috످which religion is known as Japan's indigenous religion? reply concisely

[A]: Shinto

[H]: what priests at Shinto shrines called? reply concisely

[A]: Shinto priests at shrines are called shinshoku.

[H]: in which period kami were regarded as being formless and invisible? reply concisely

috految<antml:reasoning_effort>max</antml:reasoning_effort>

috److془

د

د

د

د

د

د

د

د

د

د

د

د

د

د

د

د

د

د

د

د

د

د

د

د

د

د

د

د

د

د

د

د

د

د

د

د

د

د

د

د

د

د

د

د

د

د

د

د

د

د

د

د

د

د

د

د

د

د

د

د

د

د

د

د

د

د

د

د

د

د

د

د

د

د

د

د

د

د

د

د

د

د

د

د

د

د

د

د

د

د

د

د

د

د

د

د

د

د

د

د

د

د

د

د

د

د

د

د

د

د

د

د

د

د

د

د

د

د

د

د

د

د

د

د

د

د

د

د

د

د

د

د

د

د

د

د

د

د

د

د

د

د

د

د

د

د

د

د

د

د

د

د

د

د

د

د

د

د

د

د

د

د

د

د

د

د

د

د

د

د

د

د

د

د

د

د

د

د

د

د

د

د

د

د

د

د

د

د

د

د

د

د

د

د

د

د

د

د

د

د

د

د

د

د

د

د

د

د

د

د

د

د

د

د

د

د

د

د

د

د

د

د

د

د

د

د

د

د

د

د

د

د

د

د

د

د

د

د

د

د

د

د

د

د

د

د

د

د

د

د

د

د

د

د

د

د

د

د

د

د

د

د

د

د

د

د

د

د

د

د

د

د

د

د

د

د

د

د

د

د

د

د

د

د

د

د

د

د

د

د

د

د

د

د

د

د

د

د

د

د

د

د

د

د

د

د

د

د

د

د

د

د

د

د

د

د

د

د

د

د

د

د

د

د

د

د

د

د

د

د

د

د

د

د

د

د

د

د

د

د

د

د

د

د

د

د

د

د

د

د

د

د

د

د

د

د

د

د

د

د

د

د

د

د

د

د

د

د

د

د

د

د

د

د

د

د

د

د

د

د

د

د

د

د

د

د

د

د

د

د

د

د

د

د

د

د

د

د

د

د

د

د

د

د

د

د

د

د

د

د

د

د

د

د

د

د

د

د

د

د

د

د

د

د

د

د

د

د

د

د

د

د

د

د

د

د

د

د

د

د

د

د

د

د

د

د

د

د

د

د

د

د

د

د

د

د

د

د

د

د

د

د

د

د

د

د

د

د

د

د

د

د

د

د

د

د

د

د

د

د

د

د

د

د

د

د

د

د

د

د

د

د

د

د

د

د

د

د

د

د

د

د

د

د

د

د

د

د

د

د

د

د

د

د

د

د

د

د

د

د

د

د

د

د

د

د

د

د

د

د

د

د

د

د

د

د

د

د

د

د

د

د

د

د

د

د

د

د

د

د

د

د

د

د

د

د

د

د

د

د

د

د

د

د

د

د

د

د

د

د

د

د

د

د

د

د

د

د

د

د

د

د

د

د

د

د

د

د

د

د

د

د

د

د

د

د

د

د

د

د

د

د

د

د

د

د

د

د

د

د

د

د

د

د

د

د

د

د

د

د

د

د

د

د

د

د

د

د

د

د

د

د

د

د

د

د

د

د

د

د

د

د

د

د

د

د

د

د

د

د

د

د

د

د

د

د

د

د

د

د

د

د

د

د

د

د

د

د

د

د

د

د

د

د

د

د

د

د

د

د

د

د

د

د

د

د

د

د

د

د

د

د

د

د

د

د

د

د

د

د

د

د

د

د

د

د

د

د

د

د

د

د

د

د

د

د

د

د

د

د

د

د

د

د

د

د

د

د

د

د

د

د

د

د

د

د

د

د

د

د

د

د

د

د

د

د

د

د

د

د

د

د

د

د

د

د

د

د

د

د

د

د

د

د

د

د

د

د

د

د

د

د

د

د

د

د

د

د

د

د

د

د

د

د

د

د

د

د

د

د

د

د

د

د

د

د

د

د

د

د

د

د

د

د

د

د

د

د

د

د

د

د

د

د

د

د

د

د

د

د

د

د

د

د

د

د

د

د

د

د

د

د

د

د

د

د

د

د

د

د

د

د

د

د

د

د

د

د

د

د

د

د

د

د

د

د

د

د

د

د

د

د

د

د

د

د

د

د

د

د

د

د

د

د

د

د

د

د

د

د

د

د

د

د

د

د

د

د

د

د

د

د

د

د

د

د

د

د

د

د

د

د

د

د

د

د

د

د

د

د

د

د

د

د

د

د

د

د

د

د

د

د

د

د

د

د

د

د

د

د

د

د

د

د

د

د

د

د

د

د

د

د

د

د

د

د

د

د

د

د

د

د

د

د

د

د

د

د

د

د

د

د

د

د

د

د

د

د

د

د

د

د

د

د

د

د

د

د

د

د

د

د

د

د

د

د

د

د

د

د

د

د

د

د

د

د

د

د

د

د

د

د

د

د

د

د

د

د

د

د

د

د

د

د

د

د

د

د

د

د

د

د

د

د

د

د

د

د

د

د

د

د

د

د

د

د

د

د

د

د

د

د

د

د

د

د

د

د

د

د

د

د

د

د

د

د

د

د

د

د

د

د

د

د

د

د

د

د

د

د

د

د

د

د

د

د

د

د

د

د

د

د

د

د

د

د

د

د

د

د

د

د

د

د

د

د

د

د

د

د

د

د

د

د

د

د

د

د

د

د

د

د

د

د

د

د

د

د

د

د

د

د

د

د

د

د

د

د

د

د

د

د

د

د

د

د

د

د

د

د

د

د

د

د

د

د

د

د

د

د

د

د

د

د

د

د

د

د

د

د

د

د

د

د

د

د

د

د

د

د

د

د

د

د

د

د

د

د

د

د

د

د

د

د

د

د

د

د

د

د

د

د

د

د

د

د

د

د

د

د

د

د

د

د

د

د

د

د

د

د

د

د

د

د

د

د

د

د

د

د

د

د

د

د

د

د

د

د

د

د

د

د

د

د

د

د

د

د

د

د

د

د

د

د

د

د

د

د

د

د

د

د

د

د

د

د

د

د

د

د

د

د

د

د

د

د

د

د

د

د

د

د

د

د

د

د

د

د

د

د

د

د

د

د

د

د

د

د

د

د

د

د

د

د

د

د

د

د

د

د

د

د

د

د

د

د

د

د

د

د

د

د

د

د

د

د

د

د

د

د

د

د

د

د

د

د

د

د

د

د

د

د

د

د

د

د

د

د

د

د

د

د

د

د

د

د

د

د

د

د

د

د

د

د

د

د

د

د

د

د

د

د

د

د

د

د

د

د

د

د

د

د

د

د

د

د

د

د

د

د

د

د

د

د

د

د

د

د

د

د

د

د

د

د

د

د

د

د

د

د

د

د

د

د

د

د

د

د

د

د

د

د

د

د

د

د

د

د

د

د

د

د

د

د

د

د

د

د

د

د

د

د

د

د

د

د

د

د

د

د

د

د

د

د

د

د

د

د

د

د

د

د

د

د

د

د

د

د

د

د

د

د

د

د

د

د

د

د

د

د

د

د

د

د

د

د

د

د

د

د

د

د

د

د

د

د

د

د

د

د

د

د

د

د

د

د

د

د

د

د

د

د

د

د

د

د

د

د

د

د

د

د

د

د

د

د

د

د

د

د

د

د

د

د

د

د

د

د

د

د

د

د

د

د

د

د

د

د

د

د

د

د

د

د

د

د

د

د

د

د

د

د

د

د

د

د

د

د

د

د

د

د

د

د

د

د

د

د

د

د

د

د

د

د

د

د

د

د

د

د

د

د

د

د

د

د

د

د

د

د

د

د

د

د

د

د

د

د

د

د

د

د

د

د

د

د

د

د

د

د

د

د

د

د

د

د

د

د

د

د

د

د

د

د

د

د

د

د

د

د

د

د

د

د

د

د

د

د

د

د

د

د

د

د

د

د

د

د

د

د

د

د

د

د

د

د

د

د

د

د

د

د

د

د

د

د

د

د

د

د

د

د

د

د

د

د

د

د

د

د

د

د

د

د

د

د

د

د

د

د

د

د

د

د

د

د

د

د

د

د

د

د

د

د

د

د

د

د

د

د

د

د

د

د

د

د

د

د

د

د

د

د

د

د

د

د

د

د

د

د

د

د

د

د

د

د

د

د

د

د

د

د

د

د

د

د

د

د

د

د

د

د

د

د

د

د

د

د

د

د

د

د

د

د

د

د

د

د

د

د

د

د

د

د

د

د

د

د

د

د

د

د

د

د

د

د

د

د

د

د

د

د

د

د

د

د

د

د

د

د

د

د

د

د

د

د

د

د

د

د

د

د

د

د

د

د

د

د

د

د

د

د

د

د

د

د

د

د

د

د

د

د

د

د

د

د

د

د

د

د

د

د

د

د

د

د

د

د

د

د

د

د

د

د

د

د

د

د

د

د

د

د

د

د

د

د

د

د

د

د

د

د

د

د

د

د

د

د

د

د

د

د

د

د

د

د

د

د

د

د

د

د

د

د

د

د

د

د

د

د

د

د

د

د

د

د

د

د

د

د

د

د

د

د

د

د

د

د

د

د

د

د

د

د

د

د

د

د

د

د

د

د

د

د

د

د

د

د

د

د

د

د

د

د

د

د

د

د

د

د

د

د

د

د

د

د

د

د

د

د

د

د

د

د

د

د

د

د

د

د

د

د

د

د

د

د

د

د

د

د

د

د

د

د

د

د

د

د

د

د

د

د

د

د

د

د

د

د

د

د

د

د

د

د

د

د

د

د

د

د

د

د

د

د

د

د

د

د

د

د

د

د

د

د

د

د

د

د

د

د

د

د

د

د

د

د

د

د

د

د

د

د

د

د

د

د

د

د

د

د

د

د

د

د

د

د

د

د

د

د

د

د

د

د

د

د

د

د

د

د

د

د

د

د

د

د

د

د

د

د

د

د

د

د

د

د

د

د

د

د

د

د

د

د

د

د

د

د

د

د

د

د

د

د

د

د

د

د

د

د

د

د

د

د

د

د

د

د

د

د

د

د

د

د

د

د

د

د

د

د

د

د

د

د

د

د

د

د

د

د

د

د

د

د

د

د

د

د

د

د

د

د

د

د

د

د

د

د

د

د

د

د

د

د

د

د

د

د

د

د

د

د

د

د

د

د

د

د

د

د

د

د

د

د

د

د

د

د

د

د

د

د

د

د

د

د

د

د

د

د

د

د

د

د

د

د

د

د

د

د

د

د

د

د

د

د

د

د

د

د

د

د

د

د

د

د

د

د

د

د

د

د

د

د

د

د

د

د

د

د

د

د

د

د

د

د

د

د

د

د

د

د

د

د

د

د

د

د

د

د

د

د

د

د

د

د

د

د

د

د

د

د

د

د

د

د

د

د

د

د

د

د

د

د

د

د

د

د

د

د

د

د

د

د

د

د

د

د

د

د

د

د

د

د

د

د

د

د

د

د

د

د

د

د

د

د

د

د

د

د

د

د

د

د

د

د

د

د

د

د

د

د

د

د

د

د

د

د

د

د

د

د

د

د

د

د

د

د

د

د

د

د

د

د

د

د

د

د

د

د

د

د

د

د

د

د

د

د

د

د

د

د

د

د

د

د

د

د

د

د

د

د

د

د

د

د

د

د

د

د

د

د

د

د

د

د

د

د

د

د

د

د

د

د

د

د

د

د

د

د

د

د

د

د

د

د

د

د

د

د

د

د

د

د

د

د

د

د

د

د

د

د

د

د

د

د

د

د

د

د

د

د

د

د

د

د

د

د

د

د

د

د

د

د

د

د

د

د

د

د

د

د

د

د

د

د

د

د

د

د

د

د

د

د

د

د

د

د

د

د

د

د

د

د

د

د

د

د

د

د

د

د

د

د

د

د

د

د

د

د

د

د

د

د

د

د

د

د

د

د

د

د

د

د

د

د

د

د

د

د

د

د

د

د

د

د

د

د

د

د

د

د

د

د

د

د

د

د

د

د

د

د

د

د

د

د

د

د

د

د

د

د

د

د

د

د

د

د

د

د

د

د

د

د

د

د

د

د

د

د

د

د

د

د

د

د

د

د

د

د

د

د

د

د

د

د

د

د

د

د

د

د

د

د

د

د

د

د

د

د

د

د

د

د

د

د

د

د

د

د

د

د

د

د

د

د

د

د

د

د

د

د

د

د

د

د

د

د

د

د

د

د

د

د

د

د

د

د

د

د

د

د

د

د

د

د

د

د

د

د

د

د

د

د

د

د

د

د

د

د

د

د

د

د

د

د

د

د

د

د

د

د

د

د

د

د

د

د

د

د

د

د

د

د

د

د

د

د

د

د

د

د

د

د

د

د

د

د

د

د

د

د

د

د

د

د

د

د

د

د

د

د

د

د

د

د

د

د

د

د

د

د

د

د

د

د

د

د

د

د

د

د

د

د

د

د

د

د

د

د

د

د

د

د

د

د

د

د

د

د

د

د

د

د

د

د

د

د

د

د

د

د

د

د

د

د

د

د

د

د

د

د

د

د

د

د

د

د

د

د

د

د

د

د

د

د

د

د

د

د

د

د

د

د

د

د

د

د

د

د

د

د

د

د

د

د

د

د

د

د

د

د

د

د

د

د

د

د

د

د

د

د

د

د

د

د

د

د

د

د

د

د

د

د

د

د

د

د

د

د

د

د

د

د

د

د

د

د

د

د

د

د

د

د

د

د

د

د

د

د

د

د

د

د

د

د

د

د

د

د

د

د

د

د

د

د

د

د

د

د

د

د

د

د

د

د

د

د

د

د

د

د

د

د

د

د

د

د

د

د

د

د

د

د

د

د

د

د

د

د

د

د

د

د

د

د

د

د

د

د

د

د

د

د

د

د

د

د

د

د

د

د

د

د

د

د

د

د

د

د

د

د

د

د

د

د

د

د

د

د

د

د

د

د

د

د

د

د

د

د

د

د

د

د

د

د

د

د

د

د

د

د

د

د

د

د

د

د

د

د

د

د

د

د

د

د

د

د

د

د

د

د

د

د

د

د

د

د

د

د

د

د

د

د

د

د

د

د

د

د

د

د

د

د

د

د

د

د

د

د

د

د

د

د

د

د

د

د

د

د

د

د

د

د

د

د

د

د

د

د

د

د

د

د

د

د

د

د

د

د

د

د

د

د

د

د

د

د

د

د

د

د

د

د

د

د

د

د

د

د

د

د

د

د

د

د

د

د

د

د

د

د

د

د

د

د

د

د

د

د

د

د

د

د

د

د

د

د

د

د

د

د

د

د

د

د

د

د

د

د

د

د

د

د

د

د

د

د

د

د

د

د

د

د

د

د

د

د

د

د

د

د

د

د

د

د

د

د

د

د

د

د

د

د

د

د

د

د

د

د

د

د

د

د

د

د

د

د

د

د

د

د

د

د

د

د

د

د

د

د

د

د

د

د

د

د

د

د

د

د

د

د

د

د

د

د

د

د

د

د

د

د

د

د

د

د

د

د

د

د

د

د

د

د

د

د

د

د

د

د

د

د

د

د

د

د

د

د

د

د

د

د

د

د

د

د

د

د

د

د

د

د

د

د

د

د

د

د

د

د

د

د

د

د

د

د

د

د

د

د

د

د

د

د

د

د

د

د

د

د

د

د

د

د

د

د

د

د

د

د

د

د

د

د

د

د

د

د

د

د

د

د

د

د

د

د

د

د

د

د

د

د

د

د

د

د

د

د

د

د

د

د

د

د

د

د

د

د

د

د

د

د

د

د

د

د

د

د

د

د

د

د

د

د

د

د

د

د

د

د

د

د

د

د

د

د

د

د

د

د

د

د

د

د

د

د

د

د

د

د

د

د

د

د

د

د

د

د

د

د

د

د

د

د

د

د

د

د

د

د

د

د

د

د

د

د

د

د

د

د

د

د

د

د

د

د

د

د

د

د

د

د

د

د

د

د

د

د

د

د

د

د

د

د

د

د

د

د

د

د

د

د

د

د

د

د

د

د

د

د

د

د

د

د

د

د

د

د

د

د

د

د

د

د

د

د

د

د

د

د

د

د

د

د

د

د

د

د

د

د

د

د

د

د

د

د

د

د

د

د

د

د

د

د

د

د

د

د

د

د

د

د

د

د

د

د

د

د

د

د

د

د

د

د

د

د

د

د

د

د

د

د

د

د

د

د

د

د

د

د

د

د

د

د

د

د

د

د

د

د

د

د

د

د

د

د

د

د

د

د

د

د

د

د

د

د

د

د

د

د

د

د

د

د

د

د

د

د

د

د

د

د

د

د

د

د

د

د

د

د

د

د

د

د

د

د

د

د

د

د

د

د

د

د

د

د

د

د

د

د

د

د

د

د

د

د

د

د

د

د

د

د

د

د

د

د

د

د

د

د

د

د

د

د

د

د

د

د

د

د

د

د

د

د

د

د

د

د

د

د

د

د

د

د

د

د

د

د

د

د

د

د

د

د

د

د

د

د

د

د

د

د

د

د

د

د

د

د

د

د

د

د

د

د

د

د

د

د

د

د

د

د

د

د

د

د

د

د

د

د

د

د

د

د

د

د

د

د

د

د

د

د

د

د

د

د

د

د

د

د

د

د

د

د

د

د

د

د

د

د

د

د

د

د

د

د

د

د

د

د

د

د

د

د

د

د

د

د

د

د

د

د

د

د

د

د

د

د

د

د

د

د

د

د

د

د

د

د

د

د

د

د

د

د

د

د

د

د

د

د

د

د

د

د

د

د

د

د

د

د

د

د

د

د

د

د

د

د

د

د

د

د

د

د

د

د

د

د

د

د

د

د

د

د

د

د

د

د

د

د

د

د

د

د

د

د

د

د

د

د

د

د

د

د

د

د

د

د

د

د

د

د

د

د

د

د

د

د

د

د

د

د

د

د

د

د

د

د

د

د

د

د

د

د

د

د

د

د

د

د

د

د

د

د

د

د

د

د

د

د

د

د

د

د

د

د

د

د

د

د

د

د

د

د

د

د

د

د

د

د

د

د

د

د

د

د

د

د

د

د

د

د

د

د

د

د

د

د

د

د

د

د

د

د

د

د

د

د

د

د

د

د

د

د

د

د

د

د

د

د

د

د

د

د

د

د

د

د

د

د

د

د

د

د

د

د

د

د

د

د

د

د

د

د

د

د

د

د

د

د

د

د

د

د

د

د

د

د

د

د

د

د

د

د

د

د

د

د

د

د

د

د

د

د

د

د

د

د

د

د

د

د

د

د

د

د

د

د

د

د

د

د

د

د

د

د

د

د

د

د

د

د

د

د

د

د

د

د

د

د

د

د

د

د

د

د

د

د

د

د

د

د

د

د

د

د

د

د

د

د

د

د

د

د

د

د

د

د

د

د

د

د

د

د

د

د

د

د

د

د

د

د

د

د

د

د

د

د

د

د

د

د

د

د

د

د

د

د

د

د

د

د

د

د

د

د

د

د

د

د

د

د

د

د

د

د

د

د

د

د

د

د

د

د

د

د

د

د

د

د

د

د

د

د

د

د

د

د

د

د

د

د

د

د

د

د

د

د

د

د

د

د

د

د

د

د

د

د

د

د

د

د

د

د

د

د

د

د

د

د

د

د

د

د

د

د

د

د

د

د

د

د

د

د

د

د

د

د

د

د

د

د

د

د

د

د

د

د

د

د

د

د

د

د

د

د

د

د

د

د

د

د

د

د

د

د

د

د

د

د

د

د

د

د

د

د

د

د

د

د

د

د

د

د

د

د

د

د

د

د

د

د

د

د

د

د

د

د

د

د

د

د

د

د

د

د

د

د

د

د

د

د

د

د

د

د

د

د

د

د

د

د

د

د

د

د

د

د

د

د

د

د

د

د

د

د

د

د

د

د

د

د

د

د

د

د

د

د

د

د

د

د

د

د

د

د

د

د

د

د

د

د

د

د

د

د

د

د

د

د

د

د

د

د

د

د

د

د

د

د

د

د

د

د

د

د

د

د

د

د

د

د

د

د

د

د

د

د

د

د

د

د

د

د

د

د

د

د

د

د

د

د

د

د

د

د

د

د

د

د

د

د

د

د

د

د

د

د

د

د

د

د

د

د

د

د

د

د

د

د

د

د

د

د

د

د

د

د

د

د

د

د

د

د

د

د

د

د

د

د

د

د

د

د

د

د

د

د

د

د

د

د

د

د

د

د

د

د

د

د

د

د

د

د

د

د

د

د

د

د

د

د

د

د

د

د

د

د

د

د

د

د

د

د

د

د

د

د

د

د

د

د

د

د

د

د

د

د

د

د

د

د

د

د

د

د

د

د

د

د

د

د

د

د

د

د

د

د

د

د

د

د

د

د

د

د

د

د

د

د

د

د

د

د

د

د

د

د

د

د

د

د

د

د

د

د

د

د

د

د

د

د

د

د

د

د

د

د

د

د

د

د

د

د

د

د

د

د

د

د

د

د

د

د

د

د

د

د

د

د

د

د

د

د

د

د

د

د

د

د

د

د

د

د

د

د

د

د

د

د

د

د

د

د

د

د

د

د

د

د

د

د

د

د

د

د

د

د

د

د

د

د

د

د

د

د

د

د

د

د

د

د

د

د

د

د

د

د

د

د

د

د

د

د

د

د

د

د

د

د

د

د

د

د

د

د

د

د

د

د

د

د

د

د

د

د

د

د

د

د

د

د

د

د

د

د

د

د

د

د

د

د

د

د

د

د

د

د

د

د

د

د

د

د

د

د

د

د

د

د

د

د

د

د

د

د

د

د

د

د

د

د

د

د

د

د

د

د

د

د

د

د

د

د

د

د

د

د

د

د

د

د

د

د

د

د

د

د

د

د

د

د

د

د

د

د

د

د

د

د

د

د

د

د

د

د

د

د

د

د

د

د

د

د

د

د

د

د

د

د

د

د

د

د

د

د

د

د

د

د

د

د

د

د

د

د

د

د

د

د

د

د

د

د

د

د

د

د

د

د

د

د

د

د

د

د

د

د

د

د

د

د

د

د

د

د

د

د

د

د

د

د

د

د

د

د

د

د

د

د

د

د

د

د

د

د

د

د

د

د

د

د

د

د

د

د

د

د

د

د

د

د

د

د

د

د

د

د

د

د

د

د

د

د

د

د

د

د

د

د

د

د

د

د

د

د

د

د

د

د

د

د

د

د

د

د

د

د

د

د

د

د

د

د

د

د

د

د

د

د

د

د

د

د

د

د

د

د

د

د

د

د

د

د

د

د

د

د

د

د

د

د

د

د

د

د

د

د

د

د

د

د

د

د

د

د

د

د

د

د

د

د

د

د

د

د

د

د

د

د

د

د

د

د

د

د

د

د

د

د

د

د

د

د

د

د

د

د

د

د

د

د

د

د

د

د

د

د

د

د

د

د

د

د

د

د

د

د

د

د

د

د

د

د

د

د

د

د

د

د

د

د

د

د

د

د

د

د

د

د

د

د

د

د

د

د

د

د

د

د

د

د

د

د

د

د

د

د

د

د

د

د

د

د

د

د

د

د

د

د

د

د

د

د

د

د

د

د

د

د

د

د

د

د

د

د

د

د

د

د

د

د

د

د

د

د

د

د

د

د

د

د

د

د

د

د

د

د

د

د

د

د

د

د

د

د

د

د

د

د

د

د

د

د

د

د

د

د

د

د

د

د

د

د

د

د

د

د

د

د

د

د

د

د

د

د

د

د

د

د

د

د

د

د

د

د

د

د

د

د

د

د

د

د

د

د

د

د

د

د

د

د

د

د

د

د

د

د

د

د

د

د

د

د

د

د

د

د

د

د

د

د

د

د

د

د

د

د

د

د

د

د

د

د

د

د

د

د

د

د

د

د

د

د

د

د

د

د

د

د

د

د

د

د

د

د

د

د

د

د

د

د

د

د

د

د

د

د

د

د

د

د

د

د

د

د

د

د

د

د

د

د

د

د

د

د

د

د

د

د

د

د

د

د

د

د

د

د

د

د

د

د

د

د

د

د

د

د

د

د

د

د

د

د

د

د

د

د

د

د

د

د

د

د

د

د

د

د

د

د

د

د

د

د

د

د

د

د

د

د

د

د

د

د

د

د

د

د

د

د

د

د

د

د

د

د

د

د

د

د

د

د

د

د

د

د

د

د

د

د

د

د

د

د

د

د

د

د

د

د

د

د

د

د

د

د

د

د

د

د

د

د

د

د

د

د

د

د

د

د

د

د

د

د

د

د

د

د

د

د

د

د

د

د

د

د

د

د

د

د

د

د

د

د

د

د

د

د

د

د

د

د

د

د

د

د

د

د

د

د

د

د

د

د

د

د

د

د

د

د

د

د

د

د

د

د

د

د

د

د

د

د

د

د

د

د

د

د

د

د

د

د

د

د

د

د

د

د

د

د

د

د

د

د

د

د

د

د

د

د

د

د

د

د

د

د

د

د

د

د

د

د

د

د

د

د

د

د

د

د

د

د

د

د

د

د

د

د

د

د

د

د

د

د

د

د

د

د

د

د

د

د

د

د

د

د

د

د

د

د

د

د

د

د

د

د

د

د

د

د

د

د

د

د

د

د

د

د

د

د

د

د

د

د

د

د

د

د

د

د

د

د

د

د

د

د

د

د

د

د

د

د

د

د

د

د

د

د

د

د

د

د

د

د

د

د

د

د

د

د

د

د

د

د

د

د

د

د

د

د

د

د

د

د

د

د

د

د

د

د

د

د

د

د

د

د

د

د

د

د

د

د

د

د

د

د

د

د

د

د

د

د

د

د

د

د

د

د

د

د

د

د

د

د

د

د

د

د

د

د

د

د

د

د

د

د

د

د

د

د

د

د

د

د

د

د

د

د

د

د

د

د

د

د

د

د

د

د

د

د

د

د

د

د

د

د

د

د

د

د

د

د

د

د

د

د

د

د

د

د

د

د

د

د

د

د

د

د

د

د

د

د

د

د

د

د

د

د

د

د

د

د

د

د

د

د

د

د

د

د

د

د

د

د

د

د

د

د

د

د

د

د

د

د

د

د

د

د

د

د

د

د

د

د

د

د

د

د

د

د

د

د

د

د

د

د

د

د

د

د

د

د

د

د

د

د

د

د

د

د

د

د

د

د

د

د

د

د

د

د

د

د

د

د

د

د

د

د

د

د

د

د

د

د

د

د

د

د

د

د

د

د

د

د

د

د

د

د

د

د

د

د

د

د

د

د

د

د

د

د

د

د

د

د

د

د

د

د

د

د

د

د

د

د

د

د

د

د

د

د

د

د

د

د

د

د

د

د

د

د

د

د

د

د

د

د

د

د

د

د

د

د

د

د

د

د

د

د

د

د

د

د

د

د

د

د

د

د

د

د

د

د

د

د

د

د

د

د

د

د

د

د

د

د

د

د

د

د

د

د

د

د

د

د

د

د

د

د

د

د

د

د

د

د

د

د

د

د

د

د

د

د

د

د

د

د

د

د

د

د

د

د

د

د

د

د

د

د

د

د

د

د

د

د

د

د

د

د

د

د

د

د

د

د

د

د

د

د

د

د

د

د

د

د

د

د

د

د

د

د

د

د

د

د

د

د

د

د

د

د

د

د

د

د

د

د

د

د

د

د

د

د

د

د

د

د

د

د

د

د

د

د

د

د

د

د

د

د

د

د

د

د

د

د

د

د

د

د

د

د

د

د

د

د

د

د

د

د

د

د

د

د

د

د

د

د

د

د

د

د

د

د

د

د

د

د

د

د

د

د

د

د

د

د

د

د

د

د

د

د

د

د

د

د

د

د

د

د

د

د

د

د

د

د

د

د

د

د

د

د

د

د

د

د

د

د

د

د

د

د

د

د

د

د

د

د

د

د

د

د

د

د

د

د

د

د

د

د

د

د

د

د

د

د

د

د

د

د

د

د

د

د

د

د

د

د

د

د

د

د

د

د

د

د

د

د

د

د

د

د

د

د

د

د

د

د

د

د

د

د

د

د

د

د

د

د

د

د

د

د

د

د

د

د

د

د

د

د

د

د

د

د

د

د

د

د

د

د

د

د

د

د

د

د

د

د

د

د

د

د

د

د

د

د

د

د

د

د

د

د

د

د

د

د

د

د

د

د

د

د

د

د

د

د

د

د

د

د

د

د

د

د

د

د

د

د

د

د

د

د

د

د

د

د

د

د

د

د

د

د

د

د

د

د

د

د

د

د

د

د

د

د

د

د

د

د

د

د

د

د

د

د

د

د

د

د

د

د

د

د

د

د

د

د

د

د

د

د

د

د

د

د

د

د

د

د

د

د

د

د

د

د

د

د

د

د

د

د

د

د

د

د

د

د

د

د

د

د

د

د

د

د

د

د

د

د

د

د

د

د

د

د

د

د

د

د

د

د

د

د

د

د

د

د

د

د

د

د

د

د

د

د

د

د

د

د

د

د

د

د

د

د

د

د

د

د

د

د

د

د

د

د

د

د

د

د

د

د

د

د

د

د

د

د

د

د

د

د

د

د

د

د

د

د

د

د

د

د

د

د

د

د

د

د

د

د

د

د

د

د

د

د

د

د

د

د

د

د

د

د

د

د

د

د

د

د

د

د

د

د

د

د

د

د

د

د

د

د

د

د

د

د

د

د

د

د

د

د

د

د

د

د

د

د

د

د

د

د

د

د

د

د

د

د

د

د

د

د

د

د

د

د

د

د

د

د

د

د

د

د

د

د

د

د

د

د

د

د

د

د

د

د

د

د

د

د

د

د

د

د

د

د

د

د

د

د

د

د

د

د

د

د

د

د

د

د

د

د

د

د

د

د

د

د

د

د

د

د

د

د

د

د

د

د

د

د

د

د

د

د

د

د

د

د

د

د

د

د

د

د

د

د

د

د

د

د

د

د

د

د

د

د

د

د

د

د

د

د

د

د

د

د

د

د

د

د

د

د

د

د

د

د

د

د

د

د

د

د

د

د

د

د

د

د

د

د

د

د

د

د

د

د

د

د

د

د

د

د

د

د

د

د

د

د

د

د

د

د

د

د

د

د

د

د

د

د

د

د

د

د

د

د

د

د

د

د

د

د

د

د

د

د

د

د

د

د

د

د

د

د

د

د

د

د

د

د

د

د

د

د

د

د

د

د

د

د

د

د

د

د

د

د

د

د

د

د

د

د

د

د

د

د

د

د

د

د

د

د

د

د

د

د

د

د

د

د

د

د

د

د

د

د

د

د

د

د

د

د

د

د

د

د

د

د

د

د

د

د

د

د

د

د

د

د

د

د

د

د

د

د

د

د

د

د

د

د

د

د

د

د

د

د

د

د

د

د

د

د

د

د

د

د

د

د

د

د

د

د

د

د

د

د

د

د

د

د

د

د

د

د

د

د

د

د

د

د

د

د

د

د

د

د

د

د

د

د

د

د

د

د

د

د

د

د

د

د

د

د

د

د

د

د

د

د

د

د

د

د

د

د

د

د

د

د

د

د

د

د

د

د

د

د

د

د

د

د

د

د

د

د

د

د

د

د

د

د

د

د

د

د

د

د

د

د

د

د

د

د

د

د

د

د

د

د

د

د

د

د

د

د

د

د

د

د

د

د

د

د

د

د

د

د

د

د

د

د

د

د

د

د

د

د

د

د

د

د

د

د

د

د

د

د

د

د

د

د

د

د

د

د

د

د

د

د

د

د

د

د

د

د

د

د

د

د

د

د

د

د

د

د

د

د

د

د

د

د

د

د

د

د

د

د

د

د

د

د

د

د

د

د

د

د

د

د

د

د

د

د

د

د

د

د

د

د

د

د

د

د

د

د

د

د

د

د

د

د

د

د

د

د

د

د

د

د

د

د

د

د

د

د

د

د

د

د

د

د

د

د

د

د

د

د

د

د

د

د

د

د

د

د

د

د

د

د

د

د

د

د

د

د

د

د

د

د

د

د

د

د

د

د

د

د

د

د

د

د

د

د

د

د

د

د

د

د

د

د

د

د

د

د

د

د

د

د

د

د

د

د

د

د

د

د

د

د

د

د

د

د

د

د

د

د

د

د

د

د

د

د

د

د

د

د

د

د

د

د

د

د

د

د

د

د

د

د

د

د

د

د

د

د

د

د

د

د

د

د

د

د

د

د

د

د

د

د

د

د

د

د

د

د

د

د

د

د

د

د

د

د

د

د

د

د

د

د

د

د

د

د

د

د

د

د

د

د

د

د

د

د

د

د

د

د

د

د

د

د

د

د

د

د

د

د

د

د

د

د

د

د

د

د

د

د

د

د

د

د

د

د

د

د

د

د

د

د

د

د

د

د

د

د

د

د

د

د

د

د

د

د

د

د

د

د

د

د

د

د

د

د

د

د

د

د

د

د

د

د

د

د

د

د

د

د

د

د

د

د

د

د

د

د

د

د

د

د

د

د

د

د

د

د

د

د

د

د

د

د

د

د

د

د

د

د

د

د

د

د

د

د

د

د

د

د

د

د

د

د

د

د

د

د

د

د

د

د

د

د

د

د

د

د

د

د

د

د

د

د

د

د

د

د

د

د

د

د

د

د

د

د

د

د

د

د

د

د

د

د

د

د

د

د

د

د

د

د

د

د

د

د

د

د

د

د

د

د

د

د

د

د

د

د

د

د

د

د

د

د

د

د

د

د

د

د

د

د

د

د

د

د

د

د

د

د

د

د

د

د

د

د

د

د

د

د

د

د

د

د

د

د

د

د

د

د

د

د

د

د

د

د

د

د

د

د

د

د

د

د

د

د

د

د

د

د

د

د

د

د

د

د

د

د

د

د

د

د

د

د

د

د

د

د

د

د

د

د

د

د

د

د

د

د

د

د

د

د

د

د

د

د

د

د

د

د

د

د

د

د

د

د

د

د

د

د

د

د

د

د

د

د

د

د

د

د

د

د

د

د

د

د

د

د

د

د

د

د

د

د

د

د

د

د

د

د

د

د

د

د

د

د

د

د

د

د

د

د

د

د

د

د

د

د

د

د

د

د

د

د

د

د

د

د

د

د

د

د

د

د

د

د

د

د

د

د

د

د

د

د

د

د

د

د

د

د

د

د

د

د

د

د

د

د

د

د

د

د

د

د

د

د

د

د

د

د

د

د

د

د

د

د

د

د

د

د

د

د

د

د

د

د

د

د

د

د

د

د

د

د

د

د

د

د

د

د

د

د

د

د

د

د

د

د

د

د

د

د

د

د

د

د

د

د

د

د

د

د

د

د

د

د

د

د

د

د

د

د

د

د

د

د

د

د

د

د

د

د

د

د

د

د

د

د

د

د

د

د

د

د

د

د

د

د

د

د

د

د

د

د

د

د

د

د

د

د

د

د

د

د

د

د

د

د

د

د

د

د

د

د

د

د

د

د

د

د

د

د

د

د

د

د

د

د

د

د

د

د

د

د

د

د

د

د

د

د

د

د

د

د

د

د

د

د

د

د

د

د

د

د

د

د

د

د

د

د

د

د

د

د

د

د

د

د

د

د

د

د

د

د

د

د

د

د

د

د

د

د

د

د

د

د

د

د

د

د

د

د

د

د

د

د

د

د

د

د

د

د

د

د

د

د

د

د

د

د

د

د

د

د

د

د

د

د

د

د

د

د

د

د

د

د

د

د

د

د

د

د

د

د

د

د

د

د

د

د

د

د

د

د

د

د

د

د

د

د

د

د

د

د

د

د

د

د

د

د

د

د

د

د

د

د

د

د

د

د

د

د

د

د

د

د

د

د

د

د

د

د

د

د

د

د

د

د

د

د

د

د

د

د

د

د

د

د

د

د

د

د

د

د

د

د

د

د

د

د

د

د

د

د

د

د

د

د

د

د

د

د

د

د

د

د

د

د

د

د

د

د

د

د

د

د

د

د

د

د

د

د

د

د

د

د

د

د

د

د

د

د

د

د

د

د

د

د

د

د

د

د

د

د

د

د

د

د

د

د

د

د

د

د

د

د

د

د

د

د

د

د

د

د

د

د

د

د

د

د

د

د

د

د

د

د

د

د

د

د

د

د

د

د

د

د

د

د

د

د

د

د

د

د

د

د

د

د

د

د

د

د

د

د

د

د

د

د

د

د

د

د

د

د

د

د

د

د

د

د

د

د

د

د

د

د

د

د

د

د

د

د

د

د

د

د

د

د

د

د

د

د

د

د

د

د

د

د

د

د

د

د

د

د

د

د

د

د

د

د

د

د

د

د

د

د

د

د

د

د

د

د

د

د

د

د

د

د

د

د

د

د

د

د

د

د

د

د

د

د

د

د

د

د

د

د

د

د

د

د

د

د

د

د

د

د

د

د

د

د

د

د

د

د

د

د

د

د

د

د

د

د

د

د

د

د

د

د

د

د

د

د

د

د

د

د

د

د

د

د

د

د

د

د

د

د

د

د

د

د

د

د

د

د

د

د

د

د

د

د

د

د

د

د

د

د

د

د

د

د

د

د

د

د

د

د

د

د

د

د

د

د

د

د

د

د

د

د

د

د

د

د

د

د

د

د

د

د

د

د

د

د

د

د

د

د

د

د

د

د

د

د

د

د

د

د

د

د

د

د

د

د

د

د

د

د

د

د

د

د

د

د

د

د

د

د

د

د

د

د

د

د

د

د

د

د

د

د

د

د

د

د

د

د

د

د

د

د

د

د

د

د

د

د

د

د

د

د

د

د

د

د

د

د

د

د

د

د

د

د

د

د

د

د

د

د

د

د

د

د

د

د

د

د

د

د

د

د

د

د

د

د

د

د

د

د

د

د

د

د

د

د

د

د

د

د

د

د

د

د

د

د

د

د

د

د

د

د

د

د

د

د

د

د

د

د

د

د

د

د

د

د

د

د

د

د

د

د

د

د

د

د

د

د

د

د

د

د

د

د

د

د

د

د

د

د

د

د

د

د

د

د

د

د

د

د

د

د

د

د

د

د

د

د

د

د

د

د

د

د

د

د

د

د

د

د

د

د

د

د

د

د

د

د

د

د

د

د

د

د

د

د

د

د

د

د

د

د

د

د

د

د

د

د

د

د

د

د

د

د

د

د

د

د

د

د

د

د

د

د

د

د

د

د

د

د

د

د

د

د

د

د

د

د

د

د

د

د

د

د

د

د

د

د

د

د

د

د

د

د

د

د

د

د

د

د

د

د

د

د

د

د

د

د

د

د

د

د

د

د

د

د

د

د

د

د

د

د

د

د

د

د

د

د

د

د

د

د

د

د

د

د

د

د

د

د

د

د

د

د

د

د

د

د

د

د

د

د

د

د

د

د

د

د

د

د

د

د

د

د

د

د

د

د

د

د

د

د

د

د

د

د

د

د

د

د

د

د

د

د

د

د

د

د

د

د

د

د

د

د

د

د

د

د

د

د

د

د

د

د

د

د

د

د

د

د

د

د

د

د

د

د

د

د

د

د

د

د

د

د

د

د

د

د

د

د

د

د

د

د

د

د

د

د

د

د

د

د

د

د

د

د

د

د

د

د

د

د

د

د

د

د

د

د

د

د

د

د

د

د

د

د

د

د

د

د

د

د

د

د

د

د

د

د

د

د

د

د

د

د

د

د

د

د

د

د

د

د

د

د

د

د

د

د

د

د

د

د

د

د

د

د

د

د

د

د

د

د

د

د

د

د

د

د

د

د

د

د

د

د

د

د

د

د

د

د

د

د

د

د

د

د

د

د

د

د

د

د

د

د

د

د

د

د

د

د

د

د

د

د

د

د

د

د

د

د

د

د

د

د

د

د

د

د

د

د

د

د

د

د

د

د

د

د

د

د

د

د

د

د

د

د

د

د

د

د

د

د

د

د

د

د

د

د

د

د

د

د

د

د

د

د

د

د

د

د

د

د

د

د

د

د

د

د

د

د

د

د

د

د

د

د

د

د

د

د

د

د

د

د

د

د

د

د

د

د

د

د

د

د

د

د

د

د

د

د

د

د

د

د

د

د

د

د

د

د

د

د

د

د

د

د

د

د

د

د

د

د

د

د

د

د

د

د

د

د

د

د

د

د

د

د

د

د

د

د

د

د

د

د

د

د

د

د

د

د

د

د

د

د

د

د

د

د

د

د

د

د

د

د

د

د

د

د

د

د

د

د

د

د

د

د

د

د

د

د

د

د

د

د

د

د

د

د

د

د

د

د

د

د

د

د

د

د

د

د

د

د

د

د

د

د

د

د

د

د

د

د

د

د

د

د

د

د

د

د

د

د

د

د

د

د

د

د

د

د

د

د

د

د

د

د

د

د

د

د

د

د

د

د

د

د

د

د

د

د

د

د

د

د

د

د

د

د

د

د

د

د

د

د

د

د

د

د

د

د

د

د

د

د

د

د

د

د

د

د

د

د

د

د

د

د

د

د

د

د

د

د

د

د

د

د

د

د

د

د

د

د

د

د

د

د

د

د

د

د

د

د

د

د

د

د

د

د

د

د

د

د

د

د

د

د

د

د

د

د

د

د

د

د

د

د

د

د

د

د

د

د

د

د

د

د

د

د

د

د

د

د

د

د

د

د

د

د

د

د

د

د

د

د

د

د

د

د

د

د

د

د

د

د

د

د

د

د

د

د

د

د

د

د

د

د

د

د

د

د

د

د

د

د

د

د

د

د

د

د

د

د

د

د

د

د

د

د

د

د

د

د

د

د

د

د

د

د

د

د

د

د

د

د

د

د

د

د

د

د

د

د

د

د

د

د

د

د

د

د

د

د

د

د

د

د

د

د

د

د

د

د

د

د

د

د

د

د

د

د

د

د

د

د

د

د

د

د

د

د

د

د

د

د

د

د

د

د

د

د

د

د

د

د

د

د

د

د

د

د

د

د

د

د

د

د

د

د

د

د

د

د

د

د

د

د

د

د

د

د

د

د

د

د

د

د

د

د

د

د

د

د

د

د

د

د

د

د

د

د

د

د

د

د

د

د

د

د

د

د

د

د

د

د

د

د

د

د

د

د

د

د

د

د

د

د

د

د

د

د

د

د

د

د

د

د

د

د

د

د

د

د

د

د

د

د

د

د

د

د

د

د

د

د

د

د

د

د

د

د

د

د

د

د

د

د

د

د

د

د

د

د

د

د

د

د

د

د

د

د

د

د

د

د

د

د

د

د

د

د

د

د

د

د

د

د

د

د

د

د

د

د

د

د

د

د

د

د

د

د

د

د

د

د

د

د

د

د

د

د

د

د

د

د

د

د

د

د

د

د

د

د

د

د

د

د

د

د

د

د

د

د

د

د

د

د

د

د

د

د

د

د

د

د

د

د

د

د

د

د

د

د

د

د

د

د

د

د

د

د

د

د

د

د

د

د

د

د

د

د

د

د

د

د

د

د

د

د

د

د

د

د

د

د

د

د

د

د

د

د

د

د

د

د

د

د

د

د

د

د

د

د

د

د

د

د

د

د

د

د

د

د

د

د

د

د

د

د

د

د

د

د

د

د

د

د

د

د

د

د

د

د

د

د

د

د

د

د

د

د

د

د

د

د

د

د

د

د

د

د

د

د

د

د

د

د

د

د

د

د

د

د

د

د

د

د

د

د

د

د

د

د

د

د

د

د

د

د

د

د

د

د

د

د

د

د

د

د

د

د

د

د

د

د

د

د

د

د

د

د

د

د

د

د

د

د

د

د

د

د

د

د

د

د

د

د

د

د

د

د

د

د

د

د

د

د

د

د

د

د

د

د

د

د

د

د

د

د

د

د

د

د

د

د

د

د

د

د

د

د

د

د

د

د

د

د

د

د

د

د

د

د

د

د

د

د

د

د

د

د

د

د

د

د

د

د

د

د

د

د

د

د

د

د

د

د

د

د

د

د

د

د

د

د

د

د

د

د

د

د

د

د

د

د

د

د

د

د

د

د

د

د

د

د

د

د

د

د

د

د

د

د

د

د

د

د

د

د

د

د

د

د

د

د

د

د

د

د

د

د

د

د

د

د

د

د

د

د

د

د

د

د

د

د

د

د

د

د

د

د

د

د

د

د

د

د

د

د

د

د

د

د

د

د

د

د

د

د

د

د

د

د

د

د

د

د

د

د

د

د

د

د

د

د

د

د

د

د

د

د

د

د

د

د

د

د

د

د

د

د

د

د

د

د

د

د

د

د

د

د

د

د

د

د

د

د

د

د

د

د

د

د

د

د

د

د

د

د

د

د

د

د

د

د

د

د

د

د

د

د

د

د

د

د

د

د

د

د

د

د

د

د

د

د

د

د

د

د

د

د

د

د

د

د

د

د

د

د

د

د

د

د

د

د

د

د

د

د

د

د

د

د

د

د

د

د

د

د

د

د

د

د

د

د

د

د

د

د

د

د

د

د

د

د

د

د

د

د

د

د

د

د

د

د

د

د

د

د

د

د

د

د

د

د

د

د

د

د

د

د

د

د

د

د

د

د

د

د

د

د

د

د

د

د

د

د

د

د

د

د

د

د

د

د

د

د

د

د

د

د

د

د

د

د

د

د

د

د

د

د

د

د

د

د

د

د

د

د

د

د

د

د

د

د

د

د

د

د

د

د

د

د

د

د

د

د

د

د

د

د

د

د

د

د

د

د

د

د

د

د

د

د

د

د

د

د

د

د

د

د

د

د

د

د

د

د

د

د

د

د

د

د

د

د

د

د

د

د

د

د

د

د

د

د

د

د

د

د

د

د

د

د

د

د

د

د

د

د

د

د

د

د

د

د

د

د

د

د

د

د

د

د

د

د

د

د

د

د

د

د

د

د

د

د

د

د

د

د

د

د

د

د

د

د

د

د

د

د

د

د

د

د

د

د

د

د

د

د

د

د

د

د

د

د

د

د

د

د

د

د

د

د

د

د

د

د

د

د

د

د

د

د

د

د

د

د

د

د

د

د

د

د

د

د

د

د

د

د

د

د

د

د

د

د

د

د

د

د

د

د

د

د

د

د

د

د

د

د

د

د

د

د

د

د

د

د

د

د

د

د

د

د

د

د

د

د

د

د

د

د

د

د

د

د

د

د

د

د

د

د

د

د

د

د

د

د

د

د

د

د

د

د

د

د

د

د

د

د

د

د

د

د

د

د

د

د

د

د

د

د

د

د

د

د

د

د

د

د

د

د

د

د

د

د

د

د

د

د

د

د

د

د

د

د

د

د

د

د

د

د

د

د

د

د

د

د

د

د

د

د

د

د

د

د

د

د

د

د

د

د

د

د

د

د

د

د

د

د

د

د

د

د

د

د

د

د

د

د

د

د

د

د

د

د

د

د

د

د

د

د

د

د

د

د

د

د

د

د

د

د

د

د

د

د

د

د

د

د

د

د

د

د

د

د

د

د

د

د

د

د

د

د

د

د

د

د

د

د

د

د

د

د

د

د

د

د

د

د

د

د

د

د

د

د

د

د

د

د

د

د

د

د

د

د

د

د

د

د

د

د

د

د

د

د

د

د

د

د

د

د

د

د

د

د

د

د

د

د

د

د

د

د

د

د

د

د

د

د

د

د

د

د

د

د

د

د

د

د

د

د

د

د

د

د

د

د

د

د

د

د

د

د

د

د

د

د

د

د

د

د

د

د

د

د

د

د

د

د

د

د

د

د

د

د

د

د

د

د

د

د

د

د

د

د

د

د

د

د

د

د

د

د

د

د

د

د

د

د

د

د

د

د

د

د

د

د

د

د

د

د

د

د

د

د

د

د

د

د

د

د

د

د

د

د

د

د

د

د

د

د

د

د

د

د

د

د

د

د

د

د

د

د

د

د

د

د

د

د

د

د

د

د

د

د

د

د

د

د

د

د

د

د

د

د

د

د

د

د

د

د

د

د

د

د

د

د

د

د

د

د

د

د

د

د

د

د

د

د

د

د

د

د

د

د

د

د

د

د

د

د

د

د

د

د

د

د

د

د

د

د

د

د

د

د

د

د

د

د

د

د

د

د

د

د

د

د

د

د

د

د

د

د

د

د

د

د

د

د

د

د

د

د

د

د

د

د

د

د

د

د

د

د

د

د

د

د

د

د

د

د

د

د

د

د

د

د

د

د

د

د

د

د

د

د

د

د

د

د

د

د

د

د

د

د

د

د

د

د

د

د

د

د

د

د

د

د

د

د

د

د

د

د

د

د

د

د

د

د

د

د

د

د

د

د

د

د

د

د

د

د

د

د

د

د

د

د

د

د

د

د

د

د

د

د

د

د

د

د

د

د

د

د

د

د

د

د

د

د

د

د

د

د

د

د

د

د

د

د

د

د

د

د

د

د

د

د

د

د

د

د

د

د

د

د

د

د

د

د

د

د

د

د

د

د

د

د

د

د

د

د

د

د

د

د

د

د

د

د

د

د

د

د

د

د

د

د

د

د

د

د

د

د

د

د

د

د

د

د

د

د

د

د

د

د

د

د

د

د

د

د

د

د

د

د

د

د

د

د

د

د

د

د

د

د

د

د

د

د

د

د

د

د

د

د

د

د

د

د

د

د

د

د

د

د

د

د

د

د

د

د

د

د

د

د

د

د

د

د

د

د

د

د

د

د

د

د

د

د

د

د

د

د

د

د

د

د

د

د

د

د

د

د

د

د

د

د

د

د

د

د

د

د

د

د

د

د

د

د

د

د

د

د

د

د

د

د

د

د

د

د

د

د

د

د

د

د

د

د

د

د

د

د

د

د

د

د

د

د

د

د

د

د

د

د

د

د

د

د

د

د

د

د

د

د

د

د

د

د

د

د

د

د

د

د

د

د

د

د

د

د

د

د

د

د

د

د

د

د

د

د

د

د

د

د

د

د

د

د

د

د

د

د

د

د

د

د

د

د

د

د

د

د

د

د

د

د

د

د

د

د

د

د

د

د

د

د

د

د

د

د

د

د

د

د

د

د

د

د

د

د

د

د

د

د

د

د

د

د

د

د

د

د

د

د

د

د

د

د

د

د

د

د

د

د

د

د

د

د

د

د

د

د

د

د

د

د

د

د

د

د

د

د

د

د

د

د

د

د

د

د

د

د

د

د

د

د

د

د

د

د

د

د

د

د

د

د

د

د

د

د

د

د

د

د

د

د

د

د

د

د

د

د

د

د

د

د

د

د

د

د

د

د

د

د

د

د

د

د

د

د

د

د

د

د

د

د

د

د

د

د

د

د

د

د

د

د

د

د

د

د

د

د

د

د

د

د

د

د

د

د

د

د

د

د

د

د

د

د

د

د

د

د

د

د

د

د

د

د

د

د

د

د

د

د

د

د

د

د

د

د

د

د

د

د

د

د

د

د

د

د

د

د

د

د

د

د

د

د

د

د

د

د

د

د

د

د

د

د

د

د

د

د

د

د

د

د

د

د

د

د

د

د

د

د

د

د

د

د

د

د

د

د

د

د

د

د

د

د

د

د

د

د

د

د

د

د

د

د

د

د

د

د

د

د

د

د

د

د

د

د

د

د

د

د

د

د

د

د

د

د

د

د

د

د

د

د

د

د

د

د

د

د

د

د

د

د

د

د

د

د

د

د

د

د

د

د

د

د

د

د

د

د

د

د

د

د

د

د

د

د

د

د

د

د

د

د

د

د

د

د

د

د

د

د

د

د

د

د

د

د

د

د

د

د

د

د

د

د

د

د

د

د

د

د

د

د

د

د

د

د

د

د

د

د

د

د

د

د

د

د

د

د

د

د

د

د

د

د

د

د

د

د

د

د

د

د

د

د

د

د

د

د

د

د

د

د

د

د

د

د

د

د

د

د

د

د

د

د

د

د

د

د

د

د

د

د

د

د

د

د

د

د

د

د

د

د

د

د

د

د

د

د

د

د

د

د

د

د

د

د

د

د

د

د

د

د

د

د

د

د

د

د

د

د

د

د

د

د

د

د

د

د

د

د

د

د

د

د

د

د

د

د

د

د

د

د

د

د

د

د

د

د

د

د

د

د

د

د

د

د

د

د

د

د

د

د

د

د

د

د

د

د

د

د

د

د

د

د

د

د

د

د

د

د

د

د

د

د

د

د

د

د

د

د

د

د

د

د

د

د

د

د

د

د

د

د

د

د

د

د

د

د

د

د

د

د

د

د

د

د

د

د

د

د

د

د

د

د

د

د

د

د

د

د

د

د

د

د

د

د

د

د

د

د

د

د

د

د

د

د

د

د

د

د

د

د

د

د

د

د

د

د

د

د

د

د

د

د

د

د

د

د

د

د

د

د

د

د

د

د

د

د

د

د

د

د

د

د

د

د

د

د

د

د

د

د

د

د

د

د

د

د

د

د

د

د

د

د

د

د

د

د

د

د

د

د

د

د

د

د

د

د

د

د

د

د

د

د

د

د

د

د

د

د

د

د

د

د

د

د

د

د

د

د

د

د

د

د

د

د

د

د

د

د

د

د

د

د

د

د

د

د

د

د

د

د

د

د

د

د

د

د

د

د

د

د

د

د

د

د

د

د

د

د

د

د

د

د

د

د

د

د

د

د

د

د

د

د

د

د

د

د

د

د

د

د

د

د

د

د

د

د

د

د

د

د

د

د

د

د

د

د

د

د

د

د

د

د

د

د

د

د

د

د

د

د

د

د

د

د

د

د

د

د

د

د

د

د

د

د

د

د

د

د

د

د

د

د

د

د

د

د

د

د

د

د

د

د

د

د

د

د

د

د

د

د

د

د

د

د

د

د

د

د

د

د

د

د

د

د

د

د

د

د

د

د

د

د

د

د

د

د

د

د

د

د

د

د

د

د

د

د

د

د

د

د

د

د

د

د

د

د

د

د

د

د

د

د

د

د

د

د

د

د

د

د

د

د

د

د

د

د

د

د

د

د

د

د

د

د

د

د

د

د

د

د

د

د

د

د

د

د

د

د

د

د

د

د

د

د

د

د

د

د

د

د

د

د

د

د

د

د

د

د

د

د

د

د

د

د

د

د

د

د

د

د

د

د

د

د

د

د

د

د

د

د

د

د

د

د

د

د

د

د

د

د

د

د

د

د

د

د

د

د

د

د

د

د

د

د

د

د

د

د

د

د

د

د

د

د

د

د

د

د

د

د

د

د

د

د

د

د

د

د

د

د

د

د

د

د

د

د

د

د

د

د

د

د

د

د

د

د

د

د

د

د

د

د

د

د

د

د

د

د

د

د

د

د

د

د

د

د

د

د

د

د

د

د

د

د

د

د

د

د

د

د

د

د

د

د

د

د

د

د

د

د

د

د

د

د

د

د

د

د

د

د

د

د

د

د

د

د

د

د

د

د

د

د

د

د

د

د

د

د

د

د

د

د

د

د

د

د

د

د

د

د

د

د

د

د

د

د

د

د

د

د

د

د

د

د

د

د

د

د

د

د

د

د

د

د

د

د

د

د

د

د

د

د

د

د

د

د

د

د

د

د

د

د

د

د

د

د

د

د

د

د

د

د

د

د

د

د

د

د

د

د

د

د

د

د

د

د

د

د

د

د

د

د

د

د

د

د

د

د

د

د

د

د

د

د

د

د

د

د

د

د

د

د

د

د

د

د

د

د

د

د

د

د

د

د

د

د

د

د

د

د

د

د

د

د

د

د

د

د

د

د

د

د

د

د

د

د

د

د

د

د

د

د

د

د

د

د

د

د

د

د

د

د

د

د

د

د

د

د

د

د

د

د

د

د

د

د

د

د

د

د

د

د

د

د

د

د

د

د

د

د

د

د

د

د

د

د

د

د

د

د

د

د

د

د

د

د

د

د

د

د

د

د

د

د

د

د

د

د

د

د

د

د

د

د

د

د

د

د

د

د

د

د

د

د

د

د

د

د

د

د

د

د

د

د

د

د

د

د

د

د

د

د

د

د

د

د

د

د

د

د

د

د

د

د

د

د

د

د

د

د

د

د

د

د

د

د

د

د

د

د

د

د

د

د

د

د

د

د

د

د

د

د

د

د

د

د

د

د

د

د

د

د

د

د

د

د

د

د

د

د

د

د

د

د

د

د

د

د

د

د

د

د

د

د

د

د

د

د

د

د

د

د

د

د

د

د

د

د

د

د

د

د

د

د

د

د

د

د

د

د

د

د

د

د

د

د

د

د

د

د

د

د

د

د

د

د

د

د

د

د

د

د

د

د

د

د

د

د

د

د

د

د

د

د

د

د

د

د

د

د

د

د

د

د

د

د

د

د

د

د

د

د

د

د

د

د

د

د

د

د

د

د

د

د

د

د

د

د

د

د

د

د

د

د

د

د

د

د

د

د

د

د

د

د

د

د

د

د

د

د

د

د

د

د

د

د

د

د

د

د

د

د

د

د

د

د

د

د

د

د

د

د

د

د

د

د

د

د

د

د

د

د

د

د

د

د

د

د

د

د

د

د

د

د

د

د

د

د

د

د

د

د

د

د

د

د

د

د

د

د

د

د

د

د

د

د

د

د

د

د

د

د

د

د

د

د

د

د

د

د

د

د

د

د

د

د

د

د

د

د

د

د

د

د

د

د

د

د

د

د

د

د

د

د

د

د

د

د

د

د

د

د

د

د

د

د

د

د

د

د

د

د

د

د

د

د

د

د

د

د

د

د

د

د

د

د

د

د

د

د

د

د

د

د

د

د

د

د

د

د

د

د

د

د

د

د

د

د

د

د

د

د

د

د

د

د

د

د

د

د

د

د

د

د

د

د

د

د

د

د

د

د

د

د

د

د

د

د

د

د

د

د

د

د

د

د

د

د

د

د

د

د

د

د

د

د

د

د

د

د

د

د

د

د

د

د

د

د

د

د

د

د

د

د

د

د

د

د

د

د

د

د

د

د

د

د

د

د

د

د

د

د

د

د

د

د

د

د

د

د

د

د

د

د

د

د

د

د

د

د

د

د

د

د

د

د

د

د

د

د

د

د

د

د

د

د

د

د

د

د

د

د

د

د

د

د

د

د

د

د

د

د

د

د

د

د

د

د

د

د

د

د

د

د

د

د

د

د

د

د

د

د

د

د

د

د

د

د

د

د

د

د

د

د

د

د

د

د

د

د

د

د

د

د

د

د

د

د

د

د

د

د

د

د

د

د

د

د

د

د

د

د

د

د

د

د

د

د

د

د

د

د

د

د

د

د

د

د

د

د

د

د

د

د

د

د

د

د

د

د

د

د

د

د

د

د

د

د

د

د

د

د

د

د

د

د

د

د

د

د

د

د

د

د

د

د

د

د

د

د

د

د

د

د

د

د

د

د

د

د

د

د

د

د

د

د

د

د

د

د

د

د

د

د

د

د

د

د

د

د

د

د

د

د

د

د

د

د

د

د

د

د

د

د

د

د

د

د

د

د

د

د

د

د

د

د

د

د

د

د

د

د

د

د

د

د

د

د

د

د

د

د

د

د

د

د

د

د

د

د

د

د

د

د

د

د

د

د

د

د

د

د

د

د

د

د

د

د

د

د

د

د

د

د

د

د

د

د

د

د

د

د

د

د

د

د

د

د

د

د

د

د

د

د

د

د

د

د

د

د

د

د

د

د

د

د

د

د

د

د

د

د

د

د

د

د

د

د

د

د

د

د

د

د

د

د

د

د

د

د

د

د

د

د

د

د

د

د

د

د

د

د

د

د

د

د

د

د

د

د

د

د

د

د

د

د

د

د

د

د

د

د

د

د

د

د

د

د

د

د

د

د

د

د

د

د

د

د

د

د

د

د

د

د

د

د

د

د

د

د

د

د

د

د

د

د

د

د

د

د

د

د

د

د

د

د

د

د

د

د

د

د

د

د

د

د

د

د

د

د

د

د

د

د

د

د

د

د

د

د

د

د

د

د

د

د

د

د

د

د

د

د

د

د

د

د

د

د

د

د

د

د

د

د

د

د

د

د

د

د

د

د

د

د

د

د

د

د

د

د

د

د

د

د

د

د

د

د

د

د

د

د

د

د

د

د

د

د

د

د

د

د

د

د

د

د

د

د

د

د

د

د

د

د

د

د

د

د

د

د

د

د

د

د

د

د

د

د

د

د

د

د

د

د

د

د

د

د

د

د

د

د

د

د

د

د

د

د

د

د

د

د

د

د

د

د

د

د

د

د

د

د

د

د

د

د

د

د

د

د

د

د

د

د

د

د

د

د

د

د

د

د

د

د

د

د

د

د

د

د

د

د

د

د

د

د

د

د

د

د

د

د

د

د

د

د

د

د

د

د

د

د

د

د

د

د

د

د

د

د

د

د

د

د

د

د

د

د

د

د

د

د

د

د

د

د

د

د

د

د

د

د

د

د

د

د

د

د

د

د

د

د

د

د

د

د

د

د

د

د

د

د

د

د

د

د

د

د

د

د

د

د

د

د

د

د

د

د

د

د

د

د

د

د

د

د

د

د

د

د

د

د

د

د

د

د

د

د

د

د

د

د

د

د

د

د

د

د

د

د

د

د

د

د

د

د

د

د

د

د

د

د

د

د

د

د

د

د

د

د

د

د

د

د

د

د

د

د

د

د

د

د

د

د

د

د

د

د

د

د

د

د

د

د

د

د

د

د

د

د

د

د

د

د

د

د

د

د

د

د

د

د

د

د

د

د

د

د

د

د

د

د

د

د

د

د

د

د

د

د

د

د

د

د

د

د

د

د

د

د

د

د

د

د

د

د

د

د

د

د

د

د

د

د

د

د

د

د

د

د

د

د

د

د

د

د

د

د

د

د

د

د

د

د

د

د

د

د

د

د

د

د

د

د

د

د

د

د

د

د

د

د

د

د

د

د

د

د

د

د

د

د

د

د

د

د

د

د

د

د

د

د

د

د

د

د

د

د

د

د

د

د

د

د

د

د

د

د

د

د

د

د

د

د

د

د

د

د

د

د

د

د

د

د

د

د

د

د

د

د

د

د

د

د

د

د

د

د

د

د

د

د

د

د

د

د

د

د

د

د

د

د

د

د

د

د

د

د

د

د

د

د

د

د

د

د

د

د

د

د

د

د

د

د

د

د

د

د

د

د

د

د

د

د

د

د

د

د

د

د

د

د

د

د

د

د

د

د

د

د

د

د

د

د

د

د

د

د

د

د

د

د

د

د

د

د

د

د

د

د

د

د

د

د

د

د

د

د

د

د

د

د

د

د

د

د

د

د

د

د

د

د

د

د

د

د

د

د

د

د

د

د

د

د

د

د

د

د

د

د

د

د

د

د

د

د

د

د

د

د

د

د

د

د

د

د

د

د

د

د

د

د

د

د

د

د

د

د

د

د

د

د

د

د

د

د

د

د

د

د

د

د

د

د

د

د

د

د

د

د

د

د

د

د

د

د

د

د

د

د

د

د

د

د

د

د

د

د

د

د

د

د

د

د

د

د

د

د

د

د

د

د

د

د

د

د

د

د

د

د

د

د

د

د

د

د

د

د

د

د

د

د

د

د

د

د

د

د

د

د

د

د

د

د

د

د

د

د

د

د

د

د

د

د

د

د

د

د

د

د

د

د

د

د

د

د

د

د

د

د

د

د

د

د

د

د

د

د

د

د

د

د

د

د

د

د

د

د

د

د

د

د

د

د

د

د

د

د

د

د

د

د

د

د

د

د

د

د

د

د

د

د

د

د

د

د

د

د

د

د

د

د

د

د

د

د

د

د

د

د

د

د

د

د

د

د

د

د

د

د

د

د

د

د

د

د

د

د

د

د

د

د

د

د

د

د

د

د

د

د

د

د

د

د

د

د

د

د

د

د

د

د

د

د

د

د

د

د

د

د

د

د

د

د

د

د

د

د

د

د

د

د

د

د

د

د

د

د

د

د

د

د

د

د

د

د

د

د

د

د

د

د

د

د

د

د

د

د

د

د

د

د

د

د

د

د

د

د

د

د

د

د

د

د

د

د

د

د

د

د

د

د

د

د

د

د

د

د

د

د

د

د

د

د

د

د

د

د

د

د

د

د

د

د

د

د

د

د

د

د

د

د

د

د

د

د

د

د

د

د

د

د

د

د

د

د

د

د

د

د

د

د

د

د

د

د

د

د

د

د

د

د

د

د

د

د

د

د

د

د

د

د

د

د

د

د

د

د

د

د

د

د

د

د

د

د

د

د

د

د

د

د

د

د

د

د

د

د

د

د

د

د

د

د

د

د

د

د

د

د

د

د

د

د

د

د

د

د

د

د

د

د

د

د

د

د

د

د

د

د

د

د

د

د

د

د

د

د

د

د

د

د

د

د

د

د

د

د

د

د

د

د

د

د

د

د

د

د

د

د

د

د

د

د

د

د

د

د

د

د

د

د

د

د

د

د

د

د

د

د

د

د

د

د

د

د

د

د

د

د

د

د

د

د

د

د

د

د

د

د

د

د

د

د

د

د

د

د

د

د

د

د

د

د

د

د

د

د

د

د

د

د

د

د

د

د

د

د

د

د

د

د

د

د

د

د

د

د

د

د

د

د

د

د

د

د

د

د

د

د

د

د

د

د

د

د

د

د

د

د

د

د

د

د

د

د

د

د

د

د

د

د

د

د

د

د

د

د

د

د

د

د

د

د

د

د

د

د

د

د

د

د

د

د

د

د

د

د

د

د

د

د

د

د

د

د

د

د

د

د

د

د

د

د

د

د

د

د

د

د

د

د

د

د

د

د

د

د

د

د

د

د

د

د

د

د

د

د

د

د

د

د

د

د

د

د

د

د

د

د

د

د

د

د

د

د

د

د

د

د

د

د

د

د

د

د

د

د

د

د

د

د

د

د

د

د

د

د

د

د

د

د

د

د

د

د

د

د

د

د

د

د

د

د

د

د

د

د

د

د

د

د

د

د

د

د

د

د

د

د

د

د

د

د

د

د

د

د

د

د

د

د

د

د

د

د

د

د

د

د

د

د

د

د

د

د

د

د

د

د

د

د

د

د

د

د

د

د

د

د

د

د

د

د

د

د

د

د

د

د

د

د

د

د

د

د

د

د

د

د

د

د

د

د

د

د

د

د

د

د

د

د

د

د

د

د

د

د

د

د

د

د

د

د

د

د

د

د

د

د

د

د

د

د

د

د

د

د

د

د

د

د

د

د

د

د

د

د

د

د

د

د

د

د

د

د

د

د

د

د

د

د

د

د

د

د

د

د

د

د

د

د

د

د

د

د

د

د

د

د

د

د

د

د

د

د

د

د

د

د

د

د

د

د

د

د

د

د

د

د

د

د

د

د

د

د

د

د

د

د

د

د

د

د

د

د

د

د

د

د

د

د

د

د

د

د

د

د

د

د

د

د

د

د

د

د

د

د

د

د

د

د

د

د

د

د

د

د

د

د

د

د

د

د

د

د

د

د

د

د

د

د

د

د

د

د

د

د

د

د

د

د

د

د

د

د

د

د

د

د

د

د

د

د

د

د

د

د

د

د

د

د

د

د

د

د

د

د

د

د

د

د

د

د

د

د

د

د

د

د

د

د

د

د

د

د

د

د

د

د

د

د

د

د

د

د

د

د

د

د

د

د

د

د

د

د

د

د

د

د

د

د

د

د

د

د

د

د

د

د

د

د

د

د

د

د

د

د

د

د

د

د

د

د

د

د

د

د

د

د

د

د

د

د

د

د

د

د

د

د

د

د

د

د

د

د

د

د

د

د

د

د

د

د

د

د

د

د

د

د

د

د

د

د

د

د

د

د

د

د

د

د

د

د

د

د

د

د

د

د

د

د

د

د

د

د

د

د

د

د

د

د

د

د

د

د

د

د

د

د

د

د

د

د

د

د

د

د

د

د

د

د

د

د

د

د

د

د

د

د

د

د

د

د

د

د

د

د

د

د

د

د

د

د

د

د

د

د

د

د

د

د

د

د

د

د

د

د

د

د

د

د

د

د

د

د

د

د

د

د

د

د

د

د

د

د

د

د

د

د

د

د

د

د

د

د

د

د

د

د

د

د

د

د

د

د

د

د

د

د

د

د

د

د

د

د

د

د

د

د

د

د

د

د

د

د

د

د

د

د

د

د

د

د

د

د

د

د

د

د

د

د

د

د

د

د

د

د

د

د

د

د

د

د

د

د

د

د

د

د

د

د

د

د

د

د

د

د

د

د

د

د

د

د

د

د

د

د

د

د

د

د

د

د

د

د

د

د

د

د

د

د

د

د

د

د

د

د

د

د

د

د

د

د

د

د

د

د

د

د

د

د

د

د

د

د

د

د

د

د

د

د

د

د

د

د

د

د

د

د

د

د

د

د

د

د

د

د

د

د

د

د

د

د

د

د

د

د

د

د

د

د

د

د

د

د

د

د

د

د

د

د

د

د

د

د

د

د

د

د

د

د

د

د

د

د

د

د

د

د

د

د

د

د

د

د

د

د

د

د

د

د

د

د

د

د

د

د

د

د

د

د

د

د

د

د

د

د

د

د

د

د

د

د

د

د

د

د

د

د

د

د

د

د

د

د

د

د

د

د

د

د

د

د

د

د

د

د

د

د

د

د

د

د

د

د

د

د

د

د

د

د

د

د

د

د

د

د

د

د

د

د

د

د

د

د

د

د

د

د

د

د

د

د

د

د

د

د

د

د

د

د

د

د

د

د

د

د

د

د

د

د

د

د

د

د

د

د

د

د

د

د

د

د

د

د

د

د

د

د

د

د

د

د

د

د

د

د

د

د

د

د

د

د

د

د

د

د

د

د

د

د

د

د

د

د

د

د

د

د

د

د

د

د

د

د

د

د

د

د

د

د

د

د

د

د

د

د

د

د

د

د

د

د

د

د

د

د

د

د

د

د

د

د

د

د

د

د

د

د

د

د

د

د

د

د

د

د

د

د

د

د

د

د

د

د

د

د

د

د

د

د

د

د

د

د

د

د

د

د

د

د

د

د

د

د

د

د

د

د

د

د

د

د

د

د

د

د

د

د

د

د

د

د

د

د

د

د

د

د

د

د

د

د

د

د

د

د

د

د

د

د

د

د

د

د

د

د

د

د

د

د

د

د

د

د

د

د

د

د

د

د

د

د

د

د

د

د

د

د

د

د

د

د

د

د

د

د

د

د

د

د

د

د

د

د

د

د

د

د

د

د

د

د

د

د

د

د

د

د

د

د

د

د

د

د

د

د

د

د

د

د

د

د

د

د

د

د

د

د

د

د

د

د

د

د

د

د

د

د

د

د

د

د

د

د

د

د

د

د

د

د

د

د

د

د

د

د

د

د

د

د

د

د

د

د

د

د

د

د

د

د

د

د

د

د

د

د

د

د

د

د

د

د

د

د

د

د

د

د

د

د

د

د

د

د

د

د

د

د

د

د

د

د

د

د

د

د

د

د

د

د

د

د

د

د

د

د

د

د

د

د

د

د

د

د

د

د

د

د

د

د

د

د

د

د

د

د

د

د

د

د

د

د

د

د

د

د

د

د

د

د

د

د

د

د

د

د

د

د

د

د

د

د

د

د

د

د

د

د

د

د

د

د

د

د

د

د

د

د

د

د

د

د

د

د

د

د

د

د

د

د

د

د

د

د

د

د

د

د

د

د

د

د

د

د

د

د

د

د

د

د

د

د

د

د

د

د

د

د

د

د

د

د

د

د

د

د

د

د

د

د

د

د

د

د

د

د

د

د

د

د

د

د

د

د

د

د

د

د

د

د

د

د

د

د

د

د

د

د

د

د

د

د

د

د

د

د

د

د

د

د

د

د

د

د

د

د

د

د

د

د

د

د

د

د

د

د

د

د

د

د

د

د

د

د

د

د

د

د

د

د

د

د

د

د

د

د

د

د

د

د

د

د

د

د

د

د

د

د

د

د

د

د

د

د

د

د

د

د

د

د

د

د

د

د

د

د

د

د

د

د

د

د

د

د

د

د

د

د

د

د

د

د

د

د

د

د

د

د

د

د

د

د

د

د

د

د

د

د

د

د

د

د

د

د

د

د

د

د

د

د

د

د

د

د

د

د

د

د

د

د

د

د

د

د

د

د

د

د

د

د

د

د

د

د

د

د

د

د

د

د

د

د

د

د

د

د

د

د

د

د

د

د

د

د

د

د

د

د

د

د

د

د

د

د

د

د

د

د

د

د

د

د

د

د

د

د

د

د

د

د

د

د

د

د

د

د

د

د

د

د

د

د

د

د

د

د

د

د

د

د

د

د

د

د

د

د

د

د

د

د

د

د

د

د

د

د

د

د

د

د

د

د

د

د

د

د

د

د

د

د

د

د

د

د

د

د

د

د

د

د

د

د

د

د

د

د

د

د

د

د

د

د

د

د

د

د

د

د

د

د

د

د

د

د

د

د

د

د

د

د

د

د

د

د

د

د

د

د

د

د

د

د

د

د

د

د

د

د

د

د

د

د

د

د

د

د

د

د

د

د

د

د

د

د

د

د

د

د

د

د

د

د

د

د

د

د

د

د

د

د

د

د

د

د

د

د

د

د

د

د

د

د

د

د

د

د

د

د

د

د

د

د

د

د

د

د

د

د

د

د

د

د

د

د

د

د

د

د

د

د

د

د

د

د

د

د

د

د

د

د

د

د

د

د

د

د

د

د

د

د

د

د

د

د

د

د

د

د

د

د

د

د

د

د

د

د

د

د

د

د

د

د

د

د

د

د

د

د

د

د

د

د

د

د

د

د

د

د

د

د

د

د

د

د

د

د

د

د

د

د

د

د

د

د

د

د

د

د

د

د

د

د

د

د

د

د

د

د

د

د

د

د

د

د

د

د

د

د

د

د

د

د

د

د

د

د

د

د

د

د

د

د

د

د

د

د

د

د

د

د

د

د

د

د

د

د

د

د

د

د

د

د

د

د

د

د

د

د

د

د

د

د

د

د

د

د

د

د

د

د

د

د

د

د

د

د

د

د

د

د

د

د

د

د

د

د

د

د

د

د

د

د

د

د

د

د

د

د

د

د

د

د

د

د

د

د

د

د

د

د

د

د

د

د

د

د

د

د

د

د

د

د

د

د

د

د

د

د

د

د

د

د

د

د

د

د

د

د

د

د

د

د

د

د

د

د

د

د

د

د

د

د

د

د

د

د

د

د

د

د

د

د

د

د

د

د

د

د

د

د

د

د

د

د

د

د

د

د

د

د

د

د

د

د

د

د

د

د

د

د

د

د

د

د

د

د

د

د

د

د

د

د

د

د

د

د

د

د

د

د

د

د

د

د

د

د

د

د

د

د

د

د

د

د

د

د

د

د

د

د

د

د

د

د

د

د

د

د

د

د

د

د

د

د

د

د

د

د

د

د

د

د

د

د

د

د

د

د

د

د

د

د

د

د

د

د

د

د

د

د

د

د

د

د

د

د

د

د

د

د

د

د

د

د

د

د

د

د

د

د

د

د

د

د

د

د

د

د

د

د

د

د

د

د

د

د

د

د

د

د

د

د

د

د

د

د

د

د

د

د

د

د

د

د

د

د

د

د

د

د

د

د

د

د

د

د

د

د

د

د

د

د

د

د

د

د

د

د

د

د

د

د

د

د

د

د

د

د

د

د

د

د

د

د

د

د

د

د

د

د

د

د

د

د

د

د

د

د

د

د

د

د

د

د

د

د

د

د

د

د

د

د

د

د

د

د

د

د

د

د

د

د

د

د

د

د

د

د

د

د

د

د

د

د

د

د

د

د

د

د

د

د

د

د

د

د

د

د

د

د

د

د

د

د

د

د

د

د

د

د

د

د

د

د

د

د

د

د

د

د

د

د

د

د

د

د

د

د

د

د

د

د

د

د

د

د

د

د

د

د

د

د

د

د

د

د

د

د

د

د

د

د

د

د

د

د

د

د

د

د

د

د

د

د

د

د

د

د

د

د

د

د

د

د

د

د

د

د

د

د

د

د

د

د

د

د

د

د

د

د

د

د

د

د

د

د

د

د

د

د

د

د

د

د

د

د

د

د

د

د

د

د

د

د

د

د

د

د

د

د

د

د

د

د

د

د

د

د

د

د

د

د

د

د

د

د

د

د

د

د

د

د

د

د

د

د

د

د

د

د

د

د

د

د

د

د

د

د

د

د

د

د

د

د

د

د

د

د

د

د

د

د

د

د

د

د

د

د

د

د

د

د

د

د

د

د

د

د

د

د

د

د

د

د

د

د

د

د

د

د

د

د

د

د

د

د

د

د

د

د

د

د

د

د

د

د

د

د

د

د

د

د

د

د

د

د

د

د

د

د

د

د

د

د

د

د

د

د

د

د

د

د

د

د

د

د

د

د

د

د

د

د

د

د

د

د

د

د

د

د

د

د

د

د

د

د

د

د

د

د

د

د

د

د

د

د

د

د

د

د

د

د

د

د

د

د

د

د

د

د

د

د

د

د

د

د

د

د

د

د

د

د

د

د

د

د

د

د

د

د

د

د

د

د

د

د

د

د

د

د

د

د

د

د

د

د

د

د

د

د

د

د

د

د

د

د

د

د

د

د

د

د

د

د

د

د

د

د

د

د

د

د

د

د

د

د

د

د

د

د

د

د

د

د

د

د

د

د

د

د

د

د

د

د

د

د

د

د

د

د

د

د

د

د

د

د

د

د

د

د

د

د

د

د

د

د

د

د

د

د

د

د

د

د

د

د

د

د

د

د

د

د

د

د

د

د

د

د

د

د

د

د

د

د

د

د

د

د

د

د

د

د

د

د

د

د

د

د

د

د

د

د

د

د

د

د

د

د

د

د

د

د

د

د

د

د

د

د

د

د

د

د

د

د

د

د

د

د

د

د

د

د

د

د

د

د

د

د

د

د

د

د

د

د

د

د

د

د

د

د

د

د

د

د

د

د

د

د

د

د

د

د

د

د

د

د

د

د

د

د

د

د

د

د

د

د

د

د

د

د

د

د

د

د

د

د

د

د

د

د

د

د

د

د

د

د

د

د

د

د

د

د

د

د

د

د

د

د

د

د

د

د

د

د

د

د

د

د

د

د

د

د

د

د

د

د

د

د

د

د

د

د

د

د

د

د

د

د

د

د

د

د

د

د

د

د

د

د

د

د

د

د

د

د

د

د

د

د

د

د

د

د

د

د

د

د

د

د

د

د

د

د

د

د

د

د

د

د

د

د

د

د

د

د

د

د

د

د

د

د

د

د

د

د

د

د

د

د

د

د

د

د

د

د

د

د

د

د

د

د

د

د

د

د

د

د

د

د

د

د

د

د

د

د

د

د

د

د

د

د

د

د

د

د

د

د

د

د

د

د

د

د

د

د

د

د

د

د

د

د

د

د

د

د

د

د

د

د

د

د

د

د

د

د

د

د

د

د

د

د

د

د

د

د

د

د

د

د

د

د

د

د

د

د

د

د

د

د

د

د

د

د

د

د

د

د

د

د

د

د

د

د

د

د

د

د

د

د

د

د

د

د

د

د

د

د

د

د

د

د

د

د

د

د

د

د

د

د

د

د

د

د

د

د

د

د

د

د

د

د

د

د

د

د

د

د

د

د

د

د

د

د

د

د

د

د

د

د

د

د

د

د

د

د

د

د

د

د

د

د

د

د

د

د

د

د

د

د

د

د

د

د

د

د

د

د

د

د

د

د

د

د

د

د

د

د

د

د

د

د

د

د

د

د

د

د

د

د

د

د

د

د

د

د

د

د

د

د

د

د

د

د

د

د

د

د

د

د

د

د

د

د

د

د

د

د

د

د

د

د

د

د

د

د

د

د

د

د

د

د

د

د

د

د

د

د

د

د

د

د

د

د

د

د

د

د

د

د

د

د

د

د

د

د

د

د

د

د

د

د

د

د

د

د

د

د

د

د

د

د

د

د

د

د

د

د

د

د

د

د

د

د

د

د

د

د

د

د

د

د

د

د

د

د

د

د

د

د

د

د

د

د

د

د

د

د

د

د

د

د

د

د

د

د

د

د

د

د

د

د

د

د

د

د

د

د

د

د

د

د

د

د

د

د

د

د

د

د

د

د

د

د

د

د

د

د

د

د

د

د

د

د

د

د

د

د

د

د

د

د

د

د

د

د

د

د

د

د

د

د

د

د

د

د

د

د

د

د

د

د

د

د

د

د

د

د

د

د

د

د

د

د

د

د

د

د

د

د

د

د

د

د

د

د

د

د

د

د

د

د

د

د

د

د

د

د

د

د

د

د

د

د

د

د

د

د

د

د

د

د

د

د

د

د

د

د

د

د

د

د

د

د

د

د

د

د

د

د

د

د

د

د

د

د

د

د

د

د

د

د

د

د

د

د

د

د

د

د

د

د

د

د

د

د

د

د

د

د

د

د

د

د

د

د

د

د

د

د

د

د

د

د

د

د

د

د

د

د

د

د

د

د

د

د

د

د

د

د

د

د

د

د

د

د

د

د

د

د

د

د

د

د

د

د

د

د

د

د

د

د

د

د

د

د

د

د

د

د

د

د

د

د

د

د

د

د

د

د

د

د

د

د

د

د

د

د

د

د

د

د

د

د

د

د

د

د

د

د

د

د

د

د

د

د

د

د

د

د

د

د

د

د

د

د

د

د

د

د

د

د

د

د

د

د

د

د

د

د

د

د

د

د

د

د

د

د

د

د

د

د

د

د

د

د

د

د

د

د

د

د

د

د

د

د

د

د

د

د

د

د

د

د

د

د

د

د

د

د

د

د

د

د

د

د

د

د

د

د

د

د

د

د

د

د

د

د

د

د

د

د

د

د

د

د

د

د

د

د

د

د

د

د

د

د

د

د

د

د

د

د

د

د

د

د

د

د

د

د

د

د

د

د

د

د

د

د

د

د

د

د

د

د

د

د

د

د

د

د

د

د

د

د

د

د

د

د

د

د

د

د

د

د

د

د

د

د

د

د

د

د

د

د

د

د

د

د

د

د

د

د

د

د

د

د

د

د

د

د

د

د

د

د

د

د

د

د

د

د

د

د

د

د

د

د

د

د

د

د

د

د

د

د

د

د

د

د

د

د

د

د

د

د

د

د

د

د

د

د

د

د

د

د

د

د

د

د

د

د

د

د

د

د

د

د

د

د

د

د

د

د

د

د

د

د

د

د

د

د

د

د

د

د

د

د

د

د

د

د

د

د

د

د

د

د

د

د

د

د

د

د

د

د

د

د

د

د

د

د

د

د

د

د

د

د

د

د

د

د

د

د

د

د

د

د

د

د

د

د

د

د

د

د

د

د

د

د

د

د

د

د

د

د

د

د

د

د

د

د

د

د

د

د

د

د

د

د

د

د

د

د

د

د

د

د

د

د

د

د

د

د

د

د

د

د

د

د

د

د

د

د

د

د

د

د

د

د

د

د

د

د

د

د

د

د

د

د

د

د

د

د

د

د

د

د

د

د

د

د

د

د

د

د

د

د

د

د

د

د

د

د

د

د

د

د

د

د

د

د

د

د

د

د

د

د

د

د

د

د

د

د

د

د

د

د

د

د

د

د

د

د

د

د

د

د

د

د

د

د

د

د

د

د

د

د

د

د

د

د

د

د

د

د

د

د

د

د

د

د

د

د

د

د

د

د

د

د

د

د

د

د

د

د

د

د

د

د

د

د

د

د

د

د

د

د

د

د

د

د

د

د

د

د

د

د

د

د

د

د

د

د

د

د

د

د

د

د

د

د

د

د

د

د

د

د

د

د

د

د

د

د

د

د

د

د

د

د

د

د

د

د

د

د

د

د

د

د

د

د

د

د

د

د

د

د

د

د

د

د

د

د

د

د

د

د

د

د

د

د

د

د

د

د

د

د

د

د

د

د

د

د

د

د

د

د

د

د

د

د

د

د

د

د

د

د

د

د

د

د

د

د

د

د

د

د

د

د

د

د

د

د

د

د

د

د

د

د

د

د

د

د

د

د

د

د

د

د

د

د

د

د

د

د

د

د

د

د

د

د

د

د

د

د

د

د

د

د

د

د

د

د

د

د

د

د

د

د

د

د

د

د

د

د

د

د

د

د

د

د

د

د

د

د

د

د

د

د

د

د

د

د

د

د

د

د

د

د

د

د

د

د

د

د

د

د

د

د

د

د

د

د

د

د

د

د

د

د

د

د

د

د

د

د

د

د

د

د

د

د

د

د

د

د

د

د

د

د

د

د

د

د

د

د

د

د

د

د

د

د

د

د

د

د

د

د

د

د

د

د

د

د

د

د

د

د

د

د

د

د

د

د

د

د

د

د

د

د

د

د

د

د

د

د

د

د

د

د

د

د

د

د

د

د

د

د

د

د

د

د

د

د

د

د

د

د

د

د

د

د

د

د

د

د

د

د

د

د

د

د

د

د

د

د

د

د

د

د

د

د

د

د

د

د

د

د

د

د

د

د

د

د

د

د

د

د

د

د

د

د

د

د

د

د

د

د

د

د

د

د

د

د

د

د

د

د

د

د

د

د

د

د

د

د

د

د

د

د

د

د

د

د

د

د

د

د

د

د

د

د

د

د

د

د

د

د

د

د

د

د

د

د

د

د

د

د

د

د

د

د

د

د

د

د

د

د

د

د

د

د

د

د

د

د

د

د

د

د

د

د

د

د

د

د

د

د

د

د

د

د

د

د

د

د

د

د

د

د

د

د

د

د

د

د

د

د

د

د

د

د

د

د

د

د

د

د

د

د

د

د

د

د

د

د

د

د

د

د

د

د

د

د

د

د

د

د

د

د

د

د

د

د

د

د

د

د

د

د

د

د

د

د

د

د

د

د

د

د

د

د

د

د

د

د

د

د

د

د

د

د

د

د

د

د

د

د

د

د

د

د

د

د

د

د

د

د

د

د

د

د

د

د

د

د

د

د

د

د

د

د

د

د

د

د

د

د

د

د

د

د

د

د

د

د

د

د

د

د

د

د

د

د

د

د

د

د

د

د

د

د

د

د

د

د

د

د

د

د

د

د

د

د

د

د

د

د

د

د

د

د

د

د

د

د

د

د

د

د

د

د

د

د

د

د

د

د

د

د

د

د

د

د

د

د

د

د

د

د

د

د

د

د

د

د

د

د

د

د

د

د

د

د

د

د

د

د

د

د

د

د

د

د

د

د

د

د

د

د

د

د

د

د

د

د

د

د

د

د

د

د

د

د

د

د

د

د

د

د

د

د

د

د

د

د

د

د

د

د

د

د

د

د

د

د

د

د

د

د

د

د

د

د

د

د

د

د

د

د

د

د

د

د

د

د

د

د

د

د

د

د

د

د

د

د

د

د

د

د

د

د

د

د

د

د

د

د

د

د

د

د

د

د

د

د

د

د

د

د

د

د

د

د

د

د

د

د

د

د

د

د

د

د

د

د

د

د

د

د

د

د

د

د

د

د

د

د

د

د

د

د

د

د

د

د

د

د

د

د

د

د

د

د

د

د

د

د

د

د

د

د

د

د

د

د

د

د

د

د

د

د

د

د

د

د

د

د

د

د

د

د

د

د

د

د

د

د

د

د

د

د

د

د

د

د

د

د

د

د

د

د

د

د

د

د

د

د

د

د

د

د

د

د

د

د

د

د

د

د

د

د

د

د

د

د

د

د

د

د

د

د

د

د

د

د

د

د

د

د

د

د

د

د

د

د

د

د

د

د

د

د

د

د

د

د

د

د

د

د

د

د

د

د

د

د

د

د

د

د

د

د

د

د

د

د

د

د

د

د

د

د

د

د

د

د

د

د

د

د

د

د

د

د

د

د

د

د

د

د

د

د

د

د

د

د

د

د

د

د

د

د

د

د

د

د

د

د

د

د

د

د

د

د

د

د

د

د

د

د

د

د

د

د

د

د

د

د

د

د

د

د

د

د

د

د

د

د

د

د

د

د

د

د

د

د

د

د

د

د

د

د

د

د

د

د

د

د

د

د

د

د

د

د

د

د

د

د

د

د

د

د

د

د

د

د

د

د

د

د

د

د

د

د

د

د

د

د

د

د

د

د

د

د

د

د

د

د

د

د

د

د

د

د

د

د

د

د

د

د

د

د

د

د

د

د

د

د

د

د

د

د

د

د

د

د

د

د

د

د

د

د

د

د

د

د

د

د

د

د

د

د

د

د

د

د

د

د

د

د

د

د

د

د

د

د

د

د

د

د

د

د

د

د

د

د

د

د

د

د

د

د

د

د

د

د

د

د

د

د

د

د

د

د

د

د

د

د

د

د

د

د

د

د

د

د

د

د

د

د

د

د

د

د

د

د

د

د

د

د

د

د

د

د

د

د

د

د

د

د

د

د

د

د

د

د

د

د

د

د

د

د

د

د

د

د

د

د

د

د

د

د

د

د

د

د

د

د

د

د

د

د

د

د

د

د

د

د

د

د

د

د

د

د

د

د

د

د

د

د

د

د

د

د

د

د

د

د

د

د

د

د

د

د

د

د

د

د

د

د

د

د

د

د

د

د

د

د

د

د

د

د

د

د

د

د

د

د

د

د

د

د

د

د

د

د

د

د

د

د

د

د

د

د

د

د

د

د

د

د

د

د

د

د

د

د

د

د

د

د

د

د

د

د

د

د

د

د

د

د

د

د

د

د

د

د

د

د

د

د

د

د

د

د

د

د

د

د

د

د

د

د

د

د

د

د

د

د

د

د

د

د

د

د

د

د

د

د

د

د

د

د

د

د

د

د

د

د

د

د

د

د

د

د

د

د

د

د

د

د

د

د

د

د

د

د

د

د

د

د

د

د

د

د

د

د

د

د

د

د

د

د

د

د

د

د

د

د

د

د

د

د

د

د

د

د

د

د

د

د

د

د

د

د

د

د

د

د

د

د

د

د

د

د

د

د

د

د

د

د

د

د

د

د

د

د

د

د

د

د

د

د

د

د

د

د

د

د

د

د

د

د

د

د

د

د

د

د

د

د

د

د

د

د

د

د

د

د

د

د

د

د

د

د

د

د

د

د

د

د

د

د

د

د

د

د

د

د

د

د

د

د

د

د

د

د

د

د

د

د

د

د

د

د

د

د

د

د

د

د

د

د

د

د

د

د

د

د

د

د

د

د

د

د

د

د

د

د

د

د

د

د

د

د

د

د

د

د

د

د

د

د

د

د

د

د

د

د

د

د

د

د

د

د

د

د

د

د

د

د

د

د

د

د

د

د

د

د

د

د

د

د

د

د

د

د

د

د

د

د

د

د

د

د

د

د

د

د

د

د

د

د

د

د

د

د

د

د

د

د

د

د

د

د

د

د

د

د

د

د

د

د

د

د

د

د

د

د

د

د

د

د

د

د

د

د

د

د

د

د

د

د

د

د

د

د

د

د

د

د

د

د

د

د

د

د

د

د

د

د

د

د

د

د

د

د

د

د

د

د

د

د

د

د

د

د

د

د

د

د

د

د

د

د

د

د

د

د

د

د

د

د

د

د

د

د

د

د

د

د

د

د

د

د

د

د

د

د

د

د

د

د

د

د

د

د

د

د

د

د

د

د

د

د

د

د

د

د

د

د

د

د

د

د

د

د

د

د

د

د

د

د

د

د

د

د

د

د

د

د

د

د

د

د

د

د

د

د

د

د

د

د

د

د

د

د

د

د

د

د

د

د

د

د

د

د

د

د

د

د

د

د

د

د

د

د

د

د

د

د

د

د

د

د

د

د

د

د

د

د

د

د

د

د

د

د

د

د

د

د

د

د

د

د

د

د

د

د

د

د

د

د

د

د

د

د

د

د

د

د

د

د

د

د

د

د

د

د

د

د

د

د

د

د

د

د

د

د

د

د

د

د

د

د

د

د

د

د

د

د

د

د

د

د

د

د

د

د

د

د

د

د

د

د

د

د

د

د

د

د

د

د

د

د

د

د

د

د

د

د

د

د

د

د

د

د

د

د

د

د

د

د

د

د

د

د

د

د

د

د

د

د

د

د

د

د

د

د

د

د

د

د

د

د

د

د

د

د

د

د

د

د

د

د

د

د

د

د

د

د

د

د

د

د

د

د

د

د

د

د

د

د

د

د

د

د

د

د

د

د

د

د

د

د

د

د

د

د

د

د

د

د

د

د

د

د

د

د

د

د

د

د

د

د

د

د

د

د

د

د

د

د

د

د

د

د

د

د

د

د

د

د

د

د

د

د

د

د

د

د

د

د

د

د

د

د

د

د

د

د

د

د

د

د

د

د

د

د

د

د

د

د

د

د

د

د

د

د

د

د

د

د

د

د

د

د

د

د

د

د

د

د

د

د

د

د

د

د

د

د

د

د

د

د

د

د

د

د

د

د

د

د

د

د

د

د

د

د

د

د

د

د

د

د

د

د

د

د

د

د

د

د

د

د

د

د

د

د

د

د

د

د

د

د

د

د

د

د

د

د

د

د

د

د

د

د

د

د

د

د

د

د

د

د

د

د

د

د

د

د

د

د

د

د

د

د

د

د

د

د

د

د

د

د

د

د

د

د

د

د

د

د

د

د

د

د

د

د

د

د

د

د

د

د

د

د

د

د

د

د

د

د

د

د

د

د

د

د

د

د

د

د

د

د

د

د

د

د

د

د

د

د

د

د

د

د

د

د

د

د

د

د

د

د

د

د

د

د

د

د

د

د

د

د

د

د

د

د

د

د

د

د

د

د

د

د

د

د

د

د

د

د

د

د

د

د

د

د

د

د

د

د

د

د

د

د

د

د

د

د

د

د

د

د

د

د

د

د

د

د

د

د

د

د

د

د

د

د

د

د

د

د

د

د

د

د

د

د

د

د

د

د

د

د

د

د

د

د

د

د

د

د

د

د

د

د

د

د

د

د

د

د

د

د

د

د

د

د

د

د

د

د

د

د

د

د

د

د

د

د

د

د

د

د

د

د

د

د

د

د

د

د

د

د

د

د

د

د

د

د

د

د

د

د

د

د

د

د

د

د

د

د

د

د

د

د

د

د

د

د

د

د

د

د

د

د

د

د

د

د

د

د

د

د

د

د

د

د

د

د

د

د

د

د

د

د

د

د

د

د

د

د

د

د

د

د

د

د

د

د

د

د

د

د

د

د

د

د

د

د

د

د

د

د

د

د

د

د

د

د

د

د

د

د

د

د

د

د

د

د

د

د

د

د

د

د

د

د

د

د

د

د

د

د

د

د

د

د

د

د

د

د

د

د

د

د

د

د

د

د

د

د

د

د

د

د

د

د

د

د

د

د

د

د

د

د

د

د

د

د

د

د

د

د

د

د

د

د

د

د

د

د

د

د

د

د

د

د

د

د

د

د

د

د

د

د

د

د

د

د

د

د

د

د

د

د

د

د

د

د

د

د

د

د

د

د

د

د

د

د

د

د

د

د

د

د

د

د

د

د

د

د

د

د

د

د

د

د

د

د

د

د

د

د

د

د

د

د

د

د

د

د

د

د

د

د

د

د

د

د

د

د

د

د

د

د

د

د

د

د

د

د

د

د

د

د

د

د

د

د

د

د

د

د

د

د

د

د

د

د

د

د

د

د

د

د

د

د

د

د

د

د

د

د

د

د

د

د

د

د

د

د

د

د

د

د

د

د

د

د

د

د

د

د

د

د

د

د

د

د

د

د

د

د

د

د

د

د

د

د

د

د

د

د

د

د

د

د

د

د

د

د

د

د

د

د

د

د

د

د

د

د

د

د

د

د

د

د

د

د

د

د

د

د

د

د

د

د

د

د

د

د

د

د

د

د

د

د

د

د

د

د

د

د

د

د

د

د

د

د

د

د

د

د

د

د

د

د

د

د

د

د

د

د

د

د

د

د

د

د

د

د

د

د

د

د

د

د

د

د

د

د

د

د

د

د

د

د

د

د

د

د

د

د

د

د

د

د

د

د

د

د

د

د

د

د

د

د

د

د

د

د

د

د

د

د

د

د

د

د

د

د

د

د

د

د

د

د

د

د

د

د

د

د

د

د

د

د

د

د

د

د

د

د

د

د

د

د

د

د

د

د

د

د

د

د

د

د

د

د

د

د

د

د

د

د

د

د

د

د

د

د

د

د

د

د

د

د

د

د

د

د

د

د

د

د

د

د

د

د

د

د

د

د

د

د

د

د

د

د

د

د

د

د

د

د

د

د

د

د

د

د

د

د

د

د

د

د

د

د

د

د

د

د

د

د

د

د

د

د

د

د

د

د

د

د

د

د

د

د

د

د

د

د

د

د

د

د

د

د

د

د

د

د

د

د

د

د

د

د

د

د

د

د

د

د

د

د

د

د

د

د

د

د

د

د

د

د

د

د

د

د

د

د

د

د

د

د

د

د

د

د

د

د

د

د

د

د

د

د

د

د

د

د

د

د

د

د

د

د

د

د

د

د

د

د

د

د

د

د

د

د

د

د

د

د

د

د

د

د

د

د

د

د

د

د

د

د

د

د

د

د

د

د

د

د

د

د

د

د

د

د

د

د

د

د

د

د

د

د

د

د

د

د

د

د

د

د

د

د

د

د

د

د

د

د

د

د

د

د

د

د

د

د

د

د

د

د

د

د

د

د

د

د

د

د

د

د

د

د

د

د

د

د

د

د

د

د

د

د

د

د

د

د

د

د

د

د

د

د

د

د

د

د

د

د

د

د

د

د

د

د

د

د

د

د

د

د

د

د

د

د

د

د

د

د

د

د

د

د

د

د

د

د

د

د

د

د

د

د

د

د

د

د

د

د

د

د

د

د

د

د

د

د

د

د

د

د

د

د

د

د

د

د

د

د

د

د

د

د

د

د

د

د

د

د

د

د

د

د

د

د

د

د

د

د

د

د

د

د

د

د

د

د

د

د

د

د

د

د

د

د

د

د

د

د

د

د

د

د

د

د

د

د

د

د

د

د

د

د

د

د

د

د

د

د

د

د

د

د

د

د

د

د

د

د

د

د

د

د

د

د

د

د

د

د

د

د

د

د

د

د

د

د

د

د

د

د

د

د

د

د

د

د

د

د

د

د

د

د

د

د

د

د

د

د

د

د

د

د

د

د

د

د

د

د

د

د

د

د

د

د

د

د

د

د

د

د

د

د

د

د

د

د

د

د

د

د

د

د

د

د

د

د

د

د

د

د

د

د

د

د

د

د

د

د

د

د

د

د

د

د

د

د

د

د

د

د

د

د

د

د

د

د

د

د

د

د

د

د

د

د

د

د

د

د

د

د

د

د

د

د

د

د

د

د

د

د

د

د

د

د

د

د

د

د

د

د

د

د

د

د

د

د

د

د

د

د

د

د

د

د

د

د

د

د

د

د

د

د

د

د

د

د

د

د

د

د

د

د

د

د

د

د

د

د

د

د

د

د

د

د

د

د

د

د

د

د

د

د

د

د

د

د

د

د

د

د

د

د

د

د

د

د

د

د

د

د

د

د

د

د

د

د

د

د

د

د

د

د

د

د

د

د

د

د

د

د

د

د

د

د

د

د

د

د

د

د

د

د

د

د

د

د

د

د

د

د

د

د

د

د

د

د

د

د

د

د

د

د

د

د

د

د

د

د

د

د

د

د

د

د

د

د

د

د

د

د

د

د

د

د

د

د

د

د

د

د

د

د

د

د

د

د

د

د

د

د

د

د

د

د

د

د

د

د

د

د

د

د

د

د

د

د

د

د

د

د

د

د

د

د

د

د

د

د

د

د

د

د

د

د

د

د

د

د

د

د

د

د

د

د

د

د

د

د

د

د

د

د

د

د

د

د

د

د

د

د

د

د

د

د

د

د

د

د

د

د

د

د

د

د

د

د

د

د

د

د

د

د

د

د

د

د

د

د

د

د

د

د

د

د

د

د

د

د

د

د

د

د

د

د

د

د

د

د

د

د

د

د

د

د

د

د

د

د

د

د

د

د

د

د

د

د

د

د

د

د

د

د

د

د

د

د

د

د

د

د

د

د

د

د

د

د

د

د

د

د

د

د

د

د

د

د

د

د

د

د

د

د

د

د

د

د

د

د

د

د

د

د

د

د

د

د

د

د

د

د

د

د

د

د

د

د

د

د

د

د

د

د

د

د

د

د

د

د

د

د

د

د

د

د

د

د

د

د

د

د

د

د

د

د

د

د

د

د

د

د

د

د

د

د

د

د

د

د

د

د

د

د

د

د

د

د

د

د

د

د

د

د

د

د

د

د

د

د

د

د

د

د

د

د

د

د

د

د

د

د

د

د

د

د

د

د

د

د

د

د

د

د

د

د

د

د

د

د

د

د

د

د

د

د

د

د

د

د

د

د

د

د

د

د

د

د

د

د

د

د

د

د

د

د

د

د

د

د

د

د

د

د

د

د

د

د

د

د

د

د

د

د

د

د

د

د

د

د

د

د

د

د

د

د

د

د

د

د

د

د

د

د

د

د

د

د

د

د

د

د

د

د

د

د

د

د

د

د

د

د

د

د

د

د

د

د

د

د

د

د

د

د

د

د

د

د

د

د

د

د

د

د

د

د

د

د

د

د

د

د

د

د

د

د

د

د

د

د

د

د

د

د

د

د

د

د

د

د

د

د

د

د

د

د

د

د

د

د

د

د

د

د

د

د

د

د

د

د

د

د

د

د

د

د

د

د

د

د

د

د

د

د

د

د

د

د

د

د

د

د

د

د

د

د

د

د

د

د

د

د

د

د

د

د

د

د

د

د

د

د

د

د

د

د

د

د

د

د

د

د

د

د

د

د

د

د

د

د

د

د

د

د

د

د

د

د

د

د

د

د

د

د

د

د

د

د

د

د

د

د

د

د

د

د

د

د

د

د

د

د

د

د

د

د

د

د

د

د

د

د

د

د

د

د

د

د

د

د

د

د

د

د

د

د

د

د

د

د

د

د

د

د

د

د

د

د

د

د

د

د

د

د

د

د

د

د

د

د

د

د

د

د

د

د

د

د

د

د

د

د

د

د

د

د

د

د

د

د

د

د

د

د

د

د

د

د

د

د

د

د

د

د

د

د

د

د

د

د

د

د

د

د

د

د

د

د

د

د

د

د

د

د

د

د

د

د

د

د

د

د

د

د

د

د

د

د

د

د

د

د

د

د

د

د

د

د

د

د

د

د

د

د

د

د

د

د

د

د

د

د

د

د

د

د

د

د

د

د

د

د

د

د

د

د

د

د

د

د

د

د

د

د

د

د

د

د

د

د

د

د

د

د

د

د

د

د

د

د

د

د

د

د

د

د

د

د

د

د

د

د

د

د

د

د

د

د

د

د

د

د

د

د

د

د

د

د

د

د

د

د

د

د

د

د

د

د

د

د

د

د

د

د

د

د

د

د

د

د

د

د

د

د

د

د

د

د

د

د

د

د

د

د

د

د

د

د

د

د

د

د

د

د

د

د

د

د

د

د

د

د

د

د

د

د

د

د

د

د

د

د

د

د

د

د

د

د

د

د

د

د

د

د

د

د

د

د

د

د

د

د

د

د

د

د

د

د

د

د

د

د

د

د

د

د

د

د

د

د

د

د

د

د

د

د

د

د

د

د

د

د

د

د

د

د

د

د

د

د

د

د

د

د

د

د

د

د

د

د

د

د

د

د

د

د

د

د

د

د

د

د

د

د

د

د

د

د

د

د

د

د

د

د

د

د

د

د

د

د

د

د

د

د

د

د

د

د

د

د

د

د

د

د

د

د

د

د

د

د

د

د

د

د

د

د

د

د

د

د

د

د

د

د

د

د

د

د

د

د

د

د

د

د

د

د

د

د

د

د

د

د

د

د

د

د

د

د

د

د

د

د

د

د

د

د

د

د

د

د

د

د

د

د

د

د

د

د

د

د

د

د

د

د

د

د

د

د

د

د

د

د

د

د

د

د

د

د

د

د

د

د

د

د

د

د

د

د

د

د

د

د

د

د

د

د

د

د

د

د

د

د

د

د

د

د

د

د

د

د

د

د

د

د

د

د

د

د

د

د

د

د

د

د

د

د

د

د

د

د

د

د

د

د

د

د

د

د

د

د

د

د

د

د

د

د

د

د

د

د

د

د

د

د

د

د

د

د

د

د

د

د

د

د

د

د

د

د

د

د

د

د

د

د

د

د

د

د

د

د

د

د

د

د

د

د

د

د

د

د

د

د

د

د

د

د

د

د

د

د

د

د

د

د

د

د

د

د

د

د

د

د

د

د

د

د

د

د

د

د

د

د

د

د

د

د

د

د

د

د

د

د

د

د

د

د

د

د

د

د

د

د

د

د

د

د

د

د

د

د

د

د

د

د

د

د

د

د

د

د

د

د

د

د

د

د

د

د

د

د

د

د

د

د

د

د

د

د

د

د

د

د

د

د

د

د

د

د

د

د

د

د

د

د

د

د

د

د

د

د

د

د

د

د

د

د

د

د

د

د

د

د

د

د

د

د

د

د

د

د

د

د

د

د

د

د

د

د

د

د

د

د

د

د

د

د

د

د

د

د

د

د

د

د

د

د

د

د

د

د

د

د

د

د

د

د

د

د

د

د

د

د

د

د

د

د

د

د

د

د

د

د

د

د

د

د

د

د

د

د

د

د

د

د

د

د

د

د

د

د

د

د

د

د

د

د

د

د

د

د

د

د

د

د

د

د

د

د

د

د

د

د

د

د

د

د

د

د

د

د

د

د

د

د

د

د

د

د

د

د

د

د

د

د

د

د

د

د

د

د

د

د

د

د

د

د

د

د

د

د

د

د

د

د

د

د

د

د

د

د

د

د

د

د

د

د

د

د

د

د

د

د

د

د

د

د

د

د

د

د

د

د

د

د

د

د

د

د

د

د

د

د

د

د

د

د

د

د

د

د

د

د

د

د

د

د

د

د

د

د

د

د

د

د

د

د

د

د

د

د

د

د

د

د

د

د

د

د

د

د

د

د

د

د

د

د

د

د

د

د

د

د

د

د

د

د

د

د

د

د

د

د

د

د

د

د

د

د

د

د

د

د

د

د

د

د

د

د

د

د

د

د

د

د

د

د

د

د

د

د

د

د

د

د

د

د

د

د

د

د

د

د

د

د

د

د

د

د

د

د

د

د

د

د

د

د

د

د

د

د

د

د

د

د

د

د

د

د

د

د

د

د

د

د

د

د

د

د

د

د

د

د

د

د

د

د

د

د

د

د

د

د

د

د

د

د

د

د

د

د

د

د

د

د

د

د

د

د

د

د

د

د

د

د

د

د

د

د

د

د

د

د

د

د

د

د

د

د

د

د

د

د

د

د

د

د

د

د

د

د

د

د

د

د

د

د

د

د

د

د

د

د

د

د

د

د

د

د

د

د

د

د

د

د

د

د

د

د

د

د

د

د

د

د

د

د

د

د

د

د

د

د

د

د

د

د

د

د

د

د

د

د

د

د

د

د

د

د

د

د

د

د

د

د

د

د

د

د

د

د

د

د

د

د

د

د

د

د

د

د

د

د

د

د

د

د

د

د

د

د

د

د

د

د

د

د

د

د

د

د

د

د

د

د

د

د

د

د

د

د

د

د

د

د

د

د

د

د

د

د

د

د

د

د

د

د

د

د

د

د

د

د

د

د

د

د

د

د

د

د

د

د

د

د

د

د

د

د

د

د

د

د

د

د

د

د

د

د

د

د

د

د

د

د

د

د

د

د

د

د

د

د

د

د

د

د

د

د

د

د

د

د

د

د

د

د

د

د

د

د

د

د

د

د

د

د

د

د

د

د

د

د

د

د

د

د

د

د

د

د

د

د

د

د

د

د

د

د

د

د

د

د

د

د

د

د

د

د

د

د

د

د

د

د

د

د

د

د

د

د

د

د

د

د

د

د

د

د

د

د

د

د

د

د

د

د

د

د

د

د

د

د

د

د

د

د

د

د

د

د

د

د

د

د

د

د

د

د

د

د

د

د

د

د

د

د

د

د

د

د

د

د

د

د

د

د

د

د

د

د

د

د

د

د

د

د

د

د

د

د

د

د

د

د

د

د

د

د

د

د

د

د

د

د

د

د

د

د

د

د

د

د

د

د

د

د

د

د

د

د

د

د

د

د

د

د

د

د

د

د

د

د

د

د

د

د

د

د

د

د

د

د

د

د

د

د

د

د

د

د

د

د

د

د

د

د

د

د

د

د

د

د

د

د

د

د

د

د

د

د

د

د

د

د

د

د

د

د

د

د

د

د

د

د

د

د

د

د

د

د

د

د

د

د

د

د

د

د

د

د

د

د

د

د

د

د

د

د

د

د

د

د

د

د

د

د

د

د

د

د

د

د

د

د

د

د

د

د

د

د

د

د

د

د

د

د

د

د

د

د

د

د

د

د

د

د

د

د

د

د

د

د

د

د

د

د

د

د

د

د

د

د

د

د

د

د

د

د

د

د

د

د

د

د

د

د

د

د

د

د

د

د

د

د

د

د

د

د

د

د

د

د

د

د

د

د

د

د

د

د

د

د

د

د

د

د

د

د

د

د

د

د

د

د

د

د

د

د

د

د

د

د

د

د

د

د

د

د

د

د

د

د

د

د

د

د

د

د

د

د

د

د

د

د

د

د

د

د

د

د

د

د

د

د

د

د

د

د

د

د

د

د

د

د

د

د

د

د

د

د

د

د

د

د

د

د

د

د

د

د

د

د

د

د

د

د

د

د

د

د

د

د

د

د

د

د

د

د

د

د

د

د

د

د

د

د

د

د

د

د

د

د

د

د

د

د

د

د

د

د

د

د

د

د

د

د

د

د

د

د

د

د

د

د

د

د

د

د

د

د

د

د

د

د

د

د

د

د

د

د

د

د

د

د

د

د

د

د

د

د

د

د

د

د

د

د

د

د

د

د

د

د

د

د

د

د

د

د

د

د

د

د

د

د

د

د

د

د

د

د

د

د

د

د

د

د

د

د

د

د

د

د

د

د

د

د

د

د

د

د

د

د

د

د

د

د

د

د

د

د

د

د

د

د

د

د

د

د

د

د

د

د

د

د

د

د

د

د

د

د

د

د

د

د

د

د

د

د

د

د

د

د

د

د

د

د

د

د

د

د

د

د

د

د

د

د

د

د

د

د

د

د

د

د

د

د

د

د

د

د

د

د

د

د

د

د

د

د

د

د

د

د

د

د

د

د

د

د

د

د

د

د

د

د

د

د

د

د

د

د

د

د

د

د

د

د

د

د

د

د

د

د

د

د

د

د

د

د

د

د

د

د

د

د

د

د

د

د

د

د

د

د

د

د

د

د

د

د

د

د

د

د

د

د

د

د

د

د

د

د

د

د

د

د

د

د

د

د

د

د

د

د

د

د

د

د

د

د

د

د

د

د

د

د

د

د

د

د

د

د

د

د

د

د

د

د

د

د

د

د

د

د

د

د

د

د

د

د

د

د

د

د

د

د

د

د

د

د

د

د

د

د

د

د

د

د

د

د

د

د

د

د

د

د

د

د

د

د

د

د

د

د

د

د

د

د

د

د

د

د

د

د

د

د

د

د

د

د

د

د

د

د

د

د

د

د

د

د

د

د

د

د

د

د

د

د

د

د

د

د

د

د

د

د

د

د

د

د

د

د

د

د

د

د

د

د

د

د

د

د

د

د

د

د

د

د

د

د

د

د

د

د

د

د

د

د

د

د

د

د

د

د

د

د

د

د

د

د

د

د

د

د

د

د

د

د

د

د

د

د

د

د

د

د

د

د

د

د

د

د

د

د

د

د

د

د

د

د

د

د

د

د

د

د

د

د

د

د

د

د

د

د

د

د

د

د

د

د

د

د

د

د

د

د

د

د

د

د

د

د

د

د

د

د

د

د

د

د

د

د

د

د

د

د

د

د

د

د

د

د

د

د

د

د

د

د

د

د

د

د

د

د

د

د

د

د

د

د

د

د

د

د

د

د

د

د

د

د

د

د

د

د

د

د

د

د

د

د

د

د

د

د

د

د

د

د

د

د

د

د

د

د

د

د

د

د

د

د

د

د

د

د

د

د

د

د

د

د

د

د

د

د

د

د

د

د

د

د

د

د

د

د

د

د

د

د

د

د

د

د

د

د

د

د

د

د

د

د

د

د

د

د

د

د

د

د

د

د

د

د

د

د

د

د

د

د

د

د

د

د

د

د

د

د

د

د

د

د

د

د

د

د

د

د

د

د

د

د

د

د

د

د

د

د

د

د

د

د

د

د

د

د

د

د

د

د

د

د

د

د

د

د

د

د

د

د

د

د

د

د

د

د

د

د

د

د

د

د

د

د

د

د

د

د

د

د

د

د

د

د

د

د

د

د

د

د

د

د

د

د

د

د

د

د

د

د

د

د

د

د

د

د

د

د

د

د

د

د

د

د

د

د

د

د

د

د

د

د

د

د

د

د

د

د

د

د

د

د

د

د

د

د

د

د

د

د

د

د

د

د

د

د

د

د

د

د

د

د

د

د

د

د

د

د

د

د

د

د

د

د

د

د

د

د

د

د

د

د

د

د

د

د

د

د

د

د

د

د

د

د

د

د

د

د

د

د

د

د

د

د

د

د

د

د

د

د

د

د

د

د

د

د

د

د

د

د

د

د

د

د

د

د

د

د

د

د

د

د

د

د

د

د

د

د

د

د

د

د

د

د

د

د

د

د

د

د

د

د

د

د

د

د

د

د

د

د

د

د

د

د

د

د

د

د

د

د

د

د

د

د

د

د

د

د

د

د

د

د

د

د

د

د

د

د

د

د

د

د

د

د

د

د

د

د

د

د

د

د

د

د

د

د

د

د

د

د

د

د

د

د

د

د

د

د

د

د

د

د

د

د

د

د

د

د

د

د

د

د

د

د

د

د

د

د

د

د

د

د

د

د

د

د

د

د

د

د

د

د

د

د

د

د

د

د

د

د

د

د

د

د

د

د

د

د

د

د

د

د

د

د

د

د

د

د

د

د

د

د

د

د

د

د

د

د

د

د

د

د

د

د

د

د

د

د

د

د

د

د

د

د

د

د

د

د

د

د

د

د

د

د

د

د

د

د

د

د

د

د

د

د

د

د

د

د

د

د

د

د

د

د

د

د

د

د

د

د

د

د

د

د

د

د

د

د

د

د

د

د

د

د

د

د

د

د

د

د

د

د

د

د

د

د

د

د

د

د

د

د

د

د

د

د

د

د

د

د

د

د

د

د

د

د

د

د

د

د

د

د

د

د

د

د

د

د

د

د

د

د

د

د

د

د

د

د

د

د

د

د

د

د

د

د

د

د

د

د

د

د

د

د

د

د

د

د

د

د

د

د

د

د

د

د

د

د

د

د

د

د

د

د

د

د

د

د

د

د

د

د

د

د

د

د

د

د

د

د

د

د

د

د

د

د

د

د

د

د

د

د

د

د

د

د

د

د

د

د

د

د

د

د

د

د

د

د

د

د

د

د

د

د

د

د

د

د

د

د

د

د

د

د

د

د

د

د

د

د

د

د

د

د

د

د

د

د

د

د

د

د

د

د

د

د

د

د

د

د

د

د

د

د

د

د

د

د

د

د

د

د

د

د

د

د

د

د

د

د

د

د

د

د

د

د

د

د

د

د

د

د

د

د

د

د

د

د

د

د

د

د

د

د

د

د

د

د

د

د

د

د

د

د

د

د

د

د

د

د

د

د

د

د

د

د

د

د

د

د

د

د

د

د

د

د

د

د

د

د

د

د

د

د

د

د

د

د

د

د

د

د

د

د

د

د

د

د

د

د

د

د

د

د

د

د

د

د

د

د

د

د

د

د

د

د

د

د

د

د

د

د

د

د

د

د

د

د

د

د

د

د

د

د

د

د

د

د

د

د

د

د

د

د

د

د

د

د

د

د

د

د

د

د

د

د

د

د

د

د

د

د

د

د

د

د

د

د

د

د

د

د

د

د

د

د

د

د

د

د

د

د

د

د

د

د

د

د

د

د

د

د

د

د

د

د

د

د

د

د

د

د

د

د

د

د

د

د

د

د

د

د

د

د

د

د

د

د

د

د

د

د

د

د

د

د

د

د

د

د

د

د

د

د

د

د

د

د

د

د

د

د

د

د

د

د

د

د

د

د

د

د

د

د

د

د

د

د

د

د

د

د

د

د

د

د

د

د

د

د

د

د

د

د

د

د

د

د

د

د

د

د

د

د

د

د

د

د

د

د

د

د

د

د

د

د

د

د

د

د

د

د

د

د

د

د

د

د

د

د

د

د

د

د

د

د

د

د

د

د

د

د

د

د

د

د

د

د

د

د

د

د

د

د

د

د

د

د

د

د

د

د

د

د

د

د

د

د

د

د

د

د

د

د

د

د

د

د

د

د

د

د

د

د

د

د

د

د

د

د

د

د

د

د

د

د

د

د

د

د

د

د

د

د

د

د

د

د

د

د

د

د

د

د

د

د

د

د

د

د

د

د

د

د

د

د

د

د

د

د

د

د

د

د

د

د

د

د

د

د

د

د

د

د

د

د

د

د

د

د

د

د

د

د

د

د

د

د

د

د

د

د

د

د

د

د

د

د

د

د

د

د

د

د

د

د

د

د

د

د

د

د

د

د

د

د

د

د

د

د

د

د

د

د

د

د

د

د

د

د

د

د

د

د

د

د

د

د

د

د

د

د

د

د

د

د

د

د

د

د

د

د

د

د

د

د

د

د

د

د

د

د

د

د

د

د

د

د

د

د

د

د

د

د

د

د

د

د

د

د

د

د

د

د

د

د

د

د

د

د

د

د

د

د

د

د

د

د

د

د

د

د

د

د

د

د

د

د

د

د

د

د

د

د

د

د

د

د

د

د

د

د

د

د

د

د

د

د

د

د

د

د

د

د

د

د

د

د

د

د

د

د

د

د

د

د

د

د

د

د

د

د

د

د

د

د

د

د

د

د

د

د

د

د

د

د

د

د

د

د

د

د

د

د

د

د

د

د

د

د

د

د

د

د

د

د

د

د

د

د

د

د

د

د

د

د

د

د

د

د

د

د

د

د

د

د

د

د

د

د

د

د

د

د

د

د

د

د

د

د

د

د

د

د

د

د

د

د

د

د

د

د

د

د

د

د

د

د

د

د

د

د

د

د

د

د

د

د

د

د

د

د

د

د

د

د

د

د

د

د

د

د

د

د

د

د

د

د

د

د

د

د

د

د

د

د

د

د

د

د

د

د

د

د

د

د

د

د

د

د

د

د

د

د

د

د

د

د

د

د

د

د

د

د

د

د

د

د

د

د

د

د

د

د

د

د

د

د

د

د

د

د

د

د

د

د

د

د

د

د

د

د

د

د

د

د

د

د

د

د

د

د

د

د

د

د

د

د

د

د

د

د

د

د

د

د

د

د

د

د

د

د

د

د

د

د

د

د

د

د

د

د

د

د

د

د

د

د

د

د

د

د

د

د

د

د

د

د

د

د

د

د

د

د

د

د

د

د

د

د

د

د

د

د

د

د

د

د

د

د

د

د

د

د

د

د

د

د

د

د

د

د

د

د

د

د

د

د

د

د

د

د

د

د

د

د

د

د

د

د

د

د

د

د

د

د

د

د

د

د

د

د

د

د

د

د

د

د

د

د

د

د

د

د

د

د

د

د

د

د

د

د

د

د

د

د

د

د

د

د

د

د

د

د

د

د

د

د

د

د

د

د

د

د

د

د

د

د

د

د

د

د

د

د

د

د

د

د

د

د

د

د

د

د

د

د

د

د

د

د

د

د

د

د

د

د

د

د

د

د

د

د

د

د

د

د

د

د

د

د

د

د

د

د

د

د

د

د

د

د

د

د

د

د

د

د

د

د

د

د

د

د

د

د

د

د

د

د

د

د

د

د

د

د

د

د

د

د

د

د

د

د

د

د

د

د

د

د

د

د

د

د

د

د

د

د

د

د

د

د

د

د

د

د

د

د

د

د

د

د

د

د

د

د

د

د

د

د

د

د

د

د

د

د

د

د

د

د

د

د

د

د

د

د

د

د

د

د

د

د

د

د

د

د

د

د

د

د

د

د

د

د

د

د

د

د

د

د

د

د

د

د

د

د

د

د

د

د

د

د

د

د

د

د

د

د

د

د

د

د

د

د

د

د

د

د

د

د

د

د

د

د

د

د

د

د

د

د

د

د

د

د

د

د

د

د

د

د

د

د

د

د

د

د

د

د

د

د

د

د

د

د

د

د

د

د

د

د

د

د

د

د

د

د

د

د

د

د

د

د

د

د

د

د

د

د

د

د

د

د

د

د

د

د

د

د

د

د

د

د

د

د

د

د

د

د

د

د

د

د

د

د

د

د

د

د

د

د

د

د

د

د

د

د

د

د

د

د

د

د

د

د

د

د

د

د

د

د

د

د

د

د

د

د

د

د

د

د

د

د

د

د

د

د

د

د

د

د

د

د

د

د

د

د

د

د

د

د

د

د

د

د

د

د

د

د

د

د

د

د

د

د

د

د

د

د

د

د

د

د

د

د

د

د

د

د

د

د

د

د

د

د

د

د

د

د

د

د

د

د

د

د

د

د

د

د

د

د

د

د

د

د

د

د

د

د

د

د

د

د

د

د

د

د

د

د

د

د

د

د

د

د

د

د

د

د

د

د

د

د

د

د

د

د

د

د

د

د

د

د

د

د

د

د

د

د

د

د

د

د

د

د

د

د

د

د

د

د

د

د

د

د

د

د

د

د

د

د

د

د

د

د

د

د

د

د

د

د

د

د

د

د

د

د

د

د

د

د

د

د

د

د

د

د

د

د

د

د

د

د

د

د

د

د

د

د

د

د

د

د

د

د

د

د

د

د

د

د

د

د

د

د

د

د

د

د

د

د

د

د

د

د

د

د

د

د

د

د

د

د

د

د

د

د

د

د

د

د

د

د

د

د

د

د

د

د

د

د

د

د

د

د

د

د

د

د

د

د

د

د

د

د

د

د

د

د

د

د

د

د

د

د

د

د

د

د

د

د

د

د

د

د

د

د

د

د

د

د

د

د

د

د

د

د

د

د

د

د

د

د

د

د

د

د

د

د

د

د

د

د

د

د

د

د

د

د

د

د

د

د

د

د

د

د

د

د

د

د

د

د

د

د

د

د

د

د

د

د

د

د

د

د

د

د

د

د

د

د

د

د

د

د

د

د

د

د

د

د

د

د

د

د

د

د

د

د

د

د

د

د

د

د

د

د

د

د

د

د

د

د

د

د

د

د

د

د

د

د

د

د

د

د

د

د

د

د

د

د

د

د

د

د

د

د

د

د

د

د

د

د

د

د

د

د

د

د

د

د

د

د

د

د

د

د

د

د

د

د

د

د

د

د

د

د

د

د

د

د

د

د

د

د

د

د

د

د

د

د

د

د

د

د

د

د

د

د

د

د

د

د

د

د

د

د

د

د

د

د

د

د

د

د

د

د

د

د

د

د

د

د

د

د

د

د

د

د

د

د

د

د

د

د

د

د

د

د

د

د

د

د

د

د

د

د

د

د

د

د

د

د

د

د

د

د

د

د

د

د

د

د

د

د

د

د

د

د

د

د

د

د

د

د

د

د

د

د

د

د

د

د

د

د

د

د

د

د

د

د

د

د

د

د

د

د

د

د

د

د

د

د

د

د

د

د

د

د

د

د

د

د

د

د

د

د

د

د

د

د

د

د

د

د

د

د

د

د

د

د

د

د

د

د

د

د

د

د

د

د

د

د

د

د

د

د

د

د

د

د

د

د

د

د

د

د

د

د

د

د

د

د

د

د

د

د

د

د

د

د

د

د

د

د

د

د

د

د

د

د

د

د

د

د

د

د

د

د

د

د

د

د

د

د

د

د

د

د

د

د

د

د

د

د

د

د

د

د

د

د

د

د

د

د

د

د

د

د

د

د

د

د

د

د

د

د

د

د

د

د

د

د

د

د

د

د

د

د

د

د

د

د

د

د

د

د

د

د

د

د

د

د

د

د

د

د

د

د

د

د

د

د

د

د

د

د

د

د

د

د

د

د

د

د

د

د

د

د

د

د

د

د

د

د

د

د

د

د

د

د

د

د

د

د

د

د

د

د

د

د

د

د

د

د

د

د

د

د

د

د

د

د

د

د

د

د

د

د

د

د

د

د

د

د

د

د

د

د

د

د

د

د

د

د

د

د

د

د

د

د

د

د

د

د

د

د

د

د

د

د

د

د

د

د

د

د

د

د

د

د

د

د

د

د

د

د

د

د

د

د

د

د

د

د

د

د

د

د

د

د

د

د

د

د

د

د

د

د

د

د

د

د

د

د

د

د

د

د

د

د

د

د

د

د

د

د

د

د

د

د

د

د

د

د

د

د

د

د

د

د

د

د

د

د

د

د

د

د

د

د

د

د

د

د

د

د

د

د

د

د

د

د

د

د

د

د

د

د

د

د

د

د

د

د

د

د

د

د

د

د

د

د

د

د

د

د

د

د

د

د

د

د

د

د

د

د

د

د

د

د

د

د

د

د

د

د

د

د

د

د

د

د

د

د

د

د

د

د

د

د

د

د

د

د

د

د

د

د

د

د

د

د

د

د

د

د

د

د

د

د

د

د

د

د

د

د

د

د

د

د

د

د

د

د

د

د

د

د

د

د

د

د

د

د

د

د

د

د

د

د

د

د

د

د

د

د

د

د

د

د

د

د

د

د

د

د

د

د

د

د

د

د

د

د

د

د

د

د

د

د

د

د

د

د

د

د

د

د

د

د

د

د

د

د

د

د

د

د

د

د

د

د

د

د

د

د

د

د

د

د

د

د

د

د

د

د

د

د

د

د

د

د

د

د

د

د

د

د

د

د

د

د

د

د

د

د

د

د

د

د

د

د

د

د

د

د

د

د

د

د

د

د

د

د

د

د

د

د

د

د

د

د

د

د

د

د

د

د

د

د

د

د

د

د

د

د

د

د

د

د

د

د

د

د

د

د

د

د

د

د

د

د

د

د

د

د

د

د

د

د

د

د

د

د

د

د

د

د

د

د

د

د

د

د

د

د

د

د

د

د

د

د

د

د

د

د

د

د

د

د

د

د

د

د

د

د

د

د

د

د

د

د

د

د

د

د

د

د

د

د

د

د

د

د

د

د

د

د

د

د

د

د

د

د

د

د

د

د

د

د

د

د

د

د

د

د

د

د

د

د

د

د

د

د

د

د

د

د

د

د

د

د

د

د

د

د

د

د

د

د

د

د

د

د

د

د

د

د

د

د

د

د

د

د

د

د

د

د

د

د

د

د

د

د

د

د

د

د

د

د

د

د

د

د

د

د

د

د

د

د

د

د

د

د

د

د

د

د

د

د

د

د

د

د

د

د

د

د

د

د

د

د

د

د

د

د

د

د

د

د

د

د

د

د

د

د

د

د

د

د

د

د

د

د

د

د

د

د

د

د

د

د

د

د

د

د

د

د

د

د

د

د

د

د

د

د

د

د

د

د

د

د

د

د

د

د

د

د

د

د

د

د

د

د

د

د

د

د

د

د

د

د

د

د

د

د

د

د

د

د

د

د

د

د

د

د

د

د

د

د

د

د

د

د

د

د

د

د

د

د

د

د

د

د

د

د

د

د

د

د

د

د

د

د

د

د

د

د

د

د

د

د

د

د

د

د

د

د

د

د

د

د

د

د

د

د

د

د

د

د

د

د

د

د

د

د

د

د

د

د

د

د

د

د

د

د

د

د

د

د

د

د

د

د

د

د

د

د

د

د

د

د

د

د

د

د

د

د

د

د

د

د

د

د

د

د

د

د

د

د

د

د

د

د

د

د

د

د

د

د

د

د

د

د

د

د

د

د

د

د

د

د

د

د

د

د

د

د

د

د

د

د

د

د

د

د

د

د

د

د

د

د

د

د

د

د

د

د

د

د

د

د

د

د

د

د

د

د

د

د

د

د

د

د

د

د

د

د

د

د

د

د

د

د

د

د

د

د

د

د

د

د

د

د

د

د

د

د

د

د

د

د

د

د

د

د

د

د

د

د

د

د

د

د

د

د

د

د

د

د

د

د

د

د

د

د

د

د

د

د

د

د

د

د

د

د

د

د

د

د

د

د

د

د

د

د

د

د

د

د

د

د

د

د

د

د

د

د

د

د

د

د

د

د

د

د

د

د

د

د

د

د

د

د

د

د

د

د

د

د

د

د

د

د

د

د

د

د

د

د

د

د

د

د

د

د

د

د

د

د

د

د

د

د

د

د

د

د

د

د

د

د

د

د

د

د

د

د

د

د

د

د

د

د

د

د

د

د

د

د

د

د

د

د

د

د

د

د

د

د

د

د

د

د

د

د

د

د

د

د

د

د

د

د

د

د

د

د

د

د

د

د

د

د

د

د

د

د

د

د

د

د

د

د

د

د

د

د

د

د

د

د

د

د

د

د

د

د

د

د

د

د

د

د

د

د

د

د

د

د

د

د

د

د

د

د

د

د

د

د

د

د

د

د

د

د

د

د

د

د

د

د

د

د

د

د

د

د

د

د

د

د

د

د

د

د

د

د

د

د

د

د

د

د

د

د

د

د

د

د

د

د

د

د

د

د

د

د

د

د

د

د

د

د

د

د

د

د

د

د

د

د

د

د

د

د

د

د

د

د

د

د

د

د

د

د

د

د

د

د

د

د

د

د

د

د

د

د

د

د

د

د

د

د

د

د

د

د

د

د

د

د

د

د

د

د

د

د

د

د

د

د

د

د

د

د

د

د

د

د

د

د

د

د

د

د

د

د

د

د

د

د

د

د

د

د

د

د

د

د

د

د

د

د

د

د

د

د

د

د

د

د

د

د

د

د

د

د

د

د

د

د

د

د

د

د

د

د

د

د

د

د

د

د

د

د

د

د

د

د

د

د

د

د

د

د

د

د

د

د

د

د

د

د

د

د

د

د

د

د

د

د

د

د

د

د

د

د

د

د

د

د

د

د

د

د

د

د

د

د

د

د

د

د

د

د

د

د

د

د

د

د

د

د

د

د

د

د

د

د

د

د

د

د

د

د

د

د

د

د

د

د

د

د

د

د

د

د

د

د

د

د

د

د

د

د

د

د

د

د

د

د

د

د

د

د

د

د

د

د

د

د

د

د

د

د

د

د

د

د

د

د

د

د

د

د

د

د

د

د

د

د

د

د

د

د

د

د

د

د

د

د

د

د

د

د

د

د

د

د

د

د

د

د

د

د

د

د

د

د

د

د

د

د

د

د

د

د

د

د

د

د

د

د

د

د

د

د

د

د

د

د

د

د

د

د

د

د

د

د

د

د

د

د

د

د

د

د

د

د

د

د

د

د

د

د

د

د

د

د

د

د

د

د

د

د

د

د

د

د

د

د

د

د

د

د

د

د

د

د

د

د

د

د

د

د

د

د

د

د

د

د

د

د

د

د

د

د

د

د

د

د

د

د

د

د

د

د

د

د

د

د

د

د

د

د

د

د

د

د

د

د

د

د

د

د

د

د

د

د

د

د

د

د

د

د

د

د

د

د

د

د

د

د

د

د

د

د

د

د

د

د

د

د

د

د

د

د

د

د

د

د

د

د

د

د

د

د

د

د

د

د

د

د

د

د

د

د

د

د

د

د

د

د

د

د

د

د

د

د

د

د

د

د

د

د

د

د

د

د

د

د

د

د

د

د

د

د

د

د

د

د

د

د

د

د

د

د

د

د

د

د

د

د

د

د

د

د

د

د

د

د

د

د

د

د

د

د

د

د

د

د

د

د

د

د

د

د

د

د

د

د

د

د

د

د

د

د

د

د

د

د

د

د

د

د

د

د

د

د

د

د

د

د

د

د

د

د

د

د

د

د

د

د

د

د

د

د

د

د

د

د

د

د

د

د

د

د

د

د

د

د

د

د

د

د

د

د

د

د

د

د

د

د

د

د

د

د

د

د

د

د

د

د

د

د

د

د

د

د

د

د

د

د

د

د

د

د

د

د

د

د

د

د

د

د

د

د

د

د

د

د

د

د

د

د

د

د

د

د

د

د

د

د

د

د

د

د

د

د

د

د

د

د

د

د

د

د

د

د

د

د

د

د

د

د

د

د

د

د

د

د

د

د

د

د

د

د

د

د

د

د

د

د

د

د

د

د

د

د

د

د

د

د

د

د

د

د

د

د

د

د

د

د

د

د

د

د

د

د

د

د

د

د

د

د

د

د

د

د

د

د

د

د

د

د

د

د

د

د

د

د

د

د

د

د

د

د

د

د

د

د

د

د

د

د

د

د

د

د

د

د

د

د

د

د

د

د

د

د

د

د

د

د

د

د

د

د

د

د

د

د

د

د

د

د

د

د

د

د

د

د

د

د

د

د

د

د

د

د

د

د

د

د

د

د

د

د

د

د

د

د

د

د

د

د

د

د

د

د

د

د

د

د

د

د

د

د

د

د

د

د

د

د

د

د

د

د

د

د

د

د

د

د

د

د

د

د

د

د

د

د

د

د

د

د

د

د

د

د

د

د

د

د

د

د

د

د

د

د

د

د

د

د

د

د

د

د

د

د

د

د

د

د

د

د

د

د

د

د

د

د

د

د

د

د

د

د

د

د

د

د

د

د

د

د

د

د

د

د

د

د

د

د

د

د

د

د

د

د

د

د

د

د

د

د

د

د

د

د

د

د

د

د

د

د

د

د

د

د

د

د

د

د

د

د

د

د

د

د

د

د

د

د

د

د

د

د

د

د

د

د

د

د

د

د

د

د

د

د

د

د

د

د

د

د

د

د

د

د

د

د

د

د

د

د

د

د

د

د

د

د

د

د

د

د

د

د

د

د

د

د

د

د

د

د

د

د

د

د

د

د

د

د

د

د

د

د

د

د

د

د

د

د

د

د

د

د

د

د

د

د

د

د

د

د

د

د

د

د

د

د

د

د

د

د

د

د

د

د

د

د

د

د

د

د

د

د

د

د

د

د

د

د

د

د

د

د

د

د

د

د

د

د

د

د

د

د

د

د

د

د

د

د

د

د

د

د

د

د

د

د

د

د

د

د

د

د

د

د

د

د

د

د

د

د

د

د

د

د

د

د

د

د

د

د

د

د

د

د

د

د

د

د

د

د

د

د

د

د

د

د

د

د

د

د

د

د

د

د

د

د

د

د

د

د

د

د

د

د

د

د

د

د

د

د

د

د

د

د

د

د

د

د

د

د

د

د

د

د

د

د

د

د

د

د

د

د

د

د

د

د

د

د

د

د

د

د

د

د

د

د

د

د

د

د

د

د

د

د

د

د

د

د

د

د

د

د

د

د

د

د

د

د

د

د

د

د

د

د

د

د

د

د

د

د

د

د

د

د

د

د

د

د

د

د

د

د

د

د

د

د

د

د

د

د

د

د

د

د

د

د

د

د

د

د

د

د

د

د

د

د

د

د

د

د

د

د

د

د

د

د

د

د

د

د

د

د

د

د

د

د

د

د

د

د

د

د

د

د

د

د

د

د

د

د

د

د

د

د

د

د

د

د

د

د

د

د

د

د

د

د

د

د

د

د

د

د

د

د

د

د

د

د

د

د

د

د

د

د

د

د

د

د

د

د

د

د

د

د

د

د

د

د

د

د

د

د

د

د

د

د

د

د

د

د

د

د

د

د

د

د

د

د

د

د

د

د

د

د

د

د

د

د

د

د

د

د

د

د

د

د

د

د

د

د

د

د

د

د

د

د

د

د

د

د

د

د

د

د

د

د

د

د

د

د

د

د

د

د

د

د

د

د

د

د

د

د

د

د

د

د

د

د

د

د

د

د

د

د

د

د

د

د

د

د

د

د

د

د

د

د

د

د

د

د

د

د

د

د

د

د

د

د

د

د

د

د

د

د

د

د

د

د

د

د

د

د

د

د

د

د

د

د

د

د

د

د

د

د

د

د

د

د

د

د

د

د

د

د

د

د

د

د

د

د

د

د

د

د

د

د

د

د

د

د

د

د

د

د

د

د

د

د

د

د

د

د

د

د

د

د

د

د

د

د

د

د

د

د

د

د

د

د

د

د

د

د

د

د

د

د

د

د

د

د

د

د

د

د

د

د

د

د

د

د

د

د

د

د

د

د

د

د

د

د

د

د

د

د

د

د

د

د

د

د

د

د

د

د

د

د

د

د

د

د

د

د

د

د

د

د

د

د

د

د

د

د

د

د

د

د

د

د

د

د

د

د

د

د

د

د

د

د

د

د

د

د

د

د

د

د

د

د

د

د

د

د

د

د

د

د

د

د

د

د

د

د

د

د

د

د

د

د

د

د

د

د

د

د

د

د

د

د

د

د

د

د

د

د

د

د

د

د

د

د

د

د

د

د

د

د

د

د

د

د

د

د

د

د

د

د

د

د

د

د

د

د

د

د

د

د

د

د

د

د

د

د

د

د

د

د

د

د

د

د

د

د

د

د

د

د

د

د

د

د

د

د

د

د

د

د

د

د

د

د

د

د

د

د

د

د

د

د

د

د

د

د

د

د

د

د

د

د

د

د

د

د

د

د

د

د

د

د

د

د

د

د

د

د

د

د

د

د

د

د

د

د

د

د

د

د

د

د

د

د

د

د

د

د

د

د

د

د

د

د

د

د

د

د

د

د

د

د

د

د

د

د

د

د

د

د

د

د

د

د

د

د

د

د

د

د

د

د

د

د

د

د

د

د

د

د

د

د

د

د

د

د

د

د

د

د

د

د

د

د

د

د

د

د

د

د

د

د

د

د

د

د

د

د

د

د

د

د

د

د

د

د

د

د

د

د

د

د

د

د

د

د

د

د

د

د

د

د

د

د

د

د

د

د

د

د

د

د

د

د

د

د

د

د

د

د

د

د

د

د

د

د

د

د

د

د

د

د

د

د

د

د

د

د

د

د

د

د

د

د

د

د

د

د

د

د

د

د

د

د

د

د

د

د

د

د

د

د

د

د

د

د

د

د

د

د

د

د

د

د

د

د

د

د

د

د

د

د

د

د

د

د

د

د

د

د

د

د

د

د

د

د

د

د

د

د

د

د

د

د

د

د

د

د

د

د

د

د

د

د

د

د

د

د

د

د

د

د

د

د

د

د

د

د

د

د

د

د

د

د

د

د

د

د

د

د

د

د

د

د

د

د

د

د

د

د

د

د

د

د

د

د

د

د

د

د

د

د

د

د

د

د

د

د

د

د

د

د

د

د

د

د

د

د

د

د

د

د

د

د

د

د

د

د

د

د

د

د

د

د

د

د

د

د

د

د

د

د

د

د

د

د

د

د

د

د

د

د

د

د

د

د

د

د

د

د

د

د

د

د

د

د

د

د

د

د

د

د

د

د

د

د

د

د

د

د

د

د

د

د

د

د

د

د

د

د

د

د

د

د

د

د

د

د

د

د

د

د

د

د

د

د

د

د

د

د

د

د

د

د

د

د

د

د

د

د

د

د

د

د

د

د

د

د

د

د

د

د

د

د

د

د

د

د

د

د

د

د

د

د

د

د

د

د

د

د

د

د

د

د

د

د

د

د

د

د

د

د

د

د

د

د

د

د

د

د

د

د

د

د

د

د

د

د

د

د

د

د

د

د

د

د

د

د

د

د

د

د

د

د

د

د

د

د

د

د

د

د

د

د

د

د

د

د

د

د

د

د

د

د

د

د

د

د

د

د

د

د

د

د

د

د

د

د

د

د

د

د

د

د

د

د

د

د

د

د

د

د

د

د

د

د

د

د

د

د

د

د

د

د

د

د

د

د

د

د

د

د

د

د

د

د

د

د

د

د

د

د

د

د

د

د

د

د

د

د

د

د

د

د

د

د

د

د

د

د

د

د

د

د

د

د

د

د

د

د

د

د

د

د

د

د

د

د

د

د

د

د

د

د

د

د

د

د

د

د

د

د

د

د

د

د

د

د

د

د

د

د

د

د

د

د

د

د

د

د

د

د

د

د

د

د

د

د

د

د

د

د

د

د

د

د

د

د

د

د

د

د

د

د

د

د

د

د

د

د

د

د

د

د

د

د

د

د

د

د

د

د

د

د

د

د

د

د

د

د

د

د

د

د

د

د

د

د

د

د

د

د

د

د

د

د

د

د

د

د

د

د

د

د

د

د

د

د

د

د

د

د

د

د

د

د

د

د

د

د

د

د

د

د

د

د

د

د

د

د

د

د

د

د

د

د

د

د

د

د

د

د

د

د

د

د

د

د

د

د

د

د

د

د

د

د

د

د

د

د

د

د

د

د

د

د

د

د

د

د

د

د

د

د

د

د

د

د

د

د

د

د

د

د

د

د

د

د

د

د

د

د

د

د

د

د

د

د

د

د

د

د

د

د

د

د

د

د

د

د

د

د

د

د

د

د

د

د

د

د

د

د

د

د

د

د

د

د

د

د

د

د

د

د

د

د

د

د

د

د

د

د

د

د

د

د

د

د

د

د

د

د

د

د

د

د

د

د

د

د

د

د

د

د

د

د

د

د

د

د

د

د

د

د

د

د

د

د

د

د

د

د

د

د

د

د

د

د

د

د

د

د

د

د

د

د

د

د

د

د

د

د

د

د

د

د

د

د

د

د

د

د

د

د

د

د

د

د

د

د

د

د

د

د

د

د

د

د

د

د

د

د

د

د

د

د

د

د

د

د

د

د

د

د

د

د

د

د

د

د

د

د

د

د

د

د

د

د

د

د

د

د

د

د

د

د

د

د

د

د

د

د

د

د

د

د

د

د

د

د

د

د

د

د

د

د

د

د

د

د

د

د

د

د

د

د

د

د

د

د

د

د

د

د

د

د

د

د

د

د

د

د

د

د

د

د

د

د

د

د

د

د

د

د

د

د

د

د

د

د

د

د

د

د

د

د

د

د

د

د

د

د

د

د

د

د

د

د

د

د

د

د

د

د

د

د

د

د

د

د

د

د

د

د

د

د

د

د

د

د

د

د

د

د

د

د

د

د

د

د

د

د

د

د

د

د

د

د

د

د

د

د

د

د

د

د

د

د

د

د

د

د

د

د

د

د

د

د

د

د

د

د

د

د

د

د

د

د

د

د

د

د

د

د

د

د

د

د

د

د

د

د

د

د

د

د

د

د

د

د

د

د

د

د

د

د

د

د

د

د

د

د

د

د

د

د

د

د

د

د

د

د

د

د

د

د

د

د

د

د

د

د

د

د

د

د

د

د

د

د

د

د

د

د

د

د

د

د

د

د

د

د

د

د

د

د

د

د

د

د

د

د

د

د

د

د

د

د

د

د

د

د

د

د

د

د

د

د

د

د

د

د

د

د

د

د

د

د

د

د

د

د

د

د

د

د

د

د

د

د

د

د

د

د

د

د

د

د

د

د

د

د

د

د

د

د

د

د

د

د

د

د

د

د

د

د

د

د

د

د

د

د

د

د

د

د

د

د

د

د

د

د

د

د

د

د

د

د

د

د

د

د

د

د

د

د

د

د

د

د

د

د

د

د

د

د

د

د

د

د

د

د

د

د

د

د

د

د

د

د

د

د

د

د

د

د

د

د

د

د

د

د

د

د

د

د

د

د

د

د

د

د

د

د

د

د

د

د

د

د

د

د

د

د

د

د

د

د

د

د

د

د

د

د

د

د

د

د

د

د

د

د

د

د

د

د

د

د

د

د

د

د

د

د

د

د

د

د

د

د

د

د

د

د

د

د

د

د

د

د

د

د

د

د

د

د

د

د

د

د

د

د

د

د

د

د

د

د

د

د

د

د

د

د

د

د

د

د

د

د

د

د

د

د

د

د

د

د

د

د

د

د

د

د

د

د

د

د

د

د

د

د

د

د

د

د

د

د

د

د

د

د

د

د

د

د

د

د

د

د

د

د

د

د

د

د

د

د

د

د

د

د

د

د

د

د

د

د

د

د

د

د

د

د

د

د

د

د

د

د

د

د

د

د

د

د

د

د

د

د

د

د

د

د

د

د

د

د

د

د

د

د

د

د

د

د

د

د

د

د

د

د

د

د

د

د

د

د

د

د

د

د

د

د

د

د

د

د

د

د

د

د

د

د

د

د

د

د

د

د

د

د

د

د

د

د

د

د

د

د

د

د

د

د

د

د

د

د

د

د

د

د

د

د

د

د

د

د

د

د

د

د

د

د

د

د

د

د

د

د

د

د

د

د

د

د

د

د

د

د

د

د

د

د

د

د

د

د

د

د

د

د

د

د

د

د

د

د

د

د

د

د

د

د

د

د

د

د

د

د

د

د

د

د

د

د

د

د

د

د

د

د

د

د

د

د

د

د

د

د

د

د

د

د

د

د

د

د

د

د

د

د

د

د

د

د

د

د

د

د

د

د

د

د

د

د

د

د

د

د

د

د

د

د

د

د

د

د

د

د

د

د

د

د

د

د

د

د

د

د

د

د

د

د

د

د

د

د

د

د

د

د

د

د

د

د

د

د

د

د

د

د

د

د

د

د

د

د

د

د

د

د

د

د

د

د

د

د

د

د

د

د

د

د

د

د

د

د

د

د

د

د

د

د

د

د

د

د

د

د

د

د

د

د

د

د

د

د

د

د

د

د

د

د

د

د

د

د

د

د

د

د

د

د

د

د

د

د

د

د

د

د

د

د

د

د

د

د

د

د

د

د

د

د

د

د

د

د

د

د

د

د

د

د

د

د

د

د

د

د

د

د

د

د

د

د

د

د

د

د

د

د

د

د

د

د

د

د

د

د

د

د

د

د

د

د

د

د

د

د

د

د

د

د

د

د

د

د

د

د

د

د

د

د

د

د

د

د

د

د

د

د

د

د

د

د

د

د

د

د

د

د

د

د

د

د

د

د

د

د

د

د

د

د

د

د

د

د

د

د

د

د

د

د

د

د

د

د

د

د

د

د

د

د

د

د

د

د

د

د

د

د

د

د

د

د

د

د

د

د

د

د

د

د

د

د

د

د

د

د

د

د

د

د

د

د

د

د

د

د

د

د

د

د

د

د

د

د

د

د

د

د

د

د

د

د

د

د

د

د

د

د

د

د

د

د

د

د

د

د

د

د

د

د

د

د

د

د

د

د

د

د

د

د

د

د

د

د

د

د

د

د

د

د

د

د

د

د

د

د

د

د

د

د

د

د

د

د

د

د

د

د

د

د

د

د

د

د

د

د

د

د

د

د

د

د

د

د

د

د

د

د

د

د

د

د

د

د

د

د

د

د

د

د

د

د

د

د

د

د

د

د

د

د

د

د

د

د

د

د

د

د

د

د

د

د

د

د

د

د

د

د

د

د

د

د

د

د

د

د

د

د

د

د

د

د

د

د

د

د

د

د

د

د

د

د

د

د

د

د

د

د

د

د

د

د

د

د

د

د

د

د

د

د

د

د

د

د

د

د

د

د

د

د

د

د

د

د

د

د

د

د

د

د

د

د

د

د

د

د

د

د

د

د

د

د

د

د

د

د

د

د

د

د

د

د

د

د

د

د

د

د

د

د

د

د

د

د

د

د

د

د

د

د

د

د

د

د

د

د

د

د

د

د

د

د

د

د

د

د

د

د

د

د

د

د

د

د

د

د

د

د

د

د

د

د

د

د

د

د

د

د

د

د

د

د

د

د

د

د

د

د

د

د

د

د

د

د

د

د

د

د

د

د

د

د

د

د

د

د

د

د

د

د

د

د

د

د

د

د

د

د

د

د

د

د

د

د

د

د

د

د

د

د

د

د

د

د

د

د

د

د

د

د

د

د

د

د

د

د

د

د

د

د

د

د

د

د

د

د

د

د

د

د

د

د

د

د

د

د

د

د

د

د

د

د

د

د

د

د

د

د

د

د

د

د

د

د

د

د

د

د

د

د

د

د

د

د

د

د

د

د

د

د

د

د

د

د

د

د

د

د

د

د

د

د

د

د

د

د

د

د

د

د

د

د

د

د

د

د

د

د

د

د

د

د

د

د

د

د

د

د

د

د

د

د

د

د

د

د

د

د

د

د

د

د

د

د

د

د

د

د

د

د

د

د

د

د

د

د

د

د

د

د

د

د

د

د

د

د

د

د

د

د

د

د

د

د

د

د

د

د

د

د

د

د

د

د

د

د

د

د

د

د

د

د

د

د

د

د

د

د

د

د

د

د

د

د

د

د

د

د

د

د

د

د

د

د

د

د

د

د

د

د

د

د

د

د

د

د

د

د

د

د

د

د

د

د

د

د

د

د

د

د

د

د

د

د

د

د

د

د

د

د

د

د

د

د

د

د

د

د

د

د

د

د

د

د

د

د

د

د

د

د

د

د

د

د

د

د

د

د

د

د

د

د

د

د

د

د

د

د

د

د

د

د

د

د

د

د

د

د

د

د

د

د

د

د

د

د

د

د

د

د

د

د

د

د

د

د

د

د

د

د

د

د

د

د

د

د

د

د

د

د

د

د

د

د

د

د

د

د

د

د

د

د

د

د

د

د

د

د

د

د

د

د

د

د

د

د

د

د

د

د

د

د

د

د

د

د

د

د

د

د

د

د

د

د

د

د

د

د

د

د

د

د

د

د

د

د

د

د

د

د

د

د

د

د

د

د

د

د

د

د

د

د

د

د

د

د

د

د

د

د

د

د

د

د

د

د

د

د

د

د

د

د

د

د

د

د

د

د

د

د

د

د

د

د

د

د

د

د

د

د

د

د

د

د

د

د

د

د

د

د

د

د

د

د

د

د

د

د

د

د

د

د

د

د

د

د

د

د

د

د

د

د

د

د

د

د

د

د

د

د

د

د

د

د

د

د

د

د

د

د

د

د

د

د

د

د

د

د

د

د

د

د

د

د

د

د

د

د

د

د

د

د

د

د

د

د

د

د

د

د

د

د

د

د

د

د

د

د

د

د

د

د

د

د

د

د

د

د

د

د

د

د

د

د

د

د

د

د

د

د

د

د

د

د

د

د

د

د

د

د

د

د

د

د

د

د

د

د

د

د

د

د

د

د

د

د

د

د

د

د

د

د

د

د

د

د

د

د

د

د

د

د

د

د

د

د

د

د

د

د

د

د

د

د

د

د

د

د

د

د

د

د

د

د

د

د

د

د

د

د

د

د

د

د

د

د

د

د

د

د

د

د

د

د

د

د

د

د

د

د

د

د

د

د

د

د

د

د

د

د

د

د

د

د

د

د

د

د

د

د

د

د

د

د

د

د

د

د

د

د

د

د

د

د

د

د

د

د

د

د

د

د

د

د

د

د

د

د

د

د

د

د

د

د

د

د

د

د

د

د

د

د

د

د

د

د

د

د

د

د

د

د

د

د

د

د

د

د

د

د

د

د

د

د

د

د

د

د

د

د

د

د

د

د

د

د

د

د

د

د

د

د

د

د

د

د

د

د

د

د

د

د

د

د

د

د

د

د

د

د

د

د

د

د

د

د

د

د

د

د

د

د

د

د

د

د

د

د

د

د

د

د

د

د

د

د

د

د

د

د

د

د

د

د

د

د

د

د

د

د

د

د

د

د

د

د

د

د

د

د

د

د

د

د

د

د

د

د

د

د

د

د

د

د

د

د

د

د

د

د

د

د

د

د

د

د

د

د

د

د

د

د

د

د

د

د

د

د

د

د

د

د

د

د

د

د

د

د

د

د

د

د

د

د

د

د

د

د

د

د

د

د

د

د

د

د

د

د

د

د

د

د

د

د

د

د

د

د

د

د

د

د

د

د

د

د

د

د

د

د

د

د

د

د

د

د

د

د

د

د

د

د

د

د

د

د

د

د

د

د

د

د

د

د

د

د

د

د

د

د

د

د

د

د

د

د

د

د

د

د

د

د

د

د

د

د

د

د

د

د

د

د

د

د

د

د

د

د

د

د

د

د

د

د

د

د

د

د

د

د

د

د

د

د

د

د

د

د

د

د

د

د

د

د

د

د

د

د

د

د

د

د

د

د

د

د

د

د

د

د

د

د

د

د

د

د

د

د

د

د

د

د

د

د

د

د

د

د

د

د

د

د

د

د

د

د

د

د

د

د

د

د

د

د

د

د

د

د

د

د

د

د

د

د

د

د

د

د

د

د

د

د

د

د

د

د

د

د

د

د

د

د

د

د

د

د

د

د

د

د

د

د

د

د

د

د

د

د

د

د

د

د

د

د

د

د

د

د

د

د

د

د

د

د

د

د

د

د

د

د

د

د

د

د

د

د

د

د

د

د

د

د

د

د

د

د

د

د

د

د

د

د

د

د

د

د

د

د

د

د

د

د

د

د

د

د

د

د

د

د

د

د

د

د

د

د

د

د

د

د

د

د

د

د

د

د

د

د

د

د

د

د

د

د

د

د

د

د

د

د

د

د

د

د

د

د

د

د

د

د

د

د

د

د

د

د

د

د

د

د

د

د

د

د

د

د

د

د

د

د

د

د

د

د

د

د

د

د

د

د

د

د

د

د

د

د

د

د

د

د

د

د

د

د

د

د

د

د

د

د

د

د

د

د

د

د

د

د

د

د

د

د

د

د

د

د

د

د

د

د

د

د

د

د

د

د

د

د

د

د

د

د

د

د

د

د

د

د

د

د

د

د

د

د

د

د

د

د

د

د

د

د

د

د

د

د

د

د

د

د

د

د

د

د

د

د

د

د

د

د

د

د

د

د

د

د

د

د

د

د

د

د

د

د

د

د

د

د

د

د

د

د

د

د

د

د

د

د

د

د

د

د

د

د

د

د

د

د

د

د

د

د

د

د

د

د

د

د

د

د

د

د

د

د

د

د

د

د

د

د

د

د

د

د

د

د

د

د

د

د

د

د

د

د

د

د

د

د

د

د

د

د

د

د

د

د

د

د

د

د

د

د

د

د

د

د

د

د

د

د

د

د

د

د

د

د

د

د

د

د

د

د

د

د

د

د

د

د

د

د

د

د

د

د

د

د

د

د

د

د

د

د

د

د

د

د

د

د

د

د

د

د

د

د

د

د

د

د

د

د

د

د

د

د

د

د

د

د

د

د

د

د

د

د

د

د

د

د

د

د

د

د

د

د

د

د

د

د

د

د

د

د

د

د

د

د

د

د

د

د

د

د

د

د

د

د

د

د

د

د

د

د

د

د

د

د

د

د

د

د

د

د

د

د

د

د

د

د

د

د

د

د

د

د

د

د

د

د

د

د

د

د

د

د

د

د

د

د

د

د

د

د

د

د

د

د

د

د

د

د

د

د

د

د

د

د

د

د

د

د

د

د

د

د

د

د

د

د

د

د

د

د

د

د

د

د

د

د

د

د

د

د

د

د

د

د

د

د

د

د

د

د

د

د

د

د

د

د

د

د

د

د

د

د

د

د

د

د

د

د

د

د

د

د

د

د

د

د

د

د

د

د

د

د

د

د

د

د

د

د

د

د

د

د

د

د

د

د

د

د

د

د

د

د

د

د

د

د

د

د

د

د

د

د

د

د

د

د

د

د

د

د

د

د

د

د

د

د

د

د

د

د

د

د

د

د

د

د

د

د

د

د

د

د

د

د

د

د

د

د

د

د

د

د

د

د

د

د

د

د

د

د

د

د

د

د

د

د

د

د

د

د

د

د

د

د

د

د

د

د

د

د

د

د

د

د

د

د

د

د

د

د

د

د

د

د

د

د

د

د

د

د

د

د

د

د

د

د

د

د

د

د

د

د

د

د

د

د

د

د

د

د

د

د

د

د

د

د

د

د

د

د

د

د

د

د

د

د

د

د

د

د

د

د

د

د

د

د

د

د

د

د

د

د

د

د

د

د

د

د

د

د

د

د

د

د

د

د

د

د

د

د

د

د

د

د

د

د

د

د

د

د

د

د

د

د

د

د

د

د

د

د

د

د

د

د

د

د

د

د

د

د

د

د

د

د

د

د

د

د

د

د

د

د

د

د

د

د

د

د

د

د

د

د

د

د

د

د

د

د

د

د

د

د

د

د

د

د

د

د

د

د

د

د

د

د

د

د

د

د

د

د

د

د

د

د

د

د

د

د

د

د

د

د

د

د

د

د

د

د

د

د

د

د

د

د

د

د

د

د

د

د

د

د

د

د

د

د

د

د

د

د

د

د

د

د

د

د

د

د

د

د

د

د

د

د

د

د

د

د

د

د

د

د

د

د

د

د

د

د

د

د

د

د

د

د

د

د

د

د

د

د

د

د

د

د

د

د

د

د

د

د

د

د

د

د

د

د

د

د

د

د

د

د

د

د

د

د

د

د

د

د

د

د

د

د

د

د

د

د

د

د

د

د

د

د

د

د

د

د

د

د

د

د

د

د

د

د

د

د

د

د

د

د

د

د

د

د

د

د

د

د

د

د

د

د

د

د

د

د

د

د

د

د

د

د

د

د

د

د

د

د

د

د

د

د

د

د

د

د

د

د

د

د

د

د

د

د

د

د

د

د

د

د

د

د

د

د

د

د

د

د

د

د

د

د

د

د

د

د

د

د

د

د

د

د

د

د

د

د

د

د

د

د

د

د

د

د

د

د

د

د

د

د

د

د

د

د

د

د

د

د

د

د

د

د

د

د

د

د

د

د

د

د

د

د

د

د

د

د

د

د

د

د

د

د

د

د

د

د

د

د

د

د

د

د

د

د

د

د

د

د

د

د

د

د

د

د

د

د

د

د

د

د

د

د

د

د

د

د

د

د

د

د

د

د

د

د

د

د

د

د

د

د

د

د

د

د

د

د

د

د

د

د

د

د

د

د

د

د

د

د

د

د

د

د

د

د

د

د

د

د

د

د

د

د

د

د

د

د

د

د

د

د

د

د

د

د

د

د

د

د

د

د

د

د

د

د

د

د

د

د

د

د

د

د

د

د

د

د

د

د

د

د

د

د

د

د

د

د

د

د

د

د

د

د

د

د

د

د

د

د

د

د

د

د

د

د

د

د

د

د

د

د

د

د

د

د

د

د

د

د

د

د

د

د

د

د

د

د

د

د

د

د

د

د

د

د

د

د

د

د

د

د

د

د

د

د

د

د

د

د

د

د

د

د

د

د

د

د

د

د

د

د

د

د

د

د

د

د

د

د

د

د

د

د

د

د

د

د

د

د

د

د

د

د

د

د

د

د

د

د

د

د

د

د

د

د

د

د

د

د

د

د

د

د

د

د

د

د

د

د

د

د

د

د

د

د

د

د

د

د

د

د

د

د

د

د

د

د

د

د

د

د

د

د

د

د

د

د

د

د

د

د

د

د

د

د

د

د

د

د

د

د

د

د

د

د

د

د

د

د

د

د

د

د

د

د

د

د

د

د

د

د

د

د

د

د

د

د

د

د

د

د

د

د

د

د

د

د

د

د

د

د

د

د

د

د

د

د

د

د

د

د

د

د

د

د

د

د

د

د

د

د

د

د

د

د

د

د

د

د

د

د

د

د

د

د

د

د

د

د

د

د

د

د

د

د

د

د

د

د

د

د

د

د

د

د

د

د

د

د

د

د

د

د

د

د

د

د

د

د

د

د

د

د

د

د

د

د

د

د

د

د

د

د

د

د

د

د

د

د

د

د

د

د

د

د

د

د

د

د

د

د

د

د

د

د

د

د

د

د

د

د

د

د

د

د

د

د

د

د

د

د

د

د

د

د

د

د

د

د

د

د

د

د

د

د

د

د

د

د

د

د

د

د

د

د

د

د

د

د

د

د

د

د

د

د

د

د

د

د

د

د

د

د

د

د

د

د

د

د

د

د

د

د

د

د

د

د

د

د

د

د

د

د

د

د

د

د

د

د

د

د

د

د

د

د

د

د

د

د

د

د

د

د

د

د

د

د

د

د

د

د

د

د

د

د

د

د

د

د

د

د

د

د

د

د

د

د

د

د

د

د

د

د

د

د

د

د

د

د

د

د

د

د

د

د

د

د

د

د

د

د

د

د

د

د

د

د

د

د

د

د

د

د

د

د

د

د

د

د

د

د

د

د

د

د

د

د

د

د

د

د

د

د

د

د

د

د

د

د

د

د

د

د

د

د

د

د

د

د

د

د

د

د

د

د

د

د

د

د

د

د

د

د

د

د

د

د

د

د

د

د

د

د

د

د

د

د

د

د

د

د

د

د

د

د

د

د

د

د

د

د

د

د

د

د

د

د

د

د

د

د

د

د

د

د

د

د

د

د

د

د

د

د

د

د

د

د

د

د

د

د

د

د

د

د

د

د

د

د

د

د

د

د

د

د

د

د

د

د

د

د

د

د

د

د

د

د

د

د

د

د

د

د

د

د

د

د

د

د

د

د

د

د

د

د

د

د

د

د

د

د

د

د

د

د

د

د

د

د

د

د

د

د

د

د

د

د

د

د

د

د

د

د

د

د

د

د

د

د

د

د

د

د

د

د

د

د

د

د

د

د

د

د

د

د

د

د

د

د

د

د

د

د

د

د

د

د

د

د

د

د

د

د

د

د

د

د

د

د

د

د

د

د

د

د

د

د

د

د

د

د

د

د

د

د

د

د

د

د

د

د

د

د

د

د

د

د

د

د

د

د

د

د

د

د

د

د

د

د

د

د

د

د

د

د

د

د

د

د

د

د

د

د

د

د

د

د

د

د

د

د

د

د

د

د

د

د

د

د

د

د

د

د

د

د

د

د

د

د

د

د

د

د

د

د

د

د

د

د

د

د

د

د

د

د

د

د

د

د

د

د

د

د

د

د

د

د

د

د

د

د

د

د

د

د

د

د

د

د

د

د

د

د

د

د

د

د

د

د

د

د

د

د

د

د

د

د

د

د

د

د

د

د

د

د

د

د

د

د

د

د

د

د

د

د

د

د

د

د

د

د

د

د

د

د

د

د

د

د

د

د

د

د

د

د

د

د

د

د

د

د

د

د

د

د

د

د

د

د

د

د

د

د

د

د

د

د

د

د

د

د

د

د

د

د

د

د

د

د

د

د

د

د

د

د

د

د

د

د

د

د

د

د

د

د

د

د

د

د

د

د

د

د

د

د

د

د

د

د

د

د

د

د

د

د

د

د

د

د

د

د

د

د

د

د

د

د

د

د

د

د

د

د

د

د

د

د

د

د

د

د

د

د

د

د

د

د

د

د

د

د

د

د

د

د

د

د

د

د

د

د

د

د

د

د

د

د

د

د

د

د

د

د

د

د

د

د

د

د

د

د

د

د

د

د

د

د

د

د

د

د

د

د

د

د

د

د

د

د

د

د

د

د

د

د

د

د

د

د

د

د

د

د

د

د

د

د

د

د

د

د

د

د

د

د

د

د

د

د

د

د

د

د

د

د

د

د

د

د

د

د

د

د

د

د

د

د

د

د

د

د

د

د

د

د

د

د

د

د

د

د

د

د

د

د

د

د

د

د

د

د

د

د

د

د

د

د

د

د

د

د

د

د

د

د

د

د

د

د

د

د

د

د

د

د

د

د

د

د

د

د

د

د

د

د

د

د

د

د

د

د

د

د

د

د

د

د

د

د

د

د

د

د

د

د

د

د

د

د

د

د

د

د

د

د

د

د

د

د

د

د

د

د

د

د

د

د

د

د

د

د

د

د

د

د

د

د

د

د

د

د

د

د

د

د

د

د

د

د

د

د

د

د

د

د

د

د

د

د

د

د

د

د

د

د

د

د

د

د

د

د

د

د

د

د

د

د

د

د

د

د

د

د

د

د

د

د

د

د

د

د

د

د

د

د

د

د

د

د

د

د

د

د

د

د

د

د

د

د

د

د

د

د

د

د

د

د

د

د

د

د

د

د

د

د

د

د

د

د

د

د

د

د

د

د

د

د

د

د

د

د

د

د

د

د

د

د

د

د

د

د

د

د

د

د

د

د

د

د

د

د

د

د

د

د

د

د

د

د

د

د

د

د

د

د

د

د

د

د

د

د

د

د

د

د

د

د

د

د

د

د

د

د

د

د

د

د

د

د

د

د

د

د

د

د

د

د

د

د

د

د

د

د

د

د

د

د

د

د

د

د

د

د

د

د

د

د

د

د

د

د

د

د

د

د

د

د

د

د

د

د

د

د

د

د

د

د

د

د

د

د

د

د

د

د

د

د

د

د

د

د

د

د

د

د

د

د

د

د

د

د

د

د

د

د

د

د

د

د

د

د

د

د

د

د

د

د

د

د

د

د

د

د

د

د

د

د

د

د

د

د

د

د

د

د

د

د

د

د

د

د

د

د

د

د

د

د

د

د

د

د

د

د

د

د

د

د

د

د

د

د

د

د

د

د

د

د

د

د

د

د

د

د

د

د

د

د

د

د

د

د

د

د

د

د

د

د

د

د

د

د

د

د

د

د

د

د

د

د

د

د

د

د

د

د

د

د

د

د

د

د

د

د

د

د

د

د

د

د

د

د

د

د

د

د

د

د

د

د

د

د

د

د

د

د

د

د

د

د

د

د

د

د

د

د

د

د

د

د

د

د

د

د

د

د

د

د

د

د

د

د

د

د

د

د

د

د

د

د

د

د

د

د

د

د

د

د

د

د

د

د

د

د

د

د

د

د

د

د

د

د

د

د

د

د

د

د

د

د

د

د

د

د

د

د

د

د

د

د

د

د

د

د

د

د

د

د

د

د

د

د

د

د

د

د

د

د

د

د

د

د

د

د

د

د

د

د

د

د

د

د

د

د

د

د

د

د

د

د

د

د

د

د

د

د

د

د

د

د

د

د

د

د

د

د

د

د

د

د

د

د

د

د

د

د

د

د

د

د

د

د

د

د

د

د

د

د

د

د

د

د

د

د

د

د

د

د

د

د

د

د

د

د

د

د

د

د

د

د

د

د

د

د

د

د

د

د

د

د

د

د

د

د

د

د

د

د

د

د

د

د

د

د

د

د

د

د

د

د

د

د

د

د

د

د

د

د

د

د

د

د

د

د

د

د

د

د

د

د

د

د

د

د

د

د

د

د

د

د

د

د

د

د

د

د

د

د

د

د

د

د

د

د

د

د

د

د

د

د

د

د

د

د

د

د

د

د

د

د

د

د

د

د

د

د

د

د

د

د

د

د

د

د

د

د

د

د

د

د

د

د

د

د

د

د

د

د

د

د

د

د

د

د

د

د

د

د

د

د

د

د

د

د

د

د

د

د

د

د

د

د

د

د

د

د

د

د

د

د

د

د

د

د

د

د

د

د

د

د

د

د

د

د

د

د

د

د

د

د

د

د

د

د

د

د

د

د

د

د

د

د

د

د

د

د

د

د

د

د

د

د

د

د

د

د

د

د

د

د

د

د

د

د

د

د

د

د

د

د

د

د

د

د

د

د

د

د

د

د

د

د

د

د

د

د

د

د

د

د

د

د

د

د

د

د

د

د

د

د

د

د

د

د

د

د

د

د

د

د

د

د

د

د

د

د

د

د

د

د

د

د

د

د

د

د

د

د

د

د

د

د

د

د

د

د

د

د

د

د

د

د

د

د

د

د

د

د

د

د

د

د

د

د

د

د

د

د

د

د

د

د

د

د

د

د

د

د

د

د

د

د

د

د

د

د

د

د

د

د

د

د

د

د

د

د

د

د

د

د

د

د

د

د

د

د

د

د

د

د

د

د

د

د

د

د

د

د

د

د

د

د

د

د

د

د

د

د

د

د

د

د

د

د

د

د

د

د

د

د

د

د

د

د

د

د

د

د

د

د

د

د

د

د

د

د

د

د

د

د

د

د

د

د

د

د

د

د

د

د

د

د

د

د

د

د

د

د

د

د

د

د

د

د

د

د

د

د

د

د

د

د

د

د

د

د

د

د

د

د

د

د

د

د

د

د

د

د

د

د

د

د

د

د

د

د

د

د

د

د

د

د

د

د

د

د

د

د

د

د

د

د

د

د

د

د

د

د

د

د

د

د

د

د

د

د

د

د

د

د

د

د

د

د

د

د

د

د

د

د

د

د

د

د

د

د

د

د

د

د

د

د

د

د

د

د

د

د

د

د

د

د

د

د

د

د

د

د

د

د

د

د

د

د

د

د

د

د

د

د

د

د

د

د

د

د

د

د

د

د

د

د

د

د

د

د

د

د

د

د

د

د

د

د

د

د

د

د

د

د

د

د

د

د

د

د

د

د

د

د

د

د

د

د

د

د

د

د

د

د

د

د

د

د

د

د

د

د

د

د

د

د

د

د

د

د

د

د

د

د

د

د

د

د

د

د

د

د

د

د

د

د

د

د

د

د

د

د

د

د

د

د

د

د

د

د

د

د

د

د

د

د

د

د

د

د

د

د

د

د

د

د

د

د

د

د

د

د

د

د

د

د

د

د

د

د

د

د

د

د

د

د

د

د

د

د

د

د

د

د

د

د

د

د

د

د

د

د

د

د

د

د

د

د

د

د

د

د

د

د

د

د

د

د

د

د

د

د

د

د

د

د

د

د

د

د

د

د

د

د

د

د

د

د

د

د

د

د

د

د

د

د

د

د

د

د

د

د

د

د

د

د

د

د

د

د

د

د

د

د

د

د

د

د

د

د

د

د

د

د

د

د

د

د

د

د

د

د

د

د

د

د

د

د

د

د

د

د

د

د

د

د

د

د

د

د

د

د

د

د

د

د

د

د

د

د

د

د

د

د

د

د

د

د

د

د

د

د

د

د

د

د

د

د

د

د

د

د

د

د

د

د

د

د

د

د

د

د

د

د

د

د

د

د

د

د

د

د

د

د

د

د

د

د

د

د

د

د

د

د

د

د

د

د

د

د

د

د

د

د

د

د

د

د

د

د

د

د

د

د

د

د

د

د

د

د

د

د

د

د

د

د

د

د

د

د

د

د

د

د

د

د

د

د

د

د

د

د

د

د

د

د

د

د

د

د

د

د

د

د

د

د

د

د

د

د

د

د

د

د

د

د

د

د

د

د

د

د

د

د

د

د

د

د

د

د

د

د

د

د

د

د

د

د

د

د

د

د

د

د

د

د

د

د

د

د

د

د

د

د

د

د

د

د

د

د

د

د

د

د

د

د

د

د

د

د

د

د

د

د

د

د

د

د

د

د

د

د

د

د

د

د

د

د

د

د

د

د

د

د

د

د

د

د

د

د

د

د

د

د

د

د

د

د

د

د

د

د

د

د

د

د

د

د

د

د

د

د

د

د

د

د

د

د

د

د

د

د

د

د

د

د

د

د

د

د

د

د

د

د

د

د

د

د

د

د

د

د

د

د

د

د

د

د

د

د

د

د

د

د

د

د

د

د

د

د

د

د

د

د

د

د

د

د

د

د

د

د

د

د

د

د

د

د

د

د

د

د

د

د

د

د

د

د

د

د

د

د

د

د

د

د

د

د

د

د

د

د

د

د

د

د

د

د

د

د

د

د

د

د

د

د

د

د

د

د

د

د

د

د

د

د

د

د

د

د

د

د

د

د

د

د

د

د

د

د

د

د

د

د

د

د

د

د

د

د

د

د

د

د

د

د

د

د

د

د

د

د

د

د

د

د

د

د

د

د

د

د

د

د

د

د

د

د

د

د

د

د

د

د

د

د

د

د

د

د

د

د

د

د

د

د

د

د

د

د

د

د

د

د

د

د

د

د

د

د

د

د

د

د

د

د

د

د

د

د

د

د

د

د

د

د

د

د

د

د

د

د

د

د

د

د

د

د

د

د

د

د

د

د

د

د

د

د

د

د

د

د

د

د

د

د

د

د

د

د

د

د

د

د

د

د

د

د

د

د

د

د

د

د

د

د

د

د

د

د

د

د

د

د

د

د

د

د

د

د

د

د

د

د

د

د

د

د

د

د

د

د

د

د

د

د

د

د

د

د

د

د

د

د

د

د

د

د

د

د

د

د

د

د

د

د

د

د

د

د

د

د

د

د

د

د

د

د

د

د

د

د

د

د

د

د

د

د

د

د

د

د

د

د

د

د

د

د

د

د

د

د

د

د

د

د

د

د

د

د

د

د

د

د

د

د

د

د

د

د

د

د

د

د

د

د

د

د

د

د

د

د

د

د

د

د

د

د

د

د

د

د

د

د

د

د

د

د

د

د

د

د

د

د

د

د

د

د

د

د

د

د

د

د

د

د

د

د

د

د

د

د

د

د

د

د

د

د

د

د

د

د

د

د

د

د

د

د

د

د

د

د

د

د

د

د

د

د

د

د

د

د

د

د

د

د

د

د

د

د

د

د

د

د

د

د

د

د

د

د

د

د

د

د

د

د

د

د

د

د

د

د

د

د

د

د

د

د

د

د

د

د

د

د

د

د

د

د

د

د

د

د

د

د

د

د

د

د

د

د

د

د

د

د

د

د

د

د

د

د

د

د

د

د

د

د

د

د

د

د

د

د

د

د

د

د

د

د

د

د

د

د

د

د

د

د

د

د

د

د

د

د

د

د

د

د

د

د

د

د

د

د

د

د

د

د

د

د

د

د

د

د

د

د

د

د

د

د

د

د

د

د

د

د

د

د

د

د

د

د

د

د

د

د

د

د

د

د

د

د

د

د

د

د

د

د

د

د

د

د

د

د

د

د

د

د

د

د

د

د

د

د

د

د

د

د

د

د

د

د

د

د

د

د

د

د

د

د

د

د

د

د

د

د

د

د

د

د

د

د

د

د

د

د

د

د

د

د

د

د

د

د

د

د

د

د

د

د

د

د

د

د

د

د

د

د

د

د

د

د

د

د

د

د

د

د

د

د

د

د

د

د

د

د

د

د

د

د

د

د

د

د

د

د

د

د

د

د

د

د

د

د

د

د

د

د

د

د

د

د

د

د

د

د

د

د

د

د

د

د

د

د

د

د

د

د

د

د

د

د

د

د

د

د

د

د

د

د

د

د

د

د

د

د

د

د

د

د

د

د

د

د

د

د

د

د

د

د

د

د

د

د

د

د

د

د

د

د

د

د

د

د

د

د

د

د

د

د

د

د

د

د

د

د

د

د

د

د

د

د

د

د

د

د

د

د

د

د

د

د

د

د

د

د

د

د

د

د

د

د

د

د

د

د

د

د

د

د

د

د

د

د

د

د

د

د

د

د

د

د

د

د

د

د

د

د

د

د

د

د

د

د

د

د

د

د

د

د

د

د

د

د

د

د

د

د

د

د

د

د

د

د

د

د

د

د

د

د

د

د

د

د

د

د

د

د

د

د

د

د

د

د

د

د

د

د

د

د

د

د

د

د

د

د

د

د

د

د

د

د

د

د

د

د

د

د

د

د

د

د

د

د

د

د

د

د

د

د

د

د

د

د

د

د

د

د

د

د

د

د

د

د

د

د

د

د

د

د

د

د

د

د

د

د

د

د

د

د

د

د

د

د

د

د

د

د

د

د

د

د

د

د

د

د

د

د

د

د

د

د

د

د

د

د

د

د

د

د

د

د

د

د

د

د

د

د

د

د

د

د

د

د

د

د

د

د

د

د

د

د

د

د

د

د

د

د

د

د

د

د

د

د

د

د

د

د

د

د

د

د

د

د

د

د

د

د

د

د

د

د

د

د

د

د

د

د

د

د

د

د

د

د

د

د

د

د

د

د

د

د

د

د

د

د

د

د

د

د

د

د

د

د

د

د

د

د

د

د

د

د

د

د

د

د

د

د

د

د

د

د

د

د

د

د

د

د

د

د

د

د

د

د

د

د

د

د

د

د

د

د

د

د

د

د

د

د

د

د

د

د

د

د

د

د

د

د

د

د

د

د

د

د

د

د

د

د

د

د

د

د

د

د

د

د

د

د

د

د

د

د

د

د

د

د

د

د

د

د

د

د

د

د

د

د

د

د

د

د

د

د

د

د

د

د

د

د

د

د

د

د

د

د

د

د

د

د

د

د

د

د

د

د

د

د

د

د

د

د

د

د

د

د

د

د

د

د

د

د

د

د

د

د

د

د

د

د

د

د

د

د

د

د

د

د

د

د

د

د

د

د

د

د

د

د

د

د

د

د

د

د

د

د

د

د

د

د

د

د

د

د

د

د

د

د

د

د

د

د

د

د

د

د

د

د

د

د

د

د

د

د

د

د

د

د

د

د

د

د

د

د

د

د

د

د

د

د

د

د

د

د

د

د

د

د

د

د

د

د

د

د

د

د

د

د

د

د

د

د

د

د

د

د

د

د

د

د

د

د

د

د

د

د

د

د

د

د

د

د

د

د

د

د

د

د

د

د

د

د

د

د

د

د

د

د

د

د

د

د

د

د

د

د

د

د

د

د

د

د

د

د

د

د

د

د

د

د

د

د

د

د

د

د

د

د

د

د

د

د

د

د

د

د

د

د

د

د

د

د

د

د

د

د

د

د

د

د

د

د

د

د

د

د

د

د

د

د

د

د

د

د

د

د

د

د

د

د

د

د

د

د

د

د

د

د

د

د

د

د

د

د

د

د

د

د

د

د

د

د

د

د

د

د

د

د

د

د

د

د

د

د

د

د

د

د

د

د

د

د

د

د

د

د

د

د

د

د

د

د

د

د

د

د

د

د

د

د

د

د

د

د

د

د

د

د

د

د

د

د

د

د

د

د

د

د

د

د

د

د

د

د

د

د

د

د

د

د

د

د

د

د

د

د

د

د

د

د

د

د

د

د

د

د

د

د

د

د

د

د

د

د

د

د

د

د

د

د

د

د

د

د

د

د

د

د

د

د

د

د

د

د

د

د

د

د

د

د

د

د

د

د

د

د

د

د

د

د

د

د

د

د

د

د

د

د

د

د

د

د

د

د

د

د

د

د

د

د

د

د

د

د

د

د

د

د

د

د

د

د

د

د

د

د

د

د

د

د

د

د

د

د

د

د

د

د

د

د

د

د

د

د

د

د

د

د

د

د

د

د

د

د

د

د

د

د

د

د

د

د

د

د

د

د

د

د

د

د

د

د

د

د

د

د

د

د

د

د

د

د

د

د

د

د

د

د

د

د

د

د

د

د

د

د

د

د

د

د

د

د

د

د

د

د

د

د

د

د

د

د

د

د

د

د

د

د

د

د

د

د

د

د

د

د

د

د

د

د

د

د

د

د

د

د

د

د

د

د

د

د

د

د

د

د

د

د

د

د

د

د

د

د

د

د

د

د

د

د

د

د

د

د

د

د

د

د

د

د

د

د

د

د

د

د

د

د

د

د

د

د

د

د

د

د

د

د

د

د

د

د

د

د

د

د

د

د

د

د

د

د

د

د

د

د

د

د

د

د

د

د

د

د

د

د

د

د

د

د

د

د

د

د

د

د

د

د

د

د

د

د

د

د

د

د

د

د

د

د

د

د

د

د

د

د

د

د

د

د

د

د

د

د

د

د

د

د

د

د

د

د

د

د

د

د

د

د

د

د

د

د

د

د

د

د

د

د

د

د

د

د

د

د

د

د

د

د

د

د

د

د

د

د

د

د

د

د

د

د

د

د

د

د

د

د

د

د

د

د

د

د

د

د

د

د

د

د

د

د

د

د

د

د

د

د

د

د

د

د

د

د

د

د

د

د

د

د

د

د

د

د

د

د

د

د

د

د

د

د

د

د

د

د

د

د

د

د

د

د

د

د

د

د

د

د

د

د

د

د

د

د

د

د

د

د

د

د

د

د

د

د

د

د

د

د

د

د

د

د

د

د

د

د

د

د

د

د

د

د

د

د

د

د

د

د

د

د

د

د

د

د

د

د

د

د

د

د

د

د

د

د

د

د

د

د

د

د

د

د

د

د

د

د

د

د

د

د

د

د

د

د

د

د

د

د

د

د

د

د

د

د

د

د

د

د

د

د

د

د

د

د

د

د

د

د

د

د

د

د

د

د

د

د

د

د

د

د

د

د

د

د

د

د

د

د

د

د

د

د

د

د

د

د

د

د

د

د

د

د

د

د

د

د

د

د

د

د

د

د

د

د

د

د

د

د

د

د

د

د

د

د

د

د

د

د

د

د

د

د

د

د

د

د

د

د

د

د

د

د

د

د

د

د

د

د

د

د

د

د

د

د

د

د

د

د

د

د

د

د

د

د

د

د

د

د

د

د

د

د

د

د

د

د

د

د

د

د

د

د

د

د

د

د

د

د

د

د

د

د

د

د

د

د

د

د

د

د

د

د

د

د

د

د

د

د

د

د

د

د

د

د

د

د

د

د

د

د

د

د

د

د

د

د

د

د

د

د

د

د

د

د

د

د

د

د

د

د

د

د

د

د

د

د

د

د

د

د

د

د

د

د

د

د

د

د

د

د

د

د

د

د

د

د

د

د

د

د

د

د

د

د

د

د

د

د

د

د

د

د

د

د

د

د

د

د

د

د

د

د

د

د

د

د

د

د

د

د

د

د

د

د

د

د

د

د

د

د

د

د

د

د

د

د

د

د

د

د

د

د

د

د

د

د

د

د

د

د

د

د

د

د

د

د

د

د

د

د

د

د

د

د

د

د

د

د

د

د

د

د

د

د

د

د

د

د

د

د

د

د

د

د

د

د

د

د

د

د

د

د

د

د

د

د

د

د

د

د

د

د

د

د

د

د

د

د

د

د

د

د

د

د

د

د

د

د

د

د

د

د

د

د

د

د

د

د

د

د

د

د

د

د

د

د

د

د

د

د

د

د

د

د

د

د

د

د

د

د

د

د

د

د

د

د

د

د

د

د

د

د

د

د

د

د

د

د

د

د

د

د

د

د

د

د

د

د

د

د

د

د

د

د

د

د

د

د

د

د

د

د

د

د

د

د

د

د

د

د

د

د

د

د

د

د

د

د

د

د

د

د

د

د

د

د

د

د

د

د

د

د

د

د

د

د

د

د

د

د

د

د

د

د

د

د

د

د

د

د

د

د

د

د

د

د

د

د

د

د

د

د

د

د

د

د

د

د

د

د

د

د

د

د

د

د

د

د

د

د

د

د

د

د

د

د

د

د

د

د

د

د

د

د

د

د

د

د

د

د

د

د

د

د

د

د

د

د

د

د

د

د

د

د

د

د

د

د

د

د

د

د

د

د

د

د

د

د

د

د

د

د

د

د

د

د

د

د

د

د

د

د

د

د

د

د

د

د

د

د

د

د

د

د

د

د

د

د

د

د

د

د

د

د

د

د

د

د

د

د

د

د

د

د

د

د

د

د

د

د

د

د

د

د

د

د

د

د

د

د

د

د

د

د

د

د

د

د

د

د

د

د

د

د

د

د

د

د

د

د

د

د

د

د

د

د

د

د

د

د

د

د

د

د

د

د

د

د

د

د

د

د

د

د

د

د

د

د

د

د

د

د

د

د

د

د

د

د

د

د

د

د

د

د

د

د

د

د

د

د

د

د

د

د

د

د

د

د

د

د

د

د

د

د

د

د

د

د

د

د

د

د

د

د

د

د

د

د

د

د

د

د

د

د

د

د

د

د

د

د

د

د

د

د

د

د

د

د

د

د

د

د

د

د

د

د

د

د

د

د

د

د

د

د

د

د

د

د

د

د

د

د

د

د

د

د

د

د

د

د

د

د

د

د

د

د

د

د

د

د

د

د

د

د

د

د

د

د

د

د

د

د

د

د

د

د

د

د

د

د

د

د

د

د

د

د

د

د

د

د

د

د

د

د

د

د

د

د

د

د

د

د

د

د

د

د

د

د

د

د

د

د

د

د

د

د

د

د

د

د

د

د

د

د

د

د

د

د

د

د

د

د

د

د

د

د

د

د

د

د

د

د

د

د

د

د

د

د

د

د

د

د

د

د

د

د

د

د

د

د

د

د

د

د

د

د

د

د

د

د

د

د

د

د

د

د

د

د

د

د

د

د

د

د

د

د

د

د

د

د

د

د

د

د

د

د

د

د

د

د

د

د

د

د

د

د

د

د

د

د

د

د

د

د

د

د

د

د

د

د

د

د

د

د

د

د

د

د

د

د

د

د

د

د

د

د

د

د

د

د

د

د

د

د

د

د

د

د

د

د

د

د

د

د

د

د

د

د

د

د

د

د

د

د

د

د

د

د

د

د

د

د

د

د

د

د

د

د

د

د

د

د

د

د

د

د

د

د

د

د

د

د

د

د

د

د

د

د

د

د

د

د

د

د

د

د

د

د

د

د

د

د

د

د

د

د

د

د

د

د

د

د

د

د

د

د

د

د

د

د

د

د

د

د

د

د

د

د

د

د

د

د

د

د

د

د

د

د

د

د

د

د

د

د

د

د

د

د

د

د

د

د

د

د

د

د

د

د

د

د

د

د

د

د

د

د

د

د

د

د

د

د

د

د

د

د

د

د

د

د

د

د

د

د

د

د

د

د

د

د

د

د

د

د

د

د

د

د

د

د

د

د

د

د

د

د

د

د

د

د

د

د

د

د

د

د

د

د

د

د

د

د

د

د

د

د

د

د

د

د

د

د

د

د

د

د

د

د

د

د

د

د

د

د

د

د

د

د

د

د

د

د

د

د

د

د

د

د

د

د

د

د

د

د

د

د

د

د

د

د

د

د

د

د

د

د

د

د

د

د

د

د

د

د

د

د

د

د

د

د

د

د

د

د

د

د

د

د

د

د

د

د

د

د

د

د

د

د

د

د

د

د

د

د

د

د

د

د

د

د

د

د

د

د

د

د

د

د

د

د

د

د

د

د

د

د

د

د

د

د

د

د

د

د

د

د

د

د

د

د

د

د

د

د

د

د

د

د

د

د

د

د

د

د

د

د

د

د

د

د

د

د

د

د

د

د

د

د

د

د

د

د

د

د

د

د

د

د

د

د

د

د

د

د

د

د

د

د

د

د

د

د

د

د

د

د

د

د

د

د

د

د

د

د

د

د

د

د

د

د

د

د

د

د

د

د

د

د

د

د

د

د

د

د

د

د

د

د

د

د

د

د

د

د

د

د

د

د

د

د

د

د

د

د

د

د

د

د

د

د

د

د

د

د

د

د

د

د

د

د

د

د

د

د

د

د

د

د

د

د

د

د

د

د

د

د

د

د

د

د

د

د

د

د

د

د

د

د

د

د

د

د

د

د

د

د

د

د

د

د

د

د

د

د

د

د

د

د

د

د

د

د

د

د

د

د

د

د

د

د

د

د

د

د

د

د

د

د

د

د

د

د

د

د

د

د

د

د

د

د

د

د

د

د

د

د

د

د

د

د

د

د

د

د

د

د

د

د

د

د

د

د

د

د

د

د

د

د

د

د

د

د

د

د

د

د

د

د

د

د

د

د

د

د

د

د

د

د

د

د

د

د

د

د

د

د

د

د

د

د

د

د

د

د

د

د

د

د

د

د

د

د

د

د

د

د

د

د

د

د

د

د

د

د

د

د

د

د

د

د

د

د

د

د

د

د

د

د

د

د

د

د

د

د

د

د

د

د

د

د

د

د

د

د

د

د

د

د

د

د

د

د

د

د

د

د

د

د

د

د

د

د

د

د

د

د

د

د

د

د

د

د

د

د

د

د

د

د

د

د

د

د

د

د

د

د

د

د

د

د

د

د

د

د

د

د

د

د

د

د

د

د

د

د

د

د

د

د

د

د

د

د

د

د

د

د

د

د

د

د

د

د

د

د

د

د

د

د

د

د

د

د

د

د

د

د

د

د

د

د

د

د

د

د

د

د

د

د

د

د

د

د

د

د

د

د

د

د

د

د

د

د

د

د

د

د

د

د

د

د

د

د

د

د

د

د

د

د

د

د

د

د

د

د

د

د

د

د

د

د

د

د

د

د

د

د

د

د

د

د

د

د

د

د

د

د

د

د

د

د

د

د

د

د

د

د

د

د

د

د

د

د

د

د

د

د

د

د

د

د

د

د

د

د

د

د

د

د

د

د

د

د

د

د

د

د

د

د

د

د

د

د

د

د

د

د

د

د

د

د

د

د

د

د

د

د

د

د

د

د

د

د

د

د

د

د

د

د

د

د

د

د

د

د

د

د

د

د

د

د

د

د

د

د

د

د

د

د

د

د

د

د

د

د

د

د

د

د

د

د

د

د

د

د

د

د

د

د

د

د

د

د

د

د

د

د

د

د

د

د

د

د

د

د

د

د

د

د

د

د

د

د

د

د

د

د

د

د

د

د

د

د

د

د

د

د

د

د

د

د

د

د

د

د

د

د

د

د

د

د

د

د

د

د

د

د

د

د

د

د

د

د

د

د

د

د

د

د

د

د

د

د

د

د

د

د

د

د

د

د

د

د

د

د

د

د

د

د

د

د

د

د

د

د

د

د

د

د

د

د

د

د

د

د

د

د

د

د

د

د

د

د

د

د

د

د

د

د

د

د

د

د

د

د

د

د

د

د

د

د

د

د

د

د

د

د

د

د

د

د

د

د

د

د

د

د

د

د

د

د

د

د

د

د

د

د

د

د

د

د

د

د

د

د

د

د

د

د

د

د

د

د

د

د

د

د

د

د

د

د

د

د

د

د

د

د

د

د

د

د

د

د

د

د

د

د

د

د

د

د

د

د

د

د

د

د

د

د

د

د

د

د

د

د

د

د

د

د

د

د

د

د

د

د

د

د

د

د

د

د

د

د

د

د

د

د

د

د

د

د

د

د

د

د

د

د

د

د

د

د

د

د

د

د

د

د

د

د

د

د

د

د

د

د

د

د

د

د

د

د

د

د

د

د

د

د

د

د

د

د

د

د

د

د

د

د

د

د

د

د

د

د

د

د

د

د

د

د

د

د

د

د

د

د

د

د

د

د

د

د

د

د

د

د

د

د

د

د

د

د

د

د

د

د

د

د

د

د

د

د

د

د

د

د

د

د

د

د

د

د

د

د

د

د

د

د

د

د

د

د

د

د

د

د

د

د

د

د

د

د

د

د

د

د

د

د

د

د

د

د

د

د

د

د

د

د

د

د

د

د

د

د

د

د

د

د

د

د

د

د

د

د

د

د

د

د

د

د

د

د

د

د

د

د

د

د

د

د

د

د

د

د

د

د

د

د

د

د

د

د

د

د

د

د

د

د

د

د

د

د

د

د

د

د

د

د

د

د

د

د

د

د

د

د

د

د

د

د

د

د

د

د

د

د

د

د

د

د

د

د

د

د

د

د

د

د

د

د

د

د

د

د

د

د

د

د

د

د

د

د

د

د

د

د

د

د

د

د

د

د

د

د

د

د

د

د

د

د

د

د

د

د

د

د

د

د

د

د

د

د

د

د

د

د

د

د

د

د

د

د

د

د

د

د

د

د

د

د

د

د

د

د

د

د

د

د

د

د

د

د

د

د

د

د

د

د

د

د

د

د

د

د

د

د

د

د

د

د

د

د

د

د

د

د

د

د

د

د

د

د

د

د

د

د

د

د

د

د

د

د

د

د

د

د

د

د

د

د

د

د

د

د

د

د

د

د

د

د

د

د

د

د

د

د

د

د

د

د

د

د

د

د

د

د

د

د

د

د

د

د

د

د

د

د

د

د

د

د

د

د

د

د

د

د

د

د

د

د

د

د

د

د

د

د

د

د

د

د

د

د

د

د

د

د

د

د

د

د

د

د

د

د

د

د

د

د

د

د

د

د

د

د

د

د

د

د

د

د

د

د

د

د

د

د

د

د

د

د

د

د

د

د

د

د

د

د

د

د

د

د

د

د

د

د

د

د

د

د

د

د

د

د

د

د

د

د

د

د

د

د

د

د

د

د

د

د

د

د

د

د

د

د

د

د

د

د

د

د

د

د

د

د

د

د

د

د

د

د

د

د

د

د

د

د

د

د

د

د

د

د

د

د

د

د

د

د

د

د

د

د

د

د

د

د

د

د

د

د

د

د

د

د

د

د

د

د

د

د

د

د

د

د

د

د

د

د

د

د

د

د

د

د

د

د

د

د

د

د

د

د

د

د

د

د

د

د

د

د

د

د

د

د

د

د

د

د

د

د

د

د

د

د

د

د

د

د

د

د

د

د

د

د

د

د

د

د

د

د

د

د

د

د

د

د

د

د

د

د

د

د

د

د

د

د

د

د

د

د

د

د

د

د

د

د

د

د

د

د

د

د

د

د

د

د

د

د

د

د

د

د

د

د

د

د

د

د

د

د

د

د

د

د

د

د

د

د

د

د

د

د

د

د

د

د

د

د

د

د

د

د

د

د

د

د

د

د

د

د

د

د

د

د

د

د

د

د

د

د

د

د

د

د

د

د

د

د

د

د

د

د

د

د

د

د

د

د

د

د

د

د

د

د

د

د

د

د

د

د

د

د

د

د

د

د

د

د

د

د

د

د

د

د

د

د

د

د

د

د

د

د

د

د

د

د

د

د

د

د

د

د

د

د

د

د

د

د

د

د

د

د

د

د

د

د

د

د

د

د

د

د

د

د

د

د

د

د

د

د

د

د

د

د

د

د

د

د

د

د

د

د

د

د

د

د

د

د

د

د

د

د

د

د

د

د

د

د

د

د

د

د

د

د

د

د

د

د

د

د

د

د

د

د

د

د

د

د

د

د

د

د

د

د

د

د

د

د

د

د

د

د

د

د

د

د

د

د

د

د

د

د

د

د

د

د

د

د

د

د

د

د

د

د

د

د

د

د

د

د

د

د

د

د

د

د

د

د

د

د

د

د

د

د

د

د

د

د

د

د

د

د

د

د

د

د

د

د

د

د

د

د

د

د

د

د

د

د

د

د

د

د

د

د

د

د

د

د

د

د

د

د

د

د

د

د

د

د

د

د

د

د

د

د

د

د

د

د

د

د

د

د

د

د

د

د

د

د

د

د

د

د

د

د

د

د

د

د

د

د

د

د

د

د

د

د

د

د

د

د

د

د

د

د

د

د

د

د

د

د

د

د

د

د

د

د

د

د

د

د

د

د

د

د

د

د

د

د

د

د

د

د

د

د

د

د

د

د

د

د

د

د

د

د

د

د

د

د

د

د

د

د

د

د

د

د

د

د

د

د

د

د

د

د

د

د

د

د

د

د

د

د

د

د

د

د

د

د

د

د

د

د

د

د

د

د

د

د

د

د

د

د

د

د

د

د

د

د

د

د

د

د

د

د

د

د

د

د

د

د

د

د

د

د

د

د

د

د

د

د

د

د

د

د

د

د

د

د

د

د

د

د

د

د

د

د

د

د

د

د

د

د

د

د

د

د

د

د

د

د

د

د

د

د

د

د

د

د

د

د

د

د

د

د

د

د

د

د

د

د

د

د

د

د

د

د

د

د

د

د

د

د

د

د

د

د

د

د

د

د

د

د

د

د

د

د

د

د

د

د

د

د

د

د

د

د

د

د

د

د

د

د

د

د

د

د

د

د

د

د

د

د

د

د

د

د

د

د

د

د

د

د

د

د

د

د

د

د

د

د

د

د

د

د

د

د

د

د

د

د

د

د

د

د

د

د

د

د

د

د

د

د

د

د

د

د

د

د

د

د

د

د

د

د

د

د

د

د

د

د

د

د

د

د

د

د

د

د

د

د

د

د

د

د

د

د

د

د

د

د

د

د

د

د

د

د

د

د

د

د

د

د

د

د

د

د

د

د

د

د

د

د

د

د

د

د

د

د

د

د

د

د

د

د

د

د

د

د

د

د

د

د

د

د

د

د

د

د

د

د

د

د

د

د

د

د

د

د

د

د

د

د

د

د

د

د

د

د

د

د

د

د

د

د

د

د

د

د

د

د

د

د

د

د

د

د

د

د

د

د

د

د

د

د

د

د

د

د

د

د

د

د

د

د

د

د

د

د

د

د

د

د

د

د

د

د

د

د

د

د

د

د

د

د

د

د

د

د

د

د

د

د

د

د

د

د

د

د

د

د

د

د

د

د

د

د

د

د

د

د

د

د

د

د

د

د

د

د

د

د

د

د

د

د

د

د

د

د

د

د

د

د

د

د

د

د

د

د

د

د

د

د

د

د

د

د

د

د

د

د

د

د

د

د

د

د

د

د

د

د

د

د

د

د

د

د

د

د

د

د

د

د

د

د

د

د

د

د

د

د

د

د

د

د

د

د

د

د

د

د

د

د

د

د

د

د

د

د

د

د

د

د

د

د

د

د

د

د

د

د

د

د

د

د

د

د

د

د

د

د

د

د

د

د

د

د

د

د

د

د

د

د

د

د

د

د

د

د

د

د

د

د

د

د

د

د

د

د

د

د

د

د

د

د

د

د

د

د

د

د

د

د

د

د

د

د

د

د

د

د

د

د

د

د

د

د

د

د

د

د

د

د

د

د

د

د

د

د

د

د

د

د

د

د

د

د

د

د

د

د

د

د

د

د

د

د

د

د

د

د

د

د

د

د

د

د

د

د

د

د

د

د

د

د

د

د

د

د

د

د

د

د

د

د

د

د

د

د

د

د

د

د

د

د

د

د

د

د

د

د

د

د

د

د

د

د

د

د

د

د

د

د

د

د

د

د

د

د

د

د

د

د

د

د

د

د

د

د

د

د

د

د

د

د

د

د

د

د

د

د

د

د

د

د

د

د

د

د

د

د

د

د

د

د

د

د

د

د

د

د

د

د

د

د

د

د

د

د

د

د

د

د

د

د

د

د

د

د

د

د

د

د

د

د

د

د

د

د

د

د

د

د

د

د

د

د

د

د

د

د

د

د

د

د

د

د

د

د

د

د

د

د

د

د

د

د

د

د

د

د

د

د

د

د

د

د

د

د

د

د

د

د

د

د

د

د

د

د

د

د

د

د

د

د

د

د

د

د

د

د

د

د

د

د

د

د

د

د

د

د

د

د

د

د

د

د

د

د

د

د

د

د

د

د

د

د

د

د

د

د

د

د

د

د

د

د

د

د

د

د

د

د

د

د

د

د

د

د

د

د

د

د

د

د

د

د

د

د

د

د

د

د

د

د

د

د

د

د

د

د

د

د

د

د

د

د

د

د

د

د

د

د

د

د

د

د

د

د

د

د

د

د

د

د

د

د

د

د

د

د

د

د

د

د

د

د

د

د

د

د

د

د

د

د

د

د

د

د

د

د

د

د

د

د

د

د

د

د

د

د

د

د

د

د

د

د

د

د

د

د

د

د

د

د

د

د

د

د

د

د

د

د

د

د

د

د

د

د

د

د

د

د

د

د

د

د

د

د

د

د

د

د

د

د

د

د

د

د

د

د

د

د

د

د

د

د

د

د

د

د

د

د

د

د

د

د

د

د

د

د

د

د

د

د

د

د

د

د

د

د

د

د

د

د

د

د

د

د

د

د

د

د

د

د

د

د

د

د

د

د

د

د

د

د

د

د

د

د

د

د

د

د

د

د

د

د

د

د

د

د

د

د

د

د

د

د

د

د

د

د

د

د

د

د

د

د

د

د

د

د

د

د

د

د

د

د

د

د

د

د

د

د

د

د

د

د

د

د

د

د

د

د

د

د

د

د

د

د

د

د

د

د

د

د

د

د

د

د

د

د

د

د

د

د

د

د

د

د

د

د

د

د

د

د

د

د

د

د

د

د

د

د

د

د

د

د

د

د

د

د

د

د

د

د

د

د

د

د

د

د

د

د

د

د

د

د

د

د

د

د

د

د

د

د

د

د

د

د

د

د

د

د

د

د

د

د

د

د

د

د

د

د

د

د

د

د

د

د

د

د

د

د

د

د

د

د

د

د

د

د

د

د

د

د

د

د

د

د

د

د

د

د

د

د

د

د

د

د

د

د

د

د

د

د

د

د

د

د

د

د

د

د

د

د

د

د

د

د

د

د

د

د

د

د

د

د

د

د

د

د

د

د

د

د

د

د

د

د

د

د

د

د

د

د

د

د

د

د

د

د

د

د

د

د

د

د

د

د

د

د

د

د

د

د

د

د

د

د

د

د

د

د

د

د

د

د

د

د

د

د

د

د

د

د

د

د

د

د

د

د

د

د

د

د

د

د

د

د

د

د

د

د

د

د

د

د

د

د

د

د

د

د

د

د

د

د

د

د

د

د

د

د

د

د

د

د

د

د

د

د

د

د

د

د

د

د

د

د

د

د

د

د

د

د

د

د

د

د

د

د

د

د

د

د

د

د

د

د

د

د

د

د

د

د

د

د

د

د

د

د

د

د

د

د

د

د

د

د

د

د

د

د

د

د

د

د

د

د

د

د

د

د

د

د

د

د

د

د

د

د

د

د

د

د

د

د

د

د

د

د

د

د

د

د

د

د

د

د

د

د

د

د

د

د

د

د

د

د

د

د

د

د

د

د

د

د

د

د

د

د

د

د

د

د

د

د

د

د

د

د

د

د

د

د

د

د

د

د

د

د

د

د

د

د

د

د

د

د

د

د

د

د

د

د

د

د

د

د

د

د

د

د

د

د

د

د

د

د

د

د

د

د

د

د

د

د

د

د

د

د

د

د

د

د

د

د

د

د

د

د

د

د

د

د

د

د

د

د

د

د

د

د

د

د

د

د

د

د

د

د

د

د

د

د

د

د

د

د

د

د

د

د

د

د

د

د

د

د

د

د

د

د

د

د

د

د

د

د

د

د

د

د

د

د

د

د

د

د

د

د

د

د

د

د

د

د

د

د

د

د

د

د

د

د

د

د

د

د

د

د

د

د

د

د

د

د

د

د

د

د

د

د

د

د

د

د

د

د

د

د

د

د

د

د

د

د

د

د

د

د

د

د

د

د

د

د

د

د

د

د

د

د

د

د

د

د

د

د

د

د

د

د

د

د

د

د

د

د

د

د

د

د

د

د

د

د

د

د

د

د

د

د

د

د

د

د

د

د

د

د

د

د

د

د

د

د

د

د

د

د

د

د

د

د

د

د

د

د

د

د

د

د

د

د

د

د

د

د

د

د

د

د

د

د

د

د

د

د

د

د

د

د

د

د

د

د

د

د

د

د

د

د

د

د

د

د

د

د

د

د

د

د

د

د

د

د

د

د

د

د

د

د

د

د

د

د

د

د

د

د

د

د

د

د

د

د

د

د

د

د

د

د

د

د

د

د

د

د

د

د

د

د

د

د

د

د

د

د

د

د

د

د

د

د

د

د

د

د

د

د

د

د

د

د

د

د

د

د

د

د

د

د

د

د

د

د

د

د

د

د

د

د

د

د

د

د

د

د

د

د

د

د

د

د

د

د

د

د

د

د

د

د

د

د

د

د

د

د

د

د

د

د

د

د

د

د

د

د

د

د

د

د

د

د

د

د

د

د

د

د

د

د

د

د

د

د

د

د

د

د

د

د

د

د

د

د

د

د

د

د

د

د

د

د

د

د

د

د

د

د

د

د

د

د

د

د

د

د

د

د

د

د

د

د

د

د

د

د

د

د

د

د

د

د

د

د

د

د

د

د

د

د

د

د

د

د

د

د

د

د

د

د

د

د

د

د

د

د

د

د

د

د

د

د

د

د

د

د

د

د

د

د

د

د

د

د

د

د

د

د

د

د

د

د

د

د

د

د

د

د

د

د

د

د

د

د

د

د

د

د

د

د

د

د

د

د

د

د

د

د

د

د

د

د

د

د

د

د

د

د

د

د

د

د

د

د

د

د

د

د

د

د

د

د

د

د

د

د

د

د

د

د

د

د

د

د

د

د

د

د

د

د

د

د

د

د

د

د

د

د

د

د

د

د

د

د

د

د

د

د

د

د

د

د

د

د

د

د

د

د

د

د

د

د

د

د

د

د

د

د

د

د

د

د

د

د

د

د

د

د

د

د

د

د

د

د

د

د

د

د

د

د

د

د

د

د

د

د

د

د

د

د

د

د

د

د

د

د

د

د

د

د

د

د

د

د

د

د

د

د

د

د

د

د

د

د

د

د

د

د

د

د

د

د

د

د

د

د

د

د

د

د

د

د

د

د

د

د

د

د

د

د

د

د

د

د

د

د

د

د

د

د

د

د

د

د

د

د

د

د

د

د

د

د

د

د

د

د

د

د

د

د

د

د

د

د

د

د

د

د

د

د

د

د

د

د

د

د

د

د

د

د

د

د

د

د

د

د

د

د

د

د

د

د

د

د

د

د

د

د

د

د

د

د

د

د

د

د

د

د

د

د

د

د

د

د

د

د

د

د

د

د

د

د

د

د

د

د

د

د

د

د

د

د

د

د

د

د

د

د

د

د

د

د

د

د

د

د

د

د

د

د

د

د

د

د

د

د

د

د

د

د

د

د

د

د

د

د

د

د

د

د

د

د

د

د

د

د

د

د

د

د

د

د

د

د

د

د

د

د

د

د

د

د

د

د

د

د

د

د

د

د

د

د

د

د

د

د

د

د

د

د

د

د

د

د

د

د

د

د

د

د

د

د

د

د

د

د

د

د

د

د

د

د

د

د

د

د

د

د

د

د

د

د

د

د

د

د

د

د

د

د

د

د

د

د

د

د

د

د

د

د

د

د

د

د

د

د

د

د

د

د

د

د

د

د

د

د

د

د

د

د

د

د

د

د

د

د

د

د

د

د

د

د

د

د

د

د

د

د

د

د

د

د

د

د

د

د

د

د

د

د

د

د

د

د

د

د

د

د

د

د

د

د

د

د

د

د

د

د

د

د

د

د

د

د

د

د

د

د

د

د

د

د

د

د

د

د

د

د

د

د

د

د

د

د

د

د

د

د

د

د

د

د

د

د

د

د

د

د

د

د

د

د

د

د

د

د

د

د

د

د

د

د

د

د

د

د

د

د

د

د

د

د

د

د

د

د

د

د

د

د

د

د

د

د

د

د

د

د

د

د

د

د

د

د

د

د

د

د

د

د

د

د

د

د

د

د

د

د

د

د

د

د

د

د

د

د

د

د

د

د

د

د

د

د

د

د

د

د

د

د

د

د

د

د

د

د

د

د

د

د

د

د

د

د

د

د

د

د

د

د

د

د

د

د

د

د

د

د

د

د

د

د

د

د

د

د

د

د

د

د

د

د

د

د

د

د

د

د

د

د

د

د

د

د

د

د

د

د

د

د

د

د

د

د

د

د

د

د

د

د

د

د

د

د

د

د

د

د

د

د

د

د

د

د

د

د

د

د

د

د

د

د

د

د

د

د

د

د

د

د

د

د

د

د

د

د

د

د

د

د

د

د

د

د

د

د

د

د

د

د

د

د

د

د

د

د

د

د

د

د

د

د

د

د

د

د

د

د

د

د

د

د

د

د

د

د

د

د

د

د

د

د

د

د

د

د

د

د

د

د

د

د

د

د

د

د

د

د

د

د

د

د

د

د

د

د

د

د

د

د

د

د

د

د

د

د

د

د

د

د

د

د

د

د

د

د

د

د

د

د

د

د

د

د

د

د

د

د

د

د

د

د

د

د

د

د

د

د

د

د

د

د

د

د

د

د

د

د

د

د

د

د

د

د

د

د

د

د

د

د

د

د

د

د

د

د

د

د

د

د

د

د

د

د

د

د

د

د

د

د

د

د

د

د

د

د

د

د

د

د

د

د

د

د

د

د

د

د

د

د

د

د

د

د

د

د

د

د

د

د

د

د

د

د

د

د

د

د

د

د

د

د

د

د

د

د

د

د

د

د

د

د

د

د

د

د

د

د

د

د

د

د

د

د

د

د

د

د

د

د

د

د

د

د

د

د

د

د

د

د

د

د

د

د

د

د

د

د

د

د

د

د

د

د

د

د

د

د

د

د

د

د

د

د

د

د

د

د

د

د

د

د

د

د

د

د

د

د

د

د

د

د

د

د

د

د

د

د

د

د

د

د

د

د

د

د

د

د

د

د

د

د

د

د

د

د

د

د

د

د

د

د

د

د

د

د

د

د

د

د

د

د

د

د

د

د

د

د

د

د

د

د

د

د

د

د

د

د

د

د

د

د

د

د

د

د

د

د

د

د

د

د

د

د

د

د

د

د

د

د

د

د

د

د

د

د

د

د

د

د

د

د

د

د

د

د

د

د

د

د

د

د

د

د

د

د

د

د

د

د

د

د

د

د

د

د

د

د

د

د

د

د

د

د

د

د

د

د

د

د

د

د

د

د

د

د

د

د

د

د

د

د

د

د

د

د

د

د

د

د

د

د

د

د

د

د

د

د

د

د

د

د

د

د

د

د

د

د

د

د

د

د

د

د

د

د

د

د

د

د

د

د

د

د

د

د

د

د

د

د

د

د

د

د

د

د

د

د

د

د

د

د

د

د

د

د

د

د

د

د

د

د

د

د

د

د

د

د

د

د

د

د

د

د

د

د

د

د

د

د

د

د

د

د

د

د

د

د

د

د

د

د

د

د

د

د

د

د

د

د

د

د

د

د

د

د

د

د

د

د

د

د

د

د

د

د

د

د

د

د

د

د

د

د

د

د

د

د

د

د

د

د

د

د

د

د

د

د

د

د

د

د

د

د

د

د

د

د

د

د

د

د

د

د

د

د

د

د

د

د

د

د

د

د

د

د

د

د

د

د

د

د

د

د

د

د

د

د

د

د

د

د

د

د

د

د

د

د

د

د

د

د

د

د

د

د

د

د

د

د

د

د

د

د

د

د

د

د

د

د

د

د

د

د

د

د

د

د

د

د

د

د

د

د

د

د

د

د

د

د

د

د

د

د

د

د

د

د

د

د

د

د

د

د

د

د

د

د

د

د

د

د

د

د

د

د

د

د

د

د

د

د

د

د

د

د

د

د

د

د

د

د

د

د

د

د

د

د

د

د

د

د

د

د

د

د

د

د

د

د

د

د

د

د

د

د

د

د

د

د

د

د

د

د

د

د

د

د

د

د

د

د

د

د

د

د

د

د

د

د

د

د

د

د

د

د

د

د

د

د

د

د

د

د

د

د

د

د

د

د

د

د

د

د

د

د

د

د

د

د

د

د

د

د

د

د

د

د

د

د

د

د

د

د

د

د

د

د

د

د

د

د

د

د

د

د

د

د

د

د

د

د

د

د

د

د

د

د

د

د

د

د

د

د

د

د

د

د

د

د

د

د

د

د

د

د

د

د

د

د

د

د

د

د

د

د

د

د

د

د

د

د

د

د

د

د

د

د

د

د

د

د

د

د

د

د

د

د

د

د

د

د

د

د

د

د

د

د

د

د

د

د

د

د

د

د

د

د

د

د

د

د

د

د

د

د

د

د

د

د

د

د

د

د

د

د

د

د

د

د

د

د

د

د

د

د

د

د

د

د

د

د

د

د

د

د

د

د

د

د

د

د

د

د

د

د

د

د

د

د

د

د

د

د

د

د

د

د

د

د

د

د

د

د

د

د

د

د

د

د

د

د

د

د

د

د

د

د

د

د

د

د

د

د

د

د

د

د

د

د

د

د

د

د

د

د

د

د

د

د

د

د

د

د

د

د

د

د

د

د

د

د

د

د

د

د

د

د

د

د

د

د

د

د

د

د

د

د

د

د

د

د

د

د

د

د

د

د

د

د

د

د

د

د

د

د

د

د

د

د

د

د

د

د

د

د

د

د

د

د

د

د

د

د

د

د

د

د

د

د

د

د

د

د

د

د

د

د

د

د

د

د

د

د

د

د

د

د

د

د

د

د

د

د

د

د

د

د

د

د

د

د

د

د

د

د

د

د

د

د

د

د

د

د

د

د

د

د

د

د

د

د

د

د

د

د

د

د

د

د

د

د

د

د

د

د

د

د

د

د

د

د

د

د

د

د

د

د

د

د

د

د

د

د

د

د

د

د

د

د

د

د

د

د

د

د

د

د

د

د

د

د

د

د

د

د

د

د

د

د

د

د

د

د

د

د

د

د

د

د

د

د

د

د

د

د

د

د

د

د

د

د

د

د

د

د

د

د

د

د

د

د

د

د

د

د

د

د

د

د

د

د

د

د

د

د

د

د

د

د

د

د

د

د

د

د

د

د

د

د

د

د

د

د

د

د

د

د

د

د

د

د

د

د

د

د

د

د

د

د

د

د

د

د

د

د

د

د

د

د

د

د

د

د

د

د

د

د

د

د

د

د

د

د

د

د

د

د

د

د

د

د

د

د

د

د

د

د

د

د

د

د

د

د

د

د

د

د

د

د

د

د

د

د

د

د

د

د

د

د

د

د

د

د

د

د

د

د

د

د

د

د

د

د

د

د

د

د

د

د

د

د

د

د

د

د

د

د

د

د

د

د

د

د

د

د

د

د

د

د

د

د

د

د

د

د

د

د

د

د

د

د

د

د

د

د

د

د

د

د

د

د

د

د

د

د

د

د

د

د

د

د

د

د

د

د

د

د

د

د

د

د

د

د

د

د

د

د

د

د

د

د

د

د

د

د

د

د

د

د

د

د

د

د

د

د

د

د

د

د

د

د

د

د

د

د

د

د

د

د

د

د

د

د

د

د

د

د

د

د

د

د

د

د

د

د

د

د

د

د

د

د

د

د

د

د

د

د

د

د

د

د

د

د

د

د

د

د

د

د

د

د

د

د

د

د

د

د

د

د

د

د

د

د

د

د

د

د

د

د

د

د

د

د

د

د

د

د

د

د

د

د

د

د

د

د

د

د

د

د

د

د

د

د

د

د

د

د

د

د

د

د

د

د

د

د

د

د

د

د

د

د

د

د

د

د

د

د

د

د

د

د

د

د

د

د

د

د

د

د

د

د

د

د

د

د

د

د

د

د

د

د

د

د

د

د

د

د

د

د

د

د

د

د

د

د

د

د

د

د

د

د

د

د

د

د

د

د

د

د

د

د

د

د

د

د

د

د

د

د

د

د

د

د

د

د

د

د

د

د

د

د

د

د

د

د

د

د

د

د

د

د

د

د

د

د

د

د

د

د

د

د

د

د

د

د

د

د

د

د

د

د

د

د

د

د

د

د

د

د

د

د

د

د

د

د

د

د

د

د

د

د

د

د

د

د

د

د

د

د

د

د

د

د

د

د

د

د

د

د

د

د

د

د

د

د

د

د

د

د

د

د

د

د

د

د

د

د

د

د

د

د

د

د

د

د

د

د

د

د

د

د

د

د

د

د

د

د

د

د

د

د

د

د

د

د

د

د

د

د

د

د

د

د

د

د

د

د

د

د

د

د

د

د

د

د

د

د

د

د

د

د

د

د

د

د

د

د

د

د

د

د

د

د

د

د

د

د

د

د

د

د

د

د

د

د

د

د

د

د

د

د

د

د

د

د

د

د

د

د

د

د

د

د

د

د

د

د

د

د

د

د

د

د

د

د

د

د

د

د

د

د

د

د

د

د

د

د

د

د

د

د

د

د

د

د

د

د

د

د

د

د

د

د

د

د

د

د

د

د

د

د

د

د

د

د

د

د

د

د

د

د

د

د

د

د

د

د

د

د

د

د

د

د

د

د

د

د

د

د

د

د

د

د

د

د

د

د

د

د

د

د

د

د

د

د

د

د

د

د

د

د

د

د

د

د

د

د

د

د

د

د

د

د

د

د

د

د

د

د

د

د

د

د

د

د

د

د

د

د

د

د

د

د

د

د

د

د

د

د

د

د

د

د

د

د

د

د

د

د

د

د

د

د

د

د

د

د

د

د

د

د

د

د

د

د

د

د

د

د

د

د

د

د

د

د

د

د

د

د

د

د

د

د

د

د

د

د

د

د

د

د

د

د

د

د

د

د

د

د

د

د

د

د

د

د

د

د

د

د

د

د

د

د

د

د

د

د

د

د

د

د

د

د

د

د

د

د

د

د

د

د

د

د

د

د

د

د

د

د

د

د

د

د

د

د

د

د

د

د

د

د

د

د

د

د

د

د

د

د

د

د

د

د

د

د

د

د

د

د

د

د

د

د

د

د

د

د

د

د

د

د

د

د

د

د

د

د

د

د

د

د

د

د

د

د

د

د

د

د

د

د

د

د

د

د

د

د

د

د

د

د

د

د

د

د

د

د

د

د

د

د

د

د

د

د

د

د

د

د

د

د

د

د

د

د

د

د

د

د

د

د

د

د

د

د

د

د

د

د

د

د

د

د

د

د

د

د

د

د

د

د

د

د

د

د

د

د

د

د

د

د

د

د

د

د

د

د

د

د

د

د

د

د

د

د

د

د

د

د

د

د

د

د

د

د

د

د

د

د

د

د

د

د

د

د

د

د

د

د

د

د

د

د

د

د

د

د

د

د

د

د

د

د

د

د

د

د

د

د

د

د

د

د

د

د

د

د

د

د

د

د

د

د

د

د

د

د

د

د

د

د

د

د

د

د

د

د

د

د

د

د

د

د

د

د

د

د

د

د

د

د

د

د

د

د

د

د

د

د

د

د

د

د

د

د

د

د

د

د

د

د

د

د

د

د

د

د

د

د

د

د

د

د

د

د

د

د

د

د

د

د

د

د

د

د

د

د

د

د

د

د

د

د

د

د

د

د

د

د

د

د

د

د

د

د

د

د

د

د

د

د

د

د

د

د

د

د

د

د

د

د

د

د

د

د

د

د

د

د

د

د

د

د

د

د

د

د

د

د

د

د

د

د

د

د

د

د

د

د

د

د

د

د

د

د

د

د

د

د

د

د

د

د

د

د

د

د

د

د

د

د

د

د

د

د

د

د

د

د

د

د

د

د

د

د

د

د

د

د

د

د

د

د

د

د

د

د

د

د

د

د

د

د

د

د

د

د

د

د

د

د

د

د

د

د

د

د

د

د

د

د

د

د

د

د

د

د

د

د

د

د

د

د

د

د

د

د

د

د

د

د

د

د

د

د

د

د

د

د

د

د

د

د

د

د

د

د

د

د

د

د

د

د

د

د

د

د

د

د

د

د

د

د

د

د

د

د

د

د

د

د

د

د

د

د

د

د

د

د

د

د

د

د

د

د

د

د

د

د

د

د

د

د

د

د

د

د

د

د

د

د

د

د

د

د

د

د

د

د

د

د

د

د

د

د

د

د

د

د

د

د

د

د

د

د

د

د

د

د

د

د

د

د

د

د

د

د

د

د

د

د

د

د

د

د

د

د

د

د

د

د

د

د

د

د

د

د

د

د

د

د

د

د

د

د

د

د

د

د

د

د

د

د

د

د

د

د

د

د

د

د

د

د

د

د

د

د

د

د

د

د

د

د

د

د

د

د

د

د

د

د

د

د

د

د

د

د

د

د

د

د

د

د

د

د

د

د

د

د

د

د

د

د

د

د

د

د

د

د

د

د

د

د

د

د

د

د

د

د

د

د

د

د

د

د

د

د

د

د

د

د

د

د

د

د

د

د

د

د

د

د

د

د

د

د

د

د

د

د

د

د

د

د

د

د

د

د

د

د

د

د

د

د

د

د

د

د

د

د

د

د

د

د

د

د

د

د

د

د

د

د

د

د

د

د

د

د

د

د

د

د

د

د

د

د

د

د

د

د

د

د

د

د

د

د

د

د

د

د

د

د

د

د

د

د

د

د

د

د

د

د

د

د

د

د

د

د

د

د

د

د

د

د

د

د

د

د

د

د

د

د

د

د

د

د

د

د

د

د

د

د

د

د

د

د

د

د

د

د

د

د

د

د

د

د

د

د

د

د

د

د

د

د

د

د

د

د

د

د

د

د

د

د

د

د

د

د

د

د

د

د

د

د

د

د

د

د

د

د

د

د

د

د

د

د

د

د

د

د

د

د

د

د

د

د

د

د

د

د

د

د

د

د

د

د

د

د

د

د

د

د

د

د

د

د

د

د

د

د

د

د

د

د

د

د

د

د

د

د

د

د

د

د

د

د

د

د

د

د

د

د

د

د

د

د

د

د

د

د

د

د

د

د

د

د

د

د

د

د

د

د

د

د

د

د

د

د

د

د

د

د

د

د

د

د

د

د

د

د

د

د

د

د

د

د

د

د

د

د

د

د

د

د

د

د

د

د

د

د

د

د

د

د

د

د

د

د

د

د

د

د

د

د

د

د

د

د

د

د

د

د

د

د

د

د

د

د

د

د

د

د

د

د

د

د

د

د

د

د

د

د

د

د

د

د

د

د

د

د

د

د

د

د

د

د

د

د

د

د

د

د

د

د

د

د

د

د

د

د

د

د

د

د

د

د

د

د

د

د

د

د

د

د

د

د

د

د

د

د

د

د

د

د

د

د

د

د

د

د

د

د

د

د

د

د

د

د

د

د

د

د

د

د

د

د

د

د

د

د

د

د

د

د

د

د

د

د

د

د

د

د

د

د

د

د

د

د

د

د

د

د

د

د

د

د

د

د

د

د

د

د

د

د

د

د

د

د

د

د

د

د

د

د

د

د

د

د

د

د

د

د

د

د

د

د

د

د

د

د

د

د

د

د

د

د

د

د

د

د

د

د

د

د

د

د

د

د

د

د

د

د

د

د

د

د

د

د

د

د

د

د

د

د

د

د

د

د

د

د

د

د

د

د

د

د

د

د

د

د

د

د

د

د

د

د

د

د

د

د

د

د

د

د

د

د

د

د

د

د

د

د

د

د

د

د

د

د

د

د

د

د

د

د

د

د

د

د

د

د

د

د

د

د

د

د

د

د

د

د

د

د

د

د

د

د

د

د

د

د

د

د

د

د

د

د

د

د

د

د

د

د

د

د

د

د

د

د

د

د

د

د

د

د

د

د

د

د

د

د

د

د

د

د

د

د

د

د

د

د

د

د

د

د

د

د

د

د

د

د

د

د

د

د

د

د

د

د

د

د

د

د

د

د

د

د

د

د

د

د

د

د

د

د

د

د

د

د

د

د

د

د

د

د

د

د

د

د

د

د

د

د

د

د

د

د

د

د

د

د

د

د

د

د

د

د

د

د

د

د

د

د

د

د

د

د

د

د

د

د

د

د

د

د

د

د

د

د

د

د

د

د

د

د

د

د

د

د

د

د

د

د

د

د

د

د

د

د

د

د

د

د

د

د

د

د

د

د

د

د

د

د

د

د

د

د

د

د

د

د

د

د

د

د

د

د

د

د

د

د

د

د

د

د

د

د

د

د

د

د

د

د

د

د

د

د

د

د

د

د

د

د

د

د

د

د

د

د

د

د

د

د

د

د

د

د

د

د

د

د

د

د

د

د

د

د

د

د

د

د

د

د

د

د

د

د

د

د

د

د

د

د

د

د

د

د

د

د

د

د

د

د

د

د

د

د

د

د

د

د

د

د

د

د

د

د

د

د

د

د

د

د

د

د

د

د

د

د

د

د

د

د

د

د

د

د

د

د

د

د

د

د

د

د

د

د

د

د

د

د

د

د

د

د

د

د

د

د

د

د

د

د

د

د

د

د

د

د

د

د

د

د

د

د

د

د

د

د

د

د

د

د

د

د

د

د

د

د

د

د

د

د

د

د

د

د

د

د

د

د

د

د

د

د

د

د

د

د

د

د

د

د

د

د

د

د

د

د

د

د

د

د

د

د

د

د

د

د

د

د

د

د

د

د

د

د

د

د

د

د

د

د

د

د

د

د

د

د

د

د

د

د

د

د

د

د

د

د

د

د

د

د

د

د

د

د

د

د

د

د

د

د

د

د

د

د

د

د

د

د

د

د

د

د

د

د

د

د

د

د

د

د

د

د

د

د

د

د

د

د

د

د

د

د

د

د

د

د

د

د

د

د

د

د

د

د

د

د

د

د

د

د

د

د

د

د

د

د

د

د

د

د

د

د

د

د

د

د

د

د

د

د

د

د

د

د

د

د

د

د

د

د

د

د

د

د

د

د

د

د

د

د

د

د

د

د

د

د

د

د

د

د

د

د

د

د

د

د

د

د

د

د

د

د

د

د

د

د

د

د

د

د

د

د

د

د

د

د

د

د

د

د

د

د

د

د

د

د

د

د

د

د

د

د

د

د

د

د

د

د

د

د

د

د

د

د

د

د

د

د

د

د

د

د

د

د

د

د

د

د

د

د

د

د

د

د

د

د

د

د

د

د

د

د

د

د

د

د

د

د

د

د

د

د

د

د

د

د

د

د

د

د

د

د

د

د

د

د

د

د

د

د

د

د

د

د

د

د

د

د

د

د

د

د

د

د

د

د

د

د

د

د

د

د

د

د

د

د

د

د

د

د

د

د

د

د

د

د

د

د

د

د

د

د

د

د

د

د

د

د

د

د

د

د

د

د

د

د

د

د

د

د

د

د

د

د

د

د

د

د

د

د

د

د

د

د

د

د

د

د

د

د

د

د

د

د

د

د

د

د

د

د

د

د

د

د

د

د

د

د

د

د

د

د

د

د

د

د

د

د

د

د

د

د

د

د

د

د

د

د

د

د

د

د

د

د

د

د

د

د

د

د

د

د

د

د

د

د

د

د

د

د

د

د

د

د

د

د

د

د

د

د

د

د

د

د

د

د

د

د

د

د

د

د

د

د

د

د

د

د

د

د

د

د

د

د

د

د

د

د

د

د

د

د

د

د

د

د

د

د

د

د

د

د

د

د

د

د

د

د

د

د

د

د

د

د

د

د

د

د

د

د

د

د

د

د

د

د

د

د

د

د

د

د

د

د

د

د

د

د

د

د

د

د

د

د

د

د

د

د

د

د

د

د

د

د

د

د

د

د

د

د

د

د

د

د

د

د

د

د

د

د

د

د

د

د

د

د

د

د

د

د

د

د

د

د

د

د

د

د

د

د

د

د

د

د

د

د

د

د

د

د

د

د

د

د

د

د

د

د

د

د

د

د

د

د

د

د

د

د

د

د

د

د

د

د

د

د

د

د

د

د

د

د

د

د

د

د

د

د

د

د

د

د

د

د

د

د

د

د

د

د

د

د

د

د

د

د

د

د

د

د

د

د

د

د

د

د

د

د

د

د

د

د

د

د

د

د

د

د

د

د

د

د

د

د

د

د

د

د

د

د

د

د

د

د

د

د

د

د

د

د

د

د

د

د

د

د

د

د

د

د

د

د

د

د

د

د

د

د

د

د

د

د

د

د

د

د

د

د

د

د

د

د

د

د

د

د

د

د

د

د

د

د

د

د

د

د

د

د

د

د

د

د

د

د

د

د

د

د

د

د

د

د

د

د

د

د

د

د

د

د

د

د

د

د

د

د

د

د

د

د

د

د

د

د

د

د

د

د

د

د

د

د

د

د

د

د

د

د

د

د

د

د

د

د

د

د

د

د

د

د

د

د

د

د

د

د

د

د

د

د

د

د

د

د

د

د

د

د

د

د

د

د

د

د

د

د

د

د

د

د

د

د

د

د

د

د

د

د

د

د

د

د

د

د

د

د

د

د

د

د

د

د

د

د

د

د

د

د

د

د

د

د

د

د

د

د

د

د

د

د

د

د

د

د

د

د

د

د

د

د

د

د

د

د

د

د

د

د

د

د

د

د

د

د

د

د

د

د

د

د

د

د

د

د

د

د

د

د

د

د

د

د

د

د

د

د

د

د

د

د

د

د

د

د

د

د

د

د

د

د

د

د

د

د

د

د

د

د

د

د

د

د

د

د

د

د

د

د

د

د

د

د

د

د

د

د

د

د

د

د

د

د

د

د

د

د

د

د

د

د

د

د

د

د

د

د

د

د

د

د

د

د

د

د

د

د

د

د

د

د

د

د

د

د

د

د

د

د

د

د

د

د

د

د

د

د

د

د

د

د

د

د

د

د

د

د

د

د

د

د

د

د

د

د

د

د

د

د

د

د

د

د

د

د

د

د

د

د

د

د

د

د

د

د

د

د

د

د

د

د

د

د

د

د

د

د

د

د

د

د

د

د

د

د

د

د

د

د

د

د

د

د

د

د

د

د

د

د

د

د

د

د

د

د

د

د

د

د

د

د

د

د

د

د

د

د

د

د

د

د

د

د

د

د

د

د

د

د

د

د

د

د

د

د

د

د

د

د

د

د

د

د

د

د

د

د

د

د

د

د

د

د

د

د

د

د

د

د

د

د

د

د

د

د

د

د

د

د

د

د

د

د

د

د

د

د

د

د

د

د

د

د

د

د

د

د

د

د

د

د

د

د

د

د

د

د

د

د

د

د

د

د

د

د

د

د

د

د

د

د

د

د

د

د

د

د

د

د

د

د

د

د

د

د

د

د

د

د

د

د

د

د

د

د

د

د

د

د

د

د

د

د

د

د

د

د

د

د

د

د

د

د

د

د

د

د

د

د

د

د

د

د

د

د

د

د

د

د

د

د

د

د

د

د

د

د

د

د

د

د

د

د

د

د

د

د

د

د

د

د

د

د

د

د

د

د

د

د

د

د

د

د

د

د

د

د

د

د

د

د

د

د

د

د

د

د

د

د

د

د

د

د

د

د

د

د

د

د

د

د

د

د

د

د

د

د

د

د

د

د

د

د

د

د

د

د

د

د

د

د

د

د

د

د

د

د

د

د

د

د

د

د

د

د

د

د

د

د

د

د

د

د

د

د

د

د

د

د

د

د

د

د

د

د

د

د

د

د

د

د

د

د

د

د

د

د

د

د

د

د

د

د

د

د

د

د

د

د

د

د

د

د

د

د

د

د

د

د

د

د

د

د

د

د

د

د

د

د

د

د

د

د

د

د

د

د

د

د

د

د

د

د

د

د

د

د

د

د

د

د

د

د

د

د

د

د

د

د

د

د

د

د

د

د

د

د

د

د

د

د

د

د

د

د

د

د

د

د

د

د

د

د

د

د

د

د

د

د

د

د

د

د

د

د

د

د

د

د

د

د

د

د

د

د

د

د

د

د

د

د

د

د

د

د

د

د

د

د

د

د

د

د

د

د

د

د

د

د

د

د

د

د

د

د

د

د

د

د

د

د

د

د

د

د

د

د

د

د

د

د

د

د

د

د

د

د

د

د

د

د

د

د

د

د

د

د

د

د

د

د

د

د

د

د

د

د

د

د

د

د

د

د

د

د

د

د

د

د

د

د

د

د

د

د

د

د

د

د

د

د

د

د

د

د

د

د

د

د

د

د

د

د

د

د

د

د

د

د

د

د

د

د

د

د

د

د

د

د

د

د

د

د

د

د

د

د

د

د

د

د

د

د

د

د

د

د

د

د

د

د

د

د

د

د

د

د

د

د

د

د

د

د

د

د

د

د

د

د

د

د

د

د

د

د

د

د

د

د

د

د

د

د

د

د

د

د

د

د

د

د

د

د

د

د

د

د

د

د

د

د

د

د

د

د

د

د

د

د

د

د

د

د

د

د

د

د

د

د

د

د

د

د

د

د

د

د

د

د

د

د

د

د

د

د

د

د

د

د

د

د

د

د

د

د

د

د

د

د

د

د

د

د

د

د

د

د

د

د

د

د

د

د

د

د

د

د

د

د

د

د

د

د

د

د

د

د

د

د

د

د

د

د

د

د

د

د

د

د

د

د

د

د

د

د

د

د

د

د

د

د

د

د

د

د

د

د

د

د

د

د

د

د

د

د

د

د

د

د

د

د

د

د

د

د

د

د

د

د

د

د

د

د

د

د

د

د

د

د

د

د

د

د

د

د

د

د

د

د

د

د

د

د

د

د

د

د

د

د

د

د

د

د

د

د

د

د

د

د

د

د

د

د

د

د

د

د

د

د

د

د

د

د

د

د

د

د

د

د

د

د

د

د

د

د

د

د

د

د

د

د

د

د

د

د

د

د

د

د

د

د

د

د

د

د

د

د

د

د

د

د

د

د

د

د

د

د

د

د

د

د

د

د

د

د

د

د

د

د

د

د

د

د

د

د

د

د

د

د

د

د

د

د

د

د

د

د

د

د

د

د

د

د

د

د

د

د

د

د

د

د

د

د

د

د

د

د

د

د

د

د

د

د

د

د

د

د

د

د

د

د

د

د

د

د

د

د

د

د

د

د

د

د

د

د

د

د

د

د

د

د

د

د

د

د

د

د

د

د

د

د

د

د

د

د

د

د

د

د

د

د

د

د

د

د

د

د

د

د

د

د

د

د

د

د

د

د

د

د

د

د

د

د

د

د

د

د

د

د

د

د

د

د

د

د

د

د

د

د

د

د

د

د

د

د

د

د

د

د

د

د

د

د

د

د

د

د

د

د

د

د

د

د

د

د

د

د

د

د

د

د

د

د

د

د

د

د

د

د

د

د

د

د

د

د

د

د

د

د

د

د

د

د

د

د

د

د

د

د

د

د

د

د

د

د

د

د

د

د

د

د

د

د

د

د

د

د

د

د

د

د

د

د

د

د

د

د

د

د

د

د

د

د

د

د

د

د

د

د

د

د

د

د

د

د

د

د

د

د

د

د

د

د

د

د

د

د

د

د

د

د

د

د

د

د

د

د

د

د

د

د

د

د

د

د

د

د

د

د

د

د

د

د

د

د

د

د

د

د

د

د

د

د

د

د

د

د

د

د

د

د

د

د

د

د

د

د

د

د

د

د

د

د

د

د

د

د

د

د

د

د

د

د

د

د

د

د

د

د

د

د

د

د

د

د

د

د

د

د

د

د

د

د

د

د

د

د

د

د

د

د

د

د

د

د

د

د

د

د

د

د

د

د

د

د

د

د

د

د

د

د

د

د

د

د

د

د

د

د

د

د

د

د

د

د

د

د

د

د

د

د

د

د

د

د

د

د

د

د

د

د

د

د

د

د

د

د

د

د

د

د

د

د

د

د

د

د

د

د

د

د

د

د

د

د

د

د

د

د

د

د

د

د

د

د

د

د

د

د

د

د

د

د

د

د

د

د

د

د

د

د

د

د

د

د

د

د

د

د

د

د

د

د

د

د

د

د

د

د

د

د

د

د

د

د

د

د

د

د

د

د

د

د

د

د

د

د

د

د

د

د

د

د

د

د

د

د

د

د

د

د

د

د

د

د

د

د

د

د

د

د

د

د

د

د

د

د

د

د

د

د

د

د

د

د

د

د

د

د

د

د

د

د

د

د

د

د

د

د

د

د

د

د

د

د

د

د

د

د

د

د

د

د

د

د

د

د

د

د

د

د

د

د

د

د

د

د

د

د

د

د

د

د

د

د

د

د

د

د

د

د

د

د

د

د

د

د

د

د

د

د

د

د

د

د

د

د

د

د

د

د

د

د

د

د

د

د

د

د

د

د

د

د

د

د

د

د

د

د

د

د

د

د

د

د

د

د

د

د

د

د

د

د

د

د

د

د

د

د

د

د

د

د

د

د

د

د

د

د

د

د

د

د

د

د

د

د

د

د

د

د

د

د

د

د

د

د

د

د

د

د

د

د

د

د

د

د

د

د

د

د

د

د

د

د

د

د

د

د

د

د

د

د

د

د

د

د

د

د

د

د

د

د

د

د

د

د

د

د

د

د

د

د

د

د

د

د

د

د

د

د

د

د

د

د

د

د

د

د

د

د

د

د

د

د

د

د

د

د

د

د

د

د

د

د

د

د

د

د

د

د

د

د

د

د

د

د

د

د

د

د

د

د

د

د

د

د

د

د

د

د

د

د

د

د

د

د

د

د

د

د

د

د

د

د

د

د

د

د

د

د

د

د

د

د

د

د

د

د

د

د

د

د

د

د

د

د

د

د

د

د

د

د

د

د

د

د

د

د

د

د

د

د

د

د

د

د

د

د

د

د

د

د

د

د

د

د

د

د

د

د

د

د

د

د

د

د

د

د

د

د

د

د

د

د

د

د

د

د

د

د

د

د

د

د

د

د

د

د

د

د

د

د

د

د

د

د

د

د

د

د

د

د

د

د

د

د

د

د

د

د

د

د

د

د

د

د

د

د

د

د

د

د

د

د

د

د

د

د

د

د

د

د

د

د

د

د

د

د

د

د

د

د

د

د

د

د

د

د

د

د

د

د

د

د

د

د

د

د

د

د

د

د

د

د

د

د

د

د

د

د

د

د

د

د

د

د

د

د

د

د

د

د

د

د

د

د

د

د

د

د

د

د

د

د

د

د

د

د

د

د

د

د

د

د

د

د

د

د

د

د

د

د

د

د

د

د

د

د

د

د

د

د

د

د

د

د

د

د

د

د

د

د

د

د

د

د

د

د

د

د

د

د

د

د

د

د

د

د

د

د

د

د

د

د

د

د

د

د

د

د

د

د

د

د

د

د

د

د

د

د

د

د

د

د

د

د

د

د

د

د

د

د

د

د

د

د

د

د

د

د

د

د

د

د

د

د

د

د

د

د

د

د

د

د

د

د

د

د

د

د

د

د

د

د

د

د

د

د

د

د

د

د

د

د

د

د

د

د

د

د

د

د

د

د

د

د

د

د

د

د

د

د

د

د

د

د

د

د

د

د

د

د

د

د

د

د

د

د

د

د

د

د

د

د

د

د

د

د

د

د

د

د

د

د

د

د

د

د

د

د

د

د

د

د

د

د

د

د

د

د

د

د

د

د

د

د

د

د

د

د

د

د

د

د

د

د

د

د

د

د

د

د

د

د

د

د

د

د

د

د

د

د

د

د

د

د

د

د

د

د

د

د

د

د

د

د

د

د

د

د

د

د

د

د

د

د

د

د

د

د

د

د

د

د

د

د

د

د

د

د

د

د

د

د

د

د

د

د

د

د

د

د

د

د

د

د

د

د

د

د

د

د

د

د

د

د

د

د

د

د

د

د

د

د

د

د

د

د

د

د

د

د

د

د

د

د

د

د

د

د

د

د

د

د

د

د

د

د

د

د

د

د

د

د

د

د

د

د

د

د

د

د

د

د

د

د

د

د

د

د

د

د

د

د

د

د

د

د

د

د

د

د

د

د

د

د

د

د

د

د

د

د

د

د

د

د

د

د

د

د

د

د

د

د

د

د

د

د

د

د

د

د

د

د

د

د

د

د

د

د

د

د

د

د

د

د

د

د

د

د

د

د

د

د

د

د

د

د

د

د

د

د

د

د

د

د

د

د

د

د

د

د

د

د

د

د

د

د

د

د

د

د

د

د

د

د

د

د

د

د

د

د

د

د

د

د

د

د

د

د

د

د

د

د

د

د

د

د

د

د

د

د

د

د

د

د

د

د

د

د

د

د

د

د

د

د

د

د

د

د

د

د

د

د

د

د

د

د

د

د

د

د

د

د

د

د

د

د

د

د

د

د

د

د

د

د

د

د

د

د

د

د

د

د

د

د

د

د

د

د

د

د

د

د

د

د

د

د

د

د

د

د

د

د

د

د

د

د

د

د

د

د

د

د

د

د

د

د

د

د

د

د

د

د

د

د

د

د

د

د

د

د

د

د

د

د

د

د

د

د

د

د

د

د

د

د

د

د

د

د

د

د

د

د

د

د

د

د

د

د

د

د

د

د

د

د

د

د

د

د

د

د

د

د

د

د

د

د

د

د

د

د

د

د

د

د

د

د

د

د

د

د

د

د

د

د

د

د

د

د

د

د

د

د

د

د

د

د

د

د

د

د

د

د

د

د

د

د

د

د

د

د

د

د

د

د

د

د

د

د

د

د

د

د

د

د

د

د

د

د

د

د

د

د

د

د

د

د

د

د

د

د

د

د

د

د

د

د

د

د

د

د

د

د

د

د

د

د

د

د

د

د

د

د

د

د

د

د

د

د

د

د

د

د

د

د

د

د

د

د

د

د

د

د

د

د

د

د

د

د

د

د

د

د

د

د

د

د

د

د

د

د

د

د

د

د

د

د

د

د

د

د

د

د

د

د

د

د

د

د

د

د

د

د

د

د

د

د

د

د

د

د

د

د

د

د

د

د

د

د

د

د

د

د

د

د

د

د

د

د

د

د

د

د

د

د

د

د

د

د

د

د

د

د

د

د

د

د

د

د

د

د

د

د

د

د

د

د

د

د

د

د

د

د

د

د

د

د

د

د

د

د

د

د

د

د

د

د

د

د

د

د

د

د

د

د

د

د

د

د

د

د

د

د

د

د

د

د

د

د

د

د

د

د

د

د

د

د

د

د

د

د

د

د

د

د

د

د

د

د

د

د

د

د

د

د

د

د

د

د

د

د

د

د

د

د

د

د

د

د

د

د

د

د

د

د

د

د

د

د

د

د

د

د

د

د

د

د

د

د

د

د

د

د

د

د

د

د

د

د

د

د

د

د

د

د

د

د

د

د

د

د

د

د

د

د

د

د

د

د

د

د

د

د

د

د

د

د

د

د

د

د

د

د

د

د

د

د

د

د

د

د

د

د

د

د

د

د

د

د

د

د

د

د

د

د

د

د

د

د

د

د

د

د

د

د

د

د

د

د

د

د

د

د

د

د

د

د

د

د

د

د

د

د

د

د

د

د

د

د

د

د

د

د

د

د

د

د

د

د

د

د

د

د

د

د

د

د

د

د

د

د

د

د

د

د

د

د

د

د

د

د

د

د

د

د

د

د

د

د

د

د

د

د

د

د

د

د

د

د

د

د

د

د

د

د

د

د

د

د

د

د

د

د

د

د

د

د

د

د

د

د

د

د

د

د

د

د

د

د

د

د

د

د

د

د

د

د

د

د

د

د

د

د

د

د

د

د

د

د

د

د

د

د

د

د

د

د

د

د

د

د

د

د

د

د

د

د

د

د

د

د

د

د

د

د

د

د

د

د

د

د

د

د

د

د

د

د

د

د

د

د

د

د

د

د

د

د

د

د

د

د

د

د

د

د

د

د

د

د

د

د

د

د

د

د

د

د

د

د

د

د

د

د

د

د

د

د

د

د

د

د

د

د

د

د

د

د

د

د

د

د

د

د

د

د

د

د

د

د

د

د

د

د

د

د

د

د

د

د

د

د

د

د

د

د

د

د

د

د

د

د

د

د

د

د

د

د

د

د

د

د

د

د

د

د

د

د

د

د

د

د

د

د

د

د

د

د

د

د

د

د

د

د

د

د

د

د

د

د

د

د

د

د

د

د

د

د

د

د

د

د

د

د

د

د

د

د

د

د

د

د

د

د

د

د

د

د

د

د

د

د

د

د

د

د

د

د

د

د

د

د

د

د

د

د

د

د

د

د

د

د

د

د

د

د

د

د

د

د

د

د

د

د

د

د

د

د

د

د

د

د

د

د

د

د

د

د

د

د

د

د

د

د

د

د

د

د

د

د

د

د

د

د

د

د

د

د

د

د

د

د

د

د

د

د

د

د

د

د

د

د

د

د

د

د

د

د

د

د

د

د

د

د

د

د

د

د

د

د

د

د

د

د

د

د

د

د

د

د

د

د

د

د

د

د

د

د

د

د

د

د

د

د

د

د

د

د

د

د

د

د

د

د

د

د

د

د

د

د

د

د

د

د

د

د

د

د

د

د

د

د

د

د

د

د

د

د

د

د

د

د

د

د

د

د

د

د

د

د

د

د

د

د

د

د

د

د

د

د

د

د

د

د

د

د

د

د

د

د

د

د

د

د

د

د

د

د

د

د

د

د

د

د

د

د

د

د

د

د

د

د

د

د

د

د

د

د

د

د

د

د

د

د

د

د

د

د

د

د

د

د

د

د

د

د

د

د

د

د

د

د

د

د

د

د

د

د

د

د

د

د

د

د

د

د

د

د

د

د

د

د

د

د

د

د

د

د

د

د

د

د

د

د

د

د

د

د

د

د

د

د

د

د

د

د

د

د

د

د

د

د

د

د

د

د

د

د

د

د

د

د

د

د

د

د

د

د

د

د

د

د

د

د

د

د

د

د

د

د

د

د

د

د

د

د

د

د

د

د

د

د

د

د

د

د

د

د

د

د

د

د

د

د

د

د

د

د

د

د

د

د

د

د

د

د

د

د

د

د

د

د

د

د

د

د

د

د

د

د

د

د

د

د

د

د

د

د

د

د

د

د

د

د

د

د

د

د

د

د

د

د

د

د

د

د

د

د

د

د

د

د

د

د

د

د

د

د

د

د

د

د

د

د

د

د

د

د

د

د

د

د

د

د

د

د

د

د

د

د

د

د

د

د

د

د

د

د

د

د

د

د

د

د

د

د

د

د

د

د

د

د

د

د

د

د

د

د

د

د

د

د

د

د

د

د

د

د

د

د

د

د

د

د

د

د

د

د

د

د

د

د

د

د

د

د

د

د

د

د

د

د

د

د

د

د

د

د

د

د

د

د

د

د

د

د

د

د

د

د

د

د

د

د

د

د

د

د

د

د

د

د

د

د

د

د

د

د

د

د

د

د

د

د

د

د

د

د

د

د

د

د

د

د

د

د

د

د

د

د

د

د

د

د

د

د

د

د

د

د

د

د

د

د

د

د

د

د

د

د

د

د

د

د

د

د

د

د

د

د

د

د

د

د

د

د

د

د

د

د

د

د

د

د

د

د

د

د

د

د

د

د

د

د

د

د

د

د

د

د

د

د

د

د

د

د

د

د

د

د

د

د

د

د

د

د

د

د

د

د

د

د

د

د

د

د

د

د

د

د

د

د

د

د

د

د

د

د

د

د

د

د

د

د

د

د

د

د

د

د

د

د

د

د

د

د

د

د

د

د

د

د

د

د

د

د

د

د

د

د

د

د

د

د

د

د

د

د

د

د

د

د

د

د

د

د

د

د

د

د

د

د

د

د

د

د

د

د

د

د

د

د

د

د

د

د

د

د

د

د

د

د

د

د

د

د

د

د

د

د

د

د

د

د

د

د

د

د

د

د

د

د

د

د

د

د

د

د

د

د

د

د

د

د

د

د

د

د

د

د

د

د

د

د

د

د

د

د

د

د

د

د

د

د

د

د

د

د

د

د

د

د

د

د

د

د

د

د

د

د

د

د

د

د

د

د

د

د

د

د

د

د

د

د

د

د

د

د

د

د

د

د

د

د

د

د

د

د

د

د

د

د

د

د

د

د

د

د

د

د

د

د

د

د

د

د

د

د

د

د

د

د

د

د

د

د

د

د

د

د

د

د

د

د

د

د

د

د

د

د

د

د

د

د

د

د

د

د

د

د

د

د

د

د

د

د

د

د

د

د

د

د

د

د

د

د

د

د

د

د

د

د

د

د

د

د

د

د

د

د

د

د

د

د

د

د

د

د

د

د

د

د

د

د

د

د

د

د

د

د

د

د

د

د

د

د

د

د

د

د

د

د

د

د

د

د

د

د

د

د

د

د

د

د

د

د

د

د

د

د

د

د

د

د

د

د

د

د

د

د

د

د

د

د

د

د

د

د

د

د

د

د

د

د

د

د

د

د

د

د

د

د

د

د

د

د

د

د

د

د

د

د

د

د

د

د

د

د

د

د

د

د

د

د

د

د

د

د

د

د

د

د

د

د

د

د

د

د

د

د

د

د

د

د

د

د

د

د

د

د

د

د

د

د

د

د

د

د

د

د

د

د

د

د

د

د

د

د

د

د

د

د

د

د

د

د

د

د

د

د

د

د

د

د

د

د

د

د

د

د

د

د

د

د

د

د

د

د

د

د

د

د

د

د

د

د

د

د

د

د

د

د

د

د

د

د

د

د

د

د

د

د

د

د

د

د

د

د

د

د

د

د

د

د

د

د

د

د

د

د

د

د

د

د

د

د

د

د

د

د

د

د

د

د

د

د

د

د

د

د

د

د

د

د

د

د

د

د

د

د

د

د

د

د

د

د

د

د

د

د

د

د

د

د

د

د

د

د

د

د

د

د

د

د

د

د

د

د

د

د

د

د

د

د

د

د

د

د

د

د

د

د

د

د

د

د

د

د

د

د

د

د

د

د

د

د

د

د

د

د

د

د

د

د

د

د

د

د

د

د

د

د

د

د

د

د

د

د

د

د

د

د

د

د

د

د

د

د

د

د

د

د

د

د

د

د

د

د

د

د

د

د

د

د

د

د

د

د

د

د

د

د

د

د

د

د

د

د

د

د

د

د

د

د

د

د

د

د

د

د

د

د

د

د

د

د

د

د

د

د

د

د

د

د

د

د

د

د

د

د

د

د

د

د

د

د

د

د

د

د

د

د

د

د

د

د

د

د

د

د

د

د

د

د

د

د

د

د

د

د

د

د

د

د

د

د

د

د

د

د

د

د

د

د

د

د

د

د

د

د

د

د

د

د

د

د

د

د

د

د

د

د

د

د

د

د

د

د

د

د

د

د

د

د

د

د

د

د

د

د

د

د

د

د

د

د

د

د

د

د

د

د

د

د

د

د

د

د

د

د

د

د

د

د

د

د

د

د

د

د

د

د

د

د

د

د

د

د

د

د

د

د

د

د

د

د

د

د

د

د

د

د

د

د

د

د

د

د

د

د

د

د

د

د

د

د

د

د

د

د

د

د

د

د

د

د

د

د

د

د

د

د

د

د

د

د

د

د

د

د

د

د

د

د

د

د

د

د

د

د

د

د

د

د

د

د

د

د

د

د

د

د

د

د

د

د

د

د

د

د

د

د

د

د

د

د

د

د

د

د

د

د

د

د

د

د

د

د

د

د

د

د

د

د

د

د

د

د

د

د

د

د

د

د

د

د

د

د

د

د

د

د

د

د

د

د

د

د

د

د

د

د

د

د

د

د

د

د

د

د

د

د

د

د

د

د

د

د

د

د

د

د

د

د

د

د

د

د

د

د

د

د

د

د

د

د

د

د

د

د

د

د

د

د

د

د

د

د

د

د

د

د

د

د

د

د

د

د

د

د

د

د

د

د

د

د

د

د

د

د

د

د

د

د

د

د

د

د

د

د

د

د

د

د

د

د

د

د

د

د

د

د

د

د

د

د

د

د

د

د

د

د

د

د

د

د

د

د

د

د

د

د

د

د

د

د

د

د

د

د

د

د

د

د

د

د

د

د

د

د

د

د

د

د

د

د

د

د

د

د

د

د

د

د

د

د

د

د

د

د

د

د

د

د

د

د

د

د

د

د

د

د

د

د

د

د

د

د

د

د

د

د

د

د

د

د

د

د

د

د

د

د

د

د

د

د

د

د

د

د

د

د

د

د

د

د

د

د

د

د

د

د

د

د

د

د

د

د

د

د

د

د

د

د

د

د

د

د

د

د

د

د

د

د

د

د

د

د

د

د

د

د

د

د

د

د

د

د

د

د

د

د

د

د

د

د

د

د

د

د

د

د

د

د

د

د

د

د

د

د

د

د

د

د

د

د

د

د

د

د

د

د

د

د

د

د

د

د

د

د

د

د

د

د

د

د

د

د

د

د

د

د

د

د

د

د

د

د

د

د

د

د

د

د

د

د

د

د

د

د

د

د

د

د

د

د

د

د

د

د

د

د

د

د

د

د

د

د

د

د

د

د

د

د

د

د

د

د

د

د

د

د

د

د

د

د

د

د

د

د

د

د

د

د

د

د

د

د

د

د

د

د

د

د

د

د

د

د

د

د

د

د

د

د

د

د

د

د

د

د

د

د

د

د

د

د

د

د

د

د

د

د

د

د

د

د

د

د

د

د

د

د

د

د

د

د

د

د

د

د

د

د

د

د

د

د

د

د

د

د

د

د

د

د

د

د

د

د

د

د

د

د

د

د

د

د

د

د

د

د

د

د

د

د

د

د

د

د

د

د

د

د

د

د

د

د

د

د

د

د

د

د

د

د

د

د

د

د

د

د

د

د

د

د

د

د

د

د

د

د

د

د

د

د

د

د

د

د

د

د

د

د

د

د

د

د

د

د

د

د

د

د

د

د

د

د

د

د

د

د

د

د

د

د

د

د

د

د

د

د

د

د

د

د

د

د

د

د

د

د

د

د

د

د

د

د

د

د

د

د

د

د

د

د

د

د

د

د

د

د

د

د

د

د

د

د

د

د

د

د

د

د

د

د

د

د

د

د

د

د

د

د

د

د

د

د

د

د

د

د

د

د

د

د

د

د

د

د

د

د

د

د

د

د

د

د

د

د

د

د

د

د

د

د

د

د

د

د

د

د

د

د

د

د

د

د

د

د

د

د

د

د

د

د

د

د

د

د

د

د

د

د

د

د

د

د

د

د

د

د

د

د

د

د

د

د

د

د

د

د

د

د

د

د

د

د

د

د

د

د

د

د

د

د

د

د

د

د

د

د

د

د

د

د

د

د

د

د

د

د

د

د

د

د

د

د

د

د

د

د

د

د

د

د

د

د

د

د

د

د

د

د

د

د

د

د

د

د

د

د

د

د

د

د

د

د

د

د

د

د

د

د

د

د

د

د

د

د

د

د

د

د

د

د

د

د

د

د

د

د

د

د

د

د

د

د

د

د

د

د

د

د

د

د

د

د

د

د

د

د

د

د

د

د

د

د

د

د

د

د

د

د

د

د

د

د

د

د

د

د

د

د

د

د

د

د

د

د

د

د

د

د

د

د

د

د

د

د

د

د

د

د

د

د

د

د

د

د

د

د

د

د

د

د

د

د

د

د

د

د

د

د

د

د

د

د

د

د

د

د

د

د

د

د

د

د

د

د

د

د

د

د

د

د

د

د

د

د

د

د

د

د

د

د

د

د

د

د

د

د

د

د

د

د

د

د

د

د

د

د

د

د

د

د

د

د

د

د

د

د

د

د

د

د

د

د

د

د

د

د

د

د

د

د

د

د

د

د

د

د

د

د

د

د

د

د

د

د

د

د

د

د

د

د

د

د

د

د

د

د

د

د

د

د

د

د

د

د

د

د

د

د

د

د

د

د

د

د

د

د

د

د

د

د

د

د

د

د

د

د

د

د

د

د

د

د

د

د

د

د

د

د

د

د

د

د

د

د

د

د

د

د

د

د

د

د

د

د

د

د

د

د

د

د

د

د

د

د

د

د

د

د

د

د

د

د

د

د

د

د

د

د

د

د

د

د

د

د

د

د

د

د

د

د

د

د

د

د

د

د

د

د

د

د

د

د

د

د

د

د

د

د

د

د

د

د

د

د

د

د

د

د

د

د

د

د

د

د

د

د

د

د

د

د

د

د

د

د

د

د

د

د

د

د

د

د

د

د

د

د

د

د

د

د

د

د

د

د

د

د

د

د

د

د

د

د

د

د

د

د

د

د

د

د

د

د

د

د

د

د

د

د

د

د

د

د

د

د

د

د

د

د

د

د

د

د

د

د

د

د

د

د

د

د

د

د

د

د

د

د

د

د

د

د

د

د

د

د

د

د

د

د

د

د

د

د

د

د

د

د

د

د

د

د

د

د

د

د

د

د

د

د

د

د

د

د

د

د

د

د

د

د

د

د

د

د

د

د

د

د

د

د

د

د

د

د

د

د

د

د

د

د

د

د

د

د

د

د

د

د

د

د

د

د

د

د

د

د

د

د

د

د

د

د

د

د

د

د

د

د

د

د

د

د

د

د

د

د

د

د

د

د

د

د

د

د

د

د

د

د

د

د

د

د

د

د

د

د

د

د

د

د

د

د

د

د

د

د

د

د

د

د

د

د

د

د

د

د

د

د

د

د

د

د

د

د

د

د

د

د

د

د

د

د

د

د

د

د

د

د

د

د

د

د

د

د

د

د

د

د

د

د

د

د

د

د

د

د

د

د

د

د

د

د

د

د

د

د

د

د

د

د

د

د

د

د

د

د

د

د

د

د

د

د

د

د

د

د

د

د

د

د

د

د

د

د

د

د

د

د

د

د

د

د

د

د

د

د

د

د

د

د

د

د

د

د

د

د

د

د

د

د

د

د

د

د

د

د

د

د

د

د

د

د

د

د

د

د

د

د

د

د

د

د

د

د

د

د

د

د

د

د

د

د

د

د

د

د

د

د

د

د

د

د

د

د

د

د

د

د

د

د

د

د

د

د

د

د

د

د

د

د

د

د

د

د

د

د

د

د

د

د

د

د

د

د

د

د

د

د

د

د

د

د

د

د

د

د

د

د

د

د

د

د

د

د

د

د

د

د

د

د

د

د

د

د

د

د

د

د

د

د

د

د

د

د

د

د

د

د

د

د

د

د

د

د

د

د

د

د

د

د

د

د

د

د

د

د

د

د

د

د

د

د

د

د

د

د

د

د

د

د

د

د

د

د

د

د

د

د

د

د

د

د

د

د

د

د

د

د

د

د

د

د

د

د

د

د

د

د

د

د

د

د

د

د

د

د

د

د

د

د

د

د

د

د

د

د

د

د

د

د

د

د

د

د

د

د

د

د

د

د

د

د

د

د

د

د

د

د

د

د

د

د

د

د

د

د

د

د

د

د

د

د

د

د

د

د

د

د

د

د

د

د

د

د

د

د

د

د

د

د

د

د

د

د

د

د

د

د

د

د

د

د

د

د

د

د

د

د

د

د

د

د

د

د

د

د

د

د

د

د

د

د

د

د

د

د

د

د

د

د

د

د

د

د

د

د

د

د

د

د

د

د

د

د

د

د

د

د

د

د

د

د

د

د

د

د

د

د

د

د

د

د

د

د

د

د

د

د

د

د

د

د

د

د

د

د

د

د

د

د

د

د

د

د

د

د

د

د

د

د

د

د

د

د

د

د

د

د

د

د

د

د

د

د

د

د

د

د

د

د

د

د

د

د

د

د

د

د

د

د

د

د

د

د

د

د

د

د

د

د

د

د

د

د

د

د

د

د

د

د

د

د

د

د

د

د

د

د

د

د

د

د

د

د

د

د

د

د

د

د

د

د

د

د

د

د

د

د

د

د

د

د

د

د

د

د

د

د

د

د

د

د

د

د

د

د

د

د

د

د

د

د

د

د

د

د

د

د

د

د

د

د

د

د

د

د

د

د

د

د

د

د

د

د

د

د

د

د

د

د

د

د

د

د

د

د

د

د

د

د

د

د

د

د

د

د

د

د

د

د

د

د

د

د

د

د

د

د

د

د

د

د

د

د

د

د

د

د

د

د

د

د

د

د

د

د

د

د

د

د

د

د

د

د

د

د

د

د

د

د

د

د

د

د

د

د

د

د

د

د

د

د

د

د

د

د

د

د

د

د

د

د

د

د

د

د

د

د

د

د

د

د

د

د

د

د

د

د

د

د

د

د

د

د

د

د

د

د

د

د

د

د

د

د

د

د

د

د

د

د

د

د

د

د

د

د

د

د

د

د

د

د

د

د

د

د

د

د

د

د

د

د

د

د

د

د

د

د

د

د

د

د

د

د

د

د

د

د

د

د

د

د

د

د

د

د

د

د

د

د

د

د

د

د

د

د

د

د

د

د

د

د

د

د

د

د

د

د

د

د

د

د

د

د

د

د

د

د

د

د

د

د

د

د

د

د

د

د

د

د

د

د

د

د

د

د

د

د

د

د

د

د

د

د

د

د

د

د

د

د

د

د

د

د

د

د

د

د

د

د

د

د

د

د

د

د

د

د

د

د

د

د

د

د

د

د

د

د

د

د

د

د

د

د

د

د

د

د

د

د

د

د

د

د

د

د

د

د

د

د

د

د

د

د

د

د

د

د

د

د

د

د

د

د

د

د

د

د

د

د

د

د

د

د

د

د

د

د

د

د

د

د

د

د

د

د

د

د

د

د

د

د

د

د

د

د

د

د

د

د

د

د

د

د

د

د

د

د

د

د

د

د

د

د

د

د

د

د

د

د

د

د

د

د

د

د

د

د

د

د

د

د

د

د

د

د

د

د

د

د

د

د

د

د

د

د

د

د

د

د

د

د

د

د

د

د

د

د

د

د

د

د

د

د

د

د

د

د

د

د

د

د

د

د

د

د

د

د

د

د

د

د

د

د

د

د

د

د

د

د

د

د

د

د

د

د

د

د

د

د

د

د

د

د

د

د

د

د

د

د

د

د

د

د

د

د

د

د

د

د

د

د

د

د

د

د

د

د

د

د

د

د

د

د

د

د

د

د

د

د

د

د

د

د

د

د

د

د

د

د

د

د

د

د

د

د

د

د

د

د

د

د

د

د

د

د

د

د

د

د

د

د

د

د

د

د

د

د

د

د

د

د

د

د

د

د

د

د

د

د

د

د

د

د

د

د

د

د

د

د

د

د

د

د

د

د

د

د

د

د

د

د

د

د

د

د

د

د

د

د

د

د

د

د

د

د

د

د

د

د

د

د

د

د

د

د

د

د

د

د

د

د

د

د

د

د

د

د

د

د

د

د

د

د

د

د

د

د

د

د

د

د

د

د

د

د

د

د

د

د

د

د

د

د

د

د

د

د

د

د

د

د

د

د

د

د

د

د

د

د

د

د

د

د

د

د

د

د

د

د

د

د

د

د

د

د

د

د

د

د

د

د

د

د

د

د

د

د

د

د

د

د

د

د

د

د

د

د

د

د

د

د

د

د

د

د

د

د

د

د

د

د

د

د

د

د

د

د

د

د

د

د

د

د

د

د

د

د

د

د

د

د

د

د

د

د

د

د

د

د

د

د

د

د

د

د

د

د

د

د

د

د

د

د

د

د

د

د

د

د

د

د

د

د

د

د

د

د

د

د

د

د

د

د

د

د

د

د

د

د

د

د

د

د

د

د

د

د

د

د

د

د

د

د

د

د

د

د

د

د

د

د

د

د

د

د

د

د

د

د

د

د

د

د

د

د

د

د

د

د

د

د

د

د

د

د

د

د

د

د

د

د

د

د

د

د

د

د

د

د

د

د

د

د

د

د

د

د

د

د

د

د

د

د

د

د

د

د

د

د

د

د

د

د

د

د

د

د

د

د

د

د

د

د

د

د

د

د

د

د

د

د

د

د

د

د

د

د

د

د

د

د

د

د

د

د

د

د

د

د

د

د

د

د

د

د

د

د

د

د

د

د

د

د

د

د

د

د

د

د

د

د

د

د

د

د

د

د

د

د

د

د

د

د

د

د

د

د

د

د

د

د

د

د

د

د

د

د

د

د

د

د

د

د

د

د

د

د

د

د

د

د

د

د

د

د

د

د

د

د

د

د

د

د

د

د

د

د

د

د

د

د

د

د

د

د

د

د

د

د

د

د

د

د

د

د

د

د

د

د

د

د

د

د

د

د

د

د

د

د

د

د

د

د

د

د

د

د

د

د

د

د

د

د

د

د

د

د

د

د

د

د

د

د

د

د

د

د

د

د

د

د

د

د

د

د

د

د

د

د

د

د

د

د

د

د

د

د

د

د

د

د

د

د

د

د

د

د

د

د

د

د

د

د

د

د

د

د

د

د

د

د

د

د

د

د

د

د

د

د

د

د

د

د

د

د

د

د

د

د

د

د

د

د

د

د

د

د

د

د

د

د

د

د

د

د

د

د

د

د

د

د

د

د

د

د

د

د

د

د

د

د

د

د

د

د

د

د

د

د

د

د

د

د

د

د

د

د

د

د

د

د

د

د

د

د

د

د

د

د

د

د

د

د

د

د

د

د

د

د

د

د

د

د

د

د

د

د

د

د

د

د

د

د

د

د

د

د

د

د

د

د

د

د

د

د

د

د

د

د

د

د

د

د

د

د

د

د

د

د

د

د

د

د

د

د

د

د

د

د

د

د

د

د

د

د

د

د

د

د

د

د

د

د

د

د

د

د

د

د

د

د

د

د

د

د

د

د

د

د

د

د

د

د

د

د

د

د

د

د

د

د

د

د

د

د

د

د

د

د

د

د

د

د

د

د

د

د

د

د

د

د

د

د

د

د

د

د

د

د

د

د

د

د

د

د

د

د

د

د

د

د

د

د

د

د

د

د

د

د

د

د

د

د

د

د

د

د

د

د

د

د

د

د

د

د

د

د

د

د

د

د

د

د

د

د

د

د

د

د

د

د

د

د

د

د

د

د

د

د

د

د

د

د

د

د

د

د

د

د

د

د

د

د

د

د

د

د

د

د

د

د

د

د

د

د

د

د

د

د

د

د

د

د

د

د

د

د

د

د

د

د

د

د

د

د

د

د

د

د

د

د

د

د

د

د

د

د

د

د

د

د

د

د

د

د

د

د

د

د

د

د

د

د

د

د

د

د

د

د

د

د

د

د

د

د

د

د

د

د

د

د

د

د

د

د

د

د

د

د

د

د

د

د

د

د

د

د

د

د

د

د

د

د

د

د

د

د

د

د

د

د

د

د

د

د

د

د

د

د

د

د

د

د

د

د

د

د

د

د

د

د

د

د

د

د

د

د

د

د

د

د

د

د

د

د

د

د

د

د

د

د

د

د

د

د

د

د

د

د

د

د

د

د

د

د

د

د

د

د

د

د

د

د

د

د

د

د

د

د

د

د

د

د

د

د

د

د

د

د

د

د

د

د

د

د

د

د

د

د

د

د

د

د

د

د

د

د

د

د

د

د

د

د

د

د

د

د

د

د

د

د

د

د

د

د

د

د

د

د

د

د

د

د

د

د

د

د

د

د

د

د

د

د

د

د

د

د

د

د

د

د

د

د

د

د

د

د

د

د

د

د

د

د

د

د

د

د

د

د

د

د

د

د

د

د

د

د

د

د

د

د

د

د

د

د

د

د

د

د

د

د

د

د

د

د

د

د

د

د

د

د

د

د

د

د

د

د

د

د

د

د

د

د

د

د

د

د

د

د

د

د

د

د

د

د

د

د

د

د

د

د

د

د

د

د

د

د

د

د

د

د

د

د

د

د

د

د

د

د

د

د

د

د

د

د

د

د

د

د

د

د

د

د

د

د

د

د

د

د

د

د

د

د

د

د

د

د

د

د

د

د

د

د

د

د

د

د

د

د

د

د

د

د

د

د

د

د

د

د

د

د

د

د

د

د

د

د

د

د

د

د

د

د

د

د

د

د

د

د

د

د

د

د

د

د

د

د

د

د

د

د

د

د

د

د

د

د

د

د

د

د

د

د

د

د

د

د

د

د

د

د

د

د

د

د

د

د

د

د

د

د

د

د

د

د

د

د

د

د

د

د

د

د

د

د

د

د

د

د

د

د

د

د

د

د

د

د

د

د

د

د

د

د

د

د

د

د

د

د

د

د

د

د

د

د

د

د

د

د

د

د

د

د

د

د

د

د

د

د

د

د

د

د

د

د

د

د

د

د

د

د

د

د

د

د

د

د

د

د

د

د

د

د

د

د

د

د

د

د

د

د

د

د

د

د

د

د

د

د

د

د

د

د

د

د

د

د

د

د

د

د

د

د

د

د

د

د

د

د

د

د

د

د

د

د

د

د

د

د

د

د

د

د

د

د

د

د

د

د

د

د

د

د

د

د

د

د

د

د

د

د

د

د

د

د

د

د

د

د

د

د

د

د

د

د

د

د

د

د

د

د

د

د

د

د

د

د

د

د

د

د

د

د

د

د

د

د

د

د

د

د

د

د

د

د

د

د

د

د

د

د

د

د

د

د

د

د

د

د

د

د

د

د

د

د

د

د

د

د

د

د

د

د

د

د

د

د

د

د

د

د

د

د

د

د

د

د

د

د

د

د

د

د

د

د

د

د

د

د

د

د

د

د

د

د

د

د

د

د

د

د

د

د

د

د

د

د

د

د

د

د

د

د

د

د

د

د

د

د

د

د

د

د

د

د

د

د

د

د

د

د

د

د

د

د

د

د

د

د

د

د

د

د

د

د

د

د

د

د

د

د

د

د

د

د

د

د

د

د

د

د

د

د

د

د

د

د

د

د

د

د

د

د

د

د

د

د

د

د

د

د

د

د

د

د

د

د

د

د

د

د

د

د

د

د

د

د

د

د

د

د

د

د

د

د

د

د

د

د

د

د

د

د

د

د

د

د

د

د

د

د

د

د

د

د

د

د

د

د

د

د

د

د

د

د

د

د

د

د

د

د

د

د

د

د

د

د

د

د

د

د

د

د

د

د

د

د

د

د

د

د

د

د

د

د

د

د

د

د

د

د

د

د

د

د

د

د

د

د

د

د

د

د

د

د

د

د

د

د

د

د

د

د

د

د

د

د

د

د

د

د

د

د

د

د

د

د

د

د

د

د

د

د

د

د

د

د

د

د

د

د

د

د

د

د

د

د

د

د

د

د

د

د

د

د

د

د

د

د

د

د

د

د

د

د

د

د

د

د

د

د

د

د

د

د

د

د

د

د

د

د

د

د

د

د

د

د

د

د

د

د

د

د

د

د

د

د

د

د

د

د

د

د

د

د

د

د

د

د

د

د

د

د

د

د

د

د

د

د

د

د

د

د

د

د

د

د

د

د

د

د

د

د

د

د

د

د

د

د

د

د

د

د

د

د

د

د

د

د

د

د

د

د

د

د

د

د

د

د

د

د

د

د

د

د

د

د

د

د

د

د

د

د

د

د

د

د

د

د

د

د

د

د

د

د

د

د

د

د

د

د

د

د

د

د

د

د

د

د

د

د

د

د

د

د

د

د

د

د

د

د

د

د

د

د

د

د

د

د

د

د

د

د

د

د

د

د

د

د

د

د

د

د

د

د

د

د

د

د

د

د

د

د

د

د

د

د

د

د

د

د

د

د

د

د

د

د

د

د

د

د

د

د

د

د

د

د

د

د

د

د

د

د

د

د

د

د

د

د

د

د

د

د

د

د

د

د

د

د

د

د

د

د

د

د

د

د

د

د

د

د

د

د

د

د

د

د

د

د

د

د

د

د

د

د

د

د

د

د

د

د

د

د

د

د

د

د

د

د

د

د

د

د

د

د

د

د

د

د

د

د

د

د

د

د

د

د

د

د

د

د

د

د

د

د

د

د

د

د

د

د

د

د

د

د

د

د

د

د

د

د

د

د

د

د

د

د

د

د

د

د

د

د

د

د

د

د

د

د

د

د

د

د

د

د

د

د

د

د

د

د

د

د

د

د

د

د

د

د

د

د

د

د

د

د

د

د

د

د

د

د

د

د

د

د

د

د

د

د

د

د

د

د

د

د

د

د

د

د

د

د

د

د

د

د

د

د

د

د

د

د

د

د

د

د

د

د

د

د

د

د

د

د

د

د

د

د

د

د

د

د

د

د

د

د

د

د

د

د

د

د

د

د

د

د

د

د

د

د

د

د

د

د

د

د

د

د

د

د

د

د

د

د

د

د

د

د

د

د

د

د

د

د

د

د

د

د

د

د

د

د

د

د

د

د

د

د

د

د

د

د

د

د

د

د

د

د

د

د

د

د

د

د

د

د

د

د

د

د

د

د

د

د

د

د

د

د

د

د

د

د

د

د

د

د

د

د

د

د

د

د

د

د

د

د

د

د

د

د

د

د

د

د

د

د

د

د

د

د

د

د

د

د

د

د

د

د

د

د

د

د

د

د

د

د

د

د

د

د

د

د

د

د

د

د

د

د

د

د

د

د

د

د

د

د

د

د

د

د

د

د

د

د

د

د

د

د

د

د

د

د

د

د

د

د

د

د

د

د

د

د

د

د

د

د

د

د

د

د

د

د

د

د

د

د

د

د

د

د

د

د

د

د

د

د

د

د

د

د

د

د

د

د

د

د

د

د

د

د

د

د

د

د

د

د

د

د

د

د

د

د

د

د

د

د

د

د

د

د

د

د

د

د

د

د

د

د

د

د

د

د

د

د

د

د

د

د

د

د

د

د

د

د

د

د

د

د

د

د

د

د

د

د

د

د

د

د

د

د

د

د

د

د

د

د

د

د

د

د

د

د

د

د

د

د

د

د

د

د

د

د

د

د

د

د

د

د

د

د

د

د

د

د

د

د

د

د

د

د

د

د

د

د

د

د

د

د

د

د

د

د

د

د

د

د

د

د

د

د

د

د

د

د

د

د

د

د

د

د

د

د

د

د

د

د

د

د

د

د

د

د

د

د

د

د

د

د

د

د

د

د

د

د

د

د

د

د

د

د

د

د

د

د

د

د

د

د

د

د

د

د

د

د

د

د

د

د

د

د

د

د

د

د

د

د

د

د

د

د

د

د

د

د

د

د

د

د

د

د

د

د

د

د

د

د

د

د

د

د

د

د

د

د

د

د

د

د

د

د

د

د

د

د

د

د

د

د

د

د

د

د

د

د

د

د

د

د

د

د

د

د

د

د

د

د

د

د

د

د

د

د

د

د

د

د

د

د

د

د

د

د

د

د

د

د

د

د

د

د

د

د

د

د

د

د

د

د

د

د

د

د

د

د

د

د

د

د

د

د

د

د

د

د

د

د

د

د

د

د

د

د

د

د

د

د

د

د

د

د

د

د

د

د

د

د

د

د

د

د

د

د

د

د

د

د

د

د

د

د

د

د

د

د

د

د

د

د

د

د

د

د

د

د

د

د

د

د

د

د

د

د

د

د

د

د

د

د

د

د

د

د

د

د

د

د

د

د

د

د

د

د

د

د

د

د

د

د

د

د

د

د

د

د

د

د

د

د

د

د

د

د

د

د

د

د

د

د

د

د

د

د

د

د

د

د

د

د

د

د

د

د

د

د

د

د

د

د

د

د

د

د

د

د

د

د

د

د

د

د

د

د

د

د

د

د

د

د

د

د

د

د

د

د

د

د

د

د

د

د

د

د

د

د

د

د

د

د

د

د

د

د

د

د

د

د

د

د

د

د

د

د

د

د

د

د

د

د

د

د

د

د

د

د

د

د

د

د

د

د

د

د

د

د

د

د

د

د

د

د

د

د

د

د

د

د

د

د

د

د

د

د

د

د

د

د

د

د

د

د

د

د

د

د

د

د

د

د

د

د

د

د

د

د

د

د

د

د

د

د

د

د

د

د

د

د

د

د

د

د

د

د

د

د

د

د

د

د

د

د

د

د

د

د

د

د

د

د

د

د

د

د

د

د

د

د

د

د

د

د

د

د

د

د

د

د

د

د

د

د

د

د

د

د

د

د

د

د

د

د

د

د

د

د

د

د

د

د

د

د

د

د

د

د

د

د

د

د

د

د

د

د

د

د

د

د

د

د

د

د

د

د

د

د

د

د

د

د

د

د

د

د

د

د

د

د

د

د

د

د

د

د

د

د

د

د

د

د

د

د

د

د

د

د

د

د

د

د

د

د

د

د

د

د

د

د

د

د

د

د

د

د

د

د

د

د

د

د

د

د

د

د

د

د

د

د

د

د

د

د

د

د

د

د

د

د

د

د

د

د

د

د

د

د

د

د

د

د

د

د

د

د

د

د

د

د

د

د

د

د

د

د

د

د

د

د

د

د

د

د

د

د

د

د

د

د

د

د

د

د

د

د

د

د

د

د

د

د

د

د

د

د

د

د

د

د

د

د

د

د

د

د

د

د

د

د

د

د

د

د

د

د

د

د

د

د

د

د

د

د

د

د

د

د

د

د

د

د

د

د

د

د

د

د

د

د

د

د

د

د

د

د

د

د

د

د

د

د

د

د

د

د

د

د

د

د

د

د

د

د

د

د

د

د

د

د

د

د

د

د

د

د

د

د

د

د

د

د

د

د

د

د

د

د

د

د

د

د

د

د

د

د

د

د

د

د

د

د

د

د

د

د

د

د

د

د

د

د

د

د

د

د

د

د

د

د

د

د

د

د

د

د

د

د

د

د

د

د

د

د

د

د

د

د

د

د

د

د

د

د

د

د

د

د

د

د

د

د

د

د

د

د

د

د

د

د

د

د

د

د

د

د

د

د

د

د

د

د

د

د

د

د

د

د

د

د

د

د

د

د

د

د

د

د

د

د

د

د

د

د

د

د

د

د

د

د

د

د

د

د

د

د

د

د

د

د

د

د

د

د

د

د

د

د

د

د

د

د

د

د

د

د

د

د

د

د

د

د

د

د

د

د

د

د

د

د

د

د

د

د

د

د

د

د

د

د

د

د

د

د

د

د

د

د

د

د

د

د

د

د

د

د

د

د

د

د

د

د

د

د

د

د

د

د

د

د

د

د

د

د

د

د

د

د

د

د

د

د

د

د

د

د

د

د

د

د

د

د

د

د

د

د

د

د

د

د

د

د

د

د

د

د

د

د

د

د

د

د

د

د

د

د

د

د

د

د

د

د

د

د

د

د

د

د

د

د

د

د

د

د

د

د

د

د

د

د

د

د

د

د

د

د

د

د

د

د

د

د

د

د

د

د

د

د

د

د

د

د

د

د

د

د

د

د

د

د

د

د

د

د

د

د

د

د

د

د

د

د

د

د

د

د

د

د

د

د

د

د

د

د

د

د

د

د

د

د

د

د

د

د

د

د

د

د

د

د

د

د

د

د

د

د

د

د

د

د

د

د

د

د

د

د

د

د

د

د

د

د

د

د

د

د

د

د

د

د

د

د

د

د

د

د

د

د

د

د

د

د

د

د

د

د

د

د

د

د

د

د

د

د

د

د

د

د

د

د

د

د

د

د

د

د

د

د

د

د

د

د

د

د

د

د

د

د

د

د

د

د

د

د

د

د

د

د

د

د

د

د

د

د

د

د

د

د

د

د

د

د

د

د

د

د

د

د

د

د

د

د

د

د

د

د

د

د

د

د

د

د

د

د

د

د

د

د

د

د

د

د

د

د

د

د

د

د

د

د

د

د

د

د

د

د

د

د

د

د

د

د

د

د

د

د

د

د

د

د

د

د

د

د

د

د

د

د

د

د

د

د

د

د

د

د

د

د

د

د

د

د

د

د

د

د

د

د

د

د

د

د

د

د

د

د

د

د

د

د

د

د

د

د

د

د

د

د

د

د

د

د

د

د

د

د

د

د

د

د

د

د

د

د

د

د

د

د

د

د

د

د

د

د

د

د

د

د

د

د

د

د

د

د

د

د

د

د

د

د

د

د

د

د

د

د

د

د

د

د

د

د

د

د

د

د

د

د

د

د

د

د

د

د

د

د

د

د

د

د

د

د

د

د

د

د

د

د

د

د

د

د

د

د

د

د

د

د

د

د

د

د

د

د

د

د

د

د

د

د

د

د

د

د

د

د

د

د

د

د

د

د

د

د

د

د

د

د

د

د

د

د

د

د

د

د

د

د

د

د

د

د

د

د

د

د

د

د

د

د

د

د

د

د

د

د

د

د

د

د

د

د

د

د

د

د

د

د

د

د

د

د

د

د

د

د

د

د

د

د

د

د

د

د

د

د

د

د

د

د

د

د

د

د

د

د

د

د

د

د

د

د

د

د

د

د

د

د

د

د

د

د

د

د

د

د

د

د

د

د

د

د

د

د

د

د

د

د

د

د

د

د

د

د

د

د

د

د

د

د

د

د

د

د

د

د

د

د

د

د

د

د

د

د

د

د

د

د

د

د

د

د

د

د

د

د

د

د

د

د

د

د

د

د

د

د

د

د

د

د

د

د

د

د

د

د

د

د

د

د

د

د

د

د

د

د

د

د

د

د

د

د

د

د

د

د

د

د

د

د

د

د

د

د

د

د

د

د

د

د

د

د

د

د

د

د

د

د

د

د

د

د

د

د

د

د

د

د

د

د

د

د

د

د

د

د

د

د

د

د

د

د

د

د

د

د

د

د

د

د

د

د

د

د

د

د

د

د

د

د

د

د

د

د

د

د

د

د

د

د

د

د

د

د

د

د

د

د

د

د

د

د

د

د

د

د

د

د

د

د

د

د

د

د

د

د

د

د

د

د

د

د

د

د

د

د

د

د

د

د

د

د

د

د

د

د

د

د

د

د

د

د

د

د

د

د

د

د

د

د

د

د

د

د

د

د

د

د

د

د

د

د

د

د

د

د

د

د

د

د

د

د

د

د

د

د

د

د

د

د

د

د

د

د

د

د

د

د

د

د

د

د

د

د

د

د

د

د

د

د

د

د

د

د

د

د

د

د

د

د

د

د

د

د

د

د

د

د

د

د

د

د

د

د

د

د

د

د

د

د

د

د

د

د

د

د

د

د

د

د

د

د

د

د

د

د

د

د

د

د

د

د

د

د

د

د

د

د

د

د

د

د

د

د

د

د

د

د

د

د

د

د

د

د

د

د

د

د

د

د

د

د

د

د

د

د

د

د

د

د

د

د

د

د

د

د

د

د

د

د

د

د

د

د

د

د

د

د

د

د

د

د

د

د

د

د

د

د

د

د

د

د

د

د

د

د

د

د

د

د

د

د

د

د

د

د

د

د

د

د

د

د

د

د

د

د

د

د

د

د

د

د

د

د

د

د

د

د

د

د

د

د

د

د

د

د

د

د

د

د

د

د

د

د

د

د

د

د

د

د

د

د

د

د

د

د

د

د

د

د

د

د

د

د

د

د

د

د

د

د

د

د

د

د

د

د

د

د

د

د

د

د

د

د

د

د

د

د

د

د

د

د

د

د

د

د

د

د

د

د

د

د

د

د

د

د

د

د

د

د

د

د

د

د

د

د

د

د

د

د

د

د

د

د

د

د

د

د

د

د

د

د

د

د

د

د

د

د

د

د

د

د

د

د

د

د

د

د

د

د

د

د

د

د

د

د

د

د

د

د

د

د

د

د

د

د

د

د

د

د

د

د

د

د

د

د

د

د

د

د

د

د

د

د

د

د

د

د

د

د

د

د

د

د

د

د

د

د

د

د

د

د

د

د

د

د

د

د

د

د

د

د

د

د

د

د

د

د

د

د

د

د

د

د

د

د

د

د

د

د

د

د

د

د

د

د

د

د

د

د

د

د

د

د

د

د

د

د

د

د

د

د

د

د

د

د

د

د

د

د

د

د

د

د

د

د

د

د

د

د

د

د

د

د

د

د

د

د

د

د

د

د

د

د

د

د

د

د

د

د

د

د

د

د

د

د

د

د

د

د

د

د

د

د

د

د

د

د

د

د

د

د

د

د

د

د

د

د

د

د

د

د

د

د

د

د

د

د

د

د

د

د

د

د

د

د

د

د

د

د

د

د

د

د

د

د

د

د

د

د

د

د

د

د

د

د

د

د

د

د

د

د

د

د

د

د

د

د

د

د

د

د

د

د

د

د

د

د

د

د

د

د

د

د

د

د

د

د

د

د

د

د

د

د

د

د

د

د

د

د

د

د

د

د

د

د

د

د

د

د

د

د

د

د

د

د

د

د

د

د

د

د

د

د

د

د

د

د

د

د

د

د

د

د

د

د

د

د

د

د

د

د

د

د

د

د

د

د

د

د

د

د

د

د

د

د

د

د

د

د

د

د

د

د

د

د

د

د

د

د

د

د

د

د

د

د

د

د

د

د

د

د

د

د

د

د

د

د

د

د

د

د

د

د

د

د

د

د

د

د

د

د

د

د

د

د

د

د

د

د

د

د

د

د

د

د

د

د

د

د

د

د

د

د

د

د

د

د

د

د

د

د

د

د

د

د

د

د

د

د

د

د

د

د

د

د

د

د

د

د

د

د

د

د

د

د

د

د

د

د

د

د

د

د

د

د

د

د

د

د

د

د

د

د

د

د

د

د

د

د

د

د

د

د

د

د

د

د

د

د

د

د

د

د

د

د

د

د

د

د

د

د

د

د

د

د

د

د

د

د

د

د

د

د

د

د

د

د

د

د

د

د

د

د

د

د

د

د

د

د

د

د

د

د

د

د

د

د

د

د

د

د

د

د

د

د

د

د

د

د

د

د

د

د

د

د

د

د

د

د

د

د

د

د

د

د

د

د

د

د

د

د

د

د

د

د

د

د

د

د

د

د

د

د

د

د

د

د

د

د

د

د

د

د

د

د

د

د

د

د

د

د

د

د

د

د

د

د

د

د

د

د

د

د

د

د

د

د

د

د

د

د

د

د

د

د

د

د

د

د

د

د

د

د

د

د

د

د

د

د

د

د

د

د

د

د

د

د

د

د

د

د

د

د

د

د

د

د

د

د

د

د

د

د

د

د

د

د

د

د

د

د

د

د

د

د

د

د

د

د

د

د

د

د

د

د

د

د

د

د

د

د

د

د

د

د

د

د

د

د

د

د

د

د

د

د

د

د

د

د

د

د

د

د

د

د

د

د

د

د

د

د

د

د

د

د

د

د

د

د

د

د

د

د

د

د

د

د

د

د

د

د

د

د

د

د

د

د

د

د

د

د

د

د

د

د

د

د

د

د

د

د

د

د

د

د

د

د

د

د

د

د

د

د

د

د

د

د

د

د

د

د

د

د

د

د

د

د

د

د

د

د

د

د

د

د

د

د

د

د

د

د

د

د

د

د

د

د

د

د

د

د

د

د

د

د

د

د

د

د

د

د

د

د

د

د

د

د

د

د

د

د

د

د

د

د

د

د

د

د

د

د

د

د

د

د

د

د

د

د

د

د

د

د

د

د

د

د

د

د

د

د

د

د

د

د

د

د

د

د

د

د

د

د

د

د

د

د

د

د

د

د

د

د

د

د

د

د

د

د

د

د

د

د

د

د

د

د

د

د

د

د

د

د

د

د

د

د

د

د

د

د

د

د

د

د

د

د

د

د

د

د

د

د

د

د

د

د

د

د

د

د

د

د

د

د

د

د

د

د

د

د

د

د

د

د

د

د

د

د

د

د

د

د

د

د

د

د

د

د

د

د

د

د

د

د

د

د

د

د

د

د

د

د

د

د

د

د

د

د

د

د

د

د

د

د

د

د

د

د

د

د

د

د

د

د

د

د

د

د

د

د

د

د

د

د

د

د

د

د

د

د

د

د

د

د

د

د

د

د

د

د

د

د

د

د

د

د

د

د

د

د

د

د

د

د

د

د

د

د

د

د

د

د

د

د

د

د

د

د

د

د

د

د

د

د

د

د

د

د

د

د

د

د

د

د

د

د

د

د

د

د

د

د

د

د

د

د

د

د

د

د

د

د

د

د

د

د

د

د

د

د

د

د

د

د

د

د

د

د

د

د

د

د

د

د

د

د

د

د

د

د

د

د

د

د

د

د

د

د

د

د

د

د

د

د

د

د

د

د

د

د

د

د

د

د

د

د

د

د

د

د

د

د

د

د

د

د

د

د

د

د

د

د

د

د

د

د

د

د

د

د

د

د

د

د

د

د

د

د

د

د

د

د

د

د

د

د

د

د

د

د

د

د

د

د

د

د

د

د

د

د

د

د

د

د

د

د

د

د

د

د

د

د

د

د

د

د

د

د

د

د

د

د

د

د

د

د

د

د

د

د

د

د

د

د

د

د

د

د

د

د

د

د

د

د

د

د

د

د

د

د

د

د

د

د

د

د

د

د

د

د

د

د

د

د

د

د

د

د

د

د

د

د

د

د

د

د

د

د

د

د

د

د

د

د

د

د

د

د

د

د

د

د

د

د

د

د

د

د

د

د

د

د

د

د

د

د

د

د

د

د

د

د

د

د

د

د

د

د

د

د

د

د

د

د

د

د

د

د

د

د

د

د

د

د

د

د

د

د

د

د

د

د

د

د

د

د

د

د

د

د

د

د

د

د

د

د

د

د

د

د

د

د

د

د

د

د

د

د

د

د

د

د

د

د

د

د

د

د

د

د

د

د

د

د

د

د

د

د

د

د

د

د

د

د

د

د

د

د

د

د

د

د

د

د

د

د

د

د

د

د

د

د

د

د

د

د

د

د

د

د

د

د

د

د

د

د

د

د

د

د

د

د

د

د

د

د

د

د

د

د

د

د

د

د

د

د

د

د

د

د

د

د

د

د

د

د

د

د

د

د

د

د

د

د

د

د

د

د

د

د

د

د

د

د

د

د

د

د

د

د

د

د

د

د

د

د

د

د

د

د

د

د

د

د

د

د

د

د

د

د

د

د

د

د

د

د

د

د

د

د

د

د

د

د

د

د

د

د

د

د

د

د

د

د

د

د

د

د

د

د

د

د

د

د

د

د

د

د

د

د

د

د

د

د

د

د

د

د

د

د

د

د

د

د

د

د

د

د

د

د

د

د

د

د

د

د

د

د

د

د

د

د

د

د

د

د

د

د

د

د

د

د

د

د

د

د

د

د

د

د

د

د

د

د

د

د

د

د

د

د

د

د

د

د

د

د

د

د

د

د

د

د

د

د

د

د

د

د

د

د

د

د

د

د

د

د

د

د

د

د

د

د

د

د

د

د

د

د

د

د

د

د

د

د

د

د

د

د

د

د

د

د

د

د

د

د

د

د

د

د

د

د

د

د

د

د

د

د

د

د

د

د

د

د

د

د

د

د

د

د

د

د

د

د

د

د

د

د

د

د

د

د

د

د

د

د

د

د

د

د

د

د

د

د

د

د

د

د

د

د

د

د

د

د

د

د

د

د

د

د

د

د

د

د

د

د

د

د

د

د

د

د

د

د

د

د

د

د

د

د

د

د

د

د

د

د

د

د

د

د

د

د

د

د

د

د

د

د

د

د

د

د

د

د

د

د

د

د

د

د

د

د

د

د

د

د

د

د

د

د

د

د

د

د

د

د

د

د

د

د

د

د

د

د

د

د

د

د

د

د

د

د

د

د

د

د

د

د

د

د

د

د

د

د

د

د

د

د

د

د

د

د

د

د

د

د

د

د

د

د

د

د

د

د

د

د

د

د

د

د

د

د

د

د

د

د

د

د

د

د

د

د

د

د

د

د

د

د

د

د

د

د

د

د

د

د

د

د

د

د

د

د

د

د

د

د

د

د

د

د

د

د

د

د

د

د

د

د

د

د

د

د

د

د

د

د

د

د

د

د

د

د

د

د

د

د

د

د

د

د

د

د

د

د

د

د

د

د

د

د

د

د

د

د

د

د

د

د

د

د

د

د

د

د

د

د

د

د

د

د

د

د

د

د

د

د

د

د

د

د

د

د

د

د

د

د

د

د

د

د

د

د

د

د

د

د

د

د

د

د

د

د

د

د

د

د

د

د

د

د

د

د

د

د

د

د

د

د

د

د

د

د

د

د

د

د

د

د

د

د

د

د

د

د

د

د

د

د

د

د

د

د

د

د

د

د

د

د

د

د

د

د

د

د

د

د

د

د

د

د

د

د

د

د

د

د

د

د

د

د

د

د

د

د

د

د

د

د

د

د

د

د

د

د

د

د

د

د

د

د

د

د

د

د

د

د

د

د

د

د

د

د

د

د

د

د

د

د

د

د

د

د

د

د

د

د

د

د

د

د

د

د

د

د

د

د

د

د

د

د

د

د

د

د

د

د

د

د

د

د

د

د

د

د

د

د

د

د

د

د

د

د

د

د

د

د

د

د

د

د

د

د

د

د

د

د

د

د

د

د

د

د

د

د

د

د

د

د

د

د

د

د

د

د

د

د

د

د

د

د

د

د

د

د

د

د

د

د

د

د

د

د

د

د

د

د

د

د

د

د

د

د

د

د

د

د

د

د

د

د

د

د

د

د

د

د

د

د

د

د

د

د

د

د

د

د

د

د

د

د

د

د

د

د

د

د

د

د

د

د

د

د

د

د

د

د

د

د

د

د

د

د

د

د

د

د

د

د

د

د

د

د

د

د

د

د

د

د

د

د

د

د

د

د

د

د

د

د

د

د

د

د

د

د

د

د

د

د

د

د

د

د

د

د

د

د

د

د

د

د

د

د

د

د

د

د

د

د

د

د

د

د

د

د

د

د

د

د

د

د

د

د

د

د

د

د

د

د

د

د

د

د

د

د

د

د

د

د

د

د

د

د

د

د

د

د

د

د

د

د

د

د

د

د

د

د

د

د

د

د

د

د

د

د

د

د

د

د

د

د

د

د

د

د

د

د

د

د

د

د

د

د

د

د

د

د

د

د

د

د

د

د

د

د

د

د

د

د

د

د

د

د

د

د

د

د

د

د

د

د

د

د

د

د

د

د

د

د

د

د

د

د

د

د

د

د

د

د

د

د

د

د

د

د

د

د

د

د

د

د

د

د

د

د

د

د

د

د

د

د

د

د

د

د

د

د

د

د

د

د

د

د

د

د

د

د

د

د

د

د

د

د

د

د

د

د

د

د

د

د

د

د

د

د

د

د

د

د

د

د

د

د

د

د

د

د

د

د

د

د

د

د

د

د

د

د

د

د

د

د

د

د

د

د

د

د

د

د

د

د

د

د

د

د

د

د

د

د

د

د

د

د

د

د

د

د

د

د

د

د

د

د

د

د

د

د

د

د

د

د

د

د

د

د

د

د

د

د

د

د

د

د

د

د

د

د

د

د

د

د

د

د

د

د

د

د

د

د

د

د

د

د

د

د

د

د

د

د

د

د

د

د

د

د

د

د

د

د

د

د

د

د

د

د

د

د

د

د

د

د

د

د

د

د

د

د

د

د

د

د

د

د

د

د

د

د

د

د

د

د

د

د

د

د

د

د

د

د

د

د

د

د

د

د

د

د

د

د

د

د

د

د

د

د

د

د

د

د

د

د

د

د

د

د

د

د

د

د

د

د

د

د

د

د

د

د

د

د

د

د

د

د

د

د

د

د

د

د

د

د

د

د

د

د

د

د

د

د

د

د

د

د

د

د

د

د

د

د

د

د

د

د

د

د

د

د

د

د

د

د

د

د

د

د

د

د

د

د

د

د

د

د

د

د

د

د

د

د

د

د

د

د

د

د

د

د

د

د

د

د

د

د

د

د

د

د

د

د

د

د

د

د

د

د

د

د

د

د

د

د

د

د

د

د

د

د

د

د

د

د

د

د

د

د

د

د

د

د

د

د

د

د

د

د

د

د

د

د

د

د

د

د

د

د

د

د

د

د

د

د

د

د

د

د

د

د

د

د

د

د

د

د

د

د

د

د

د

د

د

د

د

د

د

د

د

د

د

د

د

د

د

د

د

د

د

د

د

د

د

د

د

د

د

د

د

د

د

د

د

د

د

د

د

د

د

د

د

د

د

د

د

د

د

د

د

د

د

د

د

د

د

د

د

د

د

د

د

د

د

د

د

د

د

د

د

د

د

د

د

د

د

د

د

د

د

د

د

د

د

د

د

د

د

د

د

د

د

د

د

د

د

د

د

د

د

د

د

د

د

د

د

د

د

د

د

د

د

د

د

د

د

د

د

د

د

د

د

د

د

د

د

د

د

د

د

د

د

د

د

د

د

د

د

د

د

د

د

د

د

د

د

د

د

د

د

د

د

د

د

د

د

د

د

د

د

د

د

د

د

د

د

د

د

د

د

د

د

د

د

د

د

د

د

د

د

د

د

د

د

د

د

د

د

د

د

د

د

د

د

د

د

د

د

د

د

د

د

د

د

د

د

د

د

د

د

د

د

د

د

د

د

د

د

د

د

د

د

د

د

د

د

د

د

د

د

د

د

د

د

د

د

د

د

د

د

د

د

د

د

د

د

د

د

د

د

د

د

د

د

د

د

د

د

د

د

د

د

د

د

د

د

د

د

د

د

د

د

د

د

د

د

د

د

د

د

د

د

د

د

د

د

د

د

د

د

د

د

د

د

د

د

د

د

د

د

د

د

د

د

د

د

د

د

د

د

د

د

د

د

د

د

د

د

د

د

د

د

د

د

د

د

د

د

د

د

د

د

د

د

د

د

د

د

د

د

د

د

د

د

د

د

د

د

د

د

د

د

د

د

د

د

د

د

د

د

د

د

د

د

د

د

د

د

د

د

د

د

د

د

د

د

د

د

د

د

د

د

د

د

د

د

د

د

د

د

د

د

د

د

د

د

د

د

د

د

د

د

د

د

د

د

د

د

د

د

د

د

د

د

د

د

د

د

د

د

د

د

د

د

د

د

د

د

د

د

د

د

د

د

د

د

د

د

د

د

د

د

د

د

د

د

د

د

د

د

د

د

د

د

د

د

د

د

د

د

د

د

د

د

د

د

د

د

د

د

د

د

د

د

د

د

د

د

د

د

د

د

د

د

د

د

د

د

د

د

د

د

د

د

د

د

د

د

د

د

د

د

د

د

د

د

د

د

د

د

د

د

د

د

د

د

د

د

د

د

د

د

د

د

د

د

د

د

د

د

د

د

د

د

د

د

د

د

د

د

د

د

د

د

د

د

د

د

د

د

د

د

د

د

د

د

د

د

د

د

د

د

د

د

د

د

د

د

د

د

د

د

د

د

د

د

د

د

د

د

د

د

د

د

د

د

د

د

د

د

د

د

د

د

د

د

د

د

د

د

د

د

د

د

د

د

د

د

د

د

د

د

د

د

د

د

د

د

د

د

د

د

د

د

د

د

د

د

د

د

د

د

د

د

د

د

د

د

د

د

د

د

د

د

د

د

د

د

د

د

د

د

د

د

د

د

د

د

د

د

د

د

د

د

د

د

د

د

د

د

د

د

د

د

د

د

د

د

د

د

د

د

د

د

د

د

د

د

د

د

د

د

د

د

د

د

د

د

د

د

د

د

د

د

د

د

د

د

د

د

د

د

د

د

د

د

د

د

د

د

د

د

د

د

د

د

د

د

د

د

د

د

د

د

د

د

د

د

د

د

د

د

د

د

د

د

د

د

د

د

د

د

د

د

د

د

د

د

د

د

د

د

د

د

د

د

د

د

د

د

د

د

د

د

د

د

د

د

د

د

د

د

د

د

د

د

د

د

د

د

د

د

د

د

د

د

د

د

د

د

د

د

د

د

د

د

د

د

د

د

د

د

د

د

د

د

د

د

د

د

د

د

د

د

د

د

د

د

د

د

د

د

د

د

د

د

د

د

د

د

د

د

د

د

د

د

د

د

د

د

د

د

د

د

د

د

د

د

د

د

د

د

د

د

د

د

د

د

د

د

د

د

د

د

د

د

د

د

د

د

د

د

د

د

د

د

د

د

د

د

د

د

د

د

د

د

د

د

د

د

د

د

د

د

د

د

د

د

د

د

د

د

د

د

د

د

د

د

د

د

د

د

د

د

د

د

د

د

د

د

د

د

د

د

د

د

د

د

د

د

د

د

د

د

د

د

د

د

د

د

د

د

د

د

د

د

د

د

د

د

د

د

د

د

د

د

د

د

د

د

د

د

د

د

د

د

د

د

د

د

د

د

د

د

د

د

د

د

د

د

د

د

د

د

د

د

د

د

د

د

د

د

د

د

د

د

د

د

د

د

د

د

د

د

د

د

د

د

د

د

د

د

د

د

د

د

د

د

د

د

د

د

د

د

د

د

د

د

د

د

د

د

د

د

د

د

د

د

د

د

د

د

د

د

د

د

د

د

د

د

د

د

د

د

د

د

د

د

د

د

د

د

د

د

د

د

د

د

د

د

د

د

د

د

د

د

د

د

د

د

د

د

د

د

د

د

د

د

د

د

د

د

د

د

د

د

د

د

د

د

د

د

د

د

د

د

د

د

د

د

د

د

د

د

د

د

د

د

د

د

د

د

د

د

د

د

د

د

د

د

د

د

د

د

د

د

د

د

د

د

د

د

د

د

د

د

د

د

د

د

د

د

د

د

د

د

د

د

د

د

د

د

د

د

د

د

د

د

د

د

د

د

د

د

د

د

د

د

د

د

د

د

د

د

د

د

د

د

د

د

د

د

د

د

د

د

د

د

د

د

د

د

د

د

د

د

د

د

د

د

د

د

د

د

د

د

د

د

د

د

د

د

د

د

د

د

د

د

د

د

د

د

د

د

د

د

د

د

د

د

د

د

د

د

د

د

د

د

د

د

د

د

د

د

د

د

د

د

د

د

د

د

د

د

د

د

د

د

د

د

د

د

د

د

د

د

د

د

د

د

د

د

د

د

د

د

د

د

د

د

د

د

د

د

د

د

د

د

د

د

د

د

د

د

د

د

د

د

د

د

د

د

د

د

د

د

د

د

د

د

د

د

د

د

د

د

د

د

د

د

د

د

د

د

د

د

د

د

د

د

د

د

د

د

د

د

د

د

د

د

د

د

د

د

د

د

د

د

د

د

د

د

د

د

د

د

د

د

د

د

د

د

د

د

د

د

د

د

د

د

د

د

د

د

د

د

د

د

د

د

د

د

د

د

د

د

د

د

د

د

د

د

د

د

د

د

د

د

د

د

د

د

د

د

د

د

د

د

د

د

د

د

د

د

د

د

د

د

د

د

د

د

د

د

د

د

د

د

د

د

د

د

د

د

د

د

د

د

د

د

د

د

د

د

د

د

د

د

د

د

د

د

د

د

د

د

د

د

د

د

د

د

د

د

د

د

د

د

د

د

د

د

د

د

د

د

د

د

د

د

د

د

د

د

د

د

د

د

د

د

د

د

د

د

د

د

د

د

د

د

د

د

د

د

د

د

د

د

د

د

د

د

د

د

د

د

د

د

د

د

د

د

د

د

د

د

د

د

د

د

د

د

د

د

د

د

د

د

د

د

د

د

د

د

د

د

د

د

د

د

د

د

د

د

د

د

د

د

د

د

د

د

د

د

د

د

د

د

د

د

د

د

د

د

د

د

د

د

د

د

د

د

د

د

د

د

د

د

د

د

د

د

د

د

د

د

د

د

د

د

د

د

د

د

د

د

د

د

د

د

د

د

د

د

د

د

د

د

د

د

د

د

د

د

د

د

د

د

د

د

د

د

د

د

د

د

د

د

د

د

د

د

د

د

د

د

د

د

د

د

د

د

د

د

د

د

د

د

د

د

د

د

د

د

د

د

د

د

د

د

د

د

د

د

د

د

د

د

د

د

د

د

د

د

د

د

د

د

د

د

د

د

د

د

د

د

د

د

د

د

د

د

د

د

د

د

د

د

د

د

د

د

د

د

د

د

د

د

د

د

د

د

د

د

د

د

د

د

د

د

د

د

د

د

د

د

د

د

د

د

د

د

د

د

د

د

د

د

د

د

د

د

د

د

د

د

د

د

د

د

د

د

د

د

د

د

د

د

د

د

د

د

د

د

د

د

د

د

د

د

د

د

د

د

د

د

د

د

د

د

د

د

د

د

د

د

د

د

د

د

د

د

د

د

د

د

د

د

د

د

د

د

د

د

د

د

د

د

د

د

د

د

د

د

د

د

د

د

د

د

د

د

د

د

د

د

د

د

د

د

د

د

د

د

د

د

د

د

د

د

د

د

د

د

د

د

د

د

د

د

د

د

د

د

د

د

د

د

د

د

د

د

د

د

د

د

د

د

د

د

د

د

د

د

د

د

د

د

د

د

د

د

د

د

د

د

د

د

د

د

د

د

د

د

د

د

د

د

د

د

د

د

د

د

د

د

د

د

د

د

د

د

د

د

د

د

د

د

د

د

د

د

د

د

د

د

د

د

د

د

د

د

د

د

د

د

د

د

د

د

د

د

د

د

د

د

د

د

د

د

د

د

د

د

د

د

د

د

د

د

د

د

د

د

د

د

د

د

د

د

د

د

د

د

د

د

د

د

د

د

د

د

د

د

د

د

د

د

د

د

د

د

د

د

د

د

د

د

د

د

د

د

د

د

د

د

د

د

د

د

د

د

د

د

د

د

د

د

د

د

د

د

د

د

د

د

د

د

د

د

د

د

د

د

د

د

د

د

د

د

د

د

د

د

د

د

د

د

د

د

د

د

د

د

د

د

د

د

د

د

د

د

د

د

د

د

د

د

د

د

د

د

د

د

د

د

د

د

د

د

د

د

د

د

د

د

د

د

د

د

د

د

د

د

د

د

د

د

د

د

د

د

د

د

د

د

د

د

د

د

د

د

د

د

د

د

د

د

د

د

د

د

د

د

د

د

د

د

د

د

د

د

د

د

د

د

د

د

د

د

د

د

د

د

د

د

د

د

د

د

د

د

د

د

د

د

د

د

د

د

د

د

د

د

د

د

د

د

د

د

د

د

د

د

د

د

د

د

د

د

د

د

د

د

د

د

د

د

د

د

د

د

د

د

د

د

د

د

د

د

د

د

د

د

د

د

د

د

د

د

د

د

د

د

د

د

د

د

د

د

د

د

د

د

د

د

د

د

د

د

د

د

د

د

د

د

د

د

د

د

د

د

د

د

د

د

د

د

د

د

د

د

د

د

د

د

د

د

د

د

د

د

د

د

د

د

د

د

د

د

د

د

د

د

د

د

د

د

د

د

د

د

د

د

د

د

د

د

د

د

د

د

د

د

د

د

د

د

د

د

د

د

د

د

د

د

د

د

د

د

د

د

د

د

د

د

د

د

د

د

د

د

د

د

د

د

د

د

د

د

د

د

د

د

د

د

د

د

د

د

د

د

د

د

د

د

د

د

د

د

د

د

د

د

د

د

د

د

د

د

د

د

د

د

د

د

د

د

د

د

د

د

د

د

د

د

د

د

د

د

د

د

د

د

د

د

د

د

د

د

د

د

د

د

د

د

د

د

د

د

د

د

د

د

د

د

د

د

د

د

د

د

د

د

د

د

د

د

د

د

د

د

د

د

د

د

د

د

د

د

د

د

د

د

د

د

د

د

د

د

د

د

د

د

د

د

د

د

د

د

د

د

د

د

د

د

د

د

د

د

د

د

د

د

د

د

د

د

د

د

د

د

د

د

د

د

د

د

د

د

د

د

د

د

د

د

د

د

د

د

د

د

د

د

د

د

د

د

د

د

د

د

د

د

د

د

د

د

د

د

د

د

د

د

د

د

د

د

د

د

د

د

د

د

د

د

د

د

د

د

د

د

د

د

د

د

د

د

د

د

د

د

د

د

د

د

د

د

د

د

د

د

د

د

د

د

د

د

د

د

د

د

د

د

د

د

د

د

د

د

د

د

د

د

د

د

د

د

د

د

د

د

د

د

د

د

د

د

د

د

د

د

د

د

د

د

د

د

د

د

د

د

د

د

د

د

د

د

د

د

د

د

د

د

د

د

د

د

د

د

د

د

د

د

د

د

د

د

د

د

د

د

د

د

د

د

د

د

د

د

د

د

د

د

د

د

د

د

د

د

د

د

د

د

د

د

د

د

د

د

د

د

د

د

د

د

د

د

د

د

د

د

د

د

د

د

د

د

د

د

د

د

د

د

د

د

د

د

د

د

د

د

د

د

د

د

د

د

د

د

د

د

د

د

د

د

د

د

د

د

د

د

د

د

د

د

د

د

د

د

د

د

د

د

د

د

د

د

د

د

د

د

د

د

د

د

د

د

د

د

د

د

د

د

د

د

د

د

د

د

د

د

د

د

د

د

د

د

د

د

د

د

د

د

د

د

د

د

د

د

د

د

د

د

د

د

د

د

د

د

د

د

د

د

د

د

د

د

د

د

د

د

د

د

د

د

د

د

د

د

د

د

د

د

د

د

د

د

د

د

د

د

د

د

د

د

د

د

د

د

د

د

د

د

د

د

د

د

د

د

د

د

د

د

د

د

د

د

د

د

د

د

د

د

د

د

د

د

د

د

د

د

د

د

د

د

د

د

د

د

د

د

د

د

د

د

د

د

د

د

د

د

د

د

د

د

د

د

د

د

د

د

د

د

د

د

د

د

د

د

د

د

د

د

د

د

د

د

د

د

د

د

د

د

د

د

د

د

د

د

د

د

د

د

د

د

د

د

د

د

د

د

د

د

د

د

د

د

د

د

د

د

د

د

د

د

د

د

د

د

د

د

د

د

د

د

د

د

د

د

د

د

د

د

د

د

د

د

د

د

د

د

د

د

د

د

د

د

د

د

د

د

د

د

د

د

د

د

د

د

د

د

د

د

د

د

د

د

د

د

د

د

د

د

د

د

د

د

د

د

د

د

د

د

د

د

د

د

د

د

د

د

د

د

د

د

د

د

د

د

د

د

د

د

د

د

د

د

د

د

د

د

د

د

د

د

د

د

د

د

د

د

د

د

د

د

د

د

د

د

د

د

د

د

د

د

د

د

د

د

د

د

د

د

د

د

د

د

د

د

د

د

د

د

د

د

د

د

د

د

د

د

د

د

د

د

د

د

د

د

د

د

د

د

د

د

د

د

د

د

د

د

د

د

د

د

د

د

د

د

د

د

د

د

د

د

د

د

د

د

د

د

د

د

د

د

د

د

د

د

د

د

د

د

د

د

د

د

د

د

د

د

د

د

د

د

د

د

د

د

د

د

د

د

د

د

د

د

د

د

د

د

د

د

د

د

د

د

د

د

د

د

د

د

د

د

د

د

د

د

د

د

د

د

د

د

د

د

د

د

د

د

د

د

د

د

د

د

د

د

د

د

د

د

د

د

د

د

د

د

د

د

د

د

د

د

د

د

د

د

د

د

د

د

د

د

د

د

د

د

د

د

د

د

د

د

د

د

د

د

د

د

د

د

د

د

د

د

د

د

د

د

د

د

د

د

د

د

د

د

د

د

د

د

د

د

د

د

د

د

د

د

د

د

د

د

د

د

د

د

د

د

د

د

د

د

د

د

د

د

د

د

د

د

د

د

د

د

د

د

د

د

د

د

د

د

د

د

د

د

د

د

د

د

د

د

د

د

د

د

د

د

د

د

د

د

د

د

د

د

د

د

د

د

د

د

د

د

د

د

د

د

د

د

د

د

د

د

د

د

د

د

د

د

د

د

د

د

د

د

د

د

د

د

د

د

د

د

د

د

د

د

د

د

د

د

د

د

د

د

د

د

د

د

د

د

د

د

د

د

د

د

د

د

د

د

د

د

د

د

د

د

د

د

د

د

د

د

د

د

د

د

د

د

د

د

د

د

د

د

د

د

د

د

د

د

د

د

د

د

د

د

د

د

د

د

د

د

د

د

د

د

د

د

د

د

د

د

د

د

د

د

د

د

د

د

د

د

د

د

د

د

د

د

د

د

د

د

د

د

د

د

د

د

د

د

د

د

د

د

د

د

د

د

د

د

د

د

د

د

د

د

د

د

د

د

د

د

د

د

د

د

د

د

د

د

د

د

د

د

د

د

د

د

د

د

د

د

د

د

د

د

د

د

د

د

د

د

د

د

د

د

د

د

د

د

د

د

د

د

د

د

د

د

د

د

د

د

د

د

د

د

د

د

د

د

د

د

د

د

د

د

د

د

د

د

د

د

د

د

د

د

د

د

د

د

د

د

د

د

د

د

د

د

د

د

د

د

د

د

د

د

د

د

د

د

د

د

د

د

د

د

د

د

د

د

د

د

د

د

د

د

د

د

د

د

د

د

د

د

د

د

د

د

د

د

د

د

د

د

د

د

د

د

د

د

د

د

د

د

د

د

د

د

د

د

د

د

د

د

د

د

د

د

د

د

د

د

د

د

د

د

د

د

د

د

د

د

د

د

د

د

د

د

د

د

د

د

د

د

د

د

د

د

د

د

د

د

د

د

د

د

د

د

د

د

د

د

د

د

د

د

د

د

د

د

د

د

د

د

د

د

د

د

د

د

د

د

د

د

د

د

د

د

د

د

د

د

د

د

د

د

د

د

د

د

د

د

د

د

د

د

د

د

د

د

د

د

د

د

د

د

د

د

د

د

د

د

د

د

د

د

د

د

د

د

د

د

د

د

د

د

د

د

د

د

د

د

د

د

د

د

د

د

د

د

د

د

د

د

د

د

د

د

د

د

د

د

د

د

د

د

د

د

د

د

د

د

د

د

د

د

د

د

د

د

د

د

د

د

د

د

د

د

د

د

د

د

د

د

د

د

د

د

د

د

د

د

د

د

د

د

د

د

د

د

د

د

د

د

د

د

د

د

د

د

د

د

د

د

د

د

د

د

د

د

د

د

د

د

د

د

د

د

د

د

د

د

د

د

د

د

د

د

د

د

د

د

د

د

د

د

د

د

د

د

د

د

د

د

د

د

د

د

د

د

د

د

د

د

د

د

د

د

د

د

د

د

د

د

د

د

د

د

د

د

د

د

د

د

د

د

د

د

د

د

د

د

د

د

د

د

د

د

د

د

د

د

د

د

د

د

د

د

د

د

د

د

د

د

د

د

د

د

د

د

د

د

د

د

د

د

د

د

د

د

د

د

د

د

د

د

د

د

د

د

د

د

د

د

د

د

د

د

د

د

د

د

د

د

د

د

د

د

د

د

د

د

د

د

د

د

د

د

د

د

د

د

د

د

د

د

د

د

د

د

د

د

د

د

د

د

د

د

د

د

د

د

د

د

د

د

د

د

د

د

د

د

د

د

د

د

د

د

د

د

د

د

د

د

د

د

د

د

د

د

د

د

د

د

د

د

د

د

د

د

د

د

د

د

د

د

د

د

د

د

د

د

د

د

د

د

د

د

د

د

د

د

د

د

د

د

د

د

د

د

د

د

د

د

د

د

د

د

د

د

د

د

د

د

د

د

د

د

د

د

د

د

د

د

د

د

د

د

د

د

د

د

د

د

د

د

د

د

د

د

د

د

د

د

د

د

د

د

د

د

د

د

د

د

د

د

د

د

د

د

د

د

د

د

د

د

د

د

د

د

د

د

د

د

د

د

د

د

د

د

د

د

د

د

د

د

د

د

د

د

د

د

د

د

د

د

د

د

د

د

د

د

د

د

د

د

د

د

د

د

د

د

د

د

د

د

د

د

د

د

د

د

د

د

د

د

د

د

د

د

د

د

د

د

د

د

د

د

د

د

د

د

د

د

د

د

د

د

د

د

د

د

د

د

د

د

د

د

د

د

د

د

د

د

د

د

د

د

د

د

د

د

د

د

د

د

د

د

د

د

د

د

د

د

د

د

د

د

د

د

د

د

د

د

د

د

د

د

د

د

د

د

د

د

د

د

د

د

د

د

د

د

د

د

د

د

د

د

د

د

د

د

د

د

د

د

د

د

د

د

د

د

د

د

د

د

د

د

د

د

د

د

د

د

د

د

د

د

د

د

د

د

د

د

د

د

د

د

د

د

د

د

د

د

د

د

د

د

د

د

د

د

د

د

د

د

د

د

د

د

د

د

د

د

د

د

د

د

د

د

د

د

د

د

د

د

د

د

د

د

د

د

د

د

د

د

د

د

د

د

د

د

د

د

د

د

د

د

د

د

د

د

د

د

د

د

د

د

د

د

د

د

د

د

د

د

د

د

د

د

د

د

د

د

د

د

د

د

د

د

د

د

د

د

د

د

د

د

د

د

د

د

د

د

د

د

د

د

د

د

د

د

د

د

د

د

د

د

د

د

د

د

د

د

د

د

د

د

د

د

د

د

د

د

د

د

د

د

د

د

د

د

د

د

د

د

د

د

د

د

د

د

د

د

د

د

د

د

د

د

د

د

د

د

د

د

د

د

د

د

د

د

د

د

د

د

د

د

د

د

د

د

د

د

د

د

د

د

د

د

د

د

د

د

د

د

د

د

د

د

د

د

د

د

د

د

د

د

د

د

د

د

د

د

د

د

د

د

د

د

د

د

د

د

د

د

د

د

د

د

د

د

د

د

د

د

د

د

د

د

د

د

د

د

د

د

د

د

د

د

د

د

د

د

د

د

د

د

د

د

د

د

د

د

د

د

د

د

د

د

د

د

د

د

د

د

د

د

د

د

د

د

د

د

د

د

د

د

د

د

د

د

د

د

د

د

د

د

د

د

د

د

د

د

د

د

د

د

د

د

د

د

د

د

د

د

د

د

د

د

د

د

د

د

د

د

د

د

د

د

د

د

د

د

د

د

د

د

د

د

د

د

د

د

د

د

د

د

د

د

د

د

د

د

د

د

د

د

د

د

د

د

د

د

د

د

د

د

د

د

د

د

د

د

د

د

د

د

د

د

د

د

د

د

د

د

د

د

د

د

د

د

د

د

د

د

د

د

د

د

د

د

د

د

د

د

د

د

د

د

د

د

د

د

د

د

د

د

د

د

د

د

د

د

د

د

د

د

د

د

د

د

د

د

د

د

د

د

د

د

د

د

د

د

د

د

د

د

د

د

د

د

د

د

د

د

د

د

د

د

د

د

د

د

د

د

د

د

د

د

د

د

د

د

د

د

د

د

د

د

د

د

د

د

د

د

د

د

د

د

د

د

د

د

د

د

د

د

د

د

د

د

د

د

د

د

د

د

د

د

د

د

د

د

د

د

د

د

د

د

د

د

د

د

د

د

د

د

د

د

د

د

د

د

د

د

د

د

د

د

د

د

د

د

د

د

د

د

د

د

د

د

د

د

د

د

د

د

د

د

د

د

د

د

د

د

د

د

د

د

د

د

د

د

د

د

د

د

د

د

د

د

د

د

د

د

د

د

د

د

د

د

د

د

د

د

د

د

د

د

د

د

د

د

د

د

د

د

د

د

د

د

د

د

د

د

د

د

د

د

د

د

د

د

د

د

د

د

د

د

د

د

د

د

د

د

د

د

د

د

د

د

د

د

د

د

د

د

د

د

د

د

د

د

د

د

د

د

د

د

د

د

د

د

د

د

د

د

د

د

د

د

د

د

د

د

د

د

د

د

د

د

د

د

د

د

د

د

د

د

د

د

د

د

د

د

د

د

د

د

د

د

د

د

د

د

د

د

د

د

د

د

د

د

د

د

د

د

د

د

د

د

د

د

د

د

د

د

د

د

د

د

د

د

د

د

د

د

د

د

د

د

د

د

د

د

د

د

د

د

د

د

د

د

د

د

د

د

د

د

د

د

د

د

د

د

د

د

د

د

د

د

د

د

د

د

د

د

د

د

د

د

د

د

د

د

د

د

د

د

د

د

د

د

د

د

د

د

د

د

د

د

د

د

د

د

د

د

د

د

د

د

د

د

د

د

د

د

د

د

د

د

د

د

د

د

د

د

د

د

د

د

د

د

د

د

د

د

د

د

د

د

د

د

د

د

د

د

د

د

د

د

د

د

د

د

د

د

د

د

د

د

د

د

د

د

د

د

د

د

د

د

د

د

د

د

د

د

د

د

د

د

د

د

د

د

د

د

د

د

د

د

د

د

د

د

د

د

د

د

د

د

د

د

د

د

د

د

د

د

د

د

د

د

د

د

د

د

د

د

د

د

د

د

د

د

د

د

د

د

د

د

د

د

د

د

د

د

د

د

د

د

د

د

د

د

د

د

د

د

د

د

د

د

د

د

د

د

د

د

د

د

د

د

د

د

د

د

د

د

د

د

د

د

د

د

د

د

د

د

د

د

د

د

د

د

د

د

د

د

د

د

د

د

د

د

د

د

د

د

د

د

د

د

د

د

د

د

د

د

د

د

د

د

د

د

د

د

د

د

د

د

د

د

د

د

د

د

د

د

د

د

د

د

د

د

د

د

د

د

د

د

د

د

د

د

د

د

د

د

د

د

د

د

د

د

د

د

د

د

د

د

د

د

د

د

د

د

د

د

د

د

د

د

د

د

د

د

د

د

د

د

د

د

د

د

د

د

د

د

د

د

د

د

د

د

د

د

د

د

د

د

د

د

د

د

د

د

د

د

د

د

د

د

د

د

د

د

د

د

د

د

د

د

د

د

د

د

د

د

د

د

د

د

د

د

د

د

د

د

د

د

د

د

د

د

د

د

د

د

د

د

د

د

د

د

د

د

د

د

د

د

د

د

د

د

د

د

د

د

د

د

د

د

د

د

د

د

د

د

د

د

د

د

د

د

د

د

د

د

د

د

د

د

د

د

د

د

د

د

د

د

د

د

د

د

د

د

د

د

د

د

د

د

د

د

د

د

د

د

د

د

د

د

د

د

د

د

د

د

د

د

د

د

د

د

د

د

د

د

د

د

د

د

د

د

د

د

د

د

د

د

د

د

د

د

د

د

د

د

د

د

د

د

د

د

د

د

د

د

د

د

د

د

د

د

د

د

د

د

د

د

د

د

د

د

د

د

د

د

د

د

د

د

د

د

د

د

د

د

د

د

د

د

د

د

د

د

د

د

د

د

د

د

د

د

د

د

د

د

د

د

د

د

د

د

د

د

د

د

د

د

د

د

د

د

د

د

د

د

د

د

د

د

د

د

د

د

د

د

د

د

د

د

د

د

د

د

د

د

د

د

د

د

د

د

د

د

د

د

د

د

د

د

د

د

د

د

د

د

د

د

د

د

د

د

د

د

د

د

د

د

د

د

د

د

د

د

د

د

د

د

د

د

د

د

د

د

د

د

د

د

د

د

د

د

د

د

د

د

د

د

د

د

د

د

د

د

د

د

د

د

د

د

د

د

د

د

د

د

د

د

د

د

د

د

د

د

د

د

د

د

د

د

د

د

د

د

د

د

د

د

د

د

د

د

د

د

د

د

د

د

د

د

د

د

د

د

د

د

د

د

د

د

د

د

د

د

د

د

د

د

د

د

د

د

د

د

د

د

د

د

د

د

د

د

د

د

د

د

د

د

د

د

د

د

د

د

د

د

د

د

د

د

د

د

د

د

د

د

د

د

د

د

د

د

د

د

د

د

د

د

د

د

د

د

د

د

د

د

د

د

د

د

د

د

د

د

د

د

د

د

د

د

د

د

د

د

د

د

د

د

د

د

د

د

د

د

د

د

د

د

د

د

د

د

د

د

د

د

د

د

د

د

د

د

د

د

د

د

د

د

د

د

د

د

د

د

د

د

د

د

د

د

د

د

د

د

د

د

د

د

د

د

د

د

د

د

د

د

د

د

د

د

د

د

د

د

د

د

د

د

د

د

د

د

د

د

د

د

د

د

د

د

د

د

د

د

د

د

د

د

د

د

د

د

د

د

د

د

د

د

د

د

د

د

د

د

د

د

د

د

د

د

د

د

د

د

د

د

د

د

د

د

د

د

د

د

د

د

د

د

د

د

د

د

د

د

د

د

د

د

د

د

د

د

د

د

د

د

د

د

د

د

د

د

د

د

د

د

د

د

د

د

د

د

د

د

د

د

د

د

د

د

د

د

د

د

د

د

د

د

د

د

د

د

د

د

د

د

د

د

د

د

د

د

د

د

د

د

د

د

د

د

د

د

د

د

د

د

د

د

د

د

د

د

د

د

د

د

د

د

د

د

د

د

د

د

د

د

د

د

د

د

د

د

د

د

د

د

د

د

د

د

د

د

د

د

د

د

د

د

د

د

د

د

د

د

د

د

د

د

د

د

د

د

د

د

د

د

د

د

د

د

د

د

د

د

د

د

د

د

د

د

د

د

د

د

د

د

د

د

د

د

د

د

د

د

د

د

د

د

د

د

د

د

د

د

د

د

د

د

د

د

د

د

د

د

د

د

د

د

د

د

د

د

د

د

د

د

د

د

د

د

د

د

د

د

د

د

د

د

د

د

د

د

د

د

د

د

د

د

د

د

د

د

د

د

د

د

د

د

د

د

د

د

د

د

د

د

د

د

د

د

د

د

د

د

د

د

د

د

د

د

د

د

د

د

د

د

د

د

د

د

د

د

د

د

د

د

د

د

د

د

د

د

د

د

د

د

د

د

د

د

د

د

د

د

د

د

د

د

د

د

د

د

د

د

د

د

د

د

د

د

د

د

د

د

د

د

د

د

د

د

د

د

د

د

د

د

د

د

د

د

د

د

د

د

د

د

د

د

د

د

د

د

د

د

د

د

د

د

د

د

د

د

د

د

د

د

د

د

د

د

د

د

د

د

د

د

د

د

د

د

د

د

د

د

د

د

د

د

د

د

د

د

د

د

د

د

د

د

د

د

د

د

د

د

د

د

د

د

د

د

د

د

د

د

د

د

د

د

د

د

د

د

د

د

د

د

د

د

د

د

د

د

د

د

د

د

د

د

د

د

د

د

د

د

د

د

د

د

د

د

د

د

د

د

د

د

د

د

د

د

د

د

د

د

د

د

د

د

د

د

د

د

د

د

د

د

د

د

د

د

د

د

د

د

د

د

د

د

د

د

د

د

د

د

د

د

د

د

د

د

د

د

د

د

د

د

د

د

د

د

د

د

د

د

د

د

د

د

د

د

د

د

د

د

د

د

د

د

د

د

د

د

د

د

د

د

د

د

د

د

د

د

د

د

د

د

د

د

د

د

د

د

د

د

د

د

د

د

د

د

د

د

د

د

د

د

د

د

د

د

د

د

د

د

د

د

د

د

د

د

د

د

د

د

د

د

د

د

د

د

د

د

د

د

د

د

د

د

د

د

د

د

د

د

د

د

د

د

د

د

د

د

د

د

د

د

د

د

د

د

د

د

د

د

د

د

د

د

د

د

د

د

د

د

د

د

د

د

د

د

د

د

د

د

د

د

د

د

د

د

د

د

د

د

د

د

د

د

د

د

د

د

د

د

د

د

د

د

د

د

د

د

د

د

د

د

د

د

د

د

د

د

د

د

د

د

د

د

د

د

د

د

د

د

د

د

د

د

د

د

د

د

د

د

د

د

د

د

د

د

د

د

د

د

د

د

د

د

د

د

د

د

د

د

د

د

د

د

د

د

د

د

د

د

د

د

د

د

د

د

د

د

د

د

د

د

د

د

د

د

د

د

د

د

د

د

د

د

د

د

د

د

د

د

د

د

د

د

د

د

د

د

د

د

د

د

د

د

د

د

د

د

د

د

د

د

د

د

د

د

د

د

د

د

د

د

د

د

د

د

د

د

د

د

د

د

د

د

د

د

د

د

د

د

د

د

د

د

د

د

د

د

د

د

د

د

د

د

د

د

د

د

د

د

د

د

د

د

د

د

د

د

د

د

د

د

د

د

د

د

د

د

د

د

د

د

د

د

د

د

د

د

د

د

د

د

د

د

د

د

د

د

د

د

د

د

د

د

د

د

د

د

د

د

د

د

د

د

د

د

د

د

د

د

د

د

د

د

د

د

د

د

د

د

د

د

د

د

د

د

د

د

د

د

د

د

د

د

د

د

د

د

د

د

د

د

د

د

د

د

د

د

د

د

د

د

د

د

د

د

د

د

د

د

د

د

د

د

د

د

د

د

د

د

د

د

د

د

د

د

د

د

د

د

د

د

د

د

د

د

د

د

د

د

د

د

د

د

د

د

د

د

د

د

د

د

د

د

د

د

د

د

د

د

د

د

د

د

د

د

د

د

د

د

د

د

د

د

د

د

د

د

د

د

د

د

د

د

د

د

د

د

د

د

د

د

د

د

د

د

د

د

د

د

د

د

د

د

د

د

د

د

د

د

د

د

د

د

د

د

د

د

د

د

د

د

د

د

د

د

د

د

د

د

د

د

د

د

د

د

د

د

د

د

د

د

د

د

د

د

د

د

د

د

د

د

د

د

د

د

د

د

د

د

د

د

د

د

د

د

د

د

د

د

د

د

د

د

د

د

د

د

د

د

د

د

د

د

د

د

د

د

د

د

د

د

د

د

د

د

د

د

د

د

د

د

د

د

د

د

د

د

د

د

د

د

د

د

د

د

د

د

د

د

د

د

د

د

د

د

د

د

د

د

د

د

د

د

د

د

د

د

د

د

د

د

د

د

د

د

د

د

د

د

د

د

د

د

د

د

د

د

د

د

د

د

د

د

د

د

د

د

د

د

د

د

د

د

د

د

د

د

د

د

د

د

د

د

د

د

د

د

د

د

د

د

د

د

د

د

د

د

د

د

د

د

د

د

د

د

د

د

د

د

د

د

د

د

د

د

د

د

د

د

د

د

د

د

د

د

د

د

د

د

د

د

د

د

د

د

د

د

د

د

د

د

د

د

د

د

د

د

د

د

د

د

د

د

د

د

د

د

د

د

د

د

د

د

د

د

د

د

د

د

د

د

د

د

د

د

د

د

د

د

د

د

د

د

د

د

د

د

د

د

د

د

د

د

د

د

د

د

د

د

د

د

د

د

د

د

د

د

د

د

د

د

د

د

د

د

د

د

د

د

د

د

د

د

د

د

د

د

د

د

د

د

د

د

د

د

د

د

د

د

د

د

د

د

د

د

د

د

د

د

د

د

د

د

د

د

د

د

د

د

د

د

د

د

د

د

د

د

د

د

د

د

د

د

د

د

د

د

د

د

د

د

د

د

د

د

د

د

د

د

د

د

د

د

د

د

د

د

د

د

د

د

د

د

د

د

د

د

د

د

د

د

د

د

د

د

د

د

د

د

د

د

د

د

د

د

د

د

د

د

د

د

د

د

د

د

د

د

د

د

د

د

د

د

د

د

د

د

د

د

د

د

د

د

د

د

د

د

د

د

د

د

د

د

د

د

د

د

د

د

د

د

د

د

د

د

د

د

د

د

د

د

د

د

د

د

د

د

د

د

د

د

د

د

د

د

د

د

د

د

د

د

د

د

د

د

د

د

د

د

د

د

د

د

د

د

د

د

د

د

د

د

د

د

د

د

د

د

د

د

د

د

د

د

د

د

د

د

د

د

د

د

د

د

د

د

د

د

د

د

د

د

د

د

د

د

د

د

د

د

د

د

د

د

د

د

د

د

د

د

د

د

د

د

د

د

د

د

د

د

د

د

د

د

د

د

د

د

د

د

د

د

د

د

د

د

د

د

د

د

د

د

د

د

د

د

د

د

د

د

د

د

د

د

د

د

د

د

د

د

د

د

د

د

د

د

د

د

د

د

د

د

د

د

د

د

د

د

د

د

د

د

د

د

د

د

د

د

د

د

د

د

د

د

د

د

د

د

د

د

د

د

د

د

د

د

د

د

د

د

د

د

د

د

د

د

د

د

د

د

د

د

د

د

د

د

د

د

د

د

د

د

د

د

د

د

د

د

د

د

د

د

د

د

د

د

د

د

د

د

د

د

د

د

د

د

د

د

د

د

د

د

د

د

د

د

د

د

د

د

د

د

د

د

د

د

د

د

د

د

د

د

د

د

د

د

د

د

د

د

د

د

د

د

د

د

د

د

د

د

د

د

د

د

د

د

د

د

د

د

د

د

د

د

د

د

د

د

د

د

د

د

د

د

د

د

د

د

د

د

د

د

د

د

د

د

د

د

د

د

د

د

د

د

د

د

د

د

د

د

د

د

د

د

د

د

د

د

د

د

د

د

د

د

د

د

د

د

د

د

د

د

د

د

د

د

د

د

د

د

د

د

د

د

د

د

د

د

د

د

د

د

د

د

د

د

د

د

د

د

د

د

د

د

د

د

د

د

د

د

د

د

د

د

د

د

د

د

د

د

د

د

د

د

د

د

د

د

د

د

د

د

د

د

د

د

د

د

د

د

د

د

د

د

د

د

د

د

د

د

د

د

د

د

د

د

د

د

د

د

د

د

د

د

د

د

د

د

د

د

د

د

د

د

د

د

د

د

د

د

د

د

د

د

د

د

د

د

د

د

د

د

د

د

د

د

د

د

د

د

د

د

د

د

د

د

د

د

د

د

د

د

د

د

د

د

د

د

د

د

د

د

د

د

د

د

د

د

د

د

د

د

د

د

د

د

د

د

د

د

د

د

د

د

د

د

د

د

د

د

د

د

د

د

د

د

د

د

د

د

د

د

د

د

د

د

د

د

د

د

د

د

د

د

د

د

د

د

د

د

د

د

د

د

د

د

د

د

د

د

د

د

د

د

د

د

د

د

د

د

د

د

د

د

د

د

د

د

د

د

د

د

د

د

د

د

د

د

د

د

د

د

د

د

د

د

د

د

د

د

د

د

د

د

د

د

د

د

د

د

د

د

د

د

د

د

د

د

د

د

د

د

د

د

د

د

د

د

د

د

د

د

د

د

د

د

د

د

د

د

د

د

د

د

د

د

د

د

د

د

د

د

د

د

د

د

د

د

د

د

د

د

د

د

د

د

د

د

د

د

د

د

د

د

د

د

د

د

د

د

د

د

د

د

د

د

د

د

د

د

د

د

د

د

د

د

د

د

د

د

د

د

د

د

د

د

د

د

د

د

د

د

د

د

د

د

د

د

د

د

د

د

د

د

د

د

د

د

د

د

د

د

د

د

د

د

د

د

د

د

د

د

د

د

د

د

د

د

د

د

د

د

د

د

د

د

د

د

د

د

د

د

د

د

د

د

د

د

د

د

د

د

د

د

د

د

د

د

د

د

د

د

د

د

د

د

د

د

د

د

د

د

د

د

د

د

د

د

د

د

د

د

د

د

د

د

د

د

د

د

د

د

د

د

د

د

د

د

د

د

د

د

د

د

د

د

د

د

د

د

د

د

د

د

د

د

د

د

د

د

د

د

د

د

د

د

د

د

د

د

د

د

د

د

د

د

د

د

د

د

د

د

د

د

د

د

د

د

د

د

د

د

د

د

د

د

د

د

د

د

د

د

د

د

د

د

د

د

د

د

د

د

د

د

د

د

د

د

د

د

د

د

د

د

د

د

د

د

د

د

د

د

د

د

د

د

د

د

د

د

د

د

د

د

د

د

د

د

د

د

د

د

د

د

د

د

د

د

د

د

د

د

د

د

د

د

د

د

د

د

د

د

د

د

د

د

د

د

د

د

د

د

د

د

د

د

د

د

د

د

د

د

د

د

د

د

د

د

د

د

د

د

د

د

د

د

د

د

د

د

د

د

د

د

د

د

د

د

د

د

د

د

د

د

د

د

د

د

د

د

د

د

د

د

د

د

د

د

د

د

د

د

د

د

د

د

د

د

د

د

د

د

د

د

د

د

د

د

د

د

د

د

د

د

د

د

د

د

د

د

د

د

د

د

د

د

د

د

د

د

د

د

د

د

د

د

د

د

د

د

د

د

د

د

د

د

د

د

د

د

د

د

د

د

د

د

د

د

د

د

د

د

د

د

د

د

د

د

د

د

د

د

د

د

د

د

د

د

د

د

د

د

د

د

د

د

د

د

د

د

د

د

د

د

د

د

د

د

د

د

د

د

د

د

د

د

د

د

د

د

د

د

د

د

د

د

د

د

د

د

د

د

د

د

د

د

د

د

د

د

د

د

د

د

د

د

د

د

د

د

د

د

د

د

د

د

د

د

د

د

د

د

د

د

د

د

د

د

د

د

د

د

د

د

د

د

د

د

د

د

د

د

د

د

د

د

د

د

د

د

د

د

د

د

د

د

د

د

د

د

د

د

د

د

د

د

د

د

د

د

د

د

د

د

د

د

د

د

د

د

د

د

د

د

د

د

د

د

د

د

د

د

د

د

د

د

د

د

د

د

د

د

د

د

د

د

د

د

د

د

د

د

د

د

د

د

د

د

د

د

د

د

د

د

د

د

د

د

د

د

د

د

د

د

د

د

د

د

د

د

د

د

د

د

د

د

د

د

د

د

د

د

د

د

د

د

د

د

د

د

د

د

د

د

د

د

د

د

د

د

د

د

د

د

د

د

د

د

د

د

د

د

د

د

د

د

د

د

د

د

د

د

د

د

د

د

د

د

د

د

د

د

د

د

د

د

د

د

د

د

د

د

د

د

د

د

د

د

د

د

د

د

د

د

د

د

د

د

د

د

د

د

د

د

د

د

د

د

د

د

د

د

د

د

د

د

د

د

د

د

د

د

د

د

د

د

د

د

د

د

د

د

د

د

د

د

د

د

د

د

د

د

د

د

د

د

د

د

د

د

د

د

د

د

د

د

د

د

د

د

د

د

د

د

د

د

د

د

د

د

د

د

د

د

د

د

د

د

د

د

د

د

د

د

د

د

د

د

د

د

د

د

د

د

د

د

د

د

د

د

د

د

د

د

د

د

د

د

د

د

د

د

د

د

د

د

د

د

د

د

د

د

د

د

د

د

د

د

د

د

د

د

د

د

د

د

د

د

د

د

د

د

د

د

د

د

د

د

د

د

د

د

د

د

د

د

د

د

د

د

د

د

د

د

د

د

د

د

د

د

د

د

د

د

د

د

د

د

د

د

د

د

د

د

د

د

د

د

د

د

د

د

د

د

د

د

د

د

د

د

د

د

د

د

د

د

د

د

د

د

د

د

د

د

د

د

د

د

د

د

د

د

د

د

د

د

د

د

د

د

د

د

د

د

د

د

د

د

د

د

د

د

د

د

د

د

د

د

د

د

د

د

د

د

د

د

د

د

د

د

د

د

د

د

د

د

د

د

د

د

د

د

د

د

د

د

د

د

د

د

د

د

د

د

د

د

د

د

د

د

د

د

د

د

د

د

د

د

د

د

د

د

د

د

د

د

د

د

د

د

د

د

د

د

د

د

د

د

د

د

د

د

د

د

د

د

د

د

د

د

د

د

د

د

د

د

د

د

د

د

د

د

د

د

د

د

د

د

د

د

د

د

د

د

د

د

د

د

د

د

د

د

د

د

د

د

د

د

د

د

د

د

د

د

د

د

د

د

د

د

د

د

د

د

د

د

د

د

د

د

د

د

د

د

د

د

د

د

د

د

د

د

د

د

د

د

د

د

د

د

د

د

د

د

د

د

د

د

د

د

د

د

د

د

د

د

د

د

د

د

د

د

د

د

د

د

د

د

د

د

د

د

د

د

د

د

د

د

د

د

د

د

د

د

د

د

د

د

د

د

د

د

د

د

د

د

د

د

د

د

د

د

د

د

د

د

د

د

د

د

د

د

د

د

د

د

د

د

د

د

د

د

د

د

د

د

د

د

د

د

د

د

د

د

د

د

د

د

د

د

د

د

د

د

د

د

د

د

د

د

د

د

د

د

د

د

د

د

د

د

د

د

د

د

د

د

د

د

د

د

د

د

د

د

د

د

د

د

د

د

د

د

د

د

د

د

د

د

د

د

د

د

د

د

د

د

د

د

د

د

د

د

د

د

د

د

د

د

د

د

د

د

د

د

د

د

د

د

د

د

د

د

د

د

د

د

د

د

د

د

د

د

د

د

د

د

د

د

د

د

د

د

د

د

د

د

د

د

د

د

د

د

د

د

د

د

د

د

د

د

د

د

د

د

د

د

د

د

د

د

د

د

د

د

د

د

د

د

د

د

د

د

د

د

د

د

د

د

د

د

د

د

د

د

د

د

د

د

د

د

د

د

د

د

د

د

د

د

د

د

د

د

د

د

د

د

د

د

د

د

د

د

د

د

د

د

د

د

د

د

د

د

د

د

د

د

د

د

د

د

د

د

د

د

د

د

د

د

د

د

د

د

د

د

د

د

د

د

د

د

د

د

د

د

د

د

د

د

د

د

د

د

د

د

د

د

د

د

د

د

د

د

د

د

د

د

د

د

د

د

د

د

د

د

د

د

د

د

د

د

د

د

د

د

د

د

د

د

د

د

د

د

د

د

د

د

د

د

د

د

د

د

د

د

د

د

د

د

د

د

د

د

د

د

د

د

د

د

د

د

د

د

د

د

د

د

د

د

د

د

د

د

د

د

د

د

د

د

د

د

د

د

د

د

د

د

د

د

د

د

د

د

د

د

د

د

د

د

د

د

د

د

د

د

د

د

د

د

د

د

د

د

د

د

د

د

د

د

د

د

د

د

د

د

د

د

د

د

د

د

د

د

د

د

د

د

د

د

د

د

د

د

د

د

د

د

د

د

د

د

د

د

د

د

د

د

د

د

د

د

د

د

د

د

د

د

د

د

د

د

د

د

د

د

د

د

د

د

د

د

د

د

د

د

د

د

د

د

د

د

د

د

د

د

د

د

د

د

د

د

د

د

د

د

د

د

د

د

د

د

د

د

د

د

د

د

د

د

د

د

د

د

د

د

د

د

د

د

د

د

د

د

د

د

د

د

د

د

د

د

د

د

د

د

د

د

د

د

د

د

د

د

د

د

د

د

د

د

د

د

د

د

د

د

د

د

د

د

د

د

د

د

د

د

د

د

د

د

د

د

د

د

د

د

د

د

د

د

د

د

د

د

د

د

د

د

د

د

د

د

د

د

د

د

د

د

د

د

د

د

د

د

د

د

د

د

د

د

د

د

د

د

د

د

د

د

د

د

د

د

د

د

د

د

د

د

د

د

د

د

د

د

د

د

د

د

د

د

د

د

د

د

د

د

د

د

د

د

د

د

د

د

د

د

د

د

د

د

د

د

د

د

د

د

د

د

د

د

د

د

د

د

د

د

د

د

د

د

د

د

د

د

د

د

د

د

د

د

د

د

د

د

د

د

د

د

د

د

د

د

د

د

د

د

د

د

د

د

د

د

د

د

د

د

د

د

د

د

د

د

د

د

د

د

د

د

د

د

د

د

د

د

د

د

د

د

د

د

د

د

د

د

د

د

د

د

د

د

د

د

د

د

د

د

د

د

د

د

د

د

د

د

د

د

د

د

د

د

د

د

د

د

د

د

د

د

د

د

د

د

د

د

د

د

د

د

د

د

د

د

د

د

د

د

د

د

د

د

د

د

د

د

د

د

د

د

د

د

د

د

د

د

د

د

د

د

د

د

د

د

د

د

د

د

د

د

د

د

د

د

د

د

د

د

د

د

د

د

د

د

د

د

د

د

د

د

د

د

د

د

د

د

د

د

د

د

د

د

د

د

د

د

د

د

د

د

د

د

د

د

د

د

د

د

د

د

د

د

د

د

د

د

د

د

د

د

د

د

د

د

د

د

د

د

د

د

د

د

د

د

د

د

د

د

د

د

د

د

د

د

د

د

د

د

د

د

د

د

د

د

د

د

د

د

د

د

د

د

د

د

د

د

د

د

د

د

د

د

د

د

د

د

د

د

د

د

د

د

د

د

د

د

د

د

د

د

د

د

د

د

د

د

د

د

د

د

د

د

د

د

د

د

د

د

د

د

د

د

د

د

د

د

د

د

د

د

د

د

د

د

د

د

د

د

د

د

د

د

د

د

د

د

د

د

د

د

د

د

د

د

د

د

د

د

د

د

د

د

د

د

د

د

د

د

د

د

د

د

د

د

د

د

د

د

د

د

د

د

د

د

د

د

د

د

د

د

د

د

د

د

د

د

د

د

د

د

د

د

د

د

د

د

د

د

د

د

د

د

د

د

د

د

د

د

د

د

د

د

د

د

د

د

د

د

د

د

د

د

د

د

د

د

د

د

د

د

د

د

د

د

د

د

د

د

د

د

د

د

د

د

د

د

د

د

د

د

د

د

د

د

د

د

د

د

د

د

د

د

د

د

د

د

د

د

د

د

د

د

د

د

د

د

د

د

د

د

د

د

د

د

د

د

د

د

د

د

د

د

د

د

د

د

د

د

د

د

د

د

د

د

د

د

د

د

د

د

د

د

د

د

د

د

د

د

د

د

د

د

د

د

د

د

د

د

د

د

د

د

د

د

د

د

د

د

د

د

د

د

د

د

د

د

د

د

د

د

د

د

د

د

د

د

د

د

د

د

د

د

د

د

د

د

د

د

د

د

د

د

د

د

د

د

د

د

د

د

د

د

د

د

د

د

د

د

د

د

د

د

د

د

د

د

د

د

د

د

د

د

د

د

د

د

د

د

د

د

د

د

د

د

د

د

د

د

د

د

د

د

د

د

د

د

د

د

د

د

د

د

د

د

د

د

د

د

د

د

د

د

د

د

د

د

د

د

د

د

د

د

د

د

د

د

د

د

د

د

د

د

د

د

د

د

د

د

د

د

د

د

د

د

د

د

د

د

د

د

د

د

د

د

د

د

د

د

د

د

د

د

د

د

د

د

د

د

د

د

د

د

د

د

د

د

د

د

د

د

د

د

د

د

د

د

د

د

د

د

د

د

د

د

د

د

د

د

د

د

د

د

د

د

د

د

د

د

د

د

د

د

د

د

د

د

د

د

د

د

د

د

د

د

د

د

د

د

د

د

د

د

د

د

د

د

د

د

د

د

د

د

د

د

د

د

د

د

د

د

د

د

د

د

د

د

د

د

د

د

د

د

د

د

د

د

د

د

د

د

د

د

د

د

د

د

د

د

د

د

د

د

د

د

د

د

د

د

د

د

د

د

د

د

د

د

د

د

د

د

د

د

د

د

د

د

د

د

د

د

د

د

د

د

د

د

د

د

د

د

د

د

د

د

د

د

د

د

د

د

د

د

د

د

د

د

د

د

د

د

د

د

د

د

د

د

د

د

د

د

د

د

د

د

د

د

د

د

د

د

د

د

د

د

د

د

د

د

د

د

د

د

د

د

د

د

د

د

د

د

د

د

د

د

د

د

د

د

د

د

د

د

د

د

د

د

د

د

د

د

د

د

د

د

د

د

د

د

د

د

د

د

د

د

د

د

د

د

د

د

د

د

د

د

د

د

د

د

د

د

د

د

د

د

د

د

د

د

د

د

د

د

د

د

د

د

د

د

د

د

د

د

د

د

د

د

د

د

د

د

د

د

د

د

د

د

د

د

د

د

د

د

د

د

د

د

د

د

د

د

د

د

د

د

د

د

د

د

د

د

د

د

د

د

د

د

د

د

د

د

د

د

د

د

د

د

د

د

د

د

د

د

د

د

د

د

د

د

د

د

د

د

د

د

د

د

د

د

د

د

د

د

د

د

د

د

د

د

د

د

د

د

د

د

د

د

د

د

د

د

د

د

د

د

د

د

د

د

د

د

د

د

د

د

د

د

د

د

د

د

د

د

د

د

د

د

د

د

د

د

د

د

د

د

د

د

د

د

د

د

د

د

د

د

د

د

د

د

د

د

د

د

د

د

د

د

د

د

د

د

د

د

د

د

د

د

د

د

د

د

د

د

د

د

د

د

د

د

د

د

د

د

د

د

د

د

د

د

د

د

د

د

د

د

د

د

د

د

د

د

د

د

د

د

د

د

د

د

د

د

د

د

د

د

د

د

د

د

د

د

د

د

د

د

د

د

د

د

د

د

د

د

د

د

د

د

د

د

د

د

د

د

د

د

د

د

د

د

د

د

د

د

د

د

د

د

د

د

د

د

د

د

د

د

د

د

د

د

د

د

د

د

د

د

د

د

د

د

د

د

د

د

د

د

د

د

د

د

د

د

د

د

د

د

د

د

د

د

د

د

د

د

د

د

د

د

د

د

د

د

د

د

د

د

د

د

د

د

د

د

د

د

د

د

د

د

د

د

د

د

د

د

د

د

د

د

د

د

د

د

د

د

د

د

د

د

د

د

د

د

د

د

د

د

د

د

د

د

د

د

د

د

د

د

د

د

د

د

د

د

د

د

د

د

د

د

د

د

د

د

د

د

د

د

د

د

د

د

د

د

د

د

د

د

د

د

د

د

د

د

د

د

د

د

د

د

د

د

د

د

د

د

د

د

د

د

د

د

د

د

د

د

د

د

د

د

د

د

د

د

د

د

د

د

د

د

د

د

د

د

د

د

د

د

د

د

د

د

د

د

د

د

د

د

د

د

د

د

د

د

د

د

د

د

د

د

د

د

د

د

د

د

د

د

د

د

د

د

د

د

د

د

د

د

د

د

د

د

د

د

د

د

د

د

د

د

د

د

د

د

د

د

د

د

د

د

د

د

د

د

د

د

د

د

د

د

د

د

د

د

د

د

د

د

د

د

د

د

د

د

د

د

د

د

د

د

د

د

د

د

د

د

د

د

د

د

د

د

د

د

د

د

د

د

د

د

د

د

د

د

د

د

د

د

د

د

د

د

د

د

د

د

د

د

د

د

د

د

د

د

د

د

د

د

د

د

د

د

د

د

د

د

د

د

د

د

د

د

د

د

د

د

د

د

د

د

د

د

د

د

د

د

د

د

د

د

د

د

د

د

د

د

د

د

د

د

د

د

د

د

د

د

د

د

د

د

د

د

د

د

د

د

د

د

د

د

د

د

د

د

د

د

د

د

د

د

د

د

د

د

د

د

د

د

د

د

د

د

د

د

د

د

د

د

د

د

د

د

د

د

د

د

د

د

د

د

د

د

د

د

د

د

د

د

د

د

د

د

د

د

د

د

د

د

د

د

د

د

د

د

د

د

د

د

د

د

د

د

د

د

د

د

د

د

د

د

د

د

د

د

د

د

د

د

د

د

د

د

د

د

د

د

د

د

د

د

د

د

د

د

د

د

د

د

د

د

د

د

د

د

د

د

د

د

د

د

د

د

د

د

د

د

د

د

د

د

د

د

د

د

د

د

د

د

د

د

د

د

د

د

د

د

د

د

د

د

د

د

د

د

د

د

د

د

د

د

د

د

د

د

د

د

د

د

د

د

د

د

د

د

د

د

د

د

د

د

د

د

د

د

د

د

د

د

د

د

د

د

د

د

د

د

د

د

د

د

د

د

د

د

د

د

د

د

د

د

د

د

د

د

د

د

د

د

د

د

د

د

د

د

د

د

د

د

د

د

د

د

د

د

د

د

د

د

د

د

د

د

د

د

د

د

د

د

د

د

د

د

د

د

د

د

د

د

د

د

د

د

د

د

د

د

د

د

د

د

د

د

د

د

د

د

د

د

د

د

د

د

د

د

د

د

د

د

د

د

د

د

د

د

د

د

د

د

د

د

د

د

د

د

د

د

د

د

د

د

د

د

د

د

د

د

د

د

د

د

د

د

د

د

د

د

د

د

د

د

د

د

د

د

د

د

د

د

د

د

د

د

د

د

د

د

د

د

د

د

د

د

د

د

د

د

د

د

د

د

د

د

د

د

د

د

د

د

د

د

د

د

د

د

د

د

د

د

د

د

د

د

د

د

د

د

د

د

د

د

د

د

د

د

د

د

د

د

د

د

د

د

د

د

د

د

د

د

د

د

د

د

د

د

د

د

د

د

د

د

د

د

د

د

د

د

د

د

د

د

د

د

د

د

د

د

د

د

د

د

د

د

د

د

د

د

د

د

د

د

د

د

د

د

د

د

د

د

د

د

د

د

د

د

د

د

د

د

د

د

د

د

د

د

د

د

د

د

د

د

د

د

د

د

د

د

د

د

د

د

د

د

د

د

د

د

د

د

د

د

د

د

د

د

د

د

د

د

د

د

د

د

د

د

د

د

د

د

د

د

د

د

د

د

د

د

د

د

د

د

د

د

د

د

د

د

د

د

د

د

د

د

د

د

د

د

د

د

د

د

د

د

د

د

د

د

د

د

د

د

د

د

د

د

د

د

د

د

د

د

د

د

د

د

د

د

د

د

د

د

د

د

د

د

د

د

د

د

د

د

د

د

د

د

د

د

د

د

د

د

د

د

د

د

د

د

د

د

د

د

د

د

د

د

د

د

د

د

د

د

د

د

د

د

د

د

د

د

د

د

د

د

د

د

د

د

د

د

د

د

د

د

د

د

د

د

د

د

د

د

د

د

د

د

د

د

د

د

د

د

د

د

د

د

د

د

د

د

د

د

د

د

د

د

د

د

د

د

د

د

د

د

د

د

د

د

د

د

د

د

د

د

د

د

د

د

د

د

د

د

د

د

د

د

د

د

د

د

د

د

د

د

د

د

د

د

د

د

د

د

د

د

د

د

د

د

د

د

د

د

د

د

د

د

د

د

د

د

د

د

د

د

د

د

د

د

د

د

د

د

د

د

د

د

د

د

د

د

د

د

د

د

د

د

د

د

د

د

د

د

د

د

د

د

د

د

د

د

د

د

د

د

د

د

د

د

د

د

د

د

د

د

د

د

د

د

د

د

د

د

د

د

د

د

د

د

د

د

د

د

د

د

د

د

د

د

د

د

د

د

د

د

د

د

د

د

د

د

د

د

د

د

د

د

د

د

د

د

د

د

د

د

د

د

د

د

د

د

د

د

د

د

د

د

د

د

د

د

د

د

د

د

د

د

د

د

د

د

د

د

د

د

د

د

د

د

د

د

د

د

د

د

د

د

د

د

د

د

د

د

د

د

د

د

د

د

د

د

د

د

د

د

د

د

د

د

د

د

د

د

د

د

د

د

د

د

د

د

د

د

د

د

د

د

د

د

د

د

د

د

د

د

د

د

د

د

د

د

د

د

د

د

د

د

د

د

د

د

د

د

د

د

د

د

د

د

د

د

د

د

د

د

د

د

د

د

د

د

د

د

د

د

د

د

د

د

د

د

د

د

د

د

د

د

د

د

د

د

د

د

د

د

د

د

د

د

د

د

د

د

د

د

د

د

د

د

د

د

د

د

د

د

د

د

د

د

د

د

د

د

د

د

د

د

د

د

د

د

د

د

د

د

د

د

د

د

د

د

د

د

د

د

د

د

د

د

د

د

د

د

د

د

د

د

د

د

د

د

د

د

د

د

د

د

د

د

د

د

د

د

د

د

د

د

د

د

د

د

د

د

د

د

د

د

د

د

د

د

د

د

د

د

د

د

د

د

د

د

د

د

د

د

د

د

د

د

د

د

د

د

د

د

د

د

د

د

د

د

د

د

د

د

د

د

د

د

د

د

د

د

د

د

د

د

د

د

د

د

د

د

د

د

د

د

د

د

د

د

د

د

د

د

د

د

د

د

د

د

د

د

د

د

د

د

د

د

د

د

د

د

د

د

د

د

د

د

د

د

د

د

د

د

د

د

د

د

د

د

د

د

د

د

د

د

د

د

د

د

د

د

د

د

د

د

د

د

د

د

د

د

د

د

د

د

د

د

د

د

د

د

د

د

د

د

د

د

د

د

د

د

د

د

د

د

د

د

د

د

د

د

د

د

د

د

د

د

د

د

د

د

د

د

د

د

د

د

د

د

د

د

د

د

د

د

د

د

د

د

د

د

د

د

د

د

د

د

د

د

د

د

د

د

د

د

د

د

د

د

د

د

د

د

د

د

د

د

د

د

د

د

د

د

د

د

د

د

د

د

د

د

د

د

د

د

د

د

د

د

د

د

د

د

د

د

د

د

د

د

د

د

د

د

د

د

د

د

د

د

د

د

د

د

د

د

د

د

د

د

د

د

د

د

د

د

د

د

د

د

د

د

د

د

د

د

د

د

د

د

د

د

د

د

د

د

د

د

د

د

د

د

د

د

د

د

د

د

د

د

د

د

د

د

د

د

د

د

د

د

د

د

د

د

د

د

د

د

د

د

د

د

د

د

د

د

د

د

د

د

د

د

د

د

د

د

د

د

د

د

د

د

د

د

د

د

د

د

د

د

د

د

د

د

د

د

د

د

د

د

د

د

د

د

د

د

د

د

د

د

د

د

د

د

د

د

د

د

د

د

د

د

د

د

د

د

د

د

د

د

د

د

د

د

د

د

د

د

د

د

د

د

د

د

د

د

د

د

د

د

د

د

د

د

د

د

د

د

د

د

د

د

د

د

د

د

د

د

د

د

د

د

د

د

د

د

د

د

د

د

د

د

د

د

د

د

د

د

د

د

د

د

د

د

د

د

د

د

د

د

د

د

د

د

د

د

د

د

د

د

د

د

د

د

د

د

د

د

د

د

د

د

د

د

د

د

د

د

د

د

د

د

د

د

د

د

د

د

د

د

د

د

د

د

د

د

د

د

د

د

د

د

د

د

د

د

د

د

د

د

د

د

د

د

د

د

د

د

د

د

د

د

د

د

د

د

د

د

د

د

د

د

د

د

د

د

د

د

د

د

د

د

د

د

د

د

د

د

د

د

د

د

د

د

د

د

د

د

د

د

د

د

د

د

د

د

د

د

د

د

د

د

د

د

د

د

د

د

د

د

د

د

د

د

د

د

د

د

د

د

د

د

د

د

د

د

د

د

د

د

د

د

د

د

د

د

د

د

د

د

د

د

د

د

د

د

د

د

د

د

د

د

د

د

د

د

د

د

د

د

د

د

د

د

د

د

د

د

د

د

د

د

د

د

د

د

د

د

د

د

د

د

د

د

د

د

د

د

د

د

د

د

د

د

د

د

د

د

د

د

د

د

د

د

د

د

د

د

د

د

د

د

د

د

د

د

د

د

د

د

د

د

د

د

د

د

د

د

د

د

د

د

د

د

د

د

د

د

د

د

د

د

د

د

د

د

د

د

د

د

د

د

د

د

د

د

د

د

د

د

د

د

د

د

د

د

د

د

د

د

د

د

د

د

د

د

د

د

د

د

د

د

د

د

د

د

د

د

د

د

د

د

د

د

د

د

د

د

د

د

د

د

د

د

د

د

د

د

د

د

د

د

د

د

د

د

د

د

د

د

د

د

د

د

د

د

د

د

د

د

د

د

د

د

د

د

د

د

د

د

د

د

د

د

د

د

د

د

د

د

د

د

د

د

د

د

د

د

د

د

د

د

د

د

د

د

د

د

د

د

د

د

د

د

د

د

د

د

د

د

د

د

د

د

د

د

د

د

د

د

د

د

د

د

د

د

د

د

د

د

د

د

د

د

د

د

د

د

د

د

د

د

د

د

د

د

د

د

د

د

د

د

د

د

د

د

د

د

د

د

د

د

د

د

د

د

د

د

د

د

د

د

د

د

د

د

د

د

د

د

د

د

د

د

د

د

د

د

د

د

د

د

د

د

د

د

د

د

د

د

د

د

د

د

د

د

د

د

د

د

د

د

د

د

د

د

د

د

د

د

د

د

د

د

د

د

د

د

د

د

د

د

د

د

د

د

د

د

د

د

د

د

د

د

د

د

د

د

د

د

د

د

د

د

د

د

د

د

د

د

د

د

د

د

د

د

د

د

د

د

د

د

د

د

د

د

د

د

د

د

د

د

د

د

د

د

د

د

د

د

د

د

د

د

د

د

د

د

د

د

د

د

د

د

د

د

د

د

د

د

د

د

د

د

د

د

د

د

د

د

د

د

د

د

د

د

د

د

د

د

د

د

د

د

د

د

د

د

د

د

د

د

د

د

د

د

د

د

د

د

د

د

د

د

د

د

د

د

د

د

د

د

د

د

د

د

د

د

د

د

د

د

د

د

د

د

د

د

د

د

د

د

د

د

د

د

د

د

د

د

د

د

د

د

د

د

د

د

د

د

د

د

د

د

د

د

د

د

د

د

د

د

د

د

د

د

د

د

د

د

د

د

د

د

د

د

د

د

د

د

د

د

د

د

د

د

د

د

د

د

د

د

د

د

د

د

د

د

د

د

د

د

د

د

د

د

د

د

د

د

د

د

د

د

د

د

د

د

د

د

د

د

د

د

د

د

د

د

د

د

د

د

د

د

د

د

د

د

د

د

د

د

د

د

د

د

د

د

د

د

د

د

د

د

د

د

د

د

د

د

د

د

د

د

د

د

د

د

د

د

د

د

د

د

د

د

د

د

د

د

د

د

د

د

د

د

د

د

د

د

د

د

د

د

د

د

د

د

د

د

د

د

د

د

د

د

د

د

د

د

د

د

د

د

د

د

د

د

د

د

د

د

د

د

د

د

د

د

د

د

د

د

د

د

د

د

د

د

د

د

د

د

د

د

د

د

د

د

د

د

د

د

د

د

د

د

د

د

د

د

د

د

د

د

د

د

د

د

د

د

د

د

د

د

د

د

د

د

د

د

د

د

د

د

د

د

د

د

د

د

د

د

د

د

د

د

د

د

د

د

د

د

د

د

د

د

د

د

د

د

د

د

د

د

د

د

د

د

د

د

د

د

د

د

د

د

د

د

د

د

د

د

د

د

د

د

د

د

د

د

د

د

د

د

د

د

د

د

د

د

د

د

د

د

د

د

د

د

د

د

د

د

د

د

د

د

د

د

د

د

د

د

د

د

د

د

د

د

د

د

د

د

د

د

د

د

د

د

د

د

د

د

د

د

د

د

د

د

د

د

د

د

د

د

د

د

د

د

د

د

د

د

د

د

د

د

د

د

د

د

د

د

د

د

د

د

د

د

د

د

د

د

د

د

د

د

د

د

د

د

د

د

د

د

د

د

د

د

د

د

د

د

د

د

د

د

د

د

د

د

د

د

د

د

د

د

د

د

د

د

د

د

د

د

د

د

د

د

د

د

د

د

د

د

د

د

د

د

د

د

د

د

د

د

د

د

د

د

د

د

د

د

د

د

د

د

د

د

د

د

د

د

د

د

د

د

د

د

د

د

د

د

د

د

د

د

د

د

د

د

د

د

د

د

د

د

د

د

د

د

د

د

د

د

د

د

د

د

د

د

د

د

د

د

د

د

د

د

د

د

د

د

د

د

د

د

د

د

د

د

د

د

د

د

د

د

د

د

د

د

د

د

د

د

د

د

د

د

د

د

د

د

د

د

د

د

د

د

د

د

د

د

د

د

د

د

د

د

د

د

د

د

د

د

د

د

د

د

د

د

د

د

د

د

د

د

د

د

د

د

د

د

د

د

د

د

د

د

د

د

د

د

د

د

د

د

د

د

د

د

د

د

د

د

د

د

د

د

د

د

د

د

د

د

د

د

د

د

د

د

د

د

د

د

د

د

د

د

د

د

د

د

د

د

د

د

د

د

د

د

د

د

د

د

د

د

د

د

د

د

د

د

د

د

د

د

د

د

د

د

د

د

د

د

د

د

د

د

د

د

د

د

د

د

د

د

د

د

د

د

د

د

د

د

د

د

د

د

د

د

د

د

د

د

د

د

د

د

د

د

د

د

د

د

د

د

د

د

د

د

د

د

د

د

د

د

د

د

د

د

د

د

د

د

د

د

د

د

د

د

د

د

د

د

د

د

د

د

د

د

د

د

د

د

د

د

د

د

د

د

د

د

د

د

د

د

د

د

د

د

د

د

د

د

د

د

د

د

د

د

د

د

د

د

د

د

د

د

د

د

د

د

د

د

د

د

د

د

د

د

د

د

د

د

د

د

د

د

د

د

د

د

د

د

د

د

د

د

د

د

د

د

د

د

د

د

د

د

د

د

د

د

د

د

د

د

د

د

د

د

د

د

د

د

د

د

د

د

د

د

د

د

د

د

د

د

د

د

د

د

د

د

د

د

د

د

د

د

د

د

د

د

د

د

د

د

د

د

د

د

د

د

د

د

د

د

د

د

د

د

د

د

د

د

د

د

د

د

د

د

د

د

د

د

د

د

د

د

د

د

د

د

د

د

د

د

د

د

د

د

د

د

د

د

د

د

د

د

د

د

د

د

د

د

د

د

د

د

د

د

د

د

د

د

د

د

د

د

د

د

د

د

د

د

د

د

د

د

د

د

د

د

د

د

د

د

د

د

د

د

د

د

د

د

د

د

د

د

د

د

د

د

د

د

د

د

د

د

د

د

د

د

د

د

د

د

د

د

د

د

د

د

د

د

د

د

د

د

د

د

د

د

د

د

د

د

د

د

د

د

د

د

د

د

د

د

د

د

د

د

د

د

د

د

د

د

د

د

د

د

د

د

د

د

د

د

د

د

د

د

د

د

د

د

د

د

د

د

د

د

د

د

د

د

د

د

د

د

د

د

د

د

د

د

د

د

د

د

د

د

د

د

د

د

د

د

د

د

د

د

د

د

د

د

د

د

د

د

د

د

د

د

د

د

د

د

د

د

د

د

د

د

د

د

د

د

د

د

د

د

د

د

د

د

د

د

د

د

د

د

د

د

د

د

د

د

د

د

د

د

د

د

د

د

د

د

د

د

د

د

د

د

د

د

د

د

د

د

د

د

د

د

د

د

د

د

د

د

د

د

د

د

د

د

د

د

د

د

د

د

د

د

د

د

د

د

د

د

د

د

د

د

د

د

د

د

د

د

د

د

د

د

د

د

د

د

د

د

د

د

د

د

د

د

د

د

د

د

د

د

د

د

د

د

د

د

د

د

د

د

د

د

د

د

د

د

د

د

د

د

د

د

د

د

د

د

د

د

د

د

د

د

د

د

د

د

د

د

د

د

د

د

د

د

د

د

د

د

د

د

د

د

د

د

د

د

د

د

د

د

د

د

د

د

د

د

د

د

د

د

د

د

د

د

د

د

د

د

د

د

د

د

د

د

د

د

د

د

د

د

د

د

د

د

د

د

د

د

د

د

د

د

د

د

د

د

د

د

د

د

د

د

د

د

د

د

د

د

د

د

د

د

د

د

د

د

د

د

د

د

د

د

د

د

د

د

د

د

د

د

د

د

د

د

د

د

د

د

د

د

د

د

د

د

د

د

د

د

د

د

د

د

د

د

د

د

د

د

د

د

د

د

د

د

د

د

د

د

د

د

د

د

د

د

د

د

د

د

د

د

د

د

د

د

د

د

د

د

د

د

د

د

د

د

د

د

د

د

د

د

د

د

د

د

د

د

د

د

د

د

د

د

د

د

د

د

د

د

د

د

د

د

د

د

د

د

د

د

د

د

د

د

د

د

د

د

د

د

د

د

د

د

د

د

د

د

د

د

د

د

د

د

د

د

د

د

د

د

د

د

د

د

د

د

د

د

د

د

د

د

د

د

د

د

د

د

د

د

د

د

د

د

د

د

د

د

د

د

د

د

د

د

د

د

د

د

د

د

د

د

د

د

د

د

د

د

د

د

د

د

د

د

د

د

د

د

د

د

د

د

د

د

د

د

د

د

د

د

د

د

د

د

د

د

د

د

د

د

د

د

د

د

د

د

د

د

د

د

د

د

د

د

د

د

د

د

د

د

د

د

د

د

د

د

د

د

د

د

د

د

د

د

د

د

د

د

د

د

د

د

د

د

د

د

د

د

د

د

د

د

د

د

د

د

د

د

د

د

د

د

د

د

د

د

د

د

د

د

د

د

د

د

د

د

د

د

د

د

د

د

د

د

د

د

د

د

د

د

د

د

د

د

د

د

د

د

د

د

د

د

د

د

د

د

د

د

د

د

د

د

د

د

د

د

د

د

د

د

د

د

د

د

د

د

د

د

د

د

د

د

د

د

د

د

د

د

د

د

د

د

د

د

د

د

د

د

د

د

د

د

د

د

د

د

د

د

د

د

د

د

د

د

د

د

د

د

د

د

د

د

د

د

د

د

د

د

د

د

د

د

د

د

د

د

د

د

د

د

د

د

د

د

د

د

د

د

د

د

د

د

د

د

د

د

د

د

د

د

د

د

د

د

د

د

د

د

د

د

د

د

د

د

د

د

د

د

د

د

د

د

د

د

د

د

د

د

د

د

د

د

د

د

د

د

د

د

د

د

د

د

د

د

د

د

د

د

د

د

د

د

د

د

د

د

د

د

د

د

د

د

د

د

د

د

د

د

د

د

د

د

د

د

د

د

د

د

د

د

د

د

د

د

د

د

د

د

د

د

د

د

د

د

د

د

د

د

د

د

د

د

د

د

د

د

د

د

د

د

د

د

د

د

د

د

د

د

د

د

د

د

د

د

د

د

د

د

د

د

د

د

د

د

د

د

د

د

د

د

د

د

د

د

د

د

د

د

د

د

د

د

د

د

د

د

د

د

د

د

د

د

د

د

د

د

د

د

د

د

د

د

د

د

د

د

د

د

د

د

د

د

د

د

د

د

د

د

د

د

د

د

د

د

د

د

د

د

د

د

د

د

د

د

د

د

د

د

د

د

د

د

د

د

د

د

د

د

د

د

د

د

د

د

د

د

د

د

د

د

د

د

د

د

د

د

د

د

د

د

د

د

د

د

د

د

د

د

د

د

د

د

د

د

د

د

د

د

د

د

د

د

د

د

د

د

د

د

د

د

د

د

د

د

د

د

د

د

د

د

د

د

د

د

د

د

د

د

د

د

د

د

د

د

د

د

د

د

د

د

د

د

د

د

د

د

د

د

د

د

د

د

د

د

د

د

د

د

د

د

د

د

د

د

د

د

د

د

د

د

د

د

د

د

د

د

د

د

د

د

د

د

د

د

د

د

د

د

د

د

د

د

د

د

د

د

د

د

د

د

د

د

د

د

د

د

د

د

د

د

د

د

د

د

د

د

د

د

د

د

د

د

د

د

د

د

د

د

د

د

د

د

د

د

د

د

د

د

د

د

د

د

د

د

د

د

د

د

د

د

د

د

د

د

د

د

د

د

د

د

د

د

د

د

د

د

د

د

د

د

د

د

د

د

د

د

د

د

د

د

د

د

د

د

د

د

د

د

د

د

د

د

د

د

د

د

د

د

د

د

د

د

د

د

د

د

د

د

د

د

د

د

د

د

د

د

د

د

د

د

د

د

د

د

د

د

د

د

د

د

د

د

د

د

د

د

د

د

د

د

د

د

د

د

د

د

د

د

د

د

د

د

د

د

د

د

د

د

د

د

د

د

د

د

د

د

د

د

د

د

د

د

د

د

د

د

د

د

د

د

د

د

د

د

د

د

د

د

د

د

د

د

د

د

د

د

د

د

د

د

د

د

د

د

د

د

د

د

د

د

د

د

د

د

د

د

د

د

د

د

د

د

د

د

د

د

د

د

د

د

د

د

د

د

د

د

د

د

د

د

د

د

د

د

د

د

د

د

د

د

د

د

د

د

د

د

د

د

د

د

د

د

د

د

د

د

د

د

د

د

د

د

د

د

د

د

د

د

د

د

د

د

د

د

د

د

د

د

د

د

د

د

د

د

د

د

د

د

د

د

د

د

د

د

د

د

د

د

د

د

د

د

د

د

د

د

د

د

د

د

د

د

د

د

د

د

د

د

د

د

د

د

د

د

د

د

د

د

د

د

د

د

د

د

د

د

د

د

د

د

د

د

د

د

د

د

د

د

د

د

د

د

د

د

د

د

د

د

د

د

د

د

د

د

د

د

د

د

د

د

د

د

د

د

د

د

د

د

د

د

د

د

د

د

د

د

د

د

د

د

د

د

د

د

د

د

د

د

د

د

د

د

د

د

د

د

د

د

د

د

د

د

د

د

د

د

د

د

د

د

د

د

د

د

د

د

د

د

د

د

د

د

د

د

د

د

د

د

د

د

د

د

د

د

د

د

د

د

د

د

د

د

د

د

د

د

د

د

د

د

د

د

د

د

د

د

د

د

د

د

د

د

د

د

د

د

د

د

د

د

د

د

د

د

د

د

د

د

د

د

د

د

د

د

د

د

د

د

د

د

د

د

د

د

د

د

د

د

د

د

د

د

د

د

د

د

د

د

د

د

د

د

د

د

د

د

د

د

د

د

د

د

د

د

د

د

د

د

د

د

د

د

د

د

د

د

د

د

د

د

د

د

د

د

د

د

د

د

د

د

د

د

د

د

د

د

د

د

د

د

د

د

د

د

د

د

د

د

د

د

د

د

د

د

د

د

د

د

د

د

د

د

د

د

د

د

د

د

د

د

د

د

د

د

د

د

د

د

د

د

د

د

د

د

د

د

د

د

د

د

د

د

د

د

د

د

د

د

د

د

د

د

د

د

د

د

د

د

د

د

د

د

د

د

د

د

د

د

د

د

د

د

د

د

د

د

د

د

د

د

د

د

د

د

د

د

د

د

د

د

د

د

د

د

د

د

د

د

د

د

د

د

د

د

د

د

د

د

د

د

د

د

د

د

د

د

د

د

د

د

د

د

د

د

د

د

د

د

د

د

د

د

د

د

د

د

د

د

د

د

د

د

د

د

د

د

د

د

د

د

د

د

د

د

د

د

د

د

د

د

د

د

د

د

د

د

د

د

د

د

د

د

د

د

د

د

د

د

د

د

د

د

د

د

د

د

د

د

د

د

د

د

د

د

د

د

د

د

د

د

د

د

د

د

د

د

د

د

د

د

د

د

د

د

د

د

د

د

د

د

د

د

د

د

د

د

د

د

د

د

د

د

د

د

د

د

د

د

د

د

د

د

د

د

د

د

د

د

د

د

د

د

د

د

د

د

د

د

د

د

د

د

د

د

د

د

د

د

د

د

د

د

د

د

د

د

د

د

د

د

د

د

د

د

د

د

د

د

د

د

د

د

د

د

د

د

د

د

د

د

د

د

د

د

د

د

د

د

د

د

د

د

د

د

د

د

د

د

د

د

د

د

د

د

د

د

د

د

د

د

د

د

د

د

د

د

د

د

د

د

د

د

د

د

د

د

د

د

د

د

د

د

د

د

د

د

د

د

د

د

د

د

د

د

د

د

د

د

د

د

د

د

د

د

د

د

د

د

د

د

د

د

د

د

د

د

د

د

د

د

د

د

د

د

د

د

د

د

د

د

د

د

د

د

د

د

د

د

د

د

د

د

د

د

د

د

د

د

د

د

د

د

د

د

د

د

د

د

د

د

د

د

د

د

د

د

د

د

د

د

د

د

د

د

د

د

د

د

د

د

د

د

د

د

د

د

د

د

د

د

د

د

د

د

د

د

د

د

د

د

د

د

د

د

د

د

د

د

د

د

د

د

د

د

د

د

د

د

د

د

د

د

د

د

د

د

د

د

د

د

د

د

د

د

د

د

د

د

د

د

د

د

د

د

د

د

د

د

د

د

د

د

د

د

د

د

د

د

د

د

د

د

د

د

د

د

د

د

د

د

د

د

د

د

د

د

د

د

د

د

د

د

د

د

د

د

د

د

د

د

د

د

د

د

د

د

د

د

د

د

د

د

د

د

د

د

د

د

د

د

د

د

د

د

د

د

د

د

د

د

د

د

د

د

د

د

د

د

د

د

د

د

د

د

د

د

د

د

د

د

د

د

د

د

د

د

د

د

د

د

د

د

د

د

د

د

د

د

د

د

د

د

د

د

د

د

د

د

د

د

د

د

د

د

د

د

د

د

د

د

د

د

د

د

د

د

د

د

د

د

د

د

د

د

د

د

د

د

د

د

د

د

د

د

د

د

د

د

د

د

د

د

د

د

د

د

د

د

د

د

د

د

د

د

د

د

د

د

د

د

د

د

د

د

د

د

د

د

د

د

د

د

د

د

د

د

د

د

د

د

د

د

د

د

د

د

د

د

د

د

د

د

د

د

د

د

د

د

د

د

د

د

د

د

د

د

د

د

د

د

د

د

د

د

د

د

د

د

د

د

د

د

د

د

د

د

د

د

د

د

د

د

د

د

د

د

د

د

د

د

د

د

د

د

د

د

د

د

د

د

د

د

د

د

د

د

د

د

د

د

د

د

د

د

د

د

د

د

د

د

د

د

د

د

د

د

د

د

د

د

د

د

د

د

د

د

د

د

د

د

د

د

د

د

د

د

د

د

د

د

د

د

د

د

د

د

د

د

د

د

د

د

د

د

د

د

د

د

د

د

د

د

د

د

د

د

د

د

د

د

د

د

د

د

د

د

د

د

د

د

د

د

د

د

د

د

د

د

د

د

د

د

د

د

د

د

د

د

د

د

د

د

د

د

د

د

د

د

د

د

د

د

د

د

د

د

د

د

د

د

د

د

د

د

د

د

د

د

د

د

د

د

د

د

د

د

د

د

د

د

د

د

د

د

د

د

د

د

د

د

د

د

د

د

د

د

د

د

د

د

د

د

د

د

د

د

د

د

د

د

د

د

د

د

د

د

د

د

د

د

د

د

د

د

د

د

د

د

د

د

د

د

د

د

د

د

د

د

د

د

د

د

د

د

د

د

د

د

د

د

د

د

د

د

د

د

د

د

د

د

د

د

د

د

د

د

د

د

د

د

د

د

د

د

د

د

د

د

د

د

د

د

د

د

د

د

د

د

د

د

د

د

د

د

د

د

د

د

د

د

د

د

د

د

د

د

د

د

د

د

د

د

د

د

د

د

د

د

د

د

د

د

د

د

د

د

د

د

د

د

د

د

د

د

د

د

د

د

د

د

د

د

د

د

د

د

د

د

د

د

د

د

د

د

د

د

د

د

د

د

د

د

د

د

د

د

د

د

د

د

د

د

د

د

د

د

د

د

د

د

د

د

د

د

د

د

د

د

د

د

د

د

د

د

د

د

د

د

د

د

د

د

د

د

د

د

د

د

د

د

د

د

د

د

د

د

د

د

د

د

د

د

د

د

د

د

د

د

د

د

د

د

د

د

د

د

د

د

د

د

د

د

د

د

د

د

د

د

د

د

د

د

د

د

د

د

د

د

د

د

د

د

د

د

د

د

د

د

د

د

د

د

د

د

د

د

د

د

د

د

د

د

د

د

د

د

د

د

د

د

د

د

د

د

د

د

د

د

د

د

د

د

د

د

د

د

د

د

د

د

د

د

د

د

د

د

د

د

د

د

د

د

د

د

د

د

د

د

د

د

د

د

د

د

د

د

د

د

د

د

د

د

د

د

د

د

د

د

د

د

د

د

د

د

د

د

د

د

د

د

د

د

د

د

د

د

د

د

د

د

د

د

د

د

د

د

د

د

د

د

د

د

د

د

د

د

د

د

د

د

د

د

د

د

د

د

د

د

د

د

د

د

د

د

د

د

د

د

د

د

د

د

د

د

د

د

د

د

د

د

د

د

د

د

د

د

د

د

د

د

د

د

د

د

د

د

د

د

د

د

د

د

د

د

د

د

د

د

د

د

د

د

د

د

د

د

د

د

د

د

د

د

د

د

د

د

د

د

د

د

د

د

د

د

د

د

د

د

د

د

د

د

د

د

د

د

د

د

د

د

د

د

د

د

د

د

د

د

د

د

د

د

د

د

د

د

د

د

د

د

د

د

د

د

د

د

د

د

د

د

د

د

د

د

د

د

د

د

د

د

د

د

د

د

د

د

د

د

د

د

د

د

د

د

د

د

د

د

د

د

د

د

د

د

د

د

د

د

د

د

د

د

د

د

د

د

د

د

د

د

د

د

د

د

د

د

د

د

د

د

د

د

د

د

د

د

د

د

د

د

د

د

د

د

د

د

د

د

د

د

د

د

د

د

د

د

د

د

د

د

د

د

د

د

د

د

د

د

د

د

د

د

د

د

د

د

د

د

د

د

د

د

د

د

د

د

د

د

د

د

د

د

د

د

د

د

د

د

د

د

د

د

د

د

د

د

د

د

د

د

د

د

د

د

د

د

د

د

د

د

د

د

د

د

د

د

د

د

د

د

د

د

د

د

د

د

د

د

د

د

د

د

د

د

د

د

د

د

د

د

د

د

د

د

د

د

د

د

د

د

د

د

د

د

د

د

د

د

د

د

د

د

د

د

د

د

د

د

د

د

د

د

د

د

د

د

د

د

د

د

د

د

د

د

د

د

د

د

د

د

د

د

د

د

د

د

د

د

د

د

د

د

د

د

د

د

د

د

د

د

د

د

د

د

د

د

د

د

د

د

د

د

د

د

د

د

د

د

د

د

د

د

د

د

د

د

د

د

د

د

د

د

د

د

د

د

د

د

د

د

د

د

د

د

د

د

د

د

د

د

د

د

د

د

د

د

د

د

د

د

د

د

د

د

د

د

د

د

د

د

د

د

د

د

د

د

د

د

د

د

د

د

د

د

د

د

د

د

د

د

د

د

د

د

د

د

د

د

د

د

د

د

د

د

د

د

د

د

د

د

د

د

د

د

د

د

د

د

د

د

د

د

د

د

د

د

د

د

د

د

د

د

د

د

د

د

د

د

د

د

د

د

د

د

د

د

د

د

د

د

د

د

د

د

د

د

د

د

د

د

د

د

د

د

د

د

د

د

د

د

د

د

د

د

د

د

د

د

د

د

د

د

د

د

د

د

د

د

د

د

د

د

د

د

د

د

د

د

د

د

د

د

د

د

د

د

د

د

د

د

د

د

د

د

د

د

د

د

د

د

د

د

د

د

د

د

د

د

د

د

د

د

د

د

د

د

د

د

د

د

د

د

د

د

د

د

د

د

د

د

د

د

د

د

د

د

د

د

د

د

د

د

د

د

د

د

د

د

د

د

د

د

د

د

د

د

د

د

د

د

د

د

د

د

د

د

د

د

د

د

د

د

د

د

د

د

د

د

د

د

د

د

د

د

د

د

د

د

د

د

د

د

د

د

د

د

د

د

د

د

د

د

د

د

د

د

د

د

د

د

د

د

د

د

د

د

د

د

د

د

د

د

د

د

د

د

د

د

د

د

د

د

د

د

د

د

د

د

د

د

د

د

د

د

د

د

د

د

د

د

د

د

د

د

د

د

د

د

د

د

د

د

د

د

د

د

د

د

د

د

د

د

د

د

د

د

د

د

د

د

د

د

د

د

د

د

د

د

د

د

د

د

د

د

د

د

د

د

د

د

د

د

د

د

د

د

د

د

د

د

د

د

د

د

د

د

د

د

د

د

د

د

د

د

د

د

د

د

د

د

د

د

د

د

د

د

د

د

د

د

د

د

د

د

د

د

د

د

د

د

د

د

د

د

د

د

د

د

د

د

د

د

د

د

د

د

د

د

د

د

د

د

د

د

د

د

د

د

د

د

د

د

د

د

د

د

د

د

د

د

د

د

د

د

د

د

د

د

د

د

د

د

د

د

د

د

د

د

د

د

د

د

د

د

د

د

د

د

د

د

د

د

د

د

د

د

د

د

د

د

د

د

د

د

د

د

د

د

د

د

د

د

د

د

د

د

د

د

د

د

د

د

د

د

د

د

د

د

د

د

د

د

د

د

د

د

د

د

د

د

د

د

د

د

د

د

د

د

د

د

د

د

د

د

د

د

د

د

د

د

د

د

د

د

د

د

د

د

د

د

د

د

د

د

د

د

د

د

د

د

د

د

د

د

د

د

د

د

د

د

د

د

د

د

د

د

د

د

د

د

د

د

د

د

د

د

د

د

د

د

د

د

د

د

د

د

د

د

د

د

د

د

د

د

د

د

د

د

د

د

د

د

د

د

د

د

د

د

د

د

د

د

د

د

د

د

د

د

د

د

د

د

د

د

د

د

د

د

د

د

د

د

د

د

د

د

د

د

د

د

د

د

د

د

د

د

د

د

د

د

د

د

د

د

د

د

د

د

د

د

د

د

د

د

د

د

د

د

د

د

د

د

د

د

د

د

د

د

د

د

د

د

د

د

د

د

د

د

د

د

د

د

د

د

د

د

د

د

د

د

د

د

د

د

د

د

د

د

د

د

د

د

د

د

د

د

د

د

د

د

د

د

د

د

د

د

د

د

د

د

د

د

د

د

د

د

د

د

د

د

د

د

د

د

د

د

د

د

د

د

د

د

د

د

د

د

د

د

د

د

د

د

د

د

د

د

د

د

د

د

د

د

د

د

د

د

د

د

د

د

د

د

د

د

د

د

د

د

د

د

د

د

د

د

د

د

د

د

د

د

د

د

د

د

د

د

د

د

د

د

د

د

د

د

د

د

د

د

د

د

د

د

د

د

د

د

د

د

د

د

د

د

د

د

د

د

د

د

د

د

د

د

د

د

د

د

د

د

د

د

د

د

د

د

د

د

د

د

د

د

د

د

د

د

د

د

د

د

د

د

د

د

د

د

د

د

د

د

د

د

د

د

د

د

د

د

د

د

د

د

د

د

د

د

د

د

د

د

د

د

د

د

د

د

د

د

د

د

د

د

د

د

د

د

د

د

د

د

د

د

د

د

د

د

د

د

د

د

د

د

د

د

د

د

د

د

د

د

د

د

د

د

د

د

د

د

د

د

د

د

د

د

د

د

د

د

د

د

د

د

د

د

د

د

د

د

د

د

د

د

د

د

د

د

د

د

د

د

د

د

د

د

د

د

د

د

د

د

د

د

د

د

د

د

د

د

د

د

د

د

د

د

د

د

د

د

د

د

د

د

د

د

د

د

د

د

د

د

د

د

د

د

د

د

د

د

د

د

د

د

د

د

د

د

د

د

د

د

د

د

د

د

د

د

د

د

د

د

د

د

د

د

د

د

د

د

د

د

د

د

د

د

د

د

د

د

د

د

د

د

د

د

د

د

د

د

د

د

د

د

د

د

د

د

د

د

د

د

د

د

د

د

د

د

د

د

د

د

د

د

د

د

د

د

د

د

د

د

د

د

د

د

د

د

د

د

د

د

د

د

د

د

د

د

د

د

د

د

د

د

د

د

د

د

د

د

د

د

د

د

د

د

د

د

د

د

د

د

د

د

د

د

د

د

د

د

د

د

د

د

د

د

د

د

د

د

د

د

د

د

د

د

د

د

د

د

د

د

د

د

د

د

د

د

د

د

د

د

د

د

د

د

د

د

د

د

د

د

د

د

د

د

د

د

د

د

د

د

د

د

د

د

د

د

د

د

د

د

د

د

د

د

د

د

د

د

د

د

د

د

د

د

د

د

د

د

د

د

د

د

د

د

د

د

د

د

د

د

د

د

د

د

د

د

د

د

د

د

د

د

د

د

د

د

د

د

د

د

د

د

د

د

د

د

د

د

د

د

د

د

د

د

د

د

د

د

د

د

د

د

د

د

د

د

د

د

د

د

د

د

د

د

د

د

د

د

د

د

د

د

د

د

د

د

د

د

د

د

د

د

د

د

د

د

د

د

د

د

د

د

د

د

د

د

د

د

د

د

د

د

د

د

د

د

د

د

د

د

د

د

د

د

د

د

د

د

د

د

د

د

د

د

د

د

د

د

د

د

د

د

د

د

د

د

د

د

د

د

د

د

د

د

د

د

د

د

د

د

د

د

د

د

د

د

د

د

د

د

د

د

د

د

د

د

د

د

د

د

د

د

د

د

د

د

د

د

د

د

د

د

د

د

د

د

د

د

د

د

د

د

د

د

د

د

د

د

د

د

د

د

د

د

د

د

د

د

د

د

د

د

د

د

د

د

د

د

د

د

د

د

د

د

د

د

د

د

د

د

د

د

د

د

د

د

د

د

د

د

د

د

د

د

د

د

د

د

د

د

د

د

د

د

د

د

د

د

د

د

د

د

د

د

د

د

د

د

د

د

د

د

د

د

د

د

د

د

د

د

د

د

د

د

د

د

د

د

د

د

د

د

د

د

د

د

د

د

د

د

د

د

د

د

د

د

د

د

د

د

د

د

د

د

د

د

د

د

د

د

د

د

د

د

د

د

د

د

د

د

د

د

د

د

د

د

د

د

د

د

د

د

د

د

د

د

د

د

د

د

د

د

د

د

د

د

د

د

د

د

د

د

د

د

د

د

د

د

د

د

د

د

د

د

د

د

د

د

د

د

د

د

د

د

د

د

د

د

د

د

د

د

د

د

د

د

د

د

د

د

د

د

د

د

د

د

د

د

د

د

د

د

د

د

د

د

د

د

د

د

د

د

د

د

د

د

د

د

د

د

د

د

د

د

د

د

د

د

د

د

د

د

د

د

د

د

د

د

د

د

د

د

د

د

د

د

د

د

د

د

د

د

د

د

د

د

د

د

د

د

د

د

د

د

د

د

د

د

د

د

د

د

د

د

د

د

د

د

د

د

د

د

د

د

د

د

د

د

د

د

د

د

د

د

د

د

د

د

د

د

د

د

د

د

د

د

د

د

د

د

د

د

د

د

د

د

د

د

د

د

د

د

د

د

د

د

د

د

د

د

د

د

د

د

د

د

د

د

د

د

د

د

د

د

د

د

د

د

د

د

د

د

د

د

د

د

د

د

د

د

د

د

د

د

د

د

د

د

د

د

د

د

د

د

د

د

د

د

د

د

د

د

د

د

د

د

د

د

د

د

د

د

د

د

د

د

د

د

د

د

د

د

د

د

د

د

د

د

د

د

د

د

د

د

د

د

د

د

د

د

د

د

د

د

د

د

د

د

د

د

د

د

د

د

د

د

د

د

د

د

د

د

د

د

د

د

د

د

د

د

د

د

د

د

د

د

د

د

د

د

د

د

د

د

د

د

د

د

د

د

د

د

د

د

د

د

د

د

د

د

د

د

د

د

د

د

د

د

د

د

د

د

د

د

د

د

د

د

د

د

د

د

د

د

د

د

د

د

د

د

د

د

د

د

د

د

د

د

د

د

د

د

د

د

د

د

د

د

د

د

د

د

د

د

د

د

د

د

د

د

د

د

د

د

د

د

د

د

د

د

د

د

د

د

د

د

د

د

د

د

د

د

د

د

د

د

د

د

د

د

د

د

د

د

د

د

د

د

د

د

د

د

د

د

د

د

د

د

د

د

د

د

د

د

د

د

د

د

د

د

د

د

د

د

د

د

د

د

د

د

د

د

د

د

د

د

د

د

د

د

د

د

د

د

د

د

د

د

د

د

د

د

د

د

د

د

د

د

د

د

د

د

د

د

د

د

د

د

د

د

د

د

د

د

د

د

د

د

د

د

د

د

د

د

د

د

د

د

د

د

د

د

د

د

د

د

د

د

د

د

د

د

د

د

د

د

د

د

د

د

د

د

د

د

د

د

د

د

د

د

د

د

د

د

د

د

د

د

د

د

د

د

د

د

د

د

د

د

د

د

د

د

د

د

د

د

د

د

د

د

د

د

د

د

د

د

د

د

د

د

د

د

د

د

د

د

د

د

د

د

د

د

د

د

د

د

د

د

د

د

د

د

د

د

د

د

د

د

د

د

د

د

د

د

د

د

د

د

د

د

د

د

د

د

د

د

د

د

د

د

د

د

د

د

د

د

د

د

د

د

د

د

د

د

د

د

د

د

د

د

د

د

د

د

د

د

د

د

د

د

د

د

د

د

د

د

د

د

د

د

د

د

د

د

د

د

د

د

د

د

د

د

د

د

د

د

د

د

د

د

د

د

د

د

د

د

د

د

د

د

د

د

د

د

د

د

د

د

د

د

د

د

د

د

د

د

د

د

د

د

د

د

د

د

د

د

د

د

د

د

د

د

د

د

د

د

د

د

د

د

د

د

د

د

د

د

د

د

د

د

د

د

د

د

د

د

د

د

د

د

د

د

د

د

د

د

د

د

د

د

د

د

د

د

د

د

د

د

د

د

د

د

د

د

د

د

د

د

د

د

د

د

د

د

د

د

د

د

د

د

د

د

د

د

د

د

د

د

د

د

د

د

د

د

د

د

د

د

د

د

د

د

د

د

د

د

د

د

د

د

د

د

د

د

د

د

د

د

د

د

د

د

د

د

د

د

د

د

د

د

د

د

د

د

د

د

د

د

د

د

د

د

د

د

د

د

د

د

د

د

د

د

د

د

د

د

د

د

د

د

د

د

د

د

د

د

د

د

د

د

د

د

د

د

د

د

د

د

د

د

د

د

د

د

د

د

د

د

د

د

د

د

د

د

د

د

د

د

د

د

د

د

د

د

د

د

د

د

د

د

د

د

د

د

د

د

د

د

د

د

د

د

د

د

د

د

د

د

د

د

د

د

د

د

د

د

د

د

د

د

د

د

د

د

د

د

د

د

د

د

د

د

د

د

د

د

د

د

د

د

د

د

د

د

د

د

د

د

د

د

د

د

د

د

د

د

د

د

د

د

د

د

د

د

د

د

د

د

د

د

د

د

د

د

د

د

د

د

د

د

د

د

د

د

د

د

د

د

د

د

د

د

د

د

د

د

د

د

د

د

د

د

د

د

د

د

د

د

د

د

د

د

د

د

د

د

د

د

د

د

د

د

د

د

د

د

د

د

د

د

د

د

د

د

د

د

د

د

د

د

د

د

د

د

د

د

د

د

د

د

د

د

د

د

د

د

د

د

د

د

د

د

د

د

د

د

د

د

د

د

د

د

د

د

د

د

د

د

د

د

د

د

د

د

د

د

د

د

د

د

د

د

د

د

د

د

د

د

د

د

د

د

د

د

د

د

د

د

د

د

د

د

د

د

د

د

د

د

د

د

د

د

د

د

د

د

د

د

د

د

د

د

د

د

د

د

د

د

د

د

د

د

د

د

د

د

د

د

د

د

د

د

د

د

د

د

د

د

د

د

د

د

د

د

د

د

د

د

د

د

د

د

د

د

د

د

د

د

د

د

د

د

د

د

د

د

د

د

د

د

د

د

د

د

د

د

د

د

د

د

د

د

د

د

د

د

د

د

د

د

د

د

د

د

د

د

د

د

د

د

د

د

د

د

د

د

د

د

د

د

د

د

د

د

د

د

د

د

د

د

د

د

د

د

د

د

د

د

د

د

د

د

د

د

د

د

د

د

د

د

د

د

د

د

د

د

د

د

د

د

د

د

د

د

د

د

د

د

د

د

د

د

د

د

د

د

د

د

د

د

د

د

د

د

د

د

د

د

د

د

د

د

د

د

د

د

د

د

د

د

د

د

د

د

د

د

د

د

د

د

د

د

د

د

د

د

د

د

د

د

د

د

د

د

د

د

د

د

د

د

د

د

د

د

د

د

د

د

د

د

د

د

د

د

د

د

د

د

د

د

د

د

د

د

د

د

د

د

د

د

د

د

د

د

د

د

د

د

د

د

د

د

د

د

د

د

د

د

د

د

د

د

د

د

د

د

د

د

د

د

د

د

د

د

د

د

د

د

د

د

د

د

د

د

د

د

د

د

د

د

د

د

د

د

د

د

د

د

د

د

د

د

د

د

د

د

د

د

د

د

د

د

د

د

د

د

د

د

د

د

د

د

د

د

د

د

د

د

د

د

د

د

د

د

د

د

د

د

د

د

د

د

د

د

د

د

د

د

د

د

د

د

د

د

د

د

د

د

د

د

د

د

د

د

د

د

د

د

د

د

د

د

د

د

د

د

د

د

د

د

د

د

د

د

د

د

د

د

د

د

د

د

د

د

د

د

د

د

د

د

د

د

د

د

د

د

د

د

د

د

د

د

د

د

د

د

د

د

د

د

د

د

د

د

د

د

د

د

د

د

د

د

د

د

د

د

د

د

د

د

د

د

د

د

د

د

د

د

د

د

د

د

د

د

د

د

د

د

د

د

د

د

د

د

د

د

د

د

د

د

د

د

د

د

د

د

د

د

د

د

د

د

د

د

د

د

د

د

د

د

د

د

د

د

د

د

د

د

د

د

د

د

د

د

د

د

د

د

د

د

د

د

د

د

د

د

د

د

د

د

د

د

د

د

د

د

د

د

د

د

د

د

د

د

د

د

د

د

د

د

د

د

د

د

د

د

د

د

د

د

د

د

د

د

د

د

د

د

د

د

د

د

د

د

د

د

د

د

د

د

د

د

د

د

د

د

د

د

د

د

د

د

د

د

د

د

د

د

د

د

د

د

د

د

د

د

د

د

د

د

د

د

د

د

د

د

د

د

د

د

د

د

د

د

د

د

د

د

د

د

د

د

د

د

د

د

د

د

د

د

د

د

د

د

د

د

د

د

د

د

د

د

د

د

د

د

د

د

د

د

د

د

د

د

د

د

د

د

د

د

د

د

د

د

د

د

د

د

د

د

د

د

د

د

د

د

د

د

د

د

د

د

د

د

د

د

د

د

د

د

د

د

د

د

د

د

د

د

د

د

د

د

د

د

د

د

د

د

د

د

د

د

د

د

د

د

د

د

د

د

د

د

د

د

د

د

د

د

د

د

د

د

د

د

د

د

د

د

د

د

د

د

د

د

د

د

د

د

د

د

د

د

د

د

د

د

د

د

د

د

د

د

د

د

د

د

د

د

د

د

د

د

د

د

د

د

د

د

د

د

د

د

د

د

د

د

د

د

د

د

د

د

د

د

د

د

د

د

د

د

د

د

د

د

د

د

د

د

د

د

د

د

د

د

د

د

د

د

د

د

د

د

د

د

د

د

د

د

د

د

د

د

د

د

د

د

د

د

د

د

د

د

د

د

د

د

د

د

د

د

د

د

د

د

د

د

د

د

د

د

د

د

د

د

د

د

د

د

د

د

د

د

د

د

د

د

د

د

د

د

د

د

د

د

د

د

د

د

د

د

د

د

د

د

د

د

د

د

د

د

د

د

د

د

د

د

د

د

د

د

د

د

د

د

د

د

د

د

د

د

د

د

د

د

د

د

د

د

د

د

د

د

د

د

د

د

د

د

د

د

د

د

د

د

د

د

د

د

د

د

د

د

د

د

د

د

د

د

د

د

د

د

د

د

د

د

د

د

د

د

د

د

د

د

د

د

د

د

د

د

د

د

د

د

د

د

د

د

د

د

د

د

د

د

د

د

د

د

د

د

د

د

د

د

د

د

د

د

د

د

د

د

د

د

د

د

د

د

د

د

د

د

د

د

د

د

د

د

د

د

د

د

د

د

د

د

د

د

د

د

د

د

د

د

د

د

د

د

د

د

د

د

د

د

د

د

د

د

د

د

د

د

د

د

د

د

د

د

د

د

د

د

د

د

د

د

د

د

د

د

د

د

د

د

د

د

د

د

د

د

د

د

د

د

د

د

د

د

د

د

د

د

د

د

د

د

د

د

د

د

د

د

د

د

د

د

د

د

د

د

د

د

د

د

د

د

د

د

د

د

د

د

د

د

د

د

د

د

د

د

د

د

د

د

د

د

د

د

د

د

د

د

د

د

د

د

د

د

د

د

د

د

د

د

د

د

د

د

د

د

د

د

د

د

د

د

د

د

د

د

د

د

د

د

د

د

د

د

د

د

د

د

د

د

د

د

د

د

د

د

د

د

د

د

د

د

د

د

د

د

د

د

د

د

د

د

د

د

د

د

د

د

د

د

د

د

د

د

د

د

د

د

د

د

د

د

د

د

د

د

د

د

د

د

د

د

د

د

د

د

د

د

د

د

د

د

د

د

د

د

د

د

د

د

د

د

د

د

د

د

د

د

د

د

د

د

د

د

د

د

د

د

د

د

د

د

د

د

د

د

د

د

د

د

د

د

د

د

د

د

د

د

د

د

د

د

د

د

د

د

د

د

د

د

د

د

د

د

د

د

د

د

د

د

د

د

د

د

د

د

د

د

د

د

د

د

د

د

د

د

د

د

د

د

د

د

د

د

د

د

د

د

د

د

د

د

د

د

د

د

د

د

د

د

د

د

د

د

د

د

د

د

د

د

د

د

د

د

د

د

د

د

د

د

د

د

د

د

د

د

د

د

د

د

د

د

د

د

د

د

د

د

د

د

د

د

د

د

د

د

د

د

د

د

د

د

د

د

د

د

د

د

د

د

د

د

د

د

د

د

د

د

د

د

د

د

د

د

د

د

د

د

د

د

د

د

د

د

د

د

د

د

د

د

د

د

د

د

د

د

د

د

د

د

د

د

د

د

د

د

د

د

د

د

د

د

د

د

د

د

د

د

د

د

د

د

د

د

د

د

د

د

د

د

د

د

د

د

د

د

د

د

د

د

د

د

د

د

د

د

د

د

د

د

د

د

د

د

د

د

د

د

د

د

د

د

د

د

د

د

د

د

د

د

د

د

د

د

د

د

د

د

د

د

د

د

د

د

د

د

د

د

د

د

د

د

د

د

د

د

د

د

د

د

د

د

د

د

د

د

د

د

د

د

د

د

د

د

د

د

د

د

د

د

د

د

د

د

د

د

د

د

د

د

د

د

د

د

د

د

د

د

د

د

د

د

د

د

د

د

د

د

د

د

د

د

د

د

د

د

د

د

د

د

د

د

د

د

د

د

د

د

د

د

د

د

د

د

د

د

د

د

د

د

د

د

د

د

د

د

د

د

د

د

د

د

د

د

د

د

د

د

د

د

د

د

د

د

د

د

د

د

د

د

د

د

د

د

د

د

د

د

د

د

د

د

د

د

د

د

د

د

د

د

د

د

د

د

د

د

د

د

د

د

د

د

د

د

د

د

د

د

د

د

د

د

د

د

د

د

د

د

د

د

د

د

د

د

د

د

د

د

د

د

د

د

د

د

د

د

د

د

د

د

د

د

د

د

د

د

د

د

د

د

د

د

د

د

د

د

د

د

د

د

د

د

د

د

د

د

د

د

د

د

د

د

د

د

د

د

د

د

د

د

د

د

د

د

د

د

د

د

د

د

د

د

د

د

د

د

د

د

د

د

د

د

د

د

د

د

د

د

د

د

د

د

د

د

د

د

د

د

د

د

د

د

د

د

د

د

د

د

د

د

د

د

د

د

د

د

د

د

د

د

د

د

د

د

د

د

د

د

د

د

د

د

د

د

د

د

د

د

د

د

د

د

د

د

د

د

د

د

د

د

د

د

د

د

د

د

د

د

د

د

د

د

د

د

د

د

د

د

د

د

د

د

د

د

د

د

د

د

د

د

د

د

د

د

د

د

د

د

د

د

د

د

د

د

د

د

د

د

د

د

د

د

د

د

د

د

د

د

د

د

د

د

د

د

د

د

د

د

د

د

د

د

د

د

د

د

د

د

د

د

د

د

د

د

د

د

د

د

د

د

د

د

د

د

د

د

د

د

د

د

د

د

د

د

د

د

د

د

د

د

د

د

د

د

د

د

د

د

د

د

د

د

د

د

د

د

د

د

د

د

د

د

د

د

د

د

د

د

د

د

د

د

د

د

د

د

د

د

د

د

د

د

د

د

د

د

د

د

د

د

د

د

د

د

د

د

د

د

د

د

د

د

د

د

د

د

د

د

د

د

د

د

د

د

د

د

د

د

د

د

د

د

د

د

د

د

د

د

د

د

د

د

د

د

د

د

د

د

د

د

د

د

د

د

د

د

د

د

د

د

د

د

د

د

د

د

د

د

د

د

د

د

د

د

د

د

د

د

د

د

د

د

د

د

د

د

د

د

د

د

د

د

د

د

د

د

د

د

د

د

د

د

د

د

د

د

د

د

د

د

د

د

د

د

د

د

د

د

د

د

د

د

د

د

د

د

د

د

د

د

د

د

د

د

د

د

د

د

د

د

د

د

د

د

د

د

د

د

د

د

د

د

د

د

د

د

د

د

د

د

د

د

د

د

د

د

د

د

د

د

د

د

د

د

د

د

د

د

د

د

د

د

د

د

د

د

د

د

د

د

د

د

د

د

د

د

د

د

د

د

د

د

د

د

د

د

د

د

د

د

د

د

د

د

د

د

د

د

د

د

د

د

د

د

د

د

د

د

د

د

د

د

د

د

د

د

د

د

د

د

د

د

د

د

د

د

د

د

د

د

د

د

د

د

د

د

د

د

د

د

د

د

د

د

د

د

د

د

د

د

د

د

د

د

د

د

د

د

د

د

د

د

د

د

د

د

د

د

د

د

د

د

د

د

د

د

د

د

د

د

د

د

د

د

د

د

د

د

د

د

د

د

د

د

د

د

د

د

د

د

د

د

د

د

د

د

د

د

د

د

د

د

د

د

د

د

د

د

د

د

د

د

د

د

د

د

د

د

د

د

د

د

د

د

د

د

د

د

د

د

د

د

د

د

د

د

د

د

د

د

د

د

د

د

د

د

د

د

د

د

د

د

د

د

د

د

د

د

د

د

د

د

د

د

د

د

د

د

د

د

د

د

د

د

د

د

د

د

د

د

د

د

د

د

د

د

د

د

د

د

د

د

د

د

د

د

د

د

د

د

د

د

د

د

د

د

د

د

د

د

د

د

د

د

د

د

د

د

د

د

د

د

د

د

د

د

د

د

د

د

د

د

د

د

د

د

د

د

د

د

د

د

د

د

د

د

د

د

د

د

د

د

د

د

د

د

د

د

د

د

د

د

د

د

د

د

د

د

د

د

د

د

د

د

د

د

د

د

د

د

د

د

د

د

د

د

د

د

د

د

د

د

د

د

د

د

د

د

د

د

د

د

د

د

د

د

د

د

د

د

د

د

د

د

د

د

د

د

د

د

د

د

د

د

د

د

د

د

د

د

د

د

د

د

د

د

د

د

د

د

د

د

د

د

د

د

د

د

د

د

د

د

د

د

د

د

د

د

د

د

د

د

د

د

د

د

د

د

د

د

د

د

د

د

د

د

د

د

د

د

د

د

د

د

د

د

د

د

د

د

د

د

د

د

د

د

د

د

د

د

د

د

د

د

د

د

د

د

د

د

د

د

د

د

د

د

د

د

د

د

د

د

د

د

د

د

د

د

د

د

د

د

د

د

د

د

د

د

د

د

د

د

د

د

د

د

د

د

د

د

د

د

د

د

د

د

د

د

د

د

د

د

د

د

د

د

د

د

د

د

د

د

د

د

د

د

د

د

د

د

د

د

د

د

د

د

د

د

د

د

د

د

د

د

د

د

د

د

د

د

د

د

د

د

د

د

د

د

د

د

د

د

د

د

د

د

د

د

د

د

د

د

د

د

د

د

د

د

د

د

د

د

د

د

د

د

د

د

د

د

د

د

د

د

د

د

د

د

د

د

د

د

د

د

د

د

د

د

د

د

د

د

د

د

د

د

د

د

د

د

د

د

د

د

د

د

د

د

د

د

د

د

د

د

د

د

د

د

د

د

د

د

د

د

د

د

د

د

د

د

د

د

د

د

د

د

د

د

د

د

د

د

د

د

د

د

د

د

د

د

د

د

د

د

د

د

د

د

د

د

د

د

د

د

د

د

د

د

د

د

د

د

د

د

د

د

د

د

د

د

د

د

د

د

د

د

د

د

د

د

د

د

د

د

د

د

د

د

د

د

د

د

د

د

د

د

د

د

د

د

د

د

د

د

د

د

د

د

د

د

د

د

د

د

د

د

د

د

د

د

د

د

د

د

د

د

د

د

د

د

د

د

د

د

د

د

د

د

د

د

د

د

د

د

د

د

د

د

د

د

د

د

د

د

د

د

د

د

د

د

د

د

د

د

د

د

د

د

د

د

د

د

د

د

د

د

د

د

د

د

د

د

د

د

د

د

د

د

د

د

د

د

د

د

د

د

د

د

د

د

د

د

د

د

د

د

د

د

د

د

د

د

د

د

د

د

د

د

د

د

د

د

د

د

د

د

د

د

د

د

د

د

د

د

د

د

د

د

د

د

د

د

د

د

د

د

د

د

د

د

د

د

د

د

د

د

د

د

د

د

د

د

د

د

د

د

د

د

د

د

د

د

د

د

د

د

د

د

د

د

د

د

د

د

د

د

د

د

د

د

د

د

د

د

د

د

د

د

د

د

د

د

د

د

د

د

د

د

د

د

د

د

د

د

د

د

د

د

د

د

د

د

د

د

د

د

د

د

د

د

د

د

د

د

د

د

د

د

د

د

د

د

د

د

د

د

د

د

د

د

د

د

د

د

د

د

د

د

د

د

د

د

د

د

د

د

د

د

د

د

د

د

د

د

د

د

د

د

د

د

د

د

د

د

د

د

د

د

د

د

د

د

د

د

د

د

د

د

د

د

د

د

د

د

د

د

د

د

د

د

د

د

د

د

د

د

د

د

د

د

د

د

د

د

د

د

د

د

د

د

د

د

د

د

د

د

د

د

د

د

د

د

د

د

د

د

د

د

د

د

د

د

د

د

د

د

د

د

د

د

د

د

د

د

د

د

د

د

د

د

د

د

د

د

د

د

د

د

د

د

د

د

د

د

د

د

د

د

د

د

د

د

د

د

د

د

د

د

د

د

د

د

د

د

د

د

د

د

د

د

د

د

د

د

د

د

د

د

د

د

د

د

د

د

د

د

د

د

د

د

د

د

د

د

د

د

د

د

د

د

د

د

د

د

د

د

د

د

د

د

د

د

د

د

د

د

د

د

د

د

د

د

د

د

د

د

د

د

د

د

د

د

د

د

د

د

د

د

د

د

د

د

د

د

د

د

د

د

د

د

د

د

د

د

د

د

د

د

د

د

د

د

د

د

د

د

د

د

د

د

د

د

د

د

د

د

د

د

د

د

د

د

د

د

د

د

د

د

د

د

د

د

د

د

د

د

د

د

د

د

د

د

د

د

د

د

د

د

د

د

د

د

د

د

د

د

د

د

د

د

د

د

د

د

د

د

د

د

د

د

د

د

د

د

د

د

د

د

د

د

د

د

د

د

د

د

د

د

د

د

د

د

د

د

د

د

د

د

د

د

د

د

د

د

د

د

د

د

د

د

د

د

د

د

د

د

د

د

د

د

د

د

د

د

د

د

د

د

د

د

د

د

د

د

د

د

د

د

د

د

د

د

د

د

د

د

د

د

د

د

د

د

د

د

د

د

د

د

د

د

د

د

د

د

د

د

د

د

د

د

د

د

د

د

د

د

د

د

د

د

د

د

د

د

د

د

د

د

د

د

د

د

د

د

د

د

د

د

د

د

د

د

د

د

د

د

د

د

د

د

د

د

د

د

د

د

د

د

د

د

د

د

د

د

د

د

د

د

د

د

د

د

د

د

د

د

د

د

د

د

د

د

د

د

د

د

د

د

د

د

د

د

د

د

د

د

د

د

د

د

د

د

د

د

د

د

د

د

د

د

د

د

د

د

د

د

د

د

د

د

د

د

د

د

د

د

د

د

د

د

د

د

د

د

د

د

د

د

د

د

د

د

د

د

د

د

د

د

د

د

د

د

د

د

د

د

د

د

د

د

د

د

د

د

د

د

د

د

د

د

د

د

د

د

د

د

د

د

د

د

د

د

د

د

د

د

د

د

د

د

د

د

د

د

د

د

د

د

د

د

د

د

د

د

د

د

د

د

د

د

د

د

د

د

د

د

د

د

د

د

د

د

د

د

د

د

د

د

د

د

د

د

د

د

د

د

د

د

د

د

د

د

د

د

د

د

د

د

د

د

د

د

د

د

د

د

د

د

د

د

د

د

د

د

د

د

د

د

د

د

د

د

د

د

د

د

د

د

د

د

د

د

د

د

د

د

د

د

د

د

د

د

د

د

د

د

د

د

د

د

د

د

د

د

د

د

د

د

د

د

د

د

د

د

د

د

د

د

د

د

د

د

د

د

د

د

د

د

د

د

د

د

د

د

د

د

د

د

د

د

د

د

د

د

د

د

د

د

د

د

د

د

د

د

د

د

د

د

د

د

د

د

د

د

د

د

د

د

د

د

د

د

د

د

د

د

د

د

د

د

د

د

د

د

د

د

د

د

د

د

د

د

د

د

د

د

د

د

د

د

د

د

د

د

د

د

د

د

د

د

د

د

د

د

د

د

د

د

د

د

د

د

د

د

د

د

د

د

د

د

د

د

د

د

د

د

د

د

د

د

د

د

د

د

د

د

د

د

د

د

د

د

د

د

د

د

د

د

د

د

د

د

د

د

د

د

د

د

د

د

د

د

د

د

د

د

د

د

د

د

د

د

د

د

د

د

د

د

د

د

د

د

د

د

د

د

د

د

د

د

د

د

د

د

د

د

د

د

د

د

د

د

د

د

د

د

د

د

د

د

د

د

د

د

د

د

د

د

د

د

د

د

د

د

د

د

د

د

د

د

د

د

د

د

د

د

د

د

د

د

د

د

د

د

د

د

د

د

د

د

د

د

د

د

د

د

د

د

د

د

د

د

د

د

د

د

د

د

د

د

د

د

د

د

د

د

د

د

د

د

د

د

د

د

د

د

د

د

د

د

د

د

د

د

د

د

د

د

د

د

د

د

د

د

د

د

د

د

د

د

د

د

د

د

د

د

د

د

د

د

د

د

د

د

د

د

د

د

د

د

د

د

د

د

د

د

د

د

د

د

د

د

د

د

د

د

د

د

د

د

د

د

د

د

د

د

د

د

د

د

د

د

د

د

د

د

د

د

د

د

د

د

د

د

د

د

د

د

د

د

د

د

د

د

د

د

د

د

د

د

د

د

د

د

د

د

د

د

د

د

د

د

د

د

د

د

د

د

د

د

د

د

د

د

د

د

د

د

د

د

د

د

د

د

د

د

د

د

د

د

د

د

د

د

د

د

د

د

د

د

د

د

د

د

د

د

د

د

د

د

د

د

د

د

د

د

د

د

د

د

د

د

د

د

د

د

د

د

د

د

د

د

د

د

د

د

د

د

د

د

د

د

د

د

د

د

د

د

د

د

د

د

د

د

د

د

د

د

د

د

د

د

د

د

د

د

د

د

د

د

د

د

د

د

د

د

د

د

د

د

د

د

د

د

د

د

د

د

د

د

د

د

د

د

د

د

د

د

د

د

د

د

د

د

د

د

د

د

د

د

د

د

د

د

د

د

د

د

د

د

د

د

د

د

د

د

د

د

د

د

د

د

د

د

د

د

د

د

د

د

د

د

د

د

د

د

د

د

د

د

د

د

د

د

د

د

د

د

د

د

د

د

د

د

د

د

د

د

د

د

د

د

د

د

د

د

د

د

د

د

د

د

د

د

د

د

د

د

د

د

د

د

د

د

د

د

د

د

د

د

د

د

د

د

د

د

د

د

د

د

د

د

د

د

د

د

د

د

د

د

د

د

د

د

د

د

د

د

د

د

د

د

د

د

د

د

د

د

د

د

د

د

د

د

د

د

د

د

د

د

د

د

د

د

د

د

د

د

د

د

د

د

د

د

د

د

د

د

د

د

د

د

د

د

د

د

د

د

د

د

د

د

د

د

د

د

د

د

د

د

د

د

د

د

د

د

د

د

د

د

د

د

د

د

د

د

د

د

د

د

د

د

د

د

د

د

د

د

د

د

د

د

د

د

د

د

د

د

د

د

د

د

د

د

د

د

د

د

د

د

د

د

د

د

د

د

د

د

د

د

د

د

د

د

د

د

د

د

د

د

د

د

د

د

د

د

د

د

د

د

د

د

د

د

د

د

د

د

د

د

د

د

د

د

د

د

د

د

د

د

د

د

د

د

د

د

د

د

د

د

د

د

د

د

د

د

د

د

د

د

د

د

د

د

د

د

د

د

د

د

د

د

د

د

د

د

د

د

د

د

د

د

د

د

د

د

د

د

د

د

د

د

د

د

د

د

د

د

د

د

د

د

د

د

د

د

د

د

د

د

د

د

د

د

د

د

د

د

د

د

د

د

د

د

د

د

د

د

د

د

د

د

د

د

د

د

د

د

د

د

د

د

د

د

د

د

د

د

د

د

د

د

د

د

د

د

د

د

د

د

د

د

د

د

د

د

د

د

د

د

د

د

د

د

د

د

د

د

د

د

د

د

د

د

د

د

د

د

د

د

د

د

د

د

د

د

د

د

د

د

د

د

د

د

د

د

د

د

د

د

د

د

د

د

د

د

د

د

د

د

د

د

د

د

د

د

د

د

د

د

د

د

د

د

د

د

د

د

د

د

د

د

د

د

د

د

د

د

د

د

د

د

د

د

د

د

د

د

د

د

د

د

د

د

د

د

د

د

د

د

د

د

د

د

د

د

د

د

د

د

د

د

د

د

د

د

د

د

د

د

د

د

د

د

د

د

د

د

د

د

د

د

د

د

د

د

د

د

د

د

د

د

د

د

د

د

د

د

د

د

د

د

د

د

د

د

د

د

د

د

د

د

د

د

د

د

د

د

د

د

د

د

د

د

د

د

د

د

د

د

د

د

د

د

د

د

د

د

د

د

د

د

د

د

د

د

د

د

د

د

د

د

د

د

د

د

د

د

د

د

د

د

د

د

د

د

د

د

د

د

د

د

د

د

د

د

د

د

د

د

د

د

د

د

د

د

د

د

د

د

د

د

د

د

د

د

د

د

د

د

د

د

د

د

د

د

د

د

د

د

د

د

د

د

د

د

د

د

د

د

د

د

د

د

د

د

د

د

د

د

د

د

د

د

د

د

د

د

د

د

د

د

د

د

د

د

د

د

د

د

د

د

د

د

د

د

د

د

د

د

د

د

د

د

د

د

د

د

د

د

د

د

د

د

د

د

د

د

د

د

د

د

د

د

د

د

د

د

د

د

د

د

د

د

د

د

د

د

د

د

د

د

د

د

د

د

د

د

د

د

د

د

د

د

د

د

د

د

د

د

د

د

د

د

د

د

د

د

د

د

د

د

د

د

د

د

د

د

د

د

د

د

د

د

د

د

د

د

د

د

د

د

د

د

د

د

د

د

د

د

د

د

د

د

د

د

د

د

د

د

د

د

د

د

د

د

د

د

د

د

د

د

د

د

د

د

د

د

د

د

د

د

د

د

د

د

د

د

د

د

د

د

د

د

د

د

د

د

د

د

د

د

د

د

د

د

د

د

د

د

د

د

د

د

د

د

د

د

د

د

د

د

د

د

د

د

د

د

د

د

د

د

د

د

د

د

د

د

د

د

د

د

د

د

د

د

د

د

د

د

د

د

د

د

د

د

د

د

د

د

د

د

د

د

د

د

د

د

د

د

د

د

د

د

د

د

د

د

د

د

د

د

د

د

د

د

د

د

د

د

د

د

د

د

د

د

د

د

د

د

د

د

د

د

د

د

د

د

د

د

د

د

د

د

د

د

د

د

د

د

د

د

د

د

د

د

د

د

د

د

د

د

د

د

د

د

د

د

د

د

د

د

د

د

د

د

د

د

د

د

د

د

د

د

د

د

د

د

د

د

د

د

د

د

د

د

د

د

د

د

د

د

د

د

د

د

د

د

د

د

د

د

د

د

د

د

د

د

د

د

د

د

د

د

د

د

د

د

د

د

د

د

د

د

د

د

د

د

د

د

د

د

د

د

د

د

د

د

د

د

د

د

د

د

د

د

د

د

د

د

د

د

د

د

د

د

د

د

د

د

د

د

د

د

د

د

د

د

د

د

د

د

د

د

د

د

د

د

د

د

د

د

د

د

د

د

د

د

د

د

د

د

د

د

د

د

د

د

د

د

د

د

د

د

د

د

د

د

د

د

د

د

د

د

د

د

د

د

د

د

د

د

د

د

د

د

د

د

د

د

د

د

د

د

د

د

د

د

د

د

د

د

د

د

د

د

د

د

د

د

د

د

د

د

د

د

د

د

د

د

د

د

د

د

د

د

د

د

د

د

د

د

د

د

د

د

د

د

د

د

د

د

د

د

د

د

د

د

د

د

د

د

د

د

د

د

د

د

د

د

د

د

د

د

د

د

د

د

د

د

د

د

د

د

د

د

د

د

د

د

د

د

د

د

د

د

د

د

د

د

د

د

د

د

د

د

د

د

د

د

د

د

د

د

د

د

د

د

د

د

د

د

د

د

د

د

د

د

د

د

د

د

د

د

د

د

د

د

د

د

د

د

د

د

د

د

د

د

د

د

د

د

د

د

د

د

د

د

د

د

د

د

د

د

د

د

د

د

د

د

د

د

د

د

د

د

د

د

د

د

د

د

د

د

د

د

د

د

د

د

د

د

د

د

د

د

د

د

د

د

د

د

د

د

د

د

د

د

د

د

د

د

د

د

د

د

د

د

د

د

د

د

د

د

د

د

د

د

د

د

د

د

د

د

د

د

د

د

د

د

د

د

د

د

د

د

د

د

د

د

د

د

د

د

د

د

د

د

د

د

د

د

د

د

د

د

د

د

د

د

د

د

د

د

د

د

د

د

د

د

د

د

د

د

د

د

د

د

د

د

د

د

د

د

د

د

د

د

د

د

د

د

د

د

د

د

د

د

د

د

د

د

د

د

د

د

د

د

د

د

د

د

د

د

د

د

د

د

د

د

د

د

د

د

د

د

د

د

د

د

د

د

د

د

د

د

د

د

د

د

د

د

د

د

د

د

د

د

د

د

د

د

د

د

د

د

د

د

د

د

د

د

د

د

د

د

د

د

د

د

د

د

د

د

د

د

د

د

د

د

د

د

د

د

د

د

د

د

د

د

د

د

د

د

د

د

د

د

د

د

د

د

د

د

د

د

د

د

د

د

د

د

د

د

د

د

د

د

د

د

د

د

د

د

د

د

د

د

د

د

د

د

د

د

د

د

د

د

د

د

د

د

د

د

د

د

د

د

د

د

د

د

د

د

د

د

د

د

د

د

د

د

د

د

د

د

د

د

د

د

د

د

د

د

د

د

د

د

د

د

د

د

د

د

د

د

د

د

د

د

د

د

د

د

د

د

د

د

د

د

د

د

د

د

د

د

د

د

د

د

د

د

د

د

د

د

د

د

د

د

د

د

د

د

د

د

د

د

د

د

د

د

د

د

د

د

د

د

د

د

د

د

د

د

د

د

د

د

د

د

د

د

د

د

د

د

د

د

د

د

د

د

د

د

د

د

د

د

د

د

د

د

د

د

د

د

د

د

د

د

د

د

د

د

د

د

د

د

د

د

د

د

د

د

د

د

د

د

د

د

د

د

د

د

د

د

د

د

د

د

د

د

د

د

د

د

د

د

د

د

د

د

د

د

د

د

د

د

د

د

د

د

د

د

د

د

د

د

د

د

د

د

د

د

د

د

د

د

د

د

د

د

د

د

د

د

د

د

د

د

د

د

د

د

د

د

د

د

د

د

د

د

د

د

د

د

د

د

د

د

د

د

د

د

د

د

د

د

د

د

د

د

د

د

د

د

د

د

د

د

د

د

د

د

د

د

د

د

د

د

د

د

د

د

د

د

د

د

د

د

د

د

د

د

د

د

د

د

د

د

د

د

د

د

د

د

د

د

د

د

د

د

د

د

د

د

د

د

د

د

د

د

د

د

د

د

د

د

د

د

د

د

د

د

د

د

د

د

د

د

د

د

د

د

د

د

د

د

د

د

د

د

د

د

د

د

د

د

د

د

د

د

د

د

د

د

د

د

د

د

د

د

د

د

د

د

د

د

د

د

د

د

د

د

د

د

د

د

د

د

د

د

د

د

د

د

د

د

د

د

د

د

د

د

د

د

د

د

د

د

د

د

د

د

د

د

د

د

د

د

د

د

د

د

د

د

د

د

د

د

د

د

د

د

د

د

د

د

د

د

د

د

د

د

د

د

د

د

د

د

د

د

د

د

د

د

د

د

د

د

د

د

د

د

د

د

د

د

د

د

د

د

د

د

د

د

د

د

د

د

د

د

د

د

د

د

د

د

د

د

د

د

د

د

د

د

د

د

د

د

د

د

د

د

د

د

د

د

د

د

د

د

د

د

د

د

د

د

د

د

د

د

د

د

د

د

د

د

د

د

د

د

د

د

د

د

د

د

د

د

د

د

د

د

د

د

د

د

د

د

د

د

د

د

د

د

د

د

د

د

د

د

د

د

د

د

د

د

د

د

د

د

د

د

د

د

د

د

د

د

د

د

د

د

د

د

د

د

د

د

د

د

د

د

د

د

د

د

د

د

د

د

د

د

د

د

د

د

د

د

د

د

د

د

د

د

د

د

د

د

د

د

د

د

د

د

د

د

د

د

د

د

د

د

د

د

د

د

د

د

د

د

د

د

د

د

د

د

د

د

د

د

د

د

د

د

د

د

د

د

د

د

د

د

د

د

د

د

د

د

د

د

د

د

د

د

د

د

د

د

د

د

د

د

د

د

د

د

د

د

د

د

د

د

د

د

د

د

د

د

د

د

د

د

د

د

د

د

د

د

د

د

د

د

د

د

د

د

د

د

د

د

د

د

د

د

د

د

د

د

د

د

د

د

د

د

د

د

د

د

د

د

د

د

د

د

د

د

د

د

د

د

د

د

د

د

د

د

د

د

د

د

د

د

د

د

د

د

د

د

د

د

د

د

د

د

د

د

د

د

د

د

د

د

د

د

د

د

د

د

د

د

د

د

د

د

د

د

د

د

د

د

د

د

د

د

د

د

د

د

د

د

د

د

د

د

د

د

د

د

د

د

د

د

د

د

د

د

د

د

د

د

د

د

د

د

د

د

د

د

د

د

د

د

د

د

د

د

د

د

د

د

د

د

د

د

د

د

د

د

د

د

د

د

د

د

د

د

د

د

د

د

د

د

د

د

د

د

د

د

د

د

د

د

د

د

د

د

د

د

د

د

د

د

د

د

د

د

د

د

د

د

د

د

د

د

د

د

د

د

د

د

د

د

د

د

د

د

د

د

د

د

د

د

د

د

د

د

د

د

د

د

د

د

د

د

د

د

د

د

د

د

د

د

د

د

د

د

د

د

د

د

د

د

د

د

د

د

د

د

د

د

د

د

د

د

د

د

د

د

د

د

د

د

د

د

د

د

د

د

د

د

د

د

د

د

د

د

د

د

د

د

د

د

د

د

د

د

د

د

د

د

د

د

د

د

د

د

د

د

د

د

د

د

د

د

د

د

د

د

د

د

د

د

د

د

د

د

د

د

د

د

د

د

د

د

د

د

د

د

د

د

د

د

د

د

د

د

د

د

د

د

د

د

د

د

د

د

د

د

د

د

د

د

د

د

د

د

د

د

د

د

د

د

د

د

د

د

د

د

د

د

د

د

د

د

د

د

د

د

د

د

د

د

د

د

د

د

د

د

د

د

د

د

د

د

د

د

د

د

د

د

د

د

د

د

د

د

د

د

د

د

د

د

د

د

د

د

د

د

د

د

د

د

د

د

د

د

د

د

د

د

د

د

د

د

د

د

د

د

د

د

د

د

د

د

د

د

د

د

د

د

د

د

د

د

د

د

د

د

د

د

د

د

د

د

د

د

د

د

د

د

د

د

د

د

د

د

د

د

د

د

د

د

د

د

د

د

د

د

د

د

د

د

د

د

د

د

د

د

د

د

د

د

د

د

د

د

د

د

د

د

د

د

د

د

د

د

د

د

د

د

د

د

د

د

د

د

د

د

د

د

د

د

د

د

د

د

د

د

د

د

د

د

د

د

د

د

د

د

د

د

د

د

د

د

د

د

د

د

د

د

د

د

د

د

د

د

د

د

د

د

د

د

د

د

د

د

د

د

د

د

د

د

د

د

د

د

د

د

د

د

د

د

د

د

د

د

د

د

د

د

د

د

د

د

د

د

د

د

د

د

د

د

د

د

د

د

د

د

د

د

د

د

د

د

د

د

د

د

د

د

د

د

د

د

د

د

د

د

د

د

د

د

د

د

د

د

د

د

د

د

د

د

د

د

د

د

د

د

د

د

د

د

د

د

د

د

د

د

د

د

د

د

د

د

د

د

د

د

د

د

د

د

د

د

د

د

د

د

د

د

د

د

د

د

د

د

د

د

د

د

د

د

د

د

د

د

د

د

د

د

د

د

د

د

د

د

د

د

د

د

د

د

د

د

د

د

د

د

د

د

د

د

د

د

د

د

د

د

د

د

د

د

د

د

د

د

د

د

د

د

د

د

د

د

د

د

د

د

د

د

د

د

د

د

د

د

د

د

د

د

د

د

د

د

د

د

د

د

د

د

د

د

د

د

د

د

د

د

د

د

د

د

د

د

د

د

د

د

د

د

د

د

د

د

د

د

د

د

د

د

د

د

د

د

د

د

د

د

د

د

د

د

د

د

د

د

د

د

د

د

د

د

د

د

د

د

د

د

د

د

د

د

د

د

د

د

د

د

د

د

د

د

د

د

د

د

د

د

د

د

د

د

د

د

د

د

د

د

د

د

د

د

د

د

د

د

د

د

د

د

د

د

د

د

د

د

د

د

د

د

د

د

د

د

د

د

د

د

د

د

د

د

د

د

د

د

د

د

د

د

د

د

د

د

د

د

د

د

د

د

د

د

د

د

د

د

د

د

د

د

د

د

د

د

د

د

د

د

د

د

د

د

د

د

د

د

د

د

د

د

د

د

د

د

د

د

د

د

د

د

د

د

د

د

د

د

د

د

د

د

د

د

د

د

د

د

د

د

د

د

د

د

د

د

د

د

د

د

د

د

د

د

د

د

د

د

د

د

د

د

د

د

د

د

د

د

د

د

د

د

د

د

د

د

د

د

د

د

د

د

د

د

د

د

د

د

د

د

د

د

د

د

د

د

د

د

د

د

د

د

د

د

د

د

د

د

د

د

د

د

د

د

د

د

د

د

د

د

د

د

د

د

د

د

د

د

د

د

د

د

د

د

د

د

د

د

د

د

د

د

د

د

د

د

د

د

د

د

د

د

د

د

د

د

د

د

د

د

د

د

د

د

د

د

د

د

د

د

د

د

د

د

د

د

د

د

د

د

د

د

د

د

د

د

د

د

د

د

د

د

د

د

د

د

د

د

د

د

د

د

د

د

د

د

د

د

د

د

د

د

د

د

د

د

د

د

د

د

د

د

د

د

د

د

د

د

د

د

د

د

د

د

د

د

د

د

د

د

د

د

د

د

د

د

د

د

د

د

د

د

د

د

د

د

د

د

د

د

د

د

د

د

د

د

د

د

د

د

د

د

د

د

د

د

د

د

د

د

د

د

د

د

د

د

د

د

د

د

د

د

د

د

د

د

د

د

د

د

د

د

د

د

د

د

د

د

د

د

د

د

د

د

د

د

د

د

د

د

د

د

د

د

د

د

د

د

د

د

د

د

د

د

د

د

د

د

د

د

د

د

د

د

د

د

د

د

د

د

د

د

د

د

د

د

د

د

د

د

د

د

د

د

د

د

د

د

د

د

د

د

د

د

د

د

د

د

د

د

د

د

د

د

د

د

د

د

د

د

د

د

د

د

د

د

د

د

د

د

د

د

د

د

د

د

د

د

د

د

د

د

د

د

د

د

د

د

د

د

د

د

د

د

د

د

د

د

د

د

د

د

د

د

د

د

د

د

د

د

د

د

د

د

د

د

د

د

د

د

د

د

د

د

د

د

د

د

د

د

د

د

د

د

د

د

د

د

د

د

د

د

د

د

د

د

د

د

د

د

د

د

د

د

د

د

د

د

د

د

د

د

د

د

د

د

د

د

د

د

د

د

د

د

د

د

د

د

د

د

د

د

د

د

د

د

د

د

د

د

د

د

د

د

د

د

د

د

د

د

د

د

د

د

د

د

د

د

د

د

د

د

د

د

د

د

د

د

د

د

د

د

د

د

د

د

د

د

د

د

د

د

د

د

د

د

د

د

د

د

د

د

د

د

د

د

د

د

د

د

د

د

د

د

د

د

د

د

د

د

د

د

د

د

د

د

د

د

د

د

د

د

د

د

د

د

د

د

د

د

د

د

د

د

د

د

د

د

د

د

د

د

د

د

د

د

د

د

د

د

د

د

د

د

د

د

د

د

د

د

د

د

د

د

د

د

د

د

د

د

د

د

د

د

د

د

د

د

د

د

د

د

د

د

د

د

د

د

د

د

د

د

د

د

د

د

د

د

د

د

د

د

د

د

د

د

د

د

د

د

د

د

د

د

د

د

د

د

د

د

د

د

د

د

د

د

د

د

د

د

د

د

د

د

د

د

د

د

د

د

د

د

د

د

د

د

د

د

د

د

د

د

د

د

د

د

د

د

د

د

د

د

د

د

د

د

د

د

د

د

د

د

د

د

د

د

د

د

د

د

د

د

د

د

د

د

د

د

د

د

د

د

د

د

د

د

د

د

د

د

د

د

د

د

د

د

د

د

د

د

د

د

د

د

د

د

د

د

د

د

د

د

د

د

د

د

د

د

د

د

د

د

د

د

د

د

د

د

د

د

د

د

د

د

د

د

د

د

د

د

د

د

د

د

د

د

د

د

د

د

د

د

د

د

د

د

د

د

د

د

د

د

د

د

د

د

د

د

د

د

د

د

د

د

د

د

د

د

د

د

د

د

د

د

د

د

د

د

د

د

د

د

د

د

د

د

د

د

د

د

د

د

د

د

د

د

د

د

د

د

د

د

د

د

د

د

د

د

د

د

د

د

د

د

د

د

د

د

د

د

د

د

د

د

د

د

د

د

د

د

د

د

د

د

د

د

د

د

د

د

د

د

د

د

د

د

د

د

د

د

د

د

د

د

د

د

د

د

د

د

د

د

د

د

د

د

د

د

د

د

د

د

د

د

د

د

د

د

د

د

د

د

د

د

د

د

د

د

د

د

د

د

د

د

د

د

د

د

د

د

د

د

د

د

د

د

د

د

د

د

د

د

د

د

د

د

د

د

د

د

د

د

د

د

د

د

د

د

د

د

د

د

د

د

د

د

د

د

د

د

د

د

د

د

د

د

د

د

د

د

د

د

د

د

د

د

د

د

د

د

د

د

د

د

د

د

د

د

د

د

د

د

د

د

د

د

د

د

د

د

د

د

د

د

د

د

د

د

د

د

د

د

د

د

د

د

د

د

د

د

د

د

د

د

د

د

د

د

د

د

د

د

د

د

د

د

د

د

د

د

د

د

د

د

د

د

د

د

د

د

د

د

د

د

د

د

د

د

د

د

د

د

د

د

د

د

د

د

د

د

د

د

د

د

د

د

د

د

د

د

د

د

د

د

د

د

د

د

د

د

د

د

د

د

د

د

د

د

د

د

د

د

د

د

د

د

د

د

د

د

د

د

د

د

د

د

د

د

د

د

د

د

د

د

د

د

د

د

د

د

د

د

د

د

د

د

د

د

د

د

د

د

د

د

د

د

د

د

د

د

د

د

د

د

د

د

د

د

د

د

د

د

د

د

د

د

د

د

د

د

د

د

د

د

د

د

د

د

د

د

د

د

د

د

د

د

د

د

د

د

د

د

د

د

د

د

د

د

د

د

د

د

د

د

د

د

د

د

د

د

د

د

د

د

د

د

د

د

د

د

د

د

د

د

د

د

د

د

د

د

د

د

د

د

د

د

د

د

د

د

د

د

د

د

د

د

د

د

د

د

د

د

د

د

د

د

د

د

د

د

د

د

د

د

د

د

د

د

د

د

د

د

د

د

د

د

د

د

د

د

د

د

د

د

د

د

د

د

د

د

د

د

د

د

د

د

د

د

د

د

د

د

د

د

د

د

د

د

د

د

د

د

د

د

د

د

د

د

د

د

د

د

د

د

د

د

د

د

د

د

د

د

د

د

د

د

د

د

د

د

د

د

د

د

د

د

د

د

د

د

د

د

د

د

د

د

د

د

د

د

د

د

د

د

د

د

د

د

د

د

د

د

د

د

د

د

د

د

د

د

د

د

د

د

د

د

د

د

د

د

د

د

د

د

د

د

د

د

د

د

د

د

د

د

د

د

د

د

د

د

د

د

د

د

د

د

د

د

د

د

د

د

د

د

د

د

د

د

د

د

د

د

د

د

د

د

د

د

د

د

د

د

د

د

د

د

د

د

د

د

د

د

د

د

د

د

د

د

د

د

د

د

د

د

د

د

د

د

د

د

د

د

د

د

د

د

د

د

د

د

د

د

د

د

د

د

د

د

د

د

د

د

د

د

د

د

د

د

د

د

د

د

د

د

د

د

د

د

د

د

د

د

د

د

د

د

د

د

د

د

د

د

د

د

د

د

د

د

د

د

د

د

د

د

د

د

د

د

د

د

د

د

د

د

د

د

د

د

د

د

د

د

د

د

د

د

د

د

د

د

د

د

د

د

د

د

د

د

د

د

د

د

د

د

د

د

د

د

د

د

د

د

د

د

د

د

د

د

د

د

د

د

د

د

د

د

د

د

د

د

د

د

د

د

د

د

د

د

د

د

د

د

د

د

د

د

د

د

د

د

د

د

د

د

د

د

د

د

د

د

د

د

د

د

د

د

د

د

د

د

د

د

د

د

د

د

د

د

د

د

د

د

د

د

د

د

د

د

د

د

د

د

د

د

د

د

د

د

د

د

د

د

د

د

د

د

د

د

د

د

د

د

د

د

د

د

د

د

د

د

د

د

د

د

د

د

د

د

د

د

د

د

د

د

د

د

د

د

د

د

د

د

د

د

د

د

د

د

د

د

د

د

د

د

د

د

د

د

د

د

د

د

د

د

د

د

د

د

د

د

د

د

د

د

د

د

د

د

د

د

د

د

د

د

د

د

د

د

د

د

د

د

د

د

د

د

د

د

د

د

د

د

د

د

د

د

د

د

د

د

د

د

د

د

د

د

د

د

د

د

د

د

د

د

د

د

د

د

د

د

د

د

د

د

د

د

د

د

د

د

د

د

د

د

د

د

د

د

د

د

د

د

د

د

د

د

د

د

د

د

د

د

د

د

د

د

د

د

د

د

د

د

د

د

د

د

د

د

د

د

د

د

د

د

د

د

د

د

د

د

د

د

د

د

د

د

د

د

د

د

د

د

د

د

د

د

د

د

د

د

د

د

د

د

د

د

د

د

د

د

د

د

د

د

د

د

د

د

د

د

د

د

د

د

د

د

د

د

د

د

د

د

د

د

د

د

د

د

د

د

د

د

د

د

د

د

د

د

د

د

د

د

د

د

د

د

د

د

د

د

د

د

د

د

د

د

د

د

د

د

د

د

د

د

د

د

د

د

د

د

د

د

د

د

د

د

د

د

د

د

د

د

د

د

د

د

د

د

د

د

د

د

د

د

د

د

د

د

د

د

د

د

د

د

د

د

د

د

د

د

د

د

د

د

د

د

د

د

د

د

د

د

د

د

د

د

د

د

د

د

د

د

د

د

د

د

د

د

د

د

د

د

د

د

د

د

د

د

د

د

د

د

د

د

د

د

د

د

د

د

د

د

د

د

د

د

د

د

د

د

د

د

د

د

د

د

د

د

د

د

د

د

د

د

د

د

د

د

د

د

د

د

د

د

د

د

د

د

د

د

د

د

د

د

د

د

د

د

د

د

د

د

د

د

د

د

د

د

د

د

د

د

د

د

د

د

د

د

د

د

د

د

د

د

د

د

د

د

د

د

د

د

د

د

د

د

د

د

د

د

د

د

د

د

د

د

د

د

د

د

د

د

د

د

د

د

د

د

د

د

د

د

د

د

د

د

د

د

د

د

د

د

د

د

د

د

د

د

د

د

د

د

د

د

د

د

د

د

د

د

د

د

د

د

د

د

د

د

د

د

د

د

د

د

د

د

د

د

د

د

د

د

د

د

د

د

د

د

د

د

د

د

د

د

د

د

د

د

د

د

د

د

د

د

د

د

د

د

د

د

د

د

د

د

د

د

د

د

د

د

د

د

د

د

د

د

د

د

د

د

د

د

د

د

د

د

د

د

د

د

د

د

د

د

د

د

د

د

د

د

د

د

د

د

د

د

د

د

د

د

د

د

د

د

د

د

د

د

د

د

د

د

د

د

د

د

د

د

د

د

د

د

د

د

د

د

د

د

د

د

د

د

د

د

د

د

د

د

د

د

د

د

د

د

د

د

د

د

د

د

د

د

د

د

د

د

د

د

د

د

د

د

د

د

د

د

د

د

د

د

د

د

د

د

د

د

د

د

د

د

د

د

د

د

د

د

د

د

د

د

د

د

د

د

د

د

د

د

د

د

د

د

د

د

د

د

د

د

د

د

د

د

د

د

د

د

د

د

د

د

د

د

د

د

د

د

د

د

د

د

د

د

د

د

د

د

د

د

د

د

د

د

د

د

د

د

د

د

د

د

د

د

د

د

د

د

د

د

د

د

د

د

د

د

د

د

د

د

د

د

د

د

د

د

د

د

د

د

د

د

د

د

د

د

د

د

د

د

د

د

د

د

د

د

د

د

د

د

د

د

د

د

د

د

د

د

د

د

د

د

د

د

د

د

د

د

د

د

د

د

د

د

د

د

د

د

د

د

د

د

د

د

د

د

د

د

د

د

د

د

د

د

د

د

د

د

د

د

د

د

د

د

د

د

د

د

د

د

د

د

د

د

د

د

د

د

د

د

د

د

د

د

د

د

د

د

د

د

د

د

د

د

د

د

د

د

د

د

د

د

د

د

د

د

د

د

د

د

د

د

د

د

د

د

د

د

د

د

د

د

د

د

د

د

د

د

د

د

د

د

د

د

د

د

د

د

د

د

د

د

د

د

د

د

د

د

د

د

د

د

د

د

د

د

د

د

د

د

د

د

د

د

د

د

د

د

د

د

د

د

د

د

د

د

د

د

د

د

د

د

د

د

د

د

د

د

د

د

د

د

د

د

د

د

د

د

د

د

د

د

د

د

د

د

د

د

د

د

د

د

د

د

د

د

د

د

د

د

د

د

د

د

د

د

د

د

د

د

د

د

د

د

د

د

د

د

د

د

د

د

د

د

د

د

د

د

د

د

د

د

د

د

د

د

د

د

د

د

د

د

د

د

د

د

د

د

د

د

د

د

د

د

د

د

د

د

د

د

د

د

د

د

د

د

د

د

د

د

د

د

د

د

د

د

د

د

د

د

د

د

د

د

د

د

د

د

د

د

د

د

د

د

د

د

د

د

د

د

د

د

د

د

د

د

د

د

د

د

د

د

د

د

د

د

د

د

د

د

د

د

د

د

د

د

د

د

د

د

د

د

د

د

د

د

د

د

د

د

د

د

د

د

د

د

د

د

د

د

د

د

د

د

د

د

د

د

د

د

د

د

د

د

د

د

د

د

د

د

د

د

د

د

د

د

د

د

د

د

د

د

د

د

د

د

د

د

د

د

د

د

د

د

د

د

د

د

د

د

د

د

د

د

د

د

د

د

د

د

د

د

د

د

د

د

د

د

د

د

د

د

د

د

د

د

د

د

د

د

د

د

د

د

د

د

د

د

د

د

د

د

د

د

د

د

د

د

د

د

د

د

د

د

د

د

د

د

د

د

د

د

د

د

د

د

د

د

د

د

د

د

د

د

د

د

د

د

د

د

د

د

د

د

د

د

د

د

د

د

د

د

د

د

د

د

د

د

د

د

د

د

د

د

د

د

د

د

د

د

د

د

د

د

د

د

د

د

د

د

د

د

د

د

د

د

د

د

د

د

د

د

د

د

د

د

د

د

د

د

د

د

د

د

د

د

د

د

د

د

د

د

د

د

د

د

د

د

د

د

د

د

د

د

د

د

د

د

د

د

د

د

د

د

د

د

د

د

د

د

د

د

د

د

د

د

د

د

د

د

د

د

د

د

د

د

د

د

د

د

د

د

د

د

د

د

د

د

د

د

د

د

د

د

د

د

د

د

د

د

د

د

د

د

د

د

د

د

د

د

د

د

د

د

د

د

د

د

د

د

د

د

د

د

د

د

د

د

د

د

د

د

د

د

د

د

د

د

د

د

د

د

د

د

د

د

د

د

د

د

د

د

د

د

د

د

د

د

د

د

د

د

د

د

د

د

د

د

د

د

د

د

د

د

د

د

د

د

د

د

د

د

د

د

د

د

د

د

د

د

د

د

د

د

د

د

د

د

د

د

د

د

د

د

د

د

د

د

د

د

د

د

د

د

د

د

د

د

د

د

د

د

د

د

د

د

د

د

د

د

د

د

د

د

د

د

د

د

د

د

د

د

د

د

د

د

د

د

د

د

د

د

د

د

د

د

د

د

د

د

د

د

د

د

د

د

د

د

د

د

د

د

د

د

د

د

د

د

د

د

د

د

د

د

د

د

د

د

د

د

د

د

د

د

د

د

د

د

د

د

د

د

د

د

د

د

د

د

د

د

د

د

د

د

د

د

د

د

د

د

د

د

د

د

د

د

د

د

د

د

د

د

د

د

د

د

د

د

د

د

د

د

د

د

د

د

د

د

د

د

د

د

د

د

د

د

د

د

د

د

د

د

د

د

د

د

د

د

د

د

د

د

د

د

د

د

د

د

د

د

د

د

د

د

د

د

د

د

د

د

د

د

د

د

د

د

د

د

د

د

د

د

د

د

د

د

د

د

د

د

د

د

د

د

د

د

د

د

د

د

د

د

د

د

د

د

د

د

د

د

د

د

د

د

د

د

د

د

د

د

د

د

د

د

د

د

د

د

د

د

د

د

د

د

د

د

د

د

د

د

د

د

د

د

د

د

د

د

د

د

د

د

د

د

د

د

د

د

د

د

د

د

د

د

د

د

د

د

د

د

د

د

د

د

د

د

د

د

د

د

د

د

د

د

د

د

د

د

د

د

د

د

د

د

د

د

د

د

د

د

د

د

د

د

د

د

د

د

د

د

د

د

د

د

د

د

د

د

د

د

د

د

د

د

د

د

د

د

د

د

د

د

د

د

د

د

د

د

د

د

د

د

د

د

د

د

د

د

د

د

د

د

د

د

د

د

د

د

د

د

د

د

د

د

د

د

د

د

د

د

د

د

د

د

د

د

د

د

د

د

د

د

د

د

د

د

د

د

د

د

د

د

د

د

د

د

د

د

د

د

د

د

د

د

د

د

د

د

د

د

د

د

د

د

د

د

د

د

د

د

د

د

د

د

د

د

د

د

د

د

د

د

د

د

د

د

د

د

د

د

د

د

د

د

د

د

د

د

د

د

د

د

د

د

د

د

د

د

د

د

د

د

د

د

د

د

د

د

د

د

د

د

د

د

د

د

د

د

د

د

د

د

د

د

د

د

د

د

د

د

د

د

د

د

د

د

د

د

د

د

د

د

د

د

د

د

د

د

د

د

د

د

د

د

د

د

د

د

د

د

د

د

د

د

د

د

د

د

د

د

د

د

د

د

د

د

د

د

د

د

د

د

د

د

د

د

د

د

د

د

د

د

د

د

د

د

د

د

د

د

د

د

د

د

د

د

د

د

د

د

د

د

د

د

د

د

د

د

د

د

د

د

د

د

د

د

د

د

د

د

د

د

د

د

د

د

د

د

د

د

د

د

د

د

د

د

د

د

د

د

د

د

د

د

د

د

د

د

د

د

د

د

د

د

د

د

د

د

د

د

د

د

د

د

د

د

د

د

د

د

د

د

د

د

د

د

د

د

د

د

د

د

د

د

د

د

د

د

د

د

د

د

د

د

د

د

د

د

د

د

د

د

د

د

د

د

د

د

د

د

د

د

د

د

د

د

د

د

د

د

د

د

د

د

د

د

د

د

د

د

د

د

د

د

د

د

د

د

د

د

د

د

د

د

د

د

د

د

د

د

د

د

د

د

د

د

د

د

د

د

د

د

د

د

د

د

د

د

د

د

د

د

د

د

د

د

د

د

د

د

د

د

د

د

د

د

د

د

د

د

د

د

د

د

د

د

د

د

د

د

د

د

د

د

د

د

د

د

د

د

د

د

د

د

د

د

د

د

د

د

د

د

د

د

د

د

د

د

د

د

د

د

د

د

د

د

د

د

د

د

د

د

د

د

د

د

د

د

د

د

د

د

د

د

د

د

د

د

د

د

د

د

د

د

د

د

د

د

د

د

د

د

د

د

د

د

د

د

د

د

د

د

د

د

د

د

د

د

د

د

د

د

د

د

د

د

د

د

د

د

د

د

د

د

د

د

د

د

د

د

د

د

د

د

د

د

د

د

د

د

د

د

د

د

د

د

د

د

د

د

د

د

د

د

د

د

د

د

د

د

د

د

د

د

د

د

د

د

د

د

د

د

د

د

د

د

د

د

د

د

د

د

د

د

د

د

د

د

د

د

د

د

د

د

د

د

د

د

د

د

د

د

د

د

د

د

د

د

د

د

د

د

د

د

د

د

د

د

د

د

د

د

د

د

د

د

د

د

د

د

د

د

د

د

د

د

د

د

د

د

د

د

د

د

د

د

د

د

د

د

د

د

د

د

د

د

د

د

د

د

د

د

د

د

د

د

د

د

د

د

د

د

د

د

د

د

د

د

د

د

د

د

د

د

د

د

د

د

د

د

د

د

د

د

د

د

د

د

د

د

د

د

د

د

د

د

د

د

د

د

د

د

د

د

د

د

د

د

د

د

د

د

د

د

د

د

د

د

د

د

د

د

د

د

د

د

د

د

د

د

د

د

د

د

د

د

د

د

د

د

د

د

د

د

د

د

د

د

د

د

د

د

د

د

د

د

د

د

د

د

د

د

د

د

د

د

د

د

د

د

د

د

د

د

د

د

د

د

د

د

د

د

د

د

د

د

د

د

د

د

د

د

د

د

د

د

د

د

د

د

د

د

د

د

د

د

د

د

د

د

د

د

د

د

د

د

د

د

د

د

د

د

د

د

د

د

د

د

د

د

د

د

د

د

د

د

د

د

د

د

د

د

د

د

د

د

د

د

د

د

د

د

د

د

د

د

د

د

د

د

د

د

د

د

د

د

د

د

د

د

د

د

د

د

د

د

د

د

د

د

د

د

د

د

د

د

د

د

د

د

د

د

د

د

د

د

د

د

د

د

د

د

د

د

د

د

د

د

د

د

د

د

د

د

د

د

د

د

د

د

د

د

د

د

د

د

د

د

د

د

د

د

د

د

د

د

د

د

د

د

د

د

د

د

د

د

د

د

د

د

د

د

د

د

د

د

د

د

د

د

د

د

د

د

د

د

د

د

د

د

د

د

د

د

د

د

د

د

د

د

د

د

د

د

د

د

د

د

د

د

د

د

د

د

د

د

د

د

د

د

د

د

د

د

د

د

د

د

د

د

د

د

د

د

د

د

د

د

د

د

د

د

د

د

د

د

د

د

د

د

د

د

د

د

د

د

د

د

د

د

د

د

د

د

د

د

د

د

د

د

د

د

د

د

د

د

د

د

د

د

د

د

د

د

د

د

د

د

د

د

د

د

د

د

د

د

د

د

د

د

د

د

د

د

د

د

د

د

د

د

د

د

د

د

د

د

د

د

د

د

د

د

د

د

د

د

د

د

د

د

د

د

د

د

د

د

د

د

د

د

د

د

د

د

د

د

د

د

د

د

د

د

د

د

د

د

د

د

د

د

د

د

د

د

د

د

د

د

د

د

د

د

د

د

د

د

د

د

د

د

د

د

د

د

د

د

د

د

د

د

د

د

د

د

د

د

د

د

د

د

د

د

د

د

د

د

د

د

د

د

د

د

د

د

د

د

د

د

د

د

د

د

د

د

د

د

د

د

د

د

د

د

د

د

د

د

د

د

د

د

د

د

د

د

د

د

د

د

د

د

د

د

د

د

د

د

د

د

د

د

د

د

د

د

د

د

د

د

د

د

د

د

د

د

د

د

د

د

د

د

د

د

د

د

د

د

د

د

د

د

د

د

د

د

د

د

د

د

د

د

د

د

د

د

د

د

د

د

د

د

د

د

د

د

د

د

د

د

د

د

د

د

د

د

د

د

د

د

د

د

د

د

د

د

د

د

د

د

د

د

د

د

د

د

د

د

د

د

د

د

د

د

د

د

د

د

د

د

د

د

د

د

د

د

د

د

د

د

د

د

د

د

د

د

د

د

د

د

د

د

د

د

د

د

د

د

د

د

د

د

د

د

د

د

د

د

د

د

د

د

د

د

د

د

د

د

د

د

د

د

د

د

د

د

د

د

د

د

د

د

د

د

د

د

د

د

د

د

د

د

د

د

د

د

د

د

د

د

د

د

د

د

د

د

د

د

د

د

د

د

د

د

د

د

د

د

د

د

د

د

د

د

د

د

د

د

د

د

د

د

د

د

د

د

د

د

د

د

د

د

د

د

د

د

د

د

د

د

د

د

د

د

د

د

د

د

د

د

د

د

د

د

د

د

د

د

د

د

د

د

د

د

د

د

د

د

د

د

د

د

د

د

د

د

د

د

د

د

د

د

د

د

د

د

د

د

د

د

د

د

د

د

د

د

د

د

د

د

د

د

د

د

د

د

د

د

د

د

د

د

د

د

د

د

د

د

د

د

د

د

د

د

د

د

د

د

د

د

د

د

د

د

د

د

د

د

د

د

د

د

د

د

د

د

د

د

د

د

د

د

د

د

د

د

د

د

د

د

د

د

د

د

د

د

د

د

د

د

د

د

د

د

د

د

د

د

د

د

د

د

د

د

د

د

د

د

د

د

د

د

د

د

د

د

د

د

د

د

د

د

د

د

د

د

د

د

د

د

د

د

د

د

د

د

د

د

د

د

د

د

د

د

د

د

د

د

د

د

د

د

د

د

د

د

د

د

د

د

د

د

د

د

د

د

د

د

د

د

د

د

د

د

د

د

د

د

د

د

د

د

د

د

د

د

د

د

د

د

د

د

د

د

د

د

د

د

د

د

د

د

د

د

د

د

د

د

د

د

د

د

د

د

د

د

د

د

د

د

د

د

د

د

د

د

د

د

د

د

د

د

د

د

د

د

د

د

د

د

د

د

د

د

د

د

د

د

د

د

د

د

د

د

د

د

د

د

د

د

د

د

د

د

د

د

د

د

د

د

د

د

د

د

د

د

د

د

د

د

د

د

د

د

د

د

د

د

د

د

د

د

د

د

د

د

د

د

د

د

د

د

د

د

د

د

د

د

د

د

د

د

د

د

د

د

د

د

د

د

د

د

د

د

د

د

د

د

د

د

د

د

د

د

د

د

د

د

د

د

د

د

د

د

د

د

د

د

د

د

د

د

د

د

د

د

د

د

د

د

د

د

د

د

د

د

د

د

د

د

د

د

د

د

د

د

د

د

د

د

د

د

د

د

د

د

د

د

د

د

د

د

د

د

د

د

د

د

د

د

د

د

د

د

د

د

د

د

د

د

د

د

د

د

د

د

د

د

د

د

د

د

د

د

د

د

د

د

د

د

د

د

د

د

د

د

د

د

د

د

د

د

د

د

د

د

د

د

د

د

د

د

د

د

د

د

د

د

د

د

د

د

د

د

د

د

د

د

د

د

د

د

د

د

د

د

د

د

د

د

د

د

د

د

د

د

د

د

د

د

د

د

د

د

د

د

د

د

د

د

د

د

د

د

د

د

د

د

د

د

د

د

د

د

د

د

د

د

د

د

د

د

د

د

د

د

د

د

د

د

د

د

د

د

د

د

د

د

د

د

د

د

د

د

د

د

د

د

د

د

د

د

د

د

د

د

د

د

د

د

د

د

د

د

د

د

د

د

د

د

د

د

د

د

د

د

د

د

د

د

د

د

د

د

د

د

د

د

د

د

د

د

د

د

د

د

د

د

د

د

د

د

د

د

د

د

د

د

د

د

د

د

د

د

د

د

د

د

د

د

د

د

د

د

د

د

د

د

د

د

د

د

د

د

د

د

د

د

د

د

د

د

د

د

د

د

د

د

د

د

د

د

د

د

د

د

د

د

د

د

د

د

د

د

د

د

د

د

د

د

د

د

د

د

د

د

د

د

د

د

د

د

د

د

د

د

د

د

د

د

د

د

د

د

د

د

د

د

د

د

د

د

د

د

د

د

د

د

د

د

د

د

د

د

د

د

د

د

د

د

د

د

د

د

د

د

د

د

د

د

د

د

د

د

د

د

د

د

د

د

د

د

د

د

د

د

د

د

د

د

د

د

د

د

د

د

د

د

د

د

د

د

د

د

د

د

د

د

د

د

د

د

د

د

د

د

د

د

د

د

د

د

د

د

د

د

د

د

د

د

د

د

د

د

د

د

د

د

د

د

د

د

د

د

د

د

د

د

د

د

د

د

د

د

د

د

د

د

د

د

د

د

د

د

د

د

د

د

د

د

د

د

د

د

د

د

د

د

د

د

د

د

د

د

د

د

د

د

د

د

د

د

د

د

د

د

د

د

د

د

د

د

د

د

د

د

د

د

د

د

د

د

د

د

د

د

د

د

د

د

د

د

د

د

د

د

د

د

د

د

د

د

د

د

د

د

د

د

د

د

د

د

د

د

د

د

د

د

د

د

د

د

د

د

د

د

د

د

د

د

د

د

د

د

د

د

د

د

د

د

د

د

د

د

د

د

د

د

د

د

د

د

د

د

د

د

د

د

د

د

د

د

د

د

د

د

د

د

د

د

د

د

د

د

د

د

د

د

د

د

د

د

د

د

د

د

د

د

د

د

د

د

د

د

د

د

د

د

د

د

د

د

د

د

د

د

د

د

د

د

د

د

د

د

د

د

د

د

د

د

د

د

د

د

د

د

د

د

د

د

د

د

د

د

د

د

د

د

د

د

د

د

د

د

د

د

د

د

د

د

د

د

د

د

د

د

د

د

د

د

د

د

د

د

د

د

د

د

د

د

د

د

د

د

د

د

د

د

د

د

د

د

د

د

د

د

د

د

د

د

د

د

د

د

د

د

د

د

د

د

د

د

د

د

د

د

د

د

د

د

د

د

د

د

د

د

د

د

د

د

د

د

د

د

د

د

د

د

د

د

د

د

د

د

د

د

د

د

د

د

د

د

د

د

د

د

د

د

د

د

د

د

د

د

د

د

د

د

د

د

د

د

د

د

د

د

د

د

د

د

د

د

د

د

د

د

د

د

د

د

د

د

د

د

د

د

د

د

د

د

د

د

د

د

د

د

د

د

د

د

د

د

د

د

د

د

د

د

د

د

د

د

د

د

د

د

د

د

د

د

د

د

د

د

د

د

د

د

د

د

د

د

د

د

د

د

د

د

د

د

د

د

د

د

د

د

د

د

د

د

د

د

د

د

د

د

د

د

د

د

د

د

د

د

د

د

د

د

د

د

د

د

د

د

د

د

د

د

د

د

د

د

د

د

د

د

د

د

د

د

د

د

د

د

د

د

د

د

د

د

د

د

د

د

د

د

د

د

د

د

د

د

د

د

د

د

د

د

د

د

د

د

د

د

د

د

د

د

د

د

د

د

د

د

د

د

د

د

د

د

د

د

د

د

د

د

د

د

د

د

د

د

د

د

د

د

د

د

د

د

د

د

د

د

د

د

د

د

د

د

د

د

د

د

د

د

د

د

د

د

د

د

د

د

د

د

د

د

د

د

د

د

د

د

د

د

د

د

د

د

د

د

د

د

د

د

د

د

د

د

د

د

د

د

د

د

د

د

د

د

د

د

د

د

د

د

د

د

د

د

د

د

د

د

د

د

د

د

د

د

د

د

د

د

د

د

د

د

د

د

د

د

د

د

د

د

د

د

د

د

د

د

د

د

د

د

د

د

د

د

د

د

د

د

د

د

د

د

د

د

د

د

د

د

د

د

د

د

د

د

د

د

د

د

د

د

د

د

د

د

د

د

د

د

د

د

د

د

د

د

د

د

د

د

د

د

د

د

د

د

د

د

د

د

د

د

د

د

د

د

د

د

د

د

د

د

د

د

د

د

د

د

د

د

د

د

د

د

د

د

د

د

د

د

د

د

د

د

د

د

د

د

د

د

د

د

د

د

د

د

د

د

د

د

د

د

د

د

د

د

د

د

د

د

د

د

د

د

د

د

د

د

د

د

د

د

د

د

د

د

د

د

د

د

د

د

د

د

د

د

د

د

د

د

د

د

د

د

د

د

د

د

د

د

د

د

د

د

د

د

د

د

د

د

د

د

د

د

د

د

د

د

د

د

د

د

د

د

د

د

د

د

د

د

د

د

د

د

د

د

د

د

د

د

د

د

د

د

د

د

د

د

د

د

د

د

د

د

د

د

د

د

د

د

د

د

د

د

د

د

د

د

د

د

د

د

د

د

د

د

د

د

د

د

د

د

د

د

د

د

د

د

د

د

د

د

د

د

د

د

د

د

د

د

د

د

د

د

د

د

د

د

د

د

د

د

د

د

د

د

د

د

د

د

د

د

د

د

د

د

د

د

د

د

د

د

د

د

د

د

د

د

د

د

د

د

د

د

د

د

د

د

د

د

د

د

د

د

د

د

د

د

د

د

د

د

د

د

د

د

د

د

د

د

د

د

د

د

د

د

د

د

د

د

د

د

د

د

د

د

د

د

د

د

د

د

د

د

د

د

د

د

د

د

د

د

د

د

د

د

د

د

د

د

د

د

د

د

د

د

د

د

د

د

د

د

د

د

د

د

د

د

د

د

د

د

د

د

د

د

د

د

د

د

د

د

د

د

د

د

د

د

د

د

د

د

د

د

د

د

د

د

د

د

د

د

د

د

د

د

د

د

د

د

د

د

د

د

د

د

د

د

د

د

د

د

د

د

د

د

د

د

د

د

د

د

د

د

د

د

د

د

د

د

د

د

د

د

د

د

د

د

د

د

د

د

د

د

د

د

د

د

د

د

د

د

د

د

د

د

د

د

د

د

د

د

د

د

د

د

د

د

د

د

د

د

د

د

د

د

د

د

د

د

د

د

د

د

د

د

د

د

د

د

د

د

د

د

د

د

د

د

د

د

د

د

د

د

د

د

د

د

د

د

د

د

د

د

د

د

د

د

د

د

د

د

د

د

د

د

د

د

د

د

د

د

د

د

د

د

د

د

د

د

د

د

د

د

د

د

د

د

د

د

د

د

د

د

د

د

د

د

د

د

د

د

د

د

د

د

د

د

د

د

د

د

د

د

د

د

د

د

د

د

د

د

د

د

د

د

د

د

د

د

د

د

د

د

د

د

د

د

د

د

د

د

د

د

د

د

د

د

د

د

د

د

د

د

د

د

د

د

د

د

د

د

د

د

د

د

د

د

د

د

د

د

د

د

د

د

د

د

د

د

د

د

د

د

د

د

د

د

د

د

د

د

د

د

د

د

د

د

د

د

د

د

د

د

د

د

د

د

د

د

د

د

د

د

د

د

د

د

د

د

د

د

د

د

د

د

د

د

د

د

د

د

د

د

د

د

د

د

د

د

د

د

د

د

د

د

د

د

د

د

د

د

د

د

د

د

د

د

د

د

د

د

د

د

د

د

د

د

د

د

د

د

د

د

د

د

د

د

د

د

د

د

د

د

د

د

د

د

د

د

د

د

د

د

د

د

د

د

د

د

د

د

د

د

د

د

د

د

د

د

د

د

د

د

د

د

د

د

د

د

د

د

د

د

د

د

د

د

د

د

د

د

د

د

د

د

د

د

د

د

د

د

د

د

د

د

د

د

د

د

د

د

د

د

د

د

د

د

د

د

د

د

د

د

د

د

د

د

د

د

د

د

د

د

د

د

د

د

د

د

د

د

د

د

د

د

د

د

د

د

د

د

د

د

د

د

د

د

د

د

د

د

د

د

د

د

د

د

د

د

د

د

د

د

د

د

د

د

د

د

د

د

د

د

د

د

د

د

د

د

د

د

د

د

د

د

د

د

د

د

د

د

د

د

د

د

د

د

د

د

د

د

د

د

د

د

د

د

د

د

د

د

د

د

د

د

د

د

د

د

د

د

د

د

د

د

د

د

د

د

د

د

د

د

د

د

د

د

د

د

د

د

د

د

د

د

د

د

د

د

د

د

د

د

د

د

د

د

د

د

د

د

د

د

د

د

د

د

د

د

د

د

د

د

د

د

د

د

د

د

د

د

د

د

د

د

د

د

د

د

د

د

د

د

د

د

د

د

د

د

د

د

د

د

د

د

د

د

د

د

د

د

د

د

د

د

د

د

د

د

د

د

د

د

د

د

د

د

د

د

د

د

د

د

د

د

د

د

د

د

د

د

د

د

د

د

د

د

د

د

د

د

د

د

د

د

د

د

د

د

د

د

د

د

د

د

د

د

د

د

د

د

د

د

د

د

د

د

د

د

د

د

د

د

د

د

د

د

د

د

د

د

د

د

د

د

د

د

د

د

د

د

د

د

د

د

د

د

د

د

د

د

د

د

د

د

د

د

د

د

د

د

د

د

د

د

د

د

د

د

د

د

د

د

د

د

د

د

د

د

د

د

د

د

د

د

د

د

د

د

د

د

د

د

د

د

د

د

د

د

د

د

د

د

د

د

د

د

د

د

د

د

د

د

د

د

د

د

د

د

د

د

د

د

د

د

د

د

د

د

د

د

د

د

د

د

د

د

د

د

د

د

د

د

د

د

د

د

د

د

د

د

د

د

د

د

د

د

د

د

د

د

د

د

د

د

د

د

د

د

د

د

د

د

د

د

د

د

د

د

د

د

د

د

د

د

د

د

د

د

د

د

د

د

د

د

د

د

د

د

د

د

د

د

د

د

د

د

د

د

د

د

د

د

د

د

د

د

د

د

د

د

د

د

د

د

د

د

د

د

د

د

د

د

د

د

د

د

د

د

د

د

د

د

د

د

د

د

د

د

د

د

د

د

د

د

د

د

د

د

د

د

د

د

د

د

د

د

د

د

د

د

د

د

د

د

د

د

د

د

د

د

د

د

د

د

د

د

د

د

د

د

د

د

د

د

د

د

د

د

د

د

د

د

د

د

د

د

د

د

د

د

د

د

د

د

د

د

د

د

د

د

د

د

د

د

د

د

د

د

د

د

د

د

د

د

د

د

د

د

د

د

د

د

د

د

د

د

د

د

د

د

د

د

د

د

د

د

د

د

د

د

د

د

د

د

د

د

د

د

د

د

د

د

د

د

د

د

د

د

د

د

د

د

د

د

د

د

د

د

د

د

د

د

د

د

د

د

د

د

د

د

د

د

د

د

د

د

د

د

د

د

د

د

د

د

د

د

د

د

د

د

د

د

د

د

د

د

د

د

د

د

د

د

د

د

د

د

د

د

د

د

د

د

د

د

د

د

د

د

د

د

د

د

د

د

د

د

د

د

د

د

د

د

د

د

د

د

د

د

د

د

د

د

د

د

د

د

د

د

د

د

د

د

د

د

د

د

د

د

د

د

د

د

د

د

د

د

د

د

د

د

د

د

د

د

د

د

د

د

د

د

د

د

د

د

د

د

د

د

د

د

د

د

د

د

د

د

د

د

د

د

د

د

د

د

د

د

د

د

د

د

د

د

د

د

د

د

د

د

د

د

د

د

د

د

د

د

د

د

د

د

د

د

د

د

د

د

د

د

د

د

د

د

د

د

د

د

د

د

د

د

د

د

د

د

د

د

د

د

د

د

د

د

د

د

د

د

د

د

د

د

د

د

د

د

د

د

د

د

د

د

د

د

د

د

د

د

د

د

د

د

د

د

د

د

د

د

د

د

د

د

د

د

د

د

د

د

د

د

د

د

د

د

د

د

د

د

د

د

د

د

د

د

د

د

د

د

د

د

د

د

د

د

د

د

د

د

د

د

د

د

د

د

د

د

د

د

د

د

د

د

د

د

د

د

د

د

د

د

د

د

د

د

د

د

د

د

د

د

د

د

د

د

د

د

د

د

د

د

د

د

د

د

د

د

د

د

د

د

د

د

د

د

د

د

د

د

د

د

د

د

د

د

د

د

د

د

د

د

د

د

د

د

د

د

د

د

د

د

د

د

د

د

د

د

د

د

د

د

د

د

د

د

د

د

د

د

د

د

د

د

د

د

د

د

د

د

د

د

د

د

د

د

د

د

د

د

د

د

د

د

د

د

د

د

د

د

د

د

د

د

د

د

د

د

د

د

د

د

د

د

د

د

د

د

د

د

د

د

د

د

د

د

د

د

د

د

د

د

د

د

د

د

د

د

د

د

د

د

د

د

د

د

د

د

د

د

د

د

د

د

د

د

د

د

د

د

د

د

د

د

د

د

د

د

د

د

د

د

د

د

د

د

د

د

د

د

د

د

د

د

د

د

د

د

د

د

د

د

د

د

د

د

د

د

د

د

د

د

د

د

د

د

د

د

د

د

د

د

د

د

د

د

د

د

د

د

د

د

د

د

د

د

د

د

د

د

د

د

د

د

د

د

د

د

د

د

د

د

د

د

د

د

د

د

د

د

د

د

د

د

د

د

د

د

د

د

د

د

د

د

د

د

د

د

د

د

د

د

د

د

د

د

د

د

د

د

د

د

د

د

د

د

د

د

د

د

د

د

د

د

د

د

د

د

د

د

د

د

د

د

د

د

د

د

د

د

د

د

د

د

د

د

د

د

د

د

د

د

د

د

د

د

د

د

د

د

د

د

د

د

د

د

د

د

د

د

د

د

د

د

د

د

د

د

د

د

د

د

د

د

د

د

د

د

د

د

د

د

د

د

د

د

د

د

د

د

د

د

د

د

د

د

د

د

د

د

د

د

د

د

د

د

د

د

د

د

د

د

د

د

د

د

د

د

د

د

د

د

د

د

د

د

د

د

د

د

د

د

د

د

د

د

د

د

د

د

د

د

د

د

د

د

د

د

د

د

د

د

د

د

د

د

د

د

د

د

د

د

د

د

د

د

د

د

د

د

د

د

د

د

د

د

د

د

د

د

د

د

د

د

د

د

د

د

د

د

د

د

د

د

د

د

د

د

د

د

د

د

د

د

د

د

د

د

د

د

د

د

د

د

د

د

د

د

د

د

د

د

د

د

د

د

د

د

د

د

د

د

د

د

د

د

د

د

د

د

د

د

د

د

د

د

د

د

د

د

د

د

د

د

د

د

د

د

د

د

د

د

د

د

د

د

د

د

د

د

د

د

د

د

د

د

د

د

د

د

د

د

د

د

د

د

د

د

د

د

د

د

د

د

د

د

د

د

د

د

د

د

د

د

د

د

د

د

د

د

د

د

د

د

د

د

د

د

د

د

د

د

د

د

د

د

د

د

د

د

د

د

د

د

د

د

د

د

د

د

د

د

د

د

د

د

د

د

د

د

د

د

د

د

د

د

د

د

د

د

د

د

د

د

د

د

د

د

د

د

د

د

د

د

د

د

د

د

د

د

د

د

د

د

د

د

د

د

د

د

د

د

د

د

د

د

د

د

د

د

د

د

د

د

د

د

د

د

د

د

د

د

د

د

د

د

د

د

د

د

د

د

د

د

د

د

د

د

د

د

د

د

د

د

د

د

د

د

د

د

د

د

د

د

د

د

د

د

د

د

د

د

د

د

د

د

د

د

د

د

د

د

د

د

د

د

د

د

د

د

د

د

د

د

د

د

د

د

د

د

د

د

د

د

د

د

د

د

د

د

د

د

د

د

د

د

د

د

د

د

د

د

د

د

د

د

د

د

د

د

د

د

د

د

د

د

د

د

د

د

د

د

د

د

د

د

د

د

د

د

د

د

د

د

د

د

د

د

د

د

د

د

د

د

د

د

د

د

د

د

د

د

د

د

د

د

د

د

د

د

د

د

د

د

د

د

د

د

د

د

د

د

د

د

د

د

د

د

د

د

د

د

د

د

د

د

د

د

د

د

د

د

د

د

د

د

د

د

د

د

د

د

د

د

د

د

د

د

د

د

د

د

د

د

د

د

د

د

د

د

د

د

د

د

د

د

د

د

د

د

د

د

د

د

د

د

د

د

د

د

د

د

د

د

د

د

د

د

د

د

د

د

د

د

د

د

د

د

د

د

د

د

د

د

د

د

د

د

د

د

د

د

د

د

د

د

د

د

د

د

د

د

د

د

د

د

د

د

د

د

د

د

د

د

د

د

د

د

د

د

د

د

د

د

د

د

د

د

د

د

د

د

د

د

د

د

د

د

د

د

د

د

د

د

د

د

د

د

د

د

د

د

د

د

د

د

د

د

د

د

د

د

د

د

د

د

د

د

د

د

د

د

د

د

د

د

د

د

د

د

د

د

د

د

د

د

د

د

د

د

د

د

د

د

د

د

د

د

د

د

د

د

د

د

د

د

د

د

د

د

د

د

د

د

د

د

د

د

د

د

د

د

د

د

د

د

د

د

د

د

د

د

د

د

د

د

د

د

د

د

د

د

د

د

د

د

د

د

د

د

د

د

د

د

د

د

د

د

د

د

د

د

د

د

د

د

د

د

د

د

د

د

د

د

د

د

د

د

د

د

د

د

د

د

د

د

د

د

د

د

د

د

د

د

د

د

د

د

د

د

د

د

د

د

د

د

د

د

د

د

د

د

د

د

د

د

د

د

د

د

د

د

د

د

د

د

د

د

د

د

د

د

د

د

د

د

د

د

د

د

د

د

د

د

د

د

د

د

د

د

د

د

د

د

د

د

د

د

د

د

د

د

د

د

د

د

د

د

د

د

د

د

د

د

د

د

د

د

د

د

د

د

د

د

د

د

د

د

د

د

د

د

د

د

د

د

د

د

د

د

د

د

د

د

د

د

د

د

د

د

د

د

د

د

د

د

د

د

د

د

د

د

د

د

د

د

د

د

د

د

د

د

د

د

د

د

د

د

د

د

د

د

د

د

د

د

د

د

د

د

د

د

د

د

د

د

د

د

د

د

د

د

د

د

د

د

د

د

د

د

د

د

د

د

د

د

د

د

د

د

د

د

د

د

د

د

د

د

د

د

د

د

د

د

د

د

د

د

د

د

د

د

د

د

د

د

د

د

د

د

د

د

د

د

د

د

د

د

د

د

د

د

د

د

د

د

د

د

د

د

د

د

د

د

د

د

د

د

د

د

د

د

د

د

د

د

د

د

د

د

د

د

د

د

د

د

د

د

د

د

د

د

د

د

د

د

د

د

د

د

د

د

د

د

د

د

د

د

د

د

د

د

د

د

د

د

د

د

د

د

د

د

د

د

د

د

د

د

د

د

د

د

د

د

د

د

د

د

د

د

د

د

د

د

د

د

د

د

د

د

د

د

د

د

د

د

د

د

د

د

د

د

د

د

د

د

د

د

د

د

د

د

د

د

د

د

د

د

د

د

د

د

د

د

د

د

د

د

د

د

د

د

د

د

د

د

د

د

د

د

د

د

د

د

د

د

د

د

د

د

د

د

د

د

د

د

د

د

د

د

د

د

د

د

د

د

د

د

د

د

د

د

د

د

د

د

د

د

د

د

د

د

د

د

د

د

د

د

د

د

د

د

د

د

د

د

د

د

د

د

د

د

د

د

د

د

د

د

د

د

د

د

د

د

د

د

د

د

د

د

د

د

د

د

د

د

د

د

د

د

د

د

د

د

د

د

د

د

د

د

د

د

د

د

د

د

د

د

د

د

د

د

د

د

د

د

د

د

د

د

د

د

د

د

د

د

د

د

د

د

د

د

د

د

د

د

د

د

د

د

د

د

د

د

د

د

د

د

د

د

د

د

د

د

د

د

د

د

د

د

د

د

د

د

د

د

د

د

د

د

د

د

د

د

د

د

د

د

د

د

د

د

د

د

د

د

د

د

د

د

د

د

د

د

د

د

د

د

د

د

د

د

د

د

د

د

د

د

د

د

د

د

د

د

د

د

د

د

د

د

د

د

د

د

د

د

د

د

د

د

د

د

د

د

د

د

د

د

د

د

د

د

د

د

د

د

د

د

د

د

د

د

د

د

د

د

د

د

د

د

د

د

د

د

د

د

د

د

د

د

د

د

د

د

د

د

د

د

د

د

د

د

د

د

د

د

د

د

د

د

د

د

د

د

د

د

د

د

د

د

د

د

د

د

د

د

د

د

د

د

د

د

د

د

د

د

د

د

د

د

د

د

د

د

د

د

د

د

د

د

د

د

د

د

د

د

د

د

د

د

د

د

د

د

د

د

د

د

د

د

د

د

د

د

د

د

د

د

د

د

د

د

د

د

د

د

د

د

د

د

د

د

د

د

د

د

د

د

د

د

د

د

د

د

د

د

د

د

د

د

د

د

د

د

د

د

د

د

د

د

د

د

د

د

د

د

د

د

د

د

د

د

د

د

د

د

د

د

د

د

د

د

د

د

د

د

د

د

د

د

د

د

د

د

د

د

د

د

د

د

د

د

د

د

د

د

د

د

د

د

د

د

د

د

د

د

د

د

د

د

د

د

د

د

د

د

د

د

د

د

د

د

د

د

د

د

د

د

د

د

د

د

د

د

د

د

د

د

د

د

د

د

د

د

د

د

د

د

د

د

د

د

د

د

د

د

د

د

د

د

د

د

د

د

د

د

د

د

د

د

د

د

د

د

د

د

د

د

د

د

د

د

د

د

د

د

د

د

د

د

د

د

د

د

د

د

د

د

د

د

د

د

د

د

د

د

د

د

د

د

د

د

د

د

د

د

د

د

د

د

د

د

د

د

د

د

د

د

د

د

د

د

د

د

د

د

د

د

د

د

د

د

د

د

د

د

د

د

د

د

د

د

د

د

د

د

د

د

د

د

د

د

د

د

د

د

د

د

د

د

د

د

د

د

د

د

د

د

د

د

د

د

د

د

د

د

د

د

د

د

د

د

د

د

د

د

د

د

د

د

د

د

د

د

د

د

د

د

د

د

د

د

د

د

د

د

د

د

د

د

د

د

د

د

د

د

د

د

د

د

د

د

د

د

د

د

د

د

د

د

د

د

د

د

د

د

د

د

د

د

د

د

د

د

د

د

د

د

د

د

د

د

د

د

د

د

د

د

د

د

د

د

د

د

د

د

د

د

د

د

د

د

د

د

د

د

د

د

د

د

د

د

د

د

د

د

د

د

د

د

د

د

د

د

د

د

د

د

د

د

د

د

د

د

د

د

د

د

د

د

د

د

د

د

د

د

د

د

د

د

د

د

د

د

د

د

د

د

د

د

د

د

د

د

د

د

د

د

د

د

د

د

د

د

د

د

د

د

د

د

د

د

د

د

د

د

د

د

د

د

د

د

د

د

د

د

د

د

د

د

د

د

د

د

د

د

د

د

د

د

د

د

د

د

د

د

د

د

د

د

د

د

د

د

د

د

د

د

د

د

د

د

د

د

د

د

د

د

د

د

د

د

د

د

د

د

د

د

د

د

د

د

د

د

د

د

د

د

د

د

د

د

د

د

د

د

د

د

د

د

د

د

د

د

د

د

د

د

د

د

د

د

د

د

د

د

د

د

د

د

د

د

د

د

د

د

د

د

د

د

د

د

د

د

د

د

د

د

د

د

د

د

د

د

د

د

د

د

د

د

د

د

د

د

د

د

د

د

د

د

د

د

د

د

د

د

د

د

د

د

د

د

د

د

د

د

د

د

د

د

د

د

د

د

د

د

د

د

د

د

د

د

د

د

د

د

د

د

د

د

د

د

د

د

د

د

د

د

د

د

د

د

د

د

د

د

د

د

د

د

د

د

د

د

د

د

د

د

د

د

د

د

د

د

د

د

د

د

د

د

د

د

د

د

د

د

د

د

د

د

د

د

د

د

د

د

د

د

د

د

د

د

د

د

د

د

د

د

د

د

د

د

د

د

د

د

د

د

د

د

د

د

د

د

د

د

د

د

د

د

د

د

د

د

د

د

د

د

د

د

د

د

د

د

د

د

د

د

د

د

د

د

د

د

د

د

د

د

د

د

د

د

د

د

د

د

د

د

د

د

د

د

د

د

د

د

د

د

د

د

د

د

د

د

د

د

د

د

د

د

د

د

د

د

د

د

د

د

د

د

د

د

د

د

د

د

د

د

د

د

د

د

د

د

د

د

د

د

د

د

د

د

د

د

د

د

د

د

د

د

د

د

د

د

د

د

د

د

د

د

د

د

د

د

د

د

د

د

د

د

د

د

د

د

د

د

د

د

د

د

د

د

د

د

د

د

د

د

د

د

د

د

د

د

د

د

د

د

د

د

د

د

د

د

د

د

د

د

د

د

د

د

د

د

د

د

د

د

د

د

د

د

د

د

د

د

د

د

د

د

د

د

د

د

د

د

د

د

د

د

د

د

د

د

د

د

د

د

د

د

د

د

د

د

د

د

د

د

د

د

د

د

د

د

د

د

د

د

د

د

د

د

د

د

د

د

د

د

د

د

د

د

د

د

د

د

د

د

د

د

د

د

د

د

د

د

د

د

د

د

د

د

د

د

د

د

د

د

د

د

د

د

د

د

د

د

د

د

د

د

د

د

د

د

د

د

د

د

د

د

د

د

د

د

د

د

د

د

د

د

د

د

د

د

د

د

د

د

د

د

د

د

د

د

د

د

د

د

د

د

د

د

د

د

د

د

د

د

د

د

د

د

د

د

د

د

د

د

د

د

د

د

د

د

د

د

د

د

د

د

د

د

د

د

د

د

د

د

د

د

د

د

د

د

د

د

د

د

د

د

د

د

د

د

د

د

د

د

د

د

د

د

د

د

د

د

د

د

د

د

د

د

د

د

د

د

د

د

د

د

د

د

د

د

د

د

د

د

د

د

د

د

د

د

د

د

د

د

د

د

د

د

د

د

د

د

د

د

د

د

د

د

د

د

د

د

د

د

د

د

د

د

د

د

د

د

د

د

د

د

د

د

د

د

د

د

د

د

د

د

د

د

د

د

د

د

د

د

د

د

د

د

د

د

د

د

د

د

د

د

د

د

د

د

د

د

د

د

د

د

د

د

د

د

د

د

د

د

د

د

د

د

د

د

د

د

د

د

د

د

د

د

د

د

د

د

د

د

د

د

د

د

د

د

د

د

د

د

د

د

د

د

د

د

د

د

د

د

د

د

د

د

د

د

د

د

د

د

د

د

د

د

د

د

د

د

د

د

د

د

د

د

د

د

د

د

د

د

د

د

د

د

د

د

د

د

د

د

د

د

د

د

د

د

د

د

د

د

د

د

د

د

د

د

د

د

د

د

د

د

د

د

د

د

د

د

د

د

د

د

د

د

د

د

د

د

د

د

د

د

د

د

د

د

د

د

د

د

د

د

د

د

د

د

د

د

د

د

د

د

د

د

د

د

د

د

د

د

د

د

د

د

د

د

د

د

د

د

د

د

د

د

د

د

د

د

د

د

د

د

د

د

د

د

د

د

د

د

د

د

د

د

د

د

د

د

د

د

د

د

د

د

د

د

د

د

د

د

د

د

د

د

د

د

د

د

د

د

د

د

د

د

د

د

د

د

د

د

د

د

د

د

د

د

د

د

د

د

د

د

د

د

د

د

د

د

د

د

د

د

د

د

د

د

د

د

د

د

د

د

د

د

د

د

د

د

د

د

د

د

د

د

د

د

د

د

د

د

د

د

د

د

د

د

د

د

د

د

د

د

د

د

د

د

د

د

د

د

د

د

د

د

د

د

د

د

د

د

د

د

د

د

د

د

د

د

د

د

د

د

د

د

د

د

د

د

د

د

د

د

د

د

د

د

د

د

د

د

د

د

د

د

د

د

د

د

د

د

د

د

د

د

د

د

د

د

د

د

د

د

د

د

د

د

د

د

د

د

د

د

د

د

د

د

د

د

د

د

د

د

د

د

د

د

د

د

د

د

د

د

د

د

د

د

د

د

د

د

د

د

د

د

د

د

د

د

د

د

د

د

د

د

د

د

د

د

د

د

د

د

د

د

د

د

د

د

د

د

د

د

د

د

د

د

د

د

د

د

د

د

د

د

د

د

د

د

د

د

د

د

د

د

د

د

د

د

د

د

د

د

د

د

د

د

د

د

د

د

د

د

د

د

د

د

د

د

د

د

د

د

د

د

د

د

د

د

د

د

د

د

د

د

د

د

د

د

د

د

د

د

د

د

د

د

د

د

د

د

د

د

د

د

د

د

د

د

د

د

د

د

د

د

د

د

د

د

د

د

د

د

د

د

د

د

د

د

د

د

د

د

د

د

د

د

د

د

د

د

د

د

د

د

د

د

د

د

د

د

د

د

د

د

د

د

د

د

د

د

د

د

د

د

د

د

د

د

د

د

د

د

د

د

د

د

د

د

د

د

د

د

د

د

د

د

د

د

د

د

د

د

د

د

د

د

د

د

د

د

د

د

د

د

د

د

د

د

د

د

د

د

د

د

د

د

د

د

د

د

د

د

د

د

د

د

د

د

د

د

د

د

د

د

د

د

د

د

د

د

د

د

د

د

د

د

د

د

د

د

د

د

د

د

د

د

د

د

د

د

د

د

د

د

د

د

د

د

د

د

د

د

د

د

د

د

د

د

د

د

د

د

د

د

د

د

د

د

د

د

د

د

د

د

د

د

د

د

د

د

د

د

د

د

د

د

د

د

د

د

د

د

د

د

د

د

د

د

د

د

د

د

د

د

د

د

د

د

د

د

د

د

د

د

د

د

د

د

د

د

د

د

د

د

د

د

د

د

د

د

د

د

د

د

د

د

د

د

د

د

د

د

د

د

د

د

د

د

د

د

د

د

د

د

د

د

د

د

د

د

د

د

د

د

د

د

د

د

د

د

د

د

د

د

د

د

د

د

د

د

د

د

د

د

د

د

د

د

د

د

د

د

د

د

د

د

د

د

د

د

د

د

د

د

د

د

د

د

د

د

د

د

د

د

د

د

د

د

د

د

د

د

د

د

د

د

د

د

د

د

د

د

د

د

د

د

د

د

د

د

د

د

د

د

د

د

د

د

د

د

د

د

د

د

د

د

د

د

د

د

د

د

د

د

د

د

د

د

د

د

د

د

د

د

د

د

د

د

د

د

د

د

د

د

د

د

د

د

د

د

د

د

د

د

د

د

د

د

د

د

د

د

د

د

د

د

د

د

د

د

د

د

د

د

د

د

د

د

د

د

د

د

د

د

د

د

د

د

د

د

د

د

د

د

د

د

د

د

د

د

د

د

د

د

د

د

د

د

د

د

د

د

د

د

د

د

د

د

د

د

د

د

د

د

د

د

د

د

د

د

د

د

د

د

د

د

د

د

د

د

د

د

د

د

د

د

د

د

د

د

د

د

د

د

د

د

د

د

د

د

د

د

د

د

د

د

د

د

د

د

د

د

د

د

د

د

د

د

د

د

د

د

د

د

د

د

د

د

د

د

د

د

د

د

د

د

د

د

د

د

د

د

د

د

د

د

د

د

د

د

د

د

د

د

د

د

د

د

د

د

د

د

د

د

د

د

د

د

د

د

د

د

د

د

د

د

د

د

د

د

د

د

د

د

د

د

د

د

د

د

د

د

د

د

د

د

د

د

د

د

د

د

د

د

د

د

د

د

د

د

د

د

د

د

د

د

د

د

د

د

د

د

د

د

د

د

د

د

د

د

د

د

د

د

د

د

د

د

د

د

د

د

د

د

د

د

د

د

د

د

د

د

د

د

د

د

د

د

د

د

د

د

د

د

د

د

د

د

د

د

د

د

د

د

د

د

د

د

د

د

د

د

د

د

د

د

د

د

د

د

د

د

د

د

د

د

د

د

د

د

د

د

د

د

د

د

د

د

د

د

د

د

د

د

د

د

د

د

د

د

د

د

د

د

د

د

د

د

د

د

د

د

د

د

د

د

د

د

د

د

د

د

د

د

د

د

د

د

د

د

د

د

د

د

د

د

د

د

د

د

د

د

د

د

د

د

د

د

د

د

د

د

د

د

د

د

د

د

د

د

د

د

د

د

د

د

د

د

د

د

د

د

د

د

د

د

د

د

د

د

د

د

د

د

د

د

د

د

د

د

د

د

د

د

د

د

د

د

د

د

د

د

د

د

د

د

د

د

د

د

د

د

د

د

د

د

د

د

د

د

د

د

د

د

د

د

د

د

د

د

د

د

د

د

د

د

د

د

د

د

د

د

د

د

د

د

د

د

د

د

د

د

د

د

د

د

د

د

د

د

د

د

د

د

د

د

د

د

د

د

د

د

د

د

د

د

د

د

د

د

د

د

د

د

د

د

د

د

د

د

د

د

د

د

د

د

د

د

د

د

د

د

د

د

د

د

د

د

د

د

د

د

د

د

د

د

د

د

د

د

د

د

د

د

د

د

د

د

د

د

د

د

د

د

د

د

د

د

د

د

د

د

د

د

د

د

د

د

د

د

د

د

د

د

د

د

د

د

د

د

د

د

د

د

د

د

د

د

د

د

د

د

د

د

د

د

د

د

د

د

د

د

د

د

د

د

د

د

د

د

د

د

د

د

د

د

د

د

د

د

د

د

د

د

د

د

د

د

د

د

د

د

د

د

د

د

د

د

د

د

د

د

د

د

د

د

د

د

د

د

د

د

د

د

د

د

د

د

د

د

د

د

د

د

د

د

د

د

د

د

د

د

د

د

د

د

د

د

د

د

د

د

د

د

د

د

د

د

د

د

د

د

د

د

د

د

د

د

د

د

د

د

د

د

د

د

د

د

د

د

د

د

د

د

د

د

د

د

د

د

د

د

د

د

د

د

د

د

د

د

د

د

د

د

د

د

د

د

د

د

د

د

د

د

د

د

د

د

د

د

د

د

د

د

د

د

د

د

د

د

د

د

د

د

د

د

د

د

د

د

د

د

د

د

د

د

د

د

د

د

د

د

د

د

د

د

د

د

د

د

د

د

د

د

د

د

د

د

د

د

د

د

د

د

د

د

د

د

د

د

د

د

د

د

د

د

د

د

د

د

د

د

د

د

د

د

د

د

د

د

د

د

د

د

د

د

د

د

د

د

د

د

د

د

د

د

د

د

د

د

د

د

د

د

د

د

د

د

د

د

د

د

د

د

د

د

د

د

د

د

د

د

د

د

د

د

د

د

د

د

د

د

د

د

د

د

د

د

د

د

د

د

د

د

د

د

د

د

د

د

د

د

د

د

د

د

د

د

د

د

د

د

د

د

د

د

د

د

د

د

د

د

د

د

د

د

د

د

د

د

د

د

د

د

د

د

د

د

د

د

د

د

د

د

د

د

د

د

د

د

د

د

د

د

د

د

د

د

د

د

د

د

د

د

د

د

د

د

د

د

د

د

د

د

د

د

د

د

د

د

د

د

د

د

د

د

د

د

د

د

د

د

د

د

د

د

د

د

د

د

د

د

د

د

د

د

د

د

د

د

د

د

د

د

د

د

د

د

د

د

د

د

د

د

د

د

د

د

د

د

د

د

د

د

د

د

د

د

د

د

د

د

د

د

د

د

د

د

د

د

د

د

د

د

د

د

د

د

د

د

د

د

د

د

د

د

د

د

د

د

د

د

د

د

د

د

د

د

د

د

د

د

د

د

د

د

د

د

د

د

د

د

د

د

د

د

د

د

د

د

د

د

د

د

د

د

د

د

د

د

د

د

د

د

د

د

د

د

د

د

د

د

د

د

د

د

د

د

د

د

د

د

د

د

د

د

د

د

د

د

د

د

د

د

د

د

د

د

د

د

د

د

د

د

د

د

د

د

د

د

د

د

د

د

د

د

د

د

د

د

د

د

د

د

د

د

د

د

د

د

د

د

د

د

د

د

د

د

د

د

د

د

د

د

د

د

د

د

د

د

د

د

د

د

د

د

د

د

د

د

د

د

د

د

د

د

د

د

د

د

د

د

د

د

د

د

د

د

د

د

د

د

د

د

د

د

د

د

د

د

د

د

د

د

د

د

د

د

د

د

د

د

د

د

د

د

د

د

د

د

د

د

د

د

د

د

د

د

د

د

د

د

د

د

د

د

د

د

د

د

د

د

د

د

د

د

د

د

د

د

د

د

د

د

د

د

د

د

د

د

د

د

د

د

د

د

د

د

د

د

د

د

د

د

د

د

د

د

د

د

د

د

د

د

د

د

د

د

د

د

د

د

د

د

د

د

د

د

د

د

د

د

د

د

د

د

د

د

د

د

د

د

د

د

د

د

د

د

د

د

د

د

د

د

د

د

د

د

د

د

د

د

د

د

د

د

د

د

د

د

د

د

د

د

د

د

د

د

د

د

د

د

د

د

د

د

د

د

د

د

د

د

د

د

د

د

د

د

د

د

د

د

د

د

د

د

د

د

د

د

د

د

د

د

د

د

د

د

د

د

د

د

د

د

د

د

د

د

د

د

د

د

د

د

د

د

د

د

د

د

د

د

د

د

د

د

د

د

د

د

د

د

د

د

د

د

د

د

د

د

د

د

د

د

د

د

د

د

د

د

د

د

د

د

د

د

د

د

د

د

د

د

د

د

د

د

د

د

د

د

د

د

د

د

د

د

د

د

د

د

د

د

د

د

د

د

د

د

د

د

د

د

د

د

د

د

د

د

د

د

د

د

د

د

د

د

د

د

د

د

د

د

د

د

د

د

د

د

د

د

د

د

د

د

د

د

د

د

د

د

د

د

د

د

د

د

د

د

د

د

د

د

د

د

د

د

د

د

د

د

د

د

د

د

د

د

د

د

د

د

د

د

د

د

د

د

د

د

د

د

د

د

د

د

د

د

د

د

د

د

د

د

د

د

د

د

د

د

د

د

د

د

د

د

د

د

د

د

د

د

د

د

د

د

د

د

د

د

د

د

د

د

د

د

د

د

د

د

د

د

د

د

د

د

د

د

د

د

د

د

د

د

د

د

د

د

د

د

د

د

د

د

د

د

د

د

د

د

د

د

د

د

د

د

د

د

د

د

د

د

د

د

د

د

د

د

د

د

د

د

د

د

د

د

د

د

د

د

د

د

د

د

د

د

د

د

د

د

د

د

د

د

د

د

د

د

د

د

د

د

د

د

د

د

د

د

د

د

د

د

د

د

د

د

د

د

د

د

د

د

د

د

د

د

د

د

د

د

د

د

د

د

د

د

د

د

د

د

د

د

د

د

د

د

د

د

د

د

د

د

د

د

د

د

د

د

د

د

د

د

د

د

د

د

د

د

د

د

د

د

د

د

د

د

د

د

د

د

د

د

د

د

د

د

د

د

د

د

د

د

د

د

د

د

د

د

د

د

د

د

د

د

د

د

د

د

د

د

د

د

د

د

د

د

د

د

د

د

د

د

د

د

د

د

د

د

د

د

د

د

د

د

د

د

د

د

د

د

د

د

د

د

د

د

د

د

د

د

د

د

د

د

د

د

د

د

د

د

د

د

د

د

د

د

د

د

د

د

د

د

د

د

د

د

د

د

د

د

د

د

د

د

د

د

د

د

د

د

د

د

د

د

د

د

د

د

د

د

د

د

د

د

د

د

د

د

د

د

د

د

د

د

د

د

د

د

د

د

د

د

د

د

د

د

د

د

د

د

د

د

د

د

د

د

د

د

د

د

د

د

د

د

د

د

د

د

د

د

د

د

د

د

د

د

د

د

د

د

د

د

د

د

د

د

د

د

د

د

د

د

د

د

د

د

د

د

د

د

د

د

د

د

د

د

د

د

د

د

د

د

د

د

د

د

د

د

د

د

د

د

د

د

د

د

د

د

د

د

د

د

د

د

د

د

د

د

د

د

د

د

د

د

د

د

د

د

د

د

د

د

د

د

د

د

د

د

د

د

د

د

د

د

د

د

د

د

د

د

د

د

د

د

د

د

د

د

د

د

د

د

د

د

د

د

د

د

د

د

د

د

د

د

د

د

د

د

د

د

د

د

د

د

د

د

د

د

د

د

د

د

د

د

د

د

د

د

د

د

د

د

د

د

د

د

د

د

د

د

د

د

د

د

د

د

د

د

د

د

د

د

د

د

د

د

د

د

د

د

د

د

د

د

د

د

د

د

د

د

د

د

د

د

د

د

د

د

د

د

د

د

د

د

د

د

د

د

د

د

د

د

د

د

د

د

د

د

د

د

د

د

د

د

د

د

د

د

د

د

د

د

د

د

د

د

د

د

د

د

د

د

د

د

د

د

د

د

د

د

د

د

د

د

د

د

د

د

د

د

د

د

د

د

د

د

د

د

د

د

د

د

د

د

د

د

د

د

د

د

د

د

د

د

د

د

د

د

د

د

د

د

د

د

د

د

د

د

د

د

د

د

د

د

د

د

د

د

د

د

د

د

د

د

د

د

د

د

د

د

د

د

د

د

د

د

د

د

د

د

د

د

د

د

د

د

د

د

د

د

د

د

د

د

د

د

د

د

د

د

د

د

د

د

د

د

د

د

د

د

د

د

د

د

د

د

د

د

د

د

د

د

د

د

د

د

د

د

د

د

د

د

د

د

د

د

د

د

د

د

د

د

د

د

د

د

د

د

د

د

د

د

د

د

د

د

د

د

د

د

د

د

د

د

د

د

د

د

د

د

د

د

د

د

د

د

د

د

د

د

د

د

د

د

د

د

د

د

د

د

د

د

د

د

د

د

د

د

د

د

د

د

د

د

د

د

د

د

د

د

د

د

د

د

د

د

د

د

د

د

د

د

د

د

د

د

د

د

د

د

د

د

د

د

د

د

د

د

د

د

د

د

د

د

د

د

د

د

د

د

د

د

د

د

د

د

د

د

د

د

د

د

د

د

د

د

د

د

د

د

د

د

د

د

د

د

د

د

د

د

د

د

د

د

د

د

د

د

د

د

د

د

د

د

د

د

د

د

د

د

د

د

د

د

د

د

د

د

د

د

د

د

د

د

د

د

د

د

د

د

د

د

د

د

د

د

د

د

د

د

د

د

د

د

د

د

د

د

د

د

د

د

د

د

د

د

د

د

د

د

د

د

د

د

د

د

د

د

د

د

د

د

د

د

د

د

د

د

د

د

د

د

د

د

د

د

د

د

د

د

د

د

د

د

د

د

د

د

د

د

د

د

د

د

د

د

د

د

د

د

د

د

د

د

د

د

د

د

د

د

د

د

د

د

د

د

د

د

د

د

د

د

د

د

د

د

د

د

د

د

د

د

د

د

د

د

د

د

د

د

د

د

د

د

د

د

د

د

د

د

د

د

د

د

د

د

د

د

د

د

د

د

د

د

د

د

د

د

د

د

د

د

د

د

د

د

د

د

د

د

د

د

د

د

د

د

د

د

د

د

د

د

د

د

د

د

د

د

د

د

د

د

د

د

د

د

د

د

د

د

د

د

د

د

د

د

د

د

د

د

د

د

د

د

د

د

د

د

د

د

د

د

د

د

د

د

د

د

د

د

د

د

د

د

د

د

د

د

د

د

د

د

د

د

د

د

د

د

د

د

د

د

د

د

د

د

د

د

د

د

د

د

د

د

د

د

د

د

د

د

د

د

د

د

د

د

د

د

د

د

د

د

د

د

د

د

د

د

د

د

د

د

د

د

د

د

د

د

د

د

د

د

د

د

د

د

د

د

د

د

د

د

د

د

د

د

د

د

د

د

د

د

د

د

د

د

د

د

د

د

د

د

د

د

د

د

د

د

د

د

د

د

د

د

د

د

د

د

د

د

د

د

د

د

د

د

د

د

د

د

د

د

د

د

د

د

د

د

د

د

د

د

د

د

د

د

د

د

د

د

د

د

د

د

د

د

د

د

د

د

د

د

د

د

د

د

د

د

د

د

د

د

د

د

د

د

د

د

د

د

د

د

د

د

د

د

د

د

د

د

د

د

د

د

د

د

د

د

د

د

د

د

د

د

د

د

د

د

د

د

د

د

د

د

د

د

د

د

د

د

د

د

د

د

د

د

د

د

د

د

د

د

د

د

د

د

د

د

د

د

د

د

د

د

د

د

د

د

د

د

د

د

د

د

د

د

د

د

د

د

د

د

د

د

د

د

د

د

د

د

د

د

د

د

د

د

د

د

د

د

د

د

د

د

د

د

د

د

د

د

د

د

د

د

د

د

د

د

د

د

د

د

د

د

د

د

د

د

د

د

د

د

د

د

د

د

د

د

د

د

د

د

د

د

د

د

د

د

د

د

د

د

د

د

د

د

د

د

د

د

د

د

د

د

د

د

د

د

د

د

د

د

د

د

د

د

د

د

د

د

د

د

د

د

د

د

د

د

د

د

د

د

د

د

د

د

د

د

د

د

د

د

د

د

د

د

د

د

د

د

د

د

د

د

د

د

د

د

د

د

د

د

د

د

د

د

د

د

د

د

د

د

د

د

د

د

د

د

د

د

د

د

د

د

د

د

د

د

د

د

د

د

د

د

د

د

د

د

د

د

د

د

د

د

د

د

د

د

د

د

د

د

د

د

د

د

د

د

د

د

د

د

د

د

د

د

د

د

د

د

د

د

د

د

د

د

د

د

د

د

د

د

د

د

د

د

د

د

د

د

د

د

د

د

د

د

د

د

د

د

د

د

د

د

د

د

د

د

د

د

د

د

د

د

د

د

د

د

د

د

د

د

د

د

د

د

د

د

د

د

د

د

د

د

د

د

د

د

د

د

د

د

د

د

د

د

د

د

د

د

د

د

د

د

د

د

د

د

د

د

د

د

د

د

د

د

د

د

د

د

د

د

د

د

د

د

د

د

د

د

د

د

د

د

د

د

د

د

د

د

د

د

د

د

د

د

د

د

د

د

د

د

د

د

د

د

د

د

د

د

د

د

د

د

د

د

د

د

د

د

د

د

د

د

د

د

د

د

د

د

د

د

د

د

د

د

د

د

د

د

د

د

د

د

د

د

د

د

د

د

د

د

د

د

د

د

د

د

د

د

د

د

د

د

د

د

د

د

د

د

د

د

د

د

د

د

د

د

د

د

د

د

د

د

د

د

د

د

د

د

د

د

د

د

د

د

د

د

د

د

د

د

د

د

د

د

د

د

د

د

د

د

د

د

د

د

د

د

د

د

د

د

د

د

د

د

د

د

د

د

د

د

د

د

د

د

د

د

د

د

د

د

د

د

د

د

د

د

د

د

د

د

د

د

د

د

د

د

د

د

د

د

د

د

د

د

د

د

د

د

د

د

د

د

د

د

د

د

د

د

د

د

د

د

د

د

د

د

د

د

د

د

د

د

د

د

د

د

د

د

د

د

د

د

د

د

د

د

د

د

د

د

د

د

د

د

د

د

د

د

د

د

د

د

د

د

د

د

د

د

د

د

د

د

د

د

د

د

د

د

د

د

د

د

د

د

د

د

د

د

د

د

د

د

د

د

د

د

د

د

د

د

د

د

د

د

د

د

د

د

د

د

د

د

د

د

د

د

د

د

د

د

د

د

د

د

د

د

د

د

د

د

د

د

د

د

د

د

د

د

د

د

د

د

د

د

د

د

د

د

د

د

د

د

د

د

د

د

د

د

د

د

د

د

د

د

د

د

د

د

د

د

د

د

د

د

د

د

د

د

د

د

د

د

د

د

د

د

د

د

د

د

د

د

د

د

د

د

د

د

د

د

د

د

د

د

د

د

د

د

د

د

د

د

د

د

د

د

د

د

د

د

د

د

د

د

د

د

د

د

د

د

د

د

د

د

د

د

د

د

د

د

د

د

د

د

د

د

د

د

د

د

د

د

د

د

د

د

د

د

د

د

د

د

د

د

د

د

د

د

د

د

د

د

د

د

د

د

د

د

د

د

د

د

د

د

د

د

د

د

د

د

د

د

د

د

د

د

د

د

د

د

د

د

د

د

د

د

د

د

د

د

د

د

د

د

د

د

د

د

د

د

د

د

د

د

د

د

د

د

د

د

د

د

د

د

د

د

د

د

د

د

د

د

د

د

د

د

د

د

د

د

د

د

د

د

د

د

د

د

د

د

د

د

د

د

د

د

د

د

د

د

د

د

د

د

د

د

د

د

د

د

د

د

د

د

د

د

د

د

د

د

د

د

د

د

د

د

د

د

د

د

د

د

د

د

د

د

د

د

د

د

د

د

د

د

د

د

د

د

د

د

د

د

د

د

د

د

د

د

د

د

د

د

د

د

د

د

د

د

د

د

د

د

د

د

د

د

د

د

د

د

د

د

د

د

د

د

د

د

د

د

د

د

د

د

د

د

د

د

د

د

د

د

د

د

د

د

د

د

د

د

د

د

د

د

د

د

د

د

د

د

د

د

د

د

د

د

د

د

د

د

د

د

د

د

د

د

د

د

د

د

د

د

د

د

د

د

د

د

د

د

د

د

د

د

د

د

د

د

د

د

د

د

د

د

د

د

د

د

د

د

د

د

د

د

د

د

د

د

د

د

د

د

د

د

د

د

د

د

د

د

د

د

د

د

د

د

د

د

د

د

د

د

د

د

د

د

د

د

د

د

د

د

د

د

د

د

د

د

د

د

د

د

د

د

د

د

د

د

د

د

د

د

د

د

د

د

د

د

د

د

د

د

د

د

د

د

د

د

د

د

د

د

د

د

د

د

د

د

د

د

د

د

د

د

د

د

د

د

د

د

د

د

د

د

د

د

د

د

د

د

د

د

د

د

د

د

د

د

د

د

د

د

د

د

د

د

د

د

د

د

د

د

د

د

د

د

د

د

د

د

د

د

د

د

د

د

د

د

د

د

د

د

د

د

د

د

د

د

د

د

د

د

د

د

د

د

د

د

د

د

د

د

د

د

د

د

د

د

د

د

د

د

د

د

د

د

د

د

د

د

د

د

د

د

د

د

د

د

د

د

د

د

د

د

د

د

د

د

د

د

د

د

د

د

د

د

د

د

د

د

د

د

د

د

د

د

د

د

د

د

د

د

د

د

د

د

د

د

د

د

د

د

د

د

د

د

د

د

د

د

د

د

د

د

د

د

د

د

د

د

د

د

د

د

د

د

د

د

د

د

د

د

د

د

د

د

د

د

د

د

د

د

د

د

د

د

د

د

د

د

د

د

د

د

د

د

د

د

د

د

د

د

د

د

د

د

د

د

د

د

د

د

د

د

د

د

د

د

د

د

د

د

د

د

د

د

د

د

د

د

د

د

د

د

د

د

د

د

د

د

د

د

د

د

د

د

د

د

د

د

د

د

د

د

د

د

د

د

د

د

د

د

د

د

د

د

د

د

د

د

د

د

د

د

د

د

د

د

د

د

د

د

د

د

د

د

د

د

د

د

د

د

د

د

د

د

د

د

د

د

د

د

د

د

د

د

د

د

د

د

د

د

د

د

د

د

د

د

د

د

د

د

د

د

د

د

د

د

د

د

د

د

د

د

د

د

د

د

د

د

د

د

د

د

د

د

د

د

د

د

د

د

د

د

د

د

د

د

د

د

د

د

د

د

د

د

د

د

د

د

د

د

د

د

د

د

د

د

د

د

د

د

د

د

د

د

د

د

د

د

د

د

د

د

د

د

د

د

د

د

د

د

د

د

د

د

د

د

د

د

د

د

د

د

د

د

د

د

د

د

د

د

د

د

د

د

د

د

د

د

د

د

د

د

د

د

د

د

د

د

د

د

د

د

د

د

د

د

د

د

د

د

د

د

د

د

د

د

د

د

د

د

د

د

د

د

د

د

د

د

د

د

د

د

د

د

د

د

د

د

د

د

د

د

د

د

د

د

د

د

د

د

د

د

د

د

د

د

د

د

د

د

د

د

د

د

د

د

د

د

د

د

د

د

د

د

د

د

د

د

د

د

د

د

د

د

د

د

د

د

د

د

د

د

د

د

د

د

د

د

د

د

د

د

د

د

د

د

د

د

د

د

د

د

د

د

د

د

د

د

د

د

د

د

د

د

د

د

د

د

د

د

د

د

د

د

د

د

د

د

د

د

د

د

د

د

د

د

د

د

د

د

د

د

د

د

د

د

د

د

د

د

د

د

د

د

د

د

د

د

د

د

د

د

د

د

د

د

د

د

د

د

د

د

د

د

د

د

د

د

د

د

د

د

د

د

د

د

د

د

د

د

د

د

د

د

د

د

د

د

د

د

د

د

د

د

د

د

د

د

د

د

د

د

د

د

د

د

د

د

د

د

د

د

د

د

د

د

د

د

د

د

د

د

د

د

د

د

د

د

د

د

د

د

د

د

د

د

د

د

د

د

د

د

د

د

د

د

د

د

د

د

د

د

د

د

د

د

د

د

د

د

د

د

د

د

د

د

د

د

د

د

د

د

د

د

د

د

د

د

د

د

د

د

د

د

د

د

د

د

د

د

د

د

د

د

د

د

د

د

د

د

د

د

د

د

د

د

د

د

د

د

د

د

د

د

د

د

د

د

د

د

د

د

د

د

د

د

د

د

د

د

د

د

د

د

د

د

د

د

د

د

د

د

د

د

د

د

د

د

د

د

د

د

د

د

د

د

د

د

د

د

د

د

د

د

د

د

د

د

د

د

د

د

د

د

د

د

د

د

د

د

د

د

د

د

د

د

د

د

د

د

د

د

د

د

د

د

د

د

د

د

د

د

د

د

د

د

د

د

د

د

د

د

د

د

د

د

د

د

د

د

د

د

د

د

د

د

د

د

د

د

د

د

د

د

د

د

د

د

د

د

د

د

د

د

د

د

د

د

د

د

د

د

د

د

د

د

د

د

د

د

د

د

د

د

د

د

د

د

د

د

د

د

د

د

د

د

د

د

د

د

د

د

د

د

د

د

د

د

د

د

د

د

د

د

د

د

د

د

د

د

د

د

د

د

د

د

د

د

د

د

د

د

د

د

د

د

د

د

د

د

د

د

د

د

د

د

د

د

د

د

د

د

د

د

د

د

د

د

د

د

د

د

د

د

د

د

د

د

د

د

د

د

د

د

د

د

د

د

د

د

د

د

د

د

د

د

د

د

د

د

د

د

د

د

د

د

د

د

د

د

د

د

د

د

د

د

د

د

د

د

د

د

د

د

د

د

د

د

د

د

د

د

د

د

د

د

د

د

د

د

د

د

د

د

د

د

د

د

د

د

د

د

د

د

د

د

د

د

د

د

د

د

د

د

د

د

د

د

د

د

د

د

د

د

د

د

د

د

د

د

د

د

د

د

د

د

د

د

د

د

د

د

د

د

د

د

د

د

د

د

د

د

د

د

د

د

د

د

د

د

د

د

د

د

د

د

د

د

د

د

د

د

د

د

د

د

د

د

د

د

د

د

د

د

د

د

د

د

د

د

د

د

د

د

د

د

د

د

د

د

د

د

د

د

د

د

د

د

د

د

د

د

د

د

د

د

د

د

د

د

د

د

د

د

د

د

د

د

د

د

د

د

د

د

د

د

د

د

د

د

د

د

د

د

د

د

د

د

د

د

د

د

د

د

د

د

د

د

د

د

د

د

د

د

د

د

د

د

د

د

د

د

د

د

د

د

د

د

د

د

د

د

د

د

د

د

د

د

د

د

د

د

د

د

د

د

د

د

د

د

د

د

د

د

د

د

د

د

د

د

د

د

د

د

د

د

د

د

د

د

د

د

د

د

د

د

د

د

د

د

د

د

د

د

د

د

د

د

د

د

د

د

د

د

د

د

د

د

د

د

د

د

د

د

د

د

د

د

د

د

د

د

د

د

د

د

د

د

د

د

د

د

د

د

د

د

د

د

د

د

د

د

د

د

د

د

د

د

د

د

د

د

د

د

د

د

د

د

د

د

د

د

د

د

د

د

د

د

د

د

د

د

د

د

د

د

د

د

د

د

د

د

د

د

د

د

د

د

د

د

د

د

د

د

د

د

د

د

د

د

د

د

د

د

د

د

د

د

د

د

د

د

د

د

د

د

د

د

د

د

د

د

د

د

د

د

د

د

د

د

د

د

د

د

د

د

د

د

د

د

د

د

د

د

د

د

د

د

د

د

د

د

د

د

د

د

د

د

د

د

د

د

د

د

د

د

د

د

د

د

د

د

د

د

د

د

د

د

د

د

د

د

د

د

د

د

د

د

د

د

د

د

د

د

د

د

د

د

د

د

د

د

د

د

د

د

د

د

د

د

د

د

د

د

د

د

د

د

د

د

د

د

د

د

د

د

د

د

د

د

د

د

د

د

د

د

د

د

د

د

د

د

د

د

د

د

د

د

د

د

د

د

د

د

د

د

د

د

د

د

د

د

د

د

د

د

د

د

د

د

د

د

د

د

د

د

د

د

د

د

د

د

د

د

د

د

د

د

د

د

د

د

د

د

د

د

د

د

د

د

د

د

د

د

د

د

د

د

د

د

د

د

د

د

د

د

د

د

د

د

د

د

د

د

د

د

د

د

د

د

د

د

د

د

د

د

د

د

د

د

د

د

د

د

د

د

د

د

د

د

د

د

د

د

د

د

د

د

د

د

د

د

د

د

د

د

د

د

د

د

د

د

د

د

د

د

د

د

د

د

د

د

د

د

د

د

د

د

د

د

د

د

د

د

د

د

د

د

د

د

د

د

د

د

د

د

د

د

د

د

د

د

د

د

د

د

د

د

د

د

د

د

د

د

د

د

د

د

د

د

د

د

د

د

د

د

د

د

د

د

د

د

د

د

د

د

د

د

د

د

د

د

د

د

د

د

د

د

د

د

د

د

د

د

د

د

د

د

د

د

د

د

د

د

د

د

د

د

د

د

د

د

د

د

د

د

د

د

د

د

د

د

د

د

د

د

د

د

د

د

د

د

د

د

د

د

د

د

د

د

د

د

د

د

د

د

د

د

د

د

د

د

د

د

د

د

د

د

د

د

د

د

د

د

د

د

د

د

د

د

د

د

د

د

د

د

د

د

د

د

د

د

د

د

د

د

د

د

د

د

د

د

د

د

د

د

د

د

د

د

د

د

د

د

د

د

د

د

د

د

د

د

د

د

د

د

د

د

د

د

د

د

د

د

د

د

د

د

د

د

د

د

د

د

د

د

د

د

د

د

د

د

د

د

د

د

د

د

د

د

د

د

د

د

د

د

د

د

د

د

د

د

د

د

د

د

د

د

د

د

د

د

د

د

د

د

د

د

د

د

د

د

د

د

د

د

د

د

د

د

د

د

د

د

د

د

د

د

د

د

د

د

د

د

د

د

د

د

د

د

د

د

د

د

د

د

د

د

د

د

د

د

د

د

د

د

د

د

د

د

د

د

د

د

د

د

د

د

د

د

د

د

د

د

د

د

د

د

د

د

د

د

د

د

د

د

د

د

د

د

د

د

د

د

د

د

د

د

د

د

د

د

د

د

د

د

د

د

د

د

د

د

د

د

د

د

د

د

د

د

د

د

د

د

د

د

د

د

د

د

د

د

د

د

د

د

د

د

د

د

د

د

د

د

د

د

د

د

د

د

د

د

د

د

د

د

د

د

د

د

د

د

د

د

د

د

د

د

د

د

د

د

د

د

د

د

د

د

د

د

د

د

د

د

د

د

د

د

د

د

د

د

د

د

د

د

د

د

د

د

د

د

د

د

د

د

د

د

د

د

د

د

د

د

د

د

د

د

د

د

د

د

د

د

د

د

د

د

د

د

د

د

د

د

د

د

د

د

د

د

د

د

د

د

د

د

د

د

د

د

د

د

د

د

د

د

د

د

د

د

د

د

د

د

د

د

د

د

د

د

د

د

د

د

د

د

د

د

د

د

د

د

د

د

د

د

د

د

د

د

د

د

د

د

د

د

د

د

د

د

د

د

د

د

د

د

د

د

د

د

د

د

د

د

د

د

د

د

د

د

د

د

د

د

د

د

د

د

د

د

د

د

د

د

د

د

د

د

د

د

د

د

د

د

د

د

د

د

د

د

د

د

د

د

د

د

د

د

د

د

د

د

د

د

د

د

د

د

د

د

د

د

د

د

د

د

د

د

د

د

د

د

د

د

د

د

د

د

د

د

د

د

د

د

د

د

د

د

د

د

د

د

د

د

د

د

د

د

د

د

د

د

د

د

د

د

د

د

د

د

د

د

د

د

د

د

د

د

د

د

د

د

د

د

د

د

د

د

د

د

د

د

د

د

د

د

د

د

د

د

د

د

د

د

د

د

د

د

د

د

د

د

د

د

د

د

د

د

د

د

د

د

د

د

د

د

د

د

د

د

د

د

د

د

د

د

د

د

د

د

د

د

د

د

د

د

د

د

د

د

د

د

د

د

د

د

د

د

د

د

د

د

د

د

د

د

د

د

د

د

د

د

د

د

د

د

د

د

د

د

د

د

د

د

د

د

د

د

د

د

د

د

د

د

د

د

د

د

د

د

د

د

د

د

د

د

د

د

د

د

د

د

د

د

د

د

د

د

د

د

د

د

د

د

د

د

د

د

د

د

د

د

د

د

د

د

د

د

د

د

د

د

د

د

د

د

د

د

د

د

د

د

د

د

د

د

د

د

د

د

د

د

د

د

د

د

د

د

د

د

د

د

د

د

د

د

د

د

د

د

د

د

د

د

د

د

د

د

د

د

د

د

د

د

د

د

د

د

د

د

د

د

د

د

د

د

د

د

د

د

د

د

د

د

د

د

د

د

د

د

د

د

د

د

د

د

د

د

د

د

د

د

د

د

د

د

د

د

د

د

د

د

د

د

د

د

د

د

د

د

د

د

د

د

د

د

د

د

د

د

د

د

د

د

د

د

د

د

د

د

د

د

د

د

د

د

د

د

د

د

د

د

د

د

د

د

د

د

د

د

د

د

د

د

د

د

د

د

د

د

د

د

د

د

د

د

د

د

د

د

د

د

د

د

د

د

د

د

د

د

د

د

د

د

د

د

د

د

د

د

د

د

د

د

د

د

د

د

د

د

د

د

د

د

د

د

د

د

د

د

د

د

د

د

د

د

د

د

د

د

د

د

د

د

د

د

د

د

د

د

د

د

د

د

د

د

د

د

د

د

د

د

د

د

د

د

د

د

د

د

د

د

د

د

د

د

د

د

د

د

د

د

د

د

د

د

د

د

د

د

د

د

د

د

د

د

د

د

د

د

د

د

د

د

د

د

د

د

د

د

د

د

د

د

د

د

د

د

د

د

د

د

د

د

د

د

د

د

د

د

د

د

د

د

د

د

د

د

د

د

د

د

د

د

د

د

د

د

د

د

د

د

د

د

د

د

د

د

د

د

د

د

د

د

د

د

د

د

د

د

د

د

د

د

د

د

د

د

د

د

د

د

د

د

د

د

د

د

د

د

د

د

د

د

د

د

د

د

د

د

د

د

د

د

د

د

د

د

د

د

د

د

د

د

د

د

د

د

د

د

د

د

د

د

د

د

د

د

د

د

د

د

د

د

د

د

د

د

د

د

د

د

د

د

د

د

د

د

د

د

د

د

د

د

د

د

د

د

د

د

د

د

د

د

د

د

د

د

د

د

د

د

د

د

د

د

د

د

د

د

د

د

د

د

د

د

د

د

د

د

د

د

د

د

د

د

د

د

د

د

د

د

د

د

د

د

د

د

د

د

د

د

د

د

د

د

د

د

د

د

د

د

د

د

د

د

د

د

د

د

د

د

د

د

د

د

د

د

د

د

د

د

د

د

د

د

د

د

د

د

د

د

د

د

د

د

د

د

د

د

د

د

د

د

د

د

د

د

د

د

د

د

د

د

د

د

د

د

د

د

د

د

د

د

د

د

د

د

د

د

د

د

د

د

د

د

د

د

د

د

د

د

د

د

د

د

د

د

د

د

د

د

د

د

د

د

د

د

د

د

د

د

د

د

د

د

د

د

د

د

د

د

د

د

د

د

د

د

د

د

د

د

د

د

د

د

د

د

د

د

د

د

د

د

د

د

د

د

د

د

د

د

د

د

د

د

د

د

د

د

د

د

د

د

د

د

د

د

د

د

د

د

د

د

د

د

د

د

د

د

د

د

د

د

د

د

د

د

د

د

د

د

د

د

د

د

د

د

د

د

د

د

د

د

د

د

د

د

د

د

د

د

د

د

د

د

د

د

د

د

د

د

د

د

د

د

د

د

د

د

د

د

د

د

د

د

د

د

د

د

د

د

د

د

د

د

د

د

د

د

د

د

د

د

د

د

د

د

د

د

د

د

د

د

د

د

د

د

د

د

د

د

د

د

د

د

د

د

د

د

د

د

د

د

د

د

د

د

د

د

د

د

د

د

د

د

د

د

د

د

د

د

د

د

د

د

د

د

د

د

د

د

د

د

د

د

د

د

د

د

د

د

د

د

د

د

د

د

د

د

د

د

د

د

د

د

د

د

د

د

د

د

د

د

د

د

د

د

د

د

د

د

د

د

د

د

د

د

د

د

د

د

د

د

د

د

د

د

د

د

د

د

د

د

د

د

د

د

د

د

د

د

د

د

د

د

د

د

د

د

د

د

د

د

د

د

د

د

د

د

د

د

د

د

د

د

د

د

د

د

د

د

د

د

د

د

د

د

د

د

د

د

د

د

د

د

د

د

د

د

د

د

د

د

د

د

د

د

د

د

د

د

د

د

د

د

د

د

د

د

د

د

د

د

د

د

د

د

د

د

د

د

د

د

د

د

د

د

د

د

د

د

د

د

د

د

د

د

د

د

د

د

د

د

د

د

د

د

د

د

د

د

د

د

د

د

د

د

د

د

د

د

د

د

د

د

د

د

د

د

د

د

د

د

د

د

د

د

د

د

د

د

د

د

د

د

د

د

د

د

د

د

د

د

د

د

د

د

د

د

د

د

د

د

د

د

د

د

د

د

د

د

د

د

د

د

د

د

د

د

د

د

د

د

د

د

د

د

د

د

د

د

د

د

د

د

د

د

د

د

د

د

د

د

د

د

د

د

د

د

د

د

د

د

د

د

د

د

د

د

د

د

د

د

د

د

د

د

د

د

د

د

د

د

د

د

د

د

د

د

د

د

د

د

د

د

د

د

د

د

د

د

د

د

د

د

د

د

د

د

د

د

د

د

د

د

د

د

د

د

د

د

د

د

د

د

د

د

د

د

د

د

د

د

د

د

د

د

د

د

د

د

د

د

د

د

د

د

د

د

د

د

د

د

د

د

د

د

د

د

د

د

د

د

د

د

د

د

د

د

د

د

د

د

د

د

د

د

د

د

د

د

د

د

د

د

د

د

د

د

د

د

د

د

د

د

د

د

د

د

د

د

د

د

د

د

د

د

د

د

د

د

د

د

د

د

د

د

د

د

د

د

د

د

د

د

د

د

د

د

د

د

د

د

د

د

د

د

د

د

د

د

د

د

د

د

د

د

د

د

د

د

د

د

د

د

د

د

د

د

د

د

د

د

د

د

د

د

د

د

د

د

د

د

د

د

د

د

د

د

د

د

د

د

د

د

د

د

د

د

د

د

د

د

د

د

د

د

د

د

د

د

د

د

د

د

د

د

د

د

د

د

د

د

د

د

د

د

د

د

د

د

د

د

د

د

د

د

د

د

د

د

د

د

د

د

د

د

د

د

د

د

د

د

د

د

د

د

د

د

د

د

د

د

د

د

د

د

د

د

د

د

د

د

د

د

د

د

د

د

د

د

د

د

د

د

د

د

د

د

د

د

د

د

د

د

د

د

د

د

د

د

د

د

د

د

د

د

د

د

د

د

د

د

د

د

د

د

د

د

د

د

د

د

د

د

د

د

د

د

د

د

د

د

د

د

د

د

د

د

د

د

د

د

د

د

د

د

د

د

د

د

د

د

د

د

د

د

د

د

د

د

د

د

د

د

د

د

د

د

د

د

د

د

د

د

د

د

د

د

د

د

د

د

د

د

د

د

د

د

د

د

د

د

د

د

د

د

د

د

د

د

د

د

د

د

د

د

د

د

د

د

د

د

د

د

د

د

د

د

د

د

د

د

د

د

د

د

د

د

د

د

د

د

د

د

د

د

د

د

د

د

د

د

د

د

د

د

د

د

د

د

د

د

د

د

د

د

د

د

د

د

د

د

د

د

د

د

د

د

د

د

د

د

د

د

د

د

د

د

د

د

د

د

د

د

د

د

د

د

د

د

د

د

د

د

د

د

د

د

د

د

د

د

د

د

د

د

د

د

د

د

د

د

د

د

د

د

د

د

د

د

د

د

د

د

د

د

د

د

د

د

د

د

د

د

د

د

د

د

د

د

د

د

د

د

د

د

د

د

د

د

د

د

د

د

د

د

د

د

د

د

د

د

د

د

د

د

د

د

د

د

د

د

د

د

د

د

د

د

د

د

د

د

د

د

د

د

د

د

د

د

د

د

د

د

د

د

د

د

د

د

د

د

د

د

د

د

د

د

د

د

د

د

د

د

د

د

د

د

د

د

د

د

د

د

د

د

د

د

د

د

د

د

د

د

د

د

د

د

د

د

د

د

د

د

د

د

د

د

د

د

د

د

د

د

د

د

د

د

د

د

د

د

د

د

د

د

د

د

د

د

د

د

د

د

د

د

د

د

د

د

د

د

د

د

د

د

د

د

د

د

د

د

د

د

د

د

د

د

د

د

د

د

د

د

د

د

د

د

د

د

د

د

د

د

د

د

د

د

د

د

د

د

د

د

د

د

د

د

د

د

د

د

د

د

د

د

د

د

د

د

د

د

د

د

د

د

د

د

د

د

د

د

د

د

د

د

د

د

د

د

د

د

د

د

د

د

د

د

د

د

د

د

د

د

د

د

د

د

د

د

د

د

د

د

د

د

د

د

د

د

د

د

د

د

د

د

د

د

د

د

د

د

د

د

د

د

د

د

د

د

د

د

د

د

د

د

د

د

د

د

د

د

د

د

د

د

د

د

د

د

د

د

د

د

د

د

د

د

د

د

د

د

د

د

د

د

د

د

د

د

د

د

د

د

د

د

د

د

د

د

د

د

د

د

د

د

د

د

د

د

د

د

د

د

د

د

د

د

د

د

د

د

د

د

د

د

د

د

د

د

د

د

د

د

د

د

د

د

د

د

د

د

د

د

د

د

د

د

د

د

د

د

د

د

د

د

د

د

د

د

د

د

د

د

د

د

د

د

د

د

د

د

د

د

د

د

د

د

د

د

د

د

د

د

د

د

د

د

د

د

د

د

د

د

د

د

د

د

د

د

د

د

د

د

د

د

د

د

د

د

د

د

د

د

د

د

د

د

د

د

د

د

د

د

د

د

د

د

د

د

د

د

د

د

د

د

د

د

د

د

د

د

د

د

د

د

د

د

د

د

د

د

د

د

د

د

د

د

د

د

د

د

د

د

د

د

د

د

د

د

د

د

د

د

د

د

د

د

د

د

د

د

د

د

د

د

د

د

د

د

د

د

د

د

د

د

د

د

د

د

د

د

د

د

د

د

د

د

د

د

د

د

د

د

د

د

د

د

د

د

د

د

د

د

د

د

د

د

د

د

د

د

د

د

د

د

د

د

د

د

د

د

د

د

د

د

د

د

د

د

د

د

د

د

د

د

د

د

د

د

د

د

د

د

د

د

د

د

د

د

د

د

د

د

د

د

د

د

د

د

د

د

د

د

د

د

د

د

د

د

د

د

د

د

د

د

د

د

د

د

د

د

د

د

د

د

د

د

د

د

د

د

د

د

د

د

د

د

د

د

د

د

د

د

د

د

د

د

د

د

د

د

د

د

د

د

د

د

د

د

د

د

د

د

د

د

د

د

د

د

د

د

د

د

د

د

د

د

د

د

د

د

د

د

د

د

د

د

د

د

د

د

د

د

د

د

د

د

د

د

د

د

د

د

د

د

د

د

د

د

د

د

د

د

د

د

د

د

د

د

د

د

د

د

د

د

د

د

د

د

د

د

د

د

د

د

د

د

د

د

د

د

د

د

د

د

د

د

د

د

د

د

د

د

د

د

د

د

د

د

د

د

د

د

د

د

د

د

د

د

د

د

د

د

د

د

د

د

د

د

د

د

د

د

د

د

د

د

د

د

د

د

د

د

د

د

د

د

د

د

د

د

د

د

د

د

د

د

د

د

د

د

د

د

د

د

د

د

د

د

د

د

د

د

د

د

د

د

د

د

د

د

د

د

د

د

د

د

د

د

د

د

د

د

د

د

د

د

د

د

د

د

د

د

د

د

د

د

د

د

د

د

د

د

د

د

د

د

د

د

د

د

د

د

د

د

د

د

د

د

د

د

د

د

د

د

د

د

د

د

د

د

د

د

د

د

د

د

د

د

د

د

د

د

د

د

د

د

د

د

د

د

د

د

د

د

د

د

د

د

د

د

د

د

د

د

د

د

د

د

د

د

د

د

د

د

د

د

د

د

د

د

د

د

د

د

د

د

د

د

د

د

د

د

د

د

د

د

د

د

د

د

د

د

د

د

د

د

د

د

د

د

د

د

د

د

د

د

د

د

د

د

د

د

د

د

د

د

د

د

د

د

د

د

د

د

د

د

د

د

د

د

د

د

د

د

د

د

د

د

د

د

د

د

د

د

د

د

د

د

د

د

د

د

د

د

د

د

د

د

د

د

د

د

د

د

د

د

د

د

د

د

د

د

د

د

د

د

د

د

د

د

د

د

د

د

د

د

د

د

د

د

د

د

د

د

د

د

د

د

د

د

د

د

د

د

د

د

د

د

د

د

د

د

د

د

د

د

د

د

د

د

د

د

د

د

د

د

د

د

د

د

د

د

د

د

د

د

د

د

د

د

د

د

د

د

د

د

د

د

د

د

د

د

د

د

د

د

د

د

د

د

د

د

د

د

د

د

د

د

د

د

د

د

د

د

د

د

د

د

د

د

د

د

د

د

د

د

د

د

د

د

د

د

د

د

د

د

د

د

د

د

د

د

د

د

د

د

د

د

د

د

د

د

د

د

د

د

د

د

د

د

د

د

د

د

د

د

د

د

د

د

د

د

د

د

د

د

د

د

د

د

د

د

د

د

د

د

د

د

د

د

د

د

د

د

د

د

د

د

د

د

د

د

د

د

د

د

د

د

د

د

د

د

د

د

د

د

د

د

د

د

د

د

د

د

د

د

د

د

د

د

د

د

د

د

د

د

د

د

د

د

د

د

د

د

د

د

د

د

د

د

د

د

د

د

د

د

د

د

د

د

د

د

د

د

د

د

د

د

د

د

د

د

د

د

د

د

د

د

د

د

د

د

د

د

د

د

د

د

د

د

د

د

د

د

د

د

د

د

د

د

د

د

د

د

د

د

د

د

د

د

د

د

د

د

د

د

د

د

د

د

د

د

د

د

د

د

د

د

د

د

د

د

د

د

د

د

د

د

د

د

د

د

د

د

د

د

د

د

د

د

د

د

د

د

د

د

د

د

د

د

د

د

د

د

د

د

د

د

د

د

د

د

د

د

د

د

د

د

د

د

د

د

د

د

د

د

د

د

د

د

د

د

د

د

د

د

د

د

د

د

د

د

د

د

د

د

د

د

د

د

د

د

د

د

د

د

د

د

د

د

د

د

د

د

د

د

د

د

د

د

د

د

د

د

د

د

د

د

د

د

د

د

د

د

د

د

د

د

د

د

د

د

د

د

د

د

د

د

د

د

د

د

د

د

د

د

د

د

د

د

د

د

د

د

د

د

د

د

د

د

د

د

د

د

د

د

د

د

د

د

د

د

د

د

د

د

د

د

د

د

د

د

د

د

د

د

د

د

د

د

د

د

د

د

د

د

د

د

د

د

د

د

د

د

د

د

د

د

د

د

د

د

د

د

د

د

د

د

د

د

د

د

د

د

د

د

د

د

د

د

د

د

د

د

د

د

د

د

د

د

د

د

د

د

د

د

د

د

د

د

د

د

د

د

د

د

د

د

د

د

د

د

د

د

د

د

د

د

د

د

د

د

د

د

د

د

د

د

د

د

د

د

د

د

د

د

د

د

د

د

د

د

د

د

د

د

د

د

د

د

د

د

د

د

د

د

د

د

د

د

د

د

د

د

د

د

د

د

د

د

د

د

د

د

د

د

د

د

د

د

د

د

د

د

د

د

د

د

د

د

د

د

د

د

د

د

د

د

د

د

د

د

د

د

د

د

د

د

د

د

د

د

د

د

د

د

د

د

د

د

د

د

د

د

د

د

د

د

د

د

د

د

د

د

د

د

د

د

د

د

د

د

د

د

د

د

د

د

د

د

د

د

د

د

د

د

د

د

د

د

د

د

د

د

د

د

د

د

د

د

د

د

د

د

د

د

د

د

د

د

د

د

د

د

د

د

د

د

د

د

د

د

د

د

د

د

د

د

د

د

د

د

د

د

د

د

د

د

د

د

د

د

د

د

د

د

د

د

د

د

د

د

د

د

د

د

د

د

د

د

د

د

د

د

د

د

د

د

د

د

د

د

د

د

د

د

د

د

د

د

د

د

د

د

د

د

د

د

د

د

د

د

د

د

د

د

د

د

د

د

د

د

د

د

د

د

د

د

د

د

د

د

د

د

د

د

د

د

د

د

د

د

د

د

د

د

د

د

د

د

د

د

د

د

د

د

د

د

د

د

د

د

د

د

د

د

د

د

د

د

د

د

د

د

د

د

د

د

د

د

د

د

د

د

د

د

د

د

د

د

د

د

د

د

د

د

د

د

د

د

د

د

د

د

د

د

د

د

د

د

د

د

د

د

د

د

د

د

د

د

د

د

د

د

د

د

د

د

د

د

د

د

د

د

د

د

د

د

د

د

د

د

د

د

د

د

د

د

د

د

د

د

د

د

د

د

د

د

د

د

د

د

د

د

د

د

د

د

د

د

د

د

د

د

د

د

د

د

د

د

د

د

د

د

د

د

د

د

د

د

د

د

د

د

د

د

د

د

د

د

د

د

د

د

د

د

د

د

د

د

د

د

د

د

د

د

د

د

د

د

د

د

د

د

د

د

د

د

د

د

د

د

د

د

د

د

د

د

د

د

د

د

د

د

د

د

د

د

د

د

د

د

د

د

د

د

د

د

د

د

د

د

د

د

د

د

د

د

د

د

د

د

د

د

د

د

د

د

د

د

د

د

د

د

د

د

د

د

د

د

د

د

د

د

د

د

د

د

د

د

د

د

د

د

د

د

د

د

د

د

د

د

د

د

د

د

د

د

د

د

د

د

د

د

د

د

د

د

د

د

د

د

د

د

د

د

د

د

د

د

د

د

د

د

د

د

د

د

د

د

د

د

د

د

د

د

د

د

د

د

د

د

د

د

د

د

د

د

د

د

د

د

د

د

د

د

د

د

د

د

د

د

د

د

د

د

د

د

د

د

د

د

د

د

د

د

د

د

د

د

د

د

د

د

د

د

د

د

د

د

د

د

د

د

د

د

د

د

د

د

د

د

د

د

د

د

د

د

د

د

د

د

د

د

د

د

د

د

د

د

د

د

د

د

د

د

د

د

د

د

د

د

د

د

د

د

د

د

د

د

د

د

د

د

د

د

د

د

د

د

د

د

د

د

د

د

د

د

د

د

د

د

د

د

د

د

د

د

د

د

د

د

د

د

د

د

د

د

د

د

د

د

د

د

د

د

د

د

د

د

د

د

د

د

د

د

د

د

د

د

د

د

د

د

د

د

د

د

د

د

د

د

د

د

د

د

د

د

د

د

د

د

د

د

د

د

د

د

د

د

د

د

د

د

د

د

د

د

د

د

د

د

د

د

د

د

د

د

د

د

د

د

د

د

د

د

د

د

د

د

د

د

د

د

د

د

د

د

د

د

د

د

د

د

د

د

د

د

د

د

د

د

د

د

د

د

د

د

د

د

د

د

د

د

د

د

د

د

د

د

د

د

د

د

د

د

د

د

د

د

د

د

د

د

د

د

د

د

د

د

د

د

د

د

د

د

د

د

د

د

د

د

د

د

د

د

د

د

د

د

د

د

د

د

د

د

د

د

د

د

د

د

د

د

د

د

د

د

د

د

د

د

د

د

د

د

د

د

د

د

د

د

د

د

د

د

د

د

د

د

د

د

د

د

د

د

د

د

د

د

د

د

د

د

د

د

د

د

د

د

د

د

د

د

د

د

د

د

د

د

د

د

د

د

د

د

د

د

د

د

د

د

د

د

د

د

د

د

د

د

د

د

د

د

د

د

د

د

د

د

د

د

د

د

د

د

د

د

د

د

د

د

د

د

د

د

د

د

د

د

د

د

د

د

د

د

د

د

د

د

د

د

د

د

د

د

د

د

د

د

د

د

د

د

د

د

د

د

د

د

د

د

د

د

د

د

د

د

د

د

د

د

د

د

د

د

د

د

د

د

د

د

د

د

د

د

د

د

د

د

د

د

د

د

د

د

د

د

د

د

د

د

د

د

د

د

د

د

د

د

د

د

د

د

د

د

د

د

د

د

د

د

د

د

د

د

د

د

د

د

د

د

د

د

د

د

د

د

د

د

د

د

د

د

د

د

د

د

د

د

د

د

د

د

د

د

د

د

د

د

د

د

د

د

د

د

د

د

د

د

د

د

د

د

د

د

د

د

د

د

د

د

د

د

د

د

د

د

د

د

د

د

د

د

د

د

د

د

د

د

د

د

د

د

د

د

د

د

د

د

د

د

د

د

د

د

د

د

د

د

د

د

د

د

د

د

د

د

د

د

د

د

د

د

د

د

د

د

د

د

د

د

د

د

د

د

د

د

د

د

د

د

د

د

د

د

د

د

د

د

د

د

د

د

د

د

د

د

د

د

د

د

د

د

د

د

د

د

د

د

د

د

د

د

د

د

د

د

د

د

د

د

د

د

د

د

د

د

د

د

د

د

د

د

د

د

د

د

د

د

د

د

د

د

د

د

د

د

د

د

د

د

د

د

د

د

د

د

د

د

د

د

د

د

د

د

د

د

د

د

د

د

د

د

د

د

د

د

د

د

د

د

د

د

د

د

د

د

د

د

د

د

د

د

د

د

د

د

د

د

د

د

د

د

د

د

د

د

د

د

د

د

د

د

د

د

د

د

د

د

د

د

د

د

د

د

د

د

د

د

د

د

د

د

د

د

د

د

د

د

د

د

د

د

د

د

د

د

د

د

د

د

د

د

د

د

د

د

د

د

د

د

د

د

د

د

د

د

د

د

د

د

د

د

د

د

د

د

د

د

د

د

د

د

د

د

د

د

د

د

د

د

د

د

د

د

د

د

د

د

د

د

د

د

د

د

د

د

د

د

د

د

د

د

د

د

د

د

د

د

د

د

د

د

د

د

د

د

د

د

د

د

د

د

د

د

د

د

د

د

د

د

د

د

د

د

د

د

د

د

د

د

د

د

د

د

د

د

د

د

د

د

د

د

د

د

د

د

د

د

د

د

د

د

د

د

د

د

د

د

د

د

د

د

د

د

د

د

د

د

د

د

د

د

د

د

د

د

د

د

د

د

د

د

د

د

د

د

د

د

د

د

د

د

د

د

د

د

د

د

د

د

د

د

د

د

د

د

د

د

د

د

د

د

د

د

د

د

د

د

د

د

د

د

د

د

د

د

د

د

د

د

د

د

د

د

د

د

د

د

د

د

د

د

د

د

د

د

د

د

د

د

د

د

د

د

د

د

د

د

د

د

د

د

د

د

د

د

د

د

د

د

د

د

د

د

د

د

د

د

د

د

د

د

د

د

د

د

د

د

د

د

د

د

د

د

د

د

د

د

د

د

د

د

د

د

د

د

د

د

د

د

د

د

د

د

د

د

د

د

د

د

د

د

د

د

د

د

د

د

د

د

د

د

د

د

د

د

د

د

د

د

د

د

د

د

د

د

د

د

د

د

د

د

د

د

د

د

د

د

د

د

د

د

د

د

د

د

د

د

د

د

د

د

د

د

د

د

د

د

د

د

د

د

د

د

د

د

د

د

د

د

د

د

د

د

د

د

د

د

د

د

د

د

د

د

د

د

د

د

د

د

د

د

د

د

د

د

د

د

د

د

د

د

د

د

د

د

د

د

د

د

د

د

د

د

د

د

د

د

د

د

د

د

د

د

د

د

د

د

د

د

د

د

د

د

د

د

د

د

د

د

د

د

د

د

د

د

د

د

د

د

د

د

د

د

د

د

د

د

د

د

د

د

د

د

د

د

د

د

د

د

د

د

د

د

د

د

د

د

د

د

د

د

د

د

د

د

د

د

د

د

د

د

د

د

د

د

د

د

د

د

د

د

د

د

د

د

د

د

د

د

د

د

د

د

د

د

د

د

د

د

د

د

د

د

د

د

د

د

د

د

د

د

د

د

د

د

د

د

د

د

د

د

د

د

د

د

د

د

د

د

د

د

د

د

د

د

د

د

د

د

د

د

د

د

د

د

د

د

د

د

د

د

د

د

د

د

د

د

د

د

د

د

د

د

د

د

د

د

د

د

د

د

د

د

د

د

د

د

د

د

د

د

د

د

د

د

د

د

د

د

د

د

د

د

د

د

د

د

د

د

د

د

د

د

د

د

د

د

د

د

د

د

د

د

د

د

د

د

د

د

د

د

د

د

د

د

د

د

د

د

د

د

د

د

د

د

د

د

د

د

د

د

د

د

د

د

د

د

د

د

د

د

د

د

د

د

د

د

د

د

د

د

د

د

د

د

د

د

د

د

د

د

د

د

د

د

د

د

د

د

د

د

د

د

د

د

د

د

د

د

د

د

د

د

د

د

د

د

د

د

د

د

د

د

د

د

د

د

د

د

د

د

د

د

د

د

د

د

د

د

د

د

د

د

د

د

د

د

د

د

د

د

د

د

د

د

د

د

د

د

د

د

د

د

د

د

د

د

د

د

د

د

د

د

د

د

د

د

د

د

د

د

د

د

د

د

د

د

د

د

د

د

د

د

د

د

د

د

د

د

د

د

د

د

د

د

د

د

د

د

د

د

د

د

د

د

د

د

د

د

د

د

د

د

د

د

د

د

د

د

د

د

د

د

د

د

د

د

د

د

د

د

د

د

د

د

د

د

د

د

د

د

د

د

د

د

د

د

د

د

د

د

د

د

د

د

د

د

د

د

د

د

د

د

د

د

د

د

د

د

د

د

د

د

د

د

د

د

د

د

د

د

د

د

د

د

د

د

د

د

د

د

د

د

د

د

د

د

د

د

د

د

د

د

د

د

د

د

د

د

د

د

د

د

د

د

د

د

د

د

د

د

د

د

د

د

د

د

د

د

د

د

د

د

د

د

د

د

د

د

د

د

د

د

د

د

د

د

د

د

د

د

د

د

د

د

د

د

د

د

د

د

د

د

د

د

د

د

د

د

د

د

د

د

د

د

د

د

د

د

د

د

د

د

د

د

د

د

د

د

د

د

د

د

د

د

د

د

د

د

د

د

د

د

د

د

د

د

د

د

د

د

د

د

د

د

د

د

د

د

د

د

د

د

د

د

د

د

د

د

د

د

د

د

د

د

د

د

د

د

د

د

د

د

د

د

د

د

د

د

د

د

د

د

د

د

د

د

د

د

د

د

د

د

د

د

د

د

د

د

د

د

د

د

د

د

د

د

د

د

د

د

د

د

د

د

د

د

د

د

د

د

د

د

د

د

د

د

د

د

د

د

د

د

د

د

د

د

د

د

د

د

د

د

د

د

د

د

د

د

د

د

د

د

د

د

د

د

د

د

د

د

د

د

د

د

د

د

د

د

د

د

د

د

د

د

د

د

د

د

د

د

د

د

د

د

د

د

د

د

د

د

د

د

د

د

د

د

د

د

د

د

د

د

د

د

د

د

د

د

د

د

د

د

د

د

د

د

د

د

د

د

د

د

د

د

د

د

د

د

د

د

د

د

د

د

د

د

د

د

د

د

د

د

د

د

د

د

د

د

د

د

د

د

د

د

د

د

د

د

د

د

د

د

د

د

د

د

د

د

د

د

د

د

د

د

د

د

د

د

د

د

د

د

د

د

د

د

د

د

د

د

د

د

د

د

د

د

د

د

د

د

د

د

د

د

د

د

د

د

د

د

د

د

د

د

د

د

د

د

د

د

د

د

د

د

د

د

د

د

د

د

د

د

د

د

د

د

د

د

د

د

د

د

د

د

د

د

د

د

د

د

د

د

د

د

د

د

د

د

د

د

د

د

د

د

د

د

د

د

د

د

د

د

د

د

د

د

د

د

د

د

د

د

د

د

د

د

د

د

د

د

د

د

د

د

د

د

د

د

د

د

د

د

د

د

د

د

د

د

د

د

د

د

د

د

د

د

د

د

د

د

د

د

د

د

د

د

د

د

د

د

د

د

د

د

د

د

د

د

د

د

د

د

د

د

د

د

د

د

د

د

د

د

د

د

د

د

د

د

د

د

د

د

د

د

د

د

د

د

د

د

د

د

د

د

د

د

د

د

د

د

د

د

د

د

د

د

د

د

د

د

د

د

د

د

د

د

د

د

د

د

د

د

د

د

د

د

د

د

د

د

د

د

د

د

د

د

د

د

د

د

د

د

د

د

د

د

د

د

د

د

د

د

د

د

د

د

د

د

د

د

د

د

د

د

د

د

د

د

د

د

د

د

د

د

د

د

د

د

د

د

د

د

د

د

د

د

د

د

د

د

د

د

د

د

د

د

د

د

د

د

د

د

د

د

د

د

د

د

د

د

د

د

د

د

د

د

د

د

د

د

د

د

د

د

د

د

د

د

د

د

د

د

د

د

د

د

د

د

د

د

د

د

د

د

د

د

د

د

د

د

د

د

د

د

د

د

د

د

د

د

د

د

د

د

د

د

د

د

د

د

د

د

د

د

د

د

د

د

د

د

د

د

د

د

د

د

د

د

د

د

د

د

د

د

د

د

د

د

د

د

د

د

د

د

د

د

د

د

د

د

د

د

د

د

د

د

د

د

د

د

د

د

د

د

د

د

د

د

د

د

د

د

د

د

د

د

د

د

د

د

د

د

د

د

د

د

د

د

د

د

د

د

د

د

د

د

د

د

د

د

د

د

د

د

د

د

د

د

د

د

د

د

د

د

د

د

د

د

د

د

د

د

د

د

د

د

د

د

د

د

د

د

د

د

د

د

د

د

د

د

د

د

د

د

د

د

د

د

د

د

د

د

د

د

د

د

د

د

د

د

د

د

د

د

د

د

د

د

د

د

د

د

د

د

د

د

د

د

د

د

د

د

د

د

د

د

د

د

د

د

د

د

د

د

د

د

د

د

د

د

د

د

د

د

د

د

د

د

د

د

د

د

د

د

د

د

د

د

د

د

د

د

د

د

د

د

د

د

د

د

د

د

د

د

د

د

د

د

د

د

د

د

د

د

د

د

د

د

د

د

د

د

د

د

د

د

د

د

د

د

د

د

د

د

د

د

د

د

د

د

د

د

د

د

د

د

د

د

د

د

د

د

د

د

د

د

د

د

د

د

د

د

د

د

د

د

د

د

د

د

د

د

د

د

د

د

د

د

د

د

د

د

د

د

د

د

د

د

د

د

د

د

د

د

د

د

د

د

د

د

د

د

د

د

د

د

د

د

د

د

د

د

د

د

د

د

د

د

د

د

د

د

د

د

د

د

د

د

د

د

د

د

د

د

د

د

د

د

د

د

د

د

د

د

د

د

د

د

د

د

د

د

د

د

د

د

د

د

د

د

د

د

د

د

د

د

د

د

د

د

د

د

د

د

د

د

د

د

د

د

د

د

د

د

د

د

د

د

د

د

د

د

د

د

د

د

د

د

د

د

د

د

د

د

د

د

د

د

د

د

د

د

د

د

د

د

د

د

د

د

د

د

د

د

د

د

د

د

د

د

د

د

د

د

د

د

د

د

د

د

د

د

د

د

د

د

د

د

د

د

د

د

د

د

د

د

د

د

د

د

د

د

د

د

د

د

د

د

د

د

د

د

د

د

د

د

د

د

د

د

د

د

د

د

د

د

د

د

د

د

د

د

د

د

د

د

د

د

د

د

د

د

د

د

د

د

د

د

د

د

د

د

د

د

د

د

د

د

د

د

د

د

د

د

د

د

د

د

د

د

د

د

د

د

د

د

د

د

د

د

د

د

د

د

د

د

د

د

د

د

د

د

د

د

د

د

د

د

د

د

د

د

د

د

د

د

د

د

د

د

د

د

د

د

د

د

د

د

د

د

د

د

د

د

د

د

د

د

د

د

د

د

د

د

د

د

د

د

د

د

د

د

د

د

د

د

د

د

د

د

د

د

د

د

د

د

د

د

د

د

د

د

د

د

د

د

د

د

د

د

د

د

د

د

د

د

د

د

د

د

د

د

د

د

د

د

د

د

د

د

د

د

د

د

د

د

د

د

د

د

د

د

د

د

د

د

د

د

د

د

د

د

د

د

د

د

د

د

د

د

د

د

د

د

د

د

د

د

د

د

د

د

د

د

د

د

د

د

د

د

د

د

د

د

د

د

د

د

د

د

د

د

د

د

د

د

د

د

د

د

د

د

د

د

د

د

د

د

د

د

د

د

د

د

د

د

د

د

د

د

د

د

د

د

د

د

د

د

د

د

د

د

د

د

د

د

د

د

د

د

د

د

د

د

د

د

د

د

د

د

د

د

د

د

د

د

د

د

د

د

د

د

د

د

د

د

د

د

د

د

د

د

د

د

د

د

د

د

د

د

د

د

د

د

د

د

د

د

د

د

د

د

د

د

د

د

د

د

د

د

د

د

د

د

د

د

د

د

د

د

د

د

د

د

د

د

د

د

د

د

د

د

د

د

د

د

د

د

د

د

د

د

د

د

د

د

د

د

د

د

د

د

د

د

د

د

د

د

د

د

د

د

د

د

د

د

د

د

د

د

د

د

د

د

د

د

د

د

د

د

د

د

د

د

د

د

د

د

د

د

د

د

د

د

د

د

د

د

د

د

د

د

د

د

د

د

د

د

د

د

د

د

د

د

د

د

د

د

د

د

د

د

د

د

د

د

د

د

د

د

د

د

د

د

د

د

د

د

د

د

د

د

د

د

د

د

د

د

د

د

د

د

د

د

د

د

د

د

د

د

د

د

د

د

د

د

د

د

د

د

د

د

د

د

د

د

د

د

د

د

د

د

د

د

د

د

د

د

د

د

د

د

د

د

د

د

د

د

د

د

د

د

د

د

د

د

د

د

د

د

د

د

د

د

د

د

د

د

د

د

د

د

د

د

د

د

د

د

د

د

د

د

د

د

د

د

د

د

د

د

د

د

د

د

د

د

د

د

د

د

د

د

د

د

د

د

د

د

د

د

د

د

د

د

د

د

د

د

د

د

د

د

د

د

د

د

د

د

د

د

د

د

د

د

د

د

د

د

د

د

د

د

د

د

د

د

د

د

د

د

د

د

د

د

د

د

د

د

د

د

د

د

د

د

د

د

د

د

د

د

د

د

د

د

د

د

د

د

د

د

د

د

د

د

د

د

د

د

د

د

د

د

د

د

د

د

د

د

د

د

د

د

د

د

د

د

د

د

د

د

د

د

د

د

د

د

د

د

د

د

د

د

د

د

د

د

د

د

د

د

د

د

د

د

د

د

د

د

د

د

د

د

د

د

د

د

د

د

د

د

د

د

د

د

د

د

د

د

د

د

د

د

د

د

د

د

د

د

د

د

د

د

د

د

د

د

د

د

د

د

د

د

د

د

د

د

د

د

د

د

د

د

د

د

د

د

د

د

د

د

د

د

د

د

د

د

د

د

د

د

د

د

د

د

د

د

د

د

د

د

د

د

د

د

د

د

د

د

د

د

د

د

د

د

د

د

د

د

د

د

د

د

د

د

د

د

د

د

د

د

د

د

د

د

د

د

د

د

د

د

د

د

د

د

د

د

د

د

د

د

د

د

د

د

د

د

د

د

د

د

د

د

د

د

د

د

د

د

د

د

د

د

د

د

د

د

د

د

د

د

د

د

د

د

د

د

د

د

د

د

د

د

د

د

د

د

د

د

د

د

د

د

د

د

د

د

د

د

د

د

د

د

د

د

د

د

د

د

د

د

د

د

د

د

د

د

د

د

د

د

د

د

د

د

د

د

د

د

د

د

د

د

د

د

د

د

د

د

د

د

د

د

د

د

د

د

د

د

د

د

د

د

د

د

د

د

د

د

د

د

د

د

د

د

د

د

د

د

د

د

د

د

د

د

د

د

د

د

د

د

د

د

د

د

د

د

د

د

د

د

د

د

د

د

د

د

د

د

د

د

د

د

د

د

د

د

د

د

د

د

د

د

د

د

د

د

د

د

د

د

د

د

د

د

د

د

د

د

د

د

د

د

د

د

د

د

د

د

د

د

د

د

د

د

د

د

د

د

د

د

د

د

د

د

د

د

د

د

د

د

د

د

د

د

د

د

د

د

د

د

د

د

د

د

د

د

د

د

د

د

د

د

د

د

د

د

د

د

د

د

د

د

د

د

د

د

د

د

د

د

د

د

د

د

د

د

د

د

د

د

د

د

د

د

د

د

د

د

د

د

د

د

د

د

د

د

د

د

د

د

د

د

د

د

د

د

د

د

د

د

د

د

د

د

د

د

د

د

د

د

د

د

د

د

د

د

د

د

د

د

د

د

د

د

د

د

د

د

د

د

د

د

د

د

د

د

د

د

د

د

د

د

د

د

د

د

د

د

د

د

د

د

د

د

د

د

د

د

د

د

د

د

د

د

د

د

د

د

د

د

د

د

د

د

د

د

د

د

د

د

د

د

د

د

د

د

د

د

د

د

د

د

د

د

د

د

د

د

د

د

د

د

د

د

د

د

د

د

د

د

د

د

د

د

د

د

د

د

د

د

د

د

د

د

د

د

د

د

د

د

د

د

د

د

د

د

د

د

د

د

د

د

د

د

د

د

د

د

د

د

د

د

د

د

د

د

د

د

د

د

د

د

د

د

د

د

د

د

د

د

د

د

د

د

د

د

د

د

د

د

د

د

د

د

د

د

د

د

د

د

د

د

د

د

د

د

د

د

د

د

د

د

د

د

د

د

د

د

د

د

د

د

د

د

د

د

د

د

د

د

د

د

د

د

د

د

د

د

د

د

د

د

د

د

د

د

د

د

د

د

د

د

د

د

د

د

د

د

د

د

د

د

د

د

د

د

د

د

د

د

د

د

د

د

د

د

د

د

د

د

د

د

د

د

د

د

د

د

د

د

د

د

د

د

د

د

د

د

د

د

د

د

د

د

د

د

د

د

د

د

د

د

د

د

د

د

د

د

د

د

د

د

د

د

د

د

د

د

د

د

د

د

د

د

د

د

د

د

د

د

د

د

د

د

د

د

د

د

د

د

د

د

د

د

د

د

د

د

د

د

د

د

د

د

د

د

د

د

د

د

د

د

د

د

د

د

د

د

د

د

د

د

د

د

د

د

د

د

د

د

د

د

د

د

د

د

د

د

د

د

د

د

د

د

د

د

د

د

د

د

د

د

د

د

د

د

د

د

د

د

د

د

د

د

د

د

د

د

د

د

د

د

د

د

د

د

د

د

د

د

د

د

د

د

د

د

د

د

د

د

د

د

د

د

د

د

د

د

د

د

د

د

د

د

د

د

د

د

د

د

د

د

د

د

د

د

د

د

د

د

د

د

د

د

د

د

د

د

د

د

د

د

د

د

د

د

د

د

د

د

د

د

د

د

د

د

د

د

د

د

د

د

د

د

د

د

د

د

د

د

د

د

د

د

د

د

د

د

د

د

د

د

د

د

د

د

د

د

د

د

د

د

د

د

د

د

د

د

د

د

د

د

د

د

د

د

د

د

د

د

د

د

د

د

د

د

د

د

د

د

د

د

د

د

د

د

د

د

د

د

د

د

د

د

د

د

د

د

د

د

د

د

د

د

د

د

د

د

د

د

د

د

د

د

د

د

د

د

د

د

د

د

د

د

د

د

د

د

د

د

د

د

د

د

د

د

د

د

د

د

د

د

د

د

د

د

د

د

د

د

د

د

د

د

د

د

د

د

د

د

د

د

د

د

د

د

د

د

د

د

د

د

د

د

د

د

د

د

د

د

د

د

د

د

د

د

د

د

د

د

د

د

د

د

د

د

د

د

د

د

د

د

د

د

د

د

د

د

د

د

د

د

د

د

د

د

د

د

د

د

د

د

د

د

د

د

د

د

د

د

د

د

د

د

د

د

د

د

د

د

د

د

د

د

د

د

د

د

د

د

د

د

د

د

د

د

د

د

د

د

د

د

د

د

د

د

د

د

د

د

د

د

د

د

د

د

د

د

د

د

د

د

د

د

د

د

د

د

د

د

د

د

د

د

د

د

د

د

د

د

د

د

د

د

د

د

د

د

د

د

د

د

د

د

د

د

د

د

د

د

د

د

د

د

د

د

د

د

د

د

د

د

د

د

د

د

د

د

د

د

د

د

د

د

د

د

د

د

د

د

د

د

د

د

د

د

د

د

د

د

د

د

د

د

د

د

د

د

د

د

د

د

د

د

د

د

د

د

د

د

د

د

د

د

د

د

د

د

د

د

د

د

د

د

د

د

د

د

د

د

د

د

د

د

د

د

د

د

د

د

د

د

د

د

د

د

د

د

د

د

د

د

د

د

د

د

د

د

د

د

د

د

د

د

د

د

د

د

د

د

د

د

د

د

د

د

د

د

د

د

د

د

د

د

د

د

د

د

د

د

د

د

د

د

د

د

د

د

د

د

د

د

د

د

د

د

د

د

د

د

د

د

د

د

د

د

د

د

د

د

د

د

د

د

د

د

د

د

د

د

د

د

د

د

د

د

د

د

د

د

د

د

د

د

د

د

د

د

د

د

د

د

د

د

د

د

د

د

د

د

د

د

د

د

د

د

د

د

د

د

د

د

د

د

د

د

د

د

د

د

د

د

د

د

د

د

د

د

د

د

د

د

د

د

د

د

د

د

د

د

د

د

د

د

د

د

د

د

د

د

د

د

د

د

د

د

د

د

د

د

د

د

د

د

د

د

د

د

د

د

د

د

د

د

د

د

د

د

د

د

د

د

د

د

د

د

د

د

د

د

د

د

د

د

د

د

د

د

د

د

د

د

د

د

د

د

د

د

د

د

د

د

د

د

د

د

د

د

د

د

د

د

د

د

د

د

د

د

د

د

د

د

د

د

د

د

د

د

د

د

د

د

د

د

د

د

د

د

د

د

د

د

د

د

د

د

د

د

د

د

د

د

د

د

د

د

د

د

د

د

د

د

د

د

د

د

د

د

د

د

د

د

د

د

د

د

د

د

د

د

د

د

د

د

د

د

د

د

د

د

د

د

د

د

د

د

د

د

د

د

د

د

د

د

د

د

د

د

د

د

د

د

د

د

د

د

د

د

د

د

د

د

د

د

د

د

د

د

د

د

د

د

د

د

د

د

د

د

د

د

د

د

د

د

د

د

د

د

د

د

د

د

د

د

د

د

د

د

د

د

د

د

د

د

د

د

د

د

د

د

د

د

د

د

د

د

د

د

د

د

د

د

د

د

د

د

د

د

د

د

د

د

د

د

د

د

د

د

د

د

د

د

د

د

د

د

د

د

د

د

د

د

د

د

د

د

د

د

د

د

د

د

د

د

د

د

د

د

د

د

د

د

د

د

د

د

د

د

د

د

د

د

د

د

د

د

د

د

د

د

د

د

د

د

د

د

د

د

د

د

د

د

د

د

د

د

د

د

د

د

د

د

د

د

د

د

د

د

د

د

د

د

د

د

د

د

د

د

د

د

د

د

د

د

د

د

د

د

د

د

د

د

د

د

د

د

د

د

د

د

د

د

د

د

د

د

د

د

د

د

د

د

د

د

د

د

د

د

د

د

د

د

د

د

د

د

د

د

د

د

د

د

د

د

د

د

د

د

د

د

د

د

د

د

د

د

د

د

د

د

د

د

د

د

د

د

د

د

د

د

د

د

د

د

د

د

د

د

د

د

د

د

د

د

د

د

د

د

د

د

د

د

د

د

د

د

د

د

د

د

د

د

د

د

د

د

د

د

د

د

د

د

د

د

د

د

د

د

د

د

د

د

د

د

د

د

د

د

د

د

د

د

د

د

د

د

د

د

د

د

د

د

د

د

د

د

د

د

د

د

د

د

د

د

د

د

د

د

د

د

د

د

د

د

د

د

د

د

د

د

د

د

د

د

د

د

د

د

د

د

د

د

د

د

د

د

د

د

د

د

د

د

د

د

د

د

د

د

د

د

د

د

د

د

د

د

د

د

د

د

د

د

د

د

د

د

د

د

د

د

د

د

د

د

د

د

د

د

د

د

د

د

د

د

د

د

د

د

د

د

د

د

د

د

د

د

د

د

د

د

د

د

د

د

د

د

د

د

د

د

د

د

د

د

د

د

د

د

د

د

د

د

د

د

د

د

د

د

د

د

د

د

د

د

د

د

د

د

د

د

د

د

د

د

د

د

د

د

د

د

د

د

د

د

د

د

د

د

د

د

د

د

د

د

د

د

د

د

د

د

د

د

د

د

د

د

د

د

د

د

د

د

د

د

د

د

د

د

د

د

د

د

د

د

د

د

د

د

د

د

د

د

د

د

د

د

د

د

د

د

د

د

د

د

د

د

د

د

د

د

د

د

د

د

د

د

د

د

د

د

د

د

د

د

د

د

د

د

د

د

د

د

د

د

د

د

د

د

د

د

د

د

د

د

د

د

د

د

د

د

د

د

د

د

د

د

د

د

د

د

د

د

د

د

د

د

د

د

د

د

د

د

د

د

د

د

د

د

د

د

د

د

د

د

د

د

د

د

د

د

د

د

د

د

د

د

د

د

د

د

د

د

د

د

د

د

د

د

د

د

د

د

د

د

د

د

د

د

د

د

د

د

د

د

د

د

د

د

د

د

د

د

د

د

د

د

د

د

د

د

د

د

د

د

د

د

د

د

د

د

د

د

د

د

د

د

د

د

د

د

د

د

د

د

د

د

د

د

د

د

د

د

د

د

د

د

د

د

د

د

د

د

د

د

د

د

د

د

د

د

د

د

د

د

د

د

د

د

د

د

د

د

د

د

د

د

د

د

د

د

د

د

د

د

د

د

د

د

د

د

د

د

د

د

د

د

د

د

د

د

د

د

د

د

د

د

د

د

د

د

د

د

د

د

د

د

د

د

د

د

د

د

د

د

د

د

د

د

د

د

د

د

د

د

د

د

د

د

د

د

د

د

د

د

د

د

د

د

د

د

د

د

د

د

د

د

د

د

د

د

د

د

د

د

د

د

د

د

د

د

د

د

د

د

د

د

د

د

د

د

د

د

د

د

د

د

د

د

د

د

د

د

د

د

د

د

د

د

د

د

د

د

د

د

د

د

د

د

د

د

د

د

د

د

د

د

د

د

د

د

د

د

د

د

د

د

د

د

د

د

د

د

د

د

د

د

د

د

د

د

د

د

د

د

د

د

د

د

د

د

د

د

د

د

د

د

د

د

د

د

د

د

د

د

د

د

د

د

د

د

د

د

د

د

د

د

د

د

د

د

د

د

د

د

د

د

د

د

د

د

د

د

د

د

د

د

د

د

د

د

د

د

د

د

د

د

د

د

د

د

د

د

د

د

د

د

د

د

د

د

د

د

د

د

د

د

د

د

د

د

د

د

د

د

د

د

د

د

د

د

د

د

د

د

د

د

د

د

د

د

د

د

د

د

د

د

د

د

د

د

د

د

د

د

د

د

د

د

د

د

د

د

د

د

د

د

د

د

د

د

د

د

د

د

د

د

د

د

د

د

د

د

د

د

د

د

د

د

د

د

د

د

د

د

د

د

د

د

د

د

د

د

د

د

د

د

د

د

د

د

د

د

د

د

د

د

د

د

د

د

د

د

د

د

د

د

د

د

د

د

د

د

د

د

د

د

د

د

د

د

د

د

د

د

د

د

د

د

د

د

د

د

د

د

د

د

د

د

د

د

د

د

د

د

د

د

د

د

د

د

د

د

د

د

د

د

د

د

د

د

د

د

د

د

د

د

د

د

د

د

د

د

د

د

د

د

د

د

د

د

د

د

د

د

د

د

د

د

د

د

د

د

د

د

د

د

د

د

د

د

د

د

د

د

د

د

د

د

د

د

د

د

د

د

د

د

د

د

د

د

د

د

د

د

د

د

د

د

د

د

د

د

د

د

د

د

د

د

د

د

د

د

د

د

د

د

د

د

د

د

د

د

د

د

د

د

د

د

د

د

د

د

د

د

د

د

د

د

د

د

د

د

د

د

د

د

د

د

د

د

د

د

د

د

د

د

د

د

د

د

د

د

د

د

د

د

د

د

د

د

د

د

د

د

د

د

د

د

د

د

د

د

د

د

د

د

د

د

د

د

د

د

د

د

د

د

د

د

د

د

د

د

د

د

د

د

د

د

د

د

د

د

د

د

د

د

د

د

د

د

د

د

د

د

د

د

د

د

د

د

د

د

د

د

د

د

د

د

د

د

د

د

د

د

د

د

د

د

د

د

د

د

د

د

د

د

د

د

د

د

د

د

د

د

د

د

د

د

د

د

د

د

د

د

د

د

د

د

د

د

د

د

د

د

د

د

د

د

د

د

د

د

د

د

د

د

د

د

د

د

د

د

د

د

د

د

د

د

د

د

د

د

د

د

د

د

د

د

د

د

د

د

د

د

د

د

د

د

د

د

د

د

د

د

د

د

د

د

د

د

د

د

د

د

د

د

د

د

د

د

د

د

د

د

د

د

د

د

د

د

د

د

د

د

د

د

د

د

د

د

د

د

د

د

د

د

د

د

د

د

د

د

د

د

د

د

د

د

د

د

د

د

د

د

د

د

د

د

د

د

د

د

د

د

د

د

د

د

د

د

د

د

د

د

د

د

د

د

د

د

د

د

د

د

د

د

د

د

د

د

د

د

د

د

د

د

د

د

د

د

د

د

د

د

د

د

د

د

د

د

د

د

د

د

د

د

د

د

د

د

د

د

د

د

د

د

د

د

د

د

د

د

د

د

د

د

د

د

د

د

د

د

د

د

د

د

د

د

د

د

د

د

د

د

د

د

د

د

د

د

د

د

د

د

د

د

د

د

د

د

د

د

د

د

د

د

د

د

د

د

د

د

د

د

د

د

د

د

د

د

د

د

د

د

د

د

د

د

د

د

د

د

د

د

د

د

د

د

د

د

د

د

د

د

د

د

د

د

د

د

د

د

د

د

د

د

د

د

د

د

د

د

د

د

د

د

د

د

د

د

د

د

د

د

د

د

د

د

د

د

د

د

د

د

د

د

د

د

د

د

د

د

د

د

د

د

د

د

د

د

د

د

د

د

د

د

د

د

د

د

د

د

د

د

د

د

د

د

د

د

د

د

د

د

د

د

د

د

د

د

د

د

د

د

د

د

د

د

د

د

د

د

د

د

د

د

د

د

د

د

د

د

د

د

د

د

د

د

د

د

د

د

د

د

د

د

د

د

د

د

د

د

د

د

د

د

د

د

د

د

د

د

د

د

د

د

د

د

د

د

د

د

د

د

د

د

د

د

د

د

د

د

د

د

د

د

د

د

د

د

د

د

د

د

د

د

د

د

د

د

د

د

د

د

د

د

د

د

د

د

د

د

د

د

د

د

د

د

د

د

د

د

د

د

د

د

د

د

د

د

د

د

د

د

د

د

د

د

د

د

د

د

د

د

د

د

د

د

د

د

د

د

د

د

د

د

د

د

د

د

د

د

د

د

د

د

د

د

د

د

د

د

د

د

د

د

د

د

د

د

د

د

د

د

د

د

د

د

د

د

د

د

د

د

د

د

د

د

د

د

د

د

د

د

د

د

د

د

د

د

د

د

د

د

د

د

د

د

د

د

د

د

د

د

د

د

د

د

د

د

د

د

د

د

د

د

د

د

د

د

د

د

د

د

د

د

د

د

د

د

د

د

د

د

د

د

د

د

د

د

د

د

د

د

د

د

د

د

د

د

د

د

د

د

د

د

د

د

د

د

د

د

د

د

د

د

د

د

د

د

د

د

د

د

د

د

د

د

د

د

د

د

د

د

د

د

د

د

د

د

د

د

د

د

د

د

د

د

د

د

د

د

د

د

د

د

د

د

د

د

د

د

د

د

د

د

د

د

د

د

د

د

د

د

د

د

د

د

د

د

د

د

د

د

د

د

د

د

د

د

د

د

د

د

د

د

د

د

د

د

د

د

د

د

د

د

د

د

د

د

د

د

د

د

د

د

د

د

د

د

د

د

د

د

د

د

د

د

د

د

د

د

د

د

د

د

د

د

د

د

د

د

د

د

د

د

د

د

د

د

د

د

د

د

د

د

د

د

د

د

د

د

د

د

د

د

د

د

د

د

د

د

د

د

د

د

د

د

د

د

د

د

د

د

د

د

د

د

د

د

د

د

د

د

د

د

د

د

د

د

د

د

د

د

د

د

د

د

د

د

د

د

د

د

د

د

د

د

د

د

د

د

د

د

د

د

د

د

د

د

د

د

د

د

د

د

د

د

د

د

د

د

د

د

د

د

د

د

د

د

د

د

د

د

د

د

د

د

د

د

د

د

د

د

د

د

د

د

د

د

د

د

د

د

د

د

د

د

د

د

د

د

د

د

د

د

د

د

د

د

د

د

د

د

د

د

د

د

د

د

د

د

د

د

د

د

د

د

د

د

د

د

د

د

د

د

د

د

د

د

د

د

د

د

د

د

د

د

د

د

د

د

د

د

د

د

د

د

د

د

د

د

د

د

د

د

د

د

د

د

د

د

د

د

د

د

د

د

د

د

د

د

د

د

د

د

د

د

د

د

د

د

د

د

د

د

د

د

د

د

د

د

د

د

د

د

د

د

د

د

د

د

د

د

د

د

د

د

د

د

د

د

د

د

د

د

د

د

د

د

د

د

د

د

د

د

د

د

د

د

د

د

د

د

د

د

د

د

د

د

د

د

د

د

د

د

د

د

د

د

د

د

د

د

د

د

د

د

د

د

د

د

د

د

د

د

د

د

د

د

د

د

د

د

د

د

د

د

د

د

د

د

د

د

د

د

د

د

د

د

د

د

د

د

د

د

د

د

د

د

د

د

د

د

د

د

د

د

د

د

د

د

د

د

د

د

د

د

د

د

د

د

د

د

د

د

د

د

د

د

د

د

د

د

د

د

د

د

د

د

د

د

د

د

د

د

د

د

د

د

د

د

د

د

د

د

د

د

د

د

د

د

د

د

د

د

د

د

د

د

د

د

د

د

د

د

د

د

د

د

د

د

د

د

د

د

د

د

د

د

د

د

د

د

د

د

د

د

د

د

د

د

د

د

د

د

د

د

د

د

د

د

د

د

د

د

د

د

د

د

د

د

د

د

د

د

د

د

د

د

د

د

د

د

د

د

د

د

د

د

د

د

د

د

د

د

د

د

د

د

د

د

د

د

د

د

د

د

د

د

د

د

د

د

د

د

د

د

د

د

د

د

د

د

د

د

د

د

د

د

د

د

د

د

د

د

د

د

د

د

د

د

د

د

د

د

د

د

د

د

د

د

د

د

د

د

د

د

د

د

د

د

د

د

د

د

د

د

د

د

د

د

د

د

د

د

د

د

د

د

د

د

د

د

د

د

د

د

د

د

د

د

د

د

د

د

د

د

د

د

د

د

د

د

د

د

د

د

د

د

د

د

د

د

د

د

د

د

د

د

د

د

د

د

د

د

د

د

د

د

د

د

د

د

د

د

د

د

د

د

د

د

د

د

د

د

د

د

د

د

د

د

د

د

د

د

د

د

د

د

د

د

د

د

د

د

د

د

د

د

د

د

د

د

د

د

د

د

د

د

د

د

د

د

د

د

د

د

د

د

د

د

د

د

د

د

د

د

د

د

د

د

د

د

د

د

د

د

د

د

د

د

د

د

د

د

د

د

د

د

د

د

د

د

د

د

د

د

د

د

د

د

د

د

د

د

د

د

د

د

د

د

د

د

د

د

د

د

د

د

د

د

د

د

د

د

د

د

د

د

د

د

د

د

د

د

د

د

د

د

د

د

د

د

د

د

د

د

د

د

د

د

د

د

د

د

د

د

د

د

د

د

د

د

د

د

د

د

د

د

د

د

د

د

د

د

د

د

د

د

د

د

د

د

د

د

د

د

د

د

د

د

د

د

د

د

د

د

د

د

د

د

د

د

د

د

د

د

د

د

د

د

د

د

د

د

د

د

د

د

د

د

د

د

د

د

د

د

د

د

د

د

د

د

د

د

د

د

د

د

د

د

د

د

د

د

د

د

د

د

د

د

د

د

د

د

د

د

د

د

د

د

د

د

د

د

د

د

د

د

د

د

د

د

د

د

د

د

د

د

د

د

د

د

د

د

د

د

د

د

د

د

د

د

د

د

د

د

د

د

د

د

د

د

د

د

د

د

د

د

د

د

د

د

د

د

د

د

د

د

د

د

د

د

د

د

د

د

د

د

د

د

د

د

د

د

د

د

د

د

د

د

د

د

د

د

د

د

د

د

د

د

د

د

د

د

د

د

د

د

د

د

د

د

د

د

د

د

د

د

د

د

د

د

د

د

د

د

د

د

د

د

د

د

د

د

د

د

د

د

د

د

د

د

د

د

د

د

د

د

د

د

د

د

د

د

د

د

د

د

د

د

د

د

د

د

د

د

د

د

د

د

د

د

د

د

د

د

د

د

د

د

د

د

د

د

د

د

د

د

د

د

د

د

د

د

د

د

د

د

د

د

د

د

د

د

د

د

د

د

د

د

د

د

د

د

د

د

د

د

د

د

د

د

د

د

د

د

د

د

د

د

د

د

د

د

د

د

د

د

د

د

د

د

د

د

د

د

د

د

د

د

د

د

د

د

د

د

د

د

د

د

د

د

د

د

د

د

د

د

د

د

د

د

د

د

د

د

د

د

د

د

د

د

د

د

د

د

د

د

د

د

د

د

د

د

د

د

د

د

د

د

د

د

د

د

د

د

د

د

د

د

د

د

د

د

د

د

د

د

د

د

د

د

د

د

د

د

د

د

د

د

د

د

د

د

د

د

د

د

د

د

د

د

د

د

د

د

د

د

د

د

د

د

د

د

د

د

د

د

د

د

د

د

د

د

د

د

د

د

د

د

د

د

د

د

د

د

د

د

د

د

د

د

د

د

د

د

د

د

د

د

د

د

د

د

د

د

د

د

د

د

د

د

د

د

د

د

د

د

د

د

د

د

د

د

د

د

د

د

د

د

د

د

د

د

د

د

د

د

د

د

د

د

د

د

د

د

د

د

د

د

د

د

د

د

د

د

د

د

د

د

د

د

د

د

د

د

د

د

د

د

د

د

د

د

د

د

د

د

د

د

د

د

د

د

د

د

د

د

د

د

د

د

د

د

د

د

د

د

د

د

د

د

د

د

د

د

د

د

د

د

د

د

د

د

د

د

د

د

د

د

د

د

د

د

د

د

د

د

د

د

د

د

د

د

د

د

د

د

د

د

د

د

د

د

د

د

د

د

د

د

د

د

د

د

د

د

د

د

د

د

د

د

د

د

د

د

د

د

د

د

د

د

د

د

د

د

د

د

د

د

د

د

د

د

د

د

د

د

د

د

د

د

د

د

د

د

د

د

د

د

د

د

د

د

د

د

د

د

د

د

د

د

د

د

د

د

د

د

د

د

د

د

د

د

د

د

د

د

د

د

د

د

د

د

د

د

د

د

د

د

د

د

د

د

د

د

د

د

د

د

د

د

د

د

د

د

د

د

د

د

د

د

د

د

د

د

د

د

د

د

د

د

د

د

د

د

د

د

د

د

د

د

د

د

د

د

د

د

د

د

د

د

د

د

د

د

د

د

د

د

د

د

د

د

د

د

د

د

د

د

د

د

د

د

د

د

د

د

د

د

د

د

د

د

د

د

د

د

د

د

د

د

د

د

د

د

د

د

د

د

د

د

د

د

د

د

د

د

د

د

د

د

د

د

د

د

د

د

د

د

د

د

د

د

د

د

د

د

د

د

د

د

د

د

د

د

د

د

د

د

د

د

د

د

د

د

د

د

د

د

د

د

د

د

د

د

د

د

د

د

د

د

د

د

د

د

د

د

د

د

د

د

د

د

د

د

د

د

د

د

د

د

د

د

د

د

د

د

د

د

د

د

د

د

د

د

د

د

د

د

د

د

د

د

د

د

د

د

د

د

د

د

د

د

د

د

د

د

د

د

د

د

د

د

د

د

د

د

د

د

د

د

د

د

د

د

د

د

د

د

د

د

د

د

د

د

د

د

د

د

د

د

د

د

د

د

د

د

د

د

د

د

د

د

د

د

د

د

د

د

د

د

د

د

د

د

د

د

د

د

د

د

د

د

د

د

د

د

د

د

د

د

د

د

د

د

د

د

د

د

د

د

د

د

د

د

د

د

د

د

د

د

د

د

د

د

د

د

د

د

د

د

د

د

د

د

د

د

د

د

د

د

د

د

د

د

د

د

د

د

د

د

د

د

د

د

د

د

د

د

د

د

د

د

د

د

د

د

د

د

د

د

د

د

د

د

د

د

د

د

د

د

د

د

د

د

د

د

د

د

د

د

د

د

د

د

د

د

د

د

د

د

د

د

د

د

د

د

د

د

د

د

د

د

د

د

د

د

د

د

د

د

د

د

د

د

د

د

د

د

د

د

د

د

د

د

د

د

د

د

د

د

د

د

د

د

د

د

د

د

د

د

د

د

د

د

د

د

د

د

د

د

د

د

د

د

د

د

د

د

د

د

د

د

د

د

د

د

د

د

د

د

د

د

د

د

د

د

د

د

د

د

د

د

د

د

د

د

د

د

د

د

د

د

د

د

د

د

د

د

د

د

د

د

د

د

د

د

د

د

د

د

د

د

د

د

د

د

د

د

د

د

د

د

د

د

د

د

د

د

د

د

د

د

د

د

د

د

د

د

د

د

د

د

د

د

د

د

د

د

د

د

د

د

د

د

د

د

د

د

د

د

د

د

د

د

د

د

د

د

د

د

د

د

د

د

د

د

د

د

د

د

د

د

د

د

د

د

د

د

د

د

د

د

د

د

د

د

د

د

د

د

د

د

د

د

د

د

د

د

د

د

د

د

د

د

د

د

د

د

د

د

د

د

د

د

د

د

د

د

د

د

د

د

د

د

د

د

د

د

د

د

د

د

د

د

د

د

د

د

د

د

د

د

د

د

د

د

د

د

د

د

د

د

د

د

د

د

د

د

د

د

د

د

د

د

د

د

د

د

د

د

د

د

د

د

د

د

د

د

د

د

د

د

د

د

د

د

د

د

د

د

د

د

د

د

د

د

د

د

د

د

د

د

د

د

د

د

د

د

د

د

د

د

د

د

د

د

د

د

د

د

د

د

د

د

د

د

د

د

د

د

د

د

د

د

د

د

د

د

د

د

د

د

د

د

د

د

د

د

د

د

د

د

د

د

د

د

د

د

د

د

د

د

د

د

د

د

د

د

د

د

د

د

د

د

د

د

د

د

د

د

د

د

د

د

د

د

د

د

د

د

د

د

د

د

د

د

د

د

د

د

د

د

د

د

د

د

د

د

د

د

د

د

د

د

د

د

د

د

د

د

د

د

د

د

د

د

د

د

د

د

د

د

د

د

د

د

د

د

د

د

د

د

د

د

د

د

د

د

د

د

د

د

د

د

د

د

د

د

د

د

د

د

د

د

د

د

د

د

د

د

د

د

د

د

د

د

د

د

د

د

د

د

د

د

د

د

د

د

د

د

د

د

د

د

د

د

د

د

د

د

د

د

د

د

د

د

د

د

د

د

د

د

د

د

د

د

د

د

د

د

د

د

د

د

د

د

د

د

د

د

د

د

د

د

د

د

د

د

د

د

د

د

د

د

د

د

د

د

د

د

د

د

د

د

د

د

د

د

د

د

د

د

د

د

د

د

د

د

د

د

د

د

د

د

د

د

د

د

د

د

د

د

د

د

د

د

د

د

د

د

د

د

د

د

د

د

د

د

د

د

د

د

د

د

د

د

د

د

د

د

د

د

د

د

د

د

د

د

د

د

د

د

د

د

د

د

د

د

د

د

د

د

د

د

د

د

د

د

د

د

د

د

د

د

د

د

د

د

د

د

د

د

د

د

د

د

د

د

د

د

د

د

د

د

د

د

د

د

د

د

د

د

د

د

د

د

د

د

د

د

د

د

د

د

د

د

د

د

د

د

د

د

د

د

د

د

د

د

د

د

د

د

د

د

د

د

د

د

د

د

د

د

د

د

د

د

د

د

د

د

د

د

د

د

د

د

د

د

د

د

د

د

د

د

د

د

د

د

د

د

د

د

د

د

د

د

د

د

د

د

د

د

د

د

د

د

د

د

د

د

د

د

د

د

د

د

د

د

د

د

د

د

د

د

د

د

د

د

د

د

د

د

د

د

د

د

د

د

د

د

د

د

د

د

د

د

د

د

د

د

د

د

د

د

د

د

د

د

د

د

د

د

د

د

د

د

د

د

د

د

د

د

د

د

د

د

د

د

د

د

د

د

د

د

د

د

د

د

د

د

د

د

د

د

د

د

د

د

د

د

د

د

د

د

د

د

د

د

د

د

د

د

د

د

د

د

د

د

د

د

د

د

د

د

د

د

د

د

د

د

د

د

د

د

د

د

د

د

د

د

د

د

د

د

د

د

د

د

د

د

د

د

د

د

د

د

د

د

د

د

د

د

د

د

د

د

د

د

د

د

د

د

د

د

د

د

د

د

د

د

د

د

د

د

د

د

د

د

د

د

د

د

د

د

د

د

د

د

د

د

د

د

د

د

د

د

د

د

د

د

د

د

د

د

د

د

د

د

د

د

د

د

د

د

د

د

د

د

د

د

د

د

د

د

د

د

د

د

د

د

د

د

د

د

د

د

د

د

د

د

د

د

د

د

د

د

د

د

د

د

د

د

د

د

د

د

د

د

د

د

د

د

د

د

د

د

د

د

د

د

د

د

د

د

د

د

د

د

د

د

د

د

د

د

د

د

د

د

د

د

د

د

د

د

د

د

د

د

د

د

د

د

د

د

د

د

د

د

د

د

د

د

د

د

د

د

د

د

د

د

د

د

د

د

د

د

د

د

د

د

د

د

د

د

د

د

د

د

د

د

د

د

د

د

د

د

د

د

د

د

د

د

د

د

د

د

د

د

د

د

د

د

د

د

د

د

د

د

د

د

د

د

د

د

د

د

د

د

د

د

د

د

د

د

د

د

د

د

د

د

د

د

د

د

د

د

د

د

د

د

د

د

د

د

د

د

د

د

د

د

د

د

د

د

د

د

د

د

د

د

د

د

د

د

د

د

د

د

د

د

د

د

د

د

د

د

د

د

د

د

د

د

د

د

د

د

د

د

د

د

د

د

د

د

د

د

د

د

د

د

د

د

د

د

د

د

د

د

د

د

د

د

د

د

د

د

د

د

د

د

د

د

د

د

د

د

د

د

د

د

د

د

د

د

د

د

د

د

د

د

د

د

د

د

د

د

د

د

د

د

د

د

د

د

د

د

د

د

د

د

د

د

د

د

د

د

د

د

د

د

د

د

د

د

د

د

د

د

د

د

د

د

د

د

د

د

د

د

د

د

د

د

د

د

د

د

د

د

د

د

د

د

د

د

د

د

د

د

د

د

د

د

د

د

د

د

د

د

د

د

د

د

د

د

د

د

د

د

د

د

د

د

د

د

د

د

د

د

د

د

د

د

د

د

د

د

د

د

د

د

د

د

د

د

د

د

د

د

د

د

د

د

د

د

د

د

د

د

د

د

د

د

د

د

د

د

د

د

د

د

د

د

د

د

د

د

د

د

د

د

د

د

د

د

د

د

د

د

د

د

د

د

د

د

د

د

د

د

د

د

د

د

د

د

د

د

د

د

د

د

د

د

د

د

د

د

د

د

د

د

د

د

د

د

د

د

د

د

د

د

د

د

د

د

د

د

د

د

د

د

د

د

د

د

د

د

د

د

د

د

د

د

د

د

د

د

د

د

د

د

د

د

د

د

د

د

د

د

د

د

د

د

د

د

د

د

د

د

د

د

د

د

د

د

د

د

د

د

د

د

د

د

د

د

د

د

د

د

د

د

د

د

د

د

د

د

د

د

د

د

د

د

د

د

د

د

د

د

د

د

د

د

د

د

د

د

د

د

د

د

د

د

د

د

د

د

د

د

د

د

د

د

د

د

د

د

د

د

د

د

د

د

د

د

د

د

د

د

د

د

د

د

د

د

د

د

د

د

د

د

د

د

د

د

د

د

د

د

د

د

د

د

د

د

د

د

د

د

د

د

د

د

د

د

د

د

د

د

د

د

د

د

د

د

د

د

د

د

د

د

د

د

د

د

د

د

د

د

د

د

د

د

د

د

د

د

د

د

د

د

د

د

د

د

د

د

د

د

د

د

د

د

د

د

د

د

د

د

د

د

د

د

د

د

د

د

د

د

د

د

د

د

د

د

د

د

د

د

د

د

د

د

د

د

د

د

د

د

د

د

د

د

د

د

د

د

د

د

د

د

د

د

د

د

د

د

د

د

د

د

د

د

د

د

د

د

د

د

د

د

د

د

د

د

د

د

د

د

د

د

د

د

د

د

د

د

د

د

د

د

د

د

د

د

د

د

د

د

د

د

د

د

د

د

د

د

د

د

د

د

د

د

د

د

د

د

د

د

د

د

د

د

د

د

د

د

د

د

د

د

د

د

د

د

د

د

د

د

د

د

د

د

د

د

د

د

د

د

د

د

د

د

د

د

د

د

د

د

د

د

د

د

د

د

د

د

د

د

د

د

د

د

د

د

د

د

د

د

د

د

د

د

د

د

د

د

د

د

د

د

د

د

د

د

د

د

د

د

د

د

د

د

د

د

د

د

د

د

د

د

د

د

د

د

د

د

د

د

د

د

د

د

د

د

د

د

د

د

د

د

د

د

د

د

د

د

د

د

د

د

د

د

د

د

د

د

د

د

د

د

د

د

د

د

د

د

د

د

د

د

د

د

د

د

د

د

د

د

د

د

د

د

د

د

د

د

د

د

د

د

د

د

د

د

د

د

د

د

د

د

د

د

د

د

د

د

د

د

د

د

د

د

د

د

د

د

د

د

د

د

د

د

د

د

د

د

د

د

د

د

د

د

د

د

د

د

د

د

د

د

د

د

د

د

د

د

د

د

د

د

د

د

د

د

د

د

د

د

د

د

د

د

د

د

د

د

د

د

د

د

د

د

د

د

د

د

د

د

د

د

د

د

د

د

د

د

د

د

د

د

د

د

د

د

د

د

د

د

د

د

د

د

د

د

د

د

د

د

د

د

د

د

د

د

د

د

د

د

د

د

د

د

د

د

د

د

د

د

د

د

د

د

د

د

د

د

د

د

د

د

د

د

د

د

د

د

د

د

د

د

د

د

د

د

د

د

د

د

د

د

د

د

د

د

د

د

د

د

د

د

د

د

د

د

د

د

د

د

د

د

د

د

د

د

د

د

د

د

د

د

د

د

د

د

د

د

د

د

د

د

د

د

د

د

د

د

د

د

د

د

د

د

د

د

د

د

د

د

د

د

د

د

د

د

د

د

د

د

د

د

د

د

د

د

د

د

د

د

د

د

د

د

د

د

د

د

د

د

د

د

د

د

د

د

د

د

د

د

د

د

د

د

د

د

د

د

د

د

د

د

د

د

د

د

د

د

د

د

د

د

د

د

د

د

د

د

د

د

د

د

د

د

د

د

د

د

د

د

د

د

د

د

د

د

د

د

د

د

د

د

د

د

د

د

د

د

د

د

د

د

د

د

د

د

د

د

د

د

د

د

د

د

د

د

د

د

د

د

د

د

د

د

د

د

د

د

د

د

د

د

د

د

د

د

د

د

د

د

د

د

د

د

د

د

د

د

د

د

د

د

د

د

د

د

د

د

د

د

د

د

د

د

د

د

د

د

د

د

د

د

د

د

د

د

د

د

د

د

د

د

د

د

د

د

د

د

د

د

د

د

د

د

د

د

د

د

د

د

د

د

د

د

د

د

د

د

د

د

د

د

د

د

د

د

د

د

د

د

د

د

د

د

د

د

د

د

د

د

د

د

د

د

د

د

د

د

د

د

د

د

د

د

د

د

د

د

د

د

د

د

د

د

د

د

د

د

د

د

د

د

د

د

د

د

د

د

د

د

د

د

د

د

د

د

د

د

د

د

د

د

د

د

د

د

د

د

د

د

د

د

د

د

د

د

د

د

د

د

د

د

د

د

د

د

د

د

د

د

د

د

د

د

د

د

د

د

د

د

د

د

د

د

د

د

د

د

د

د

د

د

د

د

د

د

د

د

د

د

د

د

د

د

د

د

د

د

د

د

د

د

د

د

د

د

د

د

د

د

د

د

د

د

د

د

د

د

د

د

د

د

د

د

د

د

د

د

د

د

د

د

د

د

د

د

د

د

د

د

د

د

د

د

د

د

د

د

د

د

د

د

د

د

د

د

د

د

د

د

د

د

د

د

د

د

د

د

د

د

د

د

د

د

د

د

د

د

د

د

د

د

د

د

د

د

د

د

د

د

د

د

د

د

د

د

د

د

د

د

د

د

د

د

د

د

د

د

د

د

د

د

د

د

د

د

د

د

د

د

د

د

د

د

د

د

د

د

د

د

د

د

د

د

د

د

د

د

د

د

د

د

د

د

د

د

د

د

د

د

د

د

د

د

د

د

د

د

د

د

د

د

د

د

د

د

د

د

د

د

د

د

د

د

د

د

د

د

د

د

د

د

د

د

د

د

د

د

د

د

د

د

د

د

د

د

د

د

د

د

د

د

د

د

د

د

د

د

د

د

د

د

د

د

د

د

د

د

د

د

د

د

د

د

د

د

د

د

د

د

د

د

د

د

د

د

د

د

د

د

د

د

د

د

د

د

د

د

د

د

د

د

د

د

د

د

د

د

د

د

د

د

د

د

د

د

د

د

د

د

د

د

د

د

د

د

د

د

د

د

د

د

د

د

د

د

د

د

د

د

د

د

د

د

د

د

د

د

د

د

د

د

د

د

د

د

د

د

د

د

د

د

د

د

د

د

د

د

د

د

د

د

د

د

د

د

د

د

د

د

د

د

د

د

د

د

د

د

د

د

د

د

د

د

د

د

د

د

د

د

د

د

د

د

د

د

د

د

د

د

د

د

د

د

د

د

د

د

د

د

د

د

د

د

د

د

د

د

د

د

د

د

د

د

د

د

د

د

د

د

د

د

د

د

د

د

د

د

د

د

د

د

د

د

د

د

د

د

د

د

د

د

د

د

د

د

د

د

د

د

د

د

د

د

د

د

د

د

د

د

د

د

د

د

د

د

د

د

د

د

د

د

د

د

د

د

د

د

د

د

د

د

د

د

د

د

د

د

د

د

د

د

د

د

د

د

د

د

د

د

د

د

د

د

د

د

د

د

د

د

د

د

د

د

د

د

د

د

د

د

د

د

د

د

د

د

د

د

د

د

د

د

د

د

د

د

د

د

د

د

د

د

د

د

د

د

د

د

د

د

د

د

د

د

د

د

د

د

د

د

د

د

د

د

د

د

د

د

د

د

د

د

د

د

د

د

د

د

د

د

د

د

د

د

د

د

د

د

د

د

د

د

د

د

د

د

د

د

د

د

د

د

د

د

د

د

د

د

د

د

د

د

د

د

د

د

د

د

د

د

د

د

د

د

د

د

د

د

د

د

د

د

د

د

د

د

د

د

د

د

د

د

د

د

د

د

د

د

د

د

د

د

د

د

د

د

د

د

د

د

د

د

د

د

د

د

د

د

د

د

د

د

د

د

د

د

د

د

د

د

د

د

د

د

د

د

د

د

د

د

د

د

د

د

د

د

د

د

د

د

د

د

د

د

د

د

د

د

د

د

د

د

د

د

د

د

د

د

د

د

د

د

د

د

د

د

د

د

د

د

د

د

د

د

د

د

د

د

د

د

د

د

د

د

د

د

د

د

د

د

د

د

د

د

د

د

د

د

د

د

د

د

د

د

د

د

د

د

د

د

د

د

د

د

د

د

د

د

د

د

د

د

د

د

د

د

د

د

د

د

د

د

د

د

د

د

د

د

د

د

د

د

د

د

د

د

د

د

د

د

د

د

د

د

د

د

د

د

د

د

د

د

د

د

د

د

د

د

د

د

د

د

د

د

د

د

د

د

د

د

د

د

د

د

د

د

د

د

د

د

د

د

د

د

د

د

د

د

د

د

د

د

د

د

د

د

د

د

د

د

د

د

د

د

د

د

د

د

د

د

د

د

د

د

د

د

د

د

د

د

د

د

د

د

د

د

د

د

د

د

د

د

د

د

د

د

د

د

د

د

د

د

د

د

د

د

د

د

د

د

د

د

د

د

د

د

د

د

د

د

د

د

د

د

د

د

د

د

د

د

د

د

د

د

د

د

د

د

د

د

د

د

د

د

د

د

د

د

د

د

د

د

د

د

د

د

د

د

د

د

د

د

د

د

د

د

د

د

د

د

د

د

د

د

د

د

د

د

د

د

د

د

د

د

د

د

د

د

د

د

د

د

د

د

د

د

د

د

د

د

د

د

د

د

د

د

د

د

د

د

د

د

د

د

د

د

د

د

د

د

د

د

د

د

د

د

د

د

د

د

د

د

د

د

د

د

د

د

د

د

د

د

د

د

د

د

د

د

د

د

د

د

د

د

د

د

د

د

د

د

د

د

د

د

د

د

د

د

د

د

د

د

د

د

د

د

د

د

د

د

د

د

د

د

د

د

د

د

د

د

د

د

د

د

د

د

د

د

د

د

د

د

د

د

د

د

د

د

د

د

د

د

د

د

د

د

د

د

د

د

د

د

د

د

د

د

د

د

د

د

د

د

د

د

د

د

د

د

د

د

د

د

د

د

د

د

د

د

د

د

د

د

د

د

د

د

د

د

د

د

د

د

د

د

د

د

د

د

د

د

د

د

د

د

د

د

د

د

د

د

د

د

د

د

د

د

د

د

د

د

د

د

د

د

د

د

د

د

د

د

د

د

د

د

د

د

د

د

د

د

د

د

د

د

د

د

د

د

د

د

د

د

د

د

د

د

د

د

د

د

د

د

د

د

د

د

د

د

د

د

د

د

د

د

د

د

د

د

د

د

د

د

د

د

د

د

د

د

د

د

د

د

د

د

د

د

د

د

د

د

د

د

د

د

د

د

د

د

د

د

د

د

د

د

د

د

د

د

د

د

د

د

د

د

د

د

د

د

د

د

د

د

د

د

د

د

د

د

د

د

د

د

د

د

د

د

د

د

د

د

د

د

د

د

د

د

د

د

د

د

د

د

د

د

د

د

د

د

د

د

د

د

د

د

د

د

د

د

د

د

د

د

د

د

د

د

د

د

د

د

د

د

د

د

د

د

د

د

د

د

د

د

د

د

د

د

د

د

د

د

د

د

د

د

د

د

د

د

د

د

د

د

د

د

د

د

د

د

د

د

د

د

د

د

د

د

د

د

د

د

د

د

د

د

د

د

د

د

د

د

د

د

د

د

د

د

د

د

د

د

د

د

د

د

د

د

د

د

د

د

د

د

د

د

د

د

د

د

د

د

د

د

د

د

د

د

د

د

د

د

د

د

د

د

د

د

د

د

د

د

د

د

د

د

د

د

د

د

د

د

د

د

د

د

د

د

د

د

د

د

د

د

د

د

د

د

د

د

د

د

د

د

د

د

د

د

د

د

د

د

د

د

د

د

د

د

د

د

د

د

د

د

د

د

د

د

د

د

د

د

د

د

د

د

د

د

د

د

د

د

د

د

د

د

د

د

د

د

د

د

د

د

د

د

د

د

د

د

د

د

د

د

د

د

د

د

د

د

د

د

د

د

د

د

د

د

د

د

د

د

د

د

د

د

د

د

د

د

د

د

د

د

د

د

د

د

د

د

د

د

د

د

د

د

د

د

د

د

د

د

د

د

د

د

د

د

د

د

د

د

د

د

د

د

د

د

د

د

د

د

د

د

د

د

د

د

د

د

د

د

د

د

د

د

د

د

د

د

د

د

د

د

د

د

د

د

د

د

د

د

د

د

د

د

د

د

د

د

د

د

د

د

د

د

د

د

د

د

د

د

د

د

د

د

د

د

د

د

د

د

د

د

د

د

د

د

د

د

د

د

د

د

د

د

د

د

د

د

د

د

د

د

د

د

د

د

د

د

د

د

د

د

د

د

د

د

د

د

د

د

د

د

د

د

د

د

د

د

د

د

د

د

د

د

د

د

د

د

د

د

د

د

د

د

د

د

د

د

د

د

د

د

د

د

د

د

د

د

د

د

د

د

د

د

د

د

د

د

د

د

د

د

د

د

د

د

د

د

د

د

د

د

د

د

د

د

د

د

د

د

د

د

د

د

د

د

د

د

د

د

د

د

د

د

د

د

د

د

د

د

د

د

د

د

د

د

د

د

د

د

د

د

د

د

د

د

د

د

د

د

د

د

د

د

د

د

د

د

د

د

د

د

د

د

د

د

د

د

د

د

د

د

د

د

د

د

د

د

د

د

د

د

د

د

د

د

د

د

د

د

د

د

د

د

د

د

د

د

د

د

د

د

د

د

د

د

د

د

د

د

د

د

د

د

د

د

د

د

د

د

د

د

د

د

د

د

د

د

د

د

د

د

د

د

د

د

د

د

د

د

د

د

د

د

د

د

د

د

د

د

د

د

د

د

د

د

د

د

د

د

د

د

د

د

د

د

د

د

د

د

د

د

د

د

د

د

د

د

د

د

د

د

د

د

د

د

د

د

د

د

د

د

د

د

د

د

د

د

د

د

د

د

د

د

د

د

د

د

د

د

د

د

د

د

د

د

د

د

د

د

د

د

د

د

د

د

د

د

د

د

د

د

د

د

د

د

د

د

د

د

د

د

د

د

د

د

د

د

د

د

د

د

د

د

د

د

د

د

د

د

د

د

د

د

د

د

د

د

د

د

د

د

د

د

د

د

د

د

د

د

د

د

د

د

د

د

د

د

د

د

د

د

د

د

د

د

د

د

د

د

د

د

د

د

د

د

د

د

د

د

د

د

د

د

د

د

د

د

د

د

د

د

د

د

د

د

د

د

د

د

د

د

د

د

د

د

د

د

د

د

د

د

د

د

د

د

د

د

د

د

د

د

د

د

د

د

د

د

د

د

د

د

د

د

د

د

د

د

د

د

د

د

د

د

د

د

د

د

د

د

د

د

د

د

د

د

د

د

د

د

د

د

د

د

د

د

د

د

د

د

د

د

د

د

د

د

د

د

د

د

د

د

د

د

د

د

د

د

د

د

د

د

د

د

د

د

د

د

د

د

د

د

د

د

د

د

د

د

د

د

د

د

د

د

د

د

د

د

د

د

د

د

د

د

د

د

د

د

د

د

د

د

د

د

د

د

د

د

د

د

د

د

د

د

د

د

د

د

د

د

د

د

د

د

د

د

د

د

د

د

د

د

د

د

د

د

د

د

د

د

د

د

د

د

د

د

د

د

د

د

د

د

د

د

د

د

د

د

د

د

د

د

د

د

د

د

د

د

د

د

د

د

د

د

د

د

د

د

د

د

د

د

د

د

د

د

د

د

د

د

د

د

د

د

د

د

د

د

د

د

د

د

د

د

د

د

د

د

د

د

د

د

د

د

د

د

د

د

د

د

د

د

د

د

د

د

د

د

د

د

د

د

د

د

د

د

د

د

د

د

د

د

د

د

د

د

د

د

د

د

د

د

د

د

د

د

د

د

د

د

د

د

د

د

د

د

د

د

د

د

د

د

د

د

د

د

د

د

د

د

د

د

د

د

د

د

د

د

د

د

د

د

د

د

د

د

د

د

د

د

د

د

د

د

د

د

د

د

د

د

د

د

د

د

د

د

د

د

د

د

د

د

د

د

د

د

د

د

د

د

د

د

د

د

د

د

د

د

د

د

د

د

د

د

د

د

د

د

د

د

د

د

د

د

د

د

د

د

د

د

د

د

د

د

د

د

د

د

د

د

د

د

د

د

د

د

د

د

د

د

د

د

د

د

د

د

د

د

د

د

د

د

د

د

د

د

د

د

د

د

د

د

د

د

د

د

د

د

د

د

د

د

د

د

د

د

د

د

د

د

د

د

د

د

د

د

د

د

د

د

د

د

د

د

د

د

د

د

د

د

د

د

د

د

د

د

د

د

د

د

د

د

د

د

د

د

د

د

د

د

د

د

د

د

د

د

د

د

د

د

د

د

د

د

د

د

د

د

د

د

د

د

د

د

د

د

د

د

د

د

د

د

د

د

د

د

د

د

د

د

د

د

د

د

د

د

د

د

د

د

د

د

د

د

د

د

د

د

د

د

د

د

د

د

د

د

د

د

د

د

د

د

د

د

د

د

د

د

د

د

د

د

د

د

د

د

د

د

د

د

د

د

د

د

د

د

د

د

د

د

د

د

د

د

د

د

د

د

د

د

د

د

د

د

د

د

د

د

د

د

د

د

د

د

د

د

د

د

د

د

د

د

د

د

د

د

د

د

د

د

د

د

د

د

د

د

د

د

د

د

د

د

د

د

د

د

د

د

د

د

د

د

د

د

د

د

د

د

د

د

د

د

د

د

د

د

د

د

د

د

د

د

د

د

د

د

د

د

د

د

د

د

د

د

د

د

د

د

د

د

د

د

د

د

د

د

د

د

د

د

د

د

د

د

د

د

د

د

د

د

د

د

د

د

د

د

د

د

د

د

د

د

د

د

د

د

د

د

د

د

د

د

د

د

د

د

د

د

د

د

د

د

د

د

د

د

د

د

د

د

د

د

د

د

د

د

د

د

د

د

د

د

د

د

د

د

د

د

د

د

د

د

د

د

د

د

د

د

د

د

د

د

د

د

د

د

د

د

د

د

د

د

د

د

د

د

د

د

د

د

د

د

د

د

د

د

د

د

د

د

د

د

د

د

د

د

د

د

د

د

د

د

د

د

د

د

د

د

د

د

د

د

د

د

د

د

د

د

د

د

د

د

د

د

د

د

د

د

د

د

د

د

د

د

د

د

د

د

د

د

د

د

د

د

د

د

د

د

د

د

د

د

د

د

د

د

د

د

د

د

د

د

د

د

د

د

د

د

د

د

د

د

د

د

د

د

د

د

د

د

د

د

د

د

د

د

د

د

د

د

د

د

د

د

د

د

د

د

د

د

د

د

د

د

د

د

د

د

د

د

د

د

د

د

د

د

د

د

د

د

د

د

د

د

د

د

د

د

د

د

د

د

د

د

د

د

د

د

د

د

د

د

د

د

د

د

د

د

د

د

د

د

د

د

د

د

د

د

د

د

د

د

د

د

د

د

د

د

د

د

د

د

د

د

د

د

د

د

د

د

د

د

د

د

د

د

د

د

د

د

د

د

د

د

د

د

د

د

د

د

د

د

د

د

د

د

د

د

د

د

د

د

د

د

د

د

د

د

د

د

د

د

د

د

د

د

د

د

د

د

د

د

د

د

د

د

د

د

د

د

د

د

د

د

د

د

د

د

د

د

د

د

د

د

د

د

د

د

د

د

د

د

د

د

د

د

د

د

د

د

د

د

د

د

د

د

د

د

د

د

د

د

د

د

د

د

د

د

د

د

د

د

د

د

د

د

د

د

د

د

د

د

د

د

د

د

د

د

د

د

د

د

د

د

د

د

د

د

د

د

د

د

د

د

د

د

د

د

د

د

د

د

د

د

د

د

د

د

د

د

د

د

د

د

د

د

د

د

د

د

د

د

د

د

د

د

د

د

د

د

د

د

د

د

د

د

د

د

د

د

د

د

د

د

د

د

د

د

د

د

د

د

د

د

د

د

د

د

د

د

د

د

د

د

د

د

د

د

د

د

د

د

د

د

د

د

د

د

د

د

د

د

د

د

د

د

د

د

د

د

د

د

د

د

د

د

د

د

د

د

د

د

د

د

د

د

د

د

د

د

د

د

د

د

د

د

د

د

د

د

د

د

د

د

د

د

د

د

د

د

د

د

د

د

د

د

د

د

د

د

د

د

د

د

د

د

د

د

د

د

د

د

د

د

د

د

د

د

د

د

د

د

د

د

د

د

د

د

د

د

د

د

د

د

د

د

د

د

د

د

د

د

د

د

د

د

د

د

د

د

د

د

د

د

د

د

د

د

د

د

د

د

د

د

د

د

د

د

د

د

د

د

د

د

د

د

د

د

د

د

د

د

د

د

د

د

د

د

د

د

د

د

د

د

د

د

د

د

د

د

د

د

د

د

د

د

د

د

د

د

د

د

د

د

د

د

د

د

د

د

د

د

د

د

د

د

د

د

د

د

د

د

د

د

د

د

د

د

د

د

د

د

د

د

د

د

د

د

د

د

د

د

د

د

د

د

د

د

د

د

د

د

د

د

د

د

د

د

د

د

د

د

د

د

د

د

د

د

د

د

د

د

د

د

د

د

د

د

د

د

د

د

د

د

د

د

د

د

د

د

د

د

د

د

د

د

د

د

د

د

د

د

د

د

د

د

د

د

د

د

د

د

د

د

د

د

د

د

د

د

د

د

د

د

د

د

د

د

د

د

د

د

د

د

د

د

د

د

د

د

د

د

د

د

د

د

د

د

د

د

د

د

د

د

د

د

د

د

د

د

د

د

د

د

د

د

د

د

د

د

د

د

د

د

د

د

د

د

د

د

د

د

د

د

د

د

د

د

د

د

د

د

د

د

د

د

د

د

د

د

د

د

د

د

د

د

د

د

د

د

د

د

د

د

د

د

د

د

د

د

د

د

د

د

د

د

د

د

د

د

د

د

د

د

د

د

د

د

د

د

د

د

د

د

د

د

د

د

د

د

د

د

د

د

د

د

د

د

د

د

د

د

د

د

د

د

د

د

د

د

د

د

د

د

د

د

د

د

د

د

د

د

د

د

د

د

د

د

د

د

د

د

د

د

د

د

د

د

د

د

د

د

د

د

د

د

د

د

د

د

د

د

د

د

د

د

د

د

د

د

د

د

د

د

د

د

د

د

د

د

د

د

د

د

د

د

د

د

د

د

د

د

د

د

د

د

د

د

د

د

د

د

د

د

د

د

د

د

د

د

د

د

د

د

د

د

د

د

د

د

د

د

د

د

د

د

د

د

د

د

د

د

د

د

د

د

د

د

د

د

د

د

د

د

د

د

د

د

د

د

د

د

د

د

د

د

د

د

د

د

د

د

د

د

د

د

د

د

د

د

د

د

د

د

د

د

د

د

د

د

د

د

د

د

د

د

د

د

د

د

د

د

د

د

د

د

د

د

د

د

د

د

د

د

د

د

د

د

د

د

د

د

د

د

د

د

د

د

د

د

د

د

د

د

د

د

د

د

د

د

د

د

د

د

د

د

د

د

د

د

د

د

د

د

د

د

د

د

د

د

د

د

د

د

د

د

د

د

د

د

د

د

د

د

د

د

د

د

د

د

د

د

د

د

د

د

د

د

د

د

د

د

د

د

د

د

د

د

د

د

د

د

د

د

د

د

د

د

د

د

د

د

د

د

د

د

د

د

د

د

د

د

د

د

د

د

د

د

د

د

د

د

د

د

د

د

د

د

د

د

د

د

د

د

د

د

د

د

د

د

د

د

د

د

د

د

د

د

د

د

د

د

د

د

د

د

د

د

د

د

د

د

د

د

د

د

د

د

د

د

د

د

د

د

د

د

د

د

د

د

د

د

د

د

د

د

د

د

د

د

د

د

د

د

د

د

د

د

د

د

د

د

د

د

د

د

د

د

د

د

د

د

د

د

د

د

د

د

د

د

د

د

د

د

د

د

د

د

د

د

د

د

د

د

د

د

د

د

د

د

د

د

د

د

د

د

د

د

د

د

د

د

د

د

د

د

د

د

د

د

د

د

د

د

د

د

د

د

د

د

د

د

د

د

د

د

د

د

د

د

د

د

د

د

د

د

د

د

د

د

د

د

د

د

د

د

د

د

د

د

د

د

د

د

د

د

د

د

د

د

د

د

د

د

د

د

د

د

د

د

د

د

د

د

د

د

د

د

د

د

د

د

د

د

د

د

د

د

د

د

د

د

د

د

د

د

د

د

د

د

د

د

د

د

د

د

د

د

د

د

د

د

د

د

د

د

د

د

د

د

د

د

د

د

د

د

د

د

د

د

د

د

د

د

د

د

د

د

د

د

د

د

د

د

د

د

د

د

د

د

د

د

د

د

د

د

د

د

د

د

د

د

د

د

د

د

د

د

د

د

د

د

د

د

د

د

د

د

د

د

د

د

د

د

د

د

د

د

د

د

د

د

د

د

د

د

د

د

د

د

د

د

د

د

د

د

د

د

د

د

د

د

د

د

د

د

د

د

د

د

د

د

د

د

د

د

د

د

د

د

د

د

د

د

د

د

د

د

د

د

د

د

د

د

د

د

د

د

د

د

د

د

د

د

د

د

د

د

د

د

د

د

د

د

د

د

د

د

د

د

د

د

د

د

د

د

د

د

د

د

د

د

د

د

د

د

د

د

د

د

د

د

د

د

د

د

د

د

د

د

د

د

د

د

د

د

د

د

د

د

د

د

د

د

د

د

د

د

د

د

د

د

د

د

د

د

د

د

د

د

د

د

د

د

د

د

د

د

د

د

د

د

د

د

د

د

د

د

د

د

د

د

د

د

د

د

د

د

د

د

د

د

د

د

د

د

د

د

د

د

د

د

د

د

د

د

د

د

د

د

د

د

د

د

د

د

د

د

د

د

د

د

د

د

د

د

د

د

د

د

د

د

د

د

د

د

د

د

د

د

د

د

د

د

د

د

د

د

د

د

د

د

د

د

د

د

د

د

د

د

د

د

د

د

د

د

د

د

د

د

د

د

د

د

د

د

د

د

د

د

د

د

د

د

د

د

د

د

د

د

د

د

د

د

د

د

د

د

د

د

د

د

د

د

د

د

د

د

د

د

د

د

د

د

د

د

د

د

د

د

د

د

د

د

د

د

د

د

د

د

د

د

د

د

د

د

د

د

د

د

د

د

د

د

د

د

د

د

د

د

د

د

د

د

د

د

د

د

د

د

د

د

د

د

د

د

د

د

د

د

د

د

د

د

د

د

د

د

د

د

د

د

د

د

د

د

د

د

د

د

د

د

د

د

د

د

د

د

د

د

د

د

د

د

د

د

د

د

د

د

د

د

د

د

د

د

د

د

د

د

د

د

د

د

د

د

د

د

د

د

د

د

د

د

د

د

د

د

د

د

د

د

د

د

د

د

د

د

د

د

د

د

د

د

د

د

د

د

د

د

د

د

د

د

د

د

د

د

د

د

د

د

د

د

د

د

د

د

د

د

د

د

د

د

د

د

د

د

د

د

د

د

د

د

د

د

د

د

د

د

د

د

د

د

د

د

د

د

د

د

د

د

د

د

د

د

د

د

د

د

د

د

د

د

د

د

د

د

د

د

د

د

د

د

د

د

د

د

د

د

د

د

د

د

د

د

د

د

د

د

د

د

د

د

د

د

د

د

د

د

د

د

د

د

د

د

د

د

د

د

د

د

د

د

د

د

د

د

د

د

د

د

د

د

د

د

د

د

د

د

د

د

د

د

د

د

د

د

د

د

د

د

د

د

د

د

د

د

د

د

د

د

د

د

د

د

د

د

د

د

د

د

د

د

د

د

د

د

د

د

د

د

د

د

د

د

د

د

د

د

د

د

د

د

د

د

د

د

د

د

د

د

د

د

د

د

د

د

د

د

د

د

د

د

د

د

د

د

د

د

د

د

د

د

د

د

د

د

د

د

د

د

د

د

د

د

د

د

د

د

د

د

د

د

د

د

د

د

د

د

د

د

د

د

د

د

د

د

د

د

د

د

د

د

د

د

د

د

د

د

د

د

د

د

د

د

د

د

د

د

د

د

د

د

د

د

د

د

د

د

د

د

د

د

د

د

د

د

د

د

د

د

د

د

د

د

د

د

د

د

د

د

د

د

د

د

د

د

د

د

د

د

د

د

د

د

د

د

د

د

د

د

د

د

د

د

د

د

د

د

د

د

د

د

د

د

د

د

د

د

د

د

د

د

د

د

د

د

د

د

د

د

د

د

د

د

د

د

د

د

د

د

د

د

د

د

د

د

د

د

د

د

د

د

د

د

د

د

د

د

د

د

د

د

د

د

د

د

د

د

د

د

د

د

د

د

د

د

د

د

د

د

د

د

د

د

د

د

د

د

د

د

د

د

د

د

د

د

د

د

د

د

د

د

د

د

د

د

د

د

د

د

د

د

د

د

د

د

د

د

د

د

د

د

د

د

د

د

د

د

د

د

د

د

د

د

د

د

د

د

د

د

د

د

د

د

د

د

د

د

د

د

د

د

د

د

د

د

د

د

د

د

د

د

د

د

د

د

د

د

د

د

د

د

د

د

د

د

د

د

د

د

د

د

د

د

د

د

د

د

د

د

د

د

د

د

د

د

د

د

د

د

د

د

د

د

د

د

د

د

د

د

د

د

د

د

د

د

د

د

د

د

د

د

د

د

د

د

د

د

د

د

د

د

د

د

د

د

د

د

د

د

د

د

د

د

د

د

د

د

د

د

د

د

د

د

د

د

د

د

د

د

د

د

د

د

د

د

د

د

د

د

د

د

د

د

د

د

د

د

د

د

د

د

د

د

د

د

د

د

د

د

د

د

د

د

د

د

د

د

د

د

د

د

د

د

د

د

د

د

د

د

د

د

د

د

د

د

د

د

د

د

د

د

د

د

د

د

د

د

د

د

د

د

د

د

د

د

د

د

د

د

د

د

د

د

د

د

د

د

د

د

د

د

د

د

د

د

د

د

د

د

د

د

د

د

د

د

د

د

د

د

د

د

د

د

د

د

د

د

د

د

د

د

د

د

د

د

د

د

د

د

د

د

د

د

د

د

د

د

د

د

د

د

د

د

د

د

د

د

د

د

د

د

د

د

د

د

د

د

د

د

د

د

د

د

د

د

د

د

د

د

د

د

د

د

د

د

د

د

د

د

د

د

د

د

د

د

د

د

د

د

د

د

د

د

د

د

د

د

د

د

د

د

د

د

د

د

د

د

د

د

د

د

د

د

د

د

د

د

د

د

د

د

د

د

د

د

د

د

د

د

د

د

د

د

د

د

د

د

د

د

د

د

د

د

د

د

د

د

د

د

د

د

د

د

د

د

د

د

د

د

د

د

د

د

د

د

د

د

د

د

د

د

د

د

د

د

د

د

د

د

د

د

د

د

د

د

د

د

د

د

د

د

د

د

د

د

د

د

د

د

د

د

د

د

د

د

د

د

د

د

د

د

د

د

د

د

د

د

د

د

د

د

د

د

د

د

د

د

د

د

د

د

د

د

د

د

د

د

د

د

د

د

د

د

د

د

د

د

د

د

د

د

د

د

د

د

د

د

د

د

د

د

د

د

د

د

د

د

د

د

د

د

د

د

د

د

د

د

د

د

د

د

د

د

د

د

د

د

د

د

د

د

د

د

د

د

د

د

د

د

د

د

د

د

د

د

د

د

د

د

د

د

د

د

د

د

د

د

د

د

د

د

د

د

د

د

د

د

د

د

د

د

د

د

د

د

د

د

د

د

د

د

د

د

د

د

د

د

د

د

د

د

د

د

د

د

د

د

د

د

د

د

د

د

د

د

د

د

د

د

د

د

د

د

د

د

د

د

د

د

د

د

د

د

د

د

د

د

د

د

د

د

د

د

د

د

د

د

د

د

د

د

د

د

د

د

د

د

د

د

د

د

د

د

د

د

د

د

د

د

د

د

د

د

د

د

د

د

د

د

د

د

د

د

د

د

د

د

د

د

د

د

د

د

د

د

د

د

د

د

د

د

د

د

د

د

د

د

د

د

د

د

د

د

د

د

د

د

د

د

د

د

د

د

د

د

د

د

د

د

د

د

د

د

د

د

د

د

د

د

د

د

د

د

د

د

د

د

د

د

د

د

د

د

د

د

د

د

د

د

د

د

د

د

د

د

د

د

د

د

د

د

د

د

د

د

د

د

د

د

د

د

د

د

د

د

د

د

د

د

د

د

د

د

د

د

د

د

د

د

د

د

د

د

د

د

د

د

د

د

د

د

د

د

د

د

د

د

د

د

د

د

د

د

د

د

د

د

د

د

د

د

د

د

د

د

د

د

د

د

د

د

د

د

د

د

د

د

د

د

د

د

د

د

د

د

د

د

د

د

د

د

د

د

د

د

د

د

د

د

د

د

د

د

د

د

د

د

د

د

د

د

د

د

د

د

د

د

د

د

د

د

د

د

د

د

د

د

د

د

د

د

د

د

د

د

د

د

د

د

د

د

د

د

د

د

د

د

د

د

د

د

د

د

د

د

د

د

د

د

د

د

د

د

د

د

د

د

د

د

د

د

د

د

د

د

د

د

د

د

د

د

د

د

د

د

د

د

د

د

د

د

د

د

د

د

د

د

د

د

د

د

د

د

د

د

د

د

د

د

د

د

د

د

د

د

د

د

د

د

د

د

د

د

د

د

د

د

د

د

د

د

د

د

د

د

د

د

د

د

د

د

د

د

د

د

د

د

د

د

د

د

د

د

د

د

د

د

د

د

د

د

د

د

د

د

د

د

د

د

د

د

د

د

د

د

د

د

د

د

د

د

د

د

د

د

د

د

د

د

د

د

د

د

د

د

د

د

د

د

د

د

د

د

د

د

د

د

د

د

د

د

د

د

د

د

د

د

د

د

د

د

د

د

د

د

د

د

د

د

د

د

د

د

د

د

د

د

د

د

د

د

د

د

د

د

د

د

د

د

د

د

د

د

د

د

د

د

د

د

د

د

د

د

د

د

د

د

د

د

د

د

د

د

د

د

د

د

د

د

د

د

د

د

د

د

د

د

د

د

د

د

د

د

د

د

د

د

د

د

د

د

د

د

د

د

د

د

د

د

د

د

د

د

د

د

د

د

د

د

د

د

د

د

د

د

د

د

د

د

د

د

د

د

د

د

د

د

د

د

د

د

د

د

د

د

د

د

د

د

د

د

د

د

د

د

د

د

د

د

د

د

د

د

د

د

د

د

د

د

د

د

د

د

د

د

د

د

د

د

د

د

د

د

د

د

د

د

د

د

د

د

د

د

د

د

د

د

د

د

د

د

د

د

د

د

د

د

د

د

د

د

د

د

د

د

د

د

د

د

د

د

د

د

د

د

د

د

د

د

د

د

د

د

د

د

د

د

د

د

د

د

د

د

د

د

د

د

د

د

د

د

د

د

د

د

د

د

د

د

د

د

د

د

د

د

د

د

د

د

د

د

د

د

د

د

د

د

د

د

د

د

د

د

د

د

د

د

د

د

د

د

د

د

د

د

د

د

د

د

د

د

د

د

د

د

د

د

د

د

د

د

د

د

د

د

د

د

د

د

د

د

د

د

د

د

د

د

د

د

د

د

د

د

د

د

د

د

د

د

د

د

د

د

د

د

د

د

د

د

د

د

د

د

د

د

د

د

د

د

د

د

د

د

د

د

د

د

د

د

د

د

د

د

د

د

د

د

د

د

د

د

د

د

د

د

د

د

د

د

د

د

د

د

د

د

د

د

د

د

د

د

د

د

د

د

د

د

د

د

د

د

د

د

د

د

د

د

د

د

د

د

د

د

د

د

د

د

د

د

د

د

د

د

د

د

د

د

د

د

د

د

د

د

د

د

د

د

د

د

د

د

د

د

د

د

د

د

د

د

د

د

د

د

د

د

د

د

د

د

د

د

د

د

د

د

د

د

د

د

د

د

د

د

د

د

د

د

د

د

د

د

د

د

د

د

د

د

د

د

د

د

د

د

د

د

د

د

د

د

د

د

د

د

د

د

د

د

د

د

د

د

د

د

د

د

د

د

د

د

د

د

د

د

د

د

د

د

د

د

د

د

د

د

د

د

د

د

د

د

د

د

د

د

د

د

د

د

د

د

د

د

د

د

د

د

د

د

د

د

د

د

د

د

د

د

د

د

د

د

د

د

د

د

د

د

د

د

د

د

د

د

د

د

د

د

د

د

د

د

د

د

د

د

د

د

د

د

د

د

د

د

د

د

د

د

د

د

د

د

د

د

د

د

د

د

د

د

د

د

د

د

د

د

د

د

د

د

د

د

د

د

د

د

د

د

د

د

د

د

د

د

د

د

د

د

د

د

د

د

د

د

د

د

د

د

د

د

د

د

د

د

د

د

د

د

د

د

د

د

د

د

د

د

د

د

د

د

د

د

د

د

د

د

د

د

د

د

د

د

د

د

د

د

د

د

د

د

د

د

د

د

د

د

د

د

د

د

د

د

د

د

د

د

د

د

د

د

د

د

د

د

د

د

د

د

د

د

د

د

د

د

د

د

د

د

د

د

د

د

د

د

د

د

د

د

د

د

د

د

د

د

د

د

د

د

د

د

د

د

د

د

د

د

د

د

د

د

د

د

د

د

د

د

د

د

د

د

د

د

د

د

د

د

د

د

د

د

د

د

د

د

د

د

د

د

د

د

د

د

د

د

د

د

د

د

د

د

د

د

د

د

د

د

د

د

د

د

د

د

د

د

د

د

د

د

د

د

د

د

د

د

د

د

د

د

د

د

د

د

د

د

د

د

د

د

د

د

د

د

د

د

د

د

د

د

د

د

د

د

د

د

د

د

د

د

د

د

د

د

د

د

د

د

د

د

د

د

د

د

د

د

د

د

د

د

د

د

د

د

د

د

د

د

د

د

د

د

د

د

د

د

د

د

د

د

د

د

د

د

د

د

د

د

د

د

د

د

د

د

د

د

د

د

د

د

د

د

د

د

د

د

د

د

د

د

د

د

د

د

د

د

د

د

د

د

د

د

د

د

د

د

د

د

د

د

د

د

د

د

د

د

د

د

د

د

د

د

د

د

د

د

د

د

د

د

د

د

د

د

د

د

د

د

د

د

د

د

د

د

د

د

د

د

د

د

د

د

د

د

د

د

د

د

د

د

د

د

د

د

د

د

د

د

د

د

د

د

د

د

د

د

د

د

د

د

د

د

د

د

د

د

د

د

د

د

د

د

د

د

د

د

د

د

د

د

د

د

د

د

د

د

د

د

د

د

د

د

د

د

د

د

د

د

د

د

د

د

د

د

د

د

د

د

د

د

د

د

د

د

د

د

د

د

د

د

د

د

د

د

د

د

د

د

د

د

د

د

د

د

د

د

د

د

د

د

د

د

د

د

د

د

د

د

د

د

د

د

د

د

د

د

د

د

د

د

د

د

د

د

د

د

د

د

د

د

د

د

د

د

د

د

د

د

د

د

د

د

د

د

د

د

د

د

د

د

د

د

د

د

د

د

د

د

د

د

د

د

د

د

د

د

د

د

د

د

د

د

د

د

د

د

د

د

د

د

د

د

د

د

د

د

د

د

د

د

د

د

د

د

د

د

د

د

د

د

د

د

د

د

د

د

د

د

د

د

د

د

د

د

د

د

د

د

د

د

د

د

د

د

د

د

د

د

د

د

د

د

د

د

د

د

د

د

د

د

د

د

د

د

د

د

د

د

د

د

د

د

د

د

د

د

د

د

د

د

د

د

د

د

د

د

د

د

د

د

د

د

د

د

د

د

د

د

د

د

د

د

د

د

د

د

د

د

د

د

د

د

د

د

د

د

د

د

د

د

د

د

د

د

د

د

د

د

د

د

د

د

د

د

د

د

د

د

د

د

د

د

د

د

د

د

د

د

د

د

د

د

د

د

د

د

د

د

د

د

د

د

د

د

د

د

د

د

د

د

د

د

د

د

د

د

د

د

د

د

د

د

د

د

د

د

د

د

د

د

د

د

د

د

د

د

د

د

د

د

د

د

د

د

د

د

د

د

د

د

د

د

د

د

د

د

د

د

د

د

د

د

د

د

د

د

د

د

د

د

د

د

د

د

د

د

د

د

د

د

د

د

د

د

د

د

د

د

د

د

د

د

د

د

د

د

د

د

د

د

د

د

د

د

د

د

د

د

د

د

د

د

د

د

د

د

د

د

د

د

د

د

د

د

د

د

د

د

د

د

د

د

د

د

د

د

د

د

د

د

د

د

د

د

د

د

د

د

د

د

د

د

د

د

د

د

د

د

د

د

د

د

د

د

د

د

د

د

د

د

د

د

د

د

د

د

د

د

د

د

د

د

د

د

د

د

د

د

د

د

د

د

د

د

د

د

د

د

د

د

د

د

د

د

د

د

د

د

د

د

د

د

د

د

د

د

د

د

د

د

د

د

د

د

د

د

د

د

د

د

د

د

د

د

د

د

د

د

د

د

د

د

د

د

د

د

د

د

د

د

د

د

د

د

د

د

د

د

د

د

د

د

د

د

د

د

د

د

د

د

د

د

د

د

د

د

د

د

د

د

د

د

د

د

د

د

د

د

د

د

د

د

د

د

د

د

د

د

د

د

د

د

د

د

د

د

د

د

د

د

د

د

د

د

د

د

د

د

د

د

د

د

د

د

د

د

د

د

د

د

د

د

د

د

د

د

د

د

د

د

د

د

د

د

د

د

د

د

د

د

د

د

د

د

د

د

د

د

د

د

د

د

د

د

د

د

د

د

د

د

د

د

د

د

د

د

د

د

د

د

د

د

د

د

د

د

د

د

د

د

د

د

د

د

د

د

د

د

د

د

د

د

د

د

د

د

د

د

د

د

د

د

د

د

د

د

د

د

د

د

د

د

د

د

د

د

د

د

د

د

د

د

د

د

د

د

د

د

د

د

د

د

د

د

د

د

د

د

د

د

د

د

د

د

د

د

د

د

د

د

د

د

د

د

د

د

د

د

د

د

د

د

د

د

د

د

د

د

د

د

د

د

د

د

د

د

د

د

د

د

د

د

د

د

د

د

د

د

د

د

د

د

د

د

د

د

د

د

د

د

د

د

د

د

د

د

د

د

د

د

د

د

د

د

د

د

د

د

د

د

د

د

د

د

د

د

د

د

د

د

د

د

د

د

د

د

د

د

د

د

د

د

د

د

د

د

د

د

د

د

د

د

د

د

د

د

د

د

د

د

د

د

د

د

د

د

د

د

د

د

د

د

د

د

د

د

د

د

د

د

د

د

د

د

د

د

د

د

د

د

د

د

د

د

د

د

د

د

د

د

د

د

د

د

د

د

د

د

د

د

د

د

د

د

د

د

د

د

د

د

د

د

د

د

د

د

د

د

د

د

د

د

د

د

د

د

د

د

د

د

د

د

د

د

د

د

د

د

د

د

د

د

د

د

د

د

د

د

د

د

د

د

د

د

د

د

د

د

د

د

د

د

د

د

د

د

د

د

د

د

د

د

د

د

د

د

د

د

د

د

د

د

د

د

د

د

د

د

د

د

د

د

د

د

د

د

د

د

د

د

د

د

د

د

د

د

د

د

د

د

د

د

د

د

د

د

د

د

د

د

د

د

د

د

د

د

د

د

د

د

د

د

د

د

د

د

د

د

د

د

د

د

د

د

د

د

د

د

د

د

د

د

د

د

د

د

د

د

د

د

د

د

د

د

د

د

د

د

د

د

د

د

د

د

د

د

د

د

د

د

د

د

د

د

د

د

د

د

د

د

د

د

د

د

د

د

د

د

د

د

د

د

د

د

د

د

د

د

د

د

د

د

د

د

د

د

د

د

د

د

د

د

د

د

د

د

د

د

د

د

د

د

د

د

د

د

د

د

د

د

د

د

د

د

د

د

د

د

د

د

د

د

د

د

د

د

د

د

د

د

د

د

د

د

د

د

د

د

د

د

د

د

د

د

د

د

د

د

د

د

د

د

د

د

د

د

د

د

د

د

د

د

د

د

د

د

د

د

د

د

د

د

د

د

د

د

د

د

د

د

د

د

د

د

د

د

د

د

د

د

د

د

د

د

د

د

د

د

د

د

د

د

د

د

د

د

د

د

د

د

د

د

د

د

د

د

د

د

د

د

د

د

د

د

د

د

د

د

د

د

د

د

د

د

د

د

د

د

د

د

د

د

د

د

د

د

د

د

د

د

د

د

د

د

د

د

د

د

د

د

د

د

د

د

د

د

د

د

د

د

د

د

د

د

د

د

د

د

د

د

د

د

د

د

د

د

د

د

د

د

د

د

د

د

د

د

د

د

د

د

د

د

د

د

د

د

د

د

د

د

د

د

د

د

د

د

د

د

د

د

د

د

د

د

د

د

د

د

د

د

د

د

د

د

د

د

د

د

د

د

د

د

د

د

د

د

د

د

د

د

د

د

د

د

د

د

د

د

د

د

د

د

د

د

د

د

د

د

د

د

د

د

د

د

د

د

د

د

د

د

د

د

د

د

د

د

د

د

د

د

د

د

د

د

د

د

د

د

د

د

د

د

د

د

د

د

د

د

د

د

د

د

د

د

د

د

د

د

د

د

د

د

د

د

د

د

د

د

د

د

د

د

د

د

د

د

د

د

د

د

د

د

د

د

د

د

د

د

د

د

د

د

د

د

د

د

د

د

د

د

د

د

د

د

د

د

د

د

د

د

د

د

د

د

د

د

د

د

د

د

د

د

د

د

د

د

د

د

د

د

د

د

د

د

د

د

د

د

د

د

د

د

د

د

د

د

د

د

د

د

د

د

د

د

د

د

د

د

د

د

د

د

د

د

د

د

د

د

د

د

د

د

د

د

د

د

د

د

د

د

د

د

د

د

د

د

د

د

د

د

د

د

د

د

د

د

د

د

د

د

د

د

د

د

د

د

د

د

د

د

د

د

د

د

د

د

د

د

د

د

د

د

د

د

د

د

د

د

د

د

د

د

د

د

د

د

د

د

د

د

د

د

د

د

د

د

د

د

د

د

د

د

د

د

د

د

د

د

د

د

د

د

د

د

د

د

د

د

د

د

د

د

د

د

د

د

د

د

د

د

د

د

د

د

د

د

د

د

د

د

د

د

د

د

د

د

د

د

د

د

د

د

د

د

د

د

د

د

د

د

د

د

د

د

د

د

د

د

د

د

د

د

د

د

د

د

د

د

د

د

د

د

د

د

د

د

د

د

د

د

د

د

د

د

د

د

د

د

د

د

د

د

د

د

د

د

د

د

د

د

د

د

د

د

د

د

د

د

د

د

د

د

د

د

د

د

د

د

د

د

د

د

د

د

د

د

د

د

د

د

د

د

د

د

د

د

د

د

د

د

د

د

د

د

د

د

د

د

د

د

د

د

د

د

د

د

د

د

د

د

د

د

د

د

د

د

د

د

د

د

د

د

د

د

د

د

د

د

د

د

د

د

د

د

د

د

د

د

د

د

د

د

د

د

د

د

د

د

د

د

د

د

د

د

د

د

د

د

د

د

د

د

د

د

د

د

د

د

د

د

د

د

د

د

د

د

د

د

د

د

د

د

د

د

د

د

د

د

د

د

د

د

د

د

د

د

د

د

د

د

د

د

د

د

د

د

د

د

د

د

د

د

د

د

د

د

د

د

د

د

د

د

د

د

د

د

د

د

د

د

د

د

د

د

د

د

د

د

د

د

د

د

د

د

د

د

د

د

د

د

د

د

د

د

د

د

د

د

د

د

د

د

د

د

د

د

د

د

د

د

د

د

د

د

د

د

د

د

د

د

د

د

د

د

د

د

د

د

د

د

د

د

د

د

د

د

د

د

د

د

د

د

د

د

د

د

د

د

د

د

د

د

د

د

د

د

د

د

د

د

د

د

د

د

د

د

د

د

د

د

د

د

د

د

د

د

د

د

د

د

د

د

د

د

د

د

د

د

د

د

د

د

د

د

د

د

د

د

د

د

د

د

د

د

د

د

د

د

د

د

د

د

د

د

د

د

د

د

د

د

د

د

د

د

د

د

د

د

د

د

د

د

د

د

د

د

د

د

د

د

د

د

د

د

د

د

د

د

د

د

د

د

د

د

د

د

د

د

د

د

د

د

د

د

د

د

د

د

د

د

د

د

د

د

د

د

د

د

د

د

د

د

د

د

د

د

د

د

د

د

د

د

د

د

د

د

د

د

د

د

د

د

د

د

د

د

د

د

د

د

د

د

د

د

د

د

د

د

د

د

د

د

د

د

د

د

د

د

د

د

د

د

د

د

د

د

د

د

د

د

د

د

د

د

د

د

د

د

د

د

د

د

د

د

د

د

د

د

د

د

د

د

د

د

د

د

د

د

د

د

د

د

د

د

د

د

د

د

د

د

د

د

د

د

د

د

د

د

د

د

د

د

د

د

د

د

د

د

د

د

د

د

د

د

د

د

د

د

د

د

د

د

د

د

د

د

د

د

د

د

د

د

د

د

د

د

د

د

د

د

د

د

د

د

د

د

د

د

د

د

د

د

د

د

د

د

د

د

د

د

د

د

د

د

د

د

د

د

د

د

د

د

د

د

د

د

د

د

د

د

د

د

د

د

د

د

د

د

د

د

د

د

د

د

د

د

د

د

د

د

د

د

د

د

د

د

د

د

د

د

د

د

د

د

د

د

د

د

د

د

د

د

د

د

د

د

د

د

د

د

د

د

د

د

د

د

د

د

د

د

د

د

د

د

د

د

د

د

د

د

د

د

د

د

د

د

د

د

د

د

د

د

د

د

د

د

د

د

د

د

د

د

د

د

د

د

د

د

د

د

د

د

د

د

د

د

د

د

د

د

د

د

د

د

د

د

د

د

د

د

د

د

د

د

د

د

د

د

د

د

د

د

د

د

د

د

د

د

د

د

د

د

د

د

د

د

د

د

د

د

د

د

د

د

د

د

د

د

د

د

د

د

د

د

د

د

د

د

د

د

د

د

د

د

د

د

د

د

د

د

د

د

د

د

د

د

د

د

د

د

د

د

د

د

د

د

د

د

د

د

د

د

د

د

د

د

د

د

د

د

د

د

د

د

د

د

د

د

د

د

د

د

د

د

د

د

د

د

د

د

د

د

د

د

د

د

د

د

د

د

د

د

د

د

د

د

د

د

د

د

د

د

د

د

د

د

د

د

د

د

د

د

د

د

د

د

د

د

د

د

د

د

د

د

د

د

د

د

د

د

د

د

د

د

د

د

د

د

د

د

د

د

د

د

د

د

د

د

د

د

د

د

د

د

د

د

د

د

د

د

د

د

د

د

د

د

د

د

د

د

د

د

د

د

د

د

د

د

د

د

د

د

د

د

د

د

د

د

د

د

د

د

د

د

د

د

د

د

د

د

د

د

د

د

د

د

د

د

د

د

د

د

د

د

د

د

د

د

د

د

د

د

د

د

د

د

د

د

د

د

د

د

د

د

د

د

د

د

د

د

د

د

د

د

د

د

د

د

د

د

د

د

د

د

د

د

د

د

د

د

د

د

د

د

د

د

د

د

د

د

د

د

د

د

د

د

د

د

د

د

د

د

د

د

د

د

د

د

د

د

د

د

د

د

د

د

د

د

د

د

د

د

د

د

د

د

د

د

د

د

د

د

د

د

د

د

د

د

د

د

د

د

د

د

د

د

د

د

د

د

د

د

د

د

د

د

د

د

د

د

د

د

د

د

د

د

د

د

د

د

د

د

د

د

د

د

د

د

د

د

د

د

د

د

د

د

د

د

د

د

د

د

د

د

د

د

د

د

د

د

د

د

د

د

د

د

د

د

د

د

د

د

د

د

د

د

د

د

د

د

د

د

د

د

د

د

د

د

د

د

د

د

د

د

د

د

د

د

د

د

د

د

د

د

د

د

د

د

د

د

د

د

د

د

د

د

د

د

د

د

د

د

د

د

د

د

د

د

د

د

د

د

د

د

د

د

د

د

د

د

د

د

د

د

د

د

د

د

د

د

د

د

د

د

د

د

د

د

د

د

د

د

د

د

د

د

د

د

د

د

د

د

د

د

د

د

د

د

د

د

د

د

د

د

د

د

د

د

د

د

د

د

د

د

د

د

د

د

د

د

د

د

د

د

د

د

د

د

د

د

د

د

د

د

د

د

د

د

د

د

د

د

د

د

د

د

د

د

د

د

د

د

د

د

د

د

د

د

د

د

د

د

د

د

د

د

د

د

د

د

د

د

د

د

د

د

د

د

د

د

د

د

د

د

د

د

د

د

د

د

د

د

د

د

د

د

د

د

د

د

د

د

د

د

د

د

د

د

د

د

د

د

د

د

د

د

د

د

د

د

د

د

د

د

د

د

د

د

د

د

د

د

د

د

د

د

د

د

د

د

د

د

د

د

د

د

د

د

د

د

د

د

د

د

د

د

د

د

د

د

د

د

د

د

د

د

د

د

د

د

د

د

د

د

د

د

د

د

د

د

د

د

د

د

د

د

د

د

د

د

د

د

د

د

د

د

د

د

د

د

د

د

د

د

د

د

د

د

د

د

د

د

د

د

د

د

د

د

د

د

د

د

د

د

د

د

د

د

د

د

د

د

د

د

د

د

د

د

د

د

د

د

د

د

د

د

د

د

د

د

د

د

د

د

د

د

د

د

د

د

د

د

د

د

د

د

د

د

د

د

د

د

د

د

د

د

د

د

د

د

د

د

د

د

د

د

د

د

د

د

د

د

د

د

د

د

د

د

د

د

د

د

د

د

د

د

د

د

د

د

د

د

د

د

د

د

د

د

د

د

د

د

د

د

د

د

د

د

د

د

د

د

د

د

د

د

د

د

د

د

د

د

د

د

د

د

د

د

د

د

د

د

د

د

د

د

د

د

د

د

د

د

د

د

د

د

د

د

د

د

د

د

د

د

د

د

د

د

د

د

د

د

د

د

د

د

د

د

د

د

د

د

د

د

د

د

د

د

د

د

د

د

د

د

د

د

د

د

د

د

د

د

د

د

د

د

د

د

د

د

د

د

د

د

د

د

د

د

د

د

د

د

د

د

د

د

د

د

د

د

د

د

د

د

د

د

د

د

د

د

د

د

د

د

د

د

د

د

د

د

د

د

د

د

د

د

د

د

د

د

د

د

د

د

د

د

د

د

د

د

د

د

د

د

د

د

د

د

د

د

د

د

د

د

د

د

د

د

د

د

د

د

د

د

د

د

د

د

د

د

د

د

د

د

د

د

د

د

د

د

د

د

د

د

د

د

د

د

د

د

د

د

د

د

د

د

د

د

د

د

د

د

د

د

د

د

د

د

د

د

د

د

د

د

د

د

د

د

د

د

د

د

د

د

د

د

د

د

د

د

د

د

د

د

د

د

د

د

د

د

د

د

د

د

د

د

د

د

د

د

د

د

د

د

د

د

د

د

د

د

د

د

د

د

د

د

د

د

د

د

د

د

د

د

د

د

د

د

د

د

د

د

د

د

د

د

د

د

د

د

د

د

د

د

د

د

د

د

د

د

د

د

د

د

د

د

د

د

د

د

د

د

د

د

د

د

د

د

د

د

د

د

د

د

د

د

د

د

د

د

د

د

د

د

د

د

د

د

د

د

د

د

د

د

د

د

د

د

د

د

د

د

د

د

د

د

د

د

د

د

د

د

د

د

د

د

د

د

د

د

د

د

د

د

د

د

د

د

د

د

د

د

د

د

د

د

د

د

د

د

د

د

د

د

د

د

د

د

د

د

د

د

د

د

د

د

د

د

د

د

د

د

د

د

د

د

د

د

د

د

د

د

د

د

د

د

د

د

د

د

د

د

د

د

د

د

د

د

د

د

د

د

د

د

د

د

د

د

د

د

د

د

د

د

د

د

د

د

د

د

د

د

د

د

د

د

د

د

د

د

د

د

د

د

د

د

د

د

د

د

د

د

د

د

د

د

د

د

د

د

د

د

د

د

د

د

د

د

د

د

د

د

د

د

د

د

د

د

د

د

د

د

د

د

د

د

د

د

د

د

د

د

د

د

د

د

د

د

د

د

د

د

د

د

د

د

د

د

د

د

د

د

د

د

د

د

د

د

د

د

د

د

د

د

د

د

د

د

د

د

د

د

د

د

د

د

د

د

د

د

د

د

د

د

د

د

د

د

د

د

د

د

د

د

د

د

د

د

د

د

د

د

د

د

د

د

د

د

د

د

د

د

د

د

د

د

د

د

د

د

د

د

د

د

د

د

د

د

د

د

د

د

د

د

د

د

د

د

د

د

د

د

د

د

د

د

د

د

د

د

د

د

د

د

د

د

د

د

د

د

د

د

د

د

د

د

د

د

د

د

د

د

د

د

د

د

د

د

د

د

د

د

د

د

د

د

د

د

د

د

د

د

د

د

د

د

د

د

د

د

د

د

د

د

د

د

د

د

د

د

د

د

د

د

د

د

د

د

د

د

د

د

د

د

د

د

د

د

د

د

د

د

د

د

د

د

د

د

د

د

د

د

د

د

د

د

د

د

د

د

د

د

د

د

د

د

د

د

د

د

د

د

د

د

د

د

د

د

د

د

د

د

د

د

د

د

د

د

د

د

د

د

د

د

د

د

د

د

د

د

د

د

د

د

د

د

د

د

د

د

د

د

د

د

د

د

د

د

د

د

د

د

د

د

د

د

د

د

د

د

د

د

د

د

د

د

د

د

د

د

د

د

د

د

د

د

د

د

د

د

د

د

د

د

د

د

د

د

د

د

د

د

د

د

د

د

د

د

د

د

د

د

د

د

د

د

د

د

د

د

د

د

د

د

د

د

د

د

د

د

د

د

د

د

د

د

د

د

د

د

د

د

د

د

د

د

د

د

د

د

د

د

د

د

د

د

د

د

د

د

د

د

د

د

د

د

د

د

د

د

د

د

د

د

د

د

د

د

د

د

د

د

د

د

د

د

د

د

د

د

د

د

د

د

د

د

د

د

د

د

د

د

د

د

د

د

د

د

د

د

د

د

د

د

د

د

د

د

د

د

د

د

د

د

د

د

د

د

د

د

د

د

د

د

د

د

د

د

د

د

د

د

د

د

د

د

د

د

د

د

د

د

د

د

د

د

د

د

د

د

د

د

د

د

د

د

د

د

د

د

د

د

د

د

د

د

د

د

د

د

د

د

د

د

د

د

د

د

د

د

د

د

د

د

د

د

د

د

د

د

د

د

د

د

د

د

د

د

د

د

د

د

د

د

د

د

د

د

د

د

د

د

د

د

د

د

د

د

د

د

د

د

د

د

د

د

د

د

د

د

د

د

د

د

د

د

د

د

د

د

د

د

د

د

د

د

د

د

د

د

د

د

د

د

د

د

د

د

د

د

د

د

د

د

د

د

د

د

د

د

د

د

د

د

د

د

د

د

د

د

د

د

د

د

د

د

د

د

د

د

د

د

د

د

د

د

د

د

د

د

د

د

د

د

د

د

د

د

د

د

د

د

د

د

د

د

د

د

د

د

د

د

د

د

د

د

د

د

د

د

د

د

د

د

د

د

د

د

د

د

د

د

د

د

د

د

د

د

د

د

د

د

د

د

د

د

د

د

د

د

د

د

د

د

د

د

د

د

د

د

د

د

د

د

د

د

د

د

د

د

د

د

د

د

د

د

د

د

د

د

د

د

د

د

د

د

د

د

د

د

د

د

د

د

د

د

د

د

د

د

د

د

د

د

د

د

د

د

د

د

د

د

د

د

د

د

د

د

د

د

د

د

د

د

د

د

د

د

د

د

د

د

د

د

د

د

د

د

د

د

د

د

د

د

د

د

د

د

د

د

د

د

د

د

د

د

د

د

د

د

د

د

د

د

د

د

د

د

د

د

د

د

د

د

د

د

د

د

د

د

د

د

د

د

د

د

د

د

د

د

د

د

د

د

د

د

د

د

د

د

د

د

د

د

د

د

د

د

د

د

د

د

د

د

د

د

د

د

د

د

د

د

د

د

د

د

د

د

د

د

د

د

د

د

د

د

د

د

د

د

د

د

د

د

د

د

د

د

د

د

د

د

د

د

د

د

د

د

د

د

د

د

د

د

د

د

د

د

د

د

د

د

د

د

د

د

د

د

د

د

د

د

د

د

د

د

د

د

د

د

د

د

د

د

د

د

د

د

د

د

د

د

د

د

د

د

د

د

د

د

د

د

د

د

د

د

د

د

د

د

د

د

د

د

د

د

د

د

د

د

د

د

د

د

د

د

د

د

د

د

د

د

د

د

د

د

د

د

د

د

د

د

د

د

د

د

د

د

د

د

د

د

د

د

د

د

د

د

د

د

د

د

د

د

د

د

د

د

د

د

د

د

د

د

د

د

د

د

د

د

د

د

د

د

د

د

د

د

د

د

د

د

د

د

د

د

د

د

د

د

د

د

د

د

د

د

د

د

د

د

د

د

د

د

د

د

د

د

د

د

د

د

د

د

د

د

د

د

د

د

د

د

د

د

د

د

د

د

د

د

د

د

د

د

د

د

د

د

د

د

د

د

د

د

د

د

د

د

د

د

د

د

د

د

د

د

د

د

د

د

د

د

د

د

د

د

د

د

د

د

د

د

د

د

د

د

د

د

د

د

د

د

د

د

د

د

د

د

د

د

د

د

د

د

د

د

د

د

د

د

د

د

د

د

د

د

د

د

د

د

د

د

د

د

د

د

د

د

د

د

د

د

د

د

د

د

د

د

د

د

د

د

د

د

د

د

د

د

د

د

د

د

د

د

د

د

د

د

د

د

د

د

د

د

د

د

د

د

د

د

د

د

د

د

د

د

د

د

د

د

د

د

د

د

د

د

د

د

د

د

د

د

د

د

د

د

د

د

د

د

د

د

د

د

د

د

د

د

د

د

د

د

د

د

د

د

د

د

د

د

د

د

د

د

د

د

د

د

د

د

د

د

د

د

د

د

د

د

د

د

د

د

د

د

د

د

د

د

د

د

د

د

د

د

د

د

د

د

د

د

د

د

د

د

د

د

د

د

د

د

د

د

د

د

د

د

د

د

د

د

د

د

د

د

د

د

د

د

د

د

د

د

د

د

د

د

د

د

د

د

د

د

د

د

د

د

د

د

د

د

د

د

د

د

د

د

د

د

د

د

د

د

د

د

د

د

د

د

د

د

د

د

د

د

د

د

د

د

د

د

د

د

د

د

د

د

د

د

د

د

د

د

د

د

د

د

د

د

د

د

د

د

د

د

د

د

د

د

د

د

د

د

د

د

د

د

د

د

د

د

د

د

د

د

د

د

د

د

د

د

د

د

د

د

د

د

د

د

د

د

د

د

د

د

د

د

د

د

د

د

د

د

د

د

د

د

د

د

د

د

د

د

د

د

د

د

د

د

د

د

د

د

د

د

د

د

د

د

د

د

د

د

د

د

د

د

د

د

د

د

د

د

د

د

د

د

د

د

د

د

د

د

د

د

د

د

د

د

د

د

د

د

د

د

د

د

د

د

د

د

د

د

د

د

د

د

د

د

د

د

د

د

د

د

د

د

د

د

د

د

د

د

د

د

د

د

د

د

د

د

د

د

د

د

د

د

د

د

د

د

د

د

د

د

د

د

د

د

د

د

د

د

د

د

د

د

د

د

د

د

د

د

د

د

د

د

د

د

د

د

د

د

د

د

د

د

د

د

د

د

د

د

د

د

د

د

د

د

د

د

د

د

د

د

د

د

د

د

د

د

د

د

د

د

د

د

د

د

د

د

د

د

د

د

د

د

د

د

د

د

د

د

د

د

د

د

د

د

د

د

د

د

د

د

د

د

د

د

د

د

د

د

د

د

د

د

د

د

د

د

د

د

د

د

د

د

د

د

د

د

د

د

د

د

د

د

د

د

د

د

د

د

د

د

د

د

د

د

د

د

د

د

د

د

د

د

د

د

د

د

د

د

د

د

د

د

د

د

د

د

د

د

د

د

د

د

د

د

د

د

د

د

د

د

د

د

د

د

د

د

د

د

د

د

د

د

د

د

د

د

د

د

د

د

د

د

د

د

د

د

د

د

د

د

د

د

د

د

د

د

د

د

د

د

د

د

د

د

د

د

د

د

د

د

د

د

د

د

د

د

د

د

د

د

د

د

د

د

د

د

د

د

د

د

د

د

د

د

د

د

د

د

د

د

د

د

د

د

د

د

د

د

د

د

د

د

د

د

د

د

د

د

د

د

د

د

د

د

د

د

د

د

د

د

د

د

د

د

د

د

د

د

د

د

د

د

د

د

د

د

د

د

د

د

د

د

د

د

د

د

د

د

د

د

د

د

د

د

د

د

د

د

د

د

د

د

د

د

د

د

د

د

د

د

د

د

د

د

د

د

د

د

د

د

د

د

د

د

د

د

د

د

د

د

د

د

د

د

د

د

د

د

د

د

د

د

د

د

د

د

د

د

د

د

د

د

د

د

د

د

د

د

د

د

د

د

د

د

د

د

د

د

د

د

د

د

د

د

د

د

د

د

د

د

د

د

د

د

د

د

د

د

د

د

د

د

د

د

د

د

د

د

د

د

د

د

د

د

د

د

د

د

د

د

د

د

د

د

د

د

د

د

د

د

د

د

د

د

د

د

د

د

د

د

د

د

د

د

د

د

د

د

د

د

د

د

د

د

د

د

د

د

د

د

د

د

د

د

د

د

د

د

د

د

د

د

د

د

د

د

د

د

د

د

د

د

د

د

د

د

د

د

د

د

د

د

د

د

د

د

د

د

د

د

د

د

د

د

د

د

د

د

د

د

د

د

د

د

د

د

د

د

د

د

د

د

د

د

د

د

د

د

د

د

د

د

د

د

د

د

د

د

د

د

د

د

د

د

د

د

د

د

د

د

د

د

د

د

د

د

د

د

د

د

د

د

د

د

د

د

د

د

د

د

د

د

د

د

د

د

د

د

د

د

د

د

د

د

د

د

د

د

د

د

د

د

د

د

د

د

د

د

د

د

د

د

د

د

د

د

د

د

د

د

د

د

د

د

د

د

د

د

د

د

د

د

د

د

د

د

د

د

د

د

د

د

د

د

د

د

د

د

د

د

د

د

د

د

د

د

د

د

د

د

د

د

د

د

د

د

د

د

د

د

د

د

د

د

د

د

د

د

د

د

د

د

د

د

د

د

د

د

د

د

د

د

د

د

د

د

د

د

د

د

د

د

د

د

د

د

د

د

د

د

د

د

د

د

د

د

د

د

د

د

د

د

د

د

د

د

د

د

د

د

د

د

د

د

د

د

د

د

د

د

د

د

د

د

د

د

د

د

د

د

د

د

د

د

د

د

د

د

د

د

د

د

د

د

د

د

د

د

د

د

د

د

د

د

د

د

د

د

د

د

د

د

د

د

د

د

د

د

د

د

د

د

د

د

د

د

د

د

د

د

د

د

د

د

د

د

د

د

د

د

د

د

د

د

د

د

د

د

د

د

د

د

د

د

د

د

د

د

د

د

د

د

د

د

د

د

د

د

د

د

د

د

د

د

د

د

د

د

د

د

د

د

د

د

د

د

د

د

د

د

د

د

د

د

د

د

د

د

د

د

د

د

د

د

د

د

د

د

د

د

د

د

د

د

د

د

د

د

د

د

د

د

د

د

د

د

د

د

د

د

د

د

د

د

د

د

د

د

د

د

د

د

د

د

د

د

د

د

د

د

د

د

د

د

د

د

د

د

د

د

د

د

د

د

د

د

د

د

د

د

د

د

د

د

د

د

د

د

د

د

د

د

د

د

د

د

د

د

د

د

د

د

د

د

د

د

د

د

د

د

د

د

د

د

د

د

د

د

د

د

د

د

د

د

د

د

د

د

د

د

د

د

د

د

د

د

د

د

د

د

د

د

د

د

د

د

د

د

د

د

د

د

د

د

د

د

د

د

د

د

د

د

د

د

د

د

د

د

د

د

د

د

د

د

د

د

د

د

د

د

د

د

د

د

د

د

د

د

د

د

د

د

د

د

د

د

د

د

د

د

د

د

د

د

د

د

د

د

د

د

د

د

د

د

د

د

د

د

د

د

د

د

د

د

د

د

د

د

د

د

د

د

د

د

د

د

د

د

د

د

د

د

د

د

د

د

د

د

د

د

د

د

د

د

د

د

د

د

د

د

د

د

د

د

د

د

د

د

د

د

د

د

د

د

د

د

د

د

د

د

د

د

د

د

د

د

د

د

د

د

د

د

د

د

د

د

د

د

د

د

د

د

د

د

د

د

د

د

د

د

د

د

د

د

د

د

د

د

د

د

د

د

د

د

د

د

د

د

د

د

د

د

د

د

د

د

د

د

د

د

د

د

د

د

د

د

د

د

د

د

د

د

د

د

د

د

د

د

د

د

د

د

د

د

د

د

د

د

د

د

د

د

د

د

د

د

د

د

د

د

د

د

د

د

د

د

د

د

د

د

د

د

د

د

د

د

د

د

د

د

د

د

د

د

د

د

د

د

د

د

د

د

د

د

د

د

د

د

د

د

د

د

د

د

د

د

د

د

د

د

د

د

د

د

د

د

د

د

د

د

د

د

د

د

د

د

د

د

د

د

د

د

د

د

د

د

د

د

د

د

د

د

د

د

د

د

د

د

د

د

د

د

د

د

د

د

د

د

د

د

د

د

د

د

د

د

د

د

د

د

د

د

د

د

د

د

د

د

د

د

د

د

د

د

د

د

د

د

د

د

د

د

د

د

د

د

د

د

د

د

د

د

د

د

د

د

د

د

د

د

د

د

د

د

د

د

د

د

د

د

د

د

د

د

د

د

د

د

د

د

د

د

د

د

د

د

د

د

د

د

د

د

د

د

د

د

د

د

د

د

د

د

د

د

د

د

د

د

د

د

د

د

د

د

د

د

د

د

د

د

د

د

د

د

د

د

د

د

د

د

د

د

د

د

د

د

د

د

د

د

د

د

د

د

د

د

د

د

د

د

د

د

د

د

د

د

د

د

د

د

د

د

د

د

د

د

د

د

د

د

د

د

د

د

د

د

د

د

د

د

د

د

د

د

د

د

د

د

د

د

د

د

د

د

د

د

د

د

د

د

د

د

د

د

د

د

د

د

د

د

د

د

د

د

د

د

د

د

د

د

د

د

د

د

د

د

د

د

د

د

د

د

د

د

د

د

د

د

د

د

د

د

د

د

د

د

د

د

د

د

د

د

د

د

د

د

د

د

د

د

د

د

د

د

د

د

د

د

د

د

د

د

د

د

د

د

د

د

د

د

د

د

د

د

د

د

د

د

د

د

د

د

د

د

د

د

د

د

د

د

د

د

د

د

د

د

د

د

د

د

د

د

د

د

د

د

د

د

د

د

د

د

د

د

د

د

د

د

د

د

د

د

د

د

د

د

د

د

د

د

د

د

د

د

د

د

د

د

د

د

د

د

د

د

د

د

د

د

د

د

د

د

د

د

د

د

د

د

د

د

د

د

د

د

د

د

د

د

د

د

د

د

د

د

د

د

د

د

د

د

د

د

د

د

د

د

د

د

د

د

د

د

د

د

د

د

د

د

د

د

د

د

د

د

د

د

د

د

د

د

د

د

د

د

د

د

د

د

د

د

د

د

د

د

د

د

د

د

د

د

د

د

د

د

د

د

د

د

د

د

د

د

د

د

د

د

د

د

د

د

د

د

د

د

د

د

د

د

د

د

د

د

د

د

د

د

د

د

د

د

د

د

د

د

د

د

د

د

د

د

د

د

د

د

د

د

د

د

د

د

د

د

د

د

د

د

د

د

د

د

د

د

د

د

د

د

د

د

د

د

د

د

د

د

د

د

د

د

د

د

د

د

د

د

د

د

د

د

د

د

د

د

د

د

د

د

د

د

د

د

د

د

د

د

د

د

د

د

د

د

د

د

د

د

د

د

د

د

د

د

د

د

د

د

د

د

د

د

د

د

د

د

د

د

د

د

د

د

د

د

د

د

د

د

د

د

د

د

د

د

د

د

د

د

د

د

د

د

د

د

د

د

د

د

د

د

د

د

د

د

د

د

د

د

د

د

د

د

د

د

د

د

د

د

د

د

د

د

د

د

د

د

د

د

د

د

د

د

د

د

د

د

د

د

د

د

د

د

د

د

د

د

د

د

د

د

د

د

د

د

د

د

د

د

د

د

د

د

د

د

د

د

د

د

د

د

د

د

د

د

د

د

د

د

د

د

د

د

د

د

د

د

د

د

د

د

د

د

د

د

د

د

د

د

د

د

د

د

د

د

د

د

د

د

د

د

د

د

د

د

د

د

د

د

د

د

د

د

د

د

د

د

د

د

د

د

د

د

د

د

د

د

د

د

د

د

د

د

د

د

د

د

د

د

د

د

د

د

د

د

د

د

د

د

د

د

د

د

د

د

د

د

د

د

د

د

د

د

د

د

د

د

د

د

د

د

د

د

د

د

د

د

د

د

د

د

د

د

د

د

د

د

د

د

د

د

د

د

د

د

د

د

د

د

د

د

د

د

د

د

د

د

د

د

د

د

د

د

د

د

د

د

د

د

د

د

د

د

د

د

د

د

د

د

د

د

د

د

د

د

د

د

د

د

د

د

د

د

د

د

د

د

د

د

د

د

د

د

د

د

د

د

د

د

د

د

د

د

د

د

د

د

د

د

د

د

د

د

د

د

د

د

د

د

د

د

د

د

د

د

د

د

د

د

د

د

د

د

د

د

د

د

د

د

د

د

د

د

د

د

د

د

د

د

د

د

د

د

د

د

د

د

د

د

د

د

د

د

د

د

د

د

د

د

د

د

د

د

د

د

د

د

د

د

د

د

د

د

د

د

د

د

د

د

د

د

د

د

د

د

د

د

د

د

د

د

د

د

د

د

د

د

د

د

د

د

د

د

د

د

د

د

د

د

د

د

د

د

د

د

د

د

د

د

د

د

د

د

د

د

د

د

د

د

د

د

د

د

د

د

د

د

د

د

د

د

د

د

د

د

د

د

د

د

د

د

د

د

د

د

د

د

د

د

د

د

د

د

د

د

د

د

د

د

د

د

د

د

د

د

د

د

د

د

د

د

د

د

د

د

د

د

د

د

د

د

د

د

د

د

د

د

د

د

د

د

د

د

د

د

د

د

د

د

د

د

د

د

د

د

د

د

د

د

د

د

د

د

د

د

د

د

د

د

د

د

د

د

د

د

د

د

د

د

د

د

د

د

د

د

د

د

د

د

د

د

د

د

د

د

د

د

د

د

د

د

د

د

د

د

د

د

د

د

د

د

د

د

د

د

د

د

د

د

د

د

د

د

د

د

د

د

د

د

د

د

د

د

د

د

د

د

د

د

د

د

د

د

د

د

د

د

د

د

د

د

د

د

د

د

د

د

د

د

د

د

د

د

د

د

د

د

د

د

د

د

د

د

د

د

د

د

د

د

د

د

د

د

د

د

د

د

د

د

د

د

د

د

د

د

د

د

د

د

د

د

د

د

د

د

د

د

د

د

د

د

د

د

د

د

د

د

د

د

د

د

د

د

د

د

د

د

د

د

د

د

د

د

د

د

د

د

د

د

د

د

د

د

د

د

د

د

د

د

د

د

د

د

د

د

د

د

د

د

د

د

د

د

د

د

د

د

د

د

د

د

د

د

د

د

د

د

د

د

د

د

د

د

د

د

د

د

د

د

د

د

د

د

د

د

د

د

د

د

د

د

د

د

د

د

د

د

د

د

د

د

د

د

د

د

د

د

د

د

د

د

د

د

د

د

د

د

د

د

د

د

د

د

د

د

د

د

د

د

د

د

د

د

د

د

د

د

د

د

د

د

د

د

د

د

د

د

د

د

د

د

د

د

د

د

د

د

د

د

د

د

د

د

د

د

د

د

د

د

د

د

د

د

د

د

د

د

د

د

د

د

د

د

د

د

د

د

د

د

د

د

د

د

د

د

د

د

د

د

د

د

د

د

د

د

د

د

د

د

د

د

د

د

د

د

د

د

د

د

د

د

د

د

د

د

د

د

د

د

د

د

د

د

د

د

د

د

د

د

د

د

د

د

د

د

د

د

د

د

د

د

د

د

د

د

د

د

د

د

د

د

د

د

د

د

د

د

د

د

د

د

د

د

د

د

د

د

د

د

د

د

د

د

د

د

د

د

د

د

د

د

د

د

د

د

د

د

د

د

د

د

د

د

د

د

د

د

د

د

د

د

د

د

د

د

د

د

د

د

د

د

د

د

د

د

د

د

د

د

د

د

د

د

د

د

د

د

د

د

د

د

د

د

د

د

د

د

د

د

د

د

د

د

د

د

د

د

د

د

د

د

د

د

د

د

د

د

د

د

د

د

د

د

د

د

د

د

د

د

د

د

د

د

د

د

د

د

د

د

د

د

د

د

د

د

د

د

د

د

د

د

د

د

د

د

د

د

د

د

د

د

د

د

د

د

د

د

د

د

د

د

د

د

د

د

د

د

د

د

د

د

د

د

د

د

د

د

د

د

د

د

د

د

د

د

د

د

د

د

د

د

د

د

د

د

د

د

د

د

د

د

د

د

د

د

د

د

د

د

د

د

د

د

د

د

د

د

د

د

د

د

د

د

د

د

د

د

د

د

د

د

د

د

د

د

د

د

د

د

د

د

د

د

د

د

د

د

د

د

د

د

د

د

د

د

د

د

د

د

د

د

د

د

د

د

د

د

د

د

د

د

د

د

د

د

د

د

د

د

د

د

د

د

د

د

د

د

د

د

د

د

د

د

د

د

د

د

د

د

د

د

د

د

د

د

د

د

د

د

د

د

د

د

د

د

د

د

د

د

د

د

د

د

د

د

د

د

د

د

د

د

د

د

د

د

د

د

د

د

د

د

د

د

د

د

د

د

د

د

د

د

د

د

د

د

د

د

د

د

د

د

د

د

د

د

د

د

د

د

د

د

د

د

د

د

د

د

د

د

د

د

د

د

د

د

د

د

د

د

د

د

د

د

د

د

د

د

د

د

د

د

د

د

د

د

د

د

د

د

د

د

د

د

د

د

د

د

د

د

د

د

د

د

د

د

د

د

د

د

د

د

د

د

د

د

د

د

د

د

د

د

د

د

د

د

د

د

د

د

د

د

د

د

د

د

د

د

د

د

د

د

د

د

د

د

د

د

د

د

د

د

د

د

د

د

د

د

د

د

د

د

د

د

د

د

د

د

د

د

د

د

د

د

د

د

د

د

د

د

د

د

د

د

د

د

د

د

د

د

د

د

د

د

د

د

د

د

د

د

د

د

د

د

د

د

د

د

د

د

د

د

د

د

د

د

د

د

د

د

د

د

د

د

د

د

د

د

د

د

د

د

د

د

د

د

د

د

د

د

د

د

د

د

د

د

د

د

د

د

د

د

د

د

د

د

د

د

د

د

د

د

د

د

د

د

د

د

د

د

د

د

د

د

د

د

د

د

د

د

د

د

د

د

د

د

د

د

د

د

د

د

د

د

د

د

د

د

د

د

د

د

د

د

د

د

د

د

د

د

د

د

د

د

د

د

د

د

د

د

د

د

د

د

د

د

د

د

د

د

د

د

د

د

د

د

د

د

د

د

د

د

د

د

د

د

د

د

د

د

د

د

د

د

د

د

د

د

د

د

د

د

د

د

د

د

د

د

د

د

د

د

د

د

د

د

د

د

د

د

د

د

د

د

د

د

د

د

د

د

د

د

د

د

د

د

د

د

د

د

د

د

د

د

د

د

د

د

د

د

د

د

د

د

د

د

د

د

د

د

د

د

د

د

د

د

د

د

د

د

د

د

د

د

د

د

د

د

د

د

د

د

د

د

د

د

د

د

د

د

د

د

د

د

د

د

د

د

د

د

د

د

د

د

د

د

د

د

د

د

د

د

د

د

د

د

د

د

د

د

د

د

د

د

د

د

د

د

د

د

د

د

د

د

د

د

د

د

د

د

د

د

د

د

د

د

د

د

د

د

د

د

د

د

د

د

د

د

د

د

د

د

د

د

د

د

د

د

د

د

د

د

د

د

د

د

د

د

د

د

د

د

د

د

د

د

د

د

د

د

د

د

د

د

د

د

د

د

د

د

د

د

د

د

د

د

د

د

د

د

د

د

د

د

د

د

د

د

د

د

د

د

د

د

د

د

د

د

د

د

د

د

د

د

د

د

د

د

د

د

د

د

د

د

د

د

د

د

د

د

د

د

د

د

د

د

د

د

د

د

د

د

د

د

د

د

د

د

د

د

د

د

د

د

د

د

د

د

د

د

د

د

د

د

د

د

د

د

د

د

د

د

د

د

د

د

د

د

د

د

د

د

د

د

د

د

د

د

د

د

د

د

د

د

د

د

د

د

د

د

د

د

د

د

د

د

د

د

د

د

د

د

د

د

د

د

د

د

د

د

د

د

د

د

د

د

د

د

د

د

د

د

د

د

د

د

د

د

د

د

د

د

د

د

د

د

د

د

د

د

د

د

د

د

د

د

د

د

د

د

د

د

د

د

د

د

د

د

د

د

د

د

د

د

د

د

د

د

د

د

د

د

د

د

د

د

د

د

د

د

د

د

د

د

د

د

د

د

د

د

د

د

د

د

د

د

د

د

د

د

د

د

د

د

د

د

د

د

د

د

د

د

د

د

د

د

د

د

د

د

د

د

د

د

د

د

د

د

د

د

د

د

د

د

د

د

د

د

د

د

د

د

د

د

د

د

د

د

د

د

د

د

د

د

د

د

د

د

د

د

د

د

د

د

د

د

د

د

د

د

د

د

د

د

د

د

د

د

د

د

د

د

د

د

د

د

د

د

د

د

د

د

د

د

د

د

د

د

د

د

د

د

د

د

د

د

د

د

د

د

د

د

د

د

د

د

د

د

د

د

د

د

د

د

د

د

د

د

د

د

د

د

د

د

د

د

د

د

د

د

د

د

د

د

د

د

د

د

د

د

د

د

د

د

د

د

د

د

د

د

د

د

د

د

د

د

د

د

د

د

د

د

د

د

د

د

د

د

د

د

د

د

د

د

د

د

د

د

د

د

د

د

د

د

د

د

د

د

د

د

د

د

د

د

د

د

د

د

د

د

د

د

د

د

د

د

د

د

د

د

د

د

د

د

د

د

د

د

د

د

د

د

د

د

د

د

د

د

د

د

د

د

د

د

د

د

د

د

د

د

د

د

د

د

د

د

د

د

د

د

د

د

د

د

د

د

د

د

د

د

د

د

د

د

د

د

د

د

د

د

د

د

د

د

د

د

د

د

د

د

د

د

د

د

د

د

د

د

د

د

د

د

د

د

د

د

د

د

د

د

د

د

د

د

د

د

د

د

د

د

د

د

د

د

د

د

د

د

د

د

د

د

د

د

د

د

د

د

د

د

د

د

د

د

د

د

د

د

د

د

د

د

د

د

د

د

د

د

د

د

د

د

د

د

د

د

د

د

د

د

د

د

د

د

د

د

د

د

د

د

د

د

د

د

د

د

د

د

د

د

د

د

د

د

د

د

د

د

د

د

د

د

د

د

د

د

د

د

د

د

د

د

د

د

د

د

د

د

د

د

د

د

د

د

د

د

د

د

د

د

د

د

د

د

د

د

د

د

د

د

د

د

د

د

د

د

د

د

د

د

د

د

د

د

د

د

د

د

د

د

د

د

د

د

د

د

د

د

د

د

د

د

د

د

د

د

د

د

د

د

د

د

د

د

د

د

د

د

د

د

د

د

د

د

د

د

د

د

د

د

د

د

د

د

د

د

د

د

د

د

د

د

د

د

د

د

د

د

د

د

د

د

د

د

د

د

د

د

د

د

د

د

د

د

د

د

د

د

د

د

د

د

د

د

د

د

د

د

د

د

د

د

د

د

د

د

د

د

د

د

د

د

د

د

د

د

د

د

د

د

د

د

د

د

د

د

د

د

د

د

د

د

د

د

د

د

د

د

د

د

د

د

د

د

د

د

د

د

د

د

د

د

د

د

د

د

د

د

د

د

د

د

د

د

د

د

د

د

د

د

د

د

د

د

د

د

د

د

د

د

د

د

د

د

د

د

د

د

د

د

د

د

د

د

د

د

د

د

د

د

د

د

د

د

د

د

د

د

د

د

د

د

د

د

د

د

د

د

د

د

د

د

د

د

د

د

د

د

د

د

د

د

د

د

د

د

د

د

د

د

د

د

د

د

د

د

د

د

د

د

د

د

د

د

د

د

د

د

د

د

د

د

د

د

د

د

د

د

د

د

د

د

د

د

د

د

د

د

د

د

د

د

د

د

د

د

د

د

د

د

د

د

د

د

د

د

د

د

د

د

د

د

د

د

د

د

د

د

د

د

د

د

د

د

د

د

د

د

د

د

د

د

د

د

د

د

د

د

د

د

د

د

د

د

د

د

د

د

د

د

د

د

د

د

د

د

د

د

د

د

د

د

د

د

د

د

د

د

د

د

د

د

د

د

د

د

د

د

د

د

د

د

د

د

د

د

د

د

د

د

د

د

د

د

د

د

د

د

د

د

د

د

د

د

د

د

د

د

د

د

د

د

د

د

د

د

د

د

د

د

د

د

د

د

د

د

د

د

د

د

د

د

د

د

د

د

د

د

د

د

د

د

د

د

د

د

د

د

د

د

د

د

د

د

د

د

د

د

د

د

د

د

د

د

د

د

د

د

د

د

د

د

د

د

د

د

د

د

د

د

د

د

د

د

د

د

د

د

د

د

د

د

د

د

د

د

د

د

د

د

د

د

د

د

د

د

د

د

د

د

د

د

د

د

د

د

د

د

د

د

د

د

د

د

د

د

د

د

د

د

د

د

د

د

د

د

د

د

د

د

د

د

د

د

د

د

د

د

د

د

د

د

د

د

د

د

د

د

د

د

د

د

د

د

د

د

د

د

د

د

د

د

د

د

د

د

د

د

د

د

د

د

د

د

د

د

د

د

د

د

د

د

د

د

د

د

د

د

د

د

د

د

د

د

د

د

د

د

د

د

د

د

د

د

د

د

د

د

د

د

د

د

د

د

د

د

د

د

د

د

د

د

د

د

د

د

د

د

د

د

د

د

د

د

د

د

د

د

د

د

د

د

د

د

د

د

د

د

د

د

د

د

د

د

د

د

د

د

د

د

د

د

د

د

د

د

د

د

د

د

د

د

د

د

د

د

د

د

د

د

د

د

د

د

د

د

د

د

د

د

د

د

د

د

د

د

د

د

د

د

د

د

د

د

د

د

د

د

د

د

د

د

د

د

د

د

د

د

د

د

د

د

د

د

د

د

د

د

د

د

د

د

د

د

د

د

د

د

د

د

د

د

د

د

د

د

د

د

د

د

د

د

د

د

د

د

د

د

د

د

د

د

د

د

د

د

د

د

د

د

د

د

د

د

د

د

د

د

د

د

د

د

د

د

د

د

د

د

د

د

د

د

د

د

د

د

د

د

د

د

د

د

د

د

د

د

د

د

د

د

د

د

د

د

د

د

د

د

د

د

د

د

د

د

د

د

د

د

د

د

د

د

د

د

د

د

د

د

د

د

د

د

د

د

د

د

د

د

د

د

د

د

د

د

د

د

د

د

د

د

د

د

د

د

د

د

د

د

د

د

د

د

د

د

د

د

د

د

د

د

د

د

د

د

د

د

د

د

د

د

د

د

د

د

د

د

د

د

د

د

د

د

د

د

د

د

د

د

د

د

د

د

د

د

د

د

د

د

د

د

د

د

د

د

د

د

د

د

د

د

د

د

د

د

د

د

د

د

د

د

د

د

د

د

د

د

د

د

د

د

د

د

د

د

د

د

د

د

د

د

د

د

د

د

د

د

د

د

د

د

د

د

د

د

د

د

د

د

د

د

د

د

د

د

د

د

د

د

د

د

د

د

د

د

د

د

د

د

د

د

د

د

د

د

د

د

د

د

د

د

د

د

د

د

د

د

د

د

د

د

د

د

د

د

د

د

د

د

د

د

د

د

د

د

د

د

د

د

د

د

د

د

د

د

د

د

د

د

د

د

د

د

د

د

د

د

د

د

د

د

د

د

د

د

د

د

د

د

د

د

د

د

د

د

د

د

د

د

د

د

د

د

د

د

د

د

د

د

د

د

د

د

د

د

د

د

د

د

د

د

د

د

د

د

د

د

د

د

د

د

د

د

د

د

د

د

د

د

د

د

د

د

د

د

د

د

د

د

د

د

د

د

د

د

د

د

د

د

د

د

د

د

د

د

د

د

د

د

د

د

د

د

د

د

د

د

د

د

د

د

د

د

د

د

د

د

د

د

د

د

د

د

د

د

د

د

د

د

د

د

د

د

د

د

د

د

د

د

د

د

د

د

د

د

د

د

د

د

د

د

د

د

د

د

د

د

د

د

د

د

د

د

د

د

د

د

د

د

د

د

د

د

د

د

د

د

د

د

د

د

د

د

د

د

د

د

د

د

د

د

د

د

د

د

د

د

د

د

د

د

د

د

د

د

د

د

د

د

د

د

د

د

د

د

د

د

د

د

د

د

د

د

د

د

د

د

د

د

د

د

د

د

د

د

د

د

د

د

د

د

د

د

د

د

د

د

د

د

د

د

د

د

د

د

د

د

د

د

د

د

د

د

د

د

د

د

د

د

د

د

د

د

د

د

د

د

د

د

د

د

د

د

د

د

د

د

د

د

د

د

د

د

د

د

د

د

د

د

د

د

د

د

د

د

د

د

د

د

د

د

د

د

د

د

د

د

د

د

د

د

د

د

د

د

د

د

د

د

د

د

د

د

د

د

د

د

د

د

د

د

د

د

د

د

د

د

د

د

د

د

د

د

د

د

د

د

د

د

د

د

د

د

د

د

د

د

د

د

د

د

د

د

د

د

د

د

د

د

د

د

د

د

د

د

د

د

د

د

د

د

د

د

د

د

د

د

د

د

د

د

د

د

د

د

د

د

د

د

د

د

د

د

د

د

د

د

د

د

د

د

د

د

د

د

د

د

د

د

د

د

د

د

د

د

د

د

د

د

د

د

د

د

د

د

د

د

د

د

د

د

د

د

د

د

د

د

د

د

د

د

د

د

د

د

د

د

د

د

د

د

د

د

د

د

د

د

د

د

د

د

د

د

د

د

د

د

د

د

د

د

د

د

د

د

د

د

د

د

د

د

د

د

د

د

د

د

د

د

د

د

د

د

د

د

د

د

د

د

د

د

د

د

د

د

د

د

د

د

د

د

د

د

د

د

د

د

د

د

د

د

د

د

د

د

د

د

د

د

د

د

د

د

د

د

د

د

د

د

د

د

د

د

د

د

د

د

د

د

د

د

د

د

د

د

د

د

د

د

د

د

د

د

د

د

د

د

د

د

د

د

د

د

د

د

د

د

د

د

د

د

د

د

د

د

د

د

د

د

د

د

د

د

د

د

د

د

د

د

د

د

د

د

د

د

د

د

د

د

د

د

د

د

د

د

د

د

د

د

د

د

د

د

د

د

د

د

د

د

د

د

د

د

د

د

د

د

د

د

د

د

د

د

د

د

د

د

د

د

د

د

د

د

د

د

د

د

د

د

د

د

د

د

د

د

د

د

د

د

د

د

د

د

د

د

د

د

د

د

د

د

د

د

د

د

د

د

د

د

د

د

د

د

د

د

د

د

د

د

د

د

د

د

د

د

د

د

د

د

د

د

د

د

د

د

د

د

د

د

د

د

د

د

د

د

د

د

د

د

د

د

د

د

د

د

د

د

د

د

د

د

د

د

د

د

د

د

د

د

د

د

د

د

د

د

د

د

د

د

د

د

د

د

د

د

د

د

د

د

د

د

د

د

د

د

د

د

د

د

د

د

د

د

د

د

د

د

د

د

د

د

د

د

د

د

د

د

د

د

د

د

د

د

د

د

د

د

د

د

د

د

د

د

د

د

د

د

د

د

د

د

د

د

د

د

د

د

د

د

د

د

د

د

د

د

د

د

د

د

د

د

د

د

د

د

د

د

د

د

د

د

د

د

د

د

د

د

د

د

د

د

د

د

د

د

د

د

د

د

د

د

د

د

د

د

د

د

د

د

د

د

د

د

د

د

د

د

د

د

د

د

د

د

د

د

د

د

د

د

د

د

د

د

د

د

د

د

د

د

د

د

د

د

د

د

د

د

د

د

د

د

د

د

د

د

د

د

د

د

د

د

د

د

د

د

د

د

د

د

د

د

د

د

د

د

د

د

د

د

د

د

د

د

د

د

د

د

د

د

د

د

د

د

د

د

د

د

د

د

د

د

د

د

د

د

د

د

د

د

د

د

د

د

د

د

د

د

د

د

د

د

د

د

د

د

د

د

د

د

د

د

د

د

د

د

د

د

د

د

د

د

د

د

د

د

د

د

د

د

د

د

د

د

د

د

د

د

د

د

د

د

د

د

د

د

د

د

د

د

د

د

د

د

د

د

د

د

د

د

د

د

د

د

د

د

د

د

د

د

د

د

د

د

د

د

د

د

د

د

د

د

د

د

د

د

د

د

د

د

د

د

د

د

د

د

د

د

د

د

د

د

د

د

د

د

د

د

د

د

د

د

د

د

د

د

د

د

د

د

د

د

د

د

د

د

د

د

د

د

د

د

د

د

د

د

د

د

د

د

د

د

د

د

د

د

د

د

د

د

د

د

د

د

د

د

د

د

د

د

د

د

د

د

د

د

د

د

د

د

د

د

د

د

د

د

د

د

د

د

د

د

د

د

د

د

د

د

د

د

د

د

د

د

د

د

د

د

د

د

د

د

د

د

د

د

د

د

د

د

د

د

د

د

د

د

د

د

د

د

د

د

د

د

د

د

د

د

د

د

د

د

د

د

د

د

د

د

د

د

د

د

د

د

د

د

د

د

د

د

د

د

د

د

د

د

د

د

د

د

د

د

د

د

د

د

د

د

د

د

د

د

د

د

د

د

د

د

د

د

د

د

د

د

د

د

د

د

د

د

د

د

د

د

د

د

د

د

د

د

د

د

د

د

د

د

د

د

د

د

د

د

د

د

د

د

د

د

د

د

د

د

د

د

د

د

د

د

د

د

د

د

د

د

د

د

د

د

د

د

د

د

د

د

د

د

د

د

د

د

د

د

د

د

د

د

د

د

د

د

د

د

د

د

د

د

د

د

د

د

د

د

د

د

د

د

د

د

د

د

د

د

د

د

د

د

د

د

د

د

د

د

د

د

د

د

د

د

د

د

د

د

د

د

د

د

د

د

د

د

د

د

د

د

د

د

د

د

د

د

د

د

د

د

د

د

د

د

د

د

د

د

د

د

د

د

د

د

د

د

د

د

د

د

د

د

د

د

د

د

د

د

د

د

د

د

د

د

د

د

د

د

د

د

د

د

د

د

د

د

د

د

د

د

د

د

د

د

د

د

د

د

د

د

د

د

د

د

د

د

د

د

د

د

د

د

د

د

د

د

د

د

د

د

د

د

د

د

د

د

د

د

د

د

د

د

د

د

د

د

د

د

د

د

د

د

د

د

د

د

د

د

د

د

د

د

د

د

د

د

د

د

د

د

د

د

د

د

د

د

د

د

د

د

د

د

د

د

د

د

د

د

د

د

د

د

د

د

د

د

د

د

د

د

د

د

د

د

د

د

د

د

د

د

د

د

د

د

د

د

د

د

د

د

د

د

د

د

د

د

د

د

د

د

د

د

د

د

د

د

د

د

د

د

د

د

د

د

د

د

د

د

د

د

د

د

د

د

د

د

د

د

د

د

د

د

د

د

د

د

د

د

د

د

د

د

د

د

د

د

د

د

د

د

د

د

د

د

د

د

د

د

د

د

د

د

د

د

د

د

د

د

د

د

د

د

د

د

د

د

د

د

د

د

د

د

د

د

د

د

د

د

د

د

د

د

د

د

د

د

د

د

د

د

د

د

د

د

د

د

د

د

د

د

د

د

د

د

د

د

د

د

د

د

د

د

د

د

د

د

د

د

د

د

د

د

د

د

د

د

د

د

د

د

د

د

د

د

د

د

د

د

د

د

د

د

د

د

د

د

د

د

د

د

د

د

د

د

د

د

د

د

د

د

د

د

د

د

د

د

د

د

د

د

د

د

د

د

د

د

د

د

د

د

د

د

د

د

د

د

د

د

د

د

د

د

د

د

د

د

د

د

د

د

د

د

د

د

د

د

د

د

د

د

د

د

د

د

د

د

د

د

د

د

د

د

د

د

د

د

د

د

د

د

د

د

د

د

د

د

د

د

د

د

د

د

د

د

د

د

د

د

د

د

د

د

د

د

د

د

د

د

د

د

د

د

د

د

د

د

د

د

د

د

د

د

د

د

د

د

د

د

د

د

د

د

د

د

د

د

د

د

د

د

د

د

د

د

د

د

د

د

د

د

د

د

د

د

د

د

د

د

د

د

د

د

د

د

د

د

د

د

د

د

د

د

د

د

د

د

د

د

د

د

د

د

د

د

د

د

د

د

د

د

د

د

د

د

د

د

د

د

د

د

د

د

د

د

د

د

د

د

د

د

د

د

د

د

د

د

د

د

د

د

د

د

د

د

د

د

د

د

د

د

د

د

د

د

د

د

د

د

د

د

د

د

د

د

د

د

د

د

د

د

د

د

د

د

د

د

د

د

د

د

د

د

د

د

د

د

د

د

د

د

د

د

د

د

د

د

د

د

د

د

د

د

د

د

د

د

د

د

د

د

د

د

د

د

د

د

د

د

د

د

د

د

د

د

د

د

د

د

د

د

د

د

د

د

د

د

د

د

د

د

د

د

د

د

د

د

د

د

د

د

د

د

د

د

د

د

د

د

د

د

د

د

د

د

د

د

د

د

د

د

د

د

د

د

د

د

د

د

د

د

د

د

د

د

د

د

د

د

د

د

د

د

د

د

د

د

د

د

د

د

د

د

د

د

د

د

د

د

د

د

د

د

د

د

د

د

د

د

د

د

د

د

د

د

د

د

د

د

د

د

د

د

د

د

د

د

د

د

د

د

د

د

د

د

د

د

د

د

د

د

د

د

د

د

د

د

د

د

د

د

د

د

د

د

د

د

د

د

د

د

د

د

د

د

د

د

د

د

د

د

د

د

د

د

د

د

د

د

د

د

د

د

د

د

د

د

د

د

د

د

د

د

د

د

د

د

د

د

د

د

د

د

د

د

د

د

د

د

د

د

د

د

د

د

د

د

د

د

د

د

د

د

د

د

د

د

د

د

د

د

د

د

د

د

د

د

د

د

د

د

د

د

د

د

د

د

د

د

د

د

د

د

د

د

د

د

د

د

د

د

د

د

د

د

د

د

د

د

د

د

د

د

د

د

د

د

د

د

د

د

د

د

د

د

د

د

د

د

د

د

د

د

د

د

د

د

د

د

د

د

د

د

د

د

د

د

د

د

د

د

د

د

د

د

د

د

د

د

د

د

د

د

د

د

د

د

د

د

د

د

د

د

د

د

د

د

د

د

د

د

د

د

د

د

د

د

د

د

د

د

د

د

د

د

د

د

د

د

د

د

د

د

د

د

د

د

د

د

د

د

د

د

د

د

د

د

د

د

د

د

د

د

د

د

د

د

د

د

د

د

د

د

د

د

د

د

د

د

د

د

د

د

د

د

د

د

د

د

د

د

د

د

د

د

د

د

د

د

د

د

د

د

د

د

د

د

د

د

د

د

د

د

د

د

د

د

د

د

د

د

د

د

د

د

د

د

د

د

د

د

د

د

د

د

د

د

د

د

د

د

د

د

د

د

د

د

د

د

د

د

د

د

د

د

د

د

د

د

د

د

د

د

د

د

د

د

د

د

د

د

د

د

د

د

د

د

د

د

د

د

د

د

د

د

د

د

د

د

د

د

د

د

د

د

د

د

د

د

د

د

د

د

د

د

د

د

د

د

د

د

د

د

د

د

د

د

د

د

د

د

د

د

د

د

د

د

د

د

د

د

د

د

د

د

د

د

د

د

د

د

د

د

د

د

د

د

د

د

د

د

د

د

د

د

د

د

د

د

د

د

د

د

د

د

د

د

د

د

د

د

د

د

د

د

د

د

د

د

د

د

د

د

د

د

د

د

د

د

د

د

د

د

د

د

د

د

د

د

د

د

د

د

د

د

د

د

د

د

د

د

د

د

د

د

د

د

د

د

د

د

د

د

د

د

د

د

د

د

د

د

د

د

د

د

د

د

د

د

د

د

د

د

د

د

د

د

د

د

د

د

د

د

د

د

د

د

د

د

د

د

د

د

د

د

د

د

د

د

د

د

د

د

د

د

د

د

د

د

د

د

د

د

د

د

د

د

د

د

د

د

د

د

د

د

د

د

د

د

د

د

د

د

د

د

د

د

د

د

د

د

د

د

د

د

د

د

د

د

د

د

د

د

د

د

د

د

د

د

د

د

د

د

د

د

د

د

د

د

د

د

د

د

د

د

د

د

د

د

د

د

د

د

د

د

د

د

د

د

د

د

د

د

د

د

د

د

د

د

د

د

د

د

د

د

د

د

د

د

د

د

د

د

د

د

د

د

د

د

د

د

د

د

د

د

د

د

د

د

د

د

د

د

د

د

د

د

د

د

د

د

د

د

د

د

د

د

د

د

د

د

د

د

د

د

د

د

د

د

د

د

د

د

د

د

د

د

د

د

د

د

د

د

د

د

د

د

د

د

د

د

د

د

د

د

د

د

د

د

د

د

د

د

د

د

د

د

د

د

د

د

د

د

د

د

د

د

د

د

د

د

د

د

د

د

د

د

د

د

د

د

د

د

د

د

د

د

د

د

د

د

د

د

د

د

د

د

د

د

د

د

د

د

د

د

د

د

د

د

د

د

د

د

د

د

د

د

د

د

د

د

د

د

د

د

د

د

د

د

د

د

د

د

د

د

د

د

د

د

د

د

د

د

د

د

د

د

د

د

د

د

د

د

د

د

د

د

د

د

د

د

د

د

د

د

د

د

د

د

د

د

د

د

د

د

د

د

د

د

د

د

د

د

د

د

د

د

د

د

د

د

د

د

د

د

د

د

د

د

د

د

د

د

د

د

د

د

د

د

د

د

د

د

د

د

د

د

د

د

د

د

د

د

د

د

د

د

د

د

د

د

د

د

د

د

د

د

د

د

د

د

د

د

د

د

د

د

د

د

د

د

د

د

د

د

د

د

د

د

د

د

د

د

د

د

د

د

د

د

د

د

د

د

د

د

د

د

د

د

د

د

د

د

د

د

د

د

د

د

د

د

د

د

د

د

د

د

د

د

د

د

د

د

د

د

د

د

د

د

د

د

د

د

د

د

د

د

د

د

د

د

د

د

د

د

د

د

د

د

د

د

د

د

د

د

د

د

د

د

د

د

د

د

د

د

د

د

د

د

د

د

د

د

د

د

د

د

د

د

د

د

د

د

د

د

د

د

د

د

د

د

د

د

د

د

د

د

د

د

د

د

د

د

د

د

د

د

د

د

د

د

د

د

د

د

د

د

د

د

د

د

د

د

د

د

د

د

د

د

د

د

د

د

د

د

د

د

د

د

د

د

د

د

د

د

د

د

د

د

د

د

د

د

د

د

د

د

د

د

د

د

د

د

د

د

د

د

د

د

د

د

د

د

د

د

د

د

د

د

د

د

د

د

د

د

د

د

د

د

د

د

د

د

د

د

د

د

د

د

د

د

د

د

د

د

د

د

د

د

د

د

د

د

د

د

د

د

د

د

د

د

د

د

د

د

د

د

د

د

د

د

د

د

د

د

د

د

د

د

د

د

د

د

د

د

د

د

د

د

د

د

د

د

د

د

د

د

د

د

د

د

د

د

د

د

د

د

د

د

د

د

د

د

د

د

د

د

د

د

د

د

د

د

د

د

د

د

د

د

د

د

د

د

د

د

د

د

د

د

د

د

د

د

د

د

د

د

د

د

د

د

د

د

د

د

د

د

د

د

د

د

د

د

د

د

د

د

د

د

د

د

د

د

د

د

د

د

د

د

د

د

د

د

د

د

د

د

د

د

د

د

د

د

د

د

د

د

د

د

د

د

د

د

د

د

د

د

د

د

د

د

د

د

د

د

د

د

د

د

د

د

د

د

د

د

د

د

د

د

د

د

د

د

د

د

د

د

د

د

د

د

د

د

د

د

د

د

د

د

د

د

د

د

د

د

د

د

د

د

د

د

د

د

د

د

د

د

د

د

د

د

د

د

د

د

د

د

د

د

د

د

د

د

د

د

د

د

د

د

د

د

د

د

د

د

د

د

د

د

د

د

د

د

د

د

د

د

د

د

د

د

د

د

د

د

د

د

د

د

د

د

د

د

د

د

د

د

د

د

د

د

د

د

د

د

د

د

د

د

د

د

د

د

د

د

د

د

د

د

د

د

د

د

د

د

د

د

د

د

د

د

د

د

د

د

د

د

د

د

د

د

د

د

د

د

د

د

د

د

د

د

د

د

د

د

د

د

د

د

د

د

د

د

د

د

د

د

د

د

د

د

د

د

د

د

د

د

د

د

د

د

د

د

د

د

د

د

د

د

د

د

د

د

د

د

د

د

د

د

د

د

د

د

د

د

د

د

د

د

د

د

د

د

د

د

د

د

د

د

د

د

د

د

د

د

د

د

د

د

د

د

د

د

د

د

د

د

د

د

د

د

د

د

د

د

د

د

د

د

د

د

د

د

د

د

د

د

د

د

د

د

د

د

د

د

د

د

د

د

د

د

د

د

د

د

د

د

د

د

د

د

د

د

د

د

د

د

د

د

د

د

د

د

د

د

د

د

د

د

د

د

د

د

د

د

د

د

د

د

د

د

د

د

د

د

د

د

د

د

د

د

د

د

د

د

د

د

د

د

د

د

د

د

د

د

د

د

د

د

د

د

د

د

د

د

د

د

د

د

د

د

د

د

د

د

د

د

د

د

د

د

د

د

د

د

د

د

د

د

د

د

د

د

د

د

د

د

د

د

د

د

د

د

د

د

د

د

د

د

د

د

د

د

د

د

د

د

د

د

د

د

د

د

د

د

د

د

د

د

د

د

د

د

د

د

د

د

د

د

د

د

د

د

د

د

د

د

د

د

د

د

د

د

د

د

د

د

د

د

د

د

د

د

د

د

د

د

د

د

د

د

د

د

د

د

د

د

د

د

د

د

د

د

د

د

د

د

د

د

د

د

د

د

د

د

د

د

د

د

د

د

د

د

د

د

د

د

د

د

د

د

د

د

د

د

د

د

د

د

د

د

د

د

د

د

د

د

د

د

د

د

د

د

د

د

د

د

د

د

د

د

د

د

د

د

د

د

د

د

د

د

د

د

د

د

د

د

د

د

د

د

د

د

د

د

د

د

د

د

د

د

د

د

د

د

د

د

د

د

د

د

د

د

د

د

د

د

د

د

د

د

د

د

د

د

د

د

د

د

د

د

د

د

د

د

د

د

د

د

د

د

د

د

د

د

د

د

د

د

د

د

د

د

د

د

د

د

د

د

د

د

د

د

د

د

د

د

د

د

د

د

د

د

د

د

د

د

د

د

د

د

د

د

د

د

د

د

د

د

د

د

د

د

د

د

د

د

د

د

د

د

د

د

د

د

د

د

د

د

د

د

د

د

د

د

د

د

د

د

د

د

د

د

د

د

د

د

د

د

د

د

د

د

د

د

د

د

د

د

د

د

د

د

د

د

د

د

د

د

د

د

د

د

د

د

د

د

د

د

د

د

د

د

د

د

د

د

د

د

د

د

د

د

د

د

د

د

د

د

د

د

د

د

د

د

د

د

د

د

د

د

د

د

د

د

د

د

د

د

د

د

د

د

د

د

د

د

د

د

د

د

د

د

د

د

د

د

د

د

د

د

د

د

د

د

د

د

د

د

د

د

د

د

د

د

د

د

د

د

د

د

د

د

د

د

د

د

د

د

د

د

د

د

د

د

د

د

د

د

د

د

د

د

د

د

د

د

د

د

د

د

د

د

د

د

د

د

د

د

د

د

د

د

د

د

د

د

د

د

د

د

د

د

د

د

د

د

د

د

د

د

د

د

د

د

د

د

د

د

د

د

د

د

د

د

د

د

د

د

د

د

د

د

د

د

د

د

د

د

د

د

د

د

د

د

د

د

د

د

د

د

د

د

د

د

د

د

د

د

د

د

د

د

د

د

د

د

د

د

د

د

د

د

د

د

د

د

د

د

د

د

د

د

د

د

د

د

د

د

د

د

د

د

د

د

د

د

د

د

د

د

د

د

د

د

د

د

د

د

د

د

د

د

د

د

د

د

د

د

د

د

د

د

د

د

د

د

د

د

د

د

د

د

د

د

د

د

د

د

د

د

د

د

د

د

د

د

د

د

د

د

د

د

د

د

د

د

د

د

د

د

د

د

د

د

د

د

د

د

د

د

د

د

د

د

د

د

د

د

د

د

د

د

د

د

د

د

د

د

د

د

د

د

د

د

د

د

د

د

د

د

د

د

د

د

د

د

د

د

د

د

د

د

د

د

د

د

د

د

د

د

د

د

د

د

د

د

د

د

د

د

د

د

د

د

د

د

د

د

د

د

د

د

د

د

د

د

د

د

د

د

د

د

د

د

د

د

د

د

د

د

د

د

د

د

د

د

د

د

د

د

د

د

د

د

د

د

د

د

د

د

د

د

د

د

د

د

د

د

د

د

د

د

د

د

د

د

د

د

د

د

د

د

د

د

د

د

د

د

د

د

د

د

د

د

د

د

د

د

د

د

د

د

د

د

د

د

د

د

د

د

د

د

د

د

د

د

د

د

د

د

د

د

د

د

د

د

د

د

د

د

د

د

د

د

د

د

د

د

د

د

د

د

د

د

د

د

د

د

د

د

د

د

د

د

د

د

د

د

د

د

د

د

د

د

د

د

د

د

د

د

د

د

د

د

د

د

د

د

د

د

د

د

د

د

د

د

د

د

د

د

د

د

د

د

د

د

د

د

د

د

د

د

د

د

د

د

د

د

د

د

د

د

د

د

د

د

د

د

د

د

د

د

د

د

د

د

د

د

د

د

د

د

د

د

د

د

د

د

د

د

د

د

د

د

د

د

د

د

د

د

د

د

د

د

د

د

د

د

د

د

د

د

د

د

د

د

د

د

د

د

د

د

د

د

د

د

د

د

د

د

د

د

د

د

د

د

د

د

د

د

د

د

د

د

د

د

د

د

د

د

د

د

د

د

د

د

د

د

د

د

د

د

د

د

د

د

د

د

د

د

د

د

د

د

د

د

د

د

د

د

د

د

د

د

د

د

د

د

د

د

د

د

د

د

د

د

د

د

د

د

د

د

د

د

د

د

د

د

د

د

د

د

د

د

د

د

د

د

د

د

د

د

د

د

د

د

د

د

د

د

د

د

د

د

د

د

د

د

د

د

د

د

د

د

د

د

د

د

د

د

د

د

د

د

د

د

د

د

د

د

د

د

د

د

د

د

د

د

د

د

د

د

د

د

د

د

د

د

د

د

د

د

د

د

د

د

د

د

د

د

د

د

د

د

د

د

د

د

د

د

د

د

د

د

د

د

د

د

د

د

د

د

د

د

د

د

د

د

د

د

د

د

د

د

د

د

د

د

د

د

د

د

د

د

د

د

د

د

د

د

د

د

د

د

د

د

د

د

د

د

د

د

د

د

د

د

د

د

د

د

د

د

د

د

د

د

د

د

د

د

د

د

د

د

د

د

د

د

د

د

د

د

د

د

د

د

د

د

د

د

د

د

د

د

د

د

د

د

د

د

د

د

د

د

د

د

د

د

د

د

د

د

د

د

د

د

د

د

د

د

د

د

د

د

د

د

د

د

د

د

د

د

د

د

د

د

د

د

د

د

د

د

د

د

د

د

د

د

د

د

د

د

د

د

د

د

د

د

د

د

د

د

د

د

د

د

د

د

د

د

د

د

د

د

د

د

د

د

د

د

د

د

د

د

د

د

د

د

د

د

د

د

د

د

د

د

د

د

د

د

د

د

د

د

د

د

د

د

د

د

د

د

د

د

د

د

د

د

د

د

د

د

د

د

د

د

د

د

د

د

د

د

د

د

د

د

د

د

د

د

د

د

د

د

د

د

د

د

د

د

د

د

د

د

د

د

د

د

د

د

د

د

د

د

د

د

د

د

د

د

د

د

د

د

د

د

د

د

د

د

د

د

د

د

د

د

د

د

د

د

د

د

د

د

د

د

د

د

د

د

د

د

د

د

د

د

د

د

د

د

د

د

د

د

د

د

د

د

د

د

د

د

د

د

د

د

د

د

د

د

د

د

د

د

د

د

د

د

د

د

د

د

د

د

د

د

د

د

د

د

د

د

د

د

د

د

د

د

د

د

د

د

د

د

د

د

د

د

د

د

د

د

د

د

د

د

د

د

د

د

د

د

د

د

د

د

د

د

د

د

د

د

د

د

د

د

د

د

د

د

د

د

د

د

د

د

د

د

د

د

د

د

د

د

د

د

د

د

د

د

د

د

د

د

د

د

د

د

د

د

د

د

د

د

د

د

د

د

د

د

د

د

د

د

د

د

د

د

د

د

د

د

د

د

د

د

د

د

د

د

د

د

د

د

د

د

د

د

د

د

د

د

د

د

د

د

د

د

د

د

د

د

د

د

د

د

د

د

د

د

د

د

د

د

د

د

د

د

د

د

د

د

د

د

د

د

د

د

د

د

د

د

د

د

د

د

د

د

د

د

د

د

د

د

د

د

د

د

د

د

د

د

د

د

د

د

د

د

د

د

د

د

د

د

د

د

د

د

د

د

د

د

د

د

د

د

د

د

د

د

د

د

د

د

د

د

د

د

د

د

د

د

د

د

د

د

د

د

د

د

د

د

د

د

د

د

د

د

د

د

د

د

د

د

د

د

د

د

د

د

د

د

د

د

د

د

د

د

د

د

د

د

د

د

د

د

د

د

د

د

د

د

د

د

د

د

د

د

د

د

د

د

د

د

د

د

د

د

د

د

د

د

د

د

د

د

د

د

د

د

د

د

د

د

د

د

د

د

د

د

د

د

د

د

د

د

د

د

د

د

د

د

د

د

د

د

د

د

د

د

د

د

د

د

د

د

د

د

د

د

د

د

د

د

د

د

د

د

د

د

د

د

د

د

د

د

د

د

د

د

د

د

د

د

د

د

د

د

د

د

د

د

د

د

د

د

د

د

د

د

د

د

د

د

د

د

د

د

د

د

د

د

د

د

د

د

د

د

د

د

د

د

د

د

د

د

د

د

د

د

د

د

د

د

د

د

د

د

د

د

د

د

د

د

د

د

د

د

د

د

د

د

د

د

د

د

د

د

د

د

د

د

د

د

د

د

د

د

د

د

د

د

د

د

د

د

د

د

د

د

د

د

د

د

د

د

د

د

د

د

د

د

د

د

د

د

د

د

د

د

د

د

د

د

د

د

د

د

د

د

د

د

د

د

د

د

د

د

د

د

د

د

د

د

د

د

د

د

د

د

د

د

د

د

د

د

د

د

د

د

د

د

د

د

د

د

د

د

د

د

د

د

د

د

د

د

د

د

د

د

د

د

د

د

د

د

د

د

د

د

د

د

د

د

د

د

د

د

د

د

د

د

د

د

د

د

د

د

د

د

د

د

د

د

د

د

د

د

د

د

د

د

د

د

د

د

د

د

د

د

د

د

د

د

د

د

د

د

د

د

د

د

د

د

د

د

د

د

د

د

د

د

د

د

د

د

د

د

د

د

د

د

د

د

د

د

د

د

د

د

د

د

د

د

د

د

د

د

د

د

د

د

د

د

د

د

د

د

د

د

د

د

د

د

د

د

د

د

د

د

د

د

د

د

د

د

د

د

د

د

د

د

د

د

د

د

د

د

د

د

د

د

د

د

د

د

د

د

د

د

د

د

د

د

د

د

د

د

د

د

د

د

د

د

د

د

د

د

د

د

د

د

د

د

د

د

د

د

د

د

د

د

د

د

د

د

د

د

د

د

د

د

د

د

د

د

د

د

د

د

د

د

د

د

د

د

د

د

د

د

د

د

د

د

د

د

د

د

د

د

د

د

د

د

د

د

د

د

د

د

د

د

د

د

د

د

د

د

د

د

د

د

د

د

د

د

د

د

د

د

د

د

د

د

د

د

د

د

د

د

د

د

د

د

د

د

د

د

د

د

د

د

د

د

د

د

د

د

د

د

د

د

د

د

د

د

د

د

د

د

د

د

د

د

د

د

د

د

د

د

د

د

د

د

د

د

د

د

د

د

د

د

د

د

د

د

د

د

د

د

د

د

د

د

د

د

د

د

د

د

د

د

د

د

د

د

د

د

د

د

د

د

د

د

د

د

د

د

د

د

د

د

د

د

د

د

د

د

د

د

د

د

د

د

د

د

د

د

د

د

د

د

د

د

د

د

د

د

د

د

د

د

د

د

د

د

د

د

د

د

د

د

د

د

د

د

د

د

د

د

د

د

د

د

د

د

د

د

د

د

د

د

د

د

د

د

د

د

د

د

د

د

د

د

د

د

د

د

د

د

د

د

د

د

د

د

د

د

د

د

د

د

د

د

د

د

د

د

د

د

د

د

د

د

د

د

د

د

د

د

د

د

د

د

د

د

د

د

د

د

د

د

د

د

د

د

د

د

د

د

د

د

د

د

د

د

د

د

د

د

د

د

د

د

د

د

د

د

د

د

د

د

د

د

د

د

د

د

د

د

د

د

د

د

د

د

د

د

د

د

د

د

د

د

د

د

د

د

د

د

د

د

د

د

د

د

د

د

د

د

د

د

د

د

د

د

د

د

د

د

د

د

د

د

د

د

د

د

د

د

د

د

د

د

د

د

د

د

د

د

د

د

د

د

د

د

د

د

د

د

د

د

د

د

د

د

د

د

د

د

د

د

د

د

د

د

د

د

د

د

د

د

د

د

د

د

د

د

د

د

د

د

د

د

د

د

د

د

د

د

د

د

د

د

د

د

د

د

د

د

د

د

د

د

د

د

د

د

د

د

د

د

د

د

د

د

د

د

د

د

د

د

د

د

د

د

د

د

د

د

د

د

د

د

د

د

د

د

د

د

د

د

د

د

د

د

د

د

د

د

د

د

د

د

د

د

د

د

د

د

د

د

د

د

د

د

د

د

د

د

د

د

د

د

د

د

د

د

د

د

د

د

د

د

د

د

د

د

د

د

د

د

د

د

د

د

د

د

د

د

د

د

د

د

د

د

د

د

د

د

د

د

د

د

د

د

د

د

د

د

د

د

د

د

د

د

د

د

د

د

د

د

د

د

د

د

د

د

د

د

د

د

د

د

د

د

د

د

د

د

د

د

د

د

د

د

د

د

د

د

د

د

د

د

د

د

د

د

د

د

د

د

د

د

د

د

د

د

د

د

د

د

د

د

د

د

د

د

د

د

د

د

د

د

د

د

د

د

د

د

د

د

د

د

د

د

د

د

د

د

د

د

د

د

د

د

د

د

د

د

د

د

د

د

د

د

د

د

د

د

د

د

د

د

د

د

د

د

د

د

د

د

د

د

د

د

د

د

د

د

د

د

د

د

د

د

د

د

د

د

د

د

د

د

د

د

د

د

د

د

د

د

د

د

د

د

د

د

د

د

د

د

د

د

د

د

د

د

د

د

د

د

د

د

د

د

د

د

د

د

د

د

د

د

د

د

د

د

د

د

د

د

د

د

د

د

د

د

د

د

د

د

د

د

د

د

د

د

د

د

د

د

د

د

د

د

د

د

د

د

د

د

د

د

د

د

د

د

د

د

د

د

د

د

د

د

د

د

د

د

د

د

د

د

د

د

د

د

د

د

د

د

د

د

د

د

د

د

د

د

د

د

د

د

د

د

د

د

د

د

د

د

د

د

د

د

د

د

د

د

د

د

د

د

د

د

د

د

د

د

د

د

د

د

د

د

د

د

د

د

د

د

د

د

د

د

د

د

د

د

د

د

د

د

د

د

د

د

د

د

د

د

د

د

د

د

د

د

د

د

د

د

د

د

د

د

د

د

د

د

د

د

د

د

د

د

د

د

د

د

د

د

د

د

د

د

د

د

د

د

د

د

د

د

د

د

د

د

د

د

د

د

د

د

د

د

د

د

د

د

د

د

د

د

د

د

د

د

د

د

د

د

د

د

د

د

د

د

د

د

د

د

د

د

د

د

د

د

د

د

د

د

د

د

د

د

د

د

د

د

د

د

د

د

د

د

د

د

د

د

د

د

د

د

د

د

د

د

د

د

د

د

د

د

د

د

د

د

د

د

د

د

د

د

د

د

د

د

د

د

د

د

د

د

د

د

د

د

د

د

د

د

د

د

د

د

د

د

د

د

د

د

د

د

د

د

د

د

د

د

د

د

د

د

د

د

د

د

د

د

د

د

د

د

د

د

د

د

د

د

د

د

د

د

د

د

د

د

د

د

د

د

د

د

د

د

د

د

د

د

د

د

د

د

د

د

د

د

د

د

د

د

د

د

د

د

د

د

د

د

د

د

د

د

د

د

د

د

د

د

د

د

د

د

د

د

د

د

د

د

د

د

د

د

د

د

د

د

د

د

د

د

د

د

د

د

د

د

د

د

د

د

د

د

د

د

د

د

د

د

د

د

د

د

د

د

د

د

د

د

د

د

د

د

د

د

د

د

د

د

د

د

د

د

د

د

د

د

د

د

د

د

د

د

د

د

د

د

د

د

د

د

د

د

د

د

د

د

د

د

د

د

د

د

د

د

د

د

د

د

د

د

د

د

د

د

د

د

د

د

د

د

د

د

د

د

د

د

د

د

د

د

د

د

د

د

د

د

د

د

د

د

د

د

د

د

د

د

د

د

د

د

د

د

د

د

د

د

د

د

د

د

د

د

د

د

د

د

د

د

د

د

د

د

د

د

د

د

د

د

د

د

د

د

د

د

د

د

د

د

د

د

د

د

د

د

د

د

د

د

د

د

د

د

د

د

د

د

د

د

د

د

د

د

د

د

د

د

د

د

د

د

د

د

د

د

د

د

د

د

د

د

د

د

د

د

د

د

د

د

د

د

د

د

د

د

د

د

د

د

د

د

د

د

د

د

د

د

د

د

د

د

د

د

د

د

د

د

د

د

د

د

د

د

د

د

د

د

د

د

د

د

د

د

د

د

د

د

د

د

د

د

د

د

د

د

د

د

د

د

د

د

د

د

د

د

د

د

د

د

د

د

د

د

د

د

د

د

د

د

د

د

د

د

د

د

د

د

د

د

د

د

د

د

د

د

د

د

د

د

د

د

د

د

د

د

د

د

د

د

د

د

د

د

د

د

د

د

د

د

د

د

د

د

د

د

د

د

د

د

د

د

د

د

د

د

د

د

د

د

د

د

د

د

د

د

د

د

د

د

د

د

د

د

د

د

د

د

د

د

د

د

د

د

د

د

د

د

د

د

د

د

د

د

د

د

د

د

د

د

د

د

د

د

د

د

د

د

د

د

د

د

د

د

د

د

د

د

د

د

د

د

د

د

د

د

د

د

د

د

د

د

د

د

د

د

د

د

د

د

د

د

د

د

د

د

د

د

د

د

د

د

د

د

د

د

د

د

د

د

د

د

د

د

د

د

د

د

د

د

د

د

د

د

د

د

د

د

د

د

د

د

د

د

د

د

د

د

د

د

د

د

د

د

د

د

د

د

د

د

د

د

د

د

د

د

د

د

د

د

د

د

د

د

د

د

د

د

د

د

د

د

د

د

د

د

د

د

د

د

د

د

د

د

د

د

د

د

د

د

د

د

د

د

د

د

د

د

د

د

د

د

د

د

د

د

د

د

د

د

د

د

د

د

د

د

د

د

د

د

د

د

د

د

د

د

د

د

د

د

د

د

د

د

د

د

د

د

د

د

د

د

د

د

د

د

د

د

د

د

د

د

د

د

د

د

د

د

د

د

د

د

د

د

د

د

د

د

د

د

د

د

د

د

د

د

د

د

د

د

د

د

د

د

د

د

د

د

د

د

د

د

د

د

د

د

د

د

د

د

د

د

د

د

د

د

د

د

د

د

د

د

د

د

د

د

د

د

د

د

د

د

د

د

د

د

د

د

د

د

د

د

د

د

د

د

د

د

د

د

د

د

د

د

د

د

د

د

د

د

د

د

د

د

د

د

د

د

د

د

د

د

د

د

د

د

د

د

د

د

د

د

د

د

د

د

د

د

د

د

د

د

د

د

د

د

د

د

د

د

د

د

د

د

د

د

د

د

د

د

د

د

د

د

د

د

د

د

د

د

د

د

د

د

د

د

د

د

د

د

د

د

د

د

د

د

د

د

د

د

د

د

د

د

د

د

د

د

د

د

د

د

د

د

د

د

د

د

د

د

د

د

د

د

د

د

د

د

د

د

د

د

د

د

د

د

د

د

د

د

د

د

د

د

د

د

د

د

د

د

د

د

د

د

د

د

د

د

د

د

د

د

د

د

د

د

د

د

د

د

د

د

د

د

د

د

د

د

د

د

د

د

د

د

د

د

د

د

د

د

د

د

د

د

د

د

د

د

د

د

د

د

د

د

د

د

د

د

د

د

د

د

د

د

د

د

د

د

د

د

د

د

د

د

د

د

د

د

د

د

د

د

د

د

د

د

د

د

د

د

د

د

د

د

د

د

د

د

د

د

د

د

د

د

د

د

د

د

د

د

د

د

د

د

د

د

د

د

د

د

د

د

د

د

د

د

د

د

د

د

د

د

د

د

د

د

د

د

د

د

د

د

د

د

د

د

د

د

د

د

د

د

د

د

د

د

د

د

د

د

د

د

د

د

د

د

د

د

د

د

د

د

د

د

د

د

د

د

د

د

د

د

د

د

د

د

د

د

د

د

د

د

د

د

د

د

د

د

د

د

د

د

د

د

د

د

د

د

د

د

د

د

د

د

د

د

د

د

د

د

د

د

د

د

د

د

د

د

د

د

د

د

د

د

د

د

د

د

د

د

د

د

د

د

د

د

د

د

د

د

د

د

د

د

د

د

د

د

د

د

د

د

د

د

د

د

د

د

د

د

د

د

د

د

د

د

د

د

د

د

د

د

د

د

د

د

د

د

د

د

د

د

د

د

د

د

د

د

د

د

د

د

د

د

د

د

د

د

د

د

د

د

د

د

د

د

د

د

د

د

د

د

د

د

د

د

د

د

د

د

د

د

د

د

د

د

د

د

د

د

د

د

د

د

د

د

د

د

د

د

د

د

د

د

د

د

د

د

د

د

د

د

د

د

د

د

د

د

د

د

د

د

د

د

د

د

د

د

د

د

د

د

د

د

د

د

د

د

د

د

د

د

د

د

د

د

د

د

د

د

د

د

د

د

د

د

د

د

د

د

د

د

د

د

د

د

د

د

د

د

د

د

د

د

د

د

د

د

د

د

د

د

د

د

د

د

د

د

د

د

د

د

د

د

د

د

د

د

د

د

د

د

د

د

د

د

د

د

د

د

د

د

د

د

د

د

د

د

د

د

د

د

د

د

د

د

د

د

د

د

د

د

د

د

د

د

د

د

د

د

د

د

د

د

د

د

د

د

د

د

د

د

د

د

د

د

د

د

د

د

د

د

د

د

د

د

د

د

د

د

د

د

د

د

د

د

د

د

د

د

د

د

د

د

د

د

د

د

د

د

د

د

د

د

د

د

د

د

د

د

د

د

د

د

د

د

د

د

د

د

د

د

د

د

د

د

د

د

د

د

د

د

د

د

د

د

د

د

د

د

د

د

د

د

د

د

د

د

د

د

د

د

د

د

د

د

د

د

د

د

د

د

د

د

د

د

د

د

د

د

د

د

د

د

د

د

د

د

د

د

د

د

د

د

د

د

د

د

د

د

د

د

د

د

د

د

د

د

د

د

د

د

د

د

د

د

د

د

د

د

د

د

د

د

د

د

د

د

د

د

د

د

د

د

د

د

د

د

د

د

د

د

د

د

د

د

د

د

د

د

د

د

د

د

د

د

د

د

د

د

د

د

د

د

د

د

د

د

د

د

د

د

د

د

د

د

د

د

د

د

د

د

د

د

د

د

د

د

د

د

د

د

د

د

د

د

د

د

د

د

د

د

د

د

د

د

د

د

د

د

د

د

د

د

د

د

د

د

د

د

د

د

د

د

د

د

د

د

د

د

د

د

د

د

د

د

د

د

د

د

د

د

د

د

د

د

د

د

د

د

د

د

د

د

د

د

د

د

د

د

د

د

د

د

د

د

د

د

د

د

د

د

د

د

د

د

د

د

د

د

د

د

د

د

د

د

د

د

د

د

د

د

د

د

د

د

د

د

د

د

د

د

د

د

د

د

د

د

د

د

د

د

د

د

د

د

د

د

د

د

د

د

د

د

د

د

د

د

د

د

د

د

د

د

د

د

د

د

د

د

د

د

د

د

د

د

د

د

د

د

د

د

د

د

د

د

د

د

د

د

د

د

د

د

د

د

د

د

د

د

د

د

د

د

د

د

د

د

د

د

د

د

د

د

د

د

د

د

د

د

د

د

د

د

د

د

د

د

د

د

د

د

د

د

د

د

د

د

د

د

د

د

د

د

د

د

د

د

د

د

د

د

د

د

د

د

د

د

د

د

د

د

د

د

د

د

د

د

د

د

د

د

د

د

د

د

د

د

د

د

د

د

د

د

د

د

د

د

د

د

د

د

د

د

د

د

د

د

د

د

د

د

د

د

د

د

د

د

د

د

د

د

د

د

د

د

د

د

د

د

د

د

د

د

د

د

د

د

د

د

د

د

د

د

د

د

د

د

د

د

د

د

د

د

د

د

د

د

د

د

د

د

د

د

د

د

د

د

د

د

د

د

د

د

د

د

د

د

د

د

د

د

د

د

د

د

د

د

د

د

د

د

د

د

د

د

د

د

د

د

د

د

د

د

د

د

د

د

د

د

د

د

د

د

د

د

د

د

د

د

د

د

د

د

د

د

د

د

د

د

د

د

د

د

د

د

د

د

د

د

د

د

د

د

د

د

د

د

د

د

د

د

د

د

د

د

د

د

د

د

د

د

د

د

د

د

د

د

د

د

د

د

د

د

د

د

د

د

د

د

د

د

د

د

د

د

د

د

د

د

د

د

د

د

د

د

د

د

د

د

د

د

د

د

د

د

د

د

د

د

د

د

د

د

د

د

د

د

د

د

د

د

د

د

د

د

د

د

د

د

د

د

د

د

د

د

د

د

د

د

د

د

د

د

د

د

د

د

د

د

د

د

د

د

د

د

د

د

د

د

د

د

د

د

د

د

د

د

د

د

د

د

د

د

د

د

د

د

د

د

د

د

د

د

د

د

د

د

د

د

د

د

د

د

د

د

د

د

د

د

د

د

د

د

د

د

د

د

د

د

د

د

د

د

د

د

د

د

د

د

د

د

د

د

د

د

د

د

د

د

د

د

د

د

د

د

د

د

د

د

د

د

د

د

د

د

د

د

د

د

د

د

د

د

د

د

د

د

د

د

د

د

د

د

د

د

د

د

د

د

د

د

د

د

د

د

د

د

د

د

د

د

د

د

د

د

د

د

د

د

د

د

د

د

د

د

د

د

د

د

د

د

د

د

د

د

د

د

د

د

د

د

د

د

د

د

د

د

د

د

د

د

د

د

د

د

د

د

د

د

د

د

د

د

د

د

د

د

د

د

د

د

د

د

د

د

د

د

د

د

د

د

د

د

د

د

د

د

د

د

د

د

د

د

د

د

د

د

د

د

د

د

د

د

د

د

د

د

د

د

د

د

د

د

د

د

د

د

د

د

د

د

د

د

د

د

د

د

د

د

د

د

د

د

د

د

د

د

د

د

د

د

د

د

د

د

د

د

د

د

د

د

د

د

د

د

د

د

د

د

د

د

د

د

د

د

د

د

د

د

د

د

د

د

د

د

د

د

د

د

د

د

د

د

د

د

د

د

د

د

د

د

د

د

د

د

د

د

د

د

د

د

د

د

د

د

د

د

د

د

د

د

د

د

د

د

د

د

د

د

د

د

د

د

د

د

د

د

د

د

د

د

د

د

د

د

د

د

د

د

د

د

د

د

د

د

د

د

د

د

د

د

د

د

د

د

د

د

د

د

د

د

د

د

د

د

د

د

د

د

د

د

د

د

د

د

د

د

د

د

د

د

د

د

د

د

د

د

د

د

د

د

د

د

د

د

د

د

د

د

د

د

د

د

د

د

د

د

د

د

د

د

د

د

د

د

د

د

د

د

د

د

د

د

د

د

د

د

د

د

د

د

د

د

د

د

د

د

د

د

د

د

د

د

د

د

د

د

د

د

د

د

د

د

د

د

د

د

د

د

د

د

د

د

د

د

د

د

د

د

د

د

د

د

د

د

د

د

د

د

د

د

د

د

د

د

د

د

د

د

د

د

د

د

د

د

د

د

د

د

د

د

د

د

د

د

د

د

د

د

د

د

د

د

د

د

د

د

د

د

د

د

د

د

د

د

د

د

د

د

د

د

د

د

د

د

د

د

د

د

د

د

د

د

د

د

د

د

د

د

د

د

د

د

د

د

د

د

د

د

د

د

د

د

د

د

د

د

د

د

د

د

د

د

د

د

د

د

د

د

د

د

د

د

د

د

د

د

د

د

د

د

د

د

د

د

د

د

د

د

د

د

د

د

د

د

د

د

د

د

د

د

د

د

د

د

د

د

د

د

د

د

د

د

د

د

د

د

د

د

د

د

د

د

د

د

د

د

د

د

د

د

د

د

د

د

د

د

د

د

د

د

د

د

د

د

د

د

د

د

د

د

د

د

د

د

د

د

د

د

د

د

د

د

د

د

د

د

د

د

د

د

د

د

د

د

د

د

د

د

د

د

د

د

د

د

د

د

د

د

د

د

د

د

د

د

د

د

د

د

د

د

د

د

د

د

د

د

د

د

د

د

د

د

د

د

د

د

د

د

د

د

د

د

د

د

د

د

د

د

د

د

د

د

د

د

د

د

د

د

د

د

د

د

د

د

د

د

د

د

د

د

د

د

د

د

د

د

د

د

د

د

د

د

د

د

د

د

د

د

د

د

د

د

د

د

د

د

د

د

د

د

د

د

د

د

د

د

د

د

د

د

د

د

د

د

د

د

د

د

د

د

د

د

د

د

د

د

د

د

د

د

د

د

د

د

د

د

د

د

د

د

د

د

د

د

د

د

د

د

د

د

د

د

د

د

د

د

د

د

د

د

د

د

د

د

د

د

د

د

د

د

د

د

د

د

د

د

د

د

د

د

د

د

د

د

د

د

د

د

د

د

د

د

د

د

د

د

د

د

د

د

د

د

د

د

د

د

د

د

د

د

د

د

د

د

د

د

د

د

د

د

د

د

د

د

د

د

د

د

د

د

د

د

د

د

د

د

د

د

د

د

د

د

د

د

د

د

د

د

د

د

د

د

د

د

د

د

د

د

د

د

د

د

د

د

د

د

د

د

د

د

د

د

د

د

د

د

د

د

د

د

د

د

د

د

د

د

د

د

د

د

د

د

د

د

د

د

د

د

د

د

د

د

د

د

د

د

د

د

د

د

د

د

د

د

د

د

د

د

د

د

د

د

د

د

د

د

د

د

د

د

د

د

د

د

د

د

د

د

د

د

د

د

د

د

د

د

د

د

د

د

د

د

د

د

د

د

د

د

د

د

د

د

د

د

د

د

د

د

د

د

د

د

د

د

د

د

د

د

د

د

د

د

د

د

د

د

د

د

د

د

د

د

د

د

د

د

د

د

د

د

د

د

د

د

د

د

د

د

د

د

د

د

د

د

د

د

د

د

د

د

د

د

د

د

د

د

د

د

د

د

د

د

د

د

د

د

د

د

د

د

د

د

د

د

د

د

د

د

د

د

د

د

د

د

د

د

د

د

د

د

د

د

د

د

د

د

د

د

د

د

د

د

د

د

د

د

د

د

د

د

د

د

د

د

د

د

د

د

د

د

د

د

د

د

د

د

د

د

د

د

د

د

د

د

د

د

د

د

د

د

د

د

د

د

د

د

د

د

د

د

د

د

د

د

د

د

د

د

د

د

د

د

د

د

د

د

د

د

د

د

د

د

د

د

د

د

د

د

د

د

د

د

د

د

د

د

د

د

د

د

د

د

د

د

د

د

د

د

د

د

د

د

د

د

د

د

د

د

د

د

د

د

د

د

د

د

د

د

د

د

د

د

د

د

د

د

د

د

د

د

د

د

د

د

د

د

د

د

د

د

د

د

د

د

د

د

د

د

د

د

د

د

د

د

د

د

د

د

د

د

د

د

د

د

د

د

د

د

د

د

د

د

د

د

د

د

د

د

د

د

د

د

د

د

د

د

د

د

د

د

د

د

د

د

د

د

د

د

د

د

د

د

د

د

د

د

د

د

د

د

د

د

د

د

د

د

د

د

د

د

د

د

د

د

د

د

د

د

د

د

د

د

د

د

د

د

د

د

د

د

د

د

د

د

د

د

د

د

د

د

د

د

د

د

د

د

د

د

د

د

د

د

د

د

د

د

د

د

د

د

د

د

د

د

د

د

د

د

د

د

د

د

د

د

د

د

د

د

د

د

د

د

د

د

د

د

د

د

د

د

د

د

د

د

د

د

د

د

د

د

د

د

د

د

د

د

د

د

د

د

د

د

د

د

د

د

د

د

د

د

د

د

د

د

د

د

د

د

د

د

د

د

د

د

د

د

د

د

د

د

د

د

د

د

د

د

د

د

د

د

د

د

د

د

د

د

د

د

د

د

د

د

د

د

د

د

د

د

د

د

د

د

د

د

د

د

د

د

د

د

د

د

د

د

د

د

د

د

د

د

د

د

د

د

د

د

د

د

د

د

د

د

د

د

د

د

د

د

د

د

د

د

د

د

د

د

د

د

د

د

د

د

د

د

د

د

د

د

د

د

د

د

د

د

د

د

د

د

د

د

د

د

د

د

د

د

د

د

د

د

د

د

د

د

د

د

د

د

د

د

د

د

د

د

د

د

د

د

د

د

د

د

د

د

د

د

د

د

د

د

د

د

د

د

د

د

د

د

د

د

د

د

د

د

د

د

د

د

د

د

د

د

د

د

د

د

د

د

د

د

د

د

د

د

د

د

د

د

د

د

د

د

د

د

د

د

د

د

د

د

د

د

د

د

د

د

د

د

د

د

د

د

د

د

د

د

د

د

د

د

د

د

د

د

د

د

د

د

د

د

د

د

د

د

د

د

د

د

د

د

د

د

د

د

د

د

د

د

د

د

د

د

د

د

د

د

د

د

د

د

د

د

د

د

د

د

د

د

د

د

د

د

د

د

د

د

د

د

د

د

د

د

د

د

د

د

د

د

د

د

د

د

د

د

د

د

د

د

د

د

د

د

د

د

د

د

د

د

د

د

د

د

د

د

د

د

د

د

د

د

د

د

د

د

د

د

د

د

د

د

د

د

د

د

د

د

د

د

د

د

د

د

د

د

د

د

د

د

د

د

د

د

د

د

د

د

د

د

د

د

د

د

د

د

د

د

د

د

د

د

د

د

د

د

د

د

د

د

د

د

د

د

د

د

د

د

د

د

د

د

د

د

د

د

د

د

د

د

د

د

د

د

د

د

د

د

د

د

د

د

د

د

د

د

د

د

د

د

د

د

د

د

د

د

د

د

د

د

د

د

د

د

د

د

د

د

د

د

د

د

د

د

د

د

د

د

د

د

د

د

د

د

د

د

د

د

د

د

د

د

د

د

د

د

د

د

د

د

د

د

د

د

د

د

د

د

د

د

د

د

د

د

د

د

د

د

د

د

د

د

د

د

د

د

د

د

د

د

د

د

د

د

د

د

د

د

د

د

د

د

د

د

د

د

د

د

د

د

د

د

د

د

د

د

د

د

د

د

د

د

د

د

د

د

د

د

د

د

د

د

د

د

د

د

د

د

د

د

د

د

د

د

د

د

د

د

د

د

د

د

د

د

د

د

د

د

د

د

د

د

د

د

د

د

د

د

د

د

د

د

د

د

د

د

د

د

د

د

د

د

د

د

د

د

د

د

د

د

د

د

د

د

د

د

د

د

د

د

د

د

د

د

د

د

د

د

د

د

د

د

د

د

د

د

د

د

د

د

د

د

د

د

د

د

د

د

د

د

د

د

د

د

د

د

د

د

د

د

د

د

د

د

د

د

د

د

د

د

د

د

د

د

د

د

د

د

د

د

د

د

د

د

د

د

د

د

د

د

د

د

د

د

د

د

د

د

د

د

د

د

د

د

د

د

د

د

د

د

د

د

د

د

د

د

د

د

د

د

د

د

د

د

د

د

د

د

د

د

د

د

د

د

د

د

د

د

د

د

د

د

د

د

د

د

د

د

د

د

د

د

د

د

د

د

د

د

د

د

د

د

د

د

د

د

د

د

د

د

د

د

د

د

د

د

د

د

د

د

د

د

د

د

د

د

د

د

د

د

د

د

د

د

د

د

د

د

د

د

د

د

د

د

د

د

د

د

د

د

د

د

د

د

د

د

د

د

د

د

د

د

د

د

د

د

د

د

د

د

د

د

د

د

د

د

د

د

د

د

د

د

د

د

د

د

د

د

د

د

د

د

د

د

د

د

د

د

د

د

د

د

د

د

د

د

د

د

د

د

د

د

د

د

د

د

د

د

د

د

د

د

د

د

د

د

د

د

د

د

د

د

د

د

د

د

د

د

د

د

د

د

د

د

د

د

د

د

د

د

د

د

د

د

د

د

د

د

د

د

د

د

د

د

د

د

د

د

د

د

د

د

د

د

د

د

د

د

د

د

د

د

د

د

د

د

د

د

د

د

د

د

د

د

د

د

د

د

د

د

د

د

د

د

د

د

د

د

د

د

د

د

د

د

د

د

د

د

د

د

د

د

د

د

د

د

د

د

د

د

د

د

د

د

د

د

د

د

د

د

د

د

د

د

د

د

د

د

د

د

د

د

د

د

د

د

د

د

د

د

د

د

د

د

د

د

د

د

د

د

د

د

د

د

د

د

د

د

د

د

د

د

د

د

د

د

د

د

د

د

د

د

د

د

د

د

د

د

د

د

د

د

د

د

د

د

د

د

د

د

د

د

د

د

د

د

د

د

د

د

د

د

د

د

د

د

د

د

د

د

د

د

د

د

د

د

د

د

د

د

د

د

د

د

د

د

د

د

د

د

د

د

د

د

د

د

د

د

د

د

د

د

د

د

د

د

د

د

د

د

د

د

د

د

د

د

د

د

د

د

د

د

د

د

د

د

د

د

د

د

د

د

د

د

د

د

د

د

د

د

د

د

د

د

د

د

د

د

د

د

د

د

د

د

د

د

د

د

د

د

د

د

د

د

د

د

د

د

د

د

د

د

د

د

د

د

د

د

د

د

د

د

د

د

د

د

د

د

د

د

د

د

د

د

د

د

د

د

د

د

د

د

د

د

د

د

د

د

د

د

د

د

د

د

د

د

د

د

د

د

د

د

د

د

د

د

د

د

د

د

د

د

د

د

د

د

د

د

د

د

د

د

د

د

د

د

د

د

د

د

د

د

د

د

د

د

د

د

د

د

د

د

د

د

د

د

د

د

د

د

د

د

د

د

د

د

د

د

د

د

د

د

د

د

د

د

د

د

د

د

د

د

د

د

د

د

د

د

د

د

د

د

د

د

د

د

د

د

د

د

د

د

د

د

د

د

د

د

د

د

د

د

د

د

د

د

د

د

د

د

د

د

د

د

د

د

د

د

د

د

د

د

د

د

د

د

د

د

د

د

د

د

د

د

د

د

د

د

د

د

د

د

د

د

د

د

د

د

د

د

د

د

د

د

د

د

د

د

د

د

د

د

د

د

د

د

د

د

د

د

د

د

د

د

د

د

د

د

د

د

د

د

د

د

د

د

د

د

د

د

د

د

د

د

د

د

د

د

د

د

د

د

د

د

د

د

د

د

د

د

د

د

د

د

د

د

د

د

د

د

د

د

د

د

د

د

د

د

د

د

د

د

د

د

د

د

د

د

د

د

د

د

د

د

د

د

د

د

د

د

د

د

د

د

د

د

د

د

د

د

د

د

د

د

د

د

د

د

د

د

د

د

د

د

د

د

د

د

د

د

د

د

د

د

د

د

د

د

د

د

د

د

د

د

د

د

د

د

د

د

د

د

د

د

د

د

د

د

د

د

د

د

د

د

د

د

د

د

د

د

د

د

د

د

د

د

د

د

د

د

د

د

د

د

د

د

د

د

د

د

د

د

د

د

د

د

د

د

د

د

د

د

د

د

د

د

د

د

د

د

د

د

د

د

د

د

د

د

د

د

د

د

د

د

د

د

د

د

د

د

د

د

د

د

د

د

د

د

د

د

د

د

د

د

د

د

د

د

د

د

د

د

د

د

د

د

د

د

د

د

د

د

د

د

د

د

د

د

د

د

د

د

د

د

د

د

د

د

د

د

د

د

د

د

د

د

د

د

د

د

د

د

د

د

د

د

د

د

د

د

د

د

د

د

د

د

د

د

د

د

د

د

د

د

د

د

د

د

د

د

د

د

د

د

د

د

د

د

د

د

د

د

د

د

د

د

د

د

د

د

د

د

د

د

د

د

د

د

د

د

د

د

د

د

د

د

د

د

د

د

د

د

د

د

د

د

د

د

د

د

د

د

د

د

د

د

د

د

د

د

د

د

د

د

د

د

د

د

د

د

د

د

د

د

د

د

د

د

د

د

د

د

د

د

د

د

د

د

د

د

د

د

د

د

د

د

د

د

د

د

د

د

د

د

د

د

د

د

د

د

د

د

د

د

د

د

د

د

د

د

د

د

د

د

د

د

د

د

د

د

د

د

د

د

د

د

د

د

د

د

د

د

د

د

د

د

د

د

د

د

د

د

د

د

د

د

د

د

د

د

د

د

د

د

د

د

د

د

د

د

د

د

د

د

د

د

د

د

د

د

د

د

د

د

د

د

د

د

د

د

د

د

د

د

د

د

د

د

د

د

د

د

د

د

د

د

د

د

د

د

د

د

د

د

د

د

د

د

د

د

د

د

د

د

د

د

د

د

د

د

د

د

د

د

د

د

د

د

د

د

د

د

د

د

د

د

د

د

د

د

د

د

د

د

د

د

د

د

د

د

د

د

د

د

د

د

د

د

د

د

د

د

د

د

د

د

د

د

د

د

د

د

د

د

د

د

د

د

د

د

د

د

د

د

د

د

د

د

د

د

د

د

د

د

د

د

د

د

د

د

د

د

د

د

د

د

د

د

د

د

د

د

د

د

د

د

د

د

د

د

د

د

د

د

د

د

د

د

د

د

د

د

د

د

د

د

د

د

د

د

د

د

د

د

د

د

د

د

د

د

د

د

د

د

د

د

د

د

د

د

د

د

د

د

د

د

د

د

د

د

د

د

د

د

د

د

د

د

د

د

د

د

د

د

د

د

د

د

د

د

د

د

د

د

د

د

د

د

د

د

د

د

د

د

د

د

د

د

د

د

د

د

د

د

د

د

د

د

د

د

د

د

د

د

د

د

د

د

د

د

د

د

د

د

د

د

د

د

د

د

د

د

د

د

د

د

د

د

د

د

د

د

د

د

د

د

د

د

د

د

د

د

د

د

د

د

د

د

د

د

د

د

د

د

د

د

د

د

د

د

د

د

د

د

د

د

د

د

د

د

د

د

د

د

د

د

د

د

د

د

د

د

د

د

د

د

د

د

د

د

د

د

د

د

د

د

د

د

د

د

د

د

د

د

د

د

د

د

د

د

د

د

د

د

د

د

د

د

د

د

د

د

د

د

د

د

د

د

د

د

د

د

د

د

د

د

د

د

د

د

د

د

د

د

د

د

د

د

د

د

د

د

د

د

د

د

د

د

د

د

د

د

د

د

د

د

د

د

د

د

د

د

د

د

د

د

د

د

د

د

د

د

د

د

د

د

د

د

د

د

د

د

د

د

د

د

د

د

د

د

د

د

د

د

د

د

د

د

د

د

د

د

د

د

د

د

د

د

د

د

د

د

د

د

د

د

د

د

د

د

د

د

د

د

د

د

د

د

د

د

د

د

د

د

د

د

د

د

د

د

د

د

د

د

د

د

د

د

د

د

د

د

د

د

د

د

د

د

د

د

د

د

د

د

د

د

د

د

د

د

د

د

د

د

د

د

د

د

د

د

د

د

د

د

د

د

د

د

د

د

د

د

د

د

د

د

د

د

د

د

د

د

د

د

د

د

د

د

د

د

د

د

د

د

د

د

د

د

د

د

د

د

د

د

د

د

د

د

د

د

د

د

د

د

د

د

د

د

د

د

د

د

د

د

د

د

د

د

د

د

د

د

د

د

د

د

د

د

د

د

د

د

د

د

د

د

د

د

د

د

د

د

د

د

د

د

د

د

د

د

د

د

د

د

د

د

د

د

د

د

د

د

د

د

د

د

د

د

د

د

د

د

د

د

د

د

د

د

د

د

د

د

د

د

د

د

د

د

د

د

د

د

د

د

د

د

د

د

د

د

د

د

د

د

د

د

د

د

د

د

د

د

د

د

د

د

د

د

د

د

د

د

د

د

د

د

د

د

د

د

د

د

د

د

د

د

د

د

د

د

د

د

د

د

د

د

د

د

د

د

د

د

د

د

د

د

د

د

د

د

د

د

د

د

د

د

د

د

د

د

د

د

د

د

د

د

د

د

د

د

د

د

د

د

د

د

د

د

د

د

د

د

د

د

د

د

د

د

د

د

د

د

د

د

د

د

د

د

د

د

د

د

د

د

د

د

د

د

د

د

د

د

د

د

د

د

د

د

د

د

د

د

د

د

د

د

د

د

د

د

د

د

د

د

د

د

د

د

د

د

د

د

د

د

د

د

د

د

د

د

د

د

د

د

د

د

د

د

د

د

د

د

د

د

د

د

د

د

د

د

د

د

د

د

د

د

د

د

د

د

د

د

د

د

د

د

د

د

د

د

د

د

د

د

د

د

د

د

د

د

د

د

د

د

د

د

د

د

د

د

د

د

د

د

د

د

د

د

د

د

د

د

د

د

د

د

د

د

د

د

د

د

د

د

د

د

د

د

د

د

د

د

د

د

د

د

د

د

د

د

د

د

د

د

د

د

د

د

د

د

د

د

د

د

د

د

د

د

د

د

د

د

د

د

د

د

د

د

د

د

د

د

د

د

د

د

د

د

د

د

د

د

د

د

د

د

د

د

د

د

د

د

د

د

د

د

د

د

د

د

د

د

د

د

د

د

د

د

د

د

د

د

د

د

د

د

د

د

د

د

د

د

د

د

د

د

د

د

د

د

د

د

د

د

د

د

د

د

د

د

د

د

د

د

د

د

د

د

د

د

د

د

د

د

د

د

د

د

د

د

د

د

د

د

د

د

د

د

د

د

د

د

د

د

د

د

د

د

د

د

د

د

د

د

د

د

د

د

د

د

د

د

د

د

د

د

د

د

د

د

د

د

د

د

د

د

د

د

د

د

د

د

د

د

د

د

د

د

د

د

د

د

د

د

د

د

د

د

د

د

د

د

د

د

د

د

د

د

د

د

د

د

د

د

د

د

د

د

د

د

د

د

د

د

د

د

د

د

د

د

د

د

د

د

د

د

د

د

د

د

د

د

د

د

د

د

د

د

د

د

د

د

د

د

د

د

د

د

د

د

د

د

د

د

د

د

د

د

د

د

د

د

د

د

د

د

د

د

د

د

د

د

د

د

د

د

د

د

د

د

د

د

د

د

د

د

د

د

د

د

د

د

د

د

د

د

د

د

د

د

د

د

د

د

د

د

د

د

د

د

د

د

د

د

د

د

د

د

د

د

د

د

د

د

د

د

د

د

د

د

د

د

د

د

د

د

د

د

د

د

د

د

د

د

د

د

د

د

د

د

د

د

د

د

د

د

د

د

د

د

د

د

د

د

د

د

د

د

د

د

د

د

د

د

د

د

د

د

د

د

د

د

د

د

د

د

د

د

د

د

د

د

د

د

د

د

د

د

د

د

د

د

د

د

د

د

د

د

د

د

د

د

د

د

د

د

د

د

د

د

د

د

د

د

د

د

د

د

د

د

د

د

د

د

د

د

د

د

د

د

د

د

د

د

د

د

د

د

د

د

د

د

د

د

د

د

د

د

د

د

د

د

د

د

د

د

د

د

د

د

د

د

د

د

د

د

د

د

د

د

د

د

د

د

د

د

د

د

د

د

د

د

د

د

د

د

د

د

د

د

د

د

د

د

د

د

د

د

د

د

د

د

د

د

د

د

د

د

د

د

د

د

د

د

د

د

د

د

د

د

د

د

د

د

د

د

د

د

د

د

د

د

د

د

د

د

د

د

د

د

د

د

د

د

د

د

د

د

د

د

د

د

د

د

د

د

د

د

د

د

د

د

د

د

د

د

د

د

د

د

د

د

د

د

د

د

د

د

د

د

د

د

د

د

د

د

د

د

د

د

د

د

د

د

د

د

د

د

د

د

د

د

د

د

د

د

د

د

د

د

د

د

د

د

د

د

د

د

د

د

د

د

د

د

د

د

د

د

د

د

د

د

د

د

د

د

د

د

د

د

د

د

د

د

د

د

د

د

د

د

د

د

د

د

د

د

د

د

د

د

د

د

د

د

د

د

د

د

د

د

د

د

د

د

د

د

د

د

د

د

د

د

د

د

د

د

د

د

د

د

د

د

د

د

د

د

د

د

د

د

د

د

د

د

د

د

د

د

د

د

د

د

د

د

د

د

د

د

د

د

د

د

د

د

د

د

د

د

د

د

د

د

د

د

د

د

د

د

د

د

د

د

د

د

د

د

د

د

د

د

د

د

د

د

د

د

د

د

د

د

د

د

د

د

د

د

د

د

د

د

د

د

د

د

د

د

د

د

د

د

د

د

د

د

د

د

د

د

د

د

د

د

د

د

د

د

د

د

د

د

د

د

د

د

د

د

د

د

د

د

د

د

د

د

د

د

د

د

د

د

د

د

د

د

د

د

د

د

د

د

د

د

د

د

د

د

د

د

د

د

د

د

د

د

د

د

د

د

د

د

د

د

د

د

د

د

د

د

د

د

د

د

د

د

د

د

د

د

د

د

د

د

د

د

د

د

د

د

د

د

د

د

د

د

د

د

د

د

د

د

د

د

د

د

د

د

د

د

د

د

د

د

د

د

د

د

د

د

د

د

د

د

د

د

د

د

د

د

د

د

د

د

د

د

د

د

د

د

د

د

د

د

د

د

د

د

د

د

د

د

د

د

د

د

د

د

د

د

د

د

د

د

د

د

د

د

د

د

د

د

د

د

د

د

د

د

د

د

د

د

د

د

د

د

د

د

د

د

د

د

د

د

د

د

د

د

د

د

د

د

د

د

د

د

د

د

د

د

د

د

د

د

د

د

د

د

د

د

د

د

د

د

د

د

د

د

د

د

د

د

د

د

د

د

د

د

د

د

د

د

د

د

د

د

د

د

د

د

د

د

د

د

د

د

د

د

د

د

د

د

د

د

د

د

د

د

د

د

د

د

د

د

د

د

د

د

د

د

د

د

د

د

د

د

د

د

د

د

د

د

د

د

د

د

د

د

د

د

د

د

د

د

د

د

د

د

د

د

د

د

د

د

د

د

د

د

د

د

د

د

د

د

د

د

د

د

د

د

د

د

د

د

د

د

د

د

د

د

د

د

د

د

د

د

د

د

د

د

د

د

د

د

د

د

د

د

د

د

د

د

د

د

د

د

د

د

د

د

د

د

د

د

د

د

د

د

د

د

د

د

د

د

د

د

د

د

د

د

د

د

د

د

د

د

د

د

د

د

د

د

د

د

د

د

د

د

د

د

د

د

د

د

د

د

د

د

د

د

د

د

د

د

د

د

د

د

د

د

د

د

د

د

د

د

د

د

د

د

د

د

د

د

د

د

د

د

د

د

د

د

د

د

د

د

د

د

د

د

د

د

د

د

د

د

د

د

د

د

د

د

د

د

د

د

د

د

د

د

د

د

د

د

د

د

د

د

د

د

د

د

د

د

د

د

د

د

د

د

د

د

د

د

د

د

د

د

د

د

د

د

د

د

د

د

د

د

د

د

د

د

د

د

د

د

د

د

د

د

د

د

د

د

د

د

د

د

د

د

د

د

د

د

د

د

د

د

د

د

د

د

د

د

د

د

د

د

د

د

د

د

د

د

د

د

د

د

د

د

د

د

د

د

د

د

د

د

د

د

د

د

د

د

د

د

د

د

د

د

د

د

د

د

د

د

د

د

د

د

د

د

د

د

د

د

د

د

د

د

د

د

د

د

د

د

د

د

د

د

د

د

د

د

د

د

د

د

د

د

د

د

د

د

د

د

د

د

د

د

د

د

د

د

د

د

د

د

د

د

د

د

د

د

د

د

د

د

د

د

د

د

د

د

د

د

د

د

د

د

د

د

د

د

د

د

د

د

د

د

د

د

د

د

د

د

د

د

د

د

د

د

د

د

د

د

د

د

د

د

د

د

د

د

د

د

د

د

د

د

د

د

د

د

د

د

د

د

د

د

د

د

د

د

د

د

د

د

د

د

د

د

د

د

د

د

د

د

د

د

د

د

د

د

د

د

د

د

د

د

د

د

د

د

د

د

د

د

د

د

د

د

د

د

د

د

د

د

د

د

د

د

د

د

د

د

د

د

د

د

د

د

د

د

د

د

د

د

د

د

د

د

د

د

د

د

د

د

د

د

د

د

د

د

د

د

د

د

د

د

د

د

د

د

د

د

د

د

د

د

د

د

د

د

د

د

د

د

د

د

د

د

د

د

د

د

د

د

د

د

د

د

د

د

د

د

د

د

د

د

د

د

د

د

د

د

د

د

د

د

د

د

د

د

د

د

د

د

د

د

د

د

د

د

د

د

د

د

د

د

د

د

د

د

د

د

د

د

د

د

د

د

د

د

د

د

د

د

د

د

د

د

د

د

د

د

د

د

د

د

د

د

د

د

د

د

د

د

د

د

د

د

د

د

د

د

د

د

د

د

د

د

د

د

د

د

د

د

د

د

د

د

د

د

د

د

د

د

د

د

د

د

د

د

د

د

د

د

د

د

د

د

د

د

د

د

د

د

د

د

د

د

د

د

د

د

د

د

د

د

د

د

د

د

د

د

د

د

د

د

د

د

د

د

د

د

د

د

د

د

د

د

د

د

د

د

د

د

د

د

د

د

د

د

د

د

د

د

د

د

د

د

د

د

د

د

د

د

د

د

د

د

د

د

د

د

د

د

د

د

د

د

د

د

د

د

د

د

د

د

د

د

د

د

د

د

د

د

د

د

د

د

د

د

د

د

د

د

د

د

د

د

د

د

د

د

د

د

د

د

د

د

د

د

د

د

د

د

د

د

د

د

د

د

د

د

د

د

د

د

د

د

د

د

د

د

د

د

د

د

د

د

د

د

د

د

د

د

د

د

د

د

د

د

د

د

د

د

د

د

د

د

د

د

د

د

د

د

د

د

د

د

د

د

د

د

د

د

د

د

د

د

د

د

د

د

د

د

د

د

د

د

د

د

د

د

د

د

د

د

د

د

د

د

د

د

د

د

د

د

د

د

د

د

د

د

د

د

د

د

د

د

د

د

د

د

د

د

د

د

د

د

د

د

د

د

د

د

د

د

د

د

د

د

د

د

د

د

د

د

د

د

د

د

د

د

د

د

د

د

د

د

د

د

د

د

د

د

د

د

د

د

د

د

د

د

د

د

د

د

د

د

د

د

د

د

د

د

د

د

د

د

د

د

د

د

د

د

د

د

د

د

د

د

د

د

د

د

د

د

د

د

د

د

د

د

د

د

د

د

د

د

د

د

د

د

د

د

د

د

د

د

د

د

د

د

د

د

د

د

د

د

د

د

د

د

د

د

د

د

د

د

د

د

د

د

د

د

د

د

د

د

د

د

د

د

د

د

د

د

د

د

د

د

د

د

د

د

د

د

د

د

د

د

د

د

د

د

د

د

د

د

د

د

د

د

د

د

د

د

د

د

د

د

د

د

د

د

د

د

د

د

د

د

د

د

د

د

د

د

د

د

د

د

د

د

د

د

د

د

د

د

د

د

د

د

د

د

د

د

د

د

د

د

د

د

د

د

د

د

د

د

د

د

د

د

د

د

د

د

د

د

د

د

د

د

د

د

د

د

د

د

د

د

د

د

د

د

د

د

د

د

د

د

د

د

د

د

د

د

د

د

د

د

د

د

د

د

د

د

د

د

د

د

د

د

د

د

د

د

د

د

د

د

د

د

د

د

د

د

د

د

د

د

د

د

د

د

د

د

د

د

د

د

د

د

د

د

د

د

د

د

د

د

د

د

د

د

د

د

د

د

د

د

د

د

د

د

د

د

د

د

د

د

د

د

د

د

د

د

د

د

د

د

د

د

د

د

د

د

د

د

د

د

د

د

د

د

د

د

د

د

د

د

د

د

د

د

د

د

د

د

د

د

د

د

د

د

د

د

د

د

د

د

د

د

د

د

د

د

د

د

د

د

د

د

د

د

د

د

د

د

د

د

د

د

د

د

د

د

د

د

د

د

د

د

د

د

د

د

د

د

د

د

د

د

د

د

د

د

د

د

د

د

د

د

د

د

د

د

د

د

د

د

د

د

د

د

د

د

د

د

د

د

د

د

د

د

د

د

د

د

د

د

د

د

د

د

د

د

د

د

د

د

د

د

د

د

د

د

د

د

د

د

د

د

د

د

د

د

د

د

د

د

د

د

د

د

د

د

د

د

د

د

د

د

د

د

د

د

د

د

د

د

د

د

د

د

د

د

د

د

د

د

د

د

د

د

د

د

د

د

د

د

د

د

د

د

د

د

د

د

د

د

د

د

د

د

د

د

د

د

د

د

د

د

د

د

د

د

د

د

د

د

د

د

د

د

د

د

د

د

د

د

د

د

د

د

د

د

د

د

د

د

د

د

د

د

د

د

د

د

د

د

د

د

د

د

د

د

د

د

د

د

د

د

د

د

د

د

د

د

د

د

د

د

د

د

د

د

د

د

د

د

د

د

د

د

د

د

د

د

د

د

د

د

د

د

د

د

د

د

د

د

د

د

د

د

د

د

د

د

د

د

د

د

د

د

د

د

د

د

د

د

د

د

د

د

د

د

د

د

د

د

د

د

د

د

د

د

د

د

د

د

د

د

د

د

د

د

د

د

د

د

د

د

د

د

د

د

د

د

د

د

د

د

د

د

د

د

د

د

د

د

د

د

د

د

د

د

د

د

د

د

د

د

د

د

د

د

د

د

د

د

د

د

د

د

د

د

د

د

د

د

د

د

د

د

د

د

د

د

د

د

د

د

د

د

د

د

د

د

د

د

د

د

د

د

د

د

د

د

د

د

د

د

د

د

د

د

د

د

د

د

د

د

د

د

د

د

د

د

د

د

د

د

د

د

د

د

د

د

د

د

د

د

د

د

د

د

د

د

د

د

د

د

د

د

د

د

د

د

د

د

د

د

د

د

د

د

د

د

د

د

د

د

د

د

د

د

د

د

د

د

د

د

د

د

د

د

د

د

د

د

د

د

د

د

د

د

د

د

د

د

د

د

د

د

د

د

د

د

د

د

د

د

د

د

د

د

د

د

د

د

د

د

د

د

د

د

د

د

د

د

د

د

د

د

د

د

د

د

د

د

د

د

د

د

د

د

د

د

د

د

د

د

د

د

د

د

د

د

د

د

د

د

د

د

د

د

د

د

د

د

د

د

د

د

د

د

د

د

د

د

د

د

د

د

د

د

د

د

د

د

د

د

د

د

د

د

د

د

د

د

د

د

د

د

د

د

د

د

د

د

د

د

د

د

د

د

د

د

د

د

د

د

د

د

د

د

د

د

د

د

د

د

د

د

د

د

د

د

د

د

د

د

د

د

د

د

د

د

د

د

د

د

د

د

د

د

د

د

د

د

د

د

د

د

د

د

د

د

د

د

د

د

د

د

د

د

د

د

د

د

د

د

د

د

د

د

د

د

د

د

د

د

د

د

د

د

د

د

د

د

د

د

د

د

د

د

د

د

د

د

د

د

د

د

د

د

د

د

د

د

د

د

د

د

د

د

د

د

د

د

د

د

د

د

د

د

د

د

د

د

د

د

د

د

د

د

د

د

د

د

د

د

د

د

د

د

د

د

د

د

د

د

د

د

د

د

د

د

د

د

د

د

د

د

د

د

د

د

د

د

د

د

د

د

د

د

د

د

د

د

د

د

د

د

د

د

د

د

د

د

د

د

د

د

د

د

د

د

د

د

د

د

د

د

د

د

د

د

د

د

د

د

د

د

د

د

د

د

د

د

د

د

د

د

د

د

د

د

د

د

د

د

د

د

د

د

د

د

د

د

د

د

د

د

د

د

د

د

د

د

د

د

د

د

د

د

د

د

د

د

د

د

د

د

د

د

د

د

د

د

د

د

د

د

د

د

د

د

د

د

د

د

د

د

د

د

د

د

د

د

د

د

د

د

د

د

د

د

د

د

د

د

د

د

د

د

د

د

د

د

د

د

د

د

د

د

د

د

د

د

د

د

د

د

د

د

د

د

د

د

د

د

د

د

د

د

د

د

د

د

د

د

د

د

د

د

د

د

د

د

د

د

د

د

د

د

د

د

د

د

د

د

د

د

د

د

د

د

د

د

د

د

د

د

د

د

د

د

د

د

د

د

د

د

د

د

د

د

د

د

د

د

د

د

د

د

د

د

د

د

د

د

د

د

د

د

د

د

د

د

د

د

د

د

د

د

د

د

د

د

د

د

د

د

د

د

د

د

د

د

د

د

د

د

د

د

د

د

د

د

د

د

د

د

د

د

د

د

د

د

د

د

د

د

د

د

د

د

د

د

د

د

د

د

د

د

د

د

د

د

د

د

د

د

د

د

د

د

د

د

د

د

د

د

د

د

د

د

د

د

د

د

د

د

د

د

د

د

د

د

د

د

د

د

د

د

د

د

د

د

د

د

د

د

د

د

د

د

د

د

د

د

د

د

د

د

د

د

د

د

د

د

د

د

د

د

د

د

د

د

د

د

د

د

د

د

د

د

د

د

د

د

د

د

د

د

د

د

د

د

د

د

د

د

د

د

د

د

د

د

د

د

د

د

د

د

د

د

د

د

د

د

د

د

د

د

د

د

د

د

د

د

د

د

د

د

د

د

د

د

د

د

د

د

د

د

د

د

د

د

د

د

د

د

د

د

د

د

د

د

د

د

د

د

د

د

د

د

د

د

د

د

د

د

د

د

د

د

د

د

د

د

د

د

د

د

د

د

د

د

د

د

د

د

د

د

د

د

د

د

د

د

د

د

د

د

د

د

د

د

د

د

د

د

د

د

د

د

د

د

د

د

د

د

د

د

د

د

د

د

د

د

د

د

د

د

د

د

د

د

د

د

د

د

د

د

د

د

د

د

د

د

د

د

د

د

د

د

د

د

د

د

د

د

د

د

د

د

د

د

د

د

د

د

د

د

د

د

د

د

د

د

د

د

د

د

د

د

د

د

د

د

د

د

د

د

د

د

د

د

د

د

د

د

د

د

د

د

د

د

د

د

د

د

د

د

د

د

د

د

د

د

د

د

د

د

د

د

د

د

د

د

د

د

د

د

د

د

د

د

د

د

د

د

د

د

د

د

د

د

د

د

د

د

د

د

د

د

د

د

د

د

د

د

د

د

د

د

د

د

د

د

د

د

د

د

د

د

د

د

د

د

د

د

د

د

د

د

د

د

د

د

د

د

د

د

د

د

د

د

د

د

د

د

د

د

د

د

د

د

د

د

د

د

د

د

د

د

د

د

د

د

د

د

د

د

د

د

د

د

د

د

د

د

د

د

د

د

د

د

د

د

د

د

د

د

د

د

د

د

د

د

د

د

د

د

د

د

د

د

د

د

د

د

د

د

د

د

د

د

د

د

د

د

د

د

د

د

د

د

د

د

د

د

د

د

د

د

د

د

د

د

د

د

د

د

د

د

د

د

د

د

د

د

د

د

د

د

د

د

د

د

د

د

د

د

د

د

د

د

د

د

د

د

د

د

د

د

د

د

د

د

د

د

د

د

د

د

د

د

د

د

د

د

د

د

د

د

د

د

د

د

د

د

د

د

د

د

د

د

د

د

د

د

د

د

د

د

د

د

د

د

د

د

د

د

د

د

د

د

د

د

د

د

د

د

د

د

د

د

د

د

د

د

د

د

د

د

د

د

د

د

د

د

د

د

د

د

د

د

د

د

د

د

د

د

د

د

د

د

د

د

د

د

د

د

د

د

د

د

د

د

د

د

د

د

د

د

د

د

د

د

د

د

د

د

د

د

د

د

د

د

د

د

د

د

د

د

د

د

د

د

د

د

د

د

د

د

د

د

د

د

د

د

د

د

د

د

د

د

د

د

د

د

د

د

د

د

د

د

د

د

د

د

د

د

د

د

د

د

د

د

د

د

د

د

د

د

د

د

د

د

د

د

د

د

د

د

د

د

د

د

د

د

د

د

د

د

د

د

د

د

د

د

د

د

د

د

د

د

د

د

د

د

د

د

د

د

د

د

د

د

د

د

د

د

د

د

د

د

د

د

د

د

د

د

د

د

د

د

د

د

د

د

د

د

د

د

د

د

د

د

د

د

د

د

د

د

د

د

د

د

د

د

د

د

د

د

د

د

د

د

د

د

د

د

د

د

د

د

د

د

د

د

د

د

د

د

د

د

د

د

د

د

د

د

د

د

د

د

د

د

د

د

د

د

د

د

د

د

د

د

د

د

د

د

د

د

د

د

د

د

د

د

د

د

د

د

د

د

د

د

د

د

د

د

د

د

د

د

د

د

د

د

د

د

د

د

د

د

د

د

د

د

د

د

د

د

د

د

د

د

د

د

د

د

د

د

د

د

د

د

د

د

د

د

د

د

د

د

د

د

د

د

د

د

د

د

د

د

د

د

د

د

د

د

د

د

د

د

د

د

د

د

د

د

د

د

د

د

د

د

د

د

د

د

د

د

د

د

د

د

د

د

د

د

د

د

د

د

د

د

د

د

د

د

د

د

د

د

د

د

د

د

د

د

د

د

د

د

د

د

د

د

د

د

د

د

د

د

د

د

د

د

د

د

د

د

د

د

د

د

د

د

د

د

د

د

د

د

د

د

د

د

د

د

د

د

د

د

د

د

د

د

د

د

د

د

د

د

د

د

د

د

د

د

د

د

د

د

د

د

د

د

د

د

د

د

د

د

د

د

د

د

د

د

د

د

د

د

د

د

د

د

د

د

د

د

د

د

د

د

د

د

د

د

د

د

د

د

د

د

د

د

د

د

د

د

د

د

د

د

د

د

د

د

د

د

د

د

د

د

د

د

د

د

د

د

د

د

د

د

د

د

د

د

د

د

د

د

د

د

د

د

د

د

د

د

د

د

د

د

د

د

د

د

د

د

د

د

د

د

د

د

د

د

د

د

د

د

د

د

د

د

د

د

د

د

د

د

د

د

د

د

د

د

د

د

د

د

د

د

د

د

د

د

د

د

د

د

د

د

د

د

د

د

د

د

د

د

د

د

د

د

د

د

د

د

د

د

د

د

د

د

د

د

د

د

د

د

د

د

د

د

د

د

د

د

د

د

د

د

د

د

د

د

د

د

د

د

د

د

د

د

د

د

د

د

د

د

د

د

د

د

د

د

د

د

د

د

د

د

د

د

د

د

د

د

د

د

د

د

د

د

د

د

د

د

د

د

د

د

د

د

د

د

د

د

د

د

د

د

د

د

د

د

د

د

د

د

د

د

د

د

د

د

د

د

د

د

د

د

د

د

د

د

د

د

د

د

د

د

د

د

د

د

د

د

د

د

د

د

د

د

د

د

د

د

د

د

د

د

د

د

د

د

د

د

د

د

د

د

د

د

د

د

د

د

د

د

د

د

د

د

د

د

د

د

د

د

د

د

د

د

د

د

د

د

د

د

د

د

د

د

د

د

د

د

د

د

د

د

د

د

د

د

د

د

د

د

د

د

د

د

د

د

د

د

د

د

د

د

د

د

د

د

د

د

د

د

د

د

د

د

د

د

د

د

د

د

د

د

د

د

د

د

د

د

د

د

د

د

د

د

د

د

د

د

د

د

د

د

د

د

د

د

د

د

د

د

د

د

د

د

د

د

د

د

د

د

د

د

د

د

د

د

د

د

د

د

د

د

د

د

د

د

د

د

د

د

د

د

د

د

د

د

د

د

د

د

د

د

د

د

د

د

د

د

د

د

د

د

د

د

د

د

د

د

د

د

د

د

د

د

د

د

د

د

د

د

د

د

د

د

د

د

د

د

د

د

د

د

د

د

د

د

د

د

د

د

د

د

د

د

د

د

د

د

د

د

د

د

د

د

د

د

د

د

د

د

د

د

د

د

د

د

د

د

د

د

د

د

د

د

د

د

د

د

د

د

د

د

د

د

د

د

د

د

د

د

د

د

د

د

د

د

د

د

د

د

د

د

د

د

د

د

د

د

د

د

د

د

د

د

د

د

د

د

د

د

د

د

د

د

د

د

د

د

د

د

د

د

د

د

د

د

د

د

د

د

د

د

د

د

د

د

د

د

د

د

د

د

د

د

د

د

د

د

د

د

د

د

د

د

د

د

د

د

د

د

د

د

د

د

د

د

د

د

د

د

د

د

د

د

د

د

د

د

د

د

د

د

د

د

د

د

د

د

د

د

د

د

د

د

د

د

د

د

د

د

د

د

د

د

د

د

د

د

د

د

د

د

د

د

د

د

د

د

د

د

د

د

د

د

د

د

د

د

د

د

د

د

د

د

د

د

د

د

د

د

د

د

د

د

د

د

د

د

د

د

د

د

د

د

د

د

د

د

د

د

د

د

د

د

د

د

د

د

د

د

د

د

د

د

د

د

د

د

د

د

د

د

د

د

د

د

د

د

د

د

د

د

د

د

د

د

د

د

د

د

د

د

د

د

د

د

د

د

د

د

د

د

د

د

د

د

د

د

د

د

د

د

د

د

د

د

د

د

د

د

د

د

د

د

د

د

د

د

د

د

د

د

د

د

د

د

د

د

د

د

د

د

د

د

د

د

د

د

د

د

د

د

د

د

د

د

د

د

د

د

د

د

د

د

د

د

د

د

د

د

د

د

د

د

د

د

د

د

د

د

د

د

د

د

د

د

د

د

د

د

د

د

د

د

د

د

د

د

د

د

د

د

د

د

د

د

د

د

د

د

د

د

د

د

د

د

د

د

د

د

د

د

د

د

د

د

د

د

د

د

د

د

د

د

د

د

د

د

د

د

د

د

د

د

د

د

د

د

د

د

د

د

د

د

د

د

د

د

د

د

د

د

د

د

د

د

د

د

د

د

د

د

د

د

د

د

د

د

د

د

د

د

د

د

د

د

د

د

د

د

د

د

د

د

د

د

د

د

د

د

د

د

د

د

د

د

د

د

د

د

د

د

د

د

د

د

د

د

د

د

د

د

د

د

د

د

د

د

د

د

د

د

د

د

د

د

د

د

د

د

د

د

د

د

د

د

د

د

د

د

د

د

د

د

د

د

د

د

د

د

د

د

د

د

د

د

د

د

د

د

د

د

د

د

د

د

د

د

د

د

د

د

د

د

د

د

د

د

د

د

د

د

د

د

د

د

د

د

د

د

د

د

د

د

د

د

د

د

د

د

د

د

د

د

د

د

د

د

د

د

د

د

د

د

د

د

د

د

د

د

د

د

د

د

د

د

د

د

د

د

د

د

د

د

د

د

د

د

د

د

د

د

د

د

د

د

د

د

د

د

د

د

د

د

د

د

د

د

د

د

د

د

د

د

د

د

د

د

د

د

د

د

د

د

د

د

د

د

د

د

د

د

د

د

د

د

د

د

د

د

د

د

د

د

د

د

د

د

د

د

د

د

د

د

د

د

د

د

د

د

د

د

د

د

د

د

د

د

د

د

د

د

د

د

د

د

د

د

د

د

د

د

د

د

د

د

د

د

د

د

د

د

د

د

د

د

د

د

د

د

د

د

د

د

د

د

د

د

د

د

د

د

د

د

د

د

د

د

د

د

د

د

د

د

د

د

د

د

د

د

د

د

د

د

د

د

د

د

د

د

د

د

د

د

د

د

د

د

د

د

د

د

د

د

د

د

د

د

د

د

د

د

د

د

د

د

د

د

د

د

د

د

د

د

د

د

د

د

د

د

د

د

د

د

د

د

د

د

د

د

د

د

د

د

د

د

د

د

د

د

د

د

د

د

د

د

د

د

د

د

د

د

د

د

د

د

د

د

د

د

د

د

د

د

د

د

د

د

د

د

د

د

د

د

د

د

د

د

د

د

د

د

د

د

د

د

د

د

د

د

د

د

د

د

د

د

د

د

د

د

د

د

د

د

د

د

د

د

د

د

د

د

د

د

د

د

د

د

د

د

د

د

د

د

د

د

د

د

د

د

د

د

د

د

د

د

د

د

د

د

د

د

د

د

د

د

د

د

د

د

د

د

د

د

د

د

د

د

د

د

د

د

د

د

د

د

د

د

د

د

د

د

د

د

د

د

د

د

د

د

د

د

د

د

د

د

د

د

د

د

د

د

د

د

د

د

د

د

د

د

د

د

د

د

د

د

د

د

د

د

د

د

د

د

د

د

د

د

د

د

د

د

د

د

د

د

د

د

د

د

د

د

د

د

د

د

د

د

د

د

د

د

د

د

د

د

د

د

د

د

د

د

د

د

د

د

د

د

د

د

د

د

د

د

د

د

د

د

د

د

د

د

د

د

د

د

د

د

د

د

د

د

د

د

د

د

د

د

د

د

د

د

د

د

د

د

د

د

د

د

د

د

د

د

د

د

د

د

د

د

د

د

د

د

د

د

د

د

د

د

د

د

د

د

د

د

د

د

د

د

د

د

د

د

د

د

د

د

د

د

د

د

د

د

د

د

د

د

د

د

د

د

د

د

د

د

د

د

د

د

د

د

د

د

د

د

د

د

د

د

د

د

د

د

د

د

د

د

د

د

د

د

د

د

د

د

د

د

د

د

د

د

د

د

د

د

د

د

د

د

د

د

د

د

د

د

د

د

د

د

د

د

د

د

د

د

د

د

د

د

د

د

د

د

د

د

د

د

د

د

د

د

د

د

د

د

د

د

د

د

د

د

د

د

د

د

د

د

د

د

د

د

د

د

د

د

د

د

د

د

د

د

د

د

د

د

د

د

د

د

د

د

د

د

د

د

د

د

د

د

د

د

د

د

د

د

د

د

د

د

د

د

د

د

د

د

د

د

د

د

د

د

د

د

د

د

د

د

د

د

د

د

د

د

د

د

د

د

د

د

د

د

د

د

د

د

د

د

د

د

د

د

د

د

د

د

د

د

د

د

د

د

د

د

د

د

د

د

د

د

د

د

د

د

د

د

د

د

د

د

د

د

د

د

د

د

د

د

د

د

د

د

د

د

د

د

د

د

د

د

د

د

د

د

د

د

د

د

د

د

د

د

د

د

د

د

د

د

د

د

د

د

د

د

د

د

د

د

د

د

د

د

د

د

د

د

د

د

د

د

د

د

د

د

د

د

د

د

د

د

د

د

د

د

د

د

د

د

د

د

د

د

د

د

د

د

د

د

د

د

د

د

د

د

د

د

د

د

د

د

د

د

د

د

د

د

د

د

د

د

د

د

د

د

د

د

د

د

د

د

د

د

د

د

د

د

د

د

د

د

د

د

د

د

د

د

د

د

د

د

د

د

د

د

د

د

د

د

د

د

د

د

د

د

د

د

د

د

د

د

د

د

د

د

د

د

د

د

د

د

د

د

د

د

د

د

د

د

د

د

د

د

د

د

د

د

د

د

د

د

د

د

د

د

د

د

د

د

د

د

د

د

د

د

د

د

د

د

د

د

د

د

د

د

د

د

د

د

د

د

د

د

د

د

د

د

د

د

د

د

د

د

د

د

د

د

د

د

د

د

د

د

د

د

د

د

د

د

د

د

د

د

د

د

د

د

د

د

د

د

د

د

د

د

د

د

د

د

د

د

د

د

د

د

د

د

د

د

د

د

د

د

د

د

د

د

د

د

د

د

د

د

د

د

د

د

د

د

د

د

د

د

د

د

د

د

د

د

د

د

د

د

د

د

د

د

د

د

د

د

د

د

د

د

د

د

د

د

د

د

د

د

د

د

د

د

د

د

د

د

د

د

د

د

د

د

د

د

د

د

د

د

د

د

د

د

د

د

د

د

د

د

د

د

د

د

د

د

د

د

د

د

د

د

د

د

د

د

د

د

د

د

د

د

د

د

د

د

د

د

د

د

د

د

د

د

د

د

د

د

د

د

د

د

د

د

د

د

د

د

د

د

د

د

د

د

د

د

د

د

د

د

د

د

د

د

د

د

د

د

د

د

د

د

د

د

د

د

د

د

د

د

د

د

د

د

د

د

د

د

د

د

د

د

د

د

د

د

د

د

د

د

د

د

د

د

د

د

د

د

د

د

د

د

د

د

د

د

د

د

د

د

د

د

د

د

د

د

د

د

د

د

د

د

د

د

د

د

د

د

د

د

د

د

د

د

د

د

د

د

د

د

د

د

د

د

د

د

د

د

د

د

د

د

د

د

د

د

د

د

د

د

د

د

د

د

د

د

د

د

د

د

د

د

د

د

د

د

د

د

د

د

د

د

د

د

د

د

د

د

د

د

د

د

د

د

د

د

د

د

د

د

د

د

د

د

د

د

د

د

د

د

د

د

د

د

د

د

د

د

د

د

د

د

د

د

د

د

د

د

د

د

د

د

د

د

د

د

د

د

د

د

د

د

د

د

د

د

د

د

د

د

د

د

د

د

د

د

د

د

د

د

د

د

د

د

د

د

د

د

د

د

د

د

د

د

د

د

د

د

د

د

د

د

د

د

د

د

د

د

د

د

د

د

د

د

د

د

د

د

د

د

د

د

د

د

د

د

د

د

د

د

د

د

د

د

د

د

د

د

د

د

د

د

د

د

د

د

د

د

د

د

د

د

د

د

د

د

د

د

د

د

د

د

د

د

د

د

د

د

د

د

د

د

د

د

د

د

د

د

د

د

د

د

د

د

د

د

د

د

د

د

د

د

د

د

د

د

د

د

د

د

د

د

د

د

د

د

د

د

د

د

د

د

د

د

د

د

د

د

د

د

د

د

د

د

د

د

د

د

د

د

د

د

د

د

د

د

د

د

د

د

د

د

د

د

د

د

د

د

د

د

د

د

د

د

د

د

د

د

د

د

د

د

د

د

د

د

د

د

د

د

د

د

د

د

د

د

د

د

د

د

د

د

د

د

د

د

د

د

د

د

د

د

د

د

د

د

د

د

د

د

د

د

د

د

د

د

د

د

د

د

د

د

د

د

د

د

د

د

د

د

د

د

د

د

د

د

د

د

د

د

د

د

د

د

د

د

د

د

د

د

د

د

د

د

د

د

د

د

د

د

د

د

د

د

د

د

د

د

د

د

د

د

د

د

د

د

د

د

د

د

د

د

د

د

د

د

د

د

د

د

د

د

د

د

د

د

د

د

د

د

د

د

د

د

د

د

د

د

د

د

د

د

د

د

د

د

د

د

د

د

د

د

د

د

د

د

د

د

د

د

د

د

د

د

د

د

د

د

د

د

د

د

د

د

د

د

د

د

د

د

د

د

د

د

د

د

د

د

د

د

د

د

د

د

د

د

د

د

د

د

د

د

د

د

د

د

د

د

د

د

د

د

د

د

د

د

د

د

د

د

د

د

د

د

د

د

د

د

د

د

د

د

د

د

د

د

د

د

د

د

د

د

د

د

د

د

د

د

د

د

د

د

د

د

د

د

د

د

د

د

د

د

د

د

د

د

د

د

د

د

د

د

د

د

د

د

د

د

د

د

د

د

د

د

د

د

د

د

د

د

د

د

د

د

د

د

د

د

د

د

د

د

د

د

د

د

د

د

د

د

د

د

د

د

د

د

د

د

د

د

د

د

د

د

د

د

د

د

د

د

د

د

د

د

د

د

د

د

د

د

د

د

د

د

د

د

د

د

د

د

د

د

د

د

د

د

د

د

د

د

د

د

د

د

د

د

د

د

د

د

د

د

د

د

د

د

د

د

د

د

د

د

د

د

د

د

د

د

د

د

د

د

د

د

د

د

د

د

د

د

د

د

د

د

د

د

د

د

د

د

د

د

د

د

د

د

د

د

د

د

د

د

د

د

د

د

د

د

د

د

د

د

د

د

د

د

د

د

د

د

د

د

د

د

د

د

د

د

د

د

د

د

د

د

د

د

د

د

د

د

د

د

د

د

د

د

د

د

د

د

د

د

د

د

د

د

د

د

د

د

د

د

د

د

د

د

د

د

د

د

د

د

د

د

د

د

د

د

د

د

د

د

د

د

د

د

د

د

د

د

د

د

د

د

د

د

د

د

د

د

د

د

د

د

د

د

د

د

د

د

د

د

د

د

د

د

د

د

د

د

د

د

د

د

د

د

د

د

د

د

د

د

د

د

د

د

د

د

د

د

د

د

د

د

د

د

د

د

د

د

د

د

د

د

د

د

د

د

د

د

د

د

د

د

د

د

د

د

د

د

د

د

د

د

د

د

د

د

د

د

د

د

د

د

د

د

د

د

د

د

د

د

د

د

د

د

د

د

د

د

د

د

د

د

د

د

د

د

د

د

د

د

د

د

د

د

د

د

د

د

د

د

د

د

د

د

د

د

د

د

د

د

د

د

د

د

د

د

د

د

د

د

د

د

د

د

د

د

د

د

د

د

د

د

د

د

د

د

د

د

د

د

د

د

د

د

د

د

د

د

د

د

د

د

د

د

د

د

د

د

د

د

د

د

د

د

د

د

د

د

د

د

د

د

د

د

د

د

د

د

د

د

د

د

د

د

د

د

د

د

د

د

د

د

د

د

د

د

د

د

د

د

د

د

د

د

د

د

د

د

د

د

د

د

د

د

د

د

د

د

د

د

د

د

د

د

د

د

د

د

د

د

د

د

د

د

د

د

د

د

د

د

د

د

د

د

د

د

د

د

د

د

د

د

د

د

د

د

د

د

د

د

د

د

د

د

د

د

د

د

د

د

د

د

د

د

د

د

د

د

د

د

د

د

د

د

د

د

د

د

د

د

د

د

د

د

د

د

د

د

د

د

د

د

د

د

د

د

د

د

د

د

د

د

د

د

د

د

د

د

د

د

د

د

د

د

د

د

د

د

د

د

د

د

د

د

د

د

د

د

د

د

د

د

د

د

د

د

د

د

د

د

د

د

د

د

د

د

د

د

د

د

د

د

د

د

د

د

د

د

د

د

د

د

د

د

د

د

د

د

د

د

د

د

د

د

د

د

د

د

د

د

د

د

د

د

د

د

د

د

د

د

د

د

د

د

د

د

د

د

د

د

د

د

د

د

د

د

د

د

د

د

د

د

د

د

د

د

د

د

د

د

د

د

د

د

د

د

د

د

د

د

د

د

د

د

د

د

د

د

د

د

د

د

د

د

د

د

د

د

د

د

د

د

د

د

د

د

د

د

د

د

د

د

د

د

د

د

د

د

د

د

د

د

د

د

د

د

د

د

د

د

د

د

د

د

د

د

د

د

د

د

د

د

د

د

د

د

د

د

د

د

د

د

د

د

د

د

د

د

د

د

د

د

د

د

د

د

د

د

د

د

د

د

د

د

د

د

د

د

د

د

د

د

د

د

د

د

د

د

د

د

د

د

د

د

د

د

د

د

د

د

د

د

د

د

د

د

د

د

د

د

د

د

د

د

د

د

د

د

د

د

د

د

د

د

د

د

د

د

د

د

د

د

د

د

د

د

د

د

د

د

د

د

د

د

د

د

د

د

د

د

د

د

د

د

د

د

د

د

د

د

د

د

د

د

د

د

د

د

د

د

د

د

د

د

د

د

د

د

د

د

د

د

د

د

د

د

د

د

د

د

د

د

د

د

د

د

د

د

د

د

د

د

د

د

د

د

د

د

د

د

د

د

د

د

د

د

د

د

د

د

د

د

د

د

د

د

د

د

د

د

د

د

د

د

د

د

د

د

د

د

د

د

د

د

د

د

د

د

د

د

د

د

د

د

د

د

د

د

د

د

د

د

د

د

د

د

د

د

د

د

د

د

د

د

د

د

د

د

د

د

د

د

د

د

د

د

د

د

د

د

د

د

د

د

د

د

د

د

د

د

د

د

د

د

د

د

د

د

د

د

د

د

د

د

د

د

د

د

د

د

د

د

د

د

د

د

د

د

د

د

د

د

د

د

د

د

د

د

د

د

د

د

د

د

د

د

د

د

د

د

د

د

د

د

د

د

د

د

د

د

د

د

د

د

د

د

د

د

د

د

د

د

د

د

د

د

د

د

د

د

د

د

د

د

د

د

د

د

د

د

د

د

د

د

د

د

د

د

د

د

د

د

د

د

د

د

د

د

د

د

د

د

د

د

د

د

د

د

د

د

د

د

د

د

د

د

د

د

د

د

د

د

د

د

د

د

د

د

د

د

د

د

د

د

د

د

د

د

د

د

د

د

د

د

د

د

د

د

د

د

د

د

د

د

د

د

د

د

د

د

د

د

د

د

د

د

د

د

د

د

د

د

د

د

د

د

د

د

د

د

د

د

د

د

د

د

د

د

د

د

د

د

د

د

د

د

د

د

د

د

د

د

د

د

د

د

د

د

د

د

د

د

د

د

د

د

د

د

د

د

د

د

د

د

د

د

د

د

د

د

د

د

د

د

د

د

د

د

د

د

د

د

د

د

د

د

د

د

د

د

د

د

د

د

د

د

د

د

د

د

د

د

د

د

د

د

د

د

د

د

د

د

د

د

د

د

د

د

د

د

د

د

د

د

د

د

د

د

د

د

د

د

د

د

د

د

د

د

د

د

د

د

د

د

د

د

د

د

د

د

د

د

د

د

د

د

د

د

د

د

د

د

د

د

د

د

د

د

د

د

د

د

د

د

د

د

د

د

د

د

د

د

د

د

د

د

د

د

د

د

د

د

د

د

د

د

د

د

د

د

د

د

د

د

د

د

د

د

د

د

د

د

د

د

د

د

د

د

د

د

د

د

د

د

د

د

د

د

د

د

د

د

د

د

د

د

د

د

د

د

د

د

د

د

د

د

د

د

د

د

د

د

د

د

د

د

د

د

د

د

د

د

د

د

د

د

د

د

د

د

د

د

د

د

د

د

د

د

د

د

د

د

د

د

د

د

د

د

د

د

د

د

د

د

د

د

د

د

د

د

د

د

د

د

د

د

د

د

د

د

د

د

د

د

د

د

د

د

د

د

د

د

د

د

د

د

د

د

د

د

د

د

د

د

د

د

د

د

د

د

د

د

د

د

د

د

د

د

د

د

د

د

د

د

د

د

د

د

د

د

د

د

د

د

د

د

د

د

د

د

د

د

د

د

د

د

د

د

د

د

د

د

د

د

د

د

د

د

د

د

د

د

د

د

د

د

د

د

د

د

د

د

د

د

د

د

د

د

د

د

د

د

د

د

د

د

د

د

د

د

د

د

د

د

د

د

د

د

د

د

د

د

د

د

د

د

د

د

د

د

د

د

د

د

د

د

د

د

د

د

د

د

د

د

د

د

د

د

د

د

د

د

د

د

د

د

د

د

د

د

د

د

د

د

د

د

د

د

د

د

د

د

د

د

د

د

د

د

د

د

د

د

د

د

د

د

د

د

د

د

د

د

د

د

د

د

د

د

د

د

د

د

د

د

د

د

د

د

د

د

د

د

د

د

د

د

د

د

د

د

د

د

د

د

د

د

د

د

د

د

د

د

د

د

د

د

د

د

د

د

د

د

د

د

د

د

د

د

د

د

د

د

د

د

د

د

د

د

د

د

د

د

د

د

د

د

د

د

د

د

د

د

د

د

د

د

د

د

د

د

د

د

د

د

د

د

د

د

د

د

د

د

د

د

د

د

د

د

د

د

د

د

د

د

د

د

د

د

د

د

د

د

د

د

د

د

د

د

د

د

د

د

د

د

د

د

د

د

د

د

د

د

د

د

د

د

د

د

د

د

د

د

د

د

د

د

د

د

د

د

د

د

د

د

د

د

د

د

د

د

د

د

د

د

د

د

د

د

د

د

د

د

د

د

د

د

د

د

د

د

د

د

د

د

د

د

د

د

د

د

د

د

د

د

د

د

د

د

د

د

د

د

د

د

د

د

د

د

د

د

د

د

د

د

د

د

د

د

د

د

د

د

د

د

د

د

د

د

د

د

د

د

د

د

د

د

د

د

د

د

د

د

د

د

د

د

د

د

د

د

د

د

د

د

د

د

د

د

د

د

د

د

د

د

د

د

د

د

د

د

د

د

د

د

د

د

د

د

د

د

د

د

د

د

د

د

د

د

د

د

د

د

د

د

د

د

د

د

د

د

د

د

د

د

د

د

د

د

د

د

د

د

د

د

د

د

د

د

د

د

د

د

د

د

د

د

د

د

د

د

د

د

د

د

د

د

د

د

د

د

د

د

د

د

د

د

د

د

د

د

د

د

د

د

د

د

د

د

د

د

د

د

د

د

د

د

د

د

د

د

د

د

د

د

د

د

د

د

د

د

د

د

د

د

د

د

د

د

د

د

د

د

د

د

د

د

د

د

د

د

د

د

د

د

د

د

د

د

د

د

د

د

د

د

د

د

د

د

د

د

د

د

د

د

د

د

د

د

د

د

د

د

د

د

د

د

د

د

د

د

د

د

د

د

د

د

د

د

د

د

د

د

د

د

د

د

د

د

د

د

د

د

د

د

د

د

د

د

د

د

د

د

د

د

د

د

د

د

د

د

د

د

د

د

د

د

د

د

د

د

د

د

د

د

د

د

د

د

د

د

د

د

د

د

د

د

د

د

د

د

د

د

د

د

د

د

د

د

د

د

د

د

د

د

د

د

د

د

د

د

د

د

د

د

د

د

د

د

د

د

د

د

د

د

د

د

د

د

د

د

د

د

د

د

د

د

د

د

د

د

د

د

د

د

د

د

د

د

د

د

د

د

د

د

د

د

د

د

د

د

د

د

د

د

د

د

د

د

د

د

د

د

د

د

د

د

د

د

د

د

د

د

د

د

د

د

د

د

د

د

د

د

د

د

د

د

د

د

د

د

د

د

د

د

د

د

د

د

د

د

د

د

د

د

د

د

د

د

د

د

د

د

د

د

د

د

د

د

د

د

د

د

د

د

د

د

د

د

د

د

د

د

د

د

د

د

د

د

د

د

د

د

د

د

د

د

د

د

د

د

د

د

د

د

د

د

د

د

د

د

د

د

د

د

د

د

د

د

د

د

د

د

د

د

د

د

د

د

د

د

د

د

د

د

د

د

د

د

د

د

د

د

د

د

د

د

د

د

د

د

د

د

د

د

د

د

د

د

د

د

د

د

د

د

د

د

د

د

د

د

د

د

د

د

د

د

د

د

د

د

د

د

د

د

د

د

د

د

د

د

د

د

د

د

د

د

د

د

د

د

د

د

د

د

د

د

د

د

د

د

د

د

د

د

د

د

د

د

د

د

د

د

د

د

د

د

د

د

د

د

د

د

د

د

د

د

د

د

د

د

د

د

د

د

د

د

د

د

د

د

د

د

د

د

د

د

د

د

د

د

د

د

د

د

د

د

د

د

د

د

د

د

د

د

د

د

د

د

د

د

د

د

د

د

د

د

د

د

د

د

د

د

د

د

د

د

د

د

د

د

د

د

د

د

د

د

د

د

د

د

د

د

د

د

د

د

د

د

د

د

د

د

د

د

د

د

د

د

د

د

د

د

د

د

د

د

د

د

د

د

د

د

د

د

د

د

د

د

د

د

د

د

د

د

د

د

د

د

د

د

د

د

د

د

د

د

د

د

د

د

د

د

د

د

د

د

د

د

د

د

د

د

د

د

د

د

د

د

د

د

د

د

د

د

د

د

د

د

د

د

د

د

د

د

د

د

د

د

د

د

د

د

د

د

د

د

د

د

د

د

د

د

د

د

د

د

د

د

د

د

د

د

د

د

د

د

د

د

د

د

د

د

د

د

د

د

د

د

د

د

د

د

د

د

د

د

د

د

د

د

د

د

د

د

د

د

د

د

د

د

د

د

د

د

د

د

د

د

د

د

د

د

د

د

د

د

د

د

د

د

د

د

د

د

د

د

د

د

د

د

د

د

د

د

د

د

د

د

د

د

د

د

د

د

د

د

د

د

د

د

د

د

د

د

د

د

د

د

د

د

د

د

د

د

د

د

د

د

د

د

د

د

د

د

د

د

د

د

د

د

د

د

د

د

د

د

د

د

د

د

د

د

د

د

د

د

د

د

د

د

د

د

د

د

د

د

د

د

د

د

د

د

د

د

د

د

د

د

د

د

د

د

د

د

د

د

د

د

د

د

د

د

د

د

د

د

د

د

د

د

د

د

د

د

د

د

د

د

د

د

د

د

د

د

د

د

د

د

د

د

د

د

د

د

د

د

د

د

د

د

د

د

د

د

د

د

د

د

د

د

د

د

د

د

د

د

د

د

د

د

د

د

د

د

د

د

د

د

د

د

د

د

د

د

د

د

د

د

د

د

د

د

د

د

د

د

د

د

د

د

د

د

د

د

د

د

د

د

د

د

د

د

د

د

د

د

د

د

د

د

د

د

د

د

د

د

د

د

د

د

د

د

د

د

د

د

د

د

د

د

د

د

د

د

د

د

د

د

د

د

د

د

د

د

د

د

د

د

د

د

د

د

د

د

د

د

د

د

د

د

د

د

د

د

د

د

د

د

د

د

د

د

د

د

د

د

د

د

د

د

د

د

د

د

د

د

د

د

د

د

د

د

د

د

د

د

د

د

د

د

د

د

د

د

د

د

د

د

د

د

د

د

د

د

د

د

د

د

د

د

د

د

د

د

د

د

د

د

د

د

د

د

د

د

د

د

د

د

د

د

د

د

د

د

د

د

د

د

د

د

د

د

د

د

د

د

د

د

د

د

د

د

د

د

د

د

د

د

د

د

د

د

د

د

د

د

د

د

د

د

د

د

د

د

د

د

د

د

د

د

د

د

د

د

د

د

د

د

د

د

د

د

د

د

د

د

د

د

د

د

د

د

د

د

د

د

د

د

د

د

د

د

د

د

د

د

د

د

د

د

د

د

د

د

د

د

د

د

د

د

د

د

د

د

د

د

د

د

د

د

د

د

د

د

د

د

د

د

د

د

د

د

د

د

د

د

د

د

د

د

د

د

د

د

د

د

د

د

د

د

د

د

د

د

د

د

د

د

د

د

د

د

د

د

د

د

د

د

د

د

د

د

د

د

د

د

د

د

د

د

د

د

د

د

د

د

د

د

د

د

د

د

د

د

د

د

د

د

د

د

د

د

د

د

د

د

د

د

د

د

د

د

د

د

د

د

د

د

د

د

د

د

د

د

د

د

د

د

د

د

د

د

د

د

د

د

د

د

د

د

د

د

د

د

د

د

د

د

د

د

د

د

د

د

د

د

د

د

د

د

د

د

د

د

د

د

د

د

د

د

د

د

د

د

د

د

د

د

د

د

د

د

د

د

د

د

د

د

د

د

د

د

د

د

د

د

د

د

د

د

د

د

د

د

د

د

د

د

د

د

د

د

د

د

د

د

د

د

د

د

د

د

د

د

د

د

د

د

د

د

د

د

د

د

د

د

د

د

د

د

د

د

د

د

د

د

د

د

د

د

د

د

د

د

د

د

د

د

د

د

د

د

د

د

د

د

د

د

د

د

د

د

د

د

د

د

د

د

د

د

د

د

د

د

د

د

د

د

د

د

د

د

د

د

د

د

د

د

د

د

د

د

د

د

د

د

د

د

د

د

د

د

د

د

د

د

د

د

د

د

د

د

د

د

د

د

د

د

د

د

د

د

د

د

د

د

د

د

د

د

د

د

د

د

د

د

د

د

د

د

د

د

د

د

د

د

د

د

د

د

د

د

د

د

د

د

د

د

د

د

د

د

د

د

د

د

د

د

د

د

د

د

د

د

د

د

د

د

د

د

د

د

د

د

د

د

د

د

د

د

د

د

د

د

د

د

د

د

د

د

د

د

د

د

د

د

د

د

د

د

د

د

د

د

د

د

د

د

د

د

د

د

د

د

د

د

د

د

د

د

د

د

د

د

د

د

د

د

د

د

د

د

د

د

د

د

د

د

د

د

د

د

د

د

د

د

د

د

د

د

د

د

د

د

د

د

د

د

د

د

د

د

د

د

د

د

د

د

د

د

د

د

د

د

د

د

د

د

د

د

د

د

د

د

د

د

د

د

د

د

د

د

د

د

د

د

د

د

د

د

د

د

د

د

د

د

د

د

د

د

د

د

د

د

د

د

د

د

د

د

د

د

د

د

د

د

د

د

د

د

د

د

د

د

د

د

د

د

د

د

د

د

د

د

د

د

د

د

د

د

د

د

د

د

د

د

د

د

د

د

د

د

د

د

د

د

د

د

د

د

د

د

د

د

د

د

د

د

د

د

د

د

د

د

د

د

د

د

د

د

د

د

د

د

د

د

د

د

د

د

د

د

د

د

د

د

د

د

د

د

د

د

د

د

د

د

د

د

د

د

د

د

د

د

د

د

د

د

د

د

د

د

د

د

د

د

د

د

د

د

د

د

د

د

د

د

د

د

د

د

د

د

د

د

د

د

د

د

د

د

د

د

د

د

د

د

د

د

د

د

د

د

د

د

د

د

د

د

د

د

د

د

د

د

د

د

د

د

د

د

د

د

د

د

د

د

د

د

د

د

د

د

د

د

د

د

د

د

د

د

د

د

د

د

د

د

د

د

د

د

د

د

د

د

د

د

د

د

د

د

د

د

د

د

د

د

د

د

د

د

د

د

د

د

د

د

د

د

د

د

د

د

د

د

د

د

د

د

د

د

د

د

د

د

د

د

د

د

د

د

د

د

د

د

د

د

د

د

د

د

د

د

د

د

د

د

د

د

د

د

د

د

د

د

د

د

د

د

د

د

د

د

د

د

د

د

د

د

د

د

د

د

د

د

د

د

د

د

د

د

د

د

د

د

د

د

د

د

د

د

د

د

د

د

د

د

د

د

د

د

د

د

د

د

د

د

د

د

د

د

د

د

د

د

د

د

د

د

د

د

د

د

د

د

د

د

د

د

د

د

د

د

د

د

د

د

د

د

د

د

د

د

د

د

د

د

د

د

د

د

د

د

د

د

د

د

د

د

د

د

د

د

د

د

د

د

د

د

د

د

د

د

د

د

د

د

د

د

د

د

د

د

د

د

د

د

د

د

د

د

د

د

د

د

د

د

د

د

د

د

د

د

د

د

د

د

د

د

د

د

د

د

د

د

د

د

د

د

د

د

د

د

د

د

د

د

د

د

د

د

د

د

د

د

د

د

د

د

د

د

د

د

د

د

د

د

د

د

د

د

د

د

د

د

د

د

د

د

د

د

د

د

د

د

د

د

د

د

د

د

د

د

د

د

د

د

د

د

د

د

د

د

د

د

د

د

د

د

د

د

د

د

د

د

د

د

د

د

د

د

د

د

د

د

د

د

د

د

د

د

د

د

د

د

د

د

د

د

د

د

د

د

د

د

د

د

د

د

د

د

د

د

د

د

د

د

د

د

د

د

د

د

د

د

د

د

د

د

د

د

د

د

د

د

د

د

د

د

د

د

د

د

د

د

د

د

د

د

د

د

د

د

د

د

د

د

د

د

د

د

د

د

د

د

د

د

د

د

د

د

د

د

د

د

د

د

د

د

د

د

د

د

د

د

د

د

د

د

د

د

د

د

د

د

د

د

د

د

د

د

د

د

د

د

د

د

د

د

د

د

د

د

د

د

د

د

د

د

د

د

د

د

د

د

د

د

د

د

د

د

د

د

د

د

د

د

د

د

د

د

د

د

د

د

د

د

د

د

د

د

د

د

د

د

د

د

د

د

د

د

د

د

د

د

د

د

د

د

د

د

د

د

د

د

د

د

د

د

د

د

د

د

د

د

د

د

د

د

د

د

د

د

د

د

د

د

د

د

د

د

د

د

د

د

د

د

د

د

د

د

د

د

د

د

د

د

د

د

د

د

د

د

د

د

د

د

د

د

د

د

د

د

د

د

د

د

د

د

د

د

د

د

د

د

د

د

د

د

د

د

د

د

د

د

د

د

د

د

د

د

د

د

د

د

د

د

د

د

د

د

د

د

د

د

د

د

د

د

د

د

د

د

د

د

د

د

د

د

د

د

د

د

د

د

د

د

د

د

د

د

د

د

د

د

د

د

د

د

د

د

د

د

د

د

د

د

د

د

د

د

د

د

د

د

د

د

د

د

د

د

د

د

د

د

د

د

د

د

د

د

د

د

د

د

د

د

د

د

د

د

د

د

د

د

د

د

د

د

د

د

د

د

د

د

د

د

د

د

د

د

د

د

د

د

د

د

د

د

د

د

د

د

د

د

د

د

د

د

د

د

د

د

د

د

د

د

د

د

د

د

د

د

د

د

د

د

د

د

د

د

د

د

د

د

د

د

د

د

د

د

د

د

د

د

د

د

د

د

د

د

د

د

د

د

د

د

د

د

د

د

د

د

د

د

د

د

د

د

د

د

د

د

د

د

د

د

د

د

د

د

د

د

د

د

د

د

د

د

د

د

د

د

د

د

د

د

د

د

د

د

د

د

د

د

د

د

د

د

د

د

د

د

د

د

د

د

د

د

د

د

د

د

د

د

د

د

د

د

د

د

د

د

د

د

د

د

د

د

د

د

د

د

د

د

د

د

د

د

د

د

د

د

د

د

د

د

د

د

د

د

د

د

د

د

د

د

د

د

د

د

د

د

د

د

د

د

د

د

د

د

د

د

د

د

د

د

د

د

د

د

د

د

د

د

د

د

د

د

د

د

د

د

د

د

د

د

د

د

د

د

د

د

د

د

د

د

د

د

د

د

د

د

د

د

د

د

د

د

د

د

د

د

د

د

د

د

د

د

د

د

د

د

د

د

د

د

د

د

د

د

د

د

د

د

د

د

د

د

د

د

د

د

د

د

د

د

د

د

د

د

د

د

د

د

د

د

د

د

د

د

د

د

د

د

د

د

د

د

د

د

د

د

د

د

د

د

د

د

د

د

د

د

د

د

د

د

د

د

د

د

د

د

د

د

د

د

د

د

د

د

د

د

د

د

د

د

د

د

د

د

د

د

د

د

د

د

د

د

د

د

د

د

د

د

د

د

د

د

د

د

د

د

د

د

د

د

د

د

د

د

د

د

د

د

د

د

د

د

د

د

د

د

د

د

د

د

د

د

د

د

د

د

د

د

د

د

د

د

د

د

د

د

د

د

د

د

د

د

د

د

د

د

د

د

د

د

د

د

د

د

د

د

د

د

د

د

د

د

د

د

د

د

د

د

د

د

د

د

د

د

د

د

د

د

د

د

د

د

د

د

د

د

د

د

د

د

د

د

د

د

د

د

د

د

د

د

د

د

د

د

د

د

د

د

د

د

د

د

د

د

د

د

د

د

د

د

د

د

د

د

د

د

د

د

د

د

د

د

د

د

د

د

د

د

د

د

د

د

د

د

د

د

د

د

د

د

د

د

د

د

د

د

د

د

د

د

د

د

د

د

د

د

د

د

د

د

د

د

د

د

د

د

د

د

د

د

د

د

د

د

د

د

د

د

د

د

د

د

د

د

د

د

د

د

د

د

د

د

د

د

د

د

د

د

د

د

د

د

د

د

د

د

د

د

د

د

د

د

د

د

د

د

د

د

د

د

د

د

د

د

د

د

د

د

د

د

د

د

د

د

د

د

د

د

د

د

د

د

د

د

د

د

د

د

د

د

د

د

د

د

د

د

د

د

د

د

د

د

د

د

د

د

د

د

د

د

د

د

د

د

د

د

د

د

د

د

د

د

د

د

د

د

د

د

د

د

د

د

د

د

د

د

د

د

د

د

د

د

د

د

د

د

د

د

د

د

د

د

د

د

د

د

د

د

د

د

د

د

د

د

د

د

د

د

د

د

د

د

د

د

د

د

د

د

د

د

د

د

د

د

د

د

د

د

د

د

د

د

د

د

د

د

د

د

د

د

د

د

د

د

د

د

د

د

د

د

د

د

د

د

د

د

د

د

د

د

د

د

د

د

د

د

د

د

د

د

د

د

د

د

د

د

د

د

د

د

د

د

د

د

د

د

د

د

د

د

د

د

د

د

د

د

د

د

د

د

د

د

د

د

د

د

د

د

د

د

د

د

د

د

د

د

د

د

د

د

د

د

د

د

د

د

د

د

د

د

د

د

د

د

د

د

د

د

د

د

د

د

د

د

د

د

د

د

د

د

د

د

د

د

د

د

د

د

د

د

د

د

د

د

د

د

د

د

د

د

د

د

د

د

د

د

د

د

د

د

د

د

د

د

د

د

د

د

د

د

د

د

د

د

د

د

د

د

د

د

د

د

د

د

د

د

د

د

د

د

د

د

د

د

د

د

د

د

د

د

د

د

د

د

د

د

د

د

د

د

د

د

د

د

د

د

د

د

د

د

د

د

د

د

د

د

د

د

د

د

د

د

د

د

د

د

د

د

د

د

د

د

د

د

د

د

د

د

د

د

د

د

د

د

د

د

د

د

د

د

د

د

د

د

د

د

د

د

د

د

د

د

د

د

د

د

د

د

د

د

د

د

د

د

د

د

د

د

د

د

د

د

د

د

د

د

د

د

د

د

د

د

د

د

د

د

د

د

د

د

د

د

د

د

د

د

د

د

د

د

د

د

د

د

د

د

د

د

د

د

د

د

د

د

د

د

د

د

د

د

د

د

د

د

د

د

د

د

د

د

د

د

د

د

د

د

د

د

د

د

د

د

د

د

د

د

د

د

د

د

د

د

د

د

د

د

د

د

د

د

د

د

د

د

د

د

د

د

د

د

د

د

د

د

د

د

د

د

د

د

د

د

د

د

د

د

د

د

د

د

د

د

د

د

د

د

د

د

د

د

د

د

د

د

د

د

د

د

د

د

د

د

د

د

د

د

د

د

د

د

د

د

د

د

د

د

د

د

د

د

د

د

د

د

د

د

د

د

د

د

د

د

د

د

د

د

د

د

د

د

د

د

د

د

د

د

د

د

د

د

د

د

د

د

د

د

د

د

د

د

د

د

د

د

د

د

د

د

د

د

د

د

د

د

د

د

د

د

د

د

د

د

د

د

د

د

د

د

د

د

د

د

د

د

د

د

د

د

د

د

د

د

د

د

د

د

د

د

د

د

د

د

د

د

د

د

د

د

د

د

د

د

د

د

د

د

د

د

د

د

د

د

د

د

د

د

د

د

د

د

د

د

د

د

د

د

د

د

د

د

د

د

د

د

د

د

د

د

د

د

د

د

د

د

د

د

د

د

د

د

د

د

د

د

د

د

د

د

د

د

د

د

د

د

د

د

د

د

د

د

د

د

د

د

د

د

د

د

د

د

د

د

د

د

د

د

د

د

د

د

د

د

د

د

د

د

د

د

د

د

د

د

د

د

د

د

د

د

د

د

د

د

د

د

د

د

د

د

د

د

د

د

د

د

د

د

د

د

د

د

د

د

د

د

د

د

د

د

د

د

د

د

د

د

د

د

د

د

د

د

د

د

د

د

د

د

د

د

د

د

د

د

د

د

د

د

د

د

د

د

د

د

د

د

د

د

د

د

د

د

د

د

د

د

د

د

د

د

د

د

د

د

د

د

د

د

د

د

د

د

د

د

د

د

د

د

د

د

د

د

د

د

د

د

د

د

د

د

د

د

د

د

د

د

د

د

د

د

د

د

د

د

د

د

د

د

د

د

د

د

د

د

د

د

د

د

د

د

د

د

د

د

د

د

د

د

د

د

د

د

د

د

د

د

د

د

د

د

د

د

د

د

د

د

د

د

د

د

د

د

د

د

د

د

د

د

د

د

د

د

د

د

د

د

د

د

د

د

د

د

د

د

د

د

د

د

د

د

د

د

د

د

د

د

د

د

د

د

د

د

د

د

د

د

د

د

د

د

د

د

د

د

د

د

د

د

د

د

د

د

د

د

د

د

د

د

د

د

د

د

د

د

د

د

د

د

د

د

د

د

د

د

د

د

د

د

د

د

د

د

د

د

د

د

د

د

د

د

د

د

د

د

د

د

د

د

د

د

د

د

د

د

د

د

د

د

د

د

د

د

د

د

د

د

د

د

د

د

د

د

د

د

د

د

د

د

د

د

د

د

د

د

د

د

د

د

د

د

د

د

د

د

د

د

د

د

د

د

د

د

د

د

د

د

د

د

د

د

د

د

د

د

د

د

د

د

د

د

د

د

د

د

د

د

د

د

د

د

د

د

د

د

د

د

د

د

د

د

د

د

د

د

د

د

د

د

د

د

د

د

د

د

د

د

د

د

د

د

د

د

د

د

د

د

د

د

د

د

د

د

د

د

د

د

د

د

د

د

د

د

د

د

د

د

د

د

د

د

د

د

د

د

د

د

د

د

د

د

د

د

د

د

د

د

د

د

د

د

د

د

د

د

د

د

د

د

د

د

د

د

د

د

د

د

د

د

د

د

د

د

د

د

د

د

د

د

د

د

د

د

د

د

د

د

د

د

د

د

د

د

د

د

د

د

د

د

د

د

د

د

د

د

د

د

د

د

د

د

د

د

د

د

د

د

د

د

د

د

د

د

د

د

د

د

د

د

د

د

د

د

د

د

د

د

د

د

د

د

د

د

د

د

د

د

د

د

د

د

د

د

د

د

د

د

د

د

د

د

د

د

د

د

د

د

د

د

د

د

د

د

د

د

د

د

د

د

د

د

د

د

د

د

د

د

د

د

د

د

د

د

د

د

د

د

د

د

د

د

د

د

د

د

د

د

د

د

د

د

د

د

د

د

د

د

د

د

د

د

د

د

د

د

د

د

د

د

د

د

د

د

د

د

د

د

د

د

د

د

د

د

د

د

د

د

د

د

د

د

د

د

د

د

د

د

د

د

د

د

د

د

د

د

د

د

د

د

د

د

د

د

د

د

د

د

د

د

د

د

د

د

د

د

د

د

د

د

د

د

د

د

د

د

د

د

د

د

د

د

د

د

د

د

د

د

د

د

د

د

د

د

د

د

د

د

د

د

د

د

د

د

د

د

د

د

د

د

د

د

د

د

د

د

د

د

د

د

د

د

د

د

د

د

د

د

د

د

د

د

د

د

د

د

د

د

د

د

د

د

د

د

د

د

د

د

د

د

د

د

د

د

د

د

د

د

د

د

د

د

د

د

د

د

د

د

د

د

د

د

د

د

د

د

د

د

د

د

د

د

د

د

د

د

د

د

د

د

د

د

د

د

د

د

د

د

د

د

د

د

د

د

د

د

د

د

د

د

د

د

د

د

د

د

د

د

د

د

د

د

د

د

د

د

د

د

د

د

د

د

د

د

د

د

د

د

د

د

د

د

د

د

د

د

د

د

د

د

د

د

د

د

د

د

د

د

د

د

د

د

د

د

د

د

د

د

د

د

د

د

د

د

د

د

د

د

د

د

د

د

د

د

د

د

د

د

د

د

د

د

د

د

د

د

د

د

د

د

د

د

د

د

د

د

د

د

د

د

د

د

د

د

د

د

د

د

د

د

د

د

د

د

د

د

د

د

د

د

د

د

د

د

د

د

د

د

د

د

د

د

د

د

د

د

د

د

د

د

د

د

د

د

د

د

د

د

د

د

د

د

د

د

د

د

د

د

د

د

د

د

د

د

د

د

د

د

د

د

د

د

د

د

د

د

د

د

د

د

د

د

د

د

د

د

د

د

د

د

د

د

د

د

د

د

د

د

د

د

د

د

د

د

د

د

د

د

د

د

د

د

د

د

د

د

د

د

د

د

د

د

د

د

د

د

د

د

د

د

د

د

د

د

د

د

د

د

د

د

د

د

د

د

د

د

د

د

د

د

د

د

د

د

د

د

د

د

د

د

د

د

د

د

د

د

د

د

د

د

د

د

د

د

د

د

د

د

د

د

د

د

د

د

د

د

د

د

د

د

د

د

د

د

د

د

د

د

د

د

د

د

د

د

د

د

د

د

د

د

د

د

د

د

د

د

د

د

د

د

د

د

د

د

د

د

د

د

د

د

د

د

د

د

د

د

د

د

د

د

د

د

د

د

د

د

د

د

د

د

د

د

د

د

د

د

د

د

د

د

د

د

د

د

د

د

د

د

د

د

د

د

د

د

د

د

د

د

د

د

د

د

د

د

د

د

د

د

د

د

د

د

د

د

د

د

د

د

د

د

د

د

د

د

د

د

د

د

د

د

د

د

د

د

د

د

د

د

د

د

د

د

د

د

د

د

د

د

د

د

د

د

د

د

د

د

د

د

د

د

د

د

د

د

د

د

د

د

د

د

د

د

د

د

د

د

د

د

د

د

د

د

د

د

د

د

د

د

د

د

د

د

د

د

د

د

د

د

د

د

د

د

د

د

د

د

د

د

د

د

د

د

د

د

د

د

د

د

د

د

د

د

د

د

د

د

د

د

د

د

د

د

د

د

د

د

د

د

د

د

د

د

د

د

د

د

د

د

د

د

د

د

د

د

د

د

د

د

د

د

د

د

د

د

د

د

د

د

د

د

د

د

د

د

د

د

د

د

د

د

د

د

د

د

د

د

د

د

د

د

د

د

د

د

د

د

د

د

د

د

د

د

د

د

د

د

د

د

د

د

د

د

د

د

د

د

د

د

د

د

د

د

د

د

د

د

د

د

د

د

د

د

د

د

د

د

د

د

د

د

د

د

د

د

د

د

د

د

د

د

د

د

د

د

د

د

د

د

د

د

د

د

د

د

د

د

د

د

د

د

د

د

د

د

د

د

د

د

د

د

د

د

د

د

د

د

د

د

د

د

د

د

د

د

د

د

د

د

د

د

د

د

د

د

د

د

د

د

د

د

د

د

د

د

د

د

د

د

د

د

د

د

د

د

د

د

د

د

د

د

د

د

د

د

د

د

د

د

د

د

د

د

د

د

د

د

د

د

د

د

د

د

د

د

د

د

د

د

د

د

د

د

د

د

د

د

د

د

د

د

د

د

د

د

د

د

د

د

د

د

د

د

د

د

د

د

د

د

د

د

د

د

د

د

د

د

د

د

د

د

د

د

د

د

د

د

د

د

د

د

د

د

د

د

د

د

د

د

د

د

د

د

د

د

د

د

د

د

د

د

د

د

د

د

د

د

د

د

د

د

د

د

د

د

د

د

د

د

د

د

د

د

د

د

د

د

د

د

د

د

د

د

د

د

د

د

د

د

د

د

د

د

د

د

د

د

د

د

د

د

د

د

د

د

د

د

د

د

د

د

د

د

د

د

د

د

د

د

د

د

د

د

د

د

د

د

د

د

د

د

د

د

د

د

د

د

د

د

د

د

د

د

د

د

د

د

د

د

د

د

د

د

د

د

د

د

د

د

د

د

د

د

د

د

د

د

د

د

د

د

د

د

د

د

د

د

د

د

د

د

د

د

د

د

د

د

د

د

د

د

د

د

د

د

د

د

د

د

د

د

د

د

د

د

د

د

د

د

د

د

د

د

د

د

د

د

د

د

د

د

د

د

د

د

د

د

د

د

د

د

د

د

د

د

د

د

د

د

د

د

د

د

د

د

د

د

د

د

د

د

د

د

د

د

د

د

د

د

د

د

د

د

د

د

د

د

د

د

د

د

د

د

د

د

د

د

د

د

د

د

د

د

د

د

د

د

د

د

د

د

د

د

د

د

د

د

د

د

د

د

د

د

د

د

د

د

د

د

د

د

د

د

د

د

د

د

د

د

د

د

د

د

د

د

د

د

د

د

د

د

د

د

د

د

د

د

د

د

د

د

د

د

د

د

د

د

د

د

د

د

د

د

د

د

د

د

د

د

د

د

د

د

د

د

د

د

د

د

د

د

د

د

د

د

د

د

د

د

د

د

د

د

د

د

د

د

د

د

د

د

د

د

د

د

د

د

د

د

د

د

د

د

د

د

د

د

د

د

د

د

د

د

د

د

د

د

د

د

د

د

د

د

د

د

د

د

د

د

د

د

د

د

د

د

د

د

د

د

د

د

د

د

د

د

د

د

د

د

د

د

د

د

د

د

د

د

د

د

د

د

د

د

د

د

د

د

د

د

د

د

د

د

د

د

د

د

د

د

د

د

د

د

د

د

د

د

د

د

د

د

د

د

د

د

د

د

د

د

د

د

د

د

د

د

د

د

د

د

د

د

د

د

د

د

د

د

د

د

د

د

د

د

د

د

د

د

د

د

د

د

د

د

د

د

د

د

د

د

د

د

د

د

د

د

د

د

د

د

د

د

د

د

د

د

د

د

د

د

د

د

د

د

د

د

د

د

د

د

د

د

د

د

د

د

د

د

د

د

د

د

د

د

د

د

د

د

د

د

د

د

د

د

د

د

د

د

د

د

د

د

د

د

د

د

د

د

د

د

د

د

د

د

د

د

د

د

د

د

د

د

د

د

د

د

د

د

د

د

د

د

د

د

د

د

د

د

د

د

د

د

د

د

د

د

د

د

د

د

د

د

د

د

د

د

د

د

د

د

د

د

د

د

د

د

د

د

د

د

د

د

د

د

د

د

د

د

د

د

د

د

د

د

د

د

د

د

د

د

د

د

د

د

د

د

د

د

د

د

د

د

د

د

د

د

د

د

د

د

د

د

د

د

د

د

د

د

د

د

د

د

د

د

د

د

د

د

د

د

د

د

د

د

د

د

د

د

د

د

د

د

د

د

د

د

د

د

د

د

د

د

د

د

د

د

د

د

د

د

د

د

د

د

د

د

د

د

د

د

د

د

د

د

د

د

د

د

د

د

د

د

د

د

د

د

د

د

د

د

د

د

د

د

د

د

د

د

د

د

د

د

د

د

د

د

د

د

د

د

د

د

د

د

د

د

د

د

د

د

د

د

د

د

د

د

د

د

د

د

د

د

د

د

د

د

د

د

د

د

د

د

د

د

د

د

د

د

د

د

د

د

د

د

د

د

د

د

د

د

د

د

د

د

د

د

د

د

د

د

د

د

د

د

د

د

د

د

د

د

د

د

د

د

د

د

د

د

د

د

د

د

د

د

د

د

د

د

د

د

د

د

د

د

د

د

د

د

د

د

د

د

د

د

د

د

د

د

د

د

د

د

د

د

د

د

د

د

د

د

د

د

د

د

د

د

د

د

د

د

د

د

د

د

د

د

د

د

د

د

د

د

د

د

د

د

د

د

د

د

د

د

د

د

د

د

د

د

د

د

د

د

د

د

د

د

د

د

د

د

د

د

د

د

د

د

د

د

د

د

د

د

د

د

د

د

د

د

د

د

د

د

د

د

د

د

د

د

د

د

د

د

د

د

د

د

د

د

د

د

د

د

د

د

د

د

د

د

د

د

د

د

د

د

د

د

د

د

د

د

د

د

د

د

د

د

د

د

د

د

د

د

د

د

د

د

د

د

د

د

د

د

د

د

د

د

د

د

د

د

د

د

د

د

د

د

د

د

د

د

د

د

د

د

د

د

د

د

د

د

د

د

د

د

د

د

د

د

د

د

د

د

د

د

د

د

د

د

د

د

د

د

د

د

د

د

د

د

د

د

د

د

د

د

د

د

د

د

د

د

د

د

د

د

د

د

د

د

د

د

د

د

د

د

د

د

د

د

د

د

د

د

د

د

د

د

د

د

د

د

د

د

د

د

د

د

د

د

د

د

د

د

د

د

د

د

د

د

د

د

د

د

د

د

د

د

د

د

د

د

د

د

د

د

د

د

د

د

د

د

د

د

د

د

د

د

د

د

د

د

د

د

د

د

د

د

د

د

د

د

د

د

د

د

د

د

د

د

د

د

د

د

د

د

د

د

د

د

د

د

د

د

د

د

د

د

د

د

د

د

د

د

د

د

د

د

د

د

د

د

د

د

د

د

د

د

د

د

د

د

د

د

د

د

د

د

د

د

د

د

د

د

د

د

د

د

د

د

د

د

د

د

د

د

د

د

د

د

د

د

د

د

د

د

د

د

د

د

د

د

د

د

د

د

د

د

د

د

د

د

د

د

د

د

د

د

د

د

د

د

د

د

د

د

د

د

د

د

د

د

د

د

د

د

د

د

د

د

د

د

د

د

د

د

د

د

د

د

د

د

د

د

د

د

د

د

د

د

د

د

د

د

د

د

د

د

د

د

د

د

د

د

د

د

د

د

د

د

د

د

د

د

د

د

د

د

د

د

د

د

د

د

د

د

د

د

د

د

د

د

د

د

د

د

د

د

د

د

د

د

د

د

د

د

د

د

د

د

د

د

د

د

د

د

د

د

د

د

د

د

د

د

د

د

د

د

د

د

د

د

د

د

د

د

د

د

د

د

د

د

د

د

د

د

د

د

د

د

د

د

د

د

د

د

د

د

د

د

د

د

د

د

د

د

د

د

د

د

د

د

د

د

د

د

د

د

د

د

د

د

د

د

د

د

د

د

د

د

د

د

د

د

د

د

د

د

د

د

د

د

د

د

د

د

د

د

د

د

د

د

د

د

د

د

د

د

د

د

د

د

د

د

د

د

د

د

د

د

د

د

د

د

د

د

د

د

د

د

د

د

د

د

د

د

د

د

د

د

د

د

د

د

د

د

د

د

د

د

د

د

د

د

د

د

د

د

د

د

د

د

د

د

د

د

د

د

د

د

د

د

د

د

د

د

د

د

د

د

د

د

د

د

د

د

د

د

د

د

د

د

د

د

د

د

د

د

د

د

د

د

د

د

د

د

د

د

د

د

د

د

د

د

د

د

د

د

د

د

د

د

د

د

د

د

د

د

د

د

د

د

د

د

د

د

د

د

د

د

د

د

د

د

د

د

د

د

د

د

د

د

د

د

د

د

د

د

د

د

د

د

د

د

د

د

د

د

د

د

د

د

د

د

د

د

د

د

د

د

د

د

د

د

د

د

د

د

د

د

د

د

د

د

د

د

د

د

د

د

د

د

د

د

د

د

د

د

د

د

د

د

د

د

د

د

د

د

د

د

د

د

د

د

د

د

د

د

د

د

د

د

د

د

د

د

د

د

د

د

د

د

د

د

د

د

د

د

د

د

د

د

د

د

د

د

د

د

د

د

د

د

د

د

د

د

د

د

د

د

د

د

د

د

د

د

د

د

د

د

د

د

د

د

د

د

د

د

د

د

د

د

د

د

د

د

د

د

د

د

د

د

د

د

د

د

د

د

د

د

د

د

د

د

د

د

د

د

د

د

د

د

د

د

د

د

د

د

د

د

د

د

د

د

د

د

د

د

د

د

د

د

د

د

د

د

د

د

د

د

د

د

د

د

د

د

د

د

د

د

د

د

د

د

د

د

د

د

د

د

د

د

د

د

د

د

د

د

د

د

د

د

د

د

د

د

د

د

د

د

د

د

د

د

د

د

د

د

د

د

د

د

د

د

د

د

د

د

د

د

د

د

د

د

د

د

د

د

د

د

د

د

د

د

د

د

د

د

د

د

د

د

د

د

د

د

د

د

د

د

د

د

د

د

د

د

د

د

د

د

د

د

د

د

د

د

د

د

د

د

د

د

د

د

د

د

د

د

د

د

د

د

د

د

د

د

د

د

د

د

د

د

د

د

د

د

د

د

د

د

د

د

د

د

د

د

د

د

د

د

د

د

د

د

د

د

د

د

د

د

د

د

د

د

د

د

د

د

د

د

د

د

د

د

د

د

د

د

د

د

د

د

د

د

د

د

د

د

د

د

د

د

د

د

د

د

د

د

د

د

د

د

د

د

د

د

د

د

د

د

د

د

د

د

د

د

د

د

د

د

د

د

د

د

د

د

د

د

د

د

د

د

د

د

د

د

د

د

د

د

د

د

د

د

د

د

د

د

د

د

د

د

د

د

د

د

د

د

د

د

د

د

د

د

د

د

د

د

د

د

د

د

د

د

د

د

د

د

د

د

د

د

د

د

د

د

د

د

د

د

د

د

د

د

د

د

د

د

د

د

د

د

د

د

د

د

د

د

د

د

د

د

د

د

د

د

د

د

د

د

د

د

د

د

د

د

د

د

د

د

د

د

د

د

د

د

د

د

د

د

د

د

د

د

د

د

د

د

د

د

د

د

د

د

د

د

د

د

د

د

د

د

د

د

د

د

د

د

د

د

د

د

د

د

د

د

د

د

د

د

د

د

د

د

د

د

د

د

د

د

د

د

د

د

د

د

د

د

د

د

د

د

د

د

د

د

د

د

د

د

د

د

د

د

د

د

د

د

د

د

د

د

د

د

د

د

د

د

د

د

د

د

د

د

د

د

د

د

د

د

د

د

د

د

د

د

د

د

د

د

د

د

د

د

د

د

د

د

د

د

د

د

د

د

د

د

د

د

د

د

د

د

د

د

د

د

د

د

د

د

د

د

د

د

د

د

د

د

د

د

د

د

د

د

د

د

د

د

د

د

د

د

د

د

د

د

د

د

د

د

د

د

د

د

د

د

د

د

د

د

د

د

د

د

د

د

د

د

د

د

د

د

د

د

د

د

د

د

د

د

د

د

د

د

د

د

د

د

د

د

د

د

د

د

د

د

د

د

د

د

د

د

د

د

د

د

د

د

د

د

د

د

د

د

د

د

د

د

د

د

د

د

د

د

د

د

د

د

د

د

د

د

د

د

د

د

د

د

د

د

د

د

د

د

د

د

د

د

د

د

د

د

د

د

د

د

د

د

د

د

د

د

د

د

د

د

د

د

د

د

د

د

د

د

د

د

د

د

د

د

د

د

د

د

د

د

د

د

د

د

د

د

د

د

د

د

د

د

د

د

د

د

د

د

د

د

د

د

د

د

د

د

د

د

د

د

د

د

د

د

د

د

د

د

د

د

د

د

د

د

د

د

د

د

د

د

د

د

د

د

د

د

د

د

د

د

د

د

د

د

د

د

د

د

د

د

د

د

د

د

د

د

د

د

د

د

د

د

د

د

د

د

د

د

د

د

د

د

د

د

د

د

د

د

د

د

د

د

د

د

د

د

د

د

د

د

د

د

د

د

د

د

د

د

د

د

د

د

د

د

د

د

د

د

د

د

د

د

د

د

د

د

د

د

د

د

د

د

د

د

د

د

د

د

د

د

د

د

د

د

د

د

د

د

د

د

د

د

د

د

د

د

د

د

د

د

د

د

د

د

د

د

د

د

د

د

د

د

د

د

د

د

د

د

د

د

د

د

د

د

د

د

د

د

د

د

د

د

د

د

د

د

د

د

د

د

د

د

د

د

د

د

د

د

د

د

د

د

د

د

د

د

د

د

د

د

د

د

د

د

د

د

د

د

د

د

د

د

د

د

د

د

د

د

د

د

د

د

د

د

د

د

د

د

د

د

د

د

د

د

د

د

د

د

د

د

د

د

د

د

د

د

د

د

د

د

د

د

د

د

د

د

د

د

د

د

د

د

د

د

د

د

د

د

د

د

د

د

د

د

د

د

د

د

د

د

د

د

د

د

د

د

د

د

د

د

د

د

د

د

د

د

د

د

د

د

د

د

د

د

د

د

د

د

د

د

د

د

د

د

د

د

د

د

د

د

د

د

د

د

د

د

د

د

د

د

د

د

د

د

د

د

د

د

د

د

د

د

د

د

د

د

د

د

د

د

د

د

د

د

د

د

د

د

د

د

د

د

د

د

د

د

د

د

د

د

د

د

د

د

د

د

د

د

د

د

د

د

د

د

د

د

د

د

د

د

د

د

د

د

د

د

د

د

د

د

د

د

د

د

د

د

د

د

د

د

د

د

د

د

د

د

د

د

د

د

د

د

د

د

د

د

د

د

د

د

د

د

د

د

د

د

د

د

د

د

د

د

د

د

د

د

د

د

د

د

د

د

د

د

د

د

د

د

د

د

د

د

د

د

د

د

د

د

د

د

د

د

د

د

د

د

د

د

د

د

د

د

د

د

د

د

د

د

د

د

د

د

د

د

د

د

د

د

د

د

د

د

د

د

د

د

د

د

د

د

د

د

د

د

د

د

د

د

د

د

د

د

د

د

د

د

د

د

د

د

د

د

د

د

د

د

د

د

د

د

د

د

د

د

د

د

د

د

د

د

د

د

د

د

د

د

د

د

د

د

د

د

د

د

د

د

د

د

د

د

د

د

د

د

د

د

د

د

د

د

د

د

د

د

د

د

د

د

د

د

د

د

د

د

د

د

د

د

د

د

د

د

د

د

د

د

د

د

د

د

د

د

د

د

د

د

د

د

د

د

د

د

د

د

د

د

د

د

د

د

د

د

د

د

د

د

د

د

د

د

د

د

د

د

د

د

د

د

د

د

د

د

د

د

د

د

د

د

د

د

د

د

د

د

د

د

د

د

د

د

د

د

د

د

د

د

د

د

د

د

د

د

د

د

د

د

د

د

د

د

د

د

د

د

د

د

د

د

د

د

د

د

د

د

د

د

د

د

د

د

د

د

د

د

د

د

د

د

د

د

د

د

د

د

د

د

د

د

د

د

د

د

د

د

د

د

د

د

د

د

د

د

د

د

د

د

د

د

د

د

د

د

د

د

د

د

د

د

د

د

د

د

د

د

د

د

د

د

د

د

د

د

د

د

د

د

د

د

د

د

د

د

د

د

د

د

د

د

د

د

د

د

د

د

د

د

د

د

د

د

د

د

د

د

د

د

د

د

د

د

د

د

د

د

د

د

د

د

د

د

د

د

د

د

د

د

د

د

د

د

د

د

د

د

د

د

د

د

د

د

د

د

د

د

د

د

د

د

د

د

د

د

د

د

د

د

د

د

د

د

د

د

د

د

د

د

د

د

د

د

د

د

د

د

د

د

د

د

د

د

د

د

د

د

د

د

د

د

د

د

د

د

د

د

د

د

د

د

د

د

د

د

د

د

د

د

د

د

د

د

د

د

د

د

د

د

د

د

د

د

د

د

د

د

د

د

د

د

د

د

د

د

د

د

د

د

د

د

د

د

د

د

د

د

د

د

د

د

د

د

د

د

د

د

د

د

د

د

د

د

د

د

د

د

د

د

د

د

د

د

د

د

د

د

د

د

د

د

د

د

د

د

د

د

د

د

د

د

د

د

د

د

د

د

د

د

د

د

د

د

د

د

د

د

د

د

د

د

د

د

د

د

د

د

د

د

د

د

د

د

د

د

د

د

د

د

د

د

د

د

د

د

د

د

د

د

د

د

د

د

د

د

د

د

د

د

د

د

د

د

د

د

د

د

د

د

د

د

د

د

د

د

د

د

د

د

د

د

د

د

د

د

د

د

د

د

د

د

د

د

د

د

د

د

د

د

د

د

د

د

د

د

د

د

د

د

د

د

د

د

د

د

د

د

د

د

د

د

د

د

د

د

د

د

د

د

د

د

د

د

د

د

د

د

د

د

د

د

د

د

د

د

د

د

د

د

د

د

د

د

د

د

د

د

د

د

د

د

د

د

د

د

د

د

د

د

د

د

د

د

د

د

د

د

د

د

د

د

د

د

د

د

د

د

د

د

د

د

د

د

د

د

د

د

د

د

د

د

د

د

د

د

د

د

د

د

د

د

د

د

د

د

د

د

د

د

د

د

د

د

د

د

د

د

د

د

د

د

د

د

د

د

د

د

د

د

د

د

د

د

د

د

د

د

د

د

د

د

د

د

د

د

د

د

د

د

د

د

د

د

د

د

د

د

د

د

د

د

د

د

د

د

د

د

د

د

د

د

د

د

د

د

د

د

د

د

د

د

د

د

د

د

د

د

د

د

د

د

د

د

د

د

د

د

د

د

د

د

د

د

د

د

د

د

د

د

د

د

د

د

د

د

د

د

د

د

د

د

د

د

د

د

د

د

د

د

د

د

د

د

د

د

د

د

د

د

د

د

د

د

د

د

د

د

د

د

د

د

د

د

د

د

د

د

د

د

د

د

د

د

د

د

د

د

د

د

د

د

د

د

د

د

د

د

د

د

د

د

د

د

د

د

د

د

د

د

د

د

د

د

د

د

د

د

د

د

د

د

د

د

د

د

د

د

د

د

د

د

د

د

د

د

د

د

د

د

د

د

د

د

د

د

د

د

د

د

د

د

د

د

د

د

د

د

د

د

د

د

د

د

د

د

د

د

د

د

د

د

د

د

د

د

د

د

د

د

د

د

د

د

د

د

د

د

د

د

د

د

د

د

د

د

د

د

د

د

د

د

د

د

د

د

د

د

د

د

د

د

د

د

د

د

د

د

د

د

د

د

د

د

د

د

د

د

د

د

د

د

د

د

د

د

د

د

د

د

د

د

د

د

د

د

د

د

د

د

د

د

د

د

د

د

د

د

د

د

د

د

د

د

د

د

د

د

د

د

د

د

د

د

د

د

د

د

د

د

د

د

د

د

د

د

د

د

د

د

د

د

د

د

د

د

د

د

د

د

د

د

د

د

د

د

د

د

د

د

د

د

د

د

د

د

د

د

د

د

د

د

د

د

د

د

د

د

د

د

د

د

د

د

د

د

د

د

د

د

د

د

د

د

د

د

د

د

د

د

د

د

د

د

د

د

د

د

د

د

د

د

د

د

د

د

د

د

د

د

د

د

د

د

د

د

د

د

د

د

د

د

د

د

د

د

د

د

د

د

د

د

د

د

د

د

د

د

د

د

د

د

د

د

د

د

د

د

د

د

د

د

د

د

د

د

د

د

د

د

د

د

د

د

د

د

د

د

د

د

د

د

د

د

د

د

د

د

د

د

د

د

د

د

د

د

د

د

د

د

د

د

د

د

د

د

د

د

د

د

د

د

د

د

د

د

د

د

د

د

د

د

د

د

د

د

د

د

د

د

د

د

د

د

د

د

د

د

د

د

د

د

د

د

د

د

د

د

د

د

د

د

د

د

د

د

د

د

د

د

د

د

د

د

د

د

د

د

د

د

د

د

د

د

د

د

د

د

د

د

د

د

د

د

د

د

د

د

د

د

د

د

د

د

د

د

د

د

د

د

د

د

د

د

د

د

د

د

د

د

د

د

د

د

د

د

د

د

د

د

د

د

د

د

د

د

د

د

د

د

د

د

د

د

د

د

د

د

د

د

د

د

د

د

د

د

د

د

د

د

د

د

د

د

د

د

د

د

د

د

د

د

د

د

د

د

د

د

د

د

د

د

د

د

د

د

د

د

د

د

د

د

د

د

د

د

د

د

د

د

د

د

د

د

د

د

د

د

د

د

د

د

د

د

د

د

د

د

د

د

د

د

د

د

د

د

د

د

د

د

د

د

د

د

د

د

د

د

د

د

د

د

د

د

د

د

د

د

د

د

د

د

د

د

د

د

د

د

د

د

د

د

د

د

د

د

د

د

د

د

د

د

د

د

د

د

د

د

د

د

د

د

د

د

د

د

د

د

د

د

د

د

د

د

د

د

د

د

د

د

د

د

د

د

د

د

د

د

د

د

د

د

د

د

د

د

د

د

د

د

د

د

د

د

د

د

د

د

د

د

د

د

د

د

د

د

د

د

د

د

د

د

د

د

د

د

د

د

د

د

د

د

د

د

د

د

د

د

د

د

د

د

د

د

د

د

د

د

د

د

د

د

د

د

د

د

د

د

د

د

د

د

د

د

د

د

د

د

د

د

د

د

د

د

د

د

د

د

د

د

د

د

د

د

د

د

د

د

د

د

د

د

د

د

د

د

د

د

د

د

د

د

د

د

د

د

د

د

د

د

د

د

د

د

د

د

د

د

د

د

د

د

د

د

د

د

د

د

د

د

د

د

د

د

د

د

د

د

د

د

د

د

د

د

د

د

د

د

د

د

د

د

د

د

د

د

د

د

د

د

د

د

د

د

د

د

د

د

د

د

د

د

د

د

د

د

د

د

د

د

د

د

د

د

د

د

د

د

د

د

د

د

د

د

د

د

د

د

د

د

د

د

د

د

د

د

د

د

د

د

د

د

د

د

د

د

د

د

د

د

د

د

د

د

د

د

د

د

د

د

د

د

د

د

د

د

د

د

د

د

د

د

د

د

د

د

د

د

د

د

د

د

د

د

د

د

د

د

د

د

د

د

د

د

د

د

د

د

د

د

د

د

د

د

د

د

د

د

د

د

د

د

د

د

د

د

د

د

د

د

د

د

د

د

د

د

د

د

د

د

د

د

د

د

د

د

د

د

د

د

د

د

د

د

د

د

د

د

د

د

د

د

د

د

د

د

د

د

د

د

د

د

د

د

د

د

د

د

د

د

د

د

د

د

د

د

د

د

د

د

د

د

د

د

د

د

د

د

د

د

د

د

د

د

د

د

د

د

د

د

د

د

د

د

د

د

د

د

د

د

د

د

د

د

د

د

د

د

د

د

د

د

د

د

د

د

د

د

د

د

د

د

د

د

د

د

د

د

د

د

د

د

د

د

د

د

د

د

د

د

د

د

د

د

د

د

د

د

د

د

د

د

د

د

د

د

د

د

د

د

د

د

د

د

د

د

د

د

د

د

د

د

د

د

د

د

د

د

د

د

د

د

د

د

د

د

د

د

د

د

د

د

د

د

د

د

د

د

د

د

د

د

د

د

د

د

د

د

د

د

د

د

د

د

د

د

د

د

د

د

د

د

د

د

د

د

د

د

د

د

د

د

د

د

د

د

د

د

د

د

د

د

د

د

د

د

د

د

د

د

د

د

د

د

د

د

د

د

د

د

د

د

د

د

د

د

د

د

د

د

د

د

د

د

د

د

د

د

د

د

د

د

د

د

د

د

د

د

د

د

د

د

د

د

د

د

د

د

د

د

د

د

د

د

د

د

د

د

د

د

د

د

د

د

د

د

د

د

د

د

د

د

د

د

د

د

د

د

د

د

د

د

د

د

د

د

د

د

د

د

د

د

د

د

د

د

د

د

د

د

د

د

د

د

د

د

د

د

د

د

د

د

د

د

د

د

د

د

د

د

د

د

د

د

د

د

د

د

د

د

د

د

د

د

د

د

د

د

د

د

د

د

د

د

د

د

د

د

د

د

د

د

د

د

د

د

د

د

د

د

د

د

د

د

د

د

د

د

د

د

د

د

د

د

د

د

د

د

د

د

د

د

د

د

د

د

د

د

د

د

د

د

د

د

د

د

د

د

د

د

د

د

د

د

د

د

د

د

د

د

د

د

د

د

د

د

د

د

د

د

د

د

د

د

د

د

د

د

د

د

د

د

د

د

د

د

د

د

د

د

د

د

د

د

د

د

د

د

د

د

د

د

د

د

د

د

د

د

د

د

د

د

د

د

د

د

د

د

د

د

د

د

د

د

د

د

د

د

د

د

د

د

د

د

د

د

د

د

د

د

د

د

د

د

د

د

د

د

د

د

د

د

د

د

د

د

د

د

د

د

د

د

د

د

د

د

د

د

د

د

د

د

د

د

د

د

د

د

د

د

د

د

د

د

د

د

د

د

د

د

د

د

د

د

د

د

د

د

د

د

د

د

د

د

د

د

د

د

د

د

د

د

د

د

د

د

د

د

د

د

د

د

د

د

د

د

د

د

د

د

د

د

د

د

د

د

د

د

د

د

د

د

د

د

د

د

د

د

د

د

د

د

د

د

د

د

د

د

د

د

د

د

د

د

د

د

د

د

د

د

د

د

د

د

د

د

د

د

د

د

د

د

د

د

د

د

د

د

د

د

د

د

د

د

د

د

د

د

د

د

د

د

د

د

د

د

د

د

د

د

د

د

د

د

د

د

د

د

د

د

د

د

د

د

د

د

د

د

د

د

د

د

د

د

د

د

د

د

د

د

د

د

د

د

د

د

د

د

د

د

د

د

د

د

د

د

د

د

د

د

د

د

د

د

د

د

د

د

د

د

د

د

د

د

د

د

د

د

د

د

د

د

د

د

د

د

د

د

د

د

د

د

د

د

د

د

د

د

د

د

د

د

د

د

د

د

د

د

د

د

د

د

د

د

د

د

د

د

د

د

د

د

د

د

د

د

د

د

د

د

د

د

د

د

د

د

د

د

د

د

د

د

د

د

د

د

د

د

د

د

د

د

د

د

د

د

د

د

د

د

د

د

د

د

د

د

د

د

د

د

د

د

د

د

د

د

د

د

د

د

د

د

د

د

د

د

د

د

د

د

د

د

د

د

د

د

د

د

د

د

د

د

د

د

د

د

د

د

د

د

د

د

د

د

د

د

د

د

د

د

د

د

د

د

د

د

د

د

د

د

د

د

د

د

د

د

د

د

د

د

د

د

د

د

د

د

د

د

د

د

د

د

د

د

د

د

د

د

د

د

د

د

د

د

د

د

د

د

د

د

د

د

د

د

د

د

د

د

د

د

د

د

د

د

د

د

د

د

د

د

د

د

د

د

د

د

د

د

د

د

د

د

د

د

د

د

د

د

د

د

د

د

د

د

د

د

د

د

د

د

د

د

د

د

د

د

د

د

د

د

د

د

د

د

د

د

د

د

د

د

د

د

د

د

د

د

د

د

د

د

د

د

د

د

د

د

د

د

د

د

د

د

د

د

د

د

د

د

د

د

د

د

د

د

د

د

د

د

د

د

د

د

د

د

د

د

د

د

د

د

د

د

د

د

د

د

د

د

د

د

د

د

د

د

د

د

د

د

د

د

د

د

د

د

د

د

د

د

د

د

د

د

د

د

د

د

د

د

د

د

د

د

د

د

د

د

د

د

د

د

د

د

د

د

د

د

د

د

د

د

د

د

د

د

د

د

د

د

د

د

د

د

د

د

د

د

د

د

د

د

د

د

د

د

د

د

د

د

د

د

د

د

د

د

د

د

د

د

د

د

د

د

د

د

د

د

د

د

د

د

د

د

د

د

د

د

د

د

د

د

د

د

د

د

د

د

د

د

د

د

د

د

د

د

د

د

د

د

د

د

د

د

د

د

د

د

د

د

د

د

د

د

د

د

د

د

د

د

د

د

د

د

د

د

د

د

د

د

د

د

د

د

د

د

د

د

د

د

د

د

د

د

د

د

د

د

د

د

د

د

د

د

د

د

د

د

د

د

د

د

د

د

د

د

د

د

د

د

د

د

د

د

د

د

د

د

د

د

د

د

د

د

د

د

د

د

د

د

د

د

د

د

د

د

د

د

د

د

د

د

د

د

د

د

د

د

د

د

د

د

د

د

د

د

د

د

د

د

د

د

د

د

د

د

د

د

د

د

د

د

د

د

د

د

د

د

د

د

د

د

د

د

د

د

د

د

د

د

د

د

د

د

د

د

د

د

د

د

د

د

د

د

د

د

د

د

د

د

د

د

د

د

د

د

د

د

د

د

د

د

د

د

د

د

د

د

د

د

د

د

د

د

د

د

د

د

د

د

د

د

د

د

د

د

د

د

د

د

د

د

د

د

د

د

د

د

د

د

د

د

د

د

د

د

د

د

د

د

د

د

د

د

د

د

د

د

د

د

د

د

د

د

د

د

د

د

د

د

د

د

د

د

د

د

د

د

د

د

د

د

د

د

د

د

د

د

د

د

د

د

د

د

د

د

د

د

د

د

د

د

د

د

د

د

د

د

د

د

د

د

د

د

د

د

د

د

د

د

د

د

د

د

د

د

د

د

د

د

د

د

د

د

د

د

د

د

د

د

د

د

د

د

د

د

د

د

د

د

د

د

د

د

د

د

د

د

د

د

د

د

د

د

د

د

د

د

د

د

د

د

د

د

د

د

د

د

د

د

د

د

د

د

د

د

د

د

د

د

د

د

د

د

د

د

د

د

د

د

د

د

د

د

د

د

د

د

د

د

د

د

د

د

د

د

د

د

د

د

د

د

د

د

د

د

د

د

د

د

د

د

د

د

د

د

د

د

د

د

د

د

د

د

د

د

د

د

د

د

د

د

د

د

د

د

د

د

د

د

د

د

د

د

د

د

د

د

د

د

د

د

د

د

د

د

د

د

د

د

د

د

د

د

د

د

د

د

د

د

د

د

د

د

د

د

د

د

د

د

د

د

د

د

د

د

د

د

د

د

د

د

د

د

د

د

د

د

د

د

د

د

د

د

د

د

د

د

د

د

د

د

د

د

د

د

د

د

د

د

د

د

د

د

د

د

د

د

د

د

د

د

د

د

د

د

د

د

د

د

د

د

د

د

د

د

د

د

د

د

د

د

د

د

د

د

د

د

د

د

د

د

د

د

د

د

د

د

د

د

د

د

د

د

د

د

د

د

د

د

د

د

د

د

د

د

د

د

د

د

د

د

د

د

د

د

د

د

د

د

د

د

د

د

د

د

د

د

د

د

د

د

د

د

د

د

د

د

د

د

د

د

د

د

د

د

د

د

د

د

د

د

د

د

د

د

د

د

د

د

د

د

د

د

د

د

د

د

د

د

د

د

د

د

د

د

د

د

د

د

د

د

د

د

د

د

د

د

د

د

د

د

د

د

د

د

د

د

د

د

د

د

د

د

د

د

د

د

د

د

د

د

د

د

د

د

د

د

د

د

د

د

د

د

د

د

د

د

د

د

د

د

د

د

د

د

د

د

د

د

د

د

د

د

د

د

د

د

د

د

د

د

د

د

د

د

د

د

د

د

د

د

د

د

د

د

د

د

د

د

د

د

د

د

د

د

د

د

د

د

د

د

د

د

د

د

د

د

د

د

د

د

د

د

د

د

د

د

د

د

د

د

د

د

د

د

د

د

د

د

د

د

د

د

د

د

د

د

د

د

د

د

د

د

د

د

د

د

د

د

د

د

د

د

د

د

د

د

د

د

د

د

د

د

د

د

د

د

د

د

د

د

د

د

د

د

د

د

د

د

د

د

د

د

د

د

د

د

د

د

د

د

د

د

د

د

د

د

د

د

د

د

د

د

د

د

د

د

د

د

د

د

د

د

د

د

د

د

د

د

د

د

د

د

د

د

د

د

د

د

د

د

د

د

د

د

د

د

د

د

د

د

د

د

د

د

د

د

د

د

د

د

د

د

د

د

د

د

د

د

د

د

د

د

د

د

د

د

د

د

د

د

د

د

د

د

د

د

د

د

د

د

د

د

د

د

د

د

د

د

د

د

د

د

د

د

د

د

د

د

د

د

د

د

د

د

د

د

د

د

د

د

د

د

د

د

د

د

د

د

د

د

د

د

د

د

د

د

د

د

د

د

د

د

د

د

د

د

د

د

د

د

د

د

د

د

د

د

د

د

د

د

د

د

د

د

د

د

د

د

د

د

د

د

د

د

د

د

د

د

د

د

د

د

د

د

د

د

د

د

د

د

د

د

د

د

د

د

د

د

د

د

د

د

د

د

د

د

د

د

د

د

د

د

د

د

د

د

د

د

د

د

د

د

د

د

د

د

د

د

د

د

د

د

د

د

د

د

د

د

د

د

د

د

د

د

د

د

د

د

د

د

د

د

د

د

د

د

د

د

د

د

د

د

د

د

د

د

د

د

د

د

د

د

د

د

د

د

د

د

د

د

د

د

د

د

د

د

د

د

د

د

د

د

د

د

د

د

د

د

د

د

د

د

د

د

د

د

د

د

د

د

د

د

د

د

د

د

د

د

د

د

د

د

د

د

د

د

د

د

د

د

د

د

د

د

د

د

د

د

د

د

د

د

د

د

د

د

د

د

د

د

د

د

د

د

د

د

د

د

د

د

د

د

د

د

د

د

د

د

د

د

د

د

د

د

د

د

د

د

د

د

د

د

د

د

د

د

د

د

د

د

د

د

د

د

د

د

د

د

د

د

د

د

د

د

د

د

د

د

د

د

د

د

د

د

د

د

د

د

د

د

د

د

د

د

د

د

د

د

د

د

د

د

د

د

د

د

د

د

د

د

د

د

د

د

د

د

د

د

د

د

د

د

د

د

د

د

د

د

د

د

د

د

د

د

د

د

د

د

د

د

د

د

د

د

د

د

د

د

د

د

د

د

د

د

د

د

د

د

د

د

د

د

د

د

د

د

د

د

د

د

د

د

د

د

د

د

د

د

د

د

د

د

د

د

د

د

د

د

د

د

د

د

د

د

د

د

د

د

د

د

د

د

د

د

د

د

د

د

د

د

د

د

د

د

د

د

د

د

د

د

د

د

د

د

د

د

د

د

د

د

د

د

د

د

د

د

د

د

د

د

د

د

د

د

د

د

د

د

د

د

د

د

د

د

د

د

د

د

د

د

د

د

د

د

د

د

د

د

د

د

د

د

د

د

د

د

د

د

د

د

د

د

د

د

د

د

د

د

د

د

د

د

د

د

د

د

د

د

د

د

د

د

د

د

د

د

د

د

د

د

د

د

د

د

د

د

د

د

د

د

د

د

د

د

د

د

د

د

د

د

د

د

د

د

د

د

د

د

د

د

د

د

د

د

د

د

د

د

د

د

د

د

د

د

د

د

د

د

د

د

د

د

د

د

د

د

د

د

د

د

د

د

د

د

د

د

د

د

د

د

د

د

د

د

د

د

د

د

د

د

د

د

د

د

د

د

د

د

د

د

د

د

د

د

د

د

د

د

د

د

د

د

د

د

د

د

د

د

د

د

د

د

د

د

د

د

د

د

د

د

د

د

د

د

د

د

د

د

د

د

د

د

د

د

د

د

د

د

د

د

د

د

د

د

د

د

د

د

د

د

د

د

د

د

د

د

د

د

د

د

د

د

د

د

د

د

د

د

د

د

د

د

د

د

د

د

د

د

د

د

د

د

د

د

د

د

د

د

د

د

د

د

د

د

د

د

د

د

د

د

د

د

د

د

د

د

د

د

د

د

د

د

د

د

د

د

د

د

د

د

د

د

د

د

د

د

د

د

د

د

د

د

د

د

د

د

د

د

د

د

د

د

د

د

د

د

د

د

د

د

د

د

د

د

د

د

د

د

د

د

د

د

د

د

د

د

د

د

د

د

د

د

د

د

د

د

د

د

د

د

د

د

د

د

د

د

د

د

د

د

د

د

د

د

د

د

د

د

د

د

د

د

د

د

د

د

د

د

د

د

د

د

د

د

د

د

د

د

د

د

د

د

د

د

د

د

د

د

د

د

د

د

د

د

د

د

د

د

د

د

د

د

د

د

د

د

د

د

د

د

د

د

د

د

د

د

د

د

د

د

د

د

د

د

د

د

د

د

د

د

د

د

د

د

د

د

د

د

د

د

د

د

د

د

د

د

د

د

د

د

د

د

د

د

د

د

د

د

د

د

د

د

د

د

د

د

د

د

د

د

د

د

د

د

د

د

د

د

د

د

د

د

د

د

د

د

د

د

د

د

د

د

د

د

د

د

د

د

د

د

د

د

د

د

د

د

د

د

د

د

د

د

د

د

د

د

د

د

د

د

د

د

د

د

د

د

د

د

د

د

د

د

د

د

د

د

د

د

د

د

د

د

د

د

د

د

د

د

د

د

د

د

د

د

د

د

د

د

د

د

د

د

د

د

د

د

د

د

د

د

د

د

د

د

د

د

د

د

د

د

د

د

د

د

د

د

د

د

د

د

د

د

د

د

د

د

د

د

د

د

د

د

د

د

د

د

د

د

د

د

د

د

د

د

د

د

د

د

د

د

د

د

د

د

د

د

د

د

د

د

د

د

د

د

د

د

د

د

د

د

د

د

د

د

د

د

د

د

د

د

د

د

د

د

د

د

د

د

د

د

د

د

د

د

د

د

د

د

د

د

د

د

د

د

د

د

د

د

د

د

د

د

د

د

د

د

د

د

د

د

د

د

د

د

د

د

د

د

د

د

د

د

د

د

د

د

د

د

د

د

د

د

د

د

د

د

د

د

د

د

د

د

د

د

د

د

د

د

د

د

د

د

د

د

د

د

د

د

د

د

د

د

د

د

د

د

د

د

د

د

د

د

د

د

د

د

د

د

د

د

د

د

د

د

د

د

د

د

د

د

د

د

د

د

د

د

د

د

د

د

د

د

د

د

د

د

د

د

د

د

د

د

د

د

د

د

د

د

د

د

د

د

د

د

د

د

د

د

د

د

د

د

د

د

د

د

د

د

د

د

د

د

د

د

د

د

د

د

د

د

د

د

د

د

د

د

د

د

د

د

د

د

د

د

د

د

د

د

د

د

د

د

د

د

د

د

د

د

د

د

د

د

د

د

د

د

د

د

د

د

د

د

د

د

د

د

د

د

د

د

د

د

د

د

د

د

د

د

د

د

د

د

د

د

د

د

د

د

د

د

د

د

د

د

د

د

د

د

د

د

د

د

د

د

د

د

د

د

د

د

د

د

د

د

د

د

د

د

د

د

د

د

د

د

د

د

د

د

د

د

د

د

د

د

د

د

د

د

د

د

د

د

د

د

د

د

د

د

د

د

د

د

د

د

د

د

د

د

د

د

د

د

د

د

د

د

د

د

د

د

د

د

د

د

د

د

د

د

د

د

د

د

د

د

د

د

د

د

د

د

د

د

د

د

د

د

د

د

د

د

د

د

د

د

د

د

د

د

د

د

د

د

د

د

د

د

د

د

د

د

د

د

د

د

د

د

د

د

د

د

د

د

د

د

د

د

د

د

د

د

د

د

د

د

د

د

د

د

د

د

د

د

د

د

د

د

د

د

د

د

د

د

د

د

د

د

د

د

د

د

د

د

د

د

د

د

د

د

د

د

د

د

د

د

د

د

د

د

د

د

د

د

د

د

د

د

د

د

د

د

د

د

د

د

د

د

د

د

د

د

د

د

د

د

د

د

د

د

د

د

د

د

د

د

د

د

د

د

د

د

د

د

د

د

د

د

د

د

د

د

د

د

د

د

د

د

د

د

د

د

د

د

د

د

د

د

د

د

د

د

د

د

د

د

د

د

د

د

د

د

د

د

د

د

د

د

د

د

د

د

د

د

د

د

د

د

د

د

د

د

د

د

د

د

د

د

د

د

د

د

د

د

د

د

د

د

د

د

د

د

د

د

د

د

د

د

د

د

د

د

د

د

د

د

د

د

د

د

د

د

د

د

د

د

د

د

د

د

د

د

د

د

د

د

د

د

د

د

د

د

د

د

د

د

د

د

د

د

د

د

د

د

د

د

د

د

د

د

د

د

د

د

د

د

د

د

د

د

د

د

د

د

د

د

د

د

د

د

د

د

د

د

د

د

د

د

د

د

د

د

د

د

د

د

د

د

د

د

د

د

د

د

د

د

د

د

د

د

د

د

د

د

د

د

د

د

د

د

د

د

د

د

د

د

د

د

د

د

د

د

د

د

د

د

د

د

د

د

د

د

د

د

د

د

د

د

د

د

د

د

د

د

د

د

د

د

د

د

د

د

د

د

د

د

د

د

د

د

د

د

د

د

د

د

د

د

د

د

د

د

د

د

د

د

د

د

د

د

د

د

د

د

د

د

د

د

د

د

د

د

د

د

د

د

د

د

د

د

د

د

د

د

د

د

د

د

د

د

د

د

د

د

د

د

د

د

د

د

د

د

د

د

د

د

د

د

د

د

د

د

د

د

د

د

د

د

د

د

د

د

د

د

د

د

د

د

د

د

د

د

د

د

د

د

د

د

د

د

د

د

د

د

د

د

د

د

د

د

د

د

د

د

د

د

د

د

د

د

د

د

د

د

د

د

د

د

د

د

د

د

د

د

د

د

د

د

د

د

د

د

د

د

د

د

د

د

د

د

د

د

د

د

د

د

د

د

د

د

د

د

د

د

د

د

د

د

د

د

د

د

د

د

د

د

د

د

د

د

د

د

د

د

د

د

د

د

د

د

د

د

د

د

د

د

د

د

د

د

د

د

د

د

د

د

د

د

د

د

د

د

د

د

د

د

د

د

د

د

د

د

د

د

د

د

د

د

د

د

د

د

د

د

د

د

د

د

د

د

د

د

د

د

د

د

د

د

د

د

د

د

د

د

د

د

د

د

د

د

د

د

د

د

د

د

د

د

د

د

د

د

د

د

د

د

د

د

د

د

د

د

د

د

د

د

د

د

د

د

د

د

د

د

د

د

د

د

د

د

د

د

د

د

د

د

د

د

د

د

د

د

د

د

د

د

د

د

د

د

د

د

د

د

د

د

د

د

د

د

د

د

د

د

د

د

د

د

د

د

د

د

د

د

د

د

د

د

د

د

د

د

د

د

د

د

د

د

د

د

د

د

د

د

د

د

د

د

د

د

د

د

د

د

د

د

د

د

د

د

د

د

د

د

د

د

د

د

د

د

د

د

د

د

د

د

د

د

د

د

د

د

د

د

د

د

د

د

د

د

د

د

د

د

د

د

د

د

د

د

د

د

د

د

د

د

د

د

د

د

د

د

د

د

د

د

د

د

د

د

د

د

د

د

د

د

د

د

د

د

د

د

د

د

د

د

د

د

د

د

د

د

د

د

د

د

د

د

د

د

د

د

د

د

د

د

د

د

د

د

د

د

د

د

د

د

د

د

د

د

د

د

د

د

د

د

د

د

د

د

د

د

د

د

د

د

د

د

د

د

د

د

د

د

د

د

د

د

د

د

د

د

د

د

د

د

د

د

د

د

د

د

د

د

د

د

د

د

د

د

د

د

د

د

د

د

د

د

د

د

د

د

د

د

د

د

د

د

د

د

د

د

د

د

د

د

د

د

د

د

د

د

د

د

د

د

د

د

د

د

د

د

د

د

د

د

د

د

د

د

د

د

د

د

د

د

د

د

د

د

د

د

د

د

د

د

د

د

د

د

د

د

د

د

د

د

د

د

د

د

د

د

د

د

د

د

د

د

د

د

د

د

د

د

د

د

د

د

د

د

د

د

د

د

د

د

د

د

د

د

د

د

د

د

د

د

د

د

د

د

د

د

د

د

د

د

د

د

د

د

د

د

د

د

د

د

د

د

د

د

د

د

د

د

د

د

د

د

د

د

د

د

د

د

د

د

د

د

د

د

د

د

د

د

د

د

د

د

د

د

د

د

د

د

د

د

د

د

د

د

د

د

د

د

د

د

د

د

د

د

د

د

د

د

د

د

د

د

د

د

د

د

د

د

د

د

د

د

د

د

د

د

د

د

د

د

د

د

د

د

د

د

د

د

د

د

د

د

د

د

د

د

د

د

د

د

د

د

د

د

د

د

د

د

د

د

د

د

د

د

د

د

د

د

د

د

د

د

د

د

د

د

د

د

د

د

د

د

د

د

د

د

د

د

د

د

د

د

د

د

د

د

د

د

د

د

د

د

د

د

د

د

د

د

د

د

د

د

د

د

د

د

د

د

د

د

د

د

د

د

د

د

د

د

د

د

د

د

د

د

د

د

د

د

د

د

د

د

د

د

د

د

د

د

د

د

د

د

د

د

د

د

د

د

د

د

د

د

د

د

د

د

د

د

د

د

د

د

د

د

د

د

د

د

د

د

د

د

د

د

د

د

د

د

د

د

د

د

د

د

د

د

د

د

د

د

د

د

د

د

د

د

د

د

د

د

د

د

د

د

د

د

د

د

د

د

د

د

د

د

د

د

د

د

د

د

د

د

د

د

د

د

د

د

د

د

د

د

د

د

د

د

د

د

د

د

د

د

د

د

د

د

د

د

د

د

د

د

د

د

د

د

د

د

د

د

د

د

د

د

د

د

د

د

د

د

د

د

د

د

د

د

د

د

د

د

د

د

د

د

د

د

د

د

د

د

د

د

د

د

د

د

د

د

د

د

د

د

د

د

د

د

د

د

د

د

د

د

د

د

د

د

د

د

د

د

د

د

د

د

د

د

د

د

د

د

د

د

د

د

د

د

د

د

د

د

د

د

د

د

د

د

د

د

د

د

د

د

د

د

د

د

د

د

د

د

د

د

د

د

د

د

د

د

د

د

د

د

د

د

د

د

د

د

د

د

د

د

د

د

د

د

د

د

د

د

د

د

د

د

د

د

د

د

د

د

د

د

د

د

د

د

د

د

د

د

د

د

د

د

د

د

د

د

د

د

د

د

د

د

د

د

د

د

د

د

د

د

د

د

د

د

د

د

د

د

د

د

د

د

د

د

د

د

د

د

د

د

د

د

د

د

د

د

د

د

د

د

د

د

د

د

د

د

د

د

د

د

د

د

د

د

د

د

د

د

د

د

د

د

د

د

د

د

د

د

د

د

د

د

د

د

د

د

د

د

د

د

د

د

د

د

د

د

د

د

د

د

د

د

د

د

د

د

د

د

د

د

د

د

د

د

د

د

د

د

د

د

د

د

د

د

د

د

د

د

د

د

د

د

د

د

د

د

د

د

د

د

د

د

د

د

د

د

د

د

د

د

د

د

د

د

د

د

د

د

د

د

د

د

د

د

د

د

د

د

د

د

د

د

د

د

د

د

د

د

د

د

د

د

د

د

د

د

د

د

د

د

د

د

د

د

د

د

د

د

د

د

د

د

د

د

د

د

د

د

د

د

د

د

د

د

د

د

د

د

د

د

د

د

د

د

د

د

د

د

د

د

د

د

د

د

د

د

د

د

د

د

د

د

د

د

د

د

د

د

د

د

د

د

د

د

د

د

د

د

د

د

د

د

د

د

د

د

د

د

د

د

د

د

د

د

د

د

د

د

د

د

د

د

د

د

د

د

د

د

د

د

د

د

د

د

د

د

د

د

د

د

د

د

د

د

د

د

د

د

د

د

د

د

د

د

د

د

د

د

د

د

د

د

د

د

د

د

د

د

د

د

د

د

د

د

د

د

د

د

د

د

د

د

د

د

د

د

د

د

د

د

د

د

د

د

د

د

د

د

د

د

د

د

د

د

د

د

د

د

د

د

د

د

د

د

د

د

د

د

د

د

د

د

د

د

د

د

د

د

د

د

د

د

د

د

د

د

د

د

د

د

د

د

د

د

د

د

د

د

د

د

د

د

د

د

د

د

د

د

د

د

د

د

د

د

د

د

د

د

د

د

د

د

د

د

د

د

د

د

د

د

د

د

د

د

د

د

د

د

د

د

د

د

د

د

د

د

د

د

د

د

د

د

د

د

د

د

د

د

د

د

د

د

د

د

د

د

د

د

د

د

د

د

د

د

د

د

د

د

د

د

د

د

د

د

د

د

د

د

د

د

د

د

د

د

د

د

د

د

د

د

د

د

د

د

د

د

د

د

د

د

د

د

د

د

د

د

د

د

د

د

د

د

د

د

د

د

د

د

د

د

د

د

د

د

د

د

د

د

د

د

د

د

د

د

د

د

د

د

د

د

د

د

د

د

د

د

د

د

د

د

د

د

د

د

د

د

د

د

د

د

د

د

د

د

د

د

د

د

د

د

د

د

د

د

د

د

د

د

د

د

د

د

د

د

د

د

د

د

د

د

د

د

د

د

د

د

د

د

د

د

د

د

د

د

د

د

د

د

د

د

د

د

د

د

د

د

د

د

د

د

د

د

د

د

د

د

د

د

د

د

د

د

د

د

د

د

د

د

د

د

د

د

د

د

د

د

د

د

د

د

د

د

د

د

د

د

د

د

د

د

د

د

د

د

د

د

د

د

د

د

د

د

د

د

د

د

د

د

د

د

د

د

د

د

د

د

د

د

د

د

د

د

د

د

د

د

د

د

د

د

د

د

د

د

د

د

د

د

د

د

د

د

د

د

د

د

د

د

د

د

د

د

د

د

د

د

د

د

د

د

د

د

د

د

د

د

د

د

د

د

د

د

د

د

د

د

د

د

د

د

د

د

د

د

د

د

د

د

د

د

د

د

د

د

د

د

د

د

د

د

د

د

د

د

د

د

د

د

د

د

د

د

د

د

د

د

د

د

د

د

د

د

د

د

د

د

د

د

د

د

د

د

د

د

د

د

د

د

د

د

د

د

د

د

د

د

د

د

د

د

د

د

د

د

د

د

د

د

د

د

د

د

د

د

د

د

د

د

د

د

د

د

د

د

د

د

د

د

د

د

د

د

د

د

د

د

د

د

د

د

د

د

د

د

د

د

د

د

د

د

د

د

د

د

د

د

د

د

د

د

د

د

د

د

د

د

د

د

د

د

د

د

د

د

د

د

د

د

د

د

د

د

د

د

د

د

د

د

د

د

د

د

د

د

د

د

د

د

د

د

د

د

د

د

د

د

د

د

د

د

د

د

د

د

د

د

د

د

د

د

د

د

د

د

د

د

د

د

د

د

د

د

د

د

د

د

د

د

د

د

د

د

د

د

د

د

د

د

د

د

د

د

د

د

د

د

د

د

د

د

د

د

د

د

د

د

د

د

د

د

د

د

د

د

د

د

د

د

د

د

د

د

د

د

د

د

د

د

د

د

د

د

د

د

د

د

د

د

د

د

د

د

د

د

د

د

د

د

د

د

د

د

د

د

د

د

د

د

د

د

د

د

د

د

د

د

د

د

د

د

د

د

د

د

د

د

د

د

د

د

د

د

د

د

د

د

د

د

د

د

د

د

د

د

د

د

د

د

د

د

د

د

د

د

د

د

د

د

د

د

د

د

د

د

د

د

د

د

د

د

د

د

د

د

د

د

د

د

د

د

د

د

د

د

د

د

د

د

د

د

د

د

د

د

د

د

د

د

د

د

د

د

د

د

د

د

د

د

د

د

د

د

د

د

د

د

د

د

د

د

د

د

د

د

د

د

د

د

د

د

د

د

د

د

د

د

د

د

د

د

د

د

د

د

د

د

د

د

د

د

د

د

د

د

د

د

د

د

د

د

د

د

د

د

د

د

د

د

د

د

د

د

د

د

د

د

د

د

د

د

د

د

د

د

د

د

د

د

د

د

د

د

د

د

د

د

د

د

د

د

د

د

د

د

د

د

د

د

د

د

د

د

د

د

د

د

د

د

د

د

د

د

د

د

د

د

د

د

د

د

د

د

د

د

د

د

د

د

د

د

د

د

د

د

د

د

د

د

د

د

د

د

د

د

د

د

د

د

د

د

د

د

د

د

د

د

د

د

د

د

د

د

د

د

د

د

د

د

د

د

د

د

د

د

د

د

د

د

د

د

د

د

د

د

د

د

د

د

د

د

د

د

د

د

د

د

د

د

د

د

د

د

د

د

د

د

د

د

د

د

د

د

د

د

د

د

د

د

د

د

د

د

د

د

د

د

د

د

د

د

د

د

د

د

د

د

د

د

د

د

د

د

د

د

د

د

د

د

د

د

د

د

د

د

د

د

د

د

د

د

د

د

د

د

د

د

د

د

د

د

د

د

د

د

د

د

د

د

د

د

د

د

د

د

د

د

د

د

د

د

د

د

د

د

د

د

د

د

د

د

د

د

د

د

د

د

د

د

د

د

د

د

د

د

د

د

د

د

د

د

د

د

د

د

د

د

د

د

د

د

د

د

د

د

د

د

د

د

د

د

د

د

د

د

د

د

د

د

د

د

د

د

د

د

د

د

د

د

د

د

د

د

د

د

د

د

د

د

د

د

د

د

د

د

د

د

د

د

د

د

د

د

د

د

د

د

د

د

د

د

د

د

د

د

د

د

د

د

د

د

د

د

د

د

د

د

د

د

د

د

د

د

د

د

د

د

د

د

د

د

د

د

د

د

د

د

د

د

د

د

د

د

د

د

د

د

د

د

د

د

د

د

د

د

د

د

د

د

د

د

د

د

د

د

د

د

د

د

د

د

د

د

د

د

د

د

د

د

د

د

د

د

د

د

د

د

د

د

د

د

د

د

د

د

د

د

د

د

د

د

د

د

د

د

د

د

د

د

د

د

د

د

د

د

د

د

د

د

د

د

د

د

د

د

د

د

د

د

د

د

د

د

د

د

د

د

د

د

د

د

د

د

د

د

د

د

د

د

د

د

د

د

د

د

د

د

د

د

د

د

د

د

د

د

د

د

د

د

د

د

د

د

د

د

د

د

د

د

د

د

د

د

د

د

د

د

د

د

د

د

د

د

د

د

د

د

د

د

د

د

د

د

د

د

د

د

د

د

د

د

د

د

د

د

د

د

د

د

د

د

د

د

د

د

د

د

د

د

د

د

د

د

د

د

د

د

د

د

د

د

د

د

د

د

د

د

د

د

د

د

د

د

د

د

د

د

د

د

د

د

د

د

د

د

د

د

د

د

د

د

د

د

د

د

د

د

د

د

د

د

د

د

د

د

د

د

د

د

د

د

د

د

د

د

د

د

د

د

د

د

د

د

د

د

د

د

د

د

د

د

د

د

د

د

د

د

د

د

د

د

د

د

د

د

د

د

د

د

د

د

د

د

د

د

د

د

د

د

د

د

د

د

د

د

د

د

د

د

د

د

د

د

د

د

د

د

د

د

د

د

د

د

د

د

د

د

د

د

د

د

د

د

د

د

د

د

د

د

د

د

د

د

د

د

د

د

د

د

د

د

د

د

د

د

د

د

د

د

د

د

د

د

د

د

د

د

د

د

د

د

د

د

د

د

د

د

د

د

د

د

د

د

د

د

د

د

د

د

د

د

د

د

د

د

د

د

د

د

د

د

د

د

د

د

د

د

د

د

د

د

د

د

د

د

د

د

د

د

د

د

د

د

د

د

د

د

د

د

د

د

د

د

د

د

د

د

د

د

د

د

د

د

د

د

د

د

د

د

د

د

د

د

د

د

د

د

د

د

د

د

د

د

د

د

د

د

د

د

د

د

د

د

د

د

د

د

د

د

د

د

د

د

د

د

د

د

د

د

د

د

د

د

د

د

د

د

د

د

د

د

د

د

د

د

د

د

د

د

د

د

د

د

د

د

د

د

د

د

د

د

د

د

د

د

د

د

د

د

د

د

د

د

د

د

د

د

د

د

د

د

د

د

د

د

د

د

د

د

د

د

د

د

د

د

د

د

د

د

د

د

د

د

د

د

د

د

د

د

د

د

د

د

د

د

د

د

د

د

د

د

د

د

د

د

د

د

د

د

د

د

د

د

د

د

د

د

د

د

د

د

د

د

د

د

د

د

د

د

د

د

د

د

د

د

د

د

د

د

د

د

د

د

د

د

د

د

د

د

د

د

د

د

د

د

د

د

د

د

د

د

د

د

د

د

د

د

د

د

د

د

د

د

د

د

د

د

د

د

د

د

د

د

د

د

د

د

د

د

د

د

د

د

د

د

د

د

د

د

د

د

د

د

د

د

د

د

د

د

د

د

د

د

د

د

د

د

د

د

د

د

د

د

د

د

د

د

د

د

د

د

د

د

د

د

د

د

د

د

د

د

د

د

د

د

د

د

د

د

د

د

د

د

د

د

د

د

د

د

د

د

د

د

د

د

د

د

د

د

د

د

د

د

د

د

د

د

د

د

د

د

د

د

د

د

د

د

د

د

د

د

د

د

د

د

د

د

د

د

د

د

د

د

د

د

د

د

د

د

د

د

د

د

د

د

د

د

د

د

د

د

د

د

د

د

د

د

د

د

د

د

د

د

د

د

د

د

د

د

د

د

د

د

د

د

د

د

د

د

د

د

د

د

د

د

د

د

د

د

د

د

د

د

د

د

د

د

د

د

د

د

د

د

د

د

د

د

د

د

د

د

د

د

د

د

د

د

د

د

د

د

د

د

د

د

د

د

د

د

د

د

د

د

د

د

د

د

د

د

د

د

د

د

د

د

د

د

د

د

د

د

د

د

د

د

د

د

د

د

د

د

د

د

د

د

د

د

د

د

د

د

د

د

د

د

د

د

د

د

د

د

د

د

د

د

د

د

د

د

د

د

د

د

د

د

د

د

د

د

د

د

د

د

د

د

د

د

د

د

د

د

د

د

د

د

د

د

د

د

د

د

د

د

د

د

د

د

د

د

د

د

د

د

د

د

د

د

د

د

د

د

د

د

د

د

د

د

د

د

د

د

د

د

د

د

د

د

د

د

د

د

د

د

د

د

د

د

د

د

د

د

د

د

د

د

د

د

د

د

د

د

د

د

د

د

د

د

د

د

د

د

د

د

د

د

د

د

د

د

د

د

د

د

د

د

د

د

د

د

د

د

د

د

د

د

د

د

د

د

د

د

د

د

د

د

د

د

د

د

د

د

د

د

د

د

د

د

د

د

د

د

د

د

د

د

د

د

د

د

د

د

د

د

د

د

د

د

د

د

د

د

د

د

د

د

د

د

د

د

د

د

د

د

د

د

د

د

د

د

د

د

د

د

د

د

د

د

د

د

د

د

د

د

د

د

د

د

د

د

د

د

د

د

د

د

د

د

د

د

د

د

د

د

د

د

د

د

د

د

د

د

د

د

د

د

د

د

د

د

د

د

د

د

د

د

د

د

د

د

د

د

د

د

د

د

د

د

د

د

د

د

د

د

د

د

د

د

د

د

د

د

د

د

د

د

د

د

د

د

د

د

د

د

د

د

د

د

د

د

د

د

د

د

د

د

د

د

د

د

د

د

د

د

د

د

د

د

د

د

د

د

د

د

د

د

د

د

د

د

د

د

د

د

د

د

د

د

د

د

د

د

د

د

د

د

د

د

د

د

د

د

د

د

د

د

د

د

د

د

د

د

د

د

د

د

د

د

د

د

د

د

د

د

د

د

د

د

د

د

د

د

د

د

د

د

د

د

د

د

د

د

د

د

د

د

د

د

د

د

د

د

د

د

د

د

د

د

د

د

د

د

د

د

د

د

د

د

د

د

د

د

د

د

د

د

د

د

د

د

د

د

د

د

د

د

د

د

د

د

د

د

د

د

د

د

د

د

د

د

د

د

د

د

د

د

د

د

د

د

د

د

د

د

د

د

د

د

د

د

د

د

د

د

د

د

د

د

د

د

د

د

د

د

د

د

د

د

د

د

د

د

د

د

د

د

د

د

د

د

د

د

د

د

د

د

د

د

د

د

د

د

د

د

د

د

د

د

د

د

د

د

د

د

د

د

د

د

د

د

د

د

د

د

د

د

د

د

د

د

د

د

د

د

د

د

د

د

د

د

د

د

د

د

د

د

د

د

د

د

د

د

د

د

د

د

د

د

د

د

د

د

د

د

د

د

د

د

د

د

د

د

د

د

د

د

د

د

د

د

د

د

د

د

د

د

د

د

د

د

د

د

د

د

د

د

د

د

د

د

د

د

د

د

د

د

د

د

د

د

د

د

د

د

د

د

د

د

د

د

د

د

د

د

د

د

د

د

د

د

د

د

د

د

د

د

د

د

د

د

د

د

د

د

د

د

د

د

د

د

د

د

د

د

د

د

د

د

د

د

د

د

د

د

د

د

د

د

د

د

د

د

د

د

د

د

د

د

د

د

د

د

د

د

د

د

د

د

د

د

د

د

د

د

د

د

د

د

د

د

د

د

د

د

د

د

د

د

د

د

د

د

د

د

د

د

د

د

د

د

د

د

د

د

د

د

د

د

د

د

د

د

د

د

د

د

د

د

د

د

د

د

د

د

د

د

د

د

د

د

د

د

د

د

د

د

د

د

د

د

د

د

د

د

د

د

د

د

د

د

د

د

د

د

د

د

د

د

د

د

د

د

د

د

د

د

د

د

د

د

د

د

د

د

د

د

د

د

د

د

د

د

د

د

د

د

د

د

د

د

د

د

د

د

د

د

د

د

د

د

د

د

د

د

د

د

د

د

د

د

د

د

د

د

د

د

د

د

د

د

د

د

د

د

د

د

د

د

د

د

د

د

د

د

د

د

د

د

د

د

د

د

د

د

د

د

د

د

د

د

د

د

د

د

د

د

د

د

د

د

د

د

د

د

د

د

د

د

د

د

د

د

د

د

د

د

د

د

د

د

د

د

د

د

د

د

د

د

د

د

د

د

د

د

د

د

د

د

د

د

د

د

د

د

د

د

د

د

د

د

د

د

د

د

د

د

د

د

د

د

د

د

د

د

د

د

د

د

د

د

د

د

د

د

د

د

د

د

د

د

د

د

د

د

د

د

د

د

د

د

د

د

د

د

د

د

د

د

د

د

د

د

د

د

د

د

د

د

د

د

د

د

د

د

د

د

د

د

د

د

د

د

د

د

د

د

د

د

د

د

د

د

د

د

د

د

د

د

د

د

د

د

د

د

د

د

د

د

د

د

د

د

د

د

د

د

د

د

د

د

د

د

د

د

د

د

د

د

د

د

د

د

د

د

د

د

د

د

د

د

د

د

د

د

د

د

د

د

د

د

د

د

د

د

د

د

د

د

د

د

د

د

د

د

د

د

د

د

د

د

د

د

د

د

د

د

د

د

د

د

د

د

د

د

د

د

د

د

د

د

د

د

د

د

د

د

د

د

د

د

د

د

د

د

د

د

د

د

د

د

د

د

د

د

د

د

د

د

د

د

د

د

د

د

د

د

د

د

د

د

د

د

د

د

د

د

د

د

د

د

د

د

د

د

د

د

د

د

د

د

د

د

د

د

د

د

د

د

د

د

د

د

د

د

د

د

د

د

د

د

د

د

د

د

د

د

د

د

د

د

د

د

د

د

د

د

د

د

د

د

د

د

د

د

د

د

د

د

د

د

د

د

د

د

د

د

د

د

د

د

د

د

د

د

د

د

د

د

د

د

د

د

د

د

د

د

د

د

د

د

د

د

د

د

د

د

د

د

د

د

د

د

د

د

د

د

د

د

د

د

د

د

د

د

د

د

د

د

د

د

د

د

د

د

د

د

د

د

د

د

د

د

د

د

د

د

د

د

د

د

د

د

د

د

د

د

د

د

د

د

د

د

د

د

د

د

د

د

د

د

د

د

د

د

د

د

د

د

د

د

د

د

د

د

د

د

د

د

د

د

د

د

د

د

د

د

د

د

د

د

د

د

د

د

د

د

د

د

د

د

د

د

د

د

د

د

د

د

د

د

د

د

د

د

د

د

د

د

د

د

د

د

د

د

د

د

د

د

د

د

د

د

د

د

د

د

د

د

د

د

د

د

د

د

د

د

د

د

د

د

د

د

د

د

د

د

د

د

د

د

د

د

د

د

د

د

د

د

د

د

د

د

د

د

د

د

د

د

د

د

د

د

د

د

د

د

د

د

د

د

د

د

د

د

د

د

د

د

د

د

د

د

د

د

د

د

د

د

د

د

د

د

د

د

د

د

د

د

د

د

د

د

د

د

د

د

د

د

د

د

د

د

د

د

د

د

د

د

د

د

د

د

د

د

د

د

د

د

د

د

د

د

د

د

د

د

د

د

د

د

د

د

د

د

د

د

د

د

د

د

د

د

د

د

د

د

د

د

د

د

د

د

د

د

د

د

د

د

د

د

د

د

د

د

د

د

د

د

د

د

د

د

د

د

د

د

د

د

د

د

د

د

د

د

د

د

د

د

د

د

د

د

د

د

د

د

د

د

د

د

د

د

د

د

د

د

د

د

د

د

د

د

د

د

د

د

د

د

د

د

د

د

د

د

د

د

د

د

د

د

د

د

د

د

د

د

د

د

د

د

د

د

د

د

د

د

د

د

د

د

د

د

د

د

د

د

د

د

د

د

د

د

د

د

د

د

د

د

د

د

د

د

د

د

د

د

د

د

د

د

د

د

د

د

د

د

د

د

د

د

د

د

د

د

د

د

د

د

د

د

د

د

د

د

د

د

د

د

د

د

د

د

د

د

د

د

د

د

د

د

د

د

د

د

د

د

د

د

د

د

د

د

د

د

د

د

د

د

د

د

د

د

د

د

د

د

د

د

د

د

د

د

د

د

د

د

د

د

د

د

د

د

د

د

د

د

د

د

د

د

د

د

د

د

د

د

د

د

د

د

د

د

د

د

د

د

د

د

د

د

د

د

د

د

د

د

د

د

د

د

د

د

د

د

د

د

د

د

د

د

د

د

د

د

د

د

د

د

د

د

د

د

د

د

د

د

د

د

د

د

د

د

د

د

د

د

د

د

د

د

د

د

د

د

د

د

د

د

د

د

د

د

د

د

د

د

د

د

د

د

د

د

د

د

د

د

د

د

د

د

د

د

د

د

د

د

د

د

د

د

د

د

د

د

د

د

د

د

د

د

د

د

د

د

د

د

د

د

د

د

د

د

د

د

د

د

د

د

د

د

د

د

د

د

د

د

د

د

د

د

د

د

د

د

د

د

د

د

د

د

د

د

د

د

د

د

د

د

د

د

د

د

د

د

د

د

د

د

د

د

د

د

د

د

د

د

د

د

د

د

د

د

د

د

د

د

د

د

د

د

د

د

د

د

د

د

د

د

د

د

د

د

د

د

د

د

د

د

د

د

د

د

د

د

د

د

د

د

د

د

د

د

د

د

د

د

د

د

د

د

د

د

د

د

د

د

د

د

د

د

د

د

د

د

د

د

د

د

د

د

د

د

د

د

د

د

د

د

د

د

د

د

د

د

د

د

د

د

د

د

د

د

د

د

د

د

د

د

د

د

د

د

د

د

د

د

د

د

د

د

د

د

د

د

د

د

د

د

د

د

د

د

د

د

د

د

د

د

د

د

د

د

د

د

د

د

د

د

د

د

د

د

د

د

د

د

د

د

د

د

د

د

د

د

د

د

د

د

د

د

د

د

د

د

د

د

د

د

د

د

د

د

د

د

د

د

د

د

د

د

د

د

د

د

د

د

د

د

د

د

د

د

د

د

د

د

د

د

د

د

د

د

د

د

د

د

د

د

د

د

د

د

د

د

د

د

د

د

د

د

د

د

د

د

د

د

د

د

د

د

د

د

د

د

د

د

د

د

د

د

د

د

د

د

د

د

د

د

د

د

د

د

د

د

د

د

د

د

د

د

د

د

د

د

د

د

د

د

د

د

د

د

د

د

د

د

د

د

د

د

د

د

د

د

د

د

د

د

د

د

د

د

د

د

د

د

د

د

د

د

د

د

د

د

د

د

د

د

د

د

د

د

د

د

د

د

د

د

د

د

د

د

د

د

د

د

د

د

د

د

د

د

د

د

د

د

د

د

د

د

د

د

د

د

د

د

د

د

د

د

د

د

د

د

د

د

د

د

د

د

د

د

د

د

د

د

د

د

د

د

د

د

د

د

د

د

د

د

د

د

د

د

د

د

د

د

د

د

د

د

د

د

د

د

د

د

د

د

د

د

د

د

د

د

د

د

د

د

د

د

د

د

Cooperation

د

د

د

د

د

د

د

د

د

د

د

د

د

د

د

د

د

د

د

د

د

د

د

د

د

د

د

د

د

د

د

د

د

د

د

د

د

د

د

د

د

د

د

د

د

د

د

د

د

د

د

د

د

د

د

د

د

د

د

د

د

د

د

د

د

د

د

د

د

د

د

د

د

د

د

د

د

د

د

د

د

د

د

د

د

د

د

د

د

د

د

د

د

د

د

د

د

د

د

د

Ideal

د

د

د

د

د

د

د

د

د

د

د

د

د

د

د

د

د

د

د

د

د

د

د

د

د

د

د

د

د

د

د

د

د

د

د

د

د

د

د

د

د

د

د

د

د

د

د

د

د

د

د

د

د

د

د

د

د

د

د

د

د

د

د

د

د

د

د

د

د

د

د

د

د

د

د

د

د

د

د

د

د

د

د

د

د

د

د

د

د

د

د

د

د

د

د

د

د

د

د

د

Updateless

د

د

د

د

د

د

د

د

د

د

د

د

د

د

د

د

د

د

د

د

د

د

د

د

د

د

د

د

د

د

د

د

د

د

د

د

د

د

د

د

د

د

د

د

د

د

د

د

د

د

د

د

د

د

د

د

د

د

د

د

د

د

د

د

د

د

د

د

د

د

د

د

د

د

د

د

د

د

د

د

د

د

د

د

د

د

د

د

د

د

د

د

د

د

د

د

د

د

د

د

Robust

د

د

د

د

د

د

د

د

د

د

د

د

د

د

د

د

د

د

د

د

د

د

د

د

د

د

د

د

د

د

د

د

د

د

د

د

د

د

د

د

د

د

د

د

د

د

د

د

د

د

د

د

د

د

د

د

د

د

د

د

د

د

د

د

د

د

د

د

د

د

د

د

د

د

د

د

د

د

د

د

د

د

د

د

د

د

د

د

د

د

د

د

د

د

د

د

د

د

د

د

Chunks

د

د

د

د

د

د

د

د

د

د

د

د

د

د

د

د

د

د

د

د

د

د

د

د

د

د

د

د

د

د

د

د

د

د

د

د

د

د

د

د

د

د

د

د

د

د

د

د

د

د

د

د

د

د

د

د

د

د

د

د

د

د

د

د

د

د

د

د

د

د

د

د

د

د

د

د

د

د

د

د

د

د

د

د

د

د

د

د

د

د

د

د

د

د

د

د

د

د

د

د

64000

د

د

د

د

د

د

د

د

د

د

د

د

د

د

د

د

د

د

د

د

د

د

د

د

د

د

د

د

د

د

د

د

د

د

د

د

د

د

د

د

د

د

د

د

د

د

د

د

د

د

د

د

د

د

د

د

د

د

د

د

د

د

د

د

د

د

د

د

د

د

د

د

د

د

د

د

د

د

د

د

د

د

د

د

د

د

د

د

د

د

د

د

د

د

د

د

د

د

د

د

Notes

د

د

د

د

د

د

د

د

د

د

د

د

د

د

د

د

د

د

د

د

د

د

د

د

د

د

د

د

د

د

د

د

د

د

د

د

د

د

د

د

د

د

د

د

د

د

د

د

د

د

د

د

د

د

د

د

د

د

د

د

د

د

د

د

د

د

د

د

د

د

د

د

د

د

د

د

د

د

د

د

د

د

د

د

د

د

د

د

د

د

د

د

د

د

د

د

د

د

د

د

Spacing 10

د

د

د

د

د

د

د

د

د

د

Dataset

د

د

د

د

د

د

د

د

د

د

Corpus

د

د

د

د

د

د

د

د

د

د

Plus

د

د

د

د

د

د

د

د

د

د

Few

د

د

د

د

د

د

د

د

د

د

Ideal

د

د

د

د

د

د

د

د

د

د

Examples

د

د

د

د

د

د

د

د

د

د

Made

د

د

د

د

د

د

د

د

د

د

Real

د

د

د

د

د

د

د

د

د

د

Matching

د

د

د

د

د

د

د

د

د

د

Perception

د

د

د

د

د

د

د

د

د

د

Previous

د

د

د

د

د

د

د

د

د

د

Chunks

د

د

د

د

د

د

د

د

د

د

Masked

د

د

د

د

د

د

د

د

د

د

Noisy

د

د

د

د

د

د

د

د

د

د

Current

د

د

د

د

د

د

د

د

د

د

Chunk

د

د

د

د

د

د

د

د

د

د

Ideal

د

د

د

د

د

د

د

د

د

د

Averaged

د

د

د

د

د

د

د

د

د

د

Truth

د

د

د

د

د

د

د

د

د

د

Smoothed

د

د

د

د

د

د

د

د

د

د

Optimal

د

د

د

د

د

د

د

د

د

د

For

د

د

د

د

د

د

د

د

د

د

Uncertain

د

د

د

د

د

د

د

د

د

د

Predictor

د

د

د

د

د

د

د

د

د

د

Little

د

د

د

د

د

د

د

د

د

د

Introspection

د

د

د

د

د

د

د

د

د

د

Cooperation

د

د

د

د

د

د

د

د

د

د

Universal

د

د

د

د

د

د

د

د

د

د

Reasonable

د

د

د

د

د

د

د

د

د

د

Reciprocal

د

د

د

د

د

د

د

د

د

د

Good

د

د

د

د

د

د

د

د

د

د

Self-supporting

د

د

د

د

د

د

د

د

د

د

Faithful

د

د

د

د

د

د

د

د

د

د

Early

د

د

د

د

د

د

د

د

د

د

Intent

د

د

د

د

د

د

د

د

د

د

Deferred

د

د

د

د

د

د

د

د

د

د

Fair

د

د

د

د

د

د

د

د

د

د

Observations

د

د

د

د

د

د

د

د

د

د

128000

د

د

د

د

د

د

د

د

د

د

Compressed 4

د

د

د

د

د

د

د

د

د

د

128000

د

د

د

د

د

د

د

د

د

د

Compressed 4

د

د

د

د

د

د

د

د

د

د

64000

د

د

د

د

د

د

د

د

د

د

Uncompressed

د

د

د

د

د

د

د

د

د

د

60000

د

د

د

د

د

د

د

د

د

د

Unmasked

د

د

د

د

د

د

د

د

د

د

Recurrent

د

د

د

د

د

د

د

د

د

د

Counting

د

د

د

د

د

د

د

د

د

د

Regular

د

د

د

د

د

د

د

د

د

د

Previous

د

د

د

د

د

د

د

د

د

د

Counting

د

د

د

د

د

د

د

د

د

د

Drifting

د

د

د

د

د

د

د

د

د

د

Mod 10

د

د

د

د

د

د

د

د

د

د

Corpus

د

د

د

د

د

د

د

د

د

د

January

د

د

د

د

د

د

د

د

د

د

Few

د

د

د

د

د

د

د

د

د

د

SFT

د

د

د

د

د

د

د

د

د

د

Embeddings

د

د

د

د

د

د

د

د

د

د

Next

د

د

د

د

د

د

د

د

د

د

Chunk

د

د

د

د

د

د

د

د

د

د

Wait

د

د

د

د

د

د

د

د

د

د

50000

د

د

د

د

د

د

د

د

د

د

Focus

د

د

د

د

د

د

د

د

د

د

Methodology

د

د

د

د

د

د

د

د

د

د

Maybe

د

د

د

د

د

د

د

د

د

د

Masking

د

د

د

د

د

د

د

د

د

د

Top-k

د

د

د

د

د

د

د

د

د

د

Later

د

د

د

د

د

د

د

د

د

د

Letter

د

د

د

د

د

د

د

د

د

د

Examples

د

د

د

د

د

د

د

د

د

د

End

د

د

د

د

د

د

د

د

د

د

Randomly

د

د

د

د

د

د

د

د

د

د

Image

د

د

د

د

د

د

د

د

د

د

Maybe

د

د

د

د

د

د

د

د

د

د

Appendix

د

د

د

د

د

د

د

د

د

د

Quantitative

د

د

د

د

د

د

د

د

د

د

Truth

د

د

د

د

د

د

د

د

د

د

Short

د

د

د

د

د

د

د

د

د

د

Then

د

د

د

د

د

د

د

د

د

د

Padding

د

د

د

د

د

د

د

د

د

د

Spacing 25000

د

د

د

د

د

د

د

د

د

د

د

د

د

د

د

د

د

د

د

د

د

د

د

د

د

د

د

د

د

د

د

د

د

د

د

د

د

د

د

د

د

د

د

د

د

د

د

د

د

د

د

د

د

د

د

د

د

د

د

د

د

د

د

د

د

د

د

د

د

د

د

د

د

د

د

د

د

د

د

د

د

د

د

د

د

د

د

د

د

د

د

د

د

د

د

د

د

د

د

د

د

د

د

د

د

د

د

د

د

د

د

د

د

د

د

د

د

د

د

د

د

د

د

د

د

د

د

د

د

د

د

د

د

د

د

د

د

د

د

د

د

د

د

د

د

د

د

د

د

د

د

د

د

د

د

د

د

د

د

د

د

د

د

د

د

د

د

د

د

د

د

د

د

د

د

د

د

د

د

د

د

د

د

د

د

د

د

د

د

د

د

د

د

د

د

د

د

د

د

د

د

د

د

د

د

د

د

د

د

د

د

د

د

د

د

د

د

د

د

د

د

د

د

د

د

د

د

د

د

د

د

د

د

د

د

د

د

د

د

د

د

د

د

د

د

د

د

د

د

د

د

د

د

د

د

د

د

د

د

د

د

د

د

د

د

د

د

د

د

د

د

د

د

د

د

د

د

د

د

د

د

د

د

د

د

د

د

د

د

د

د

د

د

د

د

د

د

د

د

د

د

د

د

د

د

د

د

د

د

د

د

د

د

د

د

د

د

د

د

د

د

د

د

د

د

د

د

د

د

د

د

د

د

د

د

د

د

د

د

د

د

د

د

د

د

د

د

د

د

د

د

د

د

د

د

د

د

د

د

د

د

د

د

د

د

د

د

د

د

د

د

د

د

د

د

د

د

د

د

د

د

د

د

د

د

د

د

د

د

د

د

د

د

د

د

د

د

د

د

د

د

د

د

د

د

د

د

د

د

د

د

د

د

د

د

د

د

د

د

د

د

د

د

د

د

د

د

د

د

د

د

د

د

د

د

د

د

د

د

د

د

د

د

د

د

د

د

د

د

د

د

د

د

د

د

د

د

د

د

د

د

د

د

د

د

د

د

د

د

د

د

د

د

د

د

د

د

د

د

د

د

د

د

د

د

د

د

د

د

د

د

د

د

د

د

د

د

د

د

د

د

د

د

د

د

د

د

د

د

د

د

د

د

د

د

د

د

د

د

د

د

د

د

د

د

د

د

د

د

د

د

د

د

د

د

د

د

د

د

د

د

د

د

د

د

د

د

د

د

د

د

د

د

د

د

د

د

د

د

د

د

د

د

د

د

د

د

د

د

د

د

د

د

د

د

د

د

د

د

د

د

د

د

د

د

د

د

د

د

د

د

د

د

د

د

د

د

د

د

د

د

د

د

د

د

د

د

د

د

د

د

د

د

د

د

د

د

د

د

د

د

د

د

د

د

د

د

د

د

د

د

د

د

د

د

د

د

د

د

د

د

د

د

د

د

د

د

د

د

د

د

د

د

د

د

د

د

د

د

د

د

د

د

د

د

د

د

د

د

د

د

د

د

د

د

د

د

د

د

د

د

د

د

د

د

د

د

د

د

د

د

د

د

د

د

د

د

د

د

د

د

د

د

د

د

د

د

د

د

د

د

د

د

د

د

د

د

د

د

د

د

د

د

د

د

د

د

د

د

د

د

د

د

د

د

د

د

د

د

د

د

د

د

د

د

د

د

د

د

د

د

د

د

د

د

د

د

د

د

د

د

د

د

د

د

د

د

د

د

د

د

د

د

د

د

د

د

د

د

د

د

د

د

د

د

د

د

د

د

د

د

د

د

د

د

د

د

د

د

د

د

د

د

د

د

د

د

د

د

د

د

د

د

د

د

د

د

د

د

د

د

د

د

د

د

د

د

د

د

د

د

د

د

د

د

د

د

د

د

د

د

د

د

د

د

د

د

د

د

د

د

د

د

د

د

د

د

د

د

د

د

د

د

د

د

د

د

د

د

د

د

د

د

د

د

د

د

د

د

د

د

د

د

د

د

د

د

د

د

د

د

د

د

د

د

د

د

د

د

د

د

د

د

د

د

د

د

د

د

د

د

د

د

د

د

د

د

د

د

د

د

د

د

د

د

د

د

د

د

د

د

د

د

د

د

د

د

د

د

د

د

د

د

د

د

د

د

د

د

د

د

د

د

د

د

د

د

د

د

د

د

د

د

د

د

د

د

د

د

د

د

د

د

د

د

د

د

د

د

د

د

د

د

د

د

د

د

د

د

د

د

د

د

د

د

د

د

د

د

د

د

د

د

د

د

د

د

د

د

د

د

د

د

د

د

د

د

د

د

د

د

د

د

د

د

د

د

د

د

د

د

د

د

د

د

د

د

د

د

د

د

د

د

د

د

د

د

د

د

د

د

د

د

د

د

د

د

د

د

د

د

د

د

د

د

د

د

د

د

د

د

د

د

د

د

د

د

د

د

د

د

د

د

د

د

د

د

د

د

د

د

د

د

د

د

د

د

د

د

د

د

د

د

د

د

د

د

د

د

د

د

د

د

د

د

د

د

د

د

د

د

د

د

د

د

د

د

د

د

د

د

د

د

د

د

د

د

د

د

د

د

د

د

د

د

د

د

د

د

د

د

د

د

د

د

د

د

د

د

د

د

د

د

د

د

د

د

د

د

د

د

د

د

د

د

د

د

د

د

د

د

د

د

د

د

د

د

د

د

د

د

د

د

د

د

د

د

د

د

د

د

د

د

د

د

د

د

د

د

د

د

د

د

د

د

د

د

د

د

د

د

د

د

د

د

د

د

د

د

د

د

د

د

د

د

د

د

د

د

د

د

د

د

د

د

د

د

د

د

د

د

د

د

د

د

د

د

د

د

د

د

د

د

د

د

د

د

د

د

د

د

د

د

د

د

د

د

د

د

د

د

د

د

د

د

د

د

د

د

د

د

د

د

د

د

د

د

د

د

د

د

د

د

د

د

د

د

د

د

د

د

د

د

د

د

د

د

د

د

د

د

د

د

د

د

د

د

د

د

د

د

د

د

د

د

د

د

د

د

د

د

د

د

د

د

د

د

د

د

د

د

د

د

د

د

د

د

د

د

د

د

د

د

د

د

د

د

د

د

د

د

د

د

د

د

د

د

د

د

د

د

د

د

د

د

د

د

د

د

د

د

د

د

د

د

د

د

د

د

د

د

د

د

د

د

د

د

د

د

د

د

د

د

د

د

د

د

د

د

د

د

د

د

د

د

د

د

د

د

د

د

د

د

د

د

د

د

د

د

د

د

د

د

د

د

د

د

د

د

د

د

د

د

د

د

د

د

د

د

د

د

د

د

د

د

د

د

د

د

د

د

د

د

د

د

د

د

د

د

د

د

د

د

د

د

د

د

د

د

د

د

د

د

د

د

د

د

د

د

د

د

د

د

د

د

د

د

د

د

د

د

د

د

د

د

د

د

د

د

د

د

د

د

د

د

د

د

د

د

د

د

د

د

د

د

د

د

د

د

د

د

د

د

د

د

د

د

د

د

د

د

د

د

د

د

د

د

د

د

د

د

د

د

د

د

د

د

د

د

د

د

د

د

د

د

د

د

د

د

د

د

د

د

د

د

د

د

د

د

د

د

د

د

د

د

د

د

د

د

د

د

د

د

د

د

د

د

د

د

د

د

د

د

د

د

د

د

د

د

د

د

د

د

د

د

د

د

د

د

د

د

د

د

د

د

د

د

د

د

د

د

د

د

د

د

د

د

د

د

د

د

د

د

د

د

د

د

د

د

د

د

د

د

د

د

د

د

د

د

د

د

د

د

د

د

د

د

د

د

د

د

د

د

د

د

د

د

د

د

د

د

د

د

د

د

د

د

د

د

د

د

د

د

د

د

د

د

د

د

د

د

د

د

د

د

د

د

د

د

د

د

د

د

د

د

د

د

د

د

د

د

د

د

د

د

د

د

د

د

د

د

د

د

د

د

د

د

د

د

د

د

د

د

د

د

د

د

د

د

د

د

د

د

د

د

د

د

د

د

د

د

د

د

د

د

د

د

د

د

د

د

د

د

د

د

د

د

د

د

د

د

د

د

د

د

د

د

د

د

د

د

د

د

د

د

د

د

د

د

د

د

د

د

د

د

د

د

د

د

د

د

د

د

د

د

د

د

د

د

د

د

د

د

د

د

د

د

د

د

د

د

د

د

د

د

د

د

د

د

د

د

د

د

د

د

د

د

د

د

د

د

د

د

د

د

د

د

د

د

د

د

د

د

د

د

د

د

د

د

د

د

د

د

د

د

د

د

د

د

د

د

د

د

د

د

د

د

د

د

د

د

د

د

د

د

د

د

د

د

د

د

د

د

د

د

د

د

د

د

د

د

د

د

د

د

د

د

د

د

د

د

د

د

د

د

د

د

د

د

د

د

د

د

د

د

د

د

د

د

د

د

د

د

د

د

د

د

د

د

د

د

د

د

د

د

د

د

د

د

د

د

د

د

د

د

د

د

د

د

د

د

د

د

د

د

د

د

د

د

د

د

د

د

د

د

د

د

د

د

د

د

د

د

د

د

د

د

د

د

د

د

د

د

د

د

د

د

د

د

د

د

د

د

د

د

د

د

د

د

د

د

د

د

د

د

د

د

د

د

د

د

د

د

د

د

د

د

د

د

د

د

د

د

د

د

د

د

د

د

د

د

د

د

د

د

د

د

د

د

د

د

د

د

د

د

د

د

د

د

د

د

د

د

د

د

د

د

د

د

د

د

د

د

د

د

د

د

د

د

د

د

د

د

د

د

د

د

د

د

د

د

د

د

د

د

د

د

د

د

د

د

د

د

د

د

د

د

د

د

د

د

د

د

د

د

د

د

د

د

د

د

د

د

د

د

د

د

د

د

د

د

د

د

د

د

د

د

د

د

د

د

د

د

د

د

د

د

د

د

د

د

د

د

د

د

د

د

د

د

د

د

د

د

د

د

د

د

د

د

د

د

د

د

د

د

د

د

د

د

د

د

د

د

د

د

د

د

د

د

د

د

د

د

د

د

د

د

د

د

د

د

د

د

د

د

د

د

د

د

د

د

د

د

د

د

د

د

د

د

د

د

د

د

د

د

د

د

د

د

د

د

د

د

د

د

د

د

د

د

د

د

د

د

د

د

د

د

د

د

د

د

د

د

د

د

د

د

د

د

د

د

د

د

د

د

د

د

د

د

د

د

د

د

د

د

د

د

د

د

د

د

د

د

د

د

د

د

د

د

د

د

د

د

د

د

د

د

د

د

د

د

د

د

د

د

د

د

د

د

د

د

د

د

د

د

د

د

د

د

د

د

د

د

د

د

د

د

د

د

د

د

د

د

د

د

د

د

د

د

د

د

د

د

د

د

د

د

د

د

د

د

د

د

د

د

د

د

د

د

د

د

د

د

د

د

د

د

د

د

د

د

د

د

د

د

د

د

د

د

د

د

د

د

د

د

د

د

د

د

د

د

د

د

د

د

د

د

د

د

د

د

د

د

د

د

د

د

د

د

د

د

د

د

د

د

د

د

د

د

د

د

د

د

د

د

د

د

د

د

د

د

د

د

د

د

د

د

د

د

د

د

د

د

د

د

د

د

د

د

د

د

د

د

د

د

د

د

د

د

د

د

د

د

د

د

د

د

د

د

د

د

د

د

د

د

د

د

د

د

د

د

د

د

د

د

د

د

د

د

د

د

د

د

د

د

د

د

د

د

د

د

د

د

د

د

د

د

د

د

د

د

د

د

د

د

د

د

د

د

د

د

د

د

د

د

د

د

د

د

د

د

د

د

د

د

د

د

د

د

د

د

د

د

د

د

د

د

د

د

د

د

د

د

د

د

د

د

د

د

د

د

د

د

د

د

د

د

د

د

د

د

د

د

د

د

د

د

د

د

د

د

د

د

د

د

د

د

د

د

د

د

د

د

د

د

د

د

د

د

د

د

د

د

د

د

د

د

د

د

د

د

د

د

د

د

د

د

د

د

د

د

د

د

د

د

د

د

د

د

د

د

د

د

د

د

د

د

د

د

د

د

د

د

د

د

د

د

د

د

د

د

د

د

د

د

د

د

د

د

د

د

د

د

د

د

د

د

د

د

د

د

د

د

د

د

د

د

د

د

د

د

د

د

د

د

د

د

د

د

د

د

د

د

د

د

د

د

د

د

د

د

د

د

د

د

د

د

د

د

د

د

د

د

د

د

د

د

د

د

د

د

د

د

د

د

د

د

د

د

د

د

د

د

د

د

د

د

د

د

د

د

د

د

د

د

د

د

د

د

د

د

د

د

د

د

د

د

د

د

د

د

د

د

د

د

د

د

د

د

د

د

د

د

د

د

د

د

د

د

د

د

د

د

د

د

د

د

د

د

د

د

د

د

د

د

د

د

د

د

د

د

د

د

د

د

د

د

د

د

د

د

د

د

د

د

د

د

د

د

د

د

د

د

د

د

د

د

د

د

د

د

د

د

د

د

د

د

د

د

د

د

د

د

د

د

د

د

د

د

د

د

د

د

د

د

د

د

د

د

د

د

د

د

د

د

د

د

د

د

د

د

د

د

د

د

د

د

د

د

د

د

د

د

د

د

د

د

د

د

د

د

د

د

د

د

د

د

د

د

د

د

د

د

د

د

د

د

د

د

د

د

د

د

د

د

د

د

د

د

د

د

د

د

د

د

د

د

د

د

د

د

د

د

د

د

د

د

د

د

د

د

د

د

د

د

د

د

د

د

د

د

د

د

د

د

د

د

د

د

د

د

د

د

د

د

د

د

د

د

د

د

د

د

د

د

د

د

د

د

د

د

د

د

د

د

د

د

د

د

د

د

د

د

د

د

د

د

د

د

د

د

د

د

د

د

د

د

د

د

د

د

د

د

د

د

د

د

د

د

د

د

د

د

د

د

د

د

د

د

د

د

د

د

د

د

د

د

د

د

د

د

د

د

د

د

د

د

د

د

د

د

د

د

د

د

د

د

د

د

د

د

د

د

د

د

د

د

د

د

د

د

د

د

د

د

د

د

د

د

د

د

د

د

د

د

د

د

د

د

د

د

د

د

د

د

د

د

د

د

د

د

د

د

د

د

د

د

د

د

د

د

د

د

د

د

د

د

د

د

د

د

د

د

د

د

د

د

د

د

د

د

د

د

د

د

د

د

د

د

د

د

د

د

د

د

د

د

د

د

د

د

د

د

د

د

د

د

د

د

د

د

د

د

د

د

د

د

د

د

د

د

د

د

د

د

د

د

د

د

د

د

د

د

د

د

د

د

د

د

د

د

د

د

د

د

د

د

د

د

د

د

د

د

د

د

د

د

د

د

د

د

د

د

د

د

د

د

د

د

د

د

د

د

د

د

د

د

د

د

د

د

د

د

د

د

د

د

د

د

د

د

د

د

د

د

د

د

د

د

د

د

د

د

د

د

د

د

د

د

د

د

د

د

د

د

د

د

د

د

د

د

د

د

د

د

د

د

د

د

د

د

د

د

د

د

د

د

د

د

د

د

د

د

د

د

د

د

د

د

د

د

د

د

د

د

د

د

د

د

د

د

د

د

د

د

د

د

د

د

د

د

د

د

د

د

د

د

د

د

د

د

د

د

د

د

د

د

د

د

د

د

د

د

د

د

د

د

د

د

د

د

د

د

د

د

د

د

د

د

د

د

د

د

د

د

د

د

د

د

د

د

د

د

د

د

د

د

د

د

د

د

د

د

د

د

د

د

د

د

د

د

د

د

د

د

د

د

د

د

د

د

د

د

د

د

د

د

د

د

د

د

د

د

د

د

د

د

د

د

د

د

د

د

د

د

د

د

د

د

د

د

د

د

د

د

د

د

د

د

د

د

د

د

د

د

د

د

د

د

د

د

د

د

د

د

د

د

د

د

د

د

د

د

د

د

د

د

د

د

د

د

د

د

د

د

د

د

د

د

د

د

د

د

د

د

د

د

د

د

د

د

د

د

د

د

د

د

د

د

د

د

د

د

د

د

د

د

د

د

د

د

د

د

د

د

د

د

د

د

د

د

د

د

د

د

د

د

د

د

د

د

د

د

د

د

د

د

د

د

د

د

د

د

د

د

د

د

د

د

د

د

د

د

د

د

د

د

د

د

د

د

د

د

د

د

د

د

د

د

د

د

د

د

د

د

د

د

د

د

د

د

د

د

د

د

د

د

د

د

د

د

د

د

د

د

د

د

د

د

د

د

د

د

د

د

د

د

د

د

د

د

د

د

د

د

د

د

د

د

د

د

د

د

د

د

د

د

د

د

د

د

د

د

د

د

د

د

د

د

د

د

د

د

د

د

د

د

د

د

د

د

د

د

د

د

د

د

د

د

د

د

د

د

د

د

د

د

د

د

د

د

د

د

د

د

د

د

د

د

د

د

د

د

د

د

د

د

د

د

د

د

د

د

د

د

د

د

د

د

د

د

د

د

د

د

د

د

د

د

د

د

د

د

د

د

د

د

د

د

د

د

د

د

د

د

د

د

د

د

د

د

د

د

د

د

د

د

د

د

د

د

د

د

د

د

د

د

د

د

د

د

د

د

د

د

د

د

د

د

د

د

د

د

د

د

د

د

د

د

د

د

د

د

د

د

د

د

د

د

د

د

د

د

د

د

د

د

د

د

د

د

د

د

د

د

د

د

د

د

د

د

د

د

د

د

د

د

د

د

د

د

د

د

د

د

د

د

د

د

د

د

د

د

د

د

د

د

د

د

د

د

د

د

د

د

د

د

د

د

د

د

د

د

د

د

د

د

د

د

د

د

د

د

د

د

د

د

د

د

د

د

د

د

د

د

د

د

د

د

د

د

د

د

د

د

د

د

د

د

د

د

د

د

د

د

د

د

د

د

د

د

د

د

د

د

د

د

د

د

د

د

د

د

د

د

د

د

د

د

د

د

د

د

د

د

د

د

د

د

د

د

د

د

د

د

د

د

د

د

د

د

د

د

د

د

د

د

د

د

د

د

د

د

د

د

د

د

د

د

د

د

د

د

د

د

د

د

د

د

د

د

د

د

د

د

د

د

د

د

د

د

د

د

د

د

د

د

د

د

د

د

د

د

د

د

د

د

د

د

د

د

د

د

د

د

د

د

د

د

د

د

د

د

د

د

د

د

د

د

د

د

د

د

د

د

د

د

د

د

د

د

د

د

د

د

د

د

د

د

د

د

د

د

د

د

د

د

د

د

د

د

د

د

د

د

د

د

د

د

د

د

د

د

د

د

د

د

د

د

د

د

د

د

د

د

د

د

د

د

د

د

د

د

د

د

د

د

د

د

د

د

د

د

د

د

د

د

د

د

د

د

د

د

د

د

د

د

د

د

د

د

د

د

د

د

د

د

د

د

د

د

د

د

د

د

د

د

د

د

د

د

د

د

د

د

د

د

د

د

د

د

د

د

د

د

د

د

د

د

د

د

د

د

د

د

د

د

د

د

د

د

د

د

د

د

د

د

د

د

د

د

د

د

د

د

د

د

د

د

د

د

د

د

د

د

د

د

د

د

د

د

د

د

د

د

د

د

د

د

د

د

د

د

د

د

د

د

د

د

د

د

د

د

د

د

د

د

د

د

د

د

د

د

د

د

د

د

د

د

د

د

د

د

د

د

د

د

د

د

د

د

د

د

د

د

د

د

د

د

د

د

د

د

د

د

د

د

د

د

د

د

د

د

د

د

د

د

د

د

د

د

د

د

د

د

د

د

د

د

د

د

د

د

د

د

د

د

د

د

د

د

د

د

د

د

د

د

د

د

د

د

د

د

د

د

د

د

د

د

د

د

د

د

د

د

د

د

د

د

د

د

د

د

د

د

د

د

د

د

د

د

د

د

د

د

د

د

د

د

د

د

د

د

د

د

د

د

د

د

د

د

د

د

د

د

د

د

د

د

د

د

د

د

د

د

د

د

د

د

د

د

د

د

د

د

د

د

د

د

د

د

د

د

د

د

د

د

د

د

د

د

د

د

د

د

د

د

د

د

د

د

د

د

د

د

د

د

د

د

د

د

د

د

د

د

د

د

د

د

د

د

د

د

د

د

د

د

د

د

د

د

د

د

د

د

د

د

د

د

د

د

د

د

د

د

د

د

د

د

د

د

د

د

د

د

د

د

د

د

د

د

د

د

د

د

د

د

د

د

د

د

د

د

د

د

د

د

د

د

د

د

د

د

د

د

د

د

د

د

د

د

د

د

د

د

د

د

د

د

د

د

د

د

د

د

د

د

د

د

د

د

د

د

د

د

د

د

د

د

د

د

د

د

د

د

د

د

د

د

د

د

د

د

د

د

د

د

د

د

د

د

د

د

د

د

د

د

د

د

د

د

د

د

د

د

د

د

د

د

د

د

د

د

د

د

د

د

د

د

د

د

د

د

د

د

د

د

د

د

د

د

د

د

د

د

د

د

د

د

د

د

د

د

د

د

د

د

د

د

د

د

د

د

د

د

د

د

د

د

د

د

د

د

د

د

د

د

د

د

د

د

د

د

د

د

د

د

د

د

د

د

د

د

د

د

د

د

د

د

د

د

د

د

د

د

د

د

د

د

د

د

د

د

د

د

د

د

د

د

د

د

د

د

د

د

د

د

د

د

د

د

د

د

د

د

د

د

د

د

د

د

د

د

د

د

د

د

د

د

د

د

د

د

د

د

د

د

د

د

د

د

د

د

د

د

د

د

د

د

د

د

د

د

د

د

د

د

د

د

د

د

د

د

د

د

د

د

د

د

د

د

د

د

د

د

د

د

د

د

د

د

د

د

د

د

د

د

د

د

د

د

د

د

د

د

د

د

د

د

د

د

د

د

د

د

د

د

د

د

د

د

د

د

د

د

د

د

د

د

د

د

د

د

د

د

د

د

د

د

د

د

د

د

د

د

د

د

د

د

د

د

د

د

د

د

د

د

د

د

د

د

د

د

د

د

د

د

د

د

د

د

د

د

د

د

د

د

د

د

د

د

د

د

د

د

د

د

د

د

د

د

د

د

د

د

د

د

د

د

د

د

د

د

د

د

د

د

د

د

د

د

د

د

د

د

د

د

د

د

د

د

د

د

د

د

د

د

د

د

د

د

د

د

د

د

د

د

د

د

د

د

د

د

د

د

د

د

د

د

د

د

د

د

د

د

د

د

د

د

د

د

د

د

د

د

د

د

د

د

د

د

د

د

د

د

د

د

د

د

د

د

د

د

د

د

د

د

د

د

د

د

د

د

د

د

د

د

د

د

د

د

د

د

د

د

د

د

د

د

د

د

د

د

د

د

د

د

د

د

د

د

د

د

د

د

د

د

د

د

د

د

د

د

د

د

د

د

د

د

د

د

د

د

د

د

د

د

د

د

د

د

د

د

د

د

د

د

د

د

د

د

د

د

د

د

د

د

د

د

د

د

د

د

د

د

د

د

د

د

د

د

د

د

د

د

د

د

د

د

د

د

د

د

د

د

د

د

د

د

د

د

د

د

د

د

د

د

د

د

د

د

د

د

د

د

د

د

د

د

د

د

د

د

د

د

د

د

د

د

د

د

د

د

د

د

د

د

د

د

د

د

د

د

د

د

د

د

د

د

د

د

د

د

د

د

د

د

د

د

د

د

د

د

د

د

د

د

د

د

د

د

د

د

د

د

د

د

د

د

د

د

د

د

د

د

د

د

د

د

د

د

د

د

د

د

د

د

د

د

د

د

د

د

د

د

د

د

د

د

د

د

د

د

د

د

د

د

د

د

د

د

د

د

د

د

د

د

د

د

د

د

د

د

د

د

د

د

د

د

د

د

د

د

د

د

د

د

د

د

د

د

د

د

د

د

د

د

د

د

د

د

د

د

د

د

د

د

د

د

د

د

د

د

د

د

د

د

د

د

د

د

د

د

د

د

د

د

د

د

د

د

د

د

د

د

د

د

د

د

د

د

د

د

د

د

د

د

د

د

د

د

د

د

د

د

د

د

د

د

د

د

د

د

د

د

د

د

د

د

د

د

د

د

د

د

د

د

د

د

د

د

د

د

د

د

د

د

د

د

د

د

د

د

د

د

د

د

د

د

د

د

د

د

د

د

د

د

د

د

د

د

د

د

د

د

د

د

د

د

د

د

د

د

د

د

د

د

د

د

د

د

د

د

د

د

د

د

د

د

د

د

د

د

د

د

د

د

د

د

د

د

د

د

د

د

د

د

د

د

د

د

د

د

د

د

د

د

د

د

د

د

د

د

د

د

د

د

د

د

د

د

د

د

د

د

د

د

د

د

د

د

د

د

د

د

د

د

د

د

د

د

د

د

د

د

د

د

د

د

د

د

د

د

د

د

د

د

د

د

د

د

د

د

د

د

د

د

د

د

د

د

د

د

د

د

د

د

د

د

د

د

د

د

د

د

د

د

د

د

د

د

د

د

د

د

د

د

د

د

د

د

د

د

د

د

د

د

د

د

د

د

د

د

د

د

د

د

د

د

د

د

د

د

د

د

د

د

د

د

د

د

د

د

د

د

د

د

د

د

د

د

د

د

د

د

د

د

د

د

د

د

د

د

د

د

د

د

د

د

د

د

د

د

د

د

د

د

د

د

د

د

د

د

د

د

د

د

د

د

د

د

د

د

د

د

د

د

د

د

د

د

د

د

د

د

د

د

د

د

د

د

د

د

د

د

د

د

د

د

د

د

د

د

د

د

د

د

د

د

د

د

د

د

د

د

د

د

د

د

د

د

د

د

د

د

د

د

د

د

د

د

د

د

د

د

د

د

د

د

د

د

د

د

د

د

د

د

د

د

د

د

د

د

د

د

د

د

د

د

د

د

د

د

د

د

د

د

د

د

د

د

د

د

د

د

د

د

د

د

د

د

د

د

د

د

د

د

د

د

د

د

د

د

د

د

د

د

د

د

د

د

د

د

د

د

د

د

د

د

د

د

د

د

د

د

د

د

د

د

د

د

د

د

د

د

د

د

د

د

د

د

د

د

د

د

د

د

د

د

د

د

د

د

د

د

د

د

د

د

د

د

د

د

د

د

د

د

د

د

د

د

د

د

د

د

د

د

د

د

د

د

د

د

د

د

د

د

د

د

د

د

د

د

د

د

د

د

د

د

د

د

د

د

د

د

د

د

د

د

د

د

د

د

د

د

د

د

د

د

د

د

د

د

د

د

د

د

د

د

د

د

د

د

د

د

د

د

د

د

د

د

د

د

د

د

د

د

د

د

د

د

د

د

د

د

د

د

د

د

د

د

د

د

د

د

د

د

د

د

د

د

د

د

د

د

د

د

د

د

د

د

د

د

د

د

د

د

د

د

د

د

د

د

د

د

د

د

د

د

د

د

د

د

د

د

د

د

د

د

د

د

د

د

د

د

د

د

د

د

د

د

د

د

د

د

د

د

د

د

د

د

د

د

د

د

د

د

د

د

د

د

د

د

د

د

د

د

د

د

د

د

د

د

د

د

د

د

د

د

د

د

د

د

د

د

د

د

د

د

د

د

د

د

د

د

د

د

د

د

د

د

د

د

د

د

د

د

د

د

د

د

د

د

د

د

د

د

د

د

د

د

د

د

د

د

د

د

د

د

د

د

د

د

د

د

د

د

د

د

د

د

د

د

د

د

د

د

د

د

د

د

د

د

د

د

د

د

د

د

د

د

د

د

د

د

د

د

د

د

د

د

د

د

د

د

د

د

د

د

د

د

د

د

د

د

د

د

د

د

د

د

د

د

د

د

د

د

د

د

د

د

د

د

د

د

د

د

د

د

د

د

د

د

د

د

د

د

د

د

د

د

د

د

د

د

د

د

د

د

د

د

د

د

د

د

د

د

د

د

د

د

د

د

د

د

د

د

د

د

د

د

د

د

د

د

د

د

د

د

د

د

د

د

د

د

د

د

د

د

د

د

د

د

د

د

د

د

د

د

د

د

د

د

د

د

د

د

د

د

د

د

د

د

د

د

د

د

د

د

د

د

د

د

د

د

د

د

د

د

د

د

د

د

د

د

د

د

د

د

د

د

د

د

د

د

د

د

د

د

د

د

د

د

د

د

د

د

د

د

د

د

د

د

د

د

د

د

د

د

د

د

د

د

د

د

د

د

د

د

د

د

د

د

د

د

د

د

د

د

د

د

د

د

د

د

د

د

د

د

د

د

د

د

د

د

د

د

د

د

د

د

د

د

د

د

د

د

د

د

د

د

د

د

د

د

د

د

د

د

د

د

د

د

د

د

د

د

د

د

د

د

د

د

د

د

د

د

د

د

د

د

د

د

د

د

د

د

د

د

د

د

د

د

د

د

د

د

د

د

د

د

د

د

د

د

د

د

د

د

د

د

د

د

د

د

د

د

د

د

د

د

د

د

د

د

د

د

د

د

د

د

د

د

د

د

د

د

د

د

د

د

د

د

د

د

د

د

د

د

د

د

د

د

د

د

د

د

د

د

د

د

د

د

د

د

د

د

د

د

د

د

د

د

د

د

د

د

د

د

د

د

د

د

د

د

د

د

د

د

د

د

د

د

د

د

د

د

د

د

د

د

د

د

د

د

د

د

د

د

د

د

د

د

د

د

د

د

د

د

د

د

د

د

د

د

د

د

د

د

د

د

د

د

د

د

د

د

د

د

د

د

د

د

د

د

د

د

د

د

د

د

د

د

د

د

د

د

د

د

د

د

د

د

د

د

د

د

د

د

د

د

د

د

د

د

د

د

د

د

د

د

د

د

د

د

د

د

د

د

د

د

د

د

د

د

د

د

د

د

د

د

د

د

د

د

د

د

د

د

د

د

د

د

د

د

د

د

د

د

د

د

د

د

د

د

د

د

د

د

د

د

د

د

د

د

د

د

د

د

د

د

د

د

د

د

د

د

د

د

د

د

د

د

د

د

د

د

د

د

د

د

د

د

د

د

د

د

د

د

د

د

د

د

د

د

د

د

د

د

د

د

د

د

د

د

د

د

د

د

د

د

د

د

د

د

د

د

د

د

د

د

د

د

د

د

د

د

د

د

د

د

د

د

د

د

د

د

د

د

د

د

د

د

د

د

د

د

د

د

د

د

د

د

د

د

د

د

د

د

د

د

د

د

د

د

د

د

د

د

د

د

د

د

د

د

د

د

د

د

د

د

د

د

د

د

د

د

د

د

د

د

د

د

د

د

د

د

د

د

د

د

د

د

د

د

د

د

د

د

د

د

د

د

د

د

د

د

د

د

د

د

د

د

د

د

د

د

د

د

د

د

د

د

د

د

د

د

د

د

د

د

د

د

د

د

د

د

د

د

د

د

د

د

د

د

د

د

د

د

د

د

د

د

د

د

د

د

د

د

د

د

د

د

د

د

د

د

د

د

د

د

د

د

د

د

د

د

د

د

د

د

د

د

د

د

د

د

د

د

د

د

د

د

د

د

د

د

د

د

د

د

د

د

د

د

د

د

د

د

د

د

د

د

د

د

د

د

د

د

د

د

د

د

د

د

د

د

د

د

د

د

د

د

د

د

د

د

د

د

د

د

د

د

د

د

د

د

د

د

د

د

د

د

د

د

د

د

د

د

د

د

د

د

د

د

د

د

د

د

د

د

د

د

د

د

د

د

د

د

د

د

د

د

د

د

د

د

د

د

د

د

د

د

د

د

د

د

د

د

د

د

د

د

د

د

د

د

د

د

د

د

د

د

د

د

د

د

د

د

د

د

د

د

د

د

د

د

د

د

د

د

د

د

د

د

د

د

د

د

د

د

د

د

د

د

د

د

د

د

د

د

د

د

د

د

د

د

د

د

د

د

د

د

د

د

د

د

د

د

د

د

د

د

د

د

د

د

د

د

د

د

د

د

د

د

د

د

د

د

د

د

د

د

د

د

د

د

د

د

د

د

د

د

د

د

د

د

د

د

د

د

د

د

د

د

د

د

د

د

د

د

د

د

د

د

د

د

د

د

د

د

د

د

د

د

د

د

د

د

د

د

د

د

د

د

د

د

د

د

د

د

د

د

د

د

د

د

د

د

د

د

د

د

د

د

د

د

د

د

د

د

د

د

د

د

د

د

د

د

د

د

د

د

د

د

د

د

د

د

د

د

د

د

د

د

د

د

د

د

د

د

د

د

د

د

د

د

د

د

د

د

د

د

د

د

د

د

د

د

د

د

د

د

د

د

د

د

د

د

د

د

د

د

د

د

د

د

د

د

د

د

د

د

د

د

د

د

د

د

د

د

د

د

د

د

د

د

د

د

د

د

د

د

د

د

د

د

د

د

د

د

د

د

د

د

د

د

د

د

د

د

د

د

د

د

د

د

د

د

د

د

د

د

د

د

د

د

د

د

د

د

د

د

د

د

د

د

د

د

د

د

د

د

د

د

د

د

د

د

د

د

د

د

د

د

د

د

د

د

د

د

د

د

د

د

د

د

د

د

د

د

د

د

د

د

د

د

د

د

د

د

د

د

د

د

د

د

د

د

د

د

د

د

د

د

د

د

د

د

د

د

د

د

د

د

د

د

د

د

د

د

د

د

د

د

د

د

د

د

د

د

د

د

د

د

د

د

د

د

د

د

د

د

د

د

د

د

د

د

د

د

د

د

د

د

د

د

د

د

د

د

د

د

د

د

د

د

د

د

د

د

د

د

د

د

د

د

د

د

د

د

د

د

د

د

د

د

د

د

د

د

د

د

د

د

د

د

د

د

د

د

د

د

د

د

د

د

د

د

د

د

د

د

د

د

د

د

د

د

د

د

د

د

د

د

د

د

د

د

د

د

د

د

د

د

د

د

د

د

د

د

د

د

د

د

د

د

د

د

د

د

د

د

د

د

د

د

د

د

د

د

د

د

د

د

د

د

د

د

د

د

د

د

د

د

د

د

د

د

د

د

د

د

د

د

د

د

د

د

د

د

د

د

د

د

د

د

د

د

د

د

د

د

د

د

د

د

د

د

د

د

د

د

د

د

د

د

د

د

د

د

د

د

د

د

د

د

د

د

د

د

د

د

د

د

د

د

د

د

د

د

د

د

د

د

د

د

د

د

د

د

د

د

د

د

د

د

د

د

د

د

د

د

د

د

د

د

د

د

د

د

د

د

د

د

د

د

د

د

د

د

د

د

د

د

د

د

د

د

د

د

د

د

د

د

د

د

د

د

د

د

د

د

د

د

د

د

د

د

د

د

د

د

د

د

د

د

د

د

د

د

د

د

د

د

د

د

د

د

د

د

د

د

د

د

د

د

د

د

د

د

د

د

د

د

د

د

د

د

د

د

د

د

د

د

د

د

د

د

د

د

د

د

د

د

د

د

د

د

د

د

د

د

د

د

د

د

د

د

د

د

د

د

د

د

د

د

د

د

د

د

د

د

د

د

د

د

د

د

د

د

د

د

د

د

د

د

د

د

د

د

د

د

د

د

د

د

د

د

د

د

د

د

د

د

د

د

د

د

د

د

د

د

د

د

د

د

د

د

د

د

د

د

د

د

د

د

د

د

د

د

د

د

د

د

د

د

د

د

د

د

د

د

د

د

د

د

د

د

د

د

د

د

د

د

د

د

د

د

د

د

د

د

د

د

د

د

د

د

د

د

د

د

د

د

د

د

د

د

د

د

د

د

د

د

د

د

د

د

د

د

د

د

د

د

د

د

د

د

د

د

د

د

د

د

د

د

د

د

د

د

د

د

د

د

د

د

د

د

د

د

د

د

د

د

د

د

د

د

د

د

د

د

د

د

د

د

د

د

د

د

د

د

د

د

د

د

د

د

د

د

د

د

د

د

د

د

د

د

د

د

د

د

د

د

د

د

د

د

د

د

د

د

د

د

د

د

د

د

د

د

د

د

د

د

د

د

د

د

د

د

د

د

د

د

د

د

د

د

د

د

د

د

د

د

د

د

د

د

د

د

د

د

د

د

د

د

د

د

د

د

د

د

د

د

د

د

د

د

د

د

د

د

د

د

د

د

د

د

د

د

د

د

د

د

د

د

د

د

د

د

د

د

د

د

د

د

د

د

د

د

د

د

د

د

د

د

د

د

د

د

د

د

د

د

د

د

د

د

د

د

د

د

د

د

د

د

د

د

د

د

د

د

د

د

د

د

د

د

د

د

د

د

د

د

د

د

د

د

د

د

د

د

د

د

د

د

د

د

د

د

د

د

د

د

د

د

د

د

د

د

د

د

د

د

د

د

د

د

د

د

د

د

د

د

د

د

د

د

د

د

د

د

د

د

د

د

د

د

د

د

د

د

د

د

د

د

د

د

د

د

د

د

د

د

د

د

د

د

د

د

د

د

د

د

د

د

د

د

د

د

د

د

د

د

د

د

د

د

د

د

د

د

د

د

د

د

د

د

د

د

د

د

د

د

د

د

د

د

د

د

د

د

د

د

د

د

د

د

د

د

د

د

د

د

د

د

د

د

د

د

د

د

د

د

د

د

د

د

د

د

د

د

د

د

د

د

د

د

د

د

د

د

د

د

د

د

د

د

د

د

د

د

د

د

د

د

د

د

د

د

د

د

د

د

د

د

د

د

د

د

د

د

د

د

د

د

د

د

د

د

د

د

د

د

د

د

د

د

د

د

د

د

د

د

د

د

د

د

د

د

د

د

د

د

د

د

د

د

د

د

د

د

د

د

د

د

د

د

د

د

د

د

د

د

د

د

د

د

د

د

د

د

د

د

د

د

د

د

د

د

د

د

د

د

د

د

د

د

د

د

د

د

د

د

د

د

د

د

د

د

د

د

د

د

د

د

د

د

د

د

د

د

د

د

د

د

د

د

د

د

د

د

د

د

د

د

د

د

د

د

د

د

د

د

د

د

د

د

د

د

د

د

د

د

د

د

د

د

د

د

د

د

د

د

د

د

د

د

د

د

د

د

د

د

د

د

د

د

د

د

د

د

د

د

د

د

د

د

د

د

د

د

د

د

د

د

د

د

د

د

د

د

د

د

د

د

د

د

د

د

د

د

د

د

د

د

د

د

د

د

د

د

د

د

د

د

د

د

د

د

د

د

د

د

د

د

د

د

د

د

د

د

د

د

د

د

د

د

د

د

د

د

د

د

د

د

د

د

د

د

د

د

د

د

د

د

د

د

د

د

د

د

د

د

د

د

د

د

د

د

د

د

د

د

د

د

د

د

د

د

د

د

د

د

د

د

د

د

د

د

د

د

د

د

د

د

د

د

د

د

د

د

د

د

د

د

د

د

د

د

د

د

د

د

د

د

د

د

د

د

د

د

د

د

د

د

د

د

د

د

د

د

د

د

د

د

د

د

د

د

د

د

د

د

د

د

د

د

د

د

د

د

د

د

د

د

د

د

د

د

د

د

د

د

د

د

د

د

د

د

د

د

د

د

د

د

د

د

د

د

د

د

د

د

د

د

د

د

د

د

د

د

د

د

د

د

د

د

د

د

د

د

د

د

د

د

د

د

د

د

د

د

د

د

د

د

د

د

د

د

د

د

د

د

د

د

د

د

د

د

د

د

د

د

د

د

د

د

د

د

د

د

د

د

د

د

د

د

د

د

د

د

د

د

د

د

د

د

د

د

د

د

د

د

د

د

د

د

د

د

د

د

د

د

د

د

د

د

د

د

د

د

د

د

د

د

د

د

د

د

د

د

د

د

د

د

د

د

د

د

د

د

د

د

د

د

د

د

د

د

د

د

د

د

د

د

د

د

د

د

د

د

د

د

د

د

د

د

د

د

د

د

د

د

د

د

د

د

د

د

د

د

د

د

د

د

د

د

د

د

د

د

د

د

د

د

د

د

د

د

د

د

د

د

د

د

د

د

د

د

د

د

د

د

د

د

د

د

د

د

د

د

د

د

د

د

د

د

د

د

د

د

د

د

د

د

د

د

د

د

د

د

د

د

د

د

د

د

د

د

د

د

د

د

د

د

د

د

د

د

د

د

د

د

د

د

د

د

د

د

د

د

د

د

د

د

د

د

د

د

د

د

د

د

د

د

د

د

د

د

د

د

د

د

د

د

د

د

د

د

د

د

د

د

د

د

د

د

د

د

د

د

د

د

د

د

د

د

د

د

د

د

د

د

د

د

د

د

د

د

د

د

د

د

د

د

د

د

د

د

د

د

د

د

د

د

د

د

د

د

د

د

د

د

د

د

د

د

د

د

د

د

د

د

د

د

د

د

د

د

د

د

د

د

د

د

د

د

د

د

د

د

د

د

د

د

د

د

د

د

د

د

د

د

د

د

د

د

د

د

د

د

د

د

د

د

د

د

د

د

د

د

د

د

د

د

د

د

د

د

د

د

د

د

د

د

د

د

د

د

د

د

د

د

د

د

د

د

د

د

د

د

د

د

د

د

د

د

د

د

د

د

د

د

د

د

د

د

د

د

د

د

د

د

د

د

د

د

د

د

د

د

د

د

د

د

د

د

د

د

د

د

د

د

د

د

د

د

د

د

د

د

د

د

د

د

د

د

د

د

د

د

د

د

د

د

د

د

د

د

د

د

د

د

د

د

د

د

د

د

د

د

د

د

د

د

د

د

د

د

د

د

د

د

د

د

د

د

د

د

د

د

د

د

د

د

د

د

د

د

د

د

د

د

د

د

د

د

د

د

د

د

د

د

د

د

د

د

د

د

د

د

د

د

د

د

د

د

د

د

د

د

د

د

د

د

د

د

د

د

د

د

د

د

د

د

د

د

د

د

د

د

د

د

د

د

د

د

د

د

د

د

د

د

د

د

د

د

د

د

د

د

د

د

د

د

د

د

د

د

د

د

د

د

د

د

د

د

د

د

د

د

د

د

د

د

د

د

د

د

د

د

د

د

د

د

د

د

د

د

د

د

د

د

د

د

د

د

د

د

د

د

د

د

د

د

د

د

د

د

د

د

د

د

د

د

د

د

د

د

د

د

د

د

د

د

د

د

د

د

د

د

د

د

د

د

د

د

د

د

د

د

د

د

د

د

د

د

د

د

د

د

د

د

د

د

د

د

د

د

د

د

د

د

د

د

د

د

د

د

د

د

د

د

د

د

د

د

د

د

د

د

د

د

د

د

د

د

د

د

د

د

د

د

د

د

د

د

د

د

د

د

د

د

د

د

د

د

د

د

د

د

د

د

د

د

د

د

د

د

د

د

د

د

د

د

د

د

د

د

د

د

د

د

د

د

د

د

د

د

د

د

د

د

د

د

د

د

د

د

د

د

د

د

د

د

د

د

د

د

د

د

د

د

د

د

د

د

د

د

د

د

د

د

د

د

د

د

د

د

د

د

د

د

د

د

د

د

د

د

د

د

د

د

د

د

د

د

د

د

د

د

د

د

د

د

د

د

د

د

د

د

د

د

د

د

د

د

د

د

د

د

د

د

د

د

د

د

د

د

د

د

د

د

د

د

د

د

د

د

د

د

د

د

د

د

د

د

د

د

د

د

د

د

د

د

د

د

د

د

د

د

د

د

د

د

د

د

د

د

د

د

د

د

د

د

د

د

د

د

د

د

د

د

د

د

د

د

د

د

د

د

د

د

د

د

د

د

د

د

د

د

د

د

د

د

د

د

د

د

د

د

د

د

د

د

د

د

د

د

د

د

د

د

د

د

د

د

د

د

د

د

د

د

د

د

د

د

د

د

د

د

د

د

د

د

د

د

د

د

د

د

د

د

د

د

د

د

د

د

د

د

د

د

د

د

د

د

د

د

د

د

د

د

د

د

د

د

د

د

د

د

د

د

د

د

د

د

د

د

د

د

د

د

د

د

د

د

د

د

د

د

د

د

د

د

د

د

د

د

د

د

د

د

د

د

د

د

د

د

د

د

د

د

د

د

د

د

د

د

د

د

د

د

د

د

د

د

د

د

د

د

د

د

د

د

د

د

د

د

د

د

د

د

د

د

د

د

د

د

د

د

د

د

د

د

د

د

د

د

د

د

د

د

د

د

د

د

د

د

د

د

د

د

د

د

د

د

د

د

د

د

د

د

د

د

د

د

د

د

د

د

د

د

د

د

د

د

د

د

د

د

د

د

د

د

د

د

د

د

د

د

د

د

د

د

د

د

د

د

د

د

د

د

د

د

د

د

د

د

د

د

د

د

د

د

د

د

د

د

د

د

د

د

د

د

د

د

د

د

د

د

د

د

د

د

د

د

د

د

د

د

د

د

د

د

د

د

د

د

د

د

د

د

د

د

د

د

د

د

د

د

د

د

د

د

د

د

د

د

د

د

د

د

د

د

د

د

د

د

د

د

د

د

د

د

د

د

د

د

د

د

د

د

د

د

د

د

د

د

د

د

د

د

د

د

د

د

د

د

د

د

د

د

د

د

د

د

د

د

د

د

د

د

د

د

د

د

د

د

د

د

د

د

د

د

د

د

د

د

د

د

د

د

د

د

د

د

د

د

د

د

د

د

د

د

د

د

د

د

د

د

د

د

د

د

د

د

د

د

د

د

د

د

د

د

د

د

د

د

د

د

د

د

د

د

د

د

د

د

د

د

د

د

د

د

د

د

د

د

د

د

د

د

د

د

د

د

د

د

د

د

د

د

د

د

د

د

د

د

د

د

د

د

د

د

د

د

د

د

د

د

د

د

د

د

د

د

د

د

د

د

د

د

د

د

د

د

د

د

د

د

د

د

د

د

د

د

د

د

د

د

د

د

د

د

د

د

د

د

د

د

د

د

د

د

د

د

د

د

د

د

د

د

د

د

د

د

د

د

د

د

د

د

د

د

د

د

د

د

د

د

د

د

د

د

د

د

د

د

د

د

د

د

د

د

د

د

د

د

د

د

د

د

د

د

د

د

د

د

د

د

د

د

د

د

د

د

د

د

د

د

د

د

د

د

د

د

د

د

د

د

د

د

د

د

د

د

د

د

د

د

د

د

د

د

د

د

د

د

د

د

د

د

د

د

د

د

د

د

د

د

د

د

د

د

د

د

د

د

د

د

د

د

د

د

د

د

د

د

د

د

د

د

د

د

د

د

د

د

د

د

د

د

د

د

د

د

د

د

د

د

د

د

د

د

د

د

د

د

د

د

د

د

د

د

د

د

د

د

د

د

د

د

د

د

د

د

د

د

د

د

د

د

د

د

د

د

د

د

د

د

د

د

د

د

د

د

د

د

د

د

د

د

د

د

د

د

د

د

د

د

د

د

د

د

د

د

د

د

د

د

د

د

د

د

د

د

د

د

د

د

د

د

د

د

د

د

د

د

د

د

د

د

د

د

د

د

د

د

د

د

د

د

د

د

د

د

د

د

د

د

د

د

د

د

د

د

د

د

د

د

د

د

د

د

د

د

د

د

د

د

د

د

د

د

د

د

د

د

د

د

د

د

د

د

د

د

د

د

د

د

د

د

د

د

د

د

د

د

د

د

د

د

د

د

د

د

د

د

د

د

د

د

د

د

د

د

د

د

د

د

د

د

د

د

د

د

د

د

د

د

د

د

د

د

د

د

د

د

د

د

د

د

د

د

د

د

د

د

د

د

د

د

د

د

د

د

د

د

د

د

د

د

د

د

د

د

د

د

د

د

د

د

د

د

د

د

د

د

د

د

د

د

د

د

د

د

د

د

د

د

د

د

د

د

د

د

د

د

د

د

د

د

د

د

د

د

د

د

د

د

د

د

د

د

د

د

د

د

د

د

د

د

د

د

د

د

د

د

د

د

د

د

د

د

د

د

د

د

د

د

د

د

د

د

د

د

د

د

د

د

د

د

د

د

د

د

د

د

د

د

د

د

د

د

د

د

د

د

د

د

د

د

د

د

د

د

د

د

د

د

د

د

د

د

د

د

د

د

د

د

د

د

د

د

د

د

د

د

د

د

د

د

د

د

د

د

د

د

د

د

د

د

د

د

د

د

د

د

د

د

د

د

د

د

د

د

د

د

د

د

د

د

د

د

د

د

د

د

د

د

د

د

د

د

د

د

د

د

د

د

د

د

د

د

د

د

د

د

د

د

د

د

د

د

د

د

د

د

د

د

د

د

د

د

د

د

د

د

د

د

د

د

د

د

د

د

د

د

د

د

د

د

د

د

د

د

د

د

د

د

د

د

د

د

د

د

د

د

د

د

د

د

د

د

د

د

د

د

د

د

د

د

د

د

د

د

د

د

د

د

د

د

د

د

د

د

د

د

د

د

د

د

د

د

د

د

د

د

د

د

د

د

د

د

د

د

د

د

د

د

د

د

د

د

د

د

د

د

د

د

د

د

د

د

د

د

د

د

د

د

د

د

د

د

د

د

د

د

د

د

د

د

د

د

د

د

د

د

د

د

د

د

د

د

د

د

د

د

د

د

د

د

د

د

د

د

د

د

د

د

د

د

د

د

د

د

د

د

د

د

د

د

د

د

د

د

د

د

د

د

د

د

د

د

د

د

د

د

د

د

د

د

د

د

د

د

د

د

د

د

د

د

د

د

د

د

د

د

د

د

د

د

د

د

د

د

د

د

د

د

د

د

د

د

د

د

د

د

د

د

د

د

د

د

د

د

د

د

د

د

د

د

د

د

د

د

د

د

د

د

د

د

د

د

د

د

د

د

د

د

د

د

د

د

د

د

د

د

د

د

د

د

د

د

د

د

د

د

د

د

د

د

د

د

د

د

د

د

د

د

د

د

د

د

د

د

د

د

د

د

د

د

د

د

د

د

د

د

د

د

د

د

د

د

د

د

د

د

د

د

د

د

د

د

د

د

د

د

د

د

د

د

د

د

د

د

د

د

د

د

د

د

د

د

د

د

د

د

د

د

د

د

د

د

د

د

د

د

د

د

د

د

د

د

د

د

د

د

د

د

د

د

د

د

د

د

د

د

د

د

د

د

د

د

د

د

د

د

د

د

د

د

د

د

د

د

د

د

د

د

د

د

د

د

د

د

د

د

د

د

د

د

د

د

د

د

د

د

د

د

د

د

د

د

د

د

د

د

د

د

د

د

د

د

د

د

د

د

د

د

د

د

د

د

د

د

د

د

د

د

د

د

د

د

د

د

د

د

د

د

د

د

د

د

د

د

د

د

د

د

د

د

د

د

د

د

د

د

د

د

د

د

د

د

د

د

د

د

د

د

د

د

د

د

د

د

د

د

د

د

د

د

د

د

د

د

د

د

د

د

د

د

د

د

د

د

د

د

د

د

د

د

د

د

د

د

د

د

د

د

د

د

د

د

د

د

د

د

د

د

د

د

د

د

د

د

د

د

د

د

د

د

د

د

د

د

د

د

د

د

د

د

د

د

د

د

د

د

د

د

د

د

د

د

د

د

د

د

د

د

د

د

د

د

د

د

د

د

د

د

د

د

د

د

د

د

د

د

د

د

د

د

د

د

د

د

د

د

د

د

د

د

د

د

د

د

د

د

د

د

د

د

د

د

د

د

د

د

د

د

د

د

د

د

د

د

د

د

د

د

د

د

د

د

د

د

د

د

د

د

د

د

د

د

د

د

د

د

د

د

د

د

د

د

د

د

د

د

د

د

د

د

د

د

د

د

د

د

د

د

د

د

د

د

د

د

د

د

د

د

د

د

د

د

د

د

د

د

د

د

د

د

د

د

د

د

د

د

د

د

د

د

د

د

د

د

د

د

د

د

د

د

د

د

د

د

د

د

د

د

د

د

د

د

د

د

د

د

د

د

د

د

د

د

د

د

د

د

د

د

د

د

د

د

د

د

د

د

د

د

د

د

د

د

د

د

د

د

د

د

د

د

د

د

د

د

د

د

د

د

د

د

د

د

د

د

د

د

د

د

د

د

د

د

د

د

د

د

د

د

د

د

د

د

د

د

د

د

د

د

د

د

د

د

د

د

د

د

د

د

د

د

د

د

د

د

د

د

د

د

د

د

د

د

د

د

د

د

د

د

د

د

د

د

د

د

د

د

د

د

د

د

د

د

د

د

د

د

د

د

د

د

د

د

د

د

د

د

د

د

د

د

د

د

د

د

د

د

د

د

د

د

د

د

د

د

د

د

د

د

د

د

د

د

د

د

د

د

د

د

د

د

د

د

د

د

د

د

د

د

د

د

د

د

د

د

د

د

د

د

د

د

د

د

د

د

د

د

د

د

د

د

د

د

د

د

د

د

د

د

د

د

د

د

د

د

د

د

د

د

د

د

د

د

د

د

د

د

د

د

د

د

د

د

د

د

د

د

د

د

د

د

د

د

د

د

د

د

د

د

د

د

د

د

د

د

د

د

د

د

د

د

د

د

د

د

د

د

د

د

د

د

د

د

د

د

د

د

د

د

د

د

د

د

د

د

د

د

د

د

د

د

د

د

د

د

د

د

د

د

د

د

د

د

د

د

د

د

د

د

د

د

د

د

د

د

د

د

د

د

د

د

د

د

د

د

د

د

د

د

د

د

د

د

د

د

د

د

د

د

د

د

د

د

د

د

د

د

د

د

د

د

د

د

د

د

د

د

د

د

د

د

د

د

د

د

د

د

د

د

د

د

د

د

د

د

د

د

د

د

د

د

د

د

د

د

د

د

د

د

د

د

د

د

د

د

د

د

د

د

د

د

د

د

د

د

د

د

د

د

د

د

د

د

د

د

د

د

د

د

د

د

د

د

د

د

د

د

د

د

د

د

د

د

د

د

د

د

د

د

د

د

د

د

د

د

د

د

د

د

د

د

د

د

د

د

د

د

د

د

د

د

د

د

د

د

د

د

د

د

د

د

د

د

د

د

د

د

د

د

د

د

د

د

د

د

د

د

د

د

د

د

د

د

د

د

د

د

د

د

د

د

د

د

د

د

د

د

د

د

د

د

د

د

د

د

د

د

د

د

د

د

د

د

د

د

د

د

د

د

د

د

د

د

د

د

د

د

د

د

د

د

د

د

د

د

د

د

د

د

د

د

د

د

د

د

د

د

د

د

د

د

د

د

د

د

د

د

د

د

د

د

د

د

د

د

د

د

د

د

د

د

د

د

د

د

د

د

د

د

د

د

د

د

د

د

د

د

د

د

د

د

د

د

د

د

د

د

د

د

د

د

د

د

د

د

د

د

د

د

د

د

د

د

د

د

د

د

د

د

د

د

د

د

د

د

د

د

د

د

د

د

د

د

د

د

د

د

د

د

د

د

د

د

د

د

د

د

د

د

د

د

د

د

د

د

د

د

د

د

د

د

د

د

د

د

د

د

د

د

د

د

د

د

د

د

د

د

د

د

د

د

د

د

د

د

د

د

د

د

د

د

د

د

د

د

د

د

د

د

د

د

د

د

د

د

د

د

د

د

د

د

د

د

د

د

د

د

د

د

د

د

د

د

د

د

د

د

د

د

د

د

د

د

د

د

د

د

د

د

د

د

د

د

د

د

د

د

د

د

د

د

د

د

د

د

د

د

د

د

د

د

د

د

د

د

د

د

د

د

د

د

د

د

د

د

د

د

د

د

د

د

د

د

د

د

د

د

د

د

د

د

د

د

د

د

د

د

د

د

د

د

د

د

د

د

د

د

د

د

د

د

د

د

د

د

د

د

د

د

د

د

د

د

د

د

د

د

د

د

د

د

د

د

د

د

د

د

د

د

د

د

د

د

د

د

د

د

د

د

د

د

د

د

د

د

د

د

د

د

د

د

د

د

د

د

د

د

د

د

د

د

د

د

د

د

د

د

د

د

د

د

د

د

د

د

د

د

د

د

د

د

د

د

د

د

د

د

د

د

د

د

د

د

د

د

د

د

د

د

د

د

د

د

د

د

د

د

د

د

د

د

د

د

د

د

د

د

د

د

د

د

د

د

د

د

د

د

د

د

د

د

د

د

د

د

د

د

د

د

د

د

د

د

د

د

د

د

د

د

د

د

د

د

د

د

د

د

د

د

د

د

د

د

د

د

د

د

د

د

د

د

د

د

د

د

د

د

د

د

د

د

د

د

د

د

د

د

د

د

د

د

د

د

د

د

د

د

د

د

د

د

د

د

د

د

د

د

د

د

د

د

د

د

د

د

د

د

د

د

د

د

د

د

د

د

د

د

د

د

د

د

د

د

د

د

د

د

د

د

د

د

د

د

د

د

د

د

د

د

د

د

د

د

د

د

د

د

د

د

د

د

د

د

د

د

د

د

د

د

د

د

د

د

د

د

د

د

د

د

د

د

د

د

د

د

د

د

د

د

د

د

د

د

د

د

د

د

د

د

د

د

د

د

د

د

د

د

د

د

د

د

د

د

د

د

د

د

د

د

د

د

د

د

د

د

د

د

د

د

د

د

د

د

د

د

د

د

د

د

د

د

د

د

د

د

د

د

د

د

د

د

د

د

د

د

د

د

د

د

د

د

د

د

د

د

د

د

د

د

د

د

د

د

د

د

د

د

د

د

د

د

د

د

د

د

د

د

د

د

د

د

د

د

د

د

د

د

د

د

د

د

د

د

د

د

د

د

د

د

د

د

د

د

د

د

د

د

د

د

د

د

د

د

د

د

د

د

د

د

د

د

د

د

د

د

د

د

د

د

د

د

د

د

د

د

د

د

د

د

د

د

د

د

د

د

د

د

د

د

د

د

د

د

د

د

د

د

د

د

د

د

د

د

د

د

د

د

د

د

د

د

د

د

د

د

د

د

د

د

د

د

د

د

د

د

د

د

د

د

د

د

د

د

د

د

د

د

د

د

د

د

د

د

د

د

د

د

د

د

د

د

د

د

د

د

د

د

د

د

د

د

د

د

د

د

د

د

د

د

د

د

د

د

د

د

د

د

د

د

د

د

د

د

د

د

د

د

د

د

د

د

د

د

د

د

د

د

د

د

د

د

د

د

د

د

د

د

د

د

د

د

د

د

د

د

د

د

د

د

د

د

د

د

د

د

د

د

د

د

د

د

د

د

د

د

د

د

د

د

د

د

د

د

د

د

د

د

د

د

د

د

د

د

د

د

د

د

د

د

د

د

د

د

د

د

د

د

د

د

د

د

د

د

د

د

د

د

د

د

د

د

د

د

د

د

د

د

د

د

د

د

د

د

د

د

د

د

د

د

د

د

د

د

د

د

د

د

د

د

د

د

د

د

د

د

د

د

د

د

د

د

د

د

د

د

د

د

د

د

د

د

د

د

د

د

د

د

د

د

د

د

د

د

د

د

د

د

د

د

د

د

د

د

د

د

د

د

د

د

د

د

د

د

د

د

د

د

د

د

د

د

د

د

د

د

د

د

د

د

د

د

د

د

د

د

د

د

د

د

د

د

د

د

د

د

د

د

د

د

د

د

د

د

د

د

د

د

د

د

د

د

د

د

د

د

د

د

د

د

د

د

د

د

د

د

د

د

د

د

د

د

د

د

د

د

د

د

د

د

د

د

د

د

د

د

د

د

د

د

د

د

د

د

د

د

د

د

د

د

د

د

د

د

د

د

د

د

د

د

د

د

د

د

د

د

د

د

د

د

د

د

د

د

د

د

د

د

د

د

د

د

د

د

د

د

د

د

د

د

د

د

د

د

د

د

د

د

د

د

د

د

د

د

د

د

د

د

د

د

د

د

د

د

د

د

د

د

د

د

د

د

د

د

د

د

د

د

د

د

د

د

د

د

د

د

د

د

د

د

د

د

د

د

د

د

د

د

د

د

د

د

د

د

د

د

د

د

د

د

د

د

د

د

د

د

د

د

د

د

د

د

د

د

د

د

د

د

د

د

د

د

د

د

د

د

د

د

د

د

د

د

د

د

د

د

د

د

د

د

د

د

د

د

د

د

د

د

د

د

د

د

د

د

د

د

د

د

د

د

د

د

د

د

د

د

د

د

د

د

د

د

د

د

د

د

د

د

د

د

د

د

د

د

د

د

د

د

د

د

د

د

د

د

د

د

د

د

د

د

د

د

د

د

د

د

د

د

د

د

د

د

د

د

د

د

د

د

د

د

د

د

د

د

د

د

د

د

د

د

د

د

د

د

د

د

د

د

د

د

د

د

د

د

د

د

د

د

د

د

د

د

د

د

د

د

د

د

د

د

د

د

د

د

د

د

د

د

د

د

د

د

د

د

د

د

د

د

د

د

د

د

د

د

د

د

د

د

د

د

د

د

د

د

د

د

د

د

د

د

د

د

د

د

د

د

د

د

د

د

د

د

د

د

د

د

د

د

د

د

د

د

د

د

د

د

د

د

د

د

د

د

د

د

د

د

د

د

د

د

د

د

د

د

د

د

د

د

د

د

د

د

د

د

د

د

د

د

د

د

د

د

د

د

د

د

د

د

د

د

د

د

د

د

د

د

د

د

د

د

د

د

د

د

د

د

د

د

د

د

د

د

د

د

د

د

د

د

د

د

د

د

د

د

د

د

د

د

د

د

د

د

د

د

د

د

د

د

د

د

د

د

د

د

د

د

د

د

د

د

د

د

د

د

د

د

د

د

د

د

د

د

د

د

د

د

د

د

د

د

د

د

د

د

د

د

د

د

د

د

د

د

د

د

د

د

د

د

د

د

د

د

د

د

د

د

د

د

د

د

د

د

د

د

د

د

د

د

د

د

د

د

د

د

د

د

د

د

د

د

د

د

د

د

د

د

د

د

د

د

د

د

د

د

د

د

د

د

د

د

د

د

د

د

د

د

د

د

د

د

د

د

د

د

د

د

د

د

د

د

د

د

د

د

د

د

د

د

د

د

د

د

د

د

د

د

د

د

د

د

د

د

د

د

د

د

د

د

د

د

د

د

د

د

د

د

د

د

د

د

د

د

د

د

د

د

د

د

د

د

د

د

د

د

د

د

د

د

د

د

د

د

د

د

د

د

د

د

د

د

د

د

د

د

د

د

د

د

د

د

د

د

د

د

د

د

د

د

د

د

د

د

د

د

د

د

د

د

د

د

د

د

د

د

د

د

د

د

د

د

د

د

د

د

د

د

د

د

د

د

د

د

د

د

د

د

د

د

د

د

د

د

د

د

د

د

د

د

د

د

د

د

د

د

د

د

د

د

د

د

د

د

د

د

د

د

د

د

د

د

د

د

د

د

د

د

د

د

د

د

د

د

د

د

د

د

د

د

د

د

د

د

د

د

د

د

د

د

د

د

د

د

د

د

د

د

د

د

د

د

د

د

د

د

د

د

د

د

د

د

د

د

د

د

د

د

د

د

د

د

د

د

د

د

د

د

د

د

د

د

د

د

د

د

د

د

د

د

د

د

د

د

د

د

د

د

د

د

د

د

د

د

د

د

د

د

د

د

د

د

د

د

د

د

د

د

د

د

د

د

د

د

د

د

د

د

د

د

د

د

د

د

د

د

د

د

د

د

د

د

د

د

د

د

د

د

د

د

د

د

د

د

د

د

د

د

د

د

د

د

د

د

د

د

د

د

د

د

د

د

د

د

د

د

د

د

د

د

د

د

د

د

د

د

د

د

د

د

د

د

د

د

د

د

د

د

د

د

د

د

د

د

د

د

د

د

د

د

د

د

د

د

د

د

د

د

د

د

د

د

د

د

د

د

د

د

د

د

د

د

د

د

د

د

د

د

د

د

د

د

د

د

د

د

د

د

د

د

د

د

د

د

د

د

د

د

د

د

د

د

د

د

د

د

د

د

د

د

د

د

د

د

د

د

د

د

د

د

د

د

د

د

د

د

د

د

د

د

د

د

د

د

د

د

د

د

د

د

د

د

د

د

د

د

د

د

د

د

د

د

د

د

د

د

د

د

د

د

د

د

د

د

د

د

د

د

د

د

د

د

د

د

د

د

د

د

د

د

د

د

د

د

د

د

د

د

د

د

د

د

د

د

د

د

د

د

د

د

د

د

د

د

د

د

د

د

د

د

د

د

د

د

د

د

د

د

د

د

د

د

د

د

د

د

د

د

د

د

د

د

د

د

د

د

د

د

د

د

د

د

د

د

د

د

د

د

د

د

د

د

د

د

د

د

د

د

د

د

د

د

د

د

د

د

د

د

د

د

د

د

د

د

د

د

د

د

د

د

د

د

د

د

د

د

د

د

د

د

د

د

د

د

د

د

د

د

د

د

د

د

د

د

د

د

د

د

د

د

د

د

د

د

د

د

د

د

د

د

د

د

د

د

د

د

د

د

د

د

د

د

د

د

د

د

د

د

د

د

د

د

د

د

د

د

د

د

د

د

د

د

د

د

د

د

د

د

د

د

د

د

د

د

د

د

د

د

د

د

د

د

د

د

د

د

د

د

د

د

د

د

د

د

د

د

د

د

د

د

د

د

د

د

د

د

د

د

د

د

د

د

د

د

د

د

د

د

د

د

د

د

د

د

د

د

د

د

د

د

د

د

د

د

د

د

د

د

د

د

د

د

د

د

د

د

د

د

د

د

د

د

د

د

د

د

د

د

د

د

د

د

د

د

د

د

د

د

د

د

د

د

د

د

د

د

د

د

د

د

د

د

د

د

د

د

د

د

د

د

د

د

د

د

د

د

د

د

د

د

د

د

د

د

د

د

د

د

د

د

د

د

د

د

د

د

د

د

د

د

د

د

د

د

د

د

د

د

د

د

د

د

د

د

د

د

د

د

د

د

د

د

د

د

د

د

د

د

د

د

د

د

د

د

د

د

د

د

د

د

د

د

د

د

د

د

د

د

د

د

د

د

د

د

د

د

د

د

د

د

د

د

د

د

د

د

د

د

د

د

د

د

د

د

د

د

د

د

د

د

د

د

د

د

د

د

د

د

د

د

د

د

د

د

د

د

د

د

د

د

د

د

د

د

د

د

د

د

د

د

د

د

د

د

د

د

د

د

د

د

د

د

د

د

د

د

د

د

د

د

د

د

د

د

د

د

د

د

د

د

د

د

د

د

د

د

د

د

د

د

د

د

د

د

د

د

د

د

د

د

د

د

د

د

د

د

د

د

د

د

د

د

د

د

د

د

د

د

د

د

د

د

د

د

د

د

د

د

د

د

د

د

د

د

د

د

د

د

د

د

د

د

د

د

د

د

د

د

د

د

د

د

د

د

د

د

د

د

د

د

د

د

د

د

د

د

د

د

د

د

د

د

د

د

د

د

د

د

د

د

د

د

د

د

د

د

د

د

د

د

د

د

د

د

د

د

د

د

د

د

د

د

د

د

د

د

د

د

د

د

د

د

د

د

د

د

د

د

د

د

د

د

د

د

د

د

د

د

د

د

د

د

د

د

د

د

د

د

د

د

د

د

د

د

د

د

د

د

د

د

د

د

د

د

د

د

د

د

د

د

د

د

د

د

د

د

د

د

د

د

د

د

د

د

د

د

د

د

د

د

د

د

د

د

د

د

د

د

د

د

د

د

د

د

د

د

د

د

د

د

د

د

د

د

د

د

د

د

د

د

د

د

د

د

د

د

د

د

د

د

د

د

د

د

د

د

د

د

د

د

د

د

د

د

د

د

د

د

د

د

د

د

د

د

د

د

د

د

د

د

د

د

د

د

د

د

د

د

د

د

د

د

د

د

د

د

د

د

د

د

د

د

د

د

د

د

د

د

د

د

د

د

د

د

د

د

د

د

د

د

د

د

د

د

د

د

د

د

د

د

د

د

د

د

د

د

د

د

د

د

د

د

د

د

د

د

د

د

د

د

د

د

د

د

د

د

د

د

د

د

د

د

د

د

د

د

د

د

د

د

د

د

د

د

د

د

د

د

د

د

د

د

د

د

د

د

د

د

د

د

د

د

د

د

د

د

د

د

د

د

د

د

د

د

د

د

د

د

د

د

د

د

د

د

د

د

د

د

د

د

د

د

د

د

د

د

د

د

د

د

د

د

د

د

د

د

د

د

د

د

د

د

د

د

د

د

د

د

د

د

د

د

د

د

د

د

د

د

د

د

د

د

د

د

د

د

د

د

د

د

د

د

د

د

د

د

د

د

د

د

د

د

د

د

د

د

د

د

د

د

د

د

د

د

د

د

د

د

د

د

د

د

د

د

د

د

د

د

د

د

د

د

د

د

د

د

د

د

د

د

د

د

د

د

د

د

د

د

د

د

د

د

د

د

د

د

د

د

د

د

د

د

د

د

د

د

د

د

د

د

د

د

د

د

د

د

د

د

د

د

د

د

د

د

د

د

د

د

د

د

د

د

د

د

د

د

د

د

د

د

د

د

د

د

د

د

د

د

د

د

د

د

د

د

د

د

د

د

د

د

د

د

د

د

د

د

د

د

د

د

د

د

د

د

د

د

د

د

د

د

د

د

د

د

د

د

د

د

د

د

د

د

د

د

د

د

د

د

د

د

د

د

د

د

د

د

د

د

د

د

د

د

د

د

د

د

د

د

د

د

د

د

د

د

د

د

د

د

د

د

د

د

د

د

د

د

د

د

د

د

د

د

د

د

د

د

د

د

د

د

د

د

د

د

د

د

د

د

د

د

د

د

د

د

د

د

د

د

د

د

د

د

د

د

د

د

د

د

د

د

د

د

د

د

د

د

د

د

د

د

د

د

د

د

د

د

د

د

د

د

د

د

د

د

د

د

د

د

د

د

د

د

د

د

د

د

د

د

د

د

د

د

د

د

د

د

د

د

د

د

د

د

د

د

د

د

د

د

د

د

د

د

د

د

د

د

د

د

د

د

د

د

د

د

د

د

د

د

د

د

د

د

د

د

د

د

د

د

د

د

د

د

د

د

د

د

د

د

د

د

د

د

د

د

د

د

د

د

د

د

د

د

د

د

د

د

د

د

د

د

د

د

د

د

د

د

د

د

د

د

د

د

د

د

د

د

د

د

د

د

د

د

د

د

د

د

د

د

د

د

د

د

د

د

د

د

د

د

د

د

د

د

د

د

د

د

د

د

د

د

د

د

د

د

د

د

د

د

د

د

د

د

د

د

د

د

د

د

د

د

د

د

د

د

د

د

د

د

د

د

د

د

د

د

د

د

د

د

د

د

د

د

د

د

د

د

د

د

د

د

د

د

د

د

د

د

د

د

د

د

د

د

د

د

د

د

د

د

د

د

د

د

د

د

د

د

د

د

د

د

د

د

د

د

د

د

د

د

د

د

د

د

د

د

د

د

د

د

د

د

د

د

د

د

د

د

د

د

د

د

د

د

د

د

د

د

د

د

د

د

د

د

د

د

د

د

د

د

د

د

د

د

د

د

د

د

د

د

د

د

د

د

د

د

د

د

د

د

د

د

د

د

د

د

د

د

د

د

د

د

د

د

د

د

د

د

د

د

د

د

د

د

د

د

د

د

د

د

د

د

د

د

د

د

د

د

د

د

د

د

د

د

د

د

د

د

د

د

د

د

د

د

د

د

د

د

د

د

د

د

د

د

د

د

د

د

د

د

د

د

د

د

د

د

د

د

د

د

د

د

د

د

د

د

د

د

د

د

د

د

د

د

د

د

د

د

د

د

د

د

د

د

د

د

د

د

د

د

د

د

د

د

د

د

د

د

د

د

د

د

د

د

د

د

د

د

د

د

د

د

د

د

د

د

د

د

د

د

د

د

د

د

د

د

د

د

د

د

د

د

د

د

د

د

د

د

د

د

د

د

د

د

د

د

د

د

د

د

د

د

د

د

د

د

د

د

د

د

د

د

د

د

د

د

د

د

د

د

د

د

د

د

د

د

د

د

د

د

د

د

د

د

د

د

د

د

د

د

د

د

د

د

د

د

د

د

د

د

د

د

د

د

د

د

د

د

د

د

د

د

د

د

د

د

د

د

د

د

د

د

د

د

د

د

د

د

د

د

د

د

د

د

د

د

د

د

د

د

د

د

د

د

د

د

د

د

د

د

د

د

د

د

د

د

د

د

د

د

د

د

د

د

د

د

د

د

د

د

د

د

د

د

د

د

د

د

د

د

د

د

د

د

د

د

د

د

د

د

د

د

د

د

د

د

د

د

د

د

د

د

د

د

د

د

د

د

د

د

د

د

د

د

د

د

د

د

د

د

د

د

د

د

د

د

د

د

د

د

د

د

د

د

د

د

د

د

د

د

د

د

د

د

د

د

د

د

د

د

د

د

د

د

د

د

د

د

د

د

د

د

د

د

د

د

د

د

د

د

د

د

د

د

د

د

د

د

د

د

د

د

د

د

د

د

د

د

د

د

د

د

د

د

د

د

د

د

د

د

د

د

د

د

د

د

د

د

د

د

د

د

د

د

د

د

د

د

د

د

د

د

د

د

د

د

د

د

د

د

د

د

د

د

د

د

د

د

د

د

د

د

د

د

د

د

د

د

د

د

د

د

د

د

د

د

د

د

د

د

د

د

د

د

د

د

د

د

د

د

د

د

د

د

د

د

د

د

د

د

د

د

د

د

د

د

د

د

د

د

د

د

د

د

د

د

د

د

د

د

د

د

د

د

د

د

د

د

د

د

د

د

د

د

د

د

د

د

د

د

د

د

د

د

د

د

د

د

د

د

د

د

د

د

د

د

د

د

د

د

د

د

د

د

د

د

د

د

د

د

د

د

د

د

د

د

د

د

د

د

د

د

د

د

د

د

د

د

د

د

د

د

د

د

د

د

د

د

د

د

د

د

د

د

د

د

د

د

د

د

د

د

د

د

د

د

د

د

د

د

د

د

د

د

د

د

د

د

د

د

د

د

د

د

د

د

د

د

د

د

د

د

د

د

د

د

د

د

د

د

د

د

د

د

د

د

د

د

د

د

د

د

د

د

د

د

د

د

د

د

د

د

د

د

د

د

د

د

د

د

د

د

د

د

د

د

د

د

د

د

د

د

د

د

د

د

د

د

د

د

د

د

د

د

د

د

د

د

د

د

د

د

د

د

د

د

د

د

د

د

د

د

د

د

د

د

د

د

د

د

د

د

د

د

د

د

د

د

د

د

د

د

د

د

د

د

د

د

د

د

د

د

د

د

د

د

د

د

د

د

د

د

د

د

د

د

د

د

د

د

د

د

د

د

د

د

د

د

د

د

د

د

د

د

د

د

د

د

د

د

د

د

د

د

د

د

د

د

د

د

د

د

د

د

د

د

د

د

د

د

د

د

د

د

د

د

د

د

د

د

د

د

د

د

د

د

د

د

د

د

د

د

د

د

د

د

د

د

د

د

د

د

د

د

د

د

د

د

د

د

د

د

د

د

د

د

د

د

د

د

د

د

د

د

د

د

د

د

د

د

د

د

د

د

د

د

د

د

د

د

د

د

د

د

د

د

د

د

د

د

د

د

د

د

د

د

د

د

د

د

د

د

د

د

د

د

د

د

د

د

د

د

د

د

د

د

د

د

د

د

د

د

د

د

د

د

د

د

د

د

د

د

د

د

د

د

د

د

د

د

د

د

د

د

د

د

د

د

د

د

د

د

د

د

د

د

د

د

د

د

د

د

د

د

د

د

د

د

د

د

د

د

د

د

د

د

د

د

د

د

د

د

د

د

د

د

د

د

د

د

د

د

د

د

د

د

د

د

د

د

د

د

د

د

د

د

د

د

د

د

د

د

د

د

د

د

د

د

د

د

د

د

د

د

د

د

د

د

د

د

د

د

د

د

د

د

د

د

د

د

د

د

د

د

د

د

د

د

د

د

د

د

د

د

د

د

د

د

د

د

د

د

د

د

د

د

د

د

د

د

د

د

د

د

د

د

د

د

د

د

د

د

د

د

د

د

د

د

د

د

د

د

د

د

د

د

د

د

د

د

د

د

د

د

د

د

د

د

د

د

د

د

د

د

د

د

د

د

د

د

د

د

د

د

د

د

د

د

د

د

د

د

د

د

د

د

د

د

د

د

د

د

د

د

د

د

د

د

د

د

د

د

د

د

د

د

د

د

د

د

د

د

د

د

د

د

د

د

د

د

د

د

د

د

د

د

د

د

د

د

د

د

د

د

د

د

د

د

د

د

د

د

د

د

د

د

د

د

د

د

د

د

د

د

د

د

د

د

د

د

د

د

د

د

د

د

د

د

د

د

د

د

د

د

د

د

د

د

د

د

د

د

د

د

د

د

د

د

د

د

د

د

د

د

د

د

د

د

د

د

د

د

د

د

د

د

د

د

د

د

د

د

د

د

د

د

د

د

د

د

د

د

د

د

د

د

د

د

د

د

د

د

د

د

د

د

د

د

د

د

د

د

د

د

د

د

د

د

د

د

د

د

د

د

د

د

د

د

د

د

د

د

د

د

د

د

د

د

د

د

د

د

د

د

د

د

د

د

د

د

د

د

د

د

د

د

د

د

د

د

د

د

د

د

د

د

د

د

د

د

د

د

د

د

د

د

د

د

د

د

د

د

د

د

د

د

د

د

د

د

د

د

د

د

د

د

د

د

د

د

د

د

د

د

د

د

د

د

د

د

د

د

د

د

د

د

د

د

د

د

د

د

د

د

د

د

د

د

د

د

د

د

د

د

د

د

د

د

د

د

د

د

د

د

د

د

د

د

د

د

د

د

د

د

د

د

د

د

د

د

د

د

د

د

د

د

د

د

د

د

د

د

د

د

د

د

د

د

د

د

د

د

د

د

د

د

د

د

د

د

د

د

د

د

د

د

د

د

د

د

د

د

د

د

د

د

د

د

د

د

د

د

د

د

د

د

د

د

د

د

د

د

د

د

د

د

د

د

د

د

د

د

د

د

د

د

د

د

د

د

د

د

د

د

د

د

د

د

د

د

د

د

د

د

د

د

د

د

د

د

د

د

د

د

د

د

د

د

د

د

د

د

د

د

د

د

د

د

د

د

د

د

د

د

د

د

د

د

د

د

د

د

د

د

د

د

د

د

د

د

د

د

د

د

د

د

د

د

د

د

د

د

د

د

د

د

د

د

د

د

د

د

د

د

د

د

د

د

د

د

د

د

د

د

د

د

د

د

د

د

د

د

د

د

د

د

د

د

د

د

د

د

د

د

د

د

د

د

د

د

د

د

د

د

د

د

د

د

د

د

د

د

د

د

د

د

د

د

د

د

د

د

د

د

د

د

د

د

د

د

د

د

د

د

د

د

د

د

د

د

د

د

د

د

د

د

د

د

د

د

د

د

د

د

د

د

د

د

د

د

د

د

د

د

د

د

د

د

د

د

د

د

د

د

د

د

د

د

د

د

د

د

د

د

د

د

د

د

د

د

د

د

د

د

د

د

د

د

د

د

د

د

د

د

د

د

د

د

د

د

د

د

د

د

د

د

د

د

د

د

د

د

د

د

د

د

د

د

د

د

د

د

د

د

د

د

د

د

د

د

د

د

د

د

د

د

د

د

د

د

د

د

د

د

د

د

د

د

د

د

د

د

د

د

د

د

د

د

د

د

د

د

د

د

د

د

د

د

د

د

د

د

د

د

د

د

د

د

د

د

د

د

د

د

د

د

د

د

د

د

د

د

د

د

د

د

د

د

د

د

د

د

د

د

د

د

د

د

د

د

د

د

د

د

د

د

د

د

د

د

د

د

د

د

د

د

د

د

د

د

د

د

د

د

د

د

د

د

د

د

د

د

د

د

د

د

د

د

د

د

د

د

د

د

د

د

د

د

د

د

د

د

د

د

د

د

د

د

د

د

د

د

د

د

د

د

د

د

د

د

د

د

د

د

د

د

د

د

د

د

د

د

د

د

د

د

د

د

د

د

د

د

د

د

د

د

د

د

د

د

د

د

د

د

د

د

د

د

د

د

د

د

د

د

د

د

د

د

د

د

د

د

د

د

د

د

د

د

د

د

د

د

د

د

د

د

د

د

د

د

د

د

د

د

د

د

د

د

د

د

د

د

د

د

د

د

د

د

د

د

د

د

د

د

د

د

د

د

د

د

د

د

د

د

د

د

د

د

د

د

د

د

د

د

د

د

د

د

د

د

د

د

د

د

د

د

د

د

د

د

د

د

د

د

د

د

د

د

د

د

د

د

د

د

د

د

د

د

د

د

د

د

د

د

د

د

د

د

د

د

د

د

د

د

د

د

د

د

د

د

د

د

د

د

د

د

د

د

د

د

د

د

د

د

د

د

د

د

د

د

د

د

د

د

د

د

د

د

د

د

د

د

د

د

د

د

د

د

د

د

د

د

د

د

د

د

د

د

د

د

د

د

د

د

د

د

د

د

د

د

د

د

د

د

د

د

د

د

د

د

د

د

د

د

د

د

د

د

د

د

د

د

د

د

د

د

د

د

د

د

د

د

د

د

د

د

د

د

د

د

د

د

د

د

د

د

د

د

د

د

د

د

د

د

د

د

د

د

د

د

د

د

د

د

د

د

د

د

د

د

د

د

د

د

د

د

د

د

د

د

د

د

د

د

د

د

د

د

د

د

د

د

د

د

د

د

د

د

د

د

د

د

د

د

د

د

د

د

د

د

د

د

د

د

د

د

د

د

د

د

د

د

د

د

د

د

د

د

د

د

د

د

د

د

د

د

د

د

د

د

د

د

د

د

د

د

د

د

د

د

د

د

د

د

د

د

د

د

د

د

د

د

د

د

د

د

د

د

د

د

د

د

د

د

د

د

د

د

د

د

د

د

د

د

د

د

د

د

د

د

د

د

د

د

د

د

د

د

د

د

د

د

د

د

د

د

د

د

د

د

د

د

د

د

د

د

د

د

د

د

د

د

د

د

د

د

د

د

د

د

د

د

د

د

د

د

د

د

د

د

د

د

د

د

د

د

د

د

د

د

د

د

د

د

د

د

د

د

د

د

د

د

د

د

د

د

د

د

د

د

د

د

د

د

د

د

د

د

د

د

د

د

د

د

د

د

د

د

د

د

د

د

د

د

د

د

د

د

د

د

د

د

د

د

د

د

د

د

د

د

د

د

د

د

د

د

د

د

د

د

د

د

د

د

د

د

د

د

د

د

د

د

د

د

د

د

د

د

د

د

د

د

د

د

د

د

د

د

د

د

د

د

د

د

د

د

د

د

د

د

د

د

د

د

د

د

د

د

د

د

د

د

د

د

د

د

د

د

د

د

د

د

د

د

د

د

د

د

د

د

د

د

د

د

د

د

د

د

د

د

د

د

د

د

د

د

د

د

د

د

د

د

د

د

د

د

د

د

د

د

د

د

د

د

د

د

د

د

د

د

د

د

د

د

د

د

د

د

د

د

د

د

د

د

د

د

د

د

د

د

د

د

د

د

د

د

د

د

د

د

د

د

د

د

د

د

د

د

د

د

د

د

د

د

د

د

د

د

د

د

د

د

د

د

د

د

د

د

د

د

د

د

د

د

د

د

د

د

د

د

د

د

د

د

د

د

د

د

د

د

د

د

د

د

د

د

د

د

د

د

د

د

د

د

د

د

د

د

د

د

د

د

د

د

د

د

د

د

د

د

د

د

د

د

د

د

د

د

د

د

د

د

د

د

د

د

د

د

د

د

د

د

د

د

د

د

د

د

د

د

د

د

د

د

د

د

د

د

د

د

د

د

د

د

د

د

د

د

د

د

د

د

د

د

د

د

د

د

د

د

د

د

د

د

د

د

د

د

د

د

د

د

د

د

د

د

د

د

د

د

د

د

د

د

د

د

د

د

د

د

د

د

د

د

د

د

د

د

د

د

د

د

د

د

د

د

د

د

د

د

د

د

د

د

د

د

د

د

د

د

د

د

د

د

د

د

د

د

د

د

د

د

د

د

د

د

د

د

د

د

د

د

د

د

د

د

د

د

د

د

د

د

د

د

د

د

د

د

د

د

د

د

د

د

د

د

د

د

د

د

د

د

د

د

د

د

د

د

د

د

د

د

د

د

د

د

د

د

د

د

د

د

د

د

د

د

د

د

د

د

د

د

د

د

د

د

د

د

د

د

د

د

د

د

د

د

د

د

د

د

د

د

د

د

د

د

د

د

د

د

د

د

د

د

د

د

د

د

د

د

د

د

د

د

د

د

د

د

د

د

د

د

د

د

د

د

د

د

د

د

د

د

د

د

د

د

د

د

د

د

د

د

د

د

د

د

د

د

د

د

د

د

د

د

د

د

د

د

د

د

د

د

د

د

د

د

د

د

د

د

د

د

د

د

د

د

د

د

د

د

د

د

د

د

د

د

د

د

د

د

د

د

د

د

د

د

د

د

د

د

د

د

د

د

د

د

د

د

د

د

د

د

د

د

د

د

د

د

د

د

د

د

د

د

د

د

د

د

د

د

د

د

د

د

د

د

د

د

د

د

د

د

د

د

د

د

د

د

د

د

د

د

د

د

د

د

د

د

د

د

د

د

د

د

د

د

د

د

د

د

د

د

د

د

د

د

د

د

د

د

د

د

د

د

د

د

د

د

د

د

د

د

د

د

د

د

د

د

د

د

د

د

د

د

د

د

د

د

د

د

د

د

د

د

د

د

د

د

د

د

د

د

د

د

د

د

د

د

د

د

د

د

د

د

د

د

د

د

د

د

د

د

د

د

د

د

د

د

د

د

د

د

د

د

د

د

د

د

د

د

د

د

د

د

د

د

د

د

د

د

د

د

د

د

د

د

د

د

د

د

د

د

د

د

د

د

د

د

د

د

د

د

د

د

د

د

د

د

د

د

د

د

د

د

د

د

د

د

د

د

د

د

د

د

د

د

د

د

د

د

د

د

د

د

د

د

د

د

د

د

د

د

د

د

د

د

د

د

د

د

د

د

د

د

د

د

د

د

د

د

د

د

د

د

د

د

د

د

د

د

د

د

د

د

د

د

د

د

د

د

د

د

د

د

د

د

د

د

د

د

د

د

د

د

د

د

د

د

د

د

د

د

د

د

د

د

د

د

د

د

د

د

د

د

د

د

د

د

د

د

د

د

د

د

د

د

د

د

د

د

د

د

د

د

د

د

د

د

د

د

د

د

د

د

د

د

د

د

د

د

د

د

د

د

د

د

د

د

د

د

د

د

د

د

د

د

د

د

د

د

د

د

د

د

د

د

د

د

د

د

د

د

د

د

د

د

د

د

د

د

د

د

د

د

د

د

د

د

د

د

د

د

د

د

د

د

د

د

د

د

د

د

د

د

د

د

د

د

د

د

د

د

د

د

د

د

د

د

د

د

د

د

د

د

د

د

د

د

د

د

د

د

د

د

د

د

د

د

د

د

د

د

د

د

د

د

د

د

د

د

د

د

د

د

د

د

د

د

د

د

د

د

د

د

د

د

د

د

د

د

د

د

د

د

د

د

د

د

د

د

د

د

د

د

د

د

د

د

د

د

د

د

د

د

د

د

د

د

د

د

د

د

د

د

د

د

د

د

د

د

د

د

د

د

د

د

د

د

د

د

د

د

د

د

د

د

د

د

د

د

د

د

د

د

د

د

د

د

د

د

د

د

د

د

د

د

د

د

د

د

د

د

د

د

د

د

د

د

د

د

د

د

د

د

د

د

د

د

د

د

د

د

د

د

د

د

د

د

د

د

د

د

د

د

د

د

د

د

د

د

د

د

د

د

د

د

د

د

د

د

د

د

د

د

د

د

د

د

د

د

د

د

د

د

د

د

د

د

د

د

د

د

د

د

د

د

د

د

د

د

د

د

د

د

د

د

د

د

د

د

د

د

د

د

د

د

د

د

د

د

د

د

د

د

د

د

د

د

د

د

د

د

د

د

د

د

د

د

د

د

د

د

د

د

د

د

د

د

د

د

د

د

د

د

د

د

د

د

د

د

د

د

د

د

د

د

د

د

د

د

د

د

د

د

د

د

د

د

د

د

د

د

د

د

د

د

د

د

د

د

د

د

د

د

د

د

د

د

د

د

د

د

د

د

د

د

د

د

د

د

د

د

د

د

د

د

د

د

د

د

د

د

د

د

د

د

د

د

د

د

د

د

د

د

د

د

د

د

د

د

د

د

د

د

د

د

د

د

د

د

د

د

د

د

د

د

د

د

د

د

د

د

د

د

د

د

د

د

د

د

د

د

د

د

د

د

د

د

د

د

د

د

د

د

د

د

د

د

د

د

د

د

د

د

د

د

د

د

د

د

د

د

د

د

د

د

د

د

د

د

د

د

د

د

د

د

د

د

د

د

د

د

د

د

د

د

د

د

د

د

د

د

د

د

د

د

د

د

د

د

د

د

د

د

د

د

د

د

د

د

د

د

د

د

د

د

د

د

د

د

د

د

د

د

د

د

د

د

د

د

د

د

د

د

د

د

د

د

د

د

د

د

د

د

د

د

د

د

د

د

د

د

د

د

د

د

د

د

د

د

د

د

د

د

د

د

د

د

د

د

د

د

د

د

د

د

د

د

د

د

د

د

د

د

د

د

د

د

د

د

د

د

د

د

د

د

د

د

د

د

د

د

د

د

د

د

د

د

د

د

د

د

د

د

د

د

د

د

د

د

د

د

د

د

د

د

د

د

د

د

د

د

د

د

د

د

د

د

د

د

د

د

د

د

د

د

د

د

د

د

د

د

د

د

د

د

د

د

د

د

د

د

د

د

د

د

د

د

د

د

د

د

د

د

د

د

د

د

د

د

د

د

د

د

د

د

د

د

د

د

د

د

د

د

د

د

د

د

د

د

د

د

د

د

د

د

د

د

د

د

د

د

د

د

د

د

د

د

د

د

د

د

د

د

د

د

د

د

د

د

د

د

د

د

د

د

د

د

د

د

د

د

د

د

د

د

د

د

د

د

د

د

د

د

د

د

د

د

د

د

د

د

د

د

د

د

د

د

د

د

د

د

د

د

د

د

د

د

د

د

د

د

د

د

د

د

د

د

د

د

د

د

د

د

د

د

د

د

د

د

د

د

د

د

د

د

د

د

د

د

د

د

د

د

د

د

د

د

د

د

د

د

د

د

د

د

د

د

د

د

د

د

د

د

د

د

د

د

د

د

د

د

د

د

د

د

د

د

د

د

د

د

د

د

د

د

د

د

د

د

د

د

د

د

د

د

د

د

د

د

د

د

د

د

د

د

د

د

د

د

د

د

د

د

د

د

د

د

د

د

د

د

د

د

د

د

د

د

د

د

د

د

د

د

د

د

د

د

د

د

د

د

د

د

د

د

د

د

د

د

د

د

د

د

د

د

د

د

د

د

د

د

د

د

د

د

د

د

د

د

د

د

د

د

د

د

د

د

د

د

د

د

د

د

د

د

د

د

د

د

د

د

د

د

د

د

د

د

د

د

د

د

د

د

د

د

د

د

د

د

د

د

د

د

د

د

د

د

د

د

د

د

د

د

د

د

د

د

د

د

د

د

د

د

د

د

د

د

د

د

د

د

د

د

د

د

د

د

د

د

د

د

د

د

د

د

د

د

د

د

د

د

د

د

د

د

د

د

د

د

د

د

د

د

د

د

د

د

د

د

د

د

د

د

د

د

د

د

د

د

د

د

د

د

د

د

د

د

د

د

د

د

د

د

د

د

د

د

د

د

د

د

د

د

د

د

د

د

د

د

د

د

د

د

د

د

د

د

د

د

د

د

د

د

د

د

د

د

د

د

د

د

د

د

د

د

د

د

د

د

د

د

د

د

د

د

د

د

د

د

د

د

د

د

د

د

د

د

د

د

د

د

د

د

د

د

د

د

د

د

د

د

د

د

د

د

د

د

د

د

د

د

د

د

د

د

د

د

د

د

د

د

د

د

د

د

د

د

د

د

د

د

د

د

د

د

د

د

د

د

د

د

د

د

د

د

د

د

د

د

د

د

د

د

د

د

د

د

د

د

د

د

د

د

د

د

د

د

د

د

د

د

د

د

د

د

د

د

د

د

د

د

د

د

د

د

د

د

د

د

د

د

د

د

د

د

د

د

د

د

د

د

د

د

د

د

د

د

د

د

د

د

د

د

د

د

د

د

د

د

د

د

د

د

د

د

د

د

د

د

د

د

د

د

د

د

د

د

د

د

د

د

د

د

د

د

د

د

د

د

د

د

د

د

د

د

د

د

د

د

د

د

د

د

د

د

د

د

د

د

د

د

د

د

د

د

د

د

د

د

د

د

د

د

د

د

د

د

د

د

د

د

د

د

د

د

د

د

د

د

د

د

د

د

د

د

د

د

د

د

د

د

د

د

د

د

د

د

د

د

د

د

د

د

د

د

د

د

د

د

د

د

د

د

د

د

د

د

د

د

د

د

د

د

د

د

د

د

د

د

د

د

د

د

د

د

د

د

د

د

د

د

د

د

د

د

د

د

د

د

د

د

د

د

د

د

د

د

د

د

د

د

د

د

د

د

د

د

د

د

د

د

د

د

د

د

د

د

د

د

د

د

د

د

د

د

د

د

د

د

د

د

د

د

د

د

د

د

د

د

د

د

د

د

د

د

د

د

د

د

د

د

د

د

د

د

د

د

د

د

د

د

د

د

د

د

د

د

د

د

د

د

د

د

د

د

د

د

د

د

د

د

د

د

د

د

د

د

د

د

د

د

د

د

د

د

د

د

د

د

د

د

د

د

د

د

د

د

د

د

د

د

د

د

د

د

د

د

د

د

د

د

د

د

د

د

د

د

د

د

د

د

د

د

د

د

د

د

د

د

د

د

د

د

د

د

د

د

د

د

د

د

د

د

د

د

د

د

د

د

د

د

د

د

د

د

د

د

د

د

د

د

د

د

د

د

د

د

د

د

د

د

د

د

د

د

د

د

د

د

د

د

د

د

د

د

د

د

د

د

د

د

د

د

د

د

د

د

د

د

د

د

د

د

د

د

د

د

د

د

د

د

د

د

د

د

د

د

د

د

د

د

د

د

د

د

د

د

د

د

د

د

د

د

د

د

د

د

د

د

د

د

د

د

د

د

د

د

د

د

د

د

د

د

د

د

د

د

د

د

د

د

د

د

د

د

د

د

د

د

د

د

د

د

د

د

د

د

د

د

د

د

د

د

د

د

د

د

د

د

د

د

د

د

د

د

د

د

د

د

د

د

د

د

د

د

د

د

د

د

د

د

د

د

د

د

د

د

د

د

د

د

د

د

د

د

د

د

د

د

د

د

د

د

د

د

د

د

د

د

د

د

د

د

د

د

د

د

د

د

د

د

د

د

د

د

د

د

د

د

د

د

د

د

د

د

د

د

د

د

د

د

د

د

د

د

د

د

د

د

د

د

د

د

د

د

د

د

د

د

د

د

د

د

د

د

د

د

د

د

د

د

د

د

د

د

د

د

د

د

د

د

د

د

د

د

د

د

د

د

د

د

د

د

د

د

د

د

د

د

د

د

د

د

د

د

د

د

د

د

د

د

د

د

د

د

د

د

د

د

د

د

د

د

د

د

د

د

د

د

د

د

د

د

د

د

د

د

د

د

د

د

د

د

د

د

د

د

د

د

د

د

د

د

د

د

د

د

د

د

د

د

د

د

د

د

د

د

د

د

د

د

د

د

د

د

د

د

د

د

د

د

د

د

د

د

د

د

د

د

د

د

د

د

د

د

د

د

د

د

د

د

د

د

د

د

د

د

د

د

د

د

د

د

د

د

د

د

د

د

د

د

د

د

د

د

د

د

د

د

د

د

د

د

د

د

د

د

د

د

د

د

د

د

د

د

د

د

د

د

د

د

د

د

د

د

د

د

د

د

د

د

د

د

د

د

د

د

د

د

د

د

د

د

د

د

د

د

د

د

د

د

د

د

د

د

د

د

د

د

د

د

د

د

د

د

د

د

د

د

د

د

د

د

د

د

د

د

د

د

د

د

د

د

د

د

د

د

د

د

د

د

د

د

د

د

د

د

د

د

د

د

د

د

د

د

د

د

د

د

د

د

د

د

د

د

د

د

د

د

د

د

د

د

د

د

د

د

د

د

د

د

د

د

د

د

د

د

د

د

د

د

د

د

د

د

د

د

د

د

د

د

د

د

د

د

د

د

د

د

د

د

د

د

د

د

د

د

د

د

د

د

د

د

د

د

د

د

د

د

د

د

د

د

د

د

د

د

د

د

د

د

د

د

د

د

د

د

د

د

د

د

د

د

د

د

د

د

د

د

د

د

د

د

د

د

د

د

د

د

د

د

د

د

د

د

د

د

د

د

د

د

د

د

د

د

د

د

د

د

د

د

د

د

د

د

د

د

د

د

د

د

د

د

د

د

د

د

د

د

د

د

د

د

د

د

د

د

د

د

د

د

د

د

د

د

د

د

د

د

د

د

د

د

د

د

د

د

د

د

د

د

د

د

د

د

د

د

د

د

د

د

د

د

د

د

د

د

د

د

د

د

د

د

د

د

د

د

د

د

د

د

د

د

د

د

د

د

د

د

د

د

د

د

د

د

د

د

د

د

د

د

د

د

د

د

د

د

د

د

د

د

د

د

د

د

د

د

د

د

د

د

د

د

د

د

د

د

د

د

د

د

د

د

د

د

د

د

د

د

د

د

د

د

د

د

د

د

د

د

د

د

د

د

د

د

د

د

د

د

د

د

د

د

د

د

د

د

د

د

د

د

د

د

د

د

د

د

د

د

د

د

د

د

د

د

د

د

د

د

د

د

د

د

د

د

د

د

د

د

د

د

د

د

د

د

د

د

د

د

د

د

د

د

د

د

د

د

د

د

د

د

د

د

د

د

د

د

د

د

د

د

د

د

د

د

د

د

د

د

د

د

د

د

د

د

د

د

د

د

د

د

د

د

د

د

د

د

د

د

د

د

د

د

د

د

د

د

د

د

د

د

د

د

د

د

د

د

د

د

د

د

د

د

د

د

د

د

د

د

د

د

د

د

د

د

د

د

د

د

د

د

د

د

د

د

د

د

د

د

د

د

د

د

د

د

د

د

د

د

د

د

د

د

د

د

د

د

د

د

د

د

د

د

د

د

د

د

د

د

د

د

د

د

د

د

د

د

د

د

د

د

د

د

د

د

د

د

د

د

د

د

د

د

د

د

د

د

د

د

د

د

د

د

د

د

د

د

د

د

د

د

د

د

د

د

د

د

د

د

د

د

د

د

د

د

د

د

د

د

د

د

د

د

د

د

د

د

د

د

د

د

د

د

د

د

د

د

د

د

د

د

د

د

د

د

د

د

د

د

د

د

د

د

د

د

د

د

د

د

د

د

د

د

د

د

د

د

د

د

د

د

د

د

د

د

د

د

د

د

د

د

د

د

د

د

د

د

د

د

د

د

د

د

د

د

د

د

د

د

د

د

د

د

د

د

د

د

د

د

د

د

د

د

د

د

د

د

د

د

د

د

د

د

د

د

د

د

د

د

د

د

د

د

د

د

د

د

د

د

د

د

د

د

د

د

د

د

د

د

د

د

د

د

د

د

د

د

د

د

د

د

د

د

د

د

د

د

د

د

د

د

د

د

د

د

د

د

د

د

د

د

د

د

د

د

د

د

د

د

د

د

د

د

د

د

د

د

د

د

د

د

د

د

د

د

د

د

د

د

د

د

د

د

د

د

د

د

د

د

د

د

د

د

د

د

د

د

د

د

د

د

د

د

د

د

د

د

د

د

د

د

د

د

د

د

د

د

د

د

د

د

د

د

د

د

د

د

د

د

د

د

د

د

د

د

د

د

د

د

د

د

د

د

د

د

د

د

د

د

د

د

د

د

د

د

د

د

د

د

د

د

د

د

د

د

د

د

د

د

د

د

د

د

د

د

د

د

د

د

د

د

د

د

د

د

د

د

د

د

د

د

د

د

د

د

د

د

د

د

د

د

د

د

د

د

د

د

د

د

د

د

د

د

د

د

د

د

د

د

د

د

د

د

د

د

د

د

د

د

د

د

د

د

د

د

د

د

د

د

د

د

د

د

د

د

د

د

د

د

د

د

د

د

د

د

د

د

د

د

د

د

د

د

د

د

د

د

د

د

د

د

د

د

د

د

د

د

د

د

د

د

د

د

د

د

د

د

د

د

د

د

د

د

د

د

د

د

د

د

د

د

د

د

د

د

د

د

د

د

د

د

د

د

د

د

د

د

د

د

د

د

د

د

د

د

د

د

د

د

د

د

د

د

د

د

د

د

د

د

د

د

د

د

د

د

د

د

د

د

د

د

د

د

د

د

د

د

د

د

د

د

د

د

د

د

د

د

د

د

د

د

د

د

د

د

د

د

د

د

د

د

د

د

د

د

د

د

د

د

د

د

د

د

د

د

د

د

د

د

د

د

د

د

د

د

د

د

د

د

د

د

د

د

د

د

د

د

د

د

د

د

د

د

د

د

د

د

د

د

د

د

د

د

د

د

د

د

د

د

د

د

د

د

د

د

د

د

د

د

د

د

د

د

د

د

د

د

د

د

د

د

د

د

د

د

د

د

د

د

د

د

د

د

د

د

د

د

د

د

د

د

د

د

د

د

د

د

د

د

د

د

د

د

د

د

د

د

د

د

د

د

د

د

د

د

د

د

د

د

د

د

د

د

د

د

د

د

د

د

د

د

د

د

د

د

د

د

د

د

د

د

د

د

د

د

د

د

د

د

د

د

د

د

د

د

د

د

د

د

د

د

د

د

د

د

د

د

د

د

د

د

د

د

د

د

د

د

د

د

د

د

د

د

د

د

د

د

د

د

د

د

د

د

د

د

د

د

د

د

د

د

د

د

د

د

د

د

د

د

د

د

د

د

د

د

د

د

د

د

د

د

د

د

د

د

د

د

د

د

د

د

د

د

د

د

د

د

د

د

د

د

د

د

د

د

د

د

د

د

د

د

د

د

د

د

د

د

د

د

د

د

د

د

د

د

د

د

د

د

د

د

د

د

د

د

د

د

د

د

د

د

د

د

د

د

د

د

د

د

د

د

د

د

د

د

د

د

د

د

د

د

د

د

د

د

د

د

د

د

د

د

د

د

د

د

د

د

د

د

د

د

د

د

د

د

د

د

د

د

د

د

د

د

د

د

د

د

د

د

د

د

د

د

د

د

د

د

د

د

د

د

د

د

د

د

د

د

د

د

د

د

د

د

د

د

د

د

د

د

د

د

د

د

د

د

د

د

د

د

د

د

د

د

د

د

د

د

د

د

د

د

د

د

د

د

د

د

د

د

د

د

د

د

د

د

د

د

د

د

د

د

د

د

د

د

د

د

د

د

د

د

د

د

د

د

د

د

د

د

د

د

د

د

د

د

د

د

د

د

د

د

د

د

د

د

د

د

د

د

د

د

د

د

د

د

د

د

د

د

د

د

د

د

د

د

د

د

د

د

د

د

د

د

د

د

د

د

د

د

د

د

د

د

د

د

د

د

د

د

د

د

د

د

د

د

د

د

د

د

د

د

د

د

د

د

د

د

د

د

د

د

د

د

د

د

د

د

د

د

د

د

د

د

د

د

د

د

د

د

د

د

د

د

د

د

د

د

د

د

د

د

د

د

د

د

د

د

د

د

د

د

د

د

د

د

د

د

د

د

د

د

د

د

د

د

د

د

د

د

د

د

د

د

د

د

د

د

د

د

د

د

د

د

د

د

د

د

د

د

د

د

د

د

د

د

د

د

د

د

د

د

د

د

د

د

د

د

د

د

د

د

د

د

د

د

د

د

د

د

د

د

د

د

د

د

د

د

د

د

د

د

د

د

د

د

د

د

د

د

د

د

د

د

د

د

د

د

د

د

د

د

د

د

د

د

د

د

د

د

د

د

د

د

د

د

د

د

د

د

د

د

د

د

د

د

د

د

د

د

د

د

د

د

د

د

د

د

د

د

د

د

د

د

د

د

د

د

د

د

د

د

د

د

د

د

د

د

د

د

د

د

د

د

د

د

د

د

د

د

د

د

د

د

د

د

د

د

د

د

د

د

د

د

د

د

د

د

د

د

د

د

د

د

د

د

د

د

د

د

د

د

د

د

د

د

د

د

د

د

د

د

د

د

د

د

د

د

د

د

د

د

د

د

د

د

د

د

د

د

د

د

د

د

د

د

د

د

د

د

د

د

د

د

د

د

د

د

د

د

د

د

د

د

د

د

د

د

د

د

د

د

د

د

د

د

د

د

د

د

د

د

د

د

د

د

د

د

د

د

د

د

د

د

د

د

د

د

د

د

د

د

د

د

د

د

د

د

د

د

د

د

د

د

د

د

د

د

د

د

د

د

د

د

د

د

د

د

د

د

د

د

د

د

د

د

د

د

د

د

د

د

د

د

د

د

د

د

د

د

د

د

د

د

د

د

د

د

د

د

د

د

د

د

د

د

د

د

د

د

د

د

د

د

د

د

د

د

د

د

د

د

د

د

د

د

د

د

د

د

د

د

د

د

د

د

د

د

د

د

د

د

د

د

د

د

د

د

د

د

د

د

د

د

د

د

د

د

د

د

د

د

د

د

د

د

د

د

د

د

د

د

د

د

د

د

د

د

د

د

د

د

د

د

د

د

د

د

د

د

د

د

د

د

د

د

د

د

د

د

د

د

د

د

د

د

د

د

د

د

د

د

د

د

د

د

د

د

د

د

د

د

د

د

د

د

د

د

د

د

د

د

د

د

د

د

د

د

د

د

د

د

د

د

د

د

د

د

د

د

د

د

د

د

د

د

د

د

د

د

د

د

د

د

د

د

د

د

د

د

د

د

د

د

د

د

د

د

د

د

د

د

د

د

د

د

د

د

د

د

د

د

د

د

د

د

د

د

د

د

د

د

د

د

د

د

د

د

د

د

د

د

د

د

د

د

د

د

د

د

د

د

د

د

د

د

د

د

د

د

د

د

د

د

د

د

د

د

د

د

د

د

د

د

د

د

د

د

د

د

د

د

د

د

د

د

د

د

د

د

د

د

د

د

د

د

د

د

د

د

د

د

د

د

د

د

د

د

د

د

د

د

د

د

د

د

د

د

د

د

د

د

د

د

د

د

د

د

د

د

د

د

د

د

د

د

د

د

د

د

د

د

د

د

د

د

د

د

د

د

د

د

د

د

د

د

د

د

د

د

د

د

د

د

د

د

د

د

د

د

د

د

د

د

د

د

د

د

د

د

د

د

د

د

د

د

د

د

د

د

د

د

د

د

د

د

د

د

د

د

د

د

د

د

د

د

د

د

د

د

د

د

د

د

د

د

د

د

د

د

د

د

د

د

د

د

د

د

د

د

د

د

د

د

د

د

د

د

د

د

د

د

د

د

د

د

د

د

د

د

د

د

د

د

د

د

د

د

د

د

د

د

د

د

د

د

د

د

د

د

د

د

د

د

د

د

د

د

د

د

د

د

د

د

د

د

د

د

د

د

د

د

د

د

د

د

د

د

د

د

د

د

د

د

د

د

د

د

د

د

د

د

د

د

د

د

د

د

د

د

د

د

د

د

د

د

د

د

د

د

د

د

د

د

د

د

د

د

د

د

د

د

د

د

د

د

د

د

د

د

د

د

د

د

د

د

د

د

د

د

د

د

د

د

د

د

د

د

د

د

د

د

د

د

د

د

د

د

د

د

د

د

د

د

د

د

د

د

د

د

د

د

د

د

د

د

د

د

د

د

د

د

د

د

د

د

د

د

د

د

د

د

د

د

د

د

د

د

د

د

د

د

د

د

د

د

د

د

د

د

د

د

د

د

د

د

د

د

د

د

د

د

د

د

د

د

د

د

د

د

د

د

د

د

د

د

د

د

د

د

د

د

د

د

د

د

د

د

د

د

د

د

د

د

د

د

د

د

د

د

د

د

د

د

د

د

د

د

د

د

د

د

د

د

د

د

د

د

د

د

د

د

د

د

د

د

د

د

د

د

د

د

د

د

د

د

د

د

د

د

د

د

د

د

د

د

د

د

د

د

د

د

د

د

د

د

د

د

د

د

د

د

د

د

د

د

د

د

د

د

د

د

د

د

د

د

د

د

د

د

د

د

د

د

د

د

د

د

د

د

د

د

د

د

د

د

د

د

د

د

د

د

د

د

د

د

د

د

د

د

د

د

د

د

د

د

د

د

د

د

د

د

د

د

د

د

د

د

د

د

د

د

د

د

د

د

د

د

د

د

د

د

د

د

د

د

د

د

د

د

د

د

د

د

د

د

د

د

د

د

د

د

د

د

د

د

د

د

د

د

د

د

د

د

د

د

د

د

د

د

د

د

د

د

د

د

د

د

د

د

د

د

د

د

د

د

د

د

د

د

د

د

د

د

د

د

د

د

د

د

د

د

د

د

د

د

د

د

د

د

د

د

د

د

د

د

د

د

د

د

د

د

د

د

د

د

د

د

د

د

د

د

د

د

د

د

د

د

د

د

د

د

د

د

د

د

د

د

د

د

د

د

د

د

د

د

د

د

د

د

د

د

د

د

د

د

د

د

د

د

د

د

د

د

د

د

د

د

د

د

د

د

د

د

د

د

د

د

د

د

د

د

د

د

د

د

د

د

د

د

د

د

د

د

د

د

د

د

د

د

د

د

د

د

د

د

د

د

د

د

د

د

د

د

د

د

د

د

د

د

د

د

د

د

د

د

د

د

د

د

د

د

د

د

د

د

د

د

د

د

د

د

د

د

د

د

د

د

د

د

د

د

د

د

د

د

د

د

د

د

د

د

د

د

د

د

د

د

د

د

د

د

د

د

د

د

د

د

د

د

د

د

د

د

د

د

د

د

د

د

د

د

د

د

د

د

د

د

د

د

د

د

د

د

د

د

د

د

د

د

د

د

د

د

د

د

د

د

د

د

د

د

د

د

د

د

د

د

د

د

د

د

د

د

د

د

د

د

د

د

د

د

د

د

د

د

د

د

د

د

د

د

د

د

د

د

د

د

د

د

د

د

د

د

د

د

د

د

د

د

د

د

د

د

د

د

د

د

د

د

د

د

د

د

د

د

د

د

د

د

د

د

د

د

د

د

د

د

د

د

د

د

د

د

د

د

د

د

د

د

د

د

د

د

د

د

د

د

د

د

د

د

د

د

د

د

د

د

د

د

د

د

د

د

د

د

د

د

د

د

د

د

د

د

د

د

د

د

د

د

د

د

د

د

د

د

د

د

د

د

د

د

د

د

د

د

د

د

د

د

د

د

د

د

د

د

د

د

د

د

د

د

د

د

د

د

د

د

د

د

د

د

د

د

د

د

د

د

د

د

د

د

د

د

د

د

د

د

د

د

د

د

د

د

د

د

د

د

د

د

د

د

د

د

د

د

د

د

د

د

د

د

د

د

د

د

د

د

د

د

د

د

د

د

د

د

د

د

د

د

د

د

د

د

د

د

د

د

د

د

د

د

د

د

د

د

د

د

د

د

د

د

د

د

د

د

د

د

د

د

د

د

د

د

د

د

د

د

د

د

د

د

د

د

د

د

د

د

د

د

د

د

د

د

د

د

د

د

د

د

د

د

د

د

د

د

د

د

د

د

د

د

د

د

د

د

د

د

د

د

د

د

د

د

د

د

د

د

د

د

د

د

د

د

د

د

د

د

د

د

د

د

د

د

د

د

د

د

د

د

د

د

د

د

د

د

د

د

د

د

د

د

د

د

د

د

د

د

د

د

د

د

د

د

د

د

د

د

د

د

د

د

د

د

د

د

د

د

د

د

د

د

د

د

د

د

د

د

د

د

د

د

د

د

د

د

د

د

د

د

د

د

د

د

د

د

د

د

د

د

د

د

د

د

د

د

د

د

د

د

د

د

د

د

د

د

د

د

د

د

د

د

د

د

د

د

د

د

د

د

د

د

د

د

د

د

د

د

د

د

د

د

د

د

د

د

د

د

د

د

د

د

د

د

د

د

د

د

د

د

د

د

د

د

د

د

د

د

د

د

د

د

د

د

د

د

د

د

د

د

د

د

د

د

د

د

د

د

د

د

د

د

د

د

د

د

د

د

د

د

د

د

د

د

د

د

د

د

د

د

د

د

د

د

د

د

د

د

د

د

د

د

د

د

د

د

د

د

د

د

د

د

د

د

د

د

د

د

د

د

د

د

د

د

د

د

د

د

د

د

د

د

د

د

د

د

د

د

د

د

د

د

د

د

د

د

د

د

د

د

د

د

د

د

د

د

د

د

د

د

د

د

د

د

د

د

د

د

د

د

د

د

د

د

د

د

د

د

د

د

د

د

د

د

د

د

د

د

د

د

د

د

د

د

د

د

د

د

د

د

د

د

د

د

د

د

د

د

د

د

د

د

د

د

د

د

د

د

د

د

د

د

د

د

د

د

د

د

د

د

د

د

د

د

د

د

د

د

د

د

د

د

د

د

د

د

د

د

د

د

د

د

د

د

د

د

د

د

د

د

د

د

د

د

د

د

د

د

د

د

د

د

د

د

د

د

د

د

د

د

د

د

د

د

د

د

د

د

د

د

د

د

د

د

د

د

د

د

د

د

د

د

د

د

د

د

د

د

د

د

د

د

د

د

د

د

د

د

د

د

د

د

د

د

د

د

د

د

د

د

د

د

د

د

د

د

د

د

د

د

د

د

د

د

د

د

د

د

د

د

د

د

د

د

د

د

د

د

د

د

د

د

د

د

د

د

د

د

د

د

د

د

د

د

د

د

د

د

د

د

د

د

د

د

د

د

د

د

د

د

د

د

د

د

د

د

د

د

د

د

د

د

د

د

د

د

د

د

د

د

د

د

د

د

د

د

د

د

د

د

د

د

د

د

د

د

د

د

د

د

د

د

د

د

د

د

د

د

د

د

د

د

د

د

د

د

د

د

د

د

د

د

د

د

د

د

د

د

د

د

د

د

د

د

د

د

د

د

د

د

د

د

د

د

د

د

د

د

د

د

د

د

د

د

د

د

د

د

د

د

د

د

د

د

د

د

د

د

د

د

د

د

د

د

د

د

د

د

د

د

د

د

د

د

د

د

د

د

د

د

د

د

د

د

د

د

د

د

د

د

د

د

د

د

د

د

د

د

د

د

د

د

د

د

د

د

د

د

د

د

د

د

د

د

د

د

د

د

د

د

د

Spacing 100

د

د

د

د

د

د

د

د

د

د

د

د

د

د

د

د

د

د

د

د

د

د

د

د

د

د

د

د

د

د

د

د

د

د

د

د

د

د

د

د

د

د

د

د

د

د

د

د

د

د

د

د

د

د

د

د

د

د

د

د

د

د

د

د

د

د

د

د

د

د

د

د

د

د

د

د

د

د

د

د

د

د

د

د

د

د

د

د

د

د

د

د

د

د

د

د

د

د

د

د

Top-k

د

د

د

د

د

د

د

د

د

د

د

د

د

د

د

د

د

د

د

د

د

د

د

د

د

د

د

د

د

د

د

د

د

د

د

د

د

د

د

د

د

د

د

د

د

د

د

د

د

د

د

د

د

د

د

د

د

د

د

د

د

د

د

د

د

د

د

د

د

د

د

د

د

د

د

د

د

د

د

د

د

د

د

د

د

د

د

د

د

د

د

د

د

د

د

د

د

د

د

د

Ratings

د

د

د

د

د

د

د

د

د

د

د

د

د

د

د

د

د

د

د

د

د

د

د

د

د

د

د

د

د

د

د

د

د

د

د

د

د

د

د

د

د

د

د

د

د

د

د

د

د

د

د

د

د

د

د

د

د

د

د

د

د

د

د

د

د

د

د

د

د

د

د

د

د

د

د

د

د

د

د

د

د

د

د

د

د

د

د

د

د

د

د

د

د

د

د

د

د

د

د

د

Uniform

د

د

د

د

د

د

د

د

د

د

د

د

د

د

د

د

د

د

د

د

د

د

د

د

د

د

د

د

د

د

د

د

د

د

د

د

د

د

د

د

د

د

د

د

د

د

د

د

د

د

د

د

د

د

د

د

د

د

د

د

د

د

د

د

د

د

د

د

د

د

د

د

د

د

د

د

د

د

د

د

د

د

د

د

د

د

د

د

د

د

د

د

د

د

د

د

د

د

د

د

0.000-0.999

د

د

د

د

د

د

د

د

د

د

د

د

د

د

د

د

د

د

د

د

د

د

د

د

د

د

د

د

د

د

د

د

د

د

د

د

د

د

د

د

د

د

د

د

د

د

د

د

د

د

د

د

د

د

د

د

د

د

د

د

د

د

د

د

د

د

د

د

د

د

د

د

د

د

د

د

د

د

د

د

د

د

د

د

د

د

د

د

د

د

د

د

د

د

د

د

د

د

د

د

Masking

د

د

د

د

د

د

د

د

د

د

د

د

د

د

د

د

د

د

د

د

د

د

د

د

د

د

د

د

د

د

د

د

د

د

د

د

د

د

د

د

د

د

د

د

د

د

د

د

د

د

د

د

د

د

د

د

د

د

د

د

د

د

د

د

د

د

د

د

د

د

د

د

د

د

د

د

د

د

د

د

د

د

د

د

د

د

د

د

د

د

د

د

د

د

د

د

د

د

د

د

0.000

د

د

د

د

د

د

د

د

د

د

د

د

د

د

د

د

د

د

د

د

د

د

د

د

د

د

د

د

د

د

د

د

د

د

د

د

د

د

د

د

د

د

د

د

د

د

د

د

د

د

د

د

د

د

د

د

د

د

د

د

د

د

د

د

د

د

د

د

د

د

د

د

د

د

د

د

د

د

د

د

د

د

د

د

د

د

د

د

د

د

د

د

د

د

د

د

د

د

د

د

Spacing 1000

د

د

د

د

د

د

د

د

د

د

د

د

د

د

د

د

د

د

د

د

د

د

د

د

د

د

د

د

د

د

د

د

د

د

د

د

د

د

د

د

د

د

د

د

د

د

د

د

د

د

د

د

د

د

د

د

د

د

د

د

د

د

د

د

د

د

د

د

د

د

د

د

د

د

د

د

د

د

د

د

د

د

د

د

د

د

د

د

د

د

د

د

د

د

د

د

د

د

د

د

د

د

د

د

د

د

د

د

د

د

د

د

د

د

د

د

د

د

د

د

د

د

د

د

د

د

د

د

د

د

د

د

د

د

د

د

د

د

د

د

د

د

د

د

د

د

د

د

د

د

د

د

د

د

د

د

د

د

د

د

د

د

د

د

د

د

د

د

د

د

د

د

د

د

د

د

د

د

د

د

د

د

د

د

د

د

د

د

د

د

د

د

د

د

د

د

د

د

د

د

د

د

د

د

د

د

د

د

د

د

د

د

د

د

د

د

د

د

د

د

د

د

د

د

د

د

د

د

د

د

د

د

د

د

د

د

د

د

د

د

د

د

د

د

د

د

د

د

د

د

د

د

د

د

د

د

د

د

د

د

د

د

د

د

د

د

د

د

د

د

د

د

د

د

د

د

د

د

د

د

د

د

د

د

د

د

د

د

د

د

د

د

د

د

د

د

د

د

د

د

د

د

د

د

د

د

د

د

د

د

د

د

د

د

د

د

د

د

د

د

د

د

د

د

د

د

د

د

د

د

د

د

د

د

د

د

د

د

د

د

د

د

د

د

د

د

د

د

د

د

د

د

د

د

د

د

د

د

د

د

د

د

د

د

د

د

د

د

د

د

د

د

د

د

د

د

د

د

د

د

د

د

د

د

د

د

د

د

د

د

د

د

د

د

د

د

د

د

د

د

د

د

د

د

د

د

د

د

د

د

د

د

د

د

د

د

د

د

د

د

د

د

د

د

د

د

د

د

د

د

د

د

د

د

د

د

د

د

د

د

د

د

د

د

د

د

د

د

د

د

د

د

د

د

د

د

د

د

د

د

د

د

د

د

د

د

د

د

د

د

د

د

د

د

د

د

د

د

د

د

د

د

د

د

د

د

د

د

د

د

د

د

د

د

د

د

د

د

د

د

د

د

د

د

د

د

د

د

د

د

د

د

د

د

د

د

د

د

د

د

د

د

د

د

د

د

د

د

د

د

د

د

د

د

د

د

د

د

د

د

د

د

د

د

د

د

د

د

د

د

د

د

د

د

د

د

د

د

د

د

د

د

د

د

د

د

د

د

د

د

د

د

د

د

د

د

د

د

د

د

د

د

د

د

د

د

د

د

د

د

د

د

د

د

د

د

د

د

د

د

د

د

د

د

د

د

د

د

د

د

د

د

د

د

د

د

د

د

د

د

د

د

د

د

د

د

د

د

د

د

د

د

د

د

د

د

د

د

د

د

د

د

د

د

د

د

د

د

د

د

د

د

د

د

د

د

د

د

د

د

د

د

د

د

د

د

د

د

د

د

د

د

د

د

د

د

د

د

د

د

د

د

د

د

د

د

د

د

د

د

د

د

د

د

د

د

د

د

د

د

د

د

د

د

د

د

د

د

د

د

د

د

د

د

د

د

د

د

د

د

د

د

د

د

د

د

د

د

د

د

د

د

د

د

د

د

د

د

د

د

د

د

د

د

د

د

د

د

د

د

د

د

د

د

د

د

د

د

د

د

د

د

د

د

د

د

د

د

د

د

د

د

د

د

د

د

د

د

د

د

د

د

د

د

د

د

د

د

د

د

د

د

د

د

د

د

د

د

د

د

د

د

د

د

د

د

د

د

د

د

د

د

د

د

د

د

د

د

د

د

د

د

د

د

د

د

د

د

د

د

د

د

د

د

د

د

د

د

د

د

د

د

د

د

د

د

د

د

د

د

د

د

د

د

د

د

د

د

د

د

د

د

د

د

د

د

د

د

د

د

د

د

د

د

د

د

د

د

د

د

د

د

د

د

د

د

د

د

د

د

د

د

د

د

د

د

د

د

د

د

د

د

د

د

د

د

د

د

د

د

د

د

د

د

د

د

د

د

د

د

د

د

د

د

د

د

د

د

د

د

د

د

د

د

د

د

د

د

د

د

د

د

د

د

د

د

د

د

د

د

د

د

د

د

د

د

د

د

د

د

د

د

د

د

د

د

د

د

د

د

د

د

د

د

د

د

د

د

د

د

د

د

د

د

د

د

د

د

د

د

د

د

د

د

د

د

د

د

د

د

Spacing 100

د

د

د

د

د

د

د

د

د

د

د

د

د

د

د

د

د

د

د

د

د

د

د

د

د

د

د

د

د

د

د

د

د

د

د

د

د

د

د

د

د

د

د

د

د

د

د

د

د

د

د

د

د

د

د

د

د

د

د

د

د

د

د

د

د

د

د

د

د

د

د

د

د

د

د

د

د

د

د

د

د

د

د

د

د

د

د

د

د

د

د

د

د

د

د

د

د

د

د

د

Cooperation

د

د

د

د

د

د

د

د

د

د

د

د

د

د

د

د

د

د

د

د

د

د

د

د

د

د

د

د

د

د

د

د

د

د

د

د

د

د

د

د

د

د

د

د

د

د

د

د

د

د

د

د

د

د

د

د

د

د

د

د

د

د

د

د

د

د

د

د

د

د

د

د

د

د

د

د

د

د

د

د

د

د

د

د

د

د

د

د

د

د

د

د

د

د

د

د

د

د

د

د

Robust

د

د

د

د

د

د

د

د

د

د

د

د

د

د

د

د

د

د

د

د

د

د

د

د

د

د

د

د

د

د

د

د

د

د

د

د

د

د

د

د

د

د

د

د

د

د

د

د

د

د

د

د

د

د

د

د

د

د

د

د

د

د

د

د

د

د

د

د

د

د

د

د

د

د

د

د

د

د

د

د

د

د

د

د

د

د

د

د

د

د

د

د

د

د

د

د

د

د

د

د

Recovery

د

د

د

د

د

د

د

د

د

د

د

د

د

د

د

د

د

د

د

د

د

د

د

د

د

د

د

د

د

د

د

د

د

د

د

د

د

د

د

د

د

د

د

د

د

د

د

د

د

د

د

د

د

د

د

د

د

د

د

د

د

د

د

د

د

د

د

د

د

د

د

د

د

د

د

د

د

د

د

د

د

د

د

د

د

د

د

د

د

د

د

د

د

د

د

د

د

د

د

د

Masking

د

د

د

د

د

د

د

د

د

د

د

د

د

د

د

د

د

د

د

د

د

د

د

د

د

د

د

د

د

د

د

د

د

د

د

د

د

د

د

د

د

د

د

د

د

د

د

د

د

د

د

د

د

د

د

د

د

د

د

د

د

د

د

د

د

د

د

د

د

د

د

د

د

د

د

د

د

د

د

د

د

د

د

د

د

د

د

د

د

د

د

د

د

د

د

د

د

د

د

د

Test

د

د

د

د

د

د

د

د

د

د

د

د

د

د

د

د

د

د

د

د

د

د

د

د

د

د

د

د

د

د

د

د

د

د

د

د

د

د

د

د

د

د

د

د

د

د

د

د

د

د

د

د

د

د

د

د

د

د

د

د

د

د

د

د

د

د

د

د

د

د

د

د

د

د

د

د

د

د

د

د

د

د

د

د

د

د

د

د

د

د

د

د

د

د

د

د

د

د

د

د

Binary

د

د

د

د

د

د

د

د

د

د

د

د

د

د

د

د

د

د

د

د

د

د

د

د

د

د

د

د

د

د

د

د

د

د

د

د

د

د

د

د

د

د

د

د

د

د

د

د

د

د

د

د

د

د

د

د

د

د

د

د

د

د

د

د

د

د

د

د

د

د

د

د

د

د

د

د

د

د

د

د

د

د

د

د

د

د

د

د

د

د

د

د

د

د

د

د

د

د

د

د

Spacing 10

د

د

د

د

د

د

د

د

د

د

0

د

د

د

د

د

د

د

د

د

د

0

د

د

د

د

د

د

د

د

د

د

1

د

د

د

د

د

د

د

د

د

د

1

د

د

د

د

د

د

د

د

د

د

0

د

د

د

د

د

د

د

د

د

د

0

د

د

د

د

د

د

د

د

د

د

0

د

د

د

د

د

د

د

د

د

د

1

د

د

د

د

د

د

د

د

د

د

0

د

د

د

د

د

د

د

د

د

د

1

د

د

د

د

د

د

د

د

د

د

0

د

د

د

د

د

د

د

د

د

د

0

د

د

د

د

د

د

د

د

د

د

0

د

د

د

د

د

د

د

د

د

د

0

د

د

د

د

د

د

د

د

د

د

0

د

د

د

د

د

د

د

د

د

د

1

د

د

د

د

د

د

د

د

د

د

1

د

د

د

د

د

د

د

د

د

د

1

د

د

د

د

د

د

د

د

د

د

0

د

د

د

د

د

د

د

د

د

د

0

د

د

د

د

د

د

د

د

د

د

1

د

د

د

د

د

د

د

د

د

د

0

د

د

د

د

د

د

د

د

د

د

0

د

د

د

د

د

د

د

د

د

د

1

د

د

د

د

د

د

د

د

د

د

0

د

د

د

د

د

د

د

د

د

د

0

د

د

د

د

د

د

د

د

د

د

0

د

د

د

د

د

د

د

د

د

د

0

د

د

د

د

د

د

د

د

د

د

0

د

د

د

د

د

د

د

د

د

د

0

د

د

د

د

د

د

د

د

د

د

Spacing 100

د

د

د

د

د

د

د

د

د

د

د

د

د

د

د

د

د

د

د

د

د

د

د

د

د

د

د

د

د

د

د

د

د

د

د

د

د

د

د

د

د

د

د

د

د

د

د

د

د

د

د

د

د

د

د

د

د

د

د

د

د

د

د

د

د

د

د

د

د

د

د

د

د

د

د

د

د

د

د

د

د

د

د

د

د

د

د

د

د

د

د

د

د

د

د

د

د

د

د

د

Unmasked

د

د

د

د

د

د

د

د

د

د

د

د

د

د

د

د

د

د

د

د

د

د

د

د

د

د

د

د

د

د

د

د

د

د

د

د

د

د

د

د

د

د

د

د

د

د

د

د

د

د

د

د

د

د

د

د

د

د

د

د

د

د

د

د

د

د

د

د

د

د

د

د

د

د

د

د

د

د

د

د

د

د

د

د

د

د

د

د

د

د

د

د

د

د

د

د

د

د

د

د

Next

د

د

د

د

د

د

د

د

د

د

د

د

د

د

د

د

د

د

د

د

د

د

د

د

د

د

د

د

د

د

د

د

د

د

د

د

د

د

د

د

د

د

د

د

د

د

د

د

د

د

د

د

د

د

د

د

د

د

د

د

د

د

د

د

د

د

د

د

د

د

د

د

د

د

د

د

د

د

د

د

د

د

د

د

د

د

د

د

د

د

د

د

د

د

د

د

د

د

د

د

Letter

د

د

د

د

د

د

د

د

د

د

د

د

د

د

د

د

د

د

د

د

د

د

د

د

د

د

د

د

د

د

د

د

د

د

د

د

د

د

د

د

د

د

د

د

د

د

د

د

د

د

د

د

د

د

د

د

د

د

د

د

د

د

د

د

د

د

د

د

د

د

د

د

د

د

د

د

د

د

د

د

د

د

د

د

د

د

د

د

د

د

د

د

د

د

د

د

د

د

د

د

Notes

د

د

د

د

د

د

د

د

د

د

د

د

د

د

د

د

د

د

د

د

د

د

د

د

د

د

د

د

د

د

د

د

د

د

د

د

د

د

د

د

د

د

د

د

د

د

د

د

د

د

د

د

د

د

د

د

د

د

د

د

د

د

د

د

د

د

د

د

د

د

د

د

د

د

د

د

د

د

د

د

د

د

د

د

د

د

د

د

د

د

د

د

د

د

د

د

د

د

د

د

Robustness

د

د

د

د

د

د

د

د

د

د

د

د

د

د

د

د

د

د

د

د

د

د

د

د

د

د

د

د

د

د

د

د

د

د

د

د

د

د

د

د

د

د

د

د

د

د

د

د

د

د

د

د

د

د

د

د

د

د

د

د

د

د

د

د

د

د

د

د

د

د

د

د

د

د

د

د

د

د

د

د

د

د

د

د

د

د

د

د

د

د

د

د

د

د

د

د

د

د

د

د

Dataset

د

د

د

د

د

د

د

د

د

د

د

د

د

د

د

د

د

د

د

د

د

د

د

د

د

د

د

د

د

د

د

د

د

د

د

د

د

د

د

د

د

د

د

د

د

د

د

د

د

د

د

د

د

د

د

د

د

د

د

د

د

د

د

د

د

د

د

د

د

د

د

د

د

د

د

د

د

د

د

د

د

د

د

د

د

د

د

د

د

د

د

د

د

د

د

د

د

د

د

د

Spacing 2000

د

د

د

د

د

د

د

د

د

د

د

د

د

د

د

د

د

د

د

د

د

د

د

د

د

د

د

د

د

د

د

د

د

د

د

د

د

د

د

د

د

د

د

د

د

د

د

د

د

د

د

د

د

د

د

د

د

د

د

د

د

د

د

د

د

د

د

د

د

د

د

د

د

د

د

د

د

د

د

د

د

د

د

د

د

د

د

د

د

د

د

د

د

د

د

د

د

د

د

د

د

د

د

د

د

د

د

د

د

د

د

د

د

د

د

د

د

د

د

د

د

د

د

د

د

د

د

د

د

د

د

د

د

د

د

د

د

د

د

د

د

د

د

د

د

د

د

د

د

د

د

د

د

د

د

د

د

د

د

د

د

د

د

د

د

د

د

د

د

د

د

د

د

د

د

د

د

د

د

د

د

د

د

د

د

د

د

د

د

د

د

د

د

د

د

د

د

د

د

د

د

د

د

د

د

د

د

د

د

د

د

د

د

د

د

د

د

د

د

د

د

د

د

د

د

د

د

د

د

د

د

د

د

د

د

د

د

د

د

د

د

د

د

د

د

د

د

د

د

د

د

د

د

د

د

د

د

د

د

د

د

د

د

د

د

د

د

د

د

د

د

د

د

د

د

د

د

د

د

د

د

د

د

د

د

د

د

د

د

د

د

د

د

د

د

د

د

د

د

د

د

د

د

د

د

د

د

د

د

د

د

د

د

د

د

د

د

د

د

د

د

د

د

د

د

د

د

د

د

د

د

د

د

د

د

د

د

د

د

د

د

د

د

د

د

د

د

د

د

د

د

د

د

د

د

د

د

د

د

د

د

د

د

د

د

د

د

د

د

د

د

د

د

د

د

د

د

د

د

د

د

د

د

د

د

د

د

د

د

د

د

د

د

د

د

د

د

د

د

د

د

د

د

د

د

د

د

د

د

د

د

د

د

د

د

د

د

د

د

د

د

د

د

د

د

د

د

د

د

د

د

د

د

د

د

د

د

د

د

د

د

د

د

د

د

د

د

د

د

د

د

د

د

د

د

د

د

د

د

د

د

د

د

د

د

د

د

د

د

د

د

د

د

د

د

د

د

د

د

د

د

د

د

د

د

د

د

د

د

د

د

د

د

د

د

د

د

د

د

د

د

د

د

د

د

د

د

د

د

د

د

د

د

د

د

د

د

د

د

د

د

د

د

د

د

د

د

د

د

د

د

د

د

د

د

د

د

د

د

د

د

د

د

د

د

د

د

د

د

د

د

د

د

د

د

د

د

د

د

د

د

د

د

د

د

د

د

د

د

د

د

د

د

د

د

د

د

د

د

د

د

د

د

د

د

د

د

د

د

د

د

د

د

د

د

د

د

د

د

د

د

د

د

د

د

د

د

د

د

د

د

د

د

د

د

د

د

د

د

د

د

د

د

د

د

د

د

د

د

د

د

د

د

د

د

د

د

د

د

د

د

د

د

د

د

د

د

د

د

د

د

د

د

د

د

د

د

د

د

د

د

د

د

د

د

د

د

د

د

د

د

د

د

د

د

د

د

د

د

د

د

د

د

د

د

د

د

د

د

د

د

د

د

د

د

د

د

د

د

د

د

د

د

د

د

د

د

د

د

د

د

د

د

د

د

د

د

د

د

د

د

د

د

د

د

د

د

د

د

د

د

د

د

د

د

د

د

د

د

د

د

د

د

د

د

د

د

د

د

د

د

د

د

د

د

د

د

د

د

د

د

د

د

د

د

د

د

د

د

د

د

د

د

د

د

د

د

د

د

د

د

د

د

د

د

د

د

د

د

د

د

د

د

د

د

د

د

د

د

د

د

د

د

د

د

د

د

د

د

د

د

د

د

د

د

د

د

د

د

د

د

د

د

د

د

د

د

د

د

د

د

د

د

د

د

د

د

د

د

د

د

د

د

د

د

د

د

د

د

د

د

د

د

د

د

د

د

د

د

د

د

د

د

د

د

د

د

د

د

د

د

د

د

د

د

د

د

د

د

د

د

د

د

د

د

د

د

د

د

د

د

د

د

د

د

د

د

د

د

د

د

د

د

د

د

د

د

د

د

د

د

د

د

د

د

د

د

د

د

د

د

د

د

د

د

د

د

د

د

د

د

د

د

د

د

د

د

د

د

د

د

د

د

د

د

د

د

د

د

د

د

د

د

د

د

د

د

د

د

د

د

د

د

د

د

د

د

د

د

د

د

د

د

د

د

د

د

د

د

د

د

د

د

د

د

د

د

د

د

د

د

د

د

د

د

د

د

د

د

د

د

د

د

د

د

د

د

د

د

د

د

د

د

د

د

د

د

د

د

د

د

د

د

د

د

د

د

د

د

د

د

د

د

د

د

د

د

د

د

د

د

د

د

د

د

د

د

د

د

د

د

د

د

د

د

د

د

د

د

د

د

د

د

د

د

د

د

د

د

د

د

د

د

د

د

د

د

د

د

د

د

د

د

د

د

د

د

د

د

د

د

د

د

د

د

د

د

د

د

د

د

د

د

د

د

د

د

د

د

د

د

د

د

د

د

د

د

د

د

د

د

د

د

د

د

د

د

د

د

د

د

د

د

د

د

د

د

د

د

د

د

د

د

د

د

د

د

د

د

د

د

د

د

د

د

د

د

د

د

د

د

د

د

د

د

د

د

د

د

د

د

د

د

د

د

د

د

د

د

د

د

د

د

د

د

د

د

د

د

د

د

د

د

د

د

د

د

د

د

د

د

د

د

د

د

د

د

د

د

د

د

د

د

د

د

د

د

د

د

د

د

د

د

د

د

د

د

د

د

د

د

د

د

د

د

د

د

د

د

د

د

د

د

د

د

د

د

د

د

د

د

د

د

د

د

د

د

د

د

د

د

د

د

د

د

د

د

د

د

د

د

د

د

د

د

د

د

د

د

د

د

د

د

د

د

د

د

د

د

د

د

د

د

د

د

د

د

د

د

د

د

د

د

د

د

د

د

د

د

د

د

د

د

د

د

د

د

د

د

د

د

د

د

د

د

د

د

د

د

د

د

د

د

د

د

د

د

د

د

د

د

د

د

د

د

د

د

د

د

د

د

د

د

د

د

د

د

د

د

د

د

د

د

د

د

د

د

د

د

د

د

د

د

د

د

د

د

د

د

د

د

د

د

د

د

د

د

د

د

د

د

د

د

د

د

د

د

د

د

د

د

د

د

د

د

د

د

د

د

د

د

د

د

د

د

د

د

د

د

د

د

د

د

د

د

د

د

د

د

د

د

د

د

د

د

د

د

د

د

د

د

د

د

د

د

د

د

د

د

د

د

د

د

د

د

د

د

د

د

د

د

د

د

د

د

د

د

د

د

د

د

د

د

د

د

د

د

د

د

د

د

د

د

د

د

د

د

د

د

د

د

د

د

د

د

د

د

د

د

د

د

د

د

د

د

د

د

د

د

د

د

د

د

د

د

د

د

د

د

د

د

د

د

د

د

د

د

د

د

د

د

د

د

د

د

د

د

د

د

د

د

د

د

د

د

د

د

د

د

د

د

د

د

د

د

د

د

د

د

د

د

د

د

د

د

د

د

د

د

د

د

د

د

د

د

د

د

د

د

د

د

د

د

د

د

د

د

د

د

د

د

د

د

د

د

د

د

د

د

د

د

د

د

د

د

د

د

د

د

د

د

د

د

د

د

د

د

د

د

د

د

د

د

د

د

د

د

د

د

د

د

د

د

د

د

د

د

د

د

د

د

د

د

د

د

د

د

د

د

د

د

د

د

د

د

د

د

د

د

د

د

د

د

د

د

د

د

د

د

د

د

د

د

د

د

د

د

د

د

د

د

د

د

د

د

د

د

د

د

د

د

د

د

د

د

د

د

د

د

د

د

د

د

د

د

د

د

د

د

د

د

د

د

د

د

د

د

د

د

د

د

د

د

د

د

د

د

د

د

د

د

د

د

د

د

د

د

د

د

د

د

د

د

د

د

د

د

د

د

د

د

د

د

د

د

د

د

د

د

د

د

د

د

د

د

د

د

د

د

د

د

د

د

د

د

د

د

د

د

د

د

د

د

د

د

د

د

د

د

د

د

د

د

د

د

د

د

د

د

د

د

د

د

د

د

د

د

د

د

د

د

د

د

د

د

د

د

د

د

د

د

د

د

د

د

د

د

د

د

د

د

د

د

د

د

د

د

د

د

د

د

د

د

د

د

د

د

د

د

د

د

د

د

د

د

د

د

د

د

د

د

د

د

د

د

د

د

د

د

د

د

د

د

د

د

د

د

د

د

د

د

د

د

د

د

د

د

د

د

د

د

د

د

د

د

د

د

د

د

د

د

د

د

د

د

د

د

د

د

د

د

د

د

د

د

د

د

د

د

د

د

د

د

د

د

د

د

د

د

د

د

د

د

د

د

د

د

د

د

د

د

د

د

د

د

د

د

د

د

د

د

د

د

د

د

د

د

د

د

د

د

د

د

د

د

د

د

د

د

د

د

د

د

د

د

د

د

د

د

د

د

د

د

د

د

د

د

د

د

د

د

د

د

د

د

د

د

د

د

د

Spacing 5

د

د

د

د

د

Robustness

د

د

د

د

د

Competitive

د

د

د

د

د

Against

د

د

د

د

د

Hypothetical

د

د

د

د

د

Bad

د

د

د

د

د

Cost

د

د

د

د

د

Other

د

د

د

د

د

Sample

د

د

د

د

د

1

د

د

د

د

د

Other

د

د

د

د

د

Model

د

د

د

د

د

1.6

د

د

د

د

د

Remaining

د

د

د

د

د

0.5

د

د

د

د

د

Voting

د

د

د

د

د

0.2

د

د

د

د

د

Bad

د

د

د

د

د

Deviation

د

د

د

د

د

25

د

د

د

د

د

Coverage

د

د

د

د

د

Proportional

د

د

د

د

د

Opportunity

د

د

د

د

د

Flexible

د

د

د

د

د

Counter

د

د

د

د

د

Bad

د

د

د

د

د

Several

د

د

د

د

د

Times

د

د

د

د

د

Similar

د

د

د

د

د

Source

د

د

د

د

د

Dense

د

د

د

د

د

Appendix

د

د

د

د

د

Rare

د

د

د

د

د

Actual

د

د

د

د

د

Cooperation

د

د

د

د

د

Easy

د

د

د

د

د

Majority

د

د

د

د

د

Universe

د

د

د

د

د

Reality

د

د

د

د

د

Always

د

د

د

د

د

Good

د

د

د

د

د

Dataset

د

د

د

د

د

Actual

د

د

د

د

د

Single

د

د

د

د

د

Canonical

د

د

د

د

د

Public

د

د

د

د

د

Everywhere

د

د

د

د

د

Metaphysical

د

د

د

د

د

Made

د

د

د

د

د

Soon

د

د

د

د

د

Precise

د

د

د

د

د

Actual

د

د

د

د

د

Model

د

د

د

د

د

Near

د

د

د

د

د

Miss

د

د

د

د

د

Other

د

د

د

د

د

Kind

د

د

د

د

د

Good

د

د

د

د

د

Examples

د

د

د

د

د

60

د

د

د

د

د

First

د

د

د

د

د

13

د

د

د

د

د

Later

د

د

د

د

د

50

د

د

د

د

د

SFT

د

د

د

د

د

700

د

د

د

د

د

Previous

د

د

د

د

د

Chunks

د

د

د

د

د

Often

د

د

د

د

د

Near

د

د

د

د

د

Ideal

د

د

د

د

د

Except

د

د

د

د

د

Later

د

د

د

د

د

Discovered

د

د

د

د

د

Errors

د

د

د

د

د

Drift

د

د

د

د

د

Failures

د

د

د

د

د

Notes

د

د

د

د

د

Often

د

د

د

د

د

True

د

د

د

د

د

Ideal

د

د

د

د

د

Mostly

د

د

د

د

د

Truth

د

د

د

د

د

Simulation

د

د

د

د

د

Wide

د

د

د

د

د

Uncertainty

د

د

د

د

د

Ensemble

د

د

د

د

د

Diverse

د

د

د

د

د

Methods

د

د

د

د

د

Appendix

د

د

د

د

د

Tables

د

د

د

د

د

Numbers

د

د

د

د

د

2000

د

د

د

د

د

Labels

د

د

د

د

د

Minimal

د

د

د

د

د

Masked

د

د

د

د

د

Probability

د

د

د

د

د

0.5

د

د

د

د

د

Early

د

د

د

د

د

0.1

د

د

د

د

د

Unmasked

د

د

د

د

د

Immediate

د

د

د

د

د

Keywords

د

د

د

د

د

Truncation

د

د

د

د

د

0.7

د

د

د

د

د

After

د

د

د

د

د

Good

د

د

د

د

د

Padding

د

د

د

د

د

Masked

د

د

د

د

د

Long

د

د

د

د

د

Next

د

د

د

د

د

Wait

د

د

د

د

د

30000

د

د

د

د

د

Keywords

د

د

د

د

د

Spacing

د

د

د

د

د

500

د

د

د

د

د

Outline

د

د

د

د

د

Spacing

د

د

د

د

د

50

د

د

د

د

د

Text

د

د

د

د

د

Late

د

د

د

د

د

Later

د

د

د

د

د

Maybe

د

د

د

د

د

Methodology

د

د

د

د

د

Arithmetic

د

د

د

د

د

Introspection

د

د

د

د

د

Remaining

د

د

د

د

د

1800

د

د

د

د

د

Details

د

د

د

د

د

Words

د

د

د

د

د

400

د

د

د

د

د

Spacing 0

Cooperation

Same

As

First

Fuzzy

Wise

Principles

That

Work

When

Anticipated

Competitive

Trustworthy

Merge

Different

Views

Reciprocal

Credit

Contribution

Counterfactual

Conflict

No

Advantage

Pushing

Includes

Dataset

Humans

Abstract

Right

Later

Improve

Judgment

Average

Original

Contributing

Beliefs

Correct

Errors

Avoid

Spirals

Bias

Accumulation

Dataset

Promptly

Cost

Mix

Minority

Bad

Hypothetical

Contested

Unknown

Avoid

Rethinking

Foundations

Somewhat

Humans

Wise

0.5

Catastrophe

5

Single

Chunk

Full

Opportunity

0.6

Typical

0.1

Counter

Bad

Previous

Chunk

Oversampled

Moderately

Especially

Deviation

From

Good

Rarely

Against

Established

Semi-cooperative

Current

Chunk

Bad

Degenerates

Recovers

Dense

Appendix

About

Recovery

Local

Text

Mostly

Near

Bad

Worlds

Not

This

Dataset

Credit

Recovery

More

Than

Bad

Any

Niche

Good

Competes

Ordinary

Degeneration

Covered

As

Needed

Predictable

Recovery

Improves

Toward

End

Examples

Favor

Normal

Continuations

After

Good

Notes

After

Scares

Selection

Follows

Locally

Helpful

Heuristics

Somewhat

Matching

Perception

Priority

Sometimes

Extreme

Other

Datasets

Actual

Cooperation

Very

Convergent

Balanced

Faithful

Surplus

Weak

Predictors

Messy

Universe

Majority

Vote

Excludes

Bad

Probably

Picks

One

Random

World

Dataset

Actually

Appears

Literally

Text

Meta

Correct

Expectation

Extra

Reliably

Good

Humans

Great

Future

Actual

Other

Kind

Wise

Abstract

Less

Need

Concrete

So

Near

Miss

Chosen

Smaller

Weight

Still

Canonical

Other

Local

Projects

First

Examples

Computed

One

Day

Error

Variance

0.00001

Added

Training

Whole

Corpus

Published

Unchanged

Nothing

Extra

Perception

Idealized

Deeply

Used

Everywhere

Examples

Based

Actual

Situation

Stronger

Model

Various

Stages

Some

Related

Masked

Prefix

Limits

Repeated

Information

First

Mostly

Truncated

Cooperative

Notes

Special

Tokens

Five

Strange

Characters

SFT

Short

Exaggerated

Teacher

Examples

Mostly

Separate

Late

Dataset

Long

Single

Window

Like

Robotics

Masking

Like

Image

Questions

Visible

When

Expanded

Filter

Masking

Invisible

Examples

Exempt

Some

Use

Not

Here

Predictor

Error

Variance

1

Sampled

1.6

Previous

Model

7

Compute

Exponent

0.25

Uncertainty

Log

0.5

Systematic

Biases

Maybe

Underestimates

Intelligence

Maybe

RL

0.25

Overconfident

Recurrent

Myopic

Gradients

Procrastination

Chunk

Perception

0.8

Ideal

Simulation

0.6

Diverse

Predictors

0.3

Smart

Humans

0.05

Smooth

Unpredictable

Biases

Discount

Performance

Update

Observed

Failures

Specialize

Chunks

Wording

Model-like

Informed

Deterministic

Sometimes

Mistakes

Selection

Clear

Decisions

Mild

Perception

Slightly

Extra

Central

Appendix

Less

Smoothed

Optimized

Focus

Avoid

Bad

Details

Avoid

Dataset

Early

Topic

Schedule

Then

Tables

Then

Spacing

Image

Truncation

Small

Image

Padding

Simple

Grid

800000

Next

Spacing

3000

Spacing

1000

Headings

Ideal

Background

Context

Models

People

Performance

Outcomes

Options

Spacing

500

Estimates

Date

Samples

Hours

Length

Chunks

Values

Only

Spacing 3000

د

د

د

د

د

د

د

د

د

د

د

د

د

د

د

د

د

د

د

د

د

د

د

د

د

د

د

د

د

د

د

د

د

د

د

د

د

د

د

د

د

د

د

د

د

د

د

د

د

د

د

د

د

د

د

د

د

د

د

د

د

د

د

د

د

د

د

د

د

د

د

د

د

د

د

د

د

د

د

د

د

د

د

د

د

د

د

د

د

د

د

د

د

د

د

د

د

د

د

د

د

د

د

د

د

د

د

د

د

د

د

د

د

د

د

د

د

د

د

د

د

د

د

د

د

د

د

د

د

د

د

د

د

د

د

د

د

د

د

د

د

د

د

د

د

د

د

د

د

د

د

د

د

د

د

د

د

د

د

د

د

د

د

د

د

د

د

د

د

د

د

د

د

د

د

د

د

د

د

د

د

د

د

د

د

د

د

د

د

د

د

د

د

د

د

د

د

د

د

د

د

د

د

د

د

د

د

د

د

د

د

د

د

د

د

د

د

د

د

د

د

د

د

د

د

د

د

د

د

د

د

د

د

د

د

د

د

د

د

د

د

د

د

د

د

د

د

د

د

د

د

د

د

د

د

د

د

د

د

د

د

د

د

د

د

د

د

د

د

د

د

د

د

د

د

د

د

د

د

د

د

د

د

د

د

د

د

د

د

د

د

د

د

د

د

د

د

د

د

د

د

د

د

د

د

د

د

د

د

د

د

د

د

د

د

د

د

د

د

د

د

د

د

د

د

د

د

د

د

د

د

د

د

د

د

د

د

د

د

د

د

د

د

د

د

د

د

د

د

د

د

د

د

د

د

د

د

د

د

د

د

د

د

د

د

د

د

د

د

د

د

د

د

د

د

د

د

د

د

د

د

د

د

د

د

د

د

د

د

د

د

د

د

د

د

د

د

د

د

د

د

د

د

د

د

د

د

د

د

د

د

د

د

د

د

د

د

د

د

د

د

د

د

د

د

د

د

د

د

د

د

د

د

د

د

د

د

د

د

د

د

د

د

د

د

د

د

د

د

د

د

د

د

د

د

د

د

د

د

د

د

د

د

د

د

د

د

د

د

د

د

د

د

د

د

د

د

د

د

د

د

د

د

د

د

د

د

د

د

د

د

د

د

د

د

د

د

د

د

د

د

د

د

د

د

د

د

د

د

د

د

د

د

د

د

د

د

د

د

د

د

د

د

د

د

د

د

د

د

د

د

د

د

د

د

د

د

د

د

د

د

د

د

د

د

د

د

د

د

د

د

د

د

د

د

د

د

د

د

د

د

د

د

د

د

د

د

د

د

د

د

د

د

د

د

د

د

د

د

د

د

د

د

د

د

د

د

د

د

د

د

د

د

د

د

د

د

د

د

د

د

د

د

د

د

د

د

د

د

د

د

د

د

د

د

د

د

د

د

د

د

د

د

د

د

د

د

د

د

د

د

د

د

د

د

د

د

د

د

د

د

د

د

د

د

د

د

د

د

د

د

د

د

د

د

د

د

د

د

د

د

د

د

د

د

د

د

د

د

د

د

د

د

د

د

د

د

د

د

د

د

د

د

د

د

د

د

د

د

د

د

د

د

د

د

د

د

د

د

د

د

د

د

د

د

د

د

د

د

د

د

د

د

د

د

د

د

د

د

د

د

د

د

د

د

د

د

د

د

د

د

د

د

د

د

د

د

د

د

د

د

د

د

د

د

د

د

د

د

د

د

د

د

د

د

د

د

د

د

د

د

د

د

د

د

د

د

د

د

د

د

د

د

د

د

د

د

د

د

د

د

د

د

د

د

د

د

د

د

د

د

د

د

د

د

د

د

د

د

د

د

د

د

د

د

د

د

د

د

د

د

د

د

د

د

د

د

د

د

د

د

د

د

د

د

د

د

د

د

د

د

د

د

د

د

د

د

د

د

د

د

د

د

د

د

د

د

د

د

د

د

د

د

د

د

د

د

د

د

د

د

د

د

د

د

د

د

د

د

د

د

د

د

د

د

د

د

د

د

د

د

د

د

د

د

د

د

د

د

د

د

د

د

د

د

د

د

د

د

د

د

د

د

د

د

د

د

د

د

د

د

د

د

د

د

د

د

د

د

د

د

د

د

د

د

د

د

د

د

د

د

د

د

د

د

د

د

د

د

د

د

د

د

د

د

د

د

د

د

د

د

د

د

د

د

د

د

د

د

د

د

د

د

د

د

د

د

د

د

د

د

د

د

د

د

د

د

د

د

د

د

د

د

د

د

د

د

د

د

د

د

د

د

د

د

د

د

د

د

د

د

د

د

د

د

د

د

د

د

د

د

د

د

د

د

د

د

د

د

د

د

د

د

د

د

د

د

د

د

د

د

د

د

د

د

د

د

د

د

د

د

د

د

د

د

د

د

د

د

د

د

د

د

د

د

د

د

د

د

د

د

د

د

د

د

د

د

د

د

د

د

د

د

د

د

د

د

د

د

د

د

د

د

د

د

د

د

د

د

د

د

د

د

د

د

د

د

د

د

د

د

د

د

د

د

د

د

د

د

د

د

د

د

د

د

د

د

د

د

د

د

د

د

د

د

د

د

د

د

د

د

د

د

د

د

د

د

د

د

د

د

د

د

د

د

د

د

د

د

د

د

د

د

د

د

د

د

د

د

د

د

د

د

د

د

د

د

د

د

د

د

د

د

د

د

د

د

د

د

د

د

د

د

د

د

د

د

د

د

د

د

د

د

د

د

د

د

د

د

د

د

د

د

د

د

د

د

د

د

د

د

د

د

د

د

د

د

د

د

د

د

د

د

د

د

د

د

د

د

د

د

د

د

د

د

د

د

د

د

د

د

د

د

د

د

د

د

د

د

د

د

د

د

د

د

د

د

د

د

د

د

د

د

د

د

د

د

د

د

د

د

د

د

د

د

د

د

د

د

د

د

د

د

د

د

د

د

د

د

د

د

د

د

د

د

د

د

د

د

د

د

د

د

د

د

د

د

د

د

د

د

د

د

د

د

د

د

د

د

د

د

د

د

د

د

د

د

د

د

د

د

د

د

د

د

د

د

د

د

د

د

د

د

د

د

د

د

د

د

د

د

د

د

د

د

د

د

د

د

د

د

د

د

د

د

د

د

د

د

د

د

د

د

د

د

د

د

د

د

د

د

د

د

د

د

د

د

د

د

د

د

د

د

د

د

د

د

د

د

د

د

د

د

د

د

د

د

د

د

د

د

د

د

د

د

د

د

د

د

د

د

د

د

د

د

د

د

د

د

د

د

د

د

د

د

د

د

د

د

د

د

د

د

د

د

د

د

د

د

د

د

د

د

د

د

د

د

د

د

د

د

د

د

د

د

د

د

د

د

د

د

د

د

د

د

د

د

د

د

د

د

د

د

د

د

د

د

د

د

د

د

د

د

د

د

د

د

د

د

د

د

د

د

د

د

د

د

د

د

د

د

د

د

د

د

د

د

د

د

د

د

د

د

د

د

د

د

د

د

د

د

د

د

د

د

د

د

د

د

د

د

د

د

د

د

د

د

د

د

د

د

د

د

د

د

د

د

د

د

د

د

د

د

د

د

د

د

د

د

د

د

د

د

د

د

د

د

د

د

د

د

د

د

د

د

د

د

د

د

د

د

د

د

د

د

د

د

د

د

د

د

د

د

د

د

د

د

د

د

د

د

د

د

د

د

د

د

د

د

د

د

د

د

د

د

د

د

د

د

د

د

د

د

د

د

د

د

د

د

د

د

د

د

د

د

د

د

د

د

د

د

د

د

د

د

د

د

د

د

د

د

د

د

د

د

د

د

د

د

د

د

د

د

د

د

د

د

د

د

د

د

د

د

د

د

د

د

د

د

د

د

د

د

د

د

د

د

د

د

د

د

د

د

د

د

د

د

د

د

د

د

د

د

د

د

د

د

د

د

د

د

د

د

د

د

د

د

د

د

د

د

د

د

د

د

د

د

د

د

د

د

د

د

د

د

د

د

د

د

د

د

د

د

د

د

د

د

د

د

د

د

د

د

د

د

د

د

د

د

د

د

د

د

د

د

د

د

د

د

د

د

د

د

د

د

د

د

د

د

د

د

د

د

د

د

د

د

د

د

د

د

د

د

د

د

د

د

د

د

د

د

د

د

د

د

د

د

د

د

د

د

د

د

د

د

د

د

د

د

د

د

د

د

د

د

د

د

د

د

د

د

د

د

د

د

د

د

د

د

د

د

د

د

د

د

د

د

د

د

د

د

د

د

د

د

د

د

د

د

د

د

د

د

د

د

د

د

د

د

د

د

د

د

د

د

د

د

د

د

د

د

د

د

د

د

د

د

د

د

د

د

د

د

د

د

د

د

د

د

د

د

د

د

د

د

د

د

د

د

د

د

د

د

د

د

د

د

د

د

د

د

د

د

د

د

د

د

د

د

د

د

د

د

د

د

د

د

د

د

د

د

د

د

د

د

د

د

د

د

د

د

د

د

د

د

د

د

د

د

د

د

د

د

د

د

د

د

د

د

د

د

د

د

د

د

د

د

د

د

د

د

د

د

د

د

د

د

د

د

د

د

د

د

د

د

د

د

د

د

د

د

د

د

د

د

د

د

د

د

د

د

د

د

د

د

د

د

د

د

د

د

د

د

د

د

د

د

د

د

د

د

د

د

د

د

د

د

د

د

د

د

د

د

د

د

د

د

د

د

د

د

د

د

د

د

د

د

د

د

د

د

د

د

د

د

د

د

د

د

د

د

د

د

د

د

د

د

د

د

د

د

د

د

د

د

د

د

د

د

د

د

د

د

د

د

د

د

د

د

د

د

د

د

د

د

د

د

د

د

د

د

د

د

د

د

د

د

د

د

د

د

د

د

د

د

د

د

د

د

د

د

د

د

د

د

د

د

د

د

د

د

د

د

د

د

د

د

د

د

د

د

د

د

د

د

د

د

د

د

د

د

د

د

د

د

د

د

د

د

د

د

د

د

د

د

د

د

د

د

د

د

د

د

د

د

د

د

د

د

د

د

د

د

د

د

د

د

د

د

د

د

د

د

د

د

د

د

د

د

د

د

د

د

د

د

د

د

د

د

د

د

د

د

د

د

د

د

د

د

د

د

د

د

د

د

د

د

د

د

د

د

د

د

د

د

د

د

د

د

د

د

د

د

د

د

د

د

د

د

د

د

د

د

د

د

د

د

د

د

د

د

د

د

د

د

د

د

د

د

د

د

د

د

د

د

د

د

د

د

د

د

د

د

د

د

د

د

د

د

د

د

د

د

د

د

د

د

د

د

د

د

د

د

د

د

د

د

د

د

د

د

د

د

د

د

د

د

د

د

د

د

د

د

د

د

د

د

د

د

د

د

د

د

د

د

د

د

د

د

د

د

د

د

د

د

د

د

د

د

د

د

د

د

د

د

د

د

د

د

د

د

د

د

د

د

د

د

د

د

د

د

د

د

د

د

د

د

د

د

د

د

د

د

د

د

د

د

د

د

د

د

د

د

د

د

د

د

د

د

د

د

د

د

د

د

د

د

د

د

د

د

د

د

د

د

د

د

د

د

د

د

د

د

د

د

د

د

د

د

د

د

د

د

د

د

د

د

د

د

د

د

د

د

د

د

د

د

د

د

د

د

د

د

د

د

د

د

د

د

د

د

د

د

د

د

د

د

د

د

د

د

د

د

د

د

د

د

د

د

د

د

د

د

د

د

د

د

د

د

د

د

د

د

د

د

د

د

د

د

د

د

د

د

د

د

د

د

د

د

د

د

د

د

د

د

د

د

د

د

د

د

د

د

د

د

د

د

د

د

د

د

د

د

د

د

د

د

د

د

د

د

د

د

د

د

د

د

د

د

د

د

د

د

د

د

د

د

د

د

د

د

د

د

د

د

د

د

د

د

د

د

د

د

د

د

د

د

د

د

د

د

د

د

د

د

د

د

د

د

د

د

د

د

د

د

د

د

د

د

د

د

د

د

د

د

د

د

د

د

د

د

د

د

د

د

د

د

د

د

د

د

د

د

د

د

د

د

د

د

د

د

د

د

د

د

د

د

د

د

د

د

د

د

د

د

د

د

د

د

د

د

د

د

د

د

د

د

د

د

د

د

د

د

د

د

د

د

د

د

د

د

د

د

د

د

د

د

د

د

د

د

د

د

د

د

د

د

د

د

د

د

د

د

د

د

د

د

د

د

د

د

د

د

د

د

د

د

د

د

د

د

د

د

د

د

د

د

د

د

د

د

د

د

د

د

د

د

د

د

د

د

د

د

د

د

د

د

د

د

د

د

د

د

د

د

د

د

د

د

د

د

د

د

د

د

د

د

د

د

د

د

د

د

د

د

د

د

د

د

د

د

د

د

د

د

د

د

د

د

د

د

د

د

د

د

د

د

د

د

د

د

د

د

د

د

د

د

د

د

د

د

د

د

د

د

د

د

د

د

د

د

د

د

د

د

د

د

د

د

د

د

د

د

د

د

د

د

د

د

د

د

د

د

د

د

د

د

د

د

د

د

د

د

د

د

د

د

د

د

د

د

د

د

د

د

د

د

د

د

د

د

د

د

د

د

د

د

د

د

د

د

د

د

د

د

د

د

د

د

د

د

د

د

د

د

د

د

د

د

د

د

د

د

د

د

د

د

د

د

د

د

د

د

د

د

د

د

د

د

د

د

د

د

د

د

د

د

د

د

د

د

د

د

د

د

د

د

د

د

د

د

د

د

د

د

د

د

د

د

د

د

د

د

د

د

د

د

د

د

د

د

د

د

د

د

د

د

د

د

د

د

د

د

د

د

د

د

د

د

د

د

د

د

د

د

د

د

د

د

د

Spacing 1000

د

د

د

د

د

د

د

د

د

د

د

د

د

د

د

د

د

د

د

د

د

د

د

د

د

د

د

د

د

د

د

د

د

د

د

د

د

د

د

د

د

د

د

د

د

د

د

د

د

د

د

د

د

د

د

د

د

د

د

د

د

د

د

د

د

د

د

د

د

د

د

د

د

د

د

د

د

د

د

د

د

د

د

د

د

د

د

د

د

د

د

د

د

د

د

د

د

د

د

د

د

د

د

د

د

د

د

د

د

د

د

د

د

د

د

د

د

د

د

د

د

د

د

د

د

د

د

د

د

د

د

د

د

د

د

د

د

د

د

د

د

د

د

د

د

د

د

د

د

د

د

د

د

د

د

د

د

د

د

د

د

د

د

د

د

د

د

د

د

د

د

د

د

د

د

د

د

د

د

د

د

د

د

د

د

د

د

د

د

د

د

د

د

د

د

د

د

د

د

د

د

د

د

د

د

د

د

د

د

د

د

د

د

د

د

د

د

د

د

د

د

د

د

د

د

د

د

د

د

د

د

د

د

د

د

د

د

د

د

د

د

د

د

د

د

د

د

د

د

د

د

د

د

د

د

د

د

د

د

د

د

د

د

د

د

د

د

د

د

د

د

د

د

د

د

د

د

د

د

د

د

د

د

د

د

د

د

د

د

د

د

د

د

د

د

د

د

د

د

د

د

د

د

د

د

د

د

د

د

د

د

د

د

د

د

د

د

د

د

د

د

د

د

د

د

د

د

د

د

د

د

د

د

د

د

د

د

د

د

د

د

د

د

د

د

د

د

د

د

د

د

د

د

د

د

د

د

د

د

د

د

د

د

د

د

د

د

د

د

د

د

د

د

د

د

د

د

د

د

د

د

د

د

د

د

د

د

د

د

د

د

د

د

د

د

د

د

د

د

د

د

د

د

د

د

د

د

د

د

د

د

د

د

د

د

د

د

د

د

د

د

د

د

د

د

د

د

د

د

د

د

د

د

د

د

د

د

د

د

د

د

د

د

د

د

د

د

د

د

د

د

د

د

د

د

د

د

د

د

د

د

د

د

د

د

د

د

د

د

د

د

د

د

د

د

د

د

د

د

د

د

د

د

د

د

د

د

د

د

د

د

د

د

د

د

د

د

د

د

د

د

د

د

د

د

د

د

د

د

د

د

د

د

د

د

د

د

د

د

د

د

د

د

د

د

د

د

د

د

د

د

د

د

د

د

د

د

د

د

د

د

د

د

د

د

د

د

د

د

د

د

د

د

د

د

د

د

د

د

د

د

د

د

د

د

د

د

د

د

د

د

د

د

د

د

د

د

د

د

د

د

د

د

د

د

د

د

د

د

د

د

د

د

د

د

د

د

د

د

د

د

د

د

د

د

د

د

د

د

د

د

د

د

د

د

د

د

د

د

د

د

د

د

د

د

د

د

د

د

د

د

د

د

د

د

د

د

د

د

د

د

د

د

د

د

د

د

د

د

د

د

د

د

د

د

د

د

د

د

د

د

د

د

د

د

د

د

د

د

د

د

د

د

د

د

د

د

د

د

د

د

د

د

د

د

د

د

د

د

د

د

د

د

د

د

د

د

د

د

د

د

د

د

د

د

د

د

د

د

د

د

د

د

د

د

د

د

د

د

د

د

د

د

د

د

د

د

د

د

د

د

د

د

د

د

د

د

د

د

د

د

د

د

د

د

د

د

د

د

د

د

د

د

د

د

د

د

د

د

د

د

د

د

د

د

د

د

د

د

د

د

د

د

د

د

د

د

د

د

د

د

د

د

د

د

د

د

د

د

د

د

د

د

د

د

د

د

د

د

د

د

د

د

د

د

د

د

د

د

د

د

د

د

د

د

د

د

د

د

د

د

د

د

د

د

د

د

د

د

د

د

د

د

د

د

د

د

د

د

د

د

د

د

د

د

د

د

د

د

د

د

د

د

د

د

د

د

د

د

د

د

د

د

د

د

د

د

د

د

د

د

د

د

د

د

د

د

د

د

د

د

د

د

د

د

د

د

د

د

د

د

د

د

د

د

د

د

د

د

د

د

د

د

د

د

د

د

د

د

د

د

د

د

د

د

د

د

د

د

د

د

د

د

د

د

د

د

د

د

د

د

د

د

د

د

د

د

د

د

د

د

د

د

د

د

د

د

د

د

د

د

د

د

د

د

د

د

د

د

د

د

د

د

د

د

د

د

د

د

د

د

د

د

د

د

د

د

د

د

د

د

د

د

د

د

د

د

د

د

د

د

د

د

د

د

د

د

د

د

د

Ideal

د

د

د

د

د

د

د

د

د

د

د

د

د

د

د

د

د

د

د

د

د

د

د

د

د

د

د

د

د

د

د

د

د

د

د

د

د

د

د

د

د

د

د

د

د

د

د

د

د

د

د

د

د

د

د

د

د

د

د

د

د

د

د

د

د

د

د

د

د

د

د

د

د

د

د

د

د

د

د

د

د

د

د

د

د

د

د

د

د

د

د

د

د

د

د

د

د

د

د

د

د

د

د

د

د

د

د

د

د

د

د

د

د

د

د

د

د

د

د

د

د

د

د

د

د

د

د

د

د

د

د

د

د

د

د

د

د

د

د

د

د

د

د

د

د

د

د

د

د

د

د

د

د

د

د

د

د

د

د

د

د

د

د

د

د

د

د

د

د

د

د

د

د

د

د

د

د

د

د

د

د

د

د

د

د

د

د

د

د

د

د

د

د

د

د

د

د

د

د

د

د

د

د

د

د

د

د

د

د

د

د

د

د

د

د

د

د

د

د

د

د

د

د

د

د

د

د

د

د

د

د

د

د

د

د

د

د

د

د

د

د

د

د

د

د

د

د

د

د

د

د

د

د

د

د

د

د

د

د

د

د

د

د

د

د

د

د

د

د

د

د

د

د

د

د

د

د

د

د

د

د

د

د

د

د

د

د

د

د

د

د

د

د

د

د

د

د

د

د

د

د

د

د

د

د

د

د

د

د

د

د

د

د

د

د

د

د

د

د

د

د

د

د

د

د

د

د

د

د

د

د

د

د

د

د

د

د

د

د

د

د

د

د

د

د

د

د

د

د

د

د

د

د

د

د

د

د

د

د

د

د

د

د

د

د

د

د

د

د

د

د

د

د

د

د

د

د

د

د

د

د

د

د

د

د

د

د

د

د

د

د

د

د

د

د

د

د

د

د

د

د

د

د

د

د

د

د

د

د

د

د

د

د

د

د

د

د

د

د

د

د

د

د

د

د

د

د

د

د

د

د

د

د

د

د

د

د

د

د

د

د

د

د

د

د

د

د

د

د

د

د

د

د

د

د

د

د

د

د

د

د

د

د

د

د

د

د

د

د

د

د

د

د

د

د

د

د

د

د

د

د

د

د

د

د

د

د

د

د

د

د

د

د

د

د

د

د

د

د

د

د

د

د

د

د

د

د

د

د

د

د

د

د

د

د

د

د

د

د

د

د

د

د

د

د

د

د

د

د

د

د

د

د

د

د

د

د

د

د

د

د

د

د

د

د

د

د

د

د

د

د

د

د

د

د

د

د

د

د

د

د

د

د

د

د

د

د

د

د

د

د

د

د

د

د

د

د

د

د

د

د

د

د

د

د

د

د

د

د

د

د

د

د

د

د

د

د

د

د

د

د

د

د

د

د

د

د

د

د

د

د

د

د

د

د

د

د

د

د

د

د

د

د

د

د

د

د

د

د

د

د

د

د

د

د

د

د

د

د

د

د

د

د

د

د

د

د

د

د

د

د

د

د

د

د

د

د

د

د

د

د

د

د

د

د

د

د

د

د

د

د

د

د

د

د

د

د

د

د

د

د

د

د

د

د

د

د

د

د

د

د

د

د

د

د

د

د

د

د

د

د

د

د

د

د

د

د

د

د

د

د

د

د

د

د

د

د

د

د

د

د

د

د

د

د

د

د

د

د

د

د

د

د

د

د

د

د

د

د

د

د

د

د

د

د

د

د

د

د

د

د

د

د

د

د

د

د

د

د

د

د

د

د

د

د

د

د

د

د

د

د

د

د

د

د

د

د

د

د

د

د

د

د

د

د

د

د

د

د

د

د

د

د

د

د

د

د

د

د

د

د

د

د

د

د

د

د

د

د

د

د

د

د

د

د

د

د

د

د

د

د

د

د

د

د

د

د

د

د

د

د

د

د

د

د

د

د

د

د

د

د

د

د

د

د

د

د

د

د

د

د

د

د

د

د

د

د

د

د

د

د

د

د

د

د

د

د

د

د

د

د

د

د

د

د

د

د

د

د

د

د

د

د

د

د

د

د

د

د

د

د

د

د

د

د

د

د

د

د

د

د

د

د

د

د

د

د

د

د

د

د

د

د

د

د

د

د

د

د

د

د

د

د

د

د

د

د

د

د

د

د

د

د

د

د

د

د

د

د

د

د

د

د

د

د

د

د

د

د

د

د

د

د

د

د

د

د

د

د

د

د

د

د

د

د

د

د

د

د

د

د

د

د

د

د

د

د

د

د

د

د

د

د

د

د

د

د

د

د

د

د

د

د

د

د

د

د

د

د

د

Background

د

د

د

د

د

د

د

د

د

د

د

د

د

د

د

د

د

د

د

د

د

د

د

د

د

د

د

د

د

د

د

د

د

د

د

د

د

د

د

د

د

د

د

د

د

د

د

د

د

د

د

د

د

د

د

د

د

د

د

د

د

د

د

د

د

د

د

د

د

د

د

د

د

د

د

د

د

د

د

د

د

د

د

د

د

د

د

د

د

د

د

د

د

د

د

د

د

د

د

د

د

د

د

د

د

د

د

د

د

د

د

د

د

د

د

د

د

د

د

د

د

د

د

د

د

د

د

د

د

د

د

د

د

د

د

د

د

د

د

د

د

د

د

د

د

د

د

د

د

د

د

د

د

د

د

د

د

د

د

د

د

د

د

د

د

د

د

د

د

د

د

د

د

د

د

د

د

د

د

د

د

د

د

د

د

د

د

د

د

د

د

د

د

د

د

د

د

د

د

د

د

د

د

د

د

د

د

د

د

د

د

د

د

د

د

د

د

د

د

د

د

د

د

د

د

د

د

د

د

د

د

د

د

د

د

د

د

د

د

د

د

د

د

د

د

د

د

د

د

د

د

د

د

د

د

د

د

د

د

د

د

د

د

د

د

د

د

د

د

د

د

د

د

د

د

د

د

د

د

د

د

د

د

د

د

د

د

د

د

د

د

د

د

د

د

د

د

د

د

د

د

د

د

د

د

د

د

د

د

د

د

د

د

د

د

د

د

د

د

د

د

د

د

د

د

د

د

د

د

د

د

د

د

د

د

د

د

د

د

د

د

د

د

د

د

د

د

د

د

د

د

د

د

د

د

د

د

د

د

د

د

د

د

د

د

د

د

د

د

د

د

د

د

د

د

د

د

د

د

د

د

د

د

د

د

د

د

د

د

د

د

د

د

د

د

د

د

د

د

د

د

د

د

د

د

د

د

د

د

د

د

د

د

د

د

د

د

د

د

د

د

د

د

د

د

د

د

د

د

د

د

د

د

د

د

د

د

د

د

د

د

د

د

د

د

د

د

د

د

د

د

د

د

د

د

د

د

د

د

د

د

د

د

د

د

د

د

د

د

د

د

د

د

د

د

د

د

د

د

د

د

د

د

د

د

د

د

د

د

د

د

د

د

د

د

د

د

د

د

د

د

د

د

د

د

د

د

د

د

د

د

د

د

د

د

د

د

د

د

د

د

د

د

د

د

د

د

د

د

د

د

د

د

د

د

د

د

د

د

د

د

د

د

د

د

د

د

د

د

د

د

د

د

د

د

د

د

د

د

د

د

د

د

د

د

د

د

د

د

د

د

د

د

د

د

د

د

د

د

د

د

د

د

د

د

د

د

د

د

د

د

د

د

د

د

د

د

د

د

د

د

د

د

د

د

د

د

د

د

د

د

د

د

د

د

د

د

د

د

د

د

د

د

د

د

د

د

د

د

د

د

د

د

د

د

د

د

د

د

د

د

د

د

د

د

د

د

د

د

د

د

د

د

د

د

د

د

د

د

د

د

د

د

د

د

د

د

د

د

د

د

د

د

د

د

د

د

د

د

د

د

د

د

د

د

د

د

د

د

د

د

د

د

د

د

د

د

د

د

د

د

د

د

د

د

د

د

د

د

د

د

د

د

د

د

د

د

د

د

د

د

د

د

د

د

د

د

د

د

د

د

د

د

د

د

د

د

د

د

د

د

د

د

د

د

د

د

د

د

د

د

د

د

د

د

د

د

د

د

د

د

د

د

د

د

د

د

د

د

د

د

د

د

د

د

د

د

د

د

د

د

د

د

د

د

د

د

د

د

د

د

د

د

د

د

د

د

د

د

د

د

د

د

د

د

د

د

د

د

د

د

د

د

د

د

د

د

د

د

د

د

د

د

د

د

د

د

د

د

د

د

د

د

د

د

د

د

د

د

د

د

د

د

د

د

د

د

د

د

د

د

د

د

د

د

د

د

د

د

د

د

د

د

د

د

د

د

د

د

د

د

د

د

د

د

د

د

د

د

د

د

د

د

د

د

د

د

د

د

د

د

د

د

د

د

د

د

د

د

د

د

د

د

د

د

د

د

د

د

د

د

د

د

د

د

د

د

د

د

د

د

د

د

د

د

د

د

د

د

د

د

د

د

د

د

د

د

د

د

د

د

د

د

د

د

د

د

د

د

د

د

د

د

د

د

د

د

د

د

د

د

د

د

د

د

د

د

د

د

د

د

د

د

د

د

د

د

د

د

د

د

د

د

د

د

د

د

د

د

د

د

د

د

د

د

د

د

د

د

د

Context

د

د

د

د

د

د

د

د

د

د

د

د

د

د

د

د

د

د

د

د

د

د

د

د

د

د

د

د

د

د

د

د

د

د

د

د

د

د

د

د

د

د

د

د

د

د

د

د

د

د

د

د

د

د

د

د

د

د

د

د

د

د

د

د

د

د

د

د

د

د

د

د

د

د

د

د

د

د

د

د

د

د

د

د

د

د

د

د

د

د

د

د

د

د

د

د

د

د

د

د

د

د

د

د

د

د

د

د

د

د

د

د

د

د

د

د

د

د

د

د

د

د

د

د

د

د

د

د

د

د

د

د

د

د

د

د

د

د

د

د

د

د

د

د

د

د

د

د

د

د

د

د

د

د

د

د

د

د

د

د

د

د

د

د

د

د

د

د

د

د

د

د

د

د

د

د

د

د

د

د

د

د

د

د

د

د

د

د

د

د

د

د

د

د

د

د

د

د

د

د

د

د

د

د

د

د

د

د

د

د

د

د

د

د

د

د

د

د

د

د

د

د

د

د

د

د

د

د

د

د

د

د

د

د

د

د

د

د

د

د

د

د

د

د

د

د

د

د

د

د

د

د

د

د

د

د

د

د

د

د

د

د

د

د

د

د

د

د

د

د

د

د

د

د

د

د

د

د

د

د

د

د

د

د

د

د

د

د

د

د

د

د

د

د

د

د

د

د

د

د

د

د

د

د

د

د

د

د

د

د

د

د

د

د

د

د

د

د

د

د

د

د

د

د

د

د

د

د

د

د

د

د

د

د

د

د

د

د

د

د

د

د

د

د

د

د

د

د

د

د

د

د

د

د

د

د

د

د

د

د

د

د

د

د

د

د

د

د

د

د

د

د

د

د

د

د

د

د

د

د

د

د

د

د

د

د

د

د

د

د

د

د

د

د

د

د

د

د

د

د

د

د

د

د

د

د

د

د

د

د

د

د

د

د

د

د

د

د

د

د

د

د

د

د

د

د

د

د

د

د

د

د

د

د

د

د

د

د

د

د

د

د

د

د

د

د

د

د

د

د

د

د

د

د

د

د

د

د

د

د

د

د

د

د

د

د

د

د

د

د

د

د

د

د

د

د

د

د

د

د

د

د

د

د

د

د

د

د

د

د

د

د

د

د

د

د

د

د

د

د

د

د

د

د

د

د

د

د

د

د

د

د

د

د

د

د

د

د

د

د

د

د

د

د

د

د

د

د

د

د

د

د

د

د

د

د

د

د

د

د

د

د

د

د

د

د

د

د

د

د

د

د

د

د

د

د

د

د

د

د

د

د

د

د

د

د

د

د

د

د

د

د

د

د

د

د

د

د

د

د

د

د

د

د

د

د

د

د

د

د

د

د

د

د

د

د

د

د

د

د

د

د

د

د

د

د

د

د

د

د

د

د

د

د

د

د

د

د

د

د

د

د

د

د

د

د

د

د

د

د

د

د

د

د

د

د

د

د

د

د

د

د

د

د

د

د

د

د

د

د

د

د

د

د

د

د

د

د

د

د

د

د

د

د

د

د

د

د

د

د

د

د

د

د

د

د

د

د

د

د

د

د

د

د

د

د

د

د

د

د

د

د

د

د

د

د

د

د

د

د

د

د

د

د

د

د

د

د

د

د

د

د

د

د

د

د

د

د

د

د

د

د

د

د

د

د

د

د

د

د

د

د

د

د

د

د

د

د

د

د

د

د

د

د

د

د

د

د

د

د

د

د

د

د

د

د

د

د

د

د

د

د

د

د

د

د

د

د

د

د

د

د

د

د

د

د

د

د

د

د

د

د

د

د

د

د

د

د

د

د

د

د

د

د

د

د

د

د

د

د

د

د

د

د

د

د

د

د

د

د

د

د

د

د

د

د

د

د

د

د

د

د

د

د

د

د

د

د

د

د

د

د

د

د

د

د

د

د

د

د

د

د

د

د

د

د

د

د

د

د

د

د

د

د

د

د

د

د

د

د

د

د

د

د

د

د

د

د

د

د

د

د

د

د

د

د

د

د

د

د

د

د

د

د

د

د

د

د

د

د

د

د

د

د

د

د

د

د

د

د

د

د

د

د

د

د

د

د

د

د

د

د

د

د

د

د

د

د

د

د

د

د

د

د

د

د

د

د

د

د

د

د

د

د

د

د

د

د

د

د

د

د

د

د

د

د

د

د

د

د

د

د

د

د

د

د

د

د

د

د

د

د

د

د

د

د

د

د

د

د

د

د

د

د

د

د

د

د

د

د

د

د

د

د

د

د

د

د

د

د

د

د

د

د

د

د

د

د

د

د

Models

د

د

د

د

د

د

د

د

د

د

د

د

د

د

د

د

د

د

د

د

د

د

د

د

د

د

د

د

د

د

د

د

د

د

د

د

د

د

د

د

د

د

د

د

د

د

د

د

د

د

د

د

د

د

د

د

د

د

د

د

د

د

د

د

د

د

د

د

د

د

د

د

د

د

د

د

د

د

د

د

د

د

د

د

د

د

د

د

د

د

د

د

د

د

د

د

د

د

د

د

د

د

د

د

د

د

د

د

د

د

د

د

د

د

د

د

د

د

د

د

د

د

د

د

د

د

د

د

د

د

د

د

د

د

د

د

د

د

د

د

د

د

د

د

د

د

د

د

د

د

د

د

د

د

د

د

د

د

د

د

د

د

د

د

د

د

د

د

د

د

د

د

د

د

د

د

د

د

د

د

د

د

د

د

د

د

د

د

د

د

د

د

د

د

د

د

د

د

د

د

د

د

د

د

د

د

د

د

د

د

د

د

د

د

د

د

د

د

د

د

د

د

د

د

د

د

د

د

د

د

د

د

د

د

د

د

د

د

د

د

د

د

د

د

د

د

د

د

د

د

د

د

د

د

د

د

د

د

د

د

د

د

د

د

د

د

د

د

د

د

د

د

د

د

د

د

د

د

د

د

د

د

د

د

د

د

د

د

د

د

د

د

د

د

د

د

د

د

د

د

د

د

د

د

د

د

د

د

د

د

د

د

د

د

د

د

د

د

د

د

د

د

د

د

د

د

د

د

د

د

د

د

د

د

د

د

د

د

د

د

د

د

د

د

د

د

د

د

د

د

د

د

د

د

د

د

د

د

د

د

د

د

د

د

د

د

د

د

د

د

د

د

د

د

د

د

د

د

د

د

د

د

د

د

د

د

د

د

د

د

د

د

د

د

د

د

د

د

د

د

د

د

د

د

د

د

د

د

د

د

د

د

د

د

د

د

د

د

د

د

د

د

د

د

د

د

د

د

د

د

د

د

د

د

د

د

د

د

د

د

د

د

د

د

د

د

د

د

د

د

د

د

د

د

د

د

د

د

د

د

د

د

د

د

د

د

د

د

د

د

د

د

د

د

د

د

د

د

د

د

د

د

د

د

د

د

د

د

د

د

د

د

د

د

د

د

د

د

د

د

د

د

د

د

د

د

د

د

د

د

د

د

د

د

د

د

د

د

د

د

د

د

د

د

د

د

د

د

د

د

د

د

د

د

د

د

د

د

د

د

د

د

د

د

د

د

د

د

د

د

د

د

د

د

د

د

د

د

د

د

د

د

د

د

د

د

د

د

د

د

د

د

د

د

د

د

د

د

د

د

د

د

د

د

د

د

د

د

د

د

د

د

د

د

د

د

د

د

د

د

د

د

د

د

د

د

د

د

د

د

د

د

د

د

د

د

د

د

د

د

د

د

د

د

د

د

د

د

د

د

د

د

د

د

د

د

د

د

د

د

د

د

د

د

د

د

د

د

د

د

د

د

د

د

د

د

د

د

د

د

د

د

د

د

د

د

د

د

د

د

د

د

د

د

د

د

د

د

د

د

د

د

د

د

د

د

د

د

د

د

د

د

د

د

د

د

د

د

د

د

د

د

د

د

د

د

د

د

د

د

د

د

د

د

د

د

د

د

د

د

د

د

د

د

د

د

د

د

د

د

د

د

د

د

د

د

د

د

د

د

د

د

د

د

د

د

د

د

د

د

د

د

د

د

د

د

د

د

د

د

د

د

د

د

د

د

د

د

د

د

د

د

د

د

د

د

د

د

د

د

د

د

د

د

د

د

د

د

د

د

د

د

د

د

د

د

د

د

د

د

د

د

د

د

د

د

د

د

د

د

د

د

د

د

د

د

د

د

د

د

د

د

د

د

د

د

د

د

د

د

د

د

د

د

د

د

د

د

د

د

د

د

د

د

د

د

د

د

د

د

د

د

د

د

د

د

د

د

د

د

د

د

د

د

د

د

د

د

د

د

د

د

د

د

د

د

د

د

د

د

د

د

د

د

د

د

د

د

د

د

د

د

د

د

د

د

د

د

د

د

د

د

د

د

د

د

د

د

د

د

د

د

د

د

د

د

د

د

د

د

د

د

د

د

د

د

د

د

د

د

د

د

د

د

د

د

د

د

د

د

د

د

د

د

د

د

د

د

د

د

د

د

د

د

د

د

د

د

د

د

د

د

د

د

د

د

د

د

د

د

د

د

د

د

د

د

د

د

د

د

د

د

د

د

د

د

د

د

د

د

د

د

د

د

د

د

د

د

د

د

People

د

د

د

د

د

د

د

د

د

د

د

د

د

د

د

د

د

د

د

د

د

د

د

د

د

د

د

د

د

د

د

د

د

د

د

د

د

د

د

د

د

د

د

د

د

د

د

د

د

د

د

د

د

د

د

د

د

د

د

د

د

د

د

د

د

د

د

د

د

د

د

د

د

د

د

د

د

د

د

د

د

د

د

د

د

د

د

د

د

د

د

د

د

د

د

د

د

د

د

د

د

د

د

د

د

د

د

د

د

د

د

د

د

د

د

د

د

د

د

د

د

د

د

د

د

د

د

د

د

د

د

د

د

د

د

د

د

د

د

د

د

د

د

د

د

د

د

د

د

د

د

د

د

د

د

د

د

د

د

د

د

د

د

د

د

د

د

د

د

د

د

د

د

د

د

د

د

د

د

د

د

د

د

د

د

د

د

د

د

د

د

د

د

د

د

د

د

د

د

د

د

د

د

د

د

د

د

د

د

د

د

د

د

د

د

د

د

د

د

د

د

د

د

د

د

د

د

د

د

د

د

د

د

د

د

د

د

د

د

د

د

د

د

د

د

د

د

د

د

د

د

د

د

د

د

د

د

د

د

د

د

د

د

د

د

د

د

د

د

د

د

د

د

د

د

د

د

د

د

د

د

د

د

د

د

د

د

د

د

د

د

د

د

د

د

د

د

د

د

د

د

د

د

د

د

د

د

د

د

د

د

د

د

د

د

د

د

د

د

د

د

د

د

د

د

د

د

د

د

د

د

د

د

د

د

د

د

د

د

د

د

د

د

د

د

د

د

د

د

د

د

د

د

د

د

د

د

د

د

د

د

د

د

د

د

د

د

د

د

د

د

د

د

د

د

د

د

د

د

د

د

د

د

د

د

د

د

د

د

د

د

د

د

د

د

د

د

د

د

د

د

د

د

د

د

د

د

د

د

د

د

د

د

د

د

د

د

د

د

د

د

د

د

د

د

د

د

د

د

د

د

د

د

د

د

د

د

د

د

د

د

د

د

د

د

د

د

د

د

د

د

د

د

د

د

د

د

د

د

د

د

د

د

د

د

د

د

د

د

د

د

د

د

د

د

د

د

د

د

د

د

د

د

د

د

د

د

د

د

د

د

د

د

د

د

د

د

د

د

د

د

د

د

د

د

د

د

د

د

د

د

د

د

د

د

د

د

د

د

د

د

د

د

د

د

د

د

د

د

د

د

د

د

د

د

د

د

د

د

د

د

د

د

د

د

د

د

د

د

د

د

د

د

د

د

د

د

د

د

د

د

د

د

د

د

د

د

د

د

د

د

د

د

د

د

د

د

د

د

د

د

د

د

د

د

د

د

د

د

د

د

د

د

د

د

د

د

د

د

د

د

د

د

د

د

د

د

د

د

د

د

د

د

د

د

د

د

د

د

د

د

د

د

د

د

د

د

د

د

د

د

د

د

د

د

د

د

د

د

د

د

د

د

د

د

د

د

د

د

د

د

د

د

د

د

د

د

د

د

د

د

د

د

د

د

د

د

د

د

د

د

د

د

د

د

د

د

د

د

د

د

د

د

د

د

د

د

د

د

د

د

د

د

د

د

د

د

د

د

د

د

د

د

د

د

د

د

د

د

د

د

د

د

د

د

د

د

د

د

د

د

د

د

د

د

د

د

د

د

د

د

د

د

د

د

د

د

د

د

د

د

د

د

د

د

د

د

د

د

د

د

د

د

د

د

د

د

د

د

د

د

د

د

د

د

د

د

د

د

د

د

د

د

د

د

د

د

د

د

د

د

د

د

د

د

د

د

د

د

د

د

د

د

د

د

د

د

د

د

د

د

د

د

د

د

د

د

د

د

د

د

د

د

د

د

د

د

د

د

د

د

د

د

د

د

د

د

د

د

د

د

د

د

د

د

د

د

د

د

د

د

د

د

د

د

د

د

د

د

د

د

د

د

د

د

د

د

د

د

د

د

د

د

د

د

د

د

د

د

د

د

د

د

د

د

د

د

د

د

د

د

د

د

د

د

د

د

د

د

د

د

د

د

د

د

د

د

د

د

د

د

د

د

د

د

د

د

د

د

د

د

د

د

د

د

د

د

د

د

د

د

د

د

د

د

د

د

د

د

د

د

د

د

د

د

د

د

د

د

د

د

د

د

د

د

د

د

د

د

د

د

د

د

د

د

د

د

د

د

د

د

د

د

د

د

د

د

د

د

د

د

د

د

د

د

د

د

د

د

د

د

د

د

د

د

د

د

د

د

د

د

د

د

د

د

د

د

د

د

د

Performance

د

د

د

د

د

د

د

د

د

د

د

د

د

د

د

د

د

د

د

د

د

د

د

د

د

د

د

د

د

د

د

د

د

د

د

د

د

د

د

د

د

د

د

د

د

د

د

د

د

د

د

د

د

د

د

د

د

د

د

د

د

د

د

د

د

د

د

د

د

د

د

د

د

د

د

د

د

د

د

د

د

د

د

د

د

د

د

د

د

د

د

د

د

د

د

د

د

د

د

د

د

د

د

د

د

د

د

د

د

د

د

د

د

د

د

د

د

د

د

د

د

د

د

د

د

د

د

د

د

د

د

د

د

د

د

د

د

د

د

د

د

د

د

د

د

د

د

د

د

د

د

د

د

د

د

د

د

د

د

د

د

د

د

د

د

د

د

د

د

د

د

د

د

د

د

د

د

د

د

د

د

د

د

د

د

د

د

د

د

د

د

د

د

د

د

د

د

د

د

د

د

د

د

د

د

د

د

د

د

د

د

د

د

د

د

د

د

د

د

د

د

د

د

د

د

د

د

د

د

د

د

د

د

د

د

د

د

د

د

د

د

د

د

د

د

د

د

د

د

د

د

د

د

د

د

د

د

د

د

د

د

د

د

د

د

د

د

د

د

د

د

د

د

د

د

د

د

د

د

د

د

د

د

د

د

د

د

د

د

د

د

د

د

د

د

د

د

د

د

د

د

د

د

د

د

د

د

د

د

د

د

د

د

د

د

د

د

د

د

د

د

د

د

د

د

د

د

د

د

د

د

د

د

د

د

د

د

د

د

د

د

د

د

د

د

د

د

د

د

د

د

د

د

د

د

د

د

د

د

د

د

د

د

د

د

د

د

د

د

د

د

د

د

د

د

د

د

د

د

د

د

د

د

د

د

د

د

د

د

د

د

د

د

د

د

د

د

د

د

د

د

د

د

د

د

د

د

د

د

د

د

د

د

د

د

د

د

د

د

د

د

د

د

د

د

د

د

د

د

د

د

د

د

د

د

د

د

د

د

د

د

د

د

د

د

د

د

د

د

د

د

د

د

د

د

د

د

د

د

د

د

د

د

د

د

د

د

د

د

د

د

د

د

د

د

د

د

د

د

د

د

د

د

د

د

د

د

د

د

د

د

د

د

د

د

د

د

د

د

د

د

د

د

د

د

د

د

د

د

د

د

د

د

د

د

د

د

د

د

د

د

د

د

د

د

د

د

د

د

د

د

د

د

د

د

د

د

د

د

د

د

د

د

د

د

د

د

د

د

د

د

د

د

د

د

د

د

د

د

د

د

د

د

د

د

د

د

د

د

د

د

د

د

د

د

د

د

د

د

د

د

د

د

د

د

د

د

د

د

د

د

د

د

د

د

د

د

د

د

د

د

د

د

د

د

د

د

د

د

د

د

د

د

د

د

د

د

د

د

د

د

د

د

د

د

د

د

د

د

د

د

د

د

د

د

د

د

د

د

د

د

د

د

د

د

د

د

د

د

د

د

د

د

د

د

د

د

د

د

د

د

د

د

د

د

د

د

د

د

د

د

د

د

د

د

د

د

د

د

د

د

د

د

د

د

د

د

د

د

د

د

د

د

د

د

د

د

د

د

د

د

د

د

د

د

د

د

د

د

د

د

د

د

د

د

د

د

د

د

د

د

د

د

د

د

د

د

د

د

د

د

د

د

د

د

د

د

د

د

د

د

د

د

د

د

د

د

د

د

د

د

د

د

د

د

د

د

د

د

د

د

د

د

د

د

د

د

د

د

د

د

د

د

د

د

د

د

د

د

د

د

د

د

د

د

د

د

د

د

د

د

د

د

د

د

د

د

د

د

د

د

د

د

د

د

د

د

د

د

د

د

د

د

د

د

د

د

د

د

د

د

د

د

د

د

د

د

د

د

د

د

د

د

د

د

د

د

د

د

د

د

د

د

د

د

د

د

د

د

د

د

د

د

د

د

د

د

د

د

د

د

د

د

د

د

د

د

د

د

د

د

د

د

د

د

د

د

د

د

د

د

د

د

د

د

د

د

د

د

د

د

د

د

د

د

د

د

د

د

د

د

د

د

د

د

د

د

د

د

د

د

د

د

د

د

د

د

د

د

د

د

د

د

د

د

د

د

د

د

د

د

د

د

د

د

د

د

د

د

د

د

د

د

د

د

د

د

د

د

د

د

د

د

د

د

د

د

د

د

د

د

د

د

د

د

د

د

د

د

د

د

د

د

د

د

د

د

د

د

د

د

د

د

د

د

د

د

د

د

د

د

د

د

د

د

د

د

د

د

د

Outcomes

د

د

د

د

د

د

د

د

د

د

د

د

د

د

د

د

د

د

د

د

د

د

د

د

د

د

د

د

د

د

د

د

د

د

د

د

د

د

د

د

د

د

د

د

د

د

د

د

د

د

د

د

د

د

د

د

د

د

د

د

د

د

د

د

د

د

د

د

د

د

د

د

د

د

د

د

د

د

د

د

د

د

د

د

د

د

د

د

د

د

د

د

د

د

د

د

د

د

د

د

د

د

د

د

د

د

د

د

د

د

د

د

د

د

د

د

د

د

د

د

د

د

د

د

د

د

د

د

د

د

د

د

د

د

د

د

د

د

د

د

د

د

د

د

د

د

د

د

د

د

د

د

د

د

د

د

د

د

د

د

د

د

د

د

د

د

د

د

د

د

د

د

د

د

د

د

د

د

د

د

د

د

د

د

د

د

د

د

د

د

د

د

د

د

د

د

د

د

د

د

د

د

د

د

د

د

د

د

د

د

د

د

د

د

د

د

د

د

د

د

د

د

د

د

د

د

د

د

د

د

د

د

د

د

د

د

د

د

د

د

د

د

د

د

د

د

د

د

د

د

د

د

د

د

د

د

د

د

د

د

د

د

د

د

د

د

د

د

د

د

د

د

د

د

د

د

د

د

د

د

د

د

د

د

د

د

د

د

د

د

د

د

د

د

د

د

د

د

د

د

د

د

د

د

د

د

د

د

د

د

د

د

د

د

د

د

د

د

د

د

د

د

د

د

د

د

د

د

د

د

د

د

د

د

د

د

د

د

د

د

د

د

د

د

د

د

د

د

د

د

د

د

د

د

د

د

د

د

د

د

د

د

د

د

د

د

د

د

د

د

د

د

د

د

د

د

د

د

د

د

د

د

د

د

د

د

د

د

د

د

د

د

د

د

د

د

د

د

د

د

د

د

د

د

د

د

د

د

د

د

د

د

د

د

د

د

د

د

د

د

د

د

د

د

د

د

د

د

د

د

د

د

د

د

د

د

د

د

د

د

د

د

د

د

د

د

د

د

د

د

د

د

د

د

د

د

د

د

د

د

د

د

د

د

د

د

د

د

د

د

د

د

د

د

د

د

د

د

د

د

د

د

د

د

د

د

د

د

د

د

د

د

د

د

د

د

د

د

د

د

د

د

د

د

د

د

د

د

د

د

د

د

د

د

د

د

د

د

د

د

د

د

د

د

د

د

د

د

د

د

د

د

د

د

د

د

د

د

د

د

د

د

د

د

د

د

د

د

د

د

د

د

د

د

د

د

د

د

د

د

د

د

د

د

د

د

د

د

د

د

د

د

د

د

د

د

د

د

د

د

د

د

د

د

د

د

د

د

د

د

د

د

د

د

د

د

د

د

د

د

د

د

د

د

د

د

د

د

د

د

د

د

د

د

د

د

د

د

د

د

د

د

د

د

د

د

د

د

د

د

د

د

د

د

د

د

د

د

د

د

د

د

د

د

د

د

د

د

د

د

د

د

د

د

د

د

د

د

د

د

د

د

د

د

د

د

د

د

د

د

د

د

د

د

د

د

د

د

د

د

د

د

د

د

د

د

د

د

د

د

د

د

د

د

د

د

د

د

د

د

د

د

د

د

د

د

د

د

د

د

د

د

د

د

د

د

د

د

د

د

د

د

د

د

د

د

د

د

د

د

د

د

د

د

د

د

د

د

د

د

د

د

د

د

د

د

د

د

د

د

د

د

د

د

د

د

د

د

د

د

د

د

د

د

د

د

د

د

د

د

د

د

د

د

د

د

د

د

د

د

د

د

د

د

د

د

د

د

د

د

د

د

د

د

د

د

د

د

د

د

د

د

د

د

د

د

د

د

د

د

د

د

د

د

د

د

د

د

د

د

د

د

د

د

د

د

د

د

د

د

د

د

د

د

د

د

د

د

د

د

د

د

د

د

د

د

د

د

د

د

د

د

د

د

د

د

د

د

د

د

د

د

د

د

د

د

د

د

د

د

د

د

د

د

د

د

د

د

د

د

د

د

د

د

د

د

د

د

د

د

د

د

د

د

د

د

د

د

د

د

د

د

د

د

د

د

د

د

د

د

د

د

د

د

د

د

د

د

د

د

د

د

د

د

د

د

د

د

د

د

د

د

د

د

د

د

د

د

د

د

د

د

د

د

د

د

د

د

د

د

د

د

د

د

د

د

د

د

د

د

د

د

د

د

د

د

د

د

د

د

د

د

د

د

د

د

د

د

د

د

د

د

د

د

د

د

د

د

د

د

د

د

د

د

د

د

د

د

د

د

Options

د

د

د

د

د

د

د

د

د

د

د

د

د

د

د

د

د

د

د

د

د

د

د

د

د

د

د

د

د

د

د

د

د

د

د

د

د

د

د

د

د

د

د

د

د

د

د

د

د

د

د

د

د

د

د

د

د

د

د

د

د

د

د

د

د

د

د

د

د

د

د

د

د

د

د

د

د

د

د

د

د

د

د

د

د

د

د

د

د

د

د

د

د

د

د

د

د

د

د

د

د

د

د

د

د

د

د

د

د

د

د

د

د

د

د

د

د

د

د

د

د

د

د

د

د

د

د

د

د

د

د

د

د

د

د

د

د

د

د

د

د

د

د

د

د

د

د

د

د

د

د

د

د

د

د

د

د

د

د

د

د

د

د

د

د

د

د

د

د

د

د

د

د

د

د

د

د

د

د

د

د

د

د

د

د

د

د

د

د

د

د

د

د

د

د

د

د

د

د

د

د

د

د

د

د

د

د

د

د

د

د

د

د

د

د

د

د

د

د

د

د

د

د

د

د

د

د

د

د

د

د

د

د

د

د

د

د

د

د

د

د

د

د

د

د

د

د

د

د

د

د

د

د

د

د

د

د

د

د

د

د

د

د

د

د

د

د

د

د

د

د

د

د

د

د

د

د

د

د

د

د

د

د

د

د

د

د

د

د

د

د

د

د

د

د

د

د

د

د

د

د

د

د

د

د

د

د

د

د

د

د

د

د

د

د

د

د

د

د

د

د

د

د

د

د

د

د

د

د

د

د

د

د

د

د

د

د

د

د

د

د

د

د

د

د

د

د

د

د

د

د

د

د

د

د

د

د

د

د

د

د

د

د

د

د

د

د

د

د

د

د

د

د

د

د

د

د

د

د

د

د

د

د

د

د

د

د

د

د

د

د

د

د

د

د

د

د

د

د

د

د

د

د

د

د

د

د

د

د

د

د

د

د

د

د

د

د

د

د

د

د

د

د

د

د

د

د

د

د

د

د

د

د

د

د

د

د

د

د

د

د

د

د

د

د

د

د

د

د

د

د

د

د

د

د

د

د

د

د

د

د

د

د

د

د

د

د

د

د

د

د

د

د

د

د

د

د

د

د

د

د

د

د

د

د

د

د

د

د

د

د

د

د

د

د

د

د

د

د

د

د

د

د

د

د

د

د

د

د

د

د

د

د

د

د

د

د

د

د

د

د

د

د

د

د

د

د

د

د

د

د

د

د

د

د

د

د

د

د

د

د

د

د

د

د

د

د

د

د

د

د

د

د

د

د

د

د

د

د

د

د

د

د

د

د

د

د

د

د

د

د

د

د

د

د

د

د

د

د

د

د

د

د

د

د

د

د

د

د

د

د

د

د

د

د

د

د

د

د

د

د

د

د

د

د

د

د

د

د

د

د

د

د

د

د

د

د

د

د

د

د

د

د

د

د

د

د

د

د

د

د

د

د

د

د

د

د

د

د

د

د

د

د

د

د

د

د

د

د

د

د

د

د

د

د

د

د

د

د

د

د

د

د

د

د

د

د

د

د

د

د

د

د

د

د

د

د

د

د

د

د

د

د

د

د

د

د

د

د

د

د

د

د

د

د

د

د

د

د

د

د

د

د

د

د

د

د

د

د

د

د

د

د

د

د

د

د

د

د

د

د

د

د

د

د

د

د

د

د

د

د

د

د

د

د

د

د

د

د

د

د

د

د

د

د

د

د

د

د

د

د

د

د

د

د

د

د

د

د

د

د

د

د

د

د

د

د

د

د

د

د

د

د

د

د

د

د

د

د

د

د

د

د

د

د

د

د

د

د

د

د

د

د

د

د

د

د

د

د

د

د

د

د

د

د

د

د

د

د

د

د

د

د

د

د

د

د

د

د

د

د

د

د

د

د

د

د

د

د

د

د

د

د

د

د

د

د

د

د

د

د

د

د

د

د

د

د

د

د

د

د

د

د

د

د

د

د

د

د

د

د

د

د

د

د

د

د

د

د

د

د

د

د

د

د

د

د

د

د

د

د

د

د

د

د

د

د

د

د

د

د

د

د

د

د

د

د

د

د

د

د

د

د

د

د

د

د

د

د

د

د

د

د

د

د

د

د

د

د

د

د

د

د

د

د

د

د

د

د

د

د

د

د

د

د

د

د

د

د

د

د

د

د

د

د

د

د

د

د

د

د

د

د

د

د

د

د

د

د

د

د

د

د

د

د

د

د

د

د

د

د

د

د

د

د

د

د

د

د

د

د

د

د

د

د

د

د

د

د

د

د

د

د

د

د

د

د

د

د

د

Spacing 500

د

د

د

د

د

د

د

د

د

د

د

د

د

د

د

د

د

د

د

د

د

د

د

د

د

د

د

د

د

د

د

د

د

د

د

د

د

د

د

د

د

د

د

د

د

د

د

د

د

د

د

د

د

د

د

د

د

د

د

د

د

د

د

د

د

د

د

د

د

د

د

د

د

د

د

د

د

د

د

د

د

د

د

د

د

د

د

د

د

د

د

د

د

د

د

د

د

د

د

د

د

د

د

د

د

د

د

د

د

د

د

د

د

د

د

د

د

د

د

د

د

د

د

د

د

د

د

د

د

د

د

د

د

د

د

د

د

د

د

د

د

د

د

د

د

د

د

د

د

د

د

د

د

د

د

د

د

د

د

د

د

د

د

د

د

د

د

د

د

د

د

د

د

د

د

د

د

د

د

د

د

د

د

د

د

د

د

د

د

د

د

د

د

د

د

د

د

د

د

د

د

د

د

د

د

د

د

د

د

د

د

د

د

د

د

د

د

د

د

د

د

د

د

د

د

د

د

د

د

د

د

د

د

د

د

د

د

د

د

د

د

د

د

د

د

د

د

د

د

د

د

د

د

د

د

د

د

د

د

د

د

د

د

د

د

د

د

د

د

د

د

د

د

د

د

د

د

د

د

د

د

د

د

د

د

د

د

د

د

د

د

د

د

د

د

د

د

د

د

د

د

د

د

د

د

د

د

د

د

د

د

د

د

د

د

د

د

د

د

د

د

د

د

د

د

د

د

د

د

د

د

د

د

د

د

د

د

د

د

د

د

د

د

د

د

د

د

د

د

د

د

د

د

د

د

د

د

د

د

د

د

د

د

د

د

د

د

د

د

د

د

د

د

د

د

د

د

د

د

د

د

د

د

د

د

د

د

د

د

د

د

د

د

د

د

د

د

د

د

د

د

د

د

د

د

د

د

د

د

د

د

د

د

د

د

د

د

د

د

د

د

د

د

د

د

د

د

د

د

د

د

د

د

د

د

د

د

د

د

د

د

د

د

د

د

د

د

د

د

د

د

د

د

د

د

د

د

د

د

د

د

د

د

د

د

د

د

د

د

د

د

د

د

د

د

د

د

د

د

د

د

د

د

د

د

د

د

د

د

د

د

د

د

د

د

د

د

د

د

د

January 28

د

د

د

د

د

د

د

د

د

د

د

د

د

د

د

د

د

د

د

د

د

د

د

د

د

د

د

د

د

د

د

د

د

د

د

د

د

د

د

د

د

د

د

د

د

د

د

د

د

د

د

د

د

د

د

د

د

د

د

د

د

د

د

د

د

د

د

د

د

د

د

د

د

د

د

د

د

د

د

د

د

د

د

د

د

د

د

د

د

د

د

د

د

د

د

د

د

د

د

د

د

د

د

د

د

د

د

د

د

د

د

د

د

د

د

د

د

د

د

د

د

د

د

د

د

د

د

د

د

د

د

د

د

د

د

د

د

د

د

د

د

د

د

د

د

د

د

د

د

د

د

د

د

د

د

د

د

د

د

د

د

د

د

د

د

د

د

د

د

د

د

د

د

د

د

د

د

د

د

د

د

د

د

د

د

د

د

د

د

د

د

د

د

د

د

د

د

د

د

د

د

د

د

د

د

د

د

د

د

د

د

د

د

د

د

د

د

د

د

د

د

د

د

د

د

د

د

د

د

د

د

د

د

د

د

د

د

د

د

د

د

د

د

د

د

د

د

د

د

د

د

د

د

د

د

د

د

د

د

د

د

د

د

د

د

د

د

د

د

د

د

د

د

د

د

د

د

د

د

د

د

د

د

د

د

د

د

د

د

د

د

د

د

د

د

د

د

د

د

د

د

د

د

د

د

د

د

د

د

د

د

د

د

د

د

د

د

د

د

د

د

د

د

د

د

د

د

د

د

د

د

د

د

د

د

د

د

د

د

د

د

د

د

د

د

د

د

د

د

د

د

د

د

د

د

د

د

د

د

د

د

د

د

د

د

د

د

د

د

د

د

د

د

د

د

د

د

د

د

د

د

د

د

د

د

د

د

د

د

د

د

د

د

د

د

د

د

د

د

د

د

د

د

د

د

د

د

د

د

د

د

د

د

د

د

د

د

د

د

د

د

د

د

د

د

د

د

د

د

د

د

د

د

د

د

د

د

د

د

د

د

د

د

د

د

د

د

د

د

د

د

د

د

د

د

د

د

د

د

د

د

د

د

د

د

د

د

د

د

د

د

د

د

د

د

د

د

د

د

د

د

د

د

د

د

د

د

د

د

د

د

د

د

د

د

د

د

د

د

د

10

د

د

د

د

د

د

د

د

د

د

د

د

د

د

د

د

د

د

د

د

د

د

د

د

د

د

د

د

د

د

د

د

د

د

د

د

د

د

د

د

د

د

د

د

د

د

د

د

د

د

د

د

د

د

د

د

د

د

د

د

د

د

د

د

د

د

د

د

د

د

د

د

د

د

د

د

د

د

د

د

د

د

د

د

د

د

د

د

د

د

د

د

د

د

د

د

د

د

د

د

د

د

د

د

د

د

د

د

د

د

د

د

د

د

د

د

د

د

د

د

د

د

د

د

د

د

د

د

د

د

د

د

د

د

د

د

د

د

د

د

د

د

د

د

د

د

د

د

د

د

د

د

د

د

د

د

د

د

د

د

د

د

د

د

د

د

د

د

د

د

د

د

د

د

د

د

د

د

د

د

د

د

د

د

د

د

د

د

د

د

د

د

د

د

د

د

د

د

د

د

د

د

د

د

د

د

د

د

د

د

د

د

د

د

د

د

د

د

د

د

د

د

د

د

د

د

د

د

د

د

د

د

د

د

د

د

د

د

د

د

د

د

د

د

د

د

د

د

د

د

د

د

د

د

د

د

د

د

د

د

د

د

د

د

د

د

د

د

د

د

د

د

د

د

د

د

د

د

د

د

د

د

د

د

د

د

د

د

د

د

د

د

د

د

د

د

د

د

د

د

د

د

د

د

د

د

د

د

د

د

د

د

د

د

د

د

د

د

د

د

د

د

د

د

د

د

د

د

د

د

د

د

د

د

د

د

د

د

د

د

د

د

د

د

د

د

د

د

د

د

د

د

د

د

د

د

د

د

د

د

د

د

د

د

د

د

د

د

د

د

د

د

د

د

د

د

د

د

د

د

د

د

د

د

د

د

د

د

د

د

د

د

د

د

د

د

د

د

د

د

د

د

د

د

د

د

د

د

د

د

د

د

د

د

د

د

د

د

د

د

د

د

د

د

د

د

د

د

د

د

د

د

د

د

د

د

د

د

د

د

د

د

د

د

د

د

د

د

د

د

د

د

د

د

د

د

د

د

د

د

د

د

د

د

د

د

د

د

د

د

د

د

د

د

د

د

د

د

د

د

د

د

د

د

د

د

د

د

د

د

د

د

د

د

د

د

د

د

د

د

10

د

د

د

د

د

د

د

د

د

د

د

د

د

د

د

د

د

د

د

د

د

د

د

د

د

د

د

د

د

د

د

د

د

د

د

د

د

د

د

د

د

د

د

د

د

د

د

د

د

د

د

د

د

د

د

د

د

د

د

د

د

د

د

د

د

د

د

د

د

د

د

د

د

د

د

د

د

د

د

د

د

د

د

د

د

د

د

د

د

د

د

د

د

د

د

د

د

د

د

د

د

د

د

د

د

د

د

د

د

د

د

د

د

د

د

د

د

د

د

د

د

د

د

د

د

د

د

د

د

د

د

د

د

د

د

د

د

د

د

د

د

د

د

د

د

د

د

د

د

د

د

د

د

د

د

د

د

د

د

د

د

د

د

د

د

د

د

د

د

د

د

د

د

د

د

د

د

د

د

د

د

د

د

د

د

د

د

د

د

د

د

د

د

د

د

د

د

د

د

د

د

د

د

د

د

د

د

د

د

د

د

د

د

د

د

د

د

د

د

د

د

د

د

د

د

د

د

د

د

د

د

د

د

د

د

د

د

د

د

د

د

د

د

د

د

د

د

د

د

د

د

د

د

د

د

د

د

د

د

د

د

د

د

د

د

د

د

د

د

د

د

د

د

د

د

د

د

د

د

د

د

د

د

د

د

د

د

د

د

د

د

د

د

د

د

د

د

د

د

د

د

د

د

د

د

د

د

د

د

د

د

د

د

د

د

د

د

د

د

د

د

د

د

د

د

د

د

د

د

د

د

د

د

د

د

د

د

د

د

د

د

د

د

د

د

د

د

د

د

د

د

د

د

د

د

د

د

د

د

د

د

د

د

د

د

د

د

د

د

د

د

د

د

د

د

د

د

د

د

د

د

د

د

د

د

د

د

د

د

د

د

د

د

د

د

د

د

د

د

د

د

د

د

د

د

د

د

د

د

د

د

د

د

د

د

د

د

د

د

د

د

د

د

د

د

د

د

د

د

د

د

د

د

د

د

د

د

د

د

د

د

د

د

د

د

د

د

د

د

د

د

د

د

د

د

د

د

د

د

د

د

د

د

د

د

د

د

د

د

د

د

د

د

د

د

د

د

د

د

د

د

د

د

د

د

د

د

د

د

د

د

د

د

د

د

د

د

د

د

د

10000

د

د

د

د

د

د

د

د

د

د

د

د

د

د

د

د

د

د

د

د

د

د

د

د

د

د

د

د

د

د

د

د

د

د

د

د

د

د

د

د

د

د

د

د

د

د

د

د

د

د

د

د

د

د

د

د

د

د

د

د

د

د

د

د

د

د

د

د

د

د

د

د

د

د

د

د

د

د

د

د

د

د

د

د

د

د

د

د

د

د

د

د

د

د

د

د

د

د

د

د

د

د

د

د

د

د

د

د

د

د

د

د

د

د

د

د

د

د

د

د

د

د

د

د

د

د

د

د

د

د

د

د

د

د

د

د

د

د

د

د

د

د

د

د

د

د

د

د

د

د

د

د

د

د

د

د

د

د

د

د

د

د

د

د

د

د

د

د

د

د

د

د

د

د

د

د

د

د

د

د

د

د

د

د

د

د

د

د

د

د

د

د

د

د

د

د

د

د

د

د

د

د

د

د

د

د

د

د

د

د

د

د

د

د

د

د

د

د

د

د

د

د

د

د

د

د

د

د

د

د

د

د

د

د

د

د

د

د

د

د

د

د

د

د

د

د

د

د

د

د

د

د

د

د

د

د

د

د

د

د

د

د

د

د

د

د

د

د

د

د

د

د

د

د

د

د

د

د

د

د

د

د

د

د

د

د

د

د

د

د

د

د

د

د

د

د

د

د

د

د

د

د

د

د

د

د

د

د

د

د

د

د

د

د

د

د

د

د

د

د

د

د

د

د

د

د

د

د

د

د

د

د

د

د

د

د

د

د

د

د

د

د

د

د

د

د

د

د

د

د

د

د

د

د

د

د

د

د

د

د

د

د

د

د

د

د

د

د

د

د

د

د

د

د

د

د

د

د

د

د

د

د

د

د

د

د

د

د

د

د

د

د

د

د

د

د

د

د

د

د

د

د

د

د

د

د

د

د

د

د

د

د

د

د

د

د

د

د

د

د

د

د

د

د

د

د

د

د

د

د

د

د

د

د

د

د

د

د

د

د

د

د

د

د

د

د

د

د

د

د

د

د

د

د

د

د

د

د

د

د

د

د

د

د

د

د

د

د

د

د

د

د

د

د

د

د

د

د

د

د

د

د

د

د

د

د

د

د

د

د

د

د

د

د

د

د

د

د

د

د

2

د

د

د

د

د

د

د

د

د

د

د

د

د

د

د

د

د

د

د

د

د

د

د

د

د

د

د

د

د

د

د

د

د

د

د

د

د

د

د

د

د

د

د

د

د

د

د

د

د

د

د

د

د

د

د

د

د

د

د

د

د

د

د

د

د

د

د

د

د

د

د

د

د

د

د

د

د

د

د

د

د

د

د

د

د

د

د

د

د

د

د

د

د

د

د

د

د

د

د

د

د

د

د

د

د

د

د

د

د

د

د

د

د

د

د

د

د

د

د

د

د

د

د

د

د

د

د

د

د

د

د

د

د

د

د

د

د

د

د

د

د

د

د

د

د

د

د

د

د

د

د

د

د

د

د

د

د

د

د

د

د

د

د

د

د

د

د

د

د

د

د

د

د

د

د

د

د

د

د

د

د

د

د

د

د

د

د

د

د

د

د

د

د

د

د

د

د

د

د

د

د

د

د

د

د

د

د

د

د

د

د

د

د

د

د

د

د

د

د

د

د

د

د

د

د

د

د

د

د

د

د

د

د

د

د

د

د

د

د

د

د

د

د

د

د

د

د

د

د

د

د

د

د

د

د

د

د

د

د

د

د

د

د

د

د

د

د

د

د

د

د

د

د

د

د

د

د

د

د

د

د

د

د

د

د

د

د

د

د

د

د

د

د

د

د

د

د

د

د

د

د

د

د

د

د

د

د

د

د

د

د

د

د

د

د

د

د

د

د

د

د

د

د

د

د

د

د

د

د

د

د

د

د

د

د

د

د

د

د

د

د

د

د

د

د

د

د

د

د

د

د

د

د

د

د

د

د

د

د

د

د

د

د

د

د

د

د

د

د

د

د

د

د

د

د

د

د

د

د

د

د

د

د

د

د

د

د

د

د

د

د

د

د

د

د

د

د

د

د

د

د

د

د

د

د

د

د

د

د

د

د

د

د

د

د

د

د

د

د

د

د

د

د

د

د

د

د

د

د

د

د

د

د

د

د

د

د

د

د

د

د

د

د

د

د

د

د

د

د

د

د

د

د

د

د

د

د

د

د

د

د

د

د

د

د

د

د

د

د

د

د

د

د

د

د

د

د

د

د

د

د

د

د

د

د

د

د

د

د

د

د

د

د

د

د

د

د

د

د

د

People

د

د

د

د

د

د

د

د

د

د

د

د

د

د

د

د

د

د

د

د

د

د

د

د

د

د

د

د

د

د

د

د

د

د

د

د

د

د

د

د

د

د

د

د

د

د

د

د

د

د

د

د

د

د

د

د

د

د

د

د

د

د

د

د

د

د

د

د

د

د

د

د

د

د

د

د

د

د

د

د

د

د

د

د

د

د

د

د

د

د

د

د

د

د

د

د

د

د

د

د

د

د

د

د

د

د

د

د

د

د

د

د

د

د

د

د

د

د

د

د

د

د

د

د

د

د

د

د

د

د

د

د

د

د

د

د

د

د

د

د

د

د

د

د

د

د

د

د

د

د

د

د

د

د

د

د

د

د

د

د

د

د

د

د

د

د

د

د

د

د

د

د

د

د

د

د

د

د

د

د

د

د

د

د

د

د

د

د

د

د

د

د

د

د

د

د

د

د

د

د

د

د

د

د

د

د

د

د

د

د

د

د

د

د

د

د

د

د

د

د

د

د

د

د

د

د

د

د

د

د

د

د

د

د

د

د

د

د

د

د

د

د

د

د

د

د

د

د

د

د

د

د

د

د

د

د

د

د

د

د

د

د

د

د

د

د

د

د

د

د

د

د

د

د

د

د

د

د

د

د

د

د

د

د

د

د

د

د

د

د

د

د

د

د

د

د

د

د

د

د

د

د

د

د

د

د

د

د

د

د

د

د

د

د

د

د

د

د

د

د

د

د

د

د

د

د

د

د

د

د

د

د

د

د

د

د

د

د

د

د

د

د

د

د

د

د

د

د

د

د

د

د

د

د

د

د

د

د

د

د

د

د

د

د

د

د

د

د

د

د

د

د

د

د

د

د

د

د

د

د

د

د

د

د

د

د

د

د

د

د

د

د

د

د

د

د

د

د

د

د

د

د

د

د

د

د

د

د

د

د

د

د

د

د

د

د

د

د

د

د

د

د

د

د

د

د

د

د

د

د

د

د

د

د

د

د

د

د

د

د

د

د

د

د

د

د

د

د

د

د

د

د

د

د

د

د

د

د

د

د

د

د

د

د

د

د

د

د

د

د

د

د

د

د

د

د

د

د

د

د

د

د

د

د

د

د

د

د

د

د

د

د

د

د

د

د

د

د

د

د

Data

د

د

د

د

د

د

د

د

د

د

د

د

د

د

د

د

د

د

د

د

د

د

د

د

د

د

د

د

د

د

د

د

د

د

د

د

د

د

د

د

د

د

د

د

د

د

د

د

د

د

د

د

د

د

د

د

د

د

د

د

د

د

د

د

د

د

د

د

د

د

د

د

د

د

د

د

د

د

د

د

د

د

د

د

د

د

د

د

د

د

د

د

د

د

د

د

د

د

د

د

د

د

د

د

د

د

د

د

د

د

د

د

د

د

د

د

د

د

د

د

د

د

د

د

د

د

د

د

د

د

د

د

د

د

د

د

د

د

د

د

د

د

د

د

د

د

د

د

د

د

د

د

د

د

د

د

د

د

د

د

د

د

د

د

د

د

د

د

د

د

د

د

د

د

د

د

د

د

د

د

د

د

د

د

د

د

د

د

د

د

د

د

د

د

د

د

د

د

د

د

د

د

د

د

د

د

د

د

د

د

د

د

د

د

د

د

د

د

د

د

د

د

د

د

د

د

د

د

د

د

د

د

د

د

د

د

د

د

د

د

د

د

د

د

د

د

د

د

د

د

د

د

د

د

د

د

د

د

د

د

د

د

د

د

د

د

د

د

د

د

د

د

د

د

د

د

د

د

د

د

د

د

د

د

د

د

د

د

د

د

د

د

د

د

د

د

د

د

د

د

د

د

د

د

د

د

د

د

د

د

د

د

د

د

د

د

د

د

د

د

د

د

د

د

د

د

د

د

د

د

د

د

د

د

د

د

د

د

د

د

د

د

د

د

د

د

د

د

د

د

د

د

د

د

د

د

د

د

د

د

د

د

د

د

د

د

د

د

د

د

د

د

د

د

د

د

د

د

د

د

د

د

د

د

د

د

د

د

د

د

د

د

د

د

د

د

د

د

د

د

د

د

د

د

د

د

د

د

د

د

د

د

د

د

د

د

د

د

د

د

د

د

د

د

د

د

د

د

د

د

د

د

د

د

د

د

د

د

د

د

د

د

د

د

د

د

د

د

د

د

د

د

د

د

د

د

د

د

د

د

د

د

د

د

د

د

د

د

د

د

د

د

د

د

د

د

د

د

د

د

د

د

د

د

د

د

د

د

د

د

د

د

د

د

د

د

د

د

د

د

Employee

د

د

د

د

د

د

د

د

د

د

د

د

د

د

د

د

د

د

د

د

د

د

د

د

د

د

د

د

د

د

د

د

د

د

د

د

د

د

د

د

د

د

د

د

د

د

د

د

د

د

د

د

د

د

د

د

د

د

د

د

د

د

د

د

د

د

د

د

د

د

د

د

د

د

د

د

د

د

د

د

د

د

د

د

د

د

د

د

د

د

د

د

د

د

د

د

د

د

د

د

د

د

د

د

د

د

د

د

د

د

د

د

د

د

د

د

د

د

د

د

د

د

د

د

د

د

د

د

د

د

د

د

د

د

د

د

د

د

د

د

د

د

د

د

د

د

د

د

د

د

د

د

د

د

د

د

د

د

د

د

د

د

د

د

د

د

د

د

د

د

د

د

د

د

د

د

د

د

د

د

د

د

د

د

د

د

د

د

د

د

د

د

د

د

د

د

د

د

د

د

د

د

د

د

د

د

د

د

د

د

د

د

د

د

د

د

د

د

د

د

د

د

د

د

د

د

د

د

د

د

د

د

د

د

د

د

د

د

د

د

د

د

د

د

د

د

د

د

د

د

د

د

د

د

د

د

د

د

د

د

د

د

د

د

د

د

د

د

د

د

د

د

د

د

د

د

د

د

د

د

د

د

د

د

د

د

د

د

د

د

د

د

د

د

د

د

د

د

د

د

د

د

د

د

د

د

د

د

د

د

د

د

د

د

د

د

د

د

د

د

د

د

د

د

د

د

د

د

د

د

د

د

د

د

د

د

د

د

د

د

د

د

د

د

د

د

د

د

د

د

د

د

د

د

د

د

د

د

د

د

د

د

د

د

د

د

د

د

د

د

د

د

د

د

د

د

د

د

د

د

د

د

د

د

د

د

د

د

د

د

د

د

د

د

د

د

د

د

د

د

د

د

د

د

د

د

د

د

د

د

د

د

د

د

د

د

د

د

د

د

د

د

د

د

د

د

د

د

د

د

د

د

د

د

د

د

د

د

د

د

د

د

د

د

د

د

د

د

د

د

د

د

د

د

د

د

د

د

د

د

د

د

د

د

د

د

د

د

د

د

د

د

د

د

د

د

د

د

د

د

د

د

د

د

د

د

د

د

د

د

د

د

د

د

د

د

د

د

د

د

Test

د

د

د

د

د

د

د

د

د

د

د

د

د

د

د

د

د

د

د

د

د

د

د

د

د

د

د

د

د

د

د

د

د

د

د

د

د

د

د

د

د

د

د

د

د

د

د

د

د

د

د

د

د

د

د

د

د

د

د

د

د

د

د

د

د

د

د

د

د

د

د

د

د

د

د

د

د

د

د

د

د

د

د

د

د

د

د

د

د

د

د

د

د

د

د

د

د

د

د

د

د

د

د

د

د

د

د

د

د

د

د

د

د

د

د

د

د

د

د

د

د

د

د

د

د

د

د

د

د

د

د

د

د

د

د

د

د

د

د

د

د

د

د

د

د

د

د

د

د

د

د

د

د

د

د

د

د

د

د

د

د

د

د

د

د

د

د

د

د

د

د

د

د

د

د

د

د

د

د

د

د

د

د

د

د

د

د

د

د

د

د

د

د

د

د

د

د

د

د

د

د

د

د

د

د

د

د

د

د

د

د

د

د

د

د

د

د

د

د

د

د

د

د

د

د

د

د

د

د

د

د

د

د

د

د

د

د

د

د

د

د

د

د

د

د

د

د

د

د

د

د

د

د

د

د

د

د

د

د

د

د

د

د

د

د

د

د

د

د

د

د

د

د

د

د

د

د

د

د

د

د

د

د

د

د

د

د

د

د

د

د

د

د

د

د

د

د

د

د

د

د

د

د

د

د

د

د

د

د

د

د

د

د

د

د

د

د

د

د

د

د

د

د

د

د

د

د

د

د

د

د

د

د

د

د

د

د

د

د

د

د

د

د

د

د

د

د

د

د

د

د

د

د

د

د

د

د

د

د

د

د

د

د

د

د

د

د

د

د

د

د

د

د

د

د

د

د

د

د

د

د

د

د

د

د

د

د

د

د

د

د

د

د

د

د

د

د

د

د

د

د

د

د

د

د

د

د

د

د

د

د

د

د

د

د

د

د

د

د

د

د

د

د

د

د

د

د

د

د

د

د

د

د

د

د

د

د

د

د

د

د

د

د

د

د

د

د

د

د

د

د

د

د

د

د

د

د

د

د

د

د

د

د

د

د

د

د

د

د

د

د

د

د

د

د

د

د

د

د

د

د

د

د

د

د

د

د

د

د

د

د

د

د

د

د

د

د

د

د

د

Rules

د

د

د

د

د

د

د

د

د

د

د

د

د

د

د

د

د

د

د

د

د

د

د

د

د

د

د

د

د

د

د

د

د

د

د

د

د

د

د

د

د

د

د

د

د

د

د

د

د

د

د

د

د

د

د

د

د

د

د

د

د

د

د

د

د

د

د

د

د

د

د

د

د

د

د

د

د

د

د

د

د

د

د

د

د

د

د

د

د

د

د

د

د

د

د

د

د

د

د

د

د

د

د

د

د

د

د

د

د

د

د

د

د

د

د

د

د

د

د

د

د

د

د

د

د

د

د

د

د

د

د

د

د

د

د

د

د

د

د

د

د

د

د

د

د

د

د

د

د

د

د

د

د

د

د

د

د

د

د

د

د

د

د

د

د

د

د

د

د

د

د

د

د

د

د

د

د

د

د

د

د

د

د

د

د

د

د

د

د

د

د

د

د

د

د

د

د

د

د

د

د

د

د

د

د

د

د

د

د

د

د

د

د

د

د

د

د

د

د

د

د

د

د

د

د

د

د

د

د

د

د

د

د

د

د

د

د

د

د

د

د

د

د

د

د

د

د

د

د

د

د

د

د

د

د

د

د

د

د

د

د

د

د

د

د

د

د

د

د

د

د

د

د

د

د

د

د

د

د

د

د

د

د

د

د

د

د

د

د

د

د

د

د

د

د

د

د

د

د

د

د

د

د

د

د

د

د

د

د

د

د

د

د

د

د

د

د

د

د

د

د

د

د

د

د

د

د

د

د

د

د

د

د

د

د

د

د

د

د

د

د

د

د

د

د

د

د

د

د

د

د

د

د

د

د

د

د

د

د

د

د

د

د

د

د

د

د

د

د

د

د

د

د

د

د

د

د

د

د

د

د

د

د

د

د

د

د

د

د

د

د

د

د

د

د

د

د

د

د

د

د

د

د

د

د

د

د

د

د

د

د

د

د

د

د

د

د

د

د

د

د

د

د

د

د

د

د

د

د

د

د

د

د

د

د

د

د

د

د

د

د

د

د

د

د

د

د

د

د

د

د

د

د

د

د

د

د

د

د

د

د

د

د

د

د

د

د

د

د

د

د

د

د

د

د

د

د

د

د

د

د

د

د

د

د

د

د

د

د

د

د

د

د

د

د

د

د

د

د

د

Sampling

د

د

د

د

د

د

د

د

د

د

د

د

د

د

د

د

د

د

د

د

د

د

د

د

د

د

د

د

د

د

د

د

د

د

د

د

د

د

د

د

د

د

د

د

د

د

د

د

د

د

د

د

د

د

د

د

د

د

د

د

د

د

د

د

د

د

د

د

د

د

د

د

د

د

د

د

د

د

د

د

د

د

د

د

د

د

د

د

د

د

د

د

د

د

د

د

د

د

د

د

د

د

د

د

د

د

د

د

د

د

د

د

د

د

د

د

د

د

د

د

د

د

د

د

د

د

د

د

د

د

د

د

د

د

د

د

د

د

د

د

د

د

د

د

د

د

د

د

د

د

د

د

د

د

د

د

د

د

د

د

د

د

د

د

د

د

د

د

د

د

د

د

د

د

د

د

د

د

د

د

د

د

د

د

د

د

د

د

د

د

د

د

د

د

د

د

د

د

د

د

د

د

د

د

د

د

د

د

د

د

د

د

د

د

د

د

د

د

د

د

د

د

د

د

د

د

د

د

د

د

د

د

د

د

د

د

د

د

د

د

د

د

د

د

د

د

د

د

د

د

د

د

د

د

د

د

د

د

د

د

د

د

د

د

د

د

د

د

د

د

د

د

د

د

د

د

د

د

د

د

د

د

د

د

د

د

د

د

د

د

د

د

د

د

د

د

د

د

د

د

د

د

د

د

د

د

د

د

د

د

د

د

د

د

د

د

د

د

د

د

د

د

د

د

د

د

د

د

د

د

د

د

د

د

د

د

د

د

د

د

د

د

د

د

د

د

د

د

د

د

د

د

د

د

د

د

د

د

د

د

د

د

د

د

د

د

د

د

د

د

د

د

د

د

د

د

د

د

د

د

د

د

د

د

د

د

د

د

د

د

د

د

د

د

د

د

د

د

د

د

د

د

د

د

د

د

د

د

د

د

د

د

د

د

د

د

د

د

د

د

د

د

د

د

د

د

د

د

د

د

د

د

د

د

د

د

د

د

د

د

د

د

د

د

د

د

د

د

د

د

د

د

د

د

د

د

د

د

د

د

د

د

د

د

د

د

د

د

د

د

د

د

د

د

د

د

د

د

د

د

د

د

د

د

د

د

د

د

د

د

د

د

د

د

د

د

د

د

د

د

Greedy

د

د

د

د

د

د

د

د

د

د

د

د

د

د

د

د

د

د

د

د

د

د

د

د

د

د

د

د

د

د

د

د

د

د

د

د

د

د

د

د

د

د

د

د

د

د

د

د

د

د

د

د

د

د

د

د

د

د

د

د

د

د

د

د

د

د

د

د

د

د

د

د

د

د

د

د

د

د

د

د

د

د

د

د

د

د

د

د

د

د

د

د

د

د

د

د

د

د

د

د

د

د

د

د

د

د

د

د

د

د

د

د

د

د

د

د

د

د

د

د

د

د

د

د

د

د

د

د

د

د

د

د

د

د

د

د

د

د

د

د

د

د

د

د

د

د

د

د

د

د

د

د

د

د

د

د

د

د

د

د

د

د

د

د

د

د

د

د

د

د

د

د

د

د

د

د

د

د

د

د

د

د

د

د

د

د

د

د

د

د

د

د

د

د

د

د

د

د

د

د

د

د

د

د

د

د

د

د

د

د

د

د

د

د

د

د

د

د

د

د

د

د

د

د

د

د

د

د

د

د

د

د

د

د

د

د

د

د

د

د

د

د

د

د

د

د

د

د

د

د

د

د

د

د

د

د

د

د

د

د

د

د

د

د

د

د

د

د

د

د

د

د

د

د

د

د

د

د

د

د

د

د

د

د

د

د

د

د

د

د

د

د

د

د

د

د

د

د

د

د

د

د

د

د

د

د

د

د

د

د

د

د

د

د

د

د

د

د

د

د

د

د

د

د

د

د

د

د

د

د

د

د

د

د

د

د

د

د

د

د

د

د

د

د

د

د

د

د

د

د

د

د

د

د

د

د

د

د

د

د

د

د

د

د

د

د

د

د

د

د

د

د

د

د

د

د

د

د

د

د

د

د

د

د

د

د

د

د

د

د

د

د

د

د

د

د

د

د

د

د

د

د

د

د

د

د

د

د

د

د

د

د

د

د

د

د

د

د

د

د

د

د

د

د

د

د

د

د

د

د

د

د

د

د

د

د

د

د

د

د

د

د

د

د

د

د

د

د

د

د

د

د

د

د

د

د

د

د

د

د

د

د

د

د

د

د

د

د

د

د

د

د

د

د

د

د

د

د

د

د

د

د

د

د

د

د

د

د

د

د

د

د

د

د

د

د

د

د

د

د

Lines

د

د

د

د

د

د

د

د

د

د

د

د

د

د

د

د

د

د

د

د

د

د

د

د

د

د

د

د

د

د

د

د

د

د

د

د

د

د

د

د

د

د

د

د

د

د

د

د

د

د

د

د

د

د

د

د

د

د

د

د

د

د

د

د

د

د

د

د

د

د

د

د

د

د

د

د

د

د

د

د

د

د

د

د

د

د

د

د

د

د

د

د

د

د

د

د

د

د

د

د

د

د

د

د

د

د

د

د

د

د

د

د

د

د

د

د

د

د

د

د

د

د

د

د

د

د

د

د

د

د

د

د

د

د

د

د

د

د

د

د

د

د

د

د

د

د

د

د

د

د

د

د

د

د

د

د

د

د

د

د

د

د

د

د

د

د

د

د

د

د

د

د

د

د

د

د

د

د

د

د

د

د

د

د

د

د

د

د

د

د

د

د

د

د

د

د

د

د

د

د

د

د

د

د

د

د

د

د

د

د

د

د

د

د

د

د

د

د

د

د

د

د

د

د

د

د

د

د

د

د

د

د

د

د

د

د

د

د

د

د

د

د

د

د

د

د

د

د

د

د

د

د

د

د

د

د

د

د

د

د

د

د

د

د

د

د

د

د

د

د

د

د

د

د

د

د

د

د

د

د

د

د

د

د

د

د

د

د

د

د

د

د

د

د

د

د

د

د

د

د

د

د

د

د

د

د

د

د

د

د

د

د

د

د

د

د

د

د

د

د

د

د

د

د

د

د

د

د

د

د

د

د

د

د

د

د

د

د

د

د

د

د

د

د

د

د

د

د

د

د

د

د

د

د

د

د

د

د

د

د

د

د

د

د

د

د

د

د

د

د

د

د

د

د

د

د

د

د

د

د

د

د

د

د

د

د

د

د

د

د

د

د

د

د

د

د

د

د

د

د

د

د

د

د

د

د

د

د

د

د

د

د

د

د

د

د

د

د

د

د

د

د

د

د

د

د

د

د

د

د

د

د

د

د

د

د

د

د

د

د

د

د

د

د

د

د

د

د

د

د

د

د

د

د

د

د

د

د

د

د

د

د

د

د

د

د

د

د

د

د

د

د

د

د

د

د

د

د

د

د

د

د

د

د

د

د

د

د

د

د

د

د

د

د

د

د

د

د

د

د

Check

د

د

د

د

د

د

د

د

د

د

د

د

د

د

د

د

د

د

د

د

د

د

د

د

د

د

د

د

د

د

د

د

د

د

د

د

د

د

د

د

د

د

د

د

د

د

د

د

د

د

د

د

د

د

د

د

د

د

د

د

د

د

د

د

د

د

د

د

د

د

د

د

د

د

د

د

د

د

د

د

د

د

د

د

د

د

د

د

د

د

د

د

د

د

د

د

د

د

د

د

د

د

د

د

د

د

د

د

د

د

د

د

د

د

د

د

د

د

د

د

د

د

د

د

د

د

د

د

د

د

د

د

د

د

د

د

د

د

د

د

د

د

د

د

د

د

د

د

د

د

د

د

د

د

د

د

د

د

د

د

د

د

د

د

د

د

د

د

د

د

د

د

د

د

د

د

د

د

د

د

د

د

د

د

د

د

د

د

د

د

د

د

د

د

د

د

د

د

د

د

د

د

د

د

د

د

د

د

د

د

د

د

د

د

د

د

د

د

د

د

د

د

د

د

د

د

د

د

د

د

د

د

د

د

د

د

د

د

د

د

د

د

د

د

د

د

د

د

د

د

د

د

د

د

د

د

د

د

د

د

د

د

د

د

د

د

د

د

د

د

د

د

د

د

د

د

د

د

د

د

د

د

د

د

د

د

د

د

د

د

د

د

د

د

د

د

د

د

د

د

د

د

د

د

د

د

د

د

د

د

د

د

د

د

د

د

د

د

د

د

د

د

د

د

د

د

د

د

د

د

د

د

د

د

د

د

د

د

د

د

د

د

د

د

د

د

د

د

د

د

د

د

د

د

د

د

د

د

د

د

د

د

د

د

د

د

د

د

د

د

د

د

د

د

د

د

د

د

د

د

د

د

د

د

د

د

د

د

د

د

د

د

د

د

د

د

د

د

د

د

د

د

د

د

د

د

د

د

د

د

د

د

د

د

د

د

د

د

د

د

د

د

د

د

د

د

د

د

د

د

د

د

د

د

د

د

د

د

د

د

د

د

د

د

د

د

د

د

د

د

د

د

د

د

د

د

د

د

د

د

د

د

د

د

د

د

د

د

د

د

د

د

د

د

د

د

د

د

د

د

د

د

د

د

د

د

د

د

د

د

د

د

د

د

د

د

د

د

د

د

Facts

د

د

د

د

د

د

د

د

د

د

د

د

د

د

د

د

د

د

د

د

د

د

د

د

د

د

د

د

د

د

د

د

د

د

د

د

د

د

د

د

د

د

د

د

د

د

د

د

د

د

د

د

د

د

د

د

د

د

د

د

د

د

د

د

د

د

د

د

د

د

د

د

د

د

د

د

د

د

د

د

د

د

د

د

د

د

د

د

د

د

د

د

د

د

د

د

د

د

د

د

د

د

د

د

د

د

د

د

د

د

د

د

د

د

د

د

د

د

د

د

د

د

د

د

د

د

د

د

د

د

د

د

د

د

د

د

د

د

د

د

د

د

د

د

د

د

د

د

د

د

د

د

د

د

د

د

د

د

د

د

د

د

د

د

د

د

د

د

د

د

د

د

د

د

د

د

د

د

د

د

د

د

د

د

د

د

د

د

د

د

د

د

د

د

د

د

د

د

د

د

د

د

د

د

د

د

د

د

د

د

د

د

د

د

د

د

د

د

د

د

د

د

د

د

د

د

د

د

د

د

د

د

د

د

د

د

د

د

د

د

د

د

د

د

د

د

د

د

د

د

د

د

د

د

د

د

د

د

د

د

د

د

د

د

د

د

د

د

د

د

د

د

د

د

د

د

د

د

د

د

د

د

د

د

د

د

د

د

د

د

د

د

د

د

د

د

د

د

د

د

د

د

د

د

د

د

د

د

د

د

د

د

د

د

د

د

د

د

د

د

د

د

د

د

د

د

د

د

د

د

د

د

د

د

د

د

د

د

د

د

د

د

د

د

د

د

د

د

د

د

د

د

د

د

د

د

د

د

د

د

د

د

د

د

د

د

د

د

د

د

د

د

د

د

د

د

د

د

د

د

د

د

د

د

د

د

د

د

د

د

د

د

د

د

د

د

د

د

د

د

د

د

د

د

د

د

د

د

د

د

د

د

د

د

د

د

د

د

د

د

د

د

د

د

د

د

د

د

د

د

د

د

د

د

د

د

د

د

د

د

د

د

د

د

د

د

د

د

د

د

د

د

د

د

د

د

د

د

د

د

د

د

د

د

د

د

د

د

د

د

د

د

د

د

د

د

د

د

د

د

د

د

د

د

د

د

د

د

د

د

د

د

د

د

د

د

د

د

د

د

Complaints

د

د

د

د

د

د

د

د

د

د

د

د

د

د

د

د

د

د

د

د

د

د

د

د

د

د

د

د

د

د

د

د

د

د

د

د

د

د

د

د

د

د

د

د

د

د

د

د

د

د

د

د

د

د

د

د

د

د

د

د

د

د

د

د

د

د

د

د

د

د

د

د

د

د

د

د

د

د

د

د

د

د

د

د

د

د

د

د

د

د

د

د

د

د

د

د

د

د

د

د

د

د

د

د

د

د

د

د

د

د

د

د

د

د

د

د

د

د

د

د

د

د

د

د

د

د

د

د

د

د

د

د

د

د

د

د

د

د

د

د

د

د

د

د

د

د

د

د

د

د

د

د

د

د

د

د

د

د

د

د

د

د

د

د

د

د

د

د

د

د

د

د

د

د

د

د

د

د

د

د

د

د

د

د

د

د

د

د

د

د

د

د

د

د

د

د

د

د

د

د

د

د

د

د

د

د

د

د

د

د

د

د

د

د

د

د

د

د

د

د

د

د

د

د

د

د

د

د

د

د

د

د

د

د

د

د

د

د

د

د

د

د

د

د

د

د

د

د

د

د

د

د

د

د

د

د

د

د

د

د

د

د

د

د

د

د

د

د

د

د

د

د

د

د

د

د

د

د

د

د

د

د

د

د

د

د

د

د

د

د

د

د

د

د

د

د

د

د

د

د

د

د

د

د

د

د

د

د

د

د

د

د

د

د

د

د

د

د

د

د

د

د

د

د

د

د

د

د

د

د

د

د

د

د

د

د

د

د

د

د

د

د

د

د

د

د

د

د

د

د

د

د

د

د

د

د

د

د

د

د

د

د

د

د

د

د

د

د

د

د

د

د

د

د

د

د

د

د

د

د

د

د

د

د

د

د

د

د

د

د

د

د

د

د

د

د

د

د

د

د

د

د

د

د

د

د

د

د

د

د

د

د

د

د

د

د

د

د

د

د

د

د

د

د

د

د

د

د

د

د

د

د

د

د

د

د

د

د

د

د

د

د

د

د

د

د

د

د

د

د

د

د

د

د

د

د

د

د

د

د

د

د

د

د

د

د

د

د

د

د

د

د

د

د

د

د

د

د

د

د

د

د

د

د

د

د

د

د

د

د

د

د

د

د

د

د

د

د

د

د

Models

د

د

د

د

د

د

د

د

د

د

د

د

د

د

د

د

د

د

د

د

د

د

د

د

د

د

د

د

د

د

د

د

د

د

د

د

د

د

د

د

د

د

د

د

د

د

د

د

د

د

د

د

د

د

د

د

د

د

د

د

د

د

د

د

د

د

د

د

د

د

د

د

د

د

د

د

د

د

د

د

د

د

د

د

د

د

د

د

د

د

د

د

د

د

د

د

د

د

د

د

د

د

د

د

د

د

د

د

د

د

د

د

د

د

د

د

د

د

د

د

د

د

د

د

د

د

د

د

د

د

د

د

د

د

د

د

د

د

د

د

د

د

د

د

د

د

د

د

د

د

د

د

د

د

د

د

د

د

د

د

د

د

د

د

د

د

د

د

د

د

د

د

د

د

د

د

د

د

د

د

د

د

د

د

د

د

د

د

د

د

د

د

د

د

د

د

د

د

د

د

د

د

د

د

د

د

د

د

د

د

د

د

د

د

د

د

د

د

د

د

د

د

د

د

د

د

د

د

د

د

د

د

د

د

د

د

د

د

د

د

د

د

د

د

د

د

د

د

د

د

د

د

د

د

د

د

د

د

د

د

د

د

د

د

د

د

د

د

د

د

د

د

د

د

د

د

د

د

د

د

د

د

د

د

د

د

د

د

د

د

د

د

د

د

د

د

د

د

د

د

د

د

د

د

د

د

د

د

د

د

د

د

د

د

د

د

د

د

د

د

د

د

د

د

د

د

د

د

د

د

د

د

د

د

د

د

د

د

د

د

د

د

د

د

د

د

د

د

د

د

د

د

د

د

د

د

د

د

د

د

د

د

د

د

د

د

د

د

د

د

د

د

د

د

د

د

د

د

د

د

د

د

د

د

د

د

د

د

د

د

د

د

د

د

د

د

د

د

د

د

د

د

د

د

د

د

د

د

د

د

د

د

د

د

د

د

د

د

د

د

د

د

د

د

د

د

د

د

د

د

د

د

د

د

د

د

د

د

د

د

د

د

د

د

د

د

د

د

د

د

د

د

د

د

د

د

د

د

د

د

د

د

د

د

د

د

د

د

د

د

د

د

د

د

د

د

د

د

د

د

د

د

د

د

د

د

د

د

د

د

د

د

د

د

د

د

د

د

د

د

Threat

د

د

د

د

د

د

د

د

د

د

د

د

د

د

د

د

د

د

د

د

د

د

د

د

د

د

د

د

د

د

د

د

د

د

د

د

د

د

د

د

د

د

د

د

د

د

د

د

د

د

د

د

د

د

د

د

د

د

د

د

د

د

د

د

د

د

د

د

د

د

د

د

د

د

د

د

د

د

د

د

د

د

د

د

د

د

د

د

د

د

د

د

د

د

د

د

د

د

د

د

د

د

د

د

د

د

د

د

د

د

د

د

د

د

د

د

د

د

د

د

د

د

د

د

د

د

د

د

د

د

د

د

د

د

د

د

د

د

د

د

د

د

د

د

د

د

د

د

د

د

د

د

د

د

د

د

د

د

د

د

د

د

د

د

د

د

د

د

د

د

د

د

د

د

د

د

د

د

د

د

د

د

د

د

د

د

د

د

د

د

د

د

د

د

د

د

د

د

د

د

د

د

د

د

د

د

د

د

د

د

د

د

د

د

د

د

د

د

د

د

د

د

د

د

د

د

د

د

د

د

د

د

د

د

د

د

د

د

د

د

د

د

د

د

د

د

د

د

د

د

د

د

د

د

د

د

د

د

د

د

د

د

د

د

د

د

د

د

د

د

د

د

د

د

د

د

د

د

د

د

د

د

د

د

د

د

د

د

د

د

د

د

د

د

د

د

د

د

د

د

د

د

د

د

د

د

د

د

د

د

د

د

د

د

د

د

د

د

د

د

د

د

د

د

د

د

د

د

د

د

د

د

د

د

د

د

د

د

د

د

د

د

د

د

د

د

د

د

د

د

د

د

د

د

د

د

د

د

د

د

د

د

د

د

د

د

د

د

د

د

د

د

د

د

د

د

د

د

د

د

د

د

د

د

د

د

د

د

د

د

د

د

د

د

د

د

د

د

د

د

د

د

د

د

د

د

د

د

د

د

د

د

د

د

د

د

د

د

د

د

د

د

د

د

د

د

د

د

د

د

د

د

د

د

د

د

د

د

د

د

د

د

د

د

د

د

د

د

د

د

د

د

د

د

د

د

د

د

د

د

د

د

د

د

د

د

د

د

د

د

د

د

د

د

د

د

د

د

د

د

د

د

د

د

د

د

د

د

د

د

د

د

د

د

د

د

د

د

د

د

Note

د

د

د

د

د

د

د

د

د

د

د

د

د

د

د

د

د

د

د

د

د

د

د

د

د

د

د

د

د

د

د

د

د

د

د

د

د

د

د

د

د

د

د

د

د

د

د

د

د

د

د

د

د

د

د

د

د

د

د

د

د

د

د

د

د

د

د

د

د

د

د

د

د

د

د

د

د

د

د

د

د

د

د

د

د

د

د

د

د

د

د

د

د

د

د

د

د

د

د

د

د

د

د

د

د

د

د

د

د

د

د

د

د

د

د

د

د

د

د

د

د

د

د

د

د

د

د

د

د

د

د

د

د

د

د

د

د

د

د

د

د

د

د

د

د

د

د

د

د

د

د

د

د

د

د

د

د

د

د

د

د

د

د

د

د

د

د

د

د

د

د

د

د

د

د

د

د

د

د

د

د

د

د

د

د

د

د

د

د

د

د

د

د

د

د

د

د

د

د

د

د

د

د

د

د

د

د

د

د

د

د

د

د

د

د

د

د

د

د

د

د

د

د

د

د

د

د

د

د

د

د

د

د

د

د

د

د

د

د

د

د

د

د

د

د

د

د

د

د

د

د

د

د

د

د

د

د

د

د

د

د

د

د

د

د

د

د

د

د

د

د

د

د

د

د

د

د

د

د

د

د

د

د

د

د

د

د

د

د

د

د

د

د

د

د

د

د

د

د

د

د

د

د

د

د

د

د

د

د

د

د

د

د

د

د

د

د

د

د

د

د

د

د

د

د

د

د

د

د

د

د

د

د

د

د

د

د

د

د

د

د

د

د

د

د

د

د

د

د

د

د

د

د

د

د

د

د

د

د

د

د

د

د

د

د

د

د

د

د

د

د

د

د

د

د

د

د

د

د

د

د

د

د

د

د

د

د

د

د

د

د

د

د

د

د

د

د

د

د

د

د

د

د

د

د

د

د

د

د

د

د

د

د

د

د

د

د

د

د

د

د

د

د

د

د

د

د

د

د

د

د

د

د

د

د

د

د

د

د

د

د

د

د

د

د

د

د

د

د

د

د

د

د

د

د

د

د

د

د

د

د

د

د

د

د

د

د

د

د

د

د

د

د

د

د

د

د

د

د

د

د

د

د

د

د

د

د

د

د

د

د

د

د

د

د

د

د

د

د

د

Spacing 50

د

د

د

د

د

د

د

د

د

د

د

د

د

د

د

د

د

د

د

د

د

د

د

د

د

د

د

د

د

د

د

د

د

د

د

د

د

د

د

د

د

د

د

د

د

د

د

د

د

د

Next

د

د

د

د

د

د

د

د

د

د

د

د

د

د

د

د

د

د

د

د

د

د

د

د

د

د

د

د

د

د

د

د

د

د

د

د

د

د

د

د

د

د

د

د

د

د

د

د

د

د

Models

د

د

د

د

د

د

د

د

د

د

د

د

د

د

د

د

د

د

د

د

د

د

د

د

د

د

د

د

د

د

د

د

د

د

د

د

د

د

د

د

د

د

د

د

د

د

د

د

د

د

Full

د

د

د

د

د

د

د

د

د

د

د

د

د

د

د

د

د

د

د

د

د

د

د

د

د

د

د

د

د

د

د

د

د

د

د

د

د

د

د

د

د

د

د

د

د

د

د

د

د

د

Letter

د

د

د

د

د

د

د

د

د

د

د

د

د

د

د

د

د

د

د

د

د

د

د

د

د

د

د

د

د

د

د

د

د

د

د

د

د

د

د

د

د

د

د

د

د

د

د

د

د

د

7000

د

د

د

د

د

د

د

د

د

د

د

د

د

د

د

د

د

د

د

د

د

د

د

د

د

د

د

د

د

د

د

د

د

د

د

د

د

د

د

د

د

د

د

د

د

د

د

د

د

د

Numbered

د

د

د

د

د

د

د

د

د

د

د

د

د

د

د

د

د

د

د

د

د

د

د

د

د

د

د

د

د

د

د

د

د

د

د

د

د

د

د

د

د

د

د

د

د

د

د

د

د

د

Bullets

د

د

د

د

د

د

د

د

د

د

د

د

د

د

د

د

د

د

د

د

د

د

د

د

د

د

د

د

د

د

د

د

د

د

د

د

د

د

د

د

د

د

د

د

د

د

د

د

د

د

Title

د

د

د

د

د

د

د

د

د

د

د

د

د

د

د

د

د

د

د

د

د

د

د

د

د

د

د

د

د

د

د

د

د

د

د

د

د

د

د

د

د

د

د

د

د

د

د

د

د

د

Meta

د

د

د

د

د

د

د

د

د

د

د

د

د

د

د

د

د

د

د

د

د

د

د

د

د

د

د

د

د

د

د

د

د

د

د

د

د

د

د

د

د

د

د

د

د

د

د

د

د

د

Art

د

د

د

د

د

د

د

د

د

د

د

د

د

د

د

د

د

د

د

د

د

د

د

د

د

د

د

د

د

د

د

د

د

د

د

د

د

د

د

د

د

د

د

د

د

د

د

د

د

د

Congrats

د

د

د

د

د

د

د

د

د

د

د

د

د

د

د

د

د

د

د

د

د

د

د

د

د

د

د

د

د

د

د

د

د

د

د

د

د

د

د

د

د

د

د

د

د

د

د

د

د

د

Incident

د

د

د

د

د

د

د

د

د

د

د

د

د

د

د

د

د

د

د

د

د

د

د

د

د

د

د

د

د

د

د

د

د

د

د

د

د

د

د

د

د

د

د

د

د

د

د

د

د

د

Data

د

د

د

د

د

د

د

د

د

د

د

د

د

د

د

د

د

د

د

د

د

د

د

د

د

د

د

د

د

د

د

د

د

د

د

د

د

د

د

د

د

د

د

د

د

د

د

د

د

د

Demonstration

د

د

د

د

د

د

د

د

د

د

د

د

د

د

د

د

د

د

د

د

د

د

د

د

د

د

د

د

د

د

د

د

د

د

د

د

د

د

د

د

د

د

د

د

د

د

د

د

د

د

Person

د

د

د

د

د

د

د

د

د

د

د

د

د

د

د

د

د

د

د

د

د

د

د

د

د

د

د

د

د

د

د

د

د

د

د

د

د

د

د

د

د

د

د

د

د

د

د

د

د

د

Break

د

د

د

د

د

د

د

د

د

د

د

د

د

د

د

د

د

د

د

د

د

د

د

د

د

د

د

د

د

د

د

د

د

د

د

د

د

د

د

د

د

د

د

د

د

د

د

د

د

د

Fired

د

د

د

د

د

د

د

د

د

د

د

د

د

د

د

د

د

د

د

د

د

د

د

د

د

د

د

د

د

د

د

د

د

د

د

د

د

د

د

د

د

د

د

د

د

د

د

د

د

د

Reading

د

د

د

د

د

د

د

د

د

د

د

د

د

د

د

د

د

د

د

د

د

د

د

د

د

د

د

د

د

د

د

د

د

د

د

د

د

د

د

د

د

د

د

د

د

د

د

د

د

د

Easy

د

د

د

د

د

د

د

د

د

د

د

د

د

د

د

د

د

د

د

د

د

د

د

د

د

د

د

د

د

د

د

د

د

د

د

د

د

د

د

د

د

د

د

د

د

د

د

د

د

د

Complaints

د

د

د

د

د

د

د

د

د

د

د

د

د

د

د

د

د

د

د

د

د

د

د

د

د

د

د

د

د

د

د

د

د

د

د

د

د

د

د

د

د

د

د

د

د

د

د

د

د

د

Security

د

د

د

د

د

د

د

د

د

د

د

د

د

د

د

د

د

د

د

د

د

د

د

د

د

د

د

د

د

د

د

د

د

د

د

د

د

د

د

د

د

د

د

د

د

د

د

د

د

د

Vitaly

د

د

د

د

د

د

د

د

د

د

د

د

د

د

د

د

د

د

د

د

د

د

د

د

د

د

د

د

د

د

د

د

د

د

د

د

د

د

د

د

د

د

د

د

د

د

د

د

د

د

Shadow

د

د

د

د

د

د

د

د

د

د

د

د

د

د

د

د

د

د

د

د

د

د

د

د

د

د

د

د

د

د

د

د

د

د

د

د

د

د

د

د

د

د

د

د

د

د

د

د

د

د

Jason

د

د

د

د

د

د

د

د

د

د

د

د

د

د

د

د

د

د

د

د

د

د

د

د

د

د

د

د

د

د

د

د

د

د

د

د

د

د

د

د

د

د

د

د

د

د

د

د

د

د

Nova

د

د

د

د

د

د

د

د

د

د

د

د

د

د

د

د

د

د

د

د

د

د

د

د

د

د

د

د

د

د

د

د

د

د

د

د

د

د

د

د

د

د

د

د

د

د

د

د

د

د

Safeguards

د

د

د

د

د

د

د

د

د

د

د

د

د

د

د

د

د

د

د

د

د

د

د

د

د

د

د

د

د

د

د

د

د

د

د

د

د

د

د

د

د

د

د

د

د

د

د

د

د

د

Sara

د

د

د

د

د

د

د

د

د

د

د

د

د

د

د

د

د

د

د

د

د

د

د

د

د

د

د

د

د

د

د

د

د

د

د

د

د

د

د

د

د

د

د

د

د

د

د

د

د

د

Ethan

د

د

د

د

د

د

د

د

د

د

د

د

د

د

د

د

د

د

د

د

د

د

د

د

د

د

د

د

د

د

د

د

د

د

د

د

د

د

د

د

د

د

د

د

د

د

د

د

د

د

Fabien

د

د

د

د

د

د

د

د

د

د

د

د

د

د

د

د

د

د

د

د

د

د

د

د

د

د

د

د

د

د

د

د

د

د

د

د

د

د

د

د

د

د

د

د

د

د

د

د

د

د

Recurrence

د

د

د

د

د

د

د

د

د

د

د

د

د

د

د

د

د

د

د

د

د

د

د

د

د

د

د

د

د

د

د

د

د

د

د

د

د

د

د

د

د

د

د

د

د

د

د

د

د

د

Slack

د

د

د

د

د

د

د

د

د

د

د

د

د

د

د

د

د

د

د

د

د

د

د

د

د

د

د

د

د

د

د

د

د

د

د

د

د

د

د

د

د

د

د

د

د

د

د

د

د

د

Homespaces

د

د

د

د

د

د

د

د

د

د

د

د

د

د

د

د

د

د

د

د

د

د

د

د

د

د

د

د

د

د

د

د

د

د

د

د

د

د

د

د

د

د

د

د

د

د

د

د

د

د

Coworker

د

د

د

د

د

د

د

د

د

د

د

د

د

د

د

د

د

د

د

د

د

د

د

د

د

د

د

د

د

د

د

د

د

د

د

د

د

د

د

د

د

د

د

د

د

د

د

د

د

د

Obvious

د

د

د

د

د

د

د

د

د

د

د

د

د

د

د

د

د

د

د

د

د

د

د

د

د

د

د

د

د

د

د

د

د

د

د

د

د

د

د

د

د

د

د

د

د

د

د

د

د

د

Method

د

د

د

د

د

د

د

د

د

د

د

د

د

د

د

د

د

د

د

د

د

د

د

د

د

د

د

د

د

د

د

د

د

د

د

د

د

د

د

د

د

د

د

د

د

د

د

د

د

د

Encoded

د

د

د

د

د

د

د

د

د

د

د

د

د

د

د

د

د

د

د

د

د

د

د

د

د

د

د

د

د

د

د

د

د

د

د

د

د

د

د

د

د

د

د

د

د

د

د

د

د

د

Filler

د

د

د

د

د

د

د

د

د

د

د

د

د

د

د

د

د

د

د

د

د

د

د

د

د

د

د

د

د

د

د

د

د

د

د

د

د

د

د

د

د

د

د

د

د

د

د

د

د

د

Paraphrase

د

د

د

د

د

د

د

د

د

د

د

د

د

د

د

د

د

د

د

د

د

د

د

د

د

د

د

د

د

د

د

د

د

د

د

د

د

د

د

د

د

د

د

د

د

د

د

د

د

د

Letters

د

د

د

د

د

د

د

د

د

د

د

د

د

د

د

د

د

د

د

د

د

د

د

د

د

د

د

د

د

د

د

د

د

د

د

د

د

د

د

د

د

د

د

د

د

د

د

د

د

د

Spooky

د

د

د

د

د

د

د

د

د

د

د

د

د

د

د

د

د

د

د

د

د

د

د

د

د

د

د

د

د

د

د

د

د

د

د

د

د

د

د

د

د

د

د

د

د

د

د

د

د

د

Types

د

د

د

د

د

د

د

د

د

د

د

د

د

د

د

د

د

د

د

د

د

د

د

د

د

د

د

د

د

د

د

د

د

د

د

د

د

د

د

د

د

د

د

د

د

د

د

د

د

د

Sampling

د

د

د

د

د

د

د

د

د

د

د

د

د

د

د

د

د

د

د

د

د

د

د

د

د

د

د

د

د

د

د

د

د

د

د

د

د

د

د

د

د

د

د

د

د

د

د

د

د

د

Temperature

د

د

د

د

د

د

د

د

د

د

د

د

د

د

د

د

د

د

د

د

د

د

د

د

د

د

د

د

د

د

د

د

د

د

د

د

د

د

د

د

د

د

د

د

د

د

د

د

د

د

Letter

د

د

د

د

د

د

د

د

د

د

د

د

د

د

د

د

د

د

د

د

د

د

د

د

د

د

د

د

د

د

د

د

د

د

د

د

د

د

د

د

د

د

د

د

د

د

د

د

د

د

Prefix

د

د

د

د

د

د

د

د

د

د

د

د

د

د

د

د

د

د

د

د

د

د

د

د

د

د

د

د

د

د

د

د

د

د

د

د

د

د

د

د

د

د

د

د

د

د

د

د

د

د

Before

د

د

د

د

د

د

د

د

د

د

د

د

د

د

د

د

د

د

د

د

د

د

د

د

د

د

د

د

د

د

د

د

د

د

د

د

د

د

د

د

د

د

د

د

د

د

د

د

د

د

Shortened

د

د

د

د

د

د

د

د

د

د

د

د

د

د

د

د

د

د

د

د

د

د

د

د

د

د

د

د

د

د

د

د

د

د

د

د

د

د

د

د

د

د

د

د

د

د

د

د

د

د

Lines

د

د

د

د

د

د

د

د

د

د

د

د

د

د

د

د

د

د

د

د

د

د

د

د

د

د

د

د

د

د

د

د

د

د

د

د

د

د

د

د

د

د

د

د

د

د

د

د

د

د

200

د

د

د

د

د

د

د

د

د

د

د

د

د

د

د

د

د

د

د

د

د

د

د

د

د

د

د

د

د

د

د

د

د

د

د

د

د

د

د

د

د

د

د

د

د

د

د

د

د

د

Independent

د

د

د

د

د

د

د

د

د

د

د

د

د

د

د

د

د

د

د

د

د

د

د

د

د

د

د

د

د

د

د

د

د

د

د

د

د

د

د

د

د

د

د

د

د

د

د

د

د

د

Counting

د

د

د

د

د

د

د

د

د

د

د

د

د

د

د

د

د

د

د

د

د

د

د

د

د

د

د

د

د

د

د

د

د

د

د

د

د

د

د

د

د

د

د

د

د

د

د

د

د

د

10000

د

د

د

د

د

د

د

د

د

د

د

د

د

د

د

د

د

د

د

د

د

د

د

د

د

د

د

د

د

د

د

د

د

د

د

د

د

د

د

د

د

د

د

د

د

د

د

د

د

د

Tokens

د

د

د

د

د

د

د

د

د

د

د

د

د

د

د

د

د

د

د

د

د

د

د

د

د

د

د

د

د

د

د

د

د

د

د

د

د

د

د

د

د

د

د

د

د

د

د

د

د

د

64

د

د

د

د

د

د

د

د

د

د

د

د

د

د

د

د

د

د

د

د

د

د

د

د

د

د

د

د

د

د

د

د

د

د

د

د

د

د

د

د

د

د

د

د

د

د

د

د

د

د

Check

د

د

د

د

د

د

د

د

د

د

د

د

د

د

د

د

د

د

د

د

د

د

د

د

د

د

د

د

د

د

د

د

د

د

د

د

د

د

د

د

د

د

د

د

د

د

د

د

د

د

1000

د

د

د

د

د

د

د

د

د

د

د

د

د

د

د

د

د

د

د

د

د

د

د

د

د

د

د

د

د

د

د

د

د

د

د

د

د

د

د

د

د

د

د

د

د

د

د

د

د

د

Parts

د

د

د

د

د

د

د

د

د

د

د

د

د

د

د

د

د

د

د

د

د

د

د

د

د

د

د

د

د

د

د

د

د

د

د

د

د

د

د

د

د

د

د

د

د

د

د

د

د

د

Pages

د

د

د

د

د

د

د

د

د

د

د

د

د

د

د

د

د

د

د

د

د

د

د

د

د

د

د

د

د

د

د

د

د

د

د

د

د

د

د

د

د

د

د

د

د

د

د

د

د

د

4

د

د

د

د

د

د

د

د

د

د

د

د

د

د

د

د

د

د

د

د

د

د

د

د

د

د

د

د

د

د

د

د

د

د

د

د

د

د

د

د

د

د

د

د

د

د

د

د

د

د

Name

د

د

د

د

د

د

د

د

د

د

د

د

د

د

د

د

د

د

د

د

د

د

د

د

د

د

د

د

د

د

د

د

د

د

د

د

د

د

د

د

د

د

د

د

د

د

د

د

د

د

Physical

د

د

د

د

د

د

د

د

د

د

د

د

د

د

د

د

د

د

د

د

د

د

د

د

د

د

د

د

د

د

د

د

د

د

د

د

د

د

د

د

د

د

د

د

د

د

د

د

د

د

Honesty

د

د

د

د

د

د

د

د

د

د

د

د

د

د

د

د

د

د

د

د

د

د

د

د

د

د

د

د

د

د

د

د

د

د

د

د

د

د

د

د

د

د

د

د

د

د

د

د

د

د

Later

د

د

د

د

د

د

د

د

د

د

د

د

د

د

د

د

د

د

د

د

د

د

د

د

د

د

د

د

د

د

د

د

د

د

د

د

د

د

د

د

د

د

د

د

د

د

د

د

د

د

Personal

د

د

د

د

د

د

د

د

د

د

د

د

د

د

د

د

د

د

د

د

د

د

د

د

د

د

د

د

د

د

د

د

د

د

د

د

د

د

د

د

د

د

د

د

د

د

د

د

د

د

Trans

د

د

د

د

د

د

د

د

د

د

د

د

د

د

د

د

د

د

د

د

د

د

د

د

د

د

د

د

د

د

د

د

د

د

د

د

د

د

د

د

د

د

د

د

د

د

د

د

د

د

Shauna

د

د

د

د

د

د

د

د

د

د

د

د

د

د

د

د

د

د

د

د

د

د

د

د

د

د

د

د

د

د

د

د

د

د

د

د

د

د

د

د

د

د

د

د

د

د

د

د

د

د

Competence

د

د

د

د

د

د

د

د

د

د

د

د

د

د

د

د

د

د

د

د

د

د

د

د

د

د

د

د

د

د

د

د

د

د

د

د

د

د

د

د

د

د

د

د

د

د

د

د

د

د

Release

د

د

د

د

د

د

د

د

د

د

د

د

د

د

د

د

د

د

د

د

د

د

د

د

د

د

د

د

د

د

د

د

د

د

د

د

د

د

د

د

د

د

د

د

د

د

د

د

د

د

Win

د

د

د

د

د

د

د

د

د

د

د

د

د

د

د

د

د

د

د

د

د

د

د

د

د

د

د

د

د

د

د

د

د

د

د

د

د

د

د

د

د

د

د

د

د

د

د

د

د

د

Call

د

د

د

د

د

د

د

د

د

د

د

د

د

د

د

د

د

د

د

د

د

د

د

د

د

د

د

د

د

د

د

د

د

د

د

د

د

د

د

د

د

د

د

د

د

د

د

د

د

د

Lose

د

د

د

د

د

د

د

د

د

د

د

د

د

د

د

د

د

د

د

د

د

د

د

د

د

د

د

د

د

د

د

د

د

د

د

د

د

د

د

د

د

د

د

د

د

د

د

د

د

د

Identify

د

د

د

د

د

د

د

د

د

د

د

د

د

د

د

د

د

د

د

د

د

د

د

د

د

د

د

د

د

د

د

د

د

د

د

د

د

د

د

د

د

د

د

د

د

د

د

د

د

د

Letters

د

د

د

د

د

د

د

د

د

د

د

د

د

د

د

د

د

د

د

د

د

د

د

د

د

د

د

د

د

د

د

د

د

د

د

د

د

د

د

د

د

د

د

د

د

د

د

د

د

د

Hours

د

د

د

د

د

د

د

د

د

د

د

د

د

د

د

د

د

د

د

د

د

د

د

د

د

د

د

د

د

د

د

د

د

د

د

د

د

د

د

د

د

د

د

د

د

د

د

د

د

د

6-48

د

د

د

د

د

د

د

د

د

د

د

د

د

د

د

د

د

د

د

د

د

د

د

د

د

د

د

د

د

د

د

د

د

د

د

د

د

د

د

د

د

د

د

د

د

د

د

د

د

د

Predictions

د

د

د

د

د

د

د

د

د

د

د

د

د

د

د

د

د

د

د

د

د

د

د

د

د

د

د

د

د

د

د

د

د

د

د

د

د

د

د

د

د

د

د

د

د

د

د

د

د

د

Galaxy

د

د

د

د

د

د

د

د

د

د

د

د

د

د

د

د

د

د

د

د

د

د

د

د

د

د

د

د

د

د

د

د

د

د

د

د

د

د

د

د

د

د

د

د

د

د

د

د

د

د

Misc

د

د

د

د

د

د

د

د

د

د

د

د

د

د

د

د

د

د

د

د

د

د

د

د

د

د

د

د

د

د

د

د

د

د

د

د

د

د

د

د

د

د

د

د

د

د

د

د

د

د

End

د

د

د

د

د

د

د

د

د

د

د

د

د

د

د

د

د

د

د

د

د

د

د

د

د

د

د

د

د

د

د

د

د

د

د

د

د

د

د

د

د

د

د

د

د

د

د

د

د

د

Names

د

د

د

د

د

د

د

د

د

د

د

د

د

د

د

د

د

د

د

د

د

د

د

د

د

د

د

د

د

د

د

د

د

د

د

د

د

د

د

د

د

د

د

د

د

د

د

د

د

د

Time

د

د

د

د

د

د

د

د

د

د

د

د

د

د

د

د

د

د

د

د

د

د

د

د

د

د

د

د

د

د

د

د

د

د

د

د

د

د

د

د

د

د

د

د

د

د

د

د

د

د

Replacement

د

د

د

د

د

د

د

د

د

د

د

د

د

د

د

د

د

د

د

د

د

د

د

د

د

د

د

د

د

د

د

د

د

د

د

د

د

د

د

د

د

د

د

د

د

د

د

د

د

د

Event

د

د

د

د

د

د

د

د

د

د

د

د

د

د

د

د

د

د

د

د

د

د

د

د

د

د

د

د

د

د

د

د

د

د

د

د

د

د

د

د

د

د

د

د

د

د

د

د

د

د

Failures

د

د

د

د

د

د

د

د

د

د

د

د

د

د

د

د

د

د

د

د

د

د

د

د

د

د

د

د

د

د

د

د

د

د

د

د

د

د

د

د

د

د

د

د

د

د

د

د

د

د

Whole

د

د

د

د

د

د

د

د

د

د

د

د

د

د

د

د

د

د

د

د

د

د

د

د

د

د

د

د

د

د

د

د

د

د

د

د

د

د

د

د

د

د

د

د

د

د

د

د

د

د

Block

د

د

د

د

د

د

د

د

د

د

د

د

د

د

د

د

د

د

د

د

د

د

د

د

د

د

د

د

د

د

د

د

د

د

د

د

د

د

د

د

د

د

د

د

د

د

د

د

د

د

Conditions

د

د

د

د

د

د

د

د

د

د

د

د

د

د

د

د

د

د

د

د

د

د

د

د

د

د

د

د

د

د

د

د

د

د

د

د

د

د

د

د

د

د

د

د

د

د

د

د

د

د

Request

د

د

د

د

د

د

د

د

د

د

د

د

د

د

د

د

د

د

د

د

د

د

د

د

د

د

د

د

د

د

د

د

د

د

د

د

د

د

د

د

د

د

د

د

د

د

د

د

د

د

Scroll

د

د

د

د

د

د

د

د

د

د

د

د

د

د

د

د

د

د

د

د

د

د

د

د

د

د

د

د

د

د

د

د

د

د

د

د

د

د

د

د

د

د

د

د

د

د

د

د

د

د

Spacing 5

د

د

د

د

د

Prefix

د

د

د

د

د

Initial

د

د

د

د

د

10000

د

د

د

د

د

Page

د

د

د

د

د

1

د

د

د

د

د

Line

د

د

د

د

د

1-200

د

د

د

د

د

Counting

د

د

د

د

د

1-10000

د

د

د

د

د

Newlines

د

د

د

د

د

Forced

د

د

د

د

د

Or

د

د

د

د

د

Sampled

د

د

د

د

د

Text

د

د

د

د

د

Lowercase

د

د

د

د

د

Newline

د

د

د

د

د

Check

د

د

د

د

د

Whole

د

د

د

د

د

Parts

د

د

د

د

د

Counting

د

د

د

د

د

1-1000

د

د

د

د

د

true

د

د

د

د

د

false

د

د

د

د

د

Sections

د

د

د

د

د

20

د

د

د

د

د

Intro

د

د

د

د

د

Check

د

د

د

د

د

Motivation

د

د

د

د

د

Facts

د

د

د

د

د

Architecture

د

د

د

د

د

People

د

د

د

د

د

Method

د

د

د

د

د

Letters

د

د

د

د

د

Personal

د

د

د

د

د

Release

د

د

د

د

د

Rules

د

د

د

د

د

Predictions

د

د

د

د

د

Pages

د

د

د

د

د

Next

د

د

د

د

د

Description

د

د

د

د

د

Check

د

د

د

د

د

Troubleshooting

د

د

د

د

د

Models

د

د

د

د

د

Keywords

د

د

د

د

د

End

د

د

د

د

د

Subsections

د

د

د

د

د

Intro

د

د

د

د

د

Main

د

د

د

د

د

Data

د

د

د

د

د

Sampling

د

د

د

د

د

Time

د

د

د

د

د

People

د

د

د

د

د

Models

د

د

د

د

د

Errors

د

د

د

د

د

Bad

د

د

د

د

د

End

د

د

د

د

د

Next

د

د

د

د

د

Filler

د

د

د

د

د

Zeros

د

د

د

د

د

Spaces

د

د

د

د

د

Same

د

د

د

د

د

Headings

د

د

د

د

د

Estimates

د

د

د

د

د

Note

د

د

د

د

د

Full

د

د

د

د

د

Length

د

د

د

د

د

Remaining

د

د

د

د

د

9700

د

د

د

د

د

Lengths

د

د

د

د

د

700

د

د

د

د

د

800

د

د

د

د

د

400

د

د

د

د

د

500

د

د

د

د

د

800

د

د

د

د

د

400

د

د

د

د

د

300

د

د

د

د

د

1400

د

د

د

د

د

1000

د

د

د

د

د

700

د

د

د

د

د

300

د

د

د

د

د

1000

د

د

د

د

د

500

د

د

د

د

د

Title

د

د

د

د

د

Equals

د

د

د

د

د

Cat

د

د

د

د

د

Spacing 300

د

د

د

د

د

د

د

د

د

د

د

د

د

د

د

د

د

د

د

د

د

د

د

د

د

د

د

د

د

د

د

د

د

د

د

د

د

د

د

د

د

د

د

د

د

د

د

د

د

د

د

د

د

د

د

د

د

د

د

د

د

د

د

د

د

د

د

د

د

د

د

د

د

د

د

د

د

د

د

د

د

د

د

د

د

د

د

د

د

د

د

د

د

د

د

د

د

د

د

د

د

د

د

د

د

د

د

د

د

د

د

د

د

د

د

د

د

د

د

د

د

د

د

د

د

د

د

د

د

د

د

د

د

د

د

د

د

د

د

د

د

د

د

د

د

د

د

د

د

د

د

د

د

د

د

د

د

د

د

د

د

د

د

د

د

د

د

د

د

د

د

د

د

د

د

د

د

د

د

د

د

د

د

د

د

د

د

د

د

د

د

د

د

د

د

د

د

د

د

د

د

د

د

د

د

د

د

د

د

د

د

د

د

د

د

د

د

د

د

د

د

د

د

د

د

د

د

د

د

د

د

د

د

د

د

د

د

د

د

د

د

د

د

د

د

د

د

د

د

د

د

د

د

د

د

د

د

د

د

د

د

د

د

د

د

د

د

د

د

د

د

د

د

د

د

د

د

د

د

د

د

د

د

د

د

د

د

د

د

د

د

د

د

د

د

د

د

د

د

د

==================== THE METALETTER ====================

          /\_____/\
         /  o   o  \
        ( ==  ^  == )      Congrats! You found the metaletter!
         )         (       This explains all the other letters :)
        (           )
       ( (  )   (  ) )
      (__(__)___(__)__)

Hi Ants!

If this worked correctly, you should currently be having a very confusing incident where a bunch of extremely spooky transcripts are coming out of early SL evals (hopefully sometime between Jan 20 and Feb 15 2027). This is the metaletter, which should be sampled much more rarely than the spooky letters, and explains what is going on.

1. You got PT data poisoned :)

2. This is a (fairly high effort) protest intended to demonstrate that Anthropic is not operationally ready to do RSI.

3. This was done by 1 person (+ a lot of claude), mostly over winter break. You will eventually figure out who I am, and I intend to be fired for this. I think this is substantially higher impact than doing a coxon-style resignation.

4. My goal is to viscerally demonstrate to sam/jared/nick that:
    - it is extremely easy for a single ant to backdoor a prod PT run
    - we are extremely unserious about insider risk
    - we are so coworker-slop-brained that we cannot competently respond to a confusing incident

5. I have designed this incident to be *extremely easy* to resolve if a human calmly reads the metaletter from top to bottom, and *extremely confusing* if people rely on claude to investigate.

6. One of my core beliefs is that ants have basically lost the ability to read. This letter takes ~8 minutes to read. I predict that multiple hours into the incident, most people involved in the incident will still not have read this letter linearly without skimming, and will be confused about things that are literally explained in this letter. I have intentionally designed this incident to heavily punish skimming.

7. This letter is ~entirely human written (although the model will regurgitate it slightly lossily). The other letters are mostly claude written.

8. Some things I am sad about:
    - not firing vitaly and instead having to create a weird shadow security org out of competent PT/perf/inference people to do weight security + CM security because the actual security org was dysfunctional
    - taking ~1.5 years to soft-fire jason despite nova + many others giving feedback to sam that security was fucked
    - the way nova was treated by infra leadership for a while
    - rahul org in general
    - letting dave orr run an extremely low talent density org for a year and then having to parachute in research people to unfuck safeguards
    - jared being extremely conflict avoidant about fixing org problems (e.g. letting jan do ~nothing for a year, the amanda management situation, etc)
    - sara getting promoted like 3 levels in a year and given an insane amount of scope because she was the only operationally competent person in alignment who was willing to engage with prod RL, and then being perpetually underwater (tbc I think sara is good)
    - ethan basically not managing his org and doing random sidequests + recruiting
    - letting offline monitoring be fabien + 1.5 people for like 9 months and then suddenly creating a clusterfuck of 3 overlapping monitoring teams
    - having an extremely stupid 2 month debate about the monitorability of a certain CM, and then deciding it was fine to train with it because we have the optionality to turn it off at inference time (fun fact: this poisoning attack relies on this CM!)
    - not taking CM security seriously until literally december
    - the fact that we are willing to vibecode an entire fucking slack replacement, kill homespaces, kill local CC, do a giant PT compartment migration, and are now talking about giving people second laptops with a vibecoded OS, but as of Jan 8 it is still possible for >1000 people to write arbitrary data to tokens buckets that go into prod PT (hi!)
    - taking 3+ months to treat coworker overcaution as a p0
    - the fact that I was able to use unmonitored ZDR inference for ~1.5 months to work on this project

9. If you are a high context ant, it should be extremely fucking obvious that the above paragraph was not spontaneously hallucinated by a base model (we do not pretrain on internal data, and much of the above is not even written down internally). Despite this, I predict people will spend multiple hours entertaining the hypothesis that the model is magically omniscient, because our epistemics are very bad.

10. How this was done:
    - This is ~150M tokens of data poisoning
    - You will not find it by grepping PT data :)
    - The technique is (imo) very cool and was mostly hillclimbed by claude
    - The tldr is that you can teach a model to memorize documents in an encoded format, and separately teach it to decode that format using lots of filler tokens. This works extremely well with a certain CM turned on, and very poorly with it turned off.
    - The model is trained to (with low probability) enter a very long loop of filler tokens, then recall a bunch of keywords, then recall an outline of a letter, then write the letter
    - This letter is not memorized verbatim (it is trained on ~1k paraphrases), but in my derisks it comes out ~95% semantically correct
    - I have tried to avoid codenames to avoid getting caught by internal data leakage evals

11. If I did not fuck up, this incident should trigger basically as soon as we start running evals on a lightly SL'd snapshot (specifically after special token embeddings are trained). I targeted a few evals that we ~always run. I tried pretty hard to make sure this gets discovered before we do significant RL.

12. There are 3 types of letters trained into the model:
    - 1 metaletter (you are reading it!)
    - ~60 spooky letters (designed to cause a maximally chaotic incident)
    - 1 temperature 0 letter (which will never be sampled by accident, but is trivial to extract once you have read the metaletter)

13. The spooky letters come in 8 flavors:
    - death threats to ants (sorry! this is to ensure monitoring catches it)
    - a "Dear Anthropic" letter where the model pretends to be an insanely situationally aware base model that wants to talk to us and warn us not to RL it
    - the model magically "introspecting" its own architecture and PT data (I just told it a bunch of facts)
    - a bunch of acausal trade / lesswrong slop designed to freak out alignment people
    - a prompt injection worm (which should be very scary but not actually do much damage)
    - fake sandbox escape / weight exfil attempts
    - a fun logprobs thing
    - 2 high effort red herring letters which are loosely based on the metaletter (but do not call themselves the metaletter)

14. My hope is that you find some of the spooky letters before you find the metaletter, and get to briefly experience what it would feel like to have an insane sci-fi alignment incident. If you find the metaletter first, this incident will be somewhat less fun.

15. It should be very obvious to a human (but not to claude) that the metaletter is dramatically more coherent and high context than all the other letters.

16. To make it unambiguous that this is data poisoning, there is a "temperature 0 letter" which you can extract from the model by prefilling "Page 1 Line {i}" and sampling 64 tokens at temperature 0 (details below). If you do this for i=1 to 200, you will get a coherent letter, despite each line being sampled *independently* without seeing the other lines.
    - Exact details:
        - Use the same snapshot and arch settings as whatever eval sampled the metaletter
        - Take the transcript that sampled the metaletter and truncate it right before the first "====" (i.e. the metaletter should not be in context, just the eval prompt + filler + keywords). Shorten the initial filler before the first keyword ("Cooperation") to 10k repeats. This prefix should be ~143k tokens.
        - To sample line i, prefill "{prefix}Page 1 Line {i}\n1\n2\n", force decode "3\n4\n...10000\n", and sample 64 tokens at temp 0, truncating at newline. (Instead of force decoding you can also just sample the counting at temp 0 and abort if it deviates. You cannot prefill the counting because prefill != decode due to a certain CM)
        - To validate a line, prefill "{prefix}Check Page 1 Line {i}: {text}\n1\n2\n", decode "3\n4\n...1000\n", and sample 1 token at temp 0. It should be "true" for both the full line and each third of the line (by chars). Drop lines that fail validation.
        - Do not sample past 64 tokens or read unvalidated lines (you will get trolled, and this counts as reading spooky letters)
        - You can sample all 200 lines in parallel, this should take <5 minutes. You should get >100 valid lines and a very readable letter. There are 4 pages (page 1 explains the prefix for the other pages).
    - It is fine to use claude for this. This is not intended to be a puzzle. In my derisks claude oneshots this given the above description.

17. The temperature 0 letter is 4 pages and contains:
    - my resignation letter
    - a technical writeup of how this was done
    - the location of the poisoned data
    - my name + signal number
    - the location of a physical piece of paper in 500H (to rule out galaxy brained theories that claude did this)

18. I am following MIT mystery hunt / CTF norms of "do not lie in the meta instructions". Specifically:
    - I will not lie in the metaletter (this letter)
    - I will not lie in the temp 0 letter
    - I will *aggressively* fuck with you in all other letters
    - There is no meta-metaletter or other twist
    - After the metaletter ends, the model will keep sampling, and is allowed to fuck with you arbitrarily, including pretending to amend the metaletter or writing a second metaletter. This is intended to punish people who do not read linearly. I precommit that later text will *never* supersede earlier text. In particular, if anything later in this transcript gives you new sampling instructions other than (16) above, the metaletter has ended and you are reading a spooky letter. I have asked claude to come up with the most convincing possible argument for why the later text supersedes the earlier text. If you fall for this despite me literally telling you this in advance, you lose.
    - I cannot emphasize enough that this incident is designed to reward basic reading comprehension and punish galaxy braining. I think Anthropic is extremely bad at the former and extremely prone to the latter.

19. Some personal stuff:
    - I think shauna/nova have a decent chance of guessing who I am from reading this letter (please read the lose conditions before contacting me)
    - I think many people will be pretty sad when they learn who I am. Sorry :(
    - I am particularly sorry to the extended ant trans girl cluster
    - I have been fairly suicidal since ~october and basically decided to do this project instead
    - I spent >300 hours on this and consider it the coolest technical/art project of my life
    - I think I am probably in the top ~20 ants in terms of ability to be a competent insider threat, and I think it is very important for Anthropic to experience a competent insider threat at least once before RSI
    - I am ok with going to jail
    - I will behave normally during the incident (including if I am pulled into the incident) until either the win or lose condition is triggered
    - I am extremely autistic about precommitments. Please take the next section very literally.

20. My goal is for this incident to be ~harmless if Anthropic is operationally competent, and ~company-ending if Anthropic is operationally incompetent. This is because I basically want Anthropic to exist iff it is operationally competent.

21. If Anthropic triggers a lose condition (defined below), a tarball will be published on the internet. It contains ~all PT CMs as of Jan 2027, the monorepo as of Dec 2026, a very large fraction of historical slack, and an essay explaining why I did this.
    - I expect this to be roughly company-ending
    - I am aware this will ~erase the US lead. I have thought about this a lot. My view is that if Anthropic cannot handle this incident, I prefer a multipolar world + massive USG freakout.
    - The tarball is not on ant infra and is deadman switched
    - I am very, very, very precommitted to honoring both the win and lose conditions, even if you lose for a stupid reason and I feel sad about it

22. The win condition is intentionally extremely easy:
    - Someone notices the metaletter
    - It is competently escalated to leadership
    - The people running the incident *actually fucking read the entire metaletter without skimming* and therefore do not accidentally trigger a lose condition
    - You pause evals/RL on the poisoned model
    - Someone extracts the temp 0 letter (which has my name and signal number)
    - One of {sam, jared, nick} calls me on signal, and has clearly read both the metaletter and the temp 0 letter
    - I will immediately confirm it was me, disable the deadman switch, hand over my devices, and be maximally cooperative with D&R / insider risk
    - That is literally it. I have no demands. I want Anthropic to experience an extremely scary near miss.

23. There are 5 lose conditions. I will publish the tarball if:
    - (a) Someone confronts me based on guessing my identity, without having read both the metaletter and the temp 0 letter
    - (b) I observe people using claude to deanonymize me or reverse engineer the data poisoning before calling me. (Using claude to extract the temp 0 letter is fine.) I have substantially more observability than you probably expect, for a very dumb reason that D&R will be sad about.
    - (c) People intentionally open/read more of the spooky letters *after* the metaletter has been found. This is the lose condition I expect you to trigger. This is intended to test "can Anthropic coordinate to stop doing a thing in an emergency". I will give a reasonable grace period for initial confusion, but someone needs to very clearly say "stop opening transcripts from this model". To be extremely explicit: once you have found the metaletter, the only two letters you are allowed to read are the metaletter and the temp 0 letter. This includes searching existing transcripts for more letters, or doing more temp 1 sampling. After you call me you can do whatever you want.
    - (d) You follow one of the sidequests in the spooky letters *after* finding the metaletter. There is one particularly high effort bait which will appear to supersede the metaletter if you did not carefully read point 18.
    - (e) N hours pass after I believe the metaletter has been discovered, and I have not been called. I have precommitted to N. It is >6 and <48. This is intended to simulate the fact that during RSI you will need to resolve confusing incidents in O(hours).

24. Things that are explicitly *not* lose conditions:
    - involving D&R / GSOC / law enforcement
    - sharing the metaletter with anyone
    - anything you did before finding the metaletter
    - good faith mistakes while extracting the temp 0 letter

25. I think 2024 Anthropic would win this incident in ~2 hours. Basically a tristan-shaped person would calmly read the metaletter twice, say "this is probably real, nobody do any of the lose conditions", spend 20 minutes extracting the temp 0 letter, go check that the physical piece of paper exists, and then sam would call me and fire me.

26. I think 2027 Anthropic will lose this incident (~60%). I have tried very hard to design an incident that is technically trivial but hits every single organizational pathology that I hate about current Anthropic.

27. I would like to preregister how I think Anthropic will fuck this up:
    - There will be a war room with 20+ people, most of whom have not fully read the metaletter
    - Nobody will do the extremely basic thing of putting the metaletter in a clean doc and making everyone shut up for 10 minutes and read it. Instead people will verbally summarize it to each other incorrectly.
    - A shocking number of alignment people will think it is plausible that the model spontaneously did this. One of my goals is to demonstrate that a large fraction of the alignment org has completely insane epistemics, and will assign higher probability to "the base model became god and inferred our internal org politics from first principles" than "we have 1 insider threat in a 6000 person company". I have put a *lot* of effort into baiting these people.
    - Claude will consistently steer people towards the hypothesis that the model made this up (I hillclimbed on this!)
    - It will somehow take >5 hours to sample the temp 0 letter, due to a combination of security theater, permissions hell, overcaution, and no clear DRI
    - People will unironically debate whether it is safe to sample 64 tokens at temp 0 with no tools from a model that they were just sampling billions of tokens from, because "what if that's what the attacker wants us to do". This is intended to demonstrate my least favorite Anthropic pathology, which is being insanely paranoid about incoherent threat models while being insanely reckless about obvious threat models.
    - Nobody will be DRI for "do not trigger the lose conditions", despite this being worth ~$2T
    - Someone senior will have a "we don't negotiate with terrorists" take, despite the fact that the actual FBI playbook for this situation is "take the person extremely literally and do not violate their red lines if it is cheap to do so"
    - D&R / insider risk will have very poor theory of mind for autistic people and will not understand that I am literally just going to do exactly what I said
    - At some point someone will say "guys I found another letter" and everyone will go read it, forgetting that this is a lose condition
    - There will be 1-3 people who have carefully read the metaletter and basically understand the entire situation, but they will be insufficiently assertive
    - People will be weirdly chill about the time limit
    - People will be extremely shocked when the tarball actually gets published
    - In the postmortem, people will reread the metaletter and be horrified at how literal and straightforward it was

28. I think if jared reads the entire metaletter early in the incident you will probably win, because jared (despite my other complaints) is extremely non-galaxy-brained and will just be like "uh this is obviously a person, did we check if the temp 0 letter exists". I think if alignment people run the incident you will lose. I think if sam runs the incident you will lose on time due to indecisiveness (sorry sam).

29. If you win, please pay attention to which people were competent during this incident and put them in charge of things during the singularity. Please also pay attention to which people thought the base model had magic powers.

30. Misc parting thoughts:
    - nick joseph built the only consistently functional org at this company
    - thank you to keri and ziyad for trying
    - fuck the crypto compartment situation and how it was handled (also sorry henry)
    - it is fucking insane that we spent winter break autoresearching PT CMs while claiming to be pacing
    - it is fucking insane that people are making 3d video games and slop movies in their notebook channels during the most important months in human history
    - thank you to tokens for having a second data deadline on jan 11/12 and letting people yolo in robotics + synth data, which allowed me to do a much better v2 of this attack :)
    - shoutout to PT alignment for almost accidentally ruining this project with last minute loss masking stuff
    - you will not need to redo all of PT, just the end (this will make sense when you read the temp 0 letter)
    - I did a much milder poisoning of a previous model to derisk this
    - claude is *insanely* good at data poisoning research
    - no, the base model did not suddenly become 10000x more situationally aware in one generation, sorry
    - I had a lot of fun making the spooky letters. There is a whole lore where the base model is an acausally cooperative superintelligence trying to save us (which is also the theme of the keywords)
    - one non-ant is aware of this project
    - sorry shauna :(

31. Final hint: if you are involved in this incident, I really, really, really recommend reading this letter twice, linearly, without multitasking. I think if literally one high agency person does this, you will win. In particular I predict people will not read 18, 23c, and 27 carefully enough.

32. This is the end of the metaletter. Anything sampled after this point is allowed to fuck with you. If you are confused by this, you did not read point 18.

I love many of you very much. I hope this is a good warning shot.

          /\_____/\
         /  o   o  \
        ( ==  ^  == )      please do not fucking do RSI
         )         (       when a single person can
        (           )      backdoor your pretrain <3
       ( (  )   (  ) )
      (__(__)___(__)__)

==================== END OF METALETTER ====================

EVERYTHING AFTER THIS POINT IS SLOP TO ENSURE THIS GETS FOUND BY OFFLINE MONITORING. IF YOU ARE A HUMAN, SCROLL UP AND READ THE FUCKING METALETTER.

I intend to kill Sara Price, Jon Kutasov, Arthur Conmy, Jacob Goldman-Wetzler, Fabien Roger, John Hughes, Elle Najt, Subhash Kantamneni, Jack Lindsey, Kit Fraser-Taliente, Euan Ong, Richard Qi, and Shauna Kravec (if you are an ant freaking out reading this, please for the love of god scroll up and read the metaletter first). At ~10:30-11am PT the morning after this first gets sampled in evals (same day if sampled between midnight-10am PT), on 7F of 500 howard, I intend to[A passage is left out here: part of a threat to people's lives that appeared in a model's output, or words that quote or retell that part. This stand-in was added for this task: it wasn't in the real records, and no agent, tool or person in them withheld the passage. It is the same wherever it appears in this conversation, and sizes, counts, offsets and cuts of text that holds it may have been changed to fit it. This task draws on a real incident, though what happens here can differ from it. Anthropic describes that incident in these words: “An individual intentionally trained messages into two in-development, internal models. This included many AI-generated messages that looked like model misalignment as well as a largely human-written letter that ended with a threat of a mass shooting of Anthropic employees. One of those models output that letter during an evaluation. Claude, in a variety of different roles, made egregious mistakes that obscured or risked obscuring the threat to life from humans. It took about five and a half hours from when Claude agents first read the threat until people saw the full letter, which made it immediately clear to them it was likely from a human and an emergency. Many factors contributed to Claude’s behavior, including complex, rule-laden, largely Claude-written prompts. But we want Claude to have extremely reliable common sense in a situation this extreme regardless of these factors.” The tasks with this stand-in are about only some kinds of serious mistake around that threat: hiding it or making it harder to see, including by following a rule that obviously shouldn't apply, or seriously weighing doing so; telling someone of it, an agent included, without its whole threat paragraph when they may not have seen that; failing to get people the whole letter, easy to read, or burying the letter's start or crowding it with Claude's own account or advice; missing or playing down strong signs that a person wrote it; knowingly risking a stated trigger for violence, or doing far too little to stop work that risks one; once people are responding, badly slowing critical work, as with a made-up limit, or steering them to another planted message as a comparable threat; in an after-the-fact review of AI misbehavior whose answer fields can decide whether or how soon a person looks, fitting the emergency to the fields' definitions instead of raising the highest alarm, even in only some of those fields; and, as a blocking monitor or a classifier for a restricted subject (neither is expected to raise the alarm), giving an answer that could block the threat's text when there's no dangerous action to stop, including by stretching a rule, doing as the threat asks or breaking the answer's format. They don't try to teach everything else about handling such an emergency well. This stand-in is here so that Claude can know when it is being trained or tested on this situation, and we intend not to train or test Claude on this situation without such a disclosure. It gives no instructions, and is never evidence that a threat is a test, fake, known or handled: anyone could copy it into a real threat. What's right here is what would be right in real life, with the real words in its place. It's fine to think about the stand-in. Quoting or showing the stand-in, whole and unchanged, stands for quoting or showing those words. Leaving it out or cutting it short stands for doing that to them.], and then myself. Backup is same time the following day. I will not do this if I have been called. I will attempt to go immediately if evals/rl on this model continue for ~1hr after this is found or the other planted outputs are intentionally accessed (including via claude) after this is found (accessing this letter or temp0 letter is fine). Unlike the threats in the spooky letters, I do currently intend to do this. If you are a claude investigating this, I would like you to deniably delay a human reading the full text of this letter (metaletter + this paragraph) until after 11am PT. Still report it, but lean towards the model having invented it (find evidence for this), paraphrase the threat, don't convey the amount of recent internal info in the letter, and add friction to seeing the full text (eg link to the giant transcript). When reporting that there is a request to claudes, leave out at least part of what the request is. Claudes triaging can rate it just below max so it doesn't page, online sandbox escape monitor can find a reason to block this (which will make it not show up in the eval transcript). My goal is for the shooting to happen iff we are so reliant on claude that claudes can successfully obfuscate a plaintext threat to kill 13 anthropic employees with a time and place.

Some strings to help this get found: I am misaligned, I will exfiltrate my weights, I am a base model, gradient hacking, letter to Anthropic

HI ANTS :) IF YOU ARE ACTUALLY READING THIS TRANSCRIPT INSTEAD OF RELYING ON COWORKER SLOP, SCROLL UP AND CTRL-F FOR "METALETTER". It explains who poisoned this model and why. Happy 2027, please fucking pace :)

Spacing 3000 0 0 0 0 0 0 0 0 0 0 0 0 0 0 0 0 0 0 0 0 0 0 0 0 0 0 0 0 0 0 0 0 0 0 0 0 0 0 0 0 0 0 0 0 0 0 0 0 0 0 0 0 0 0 0 0 0 0 0 0 0 0 0 0 0 0 0 0 0 0 0 0 0 0 0 0 0 0 0 0 0 0 0 0 0 0 0 0 0 0 0 0 0 0 0 0 0 0 0 0 0 0 0 0 0 0 0 0 0 0 0 0 0 0 0 0 0 0 0 0 0 0 0 0 0 0 0 0 0 0 0 0 0 0 0 0 0 0 0 0 0 0 0 0 0 0 0 0 0 0 0 0 0 0 0 0 0 0 0 0 0 0 0 0 0 0 0 0 0 0 0 0 0 0 0 0 0 0 0 0 0 0 0 0 0 0 0 0 0 0 0 0 0 0 0 0 0 0 0 0 0 0 0 0 0 0 0 0 0 0 0 0 0 0 0 0 0 0 0 0 0 0 0 0 0 0 0 0 0 0 0 0 0 0 0 0 0 0 0 0 0 0 0 0 0 0 0 0 0 0 0 0 0 0 0 0 0 0 0 0 0 0 0 0 0 0 0 0 0 0 0 0 0 0 0 0 0 0 0 0 0 0 0 0 0 0 0 0 0 0 0 0 0 0 0 0 0 0 0 0 0 0 0 0 0 0 0 0 0 0 0 0 0 0 0 0 0 0 0 0 0 0 0 0 0 0 0 0 0 0 0 0 0 0 0 0 0 0 0 0 0 0 0 0 0 0 0 0 0 0 0 0 0 0 0 0 0 0 0 0 0 0 0 0 0 0 0 0 0 0 0 0 0 0 0 0 0 0 0 0 0 0 0 0 0 0 0 0 0 0 0 0 0 0 0 0 0 0 0 0 0 0 0 0 0 0 0 0 0 0 0 0 0 0 0 0 0 0 0 0 0 0 0 0 0 0 0 0 0 0 0 0 0 0 0 0 0 0 0 0 0 0 0 0 0 0 0 0 0 0 0 0 0 0 0 0 0 0 0 0 0 0 0 0 0 0 0 0 0 0 0 0 0 0 0 0 0 0 0 0 0 0 0 0 0 0 0 0 0 0 0 0 0 0 0 0 0 0 0 0 0 0 0 0 0 0 0 0 0 0 0 0 0 0 0 0 0 0 0 0 0 0 0 0 0 0 0 0 0 0 0 0 0 0 0 0 0 0 0 0 0 0 0 0 0 0 0 0 0 0 0 0 0 0 0 0 0 0 0 0 0 0 0 0 0 0 0 0 0 0 0 0 0 0 0 0 0 0 0 0 0 0 0 0 0 0 0 0 0 0 0 0 0 0 0 0 0 0 0 0 0 0 0 0 0 0 0 0 0 0 0 0 0 0 0 0 0 0 0 0 0 0 0 0 0 0 0 0 0 0 0 0 0 0 0 0 0 0 0 0 0 0 0 0 0 0 0 0 0 0 0 0 0 0 0 0 0 0 0 0 0 0 0 0 0 0 0 0 0 0 0 0 0 0 0 0 0 0 0 0 0 0 0 0 0 0 0 0 0 0 0 0 0 0 0 0 0 0 0 0 0 0 0 0 0 0 0 0 0 0 0 0 0 0 0 0 0 0 0 0 0 0 0 0 0 0 0 0 0 0 0 0 0 0 0 0 0 0 0 0 0 0 0 0 0 0 0 0 0 0 0 0 0 0 0 0 0 0 0 0 0 0 0 0 0 0 0 0 0 0 0 0 0 0 0 0 0 0 0 0 0 0 0 0 0 0 0 0 0 0 0 0 0 0 0 0 0 0 0 0 0 0 0 0 0 0 0 0 0 0 0 0 0 0 0 0 0 0 0 0 0 0 0 0 0 0 0 0 0 0 0 0 0 0 0 0 0 0 0 0 0 0 0 0 0 0 0 0 0 0 0 0 0 0 0 0 0 0 0 0 0 0 0 0 0 0 0 0 0 0 0 0 0 0 0 0 0 0 0 0 0 0 0 0 0 0 0 0 0 0 0 0 0 0 0 0 0 0 0 0 0 0 0 0 0 0 0 0 0 0 0 0 0 0 0 0 0 0 0 0 0 0 0 0 0 0 0 0 0 0 0 0 0 0 0 0 0 0 0 0 0 0 0 0 0 0 0 0 0 0 0 0 0 0 0 0 0 0 0 0 0 0 0 0 0 0 0 0 0 0 0 0 0 0 0 0 0 0 0 0 0 0 0 0 0 0 0 0 0 0 0 0 0 0 0 0 0 0 0 0 0 0 0 0 0 0 0 0 0 0 0 0 0 0 0 0 0 0 0 0 0 0 0 0 0 0 0 0 0 0 0 0 0 0 0 0 0 0 0 0 0 0 0 0 0 0 0 0 0 0 0 0 0 0 0 0 0 0 0 0 0 0 0 0 0 0 0 0 0 0 0 0 0 0 0 0 0 0 0 0 0 0 0 0 0 0 0 0 0 0 0 0 0 0 0 0 0 0 0 0 0 0 0 0 0 0 0 0 0 0 0 0 0 0 0 0 0 0 0 0 0 0 0 0 0 0 0 0 0 0 0 0 0 0 0 0 0 0 0 0 0 0 0 0 0 0 0 0 0 0 0 0 0 0 0 0 0 0 0 0 0 0 0 0 0 0 0 0 0 0 0 0 0 0 0 0 0 0 0 0 0 0 0 0 0 0 0 0 0 0 0 0 0 0 0 0 0 0 0 0 0 0 0 0 0 0 0 0 0 0 0 0 0 0 0 0 0 0 0 0 0 0 0 0 0 0 0 0 0 0 0 0 0 0 0 0 0 0 0 0 0 0 0 0 0 0 0 0 0 0 0 0 0 0 0 0 0 0 0 0 0 0 0 0 0 0 0 0 0 0 0 0 0 0 0 0 0 0 0 0 0 0 0 0 0 0 0 0 0 0 0 0 0 0 0 0 0 0 0 0 0 0 0 0 0 0 0 0 0 0 0 0 0 0 0 0 0 0 0 0 0 0 0 0 0 0 0 0 0 0 0 0 0 0 0 0 0 0 0 0 0 0 0 0 0 0 0 0 0 0 0 0 0 0 0 0 0 0 0 0 0 0 0 0 0 0 0 0 0 0 0 0 0 0 0 0 0 0 0 0 0 0 0 0 0 0 0 0 0 0 0 0 0 0 0 0 0 0 0 0 0 0 0 0 0 0 0 0 0 0 0 0 0 0 0 0 0 0 0 0 0 0 0 0 0 0 0 0 0 0 0 0 0 0 0 0 0 0 0 0 0 0 0 0 0 0 0 0 0 0 0 0 0 0 0 0 0 0 0 0 0 0 0 0 0 0 0 0 0 0 0 0 0 0 0 0 0 0 0 0 0 0 0 0 0 0 0 0 0 0 0 0 0 0 0 0 0 0 0 0 0 0 0 0 0 0 0 0 0 0 0 0 0 0 0 0 0 0 0 0 0 0 0 0 0 0 0 0 0 0 0 0 0 0 0 0 0 0 0 0 0 0 0 0 0 0 0 0 0 0 0 0 0 0 0 0 0 0 0 0 0 0 0 0 0 0 0 0 0 0 0 0 0 0 0 0 0 0 0 0 0 0 0 0 0 0 0 0 0 0 0 0 0 0 0 0 0 0 0 0 0 0 0 0 0 0 0 0 0 0 0 0 0 0 0 0 0 0 0 0 0 0 0 0 0 0 0 0 0 0 0 0 0 0 0 0 0 0 0 0 0 0 0 0 0 0 0 0 0 0 0 0 0 0 0 0 0 0 0 0 0 0 0 0 0 0 0 0 0 0 0 0 0 0 0 0 0 0 0 0 0 0 0 0 0 0 0 0 0 0 0 0 0 0 0 0 0 0 0 0 0 0 0 0 0 0 0 0 0 0 0 0 0 0 0 0 0 0 0 0 0 0 0 0 0 0 0 0 0 0 0 0 0 0 0 0 0 0 0 0 0 0 0 0 0 0 0 0 0 0 0 0 0 0 0 0 0 0 0 0 0 0 0 0 0 0 0 0 0 0 0 0 0 0 0 0 0 0 0 0 0 0 0 0 0 0 0 0 0 0 0 0 0 0 0 0 0 0 0 0 0 0 0 0 0 0 0 0 0 0 0 0 0 0 0 0 0 0 0 0 0 0 0 0 0 0 0 0 0 0 0 0 0 0 0 0 0 0 0 0 0 0 0 0 0 0 0 0 0 0 0 0 0 0 0 0 0 0 0 0 0 0 0 0 0 0 0 0 0 0 0 0 0 0 0 0 0 0 0 0 0 0 0 0 0 0 0 0 0 0 0 0 0 0 0 0 0 0 0 0 0 0 0 0 0 0 0 0 0 0 0 0 0 0 0 0 0 0 0 0 0 0 0 0 0 0 0 0 0 0 0 0 0 0 0 0 0 0 0 0 0 0 0 0 0 0 0 0 0 0 0 0 0 0 0 0 0 0 0 0 0 0 0 0 0 0 0 0 0 0 0 0 0 0 0 0 0 0 0 0 0 0 0 0 0 0 0 0 0 0 0 0 0 0 0 0 0 0 0 0 0 0 0 0 0 0 0 0 0 0 0 0 0 0 0 0 0 0 0 0 0 0 0 0 0 0 0 0 0 0 0 0 0 0 0 0 0 0 0 0 0 0 0 0 0 0 0 0 0 0 0 0 0 0 0 0 0 0 0 0 0 0 0 0 0 0 0 0 0 0 0 0 0 0 0 0 0 0 0 0 0 0 0 0 0 0 0 0 0 0 0 0 0 0 0 0 0 0 0 0 0 0 0 0 0 0 0 0 0 0 0 0 0 0 0 0 0 0 0 0 0 0 0 0 0 0 0 0 0 0 0 0 0 0 0 0 0 0 0 0 0 0 0 0 0 0 0 0 0 0 0 0 0 0 0 0 0 0 0 0 0 0 0 0 0 0 0 0 0 0 0 0 0 0 0 0 0 0 0 0 0 0 0 0 0 0 0 0 0 0 0 0 0 0 0 0 0 0 0 0 0 0 0 0 0 0 0 0 0 0 0 0 0 0 0 0 0 0 0 0 0 0 0 0 0 0 0 0 0 0 0 0 0 0 0 0 0 0 0 0 0 0 0 0 0 0 0 0 0 0 0 0 0 0 0 0 0 0 0 0 0 0 0 0 0 0 0 0 0 0 0 0 0 0 0 0 0 0 0 0 0 0 0 0 0 0 0 0 0 0 0 0 0 0 0 0 0 0 0 0 0 0 0 0 0 0 0 0 0 0 0 0 0 0 0 0 0 0 0 0 0 0 0 0 0 0 0 0 0 0 0 0 0 0 0 0 0 0 0 0 0 0 0 0 0 0 0 0 0 0 0 0 0 0 0 0 0 0 0 0 0 0 0 0 0 0 0 0 0 0 0 0 0 0 0 0 0 0 0 0 0 0 0 0 0 0 0 0 0 0 0 0 0 0 0 0 0 0 0 0 0 0 0 0 0 0 0 0 0 0 0 0 0 0 0 0 0 0 0 0 0 0 0 0 0 0 0 0 0 0 0 0 0 0 0 0 0 0 0 0 0 0 0 0 0 0 0 0 0 0 0 0 0 0 0 0 0 0 0 0 0 0 0 0 0 0 0 0 0 0 0 0 0 0 0 0 0 0 0 0 0 0 0 0 0 0 0 0 0 0 0 0 0 0 0 0 0 0 0 0 0 0 0 0 0 0 0 0 0 0 0 0 0 0 0 0 0 0 0 0 0 0 0 0 0 0 0 0 0 0 0 0 0 0 0 0 0 0 0 0 0 0 0 0 0 0 0 0 0 0 0 0 0 0 0 0 0 0 0 0 0 0 0 0 0 0 0 0 0 0 0 0 0 0 0 0 0 0 0 0 0 0 0 0 0 0 0 0 0 0 0 0 0 0 0 0 0 0 0 0 0 0 0 0 0 0 0 0 0 0 0 0 0 0 0 0 0 0 0 0 0 0 0 0 0 0 0 0 0 0 0 0 0 0 0 0 0 0 0 0 0 0 0 0 0 0 0 0 0 0 0 0 0 0 0 0 0 0 0 0 0 0 0 0 0 0 0 0 0 0 0 0 0 0 0 0 0 0 0 0 0 0 0 0 0 0 0 0 0 0 0 0 0 0 0 0 0 0 0 0 0 0 0 0 0 0 0 0 0 0 0 0 0 0 0 0 0 0 0 0 0 0 0 0 0 0 0 0 0 0 0 0 0 0 0 0 0 0 0 0 0 0 0 0 0 0 0 0 0 0 0 0 0 0 0 0 0 0 0 0 0 0 0 0 0 0 0 0 0 0 0 0 0 0 0 0 0 0 0 0 0 0 0 0 0 0 0 0 0 0 0 0 0 0 0 0 0 0 0 0 0 0 0 0 0 0 0 0 0 0 0 0 0 0 0 0 0 0 0 0 0 0 0 0 0 0 0 0 0 0 0 0 0 0 0 0 0 0 0 0 0 0 0 0 0 0 0 0 0 0 0 0 0 0 0 0 0 0 0 0 0 0 0 0 0 0 0 0 0 0 0 0 0 0 0 0 0 0 0 0 0 0 0 0 0 0 0 0 0 0 0 0 0 0 0 0 0 0 0 0 0 0 0 0 0 0 0 0 0 0 0 0 0 0 0 0 0 0 0 0 0 0 0 0 0 0 0 0 0 0 0 0 0 0 0 0 0 0 0 0 0 0 0 0 0 0 0 0 0 0 0 0 0 0 0 0 0 0 0 0 0 0 0 0 0 0 0 0 0 0 0 0 0 0 0 0 0 0 0 0 0 0 0 0 0 0 0 0 0 0 0 0 0 0 0 0 0 0 0 0 Spacing 1000 0 0 0 0 0 0 0 0 0 0 0 0 0 0 0 0 0 0 0 0 0 0 0 0 0 0 0 0 0 0 0 0 0 0 0 0 0 0 0 0 0 0 0 0 0 0 0 0 0 0 0 0 0 0 0 0 0 0 0 0 0 0 0 0 0 0 0 0 0 0 0 0 0 0 0 0 0 0 0 0 0 0 0 0 0 0 0 0 0 0 0 0 0 0 0 0 0 0 0 0 0 0 0 0 0 0 0 0 0 0 0 0 0 0 0 0 0 0 0 0 0 0 0 0 0 0 0 0 0 0 0 0 0 0 0 0 0 0 0 0 0 0 0 0 0 0 0 0 0 0 0 0 0 0 0 0 0 0 0 0 0 0 0 0 0 0 0 0 0 0 0 0 0 0 0 0 0 0 0 0 0 0 0 0 0 0 0 0 0 0 0 0 0 0 0 0 0 0 0 0 0 0 0 0 0 0 0 0 0 0 0 0 0 0 0 0 0 0 0 0 0 0 0 0 0 0 0 0 0 0 0 0 0 0 0 0 0 0 0 0 0 0 0 0 0 0 0 0 0 0 0 0 0 0 0 0 0 0 0 0 0 0 0 0 0 0 0 0 0 0 0 0 0 0 0 0 0 0 0 0 0 0 0 0 0 0 0 0 0 0 0 0 0 0 0 0 0 0 0 0 0 0 0 0 0 0 0 0 0 0 0 0 0 0 0 0 0 0 0 0 0 0 0 0 0 0 0 0 0 0 0 0 0 0 0 0 0 0 0 0 0 0 0 0 0 0 0 0 0 0 0 0 0 0 0 0 0 0 0 0 0 0 0 0 0 0 0 0 0 0 0 0 0 0 0 0 0 0 0 0 0 0 0 0 0 0 0 0 0 0 0 0 0 0 0 0 0 0 0 0 0 0 0 0 0 0 0 0 0 0 0 0 0 0 0 0 0 0 0 0 0 0 0 0 0 0 0 0 0 0 0 0 0 0 0 0 0 0 0 0 0 0 0 0 0 0 0 0 0 0 0 0 0 0 0 0 0 0 0 0 0 0 0 0 0 0 0 0 0 0 0 0 0 0 0 0 0 0 0 0 0 0 0 0 0 0 0 0 0 0 0 0 0 0 0 0 0 0 0 0 0 0 0 0 0 0 0 0 0 0 0 0 0 0 0 0 0 0 0 0 0 0 0 0 0 0 0 0 0 0 0 0 0 0 0 0 0 0 0 0 0 0 0 0 0 0 0 0 0 0 0 0 0 0 0 0 0 0 0 0 0 0 0 0 0 0 0 0 0 0 0 0 0 0 0 0 0 0 0 0 0 0 0 0 0 0 0 0 0 0 0 0 0 0 0 0 0 0 0 0 0 0 0 0 0 0 0 0 0 0 0 0 0 0 0 0 0 0 0 0 0 0 0 0 0 0 0 0 0 0 0 0 0 0 0 0 0 0 0 0 0 0 0 0 0 0 0 0 0 0 0 0 0 0 0 0 0 0 0 0 0 0 0 0 0 0 0 0 0 0 0 0 0 0 0 0 0 0 0 0 0 0 0 0 0 0 0 0 0 0 0 0 0 0 0 0 0 0 0 0 0 0 0 0 0 0 0 0 0 0 0 0 0 0 0 0 0 0 0 0 0 0 0 0 0 0 0 0 0 0 0 0 0 0 0 0 0 0 0 0 0 0 0 0 0 0 0 0 0 0 0 0 0 0 0 0 0 0 0 0 0 0 0 0 0 0 0 0 0 0 0 0 0 0 0 0 0 0 0 0 0 0 0 0 0 0 0 0 0 0 0 0 0 0 0 0 0 0 0 0 0 0 0 0 0 0 0 0 0 0 0 0 0 0 0 0 0 0 0 0 0 0 0 0 0 0 0 0 0 0 0 0 0 0 0 0 0 0 0 0 0 0 0 0 0 0 0 0 0 0 0 0 0 0 0 0 0 0 0 0 0 0 0 0 0 0 0 0 0 0 0 0 0 0 0 0 0 0 0 0 0 0 0 0 0 0 0 0 0 0 0 0 0 0 0 0 0 0 0 0 0 0 0 0 0 0 0 0 0 0 0 0 0 0 0 0 0 0 0 0 0 0 0 0 0 0 0 0 0 0 0 0 0 0 0 0 0 0 0 0 0 0 0 0 0 0 0 0 0 0 0 0 0 0 0 0 0 0 0 0 0 0 0 0 0 0 0 0 0 0 0 0 0 0 0 0 0 0 0 0 0 0 0 0 0 0 0 0 0 0 0 0 0 0 0 0 0 0 0 0 Ideal 0 0 0 0 0 0 0 0 0 0 0 0 0 0 0 0 0 0 0 0 0 0 0 0 0 0 0 0 0 0 0 0 0 0 0 0 0 0 0 0 0 0 0 0 0 0 0 0 0 0 0 0 0 0 0 0 0 0 0 0 0 0 0 0 0 0 0 0 0 0 0 0 0 0 0 0 0 0 0 0 0 0 0 0 0 0 0 0 0 0 0 0 0 0 0 0 0 0 0 0 0 0 0 0 0 0 0 0 0 0 0 0 0 0 0 0 0 0 0 0 0 0 0 0 0 0 0 0 0 0 0 0 0 0 0 0 0 0 0 0 0 0 0 0 0 0 0 0 0 0 0 0 0 0 0 0 0 0 0 0 0 0 0 0 0 0 0 0 0 0 0 0 0 0 0 0 0 0 0 0 0 0 0 0 0 0 0 0 0 0 0 0 0 0 0 0 0 0 0 0 0 0 0 0 0 0 0 0 0 0 0 0 0 0 0 0 0 0 0 0 0 0 0 0 0 0 0 0 0 0 0 0 0 0 0 0 0 0 0 0 0 0 0 0 0 0 0 0 0 0 0 0 0 0 0 0 0 0 0 0 0 0 0 0 0 0 0 0 0 0 0 0 0 0 0 0 0 0 0 0 0 0 0 0 0 0 0 0 0 0 0 0 0 0 0 0 0 0 0 0 0 0 0 0 0 0 0 0 0 0 0 0 0 0 0 0 0 0 0 0 0 0 0 0 0 0 0 0 0 0 0 0 0 0 0 0 0 0 0 0 0 0 0 0 0 0 0 0 0 0 0 0 0 0 0 0 0 0 0 0 0 0 0 0 0 0 0 0 0 0 0 0 0 0 0 0 0 0 0 0 0 0 0 0 0 0 0 0 0 0 0 0 0 0 0 0 0 0 0 0 0 0 0 0 0 0 0 0 0 0 0 0 0 0 0 0 0 0 0 0 0 0 0 0 0 0 0 0 0 0 0 0 0 0 0 0 0 0 0 0 0 0 0 0 0 0 0 0 0 0 0 0 0 0 0 0 0 0 0 0 0 0 0 0 0 0 0 0 0 0 0 0 0 0 0 0 0 0 0 0 0 0 0 0 0 0 0 0 0 0 0 0 0 0 0 0 0 0 0 0 0 0 0 0 0 0 0 0 0 0 0 0 0 0 0 0 0 0 0 0 0 0 0 0 0 0 0 0 0 0 0 0 0 0 0 0 0 0 0 0 0 0 0 0 0 0 0 0 0 0 0 0 0 0 0 0 0 0 0 0 0 0 0 0 0 0 0 0 0 0 0 0 0 0 0 0 0 0 0 0 0 0 0 0 0 0 0 0 0 0 0 0 0 0 0 0 0 0 0 0 0 0 0 0 0 0 0 0 0 0 0 0 0 0 0 0 0 0 0 0 0 0 0 0 0 0 0 0 0 0 0 0 0 0 0 0 0 0 0 0 0 0 0 0 0 0 0 0 0 0 0 0 0 0 0 0 0 0 0 0 0 0 0 0 0 0 0 0 0 0 0 0 0 0 0 0 0 0 0 0 0 0 0 0 0 0 0 0 0 0 0 0 0 0 0 0 0 0 0 0 0 0 0 0 0 0 0 0 0 0 0 0 0 0 0 0 0 0 0 0 0 0 0 0 0 0 0 0 0 0 0 0 0 0 0 0 0 0 0 0 0 0 0 0 0 0 0 0 0 0 0 0 0 0 0 0 0 0 0 0 0 0 0 0 0 0 0 0 0 0 0 0 0 0 0 0 0 0 0 0 0 0 0 0 0 0 0 0 0 0 0 0 0 0 0 0 0 0 0 0 0 0 0 0 0 0 0 0 0 0 0 0 0 0 0 0 0 0 0 0 0 0 0 0 0 0 0 0 0 0 0 0 0 0 0 0 0 0 0 0 0 0 0 0 0 0 0 0 0 0 0 0 0 0 0 0 0 0 0 0 0 0 0 0 0 0 0 0 0 0 0 0 0 0 0 0 0 0 0 0 0 0 0 0 0 0 0 0 0 0 0 0 0 0 0 0 0 0 0 0 0 0 0 0 0 0 0 0 0 0 0 0 0 0 0 0 0 0 0 0 0 0 0 0 0 0 0 0 0 0 0 0 0 0 0 0 0 0 0 0 0 0 0 0 0 0 0 0 0 0 0 0 0 0 0 0 0 0 0 0 0 0 0 0 0 0 0 0 0 0 0 0 0 0 0 0 0 0 0 0 0 0 0 0 0 0 0 0 0 0 0 0 0 0 0 0 0 0 0 0 Background 0 0 0 0 0 0 0 0 0 0 0 0 0 0 0 0 0 0 0 0 0 0 0 0 0 0 0 0 0 0 0 0 0 0 0 0 0 0 0 0 0 0 0 0 0 0 0 0 0 0 0 0 0 0 0 0 0 0 0 0 0 0 0 0 0 0 0 0 0 0 0 0 0 0 0 0 0 0 0 0 0 0 0 0 0 0 0 0 0 0 0 0 0 0 0 0 0 0 0 0 0 0 0 0 0 0 0 0 0 0 0 0 0 0 0 0 0 0 0 0 0 0 0 0 0 0 0 0 0 0 0 0 0 0 0 0 0 0 0 0 0 0 0 0 0 0 0 0 0 0 0 0 0 0 0 0 0 0 0 0 0 0 0 0 0 0 0 0 0 0 0 0 0 0 0 0 0 0 0 0 0 0 0 0 0 0 0 0 0 0 0 0 0 0 0 0 0 0 0 0 0 0 0 0 0 0 0 0 0 0 0 0 0 0 0 0 0 0 0 0 0 0 0 0 0 0 0 0 0 0 0 0 0 0 0 0 0 0 0 0 0 0 0 0 0 0 0 0 0 0 0 0 0 0 0 0 0 0 0 0 0 0 0 0 0 0 0 0 0 0 0 0 0 0 0 0 0 0 0 0 0 0 0 0 0 0 0 0 0 0 0 0 0 0 0 0 0 0 0 0 0 0 0 0 0 0 0 0 0 0 0 0 0 0 0 0 0 0 0 0 0 0 0 0 0 0 0 0 0 0 0 0 0 0 0 0 0 0 0 0 0 0 0 0 0 0 0 0 0 0 0 0 0 0 0 0 0 0 0 0 0 0 0 0 0 0 0 0 0 0 0 0 0 0 0 0 0 0 0 0 0 0 0 0 0 0 0 0 0 0 0 0 0 0 0 0 0 0 0 0 0 0 0 0 0 0 0 0 0 0 0 0 0 0 0 0 0 0 0 0 0 0 0 0 0 0 0 0 0 0 0 0 0 0 0 0 0 0 0 0 0 0 0 0 0 0 0 0 0 0 0 0 0 0 0 0 0 0 0 0 0 0 0 0 0 0 0 0 0 0 0 0 0 0 0 0 0 0 0 0 0 0 0 0 0 0 0 0 0 0 0 0 0 0 0 0 0 0 0 0 0 0 0 0 0 0 0 0 0 0 0 0 0 0 0 0 0 0 0 0 0 0 0 0 0 0 0 0 0 0 0 0 0 0 0 0 0 0 0 0 0 0 0 0 0 0 0 0 0 0 0 0 0 0 0 0 0 0 0 0 0 0 0 0 0 0 0 0 0 0 0 0 0 0 0 0 0 0 0 0 0 0 0 0 0 0 0 0 0 0 0 0 0 0 0 0 0 0 0 0 0 0 0 0 0 0 0 0 0 0 0 0 0 0 0 0 0 0 0 0 0 0 0 0 0 0 0 0 0 0 0 0 0 0 0 0 0 0 0 0 0 0 0 0 0 0 0 0 0 0 0 0 0 0 0 0 0 0 0 0 0 0 0 0 0 0 0 0 0 0 0 0 0 0 0 0 0 0 0 0 0 0 0 0 0 0 0 0 0 0 0 0 0 0 0 0 0 0 0 0 0 0 0 0 0 0 0 0 0 0 0 0 0 0 0 0 0 0 0 0 0 0 0 0 0 0 0 0 0 0 0 0 0 0 0 0 0 0 0 0 0 0 0 0 0 0 0 0 0 0 0 0 0 0 0 0 0 0 0 0 0 0 0 0 0 0 0 0 0 0 0 0 0 0 0 0 0 0 0 0 0 0 0 0 0 0 0 0 0 0 0 0 0 0 0 0 0 0 0 0 0 0 0 0 0 0 0 0 0 0 0 0 0 0 0 0 0 0 0 0 0 0 0 0 0 0 0 0 0 0 0 0 0 0 0 0 0 0 0 0 0 0 0 0 0 0 0 0 0 0 0 0 0 0 0 0 0 0 0 0 0 0 0 0 0 0 0 0 0 0 0 0 0 0 0 0 0 0 0 0 0 0 0 0 0 0 0 0 0 0 0 0 0 0 0 0 0 0 0 0 0 0 0 0 0 0 0 0 0 0 0 0 0 0 0 0 0 0 0 0 0 0 0 0 0 0 0 0 0 0 0 0 0 0 0 0 0 0 0 0 0 0 0 0 0 0 0 0 0 0 0 0 0 0 0 0 0 0 0 0 0 0 0 0 0 0 0 0 0 0 0 0 0 0 0 0 0 0 0 0 0 0 0 0 0 0 0 0 0 0 0 0 0 0 0 0 0 0 0 0 Context 0 0 0 0 0 0 0 0 0 0 0 0 0 0 0 0 0 0 0 0 0 0 0 0 0 0 0 0 0 0 0 0 0 0 0 0 0 0 0 0 0 0 0 0 0 0 0 0 0 0 0 0 0 0 0 0 0 0 0 0 0 0 0 0 0 0 0 0 0 0 0 0 0 0 0 0 0 0 0 0 0 0 0 0 0 0 0 0 0 0 0 0 0 0 0 0 0 0 0 0 0 0 0 0 0 0 0 0 0 0 0 0 0 0 0 0 0 0 0 0 0 0 0 0 0 0 0 0 0 0 0 0 0 0 0 0 0 0 0 0 0 0 0 0 0 0 0 0 0 0 0 0 0 0 0 0 0 0 0 0 0 0 0 0 0 0 0 0 0 0 0 0 0 0 0 0 0 0 0 0 0 0 0 0 0 0 0 0 0 0 0 0 0 0 0 0 0 0 0 0 0 0 0 0 0 0 0 0 0 0 0 0 0 0 0 0 0 0 0 0 0 0 0 0 0 0 0 0 0 0 0 0 0 0 0 0 0 0 0 0 0 0 0 0 0 0 0 0 0 0 0 0 0 0 0 0 0 0 0 0 0 0 0 0 0 0 0 0 0 0 0 0 0 0 0 0 0 0 0 0 0 0 0 0 0 0 0 0 0 0 0 0 0 0 0 0 0 0 0 0 0 0 0 0 0 0 0 0 0 0 0 0 0 0 0 0 0 0 0 0 0 0 0 0 0 0 0 0 0 0 0 0 0 0 0 0 0 0 0 0 0 0 0 0 0 0 0 0 0 0 0 0 0 0 0 0 0 0 0 0 0 0 0 0 0 0 0 0 0 0 0 0 0 0 0 0 0 0 0 0 0 0 0 0 0 0 0 0 0 0 0 0 0 0 0 0 0 0 0 0 0 0 0 0 0 0 0 0 0 0 0 0 0 0 0 0 0 0 0 0 0 0 0 0 0 0 0 0 0 0 0 0 0 0 0 0 0 0 0 0 0 0 0 0 0 0 0 0 0 0 0 0 0 0 0 0 0 0 0 0 0 0 0 0 0 0 0 0 0 0 0 0 0 0 0 0 0 0 0 0 0 0 0 0 0 0 0 0 0 0 0 0 0 0 0 0 0 0 0 0 0 0 0 0 0 0 0 0 0 0 0 0 0 0 0 0 0 0 0 0 0 0 0 0 0 0 0 0 0 0 0 0 0 0 0 0 0 0 0 0 0 0 0 0 0 0 0 0 0 0 0 0 0 0 0 0 0 0 0 0 0 0 0 0 0 0 0 0 0 0 0 0 0 0 0 0 0 0 0 0 0 0 0 0 0 0 0 0 0 0 0 0 0 0 0 0 0 0 0 0 0 0 0 0 0 0 0 0 0 0 0 0 0 0 0 0 0 0 0 0 0 0 0 0 0 0 0 0 0 0 0 0 0 0 0 0 0 0 0 0 0 0 0 0 0 0 0 0 0 0 0 0 0 0 0 0 0 0 0 0 0 0 0 0 0 0 0 0 0 0 0 0 0 0 0 0 0 0 0 0 0 0 0 0 0 0 0 0 0 0 0 0 0 0 0 0 0 0 0 0 0 0 0 0 0 0 0 0 0 0 0 0 0 0 0 0 0 0 0 0 0 0 0 0 0 0 0 0 0 0 0 0 0 0 0 0 0 0 0 0 0 0 0 0 0 0 0 0 0 0 0 0 0 0 0 0 0 0 0 0 0 0 0 0 0 0 0 0 0 0 0 0 0 0 0 0 0 0 0 0 0 0 0 0 0 0 0 0 0 0 0 0 0 0 0 0 0 0 0 0 0 0 0 0 0 0 0 0 0 0 0 0 0 0 0 0 0 0 0 0 0 0 0 0 0 0 0 0 0 0 0 0 0 0 0 0 0 0 0 0 0 0 0 0 0 0 0 0 0 0 0 0 0 0 0 0 0 0 0 0 0 0 0 0 0 0 0 0 0 0 0 0 0 0 0 0 0 0 0 0 0 0 0 0 0 0 0 0 0 0 0 0 0 0 0 0 0 0 0 0 0 0 0 0 0 0 0 0 0 0 0 0 0 0 0 0 0 0 0 0 0 0 0 0 0 0 0 0 0 0 0 0 0 0 0 0 0 0 0 0 0 0 0 0 0 0 0 0 0 0 0 0 0 0 0 0 0 0 0 0 0 0 0 0 0 0 0 0 0 0 0 0 0 0 0 0 0 0 0 0 0 0 0 0 0 0 0 0 0 0 0 0 0 0 0 0 0 0 0 0 Models 0 0 0 0 0 0 0 0 0 0 0 0 0 0 0 0 0 0 0 0 0 0 0 0 0 0 0 0 0 0 0 0 0 0 0 0 0 0 0 0 0 0 0 0 0 0 0 0 0 0 0 0 0 0 0 0 0 0 0 0 0 0 0 0 0 0 0 0 0 0 0 0 0 0 0 0 0 0 0 0 0 0 0 0 0 0 0 0 0 0 0 0 0 0 0 0 0 0 0 0 0 0 0 0 0 0 0 0 0 0 0 0 0 0 0 0 0 0 0 0 0 0 0 0 0 0 0 0 0 0 0 0 0 0 0 0 0 0 0 0 0 0 0 0 0 0 0 0 0 0 0 0 0 0 0 0 0 0 0 0 0 0 0 0 0 0 0 0 0 0 0 0 0 0 0 0 0 0 0 0 0 0 0 0 0 0 0 0 0 0 0 0 0 0 0 0 0 0 0 0 0 0 0 0 0 0 0 0 0 0 0 0 0 0 0 0 0 0 0 0 0 0 0 0 0 0 0 0 0 0 0 0 0 0 0 0 0 0 0 0 0 0 0 0 0 0 0 0 0 0 0 0 0 0 0 0 0 0 0 0 0 0 0 0 0 0 0 0 0 0 0 0 0 0 0 0 0 0 0 0 0 0 0 0 0 0 0 0 0 0 0 0 0 0 0 0 0 0 0 0 0 0 0 0 0 0 0 0 0 0 0 0 0 0 0 0 0 0 0 0 0 0 0 0 0 0 0 0 0 0 0 0 0 0 0 0 0 0 0 0 0 0 0 0 0 0 0 0 0 0 0 0 0 0 0 0 0 0 0 0 0 0 0 0 0 0 0 0 0 0 0 0 0 0 0 0 0 0 0 0 0 0 0 0 0 0 0 0 0 0 0 0 0 0 0 0 0 0 0 0 0 0 0 0 0 0 0 0 0 0 0 0 0 0 0 0 0 0 0 0 0 0 0 0 0 0 0 0 0 0 0 0 0 0 0 0 0 0 0 0 0 0 0 0 0 0 0 0 0 0 0 0 0 0 0 0 0 0 0 0 0 0 0 0 0 0 0 0 0 0 0 0 0 0 0 0 0 0 0 0 0 0 0 0 0 0 0 0 0 0 0 0 0 0 0 0 0 0 0 0 0 0 0 0 0 0 0 0 0 0 0 0 0 0 0 0 0 0 0 0 0 0 0 0 0 0 0 0 0 0 0 0 0 0 0 0 0 0 0 0 0 0 0 0 0 0 0 0 0 0 0 0 0 0 0 0 0 0 0 0 0 0 0 0 0 0 0 0 0 0 0 0 0 0 0 0 0 0 0 0 0 0 0 0 0 0 0 0 0 0 0 0 0 0 0 0 0 0 0 0 0 0 0 0 0 0 0 0 0 0 0 0 0 0 0 0 0 0 0 0 0 0 0 0 0 0 0 0 0 0 0 0 0 0 0 0 0 0 0 0 0 0 0 0 0 0 0 0 0 0 0 0 0 0 0 0 0 0 0 0 0 0 0 0 0 0 0 0 0 0 0 0 0 0 0 0 0 0 0 0 0 0 0 0 0 0 0 0 0 0 0 0 0 0 0 0 0 0 0 0 0 0 0 0 0 0 0 0 0 0 0 0 0 0 0 0 0 0 0 0 0 0 0 0 0 0 0 0 0 0 0 0 0 0 0 0 0 0 0 0 0 0 0 0 0 0 0 0 0 0 0 0 0 0 0 0 0 0 0 0 0 0 0 0 0 0 0 0 0 0 0 0 0 0 0 0 0 0 0 0 0 0 0 0 0 0 0 0 0 0 0 0 0 0 0 0 0 0 0 0 0 0 0 0 0 0 0 0 0 0 0 0 0 0 0 0 0 0 0 0 0 0 0 0 0 0 0 0 0 0 0 0 0 0 0 0 0 0 0 0 0 0 0 0 0 0 0 0 0 0 0 0 0 0 0 0 0 0 0 0 0 0 0 0 0 0 0 0 0 0 0 0 0 0 0 0 0 0 0 0 0 0 0 0 0 0 0 0 0 0 0 0 0 0 0 0 0 0 0 0 0 0 0 0 0 0 0 0 0 0 0 0 0 0 0 0 0 0 0 0 0 0 0 0 0 0 0 0 0 0 0 0 0 0 0 0 0 0 0 0 0 0 0 0 0 0 0 0 0 0 0 0 0 0 0 0 0 0 0 0 0 0 0 0 0 0 0 0 0 0 0 0 0 0 0 0 0 0 0 0 0 0 0 0 0 0 0 0 0 0 0 0 0 0 0 0 0 0 0 0 People 0 0 0 0 0 0 0 0 0 0 0 0 0 0 0 0 0 0 0 0 0 0 0 0 0 0 0 0 0 0 0 0 0 0 0 0 0 0 0 0 0 0 0 0 0 0 0 0 0 0 0 0 0 0 0 0 0 0 0 0 0 0 0 0 0 0 0 0 0 0 0 0 0 0 0 0 0 0 0 0 0 0 0 0 0 0 0 0 0 0 0 0 0 0 0 0 0 0 0 0 0 0 0 0 0 0 0 0 0 0 0 0 0 0 0 0 0 0 0 0 0 0 0 0 0 0 0 0 0 0 0 0 0 0 0 0 0 0 0 0 0 0 0 0 0 0 0 0 0 0 0 0 0 0 0 0 0 0 0 0 0 0 0 0 0 0 0 0 0 0 0 0 0 0 0 0 0 0 0 0 0 0 0 0 0 0 0 0 0 0 0 0 0 0 0 0 0 0 0 0 0 0 0 0 0 0 0 0 0 0 0 0 0 0 0 0 0 0 0 0 0 0 0 0 0 0 0 0 0 0 0 0 0 0 0 0 0 0 0 0 0 0 0 0 0 0 0 0 0 0 0 0 0 0 0 0 0 0 0 0 0 0 0 0 0 0 0 0 0 0 0 0 0 0 0 0 0 0 0 0 0 0 0 0 0 0 0 0 0 0 0 0 0 0 0 0 0 0 0 0 0 0 0 0 0 0 0 0 0 0 0 0 0 0 0 0 0 0 0 0 0 0 0 0 0 0 0 0 0 0 0 0 0 0 0 0 0 0 0 0 0 0 0 0 0 0 0 0 0 0 0 0 0 0 0 0 0 0 0 0 0 0 0 0 0 0 0 0 0 0 0 0 0 0 0 0 0 0 0 0 0 0 0 0 0 0 0 0 0 0 0 0 0 0 0 0 0 0 0 0 0 0 0 0 0 0 0 0 0 0 0 0 0 0 0 0 0 0 0 0 0 0 0 0 0 0 0 0 0 0 0 0 0 0 0 0 0 0 0 0 0 0 0 0 0 0 0 0 0 0 0 0 0 0 0 0 0 0 0 0 0 0 0 0 0 0 0 0 0 0 0 0 0 0 0 0 0 0 0 0 0 0 0 0 0 0 0 0 0 0 0 0 0 0 0 0 0 0 0 0 0 0 0 0 0 0 0 0 0 0 0 0 0 0 0 0 0 0 0 0 0 0 0 0 0 0 0 0 0 0 0 0 0 0 0 0 0 0 0 0 0 0 0 0 0 0 0 0 0 0 0 0 0 0 0 0 0 0 0 0 0 0 0 0 0 0 0 0 0 0 0 0 0 0 0 0 0 0 0 0 0 0 0 0 0 0 0 0 0 0 0 0 0 0 0 0 0 0 0 0 0 0 0 0 0 0 0 0 0 0 0 0 0 0 0 0 0 0 0 0 0 0 0 0 0 0 0 0 0 0 0 0 0 0 0 0 0 0 0 0 0 0 0 0 0 0 0 0 0 0 0 0 0 0 0 0 0 0 0 0 0 0 0 0 0 0 0 0 0 0 0 0 0 0 0 0 0 0 0 0 0 0 0 0 0 0 0 0 0 0 0 0 0 0 0 0 0 0 0 0 0 0 0 0 0 0 0 0 0 0 0 0 0 0 0 0 0 0 0 0 0 0 0 0 0 0 0 0 0 0 0 0 0 0 0 0 0 0 0 0 0 0 0 0 0 0 0 0 0 0 0 0 0 0 0 0 0 0 0 0 0 0 0 0 0 0 0 0 0 0 0 0 0 0 0 0 0 0 0 0 0 0 0 0 0 0 0 0 0 0 0 0 0 0 0 0 0 0 0 0 0 0 0 0 0 0 0 0 0 0 0 0 0 0 0 0 0 0 0 0 0 0 0 0 0 0 0 0 0 0 0 0 0 0 0 0 0 0 0 0 0 0 0 0 0 0 0 0 0 0 0 0 0 0 0 0 0 0 0 0 0 0 0 0 0 0 0 0 0 0 0 0 0 0 0 0 0 0 0 0 0 0 0 0 0 0 0 0 0 0 0 0 0 0 0 0 0 0 0 0 0 0 0 0 0 0 0 0 0 0 0 0 0 0 0 0 0 0 0 0 0 0 0 0 0 0 0 0 0 0 0 0 0 0 0 0 0 0 0 0 0 0 0 0 0 0 0 0 0 0 0 0 0 0 0 0 0 0 0 0 0 0 0 0 0 0 0 0 0 0 0 0 0 0 0 0 0 0 0 0 0 0 0 0 0 0 0 0 0 0 0 0 0 0 0 0 0 0 0 0 Performance 0 0 0 0 0 0 0 0 0 0 0 0 0 0 0 0 0 0 0 0 0 0 0 0 0 0 0 0 0 0 0 0 0 0 0 0 0 0 0 0 0 0 0 0 0 0 0 0 0 0 0 0 0 0 0 0 0 0 0 0 0 0 0 0 0 0 0 0 0 0 0 0 0 0 0 0 0 0 0 0 0 0 0 0 0 0 0 0 0 0 0 0 0 0 0 0 0 0 0 0 0 0 0 0 0 0 0 0 0 0 0 0 0 0 0 0 0 0 0 0 0 0 0 0 0 0 0 0 0 0 0 0 0 0 0 0 0 0 0 0 0 0 0 0 0 0 0 0 0 0 0 0 0 0 0 0 0 0 0 0 0 0 0 0 0 0 0 0 0 0 0 0 0 0 0 0 0 0 0 0 0 0 0 0 0 0 0 0 0 0 0 0 0 0 0 0 0 0 0 0 0 0 0 0 0 0 0 0 0 0 0 0 0 0 0 0 0 0 0 0 0 0 0 0 0 0 0 0 0 0 0 0 0 0 0 0 0 0 0 0 0 0 0 0 0 0 0 0 0 0 0 0 0 0 0 0 0 0 0 0 0 0 0 0 0 0 0 0 0 0 0 0 0 0 0 0 0 0 0 0 0 0 0 0 0 0 0 0 0 0 0 0 0 0 0 0 0 0 0 0 0 0 0 0 0 0 0 0 0 0 0 0 0 0 0 0 0 0 0 0 0 0 0 0 0 0 0 0 0 0 0 0 0 0 0 0 0 0 0 0 0 0 0 0 0 0 0 0 0 0 0 0 0 0 0 0 0 0 0 0 0 0 0 0 0 0 0 0 0 0 0 0 0 0 0 0 0 0 0 0 0 0 0 0 0 0 0 0 0 0 0 0 0 0 0 0 0 0 0 0 0 0 0 0 0 0 0 0 0 0 0 0 0 0 0 0 0 0 0 0 0 0 0 0 0 0 0 0 0 0 0 0 0 0 0 0 0 0 0 0 0 0 0 0 0 0 0 0 0 0 0 0 0 0 0 0 0 0 0 0 0 0 0 0 0 0 0 0 0 0 0 0 0 0 0 0 0 0 0 0 0 0 0 0 0 0 0 0 0 0 0 0 0 0 0 0 0 0 0 0 0 0 0 0 0 0 0 0 0 0 0 0 0 0 0 0 0 0 0 0 0 0 0 0 0 0 0 0 0 0 0 0 0 0 0 0 0 0 0 0 0 0 0 0 0 0 0 0 0 0 0 0 0 0 0 0 0 0 0 0 0 0 0 0 0 0 0 0 0 0 0 0 0 0 0 0 0 0 0 0 0 0 0 0 0 0 0 0 0 0 0 0 0 0 0 0 0 0 0 0 0 0 0 0 0 0 0 0 0 0 0 0 0 0 0 0 0 0 0 0 0 0 0 0 0 0 0 0 0 0 0 0 0 0 0 0 0 0 0 0 0 0 0 0 0 0 0 0 0 0 0 0 0 0 0 0 0 0 0 0 0 0 0 0 0 0 0 0 0 0 0 0 0 0 0 0 0 0 0 0 0 0 0 0 0 0 0 0 0 0 0 0 0 0 0 0 0 0 0 0 0 0 0 0 0 0 0 0 0 0 0 0 0 0 0 0 0 0 0 0 0 0 0 0 0 0 0 0 0 0 0 0 0 0 0 0 0 0 0 0 0 0 0 0 0 0 0 0 0 0 0 0 0 0 0 0 0 0 0 0 0 0 0 0 0 0 0 0 0 0 0 0 0 0 0 0 0 0 0 0 0 0 0 0 0 0 0 0 0 0 0 0 0 0 0 0 0 0 0 0 0 0 0 0 0 0 0 0 0 0 0 0 0 0 0 0 0 0 0 0 0 0 0 0 0 0 0 0 0 0 0 0 0 0 0 0 0 0 0 0 0 0 0 0 0 0 0 0 0 0 0 0 0 0 0 0 0 0 0 0 0 0 0 0 0 0 0 0 0 0 0 0 0 0 0 0 0 0 0 0 0 0 0 0 0 0 0 0 0 0 0 0 0 0 0 0 0 0 0 0 0 0 0 0 0 0 0 0 0 0 0 0 0 0 0 0 0 0 0 0 0 0 0 0 0 0 0 0 0 0 0 0 0 0 0 0 0 0 0 0 0 0 0 0 0 0 0 0 0 0 0 0 0 0 0 0 0 0 0 0 0 0 0 0 0 0 0 0 0 0 0 0 0 0 0 0 0 0 0 0 0 0 0 0 0 0 0 0 0 0 0 0 0 0 0 0 0 0 0 0 Outcomes 0 0 0 0 0 0 0 0 0 0 0 0 0 0 0 0 0 0 0 0 0 0 0 0 0 0 0 0 0 0 0 0 0 0 0 0 0 0 0 0 0 0 0 0 0 0 0 0 0 0 0 0 0 0 0 0 0 0 0 0 0 0 0 0 0 0 0 0 0 0 0 0 0 0 0 0 0 0 0 0 0 0 0 0 0 0 0 0 0 0 0 0 0 0 0 0 0 0 0 0 0 0 0 0 0 0 0 0 0 0 0 0 0 0 0 0 0 0 0 0 0 0 0 0 0 0 0 0 0 0 0 0 0 0 0 0 0 0 0 0 0 0 0 0 0 0 0 0 0 0 0 0 0 0 0 0 0 0 0 0 0 0 0 0 0 0 0 0 0 0 0 0 0 0 0 0 0 0 0 0 0 0 0 0 0 0 0 0 0 0 0 0 0 0 0 0 0 0 0 0 0 0 0 0 0 0 0 0 0 0 0 0 0 0 0 0 0 0 0 0 0 0 0 0 0 0 0 0 0 0 0 0 0 0 0 0 0 0 0 0 0 0 0 0 0 0 0 0 0 0 0 0 0 0 0 0 0 0 0 0 0 0 0 0 0 0 0 0 0 0 0 0 0 0 0 0 0 0 0 0 0 0 0 0 0 0 0 0 0 0 0 0 0 0 0 0 0 0 0 0 0 0 0 0 0 0 0 0 0 0 0 0 0 0 0 0 0 0 0 0 0 0 0 0 0 0 0 0 0 0 0 0 0 0 0 0 0 0 0 0 0 0 0 0 0 0 0 0 0 0 0 0 0 0 0 0 0 0 0 0 0 0 0 0 0 0 0 0 0 0 0 0 0 0 0 0 0 0 0 0 0 0 0 0 0 0 0 0 0 0 0 0 0 0 0 0 0 0 0 0 0 0 0 0 0 0 0 0 0 0 0 0 0 0 0 0 0 0 0 0 0 0 0 0 0 0 0 0 0 0 0 0 0 0 0 0 0 0 0 0 0 0 0 0 0 0 0 0 0 0 0 0 0 0 0 0 0 0 0 0 0 0 0 0 0 0 0 0 0 0 0 0 0 0 0 0 0 0 0 0 0 0 0 0 0 0 0 0 0 0 0 0 0 0 0 0 0 0 0 0 0 0 0 0 0 0 0 0 0 0 0 0 0 0 0 0 0 0 0 0 0 0 0 0 0 0 0 0 0 0 0 0 0 0 0 0 0 0 0 0 0 0 0 0 0 0 0 0 0 0 0 0 0 0 0 0 0 0 0 0 0 0 0 0 0 0 0 0 0 0 0 0 0 0 0 0 0 0 0 0 0 0 0 0 0 0 0 0 0 0 0 0 0 0 0 0 0 0 0 0 0 0 0 0 0 0 0 0 0 0 0 0 0 0 0 0 0 0 0 0 0 0 0 0 0 0 0 0 0 0 0 0 0 0 0 0 0 0 0 0 0 0 0 0 0 0 0 0 0 0 0 0 0 0 0 0 0 0 0 0 0 0 0 0 0 0 0 0 0 0 0 0 0 0 0 0 0 0 0 0 0 0 0 0 0 0 0 0 0 0 0 0 0 0 0 0 0 0 0 0 0 0 0 0 0 0 0 0 0 0 0 0 0 0 0 0 0 0 0 0 0 0 0 0 0 0 0 0 0 0 0 0 0 0 0 0 0 0 0 0 0 0 0 0 0 0 0 0 0 0 0 0 0 0 0 0 0 0 0 0 0 0 0 0 0 0 0 0 0 0 0 0 0 0 0 0 0 0 0 0 0 0 0 0 0 0 0 0 0 0 0 0 0 0 0 0 0 0 0 0 0 0 0 0 0 0 0 0 0 0 0 0 0 0 0 0 0 0 0 0 0 0 0 0 0 0 0 0 0 0 0 0 0 0 0 0 0 0 0 0 0 0 0 0 0 0 0 0 0 0 0 0 0 0 0 0 0 0 0 0 0 0 0 0 0 0 0 0 0 0 0 0 0 0 0 0 0 0 0 0 0 0 0 0 0 0 0 0 0 0 0 0 0 0 0 0 0 0 0 0 0 0 0 0 0 0 0 0 0 0 0 0 0 0 0 0 0 0 0 0 0 0 0 0 0 0 0 0 0 0 0 0 0 0 0 0 0 0 0 0 0 0 0 0 0 0 0 0 0 0 0 0 0 0 0 0 0 0 0 0 0 0 0 0 0 0 0 0 0 0 0 0 0 0 0 0 0 0 0 0 0 0 0 0 0 0 0 0 0 0 0 0 0 0 0 0 0 0 0 0 Options 0 0 0 0 0 0 0 0 0 0 0 0 0 0 0 0 0 0 0 0 0 0 0 0 0 0 0 0 0 0 0 0 0 0 0 0 0 0 0 0 0 0 0 0 0 0 0 0 0 0 0 0 0 0 0 0 0 0 0 0 0 0 0 0 0 0 0 0 0 0 0 0 0 0 0 0 0 0 0 0 0 0 0 0 0 0 0 0 0 0 0 0 0 0 0 0 0 0 0 0 0 0 0 0 0 0 0 0 0 0 0 0 0 0 0 0 0 0 0 0 0 0 0 0 0 0 0 0 0 0 0 0 0 0 0 0 0 0 0 0 0 0 0 0 0 0 0 0 0 0 0 0 0 0 0 0 0 0 0 0 0 0 0 0 0 0 0 0 0 0 0 0 0 0 0 0 0 0 0 0 0 0 0 0 0 0 0 0 0 0 0 0 0 0 0 0 0 0 0 0 0 0 0 0 0 0 0 0 0 0 0 0 0 0 0 0 0 0 0 0 0 0 0 0 0 0 0 0 0 0 0 0 0 0 0 0 0 0 0 0 0 0 0 0 0 0 0 0 0 0 0 0 0 0 0 0 0 0 0 0 0 0 0 0 0 0 0 0 0 0 0 0 0 0 0 0 0 0 0 0 0 0 0 0 0 0 0 0 0 0 0 0 0 0 0 0 0 0 0 0 0 0 0 0 0 0 0 0 0 0 0 0 0 0 0 0 0 0 0 0 0 0 0 0 0 0 0 0 0 0 0 0 0 0 0 0 0 0 0 0 0 0 0 0 0 0 0 0 0 0 0 0 0 0 0 0 0 0 0 0 0 0 0 0 0 0 0 0 0 0 0 0 0 0 0 0 0 0 0 0 0 0 0 0 0 0 0 0 0 0 0 0 0 0 0 0 0 0 0 0 0 0 0 0 0 0 0 0 0 0 0 0 0 0 0 0 0 0 0 0 0 0 0 0 0 0 0 0 0 0 0 0 0 0 0 0 0 0 0 0 0 0 0 0 0 0 0 0 0 0 0 0 0 0 0 0 0 0 0 0 0 0 0 0 0 0 0 0 0 0 0 0 0 0 0 0 0 0 0 0 0 0 0 0 0 0 0 0 0 0 0 0 0 0 0 0 0 0 0 0 0 0 0 0 0 0 0 0 0 0 0 0 0 0 0 0 0 0 0 0 0 0 0 0 0 0 0 0 0 0 0 0 0 0 0 0 0 0 0 0 0 0 0 0 0 0 0 0 0 0 0 0 0 0 0 0 0 0 0 0 0 0 0 0 0 0 0 0 0 0 0 0 0 0 0 0 0 0 0 0 0 0 0 0 0 0 0 0 0 0 0 0 0 0 0 0 0 0 0 0 0 0 0 0 0 0 0 0 0 0 0 0 0 0 0 0 0 0 0 0 0 0 0 0 0 0 0 0 0 0 0 0 0 0 0 0 0 0 0 0 0 0 0 0 0 0 0 0 0 0 0 0 0 0 0 0 0 0 0 0 0 0 0 0 0 0 0 0 0 0 0 0 0 0 0 0 0 0 0 0 0 0 0 0 0 0 0 0 0 0 0 0 0 0 0 0 0 0 0 0 0 0 0 0 0 0 0 0 0 0 0 0 0 0 0 0 0 0 0 0 0 0 0 0 0 0 0 0 0 0 0 0 0 0 0 0 0 0 0 0 0 0 0 0 0 0 0 0 0 0 0 0 0 0 0 0 0 0 0 0 0 0 0 0 0 0 0 0 0 0 0 0 0 0 0 0 0 0 0 0 0 0 0 0 0 0 0 0 0 0 0 0 0 0 0 0 0 0 0 0 0 0 0 0 0 0 0 0 0 0 0 0 0 0 0 0 0 0 0 0 0 0 0 0 0 0 0 0 0 0 0 0 0 0 0 0 0 0 0 0 0 0 0 0 0 0 0 0 0 0 0 0 0 0 0 0 0 0 0 0 0 0 0 0 0 0 0 0 0 0 0 0 0 0 0 0 0 0 0 0 0 0 0 0 0 0 0 0 0 0 0 0 0 0 0 0 0 0 0 0 0 0 0 0 0 0 0 0 0 0 0 0 0 0 0 0 0 0 0 0 0 0 0 0 0 0 0 0 0 0 0 0 0 0 0 0 0 0 0 0 0 0 0 0 0 0 0 0 0 0 0 0 0 0 0 0 0 0 0 0 0 0 0 0 0 0 0 0 0 0 0 0 0 0 0 0 0 0 0 0 0 0 0 0 0 0 0 0 0 0 0 0 0 0 0 0 0 0 0 0 Spacing 500 0 0 0 0 0 0 0 0 0 0 0 0 0 0 0 0 0 0 0 0 0 0 0 0 0 0 0 0 0 0 0 0 0 0 0 0 0 0 0 0 0 0 0 0 0 0 0 0 0 0 0 0 0 0 0 0 0 0 0 0 0 0 0 0 0 0 0 0 0 0 0 0 0 0 0 0 0 0 0 0 0 0 0 0 0 0 0 0 0 0 0 0 0 0 0 0 0 0 0 0 0 0 0 0 0 0 0 0 0 0 0 0 0 0 0 0 0 0 0 0 0 0 0 0 0 0 0 0 0 0 0 0 0 0 0 0 0 0 0 0 0 0 0 0 0 0 0 0 0 0 0 0 0 0 0 0 0 0 0 0 0 0 0 0 0 0 0 0 0 0 0 0 0 0 0 0 0 0 0 0 0 0 0 0 0 0 0 0 0 0 0 0 0 0 0 0 0 0 0 0 0 0 0 0 0 0 0 0 0 0 0 0 0 0 0 0 0 0 0 0 0 0 0 0 0 0 0 0 0 0 0 0 0 0 0 0 0 0 0 0 0 0 0 0 0 0 0 0 0 0 0 0 0 0 0 0 0 0 0 0 0 0 0 0 0 0 0 0 0 0 0 0 0 0 0 0 0 0 0 0 0 0 0 0 0 0 0 0 0 0 0 0 0 0 0 0 0 0 0 0 0 0 0 0 0 0 0 0 0 0 0 0 0 0 0 0 0 0 0 0 0 0 0 0 0 0 0 0 0 0 0 0 0 0 0 0 0 0 0 0 0 0 0 0 0 0 0 0 0 0 0 0 0 0 0 0 0 0 0 0 0 0 0 0 0 0 0 0 0 0 0 0 0 0 0 0 0 0 0 0 0 0 0 0 0 0 0 0 0 0 0 0 0 0 0 0 0 0 0 0 0 0 0 0 0 0 0 0 0 0 0 0 0 0 0 0 0 0 0 0 0 0 0 0 0 0 0 0 0 0 0 0 0 0 0 0 0 0 0 0 0 0 0 0 0 0 0 0 0 0 0 0 0 0 0 0 0 0 0 0 0 0 0 0 0 0 0 0 0 0 0 0 0 0 0 0 0 0 0 0 0 0 0 0 0 0 0 0 0 0 0 0 0 0 0 0 0 0 0 0 0.8 0 0 0 0 0 0 0 0 0 0 0 0 0 0 0 0 0 0 0 0 0 0 0 0 0 0 0 0 0 0 0 0 0 0 0 0 0 0 0 0 0 0 0 0 0 0 0 0 0 0 0 0 0 0 0 0 0 0 0 0 0 0 0 0 0 0 0 0 0 0 0 0 0 0 0 0 0 0 0 0 0 0 0 0 0 0 0 0 0 0 0 0 0 0 0 0 0 0 0 0 0 0 0 0 0 0 0 0 0 0 0 0 0 0 0 0 0 0 0 0 0 0 0 0 0 0 0 0 0 0 0 0 0 0 0 0 0 0 0 0 0 0 0 0 0 0 0 0 0 0 0 0 0 0 0 0 0 0 0 0 0 0 0 0 0 0 0 0 0 0 0 0 0 0 0 0 0 0 0 0 0 0 0 0 0 0 0 0 0 0 0 0 0 0 0 0 0 0 0 0 0 0 0 0 0 0 0 0 0 0 0 0 0 0 0 0 0 0 0 0 0 0 0 0 0 0 0 0 0 0 0 0 0 0 0 0 0 0 0 0 0 0 0 0 0 0 0 0 0 0 0 0 0 0 0 0 0 0 0 0 0 0 0 0 0 0 0 0 0 0 0 0 0 0 0 0 0 0 0 0 0 0 0 0 0 0 0 0 0 0 0 0 0 0 0 0 0 0 0 0 0 0 0 0 0 0 0 0 0 0 0 0 0 0 0 0 0 0 0 0 0 0 0 0 0 0 0 0 0 0 0 0 0 0 0 0 0 0 0 0 0 0 0 0 0 0 0 0 0 0 0 0 0 0 0 0 0 0 0 0 0 0 0 0 0 0 0 0 0 0 0 0 0 0 0 0 0 0 0 0 0 0 0 0 0 0 0 0 0 0 0 0 0 0 0 0 0 0 0 0 0 0 0 0 0 0 0 0 0 0 0 0 0 0 0 0 0 0 0 0 0 0 0 0 0 0 0 0 0 0 0 0 0 0 0 0 0 0 0 0 0 0 0 0 0 0 0 0 0 0 0 0 0 0 0 0 0 0 0 0 0 0 0 0 0 0 0 0 0 0 0 0 0 0 0 0 0 0 0 0 0 0 0 0 0 0 0 0 0 0 0 0 0 0 0 0 0 0 0 0 0.7 0 0 0 0 0 0 0 0 0 0 0 0 0 0 0 0 0 0 0 0 0 0 0 0 0 0 0 0 0 0 0 0 0 0 0 0 0 0 0 0 0 0 0 0 0 0 0 0 0 0 0 0 0 0 0 0 0 0 0 0 0 0 0 0 0 0 0 0 0 0 0 0 0 0 0 0 0 0 0 0 0 0 0 0 0 0 0 0 0 0 0 0 0 0 0 0 0 0 0 0 0 0 0 0 0 0 0 0 0 0 0 0 0 0 0 0 0 0 0 0 0 0 0 0 0 0 0 0 0 0 0 0 0 0 0 0 0 0 0 0 0 0 0 0 0 0 0 0 0 0 0 0 0 0 0 0 0 0 0 0 0 0 0 0 0 0 0 0 0 0 0 0 0 0 0 0 0 0 0 0 0 0 0 0 0 0 0 0 0 0 0 0 0 0 0 0 0 0 0 0 0 0 0 0 0 0 0 0 0 0 0 0 0 0 0 0 0 0 0 0 0 0 0 0 0 0 0 0 0 0 0 0 0 0 0 0 0 0 0 0 0 0 0 0 0 0 0 0 0 0 0 0 0 0 0 0 0 0 0 0 0 0 0 0 0 0 0 0 0 0 0 0 0 0 0 0 0 0 0 0 0 0 0 0 0 0 0 0 0 0 0 0 0 0 0 0 0 0 0 0 0 0 0 0 0 0 0 0 0 0 0 0 0 0 0 0 0 0 0 0 0 0 0 0 0 0 0 0 0 0 0 0 0 0 0 0 0 0 0 0 0 0 0 0 0 0 0 0 0 0 0 0 0 0 0 0 0 0 0 0 0 0 0 0 0 0 0 0 0 0 0 0 0 0 0 0 0 0 0 0 0 0 0 0 0 0 0 0 0 0 0 0 0 0 0 0 0 0 0 0 0 0 0 0 0 0 0 0 0 0 0 0 0 0 0 0 0 0 0 0 0 0 0 0 0 0 0 0 0 0 0 0 0 0 0 0 0 0 0 0 0 0 0 0 0 0 0 0 0 0 0 0 0 0 0 0 0 0 0 0 0 0 0 0 0 0 0 0 0 0 0 0 0 0 0 0 0 0 0 0 0 0 0 0 0 0 0 0 0 0 0 0 0 0 0 0 0 0 0 0 10000 0 0 0 0 0 0 0 0 0 0 0 0 0 0 0 0 0 0 0 0 0 0 0 0 0 0 0 0 0 0 0 0 0 0 0 0 0 0 0 0 0 0 0 0 0 0 0 0 0 0 0 0 0 0 0 0 0 0 0 0 0 0 0 0 0 0 0 0 0 0 0 0 0 0 0 0 0 0 0 0 0 0 0 0 0 0 0 0 0 0 0 0 0 0 0 0 0 0 0 0 0 0 0 0 0 0 0 0 0 0 0 0 0 0 0 0 0 0 0 0 0 0 0 0 0 0 0 0 0 0 0 0 0 0 0 0 0 0 0 0 0 0 0 0 0 0 0 0 0 0 0 0 0 0 0 0 0 0 0 0 0 0 0 0 0 0 0 0 0 0 0 0 0 0 0 0 0 0 0 0 0 0 0 0 0 0 0 0 0 0 0 0 0 0 0 0 0 0 0 0 0 0 0 0 0 0 0 0 0 0 0 0 0 0 0 0 0 0 0 0 0 0 0 0 0 0 0 0 0 0 0 0 0 0 0 0 0 0 0 0 0 0 0 0 0 0 0 0 0 0 0 0 0 0 0 0 0 0 0 0 0 0 0 0 0 0 0 0 0 0 0 0 0 0 0 0 0 0 0 0 0 0 0 0 0 0 0 0 0 0 0 0 0 0 0 0 0 0 0 0 0 0 0 0 0 0 0 0 0 0 0 0 0 0 0 0 0 0 0 0 0 0 0 0 0 0 0 0 0 0 0 0 0 0 0 0 0 0 0 0 0 0 0 0 0 0 0 0 0 0 0 0 0 0 0 0 0 0 0 0 0 0 0 0 0 0 0 0 0 0 0 0 0 0 0 0 0 0 0 0 0 0 0 0 0 0 0 0 0 0 0 0 0 0 0 0 0 0 0 0 0 0 0 0 0 0 0 0 0 0 0 0 0 0 0 0 0 0 0 0 0 0 0 0 0 0 0 0 0 0 0 0 0 0 0 0 0 0 0 0 0 0 0 0 0 0 0 0 0 0 0 0 0 0 0 0 0 0 0 0 0 0 0 0 0 0 0 0 0 0 0 0 0 0 0 0 0 0 0 0 0 0 0 0 0 0 0 0 0 0 0 0 0 0 0 0 0 0 0 0 Stop 0 0 0 0 0 0 0 0 0 0 0 0 0 0 0 0 0 0 0 0 0 0 0 0 0 0 0 0 0 0 0 0 0 0 0 0 0 0 0 0 0 0 0 0 0 0 0 0 0 0 0 0 0 0 0 0 0 0 0 0 0 0 0 0 0 0 0 0 0 0 0 0 0 0 0 0 0 0 0 0 0 0 0 0 0 0 0 0 0 0 0 0 0 0 0 0 0 0 0 0 0 0 0 0 0 0 0 0 0 0 0 0 0 0 0 0 0 0 0 0 0 0 0 0 0 0 0 0 0 0 0 0 0 0 0 0 0 0 0 0 0 0 0 0 0 0 0 0 0 0 0 0 0 0 0 0 0 0 0 0 0 0 0 0 0 0 0 0 0 0 0 0 0 0 0 0 0 0 0 0 0 0 0 0 0 0 0 0 0 0 0 0 0 0 0 0 0 0 0 0 0 0 0 0 0 0 0 0 0 0 0 0 0 0 0 0 0 0 0 0 0 0 0 0 0 0 0 0 0 0 0 0 0 0 0 0 0 0 0 0 0 0 0 0 0 0 0 0 0 0 0 0 0 0 0 0 0 0 0 0 0 0 0 0 0 0 0 0 0 0 0 0 0 0 0 0 0 0 0 0 0 0 0 0 0 0 0 0 0 0 0 0 0 0 0 0 0 0 0 0 0 0 0 0 0 0 0 0 0 0 0 0 0 0 0 0 0 0 0 0 0 0 0 0 0 0 0 0 0 0 0 0 0 0 0 0 0 0 0 0 0 0 0 0 0 0 0 0 0 0 0 0 0 0 0 0 0 0 0 0 0 0 0 0 0 0 0 0 0 0 0 0 0 0 0 0 0 0 0 0 0 0 0 0 0 0 0 0 0 0 0 0 0 0 0 0 0 0 0 0 0 0 0 0 0 0 0 0 0 0 0 0 0 0 0 0 0 0 0 0 0 0 0 0 0 0 0 0 0 0 0 0 0 0 0 0 0 0 0 0 0 0 0 0 0 0 0 0 0 0 0 0 0 0 0 0 0 0 0 0 0 0 0 0 0 0 0 0 0 0 0 0 0 0 0 0 0 0 0 0 0 0 0 0 0 0 0 0 0 0 0 0 0 0 0 0 0 0 0 0 String 0 0 0 0 0 0 0 0 0 0 0 0 0 0 0 0 0 0 0 0 0 0 0 0 0 0 0 0 0 0 0 0 0 0 0 0 0 0 0 0 0 0 0 0 0 0 0 0 0 0 0 0 0 0 0 0 0 0 0 0 0 0 0 0 0 0 0 0 0 0 0 0 0 0 0 0 0 0 0 0 0 0 0 0 0 0 0 0 0 0 0 0 0 0 0 0 0 0 0 0 0 0 0 0 0 0 0 0 0 0 0 0 0 0 0 0 0 0 0 0 0 0 0 0 0 0 0 0 0 0 0 0 0 0 0 0 0 0 0 0 0 0 0 0 0 0 0 0 0 0 0 0 0 0 0 0 0 0 0 0 0 0 0 0 0 0 0 0 0 0 0 0 0 0 0 0 0 0 0 0 0 0 0 0 0 0 0 0 0 0 0 0 0 0 0 0 0 0 0 0 0 0 0 0 0 0 0 0 0 0 0 0 0 0 0 0 0 0 0 0 0 0 0 0 0 0 0 0 0 0 0 0 0 0 0 0 0 0 0 0 0 0 0 0 0 0 0 0 0 0 0 0 0 0 0 0 0 0 0 0 0 0 0 0 0 0 0 0 0 0 0 0 0 0 0 0 0 0 0 0 0 0 0 0 0 0 0 0 0 0 0 0 0 0 0 0 0 0 0 0 0 0 0 0 0 0 0 0 0 0 0 0 0 0 0 0 0 0 0 0 0 0 0 0 0 0 0 0 0 0 0 0 0 0 0 0 0 0 0 0 0 0 0 0 0 0 0 0 0 0 0 0 0 0 0 0 0 0 0 0 0 0 0 0 0 0 0 0 0 0 0 0 0 0 0 0 0 0 0 0 0 0 0 0 0 0 0 0 0 0 0 0 0 0 0 0 0 0 0 0 0 0 0 0 0 0 0 0 0 0 0 0 0 0 0 0 0 0 0 0 0 0 0 0 0 0 0 0 0 0 0 0 0 0 0 0 0 0 0 0 0 0 0 0 0 0 0 0 0 0 0 0 0 0 0 0 0 0 0 0 0 0 0 0 0 0 0 0 0 0 0 0 0 0 0 0 0 0 0 0 0 0 0 0 0 0 0 0 0 0 0 0 0 0 0 0 0 0 0 0 Note 0 0 0 0 0 0 0 0 0 0 0 0 0 0 0 0 0 0 0 0 0 0 0 0 0 0 0 0 0 0 0 0 0 0 0 0 0 0 0 0 0 0 0 0 0 0 0 0 0 0 0 0 0 0 0 0 0 0 0 0 0 0 0 0 0 0 0 0 0 0 0 0 0 0 0 0 0 0 0 0 0 0 0 0 0 0 0 0 0 0 0 0 0 0 0 0 0 0 0 0 0 0 0 0 0 0 0 0 0 0 0 0 0 0 0 0 0 0 0 0 0 0 0 0 0 0 0 0 0 0 0 0 0 0 0 0 0 0 0 0 0 0 0 0 0 0 0 0 0 0 0 0 0 0 0 0 0 0 0 0 0 0 0 0 0 0 0 0 0 0 0 0 0 0 0 0 0 0 0 0 0 0 0 0 0 0 0 0 0 0 0 0 0 0 0 0 0 0 0 0 0 0 0 0 0 0 0 0 0 0 0 0 0 0 0 0 0 0 0 0 0 0 0 0 0 0 0 0 0 0 0 0 0 0 0 0 0 0 0 0 0 0 0 0 0 0 0 0 0 0 0 0 0 0 0 0 0 0 0 0 0 0 0 0 0 0 0 0 0 0 0 0 0 0 0 0 0 0 0 0 0 0 0 0 0 0 0 0 0 0 0 0 0 0 0 0 0 0 0 0 0 0 0 0 0 0 0 0 0 0 0 0 0 0 0 0 0 0 0 0 0 0 0 0 0 0 0 0 0 0 0 0 0 0 0 0 0 0 0 0 0 0 0 0 0 0 0 0 0 0 0 0 0 0 0 0 0 0 0 0 0 0 0 0 0 0 0 0 0 0 0 0 0 0 0 0 0 0 0 0 0 0 0 0 0 0 0 0 0 0 0 0 0 0 0 0 0 0 0 0 0 0 0 0 0 0 0 0 0 0 0 0 0 0 0 0 0 0 0 0 0 0 0 0 0 0 0 0 0 0 0 0 0 0 0 0 0 0 0 0 0 0 0 0 0 0 0 0 0 0 0 0 0 0 0 0 0 0 0 0 0 0 0 0 0 0 0 0 0 0 0 0 0 0 0 0 0 0 0 0 0 0 0 0 0 0 0 0 0 0 0 0 0 0 0 0 0 0 0 0 Public 0 0 0 0 0 0 0 0 0 0 0 0 0 0 0 0 0 0 0 0 0 0 0 0 0 0 0 0 0 0 0 0 0 0 0 0 0 0 0 0 0 0 0 0 0 0 0 0 0 0 0 0 0 0 0 0 0 0 0 0 0 0 0 0 0 0 0 0 0 0 0 0 0 0 0 0 0 0 0 0 0 0 0 0 0 0 0 0 0 0 0 0 0 0 0 0 0 0 0 0 0 0 0 0 0 0 0 0 0 0 0 0 0 0 0 0 0 0 0 0 0 0 0 0 0 0 0 0 0 0 0 0 0 0 0 0 0 0 0 0 0 0 0 0 0 0 0 0 0 0 0 0 0 0 0 0 0 0 0 0 0 0 0 0 0 0 0 0 0 0 0 0 0 0 0 0 0 0 0 0 0 0 0 0 0 0 0 0 0 0 0 0 0 0 0 0 0 0 0 0 0 0 0 0 0 0 0 0 0 0 0 0 0 0 0 0 0 0 0 0 0 0 0 0 0 0 0 0 0 0 0 0 0 0 0 0 0 0 0 0 0 0 0 0 0 0 0 0 0 0 0 0 0 0 0 0 0 0 0 0 0 0 0 0 0 0 0 0 0 0 0 0 0 0 0 0 0 0 0 0 0 0 0 0 0 0 0 0 0 0 0 0 0 0 0 0 0 0 0 0 0 0 0 0 0 0 0 0 0 0 0 0 0 0 0 0 0 0 0 0 0 0 0 0 0 0 0 0 0 0 0 0 0 0 0 0 0 0 0 0 0 0 0 0 0 0 0 0 0 0 0 0 0 0 0 0 0 0 0 0 0 0 0 0 0 0 0 0 0 0 0 0 0 0 0 0 0 0 0 0 0 0 0 0 0 0 0 0 0 0 0 0 0 0 0 0 0 0 0 0 0 0 0 0 0 0 0 0 0 0 0 0 0 0 0 0 0 0 0 0 0 0 0 0 0 0 0 0 0 0 0 0 0 0 0 0 0 0 0 0 0 0 0 0 0 0 0 0 0 0 0 0 0 0 0 0 0 0 0 0 0 0 0 0 0 0 0 0 0 0 0 0 0 0 0 0 0 0 0 0 0 0 0 0 0 0 0 0 0 0 0 0 0 0 0 0 0 0 0 0 Thinking 0 0 0 0 0 0 0 0 0 0 0 0 0 0 0 0 0 0 0 0 0 0 0 0 0 0 0 0 0 0 0 0 0 0 0 0 0 0 0 0 0 0 0 0 0 0 0 0 0 0 0 0 0 0 0 0 0 0 0 0 0 0 0 0 0 0 0 0 0 0 0 0 0 0 0 0 0 0 0 0 0 0 0 0 0 0 0 0 0 0 0 0 0 0 0 0 0 0 0 0 0 0 0 0 0 0 0 0 0 0 0 0 0 0 0 0 0 0 0 0 0 0 0 0 0 0 0 0 0 0 0 0 0 0 0 0 0 0 0 0 0 0 0 0 0 0 0 0 0 0 0 0 0 0 0 0 0 0 0 0 0 0 0 0 0 0 0 0 0 0 0 0 0 0 0 0 0 0 0 0 0 0 0 0 0 0 0 0 0 0 0 0 0 0 0 0 0 0 0 0 0 0 0 0 0 0 0 0 0 0 0 0 0 0 0 0 0 0 0 0 0 0 0 0 0 0 0 0 0 0 0 0 0 0 0 0 0 0 0 0 0 0 0 0 0 0 0 0 0 0 0 0 0 0 0 0 0 0 0 0 0 0 0 0 0 0 0 0 0 0 0 0 0 0 0 0 0 0 0 0 0 0 0 0 0 0 0 0 0 0 0 0 0 0 0 0 0 0 0 0 0 0 0 0 0 0 0 0 0 0 0 0 0 0 0 0 0 0 0 0 0 0 0 0 0 0 0 0 0 0 0 0 0 0 0 0 0 0 0 0 0 0 0 0 0 0 0 0 0 0 0 0 0 0 0 0 0 0 0 0 0 0 0 0 0 0 0 0 0 0 0 0 0 0 0 0 0 0 0 0 0 0 0 0 0 0 0 0 0 0 0 0 0 0 0 0 0 0 0 0 0 0 0 0 0 0 0 0 0 0 0 0 0 0 0 0 0 0 0 0 0 0 0 0 0 0 0 0 0 0 0 0 0 0 0 0 0 0 0 0 0 0 0 0 0 0 0 0 0 0 0 0 0 0 0 0 0 0 0 0 0 0 0 0 0 0 0 0 0 0 0 0 0 0 0 0 0 0 0 0 0 0 0 0 0 0 0 0 0 0 0 0 0 0 0 0 0 0 0 0 Simulation 0 0 0 0 0 0 0 0 0 0 0 0 0 0 0 0 0 0 0 0 0 0 0 0 0 0 0 0 0 0 0 0 0 0 0 0 0 0 0 0 0 0 0 0 0 0 0 0 0 0 0 0 0 0 0 0 0 0 0 0 0 0 0 0 0 0 0 0 0 0 0 0 0 0 0 0 0 0 0 0 0 0 0 0 0 0 0 0 0 0 0 0 0 0 0 0 0 0 0 0 0 0 0 0 0 0 0 0 0 0 0 0 0 0 0 0 0 0 0 0 0 0 0 0 0 0 0 0 0 0 0 0 0 0 0 0 0 0 0 0 0 0 0 0 0 0 0 0 0 0 0 0 0 0 0 0 0 0 0 0 0 0 0 0 0 0 0 0 0 0 0 0 0 0 0 0 0 0 0 0 0 0 0 0 0 0 0 0 0 0 0 0 0 0 0 0 0 0 0 0 0 0 0 0 0 0 0 0 0 0 0 0 0 0 0 0 0 0 0 0 0 0 0 0 0 0 0 0 0 0 0 0 0 0 0 0 0 0 0 0 0 0 0 0 0 0 0 0 0 0 0 0 0 0 0 0 0 0 0 0 0 0 0 0 0 0 0 0 0 0 0 0 0 0 0 0 0 0 0 0 0 0 0 0 0 0 0 0 0 0 0 0 0 0 0 0 0 0 0 0 0 0 0 0 0 0 0 0 0 0 0 0 0 0 0 0 0 0 0 0 0 0 0 0 0 0 0 0 0 0 0 0 0 0 0 0 0 0 0 0 0 0 0 0 0 0 0 0 0 0 0 0 0 0 0 0 0 0 0 0 0 0 0 0 0 0 0 0 0 0 0 0 0 0 0 0 0 0 0 0 0 0 0 0 0 0 0 0 0 0 0 0 0 0 0 0 0 0 0 0 0 0 0 0 0 0 0 0 0 0 0 0 0 0 0 0 0 0 0 0 0 0 0 0 0 0 0 0 0 0 0 0 0 0 0 0 0 0 0 0 0 0 0 0 0 0 0 0 0 0 0 0 0 0 0 0 0 0 0 0 0 0 0 0 0 0 0 0 0 0 0 0 0 0 0 0 0 0 0 0 0 0 0 0 0 0 0 0 0 0 0 0 0 0 0 0 0 0 0 0 Team 0 0 0 0 0 0 0 0 0 0 0 0 0 0 0 0 0 0 0 0 0 0 0 0 0 0 0 0 0 0 0 0 0 0 0 0 0 0 0 0 0 0 0 0 0 0 0 0 0 0 0 0 0 0 0 0 0 0 0 0 0 0 0 0 0 0 0 0 0 0 0 0 0 0 0 0 0 0 0 0 0 0 0 0 0 0 0 0 0 0 0 0 0 0 0 0 0 0 0 0 0 0 0 0 0 0 0 0 0 0 0 0 0 0 0 0 0 0 0 0 0 0 0 0 0 0 0 0 0 0 0 0 0 0 0 0 0 0 0 0 0 0 0 0 0 0 0 0 0 0 0 0 0 0 0 0 0 0 0 0 0 0 0 0 0 0 0 0 0 0 0 0 0 0 0 0 0 0 0 0 0 0 0 0 0 0 0 0 0 0 0 0 0 0 0 0 0 0 0 0 0 0 0 0 0 0 0 0 0 0 0 0 0 0 0 0 0 0 0 0 0 0 0 0 0 0 0 0 0 0 0 0 0 0 0 0 0 0 0 0 0 0 0 0 0 0 0 0 0 0 0 0 0 0 0 0 0 0 0 0 0 0 0 0 0 0 0 0 0 0 0 0 0 0 0 0 0 0 0 0 0 0 0 0 0 0 0 0 0 0 0 0 0 0 0 0 0 0 0 0 0 0 0 0 0 0 0 0 0 0 0 0 0 0 0 0 0 0 0 0 0 0 0 0 0 0 0 0 0 0 0 0 0 0 0 0 0 0 0 0 0 0 0 0 0 0 0 0 0 0 0 0 0 0 0 0 0 0 0 0 0 0 0 0 0 0 0 0 0 0 0 0 0 0 0 0 0 0 0 0 0 0 0 0 0 0 0 0 0 0 0 0 0 0 0 0 0 0 0 0 0 0 0 0 0 0 0 0 0 0 0 0 0 0 0 0 0 0 0 0 0 0 0 0 0 0 0 0 0 0 0 0 0 0 0 0 0 0 0 0 0 0 0 0 0 0 0 0 0 0 0 0 0 0 0 0 0 0 0 0 0 0 0 0 0 0 0 0 0 0 0 0 0 0 0 0 0 0 0 0 0 0 0 0 0 0 0 0 0 0 0 0 0 0 0 0 0 0 0 0 Sampling 0 0 0 0 0 0 0 0 0 0 0 0 0 0 0 0 0 0 0 0 0 0 0 0 0 0 0 0 0 0 0 0 0 0 0 0 0 0 0 0 0 0 0 0 0 0 0 0 0 0 0 0 0 0 0 0 0 0 0 0 0 0 0 0 0 0 0 0 0 0 0 0 0 0 0 0 0 0 0 0 0 0 0 0 0 0 0 0 0 0 0 0 0 0 0 0 0 0 0 0 0 0 0 0 0 0 0 0 0 0 0 0 0 0 0 0 0 0 0 0 0 0 0 0 0 0 0 0 0 0 0 0 0 0 0 0 0 0 0 0 0 0 0 0 0 0 0 0 0 0 0 0 0 0 0 0 0 0 0 0 0 0 0 0 0 0 0 0 0 0 0 0 0 0 0 0 0 0 0 0 0 0 0 0 0 0 0 0 0 0 0 0 0 0 0 0 0 0 0 0 0 0 0 0 0 0 0 0 0 0 0 0 0 0 0 0 0 0 0 0 0 0 0 0 0 0 0 0 0 0 0 0 0 0 0 0 0 0 0 0 0 0 0 0 0 0 0 0 0 0 0 0 0 0 0 0 0 0 0 0 0 0 0 0 0 0 0 0 0 0 0 0 0 0 0 0 0 0 0 0 0 0 0 0 0 0 0 0 0 0 0 0 0 0 0 0 0 0 0 0 0 0 0 0 0 0 0 0 0 0 0 0 0 0 0 0 0 0 0 0 0 0 0 0 0 0 0 0 0 0 0 0 0 0 0 0 0 0 0 0 0 0 0 0 0 0 0 0 0 0 0 0 0 0 0 0 0 0 0 0 0 0 0 0 0 0 0 0 0 0 0 0 0 0 0 0 0 0 0 0 0 0 0 0 0 0 0 0 0 0 0 0 0 0 0 0 0 0 0 0 0 0 0 0 0 0 0 0 0 0 0 0 0 0 0 0 0 0 0 0 0 0 0 0 0 0 0 0 0 0 0 0 0 0 0 0 0 0 0 0 0 0 0 0 0 0 0 0 0 0 0 0 0 0 0 0 0 0 0 0 0 0 0 0 0 0 0 0 0 0 0 0 0 0 0 0 0 0 0 0 0 0 0 0 0 0 0 0 0 0 0 0 0 0 0 0 0 0 0 0 Short 0 0 0 0 0 0 0 0 0 0 0 0 0 0 0 0 0 0 0 0 0 0 0 0 0 0 0 0 0 0 0 0 0 0 0 0 0 0 0 0 0 0 0 0 0 0 0 0 0 0 0 0 0 0 0 0 0 0 0 0 0 0 0 0 0 0 0 0 0 0 0 0 0 0 0 0 0 0 0 0 0 0 0 0 0 0 0 0 0 0 0 0 0 0 0 0 0 0 0 0 0 0 0 0 0 0 0 0 0 0 0 0 0 0 0 0 0 0 0 0 0 0 0 0 0 0 0 0 0 0 0 0 0 0 0 0 0 0 0 0 0 0 0 0 0 0 0 0 0 0 0 0 0 0 0 0 0 0 0 0 0 0 0 0 0 0 0 0 0 0 0 0 0 0 0 0 0 0 0 0 0 0 0 0 0 0 0 0 0 0 0 0 0 0 0 0 0 0 0 0 0 0 0 0 0 0 0 0 0 0 0 0 0 0 0 0 0 0 0 0 0 0 0 0 0 0 0 0 0 0 0 0 0 0 0 0 0 0 0 0 0 0 0 0 0 0 0 0 0 0 0 0 0 0 0 0 0 0 0 0 0 0 0 0 0 0 0 0 0 0 0 0 0 0 0 0 0 0 0 0 0 0 0 0 0 0 0 0 0 0 0 0 0 0 0 0 0 0 0 0 0 0 0 0 0 0 0 0 0 0 0 0 0 0 0 0 0 0 0 0 0 0 0 0 0 0 0 0 0 0 0 0 0 0 0 0 0 0 0 0 0 0 0 0 0 0 0 0 0 0 0 0 0 0 0 0 0 0 0 0 0 0 0 0 0 0 0 0 0 0 0 0 0 0 0 0 0 0 0 0 0 0 0 0 0 0 0 0 0 0 0 0 0 0 0 0 0 0 0 0 0 0 0 0 0 0 0 0 0 0 0 0 0 0 0 0 0 0 0 0 0 0 0 0 0 0 0 0 0 0 0 0 0 0 0 0 0 0 0 0 0 0 0 0 0 0 0 0 0 0 0 0 0 0 0 0 0 0 0 0 0 0 0 0 0 0 0 0 0 0 0 0 0 0 0 0 0 0 0 0 0 0 0 0 0 0 0 0 0 0 0 0 0 0 0 0 0 0 0 0 Answer 0 0 0 0 0 0 0 0 0 0 0 0 0 0 0 0 0 0 0 0 0 0 0 0 0 0 0 0 0 0 0 0 0 0 0 0 0 0 0 0 0 0 0 0 0 0 0 0 0 0 0 0 0 0 0 0 0 0 0 0 0 0 0 0 0 0 0 0 0 0 0 0 0 0 0 0 0 0 0 0 0 0 0 0 0 0 0 0 0 0 0 0 0 0 0 0 0 0 0 0 0 0 0 0 0 0 0 0 0 0 0 0 0 0 0 0 0 0 0 0 0 0 0 0 0 0 0 0 0 0 0 0 0 0 0 0 0 0 0 0 0 0 0 0 0 0 0 0 0 0 0 0 0 0 0 0 0 0 0 0 0 0 0 0 0 0 0 0 0 0 0 0 0 0 0 0 0 0 0 0 0 0 0 0 0 0 0 0 0 0 0 0 0 0 0 0 0 0 0 0 0 0 0 0 0 0 0 0 0 0 0 0 0 0 0 0 0 0 0 0 0 0 0 0 0 0 0 0 0 0 0 0 0 0 0 0 0 0 0 0 0 0 0 0 0 0 0 0 0 0 0 0 0 0 0 0 0 0 0 0 0 0 0 0 0 0 0 0 0 0 0 0 0 0 0 0 0 0 0 0 0 0 0 0 0 0 0 0 0 0 0 0 0 0 0 0 0 0 0 0 0 0 0 0 0 0 0 0 0 0 0 0 0 0 0 0 0 0 0 0 0 0 0 0 0 0 0 0 0 0 0 0 0 0 0 0 0 0 0 0 0 0 0 0 0 0 0 0 0 0 0 0 0 0 0 0 0 0 0 0 0 0 0 0 0 0 0 0 0 0 0 0 0 0 0 0 0 0 0 0 0 0 0 0 0 0 0 0 0 0 0 0 0 0 0 0 0 0 0 0 0 0 0 0 0 0 0 0 0 0 0 0 0 0 0 0 0 0 0 0 0 0 0 0 0 0 0 0 0 0 0 0 0 0 0 0 0 0 0 0 0 0 0 0 0 0 0 0 0 0 0 0 0 0 0 0 0 0 0 0 0 0 0 0 0 0 0 0 0 0 0 0 0 0 0 0 0 0 0 0 0 0 0 0 0 0 0 0 0 0 0 0 0 0 0 0 0 0 0 0 Grader 0 0 0 0 0 0 0 0 0 0 0 0 0 0 0 0 0 0 0 0 0 0 0 0 0 0 0 0 0 0 0 0 0 0 0 0 0 0 0 0 0 0 0 0 0 0 0 0 0 0 0 0 0 0 0 0 0 0 0 0 0 0 0 0 0 0 0 0 0 0 0 0 0 0 0 0 0 0 0 0 0 0 0 0 0 0 0 0 0 0 0 0 0 0 0 0 0 0 0 0 0 0 0 0 0 0 0 0 0 0 0 0 0 0 0 0 0 0 0 0 0 0 0 0 0 0 0 0 0 0 0 0 0 0 0 0 0 0 0 0 0 0 0 0 0 0 0 0 0 0 0 0 0 0 0 0 0 0 0 0 0 0 0 0 0 0 0 0 0 0 0 0 0 0 0 0 0 0 0 0 0 0 0 0 0 0 0 0 0 0 0 0 0 0 0 0 0 0 0 0 0 0 0 0 0 0 0 0 0 0 0 0 0 0 0 0 0 0 0 0 0 0 0 0 0 0 0 0 0 0 0 0 0 0 0 0 0 0 0 0 0 0 0 0 0 0 0 0 0 0 0 0 0 0 0 0 0 0 0 0 0 0 0 0 0 0 0 0 0 0 0 0 0 0 0 0 0 0 0 0 0 0 0 0 0 0 0 0 0 0 0 0 0 0 0 0 0 0 0 0 0 0 0 0 0 0 0 0 0 0 0 0 0 0 0 0 0 0 0 0 0 0 0 0 0 0 0 0 0 0 0 0 0 0 0 0 0 0 0 0 0 0 0 0 0 0 0 0 0 0 0 0 0 0 0 0 0 0 0 0 0 0 0 0 0 0 0 0 0 0 0 0 0 0 0 0 0 0 0 0 0 0 0 0 0 0 0 0 0 0 0 0 0 0 0 0 0 0 0 0 0 0 0 0 0 0 0 0 0 0 0 0 0 0 0 0 0 0 0 0 0 0 0 0 0 0 0 0 0 0 0 0 0 0 0 0 0 0 0 0 0 0 0 0 0 0 0 0 0 0 0 0 0 0 0 0 0 0 0 0 0 0 0 0 0 0 0 0 0 0 0 0 0 0 0 0 0 0 0 0 0 0 0 0 0 0 0 0 0 0 0 0 0 0 0 0 0 0 0 0 Spacing 50 0 0 0 0 0 0 0 0 0 0 0 0 0 0 0 0 0 0 0 0 0 0 0 0 0 0 0 0 0 0 0 0 0 0 0 0 0 0 0 0 0 0 0 0 0 0 0 0 0 0 Short 0 0 0 0 0 0 0 0 0 0 0 0 0 0 0 0 0 0 0 0 0 0 0 0 0 0 0 0 0 0 0 0 0 0 0 0 0 0 0 0 0 0 0 0 0 0 0 0 0 0 2000 0 0 0 0 0 0 0 0 0 0 0 0 0 0 0 0 0 0 0 0 0 0 0 0 0 0 0 0 0 0 0 0 0 0 0 0 0 0 0 0 0 0 0 0 0 0 0 0 0 0 Long 0 0 0 0 0 0 0 0 0 0 0 0 0 0 0 0 0 0 0 0 0 0 0 0 0 0 0 0 0 0 0 0 0 0 0 0 0 0 0 0 0 0 0 0 0 0 0 0 0 0 5000 0 0 0 0 0 0 0 0 0 0 0 0 0 0 0 0 0 0 0 0 0 0 0 0 0 0 0 0 0 0 0 0 0 0 0 0 0 0 0 0 0 0 0 0 0 0 0 0 0 0 Answer 0 0 0 0 0 0 0 0 0 0 0 0 0 0 0 0 0 0 0 0 0 0 0 0 0 0 0 0 0 0 0 0 0 0 0 0 0 0 0 0 0 0 0 0 0 0 0 0 0 0 5000 0 0 0 0 0 0 0 0 0 0 0 0 0 0 0 0 0 0 0 0 0 0 0 0 0 0 0 0 0 0 0 0 0 0 0 0 0 0 0 0 0 0 0 0 0 0 0 0 0 0 Scroll 0 0 0 0 0 0 0 0 0 0 0 0 0 0 0 0 0 0 0 0 0 0 0 0 0 0 0 0 0 0 0 0 0 0 0 0 0 0 0 0 0 0 0 0 0 0 0 0 0 0 Cut 0 0 0 0 0 0 0 0 0 0 0 0 0 0 0 0 0 0 0 0 0 0 0 0 0 0 0 0 0 0 0 0 0 0 0 0 0 0 0 0 0 0 0 0 0 0 0 0 0 0 Short 0 0 0 0 0 0 0 0 0 0 0 0 0 0 0 0 0 0 0 0 0 0 0 0 0 0 0 0 0 0 0 0 0 0 0 0 0 0 0 0 0 0 0 0 0 0 0 0 0 0 Name 0 0 0 0 0 0 0 0 0 0 0 0 0 0 0 0 0 0 0 0 0 0 0 0 0 0 0 0 0 0 0 0 0 0 0 0 0 0 0 0 0 0 0 0 0 0 0 0 0 0 E 0 0 0 0 0 0 0 0 0 0 0 0 0 0 0 0 0 0 0 0 0 0 0 0 0 0 0 0 0 0 0 0 0 0 0 0 0 0 0 0 0 0 0 0 0 0 0 0 0 0 Replacement 0 0 0 0 0 0 0 0 0 0 0 0 0 0 0 0 0 0 0 0 0 0 0 0 0 0 0 0 0 0 0 0 0 0 0 0 0 0 0 0 0 0 0 0 0 0 0 0 0 0 Match 0 0 0 0 0 0 0 0 0 0 0 0 0 0 0 0 0 0 0 0 0 0 0 0 0 0 0 0 0 0 0 0 0 0 0 0 0 0 0 0 0 0 0 0 0 0 0 0 0 0 Maybe 0 0 0 0 0 0 0 0 0 0 0 0 0 0 0 0 0 0 0 0 0 0 0 0 0 0 0 0 0 0 0 0 0 0 0 0 0 0 0 0 0 0 0 0 0 0 0 0 0 0 Read 0 0 0 0 0 0 0 0 0 0 0 0 0 0 0 0 0 0 0 0 0 0 0 0 0 0 0 0 0 0 0 0 0 0 0 0 0 0 0 0 0 0 0 0 0 0 0 0 0 0 Avoid 0 0 0 0 0 0 0 0 0 0 0 0 0 0 0 0 0 0 0 0 0 0 0 0 0 0 0 0 0 0 0 0 0 0 0 0 0 0 0 0 0 0 0 0 0 0 0 0 0 0 Purpose 0 0 0 0 0 0 0 0 0 0 0 0 0 0 0 0 0 0 0 0 0 0 0 0 0 0 0 0 0 0 0 0 0 0 0 0 0 0 0 0 0 0 0 0 0 0 0 0 0 0 Report 0 0 0 0 0 0 0 0 0 0 0 0 0 0 0 0 0 0 0 0 0 0 0 0 0 0 0 0 0 0 0 0 0 0 0 0 0 0 0 0 0 0 0 0 0 0 0 0 0 0 Link 0 0 0 0 0 0 0 0 0 0 0 0 0 0 0 0 0 0 0 0 0 0 0 0 0 0 0 0 0 0 0 0 0 0 0 0 0 0 0 0 0 0 0 0 0 0 0 0 0 0 Id 0 0 0 0 0 0 0 0 0 0 0 0 0 0 0 0 0 0 0 0 0 0 0 0 0 0 0 0 0 0 0 0 0 0 0 0 0 0 0 0 0 0 0 0 0 0 0 0 0 0 Note 0 0 0 0 0 0 0 0 0 0 0 0 0 0 0 0 0 0 0 0 0 0 0 0 0 0 0 0 0 0 0 0 0 0 0 0 0 0 0 0 0 0 0 0 0 0 0 0 0 0 Public 0 0 0 0 0 0 0 0 0 0 0 0 0 0 0 0 0 0 0 0 0 0 0 0 0 0 0 0 0 0 0 0 0 0 0 0 0 0 0 0 0 0 0 0 0 0 0 0 0 0 Year 0 0 0 0 0 0 0 0 0 0 0 0 0 0 0 0 0 0 0 0 0 0 0 0 0 0 0 0 0 0 0 0 0 0 0 0 0 0 0 0 0 0 0 0 0 0 0 0 0 0 Real 0 0 0 0 0 0 0 0 0 0 0 0 0 0 0 0 0 0 0 0 0 0 0 0 0 0 0 0 0 0 0 0 0 0 0 0 0 0 0 0 0 0 0 0 0 0 0 0 0 0 Changes 0 0 0 0 0 0 0 0 0 0 0 0 0 0 0 0 0 0 0 0 0 0 0 0 0 0 0 0 0 0 0 0 0 0 0 0 0 0 0 0 0 0 0 0 0 0 0 0 0 0 Effort 0 0 0 0 0 0 0 0 0 0 0 0 0 0 0 0 0 0 0 0 0 0 0 0 0 0 0 0 0 0 0 0 0 0 0 0 0 0 0 0 0 0 0 0 0 0 0 0 0 0 Response 0 0 0 0 0 0 0 0 0 0 0 0 0 0 0 0 0 0 0 0 0 0 0 0 0 0 0 0 0 0 0 0 0 0 0 0 0 0 0 0 0 0 0 0 0 0 0 0 0 0 Judge 0 0 0 0 0 0 0 0 0 0 0 0 0 0 0 0 0 0 0 0 0 0 0 0 0 0 0 0 0 0 0 0 0 0 0 0 0 0 0 0 0 0 0 0 0 0 0 0 0 0 Check 0 0 0 0 0 0 0 0 0 0 0 0 0 0 0 0 0 0 0 0 0 0 0 0 0 0 0 0 0 0 0 0 0 0 0 0 0 0 0 0 0 0 0 0 0 0 0 0 0 0 Only 0 0 0 0 0 0 0 0 0 0 0 0 0 0 0 0 0 0 0 0 0 0 0 0 0 0 0 0 0 0 0 0 0 0 0 0 0 0 0 0 0 0 0 0 0 0 0 0 0 0 Knowledge 0 0 0 0 0 0 0 0 0 0 0 0 0 0 0 0 0 0 0 0 0 0 0 0 0 0 0 0 0 0 0 0 0 0 0 0 0 0 0 0 0 0 0 0 0 0 0 0 0 0 Limit 0 0 0 0 0 0 0 0 0 0 0 0 0 0 0 0 0 0 0 0 0 0 0 0 0 0 0 0 0 0 0 0 0 0 0 0 0 0 0 0 0 0 0 0 0 0 0 0 0 0 Quote 0 0 0 0 0 0 0 0 0 0 0 0 0 0 0 0 0 0 0 0 0 0 0 0 0 0 0 0 0 0 0 0 0 0 0 0 0 0 0 0 0 0 0 0 0 0 0 0 0 0 Document 0 0 0 0 0 0 0 0 0 0 0 0 0 0 0 0 0 0 0 0 0 0 0 0 0 0 0 0 0 0 0 0 0 0 0 0 0 0 0 0 0 0 0 0 0 0 0 0 0 0 Specific 0 0 0 0 0 0 0 0 0 0 0 0 0 0 0 0 0 0 0 0 0 0 0 0 0 0 0 0 0 0 0 0 0 0 0 0 0 0 0 0 0 0 0 0 0 0 0 0 0 0 String 0 0 0 0 0 0 0 0 0 0 0 0 0 0 0 0 0 0 0 0 0 0 0 0 0 0 0 0 0 0 0 0 0 0 0 0 0 0 0 0 0 0 0 0 0 0 0 0 0 0 Prefix 0 0 0 0 0 0 0 0 0 0 0 0 0 0 0 0 0 0 0 0 0 0 0 0 0 0 0 0 0 0 0 0 0 0 0 0 0 0 0 0 0 0 0 0 0 0 0 0 0 0 Filter 0 0 0 0 0 0 0 0 0 0 0 0 0 0 0 0 0 0 0 0 0 0 0 0 0 0 0 0 0 0 0 0 0 0 0 0 0 0 0 0 0 0 0 0 0 0 0 0 0 0 Never 0 0 0 0 0 0 0 0 0 0 0 0 0 0 0 0 0 0 0 0 0 0 0 0 0 0 0 0 0 0 0 0 0 0 0 0 0 0 0 0 0 0 0 0 0 0 0 0 0 0 Reasoning 0 0 0 0 0 0 0 0 0 0 0 0 0 0 0 0 0 0 0 0 0 0 0 0 0 0 0 0 0 0 0 0 0 0 0 0 0 0 0 0 0 0 0 0 0 0 0 0 0 0 Honesty 0 0 0 0 0 0 0 0 0 0 0 0 0 0 0 0 0 0 0 0 0 0 0 0 0 0 0 0 0 0 0 0 0 0 0 0 0 0 0 0 0 0 0 0 0 0 0 0 0 0 Thinking 0 0 0 0 0 0 0 0 0 0 0 0 0 0 0 0 0 0 0 0 0 0 0 0 0 0 0 0 0 0 0 0 0 0 0 0 0 0 0 0 0 0 0 0 0 0 0 0 0 0 Simple 0 0 0 0 0 0 0 0 0 0 0 0 0 0 0 0 0 0 0 0 0 0 0 0 0 0 0 0 0 0 0 0 0 0 0 0 0 0 0 0 0 0 0 0 0 0 0 0 0 0 Other 0 0 0 0 0 0 0 0 0 0 0 0 0 0 0 0 0 0 0 0 0 0 0 0 0 0 0 0 0 0 0 0 0 0 0 0 0 0 0 0 0 0 0 0 0 0 0 0 0 0 Priority 0 0 0 0 0 0 0 0 0 0 0 0 0 0 0 0 0 0 0 0 0 0 0 0 0 0 0 0 0 0 0 0 0 0 0 0 0 0 0 0 0 0 0 0 0 0 0 0 0 0 Copy 0 0 0 0 0 0 0 0 0 0 0 0 0 0 0 0 0 0 0 0 0 0 0 0 0 0 0 0 0 0 0 0 0 0 0 0 0 0 0 0 0 0 0 0 0 0 0 0 0 0 Rules 0 0 0 0 0 0 0 0 0 0 0 0 0 0 0 0 0 0 0 0 0 0 0 0 0 0 0 0 0 0 0 0 0 0 0 0 0 0 0 0 0 0 0 0 0 0 0 0 0 0 Stop 0 0 0 0 0 0 0 0 0 0 0 0 0 0 0 0 0 0 0 0 0 0 0 0 0 0 0 0 0 0 0 0 0 0 0 0 0 0 0 0 0 0 0 0 0 0 0 0 0 0 Alert 0 0 0 0 0 0 0 0 0 0 0 0 0 0 0 0 0 0 0 0 0 0 0 0 0 0 0 0 0 0 0 0 0 0 0 0 0 0 0 0 0 0 0 0 0 0 0 0 0 0 Find 0 0 0 0 0 0 0 0 0 0 0 0 0 0 0 0 0 0 0 0 0 0 0 0 0 0 0 0 0 0 0 0 0 0 0 0 0 0 0 0 0 0 0 0 0 0 0 0 0 0 First 0 0 0 0 0 0 0 0 0 0 0 0 0 0 0 0 0 0 0 0 0 0 0 0 0 0 0 0 0 0 0 0 0 0 0 0 0 0 0 0 0 0 0 0 0 0 0 0 0 0 Allowed 0 0 0 0 0 0 0 0 0 0 0 0 0 0 0 0 0 0 0 0 0 0 0 0 0 0 0 0 0 0 0 0 0 0 0 0 0 0 0 0 0 0 0 0 0 0 0 0 0 0 Block 0 0 0 0 0 0 0 0 0 0 0 0 0 0 0 0 0 0 0 0 0 0 0 0 0 0 0 0 0 0 0 0 0 0 0 0 0 0 0 0 0 0 0 0 0 0 0 0 0 0 Content 0 0 0 0 0 0 0 0 0 0 0 0 0 0 0 0 0 0 0 0 0 0 0 0 0 0 0 0 0 0 0 0 0 0 0 0 0 0 0 0 0 0 0 0 0 0 0 0 0 0 Offline 0 0 0 0 0 0 0 0 0 0 0 0 0 0 0 0 0 0 0 0 0 0 0 0 0 0 0 0 0 0 0 0 0 0 0 0 0 0 0 0 0 0 0 0 0 0 0 0 0 0 Description 0 0 0 0 0 0 0 0 0 0 0 0 0 0 0 0 0 0 0 0 0 0 0 0 0 0 0 0 0 0 0 0 0 0 0 0 0 0 0 0 0 0 0 0 0 0 0 0 0 0 Person 0 0 0 0 0 0 0 0 0 0 0 0 0 0 0 0 0 0 0 0 0 0 0 0 0 0 0 0 0 0 0 0 0 0 0 0 0 0 0 0 0 0 0 0 0 0 0 0 0 0 Test 0 0 0 0 0 0 0 0 0 0 0 0 0 0 0 0 0 0 0 0 0 0 0 0 0 0 0 0 0 0 0 0 0 0 0 0 0 0 0 0 0 0 0 0 0 0 0 0 0 0 Hard 0 0 0 0 0 0 0 0 0 0 0 0 0 0 0 0 0 0 0 0 0 0 0 0 0 0 0 0 0 0 0 0 0 0 0 0 0 0 0 0 0 0 0 0 0 0 0 0 0 0 Long 0 0 0 0 0 0 0 0 0 0 0 0 0 0 0 0 0 0 0 0 0 0 0 0 0 0 0 0 0 0 0 0 0 0 0 0 0 0 0 0 0 0 0 0 0 0 0 0 0 0 Simulation 0 0 0 0 0 0 0 0 0 0 0 0 0 0 0 0 0 0 0 0 0 0 0 0 0 0 0 0 0 0 0 0 0 0 0 0 0 0 0 0 0 0 0 0 0 0 0 0 0 0 Model 0 0 0 0 0 0 0 0 0 0 0 0 0 0 0 0 0 0 0 0 0 0 0 0 0 0 0 0 0 0 0 0 0 0 0 0 0 0 0 0 0 0 0 0 0 0 0 0 0 0 Good 0 0 0 0 0 0 0 0 0 0 0 0 0 0 0 0 0 0 0 0 0 0 0 0 0 0 0 0 0 0 0 0 0 0 0 0 0 0 0 0 0 0 0 0 0 0 0 0 0 0 Questions 0 0 0 0 0 0 0 0 0 0 0 0 0 0 0 0 0 0 0 0 0 0 0 0 0 0 0 0 0 0 0 0 0 0 0 0 0 0 0 0 0 0 0 0 0 0 0 0 0 0 Letter 0 0 0 0 0 0 0 0 0 0 0 0 0 0 0 0 0 0 0 0 0 0 0 0 0 0 0 0 0 0 0 0 0 0 0 0 0 0 0 0 0 0 0 0 0 0 0 0 0 0 Status 0 0 0 0 0 0 0 0 0 0 0 0 0 0 0 0 0 0 0 0 0 0 0 0 0 0 0 0 0 0 0 0 0 0 0 0 0 0 0 0 0 0 0 0 0 0 0 0 0 0 Counting 0 0 0 0 0 0 0 0 0 0 0 0 0 0 0 0 0 0 0 0 0 0 0 0 0 0 0 0 0 0 0 0 0 0 0 0 0 0 0 0 0 0 0 0 0 0 0 0 0 0 3000 0 0 0 0 0 0 0 0 0 0 0 0 0 0 0 0 0 0 0 0 0 0 0 0 0 0 0 0 0 0 0 0 0 0 0 0 0 0 0 0 0 0 0 0 0 0 0 0 0 0 Prefixes 0 0 0 0 0 0 0 0 0 0 0 0 0 0 0 0 0 0 0 0 0 0 0 0 0 0 0 0 0 0 0 0 0 0 0 0 0 0 0 0 0 0 0 0 0 0 0 0 0 0 Original 0 0 0 0 0 0 0 0 0 0 0 0 0 0 0 0 0 0 0 0 0 0 0 0 0 0 0 0 0 0 0 0 0 0 0 0 0 0 0 0 0 0 0 0 0 0 0 0 0 0 Later 0 0 0 0 0 0 0 0 0 0 0 0 0 0 0 0 0 0 0 0 0 0 0 0 0 0 0 0 0 0 0 0 0 0 0 0 0 0 0 0 0 0 0 0 0 0 0 0 0 0 Note 0 0 0 0 0 0 0 0 0 0 0 0 0 0 0 0 0 0 0 0 0 0 0 0 0 0 0 0 0 0 0 0 0 0 0 0 0 0 0 0 0 0 0 0 0 0 0 0 0 0 Public 0 0 0 0 0 0 0 0 0 0 0 0 0 0 0 0 0 0 0 0 0 0 0 0 0 0 0 0 0 0 0 0 0 0 0 0 0 0 0 0 0 0 0 0 0 0 0 0 0 0 Link 0 0 0 0 0 0 0 0 0 0 0 0 0 0 0 0 0 0 0 0 0 0 0 0 0 0 0 0 0 0 0 0 0 0 0 0 0 0 0 0 0 0 0 0 0 0 0 0 0 0 Judge 0 0 0 0 0 0 0 0 0 0 0 0 0 0 0 0 0 0 0 0 0 0 0 0 0 0 0 0 0 0 0 0 0 0 0 0 0 0 0 0 0 0 0 0 0 0 0 0 0 0 Failures 0 0 0 0 0 0 0 0 0 0 0 0 0 0 0 0 0 0 0 0 0 0 0 0 0 0 0 0 0 0 0 0 0 0 0 0 0 0 0 0 0 0 0 0 0 0 0 0 0 0 Allowed 0 0 0 0 0 0 0 0 0 0 0 0 0 0 0 0 0 0 0 0 0 0 0 0 0 0 0 0 0 0 0 0 0 0 0 0 0 0 0 0 0 0 0 0 0 0 0 0 0 0 Later 0 0 0 0 0 0 0 0 0 0 0 0 0 0 0 0 0 0 0 0 0 0 0 0 0 0 0 0 0 0 0 0 0 0 0 0 0 0 0 0 0 0 0 0 0 0 0 0 0 0 Quality 0 0 0 0 0 0 0 0 0 0 0 0 0 0 0 0 0 0 0 0 0 0 0 0 0 0 0 0 0 0 0 0 0 0 0 0 0 0 0 0 0 0 0 0 0 0 0 0 0 0 Author 0 0 0 0 0 0 0 0 0 0 0 0 0 0 0 0 0 0 0 0 0 0 0 0 0 0 0 0 0 0 0 0 0 0 0 0 0 0 0 0 0 0 0 0 0 0 0 0 0 0 Length 0 0 0 0 0 0 0 0 0 0 0 0 0 0 0 0 0 0 0 0 0 0 0 0 0 0 0 0 0 0 0 0 0 0 0 0 0 0 0 0 0 0 0 0 0 0 0 0 0 0 Allowed 0 0 0 0 0 0 0 0 0 0 0 0 0 0 0 0 0 0 0 0 0 0 0 0 0 0 0 0 0 0 0 0 0 0 0 0 0 0 0 0 0 0 0 0 0 0 0 0 0 0 People 0 0 0 0 0 0 0 0 0 0 0 0 0 0 0 0 0 0 0 0 0 0 0 0 0 0 0 0 0 0 0 0 0 0 0 0 0 0 0 0 0 0 0 0 0 0 0 0 0 0 Letter 0 0 0 0 0 0 0 0 0 0 0 0 0 0 0 0 0 0 0 0 0 0 0 0 0 0 0 0 0 0 0 0 0 0 0 0 0 0 0 0 0 0 0 0 0 0 0 0 0 0 Alert 0 0 0 0 0 0 0 0 0 0 0 0 0 0 0 0 0 0 0 0 0 0 0 0 0 0 0 0 0 0 0 0 0 0 0 0 0 0 0 0 0 0 0 0 0 0 0 0 0 0 Fresh 0 0 0 0 0 0 0 0 0 0 0 0 0 0 0 0 0 0 0 0 0 0 0 0 0 0 0 0 0 0 0 0 0 0 0 0 0 0 0 0 0 0 0 0 0 0 0 0 0 0 Isolated 0 0 0 0 0 0 0 0 0 0 0 0 0 0 0 0 0 0 0 0 0 0 0 0 0 0 0 0 0 0 0 0 0 0 0 0 0 0 0 0 0 0 0 0 0 0 0 0 0 0 Logs 0 0 0 0 0 0 0 0 0 0 0 0 0 0 0 0 0 0 0 0 0 0 0 0 0 0 0 0 0 0 0 0 0 0 0 0 0 0 0 0 0 0 0 0 0 0 0 0 0 0 Team 0 0 0 0 0 0 0 0 0 0 0 0 0 0 0 0 0 0 0 0 0 0 0 0 0 0 0 0 0 0 0 0 0 0 0 0 0 0 0 0 0 0 0 0 0 0 0 0 0 0 Harness 0 0 0 0 0 0 0 0 0 0 0 0 0 0 0 0 0 0 0 0 0 0 0 0 0 0 0 0 0 0 0 0 0 0 0 0 0 0 0 0 0 0 0 0 0 0 0 0 0 0 Topics 0 0 0 0 0 0 0 0 0 0 0 0 0 0 0 0 0 0 0 0 0 0 0 0 0 0 0 0 0 0 0 0 0 0 0 0 0 0 0 0 0 0 0 0 0 0 0 0 0 0 Models 0 0 0 0 0 0 0 0 0 0 0 0 0 0 0 0 0 0 0 0 0 0 0 0 0 0 0 0 0 0 0 0 0 0 0 0 0 0 0 0 0 0 0 0 0 0 0 0 0 0 Size 0 0 0 0 0 0 0 0 0 0 0 0 0 0 0 0 0 0 0 0 0 0 0 0 0 0 0 0 0 0 0 0 0 0 0 0 0 0 0 0 0 0 0 0 0 0 0 0 0 0 Bad 0 0 0 0 0 0 0 0 0 0 0 0 0 0 0 0 0 0 0 0 0 0 0 0 0 0 0 0 0 0 0 0 0 0 0 0 0 0 0 0 0 0 0 0 0 0 0 0 0 0 Speed 0 0 0 0 0 0 0 0 0 0 0 0 0 0 0 0 0 0 0 0 0 0 0 0 0 0 0 0 0 0 0 0 0 0 0 0 0 0 0 0 0 0 0 0 0 0 0 0 0 0 Reading 0 0 0 0 0 0 0 0 0 0 0 0 0 0 0 0 0 0 0 0 0 0 0 0 0 0 0 0 0 0 0 0 0 0 0 0 0 0 0 0 0 0 0 0 0 0 0 0 0 0 Facts 0 0 0 0 0 0 0 0 0 0 0 0 0 0 0 0 0 0 0 0 0 0 0 0 0 0 0 0 0 0 0 0 0 0 0 0 0 0 0 0 0 0 0 0 0 0 0 0 0 0 Keywords 0 0 0 0 0 0 0 0 0 0 0 0 0 0 0 0 0 0 0 0 0 0 0 0 0 0 0 0 0 0 0 0 0 0 0 0 0 0 0 0 0 0 0 0 0 0 0 0 0 0 Request 0 0 0 0 0 0 0 0 0 0 0 0 0 0 0 0 0 0 0 0 0 0 0 0 0 0 0 0 0 0 0 0 0 0 0 0 0 0 0 0 0 0 0 0 0 0 0 0 0 0 Chinese 0 0 0 0 0 0 0 0 0 0 0 0 0 0 0 0 0 0 0 0 0 0 0 0 0 0 0 0 0 0 0 0 0 0 0 0 0 0 0 0 0 0 0 0 0 0 0 0 0 0 Time 0 0 0 0 0 0 0 0 0 0 0 0 0 0 0 0 0 0 0 0 0 0 0 0 0 0 0 0 0 0 0 0 0 0 0 0 0 0 0 0 0 0 0 0 0 0 0 0 0 0 Section 0 0 0 0 0 0 0 0 0 0 0 0 0 0 0 0 0 0 0 0 0 0 0 0 0 0 0 0 0 0 0 0 0 0 0 0 0 0 0 0 0 0 0 0 0 0 0 0 0 0 Answer 0 0 0 0 0 0 0 0 0 0 0 0 0 0 0 0 0 0 0 0 0 0 0 0 0 0 0 0 0 0 0 0 0 0 0 0 0 0 0 0 0 0 0 0 0 0 0 0 0 0 Letter 0 0 0 0 0 0 0 0 0 0 0 0 0 0 0 0 0 0 0 0 0 0 0 0 0 0 0 0 0 0 0 0 0 0 0 0 0 0 0 0 0 0 0 0 0 0 0 0 0 0 Short 0 0 0 0 0 0 0 0 0 0 0 0 0 0 0 0 0 0 0 0 0 0 0 0 0 0 0 0 0 0 0 0 0 0 0 0 0 0 0 0 0 0 0 0 0 0 0 0 0 0 Rules 0 0 0 0 0 0 0 0 0 0 0 0 0 0 0 0 0 0 0 0 0 0 0 0 0 0 0 0 0 0 0 0 0 0 0 0 0 0 0 0 0 0 0 0 0 0 0 0 0 0 Call 0 0 0 0 0 0 0 0 0 0 0 0 0 0 0 0 0 0 0 0 0 0 0 0 0 0 0 0 0 0 0 0 0 0 0 0 0 0 0 0 0 0 0 0 0 0 0 0 0 0 Block 0 0 0 0 0 0 0 0 0 0 0 0 0 0 0 0 0 0 0 0 0 0 0 0 0 0 0 0 0 0 0 0 0 0 0 0 0 0 0 0 0 0 0 0 0 0 0 0 0 0 Depends 0 0 0 0 0 0 0 0 0 0 0 0 0 0 0 0 0 0 0 0 0 0 0 0 0 0 0 0 0 0 0 0 0 0 0 0 0 0 0 0 0 0 0 0 0 0 0 0 0 0 Keywords 0 0 0 0 0 0 0 0 0 0 0 0 0 0 0 0 0 0 0 0 0 0 0 0 0 0 0 0 0 0 0 0 0 0 0 0 0 0 0 0 0 0 0 0 0 0 0 0 0 0 Escape 0 0 0 0 0 0 0 0 0 0 0 0 0 0 0 0 0 0 0 0 0 0 0 0 0 0 0 0 0 0 0 0 0 0 0 0 0 0 0 0 0 0 0 0 0 0 0 0 0 0 Image 0 0 0 0 0 0 0 0 0 0 0 0 0 0 0 0 0 0 0 0 0 0 0 0 0 0 0 0 0 0 0 0 0 0 0 0 0 0 0 0 0 0 0 0 0 0 0 0 0 0 Request 0 0 0 0 0 0 0 0 0 0 0 0 0 0 0 0 0 0 0 0 0 0 0 0 0 0 0 0 0 0 0 0 0 0 0 0 0 0 0 0 0 0 0 0 0 0 0 0 0 0 Spacing 5 0 0 0 0 0 Remaining 0 0 0 0 0 13200 0 0 0 0 0 Lengths 0 0 0 0 0 200 0 0 0 0 0 250 0 0 0 0 0 500 0 0 0 0 0 400 0 0 0 0 0 250 0 0 0 0 0 500 0 0 0 0 0 200 0 0 0 0 0 500 0 0 0 0 0 400 0 0 0 0 0 200 0 0 0 0 0 600 0 0 0 0 0 600 0 0 0 0 0 400 0 0 0 0 0 300 0 0 0 0 0 600 0 0 0 0 0 800 0 0 0 0 0 400 0 0 0 0 0 700 0 0 0 0 0 400 0 0 0 0 0 2100 0 0 0 0 0 1100 0 0 0 0 0 1000 0 0 0 0 0 Spacing 100 0 0 0 0 0 0 0 0 0 0 0 0 0 0 0 0 0 0 0 0 0 0 0 0 0 0 0 0 0 0 0 0 0 0 0 0 0 0 0 0 0 0 0 0 0 0 0 0 0 0 0 0 0 0 0 0 0 0 0 0 0 0 0 0 0 0 0 0 0 0 0 0 0 0 0 0 0 0 0 0 0 0 0 0 0 0 0 0 0 0 0 0 0 0 0 0 0 0 0 0

HI ANTS :) IF YOU ARE ACTUALLY READING THIS TRANSCRIPT INSTEAD OF RELYING ON COWORKER SLOP, SCROLL UP AND CTRL-F FOR "METALETTER". It explains who poisoned this model and why. Happy 2027, please fucking pace :)

IRL STUFF:

- Please scroll up and read the metaletter (it is above all the zeros)
- If th
[… 1066 characters of the stored text are not shown here, because they hold or lie beside an estop. Its marker follows, and is not the transcript's text.]
[redacted:ant_reserved_estop:This text matched an estop secret. This may mean AI work needs to stop: the end of this marker says whether it does. Never work around, hide, or deliberately avoid seeing an estop, or steer others to. If it's cut off (e.g. by your code or query), promptly read the whole marker; don't batch other work with that read. Estop is a mechanism for humans to try to stop AIs at Anthropic in a potential extreme loss of control scenario. A secret string was replaced with this marker; surrounding text could be adversarial. It's always ok to read or share this marker. If communicating that an estop was found, include the entire marker. Humans can see go/i-saw-an-estop for more info. (secret sha256 [[Removed for this public release: a hash in Anthropic's e-stop marker stood here. The work and records shown in this conversation come from a largely invented world, with dates in 2027: its events, models and findings, and many of its systems, rules and prompts, are not an account of Anthropic's real ones. The e-stop marker is Anthropic's real one, and how Claude should treat it is real. For this public release, the marker has its current wording, which can differ from what the agents here saw, and holds this disclosure in place of its hash; some cuts, sizes, counts and positions of text that holds it were changed to match; a few other small edits were made to this input; and the reasoning effort in the antml reasoning_effort tags of this outermost conversation was chosen anew. Your responses in this outermost conversation (where you judge a transcript or an action, that means your answer, not the agent's turns), from where an e-stop marker first comes into view, are newly generated for this public release, with this disclosure in view. They are checked only for getting the e-stop right: not crossing the bright line on it, thinking included, and making no significant mistake in handling it, such as one that could meaningfully hinder the response to it. They may have other flaws. The prompts and rules here are not necessarily examples of good prompts or rules. This disclosure is no hint about what this case calls for. In what you write, your thinking included, please don't state details about the e-stop that you know only from your training and that go beyond both what this conversation shows and the public description in Claude's constitution, which is: “We also currently train Claude on one very specific bright line related to not undermining a particular emergency stop mechanism designed for use internally at Anthropic. If used, this mechanism will involve a redaction message that includes the substring “ant_reserved_” immediately followed by “estop,” along with guidance about how to respond. (Our API prevents this combined substring from appearing in Claude’s text inputs unless Anthropic allows it to appear.) If this substring is actually present in Claude’s input—even in untrusted content like a tool result—Claude should never subvert the emergency stop (e.g., by treating it as fake or as a prompt injection, intentionally violating the associated guidance, or, when acting as a classifier, blocking efforts to surface or respond to the emergency stop) or generate reasoning about whether to do so (even reasoning that reaches the right conclusion). This holds no matter the instructions or context. But it doesn’t extend to purported emergency stop messages that lack the relevant substring. We aim to never deceive Claude in contexts containing this substring—for example, when we train or test on this substring, we include truthful disclosures about the situation within the redaction message. And we aim to make public any data we directly train on that contains this substring.” You can still rely on what you know about how to treat it. In your thinking, when you recognize that there is an e-stop in your input, including in a transcript that you are judging, do so simply, such as “There's an estop”, without explaining why it counts or reciting the rule. Working out what its guidance asks of you is fine, and can take real thought. This conversation may also hold another special safety signal, or a stand-in for one. The real e-stop (the one with the reserved substring) always takes complete precedence: with both in view, go by the e-stop alone. What the other signal's texts and notes say, also about what comes first, was written for conversations without the real e-stop, and is left as it was. Where you copy a marker, keep this disclosure in it as it stands; escaping, line breaks and the like may differ.]], kind: stop, guidance: If agentic: Stop work except to alert, find/read the stop message, or as it allows. Don't act on other emergencies. Unless clearly widely alerted, first quickly alert agents who can respond or are working with you (seconds can matter, including thinking). Alerts: whole marker first (typed in your first alerting call if you found it), then facts like where it fired; don't add instructions or paraphrase guidance. Read the whole human-written stop message (in estop_stop_message XML tags, at most 16KiB, right after the first marker where it originally fired; copies OK). If a model sampled the secret, avoid reading its other samples or past the first stop message. If nobody has the message, work hard to get it read ASAP; don't end, just wait, or count on a person. Any way to alert within Anthropic or read the message is always allowed. If non-agentic: Consider how code will use your output. If judging an agent's pending action: never impede estop response, even if clumsy (when allowing it, think and write very little; no marker needed); block an agent disregarding or undermining the estop (include marker). If classifying content to restrict it (e.g. by topic): don't flag; no marker needed. If summarizing or triaging misbehavior offline: stop analysis and fail loud (valid format, worst-case values for all fields except any that could hide or restrict it, whole marker at start of key free-text field(s) like title/summary); if agentic, also follow agentic guidance. The stop message or estop_non_agentic_guidance may say more., minted by: Daniel Ziegler, human-provided description of this secret's use: A real estop for the second Big World estop exercise.  This will be inserted into a fork of a world set in early 2027.  A model emits various scary things in evals, and a single one of those transcripts contains the estop.  There are a variety of factors intended to make it challenging for the estop to get surfaced and responded to successfully, both organically arising from the systems that Claudes built as well as some adversarial choices (but without faking estops or otherwise violating our estop commitments)., secret name: bw2-2):ant_reserved_estop]<estop_stop_message>This is an exercise using a real estop. This stop message is from real-world humans and is truthful; anything else may be fictional. It's specific to this exercise; a future stop message could be very different.  This world started from Anthropic's real code and data, and AIs played it forward into a fictional 2027, without estop-specific preparations. Nothing in it can reach real systems. Computers aim to behave as their code and hardware would, including timing. Time is virtual, and model calls take time based on in-world serving speeds.  The scenario is a contrived analogy for one way we might hope to recover from extreme loss of control. A new model is magically superhuman, with a cooperative majority (which knows the estop secret) and a malicious minority. One sample (the firing sample) has ~500k tokens of filler and cooperative keywords, a human-written letter (between lines starting with 20 equals signs), a threat to life, more filler, the secret (replaced by the marker and stop message, even in token IDs), then more text. Its other samples, and text after the secret, can contain attacks that magically make AIs undermine the stop.  Roughly, we need to notice the estop, raise the alarm, get good incident responders (IR) running, pause most agents, and question the model. Good enough questioning eventually ends the world in a successful stop. We care about the chance of failing to stop (e.g. losing all IR or getting stuck), and time (very roughly, 1 minute is as bad as a 0.5% chance of failure).  Questioning (only relevant to IR): The firing sample through the letter is safe to read. Initial questioning is like the letter's point 16, except: ~50 topics (about questioning and IR) instead of line numbers; count to 3000 (checks 300), stated in the prompt; include this paragraph, the topic list, and ~2k tokens on how IR is going (no previous answers; omit status from most checks); spread answers and each answer's checks over prefixes: the letter's, and unshortened ones ending at a random point shortly after the letter or shortly before the secret (ideally followed by a small image). Never read unchecked output (even numbers or tags from it; check probabilities are fine) or sample long free text. If many answers fail checks or have middling probabilities, prefer waiting a few minutes for better prefixes (original decode states at the ends of the last few chunks, then image and prefilled question) before reading. Otherwise read promptly, even if imperfect. Don't use substantially different weights or settings unless desperate. Trust the bulk of checked answers (they reflect our advice, and can change these defaults), but not an outlier. Later questioning will likely need original states and longer counts. The cooperative side is what the keywords describe; there's no twist.  There's only one estop. Once it's in context, attacks can contain the reserved string. We won't use a second or modified marker, or any other special mechanism, to add to or override the first marker and stop message. (The firing sample may repeat the same marker with non-agentic guidance, which only covers how non-agentic calls raise the alarm.) An attack could even replace the end of the stop message, but we won't say anything later in it that changes how to question the model or overrides this paragraph. Once you have the marker and stop message, it's fine to filter or avoid reading anything, including markers.  Real-world use of this exercise: [[Replaced for this public release: here the e-stop's stop message said how the exercise that this conversation comes from might be used. In its place, this is what is true of this outermost conversation: Anthropic is using this task to train Claude and is publishing it, with Claude's response. This task is one of a set of tasks that contain Anthropic’s emergency stop (e-stop) string. You can find more context on the e-stop here: https://support.claude.com/en/articles/17506696-a-reserved-text-string-to-support-an-ai-safety-measure and here: https://www.anthropic.com/constitution#footnote-2. Most of these tasks are derived from two e-stop exercises that take place in a complex, simulated future version of Anthropic. These exercises are not predictions of the future nor are they representative of all the scenarios in which we might use the e-stop. Some tasks also include a stand-in for part of a threat of violence, whose text describes tasks without an e-stop. Many of these tasks ask Claude to judge an AI agent’s actions as a security monitor, under long and detailed rules. We include these monitor prompts to help ensure Claude respects the e-stop when given prompts like these, not to teach or endorse the specific policies in these prompts. The prompts generally don’t say how to handle an e-stop: Claude has to get that right whatever the prompt says. In some tasks, a system message that warns of a possible prompt injection, or a line on how fast Claude writes, was added. Some tasks were picked because a Claude model had made an e-stop mistake on them or on a version of them, in some cases only very rarely. The Claude model that writes the published responses had already had e-stop training, including on versions of some of these tasks. Other models' turns shown in a task, and turns that a task starts with, can mishandle the e-stop, sometimes egregiously. What we care about most is that Claude never crosses the e-stop bright line, including in its thinking, at any reasoning effort. For example, with the reserved substring in its input, it must not weigh whether the e-stop is genuine or whether to respect it, or apply to the e-stop a prompt's rule that text is only data or may be forged, even in a passing remark that it takes back. Working out what the e-stop's guidance means, or whether later text is part of the e-stop, is fine. We also care a lot about three other mistakes. One is a monitor giving a score or verdict that could block an agent that is clearly responding to an e-stop. Another is treating something that the humans clearly allow in an e-stop, such as responders hacking or getting around a control inside an exercise's simulated world, as off limits, questionable or something to own up to, or adding a limit or duty of Claude's own to what they allow, even where that changes nothing that Claude does. Such a permission doesn't carry over to situations without an e-stop, where a claim that something is simulated doesn't have the e-stop's guarantee of being true. The third is falling for text that poses as an addition or change to the e-stop, or as something that outranks it, when the first stop message rules that out, however that text explains the conflict away. In some tasks from the second exercise, such an attack was adapted to this release's disclosures, and what it says can be false, even in what looks like a note of ours. In every task, the only disclosures that we added for this release are the one in place of the hash in the e-stop's marker and this one in its stop message, each the same in every copy within the task. No task has a second real e-stop or a real exception to what the first stop message rules out. Where a stop message says that the world is simulated, that is true. Where you copy the stop message, keep this disclosure in it as it stands; escaping, line breaks and the like may differ. About this task in particular: In this task, beyond avoiding significant mistakes, we also care how good your decisions in handling the e-stop are, to a high bar. The standard is the judgment of the person who mainly wrote the stop message and knows this exercise very well: how much your decisions cost the stop in expectation, compared with very good play in your seat, given what you could know or work out. Small costs count too. It often turns on understanding the stop message's terse advice as he meant it, on understanding how things work and what is going on, and on good quantitative intuitions. The agents around you can share habits and beliefs that he would disagree with. Nothing else counts, such as how your work reads, so don't do or write anything for show. This seat was picked from a play of the exercise, mostly for how much it seemed to matter there, and not for a particular mistake or lesson. Where you work as an agent, the exercise's world is played on with your replies, and your thinking and writing take time there. This conversation then ends where your context ends in that world, or is cut off earlier: at the latest after 175 new replies of yours, or once it holds about 1,650,000 tokens. Work as you would without that cut: don't hurry, wrap up or save tokens for it. Where you give a single answer, as a classifier does, the time that it takes can matter too.]]  Stop all work except estop response. Anyone may do anything to in-world systems for estop response (e.g. pause anything, break in-world rules, trick in-world things), but don't try to exploit or reason about how we simulate the world, and don't intentionally cause in-world physical harm or massive external disruption. We don't care about in-world security or cleanup. Don't handle in-world emergencies.  No real humans act in-world after the estop. AI-played people (personas) keep acting, but can't recognize the estop or intentionally help, and may break things. They have no authority over the stop. Someone should promptly show them the letter (whole, easy to read, saying where it was found); if the alarm is stuck, that gives some chance of a very slow stop. Otherwise, messaging personas is usually harmful (especially spam or asks).  In-world models (including classifiers) only recognize the estop if they see roughly the whole marker. Some may be artificially prone to estop failures.  Alerting: Never abridge the marker (splitting or reversible mangling is OK; if truncation is unavoidable, give the longest prefix). Pointers without the marker don't work. Make the whole stop message easily available; don't summarize or excerpt it. If a classifier blocks estop response, make sure it can see the marker (e.g. typed in a tool call) and maybe stop message. Compaction summaries need both.  Pre-existing agents: Until many independent agents know, focus on alerting (e.g. messages, comments on active CRs), with very little thinking before the first alerts. Also get fresh-context responders (e.g. subagents) unless your session has some: give the marker, stop message (or its path), basic facts, and a topic (at least "alerting" and "starting IR"), but no instructions or suggestions. Leave IR to fresh responders, but help where you're unusually well placed. Stop agents that may read the model's other samples, and its evals (not its servers).  If the alarm is stuck in an isolated system (e.g. a monitoring investigator): Raising it can be extremely hard. Get many fresh responders there if at all possible (ideally proper IR), even with the same limited tools. Don't end (e.g. by submitting a report) unless that's likely to quickly alert an agent; read code to find out. If you can't get responders, keep working hard on alerting, even for an hour. Usually the best hope is D&R's agents seeing the marker in security logs (e.g. process or cloud audit logs; not model calls or most query text). That takes understanding what's logged, logging the whole marker (even in tiny pieces or numbers) and then stop message, and trying very many guesses at detections (with the marker, or "SOS trying to alert D&R"). Agents also watch many service logs. Failing loud can include many findings.  IR: Proper IR is fresh responders in a simple harness: marker and stop message in both system prompt and first user message, stop message again every ~100k tokens; xhigh effort (max after the first few minutes); thinking preserved; no compaction or model switching (start fresh responders); Python REPL (text tags are often faster than tools) with ~2s timeout and ~150KB output; precise times shown; a process per responder; a shared log file of short lines. Starting it ASAP matters more than polish. Responders get a topic of a few words, never a task or advice. Start with staffing, harness, IR model choice, IR model latency, IR model call failures, machine load, code/doc search, other IR teams, and overall situation. Staffing adds and stops responders, and should be replaced every few minutes. Until IR is fast and healthy, most topics should be about that, not questioning or pausing.  IR model intelligence matters enormously (look up in-world evidence): Opus 5.6 level is much worse than the best internally deployed models, and Opus 5.5 or Fable 5.2 level is nearly hopeless. Avoid models much smarter than those in regular internal use unless desperate. Speed also matters enormously, even 0.2s per turn. Try to have a team on each plausibly best model, and IR that doesn't depend on agent platforms or (later) the API. The best few teams should have ~100-200 responders if that doesn't slow them; thousands in total is bad, so pause excess teams. Teams should be able to search each other's logs with low latency. Pausing most agents (not external traffic) is urgent once there's good IR. Good IR can solve extremely hard technical problems (even involving CPU bugs or cloud internals) in minutes; when stuck, it tends to badly understaff hard routes and general access. Once IR has general access and questioning is minutes away, avoid exotic IR improvements, and have ~100-200 responders total.  Don't look for or analyze the model's other samples. If agents are spreading an attack (e.g. another emergency signal), it's a race where seconds matter enormously, and fast attacked agents can defeat IR; reading their activity is important, but avoid seeing the whole attack (e.g. truncate lines). Estop failures can also be contagious: stop failing agents, avoid reading their arguments, and if IR's model has failures, catch them before they act. Beware spirals of paranoia or invented rules, especially ones that prevent questioning or heeding answers.  All responders: Seconds are long. Almost never sleep or run commands that take over ~1s, and be very careful about CPU and other shared bottlenecks (even 1 CPU-second can be a lot). Reading is nearly free: print lots (often 50-100KB per turn), and don't conserve context. Understand things by reading (code, docs, pre-estop agents' findings, responders' transcripts) rather than probing or testing. Take many turns; don't bundle an urgent action with more thinking or code. When nothing is urgent, think hard. Stick to your topic and understand it deeply, rather than jumping to the critical path or wrapping up; small speedups are worth lots of work. Avoid automating decisions or preparing for things that responders can handle when they happen. Promptly log facts others would want (including basics of how things work), with calibrated uncertainty. Don't write advice, rules, emphasis, or obvious implications for other responders; they're as smart as you. Don't narrate outside thinking. Pay close attention to what we wrote, rather than AI-written interpretations or precedent. If the response has been going badly for a long time, think hard about how it differs from what we'd want.</estop_stop_message>
e letter.

HI ANTS :) IF YOU ARE ACTUALLY READING THIS TRANSCRIPT INSTEAD OF RELYING ON COWORKER SLOP, SCROLL UP AND CTRL-F FOR "METALETTER". It explains who poisoned this model and why. Happy 2027, please fucking pace :)

Some more strings to help this get found: Dear Anthropic, Hi Anthropic, Hello Anthropic, Dear Ants, Dear Dario Amodei, Jared Kaplan, Sam McCandlish, Evan Hubinger, I will kill you, 500 Howard (给调查此事的claude们：别的照报，但让人类晚些得知本回复首个"IRL STUFF:"起约7千字符里的两个时间地点，尤其较早那个，拖到它过去。要像疏忽：只搜词、打印短片段，不读那段；可提枪击威胁，说多半是模型编的) bomb threat, suicide note, kill myself, kill all humans, AI takeover, rogue deployment, I poisoned the pretraining data, message to Anthropic, to whoever is reading this transcript, note to the monitor, please stop training me, please help me, I am suffering, I want to die (给调查此事的claude们：别的照报，但让人类晚些得知本回复首个"IRL STUFF:"起约7千字符里的两个时间地点，尤其较早那个，拖到它过去。要像疏忽：只搜词、打印短片段，不读那段；可提枪击威胁，说多半是模型编的) I will sandbag, my hidden goal, evade the monitor, hide my reasoning, steganography, neuralese, my activations, other copies of me, I will escape the sandbox, copy my weights, 169.254.169.254, ntfy.sh (给调查此事的claude们：别的照报，但让人类晚些得知本回复首个"IRL STUFF:"起约7千字符里的两个时间地点，尤其较早那个，拖到它过去。要像疏忽：只搜词、打印短片段，不读那段；可提枪击威胁，说多半是模型编的)

Now final answer. Yayoi period. Include message.془Hi Ants :)

You got PT data poisoned :)

If this worked correctly, you should be seeing this during early SL evals (hopefully between Jan 20 and Feb 15).

This was done by 1 person, mostly over winter break, to demonstrate that we are not operationally ready to do RSI. I intend to be fired for this.

It is fucking insane that we are willing to vibecode a slack replacement, kill homespaces, do a giant PT compartment migration, but a single person can still backdoor a prod PT run.

If you want to know who I am, scroll up into the CoT (which should be ~500k filler tokens) and ctrl-f for "METALETTER". You will find a ~4 page human written letter explaining who I am and how I did this.

I predict that we are so coworker-slop-brained that it will take multiple hours into the incident before someone actually scrolls up and reads the metaletter.

Sorry shauna + nova :(

Please fucking pace <3

---

The rest of this response is just to trigger monitoring (and also answer the eval questi
[… 1059 characters of the stored text are not shown here, because they hold or lie beside an estop. Its marker follows, and is not the transcript's text.]
[redacted:ant_reserved_estop:This text matched an estop secret. This may mean AI work needs to stop: the end of this marker says whether it does. Never work around, hide, or deliberately avoid seeing an estop, or steer others to. If it's cut off (e.g. by your code or query), promptly read the whole marker; don't batch other work with that read. Estop is a mechanism for humans to try to stop AIs at Anthropic in a potential extreme loss of control scenario. A secret string was replaced with this marker; surrounding text could be adversarial. It's always ok to read or share this marker. If communicating that an estop was found, include the entire marker. Humans can see go/i-saw-an-estop for more info. (secret sha256 [[Removed for this public release: a hash in Anthropic's e-stop marker stood here. The work and records shown in this conversation come from a largely invented world, with dates in 2027: its events, models and findings, and many of its systems, rules and prompts, are not an account of Anthropic's real ones. The e-stop marker is Anthropic's real one, and how Claude should treat it is real. For this public release, the marker has its current wording, which can differ from what the agents here saw, and holds this disclosure in place of its hash; some cuts, sizes, counts and positions of text that holds it were changed to match; a few other small edits were made to this input; and the reasoning effort in the antml reasoning_effort tags of this outermost conversation was chosen anew. Your responses in this outermost conversation (where you judge a transcript or an action, that means your answer, not the agent's turns), from where an e-stop marker first comes into view, are newly generated for this public release, with this disclosure in view. They are checked only for getting the e-stop right: not crossing the bright line on it, thinking included, and making no significant mistake in handling it, such as one that could meaningfully hinder the response to it. They may have other flaws. The prompts and rules here are not necessarily examples of good prompts or rules. This disclosure is no hint about what this case calls for. In what you write, your thinking included, please don't state details about the e-stop that you know only from your training and that go beyond both what this conversation shows and the public description in Claude's constitution, which is: “We also currently train Claude on one very specific bright line related to not undermining a particular emergency stop mechanism designed for use internally at Anthropic. If used, this mechanism will involve a redaction message that includes the substring “ant_reserved_” immediately followed by “estop,” along with guidance about how to respond. (Our API prevents this combined substring from appearing in Claude’s text inputs unless Anthropic allows it to appear.) If this substring is actually present in Claude’s input—even in untrusted content like a tool result—Claude should never subvert the emergency stop (e.g., by treating it as fake or as a prompt injection, intentionally violating the associated guidance, or, when acting as a classifier, blocking efforts to surface or respond to the emergency stop) or generate reasoning about whether to do so (even reasoning that reaches the right conclusion). This holds no matter the instructions or context. But it doesn’t extend to purported emergency stop messages that lack the relevant substring. We aim to never deceive Claude in contexts containing this substring—for example, when we train or test on this substring, we include truthful disclosures about the situation within the redaction message. And we aim to make public any data we directly train on that contains this substring.” You can still rely on what you know about how to treat it. In your thinking, when you recognize that there is an e-stop in your input, including in a transcript that you are judging, do so simply, such as “There's an estop”, without explaining why it counts or reciting the rule. Working out what its guidance asks of you is fine, and can take real thought. This conversation may also hold another special safety signal, or a stand-in for one. The real e-stop (the one with the reserved substring) always takes complete precedence: with both in view, go by the e-stop alone. What the other signal's texts and notes say, also about what comes first, was written for conversations without the real e-stop, and is left as it was. Where you copy a marker, keep this disclosure in it as it stands; escaping, line breaks and the like may differ.]], kind: stop, guidance: If agentic: Stop work except to alert, find/read the stop message, or as it allows. Don't act on other emergencies. Unless clearly widely alerted, first quickly alert agents who can respond or are working with you (seconds can matter, including thinking). Alerts: whole marker first (typed in your first alerting call if you found it), then facts like where it fired; don't add instructions or paraphrase guidance. Read the whole human-written stop message (in estop_stop_message XML tags, at most 16KiB, right after the first marker where it originally fired; copies OK). If a model sampled the secret, avoid reading its other samples or past the first stop message. If nobody has the message, work hard to get it read ASAP; don't end, just wait, or count on a person. Any way to alert within Anthropic or read the message is always allowed. If non-agentic: Consider how code will use your output. If judging an agent's pending action: never impede estop response, even if clumsy (when allowing it, think and write very little; no marker needed); block an agent disregarding or undermining the estop (include marker). If classifying content to restrict it (e.g. by topic): don't flag; no marker needed. If summarizing or triaging misbehavior offline: stop analysis and fail loud (valid format, worst-case values for all fields except any that could hide or restrict it, whole marker at start of key free-text field(s) like title/summary); if agentic, also follow agentic guidance. The stop message or estop_non_agentic_guidance may say more., minted by: Daniel Ziegler, human-provided description of this secret's use: A real estop for the second Big World estop exercise.  This will be inserted into a fork of a world set in early 2027.  A model emits various scary things in evals, and a single one of those transcripts contains the estop.  There are a variety of factors intended to make it challenging for the estop to get surfaced and responded to successfully, both organically arising from the systems that Claudes built as well as some adversarial choices (but without faking estops or otherwise violating our estop commitments)., secret name: bw2-2):ant_reserved_estop]<estop_non_agentic_guidance>Human-written guidance specific to this estop: The secret is in one model reply, to a trivia question about Shinto: once late in its very long thinking (with the stop message) and once in its answer. The reply threatens people's lives, asks AI readers to delay people finding out, and made its sampling server send a real internet request.  If the estop is in the transcript you're judging (however nested), don't analyze or grade the transcript as normal. Do think enough to correctly figure out which case of the guidance applies to your task, which may be subtle. Keep your thinking after noticing the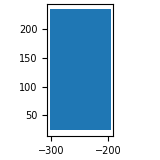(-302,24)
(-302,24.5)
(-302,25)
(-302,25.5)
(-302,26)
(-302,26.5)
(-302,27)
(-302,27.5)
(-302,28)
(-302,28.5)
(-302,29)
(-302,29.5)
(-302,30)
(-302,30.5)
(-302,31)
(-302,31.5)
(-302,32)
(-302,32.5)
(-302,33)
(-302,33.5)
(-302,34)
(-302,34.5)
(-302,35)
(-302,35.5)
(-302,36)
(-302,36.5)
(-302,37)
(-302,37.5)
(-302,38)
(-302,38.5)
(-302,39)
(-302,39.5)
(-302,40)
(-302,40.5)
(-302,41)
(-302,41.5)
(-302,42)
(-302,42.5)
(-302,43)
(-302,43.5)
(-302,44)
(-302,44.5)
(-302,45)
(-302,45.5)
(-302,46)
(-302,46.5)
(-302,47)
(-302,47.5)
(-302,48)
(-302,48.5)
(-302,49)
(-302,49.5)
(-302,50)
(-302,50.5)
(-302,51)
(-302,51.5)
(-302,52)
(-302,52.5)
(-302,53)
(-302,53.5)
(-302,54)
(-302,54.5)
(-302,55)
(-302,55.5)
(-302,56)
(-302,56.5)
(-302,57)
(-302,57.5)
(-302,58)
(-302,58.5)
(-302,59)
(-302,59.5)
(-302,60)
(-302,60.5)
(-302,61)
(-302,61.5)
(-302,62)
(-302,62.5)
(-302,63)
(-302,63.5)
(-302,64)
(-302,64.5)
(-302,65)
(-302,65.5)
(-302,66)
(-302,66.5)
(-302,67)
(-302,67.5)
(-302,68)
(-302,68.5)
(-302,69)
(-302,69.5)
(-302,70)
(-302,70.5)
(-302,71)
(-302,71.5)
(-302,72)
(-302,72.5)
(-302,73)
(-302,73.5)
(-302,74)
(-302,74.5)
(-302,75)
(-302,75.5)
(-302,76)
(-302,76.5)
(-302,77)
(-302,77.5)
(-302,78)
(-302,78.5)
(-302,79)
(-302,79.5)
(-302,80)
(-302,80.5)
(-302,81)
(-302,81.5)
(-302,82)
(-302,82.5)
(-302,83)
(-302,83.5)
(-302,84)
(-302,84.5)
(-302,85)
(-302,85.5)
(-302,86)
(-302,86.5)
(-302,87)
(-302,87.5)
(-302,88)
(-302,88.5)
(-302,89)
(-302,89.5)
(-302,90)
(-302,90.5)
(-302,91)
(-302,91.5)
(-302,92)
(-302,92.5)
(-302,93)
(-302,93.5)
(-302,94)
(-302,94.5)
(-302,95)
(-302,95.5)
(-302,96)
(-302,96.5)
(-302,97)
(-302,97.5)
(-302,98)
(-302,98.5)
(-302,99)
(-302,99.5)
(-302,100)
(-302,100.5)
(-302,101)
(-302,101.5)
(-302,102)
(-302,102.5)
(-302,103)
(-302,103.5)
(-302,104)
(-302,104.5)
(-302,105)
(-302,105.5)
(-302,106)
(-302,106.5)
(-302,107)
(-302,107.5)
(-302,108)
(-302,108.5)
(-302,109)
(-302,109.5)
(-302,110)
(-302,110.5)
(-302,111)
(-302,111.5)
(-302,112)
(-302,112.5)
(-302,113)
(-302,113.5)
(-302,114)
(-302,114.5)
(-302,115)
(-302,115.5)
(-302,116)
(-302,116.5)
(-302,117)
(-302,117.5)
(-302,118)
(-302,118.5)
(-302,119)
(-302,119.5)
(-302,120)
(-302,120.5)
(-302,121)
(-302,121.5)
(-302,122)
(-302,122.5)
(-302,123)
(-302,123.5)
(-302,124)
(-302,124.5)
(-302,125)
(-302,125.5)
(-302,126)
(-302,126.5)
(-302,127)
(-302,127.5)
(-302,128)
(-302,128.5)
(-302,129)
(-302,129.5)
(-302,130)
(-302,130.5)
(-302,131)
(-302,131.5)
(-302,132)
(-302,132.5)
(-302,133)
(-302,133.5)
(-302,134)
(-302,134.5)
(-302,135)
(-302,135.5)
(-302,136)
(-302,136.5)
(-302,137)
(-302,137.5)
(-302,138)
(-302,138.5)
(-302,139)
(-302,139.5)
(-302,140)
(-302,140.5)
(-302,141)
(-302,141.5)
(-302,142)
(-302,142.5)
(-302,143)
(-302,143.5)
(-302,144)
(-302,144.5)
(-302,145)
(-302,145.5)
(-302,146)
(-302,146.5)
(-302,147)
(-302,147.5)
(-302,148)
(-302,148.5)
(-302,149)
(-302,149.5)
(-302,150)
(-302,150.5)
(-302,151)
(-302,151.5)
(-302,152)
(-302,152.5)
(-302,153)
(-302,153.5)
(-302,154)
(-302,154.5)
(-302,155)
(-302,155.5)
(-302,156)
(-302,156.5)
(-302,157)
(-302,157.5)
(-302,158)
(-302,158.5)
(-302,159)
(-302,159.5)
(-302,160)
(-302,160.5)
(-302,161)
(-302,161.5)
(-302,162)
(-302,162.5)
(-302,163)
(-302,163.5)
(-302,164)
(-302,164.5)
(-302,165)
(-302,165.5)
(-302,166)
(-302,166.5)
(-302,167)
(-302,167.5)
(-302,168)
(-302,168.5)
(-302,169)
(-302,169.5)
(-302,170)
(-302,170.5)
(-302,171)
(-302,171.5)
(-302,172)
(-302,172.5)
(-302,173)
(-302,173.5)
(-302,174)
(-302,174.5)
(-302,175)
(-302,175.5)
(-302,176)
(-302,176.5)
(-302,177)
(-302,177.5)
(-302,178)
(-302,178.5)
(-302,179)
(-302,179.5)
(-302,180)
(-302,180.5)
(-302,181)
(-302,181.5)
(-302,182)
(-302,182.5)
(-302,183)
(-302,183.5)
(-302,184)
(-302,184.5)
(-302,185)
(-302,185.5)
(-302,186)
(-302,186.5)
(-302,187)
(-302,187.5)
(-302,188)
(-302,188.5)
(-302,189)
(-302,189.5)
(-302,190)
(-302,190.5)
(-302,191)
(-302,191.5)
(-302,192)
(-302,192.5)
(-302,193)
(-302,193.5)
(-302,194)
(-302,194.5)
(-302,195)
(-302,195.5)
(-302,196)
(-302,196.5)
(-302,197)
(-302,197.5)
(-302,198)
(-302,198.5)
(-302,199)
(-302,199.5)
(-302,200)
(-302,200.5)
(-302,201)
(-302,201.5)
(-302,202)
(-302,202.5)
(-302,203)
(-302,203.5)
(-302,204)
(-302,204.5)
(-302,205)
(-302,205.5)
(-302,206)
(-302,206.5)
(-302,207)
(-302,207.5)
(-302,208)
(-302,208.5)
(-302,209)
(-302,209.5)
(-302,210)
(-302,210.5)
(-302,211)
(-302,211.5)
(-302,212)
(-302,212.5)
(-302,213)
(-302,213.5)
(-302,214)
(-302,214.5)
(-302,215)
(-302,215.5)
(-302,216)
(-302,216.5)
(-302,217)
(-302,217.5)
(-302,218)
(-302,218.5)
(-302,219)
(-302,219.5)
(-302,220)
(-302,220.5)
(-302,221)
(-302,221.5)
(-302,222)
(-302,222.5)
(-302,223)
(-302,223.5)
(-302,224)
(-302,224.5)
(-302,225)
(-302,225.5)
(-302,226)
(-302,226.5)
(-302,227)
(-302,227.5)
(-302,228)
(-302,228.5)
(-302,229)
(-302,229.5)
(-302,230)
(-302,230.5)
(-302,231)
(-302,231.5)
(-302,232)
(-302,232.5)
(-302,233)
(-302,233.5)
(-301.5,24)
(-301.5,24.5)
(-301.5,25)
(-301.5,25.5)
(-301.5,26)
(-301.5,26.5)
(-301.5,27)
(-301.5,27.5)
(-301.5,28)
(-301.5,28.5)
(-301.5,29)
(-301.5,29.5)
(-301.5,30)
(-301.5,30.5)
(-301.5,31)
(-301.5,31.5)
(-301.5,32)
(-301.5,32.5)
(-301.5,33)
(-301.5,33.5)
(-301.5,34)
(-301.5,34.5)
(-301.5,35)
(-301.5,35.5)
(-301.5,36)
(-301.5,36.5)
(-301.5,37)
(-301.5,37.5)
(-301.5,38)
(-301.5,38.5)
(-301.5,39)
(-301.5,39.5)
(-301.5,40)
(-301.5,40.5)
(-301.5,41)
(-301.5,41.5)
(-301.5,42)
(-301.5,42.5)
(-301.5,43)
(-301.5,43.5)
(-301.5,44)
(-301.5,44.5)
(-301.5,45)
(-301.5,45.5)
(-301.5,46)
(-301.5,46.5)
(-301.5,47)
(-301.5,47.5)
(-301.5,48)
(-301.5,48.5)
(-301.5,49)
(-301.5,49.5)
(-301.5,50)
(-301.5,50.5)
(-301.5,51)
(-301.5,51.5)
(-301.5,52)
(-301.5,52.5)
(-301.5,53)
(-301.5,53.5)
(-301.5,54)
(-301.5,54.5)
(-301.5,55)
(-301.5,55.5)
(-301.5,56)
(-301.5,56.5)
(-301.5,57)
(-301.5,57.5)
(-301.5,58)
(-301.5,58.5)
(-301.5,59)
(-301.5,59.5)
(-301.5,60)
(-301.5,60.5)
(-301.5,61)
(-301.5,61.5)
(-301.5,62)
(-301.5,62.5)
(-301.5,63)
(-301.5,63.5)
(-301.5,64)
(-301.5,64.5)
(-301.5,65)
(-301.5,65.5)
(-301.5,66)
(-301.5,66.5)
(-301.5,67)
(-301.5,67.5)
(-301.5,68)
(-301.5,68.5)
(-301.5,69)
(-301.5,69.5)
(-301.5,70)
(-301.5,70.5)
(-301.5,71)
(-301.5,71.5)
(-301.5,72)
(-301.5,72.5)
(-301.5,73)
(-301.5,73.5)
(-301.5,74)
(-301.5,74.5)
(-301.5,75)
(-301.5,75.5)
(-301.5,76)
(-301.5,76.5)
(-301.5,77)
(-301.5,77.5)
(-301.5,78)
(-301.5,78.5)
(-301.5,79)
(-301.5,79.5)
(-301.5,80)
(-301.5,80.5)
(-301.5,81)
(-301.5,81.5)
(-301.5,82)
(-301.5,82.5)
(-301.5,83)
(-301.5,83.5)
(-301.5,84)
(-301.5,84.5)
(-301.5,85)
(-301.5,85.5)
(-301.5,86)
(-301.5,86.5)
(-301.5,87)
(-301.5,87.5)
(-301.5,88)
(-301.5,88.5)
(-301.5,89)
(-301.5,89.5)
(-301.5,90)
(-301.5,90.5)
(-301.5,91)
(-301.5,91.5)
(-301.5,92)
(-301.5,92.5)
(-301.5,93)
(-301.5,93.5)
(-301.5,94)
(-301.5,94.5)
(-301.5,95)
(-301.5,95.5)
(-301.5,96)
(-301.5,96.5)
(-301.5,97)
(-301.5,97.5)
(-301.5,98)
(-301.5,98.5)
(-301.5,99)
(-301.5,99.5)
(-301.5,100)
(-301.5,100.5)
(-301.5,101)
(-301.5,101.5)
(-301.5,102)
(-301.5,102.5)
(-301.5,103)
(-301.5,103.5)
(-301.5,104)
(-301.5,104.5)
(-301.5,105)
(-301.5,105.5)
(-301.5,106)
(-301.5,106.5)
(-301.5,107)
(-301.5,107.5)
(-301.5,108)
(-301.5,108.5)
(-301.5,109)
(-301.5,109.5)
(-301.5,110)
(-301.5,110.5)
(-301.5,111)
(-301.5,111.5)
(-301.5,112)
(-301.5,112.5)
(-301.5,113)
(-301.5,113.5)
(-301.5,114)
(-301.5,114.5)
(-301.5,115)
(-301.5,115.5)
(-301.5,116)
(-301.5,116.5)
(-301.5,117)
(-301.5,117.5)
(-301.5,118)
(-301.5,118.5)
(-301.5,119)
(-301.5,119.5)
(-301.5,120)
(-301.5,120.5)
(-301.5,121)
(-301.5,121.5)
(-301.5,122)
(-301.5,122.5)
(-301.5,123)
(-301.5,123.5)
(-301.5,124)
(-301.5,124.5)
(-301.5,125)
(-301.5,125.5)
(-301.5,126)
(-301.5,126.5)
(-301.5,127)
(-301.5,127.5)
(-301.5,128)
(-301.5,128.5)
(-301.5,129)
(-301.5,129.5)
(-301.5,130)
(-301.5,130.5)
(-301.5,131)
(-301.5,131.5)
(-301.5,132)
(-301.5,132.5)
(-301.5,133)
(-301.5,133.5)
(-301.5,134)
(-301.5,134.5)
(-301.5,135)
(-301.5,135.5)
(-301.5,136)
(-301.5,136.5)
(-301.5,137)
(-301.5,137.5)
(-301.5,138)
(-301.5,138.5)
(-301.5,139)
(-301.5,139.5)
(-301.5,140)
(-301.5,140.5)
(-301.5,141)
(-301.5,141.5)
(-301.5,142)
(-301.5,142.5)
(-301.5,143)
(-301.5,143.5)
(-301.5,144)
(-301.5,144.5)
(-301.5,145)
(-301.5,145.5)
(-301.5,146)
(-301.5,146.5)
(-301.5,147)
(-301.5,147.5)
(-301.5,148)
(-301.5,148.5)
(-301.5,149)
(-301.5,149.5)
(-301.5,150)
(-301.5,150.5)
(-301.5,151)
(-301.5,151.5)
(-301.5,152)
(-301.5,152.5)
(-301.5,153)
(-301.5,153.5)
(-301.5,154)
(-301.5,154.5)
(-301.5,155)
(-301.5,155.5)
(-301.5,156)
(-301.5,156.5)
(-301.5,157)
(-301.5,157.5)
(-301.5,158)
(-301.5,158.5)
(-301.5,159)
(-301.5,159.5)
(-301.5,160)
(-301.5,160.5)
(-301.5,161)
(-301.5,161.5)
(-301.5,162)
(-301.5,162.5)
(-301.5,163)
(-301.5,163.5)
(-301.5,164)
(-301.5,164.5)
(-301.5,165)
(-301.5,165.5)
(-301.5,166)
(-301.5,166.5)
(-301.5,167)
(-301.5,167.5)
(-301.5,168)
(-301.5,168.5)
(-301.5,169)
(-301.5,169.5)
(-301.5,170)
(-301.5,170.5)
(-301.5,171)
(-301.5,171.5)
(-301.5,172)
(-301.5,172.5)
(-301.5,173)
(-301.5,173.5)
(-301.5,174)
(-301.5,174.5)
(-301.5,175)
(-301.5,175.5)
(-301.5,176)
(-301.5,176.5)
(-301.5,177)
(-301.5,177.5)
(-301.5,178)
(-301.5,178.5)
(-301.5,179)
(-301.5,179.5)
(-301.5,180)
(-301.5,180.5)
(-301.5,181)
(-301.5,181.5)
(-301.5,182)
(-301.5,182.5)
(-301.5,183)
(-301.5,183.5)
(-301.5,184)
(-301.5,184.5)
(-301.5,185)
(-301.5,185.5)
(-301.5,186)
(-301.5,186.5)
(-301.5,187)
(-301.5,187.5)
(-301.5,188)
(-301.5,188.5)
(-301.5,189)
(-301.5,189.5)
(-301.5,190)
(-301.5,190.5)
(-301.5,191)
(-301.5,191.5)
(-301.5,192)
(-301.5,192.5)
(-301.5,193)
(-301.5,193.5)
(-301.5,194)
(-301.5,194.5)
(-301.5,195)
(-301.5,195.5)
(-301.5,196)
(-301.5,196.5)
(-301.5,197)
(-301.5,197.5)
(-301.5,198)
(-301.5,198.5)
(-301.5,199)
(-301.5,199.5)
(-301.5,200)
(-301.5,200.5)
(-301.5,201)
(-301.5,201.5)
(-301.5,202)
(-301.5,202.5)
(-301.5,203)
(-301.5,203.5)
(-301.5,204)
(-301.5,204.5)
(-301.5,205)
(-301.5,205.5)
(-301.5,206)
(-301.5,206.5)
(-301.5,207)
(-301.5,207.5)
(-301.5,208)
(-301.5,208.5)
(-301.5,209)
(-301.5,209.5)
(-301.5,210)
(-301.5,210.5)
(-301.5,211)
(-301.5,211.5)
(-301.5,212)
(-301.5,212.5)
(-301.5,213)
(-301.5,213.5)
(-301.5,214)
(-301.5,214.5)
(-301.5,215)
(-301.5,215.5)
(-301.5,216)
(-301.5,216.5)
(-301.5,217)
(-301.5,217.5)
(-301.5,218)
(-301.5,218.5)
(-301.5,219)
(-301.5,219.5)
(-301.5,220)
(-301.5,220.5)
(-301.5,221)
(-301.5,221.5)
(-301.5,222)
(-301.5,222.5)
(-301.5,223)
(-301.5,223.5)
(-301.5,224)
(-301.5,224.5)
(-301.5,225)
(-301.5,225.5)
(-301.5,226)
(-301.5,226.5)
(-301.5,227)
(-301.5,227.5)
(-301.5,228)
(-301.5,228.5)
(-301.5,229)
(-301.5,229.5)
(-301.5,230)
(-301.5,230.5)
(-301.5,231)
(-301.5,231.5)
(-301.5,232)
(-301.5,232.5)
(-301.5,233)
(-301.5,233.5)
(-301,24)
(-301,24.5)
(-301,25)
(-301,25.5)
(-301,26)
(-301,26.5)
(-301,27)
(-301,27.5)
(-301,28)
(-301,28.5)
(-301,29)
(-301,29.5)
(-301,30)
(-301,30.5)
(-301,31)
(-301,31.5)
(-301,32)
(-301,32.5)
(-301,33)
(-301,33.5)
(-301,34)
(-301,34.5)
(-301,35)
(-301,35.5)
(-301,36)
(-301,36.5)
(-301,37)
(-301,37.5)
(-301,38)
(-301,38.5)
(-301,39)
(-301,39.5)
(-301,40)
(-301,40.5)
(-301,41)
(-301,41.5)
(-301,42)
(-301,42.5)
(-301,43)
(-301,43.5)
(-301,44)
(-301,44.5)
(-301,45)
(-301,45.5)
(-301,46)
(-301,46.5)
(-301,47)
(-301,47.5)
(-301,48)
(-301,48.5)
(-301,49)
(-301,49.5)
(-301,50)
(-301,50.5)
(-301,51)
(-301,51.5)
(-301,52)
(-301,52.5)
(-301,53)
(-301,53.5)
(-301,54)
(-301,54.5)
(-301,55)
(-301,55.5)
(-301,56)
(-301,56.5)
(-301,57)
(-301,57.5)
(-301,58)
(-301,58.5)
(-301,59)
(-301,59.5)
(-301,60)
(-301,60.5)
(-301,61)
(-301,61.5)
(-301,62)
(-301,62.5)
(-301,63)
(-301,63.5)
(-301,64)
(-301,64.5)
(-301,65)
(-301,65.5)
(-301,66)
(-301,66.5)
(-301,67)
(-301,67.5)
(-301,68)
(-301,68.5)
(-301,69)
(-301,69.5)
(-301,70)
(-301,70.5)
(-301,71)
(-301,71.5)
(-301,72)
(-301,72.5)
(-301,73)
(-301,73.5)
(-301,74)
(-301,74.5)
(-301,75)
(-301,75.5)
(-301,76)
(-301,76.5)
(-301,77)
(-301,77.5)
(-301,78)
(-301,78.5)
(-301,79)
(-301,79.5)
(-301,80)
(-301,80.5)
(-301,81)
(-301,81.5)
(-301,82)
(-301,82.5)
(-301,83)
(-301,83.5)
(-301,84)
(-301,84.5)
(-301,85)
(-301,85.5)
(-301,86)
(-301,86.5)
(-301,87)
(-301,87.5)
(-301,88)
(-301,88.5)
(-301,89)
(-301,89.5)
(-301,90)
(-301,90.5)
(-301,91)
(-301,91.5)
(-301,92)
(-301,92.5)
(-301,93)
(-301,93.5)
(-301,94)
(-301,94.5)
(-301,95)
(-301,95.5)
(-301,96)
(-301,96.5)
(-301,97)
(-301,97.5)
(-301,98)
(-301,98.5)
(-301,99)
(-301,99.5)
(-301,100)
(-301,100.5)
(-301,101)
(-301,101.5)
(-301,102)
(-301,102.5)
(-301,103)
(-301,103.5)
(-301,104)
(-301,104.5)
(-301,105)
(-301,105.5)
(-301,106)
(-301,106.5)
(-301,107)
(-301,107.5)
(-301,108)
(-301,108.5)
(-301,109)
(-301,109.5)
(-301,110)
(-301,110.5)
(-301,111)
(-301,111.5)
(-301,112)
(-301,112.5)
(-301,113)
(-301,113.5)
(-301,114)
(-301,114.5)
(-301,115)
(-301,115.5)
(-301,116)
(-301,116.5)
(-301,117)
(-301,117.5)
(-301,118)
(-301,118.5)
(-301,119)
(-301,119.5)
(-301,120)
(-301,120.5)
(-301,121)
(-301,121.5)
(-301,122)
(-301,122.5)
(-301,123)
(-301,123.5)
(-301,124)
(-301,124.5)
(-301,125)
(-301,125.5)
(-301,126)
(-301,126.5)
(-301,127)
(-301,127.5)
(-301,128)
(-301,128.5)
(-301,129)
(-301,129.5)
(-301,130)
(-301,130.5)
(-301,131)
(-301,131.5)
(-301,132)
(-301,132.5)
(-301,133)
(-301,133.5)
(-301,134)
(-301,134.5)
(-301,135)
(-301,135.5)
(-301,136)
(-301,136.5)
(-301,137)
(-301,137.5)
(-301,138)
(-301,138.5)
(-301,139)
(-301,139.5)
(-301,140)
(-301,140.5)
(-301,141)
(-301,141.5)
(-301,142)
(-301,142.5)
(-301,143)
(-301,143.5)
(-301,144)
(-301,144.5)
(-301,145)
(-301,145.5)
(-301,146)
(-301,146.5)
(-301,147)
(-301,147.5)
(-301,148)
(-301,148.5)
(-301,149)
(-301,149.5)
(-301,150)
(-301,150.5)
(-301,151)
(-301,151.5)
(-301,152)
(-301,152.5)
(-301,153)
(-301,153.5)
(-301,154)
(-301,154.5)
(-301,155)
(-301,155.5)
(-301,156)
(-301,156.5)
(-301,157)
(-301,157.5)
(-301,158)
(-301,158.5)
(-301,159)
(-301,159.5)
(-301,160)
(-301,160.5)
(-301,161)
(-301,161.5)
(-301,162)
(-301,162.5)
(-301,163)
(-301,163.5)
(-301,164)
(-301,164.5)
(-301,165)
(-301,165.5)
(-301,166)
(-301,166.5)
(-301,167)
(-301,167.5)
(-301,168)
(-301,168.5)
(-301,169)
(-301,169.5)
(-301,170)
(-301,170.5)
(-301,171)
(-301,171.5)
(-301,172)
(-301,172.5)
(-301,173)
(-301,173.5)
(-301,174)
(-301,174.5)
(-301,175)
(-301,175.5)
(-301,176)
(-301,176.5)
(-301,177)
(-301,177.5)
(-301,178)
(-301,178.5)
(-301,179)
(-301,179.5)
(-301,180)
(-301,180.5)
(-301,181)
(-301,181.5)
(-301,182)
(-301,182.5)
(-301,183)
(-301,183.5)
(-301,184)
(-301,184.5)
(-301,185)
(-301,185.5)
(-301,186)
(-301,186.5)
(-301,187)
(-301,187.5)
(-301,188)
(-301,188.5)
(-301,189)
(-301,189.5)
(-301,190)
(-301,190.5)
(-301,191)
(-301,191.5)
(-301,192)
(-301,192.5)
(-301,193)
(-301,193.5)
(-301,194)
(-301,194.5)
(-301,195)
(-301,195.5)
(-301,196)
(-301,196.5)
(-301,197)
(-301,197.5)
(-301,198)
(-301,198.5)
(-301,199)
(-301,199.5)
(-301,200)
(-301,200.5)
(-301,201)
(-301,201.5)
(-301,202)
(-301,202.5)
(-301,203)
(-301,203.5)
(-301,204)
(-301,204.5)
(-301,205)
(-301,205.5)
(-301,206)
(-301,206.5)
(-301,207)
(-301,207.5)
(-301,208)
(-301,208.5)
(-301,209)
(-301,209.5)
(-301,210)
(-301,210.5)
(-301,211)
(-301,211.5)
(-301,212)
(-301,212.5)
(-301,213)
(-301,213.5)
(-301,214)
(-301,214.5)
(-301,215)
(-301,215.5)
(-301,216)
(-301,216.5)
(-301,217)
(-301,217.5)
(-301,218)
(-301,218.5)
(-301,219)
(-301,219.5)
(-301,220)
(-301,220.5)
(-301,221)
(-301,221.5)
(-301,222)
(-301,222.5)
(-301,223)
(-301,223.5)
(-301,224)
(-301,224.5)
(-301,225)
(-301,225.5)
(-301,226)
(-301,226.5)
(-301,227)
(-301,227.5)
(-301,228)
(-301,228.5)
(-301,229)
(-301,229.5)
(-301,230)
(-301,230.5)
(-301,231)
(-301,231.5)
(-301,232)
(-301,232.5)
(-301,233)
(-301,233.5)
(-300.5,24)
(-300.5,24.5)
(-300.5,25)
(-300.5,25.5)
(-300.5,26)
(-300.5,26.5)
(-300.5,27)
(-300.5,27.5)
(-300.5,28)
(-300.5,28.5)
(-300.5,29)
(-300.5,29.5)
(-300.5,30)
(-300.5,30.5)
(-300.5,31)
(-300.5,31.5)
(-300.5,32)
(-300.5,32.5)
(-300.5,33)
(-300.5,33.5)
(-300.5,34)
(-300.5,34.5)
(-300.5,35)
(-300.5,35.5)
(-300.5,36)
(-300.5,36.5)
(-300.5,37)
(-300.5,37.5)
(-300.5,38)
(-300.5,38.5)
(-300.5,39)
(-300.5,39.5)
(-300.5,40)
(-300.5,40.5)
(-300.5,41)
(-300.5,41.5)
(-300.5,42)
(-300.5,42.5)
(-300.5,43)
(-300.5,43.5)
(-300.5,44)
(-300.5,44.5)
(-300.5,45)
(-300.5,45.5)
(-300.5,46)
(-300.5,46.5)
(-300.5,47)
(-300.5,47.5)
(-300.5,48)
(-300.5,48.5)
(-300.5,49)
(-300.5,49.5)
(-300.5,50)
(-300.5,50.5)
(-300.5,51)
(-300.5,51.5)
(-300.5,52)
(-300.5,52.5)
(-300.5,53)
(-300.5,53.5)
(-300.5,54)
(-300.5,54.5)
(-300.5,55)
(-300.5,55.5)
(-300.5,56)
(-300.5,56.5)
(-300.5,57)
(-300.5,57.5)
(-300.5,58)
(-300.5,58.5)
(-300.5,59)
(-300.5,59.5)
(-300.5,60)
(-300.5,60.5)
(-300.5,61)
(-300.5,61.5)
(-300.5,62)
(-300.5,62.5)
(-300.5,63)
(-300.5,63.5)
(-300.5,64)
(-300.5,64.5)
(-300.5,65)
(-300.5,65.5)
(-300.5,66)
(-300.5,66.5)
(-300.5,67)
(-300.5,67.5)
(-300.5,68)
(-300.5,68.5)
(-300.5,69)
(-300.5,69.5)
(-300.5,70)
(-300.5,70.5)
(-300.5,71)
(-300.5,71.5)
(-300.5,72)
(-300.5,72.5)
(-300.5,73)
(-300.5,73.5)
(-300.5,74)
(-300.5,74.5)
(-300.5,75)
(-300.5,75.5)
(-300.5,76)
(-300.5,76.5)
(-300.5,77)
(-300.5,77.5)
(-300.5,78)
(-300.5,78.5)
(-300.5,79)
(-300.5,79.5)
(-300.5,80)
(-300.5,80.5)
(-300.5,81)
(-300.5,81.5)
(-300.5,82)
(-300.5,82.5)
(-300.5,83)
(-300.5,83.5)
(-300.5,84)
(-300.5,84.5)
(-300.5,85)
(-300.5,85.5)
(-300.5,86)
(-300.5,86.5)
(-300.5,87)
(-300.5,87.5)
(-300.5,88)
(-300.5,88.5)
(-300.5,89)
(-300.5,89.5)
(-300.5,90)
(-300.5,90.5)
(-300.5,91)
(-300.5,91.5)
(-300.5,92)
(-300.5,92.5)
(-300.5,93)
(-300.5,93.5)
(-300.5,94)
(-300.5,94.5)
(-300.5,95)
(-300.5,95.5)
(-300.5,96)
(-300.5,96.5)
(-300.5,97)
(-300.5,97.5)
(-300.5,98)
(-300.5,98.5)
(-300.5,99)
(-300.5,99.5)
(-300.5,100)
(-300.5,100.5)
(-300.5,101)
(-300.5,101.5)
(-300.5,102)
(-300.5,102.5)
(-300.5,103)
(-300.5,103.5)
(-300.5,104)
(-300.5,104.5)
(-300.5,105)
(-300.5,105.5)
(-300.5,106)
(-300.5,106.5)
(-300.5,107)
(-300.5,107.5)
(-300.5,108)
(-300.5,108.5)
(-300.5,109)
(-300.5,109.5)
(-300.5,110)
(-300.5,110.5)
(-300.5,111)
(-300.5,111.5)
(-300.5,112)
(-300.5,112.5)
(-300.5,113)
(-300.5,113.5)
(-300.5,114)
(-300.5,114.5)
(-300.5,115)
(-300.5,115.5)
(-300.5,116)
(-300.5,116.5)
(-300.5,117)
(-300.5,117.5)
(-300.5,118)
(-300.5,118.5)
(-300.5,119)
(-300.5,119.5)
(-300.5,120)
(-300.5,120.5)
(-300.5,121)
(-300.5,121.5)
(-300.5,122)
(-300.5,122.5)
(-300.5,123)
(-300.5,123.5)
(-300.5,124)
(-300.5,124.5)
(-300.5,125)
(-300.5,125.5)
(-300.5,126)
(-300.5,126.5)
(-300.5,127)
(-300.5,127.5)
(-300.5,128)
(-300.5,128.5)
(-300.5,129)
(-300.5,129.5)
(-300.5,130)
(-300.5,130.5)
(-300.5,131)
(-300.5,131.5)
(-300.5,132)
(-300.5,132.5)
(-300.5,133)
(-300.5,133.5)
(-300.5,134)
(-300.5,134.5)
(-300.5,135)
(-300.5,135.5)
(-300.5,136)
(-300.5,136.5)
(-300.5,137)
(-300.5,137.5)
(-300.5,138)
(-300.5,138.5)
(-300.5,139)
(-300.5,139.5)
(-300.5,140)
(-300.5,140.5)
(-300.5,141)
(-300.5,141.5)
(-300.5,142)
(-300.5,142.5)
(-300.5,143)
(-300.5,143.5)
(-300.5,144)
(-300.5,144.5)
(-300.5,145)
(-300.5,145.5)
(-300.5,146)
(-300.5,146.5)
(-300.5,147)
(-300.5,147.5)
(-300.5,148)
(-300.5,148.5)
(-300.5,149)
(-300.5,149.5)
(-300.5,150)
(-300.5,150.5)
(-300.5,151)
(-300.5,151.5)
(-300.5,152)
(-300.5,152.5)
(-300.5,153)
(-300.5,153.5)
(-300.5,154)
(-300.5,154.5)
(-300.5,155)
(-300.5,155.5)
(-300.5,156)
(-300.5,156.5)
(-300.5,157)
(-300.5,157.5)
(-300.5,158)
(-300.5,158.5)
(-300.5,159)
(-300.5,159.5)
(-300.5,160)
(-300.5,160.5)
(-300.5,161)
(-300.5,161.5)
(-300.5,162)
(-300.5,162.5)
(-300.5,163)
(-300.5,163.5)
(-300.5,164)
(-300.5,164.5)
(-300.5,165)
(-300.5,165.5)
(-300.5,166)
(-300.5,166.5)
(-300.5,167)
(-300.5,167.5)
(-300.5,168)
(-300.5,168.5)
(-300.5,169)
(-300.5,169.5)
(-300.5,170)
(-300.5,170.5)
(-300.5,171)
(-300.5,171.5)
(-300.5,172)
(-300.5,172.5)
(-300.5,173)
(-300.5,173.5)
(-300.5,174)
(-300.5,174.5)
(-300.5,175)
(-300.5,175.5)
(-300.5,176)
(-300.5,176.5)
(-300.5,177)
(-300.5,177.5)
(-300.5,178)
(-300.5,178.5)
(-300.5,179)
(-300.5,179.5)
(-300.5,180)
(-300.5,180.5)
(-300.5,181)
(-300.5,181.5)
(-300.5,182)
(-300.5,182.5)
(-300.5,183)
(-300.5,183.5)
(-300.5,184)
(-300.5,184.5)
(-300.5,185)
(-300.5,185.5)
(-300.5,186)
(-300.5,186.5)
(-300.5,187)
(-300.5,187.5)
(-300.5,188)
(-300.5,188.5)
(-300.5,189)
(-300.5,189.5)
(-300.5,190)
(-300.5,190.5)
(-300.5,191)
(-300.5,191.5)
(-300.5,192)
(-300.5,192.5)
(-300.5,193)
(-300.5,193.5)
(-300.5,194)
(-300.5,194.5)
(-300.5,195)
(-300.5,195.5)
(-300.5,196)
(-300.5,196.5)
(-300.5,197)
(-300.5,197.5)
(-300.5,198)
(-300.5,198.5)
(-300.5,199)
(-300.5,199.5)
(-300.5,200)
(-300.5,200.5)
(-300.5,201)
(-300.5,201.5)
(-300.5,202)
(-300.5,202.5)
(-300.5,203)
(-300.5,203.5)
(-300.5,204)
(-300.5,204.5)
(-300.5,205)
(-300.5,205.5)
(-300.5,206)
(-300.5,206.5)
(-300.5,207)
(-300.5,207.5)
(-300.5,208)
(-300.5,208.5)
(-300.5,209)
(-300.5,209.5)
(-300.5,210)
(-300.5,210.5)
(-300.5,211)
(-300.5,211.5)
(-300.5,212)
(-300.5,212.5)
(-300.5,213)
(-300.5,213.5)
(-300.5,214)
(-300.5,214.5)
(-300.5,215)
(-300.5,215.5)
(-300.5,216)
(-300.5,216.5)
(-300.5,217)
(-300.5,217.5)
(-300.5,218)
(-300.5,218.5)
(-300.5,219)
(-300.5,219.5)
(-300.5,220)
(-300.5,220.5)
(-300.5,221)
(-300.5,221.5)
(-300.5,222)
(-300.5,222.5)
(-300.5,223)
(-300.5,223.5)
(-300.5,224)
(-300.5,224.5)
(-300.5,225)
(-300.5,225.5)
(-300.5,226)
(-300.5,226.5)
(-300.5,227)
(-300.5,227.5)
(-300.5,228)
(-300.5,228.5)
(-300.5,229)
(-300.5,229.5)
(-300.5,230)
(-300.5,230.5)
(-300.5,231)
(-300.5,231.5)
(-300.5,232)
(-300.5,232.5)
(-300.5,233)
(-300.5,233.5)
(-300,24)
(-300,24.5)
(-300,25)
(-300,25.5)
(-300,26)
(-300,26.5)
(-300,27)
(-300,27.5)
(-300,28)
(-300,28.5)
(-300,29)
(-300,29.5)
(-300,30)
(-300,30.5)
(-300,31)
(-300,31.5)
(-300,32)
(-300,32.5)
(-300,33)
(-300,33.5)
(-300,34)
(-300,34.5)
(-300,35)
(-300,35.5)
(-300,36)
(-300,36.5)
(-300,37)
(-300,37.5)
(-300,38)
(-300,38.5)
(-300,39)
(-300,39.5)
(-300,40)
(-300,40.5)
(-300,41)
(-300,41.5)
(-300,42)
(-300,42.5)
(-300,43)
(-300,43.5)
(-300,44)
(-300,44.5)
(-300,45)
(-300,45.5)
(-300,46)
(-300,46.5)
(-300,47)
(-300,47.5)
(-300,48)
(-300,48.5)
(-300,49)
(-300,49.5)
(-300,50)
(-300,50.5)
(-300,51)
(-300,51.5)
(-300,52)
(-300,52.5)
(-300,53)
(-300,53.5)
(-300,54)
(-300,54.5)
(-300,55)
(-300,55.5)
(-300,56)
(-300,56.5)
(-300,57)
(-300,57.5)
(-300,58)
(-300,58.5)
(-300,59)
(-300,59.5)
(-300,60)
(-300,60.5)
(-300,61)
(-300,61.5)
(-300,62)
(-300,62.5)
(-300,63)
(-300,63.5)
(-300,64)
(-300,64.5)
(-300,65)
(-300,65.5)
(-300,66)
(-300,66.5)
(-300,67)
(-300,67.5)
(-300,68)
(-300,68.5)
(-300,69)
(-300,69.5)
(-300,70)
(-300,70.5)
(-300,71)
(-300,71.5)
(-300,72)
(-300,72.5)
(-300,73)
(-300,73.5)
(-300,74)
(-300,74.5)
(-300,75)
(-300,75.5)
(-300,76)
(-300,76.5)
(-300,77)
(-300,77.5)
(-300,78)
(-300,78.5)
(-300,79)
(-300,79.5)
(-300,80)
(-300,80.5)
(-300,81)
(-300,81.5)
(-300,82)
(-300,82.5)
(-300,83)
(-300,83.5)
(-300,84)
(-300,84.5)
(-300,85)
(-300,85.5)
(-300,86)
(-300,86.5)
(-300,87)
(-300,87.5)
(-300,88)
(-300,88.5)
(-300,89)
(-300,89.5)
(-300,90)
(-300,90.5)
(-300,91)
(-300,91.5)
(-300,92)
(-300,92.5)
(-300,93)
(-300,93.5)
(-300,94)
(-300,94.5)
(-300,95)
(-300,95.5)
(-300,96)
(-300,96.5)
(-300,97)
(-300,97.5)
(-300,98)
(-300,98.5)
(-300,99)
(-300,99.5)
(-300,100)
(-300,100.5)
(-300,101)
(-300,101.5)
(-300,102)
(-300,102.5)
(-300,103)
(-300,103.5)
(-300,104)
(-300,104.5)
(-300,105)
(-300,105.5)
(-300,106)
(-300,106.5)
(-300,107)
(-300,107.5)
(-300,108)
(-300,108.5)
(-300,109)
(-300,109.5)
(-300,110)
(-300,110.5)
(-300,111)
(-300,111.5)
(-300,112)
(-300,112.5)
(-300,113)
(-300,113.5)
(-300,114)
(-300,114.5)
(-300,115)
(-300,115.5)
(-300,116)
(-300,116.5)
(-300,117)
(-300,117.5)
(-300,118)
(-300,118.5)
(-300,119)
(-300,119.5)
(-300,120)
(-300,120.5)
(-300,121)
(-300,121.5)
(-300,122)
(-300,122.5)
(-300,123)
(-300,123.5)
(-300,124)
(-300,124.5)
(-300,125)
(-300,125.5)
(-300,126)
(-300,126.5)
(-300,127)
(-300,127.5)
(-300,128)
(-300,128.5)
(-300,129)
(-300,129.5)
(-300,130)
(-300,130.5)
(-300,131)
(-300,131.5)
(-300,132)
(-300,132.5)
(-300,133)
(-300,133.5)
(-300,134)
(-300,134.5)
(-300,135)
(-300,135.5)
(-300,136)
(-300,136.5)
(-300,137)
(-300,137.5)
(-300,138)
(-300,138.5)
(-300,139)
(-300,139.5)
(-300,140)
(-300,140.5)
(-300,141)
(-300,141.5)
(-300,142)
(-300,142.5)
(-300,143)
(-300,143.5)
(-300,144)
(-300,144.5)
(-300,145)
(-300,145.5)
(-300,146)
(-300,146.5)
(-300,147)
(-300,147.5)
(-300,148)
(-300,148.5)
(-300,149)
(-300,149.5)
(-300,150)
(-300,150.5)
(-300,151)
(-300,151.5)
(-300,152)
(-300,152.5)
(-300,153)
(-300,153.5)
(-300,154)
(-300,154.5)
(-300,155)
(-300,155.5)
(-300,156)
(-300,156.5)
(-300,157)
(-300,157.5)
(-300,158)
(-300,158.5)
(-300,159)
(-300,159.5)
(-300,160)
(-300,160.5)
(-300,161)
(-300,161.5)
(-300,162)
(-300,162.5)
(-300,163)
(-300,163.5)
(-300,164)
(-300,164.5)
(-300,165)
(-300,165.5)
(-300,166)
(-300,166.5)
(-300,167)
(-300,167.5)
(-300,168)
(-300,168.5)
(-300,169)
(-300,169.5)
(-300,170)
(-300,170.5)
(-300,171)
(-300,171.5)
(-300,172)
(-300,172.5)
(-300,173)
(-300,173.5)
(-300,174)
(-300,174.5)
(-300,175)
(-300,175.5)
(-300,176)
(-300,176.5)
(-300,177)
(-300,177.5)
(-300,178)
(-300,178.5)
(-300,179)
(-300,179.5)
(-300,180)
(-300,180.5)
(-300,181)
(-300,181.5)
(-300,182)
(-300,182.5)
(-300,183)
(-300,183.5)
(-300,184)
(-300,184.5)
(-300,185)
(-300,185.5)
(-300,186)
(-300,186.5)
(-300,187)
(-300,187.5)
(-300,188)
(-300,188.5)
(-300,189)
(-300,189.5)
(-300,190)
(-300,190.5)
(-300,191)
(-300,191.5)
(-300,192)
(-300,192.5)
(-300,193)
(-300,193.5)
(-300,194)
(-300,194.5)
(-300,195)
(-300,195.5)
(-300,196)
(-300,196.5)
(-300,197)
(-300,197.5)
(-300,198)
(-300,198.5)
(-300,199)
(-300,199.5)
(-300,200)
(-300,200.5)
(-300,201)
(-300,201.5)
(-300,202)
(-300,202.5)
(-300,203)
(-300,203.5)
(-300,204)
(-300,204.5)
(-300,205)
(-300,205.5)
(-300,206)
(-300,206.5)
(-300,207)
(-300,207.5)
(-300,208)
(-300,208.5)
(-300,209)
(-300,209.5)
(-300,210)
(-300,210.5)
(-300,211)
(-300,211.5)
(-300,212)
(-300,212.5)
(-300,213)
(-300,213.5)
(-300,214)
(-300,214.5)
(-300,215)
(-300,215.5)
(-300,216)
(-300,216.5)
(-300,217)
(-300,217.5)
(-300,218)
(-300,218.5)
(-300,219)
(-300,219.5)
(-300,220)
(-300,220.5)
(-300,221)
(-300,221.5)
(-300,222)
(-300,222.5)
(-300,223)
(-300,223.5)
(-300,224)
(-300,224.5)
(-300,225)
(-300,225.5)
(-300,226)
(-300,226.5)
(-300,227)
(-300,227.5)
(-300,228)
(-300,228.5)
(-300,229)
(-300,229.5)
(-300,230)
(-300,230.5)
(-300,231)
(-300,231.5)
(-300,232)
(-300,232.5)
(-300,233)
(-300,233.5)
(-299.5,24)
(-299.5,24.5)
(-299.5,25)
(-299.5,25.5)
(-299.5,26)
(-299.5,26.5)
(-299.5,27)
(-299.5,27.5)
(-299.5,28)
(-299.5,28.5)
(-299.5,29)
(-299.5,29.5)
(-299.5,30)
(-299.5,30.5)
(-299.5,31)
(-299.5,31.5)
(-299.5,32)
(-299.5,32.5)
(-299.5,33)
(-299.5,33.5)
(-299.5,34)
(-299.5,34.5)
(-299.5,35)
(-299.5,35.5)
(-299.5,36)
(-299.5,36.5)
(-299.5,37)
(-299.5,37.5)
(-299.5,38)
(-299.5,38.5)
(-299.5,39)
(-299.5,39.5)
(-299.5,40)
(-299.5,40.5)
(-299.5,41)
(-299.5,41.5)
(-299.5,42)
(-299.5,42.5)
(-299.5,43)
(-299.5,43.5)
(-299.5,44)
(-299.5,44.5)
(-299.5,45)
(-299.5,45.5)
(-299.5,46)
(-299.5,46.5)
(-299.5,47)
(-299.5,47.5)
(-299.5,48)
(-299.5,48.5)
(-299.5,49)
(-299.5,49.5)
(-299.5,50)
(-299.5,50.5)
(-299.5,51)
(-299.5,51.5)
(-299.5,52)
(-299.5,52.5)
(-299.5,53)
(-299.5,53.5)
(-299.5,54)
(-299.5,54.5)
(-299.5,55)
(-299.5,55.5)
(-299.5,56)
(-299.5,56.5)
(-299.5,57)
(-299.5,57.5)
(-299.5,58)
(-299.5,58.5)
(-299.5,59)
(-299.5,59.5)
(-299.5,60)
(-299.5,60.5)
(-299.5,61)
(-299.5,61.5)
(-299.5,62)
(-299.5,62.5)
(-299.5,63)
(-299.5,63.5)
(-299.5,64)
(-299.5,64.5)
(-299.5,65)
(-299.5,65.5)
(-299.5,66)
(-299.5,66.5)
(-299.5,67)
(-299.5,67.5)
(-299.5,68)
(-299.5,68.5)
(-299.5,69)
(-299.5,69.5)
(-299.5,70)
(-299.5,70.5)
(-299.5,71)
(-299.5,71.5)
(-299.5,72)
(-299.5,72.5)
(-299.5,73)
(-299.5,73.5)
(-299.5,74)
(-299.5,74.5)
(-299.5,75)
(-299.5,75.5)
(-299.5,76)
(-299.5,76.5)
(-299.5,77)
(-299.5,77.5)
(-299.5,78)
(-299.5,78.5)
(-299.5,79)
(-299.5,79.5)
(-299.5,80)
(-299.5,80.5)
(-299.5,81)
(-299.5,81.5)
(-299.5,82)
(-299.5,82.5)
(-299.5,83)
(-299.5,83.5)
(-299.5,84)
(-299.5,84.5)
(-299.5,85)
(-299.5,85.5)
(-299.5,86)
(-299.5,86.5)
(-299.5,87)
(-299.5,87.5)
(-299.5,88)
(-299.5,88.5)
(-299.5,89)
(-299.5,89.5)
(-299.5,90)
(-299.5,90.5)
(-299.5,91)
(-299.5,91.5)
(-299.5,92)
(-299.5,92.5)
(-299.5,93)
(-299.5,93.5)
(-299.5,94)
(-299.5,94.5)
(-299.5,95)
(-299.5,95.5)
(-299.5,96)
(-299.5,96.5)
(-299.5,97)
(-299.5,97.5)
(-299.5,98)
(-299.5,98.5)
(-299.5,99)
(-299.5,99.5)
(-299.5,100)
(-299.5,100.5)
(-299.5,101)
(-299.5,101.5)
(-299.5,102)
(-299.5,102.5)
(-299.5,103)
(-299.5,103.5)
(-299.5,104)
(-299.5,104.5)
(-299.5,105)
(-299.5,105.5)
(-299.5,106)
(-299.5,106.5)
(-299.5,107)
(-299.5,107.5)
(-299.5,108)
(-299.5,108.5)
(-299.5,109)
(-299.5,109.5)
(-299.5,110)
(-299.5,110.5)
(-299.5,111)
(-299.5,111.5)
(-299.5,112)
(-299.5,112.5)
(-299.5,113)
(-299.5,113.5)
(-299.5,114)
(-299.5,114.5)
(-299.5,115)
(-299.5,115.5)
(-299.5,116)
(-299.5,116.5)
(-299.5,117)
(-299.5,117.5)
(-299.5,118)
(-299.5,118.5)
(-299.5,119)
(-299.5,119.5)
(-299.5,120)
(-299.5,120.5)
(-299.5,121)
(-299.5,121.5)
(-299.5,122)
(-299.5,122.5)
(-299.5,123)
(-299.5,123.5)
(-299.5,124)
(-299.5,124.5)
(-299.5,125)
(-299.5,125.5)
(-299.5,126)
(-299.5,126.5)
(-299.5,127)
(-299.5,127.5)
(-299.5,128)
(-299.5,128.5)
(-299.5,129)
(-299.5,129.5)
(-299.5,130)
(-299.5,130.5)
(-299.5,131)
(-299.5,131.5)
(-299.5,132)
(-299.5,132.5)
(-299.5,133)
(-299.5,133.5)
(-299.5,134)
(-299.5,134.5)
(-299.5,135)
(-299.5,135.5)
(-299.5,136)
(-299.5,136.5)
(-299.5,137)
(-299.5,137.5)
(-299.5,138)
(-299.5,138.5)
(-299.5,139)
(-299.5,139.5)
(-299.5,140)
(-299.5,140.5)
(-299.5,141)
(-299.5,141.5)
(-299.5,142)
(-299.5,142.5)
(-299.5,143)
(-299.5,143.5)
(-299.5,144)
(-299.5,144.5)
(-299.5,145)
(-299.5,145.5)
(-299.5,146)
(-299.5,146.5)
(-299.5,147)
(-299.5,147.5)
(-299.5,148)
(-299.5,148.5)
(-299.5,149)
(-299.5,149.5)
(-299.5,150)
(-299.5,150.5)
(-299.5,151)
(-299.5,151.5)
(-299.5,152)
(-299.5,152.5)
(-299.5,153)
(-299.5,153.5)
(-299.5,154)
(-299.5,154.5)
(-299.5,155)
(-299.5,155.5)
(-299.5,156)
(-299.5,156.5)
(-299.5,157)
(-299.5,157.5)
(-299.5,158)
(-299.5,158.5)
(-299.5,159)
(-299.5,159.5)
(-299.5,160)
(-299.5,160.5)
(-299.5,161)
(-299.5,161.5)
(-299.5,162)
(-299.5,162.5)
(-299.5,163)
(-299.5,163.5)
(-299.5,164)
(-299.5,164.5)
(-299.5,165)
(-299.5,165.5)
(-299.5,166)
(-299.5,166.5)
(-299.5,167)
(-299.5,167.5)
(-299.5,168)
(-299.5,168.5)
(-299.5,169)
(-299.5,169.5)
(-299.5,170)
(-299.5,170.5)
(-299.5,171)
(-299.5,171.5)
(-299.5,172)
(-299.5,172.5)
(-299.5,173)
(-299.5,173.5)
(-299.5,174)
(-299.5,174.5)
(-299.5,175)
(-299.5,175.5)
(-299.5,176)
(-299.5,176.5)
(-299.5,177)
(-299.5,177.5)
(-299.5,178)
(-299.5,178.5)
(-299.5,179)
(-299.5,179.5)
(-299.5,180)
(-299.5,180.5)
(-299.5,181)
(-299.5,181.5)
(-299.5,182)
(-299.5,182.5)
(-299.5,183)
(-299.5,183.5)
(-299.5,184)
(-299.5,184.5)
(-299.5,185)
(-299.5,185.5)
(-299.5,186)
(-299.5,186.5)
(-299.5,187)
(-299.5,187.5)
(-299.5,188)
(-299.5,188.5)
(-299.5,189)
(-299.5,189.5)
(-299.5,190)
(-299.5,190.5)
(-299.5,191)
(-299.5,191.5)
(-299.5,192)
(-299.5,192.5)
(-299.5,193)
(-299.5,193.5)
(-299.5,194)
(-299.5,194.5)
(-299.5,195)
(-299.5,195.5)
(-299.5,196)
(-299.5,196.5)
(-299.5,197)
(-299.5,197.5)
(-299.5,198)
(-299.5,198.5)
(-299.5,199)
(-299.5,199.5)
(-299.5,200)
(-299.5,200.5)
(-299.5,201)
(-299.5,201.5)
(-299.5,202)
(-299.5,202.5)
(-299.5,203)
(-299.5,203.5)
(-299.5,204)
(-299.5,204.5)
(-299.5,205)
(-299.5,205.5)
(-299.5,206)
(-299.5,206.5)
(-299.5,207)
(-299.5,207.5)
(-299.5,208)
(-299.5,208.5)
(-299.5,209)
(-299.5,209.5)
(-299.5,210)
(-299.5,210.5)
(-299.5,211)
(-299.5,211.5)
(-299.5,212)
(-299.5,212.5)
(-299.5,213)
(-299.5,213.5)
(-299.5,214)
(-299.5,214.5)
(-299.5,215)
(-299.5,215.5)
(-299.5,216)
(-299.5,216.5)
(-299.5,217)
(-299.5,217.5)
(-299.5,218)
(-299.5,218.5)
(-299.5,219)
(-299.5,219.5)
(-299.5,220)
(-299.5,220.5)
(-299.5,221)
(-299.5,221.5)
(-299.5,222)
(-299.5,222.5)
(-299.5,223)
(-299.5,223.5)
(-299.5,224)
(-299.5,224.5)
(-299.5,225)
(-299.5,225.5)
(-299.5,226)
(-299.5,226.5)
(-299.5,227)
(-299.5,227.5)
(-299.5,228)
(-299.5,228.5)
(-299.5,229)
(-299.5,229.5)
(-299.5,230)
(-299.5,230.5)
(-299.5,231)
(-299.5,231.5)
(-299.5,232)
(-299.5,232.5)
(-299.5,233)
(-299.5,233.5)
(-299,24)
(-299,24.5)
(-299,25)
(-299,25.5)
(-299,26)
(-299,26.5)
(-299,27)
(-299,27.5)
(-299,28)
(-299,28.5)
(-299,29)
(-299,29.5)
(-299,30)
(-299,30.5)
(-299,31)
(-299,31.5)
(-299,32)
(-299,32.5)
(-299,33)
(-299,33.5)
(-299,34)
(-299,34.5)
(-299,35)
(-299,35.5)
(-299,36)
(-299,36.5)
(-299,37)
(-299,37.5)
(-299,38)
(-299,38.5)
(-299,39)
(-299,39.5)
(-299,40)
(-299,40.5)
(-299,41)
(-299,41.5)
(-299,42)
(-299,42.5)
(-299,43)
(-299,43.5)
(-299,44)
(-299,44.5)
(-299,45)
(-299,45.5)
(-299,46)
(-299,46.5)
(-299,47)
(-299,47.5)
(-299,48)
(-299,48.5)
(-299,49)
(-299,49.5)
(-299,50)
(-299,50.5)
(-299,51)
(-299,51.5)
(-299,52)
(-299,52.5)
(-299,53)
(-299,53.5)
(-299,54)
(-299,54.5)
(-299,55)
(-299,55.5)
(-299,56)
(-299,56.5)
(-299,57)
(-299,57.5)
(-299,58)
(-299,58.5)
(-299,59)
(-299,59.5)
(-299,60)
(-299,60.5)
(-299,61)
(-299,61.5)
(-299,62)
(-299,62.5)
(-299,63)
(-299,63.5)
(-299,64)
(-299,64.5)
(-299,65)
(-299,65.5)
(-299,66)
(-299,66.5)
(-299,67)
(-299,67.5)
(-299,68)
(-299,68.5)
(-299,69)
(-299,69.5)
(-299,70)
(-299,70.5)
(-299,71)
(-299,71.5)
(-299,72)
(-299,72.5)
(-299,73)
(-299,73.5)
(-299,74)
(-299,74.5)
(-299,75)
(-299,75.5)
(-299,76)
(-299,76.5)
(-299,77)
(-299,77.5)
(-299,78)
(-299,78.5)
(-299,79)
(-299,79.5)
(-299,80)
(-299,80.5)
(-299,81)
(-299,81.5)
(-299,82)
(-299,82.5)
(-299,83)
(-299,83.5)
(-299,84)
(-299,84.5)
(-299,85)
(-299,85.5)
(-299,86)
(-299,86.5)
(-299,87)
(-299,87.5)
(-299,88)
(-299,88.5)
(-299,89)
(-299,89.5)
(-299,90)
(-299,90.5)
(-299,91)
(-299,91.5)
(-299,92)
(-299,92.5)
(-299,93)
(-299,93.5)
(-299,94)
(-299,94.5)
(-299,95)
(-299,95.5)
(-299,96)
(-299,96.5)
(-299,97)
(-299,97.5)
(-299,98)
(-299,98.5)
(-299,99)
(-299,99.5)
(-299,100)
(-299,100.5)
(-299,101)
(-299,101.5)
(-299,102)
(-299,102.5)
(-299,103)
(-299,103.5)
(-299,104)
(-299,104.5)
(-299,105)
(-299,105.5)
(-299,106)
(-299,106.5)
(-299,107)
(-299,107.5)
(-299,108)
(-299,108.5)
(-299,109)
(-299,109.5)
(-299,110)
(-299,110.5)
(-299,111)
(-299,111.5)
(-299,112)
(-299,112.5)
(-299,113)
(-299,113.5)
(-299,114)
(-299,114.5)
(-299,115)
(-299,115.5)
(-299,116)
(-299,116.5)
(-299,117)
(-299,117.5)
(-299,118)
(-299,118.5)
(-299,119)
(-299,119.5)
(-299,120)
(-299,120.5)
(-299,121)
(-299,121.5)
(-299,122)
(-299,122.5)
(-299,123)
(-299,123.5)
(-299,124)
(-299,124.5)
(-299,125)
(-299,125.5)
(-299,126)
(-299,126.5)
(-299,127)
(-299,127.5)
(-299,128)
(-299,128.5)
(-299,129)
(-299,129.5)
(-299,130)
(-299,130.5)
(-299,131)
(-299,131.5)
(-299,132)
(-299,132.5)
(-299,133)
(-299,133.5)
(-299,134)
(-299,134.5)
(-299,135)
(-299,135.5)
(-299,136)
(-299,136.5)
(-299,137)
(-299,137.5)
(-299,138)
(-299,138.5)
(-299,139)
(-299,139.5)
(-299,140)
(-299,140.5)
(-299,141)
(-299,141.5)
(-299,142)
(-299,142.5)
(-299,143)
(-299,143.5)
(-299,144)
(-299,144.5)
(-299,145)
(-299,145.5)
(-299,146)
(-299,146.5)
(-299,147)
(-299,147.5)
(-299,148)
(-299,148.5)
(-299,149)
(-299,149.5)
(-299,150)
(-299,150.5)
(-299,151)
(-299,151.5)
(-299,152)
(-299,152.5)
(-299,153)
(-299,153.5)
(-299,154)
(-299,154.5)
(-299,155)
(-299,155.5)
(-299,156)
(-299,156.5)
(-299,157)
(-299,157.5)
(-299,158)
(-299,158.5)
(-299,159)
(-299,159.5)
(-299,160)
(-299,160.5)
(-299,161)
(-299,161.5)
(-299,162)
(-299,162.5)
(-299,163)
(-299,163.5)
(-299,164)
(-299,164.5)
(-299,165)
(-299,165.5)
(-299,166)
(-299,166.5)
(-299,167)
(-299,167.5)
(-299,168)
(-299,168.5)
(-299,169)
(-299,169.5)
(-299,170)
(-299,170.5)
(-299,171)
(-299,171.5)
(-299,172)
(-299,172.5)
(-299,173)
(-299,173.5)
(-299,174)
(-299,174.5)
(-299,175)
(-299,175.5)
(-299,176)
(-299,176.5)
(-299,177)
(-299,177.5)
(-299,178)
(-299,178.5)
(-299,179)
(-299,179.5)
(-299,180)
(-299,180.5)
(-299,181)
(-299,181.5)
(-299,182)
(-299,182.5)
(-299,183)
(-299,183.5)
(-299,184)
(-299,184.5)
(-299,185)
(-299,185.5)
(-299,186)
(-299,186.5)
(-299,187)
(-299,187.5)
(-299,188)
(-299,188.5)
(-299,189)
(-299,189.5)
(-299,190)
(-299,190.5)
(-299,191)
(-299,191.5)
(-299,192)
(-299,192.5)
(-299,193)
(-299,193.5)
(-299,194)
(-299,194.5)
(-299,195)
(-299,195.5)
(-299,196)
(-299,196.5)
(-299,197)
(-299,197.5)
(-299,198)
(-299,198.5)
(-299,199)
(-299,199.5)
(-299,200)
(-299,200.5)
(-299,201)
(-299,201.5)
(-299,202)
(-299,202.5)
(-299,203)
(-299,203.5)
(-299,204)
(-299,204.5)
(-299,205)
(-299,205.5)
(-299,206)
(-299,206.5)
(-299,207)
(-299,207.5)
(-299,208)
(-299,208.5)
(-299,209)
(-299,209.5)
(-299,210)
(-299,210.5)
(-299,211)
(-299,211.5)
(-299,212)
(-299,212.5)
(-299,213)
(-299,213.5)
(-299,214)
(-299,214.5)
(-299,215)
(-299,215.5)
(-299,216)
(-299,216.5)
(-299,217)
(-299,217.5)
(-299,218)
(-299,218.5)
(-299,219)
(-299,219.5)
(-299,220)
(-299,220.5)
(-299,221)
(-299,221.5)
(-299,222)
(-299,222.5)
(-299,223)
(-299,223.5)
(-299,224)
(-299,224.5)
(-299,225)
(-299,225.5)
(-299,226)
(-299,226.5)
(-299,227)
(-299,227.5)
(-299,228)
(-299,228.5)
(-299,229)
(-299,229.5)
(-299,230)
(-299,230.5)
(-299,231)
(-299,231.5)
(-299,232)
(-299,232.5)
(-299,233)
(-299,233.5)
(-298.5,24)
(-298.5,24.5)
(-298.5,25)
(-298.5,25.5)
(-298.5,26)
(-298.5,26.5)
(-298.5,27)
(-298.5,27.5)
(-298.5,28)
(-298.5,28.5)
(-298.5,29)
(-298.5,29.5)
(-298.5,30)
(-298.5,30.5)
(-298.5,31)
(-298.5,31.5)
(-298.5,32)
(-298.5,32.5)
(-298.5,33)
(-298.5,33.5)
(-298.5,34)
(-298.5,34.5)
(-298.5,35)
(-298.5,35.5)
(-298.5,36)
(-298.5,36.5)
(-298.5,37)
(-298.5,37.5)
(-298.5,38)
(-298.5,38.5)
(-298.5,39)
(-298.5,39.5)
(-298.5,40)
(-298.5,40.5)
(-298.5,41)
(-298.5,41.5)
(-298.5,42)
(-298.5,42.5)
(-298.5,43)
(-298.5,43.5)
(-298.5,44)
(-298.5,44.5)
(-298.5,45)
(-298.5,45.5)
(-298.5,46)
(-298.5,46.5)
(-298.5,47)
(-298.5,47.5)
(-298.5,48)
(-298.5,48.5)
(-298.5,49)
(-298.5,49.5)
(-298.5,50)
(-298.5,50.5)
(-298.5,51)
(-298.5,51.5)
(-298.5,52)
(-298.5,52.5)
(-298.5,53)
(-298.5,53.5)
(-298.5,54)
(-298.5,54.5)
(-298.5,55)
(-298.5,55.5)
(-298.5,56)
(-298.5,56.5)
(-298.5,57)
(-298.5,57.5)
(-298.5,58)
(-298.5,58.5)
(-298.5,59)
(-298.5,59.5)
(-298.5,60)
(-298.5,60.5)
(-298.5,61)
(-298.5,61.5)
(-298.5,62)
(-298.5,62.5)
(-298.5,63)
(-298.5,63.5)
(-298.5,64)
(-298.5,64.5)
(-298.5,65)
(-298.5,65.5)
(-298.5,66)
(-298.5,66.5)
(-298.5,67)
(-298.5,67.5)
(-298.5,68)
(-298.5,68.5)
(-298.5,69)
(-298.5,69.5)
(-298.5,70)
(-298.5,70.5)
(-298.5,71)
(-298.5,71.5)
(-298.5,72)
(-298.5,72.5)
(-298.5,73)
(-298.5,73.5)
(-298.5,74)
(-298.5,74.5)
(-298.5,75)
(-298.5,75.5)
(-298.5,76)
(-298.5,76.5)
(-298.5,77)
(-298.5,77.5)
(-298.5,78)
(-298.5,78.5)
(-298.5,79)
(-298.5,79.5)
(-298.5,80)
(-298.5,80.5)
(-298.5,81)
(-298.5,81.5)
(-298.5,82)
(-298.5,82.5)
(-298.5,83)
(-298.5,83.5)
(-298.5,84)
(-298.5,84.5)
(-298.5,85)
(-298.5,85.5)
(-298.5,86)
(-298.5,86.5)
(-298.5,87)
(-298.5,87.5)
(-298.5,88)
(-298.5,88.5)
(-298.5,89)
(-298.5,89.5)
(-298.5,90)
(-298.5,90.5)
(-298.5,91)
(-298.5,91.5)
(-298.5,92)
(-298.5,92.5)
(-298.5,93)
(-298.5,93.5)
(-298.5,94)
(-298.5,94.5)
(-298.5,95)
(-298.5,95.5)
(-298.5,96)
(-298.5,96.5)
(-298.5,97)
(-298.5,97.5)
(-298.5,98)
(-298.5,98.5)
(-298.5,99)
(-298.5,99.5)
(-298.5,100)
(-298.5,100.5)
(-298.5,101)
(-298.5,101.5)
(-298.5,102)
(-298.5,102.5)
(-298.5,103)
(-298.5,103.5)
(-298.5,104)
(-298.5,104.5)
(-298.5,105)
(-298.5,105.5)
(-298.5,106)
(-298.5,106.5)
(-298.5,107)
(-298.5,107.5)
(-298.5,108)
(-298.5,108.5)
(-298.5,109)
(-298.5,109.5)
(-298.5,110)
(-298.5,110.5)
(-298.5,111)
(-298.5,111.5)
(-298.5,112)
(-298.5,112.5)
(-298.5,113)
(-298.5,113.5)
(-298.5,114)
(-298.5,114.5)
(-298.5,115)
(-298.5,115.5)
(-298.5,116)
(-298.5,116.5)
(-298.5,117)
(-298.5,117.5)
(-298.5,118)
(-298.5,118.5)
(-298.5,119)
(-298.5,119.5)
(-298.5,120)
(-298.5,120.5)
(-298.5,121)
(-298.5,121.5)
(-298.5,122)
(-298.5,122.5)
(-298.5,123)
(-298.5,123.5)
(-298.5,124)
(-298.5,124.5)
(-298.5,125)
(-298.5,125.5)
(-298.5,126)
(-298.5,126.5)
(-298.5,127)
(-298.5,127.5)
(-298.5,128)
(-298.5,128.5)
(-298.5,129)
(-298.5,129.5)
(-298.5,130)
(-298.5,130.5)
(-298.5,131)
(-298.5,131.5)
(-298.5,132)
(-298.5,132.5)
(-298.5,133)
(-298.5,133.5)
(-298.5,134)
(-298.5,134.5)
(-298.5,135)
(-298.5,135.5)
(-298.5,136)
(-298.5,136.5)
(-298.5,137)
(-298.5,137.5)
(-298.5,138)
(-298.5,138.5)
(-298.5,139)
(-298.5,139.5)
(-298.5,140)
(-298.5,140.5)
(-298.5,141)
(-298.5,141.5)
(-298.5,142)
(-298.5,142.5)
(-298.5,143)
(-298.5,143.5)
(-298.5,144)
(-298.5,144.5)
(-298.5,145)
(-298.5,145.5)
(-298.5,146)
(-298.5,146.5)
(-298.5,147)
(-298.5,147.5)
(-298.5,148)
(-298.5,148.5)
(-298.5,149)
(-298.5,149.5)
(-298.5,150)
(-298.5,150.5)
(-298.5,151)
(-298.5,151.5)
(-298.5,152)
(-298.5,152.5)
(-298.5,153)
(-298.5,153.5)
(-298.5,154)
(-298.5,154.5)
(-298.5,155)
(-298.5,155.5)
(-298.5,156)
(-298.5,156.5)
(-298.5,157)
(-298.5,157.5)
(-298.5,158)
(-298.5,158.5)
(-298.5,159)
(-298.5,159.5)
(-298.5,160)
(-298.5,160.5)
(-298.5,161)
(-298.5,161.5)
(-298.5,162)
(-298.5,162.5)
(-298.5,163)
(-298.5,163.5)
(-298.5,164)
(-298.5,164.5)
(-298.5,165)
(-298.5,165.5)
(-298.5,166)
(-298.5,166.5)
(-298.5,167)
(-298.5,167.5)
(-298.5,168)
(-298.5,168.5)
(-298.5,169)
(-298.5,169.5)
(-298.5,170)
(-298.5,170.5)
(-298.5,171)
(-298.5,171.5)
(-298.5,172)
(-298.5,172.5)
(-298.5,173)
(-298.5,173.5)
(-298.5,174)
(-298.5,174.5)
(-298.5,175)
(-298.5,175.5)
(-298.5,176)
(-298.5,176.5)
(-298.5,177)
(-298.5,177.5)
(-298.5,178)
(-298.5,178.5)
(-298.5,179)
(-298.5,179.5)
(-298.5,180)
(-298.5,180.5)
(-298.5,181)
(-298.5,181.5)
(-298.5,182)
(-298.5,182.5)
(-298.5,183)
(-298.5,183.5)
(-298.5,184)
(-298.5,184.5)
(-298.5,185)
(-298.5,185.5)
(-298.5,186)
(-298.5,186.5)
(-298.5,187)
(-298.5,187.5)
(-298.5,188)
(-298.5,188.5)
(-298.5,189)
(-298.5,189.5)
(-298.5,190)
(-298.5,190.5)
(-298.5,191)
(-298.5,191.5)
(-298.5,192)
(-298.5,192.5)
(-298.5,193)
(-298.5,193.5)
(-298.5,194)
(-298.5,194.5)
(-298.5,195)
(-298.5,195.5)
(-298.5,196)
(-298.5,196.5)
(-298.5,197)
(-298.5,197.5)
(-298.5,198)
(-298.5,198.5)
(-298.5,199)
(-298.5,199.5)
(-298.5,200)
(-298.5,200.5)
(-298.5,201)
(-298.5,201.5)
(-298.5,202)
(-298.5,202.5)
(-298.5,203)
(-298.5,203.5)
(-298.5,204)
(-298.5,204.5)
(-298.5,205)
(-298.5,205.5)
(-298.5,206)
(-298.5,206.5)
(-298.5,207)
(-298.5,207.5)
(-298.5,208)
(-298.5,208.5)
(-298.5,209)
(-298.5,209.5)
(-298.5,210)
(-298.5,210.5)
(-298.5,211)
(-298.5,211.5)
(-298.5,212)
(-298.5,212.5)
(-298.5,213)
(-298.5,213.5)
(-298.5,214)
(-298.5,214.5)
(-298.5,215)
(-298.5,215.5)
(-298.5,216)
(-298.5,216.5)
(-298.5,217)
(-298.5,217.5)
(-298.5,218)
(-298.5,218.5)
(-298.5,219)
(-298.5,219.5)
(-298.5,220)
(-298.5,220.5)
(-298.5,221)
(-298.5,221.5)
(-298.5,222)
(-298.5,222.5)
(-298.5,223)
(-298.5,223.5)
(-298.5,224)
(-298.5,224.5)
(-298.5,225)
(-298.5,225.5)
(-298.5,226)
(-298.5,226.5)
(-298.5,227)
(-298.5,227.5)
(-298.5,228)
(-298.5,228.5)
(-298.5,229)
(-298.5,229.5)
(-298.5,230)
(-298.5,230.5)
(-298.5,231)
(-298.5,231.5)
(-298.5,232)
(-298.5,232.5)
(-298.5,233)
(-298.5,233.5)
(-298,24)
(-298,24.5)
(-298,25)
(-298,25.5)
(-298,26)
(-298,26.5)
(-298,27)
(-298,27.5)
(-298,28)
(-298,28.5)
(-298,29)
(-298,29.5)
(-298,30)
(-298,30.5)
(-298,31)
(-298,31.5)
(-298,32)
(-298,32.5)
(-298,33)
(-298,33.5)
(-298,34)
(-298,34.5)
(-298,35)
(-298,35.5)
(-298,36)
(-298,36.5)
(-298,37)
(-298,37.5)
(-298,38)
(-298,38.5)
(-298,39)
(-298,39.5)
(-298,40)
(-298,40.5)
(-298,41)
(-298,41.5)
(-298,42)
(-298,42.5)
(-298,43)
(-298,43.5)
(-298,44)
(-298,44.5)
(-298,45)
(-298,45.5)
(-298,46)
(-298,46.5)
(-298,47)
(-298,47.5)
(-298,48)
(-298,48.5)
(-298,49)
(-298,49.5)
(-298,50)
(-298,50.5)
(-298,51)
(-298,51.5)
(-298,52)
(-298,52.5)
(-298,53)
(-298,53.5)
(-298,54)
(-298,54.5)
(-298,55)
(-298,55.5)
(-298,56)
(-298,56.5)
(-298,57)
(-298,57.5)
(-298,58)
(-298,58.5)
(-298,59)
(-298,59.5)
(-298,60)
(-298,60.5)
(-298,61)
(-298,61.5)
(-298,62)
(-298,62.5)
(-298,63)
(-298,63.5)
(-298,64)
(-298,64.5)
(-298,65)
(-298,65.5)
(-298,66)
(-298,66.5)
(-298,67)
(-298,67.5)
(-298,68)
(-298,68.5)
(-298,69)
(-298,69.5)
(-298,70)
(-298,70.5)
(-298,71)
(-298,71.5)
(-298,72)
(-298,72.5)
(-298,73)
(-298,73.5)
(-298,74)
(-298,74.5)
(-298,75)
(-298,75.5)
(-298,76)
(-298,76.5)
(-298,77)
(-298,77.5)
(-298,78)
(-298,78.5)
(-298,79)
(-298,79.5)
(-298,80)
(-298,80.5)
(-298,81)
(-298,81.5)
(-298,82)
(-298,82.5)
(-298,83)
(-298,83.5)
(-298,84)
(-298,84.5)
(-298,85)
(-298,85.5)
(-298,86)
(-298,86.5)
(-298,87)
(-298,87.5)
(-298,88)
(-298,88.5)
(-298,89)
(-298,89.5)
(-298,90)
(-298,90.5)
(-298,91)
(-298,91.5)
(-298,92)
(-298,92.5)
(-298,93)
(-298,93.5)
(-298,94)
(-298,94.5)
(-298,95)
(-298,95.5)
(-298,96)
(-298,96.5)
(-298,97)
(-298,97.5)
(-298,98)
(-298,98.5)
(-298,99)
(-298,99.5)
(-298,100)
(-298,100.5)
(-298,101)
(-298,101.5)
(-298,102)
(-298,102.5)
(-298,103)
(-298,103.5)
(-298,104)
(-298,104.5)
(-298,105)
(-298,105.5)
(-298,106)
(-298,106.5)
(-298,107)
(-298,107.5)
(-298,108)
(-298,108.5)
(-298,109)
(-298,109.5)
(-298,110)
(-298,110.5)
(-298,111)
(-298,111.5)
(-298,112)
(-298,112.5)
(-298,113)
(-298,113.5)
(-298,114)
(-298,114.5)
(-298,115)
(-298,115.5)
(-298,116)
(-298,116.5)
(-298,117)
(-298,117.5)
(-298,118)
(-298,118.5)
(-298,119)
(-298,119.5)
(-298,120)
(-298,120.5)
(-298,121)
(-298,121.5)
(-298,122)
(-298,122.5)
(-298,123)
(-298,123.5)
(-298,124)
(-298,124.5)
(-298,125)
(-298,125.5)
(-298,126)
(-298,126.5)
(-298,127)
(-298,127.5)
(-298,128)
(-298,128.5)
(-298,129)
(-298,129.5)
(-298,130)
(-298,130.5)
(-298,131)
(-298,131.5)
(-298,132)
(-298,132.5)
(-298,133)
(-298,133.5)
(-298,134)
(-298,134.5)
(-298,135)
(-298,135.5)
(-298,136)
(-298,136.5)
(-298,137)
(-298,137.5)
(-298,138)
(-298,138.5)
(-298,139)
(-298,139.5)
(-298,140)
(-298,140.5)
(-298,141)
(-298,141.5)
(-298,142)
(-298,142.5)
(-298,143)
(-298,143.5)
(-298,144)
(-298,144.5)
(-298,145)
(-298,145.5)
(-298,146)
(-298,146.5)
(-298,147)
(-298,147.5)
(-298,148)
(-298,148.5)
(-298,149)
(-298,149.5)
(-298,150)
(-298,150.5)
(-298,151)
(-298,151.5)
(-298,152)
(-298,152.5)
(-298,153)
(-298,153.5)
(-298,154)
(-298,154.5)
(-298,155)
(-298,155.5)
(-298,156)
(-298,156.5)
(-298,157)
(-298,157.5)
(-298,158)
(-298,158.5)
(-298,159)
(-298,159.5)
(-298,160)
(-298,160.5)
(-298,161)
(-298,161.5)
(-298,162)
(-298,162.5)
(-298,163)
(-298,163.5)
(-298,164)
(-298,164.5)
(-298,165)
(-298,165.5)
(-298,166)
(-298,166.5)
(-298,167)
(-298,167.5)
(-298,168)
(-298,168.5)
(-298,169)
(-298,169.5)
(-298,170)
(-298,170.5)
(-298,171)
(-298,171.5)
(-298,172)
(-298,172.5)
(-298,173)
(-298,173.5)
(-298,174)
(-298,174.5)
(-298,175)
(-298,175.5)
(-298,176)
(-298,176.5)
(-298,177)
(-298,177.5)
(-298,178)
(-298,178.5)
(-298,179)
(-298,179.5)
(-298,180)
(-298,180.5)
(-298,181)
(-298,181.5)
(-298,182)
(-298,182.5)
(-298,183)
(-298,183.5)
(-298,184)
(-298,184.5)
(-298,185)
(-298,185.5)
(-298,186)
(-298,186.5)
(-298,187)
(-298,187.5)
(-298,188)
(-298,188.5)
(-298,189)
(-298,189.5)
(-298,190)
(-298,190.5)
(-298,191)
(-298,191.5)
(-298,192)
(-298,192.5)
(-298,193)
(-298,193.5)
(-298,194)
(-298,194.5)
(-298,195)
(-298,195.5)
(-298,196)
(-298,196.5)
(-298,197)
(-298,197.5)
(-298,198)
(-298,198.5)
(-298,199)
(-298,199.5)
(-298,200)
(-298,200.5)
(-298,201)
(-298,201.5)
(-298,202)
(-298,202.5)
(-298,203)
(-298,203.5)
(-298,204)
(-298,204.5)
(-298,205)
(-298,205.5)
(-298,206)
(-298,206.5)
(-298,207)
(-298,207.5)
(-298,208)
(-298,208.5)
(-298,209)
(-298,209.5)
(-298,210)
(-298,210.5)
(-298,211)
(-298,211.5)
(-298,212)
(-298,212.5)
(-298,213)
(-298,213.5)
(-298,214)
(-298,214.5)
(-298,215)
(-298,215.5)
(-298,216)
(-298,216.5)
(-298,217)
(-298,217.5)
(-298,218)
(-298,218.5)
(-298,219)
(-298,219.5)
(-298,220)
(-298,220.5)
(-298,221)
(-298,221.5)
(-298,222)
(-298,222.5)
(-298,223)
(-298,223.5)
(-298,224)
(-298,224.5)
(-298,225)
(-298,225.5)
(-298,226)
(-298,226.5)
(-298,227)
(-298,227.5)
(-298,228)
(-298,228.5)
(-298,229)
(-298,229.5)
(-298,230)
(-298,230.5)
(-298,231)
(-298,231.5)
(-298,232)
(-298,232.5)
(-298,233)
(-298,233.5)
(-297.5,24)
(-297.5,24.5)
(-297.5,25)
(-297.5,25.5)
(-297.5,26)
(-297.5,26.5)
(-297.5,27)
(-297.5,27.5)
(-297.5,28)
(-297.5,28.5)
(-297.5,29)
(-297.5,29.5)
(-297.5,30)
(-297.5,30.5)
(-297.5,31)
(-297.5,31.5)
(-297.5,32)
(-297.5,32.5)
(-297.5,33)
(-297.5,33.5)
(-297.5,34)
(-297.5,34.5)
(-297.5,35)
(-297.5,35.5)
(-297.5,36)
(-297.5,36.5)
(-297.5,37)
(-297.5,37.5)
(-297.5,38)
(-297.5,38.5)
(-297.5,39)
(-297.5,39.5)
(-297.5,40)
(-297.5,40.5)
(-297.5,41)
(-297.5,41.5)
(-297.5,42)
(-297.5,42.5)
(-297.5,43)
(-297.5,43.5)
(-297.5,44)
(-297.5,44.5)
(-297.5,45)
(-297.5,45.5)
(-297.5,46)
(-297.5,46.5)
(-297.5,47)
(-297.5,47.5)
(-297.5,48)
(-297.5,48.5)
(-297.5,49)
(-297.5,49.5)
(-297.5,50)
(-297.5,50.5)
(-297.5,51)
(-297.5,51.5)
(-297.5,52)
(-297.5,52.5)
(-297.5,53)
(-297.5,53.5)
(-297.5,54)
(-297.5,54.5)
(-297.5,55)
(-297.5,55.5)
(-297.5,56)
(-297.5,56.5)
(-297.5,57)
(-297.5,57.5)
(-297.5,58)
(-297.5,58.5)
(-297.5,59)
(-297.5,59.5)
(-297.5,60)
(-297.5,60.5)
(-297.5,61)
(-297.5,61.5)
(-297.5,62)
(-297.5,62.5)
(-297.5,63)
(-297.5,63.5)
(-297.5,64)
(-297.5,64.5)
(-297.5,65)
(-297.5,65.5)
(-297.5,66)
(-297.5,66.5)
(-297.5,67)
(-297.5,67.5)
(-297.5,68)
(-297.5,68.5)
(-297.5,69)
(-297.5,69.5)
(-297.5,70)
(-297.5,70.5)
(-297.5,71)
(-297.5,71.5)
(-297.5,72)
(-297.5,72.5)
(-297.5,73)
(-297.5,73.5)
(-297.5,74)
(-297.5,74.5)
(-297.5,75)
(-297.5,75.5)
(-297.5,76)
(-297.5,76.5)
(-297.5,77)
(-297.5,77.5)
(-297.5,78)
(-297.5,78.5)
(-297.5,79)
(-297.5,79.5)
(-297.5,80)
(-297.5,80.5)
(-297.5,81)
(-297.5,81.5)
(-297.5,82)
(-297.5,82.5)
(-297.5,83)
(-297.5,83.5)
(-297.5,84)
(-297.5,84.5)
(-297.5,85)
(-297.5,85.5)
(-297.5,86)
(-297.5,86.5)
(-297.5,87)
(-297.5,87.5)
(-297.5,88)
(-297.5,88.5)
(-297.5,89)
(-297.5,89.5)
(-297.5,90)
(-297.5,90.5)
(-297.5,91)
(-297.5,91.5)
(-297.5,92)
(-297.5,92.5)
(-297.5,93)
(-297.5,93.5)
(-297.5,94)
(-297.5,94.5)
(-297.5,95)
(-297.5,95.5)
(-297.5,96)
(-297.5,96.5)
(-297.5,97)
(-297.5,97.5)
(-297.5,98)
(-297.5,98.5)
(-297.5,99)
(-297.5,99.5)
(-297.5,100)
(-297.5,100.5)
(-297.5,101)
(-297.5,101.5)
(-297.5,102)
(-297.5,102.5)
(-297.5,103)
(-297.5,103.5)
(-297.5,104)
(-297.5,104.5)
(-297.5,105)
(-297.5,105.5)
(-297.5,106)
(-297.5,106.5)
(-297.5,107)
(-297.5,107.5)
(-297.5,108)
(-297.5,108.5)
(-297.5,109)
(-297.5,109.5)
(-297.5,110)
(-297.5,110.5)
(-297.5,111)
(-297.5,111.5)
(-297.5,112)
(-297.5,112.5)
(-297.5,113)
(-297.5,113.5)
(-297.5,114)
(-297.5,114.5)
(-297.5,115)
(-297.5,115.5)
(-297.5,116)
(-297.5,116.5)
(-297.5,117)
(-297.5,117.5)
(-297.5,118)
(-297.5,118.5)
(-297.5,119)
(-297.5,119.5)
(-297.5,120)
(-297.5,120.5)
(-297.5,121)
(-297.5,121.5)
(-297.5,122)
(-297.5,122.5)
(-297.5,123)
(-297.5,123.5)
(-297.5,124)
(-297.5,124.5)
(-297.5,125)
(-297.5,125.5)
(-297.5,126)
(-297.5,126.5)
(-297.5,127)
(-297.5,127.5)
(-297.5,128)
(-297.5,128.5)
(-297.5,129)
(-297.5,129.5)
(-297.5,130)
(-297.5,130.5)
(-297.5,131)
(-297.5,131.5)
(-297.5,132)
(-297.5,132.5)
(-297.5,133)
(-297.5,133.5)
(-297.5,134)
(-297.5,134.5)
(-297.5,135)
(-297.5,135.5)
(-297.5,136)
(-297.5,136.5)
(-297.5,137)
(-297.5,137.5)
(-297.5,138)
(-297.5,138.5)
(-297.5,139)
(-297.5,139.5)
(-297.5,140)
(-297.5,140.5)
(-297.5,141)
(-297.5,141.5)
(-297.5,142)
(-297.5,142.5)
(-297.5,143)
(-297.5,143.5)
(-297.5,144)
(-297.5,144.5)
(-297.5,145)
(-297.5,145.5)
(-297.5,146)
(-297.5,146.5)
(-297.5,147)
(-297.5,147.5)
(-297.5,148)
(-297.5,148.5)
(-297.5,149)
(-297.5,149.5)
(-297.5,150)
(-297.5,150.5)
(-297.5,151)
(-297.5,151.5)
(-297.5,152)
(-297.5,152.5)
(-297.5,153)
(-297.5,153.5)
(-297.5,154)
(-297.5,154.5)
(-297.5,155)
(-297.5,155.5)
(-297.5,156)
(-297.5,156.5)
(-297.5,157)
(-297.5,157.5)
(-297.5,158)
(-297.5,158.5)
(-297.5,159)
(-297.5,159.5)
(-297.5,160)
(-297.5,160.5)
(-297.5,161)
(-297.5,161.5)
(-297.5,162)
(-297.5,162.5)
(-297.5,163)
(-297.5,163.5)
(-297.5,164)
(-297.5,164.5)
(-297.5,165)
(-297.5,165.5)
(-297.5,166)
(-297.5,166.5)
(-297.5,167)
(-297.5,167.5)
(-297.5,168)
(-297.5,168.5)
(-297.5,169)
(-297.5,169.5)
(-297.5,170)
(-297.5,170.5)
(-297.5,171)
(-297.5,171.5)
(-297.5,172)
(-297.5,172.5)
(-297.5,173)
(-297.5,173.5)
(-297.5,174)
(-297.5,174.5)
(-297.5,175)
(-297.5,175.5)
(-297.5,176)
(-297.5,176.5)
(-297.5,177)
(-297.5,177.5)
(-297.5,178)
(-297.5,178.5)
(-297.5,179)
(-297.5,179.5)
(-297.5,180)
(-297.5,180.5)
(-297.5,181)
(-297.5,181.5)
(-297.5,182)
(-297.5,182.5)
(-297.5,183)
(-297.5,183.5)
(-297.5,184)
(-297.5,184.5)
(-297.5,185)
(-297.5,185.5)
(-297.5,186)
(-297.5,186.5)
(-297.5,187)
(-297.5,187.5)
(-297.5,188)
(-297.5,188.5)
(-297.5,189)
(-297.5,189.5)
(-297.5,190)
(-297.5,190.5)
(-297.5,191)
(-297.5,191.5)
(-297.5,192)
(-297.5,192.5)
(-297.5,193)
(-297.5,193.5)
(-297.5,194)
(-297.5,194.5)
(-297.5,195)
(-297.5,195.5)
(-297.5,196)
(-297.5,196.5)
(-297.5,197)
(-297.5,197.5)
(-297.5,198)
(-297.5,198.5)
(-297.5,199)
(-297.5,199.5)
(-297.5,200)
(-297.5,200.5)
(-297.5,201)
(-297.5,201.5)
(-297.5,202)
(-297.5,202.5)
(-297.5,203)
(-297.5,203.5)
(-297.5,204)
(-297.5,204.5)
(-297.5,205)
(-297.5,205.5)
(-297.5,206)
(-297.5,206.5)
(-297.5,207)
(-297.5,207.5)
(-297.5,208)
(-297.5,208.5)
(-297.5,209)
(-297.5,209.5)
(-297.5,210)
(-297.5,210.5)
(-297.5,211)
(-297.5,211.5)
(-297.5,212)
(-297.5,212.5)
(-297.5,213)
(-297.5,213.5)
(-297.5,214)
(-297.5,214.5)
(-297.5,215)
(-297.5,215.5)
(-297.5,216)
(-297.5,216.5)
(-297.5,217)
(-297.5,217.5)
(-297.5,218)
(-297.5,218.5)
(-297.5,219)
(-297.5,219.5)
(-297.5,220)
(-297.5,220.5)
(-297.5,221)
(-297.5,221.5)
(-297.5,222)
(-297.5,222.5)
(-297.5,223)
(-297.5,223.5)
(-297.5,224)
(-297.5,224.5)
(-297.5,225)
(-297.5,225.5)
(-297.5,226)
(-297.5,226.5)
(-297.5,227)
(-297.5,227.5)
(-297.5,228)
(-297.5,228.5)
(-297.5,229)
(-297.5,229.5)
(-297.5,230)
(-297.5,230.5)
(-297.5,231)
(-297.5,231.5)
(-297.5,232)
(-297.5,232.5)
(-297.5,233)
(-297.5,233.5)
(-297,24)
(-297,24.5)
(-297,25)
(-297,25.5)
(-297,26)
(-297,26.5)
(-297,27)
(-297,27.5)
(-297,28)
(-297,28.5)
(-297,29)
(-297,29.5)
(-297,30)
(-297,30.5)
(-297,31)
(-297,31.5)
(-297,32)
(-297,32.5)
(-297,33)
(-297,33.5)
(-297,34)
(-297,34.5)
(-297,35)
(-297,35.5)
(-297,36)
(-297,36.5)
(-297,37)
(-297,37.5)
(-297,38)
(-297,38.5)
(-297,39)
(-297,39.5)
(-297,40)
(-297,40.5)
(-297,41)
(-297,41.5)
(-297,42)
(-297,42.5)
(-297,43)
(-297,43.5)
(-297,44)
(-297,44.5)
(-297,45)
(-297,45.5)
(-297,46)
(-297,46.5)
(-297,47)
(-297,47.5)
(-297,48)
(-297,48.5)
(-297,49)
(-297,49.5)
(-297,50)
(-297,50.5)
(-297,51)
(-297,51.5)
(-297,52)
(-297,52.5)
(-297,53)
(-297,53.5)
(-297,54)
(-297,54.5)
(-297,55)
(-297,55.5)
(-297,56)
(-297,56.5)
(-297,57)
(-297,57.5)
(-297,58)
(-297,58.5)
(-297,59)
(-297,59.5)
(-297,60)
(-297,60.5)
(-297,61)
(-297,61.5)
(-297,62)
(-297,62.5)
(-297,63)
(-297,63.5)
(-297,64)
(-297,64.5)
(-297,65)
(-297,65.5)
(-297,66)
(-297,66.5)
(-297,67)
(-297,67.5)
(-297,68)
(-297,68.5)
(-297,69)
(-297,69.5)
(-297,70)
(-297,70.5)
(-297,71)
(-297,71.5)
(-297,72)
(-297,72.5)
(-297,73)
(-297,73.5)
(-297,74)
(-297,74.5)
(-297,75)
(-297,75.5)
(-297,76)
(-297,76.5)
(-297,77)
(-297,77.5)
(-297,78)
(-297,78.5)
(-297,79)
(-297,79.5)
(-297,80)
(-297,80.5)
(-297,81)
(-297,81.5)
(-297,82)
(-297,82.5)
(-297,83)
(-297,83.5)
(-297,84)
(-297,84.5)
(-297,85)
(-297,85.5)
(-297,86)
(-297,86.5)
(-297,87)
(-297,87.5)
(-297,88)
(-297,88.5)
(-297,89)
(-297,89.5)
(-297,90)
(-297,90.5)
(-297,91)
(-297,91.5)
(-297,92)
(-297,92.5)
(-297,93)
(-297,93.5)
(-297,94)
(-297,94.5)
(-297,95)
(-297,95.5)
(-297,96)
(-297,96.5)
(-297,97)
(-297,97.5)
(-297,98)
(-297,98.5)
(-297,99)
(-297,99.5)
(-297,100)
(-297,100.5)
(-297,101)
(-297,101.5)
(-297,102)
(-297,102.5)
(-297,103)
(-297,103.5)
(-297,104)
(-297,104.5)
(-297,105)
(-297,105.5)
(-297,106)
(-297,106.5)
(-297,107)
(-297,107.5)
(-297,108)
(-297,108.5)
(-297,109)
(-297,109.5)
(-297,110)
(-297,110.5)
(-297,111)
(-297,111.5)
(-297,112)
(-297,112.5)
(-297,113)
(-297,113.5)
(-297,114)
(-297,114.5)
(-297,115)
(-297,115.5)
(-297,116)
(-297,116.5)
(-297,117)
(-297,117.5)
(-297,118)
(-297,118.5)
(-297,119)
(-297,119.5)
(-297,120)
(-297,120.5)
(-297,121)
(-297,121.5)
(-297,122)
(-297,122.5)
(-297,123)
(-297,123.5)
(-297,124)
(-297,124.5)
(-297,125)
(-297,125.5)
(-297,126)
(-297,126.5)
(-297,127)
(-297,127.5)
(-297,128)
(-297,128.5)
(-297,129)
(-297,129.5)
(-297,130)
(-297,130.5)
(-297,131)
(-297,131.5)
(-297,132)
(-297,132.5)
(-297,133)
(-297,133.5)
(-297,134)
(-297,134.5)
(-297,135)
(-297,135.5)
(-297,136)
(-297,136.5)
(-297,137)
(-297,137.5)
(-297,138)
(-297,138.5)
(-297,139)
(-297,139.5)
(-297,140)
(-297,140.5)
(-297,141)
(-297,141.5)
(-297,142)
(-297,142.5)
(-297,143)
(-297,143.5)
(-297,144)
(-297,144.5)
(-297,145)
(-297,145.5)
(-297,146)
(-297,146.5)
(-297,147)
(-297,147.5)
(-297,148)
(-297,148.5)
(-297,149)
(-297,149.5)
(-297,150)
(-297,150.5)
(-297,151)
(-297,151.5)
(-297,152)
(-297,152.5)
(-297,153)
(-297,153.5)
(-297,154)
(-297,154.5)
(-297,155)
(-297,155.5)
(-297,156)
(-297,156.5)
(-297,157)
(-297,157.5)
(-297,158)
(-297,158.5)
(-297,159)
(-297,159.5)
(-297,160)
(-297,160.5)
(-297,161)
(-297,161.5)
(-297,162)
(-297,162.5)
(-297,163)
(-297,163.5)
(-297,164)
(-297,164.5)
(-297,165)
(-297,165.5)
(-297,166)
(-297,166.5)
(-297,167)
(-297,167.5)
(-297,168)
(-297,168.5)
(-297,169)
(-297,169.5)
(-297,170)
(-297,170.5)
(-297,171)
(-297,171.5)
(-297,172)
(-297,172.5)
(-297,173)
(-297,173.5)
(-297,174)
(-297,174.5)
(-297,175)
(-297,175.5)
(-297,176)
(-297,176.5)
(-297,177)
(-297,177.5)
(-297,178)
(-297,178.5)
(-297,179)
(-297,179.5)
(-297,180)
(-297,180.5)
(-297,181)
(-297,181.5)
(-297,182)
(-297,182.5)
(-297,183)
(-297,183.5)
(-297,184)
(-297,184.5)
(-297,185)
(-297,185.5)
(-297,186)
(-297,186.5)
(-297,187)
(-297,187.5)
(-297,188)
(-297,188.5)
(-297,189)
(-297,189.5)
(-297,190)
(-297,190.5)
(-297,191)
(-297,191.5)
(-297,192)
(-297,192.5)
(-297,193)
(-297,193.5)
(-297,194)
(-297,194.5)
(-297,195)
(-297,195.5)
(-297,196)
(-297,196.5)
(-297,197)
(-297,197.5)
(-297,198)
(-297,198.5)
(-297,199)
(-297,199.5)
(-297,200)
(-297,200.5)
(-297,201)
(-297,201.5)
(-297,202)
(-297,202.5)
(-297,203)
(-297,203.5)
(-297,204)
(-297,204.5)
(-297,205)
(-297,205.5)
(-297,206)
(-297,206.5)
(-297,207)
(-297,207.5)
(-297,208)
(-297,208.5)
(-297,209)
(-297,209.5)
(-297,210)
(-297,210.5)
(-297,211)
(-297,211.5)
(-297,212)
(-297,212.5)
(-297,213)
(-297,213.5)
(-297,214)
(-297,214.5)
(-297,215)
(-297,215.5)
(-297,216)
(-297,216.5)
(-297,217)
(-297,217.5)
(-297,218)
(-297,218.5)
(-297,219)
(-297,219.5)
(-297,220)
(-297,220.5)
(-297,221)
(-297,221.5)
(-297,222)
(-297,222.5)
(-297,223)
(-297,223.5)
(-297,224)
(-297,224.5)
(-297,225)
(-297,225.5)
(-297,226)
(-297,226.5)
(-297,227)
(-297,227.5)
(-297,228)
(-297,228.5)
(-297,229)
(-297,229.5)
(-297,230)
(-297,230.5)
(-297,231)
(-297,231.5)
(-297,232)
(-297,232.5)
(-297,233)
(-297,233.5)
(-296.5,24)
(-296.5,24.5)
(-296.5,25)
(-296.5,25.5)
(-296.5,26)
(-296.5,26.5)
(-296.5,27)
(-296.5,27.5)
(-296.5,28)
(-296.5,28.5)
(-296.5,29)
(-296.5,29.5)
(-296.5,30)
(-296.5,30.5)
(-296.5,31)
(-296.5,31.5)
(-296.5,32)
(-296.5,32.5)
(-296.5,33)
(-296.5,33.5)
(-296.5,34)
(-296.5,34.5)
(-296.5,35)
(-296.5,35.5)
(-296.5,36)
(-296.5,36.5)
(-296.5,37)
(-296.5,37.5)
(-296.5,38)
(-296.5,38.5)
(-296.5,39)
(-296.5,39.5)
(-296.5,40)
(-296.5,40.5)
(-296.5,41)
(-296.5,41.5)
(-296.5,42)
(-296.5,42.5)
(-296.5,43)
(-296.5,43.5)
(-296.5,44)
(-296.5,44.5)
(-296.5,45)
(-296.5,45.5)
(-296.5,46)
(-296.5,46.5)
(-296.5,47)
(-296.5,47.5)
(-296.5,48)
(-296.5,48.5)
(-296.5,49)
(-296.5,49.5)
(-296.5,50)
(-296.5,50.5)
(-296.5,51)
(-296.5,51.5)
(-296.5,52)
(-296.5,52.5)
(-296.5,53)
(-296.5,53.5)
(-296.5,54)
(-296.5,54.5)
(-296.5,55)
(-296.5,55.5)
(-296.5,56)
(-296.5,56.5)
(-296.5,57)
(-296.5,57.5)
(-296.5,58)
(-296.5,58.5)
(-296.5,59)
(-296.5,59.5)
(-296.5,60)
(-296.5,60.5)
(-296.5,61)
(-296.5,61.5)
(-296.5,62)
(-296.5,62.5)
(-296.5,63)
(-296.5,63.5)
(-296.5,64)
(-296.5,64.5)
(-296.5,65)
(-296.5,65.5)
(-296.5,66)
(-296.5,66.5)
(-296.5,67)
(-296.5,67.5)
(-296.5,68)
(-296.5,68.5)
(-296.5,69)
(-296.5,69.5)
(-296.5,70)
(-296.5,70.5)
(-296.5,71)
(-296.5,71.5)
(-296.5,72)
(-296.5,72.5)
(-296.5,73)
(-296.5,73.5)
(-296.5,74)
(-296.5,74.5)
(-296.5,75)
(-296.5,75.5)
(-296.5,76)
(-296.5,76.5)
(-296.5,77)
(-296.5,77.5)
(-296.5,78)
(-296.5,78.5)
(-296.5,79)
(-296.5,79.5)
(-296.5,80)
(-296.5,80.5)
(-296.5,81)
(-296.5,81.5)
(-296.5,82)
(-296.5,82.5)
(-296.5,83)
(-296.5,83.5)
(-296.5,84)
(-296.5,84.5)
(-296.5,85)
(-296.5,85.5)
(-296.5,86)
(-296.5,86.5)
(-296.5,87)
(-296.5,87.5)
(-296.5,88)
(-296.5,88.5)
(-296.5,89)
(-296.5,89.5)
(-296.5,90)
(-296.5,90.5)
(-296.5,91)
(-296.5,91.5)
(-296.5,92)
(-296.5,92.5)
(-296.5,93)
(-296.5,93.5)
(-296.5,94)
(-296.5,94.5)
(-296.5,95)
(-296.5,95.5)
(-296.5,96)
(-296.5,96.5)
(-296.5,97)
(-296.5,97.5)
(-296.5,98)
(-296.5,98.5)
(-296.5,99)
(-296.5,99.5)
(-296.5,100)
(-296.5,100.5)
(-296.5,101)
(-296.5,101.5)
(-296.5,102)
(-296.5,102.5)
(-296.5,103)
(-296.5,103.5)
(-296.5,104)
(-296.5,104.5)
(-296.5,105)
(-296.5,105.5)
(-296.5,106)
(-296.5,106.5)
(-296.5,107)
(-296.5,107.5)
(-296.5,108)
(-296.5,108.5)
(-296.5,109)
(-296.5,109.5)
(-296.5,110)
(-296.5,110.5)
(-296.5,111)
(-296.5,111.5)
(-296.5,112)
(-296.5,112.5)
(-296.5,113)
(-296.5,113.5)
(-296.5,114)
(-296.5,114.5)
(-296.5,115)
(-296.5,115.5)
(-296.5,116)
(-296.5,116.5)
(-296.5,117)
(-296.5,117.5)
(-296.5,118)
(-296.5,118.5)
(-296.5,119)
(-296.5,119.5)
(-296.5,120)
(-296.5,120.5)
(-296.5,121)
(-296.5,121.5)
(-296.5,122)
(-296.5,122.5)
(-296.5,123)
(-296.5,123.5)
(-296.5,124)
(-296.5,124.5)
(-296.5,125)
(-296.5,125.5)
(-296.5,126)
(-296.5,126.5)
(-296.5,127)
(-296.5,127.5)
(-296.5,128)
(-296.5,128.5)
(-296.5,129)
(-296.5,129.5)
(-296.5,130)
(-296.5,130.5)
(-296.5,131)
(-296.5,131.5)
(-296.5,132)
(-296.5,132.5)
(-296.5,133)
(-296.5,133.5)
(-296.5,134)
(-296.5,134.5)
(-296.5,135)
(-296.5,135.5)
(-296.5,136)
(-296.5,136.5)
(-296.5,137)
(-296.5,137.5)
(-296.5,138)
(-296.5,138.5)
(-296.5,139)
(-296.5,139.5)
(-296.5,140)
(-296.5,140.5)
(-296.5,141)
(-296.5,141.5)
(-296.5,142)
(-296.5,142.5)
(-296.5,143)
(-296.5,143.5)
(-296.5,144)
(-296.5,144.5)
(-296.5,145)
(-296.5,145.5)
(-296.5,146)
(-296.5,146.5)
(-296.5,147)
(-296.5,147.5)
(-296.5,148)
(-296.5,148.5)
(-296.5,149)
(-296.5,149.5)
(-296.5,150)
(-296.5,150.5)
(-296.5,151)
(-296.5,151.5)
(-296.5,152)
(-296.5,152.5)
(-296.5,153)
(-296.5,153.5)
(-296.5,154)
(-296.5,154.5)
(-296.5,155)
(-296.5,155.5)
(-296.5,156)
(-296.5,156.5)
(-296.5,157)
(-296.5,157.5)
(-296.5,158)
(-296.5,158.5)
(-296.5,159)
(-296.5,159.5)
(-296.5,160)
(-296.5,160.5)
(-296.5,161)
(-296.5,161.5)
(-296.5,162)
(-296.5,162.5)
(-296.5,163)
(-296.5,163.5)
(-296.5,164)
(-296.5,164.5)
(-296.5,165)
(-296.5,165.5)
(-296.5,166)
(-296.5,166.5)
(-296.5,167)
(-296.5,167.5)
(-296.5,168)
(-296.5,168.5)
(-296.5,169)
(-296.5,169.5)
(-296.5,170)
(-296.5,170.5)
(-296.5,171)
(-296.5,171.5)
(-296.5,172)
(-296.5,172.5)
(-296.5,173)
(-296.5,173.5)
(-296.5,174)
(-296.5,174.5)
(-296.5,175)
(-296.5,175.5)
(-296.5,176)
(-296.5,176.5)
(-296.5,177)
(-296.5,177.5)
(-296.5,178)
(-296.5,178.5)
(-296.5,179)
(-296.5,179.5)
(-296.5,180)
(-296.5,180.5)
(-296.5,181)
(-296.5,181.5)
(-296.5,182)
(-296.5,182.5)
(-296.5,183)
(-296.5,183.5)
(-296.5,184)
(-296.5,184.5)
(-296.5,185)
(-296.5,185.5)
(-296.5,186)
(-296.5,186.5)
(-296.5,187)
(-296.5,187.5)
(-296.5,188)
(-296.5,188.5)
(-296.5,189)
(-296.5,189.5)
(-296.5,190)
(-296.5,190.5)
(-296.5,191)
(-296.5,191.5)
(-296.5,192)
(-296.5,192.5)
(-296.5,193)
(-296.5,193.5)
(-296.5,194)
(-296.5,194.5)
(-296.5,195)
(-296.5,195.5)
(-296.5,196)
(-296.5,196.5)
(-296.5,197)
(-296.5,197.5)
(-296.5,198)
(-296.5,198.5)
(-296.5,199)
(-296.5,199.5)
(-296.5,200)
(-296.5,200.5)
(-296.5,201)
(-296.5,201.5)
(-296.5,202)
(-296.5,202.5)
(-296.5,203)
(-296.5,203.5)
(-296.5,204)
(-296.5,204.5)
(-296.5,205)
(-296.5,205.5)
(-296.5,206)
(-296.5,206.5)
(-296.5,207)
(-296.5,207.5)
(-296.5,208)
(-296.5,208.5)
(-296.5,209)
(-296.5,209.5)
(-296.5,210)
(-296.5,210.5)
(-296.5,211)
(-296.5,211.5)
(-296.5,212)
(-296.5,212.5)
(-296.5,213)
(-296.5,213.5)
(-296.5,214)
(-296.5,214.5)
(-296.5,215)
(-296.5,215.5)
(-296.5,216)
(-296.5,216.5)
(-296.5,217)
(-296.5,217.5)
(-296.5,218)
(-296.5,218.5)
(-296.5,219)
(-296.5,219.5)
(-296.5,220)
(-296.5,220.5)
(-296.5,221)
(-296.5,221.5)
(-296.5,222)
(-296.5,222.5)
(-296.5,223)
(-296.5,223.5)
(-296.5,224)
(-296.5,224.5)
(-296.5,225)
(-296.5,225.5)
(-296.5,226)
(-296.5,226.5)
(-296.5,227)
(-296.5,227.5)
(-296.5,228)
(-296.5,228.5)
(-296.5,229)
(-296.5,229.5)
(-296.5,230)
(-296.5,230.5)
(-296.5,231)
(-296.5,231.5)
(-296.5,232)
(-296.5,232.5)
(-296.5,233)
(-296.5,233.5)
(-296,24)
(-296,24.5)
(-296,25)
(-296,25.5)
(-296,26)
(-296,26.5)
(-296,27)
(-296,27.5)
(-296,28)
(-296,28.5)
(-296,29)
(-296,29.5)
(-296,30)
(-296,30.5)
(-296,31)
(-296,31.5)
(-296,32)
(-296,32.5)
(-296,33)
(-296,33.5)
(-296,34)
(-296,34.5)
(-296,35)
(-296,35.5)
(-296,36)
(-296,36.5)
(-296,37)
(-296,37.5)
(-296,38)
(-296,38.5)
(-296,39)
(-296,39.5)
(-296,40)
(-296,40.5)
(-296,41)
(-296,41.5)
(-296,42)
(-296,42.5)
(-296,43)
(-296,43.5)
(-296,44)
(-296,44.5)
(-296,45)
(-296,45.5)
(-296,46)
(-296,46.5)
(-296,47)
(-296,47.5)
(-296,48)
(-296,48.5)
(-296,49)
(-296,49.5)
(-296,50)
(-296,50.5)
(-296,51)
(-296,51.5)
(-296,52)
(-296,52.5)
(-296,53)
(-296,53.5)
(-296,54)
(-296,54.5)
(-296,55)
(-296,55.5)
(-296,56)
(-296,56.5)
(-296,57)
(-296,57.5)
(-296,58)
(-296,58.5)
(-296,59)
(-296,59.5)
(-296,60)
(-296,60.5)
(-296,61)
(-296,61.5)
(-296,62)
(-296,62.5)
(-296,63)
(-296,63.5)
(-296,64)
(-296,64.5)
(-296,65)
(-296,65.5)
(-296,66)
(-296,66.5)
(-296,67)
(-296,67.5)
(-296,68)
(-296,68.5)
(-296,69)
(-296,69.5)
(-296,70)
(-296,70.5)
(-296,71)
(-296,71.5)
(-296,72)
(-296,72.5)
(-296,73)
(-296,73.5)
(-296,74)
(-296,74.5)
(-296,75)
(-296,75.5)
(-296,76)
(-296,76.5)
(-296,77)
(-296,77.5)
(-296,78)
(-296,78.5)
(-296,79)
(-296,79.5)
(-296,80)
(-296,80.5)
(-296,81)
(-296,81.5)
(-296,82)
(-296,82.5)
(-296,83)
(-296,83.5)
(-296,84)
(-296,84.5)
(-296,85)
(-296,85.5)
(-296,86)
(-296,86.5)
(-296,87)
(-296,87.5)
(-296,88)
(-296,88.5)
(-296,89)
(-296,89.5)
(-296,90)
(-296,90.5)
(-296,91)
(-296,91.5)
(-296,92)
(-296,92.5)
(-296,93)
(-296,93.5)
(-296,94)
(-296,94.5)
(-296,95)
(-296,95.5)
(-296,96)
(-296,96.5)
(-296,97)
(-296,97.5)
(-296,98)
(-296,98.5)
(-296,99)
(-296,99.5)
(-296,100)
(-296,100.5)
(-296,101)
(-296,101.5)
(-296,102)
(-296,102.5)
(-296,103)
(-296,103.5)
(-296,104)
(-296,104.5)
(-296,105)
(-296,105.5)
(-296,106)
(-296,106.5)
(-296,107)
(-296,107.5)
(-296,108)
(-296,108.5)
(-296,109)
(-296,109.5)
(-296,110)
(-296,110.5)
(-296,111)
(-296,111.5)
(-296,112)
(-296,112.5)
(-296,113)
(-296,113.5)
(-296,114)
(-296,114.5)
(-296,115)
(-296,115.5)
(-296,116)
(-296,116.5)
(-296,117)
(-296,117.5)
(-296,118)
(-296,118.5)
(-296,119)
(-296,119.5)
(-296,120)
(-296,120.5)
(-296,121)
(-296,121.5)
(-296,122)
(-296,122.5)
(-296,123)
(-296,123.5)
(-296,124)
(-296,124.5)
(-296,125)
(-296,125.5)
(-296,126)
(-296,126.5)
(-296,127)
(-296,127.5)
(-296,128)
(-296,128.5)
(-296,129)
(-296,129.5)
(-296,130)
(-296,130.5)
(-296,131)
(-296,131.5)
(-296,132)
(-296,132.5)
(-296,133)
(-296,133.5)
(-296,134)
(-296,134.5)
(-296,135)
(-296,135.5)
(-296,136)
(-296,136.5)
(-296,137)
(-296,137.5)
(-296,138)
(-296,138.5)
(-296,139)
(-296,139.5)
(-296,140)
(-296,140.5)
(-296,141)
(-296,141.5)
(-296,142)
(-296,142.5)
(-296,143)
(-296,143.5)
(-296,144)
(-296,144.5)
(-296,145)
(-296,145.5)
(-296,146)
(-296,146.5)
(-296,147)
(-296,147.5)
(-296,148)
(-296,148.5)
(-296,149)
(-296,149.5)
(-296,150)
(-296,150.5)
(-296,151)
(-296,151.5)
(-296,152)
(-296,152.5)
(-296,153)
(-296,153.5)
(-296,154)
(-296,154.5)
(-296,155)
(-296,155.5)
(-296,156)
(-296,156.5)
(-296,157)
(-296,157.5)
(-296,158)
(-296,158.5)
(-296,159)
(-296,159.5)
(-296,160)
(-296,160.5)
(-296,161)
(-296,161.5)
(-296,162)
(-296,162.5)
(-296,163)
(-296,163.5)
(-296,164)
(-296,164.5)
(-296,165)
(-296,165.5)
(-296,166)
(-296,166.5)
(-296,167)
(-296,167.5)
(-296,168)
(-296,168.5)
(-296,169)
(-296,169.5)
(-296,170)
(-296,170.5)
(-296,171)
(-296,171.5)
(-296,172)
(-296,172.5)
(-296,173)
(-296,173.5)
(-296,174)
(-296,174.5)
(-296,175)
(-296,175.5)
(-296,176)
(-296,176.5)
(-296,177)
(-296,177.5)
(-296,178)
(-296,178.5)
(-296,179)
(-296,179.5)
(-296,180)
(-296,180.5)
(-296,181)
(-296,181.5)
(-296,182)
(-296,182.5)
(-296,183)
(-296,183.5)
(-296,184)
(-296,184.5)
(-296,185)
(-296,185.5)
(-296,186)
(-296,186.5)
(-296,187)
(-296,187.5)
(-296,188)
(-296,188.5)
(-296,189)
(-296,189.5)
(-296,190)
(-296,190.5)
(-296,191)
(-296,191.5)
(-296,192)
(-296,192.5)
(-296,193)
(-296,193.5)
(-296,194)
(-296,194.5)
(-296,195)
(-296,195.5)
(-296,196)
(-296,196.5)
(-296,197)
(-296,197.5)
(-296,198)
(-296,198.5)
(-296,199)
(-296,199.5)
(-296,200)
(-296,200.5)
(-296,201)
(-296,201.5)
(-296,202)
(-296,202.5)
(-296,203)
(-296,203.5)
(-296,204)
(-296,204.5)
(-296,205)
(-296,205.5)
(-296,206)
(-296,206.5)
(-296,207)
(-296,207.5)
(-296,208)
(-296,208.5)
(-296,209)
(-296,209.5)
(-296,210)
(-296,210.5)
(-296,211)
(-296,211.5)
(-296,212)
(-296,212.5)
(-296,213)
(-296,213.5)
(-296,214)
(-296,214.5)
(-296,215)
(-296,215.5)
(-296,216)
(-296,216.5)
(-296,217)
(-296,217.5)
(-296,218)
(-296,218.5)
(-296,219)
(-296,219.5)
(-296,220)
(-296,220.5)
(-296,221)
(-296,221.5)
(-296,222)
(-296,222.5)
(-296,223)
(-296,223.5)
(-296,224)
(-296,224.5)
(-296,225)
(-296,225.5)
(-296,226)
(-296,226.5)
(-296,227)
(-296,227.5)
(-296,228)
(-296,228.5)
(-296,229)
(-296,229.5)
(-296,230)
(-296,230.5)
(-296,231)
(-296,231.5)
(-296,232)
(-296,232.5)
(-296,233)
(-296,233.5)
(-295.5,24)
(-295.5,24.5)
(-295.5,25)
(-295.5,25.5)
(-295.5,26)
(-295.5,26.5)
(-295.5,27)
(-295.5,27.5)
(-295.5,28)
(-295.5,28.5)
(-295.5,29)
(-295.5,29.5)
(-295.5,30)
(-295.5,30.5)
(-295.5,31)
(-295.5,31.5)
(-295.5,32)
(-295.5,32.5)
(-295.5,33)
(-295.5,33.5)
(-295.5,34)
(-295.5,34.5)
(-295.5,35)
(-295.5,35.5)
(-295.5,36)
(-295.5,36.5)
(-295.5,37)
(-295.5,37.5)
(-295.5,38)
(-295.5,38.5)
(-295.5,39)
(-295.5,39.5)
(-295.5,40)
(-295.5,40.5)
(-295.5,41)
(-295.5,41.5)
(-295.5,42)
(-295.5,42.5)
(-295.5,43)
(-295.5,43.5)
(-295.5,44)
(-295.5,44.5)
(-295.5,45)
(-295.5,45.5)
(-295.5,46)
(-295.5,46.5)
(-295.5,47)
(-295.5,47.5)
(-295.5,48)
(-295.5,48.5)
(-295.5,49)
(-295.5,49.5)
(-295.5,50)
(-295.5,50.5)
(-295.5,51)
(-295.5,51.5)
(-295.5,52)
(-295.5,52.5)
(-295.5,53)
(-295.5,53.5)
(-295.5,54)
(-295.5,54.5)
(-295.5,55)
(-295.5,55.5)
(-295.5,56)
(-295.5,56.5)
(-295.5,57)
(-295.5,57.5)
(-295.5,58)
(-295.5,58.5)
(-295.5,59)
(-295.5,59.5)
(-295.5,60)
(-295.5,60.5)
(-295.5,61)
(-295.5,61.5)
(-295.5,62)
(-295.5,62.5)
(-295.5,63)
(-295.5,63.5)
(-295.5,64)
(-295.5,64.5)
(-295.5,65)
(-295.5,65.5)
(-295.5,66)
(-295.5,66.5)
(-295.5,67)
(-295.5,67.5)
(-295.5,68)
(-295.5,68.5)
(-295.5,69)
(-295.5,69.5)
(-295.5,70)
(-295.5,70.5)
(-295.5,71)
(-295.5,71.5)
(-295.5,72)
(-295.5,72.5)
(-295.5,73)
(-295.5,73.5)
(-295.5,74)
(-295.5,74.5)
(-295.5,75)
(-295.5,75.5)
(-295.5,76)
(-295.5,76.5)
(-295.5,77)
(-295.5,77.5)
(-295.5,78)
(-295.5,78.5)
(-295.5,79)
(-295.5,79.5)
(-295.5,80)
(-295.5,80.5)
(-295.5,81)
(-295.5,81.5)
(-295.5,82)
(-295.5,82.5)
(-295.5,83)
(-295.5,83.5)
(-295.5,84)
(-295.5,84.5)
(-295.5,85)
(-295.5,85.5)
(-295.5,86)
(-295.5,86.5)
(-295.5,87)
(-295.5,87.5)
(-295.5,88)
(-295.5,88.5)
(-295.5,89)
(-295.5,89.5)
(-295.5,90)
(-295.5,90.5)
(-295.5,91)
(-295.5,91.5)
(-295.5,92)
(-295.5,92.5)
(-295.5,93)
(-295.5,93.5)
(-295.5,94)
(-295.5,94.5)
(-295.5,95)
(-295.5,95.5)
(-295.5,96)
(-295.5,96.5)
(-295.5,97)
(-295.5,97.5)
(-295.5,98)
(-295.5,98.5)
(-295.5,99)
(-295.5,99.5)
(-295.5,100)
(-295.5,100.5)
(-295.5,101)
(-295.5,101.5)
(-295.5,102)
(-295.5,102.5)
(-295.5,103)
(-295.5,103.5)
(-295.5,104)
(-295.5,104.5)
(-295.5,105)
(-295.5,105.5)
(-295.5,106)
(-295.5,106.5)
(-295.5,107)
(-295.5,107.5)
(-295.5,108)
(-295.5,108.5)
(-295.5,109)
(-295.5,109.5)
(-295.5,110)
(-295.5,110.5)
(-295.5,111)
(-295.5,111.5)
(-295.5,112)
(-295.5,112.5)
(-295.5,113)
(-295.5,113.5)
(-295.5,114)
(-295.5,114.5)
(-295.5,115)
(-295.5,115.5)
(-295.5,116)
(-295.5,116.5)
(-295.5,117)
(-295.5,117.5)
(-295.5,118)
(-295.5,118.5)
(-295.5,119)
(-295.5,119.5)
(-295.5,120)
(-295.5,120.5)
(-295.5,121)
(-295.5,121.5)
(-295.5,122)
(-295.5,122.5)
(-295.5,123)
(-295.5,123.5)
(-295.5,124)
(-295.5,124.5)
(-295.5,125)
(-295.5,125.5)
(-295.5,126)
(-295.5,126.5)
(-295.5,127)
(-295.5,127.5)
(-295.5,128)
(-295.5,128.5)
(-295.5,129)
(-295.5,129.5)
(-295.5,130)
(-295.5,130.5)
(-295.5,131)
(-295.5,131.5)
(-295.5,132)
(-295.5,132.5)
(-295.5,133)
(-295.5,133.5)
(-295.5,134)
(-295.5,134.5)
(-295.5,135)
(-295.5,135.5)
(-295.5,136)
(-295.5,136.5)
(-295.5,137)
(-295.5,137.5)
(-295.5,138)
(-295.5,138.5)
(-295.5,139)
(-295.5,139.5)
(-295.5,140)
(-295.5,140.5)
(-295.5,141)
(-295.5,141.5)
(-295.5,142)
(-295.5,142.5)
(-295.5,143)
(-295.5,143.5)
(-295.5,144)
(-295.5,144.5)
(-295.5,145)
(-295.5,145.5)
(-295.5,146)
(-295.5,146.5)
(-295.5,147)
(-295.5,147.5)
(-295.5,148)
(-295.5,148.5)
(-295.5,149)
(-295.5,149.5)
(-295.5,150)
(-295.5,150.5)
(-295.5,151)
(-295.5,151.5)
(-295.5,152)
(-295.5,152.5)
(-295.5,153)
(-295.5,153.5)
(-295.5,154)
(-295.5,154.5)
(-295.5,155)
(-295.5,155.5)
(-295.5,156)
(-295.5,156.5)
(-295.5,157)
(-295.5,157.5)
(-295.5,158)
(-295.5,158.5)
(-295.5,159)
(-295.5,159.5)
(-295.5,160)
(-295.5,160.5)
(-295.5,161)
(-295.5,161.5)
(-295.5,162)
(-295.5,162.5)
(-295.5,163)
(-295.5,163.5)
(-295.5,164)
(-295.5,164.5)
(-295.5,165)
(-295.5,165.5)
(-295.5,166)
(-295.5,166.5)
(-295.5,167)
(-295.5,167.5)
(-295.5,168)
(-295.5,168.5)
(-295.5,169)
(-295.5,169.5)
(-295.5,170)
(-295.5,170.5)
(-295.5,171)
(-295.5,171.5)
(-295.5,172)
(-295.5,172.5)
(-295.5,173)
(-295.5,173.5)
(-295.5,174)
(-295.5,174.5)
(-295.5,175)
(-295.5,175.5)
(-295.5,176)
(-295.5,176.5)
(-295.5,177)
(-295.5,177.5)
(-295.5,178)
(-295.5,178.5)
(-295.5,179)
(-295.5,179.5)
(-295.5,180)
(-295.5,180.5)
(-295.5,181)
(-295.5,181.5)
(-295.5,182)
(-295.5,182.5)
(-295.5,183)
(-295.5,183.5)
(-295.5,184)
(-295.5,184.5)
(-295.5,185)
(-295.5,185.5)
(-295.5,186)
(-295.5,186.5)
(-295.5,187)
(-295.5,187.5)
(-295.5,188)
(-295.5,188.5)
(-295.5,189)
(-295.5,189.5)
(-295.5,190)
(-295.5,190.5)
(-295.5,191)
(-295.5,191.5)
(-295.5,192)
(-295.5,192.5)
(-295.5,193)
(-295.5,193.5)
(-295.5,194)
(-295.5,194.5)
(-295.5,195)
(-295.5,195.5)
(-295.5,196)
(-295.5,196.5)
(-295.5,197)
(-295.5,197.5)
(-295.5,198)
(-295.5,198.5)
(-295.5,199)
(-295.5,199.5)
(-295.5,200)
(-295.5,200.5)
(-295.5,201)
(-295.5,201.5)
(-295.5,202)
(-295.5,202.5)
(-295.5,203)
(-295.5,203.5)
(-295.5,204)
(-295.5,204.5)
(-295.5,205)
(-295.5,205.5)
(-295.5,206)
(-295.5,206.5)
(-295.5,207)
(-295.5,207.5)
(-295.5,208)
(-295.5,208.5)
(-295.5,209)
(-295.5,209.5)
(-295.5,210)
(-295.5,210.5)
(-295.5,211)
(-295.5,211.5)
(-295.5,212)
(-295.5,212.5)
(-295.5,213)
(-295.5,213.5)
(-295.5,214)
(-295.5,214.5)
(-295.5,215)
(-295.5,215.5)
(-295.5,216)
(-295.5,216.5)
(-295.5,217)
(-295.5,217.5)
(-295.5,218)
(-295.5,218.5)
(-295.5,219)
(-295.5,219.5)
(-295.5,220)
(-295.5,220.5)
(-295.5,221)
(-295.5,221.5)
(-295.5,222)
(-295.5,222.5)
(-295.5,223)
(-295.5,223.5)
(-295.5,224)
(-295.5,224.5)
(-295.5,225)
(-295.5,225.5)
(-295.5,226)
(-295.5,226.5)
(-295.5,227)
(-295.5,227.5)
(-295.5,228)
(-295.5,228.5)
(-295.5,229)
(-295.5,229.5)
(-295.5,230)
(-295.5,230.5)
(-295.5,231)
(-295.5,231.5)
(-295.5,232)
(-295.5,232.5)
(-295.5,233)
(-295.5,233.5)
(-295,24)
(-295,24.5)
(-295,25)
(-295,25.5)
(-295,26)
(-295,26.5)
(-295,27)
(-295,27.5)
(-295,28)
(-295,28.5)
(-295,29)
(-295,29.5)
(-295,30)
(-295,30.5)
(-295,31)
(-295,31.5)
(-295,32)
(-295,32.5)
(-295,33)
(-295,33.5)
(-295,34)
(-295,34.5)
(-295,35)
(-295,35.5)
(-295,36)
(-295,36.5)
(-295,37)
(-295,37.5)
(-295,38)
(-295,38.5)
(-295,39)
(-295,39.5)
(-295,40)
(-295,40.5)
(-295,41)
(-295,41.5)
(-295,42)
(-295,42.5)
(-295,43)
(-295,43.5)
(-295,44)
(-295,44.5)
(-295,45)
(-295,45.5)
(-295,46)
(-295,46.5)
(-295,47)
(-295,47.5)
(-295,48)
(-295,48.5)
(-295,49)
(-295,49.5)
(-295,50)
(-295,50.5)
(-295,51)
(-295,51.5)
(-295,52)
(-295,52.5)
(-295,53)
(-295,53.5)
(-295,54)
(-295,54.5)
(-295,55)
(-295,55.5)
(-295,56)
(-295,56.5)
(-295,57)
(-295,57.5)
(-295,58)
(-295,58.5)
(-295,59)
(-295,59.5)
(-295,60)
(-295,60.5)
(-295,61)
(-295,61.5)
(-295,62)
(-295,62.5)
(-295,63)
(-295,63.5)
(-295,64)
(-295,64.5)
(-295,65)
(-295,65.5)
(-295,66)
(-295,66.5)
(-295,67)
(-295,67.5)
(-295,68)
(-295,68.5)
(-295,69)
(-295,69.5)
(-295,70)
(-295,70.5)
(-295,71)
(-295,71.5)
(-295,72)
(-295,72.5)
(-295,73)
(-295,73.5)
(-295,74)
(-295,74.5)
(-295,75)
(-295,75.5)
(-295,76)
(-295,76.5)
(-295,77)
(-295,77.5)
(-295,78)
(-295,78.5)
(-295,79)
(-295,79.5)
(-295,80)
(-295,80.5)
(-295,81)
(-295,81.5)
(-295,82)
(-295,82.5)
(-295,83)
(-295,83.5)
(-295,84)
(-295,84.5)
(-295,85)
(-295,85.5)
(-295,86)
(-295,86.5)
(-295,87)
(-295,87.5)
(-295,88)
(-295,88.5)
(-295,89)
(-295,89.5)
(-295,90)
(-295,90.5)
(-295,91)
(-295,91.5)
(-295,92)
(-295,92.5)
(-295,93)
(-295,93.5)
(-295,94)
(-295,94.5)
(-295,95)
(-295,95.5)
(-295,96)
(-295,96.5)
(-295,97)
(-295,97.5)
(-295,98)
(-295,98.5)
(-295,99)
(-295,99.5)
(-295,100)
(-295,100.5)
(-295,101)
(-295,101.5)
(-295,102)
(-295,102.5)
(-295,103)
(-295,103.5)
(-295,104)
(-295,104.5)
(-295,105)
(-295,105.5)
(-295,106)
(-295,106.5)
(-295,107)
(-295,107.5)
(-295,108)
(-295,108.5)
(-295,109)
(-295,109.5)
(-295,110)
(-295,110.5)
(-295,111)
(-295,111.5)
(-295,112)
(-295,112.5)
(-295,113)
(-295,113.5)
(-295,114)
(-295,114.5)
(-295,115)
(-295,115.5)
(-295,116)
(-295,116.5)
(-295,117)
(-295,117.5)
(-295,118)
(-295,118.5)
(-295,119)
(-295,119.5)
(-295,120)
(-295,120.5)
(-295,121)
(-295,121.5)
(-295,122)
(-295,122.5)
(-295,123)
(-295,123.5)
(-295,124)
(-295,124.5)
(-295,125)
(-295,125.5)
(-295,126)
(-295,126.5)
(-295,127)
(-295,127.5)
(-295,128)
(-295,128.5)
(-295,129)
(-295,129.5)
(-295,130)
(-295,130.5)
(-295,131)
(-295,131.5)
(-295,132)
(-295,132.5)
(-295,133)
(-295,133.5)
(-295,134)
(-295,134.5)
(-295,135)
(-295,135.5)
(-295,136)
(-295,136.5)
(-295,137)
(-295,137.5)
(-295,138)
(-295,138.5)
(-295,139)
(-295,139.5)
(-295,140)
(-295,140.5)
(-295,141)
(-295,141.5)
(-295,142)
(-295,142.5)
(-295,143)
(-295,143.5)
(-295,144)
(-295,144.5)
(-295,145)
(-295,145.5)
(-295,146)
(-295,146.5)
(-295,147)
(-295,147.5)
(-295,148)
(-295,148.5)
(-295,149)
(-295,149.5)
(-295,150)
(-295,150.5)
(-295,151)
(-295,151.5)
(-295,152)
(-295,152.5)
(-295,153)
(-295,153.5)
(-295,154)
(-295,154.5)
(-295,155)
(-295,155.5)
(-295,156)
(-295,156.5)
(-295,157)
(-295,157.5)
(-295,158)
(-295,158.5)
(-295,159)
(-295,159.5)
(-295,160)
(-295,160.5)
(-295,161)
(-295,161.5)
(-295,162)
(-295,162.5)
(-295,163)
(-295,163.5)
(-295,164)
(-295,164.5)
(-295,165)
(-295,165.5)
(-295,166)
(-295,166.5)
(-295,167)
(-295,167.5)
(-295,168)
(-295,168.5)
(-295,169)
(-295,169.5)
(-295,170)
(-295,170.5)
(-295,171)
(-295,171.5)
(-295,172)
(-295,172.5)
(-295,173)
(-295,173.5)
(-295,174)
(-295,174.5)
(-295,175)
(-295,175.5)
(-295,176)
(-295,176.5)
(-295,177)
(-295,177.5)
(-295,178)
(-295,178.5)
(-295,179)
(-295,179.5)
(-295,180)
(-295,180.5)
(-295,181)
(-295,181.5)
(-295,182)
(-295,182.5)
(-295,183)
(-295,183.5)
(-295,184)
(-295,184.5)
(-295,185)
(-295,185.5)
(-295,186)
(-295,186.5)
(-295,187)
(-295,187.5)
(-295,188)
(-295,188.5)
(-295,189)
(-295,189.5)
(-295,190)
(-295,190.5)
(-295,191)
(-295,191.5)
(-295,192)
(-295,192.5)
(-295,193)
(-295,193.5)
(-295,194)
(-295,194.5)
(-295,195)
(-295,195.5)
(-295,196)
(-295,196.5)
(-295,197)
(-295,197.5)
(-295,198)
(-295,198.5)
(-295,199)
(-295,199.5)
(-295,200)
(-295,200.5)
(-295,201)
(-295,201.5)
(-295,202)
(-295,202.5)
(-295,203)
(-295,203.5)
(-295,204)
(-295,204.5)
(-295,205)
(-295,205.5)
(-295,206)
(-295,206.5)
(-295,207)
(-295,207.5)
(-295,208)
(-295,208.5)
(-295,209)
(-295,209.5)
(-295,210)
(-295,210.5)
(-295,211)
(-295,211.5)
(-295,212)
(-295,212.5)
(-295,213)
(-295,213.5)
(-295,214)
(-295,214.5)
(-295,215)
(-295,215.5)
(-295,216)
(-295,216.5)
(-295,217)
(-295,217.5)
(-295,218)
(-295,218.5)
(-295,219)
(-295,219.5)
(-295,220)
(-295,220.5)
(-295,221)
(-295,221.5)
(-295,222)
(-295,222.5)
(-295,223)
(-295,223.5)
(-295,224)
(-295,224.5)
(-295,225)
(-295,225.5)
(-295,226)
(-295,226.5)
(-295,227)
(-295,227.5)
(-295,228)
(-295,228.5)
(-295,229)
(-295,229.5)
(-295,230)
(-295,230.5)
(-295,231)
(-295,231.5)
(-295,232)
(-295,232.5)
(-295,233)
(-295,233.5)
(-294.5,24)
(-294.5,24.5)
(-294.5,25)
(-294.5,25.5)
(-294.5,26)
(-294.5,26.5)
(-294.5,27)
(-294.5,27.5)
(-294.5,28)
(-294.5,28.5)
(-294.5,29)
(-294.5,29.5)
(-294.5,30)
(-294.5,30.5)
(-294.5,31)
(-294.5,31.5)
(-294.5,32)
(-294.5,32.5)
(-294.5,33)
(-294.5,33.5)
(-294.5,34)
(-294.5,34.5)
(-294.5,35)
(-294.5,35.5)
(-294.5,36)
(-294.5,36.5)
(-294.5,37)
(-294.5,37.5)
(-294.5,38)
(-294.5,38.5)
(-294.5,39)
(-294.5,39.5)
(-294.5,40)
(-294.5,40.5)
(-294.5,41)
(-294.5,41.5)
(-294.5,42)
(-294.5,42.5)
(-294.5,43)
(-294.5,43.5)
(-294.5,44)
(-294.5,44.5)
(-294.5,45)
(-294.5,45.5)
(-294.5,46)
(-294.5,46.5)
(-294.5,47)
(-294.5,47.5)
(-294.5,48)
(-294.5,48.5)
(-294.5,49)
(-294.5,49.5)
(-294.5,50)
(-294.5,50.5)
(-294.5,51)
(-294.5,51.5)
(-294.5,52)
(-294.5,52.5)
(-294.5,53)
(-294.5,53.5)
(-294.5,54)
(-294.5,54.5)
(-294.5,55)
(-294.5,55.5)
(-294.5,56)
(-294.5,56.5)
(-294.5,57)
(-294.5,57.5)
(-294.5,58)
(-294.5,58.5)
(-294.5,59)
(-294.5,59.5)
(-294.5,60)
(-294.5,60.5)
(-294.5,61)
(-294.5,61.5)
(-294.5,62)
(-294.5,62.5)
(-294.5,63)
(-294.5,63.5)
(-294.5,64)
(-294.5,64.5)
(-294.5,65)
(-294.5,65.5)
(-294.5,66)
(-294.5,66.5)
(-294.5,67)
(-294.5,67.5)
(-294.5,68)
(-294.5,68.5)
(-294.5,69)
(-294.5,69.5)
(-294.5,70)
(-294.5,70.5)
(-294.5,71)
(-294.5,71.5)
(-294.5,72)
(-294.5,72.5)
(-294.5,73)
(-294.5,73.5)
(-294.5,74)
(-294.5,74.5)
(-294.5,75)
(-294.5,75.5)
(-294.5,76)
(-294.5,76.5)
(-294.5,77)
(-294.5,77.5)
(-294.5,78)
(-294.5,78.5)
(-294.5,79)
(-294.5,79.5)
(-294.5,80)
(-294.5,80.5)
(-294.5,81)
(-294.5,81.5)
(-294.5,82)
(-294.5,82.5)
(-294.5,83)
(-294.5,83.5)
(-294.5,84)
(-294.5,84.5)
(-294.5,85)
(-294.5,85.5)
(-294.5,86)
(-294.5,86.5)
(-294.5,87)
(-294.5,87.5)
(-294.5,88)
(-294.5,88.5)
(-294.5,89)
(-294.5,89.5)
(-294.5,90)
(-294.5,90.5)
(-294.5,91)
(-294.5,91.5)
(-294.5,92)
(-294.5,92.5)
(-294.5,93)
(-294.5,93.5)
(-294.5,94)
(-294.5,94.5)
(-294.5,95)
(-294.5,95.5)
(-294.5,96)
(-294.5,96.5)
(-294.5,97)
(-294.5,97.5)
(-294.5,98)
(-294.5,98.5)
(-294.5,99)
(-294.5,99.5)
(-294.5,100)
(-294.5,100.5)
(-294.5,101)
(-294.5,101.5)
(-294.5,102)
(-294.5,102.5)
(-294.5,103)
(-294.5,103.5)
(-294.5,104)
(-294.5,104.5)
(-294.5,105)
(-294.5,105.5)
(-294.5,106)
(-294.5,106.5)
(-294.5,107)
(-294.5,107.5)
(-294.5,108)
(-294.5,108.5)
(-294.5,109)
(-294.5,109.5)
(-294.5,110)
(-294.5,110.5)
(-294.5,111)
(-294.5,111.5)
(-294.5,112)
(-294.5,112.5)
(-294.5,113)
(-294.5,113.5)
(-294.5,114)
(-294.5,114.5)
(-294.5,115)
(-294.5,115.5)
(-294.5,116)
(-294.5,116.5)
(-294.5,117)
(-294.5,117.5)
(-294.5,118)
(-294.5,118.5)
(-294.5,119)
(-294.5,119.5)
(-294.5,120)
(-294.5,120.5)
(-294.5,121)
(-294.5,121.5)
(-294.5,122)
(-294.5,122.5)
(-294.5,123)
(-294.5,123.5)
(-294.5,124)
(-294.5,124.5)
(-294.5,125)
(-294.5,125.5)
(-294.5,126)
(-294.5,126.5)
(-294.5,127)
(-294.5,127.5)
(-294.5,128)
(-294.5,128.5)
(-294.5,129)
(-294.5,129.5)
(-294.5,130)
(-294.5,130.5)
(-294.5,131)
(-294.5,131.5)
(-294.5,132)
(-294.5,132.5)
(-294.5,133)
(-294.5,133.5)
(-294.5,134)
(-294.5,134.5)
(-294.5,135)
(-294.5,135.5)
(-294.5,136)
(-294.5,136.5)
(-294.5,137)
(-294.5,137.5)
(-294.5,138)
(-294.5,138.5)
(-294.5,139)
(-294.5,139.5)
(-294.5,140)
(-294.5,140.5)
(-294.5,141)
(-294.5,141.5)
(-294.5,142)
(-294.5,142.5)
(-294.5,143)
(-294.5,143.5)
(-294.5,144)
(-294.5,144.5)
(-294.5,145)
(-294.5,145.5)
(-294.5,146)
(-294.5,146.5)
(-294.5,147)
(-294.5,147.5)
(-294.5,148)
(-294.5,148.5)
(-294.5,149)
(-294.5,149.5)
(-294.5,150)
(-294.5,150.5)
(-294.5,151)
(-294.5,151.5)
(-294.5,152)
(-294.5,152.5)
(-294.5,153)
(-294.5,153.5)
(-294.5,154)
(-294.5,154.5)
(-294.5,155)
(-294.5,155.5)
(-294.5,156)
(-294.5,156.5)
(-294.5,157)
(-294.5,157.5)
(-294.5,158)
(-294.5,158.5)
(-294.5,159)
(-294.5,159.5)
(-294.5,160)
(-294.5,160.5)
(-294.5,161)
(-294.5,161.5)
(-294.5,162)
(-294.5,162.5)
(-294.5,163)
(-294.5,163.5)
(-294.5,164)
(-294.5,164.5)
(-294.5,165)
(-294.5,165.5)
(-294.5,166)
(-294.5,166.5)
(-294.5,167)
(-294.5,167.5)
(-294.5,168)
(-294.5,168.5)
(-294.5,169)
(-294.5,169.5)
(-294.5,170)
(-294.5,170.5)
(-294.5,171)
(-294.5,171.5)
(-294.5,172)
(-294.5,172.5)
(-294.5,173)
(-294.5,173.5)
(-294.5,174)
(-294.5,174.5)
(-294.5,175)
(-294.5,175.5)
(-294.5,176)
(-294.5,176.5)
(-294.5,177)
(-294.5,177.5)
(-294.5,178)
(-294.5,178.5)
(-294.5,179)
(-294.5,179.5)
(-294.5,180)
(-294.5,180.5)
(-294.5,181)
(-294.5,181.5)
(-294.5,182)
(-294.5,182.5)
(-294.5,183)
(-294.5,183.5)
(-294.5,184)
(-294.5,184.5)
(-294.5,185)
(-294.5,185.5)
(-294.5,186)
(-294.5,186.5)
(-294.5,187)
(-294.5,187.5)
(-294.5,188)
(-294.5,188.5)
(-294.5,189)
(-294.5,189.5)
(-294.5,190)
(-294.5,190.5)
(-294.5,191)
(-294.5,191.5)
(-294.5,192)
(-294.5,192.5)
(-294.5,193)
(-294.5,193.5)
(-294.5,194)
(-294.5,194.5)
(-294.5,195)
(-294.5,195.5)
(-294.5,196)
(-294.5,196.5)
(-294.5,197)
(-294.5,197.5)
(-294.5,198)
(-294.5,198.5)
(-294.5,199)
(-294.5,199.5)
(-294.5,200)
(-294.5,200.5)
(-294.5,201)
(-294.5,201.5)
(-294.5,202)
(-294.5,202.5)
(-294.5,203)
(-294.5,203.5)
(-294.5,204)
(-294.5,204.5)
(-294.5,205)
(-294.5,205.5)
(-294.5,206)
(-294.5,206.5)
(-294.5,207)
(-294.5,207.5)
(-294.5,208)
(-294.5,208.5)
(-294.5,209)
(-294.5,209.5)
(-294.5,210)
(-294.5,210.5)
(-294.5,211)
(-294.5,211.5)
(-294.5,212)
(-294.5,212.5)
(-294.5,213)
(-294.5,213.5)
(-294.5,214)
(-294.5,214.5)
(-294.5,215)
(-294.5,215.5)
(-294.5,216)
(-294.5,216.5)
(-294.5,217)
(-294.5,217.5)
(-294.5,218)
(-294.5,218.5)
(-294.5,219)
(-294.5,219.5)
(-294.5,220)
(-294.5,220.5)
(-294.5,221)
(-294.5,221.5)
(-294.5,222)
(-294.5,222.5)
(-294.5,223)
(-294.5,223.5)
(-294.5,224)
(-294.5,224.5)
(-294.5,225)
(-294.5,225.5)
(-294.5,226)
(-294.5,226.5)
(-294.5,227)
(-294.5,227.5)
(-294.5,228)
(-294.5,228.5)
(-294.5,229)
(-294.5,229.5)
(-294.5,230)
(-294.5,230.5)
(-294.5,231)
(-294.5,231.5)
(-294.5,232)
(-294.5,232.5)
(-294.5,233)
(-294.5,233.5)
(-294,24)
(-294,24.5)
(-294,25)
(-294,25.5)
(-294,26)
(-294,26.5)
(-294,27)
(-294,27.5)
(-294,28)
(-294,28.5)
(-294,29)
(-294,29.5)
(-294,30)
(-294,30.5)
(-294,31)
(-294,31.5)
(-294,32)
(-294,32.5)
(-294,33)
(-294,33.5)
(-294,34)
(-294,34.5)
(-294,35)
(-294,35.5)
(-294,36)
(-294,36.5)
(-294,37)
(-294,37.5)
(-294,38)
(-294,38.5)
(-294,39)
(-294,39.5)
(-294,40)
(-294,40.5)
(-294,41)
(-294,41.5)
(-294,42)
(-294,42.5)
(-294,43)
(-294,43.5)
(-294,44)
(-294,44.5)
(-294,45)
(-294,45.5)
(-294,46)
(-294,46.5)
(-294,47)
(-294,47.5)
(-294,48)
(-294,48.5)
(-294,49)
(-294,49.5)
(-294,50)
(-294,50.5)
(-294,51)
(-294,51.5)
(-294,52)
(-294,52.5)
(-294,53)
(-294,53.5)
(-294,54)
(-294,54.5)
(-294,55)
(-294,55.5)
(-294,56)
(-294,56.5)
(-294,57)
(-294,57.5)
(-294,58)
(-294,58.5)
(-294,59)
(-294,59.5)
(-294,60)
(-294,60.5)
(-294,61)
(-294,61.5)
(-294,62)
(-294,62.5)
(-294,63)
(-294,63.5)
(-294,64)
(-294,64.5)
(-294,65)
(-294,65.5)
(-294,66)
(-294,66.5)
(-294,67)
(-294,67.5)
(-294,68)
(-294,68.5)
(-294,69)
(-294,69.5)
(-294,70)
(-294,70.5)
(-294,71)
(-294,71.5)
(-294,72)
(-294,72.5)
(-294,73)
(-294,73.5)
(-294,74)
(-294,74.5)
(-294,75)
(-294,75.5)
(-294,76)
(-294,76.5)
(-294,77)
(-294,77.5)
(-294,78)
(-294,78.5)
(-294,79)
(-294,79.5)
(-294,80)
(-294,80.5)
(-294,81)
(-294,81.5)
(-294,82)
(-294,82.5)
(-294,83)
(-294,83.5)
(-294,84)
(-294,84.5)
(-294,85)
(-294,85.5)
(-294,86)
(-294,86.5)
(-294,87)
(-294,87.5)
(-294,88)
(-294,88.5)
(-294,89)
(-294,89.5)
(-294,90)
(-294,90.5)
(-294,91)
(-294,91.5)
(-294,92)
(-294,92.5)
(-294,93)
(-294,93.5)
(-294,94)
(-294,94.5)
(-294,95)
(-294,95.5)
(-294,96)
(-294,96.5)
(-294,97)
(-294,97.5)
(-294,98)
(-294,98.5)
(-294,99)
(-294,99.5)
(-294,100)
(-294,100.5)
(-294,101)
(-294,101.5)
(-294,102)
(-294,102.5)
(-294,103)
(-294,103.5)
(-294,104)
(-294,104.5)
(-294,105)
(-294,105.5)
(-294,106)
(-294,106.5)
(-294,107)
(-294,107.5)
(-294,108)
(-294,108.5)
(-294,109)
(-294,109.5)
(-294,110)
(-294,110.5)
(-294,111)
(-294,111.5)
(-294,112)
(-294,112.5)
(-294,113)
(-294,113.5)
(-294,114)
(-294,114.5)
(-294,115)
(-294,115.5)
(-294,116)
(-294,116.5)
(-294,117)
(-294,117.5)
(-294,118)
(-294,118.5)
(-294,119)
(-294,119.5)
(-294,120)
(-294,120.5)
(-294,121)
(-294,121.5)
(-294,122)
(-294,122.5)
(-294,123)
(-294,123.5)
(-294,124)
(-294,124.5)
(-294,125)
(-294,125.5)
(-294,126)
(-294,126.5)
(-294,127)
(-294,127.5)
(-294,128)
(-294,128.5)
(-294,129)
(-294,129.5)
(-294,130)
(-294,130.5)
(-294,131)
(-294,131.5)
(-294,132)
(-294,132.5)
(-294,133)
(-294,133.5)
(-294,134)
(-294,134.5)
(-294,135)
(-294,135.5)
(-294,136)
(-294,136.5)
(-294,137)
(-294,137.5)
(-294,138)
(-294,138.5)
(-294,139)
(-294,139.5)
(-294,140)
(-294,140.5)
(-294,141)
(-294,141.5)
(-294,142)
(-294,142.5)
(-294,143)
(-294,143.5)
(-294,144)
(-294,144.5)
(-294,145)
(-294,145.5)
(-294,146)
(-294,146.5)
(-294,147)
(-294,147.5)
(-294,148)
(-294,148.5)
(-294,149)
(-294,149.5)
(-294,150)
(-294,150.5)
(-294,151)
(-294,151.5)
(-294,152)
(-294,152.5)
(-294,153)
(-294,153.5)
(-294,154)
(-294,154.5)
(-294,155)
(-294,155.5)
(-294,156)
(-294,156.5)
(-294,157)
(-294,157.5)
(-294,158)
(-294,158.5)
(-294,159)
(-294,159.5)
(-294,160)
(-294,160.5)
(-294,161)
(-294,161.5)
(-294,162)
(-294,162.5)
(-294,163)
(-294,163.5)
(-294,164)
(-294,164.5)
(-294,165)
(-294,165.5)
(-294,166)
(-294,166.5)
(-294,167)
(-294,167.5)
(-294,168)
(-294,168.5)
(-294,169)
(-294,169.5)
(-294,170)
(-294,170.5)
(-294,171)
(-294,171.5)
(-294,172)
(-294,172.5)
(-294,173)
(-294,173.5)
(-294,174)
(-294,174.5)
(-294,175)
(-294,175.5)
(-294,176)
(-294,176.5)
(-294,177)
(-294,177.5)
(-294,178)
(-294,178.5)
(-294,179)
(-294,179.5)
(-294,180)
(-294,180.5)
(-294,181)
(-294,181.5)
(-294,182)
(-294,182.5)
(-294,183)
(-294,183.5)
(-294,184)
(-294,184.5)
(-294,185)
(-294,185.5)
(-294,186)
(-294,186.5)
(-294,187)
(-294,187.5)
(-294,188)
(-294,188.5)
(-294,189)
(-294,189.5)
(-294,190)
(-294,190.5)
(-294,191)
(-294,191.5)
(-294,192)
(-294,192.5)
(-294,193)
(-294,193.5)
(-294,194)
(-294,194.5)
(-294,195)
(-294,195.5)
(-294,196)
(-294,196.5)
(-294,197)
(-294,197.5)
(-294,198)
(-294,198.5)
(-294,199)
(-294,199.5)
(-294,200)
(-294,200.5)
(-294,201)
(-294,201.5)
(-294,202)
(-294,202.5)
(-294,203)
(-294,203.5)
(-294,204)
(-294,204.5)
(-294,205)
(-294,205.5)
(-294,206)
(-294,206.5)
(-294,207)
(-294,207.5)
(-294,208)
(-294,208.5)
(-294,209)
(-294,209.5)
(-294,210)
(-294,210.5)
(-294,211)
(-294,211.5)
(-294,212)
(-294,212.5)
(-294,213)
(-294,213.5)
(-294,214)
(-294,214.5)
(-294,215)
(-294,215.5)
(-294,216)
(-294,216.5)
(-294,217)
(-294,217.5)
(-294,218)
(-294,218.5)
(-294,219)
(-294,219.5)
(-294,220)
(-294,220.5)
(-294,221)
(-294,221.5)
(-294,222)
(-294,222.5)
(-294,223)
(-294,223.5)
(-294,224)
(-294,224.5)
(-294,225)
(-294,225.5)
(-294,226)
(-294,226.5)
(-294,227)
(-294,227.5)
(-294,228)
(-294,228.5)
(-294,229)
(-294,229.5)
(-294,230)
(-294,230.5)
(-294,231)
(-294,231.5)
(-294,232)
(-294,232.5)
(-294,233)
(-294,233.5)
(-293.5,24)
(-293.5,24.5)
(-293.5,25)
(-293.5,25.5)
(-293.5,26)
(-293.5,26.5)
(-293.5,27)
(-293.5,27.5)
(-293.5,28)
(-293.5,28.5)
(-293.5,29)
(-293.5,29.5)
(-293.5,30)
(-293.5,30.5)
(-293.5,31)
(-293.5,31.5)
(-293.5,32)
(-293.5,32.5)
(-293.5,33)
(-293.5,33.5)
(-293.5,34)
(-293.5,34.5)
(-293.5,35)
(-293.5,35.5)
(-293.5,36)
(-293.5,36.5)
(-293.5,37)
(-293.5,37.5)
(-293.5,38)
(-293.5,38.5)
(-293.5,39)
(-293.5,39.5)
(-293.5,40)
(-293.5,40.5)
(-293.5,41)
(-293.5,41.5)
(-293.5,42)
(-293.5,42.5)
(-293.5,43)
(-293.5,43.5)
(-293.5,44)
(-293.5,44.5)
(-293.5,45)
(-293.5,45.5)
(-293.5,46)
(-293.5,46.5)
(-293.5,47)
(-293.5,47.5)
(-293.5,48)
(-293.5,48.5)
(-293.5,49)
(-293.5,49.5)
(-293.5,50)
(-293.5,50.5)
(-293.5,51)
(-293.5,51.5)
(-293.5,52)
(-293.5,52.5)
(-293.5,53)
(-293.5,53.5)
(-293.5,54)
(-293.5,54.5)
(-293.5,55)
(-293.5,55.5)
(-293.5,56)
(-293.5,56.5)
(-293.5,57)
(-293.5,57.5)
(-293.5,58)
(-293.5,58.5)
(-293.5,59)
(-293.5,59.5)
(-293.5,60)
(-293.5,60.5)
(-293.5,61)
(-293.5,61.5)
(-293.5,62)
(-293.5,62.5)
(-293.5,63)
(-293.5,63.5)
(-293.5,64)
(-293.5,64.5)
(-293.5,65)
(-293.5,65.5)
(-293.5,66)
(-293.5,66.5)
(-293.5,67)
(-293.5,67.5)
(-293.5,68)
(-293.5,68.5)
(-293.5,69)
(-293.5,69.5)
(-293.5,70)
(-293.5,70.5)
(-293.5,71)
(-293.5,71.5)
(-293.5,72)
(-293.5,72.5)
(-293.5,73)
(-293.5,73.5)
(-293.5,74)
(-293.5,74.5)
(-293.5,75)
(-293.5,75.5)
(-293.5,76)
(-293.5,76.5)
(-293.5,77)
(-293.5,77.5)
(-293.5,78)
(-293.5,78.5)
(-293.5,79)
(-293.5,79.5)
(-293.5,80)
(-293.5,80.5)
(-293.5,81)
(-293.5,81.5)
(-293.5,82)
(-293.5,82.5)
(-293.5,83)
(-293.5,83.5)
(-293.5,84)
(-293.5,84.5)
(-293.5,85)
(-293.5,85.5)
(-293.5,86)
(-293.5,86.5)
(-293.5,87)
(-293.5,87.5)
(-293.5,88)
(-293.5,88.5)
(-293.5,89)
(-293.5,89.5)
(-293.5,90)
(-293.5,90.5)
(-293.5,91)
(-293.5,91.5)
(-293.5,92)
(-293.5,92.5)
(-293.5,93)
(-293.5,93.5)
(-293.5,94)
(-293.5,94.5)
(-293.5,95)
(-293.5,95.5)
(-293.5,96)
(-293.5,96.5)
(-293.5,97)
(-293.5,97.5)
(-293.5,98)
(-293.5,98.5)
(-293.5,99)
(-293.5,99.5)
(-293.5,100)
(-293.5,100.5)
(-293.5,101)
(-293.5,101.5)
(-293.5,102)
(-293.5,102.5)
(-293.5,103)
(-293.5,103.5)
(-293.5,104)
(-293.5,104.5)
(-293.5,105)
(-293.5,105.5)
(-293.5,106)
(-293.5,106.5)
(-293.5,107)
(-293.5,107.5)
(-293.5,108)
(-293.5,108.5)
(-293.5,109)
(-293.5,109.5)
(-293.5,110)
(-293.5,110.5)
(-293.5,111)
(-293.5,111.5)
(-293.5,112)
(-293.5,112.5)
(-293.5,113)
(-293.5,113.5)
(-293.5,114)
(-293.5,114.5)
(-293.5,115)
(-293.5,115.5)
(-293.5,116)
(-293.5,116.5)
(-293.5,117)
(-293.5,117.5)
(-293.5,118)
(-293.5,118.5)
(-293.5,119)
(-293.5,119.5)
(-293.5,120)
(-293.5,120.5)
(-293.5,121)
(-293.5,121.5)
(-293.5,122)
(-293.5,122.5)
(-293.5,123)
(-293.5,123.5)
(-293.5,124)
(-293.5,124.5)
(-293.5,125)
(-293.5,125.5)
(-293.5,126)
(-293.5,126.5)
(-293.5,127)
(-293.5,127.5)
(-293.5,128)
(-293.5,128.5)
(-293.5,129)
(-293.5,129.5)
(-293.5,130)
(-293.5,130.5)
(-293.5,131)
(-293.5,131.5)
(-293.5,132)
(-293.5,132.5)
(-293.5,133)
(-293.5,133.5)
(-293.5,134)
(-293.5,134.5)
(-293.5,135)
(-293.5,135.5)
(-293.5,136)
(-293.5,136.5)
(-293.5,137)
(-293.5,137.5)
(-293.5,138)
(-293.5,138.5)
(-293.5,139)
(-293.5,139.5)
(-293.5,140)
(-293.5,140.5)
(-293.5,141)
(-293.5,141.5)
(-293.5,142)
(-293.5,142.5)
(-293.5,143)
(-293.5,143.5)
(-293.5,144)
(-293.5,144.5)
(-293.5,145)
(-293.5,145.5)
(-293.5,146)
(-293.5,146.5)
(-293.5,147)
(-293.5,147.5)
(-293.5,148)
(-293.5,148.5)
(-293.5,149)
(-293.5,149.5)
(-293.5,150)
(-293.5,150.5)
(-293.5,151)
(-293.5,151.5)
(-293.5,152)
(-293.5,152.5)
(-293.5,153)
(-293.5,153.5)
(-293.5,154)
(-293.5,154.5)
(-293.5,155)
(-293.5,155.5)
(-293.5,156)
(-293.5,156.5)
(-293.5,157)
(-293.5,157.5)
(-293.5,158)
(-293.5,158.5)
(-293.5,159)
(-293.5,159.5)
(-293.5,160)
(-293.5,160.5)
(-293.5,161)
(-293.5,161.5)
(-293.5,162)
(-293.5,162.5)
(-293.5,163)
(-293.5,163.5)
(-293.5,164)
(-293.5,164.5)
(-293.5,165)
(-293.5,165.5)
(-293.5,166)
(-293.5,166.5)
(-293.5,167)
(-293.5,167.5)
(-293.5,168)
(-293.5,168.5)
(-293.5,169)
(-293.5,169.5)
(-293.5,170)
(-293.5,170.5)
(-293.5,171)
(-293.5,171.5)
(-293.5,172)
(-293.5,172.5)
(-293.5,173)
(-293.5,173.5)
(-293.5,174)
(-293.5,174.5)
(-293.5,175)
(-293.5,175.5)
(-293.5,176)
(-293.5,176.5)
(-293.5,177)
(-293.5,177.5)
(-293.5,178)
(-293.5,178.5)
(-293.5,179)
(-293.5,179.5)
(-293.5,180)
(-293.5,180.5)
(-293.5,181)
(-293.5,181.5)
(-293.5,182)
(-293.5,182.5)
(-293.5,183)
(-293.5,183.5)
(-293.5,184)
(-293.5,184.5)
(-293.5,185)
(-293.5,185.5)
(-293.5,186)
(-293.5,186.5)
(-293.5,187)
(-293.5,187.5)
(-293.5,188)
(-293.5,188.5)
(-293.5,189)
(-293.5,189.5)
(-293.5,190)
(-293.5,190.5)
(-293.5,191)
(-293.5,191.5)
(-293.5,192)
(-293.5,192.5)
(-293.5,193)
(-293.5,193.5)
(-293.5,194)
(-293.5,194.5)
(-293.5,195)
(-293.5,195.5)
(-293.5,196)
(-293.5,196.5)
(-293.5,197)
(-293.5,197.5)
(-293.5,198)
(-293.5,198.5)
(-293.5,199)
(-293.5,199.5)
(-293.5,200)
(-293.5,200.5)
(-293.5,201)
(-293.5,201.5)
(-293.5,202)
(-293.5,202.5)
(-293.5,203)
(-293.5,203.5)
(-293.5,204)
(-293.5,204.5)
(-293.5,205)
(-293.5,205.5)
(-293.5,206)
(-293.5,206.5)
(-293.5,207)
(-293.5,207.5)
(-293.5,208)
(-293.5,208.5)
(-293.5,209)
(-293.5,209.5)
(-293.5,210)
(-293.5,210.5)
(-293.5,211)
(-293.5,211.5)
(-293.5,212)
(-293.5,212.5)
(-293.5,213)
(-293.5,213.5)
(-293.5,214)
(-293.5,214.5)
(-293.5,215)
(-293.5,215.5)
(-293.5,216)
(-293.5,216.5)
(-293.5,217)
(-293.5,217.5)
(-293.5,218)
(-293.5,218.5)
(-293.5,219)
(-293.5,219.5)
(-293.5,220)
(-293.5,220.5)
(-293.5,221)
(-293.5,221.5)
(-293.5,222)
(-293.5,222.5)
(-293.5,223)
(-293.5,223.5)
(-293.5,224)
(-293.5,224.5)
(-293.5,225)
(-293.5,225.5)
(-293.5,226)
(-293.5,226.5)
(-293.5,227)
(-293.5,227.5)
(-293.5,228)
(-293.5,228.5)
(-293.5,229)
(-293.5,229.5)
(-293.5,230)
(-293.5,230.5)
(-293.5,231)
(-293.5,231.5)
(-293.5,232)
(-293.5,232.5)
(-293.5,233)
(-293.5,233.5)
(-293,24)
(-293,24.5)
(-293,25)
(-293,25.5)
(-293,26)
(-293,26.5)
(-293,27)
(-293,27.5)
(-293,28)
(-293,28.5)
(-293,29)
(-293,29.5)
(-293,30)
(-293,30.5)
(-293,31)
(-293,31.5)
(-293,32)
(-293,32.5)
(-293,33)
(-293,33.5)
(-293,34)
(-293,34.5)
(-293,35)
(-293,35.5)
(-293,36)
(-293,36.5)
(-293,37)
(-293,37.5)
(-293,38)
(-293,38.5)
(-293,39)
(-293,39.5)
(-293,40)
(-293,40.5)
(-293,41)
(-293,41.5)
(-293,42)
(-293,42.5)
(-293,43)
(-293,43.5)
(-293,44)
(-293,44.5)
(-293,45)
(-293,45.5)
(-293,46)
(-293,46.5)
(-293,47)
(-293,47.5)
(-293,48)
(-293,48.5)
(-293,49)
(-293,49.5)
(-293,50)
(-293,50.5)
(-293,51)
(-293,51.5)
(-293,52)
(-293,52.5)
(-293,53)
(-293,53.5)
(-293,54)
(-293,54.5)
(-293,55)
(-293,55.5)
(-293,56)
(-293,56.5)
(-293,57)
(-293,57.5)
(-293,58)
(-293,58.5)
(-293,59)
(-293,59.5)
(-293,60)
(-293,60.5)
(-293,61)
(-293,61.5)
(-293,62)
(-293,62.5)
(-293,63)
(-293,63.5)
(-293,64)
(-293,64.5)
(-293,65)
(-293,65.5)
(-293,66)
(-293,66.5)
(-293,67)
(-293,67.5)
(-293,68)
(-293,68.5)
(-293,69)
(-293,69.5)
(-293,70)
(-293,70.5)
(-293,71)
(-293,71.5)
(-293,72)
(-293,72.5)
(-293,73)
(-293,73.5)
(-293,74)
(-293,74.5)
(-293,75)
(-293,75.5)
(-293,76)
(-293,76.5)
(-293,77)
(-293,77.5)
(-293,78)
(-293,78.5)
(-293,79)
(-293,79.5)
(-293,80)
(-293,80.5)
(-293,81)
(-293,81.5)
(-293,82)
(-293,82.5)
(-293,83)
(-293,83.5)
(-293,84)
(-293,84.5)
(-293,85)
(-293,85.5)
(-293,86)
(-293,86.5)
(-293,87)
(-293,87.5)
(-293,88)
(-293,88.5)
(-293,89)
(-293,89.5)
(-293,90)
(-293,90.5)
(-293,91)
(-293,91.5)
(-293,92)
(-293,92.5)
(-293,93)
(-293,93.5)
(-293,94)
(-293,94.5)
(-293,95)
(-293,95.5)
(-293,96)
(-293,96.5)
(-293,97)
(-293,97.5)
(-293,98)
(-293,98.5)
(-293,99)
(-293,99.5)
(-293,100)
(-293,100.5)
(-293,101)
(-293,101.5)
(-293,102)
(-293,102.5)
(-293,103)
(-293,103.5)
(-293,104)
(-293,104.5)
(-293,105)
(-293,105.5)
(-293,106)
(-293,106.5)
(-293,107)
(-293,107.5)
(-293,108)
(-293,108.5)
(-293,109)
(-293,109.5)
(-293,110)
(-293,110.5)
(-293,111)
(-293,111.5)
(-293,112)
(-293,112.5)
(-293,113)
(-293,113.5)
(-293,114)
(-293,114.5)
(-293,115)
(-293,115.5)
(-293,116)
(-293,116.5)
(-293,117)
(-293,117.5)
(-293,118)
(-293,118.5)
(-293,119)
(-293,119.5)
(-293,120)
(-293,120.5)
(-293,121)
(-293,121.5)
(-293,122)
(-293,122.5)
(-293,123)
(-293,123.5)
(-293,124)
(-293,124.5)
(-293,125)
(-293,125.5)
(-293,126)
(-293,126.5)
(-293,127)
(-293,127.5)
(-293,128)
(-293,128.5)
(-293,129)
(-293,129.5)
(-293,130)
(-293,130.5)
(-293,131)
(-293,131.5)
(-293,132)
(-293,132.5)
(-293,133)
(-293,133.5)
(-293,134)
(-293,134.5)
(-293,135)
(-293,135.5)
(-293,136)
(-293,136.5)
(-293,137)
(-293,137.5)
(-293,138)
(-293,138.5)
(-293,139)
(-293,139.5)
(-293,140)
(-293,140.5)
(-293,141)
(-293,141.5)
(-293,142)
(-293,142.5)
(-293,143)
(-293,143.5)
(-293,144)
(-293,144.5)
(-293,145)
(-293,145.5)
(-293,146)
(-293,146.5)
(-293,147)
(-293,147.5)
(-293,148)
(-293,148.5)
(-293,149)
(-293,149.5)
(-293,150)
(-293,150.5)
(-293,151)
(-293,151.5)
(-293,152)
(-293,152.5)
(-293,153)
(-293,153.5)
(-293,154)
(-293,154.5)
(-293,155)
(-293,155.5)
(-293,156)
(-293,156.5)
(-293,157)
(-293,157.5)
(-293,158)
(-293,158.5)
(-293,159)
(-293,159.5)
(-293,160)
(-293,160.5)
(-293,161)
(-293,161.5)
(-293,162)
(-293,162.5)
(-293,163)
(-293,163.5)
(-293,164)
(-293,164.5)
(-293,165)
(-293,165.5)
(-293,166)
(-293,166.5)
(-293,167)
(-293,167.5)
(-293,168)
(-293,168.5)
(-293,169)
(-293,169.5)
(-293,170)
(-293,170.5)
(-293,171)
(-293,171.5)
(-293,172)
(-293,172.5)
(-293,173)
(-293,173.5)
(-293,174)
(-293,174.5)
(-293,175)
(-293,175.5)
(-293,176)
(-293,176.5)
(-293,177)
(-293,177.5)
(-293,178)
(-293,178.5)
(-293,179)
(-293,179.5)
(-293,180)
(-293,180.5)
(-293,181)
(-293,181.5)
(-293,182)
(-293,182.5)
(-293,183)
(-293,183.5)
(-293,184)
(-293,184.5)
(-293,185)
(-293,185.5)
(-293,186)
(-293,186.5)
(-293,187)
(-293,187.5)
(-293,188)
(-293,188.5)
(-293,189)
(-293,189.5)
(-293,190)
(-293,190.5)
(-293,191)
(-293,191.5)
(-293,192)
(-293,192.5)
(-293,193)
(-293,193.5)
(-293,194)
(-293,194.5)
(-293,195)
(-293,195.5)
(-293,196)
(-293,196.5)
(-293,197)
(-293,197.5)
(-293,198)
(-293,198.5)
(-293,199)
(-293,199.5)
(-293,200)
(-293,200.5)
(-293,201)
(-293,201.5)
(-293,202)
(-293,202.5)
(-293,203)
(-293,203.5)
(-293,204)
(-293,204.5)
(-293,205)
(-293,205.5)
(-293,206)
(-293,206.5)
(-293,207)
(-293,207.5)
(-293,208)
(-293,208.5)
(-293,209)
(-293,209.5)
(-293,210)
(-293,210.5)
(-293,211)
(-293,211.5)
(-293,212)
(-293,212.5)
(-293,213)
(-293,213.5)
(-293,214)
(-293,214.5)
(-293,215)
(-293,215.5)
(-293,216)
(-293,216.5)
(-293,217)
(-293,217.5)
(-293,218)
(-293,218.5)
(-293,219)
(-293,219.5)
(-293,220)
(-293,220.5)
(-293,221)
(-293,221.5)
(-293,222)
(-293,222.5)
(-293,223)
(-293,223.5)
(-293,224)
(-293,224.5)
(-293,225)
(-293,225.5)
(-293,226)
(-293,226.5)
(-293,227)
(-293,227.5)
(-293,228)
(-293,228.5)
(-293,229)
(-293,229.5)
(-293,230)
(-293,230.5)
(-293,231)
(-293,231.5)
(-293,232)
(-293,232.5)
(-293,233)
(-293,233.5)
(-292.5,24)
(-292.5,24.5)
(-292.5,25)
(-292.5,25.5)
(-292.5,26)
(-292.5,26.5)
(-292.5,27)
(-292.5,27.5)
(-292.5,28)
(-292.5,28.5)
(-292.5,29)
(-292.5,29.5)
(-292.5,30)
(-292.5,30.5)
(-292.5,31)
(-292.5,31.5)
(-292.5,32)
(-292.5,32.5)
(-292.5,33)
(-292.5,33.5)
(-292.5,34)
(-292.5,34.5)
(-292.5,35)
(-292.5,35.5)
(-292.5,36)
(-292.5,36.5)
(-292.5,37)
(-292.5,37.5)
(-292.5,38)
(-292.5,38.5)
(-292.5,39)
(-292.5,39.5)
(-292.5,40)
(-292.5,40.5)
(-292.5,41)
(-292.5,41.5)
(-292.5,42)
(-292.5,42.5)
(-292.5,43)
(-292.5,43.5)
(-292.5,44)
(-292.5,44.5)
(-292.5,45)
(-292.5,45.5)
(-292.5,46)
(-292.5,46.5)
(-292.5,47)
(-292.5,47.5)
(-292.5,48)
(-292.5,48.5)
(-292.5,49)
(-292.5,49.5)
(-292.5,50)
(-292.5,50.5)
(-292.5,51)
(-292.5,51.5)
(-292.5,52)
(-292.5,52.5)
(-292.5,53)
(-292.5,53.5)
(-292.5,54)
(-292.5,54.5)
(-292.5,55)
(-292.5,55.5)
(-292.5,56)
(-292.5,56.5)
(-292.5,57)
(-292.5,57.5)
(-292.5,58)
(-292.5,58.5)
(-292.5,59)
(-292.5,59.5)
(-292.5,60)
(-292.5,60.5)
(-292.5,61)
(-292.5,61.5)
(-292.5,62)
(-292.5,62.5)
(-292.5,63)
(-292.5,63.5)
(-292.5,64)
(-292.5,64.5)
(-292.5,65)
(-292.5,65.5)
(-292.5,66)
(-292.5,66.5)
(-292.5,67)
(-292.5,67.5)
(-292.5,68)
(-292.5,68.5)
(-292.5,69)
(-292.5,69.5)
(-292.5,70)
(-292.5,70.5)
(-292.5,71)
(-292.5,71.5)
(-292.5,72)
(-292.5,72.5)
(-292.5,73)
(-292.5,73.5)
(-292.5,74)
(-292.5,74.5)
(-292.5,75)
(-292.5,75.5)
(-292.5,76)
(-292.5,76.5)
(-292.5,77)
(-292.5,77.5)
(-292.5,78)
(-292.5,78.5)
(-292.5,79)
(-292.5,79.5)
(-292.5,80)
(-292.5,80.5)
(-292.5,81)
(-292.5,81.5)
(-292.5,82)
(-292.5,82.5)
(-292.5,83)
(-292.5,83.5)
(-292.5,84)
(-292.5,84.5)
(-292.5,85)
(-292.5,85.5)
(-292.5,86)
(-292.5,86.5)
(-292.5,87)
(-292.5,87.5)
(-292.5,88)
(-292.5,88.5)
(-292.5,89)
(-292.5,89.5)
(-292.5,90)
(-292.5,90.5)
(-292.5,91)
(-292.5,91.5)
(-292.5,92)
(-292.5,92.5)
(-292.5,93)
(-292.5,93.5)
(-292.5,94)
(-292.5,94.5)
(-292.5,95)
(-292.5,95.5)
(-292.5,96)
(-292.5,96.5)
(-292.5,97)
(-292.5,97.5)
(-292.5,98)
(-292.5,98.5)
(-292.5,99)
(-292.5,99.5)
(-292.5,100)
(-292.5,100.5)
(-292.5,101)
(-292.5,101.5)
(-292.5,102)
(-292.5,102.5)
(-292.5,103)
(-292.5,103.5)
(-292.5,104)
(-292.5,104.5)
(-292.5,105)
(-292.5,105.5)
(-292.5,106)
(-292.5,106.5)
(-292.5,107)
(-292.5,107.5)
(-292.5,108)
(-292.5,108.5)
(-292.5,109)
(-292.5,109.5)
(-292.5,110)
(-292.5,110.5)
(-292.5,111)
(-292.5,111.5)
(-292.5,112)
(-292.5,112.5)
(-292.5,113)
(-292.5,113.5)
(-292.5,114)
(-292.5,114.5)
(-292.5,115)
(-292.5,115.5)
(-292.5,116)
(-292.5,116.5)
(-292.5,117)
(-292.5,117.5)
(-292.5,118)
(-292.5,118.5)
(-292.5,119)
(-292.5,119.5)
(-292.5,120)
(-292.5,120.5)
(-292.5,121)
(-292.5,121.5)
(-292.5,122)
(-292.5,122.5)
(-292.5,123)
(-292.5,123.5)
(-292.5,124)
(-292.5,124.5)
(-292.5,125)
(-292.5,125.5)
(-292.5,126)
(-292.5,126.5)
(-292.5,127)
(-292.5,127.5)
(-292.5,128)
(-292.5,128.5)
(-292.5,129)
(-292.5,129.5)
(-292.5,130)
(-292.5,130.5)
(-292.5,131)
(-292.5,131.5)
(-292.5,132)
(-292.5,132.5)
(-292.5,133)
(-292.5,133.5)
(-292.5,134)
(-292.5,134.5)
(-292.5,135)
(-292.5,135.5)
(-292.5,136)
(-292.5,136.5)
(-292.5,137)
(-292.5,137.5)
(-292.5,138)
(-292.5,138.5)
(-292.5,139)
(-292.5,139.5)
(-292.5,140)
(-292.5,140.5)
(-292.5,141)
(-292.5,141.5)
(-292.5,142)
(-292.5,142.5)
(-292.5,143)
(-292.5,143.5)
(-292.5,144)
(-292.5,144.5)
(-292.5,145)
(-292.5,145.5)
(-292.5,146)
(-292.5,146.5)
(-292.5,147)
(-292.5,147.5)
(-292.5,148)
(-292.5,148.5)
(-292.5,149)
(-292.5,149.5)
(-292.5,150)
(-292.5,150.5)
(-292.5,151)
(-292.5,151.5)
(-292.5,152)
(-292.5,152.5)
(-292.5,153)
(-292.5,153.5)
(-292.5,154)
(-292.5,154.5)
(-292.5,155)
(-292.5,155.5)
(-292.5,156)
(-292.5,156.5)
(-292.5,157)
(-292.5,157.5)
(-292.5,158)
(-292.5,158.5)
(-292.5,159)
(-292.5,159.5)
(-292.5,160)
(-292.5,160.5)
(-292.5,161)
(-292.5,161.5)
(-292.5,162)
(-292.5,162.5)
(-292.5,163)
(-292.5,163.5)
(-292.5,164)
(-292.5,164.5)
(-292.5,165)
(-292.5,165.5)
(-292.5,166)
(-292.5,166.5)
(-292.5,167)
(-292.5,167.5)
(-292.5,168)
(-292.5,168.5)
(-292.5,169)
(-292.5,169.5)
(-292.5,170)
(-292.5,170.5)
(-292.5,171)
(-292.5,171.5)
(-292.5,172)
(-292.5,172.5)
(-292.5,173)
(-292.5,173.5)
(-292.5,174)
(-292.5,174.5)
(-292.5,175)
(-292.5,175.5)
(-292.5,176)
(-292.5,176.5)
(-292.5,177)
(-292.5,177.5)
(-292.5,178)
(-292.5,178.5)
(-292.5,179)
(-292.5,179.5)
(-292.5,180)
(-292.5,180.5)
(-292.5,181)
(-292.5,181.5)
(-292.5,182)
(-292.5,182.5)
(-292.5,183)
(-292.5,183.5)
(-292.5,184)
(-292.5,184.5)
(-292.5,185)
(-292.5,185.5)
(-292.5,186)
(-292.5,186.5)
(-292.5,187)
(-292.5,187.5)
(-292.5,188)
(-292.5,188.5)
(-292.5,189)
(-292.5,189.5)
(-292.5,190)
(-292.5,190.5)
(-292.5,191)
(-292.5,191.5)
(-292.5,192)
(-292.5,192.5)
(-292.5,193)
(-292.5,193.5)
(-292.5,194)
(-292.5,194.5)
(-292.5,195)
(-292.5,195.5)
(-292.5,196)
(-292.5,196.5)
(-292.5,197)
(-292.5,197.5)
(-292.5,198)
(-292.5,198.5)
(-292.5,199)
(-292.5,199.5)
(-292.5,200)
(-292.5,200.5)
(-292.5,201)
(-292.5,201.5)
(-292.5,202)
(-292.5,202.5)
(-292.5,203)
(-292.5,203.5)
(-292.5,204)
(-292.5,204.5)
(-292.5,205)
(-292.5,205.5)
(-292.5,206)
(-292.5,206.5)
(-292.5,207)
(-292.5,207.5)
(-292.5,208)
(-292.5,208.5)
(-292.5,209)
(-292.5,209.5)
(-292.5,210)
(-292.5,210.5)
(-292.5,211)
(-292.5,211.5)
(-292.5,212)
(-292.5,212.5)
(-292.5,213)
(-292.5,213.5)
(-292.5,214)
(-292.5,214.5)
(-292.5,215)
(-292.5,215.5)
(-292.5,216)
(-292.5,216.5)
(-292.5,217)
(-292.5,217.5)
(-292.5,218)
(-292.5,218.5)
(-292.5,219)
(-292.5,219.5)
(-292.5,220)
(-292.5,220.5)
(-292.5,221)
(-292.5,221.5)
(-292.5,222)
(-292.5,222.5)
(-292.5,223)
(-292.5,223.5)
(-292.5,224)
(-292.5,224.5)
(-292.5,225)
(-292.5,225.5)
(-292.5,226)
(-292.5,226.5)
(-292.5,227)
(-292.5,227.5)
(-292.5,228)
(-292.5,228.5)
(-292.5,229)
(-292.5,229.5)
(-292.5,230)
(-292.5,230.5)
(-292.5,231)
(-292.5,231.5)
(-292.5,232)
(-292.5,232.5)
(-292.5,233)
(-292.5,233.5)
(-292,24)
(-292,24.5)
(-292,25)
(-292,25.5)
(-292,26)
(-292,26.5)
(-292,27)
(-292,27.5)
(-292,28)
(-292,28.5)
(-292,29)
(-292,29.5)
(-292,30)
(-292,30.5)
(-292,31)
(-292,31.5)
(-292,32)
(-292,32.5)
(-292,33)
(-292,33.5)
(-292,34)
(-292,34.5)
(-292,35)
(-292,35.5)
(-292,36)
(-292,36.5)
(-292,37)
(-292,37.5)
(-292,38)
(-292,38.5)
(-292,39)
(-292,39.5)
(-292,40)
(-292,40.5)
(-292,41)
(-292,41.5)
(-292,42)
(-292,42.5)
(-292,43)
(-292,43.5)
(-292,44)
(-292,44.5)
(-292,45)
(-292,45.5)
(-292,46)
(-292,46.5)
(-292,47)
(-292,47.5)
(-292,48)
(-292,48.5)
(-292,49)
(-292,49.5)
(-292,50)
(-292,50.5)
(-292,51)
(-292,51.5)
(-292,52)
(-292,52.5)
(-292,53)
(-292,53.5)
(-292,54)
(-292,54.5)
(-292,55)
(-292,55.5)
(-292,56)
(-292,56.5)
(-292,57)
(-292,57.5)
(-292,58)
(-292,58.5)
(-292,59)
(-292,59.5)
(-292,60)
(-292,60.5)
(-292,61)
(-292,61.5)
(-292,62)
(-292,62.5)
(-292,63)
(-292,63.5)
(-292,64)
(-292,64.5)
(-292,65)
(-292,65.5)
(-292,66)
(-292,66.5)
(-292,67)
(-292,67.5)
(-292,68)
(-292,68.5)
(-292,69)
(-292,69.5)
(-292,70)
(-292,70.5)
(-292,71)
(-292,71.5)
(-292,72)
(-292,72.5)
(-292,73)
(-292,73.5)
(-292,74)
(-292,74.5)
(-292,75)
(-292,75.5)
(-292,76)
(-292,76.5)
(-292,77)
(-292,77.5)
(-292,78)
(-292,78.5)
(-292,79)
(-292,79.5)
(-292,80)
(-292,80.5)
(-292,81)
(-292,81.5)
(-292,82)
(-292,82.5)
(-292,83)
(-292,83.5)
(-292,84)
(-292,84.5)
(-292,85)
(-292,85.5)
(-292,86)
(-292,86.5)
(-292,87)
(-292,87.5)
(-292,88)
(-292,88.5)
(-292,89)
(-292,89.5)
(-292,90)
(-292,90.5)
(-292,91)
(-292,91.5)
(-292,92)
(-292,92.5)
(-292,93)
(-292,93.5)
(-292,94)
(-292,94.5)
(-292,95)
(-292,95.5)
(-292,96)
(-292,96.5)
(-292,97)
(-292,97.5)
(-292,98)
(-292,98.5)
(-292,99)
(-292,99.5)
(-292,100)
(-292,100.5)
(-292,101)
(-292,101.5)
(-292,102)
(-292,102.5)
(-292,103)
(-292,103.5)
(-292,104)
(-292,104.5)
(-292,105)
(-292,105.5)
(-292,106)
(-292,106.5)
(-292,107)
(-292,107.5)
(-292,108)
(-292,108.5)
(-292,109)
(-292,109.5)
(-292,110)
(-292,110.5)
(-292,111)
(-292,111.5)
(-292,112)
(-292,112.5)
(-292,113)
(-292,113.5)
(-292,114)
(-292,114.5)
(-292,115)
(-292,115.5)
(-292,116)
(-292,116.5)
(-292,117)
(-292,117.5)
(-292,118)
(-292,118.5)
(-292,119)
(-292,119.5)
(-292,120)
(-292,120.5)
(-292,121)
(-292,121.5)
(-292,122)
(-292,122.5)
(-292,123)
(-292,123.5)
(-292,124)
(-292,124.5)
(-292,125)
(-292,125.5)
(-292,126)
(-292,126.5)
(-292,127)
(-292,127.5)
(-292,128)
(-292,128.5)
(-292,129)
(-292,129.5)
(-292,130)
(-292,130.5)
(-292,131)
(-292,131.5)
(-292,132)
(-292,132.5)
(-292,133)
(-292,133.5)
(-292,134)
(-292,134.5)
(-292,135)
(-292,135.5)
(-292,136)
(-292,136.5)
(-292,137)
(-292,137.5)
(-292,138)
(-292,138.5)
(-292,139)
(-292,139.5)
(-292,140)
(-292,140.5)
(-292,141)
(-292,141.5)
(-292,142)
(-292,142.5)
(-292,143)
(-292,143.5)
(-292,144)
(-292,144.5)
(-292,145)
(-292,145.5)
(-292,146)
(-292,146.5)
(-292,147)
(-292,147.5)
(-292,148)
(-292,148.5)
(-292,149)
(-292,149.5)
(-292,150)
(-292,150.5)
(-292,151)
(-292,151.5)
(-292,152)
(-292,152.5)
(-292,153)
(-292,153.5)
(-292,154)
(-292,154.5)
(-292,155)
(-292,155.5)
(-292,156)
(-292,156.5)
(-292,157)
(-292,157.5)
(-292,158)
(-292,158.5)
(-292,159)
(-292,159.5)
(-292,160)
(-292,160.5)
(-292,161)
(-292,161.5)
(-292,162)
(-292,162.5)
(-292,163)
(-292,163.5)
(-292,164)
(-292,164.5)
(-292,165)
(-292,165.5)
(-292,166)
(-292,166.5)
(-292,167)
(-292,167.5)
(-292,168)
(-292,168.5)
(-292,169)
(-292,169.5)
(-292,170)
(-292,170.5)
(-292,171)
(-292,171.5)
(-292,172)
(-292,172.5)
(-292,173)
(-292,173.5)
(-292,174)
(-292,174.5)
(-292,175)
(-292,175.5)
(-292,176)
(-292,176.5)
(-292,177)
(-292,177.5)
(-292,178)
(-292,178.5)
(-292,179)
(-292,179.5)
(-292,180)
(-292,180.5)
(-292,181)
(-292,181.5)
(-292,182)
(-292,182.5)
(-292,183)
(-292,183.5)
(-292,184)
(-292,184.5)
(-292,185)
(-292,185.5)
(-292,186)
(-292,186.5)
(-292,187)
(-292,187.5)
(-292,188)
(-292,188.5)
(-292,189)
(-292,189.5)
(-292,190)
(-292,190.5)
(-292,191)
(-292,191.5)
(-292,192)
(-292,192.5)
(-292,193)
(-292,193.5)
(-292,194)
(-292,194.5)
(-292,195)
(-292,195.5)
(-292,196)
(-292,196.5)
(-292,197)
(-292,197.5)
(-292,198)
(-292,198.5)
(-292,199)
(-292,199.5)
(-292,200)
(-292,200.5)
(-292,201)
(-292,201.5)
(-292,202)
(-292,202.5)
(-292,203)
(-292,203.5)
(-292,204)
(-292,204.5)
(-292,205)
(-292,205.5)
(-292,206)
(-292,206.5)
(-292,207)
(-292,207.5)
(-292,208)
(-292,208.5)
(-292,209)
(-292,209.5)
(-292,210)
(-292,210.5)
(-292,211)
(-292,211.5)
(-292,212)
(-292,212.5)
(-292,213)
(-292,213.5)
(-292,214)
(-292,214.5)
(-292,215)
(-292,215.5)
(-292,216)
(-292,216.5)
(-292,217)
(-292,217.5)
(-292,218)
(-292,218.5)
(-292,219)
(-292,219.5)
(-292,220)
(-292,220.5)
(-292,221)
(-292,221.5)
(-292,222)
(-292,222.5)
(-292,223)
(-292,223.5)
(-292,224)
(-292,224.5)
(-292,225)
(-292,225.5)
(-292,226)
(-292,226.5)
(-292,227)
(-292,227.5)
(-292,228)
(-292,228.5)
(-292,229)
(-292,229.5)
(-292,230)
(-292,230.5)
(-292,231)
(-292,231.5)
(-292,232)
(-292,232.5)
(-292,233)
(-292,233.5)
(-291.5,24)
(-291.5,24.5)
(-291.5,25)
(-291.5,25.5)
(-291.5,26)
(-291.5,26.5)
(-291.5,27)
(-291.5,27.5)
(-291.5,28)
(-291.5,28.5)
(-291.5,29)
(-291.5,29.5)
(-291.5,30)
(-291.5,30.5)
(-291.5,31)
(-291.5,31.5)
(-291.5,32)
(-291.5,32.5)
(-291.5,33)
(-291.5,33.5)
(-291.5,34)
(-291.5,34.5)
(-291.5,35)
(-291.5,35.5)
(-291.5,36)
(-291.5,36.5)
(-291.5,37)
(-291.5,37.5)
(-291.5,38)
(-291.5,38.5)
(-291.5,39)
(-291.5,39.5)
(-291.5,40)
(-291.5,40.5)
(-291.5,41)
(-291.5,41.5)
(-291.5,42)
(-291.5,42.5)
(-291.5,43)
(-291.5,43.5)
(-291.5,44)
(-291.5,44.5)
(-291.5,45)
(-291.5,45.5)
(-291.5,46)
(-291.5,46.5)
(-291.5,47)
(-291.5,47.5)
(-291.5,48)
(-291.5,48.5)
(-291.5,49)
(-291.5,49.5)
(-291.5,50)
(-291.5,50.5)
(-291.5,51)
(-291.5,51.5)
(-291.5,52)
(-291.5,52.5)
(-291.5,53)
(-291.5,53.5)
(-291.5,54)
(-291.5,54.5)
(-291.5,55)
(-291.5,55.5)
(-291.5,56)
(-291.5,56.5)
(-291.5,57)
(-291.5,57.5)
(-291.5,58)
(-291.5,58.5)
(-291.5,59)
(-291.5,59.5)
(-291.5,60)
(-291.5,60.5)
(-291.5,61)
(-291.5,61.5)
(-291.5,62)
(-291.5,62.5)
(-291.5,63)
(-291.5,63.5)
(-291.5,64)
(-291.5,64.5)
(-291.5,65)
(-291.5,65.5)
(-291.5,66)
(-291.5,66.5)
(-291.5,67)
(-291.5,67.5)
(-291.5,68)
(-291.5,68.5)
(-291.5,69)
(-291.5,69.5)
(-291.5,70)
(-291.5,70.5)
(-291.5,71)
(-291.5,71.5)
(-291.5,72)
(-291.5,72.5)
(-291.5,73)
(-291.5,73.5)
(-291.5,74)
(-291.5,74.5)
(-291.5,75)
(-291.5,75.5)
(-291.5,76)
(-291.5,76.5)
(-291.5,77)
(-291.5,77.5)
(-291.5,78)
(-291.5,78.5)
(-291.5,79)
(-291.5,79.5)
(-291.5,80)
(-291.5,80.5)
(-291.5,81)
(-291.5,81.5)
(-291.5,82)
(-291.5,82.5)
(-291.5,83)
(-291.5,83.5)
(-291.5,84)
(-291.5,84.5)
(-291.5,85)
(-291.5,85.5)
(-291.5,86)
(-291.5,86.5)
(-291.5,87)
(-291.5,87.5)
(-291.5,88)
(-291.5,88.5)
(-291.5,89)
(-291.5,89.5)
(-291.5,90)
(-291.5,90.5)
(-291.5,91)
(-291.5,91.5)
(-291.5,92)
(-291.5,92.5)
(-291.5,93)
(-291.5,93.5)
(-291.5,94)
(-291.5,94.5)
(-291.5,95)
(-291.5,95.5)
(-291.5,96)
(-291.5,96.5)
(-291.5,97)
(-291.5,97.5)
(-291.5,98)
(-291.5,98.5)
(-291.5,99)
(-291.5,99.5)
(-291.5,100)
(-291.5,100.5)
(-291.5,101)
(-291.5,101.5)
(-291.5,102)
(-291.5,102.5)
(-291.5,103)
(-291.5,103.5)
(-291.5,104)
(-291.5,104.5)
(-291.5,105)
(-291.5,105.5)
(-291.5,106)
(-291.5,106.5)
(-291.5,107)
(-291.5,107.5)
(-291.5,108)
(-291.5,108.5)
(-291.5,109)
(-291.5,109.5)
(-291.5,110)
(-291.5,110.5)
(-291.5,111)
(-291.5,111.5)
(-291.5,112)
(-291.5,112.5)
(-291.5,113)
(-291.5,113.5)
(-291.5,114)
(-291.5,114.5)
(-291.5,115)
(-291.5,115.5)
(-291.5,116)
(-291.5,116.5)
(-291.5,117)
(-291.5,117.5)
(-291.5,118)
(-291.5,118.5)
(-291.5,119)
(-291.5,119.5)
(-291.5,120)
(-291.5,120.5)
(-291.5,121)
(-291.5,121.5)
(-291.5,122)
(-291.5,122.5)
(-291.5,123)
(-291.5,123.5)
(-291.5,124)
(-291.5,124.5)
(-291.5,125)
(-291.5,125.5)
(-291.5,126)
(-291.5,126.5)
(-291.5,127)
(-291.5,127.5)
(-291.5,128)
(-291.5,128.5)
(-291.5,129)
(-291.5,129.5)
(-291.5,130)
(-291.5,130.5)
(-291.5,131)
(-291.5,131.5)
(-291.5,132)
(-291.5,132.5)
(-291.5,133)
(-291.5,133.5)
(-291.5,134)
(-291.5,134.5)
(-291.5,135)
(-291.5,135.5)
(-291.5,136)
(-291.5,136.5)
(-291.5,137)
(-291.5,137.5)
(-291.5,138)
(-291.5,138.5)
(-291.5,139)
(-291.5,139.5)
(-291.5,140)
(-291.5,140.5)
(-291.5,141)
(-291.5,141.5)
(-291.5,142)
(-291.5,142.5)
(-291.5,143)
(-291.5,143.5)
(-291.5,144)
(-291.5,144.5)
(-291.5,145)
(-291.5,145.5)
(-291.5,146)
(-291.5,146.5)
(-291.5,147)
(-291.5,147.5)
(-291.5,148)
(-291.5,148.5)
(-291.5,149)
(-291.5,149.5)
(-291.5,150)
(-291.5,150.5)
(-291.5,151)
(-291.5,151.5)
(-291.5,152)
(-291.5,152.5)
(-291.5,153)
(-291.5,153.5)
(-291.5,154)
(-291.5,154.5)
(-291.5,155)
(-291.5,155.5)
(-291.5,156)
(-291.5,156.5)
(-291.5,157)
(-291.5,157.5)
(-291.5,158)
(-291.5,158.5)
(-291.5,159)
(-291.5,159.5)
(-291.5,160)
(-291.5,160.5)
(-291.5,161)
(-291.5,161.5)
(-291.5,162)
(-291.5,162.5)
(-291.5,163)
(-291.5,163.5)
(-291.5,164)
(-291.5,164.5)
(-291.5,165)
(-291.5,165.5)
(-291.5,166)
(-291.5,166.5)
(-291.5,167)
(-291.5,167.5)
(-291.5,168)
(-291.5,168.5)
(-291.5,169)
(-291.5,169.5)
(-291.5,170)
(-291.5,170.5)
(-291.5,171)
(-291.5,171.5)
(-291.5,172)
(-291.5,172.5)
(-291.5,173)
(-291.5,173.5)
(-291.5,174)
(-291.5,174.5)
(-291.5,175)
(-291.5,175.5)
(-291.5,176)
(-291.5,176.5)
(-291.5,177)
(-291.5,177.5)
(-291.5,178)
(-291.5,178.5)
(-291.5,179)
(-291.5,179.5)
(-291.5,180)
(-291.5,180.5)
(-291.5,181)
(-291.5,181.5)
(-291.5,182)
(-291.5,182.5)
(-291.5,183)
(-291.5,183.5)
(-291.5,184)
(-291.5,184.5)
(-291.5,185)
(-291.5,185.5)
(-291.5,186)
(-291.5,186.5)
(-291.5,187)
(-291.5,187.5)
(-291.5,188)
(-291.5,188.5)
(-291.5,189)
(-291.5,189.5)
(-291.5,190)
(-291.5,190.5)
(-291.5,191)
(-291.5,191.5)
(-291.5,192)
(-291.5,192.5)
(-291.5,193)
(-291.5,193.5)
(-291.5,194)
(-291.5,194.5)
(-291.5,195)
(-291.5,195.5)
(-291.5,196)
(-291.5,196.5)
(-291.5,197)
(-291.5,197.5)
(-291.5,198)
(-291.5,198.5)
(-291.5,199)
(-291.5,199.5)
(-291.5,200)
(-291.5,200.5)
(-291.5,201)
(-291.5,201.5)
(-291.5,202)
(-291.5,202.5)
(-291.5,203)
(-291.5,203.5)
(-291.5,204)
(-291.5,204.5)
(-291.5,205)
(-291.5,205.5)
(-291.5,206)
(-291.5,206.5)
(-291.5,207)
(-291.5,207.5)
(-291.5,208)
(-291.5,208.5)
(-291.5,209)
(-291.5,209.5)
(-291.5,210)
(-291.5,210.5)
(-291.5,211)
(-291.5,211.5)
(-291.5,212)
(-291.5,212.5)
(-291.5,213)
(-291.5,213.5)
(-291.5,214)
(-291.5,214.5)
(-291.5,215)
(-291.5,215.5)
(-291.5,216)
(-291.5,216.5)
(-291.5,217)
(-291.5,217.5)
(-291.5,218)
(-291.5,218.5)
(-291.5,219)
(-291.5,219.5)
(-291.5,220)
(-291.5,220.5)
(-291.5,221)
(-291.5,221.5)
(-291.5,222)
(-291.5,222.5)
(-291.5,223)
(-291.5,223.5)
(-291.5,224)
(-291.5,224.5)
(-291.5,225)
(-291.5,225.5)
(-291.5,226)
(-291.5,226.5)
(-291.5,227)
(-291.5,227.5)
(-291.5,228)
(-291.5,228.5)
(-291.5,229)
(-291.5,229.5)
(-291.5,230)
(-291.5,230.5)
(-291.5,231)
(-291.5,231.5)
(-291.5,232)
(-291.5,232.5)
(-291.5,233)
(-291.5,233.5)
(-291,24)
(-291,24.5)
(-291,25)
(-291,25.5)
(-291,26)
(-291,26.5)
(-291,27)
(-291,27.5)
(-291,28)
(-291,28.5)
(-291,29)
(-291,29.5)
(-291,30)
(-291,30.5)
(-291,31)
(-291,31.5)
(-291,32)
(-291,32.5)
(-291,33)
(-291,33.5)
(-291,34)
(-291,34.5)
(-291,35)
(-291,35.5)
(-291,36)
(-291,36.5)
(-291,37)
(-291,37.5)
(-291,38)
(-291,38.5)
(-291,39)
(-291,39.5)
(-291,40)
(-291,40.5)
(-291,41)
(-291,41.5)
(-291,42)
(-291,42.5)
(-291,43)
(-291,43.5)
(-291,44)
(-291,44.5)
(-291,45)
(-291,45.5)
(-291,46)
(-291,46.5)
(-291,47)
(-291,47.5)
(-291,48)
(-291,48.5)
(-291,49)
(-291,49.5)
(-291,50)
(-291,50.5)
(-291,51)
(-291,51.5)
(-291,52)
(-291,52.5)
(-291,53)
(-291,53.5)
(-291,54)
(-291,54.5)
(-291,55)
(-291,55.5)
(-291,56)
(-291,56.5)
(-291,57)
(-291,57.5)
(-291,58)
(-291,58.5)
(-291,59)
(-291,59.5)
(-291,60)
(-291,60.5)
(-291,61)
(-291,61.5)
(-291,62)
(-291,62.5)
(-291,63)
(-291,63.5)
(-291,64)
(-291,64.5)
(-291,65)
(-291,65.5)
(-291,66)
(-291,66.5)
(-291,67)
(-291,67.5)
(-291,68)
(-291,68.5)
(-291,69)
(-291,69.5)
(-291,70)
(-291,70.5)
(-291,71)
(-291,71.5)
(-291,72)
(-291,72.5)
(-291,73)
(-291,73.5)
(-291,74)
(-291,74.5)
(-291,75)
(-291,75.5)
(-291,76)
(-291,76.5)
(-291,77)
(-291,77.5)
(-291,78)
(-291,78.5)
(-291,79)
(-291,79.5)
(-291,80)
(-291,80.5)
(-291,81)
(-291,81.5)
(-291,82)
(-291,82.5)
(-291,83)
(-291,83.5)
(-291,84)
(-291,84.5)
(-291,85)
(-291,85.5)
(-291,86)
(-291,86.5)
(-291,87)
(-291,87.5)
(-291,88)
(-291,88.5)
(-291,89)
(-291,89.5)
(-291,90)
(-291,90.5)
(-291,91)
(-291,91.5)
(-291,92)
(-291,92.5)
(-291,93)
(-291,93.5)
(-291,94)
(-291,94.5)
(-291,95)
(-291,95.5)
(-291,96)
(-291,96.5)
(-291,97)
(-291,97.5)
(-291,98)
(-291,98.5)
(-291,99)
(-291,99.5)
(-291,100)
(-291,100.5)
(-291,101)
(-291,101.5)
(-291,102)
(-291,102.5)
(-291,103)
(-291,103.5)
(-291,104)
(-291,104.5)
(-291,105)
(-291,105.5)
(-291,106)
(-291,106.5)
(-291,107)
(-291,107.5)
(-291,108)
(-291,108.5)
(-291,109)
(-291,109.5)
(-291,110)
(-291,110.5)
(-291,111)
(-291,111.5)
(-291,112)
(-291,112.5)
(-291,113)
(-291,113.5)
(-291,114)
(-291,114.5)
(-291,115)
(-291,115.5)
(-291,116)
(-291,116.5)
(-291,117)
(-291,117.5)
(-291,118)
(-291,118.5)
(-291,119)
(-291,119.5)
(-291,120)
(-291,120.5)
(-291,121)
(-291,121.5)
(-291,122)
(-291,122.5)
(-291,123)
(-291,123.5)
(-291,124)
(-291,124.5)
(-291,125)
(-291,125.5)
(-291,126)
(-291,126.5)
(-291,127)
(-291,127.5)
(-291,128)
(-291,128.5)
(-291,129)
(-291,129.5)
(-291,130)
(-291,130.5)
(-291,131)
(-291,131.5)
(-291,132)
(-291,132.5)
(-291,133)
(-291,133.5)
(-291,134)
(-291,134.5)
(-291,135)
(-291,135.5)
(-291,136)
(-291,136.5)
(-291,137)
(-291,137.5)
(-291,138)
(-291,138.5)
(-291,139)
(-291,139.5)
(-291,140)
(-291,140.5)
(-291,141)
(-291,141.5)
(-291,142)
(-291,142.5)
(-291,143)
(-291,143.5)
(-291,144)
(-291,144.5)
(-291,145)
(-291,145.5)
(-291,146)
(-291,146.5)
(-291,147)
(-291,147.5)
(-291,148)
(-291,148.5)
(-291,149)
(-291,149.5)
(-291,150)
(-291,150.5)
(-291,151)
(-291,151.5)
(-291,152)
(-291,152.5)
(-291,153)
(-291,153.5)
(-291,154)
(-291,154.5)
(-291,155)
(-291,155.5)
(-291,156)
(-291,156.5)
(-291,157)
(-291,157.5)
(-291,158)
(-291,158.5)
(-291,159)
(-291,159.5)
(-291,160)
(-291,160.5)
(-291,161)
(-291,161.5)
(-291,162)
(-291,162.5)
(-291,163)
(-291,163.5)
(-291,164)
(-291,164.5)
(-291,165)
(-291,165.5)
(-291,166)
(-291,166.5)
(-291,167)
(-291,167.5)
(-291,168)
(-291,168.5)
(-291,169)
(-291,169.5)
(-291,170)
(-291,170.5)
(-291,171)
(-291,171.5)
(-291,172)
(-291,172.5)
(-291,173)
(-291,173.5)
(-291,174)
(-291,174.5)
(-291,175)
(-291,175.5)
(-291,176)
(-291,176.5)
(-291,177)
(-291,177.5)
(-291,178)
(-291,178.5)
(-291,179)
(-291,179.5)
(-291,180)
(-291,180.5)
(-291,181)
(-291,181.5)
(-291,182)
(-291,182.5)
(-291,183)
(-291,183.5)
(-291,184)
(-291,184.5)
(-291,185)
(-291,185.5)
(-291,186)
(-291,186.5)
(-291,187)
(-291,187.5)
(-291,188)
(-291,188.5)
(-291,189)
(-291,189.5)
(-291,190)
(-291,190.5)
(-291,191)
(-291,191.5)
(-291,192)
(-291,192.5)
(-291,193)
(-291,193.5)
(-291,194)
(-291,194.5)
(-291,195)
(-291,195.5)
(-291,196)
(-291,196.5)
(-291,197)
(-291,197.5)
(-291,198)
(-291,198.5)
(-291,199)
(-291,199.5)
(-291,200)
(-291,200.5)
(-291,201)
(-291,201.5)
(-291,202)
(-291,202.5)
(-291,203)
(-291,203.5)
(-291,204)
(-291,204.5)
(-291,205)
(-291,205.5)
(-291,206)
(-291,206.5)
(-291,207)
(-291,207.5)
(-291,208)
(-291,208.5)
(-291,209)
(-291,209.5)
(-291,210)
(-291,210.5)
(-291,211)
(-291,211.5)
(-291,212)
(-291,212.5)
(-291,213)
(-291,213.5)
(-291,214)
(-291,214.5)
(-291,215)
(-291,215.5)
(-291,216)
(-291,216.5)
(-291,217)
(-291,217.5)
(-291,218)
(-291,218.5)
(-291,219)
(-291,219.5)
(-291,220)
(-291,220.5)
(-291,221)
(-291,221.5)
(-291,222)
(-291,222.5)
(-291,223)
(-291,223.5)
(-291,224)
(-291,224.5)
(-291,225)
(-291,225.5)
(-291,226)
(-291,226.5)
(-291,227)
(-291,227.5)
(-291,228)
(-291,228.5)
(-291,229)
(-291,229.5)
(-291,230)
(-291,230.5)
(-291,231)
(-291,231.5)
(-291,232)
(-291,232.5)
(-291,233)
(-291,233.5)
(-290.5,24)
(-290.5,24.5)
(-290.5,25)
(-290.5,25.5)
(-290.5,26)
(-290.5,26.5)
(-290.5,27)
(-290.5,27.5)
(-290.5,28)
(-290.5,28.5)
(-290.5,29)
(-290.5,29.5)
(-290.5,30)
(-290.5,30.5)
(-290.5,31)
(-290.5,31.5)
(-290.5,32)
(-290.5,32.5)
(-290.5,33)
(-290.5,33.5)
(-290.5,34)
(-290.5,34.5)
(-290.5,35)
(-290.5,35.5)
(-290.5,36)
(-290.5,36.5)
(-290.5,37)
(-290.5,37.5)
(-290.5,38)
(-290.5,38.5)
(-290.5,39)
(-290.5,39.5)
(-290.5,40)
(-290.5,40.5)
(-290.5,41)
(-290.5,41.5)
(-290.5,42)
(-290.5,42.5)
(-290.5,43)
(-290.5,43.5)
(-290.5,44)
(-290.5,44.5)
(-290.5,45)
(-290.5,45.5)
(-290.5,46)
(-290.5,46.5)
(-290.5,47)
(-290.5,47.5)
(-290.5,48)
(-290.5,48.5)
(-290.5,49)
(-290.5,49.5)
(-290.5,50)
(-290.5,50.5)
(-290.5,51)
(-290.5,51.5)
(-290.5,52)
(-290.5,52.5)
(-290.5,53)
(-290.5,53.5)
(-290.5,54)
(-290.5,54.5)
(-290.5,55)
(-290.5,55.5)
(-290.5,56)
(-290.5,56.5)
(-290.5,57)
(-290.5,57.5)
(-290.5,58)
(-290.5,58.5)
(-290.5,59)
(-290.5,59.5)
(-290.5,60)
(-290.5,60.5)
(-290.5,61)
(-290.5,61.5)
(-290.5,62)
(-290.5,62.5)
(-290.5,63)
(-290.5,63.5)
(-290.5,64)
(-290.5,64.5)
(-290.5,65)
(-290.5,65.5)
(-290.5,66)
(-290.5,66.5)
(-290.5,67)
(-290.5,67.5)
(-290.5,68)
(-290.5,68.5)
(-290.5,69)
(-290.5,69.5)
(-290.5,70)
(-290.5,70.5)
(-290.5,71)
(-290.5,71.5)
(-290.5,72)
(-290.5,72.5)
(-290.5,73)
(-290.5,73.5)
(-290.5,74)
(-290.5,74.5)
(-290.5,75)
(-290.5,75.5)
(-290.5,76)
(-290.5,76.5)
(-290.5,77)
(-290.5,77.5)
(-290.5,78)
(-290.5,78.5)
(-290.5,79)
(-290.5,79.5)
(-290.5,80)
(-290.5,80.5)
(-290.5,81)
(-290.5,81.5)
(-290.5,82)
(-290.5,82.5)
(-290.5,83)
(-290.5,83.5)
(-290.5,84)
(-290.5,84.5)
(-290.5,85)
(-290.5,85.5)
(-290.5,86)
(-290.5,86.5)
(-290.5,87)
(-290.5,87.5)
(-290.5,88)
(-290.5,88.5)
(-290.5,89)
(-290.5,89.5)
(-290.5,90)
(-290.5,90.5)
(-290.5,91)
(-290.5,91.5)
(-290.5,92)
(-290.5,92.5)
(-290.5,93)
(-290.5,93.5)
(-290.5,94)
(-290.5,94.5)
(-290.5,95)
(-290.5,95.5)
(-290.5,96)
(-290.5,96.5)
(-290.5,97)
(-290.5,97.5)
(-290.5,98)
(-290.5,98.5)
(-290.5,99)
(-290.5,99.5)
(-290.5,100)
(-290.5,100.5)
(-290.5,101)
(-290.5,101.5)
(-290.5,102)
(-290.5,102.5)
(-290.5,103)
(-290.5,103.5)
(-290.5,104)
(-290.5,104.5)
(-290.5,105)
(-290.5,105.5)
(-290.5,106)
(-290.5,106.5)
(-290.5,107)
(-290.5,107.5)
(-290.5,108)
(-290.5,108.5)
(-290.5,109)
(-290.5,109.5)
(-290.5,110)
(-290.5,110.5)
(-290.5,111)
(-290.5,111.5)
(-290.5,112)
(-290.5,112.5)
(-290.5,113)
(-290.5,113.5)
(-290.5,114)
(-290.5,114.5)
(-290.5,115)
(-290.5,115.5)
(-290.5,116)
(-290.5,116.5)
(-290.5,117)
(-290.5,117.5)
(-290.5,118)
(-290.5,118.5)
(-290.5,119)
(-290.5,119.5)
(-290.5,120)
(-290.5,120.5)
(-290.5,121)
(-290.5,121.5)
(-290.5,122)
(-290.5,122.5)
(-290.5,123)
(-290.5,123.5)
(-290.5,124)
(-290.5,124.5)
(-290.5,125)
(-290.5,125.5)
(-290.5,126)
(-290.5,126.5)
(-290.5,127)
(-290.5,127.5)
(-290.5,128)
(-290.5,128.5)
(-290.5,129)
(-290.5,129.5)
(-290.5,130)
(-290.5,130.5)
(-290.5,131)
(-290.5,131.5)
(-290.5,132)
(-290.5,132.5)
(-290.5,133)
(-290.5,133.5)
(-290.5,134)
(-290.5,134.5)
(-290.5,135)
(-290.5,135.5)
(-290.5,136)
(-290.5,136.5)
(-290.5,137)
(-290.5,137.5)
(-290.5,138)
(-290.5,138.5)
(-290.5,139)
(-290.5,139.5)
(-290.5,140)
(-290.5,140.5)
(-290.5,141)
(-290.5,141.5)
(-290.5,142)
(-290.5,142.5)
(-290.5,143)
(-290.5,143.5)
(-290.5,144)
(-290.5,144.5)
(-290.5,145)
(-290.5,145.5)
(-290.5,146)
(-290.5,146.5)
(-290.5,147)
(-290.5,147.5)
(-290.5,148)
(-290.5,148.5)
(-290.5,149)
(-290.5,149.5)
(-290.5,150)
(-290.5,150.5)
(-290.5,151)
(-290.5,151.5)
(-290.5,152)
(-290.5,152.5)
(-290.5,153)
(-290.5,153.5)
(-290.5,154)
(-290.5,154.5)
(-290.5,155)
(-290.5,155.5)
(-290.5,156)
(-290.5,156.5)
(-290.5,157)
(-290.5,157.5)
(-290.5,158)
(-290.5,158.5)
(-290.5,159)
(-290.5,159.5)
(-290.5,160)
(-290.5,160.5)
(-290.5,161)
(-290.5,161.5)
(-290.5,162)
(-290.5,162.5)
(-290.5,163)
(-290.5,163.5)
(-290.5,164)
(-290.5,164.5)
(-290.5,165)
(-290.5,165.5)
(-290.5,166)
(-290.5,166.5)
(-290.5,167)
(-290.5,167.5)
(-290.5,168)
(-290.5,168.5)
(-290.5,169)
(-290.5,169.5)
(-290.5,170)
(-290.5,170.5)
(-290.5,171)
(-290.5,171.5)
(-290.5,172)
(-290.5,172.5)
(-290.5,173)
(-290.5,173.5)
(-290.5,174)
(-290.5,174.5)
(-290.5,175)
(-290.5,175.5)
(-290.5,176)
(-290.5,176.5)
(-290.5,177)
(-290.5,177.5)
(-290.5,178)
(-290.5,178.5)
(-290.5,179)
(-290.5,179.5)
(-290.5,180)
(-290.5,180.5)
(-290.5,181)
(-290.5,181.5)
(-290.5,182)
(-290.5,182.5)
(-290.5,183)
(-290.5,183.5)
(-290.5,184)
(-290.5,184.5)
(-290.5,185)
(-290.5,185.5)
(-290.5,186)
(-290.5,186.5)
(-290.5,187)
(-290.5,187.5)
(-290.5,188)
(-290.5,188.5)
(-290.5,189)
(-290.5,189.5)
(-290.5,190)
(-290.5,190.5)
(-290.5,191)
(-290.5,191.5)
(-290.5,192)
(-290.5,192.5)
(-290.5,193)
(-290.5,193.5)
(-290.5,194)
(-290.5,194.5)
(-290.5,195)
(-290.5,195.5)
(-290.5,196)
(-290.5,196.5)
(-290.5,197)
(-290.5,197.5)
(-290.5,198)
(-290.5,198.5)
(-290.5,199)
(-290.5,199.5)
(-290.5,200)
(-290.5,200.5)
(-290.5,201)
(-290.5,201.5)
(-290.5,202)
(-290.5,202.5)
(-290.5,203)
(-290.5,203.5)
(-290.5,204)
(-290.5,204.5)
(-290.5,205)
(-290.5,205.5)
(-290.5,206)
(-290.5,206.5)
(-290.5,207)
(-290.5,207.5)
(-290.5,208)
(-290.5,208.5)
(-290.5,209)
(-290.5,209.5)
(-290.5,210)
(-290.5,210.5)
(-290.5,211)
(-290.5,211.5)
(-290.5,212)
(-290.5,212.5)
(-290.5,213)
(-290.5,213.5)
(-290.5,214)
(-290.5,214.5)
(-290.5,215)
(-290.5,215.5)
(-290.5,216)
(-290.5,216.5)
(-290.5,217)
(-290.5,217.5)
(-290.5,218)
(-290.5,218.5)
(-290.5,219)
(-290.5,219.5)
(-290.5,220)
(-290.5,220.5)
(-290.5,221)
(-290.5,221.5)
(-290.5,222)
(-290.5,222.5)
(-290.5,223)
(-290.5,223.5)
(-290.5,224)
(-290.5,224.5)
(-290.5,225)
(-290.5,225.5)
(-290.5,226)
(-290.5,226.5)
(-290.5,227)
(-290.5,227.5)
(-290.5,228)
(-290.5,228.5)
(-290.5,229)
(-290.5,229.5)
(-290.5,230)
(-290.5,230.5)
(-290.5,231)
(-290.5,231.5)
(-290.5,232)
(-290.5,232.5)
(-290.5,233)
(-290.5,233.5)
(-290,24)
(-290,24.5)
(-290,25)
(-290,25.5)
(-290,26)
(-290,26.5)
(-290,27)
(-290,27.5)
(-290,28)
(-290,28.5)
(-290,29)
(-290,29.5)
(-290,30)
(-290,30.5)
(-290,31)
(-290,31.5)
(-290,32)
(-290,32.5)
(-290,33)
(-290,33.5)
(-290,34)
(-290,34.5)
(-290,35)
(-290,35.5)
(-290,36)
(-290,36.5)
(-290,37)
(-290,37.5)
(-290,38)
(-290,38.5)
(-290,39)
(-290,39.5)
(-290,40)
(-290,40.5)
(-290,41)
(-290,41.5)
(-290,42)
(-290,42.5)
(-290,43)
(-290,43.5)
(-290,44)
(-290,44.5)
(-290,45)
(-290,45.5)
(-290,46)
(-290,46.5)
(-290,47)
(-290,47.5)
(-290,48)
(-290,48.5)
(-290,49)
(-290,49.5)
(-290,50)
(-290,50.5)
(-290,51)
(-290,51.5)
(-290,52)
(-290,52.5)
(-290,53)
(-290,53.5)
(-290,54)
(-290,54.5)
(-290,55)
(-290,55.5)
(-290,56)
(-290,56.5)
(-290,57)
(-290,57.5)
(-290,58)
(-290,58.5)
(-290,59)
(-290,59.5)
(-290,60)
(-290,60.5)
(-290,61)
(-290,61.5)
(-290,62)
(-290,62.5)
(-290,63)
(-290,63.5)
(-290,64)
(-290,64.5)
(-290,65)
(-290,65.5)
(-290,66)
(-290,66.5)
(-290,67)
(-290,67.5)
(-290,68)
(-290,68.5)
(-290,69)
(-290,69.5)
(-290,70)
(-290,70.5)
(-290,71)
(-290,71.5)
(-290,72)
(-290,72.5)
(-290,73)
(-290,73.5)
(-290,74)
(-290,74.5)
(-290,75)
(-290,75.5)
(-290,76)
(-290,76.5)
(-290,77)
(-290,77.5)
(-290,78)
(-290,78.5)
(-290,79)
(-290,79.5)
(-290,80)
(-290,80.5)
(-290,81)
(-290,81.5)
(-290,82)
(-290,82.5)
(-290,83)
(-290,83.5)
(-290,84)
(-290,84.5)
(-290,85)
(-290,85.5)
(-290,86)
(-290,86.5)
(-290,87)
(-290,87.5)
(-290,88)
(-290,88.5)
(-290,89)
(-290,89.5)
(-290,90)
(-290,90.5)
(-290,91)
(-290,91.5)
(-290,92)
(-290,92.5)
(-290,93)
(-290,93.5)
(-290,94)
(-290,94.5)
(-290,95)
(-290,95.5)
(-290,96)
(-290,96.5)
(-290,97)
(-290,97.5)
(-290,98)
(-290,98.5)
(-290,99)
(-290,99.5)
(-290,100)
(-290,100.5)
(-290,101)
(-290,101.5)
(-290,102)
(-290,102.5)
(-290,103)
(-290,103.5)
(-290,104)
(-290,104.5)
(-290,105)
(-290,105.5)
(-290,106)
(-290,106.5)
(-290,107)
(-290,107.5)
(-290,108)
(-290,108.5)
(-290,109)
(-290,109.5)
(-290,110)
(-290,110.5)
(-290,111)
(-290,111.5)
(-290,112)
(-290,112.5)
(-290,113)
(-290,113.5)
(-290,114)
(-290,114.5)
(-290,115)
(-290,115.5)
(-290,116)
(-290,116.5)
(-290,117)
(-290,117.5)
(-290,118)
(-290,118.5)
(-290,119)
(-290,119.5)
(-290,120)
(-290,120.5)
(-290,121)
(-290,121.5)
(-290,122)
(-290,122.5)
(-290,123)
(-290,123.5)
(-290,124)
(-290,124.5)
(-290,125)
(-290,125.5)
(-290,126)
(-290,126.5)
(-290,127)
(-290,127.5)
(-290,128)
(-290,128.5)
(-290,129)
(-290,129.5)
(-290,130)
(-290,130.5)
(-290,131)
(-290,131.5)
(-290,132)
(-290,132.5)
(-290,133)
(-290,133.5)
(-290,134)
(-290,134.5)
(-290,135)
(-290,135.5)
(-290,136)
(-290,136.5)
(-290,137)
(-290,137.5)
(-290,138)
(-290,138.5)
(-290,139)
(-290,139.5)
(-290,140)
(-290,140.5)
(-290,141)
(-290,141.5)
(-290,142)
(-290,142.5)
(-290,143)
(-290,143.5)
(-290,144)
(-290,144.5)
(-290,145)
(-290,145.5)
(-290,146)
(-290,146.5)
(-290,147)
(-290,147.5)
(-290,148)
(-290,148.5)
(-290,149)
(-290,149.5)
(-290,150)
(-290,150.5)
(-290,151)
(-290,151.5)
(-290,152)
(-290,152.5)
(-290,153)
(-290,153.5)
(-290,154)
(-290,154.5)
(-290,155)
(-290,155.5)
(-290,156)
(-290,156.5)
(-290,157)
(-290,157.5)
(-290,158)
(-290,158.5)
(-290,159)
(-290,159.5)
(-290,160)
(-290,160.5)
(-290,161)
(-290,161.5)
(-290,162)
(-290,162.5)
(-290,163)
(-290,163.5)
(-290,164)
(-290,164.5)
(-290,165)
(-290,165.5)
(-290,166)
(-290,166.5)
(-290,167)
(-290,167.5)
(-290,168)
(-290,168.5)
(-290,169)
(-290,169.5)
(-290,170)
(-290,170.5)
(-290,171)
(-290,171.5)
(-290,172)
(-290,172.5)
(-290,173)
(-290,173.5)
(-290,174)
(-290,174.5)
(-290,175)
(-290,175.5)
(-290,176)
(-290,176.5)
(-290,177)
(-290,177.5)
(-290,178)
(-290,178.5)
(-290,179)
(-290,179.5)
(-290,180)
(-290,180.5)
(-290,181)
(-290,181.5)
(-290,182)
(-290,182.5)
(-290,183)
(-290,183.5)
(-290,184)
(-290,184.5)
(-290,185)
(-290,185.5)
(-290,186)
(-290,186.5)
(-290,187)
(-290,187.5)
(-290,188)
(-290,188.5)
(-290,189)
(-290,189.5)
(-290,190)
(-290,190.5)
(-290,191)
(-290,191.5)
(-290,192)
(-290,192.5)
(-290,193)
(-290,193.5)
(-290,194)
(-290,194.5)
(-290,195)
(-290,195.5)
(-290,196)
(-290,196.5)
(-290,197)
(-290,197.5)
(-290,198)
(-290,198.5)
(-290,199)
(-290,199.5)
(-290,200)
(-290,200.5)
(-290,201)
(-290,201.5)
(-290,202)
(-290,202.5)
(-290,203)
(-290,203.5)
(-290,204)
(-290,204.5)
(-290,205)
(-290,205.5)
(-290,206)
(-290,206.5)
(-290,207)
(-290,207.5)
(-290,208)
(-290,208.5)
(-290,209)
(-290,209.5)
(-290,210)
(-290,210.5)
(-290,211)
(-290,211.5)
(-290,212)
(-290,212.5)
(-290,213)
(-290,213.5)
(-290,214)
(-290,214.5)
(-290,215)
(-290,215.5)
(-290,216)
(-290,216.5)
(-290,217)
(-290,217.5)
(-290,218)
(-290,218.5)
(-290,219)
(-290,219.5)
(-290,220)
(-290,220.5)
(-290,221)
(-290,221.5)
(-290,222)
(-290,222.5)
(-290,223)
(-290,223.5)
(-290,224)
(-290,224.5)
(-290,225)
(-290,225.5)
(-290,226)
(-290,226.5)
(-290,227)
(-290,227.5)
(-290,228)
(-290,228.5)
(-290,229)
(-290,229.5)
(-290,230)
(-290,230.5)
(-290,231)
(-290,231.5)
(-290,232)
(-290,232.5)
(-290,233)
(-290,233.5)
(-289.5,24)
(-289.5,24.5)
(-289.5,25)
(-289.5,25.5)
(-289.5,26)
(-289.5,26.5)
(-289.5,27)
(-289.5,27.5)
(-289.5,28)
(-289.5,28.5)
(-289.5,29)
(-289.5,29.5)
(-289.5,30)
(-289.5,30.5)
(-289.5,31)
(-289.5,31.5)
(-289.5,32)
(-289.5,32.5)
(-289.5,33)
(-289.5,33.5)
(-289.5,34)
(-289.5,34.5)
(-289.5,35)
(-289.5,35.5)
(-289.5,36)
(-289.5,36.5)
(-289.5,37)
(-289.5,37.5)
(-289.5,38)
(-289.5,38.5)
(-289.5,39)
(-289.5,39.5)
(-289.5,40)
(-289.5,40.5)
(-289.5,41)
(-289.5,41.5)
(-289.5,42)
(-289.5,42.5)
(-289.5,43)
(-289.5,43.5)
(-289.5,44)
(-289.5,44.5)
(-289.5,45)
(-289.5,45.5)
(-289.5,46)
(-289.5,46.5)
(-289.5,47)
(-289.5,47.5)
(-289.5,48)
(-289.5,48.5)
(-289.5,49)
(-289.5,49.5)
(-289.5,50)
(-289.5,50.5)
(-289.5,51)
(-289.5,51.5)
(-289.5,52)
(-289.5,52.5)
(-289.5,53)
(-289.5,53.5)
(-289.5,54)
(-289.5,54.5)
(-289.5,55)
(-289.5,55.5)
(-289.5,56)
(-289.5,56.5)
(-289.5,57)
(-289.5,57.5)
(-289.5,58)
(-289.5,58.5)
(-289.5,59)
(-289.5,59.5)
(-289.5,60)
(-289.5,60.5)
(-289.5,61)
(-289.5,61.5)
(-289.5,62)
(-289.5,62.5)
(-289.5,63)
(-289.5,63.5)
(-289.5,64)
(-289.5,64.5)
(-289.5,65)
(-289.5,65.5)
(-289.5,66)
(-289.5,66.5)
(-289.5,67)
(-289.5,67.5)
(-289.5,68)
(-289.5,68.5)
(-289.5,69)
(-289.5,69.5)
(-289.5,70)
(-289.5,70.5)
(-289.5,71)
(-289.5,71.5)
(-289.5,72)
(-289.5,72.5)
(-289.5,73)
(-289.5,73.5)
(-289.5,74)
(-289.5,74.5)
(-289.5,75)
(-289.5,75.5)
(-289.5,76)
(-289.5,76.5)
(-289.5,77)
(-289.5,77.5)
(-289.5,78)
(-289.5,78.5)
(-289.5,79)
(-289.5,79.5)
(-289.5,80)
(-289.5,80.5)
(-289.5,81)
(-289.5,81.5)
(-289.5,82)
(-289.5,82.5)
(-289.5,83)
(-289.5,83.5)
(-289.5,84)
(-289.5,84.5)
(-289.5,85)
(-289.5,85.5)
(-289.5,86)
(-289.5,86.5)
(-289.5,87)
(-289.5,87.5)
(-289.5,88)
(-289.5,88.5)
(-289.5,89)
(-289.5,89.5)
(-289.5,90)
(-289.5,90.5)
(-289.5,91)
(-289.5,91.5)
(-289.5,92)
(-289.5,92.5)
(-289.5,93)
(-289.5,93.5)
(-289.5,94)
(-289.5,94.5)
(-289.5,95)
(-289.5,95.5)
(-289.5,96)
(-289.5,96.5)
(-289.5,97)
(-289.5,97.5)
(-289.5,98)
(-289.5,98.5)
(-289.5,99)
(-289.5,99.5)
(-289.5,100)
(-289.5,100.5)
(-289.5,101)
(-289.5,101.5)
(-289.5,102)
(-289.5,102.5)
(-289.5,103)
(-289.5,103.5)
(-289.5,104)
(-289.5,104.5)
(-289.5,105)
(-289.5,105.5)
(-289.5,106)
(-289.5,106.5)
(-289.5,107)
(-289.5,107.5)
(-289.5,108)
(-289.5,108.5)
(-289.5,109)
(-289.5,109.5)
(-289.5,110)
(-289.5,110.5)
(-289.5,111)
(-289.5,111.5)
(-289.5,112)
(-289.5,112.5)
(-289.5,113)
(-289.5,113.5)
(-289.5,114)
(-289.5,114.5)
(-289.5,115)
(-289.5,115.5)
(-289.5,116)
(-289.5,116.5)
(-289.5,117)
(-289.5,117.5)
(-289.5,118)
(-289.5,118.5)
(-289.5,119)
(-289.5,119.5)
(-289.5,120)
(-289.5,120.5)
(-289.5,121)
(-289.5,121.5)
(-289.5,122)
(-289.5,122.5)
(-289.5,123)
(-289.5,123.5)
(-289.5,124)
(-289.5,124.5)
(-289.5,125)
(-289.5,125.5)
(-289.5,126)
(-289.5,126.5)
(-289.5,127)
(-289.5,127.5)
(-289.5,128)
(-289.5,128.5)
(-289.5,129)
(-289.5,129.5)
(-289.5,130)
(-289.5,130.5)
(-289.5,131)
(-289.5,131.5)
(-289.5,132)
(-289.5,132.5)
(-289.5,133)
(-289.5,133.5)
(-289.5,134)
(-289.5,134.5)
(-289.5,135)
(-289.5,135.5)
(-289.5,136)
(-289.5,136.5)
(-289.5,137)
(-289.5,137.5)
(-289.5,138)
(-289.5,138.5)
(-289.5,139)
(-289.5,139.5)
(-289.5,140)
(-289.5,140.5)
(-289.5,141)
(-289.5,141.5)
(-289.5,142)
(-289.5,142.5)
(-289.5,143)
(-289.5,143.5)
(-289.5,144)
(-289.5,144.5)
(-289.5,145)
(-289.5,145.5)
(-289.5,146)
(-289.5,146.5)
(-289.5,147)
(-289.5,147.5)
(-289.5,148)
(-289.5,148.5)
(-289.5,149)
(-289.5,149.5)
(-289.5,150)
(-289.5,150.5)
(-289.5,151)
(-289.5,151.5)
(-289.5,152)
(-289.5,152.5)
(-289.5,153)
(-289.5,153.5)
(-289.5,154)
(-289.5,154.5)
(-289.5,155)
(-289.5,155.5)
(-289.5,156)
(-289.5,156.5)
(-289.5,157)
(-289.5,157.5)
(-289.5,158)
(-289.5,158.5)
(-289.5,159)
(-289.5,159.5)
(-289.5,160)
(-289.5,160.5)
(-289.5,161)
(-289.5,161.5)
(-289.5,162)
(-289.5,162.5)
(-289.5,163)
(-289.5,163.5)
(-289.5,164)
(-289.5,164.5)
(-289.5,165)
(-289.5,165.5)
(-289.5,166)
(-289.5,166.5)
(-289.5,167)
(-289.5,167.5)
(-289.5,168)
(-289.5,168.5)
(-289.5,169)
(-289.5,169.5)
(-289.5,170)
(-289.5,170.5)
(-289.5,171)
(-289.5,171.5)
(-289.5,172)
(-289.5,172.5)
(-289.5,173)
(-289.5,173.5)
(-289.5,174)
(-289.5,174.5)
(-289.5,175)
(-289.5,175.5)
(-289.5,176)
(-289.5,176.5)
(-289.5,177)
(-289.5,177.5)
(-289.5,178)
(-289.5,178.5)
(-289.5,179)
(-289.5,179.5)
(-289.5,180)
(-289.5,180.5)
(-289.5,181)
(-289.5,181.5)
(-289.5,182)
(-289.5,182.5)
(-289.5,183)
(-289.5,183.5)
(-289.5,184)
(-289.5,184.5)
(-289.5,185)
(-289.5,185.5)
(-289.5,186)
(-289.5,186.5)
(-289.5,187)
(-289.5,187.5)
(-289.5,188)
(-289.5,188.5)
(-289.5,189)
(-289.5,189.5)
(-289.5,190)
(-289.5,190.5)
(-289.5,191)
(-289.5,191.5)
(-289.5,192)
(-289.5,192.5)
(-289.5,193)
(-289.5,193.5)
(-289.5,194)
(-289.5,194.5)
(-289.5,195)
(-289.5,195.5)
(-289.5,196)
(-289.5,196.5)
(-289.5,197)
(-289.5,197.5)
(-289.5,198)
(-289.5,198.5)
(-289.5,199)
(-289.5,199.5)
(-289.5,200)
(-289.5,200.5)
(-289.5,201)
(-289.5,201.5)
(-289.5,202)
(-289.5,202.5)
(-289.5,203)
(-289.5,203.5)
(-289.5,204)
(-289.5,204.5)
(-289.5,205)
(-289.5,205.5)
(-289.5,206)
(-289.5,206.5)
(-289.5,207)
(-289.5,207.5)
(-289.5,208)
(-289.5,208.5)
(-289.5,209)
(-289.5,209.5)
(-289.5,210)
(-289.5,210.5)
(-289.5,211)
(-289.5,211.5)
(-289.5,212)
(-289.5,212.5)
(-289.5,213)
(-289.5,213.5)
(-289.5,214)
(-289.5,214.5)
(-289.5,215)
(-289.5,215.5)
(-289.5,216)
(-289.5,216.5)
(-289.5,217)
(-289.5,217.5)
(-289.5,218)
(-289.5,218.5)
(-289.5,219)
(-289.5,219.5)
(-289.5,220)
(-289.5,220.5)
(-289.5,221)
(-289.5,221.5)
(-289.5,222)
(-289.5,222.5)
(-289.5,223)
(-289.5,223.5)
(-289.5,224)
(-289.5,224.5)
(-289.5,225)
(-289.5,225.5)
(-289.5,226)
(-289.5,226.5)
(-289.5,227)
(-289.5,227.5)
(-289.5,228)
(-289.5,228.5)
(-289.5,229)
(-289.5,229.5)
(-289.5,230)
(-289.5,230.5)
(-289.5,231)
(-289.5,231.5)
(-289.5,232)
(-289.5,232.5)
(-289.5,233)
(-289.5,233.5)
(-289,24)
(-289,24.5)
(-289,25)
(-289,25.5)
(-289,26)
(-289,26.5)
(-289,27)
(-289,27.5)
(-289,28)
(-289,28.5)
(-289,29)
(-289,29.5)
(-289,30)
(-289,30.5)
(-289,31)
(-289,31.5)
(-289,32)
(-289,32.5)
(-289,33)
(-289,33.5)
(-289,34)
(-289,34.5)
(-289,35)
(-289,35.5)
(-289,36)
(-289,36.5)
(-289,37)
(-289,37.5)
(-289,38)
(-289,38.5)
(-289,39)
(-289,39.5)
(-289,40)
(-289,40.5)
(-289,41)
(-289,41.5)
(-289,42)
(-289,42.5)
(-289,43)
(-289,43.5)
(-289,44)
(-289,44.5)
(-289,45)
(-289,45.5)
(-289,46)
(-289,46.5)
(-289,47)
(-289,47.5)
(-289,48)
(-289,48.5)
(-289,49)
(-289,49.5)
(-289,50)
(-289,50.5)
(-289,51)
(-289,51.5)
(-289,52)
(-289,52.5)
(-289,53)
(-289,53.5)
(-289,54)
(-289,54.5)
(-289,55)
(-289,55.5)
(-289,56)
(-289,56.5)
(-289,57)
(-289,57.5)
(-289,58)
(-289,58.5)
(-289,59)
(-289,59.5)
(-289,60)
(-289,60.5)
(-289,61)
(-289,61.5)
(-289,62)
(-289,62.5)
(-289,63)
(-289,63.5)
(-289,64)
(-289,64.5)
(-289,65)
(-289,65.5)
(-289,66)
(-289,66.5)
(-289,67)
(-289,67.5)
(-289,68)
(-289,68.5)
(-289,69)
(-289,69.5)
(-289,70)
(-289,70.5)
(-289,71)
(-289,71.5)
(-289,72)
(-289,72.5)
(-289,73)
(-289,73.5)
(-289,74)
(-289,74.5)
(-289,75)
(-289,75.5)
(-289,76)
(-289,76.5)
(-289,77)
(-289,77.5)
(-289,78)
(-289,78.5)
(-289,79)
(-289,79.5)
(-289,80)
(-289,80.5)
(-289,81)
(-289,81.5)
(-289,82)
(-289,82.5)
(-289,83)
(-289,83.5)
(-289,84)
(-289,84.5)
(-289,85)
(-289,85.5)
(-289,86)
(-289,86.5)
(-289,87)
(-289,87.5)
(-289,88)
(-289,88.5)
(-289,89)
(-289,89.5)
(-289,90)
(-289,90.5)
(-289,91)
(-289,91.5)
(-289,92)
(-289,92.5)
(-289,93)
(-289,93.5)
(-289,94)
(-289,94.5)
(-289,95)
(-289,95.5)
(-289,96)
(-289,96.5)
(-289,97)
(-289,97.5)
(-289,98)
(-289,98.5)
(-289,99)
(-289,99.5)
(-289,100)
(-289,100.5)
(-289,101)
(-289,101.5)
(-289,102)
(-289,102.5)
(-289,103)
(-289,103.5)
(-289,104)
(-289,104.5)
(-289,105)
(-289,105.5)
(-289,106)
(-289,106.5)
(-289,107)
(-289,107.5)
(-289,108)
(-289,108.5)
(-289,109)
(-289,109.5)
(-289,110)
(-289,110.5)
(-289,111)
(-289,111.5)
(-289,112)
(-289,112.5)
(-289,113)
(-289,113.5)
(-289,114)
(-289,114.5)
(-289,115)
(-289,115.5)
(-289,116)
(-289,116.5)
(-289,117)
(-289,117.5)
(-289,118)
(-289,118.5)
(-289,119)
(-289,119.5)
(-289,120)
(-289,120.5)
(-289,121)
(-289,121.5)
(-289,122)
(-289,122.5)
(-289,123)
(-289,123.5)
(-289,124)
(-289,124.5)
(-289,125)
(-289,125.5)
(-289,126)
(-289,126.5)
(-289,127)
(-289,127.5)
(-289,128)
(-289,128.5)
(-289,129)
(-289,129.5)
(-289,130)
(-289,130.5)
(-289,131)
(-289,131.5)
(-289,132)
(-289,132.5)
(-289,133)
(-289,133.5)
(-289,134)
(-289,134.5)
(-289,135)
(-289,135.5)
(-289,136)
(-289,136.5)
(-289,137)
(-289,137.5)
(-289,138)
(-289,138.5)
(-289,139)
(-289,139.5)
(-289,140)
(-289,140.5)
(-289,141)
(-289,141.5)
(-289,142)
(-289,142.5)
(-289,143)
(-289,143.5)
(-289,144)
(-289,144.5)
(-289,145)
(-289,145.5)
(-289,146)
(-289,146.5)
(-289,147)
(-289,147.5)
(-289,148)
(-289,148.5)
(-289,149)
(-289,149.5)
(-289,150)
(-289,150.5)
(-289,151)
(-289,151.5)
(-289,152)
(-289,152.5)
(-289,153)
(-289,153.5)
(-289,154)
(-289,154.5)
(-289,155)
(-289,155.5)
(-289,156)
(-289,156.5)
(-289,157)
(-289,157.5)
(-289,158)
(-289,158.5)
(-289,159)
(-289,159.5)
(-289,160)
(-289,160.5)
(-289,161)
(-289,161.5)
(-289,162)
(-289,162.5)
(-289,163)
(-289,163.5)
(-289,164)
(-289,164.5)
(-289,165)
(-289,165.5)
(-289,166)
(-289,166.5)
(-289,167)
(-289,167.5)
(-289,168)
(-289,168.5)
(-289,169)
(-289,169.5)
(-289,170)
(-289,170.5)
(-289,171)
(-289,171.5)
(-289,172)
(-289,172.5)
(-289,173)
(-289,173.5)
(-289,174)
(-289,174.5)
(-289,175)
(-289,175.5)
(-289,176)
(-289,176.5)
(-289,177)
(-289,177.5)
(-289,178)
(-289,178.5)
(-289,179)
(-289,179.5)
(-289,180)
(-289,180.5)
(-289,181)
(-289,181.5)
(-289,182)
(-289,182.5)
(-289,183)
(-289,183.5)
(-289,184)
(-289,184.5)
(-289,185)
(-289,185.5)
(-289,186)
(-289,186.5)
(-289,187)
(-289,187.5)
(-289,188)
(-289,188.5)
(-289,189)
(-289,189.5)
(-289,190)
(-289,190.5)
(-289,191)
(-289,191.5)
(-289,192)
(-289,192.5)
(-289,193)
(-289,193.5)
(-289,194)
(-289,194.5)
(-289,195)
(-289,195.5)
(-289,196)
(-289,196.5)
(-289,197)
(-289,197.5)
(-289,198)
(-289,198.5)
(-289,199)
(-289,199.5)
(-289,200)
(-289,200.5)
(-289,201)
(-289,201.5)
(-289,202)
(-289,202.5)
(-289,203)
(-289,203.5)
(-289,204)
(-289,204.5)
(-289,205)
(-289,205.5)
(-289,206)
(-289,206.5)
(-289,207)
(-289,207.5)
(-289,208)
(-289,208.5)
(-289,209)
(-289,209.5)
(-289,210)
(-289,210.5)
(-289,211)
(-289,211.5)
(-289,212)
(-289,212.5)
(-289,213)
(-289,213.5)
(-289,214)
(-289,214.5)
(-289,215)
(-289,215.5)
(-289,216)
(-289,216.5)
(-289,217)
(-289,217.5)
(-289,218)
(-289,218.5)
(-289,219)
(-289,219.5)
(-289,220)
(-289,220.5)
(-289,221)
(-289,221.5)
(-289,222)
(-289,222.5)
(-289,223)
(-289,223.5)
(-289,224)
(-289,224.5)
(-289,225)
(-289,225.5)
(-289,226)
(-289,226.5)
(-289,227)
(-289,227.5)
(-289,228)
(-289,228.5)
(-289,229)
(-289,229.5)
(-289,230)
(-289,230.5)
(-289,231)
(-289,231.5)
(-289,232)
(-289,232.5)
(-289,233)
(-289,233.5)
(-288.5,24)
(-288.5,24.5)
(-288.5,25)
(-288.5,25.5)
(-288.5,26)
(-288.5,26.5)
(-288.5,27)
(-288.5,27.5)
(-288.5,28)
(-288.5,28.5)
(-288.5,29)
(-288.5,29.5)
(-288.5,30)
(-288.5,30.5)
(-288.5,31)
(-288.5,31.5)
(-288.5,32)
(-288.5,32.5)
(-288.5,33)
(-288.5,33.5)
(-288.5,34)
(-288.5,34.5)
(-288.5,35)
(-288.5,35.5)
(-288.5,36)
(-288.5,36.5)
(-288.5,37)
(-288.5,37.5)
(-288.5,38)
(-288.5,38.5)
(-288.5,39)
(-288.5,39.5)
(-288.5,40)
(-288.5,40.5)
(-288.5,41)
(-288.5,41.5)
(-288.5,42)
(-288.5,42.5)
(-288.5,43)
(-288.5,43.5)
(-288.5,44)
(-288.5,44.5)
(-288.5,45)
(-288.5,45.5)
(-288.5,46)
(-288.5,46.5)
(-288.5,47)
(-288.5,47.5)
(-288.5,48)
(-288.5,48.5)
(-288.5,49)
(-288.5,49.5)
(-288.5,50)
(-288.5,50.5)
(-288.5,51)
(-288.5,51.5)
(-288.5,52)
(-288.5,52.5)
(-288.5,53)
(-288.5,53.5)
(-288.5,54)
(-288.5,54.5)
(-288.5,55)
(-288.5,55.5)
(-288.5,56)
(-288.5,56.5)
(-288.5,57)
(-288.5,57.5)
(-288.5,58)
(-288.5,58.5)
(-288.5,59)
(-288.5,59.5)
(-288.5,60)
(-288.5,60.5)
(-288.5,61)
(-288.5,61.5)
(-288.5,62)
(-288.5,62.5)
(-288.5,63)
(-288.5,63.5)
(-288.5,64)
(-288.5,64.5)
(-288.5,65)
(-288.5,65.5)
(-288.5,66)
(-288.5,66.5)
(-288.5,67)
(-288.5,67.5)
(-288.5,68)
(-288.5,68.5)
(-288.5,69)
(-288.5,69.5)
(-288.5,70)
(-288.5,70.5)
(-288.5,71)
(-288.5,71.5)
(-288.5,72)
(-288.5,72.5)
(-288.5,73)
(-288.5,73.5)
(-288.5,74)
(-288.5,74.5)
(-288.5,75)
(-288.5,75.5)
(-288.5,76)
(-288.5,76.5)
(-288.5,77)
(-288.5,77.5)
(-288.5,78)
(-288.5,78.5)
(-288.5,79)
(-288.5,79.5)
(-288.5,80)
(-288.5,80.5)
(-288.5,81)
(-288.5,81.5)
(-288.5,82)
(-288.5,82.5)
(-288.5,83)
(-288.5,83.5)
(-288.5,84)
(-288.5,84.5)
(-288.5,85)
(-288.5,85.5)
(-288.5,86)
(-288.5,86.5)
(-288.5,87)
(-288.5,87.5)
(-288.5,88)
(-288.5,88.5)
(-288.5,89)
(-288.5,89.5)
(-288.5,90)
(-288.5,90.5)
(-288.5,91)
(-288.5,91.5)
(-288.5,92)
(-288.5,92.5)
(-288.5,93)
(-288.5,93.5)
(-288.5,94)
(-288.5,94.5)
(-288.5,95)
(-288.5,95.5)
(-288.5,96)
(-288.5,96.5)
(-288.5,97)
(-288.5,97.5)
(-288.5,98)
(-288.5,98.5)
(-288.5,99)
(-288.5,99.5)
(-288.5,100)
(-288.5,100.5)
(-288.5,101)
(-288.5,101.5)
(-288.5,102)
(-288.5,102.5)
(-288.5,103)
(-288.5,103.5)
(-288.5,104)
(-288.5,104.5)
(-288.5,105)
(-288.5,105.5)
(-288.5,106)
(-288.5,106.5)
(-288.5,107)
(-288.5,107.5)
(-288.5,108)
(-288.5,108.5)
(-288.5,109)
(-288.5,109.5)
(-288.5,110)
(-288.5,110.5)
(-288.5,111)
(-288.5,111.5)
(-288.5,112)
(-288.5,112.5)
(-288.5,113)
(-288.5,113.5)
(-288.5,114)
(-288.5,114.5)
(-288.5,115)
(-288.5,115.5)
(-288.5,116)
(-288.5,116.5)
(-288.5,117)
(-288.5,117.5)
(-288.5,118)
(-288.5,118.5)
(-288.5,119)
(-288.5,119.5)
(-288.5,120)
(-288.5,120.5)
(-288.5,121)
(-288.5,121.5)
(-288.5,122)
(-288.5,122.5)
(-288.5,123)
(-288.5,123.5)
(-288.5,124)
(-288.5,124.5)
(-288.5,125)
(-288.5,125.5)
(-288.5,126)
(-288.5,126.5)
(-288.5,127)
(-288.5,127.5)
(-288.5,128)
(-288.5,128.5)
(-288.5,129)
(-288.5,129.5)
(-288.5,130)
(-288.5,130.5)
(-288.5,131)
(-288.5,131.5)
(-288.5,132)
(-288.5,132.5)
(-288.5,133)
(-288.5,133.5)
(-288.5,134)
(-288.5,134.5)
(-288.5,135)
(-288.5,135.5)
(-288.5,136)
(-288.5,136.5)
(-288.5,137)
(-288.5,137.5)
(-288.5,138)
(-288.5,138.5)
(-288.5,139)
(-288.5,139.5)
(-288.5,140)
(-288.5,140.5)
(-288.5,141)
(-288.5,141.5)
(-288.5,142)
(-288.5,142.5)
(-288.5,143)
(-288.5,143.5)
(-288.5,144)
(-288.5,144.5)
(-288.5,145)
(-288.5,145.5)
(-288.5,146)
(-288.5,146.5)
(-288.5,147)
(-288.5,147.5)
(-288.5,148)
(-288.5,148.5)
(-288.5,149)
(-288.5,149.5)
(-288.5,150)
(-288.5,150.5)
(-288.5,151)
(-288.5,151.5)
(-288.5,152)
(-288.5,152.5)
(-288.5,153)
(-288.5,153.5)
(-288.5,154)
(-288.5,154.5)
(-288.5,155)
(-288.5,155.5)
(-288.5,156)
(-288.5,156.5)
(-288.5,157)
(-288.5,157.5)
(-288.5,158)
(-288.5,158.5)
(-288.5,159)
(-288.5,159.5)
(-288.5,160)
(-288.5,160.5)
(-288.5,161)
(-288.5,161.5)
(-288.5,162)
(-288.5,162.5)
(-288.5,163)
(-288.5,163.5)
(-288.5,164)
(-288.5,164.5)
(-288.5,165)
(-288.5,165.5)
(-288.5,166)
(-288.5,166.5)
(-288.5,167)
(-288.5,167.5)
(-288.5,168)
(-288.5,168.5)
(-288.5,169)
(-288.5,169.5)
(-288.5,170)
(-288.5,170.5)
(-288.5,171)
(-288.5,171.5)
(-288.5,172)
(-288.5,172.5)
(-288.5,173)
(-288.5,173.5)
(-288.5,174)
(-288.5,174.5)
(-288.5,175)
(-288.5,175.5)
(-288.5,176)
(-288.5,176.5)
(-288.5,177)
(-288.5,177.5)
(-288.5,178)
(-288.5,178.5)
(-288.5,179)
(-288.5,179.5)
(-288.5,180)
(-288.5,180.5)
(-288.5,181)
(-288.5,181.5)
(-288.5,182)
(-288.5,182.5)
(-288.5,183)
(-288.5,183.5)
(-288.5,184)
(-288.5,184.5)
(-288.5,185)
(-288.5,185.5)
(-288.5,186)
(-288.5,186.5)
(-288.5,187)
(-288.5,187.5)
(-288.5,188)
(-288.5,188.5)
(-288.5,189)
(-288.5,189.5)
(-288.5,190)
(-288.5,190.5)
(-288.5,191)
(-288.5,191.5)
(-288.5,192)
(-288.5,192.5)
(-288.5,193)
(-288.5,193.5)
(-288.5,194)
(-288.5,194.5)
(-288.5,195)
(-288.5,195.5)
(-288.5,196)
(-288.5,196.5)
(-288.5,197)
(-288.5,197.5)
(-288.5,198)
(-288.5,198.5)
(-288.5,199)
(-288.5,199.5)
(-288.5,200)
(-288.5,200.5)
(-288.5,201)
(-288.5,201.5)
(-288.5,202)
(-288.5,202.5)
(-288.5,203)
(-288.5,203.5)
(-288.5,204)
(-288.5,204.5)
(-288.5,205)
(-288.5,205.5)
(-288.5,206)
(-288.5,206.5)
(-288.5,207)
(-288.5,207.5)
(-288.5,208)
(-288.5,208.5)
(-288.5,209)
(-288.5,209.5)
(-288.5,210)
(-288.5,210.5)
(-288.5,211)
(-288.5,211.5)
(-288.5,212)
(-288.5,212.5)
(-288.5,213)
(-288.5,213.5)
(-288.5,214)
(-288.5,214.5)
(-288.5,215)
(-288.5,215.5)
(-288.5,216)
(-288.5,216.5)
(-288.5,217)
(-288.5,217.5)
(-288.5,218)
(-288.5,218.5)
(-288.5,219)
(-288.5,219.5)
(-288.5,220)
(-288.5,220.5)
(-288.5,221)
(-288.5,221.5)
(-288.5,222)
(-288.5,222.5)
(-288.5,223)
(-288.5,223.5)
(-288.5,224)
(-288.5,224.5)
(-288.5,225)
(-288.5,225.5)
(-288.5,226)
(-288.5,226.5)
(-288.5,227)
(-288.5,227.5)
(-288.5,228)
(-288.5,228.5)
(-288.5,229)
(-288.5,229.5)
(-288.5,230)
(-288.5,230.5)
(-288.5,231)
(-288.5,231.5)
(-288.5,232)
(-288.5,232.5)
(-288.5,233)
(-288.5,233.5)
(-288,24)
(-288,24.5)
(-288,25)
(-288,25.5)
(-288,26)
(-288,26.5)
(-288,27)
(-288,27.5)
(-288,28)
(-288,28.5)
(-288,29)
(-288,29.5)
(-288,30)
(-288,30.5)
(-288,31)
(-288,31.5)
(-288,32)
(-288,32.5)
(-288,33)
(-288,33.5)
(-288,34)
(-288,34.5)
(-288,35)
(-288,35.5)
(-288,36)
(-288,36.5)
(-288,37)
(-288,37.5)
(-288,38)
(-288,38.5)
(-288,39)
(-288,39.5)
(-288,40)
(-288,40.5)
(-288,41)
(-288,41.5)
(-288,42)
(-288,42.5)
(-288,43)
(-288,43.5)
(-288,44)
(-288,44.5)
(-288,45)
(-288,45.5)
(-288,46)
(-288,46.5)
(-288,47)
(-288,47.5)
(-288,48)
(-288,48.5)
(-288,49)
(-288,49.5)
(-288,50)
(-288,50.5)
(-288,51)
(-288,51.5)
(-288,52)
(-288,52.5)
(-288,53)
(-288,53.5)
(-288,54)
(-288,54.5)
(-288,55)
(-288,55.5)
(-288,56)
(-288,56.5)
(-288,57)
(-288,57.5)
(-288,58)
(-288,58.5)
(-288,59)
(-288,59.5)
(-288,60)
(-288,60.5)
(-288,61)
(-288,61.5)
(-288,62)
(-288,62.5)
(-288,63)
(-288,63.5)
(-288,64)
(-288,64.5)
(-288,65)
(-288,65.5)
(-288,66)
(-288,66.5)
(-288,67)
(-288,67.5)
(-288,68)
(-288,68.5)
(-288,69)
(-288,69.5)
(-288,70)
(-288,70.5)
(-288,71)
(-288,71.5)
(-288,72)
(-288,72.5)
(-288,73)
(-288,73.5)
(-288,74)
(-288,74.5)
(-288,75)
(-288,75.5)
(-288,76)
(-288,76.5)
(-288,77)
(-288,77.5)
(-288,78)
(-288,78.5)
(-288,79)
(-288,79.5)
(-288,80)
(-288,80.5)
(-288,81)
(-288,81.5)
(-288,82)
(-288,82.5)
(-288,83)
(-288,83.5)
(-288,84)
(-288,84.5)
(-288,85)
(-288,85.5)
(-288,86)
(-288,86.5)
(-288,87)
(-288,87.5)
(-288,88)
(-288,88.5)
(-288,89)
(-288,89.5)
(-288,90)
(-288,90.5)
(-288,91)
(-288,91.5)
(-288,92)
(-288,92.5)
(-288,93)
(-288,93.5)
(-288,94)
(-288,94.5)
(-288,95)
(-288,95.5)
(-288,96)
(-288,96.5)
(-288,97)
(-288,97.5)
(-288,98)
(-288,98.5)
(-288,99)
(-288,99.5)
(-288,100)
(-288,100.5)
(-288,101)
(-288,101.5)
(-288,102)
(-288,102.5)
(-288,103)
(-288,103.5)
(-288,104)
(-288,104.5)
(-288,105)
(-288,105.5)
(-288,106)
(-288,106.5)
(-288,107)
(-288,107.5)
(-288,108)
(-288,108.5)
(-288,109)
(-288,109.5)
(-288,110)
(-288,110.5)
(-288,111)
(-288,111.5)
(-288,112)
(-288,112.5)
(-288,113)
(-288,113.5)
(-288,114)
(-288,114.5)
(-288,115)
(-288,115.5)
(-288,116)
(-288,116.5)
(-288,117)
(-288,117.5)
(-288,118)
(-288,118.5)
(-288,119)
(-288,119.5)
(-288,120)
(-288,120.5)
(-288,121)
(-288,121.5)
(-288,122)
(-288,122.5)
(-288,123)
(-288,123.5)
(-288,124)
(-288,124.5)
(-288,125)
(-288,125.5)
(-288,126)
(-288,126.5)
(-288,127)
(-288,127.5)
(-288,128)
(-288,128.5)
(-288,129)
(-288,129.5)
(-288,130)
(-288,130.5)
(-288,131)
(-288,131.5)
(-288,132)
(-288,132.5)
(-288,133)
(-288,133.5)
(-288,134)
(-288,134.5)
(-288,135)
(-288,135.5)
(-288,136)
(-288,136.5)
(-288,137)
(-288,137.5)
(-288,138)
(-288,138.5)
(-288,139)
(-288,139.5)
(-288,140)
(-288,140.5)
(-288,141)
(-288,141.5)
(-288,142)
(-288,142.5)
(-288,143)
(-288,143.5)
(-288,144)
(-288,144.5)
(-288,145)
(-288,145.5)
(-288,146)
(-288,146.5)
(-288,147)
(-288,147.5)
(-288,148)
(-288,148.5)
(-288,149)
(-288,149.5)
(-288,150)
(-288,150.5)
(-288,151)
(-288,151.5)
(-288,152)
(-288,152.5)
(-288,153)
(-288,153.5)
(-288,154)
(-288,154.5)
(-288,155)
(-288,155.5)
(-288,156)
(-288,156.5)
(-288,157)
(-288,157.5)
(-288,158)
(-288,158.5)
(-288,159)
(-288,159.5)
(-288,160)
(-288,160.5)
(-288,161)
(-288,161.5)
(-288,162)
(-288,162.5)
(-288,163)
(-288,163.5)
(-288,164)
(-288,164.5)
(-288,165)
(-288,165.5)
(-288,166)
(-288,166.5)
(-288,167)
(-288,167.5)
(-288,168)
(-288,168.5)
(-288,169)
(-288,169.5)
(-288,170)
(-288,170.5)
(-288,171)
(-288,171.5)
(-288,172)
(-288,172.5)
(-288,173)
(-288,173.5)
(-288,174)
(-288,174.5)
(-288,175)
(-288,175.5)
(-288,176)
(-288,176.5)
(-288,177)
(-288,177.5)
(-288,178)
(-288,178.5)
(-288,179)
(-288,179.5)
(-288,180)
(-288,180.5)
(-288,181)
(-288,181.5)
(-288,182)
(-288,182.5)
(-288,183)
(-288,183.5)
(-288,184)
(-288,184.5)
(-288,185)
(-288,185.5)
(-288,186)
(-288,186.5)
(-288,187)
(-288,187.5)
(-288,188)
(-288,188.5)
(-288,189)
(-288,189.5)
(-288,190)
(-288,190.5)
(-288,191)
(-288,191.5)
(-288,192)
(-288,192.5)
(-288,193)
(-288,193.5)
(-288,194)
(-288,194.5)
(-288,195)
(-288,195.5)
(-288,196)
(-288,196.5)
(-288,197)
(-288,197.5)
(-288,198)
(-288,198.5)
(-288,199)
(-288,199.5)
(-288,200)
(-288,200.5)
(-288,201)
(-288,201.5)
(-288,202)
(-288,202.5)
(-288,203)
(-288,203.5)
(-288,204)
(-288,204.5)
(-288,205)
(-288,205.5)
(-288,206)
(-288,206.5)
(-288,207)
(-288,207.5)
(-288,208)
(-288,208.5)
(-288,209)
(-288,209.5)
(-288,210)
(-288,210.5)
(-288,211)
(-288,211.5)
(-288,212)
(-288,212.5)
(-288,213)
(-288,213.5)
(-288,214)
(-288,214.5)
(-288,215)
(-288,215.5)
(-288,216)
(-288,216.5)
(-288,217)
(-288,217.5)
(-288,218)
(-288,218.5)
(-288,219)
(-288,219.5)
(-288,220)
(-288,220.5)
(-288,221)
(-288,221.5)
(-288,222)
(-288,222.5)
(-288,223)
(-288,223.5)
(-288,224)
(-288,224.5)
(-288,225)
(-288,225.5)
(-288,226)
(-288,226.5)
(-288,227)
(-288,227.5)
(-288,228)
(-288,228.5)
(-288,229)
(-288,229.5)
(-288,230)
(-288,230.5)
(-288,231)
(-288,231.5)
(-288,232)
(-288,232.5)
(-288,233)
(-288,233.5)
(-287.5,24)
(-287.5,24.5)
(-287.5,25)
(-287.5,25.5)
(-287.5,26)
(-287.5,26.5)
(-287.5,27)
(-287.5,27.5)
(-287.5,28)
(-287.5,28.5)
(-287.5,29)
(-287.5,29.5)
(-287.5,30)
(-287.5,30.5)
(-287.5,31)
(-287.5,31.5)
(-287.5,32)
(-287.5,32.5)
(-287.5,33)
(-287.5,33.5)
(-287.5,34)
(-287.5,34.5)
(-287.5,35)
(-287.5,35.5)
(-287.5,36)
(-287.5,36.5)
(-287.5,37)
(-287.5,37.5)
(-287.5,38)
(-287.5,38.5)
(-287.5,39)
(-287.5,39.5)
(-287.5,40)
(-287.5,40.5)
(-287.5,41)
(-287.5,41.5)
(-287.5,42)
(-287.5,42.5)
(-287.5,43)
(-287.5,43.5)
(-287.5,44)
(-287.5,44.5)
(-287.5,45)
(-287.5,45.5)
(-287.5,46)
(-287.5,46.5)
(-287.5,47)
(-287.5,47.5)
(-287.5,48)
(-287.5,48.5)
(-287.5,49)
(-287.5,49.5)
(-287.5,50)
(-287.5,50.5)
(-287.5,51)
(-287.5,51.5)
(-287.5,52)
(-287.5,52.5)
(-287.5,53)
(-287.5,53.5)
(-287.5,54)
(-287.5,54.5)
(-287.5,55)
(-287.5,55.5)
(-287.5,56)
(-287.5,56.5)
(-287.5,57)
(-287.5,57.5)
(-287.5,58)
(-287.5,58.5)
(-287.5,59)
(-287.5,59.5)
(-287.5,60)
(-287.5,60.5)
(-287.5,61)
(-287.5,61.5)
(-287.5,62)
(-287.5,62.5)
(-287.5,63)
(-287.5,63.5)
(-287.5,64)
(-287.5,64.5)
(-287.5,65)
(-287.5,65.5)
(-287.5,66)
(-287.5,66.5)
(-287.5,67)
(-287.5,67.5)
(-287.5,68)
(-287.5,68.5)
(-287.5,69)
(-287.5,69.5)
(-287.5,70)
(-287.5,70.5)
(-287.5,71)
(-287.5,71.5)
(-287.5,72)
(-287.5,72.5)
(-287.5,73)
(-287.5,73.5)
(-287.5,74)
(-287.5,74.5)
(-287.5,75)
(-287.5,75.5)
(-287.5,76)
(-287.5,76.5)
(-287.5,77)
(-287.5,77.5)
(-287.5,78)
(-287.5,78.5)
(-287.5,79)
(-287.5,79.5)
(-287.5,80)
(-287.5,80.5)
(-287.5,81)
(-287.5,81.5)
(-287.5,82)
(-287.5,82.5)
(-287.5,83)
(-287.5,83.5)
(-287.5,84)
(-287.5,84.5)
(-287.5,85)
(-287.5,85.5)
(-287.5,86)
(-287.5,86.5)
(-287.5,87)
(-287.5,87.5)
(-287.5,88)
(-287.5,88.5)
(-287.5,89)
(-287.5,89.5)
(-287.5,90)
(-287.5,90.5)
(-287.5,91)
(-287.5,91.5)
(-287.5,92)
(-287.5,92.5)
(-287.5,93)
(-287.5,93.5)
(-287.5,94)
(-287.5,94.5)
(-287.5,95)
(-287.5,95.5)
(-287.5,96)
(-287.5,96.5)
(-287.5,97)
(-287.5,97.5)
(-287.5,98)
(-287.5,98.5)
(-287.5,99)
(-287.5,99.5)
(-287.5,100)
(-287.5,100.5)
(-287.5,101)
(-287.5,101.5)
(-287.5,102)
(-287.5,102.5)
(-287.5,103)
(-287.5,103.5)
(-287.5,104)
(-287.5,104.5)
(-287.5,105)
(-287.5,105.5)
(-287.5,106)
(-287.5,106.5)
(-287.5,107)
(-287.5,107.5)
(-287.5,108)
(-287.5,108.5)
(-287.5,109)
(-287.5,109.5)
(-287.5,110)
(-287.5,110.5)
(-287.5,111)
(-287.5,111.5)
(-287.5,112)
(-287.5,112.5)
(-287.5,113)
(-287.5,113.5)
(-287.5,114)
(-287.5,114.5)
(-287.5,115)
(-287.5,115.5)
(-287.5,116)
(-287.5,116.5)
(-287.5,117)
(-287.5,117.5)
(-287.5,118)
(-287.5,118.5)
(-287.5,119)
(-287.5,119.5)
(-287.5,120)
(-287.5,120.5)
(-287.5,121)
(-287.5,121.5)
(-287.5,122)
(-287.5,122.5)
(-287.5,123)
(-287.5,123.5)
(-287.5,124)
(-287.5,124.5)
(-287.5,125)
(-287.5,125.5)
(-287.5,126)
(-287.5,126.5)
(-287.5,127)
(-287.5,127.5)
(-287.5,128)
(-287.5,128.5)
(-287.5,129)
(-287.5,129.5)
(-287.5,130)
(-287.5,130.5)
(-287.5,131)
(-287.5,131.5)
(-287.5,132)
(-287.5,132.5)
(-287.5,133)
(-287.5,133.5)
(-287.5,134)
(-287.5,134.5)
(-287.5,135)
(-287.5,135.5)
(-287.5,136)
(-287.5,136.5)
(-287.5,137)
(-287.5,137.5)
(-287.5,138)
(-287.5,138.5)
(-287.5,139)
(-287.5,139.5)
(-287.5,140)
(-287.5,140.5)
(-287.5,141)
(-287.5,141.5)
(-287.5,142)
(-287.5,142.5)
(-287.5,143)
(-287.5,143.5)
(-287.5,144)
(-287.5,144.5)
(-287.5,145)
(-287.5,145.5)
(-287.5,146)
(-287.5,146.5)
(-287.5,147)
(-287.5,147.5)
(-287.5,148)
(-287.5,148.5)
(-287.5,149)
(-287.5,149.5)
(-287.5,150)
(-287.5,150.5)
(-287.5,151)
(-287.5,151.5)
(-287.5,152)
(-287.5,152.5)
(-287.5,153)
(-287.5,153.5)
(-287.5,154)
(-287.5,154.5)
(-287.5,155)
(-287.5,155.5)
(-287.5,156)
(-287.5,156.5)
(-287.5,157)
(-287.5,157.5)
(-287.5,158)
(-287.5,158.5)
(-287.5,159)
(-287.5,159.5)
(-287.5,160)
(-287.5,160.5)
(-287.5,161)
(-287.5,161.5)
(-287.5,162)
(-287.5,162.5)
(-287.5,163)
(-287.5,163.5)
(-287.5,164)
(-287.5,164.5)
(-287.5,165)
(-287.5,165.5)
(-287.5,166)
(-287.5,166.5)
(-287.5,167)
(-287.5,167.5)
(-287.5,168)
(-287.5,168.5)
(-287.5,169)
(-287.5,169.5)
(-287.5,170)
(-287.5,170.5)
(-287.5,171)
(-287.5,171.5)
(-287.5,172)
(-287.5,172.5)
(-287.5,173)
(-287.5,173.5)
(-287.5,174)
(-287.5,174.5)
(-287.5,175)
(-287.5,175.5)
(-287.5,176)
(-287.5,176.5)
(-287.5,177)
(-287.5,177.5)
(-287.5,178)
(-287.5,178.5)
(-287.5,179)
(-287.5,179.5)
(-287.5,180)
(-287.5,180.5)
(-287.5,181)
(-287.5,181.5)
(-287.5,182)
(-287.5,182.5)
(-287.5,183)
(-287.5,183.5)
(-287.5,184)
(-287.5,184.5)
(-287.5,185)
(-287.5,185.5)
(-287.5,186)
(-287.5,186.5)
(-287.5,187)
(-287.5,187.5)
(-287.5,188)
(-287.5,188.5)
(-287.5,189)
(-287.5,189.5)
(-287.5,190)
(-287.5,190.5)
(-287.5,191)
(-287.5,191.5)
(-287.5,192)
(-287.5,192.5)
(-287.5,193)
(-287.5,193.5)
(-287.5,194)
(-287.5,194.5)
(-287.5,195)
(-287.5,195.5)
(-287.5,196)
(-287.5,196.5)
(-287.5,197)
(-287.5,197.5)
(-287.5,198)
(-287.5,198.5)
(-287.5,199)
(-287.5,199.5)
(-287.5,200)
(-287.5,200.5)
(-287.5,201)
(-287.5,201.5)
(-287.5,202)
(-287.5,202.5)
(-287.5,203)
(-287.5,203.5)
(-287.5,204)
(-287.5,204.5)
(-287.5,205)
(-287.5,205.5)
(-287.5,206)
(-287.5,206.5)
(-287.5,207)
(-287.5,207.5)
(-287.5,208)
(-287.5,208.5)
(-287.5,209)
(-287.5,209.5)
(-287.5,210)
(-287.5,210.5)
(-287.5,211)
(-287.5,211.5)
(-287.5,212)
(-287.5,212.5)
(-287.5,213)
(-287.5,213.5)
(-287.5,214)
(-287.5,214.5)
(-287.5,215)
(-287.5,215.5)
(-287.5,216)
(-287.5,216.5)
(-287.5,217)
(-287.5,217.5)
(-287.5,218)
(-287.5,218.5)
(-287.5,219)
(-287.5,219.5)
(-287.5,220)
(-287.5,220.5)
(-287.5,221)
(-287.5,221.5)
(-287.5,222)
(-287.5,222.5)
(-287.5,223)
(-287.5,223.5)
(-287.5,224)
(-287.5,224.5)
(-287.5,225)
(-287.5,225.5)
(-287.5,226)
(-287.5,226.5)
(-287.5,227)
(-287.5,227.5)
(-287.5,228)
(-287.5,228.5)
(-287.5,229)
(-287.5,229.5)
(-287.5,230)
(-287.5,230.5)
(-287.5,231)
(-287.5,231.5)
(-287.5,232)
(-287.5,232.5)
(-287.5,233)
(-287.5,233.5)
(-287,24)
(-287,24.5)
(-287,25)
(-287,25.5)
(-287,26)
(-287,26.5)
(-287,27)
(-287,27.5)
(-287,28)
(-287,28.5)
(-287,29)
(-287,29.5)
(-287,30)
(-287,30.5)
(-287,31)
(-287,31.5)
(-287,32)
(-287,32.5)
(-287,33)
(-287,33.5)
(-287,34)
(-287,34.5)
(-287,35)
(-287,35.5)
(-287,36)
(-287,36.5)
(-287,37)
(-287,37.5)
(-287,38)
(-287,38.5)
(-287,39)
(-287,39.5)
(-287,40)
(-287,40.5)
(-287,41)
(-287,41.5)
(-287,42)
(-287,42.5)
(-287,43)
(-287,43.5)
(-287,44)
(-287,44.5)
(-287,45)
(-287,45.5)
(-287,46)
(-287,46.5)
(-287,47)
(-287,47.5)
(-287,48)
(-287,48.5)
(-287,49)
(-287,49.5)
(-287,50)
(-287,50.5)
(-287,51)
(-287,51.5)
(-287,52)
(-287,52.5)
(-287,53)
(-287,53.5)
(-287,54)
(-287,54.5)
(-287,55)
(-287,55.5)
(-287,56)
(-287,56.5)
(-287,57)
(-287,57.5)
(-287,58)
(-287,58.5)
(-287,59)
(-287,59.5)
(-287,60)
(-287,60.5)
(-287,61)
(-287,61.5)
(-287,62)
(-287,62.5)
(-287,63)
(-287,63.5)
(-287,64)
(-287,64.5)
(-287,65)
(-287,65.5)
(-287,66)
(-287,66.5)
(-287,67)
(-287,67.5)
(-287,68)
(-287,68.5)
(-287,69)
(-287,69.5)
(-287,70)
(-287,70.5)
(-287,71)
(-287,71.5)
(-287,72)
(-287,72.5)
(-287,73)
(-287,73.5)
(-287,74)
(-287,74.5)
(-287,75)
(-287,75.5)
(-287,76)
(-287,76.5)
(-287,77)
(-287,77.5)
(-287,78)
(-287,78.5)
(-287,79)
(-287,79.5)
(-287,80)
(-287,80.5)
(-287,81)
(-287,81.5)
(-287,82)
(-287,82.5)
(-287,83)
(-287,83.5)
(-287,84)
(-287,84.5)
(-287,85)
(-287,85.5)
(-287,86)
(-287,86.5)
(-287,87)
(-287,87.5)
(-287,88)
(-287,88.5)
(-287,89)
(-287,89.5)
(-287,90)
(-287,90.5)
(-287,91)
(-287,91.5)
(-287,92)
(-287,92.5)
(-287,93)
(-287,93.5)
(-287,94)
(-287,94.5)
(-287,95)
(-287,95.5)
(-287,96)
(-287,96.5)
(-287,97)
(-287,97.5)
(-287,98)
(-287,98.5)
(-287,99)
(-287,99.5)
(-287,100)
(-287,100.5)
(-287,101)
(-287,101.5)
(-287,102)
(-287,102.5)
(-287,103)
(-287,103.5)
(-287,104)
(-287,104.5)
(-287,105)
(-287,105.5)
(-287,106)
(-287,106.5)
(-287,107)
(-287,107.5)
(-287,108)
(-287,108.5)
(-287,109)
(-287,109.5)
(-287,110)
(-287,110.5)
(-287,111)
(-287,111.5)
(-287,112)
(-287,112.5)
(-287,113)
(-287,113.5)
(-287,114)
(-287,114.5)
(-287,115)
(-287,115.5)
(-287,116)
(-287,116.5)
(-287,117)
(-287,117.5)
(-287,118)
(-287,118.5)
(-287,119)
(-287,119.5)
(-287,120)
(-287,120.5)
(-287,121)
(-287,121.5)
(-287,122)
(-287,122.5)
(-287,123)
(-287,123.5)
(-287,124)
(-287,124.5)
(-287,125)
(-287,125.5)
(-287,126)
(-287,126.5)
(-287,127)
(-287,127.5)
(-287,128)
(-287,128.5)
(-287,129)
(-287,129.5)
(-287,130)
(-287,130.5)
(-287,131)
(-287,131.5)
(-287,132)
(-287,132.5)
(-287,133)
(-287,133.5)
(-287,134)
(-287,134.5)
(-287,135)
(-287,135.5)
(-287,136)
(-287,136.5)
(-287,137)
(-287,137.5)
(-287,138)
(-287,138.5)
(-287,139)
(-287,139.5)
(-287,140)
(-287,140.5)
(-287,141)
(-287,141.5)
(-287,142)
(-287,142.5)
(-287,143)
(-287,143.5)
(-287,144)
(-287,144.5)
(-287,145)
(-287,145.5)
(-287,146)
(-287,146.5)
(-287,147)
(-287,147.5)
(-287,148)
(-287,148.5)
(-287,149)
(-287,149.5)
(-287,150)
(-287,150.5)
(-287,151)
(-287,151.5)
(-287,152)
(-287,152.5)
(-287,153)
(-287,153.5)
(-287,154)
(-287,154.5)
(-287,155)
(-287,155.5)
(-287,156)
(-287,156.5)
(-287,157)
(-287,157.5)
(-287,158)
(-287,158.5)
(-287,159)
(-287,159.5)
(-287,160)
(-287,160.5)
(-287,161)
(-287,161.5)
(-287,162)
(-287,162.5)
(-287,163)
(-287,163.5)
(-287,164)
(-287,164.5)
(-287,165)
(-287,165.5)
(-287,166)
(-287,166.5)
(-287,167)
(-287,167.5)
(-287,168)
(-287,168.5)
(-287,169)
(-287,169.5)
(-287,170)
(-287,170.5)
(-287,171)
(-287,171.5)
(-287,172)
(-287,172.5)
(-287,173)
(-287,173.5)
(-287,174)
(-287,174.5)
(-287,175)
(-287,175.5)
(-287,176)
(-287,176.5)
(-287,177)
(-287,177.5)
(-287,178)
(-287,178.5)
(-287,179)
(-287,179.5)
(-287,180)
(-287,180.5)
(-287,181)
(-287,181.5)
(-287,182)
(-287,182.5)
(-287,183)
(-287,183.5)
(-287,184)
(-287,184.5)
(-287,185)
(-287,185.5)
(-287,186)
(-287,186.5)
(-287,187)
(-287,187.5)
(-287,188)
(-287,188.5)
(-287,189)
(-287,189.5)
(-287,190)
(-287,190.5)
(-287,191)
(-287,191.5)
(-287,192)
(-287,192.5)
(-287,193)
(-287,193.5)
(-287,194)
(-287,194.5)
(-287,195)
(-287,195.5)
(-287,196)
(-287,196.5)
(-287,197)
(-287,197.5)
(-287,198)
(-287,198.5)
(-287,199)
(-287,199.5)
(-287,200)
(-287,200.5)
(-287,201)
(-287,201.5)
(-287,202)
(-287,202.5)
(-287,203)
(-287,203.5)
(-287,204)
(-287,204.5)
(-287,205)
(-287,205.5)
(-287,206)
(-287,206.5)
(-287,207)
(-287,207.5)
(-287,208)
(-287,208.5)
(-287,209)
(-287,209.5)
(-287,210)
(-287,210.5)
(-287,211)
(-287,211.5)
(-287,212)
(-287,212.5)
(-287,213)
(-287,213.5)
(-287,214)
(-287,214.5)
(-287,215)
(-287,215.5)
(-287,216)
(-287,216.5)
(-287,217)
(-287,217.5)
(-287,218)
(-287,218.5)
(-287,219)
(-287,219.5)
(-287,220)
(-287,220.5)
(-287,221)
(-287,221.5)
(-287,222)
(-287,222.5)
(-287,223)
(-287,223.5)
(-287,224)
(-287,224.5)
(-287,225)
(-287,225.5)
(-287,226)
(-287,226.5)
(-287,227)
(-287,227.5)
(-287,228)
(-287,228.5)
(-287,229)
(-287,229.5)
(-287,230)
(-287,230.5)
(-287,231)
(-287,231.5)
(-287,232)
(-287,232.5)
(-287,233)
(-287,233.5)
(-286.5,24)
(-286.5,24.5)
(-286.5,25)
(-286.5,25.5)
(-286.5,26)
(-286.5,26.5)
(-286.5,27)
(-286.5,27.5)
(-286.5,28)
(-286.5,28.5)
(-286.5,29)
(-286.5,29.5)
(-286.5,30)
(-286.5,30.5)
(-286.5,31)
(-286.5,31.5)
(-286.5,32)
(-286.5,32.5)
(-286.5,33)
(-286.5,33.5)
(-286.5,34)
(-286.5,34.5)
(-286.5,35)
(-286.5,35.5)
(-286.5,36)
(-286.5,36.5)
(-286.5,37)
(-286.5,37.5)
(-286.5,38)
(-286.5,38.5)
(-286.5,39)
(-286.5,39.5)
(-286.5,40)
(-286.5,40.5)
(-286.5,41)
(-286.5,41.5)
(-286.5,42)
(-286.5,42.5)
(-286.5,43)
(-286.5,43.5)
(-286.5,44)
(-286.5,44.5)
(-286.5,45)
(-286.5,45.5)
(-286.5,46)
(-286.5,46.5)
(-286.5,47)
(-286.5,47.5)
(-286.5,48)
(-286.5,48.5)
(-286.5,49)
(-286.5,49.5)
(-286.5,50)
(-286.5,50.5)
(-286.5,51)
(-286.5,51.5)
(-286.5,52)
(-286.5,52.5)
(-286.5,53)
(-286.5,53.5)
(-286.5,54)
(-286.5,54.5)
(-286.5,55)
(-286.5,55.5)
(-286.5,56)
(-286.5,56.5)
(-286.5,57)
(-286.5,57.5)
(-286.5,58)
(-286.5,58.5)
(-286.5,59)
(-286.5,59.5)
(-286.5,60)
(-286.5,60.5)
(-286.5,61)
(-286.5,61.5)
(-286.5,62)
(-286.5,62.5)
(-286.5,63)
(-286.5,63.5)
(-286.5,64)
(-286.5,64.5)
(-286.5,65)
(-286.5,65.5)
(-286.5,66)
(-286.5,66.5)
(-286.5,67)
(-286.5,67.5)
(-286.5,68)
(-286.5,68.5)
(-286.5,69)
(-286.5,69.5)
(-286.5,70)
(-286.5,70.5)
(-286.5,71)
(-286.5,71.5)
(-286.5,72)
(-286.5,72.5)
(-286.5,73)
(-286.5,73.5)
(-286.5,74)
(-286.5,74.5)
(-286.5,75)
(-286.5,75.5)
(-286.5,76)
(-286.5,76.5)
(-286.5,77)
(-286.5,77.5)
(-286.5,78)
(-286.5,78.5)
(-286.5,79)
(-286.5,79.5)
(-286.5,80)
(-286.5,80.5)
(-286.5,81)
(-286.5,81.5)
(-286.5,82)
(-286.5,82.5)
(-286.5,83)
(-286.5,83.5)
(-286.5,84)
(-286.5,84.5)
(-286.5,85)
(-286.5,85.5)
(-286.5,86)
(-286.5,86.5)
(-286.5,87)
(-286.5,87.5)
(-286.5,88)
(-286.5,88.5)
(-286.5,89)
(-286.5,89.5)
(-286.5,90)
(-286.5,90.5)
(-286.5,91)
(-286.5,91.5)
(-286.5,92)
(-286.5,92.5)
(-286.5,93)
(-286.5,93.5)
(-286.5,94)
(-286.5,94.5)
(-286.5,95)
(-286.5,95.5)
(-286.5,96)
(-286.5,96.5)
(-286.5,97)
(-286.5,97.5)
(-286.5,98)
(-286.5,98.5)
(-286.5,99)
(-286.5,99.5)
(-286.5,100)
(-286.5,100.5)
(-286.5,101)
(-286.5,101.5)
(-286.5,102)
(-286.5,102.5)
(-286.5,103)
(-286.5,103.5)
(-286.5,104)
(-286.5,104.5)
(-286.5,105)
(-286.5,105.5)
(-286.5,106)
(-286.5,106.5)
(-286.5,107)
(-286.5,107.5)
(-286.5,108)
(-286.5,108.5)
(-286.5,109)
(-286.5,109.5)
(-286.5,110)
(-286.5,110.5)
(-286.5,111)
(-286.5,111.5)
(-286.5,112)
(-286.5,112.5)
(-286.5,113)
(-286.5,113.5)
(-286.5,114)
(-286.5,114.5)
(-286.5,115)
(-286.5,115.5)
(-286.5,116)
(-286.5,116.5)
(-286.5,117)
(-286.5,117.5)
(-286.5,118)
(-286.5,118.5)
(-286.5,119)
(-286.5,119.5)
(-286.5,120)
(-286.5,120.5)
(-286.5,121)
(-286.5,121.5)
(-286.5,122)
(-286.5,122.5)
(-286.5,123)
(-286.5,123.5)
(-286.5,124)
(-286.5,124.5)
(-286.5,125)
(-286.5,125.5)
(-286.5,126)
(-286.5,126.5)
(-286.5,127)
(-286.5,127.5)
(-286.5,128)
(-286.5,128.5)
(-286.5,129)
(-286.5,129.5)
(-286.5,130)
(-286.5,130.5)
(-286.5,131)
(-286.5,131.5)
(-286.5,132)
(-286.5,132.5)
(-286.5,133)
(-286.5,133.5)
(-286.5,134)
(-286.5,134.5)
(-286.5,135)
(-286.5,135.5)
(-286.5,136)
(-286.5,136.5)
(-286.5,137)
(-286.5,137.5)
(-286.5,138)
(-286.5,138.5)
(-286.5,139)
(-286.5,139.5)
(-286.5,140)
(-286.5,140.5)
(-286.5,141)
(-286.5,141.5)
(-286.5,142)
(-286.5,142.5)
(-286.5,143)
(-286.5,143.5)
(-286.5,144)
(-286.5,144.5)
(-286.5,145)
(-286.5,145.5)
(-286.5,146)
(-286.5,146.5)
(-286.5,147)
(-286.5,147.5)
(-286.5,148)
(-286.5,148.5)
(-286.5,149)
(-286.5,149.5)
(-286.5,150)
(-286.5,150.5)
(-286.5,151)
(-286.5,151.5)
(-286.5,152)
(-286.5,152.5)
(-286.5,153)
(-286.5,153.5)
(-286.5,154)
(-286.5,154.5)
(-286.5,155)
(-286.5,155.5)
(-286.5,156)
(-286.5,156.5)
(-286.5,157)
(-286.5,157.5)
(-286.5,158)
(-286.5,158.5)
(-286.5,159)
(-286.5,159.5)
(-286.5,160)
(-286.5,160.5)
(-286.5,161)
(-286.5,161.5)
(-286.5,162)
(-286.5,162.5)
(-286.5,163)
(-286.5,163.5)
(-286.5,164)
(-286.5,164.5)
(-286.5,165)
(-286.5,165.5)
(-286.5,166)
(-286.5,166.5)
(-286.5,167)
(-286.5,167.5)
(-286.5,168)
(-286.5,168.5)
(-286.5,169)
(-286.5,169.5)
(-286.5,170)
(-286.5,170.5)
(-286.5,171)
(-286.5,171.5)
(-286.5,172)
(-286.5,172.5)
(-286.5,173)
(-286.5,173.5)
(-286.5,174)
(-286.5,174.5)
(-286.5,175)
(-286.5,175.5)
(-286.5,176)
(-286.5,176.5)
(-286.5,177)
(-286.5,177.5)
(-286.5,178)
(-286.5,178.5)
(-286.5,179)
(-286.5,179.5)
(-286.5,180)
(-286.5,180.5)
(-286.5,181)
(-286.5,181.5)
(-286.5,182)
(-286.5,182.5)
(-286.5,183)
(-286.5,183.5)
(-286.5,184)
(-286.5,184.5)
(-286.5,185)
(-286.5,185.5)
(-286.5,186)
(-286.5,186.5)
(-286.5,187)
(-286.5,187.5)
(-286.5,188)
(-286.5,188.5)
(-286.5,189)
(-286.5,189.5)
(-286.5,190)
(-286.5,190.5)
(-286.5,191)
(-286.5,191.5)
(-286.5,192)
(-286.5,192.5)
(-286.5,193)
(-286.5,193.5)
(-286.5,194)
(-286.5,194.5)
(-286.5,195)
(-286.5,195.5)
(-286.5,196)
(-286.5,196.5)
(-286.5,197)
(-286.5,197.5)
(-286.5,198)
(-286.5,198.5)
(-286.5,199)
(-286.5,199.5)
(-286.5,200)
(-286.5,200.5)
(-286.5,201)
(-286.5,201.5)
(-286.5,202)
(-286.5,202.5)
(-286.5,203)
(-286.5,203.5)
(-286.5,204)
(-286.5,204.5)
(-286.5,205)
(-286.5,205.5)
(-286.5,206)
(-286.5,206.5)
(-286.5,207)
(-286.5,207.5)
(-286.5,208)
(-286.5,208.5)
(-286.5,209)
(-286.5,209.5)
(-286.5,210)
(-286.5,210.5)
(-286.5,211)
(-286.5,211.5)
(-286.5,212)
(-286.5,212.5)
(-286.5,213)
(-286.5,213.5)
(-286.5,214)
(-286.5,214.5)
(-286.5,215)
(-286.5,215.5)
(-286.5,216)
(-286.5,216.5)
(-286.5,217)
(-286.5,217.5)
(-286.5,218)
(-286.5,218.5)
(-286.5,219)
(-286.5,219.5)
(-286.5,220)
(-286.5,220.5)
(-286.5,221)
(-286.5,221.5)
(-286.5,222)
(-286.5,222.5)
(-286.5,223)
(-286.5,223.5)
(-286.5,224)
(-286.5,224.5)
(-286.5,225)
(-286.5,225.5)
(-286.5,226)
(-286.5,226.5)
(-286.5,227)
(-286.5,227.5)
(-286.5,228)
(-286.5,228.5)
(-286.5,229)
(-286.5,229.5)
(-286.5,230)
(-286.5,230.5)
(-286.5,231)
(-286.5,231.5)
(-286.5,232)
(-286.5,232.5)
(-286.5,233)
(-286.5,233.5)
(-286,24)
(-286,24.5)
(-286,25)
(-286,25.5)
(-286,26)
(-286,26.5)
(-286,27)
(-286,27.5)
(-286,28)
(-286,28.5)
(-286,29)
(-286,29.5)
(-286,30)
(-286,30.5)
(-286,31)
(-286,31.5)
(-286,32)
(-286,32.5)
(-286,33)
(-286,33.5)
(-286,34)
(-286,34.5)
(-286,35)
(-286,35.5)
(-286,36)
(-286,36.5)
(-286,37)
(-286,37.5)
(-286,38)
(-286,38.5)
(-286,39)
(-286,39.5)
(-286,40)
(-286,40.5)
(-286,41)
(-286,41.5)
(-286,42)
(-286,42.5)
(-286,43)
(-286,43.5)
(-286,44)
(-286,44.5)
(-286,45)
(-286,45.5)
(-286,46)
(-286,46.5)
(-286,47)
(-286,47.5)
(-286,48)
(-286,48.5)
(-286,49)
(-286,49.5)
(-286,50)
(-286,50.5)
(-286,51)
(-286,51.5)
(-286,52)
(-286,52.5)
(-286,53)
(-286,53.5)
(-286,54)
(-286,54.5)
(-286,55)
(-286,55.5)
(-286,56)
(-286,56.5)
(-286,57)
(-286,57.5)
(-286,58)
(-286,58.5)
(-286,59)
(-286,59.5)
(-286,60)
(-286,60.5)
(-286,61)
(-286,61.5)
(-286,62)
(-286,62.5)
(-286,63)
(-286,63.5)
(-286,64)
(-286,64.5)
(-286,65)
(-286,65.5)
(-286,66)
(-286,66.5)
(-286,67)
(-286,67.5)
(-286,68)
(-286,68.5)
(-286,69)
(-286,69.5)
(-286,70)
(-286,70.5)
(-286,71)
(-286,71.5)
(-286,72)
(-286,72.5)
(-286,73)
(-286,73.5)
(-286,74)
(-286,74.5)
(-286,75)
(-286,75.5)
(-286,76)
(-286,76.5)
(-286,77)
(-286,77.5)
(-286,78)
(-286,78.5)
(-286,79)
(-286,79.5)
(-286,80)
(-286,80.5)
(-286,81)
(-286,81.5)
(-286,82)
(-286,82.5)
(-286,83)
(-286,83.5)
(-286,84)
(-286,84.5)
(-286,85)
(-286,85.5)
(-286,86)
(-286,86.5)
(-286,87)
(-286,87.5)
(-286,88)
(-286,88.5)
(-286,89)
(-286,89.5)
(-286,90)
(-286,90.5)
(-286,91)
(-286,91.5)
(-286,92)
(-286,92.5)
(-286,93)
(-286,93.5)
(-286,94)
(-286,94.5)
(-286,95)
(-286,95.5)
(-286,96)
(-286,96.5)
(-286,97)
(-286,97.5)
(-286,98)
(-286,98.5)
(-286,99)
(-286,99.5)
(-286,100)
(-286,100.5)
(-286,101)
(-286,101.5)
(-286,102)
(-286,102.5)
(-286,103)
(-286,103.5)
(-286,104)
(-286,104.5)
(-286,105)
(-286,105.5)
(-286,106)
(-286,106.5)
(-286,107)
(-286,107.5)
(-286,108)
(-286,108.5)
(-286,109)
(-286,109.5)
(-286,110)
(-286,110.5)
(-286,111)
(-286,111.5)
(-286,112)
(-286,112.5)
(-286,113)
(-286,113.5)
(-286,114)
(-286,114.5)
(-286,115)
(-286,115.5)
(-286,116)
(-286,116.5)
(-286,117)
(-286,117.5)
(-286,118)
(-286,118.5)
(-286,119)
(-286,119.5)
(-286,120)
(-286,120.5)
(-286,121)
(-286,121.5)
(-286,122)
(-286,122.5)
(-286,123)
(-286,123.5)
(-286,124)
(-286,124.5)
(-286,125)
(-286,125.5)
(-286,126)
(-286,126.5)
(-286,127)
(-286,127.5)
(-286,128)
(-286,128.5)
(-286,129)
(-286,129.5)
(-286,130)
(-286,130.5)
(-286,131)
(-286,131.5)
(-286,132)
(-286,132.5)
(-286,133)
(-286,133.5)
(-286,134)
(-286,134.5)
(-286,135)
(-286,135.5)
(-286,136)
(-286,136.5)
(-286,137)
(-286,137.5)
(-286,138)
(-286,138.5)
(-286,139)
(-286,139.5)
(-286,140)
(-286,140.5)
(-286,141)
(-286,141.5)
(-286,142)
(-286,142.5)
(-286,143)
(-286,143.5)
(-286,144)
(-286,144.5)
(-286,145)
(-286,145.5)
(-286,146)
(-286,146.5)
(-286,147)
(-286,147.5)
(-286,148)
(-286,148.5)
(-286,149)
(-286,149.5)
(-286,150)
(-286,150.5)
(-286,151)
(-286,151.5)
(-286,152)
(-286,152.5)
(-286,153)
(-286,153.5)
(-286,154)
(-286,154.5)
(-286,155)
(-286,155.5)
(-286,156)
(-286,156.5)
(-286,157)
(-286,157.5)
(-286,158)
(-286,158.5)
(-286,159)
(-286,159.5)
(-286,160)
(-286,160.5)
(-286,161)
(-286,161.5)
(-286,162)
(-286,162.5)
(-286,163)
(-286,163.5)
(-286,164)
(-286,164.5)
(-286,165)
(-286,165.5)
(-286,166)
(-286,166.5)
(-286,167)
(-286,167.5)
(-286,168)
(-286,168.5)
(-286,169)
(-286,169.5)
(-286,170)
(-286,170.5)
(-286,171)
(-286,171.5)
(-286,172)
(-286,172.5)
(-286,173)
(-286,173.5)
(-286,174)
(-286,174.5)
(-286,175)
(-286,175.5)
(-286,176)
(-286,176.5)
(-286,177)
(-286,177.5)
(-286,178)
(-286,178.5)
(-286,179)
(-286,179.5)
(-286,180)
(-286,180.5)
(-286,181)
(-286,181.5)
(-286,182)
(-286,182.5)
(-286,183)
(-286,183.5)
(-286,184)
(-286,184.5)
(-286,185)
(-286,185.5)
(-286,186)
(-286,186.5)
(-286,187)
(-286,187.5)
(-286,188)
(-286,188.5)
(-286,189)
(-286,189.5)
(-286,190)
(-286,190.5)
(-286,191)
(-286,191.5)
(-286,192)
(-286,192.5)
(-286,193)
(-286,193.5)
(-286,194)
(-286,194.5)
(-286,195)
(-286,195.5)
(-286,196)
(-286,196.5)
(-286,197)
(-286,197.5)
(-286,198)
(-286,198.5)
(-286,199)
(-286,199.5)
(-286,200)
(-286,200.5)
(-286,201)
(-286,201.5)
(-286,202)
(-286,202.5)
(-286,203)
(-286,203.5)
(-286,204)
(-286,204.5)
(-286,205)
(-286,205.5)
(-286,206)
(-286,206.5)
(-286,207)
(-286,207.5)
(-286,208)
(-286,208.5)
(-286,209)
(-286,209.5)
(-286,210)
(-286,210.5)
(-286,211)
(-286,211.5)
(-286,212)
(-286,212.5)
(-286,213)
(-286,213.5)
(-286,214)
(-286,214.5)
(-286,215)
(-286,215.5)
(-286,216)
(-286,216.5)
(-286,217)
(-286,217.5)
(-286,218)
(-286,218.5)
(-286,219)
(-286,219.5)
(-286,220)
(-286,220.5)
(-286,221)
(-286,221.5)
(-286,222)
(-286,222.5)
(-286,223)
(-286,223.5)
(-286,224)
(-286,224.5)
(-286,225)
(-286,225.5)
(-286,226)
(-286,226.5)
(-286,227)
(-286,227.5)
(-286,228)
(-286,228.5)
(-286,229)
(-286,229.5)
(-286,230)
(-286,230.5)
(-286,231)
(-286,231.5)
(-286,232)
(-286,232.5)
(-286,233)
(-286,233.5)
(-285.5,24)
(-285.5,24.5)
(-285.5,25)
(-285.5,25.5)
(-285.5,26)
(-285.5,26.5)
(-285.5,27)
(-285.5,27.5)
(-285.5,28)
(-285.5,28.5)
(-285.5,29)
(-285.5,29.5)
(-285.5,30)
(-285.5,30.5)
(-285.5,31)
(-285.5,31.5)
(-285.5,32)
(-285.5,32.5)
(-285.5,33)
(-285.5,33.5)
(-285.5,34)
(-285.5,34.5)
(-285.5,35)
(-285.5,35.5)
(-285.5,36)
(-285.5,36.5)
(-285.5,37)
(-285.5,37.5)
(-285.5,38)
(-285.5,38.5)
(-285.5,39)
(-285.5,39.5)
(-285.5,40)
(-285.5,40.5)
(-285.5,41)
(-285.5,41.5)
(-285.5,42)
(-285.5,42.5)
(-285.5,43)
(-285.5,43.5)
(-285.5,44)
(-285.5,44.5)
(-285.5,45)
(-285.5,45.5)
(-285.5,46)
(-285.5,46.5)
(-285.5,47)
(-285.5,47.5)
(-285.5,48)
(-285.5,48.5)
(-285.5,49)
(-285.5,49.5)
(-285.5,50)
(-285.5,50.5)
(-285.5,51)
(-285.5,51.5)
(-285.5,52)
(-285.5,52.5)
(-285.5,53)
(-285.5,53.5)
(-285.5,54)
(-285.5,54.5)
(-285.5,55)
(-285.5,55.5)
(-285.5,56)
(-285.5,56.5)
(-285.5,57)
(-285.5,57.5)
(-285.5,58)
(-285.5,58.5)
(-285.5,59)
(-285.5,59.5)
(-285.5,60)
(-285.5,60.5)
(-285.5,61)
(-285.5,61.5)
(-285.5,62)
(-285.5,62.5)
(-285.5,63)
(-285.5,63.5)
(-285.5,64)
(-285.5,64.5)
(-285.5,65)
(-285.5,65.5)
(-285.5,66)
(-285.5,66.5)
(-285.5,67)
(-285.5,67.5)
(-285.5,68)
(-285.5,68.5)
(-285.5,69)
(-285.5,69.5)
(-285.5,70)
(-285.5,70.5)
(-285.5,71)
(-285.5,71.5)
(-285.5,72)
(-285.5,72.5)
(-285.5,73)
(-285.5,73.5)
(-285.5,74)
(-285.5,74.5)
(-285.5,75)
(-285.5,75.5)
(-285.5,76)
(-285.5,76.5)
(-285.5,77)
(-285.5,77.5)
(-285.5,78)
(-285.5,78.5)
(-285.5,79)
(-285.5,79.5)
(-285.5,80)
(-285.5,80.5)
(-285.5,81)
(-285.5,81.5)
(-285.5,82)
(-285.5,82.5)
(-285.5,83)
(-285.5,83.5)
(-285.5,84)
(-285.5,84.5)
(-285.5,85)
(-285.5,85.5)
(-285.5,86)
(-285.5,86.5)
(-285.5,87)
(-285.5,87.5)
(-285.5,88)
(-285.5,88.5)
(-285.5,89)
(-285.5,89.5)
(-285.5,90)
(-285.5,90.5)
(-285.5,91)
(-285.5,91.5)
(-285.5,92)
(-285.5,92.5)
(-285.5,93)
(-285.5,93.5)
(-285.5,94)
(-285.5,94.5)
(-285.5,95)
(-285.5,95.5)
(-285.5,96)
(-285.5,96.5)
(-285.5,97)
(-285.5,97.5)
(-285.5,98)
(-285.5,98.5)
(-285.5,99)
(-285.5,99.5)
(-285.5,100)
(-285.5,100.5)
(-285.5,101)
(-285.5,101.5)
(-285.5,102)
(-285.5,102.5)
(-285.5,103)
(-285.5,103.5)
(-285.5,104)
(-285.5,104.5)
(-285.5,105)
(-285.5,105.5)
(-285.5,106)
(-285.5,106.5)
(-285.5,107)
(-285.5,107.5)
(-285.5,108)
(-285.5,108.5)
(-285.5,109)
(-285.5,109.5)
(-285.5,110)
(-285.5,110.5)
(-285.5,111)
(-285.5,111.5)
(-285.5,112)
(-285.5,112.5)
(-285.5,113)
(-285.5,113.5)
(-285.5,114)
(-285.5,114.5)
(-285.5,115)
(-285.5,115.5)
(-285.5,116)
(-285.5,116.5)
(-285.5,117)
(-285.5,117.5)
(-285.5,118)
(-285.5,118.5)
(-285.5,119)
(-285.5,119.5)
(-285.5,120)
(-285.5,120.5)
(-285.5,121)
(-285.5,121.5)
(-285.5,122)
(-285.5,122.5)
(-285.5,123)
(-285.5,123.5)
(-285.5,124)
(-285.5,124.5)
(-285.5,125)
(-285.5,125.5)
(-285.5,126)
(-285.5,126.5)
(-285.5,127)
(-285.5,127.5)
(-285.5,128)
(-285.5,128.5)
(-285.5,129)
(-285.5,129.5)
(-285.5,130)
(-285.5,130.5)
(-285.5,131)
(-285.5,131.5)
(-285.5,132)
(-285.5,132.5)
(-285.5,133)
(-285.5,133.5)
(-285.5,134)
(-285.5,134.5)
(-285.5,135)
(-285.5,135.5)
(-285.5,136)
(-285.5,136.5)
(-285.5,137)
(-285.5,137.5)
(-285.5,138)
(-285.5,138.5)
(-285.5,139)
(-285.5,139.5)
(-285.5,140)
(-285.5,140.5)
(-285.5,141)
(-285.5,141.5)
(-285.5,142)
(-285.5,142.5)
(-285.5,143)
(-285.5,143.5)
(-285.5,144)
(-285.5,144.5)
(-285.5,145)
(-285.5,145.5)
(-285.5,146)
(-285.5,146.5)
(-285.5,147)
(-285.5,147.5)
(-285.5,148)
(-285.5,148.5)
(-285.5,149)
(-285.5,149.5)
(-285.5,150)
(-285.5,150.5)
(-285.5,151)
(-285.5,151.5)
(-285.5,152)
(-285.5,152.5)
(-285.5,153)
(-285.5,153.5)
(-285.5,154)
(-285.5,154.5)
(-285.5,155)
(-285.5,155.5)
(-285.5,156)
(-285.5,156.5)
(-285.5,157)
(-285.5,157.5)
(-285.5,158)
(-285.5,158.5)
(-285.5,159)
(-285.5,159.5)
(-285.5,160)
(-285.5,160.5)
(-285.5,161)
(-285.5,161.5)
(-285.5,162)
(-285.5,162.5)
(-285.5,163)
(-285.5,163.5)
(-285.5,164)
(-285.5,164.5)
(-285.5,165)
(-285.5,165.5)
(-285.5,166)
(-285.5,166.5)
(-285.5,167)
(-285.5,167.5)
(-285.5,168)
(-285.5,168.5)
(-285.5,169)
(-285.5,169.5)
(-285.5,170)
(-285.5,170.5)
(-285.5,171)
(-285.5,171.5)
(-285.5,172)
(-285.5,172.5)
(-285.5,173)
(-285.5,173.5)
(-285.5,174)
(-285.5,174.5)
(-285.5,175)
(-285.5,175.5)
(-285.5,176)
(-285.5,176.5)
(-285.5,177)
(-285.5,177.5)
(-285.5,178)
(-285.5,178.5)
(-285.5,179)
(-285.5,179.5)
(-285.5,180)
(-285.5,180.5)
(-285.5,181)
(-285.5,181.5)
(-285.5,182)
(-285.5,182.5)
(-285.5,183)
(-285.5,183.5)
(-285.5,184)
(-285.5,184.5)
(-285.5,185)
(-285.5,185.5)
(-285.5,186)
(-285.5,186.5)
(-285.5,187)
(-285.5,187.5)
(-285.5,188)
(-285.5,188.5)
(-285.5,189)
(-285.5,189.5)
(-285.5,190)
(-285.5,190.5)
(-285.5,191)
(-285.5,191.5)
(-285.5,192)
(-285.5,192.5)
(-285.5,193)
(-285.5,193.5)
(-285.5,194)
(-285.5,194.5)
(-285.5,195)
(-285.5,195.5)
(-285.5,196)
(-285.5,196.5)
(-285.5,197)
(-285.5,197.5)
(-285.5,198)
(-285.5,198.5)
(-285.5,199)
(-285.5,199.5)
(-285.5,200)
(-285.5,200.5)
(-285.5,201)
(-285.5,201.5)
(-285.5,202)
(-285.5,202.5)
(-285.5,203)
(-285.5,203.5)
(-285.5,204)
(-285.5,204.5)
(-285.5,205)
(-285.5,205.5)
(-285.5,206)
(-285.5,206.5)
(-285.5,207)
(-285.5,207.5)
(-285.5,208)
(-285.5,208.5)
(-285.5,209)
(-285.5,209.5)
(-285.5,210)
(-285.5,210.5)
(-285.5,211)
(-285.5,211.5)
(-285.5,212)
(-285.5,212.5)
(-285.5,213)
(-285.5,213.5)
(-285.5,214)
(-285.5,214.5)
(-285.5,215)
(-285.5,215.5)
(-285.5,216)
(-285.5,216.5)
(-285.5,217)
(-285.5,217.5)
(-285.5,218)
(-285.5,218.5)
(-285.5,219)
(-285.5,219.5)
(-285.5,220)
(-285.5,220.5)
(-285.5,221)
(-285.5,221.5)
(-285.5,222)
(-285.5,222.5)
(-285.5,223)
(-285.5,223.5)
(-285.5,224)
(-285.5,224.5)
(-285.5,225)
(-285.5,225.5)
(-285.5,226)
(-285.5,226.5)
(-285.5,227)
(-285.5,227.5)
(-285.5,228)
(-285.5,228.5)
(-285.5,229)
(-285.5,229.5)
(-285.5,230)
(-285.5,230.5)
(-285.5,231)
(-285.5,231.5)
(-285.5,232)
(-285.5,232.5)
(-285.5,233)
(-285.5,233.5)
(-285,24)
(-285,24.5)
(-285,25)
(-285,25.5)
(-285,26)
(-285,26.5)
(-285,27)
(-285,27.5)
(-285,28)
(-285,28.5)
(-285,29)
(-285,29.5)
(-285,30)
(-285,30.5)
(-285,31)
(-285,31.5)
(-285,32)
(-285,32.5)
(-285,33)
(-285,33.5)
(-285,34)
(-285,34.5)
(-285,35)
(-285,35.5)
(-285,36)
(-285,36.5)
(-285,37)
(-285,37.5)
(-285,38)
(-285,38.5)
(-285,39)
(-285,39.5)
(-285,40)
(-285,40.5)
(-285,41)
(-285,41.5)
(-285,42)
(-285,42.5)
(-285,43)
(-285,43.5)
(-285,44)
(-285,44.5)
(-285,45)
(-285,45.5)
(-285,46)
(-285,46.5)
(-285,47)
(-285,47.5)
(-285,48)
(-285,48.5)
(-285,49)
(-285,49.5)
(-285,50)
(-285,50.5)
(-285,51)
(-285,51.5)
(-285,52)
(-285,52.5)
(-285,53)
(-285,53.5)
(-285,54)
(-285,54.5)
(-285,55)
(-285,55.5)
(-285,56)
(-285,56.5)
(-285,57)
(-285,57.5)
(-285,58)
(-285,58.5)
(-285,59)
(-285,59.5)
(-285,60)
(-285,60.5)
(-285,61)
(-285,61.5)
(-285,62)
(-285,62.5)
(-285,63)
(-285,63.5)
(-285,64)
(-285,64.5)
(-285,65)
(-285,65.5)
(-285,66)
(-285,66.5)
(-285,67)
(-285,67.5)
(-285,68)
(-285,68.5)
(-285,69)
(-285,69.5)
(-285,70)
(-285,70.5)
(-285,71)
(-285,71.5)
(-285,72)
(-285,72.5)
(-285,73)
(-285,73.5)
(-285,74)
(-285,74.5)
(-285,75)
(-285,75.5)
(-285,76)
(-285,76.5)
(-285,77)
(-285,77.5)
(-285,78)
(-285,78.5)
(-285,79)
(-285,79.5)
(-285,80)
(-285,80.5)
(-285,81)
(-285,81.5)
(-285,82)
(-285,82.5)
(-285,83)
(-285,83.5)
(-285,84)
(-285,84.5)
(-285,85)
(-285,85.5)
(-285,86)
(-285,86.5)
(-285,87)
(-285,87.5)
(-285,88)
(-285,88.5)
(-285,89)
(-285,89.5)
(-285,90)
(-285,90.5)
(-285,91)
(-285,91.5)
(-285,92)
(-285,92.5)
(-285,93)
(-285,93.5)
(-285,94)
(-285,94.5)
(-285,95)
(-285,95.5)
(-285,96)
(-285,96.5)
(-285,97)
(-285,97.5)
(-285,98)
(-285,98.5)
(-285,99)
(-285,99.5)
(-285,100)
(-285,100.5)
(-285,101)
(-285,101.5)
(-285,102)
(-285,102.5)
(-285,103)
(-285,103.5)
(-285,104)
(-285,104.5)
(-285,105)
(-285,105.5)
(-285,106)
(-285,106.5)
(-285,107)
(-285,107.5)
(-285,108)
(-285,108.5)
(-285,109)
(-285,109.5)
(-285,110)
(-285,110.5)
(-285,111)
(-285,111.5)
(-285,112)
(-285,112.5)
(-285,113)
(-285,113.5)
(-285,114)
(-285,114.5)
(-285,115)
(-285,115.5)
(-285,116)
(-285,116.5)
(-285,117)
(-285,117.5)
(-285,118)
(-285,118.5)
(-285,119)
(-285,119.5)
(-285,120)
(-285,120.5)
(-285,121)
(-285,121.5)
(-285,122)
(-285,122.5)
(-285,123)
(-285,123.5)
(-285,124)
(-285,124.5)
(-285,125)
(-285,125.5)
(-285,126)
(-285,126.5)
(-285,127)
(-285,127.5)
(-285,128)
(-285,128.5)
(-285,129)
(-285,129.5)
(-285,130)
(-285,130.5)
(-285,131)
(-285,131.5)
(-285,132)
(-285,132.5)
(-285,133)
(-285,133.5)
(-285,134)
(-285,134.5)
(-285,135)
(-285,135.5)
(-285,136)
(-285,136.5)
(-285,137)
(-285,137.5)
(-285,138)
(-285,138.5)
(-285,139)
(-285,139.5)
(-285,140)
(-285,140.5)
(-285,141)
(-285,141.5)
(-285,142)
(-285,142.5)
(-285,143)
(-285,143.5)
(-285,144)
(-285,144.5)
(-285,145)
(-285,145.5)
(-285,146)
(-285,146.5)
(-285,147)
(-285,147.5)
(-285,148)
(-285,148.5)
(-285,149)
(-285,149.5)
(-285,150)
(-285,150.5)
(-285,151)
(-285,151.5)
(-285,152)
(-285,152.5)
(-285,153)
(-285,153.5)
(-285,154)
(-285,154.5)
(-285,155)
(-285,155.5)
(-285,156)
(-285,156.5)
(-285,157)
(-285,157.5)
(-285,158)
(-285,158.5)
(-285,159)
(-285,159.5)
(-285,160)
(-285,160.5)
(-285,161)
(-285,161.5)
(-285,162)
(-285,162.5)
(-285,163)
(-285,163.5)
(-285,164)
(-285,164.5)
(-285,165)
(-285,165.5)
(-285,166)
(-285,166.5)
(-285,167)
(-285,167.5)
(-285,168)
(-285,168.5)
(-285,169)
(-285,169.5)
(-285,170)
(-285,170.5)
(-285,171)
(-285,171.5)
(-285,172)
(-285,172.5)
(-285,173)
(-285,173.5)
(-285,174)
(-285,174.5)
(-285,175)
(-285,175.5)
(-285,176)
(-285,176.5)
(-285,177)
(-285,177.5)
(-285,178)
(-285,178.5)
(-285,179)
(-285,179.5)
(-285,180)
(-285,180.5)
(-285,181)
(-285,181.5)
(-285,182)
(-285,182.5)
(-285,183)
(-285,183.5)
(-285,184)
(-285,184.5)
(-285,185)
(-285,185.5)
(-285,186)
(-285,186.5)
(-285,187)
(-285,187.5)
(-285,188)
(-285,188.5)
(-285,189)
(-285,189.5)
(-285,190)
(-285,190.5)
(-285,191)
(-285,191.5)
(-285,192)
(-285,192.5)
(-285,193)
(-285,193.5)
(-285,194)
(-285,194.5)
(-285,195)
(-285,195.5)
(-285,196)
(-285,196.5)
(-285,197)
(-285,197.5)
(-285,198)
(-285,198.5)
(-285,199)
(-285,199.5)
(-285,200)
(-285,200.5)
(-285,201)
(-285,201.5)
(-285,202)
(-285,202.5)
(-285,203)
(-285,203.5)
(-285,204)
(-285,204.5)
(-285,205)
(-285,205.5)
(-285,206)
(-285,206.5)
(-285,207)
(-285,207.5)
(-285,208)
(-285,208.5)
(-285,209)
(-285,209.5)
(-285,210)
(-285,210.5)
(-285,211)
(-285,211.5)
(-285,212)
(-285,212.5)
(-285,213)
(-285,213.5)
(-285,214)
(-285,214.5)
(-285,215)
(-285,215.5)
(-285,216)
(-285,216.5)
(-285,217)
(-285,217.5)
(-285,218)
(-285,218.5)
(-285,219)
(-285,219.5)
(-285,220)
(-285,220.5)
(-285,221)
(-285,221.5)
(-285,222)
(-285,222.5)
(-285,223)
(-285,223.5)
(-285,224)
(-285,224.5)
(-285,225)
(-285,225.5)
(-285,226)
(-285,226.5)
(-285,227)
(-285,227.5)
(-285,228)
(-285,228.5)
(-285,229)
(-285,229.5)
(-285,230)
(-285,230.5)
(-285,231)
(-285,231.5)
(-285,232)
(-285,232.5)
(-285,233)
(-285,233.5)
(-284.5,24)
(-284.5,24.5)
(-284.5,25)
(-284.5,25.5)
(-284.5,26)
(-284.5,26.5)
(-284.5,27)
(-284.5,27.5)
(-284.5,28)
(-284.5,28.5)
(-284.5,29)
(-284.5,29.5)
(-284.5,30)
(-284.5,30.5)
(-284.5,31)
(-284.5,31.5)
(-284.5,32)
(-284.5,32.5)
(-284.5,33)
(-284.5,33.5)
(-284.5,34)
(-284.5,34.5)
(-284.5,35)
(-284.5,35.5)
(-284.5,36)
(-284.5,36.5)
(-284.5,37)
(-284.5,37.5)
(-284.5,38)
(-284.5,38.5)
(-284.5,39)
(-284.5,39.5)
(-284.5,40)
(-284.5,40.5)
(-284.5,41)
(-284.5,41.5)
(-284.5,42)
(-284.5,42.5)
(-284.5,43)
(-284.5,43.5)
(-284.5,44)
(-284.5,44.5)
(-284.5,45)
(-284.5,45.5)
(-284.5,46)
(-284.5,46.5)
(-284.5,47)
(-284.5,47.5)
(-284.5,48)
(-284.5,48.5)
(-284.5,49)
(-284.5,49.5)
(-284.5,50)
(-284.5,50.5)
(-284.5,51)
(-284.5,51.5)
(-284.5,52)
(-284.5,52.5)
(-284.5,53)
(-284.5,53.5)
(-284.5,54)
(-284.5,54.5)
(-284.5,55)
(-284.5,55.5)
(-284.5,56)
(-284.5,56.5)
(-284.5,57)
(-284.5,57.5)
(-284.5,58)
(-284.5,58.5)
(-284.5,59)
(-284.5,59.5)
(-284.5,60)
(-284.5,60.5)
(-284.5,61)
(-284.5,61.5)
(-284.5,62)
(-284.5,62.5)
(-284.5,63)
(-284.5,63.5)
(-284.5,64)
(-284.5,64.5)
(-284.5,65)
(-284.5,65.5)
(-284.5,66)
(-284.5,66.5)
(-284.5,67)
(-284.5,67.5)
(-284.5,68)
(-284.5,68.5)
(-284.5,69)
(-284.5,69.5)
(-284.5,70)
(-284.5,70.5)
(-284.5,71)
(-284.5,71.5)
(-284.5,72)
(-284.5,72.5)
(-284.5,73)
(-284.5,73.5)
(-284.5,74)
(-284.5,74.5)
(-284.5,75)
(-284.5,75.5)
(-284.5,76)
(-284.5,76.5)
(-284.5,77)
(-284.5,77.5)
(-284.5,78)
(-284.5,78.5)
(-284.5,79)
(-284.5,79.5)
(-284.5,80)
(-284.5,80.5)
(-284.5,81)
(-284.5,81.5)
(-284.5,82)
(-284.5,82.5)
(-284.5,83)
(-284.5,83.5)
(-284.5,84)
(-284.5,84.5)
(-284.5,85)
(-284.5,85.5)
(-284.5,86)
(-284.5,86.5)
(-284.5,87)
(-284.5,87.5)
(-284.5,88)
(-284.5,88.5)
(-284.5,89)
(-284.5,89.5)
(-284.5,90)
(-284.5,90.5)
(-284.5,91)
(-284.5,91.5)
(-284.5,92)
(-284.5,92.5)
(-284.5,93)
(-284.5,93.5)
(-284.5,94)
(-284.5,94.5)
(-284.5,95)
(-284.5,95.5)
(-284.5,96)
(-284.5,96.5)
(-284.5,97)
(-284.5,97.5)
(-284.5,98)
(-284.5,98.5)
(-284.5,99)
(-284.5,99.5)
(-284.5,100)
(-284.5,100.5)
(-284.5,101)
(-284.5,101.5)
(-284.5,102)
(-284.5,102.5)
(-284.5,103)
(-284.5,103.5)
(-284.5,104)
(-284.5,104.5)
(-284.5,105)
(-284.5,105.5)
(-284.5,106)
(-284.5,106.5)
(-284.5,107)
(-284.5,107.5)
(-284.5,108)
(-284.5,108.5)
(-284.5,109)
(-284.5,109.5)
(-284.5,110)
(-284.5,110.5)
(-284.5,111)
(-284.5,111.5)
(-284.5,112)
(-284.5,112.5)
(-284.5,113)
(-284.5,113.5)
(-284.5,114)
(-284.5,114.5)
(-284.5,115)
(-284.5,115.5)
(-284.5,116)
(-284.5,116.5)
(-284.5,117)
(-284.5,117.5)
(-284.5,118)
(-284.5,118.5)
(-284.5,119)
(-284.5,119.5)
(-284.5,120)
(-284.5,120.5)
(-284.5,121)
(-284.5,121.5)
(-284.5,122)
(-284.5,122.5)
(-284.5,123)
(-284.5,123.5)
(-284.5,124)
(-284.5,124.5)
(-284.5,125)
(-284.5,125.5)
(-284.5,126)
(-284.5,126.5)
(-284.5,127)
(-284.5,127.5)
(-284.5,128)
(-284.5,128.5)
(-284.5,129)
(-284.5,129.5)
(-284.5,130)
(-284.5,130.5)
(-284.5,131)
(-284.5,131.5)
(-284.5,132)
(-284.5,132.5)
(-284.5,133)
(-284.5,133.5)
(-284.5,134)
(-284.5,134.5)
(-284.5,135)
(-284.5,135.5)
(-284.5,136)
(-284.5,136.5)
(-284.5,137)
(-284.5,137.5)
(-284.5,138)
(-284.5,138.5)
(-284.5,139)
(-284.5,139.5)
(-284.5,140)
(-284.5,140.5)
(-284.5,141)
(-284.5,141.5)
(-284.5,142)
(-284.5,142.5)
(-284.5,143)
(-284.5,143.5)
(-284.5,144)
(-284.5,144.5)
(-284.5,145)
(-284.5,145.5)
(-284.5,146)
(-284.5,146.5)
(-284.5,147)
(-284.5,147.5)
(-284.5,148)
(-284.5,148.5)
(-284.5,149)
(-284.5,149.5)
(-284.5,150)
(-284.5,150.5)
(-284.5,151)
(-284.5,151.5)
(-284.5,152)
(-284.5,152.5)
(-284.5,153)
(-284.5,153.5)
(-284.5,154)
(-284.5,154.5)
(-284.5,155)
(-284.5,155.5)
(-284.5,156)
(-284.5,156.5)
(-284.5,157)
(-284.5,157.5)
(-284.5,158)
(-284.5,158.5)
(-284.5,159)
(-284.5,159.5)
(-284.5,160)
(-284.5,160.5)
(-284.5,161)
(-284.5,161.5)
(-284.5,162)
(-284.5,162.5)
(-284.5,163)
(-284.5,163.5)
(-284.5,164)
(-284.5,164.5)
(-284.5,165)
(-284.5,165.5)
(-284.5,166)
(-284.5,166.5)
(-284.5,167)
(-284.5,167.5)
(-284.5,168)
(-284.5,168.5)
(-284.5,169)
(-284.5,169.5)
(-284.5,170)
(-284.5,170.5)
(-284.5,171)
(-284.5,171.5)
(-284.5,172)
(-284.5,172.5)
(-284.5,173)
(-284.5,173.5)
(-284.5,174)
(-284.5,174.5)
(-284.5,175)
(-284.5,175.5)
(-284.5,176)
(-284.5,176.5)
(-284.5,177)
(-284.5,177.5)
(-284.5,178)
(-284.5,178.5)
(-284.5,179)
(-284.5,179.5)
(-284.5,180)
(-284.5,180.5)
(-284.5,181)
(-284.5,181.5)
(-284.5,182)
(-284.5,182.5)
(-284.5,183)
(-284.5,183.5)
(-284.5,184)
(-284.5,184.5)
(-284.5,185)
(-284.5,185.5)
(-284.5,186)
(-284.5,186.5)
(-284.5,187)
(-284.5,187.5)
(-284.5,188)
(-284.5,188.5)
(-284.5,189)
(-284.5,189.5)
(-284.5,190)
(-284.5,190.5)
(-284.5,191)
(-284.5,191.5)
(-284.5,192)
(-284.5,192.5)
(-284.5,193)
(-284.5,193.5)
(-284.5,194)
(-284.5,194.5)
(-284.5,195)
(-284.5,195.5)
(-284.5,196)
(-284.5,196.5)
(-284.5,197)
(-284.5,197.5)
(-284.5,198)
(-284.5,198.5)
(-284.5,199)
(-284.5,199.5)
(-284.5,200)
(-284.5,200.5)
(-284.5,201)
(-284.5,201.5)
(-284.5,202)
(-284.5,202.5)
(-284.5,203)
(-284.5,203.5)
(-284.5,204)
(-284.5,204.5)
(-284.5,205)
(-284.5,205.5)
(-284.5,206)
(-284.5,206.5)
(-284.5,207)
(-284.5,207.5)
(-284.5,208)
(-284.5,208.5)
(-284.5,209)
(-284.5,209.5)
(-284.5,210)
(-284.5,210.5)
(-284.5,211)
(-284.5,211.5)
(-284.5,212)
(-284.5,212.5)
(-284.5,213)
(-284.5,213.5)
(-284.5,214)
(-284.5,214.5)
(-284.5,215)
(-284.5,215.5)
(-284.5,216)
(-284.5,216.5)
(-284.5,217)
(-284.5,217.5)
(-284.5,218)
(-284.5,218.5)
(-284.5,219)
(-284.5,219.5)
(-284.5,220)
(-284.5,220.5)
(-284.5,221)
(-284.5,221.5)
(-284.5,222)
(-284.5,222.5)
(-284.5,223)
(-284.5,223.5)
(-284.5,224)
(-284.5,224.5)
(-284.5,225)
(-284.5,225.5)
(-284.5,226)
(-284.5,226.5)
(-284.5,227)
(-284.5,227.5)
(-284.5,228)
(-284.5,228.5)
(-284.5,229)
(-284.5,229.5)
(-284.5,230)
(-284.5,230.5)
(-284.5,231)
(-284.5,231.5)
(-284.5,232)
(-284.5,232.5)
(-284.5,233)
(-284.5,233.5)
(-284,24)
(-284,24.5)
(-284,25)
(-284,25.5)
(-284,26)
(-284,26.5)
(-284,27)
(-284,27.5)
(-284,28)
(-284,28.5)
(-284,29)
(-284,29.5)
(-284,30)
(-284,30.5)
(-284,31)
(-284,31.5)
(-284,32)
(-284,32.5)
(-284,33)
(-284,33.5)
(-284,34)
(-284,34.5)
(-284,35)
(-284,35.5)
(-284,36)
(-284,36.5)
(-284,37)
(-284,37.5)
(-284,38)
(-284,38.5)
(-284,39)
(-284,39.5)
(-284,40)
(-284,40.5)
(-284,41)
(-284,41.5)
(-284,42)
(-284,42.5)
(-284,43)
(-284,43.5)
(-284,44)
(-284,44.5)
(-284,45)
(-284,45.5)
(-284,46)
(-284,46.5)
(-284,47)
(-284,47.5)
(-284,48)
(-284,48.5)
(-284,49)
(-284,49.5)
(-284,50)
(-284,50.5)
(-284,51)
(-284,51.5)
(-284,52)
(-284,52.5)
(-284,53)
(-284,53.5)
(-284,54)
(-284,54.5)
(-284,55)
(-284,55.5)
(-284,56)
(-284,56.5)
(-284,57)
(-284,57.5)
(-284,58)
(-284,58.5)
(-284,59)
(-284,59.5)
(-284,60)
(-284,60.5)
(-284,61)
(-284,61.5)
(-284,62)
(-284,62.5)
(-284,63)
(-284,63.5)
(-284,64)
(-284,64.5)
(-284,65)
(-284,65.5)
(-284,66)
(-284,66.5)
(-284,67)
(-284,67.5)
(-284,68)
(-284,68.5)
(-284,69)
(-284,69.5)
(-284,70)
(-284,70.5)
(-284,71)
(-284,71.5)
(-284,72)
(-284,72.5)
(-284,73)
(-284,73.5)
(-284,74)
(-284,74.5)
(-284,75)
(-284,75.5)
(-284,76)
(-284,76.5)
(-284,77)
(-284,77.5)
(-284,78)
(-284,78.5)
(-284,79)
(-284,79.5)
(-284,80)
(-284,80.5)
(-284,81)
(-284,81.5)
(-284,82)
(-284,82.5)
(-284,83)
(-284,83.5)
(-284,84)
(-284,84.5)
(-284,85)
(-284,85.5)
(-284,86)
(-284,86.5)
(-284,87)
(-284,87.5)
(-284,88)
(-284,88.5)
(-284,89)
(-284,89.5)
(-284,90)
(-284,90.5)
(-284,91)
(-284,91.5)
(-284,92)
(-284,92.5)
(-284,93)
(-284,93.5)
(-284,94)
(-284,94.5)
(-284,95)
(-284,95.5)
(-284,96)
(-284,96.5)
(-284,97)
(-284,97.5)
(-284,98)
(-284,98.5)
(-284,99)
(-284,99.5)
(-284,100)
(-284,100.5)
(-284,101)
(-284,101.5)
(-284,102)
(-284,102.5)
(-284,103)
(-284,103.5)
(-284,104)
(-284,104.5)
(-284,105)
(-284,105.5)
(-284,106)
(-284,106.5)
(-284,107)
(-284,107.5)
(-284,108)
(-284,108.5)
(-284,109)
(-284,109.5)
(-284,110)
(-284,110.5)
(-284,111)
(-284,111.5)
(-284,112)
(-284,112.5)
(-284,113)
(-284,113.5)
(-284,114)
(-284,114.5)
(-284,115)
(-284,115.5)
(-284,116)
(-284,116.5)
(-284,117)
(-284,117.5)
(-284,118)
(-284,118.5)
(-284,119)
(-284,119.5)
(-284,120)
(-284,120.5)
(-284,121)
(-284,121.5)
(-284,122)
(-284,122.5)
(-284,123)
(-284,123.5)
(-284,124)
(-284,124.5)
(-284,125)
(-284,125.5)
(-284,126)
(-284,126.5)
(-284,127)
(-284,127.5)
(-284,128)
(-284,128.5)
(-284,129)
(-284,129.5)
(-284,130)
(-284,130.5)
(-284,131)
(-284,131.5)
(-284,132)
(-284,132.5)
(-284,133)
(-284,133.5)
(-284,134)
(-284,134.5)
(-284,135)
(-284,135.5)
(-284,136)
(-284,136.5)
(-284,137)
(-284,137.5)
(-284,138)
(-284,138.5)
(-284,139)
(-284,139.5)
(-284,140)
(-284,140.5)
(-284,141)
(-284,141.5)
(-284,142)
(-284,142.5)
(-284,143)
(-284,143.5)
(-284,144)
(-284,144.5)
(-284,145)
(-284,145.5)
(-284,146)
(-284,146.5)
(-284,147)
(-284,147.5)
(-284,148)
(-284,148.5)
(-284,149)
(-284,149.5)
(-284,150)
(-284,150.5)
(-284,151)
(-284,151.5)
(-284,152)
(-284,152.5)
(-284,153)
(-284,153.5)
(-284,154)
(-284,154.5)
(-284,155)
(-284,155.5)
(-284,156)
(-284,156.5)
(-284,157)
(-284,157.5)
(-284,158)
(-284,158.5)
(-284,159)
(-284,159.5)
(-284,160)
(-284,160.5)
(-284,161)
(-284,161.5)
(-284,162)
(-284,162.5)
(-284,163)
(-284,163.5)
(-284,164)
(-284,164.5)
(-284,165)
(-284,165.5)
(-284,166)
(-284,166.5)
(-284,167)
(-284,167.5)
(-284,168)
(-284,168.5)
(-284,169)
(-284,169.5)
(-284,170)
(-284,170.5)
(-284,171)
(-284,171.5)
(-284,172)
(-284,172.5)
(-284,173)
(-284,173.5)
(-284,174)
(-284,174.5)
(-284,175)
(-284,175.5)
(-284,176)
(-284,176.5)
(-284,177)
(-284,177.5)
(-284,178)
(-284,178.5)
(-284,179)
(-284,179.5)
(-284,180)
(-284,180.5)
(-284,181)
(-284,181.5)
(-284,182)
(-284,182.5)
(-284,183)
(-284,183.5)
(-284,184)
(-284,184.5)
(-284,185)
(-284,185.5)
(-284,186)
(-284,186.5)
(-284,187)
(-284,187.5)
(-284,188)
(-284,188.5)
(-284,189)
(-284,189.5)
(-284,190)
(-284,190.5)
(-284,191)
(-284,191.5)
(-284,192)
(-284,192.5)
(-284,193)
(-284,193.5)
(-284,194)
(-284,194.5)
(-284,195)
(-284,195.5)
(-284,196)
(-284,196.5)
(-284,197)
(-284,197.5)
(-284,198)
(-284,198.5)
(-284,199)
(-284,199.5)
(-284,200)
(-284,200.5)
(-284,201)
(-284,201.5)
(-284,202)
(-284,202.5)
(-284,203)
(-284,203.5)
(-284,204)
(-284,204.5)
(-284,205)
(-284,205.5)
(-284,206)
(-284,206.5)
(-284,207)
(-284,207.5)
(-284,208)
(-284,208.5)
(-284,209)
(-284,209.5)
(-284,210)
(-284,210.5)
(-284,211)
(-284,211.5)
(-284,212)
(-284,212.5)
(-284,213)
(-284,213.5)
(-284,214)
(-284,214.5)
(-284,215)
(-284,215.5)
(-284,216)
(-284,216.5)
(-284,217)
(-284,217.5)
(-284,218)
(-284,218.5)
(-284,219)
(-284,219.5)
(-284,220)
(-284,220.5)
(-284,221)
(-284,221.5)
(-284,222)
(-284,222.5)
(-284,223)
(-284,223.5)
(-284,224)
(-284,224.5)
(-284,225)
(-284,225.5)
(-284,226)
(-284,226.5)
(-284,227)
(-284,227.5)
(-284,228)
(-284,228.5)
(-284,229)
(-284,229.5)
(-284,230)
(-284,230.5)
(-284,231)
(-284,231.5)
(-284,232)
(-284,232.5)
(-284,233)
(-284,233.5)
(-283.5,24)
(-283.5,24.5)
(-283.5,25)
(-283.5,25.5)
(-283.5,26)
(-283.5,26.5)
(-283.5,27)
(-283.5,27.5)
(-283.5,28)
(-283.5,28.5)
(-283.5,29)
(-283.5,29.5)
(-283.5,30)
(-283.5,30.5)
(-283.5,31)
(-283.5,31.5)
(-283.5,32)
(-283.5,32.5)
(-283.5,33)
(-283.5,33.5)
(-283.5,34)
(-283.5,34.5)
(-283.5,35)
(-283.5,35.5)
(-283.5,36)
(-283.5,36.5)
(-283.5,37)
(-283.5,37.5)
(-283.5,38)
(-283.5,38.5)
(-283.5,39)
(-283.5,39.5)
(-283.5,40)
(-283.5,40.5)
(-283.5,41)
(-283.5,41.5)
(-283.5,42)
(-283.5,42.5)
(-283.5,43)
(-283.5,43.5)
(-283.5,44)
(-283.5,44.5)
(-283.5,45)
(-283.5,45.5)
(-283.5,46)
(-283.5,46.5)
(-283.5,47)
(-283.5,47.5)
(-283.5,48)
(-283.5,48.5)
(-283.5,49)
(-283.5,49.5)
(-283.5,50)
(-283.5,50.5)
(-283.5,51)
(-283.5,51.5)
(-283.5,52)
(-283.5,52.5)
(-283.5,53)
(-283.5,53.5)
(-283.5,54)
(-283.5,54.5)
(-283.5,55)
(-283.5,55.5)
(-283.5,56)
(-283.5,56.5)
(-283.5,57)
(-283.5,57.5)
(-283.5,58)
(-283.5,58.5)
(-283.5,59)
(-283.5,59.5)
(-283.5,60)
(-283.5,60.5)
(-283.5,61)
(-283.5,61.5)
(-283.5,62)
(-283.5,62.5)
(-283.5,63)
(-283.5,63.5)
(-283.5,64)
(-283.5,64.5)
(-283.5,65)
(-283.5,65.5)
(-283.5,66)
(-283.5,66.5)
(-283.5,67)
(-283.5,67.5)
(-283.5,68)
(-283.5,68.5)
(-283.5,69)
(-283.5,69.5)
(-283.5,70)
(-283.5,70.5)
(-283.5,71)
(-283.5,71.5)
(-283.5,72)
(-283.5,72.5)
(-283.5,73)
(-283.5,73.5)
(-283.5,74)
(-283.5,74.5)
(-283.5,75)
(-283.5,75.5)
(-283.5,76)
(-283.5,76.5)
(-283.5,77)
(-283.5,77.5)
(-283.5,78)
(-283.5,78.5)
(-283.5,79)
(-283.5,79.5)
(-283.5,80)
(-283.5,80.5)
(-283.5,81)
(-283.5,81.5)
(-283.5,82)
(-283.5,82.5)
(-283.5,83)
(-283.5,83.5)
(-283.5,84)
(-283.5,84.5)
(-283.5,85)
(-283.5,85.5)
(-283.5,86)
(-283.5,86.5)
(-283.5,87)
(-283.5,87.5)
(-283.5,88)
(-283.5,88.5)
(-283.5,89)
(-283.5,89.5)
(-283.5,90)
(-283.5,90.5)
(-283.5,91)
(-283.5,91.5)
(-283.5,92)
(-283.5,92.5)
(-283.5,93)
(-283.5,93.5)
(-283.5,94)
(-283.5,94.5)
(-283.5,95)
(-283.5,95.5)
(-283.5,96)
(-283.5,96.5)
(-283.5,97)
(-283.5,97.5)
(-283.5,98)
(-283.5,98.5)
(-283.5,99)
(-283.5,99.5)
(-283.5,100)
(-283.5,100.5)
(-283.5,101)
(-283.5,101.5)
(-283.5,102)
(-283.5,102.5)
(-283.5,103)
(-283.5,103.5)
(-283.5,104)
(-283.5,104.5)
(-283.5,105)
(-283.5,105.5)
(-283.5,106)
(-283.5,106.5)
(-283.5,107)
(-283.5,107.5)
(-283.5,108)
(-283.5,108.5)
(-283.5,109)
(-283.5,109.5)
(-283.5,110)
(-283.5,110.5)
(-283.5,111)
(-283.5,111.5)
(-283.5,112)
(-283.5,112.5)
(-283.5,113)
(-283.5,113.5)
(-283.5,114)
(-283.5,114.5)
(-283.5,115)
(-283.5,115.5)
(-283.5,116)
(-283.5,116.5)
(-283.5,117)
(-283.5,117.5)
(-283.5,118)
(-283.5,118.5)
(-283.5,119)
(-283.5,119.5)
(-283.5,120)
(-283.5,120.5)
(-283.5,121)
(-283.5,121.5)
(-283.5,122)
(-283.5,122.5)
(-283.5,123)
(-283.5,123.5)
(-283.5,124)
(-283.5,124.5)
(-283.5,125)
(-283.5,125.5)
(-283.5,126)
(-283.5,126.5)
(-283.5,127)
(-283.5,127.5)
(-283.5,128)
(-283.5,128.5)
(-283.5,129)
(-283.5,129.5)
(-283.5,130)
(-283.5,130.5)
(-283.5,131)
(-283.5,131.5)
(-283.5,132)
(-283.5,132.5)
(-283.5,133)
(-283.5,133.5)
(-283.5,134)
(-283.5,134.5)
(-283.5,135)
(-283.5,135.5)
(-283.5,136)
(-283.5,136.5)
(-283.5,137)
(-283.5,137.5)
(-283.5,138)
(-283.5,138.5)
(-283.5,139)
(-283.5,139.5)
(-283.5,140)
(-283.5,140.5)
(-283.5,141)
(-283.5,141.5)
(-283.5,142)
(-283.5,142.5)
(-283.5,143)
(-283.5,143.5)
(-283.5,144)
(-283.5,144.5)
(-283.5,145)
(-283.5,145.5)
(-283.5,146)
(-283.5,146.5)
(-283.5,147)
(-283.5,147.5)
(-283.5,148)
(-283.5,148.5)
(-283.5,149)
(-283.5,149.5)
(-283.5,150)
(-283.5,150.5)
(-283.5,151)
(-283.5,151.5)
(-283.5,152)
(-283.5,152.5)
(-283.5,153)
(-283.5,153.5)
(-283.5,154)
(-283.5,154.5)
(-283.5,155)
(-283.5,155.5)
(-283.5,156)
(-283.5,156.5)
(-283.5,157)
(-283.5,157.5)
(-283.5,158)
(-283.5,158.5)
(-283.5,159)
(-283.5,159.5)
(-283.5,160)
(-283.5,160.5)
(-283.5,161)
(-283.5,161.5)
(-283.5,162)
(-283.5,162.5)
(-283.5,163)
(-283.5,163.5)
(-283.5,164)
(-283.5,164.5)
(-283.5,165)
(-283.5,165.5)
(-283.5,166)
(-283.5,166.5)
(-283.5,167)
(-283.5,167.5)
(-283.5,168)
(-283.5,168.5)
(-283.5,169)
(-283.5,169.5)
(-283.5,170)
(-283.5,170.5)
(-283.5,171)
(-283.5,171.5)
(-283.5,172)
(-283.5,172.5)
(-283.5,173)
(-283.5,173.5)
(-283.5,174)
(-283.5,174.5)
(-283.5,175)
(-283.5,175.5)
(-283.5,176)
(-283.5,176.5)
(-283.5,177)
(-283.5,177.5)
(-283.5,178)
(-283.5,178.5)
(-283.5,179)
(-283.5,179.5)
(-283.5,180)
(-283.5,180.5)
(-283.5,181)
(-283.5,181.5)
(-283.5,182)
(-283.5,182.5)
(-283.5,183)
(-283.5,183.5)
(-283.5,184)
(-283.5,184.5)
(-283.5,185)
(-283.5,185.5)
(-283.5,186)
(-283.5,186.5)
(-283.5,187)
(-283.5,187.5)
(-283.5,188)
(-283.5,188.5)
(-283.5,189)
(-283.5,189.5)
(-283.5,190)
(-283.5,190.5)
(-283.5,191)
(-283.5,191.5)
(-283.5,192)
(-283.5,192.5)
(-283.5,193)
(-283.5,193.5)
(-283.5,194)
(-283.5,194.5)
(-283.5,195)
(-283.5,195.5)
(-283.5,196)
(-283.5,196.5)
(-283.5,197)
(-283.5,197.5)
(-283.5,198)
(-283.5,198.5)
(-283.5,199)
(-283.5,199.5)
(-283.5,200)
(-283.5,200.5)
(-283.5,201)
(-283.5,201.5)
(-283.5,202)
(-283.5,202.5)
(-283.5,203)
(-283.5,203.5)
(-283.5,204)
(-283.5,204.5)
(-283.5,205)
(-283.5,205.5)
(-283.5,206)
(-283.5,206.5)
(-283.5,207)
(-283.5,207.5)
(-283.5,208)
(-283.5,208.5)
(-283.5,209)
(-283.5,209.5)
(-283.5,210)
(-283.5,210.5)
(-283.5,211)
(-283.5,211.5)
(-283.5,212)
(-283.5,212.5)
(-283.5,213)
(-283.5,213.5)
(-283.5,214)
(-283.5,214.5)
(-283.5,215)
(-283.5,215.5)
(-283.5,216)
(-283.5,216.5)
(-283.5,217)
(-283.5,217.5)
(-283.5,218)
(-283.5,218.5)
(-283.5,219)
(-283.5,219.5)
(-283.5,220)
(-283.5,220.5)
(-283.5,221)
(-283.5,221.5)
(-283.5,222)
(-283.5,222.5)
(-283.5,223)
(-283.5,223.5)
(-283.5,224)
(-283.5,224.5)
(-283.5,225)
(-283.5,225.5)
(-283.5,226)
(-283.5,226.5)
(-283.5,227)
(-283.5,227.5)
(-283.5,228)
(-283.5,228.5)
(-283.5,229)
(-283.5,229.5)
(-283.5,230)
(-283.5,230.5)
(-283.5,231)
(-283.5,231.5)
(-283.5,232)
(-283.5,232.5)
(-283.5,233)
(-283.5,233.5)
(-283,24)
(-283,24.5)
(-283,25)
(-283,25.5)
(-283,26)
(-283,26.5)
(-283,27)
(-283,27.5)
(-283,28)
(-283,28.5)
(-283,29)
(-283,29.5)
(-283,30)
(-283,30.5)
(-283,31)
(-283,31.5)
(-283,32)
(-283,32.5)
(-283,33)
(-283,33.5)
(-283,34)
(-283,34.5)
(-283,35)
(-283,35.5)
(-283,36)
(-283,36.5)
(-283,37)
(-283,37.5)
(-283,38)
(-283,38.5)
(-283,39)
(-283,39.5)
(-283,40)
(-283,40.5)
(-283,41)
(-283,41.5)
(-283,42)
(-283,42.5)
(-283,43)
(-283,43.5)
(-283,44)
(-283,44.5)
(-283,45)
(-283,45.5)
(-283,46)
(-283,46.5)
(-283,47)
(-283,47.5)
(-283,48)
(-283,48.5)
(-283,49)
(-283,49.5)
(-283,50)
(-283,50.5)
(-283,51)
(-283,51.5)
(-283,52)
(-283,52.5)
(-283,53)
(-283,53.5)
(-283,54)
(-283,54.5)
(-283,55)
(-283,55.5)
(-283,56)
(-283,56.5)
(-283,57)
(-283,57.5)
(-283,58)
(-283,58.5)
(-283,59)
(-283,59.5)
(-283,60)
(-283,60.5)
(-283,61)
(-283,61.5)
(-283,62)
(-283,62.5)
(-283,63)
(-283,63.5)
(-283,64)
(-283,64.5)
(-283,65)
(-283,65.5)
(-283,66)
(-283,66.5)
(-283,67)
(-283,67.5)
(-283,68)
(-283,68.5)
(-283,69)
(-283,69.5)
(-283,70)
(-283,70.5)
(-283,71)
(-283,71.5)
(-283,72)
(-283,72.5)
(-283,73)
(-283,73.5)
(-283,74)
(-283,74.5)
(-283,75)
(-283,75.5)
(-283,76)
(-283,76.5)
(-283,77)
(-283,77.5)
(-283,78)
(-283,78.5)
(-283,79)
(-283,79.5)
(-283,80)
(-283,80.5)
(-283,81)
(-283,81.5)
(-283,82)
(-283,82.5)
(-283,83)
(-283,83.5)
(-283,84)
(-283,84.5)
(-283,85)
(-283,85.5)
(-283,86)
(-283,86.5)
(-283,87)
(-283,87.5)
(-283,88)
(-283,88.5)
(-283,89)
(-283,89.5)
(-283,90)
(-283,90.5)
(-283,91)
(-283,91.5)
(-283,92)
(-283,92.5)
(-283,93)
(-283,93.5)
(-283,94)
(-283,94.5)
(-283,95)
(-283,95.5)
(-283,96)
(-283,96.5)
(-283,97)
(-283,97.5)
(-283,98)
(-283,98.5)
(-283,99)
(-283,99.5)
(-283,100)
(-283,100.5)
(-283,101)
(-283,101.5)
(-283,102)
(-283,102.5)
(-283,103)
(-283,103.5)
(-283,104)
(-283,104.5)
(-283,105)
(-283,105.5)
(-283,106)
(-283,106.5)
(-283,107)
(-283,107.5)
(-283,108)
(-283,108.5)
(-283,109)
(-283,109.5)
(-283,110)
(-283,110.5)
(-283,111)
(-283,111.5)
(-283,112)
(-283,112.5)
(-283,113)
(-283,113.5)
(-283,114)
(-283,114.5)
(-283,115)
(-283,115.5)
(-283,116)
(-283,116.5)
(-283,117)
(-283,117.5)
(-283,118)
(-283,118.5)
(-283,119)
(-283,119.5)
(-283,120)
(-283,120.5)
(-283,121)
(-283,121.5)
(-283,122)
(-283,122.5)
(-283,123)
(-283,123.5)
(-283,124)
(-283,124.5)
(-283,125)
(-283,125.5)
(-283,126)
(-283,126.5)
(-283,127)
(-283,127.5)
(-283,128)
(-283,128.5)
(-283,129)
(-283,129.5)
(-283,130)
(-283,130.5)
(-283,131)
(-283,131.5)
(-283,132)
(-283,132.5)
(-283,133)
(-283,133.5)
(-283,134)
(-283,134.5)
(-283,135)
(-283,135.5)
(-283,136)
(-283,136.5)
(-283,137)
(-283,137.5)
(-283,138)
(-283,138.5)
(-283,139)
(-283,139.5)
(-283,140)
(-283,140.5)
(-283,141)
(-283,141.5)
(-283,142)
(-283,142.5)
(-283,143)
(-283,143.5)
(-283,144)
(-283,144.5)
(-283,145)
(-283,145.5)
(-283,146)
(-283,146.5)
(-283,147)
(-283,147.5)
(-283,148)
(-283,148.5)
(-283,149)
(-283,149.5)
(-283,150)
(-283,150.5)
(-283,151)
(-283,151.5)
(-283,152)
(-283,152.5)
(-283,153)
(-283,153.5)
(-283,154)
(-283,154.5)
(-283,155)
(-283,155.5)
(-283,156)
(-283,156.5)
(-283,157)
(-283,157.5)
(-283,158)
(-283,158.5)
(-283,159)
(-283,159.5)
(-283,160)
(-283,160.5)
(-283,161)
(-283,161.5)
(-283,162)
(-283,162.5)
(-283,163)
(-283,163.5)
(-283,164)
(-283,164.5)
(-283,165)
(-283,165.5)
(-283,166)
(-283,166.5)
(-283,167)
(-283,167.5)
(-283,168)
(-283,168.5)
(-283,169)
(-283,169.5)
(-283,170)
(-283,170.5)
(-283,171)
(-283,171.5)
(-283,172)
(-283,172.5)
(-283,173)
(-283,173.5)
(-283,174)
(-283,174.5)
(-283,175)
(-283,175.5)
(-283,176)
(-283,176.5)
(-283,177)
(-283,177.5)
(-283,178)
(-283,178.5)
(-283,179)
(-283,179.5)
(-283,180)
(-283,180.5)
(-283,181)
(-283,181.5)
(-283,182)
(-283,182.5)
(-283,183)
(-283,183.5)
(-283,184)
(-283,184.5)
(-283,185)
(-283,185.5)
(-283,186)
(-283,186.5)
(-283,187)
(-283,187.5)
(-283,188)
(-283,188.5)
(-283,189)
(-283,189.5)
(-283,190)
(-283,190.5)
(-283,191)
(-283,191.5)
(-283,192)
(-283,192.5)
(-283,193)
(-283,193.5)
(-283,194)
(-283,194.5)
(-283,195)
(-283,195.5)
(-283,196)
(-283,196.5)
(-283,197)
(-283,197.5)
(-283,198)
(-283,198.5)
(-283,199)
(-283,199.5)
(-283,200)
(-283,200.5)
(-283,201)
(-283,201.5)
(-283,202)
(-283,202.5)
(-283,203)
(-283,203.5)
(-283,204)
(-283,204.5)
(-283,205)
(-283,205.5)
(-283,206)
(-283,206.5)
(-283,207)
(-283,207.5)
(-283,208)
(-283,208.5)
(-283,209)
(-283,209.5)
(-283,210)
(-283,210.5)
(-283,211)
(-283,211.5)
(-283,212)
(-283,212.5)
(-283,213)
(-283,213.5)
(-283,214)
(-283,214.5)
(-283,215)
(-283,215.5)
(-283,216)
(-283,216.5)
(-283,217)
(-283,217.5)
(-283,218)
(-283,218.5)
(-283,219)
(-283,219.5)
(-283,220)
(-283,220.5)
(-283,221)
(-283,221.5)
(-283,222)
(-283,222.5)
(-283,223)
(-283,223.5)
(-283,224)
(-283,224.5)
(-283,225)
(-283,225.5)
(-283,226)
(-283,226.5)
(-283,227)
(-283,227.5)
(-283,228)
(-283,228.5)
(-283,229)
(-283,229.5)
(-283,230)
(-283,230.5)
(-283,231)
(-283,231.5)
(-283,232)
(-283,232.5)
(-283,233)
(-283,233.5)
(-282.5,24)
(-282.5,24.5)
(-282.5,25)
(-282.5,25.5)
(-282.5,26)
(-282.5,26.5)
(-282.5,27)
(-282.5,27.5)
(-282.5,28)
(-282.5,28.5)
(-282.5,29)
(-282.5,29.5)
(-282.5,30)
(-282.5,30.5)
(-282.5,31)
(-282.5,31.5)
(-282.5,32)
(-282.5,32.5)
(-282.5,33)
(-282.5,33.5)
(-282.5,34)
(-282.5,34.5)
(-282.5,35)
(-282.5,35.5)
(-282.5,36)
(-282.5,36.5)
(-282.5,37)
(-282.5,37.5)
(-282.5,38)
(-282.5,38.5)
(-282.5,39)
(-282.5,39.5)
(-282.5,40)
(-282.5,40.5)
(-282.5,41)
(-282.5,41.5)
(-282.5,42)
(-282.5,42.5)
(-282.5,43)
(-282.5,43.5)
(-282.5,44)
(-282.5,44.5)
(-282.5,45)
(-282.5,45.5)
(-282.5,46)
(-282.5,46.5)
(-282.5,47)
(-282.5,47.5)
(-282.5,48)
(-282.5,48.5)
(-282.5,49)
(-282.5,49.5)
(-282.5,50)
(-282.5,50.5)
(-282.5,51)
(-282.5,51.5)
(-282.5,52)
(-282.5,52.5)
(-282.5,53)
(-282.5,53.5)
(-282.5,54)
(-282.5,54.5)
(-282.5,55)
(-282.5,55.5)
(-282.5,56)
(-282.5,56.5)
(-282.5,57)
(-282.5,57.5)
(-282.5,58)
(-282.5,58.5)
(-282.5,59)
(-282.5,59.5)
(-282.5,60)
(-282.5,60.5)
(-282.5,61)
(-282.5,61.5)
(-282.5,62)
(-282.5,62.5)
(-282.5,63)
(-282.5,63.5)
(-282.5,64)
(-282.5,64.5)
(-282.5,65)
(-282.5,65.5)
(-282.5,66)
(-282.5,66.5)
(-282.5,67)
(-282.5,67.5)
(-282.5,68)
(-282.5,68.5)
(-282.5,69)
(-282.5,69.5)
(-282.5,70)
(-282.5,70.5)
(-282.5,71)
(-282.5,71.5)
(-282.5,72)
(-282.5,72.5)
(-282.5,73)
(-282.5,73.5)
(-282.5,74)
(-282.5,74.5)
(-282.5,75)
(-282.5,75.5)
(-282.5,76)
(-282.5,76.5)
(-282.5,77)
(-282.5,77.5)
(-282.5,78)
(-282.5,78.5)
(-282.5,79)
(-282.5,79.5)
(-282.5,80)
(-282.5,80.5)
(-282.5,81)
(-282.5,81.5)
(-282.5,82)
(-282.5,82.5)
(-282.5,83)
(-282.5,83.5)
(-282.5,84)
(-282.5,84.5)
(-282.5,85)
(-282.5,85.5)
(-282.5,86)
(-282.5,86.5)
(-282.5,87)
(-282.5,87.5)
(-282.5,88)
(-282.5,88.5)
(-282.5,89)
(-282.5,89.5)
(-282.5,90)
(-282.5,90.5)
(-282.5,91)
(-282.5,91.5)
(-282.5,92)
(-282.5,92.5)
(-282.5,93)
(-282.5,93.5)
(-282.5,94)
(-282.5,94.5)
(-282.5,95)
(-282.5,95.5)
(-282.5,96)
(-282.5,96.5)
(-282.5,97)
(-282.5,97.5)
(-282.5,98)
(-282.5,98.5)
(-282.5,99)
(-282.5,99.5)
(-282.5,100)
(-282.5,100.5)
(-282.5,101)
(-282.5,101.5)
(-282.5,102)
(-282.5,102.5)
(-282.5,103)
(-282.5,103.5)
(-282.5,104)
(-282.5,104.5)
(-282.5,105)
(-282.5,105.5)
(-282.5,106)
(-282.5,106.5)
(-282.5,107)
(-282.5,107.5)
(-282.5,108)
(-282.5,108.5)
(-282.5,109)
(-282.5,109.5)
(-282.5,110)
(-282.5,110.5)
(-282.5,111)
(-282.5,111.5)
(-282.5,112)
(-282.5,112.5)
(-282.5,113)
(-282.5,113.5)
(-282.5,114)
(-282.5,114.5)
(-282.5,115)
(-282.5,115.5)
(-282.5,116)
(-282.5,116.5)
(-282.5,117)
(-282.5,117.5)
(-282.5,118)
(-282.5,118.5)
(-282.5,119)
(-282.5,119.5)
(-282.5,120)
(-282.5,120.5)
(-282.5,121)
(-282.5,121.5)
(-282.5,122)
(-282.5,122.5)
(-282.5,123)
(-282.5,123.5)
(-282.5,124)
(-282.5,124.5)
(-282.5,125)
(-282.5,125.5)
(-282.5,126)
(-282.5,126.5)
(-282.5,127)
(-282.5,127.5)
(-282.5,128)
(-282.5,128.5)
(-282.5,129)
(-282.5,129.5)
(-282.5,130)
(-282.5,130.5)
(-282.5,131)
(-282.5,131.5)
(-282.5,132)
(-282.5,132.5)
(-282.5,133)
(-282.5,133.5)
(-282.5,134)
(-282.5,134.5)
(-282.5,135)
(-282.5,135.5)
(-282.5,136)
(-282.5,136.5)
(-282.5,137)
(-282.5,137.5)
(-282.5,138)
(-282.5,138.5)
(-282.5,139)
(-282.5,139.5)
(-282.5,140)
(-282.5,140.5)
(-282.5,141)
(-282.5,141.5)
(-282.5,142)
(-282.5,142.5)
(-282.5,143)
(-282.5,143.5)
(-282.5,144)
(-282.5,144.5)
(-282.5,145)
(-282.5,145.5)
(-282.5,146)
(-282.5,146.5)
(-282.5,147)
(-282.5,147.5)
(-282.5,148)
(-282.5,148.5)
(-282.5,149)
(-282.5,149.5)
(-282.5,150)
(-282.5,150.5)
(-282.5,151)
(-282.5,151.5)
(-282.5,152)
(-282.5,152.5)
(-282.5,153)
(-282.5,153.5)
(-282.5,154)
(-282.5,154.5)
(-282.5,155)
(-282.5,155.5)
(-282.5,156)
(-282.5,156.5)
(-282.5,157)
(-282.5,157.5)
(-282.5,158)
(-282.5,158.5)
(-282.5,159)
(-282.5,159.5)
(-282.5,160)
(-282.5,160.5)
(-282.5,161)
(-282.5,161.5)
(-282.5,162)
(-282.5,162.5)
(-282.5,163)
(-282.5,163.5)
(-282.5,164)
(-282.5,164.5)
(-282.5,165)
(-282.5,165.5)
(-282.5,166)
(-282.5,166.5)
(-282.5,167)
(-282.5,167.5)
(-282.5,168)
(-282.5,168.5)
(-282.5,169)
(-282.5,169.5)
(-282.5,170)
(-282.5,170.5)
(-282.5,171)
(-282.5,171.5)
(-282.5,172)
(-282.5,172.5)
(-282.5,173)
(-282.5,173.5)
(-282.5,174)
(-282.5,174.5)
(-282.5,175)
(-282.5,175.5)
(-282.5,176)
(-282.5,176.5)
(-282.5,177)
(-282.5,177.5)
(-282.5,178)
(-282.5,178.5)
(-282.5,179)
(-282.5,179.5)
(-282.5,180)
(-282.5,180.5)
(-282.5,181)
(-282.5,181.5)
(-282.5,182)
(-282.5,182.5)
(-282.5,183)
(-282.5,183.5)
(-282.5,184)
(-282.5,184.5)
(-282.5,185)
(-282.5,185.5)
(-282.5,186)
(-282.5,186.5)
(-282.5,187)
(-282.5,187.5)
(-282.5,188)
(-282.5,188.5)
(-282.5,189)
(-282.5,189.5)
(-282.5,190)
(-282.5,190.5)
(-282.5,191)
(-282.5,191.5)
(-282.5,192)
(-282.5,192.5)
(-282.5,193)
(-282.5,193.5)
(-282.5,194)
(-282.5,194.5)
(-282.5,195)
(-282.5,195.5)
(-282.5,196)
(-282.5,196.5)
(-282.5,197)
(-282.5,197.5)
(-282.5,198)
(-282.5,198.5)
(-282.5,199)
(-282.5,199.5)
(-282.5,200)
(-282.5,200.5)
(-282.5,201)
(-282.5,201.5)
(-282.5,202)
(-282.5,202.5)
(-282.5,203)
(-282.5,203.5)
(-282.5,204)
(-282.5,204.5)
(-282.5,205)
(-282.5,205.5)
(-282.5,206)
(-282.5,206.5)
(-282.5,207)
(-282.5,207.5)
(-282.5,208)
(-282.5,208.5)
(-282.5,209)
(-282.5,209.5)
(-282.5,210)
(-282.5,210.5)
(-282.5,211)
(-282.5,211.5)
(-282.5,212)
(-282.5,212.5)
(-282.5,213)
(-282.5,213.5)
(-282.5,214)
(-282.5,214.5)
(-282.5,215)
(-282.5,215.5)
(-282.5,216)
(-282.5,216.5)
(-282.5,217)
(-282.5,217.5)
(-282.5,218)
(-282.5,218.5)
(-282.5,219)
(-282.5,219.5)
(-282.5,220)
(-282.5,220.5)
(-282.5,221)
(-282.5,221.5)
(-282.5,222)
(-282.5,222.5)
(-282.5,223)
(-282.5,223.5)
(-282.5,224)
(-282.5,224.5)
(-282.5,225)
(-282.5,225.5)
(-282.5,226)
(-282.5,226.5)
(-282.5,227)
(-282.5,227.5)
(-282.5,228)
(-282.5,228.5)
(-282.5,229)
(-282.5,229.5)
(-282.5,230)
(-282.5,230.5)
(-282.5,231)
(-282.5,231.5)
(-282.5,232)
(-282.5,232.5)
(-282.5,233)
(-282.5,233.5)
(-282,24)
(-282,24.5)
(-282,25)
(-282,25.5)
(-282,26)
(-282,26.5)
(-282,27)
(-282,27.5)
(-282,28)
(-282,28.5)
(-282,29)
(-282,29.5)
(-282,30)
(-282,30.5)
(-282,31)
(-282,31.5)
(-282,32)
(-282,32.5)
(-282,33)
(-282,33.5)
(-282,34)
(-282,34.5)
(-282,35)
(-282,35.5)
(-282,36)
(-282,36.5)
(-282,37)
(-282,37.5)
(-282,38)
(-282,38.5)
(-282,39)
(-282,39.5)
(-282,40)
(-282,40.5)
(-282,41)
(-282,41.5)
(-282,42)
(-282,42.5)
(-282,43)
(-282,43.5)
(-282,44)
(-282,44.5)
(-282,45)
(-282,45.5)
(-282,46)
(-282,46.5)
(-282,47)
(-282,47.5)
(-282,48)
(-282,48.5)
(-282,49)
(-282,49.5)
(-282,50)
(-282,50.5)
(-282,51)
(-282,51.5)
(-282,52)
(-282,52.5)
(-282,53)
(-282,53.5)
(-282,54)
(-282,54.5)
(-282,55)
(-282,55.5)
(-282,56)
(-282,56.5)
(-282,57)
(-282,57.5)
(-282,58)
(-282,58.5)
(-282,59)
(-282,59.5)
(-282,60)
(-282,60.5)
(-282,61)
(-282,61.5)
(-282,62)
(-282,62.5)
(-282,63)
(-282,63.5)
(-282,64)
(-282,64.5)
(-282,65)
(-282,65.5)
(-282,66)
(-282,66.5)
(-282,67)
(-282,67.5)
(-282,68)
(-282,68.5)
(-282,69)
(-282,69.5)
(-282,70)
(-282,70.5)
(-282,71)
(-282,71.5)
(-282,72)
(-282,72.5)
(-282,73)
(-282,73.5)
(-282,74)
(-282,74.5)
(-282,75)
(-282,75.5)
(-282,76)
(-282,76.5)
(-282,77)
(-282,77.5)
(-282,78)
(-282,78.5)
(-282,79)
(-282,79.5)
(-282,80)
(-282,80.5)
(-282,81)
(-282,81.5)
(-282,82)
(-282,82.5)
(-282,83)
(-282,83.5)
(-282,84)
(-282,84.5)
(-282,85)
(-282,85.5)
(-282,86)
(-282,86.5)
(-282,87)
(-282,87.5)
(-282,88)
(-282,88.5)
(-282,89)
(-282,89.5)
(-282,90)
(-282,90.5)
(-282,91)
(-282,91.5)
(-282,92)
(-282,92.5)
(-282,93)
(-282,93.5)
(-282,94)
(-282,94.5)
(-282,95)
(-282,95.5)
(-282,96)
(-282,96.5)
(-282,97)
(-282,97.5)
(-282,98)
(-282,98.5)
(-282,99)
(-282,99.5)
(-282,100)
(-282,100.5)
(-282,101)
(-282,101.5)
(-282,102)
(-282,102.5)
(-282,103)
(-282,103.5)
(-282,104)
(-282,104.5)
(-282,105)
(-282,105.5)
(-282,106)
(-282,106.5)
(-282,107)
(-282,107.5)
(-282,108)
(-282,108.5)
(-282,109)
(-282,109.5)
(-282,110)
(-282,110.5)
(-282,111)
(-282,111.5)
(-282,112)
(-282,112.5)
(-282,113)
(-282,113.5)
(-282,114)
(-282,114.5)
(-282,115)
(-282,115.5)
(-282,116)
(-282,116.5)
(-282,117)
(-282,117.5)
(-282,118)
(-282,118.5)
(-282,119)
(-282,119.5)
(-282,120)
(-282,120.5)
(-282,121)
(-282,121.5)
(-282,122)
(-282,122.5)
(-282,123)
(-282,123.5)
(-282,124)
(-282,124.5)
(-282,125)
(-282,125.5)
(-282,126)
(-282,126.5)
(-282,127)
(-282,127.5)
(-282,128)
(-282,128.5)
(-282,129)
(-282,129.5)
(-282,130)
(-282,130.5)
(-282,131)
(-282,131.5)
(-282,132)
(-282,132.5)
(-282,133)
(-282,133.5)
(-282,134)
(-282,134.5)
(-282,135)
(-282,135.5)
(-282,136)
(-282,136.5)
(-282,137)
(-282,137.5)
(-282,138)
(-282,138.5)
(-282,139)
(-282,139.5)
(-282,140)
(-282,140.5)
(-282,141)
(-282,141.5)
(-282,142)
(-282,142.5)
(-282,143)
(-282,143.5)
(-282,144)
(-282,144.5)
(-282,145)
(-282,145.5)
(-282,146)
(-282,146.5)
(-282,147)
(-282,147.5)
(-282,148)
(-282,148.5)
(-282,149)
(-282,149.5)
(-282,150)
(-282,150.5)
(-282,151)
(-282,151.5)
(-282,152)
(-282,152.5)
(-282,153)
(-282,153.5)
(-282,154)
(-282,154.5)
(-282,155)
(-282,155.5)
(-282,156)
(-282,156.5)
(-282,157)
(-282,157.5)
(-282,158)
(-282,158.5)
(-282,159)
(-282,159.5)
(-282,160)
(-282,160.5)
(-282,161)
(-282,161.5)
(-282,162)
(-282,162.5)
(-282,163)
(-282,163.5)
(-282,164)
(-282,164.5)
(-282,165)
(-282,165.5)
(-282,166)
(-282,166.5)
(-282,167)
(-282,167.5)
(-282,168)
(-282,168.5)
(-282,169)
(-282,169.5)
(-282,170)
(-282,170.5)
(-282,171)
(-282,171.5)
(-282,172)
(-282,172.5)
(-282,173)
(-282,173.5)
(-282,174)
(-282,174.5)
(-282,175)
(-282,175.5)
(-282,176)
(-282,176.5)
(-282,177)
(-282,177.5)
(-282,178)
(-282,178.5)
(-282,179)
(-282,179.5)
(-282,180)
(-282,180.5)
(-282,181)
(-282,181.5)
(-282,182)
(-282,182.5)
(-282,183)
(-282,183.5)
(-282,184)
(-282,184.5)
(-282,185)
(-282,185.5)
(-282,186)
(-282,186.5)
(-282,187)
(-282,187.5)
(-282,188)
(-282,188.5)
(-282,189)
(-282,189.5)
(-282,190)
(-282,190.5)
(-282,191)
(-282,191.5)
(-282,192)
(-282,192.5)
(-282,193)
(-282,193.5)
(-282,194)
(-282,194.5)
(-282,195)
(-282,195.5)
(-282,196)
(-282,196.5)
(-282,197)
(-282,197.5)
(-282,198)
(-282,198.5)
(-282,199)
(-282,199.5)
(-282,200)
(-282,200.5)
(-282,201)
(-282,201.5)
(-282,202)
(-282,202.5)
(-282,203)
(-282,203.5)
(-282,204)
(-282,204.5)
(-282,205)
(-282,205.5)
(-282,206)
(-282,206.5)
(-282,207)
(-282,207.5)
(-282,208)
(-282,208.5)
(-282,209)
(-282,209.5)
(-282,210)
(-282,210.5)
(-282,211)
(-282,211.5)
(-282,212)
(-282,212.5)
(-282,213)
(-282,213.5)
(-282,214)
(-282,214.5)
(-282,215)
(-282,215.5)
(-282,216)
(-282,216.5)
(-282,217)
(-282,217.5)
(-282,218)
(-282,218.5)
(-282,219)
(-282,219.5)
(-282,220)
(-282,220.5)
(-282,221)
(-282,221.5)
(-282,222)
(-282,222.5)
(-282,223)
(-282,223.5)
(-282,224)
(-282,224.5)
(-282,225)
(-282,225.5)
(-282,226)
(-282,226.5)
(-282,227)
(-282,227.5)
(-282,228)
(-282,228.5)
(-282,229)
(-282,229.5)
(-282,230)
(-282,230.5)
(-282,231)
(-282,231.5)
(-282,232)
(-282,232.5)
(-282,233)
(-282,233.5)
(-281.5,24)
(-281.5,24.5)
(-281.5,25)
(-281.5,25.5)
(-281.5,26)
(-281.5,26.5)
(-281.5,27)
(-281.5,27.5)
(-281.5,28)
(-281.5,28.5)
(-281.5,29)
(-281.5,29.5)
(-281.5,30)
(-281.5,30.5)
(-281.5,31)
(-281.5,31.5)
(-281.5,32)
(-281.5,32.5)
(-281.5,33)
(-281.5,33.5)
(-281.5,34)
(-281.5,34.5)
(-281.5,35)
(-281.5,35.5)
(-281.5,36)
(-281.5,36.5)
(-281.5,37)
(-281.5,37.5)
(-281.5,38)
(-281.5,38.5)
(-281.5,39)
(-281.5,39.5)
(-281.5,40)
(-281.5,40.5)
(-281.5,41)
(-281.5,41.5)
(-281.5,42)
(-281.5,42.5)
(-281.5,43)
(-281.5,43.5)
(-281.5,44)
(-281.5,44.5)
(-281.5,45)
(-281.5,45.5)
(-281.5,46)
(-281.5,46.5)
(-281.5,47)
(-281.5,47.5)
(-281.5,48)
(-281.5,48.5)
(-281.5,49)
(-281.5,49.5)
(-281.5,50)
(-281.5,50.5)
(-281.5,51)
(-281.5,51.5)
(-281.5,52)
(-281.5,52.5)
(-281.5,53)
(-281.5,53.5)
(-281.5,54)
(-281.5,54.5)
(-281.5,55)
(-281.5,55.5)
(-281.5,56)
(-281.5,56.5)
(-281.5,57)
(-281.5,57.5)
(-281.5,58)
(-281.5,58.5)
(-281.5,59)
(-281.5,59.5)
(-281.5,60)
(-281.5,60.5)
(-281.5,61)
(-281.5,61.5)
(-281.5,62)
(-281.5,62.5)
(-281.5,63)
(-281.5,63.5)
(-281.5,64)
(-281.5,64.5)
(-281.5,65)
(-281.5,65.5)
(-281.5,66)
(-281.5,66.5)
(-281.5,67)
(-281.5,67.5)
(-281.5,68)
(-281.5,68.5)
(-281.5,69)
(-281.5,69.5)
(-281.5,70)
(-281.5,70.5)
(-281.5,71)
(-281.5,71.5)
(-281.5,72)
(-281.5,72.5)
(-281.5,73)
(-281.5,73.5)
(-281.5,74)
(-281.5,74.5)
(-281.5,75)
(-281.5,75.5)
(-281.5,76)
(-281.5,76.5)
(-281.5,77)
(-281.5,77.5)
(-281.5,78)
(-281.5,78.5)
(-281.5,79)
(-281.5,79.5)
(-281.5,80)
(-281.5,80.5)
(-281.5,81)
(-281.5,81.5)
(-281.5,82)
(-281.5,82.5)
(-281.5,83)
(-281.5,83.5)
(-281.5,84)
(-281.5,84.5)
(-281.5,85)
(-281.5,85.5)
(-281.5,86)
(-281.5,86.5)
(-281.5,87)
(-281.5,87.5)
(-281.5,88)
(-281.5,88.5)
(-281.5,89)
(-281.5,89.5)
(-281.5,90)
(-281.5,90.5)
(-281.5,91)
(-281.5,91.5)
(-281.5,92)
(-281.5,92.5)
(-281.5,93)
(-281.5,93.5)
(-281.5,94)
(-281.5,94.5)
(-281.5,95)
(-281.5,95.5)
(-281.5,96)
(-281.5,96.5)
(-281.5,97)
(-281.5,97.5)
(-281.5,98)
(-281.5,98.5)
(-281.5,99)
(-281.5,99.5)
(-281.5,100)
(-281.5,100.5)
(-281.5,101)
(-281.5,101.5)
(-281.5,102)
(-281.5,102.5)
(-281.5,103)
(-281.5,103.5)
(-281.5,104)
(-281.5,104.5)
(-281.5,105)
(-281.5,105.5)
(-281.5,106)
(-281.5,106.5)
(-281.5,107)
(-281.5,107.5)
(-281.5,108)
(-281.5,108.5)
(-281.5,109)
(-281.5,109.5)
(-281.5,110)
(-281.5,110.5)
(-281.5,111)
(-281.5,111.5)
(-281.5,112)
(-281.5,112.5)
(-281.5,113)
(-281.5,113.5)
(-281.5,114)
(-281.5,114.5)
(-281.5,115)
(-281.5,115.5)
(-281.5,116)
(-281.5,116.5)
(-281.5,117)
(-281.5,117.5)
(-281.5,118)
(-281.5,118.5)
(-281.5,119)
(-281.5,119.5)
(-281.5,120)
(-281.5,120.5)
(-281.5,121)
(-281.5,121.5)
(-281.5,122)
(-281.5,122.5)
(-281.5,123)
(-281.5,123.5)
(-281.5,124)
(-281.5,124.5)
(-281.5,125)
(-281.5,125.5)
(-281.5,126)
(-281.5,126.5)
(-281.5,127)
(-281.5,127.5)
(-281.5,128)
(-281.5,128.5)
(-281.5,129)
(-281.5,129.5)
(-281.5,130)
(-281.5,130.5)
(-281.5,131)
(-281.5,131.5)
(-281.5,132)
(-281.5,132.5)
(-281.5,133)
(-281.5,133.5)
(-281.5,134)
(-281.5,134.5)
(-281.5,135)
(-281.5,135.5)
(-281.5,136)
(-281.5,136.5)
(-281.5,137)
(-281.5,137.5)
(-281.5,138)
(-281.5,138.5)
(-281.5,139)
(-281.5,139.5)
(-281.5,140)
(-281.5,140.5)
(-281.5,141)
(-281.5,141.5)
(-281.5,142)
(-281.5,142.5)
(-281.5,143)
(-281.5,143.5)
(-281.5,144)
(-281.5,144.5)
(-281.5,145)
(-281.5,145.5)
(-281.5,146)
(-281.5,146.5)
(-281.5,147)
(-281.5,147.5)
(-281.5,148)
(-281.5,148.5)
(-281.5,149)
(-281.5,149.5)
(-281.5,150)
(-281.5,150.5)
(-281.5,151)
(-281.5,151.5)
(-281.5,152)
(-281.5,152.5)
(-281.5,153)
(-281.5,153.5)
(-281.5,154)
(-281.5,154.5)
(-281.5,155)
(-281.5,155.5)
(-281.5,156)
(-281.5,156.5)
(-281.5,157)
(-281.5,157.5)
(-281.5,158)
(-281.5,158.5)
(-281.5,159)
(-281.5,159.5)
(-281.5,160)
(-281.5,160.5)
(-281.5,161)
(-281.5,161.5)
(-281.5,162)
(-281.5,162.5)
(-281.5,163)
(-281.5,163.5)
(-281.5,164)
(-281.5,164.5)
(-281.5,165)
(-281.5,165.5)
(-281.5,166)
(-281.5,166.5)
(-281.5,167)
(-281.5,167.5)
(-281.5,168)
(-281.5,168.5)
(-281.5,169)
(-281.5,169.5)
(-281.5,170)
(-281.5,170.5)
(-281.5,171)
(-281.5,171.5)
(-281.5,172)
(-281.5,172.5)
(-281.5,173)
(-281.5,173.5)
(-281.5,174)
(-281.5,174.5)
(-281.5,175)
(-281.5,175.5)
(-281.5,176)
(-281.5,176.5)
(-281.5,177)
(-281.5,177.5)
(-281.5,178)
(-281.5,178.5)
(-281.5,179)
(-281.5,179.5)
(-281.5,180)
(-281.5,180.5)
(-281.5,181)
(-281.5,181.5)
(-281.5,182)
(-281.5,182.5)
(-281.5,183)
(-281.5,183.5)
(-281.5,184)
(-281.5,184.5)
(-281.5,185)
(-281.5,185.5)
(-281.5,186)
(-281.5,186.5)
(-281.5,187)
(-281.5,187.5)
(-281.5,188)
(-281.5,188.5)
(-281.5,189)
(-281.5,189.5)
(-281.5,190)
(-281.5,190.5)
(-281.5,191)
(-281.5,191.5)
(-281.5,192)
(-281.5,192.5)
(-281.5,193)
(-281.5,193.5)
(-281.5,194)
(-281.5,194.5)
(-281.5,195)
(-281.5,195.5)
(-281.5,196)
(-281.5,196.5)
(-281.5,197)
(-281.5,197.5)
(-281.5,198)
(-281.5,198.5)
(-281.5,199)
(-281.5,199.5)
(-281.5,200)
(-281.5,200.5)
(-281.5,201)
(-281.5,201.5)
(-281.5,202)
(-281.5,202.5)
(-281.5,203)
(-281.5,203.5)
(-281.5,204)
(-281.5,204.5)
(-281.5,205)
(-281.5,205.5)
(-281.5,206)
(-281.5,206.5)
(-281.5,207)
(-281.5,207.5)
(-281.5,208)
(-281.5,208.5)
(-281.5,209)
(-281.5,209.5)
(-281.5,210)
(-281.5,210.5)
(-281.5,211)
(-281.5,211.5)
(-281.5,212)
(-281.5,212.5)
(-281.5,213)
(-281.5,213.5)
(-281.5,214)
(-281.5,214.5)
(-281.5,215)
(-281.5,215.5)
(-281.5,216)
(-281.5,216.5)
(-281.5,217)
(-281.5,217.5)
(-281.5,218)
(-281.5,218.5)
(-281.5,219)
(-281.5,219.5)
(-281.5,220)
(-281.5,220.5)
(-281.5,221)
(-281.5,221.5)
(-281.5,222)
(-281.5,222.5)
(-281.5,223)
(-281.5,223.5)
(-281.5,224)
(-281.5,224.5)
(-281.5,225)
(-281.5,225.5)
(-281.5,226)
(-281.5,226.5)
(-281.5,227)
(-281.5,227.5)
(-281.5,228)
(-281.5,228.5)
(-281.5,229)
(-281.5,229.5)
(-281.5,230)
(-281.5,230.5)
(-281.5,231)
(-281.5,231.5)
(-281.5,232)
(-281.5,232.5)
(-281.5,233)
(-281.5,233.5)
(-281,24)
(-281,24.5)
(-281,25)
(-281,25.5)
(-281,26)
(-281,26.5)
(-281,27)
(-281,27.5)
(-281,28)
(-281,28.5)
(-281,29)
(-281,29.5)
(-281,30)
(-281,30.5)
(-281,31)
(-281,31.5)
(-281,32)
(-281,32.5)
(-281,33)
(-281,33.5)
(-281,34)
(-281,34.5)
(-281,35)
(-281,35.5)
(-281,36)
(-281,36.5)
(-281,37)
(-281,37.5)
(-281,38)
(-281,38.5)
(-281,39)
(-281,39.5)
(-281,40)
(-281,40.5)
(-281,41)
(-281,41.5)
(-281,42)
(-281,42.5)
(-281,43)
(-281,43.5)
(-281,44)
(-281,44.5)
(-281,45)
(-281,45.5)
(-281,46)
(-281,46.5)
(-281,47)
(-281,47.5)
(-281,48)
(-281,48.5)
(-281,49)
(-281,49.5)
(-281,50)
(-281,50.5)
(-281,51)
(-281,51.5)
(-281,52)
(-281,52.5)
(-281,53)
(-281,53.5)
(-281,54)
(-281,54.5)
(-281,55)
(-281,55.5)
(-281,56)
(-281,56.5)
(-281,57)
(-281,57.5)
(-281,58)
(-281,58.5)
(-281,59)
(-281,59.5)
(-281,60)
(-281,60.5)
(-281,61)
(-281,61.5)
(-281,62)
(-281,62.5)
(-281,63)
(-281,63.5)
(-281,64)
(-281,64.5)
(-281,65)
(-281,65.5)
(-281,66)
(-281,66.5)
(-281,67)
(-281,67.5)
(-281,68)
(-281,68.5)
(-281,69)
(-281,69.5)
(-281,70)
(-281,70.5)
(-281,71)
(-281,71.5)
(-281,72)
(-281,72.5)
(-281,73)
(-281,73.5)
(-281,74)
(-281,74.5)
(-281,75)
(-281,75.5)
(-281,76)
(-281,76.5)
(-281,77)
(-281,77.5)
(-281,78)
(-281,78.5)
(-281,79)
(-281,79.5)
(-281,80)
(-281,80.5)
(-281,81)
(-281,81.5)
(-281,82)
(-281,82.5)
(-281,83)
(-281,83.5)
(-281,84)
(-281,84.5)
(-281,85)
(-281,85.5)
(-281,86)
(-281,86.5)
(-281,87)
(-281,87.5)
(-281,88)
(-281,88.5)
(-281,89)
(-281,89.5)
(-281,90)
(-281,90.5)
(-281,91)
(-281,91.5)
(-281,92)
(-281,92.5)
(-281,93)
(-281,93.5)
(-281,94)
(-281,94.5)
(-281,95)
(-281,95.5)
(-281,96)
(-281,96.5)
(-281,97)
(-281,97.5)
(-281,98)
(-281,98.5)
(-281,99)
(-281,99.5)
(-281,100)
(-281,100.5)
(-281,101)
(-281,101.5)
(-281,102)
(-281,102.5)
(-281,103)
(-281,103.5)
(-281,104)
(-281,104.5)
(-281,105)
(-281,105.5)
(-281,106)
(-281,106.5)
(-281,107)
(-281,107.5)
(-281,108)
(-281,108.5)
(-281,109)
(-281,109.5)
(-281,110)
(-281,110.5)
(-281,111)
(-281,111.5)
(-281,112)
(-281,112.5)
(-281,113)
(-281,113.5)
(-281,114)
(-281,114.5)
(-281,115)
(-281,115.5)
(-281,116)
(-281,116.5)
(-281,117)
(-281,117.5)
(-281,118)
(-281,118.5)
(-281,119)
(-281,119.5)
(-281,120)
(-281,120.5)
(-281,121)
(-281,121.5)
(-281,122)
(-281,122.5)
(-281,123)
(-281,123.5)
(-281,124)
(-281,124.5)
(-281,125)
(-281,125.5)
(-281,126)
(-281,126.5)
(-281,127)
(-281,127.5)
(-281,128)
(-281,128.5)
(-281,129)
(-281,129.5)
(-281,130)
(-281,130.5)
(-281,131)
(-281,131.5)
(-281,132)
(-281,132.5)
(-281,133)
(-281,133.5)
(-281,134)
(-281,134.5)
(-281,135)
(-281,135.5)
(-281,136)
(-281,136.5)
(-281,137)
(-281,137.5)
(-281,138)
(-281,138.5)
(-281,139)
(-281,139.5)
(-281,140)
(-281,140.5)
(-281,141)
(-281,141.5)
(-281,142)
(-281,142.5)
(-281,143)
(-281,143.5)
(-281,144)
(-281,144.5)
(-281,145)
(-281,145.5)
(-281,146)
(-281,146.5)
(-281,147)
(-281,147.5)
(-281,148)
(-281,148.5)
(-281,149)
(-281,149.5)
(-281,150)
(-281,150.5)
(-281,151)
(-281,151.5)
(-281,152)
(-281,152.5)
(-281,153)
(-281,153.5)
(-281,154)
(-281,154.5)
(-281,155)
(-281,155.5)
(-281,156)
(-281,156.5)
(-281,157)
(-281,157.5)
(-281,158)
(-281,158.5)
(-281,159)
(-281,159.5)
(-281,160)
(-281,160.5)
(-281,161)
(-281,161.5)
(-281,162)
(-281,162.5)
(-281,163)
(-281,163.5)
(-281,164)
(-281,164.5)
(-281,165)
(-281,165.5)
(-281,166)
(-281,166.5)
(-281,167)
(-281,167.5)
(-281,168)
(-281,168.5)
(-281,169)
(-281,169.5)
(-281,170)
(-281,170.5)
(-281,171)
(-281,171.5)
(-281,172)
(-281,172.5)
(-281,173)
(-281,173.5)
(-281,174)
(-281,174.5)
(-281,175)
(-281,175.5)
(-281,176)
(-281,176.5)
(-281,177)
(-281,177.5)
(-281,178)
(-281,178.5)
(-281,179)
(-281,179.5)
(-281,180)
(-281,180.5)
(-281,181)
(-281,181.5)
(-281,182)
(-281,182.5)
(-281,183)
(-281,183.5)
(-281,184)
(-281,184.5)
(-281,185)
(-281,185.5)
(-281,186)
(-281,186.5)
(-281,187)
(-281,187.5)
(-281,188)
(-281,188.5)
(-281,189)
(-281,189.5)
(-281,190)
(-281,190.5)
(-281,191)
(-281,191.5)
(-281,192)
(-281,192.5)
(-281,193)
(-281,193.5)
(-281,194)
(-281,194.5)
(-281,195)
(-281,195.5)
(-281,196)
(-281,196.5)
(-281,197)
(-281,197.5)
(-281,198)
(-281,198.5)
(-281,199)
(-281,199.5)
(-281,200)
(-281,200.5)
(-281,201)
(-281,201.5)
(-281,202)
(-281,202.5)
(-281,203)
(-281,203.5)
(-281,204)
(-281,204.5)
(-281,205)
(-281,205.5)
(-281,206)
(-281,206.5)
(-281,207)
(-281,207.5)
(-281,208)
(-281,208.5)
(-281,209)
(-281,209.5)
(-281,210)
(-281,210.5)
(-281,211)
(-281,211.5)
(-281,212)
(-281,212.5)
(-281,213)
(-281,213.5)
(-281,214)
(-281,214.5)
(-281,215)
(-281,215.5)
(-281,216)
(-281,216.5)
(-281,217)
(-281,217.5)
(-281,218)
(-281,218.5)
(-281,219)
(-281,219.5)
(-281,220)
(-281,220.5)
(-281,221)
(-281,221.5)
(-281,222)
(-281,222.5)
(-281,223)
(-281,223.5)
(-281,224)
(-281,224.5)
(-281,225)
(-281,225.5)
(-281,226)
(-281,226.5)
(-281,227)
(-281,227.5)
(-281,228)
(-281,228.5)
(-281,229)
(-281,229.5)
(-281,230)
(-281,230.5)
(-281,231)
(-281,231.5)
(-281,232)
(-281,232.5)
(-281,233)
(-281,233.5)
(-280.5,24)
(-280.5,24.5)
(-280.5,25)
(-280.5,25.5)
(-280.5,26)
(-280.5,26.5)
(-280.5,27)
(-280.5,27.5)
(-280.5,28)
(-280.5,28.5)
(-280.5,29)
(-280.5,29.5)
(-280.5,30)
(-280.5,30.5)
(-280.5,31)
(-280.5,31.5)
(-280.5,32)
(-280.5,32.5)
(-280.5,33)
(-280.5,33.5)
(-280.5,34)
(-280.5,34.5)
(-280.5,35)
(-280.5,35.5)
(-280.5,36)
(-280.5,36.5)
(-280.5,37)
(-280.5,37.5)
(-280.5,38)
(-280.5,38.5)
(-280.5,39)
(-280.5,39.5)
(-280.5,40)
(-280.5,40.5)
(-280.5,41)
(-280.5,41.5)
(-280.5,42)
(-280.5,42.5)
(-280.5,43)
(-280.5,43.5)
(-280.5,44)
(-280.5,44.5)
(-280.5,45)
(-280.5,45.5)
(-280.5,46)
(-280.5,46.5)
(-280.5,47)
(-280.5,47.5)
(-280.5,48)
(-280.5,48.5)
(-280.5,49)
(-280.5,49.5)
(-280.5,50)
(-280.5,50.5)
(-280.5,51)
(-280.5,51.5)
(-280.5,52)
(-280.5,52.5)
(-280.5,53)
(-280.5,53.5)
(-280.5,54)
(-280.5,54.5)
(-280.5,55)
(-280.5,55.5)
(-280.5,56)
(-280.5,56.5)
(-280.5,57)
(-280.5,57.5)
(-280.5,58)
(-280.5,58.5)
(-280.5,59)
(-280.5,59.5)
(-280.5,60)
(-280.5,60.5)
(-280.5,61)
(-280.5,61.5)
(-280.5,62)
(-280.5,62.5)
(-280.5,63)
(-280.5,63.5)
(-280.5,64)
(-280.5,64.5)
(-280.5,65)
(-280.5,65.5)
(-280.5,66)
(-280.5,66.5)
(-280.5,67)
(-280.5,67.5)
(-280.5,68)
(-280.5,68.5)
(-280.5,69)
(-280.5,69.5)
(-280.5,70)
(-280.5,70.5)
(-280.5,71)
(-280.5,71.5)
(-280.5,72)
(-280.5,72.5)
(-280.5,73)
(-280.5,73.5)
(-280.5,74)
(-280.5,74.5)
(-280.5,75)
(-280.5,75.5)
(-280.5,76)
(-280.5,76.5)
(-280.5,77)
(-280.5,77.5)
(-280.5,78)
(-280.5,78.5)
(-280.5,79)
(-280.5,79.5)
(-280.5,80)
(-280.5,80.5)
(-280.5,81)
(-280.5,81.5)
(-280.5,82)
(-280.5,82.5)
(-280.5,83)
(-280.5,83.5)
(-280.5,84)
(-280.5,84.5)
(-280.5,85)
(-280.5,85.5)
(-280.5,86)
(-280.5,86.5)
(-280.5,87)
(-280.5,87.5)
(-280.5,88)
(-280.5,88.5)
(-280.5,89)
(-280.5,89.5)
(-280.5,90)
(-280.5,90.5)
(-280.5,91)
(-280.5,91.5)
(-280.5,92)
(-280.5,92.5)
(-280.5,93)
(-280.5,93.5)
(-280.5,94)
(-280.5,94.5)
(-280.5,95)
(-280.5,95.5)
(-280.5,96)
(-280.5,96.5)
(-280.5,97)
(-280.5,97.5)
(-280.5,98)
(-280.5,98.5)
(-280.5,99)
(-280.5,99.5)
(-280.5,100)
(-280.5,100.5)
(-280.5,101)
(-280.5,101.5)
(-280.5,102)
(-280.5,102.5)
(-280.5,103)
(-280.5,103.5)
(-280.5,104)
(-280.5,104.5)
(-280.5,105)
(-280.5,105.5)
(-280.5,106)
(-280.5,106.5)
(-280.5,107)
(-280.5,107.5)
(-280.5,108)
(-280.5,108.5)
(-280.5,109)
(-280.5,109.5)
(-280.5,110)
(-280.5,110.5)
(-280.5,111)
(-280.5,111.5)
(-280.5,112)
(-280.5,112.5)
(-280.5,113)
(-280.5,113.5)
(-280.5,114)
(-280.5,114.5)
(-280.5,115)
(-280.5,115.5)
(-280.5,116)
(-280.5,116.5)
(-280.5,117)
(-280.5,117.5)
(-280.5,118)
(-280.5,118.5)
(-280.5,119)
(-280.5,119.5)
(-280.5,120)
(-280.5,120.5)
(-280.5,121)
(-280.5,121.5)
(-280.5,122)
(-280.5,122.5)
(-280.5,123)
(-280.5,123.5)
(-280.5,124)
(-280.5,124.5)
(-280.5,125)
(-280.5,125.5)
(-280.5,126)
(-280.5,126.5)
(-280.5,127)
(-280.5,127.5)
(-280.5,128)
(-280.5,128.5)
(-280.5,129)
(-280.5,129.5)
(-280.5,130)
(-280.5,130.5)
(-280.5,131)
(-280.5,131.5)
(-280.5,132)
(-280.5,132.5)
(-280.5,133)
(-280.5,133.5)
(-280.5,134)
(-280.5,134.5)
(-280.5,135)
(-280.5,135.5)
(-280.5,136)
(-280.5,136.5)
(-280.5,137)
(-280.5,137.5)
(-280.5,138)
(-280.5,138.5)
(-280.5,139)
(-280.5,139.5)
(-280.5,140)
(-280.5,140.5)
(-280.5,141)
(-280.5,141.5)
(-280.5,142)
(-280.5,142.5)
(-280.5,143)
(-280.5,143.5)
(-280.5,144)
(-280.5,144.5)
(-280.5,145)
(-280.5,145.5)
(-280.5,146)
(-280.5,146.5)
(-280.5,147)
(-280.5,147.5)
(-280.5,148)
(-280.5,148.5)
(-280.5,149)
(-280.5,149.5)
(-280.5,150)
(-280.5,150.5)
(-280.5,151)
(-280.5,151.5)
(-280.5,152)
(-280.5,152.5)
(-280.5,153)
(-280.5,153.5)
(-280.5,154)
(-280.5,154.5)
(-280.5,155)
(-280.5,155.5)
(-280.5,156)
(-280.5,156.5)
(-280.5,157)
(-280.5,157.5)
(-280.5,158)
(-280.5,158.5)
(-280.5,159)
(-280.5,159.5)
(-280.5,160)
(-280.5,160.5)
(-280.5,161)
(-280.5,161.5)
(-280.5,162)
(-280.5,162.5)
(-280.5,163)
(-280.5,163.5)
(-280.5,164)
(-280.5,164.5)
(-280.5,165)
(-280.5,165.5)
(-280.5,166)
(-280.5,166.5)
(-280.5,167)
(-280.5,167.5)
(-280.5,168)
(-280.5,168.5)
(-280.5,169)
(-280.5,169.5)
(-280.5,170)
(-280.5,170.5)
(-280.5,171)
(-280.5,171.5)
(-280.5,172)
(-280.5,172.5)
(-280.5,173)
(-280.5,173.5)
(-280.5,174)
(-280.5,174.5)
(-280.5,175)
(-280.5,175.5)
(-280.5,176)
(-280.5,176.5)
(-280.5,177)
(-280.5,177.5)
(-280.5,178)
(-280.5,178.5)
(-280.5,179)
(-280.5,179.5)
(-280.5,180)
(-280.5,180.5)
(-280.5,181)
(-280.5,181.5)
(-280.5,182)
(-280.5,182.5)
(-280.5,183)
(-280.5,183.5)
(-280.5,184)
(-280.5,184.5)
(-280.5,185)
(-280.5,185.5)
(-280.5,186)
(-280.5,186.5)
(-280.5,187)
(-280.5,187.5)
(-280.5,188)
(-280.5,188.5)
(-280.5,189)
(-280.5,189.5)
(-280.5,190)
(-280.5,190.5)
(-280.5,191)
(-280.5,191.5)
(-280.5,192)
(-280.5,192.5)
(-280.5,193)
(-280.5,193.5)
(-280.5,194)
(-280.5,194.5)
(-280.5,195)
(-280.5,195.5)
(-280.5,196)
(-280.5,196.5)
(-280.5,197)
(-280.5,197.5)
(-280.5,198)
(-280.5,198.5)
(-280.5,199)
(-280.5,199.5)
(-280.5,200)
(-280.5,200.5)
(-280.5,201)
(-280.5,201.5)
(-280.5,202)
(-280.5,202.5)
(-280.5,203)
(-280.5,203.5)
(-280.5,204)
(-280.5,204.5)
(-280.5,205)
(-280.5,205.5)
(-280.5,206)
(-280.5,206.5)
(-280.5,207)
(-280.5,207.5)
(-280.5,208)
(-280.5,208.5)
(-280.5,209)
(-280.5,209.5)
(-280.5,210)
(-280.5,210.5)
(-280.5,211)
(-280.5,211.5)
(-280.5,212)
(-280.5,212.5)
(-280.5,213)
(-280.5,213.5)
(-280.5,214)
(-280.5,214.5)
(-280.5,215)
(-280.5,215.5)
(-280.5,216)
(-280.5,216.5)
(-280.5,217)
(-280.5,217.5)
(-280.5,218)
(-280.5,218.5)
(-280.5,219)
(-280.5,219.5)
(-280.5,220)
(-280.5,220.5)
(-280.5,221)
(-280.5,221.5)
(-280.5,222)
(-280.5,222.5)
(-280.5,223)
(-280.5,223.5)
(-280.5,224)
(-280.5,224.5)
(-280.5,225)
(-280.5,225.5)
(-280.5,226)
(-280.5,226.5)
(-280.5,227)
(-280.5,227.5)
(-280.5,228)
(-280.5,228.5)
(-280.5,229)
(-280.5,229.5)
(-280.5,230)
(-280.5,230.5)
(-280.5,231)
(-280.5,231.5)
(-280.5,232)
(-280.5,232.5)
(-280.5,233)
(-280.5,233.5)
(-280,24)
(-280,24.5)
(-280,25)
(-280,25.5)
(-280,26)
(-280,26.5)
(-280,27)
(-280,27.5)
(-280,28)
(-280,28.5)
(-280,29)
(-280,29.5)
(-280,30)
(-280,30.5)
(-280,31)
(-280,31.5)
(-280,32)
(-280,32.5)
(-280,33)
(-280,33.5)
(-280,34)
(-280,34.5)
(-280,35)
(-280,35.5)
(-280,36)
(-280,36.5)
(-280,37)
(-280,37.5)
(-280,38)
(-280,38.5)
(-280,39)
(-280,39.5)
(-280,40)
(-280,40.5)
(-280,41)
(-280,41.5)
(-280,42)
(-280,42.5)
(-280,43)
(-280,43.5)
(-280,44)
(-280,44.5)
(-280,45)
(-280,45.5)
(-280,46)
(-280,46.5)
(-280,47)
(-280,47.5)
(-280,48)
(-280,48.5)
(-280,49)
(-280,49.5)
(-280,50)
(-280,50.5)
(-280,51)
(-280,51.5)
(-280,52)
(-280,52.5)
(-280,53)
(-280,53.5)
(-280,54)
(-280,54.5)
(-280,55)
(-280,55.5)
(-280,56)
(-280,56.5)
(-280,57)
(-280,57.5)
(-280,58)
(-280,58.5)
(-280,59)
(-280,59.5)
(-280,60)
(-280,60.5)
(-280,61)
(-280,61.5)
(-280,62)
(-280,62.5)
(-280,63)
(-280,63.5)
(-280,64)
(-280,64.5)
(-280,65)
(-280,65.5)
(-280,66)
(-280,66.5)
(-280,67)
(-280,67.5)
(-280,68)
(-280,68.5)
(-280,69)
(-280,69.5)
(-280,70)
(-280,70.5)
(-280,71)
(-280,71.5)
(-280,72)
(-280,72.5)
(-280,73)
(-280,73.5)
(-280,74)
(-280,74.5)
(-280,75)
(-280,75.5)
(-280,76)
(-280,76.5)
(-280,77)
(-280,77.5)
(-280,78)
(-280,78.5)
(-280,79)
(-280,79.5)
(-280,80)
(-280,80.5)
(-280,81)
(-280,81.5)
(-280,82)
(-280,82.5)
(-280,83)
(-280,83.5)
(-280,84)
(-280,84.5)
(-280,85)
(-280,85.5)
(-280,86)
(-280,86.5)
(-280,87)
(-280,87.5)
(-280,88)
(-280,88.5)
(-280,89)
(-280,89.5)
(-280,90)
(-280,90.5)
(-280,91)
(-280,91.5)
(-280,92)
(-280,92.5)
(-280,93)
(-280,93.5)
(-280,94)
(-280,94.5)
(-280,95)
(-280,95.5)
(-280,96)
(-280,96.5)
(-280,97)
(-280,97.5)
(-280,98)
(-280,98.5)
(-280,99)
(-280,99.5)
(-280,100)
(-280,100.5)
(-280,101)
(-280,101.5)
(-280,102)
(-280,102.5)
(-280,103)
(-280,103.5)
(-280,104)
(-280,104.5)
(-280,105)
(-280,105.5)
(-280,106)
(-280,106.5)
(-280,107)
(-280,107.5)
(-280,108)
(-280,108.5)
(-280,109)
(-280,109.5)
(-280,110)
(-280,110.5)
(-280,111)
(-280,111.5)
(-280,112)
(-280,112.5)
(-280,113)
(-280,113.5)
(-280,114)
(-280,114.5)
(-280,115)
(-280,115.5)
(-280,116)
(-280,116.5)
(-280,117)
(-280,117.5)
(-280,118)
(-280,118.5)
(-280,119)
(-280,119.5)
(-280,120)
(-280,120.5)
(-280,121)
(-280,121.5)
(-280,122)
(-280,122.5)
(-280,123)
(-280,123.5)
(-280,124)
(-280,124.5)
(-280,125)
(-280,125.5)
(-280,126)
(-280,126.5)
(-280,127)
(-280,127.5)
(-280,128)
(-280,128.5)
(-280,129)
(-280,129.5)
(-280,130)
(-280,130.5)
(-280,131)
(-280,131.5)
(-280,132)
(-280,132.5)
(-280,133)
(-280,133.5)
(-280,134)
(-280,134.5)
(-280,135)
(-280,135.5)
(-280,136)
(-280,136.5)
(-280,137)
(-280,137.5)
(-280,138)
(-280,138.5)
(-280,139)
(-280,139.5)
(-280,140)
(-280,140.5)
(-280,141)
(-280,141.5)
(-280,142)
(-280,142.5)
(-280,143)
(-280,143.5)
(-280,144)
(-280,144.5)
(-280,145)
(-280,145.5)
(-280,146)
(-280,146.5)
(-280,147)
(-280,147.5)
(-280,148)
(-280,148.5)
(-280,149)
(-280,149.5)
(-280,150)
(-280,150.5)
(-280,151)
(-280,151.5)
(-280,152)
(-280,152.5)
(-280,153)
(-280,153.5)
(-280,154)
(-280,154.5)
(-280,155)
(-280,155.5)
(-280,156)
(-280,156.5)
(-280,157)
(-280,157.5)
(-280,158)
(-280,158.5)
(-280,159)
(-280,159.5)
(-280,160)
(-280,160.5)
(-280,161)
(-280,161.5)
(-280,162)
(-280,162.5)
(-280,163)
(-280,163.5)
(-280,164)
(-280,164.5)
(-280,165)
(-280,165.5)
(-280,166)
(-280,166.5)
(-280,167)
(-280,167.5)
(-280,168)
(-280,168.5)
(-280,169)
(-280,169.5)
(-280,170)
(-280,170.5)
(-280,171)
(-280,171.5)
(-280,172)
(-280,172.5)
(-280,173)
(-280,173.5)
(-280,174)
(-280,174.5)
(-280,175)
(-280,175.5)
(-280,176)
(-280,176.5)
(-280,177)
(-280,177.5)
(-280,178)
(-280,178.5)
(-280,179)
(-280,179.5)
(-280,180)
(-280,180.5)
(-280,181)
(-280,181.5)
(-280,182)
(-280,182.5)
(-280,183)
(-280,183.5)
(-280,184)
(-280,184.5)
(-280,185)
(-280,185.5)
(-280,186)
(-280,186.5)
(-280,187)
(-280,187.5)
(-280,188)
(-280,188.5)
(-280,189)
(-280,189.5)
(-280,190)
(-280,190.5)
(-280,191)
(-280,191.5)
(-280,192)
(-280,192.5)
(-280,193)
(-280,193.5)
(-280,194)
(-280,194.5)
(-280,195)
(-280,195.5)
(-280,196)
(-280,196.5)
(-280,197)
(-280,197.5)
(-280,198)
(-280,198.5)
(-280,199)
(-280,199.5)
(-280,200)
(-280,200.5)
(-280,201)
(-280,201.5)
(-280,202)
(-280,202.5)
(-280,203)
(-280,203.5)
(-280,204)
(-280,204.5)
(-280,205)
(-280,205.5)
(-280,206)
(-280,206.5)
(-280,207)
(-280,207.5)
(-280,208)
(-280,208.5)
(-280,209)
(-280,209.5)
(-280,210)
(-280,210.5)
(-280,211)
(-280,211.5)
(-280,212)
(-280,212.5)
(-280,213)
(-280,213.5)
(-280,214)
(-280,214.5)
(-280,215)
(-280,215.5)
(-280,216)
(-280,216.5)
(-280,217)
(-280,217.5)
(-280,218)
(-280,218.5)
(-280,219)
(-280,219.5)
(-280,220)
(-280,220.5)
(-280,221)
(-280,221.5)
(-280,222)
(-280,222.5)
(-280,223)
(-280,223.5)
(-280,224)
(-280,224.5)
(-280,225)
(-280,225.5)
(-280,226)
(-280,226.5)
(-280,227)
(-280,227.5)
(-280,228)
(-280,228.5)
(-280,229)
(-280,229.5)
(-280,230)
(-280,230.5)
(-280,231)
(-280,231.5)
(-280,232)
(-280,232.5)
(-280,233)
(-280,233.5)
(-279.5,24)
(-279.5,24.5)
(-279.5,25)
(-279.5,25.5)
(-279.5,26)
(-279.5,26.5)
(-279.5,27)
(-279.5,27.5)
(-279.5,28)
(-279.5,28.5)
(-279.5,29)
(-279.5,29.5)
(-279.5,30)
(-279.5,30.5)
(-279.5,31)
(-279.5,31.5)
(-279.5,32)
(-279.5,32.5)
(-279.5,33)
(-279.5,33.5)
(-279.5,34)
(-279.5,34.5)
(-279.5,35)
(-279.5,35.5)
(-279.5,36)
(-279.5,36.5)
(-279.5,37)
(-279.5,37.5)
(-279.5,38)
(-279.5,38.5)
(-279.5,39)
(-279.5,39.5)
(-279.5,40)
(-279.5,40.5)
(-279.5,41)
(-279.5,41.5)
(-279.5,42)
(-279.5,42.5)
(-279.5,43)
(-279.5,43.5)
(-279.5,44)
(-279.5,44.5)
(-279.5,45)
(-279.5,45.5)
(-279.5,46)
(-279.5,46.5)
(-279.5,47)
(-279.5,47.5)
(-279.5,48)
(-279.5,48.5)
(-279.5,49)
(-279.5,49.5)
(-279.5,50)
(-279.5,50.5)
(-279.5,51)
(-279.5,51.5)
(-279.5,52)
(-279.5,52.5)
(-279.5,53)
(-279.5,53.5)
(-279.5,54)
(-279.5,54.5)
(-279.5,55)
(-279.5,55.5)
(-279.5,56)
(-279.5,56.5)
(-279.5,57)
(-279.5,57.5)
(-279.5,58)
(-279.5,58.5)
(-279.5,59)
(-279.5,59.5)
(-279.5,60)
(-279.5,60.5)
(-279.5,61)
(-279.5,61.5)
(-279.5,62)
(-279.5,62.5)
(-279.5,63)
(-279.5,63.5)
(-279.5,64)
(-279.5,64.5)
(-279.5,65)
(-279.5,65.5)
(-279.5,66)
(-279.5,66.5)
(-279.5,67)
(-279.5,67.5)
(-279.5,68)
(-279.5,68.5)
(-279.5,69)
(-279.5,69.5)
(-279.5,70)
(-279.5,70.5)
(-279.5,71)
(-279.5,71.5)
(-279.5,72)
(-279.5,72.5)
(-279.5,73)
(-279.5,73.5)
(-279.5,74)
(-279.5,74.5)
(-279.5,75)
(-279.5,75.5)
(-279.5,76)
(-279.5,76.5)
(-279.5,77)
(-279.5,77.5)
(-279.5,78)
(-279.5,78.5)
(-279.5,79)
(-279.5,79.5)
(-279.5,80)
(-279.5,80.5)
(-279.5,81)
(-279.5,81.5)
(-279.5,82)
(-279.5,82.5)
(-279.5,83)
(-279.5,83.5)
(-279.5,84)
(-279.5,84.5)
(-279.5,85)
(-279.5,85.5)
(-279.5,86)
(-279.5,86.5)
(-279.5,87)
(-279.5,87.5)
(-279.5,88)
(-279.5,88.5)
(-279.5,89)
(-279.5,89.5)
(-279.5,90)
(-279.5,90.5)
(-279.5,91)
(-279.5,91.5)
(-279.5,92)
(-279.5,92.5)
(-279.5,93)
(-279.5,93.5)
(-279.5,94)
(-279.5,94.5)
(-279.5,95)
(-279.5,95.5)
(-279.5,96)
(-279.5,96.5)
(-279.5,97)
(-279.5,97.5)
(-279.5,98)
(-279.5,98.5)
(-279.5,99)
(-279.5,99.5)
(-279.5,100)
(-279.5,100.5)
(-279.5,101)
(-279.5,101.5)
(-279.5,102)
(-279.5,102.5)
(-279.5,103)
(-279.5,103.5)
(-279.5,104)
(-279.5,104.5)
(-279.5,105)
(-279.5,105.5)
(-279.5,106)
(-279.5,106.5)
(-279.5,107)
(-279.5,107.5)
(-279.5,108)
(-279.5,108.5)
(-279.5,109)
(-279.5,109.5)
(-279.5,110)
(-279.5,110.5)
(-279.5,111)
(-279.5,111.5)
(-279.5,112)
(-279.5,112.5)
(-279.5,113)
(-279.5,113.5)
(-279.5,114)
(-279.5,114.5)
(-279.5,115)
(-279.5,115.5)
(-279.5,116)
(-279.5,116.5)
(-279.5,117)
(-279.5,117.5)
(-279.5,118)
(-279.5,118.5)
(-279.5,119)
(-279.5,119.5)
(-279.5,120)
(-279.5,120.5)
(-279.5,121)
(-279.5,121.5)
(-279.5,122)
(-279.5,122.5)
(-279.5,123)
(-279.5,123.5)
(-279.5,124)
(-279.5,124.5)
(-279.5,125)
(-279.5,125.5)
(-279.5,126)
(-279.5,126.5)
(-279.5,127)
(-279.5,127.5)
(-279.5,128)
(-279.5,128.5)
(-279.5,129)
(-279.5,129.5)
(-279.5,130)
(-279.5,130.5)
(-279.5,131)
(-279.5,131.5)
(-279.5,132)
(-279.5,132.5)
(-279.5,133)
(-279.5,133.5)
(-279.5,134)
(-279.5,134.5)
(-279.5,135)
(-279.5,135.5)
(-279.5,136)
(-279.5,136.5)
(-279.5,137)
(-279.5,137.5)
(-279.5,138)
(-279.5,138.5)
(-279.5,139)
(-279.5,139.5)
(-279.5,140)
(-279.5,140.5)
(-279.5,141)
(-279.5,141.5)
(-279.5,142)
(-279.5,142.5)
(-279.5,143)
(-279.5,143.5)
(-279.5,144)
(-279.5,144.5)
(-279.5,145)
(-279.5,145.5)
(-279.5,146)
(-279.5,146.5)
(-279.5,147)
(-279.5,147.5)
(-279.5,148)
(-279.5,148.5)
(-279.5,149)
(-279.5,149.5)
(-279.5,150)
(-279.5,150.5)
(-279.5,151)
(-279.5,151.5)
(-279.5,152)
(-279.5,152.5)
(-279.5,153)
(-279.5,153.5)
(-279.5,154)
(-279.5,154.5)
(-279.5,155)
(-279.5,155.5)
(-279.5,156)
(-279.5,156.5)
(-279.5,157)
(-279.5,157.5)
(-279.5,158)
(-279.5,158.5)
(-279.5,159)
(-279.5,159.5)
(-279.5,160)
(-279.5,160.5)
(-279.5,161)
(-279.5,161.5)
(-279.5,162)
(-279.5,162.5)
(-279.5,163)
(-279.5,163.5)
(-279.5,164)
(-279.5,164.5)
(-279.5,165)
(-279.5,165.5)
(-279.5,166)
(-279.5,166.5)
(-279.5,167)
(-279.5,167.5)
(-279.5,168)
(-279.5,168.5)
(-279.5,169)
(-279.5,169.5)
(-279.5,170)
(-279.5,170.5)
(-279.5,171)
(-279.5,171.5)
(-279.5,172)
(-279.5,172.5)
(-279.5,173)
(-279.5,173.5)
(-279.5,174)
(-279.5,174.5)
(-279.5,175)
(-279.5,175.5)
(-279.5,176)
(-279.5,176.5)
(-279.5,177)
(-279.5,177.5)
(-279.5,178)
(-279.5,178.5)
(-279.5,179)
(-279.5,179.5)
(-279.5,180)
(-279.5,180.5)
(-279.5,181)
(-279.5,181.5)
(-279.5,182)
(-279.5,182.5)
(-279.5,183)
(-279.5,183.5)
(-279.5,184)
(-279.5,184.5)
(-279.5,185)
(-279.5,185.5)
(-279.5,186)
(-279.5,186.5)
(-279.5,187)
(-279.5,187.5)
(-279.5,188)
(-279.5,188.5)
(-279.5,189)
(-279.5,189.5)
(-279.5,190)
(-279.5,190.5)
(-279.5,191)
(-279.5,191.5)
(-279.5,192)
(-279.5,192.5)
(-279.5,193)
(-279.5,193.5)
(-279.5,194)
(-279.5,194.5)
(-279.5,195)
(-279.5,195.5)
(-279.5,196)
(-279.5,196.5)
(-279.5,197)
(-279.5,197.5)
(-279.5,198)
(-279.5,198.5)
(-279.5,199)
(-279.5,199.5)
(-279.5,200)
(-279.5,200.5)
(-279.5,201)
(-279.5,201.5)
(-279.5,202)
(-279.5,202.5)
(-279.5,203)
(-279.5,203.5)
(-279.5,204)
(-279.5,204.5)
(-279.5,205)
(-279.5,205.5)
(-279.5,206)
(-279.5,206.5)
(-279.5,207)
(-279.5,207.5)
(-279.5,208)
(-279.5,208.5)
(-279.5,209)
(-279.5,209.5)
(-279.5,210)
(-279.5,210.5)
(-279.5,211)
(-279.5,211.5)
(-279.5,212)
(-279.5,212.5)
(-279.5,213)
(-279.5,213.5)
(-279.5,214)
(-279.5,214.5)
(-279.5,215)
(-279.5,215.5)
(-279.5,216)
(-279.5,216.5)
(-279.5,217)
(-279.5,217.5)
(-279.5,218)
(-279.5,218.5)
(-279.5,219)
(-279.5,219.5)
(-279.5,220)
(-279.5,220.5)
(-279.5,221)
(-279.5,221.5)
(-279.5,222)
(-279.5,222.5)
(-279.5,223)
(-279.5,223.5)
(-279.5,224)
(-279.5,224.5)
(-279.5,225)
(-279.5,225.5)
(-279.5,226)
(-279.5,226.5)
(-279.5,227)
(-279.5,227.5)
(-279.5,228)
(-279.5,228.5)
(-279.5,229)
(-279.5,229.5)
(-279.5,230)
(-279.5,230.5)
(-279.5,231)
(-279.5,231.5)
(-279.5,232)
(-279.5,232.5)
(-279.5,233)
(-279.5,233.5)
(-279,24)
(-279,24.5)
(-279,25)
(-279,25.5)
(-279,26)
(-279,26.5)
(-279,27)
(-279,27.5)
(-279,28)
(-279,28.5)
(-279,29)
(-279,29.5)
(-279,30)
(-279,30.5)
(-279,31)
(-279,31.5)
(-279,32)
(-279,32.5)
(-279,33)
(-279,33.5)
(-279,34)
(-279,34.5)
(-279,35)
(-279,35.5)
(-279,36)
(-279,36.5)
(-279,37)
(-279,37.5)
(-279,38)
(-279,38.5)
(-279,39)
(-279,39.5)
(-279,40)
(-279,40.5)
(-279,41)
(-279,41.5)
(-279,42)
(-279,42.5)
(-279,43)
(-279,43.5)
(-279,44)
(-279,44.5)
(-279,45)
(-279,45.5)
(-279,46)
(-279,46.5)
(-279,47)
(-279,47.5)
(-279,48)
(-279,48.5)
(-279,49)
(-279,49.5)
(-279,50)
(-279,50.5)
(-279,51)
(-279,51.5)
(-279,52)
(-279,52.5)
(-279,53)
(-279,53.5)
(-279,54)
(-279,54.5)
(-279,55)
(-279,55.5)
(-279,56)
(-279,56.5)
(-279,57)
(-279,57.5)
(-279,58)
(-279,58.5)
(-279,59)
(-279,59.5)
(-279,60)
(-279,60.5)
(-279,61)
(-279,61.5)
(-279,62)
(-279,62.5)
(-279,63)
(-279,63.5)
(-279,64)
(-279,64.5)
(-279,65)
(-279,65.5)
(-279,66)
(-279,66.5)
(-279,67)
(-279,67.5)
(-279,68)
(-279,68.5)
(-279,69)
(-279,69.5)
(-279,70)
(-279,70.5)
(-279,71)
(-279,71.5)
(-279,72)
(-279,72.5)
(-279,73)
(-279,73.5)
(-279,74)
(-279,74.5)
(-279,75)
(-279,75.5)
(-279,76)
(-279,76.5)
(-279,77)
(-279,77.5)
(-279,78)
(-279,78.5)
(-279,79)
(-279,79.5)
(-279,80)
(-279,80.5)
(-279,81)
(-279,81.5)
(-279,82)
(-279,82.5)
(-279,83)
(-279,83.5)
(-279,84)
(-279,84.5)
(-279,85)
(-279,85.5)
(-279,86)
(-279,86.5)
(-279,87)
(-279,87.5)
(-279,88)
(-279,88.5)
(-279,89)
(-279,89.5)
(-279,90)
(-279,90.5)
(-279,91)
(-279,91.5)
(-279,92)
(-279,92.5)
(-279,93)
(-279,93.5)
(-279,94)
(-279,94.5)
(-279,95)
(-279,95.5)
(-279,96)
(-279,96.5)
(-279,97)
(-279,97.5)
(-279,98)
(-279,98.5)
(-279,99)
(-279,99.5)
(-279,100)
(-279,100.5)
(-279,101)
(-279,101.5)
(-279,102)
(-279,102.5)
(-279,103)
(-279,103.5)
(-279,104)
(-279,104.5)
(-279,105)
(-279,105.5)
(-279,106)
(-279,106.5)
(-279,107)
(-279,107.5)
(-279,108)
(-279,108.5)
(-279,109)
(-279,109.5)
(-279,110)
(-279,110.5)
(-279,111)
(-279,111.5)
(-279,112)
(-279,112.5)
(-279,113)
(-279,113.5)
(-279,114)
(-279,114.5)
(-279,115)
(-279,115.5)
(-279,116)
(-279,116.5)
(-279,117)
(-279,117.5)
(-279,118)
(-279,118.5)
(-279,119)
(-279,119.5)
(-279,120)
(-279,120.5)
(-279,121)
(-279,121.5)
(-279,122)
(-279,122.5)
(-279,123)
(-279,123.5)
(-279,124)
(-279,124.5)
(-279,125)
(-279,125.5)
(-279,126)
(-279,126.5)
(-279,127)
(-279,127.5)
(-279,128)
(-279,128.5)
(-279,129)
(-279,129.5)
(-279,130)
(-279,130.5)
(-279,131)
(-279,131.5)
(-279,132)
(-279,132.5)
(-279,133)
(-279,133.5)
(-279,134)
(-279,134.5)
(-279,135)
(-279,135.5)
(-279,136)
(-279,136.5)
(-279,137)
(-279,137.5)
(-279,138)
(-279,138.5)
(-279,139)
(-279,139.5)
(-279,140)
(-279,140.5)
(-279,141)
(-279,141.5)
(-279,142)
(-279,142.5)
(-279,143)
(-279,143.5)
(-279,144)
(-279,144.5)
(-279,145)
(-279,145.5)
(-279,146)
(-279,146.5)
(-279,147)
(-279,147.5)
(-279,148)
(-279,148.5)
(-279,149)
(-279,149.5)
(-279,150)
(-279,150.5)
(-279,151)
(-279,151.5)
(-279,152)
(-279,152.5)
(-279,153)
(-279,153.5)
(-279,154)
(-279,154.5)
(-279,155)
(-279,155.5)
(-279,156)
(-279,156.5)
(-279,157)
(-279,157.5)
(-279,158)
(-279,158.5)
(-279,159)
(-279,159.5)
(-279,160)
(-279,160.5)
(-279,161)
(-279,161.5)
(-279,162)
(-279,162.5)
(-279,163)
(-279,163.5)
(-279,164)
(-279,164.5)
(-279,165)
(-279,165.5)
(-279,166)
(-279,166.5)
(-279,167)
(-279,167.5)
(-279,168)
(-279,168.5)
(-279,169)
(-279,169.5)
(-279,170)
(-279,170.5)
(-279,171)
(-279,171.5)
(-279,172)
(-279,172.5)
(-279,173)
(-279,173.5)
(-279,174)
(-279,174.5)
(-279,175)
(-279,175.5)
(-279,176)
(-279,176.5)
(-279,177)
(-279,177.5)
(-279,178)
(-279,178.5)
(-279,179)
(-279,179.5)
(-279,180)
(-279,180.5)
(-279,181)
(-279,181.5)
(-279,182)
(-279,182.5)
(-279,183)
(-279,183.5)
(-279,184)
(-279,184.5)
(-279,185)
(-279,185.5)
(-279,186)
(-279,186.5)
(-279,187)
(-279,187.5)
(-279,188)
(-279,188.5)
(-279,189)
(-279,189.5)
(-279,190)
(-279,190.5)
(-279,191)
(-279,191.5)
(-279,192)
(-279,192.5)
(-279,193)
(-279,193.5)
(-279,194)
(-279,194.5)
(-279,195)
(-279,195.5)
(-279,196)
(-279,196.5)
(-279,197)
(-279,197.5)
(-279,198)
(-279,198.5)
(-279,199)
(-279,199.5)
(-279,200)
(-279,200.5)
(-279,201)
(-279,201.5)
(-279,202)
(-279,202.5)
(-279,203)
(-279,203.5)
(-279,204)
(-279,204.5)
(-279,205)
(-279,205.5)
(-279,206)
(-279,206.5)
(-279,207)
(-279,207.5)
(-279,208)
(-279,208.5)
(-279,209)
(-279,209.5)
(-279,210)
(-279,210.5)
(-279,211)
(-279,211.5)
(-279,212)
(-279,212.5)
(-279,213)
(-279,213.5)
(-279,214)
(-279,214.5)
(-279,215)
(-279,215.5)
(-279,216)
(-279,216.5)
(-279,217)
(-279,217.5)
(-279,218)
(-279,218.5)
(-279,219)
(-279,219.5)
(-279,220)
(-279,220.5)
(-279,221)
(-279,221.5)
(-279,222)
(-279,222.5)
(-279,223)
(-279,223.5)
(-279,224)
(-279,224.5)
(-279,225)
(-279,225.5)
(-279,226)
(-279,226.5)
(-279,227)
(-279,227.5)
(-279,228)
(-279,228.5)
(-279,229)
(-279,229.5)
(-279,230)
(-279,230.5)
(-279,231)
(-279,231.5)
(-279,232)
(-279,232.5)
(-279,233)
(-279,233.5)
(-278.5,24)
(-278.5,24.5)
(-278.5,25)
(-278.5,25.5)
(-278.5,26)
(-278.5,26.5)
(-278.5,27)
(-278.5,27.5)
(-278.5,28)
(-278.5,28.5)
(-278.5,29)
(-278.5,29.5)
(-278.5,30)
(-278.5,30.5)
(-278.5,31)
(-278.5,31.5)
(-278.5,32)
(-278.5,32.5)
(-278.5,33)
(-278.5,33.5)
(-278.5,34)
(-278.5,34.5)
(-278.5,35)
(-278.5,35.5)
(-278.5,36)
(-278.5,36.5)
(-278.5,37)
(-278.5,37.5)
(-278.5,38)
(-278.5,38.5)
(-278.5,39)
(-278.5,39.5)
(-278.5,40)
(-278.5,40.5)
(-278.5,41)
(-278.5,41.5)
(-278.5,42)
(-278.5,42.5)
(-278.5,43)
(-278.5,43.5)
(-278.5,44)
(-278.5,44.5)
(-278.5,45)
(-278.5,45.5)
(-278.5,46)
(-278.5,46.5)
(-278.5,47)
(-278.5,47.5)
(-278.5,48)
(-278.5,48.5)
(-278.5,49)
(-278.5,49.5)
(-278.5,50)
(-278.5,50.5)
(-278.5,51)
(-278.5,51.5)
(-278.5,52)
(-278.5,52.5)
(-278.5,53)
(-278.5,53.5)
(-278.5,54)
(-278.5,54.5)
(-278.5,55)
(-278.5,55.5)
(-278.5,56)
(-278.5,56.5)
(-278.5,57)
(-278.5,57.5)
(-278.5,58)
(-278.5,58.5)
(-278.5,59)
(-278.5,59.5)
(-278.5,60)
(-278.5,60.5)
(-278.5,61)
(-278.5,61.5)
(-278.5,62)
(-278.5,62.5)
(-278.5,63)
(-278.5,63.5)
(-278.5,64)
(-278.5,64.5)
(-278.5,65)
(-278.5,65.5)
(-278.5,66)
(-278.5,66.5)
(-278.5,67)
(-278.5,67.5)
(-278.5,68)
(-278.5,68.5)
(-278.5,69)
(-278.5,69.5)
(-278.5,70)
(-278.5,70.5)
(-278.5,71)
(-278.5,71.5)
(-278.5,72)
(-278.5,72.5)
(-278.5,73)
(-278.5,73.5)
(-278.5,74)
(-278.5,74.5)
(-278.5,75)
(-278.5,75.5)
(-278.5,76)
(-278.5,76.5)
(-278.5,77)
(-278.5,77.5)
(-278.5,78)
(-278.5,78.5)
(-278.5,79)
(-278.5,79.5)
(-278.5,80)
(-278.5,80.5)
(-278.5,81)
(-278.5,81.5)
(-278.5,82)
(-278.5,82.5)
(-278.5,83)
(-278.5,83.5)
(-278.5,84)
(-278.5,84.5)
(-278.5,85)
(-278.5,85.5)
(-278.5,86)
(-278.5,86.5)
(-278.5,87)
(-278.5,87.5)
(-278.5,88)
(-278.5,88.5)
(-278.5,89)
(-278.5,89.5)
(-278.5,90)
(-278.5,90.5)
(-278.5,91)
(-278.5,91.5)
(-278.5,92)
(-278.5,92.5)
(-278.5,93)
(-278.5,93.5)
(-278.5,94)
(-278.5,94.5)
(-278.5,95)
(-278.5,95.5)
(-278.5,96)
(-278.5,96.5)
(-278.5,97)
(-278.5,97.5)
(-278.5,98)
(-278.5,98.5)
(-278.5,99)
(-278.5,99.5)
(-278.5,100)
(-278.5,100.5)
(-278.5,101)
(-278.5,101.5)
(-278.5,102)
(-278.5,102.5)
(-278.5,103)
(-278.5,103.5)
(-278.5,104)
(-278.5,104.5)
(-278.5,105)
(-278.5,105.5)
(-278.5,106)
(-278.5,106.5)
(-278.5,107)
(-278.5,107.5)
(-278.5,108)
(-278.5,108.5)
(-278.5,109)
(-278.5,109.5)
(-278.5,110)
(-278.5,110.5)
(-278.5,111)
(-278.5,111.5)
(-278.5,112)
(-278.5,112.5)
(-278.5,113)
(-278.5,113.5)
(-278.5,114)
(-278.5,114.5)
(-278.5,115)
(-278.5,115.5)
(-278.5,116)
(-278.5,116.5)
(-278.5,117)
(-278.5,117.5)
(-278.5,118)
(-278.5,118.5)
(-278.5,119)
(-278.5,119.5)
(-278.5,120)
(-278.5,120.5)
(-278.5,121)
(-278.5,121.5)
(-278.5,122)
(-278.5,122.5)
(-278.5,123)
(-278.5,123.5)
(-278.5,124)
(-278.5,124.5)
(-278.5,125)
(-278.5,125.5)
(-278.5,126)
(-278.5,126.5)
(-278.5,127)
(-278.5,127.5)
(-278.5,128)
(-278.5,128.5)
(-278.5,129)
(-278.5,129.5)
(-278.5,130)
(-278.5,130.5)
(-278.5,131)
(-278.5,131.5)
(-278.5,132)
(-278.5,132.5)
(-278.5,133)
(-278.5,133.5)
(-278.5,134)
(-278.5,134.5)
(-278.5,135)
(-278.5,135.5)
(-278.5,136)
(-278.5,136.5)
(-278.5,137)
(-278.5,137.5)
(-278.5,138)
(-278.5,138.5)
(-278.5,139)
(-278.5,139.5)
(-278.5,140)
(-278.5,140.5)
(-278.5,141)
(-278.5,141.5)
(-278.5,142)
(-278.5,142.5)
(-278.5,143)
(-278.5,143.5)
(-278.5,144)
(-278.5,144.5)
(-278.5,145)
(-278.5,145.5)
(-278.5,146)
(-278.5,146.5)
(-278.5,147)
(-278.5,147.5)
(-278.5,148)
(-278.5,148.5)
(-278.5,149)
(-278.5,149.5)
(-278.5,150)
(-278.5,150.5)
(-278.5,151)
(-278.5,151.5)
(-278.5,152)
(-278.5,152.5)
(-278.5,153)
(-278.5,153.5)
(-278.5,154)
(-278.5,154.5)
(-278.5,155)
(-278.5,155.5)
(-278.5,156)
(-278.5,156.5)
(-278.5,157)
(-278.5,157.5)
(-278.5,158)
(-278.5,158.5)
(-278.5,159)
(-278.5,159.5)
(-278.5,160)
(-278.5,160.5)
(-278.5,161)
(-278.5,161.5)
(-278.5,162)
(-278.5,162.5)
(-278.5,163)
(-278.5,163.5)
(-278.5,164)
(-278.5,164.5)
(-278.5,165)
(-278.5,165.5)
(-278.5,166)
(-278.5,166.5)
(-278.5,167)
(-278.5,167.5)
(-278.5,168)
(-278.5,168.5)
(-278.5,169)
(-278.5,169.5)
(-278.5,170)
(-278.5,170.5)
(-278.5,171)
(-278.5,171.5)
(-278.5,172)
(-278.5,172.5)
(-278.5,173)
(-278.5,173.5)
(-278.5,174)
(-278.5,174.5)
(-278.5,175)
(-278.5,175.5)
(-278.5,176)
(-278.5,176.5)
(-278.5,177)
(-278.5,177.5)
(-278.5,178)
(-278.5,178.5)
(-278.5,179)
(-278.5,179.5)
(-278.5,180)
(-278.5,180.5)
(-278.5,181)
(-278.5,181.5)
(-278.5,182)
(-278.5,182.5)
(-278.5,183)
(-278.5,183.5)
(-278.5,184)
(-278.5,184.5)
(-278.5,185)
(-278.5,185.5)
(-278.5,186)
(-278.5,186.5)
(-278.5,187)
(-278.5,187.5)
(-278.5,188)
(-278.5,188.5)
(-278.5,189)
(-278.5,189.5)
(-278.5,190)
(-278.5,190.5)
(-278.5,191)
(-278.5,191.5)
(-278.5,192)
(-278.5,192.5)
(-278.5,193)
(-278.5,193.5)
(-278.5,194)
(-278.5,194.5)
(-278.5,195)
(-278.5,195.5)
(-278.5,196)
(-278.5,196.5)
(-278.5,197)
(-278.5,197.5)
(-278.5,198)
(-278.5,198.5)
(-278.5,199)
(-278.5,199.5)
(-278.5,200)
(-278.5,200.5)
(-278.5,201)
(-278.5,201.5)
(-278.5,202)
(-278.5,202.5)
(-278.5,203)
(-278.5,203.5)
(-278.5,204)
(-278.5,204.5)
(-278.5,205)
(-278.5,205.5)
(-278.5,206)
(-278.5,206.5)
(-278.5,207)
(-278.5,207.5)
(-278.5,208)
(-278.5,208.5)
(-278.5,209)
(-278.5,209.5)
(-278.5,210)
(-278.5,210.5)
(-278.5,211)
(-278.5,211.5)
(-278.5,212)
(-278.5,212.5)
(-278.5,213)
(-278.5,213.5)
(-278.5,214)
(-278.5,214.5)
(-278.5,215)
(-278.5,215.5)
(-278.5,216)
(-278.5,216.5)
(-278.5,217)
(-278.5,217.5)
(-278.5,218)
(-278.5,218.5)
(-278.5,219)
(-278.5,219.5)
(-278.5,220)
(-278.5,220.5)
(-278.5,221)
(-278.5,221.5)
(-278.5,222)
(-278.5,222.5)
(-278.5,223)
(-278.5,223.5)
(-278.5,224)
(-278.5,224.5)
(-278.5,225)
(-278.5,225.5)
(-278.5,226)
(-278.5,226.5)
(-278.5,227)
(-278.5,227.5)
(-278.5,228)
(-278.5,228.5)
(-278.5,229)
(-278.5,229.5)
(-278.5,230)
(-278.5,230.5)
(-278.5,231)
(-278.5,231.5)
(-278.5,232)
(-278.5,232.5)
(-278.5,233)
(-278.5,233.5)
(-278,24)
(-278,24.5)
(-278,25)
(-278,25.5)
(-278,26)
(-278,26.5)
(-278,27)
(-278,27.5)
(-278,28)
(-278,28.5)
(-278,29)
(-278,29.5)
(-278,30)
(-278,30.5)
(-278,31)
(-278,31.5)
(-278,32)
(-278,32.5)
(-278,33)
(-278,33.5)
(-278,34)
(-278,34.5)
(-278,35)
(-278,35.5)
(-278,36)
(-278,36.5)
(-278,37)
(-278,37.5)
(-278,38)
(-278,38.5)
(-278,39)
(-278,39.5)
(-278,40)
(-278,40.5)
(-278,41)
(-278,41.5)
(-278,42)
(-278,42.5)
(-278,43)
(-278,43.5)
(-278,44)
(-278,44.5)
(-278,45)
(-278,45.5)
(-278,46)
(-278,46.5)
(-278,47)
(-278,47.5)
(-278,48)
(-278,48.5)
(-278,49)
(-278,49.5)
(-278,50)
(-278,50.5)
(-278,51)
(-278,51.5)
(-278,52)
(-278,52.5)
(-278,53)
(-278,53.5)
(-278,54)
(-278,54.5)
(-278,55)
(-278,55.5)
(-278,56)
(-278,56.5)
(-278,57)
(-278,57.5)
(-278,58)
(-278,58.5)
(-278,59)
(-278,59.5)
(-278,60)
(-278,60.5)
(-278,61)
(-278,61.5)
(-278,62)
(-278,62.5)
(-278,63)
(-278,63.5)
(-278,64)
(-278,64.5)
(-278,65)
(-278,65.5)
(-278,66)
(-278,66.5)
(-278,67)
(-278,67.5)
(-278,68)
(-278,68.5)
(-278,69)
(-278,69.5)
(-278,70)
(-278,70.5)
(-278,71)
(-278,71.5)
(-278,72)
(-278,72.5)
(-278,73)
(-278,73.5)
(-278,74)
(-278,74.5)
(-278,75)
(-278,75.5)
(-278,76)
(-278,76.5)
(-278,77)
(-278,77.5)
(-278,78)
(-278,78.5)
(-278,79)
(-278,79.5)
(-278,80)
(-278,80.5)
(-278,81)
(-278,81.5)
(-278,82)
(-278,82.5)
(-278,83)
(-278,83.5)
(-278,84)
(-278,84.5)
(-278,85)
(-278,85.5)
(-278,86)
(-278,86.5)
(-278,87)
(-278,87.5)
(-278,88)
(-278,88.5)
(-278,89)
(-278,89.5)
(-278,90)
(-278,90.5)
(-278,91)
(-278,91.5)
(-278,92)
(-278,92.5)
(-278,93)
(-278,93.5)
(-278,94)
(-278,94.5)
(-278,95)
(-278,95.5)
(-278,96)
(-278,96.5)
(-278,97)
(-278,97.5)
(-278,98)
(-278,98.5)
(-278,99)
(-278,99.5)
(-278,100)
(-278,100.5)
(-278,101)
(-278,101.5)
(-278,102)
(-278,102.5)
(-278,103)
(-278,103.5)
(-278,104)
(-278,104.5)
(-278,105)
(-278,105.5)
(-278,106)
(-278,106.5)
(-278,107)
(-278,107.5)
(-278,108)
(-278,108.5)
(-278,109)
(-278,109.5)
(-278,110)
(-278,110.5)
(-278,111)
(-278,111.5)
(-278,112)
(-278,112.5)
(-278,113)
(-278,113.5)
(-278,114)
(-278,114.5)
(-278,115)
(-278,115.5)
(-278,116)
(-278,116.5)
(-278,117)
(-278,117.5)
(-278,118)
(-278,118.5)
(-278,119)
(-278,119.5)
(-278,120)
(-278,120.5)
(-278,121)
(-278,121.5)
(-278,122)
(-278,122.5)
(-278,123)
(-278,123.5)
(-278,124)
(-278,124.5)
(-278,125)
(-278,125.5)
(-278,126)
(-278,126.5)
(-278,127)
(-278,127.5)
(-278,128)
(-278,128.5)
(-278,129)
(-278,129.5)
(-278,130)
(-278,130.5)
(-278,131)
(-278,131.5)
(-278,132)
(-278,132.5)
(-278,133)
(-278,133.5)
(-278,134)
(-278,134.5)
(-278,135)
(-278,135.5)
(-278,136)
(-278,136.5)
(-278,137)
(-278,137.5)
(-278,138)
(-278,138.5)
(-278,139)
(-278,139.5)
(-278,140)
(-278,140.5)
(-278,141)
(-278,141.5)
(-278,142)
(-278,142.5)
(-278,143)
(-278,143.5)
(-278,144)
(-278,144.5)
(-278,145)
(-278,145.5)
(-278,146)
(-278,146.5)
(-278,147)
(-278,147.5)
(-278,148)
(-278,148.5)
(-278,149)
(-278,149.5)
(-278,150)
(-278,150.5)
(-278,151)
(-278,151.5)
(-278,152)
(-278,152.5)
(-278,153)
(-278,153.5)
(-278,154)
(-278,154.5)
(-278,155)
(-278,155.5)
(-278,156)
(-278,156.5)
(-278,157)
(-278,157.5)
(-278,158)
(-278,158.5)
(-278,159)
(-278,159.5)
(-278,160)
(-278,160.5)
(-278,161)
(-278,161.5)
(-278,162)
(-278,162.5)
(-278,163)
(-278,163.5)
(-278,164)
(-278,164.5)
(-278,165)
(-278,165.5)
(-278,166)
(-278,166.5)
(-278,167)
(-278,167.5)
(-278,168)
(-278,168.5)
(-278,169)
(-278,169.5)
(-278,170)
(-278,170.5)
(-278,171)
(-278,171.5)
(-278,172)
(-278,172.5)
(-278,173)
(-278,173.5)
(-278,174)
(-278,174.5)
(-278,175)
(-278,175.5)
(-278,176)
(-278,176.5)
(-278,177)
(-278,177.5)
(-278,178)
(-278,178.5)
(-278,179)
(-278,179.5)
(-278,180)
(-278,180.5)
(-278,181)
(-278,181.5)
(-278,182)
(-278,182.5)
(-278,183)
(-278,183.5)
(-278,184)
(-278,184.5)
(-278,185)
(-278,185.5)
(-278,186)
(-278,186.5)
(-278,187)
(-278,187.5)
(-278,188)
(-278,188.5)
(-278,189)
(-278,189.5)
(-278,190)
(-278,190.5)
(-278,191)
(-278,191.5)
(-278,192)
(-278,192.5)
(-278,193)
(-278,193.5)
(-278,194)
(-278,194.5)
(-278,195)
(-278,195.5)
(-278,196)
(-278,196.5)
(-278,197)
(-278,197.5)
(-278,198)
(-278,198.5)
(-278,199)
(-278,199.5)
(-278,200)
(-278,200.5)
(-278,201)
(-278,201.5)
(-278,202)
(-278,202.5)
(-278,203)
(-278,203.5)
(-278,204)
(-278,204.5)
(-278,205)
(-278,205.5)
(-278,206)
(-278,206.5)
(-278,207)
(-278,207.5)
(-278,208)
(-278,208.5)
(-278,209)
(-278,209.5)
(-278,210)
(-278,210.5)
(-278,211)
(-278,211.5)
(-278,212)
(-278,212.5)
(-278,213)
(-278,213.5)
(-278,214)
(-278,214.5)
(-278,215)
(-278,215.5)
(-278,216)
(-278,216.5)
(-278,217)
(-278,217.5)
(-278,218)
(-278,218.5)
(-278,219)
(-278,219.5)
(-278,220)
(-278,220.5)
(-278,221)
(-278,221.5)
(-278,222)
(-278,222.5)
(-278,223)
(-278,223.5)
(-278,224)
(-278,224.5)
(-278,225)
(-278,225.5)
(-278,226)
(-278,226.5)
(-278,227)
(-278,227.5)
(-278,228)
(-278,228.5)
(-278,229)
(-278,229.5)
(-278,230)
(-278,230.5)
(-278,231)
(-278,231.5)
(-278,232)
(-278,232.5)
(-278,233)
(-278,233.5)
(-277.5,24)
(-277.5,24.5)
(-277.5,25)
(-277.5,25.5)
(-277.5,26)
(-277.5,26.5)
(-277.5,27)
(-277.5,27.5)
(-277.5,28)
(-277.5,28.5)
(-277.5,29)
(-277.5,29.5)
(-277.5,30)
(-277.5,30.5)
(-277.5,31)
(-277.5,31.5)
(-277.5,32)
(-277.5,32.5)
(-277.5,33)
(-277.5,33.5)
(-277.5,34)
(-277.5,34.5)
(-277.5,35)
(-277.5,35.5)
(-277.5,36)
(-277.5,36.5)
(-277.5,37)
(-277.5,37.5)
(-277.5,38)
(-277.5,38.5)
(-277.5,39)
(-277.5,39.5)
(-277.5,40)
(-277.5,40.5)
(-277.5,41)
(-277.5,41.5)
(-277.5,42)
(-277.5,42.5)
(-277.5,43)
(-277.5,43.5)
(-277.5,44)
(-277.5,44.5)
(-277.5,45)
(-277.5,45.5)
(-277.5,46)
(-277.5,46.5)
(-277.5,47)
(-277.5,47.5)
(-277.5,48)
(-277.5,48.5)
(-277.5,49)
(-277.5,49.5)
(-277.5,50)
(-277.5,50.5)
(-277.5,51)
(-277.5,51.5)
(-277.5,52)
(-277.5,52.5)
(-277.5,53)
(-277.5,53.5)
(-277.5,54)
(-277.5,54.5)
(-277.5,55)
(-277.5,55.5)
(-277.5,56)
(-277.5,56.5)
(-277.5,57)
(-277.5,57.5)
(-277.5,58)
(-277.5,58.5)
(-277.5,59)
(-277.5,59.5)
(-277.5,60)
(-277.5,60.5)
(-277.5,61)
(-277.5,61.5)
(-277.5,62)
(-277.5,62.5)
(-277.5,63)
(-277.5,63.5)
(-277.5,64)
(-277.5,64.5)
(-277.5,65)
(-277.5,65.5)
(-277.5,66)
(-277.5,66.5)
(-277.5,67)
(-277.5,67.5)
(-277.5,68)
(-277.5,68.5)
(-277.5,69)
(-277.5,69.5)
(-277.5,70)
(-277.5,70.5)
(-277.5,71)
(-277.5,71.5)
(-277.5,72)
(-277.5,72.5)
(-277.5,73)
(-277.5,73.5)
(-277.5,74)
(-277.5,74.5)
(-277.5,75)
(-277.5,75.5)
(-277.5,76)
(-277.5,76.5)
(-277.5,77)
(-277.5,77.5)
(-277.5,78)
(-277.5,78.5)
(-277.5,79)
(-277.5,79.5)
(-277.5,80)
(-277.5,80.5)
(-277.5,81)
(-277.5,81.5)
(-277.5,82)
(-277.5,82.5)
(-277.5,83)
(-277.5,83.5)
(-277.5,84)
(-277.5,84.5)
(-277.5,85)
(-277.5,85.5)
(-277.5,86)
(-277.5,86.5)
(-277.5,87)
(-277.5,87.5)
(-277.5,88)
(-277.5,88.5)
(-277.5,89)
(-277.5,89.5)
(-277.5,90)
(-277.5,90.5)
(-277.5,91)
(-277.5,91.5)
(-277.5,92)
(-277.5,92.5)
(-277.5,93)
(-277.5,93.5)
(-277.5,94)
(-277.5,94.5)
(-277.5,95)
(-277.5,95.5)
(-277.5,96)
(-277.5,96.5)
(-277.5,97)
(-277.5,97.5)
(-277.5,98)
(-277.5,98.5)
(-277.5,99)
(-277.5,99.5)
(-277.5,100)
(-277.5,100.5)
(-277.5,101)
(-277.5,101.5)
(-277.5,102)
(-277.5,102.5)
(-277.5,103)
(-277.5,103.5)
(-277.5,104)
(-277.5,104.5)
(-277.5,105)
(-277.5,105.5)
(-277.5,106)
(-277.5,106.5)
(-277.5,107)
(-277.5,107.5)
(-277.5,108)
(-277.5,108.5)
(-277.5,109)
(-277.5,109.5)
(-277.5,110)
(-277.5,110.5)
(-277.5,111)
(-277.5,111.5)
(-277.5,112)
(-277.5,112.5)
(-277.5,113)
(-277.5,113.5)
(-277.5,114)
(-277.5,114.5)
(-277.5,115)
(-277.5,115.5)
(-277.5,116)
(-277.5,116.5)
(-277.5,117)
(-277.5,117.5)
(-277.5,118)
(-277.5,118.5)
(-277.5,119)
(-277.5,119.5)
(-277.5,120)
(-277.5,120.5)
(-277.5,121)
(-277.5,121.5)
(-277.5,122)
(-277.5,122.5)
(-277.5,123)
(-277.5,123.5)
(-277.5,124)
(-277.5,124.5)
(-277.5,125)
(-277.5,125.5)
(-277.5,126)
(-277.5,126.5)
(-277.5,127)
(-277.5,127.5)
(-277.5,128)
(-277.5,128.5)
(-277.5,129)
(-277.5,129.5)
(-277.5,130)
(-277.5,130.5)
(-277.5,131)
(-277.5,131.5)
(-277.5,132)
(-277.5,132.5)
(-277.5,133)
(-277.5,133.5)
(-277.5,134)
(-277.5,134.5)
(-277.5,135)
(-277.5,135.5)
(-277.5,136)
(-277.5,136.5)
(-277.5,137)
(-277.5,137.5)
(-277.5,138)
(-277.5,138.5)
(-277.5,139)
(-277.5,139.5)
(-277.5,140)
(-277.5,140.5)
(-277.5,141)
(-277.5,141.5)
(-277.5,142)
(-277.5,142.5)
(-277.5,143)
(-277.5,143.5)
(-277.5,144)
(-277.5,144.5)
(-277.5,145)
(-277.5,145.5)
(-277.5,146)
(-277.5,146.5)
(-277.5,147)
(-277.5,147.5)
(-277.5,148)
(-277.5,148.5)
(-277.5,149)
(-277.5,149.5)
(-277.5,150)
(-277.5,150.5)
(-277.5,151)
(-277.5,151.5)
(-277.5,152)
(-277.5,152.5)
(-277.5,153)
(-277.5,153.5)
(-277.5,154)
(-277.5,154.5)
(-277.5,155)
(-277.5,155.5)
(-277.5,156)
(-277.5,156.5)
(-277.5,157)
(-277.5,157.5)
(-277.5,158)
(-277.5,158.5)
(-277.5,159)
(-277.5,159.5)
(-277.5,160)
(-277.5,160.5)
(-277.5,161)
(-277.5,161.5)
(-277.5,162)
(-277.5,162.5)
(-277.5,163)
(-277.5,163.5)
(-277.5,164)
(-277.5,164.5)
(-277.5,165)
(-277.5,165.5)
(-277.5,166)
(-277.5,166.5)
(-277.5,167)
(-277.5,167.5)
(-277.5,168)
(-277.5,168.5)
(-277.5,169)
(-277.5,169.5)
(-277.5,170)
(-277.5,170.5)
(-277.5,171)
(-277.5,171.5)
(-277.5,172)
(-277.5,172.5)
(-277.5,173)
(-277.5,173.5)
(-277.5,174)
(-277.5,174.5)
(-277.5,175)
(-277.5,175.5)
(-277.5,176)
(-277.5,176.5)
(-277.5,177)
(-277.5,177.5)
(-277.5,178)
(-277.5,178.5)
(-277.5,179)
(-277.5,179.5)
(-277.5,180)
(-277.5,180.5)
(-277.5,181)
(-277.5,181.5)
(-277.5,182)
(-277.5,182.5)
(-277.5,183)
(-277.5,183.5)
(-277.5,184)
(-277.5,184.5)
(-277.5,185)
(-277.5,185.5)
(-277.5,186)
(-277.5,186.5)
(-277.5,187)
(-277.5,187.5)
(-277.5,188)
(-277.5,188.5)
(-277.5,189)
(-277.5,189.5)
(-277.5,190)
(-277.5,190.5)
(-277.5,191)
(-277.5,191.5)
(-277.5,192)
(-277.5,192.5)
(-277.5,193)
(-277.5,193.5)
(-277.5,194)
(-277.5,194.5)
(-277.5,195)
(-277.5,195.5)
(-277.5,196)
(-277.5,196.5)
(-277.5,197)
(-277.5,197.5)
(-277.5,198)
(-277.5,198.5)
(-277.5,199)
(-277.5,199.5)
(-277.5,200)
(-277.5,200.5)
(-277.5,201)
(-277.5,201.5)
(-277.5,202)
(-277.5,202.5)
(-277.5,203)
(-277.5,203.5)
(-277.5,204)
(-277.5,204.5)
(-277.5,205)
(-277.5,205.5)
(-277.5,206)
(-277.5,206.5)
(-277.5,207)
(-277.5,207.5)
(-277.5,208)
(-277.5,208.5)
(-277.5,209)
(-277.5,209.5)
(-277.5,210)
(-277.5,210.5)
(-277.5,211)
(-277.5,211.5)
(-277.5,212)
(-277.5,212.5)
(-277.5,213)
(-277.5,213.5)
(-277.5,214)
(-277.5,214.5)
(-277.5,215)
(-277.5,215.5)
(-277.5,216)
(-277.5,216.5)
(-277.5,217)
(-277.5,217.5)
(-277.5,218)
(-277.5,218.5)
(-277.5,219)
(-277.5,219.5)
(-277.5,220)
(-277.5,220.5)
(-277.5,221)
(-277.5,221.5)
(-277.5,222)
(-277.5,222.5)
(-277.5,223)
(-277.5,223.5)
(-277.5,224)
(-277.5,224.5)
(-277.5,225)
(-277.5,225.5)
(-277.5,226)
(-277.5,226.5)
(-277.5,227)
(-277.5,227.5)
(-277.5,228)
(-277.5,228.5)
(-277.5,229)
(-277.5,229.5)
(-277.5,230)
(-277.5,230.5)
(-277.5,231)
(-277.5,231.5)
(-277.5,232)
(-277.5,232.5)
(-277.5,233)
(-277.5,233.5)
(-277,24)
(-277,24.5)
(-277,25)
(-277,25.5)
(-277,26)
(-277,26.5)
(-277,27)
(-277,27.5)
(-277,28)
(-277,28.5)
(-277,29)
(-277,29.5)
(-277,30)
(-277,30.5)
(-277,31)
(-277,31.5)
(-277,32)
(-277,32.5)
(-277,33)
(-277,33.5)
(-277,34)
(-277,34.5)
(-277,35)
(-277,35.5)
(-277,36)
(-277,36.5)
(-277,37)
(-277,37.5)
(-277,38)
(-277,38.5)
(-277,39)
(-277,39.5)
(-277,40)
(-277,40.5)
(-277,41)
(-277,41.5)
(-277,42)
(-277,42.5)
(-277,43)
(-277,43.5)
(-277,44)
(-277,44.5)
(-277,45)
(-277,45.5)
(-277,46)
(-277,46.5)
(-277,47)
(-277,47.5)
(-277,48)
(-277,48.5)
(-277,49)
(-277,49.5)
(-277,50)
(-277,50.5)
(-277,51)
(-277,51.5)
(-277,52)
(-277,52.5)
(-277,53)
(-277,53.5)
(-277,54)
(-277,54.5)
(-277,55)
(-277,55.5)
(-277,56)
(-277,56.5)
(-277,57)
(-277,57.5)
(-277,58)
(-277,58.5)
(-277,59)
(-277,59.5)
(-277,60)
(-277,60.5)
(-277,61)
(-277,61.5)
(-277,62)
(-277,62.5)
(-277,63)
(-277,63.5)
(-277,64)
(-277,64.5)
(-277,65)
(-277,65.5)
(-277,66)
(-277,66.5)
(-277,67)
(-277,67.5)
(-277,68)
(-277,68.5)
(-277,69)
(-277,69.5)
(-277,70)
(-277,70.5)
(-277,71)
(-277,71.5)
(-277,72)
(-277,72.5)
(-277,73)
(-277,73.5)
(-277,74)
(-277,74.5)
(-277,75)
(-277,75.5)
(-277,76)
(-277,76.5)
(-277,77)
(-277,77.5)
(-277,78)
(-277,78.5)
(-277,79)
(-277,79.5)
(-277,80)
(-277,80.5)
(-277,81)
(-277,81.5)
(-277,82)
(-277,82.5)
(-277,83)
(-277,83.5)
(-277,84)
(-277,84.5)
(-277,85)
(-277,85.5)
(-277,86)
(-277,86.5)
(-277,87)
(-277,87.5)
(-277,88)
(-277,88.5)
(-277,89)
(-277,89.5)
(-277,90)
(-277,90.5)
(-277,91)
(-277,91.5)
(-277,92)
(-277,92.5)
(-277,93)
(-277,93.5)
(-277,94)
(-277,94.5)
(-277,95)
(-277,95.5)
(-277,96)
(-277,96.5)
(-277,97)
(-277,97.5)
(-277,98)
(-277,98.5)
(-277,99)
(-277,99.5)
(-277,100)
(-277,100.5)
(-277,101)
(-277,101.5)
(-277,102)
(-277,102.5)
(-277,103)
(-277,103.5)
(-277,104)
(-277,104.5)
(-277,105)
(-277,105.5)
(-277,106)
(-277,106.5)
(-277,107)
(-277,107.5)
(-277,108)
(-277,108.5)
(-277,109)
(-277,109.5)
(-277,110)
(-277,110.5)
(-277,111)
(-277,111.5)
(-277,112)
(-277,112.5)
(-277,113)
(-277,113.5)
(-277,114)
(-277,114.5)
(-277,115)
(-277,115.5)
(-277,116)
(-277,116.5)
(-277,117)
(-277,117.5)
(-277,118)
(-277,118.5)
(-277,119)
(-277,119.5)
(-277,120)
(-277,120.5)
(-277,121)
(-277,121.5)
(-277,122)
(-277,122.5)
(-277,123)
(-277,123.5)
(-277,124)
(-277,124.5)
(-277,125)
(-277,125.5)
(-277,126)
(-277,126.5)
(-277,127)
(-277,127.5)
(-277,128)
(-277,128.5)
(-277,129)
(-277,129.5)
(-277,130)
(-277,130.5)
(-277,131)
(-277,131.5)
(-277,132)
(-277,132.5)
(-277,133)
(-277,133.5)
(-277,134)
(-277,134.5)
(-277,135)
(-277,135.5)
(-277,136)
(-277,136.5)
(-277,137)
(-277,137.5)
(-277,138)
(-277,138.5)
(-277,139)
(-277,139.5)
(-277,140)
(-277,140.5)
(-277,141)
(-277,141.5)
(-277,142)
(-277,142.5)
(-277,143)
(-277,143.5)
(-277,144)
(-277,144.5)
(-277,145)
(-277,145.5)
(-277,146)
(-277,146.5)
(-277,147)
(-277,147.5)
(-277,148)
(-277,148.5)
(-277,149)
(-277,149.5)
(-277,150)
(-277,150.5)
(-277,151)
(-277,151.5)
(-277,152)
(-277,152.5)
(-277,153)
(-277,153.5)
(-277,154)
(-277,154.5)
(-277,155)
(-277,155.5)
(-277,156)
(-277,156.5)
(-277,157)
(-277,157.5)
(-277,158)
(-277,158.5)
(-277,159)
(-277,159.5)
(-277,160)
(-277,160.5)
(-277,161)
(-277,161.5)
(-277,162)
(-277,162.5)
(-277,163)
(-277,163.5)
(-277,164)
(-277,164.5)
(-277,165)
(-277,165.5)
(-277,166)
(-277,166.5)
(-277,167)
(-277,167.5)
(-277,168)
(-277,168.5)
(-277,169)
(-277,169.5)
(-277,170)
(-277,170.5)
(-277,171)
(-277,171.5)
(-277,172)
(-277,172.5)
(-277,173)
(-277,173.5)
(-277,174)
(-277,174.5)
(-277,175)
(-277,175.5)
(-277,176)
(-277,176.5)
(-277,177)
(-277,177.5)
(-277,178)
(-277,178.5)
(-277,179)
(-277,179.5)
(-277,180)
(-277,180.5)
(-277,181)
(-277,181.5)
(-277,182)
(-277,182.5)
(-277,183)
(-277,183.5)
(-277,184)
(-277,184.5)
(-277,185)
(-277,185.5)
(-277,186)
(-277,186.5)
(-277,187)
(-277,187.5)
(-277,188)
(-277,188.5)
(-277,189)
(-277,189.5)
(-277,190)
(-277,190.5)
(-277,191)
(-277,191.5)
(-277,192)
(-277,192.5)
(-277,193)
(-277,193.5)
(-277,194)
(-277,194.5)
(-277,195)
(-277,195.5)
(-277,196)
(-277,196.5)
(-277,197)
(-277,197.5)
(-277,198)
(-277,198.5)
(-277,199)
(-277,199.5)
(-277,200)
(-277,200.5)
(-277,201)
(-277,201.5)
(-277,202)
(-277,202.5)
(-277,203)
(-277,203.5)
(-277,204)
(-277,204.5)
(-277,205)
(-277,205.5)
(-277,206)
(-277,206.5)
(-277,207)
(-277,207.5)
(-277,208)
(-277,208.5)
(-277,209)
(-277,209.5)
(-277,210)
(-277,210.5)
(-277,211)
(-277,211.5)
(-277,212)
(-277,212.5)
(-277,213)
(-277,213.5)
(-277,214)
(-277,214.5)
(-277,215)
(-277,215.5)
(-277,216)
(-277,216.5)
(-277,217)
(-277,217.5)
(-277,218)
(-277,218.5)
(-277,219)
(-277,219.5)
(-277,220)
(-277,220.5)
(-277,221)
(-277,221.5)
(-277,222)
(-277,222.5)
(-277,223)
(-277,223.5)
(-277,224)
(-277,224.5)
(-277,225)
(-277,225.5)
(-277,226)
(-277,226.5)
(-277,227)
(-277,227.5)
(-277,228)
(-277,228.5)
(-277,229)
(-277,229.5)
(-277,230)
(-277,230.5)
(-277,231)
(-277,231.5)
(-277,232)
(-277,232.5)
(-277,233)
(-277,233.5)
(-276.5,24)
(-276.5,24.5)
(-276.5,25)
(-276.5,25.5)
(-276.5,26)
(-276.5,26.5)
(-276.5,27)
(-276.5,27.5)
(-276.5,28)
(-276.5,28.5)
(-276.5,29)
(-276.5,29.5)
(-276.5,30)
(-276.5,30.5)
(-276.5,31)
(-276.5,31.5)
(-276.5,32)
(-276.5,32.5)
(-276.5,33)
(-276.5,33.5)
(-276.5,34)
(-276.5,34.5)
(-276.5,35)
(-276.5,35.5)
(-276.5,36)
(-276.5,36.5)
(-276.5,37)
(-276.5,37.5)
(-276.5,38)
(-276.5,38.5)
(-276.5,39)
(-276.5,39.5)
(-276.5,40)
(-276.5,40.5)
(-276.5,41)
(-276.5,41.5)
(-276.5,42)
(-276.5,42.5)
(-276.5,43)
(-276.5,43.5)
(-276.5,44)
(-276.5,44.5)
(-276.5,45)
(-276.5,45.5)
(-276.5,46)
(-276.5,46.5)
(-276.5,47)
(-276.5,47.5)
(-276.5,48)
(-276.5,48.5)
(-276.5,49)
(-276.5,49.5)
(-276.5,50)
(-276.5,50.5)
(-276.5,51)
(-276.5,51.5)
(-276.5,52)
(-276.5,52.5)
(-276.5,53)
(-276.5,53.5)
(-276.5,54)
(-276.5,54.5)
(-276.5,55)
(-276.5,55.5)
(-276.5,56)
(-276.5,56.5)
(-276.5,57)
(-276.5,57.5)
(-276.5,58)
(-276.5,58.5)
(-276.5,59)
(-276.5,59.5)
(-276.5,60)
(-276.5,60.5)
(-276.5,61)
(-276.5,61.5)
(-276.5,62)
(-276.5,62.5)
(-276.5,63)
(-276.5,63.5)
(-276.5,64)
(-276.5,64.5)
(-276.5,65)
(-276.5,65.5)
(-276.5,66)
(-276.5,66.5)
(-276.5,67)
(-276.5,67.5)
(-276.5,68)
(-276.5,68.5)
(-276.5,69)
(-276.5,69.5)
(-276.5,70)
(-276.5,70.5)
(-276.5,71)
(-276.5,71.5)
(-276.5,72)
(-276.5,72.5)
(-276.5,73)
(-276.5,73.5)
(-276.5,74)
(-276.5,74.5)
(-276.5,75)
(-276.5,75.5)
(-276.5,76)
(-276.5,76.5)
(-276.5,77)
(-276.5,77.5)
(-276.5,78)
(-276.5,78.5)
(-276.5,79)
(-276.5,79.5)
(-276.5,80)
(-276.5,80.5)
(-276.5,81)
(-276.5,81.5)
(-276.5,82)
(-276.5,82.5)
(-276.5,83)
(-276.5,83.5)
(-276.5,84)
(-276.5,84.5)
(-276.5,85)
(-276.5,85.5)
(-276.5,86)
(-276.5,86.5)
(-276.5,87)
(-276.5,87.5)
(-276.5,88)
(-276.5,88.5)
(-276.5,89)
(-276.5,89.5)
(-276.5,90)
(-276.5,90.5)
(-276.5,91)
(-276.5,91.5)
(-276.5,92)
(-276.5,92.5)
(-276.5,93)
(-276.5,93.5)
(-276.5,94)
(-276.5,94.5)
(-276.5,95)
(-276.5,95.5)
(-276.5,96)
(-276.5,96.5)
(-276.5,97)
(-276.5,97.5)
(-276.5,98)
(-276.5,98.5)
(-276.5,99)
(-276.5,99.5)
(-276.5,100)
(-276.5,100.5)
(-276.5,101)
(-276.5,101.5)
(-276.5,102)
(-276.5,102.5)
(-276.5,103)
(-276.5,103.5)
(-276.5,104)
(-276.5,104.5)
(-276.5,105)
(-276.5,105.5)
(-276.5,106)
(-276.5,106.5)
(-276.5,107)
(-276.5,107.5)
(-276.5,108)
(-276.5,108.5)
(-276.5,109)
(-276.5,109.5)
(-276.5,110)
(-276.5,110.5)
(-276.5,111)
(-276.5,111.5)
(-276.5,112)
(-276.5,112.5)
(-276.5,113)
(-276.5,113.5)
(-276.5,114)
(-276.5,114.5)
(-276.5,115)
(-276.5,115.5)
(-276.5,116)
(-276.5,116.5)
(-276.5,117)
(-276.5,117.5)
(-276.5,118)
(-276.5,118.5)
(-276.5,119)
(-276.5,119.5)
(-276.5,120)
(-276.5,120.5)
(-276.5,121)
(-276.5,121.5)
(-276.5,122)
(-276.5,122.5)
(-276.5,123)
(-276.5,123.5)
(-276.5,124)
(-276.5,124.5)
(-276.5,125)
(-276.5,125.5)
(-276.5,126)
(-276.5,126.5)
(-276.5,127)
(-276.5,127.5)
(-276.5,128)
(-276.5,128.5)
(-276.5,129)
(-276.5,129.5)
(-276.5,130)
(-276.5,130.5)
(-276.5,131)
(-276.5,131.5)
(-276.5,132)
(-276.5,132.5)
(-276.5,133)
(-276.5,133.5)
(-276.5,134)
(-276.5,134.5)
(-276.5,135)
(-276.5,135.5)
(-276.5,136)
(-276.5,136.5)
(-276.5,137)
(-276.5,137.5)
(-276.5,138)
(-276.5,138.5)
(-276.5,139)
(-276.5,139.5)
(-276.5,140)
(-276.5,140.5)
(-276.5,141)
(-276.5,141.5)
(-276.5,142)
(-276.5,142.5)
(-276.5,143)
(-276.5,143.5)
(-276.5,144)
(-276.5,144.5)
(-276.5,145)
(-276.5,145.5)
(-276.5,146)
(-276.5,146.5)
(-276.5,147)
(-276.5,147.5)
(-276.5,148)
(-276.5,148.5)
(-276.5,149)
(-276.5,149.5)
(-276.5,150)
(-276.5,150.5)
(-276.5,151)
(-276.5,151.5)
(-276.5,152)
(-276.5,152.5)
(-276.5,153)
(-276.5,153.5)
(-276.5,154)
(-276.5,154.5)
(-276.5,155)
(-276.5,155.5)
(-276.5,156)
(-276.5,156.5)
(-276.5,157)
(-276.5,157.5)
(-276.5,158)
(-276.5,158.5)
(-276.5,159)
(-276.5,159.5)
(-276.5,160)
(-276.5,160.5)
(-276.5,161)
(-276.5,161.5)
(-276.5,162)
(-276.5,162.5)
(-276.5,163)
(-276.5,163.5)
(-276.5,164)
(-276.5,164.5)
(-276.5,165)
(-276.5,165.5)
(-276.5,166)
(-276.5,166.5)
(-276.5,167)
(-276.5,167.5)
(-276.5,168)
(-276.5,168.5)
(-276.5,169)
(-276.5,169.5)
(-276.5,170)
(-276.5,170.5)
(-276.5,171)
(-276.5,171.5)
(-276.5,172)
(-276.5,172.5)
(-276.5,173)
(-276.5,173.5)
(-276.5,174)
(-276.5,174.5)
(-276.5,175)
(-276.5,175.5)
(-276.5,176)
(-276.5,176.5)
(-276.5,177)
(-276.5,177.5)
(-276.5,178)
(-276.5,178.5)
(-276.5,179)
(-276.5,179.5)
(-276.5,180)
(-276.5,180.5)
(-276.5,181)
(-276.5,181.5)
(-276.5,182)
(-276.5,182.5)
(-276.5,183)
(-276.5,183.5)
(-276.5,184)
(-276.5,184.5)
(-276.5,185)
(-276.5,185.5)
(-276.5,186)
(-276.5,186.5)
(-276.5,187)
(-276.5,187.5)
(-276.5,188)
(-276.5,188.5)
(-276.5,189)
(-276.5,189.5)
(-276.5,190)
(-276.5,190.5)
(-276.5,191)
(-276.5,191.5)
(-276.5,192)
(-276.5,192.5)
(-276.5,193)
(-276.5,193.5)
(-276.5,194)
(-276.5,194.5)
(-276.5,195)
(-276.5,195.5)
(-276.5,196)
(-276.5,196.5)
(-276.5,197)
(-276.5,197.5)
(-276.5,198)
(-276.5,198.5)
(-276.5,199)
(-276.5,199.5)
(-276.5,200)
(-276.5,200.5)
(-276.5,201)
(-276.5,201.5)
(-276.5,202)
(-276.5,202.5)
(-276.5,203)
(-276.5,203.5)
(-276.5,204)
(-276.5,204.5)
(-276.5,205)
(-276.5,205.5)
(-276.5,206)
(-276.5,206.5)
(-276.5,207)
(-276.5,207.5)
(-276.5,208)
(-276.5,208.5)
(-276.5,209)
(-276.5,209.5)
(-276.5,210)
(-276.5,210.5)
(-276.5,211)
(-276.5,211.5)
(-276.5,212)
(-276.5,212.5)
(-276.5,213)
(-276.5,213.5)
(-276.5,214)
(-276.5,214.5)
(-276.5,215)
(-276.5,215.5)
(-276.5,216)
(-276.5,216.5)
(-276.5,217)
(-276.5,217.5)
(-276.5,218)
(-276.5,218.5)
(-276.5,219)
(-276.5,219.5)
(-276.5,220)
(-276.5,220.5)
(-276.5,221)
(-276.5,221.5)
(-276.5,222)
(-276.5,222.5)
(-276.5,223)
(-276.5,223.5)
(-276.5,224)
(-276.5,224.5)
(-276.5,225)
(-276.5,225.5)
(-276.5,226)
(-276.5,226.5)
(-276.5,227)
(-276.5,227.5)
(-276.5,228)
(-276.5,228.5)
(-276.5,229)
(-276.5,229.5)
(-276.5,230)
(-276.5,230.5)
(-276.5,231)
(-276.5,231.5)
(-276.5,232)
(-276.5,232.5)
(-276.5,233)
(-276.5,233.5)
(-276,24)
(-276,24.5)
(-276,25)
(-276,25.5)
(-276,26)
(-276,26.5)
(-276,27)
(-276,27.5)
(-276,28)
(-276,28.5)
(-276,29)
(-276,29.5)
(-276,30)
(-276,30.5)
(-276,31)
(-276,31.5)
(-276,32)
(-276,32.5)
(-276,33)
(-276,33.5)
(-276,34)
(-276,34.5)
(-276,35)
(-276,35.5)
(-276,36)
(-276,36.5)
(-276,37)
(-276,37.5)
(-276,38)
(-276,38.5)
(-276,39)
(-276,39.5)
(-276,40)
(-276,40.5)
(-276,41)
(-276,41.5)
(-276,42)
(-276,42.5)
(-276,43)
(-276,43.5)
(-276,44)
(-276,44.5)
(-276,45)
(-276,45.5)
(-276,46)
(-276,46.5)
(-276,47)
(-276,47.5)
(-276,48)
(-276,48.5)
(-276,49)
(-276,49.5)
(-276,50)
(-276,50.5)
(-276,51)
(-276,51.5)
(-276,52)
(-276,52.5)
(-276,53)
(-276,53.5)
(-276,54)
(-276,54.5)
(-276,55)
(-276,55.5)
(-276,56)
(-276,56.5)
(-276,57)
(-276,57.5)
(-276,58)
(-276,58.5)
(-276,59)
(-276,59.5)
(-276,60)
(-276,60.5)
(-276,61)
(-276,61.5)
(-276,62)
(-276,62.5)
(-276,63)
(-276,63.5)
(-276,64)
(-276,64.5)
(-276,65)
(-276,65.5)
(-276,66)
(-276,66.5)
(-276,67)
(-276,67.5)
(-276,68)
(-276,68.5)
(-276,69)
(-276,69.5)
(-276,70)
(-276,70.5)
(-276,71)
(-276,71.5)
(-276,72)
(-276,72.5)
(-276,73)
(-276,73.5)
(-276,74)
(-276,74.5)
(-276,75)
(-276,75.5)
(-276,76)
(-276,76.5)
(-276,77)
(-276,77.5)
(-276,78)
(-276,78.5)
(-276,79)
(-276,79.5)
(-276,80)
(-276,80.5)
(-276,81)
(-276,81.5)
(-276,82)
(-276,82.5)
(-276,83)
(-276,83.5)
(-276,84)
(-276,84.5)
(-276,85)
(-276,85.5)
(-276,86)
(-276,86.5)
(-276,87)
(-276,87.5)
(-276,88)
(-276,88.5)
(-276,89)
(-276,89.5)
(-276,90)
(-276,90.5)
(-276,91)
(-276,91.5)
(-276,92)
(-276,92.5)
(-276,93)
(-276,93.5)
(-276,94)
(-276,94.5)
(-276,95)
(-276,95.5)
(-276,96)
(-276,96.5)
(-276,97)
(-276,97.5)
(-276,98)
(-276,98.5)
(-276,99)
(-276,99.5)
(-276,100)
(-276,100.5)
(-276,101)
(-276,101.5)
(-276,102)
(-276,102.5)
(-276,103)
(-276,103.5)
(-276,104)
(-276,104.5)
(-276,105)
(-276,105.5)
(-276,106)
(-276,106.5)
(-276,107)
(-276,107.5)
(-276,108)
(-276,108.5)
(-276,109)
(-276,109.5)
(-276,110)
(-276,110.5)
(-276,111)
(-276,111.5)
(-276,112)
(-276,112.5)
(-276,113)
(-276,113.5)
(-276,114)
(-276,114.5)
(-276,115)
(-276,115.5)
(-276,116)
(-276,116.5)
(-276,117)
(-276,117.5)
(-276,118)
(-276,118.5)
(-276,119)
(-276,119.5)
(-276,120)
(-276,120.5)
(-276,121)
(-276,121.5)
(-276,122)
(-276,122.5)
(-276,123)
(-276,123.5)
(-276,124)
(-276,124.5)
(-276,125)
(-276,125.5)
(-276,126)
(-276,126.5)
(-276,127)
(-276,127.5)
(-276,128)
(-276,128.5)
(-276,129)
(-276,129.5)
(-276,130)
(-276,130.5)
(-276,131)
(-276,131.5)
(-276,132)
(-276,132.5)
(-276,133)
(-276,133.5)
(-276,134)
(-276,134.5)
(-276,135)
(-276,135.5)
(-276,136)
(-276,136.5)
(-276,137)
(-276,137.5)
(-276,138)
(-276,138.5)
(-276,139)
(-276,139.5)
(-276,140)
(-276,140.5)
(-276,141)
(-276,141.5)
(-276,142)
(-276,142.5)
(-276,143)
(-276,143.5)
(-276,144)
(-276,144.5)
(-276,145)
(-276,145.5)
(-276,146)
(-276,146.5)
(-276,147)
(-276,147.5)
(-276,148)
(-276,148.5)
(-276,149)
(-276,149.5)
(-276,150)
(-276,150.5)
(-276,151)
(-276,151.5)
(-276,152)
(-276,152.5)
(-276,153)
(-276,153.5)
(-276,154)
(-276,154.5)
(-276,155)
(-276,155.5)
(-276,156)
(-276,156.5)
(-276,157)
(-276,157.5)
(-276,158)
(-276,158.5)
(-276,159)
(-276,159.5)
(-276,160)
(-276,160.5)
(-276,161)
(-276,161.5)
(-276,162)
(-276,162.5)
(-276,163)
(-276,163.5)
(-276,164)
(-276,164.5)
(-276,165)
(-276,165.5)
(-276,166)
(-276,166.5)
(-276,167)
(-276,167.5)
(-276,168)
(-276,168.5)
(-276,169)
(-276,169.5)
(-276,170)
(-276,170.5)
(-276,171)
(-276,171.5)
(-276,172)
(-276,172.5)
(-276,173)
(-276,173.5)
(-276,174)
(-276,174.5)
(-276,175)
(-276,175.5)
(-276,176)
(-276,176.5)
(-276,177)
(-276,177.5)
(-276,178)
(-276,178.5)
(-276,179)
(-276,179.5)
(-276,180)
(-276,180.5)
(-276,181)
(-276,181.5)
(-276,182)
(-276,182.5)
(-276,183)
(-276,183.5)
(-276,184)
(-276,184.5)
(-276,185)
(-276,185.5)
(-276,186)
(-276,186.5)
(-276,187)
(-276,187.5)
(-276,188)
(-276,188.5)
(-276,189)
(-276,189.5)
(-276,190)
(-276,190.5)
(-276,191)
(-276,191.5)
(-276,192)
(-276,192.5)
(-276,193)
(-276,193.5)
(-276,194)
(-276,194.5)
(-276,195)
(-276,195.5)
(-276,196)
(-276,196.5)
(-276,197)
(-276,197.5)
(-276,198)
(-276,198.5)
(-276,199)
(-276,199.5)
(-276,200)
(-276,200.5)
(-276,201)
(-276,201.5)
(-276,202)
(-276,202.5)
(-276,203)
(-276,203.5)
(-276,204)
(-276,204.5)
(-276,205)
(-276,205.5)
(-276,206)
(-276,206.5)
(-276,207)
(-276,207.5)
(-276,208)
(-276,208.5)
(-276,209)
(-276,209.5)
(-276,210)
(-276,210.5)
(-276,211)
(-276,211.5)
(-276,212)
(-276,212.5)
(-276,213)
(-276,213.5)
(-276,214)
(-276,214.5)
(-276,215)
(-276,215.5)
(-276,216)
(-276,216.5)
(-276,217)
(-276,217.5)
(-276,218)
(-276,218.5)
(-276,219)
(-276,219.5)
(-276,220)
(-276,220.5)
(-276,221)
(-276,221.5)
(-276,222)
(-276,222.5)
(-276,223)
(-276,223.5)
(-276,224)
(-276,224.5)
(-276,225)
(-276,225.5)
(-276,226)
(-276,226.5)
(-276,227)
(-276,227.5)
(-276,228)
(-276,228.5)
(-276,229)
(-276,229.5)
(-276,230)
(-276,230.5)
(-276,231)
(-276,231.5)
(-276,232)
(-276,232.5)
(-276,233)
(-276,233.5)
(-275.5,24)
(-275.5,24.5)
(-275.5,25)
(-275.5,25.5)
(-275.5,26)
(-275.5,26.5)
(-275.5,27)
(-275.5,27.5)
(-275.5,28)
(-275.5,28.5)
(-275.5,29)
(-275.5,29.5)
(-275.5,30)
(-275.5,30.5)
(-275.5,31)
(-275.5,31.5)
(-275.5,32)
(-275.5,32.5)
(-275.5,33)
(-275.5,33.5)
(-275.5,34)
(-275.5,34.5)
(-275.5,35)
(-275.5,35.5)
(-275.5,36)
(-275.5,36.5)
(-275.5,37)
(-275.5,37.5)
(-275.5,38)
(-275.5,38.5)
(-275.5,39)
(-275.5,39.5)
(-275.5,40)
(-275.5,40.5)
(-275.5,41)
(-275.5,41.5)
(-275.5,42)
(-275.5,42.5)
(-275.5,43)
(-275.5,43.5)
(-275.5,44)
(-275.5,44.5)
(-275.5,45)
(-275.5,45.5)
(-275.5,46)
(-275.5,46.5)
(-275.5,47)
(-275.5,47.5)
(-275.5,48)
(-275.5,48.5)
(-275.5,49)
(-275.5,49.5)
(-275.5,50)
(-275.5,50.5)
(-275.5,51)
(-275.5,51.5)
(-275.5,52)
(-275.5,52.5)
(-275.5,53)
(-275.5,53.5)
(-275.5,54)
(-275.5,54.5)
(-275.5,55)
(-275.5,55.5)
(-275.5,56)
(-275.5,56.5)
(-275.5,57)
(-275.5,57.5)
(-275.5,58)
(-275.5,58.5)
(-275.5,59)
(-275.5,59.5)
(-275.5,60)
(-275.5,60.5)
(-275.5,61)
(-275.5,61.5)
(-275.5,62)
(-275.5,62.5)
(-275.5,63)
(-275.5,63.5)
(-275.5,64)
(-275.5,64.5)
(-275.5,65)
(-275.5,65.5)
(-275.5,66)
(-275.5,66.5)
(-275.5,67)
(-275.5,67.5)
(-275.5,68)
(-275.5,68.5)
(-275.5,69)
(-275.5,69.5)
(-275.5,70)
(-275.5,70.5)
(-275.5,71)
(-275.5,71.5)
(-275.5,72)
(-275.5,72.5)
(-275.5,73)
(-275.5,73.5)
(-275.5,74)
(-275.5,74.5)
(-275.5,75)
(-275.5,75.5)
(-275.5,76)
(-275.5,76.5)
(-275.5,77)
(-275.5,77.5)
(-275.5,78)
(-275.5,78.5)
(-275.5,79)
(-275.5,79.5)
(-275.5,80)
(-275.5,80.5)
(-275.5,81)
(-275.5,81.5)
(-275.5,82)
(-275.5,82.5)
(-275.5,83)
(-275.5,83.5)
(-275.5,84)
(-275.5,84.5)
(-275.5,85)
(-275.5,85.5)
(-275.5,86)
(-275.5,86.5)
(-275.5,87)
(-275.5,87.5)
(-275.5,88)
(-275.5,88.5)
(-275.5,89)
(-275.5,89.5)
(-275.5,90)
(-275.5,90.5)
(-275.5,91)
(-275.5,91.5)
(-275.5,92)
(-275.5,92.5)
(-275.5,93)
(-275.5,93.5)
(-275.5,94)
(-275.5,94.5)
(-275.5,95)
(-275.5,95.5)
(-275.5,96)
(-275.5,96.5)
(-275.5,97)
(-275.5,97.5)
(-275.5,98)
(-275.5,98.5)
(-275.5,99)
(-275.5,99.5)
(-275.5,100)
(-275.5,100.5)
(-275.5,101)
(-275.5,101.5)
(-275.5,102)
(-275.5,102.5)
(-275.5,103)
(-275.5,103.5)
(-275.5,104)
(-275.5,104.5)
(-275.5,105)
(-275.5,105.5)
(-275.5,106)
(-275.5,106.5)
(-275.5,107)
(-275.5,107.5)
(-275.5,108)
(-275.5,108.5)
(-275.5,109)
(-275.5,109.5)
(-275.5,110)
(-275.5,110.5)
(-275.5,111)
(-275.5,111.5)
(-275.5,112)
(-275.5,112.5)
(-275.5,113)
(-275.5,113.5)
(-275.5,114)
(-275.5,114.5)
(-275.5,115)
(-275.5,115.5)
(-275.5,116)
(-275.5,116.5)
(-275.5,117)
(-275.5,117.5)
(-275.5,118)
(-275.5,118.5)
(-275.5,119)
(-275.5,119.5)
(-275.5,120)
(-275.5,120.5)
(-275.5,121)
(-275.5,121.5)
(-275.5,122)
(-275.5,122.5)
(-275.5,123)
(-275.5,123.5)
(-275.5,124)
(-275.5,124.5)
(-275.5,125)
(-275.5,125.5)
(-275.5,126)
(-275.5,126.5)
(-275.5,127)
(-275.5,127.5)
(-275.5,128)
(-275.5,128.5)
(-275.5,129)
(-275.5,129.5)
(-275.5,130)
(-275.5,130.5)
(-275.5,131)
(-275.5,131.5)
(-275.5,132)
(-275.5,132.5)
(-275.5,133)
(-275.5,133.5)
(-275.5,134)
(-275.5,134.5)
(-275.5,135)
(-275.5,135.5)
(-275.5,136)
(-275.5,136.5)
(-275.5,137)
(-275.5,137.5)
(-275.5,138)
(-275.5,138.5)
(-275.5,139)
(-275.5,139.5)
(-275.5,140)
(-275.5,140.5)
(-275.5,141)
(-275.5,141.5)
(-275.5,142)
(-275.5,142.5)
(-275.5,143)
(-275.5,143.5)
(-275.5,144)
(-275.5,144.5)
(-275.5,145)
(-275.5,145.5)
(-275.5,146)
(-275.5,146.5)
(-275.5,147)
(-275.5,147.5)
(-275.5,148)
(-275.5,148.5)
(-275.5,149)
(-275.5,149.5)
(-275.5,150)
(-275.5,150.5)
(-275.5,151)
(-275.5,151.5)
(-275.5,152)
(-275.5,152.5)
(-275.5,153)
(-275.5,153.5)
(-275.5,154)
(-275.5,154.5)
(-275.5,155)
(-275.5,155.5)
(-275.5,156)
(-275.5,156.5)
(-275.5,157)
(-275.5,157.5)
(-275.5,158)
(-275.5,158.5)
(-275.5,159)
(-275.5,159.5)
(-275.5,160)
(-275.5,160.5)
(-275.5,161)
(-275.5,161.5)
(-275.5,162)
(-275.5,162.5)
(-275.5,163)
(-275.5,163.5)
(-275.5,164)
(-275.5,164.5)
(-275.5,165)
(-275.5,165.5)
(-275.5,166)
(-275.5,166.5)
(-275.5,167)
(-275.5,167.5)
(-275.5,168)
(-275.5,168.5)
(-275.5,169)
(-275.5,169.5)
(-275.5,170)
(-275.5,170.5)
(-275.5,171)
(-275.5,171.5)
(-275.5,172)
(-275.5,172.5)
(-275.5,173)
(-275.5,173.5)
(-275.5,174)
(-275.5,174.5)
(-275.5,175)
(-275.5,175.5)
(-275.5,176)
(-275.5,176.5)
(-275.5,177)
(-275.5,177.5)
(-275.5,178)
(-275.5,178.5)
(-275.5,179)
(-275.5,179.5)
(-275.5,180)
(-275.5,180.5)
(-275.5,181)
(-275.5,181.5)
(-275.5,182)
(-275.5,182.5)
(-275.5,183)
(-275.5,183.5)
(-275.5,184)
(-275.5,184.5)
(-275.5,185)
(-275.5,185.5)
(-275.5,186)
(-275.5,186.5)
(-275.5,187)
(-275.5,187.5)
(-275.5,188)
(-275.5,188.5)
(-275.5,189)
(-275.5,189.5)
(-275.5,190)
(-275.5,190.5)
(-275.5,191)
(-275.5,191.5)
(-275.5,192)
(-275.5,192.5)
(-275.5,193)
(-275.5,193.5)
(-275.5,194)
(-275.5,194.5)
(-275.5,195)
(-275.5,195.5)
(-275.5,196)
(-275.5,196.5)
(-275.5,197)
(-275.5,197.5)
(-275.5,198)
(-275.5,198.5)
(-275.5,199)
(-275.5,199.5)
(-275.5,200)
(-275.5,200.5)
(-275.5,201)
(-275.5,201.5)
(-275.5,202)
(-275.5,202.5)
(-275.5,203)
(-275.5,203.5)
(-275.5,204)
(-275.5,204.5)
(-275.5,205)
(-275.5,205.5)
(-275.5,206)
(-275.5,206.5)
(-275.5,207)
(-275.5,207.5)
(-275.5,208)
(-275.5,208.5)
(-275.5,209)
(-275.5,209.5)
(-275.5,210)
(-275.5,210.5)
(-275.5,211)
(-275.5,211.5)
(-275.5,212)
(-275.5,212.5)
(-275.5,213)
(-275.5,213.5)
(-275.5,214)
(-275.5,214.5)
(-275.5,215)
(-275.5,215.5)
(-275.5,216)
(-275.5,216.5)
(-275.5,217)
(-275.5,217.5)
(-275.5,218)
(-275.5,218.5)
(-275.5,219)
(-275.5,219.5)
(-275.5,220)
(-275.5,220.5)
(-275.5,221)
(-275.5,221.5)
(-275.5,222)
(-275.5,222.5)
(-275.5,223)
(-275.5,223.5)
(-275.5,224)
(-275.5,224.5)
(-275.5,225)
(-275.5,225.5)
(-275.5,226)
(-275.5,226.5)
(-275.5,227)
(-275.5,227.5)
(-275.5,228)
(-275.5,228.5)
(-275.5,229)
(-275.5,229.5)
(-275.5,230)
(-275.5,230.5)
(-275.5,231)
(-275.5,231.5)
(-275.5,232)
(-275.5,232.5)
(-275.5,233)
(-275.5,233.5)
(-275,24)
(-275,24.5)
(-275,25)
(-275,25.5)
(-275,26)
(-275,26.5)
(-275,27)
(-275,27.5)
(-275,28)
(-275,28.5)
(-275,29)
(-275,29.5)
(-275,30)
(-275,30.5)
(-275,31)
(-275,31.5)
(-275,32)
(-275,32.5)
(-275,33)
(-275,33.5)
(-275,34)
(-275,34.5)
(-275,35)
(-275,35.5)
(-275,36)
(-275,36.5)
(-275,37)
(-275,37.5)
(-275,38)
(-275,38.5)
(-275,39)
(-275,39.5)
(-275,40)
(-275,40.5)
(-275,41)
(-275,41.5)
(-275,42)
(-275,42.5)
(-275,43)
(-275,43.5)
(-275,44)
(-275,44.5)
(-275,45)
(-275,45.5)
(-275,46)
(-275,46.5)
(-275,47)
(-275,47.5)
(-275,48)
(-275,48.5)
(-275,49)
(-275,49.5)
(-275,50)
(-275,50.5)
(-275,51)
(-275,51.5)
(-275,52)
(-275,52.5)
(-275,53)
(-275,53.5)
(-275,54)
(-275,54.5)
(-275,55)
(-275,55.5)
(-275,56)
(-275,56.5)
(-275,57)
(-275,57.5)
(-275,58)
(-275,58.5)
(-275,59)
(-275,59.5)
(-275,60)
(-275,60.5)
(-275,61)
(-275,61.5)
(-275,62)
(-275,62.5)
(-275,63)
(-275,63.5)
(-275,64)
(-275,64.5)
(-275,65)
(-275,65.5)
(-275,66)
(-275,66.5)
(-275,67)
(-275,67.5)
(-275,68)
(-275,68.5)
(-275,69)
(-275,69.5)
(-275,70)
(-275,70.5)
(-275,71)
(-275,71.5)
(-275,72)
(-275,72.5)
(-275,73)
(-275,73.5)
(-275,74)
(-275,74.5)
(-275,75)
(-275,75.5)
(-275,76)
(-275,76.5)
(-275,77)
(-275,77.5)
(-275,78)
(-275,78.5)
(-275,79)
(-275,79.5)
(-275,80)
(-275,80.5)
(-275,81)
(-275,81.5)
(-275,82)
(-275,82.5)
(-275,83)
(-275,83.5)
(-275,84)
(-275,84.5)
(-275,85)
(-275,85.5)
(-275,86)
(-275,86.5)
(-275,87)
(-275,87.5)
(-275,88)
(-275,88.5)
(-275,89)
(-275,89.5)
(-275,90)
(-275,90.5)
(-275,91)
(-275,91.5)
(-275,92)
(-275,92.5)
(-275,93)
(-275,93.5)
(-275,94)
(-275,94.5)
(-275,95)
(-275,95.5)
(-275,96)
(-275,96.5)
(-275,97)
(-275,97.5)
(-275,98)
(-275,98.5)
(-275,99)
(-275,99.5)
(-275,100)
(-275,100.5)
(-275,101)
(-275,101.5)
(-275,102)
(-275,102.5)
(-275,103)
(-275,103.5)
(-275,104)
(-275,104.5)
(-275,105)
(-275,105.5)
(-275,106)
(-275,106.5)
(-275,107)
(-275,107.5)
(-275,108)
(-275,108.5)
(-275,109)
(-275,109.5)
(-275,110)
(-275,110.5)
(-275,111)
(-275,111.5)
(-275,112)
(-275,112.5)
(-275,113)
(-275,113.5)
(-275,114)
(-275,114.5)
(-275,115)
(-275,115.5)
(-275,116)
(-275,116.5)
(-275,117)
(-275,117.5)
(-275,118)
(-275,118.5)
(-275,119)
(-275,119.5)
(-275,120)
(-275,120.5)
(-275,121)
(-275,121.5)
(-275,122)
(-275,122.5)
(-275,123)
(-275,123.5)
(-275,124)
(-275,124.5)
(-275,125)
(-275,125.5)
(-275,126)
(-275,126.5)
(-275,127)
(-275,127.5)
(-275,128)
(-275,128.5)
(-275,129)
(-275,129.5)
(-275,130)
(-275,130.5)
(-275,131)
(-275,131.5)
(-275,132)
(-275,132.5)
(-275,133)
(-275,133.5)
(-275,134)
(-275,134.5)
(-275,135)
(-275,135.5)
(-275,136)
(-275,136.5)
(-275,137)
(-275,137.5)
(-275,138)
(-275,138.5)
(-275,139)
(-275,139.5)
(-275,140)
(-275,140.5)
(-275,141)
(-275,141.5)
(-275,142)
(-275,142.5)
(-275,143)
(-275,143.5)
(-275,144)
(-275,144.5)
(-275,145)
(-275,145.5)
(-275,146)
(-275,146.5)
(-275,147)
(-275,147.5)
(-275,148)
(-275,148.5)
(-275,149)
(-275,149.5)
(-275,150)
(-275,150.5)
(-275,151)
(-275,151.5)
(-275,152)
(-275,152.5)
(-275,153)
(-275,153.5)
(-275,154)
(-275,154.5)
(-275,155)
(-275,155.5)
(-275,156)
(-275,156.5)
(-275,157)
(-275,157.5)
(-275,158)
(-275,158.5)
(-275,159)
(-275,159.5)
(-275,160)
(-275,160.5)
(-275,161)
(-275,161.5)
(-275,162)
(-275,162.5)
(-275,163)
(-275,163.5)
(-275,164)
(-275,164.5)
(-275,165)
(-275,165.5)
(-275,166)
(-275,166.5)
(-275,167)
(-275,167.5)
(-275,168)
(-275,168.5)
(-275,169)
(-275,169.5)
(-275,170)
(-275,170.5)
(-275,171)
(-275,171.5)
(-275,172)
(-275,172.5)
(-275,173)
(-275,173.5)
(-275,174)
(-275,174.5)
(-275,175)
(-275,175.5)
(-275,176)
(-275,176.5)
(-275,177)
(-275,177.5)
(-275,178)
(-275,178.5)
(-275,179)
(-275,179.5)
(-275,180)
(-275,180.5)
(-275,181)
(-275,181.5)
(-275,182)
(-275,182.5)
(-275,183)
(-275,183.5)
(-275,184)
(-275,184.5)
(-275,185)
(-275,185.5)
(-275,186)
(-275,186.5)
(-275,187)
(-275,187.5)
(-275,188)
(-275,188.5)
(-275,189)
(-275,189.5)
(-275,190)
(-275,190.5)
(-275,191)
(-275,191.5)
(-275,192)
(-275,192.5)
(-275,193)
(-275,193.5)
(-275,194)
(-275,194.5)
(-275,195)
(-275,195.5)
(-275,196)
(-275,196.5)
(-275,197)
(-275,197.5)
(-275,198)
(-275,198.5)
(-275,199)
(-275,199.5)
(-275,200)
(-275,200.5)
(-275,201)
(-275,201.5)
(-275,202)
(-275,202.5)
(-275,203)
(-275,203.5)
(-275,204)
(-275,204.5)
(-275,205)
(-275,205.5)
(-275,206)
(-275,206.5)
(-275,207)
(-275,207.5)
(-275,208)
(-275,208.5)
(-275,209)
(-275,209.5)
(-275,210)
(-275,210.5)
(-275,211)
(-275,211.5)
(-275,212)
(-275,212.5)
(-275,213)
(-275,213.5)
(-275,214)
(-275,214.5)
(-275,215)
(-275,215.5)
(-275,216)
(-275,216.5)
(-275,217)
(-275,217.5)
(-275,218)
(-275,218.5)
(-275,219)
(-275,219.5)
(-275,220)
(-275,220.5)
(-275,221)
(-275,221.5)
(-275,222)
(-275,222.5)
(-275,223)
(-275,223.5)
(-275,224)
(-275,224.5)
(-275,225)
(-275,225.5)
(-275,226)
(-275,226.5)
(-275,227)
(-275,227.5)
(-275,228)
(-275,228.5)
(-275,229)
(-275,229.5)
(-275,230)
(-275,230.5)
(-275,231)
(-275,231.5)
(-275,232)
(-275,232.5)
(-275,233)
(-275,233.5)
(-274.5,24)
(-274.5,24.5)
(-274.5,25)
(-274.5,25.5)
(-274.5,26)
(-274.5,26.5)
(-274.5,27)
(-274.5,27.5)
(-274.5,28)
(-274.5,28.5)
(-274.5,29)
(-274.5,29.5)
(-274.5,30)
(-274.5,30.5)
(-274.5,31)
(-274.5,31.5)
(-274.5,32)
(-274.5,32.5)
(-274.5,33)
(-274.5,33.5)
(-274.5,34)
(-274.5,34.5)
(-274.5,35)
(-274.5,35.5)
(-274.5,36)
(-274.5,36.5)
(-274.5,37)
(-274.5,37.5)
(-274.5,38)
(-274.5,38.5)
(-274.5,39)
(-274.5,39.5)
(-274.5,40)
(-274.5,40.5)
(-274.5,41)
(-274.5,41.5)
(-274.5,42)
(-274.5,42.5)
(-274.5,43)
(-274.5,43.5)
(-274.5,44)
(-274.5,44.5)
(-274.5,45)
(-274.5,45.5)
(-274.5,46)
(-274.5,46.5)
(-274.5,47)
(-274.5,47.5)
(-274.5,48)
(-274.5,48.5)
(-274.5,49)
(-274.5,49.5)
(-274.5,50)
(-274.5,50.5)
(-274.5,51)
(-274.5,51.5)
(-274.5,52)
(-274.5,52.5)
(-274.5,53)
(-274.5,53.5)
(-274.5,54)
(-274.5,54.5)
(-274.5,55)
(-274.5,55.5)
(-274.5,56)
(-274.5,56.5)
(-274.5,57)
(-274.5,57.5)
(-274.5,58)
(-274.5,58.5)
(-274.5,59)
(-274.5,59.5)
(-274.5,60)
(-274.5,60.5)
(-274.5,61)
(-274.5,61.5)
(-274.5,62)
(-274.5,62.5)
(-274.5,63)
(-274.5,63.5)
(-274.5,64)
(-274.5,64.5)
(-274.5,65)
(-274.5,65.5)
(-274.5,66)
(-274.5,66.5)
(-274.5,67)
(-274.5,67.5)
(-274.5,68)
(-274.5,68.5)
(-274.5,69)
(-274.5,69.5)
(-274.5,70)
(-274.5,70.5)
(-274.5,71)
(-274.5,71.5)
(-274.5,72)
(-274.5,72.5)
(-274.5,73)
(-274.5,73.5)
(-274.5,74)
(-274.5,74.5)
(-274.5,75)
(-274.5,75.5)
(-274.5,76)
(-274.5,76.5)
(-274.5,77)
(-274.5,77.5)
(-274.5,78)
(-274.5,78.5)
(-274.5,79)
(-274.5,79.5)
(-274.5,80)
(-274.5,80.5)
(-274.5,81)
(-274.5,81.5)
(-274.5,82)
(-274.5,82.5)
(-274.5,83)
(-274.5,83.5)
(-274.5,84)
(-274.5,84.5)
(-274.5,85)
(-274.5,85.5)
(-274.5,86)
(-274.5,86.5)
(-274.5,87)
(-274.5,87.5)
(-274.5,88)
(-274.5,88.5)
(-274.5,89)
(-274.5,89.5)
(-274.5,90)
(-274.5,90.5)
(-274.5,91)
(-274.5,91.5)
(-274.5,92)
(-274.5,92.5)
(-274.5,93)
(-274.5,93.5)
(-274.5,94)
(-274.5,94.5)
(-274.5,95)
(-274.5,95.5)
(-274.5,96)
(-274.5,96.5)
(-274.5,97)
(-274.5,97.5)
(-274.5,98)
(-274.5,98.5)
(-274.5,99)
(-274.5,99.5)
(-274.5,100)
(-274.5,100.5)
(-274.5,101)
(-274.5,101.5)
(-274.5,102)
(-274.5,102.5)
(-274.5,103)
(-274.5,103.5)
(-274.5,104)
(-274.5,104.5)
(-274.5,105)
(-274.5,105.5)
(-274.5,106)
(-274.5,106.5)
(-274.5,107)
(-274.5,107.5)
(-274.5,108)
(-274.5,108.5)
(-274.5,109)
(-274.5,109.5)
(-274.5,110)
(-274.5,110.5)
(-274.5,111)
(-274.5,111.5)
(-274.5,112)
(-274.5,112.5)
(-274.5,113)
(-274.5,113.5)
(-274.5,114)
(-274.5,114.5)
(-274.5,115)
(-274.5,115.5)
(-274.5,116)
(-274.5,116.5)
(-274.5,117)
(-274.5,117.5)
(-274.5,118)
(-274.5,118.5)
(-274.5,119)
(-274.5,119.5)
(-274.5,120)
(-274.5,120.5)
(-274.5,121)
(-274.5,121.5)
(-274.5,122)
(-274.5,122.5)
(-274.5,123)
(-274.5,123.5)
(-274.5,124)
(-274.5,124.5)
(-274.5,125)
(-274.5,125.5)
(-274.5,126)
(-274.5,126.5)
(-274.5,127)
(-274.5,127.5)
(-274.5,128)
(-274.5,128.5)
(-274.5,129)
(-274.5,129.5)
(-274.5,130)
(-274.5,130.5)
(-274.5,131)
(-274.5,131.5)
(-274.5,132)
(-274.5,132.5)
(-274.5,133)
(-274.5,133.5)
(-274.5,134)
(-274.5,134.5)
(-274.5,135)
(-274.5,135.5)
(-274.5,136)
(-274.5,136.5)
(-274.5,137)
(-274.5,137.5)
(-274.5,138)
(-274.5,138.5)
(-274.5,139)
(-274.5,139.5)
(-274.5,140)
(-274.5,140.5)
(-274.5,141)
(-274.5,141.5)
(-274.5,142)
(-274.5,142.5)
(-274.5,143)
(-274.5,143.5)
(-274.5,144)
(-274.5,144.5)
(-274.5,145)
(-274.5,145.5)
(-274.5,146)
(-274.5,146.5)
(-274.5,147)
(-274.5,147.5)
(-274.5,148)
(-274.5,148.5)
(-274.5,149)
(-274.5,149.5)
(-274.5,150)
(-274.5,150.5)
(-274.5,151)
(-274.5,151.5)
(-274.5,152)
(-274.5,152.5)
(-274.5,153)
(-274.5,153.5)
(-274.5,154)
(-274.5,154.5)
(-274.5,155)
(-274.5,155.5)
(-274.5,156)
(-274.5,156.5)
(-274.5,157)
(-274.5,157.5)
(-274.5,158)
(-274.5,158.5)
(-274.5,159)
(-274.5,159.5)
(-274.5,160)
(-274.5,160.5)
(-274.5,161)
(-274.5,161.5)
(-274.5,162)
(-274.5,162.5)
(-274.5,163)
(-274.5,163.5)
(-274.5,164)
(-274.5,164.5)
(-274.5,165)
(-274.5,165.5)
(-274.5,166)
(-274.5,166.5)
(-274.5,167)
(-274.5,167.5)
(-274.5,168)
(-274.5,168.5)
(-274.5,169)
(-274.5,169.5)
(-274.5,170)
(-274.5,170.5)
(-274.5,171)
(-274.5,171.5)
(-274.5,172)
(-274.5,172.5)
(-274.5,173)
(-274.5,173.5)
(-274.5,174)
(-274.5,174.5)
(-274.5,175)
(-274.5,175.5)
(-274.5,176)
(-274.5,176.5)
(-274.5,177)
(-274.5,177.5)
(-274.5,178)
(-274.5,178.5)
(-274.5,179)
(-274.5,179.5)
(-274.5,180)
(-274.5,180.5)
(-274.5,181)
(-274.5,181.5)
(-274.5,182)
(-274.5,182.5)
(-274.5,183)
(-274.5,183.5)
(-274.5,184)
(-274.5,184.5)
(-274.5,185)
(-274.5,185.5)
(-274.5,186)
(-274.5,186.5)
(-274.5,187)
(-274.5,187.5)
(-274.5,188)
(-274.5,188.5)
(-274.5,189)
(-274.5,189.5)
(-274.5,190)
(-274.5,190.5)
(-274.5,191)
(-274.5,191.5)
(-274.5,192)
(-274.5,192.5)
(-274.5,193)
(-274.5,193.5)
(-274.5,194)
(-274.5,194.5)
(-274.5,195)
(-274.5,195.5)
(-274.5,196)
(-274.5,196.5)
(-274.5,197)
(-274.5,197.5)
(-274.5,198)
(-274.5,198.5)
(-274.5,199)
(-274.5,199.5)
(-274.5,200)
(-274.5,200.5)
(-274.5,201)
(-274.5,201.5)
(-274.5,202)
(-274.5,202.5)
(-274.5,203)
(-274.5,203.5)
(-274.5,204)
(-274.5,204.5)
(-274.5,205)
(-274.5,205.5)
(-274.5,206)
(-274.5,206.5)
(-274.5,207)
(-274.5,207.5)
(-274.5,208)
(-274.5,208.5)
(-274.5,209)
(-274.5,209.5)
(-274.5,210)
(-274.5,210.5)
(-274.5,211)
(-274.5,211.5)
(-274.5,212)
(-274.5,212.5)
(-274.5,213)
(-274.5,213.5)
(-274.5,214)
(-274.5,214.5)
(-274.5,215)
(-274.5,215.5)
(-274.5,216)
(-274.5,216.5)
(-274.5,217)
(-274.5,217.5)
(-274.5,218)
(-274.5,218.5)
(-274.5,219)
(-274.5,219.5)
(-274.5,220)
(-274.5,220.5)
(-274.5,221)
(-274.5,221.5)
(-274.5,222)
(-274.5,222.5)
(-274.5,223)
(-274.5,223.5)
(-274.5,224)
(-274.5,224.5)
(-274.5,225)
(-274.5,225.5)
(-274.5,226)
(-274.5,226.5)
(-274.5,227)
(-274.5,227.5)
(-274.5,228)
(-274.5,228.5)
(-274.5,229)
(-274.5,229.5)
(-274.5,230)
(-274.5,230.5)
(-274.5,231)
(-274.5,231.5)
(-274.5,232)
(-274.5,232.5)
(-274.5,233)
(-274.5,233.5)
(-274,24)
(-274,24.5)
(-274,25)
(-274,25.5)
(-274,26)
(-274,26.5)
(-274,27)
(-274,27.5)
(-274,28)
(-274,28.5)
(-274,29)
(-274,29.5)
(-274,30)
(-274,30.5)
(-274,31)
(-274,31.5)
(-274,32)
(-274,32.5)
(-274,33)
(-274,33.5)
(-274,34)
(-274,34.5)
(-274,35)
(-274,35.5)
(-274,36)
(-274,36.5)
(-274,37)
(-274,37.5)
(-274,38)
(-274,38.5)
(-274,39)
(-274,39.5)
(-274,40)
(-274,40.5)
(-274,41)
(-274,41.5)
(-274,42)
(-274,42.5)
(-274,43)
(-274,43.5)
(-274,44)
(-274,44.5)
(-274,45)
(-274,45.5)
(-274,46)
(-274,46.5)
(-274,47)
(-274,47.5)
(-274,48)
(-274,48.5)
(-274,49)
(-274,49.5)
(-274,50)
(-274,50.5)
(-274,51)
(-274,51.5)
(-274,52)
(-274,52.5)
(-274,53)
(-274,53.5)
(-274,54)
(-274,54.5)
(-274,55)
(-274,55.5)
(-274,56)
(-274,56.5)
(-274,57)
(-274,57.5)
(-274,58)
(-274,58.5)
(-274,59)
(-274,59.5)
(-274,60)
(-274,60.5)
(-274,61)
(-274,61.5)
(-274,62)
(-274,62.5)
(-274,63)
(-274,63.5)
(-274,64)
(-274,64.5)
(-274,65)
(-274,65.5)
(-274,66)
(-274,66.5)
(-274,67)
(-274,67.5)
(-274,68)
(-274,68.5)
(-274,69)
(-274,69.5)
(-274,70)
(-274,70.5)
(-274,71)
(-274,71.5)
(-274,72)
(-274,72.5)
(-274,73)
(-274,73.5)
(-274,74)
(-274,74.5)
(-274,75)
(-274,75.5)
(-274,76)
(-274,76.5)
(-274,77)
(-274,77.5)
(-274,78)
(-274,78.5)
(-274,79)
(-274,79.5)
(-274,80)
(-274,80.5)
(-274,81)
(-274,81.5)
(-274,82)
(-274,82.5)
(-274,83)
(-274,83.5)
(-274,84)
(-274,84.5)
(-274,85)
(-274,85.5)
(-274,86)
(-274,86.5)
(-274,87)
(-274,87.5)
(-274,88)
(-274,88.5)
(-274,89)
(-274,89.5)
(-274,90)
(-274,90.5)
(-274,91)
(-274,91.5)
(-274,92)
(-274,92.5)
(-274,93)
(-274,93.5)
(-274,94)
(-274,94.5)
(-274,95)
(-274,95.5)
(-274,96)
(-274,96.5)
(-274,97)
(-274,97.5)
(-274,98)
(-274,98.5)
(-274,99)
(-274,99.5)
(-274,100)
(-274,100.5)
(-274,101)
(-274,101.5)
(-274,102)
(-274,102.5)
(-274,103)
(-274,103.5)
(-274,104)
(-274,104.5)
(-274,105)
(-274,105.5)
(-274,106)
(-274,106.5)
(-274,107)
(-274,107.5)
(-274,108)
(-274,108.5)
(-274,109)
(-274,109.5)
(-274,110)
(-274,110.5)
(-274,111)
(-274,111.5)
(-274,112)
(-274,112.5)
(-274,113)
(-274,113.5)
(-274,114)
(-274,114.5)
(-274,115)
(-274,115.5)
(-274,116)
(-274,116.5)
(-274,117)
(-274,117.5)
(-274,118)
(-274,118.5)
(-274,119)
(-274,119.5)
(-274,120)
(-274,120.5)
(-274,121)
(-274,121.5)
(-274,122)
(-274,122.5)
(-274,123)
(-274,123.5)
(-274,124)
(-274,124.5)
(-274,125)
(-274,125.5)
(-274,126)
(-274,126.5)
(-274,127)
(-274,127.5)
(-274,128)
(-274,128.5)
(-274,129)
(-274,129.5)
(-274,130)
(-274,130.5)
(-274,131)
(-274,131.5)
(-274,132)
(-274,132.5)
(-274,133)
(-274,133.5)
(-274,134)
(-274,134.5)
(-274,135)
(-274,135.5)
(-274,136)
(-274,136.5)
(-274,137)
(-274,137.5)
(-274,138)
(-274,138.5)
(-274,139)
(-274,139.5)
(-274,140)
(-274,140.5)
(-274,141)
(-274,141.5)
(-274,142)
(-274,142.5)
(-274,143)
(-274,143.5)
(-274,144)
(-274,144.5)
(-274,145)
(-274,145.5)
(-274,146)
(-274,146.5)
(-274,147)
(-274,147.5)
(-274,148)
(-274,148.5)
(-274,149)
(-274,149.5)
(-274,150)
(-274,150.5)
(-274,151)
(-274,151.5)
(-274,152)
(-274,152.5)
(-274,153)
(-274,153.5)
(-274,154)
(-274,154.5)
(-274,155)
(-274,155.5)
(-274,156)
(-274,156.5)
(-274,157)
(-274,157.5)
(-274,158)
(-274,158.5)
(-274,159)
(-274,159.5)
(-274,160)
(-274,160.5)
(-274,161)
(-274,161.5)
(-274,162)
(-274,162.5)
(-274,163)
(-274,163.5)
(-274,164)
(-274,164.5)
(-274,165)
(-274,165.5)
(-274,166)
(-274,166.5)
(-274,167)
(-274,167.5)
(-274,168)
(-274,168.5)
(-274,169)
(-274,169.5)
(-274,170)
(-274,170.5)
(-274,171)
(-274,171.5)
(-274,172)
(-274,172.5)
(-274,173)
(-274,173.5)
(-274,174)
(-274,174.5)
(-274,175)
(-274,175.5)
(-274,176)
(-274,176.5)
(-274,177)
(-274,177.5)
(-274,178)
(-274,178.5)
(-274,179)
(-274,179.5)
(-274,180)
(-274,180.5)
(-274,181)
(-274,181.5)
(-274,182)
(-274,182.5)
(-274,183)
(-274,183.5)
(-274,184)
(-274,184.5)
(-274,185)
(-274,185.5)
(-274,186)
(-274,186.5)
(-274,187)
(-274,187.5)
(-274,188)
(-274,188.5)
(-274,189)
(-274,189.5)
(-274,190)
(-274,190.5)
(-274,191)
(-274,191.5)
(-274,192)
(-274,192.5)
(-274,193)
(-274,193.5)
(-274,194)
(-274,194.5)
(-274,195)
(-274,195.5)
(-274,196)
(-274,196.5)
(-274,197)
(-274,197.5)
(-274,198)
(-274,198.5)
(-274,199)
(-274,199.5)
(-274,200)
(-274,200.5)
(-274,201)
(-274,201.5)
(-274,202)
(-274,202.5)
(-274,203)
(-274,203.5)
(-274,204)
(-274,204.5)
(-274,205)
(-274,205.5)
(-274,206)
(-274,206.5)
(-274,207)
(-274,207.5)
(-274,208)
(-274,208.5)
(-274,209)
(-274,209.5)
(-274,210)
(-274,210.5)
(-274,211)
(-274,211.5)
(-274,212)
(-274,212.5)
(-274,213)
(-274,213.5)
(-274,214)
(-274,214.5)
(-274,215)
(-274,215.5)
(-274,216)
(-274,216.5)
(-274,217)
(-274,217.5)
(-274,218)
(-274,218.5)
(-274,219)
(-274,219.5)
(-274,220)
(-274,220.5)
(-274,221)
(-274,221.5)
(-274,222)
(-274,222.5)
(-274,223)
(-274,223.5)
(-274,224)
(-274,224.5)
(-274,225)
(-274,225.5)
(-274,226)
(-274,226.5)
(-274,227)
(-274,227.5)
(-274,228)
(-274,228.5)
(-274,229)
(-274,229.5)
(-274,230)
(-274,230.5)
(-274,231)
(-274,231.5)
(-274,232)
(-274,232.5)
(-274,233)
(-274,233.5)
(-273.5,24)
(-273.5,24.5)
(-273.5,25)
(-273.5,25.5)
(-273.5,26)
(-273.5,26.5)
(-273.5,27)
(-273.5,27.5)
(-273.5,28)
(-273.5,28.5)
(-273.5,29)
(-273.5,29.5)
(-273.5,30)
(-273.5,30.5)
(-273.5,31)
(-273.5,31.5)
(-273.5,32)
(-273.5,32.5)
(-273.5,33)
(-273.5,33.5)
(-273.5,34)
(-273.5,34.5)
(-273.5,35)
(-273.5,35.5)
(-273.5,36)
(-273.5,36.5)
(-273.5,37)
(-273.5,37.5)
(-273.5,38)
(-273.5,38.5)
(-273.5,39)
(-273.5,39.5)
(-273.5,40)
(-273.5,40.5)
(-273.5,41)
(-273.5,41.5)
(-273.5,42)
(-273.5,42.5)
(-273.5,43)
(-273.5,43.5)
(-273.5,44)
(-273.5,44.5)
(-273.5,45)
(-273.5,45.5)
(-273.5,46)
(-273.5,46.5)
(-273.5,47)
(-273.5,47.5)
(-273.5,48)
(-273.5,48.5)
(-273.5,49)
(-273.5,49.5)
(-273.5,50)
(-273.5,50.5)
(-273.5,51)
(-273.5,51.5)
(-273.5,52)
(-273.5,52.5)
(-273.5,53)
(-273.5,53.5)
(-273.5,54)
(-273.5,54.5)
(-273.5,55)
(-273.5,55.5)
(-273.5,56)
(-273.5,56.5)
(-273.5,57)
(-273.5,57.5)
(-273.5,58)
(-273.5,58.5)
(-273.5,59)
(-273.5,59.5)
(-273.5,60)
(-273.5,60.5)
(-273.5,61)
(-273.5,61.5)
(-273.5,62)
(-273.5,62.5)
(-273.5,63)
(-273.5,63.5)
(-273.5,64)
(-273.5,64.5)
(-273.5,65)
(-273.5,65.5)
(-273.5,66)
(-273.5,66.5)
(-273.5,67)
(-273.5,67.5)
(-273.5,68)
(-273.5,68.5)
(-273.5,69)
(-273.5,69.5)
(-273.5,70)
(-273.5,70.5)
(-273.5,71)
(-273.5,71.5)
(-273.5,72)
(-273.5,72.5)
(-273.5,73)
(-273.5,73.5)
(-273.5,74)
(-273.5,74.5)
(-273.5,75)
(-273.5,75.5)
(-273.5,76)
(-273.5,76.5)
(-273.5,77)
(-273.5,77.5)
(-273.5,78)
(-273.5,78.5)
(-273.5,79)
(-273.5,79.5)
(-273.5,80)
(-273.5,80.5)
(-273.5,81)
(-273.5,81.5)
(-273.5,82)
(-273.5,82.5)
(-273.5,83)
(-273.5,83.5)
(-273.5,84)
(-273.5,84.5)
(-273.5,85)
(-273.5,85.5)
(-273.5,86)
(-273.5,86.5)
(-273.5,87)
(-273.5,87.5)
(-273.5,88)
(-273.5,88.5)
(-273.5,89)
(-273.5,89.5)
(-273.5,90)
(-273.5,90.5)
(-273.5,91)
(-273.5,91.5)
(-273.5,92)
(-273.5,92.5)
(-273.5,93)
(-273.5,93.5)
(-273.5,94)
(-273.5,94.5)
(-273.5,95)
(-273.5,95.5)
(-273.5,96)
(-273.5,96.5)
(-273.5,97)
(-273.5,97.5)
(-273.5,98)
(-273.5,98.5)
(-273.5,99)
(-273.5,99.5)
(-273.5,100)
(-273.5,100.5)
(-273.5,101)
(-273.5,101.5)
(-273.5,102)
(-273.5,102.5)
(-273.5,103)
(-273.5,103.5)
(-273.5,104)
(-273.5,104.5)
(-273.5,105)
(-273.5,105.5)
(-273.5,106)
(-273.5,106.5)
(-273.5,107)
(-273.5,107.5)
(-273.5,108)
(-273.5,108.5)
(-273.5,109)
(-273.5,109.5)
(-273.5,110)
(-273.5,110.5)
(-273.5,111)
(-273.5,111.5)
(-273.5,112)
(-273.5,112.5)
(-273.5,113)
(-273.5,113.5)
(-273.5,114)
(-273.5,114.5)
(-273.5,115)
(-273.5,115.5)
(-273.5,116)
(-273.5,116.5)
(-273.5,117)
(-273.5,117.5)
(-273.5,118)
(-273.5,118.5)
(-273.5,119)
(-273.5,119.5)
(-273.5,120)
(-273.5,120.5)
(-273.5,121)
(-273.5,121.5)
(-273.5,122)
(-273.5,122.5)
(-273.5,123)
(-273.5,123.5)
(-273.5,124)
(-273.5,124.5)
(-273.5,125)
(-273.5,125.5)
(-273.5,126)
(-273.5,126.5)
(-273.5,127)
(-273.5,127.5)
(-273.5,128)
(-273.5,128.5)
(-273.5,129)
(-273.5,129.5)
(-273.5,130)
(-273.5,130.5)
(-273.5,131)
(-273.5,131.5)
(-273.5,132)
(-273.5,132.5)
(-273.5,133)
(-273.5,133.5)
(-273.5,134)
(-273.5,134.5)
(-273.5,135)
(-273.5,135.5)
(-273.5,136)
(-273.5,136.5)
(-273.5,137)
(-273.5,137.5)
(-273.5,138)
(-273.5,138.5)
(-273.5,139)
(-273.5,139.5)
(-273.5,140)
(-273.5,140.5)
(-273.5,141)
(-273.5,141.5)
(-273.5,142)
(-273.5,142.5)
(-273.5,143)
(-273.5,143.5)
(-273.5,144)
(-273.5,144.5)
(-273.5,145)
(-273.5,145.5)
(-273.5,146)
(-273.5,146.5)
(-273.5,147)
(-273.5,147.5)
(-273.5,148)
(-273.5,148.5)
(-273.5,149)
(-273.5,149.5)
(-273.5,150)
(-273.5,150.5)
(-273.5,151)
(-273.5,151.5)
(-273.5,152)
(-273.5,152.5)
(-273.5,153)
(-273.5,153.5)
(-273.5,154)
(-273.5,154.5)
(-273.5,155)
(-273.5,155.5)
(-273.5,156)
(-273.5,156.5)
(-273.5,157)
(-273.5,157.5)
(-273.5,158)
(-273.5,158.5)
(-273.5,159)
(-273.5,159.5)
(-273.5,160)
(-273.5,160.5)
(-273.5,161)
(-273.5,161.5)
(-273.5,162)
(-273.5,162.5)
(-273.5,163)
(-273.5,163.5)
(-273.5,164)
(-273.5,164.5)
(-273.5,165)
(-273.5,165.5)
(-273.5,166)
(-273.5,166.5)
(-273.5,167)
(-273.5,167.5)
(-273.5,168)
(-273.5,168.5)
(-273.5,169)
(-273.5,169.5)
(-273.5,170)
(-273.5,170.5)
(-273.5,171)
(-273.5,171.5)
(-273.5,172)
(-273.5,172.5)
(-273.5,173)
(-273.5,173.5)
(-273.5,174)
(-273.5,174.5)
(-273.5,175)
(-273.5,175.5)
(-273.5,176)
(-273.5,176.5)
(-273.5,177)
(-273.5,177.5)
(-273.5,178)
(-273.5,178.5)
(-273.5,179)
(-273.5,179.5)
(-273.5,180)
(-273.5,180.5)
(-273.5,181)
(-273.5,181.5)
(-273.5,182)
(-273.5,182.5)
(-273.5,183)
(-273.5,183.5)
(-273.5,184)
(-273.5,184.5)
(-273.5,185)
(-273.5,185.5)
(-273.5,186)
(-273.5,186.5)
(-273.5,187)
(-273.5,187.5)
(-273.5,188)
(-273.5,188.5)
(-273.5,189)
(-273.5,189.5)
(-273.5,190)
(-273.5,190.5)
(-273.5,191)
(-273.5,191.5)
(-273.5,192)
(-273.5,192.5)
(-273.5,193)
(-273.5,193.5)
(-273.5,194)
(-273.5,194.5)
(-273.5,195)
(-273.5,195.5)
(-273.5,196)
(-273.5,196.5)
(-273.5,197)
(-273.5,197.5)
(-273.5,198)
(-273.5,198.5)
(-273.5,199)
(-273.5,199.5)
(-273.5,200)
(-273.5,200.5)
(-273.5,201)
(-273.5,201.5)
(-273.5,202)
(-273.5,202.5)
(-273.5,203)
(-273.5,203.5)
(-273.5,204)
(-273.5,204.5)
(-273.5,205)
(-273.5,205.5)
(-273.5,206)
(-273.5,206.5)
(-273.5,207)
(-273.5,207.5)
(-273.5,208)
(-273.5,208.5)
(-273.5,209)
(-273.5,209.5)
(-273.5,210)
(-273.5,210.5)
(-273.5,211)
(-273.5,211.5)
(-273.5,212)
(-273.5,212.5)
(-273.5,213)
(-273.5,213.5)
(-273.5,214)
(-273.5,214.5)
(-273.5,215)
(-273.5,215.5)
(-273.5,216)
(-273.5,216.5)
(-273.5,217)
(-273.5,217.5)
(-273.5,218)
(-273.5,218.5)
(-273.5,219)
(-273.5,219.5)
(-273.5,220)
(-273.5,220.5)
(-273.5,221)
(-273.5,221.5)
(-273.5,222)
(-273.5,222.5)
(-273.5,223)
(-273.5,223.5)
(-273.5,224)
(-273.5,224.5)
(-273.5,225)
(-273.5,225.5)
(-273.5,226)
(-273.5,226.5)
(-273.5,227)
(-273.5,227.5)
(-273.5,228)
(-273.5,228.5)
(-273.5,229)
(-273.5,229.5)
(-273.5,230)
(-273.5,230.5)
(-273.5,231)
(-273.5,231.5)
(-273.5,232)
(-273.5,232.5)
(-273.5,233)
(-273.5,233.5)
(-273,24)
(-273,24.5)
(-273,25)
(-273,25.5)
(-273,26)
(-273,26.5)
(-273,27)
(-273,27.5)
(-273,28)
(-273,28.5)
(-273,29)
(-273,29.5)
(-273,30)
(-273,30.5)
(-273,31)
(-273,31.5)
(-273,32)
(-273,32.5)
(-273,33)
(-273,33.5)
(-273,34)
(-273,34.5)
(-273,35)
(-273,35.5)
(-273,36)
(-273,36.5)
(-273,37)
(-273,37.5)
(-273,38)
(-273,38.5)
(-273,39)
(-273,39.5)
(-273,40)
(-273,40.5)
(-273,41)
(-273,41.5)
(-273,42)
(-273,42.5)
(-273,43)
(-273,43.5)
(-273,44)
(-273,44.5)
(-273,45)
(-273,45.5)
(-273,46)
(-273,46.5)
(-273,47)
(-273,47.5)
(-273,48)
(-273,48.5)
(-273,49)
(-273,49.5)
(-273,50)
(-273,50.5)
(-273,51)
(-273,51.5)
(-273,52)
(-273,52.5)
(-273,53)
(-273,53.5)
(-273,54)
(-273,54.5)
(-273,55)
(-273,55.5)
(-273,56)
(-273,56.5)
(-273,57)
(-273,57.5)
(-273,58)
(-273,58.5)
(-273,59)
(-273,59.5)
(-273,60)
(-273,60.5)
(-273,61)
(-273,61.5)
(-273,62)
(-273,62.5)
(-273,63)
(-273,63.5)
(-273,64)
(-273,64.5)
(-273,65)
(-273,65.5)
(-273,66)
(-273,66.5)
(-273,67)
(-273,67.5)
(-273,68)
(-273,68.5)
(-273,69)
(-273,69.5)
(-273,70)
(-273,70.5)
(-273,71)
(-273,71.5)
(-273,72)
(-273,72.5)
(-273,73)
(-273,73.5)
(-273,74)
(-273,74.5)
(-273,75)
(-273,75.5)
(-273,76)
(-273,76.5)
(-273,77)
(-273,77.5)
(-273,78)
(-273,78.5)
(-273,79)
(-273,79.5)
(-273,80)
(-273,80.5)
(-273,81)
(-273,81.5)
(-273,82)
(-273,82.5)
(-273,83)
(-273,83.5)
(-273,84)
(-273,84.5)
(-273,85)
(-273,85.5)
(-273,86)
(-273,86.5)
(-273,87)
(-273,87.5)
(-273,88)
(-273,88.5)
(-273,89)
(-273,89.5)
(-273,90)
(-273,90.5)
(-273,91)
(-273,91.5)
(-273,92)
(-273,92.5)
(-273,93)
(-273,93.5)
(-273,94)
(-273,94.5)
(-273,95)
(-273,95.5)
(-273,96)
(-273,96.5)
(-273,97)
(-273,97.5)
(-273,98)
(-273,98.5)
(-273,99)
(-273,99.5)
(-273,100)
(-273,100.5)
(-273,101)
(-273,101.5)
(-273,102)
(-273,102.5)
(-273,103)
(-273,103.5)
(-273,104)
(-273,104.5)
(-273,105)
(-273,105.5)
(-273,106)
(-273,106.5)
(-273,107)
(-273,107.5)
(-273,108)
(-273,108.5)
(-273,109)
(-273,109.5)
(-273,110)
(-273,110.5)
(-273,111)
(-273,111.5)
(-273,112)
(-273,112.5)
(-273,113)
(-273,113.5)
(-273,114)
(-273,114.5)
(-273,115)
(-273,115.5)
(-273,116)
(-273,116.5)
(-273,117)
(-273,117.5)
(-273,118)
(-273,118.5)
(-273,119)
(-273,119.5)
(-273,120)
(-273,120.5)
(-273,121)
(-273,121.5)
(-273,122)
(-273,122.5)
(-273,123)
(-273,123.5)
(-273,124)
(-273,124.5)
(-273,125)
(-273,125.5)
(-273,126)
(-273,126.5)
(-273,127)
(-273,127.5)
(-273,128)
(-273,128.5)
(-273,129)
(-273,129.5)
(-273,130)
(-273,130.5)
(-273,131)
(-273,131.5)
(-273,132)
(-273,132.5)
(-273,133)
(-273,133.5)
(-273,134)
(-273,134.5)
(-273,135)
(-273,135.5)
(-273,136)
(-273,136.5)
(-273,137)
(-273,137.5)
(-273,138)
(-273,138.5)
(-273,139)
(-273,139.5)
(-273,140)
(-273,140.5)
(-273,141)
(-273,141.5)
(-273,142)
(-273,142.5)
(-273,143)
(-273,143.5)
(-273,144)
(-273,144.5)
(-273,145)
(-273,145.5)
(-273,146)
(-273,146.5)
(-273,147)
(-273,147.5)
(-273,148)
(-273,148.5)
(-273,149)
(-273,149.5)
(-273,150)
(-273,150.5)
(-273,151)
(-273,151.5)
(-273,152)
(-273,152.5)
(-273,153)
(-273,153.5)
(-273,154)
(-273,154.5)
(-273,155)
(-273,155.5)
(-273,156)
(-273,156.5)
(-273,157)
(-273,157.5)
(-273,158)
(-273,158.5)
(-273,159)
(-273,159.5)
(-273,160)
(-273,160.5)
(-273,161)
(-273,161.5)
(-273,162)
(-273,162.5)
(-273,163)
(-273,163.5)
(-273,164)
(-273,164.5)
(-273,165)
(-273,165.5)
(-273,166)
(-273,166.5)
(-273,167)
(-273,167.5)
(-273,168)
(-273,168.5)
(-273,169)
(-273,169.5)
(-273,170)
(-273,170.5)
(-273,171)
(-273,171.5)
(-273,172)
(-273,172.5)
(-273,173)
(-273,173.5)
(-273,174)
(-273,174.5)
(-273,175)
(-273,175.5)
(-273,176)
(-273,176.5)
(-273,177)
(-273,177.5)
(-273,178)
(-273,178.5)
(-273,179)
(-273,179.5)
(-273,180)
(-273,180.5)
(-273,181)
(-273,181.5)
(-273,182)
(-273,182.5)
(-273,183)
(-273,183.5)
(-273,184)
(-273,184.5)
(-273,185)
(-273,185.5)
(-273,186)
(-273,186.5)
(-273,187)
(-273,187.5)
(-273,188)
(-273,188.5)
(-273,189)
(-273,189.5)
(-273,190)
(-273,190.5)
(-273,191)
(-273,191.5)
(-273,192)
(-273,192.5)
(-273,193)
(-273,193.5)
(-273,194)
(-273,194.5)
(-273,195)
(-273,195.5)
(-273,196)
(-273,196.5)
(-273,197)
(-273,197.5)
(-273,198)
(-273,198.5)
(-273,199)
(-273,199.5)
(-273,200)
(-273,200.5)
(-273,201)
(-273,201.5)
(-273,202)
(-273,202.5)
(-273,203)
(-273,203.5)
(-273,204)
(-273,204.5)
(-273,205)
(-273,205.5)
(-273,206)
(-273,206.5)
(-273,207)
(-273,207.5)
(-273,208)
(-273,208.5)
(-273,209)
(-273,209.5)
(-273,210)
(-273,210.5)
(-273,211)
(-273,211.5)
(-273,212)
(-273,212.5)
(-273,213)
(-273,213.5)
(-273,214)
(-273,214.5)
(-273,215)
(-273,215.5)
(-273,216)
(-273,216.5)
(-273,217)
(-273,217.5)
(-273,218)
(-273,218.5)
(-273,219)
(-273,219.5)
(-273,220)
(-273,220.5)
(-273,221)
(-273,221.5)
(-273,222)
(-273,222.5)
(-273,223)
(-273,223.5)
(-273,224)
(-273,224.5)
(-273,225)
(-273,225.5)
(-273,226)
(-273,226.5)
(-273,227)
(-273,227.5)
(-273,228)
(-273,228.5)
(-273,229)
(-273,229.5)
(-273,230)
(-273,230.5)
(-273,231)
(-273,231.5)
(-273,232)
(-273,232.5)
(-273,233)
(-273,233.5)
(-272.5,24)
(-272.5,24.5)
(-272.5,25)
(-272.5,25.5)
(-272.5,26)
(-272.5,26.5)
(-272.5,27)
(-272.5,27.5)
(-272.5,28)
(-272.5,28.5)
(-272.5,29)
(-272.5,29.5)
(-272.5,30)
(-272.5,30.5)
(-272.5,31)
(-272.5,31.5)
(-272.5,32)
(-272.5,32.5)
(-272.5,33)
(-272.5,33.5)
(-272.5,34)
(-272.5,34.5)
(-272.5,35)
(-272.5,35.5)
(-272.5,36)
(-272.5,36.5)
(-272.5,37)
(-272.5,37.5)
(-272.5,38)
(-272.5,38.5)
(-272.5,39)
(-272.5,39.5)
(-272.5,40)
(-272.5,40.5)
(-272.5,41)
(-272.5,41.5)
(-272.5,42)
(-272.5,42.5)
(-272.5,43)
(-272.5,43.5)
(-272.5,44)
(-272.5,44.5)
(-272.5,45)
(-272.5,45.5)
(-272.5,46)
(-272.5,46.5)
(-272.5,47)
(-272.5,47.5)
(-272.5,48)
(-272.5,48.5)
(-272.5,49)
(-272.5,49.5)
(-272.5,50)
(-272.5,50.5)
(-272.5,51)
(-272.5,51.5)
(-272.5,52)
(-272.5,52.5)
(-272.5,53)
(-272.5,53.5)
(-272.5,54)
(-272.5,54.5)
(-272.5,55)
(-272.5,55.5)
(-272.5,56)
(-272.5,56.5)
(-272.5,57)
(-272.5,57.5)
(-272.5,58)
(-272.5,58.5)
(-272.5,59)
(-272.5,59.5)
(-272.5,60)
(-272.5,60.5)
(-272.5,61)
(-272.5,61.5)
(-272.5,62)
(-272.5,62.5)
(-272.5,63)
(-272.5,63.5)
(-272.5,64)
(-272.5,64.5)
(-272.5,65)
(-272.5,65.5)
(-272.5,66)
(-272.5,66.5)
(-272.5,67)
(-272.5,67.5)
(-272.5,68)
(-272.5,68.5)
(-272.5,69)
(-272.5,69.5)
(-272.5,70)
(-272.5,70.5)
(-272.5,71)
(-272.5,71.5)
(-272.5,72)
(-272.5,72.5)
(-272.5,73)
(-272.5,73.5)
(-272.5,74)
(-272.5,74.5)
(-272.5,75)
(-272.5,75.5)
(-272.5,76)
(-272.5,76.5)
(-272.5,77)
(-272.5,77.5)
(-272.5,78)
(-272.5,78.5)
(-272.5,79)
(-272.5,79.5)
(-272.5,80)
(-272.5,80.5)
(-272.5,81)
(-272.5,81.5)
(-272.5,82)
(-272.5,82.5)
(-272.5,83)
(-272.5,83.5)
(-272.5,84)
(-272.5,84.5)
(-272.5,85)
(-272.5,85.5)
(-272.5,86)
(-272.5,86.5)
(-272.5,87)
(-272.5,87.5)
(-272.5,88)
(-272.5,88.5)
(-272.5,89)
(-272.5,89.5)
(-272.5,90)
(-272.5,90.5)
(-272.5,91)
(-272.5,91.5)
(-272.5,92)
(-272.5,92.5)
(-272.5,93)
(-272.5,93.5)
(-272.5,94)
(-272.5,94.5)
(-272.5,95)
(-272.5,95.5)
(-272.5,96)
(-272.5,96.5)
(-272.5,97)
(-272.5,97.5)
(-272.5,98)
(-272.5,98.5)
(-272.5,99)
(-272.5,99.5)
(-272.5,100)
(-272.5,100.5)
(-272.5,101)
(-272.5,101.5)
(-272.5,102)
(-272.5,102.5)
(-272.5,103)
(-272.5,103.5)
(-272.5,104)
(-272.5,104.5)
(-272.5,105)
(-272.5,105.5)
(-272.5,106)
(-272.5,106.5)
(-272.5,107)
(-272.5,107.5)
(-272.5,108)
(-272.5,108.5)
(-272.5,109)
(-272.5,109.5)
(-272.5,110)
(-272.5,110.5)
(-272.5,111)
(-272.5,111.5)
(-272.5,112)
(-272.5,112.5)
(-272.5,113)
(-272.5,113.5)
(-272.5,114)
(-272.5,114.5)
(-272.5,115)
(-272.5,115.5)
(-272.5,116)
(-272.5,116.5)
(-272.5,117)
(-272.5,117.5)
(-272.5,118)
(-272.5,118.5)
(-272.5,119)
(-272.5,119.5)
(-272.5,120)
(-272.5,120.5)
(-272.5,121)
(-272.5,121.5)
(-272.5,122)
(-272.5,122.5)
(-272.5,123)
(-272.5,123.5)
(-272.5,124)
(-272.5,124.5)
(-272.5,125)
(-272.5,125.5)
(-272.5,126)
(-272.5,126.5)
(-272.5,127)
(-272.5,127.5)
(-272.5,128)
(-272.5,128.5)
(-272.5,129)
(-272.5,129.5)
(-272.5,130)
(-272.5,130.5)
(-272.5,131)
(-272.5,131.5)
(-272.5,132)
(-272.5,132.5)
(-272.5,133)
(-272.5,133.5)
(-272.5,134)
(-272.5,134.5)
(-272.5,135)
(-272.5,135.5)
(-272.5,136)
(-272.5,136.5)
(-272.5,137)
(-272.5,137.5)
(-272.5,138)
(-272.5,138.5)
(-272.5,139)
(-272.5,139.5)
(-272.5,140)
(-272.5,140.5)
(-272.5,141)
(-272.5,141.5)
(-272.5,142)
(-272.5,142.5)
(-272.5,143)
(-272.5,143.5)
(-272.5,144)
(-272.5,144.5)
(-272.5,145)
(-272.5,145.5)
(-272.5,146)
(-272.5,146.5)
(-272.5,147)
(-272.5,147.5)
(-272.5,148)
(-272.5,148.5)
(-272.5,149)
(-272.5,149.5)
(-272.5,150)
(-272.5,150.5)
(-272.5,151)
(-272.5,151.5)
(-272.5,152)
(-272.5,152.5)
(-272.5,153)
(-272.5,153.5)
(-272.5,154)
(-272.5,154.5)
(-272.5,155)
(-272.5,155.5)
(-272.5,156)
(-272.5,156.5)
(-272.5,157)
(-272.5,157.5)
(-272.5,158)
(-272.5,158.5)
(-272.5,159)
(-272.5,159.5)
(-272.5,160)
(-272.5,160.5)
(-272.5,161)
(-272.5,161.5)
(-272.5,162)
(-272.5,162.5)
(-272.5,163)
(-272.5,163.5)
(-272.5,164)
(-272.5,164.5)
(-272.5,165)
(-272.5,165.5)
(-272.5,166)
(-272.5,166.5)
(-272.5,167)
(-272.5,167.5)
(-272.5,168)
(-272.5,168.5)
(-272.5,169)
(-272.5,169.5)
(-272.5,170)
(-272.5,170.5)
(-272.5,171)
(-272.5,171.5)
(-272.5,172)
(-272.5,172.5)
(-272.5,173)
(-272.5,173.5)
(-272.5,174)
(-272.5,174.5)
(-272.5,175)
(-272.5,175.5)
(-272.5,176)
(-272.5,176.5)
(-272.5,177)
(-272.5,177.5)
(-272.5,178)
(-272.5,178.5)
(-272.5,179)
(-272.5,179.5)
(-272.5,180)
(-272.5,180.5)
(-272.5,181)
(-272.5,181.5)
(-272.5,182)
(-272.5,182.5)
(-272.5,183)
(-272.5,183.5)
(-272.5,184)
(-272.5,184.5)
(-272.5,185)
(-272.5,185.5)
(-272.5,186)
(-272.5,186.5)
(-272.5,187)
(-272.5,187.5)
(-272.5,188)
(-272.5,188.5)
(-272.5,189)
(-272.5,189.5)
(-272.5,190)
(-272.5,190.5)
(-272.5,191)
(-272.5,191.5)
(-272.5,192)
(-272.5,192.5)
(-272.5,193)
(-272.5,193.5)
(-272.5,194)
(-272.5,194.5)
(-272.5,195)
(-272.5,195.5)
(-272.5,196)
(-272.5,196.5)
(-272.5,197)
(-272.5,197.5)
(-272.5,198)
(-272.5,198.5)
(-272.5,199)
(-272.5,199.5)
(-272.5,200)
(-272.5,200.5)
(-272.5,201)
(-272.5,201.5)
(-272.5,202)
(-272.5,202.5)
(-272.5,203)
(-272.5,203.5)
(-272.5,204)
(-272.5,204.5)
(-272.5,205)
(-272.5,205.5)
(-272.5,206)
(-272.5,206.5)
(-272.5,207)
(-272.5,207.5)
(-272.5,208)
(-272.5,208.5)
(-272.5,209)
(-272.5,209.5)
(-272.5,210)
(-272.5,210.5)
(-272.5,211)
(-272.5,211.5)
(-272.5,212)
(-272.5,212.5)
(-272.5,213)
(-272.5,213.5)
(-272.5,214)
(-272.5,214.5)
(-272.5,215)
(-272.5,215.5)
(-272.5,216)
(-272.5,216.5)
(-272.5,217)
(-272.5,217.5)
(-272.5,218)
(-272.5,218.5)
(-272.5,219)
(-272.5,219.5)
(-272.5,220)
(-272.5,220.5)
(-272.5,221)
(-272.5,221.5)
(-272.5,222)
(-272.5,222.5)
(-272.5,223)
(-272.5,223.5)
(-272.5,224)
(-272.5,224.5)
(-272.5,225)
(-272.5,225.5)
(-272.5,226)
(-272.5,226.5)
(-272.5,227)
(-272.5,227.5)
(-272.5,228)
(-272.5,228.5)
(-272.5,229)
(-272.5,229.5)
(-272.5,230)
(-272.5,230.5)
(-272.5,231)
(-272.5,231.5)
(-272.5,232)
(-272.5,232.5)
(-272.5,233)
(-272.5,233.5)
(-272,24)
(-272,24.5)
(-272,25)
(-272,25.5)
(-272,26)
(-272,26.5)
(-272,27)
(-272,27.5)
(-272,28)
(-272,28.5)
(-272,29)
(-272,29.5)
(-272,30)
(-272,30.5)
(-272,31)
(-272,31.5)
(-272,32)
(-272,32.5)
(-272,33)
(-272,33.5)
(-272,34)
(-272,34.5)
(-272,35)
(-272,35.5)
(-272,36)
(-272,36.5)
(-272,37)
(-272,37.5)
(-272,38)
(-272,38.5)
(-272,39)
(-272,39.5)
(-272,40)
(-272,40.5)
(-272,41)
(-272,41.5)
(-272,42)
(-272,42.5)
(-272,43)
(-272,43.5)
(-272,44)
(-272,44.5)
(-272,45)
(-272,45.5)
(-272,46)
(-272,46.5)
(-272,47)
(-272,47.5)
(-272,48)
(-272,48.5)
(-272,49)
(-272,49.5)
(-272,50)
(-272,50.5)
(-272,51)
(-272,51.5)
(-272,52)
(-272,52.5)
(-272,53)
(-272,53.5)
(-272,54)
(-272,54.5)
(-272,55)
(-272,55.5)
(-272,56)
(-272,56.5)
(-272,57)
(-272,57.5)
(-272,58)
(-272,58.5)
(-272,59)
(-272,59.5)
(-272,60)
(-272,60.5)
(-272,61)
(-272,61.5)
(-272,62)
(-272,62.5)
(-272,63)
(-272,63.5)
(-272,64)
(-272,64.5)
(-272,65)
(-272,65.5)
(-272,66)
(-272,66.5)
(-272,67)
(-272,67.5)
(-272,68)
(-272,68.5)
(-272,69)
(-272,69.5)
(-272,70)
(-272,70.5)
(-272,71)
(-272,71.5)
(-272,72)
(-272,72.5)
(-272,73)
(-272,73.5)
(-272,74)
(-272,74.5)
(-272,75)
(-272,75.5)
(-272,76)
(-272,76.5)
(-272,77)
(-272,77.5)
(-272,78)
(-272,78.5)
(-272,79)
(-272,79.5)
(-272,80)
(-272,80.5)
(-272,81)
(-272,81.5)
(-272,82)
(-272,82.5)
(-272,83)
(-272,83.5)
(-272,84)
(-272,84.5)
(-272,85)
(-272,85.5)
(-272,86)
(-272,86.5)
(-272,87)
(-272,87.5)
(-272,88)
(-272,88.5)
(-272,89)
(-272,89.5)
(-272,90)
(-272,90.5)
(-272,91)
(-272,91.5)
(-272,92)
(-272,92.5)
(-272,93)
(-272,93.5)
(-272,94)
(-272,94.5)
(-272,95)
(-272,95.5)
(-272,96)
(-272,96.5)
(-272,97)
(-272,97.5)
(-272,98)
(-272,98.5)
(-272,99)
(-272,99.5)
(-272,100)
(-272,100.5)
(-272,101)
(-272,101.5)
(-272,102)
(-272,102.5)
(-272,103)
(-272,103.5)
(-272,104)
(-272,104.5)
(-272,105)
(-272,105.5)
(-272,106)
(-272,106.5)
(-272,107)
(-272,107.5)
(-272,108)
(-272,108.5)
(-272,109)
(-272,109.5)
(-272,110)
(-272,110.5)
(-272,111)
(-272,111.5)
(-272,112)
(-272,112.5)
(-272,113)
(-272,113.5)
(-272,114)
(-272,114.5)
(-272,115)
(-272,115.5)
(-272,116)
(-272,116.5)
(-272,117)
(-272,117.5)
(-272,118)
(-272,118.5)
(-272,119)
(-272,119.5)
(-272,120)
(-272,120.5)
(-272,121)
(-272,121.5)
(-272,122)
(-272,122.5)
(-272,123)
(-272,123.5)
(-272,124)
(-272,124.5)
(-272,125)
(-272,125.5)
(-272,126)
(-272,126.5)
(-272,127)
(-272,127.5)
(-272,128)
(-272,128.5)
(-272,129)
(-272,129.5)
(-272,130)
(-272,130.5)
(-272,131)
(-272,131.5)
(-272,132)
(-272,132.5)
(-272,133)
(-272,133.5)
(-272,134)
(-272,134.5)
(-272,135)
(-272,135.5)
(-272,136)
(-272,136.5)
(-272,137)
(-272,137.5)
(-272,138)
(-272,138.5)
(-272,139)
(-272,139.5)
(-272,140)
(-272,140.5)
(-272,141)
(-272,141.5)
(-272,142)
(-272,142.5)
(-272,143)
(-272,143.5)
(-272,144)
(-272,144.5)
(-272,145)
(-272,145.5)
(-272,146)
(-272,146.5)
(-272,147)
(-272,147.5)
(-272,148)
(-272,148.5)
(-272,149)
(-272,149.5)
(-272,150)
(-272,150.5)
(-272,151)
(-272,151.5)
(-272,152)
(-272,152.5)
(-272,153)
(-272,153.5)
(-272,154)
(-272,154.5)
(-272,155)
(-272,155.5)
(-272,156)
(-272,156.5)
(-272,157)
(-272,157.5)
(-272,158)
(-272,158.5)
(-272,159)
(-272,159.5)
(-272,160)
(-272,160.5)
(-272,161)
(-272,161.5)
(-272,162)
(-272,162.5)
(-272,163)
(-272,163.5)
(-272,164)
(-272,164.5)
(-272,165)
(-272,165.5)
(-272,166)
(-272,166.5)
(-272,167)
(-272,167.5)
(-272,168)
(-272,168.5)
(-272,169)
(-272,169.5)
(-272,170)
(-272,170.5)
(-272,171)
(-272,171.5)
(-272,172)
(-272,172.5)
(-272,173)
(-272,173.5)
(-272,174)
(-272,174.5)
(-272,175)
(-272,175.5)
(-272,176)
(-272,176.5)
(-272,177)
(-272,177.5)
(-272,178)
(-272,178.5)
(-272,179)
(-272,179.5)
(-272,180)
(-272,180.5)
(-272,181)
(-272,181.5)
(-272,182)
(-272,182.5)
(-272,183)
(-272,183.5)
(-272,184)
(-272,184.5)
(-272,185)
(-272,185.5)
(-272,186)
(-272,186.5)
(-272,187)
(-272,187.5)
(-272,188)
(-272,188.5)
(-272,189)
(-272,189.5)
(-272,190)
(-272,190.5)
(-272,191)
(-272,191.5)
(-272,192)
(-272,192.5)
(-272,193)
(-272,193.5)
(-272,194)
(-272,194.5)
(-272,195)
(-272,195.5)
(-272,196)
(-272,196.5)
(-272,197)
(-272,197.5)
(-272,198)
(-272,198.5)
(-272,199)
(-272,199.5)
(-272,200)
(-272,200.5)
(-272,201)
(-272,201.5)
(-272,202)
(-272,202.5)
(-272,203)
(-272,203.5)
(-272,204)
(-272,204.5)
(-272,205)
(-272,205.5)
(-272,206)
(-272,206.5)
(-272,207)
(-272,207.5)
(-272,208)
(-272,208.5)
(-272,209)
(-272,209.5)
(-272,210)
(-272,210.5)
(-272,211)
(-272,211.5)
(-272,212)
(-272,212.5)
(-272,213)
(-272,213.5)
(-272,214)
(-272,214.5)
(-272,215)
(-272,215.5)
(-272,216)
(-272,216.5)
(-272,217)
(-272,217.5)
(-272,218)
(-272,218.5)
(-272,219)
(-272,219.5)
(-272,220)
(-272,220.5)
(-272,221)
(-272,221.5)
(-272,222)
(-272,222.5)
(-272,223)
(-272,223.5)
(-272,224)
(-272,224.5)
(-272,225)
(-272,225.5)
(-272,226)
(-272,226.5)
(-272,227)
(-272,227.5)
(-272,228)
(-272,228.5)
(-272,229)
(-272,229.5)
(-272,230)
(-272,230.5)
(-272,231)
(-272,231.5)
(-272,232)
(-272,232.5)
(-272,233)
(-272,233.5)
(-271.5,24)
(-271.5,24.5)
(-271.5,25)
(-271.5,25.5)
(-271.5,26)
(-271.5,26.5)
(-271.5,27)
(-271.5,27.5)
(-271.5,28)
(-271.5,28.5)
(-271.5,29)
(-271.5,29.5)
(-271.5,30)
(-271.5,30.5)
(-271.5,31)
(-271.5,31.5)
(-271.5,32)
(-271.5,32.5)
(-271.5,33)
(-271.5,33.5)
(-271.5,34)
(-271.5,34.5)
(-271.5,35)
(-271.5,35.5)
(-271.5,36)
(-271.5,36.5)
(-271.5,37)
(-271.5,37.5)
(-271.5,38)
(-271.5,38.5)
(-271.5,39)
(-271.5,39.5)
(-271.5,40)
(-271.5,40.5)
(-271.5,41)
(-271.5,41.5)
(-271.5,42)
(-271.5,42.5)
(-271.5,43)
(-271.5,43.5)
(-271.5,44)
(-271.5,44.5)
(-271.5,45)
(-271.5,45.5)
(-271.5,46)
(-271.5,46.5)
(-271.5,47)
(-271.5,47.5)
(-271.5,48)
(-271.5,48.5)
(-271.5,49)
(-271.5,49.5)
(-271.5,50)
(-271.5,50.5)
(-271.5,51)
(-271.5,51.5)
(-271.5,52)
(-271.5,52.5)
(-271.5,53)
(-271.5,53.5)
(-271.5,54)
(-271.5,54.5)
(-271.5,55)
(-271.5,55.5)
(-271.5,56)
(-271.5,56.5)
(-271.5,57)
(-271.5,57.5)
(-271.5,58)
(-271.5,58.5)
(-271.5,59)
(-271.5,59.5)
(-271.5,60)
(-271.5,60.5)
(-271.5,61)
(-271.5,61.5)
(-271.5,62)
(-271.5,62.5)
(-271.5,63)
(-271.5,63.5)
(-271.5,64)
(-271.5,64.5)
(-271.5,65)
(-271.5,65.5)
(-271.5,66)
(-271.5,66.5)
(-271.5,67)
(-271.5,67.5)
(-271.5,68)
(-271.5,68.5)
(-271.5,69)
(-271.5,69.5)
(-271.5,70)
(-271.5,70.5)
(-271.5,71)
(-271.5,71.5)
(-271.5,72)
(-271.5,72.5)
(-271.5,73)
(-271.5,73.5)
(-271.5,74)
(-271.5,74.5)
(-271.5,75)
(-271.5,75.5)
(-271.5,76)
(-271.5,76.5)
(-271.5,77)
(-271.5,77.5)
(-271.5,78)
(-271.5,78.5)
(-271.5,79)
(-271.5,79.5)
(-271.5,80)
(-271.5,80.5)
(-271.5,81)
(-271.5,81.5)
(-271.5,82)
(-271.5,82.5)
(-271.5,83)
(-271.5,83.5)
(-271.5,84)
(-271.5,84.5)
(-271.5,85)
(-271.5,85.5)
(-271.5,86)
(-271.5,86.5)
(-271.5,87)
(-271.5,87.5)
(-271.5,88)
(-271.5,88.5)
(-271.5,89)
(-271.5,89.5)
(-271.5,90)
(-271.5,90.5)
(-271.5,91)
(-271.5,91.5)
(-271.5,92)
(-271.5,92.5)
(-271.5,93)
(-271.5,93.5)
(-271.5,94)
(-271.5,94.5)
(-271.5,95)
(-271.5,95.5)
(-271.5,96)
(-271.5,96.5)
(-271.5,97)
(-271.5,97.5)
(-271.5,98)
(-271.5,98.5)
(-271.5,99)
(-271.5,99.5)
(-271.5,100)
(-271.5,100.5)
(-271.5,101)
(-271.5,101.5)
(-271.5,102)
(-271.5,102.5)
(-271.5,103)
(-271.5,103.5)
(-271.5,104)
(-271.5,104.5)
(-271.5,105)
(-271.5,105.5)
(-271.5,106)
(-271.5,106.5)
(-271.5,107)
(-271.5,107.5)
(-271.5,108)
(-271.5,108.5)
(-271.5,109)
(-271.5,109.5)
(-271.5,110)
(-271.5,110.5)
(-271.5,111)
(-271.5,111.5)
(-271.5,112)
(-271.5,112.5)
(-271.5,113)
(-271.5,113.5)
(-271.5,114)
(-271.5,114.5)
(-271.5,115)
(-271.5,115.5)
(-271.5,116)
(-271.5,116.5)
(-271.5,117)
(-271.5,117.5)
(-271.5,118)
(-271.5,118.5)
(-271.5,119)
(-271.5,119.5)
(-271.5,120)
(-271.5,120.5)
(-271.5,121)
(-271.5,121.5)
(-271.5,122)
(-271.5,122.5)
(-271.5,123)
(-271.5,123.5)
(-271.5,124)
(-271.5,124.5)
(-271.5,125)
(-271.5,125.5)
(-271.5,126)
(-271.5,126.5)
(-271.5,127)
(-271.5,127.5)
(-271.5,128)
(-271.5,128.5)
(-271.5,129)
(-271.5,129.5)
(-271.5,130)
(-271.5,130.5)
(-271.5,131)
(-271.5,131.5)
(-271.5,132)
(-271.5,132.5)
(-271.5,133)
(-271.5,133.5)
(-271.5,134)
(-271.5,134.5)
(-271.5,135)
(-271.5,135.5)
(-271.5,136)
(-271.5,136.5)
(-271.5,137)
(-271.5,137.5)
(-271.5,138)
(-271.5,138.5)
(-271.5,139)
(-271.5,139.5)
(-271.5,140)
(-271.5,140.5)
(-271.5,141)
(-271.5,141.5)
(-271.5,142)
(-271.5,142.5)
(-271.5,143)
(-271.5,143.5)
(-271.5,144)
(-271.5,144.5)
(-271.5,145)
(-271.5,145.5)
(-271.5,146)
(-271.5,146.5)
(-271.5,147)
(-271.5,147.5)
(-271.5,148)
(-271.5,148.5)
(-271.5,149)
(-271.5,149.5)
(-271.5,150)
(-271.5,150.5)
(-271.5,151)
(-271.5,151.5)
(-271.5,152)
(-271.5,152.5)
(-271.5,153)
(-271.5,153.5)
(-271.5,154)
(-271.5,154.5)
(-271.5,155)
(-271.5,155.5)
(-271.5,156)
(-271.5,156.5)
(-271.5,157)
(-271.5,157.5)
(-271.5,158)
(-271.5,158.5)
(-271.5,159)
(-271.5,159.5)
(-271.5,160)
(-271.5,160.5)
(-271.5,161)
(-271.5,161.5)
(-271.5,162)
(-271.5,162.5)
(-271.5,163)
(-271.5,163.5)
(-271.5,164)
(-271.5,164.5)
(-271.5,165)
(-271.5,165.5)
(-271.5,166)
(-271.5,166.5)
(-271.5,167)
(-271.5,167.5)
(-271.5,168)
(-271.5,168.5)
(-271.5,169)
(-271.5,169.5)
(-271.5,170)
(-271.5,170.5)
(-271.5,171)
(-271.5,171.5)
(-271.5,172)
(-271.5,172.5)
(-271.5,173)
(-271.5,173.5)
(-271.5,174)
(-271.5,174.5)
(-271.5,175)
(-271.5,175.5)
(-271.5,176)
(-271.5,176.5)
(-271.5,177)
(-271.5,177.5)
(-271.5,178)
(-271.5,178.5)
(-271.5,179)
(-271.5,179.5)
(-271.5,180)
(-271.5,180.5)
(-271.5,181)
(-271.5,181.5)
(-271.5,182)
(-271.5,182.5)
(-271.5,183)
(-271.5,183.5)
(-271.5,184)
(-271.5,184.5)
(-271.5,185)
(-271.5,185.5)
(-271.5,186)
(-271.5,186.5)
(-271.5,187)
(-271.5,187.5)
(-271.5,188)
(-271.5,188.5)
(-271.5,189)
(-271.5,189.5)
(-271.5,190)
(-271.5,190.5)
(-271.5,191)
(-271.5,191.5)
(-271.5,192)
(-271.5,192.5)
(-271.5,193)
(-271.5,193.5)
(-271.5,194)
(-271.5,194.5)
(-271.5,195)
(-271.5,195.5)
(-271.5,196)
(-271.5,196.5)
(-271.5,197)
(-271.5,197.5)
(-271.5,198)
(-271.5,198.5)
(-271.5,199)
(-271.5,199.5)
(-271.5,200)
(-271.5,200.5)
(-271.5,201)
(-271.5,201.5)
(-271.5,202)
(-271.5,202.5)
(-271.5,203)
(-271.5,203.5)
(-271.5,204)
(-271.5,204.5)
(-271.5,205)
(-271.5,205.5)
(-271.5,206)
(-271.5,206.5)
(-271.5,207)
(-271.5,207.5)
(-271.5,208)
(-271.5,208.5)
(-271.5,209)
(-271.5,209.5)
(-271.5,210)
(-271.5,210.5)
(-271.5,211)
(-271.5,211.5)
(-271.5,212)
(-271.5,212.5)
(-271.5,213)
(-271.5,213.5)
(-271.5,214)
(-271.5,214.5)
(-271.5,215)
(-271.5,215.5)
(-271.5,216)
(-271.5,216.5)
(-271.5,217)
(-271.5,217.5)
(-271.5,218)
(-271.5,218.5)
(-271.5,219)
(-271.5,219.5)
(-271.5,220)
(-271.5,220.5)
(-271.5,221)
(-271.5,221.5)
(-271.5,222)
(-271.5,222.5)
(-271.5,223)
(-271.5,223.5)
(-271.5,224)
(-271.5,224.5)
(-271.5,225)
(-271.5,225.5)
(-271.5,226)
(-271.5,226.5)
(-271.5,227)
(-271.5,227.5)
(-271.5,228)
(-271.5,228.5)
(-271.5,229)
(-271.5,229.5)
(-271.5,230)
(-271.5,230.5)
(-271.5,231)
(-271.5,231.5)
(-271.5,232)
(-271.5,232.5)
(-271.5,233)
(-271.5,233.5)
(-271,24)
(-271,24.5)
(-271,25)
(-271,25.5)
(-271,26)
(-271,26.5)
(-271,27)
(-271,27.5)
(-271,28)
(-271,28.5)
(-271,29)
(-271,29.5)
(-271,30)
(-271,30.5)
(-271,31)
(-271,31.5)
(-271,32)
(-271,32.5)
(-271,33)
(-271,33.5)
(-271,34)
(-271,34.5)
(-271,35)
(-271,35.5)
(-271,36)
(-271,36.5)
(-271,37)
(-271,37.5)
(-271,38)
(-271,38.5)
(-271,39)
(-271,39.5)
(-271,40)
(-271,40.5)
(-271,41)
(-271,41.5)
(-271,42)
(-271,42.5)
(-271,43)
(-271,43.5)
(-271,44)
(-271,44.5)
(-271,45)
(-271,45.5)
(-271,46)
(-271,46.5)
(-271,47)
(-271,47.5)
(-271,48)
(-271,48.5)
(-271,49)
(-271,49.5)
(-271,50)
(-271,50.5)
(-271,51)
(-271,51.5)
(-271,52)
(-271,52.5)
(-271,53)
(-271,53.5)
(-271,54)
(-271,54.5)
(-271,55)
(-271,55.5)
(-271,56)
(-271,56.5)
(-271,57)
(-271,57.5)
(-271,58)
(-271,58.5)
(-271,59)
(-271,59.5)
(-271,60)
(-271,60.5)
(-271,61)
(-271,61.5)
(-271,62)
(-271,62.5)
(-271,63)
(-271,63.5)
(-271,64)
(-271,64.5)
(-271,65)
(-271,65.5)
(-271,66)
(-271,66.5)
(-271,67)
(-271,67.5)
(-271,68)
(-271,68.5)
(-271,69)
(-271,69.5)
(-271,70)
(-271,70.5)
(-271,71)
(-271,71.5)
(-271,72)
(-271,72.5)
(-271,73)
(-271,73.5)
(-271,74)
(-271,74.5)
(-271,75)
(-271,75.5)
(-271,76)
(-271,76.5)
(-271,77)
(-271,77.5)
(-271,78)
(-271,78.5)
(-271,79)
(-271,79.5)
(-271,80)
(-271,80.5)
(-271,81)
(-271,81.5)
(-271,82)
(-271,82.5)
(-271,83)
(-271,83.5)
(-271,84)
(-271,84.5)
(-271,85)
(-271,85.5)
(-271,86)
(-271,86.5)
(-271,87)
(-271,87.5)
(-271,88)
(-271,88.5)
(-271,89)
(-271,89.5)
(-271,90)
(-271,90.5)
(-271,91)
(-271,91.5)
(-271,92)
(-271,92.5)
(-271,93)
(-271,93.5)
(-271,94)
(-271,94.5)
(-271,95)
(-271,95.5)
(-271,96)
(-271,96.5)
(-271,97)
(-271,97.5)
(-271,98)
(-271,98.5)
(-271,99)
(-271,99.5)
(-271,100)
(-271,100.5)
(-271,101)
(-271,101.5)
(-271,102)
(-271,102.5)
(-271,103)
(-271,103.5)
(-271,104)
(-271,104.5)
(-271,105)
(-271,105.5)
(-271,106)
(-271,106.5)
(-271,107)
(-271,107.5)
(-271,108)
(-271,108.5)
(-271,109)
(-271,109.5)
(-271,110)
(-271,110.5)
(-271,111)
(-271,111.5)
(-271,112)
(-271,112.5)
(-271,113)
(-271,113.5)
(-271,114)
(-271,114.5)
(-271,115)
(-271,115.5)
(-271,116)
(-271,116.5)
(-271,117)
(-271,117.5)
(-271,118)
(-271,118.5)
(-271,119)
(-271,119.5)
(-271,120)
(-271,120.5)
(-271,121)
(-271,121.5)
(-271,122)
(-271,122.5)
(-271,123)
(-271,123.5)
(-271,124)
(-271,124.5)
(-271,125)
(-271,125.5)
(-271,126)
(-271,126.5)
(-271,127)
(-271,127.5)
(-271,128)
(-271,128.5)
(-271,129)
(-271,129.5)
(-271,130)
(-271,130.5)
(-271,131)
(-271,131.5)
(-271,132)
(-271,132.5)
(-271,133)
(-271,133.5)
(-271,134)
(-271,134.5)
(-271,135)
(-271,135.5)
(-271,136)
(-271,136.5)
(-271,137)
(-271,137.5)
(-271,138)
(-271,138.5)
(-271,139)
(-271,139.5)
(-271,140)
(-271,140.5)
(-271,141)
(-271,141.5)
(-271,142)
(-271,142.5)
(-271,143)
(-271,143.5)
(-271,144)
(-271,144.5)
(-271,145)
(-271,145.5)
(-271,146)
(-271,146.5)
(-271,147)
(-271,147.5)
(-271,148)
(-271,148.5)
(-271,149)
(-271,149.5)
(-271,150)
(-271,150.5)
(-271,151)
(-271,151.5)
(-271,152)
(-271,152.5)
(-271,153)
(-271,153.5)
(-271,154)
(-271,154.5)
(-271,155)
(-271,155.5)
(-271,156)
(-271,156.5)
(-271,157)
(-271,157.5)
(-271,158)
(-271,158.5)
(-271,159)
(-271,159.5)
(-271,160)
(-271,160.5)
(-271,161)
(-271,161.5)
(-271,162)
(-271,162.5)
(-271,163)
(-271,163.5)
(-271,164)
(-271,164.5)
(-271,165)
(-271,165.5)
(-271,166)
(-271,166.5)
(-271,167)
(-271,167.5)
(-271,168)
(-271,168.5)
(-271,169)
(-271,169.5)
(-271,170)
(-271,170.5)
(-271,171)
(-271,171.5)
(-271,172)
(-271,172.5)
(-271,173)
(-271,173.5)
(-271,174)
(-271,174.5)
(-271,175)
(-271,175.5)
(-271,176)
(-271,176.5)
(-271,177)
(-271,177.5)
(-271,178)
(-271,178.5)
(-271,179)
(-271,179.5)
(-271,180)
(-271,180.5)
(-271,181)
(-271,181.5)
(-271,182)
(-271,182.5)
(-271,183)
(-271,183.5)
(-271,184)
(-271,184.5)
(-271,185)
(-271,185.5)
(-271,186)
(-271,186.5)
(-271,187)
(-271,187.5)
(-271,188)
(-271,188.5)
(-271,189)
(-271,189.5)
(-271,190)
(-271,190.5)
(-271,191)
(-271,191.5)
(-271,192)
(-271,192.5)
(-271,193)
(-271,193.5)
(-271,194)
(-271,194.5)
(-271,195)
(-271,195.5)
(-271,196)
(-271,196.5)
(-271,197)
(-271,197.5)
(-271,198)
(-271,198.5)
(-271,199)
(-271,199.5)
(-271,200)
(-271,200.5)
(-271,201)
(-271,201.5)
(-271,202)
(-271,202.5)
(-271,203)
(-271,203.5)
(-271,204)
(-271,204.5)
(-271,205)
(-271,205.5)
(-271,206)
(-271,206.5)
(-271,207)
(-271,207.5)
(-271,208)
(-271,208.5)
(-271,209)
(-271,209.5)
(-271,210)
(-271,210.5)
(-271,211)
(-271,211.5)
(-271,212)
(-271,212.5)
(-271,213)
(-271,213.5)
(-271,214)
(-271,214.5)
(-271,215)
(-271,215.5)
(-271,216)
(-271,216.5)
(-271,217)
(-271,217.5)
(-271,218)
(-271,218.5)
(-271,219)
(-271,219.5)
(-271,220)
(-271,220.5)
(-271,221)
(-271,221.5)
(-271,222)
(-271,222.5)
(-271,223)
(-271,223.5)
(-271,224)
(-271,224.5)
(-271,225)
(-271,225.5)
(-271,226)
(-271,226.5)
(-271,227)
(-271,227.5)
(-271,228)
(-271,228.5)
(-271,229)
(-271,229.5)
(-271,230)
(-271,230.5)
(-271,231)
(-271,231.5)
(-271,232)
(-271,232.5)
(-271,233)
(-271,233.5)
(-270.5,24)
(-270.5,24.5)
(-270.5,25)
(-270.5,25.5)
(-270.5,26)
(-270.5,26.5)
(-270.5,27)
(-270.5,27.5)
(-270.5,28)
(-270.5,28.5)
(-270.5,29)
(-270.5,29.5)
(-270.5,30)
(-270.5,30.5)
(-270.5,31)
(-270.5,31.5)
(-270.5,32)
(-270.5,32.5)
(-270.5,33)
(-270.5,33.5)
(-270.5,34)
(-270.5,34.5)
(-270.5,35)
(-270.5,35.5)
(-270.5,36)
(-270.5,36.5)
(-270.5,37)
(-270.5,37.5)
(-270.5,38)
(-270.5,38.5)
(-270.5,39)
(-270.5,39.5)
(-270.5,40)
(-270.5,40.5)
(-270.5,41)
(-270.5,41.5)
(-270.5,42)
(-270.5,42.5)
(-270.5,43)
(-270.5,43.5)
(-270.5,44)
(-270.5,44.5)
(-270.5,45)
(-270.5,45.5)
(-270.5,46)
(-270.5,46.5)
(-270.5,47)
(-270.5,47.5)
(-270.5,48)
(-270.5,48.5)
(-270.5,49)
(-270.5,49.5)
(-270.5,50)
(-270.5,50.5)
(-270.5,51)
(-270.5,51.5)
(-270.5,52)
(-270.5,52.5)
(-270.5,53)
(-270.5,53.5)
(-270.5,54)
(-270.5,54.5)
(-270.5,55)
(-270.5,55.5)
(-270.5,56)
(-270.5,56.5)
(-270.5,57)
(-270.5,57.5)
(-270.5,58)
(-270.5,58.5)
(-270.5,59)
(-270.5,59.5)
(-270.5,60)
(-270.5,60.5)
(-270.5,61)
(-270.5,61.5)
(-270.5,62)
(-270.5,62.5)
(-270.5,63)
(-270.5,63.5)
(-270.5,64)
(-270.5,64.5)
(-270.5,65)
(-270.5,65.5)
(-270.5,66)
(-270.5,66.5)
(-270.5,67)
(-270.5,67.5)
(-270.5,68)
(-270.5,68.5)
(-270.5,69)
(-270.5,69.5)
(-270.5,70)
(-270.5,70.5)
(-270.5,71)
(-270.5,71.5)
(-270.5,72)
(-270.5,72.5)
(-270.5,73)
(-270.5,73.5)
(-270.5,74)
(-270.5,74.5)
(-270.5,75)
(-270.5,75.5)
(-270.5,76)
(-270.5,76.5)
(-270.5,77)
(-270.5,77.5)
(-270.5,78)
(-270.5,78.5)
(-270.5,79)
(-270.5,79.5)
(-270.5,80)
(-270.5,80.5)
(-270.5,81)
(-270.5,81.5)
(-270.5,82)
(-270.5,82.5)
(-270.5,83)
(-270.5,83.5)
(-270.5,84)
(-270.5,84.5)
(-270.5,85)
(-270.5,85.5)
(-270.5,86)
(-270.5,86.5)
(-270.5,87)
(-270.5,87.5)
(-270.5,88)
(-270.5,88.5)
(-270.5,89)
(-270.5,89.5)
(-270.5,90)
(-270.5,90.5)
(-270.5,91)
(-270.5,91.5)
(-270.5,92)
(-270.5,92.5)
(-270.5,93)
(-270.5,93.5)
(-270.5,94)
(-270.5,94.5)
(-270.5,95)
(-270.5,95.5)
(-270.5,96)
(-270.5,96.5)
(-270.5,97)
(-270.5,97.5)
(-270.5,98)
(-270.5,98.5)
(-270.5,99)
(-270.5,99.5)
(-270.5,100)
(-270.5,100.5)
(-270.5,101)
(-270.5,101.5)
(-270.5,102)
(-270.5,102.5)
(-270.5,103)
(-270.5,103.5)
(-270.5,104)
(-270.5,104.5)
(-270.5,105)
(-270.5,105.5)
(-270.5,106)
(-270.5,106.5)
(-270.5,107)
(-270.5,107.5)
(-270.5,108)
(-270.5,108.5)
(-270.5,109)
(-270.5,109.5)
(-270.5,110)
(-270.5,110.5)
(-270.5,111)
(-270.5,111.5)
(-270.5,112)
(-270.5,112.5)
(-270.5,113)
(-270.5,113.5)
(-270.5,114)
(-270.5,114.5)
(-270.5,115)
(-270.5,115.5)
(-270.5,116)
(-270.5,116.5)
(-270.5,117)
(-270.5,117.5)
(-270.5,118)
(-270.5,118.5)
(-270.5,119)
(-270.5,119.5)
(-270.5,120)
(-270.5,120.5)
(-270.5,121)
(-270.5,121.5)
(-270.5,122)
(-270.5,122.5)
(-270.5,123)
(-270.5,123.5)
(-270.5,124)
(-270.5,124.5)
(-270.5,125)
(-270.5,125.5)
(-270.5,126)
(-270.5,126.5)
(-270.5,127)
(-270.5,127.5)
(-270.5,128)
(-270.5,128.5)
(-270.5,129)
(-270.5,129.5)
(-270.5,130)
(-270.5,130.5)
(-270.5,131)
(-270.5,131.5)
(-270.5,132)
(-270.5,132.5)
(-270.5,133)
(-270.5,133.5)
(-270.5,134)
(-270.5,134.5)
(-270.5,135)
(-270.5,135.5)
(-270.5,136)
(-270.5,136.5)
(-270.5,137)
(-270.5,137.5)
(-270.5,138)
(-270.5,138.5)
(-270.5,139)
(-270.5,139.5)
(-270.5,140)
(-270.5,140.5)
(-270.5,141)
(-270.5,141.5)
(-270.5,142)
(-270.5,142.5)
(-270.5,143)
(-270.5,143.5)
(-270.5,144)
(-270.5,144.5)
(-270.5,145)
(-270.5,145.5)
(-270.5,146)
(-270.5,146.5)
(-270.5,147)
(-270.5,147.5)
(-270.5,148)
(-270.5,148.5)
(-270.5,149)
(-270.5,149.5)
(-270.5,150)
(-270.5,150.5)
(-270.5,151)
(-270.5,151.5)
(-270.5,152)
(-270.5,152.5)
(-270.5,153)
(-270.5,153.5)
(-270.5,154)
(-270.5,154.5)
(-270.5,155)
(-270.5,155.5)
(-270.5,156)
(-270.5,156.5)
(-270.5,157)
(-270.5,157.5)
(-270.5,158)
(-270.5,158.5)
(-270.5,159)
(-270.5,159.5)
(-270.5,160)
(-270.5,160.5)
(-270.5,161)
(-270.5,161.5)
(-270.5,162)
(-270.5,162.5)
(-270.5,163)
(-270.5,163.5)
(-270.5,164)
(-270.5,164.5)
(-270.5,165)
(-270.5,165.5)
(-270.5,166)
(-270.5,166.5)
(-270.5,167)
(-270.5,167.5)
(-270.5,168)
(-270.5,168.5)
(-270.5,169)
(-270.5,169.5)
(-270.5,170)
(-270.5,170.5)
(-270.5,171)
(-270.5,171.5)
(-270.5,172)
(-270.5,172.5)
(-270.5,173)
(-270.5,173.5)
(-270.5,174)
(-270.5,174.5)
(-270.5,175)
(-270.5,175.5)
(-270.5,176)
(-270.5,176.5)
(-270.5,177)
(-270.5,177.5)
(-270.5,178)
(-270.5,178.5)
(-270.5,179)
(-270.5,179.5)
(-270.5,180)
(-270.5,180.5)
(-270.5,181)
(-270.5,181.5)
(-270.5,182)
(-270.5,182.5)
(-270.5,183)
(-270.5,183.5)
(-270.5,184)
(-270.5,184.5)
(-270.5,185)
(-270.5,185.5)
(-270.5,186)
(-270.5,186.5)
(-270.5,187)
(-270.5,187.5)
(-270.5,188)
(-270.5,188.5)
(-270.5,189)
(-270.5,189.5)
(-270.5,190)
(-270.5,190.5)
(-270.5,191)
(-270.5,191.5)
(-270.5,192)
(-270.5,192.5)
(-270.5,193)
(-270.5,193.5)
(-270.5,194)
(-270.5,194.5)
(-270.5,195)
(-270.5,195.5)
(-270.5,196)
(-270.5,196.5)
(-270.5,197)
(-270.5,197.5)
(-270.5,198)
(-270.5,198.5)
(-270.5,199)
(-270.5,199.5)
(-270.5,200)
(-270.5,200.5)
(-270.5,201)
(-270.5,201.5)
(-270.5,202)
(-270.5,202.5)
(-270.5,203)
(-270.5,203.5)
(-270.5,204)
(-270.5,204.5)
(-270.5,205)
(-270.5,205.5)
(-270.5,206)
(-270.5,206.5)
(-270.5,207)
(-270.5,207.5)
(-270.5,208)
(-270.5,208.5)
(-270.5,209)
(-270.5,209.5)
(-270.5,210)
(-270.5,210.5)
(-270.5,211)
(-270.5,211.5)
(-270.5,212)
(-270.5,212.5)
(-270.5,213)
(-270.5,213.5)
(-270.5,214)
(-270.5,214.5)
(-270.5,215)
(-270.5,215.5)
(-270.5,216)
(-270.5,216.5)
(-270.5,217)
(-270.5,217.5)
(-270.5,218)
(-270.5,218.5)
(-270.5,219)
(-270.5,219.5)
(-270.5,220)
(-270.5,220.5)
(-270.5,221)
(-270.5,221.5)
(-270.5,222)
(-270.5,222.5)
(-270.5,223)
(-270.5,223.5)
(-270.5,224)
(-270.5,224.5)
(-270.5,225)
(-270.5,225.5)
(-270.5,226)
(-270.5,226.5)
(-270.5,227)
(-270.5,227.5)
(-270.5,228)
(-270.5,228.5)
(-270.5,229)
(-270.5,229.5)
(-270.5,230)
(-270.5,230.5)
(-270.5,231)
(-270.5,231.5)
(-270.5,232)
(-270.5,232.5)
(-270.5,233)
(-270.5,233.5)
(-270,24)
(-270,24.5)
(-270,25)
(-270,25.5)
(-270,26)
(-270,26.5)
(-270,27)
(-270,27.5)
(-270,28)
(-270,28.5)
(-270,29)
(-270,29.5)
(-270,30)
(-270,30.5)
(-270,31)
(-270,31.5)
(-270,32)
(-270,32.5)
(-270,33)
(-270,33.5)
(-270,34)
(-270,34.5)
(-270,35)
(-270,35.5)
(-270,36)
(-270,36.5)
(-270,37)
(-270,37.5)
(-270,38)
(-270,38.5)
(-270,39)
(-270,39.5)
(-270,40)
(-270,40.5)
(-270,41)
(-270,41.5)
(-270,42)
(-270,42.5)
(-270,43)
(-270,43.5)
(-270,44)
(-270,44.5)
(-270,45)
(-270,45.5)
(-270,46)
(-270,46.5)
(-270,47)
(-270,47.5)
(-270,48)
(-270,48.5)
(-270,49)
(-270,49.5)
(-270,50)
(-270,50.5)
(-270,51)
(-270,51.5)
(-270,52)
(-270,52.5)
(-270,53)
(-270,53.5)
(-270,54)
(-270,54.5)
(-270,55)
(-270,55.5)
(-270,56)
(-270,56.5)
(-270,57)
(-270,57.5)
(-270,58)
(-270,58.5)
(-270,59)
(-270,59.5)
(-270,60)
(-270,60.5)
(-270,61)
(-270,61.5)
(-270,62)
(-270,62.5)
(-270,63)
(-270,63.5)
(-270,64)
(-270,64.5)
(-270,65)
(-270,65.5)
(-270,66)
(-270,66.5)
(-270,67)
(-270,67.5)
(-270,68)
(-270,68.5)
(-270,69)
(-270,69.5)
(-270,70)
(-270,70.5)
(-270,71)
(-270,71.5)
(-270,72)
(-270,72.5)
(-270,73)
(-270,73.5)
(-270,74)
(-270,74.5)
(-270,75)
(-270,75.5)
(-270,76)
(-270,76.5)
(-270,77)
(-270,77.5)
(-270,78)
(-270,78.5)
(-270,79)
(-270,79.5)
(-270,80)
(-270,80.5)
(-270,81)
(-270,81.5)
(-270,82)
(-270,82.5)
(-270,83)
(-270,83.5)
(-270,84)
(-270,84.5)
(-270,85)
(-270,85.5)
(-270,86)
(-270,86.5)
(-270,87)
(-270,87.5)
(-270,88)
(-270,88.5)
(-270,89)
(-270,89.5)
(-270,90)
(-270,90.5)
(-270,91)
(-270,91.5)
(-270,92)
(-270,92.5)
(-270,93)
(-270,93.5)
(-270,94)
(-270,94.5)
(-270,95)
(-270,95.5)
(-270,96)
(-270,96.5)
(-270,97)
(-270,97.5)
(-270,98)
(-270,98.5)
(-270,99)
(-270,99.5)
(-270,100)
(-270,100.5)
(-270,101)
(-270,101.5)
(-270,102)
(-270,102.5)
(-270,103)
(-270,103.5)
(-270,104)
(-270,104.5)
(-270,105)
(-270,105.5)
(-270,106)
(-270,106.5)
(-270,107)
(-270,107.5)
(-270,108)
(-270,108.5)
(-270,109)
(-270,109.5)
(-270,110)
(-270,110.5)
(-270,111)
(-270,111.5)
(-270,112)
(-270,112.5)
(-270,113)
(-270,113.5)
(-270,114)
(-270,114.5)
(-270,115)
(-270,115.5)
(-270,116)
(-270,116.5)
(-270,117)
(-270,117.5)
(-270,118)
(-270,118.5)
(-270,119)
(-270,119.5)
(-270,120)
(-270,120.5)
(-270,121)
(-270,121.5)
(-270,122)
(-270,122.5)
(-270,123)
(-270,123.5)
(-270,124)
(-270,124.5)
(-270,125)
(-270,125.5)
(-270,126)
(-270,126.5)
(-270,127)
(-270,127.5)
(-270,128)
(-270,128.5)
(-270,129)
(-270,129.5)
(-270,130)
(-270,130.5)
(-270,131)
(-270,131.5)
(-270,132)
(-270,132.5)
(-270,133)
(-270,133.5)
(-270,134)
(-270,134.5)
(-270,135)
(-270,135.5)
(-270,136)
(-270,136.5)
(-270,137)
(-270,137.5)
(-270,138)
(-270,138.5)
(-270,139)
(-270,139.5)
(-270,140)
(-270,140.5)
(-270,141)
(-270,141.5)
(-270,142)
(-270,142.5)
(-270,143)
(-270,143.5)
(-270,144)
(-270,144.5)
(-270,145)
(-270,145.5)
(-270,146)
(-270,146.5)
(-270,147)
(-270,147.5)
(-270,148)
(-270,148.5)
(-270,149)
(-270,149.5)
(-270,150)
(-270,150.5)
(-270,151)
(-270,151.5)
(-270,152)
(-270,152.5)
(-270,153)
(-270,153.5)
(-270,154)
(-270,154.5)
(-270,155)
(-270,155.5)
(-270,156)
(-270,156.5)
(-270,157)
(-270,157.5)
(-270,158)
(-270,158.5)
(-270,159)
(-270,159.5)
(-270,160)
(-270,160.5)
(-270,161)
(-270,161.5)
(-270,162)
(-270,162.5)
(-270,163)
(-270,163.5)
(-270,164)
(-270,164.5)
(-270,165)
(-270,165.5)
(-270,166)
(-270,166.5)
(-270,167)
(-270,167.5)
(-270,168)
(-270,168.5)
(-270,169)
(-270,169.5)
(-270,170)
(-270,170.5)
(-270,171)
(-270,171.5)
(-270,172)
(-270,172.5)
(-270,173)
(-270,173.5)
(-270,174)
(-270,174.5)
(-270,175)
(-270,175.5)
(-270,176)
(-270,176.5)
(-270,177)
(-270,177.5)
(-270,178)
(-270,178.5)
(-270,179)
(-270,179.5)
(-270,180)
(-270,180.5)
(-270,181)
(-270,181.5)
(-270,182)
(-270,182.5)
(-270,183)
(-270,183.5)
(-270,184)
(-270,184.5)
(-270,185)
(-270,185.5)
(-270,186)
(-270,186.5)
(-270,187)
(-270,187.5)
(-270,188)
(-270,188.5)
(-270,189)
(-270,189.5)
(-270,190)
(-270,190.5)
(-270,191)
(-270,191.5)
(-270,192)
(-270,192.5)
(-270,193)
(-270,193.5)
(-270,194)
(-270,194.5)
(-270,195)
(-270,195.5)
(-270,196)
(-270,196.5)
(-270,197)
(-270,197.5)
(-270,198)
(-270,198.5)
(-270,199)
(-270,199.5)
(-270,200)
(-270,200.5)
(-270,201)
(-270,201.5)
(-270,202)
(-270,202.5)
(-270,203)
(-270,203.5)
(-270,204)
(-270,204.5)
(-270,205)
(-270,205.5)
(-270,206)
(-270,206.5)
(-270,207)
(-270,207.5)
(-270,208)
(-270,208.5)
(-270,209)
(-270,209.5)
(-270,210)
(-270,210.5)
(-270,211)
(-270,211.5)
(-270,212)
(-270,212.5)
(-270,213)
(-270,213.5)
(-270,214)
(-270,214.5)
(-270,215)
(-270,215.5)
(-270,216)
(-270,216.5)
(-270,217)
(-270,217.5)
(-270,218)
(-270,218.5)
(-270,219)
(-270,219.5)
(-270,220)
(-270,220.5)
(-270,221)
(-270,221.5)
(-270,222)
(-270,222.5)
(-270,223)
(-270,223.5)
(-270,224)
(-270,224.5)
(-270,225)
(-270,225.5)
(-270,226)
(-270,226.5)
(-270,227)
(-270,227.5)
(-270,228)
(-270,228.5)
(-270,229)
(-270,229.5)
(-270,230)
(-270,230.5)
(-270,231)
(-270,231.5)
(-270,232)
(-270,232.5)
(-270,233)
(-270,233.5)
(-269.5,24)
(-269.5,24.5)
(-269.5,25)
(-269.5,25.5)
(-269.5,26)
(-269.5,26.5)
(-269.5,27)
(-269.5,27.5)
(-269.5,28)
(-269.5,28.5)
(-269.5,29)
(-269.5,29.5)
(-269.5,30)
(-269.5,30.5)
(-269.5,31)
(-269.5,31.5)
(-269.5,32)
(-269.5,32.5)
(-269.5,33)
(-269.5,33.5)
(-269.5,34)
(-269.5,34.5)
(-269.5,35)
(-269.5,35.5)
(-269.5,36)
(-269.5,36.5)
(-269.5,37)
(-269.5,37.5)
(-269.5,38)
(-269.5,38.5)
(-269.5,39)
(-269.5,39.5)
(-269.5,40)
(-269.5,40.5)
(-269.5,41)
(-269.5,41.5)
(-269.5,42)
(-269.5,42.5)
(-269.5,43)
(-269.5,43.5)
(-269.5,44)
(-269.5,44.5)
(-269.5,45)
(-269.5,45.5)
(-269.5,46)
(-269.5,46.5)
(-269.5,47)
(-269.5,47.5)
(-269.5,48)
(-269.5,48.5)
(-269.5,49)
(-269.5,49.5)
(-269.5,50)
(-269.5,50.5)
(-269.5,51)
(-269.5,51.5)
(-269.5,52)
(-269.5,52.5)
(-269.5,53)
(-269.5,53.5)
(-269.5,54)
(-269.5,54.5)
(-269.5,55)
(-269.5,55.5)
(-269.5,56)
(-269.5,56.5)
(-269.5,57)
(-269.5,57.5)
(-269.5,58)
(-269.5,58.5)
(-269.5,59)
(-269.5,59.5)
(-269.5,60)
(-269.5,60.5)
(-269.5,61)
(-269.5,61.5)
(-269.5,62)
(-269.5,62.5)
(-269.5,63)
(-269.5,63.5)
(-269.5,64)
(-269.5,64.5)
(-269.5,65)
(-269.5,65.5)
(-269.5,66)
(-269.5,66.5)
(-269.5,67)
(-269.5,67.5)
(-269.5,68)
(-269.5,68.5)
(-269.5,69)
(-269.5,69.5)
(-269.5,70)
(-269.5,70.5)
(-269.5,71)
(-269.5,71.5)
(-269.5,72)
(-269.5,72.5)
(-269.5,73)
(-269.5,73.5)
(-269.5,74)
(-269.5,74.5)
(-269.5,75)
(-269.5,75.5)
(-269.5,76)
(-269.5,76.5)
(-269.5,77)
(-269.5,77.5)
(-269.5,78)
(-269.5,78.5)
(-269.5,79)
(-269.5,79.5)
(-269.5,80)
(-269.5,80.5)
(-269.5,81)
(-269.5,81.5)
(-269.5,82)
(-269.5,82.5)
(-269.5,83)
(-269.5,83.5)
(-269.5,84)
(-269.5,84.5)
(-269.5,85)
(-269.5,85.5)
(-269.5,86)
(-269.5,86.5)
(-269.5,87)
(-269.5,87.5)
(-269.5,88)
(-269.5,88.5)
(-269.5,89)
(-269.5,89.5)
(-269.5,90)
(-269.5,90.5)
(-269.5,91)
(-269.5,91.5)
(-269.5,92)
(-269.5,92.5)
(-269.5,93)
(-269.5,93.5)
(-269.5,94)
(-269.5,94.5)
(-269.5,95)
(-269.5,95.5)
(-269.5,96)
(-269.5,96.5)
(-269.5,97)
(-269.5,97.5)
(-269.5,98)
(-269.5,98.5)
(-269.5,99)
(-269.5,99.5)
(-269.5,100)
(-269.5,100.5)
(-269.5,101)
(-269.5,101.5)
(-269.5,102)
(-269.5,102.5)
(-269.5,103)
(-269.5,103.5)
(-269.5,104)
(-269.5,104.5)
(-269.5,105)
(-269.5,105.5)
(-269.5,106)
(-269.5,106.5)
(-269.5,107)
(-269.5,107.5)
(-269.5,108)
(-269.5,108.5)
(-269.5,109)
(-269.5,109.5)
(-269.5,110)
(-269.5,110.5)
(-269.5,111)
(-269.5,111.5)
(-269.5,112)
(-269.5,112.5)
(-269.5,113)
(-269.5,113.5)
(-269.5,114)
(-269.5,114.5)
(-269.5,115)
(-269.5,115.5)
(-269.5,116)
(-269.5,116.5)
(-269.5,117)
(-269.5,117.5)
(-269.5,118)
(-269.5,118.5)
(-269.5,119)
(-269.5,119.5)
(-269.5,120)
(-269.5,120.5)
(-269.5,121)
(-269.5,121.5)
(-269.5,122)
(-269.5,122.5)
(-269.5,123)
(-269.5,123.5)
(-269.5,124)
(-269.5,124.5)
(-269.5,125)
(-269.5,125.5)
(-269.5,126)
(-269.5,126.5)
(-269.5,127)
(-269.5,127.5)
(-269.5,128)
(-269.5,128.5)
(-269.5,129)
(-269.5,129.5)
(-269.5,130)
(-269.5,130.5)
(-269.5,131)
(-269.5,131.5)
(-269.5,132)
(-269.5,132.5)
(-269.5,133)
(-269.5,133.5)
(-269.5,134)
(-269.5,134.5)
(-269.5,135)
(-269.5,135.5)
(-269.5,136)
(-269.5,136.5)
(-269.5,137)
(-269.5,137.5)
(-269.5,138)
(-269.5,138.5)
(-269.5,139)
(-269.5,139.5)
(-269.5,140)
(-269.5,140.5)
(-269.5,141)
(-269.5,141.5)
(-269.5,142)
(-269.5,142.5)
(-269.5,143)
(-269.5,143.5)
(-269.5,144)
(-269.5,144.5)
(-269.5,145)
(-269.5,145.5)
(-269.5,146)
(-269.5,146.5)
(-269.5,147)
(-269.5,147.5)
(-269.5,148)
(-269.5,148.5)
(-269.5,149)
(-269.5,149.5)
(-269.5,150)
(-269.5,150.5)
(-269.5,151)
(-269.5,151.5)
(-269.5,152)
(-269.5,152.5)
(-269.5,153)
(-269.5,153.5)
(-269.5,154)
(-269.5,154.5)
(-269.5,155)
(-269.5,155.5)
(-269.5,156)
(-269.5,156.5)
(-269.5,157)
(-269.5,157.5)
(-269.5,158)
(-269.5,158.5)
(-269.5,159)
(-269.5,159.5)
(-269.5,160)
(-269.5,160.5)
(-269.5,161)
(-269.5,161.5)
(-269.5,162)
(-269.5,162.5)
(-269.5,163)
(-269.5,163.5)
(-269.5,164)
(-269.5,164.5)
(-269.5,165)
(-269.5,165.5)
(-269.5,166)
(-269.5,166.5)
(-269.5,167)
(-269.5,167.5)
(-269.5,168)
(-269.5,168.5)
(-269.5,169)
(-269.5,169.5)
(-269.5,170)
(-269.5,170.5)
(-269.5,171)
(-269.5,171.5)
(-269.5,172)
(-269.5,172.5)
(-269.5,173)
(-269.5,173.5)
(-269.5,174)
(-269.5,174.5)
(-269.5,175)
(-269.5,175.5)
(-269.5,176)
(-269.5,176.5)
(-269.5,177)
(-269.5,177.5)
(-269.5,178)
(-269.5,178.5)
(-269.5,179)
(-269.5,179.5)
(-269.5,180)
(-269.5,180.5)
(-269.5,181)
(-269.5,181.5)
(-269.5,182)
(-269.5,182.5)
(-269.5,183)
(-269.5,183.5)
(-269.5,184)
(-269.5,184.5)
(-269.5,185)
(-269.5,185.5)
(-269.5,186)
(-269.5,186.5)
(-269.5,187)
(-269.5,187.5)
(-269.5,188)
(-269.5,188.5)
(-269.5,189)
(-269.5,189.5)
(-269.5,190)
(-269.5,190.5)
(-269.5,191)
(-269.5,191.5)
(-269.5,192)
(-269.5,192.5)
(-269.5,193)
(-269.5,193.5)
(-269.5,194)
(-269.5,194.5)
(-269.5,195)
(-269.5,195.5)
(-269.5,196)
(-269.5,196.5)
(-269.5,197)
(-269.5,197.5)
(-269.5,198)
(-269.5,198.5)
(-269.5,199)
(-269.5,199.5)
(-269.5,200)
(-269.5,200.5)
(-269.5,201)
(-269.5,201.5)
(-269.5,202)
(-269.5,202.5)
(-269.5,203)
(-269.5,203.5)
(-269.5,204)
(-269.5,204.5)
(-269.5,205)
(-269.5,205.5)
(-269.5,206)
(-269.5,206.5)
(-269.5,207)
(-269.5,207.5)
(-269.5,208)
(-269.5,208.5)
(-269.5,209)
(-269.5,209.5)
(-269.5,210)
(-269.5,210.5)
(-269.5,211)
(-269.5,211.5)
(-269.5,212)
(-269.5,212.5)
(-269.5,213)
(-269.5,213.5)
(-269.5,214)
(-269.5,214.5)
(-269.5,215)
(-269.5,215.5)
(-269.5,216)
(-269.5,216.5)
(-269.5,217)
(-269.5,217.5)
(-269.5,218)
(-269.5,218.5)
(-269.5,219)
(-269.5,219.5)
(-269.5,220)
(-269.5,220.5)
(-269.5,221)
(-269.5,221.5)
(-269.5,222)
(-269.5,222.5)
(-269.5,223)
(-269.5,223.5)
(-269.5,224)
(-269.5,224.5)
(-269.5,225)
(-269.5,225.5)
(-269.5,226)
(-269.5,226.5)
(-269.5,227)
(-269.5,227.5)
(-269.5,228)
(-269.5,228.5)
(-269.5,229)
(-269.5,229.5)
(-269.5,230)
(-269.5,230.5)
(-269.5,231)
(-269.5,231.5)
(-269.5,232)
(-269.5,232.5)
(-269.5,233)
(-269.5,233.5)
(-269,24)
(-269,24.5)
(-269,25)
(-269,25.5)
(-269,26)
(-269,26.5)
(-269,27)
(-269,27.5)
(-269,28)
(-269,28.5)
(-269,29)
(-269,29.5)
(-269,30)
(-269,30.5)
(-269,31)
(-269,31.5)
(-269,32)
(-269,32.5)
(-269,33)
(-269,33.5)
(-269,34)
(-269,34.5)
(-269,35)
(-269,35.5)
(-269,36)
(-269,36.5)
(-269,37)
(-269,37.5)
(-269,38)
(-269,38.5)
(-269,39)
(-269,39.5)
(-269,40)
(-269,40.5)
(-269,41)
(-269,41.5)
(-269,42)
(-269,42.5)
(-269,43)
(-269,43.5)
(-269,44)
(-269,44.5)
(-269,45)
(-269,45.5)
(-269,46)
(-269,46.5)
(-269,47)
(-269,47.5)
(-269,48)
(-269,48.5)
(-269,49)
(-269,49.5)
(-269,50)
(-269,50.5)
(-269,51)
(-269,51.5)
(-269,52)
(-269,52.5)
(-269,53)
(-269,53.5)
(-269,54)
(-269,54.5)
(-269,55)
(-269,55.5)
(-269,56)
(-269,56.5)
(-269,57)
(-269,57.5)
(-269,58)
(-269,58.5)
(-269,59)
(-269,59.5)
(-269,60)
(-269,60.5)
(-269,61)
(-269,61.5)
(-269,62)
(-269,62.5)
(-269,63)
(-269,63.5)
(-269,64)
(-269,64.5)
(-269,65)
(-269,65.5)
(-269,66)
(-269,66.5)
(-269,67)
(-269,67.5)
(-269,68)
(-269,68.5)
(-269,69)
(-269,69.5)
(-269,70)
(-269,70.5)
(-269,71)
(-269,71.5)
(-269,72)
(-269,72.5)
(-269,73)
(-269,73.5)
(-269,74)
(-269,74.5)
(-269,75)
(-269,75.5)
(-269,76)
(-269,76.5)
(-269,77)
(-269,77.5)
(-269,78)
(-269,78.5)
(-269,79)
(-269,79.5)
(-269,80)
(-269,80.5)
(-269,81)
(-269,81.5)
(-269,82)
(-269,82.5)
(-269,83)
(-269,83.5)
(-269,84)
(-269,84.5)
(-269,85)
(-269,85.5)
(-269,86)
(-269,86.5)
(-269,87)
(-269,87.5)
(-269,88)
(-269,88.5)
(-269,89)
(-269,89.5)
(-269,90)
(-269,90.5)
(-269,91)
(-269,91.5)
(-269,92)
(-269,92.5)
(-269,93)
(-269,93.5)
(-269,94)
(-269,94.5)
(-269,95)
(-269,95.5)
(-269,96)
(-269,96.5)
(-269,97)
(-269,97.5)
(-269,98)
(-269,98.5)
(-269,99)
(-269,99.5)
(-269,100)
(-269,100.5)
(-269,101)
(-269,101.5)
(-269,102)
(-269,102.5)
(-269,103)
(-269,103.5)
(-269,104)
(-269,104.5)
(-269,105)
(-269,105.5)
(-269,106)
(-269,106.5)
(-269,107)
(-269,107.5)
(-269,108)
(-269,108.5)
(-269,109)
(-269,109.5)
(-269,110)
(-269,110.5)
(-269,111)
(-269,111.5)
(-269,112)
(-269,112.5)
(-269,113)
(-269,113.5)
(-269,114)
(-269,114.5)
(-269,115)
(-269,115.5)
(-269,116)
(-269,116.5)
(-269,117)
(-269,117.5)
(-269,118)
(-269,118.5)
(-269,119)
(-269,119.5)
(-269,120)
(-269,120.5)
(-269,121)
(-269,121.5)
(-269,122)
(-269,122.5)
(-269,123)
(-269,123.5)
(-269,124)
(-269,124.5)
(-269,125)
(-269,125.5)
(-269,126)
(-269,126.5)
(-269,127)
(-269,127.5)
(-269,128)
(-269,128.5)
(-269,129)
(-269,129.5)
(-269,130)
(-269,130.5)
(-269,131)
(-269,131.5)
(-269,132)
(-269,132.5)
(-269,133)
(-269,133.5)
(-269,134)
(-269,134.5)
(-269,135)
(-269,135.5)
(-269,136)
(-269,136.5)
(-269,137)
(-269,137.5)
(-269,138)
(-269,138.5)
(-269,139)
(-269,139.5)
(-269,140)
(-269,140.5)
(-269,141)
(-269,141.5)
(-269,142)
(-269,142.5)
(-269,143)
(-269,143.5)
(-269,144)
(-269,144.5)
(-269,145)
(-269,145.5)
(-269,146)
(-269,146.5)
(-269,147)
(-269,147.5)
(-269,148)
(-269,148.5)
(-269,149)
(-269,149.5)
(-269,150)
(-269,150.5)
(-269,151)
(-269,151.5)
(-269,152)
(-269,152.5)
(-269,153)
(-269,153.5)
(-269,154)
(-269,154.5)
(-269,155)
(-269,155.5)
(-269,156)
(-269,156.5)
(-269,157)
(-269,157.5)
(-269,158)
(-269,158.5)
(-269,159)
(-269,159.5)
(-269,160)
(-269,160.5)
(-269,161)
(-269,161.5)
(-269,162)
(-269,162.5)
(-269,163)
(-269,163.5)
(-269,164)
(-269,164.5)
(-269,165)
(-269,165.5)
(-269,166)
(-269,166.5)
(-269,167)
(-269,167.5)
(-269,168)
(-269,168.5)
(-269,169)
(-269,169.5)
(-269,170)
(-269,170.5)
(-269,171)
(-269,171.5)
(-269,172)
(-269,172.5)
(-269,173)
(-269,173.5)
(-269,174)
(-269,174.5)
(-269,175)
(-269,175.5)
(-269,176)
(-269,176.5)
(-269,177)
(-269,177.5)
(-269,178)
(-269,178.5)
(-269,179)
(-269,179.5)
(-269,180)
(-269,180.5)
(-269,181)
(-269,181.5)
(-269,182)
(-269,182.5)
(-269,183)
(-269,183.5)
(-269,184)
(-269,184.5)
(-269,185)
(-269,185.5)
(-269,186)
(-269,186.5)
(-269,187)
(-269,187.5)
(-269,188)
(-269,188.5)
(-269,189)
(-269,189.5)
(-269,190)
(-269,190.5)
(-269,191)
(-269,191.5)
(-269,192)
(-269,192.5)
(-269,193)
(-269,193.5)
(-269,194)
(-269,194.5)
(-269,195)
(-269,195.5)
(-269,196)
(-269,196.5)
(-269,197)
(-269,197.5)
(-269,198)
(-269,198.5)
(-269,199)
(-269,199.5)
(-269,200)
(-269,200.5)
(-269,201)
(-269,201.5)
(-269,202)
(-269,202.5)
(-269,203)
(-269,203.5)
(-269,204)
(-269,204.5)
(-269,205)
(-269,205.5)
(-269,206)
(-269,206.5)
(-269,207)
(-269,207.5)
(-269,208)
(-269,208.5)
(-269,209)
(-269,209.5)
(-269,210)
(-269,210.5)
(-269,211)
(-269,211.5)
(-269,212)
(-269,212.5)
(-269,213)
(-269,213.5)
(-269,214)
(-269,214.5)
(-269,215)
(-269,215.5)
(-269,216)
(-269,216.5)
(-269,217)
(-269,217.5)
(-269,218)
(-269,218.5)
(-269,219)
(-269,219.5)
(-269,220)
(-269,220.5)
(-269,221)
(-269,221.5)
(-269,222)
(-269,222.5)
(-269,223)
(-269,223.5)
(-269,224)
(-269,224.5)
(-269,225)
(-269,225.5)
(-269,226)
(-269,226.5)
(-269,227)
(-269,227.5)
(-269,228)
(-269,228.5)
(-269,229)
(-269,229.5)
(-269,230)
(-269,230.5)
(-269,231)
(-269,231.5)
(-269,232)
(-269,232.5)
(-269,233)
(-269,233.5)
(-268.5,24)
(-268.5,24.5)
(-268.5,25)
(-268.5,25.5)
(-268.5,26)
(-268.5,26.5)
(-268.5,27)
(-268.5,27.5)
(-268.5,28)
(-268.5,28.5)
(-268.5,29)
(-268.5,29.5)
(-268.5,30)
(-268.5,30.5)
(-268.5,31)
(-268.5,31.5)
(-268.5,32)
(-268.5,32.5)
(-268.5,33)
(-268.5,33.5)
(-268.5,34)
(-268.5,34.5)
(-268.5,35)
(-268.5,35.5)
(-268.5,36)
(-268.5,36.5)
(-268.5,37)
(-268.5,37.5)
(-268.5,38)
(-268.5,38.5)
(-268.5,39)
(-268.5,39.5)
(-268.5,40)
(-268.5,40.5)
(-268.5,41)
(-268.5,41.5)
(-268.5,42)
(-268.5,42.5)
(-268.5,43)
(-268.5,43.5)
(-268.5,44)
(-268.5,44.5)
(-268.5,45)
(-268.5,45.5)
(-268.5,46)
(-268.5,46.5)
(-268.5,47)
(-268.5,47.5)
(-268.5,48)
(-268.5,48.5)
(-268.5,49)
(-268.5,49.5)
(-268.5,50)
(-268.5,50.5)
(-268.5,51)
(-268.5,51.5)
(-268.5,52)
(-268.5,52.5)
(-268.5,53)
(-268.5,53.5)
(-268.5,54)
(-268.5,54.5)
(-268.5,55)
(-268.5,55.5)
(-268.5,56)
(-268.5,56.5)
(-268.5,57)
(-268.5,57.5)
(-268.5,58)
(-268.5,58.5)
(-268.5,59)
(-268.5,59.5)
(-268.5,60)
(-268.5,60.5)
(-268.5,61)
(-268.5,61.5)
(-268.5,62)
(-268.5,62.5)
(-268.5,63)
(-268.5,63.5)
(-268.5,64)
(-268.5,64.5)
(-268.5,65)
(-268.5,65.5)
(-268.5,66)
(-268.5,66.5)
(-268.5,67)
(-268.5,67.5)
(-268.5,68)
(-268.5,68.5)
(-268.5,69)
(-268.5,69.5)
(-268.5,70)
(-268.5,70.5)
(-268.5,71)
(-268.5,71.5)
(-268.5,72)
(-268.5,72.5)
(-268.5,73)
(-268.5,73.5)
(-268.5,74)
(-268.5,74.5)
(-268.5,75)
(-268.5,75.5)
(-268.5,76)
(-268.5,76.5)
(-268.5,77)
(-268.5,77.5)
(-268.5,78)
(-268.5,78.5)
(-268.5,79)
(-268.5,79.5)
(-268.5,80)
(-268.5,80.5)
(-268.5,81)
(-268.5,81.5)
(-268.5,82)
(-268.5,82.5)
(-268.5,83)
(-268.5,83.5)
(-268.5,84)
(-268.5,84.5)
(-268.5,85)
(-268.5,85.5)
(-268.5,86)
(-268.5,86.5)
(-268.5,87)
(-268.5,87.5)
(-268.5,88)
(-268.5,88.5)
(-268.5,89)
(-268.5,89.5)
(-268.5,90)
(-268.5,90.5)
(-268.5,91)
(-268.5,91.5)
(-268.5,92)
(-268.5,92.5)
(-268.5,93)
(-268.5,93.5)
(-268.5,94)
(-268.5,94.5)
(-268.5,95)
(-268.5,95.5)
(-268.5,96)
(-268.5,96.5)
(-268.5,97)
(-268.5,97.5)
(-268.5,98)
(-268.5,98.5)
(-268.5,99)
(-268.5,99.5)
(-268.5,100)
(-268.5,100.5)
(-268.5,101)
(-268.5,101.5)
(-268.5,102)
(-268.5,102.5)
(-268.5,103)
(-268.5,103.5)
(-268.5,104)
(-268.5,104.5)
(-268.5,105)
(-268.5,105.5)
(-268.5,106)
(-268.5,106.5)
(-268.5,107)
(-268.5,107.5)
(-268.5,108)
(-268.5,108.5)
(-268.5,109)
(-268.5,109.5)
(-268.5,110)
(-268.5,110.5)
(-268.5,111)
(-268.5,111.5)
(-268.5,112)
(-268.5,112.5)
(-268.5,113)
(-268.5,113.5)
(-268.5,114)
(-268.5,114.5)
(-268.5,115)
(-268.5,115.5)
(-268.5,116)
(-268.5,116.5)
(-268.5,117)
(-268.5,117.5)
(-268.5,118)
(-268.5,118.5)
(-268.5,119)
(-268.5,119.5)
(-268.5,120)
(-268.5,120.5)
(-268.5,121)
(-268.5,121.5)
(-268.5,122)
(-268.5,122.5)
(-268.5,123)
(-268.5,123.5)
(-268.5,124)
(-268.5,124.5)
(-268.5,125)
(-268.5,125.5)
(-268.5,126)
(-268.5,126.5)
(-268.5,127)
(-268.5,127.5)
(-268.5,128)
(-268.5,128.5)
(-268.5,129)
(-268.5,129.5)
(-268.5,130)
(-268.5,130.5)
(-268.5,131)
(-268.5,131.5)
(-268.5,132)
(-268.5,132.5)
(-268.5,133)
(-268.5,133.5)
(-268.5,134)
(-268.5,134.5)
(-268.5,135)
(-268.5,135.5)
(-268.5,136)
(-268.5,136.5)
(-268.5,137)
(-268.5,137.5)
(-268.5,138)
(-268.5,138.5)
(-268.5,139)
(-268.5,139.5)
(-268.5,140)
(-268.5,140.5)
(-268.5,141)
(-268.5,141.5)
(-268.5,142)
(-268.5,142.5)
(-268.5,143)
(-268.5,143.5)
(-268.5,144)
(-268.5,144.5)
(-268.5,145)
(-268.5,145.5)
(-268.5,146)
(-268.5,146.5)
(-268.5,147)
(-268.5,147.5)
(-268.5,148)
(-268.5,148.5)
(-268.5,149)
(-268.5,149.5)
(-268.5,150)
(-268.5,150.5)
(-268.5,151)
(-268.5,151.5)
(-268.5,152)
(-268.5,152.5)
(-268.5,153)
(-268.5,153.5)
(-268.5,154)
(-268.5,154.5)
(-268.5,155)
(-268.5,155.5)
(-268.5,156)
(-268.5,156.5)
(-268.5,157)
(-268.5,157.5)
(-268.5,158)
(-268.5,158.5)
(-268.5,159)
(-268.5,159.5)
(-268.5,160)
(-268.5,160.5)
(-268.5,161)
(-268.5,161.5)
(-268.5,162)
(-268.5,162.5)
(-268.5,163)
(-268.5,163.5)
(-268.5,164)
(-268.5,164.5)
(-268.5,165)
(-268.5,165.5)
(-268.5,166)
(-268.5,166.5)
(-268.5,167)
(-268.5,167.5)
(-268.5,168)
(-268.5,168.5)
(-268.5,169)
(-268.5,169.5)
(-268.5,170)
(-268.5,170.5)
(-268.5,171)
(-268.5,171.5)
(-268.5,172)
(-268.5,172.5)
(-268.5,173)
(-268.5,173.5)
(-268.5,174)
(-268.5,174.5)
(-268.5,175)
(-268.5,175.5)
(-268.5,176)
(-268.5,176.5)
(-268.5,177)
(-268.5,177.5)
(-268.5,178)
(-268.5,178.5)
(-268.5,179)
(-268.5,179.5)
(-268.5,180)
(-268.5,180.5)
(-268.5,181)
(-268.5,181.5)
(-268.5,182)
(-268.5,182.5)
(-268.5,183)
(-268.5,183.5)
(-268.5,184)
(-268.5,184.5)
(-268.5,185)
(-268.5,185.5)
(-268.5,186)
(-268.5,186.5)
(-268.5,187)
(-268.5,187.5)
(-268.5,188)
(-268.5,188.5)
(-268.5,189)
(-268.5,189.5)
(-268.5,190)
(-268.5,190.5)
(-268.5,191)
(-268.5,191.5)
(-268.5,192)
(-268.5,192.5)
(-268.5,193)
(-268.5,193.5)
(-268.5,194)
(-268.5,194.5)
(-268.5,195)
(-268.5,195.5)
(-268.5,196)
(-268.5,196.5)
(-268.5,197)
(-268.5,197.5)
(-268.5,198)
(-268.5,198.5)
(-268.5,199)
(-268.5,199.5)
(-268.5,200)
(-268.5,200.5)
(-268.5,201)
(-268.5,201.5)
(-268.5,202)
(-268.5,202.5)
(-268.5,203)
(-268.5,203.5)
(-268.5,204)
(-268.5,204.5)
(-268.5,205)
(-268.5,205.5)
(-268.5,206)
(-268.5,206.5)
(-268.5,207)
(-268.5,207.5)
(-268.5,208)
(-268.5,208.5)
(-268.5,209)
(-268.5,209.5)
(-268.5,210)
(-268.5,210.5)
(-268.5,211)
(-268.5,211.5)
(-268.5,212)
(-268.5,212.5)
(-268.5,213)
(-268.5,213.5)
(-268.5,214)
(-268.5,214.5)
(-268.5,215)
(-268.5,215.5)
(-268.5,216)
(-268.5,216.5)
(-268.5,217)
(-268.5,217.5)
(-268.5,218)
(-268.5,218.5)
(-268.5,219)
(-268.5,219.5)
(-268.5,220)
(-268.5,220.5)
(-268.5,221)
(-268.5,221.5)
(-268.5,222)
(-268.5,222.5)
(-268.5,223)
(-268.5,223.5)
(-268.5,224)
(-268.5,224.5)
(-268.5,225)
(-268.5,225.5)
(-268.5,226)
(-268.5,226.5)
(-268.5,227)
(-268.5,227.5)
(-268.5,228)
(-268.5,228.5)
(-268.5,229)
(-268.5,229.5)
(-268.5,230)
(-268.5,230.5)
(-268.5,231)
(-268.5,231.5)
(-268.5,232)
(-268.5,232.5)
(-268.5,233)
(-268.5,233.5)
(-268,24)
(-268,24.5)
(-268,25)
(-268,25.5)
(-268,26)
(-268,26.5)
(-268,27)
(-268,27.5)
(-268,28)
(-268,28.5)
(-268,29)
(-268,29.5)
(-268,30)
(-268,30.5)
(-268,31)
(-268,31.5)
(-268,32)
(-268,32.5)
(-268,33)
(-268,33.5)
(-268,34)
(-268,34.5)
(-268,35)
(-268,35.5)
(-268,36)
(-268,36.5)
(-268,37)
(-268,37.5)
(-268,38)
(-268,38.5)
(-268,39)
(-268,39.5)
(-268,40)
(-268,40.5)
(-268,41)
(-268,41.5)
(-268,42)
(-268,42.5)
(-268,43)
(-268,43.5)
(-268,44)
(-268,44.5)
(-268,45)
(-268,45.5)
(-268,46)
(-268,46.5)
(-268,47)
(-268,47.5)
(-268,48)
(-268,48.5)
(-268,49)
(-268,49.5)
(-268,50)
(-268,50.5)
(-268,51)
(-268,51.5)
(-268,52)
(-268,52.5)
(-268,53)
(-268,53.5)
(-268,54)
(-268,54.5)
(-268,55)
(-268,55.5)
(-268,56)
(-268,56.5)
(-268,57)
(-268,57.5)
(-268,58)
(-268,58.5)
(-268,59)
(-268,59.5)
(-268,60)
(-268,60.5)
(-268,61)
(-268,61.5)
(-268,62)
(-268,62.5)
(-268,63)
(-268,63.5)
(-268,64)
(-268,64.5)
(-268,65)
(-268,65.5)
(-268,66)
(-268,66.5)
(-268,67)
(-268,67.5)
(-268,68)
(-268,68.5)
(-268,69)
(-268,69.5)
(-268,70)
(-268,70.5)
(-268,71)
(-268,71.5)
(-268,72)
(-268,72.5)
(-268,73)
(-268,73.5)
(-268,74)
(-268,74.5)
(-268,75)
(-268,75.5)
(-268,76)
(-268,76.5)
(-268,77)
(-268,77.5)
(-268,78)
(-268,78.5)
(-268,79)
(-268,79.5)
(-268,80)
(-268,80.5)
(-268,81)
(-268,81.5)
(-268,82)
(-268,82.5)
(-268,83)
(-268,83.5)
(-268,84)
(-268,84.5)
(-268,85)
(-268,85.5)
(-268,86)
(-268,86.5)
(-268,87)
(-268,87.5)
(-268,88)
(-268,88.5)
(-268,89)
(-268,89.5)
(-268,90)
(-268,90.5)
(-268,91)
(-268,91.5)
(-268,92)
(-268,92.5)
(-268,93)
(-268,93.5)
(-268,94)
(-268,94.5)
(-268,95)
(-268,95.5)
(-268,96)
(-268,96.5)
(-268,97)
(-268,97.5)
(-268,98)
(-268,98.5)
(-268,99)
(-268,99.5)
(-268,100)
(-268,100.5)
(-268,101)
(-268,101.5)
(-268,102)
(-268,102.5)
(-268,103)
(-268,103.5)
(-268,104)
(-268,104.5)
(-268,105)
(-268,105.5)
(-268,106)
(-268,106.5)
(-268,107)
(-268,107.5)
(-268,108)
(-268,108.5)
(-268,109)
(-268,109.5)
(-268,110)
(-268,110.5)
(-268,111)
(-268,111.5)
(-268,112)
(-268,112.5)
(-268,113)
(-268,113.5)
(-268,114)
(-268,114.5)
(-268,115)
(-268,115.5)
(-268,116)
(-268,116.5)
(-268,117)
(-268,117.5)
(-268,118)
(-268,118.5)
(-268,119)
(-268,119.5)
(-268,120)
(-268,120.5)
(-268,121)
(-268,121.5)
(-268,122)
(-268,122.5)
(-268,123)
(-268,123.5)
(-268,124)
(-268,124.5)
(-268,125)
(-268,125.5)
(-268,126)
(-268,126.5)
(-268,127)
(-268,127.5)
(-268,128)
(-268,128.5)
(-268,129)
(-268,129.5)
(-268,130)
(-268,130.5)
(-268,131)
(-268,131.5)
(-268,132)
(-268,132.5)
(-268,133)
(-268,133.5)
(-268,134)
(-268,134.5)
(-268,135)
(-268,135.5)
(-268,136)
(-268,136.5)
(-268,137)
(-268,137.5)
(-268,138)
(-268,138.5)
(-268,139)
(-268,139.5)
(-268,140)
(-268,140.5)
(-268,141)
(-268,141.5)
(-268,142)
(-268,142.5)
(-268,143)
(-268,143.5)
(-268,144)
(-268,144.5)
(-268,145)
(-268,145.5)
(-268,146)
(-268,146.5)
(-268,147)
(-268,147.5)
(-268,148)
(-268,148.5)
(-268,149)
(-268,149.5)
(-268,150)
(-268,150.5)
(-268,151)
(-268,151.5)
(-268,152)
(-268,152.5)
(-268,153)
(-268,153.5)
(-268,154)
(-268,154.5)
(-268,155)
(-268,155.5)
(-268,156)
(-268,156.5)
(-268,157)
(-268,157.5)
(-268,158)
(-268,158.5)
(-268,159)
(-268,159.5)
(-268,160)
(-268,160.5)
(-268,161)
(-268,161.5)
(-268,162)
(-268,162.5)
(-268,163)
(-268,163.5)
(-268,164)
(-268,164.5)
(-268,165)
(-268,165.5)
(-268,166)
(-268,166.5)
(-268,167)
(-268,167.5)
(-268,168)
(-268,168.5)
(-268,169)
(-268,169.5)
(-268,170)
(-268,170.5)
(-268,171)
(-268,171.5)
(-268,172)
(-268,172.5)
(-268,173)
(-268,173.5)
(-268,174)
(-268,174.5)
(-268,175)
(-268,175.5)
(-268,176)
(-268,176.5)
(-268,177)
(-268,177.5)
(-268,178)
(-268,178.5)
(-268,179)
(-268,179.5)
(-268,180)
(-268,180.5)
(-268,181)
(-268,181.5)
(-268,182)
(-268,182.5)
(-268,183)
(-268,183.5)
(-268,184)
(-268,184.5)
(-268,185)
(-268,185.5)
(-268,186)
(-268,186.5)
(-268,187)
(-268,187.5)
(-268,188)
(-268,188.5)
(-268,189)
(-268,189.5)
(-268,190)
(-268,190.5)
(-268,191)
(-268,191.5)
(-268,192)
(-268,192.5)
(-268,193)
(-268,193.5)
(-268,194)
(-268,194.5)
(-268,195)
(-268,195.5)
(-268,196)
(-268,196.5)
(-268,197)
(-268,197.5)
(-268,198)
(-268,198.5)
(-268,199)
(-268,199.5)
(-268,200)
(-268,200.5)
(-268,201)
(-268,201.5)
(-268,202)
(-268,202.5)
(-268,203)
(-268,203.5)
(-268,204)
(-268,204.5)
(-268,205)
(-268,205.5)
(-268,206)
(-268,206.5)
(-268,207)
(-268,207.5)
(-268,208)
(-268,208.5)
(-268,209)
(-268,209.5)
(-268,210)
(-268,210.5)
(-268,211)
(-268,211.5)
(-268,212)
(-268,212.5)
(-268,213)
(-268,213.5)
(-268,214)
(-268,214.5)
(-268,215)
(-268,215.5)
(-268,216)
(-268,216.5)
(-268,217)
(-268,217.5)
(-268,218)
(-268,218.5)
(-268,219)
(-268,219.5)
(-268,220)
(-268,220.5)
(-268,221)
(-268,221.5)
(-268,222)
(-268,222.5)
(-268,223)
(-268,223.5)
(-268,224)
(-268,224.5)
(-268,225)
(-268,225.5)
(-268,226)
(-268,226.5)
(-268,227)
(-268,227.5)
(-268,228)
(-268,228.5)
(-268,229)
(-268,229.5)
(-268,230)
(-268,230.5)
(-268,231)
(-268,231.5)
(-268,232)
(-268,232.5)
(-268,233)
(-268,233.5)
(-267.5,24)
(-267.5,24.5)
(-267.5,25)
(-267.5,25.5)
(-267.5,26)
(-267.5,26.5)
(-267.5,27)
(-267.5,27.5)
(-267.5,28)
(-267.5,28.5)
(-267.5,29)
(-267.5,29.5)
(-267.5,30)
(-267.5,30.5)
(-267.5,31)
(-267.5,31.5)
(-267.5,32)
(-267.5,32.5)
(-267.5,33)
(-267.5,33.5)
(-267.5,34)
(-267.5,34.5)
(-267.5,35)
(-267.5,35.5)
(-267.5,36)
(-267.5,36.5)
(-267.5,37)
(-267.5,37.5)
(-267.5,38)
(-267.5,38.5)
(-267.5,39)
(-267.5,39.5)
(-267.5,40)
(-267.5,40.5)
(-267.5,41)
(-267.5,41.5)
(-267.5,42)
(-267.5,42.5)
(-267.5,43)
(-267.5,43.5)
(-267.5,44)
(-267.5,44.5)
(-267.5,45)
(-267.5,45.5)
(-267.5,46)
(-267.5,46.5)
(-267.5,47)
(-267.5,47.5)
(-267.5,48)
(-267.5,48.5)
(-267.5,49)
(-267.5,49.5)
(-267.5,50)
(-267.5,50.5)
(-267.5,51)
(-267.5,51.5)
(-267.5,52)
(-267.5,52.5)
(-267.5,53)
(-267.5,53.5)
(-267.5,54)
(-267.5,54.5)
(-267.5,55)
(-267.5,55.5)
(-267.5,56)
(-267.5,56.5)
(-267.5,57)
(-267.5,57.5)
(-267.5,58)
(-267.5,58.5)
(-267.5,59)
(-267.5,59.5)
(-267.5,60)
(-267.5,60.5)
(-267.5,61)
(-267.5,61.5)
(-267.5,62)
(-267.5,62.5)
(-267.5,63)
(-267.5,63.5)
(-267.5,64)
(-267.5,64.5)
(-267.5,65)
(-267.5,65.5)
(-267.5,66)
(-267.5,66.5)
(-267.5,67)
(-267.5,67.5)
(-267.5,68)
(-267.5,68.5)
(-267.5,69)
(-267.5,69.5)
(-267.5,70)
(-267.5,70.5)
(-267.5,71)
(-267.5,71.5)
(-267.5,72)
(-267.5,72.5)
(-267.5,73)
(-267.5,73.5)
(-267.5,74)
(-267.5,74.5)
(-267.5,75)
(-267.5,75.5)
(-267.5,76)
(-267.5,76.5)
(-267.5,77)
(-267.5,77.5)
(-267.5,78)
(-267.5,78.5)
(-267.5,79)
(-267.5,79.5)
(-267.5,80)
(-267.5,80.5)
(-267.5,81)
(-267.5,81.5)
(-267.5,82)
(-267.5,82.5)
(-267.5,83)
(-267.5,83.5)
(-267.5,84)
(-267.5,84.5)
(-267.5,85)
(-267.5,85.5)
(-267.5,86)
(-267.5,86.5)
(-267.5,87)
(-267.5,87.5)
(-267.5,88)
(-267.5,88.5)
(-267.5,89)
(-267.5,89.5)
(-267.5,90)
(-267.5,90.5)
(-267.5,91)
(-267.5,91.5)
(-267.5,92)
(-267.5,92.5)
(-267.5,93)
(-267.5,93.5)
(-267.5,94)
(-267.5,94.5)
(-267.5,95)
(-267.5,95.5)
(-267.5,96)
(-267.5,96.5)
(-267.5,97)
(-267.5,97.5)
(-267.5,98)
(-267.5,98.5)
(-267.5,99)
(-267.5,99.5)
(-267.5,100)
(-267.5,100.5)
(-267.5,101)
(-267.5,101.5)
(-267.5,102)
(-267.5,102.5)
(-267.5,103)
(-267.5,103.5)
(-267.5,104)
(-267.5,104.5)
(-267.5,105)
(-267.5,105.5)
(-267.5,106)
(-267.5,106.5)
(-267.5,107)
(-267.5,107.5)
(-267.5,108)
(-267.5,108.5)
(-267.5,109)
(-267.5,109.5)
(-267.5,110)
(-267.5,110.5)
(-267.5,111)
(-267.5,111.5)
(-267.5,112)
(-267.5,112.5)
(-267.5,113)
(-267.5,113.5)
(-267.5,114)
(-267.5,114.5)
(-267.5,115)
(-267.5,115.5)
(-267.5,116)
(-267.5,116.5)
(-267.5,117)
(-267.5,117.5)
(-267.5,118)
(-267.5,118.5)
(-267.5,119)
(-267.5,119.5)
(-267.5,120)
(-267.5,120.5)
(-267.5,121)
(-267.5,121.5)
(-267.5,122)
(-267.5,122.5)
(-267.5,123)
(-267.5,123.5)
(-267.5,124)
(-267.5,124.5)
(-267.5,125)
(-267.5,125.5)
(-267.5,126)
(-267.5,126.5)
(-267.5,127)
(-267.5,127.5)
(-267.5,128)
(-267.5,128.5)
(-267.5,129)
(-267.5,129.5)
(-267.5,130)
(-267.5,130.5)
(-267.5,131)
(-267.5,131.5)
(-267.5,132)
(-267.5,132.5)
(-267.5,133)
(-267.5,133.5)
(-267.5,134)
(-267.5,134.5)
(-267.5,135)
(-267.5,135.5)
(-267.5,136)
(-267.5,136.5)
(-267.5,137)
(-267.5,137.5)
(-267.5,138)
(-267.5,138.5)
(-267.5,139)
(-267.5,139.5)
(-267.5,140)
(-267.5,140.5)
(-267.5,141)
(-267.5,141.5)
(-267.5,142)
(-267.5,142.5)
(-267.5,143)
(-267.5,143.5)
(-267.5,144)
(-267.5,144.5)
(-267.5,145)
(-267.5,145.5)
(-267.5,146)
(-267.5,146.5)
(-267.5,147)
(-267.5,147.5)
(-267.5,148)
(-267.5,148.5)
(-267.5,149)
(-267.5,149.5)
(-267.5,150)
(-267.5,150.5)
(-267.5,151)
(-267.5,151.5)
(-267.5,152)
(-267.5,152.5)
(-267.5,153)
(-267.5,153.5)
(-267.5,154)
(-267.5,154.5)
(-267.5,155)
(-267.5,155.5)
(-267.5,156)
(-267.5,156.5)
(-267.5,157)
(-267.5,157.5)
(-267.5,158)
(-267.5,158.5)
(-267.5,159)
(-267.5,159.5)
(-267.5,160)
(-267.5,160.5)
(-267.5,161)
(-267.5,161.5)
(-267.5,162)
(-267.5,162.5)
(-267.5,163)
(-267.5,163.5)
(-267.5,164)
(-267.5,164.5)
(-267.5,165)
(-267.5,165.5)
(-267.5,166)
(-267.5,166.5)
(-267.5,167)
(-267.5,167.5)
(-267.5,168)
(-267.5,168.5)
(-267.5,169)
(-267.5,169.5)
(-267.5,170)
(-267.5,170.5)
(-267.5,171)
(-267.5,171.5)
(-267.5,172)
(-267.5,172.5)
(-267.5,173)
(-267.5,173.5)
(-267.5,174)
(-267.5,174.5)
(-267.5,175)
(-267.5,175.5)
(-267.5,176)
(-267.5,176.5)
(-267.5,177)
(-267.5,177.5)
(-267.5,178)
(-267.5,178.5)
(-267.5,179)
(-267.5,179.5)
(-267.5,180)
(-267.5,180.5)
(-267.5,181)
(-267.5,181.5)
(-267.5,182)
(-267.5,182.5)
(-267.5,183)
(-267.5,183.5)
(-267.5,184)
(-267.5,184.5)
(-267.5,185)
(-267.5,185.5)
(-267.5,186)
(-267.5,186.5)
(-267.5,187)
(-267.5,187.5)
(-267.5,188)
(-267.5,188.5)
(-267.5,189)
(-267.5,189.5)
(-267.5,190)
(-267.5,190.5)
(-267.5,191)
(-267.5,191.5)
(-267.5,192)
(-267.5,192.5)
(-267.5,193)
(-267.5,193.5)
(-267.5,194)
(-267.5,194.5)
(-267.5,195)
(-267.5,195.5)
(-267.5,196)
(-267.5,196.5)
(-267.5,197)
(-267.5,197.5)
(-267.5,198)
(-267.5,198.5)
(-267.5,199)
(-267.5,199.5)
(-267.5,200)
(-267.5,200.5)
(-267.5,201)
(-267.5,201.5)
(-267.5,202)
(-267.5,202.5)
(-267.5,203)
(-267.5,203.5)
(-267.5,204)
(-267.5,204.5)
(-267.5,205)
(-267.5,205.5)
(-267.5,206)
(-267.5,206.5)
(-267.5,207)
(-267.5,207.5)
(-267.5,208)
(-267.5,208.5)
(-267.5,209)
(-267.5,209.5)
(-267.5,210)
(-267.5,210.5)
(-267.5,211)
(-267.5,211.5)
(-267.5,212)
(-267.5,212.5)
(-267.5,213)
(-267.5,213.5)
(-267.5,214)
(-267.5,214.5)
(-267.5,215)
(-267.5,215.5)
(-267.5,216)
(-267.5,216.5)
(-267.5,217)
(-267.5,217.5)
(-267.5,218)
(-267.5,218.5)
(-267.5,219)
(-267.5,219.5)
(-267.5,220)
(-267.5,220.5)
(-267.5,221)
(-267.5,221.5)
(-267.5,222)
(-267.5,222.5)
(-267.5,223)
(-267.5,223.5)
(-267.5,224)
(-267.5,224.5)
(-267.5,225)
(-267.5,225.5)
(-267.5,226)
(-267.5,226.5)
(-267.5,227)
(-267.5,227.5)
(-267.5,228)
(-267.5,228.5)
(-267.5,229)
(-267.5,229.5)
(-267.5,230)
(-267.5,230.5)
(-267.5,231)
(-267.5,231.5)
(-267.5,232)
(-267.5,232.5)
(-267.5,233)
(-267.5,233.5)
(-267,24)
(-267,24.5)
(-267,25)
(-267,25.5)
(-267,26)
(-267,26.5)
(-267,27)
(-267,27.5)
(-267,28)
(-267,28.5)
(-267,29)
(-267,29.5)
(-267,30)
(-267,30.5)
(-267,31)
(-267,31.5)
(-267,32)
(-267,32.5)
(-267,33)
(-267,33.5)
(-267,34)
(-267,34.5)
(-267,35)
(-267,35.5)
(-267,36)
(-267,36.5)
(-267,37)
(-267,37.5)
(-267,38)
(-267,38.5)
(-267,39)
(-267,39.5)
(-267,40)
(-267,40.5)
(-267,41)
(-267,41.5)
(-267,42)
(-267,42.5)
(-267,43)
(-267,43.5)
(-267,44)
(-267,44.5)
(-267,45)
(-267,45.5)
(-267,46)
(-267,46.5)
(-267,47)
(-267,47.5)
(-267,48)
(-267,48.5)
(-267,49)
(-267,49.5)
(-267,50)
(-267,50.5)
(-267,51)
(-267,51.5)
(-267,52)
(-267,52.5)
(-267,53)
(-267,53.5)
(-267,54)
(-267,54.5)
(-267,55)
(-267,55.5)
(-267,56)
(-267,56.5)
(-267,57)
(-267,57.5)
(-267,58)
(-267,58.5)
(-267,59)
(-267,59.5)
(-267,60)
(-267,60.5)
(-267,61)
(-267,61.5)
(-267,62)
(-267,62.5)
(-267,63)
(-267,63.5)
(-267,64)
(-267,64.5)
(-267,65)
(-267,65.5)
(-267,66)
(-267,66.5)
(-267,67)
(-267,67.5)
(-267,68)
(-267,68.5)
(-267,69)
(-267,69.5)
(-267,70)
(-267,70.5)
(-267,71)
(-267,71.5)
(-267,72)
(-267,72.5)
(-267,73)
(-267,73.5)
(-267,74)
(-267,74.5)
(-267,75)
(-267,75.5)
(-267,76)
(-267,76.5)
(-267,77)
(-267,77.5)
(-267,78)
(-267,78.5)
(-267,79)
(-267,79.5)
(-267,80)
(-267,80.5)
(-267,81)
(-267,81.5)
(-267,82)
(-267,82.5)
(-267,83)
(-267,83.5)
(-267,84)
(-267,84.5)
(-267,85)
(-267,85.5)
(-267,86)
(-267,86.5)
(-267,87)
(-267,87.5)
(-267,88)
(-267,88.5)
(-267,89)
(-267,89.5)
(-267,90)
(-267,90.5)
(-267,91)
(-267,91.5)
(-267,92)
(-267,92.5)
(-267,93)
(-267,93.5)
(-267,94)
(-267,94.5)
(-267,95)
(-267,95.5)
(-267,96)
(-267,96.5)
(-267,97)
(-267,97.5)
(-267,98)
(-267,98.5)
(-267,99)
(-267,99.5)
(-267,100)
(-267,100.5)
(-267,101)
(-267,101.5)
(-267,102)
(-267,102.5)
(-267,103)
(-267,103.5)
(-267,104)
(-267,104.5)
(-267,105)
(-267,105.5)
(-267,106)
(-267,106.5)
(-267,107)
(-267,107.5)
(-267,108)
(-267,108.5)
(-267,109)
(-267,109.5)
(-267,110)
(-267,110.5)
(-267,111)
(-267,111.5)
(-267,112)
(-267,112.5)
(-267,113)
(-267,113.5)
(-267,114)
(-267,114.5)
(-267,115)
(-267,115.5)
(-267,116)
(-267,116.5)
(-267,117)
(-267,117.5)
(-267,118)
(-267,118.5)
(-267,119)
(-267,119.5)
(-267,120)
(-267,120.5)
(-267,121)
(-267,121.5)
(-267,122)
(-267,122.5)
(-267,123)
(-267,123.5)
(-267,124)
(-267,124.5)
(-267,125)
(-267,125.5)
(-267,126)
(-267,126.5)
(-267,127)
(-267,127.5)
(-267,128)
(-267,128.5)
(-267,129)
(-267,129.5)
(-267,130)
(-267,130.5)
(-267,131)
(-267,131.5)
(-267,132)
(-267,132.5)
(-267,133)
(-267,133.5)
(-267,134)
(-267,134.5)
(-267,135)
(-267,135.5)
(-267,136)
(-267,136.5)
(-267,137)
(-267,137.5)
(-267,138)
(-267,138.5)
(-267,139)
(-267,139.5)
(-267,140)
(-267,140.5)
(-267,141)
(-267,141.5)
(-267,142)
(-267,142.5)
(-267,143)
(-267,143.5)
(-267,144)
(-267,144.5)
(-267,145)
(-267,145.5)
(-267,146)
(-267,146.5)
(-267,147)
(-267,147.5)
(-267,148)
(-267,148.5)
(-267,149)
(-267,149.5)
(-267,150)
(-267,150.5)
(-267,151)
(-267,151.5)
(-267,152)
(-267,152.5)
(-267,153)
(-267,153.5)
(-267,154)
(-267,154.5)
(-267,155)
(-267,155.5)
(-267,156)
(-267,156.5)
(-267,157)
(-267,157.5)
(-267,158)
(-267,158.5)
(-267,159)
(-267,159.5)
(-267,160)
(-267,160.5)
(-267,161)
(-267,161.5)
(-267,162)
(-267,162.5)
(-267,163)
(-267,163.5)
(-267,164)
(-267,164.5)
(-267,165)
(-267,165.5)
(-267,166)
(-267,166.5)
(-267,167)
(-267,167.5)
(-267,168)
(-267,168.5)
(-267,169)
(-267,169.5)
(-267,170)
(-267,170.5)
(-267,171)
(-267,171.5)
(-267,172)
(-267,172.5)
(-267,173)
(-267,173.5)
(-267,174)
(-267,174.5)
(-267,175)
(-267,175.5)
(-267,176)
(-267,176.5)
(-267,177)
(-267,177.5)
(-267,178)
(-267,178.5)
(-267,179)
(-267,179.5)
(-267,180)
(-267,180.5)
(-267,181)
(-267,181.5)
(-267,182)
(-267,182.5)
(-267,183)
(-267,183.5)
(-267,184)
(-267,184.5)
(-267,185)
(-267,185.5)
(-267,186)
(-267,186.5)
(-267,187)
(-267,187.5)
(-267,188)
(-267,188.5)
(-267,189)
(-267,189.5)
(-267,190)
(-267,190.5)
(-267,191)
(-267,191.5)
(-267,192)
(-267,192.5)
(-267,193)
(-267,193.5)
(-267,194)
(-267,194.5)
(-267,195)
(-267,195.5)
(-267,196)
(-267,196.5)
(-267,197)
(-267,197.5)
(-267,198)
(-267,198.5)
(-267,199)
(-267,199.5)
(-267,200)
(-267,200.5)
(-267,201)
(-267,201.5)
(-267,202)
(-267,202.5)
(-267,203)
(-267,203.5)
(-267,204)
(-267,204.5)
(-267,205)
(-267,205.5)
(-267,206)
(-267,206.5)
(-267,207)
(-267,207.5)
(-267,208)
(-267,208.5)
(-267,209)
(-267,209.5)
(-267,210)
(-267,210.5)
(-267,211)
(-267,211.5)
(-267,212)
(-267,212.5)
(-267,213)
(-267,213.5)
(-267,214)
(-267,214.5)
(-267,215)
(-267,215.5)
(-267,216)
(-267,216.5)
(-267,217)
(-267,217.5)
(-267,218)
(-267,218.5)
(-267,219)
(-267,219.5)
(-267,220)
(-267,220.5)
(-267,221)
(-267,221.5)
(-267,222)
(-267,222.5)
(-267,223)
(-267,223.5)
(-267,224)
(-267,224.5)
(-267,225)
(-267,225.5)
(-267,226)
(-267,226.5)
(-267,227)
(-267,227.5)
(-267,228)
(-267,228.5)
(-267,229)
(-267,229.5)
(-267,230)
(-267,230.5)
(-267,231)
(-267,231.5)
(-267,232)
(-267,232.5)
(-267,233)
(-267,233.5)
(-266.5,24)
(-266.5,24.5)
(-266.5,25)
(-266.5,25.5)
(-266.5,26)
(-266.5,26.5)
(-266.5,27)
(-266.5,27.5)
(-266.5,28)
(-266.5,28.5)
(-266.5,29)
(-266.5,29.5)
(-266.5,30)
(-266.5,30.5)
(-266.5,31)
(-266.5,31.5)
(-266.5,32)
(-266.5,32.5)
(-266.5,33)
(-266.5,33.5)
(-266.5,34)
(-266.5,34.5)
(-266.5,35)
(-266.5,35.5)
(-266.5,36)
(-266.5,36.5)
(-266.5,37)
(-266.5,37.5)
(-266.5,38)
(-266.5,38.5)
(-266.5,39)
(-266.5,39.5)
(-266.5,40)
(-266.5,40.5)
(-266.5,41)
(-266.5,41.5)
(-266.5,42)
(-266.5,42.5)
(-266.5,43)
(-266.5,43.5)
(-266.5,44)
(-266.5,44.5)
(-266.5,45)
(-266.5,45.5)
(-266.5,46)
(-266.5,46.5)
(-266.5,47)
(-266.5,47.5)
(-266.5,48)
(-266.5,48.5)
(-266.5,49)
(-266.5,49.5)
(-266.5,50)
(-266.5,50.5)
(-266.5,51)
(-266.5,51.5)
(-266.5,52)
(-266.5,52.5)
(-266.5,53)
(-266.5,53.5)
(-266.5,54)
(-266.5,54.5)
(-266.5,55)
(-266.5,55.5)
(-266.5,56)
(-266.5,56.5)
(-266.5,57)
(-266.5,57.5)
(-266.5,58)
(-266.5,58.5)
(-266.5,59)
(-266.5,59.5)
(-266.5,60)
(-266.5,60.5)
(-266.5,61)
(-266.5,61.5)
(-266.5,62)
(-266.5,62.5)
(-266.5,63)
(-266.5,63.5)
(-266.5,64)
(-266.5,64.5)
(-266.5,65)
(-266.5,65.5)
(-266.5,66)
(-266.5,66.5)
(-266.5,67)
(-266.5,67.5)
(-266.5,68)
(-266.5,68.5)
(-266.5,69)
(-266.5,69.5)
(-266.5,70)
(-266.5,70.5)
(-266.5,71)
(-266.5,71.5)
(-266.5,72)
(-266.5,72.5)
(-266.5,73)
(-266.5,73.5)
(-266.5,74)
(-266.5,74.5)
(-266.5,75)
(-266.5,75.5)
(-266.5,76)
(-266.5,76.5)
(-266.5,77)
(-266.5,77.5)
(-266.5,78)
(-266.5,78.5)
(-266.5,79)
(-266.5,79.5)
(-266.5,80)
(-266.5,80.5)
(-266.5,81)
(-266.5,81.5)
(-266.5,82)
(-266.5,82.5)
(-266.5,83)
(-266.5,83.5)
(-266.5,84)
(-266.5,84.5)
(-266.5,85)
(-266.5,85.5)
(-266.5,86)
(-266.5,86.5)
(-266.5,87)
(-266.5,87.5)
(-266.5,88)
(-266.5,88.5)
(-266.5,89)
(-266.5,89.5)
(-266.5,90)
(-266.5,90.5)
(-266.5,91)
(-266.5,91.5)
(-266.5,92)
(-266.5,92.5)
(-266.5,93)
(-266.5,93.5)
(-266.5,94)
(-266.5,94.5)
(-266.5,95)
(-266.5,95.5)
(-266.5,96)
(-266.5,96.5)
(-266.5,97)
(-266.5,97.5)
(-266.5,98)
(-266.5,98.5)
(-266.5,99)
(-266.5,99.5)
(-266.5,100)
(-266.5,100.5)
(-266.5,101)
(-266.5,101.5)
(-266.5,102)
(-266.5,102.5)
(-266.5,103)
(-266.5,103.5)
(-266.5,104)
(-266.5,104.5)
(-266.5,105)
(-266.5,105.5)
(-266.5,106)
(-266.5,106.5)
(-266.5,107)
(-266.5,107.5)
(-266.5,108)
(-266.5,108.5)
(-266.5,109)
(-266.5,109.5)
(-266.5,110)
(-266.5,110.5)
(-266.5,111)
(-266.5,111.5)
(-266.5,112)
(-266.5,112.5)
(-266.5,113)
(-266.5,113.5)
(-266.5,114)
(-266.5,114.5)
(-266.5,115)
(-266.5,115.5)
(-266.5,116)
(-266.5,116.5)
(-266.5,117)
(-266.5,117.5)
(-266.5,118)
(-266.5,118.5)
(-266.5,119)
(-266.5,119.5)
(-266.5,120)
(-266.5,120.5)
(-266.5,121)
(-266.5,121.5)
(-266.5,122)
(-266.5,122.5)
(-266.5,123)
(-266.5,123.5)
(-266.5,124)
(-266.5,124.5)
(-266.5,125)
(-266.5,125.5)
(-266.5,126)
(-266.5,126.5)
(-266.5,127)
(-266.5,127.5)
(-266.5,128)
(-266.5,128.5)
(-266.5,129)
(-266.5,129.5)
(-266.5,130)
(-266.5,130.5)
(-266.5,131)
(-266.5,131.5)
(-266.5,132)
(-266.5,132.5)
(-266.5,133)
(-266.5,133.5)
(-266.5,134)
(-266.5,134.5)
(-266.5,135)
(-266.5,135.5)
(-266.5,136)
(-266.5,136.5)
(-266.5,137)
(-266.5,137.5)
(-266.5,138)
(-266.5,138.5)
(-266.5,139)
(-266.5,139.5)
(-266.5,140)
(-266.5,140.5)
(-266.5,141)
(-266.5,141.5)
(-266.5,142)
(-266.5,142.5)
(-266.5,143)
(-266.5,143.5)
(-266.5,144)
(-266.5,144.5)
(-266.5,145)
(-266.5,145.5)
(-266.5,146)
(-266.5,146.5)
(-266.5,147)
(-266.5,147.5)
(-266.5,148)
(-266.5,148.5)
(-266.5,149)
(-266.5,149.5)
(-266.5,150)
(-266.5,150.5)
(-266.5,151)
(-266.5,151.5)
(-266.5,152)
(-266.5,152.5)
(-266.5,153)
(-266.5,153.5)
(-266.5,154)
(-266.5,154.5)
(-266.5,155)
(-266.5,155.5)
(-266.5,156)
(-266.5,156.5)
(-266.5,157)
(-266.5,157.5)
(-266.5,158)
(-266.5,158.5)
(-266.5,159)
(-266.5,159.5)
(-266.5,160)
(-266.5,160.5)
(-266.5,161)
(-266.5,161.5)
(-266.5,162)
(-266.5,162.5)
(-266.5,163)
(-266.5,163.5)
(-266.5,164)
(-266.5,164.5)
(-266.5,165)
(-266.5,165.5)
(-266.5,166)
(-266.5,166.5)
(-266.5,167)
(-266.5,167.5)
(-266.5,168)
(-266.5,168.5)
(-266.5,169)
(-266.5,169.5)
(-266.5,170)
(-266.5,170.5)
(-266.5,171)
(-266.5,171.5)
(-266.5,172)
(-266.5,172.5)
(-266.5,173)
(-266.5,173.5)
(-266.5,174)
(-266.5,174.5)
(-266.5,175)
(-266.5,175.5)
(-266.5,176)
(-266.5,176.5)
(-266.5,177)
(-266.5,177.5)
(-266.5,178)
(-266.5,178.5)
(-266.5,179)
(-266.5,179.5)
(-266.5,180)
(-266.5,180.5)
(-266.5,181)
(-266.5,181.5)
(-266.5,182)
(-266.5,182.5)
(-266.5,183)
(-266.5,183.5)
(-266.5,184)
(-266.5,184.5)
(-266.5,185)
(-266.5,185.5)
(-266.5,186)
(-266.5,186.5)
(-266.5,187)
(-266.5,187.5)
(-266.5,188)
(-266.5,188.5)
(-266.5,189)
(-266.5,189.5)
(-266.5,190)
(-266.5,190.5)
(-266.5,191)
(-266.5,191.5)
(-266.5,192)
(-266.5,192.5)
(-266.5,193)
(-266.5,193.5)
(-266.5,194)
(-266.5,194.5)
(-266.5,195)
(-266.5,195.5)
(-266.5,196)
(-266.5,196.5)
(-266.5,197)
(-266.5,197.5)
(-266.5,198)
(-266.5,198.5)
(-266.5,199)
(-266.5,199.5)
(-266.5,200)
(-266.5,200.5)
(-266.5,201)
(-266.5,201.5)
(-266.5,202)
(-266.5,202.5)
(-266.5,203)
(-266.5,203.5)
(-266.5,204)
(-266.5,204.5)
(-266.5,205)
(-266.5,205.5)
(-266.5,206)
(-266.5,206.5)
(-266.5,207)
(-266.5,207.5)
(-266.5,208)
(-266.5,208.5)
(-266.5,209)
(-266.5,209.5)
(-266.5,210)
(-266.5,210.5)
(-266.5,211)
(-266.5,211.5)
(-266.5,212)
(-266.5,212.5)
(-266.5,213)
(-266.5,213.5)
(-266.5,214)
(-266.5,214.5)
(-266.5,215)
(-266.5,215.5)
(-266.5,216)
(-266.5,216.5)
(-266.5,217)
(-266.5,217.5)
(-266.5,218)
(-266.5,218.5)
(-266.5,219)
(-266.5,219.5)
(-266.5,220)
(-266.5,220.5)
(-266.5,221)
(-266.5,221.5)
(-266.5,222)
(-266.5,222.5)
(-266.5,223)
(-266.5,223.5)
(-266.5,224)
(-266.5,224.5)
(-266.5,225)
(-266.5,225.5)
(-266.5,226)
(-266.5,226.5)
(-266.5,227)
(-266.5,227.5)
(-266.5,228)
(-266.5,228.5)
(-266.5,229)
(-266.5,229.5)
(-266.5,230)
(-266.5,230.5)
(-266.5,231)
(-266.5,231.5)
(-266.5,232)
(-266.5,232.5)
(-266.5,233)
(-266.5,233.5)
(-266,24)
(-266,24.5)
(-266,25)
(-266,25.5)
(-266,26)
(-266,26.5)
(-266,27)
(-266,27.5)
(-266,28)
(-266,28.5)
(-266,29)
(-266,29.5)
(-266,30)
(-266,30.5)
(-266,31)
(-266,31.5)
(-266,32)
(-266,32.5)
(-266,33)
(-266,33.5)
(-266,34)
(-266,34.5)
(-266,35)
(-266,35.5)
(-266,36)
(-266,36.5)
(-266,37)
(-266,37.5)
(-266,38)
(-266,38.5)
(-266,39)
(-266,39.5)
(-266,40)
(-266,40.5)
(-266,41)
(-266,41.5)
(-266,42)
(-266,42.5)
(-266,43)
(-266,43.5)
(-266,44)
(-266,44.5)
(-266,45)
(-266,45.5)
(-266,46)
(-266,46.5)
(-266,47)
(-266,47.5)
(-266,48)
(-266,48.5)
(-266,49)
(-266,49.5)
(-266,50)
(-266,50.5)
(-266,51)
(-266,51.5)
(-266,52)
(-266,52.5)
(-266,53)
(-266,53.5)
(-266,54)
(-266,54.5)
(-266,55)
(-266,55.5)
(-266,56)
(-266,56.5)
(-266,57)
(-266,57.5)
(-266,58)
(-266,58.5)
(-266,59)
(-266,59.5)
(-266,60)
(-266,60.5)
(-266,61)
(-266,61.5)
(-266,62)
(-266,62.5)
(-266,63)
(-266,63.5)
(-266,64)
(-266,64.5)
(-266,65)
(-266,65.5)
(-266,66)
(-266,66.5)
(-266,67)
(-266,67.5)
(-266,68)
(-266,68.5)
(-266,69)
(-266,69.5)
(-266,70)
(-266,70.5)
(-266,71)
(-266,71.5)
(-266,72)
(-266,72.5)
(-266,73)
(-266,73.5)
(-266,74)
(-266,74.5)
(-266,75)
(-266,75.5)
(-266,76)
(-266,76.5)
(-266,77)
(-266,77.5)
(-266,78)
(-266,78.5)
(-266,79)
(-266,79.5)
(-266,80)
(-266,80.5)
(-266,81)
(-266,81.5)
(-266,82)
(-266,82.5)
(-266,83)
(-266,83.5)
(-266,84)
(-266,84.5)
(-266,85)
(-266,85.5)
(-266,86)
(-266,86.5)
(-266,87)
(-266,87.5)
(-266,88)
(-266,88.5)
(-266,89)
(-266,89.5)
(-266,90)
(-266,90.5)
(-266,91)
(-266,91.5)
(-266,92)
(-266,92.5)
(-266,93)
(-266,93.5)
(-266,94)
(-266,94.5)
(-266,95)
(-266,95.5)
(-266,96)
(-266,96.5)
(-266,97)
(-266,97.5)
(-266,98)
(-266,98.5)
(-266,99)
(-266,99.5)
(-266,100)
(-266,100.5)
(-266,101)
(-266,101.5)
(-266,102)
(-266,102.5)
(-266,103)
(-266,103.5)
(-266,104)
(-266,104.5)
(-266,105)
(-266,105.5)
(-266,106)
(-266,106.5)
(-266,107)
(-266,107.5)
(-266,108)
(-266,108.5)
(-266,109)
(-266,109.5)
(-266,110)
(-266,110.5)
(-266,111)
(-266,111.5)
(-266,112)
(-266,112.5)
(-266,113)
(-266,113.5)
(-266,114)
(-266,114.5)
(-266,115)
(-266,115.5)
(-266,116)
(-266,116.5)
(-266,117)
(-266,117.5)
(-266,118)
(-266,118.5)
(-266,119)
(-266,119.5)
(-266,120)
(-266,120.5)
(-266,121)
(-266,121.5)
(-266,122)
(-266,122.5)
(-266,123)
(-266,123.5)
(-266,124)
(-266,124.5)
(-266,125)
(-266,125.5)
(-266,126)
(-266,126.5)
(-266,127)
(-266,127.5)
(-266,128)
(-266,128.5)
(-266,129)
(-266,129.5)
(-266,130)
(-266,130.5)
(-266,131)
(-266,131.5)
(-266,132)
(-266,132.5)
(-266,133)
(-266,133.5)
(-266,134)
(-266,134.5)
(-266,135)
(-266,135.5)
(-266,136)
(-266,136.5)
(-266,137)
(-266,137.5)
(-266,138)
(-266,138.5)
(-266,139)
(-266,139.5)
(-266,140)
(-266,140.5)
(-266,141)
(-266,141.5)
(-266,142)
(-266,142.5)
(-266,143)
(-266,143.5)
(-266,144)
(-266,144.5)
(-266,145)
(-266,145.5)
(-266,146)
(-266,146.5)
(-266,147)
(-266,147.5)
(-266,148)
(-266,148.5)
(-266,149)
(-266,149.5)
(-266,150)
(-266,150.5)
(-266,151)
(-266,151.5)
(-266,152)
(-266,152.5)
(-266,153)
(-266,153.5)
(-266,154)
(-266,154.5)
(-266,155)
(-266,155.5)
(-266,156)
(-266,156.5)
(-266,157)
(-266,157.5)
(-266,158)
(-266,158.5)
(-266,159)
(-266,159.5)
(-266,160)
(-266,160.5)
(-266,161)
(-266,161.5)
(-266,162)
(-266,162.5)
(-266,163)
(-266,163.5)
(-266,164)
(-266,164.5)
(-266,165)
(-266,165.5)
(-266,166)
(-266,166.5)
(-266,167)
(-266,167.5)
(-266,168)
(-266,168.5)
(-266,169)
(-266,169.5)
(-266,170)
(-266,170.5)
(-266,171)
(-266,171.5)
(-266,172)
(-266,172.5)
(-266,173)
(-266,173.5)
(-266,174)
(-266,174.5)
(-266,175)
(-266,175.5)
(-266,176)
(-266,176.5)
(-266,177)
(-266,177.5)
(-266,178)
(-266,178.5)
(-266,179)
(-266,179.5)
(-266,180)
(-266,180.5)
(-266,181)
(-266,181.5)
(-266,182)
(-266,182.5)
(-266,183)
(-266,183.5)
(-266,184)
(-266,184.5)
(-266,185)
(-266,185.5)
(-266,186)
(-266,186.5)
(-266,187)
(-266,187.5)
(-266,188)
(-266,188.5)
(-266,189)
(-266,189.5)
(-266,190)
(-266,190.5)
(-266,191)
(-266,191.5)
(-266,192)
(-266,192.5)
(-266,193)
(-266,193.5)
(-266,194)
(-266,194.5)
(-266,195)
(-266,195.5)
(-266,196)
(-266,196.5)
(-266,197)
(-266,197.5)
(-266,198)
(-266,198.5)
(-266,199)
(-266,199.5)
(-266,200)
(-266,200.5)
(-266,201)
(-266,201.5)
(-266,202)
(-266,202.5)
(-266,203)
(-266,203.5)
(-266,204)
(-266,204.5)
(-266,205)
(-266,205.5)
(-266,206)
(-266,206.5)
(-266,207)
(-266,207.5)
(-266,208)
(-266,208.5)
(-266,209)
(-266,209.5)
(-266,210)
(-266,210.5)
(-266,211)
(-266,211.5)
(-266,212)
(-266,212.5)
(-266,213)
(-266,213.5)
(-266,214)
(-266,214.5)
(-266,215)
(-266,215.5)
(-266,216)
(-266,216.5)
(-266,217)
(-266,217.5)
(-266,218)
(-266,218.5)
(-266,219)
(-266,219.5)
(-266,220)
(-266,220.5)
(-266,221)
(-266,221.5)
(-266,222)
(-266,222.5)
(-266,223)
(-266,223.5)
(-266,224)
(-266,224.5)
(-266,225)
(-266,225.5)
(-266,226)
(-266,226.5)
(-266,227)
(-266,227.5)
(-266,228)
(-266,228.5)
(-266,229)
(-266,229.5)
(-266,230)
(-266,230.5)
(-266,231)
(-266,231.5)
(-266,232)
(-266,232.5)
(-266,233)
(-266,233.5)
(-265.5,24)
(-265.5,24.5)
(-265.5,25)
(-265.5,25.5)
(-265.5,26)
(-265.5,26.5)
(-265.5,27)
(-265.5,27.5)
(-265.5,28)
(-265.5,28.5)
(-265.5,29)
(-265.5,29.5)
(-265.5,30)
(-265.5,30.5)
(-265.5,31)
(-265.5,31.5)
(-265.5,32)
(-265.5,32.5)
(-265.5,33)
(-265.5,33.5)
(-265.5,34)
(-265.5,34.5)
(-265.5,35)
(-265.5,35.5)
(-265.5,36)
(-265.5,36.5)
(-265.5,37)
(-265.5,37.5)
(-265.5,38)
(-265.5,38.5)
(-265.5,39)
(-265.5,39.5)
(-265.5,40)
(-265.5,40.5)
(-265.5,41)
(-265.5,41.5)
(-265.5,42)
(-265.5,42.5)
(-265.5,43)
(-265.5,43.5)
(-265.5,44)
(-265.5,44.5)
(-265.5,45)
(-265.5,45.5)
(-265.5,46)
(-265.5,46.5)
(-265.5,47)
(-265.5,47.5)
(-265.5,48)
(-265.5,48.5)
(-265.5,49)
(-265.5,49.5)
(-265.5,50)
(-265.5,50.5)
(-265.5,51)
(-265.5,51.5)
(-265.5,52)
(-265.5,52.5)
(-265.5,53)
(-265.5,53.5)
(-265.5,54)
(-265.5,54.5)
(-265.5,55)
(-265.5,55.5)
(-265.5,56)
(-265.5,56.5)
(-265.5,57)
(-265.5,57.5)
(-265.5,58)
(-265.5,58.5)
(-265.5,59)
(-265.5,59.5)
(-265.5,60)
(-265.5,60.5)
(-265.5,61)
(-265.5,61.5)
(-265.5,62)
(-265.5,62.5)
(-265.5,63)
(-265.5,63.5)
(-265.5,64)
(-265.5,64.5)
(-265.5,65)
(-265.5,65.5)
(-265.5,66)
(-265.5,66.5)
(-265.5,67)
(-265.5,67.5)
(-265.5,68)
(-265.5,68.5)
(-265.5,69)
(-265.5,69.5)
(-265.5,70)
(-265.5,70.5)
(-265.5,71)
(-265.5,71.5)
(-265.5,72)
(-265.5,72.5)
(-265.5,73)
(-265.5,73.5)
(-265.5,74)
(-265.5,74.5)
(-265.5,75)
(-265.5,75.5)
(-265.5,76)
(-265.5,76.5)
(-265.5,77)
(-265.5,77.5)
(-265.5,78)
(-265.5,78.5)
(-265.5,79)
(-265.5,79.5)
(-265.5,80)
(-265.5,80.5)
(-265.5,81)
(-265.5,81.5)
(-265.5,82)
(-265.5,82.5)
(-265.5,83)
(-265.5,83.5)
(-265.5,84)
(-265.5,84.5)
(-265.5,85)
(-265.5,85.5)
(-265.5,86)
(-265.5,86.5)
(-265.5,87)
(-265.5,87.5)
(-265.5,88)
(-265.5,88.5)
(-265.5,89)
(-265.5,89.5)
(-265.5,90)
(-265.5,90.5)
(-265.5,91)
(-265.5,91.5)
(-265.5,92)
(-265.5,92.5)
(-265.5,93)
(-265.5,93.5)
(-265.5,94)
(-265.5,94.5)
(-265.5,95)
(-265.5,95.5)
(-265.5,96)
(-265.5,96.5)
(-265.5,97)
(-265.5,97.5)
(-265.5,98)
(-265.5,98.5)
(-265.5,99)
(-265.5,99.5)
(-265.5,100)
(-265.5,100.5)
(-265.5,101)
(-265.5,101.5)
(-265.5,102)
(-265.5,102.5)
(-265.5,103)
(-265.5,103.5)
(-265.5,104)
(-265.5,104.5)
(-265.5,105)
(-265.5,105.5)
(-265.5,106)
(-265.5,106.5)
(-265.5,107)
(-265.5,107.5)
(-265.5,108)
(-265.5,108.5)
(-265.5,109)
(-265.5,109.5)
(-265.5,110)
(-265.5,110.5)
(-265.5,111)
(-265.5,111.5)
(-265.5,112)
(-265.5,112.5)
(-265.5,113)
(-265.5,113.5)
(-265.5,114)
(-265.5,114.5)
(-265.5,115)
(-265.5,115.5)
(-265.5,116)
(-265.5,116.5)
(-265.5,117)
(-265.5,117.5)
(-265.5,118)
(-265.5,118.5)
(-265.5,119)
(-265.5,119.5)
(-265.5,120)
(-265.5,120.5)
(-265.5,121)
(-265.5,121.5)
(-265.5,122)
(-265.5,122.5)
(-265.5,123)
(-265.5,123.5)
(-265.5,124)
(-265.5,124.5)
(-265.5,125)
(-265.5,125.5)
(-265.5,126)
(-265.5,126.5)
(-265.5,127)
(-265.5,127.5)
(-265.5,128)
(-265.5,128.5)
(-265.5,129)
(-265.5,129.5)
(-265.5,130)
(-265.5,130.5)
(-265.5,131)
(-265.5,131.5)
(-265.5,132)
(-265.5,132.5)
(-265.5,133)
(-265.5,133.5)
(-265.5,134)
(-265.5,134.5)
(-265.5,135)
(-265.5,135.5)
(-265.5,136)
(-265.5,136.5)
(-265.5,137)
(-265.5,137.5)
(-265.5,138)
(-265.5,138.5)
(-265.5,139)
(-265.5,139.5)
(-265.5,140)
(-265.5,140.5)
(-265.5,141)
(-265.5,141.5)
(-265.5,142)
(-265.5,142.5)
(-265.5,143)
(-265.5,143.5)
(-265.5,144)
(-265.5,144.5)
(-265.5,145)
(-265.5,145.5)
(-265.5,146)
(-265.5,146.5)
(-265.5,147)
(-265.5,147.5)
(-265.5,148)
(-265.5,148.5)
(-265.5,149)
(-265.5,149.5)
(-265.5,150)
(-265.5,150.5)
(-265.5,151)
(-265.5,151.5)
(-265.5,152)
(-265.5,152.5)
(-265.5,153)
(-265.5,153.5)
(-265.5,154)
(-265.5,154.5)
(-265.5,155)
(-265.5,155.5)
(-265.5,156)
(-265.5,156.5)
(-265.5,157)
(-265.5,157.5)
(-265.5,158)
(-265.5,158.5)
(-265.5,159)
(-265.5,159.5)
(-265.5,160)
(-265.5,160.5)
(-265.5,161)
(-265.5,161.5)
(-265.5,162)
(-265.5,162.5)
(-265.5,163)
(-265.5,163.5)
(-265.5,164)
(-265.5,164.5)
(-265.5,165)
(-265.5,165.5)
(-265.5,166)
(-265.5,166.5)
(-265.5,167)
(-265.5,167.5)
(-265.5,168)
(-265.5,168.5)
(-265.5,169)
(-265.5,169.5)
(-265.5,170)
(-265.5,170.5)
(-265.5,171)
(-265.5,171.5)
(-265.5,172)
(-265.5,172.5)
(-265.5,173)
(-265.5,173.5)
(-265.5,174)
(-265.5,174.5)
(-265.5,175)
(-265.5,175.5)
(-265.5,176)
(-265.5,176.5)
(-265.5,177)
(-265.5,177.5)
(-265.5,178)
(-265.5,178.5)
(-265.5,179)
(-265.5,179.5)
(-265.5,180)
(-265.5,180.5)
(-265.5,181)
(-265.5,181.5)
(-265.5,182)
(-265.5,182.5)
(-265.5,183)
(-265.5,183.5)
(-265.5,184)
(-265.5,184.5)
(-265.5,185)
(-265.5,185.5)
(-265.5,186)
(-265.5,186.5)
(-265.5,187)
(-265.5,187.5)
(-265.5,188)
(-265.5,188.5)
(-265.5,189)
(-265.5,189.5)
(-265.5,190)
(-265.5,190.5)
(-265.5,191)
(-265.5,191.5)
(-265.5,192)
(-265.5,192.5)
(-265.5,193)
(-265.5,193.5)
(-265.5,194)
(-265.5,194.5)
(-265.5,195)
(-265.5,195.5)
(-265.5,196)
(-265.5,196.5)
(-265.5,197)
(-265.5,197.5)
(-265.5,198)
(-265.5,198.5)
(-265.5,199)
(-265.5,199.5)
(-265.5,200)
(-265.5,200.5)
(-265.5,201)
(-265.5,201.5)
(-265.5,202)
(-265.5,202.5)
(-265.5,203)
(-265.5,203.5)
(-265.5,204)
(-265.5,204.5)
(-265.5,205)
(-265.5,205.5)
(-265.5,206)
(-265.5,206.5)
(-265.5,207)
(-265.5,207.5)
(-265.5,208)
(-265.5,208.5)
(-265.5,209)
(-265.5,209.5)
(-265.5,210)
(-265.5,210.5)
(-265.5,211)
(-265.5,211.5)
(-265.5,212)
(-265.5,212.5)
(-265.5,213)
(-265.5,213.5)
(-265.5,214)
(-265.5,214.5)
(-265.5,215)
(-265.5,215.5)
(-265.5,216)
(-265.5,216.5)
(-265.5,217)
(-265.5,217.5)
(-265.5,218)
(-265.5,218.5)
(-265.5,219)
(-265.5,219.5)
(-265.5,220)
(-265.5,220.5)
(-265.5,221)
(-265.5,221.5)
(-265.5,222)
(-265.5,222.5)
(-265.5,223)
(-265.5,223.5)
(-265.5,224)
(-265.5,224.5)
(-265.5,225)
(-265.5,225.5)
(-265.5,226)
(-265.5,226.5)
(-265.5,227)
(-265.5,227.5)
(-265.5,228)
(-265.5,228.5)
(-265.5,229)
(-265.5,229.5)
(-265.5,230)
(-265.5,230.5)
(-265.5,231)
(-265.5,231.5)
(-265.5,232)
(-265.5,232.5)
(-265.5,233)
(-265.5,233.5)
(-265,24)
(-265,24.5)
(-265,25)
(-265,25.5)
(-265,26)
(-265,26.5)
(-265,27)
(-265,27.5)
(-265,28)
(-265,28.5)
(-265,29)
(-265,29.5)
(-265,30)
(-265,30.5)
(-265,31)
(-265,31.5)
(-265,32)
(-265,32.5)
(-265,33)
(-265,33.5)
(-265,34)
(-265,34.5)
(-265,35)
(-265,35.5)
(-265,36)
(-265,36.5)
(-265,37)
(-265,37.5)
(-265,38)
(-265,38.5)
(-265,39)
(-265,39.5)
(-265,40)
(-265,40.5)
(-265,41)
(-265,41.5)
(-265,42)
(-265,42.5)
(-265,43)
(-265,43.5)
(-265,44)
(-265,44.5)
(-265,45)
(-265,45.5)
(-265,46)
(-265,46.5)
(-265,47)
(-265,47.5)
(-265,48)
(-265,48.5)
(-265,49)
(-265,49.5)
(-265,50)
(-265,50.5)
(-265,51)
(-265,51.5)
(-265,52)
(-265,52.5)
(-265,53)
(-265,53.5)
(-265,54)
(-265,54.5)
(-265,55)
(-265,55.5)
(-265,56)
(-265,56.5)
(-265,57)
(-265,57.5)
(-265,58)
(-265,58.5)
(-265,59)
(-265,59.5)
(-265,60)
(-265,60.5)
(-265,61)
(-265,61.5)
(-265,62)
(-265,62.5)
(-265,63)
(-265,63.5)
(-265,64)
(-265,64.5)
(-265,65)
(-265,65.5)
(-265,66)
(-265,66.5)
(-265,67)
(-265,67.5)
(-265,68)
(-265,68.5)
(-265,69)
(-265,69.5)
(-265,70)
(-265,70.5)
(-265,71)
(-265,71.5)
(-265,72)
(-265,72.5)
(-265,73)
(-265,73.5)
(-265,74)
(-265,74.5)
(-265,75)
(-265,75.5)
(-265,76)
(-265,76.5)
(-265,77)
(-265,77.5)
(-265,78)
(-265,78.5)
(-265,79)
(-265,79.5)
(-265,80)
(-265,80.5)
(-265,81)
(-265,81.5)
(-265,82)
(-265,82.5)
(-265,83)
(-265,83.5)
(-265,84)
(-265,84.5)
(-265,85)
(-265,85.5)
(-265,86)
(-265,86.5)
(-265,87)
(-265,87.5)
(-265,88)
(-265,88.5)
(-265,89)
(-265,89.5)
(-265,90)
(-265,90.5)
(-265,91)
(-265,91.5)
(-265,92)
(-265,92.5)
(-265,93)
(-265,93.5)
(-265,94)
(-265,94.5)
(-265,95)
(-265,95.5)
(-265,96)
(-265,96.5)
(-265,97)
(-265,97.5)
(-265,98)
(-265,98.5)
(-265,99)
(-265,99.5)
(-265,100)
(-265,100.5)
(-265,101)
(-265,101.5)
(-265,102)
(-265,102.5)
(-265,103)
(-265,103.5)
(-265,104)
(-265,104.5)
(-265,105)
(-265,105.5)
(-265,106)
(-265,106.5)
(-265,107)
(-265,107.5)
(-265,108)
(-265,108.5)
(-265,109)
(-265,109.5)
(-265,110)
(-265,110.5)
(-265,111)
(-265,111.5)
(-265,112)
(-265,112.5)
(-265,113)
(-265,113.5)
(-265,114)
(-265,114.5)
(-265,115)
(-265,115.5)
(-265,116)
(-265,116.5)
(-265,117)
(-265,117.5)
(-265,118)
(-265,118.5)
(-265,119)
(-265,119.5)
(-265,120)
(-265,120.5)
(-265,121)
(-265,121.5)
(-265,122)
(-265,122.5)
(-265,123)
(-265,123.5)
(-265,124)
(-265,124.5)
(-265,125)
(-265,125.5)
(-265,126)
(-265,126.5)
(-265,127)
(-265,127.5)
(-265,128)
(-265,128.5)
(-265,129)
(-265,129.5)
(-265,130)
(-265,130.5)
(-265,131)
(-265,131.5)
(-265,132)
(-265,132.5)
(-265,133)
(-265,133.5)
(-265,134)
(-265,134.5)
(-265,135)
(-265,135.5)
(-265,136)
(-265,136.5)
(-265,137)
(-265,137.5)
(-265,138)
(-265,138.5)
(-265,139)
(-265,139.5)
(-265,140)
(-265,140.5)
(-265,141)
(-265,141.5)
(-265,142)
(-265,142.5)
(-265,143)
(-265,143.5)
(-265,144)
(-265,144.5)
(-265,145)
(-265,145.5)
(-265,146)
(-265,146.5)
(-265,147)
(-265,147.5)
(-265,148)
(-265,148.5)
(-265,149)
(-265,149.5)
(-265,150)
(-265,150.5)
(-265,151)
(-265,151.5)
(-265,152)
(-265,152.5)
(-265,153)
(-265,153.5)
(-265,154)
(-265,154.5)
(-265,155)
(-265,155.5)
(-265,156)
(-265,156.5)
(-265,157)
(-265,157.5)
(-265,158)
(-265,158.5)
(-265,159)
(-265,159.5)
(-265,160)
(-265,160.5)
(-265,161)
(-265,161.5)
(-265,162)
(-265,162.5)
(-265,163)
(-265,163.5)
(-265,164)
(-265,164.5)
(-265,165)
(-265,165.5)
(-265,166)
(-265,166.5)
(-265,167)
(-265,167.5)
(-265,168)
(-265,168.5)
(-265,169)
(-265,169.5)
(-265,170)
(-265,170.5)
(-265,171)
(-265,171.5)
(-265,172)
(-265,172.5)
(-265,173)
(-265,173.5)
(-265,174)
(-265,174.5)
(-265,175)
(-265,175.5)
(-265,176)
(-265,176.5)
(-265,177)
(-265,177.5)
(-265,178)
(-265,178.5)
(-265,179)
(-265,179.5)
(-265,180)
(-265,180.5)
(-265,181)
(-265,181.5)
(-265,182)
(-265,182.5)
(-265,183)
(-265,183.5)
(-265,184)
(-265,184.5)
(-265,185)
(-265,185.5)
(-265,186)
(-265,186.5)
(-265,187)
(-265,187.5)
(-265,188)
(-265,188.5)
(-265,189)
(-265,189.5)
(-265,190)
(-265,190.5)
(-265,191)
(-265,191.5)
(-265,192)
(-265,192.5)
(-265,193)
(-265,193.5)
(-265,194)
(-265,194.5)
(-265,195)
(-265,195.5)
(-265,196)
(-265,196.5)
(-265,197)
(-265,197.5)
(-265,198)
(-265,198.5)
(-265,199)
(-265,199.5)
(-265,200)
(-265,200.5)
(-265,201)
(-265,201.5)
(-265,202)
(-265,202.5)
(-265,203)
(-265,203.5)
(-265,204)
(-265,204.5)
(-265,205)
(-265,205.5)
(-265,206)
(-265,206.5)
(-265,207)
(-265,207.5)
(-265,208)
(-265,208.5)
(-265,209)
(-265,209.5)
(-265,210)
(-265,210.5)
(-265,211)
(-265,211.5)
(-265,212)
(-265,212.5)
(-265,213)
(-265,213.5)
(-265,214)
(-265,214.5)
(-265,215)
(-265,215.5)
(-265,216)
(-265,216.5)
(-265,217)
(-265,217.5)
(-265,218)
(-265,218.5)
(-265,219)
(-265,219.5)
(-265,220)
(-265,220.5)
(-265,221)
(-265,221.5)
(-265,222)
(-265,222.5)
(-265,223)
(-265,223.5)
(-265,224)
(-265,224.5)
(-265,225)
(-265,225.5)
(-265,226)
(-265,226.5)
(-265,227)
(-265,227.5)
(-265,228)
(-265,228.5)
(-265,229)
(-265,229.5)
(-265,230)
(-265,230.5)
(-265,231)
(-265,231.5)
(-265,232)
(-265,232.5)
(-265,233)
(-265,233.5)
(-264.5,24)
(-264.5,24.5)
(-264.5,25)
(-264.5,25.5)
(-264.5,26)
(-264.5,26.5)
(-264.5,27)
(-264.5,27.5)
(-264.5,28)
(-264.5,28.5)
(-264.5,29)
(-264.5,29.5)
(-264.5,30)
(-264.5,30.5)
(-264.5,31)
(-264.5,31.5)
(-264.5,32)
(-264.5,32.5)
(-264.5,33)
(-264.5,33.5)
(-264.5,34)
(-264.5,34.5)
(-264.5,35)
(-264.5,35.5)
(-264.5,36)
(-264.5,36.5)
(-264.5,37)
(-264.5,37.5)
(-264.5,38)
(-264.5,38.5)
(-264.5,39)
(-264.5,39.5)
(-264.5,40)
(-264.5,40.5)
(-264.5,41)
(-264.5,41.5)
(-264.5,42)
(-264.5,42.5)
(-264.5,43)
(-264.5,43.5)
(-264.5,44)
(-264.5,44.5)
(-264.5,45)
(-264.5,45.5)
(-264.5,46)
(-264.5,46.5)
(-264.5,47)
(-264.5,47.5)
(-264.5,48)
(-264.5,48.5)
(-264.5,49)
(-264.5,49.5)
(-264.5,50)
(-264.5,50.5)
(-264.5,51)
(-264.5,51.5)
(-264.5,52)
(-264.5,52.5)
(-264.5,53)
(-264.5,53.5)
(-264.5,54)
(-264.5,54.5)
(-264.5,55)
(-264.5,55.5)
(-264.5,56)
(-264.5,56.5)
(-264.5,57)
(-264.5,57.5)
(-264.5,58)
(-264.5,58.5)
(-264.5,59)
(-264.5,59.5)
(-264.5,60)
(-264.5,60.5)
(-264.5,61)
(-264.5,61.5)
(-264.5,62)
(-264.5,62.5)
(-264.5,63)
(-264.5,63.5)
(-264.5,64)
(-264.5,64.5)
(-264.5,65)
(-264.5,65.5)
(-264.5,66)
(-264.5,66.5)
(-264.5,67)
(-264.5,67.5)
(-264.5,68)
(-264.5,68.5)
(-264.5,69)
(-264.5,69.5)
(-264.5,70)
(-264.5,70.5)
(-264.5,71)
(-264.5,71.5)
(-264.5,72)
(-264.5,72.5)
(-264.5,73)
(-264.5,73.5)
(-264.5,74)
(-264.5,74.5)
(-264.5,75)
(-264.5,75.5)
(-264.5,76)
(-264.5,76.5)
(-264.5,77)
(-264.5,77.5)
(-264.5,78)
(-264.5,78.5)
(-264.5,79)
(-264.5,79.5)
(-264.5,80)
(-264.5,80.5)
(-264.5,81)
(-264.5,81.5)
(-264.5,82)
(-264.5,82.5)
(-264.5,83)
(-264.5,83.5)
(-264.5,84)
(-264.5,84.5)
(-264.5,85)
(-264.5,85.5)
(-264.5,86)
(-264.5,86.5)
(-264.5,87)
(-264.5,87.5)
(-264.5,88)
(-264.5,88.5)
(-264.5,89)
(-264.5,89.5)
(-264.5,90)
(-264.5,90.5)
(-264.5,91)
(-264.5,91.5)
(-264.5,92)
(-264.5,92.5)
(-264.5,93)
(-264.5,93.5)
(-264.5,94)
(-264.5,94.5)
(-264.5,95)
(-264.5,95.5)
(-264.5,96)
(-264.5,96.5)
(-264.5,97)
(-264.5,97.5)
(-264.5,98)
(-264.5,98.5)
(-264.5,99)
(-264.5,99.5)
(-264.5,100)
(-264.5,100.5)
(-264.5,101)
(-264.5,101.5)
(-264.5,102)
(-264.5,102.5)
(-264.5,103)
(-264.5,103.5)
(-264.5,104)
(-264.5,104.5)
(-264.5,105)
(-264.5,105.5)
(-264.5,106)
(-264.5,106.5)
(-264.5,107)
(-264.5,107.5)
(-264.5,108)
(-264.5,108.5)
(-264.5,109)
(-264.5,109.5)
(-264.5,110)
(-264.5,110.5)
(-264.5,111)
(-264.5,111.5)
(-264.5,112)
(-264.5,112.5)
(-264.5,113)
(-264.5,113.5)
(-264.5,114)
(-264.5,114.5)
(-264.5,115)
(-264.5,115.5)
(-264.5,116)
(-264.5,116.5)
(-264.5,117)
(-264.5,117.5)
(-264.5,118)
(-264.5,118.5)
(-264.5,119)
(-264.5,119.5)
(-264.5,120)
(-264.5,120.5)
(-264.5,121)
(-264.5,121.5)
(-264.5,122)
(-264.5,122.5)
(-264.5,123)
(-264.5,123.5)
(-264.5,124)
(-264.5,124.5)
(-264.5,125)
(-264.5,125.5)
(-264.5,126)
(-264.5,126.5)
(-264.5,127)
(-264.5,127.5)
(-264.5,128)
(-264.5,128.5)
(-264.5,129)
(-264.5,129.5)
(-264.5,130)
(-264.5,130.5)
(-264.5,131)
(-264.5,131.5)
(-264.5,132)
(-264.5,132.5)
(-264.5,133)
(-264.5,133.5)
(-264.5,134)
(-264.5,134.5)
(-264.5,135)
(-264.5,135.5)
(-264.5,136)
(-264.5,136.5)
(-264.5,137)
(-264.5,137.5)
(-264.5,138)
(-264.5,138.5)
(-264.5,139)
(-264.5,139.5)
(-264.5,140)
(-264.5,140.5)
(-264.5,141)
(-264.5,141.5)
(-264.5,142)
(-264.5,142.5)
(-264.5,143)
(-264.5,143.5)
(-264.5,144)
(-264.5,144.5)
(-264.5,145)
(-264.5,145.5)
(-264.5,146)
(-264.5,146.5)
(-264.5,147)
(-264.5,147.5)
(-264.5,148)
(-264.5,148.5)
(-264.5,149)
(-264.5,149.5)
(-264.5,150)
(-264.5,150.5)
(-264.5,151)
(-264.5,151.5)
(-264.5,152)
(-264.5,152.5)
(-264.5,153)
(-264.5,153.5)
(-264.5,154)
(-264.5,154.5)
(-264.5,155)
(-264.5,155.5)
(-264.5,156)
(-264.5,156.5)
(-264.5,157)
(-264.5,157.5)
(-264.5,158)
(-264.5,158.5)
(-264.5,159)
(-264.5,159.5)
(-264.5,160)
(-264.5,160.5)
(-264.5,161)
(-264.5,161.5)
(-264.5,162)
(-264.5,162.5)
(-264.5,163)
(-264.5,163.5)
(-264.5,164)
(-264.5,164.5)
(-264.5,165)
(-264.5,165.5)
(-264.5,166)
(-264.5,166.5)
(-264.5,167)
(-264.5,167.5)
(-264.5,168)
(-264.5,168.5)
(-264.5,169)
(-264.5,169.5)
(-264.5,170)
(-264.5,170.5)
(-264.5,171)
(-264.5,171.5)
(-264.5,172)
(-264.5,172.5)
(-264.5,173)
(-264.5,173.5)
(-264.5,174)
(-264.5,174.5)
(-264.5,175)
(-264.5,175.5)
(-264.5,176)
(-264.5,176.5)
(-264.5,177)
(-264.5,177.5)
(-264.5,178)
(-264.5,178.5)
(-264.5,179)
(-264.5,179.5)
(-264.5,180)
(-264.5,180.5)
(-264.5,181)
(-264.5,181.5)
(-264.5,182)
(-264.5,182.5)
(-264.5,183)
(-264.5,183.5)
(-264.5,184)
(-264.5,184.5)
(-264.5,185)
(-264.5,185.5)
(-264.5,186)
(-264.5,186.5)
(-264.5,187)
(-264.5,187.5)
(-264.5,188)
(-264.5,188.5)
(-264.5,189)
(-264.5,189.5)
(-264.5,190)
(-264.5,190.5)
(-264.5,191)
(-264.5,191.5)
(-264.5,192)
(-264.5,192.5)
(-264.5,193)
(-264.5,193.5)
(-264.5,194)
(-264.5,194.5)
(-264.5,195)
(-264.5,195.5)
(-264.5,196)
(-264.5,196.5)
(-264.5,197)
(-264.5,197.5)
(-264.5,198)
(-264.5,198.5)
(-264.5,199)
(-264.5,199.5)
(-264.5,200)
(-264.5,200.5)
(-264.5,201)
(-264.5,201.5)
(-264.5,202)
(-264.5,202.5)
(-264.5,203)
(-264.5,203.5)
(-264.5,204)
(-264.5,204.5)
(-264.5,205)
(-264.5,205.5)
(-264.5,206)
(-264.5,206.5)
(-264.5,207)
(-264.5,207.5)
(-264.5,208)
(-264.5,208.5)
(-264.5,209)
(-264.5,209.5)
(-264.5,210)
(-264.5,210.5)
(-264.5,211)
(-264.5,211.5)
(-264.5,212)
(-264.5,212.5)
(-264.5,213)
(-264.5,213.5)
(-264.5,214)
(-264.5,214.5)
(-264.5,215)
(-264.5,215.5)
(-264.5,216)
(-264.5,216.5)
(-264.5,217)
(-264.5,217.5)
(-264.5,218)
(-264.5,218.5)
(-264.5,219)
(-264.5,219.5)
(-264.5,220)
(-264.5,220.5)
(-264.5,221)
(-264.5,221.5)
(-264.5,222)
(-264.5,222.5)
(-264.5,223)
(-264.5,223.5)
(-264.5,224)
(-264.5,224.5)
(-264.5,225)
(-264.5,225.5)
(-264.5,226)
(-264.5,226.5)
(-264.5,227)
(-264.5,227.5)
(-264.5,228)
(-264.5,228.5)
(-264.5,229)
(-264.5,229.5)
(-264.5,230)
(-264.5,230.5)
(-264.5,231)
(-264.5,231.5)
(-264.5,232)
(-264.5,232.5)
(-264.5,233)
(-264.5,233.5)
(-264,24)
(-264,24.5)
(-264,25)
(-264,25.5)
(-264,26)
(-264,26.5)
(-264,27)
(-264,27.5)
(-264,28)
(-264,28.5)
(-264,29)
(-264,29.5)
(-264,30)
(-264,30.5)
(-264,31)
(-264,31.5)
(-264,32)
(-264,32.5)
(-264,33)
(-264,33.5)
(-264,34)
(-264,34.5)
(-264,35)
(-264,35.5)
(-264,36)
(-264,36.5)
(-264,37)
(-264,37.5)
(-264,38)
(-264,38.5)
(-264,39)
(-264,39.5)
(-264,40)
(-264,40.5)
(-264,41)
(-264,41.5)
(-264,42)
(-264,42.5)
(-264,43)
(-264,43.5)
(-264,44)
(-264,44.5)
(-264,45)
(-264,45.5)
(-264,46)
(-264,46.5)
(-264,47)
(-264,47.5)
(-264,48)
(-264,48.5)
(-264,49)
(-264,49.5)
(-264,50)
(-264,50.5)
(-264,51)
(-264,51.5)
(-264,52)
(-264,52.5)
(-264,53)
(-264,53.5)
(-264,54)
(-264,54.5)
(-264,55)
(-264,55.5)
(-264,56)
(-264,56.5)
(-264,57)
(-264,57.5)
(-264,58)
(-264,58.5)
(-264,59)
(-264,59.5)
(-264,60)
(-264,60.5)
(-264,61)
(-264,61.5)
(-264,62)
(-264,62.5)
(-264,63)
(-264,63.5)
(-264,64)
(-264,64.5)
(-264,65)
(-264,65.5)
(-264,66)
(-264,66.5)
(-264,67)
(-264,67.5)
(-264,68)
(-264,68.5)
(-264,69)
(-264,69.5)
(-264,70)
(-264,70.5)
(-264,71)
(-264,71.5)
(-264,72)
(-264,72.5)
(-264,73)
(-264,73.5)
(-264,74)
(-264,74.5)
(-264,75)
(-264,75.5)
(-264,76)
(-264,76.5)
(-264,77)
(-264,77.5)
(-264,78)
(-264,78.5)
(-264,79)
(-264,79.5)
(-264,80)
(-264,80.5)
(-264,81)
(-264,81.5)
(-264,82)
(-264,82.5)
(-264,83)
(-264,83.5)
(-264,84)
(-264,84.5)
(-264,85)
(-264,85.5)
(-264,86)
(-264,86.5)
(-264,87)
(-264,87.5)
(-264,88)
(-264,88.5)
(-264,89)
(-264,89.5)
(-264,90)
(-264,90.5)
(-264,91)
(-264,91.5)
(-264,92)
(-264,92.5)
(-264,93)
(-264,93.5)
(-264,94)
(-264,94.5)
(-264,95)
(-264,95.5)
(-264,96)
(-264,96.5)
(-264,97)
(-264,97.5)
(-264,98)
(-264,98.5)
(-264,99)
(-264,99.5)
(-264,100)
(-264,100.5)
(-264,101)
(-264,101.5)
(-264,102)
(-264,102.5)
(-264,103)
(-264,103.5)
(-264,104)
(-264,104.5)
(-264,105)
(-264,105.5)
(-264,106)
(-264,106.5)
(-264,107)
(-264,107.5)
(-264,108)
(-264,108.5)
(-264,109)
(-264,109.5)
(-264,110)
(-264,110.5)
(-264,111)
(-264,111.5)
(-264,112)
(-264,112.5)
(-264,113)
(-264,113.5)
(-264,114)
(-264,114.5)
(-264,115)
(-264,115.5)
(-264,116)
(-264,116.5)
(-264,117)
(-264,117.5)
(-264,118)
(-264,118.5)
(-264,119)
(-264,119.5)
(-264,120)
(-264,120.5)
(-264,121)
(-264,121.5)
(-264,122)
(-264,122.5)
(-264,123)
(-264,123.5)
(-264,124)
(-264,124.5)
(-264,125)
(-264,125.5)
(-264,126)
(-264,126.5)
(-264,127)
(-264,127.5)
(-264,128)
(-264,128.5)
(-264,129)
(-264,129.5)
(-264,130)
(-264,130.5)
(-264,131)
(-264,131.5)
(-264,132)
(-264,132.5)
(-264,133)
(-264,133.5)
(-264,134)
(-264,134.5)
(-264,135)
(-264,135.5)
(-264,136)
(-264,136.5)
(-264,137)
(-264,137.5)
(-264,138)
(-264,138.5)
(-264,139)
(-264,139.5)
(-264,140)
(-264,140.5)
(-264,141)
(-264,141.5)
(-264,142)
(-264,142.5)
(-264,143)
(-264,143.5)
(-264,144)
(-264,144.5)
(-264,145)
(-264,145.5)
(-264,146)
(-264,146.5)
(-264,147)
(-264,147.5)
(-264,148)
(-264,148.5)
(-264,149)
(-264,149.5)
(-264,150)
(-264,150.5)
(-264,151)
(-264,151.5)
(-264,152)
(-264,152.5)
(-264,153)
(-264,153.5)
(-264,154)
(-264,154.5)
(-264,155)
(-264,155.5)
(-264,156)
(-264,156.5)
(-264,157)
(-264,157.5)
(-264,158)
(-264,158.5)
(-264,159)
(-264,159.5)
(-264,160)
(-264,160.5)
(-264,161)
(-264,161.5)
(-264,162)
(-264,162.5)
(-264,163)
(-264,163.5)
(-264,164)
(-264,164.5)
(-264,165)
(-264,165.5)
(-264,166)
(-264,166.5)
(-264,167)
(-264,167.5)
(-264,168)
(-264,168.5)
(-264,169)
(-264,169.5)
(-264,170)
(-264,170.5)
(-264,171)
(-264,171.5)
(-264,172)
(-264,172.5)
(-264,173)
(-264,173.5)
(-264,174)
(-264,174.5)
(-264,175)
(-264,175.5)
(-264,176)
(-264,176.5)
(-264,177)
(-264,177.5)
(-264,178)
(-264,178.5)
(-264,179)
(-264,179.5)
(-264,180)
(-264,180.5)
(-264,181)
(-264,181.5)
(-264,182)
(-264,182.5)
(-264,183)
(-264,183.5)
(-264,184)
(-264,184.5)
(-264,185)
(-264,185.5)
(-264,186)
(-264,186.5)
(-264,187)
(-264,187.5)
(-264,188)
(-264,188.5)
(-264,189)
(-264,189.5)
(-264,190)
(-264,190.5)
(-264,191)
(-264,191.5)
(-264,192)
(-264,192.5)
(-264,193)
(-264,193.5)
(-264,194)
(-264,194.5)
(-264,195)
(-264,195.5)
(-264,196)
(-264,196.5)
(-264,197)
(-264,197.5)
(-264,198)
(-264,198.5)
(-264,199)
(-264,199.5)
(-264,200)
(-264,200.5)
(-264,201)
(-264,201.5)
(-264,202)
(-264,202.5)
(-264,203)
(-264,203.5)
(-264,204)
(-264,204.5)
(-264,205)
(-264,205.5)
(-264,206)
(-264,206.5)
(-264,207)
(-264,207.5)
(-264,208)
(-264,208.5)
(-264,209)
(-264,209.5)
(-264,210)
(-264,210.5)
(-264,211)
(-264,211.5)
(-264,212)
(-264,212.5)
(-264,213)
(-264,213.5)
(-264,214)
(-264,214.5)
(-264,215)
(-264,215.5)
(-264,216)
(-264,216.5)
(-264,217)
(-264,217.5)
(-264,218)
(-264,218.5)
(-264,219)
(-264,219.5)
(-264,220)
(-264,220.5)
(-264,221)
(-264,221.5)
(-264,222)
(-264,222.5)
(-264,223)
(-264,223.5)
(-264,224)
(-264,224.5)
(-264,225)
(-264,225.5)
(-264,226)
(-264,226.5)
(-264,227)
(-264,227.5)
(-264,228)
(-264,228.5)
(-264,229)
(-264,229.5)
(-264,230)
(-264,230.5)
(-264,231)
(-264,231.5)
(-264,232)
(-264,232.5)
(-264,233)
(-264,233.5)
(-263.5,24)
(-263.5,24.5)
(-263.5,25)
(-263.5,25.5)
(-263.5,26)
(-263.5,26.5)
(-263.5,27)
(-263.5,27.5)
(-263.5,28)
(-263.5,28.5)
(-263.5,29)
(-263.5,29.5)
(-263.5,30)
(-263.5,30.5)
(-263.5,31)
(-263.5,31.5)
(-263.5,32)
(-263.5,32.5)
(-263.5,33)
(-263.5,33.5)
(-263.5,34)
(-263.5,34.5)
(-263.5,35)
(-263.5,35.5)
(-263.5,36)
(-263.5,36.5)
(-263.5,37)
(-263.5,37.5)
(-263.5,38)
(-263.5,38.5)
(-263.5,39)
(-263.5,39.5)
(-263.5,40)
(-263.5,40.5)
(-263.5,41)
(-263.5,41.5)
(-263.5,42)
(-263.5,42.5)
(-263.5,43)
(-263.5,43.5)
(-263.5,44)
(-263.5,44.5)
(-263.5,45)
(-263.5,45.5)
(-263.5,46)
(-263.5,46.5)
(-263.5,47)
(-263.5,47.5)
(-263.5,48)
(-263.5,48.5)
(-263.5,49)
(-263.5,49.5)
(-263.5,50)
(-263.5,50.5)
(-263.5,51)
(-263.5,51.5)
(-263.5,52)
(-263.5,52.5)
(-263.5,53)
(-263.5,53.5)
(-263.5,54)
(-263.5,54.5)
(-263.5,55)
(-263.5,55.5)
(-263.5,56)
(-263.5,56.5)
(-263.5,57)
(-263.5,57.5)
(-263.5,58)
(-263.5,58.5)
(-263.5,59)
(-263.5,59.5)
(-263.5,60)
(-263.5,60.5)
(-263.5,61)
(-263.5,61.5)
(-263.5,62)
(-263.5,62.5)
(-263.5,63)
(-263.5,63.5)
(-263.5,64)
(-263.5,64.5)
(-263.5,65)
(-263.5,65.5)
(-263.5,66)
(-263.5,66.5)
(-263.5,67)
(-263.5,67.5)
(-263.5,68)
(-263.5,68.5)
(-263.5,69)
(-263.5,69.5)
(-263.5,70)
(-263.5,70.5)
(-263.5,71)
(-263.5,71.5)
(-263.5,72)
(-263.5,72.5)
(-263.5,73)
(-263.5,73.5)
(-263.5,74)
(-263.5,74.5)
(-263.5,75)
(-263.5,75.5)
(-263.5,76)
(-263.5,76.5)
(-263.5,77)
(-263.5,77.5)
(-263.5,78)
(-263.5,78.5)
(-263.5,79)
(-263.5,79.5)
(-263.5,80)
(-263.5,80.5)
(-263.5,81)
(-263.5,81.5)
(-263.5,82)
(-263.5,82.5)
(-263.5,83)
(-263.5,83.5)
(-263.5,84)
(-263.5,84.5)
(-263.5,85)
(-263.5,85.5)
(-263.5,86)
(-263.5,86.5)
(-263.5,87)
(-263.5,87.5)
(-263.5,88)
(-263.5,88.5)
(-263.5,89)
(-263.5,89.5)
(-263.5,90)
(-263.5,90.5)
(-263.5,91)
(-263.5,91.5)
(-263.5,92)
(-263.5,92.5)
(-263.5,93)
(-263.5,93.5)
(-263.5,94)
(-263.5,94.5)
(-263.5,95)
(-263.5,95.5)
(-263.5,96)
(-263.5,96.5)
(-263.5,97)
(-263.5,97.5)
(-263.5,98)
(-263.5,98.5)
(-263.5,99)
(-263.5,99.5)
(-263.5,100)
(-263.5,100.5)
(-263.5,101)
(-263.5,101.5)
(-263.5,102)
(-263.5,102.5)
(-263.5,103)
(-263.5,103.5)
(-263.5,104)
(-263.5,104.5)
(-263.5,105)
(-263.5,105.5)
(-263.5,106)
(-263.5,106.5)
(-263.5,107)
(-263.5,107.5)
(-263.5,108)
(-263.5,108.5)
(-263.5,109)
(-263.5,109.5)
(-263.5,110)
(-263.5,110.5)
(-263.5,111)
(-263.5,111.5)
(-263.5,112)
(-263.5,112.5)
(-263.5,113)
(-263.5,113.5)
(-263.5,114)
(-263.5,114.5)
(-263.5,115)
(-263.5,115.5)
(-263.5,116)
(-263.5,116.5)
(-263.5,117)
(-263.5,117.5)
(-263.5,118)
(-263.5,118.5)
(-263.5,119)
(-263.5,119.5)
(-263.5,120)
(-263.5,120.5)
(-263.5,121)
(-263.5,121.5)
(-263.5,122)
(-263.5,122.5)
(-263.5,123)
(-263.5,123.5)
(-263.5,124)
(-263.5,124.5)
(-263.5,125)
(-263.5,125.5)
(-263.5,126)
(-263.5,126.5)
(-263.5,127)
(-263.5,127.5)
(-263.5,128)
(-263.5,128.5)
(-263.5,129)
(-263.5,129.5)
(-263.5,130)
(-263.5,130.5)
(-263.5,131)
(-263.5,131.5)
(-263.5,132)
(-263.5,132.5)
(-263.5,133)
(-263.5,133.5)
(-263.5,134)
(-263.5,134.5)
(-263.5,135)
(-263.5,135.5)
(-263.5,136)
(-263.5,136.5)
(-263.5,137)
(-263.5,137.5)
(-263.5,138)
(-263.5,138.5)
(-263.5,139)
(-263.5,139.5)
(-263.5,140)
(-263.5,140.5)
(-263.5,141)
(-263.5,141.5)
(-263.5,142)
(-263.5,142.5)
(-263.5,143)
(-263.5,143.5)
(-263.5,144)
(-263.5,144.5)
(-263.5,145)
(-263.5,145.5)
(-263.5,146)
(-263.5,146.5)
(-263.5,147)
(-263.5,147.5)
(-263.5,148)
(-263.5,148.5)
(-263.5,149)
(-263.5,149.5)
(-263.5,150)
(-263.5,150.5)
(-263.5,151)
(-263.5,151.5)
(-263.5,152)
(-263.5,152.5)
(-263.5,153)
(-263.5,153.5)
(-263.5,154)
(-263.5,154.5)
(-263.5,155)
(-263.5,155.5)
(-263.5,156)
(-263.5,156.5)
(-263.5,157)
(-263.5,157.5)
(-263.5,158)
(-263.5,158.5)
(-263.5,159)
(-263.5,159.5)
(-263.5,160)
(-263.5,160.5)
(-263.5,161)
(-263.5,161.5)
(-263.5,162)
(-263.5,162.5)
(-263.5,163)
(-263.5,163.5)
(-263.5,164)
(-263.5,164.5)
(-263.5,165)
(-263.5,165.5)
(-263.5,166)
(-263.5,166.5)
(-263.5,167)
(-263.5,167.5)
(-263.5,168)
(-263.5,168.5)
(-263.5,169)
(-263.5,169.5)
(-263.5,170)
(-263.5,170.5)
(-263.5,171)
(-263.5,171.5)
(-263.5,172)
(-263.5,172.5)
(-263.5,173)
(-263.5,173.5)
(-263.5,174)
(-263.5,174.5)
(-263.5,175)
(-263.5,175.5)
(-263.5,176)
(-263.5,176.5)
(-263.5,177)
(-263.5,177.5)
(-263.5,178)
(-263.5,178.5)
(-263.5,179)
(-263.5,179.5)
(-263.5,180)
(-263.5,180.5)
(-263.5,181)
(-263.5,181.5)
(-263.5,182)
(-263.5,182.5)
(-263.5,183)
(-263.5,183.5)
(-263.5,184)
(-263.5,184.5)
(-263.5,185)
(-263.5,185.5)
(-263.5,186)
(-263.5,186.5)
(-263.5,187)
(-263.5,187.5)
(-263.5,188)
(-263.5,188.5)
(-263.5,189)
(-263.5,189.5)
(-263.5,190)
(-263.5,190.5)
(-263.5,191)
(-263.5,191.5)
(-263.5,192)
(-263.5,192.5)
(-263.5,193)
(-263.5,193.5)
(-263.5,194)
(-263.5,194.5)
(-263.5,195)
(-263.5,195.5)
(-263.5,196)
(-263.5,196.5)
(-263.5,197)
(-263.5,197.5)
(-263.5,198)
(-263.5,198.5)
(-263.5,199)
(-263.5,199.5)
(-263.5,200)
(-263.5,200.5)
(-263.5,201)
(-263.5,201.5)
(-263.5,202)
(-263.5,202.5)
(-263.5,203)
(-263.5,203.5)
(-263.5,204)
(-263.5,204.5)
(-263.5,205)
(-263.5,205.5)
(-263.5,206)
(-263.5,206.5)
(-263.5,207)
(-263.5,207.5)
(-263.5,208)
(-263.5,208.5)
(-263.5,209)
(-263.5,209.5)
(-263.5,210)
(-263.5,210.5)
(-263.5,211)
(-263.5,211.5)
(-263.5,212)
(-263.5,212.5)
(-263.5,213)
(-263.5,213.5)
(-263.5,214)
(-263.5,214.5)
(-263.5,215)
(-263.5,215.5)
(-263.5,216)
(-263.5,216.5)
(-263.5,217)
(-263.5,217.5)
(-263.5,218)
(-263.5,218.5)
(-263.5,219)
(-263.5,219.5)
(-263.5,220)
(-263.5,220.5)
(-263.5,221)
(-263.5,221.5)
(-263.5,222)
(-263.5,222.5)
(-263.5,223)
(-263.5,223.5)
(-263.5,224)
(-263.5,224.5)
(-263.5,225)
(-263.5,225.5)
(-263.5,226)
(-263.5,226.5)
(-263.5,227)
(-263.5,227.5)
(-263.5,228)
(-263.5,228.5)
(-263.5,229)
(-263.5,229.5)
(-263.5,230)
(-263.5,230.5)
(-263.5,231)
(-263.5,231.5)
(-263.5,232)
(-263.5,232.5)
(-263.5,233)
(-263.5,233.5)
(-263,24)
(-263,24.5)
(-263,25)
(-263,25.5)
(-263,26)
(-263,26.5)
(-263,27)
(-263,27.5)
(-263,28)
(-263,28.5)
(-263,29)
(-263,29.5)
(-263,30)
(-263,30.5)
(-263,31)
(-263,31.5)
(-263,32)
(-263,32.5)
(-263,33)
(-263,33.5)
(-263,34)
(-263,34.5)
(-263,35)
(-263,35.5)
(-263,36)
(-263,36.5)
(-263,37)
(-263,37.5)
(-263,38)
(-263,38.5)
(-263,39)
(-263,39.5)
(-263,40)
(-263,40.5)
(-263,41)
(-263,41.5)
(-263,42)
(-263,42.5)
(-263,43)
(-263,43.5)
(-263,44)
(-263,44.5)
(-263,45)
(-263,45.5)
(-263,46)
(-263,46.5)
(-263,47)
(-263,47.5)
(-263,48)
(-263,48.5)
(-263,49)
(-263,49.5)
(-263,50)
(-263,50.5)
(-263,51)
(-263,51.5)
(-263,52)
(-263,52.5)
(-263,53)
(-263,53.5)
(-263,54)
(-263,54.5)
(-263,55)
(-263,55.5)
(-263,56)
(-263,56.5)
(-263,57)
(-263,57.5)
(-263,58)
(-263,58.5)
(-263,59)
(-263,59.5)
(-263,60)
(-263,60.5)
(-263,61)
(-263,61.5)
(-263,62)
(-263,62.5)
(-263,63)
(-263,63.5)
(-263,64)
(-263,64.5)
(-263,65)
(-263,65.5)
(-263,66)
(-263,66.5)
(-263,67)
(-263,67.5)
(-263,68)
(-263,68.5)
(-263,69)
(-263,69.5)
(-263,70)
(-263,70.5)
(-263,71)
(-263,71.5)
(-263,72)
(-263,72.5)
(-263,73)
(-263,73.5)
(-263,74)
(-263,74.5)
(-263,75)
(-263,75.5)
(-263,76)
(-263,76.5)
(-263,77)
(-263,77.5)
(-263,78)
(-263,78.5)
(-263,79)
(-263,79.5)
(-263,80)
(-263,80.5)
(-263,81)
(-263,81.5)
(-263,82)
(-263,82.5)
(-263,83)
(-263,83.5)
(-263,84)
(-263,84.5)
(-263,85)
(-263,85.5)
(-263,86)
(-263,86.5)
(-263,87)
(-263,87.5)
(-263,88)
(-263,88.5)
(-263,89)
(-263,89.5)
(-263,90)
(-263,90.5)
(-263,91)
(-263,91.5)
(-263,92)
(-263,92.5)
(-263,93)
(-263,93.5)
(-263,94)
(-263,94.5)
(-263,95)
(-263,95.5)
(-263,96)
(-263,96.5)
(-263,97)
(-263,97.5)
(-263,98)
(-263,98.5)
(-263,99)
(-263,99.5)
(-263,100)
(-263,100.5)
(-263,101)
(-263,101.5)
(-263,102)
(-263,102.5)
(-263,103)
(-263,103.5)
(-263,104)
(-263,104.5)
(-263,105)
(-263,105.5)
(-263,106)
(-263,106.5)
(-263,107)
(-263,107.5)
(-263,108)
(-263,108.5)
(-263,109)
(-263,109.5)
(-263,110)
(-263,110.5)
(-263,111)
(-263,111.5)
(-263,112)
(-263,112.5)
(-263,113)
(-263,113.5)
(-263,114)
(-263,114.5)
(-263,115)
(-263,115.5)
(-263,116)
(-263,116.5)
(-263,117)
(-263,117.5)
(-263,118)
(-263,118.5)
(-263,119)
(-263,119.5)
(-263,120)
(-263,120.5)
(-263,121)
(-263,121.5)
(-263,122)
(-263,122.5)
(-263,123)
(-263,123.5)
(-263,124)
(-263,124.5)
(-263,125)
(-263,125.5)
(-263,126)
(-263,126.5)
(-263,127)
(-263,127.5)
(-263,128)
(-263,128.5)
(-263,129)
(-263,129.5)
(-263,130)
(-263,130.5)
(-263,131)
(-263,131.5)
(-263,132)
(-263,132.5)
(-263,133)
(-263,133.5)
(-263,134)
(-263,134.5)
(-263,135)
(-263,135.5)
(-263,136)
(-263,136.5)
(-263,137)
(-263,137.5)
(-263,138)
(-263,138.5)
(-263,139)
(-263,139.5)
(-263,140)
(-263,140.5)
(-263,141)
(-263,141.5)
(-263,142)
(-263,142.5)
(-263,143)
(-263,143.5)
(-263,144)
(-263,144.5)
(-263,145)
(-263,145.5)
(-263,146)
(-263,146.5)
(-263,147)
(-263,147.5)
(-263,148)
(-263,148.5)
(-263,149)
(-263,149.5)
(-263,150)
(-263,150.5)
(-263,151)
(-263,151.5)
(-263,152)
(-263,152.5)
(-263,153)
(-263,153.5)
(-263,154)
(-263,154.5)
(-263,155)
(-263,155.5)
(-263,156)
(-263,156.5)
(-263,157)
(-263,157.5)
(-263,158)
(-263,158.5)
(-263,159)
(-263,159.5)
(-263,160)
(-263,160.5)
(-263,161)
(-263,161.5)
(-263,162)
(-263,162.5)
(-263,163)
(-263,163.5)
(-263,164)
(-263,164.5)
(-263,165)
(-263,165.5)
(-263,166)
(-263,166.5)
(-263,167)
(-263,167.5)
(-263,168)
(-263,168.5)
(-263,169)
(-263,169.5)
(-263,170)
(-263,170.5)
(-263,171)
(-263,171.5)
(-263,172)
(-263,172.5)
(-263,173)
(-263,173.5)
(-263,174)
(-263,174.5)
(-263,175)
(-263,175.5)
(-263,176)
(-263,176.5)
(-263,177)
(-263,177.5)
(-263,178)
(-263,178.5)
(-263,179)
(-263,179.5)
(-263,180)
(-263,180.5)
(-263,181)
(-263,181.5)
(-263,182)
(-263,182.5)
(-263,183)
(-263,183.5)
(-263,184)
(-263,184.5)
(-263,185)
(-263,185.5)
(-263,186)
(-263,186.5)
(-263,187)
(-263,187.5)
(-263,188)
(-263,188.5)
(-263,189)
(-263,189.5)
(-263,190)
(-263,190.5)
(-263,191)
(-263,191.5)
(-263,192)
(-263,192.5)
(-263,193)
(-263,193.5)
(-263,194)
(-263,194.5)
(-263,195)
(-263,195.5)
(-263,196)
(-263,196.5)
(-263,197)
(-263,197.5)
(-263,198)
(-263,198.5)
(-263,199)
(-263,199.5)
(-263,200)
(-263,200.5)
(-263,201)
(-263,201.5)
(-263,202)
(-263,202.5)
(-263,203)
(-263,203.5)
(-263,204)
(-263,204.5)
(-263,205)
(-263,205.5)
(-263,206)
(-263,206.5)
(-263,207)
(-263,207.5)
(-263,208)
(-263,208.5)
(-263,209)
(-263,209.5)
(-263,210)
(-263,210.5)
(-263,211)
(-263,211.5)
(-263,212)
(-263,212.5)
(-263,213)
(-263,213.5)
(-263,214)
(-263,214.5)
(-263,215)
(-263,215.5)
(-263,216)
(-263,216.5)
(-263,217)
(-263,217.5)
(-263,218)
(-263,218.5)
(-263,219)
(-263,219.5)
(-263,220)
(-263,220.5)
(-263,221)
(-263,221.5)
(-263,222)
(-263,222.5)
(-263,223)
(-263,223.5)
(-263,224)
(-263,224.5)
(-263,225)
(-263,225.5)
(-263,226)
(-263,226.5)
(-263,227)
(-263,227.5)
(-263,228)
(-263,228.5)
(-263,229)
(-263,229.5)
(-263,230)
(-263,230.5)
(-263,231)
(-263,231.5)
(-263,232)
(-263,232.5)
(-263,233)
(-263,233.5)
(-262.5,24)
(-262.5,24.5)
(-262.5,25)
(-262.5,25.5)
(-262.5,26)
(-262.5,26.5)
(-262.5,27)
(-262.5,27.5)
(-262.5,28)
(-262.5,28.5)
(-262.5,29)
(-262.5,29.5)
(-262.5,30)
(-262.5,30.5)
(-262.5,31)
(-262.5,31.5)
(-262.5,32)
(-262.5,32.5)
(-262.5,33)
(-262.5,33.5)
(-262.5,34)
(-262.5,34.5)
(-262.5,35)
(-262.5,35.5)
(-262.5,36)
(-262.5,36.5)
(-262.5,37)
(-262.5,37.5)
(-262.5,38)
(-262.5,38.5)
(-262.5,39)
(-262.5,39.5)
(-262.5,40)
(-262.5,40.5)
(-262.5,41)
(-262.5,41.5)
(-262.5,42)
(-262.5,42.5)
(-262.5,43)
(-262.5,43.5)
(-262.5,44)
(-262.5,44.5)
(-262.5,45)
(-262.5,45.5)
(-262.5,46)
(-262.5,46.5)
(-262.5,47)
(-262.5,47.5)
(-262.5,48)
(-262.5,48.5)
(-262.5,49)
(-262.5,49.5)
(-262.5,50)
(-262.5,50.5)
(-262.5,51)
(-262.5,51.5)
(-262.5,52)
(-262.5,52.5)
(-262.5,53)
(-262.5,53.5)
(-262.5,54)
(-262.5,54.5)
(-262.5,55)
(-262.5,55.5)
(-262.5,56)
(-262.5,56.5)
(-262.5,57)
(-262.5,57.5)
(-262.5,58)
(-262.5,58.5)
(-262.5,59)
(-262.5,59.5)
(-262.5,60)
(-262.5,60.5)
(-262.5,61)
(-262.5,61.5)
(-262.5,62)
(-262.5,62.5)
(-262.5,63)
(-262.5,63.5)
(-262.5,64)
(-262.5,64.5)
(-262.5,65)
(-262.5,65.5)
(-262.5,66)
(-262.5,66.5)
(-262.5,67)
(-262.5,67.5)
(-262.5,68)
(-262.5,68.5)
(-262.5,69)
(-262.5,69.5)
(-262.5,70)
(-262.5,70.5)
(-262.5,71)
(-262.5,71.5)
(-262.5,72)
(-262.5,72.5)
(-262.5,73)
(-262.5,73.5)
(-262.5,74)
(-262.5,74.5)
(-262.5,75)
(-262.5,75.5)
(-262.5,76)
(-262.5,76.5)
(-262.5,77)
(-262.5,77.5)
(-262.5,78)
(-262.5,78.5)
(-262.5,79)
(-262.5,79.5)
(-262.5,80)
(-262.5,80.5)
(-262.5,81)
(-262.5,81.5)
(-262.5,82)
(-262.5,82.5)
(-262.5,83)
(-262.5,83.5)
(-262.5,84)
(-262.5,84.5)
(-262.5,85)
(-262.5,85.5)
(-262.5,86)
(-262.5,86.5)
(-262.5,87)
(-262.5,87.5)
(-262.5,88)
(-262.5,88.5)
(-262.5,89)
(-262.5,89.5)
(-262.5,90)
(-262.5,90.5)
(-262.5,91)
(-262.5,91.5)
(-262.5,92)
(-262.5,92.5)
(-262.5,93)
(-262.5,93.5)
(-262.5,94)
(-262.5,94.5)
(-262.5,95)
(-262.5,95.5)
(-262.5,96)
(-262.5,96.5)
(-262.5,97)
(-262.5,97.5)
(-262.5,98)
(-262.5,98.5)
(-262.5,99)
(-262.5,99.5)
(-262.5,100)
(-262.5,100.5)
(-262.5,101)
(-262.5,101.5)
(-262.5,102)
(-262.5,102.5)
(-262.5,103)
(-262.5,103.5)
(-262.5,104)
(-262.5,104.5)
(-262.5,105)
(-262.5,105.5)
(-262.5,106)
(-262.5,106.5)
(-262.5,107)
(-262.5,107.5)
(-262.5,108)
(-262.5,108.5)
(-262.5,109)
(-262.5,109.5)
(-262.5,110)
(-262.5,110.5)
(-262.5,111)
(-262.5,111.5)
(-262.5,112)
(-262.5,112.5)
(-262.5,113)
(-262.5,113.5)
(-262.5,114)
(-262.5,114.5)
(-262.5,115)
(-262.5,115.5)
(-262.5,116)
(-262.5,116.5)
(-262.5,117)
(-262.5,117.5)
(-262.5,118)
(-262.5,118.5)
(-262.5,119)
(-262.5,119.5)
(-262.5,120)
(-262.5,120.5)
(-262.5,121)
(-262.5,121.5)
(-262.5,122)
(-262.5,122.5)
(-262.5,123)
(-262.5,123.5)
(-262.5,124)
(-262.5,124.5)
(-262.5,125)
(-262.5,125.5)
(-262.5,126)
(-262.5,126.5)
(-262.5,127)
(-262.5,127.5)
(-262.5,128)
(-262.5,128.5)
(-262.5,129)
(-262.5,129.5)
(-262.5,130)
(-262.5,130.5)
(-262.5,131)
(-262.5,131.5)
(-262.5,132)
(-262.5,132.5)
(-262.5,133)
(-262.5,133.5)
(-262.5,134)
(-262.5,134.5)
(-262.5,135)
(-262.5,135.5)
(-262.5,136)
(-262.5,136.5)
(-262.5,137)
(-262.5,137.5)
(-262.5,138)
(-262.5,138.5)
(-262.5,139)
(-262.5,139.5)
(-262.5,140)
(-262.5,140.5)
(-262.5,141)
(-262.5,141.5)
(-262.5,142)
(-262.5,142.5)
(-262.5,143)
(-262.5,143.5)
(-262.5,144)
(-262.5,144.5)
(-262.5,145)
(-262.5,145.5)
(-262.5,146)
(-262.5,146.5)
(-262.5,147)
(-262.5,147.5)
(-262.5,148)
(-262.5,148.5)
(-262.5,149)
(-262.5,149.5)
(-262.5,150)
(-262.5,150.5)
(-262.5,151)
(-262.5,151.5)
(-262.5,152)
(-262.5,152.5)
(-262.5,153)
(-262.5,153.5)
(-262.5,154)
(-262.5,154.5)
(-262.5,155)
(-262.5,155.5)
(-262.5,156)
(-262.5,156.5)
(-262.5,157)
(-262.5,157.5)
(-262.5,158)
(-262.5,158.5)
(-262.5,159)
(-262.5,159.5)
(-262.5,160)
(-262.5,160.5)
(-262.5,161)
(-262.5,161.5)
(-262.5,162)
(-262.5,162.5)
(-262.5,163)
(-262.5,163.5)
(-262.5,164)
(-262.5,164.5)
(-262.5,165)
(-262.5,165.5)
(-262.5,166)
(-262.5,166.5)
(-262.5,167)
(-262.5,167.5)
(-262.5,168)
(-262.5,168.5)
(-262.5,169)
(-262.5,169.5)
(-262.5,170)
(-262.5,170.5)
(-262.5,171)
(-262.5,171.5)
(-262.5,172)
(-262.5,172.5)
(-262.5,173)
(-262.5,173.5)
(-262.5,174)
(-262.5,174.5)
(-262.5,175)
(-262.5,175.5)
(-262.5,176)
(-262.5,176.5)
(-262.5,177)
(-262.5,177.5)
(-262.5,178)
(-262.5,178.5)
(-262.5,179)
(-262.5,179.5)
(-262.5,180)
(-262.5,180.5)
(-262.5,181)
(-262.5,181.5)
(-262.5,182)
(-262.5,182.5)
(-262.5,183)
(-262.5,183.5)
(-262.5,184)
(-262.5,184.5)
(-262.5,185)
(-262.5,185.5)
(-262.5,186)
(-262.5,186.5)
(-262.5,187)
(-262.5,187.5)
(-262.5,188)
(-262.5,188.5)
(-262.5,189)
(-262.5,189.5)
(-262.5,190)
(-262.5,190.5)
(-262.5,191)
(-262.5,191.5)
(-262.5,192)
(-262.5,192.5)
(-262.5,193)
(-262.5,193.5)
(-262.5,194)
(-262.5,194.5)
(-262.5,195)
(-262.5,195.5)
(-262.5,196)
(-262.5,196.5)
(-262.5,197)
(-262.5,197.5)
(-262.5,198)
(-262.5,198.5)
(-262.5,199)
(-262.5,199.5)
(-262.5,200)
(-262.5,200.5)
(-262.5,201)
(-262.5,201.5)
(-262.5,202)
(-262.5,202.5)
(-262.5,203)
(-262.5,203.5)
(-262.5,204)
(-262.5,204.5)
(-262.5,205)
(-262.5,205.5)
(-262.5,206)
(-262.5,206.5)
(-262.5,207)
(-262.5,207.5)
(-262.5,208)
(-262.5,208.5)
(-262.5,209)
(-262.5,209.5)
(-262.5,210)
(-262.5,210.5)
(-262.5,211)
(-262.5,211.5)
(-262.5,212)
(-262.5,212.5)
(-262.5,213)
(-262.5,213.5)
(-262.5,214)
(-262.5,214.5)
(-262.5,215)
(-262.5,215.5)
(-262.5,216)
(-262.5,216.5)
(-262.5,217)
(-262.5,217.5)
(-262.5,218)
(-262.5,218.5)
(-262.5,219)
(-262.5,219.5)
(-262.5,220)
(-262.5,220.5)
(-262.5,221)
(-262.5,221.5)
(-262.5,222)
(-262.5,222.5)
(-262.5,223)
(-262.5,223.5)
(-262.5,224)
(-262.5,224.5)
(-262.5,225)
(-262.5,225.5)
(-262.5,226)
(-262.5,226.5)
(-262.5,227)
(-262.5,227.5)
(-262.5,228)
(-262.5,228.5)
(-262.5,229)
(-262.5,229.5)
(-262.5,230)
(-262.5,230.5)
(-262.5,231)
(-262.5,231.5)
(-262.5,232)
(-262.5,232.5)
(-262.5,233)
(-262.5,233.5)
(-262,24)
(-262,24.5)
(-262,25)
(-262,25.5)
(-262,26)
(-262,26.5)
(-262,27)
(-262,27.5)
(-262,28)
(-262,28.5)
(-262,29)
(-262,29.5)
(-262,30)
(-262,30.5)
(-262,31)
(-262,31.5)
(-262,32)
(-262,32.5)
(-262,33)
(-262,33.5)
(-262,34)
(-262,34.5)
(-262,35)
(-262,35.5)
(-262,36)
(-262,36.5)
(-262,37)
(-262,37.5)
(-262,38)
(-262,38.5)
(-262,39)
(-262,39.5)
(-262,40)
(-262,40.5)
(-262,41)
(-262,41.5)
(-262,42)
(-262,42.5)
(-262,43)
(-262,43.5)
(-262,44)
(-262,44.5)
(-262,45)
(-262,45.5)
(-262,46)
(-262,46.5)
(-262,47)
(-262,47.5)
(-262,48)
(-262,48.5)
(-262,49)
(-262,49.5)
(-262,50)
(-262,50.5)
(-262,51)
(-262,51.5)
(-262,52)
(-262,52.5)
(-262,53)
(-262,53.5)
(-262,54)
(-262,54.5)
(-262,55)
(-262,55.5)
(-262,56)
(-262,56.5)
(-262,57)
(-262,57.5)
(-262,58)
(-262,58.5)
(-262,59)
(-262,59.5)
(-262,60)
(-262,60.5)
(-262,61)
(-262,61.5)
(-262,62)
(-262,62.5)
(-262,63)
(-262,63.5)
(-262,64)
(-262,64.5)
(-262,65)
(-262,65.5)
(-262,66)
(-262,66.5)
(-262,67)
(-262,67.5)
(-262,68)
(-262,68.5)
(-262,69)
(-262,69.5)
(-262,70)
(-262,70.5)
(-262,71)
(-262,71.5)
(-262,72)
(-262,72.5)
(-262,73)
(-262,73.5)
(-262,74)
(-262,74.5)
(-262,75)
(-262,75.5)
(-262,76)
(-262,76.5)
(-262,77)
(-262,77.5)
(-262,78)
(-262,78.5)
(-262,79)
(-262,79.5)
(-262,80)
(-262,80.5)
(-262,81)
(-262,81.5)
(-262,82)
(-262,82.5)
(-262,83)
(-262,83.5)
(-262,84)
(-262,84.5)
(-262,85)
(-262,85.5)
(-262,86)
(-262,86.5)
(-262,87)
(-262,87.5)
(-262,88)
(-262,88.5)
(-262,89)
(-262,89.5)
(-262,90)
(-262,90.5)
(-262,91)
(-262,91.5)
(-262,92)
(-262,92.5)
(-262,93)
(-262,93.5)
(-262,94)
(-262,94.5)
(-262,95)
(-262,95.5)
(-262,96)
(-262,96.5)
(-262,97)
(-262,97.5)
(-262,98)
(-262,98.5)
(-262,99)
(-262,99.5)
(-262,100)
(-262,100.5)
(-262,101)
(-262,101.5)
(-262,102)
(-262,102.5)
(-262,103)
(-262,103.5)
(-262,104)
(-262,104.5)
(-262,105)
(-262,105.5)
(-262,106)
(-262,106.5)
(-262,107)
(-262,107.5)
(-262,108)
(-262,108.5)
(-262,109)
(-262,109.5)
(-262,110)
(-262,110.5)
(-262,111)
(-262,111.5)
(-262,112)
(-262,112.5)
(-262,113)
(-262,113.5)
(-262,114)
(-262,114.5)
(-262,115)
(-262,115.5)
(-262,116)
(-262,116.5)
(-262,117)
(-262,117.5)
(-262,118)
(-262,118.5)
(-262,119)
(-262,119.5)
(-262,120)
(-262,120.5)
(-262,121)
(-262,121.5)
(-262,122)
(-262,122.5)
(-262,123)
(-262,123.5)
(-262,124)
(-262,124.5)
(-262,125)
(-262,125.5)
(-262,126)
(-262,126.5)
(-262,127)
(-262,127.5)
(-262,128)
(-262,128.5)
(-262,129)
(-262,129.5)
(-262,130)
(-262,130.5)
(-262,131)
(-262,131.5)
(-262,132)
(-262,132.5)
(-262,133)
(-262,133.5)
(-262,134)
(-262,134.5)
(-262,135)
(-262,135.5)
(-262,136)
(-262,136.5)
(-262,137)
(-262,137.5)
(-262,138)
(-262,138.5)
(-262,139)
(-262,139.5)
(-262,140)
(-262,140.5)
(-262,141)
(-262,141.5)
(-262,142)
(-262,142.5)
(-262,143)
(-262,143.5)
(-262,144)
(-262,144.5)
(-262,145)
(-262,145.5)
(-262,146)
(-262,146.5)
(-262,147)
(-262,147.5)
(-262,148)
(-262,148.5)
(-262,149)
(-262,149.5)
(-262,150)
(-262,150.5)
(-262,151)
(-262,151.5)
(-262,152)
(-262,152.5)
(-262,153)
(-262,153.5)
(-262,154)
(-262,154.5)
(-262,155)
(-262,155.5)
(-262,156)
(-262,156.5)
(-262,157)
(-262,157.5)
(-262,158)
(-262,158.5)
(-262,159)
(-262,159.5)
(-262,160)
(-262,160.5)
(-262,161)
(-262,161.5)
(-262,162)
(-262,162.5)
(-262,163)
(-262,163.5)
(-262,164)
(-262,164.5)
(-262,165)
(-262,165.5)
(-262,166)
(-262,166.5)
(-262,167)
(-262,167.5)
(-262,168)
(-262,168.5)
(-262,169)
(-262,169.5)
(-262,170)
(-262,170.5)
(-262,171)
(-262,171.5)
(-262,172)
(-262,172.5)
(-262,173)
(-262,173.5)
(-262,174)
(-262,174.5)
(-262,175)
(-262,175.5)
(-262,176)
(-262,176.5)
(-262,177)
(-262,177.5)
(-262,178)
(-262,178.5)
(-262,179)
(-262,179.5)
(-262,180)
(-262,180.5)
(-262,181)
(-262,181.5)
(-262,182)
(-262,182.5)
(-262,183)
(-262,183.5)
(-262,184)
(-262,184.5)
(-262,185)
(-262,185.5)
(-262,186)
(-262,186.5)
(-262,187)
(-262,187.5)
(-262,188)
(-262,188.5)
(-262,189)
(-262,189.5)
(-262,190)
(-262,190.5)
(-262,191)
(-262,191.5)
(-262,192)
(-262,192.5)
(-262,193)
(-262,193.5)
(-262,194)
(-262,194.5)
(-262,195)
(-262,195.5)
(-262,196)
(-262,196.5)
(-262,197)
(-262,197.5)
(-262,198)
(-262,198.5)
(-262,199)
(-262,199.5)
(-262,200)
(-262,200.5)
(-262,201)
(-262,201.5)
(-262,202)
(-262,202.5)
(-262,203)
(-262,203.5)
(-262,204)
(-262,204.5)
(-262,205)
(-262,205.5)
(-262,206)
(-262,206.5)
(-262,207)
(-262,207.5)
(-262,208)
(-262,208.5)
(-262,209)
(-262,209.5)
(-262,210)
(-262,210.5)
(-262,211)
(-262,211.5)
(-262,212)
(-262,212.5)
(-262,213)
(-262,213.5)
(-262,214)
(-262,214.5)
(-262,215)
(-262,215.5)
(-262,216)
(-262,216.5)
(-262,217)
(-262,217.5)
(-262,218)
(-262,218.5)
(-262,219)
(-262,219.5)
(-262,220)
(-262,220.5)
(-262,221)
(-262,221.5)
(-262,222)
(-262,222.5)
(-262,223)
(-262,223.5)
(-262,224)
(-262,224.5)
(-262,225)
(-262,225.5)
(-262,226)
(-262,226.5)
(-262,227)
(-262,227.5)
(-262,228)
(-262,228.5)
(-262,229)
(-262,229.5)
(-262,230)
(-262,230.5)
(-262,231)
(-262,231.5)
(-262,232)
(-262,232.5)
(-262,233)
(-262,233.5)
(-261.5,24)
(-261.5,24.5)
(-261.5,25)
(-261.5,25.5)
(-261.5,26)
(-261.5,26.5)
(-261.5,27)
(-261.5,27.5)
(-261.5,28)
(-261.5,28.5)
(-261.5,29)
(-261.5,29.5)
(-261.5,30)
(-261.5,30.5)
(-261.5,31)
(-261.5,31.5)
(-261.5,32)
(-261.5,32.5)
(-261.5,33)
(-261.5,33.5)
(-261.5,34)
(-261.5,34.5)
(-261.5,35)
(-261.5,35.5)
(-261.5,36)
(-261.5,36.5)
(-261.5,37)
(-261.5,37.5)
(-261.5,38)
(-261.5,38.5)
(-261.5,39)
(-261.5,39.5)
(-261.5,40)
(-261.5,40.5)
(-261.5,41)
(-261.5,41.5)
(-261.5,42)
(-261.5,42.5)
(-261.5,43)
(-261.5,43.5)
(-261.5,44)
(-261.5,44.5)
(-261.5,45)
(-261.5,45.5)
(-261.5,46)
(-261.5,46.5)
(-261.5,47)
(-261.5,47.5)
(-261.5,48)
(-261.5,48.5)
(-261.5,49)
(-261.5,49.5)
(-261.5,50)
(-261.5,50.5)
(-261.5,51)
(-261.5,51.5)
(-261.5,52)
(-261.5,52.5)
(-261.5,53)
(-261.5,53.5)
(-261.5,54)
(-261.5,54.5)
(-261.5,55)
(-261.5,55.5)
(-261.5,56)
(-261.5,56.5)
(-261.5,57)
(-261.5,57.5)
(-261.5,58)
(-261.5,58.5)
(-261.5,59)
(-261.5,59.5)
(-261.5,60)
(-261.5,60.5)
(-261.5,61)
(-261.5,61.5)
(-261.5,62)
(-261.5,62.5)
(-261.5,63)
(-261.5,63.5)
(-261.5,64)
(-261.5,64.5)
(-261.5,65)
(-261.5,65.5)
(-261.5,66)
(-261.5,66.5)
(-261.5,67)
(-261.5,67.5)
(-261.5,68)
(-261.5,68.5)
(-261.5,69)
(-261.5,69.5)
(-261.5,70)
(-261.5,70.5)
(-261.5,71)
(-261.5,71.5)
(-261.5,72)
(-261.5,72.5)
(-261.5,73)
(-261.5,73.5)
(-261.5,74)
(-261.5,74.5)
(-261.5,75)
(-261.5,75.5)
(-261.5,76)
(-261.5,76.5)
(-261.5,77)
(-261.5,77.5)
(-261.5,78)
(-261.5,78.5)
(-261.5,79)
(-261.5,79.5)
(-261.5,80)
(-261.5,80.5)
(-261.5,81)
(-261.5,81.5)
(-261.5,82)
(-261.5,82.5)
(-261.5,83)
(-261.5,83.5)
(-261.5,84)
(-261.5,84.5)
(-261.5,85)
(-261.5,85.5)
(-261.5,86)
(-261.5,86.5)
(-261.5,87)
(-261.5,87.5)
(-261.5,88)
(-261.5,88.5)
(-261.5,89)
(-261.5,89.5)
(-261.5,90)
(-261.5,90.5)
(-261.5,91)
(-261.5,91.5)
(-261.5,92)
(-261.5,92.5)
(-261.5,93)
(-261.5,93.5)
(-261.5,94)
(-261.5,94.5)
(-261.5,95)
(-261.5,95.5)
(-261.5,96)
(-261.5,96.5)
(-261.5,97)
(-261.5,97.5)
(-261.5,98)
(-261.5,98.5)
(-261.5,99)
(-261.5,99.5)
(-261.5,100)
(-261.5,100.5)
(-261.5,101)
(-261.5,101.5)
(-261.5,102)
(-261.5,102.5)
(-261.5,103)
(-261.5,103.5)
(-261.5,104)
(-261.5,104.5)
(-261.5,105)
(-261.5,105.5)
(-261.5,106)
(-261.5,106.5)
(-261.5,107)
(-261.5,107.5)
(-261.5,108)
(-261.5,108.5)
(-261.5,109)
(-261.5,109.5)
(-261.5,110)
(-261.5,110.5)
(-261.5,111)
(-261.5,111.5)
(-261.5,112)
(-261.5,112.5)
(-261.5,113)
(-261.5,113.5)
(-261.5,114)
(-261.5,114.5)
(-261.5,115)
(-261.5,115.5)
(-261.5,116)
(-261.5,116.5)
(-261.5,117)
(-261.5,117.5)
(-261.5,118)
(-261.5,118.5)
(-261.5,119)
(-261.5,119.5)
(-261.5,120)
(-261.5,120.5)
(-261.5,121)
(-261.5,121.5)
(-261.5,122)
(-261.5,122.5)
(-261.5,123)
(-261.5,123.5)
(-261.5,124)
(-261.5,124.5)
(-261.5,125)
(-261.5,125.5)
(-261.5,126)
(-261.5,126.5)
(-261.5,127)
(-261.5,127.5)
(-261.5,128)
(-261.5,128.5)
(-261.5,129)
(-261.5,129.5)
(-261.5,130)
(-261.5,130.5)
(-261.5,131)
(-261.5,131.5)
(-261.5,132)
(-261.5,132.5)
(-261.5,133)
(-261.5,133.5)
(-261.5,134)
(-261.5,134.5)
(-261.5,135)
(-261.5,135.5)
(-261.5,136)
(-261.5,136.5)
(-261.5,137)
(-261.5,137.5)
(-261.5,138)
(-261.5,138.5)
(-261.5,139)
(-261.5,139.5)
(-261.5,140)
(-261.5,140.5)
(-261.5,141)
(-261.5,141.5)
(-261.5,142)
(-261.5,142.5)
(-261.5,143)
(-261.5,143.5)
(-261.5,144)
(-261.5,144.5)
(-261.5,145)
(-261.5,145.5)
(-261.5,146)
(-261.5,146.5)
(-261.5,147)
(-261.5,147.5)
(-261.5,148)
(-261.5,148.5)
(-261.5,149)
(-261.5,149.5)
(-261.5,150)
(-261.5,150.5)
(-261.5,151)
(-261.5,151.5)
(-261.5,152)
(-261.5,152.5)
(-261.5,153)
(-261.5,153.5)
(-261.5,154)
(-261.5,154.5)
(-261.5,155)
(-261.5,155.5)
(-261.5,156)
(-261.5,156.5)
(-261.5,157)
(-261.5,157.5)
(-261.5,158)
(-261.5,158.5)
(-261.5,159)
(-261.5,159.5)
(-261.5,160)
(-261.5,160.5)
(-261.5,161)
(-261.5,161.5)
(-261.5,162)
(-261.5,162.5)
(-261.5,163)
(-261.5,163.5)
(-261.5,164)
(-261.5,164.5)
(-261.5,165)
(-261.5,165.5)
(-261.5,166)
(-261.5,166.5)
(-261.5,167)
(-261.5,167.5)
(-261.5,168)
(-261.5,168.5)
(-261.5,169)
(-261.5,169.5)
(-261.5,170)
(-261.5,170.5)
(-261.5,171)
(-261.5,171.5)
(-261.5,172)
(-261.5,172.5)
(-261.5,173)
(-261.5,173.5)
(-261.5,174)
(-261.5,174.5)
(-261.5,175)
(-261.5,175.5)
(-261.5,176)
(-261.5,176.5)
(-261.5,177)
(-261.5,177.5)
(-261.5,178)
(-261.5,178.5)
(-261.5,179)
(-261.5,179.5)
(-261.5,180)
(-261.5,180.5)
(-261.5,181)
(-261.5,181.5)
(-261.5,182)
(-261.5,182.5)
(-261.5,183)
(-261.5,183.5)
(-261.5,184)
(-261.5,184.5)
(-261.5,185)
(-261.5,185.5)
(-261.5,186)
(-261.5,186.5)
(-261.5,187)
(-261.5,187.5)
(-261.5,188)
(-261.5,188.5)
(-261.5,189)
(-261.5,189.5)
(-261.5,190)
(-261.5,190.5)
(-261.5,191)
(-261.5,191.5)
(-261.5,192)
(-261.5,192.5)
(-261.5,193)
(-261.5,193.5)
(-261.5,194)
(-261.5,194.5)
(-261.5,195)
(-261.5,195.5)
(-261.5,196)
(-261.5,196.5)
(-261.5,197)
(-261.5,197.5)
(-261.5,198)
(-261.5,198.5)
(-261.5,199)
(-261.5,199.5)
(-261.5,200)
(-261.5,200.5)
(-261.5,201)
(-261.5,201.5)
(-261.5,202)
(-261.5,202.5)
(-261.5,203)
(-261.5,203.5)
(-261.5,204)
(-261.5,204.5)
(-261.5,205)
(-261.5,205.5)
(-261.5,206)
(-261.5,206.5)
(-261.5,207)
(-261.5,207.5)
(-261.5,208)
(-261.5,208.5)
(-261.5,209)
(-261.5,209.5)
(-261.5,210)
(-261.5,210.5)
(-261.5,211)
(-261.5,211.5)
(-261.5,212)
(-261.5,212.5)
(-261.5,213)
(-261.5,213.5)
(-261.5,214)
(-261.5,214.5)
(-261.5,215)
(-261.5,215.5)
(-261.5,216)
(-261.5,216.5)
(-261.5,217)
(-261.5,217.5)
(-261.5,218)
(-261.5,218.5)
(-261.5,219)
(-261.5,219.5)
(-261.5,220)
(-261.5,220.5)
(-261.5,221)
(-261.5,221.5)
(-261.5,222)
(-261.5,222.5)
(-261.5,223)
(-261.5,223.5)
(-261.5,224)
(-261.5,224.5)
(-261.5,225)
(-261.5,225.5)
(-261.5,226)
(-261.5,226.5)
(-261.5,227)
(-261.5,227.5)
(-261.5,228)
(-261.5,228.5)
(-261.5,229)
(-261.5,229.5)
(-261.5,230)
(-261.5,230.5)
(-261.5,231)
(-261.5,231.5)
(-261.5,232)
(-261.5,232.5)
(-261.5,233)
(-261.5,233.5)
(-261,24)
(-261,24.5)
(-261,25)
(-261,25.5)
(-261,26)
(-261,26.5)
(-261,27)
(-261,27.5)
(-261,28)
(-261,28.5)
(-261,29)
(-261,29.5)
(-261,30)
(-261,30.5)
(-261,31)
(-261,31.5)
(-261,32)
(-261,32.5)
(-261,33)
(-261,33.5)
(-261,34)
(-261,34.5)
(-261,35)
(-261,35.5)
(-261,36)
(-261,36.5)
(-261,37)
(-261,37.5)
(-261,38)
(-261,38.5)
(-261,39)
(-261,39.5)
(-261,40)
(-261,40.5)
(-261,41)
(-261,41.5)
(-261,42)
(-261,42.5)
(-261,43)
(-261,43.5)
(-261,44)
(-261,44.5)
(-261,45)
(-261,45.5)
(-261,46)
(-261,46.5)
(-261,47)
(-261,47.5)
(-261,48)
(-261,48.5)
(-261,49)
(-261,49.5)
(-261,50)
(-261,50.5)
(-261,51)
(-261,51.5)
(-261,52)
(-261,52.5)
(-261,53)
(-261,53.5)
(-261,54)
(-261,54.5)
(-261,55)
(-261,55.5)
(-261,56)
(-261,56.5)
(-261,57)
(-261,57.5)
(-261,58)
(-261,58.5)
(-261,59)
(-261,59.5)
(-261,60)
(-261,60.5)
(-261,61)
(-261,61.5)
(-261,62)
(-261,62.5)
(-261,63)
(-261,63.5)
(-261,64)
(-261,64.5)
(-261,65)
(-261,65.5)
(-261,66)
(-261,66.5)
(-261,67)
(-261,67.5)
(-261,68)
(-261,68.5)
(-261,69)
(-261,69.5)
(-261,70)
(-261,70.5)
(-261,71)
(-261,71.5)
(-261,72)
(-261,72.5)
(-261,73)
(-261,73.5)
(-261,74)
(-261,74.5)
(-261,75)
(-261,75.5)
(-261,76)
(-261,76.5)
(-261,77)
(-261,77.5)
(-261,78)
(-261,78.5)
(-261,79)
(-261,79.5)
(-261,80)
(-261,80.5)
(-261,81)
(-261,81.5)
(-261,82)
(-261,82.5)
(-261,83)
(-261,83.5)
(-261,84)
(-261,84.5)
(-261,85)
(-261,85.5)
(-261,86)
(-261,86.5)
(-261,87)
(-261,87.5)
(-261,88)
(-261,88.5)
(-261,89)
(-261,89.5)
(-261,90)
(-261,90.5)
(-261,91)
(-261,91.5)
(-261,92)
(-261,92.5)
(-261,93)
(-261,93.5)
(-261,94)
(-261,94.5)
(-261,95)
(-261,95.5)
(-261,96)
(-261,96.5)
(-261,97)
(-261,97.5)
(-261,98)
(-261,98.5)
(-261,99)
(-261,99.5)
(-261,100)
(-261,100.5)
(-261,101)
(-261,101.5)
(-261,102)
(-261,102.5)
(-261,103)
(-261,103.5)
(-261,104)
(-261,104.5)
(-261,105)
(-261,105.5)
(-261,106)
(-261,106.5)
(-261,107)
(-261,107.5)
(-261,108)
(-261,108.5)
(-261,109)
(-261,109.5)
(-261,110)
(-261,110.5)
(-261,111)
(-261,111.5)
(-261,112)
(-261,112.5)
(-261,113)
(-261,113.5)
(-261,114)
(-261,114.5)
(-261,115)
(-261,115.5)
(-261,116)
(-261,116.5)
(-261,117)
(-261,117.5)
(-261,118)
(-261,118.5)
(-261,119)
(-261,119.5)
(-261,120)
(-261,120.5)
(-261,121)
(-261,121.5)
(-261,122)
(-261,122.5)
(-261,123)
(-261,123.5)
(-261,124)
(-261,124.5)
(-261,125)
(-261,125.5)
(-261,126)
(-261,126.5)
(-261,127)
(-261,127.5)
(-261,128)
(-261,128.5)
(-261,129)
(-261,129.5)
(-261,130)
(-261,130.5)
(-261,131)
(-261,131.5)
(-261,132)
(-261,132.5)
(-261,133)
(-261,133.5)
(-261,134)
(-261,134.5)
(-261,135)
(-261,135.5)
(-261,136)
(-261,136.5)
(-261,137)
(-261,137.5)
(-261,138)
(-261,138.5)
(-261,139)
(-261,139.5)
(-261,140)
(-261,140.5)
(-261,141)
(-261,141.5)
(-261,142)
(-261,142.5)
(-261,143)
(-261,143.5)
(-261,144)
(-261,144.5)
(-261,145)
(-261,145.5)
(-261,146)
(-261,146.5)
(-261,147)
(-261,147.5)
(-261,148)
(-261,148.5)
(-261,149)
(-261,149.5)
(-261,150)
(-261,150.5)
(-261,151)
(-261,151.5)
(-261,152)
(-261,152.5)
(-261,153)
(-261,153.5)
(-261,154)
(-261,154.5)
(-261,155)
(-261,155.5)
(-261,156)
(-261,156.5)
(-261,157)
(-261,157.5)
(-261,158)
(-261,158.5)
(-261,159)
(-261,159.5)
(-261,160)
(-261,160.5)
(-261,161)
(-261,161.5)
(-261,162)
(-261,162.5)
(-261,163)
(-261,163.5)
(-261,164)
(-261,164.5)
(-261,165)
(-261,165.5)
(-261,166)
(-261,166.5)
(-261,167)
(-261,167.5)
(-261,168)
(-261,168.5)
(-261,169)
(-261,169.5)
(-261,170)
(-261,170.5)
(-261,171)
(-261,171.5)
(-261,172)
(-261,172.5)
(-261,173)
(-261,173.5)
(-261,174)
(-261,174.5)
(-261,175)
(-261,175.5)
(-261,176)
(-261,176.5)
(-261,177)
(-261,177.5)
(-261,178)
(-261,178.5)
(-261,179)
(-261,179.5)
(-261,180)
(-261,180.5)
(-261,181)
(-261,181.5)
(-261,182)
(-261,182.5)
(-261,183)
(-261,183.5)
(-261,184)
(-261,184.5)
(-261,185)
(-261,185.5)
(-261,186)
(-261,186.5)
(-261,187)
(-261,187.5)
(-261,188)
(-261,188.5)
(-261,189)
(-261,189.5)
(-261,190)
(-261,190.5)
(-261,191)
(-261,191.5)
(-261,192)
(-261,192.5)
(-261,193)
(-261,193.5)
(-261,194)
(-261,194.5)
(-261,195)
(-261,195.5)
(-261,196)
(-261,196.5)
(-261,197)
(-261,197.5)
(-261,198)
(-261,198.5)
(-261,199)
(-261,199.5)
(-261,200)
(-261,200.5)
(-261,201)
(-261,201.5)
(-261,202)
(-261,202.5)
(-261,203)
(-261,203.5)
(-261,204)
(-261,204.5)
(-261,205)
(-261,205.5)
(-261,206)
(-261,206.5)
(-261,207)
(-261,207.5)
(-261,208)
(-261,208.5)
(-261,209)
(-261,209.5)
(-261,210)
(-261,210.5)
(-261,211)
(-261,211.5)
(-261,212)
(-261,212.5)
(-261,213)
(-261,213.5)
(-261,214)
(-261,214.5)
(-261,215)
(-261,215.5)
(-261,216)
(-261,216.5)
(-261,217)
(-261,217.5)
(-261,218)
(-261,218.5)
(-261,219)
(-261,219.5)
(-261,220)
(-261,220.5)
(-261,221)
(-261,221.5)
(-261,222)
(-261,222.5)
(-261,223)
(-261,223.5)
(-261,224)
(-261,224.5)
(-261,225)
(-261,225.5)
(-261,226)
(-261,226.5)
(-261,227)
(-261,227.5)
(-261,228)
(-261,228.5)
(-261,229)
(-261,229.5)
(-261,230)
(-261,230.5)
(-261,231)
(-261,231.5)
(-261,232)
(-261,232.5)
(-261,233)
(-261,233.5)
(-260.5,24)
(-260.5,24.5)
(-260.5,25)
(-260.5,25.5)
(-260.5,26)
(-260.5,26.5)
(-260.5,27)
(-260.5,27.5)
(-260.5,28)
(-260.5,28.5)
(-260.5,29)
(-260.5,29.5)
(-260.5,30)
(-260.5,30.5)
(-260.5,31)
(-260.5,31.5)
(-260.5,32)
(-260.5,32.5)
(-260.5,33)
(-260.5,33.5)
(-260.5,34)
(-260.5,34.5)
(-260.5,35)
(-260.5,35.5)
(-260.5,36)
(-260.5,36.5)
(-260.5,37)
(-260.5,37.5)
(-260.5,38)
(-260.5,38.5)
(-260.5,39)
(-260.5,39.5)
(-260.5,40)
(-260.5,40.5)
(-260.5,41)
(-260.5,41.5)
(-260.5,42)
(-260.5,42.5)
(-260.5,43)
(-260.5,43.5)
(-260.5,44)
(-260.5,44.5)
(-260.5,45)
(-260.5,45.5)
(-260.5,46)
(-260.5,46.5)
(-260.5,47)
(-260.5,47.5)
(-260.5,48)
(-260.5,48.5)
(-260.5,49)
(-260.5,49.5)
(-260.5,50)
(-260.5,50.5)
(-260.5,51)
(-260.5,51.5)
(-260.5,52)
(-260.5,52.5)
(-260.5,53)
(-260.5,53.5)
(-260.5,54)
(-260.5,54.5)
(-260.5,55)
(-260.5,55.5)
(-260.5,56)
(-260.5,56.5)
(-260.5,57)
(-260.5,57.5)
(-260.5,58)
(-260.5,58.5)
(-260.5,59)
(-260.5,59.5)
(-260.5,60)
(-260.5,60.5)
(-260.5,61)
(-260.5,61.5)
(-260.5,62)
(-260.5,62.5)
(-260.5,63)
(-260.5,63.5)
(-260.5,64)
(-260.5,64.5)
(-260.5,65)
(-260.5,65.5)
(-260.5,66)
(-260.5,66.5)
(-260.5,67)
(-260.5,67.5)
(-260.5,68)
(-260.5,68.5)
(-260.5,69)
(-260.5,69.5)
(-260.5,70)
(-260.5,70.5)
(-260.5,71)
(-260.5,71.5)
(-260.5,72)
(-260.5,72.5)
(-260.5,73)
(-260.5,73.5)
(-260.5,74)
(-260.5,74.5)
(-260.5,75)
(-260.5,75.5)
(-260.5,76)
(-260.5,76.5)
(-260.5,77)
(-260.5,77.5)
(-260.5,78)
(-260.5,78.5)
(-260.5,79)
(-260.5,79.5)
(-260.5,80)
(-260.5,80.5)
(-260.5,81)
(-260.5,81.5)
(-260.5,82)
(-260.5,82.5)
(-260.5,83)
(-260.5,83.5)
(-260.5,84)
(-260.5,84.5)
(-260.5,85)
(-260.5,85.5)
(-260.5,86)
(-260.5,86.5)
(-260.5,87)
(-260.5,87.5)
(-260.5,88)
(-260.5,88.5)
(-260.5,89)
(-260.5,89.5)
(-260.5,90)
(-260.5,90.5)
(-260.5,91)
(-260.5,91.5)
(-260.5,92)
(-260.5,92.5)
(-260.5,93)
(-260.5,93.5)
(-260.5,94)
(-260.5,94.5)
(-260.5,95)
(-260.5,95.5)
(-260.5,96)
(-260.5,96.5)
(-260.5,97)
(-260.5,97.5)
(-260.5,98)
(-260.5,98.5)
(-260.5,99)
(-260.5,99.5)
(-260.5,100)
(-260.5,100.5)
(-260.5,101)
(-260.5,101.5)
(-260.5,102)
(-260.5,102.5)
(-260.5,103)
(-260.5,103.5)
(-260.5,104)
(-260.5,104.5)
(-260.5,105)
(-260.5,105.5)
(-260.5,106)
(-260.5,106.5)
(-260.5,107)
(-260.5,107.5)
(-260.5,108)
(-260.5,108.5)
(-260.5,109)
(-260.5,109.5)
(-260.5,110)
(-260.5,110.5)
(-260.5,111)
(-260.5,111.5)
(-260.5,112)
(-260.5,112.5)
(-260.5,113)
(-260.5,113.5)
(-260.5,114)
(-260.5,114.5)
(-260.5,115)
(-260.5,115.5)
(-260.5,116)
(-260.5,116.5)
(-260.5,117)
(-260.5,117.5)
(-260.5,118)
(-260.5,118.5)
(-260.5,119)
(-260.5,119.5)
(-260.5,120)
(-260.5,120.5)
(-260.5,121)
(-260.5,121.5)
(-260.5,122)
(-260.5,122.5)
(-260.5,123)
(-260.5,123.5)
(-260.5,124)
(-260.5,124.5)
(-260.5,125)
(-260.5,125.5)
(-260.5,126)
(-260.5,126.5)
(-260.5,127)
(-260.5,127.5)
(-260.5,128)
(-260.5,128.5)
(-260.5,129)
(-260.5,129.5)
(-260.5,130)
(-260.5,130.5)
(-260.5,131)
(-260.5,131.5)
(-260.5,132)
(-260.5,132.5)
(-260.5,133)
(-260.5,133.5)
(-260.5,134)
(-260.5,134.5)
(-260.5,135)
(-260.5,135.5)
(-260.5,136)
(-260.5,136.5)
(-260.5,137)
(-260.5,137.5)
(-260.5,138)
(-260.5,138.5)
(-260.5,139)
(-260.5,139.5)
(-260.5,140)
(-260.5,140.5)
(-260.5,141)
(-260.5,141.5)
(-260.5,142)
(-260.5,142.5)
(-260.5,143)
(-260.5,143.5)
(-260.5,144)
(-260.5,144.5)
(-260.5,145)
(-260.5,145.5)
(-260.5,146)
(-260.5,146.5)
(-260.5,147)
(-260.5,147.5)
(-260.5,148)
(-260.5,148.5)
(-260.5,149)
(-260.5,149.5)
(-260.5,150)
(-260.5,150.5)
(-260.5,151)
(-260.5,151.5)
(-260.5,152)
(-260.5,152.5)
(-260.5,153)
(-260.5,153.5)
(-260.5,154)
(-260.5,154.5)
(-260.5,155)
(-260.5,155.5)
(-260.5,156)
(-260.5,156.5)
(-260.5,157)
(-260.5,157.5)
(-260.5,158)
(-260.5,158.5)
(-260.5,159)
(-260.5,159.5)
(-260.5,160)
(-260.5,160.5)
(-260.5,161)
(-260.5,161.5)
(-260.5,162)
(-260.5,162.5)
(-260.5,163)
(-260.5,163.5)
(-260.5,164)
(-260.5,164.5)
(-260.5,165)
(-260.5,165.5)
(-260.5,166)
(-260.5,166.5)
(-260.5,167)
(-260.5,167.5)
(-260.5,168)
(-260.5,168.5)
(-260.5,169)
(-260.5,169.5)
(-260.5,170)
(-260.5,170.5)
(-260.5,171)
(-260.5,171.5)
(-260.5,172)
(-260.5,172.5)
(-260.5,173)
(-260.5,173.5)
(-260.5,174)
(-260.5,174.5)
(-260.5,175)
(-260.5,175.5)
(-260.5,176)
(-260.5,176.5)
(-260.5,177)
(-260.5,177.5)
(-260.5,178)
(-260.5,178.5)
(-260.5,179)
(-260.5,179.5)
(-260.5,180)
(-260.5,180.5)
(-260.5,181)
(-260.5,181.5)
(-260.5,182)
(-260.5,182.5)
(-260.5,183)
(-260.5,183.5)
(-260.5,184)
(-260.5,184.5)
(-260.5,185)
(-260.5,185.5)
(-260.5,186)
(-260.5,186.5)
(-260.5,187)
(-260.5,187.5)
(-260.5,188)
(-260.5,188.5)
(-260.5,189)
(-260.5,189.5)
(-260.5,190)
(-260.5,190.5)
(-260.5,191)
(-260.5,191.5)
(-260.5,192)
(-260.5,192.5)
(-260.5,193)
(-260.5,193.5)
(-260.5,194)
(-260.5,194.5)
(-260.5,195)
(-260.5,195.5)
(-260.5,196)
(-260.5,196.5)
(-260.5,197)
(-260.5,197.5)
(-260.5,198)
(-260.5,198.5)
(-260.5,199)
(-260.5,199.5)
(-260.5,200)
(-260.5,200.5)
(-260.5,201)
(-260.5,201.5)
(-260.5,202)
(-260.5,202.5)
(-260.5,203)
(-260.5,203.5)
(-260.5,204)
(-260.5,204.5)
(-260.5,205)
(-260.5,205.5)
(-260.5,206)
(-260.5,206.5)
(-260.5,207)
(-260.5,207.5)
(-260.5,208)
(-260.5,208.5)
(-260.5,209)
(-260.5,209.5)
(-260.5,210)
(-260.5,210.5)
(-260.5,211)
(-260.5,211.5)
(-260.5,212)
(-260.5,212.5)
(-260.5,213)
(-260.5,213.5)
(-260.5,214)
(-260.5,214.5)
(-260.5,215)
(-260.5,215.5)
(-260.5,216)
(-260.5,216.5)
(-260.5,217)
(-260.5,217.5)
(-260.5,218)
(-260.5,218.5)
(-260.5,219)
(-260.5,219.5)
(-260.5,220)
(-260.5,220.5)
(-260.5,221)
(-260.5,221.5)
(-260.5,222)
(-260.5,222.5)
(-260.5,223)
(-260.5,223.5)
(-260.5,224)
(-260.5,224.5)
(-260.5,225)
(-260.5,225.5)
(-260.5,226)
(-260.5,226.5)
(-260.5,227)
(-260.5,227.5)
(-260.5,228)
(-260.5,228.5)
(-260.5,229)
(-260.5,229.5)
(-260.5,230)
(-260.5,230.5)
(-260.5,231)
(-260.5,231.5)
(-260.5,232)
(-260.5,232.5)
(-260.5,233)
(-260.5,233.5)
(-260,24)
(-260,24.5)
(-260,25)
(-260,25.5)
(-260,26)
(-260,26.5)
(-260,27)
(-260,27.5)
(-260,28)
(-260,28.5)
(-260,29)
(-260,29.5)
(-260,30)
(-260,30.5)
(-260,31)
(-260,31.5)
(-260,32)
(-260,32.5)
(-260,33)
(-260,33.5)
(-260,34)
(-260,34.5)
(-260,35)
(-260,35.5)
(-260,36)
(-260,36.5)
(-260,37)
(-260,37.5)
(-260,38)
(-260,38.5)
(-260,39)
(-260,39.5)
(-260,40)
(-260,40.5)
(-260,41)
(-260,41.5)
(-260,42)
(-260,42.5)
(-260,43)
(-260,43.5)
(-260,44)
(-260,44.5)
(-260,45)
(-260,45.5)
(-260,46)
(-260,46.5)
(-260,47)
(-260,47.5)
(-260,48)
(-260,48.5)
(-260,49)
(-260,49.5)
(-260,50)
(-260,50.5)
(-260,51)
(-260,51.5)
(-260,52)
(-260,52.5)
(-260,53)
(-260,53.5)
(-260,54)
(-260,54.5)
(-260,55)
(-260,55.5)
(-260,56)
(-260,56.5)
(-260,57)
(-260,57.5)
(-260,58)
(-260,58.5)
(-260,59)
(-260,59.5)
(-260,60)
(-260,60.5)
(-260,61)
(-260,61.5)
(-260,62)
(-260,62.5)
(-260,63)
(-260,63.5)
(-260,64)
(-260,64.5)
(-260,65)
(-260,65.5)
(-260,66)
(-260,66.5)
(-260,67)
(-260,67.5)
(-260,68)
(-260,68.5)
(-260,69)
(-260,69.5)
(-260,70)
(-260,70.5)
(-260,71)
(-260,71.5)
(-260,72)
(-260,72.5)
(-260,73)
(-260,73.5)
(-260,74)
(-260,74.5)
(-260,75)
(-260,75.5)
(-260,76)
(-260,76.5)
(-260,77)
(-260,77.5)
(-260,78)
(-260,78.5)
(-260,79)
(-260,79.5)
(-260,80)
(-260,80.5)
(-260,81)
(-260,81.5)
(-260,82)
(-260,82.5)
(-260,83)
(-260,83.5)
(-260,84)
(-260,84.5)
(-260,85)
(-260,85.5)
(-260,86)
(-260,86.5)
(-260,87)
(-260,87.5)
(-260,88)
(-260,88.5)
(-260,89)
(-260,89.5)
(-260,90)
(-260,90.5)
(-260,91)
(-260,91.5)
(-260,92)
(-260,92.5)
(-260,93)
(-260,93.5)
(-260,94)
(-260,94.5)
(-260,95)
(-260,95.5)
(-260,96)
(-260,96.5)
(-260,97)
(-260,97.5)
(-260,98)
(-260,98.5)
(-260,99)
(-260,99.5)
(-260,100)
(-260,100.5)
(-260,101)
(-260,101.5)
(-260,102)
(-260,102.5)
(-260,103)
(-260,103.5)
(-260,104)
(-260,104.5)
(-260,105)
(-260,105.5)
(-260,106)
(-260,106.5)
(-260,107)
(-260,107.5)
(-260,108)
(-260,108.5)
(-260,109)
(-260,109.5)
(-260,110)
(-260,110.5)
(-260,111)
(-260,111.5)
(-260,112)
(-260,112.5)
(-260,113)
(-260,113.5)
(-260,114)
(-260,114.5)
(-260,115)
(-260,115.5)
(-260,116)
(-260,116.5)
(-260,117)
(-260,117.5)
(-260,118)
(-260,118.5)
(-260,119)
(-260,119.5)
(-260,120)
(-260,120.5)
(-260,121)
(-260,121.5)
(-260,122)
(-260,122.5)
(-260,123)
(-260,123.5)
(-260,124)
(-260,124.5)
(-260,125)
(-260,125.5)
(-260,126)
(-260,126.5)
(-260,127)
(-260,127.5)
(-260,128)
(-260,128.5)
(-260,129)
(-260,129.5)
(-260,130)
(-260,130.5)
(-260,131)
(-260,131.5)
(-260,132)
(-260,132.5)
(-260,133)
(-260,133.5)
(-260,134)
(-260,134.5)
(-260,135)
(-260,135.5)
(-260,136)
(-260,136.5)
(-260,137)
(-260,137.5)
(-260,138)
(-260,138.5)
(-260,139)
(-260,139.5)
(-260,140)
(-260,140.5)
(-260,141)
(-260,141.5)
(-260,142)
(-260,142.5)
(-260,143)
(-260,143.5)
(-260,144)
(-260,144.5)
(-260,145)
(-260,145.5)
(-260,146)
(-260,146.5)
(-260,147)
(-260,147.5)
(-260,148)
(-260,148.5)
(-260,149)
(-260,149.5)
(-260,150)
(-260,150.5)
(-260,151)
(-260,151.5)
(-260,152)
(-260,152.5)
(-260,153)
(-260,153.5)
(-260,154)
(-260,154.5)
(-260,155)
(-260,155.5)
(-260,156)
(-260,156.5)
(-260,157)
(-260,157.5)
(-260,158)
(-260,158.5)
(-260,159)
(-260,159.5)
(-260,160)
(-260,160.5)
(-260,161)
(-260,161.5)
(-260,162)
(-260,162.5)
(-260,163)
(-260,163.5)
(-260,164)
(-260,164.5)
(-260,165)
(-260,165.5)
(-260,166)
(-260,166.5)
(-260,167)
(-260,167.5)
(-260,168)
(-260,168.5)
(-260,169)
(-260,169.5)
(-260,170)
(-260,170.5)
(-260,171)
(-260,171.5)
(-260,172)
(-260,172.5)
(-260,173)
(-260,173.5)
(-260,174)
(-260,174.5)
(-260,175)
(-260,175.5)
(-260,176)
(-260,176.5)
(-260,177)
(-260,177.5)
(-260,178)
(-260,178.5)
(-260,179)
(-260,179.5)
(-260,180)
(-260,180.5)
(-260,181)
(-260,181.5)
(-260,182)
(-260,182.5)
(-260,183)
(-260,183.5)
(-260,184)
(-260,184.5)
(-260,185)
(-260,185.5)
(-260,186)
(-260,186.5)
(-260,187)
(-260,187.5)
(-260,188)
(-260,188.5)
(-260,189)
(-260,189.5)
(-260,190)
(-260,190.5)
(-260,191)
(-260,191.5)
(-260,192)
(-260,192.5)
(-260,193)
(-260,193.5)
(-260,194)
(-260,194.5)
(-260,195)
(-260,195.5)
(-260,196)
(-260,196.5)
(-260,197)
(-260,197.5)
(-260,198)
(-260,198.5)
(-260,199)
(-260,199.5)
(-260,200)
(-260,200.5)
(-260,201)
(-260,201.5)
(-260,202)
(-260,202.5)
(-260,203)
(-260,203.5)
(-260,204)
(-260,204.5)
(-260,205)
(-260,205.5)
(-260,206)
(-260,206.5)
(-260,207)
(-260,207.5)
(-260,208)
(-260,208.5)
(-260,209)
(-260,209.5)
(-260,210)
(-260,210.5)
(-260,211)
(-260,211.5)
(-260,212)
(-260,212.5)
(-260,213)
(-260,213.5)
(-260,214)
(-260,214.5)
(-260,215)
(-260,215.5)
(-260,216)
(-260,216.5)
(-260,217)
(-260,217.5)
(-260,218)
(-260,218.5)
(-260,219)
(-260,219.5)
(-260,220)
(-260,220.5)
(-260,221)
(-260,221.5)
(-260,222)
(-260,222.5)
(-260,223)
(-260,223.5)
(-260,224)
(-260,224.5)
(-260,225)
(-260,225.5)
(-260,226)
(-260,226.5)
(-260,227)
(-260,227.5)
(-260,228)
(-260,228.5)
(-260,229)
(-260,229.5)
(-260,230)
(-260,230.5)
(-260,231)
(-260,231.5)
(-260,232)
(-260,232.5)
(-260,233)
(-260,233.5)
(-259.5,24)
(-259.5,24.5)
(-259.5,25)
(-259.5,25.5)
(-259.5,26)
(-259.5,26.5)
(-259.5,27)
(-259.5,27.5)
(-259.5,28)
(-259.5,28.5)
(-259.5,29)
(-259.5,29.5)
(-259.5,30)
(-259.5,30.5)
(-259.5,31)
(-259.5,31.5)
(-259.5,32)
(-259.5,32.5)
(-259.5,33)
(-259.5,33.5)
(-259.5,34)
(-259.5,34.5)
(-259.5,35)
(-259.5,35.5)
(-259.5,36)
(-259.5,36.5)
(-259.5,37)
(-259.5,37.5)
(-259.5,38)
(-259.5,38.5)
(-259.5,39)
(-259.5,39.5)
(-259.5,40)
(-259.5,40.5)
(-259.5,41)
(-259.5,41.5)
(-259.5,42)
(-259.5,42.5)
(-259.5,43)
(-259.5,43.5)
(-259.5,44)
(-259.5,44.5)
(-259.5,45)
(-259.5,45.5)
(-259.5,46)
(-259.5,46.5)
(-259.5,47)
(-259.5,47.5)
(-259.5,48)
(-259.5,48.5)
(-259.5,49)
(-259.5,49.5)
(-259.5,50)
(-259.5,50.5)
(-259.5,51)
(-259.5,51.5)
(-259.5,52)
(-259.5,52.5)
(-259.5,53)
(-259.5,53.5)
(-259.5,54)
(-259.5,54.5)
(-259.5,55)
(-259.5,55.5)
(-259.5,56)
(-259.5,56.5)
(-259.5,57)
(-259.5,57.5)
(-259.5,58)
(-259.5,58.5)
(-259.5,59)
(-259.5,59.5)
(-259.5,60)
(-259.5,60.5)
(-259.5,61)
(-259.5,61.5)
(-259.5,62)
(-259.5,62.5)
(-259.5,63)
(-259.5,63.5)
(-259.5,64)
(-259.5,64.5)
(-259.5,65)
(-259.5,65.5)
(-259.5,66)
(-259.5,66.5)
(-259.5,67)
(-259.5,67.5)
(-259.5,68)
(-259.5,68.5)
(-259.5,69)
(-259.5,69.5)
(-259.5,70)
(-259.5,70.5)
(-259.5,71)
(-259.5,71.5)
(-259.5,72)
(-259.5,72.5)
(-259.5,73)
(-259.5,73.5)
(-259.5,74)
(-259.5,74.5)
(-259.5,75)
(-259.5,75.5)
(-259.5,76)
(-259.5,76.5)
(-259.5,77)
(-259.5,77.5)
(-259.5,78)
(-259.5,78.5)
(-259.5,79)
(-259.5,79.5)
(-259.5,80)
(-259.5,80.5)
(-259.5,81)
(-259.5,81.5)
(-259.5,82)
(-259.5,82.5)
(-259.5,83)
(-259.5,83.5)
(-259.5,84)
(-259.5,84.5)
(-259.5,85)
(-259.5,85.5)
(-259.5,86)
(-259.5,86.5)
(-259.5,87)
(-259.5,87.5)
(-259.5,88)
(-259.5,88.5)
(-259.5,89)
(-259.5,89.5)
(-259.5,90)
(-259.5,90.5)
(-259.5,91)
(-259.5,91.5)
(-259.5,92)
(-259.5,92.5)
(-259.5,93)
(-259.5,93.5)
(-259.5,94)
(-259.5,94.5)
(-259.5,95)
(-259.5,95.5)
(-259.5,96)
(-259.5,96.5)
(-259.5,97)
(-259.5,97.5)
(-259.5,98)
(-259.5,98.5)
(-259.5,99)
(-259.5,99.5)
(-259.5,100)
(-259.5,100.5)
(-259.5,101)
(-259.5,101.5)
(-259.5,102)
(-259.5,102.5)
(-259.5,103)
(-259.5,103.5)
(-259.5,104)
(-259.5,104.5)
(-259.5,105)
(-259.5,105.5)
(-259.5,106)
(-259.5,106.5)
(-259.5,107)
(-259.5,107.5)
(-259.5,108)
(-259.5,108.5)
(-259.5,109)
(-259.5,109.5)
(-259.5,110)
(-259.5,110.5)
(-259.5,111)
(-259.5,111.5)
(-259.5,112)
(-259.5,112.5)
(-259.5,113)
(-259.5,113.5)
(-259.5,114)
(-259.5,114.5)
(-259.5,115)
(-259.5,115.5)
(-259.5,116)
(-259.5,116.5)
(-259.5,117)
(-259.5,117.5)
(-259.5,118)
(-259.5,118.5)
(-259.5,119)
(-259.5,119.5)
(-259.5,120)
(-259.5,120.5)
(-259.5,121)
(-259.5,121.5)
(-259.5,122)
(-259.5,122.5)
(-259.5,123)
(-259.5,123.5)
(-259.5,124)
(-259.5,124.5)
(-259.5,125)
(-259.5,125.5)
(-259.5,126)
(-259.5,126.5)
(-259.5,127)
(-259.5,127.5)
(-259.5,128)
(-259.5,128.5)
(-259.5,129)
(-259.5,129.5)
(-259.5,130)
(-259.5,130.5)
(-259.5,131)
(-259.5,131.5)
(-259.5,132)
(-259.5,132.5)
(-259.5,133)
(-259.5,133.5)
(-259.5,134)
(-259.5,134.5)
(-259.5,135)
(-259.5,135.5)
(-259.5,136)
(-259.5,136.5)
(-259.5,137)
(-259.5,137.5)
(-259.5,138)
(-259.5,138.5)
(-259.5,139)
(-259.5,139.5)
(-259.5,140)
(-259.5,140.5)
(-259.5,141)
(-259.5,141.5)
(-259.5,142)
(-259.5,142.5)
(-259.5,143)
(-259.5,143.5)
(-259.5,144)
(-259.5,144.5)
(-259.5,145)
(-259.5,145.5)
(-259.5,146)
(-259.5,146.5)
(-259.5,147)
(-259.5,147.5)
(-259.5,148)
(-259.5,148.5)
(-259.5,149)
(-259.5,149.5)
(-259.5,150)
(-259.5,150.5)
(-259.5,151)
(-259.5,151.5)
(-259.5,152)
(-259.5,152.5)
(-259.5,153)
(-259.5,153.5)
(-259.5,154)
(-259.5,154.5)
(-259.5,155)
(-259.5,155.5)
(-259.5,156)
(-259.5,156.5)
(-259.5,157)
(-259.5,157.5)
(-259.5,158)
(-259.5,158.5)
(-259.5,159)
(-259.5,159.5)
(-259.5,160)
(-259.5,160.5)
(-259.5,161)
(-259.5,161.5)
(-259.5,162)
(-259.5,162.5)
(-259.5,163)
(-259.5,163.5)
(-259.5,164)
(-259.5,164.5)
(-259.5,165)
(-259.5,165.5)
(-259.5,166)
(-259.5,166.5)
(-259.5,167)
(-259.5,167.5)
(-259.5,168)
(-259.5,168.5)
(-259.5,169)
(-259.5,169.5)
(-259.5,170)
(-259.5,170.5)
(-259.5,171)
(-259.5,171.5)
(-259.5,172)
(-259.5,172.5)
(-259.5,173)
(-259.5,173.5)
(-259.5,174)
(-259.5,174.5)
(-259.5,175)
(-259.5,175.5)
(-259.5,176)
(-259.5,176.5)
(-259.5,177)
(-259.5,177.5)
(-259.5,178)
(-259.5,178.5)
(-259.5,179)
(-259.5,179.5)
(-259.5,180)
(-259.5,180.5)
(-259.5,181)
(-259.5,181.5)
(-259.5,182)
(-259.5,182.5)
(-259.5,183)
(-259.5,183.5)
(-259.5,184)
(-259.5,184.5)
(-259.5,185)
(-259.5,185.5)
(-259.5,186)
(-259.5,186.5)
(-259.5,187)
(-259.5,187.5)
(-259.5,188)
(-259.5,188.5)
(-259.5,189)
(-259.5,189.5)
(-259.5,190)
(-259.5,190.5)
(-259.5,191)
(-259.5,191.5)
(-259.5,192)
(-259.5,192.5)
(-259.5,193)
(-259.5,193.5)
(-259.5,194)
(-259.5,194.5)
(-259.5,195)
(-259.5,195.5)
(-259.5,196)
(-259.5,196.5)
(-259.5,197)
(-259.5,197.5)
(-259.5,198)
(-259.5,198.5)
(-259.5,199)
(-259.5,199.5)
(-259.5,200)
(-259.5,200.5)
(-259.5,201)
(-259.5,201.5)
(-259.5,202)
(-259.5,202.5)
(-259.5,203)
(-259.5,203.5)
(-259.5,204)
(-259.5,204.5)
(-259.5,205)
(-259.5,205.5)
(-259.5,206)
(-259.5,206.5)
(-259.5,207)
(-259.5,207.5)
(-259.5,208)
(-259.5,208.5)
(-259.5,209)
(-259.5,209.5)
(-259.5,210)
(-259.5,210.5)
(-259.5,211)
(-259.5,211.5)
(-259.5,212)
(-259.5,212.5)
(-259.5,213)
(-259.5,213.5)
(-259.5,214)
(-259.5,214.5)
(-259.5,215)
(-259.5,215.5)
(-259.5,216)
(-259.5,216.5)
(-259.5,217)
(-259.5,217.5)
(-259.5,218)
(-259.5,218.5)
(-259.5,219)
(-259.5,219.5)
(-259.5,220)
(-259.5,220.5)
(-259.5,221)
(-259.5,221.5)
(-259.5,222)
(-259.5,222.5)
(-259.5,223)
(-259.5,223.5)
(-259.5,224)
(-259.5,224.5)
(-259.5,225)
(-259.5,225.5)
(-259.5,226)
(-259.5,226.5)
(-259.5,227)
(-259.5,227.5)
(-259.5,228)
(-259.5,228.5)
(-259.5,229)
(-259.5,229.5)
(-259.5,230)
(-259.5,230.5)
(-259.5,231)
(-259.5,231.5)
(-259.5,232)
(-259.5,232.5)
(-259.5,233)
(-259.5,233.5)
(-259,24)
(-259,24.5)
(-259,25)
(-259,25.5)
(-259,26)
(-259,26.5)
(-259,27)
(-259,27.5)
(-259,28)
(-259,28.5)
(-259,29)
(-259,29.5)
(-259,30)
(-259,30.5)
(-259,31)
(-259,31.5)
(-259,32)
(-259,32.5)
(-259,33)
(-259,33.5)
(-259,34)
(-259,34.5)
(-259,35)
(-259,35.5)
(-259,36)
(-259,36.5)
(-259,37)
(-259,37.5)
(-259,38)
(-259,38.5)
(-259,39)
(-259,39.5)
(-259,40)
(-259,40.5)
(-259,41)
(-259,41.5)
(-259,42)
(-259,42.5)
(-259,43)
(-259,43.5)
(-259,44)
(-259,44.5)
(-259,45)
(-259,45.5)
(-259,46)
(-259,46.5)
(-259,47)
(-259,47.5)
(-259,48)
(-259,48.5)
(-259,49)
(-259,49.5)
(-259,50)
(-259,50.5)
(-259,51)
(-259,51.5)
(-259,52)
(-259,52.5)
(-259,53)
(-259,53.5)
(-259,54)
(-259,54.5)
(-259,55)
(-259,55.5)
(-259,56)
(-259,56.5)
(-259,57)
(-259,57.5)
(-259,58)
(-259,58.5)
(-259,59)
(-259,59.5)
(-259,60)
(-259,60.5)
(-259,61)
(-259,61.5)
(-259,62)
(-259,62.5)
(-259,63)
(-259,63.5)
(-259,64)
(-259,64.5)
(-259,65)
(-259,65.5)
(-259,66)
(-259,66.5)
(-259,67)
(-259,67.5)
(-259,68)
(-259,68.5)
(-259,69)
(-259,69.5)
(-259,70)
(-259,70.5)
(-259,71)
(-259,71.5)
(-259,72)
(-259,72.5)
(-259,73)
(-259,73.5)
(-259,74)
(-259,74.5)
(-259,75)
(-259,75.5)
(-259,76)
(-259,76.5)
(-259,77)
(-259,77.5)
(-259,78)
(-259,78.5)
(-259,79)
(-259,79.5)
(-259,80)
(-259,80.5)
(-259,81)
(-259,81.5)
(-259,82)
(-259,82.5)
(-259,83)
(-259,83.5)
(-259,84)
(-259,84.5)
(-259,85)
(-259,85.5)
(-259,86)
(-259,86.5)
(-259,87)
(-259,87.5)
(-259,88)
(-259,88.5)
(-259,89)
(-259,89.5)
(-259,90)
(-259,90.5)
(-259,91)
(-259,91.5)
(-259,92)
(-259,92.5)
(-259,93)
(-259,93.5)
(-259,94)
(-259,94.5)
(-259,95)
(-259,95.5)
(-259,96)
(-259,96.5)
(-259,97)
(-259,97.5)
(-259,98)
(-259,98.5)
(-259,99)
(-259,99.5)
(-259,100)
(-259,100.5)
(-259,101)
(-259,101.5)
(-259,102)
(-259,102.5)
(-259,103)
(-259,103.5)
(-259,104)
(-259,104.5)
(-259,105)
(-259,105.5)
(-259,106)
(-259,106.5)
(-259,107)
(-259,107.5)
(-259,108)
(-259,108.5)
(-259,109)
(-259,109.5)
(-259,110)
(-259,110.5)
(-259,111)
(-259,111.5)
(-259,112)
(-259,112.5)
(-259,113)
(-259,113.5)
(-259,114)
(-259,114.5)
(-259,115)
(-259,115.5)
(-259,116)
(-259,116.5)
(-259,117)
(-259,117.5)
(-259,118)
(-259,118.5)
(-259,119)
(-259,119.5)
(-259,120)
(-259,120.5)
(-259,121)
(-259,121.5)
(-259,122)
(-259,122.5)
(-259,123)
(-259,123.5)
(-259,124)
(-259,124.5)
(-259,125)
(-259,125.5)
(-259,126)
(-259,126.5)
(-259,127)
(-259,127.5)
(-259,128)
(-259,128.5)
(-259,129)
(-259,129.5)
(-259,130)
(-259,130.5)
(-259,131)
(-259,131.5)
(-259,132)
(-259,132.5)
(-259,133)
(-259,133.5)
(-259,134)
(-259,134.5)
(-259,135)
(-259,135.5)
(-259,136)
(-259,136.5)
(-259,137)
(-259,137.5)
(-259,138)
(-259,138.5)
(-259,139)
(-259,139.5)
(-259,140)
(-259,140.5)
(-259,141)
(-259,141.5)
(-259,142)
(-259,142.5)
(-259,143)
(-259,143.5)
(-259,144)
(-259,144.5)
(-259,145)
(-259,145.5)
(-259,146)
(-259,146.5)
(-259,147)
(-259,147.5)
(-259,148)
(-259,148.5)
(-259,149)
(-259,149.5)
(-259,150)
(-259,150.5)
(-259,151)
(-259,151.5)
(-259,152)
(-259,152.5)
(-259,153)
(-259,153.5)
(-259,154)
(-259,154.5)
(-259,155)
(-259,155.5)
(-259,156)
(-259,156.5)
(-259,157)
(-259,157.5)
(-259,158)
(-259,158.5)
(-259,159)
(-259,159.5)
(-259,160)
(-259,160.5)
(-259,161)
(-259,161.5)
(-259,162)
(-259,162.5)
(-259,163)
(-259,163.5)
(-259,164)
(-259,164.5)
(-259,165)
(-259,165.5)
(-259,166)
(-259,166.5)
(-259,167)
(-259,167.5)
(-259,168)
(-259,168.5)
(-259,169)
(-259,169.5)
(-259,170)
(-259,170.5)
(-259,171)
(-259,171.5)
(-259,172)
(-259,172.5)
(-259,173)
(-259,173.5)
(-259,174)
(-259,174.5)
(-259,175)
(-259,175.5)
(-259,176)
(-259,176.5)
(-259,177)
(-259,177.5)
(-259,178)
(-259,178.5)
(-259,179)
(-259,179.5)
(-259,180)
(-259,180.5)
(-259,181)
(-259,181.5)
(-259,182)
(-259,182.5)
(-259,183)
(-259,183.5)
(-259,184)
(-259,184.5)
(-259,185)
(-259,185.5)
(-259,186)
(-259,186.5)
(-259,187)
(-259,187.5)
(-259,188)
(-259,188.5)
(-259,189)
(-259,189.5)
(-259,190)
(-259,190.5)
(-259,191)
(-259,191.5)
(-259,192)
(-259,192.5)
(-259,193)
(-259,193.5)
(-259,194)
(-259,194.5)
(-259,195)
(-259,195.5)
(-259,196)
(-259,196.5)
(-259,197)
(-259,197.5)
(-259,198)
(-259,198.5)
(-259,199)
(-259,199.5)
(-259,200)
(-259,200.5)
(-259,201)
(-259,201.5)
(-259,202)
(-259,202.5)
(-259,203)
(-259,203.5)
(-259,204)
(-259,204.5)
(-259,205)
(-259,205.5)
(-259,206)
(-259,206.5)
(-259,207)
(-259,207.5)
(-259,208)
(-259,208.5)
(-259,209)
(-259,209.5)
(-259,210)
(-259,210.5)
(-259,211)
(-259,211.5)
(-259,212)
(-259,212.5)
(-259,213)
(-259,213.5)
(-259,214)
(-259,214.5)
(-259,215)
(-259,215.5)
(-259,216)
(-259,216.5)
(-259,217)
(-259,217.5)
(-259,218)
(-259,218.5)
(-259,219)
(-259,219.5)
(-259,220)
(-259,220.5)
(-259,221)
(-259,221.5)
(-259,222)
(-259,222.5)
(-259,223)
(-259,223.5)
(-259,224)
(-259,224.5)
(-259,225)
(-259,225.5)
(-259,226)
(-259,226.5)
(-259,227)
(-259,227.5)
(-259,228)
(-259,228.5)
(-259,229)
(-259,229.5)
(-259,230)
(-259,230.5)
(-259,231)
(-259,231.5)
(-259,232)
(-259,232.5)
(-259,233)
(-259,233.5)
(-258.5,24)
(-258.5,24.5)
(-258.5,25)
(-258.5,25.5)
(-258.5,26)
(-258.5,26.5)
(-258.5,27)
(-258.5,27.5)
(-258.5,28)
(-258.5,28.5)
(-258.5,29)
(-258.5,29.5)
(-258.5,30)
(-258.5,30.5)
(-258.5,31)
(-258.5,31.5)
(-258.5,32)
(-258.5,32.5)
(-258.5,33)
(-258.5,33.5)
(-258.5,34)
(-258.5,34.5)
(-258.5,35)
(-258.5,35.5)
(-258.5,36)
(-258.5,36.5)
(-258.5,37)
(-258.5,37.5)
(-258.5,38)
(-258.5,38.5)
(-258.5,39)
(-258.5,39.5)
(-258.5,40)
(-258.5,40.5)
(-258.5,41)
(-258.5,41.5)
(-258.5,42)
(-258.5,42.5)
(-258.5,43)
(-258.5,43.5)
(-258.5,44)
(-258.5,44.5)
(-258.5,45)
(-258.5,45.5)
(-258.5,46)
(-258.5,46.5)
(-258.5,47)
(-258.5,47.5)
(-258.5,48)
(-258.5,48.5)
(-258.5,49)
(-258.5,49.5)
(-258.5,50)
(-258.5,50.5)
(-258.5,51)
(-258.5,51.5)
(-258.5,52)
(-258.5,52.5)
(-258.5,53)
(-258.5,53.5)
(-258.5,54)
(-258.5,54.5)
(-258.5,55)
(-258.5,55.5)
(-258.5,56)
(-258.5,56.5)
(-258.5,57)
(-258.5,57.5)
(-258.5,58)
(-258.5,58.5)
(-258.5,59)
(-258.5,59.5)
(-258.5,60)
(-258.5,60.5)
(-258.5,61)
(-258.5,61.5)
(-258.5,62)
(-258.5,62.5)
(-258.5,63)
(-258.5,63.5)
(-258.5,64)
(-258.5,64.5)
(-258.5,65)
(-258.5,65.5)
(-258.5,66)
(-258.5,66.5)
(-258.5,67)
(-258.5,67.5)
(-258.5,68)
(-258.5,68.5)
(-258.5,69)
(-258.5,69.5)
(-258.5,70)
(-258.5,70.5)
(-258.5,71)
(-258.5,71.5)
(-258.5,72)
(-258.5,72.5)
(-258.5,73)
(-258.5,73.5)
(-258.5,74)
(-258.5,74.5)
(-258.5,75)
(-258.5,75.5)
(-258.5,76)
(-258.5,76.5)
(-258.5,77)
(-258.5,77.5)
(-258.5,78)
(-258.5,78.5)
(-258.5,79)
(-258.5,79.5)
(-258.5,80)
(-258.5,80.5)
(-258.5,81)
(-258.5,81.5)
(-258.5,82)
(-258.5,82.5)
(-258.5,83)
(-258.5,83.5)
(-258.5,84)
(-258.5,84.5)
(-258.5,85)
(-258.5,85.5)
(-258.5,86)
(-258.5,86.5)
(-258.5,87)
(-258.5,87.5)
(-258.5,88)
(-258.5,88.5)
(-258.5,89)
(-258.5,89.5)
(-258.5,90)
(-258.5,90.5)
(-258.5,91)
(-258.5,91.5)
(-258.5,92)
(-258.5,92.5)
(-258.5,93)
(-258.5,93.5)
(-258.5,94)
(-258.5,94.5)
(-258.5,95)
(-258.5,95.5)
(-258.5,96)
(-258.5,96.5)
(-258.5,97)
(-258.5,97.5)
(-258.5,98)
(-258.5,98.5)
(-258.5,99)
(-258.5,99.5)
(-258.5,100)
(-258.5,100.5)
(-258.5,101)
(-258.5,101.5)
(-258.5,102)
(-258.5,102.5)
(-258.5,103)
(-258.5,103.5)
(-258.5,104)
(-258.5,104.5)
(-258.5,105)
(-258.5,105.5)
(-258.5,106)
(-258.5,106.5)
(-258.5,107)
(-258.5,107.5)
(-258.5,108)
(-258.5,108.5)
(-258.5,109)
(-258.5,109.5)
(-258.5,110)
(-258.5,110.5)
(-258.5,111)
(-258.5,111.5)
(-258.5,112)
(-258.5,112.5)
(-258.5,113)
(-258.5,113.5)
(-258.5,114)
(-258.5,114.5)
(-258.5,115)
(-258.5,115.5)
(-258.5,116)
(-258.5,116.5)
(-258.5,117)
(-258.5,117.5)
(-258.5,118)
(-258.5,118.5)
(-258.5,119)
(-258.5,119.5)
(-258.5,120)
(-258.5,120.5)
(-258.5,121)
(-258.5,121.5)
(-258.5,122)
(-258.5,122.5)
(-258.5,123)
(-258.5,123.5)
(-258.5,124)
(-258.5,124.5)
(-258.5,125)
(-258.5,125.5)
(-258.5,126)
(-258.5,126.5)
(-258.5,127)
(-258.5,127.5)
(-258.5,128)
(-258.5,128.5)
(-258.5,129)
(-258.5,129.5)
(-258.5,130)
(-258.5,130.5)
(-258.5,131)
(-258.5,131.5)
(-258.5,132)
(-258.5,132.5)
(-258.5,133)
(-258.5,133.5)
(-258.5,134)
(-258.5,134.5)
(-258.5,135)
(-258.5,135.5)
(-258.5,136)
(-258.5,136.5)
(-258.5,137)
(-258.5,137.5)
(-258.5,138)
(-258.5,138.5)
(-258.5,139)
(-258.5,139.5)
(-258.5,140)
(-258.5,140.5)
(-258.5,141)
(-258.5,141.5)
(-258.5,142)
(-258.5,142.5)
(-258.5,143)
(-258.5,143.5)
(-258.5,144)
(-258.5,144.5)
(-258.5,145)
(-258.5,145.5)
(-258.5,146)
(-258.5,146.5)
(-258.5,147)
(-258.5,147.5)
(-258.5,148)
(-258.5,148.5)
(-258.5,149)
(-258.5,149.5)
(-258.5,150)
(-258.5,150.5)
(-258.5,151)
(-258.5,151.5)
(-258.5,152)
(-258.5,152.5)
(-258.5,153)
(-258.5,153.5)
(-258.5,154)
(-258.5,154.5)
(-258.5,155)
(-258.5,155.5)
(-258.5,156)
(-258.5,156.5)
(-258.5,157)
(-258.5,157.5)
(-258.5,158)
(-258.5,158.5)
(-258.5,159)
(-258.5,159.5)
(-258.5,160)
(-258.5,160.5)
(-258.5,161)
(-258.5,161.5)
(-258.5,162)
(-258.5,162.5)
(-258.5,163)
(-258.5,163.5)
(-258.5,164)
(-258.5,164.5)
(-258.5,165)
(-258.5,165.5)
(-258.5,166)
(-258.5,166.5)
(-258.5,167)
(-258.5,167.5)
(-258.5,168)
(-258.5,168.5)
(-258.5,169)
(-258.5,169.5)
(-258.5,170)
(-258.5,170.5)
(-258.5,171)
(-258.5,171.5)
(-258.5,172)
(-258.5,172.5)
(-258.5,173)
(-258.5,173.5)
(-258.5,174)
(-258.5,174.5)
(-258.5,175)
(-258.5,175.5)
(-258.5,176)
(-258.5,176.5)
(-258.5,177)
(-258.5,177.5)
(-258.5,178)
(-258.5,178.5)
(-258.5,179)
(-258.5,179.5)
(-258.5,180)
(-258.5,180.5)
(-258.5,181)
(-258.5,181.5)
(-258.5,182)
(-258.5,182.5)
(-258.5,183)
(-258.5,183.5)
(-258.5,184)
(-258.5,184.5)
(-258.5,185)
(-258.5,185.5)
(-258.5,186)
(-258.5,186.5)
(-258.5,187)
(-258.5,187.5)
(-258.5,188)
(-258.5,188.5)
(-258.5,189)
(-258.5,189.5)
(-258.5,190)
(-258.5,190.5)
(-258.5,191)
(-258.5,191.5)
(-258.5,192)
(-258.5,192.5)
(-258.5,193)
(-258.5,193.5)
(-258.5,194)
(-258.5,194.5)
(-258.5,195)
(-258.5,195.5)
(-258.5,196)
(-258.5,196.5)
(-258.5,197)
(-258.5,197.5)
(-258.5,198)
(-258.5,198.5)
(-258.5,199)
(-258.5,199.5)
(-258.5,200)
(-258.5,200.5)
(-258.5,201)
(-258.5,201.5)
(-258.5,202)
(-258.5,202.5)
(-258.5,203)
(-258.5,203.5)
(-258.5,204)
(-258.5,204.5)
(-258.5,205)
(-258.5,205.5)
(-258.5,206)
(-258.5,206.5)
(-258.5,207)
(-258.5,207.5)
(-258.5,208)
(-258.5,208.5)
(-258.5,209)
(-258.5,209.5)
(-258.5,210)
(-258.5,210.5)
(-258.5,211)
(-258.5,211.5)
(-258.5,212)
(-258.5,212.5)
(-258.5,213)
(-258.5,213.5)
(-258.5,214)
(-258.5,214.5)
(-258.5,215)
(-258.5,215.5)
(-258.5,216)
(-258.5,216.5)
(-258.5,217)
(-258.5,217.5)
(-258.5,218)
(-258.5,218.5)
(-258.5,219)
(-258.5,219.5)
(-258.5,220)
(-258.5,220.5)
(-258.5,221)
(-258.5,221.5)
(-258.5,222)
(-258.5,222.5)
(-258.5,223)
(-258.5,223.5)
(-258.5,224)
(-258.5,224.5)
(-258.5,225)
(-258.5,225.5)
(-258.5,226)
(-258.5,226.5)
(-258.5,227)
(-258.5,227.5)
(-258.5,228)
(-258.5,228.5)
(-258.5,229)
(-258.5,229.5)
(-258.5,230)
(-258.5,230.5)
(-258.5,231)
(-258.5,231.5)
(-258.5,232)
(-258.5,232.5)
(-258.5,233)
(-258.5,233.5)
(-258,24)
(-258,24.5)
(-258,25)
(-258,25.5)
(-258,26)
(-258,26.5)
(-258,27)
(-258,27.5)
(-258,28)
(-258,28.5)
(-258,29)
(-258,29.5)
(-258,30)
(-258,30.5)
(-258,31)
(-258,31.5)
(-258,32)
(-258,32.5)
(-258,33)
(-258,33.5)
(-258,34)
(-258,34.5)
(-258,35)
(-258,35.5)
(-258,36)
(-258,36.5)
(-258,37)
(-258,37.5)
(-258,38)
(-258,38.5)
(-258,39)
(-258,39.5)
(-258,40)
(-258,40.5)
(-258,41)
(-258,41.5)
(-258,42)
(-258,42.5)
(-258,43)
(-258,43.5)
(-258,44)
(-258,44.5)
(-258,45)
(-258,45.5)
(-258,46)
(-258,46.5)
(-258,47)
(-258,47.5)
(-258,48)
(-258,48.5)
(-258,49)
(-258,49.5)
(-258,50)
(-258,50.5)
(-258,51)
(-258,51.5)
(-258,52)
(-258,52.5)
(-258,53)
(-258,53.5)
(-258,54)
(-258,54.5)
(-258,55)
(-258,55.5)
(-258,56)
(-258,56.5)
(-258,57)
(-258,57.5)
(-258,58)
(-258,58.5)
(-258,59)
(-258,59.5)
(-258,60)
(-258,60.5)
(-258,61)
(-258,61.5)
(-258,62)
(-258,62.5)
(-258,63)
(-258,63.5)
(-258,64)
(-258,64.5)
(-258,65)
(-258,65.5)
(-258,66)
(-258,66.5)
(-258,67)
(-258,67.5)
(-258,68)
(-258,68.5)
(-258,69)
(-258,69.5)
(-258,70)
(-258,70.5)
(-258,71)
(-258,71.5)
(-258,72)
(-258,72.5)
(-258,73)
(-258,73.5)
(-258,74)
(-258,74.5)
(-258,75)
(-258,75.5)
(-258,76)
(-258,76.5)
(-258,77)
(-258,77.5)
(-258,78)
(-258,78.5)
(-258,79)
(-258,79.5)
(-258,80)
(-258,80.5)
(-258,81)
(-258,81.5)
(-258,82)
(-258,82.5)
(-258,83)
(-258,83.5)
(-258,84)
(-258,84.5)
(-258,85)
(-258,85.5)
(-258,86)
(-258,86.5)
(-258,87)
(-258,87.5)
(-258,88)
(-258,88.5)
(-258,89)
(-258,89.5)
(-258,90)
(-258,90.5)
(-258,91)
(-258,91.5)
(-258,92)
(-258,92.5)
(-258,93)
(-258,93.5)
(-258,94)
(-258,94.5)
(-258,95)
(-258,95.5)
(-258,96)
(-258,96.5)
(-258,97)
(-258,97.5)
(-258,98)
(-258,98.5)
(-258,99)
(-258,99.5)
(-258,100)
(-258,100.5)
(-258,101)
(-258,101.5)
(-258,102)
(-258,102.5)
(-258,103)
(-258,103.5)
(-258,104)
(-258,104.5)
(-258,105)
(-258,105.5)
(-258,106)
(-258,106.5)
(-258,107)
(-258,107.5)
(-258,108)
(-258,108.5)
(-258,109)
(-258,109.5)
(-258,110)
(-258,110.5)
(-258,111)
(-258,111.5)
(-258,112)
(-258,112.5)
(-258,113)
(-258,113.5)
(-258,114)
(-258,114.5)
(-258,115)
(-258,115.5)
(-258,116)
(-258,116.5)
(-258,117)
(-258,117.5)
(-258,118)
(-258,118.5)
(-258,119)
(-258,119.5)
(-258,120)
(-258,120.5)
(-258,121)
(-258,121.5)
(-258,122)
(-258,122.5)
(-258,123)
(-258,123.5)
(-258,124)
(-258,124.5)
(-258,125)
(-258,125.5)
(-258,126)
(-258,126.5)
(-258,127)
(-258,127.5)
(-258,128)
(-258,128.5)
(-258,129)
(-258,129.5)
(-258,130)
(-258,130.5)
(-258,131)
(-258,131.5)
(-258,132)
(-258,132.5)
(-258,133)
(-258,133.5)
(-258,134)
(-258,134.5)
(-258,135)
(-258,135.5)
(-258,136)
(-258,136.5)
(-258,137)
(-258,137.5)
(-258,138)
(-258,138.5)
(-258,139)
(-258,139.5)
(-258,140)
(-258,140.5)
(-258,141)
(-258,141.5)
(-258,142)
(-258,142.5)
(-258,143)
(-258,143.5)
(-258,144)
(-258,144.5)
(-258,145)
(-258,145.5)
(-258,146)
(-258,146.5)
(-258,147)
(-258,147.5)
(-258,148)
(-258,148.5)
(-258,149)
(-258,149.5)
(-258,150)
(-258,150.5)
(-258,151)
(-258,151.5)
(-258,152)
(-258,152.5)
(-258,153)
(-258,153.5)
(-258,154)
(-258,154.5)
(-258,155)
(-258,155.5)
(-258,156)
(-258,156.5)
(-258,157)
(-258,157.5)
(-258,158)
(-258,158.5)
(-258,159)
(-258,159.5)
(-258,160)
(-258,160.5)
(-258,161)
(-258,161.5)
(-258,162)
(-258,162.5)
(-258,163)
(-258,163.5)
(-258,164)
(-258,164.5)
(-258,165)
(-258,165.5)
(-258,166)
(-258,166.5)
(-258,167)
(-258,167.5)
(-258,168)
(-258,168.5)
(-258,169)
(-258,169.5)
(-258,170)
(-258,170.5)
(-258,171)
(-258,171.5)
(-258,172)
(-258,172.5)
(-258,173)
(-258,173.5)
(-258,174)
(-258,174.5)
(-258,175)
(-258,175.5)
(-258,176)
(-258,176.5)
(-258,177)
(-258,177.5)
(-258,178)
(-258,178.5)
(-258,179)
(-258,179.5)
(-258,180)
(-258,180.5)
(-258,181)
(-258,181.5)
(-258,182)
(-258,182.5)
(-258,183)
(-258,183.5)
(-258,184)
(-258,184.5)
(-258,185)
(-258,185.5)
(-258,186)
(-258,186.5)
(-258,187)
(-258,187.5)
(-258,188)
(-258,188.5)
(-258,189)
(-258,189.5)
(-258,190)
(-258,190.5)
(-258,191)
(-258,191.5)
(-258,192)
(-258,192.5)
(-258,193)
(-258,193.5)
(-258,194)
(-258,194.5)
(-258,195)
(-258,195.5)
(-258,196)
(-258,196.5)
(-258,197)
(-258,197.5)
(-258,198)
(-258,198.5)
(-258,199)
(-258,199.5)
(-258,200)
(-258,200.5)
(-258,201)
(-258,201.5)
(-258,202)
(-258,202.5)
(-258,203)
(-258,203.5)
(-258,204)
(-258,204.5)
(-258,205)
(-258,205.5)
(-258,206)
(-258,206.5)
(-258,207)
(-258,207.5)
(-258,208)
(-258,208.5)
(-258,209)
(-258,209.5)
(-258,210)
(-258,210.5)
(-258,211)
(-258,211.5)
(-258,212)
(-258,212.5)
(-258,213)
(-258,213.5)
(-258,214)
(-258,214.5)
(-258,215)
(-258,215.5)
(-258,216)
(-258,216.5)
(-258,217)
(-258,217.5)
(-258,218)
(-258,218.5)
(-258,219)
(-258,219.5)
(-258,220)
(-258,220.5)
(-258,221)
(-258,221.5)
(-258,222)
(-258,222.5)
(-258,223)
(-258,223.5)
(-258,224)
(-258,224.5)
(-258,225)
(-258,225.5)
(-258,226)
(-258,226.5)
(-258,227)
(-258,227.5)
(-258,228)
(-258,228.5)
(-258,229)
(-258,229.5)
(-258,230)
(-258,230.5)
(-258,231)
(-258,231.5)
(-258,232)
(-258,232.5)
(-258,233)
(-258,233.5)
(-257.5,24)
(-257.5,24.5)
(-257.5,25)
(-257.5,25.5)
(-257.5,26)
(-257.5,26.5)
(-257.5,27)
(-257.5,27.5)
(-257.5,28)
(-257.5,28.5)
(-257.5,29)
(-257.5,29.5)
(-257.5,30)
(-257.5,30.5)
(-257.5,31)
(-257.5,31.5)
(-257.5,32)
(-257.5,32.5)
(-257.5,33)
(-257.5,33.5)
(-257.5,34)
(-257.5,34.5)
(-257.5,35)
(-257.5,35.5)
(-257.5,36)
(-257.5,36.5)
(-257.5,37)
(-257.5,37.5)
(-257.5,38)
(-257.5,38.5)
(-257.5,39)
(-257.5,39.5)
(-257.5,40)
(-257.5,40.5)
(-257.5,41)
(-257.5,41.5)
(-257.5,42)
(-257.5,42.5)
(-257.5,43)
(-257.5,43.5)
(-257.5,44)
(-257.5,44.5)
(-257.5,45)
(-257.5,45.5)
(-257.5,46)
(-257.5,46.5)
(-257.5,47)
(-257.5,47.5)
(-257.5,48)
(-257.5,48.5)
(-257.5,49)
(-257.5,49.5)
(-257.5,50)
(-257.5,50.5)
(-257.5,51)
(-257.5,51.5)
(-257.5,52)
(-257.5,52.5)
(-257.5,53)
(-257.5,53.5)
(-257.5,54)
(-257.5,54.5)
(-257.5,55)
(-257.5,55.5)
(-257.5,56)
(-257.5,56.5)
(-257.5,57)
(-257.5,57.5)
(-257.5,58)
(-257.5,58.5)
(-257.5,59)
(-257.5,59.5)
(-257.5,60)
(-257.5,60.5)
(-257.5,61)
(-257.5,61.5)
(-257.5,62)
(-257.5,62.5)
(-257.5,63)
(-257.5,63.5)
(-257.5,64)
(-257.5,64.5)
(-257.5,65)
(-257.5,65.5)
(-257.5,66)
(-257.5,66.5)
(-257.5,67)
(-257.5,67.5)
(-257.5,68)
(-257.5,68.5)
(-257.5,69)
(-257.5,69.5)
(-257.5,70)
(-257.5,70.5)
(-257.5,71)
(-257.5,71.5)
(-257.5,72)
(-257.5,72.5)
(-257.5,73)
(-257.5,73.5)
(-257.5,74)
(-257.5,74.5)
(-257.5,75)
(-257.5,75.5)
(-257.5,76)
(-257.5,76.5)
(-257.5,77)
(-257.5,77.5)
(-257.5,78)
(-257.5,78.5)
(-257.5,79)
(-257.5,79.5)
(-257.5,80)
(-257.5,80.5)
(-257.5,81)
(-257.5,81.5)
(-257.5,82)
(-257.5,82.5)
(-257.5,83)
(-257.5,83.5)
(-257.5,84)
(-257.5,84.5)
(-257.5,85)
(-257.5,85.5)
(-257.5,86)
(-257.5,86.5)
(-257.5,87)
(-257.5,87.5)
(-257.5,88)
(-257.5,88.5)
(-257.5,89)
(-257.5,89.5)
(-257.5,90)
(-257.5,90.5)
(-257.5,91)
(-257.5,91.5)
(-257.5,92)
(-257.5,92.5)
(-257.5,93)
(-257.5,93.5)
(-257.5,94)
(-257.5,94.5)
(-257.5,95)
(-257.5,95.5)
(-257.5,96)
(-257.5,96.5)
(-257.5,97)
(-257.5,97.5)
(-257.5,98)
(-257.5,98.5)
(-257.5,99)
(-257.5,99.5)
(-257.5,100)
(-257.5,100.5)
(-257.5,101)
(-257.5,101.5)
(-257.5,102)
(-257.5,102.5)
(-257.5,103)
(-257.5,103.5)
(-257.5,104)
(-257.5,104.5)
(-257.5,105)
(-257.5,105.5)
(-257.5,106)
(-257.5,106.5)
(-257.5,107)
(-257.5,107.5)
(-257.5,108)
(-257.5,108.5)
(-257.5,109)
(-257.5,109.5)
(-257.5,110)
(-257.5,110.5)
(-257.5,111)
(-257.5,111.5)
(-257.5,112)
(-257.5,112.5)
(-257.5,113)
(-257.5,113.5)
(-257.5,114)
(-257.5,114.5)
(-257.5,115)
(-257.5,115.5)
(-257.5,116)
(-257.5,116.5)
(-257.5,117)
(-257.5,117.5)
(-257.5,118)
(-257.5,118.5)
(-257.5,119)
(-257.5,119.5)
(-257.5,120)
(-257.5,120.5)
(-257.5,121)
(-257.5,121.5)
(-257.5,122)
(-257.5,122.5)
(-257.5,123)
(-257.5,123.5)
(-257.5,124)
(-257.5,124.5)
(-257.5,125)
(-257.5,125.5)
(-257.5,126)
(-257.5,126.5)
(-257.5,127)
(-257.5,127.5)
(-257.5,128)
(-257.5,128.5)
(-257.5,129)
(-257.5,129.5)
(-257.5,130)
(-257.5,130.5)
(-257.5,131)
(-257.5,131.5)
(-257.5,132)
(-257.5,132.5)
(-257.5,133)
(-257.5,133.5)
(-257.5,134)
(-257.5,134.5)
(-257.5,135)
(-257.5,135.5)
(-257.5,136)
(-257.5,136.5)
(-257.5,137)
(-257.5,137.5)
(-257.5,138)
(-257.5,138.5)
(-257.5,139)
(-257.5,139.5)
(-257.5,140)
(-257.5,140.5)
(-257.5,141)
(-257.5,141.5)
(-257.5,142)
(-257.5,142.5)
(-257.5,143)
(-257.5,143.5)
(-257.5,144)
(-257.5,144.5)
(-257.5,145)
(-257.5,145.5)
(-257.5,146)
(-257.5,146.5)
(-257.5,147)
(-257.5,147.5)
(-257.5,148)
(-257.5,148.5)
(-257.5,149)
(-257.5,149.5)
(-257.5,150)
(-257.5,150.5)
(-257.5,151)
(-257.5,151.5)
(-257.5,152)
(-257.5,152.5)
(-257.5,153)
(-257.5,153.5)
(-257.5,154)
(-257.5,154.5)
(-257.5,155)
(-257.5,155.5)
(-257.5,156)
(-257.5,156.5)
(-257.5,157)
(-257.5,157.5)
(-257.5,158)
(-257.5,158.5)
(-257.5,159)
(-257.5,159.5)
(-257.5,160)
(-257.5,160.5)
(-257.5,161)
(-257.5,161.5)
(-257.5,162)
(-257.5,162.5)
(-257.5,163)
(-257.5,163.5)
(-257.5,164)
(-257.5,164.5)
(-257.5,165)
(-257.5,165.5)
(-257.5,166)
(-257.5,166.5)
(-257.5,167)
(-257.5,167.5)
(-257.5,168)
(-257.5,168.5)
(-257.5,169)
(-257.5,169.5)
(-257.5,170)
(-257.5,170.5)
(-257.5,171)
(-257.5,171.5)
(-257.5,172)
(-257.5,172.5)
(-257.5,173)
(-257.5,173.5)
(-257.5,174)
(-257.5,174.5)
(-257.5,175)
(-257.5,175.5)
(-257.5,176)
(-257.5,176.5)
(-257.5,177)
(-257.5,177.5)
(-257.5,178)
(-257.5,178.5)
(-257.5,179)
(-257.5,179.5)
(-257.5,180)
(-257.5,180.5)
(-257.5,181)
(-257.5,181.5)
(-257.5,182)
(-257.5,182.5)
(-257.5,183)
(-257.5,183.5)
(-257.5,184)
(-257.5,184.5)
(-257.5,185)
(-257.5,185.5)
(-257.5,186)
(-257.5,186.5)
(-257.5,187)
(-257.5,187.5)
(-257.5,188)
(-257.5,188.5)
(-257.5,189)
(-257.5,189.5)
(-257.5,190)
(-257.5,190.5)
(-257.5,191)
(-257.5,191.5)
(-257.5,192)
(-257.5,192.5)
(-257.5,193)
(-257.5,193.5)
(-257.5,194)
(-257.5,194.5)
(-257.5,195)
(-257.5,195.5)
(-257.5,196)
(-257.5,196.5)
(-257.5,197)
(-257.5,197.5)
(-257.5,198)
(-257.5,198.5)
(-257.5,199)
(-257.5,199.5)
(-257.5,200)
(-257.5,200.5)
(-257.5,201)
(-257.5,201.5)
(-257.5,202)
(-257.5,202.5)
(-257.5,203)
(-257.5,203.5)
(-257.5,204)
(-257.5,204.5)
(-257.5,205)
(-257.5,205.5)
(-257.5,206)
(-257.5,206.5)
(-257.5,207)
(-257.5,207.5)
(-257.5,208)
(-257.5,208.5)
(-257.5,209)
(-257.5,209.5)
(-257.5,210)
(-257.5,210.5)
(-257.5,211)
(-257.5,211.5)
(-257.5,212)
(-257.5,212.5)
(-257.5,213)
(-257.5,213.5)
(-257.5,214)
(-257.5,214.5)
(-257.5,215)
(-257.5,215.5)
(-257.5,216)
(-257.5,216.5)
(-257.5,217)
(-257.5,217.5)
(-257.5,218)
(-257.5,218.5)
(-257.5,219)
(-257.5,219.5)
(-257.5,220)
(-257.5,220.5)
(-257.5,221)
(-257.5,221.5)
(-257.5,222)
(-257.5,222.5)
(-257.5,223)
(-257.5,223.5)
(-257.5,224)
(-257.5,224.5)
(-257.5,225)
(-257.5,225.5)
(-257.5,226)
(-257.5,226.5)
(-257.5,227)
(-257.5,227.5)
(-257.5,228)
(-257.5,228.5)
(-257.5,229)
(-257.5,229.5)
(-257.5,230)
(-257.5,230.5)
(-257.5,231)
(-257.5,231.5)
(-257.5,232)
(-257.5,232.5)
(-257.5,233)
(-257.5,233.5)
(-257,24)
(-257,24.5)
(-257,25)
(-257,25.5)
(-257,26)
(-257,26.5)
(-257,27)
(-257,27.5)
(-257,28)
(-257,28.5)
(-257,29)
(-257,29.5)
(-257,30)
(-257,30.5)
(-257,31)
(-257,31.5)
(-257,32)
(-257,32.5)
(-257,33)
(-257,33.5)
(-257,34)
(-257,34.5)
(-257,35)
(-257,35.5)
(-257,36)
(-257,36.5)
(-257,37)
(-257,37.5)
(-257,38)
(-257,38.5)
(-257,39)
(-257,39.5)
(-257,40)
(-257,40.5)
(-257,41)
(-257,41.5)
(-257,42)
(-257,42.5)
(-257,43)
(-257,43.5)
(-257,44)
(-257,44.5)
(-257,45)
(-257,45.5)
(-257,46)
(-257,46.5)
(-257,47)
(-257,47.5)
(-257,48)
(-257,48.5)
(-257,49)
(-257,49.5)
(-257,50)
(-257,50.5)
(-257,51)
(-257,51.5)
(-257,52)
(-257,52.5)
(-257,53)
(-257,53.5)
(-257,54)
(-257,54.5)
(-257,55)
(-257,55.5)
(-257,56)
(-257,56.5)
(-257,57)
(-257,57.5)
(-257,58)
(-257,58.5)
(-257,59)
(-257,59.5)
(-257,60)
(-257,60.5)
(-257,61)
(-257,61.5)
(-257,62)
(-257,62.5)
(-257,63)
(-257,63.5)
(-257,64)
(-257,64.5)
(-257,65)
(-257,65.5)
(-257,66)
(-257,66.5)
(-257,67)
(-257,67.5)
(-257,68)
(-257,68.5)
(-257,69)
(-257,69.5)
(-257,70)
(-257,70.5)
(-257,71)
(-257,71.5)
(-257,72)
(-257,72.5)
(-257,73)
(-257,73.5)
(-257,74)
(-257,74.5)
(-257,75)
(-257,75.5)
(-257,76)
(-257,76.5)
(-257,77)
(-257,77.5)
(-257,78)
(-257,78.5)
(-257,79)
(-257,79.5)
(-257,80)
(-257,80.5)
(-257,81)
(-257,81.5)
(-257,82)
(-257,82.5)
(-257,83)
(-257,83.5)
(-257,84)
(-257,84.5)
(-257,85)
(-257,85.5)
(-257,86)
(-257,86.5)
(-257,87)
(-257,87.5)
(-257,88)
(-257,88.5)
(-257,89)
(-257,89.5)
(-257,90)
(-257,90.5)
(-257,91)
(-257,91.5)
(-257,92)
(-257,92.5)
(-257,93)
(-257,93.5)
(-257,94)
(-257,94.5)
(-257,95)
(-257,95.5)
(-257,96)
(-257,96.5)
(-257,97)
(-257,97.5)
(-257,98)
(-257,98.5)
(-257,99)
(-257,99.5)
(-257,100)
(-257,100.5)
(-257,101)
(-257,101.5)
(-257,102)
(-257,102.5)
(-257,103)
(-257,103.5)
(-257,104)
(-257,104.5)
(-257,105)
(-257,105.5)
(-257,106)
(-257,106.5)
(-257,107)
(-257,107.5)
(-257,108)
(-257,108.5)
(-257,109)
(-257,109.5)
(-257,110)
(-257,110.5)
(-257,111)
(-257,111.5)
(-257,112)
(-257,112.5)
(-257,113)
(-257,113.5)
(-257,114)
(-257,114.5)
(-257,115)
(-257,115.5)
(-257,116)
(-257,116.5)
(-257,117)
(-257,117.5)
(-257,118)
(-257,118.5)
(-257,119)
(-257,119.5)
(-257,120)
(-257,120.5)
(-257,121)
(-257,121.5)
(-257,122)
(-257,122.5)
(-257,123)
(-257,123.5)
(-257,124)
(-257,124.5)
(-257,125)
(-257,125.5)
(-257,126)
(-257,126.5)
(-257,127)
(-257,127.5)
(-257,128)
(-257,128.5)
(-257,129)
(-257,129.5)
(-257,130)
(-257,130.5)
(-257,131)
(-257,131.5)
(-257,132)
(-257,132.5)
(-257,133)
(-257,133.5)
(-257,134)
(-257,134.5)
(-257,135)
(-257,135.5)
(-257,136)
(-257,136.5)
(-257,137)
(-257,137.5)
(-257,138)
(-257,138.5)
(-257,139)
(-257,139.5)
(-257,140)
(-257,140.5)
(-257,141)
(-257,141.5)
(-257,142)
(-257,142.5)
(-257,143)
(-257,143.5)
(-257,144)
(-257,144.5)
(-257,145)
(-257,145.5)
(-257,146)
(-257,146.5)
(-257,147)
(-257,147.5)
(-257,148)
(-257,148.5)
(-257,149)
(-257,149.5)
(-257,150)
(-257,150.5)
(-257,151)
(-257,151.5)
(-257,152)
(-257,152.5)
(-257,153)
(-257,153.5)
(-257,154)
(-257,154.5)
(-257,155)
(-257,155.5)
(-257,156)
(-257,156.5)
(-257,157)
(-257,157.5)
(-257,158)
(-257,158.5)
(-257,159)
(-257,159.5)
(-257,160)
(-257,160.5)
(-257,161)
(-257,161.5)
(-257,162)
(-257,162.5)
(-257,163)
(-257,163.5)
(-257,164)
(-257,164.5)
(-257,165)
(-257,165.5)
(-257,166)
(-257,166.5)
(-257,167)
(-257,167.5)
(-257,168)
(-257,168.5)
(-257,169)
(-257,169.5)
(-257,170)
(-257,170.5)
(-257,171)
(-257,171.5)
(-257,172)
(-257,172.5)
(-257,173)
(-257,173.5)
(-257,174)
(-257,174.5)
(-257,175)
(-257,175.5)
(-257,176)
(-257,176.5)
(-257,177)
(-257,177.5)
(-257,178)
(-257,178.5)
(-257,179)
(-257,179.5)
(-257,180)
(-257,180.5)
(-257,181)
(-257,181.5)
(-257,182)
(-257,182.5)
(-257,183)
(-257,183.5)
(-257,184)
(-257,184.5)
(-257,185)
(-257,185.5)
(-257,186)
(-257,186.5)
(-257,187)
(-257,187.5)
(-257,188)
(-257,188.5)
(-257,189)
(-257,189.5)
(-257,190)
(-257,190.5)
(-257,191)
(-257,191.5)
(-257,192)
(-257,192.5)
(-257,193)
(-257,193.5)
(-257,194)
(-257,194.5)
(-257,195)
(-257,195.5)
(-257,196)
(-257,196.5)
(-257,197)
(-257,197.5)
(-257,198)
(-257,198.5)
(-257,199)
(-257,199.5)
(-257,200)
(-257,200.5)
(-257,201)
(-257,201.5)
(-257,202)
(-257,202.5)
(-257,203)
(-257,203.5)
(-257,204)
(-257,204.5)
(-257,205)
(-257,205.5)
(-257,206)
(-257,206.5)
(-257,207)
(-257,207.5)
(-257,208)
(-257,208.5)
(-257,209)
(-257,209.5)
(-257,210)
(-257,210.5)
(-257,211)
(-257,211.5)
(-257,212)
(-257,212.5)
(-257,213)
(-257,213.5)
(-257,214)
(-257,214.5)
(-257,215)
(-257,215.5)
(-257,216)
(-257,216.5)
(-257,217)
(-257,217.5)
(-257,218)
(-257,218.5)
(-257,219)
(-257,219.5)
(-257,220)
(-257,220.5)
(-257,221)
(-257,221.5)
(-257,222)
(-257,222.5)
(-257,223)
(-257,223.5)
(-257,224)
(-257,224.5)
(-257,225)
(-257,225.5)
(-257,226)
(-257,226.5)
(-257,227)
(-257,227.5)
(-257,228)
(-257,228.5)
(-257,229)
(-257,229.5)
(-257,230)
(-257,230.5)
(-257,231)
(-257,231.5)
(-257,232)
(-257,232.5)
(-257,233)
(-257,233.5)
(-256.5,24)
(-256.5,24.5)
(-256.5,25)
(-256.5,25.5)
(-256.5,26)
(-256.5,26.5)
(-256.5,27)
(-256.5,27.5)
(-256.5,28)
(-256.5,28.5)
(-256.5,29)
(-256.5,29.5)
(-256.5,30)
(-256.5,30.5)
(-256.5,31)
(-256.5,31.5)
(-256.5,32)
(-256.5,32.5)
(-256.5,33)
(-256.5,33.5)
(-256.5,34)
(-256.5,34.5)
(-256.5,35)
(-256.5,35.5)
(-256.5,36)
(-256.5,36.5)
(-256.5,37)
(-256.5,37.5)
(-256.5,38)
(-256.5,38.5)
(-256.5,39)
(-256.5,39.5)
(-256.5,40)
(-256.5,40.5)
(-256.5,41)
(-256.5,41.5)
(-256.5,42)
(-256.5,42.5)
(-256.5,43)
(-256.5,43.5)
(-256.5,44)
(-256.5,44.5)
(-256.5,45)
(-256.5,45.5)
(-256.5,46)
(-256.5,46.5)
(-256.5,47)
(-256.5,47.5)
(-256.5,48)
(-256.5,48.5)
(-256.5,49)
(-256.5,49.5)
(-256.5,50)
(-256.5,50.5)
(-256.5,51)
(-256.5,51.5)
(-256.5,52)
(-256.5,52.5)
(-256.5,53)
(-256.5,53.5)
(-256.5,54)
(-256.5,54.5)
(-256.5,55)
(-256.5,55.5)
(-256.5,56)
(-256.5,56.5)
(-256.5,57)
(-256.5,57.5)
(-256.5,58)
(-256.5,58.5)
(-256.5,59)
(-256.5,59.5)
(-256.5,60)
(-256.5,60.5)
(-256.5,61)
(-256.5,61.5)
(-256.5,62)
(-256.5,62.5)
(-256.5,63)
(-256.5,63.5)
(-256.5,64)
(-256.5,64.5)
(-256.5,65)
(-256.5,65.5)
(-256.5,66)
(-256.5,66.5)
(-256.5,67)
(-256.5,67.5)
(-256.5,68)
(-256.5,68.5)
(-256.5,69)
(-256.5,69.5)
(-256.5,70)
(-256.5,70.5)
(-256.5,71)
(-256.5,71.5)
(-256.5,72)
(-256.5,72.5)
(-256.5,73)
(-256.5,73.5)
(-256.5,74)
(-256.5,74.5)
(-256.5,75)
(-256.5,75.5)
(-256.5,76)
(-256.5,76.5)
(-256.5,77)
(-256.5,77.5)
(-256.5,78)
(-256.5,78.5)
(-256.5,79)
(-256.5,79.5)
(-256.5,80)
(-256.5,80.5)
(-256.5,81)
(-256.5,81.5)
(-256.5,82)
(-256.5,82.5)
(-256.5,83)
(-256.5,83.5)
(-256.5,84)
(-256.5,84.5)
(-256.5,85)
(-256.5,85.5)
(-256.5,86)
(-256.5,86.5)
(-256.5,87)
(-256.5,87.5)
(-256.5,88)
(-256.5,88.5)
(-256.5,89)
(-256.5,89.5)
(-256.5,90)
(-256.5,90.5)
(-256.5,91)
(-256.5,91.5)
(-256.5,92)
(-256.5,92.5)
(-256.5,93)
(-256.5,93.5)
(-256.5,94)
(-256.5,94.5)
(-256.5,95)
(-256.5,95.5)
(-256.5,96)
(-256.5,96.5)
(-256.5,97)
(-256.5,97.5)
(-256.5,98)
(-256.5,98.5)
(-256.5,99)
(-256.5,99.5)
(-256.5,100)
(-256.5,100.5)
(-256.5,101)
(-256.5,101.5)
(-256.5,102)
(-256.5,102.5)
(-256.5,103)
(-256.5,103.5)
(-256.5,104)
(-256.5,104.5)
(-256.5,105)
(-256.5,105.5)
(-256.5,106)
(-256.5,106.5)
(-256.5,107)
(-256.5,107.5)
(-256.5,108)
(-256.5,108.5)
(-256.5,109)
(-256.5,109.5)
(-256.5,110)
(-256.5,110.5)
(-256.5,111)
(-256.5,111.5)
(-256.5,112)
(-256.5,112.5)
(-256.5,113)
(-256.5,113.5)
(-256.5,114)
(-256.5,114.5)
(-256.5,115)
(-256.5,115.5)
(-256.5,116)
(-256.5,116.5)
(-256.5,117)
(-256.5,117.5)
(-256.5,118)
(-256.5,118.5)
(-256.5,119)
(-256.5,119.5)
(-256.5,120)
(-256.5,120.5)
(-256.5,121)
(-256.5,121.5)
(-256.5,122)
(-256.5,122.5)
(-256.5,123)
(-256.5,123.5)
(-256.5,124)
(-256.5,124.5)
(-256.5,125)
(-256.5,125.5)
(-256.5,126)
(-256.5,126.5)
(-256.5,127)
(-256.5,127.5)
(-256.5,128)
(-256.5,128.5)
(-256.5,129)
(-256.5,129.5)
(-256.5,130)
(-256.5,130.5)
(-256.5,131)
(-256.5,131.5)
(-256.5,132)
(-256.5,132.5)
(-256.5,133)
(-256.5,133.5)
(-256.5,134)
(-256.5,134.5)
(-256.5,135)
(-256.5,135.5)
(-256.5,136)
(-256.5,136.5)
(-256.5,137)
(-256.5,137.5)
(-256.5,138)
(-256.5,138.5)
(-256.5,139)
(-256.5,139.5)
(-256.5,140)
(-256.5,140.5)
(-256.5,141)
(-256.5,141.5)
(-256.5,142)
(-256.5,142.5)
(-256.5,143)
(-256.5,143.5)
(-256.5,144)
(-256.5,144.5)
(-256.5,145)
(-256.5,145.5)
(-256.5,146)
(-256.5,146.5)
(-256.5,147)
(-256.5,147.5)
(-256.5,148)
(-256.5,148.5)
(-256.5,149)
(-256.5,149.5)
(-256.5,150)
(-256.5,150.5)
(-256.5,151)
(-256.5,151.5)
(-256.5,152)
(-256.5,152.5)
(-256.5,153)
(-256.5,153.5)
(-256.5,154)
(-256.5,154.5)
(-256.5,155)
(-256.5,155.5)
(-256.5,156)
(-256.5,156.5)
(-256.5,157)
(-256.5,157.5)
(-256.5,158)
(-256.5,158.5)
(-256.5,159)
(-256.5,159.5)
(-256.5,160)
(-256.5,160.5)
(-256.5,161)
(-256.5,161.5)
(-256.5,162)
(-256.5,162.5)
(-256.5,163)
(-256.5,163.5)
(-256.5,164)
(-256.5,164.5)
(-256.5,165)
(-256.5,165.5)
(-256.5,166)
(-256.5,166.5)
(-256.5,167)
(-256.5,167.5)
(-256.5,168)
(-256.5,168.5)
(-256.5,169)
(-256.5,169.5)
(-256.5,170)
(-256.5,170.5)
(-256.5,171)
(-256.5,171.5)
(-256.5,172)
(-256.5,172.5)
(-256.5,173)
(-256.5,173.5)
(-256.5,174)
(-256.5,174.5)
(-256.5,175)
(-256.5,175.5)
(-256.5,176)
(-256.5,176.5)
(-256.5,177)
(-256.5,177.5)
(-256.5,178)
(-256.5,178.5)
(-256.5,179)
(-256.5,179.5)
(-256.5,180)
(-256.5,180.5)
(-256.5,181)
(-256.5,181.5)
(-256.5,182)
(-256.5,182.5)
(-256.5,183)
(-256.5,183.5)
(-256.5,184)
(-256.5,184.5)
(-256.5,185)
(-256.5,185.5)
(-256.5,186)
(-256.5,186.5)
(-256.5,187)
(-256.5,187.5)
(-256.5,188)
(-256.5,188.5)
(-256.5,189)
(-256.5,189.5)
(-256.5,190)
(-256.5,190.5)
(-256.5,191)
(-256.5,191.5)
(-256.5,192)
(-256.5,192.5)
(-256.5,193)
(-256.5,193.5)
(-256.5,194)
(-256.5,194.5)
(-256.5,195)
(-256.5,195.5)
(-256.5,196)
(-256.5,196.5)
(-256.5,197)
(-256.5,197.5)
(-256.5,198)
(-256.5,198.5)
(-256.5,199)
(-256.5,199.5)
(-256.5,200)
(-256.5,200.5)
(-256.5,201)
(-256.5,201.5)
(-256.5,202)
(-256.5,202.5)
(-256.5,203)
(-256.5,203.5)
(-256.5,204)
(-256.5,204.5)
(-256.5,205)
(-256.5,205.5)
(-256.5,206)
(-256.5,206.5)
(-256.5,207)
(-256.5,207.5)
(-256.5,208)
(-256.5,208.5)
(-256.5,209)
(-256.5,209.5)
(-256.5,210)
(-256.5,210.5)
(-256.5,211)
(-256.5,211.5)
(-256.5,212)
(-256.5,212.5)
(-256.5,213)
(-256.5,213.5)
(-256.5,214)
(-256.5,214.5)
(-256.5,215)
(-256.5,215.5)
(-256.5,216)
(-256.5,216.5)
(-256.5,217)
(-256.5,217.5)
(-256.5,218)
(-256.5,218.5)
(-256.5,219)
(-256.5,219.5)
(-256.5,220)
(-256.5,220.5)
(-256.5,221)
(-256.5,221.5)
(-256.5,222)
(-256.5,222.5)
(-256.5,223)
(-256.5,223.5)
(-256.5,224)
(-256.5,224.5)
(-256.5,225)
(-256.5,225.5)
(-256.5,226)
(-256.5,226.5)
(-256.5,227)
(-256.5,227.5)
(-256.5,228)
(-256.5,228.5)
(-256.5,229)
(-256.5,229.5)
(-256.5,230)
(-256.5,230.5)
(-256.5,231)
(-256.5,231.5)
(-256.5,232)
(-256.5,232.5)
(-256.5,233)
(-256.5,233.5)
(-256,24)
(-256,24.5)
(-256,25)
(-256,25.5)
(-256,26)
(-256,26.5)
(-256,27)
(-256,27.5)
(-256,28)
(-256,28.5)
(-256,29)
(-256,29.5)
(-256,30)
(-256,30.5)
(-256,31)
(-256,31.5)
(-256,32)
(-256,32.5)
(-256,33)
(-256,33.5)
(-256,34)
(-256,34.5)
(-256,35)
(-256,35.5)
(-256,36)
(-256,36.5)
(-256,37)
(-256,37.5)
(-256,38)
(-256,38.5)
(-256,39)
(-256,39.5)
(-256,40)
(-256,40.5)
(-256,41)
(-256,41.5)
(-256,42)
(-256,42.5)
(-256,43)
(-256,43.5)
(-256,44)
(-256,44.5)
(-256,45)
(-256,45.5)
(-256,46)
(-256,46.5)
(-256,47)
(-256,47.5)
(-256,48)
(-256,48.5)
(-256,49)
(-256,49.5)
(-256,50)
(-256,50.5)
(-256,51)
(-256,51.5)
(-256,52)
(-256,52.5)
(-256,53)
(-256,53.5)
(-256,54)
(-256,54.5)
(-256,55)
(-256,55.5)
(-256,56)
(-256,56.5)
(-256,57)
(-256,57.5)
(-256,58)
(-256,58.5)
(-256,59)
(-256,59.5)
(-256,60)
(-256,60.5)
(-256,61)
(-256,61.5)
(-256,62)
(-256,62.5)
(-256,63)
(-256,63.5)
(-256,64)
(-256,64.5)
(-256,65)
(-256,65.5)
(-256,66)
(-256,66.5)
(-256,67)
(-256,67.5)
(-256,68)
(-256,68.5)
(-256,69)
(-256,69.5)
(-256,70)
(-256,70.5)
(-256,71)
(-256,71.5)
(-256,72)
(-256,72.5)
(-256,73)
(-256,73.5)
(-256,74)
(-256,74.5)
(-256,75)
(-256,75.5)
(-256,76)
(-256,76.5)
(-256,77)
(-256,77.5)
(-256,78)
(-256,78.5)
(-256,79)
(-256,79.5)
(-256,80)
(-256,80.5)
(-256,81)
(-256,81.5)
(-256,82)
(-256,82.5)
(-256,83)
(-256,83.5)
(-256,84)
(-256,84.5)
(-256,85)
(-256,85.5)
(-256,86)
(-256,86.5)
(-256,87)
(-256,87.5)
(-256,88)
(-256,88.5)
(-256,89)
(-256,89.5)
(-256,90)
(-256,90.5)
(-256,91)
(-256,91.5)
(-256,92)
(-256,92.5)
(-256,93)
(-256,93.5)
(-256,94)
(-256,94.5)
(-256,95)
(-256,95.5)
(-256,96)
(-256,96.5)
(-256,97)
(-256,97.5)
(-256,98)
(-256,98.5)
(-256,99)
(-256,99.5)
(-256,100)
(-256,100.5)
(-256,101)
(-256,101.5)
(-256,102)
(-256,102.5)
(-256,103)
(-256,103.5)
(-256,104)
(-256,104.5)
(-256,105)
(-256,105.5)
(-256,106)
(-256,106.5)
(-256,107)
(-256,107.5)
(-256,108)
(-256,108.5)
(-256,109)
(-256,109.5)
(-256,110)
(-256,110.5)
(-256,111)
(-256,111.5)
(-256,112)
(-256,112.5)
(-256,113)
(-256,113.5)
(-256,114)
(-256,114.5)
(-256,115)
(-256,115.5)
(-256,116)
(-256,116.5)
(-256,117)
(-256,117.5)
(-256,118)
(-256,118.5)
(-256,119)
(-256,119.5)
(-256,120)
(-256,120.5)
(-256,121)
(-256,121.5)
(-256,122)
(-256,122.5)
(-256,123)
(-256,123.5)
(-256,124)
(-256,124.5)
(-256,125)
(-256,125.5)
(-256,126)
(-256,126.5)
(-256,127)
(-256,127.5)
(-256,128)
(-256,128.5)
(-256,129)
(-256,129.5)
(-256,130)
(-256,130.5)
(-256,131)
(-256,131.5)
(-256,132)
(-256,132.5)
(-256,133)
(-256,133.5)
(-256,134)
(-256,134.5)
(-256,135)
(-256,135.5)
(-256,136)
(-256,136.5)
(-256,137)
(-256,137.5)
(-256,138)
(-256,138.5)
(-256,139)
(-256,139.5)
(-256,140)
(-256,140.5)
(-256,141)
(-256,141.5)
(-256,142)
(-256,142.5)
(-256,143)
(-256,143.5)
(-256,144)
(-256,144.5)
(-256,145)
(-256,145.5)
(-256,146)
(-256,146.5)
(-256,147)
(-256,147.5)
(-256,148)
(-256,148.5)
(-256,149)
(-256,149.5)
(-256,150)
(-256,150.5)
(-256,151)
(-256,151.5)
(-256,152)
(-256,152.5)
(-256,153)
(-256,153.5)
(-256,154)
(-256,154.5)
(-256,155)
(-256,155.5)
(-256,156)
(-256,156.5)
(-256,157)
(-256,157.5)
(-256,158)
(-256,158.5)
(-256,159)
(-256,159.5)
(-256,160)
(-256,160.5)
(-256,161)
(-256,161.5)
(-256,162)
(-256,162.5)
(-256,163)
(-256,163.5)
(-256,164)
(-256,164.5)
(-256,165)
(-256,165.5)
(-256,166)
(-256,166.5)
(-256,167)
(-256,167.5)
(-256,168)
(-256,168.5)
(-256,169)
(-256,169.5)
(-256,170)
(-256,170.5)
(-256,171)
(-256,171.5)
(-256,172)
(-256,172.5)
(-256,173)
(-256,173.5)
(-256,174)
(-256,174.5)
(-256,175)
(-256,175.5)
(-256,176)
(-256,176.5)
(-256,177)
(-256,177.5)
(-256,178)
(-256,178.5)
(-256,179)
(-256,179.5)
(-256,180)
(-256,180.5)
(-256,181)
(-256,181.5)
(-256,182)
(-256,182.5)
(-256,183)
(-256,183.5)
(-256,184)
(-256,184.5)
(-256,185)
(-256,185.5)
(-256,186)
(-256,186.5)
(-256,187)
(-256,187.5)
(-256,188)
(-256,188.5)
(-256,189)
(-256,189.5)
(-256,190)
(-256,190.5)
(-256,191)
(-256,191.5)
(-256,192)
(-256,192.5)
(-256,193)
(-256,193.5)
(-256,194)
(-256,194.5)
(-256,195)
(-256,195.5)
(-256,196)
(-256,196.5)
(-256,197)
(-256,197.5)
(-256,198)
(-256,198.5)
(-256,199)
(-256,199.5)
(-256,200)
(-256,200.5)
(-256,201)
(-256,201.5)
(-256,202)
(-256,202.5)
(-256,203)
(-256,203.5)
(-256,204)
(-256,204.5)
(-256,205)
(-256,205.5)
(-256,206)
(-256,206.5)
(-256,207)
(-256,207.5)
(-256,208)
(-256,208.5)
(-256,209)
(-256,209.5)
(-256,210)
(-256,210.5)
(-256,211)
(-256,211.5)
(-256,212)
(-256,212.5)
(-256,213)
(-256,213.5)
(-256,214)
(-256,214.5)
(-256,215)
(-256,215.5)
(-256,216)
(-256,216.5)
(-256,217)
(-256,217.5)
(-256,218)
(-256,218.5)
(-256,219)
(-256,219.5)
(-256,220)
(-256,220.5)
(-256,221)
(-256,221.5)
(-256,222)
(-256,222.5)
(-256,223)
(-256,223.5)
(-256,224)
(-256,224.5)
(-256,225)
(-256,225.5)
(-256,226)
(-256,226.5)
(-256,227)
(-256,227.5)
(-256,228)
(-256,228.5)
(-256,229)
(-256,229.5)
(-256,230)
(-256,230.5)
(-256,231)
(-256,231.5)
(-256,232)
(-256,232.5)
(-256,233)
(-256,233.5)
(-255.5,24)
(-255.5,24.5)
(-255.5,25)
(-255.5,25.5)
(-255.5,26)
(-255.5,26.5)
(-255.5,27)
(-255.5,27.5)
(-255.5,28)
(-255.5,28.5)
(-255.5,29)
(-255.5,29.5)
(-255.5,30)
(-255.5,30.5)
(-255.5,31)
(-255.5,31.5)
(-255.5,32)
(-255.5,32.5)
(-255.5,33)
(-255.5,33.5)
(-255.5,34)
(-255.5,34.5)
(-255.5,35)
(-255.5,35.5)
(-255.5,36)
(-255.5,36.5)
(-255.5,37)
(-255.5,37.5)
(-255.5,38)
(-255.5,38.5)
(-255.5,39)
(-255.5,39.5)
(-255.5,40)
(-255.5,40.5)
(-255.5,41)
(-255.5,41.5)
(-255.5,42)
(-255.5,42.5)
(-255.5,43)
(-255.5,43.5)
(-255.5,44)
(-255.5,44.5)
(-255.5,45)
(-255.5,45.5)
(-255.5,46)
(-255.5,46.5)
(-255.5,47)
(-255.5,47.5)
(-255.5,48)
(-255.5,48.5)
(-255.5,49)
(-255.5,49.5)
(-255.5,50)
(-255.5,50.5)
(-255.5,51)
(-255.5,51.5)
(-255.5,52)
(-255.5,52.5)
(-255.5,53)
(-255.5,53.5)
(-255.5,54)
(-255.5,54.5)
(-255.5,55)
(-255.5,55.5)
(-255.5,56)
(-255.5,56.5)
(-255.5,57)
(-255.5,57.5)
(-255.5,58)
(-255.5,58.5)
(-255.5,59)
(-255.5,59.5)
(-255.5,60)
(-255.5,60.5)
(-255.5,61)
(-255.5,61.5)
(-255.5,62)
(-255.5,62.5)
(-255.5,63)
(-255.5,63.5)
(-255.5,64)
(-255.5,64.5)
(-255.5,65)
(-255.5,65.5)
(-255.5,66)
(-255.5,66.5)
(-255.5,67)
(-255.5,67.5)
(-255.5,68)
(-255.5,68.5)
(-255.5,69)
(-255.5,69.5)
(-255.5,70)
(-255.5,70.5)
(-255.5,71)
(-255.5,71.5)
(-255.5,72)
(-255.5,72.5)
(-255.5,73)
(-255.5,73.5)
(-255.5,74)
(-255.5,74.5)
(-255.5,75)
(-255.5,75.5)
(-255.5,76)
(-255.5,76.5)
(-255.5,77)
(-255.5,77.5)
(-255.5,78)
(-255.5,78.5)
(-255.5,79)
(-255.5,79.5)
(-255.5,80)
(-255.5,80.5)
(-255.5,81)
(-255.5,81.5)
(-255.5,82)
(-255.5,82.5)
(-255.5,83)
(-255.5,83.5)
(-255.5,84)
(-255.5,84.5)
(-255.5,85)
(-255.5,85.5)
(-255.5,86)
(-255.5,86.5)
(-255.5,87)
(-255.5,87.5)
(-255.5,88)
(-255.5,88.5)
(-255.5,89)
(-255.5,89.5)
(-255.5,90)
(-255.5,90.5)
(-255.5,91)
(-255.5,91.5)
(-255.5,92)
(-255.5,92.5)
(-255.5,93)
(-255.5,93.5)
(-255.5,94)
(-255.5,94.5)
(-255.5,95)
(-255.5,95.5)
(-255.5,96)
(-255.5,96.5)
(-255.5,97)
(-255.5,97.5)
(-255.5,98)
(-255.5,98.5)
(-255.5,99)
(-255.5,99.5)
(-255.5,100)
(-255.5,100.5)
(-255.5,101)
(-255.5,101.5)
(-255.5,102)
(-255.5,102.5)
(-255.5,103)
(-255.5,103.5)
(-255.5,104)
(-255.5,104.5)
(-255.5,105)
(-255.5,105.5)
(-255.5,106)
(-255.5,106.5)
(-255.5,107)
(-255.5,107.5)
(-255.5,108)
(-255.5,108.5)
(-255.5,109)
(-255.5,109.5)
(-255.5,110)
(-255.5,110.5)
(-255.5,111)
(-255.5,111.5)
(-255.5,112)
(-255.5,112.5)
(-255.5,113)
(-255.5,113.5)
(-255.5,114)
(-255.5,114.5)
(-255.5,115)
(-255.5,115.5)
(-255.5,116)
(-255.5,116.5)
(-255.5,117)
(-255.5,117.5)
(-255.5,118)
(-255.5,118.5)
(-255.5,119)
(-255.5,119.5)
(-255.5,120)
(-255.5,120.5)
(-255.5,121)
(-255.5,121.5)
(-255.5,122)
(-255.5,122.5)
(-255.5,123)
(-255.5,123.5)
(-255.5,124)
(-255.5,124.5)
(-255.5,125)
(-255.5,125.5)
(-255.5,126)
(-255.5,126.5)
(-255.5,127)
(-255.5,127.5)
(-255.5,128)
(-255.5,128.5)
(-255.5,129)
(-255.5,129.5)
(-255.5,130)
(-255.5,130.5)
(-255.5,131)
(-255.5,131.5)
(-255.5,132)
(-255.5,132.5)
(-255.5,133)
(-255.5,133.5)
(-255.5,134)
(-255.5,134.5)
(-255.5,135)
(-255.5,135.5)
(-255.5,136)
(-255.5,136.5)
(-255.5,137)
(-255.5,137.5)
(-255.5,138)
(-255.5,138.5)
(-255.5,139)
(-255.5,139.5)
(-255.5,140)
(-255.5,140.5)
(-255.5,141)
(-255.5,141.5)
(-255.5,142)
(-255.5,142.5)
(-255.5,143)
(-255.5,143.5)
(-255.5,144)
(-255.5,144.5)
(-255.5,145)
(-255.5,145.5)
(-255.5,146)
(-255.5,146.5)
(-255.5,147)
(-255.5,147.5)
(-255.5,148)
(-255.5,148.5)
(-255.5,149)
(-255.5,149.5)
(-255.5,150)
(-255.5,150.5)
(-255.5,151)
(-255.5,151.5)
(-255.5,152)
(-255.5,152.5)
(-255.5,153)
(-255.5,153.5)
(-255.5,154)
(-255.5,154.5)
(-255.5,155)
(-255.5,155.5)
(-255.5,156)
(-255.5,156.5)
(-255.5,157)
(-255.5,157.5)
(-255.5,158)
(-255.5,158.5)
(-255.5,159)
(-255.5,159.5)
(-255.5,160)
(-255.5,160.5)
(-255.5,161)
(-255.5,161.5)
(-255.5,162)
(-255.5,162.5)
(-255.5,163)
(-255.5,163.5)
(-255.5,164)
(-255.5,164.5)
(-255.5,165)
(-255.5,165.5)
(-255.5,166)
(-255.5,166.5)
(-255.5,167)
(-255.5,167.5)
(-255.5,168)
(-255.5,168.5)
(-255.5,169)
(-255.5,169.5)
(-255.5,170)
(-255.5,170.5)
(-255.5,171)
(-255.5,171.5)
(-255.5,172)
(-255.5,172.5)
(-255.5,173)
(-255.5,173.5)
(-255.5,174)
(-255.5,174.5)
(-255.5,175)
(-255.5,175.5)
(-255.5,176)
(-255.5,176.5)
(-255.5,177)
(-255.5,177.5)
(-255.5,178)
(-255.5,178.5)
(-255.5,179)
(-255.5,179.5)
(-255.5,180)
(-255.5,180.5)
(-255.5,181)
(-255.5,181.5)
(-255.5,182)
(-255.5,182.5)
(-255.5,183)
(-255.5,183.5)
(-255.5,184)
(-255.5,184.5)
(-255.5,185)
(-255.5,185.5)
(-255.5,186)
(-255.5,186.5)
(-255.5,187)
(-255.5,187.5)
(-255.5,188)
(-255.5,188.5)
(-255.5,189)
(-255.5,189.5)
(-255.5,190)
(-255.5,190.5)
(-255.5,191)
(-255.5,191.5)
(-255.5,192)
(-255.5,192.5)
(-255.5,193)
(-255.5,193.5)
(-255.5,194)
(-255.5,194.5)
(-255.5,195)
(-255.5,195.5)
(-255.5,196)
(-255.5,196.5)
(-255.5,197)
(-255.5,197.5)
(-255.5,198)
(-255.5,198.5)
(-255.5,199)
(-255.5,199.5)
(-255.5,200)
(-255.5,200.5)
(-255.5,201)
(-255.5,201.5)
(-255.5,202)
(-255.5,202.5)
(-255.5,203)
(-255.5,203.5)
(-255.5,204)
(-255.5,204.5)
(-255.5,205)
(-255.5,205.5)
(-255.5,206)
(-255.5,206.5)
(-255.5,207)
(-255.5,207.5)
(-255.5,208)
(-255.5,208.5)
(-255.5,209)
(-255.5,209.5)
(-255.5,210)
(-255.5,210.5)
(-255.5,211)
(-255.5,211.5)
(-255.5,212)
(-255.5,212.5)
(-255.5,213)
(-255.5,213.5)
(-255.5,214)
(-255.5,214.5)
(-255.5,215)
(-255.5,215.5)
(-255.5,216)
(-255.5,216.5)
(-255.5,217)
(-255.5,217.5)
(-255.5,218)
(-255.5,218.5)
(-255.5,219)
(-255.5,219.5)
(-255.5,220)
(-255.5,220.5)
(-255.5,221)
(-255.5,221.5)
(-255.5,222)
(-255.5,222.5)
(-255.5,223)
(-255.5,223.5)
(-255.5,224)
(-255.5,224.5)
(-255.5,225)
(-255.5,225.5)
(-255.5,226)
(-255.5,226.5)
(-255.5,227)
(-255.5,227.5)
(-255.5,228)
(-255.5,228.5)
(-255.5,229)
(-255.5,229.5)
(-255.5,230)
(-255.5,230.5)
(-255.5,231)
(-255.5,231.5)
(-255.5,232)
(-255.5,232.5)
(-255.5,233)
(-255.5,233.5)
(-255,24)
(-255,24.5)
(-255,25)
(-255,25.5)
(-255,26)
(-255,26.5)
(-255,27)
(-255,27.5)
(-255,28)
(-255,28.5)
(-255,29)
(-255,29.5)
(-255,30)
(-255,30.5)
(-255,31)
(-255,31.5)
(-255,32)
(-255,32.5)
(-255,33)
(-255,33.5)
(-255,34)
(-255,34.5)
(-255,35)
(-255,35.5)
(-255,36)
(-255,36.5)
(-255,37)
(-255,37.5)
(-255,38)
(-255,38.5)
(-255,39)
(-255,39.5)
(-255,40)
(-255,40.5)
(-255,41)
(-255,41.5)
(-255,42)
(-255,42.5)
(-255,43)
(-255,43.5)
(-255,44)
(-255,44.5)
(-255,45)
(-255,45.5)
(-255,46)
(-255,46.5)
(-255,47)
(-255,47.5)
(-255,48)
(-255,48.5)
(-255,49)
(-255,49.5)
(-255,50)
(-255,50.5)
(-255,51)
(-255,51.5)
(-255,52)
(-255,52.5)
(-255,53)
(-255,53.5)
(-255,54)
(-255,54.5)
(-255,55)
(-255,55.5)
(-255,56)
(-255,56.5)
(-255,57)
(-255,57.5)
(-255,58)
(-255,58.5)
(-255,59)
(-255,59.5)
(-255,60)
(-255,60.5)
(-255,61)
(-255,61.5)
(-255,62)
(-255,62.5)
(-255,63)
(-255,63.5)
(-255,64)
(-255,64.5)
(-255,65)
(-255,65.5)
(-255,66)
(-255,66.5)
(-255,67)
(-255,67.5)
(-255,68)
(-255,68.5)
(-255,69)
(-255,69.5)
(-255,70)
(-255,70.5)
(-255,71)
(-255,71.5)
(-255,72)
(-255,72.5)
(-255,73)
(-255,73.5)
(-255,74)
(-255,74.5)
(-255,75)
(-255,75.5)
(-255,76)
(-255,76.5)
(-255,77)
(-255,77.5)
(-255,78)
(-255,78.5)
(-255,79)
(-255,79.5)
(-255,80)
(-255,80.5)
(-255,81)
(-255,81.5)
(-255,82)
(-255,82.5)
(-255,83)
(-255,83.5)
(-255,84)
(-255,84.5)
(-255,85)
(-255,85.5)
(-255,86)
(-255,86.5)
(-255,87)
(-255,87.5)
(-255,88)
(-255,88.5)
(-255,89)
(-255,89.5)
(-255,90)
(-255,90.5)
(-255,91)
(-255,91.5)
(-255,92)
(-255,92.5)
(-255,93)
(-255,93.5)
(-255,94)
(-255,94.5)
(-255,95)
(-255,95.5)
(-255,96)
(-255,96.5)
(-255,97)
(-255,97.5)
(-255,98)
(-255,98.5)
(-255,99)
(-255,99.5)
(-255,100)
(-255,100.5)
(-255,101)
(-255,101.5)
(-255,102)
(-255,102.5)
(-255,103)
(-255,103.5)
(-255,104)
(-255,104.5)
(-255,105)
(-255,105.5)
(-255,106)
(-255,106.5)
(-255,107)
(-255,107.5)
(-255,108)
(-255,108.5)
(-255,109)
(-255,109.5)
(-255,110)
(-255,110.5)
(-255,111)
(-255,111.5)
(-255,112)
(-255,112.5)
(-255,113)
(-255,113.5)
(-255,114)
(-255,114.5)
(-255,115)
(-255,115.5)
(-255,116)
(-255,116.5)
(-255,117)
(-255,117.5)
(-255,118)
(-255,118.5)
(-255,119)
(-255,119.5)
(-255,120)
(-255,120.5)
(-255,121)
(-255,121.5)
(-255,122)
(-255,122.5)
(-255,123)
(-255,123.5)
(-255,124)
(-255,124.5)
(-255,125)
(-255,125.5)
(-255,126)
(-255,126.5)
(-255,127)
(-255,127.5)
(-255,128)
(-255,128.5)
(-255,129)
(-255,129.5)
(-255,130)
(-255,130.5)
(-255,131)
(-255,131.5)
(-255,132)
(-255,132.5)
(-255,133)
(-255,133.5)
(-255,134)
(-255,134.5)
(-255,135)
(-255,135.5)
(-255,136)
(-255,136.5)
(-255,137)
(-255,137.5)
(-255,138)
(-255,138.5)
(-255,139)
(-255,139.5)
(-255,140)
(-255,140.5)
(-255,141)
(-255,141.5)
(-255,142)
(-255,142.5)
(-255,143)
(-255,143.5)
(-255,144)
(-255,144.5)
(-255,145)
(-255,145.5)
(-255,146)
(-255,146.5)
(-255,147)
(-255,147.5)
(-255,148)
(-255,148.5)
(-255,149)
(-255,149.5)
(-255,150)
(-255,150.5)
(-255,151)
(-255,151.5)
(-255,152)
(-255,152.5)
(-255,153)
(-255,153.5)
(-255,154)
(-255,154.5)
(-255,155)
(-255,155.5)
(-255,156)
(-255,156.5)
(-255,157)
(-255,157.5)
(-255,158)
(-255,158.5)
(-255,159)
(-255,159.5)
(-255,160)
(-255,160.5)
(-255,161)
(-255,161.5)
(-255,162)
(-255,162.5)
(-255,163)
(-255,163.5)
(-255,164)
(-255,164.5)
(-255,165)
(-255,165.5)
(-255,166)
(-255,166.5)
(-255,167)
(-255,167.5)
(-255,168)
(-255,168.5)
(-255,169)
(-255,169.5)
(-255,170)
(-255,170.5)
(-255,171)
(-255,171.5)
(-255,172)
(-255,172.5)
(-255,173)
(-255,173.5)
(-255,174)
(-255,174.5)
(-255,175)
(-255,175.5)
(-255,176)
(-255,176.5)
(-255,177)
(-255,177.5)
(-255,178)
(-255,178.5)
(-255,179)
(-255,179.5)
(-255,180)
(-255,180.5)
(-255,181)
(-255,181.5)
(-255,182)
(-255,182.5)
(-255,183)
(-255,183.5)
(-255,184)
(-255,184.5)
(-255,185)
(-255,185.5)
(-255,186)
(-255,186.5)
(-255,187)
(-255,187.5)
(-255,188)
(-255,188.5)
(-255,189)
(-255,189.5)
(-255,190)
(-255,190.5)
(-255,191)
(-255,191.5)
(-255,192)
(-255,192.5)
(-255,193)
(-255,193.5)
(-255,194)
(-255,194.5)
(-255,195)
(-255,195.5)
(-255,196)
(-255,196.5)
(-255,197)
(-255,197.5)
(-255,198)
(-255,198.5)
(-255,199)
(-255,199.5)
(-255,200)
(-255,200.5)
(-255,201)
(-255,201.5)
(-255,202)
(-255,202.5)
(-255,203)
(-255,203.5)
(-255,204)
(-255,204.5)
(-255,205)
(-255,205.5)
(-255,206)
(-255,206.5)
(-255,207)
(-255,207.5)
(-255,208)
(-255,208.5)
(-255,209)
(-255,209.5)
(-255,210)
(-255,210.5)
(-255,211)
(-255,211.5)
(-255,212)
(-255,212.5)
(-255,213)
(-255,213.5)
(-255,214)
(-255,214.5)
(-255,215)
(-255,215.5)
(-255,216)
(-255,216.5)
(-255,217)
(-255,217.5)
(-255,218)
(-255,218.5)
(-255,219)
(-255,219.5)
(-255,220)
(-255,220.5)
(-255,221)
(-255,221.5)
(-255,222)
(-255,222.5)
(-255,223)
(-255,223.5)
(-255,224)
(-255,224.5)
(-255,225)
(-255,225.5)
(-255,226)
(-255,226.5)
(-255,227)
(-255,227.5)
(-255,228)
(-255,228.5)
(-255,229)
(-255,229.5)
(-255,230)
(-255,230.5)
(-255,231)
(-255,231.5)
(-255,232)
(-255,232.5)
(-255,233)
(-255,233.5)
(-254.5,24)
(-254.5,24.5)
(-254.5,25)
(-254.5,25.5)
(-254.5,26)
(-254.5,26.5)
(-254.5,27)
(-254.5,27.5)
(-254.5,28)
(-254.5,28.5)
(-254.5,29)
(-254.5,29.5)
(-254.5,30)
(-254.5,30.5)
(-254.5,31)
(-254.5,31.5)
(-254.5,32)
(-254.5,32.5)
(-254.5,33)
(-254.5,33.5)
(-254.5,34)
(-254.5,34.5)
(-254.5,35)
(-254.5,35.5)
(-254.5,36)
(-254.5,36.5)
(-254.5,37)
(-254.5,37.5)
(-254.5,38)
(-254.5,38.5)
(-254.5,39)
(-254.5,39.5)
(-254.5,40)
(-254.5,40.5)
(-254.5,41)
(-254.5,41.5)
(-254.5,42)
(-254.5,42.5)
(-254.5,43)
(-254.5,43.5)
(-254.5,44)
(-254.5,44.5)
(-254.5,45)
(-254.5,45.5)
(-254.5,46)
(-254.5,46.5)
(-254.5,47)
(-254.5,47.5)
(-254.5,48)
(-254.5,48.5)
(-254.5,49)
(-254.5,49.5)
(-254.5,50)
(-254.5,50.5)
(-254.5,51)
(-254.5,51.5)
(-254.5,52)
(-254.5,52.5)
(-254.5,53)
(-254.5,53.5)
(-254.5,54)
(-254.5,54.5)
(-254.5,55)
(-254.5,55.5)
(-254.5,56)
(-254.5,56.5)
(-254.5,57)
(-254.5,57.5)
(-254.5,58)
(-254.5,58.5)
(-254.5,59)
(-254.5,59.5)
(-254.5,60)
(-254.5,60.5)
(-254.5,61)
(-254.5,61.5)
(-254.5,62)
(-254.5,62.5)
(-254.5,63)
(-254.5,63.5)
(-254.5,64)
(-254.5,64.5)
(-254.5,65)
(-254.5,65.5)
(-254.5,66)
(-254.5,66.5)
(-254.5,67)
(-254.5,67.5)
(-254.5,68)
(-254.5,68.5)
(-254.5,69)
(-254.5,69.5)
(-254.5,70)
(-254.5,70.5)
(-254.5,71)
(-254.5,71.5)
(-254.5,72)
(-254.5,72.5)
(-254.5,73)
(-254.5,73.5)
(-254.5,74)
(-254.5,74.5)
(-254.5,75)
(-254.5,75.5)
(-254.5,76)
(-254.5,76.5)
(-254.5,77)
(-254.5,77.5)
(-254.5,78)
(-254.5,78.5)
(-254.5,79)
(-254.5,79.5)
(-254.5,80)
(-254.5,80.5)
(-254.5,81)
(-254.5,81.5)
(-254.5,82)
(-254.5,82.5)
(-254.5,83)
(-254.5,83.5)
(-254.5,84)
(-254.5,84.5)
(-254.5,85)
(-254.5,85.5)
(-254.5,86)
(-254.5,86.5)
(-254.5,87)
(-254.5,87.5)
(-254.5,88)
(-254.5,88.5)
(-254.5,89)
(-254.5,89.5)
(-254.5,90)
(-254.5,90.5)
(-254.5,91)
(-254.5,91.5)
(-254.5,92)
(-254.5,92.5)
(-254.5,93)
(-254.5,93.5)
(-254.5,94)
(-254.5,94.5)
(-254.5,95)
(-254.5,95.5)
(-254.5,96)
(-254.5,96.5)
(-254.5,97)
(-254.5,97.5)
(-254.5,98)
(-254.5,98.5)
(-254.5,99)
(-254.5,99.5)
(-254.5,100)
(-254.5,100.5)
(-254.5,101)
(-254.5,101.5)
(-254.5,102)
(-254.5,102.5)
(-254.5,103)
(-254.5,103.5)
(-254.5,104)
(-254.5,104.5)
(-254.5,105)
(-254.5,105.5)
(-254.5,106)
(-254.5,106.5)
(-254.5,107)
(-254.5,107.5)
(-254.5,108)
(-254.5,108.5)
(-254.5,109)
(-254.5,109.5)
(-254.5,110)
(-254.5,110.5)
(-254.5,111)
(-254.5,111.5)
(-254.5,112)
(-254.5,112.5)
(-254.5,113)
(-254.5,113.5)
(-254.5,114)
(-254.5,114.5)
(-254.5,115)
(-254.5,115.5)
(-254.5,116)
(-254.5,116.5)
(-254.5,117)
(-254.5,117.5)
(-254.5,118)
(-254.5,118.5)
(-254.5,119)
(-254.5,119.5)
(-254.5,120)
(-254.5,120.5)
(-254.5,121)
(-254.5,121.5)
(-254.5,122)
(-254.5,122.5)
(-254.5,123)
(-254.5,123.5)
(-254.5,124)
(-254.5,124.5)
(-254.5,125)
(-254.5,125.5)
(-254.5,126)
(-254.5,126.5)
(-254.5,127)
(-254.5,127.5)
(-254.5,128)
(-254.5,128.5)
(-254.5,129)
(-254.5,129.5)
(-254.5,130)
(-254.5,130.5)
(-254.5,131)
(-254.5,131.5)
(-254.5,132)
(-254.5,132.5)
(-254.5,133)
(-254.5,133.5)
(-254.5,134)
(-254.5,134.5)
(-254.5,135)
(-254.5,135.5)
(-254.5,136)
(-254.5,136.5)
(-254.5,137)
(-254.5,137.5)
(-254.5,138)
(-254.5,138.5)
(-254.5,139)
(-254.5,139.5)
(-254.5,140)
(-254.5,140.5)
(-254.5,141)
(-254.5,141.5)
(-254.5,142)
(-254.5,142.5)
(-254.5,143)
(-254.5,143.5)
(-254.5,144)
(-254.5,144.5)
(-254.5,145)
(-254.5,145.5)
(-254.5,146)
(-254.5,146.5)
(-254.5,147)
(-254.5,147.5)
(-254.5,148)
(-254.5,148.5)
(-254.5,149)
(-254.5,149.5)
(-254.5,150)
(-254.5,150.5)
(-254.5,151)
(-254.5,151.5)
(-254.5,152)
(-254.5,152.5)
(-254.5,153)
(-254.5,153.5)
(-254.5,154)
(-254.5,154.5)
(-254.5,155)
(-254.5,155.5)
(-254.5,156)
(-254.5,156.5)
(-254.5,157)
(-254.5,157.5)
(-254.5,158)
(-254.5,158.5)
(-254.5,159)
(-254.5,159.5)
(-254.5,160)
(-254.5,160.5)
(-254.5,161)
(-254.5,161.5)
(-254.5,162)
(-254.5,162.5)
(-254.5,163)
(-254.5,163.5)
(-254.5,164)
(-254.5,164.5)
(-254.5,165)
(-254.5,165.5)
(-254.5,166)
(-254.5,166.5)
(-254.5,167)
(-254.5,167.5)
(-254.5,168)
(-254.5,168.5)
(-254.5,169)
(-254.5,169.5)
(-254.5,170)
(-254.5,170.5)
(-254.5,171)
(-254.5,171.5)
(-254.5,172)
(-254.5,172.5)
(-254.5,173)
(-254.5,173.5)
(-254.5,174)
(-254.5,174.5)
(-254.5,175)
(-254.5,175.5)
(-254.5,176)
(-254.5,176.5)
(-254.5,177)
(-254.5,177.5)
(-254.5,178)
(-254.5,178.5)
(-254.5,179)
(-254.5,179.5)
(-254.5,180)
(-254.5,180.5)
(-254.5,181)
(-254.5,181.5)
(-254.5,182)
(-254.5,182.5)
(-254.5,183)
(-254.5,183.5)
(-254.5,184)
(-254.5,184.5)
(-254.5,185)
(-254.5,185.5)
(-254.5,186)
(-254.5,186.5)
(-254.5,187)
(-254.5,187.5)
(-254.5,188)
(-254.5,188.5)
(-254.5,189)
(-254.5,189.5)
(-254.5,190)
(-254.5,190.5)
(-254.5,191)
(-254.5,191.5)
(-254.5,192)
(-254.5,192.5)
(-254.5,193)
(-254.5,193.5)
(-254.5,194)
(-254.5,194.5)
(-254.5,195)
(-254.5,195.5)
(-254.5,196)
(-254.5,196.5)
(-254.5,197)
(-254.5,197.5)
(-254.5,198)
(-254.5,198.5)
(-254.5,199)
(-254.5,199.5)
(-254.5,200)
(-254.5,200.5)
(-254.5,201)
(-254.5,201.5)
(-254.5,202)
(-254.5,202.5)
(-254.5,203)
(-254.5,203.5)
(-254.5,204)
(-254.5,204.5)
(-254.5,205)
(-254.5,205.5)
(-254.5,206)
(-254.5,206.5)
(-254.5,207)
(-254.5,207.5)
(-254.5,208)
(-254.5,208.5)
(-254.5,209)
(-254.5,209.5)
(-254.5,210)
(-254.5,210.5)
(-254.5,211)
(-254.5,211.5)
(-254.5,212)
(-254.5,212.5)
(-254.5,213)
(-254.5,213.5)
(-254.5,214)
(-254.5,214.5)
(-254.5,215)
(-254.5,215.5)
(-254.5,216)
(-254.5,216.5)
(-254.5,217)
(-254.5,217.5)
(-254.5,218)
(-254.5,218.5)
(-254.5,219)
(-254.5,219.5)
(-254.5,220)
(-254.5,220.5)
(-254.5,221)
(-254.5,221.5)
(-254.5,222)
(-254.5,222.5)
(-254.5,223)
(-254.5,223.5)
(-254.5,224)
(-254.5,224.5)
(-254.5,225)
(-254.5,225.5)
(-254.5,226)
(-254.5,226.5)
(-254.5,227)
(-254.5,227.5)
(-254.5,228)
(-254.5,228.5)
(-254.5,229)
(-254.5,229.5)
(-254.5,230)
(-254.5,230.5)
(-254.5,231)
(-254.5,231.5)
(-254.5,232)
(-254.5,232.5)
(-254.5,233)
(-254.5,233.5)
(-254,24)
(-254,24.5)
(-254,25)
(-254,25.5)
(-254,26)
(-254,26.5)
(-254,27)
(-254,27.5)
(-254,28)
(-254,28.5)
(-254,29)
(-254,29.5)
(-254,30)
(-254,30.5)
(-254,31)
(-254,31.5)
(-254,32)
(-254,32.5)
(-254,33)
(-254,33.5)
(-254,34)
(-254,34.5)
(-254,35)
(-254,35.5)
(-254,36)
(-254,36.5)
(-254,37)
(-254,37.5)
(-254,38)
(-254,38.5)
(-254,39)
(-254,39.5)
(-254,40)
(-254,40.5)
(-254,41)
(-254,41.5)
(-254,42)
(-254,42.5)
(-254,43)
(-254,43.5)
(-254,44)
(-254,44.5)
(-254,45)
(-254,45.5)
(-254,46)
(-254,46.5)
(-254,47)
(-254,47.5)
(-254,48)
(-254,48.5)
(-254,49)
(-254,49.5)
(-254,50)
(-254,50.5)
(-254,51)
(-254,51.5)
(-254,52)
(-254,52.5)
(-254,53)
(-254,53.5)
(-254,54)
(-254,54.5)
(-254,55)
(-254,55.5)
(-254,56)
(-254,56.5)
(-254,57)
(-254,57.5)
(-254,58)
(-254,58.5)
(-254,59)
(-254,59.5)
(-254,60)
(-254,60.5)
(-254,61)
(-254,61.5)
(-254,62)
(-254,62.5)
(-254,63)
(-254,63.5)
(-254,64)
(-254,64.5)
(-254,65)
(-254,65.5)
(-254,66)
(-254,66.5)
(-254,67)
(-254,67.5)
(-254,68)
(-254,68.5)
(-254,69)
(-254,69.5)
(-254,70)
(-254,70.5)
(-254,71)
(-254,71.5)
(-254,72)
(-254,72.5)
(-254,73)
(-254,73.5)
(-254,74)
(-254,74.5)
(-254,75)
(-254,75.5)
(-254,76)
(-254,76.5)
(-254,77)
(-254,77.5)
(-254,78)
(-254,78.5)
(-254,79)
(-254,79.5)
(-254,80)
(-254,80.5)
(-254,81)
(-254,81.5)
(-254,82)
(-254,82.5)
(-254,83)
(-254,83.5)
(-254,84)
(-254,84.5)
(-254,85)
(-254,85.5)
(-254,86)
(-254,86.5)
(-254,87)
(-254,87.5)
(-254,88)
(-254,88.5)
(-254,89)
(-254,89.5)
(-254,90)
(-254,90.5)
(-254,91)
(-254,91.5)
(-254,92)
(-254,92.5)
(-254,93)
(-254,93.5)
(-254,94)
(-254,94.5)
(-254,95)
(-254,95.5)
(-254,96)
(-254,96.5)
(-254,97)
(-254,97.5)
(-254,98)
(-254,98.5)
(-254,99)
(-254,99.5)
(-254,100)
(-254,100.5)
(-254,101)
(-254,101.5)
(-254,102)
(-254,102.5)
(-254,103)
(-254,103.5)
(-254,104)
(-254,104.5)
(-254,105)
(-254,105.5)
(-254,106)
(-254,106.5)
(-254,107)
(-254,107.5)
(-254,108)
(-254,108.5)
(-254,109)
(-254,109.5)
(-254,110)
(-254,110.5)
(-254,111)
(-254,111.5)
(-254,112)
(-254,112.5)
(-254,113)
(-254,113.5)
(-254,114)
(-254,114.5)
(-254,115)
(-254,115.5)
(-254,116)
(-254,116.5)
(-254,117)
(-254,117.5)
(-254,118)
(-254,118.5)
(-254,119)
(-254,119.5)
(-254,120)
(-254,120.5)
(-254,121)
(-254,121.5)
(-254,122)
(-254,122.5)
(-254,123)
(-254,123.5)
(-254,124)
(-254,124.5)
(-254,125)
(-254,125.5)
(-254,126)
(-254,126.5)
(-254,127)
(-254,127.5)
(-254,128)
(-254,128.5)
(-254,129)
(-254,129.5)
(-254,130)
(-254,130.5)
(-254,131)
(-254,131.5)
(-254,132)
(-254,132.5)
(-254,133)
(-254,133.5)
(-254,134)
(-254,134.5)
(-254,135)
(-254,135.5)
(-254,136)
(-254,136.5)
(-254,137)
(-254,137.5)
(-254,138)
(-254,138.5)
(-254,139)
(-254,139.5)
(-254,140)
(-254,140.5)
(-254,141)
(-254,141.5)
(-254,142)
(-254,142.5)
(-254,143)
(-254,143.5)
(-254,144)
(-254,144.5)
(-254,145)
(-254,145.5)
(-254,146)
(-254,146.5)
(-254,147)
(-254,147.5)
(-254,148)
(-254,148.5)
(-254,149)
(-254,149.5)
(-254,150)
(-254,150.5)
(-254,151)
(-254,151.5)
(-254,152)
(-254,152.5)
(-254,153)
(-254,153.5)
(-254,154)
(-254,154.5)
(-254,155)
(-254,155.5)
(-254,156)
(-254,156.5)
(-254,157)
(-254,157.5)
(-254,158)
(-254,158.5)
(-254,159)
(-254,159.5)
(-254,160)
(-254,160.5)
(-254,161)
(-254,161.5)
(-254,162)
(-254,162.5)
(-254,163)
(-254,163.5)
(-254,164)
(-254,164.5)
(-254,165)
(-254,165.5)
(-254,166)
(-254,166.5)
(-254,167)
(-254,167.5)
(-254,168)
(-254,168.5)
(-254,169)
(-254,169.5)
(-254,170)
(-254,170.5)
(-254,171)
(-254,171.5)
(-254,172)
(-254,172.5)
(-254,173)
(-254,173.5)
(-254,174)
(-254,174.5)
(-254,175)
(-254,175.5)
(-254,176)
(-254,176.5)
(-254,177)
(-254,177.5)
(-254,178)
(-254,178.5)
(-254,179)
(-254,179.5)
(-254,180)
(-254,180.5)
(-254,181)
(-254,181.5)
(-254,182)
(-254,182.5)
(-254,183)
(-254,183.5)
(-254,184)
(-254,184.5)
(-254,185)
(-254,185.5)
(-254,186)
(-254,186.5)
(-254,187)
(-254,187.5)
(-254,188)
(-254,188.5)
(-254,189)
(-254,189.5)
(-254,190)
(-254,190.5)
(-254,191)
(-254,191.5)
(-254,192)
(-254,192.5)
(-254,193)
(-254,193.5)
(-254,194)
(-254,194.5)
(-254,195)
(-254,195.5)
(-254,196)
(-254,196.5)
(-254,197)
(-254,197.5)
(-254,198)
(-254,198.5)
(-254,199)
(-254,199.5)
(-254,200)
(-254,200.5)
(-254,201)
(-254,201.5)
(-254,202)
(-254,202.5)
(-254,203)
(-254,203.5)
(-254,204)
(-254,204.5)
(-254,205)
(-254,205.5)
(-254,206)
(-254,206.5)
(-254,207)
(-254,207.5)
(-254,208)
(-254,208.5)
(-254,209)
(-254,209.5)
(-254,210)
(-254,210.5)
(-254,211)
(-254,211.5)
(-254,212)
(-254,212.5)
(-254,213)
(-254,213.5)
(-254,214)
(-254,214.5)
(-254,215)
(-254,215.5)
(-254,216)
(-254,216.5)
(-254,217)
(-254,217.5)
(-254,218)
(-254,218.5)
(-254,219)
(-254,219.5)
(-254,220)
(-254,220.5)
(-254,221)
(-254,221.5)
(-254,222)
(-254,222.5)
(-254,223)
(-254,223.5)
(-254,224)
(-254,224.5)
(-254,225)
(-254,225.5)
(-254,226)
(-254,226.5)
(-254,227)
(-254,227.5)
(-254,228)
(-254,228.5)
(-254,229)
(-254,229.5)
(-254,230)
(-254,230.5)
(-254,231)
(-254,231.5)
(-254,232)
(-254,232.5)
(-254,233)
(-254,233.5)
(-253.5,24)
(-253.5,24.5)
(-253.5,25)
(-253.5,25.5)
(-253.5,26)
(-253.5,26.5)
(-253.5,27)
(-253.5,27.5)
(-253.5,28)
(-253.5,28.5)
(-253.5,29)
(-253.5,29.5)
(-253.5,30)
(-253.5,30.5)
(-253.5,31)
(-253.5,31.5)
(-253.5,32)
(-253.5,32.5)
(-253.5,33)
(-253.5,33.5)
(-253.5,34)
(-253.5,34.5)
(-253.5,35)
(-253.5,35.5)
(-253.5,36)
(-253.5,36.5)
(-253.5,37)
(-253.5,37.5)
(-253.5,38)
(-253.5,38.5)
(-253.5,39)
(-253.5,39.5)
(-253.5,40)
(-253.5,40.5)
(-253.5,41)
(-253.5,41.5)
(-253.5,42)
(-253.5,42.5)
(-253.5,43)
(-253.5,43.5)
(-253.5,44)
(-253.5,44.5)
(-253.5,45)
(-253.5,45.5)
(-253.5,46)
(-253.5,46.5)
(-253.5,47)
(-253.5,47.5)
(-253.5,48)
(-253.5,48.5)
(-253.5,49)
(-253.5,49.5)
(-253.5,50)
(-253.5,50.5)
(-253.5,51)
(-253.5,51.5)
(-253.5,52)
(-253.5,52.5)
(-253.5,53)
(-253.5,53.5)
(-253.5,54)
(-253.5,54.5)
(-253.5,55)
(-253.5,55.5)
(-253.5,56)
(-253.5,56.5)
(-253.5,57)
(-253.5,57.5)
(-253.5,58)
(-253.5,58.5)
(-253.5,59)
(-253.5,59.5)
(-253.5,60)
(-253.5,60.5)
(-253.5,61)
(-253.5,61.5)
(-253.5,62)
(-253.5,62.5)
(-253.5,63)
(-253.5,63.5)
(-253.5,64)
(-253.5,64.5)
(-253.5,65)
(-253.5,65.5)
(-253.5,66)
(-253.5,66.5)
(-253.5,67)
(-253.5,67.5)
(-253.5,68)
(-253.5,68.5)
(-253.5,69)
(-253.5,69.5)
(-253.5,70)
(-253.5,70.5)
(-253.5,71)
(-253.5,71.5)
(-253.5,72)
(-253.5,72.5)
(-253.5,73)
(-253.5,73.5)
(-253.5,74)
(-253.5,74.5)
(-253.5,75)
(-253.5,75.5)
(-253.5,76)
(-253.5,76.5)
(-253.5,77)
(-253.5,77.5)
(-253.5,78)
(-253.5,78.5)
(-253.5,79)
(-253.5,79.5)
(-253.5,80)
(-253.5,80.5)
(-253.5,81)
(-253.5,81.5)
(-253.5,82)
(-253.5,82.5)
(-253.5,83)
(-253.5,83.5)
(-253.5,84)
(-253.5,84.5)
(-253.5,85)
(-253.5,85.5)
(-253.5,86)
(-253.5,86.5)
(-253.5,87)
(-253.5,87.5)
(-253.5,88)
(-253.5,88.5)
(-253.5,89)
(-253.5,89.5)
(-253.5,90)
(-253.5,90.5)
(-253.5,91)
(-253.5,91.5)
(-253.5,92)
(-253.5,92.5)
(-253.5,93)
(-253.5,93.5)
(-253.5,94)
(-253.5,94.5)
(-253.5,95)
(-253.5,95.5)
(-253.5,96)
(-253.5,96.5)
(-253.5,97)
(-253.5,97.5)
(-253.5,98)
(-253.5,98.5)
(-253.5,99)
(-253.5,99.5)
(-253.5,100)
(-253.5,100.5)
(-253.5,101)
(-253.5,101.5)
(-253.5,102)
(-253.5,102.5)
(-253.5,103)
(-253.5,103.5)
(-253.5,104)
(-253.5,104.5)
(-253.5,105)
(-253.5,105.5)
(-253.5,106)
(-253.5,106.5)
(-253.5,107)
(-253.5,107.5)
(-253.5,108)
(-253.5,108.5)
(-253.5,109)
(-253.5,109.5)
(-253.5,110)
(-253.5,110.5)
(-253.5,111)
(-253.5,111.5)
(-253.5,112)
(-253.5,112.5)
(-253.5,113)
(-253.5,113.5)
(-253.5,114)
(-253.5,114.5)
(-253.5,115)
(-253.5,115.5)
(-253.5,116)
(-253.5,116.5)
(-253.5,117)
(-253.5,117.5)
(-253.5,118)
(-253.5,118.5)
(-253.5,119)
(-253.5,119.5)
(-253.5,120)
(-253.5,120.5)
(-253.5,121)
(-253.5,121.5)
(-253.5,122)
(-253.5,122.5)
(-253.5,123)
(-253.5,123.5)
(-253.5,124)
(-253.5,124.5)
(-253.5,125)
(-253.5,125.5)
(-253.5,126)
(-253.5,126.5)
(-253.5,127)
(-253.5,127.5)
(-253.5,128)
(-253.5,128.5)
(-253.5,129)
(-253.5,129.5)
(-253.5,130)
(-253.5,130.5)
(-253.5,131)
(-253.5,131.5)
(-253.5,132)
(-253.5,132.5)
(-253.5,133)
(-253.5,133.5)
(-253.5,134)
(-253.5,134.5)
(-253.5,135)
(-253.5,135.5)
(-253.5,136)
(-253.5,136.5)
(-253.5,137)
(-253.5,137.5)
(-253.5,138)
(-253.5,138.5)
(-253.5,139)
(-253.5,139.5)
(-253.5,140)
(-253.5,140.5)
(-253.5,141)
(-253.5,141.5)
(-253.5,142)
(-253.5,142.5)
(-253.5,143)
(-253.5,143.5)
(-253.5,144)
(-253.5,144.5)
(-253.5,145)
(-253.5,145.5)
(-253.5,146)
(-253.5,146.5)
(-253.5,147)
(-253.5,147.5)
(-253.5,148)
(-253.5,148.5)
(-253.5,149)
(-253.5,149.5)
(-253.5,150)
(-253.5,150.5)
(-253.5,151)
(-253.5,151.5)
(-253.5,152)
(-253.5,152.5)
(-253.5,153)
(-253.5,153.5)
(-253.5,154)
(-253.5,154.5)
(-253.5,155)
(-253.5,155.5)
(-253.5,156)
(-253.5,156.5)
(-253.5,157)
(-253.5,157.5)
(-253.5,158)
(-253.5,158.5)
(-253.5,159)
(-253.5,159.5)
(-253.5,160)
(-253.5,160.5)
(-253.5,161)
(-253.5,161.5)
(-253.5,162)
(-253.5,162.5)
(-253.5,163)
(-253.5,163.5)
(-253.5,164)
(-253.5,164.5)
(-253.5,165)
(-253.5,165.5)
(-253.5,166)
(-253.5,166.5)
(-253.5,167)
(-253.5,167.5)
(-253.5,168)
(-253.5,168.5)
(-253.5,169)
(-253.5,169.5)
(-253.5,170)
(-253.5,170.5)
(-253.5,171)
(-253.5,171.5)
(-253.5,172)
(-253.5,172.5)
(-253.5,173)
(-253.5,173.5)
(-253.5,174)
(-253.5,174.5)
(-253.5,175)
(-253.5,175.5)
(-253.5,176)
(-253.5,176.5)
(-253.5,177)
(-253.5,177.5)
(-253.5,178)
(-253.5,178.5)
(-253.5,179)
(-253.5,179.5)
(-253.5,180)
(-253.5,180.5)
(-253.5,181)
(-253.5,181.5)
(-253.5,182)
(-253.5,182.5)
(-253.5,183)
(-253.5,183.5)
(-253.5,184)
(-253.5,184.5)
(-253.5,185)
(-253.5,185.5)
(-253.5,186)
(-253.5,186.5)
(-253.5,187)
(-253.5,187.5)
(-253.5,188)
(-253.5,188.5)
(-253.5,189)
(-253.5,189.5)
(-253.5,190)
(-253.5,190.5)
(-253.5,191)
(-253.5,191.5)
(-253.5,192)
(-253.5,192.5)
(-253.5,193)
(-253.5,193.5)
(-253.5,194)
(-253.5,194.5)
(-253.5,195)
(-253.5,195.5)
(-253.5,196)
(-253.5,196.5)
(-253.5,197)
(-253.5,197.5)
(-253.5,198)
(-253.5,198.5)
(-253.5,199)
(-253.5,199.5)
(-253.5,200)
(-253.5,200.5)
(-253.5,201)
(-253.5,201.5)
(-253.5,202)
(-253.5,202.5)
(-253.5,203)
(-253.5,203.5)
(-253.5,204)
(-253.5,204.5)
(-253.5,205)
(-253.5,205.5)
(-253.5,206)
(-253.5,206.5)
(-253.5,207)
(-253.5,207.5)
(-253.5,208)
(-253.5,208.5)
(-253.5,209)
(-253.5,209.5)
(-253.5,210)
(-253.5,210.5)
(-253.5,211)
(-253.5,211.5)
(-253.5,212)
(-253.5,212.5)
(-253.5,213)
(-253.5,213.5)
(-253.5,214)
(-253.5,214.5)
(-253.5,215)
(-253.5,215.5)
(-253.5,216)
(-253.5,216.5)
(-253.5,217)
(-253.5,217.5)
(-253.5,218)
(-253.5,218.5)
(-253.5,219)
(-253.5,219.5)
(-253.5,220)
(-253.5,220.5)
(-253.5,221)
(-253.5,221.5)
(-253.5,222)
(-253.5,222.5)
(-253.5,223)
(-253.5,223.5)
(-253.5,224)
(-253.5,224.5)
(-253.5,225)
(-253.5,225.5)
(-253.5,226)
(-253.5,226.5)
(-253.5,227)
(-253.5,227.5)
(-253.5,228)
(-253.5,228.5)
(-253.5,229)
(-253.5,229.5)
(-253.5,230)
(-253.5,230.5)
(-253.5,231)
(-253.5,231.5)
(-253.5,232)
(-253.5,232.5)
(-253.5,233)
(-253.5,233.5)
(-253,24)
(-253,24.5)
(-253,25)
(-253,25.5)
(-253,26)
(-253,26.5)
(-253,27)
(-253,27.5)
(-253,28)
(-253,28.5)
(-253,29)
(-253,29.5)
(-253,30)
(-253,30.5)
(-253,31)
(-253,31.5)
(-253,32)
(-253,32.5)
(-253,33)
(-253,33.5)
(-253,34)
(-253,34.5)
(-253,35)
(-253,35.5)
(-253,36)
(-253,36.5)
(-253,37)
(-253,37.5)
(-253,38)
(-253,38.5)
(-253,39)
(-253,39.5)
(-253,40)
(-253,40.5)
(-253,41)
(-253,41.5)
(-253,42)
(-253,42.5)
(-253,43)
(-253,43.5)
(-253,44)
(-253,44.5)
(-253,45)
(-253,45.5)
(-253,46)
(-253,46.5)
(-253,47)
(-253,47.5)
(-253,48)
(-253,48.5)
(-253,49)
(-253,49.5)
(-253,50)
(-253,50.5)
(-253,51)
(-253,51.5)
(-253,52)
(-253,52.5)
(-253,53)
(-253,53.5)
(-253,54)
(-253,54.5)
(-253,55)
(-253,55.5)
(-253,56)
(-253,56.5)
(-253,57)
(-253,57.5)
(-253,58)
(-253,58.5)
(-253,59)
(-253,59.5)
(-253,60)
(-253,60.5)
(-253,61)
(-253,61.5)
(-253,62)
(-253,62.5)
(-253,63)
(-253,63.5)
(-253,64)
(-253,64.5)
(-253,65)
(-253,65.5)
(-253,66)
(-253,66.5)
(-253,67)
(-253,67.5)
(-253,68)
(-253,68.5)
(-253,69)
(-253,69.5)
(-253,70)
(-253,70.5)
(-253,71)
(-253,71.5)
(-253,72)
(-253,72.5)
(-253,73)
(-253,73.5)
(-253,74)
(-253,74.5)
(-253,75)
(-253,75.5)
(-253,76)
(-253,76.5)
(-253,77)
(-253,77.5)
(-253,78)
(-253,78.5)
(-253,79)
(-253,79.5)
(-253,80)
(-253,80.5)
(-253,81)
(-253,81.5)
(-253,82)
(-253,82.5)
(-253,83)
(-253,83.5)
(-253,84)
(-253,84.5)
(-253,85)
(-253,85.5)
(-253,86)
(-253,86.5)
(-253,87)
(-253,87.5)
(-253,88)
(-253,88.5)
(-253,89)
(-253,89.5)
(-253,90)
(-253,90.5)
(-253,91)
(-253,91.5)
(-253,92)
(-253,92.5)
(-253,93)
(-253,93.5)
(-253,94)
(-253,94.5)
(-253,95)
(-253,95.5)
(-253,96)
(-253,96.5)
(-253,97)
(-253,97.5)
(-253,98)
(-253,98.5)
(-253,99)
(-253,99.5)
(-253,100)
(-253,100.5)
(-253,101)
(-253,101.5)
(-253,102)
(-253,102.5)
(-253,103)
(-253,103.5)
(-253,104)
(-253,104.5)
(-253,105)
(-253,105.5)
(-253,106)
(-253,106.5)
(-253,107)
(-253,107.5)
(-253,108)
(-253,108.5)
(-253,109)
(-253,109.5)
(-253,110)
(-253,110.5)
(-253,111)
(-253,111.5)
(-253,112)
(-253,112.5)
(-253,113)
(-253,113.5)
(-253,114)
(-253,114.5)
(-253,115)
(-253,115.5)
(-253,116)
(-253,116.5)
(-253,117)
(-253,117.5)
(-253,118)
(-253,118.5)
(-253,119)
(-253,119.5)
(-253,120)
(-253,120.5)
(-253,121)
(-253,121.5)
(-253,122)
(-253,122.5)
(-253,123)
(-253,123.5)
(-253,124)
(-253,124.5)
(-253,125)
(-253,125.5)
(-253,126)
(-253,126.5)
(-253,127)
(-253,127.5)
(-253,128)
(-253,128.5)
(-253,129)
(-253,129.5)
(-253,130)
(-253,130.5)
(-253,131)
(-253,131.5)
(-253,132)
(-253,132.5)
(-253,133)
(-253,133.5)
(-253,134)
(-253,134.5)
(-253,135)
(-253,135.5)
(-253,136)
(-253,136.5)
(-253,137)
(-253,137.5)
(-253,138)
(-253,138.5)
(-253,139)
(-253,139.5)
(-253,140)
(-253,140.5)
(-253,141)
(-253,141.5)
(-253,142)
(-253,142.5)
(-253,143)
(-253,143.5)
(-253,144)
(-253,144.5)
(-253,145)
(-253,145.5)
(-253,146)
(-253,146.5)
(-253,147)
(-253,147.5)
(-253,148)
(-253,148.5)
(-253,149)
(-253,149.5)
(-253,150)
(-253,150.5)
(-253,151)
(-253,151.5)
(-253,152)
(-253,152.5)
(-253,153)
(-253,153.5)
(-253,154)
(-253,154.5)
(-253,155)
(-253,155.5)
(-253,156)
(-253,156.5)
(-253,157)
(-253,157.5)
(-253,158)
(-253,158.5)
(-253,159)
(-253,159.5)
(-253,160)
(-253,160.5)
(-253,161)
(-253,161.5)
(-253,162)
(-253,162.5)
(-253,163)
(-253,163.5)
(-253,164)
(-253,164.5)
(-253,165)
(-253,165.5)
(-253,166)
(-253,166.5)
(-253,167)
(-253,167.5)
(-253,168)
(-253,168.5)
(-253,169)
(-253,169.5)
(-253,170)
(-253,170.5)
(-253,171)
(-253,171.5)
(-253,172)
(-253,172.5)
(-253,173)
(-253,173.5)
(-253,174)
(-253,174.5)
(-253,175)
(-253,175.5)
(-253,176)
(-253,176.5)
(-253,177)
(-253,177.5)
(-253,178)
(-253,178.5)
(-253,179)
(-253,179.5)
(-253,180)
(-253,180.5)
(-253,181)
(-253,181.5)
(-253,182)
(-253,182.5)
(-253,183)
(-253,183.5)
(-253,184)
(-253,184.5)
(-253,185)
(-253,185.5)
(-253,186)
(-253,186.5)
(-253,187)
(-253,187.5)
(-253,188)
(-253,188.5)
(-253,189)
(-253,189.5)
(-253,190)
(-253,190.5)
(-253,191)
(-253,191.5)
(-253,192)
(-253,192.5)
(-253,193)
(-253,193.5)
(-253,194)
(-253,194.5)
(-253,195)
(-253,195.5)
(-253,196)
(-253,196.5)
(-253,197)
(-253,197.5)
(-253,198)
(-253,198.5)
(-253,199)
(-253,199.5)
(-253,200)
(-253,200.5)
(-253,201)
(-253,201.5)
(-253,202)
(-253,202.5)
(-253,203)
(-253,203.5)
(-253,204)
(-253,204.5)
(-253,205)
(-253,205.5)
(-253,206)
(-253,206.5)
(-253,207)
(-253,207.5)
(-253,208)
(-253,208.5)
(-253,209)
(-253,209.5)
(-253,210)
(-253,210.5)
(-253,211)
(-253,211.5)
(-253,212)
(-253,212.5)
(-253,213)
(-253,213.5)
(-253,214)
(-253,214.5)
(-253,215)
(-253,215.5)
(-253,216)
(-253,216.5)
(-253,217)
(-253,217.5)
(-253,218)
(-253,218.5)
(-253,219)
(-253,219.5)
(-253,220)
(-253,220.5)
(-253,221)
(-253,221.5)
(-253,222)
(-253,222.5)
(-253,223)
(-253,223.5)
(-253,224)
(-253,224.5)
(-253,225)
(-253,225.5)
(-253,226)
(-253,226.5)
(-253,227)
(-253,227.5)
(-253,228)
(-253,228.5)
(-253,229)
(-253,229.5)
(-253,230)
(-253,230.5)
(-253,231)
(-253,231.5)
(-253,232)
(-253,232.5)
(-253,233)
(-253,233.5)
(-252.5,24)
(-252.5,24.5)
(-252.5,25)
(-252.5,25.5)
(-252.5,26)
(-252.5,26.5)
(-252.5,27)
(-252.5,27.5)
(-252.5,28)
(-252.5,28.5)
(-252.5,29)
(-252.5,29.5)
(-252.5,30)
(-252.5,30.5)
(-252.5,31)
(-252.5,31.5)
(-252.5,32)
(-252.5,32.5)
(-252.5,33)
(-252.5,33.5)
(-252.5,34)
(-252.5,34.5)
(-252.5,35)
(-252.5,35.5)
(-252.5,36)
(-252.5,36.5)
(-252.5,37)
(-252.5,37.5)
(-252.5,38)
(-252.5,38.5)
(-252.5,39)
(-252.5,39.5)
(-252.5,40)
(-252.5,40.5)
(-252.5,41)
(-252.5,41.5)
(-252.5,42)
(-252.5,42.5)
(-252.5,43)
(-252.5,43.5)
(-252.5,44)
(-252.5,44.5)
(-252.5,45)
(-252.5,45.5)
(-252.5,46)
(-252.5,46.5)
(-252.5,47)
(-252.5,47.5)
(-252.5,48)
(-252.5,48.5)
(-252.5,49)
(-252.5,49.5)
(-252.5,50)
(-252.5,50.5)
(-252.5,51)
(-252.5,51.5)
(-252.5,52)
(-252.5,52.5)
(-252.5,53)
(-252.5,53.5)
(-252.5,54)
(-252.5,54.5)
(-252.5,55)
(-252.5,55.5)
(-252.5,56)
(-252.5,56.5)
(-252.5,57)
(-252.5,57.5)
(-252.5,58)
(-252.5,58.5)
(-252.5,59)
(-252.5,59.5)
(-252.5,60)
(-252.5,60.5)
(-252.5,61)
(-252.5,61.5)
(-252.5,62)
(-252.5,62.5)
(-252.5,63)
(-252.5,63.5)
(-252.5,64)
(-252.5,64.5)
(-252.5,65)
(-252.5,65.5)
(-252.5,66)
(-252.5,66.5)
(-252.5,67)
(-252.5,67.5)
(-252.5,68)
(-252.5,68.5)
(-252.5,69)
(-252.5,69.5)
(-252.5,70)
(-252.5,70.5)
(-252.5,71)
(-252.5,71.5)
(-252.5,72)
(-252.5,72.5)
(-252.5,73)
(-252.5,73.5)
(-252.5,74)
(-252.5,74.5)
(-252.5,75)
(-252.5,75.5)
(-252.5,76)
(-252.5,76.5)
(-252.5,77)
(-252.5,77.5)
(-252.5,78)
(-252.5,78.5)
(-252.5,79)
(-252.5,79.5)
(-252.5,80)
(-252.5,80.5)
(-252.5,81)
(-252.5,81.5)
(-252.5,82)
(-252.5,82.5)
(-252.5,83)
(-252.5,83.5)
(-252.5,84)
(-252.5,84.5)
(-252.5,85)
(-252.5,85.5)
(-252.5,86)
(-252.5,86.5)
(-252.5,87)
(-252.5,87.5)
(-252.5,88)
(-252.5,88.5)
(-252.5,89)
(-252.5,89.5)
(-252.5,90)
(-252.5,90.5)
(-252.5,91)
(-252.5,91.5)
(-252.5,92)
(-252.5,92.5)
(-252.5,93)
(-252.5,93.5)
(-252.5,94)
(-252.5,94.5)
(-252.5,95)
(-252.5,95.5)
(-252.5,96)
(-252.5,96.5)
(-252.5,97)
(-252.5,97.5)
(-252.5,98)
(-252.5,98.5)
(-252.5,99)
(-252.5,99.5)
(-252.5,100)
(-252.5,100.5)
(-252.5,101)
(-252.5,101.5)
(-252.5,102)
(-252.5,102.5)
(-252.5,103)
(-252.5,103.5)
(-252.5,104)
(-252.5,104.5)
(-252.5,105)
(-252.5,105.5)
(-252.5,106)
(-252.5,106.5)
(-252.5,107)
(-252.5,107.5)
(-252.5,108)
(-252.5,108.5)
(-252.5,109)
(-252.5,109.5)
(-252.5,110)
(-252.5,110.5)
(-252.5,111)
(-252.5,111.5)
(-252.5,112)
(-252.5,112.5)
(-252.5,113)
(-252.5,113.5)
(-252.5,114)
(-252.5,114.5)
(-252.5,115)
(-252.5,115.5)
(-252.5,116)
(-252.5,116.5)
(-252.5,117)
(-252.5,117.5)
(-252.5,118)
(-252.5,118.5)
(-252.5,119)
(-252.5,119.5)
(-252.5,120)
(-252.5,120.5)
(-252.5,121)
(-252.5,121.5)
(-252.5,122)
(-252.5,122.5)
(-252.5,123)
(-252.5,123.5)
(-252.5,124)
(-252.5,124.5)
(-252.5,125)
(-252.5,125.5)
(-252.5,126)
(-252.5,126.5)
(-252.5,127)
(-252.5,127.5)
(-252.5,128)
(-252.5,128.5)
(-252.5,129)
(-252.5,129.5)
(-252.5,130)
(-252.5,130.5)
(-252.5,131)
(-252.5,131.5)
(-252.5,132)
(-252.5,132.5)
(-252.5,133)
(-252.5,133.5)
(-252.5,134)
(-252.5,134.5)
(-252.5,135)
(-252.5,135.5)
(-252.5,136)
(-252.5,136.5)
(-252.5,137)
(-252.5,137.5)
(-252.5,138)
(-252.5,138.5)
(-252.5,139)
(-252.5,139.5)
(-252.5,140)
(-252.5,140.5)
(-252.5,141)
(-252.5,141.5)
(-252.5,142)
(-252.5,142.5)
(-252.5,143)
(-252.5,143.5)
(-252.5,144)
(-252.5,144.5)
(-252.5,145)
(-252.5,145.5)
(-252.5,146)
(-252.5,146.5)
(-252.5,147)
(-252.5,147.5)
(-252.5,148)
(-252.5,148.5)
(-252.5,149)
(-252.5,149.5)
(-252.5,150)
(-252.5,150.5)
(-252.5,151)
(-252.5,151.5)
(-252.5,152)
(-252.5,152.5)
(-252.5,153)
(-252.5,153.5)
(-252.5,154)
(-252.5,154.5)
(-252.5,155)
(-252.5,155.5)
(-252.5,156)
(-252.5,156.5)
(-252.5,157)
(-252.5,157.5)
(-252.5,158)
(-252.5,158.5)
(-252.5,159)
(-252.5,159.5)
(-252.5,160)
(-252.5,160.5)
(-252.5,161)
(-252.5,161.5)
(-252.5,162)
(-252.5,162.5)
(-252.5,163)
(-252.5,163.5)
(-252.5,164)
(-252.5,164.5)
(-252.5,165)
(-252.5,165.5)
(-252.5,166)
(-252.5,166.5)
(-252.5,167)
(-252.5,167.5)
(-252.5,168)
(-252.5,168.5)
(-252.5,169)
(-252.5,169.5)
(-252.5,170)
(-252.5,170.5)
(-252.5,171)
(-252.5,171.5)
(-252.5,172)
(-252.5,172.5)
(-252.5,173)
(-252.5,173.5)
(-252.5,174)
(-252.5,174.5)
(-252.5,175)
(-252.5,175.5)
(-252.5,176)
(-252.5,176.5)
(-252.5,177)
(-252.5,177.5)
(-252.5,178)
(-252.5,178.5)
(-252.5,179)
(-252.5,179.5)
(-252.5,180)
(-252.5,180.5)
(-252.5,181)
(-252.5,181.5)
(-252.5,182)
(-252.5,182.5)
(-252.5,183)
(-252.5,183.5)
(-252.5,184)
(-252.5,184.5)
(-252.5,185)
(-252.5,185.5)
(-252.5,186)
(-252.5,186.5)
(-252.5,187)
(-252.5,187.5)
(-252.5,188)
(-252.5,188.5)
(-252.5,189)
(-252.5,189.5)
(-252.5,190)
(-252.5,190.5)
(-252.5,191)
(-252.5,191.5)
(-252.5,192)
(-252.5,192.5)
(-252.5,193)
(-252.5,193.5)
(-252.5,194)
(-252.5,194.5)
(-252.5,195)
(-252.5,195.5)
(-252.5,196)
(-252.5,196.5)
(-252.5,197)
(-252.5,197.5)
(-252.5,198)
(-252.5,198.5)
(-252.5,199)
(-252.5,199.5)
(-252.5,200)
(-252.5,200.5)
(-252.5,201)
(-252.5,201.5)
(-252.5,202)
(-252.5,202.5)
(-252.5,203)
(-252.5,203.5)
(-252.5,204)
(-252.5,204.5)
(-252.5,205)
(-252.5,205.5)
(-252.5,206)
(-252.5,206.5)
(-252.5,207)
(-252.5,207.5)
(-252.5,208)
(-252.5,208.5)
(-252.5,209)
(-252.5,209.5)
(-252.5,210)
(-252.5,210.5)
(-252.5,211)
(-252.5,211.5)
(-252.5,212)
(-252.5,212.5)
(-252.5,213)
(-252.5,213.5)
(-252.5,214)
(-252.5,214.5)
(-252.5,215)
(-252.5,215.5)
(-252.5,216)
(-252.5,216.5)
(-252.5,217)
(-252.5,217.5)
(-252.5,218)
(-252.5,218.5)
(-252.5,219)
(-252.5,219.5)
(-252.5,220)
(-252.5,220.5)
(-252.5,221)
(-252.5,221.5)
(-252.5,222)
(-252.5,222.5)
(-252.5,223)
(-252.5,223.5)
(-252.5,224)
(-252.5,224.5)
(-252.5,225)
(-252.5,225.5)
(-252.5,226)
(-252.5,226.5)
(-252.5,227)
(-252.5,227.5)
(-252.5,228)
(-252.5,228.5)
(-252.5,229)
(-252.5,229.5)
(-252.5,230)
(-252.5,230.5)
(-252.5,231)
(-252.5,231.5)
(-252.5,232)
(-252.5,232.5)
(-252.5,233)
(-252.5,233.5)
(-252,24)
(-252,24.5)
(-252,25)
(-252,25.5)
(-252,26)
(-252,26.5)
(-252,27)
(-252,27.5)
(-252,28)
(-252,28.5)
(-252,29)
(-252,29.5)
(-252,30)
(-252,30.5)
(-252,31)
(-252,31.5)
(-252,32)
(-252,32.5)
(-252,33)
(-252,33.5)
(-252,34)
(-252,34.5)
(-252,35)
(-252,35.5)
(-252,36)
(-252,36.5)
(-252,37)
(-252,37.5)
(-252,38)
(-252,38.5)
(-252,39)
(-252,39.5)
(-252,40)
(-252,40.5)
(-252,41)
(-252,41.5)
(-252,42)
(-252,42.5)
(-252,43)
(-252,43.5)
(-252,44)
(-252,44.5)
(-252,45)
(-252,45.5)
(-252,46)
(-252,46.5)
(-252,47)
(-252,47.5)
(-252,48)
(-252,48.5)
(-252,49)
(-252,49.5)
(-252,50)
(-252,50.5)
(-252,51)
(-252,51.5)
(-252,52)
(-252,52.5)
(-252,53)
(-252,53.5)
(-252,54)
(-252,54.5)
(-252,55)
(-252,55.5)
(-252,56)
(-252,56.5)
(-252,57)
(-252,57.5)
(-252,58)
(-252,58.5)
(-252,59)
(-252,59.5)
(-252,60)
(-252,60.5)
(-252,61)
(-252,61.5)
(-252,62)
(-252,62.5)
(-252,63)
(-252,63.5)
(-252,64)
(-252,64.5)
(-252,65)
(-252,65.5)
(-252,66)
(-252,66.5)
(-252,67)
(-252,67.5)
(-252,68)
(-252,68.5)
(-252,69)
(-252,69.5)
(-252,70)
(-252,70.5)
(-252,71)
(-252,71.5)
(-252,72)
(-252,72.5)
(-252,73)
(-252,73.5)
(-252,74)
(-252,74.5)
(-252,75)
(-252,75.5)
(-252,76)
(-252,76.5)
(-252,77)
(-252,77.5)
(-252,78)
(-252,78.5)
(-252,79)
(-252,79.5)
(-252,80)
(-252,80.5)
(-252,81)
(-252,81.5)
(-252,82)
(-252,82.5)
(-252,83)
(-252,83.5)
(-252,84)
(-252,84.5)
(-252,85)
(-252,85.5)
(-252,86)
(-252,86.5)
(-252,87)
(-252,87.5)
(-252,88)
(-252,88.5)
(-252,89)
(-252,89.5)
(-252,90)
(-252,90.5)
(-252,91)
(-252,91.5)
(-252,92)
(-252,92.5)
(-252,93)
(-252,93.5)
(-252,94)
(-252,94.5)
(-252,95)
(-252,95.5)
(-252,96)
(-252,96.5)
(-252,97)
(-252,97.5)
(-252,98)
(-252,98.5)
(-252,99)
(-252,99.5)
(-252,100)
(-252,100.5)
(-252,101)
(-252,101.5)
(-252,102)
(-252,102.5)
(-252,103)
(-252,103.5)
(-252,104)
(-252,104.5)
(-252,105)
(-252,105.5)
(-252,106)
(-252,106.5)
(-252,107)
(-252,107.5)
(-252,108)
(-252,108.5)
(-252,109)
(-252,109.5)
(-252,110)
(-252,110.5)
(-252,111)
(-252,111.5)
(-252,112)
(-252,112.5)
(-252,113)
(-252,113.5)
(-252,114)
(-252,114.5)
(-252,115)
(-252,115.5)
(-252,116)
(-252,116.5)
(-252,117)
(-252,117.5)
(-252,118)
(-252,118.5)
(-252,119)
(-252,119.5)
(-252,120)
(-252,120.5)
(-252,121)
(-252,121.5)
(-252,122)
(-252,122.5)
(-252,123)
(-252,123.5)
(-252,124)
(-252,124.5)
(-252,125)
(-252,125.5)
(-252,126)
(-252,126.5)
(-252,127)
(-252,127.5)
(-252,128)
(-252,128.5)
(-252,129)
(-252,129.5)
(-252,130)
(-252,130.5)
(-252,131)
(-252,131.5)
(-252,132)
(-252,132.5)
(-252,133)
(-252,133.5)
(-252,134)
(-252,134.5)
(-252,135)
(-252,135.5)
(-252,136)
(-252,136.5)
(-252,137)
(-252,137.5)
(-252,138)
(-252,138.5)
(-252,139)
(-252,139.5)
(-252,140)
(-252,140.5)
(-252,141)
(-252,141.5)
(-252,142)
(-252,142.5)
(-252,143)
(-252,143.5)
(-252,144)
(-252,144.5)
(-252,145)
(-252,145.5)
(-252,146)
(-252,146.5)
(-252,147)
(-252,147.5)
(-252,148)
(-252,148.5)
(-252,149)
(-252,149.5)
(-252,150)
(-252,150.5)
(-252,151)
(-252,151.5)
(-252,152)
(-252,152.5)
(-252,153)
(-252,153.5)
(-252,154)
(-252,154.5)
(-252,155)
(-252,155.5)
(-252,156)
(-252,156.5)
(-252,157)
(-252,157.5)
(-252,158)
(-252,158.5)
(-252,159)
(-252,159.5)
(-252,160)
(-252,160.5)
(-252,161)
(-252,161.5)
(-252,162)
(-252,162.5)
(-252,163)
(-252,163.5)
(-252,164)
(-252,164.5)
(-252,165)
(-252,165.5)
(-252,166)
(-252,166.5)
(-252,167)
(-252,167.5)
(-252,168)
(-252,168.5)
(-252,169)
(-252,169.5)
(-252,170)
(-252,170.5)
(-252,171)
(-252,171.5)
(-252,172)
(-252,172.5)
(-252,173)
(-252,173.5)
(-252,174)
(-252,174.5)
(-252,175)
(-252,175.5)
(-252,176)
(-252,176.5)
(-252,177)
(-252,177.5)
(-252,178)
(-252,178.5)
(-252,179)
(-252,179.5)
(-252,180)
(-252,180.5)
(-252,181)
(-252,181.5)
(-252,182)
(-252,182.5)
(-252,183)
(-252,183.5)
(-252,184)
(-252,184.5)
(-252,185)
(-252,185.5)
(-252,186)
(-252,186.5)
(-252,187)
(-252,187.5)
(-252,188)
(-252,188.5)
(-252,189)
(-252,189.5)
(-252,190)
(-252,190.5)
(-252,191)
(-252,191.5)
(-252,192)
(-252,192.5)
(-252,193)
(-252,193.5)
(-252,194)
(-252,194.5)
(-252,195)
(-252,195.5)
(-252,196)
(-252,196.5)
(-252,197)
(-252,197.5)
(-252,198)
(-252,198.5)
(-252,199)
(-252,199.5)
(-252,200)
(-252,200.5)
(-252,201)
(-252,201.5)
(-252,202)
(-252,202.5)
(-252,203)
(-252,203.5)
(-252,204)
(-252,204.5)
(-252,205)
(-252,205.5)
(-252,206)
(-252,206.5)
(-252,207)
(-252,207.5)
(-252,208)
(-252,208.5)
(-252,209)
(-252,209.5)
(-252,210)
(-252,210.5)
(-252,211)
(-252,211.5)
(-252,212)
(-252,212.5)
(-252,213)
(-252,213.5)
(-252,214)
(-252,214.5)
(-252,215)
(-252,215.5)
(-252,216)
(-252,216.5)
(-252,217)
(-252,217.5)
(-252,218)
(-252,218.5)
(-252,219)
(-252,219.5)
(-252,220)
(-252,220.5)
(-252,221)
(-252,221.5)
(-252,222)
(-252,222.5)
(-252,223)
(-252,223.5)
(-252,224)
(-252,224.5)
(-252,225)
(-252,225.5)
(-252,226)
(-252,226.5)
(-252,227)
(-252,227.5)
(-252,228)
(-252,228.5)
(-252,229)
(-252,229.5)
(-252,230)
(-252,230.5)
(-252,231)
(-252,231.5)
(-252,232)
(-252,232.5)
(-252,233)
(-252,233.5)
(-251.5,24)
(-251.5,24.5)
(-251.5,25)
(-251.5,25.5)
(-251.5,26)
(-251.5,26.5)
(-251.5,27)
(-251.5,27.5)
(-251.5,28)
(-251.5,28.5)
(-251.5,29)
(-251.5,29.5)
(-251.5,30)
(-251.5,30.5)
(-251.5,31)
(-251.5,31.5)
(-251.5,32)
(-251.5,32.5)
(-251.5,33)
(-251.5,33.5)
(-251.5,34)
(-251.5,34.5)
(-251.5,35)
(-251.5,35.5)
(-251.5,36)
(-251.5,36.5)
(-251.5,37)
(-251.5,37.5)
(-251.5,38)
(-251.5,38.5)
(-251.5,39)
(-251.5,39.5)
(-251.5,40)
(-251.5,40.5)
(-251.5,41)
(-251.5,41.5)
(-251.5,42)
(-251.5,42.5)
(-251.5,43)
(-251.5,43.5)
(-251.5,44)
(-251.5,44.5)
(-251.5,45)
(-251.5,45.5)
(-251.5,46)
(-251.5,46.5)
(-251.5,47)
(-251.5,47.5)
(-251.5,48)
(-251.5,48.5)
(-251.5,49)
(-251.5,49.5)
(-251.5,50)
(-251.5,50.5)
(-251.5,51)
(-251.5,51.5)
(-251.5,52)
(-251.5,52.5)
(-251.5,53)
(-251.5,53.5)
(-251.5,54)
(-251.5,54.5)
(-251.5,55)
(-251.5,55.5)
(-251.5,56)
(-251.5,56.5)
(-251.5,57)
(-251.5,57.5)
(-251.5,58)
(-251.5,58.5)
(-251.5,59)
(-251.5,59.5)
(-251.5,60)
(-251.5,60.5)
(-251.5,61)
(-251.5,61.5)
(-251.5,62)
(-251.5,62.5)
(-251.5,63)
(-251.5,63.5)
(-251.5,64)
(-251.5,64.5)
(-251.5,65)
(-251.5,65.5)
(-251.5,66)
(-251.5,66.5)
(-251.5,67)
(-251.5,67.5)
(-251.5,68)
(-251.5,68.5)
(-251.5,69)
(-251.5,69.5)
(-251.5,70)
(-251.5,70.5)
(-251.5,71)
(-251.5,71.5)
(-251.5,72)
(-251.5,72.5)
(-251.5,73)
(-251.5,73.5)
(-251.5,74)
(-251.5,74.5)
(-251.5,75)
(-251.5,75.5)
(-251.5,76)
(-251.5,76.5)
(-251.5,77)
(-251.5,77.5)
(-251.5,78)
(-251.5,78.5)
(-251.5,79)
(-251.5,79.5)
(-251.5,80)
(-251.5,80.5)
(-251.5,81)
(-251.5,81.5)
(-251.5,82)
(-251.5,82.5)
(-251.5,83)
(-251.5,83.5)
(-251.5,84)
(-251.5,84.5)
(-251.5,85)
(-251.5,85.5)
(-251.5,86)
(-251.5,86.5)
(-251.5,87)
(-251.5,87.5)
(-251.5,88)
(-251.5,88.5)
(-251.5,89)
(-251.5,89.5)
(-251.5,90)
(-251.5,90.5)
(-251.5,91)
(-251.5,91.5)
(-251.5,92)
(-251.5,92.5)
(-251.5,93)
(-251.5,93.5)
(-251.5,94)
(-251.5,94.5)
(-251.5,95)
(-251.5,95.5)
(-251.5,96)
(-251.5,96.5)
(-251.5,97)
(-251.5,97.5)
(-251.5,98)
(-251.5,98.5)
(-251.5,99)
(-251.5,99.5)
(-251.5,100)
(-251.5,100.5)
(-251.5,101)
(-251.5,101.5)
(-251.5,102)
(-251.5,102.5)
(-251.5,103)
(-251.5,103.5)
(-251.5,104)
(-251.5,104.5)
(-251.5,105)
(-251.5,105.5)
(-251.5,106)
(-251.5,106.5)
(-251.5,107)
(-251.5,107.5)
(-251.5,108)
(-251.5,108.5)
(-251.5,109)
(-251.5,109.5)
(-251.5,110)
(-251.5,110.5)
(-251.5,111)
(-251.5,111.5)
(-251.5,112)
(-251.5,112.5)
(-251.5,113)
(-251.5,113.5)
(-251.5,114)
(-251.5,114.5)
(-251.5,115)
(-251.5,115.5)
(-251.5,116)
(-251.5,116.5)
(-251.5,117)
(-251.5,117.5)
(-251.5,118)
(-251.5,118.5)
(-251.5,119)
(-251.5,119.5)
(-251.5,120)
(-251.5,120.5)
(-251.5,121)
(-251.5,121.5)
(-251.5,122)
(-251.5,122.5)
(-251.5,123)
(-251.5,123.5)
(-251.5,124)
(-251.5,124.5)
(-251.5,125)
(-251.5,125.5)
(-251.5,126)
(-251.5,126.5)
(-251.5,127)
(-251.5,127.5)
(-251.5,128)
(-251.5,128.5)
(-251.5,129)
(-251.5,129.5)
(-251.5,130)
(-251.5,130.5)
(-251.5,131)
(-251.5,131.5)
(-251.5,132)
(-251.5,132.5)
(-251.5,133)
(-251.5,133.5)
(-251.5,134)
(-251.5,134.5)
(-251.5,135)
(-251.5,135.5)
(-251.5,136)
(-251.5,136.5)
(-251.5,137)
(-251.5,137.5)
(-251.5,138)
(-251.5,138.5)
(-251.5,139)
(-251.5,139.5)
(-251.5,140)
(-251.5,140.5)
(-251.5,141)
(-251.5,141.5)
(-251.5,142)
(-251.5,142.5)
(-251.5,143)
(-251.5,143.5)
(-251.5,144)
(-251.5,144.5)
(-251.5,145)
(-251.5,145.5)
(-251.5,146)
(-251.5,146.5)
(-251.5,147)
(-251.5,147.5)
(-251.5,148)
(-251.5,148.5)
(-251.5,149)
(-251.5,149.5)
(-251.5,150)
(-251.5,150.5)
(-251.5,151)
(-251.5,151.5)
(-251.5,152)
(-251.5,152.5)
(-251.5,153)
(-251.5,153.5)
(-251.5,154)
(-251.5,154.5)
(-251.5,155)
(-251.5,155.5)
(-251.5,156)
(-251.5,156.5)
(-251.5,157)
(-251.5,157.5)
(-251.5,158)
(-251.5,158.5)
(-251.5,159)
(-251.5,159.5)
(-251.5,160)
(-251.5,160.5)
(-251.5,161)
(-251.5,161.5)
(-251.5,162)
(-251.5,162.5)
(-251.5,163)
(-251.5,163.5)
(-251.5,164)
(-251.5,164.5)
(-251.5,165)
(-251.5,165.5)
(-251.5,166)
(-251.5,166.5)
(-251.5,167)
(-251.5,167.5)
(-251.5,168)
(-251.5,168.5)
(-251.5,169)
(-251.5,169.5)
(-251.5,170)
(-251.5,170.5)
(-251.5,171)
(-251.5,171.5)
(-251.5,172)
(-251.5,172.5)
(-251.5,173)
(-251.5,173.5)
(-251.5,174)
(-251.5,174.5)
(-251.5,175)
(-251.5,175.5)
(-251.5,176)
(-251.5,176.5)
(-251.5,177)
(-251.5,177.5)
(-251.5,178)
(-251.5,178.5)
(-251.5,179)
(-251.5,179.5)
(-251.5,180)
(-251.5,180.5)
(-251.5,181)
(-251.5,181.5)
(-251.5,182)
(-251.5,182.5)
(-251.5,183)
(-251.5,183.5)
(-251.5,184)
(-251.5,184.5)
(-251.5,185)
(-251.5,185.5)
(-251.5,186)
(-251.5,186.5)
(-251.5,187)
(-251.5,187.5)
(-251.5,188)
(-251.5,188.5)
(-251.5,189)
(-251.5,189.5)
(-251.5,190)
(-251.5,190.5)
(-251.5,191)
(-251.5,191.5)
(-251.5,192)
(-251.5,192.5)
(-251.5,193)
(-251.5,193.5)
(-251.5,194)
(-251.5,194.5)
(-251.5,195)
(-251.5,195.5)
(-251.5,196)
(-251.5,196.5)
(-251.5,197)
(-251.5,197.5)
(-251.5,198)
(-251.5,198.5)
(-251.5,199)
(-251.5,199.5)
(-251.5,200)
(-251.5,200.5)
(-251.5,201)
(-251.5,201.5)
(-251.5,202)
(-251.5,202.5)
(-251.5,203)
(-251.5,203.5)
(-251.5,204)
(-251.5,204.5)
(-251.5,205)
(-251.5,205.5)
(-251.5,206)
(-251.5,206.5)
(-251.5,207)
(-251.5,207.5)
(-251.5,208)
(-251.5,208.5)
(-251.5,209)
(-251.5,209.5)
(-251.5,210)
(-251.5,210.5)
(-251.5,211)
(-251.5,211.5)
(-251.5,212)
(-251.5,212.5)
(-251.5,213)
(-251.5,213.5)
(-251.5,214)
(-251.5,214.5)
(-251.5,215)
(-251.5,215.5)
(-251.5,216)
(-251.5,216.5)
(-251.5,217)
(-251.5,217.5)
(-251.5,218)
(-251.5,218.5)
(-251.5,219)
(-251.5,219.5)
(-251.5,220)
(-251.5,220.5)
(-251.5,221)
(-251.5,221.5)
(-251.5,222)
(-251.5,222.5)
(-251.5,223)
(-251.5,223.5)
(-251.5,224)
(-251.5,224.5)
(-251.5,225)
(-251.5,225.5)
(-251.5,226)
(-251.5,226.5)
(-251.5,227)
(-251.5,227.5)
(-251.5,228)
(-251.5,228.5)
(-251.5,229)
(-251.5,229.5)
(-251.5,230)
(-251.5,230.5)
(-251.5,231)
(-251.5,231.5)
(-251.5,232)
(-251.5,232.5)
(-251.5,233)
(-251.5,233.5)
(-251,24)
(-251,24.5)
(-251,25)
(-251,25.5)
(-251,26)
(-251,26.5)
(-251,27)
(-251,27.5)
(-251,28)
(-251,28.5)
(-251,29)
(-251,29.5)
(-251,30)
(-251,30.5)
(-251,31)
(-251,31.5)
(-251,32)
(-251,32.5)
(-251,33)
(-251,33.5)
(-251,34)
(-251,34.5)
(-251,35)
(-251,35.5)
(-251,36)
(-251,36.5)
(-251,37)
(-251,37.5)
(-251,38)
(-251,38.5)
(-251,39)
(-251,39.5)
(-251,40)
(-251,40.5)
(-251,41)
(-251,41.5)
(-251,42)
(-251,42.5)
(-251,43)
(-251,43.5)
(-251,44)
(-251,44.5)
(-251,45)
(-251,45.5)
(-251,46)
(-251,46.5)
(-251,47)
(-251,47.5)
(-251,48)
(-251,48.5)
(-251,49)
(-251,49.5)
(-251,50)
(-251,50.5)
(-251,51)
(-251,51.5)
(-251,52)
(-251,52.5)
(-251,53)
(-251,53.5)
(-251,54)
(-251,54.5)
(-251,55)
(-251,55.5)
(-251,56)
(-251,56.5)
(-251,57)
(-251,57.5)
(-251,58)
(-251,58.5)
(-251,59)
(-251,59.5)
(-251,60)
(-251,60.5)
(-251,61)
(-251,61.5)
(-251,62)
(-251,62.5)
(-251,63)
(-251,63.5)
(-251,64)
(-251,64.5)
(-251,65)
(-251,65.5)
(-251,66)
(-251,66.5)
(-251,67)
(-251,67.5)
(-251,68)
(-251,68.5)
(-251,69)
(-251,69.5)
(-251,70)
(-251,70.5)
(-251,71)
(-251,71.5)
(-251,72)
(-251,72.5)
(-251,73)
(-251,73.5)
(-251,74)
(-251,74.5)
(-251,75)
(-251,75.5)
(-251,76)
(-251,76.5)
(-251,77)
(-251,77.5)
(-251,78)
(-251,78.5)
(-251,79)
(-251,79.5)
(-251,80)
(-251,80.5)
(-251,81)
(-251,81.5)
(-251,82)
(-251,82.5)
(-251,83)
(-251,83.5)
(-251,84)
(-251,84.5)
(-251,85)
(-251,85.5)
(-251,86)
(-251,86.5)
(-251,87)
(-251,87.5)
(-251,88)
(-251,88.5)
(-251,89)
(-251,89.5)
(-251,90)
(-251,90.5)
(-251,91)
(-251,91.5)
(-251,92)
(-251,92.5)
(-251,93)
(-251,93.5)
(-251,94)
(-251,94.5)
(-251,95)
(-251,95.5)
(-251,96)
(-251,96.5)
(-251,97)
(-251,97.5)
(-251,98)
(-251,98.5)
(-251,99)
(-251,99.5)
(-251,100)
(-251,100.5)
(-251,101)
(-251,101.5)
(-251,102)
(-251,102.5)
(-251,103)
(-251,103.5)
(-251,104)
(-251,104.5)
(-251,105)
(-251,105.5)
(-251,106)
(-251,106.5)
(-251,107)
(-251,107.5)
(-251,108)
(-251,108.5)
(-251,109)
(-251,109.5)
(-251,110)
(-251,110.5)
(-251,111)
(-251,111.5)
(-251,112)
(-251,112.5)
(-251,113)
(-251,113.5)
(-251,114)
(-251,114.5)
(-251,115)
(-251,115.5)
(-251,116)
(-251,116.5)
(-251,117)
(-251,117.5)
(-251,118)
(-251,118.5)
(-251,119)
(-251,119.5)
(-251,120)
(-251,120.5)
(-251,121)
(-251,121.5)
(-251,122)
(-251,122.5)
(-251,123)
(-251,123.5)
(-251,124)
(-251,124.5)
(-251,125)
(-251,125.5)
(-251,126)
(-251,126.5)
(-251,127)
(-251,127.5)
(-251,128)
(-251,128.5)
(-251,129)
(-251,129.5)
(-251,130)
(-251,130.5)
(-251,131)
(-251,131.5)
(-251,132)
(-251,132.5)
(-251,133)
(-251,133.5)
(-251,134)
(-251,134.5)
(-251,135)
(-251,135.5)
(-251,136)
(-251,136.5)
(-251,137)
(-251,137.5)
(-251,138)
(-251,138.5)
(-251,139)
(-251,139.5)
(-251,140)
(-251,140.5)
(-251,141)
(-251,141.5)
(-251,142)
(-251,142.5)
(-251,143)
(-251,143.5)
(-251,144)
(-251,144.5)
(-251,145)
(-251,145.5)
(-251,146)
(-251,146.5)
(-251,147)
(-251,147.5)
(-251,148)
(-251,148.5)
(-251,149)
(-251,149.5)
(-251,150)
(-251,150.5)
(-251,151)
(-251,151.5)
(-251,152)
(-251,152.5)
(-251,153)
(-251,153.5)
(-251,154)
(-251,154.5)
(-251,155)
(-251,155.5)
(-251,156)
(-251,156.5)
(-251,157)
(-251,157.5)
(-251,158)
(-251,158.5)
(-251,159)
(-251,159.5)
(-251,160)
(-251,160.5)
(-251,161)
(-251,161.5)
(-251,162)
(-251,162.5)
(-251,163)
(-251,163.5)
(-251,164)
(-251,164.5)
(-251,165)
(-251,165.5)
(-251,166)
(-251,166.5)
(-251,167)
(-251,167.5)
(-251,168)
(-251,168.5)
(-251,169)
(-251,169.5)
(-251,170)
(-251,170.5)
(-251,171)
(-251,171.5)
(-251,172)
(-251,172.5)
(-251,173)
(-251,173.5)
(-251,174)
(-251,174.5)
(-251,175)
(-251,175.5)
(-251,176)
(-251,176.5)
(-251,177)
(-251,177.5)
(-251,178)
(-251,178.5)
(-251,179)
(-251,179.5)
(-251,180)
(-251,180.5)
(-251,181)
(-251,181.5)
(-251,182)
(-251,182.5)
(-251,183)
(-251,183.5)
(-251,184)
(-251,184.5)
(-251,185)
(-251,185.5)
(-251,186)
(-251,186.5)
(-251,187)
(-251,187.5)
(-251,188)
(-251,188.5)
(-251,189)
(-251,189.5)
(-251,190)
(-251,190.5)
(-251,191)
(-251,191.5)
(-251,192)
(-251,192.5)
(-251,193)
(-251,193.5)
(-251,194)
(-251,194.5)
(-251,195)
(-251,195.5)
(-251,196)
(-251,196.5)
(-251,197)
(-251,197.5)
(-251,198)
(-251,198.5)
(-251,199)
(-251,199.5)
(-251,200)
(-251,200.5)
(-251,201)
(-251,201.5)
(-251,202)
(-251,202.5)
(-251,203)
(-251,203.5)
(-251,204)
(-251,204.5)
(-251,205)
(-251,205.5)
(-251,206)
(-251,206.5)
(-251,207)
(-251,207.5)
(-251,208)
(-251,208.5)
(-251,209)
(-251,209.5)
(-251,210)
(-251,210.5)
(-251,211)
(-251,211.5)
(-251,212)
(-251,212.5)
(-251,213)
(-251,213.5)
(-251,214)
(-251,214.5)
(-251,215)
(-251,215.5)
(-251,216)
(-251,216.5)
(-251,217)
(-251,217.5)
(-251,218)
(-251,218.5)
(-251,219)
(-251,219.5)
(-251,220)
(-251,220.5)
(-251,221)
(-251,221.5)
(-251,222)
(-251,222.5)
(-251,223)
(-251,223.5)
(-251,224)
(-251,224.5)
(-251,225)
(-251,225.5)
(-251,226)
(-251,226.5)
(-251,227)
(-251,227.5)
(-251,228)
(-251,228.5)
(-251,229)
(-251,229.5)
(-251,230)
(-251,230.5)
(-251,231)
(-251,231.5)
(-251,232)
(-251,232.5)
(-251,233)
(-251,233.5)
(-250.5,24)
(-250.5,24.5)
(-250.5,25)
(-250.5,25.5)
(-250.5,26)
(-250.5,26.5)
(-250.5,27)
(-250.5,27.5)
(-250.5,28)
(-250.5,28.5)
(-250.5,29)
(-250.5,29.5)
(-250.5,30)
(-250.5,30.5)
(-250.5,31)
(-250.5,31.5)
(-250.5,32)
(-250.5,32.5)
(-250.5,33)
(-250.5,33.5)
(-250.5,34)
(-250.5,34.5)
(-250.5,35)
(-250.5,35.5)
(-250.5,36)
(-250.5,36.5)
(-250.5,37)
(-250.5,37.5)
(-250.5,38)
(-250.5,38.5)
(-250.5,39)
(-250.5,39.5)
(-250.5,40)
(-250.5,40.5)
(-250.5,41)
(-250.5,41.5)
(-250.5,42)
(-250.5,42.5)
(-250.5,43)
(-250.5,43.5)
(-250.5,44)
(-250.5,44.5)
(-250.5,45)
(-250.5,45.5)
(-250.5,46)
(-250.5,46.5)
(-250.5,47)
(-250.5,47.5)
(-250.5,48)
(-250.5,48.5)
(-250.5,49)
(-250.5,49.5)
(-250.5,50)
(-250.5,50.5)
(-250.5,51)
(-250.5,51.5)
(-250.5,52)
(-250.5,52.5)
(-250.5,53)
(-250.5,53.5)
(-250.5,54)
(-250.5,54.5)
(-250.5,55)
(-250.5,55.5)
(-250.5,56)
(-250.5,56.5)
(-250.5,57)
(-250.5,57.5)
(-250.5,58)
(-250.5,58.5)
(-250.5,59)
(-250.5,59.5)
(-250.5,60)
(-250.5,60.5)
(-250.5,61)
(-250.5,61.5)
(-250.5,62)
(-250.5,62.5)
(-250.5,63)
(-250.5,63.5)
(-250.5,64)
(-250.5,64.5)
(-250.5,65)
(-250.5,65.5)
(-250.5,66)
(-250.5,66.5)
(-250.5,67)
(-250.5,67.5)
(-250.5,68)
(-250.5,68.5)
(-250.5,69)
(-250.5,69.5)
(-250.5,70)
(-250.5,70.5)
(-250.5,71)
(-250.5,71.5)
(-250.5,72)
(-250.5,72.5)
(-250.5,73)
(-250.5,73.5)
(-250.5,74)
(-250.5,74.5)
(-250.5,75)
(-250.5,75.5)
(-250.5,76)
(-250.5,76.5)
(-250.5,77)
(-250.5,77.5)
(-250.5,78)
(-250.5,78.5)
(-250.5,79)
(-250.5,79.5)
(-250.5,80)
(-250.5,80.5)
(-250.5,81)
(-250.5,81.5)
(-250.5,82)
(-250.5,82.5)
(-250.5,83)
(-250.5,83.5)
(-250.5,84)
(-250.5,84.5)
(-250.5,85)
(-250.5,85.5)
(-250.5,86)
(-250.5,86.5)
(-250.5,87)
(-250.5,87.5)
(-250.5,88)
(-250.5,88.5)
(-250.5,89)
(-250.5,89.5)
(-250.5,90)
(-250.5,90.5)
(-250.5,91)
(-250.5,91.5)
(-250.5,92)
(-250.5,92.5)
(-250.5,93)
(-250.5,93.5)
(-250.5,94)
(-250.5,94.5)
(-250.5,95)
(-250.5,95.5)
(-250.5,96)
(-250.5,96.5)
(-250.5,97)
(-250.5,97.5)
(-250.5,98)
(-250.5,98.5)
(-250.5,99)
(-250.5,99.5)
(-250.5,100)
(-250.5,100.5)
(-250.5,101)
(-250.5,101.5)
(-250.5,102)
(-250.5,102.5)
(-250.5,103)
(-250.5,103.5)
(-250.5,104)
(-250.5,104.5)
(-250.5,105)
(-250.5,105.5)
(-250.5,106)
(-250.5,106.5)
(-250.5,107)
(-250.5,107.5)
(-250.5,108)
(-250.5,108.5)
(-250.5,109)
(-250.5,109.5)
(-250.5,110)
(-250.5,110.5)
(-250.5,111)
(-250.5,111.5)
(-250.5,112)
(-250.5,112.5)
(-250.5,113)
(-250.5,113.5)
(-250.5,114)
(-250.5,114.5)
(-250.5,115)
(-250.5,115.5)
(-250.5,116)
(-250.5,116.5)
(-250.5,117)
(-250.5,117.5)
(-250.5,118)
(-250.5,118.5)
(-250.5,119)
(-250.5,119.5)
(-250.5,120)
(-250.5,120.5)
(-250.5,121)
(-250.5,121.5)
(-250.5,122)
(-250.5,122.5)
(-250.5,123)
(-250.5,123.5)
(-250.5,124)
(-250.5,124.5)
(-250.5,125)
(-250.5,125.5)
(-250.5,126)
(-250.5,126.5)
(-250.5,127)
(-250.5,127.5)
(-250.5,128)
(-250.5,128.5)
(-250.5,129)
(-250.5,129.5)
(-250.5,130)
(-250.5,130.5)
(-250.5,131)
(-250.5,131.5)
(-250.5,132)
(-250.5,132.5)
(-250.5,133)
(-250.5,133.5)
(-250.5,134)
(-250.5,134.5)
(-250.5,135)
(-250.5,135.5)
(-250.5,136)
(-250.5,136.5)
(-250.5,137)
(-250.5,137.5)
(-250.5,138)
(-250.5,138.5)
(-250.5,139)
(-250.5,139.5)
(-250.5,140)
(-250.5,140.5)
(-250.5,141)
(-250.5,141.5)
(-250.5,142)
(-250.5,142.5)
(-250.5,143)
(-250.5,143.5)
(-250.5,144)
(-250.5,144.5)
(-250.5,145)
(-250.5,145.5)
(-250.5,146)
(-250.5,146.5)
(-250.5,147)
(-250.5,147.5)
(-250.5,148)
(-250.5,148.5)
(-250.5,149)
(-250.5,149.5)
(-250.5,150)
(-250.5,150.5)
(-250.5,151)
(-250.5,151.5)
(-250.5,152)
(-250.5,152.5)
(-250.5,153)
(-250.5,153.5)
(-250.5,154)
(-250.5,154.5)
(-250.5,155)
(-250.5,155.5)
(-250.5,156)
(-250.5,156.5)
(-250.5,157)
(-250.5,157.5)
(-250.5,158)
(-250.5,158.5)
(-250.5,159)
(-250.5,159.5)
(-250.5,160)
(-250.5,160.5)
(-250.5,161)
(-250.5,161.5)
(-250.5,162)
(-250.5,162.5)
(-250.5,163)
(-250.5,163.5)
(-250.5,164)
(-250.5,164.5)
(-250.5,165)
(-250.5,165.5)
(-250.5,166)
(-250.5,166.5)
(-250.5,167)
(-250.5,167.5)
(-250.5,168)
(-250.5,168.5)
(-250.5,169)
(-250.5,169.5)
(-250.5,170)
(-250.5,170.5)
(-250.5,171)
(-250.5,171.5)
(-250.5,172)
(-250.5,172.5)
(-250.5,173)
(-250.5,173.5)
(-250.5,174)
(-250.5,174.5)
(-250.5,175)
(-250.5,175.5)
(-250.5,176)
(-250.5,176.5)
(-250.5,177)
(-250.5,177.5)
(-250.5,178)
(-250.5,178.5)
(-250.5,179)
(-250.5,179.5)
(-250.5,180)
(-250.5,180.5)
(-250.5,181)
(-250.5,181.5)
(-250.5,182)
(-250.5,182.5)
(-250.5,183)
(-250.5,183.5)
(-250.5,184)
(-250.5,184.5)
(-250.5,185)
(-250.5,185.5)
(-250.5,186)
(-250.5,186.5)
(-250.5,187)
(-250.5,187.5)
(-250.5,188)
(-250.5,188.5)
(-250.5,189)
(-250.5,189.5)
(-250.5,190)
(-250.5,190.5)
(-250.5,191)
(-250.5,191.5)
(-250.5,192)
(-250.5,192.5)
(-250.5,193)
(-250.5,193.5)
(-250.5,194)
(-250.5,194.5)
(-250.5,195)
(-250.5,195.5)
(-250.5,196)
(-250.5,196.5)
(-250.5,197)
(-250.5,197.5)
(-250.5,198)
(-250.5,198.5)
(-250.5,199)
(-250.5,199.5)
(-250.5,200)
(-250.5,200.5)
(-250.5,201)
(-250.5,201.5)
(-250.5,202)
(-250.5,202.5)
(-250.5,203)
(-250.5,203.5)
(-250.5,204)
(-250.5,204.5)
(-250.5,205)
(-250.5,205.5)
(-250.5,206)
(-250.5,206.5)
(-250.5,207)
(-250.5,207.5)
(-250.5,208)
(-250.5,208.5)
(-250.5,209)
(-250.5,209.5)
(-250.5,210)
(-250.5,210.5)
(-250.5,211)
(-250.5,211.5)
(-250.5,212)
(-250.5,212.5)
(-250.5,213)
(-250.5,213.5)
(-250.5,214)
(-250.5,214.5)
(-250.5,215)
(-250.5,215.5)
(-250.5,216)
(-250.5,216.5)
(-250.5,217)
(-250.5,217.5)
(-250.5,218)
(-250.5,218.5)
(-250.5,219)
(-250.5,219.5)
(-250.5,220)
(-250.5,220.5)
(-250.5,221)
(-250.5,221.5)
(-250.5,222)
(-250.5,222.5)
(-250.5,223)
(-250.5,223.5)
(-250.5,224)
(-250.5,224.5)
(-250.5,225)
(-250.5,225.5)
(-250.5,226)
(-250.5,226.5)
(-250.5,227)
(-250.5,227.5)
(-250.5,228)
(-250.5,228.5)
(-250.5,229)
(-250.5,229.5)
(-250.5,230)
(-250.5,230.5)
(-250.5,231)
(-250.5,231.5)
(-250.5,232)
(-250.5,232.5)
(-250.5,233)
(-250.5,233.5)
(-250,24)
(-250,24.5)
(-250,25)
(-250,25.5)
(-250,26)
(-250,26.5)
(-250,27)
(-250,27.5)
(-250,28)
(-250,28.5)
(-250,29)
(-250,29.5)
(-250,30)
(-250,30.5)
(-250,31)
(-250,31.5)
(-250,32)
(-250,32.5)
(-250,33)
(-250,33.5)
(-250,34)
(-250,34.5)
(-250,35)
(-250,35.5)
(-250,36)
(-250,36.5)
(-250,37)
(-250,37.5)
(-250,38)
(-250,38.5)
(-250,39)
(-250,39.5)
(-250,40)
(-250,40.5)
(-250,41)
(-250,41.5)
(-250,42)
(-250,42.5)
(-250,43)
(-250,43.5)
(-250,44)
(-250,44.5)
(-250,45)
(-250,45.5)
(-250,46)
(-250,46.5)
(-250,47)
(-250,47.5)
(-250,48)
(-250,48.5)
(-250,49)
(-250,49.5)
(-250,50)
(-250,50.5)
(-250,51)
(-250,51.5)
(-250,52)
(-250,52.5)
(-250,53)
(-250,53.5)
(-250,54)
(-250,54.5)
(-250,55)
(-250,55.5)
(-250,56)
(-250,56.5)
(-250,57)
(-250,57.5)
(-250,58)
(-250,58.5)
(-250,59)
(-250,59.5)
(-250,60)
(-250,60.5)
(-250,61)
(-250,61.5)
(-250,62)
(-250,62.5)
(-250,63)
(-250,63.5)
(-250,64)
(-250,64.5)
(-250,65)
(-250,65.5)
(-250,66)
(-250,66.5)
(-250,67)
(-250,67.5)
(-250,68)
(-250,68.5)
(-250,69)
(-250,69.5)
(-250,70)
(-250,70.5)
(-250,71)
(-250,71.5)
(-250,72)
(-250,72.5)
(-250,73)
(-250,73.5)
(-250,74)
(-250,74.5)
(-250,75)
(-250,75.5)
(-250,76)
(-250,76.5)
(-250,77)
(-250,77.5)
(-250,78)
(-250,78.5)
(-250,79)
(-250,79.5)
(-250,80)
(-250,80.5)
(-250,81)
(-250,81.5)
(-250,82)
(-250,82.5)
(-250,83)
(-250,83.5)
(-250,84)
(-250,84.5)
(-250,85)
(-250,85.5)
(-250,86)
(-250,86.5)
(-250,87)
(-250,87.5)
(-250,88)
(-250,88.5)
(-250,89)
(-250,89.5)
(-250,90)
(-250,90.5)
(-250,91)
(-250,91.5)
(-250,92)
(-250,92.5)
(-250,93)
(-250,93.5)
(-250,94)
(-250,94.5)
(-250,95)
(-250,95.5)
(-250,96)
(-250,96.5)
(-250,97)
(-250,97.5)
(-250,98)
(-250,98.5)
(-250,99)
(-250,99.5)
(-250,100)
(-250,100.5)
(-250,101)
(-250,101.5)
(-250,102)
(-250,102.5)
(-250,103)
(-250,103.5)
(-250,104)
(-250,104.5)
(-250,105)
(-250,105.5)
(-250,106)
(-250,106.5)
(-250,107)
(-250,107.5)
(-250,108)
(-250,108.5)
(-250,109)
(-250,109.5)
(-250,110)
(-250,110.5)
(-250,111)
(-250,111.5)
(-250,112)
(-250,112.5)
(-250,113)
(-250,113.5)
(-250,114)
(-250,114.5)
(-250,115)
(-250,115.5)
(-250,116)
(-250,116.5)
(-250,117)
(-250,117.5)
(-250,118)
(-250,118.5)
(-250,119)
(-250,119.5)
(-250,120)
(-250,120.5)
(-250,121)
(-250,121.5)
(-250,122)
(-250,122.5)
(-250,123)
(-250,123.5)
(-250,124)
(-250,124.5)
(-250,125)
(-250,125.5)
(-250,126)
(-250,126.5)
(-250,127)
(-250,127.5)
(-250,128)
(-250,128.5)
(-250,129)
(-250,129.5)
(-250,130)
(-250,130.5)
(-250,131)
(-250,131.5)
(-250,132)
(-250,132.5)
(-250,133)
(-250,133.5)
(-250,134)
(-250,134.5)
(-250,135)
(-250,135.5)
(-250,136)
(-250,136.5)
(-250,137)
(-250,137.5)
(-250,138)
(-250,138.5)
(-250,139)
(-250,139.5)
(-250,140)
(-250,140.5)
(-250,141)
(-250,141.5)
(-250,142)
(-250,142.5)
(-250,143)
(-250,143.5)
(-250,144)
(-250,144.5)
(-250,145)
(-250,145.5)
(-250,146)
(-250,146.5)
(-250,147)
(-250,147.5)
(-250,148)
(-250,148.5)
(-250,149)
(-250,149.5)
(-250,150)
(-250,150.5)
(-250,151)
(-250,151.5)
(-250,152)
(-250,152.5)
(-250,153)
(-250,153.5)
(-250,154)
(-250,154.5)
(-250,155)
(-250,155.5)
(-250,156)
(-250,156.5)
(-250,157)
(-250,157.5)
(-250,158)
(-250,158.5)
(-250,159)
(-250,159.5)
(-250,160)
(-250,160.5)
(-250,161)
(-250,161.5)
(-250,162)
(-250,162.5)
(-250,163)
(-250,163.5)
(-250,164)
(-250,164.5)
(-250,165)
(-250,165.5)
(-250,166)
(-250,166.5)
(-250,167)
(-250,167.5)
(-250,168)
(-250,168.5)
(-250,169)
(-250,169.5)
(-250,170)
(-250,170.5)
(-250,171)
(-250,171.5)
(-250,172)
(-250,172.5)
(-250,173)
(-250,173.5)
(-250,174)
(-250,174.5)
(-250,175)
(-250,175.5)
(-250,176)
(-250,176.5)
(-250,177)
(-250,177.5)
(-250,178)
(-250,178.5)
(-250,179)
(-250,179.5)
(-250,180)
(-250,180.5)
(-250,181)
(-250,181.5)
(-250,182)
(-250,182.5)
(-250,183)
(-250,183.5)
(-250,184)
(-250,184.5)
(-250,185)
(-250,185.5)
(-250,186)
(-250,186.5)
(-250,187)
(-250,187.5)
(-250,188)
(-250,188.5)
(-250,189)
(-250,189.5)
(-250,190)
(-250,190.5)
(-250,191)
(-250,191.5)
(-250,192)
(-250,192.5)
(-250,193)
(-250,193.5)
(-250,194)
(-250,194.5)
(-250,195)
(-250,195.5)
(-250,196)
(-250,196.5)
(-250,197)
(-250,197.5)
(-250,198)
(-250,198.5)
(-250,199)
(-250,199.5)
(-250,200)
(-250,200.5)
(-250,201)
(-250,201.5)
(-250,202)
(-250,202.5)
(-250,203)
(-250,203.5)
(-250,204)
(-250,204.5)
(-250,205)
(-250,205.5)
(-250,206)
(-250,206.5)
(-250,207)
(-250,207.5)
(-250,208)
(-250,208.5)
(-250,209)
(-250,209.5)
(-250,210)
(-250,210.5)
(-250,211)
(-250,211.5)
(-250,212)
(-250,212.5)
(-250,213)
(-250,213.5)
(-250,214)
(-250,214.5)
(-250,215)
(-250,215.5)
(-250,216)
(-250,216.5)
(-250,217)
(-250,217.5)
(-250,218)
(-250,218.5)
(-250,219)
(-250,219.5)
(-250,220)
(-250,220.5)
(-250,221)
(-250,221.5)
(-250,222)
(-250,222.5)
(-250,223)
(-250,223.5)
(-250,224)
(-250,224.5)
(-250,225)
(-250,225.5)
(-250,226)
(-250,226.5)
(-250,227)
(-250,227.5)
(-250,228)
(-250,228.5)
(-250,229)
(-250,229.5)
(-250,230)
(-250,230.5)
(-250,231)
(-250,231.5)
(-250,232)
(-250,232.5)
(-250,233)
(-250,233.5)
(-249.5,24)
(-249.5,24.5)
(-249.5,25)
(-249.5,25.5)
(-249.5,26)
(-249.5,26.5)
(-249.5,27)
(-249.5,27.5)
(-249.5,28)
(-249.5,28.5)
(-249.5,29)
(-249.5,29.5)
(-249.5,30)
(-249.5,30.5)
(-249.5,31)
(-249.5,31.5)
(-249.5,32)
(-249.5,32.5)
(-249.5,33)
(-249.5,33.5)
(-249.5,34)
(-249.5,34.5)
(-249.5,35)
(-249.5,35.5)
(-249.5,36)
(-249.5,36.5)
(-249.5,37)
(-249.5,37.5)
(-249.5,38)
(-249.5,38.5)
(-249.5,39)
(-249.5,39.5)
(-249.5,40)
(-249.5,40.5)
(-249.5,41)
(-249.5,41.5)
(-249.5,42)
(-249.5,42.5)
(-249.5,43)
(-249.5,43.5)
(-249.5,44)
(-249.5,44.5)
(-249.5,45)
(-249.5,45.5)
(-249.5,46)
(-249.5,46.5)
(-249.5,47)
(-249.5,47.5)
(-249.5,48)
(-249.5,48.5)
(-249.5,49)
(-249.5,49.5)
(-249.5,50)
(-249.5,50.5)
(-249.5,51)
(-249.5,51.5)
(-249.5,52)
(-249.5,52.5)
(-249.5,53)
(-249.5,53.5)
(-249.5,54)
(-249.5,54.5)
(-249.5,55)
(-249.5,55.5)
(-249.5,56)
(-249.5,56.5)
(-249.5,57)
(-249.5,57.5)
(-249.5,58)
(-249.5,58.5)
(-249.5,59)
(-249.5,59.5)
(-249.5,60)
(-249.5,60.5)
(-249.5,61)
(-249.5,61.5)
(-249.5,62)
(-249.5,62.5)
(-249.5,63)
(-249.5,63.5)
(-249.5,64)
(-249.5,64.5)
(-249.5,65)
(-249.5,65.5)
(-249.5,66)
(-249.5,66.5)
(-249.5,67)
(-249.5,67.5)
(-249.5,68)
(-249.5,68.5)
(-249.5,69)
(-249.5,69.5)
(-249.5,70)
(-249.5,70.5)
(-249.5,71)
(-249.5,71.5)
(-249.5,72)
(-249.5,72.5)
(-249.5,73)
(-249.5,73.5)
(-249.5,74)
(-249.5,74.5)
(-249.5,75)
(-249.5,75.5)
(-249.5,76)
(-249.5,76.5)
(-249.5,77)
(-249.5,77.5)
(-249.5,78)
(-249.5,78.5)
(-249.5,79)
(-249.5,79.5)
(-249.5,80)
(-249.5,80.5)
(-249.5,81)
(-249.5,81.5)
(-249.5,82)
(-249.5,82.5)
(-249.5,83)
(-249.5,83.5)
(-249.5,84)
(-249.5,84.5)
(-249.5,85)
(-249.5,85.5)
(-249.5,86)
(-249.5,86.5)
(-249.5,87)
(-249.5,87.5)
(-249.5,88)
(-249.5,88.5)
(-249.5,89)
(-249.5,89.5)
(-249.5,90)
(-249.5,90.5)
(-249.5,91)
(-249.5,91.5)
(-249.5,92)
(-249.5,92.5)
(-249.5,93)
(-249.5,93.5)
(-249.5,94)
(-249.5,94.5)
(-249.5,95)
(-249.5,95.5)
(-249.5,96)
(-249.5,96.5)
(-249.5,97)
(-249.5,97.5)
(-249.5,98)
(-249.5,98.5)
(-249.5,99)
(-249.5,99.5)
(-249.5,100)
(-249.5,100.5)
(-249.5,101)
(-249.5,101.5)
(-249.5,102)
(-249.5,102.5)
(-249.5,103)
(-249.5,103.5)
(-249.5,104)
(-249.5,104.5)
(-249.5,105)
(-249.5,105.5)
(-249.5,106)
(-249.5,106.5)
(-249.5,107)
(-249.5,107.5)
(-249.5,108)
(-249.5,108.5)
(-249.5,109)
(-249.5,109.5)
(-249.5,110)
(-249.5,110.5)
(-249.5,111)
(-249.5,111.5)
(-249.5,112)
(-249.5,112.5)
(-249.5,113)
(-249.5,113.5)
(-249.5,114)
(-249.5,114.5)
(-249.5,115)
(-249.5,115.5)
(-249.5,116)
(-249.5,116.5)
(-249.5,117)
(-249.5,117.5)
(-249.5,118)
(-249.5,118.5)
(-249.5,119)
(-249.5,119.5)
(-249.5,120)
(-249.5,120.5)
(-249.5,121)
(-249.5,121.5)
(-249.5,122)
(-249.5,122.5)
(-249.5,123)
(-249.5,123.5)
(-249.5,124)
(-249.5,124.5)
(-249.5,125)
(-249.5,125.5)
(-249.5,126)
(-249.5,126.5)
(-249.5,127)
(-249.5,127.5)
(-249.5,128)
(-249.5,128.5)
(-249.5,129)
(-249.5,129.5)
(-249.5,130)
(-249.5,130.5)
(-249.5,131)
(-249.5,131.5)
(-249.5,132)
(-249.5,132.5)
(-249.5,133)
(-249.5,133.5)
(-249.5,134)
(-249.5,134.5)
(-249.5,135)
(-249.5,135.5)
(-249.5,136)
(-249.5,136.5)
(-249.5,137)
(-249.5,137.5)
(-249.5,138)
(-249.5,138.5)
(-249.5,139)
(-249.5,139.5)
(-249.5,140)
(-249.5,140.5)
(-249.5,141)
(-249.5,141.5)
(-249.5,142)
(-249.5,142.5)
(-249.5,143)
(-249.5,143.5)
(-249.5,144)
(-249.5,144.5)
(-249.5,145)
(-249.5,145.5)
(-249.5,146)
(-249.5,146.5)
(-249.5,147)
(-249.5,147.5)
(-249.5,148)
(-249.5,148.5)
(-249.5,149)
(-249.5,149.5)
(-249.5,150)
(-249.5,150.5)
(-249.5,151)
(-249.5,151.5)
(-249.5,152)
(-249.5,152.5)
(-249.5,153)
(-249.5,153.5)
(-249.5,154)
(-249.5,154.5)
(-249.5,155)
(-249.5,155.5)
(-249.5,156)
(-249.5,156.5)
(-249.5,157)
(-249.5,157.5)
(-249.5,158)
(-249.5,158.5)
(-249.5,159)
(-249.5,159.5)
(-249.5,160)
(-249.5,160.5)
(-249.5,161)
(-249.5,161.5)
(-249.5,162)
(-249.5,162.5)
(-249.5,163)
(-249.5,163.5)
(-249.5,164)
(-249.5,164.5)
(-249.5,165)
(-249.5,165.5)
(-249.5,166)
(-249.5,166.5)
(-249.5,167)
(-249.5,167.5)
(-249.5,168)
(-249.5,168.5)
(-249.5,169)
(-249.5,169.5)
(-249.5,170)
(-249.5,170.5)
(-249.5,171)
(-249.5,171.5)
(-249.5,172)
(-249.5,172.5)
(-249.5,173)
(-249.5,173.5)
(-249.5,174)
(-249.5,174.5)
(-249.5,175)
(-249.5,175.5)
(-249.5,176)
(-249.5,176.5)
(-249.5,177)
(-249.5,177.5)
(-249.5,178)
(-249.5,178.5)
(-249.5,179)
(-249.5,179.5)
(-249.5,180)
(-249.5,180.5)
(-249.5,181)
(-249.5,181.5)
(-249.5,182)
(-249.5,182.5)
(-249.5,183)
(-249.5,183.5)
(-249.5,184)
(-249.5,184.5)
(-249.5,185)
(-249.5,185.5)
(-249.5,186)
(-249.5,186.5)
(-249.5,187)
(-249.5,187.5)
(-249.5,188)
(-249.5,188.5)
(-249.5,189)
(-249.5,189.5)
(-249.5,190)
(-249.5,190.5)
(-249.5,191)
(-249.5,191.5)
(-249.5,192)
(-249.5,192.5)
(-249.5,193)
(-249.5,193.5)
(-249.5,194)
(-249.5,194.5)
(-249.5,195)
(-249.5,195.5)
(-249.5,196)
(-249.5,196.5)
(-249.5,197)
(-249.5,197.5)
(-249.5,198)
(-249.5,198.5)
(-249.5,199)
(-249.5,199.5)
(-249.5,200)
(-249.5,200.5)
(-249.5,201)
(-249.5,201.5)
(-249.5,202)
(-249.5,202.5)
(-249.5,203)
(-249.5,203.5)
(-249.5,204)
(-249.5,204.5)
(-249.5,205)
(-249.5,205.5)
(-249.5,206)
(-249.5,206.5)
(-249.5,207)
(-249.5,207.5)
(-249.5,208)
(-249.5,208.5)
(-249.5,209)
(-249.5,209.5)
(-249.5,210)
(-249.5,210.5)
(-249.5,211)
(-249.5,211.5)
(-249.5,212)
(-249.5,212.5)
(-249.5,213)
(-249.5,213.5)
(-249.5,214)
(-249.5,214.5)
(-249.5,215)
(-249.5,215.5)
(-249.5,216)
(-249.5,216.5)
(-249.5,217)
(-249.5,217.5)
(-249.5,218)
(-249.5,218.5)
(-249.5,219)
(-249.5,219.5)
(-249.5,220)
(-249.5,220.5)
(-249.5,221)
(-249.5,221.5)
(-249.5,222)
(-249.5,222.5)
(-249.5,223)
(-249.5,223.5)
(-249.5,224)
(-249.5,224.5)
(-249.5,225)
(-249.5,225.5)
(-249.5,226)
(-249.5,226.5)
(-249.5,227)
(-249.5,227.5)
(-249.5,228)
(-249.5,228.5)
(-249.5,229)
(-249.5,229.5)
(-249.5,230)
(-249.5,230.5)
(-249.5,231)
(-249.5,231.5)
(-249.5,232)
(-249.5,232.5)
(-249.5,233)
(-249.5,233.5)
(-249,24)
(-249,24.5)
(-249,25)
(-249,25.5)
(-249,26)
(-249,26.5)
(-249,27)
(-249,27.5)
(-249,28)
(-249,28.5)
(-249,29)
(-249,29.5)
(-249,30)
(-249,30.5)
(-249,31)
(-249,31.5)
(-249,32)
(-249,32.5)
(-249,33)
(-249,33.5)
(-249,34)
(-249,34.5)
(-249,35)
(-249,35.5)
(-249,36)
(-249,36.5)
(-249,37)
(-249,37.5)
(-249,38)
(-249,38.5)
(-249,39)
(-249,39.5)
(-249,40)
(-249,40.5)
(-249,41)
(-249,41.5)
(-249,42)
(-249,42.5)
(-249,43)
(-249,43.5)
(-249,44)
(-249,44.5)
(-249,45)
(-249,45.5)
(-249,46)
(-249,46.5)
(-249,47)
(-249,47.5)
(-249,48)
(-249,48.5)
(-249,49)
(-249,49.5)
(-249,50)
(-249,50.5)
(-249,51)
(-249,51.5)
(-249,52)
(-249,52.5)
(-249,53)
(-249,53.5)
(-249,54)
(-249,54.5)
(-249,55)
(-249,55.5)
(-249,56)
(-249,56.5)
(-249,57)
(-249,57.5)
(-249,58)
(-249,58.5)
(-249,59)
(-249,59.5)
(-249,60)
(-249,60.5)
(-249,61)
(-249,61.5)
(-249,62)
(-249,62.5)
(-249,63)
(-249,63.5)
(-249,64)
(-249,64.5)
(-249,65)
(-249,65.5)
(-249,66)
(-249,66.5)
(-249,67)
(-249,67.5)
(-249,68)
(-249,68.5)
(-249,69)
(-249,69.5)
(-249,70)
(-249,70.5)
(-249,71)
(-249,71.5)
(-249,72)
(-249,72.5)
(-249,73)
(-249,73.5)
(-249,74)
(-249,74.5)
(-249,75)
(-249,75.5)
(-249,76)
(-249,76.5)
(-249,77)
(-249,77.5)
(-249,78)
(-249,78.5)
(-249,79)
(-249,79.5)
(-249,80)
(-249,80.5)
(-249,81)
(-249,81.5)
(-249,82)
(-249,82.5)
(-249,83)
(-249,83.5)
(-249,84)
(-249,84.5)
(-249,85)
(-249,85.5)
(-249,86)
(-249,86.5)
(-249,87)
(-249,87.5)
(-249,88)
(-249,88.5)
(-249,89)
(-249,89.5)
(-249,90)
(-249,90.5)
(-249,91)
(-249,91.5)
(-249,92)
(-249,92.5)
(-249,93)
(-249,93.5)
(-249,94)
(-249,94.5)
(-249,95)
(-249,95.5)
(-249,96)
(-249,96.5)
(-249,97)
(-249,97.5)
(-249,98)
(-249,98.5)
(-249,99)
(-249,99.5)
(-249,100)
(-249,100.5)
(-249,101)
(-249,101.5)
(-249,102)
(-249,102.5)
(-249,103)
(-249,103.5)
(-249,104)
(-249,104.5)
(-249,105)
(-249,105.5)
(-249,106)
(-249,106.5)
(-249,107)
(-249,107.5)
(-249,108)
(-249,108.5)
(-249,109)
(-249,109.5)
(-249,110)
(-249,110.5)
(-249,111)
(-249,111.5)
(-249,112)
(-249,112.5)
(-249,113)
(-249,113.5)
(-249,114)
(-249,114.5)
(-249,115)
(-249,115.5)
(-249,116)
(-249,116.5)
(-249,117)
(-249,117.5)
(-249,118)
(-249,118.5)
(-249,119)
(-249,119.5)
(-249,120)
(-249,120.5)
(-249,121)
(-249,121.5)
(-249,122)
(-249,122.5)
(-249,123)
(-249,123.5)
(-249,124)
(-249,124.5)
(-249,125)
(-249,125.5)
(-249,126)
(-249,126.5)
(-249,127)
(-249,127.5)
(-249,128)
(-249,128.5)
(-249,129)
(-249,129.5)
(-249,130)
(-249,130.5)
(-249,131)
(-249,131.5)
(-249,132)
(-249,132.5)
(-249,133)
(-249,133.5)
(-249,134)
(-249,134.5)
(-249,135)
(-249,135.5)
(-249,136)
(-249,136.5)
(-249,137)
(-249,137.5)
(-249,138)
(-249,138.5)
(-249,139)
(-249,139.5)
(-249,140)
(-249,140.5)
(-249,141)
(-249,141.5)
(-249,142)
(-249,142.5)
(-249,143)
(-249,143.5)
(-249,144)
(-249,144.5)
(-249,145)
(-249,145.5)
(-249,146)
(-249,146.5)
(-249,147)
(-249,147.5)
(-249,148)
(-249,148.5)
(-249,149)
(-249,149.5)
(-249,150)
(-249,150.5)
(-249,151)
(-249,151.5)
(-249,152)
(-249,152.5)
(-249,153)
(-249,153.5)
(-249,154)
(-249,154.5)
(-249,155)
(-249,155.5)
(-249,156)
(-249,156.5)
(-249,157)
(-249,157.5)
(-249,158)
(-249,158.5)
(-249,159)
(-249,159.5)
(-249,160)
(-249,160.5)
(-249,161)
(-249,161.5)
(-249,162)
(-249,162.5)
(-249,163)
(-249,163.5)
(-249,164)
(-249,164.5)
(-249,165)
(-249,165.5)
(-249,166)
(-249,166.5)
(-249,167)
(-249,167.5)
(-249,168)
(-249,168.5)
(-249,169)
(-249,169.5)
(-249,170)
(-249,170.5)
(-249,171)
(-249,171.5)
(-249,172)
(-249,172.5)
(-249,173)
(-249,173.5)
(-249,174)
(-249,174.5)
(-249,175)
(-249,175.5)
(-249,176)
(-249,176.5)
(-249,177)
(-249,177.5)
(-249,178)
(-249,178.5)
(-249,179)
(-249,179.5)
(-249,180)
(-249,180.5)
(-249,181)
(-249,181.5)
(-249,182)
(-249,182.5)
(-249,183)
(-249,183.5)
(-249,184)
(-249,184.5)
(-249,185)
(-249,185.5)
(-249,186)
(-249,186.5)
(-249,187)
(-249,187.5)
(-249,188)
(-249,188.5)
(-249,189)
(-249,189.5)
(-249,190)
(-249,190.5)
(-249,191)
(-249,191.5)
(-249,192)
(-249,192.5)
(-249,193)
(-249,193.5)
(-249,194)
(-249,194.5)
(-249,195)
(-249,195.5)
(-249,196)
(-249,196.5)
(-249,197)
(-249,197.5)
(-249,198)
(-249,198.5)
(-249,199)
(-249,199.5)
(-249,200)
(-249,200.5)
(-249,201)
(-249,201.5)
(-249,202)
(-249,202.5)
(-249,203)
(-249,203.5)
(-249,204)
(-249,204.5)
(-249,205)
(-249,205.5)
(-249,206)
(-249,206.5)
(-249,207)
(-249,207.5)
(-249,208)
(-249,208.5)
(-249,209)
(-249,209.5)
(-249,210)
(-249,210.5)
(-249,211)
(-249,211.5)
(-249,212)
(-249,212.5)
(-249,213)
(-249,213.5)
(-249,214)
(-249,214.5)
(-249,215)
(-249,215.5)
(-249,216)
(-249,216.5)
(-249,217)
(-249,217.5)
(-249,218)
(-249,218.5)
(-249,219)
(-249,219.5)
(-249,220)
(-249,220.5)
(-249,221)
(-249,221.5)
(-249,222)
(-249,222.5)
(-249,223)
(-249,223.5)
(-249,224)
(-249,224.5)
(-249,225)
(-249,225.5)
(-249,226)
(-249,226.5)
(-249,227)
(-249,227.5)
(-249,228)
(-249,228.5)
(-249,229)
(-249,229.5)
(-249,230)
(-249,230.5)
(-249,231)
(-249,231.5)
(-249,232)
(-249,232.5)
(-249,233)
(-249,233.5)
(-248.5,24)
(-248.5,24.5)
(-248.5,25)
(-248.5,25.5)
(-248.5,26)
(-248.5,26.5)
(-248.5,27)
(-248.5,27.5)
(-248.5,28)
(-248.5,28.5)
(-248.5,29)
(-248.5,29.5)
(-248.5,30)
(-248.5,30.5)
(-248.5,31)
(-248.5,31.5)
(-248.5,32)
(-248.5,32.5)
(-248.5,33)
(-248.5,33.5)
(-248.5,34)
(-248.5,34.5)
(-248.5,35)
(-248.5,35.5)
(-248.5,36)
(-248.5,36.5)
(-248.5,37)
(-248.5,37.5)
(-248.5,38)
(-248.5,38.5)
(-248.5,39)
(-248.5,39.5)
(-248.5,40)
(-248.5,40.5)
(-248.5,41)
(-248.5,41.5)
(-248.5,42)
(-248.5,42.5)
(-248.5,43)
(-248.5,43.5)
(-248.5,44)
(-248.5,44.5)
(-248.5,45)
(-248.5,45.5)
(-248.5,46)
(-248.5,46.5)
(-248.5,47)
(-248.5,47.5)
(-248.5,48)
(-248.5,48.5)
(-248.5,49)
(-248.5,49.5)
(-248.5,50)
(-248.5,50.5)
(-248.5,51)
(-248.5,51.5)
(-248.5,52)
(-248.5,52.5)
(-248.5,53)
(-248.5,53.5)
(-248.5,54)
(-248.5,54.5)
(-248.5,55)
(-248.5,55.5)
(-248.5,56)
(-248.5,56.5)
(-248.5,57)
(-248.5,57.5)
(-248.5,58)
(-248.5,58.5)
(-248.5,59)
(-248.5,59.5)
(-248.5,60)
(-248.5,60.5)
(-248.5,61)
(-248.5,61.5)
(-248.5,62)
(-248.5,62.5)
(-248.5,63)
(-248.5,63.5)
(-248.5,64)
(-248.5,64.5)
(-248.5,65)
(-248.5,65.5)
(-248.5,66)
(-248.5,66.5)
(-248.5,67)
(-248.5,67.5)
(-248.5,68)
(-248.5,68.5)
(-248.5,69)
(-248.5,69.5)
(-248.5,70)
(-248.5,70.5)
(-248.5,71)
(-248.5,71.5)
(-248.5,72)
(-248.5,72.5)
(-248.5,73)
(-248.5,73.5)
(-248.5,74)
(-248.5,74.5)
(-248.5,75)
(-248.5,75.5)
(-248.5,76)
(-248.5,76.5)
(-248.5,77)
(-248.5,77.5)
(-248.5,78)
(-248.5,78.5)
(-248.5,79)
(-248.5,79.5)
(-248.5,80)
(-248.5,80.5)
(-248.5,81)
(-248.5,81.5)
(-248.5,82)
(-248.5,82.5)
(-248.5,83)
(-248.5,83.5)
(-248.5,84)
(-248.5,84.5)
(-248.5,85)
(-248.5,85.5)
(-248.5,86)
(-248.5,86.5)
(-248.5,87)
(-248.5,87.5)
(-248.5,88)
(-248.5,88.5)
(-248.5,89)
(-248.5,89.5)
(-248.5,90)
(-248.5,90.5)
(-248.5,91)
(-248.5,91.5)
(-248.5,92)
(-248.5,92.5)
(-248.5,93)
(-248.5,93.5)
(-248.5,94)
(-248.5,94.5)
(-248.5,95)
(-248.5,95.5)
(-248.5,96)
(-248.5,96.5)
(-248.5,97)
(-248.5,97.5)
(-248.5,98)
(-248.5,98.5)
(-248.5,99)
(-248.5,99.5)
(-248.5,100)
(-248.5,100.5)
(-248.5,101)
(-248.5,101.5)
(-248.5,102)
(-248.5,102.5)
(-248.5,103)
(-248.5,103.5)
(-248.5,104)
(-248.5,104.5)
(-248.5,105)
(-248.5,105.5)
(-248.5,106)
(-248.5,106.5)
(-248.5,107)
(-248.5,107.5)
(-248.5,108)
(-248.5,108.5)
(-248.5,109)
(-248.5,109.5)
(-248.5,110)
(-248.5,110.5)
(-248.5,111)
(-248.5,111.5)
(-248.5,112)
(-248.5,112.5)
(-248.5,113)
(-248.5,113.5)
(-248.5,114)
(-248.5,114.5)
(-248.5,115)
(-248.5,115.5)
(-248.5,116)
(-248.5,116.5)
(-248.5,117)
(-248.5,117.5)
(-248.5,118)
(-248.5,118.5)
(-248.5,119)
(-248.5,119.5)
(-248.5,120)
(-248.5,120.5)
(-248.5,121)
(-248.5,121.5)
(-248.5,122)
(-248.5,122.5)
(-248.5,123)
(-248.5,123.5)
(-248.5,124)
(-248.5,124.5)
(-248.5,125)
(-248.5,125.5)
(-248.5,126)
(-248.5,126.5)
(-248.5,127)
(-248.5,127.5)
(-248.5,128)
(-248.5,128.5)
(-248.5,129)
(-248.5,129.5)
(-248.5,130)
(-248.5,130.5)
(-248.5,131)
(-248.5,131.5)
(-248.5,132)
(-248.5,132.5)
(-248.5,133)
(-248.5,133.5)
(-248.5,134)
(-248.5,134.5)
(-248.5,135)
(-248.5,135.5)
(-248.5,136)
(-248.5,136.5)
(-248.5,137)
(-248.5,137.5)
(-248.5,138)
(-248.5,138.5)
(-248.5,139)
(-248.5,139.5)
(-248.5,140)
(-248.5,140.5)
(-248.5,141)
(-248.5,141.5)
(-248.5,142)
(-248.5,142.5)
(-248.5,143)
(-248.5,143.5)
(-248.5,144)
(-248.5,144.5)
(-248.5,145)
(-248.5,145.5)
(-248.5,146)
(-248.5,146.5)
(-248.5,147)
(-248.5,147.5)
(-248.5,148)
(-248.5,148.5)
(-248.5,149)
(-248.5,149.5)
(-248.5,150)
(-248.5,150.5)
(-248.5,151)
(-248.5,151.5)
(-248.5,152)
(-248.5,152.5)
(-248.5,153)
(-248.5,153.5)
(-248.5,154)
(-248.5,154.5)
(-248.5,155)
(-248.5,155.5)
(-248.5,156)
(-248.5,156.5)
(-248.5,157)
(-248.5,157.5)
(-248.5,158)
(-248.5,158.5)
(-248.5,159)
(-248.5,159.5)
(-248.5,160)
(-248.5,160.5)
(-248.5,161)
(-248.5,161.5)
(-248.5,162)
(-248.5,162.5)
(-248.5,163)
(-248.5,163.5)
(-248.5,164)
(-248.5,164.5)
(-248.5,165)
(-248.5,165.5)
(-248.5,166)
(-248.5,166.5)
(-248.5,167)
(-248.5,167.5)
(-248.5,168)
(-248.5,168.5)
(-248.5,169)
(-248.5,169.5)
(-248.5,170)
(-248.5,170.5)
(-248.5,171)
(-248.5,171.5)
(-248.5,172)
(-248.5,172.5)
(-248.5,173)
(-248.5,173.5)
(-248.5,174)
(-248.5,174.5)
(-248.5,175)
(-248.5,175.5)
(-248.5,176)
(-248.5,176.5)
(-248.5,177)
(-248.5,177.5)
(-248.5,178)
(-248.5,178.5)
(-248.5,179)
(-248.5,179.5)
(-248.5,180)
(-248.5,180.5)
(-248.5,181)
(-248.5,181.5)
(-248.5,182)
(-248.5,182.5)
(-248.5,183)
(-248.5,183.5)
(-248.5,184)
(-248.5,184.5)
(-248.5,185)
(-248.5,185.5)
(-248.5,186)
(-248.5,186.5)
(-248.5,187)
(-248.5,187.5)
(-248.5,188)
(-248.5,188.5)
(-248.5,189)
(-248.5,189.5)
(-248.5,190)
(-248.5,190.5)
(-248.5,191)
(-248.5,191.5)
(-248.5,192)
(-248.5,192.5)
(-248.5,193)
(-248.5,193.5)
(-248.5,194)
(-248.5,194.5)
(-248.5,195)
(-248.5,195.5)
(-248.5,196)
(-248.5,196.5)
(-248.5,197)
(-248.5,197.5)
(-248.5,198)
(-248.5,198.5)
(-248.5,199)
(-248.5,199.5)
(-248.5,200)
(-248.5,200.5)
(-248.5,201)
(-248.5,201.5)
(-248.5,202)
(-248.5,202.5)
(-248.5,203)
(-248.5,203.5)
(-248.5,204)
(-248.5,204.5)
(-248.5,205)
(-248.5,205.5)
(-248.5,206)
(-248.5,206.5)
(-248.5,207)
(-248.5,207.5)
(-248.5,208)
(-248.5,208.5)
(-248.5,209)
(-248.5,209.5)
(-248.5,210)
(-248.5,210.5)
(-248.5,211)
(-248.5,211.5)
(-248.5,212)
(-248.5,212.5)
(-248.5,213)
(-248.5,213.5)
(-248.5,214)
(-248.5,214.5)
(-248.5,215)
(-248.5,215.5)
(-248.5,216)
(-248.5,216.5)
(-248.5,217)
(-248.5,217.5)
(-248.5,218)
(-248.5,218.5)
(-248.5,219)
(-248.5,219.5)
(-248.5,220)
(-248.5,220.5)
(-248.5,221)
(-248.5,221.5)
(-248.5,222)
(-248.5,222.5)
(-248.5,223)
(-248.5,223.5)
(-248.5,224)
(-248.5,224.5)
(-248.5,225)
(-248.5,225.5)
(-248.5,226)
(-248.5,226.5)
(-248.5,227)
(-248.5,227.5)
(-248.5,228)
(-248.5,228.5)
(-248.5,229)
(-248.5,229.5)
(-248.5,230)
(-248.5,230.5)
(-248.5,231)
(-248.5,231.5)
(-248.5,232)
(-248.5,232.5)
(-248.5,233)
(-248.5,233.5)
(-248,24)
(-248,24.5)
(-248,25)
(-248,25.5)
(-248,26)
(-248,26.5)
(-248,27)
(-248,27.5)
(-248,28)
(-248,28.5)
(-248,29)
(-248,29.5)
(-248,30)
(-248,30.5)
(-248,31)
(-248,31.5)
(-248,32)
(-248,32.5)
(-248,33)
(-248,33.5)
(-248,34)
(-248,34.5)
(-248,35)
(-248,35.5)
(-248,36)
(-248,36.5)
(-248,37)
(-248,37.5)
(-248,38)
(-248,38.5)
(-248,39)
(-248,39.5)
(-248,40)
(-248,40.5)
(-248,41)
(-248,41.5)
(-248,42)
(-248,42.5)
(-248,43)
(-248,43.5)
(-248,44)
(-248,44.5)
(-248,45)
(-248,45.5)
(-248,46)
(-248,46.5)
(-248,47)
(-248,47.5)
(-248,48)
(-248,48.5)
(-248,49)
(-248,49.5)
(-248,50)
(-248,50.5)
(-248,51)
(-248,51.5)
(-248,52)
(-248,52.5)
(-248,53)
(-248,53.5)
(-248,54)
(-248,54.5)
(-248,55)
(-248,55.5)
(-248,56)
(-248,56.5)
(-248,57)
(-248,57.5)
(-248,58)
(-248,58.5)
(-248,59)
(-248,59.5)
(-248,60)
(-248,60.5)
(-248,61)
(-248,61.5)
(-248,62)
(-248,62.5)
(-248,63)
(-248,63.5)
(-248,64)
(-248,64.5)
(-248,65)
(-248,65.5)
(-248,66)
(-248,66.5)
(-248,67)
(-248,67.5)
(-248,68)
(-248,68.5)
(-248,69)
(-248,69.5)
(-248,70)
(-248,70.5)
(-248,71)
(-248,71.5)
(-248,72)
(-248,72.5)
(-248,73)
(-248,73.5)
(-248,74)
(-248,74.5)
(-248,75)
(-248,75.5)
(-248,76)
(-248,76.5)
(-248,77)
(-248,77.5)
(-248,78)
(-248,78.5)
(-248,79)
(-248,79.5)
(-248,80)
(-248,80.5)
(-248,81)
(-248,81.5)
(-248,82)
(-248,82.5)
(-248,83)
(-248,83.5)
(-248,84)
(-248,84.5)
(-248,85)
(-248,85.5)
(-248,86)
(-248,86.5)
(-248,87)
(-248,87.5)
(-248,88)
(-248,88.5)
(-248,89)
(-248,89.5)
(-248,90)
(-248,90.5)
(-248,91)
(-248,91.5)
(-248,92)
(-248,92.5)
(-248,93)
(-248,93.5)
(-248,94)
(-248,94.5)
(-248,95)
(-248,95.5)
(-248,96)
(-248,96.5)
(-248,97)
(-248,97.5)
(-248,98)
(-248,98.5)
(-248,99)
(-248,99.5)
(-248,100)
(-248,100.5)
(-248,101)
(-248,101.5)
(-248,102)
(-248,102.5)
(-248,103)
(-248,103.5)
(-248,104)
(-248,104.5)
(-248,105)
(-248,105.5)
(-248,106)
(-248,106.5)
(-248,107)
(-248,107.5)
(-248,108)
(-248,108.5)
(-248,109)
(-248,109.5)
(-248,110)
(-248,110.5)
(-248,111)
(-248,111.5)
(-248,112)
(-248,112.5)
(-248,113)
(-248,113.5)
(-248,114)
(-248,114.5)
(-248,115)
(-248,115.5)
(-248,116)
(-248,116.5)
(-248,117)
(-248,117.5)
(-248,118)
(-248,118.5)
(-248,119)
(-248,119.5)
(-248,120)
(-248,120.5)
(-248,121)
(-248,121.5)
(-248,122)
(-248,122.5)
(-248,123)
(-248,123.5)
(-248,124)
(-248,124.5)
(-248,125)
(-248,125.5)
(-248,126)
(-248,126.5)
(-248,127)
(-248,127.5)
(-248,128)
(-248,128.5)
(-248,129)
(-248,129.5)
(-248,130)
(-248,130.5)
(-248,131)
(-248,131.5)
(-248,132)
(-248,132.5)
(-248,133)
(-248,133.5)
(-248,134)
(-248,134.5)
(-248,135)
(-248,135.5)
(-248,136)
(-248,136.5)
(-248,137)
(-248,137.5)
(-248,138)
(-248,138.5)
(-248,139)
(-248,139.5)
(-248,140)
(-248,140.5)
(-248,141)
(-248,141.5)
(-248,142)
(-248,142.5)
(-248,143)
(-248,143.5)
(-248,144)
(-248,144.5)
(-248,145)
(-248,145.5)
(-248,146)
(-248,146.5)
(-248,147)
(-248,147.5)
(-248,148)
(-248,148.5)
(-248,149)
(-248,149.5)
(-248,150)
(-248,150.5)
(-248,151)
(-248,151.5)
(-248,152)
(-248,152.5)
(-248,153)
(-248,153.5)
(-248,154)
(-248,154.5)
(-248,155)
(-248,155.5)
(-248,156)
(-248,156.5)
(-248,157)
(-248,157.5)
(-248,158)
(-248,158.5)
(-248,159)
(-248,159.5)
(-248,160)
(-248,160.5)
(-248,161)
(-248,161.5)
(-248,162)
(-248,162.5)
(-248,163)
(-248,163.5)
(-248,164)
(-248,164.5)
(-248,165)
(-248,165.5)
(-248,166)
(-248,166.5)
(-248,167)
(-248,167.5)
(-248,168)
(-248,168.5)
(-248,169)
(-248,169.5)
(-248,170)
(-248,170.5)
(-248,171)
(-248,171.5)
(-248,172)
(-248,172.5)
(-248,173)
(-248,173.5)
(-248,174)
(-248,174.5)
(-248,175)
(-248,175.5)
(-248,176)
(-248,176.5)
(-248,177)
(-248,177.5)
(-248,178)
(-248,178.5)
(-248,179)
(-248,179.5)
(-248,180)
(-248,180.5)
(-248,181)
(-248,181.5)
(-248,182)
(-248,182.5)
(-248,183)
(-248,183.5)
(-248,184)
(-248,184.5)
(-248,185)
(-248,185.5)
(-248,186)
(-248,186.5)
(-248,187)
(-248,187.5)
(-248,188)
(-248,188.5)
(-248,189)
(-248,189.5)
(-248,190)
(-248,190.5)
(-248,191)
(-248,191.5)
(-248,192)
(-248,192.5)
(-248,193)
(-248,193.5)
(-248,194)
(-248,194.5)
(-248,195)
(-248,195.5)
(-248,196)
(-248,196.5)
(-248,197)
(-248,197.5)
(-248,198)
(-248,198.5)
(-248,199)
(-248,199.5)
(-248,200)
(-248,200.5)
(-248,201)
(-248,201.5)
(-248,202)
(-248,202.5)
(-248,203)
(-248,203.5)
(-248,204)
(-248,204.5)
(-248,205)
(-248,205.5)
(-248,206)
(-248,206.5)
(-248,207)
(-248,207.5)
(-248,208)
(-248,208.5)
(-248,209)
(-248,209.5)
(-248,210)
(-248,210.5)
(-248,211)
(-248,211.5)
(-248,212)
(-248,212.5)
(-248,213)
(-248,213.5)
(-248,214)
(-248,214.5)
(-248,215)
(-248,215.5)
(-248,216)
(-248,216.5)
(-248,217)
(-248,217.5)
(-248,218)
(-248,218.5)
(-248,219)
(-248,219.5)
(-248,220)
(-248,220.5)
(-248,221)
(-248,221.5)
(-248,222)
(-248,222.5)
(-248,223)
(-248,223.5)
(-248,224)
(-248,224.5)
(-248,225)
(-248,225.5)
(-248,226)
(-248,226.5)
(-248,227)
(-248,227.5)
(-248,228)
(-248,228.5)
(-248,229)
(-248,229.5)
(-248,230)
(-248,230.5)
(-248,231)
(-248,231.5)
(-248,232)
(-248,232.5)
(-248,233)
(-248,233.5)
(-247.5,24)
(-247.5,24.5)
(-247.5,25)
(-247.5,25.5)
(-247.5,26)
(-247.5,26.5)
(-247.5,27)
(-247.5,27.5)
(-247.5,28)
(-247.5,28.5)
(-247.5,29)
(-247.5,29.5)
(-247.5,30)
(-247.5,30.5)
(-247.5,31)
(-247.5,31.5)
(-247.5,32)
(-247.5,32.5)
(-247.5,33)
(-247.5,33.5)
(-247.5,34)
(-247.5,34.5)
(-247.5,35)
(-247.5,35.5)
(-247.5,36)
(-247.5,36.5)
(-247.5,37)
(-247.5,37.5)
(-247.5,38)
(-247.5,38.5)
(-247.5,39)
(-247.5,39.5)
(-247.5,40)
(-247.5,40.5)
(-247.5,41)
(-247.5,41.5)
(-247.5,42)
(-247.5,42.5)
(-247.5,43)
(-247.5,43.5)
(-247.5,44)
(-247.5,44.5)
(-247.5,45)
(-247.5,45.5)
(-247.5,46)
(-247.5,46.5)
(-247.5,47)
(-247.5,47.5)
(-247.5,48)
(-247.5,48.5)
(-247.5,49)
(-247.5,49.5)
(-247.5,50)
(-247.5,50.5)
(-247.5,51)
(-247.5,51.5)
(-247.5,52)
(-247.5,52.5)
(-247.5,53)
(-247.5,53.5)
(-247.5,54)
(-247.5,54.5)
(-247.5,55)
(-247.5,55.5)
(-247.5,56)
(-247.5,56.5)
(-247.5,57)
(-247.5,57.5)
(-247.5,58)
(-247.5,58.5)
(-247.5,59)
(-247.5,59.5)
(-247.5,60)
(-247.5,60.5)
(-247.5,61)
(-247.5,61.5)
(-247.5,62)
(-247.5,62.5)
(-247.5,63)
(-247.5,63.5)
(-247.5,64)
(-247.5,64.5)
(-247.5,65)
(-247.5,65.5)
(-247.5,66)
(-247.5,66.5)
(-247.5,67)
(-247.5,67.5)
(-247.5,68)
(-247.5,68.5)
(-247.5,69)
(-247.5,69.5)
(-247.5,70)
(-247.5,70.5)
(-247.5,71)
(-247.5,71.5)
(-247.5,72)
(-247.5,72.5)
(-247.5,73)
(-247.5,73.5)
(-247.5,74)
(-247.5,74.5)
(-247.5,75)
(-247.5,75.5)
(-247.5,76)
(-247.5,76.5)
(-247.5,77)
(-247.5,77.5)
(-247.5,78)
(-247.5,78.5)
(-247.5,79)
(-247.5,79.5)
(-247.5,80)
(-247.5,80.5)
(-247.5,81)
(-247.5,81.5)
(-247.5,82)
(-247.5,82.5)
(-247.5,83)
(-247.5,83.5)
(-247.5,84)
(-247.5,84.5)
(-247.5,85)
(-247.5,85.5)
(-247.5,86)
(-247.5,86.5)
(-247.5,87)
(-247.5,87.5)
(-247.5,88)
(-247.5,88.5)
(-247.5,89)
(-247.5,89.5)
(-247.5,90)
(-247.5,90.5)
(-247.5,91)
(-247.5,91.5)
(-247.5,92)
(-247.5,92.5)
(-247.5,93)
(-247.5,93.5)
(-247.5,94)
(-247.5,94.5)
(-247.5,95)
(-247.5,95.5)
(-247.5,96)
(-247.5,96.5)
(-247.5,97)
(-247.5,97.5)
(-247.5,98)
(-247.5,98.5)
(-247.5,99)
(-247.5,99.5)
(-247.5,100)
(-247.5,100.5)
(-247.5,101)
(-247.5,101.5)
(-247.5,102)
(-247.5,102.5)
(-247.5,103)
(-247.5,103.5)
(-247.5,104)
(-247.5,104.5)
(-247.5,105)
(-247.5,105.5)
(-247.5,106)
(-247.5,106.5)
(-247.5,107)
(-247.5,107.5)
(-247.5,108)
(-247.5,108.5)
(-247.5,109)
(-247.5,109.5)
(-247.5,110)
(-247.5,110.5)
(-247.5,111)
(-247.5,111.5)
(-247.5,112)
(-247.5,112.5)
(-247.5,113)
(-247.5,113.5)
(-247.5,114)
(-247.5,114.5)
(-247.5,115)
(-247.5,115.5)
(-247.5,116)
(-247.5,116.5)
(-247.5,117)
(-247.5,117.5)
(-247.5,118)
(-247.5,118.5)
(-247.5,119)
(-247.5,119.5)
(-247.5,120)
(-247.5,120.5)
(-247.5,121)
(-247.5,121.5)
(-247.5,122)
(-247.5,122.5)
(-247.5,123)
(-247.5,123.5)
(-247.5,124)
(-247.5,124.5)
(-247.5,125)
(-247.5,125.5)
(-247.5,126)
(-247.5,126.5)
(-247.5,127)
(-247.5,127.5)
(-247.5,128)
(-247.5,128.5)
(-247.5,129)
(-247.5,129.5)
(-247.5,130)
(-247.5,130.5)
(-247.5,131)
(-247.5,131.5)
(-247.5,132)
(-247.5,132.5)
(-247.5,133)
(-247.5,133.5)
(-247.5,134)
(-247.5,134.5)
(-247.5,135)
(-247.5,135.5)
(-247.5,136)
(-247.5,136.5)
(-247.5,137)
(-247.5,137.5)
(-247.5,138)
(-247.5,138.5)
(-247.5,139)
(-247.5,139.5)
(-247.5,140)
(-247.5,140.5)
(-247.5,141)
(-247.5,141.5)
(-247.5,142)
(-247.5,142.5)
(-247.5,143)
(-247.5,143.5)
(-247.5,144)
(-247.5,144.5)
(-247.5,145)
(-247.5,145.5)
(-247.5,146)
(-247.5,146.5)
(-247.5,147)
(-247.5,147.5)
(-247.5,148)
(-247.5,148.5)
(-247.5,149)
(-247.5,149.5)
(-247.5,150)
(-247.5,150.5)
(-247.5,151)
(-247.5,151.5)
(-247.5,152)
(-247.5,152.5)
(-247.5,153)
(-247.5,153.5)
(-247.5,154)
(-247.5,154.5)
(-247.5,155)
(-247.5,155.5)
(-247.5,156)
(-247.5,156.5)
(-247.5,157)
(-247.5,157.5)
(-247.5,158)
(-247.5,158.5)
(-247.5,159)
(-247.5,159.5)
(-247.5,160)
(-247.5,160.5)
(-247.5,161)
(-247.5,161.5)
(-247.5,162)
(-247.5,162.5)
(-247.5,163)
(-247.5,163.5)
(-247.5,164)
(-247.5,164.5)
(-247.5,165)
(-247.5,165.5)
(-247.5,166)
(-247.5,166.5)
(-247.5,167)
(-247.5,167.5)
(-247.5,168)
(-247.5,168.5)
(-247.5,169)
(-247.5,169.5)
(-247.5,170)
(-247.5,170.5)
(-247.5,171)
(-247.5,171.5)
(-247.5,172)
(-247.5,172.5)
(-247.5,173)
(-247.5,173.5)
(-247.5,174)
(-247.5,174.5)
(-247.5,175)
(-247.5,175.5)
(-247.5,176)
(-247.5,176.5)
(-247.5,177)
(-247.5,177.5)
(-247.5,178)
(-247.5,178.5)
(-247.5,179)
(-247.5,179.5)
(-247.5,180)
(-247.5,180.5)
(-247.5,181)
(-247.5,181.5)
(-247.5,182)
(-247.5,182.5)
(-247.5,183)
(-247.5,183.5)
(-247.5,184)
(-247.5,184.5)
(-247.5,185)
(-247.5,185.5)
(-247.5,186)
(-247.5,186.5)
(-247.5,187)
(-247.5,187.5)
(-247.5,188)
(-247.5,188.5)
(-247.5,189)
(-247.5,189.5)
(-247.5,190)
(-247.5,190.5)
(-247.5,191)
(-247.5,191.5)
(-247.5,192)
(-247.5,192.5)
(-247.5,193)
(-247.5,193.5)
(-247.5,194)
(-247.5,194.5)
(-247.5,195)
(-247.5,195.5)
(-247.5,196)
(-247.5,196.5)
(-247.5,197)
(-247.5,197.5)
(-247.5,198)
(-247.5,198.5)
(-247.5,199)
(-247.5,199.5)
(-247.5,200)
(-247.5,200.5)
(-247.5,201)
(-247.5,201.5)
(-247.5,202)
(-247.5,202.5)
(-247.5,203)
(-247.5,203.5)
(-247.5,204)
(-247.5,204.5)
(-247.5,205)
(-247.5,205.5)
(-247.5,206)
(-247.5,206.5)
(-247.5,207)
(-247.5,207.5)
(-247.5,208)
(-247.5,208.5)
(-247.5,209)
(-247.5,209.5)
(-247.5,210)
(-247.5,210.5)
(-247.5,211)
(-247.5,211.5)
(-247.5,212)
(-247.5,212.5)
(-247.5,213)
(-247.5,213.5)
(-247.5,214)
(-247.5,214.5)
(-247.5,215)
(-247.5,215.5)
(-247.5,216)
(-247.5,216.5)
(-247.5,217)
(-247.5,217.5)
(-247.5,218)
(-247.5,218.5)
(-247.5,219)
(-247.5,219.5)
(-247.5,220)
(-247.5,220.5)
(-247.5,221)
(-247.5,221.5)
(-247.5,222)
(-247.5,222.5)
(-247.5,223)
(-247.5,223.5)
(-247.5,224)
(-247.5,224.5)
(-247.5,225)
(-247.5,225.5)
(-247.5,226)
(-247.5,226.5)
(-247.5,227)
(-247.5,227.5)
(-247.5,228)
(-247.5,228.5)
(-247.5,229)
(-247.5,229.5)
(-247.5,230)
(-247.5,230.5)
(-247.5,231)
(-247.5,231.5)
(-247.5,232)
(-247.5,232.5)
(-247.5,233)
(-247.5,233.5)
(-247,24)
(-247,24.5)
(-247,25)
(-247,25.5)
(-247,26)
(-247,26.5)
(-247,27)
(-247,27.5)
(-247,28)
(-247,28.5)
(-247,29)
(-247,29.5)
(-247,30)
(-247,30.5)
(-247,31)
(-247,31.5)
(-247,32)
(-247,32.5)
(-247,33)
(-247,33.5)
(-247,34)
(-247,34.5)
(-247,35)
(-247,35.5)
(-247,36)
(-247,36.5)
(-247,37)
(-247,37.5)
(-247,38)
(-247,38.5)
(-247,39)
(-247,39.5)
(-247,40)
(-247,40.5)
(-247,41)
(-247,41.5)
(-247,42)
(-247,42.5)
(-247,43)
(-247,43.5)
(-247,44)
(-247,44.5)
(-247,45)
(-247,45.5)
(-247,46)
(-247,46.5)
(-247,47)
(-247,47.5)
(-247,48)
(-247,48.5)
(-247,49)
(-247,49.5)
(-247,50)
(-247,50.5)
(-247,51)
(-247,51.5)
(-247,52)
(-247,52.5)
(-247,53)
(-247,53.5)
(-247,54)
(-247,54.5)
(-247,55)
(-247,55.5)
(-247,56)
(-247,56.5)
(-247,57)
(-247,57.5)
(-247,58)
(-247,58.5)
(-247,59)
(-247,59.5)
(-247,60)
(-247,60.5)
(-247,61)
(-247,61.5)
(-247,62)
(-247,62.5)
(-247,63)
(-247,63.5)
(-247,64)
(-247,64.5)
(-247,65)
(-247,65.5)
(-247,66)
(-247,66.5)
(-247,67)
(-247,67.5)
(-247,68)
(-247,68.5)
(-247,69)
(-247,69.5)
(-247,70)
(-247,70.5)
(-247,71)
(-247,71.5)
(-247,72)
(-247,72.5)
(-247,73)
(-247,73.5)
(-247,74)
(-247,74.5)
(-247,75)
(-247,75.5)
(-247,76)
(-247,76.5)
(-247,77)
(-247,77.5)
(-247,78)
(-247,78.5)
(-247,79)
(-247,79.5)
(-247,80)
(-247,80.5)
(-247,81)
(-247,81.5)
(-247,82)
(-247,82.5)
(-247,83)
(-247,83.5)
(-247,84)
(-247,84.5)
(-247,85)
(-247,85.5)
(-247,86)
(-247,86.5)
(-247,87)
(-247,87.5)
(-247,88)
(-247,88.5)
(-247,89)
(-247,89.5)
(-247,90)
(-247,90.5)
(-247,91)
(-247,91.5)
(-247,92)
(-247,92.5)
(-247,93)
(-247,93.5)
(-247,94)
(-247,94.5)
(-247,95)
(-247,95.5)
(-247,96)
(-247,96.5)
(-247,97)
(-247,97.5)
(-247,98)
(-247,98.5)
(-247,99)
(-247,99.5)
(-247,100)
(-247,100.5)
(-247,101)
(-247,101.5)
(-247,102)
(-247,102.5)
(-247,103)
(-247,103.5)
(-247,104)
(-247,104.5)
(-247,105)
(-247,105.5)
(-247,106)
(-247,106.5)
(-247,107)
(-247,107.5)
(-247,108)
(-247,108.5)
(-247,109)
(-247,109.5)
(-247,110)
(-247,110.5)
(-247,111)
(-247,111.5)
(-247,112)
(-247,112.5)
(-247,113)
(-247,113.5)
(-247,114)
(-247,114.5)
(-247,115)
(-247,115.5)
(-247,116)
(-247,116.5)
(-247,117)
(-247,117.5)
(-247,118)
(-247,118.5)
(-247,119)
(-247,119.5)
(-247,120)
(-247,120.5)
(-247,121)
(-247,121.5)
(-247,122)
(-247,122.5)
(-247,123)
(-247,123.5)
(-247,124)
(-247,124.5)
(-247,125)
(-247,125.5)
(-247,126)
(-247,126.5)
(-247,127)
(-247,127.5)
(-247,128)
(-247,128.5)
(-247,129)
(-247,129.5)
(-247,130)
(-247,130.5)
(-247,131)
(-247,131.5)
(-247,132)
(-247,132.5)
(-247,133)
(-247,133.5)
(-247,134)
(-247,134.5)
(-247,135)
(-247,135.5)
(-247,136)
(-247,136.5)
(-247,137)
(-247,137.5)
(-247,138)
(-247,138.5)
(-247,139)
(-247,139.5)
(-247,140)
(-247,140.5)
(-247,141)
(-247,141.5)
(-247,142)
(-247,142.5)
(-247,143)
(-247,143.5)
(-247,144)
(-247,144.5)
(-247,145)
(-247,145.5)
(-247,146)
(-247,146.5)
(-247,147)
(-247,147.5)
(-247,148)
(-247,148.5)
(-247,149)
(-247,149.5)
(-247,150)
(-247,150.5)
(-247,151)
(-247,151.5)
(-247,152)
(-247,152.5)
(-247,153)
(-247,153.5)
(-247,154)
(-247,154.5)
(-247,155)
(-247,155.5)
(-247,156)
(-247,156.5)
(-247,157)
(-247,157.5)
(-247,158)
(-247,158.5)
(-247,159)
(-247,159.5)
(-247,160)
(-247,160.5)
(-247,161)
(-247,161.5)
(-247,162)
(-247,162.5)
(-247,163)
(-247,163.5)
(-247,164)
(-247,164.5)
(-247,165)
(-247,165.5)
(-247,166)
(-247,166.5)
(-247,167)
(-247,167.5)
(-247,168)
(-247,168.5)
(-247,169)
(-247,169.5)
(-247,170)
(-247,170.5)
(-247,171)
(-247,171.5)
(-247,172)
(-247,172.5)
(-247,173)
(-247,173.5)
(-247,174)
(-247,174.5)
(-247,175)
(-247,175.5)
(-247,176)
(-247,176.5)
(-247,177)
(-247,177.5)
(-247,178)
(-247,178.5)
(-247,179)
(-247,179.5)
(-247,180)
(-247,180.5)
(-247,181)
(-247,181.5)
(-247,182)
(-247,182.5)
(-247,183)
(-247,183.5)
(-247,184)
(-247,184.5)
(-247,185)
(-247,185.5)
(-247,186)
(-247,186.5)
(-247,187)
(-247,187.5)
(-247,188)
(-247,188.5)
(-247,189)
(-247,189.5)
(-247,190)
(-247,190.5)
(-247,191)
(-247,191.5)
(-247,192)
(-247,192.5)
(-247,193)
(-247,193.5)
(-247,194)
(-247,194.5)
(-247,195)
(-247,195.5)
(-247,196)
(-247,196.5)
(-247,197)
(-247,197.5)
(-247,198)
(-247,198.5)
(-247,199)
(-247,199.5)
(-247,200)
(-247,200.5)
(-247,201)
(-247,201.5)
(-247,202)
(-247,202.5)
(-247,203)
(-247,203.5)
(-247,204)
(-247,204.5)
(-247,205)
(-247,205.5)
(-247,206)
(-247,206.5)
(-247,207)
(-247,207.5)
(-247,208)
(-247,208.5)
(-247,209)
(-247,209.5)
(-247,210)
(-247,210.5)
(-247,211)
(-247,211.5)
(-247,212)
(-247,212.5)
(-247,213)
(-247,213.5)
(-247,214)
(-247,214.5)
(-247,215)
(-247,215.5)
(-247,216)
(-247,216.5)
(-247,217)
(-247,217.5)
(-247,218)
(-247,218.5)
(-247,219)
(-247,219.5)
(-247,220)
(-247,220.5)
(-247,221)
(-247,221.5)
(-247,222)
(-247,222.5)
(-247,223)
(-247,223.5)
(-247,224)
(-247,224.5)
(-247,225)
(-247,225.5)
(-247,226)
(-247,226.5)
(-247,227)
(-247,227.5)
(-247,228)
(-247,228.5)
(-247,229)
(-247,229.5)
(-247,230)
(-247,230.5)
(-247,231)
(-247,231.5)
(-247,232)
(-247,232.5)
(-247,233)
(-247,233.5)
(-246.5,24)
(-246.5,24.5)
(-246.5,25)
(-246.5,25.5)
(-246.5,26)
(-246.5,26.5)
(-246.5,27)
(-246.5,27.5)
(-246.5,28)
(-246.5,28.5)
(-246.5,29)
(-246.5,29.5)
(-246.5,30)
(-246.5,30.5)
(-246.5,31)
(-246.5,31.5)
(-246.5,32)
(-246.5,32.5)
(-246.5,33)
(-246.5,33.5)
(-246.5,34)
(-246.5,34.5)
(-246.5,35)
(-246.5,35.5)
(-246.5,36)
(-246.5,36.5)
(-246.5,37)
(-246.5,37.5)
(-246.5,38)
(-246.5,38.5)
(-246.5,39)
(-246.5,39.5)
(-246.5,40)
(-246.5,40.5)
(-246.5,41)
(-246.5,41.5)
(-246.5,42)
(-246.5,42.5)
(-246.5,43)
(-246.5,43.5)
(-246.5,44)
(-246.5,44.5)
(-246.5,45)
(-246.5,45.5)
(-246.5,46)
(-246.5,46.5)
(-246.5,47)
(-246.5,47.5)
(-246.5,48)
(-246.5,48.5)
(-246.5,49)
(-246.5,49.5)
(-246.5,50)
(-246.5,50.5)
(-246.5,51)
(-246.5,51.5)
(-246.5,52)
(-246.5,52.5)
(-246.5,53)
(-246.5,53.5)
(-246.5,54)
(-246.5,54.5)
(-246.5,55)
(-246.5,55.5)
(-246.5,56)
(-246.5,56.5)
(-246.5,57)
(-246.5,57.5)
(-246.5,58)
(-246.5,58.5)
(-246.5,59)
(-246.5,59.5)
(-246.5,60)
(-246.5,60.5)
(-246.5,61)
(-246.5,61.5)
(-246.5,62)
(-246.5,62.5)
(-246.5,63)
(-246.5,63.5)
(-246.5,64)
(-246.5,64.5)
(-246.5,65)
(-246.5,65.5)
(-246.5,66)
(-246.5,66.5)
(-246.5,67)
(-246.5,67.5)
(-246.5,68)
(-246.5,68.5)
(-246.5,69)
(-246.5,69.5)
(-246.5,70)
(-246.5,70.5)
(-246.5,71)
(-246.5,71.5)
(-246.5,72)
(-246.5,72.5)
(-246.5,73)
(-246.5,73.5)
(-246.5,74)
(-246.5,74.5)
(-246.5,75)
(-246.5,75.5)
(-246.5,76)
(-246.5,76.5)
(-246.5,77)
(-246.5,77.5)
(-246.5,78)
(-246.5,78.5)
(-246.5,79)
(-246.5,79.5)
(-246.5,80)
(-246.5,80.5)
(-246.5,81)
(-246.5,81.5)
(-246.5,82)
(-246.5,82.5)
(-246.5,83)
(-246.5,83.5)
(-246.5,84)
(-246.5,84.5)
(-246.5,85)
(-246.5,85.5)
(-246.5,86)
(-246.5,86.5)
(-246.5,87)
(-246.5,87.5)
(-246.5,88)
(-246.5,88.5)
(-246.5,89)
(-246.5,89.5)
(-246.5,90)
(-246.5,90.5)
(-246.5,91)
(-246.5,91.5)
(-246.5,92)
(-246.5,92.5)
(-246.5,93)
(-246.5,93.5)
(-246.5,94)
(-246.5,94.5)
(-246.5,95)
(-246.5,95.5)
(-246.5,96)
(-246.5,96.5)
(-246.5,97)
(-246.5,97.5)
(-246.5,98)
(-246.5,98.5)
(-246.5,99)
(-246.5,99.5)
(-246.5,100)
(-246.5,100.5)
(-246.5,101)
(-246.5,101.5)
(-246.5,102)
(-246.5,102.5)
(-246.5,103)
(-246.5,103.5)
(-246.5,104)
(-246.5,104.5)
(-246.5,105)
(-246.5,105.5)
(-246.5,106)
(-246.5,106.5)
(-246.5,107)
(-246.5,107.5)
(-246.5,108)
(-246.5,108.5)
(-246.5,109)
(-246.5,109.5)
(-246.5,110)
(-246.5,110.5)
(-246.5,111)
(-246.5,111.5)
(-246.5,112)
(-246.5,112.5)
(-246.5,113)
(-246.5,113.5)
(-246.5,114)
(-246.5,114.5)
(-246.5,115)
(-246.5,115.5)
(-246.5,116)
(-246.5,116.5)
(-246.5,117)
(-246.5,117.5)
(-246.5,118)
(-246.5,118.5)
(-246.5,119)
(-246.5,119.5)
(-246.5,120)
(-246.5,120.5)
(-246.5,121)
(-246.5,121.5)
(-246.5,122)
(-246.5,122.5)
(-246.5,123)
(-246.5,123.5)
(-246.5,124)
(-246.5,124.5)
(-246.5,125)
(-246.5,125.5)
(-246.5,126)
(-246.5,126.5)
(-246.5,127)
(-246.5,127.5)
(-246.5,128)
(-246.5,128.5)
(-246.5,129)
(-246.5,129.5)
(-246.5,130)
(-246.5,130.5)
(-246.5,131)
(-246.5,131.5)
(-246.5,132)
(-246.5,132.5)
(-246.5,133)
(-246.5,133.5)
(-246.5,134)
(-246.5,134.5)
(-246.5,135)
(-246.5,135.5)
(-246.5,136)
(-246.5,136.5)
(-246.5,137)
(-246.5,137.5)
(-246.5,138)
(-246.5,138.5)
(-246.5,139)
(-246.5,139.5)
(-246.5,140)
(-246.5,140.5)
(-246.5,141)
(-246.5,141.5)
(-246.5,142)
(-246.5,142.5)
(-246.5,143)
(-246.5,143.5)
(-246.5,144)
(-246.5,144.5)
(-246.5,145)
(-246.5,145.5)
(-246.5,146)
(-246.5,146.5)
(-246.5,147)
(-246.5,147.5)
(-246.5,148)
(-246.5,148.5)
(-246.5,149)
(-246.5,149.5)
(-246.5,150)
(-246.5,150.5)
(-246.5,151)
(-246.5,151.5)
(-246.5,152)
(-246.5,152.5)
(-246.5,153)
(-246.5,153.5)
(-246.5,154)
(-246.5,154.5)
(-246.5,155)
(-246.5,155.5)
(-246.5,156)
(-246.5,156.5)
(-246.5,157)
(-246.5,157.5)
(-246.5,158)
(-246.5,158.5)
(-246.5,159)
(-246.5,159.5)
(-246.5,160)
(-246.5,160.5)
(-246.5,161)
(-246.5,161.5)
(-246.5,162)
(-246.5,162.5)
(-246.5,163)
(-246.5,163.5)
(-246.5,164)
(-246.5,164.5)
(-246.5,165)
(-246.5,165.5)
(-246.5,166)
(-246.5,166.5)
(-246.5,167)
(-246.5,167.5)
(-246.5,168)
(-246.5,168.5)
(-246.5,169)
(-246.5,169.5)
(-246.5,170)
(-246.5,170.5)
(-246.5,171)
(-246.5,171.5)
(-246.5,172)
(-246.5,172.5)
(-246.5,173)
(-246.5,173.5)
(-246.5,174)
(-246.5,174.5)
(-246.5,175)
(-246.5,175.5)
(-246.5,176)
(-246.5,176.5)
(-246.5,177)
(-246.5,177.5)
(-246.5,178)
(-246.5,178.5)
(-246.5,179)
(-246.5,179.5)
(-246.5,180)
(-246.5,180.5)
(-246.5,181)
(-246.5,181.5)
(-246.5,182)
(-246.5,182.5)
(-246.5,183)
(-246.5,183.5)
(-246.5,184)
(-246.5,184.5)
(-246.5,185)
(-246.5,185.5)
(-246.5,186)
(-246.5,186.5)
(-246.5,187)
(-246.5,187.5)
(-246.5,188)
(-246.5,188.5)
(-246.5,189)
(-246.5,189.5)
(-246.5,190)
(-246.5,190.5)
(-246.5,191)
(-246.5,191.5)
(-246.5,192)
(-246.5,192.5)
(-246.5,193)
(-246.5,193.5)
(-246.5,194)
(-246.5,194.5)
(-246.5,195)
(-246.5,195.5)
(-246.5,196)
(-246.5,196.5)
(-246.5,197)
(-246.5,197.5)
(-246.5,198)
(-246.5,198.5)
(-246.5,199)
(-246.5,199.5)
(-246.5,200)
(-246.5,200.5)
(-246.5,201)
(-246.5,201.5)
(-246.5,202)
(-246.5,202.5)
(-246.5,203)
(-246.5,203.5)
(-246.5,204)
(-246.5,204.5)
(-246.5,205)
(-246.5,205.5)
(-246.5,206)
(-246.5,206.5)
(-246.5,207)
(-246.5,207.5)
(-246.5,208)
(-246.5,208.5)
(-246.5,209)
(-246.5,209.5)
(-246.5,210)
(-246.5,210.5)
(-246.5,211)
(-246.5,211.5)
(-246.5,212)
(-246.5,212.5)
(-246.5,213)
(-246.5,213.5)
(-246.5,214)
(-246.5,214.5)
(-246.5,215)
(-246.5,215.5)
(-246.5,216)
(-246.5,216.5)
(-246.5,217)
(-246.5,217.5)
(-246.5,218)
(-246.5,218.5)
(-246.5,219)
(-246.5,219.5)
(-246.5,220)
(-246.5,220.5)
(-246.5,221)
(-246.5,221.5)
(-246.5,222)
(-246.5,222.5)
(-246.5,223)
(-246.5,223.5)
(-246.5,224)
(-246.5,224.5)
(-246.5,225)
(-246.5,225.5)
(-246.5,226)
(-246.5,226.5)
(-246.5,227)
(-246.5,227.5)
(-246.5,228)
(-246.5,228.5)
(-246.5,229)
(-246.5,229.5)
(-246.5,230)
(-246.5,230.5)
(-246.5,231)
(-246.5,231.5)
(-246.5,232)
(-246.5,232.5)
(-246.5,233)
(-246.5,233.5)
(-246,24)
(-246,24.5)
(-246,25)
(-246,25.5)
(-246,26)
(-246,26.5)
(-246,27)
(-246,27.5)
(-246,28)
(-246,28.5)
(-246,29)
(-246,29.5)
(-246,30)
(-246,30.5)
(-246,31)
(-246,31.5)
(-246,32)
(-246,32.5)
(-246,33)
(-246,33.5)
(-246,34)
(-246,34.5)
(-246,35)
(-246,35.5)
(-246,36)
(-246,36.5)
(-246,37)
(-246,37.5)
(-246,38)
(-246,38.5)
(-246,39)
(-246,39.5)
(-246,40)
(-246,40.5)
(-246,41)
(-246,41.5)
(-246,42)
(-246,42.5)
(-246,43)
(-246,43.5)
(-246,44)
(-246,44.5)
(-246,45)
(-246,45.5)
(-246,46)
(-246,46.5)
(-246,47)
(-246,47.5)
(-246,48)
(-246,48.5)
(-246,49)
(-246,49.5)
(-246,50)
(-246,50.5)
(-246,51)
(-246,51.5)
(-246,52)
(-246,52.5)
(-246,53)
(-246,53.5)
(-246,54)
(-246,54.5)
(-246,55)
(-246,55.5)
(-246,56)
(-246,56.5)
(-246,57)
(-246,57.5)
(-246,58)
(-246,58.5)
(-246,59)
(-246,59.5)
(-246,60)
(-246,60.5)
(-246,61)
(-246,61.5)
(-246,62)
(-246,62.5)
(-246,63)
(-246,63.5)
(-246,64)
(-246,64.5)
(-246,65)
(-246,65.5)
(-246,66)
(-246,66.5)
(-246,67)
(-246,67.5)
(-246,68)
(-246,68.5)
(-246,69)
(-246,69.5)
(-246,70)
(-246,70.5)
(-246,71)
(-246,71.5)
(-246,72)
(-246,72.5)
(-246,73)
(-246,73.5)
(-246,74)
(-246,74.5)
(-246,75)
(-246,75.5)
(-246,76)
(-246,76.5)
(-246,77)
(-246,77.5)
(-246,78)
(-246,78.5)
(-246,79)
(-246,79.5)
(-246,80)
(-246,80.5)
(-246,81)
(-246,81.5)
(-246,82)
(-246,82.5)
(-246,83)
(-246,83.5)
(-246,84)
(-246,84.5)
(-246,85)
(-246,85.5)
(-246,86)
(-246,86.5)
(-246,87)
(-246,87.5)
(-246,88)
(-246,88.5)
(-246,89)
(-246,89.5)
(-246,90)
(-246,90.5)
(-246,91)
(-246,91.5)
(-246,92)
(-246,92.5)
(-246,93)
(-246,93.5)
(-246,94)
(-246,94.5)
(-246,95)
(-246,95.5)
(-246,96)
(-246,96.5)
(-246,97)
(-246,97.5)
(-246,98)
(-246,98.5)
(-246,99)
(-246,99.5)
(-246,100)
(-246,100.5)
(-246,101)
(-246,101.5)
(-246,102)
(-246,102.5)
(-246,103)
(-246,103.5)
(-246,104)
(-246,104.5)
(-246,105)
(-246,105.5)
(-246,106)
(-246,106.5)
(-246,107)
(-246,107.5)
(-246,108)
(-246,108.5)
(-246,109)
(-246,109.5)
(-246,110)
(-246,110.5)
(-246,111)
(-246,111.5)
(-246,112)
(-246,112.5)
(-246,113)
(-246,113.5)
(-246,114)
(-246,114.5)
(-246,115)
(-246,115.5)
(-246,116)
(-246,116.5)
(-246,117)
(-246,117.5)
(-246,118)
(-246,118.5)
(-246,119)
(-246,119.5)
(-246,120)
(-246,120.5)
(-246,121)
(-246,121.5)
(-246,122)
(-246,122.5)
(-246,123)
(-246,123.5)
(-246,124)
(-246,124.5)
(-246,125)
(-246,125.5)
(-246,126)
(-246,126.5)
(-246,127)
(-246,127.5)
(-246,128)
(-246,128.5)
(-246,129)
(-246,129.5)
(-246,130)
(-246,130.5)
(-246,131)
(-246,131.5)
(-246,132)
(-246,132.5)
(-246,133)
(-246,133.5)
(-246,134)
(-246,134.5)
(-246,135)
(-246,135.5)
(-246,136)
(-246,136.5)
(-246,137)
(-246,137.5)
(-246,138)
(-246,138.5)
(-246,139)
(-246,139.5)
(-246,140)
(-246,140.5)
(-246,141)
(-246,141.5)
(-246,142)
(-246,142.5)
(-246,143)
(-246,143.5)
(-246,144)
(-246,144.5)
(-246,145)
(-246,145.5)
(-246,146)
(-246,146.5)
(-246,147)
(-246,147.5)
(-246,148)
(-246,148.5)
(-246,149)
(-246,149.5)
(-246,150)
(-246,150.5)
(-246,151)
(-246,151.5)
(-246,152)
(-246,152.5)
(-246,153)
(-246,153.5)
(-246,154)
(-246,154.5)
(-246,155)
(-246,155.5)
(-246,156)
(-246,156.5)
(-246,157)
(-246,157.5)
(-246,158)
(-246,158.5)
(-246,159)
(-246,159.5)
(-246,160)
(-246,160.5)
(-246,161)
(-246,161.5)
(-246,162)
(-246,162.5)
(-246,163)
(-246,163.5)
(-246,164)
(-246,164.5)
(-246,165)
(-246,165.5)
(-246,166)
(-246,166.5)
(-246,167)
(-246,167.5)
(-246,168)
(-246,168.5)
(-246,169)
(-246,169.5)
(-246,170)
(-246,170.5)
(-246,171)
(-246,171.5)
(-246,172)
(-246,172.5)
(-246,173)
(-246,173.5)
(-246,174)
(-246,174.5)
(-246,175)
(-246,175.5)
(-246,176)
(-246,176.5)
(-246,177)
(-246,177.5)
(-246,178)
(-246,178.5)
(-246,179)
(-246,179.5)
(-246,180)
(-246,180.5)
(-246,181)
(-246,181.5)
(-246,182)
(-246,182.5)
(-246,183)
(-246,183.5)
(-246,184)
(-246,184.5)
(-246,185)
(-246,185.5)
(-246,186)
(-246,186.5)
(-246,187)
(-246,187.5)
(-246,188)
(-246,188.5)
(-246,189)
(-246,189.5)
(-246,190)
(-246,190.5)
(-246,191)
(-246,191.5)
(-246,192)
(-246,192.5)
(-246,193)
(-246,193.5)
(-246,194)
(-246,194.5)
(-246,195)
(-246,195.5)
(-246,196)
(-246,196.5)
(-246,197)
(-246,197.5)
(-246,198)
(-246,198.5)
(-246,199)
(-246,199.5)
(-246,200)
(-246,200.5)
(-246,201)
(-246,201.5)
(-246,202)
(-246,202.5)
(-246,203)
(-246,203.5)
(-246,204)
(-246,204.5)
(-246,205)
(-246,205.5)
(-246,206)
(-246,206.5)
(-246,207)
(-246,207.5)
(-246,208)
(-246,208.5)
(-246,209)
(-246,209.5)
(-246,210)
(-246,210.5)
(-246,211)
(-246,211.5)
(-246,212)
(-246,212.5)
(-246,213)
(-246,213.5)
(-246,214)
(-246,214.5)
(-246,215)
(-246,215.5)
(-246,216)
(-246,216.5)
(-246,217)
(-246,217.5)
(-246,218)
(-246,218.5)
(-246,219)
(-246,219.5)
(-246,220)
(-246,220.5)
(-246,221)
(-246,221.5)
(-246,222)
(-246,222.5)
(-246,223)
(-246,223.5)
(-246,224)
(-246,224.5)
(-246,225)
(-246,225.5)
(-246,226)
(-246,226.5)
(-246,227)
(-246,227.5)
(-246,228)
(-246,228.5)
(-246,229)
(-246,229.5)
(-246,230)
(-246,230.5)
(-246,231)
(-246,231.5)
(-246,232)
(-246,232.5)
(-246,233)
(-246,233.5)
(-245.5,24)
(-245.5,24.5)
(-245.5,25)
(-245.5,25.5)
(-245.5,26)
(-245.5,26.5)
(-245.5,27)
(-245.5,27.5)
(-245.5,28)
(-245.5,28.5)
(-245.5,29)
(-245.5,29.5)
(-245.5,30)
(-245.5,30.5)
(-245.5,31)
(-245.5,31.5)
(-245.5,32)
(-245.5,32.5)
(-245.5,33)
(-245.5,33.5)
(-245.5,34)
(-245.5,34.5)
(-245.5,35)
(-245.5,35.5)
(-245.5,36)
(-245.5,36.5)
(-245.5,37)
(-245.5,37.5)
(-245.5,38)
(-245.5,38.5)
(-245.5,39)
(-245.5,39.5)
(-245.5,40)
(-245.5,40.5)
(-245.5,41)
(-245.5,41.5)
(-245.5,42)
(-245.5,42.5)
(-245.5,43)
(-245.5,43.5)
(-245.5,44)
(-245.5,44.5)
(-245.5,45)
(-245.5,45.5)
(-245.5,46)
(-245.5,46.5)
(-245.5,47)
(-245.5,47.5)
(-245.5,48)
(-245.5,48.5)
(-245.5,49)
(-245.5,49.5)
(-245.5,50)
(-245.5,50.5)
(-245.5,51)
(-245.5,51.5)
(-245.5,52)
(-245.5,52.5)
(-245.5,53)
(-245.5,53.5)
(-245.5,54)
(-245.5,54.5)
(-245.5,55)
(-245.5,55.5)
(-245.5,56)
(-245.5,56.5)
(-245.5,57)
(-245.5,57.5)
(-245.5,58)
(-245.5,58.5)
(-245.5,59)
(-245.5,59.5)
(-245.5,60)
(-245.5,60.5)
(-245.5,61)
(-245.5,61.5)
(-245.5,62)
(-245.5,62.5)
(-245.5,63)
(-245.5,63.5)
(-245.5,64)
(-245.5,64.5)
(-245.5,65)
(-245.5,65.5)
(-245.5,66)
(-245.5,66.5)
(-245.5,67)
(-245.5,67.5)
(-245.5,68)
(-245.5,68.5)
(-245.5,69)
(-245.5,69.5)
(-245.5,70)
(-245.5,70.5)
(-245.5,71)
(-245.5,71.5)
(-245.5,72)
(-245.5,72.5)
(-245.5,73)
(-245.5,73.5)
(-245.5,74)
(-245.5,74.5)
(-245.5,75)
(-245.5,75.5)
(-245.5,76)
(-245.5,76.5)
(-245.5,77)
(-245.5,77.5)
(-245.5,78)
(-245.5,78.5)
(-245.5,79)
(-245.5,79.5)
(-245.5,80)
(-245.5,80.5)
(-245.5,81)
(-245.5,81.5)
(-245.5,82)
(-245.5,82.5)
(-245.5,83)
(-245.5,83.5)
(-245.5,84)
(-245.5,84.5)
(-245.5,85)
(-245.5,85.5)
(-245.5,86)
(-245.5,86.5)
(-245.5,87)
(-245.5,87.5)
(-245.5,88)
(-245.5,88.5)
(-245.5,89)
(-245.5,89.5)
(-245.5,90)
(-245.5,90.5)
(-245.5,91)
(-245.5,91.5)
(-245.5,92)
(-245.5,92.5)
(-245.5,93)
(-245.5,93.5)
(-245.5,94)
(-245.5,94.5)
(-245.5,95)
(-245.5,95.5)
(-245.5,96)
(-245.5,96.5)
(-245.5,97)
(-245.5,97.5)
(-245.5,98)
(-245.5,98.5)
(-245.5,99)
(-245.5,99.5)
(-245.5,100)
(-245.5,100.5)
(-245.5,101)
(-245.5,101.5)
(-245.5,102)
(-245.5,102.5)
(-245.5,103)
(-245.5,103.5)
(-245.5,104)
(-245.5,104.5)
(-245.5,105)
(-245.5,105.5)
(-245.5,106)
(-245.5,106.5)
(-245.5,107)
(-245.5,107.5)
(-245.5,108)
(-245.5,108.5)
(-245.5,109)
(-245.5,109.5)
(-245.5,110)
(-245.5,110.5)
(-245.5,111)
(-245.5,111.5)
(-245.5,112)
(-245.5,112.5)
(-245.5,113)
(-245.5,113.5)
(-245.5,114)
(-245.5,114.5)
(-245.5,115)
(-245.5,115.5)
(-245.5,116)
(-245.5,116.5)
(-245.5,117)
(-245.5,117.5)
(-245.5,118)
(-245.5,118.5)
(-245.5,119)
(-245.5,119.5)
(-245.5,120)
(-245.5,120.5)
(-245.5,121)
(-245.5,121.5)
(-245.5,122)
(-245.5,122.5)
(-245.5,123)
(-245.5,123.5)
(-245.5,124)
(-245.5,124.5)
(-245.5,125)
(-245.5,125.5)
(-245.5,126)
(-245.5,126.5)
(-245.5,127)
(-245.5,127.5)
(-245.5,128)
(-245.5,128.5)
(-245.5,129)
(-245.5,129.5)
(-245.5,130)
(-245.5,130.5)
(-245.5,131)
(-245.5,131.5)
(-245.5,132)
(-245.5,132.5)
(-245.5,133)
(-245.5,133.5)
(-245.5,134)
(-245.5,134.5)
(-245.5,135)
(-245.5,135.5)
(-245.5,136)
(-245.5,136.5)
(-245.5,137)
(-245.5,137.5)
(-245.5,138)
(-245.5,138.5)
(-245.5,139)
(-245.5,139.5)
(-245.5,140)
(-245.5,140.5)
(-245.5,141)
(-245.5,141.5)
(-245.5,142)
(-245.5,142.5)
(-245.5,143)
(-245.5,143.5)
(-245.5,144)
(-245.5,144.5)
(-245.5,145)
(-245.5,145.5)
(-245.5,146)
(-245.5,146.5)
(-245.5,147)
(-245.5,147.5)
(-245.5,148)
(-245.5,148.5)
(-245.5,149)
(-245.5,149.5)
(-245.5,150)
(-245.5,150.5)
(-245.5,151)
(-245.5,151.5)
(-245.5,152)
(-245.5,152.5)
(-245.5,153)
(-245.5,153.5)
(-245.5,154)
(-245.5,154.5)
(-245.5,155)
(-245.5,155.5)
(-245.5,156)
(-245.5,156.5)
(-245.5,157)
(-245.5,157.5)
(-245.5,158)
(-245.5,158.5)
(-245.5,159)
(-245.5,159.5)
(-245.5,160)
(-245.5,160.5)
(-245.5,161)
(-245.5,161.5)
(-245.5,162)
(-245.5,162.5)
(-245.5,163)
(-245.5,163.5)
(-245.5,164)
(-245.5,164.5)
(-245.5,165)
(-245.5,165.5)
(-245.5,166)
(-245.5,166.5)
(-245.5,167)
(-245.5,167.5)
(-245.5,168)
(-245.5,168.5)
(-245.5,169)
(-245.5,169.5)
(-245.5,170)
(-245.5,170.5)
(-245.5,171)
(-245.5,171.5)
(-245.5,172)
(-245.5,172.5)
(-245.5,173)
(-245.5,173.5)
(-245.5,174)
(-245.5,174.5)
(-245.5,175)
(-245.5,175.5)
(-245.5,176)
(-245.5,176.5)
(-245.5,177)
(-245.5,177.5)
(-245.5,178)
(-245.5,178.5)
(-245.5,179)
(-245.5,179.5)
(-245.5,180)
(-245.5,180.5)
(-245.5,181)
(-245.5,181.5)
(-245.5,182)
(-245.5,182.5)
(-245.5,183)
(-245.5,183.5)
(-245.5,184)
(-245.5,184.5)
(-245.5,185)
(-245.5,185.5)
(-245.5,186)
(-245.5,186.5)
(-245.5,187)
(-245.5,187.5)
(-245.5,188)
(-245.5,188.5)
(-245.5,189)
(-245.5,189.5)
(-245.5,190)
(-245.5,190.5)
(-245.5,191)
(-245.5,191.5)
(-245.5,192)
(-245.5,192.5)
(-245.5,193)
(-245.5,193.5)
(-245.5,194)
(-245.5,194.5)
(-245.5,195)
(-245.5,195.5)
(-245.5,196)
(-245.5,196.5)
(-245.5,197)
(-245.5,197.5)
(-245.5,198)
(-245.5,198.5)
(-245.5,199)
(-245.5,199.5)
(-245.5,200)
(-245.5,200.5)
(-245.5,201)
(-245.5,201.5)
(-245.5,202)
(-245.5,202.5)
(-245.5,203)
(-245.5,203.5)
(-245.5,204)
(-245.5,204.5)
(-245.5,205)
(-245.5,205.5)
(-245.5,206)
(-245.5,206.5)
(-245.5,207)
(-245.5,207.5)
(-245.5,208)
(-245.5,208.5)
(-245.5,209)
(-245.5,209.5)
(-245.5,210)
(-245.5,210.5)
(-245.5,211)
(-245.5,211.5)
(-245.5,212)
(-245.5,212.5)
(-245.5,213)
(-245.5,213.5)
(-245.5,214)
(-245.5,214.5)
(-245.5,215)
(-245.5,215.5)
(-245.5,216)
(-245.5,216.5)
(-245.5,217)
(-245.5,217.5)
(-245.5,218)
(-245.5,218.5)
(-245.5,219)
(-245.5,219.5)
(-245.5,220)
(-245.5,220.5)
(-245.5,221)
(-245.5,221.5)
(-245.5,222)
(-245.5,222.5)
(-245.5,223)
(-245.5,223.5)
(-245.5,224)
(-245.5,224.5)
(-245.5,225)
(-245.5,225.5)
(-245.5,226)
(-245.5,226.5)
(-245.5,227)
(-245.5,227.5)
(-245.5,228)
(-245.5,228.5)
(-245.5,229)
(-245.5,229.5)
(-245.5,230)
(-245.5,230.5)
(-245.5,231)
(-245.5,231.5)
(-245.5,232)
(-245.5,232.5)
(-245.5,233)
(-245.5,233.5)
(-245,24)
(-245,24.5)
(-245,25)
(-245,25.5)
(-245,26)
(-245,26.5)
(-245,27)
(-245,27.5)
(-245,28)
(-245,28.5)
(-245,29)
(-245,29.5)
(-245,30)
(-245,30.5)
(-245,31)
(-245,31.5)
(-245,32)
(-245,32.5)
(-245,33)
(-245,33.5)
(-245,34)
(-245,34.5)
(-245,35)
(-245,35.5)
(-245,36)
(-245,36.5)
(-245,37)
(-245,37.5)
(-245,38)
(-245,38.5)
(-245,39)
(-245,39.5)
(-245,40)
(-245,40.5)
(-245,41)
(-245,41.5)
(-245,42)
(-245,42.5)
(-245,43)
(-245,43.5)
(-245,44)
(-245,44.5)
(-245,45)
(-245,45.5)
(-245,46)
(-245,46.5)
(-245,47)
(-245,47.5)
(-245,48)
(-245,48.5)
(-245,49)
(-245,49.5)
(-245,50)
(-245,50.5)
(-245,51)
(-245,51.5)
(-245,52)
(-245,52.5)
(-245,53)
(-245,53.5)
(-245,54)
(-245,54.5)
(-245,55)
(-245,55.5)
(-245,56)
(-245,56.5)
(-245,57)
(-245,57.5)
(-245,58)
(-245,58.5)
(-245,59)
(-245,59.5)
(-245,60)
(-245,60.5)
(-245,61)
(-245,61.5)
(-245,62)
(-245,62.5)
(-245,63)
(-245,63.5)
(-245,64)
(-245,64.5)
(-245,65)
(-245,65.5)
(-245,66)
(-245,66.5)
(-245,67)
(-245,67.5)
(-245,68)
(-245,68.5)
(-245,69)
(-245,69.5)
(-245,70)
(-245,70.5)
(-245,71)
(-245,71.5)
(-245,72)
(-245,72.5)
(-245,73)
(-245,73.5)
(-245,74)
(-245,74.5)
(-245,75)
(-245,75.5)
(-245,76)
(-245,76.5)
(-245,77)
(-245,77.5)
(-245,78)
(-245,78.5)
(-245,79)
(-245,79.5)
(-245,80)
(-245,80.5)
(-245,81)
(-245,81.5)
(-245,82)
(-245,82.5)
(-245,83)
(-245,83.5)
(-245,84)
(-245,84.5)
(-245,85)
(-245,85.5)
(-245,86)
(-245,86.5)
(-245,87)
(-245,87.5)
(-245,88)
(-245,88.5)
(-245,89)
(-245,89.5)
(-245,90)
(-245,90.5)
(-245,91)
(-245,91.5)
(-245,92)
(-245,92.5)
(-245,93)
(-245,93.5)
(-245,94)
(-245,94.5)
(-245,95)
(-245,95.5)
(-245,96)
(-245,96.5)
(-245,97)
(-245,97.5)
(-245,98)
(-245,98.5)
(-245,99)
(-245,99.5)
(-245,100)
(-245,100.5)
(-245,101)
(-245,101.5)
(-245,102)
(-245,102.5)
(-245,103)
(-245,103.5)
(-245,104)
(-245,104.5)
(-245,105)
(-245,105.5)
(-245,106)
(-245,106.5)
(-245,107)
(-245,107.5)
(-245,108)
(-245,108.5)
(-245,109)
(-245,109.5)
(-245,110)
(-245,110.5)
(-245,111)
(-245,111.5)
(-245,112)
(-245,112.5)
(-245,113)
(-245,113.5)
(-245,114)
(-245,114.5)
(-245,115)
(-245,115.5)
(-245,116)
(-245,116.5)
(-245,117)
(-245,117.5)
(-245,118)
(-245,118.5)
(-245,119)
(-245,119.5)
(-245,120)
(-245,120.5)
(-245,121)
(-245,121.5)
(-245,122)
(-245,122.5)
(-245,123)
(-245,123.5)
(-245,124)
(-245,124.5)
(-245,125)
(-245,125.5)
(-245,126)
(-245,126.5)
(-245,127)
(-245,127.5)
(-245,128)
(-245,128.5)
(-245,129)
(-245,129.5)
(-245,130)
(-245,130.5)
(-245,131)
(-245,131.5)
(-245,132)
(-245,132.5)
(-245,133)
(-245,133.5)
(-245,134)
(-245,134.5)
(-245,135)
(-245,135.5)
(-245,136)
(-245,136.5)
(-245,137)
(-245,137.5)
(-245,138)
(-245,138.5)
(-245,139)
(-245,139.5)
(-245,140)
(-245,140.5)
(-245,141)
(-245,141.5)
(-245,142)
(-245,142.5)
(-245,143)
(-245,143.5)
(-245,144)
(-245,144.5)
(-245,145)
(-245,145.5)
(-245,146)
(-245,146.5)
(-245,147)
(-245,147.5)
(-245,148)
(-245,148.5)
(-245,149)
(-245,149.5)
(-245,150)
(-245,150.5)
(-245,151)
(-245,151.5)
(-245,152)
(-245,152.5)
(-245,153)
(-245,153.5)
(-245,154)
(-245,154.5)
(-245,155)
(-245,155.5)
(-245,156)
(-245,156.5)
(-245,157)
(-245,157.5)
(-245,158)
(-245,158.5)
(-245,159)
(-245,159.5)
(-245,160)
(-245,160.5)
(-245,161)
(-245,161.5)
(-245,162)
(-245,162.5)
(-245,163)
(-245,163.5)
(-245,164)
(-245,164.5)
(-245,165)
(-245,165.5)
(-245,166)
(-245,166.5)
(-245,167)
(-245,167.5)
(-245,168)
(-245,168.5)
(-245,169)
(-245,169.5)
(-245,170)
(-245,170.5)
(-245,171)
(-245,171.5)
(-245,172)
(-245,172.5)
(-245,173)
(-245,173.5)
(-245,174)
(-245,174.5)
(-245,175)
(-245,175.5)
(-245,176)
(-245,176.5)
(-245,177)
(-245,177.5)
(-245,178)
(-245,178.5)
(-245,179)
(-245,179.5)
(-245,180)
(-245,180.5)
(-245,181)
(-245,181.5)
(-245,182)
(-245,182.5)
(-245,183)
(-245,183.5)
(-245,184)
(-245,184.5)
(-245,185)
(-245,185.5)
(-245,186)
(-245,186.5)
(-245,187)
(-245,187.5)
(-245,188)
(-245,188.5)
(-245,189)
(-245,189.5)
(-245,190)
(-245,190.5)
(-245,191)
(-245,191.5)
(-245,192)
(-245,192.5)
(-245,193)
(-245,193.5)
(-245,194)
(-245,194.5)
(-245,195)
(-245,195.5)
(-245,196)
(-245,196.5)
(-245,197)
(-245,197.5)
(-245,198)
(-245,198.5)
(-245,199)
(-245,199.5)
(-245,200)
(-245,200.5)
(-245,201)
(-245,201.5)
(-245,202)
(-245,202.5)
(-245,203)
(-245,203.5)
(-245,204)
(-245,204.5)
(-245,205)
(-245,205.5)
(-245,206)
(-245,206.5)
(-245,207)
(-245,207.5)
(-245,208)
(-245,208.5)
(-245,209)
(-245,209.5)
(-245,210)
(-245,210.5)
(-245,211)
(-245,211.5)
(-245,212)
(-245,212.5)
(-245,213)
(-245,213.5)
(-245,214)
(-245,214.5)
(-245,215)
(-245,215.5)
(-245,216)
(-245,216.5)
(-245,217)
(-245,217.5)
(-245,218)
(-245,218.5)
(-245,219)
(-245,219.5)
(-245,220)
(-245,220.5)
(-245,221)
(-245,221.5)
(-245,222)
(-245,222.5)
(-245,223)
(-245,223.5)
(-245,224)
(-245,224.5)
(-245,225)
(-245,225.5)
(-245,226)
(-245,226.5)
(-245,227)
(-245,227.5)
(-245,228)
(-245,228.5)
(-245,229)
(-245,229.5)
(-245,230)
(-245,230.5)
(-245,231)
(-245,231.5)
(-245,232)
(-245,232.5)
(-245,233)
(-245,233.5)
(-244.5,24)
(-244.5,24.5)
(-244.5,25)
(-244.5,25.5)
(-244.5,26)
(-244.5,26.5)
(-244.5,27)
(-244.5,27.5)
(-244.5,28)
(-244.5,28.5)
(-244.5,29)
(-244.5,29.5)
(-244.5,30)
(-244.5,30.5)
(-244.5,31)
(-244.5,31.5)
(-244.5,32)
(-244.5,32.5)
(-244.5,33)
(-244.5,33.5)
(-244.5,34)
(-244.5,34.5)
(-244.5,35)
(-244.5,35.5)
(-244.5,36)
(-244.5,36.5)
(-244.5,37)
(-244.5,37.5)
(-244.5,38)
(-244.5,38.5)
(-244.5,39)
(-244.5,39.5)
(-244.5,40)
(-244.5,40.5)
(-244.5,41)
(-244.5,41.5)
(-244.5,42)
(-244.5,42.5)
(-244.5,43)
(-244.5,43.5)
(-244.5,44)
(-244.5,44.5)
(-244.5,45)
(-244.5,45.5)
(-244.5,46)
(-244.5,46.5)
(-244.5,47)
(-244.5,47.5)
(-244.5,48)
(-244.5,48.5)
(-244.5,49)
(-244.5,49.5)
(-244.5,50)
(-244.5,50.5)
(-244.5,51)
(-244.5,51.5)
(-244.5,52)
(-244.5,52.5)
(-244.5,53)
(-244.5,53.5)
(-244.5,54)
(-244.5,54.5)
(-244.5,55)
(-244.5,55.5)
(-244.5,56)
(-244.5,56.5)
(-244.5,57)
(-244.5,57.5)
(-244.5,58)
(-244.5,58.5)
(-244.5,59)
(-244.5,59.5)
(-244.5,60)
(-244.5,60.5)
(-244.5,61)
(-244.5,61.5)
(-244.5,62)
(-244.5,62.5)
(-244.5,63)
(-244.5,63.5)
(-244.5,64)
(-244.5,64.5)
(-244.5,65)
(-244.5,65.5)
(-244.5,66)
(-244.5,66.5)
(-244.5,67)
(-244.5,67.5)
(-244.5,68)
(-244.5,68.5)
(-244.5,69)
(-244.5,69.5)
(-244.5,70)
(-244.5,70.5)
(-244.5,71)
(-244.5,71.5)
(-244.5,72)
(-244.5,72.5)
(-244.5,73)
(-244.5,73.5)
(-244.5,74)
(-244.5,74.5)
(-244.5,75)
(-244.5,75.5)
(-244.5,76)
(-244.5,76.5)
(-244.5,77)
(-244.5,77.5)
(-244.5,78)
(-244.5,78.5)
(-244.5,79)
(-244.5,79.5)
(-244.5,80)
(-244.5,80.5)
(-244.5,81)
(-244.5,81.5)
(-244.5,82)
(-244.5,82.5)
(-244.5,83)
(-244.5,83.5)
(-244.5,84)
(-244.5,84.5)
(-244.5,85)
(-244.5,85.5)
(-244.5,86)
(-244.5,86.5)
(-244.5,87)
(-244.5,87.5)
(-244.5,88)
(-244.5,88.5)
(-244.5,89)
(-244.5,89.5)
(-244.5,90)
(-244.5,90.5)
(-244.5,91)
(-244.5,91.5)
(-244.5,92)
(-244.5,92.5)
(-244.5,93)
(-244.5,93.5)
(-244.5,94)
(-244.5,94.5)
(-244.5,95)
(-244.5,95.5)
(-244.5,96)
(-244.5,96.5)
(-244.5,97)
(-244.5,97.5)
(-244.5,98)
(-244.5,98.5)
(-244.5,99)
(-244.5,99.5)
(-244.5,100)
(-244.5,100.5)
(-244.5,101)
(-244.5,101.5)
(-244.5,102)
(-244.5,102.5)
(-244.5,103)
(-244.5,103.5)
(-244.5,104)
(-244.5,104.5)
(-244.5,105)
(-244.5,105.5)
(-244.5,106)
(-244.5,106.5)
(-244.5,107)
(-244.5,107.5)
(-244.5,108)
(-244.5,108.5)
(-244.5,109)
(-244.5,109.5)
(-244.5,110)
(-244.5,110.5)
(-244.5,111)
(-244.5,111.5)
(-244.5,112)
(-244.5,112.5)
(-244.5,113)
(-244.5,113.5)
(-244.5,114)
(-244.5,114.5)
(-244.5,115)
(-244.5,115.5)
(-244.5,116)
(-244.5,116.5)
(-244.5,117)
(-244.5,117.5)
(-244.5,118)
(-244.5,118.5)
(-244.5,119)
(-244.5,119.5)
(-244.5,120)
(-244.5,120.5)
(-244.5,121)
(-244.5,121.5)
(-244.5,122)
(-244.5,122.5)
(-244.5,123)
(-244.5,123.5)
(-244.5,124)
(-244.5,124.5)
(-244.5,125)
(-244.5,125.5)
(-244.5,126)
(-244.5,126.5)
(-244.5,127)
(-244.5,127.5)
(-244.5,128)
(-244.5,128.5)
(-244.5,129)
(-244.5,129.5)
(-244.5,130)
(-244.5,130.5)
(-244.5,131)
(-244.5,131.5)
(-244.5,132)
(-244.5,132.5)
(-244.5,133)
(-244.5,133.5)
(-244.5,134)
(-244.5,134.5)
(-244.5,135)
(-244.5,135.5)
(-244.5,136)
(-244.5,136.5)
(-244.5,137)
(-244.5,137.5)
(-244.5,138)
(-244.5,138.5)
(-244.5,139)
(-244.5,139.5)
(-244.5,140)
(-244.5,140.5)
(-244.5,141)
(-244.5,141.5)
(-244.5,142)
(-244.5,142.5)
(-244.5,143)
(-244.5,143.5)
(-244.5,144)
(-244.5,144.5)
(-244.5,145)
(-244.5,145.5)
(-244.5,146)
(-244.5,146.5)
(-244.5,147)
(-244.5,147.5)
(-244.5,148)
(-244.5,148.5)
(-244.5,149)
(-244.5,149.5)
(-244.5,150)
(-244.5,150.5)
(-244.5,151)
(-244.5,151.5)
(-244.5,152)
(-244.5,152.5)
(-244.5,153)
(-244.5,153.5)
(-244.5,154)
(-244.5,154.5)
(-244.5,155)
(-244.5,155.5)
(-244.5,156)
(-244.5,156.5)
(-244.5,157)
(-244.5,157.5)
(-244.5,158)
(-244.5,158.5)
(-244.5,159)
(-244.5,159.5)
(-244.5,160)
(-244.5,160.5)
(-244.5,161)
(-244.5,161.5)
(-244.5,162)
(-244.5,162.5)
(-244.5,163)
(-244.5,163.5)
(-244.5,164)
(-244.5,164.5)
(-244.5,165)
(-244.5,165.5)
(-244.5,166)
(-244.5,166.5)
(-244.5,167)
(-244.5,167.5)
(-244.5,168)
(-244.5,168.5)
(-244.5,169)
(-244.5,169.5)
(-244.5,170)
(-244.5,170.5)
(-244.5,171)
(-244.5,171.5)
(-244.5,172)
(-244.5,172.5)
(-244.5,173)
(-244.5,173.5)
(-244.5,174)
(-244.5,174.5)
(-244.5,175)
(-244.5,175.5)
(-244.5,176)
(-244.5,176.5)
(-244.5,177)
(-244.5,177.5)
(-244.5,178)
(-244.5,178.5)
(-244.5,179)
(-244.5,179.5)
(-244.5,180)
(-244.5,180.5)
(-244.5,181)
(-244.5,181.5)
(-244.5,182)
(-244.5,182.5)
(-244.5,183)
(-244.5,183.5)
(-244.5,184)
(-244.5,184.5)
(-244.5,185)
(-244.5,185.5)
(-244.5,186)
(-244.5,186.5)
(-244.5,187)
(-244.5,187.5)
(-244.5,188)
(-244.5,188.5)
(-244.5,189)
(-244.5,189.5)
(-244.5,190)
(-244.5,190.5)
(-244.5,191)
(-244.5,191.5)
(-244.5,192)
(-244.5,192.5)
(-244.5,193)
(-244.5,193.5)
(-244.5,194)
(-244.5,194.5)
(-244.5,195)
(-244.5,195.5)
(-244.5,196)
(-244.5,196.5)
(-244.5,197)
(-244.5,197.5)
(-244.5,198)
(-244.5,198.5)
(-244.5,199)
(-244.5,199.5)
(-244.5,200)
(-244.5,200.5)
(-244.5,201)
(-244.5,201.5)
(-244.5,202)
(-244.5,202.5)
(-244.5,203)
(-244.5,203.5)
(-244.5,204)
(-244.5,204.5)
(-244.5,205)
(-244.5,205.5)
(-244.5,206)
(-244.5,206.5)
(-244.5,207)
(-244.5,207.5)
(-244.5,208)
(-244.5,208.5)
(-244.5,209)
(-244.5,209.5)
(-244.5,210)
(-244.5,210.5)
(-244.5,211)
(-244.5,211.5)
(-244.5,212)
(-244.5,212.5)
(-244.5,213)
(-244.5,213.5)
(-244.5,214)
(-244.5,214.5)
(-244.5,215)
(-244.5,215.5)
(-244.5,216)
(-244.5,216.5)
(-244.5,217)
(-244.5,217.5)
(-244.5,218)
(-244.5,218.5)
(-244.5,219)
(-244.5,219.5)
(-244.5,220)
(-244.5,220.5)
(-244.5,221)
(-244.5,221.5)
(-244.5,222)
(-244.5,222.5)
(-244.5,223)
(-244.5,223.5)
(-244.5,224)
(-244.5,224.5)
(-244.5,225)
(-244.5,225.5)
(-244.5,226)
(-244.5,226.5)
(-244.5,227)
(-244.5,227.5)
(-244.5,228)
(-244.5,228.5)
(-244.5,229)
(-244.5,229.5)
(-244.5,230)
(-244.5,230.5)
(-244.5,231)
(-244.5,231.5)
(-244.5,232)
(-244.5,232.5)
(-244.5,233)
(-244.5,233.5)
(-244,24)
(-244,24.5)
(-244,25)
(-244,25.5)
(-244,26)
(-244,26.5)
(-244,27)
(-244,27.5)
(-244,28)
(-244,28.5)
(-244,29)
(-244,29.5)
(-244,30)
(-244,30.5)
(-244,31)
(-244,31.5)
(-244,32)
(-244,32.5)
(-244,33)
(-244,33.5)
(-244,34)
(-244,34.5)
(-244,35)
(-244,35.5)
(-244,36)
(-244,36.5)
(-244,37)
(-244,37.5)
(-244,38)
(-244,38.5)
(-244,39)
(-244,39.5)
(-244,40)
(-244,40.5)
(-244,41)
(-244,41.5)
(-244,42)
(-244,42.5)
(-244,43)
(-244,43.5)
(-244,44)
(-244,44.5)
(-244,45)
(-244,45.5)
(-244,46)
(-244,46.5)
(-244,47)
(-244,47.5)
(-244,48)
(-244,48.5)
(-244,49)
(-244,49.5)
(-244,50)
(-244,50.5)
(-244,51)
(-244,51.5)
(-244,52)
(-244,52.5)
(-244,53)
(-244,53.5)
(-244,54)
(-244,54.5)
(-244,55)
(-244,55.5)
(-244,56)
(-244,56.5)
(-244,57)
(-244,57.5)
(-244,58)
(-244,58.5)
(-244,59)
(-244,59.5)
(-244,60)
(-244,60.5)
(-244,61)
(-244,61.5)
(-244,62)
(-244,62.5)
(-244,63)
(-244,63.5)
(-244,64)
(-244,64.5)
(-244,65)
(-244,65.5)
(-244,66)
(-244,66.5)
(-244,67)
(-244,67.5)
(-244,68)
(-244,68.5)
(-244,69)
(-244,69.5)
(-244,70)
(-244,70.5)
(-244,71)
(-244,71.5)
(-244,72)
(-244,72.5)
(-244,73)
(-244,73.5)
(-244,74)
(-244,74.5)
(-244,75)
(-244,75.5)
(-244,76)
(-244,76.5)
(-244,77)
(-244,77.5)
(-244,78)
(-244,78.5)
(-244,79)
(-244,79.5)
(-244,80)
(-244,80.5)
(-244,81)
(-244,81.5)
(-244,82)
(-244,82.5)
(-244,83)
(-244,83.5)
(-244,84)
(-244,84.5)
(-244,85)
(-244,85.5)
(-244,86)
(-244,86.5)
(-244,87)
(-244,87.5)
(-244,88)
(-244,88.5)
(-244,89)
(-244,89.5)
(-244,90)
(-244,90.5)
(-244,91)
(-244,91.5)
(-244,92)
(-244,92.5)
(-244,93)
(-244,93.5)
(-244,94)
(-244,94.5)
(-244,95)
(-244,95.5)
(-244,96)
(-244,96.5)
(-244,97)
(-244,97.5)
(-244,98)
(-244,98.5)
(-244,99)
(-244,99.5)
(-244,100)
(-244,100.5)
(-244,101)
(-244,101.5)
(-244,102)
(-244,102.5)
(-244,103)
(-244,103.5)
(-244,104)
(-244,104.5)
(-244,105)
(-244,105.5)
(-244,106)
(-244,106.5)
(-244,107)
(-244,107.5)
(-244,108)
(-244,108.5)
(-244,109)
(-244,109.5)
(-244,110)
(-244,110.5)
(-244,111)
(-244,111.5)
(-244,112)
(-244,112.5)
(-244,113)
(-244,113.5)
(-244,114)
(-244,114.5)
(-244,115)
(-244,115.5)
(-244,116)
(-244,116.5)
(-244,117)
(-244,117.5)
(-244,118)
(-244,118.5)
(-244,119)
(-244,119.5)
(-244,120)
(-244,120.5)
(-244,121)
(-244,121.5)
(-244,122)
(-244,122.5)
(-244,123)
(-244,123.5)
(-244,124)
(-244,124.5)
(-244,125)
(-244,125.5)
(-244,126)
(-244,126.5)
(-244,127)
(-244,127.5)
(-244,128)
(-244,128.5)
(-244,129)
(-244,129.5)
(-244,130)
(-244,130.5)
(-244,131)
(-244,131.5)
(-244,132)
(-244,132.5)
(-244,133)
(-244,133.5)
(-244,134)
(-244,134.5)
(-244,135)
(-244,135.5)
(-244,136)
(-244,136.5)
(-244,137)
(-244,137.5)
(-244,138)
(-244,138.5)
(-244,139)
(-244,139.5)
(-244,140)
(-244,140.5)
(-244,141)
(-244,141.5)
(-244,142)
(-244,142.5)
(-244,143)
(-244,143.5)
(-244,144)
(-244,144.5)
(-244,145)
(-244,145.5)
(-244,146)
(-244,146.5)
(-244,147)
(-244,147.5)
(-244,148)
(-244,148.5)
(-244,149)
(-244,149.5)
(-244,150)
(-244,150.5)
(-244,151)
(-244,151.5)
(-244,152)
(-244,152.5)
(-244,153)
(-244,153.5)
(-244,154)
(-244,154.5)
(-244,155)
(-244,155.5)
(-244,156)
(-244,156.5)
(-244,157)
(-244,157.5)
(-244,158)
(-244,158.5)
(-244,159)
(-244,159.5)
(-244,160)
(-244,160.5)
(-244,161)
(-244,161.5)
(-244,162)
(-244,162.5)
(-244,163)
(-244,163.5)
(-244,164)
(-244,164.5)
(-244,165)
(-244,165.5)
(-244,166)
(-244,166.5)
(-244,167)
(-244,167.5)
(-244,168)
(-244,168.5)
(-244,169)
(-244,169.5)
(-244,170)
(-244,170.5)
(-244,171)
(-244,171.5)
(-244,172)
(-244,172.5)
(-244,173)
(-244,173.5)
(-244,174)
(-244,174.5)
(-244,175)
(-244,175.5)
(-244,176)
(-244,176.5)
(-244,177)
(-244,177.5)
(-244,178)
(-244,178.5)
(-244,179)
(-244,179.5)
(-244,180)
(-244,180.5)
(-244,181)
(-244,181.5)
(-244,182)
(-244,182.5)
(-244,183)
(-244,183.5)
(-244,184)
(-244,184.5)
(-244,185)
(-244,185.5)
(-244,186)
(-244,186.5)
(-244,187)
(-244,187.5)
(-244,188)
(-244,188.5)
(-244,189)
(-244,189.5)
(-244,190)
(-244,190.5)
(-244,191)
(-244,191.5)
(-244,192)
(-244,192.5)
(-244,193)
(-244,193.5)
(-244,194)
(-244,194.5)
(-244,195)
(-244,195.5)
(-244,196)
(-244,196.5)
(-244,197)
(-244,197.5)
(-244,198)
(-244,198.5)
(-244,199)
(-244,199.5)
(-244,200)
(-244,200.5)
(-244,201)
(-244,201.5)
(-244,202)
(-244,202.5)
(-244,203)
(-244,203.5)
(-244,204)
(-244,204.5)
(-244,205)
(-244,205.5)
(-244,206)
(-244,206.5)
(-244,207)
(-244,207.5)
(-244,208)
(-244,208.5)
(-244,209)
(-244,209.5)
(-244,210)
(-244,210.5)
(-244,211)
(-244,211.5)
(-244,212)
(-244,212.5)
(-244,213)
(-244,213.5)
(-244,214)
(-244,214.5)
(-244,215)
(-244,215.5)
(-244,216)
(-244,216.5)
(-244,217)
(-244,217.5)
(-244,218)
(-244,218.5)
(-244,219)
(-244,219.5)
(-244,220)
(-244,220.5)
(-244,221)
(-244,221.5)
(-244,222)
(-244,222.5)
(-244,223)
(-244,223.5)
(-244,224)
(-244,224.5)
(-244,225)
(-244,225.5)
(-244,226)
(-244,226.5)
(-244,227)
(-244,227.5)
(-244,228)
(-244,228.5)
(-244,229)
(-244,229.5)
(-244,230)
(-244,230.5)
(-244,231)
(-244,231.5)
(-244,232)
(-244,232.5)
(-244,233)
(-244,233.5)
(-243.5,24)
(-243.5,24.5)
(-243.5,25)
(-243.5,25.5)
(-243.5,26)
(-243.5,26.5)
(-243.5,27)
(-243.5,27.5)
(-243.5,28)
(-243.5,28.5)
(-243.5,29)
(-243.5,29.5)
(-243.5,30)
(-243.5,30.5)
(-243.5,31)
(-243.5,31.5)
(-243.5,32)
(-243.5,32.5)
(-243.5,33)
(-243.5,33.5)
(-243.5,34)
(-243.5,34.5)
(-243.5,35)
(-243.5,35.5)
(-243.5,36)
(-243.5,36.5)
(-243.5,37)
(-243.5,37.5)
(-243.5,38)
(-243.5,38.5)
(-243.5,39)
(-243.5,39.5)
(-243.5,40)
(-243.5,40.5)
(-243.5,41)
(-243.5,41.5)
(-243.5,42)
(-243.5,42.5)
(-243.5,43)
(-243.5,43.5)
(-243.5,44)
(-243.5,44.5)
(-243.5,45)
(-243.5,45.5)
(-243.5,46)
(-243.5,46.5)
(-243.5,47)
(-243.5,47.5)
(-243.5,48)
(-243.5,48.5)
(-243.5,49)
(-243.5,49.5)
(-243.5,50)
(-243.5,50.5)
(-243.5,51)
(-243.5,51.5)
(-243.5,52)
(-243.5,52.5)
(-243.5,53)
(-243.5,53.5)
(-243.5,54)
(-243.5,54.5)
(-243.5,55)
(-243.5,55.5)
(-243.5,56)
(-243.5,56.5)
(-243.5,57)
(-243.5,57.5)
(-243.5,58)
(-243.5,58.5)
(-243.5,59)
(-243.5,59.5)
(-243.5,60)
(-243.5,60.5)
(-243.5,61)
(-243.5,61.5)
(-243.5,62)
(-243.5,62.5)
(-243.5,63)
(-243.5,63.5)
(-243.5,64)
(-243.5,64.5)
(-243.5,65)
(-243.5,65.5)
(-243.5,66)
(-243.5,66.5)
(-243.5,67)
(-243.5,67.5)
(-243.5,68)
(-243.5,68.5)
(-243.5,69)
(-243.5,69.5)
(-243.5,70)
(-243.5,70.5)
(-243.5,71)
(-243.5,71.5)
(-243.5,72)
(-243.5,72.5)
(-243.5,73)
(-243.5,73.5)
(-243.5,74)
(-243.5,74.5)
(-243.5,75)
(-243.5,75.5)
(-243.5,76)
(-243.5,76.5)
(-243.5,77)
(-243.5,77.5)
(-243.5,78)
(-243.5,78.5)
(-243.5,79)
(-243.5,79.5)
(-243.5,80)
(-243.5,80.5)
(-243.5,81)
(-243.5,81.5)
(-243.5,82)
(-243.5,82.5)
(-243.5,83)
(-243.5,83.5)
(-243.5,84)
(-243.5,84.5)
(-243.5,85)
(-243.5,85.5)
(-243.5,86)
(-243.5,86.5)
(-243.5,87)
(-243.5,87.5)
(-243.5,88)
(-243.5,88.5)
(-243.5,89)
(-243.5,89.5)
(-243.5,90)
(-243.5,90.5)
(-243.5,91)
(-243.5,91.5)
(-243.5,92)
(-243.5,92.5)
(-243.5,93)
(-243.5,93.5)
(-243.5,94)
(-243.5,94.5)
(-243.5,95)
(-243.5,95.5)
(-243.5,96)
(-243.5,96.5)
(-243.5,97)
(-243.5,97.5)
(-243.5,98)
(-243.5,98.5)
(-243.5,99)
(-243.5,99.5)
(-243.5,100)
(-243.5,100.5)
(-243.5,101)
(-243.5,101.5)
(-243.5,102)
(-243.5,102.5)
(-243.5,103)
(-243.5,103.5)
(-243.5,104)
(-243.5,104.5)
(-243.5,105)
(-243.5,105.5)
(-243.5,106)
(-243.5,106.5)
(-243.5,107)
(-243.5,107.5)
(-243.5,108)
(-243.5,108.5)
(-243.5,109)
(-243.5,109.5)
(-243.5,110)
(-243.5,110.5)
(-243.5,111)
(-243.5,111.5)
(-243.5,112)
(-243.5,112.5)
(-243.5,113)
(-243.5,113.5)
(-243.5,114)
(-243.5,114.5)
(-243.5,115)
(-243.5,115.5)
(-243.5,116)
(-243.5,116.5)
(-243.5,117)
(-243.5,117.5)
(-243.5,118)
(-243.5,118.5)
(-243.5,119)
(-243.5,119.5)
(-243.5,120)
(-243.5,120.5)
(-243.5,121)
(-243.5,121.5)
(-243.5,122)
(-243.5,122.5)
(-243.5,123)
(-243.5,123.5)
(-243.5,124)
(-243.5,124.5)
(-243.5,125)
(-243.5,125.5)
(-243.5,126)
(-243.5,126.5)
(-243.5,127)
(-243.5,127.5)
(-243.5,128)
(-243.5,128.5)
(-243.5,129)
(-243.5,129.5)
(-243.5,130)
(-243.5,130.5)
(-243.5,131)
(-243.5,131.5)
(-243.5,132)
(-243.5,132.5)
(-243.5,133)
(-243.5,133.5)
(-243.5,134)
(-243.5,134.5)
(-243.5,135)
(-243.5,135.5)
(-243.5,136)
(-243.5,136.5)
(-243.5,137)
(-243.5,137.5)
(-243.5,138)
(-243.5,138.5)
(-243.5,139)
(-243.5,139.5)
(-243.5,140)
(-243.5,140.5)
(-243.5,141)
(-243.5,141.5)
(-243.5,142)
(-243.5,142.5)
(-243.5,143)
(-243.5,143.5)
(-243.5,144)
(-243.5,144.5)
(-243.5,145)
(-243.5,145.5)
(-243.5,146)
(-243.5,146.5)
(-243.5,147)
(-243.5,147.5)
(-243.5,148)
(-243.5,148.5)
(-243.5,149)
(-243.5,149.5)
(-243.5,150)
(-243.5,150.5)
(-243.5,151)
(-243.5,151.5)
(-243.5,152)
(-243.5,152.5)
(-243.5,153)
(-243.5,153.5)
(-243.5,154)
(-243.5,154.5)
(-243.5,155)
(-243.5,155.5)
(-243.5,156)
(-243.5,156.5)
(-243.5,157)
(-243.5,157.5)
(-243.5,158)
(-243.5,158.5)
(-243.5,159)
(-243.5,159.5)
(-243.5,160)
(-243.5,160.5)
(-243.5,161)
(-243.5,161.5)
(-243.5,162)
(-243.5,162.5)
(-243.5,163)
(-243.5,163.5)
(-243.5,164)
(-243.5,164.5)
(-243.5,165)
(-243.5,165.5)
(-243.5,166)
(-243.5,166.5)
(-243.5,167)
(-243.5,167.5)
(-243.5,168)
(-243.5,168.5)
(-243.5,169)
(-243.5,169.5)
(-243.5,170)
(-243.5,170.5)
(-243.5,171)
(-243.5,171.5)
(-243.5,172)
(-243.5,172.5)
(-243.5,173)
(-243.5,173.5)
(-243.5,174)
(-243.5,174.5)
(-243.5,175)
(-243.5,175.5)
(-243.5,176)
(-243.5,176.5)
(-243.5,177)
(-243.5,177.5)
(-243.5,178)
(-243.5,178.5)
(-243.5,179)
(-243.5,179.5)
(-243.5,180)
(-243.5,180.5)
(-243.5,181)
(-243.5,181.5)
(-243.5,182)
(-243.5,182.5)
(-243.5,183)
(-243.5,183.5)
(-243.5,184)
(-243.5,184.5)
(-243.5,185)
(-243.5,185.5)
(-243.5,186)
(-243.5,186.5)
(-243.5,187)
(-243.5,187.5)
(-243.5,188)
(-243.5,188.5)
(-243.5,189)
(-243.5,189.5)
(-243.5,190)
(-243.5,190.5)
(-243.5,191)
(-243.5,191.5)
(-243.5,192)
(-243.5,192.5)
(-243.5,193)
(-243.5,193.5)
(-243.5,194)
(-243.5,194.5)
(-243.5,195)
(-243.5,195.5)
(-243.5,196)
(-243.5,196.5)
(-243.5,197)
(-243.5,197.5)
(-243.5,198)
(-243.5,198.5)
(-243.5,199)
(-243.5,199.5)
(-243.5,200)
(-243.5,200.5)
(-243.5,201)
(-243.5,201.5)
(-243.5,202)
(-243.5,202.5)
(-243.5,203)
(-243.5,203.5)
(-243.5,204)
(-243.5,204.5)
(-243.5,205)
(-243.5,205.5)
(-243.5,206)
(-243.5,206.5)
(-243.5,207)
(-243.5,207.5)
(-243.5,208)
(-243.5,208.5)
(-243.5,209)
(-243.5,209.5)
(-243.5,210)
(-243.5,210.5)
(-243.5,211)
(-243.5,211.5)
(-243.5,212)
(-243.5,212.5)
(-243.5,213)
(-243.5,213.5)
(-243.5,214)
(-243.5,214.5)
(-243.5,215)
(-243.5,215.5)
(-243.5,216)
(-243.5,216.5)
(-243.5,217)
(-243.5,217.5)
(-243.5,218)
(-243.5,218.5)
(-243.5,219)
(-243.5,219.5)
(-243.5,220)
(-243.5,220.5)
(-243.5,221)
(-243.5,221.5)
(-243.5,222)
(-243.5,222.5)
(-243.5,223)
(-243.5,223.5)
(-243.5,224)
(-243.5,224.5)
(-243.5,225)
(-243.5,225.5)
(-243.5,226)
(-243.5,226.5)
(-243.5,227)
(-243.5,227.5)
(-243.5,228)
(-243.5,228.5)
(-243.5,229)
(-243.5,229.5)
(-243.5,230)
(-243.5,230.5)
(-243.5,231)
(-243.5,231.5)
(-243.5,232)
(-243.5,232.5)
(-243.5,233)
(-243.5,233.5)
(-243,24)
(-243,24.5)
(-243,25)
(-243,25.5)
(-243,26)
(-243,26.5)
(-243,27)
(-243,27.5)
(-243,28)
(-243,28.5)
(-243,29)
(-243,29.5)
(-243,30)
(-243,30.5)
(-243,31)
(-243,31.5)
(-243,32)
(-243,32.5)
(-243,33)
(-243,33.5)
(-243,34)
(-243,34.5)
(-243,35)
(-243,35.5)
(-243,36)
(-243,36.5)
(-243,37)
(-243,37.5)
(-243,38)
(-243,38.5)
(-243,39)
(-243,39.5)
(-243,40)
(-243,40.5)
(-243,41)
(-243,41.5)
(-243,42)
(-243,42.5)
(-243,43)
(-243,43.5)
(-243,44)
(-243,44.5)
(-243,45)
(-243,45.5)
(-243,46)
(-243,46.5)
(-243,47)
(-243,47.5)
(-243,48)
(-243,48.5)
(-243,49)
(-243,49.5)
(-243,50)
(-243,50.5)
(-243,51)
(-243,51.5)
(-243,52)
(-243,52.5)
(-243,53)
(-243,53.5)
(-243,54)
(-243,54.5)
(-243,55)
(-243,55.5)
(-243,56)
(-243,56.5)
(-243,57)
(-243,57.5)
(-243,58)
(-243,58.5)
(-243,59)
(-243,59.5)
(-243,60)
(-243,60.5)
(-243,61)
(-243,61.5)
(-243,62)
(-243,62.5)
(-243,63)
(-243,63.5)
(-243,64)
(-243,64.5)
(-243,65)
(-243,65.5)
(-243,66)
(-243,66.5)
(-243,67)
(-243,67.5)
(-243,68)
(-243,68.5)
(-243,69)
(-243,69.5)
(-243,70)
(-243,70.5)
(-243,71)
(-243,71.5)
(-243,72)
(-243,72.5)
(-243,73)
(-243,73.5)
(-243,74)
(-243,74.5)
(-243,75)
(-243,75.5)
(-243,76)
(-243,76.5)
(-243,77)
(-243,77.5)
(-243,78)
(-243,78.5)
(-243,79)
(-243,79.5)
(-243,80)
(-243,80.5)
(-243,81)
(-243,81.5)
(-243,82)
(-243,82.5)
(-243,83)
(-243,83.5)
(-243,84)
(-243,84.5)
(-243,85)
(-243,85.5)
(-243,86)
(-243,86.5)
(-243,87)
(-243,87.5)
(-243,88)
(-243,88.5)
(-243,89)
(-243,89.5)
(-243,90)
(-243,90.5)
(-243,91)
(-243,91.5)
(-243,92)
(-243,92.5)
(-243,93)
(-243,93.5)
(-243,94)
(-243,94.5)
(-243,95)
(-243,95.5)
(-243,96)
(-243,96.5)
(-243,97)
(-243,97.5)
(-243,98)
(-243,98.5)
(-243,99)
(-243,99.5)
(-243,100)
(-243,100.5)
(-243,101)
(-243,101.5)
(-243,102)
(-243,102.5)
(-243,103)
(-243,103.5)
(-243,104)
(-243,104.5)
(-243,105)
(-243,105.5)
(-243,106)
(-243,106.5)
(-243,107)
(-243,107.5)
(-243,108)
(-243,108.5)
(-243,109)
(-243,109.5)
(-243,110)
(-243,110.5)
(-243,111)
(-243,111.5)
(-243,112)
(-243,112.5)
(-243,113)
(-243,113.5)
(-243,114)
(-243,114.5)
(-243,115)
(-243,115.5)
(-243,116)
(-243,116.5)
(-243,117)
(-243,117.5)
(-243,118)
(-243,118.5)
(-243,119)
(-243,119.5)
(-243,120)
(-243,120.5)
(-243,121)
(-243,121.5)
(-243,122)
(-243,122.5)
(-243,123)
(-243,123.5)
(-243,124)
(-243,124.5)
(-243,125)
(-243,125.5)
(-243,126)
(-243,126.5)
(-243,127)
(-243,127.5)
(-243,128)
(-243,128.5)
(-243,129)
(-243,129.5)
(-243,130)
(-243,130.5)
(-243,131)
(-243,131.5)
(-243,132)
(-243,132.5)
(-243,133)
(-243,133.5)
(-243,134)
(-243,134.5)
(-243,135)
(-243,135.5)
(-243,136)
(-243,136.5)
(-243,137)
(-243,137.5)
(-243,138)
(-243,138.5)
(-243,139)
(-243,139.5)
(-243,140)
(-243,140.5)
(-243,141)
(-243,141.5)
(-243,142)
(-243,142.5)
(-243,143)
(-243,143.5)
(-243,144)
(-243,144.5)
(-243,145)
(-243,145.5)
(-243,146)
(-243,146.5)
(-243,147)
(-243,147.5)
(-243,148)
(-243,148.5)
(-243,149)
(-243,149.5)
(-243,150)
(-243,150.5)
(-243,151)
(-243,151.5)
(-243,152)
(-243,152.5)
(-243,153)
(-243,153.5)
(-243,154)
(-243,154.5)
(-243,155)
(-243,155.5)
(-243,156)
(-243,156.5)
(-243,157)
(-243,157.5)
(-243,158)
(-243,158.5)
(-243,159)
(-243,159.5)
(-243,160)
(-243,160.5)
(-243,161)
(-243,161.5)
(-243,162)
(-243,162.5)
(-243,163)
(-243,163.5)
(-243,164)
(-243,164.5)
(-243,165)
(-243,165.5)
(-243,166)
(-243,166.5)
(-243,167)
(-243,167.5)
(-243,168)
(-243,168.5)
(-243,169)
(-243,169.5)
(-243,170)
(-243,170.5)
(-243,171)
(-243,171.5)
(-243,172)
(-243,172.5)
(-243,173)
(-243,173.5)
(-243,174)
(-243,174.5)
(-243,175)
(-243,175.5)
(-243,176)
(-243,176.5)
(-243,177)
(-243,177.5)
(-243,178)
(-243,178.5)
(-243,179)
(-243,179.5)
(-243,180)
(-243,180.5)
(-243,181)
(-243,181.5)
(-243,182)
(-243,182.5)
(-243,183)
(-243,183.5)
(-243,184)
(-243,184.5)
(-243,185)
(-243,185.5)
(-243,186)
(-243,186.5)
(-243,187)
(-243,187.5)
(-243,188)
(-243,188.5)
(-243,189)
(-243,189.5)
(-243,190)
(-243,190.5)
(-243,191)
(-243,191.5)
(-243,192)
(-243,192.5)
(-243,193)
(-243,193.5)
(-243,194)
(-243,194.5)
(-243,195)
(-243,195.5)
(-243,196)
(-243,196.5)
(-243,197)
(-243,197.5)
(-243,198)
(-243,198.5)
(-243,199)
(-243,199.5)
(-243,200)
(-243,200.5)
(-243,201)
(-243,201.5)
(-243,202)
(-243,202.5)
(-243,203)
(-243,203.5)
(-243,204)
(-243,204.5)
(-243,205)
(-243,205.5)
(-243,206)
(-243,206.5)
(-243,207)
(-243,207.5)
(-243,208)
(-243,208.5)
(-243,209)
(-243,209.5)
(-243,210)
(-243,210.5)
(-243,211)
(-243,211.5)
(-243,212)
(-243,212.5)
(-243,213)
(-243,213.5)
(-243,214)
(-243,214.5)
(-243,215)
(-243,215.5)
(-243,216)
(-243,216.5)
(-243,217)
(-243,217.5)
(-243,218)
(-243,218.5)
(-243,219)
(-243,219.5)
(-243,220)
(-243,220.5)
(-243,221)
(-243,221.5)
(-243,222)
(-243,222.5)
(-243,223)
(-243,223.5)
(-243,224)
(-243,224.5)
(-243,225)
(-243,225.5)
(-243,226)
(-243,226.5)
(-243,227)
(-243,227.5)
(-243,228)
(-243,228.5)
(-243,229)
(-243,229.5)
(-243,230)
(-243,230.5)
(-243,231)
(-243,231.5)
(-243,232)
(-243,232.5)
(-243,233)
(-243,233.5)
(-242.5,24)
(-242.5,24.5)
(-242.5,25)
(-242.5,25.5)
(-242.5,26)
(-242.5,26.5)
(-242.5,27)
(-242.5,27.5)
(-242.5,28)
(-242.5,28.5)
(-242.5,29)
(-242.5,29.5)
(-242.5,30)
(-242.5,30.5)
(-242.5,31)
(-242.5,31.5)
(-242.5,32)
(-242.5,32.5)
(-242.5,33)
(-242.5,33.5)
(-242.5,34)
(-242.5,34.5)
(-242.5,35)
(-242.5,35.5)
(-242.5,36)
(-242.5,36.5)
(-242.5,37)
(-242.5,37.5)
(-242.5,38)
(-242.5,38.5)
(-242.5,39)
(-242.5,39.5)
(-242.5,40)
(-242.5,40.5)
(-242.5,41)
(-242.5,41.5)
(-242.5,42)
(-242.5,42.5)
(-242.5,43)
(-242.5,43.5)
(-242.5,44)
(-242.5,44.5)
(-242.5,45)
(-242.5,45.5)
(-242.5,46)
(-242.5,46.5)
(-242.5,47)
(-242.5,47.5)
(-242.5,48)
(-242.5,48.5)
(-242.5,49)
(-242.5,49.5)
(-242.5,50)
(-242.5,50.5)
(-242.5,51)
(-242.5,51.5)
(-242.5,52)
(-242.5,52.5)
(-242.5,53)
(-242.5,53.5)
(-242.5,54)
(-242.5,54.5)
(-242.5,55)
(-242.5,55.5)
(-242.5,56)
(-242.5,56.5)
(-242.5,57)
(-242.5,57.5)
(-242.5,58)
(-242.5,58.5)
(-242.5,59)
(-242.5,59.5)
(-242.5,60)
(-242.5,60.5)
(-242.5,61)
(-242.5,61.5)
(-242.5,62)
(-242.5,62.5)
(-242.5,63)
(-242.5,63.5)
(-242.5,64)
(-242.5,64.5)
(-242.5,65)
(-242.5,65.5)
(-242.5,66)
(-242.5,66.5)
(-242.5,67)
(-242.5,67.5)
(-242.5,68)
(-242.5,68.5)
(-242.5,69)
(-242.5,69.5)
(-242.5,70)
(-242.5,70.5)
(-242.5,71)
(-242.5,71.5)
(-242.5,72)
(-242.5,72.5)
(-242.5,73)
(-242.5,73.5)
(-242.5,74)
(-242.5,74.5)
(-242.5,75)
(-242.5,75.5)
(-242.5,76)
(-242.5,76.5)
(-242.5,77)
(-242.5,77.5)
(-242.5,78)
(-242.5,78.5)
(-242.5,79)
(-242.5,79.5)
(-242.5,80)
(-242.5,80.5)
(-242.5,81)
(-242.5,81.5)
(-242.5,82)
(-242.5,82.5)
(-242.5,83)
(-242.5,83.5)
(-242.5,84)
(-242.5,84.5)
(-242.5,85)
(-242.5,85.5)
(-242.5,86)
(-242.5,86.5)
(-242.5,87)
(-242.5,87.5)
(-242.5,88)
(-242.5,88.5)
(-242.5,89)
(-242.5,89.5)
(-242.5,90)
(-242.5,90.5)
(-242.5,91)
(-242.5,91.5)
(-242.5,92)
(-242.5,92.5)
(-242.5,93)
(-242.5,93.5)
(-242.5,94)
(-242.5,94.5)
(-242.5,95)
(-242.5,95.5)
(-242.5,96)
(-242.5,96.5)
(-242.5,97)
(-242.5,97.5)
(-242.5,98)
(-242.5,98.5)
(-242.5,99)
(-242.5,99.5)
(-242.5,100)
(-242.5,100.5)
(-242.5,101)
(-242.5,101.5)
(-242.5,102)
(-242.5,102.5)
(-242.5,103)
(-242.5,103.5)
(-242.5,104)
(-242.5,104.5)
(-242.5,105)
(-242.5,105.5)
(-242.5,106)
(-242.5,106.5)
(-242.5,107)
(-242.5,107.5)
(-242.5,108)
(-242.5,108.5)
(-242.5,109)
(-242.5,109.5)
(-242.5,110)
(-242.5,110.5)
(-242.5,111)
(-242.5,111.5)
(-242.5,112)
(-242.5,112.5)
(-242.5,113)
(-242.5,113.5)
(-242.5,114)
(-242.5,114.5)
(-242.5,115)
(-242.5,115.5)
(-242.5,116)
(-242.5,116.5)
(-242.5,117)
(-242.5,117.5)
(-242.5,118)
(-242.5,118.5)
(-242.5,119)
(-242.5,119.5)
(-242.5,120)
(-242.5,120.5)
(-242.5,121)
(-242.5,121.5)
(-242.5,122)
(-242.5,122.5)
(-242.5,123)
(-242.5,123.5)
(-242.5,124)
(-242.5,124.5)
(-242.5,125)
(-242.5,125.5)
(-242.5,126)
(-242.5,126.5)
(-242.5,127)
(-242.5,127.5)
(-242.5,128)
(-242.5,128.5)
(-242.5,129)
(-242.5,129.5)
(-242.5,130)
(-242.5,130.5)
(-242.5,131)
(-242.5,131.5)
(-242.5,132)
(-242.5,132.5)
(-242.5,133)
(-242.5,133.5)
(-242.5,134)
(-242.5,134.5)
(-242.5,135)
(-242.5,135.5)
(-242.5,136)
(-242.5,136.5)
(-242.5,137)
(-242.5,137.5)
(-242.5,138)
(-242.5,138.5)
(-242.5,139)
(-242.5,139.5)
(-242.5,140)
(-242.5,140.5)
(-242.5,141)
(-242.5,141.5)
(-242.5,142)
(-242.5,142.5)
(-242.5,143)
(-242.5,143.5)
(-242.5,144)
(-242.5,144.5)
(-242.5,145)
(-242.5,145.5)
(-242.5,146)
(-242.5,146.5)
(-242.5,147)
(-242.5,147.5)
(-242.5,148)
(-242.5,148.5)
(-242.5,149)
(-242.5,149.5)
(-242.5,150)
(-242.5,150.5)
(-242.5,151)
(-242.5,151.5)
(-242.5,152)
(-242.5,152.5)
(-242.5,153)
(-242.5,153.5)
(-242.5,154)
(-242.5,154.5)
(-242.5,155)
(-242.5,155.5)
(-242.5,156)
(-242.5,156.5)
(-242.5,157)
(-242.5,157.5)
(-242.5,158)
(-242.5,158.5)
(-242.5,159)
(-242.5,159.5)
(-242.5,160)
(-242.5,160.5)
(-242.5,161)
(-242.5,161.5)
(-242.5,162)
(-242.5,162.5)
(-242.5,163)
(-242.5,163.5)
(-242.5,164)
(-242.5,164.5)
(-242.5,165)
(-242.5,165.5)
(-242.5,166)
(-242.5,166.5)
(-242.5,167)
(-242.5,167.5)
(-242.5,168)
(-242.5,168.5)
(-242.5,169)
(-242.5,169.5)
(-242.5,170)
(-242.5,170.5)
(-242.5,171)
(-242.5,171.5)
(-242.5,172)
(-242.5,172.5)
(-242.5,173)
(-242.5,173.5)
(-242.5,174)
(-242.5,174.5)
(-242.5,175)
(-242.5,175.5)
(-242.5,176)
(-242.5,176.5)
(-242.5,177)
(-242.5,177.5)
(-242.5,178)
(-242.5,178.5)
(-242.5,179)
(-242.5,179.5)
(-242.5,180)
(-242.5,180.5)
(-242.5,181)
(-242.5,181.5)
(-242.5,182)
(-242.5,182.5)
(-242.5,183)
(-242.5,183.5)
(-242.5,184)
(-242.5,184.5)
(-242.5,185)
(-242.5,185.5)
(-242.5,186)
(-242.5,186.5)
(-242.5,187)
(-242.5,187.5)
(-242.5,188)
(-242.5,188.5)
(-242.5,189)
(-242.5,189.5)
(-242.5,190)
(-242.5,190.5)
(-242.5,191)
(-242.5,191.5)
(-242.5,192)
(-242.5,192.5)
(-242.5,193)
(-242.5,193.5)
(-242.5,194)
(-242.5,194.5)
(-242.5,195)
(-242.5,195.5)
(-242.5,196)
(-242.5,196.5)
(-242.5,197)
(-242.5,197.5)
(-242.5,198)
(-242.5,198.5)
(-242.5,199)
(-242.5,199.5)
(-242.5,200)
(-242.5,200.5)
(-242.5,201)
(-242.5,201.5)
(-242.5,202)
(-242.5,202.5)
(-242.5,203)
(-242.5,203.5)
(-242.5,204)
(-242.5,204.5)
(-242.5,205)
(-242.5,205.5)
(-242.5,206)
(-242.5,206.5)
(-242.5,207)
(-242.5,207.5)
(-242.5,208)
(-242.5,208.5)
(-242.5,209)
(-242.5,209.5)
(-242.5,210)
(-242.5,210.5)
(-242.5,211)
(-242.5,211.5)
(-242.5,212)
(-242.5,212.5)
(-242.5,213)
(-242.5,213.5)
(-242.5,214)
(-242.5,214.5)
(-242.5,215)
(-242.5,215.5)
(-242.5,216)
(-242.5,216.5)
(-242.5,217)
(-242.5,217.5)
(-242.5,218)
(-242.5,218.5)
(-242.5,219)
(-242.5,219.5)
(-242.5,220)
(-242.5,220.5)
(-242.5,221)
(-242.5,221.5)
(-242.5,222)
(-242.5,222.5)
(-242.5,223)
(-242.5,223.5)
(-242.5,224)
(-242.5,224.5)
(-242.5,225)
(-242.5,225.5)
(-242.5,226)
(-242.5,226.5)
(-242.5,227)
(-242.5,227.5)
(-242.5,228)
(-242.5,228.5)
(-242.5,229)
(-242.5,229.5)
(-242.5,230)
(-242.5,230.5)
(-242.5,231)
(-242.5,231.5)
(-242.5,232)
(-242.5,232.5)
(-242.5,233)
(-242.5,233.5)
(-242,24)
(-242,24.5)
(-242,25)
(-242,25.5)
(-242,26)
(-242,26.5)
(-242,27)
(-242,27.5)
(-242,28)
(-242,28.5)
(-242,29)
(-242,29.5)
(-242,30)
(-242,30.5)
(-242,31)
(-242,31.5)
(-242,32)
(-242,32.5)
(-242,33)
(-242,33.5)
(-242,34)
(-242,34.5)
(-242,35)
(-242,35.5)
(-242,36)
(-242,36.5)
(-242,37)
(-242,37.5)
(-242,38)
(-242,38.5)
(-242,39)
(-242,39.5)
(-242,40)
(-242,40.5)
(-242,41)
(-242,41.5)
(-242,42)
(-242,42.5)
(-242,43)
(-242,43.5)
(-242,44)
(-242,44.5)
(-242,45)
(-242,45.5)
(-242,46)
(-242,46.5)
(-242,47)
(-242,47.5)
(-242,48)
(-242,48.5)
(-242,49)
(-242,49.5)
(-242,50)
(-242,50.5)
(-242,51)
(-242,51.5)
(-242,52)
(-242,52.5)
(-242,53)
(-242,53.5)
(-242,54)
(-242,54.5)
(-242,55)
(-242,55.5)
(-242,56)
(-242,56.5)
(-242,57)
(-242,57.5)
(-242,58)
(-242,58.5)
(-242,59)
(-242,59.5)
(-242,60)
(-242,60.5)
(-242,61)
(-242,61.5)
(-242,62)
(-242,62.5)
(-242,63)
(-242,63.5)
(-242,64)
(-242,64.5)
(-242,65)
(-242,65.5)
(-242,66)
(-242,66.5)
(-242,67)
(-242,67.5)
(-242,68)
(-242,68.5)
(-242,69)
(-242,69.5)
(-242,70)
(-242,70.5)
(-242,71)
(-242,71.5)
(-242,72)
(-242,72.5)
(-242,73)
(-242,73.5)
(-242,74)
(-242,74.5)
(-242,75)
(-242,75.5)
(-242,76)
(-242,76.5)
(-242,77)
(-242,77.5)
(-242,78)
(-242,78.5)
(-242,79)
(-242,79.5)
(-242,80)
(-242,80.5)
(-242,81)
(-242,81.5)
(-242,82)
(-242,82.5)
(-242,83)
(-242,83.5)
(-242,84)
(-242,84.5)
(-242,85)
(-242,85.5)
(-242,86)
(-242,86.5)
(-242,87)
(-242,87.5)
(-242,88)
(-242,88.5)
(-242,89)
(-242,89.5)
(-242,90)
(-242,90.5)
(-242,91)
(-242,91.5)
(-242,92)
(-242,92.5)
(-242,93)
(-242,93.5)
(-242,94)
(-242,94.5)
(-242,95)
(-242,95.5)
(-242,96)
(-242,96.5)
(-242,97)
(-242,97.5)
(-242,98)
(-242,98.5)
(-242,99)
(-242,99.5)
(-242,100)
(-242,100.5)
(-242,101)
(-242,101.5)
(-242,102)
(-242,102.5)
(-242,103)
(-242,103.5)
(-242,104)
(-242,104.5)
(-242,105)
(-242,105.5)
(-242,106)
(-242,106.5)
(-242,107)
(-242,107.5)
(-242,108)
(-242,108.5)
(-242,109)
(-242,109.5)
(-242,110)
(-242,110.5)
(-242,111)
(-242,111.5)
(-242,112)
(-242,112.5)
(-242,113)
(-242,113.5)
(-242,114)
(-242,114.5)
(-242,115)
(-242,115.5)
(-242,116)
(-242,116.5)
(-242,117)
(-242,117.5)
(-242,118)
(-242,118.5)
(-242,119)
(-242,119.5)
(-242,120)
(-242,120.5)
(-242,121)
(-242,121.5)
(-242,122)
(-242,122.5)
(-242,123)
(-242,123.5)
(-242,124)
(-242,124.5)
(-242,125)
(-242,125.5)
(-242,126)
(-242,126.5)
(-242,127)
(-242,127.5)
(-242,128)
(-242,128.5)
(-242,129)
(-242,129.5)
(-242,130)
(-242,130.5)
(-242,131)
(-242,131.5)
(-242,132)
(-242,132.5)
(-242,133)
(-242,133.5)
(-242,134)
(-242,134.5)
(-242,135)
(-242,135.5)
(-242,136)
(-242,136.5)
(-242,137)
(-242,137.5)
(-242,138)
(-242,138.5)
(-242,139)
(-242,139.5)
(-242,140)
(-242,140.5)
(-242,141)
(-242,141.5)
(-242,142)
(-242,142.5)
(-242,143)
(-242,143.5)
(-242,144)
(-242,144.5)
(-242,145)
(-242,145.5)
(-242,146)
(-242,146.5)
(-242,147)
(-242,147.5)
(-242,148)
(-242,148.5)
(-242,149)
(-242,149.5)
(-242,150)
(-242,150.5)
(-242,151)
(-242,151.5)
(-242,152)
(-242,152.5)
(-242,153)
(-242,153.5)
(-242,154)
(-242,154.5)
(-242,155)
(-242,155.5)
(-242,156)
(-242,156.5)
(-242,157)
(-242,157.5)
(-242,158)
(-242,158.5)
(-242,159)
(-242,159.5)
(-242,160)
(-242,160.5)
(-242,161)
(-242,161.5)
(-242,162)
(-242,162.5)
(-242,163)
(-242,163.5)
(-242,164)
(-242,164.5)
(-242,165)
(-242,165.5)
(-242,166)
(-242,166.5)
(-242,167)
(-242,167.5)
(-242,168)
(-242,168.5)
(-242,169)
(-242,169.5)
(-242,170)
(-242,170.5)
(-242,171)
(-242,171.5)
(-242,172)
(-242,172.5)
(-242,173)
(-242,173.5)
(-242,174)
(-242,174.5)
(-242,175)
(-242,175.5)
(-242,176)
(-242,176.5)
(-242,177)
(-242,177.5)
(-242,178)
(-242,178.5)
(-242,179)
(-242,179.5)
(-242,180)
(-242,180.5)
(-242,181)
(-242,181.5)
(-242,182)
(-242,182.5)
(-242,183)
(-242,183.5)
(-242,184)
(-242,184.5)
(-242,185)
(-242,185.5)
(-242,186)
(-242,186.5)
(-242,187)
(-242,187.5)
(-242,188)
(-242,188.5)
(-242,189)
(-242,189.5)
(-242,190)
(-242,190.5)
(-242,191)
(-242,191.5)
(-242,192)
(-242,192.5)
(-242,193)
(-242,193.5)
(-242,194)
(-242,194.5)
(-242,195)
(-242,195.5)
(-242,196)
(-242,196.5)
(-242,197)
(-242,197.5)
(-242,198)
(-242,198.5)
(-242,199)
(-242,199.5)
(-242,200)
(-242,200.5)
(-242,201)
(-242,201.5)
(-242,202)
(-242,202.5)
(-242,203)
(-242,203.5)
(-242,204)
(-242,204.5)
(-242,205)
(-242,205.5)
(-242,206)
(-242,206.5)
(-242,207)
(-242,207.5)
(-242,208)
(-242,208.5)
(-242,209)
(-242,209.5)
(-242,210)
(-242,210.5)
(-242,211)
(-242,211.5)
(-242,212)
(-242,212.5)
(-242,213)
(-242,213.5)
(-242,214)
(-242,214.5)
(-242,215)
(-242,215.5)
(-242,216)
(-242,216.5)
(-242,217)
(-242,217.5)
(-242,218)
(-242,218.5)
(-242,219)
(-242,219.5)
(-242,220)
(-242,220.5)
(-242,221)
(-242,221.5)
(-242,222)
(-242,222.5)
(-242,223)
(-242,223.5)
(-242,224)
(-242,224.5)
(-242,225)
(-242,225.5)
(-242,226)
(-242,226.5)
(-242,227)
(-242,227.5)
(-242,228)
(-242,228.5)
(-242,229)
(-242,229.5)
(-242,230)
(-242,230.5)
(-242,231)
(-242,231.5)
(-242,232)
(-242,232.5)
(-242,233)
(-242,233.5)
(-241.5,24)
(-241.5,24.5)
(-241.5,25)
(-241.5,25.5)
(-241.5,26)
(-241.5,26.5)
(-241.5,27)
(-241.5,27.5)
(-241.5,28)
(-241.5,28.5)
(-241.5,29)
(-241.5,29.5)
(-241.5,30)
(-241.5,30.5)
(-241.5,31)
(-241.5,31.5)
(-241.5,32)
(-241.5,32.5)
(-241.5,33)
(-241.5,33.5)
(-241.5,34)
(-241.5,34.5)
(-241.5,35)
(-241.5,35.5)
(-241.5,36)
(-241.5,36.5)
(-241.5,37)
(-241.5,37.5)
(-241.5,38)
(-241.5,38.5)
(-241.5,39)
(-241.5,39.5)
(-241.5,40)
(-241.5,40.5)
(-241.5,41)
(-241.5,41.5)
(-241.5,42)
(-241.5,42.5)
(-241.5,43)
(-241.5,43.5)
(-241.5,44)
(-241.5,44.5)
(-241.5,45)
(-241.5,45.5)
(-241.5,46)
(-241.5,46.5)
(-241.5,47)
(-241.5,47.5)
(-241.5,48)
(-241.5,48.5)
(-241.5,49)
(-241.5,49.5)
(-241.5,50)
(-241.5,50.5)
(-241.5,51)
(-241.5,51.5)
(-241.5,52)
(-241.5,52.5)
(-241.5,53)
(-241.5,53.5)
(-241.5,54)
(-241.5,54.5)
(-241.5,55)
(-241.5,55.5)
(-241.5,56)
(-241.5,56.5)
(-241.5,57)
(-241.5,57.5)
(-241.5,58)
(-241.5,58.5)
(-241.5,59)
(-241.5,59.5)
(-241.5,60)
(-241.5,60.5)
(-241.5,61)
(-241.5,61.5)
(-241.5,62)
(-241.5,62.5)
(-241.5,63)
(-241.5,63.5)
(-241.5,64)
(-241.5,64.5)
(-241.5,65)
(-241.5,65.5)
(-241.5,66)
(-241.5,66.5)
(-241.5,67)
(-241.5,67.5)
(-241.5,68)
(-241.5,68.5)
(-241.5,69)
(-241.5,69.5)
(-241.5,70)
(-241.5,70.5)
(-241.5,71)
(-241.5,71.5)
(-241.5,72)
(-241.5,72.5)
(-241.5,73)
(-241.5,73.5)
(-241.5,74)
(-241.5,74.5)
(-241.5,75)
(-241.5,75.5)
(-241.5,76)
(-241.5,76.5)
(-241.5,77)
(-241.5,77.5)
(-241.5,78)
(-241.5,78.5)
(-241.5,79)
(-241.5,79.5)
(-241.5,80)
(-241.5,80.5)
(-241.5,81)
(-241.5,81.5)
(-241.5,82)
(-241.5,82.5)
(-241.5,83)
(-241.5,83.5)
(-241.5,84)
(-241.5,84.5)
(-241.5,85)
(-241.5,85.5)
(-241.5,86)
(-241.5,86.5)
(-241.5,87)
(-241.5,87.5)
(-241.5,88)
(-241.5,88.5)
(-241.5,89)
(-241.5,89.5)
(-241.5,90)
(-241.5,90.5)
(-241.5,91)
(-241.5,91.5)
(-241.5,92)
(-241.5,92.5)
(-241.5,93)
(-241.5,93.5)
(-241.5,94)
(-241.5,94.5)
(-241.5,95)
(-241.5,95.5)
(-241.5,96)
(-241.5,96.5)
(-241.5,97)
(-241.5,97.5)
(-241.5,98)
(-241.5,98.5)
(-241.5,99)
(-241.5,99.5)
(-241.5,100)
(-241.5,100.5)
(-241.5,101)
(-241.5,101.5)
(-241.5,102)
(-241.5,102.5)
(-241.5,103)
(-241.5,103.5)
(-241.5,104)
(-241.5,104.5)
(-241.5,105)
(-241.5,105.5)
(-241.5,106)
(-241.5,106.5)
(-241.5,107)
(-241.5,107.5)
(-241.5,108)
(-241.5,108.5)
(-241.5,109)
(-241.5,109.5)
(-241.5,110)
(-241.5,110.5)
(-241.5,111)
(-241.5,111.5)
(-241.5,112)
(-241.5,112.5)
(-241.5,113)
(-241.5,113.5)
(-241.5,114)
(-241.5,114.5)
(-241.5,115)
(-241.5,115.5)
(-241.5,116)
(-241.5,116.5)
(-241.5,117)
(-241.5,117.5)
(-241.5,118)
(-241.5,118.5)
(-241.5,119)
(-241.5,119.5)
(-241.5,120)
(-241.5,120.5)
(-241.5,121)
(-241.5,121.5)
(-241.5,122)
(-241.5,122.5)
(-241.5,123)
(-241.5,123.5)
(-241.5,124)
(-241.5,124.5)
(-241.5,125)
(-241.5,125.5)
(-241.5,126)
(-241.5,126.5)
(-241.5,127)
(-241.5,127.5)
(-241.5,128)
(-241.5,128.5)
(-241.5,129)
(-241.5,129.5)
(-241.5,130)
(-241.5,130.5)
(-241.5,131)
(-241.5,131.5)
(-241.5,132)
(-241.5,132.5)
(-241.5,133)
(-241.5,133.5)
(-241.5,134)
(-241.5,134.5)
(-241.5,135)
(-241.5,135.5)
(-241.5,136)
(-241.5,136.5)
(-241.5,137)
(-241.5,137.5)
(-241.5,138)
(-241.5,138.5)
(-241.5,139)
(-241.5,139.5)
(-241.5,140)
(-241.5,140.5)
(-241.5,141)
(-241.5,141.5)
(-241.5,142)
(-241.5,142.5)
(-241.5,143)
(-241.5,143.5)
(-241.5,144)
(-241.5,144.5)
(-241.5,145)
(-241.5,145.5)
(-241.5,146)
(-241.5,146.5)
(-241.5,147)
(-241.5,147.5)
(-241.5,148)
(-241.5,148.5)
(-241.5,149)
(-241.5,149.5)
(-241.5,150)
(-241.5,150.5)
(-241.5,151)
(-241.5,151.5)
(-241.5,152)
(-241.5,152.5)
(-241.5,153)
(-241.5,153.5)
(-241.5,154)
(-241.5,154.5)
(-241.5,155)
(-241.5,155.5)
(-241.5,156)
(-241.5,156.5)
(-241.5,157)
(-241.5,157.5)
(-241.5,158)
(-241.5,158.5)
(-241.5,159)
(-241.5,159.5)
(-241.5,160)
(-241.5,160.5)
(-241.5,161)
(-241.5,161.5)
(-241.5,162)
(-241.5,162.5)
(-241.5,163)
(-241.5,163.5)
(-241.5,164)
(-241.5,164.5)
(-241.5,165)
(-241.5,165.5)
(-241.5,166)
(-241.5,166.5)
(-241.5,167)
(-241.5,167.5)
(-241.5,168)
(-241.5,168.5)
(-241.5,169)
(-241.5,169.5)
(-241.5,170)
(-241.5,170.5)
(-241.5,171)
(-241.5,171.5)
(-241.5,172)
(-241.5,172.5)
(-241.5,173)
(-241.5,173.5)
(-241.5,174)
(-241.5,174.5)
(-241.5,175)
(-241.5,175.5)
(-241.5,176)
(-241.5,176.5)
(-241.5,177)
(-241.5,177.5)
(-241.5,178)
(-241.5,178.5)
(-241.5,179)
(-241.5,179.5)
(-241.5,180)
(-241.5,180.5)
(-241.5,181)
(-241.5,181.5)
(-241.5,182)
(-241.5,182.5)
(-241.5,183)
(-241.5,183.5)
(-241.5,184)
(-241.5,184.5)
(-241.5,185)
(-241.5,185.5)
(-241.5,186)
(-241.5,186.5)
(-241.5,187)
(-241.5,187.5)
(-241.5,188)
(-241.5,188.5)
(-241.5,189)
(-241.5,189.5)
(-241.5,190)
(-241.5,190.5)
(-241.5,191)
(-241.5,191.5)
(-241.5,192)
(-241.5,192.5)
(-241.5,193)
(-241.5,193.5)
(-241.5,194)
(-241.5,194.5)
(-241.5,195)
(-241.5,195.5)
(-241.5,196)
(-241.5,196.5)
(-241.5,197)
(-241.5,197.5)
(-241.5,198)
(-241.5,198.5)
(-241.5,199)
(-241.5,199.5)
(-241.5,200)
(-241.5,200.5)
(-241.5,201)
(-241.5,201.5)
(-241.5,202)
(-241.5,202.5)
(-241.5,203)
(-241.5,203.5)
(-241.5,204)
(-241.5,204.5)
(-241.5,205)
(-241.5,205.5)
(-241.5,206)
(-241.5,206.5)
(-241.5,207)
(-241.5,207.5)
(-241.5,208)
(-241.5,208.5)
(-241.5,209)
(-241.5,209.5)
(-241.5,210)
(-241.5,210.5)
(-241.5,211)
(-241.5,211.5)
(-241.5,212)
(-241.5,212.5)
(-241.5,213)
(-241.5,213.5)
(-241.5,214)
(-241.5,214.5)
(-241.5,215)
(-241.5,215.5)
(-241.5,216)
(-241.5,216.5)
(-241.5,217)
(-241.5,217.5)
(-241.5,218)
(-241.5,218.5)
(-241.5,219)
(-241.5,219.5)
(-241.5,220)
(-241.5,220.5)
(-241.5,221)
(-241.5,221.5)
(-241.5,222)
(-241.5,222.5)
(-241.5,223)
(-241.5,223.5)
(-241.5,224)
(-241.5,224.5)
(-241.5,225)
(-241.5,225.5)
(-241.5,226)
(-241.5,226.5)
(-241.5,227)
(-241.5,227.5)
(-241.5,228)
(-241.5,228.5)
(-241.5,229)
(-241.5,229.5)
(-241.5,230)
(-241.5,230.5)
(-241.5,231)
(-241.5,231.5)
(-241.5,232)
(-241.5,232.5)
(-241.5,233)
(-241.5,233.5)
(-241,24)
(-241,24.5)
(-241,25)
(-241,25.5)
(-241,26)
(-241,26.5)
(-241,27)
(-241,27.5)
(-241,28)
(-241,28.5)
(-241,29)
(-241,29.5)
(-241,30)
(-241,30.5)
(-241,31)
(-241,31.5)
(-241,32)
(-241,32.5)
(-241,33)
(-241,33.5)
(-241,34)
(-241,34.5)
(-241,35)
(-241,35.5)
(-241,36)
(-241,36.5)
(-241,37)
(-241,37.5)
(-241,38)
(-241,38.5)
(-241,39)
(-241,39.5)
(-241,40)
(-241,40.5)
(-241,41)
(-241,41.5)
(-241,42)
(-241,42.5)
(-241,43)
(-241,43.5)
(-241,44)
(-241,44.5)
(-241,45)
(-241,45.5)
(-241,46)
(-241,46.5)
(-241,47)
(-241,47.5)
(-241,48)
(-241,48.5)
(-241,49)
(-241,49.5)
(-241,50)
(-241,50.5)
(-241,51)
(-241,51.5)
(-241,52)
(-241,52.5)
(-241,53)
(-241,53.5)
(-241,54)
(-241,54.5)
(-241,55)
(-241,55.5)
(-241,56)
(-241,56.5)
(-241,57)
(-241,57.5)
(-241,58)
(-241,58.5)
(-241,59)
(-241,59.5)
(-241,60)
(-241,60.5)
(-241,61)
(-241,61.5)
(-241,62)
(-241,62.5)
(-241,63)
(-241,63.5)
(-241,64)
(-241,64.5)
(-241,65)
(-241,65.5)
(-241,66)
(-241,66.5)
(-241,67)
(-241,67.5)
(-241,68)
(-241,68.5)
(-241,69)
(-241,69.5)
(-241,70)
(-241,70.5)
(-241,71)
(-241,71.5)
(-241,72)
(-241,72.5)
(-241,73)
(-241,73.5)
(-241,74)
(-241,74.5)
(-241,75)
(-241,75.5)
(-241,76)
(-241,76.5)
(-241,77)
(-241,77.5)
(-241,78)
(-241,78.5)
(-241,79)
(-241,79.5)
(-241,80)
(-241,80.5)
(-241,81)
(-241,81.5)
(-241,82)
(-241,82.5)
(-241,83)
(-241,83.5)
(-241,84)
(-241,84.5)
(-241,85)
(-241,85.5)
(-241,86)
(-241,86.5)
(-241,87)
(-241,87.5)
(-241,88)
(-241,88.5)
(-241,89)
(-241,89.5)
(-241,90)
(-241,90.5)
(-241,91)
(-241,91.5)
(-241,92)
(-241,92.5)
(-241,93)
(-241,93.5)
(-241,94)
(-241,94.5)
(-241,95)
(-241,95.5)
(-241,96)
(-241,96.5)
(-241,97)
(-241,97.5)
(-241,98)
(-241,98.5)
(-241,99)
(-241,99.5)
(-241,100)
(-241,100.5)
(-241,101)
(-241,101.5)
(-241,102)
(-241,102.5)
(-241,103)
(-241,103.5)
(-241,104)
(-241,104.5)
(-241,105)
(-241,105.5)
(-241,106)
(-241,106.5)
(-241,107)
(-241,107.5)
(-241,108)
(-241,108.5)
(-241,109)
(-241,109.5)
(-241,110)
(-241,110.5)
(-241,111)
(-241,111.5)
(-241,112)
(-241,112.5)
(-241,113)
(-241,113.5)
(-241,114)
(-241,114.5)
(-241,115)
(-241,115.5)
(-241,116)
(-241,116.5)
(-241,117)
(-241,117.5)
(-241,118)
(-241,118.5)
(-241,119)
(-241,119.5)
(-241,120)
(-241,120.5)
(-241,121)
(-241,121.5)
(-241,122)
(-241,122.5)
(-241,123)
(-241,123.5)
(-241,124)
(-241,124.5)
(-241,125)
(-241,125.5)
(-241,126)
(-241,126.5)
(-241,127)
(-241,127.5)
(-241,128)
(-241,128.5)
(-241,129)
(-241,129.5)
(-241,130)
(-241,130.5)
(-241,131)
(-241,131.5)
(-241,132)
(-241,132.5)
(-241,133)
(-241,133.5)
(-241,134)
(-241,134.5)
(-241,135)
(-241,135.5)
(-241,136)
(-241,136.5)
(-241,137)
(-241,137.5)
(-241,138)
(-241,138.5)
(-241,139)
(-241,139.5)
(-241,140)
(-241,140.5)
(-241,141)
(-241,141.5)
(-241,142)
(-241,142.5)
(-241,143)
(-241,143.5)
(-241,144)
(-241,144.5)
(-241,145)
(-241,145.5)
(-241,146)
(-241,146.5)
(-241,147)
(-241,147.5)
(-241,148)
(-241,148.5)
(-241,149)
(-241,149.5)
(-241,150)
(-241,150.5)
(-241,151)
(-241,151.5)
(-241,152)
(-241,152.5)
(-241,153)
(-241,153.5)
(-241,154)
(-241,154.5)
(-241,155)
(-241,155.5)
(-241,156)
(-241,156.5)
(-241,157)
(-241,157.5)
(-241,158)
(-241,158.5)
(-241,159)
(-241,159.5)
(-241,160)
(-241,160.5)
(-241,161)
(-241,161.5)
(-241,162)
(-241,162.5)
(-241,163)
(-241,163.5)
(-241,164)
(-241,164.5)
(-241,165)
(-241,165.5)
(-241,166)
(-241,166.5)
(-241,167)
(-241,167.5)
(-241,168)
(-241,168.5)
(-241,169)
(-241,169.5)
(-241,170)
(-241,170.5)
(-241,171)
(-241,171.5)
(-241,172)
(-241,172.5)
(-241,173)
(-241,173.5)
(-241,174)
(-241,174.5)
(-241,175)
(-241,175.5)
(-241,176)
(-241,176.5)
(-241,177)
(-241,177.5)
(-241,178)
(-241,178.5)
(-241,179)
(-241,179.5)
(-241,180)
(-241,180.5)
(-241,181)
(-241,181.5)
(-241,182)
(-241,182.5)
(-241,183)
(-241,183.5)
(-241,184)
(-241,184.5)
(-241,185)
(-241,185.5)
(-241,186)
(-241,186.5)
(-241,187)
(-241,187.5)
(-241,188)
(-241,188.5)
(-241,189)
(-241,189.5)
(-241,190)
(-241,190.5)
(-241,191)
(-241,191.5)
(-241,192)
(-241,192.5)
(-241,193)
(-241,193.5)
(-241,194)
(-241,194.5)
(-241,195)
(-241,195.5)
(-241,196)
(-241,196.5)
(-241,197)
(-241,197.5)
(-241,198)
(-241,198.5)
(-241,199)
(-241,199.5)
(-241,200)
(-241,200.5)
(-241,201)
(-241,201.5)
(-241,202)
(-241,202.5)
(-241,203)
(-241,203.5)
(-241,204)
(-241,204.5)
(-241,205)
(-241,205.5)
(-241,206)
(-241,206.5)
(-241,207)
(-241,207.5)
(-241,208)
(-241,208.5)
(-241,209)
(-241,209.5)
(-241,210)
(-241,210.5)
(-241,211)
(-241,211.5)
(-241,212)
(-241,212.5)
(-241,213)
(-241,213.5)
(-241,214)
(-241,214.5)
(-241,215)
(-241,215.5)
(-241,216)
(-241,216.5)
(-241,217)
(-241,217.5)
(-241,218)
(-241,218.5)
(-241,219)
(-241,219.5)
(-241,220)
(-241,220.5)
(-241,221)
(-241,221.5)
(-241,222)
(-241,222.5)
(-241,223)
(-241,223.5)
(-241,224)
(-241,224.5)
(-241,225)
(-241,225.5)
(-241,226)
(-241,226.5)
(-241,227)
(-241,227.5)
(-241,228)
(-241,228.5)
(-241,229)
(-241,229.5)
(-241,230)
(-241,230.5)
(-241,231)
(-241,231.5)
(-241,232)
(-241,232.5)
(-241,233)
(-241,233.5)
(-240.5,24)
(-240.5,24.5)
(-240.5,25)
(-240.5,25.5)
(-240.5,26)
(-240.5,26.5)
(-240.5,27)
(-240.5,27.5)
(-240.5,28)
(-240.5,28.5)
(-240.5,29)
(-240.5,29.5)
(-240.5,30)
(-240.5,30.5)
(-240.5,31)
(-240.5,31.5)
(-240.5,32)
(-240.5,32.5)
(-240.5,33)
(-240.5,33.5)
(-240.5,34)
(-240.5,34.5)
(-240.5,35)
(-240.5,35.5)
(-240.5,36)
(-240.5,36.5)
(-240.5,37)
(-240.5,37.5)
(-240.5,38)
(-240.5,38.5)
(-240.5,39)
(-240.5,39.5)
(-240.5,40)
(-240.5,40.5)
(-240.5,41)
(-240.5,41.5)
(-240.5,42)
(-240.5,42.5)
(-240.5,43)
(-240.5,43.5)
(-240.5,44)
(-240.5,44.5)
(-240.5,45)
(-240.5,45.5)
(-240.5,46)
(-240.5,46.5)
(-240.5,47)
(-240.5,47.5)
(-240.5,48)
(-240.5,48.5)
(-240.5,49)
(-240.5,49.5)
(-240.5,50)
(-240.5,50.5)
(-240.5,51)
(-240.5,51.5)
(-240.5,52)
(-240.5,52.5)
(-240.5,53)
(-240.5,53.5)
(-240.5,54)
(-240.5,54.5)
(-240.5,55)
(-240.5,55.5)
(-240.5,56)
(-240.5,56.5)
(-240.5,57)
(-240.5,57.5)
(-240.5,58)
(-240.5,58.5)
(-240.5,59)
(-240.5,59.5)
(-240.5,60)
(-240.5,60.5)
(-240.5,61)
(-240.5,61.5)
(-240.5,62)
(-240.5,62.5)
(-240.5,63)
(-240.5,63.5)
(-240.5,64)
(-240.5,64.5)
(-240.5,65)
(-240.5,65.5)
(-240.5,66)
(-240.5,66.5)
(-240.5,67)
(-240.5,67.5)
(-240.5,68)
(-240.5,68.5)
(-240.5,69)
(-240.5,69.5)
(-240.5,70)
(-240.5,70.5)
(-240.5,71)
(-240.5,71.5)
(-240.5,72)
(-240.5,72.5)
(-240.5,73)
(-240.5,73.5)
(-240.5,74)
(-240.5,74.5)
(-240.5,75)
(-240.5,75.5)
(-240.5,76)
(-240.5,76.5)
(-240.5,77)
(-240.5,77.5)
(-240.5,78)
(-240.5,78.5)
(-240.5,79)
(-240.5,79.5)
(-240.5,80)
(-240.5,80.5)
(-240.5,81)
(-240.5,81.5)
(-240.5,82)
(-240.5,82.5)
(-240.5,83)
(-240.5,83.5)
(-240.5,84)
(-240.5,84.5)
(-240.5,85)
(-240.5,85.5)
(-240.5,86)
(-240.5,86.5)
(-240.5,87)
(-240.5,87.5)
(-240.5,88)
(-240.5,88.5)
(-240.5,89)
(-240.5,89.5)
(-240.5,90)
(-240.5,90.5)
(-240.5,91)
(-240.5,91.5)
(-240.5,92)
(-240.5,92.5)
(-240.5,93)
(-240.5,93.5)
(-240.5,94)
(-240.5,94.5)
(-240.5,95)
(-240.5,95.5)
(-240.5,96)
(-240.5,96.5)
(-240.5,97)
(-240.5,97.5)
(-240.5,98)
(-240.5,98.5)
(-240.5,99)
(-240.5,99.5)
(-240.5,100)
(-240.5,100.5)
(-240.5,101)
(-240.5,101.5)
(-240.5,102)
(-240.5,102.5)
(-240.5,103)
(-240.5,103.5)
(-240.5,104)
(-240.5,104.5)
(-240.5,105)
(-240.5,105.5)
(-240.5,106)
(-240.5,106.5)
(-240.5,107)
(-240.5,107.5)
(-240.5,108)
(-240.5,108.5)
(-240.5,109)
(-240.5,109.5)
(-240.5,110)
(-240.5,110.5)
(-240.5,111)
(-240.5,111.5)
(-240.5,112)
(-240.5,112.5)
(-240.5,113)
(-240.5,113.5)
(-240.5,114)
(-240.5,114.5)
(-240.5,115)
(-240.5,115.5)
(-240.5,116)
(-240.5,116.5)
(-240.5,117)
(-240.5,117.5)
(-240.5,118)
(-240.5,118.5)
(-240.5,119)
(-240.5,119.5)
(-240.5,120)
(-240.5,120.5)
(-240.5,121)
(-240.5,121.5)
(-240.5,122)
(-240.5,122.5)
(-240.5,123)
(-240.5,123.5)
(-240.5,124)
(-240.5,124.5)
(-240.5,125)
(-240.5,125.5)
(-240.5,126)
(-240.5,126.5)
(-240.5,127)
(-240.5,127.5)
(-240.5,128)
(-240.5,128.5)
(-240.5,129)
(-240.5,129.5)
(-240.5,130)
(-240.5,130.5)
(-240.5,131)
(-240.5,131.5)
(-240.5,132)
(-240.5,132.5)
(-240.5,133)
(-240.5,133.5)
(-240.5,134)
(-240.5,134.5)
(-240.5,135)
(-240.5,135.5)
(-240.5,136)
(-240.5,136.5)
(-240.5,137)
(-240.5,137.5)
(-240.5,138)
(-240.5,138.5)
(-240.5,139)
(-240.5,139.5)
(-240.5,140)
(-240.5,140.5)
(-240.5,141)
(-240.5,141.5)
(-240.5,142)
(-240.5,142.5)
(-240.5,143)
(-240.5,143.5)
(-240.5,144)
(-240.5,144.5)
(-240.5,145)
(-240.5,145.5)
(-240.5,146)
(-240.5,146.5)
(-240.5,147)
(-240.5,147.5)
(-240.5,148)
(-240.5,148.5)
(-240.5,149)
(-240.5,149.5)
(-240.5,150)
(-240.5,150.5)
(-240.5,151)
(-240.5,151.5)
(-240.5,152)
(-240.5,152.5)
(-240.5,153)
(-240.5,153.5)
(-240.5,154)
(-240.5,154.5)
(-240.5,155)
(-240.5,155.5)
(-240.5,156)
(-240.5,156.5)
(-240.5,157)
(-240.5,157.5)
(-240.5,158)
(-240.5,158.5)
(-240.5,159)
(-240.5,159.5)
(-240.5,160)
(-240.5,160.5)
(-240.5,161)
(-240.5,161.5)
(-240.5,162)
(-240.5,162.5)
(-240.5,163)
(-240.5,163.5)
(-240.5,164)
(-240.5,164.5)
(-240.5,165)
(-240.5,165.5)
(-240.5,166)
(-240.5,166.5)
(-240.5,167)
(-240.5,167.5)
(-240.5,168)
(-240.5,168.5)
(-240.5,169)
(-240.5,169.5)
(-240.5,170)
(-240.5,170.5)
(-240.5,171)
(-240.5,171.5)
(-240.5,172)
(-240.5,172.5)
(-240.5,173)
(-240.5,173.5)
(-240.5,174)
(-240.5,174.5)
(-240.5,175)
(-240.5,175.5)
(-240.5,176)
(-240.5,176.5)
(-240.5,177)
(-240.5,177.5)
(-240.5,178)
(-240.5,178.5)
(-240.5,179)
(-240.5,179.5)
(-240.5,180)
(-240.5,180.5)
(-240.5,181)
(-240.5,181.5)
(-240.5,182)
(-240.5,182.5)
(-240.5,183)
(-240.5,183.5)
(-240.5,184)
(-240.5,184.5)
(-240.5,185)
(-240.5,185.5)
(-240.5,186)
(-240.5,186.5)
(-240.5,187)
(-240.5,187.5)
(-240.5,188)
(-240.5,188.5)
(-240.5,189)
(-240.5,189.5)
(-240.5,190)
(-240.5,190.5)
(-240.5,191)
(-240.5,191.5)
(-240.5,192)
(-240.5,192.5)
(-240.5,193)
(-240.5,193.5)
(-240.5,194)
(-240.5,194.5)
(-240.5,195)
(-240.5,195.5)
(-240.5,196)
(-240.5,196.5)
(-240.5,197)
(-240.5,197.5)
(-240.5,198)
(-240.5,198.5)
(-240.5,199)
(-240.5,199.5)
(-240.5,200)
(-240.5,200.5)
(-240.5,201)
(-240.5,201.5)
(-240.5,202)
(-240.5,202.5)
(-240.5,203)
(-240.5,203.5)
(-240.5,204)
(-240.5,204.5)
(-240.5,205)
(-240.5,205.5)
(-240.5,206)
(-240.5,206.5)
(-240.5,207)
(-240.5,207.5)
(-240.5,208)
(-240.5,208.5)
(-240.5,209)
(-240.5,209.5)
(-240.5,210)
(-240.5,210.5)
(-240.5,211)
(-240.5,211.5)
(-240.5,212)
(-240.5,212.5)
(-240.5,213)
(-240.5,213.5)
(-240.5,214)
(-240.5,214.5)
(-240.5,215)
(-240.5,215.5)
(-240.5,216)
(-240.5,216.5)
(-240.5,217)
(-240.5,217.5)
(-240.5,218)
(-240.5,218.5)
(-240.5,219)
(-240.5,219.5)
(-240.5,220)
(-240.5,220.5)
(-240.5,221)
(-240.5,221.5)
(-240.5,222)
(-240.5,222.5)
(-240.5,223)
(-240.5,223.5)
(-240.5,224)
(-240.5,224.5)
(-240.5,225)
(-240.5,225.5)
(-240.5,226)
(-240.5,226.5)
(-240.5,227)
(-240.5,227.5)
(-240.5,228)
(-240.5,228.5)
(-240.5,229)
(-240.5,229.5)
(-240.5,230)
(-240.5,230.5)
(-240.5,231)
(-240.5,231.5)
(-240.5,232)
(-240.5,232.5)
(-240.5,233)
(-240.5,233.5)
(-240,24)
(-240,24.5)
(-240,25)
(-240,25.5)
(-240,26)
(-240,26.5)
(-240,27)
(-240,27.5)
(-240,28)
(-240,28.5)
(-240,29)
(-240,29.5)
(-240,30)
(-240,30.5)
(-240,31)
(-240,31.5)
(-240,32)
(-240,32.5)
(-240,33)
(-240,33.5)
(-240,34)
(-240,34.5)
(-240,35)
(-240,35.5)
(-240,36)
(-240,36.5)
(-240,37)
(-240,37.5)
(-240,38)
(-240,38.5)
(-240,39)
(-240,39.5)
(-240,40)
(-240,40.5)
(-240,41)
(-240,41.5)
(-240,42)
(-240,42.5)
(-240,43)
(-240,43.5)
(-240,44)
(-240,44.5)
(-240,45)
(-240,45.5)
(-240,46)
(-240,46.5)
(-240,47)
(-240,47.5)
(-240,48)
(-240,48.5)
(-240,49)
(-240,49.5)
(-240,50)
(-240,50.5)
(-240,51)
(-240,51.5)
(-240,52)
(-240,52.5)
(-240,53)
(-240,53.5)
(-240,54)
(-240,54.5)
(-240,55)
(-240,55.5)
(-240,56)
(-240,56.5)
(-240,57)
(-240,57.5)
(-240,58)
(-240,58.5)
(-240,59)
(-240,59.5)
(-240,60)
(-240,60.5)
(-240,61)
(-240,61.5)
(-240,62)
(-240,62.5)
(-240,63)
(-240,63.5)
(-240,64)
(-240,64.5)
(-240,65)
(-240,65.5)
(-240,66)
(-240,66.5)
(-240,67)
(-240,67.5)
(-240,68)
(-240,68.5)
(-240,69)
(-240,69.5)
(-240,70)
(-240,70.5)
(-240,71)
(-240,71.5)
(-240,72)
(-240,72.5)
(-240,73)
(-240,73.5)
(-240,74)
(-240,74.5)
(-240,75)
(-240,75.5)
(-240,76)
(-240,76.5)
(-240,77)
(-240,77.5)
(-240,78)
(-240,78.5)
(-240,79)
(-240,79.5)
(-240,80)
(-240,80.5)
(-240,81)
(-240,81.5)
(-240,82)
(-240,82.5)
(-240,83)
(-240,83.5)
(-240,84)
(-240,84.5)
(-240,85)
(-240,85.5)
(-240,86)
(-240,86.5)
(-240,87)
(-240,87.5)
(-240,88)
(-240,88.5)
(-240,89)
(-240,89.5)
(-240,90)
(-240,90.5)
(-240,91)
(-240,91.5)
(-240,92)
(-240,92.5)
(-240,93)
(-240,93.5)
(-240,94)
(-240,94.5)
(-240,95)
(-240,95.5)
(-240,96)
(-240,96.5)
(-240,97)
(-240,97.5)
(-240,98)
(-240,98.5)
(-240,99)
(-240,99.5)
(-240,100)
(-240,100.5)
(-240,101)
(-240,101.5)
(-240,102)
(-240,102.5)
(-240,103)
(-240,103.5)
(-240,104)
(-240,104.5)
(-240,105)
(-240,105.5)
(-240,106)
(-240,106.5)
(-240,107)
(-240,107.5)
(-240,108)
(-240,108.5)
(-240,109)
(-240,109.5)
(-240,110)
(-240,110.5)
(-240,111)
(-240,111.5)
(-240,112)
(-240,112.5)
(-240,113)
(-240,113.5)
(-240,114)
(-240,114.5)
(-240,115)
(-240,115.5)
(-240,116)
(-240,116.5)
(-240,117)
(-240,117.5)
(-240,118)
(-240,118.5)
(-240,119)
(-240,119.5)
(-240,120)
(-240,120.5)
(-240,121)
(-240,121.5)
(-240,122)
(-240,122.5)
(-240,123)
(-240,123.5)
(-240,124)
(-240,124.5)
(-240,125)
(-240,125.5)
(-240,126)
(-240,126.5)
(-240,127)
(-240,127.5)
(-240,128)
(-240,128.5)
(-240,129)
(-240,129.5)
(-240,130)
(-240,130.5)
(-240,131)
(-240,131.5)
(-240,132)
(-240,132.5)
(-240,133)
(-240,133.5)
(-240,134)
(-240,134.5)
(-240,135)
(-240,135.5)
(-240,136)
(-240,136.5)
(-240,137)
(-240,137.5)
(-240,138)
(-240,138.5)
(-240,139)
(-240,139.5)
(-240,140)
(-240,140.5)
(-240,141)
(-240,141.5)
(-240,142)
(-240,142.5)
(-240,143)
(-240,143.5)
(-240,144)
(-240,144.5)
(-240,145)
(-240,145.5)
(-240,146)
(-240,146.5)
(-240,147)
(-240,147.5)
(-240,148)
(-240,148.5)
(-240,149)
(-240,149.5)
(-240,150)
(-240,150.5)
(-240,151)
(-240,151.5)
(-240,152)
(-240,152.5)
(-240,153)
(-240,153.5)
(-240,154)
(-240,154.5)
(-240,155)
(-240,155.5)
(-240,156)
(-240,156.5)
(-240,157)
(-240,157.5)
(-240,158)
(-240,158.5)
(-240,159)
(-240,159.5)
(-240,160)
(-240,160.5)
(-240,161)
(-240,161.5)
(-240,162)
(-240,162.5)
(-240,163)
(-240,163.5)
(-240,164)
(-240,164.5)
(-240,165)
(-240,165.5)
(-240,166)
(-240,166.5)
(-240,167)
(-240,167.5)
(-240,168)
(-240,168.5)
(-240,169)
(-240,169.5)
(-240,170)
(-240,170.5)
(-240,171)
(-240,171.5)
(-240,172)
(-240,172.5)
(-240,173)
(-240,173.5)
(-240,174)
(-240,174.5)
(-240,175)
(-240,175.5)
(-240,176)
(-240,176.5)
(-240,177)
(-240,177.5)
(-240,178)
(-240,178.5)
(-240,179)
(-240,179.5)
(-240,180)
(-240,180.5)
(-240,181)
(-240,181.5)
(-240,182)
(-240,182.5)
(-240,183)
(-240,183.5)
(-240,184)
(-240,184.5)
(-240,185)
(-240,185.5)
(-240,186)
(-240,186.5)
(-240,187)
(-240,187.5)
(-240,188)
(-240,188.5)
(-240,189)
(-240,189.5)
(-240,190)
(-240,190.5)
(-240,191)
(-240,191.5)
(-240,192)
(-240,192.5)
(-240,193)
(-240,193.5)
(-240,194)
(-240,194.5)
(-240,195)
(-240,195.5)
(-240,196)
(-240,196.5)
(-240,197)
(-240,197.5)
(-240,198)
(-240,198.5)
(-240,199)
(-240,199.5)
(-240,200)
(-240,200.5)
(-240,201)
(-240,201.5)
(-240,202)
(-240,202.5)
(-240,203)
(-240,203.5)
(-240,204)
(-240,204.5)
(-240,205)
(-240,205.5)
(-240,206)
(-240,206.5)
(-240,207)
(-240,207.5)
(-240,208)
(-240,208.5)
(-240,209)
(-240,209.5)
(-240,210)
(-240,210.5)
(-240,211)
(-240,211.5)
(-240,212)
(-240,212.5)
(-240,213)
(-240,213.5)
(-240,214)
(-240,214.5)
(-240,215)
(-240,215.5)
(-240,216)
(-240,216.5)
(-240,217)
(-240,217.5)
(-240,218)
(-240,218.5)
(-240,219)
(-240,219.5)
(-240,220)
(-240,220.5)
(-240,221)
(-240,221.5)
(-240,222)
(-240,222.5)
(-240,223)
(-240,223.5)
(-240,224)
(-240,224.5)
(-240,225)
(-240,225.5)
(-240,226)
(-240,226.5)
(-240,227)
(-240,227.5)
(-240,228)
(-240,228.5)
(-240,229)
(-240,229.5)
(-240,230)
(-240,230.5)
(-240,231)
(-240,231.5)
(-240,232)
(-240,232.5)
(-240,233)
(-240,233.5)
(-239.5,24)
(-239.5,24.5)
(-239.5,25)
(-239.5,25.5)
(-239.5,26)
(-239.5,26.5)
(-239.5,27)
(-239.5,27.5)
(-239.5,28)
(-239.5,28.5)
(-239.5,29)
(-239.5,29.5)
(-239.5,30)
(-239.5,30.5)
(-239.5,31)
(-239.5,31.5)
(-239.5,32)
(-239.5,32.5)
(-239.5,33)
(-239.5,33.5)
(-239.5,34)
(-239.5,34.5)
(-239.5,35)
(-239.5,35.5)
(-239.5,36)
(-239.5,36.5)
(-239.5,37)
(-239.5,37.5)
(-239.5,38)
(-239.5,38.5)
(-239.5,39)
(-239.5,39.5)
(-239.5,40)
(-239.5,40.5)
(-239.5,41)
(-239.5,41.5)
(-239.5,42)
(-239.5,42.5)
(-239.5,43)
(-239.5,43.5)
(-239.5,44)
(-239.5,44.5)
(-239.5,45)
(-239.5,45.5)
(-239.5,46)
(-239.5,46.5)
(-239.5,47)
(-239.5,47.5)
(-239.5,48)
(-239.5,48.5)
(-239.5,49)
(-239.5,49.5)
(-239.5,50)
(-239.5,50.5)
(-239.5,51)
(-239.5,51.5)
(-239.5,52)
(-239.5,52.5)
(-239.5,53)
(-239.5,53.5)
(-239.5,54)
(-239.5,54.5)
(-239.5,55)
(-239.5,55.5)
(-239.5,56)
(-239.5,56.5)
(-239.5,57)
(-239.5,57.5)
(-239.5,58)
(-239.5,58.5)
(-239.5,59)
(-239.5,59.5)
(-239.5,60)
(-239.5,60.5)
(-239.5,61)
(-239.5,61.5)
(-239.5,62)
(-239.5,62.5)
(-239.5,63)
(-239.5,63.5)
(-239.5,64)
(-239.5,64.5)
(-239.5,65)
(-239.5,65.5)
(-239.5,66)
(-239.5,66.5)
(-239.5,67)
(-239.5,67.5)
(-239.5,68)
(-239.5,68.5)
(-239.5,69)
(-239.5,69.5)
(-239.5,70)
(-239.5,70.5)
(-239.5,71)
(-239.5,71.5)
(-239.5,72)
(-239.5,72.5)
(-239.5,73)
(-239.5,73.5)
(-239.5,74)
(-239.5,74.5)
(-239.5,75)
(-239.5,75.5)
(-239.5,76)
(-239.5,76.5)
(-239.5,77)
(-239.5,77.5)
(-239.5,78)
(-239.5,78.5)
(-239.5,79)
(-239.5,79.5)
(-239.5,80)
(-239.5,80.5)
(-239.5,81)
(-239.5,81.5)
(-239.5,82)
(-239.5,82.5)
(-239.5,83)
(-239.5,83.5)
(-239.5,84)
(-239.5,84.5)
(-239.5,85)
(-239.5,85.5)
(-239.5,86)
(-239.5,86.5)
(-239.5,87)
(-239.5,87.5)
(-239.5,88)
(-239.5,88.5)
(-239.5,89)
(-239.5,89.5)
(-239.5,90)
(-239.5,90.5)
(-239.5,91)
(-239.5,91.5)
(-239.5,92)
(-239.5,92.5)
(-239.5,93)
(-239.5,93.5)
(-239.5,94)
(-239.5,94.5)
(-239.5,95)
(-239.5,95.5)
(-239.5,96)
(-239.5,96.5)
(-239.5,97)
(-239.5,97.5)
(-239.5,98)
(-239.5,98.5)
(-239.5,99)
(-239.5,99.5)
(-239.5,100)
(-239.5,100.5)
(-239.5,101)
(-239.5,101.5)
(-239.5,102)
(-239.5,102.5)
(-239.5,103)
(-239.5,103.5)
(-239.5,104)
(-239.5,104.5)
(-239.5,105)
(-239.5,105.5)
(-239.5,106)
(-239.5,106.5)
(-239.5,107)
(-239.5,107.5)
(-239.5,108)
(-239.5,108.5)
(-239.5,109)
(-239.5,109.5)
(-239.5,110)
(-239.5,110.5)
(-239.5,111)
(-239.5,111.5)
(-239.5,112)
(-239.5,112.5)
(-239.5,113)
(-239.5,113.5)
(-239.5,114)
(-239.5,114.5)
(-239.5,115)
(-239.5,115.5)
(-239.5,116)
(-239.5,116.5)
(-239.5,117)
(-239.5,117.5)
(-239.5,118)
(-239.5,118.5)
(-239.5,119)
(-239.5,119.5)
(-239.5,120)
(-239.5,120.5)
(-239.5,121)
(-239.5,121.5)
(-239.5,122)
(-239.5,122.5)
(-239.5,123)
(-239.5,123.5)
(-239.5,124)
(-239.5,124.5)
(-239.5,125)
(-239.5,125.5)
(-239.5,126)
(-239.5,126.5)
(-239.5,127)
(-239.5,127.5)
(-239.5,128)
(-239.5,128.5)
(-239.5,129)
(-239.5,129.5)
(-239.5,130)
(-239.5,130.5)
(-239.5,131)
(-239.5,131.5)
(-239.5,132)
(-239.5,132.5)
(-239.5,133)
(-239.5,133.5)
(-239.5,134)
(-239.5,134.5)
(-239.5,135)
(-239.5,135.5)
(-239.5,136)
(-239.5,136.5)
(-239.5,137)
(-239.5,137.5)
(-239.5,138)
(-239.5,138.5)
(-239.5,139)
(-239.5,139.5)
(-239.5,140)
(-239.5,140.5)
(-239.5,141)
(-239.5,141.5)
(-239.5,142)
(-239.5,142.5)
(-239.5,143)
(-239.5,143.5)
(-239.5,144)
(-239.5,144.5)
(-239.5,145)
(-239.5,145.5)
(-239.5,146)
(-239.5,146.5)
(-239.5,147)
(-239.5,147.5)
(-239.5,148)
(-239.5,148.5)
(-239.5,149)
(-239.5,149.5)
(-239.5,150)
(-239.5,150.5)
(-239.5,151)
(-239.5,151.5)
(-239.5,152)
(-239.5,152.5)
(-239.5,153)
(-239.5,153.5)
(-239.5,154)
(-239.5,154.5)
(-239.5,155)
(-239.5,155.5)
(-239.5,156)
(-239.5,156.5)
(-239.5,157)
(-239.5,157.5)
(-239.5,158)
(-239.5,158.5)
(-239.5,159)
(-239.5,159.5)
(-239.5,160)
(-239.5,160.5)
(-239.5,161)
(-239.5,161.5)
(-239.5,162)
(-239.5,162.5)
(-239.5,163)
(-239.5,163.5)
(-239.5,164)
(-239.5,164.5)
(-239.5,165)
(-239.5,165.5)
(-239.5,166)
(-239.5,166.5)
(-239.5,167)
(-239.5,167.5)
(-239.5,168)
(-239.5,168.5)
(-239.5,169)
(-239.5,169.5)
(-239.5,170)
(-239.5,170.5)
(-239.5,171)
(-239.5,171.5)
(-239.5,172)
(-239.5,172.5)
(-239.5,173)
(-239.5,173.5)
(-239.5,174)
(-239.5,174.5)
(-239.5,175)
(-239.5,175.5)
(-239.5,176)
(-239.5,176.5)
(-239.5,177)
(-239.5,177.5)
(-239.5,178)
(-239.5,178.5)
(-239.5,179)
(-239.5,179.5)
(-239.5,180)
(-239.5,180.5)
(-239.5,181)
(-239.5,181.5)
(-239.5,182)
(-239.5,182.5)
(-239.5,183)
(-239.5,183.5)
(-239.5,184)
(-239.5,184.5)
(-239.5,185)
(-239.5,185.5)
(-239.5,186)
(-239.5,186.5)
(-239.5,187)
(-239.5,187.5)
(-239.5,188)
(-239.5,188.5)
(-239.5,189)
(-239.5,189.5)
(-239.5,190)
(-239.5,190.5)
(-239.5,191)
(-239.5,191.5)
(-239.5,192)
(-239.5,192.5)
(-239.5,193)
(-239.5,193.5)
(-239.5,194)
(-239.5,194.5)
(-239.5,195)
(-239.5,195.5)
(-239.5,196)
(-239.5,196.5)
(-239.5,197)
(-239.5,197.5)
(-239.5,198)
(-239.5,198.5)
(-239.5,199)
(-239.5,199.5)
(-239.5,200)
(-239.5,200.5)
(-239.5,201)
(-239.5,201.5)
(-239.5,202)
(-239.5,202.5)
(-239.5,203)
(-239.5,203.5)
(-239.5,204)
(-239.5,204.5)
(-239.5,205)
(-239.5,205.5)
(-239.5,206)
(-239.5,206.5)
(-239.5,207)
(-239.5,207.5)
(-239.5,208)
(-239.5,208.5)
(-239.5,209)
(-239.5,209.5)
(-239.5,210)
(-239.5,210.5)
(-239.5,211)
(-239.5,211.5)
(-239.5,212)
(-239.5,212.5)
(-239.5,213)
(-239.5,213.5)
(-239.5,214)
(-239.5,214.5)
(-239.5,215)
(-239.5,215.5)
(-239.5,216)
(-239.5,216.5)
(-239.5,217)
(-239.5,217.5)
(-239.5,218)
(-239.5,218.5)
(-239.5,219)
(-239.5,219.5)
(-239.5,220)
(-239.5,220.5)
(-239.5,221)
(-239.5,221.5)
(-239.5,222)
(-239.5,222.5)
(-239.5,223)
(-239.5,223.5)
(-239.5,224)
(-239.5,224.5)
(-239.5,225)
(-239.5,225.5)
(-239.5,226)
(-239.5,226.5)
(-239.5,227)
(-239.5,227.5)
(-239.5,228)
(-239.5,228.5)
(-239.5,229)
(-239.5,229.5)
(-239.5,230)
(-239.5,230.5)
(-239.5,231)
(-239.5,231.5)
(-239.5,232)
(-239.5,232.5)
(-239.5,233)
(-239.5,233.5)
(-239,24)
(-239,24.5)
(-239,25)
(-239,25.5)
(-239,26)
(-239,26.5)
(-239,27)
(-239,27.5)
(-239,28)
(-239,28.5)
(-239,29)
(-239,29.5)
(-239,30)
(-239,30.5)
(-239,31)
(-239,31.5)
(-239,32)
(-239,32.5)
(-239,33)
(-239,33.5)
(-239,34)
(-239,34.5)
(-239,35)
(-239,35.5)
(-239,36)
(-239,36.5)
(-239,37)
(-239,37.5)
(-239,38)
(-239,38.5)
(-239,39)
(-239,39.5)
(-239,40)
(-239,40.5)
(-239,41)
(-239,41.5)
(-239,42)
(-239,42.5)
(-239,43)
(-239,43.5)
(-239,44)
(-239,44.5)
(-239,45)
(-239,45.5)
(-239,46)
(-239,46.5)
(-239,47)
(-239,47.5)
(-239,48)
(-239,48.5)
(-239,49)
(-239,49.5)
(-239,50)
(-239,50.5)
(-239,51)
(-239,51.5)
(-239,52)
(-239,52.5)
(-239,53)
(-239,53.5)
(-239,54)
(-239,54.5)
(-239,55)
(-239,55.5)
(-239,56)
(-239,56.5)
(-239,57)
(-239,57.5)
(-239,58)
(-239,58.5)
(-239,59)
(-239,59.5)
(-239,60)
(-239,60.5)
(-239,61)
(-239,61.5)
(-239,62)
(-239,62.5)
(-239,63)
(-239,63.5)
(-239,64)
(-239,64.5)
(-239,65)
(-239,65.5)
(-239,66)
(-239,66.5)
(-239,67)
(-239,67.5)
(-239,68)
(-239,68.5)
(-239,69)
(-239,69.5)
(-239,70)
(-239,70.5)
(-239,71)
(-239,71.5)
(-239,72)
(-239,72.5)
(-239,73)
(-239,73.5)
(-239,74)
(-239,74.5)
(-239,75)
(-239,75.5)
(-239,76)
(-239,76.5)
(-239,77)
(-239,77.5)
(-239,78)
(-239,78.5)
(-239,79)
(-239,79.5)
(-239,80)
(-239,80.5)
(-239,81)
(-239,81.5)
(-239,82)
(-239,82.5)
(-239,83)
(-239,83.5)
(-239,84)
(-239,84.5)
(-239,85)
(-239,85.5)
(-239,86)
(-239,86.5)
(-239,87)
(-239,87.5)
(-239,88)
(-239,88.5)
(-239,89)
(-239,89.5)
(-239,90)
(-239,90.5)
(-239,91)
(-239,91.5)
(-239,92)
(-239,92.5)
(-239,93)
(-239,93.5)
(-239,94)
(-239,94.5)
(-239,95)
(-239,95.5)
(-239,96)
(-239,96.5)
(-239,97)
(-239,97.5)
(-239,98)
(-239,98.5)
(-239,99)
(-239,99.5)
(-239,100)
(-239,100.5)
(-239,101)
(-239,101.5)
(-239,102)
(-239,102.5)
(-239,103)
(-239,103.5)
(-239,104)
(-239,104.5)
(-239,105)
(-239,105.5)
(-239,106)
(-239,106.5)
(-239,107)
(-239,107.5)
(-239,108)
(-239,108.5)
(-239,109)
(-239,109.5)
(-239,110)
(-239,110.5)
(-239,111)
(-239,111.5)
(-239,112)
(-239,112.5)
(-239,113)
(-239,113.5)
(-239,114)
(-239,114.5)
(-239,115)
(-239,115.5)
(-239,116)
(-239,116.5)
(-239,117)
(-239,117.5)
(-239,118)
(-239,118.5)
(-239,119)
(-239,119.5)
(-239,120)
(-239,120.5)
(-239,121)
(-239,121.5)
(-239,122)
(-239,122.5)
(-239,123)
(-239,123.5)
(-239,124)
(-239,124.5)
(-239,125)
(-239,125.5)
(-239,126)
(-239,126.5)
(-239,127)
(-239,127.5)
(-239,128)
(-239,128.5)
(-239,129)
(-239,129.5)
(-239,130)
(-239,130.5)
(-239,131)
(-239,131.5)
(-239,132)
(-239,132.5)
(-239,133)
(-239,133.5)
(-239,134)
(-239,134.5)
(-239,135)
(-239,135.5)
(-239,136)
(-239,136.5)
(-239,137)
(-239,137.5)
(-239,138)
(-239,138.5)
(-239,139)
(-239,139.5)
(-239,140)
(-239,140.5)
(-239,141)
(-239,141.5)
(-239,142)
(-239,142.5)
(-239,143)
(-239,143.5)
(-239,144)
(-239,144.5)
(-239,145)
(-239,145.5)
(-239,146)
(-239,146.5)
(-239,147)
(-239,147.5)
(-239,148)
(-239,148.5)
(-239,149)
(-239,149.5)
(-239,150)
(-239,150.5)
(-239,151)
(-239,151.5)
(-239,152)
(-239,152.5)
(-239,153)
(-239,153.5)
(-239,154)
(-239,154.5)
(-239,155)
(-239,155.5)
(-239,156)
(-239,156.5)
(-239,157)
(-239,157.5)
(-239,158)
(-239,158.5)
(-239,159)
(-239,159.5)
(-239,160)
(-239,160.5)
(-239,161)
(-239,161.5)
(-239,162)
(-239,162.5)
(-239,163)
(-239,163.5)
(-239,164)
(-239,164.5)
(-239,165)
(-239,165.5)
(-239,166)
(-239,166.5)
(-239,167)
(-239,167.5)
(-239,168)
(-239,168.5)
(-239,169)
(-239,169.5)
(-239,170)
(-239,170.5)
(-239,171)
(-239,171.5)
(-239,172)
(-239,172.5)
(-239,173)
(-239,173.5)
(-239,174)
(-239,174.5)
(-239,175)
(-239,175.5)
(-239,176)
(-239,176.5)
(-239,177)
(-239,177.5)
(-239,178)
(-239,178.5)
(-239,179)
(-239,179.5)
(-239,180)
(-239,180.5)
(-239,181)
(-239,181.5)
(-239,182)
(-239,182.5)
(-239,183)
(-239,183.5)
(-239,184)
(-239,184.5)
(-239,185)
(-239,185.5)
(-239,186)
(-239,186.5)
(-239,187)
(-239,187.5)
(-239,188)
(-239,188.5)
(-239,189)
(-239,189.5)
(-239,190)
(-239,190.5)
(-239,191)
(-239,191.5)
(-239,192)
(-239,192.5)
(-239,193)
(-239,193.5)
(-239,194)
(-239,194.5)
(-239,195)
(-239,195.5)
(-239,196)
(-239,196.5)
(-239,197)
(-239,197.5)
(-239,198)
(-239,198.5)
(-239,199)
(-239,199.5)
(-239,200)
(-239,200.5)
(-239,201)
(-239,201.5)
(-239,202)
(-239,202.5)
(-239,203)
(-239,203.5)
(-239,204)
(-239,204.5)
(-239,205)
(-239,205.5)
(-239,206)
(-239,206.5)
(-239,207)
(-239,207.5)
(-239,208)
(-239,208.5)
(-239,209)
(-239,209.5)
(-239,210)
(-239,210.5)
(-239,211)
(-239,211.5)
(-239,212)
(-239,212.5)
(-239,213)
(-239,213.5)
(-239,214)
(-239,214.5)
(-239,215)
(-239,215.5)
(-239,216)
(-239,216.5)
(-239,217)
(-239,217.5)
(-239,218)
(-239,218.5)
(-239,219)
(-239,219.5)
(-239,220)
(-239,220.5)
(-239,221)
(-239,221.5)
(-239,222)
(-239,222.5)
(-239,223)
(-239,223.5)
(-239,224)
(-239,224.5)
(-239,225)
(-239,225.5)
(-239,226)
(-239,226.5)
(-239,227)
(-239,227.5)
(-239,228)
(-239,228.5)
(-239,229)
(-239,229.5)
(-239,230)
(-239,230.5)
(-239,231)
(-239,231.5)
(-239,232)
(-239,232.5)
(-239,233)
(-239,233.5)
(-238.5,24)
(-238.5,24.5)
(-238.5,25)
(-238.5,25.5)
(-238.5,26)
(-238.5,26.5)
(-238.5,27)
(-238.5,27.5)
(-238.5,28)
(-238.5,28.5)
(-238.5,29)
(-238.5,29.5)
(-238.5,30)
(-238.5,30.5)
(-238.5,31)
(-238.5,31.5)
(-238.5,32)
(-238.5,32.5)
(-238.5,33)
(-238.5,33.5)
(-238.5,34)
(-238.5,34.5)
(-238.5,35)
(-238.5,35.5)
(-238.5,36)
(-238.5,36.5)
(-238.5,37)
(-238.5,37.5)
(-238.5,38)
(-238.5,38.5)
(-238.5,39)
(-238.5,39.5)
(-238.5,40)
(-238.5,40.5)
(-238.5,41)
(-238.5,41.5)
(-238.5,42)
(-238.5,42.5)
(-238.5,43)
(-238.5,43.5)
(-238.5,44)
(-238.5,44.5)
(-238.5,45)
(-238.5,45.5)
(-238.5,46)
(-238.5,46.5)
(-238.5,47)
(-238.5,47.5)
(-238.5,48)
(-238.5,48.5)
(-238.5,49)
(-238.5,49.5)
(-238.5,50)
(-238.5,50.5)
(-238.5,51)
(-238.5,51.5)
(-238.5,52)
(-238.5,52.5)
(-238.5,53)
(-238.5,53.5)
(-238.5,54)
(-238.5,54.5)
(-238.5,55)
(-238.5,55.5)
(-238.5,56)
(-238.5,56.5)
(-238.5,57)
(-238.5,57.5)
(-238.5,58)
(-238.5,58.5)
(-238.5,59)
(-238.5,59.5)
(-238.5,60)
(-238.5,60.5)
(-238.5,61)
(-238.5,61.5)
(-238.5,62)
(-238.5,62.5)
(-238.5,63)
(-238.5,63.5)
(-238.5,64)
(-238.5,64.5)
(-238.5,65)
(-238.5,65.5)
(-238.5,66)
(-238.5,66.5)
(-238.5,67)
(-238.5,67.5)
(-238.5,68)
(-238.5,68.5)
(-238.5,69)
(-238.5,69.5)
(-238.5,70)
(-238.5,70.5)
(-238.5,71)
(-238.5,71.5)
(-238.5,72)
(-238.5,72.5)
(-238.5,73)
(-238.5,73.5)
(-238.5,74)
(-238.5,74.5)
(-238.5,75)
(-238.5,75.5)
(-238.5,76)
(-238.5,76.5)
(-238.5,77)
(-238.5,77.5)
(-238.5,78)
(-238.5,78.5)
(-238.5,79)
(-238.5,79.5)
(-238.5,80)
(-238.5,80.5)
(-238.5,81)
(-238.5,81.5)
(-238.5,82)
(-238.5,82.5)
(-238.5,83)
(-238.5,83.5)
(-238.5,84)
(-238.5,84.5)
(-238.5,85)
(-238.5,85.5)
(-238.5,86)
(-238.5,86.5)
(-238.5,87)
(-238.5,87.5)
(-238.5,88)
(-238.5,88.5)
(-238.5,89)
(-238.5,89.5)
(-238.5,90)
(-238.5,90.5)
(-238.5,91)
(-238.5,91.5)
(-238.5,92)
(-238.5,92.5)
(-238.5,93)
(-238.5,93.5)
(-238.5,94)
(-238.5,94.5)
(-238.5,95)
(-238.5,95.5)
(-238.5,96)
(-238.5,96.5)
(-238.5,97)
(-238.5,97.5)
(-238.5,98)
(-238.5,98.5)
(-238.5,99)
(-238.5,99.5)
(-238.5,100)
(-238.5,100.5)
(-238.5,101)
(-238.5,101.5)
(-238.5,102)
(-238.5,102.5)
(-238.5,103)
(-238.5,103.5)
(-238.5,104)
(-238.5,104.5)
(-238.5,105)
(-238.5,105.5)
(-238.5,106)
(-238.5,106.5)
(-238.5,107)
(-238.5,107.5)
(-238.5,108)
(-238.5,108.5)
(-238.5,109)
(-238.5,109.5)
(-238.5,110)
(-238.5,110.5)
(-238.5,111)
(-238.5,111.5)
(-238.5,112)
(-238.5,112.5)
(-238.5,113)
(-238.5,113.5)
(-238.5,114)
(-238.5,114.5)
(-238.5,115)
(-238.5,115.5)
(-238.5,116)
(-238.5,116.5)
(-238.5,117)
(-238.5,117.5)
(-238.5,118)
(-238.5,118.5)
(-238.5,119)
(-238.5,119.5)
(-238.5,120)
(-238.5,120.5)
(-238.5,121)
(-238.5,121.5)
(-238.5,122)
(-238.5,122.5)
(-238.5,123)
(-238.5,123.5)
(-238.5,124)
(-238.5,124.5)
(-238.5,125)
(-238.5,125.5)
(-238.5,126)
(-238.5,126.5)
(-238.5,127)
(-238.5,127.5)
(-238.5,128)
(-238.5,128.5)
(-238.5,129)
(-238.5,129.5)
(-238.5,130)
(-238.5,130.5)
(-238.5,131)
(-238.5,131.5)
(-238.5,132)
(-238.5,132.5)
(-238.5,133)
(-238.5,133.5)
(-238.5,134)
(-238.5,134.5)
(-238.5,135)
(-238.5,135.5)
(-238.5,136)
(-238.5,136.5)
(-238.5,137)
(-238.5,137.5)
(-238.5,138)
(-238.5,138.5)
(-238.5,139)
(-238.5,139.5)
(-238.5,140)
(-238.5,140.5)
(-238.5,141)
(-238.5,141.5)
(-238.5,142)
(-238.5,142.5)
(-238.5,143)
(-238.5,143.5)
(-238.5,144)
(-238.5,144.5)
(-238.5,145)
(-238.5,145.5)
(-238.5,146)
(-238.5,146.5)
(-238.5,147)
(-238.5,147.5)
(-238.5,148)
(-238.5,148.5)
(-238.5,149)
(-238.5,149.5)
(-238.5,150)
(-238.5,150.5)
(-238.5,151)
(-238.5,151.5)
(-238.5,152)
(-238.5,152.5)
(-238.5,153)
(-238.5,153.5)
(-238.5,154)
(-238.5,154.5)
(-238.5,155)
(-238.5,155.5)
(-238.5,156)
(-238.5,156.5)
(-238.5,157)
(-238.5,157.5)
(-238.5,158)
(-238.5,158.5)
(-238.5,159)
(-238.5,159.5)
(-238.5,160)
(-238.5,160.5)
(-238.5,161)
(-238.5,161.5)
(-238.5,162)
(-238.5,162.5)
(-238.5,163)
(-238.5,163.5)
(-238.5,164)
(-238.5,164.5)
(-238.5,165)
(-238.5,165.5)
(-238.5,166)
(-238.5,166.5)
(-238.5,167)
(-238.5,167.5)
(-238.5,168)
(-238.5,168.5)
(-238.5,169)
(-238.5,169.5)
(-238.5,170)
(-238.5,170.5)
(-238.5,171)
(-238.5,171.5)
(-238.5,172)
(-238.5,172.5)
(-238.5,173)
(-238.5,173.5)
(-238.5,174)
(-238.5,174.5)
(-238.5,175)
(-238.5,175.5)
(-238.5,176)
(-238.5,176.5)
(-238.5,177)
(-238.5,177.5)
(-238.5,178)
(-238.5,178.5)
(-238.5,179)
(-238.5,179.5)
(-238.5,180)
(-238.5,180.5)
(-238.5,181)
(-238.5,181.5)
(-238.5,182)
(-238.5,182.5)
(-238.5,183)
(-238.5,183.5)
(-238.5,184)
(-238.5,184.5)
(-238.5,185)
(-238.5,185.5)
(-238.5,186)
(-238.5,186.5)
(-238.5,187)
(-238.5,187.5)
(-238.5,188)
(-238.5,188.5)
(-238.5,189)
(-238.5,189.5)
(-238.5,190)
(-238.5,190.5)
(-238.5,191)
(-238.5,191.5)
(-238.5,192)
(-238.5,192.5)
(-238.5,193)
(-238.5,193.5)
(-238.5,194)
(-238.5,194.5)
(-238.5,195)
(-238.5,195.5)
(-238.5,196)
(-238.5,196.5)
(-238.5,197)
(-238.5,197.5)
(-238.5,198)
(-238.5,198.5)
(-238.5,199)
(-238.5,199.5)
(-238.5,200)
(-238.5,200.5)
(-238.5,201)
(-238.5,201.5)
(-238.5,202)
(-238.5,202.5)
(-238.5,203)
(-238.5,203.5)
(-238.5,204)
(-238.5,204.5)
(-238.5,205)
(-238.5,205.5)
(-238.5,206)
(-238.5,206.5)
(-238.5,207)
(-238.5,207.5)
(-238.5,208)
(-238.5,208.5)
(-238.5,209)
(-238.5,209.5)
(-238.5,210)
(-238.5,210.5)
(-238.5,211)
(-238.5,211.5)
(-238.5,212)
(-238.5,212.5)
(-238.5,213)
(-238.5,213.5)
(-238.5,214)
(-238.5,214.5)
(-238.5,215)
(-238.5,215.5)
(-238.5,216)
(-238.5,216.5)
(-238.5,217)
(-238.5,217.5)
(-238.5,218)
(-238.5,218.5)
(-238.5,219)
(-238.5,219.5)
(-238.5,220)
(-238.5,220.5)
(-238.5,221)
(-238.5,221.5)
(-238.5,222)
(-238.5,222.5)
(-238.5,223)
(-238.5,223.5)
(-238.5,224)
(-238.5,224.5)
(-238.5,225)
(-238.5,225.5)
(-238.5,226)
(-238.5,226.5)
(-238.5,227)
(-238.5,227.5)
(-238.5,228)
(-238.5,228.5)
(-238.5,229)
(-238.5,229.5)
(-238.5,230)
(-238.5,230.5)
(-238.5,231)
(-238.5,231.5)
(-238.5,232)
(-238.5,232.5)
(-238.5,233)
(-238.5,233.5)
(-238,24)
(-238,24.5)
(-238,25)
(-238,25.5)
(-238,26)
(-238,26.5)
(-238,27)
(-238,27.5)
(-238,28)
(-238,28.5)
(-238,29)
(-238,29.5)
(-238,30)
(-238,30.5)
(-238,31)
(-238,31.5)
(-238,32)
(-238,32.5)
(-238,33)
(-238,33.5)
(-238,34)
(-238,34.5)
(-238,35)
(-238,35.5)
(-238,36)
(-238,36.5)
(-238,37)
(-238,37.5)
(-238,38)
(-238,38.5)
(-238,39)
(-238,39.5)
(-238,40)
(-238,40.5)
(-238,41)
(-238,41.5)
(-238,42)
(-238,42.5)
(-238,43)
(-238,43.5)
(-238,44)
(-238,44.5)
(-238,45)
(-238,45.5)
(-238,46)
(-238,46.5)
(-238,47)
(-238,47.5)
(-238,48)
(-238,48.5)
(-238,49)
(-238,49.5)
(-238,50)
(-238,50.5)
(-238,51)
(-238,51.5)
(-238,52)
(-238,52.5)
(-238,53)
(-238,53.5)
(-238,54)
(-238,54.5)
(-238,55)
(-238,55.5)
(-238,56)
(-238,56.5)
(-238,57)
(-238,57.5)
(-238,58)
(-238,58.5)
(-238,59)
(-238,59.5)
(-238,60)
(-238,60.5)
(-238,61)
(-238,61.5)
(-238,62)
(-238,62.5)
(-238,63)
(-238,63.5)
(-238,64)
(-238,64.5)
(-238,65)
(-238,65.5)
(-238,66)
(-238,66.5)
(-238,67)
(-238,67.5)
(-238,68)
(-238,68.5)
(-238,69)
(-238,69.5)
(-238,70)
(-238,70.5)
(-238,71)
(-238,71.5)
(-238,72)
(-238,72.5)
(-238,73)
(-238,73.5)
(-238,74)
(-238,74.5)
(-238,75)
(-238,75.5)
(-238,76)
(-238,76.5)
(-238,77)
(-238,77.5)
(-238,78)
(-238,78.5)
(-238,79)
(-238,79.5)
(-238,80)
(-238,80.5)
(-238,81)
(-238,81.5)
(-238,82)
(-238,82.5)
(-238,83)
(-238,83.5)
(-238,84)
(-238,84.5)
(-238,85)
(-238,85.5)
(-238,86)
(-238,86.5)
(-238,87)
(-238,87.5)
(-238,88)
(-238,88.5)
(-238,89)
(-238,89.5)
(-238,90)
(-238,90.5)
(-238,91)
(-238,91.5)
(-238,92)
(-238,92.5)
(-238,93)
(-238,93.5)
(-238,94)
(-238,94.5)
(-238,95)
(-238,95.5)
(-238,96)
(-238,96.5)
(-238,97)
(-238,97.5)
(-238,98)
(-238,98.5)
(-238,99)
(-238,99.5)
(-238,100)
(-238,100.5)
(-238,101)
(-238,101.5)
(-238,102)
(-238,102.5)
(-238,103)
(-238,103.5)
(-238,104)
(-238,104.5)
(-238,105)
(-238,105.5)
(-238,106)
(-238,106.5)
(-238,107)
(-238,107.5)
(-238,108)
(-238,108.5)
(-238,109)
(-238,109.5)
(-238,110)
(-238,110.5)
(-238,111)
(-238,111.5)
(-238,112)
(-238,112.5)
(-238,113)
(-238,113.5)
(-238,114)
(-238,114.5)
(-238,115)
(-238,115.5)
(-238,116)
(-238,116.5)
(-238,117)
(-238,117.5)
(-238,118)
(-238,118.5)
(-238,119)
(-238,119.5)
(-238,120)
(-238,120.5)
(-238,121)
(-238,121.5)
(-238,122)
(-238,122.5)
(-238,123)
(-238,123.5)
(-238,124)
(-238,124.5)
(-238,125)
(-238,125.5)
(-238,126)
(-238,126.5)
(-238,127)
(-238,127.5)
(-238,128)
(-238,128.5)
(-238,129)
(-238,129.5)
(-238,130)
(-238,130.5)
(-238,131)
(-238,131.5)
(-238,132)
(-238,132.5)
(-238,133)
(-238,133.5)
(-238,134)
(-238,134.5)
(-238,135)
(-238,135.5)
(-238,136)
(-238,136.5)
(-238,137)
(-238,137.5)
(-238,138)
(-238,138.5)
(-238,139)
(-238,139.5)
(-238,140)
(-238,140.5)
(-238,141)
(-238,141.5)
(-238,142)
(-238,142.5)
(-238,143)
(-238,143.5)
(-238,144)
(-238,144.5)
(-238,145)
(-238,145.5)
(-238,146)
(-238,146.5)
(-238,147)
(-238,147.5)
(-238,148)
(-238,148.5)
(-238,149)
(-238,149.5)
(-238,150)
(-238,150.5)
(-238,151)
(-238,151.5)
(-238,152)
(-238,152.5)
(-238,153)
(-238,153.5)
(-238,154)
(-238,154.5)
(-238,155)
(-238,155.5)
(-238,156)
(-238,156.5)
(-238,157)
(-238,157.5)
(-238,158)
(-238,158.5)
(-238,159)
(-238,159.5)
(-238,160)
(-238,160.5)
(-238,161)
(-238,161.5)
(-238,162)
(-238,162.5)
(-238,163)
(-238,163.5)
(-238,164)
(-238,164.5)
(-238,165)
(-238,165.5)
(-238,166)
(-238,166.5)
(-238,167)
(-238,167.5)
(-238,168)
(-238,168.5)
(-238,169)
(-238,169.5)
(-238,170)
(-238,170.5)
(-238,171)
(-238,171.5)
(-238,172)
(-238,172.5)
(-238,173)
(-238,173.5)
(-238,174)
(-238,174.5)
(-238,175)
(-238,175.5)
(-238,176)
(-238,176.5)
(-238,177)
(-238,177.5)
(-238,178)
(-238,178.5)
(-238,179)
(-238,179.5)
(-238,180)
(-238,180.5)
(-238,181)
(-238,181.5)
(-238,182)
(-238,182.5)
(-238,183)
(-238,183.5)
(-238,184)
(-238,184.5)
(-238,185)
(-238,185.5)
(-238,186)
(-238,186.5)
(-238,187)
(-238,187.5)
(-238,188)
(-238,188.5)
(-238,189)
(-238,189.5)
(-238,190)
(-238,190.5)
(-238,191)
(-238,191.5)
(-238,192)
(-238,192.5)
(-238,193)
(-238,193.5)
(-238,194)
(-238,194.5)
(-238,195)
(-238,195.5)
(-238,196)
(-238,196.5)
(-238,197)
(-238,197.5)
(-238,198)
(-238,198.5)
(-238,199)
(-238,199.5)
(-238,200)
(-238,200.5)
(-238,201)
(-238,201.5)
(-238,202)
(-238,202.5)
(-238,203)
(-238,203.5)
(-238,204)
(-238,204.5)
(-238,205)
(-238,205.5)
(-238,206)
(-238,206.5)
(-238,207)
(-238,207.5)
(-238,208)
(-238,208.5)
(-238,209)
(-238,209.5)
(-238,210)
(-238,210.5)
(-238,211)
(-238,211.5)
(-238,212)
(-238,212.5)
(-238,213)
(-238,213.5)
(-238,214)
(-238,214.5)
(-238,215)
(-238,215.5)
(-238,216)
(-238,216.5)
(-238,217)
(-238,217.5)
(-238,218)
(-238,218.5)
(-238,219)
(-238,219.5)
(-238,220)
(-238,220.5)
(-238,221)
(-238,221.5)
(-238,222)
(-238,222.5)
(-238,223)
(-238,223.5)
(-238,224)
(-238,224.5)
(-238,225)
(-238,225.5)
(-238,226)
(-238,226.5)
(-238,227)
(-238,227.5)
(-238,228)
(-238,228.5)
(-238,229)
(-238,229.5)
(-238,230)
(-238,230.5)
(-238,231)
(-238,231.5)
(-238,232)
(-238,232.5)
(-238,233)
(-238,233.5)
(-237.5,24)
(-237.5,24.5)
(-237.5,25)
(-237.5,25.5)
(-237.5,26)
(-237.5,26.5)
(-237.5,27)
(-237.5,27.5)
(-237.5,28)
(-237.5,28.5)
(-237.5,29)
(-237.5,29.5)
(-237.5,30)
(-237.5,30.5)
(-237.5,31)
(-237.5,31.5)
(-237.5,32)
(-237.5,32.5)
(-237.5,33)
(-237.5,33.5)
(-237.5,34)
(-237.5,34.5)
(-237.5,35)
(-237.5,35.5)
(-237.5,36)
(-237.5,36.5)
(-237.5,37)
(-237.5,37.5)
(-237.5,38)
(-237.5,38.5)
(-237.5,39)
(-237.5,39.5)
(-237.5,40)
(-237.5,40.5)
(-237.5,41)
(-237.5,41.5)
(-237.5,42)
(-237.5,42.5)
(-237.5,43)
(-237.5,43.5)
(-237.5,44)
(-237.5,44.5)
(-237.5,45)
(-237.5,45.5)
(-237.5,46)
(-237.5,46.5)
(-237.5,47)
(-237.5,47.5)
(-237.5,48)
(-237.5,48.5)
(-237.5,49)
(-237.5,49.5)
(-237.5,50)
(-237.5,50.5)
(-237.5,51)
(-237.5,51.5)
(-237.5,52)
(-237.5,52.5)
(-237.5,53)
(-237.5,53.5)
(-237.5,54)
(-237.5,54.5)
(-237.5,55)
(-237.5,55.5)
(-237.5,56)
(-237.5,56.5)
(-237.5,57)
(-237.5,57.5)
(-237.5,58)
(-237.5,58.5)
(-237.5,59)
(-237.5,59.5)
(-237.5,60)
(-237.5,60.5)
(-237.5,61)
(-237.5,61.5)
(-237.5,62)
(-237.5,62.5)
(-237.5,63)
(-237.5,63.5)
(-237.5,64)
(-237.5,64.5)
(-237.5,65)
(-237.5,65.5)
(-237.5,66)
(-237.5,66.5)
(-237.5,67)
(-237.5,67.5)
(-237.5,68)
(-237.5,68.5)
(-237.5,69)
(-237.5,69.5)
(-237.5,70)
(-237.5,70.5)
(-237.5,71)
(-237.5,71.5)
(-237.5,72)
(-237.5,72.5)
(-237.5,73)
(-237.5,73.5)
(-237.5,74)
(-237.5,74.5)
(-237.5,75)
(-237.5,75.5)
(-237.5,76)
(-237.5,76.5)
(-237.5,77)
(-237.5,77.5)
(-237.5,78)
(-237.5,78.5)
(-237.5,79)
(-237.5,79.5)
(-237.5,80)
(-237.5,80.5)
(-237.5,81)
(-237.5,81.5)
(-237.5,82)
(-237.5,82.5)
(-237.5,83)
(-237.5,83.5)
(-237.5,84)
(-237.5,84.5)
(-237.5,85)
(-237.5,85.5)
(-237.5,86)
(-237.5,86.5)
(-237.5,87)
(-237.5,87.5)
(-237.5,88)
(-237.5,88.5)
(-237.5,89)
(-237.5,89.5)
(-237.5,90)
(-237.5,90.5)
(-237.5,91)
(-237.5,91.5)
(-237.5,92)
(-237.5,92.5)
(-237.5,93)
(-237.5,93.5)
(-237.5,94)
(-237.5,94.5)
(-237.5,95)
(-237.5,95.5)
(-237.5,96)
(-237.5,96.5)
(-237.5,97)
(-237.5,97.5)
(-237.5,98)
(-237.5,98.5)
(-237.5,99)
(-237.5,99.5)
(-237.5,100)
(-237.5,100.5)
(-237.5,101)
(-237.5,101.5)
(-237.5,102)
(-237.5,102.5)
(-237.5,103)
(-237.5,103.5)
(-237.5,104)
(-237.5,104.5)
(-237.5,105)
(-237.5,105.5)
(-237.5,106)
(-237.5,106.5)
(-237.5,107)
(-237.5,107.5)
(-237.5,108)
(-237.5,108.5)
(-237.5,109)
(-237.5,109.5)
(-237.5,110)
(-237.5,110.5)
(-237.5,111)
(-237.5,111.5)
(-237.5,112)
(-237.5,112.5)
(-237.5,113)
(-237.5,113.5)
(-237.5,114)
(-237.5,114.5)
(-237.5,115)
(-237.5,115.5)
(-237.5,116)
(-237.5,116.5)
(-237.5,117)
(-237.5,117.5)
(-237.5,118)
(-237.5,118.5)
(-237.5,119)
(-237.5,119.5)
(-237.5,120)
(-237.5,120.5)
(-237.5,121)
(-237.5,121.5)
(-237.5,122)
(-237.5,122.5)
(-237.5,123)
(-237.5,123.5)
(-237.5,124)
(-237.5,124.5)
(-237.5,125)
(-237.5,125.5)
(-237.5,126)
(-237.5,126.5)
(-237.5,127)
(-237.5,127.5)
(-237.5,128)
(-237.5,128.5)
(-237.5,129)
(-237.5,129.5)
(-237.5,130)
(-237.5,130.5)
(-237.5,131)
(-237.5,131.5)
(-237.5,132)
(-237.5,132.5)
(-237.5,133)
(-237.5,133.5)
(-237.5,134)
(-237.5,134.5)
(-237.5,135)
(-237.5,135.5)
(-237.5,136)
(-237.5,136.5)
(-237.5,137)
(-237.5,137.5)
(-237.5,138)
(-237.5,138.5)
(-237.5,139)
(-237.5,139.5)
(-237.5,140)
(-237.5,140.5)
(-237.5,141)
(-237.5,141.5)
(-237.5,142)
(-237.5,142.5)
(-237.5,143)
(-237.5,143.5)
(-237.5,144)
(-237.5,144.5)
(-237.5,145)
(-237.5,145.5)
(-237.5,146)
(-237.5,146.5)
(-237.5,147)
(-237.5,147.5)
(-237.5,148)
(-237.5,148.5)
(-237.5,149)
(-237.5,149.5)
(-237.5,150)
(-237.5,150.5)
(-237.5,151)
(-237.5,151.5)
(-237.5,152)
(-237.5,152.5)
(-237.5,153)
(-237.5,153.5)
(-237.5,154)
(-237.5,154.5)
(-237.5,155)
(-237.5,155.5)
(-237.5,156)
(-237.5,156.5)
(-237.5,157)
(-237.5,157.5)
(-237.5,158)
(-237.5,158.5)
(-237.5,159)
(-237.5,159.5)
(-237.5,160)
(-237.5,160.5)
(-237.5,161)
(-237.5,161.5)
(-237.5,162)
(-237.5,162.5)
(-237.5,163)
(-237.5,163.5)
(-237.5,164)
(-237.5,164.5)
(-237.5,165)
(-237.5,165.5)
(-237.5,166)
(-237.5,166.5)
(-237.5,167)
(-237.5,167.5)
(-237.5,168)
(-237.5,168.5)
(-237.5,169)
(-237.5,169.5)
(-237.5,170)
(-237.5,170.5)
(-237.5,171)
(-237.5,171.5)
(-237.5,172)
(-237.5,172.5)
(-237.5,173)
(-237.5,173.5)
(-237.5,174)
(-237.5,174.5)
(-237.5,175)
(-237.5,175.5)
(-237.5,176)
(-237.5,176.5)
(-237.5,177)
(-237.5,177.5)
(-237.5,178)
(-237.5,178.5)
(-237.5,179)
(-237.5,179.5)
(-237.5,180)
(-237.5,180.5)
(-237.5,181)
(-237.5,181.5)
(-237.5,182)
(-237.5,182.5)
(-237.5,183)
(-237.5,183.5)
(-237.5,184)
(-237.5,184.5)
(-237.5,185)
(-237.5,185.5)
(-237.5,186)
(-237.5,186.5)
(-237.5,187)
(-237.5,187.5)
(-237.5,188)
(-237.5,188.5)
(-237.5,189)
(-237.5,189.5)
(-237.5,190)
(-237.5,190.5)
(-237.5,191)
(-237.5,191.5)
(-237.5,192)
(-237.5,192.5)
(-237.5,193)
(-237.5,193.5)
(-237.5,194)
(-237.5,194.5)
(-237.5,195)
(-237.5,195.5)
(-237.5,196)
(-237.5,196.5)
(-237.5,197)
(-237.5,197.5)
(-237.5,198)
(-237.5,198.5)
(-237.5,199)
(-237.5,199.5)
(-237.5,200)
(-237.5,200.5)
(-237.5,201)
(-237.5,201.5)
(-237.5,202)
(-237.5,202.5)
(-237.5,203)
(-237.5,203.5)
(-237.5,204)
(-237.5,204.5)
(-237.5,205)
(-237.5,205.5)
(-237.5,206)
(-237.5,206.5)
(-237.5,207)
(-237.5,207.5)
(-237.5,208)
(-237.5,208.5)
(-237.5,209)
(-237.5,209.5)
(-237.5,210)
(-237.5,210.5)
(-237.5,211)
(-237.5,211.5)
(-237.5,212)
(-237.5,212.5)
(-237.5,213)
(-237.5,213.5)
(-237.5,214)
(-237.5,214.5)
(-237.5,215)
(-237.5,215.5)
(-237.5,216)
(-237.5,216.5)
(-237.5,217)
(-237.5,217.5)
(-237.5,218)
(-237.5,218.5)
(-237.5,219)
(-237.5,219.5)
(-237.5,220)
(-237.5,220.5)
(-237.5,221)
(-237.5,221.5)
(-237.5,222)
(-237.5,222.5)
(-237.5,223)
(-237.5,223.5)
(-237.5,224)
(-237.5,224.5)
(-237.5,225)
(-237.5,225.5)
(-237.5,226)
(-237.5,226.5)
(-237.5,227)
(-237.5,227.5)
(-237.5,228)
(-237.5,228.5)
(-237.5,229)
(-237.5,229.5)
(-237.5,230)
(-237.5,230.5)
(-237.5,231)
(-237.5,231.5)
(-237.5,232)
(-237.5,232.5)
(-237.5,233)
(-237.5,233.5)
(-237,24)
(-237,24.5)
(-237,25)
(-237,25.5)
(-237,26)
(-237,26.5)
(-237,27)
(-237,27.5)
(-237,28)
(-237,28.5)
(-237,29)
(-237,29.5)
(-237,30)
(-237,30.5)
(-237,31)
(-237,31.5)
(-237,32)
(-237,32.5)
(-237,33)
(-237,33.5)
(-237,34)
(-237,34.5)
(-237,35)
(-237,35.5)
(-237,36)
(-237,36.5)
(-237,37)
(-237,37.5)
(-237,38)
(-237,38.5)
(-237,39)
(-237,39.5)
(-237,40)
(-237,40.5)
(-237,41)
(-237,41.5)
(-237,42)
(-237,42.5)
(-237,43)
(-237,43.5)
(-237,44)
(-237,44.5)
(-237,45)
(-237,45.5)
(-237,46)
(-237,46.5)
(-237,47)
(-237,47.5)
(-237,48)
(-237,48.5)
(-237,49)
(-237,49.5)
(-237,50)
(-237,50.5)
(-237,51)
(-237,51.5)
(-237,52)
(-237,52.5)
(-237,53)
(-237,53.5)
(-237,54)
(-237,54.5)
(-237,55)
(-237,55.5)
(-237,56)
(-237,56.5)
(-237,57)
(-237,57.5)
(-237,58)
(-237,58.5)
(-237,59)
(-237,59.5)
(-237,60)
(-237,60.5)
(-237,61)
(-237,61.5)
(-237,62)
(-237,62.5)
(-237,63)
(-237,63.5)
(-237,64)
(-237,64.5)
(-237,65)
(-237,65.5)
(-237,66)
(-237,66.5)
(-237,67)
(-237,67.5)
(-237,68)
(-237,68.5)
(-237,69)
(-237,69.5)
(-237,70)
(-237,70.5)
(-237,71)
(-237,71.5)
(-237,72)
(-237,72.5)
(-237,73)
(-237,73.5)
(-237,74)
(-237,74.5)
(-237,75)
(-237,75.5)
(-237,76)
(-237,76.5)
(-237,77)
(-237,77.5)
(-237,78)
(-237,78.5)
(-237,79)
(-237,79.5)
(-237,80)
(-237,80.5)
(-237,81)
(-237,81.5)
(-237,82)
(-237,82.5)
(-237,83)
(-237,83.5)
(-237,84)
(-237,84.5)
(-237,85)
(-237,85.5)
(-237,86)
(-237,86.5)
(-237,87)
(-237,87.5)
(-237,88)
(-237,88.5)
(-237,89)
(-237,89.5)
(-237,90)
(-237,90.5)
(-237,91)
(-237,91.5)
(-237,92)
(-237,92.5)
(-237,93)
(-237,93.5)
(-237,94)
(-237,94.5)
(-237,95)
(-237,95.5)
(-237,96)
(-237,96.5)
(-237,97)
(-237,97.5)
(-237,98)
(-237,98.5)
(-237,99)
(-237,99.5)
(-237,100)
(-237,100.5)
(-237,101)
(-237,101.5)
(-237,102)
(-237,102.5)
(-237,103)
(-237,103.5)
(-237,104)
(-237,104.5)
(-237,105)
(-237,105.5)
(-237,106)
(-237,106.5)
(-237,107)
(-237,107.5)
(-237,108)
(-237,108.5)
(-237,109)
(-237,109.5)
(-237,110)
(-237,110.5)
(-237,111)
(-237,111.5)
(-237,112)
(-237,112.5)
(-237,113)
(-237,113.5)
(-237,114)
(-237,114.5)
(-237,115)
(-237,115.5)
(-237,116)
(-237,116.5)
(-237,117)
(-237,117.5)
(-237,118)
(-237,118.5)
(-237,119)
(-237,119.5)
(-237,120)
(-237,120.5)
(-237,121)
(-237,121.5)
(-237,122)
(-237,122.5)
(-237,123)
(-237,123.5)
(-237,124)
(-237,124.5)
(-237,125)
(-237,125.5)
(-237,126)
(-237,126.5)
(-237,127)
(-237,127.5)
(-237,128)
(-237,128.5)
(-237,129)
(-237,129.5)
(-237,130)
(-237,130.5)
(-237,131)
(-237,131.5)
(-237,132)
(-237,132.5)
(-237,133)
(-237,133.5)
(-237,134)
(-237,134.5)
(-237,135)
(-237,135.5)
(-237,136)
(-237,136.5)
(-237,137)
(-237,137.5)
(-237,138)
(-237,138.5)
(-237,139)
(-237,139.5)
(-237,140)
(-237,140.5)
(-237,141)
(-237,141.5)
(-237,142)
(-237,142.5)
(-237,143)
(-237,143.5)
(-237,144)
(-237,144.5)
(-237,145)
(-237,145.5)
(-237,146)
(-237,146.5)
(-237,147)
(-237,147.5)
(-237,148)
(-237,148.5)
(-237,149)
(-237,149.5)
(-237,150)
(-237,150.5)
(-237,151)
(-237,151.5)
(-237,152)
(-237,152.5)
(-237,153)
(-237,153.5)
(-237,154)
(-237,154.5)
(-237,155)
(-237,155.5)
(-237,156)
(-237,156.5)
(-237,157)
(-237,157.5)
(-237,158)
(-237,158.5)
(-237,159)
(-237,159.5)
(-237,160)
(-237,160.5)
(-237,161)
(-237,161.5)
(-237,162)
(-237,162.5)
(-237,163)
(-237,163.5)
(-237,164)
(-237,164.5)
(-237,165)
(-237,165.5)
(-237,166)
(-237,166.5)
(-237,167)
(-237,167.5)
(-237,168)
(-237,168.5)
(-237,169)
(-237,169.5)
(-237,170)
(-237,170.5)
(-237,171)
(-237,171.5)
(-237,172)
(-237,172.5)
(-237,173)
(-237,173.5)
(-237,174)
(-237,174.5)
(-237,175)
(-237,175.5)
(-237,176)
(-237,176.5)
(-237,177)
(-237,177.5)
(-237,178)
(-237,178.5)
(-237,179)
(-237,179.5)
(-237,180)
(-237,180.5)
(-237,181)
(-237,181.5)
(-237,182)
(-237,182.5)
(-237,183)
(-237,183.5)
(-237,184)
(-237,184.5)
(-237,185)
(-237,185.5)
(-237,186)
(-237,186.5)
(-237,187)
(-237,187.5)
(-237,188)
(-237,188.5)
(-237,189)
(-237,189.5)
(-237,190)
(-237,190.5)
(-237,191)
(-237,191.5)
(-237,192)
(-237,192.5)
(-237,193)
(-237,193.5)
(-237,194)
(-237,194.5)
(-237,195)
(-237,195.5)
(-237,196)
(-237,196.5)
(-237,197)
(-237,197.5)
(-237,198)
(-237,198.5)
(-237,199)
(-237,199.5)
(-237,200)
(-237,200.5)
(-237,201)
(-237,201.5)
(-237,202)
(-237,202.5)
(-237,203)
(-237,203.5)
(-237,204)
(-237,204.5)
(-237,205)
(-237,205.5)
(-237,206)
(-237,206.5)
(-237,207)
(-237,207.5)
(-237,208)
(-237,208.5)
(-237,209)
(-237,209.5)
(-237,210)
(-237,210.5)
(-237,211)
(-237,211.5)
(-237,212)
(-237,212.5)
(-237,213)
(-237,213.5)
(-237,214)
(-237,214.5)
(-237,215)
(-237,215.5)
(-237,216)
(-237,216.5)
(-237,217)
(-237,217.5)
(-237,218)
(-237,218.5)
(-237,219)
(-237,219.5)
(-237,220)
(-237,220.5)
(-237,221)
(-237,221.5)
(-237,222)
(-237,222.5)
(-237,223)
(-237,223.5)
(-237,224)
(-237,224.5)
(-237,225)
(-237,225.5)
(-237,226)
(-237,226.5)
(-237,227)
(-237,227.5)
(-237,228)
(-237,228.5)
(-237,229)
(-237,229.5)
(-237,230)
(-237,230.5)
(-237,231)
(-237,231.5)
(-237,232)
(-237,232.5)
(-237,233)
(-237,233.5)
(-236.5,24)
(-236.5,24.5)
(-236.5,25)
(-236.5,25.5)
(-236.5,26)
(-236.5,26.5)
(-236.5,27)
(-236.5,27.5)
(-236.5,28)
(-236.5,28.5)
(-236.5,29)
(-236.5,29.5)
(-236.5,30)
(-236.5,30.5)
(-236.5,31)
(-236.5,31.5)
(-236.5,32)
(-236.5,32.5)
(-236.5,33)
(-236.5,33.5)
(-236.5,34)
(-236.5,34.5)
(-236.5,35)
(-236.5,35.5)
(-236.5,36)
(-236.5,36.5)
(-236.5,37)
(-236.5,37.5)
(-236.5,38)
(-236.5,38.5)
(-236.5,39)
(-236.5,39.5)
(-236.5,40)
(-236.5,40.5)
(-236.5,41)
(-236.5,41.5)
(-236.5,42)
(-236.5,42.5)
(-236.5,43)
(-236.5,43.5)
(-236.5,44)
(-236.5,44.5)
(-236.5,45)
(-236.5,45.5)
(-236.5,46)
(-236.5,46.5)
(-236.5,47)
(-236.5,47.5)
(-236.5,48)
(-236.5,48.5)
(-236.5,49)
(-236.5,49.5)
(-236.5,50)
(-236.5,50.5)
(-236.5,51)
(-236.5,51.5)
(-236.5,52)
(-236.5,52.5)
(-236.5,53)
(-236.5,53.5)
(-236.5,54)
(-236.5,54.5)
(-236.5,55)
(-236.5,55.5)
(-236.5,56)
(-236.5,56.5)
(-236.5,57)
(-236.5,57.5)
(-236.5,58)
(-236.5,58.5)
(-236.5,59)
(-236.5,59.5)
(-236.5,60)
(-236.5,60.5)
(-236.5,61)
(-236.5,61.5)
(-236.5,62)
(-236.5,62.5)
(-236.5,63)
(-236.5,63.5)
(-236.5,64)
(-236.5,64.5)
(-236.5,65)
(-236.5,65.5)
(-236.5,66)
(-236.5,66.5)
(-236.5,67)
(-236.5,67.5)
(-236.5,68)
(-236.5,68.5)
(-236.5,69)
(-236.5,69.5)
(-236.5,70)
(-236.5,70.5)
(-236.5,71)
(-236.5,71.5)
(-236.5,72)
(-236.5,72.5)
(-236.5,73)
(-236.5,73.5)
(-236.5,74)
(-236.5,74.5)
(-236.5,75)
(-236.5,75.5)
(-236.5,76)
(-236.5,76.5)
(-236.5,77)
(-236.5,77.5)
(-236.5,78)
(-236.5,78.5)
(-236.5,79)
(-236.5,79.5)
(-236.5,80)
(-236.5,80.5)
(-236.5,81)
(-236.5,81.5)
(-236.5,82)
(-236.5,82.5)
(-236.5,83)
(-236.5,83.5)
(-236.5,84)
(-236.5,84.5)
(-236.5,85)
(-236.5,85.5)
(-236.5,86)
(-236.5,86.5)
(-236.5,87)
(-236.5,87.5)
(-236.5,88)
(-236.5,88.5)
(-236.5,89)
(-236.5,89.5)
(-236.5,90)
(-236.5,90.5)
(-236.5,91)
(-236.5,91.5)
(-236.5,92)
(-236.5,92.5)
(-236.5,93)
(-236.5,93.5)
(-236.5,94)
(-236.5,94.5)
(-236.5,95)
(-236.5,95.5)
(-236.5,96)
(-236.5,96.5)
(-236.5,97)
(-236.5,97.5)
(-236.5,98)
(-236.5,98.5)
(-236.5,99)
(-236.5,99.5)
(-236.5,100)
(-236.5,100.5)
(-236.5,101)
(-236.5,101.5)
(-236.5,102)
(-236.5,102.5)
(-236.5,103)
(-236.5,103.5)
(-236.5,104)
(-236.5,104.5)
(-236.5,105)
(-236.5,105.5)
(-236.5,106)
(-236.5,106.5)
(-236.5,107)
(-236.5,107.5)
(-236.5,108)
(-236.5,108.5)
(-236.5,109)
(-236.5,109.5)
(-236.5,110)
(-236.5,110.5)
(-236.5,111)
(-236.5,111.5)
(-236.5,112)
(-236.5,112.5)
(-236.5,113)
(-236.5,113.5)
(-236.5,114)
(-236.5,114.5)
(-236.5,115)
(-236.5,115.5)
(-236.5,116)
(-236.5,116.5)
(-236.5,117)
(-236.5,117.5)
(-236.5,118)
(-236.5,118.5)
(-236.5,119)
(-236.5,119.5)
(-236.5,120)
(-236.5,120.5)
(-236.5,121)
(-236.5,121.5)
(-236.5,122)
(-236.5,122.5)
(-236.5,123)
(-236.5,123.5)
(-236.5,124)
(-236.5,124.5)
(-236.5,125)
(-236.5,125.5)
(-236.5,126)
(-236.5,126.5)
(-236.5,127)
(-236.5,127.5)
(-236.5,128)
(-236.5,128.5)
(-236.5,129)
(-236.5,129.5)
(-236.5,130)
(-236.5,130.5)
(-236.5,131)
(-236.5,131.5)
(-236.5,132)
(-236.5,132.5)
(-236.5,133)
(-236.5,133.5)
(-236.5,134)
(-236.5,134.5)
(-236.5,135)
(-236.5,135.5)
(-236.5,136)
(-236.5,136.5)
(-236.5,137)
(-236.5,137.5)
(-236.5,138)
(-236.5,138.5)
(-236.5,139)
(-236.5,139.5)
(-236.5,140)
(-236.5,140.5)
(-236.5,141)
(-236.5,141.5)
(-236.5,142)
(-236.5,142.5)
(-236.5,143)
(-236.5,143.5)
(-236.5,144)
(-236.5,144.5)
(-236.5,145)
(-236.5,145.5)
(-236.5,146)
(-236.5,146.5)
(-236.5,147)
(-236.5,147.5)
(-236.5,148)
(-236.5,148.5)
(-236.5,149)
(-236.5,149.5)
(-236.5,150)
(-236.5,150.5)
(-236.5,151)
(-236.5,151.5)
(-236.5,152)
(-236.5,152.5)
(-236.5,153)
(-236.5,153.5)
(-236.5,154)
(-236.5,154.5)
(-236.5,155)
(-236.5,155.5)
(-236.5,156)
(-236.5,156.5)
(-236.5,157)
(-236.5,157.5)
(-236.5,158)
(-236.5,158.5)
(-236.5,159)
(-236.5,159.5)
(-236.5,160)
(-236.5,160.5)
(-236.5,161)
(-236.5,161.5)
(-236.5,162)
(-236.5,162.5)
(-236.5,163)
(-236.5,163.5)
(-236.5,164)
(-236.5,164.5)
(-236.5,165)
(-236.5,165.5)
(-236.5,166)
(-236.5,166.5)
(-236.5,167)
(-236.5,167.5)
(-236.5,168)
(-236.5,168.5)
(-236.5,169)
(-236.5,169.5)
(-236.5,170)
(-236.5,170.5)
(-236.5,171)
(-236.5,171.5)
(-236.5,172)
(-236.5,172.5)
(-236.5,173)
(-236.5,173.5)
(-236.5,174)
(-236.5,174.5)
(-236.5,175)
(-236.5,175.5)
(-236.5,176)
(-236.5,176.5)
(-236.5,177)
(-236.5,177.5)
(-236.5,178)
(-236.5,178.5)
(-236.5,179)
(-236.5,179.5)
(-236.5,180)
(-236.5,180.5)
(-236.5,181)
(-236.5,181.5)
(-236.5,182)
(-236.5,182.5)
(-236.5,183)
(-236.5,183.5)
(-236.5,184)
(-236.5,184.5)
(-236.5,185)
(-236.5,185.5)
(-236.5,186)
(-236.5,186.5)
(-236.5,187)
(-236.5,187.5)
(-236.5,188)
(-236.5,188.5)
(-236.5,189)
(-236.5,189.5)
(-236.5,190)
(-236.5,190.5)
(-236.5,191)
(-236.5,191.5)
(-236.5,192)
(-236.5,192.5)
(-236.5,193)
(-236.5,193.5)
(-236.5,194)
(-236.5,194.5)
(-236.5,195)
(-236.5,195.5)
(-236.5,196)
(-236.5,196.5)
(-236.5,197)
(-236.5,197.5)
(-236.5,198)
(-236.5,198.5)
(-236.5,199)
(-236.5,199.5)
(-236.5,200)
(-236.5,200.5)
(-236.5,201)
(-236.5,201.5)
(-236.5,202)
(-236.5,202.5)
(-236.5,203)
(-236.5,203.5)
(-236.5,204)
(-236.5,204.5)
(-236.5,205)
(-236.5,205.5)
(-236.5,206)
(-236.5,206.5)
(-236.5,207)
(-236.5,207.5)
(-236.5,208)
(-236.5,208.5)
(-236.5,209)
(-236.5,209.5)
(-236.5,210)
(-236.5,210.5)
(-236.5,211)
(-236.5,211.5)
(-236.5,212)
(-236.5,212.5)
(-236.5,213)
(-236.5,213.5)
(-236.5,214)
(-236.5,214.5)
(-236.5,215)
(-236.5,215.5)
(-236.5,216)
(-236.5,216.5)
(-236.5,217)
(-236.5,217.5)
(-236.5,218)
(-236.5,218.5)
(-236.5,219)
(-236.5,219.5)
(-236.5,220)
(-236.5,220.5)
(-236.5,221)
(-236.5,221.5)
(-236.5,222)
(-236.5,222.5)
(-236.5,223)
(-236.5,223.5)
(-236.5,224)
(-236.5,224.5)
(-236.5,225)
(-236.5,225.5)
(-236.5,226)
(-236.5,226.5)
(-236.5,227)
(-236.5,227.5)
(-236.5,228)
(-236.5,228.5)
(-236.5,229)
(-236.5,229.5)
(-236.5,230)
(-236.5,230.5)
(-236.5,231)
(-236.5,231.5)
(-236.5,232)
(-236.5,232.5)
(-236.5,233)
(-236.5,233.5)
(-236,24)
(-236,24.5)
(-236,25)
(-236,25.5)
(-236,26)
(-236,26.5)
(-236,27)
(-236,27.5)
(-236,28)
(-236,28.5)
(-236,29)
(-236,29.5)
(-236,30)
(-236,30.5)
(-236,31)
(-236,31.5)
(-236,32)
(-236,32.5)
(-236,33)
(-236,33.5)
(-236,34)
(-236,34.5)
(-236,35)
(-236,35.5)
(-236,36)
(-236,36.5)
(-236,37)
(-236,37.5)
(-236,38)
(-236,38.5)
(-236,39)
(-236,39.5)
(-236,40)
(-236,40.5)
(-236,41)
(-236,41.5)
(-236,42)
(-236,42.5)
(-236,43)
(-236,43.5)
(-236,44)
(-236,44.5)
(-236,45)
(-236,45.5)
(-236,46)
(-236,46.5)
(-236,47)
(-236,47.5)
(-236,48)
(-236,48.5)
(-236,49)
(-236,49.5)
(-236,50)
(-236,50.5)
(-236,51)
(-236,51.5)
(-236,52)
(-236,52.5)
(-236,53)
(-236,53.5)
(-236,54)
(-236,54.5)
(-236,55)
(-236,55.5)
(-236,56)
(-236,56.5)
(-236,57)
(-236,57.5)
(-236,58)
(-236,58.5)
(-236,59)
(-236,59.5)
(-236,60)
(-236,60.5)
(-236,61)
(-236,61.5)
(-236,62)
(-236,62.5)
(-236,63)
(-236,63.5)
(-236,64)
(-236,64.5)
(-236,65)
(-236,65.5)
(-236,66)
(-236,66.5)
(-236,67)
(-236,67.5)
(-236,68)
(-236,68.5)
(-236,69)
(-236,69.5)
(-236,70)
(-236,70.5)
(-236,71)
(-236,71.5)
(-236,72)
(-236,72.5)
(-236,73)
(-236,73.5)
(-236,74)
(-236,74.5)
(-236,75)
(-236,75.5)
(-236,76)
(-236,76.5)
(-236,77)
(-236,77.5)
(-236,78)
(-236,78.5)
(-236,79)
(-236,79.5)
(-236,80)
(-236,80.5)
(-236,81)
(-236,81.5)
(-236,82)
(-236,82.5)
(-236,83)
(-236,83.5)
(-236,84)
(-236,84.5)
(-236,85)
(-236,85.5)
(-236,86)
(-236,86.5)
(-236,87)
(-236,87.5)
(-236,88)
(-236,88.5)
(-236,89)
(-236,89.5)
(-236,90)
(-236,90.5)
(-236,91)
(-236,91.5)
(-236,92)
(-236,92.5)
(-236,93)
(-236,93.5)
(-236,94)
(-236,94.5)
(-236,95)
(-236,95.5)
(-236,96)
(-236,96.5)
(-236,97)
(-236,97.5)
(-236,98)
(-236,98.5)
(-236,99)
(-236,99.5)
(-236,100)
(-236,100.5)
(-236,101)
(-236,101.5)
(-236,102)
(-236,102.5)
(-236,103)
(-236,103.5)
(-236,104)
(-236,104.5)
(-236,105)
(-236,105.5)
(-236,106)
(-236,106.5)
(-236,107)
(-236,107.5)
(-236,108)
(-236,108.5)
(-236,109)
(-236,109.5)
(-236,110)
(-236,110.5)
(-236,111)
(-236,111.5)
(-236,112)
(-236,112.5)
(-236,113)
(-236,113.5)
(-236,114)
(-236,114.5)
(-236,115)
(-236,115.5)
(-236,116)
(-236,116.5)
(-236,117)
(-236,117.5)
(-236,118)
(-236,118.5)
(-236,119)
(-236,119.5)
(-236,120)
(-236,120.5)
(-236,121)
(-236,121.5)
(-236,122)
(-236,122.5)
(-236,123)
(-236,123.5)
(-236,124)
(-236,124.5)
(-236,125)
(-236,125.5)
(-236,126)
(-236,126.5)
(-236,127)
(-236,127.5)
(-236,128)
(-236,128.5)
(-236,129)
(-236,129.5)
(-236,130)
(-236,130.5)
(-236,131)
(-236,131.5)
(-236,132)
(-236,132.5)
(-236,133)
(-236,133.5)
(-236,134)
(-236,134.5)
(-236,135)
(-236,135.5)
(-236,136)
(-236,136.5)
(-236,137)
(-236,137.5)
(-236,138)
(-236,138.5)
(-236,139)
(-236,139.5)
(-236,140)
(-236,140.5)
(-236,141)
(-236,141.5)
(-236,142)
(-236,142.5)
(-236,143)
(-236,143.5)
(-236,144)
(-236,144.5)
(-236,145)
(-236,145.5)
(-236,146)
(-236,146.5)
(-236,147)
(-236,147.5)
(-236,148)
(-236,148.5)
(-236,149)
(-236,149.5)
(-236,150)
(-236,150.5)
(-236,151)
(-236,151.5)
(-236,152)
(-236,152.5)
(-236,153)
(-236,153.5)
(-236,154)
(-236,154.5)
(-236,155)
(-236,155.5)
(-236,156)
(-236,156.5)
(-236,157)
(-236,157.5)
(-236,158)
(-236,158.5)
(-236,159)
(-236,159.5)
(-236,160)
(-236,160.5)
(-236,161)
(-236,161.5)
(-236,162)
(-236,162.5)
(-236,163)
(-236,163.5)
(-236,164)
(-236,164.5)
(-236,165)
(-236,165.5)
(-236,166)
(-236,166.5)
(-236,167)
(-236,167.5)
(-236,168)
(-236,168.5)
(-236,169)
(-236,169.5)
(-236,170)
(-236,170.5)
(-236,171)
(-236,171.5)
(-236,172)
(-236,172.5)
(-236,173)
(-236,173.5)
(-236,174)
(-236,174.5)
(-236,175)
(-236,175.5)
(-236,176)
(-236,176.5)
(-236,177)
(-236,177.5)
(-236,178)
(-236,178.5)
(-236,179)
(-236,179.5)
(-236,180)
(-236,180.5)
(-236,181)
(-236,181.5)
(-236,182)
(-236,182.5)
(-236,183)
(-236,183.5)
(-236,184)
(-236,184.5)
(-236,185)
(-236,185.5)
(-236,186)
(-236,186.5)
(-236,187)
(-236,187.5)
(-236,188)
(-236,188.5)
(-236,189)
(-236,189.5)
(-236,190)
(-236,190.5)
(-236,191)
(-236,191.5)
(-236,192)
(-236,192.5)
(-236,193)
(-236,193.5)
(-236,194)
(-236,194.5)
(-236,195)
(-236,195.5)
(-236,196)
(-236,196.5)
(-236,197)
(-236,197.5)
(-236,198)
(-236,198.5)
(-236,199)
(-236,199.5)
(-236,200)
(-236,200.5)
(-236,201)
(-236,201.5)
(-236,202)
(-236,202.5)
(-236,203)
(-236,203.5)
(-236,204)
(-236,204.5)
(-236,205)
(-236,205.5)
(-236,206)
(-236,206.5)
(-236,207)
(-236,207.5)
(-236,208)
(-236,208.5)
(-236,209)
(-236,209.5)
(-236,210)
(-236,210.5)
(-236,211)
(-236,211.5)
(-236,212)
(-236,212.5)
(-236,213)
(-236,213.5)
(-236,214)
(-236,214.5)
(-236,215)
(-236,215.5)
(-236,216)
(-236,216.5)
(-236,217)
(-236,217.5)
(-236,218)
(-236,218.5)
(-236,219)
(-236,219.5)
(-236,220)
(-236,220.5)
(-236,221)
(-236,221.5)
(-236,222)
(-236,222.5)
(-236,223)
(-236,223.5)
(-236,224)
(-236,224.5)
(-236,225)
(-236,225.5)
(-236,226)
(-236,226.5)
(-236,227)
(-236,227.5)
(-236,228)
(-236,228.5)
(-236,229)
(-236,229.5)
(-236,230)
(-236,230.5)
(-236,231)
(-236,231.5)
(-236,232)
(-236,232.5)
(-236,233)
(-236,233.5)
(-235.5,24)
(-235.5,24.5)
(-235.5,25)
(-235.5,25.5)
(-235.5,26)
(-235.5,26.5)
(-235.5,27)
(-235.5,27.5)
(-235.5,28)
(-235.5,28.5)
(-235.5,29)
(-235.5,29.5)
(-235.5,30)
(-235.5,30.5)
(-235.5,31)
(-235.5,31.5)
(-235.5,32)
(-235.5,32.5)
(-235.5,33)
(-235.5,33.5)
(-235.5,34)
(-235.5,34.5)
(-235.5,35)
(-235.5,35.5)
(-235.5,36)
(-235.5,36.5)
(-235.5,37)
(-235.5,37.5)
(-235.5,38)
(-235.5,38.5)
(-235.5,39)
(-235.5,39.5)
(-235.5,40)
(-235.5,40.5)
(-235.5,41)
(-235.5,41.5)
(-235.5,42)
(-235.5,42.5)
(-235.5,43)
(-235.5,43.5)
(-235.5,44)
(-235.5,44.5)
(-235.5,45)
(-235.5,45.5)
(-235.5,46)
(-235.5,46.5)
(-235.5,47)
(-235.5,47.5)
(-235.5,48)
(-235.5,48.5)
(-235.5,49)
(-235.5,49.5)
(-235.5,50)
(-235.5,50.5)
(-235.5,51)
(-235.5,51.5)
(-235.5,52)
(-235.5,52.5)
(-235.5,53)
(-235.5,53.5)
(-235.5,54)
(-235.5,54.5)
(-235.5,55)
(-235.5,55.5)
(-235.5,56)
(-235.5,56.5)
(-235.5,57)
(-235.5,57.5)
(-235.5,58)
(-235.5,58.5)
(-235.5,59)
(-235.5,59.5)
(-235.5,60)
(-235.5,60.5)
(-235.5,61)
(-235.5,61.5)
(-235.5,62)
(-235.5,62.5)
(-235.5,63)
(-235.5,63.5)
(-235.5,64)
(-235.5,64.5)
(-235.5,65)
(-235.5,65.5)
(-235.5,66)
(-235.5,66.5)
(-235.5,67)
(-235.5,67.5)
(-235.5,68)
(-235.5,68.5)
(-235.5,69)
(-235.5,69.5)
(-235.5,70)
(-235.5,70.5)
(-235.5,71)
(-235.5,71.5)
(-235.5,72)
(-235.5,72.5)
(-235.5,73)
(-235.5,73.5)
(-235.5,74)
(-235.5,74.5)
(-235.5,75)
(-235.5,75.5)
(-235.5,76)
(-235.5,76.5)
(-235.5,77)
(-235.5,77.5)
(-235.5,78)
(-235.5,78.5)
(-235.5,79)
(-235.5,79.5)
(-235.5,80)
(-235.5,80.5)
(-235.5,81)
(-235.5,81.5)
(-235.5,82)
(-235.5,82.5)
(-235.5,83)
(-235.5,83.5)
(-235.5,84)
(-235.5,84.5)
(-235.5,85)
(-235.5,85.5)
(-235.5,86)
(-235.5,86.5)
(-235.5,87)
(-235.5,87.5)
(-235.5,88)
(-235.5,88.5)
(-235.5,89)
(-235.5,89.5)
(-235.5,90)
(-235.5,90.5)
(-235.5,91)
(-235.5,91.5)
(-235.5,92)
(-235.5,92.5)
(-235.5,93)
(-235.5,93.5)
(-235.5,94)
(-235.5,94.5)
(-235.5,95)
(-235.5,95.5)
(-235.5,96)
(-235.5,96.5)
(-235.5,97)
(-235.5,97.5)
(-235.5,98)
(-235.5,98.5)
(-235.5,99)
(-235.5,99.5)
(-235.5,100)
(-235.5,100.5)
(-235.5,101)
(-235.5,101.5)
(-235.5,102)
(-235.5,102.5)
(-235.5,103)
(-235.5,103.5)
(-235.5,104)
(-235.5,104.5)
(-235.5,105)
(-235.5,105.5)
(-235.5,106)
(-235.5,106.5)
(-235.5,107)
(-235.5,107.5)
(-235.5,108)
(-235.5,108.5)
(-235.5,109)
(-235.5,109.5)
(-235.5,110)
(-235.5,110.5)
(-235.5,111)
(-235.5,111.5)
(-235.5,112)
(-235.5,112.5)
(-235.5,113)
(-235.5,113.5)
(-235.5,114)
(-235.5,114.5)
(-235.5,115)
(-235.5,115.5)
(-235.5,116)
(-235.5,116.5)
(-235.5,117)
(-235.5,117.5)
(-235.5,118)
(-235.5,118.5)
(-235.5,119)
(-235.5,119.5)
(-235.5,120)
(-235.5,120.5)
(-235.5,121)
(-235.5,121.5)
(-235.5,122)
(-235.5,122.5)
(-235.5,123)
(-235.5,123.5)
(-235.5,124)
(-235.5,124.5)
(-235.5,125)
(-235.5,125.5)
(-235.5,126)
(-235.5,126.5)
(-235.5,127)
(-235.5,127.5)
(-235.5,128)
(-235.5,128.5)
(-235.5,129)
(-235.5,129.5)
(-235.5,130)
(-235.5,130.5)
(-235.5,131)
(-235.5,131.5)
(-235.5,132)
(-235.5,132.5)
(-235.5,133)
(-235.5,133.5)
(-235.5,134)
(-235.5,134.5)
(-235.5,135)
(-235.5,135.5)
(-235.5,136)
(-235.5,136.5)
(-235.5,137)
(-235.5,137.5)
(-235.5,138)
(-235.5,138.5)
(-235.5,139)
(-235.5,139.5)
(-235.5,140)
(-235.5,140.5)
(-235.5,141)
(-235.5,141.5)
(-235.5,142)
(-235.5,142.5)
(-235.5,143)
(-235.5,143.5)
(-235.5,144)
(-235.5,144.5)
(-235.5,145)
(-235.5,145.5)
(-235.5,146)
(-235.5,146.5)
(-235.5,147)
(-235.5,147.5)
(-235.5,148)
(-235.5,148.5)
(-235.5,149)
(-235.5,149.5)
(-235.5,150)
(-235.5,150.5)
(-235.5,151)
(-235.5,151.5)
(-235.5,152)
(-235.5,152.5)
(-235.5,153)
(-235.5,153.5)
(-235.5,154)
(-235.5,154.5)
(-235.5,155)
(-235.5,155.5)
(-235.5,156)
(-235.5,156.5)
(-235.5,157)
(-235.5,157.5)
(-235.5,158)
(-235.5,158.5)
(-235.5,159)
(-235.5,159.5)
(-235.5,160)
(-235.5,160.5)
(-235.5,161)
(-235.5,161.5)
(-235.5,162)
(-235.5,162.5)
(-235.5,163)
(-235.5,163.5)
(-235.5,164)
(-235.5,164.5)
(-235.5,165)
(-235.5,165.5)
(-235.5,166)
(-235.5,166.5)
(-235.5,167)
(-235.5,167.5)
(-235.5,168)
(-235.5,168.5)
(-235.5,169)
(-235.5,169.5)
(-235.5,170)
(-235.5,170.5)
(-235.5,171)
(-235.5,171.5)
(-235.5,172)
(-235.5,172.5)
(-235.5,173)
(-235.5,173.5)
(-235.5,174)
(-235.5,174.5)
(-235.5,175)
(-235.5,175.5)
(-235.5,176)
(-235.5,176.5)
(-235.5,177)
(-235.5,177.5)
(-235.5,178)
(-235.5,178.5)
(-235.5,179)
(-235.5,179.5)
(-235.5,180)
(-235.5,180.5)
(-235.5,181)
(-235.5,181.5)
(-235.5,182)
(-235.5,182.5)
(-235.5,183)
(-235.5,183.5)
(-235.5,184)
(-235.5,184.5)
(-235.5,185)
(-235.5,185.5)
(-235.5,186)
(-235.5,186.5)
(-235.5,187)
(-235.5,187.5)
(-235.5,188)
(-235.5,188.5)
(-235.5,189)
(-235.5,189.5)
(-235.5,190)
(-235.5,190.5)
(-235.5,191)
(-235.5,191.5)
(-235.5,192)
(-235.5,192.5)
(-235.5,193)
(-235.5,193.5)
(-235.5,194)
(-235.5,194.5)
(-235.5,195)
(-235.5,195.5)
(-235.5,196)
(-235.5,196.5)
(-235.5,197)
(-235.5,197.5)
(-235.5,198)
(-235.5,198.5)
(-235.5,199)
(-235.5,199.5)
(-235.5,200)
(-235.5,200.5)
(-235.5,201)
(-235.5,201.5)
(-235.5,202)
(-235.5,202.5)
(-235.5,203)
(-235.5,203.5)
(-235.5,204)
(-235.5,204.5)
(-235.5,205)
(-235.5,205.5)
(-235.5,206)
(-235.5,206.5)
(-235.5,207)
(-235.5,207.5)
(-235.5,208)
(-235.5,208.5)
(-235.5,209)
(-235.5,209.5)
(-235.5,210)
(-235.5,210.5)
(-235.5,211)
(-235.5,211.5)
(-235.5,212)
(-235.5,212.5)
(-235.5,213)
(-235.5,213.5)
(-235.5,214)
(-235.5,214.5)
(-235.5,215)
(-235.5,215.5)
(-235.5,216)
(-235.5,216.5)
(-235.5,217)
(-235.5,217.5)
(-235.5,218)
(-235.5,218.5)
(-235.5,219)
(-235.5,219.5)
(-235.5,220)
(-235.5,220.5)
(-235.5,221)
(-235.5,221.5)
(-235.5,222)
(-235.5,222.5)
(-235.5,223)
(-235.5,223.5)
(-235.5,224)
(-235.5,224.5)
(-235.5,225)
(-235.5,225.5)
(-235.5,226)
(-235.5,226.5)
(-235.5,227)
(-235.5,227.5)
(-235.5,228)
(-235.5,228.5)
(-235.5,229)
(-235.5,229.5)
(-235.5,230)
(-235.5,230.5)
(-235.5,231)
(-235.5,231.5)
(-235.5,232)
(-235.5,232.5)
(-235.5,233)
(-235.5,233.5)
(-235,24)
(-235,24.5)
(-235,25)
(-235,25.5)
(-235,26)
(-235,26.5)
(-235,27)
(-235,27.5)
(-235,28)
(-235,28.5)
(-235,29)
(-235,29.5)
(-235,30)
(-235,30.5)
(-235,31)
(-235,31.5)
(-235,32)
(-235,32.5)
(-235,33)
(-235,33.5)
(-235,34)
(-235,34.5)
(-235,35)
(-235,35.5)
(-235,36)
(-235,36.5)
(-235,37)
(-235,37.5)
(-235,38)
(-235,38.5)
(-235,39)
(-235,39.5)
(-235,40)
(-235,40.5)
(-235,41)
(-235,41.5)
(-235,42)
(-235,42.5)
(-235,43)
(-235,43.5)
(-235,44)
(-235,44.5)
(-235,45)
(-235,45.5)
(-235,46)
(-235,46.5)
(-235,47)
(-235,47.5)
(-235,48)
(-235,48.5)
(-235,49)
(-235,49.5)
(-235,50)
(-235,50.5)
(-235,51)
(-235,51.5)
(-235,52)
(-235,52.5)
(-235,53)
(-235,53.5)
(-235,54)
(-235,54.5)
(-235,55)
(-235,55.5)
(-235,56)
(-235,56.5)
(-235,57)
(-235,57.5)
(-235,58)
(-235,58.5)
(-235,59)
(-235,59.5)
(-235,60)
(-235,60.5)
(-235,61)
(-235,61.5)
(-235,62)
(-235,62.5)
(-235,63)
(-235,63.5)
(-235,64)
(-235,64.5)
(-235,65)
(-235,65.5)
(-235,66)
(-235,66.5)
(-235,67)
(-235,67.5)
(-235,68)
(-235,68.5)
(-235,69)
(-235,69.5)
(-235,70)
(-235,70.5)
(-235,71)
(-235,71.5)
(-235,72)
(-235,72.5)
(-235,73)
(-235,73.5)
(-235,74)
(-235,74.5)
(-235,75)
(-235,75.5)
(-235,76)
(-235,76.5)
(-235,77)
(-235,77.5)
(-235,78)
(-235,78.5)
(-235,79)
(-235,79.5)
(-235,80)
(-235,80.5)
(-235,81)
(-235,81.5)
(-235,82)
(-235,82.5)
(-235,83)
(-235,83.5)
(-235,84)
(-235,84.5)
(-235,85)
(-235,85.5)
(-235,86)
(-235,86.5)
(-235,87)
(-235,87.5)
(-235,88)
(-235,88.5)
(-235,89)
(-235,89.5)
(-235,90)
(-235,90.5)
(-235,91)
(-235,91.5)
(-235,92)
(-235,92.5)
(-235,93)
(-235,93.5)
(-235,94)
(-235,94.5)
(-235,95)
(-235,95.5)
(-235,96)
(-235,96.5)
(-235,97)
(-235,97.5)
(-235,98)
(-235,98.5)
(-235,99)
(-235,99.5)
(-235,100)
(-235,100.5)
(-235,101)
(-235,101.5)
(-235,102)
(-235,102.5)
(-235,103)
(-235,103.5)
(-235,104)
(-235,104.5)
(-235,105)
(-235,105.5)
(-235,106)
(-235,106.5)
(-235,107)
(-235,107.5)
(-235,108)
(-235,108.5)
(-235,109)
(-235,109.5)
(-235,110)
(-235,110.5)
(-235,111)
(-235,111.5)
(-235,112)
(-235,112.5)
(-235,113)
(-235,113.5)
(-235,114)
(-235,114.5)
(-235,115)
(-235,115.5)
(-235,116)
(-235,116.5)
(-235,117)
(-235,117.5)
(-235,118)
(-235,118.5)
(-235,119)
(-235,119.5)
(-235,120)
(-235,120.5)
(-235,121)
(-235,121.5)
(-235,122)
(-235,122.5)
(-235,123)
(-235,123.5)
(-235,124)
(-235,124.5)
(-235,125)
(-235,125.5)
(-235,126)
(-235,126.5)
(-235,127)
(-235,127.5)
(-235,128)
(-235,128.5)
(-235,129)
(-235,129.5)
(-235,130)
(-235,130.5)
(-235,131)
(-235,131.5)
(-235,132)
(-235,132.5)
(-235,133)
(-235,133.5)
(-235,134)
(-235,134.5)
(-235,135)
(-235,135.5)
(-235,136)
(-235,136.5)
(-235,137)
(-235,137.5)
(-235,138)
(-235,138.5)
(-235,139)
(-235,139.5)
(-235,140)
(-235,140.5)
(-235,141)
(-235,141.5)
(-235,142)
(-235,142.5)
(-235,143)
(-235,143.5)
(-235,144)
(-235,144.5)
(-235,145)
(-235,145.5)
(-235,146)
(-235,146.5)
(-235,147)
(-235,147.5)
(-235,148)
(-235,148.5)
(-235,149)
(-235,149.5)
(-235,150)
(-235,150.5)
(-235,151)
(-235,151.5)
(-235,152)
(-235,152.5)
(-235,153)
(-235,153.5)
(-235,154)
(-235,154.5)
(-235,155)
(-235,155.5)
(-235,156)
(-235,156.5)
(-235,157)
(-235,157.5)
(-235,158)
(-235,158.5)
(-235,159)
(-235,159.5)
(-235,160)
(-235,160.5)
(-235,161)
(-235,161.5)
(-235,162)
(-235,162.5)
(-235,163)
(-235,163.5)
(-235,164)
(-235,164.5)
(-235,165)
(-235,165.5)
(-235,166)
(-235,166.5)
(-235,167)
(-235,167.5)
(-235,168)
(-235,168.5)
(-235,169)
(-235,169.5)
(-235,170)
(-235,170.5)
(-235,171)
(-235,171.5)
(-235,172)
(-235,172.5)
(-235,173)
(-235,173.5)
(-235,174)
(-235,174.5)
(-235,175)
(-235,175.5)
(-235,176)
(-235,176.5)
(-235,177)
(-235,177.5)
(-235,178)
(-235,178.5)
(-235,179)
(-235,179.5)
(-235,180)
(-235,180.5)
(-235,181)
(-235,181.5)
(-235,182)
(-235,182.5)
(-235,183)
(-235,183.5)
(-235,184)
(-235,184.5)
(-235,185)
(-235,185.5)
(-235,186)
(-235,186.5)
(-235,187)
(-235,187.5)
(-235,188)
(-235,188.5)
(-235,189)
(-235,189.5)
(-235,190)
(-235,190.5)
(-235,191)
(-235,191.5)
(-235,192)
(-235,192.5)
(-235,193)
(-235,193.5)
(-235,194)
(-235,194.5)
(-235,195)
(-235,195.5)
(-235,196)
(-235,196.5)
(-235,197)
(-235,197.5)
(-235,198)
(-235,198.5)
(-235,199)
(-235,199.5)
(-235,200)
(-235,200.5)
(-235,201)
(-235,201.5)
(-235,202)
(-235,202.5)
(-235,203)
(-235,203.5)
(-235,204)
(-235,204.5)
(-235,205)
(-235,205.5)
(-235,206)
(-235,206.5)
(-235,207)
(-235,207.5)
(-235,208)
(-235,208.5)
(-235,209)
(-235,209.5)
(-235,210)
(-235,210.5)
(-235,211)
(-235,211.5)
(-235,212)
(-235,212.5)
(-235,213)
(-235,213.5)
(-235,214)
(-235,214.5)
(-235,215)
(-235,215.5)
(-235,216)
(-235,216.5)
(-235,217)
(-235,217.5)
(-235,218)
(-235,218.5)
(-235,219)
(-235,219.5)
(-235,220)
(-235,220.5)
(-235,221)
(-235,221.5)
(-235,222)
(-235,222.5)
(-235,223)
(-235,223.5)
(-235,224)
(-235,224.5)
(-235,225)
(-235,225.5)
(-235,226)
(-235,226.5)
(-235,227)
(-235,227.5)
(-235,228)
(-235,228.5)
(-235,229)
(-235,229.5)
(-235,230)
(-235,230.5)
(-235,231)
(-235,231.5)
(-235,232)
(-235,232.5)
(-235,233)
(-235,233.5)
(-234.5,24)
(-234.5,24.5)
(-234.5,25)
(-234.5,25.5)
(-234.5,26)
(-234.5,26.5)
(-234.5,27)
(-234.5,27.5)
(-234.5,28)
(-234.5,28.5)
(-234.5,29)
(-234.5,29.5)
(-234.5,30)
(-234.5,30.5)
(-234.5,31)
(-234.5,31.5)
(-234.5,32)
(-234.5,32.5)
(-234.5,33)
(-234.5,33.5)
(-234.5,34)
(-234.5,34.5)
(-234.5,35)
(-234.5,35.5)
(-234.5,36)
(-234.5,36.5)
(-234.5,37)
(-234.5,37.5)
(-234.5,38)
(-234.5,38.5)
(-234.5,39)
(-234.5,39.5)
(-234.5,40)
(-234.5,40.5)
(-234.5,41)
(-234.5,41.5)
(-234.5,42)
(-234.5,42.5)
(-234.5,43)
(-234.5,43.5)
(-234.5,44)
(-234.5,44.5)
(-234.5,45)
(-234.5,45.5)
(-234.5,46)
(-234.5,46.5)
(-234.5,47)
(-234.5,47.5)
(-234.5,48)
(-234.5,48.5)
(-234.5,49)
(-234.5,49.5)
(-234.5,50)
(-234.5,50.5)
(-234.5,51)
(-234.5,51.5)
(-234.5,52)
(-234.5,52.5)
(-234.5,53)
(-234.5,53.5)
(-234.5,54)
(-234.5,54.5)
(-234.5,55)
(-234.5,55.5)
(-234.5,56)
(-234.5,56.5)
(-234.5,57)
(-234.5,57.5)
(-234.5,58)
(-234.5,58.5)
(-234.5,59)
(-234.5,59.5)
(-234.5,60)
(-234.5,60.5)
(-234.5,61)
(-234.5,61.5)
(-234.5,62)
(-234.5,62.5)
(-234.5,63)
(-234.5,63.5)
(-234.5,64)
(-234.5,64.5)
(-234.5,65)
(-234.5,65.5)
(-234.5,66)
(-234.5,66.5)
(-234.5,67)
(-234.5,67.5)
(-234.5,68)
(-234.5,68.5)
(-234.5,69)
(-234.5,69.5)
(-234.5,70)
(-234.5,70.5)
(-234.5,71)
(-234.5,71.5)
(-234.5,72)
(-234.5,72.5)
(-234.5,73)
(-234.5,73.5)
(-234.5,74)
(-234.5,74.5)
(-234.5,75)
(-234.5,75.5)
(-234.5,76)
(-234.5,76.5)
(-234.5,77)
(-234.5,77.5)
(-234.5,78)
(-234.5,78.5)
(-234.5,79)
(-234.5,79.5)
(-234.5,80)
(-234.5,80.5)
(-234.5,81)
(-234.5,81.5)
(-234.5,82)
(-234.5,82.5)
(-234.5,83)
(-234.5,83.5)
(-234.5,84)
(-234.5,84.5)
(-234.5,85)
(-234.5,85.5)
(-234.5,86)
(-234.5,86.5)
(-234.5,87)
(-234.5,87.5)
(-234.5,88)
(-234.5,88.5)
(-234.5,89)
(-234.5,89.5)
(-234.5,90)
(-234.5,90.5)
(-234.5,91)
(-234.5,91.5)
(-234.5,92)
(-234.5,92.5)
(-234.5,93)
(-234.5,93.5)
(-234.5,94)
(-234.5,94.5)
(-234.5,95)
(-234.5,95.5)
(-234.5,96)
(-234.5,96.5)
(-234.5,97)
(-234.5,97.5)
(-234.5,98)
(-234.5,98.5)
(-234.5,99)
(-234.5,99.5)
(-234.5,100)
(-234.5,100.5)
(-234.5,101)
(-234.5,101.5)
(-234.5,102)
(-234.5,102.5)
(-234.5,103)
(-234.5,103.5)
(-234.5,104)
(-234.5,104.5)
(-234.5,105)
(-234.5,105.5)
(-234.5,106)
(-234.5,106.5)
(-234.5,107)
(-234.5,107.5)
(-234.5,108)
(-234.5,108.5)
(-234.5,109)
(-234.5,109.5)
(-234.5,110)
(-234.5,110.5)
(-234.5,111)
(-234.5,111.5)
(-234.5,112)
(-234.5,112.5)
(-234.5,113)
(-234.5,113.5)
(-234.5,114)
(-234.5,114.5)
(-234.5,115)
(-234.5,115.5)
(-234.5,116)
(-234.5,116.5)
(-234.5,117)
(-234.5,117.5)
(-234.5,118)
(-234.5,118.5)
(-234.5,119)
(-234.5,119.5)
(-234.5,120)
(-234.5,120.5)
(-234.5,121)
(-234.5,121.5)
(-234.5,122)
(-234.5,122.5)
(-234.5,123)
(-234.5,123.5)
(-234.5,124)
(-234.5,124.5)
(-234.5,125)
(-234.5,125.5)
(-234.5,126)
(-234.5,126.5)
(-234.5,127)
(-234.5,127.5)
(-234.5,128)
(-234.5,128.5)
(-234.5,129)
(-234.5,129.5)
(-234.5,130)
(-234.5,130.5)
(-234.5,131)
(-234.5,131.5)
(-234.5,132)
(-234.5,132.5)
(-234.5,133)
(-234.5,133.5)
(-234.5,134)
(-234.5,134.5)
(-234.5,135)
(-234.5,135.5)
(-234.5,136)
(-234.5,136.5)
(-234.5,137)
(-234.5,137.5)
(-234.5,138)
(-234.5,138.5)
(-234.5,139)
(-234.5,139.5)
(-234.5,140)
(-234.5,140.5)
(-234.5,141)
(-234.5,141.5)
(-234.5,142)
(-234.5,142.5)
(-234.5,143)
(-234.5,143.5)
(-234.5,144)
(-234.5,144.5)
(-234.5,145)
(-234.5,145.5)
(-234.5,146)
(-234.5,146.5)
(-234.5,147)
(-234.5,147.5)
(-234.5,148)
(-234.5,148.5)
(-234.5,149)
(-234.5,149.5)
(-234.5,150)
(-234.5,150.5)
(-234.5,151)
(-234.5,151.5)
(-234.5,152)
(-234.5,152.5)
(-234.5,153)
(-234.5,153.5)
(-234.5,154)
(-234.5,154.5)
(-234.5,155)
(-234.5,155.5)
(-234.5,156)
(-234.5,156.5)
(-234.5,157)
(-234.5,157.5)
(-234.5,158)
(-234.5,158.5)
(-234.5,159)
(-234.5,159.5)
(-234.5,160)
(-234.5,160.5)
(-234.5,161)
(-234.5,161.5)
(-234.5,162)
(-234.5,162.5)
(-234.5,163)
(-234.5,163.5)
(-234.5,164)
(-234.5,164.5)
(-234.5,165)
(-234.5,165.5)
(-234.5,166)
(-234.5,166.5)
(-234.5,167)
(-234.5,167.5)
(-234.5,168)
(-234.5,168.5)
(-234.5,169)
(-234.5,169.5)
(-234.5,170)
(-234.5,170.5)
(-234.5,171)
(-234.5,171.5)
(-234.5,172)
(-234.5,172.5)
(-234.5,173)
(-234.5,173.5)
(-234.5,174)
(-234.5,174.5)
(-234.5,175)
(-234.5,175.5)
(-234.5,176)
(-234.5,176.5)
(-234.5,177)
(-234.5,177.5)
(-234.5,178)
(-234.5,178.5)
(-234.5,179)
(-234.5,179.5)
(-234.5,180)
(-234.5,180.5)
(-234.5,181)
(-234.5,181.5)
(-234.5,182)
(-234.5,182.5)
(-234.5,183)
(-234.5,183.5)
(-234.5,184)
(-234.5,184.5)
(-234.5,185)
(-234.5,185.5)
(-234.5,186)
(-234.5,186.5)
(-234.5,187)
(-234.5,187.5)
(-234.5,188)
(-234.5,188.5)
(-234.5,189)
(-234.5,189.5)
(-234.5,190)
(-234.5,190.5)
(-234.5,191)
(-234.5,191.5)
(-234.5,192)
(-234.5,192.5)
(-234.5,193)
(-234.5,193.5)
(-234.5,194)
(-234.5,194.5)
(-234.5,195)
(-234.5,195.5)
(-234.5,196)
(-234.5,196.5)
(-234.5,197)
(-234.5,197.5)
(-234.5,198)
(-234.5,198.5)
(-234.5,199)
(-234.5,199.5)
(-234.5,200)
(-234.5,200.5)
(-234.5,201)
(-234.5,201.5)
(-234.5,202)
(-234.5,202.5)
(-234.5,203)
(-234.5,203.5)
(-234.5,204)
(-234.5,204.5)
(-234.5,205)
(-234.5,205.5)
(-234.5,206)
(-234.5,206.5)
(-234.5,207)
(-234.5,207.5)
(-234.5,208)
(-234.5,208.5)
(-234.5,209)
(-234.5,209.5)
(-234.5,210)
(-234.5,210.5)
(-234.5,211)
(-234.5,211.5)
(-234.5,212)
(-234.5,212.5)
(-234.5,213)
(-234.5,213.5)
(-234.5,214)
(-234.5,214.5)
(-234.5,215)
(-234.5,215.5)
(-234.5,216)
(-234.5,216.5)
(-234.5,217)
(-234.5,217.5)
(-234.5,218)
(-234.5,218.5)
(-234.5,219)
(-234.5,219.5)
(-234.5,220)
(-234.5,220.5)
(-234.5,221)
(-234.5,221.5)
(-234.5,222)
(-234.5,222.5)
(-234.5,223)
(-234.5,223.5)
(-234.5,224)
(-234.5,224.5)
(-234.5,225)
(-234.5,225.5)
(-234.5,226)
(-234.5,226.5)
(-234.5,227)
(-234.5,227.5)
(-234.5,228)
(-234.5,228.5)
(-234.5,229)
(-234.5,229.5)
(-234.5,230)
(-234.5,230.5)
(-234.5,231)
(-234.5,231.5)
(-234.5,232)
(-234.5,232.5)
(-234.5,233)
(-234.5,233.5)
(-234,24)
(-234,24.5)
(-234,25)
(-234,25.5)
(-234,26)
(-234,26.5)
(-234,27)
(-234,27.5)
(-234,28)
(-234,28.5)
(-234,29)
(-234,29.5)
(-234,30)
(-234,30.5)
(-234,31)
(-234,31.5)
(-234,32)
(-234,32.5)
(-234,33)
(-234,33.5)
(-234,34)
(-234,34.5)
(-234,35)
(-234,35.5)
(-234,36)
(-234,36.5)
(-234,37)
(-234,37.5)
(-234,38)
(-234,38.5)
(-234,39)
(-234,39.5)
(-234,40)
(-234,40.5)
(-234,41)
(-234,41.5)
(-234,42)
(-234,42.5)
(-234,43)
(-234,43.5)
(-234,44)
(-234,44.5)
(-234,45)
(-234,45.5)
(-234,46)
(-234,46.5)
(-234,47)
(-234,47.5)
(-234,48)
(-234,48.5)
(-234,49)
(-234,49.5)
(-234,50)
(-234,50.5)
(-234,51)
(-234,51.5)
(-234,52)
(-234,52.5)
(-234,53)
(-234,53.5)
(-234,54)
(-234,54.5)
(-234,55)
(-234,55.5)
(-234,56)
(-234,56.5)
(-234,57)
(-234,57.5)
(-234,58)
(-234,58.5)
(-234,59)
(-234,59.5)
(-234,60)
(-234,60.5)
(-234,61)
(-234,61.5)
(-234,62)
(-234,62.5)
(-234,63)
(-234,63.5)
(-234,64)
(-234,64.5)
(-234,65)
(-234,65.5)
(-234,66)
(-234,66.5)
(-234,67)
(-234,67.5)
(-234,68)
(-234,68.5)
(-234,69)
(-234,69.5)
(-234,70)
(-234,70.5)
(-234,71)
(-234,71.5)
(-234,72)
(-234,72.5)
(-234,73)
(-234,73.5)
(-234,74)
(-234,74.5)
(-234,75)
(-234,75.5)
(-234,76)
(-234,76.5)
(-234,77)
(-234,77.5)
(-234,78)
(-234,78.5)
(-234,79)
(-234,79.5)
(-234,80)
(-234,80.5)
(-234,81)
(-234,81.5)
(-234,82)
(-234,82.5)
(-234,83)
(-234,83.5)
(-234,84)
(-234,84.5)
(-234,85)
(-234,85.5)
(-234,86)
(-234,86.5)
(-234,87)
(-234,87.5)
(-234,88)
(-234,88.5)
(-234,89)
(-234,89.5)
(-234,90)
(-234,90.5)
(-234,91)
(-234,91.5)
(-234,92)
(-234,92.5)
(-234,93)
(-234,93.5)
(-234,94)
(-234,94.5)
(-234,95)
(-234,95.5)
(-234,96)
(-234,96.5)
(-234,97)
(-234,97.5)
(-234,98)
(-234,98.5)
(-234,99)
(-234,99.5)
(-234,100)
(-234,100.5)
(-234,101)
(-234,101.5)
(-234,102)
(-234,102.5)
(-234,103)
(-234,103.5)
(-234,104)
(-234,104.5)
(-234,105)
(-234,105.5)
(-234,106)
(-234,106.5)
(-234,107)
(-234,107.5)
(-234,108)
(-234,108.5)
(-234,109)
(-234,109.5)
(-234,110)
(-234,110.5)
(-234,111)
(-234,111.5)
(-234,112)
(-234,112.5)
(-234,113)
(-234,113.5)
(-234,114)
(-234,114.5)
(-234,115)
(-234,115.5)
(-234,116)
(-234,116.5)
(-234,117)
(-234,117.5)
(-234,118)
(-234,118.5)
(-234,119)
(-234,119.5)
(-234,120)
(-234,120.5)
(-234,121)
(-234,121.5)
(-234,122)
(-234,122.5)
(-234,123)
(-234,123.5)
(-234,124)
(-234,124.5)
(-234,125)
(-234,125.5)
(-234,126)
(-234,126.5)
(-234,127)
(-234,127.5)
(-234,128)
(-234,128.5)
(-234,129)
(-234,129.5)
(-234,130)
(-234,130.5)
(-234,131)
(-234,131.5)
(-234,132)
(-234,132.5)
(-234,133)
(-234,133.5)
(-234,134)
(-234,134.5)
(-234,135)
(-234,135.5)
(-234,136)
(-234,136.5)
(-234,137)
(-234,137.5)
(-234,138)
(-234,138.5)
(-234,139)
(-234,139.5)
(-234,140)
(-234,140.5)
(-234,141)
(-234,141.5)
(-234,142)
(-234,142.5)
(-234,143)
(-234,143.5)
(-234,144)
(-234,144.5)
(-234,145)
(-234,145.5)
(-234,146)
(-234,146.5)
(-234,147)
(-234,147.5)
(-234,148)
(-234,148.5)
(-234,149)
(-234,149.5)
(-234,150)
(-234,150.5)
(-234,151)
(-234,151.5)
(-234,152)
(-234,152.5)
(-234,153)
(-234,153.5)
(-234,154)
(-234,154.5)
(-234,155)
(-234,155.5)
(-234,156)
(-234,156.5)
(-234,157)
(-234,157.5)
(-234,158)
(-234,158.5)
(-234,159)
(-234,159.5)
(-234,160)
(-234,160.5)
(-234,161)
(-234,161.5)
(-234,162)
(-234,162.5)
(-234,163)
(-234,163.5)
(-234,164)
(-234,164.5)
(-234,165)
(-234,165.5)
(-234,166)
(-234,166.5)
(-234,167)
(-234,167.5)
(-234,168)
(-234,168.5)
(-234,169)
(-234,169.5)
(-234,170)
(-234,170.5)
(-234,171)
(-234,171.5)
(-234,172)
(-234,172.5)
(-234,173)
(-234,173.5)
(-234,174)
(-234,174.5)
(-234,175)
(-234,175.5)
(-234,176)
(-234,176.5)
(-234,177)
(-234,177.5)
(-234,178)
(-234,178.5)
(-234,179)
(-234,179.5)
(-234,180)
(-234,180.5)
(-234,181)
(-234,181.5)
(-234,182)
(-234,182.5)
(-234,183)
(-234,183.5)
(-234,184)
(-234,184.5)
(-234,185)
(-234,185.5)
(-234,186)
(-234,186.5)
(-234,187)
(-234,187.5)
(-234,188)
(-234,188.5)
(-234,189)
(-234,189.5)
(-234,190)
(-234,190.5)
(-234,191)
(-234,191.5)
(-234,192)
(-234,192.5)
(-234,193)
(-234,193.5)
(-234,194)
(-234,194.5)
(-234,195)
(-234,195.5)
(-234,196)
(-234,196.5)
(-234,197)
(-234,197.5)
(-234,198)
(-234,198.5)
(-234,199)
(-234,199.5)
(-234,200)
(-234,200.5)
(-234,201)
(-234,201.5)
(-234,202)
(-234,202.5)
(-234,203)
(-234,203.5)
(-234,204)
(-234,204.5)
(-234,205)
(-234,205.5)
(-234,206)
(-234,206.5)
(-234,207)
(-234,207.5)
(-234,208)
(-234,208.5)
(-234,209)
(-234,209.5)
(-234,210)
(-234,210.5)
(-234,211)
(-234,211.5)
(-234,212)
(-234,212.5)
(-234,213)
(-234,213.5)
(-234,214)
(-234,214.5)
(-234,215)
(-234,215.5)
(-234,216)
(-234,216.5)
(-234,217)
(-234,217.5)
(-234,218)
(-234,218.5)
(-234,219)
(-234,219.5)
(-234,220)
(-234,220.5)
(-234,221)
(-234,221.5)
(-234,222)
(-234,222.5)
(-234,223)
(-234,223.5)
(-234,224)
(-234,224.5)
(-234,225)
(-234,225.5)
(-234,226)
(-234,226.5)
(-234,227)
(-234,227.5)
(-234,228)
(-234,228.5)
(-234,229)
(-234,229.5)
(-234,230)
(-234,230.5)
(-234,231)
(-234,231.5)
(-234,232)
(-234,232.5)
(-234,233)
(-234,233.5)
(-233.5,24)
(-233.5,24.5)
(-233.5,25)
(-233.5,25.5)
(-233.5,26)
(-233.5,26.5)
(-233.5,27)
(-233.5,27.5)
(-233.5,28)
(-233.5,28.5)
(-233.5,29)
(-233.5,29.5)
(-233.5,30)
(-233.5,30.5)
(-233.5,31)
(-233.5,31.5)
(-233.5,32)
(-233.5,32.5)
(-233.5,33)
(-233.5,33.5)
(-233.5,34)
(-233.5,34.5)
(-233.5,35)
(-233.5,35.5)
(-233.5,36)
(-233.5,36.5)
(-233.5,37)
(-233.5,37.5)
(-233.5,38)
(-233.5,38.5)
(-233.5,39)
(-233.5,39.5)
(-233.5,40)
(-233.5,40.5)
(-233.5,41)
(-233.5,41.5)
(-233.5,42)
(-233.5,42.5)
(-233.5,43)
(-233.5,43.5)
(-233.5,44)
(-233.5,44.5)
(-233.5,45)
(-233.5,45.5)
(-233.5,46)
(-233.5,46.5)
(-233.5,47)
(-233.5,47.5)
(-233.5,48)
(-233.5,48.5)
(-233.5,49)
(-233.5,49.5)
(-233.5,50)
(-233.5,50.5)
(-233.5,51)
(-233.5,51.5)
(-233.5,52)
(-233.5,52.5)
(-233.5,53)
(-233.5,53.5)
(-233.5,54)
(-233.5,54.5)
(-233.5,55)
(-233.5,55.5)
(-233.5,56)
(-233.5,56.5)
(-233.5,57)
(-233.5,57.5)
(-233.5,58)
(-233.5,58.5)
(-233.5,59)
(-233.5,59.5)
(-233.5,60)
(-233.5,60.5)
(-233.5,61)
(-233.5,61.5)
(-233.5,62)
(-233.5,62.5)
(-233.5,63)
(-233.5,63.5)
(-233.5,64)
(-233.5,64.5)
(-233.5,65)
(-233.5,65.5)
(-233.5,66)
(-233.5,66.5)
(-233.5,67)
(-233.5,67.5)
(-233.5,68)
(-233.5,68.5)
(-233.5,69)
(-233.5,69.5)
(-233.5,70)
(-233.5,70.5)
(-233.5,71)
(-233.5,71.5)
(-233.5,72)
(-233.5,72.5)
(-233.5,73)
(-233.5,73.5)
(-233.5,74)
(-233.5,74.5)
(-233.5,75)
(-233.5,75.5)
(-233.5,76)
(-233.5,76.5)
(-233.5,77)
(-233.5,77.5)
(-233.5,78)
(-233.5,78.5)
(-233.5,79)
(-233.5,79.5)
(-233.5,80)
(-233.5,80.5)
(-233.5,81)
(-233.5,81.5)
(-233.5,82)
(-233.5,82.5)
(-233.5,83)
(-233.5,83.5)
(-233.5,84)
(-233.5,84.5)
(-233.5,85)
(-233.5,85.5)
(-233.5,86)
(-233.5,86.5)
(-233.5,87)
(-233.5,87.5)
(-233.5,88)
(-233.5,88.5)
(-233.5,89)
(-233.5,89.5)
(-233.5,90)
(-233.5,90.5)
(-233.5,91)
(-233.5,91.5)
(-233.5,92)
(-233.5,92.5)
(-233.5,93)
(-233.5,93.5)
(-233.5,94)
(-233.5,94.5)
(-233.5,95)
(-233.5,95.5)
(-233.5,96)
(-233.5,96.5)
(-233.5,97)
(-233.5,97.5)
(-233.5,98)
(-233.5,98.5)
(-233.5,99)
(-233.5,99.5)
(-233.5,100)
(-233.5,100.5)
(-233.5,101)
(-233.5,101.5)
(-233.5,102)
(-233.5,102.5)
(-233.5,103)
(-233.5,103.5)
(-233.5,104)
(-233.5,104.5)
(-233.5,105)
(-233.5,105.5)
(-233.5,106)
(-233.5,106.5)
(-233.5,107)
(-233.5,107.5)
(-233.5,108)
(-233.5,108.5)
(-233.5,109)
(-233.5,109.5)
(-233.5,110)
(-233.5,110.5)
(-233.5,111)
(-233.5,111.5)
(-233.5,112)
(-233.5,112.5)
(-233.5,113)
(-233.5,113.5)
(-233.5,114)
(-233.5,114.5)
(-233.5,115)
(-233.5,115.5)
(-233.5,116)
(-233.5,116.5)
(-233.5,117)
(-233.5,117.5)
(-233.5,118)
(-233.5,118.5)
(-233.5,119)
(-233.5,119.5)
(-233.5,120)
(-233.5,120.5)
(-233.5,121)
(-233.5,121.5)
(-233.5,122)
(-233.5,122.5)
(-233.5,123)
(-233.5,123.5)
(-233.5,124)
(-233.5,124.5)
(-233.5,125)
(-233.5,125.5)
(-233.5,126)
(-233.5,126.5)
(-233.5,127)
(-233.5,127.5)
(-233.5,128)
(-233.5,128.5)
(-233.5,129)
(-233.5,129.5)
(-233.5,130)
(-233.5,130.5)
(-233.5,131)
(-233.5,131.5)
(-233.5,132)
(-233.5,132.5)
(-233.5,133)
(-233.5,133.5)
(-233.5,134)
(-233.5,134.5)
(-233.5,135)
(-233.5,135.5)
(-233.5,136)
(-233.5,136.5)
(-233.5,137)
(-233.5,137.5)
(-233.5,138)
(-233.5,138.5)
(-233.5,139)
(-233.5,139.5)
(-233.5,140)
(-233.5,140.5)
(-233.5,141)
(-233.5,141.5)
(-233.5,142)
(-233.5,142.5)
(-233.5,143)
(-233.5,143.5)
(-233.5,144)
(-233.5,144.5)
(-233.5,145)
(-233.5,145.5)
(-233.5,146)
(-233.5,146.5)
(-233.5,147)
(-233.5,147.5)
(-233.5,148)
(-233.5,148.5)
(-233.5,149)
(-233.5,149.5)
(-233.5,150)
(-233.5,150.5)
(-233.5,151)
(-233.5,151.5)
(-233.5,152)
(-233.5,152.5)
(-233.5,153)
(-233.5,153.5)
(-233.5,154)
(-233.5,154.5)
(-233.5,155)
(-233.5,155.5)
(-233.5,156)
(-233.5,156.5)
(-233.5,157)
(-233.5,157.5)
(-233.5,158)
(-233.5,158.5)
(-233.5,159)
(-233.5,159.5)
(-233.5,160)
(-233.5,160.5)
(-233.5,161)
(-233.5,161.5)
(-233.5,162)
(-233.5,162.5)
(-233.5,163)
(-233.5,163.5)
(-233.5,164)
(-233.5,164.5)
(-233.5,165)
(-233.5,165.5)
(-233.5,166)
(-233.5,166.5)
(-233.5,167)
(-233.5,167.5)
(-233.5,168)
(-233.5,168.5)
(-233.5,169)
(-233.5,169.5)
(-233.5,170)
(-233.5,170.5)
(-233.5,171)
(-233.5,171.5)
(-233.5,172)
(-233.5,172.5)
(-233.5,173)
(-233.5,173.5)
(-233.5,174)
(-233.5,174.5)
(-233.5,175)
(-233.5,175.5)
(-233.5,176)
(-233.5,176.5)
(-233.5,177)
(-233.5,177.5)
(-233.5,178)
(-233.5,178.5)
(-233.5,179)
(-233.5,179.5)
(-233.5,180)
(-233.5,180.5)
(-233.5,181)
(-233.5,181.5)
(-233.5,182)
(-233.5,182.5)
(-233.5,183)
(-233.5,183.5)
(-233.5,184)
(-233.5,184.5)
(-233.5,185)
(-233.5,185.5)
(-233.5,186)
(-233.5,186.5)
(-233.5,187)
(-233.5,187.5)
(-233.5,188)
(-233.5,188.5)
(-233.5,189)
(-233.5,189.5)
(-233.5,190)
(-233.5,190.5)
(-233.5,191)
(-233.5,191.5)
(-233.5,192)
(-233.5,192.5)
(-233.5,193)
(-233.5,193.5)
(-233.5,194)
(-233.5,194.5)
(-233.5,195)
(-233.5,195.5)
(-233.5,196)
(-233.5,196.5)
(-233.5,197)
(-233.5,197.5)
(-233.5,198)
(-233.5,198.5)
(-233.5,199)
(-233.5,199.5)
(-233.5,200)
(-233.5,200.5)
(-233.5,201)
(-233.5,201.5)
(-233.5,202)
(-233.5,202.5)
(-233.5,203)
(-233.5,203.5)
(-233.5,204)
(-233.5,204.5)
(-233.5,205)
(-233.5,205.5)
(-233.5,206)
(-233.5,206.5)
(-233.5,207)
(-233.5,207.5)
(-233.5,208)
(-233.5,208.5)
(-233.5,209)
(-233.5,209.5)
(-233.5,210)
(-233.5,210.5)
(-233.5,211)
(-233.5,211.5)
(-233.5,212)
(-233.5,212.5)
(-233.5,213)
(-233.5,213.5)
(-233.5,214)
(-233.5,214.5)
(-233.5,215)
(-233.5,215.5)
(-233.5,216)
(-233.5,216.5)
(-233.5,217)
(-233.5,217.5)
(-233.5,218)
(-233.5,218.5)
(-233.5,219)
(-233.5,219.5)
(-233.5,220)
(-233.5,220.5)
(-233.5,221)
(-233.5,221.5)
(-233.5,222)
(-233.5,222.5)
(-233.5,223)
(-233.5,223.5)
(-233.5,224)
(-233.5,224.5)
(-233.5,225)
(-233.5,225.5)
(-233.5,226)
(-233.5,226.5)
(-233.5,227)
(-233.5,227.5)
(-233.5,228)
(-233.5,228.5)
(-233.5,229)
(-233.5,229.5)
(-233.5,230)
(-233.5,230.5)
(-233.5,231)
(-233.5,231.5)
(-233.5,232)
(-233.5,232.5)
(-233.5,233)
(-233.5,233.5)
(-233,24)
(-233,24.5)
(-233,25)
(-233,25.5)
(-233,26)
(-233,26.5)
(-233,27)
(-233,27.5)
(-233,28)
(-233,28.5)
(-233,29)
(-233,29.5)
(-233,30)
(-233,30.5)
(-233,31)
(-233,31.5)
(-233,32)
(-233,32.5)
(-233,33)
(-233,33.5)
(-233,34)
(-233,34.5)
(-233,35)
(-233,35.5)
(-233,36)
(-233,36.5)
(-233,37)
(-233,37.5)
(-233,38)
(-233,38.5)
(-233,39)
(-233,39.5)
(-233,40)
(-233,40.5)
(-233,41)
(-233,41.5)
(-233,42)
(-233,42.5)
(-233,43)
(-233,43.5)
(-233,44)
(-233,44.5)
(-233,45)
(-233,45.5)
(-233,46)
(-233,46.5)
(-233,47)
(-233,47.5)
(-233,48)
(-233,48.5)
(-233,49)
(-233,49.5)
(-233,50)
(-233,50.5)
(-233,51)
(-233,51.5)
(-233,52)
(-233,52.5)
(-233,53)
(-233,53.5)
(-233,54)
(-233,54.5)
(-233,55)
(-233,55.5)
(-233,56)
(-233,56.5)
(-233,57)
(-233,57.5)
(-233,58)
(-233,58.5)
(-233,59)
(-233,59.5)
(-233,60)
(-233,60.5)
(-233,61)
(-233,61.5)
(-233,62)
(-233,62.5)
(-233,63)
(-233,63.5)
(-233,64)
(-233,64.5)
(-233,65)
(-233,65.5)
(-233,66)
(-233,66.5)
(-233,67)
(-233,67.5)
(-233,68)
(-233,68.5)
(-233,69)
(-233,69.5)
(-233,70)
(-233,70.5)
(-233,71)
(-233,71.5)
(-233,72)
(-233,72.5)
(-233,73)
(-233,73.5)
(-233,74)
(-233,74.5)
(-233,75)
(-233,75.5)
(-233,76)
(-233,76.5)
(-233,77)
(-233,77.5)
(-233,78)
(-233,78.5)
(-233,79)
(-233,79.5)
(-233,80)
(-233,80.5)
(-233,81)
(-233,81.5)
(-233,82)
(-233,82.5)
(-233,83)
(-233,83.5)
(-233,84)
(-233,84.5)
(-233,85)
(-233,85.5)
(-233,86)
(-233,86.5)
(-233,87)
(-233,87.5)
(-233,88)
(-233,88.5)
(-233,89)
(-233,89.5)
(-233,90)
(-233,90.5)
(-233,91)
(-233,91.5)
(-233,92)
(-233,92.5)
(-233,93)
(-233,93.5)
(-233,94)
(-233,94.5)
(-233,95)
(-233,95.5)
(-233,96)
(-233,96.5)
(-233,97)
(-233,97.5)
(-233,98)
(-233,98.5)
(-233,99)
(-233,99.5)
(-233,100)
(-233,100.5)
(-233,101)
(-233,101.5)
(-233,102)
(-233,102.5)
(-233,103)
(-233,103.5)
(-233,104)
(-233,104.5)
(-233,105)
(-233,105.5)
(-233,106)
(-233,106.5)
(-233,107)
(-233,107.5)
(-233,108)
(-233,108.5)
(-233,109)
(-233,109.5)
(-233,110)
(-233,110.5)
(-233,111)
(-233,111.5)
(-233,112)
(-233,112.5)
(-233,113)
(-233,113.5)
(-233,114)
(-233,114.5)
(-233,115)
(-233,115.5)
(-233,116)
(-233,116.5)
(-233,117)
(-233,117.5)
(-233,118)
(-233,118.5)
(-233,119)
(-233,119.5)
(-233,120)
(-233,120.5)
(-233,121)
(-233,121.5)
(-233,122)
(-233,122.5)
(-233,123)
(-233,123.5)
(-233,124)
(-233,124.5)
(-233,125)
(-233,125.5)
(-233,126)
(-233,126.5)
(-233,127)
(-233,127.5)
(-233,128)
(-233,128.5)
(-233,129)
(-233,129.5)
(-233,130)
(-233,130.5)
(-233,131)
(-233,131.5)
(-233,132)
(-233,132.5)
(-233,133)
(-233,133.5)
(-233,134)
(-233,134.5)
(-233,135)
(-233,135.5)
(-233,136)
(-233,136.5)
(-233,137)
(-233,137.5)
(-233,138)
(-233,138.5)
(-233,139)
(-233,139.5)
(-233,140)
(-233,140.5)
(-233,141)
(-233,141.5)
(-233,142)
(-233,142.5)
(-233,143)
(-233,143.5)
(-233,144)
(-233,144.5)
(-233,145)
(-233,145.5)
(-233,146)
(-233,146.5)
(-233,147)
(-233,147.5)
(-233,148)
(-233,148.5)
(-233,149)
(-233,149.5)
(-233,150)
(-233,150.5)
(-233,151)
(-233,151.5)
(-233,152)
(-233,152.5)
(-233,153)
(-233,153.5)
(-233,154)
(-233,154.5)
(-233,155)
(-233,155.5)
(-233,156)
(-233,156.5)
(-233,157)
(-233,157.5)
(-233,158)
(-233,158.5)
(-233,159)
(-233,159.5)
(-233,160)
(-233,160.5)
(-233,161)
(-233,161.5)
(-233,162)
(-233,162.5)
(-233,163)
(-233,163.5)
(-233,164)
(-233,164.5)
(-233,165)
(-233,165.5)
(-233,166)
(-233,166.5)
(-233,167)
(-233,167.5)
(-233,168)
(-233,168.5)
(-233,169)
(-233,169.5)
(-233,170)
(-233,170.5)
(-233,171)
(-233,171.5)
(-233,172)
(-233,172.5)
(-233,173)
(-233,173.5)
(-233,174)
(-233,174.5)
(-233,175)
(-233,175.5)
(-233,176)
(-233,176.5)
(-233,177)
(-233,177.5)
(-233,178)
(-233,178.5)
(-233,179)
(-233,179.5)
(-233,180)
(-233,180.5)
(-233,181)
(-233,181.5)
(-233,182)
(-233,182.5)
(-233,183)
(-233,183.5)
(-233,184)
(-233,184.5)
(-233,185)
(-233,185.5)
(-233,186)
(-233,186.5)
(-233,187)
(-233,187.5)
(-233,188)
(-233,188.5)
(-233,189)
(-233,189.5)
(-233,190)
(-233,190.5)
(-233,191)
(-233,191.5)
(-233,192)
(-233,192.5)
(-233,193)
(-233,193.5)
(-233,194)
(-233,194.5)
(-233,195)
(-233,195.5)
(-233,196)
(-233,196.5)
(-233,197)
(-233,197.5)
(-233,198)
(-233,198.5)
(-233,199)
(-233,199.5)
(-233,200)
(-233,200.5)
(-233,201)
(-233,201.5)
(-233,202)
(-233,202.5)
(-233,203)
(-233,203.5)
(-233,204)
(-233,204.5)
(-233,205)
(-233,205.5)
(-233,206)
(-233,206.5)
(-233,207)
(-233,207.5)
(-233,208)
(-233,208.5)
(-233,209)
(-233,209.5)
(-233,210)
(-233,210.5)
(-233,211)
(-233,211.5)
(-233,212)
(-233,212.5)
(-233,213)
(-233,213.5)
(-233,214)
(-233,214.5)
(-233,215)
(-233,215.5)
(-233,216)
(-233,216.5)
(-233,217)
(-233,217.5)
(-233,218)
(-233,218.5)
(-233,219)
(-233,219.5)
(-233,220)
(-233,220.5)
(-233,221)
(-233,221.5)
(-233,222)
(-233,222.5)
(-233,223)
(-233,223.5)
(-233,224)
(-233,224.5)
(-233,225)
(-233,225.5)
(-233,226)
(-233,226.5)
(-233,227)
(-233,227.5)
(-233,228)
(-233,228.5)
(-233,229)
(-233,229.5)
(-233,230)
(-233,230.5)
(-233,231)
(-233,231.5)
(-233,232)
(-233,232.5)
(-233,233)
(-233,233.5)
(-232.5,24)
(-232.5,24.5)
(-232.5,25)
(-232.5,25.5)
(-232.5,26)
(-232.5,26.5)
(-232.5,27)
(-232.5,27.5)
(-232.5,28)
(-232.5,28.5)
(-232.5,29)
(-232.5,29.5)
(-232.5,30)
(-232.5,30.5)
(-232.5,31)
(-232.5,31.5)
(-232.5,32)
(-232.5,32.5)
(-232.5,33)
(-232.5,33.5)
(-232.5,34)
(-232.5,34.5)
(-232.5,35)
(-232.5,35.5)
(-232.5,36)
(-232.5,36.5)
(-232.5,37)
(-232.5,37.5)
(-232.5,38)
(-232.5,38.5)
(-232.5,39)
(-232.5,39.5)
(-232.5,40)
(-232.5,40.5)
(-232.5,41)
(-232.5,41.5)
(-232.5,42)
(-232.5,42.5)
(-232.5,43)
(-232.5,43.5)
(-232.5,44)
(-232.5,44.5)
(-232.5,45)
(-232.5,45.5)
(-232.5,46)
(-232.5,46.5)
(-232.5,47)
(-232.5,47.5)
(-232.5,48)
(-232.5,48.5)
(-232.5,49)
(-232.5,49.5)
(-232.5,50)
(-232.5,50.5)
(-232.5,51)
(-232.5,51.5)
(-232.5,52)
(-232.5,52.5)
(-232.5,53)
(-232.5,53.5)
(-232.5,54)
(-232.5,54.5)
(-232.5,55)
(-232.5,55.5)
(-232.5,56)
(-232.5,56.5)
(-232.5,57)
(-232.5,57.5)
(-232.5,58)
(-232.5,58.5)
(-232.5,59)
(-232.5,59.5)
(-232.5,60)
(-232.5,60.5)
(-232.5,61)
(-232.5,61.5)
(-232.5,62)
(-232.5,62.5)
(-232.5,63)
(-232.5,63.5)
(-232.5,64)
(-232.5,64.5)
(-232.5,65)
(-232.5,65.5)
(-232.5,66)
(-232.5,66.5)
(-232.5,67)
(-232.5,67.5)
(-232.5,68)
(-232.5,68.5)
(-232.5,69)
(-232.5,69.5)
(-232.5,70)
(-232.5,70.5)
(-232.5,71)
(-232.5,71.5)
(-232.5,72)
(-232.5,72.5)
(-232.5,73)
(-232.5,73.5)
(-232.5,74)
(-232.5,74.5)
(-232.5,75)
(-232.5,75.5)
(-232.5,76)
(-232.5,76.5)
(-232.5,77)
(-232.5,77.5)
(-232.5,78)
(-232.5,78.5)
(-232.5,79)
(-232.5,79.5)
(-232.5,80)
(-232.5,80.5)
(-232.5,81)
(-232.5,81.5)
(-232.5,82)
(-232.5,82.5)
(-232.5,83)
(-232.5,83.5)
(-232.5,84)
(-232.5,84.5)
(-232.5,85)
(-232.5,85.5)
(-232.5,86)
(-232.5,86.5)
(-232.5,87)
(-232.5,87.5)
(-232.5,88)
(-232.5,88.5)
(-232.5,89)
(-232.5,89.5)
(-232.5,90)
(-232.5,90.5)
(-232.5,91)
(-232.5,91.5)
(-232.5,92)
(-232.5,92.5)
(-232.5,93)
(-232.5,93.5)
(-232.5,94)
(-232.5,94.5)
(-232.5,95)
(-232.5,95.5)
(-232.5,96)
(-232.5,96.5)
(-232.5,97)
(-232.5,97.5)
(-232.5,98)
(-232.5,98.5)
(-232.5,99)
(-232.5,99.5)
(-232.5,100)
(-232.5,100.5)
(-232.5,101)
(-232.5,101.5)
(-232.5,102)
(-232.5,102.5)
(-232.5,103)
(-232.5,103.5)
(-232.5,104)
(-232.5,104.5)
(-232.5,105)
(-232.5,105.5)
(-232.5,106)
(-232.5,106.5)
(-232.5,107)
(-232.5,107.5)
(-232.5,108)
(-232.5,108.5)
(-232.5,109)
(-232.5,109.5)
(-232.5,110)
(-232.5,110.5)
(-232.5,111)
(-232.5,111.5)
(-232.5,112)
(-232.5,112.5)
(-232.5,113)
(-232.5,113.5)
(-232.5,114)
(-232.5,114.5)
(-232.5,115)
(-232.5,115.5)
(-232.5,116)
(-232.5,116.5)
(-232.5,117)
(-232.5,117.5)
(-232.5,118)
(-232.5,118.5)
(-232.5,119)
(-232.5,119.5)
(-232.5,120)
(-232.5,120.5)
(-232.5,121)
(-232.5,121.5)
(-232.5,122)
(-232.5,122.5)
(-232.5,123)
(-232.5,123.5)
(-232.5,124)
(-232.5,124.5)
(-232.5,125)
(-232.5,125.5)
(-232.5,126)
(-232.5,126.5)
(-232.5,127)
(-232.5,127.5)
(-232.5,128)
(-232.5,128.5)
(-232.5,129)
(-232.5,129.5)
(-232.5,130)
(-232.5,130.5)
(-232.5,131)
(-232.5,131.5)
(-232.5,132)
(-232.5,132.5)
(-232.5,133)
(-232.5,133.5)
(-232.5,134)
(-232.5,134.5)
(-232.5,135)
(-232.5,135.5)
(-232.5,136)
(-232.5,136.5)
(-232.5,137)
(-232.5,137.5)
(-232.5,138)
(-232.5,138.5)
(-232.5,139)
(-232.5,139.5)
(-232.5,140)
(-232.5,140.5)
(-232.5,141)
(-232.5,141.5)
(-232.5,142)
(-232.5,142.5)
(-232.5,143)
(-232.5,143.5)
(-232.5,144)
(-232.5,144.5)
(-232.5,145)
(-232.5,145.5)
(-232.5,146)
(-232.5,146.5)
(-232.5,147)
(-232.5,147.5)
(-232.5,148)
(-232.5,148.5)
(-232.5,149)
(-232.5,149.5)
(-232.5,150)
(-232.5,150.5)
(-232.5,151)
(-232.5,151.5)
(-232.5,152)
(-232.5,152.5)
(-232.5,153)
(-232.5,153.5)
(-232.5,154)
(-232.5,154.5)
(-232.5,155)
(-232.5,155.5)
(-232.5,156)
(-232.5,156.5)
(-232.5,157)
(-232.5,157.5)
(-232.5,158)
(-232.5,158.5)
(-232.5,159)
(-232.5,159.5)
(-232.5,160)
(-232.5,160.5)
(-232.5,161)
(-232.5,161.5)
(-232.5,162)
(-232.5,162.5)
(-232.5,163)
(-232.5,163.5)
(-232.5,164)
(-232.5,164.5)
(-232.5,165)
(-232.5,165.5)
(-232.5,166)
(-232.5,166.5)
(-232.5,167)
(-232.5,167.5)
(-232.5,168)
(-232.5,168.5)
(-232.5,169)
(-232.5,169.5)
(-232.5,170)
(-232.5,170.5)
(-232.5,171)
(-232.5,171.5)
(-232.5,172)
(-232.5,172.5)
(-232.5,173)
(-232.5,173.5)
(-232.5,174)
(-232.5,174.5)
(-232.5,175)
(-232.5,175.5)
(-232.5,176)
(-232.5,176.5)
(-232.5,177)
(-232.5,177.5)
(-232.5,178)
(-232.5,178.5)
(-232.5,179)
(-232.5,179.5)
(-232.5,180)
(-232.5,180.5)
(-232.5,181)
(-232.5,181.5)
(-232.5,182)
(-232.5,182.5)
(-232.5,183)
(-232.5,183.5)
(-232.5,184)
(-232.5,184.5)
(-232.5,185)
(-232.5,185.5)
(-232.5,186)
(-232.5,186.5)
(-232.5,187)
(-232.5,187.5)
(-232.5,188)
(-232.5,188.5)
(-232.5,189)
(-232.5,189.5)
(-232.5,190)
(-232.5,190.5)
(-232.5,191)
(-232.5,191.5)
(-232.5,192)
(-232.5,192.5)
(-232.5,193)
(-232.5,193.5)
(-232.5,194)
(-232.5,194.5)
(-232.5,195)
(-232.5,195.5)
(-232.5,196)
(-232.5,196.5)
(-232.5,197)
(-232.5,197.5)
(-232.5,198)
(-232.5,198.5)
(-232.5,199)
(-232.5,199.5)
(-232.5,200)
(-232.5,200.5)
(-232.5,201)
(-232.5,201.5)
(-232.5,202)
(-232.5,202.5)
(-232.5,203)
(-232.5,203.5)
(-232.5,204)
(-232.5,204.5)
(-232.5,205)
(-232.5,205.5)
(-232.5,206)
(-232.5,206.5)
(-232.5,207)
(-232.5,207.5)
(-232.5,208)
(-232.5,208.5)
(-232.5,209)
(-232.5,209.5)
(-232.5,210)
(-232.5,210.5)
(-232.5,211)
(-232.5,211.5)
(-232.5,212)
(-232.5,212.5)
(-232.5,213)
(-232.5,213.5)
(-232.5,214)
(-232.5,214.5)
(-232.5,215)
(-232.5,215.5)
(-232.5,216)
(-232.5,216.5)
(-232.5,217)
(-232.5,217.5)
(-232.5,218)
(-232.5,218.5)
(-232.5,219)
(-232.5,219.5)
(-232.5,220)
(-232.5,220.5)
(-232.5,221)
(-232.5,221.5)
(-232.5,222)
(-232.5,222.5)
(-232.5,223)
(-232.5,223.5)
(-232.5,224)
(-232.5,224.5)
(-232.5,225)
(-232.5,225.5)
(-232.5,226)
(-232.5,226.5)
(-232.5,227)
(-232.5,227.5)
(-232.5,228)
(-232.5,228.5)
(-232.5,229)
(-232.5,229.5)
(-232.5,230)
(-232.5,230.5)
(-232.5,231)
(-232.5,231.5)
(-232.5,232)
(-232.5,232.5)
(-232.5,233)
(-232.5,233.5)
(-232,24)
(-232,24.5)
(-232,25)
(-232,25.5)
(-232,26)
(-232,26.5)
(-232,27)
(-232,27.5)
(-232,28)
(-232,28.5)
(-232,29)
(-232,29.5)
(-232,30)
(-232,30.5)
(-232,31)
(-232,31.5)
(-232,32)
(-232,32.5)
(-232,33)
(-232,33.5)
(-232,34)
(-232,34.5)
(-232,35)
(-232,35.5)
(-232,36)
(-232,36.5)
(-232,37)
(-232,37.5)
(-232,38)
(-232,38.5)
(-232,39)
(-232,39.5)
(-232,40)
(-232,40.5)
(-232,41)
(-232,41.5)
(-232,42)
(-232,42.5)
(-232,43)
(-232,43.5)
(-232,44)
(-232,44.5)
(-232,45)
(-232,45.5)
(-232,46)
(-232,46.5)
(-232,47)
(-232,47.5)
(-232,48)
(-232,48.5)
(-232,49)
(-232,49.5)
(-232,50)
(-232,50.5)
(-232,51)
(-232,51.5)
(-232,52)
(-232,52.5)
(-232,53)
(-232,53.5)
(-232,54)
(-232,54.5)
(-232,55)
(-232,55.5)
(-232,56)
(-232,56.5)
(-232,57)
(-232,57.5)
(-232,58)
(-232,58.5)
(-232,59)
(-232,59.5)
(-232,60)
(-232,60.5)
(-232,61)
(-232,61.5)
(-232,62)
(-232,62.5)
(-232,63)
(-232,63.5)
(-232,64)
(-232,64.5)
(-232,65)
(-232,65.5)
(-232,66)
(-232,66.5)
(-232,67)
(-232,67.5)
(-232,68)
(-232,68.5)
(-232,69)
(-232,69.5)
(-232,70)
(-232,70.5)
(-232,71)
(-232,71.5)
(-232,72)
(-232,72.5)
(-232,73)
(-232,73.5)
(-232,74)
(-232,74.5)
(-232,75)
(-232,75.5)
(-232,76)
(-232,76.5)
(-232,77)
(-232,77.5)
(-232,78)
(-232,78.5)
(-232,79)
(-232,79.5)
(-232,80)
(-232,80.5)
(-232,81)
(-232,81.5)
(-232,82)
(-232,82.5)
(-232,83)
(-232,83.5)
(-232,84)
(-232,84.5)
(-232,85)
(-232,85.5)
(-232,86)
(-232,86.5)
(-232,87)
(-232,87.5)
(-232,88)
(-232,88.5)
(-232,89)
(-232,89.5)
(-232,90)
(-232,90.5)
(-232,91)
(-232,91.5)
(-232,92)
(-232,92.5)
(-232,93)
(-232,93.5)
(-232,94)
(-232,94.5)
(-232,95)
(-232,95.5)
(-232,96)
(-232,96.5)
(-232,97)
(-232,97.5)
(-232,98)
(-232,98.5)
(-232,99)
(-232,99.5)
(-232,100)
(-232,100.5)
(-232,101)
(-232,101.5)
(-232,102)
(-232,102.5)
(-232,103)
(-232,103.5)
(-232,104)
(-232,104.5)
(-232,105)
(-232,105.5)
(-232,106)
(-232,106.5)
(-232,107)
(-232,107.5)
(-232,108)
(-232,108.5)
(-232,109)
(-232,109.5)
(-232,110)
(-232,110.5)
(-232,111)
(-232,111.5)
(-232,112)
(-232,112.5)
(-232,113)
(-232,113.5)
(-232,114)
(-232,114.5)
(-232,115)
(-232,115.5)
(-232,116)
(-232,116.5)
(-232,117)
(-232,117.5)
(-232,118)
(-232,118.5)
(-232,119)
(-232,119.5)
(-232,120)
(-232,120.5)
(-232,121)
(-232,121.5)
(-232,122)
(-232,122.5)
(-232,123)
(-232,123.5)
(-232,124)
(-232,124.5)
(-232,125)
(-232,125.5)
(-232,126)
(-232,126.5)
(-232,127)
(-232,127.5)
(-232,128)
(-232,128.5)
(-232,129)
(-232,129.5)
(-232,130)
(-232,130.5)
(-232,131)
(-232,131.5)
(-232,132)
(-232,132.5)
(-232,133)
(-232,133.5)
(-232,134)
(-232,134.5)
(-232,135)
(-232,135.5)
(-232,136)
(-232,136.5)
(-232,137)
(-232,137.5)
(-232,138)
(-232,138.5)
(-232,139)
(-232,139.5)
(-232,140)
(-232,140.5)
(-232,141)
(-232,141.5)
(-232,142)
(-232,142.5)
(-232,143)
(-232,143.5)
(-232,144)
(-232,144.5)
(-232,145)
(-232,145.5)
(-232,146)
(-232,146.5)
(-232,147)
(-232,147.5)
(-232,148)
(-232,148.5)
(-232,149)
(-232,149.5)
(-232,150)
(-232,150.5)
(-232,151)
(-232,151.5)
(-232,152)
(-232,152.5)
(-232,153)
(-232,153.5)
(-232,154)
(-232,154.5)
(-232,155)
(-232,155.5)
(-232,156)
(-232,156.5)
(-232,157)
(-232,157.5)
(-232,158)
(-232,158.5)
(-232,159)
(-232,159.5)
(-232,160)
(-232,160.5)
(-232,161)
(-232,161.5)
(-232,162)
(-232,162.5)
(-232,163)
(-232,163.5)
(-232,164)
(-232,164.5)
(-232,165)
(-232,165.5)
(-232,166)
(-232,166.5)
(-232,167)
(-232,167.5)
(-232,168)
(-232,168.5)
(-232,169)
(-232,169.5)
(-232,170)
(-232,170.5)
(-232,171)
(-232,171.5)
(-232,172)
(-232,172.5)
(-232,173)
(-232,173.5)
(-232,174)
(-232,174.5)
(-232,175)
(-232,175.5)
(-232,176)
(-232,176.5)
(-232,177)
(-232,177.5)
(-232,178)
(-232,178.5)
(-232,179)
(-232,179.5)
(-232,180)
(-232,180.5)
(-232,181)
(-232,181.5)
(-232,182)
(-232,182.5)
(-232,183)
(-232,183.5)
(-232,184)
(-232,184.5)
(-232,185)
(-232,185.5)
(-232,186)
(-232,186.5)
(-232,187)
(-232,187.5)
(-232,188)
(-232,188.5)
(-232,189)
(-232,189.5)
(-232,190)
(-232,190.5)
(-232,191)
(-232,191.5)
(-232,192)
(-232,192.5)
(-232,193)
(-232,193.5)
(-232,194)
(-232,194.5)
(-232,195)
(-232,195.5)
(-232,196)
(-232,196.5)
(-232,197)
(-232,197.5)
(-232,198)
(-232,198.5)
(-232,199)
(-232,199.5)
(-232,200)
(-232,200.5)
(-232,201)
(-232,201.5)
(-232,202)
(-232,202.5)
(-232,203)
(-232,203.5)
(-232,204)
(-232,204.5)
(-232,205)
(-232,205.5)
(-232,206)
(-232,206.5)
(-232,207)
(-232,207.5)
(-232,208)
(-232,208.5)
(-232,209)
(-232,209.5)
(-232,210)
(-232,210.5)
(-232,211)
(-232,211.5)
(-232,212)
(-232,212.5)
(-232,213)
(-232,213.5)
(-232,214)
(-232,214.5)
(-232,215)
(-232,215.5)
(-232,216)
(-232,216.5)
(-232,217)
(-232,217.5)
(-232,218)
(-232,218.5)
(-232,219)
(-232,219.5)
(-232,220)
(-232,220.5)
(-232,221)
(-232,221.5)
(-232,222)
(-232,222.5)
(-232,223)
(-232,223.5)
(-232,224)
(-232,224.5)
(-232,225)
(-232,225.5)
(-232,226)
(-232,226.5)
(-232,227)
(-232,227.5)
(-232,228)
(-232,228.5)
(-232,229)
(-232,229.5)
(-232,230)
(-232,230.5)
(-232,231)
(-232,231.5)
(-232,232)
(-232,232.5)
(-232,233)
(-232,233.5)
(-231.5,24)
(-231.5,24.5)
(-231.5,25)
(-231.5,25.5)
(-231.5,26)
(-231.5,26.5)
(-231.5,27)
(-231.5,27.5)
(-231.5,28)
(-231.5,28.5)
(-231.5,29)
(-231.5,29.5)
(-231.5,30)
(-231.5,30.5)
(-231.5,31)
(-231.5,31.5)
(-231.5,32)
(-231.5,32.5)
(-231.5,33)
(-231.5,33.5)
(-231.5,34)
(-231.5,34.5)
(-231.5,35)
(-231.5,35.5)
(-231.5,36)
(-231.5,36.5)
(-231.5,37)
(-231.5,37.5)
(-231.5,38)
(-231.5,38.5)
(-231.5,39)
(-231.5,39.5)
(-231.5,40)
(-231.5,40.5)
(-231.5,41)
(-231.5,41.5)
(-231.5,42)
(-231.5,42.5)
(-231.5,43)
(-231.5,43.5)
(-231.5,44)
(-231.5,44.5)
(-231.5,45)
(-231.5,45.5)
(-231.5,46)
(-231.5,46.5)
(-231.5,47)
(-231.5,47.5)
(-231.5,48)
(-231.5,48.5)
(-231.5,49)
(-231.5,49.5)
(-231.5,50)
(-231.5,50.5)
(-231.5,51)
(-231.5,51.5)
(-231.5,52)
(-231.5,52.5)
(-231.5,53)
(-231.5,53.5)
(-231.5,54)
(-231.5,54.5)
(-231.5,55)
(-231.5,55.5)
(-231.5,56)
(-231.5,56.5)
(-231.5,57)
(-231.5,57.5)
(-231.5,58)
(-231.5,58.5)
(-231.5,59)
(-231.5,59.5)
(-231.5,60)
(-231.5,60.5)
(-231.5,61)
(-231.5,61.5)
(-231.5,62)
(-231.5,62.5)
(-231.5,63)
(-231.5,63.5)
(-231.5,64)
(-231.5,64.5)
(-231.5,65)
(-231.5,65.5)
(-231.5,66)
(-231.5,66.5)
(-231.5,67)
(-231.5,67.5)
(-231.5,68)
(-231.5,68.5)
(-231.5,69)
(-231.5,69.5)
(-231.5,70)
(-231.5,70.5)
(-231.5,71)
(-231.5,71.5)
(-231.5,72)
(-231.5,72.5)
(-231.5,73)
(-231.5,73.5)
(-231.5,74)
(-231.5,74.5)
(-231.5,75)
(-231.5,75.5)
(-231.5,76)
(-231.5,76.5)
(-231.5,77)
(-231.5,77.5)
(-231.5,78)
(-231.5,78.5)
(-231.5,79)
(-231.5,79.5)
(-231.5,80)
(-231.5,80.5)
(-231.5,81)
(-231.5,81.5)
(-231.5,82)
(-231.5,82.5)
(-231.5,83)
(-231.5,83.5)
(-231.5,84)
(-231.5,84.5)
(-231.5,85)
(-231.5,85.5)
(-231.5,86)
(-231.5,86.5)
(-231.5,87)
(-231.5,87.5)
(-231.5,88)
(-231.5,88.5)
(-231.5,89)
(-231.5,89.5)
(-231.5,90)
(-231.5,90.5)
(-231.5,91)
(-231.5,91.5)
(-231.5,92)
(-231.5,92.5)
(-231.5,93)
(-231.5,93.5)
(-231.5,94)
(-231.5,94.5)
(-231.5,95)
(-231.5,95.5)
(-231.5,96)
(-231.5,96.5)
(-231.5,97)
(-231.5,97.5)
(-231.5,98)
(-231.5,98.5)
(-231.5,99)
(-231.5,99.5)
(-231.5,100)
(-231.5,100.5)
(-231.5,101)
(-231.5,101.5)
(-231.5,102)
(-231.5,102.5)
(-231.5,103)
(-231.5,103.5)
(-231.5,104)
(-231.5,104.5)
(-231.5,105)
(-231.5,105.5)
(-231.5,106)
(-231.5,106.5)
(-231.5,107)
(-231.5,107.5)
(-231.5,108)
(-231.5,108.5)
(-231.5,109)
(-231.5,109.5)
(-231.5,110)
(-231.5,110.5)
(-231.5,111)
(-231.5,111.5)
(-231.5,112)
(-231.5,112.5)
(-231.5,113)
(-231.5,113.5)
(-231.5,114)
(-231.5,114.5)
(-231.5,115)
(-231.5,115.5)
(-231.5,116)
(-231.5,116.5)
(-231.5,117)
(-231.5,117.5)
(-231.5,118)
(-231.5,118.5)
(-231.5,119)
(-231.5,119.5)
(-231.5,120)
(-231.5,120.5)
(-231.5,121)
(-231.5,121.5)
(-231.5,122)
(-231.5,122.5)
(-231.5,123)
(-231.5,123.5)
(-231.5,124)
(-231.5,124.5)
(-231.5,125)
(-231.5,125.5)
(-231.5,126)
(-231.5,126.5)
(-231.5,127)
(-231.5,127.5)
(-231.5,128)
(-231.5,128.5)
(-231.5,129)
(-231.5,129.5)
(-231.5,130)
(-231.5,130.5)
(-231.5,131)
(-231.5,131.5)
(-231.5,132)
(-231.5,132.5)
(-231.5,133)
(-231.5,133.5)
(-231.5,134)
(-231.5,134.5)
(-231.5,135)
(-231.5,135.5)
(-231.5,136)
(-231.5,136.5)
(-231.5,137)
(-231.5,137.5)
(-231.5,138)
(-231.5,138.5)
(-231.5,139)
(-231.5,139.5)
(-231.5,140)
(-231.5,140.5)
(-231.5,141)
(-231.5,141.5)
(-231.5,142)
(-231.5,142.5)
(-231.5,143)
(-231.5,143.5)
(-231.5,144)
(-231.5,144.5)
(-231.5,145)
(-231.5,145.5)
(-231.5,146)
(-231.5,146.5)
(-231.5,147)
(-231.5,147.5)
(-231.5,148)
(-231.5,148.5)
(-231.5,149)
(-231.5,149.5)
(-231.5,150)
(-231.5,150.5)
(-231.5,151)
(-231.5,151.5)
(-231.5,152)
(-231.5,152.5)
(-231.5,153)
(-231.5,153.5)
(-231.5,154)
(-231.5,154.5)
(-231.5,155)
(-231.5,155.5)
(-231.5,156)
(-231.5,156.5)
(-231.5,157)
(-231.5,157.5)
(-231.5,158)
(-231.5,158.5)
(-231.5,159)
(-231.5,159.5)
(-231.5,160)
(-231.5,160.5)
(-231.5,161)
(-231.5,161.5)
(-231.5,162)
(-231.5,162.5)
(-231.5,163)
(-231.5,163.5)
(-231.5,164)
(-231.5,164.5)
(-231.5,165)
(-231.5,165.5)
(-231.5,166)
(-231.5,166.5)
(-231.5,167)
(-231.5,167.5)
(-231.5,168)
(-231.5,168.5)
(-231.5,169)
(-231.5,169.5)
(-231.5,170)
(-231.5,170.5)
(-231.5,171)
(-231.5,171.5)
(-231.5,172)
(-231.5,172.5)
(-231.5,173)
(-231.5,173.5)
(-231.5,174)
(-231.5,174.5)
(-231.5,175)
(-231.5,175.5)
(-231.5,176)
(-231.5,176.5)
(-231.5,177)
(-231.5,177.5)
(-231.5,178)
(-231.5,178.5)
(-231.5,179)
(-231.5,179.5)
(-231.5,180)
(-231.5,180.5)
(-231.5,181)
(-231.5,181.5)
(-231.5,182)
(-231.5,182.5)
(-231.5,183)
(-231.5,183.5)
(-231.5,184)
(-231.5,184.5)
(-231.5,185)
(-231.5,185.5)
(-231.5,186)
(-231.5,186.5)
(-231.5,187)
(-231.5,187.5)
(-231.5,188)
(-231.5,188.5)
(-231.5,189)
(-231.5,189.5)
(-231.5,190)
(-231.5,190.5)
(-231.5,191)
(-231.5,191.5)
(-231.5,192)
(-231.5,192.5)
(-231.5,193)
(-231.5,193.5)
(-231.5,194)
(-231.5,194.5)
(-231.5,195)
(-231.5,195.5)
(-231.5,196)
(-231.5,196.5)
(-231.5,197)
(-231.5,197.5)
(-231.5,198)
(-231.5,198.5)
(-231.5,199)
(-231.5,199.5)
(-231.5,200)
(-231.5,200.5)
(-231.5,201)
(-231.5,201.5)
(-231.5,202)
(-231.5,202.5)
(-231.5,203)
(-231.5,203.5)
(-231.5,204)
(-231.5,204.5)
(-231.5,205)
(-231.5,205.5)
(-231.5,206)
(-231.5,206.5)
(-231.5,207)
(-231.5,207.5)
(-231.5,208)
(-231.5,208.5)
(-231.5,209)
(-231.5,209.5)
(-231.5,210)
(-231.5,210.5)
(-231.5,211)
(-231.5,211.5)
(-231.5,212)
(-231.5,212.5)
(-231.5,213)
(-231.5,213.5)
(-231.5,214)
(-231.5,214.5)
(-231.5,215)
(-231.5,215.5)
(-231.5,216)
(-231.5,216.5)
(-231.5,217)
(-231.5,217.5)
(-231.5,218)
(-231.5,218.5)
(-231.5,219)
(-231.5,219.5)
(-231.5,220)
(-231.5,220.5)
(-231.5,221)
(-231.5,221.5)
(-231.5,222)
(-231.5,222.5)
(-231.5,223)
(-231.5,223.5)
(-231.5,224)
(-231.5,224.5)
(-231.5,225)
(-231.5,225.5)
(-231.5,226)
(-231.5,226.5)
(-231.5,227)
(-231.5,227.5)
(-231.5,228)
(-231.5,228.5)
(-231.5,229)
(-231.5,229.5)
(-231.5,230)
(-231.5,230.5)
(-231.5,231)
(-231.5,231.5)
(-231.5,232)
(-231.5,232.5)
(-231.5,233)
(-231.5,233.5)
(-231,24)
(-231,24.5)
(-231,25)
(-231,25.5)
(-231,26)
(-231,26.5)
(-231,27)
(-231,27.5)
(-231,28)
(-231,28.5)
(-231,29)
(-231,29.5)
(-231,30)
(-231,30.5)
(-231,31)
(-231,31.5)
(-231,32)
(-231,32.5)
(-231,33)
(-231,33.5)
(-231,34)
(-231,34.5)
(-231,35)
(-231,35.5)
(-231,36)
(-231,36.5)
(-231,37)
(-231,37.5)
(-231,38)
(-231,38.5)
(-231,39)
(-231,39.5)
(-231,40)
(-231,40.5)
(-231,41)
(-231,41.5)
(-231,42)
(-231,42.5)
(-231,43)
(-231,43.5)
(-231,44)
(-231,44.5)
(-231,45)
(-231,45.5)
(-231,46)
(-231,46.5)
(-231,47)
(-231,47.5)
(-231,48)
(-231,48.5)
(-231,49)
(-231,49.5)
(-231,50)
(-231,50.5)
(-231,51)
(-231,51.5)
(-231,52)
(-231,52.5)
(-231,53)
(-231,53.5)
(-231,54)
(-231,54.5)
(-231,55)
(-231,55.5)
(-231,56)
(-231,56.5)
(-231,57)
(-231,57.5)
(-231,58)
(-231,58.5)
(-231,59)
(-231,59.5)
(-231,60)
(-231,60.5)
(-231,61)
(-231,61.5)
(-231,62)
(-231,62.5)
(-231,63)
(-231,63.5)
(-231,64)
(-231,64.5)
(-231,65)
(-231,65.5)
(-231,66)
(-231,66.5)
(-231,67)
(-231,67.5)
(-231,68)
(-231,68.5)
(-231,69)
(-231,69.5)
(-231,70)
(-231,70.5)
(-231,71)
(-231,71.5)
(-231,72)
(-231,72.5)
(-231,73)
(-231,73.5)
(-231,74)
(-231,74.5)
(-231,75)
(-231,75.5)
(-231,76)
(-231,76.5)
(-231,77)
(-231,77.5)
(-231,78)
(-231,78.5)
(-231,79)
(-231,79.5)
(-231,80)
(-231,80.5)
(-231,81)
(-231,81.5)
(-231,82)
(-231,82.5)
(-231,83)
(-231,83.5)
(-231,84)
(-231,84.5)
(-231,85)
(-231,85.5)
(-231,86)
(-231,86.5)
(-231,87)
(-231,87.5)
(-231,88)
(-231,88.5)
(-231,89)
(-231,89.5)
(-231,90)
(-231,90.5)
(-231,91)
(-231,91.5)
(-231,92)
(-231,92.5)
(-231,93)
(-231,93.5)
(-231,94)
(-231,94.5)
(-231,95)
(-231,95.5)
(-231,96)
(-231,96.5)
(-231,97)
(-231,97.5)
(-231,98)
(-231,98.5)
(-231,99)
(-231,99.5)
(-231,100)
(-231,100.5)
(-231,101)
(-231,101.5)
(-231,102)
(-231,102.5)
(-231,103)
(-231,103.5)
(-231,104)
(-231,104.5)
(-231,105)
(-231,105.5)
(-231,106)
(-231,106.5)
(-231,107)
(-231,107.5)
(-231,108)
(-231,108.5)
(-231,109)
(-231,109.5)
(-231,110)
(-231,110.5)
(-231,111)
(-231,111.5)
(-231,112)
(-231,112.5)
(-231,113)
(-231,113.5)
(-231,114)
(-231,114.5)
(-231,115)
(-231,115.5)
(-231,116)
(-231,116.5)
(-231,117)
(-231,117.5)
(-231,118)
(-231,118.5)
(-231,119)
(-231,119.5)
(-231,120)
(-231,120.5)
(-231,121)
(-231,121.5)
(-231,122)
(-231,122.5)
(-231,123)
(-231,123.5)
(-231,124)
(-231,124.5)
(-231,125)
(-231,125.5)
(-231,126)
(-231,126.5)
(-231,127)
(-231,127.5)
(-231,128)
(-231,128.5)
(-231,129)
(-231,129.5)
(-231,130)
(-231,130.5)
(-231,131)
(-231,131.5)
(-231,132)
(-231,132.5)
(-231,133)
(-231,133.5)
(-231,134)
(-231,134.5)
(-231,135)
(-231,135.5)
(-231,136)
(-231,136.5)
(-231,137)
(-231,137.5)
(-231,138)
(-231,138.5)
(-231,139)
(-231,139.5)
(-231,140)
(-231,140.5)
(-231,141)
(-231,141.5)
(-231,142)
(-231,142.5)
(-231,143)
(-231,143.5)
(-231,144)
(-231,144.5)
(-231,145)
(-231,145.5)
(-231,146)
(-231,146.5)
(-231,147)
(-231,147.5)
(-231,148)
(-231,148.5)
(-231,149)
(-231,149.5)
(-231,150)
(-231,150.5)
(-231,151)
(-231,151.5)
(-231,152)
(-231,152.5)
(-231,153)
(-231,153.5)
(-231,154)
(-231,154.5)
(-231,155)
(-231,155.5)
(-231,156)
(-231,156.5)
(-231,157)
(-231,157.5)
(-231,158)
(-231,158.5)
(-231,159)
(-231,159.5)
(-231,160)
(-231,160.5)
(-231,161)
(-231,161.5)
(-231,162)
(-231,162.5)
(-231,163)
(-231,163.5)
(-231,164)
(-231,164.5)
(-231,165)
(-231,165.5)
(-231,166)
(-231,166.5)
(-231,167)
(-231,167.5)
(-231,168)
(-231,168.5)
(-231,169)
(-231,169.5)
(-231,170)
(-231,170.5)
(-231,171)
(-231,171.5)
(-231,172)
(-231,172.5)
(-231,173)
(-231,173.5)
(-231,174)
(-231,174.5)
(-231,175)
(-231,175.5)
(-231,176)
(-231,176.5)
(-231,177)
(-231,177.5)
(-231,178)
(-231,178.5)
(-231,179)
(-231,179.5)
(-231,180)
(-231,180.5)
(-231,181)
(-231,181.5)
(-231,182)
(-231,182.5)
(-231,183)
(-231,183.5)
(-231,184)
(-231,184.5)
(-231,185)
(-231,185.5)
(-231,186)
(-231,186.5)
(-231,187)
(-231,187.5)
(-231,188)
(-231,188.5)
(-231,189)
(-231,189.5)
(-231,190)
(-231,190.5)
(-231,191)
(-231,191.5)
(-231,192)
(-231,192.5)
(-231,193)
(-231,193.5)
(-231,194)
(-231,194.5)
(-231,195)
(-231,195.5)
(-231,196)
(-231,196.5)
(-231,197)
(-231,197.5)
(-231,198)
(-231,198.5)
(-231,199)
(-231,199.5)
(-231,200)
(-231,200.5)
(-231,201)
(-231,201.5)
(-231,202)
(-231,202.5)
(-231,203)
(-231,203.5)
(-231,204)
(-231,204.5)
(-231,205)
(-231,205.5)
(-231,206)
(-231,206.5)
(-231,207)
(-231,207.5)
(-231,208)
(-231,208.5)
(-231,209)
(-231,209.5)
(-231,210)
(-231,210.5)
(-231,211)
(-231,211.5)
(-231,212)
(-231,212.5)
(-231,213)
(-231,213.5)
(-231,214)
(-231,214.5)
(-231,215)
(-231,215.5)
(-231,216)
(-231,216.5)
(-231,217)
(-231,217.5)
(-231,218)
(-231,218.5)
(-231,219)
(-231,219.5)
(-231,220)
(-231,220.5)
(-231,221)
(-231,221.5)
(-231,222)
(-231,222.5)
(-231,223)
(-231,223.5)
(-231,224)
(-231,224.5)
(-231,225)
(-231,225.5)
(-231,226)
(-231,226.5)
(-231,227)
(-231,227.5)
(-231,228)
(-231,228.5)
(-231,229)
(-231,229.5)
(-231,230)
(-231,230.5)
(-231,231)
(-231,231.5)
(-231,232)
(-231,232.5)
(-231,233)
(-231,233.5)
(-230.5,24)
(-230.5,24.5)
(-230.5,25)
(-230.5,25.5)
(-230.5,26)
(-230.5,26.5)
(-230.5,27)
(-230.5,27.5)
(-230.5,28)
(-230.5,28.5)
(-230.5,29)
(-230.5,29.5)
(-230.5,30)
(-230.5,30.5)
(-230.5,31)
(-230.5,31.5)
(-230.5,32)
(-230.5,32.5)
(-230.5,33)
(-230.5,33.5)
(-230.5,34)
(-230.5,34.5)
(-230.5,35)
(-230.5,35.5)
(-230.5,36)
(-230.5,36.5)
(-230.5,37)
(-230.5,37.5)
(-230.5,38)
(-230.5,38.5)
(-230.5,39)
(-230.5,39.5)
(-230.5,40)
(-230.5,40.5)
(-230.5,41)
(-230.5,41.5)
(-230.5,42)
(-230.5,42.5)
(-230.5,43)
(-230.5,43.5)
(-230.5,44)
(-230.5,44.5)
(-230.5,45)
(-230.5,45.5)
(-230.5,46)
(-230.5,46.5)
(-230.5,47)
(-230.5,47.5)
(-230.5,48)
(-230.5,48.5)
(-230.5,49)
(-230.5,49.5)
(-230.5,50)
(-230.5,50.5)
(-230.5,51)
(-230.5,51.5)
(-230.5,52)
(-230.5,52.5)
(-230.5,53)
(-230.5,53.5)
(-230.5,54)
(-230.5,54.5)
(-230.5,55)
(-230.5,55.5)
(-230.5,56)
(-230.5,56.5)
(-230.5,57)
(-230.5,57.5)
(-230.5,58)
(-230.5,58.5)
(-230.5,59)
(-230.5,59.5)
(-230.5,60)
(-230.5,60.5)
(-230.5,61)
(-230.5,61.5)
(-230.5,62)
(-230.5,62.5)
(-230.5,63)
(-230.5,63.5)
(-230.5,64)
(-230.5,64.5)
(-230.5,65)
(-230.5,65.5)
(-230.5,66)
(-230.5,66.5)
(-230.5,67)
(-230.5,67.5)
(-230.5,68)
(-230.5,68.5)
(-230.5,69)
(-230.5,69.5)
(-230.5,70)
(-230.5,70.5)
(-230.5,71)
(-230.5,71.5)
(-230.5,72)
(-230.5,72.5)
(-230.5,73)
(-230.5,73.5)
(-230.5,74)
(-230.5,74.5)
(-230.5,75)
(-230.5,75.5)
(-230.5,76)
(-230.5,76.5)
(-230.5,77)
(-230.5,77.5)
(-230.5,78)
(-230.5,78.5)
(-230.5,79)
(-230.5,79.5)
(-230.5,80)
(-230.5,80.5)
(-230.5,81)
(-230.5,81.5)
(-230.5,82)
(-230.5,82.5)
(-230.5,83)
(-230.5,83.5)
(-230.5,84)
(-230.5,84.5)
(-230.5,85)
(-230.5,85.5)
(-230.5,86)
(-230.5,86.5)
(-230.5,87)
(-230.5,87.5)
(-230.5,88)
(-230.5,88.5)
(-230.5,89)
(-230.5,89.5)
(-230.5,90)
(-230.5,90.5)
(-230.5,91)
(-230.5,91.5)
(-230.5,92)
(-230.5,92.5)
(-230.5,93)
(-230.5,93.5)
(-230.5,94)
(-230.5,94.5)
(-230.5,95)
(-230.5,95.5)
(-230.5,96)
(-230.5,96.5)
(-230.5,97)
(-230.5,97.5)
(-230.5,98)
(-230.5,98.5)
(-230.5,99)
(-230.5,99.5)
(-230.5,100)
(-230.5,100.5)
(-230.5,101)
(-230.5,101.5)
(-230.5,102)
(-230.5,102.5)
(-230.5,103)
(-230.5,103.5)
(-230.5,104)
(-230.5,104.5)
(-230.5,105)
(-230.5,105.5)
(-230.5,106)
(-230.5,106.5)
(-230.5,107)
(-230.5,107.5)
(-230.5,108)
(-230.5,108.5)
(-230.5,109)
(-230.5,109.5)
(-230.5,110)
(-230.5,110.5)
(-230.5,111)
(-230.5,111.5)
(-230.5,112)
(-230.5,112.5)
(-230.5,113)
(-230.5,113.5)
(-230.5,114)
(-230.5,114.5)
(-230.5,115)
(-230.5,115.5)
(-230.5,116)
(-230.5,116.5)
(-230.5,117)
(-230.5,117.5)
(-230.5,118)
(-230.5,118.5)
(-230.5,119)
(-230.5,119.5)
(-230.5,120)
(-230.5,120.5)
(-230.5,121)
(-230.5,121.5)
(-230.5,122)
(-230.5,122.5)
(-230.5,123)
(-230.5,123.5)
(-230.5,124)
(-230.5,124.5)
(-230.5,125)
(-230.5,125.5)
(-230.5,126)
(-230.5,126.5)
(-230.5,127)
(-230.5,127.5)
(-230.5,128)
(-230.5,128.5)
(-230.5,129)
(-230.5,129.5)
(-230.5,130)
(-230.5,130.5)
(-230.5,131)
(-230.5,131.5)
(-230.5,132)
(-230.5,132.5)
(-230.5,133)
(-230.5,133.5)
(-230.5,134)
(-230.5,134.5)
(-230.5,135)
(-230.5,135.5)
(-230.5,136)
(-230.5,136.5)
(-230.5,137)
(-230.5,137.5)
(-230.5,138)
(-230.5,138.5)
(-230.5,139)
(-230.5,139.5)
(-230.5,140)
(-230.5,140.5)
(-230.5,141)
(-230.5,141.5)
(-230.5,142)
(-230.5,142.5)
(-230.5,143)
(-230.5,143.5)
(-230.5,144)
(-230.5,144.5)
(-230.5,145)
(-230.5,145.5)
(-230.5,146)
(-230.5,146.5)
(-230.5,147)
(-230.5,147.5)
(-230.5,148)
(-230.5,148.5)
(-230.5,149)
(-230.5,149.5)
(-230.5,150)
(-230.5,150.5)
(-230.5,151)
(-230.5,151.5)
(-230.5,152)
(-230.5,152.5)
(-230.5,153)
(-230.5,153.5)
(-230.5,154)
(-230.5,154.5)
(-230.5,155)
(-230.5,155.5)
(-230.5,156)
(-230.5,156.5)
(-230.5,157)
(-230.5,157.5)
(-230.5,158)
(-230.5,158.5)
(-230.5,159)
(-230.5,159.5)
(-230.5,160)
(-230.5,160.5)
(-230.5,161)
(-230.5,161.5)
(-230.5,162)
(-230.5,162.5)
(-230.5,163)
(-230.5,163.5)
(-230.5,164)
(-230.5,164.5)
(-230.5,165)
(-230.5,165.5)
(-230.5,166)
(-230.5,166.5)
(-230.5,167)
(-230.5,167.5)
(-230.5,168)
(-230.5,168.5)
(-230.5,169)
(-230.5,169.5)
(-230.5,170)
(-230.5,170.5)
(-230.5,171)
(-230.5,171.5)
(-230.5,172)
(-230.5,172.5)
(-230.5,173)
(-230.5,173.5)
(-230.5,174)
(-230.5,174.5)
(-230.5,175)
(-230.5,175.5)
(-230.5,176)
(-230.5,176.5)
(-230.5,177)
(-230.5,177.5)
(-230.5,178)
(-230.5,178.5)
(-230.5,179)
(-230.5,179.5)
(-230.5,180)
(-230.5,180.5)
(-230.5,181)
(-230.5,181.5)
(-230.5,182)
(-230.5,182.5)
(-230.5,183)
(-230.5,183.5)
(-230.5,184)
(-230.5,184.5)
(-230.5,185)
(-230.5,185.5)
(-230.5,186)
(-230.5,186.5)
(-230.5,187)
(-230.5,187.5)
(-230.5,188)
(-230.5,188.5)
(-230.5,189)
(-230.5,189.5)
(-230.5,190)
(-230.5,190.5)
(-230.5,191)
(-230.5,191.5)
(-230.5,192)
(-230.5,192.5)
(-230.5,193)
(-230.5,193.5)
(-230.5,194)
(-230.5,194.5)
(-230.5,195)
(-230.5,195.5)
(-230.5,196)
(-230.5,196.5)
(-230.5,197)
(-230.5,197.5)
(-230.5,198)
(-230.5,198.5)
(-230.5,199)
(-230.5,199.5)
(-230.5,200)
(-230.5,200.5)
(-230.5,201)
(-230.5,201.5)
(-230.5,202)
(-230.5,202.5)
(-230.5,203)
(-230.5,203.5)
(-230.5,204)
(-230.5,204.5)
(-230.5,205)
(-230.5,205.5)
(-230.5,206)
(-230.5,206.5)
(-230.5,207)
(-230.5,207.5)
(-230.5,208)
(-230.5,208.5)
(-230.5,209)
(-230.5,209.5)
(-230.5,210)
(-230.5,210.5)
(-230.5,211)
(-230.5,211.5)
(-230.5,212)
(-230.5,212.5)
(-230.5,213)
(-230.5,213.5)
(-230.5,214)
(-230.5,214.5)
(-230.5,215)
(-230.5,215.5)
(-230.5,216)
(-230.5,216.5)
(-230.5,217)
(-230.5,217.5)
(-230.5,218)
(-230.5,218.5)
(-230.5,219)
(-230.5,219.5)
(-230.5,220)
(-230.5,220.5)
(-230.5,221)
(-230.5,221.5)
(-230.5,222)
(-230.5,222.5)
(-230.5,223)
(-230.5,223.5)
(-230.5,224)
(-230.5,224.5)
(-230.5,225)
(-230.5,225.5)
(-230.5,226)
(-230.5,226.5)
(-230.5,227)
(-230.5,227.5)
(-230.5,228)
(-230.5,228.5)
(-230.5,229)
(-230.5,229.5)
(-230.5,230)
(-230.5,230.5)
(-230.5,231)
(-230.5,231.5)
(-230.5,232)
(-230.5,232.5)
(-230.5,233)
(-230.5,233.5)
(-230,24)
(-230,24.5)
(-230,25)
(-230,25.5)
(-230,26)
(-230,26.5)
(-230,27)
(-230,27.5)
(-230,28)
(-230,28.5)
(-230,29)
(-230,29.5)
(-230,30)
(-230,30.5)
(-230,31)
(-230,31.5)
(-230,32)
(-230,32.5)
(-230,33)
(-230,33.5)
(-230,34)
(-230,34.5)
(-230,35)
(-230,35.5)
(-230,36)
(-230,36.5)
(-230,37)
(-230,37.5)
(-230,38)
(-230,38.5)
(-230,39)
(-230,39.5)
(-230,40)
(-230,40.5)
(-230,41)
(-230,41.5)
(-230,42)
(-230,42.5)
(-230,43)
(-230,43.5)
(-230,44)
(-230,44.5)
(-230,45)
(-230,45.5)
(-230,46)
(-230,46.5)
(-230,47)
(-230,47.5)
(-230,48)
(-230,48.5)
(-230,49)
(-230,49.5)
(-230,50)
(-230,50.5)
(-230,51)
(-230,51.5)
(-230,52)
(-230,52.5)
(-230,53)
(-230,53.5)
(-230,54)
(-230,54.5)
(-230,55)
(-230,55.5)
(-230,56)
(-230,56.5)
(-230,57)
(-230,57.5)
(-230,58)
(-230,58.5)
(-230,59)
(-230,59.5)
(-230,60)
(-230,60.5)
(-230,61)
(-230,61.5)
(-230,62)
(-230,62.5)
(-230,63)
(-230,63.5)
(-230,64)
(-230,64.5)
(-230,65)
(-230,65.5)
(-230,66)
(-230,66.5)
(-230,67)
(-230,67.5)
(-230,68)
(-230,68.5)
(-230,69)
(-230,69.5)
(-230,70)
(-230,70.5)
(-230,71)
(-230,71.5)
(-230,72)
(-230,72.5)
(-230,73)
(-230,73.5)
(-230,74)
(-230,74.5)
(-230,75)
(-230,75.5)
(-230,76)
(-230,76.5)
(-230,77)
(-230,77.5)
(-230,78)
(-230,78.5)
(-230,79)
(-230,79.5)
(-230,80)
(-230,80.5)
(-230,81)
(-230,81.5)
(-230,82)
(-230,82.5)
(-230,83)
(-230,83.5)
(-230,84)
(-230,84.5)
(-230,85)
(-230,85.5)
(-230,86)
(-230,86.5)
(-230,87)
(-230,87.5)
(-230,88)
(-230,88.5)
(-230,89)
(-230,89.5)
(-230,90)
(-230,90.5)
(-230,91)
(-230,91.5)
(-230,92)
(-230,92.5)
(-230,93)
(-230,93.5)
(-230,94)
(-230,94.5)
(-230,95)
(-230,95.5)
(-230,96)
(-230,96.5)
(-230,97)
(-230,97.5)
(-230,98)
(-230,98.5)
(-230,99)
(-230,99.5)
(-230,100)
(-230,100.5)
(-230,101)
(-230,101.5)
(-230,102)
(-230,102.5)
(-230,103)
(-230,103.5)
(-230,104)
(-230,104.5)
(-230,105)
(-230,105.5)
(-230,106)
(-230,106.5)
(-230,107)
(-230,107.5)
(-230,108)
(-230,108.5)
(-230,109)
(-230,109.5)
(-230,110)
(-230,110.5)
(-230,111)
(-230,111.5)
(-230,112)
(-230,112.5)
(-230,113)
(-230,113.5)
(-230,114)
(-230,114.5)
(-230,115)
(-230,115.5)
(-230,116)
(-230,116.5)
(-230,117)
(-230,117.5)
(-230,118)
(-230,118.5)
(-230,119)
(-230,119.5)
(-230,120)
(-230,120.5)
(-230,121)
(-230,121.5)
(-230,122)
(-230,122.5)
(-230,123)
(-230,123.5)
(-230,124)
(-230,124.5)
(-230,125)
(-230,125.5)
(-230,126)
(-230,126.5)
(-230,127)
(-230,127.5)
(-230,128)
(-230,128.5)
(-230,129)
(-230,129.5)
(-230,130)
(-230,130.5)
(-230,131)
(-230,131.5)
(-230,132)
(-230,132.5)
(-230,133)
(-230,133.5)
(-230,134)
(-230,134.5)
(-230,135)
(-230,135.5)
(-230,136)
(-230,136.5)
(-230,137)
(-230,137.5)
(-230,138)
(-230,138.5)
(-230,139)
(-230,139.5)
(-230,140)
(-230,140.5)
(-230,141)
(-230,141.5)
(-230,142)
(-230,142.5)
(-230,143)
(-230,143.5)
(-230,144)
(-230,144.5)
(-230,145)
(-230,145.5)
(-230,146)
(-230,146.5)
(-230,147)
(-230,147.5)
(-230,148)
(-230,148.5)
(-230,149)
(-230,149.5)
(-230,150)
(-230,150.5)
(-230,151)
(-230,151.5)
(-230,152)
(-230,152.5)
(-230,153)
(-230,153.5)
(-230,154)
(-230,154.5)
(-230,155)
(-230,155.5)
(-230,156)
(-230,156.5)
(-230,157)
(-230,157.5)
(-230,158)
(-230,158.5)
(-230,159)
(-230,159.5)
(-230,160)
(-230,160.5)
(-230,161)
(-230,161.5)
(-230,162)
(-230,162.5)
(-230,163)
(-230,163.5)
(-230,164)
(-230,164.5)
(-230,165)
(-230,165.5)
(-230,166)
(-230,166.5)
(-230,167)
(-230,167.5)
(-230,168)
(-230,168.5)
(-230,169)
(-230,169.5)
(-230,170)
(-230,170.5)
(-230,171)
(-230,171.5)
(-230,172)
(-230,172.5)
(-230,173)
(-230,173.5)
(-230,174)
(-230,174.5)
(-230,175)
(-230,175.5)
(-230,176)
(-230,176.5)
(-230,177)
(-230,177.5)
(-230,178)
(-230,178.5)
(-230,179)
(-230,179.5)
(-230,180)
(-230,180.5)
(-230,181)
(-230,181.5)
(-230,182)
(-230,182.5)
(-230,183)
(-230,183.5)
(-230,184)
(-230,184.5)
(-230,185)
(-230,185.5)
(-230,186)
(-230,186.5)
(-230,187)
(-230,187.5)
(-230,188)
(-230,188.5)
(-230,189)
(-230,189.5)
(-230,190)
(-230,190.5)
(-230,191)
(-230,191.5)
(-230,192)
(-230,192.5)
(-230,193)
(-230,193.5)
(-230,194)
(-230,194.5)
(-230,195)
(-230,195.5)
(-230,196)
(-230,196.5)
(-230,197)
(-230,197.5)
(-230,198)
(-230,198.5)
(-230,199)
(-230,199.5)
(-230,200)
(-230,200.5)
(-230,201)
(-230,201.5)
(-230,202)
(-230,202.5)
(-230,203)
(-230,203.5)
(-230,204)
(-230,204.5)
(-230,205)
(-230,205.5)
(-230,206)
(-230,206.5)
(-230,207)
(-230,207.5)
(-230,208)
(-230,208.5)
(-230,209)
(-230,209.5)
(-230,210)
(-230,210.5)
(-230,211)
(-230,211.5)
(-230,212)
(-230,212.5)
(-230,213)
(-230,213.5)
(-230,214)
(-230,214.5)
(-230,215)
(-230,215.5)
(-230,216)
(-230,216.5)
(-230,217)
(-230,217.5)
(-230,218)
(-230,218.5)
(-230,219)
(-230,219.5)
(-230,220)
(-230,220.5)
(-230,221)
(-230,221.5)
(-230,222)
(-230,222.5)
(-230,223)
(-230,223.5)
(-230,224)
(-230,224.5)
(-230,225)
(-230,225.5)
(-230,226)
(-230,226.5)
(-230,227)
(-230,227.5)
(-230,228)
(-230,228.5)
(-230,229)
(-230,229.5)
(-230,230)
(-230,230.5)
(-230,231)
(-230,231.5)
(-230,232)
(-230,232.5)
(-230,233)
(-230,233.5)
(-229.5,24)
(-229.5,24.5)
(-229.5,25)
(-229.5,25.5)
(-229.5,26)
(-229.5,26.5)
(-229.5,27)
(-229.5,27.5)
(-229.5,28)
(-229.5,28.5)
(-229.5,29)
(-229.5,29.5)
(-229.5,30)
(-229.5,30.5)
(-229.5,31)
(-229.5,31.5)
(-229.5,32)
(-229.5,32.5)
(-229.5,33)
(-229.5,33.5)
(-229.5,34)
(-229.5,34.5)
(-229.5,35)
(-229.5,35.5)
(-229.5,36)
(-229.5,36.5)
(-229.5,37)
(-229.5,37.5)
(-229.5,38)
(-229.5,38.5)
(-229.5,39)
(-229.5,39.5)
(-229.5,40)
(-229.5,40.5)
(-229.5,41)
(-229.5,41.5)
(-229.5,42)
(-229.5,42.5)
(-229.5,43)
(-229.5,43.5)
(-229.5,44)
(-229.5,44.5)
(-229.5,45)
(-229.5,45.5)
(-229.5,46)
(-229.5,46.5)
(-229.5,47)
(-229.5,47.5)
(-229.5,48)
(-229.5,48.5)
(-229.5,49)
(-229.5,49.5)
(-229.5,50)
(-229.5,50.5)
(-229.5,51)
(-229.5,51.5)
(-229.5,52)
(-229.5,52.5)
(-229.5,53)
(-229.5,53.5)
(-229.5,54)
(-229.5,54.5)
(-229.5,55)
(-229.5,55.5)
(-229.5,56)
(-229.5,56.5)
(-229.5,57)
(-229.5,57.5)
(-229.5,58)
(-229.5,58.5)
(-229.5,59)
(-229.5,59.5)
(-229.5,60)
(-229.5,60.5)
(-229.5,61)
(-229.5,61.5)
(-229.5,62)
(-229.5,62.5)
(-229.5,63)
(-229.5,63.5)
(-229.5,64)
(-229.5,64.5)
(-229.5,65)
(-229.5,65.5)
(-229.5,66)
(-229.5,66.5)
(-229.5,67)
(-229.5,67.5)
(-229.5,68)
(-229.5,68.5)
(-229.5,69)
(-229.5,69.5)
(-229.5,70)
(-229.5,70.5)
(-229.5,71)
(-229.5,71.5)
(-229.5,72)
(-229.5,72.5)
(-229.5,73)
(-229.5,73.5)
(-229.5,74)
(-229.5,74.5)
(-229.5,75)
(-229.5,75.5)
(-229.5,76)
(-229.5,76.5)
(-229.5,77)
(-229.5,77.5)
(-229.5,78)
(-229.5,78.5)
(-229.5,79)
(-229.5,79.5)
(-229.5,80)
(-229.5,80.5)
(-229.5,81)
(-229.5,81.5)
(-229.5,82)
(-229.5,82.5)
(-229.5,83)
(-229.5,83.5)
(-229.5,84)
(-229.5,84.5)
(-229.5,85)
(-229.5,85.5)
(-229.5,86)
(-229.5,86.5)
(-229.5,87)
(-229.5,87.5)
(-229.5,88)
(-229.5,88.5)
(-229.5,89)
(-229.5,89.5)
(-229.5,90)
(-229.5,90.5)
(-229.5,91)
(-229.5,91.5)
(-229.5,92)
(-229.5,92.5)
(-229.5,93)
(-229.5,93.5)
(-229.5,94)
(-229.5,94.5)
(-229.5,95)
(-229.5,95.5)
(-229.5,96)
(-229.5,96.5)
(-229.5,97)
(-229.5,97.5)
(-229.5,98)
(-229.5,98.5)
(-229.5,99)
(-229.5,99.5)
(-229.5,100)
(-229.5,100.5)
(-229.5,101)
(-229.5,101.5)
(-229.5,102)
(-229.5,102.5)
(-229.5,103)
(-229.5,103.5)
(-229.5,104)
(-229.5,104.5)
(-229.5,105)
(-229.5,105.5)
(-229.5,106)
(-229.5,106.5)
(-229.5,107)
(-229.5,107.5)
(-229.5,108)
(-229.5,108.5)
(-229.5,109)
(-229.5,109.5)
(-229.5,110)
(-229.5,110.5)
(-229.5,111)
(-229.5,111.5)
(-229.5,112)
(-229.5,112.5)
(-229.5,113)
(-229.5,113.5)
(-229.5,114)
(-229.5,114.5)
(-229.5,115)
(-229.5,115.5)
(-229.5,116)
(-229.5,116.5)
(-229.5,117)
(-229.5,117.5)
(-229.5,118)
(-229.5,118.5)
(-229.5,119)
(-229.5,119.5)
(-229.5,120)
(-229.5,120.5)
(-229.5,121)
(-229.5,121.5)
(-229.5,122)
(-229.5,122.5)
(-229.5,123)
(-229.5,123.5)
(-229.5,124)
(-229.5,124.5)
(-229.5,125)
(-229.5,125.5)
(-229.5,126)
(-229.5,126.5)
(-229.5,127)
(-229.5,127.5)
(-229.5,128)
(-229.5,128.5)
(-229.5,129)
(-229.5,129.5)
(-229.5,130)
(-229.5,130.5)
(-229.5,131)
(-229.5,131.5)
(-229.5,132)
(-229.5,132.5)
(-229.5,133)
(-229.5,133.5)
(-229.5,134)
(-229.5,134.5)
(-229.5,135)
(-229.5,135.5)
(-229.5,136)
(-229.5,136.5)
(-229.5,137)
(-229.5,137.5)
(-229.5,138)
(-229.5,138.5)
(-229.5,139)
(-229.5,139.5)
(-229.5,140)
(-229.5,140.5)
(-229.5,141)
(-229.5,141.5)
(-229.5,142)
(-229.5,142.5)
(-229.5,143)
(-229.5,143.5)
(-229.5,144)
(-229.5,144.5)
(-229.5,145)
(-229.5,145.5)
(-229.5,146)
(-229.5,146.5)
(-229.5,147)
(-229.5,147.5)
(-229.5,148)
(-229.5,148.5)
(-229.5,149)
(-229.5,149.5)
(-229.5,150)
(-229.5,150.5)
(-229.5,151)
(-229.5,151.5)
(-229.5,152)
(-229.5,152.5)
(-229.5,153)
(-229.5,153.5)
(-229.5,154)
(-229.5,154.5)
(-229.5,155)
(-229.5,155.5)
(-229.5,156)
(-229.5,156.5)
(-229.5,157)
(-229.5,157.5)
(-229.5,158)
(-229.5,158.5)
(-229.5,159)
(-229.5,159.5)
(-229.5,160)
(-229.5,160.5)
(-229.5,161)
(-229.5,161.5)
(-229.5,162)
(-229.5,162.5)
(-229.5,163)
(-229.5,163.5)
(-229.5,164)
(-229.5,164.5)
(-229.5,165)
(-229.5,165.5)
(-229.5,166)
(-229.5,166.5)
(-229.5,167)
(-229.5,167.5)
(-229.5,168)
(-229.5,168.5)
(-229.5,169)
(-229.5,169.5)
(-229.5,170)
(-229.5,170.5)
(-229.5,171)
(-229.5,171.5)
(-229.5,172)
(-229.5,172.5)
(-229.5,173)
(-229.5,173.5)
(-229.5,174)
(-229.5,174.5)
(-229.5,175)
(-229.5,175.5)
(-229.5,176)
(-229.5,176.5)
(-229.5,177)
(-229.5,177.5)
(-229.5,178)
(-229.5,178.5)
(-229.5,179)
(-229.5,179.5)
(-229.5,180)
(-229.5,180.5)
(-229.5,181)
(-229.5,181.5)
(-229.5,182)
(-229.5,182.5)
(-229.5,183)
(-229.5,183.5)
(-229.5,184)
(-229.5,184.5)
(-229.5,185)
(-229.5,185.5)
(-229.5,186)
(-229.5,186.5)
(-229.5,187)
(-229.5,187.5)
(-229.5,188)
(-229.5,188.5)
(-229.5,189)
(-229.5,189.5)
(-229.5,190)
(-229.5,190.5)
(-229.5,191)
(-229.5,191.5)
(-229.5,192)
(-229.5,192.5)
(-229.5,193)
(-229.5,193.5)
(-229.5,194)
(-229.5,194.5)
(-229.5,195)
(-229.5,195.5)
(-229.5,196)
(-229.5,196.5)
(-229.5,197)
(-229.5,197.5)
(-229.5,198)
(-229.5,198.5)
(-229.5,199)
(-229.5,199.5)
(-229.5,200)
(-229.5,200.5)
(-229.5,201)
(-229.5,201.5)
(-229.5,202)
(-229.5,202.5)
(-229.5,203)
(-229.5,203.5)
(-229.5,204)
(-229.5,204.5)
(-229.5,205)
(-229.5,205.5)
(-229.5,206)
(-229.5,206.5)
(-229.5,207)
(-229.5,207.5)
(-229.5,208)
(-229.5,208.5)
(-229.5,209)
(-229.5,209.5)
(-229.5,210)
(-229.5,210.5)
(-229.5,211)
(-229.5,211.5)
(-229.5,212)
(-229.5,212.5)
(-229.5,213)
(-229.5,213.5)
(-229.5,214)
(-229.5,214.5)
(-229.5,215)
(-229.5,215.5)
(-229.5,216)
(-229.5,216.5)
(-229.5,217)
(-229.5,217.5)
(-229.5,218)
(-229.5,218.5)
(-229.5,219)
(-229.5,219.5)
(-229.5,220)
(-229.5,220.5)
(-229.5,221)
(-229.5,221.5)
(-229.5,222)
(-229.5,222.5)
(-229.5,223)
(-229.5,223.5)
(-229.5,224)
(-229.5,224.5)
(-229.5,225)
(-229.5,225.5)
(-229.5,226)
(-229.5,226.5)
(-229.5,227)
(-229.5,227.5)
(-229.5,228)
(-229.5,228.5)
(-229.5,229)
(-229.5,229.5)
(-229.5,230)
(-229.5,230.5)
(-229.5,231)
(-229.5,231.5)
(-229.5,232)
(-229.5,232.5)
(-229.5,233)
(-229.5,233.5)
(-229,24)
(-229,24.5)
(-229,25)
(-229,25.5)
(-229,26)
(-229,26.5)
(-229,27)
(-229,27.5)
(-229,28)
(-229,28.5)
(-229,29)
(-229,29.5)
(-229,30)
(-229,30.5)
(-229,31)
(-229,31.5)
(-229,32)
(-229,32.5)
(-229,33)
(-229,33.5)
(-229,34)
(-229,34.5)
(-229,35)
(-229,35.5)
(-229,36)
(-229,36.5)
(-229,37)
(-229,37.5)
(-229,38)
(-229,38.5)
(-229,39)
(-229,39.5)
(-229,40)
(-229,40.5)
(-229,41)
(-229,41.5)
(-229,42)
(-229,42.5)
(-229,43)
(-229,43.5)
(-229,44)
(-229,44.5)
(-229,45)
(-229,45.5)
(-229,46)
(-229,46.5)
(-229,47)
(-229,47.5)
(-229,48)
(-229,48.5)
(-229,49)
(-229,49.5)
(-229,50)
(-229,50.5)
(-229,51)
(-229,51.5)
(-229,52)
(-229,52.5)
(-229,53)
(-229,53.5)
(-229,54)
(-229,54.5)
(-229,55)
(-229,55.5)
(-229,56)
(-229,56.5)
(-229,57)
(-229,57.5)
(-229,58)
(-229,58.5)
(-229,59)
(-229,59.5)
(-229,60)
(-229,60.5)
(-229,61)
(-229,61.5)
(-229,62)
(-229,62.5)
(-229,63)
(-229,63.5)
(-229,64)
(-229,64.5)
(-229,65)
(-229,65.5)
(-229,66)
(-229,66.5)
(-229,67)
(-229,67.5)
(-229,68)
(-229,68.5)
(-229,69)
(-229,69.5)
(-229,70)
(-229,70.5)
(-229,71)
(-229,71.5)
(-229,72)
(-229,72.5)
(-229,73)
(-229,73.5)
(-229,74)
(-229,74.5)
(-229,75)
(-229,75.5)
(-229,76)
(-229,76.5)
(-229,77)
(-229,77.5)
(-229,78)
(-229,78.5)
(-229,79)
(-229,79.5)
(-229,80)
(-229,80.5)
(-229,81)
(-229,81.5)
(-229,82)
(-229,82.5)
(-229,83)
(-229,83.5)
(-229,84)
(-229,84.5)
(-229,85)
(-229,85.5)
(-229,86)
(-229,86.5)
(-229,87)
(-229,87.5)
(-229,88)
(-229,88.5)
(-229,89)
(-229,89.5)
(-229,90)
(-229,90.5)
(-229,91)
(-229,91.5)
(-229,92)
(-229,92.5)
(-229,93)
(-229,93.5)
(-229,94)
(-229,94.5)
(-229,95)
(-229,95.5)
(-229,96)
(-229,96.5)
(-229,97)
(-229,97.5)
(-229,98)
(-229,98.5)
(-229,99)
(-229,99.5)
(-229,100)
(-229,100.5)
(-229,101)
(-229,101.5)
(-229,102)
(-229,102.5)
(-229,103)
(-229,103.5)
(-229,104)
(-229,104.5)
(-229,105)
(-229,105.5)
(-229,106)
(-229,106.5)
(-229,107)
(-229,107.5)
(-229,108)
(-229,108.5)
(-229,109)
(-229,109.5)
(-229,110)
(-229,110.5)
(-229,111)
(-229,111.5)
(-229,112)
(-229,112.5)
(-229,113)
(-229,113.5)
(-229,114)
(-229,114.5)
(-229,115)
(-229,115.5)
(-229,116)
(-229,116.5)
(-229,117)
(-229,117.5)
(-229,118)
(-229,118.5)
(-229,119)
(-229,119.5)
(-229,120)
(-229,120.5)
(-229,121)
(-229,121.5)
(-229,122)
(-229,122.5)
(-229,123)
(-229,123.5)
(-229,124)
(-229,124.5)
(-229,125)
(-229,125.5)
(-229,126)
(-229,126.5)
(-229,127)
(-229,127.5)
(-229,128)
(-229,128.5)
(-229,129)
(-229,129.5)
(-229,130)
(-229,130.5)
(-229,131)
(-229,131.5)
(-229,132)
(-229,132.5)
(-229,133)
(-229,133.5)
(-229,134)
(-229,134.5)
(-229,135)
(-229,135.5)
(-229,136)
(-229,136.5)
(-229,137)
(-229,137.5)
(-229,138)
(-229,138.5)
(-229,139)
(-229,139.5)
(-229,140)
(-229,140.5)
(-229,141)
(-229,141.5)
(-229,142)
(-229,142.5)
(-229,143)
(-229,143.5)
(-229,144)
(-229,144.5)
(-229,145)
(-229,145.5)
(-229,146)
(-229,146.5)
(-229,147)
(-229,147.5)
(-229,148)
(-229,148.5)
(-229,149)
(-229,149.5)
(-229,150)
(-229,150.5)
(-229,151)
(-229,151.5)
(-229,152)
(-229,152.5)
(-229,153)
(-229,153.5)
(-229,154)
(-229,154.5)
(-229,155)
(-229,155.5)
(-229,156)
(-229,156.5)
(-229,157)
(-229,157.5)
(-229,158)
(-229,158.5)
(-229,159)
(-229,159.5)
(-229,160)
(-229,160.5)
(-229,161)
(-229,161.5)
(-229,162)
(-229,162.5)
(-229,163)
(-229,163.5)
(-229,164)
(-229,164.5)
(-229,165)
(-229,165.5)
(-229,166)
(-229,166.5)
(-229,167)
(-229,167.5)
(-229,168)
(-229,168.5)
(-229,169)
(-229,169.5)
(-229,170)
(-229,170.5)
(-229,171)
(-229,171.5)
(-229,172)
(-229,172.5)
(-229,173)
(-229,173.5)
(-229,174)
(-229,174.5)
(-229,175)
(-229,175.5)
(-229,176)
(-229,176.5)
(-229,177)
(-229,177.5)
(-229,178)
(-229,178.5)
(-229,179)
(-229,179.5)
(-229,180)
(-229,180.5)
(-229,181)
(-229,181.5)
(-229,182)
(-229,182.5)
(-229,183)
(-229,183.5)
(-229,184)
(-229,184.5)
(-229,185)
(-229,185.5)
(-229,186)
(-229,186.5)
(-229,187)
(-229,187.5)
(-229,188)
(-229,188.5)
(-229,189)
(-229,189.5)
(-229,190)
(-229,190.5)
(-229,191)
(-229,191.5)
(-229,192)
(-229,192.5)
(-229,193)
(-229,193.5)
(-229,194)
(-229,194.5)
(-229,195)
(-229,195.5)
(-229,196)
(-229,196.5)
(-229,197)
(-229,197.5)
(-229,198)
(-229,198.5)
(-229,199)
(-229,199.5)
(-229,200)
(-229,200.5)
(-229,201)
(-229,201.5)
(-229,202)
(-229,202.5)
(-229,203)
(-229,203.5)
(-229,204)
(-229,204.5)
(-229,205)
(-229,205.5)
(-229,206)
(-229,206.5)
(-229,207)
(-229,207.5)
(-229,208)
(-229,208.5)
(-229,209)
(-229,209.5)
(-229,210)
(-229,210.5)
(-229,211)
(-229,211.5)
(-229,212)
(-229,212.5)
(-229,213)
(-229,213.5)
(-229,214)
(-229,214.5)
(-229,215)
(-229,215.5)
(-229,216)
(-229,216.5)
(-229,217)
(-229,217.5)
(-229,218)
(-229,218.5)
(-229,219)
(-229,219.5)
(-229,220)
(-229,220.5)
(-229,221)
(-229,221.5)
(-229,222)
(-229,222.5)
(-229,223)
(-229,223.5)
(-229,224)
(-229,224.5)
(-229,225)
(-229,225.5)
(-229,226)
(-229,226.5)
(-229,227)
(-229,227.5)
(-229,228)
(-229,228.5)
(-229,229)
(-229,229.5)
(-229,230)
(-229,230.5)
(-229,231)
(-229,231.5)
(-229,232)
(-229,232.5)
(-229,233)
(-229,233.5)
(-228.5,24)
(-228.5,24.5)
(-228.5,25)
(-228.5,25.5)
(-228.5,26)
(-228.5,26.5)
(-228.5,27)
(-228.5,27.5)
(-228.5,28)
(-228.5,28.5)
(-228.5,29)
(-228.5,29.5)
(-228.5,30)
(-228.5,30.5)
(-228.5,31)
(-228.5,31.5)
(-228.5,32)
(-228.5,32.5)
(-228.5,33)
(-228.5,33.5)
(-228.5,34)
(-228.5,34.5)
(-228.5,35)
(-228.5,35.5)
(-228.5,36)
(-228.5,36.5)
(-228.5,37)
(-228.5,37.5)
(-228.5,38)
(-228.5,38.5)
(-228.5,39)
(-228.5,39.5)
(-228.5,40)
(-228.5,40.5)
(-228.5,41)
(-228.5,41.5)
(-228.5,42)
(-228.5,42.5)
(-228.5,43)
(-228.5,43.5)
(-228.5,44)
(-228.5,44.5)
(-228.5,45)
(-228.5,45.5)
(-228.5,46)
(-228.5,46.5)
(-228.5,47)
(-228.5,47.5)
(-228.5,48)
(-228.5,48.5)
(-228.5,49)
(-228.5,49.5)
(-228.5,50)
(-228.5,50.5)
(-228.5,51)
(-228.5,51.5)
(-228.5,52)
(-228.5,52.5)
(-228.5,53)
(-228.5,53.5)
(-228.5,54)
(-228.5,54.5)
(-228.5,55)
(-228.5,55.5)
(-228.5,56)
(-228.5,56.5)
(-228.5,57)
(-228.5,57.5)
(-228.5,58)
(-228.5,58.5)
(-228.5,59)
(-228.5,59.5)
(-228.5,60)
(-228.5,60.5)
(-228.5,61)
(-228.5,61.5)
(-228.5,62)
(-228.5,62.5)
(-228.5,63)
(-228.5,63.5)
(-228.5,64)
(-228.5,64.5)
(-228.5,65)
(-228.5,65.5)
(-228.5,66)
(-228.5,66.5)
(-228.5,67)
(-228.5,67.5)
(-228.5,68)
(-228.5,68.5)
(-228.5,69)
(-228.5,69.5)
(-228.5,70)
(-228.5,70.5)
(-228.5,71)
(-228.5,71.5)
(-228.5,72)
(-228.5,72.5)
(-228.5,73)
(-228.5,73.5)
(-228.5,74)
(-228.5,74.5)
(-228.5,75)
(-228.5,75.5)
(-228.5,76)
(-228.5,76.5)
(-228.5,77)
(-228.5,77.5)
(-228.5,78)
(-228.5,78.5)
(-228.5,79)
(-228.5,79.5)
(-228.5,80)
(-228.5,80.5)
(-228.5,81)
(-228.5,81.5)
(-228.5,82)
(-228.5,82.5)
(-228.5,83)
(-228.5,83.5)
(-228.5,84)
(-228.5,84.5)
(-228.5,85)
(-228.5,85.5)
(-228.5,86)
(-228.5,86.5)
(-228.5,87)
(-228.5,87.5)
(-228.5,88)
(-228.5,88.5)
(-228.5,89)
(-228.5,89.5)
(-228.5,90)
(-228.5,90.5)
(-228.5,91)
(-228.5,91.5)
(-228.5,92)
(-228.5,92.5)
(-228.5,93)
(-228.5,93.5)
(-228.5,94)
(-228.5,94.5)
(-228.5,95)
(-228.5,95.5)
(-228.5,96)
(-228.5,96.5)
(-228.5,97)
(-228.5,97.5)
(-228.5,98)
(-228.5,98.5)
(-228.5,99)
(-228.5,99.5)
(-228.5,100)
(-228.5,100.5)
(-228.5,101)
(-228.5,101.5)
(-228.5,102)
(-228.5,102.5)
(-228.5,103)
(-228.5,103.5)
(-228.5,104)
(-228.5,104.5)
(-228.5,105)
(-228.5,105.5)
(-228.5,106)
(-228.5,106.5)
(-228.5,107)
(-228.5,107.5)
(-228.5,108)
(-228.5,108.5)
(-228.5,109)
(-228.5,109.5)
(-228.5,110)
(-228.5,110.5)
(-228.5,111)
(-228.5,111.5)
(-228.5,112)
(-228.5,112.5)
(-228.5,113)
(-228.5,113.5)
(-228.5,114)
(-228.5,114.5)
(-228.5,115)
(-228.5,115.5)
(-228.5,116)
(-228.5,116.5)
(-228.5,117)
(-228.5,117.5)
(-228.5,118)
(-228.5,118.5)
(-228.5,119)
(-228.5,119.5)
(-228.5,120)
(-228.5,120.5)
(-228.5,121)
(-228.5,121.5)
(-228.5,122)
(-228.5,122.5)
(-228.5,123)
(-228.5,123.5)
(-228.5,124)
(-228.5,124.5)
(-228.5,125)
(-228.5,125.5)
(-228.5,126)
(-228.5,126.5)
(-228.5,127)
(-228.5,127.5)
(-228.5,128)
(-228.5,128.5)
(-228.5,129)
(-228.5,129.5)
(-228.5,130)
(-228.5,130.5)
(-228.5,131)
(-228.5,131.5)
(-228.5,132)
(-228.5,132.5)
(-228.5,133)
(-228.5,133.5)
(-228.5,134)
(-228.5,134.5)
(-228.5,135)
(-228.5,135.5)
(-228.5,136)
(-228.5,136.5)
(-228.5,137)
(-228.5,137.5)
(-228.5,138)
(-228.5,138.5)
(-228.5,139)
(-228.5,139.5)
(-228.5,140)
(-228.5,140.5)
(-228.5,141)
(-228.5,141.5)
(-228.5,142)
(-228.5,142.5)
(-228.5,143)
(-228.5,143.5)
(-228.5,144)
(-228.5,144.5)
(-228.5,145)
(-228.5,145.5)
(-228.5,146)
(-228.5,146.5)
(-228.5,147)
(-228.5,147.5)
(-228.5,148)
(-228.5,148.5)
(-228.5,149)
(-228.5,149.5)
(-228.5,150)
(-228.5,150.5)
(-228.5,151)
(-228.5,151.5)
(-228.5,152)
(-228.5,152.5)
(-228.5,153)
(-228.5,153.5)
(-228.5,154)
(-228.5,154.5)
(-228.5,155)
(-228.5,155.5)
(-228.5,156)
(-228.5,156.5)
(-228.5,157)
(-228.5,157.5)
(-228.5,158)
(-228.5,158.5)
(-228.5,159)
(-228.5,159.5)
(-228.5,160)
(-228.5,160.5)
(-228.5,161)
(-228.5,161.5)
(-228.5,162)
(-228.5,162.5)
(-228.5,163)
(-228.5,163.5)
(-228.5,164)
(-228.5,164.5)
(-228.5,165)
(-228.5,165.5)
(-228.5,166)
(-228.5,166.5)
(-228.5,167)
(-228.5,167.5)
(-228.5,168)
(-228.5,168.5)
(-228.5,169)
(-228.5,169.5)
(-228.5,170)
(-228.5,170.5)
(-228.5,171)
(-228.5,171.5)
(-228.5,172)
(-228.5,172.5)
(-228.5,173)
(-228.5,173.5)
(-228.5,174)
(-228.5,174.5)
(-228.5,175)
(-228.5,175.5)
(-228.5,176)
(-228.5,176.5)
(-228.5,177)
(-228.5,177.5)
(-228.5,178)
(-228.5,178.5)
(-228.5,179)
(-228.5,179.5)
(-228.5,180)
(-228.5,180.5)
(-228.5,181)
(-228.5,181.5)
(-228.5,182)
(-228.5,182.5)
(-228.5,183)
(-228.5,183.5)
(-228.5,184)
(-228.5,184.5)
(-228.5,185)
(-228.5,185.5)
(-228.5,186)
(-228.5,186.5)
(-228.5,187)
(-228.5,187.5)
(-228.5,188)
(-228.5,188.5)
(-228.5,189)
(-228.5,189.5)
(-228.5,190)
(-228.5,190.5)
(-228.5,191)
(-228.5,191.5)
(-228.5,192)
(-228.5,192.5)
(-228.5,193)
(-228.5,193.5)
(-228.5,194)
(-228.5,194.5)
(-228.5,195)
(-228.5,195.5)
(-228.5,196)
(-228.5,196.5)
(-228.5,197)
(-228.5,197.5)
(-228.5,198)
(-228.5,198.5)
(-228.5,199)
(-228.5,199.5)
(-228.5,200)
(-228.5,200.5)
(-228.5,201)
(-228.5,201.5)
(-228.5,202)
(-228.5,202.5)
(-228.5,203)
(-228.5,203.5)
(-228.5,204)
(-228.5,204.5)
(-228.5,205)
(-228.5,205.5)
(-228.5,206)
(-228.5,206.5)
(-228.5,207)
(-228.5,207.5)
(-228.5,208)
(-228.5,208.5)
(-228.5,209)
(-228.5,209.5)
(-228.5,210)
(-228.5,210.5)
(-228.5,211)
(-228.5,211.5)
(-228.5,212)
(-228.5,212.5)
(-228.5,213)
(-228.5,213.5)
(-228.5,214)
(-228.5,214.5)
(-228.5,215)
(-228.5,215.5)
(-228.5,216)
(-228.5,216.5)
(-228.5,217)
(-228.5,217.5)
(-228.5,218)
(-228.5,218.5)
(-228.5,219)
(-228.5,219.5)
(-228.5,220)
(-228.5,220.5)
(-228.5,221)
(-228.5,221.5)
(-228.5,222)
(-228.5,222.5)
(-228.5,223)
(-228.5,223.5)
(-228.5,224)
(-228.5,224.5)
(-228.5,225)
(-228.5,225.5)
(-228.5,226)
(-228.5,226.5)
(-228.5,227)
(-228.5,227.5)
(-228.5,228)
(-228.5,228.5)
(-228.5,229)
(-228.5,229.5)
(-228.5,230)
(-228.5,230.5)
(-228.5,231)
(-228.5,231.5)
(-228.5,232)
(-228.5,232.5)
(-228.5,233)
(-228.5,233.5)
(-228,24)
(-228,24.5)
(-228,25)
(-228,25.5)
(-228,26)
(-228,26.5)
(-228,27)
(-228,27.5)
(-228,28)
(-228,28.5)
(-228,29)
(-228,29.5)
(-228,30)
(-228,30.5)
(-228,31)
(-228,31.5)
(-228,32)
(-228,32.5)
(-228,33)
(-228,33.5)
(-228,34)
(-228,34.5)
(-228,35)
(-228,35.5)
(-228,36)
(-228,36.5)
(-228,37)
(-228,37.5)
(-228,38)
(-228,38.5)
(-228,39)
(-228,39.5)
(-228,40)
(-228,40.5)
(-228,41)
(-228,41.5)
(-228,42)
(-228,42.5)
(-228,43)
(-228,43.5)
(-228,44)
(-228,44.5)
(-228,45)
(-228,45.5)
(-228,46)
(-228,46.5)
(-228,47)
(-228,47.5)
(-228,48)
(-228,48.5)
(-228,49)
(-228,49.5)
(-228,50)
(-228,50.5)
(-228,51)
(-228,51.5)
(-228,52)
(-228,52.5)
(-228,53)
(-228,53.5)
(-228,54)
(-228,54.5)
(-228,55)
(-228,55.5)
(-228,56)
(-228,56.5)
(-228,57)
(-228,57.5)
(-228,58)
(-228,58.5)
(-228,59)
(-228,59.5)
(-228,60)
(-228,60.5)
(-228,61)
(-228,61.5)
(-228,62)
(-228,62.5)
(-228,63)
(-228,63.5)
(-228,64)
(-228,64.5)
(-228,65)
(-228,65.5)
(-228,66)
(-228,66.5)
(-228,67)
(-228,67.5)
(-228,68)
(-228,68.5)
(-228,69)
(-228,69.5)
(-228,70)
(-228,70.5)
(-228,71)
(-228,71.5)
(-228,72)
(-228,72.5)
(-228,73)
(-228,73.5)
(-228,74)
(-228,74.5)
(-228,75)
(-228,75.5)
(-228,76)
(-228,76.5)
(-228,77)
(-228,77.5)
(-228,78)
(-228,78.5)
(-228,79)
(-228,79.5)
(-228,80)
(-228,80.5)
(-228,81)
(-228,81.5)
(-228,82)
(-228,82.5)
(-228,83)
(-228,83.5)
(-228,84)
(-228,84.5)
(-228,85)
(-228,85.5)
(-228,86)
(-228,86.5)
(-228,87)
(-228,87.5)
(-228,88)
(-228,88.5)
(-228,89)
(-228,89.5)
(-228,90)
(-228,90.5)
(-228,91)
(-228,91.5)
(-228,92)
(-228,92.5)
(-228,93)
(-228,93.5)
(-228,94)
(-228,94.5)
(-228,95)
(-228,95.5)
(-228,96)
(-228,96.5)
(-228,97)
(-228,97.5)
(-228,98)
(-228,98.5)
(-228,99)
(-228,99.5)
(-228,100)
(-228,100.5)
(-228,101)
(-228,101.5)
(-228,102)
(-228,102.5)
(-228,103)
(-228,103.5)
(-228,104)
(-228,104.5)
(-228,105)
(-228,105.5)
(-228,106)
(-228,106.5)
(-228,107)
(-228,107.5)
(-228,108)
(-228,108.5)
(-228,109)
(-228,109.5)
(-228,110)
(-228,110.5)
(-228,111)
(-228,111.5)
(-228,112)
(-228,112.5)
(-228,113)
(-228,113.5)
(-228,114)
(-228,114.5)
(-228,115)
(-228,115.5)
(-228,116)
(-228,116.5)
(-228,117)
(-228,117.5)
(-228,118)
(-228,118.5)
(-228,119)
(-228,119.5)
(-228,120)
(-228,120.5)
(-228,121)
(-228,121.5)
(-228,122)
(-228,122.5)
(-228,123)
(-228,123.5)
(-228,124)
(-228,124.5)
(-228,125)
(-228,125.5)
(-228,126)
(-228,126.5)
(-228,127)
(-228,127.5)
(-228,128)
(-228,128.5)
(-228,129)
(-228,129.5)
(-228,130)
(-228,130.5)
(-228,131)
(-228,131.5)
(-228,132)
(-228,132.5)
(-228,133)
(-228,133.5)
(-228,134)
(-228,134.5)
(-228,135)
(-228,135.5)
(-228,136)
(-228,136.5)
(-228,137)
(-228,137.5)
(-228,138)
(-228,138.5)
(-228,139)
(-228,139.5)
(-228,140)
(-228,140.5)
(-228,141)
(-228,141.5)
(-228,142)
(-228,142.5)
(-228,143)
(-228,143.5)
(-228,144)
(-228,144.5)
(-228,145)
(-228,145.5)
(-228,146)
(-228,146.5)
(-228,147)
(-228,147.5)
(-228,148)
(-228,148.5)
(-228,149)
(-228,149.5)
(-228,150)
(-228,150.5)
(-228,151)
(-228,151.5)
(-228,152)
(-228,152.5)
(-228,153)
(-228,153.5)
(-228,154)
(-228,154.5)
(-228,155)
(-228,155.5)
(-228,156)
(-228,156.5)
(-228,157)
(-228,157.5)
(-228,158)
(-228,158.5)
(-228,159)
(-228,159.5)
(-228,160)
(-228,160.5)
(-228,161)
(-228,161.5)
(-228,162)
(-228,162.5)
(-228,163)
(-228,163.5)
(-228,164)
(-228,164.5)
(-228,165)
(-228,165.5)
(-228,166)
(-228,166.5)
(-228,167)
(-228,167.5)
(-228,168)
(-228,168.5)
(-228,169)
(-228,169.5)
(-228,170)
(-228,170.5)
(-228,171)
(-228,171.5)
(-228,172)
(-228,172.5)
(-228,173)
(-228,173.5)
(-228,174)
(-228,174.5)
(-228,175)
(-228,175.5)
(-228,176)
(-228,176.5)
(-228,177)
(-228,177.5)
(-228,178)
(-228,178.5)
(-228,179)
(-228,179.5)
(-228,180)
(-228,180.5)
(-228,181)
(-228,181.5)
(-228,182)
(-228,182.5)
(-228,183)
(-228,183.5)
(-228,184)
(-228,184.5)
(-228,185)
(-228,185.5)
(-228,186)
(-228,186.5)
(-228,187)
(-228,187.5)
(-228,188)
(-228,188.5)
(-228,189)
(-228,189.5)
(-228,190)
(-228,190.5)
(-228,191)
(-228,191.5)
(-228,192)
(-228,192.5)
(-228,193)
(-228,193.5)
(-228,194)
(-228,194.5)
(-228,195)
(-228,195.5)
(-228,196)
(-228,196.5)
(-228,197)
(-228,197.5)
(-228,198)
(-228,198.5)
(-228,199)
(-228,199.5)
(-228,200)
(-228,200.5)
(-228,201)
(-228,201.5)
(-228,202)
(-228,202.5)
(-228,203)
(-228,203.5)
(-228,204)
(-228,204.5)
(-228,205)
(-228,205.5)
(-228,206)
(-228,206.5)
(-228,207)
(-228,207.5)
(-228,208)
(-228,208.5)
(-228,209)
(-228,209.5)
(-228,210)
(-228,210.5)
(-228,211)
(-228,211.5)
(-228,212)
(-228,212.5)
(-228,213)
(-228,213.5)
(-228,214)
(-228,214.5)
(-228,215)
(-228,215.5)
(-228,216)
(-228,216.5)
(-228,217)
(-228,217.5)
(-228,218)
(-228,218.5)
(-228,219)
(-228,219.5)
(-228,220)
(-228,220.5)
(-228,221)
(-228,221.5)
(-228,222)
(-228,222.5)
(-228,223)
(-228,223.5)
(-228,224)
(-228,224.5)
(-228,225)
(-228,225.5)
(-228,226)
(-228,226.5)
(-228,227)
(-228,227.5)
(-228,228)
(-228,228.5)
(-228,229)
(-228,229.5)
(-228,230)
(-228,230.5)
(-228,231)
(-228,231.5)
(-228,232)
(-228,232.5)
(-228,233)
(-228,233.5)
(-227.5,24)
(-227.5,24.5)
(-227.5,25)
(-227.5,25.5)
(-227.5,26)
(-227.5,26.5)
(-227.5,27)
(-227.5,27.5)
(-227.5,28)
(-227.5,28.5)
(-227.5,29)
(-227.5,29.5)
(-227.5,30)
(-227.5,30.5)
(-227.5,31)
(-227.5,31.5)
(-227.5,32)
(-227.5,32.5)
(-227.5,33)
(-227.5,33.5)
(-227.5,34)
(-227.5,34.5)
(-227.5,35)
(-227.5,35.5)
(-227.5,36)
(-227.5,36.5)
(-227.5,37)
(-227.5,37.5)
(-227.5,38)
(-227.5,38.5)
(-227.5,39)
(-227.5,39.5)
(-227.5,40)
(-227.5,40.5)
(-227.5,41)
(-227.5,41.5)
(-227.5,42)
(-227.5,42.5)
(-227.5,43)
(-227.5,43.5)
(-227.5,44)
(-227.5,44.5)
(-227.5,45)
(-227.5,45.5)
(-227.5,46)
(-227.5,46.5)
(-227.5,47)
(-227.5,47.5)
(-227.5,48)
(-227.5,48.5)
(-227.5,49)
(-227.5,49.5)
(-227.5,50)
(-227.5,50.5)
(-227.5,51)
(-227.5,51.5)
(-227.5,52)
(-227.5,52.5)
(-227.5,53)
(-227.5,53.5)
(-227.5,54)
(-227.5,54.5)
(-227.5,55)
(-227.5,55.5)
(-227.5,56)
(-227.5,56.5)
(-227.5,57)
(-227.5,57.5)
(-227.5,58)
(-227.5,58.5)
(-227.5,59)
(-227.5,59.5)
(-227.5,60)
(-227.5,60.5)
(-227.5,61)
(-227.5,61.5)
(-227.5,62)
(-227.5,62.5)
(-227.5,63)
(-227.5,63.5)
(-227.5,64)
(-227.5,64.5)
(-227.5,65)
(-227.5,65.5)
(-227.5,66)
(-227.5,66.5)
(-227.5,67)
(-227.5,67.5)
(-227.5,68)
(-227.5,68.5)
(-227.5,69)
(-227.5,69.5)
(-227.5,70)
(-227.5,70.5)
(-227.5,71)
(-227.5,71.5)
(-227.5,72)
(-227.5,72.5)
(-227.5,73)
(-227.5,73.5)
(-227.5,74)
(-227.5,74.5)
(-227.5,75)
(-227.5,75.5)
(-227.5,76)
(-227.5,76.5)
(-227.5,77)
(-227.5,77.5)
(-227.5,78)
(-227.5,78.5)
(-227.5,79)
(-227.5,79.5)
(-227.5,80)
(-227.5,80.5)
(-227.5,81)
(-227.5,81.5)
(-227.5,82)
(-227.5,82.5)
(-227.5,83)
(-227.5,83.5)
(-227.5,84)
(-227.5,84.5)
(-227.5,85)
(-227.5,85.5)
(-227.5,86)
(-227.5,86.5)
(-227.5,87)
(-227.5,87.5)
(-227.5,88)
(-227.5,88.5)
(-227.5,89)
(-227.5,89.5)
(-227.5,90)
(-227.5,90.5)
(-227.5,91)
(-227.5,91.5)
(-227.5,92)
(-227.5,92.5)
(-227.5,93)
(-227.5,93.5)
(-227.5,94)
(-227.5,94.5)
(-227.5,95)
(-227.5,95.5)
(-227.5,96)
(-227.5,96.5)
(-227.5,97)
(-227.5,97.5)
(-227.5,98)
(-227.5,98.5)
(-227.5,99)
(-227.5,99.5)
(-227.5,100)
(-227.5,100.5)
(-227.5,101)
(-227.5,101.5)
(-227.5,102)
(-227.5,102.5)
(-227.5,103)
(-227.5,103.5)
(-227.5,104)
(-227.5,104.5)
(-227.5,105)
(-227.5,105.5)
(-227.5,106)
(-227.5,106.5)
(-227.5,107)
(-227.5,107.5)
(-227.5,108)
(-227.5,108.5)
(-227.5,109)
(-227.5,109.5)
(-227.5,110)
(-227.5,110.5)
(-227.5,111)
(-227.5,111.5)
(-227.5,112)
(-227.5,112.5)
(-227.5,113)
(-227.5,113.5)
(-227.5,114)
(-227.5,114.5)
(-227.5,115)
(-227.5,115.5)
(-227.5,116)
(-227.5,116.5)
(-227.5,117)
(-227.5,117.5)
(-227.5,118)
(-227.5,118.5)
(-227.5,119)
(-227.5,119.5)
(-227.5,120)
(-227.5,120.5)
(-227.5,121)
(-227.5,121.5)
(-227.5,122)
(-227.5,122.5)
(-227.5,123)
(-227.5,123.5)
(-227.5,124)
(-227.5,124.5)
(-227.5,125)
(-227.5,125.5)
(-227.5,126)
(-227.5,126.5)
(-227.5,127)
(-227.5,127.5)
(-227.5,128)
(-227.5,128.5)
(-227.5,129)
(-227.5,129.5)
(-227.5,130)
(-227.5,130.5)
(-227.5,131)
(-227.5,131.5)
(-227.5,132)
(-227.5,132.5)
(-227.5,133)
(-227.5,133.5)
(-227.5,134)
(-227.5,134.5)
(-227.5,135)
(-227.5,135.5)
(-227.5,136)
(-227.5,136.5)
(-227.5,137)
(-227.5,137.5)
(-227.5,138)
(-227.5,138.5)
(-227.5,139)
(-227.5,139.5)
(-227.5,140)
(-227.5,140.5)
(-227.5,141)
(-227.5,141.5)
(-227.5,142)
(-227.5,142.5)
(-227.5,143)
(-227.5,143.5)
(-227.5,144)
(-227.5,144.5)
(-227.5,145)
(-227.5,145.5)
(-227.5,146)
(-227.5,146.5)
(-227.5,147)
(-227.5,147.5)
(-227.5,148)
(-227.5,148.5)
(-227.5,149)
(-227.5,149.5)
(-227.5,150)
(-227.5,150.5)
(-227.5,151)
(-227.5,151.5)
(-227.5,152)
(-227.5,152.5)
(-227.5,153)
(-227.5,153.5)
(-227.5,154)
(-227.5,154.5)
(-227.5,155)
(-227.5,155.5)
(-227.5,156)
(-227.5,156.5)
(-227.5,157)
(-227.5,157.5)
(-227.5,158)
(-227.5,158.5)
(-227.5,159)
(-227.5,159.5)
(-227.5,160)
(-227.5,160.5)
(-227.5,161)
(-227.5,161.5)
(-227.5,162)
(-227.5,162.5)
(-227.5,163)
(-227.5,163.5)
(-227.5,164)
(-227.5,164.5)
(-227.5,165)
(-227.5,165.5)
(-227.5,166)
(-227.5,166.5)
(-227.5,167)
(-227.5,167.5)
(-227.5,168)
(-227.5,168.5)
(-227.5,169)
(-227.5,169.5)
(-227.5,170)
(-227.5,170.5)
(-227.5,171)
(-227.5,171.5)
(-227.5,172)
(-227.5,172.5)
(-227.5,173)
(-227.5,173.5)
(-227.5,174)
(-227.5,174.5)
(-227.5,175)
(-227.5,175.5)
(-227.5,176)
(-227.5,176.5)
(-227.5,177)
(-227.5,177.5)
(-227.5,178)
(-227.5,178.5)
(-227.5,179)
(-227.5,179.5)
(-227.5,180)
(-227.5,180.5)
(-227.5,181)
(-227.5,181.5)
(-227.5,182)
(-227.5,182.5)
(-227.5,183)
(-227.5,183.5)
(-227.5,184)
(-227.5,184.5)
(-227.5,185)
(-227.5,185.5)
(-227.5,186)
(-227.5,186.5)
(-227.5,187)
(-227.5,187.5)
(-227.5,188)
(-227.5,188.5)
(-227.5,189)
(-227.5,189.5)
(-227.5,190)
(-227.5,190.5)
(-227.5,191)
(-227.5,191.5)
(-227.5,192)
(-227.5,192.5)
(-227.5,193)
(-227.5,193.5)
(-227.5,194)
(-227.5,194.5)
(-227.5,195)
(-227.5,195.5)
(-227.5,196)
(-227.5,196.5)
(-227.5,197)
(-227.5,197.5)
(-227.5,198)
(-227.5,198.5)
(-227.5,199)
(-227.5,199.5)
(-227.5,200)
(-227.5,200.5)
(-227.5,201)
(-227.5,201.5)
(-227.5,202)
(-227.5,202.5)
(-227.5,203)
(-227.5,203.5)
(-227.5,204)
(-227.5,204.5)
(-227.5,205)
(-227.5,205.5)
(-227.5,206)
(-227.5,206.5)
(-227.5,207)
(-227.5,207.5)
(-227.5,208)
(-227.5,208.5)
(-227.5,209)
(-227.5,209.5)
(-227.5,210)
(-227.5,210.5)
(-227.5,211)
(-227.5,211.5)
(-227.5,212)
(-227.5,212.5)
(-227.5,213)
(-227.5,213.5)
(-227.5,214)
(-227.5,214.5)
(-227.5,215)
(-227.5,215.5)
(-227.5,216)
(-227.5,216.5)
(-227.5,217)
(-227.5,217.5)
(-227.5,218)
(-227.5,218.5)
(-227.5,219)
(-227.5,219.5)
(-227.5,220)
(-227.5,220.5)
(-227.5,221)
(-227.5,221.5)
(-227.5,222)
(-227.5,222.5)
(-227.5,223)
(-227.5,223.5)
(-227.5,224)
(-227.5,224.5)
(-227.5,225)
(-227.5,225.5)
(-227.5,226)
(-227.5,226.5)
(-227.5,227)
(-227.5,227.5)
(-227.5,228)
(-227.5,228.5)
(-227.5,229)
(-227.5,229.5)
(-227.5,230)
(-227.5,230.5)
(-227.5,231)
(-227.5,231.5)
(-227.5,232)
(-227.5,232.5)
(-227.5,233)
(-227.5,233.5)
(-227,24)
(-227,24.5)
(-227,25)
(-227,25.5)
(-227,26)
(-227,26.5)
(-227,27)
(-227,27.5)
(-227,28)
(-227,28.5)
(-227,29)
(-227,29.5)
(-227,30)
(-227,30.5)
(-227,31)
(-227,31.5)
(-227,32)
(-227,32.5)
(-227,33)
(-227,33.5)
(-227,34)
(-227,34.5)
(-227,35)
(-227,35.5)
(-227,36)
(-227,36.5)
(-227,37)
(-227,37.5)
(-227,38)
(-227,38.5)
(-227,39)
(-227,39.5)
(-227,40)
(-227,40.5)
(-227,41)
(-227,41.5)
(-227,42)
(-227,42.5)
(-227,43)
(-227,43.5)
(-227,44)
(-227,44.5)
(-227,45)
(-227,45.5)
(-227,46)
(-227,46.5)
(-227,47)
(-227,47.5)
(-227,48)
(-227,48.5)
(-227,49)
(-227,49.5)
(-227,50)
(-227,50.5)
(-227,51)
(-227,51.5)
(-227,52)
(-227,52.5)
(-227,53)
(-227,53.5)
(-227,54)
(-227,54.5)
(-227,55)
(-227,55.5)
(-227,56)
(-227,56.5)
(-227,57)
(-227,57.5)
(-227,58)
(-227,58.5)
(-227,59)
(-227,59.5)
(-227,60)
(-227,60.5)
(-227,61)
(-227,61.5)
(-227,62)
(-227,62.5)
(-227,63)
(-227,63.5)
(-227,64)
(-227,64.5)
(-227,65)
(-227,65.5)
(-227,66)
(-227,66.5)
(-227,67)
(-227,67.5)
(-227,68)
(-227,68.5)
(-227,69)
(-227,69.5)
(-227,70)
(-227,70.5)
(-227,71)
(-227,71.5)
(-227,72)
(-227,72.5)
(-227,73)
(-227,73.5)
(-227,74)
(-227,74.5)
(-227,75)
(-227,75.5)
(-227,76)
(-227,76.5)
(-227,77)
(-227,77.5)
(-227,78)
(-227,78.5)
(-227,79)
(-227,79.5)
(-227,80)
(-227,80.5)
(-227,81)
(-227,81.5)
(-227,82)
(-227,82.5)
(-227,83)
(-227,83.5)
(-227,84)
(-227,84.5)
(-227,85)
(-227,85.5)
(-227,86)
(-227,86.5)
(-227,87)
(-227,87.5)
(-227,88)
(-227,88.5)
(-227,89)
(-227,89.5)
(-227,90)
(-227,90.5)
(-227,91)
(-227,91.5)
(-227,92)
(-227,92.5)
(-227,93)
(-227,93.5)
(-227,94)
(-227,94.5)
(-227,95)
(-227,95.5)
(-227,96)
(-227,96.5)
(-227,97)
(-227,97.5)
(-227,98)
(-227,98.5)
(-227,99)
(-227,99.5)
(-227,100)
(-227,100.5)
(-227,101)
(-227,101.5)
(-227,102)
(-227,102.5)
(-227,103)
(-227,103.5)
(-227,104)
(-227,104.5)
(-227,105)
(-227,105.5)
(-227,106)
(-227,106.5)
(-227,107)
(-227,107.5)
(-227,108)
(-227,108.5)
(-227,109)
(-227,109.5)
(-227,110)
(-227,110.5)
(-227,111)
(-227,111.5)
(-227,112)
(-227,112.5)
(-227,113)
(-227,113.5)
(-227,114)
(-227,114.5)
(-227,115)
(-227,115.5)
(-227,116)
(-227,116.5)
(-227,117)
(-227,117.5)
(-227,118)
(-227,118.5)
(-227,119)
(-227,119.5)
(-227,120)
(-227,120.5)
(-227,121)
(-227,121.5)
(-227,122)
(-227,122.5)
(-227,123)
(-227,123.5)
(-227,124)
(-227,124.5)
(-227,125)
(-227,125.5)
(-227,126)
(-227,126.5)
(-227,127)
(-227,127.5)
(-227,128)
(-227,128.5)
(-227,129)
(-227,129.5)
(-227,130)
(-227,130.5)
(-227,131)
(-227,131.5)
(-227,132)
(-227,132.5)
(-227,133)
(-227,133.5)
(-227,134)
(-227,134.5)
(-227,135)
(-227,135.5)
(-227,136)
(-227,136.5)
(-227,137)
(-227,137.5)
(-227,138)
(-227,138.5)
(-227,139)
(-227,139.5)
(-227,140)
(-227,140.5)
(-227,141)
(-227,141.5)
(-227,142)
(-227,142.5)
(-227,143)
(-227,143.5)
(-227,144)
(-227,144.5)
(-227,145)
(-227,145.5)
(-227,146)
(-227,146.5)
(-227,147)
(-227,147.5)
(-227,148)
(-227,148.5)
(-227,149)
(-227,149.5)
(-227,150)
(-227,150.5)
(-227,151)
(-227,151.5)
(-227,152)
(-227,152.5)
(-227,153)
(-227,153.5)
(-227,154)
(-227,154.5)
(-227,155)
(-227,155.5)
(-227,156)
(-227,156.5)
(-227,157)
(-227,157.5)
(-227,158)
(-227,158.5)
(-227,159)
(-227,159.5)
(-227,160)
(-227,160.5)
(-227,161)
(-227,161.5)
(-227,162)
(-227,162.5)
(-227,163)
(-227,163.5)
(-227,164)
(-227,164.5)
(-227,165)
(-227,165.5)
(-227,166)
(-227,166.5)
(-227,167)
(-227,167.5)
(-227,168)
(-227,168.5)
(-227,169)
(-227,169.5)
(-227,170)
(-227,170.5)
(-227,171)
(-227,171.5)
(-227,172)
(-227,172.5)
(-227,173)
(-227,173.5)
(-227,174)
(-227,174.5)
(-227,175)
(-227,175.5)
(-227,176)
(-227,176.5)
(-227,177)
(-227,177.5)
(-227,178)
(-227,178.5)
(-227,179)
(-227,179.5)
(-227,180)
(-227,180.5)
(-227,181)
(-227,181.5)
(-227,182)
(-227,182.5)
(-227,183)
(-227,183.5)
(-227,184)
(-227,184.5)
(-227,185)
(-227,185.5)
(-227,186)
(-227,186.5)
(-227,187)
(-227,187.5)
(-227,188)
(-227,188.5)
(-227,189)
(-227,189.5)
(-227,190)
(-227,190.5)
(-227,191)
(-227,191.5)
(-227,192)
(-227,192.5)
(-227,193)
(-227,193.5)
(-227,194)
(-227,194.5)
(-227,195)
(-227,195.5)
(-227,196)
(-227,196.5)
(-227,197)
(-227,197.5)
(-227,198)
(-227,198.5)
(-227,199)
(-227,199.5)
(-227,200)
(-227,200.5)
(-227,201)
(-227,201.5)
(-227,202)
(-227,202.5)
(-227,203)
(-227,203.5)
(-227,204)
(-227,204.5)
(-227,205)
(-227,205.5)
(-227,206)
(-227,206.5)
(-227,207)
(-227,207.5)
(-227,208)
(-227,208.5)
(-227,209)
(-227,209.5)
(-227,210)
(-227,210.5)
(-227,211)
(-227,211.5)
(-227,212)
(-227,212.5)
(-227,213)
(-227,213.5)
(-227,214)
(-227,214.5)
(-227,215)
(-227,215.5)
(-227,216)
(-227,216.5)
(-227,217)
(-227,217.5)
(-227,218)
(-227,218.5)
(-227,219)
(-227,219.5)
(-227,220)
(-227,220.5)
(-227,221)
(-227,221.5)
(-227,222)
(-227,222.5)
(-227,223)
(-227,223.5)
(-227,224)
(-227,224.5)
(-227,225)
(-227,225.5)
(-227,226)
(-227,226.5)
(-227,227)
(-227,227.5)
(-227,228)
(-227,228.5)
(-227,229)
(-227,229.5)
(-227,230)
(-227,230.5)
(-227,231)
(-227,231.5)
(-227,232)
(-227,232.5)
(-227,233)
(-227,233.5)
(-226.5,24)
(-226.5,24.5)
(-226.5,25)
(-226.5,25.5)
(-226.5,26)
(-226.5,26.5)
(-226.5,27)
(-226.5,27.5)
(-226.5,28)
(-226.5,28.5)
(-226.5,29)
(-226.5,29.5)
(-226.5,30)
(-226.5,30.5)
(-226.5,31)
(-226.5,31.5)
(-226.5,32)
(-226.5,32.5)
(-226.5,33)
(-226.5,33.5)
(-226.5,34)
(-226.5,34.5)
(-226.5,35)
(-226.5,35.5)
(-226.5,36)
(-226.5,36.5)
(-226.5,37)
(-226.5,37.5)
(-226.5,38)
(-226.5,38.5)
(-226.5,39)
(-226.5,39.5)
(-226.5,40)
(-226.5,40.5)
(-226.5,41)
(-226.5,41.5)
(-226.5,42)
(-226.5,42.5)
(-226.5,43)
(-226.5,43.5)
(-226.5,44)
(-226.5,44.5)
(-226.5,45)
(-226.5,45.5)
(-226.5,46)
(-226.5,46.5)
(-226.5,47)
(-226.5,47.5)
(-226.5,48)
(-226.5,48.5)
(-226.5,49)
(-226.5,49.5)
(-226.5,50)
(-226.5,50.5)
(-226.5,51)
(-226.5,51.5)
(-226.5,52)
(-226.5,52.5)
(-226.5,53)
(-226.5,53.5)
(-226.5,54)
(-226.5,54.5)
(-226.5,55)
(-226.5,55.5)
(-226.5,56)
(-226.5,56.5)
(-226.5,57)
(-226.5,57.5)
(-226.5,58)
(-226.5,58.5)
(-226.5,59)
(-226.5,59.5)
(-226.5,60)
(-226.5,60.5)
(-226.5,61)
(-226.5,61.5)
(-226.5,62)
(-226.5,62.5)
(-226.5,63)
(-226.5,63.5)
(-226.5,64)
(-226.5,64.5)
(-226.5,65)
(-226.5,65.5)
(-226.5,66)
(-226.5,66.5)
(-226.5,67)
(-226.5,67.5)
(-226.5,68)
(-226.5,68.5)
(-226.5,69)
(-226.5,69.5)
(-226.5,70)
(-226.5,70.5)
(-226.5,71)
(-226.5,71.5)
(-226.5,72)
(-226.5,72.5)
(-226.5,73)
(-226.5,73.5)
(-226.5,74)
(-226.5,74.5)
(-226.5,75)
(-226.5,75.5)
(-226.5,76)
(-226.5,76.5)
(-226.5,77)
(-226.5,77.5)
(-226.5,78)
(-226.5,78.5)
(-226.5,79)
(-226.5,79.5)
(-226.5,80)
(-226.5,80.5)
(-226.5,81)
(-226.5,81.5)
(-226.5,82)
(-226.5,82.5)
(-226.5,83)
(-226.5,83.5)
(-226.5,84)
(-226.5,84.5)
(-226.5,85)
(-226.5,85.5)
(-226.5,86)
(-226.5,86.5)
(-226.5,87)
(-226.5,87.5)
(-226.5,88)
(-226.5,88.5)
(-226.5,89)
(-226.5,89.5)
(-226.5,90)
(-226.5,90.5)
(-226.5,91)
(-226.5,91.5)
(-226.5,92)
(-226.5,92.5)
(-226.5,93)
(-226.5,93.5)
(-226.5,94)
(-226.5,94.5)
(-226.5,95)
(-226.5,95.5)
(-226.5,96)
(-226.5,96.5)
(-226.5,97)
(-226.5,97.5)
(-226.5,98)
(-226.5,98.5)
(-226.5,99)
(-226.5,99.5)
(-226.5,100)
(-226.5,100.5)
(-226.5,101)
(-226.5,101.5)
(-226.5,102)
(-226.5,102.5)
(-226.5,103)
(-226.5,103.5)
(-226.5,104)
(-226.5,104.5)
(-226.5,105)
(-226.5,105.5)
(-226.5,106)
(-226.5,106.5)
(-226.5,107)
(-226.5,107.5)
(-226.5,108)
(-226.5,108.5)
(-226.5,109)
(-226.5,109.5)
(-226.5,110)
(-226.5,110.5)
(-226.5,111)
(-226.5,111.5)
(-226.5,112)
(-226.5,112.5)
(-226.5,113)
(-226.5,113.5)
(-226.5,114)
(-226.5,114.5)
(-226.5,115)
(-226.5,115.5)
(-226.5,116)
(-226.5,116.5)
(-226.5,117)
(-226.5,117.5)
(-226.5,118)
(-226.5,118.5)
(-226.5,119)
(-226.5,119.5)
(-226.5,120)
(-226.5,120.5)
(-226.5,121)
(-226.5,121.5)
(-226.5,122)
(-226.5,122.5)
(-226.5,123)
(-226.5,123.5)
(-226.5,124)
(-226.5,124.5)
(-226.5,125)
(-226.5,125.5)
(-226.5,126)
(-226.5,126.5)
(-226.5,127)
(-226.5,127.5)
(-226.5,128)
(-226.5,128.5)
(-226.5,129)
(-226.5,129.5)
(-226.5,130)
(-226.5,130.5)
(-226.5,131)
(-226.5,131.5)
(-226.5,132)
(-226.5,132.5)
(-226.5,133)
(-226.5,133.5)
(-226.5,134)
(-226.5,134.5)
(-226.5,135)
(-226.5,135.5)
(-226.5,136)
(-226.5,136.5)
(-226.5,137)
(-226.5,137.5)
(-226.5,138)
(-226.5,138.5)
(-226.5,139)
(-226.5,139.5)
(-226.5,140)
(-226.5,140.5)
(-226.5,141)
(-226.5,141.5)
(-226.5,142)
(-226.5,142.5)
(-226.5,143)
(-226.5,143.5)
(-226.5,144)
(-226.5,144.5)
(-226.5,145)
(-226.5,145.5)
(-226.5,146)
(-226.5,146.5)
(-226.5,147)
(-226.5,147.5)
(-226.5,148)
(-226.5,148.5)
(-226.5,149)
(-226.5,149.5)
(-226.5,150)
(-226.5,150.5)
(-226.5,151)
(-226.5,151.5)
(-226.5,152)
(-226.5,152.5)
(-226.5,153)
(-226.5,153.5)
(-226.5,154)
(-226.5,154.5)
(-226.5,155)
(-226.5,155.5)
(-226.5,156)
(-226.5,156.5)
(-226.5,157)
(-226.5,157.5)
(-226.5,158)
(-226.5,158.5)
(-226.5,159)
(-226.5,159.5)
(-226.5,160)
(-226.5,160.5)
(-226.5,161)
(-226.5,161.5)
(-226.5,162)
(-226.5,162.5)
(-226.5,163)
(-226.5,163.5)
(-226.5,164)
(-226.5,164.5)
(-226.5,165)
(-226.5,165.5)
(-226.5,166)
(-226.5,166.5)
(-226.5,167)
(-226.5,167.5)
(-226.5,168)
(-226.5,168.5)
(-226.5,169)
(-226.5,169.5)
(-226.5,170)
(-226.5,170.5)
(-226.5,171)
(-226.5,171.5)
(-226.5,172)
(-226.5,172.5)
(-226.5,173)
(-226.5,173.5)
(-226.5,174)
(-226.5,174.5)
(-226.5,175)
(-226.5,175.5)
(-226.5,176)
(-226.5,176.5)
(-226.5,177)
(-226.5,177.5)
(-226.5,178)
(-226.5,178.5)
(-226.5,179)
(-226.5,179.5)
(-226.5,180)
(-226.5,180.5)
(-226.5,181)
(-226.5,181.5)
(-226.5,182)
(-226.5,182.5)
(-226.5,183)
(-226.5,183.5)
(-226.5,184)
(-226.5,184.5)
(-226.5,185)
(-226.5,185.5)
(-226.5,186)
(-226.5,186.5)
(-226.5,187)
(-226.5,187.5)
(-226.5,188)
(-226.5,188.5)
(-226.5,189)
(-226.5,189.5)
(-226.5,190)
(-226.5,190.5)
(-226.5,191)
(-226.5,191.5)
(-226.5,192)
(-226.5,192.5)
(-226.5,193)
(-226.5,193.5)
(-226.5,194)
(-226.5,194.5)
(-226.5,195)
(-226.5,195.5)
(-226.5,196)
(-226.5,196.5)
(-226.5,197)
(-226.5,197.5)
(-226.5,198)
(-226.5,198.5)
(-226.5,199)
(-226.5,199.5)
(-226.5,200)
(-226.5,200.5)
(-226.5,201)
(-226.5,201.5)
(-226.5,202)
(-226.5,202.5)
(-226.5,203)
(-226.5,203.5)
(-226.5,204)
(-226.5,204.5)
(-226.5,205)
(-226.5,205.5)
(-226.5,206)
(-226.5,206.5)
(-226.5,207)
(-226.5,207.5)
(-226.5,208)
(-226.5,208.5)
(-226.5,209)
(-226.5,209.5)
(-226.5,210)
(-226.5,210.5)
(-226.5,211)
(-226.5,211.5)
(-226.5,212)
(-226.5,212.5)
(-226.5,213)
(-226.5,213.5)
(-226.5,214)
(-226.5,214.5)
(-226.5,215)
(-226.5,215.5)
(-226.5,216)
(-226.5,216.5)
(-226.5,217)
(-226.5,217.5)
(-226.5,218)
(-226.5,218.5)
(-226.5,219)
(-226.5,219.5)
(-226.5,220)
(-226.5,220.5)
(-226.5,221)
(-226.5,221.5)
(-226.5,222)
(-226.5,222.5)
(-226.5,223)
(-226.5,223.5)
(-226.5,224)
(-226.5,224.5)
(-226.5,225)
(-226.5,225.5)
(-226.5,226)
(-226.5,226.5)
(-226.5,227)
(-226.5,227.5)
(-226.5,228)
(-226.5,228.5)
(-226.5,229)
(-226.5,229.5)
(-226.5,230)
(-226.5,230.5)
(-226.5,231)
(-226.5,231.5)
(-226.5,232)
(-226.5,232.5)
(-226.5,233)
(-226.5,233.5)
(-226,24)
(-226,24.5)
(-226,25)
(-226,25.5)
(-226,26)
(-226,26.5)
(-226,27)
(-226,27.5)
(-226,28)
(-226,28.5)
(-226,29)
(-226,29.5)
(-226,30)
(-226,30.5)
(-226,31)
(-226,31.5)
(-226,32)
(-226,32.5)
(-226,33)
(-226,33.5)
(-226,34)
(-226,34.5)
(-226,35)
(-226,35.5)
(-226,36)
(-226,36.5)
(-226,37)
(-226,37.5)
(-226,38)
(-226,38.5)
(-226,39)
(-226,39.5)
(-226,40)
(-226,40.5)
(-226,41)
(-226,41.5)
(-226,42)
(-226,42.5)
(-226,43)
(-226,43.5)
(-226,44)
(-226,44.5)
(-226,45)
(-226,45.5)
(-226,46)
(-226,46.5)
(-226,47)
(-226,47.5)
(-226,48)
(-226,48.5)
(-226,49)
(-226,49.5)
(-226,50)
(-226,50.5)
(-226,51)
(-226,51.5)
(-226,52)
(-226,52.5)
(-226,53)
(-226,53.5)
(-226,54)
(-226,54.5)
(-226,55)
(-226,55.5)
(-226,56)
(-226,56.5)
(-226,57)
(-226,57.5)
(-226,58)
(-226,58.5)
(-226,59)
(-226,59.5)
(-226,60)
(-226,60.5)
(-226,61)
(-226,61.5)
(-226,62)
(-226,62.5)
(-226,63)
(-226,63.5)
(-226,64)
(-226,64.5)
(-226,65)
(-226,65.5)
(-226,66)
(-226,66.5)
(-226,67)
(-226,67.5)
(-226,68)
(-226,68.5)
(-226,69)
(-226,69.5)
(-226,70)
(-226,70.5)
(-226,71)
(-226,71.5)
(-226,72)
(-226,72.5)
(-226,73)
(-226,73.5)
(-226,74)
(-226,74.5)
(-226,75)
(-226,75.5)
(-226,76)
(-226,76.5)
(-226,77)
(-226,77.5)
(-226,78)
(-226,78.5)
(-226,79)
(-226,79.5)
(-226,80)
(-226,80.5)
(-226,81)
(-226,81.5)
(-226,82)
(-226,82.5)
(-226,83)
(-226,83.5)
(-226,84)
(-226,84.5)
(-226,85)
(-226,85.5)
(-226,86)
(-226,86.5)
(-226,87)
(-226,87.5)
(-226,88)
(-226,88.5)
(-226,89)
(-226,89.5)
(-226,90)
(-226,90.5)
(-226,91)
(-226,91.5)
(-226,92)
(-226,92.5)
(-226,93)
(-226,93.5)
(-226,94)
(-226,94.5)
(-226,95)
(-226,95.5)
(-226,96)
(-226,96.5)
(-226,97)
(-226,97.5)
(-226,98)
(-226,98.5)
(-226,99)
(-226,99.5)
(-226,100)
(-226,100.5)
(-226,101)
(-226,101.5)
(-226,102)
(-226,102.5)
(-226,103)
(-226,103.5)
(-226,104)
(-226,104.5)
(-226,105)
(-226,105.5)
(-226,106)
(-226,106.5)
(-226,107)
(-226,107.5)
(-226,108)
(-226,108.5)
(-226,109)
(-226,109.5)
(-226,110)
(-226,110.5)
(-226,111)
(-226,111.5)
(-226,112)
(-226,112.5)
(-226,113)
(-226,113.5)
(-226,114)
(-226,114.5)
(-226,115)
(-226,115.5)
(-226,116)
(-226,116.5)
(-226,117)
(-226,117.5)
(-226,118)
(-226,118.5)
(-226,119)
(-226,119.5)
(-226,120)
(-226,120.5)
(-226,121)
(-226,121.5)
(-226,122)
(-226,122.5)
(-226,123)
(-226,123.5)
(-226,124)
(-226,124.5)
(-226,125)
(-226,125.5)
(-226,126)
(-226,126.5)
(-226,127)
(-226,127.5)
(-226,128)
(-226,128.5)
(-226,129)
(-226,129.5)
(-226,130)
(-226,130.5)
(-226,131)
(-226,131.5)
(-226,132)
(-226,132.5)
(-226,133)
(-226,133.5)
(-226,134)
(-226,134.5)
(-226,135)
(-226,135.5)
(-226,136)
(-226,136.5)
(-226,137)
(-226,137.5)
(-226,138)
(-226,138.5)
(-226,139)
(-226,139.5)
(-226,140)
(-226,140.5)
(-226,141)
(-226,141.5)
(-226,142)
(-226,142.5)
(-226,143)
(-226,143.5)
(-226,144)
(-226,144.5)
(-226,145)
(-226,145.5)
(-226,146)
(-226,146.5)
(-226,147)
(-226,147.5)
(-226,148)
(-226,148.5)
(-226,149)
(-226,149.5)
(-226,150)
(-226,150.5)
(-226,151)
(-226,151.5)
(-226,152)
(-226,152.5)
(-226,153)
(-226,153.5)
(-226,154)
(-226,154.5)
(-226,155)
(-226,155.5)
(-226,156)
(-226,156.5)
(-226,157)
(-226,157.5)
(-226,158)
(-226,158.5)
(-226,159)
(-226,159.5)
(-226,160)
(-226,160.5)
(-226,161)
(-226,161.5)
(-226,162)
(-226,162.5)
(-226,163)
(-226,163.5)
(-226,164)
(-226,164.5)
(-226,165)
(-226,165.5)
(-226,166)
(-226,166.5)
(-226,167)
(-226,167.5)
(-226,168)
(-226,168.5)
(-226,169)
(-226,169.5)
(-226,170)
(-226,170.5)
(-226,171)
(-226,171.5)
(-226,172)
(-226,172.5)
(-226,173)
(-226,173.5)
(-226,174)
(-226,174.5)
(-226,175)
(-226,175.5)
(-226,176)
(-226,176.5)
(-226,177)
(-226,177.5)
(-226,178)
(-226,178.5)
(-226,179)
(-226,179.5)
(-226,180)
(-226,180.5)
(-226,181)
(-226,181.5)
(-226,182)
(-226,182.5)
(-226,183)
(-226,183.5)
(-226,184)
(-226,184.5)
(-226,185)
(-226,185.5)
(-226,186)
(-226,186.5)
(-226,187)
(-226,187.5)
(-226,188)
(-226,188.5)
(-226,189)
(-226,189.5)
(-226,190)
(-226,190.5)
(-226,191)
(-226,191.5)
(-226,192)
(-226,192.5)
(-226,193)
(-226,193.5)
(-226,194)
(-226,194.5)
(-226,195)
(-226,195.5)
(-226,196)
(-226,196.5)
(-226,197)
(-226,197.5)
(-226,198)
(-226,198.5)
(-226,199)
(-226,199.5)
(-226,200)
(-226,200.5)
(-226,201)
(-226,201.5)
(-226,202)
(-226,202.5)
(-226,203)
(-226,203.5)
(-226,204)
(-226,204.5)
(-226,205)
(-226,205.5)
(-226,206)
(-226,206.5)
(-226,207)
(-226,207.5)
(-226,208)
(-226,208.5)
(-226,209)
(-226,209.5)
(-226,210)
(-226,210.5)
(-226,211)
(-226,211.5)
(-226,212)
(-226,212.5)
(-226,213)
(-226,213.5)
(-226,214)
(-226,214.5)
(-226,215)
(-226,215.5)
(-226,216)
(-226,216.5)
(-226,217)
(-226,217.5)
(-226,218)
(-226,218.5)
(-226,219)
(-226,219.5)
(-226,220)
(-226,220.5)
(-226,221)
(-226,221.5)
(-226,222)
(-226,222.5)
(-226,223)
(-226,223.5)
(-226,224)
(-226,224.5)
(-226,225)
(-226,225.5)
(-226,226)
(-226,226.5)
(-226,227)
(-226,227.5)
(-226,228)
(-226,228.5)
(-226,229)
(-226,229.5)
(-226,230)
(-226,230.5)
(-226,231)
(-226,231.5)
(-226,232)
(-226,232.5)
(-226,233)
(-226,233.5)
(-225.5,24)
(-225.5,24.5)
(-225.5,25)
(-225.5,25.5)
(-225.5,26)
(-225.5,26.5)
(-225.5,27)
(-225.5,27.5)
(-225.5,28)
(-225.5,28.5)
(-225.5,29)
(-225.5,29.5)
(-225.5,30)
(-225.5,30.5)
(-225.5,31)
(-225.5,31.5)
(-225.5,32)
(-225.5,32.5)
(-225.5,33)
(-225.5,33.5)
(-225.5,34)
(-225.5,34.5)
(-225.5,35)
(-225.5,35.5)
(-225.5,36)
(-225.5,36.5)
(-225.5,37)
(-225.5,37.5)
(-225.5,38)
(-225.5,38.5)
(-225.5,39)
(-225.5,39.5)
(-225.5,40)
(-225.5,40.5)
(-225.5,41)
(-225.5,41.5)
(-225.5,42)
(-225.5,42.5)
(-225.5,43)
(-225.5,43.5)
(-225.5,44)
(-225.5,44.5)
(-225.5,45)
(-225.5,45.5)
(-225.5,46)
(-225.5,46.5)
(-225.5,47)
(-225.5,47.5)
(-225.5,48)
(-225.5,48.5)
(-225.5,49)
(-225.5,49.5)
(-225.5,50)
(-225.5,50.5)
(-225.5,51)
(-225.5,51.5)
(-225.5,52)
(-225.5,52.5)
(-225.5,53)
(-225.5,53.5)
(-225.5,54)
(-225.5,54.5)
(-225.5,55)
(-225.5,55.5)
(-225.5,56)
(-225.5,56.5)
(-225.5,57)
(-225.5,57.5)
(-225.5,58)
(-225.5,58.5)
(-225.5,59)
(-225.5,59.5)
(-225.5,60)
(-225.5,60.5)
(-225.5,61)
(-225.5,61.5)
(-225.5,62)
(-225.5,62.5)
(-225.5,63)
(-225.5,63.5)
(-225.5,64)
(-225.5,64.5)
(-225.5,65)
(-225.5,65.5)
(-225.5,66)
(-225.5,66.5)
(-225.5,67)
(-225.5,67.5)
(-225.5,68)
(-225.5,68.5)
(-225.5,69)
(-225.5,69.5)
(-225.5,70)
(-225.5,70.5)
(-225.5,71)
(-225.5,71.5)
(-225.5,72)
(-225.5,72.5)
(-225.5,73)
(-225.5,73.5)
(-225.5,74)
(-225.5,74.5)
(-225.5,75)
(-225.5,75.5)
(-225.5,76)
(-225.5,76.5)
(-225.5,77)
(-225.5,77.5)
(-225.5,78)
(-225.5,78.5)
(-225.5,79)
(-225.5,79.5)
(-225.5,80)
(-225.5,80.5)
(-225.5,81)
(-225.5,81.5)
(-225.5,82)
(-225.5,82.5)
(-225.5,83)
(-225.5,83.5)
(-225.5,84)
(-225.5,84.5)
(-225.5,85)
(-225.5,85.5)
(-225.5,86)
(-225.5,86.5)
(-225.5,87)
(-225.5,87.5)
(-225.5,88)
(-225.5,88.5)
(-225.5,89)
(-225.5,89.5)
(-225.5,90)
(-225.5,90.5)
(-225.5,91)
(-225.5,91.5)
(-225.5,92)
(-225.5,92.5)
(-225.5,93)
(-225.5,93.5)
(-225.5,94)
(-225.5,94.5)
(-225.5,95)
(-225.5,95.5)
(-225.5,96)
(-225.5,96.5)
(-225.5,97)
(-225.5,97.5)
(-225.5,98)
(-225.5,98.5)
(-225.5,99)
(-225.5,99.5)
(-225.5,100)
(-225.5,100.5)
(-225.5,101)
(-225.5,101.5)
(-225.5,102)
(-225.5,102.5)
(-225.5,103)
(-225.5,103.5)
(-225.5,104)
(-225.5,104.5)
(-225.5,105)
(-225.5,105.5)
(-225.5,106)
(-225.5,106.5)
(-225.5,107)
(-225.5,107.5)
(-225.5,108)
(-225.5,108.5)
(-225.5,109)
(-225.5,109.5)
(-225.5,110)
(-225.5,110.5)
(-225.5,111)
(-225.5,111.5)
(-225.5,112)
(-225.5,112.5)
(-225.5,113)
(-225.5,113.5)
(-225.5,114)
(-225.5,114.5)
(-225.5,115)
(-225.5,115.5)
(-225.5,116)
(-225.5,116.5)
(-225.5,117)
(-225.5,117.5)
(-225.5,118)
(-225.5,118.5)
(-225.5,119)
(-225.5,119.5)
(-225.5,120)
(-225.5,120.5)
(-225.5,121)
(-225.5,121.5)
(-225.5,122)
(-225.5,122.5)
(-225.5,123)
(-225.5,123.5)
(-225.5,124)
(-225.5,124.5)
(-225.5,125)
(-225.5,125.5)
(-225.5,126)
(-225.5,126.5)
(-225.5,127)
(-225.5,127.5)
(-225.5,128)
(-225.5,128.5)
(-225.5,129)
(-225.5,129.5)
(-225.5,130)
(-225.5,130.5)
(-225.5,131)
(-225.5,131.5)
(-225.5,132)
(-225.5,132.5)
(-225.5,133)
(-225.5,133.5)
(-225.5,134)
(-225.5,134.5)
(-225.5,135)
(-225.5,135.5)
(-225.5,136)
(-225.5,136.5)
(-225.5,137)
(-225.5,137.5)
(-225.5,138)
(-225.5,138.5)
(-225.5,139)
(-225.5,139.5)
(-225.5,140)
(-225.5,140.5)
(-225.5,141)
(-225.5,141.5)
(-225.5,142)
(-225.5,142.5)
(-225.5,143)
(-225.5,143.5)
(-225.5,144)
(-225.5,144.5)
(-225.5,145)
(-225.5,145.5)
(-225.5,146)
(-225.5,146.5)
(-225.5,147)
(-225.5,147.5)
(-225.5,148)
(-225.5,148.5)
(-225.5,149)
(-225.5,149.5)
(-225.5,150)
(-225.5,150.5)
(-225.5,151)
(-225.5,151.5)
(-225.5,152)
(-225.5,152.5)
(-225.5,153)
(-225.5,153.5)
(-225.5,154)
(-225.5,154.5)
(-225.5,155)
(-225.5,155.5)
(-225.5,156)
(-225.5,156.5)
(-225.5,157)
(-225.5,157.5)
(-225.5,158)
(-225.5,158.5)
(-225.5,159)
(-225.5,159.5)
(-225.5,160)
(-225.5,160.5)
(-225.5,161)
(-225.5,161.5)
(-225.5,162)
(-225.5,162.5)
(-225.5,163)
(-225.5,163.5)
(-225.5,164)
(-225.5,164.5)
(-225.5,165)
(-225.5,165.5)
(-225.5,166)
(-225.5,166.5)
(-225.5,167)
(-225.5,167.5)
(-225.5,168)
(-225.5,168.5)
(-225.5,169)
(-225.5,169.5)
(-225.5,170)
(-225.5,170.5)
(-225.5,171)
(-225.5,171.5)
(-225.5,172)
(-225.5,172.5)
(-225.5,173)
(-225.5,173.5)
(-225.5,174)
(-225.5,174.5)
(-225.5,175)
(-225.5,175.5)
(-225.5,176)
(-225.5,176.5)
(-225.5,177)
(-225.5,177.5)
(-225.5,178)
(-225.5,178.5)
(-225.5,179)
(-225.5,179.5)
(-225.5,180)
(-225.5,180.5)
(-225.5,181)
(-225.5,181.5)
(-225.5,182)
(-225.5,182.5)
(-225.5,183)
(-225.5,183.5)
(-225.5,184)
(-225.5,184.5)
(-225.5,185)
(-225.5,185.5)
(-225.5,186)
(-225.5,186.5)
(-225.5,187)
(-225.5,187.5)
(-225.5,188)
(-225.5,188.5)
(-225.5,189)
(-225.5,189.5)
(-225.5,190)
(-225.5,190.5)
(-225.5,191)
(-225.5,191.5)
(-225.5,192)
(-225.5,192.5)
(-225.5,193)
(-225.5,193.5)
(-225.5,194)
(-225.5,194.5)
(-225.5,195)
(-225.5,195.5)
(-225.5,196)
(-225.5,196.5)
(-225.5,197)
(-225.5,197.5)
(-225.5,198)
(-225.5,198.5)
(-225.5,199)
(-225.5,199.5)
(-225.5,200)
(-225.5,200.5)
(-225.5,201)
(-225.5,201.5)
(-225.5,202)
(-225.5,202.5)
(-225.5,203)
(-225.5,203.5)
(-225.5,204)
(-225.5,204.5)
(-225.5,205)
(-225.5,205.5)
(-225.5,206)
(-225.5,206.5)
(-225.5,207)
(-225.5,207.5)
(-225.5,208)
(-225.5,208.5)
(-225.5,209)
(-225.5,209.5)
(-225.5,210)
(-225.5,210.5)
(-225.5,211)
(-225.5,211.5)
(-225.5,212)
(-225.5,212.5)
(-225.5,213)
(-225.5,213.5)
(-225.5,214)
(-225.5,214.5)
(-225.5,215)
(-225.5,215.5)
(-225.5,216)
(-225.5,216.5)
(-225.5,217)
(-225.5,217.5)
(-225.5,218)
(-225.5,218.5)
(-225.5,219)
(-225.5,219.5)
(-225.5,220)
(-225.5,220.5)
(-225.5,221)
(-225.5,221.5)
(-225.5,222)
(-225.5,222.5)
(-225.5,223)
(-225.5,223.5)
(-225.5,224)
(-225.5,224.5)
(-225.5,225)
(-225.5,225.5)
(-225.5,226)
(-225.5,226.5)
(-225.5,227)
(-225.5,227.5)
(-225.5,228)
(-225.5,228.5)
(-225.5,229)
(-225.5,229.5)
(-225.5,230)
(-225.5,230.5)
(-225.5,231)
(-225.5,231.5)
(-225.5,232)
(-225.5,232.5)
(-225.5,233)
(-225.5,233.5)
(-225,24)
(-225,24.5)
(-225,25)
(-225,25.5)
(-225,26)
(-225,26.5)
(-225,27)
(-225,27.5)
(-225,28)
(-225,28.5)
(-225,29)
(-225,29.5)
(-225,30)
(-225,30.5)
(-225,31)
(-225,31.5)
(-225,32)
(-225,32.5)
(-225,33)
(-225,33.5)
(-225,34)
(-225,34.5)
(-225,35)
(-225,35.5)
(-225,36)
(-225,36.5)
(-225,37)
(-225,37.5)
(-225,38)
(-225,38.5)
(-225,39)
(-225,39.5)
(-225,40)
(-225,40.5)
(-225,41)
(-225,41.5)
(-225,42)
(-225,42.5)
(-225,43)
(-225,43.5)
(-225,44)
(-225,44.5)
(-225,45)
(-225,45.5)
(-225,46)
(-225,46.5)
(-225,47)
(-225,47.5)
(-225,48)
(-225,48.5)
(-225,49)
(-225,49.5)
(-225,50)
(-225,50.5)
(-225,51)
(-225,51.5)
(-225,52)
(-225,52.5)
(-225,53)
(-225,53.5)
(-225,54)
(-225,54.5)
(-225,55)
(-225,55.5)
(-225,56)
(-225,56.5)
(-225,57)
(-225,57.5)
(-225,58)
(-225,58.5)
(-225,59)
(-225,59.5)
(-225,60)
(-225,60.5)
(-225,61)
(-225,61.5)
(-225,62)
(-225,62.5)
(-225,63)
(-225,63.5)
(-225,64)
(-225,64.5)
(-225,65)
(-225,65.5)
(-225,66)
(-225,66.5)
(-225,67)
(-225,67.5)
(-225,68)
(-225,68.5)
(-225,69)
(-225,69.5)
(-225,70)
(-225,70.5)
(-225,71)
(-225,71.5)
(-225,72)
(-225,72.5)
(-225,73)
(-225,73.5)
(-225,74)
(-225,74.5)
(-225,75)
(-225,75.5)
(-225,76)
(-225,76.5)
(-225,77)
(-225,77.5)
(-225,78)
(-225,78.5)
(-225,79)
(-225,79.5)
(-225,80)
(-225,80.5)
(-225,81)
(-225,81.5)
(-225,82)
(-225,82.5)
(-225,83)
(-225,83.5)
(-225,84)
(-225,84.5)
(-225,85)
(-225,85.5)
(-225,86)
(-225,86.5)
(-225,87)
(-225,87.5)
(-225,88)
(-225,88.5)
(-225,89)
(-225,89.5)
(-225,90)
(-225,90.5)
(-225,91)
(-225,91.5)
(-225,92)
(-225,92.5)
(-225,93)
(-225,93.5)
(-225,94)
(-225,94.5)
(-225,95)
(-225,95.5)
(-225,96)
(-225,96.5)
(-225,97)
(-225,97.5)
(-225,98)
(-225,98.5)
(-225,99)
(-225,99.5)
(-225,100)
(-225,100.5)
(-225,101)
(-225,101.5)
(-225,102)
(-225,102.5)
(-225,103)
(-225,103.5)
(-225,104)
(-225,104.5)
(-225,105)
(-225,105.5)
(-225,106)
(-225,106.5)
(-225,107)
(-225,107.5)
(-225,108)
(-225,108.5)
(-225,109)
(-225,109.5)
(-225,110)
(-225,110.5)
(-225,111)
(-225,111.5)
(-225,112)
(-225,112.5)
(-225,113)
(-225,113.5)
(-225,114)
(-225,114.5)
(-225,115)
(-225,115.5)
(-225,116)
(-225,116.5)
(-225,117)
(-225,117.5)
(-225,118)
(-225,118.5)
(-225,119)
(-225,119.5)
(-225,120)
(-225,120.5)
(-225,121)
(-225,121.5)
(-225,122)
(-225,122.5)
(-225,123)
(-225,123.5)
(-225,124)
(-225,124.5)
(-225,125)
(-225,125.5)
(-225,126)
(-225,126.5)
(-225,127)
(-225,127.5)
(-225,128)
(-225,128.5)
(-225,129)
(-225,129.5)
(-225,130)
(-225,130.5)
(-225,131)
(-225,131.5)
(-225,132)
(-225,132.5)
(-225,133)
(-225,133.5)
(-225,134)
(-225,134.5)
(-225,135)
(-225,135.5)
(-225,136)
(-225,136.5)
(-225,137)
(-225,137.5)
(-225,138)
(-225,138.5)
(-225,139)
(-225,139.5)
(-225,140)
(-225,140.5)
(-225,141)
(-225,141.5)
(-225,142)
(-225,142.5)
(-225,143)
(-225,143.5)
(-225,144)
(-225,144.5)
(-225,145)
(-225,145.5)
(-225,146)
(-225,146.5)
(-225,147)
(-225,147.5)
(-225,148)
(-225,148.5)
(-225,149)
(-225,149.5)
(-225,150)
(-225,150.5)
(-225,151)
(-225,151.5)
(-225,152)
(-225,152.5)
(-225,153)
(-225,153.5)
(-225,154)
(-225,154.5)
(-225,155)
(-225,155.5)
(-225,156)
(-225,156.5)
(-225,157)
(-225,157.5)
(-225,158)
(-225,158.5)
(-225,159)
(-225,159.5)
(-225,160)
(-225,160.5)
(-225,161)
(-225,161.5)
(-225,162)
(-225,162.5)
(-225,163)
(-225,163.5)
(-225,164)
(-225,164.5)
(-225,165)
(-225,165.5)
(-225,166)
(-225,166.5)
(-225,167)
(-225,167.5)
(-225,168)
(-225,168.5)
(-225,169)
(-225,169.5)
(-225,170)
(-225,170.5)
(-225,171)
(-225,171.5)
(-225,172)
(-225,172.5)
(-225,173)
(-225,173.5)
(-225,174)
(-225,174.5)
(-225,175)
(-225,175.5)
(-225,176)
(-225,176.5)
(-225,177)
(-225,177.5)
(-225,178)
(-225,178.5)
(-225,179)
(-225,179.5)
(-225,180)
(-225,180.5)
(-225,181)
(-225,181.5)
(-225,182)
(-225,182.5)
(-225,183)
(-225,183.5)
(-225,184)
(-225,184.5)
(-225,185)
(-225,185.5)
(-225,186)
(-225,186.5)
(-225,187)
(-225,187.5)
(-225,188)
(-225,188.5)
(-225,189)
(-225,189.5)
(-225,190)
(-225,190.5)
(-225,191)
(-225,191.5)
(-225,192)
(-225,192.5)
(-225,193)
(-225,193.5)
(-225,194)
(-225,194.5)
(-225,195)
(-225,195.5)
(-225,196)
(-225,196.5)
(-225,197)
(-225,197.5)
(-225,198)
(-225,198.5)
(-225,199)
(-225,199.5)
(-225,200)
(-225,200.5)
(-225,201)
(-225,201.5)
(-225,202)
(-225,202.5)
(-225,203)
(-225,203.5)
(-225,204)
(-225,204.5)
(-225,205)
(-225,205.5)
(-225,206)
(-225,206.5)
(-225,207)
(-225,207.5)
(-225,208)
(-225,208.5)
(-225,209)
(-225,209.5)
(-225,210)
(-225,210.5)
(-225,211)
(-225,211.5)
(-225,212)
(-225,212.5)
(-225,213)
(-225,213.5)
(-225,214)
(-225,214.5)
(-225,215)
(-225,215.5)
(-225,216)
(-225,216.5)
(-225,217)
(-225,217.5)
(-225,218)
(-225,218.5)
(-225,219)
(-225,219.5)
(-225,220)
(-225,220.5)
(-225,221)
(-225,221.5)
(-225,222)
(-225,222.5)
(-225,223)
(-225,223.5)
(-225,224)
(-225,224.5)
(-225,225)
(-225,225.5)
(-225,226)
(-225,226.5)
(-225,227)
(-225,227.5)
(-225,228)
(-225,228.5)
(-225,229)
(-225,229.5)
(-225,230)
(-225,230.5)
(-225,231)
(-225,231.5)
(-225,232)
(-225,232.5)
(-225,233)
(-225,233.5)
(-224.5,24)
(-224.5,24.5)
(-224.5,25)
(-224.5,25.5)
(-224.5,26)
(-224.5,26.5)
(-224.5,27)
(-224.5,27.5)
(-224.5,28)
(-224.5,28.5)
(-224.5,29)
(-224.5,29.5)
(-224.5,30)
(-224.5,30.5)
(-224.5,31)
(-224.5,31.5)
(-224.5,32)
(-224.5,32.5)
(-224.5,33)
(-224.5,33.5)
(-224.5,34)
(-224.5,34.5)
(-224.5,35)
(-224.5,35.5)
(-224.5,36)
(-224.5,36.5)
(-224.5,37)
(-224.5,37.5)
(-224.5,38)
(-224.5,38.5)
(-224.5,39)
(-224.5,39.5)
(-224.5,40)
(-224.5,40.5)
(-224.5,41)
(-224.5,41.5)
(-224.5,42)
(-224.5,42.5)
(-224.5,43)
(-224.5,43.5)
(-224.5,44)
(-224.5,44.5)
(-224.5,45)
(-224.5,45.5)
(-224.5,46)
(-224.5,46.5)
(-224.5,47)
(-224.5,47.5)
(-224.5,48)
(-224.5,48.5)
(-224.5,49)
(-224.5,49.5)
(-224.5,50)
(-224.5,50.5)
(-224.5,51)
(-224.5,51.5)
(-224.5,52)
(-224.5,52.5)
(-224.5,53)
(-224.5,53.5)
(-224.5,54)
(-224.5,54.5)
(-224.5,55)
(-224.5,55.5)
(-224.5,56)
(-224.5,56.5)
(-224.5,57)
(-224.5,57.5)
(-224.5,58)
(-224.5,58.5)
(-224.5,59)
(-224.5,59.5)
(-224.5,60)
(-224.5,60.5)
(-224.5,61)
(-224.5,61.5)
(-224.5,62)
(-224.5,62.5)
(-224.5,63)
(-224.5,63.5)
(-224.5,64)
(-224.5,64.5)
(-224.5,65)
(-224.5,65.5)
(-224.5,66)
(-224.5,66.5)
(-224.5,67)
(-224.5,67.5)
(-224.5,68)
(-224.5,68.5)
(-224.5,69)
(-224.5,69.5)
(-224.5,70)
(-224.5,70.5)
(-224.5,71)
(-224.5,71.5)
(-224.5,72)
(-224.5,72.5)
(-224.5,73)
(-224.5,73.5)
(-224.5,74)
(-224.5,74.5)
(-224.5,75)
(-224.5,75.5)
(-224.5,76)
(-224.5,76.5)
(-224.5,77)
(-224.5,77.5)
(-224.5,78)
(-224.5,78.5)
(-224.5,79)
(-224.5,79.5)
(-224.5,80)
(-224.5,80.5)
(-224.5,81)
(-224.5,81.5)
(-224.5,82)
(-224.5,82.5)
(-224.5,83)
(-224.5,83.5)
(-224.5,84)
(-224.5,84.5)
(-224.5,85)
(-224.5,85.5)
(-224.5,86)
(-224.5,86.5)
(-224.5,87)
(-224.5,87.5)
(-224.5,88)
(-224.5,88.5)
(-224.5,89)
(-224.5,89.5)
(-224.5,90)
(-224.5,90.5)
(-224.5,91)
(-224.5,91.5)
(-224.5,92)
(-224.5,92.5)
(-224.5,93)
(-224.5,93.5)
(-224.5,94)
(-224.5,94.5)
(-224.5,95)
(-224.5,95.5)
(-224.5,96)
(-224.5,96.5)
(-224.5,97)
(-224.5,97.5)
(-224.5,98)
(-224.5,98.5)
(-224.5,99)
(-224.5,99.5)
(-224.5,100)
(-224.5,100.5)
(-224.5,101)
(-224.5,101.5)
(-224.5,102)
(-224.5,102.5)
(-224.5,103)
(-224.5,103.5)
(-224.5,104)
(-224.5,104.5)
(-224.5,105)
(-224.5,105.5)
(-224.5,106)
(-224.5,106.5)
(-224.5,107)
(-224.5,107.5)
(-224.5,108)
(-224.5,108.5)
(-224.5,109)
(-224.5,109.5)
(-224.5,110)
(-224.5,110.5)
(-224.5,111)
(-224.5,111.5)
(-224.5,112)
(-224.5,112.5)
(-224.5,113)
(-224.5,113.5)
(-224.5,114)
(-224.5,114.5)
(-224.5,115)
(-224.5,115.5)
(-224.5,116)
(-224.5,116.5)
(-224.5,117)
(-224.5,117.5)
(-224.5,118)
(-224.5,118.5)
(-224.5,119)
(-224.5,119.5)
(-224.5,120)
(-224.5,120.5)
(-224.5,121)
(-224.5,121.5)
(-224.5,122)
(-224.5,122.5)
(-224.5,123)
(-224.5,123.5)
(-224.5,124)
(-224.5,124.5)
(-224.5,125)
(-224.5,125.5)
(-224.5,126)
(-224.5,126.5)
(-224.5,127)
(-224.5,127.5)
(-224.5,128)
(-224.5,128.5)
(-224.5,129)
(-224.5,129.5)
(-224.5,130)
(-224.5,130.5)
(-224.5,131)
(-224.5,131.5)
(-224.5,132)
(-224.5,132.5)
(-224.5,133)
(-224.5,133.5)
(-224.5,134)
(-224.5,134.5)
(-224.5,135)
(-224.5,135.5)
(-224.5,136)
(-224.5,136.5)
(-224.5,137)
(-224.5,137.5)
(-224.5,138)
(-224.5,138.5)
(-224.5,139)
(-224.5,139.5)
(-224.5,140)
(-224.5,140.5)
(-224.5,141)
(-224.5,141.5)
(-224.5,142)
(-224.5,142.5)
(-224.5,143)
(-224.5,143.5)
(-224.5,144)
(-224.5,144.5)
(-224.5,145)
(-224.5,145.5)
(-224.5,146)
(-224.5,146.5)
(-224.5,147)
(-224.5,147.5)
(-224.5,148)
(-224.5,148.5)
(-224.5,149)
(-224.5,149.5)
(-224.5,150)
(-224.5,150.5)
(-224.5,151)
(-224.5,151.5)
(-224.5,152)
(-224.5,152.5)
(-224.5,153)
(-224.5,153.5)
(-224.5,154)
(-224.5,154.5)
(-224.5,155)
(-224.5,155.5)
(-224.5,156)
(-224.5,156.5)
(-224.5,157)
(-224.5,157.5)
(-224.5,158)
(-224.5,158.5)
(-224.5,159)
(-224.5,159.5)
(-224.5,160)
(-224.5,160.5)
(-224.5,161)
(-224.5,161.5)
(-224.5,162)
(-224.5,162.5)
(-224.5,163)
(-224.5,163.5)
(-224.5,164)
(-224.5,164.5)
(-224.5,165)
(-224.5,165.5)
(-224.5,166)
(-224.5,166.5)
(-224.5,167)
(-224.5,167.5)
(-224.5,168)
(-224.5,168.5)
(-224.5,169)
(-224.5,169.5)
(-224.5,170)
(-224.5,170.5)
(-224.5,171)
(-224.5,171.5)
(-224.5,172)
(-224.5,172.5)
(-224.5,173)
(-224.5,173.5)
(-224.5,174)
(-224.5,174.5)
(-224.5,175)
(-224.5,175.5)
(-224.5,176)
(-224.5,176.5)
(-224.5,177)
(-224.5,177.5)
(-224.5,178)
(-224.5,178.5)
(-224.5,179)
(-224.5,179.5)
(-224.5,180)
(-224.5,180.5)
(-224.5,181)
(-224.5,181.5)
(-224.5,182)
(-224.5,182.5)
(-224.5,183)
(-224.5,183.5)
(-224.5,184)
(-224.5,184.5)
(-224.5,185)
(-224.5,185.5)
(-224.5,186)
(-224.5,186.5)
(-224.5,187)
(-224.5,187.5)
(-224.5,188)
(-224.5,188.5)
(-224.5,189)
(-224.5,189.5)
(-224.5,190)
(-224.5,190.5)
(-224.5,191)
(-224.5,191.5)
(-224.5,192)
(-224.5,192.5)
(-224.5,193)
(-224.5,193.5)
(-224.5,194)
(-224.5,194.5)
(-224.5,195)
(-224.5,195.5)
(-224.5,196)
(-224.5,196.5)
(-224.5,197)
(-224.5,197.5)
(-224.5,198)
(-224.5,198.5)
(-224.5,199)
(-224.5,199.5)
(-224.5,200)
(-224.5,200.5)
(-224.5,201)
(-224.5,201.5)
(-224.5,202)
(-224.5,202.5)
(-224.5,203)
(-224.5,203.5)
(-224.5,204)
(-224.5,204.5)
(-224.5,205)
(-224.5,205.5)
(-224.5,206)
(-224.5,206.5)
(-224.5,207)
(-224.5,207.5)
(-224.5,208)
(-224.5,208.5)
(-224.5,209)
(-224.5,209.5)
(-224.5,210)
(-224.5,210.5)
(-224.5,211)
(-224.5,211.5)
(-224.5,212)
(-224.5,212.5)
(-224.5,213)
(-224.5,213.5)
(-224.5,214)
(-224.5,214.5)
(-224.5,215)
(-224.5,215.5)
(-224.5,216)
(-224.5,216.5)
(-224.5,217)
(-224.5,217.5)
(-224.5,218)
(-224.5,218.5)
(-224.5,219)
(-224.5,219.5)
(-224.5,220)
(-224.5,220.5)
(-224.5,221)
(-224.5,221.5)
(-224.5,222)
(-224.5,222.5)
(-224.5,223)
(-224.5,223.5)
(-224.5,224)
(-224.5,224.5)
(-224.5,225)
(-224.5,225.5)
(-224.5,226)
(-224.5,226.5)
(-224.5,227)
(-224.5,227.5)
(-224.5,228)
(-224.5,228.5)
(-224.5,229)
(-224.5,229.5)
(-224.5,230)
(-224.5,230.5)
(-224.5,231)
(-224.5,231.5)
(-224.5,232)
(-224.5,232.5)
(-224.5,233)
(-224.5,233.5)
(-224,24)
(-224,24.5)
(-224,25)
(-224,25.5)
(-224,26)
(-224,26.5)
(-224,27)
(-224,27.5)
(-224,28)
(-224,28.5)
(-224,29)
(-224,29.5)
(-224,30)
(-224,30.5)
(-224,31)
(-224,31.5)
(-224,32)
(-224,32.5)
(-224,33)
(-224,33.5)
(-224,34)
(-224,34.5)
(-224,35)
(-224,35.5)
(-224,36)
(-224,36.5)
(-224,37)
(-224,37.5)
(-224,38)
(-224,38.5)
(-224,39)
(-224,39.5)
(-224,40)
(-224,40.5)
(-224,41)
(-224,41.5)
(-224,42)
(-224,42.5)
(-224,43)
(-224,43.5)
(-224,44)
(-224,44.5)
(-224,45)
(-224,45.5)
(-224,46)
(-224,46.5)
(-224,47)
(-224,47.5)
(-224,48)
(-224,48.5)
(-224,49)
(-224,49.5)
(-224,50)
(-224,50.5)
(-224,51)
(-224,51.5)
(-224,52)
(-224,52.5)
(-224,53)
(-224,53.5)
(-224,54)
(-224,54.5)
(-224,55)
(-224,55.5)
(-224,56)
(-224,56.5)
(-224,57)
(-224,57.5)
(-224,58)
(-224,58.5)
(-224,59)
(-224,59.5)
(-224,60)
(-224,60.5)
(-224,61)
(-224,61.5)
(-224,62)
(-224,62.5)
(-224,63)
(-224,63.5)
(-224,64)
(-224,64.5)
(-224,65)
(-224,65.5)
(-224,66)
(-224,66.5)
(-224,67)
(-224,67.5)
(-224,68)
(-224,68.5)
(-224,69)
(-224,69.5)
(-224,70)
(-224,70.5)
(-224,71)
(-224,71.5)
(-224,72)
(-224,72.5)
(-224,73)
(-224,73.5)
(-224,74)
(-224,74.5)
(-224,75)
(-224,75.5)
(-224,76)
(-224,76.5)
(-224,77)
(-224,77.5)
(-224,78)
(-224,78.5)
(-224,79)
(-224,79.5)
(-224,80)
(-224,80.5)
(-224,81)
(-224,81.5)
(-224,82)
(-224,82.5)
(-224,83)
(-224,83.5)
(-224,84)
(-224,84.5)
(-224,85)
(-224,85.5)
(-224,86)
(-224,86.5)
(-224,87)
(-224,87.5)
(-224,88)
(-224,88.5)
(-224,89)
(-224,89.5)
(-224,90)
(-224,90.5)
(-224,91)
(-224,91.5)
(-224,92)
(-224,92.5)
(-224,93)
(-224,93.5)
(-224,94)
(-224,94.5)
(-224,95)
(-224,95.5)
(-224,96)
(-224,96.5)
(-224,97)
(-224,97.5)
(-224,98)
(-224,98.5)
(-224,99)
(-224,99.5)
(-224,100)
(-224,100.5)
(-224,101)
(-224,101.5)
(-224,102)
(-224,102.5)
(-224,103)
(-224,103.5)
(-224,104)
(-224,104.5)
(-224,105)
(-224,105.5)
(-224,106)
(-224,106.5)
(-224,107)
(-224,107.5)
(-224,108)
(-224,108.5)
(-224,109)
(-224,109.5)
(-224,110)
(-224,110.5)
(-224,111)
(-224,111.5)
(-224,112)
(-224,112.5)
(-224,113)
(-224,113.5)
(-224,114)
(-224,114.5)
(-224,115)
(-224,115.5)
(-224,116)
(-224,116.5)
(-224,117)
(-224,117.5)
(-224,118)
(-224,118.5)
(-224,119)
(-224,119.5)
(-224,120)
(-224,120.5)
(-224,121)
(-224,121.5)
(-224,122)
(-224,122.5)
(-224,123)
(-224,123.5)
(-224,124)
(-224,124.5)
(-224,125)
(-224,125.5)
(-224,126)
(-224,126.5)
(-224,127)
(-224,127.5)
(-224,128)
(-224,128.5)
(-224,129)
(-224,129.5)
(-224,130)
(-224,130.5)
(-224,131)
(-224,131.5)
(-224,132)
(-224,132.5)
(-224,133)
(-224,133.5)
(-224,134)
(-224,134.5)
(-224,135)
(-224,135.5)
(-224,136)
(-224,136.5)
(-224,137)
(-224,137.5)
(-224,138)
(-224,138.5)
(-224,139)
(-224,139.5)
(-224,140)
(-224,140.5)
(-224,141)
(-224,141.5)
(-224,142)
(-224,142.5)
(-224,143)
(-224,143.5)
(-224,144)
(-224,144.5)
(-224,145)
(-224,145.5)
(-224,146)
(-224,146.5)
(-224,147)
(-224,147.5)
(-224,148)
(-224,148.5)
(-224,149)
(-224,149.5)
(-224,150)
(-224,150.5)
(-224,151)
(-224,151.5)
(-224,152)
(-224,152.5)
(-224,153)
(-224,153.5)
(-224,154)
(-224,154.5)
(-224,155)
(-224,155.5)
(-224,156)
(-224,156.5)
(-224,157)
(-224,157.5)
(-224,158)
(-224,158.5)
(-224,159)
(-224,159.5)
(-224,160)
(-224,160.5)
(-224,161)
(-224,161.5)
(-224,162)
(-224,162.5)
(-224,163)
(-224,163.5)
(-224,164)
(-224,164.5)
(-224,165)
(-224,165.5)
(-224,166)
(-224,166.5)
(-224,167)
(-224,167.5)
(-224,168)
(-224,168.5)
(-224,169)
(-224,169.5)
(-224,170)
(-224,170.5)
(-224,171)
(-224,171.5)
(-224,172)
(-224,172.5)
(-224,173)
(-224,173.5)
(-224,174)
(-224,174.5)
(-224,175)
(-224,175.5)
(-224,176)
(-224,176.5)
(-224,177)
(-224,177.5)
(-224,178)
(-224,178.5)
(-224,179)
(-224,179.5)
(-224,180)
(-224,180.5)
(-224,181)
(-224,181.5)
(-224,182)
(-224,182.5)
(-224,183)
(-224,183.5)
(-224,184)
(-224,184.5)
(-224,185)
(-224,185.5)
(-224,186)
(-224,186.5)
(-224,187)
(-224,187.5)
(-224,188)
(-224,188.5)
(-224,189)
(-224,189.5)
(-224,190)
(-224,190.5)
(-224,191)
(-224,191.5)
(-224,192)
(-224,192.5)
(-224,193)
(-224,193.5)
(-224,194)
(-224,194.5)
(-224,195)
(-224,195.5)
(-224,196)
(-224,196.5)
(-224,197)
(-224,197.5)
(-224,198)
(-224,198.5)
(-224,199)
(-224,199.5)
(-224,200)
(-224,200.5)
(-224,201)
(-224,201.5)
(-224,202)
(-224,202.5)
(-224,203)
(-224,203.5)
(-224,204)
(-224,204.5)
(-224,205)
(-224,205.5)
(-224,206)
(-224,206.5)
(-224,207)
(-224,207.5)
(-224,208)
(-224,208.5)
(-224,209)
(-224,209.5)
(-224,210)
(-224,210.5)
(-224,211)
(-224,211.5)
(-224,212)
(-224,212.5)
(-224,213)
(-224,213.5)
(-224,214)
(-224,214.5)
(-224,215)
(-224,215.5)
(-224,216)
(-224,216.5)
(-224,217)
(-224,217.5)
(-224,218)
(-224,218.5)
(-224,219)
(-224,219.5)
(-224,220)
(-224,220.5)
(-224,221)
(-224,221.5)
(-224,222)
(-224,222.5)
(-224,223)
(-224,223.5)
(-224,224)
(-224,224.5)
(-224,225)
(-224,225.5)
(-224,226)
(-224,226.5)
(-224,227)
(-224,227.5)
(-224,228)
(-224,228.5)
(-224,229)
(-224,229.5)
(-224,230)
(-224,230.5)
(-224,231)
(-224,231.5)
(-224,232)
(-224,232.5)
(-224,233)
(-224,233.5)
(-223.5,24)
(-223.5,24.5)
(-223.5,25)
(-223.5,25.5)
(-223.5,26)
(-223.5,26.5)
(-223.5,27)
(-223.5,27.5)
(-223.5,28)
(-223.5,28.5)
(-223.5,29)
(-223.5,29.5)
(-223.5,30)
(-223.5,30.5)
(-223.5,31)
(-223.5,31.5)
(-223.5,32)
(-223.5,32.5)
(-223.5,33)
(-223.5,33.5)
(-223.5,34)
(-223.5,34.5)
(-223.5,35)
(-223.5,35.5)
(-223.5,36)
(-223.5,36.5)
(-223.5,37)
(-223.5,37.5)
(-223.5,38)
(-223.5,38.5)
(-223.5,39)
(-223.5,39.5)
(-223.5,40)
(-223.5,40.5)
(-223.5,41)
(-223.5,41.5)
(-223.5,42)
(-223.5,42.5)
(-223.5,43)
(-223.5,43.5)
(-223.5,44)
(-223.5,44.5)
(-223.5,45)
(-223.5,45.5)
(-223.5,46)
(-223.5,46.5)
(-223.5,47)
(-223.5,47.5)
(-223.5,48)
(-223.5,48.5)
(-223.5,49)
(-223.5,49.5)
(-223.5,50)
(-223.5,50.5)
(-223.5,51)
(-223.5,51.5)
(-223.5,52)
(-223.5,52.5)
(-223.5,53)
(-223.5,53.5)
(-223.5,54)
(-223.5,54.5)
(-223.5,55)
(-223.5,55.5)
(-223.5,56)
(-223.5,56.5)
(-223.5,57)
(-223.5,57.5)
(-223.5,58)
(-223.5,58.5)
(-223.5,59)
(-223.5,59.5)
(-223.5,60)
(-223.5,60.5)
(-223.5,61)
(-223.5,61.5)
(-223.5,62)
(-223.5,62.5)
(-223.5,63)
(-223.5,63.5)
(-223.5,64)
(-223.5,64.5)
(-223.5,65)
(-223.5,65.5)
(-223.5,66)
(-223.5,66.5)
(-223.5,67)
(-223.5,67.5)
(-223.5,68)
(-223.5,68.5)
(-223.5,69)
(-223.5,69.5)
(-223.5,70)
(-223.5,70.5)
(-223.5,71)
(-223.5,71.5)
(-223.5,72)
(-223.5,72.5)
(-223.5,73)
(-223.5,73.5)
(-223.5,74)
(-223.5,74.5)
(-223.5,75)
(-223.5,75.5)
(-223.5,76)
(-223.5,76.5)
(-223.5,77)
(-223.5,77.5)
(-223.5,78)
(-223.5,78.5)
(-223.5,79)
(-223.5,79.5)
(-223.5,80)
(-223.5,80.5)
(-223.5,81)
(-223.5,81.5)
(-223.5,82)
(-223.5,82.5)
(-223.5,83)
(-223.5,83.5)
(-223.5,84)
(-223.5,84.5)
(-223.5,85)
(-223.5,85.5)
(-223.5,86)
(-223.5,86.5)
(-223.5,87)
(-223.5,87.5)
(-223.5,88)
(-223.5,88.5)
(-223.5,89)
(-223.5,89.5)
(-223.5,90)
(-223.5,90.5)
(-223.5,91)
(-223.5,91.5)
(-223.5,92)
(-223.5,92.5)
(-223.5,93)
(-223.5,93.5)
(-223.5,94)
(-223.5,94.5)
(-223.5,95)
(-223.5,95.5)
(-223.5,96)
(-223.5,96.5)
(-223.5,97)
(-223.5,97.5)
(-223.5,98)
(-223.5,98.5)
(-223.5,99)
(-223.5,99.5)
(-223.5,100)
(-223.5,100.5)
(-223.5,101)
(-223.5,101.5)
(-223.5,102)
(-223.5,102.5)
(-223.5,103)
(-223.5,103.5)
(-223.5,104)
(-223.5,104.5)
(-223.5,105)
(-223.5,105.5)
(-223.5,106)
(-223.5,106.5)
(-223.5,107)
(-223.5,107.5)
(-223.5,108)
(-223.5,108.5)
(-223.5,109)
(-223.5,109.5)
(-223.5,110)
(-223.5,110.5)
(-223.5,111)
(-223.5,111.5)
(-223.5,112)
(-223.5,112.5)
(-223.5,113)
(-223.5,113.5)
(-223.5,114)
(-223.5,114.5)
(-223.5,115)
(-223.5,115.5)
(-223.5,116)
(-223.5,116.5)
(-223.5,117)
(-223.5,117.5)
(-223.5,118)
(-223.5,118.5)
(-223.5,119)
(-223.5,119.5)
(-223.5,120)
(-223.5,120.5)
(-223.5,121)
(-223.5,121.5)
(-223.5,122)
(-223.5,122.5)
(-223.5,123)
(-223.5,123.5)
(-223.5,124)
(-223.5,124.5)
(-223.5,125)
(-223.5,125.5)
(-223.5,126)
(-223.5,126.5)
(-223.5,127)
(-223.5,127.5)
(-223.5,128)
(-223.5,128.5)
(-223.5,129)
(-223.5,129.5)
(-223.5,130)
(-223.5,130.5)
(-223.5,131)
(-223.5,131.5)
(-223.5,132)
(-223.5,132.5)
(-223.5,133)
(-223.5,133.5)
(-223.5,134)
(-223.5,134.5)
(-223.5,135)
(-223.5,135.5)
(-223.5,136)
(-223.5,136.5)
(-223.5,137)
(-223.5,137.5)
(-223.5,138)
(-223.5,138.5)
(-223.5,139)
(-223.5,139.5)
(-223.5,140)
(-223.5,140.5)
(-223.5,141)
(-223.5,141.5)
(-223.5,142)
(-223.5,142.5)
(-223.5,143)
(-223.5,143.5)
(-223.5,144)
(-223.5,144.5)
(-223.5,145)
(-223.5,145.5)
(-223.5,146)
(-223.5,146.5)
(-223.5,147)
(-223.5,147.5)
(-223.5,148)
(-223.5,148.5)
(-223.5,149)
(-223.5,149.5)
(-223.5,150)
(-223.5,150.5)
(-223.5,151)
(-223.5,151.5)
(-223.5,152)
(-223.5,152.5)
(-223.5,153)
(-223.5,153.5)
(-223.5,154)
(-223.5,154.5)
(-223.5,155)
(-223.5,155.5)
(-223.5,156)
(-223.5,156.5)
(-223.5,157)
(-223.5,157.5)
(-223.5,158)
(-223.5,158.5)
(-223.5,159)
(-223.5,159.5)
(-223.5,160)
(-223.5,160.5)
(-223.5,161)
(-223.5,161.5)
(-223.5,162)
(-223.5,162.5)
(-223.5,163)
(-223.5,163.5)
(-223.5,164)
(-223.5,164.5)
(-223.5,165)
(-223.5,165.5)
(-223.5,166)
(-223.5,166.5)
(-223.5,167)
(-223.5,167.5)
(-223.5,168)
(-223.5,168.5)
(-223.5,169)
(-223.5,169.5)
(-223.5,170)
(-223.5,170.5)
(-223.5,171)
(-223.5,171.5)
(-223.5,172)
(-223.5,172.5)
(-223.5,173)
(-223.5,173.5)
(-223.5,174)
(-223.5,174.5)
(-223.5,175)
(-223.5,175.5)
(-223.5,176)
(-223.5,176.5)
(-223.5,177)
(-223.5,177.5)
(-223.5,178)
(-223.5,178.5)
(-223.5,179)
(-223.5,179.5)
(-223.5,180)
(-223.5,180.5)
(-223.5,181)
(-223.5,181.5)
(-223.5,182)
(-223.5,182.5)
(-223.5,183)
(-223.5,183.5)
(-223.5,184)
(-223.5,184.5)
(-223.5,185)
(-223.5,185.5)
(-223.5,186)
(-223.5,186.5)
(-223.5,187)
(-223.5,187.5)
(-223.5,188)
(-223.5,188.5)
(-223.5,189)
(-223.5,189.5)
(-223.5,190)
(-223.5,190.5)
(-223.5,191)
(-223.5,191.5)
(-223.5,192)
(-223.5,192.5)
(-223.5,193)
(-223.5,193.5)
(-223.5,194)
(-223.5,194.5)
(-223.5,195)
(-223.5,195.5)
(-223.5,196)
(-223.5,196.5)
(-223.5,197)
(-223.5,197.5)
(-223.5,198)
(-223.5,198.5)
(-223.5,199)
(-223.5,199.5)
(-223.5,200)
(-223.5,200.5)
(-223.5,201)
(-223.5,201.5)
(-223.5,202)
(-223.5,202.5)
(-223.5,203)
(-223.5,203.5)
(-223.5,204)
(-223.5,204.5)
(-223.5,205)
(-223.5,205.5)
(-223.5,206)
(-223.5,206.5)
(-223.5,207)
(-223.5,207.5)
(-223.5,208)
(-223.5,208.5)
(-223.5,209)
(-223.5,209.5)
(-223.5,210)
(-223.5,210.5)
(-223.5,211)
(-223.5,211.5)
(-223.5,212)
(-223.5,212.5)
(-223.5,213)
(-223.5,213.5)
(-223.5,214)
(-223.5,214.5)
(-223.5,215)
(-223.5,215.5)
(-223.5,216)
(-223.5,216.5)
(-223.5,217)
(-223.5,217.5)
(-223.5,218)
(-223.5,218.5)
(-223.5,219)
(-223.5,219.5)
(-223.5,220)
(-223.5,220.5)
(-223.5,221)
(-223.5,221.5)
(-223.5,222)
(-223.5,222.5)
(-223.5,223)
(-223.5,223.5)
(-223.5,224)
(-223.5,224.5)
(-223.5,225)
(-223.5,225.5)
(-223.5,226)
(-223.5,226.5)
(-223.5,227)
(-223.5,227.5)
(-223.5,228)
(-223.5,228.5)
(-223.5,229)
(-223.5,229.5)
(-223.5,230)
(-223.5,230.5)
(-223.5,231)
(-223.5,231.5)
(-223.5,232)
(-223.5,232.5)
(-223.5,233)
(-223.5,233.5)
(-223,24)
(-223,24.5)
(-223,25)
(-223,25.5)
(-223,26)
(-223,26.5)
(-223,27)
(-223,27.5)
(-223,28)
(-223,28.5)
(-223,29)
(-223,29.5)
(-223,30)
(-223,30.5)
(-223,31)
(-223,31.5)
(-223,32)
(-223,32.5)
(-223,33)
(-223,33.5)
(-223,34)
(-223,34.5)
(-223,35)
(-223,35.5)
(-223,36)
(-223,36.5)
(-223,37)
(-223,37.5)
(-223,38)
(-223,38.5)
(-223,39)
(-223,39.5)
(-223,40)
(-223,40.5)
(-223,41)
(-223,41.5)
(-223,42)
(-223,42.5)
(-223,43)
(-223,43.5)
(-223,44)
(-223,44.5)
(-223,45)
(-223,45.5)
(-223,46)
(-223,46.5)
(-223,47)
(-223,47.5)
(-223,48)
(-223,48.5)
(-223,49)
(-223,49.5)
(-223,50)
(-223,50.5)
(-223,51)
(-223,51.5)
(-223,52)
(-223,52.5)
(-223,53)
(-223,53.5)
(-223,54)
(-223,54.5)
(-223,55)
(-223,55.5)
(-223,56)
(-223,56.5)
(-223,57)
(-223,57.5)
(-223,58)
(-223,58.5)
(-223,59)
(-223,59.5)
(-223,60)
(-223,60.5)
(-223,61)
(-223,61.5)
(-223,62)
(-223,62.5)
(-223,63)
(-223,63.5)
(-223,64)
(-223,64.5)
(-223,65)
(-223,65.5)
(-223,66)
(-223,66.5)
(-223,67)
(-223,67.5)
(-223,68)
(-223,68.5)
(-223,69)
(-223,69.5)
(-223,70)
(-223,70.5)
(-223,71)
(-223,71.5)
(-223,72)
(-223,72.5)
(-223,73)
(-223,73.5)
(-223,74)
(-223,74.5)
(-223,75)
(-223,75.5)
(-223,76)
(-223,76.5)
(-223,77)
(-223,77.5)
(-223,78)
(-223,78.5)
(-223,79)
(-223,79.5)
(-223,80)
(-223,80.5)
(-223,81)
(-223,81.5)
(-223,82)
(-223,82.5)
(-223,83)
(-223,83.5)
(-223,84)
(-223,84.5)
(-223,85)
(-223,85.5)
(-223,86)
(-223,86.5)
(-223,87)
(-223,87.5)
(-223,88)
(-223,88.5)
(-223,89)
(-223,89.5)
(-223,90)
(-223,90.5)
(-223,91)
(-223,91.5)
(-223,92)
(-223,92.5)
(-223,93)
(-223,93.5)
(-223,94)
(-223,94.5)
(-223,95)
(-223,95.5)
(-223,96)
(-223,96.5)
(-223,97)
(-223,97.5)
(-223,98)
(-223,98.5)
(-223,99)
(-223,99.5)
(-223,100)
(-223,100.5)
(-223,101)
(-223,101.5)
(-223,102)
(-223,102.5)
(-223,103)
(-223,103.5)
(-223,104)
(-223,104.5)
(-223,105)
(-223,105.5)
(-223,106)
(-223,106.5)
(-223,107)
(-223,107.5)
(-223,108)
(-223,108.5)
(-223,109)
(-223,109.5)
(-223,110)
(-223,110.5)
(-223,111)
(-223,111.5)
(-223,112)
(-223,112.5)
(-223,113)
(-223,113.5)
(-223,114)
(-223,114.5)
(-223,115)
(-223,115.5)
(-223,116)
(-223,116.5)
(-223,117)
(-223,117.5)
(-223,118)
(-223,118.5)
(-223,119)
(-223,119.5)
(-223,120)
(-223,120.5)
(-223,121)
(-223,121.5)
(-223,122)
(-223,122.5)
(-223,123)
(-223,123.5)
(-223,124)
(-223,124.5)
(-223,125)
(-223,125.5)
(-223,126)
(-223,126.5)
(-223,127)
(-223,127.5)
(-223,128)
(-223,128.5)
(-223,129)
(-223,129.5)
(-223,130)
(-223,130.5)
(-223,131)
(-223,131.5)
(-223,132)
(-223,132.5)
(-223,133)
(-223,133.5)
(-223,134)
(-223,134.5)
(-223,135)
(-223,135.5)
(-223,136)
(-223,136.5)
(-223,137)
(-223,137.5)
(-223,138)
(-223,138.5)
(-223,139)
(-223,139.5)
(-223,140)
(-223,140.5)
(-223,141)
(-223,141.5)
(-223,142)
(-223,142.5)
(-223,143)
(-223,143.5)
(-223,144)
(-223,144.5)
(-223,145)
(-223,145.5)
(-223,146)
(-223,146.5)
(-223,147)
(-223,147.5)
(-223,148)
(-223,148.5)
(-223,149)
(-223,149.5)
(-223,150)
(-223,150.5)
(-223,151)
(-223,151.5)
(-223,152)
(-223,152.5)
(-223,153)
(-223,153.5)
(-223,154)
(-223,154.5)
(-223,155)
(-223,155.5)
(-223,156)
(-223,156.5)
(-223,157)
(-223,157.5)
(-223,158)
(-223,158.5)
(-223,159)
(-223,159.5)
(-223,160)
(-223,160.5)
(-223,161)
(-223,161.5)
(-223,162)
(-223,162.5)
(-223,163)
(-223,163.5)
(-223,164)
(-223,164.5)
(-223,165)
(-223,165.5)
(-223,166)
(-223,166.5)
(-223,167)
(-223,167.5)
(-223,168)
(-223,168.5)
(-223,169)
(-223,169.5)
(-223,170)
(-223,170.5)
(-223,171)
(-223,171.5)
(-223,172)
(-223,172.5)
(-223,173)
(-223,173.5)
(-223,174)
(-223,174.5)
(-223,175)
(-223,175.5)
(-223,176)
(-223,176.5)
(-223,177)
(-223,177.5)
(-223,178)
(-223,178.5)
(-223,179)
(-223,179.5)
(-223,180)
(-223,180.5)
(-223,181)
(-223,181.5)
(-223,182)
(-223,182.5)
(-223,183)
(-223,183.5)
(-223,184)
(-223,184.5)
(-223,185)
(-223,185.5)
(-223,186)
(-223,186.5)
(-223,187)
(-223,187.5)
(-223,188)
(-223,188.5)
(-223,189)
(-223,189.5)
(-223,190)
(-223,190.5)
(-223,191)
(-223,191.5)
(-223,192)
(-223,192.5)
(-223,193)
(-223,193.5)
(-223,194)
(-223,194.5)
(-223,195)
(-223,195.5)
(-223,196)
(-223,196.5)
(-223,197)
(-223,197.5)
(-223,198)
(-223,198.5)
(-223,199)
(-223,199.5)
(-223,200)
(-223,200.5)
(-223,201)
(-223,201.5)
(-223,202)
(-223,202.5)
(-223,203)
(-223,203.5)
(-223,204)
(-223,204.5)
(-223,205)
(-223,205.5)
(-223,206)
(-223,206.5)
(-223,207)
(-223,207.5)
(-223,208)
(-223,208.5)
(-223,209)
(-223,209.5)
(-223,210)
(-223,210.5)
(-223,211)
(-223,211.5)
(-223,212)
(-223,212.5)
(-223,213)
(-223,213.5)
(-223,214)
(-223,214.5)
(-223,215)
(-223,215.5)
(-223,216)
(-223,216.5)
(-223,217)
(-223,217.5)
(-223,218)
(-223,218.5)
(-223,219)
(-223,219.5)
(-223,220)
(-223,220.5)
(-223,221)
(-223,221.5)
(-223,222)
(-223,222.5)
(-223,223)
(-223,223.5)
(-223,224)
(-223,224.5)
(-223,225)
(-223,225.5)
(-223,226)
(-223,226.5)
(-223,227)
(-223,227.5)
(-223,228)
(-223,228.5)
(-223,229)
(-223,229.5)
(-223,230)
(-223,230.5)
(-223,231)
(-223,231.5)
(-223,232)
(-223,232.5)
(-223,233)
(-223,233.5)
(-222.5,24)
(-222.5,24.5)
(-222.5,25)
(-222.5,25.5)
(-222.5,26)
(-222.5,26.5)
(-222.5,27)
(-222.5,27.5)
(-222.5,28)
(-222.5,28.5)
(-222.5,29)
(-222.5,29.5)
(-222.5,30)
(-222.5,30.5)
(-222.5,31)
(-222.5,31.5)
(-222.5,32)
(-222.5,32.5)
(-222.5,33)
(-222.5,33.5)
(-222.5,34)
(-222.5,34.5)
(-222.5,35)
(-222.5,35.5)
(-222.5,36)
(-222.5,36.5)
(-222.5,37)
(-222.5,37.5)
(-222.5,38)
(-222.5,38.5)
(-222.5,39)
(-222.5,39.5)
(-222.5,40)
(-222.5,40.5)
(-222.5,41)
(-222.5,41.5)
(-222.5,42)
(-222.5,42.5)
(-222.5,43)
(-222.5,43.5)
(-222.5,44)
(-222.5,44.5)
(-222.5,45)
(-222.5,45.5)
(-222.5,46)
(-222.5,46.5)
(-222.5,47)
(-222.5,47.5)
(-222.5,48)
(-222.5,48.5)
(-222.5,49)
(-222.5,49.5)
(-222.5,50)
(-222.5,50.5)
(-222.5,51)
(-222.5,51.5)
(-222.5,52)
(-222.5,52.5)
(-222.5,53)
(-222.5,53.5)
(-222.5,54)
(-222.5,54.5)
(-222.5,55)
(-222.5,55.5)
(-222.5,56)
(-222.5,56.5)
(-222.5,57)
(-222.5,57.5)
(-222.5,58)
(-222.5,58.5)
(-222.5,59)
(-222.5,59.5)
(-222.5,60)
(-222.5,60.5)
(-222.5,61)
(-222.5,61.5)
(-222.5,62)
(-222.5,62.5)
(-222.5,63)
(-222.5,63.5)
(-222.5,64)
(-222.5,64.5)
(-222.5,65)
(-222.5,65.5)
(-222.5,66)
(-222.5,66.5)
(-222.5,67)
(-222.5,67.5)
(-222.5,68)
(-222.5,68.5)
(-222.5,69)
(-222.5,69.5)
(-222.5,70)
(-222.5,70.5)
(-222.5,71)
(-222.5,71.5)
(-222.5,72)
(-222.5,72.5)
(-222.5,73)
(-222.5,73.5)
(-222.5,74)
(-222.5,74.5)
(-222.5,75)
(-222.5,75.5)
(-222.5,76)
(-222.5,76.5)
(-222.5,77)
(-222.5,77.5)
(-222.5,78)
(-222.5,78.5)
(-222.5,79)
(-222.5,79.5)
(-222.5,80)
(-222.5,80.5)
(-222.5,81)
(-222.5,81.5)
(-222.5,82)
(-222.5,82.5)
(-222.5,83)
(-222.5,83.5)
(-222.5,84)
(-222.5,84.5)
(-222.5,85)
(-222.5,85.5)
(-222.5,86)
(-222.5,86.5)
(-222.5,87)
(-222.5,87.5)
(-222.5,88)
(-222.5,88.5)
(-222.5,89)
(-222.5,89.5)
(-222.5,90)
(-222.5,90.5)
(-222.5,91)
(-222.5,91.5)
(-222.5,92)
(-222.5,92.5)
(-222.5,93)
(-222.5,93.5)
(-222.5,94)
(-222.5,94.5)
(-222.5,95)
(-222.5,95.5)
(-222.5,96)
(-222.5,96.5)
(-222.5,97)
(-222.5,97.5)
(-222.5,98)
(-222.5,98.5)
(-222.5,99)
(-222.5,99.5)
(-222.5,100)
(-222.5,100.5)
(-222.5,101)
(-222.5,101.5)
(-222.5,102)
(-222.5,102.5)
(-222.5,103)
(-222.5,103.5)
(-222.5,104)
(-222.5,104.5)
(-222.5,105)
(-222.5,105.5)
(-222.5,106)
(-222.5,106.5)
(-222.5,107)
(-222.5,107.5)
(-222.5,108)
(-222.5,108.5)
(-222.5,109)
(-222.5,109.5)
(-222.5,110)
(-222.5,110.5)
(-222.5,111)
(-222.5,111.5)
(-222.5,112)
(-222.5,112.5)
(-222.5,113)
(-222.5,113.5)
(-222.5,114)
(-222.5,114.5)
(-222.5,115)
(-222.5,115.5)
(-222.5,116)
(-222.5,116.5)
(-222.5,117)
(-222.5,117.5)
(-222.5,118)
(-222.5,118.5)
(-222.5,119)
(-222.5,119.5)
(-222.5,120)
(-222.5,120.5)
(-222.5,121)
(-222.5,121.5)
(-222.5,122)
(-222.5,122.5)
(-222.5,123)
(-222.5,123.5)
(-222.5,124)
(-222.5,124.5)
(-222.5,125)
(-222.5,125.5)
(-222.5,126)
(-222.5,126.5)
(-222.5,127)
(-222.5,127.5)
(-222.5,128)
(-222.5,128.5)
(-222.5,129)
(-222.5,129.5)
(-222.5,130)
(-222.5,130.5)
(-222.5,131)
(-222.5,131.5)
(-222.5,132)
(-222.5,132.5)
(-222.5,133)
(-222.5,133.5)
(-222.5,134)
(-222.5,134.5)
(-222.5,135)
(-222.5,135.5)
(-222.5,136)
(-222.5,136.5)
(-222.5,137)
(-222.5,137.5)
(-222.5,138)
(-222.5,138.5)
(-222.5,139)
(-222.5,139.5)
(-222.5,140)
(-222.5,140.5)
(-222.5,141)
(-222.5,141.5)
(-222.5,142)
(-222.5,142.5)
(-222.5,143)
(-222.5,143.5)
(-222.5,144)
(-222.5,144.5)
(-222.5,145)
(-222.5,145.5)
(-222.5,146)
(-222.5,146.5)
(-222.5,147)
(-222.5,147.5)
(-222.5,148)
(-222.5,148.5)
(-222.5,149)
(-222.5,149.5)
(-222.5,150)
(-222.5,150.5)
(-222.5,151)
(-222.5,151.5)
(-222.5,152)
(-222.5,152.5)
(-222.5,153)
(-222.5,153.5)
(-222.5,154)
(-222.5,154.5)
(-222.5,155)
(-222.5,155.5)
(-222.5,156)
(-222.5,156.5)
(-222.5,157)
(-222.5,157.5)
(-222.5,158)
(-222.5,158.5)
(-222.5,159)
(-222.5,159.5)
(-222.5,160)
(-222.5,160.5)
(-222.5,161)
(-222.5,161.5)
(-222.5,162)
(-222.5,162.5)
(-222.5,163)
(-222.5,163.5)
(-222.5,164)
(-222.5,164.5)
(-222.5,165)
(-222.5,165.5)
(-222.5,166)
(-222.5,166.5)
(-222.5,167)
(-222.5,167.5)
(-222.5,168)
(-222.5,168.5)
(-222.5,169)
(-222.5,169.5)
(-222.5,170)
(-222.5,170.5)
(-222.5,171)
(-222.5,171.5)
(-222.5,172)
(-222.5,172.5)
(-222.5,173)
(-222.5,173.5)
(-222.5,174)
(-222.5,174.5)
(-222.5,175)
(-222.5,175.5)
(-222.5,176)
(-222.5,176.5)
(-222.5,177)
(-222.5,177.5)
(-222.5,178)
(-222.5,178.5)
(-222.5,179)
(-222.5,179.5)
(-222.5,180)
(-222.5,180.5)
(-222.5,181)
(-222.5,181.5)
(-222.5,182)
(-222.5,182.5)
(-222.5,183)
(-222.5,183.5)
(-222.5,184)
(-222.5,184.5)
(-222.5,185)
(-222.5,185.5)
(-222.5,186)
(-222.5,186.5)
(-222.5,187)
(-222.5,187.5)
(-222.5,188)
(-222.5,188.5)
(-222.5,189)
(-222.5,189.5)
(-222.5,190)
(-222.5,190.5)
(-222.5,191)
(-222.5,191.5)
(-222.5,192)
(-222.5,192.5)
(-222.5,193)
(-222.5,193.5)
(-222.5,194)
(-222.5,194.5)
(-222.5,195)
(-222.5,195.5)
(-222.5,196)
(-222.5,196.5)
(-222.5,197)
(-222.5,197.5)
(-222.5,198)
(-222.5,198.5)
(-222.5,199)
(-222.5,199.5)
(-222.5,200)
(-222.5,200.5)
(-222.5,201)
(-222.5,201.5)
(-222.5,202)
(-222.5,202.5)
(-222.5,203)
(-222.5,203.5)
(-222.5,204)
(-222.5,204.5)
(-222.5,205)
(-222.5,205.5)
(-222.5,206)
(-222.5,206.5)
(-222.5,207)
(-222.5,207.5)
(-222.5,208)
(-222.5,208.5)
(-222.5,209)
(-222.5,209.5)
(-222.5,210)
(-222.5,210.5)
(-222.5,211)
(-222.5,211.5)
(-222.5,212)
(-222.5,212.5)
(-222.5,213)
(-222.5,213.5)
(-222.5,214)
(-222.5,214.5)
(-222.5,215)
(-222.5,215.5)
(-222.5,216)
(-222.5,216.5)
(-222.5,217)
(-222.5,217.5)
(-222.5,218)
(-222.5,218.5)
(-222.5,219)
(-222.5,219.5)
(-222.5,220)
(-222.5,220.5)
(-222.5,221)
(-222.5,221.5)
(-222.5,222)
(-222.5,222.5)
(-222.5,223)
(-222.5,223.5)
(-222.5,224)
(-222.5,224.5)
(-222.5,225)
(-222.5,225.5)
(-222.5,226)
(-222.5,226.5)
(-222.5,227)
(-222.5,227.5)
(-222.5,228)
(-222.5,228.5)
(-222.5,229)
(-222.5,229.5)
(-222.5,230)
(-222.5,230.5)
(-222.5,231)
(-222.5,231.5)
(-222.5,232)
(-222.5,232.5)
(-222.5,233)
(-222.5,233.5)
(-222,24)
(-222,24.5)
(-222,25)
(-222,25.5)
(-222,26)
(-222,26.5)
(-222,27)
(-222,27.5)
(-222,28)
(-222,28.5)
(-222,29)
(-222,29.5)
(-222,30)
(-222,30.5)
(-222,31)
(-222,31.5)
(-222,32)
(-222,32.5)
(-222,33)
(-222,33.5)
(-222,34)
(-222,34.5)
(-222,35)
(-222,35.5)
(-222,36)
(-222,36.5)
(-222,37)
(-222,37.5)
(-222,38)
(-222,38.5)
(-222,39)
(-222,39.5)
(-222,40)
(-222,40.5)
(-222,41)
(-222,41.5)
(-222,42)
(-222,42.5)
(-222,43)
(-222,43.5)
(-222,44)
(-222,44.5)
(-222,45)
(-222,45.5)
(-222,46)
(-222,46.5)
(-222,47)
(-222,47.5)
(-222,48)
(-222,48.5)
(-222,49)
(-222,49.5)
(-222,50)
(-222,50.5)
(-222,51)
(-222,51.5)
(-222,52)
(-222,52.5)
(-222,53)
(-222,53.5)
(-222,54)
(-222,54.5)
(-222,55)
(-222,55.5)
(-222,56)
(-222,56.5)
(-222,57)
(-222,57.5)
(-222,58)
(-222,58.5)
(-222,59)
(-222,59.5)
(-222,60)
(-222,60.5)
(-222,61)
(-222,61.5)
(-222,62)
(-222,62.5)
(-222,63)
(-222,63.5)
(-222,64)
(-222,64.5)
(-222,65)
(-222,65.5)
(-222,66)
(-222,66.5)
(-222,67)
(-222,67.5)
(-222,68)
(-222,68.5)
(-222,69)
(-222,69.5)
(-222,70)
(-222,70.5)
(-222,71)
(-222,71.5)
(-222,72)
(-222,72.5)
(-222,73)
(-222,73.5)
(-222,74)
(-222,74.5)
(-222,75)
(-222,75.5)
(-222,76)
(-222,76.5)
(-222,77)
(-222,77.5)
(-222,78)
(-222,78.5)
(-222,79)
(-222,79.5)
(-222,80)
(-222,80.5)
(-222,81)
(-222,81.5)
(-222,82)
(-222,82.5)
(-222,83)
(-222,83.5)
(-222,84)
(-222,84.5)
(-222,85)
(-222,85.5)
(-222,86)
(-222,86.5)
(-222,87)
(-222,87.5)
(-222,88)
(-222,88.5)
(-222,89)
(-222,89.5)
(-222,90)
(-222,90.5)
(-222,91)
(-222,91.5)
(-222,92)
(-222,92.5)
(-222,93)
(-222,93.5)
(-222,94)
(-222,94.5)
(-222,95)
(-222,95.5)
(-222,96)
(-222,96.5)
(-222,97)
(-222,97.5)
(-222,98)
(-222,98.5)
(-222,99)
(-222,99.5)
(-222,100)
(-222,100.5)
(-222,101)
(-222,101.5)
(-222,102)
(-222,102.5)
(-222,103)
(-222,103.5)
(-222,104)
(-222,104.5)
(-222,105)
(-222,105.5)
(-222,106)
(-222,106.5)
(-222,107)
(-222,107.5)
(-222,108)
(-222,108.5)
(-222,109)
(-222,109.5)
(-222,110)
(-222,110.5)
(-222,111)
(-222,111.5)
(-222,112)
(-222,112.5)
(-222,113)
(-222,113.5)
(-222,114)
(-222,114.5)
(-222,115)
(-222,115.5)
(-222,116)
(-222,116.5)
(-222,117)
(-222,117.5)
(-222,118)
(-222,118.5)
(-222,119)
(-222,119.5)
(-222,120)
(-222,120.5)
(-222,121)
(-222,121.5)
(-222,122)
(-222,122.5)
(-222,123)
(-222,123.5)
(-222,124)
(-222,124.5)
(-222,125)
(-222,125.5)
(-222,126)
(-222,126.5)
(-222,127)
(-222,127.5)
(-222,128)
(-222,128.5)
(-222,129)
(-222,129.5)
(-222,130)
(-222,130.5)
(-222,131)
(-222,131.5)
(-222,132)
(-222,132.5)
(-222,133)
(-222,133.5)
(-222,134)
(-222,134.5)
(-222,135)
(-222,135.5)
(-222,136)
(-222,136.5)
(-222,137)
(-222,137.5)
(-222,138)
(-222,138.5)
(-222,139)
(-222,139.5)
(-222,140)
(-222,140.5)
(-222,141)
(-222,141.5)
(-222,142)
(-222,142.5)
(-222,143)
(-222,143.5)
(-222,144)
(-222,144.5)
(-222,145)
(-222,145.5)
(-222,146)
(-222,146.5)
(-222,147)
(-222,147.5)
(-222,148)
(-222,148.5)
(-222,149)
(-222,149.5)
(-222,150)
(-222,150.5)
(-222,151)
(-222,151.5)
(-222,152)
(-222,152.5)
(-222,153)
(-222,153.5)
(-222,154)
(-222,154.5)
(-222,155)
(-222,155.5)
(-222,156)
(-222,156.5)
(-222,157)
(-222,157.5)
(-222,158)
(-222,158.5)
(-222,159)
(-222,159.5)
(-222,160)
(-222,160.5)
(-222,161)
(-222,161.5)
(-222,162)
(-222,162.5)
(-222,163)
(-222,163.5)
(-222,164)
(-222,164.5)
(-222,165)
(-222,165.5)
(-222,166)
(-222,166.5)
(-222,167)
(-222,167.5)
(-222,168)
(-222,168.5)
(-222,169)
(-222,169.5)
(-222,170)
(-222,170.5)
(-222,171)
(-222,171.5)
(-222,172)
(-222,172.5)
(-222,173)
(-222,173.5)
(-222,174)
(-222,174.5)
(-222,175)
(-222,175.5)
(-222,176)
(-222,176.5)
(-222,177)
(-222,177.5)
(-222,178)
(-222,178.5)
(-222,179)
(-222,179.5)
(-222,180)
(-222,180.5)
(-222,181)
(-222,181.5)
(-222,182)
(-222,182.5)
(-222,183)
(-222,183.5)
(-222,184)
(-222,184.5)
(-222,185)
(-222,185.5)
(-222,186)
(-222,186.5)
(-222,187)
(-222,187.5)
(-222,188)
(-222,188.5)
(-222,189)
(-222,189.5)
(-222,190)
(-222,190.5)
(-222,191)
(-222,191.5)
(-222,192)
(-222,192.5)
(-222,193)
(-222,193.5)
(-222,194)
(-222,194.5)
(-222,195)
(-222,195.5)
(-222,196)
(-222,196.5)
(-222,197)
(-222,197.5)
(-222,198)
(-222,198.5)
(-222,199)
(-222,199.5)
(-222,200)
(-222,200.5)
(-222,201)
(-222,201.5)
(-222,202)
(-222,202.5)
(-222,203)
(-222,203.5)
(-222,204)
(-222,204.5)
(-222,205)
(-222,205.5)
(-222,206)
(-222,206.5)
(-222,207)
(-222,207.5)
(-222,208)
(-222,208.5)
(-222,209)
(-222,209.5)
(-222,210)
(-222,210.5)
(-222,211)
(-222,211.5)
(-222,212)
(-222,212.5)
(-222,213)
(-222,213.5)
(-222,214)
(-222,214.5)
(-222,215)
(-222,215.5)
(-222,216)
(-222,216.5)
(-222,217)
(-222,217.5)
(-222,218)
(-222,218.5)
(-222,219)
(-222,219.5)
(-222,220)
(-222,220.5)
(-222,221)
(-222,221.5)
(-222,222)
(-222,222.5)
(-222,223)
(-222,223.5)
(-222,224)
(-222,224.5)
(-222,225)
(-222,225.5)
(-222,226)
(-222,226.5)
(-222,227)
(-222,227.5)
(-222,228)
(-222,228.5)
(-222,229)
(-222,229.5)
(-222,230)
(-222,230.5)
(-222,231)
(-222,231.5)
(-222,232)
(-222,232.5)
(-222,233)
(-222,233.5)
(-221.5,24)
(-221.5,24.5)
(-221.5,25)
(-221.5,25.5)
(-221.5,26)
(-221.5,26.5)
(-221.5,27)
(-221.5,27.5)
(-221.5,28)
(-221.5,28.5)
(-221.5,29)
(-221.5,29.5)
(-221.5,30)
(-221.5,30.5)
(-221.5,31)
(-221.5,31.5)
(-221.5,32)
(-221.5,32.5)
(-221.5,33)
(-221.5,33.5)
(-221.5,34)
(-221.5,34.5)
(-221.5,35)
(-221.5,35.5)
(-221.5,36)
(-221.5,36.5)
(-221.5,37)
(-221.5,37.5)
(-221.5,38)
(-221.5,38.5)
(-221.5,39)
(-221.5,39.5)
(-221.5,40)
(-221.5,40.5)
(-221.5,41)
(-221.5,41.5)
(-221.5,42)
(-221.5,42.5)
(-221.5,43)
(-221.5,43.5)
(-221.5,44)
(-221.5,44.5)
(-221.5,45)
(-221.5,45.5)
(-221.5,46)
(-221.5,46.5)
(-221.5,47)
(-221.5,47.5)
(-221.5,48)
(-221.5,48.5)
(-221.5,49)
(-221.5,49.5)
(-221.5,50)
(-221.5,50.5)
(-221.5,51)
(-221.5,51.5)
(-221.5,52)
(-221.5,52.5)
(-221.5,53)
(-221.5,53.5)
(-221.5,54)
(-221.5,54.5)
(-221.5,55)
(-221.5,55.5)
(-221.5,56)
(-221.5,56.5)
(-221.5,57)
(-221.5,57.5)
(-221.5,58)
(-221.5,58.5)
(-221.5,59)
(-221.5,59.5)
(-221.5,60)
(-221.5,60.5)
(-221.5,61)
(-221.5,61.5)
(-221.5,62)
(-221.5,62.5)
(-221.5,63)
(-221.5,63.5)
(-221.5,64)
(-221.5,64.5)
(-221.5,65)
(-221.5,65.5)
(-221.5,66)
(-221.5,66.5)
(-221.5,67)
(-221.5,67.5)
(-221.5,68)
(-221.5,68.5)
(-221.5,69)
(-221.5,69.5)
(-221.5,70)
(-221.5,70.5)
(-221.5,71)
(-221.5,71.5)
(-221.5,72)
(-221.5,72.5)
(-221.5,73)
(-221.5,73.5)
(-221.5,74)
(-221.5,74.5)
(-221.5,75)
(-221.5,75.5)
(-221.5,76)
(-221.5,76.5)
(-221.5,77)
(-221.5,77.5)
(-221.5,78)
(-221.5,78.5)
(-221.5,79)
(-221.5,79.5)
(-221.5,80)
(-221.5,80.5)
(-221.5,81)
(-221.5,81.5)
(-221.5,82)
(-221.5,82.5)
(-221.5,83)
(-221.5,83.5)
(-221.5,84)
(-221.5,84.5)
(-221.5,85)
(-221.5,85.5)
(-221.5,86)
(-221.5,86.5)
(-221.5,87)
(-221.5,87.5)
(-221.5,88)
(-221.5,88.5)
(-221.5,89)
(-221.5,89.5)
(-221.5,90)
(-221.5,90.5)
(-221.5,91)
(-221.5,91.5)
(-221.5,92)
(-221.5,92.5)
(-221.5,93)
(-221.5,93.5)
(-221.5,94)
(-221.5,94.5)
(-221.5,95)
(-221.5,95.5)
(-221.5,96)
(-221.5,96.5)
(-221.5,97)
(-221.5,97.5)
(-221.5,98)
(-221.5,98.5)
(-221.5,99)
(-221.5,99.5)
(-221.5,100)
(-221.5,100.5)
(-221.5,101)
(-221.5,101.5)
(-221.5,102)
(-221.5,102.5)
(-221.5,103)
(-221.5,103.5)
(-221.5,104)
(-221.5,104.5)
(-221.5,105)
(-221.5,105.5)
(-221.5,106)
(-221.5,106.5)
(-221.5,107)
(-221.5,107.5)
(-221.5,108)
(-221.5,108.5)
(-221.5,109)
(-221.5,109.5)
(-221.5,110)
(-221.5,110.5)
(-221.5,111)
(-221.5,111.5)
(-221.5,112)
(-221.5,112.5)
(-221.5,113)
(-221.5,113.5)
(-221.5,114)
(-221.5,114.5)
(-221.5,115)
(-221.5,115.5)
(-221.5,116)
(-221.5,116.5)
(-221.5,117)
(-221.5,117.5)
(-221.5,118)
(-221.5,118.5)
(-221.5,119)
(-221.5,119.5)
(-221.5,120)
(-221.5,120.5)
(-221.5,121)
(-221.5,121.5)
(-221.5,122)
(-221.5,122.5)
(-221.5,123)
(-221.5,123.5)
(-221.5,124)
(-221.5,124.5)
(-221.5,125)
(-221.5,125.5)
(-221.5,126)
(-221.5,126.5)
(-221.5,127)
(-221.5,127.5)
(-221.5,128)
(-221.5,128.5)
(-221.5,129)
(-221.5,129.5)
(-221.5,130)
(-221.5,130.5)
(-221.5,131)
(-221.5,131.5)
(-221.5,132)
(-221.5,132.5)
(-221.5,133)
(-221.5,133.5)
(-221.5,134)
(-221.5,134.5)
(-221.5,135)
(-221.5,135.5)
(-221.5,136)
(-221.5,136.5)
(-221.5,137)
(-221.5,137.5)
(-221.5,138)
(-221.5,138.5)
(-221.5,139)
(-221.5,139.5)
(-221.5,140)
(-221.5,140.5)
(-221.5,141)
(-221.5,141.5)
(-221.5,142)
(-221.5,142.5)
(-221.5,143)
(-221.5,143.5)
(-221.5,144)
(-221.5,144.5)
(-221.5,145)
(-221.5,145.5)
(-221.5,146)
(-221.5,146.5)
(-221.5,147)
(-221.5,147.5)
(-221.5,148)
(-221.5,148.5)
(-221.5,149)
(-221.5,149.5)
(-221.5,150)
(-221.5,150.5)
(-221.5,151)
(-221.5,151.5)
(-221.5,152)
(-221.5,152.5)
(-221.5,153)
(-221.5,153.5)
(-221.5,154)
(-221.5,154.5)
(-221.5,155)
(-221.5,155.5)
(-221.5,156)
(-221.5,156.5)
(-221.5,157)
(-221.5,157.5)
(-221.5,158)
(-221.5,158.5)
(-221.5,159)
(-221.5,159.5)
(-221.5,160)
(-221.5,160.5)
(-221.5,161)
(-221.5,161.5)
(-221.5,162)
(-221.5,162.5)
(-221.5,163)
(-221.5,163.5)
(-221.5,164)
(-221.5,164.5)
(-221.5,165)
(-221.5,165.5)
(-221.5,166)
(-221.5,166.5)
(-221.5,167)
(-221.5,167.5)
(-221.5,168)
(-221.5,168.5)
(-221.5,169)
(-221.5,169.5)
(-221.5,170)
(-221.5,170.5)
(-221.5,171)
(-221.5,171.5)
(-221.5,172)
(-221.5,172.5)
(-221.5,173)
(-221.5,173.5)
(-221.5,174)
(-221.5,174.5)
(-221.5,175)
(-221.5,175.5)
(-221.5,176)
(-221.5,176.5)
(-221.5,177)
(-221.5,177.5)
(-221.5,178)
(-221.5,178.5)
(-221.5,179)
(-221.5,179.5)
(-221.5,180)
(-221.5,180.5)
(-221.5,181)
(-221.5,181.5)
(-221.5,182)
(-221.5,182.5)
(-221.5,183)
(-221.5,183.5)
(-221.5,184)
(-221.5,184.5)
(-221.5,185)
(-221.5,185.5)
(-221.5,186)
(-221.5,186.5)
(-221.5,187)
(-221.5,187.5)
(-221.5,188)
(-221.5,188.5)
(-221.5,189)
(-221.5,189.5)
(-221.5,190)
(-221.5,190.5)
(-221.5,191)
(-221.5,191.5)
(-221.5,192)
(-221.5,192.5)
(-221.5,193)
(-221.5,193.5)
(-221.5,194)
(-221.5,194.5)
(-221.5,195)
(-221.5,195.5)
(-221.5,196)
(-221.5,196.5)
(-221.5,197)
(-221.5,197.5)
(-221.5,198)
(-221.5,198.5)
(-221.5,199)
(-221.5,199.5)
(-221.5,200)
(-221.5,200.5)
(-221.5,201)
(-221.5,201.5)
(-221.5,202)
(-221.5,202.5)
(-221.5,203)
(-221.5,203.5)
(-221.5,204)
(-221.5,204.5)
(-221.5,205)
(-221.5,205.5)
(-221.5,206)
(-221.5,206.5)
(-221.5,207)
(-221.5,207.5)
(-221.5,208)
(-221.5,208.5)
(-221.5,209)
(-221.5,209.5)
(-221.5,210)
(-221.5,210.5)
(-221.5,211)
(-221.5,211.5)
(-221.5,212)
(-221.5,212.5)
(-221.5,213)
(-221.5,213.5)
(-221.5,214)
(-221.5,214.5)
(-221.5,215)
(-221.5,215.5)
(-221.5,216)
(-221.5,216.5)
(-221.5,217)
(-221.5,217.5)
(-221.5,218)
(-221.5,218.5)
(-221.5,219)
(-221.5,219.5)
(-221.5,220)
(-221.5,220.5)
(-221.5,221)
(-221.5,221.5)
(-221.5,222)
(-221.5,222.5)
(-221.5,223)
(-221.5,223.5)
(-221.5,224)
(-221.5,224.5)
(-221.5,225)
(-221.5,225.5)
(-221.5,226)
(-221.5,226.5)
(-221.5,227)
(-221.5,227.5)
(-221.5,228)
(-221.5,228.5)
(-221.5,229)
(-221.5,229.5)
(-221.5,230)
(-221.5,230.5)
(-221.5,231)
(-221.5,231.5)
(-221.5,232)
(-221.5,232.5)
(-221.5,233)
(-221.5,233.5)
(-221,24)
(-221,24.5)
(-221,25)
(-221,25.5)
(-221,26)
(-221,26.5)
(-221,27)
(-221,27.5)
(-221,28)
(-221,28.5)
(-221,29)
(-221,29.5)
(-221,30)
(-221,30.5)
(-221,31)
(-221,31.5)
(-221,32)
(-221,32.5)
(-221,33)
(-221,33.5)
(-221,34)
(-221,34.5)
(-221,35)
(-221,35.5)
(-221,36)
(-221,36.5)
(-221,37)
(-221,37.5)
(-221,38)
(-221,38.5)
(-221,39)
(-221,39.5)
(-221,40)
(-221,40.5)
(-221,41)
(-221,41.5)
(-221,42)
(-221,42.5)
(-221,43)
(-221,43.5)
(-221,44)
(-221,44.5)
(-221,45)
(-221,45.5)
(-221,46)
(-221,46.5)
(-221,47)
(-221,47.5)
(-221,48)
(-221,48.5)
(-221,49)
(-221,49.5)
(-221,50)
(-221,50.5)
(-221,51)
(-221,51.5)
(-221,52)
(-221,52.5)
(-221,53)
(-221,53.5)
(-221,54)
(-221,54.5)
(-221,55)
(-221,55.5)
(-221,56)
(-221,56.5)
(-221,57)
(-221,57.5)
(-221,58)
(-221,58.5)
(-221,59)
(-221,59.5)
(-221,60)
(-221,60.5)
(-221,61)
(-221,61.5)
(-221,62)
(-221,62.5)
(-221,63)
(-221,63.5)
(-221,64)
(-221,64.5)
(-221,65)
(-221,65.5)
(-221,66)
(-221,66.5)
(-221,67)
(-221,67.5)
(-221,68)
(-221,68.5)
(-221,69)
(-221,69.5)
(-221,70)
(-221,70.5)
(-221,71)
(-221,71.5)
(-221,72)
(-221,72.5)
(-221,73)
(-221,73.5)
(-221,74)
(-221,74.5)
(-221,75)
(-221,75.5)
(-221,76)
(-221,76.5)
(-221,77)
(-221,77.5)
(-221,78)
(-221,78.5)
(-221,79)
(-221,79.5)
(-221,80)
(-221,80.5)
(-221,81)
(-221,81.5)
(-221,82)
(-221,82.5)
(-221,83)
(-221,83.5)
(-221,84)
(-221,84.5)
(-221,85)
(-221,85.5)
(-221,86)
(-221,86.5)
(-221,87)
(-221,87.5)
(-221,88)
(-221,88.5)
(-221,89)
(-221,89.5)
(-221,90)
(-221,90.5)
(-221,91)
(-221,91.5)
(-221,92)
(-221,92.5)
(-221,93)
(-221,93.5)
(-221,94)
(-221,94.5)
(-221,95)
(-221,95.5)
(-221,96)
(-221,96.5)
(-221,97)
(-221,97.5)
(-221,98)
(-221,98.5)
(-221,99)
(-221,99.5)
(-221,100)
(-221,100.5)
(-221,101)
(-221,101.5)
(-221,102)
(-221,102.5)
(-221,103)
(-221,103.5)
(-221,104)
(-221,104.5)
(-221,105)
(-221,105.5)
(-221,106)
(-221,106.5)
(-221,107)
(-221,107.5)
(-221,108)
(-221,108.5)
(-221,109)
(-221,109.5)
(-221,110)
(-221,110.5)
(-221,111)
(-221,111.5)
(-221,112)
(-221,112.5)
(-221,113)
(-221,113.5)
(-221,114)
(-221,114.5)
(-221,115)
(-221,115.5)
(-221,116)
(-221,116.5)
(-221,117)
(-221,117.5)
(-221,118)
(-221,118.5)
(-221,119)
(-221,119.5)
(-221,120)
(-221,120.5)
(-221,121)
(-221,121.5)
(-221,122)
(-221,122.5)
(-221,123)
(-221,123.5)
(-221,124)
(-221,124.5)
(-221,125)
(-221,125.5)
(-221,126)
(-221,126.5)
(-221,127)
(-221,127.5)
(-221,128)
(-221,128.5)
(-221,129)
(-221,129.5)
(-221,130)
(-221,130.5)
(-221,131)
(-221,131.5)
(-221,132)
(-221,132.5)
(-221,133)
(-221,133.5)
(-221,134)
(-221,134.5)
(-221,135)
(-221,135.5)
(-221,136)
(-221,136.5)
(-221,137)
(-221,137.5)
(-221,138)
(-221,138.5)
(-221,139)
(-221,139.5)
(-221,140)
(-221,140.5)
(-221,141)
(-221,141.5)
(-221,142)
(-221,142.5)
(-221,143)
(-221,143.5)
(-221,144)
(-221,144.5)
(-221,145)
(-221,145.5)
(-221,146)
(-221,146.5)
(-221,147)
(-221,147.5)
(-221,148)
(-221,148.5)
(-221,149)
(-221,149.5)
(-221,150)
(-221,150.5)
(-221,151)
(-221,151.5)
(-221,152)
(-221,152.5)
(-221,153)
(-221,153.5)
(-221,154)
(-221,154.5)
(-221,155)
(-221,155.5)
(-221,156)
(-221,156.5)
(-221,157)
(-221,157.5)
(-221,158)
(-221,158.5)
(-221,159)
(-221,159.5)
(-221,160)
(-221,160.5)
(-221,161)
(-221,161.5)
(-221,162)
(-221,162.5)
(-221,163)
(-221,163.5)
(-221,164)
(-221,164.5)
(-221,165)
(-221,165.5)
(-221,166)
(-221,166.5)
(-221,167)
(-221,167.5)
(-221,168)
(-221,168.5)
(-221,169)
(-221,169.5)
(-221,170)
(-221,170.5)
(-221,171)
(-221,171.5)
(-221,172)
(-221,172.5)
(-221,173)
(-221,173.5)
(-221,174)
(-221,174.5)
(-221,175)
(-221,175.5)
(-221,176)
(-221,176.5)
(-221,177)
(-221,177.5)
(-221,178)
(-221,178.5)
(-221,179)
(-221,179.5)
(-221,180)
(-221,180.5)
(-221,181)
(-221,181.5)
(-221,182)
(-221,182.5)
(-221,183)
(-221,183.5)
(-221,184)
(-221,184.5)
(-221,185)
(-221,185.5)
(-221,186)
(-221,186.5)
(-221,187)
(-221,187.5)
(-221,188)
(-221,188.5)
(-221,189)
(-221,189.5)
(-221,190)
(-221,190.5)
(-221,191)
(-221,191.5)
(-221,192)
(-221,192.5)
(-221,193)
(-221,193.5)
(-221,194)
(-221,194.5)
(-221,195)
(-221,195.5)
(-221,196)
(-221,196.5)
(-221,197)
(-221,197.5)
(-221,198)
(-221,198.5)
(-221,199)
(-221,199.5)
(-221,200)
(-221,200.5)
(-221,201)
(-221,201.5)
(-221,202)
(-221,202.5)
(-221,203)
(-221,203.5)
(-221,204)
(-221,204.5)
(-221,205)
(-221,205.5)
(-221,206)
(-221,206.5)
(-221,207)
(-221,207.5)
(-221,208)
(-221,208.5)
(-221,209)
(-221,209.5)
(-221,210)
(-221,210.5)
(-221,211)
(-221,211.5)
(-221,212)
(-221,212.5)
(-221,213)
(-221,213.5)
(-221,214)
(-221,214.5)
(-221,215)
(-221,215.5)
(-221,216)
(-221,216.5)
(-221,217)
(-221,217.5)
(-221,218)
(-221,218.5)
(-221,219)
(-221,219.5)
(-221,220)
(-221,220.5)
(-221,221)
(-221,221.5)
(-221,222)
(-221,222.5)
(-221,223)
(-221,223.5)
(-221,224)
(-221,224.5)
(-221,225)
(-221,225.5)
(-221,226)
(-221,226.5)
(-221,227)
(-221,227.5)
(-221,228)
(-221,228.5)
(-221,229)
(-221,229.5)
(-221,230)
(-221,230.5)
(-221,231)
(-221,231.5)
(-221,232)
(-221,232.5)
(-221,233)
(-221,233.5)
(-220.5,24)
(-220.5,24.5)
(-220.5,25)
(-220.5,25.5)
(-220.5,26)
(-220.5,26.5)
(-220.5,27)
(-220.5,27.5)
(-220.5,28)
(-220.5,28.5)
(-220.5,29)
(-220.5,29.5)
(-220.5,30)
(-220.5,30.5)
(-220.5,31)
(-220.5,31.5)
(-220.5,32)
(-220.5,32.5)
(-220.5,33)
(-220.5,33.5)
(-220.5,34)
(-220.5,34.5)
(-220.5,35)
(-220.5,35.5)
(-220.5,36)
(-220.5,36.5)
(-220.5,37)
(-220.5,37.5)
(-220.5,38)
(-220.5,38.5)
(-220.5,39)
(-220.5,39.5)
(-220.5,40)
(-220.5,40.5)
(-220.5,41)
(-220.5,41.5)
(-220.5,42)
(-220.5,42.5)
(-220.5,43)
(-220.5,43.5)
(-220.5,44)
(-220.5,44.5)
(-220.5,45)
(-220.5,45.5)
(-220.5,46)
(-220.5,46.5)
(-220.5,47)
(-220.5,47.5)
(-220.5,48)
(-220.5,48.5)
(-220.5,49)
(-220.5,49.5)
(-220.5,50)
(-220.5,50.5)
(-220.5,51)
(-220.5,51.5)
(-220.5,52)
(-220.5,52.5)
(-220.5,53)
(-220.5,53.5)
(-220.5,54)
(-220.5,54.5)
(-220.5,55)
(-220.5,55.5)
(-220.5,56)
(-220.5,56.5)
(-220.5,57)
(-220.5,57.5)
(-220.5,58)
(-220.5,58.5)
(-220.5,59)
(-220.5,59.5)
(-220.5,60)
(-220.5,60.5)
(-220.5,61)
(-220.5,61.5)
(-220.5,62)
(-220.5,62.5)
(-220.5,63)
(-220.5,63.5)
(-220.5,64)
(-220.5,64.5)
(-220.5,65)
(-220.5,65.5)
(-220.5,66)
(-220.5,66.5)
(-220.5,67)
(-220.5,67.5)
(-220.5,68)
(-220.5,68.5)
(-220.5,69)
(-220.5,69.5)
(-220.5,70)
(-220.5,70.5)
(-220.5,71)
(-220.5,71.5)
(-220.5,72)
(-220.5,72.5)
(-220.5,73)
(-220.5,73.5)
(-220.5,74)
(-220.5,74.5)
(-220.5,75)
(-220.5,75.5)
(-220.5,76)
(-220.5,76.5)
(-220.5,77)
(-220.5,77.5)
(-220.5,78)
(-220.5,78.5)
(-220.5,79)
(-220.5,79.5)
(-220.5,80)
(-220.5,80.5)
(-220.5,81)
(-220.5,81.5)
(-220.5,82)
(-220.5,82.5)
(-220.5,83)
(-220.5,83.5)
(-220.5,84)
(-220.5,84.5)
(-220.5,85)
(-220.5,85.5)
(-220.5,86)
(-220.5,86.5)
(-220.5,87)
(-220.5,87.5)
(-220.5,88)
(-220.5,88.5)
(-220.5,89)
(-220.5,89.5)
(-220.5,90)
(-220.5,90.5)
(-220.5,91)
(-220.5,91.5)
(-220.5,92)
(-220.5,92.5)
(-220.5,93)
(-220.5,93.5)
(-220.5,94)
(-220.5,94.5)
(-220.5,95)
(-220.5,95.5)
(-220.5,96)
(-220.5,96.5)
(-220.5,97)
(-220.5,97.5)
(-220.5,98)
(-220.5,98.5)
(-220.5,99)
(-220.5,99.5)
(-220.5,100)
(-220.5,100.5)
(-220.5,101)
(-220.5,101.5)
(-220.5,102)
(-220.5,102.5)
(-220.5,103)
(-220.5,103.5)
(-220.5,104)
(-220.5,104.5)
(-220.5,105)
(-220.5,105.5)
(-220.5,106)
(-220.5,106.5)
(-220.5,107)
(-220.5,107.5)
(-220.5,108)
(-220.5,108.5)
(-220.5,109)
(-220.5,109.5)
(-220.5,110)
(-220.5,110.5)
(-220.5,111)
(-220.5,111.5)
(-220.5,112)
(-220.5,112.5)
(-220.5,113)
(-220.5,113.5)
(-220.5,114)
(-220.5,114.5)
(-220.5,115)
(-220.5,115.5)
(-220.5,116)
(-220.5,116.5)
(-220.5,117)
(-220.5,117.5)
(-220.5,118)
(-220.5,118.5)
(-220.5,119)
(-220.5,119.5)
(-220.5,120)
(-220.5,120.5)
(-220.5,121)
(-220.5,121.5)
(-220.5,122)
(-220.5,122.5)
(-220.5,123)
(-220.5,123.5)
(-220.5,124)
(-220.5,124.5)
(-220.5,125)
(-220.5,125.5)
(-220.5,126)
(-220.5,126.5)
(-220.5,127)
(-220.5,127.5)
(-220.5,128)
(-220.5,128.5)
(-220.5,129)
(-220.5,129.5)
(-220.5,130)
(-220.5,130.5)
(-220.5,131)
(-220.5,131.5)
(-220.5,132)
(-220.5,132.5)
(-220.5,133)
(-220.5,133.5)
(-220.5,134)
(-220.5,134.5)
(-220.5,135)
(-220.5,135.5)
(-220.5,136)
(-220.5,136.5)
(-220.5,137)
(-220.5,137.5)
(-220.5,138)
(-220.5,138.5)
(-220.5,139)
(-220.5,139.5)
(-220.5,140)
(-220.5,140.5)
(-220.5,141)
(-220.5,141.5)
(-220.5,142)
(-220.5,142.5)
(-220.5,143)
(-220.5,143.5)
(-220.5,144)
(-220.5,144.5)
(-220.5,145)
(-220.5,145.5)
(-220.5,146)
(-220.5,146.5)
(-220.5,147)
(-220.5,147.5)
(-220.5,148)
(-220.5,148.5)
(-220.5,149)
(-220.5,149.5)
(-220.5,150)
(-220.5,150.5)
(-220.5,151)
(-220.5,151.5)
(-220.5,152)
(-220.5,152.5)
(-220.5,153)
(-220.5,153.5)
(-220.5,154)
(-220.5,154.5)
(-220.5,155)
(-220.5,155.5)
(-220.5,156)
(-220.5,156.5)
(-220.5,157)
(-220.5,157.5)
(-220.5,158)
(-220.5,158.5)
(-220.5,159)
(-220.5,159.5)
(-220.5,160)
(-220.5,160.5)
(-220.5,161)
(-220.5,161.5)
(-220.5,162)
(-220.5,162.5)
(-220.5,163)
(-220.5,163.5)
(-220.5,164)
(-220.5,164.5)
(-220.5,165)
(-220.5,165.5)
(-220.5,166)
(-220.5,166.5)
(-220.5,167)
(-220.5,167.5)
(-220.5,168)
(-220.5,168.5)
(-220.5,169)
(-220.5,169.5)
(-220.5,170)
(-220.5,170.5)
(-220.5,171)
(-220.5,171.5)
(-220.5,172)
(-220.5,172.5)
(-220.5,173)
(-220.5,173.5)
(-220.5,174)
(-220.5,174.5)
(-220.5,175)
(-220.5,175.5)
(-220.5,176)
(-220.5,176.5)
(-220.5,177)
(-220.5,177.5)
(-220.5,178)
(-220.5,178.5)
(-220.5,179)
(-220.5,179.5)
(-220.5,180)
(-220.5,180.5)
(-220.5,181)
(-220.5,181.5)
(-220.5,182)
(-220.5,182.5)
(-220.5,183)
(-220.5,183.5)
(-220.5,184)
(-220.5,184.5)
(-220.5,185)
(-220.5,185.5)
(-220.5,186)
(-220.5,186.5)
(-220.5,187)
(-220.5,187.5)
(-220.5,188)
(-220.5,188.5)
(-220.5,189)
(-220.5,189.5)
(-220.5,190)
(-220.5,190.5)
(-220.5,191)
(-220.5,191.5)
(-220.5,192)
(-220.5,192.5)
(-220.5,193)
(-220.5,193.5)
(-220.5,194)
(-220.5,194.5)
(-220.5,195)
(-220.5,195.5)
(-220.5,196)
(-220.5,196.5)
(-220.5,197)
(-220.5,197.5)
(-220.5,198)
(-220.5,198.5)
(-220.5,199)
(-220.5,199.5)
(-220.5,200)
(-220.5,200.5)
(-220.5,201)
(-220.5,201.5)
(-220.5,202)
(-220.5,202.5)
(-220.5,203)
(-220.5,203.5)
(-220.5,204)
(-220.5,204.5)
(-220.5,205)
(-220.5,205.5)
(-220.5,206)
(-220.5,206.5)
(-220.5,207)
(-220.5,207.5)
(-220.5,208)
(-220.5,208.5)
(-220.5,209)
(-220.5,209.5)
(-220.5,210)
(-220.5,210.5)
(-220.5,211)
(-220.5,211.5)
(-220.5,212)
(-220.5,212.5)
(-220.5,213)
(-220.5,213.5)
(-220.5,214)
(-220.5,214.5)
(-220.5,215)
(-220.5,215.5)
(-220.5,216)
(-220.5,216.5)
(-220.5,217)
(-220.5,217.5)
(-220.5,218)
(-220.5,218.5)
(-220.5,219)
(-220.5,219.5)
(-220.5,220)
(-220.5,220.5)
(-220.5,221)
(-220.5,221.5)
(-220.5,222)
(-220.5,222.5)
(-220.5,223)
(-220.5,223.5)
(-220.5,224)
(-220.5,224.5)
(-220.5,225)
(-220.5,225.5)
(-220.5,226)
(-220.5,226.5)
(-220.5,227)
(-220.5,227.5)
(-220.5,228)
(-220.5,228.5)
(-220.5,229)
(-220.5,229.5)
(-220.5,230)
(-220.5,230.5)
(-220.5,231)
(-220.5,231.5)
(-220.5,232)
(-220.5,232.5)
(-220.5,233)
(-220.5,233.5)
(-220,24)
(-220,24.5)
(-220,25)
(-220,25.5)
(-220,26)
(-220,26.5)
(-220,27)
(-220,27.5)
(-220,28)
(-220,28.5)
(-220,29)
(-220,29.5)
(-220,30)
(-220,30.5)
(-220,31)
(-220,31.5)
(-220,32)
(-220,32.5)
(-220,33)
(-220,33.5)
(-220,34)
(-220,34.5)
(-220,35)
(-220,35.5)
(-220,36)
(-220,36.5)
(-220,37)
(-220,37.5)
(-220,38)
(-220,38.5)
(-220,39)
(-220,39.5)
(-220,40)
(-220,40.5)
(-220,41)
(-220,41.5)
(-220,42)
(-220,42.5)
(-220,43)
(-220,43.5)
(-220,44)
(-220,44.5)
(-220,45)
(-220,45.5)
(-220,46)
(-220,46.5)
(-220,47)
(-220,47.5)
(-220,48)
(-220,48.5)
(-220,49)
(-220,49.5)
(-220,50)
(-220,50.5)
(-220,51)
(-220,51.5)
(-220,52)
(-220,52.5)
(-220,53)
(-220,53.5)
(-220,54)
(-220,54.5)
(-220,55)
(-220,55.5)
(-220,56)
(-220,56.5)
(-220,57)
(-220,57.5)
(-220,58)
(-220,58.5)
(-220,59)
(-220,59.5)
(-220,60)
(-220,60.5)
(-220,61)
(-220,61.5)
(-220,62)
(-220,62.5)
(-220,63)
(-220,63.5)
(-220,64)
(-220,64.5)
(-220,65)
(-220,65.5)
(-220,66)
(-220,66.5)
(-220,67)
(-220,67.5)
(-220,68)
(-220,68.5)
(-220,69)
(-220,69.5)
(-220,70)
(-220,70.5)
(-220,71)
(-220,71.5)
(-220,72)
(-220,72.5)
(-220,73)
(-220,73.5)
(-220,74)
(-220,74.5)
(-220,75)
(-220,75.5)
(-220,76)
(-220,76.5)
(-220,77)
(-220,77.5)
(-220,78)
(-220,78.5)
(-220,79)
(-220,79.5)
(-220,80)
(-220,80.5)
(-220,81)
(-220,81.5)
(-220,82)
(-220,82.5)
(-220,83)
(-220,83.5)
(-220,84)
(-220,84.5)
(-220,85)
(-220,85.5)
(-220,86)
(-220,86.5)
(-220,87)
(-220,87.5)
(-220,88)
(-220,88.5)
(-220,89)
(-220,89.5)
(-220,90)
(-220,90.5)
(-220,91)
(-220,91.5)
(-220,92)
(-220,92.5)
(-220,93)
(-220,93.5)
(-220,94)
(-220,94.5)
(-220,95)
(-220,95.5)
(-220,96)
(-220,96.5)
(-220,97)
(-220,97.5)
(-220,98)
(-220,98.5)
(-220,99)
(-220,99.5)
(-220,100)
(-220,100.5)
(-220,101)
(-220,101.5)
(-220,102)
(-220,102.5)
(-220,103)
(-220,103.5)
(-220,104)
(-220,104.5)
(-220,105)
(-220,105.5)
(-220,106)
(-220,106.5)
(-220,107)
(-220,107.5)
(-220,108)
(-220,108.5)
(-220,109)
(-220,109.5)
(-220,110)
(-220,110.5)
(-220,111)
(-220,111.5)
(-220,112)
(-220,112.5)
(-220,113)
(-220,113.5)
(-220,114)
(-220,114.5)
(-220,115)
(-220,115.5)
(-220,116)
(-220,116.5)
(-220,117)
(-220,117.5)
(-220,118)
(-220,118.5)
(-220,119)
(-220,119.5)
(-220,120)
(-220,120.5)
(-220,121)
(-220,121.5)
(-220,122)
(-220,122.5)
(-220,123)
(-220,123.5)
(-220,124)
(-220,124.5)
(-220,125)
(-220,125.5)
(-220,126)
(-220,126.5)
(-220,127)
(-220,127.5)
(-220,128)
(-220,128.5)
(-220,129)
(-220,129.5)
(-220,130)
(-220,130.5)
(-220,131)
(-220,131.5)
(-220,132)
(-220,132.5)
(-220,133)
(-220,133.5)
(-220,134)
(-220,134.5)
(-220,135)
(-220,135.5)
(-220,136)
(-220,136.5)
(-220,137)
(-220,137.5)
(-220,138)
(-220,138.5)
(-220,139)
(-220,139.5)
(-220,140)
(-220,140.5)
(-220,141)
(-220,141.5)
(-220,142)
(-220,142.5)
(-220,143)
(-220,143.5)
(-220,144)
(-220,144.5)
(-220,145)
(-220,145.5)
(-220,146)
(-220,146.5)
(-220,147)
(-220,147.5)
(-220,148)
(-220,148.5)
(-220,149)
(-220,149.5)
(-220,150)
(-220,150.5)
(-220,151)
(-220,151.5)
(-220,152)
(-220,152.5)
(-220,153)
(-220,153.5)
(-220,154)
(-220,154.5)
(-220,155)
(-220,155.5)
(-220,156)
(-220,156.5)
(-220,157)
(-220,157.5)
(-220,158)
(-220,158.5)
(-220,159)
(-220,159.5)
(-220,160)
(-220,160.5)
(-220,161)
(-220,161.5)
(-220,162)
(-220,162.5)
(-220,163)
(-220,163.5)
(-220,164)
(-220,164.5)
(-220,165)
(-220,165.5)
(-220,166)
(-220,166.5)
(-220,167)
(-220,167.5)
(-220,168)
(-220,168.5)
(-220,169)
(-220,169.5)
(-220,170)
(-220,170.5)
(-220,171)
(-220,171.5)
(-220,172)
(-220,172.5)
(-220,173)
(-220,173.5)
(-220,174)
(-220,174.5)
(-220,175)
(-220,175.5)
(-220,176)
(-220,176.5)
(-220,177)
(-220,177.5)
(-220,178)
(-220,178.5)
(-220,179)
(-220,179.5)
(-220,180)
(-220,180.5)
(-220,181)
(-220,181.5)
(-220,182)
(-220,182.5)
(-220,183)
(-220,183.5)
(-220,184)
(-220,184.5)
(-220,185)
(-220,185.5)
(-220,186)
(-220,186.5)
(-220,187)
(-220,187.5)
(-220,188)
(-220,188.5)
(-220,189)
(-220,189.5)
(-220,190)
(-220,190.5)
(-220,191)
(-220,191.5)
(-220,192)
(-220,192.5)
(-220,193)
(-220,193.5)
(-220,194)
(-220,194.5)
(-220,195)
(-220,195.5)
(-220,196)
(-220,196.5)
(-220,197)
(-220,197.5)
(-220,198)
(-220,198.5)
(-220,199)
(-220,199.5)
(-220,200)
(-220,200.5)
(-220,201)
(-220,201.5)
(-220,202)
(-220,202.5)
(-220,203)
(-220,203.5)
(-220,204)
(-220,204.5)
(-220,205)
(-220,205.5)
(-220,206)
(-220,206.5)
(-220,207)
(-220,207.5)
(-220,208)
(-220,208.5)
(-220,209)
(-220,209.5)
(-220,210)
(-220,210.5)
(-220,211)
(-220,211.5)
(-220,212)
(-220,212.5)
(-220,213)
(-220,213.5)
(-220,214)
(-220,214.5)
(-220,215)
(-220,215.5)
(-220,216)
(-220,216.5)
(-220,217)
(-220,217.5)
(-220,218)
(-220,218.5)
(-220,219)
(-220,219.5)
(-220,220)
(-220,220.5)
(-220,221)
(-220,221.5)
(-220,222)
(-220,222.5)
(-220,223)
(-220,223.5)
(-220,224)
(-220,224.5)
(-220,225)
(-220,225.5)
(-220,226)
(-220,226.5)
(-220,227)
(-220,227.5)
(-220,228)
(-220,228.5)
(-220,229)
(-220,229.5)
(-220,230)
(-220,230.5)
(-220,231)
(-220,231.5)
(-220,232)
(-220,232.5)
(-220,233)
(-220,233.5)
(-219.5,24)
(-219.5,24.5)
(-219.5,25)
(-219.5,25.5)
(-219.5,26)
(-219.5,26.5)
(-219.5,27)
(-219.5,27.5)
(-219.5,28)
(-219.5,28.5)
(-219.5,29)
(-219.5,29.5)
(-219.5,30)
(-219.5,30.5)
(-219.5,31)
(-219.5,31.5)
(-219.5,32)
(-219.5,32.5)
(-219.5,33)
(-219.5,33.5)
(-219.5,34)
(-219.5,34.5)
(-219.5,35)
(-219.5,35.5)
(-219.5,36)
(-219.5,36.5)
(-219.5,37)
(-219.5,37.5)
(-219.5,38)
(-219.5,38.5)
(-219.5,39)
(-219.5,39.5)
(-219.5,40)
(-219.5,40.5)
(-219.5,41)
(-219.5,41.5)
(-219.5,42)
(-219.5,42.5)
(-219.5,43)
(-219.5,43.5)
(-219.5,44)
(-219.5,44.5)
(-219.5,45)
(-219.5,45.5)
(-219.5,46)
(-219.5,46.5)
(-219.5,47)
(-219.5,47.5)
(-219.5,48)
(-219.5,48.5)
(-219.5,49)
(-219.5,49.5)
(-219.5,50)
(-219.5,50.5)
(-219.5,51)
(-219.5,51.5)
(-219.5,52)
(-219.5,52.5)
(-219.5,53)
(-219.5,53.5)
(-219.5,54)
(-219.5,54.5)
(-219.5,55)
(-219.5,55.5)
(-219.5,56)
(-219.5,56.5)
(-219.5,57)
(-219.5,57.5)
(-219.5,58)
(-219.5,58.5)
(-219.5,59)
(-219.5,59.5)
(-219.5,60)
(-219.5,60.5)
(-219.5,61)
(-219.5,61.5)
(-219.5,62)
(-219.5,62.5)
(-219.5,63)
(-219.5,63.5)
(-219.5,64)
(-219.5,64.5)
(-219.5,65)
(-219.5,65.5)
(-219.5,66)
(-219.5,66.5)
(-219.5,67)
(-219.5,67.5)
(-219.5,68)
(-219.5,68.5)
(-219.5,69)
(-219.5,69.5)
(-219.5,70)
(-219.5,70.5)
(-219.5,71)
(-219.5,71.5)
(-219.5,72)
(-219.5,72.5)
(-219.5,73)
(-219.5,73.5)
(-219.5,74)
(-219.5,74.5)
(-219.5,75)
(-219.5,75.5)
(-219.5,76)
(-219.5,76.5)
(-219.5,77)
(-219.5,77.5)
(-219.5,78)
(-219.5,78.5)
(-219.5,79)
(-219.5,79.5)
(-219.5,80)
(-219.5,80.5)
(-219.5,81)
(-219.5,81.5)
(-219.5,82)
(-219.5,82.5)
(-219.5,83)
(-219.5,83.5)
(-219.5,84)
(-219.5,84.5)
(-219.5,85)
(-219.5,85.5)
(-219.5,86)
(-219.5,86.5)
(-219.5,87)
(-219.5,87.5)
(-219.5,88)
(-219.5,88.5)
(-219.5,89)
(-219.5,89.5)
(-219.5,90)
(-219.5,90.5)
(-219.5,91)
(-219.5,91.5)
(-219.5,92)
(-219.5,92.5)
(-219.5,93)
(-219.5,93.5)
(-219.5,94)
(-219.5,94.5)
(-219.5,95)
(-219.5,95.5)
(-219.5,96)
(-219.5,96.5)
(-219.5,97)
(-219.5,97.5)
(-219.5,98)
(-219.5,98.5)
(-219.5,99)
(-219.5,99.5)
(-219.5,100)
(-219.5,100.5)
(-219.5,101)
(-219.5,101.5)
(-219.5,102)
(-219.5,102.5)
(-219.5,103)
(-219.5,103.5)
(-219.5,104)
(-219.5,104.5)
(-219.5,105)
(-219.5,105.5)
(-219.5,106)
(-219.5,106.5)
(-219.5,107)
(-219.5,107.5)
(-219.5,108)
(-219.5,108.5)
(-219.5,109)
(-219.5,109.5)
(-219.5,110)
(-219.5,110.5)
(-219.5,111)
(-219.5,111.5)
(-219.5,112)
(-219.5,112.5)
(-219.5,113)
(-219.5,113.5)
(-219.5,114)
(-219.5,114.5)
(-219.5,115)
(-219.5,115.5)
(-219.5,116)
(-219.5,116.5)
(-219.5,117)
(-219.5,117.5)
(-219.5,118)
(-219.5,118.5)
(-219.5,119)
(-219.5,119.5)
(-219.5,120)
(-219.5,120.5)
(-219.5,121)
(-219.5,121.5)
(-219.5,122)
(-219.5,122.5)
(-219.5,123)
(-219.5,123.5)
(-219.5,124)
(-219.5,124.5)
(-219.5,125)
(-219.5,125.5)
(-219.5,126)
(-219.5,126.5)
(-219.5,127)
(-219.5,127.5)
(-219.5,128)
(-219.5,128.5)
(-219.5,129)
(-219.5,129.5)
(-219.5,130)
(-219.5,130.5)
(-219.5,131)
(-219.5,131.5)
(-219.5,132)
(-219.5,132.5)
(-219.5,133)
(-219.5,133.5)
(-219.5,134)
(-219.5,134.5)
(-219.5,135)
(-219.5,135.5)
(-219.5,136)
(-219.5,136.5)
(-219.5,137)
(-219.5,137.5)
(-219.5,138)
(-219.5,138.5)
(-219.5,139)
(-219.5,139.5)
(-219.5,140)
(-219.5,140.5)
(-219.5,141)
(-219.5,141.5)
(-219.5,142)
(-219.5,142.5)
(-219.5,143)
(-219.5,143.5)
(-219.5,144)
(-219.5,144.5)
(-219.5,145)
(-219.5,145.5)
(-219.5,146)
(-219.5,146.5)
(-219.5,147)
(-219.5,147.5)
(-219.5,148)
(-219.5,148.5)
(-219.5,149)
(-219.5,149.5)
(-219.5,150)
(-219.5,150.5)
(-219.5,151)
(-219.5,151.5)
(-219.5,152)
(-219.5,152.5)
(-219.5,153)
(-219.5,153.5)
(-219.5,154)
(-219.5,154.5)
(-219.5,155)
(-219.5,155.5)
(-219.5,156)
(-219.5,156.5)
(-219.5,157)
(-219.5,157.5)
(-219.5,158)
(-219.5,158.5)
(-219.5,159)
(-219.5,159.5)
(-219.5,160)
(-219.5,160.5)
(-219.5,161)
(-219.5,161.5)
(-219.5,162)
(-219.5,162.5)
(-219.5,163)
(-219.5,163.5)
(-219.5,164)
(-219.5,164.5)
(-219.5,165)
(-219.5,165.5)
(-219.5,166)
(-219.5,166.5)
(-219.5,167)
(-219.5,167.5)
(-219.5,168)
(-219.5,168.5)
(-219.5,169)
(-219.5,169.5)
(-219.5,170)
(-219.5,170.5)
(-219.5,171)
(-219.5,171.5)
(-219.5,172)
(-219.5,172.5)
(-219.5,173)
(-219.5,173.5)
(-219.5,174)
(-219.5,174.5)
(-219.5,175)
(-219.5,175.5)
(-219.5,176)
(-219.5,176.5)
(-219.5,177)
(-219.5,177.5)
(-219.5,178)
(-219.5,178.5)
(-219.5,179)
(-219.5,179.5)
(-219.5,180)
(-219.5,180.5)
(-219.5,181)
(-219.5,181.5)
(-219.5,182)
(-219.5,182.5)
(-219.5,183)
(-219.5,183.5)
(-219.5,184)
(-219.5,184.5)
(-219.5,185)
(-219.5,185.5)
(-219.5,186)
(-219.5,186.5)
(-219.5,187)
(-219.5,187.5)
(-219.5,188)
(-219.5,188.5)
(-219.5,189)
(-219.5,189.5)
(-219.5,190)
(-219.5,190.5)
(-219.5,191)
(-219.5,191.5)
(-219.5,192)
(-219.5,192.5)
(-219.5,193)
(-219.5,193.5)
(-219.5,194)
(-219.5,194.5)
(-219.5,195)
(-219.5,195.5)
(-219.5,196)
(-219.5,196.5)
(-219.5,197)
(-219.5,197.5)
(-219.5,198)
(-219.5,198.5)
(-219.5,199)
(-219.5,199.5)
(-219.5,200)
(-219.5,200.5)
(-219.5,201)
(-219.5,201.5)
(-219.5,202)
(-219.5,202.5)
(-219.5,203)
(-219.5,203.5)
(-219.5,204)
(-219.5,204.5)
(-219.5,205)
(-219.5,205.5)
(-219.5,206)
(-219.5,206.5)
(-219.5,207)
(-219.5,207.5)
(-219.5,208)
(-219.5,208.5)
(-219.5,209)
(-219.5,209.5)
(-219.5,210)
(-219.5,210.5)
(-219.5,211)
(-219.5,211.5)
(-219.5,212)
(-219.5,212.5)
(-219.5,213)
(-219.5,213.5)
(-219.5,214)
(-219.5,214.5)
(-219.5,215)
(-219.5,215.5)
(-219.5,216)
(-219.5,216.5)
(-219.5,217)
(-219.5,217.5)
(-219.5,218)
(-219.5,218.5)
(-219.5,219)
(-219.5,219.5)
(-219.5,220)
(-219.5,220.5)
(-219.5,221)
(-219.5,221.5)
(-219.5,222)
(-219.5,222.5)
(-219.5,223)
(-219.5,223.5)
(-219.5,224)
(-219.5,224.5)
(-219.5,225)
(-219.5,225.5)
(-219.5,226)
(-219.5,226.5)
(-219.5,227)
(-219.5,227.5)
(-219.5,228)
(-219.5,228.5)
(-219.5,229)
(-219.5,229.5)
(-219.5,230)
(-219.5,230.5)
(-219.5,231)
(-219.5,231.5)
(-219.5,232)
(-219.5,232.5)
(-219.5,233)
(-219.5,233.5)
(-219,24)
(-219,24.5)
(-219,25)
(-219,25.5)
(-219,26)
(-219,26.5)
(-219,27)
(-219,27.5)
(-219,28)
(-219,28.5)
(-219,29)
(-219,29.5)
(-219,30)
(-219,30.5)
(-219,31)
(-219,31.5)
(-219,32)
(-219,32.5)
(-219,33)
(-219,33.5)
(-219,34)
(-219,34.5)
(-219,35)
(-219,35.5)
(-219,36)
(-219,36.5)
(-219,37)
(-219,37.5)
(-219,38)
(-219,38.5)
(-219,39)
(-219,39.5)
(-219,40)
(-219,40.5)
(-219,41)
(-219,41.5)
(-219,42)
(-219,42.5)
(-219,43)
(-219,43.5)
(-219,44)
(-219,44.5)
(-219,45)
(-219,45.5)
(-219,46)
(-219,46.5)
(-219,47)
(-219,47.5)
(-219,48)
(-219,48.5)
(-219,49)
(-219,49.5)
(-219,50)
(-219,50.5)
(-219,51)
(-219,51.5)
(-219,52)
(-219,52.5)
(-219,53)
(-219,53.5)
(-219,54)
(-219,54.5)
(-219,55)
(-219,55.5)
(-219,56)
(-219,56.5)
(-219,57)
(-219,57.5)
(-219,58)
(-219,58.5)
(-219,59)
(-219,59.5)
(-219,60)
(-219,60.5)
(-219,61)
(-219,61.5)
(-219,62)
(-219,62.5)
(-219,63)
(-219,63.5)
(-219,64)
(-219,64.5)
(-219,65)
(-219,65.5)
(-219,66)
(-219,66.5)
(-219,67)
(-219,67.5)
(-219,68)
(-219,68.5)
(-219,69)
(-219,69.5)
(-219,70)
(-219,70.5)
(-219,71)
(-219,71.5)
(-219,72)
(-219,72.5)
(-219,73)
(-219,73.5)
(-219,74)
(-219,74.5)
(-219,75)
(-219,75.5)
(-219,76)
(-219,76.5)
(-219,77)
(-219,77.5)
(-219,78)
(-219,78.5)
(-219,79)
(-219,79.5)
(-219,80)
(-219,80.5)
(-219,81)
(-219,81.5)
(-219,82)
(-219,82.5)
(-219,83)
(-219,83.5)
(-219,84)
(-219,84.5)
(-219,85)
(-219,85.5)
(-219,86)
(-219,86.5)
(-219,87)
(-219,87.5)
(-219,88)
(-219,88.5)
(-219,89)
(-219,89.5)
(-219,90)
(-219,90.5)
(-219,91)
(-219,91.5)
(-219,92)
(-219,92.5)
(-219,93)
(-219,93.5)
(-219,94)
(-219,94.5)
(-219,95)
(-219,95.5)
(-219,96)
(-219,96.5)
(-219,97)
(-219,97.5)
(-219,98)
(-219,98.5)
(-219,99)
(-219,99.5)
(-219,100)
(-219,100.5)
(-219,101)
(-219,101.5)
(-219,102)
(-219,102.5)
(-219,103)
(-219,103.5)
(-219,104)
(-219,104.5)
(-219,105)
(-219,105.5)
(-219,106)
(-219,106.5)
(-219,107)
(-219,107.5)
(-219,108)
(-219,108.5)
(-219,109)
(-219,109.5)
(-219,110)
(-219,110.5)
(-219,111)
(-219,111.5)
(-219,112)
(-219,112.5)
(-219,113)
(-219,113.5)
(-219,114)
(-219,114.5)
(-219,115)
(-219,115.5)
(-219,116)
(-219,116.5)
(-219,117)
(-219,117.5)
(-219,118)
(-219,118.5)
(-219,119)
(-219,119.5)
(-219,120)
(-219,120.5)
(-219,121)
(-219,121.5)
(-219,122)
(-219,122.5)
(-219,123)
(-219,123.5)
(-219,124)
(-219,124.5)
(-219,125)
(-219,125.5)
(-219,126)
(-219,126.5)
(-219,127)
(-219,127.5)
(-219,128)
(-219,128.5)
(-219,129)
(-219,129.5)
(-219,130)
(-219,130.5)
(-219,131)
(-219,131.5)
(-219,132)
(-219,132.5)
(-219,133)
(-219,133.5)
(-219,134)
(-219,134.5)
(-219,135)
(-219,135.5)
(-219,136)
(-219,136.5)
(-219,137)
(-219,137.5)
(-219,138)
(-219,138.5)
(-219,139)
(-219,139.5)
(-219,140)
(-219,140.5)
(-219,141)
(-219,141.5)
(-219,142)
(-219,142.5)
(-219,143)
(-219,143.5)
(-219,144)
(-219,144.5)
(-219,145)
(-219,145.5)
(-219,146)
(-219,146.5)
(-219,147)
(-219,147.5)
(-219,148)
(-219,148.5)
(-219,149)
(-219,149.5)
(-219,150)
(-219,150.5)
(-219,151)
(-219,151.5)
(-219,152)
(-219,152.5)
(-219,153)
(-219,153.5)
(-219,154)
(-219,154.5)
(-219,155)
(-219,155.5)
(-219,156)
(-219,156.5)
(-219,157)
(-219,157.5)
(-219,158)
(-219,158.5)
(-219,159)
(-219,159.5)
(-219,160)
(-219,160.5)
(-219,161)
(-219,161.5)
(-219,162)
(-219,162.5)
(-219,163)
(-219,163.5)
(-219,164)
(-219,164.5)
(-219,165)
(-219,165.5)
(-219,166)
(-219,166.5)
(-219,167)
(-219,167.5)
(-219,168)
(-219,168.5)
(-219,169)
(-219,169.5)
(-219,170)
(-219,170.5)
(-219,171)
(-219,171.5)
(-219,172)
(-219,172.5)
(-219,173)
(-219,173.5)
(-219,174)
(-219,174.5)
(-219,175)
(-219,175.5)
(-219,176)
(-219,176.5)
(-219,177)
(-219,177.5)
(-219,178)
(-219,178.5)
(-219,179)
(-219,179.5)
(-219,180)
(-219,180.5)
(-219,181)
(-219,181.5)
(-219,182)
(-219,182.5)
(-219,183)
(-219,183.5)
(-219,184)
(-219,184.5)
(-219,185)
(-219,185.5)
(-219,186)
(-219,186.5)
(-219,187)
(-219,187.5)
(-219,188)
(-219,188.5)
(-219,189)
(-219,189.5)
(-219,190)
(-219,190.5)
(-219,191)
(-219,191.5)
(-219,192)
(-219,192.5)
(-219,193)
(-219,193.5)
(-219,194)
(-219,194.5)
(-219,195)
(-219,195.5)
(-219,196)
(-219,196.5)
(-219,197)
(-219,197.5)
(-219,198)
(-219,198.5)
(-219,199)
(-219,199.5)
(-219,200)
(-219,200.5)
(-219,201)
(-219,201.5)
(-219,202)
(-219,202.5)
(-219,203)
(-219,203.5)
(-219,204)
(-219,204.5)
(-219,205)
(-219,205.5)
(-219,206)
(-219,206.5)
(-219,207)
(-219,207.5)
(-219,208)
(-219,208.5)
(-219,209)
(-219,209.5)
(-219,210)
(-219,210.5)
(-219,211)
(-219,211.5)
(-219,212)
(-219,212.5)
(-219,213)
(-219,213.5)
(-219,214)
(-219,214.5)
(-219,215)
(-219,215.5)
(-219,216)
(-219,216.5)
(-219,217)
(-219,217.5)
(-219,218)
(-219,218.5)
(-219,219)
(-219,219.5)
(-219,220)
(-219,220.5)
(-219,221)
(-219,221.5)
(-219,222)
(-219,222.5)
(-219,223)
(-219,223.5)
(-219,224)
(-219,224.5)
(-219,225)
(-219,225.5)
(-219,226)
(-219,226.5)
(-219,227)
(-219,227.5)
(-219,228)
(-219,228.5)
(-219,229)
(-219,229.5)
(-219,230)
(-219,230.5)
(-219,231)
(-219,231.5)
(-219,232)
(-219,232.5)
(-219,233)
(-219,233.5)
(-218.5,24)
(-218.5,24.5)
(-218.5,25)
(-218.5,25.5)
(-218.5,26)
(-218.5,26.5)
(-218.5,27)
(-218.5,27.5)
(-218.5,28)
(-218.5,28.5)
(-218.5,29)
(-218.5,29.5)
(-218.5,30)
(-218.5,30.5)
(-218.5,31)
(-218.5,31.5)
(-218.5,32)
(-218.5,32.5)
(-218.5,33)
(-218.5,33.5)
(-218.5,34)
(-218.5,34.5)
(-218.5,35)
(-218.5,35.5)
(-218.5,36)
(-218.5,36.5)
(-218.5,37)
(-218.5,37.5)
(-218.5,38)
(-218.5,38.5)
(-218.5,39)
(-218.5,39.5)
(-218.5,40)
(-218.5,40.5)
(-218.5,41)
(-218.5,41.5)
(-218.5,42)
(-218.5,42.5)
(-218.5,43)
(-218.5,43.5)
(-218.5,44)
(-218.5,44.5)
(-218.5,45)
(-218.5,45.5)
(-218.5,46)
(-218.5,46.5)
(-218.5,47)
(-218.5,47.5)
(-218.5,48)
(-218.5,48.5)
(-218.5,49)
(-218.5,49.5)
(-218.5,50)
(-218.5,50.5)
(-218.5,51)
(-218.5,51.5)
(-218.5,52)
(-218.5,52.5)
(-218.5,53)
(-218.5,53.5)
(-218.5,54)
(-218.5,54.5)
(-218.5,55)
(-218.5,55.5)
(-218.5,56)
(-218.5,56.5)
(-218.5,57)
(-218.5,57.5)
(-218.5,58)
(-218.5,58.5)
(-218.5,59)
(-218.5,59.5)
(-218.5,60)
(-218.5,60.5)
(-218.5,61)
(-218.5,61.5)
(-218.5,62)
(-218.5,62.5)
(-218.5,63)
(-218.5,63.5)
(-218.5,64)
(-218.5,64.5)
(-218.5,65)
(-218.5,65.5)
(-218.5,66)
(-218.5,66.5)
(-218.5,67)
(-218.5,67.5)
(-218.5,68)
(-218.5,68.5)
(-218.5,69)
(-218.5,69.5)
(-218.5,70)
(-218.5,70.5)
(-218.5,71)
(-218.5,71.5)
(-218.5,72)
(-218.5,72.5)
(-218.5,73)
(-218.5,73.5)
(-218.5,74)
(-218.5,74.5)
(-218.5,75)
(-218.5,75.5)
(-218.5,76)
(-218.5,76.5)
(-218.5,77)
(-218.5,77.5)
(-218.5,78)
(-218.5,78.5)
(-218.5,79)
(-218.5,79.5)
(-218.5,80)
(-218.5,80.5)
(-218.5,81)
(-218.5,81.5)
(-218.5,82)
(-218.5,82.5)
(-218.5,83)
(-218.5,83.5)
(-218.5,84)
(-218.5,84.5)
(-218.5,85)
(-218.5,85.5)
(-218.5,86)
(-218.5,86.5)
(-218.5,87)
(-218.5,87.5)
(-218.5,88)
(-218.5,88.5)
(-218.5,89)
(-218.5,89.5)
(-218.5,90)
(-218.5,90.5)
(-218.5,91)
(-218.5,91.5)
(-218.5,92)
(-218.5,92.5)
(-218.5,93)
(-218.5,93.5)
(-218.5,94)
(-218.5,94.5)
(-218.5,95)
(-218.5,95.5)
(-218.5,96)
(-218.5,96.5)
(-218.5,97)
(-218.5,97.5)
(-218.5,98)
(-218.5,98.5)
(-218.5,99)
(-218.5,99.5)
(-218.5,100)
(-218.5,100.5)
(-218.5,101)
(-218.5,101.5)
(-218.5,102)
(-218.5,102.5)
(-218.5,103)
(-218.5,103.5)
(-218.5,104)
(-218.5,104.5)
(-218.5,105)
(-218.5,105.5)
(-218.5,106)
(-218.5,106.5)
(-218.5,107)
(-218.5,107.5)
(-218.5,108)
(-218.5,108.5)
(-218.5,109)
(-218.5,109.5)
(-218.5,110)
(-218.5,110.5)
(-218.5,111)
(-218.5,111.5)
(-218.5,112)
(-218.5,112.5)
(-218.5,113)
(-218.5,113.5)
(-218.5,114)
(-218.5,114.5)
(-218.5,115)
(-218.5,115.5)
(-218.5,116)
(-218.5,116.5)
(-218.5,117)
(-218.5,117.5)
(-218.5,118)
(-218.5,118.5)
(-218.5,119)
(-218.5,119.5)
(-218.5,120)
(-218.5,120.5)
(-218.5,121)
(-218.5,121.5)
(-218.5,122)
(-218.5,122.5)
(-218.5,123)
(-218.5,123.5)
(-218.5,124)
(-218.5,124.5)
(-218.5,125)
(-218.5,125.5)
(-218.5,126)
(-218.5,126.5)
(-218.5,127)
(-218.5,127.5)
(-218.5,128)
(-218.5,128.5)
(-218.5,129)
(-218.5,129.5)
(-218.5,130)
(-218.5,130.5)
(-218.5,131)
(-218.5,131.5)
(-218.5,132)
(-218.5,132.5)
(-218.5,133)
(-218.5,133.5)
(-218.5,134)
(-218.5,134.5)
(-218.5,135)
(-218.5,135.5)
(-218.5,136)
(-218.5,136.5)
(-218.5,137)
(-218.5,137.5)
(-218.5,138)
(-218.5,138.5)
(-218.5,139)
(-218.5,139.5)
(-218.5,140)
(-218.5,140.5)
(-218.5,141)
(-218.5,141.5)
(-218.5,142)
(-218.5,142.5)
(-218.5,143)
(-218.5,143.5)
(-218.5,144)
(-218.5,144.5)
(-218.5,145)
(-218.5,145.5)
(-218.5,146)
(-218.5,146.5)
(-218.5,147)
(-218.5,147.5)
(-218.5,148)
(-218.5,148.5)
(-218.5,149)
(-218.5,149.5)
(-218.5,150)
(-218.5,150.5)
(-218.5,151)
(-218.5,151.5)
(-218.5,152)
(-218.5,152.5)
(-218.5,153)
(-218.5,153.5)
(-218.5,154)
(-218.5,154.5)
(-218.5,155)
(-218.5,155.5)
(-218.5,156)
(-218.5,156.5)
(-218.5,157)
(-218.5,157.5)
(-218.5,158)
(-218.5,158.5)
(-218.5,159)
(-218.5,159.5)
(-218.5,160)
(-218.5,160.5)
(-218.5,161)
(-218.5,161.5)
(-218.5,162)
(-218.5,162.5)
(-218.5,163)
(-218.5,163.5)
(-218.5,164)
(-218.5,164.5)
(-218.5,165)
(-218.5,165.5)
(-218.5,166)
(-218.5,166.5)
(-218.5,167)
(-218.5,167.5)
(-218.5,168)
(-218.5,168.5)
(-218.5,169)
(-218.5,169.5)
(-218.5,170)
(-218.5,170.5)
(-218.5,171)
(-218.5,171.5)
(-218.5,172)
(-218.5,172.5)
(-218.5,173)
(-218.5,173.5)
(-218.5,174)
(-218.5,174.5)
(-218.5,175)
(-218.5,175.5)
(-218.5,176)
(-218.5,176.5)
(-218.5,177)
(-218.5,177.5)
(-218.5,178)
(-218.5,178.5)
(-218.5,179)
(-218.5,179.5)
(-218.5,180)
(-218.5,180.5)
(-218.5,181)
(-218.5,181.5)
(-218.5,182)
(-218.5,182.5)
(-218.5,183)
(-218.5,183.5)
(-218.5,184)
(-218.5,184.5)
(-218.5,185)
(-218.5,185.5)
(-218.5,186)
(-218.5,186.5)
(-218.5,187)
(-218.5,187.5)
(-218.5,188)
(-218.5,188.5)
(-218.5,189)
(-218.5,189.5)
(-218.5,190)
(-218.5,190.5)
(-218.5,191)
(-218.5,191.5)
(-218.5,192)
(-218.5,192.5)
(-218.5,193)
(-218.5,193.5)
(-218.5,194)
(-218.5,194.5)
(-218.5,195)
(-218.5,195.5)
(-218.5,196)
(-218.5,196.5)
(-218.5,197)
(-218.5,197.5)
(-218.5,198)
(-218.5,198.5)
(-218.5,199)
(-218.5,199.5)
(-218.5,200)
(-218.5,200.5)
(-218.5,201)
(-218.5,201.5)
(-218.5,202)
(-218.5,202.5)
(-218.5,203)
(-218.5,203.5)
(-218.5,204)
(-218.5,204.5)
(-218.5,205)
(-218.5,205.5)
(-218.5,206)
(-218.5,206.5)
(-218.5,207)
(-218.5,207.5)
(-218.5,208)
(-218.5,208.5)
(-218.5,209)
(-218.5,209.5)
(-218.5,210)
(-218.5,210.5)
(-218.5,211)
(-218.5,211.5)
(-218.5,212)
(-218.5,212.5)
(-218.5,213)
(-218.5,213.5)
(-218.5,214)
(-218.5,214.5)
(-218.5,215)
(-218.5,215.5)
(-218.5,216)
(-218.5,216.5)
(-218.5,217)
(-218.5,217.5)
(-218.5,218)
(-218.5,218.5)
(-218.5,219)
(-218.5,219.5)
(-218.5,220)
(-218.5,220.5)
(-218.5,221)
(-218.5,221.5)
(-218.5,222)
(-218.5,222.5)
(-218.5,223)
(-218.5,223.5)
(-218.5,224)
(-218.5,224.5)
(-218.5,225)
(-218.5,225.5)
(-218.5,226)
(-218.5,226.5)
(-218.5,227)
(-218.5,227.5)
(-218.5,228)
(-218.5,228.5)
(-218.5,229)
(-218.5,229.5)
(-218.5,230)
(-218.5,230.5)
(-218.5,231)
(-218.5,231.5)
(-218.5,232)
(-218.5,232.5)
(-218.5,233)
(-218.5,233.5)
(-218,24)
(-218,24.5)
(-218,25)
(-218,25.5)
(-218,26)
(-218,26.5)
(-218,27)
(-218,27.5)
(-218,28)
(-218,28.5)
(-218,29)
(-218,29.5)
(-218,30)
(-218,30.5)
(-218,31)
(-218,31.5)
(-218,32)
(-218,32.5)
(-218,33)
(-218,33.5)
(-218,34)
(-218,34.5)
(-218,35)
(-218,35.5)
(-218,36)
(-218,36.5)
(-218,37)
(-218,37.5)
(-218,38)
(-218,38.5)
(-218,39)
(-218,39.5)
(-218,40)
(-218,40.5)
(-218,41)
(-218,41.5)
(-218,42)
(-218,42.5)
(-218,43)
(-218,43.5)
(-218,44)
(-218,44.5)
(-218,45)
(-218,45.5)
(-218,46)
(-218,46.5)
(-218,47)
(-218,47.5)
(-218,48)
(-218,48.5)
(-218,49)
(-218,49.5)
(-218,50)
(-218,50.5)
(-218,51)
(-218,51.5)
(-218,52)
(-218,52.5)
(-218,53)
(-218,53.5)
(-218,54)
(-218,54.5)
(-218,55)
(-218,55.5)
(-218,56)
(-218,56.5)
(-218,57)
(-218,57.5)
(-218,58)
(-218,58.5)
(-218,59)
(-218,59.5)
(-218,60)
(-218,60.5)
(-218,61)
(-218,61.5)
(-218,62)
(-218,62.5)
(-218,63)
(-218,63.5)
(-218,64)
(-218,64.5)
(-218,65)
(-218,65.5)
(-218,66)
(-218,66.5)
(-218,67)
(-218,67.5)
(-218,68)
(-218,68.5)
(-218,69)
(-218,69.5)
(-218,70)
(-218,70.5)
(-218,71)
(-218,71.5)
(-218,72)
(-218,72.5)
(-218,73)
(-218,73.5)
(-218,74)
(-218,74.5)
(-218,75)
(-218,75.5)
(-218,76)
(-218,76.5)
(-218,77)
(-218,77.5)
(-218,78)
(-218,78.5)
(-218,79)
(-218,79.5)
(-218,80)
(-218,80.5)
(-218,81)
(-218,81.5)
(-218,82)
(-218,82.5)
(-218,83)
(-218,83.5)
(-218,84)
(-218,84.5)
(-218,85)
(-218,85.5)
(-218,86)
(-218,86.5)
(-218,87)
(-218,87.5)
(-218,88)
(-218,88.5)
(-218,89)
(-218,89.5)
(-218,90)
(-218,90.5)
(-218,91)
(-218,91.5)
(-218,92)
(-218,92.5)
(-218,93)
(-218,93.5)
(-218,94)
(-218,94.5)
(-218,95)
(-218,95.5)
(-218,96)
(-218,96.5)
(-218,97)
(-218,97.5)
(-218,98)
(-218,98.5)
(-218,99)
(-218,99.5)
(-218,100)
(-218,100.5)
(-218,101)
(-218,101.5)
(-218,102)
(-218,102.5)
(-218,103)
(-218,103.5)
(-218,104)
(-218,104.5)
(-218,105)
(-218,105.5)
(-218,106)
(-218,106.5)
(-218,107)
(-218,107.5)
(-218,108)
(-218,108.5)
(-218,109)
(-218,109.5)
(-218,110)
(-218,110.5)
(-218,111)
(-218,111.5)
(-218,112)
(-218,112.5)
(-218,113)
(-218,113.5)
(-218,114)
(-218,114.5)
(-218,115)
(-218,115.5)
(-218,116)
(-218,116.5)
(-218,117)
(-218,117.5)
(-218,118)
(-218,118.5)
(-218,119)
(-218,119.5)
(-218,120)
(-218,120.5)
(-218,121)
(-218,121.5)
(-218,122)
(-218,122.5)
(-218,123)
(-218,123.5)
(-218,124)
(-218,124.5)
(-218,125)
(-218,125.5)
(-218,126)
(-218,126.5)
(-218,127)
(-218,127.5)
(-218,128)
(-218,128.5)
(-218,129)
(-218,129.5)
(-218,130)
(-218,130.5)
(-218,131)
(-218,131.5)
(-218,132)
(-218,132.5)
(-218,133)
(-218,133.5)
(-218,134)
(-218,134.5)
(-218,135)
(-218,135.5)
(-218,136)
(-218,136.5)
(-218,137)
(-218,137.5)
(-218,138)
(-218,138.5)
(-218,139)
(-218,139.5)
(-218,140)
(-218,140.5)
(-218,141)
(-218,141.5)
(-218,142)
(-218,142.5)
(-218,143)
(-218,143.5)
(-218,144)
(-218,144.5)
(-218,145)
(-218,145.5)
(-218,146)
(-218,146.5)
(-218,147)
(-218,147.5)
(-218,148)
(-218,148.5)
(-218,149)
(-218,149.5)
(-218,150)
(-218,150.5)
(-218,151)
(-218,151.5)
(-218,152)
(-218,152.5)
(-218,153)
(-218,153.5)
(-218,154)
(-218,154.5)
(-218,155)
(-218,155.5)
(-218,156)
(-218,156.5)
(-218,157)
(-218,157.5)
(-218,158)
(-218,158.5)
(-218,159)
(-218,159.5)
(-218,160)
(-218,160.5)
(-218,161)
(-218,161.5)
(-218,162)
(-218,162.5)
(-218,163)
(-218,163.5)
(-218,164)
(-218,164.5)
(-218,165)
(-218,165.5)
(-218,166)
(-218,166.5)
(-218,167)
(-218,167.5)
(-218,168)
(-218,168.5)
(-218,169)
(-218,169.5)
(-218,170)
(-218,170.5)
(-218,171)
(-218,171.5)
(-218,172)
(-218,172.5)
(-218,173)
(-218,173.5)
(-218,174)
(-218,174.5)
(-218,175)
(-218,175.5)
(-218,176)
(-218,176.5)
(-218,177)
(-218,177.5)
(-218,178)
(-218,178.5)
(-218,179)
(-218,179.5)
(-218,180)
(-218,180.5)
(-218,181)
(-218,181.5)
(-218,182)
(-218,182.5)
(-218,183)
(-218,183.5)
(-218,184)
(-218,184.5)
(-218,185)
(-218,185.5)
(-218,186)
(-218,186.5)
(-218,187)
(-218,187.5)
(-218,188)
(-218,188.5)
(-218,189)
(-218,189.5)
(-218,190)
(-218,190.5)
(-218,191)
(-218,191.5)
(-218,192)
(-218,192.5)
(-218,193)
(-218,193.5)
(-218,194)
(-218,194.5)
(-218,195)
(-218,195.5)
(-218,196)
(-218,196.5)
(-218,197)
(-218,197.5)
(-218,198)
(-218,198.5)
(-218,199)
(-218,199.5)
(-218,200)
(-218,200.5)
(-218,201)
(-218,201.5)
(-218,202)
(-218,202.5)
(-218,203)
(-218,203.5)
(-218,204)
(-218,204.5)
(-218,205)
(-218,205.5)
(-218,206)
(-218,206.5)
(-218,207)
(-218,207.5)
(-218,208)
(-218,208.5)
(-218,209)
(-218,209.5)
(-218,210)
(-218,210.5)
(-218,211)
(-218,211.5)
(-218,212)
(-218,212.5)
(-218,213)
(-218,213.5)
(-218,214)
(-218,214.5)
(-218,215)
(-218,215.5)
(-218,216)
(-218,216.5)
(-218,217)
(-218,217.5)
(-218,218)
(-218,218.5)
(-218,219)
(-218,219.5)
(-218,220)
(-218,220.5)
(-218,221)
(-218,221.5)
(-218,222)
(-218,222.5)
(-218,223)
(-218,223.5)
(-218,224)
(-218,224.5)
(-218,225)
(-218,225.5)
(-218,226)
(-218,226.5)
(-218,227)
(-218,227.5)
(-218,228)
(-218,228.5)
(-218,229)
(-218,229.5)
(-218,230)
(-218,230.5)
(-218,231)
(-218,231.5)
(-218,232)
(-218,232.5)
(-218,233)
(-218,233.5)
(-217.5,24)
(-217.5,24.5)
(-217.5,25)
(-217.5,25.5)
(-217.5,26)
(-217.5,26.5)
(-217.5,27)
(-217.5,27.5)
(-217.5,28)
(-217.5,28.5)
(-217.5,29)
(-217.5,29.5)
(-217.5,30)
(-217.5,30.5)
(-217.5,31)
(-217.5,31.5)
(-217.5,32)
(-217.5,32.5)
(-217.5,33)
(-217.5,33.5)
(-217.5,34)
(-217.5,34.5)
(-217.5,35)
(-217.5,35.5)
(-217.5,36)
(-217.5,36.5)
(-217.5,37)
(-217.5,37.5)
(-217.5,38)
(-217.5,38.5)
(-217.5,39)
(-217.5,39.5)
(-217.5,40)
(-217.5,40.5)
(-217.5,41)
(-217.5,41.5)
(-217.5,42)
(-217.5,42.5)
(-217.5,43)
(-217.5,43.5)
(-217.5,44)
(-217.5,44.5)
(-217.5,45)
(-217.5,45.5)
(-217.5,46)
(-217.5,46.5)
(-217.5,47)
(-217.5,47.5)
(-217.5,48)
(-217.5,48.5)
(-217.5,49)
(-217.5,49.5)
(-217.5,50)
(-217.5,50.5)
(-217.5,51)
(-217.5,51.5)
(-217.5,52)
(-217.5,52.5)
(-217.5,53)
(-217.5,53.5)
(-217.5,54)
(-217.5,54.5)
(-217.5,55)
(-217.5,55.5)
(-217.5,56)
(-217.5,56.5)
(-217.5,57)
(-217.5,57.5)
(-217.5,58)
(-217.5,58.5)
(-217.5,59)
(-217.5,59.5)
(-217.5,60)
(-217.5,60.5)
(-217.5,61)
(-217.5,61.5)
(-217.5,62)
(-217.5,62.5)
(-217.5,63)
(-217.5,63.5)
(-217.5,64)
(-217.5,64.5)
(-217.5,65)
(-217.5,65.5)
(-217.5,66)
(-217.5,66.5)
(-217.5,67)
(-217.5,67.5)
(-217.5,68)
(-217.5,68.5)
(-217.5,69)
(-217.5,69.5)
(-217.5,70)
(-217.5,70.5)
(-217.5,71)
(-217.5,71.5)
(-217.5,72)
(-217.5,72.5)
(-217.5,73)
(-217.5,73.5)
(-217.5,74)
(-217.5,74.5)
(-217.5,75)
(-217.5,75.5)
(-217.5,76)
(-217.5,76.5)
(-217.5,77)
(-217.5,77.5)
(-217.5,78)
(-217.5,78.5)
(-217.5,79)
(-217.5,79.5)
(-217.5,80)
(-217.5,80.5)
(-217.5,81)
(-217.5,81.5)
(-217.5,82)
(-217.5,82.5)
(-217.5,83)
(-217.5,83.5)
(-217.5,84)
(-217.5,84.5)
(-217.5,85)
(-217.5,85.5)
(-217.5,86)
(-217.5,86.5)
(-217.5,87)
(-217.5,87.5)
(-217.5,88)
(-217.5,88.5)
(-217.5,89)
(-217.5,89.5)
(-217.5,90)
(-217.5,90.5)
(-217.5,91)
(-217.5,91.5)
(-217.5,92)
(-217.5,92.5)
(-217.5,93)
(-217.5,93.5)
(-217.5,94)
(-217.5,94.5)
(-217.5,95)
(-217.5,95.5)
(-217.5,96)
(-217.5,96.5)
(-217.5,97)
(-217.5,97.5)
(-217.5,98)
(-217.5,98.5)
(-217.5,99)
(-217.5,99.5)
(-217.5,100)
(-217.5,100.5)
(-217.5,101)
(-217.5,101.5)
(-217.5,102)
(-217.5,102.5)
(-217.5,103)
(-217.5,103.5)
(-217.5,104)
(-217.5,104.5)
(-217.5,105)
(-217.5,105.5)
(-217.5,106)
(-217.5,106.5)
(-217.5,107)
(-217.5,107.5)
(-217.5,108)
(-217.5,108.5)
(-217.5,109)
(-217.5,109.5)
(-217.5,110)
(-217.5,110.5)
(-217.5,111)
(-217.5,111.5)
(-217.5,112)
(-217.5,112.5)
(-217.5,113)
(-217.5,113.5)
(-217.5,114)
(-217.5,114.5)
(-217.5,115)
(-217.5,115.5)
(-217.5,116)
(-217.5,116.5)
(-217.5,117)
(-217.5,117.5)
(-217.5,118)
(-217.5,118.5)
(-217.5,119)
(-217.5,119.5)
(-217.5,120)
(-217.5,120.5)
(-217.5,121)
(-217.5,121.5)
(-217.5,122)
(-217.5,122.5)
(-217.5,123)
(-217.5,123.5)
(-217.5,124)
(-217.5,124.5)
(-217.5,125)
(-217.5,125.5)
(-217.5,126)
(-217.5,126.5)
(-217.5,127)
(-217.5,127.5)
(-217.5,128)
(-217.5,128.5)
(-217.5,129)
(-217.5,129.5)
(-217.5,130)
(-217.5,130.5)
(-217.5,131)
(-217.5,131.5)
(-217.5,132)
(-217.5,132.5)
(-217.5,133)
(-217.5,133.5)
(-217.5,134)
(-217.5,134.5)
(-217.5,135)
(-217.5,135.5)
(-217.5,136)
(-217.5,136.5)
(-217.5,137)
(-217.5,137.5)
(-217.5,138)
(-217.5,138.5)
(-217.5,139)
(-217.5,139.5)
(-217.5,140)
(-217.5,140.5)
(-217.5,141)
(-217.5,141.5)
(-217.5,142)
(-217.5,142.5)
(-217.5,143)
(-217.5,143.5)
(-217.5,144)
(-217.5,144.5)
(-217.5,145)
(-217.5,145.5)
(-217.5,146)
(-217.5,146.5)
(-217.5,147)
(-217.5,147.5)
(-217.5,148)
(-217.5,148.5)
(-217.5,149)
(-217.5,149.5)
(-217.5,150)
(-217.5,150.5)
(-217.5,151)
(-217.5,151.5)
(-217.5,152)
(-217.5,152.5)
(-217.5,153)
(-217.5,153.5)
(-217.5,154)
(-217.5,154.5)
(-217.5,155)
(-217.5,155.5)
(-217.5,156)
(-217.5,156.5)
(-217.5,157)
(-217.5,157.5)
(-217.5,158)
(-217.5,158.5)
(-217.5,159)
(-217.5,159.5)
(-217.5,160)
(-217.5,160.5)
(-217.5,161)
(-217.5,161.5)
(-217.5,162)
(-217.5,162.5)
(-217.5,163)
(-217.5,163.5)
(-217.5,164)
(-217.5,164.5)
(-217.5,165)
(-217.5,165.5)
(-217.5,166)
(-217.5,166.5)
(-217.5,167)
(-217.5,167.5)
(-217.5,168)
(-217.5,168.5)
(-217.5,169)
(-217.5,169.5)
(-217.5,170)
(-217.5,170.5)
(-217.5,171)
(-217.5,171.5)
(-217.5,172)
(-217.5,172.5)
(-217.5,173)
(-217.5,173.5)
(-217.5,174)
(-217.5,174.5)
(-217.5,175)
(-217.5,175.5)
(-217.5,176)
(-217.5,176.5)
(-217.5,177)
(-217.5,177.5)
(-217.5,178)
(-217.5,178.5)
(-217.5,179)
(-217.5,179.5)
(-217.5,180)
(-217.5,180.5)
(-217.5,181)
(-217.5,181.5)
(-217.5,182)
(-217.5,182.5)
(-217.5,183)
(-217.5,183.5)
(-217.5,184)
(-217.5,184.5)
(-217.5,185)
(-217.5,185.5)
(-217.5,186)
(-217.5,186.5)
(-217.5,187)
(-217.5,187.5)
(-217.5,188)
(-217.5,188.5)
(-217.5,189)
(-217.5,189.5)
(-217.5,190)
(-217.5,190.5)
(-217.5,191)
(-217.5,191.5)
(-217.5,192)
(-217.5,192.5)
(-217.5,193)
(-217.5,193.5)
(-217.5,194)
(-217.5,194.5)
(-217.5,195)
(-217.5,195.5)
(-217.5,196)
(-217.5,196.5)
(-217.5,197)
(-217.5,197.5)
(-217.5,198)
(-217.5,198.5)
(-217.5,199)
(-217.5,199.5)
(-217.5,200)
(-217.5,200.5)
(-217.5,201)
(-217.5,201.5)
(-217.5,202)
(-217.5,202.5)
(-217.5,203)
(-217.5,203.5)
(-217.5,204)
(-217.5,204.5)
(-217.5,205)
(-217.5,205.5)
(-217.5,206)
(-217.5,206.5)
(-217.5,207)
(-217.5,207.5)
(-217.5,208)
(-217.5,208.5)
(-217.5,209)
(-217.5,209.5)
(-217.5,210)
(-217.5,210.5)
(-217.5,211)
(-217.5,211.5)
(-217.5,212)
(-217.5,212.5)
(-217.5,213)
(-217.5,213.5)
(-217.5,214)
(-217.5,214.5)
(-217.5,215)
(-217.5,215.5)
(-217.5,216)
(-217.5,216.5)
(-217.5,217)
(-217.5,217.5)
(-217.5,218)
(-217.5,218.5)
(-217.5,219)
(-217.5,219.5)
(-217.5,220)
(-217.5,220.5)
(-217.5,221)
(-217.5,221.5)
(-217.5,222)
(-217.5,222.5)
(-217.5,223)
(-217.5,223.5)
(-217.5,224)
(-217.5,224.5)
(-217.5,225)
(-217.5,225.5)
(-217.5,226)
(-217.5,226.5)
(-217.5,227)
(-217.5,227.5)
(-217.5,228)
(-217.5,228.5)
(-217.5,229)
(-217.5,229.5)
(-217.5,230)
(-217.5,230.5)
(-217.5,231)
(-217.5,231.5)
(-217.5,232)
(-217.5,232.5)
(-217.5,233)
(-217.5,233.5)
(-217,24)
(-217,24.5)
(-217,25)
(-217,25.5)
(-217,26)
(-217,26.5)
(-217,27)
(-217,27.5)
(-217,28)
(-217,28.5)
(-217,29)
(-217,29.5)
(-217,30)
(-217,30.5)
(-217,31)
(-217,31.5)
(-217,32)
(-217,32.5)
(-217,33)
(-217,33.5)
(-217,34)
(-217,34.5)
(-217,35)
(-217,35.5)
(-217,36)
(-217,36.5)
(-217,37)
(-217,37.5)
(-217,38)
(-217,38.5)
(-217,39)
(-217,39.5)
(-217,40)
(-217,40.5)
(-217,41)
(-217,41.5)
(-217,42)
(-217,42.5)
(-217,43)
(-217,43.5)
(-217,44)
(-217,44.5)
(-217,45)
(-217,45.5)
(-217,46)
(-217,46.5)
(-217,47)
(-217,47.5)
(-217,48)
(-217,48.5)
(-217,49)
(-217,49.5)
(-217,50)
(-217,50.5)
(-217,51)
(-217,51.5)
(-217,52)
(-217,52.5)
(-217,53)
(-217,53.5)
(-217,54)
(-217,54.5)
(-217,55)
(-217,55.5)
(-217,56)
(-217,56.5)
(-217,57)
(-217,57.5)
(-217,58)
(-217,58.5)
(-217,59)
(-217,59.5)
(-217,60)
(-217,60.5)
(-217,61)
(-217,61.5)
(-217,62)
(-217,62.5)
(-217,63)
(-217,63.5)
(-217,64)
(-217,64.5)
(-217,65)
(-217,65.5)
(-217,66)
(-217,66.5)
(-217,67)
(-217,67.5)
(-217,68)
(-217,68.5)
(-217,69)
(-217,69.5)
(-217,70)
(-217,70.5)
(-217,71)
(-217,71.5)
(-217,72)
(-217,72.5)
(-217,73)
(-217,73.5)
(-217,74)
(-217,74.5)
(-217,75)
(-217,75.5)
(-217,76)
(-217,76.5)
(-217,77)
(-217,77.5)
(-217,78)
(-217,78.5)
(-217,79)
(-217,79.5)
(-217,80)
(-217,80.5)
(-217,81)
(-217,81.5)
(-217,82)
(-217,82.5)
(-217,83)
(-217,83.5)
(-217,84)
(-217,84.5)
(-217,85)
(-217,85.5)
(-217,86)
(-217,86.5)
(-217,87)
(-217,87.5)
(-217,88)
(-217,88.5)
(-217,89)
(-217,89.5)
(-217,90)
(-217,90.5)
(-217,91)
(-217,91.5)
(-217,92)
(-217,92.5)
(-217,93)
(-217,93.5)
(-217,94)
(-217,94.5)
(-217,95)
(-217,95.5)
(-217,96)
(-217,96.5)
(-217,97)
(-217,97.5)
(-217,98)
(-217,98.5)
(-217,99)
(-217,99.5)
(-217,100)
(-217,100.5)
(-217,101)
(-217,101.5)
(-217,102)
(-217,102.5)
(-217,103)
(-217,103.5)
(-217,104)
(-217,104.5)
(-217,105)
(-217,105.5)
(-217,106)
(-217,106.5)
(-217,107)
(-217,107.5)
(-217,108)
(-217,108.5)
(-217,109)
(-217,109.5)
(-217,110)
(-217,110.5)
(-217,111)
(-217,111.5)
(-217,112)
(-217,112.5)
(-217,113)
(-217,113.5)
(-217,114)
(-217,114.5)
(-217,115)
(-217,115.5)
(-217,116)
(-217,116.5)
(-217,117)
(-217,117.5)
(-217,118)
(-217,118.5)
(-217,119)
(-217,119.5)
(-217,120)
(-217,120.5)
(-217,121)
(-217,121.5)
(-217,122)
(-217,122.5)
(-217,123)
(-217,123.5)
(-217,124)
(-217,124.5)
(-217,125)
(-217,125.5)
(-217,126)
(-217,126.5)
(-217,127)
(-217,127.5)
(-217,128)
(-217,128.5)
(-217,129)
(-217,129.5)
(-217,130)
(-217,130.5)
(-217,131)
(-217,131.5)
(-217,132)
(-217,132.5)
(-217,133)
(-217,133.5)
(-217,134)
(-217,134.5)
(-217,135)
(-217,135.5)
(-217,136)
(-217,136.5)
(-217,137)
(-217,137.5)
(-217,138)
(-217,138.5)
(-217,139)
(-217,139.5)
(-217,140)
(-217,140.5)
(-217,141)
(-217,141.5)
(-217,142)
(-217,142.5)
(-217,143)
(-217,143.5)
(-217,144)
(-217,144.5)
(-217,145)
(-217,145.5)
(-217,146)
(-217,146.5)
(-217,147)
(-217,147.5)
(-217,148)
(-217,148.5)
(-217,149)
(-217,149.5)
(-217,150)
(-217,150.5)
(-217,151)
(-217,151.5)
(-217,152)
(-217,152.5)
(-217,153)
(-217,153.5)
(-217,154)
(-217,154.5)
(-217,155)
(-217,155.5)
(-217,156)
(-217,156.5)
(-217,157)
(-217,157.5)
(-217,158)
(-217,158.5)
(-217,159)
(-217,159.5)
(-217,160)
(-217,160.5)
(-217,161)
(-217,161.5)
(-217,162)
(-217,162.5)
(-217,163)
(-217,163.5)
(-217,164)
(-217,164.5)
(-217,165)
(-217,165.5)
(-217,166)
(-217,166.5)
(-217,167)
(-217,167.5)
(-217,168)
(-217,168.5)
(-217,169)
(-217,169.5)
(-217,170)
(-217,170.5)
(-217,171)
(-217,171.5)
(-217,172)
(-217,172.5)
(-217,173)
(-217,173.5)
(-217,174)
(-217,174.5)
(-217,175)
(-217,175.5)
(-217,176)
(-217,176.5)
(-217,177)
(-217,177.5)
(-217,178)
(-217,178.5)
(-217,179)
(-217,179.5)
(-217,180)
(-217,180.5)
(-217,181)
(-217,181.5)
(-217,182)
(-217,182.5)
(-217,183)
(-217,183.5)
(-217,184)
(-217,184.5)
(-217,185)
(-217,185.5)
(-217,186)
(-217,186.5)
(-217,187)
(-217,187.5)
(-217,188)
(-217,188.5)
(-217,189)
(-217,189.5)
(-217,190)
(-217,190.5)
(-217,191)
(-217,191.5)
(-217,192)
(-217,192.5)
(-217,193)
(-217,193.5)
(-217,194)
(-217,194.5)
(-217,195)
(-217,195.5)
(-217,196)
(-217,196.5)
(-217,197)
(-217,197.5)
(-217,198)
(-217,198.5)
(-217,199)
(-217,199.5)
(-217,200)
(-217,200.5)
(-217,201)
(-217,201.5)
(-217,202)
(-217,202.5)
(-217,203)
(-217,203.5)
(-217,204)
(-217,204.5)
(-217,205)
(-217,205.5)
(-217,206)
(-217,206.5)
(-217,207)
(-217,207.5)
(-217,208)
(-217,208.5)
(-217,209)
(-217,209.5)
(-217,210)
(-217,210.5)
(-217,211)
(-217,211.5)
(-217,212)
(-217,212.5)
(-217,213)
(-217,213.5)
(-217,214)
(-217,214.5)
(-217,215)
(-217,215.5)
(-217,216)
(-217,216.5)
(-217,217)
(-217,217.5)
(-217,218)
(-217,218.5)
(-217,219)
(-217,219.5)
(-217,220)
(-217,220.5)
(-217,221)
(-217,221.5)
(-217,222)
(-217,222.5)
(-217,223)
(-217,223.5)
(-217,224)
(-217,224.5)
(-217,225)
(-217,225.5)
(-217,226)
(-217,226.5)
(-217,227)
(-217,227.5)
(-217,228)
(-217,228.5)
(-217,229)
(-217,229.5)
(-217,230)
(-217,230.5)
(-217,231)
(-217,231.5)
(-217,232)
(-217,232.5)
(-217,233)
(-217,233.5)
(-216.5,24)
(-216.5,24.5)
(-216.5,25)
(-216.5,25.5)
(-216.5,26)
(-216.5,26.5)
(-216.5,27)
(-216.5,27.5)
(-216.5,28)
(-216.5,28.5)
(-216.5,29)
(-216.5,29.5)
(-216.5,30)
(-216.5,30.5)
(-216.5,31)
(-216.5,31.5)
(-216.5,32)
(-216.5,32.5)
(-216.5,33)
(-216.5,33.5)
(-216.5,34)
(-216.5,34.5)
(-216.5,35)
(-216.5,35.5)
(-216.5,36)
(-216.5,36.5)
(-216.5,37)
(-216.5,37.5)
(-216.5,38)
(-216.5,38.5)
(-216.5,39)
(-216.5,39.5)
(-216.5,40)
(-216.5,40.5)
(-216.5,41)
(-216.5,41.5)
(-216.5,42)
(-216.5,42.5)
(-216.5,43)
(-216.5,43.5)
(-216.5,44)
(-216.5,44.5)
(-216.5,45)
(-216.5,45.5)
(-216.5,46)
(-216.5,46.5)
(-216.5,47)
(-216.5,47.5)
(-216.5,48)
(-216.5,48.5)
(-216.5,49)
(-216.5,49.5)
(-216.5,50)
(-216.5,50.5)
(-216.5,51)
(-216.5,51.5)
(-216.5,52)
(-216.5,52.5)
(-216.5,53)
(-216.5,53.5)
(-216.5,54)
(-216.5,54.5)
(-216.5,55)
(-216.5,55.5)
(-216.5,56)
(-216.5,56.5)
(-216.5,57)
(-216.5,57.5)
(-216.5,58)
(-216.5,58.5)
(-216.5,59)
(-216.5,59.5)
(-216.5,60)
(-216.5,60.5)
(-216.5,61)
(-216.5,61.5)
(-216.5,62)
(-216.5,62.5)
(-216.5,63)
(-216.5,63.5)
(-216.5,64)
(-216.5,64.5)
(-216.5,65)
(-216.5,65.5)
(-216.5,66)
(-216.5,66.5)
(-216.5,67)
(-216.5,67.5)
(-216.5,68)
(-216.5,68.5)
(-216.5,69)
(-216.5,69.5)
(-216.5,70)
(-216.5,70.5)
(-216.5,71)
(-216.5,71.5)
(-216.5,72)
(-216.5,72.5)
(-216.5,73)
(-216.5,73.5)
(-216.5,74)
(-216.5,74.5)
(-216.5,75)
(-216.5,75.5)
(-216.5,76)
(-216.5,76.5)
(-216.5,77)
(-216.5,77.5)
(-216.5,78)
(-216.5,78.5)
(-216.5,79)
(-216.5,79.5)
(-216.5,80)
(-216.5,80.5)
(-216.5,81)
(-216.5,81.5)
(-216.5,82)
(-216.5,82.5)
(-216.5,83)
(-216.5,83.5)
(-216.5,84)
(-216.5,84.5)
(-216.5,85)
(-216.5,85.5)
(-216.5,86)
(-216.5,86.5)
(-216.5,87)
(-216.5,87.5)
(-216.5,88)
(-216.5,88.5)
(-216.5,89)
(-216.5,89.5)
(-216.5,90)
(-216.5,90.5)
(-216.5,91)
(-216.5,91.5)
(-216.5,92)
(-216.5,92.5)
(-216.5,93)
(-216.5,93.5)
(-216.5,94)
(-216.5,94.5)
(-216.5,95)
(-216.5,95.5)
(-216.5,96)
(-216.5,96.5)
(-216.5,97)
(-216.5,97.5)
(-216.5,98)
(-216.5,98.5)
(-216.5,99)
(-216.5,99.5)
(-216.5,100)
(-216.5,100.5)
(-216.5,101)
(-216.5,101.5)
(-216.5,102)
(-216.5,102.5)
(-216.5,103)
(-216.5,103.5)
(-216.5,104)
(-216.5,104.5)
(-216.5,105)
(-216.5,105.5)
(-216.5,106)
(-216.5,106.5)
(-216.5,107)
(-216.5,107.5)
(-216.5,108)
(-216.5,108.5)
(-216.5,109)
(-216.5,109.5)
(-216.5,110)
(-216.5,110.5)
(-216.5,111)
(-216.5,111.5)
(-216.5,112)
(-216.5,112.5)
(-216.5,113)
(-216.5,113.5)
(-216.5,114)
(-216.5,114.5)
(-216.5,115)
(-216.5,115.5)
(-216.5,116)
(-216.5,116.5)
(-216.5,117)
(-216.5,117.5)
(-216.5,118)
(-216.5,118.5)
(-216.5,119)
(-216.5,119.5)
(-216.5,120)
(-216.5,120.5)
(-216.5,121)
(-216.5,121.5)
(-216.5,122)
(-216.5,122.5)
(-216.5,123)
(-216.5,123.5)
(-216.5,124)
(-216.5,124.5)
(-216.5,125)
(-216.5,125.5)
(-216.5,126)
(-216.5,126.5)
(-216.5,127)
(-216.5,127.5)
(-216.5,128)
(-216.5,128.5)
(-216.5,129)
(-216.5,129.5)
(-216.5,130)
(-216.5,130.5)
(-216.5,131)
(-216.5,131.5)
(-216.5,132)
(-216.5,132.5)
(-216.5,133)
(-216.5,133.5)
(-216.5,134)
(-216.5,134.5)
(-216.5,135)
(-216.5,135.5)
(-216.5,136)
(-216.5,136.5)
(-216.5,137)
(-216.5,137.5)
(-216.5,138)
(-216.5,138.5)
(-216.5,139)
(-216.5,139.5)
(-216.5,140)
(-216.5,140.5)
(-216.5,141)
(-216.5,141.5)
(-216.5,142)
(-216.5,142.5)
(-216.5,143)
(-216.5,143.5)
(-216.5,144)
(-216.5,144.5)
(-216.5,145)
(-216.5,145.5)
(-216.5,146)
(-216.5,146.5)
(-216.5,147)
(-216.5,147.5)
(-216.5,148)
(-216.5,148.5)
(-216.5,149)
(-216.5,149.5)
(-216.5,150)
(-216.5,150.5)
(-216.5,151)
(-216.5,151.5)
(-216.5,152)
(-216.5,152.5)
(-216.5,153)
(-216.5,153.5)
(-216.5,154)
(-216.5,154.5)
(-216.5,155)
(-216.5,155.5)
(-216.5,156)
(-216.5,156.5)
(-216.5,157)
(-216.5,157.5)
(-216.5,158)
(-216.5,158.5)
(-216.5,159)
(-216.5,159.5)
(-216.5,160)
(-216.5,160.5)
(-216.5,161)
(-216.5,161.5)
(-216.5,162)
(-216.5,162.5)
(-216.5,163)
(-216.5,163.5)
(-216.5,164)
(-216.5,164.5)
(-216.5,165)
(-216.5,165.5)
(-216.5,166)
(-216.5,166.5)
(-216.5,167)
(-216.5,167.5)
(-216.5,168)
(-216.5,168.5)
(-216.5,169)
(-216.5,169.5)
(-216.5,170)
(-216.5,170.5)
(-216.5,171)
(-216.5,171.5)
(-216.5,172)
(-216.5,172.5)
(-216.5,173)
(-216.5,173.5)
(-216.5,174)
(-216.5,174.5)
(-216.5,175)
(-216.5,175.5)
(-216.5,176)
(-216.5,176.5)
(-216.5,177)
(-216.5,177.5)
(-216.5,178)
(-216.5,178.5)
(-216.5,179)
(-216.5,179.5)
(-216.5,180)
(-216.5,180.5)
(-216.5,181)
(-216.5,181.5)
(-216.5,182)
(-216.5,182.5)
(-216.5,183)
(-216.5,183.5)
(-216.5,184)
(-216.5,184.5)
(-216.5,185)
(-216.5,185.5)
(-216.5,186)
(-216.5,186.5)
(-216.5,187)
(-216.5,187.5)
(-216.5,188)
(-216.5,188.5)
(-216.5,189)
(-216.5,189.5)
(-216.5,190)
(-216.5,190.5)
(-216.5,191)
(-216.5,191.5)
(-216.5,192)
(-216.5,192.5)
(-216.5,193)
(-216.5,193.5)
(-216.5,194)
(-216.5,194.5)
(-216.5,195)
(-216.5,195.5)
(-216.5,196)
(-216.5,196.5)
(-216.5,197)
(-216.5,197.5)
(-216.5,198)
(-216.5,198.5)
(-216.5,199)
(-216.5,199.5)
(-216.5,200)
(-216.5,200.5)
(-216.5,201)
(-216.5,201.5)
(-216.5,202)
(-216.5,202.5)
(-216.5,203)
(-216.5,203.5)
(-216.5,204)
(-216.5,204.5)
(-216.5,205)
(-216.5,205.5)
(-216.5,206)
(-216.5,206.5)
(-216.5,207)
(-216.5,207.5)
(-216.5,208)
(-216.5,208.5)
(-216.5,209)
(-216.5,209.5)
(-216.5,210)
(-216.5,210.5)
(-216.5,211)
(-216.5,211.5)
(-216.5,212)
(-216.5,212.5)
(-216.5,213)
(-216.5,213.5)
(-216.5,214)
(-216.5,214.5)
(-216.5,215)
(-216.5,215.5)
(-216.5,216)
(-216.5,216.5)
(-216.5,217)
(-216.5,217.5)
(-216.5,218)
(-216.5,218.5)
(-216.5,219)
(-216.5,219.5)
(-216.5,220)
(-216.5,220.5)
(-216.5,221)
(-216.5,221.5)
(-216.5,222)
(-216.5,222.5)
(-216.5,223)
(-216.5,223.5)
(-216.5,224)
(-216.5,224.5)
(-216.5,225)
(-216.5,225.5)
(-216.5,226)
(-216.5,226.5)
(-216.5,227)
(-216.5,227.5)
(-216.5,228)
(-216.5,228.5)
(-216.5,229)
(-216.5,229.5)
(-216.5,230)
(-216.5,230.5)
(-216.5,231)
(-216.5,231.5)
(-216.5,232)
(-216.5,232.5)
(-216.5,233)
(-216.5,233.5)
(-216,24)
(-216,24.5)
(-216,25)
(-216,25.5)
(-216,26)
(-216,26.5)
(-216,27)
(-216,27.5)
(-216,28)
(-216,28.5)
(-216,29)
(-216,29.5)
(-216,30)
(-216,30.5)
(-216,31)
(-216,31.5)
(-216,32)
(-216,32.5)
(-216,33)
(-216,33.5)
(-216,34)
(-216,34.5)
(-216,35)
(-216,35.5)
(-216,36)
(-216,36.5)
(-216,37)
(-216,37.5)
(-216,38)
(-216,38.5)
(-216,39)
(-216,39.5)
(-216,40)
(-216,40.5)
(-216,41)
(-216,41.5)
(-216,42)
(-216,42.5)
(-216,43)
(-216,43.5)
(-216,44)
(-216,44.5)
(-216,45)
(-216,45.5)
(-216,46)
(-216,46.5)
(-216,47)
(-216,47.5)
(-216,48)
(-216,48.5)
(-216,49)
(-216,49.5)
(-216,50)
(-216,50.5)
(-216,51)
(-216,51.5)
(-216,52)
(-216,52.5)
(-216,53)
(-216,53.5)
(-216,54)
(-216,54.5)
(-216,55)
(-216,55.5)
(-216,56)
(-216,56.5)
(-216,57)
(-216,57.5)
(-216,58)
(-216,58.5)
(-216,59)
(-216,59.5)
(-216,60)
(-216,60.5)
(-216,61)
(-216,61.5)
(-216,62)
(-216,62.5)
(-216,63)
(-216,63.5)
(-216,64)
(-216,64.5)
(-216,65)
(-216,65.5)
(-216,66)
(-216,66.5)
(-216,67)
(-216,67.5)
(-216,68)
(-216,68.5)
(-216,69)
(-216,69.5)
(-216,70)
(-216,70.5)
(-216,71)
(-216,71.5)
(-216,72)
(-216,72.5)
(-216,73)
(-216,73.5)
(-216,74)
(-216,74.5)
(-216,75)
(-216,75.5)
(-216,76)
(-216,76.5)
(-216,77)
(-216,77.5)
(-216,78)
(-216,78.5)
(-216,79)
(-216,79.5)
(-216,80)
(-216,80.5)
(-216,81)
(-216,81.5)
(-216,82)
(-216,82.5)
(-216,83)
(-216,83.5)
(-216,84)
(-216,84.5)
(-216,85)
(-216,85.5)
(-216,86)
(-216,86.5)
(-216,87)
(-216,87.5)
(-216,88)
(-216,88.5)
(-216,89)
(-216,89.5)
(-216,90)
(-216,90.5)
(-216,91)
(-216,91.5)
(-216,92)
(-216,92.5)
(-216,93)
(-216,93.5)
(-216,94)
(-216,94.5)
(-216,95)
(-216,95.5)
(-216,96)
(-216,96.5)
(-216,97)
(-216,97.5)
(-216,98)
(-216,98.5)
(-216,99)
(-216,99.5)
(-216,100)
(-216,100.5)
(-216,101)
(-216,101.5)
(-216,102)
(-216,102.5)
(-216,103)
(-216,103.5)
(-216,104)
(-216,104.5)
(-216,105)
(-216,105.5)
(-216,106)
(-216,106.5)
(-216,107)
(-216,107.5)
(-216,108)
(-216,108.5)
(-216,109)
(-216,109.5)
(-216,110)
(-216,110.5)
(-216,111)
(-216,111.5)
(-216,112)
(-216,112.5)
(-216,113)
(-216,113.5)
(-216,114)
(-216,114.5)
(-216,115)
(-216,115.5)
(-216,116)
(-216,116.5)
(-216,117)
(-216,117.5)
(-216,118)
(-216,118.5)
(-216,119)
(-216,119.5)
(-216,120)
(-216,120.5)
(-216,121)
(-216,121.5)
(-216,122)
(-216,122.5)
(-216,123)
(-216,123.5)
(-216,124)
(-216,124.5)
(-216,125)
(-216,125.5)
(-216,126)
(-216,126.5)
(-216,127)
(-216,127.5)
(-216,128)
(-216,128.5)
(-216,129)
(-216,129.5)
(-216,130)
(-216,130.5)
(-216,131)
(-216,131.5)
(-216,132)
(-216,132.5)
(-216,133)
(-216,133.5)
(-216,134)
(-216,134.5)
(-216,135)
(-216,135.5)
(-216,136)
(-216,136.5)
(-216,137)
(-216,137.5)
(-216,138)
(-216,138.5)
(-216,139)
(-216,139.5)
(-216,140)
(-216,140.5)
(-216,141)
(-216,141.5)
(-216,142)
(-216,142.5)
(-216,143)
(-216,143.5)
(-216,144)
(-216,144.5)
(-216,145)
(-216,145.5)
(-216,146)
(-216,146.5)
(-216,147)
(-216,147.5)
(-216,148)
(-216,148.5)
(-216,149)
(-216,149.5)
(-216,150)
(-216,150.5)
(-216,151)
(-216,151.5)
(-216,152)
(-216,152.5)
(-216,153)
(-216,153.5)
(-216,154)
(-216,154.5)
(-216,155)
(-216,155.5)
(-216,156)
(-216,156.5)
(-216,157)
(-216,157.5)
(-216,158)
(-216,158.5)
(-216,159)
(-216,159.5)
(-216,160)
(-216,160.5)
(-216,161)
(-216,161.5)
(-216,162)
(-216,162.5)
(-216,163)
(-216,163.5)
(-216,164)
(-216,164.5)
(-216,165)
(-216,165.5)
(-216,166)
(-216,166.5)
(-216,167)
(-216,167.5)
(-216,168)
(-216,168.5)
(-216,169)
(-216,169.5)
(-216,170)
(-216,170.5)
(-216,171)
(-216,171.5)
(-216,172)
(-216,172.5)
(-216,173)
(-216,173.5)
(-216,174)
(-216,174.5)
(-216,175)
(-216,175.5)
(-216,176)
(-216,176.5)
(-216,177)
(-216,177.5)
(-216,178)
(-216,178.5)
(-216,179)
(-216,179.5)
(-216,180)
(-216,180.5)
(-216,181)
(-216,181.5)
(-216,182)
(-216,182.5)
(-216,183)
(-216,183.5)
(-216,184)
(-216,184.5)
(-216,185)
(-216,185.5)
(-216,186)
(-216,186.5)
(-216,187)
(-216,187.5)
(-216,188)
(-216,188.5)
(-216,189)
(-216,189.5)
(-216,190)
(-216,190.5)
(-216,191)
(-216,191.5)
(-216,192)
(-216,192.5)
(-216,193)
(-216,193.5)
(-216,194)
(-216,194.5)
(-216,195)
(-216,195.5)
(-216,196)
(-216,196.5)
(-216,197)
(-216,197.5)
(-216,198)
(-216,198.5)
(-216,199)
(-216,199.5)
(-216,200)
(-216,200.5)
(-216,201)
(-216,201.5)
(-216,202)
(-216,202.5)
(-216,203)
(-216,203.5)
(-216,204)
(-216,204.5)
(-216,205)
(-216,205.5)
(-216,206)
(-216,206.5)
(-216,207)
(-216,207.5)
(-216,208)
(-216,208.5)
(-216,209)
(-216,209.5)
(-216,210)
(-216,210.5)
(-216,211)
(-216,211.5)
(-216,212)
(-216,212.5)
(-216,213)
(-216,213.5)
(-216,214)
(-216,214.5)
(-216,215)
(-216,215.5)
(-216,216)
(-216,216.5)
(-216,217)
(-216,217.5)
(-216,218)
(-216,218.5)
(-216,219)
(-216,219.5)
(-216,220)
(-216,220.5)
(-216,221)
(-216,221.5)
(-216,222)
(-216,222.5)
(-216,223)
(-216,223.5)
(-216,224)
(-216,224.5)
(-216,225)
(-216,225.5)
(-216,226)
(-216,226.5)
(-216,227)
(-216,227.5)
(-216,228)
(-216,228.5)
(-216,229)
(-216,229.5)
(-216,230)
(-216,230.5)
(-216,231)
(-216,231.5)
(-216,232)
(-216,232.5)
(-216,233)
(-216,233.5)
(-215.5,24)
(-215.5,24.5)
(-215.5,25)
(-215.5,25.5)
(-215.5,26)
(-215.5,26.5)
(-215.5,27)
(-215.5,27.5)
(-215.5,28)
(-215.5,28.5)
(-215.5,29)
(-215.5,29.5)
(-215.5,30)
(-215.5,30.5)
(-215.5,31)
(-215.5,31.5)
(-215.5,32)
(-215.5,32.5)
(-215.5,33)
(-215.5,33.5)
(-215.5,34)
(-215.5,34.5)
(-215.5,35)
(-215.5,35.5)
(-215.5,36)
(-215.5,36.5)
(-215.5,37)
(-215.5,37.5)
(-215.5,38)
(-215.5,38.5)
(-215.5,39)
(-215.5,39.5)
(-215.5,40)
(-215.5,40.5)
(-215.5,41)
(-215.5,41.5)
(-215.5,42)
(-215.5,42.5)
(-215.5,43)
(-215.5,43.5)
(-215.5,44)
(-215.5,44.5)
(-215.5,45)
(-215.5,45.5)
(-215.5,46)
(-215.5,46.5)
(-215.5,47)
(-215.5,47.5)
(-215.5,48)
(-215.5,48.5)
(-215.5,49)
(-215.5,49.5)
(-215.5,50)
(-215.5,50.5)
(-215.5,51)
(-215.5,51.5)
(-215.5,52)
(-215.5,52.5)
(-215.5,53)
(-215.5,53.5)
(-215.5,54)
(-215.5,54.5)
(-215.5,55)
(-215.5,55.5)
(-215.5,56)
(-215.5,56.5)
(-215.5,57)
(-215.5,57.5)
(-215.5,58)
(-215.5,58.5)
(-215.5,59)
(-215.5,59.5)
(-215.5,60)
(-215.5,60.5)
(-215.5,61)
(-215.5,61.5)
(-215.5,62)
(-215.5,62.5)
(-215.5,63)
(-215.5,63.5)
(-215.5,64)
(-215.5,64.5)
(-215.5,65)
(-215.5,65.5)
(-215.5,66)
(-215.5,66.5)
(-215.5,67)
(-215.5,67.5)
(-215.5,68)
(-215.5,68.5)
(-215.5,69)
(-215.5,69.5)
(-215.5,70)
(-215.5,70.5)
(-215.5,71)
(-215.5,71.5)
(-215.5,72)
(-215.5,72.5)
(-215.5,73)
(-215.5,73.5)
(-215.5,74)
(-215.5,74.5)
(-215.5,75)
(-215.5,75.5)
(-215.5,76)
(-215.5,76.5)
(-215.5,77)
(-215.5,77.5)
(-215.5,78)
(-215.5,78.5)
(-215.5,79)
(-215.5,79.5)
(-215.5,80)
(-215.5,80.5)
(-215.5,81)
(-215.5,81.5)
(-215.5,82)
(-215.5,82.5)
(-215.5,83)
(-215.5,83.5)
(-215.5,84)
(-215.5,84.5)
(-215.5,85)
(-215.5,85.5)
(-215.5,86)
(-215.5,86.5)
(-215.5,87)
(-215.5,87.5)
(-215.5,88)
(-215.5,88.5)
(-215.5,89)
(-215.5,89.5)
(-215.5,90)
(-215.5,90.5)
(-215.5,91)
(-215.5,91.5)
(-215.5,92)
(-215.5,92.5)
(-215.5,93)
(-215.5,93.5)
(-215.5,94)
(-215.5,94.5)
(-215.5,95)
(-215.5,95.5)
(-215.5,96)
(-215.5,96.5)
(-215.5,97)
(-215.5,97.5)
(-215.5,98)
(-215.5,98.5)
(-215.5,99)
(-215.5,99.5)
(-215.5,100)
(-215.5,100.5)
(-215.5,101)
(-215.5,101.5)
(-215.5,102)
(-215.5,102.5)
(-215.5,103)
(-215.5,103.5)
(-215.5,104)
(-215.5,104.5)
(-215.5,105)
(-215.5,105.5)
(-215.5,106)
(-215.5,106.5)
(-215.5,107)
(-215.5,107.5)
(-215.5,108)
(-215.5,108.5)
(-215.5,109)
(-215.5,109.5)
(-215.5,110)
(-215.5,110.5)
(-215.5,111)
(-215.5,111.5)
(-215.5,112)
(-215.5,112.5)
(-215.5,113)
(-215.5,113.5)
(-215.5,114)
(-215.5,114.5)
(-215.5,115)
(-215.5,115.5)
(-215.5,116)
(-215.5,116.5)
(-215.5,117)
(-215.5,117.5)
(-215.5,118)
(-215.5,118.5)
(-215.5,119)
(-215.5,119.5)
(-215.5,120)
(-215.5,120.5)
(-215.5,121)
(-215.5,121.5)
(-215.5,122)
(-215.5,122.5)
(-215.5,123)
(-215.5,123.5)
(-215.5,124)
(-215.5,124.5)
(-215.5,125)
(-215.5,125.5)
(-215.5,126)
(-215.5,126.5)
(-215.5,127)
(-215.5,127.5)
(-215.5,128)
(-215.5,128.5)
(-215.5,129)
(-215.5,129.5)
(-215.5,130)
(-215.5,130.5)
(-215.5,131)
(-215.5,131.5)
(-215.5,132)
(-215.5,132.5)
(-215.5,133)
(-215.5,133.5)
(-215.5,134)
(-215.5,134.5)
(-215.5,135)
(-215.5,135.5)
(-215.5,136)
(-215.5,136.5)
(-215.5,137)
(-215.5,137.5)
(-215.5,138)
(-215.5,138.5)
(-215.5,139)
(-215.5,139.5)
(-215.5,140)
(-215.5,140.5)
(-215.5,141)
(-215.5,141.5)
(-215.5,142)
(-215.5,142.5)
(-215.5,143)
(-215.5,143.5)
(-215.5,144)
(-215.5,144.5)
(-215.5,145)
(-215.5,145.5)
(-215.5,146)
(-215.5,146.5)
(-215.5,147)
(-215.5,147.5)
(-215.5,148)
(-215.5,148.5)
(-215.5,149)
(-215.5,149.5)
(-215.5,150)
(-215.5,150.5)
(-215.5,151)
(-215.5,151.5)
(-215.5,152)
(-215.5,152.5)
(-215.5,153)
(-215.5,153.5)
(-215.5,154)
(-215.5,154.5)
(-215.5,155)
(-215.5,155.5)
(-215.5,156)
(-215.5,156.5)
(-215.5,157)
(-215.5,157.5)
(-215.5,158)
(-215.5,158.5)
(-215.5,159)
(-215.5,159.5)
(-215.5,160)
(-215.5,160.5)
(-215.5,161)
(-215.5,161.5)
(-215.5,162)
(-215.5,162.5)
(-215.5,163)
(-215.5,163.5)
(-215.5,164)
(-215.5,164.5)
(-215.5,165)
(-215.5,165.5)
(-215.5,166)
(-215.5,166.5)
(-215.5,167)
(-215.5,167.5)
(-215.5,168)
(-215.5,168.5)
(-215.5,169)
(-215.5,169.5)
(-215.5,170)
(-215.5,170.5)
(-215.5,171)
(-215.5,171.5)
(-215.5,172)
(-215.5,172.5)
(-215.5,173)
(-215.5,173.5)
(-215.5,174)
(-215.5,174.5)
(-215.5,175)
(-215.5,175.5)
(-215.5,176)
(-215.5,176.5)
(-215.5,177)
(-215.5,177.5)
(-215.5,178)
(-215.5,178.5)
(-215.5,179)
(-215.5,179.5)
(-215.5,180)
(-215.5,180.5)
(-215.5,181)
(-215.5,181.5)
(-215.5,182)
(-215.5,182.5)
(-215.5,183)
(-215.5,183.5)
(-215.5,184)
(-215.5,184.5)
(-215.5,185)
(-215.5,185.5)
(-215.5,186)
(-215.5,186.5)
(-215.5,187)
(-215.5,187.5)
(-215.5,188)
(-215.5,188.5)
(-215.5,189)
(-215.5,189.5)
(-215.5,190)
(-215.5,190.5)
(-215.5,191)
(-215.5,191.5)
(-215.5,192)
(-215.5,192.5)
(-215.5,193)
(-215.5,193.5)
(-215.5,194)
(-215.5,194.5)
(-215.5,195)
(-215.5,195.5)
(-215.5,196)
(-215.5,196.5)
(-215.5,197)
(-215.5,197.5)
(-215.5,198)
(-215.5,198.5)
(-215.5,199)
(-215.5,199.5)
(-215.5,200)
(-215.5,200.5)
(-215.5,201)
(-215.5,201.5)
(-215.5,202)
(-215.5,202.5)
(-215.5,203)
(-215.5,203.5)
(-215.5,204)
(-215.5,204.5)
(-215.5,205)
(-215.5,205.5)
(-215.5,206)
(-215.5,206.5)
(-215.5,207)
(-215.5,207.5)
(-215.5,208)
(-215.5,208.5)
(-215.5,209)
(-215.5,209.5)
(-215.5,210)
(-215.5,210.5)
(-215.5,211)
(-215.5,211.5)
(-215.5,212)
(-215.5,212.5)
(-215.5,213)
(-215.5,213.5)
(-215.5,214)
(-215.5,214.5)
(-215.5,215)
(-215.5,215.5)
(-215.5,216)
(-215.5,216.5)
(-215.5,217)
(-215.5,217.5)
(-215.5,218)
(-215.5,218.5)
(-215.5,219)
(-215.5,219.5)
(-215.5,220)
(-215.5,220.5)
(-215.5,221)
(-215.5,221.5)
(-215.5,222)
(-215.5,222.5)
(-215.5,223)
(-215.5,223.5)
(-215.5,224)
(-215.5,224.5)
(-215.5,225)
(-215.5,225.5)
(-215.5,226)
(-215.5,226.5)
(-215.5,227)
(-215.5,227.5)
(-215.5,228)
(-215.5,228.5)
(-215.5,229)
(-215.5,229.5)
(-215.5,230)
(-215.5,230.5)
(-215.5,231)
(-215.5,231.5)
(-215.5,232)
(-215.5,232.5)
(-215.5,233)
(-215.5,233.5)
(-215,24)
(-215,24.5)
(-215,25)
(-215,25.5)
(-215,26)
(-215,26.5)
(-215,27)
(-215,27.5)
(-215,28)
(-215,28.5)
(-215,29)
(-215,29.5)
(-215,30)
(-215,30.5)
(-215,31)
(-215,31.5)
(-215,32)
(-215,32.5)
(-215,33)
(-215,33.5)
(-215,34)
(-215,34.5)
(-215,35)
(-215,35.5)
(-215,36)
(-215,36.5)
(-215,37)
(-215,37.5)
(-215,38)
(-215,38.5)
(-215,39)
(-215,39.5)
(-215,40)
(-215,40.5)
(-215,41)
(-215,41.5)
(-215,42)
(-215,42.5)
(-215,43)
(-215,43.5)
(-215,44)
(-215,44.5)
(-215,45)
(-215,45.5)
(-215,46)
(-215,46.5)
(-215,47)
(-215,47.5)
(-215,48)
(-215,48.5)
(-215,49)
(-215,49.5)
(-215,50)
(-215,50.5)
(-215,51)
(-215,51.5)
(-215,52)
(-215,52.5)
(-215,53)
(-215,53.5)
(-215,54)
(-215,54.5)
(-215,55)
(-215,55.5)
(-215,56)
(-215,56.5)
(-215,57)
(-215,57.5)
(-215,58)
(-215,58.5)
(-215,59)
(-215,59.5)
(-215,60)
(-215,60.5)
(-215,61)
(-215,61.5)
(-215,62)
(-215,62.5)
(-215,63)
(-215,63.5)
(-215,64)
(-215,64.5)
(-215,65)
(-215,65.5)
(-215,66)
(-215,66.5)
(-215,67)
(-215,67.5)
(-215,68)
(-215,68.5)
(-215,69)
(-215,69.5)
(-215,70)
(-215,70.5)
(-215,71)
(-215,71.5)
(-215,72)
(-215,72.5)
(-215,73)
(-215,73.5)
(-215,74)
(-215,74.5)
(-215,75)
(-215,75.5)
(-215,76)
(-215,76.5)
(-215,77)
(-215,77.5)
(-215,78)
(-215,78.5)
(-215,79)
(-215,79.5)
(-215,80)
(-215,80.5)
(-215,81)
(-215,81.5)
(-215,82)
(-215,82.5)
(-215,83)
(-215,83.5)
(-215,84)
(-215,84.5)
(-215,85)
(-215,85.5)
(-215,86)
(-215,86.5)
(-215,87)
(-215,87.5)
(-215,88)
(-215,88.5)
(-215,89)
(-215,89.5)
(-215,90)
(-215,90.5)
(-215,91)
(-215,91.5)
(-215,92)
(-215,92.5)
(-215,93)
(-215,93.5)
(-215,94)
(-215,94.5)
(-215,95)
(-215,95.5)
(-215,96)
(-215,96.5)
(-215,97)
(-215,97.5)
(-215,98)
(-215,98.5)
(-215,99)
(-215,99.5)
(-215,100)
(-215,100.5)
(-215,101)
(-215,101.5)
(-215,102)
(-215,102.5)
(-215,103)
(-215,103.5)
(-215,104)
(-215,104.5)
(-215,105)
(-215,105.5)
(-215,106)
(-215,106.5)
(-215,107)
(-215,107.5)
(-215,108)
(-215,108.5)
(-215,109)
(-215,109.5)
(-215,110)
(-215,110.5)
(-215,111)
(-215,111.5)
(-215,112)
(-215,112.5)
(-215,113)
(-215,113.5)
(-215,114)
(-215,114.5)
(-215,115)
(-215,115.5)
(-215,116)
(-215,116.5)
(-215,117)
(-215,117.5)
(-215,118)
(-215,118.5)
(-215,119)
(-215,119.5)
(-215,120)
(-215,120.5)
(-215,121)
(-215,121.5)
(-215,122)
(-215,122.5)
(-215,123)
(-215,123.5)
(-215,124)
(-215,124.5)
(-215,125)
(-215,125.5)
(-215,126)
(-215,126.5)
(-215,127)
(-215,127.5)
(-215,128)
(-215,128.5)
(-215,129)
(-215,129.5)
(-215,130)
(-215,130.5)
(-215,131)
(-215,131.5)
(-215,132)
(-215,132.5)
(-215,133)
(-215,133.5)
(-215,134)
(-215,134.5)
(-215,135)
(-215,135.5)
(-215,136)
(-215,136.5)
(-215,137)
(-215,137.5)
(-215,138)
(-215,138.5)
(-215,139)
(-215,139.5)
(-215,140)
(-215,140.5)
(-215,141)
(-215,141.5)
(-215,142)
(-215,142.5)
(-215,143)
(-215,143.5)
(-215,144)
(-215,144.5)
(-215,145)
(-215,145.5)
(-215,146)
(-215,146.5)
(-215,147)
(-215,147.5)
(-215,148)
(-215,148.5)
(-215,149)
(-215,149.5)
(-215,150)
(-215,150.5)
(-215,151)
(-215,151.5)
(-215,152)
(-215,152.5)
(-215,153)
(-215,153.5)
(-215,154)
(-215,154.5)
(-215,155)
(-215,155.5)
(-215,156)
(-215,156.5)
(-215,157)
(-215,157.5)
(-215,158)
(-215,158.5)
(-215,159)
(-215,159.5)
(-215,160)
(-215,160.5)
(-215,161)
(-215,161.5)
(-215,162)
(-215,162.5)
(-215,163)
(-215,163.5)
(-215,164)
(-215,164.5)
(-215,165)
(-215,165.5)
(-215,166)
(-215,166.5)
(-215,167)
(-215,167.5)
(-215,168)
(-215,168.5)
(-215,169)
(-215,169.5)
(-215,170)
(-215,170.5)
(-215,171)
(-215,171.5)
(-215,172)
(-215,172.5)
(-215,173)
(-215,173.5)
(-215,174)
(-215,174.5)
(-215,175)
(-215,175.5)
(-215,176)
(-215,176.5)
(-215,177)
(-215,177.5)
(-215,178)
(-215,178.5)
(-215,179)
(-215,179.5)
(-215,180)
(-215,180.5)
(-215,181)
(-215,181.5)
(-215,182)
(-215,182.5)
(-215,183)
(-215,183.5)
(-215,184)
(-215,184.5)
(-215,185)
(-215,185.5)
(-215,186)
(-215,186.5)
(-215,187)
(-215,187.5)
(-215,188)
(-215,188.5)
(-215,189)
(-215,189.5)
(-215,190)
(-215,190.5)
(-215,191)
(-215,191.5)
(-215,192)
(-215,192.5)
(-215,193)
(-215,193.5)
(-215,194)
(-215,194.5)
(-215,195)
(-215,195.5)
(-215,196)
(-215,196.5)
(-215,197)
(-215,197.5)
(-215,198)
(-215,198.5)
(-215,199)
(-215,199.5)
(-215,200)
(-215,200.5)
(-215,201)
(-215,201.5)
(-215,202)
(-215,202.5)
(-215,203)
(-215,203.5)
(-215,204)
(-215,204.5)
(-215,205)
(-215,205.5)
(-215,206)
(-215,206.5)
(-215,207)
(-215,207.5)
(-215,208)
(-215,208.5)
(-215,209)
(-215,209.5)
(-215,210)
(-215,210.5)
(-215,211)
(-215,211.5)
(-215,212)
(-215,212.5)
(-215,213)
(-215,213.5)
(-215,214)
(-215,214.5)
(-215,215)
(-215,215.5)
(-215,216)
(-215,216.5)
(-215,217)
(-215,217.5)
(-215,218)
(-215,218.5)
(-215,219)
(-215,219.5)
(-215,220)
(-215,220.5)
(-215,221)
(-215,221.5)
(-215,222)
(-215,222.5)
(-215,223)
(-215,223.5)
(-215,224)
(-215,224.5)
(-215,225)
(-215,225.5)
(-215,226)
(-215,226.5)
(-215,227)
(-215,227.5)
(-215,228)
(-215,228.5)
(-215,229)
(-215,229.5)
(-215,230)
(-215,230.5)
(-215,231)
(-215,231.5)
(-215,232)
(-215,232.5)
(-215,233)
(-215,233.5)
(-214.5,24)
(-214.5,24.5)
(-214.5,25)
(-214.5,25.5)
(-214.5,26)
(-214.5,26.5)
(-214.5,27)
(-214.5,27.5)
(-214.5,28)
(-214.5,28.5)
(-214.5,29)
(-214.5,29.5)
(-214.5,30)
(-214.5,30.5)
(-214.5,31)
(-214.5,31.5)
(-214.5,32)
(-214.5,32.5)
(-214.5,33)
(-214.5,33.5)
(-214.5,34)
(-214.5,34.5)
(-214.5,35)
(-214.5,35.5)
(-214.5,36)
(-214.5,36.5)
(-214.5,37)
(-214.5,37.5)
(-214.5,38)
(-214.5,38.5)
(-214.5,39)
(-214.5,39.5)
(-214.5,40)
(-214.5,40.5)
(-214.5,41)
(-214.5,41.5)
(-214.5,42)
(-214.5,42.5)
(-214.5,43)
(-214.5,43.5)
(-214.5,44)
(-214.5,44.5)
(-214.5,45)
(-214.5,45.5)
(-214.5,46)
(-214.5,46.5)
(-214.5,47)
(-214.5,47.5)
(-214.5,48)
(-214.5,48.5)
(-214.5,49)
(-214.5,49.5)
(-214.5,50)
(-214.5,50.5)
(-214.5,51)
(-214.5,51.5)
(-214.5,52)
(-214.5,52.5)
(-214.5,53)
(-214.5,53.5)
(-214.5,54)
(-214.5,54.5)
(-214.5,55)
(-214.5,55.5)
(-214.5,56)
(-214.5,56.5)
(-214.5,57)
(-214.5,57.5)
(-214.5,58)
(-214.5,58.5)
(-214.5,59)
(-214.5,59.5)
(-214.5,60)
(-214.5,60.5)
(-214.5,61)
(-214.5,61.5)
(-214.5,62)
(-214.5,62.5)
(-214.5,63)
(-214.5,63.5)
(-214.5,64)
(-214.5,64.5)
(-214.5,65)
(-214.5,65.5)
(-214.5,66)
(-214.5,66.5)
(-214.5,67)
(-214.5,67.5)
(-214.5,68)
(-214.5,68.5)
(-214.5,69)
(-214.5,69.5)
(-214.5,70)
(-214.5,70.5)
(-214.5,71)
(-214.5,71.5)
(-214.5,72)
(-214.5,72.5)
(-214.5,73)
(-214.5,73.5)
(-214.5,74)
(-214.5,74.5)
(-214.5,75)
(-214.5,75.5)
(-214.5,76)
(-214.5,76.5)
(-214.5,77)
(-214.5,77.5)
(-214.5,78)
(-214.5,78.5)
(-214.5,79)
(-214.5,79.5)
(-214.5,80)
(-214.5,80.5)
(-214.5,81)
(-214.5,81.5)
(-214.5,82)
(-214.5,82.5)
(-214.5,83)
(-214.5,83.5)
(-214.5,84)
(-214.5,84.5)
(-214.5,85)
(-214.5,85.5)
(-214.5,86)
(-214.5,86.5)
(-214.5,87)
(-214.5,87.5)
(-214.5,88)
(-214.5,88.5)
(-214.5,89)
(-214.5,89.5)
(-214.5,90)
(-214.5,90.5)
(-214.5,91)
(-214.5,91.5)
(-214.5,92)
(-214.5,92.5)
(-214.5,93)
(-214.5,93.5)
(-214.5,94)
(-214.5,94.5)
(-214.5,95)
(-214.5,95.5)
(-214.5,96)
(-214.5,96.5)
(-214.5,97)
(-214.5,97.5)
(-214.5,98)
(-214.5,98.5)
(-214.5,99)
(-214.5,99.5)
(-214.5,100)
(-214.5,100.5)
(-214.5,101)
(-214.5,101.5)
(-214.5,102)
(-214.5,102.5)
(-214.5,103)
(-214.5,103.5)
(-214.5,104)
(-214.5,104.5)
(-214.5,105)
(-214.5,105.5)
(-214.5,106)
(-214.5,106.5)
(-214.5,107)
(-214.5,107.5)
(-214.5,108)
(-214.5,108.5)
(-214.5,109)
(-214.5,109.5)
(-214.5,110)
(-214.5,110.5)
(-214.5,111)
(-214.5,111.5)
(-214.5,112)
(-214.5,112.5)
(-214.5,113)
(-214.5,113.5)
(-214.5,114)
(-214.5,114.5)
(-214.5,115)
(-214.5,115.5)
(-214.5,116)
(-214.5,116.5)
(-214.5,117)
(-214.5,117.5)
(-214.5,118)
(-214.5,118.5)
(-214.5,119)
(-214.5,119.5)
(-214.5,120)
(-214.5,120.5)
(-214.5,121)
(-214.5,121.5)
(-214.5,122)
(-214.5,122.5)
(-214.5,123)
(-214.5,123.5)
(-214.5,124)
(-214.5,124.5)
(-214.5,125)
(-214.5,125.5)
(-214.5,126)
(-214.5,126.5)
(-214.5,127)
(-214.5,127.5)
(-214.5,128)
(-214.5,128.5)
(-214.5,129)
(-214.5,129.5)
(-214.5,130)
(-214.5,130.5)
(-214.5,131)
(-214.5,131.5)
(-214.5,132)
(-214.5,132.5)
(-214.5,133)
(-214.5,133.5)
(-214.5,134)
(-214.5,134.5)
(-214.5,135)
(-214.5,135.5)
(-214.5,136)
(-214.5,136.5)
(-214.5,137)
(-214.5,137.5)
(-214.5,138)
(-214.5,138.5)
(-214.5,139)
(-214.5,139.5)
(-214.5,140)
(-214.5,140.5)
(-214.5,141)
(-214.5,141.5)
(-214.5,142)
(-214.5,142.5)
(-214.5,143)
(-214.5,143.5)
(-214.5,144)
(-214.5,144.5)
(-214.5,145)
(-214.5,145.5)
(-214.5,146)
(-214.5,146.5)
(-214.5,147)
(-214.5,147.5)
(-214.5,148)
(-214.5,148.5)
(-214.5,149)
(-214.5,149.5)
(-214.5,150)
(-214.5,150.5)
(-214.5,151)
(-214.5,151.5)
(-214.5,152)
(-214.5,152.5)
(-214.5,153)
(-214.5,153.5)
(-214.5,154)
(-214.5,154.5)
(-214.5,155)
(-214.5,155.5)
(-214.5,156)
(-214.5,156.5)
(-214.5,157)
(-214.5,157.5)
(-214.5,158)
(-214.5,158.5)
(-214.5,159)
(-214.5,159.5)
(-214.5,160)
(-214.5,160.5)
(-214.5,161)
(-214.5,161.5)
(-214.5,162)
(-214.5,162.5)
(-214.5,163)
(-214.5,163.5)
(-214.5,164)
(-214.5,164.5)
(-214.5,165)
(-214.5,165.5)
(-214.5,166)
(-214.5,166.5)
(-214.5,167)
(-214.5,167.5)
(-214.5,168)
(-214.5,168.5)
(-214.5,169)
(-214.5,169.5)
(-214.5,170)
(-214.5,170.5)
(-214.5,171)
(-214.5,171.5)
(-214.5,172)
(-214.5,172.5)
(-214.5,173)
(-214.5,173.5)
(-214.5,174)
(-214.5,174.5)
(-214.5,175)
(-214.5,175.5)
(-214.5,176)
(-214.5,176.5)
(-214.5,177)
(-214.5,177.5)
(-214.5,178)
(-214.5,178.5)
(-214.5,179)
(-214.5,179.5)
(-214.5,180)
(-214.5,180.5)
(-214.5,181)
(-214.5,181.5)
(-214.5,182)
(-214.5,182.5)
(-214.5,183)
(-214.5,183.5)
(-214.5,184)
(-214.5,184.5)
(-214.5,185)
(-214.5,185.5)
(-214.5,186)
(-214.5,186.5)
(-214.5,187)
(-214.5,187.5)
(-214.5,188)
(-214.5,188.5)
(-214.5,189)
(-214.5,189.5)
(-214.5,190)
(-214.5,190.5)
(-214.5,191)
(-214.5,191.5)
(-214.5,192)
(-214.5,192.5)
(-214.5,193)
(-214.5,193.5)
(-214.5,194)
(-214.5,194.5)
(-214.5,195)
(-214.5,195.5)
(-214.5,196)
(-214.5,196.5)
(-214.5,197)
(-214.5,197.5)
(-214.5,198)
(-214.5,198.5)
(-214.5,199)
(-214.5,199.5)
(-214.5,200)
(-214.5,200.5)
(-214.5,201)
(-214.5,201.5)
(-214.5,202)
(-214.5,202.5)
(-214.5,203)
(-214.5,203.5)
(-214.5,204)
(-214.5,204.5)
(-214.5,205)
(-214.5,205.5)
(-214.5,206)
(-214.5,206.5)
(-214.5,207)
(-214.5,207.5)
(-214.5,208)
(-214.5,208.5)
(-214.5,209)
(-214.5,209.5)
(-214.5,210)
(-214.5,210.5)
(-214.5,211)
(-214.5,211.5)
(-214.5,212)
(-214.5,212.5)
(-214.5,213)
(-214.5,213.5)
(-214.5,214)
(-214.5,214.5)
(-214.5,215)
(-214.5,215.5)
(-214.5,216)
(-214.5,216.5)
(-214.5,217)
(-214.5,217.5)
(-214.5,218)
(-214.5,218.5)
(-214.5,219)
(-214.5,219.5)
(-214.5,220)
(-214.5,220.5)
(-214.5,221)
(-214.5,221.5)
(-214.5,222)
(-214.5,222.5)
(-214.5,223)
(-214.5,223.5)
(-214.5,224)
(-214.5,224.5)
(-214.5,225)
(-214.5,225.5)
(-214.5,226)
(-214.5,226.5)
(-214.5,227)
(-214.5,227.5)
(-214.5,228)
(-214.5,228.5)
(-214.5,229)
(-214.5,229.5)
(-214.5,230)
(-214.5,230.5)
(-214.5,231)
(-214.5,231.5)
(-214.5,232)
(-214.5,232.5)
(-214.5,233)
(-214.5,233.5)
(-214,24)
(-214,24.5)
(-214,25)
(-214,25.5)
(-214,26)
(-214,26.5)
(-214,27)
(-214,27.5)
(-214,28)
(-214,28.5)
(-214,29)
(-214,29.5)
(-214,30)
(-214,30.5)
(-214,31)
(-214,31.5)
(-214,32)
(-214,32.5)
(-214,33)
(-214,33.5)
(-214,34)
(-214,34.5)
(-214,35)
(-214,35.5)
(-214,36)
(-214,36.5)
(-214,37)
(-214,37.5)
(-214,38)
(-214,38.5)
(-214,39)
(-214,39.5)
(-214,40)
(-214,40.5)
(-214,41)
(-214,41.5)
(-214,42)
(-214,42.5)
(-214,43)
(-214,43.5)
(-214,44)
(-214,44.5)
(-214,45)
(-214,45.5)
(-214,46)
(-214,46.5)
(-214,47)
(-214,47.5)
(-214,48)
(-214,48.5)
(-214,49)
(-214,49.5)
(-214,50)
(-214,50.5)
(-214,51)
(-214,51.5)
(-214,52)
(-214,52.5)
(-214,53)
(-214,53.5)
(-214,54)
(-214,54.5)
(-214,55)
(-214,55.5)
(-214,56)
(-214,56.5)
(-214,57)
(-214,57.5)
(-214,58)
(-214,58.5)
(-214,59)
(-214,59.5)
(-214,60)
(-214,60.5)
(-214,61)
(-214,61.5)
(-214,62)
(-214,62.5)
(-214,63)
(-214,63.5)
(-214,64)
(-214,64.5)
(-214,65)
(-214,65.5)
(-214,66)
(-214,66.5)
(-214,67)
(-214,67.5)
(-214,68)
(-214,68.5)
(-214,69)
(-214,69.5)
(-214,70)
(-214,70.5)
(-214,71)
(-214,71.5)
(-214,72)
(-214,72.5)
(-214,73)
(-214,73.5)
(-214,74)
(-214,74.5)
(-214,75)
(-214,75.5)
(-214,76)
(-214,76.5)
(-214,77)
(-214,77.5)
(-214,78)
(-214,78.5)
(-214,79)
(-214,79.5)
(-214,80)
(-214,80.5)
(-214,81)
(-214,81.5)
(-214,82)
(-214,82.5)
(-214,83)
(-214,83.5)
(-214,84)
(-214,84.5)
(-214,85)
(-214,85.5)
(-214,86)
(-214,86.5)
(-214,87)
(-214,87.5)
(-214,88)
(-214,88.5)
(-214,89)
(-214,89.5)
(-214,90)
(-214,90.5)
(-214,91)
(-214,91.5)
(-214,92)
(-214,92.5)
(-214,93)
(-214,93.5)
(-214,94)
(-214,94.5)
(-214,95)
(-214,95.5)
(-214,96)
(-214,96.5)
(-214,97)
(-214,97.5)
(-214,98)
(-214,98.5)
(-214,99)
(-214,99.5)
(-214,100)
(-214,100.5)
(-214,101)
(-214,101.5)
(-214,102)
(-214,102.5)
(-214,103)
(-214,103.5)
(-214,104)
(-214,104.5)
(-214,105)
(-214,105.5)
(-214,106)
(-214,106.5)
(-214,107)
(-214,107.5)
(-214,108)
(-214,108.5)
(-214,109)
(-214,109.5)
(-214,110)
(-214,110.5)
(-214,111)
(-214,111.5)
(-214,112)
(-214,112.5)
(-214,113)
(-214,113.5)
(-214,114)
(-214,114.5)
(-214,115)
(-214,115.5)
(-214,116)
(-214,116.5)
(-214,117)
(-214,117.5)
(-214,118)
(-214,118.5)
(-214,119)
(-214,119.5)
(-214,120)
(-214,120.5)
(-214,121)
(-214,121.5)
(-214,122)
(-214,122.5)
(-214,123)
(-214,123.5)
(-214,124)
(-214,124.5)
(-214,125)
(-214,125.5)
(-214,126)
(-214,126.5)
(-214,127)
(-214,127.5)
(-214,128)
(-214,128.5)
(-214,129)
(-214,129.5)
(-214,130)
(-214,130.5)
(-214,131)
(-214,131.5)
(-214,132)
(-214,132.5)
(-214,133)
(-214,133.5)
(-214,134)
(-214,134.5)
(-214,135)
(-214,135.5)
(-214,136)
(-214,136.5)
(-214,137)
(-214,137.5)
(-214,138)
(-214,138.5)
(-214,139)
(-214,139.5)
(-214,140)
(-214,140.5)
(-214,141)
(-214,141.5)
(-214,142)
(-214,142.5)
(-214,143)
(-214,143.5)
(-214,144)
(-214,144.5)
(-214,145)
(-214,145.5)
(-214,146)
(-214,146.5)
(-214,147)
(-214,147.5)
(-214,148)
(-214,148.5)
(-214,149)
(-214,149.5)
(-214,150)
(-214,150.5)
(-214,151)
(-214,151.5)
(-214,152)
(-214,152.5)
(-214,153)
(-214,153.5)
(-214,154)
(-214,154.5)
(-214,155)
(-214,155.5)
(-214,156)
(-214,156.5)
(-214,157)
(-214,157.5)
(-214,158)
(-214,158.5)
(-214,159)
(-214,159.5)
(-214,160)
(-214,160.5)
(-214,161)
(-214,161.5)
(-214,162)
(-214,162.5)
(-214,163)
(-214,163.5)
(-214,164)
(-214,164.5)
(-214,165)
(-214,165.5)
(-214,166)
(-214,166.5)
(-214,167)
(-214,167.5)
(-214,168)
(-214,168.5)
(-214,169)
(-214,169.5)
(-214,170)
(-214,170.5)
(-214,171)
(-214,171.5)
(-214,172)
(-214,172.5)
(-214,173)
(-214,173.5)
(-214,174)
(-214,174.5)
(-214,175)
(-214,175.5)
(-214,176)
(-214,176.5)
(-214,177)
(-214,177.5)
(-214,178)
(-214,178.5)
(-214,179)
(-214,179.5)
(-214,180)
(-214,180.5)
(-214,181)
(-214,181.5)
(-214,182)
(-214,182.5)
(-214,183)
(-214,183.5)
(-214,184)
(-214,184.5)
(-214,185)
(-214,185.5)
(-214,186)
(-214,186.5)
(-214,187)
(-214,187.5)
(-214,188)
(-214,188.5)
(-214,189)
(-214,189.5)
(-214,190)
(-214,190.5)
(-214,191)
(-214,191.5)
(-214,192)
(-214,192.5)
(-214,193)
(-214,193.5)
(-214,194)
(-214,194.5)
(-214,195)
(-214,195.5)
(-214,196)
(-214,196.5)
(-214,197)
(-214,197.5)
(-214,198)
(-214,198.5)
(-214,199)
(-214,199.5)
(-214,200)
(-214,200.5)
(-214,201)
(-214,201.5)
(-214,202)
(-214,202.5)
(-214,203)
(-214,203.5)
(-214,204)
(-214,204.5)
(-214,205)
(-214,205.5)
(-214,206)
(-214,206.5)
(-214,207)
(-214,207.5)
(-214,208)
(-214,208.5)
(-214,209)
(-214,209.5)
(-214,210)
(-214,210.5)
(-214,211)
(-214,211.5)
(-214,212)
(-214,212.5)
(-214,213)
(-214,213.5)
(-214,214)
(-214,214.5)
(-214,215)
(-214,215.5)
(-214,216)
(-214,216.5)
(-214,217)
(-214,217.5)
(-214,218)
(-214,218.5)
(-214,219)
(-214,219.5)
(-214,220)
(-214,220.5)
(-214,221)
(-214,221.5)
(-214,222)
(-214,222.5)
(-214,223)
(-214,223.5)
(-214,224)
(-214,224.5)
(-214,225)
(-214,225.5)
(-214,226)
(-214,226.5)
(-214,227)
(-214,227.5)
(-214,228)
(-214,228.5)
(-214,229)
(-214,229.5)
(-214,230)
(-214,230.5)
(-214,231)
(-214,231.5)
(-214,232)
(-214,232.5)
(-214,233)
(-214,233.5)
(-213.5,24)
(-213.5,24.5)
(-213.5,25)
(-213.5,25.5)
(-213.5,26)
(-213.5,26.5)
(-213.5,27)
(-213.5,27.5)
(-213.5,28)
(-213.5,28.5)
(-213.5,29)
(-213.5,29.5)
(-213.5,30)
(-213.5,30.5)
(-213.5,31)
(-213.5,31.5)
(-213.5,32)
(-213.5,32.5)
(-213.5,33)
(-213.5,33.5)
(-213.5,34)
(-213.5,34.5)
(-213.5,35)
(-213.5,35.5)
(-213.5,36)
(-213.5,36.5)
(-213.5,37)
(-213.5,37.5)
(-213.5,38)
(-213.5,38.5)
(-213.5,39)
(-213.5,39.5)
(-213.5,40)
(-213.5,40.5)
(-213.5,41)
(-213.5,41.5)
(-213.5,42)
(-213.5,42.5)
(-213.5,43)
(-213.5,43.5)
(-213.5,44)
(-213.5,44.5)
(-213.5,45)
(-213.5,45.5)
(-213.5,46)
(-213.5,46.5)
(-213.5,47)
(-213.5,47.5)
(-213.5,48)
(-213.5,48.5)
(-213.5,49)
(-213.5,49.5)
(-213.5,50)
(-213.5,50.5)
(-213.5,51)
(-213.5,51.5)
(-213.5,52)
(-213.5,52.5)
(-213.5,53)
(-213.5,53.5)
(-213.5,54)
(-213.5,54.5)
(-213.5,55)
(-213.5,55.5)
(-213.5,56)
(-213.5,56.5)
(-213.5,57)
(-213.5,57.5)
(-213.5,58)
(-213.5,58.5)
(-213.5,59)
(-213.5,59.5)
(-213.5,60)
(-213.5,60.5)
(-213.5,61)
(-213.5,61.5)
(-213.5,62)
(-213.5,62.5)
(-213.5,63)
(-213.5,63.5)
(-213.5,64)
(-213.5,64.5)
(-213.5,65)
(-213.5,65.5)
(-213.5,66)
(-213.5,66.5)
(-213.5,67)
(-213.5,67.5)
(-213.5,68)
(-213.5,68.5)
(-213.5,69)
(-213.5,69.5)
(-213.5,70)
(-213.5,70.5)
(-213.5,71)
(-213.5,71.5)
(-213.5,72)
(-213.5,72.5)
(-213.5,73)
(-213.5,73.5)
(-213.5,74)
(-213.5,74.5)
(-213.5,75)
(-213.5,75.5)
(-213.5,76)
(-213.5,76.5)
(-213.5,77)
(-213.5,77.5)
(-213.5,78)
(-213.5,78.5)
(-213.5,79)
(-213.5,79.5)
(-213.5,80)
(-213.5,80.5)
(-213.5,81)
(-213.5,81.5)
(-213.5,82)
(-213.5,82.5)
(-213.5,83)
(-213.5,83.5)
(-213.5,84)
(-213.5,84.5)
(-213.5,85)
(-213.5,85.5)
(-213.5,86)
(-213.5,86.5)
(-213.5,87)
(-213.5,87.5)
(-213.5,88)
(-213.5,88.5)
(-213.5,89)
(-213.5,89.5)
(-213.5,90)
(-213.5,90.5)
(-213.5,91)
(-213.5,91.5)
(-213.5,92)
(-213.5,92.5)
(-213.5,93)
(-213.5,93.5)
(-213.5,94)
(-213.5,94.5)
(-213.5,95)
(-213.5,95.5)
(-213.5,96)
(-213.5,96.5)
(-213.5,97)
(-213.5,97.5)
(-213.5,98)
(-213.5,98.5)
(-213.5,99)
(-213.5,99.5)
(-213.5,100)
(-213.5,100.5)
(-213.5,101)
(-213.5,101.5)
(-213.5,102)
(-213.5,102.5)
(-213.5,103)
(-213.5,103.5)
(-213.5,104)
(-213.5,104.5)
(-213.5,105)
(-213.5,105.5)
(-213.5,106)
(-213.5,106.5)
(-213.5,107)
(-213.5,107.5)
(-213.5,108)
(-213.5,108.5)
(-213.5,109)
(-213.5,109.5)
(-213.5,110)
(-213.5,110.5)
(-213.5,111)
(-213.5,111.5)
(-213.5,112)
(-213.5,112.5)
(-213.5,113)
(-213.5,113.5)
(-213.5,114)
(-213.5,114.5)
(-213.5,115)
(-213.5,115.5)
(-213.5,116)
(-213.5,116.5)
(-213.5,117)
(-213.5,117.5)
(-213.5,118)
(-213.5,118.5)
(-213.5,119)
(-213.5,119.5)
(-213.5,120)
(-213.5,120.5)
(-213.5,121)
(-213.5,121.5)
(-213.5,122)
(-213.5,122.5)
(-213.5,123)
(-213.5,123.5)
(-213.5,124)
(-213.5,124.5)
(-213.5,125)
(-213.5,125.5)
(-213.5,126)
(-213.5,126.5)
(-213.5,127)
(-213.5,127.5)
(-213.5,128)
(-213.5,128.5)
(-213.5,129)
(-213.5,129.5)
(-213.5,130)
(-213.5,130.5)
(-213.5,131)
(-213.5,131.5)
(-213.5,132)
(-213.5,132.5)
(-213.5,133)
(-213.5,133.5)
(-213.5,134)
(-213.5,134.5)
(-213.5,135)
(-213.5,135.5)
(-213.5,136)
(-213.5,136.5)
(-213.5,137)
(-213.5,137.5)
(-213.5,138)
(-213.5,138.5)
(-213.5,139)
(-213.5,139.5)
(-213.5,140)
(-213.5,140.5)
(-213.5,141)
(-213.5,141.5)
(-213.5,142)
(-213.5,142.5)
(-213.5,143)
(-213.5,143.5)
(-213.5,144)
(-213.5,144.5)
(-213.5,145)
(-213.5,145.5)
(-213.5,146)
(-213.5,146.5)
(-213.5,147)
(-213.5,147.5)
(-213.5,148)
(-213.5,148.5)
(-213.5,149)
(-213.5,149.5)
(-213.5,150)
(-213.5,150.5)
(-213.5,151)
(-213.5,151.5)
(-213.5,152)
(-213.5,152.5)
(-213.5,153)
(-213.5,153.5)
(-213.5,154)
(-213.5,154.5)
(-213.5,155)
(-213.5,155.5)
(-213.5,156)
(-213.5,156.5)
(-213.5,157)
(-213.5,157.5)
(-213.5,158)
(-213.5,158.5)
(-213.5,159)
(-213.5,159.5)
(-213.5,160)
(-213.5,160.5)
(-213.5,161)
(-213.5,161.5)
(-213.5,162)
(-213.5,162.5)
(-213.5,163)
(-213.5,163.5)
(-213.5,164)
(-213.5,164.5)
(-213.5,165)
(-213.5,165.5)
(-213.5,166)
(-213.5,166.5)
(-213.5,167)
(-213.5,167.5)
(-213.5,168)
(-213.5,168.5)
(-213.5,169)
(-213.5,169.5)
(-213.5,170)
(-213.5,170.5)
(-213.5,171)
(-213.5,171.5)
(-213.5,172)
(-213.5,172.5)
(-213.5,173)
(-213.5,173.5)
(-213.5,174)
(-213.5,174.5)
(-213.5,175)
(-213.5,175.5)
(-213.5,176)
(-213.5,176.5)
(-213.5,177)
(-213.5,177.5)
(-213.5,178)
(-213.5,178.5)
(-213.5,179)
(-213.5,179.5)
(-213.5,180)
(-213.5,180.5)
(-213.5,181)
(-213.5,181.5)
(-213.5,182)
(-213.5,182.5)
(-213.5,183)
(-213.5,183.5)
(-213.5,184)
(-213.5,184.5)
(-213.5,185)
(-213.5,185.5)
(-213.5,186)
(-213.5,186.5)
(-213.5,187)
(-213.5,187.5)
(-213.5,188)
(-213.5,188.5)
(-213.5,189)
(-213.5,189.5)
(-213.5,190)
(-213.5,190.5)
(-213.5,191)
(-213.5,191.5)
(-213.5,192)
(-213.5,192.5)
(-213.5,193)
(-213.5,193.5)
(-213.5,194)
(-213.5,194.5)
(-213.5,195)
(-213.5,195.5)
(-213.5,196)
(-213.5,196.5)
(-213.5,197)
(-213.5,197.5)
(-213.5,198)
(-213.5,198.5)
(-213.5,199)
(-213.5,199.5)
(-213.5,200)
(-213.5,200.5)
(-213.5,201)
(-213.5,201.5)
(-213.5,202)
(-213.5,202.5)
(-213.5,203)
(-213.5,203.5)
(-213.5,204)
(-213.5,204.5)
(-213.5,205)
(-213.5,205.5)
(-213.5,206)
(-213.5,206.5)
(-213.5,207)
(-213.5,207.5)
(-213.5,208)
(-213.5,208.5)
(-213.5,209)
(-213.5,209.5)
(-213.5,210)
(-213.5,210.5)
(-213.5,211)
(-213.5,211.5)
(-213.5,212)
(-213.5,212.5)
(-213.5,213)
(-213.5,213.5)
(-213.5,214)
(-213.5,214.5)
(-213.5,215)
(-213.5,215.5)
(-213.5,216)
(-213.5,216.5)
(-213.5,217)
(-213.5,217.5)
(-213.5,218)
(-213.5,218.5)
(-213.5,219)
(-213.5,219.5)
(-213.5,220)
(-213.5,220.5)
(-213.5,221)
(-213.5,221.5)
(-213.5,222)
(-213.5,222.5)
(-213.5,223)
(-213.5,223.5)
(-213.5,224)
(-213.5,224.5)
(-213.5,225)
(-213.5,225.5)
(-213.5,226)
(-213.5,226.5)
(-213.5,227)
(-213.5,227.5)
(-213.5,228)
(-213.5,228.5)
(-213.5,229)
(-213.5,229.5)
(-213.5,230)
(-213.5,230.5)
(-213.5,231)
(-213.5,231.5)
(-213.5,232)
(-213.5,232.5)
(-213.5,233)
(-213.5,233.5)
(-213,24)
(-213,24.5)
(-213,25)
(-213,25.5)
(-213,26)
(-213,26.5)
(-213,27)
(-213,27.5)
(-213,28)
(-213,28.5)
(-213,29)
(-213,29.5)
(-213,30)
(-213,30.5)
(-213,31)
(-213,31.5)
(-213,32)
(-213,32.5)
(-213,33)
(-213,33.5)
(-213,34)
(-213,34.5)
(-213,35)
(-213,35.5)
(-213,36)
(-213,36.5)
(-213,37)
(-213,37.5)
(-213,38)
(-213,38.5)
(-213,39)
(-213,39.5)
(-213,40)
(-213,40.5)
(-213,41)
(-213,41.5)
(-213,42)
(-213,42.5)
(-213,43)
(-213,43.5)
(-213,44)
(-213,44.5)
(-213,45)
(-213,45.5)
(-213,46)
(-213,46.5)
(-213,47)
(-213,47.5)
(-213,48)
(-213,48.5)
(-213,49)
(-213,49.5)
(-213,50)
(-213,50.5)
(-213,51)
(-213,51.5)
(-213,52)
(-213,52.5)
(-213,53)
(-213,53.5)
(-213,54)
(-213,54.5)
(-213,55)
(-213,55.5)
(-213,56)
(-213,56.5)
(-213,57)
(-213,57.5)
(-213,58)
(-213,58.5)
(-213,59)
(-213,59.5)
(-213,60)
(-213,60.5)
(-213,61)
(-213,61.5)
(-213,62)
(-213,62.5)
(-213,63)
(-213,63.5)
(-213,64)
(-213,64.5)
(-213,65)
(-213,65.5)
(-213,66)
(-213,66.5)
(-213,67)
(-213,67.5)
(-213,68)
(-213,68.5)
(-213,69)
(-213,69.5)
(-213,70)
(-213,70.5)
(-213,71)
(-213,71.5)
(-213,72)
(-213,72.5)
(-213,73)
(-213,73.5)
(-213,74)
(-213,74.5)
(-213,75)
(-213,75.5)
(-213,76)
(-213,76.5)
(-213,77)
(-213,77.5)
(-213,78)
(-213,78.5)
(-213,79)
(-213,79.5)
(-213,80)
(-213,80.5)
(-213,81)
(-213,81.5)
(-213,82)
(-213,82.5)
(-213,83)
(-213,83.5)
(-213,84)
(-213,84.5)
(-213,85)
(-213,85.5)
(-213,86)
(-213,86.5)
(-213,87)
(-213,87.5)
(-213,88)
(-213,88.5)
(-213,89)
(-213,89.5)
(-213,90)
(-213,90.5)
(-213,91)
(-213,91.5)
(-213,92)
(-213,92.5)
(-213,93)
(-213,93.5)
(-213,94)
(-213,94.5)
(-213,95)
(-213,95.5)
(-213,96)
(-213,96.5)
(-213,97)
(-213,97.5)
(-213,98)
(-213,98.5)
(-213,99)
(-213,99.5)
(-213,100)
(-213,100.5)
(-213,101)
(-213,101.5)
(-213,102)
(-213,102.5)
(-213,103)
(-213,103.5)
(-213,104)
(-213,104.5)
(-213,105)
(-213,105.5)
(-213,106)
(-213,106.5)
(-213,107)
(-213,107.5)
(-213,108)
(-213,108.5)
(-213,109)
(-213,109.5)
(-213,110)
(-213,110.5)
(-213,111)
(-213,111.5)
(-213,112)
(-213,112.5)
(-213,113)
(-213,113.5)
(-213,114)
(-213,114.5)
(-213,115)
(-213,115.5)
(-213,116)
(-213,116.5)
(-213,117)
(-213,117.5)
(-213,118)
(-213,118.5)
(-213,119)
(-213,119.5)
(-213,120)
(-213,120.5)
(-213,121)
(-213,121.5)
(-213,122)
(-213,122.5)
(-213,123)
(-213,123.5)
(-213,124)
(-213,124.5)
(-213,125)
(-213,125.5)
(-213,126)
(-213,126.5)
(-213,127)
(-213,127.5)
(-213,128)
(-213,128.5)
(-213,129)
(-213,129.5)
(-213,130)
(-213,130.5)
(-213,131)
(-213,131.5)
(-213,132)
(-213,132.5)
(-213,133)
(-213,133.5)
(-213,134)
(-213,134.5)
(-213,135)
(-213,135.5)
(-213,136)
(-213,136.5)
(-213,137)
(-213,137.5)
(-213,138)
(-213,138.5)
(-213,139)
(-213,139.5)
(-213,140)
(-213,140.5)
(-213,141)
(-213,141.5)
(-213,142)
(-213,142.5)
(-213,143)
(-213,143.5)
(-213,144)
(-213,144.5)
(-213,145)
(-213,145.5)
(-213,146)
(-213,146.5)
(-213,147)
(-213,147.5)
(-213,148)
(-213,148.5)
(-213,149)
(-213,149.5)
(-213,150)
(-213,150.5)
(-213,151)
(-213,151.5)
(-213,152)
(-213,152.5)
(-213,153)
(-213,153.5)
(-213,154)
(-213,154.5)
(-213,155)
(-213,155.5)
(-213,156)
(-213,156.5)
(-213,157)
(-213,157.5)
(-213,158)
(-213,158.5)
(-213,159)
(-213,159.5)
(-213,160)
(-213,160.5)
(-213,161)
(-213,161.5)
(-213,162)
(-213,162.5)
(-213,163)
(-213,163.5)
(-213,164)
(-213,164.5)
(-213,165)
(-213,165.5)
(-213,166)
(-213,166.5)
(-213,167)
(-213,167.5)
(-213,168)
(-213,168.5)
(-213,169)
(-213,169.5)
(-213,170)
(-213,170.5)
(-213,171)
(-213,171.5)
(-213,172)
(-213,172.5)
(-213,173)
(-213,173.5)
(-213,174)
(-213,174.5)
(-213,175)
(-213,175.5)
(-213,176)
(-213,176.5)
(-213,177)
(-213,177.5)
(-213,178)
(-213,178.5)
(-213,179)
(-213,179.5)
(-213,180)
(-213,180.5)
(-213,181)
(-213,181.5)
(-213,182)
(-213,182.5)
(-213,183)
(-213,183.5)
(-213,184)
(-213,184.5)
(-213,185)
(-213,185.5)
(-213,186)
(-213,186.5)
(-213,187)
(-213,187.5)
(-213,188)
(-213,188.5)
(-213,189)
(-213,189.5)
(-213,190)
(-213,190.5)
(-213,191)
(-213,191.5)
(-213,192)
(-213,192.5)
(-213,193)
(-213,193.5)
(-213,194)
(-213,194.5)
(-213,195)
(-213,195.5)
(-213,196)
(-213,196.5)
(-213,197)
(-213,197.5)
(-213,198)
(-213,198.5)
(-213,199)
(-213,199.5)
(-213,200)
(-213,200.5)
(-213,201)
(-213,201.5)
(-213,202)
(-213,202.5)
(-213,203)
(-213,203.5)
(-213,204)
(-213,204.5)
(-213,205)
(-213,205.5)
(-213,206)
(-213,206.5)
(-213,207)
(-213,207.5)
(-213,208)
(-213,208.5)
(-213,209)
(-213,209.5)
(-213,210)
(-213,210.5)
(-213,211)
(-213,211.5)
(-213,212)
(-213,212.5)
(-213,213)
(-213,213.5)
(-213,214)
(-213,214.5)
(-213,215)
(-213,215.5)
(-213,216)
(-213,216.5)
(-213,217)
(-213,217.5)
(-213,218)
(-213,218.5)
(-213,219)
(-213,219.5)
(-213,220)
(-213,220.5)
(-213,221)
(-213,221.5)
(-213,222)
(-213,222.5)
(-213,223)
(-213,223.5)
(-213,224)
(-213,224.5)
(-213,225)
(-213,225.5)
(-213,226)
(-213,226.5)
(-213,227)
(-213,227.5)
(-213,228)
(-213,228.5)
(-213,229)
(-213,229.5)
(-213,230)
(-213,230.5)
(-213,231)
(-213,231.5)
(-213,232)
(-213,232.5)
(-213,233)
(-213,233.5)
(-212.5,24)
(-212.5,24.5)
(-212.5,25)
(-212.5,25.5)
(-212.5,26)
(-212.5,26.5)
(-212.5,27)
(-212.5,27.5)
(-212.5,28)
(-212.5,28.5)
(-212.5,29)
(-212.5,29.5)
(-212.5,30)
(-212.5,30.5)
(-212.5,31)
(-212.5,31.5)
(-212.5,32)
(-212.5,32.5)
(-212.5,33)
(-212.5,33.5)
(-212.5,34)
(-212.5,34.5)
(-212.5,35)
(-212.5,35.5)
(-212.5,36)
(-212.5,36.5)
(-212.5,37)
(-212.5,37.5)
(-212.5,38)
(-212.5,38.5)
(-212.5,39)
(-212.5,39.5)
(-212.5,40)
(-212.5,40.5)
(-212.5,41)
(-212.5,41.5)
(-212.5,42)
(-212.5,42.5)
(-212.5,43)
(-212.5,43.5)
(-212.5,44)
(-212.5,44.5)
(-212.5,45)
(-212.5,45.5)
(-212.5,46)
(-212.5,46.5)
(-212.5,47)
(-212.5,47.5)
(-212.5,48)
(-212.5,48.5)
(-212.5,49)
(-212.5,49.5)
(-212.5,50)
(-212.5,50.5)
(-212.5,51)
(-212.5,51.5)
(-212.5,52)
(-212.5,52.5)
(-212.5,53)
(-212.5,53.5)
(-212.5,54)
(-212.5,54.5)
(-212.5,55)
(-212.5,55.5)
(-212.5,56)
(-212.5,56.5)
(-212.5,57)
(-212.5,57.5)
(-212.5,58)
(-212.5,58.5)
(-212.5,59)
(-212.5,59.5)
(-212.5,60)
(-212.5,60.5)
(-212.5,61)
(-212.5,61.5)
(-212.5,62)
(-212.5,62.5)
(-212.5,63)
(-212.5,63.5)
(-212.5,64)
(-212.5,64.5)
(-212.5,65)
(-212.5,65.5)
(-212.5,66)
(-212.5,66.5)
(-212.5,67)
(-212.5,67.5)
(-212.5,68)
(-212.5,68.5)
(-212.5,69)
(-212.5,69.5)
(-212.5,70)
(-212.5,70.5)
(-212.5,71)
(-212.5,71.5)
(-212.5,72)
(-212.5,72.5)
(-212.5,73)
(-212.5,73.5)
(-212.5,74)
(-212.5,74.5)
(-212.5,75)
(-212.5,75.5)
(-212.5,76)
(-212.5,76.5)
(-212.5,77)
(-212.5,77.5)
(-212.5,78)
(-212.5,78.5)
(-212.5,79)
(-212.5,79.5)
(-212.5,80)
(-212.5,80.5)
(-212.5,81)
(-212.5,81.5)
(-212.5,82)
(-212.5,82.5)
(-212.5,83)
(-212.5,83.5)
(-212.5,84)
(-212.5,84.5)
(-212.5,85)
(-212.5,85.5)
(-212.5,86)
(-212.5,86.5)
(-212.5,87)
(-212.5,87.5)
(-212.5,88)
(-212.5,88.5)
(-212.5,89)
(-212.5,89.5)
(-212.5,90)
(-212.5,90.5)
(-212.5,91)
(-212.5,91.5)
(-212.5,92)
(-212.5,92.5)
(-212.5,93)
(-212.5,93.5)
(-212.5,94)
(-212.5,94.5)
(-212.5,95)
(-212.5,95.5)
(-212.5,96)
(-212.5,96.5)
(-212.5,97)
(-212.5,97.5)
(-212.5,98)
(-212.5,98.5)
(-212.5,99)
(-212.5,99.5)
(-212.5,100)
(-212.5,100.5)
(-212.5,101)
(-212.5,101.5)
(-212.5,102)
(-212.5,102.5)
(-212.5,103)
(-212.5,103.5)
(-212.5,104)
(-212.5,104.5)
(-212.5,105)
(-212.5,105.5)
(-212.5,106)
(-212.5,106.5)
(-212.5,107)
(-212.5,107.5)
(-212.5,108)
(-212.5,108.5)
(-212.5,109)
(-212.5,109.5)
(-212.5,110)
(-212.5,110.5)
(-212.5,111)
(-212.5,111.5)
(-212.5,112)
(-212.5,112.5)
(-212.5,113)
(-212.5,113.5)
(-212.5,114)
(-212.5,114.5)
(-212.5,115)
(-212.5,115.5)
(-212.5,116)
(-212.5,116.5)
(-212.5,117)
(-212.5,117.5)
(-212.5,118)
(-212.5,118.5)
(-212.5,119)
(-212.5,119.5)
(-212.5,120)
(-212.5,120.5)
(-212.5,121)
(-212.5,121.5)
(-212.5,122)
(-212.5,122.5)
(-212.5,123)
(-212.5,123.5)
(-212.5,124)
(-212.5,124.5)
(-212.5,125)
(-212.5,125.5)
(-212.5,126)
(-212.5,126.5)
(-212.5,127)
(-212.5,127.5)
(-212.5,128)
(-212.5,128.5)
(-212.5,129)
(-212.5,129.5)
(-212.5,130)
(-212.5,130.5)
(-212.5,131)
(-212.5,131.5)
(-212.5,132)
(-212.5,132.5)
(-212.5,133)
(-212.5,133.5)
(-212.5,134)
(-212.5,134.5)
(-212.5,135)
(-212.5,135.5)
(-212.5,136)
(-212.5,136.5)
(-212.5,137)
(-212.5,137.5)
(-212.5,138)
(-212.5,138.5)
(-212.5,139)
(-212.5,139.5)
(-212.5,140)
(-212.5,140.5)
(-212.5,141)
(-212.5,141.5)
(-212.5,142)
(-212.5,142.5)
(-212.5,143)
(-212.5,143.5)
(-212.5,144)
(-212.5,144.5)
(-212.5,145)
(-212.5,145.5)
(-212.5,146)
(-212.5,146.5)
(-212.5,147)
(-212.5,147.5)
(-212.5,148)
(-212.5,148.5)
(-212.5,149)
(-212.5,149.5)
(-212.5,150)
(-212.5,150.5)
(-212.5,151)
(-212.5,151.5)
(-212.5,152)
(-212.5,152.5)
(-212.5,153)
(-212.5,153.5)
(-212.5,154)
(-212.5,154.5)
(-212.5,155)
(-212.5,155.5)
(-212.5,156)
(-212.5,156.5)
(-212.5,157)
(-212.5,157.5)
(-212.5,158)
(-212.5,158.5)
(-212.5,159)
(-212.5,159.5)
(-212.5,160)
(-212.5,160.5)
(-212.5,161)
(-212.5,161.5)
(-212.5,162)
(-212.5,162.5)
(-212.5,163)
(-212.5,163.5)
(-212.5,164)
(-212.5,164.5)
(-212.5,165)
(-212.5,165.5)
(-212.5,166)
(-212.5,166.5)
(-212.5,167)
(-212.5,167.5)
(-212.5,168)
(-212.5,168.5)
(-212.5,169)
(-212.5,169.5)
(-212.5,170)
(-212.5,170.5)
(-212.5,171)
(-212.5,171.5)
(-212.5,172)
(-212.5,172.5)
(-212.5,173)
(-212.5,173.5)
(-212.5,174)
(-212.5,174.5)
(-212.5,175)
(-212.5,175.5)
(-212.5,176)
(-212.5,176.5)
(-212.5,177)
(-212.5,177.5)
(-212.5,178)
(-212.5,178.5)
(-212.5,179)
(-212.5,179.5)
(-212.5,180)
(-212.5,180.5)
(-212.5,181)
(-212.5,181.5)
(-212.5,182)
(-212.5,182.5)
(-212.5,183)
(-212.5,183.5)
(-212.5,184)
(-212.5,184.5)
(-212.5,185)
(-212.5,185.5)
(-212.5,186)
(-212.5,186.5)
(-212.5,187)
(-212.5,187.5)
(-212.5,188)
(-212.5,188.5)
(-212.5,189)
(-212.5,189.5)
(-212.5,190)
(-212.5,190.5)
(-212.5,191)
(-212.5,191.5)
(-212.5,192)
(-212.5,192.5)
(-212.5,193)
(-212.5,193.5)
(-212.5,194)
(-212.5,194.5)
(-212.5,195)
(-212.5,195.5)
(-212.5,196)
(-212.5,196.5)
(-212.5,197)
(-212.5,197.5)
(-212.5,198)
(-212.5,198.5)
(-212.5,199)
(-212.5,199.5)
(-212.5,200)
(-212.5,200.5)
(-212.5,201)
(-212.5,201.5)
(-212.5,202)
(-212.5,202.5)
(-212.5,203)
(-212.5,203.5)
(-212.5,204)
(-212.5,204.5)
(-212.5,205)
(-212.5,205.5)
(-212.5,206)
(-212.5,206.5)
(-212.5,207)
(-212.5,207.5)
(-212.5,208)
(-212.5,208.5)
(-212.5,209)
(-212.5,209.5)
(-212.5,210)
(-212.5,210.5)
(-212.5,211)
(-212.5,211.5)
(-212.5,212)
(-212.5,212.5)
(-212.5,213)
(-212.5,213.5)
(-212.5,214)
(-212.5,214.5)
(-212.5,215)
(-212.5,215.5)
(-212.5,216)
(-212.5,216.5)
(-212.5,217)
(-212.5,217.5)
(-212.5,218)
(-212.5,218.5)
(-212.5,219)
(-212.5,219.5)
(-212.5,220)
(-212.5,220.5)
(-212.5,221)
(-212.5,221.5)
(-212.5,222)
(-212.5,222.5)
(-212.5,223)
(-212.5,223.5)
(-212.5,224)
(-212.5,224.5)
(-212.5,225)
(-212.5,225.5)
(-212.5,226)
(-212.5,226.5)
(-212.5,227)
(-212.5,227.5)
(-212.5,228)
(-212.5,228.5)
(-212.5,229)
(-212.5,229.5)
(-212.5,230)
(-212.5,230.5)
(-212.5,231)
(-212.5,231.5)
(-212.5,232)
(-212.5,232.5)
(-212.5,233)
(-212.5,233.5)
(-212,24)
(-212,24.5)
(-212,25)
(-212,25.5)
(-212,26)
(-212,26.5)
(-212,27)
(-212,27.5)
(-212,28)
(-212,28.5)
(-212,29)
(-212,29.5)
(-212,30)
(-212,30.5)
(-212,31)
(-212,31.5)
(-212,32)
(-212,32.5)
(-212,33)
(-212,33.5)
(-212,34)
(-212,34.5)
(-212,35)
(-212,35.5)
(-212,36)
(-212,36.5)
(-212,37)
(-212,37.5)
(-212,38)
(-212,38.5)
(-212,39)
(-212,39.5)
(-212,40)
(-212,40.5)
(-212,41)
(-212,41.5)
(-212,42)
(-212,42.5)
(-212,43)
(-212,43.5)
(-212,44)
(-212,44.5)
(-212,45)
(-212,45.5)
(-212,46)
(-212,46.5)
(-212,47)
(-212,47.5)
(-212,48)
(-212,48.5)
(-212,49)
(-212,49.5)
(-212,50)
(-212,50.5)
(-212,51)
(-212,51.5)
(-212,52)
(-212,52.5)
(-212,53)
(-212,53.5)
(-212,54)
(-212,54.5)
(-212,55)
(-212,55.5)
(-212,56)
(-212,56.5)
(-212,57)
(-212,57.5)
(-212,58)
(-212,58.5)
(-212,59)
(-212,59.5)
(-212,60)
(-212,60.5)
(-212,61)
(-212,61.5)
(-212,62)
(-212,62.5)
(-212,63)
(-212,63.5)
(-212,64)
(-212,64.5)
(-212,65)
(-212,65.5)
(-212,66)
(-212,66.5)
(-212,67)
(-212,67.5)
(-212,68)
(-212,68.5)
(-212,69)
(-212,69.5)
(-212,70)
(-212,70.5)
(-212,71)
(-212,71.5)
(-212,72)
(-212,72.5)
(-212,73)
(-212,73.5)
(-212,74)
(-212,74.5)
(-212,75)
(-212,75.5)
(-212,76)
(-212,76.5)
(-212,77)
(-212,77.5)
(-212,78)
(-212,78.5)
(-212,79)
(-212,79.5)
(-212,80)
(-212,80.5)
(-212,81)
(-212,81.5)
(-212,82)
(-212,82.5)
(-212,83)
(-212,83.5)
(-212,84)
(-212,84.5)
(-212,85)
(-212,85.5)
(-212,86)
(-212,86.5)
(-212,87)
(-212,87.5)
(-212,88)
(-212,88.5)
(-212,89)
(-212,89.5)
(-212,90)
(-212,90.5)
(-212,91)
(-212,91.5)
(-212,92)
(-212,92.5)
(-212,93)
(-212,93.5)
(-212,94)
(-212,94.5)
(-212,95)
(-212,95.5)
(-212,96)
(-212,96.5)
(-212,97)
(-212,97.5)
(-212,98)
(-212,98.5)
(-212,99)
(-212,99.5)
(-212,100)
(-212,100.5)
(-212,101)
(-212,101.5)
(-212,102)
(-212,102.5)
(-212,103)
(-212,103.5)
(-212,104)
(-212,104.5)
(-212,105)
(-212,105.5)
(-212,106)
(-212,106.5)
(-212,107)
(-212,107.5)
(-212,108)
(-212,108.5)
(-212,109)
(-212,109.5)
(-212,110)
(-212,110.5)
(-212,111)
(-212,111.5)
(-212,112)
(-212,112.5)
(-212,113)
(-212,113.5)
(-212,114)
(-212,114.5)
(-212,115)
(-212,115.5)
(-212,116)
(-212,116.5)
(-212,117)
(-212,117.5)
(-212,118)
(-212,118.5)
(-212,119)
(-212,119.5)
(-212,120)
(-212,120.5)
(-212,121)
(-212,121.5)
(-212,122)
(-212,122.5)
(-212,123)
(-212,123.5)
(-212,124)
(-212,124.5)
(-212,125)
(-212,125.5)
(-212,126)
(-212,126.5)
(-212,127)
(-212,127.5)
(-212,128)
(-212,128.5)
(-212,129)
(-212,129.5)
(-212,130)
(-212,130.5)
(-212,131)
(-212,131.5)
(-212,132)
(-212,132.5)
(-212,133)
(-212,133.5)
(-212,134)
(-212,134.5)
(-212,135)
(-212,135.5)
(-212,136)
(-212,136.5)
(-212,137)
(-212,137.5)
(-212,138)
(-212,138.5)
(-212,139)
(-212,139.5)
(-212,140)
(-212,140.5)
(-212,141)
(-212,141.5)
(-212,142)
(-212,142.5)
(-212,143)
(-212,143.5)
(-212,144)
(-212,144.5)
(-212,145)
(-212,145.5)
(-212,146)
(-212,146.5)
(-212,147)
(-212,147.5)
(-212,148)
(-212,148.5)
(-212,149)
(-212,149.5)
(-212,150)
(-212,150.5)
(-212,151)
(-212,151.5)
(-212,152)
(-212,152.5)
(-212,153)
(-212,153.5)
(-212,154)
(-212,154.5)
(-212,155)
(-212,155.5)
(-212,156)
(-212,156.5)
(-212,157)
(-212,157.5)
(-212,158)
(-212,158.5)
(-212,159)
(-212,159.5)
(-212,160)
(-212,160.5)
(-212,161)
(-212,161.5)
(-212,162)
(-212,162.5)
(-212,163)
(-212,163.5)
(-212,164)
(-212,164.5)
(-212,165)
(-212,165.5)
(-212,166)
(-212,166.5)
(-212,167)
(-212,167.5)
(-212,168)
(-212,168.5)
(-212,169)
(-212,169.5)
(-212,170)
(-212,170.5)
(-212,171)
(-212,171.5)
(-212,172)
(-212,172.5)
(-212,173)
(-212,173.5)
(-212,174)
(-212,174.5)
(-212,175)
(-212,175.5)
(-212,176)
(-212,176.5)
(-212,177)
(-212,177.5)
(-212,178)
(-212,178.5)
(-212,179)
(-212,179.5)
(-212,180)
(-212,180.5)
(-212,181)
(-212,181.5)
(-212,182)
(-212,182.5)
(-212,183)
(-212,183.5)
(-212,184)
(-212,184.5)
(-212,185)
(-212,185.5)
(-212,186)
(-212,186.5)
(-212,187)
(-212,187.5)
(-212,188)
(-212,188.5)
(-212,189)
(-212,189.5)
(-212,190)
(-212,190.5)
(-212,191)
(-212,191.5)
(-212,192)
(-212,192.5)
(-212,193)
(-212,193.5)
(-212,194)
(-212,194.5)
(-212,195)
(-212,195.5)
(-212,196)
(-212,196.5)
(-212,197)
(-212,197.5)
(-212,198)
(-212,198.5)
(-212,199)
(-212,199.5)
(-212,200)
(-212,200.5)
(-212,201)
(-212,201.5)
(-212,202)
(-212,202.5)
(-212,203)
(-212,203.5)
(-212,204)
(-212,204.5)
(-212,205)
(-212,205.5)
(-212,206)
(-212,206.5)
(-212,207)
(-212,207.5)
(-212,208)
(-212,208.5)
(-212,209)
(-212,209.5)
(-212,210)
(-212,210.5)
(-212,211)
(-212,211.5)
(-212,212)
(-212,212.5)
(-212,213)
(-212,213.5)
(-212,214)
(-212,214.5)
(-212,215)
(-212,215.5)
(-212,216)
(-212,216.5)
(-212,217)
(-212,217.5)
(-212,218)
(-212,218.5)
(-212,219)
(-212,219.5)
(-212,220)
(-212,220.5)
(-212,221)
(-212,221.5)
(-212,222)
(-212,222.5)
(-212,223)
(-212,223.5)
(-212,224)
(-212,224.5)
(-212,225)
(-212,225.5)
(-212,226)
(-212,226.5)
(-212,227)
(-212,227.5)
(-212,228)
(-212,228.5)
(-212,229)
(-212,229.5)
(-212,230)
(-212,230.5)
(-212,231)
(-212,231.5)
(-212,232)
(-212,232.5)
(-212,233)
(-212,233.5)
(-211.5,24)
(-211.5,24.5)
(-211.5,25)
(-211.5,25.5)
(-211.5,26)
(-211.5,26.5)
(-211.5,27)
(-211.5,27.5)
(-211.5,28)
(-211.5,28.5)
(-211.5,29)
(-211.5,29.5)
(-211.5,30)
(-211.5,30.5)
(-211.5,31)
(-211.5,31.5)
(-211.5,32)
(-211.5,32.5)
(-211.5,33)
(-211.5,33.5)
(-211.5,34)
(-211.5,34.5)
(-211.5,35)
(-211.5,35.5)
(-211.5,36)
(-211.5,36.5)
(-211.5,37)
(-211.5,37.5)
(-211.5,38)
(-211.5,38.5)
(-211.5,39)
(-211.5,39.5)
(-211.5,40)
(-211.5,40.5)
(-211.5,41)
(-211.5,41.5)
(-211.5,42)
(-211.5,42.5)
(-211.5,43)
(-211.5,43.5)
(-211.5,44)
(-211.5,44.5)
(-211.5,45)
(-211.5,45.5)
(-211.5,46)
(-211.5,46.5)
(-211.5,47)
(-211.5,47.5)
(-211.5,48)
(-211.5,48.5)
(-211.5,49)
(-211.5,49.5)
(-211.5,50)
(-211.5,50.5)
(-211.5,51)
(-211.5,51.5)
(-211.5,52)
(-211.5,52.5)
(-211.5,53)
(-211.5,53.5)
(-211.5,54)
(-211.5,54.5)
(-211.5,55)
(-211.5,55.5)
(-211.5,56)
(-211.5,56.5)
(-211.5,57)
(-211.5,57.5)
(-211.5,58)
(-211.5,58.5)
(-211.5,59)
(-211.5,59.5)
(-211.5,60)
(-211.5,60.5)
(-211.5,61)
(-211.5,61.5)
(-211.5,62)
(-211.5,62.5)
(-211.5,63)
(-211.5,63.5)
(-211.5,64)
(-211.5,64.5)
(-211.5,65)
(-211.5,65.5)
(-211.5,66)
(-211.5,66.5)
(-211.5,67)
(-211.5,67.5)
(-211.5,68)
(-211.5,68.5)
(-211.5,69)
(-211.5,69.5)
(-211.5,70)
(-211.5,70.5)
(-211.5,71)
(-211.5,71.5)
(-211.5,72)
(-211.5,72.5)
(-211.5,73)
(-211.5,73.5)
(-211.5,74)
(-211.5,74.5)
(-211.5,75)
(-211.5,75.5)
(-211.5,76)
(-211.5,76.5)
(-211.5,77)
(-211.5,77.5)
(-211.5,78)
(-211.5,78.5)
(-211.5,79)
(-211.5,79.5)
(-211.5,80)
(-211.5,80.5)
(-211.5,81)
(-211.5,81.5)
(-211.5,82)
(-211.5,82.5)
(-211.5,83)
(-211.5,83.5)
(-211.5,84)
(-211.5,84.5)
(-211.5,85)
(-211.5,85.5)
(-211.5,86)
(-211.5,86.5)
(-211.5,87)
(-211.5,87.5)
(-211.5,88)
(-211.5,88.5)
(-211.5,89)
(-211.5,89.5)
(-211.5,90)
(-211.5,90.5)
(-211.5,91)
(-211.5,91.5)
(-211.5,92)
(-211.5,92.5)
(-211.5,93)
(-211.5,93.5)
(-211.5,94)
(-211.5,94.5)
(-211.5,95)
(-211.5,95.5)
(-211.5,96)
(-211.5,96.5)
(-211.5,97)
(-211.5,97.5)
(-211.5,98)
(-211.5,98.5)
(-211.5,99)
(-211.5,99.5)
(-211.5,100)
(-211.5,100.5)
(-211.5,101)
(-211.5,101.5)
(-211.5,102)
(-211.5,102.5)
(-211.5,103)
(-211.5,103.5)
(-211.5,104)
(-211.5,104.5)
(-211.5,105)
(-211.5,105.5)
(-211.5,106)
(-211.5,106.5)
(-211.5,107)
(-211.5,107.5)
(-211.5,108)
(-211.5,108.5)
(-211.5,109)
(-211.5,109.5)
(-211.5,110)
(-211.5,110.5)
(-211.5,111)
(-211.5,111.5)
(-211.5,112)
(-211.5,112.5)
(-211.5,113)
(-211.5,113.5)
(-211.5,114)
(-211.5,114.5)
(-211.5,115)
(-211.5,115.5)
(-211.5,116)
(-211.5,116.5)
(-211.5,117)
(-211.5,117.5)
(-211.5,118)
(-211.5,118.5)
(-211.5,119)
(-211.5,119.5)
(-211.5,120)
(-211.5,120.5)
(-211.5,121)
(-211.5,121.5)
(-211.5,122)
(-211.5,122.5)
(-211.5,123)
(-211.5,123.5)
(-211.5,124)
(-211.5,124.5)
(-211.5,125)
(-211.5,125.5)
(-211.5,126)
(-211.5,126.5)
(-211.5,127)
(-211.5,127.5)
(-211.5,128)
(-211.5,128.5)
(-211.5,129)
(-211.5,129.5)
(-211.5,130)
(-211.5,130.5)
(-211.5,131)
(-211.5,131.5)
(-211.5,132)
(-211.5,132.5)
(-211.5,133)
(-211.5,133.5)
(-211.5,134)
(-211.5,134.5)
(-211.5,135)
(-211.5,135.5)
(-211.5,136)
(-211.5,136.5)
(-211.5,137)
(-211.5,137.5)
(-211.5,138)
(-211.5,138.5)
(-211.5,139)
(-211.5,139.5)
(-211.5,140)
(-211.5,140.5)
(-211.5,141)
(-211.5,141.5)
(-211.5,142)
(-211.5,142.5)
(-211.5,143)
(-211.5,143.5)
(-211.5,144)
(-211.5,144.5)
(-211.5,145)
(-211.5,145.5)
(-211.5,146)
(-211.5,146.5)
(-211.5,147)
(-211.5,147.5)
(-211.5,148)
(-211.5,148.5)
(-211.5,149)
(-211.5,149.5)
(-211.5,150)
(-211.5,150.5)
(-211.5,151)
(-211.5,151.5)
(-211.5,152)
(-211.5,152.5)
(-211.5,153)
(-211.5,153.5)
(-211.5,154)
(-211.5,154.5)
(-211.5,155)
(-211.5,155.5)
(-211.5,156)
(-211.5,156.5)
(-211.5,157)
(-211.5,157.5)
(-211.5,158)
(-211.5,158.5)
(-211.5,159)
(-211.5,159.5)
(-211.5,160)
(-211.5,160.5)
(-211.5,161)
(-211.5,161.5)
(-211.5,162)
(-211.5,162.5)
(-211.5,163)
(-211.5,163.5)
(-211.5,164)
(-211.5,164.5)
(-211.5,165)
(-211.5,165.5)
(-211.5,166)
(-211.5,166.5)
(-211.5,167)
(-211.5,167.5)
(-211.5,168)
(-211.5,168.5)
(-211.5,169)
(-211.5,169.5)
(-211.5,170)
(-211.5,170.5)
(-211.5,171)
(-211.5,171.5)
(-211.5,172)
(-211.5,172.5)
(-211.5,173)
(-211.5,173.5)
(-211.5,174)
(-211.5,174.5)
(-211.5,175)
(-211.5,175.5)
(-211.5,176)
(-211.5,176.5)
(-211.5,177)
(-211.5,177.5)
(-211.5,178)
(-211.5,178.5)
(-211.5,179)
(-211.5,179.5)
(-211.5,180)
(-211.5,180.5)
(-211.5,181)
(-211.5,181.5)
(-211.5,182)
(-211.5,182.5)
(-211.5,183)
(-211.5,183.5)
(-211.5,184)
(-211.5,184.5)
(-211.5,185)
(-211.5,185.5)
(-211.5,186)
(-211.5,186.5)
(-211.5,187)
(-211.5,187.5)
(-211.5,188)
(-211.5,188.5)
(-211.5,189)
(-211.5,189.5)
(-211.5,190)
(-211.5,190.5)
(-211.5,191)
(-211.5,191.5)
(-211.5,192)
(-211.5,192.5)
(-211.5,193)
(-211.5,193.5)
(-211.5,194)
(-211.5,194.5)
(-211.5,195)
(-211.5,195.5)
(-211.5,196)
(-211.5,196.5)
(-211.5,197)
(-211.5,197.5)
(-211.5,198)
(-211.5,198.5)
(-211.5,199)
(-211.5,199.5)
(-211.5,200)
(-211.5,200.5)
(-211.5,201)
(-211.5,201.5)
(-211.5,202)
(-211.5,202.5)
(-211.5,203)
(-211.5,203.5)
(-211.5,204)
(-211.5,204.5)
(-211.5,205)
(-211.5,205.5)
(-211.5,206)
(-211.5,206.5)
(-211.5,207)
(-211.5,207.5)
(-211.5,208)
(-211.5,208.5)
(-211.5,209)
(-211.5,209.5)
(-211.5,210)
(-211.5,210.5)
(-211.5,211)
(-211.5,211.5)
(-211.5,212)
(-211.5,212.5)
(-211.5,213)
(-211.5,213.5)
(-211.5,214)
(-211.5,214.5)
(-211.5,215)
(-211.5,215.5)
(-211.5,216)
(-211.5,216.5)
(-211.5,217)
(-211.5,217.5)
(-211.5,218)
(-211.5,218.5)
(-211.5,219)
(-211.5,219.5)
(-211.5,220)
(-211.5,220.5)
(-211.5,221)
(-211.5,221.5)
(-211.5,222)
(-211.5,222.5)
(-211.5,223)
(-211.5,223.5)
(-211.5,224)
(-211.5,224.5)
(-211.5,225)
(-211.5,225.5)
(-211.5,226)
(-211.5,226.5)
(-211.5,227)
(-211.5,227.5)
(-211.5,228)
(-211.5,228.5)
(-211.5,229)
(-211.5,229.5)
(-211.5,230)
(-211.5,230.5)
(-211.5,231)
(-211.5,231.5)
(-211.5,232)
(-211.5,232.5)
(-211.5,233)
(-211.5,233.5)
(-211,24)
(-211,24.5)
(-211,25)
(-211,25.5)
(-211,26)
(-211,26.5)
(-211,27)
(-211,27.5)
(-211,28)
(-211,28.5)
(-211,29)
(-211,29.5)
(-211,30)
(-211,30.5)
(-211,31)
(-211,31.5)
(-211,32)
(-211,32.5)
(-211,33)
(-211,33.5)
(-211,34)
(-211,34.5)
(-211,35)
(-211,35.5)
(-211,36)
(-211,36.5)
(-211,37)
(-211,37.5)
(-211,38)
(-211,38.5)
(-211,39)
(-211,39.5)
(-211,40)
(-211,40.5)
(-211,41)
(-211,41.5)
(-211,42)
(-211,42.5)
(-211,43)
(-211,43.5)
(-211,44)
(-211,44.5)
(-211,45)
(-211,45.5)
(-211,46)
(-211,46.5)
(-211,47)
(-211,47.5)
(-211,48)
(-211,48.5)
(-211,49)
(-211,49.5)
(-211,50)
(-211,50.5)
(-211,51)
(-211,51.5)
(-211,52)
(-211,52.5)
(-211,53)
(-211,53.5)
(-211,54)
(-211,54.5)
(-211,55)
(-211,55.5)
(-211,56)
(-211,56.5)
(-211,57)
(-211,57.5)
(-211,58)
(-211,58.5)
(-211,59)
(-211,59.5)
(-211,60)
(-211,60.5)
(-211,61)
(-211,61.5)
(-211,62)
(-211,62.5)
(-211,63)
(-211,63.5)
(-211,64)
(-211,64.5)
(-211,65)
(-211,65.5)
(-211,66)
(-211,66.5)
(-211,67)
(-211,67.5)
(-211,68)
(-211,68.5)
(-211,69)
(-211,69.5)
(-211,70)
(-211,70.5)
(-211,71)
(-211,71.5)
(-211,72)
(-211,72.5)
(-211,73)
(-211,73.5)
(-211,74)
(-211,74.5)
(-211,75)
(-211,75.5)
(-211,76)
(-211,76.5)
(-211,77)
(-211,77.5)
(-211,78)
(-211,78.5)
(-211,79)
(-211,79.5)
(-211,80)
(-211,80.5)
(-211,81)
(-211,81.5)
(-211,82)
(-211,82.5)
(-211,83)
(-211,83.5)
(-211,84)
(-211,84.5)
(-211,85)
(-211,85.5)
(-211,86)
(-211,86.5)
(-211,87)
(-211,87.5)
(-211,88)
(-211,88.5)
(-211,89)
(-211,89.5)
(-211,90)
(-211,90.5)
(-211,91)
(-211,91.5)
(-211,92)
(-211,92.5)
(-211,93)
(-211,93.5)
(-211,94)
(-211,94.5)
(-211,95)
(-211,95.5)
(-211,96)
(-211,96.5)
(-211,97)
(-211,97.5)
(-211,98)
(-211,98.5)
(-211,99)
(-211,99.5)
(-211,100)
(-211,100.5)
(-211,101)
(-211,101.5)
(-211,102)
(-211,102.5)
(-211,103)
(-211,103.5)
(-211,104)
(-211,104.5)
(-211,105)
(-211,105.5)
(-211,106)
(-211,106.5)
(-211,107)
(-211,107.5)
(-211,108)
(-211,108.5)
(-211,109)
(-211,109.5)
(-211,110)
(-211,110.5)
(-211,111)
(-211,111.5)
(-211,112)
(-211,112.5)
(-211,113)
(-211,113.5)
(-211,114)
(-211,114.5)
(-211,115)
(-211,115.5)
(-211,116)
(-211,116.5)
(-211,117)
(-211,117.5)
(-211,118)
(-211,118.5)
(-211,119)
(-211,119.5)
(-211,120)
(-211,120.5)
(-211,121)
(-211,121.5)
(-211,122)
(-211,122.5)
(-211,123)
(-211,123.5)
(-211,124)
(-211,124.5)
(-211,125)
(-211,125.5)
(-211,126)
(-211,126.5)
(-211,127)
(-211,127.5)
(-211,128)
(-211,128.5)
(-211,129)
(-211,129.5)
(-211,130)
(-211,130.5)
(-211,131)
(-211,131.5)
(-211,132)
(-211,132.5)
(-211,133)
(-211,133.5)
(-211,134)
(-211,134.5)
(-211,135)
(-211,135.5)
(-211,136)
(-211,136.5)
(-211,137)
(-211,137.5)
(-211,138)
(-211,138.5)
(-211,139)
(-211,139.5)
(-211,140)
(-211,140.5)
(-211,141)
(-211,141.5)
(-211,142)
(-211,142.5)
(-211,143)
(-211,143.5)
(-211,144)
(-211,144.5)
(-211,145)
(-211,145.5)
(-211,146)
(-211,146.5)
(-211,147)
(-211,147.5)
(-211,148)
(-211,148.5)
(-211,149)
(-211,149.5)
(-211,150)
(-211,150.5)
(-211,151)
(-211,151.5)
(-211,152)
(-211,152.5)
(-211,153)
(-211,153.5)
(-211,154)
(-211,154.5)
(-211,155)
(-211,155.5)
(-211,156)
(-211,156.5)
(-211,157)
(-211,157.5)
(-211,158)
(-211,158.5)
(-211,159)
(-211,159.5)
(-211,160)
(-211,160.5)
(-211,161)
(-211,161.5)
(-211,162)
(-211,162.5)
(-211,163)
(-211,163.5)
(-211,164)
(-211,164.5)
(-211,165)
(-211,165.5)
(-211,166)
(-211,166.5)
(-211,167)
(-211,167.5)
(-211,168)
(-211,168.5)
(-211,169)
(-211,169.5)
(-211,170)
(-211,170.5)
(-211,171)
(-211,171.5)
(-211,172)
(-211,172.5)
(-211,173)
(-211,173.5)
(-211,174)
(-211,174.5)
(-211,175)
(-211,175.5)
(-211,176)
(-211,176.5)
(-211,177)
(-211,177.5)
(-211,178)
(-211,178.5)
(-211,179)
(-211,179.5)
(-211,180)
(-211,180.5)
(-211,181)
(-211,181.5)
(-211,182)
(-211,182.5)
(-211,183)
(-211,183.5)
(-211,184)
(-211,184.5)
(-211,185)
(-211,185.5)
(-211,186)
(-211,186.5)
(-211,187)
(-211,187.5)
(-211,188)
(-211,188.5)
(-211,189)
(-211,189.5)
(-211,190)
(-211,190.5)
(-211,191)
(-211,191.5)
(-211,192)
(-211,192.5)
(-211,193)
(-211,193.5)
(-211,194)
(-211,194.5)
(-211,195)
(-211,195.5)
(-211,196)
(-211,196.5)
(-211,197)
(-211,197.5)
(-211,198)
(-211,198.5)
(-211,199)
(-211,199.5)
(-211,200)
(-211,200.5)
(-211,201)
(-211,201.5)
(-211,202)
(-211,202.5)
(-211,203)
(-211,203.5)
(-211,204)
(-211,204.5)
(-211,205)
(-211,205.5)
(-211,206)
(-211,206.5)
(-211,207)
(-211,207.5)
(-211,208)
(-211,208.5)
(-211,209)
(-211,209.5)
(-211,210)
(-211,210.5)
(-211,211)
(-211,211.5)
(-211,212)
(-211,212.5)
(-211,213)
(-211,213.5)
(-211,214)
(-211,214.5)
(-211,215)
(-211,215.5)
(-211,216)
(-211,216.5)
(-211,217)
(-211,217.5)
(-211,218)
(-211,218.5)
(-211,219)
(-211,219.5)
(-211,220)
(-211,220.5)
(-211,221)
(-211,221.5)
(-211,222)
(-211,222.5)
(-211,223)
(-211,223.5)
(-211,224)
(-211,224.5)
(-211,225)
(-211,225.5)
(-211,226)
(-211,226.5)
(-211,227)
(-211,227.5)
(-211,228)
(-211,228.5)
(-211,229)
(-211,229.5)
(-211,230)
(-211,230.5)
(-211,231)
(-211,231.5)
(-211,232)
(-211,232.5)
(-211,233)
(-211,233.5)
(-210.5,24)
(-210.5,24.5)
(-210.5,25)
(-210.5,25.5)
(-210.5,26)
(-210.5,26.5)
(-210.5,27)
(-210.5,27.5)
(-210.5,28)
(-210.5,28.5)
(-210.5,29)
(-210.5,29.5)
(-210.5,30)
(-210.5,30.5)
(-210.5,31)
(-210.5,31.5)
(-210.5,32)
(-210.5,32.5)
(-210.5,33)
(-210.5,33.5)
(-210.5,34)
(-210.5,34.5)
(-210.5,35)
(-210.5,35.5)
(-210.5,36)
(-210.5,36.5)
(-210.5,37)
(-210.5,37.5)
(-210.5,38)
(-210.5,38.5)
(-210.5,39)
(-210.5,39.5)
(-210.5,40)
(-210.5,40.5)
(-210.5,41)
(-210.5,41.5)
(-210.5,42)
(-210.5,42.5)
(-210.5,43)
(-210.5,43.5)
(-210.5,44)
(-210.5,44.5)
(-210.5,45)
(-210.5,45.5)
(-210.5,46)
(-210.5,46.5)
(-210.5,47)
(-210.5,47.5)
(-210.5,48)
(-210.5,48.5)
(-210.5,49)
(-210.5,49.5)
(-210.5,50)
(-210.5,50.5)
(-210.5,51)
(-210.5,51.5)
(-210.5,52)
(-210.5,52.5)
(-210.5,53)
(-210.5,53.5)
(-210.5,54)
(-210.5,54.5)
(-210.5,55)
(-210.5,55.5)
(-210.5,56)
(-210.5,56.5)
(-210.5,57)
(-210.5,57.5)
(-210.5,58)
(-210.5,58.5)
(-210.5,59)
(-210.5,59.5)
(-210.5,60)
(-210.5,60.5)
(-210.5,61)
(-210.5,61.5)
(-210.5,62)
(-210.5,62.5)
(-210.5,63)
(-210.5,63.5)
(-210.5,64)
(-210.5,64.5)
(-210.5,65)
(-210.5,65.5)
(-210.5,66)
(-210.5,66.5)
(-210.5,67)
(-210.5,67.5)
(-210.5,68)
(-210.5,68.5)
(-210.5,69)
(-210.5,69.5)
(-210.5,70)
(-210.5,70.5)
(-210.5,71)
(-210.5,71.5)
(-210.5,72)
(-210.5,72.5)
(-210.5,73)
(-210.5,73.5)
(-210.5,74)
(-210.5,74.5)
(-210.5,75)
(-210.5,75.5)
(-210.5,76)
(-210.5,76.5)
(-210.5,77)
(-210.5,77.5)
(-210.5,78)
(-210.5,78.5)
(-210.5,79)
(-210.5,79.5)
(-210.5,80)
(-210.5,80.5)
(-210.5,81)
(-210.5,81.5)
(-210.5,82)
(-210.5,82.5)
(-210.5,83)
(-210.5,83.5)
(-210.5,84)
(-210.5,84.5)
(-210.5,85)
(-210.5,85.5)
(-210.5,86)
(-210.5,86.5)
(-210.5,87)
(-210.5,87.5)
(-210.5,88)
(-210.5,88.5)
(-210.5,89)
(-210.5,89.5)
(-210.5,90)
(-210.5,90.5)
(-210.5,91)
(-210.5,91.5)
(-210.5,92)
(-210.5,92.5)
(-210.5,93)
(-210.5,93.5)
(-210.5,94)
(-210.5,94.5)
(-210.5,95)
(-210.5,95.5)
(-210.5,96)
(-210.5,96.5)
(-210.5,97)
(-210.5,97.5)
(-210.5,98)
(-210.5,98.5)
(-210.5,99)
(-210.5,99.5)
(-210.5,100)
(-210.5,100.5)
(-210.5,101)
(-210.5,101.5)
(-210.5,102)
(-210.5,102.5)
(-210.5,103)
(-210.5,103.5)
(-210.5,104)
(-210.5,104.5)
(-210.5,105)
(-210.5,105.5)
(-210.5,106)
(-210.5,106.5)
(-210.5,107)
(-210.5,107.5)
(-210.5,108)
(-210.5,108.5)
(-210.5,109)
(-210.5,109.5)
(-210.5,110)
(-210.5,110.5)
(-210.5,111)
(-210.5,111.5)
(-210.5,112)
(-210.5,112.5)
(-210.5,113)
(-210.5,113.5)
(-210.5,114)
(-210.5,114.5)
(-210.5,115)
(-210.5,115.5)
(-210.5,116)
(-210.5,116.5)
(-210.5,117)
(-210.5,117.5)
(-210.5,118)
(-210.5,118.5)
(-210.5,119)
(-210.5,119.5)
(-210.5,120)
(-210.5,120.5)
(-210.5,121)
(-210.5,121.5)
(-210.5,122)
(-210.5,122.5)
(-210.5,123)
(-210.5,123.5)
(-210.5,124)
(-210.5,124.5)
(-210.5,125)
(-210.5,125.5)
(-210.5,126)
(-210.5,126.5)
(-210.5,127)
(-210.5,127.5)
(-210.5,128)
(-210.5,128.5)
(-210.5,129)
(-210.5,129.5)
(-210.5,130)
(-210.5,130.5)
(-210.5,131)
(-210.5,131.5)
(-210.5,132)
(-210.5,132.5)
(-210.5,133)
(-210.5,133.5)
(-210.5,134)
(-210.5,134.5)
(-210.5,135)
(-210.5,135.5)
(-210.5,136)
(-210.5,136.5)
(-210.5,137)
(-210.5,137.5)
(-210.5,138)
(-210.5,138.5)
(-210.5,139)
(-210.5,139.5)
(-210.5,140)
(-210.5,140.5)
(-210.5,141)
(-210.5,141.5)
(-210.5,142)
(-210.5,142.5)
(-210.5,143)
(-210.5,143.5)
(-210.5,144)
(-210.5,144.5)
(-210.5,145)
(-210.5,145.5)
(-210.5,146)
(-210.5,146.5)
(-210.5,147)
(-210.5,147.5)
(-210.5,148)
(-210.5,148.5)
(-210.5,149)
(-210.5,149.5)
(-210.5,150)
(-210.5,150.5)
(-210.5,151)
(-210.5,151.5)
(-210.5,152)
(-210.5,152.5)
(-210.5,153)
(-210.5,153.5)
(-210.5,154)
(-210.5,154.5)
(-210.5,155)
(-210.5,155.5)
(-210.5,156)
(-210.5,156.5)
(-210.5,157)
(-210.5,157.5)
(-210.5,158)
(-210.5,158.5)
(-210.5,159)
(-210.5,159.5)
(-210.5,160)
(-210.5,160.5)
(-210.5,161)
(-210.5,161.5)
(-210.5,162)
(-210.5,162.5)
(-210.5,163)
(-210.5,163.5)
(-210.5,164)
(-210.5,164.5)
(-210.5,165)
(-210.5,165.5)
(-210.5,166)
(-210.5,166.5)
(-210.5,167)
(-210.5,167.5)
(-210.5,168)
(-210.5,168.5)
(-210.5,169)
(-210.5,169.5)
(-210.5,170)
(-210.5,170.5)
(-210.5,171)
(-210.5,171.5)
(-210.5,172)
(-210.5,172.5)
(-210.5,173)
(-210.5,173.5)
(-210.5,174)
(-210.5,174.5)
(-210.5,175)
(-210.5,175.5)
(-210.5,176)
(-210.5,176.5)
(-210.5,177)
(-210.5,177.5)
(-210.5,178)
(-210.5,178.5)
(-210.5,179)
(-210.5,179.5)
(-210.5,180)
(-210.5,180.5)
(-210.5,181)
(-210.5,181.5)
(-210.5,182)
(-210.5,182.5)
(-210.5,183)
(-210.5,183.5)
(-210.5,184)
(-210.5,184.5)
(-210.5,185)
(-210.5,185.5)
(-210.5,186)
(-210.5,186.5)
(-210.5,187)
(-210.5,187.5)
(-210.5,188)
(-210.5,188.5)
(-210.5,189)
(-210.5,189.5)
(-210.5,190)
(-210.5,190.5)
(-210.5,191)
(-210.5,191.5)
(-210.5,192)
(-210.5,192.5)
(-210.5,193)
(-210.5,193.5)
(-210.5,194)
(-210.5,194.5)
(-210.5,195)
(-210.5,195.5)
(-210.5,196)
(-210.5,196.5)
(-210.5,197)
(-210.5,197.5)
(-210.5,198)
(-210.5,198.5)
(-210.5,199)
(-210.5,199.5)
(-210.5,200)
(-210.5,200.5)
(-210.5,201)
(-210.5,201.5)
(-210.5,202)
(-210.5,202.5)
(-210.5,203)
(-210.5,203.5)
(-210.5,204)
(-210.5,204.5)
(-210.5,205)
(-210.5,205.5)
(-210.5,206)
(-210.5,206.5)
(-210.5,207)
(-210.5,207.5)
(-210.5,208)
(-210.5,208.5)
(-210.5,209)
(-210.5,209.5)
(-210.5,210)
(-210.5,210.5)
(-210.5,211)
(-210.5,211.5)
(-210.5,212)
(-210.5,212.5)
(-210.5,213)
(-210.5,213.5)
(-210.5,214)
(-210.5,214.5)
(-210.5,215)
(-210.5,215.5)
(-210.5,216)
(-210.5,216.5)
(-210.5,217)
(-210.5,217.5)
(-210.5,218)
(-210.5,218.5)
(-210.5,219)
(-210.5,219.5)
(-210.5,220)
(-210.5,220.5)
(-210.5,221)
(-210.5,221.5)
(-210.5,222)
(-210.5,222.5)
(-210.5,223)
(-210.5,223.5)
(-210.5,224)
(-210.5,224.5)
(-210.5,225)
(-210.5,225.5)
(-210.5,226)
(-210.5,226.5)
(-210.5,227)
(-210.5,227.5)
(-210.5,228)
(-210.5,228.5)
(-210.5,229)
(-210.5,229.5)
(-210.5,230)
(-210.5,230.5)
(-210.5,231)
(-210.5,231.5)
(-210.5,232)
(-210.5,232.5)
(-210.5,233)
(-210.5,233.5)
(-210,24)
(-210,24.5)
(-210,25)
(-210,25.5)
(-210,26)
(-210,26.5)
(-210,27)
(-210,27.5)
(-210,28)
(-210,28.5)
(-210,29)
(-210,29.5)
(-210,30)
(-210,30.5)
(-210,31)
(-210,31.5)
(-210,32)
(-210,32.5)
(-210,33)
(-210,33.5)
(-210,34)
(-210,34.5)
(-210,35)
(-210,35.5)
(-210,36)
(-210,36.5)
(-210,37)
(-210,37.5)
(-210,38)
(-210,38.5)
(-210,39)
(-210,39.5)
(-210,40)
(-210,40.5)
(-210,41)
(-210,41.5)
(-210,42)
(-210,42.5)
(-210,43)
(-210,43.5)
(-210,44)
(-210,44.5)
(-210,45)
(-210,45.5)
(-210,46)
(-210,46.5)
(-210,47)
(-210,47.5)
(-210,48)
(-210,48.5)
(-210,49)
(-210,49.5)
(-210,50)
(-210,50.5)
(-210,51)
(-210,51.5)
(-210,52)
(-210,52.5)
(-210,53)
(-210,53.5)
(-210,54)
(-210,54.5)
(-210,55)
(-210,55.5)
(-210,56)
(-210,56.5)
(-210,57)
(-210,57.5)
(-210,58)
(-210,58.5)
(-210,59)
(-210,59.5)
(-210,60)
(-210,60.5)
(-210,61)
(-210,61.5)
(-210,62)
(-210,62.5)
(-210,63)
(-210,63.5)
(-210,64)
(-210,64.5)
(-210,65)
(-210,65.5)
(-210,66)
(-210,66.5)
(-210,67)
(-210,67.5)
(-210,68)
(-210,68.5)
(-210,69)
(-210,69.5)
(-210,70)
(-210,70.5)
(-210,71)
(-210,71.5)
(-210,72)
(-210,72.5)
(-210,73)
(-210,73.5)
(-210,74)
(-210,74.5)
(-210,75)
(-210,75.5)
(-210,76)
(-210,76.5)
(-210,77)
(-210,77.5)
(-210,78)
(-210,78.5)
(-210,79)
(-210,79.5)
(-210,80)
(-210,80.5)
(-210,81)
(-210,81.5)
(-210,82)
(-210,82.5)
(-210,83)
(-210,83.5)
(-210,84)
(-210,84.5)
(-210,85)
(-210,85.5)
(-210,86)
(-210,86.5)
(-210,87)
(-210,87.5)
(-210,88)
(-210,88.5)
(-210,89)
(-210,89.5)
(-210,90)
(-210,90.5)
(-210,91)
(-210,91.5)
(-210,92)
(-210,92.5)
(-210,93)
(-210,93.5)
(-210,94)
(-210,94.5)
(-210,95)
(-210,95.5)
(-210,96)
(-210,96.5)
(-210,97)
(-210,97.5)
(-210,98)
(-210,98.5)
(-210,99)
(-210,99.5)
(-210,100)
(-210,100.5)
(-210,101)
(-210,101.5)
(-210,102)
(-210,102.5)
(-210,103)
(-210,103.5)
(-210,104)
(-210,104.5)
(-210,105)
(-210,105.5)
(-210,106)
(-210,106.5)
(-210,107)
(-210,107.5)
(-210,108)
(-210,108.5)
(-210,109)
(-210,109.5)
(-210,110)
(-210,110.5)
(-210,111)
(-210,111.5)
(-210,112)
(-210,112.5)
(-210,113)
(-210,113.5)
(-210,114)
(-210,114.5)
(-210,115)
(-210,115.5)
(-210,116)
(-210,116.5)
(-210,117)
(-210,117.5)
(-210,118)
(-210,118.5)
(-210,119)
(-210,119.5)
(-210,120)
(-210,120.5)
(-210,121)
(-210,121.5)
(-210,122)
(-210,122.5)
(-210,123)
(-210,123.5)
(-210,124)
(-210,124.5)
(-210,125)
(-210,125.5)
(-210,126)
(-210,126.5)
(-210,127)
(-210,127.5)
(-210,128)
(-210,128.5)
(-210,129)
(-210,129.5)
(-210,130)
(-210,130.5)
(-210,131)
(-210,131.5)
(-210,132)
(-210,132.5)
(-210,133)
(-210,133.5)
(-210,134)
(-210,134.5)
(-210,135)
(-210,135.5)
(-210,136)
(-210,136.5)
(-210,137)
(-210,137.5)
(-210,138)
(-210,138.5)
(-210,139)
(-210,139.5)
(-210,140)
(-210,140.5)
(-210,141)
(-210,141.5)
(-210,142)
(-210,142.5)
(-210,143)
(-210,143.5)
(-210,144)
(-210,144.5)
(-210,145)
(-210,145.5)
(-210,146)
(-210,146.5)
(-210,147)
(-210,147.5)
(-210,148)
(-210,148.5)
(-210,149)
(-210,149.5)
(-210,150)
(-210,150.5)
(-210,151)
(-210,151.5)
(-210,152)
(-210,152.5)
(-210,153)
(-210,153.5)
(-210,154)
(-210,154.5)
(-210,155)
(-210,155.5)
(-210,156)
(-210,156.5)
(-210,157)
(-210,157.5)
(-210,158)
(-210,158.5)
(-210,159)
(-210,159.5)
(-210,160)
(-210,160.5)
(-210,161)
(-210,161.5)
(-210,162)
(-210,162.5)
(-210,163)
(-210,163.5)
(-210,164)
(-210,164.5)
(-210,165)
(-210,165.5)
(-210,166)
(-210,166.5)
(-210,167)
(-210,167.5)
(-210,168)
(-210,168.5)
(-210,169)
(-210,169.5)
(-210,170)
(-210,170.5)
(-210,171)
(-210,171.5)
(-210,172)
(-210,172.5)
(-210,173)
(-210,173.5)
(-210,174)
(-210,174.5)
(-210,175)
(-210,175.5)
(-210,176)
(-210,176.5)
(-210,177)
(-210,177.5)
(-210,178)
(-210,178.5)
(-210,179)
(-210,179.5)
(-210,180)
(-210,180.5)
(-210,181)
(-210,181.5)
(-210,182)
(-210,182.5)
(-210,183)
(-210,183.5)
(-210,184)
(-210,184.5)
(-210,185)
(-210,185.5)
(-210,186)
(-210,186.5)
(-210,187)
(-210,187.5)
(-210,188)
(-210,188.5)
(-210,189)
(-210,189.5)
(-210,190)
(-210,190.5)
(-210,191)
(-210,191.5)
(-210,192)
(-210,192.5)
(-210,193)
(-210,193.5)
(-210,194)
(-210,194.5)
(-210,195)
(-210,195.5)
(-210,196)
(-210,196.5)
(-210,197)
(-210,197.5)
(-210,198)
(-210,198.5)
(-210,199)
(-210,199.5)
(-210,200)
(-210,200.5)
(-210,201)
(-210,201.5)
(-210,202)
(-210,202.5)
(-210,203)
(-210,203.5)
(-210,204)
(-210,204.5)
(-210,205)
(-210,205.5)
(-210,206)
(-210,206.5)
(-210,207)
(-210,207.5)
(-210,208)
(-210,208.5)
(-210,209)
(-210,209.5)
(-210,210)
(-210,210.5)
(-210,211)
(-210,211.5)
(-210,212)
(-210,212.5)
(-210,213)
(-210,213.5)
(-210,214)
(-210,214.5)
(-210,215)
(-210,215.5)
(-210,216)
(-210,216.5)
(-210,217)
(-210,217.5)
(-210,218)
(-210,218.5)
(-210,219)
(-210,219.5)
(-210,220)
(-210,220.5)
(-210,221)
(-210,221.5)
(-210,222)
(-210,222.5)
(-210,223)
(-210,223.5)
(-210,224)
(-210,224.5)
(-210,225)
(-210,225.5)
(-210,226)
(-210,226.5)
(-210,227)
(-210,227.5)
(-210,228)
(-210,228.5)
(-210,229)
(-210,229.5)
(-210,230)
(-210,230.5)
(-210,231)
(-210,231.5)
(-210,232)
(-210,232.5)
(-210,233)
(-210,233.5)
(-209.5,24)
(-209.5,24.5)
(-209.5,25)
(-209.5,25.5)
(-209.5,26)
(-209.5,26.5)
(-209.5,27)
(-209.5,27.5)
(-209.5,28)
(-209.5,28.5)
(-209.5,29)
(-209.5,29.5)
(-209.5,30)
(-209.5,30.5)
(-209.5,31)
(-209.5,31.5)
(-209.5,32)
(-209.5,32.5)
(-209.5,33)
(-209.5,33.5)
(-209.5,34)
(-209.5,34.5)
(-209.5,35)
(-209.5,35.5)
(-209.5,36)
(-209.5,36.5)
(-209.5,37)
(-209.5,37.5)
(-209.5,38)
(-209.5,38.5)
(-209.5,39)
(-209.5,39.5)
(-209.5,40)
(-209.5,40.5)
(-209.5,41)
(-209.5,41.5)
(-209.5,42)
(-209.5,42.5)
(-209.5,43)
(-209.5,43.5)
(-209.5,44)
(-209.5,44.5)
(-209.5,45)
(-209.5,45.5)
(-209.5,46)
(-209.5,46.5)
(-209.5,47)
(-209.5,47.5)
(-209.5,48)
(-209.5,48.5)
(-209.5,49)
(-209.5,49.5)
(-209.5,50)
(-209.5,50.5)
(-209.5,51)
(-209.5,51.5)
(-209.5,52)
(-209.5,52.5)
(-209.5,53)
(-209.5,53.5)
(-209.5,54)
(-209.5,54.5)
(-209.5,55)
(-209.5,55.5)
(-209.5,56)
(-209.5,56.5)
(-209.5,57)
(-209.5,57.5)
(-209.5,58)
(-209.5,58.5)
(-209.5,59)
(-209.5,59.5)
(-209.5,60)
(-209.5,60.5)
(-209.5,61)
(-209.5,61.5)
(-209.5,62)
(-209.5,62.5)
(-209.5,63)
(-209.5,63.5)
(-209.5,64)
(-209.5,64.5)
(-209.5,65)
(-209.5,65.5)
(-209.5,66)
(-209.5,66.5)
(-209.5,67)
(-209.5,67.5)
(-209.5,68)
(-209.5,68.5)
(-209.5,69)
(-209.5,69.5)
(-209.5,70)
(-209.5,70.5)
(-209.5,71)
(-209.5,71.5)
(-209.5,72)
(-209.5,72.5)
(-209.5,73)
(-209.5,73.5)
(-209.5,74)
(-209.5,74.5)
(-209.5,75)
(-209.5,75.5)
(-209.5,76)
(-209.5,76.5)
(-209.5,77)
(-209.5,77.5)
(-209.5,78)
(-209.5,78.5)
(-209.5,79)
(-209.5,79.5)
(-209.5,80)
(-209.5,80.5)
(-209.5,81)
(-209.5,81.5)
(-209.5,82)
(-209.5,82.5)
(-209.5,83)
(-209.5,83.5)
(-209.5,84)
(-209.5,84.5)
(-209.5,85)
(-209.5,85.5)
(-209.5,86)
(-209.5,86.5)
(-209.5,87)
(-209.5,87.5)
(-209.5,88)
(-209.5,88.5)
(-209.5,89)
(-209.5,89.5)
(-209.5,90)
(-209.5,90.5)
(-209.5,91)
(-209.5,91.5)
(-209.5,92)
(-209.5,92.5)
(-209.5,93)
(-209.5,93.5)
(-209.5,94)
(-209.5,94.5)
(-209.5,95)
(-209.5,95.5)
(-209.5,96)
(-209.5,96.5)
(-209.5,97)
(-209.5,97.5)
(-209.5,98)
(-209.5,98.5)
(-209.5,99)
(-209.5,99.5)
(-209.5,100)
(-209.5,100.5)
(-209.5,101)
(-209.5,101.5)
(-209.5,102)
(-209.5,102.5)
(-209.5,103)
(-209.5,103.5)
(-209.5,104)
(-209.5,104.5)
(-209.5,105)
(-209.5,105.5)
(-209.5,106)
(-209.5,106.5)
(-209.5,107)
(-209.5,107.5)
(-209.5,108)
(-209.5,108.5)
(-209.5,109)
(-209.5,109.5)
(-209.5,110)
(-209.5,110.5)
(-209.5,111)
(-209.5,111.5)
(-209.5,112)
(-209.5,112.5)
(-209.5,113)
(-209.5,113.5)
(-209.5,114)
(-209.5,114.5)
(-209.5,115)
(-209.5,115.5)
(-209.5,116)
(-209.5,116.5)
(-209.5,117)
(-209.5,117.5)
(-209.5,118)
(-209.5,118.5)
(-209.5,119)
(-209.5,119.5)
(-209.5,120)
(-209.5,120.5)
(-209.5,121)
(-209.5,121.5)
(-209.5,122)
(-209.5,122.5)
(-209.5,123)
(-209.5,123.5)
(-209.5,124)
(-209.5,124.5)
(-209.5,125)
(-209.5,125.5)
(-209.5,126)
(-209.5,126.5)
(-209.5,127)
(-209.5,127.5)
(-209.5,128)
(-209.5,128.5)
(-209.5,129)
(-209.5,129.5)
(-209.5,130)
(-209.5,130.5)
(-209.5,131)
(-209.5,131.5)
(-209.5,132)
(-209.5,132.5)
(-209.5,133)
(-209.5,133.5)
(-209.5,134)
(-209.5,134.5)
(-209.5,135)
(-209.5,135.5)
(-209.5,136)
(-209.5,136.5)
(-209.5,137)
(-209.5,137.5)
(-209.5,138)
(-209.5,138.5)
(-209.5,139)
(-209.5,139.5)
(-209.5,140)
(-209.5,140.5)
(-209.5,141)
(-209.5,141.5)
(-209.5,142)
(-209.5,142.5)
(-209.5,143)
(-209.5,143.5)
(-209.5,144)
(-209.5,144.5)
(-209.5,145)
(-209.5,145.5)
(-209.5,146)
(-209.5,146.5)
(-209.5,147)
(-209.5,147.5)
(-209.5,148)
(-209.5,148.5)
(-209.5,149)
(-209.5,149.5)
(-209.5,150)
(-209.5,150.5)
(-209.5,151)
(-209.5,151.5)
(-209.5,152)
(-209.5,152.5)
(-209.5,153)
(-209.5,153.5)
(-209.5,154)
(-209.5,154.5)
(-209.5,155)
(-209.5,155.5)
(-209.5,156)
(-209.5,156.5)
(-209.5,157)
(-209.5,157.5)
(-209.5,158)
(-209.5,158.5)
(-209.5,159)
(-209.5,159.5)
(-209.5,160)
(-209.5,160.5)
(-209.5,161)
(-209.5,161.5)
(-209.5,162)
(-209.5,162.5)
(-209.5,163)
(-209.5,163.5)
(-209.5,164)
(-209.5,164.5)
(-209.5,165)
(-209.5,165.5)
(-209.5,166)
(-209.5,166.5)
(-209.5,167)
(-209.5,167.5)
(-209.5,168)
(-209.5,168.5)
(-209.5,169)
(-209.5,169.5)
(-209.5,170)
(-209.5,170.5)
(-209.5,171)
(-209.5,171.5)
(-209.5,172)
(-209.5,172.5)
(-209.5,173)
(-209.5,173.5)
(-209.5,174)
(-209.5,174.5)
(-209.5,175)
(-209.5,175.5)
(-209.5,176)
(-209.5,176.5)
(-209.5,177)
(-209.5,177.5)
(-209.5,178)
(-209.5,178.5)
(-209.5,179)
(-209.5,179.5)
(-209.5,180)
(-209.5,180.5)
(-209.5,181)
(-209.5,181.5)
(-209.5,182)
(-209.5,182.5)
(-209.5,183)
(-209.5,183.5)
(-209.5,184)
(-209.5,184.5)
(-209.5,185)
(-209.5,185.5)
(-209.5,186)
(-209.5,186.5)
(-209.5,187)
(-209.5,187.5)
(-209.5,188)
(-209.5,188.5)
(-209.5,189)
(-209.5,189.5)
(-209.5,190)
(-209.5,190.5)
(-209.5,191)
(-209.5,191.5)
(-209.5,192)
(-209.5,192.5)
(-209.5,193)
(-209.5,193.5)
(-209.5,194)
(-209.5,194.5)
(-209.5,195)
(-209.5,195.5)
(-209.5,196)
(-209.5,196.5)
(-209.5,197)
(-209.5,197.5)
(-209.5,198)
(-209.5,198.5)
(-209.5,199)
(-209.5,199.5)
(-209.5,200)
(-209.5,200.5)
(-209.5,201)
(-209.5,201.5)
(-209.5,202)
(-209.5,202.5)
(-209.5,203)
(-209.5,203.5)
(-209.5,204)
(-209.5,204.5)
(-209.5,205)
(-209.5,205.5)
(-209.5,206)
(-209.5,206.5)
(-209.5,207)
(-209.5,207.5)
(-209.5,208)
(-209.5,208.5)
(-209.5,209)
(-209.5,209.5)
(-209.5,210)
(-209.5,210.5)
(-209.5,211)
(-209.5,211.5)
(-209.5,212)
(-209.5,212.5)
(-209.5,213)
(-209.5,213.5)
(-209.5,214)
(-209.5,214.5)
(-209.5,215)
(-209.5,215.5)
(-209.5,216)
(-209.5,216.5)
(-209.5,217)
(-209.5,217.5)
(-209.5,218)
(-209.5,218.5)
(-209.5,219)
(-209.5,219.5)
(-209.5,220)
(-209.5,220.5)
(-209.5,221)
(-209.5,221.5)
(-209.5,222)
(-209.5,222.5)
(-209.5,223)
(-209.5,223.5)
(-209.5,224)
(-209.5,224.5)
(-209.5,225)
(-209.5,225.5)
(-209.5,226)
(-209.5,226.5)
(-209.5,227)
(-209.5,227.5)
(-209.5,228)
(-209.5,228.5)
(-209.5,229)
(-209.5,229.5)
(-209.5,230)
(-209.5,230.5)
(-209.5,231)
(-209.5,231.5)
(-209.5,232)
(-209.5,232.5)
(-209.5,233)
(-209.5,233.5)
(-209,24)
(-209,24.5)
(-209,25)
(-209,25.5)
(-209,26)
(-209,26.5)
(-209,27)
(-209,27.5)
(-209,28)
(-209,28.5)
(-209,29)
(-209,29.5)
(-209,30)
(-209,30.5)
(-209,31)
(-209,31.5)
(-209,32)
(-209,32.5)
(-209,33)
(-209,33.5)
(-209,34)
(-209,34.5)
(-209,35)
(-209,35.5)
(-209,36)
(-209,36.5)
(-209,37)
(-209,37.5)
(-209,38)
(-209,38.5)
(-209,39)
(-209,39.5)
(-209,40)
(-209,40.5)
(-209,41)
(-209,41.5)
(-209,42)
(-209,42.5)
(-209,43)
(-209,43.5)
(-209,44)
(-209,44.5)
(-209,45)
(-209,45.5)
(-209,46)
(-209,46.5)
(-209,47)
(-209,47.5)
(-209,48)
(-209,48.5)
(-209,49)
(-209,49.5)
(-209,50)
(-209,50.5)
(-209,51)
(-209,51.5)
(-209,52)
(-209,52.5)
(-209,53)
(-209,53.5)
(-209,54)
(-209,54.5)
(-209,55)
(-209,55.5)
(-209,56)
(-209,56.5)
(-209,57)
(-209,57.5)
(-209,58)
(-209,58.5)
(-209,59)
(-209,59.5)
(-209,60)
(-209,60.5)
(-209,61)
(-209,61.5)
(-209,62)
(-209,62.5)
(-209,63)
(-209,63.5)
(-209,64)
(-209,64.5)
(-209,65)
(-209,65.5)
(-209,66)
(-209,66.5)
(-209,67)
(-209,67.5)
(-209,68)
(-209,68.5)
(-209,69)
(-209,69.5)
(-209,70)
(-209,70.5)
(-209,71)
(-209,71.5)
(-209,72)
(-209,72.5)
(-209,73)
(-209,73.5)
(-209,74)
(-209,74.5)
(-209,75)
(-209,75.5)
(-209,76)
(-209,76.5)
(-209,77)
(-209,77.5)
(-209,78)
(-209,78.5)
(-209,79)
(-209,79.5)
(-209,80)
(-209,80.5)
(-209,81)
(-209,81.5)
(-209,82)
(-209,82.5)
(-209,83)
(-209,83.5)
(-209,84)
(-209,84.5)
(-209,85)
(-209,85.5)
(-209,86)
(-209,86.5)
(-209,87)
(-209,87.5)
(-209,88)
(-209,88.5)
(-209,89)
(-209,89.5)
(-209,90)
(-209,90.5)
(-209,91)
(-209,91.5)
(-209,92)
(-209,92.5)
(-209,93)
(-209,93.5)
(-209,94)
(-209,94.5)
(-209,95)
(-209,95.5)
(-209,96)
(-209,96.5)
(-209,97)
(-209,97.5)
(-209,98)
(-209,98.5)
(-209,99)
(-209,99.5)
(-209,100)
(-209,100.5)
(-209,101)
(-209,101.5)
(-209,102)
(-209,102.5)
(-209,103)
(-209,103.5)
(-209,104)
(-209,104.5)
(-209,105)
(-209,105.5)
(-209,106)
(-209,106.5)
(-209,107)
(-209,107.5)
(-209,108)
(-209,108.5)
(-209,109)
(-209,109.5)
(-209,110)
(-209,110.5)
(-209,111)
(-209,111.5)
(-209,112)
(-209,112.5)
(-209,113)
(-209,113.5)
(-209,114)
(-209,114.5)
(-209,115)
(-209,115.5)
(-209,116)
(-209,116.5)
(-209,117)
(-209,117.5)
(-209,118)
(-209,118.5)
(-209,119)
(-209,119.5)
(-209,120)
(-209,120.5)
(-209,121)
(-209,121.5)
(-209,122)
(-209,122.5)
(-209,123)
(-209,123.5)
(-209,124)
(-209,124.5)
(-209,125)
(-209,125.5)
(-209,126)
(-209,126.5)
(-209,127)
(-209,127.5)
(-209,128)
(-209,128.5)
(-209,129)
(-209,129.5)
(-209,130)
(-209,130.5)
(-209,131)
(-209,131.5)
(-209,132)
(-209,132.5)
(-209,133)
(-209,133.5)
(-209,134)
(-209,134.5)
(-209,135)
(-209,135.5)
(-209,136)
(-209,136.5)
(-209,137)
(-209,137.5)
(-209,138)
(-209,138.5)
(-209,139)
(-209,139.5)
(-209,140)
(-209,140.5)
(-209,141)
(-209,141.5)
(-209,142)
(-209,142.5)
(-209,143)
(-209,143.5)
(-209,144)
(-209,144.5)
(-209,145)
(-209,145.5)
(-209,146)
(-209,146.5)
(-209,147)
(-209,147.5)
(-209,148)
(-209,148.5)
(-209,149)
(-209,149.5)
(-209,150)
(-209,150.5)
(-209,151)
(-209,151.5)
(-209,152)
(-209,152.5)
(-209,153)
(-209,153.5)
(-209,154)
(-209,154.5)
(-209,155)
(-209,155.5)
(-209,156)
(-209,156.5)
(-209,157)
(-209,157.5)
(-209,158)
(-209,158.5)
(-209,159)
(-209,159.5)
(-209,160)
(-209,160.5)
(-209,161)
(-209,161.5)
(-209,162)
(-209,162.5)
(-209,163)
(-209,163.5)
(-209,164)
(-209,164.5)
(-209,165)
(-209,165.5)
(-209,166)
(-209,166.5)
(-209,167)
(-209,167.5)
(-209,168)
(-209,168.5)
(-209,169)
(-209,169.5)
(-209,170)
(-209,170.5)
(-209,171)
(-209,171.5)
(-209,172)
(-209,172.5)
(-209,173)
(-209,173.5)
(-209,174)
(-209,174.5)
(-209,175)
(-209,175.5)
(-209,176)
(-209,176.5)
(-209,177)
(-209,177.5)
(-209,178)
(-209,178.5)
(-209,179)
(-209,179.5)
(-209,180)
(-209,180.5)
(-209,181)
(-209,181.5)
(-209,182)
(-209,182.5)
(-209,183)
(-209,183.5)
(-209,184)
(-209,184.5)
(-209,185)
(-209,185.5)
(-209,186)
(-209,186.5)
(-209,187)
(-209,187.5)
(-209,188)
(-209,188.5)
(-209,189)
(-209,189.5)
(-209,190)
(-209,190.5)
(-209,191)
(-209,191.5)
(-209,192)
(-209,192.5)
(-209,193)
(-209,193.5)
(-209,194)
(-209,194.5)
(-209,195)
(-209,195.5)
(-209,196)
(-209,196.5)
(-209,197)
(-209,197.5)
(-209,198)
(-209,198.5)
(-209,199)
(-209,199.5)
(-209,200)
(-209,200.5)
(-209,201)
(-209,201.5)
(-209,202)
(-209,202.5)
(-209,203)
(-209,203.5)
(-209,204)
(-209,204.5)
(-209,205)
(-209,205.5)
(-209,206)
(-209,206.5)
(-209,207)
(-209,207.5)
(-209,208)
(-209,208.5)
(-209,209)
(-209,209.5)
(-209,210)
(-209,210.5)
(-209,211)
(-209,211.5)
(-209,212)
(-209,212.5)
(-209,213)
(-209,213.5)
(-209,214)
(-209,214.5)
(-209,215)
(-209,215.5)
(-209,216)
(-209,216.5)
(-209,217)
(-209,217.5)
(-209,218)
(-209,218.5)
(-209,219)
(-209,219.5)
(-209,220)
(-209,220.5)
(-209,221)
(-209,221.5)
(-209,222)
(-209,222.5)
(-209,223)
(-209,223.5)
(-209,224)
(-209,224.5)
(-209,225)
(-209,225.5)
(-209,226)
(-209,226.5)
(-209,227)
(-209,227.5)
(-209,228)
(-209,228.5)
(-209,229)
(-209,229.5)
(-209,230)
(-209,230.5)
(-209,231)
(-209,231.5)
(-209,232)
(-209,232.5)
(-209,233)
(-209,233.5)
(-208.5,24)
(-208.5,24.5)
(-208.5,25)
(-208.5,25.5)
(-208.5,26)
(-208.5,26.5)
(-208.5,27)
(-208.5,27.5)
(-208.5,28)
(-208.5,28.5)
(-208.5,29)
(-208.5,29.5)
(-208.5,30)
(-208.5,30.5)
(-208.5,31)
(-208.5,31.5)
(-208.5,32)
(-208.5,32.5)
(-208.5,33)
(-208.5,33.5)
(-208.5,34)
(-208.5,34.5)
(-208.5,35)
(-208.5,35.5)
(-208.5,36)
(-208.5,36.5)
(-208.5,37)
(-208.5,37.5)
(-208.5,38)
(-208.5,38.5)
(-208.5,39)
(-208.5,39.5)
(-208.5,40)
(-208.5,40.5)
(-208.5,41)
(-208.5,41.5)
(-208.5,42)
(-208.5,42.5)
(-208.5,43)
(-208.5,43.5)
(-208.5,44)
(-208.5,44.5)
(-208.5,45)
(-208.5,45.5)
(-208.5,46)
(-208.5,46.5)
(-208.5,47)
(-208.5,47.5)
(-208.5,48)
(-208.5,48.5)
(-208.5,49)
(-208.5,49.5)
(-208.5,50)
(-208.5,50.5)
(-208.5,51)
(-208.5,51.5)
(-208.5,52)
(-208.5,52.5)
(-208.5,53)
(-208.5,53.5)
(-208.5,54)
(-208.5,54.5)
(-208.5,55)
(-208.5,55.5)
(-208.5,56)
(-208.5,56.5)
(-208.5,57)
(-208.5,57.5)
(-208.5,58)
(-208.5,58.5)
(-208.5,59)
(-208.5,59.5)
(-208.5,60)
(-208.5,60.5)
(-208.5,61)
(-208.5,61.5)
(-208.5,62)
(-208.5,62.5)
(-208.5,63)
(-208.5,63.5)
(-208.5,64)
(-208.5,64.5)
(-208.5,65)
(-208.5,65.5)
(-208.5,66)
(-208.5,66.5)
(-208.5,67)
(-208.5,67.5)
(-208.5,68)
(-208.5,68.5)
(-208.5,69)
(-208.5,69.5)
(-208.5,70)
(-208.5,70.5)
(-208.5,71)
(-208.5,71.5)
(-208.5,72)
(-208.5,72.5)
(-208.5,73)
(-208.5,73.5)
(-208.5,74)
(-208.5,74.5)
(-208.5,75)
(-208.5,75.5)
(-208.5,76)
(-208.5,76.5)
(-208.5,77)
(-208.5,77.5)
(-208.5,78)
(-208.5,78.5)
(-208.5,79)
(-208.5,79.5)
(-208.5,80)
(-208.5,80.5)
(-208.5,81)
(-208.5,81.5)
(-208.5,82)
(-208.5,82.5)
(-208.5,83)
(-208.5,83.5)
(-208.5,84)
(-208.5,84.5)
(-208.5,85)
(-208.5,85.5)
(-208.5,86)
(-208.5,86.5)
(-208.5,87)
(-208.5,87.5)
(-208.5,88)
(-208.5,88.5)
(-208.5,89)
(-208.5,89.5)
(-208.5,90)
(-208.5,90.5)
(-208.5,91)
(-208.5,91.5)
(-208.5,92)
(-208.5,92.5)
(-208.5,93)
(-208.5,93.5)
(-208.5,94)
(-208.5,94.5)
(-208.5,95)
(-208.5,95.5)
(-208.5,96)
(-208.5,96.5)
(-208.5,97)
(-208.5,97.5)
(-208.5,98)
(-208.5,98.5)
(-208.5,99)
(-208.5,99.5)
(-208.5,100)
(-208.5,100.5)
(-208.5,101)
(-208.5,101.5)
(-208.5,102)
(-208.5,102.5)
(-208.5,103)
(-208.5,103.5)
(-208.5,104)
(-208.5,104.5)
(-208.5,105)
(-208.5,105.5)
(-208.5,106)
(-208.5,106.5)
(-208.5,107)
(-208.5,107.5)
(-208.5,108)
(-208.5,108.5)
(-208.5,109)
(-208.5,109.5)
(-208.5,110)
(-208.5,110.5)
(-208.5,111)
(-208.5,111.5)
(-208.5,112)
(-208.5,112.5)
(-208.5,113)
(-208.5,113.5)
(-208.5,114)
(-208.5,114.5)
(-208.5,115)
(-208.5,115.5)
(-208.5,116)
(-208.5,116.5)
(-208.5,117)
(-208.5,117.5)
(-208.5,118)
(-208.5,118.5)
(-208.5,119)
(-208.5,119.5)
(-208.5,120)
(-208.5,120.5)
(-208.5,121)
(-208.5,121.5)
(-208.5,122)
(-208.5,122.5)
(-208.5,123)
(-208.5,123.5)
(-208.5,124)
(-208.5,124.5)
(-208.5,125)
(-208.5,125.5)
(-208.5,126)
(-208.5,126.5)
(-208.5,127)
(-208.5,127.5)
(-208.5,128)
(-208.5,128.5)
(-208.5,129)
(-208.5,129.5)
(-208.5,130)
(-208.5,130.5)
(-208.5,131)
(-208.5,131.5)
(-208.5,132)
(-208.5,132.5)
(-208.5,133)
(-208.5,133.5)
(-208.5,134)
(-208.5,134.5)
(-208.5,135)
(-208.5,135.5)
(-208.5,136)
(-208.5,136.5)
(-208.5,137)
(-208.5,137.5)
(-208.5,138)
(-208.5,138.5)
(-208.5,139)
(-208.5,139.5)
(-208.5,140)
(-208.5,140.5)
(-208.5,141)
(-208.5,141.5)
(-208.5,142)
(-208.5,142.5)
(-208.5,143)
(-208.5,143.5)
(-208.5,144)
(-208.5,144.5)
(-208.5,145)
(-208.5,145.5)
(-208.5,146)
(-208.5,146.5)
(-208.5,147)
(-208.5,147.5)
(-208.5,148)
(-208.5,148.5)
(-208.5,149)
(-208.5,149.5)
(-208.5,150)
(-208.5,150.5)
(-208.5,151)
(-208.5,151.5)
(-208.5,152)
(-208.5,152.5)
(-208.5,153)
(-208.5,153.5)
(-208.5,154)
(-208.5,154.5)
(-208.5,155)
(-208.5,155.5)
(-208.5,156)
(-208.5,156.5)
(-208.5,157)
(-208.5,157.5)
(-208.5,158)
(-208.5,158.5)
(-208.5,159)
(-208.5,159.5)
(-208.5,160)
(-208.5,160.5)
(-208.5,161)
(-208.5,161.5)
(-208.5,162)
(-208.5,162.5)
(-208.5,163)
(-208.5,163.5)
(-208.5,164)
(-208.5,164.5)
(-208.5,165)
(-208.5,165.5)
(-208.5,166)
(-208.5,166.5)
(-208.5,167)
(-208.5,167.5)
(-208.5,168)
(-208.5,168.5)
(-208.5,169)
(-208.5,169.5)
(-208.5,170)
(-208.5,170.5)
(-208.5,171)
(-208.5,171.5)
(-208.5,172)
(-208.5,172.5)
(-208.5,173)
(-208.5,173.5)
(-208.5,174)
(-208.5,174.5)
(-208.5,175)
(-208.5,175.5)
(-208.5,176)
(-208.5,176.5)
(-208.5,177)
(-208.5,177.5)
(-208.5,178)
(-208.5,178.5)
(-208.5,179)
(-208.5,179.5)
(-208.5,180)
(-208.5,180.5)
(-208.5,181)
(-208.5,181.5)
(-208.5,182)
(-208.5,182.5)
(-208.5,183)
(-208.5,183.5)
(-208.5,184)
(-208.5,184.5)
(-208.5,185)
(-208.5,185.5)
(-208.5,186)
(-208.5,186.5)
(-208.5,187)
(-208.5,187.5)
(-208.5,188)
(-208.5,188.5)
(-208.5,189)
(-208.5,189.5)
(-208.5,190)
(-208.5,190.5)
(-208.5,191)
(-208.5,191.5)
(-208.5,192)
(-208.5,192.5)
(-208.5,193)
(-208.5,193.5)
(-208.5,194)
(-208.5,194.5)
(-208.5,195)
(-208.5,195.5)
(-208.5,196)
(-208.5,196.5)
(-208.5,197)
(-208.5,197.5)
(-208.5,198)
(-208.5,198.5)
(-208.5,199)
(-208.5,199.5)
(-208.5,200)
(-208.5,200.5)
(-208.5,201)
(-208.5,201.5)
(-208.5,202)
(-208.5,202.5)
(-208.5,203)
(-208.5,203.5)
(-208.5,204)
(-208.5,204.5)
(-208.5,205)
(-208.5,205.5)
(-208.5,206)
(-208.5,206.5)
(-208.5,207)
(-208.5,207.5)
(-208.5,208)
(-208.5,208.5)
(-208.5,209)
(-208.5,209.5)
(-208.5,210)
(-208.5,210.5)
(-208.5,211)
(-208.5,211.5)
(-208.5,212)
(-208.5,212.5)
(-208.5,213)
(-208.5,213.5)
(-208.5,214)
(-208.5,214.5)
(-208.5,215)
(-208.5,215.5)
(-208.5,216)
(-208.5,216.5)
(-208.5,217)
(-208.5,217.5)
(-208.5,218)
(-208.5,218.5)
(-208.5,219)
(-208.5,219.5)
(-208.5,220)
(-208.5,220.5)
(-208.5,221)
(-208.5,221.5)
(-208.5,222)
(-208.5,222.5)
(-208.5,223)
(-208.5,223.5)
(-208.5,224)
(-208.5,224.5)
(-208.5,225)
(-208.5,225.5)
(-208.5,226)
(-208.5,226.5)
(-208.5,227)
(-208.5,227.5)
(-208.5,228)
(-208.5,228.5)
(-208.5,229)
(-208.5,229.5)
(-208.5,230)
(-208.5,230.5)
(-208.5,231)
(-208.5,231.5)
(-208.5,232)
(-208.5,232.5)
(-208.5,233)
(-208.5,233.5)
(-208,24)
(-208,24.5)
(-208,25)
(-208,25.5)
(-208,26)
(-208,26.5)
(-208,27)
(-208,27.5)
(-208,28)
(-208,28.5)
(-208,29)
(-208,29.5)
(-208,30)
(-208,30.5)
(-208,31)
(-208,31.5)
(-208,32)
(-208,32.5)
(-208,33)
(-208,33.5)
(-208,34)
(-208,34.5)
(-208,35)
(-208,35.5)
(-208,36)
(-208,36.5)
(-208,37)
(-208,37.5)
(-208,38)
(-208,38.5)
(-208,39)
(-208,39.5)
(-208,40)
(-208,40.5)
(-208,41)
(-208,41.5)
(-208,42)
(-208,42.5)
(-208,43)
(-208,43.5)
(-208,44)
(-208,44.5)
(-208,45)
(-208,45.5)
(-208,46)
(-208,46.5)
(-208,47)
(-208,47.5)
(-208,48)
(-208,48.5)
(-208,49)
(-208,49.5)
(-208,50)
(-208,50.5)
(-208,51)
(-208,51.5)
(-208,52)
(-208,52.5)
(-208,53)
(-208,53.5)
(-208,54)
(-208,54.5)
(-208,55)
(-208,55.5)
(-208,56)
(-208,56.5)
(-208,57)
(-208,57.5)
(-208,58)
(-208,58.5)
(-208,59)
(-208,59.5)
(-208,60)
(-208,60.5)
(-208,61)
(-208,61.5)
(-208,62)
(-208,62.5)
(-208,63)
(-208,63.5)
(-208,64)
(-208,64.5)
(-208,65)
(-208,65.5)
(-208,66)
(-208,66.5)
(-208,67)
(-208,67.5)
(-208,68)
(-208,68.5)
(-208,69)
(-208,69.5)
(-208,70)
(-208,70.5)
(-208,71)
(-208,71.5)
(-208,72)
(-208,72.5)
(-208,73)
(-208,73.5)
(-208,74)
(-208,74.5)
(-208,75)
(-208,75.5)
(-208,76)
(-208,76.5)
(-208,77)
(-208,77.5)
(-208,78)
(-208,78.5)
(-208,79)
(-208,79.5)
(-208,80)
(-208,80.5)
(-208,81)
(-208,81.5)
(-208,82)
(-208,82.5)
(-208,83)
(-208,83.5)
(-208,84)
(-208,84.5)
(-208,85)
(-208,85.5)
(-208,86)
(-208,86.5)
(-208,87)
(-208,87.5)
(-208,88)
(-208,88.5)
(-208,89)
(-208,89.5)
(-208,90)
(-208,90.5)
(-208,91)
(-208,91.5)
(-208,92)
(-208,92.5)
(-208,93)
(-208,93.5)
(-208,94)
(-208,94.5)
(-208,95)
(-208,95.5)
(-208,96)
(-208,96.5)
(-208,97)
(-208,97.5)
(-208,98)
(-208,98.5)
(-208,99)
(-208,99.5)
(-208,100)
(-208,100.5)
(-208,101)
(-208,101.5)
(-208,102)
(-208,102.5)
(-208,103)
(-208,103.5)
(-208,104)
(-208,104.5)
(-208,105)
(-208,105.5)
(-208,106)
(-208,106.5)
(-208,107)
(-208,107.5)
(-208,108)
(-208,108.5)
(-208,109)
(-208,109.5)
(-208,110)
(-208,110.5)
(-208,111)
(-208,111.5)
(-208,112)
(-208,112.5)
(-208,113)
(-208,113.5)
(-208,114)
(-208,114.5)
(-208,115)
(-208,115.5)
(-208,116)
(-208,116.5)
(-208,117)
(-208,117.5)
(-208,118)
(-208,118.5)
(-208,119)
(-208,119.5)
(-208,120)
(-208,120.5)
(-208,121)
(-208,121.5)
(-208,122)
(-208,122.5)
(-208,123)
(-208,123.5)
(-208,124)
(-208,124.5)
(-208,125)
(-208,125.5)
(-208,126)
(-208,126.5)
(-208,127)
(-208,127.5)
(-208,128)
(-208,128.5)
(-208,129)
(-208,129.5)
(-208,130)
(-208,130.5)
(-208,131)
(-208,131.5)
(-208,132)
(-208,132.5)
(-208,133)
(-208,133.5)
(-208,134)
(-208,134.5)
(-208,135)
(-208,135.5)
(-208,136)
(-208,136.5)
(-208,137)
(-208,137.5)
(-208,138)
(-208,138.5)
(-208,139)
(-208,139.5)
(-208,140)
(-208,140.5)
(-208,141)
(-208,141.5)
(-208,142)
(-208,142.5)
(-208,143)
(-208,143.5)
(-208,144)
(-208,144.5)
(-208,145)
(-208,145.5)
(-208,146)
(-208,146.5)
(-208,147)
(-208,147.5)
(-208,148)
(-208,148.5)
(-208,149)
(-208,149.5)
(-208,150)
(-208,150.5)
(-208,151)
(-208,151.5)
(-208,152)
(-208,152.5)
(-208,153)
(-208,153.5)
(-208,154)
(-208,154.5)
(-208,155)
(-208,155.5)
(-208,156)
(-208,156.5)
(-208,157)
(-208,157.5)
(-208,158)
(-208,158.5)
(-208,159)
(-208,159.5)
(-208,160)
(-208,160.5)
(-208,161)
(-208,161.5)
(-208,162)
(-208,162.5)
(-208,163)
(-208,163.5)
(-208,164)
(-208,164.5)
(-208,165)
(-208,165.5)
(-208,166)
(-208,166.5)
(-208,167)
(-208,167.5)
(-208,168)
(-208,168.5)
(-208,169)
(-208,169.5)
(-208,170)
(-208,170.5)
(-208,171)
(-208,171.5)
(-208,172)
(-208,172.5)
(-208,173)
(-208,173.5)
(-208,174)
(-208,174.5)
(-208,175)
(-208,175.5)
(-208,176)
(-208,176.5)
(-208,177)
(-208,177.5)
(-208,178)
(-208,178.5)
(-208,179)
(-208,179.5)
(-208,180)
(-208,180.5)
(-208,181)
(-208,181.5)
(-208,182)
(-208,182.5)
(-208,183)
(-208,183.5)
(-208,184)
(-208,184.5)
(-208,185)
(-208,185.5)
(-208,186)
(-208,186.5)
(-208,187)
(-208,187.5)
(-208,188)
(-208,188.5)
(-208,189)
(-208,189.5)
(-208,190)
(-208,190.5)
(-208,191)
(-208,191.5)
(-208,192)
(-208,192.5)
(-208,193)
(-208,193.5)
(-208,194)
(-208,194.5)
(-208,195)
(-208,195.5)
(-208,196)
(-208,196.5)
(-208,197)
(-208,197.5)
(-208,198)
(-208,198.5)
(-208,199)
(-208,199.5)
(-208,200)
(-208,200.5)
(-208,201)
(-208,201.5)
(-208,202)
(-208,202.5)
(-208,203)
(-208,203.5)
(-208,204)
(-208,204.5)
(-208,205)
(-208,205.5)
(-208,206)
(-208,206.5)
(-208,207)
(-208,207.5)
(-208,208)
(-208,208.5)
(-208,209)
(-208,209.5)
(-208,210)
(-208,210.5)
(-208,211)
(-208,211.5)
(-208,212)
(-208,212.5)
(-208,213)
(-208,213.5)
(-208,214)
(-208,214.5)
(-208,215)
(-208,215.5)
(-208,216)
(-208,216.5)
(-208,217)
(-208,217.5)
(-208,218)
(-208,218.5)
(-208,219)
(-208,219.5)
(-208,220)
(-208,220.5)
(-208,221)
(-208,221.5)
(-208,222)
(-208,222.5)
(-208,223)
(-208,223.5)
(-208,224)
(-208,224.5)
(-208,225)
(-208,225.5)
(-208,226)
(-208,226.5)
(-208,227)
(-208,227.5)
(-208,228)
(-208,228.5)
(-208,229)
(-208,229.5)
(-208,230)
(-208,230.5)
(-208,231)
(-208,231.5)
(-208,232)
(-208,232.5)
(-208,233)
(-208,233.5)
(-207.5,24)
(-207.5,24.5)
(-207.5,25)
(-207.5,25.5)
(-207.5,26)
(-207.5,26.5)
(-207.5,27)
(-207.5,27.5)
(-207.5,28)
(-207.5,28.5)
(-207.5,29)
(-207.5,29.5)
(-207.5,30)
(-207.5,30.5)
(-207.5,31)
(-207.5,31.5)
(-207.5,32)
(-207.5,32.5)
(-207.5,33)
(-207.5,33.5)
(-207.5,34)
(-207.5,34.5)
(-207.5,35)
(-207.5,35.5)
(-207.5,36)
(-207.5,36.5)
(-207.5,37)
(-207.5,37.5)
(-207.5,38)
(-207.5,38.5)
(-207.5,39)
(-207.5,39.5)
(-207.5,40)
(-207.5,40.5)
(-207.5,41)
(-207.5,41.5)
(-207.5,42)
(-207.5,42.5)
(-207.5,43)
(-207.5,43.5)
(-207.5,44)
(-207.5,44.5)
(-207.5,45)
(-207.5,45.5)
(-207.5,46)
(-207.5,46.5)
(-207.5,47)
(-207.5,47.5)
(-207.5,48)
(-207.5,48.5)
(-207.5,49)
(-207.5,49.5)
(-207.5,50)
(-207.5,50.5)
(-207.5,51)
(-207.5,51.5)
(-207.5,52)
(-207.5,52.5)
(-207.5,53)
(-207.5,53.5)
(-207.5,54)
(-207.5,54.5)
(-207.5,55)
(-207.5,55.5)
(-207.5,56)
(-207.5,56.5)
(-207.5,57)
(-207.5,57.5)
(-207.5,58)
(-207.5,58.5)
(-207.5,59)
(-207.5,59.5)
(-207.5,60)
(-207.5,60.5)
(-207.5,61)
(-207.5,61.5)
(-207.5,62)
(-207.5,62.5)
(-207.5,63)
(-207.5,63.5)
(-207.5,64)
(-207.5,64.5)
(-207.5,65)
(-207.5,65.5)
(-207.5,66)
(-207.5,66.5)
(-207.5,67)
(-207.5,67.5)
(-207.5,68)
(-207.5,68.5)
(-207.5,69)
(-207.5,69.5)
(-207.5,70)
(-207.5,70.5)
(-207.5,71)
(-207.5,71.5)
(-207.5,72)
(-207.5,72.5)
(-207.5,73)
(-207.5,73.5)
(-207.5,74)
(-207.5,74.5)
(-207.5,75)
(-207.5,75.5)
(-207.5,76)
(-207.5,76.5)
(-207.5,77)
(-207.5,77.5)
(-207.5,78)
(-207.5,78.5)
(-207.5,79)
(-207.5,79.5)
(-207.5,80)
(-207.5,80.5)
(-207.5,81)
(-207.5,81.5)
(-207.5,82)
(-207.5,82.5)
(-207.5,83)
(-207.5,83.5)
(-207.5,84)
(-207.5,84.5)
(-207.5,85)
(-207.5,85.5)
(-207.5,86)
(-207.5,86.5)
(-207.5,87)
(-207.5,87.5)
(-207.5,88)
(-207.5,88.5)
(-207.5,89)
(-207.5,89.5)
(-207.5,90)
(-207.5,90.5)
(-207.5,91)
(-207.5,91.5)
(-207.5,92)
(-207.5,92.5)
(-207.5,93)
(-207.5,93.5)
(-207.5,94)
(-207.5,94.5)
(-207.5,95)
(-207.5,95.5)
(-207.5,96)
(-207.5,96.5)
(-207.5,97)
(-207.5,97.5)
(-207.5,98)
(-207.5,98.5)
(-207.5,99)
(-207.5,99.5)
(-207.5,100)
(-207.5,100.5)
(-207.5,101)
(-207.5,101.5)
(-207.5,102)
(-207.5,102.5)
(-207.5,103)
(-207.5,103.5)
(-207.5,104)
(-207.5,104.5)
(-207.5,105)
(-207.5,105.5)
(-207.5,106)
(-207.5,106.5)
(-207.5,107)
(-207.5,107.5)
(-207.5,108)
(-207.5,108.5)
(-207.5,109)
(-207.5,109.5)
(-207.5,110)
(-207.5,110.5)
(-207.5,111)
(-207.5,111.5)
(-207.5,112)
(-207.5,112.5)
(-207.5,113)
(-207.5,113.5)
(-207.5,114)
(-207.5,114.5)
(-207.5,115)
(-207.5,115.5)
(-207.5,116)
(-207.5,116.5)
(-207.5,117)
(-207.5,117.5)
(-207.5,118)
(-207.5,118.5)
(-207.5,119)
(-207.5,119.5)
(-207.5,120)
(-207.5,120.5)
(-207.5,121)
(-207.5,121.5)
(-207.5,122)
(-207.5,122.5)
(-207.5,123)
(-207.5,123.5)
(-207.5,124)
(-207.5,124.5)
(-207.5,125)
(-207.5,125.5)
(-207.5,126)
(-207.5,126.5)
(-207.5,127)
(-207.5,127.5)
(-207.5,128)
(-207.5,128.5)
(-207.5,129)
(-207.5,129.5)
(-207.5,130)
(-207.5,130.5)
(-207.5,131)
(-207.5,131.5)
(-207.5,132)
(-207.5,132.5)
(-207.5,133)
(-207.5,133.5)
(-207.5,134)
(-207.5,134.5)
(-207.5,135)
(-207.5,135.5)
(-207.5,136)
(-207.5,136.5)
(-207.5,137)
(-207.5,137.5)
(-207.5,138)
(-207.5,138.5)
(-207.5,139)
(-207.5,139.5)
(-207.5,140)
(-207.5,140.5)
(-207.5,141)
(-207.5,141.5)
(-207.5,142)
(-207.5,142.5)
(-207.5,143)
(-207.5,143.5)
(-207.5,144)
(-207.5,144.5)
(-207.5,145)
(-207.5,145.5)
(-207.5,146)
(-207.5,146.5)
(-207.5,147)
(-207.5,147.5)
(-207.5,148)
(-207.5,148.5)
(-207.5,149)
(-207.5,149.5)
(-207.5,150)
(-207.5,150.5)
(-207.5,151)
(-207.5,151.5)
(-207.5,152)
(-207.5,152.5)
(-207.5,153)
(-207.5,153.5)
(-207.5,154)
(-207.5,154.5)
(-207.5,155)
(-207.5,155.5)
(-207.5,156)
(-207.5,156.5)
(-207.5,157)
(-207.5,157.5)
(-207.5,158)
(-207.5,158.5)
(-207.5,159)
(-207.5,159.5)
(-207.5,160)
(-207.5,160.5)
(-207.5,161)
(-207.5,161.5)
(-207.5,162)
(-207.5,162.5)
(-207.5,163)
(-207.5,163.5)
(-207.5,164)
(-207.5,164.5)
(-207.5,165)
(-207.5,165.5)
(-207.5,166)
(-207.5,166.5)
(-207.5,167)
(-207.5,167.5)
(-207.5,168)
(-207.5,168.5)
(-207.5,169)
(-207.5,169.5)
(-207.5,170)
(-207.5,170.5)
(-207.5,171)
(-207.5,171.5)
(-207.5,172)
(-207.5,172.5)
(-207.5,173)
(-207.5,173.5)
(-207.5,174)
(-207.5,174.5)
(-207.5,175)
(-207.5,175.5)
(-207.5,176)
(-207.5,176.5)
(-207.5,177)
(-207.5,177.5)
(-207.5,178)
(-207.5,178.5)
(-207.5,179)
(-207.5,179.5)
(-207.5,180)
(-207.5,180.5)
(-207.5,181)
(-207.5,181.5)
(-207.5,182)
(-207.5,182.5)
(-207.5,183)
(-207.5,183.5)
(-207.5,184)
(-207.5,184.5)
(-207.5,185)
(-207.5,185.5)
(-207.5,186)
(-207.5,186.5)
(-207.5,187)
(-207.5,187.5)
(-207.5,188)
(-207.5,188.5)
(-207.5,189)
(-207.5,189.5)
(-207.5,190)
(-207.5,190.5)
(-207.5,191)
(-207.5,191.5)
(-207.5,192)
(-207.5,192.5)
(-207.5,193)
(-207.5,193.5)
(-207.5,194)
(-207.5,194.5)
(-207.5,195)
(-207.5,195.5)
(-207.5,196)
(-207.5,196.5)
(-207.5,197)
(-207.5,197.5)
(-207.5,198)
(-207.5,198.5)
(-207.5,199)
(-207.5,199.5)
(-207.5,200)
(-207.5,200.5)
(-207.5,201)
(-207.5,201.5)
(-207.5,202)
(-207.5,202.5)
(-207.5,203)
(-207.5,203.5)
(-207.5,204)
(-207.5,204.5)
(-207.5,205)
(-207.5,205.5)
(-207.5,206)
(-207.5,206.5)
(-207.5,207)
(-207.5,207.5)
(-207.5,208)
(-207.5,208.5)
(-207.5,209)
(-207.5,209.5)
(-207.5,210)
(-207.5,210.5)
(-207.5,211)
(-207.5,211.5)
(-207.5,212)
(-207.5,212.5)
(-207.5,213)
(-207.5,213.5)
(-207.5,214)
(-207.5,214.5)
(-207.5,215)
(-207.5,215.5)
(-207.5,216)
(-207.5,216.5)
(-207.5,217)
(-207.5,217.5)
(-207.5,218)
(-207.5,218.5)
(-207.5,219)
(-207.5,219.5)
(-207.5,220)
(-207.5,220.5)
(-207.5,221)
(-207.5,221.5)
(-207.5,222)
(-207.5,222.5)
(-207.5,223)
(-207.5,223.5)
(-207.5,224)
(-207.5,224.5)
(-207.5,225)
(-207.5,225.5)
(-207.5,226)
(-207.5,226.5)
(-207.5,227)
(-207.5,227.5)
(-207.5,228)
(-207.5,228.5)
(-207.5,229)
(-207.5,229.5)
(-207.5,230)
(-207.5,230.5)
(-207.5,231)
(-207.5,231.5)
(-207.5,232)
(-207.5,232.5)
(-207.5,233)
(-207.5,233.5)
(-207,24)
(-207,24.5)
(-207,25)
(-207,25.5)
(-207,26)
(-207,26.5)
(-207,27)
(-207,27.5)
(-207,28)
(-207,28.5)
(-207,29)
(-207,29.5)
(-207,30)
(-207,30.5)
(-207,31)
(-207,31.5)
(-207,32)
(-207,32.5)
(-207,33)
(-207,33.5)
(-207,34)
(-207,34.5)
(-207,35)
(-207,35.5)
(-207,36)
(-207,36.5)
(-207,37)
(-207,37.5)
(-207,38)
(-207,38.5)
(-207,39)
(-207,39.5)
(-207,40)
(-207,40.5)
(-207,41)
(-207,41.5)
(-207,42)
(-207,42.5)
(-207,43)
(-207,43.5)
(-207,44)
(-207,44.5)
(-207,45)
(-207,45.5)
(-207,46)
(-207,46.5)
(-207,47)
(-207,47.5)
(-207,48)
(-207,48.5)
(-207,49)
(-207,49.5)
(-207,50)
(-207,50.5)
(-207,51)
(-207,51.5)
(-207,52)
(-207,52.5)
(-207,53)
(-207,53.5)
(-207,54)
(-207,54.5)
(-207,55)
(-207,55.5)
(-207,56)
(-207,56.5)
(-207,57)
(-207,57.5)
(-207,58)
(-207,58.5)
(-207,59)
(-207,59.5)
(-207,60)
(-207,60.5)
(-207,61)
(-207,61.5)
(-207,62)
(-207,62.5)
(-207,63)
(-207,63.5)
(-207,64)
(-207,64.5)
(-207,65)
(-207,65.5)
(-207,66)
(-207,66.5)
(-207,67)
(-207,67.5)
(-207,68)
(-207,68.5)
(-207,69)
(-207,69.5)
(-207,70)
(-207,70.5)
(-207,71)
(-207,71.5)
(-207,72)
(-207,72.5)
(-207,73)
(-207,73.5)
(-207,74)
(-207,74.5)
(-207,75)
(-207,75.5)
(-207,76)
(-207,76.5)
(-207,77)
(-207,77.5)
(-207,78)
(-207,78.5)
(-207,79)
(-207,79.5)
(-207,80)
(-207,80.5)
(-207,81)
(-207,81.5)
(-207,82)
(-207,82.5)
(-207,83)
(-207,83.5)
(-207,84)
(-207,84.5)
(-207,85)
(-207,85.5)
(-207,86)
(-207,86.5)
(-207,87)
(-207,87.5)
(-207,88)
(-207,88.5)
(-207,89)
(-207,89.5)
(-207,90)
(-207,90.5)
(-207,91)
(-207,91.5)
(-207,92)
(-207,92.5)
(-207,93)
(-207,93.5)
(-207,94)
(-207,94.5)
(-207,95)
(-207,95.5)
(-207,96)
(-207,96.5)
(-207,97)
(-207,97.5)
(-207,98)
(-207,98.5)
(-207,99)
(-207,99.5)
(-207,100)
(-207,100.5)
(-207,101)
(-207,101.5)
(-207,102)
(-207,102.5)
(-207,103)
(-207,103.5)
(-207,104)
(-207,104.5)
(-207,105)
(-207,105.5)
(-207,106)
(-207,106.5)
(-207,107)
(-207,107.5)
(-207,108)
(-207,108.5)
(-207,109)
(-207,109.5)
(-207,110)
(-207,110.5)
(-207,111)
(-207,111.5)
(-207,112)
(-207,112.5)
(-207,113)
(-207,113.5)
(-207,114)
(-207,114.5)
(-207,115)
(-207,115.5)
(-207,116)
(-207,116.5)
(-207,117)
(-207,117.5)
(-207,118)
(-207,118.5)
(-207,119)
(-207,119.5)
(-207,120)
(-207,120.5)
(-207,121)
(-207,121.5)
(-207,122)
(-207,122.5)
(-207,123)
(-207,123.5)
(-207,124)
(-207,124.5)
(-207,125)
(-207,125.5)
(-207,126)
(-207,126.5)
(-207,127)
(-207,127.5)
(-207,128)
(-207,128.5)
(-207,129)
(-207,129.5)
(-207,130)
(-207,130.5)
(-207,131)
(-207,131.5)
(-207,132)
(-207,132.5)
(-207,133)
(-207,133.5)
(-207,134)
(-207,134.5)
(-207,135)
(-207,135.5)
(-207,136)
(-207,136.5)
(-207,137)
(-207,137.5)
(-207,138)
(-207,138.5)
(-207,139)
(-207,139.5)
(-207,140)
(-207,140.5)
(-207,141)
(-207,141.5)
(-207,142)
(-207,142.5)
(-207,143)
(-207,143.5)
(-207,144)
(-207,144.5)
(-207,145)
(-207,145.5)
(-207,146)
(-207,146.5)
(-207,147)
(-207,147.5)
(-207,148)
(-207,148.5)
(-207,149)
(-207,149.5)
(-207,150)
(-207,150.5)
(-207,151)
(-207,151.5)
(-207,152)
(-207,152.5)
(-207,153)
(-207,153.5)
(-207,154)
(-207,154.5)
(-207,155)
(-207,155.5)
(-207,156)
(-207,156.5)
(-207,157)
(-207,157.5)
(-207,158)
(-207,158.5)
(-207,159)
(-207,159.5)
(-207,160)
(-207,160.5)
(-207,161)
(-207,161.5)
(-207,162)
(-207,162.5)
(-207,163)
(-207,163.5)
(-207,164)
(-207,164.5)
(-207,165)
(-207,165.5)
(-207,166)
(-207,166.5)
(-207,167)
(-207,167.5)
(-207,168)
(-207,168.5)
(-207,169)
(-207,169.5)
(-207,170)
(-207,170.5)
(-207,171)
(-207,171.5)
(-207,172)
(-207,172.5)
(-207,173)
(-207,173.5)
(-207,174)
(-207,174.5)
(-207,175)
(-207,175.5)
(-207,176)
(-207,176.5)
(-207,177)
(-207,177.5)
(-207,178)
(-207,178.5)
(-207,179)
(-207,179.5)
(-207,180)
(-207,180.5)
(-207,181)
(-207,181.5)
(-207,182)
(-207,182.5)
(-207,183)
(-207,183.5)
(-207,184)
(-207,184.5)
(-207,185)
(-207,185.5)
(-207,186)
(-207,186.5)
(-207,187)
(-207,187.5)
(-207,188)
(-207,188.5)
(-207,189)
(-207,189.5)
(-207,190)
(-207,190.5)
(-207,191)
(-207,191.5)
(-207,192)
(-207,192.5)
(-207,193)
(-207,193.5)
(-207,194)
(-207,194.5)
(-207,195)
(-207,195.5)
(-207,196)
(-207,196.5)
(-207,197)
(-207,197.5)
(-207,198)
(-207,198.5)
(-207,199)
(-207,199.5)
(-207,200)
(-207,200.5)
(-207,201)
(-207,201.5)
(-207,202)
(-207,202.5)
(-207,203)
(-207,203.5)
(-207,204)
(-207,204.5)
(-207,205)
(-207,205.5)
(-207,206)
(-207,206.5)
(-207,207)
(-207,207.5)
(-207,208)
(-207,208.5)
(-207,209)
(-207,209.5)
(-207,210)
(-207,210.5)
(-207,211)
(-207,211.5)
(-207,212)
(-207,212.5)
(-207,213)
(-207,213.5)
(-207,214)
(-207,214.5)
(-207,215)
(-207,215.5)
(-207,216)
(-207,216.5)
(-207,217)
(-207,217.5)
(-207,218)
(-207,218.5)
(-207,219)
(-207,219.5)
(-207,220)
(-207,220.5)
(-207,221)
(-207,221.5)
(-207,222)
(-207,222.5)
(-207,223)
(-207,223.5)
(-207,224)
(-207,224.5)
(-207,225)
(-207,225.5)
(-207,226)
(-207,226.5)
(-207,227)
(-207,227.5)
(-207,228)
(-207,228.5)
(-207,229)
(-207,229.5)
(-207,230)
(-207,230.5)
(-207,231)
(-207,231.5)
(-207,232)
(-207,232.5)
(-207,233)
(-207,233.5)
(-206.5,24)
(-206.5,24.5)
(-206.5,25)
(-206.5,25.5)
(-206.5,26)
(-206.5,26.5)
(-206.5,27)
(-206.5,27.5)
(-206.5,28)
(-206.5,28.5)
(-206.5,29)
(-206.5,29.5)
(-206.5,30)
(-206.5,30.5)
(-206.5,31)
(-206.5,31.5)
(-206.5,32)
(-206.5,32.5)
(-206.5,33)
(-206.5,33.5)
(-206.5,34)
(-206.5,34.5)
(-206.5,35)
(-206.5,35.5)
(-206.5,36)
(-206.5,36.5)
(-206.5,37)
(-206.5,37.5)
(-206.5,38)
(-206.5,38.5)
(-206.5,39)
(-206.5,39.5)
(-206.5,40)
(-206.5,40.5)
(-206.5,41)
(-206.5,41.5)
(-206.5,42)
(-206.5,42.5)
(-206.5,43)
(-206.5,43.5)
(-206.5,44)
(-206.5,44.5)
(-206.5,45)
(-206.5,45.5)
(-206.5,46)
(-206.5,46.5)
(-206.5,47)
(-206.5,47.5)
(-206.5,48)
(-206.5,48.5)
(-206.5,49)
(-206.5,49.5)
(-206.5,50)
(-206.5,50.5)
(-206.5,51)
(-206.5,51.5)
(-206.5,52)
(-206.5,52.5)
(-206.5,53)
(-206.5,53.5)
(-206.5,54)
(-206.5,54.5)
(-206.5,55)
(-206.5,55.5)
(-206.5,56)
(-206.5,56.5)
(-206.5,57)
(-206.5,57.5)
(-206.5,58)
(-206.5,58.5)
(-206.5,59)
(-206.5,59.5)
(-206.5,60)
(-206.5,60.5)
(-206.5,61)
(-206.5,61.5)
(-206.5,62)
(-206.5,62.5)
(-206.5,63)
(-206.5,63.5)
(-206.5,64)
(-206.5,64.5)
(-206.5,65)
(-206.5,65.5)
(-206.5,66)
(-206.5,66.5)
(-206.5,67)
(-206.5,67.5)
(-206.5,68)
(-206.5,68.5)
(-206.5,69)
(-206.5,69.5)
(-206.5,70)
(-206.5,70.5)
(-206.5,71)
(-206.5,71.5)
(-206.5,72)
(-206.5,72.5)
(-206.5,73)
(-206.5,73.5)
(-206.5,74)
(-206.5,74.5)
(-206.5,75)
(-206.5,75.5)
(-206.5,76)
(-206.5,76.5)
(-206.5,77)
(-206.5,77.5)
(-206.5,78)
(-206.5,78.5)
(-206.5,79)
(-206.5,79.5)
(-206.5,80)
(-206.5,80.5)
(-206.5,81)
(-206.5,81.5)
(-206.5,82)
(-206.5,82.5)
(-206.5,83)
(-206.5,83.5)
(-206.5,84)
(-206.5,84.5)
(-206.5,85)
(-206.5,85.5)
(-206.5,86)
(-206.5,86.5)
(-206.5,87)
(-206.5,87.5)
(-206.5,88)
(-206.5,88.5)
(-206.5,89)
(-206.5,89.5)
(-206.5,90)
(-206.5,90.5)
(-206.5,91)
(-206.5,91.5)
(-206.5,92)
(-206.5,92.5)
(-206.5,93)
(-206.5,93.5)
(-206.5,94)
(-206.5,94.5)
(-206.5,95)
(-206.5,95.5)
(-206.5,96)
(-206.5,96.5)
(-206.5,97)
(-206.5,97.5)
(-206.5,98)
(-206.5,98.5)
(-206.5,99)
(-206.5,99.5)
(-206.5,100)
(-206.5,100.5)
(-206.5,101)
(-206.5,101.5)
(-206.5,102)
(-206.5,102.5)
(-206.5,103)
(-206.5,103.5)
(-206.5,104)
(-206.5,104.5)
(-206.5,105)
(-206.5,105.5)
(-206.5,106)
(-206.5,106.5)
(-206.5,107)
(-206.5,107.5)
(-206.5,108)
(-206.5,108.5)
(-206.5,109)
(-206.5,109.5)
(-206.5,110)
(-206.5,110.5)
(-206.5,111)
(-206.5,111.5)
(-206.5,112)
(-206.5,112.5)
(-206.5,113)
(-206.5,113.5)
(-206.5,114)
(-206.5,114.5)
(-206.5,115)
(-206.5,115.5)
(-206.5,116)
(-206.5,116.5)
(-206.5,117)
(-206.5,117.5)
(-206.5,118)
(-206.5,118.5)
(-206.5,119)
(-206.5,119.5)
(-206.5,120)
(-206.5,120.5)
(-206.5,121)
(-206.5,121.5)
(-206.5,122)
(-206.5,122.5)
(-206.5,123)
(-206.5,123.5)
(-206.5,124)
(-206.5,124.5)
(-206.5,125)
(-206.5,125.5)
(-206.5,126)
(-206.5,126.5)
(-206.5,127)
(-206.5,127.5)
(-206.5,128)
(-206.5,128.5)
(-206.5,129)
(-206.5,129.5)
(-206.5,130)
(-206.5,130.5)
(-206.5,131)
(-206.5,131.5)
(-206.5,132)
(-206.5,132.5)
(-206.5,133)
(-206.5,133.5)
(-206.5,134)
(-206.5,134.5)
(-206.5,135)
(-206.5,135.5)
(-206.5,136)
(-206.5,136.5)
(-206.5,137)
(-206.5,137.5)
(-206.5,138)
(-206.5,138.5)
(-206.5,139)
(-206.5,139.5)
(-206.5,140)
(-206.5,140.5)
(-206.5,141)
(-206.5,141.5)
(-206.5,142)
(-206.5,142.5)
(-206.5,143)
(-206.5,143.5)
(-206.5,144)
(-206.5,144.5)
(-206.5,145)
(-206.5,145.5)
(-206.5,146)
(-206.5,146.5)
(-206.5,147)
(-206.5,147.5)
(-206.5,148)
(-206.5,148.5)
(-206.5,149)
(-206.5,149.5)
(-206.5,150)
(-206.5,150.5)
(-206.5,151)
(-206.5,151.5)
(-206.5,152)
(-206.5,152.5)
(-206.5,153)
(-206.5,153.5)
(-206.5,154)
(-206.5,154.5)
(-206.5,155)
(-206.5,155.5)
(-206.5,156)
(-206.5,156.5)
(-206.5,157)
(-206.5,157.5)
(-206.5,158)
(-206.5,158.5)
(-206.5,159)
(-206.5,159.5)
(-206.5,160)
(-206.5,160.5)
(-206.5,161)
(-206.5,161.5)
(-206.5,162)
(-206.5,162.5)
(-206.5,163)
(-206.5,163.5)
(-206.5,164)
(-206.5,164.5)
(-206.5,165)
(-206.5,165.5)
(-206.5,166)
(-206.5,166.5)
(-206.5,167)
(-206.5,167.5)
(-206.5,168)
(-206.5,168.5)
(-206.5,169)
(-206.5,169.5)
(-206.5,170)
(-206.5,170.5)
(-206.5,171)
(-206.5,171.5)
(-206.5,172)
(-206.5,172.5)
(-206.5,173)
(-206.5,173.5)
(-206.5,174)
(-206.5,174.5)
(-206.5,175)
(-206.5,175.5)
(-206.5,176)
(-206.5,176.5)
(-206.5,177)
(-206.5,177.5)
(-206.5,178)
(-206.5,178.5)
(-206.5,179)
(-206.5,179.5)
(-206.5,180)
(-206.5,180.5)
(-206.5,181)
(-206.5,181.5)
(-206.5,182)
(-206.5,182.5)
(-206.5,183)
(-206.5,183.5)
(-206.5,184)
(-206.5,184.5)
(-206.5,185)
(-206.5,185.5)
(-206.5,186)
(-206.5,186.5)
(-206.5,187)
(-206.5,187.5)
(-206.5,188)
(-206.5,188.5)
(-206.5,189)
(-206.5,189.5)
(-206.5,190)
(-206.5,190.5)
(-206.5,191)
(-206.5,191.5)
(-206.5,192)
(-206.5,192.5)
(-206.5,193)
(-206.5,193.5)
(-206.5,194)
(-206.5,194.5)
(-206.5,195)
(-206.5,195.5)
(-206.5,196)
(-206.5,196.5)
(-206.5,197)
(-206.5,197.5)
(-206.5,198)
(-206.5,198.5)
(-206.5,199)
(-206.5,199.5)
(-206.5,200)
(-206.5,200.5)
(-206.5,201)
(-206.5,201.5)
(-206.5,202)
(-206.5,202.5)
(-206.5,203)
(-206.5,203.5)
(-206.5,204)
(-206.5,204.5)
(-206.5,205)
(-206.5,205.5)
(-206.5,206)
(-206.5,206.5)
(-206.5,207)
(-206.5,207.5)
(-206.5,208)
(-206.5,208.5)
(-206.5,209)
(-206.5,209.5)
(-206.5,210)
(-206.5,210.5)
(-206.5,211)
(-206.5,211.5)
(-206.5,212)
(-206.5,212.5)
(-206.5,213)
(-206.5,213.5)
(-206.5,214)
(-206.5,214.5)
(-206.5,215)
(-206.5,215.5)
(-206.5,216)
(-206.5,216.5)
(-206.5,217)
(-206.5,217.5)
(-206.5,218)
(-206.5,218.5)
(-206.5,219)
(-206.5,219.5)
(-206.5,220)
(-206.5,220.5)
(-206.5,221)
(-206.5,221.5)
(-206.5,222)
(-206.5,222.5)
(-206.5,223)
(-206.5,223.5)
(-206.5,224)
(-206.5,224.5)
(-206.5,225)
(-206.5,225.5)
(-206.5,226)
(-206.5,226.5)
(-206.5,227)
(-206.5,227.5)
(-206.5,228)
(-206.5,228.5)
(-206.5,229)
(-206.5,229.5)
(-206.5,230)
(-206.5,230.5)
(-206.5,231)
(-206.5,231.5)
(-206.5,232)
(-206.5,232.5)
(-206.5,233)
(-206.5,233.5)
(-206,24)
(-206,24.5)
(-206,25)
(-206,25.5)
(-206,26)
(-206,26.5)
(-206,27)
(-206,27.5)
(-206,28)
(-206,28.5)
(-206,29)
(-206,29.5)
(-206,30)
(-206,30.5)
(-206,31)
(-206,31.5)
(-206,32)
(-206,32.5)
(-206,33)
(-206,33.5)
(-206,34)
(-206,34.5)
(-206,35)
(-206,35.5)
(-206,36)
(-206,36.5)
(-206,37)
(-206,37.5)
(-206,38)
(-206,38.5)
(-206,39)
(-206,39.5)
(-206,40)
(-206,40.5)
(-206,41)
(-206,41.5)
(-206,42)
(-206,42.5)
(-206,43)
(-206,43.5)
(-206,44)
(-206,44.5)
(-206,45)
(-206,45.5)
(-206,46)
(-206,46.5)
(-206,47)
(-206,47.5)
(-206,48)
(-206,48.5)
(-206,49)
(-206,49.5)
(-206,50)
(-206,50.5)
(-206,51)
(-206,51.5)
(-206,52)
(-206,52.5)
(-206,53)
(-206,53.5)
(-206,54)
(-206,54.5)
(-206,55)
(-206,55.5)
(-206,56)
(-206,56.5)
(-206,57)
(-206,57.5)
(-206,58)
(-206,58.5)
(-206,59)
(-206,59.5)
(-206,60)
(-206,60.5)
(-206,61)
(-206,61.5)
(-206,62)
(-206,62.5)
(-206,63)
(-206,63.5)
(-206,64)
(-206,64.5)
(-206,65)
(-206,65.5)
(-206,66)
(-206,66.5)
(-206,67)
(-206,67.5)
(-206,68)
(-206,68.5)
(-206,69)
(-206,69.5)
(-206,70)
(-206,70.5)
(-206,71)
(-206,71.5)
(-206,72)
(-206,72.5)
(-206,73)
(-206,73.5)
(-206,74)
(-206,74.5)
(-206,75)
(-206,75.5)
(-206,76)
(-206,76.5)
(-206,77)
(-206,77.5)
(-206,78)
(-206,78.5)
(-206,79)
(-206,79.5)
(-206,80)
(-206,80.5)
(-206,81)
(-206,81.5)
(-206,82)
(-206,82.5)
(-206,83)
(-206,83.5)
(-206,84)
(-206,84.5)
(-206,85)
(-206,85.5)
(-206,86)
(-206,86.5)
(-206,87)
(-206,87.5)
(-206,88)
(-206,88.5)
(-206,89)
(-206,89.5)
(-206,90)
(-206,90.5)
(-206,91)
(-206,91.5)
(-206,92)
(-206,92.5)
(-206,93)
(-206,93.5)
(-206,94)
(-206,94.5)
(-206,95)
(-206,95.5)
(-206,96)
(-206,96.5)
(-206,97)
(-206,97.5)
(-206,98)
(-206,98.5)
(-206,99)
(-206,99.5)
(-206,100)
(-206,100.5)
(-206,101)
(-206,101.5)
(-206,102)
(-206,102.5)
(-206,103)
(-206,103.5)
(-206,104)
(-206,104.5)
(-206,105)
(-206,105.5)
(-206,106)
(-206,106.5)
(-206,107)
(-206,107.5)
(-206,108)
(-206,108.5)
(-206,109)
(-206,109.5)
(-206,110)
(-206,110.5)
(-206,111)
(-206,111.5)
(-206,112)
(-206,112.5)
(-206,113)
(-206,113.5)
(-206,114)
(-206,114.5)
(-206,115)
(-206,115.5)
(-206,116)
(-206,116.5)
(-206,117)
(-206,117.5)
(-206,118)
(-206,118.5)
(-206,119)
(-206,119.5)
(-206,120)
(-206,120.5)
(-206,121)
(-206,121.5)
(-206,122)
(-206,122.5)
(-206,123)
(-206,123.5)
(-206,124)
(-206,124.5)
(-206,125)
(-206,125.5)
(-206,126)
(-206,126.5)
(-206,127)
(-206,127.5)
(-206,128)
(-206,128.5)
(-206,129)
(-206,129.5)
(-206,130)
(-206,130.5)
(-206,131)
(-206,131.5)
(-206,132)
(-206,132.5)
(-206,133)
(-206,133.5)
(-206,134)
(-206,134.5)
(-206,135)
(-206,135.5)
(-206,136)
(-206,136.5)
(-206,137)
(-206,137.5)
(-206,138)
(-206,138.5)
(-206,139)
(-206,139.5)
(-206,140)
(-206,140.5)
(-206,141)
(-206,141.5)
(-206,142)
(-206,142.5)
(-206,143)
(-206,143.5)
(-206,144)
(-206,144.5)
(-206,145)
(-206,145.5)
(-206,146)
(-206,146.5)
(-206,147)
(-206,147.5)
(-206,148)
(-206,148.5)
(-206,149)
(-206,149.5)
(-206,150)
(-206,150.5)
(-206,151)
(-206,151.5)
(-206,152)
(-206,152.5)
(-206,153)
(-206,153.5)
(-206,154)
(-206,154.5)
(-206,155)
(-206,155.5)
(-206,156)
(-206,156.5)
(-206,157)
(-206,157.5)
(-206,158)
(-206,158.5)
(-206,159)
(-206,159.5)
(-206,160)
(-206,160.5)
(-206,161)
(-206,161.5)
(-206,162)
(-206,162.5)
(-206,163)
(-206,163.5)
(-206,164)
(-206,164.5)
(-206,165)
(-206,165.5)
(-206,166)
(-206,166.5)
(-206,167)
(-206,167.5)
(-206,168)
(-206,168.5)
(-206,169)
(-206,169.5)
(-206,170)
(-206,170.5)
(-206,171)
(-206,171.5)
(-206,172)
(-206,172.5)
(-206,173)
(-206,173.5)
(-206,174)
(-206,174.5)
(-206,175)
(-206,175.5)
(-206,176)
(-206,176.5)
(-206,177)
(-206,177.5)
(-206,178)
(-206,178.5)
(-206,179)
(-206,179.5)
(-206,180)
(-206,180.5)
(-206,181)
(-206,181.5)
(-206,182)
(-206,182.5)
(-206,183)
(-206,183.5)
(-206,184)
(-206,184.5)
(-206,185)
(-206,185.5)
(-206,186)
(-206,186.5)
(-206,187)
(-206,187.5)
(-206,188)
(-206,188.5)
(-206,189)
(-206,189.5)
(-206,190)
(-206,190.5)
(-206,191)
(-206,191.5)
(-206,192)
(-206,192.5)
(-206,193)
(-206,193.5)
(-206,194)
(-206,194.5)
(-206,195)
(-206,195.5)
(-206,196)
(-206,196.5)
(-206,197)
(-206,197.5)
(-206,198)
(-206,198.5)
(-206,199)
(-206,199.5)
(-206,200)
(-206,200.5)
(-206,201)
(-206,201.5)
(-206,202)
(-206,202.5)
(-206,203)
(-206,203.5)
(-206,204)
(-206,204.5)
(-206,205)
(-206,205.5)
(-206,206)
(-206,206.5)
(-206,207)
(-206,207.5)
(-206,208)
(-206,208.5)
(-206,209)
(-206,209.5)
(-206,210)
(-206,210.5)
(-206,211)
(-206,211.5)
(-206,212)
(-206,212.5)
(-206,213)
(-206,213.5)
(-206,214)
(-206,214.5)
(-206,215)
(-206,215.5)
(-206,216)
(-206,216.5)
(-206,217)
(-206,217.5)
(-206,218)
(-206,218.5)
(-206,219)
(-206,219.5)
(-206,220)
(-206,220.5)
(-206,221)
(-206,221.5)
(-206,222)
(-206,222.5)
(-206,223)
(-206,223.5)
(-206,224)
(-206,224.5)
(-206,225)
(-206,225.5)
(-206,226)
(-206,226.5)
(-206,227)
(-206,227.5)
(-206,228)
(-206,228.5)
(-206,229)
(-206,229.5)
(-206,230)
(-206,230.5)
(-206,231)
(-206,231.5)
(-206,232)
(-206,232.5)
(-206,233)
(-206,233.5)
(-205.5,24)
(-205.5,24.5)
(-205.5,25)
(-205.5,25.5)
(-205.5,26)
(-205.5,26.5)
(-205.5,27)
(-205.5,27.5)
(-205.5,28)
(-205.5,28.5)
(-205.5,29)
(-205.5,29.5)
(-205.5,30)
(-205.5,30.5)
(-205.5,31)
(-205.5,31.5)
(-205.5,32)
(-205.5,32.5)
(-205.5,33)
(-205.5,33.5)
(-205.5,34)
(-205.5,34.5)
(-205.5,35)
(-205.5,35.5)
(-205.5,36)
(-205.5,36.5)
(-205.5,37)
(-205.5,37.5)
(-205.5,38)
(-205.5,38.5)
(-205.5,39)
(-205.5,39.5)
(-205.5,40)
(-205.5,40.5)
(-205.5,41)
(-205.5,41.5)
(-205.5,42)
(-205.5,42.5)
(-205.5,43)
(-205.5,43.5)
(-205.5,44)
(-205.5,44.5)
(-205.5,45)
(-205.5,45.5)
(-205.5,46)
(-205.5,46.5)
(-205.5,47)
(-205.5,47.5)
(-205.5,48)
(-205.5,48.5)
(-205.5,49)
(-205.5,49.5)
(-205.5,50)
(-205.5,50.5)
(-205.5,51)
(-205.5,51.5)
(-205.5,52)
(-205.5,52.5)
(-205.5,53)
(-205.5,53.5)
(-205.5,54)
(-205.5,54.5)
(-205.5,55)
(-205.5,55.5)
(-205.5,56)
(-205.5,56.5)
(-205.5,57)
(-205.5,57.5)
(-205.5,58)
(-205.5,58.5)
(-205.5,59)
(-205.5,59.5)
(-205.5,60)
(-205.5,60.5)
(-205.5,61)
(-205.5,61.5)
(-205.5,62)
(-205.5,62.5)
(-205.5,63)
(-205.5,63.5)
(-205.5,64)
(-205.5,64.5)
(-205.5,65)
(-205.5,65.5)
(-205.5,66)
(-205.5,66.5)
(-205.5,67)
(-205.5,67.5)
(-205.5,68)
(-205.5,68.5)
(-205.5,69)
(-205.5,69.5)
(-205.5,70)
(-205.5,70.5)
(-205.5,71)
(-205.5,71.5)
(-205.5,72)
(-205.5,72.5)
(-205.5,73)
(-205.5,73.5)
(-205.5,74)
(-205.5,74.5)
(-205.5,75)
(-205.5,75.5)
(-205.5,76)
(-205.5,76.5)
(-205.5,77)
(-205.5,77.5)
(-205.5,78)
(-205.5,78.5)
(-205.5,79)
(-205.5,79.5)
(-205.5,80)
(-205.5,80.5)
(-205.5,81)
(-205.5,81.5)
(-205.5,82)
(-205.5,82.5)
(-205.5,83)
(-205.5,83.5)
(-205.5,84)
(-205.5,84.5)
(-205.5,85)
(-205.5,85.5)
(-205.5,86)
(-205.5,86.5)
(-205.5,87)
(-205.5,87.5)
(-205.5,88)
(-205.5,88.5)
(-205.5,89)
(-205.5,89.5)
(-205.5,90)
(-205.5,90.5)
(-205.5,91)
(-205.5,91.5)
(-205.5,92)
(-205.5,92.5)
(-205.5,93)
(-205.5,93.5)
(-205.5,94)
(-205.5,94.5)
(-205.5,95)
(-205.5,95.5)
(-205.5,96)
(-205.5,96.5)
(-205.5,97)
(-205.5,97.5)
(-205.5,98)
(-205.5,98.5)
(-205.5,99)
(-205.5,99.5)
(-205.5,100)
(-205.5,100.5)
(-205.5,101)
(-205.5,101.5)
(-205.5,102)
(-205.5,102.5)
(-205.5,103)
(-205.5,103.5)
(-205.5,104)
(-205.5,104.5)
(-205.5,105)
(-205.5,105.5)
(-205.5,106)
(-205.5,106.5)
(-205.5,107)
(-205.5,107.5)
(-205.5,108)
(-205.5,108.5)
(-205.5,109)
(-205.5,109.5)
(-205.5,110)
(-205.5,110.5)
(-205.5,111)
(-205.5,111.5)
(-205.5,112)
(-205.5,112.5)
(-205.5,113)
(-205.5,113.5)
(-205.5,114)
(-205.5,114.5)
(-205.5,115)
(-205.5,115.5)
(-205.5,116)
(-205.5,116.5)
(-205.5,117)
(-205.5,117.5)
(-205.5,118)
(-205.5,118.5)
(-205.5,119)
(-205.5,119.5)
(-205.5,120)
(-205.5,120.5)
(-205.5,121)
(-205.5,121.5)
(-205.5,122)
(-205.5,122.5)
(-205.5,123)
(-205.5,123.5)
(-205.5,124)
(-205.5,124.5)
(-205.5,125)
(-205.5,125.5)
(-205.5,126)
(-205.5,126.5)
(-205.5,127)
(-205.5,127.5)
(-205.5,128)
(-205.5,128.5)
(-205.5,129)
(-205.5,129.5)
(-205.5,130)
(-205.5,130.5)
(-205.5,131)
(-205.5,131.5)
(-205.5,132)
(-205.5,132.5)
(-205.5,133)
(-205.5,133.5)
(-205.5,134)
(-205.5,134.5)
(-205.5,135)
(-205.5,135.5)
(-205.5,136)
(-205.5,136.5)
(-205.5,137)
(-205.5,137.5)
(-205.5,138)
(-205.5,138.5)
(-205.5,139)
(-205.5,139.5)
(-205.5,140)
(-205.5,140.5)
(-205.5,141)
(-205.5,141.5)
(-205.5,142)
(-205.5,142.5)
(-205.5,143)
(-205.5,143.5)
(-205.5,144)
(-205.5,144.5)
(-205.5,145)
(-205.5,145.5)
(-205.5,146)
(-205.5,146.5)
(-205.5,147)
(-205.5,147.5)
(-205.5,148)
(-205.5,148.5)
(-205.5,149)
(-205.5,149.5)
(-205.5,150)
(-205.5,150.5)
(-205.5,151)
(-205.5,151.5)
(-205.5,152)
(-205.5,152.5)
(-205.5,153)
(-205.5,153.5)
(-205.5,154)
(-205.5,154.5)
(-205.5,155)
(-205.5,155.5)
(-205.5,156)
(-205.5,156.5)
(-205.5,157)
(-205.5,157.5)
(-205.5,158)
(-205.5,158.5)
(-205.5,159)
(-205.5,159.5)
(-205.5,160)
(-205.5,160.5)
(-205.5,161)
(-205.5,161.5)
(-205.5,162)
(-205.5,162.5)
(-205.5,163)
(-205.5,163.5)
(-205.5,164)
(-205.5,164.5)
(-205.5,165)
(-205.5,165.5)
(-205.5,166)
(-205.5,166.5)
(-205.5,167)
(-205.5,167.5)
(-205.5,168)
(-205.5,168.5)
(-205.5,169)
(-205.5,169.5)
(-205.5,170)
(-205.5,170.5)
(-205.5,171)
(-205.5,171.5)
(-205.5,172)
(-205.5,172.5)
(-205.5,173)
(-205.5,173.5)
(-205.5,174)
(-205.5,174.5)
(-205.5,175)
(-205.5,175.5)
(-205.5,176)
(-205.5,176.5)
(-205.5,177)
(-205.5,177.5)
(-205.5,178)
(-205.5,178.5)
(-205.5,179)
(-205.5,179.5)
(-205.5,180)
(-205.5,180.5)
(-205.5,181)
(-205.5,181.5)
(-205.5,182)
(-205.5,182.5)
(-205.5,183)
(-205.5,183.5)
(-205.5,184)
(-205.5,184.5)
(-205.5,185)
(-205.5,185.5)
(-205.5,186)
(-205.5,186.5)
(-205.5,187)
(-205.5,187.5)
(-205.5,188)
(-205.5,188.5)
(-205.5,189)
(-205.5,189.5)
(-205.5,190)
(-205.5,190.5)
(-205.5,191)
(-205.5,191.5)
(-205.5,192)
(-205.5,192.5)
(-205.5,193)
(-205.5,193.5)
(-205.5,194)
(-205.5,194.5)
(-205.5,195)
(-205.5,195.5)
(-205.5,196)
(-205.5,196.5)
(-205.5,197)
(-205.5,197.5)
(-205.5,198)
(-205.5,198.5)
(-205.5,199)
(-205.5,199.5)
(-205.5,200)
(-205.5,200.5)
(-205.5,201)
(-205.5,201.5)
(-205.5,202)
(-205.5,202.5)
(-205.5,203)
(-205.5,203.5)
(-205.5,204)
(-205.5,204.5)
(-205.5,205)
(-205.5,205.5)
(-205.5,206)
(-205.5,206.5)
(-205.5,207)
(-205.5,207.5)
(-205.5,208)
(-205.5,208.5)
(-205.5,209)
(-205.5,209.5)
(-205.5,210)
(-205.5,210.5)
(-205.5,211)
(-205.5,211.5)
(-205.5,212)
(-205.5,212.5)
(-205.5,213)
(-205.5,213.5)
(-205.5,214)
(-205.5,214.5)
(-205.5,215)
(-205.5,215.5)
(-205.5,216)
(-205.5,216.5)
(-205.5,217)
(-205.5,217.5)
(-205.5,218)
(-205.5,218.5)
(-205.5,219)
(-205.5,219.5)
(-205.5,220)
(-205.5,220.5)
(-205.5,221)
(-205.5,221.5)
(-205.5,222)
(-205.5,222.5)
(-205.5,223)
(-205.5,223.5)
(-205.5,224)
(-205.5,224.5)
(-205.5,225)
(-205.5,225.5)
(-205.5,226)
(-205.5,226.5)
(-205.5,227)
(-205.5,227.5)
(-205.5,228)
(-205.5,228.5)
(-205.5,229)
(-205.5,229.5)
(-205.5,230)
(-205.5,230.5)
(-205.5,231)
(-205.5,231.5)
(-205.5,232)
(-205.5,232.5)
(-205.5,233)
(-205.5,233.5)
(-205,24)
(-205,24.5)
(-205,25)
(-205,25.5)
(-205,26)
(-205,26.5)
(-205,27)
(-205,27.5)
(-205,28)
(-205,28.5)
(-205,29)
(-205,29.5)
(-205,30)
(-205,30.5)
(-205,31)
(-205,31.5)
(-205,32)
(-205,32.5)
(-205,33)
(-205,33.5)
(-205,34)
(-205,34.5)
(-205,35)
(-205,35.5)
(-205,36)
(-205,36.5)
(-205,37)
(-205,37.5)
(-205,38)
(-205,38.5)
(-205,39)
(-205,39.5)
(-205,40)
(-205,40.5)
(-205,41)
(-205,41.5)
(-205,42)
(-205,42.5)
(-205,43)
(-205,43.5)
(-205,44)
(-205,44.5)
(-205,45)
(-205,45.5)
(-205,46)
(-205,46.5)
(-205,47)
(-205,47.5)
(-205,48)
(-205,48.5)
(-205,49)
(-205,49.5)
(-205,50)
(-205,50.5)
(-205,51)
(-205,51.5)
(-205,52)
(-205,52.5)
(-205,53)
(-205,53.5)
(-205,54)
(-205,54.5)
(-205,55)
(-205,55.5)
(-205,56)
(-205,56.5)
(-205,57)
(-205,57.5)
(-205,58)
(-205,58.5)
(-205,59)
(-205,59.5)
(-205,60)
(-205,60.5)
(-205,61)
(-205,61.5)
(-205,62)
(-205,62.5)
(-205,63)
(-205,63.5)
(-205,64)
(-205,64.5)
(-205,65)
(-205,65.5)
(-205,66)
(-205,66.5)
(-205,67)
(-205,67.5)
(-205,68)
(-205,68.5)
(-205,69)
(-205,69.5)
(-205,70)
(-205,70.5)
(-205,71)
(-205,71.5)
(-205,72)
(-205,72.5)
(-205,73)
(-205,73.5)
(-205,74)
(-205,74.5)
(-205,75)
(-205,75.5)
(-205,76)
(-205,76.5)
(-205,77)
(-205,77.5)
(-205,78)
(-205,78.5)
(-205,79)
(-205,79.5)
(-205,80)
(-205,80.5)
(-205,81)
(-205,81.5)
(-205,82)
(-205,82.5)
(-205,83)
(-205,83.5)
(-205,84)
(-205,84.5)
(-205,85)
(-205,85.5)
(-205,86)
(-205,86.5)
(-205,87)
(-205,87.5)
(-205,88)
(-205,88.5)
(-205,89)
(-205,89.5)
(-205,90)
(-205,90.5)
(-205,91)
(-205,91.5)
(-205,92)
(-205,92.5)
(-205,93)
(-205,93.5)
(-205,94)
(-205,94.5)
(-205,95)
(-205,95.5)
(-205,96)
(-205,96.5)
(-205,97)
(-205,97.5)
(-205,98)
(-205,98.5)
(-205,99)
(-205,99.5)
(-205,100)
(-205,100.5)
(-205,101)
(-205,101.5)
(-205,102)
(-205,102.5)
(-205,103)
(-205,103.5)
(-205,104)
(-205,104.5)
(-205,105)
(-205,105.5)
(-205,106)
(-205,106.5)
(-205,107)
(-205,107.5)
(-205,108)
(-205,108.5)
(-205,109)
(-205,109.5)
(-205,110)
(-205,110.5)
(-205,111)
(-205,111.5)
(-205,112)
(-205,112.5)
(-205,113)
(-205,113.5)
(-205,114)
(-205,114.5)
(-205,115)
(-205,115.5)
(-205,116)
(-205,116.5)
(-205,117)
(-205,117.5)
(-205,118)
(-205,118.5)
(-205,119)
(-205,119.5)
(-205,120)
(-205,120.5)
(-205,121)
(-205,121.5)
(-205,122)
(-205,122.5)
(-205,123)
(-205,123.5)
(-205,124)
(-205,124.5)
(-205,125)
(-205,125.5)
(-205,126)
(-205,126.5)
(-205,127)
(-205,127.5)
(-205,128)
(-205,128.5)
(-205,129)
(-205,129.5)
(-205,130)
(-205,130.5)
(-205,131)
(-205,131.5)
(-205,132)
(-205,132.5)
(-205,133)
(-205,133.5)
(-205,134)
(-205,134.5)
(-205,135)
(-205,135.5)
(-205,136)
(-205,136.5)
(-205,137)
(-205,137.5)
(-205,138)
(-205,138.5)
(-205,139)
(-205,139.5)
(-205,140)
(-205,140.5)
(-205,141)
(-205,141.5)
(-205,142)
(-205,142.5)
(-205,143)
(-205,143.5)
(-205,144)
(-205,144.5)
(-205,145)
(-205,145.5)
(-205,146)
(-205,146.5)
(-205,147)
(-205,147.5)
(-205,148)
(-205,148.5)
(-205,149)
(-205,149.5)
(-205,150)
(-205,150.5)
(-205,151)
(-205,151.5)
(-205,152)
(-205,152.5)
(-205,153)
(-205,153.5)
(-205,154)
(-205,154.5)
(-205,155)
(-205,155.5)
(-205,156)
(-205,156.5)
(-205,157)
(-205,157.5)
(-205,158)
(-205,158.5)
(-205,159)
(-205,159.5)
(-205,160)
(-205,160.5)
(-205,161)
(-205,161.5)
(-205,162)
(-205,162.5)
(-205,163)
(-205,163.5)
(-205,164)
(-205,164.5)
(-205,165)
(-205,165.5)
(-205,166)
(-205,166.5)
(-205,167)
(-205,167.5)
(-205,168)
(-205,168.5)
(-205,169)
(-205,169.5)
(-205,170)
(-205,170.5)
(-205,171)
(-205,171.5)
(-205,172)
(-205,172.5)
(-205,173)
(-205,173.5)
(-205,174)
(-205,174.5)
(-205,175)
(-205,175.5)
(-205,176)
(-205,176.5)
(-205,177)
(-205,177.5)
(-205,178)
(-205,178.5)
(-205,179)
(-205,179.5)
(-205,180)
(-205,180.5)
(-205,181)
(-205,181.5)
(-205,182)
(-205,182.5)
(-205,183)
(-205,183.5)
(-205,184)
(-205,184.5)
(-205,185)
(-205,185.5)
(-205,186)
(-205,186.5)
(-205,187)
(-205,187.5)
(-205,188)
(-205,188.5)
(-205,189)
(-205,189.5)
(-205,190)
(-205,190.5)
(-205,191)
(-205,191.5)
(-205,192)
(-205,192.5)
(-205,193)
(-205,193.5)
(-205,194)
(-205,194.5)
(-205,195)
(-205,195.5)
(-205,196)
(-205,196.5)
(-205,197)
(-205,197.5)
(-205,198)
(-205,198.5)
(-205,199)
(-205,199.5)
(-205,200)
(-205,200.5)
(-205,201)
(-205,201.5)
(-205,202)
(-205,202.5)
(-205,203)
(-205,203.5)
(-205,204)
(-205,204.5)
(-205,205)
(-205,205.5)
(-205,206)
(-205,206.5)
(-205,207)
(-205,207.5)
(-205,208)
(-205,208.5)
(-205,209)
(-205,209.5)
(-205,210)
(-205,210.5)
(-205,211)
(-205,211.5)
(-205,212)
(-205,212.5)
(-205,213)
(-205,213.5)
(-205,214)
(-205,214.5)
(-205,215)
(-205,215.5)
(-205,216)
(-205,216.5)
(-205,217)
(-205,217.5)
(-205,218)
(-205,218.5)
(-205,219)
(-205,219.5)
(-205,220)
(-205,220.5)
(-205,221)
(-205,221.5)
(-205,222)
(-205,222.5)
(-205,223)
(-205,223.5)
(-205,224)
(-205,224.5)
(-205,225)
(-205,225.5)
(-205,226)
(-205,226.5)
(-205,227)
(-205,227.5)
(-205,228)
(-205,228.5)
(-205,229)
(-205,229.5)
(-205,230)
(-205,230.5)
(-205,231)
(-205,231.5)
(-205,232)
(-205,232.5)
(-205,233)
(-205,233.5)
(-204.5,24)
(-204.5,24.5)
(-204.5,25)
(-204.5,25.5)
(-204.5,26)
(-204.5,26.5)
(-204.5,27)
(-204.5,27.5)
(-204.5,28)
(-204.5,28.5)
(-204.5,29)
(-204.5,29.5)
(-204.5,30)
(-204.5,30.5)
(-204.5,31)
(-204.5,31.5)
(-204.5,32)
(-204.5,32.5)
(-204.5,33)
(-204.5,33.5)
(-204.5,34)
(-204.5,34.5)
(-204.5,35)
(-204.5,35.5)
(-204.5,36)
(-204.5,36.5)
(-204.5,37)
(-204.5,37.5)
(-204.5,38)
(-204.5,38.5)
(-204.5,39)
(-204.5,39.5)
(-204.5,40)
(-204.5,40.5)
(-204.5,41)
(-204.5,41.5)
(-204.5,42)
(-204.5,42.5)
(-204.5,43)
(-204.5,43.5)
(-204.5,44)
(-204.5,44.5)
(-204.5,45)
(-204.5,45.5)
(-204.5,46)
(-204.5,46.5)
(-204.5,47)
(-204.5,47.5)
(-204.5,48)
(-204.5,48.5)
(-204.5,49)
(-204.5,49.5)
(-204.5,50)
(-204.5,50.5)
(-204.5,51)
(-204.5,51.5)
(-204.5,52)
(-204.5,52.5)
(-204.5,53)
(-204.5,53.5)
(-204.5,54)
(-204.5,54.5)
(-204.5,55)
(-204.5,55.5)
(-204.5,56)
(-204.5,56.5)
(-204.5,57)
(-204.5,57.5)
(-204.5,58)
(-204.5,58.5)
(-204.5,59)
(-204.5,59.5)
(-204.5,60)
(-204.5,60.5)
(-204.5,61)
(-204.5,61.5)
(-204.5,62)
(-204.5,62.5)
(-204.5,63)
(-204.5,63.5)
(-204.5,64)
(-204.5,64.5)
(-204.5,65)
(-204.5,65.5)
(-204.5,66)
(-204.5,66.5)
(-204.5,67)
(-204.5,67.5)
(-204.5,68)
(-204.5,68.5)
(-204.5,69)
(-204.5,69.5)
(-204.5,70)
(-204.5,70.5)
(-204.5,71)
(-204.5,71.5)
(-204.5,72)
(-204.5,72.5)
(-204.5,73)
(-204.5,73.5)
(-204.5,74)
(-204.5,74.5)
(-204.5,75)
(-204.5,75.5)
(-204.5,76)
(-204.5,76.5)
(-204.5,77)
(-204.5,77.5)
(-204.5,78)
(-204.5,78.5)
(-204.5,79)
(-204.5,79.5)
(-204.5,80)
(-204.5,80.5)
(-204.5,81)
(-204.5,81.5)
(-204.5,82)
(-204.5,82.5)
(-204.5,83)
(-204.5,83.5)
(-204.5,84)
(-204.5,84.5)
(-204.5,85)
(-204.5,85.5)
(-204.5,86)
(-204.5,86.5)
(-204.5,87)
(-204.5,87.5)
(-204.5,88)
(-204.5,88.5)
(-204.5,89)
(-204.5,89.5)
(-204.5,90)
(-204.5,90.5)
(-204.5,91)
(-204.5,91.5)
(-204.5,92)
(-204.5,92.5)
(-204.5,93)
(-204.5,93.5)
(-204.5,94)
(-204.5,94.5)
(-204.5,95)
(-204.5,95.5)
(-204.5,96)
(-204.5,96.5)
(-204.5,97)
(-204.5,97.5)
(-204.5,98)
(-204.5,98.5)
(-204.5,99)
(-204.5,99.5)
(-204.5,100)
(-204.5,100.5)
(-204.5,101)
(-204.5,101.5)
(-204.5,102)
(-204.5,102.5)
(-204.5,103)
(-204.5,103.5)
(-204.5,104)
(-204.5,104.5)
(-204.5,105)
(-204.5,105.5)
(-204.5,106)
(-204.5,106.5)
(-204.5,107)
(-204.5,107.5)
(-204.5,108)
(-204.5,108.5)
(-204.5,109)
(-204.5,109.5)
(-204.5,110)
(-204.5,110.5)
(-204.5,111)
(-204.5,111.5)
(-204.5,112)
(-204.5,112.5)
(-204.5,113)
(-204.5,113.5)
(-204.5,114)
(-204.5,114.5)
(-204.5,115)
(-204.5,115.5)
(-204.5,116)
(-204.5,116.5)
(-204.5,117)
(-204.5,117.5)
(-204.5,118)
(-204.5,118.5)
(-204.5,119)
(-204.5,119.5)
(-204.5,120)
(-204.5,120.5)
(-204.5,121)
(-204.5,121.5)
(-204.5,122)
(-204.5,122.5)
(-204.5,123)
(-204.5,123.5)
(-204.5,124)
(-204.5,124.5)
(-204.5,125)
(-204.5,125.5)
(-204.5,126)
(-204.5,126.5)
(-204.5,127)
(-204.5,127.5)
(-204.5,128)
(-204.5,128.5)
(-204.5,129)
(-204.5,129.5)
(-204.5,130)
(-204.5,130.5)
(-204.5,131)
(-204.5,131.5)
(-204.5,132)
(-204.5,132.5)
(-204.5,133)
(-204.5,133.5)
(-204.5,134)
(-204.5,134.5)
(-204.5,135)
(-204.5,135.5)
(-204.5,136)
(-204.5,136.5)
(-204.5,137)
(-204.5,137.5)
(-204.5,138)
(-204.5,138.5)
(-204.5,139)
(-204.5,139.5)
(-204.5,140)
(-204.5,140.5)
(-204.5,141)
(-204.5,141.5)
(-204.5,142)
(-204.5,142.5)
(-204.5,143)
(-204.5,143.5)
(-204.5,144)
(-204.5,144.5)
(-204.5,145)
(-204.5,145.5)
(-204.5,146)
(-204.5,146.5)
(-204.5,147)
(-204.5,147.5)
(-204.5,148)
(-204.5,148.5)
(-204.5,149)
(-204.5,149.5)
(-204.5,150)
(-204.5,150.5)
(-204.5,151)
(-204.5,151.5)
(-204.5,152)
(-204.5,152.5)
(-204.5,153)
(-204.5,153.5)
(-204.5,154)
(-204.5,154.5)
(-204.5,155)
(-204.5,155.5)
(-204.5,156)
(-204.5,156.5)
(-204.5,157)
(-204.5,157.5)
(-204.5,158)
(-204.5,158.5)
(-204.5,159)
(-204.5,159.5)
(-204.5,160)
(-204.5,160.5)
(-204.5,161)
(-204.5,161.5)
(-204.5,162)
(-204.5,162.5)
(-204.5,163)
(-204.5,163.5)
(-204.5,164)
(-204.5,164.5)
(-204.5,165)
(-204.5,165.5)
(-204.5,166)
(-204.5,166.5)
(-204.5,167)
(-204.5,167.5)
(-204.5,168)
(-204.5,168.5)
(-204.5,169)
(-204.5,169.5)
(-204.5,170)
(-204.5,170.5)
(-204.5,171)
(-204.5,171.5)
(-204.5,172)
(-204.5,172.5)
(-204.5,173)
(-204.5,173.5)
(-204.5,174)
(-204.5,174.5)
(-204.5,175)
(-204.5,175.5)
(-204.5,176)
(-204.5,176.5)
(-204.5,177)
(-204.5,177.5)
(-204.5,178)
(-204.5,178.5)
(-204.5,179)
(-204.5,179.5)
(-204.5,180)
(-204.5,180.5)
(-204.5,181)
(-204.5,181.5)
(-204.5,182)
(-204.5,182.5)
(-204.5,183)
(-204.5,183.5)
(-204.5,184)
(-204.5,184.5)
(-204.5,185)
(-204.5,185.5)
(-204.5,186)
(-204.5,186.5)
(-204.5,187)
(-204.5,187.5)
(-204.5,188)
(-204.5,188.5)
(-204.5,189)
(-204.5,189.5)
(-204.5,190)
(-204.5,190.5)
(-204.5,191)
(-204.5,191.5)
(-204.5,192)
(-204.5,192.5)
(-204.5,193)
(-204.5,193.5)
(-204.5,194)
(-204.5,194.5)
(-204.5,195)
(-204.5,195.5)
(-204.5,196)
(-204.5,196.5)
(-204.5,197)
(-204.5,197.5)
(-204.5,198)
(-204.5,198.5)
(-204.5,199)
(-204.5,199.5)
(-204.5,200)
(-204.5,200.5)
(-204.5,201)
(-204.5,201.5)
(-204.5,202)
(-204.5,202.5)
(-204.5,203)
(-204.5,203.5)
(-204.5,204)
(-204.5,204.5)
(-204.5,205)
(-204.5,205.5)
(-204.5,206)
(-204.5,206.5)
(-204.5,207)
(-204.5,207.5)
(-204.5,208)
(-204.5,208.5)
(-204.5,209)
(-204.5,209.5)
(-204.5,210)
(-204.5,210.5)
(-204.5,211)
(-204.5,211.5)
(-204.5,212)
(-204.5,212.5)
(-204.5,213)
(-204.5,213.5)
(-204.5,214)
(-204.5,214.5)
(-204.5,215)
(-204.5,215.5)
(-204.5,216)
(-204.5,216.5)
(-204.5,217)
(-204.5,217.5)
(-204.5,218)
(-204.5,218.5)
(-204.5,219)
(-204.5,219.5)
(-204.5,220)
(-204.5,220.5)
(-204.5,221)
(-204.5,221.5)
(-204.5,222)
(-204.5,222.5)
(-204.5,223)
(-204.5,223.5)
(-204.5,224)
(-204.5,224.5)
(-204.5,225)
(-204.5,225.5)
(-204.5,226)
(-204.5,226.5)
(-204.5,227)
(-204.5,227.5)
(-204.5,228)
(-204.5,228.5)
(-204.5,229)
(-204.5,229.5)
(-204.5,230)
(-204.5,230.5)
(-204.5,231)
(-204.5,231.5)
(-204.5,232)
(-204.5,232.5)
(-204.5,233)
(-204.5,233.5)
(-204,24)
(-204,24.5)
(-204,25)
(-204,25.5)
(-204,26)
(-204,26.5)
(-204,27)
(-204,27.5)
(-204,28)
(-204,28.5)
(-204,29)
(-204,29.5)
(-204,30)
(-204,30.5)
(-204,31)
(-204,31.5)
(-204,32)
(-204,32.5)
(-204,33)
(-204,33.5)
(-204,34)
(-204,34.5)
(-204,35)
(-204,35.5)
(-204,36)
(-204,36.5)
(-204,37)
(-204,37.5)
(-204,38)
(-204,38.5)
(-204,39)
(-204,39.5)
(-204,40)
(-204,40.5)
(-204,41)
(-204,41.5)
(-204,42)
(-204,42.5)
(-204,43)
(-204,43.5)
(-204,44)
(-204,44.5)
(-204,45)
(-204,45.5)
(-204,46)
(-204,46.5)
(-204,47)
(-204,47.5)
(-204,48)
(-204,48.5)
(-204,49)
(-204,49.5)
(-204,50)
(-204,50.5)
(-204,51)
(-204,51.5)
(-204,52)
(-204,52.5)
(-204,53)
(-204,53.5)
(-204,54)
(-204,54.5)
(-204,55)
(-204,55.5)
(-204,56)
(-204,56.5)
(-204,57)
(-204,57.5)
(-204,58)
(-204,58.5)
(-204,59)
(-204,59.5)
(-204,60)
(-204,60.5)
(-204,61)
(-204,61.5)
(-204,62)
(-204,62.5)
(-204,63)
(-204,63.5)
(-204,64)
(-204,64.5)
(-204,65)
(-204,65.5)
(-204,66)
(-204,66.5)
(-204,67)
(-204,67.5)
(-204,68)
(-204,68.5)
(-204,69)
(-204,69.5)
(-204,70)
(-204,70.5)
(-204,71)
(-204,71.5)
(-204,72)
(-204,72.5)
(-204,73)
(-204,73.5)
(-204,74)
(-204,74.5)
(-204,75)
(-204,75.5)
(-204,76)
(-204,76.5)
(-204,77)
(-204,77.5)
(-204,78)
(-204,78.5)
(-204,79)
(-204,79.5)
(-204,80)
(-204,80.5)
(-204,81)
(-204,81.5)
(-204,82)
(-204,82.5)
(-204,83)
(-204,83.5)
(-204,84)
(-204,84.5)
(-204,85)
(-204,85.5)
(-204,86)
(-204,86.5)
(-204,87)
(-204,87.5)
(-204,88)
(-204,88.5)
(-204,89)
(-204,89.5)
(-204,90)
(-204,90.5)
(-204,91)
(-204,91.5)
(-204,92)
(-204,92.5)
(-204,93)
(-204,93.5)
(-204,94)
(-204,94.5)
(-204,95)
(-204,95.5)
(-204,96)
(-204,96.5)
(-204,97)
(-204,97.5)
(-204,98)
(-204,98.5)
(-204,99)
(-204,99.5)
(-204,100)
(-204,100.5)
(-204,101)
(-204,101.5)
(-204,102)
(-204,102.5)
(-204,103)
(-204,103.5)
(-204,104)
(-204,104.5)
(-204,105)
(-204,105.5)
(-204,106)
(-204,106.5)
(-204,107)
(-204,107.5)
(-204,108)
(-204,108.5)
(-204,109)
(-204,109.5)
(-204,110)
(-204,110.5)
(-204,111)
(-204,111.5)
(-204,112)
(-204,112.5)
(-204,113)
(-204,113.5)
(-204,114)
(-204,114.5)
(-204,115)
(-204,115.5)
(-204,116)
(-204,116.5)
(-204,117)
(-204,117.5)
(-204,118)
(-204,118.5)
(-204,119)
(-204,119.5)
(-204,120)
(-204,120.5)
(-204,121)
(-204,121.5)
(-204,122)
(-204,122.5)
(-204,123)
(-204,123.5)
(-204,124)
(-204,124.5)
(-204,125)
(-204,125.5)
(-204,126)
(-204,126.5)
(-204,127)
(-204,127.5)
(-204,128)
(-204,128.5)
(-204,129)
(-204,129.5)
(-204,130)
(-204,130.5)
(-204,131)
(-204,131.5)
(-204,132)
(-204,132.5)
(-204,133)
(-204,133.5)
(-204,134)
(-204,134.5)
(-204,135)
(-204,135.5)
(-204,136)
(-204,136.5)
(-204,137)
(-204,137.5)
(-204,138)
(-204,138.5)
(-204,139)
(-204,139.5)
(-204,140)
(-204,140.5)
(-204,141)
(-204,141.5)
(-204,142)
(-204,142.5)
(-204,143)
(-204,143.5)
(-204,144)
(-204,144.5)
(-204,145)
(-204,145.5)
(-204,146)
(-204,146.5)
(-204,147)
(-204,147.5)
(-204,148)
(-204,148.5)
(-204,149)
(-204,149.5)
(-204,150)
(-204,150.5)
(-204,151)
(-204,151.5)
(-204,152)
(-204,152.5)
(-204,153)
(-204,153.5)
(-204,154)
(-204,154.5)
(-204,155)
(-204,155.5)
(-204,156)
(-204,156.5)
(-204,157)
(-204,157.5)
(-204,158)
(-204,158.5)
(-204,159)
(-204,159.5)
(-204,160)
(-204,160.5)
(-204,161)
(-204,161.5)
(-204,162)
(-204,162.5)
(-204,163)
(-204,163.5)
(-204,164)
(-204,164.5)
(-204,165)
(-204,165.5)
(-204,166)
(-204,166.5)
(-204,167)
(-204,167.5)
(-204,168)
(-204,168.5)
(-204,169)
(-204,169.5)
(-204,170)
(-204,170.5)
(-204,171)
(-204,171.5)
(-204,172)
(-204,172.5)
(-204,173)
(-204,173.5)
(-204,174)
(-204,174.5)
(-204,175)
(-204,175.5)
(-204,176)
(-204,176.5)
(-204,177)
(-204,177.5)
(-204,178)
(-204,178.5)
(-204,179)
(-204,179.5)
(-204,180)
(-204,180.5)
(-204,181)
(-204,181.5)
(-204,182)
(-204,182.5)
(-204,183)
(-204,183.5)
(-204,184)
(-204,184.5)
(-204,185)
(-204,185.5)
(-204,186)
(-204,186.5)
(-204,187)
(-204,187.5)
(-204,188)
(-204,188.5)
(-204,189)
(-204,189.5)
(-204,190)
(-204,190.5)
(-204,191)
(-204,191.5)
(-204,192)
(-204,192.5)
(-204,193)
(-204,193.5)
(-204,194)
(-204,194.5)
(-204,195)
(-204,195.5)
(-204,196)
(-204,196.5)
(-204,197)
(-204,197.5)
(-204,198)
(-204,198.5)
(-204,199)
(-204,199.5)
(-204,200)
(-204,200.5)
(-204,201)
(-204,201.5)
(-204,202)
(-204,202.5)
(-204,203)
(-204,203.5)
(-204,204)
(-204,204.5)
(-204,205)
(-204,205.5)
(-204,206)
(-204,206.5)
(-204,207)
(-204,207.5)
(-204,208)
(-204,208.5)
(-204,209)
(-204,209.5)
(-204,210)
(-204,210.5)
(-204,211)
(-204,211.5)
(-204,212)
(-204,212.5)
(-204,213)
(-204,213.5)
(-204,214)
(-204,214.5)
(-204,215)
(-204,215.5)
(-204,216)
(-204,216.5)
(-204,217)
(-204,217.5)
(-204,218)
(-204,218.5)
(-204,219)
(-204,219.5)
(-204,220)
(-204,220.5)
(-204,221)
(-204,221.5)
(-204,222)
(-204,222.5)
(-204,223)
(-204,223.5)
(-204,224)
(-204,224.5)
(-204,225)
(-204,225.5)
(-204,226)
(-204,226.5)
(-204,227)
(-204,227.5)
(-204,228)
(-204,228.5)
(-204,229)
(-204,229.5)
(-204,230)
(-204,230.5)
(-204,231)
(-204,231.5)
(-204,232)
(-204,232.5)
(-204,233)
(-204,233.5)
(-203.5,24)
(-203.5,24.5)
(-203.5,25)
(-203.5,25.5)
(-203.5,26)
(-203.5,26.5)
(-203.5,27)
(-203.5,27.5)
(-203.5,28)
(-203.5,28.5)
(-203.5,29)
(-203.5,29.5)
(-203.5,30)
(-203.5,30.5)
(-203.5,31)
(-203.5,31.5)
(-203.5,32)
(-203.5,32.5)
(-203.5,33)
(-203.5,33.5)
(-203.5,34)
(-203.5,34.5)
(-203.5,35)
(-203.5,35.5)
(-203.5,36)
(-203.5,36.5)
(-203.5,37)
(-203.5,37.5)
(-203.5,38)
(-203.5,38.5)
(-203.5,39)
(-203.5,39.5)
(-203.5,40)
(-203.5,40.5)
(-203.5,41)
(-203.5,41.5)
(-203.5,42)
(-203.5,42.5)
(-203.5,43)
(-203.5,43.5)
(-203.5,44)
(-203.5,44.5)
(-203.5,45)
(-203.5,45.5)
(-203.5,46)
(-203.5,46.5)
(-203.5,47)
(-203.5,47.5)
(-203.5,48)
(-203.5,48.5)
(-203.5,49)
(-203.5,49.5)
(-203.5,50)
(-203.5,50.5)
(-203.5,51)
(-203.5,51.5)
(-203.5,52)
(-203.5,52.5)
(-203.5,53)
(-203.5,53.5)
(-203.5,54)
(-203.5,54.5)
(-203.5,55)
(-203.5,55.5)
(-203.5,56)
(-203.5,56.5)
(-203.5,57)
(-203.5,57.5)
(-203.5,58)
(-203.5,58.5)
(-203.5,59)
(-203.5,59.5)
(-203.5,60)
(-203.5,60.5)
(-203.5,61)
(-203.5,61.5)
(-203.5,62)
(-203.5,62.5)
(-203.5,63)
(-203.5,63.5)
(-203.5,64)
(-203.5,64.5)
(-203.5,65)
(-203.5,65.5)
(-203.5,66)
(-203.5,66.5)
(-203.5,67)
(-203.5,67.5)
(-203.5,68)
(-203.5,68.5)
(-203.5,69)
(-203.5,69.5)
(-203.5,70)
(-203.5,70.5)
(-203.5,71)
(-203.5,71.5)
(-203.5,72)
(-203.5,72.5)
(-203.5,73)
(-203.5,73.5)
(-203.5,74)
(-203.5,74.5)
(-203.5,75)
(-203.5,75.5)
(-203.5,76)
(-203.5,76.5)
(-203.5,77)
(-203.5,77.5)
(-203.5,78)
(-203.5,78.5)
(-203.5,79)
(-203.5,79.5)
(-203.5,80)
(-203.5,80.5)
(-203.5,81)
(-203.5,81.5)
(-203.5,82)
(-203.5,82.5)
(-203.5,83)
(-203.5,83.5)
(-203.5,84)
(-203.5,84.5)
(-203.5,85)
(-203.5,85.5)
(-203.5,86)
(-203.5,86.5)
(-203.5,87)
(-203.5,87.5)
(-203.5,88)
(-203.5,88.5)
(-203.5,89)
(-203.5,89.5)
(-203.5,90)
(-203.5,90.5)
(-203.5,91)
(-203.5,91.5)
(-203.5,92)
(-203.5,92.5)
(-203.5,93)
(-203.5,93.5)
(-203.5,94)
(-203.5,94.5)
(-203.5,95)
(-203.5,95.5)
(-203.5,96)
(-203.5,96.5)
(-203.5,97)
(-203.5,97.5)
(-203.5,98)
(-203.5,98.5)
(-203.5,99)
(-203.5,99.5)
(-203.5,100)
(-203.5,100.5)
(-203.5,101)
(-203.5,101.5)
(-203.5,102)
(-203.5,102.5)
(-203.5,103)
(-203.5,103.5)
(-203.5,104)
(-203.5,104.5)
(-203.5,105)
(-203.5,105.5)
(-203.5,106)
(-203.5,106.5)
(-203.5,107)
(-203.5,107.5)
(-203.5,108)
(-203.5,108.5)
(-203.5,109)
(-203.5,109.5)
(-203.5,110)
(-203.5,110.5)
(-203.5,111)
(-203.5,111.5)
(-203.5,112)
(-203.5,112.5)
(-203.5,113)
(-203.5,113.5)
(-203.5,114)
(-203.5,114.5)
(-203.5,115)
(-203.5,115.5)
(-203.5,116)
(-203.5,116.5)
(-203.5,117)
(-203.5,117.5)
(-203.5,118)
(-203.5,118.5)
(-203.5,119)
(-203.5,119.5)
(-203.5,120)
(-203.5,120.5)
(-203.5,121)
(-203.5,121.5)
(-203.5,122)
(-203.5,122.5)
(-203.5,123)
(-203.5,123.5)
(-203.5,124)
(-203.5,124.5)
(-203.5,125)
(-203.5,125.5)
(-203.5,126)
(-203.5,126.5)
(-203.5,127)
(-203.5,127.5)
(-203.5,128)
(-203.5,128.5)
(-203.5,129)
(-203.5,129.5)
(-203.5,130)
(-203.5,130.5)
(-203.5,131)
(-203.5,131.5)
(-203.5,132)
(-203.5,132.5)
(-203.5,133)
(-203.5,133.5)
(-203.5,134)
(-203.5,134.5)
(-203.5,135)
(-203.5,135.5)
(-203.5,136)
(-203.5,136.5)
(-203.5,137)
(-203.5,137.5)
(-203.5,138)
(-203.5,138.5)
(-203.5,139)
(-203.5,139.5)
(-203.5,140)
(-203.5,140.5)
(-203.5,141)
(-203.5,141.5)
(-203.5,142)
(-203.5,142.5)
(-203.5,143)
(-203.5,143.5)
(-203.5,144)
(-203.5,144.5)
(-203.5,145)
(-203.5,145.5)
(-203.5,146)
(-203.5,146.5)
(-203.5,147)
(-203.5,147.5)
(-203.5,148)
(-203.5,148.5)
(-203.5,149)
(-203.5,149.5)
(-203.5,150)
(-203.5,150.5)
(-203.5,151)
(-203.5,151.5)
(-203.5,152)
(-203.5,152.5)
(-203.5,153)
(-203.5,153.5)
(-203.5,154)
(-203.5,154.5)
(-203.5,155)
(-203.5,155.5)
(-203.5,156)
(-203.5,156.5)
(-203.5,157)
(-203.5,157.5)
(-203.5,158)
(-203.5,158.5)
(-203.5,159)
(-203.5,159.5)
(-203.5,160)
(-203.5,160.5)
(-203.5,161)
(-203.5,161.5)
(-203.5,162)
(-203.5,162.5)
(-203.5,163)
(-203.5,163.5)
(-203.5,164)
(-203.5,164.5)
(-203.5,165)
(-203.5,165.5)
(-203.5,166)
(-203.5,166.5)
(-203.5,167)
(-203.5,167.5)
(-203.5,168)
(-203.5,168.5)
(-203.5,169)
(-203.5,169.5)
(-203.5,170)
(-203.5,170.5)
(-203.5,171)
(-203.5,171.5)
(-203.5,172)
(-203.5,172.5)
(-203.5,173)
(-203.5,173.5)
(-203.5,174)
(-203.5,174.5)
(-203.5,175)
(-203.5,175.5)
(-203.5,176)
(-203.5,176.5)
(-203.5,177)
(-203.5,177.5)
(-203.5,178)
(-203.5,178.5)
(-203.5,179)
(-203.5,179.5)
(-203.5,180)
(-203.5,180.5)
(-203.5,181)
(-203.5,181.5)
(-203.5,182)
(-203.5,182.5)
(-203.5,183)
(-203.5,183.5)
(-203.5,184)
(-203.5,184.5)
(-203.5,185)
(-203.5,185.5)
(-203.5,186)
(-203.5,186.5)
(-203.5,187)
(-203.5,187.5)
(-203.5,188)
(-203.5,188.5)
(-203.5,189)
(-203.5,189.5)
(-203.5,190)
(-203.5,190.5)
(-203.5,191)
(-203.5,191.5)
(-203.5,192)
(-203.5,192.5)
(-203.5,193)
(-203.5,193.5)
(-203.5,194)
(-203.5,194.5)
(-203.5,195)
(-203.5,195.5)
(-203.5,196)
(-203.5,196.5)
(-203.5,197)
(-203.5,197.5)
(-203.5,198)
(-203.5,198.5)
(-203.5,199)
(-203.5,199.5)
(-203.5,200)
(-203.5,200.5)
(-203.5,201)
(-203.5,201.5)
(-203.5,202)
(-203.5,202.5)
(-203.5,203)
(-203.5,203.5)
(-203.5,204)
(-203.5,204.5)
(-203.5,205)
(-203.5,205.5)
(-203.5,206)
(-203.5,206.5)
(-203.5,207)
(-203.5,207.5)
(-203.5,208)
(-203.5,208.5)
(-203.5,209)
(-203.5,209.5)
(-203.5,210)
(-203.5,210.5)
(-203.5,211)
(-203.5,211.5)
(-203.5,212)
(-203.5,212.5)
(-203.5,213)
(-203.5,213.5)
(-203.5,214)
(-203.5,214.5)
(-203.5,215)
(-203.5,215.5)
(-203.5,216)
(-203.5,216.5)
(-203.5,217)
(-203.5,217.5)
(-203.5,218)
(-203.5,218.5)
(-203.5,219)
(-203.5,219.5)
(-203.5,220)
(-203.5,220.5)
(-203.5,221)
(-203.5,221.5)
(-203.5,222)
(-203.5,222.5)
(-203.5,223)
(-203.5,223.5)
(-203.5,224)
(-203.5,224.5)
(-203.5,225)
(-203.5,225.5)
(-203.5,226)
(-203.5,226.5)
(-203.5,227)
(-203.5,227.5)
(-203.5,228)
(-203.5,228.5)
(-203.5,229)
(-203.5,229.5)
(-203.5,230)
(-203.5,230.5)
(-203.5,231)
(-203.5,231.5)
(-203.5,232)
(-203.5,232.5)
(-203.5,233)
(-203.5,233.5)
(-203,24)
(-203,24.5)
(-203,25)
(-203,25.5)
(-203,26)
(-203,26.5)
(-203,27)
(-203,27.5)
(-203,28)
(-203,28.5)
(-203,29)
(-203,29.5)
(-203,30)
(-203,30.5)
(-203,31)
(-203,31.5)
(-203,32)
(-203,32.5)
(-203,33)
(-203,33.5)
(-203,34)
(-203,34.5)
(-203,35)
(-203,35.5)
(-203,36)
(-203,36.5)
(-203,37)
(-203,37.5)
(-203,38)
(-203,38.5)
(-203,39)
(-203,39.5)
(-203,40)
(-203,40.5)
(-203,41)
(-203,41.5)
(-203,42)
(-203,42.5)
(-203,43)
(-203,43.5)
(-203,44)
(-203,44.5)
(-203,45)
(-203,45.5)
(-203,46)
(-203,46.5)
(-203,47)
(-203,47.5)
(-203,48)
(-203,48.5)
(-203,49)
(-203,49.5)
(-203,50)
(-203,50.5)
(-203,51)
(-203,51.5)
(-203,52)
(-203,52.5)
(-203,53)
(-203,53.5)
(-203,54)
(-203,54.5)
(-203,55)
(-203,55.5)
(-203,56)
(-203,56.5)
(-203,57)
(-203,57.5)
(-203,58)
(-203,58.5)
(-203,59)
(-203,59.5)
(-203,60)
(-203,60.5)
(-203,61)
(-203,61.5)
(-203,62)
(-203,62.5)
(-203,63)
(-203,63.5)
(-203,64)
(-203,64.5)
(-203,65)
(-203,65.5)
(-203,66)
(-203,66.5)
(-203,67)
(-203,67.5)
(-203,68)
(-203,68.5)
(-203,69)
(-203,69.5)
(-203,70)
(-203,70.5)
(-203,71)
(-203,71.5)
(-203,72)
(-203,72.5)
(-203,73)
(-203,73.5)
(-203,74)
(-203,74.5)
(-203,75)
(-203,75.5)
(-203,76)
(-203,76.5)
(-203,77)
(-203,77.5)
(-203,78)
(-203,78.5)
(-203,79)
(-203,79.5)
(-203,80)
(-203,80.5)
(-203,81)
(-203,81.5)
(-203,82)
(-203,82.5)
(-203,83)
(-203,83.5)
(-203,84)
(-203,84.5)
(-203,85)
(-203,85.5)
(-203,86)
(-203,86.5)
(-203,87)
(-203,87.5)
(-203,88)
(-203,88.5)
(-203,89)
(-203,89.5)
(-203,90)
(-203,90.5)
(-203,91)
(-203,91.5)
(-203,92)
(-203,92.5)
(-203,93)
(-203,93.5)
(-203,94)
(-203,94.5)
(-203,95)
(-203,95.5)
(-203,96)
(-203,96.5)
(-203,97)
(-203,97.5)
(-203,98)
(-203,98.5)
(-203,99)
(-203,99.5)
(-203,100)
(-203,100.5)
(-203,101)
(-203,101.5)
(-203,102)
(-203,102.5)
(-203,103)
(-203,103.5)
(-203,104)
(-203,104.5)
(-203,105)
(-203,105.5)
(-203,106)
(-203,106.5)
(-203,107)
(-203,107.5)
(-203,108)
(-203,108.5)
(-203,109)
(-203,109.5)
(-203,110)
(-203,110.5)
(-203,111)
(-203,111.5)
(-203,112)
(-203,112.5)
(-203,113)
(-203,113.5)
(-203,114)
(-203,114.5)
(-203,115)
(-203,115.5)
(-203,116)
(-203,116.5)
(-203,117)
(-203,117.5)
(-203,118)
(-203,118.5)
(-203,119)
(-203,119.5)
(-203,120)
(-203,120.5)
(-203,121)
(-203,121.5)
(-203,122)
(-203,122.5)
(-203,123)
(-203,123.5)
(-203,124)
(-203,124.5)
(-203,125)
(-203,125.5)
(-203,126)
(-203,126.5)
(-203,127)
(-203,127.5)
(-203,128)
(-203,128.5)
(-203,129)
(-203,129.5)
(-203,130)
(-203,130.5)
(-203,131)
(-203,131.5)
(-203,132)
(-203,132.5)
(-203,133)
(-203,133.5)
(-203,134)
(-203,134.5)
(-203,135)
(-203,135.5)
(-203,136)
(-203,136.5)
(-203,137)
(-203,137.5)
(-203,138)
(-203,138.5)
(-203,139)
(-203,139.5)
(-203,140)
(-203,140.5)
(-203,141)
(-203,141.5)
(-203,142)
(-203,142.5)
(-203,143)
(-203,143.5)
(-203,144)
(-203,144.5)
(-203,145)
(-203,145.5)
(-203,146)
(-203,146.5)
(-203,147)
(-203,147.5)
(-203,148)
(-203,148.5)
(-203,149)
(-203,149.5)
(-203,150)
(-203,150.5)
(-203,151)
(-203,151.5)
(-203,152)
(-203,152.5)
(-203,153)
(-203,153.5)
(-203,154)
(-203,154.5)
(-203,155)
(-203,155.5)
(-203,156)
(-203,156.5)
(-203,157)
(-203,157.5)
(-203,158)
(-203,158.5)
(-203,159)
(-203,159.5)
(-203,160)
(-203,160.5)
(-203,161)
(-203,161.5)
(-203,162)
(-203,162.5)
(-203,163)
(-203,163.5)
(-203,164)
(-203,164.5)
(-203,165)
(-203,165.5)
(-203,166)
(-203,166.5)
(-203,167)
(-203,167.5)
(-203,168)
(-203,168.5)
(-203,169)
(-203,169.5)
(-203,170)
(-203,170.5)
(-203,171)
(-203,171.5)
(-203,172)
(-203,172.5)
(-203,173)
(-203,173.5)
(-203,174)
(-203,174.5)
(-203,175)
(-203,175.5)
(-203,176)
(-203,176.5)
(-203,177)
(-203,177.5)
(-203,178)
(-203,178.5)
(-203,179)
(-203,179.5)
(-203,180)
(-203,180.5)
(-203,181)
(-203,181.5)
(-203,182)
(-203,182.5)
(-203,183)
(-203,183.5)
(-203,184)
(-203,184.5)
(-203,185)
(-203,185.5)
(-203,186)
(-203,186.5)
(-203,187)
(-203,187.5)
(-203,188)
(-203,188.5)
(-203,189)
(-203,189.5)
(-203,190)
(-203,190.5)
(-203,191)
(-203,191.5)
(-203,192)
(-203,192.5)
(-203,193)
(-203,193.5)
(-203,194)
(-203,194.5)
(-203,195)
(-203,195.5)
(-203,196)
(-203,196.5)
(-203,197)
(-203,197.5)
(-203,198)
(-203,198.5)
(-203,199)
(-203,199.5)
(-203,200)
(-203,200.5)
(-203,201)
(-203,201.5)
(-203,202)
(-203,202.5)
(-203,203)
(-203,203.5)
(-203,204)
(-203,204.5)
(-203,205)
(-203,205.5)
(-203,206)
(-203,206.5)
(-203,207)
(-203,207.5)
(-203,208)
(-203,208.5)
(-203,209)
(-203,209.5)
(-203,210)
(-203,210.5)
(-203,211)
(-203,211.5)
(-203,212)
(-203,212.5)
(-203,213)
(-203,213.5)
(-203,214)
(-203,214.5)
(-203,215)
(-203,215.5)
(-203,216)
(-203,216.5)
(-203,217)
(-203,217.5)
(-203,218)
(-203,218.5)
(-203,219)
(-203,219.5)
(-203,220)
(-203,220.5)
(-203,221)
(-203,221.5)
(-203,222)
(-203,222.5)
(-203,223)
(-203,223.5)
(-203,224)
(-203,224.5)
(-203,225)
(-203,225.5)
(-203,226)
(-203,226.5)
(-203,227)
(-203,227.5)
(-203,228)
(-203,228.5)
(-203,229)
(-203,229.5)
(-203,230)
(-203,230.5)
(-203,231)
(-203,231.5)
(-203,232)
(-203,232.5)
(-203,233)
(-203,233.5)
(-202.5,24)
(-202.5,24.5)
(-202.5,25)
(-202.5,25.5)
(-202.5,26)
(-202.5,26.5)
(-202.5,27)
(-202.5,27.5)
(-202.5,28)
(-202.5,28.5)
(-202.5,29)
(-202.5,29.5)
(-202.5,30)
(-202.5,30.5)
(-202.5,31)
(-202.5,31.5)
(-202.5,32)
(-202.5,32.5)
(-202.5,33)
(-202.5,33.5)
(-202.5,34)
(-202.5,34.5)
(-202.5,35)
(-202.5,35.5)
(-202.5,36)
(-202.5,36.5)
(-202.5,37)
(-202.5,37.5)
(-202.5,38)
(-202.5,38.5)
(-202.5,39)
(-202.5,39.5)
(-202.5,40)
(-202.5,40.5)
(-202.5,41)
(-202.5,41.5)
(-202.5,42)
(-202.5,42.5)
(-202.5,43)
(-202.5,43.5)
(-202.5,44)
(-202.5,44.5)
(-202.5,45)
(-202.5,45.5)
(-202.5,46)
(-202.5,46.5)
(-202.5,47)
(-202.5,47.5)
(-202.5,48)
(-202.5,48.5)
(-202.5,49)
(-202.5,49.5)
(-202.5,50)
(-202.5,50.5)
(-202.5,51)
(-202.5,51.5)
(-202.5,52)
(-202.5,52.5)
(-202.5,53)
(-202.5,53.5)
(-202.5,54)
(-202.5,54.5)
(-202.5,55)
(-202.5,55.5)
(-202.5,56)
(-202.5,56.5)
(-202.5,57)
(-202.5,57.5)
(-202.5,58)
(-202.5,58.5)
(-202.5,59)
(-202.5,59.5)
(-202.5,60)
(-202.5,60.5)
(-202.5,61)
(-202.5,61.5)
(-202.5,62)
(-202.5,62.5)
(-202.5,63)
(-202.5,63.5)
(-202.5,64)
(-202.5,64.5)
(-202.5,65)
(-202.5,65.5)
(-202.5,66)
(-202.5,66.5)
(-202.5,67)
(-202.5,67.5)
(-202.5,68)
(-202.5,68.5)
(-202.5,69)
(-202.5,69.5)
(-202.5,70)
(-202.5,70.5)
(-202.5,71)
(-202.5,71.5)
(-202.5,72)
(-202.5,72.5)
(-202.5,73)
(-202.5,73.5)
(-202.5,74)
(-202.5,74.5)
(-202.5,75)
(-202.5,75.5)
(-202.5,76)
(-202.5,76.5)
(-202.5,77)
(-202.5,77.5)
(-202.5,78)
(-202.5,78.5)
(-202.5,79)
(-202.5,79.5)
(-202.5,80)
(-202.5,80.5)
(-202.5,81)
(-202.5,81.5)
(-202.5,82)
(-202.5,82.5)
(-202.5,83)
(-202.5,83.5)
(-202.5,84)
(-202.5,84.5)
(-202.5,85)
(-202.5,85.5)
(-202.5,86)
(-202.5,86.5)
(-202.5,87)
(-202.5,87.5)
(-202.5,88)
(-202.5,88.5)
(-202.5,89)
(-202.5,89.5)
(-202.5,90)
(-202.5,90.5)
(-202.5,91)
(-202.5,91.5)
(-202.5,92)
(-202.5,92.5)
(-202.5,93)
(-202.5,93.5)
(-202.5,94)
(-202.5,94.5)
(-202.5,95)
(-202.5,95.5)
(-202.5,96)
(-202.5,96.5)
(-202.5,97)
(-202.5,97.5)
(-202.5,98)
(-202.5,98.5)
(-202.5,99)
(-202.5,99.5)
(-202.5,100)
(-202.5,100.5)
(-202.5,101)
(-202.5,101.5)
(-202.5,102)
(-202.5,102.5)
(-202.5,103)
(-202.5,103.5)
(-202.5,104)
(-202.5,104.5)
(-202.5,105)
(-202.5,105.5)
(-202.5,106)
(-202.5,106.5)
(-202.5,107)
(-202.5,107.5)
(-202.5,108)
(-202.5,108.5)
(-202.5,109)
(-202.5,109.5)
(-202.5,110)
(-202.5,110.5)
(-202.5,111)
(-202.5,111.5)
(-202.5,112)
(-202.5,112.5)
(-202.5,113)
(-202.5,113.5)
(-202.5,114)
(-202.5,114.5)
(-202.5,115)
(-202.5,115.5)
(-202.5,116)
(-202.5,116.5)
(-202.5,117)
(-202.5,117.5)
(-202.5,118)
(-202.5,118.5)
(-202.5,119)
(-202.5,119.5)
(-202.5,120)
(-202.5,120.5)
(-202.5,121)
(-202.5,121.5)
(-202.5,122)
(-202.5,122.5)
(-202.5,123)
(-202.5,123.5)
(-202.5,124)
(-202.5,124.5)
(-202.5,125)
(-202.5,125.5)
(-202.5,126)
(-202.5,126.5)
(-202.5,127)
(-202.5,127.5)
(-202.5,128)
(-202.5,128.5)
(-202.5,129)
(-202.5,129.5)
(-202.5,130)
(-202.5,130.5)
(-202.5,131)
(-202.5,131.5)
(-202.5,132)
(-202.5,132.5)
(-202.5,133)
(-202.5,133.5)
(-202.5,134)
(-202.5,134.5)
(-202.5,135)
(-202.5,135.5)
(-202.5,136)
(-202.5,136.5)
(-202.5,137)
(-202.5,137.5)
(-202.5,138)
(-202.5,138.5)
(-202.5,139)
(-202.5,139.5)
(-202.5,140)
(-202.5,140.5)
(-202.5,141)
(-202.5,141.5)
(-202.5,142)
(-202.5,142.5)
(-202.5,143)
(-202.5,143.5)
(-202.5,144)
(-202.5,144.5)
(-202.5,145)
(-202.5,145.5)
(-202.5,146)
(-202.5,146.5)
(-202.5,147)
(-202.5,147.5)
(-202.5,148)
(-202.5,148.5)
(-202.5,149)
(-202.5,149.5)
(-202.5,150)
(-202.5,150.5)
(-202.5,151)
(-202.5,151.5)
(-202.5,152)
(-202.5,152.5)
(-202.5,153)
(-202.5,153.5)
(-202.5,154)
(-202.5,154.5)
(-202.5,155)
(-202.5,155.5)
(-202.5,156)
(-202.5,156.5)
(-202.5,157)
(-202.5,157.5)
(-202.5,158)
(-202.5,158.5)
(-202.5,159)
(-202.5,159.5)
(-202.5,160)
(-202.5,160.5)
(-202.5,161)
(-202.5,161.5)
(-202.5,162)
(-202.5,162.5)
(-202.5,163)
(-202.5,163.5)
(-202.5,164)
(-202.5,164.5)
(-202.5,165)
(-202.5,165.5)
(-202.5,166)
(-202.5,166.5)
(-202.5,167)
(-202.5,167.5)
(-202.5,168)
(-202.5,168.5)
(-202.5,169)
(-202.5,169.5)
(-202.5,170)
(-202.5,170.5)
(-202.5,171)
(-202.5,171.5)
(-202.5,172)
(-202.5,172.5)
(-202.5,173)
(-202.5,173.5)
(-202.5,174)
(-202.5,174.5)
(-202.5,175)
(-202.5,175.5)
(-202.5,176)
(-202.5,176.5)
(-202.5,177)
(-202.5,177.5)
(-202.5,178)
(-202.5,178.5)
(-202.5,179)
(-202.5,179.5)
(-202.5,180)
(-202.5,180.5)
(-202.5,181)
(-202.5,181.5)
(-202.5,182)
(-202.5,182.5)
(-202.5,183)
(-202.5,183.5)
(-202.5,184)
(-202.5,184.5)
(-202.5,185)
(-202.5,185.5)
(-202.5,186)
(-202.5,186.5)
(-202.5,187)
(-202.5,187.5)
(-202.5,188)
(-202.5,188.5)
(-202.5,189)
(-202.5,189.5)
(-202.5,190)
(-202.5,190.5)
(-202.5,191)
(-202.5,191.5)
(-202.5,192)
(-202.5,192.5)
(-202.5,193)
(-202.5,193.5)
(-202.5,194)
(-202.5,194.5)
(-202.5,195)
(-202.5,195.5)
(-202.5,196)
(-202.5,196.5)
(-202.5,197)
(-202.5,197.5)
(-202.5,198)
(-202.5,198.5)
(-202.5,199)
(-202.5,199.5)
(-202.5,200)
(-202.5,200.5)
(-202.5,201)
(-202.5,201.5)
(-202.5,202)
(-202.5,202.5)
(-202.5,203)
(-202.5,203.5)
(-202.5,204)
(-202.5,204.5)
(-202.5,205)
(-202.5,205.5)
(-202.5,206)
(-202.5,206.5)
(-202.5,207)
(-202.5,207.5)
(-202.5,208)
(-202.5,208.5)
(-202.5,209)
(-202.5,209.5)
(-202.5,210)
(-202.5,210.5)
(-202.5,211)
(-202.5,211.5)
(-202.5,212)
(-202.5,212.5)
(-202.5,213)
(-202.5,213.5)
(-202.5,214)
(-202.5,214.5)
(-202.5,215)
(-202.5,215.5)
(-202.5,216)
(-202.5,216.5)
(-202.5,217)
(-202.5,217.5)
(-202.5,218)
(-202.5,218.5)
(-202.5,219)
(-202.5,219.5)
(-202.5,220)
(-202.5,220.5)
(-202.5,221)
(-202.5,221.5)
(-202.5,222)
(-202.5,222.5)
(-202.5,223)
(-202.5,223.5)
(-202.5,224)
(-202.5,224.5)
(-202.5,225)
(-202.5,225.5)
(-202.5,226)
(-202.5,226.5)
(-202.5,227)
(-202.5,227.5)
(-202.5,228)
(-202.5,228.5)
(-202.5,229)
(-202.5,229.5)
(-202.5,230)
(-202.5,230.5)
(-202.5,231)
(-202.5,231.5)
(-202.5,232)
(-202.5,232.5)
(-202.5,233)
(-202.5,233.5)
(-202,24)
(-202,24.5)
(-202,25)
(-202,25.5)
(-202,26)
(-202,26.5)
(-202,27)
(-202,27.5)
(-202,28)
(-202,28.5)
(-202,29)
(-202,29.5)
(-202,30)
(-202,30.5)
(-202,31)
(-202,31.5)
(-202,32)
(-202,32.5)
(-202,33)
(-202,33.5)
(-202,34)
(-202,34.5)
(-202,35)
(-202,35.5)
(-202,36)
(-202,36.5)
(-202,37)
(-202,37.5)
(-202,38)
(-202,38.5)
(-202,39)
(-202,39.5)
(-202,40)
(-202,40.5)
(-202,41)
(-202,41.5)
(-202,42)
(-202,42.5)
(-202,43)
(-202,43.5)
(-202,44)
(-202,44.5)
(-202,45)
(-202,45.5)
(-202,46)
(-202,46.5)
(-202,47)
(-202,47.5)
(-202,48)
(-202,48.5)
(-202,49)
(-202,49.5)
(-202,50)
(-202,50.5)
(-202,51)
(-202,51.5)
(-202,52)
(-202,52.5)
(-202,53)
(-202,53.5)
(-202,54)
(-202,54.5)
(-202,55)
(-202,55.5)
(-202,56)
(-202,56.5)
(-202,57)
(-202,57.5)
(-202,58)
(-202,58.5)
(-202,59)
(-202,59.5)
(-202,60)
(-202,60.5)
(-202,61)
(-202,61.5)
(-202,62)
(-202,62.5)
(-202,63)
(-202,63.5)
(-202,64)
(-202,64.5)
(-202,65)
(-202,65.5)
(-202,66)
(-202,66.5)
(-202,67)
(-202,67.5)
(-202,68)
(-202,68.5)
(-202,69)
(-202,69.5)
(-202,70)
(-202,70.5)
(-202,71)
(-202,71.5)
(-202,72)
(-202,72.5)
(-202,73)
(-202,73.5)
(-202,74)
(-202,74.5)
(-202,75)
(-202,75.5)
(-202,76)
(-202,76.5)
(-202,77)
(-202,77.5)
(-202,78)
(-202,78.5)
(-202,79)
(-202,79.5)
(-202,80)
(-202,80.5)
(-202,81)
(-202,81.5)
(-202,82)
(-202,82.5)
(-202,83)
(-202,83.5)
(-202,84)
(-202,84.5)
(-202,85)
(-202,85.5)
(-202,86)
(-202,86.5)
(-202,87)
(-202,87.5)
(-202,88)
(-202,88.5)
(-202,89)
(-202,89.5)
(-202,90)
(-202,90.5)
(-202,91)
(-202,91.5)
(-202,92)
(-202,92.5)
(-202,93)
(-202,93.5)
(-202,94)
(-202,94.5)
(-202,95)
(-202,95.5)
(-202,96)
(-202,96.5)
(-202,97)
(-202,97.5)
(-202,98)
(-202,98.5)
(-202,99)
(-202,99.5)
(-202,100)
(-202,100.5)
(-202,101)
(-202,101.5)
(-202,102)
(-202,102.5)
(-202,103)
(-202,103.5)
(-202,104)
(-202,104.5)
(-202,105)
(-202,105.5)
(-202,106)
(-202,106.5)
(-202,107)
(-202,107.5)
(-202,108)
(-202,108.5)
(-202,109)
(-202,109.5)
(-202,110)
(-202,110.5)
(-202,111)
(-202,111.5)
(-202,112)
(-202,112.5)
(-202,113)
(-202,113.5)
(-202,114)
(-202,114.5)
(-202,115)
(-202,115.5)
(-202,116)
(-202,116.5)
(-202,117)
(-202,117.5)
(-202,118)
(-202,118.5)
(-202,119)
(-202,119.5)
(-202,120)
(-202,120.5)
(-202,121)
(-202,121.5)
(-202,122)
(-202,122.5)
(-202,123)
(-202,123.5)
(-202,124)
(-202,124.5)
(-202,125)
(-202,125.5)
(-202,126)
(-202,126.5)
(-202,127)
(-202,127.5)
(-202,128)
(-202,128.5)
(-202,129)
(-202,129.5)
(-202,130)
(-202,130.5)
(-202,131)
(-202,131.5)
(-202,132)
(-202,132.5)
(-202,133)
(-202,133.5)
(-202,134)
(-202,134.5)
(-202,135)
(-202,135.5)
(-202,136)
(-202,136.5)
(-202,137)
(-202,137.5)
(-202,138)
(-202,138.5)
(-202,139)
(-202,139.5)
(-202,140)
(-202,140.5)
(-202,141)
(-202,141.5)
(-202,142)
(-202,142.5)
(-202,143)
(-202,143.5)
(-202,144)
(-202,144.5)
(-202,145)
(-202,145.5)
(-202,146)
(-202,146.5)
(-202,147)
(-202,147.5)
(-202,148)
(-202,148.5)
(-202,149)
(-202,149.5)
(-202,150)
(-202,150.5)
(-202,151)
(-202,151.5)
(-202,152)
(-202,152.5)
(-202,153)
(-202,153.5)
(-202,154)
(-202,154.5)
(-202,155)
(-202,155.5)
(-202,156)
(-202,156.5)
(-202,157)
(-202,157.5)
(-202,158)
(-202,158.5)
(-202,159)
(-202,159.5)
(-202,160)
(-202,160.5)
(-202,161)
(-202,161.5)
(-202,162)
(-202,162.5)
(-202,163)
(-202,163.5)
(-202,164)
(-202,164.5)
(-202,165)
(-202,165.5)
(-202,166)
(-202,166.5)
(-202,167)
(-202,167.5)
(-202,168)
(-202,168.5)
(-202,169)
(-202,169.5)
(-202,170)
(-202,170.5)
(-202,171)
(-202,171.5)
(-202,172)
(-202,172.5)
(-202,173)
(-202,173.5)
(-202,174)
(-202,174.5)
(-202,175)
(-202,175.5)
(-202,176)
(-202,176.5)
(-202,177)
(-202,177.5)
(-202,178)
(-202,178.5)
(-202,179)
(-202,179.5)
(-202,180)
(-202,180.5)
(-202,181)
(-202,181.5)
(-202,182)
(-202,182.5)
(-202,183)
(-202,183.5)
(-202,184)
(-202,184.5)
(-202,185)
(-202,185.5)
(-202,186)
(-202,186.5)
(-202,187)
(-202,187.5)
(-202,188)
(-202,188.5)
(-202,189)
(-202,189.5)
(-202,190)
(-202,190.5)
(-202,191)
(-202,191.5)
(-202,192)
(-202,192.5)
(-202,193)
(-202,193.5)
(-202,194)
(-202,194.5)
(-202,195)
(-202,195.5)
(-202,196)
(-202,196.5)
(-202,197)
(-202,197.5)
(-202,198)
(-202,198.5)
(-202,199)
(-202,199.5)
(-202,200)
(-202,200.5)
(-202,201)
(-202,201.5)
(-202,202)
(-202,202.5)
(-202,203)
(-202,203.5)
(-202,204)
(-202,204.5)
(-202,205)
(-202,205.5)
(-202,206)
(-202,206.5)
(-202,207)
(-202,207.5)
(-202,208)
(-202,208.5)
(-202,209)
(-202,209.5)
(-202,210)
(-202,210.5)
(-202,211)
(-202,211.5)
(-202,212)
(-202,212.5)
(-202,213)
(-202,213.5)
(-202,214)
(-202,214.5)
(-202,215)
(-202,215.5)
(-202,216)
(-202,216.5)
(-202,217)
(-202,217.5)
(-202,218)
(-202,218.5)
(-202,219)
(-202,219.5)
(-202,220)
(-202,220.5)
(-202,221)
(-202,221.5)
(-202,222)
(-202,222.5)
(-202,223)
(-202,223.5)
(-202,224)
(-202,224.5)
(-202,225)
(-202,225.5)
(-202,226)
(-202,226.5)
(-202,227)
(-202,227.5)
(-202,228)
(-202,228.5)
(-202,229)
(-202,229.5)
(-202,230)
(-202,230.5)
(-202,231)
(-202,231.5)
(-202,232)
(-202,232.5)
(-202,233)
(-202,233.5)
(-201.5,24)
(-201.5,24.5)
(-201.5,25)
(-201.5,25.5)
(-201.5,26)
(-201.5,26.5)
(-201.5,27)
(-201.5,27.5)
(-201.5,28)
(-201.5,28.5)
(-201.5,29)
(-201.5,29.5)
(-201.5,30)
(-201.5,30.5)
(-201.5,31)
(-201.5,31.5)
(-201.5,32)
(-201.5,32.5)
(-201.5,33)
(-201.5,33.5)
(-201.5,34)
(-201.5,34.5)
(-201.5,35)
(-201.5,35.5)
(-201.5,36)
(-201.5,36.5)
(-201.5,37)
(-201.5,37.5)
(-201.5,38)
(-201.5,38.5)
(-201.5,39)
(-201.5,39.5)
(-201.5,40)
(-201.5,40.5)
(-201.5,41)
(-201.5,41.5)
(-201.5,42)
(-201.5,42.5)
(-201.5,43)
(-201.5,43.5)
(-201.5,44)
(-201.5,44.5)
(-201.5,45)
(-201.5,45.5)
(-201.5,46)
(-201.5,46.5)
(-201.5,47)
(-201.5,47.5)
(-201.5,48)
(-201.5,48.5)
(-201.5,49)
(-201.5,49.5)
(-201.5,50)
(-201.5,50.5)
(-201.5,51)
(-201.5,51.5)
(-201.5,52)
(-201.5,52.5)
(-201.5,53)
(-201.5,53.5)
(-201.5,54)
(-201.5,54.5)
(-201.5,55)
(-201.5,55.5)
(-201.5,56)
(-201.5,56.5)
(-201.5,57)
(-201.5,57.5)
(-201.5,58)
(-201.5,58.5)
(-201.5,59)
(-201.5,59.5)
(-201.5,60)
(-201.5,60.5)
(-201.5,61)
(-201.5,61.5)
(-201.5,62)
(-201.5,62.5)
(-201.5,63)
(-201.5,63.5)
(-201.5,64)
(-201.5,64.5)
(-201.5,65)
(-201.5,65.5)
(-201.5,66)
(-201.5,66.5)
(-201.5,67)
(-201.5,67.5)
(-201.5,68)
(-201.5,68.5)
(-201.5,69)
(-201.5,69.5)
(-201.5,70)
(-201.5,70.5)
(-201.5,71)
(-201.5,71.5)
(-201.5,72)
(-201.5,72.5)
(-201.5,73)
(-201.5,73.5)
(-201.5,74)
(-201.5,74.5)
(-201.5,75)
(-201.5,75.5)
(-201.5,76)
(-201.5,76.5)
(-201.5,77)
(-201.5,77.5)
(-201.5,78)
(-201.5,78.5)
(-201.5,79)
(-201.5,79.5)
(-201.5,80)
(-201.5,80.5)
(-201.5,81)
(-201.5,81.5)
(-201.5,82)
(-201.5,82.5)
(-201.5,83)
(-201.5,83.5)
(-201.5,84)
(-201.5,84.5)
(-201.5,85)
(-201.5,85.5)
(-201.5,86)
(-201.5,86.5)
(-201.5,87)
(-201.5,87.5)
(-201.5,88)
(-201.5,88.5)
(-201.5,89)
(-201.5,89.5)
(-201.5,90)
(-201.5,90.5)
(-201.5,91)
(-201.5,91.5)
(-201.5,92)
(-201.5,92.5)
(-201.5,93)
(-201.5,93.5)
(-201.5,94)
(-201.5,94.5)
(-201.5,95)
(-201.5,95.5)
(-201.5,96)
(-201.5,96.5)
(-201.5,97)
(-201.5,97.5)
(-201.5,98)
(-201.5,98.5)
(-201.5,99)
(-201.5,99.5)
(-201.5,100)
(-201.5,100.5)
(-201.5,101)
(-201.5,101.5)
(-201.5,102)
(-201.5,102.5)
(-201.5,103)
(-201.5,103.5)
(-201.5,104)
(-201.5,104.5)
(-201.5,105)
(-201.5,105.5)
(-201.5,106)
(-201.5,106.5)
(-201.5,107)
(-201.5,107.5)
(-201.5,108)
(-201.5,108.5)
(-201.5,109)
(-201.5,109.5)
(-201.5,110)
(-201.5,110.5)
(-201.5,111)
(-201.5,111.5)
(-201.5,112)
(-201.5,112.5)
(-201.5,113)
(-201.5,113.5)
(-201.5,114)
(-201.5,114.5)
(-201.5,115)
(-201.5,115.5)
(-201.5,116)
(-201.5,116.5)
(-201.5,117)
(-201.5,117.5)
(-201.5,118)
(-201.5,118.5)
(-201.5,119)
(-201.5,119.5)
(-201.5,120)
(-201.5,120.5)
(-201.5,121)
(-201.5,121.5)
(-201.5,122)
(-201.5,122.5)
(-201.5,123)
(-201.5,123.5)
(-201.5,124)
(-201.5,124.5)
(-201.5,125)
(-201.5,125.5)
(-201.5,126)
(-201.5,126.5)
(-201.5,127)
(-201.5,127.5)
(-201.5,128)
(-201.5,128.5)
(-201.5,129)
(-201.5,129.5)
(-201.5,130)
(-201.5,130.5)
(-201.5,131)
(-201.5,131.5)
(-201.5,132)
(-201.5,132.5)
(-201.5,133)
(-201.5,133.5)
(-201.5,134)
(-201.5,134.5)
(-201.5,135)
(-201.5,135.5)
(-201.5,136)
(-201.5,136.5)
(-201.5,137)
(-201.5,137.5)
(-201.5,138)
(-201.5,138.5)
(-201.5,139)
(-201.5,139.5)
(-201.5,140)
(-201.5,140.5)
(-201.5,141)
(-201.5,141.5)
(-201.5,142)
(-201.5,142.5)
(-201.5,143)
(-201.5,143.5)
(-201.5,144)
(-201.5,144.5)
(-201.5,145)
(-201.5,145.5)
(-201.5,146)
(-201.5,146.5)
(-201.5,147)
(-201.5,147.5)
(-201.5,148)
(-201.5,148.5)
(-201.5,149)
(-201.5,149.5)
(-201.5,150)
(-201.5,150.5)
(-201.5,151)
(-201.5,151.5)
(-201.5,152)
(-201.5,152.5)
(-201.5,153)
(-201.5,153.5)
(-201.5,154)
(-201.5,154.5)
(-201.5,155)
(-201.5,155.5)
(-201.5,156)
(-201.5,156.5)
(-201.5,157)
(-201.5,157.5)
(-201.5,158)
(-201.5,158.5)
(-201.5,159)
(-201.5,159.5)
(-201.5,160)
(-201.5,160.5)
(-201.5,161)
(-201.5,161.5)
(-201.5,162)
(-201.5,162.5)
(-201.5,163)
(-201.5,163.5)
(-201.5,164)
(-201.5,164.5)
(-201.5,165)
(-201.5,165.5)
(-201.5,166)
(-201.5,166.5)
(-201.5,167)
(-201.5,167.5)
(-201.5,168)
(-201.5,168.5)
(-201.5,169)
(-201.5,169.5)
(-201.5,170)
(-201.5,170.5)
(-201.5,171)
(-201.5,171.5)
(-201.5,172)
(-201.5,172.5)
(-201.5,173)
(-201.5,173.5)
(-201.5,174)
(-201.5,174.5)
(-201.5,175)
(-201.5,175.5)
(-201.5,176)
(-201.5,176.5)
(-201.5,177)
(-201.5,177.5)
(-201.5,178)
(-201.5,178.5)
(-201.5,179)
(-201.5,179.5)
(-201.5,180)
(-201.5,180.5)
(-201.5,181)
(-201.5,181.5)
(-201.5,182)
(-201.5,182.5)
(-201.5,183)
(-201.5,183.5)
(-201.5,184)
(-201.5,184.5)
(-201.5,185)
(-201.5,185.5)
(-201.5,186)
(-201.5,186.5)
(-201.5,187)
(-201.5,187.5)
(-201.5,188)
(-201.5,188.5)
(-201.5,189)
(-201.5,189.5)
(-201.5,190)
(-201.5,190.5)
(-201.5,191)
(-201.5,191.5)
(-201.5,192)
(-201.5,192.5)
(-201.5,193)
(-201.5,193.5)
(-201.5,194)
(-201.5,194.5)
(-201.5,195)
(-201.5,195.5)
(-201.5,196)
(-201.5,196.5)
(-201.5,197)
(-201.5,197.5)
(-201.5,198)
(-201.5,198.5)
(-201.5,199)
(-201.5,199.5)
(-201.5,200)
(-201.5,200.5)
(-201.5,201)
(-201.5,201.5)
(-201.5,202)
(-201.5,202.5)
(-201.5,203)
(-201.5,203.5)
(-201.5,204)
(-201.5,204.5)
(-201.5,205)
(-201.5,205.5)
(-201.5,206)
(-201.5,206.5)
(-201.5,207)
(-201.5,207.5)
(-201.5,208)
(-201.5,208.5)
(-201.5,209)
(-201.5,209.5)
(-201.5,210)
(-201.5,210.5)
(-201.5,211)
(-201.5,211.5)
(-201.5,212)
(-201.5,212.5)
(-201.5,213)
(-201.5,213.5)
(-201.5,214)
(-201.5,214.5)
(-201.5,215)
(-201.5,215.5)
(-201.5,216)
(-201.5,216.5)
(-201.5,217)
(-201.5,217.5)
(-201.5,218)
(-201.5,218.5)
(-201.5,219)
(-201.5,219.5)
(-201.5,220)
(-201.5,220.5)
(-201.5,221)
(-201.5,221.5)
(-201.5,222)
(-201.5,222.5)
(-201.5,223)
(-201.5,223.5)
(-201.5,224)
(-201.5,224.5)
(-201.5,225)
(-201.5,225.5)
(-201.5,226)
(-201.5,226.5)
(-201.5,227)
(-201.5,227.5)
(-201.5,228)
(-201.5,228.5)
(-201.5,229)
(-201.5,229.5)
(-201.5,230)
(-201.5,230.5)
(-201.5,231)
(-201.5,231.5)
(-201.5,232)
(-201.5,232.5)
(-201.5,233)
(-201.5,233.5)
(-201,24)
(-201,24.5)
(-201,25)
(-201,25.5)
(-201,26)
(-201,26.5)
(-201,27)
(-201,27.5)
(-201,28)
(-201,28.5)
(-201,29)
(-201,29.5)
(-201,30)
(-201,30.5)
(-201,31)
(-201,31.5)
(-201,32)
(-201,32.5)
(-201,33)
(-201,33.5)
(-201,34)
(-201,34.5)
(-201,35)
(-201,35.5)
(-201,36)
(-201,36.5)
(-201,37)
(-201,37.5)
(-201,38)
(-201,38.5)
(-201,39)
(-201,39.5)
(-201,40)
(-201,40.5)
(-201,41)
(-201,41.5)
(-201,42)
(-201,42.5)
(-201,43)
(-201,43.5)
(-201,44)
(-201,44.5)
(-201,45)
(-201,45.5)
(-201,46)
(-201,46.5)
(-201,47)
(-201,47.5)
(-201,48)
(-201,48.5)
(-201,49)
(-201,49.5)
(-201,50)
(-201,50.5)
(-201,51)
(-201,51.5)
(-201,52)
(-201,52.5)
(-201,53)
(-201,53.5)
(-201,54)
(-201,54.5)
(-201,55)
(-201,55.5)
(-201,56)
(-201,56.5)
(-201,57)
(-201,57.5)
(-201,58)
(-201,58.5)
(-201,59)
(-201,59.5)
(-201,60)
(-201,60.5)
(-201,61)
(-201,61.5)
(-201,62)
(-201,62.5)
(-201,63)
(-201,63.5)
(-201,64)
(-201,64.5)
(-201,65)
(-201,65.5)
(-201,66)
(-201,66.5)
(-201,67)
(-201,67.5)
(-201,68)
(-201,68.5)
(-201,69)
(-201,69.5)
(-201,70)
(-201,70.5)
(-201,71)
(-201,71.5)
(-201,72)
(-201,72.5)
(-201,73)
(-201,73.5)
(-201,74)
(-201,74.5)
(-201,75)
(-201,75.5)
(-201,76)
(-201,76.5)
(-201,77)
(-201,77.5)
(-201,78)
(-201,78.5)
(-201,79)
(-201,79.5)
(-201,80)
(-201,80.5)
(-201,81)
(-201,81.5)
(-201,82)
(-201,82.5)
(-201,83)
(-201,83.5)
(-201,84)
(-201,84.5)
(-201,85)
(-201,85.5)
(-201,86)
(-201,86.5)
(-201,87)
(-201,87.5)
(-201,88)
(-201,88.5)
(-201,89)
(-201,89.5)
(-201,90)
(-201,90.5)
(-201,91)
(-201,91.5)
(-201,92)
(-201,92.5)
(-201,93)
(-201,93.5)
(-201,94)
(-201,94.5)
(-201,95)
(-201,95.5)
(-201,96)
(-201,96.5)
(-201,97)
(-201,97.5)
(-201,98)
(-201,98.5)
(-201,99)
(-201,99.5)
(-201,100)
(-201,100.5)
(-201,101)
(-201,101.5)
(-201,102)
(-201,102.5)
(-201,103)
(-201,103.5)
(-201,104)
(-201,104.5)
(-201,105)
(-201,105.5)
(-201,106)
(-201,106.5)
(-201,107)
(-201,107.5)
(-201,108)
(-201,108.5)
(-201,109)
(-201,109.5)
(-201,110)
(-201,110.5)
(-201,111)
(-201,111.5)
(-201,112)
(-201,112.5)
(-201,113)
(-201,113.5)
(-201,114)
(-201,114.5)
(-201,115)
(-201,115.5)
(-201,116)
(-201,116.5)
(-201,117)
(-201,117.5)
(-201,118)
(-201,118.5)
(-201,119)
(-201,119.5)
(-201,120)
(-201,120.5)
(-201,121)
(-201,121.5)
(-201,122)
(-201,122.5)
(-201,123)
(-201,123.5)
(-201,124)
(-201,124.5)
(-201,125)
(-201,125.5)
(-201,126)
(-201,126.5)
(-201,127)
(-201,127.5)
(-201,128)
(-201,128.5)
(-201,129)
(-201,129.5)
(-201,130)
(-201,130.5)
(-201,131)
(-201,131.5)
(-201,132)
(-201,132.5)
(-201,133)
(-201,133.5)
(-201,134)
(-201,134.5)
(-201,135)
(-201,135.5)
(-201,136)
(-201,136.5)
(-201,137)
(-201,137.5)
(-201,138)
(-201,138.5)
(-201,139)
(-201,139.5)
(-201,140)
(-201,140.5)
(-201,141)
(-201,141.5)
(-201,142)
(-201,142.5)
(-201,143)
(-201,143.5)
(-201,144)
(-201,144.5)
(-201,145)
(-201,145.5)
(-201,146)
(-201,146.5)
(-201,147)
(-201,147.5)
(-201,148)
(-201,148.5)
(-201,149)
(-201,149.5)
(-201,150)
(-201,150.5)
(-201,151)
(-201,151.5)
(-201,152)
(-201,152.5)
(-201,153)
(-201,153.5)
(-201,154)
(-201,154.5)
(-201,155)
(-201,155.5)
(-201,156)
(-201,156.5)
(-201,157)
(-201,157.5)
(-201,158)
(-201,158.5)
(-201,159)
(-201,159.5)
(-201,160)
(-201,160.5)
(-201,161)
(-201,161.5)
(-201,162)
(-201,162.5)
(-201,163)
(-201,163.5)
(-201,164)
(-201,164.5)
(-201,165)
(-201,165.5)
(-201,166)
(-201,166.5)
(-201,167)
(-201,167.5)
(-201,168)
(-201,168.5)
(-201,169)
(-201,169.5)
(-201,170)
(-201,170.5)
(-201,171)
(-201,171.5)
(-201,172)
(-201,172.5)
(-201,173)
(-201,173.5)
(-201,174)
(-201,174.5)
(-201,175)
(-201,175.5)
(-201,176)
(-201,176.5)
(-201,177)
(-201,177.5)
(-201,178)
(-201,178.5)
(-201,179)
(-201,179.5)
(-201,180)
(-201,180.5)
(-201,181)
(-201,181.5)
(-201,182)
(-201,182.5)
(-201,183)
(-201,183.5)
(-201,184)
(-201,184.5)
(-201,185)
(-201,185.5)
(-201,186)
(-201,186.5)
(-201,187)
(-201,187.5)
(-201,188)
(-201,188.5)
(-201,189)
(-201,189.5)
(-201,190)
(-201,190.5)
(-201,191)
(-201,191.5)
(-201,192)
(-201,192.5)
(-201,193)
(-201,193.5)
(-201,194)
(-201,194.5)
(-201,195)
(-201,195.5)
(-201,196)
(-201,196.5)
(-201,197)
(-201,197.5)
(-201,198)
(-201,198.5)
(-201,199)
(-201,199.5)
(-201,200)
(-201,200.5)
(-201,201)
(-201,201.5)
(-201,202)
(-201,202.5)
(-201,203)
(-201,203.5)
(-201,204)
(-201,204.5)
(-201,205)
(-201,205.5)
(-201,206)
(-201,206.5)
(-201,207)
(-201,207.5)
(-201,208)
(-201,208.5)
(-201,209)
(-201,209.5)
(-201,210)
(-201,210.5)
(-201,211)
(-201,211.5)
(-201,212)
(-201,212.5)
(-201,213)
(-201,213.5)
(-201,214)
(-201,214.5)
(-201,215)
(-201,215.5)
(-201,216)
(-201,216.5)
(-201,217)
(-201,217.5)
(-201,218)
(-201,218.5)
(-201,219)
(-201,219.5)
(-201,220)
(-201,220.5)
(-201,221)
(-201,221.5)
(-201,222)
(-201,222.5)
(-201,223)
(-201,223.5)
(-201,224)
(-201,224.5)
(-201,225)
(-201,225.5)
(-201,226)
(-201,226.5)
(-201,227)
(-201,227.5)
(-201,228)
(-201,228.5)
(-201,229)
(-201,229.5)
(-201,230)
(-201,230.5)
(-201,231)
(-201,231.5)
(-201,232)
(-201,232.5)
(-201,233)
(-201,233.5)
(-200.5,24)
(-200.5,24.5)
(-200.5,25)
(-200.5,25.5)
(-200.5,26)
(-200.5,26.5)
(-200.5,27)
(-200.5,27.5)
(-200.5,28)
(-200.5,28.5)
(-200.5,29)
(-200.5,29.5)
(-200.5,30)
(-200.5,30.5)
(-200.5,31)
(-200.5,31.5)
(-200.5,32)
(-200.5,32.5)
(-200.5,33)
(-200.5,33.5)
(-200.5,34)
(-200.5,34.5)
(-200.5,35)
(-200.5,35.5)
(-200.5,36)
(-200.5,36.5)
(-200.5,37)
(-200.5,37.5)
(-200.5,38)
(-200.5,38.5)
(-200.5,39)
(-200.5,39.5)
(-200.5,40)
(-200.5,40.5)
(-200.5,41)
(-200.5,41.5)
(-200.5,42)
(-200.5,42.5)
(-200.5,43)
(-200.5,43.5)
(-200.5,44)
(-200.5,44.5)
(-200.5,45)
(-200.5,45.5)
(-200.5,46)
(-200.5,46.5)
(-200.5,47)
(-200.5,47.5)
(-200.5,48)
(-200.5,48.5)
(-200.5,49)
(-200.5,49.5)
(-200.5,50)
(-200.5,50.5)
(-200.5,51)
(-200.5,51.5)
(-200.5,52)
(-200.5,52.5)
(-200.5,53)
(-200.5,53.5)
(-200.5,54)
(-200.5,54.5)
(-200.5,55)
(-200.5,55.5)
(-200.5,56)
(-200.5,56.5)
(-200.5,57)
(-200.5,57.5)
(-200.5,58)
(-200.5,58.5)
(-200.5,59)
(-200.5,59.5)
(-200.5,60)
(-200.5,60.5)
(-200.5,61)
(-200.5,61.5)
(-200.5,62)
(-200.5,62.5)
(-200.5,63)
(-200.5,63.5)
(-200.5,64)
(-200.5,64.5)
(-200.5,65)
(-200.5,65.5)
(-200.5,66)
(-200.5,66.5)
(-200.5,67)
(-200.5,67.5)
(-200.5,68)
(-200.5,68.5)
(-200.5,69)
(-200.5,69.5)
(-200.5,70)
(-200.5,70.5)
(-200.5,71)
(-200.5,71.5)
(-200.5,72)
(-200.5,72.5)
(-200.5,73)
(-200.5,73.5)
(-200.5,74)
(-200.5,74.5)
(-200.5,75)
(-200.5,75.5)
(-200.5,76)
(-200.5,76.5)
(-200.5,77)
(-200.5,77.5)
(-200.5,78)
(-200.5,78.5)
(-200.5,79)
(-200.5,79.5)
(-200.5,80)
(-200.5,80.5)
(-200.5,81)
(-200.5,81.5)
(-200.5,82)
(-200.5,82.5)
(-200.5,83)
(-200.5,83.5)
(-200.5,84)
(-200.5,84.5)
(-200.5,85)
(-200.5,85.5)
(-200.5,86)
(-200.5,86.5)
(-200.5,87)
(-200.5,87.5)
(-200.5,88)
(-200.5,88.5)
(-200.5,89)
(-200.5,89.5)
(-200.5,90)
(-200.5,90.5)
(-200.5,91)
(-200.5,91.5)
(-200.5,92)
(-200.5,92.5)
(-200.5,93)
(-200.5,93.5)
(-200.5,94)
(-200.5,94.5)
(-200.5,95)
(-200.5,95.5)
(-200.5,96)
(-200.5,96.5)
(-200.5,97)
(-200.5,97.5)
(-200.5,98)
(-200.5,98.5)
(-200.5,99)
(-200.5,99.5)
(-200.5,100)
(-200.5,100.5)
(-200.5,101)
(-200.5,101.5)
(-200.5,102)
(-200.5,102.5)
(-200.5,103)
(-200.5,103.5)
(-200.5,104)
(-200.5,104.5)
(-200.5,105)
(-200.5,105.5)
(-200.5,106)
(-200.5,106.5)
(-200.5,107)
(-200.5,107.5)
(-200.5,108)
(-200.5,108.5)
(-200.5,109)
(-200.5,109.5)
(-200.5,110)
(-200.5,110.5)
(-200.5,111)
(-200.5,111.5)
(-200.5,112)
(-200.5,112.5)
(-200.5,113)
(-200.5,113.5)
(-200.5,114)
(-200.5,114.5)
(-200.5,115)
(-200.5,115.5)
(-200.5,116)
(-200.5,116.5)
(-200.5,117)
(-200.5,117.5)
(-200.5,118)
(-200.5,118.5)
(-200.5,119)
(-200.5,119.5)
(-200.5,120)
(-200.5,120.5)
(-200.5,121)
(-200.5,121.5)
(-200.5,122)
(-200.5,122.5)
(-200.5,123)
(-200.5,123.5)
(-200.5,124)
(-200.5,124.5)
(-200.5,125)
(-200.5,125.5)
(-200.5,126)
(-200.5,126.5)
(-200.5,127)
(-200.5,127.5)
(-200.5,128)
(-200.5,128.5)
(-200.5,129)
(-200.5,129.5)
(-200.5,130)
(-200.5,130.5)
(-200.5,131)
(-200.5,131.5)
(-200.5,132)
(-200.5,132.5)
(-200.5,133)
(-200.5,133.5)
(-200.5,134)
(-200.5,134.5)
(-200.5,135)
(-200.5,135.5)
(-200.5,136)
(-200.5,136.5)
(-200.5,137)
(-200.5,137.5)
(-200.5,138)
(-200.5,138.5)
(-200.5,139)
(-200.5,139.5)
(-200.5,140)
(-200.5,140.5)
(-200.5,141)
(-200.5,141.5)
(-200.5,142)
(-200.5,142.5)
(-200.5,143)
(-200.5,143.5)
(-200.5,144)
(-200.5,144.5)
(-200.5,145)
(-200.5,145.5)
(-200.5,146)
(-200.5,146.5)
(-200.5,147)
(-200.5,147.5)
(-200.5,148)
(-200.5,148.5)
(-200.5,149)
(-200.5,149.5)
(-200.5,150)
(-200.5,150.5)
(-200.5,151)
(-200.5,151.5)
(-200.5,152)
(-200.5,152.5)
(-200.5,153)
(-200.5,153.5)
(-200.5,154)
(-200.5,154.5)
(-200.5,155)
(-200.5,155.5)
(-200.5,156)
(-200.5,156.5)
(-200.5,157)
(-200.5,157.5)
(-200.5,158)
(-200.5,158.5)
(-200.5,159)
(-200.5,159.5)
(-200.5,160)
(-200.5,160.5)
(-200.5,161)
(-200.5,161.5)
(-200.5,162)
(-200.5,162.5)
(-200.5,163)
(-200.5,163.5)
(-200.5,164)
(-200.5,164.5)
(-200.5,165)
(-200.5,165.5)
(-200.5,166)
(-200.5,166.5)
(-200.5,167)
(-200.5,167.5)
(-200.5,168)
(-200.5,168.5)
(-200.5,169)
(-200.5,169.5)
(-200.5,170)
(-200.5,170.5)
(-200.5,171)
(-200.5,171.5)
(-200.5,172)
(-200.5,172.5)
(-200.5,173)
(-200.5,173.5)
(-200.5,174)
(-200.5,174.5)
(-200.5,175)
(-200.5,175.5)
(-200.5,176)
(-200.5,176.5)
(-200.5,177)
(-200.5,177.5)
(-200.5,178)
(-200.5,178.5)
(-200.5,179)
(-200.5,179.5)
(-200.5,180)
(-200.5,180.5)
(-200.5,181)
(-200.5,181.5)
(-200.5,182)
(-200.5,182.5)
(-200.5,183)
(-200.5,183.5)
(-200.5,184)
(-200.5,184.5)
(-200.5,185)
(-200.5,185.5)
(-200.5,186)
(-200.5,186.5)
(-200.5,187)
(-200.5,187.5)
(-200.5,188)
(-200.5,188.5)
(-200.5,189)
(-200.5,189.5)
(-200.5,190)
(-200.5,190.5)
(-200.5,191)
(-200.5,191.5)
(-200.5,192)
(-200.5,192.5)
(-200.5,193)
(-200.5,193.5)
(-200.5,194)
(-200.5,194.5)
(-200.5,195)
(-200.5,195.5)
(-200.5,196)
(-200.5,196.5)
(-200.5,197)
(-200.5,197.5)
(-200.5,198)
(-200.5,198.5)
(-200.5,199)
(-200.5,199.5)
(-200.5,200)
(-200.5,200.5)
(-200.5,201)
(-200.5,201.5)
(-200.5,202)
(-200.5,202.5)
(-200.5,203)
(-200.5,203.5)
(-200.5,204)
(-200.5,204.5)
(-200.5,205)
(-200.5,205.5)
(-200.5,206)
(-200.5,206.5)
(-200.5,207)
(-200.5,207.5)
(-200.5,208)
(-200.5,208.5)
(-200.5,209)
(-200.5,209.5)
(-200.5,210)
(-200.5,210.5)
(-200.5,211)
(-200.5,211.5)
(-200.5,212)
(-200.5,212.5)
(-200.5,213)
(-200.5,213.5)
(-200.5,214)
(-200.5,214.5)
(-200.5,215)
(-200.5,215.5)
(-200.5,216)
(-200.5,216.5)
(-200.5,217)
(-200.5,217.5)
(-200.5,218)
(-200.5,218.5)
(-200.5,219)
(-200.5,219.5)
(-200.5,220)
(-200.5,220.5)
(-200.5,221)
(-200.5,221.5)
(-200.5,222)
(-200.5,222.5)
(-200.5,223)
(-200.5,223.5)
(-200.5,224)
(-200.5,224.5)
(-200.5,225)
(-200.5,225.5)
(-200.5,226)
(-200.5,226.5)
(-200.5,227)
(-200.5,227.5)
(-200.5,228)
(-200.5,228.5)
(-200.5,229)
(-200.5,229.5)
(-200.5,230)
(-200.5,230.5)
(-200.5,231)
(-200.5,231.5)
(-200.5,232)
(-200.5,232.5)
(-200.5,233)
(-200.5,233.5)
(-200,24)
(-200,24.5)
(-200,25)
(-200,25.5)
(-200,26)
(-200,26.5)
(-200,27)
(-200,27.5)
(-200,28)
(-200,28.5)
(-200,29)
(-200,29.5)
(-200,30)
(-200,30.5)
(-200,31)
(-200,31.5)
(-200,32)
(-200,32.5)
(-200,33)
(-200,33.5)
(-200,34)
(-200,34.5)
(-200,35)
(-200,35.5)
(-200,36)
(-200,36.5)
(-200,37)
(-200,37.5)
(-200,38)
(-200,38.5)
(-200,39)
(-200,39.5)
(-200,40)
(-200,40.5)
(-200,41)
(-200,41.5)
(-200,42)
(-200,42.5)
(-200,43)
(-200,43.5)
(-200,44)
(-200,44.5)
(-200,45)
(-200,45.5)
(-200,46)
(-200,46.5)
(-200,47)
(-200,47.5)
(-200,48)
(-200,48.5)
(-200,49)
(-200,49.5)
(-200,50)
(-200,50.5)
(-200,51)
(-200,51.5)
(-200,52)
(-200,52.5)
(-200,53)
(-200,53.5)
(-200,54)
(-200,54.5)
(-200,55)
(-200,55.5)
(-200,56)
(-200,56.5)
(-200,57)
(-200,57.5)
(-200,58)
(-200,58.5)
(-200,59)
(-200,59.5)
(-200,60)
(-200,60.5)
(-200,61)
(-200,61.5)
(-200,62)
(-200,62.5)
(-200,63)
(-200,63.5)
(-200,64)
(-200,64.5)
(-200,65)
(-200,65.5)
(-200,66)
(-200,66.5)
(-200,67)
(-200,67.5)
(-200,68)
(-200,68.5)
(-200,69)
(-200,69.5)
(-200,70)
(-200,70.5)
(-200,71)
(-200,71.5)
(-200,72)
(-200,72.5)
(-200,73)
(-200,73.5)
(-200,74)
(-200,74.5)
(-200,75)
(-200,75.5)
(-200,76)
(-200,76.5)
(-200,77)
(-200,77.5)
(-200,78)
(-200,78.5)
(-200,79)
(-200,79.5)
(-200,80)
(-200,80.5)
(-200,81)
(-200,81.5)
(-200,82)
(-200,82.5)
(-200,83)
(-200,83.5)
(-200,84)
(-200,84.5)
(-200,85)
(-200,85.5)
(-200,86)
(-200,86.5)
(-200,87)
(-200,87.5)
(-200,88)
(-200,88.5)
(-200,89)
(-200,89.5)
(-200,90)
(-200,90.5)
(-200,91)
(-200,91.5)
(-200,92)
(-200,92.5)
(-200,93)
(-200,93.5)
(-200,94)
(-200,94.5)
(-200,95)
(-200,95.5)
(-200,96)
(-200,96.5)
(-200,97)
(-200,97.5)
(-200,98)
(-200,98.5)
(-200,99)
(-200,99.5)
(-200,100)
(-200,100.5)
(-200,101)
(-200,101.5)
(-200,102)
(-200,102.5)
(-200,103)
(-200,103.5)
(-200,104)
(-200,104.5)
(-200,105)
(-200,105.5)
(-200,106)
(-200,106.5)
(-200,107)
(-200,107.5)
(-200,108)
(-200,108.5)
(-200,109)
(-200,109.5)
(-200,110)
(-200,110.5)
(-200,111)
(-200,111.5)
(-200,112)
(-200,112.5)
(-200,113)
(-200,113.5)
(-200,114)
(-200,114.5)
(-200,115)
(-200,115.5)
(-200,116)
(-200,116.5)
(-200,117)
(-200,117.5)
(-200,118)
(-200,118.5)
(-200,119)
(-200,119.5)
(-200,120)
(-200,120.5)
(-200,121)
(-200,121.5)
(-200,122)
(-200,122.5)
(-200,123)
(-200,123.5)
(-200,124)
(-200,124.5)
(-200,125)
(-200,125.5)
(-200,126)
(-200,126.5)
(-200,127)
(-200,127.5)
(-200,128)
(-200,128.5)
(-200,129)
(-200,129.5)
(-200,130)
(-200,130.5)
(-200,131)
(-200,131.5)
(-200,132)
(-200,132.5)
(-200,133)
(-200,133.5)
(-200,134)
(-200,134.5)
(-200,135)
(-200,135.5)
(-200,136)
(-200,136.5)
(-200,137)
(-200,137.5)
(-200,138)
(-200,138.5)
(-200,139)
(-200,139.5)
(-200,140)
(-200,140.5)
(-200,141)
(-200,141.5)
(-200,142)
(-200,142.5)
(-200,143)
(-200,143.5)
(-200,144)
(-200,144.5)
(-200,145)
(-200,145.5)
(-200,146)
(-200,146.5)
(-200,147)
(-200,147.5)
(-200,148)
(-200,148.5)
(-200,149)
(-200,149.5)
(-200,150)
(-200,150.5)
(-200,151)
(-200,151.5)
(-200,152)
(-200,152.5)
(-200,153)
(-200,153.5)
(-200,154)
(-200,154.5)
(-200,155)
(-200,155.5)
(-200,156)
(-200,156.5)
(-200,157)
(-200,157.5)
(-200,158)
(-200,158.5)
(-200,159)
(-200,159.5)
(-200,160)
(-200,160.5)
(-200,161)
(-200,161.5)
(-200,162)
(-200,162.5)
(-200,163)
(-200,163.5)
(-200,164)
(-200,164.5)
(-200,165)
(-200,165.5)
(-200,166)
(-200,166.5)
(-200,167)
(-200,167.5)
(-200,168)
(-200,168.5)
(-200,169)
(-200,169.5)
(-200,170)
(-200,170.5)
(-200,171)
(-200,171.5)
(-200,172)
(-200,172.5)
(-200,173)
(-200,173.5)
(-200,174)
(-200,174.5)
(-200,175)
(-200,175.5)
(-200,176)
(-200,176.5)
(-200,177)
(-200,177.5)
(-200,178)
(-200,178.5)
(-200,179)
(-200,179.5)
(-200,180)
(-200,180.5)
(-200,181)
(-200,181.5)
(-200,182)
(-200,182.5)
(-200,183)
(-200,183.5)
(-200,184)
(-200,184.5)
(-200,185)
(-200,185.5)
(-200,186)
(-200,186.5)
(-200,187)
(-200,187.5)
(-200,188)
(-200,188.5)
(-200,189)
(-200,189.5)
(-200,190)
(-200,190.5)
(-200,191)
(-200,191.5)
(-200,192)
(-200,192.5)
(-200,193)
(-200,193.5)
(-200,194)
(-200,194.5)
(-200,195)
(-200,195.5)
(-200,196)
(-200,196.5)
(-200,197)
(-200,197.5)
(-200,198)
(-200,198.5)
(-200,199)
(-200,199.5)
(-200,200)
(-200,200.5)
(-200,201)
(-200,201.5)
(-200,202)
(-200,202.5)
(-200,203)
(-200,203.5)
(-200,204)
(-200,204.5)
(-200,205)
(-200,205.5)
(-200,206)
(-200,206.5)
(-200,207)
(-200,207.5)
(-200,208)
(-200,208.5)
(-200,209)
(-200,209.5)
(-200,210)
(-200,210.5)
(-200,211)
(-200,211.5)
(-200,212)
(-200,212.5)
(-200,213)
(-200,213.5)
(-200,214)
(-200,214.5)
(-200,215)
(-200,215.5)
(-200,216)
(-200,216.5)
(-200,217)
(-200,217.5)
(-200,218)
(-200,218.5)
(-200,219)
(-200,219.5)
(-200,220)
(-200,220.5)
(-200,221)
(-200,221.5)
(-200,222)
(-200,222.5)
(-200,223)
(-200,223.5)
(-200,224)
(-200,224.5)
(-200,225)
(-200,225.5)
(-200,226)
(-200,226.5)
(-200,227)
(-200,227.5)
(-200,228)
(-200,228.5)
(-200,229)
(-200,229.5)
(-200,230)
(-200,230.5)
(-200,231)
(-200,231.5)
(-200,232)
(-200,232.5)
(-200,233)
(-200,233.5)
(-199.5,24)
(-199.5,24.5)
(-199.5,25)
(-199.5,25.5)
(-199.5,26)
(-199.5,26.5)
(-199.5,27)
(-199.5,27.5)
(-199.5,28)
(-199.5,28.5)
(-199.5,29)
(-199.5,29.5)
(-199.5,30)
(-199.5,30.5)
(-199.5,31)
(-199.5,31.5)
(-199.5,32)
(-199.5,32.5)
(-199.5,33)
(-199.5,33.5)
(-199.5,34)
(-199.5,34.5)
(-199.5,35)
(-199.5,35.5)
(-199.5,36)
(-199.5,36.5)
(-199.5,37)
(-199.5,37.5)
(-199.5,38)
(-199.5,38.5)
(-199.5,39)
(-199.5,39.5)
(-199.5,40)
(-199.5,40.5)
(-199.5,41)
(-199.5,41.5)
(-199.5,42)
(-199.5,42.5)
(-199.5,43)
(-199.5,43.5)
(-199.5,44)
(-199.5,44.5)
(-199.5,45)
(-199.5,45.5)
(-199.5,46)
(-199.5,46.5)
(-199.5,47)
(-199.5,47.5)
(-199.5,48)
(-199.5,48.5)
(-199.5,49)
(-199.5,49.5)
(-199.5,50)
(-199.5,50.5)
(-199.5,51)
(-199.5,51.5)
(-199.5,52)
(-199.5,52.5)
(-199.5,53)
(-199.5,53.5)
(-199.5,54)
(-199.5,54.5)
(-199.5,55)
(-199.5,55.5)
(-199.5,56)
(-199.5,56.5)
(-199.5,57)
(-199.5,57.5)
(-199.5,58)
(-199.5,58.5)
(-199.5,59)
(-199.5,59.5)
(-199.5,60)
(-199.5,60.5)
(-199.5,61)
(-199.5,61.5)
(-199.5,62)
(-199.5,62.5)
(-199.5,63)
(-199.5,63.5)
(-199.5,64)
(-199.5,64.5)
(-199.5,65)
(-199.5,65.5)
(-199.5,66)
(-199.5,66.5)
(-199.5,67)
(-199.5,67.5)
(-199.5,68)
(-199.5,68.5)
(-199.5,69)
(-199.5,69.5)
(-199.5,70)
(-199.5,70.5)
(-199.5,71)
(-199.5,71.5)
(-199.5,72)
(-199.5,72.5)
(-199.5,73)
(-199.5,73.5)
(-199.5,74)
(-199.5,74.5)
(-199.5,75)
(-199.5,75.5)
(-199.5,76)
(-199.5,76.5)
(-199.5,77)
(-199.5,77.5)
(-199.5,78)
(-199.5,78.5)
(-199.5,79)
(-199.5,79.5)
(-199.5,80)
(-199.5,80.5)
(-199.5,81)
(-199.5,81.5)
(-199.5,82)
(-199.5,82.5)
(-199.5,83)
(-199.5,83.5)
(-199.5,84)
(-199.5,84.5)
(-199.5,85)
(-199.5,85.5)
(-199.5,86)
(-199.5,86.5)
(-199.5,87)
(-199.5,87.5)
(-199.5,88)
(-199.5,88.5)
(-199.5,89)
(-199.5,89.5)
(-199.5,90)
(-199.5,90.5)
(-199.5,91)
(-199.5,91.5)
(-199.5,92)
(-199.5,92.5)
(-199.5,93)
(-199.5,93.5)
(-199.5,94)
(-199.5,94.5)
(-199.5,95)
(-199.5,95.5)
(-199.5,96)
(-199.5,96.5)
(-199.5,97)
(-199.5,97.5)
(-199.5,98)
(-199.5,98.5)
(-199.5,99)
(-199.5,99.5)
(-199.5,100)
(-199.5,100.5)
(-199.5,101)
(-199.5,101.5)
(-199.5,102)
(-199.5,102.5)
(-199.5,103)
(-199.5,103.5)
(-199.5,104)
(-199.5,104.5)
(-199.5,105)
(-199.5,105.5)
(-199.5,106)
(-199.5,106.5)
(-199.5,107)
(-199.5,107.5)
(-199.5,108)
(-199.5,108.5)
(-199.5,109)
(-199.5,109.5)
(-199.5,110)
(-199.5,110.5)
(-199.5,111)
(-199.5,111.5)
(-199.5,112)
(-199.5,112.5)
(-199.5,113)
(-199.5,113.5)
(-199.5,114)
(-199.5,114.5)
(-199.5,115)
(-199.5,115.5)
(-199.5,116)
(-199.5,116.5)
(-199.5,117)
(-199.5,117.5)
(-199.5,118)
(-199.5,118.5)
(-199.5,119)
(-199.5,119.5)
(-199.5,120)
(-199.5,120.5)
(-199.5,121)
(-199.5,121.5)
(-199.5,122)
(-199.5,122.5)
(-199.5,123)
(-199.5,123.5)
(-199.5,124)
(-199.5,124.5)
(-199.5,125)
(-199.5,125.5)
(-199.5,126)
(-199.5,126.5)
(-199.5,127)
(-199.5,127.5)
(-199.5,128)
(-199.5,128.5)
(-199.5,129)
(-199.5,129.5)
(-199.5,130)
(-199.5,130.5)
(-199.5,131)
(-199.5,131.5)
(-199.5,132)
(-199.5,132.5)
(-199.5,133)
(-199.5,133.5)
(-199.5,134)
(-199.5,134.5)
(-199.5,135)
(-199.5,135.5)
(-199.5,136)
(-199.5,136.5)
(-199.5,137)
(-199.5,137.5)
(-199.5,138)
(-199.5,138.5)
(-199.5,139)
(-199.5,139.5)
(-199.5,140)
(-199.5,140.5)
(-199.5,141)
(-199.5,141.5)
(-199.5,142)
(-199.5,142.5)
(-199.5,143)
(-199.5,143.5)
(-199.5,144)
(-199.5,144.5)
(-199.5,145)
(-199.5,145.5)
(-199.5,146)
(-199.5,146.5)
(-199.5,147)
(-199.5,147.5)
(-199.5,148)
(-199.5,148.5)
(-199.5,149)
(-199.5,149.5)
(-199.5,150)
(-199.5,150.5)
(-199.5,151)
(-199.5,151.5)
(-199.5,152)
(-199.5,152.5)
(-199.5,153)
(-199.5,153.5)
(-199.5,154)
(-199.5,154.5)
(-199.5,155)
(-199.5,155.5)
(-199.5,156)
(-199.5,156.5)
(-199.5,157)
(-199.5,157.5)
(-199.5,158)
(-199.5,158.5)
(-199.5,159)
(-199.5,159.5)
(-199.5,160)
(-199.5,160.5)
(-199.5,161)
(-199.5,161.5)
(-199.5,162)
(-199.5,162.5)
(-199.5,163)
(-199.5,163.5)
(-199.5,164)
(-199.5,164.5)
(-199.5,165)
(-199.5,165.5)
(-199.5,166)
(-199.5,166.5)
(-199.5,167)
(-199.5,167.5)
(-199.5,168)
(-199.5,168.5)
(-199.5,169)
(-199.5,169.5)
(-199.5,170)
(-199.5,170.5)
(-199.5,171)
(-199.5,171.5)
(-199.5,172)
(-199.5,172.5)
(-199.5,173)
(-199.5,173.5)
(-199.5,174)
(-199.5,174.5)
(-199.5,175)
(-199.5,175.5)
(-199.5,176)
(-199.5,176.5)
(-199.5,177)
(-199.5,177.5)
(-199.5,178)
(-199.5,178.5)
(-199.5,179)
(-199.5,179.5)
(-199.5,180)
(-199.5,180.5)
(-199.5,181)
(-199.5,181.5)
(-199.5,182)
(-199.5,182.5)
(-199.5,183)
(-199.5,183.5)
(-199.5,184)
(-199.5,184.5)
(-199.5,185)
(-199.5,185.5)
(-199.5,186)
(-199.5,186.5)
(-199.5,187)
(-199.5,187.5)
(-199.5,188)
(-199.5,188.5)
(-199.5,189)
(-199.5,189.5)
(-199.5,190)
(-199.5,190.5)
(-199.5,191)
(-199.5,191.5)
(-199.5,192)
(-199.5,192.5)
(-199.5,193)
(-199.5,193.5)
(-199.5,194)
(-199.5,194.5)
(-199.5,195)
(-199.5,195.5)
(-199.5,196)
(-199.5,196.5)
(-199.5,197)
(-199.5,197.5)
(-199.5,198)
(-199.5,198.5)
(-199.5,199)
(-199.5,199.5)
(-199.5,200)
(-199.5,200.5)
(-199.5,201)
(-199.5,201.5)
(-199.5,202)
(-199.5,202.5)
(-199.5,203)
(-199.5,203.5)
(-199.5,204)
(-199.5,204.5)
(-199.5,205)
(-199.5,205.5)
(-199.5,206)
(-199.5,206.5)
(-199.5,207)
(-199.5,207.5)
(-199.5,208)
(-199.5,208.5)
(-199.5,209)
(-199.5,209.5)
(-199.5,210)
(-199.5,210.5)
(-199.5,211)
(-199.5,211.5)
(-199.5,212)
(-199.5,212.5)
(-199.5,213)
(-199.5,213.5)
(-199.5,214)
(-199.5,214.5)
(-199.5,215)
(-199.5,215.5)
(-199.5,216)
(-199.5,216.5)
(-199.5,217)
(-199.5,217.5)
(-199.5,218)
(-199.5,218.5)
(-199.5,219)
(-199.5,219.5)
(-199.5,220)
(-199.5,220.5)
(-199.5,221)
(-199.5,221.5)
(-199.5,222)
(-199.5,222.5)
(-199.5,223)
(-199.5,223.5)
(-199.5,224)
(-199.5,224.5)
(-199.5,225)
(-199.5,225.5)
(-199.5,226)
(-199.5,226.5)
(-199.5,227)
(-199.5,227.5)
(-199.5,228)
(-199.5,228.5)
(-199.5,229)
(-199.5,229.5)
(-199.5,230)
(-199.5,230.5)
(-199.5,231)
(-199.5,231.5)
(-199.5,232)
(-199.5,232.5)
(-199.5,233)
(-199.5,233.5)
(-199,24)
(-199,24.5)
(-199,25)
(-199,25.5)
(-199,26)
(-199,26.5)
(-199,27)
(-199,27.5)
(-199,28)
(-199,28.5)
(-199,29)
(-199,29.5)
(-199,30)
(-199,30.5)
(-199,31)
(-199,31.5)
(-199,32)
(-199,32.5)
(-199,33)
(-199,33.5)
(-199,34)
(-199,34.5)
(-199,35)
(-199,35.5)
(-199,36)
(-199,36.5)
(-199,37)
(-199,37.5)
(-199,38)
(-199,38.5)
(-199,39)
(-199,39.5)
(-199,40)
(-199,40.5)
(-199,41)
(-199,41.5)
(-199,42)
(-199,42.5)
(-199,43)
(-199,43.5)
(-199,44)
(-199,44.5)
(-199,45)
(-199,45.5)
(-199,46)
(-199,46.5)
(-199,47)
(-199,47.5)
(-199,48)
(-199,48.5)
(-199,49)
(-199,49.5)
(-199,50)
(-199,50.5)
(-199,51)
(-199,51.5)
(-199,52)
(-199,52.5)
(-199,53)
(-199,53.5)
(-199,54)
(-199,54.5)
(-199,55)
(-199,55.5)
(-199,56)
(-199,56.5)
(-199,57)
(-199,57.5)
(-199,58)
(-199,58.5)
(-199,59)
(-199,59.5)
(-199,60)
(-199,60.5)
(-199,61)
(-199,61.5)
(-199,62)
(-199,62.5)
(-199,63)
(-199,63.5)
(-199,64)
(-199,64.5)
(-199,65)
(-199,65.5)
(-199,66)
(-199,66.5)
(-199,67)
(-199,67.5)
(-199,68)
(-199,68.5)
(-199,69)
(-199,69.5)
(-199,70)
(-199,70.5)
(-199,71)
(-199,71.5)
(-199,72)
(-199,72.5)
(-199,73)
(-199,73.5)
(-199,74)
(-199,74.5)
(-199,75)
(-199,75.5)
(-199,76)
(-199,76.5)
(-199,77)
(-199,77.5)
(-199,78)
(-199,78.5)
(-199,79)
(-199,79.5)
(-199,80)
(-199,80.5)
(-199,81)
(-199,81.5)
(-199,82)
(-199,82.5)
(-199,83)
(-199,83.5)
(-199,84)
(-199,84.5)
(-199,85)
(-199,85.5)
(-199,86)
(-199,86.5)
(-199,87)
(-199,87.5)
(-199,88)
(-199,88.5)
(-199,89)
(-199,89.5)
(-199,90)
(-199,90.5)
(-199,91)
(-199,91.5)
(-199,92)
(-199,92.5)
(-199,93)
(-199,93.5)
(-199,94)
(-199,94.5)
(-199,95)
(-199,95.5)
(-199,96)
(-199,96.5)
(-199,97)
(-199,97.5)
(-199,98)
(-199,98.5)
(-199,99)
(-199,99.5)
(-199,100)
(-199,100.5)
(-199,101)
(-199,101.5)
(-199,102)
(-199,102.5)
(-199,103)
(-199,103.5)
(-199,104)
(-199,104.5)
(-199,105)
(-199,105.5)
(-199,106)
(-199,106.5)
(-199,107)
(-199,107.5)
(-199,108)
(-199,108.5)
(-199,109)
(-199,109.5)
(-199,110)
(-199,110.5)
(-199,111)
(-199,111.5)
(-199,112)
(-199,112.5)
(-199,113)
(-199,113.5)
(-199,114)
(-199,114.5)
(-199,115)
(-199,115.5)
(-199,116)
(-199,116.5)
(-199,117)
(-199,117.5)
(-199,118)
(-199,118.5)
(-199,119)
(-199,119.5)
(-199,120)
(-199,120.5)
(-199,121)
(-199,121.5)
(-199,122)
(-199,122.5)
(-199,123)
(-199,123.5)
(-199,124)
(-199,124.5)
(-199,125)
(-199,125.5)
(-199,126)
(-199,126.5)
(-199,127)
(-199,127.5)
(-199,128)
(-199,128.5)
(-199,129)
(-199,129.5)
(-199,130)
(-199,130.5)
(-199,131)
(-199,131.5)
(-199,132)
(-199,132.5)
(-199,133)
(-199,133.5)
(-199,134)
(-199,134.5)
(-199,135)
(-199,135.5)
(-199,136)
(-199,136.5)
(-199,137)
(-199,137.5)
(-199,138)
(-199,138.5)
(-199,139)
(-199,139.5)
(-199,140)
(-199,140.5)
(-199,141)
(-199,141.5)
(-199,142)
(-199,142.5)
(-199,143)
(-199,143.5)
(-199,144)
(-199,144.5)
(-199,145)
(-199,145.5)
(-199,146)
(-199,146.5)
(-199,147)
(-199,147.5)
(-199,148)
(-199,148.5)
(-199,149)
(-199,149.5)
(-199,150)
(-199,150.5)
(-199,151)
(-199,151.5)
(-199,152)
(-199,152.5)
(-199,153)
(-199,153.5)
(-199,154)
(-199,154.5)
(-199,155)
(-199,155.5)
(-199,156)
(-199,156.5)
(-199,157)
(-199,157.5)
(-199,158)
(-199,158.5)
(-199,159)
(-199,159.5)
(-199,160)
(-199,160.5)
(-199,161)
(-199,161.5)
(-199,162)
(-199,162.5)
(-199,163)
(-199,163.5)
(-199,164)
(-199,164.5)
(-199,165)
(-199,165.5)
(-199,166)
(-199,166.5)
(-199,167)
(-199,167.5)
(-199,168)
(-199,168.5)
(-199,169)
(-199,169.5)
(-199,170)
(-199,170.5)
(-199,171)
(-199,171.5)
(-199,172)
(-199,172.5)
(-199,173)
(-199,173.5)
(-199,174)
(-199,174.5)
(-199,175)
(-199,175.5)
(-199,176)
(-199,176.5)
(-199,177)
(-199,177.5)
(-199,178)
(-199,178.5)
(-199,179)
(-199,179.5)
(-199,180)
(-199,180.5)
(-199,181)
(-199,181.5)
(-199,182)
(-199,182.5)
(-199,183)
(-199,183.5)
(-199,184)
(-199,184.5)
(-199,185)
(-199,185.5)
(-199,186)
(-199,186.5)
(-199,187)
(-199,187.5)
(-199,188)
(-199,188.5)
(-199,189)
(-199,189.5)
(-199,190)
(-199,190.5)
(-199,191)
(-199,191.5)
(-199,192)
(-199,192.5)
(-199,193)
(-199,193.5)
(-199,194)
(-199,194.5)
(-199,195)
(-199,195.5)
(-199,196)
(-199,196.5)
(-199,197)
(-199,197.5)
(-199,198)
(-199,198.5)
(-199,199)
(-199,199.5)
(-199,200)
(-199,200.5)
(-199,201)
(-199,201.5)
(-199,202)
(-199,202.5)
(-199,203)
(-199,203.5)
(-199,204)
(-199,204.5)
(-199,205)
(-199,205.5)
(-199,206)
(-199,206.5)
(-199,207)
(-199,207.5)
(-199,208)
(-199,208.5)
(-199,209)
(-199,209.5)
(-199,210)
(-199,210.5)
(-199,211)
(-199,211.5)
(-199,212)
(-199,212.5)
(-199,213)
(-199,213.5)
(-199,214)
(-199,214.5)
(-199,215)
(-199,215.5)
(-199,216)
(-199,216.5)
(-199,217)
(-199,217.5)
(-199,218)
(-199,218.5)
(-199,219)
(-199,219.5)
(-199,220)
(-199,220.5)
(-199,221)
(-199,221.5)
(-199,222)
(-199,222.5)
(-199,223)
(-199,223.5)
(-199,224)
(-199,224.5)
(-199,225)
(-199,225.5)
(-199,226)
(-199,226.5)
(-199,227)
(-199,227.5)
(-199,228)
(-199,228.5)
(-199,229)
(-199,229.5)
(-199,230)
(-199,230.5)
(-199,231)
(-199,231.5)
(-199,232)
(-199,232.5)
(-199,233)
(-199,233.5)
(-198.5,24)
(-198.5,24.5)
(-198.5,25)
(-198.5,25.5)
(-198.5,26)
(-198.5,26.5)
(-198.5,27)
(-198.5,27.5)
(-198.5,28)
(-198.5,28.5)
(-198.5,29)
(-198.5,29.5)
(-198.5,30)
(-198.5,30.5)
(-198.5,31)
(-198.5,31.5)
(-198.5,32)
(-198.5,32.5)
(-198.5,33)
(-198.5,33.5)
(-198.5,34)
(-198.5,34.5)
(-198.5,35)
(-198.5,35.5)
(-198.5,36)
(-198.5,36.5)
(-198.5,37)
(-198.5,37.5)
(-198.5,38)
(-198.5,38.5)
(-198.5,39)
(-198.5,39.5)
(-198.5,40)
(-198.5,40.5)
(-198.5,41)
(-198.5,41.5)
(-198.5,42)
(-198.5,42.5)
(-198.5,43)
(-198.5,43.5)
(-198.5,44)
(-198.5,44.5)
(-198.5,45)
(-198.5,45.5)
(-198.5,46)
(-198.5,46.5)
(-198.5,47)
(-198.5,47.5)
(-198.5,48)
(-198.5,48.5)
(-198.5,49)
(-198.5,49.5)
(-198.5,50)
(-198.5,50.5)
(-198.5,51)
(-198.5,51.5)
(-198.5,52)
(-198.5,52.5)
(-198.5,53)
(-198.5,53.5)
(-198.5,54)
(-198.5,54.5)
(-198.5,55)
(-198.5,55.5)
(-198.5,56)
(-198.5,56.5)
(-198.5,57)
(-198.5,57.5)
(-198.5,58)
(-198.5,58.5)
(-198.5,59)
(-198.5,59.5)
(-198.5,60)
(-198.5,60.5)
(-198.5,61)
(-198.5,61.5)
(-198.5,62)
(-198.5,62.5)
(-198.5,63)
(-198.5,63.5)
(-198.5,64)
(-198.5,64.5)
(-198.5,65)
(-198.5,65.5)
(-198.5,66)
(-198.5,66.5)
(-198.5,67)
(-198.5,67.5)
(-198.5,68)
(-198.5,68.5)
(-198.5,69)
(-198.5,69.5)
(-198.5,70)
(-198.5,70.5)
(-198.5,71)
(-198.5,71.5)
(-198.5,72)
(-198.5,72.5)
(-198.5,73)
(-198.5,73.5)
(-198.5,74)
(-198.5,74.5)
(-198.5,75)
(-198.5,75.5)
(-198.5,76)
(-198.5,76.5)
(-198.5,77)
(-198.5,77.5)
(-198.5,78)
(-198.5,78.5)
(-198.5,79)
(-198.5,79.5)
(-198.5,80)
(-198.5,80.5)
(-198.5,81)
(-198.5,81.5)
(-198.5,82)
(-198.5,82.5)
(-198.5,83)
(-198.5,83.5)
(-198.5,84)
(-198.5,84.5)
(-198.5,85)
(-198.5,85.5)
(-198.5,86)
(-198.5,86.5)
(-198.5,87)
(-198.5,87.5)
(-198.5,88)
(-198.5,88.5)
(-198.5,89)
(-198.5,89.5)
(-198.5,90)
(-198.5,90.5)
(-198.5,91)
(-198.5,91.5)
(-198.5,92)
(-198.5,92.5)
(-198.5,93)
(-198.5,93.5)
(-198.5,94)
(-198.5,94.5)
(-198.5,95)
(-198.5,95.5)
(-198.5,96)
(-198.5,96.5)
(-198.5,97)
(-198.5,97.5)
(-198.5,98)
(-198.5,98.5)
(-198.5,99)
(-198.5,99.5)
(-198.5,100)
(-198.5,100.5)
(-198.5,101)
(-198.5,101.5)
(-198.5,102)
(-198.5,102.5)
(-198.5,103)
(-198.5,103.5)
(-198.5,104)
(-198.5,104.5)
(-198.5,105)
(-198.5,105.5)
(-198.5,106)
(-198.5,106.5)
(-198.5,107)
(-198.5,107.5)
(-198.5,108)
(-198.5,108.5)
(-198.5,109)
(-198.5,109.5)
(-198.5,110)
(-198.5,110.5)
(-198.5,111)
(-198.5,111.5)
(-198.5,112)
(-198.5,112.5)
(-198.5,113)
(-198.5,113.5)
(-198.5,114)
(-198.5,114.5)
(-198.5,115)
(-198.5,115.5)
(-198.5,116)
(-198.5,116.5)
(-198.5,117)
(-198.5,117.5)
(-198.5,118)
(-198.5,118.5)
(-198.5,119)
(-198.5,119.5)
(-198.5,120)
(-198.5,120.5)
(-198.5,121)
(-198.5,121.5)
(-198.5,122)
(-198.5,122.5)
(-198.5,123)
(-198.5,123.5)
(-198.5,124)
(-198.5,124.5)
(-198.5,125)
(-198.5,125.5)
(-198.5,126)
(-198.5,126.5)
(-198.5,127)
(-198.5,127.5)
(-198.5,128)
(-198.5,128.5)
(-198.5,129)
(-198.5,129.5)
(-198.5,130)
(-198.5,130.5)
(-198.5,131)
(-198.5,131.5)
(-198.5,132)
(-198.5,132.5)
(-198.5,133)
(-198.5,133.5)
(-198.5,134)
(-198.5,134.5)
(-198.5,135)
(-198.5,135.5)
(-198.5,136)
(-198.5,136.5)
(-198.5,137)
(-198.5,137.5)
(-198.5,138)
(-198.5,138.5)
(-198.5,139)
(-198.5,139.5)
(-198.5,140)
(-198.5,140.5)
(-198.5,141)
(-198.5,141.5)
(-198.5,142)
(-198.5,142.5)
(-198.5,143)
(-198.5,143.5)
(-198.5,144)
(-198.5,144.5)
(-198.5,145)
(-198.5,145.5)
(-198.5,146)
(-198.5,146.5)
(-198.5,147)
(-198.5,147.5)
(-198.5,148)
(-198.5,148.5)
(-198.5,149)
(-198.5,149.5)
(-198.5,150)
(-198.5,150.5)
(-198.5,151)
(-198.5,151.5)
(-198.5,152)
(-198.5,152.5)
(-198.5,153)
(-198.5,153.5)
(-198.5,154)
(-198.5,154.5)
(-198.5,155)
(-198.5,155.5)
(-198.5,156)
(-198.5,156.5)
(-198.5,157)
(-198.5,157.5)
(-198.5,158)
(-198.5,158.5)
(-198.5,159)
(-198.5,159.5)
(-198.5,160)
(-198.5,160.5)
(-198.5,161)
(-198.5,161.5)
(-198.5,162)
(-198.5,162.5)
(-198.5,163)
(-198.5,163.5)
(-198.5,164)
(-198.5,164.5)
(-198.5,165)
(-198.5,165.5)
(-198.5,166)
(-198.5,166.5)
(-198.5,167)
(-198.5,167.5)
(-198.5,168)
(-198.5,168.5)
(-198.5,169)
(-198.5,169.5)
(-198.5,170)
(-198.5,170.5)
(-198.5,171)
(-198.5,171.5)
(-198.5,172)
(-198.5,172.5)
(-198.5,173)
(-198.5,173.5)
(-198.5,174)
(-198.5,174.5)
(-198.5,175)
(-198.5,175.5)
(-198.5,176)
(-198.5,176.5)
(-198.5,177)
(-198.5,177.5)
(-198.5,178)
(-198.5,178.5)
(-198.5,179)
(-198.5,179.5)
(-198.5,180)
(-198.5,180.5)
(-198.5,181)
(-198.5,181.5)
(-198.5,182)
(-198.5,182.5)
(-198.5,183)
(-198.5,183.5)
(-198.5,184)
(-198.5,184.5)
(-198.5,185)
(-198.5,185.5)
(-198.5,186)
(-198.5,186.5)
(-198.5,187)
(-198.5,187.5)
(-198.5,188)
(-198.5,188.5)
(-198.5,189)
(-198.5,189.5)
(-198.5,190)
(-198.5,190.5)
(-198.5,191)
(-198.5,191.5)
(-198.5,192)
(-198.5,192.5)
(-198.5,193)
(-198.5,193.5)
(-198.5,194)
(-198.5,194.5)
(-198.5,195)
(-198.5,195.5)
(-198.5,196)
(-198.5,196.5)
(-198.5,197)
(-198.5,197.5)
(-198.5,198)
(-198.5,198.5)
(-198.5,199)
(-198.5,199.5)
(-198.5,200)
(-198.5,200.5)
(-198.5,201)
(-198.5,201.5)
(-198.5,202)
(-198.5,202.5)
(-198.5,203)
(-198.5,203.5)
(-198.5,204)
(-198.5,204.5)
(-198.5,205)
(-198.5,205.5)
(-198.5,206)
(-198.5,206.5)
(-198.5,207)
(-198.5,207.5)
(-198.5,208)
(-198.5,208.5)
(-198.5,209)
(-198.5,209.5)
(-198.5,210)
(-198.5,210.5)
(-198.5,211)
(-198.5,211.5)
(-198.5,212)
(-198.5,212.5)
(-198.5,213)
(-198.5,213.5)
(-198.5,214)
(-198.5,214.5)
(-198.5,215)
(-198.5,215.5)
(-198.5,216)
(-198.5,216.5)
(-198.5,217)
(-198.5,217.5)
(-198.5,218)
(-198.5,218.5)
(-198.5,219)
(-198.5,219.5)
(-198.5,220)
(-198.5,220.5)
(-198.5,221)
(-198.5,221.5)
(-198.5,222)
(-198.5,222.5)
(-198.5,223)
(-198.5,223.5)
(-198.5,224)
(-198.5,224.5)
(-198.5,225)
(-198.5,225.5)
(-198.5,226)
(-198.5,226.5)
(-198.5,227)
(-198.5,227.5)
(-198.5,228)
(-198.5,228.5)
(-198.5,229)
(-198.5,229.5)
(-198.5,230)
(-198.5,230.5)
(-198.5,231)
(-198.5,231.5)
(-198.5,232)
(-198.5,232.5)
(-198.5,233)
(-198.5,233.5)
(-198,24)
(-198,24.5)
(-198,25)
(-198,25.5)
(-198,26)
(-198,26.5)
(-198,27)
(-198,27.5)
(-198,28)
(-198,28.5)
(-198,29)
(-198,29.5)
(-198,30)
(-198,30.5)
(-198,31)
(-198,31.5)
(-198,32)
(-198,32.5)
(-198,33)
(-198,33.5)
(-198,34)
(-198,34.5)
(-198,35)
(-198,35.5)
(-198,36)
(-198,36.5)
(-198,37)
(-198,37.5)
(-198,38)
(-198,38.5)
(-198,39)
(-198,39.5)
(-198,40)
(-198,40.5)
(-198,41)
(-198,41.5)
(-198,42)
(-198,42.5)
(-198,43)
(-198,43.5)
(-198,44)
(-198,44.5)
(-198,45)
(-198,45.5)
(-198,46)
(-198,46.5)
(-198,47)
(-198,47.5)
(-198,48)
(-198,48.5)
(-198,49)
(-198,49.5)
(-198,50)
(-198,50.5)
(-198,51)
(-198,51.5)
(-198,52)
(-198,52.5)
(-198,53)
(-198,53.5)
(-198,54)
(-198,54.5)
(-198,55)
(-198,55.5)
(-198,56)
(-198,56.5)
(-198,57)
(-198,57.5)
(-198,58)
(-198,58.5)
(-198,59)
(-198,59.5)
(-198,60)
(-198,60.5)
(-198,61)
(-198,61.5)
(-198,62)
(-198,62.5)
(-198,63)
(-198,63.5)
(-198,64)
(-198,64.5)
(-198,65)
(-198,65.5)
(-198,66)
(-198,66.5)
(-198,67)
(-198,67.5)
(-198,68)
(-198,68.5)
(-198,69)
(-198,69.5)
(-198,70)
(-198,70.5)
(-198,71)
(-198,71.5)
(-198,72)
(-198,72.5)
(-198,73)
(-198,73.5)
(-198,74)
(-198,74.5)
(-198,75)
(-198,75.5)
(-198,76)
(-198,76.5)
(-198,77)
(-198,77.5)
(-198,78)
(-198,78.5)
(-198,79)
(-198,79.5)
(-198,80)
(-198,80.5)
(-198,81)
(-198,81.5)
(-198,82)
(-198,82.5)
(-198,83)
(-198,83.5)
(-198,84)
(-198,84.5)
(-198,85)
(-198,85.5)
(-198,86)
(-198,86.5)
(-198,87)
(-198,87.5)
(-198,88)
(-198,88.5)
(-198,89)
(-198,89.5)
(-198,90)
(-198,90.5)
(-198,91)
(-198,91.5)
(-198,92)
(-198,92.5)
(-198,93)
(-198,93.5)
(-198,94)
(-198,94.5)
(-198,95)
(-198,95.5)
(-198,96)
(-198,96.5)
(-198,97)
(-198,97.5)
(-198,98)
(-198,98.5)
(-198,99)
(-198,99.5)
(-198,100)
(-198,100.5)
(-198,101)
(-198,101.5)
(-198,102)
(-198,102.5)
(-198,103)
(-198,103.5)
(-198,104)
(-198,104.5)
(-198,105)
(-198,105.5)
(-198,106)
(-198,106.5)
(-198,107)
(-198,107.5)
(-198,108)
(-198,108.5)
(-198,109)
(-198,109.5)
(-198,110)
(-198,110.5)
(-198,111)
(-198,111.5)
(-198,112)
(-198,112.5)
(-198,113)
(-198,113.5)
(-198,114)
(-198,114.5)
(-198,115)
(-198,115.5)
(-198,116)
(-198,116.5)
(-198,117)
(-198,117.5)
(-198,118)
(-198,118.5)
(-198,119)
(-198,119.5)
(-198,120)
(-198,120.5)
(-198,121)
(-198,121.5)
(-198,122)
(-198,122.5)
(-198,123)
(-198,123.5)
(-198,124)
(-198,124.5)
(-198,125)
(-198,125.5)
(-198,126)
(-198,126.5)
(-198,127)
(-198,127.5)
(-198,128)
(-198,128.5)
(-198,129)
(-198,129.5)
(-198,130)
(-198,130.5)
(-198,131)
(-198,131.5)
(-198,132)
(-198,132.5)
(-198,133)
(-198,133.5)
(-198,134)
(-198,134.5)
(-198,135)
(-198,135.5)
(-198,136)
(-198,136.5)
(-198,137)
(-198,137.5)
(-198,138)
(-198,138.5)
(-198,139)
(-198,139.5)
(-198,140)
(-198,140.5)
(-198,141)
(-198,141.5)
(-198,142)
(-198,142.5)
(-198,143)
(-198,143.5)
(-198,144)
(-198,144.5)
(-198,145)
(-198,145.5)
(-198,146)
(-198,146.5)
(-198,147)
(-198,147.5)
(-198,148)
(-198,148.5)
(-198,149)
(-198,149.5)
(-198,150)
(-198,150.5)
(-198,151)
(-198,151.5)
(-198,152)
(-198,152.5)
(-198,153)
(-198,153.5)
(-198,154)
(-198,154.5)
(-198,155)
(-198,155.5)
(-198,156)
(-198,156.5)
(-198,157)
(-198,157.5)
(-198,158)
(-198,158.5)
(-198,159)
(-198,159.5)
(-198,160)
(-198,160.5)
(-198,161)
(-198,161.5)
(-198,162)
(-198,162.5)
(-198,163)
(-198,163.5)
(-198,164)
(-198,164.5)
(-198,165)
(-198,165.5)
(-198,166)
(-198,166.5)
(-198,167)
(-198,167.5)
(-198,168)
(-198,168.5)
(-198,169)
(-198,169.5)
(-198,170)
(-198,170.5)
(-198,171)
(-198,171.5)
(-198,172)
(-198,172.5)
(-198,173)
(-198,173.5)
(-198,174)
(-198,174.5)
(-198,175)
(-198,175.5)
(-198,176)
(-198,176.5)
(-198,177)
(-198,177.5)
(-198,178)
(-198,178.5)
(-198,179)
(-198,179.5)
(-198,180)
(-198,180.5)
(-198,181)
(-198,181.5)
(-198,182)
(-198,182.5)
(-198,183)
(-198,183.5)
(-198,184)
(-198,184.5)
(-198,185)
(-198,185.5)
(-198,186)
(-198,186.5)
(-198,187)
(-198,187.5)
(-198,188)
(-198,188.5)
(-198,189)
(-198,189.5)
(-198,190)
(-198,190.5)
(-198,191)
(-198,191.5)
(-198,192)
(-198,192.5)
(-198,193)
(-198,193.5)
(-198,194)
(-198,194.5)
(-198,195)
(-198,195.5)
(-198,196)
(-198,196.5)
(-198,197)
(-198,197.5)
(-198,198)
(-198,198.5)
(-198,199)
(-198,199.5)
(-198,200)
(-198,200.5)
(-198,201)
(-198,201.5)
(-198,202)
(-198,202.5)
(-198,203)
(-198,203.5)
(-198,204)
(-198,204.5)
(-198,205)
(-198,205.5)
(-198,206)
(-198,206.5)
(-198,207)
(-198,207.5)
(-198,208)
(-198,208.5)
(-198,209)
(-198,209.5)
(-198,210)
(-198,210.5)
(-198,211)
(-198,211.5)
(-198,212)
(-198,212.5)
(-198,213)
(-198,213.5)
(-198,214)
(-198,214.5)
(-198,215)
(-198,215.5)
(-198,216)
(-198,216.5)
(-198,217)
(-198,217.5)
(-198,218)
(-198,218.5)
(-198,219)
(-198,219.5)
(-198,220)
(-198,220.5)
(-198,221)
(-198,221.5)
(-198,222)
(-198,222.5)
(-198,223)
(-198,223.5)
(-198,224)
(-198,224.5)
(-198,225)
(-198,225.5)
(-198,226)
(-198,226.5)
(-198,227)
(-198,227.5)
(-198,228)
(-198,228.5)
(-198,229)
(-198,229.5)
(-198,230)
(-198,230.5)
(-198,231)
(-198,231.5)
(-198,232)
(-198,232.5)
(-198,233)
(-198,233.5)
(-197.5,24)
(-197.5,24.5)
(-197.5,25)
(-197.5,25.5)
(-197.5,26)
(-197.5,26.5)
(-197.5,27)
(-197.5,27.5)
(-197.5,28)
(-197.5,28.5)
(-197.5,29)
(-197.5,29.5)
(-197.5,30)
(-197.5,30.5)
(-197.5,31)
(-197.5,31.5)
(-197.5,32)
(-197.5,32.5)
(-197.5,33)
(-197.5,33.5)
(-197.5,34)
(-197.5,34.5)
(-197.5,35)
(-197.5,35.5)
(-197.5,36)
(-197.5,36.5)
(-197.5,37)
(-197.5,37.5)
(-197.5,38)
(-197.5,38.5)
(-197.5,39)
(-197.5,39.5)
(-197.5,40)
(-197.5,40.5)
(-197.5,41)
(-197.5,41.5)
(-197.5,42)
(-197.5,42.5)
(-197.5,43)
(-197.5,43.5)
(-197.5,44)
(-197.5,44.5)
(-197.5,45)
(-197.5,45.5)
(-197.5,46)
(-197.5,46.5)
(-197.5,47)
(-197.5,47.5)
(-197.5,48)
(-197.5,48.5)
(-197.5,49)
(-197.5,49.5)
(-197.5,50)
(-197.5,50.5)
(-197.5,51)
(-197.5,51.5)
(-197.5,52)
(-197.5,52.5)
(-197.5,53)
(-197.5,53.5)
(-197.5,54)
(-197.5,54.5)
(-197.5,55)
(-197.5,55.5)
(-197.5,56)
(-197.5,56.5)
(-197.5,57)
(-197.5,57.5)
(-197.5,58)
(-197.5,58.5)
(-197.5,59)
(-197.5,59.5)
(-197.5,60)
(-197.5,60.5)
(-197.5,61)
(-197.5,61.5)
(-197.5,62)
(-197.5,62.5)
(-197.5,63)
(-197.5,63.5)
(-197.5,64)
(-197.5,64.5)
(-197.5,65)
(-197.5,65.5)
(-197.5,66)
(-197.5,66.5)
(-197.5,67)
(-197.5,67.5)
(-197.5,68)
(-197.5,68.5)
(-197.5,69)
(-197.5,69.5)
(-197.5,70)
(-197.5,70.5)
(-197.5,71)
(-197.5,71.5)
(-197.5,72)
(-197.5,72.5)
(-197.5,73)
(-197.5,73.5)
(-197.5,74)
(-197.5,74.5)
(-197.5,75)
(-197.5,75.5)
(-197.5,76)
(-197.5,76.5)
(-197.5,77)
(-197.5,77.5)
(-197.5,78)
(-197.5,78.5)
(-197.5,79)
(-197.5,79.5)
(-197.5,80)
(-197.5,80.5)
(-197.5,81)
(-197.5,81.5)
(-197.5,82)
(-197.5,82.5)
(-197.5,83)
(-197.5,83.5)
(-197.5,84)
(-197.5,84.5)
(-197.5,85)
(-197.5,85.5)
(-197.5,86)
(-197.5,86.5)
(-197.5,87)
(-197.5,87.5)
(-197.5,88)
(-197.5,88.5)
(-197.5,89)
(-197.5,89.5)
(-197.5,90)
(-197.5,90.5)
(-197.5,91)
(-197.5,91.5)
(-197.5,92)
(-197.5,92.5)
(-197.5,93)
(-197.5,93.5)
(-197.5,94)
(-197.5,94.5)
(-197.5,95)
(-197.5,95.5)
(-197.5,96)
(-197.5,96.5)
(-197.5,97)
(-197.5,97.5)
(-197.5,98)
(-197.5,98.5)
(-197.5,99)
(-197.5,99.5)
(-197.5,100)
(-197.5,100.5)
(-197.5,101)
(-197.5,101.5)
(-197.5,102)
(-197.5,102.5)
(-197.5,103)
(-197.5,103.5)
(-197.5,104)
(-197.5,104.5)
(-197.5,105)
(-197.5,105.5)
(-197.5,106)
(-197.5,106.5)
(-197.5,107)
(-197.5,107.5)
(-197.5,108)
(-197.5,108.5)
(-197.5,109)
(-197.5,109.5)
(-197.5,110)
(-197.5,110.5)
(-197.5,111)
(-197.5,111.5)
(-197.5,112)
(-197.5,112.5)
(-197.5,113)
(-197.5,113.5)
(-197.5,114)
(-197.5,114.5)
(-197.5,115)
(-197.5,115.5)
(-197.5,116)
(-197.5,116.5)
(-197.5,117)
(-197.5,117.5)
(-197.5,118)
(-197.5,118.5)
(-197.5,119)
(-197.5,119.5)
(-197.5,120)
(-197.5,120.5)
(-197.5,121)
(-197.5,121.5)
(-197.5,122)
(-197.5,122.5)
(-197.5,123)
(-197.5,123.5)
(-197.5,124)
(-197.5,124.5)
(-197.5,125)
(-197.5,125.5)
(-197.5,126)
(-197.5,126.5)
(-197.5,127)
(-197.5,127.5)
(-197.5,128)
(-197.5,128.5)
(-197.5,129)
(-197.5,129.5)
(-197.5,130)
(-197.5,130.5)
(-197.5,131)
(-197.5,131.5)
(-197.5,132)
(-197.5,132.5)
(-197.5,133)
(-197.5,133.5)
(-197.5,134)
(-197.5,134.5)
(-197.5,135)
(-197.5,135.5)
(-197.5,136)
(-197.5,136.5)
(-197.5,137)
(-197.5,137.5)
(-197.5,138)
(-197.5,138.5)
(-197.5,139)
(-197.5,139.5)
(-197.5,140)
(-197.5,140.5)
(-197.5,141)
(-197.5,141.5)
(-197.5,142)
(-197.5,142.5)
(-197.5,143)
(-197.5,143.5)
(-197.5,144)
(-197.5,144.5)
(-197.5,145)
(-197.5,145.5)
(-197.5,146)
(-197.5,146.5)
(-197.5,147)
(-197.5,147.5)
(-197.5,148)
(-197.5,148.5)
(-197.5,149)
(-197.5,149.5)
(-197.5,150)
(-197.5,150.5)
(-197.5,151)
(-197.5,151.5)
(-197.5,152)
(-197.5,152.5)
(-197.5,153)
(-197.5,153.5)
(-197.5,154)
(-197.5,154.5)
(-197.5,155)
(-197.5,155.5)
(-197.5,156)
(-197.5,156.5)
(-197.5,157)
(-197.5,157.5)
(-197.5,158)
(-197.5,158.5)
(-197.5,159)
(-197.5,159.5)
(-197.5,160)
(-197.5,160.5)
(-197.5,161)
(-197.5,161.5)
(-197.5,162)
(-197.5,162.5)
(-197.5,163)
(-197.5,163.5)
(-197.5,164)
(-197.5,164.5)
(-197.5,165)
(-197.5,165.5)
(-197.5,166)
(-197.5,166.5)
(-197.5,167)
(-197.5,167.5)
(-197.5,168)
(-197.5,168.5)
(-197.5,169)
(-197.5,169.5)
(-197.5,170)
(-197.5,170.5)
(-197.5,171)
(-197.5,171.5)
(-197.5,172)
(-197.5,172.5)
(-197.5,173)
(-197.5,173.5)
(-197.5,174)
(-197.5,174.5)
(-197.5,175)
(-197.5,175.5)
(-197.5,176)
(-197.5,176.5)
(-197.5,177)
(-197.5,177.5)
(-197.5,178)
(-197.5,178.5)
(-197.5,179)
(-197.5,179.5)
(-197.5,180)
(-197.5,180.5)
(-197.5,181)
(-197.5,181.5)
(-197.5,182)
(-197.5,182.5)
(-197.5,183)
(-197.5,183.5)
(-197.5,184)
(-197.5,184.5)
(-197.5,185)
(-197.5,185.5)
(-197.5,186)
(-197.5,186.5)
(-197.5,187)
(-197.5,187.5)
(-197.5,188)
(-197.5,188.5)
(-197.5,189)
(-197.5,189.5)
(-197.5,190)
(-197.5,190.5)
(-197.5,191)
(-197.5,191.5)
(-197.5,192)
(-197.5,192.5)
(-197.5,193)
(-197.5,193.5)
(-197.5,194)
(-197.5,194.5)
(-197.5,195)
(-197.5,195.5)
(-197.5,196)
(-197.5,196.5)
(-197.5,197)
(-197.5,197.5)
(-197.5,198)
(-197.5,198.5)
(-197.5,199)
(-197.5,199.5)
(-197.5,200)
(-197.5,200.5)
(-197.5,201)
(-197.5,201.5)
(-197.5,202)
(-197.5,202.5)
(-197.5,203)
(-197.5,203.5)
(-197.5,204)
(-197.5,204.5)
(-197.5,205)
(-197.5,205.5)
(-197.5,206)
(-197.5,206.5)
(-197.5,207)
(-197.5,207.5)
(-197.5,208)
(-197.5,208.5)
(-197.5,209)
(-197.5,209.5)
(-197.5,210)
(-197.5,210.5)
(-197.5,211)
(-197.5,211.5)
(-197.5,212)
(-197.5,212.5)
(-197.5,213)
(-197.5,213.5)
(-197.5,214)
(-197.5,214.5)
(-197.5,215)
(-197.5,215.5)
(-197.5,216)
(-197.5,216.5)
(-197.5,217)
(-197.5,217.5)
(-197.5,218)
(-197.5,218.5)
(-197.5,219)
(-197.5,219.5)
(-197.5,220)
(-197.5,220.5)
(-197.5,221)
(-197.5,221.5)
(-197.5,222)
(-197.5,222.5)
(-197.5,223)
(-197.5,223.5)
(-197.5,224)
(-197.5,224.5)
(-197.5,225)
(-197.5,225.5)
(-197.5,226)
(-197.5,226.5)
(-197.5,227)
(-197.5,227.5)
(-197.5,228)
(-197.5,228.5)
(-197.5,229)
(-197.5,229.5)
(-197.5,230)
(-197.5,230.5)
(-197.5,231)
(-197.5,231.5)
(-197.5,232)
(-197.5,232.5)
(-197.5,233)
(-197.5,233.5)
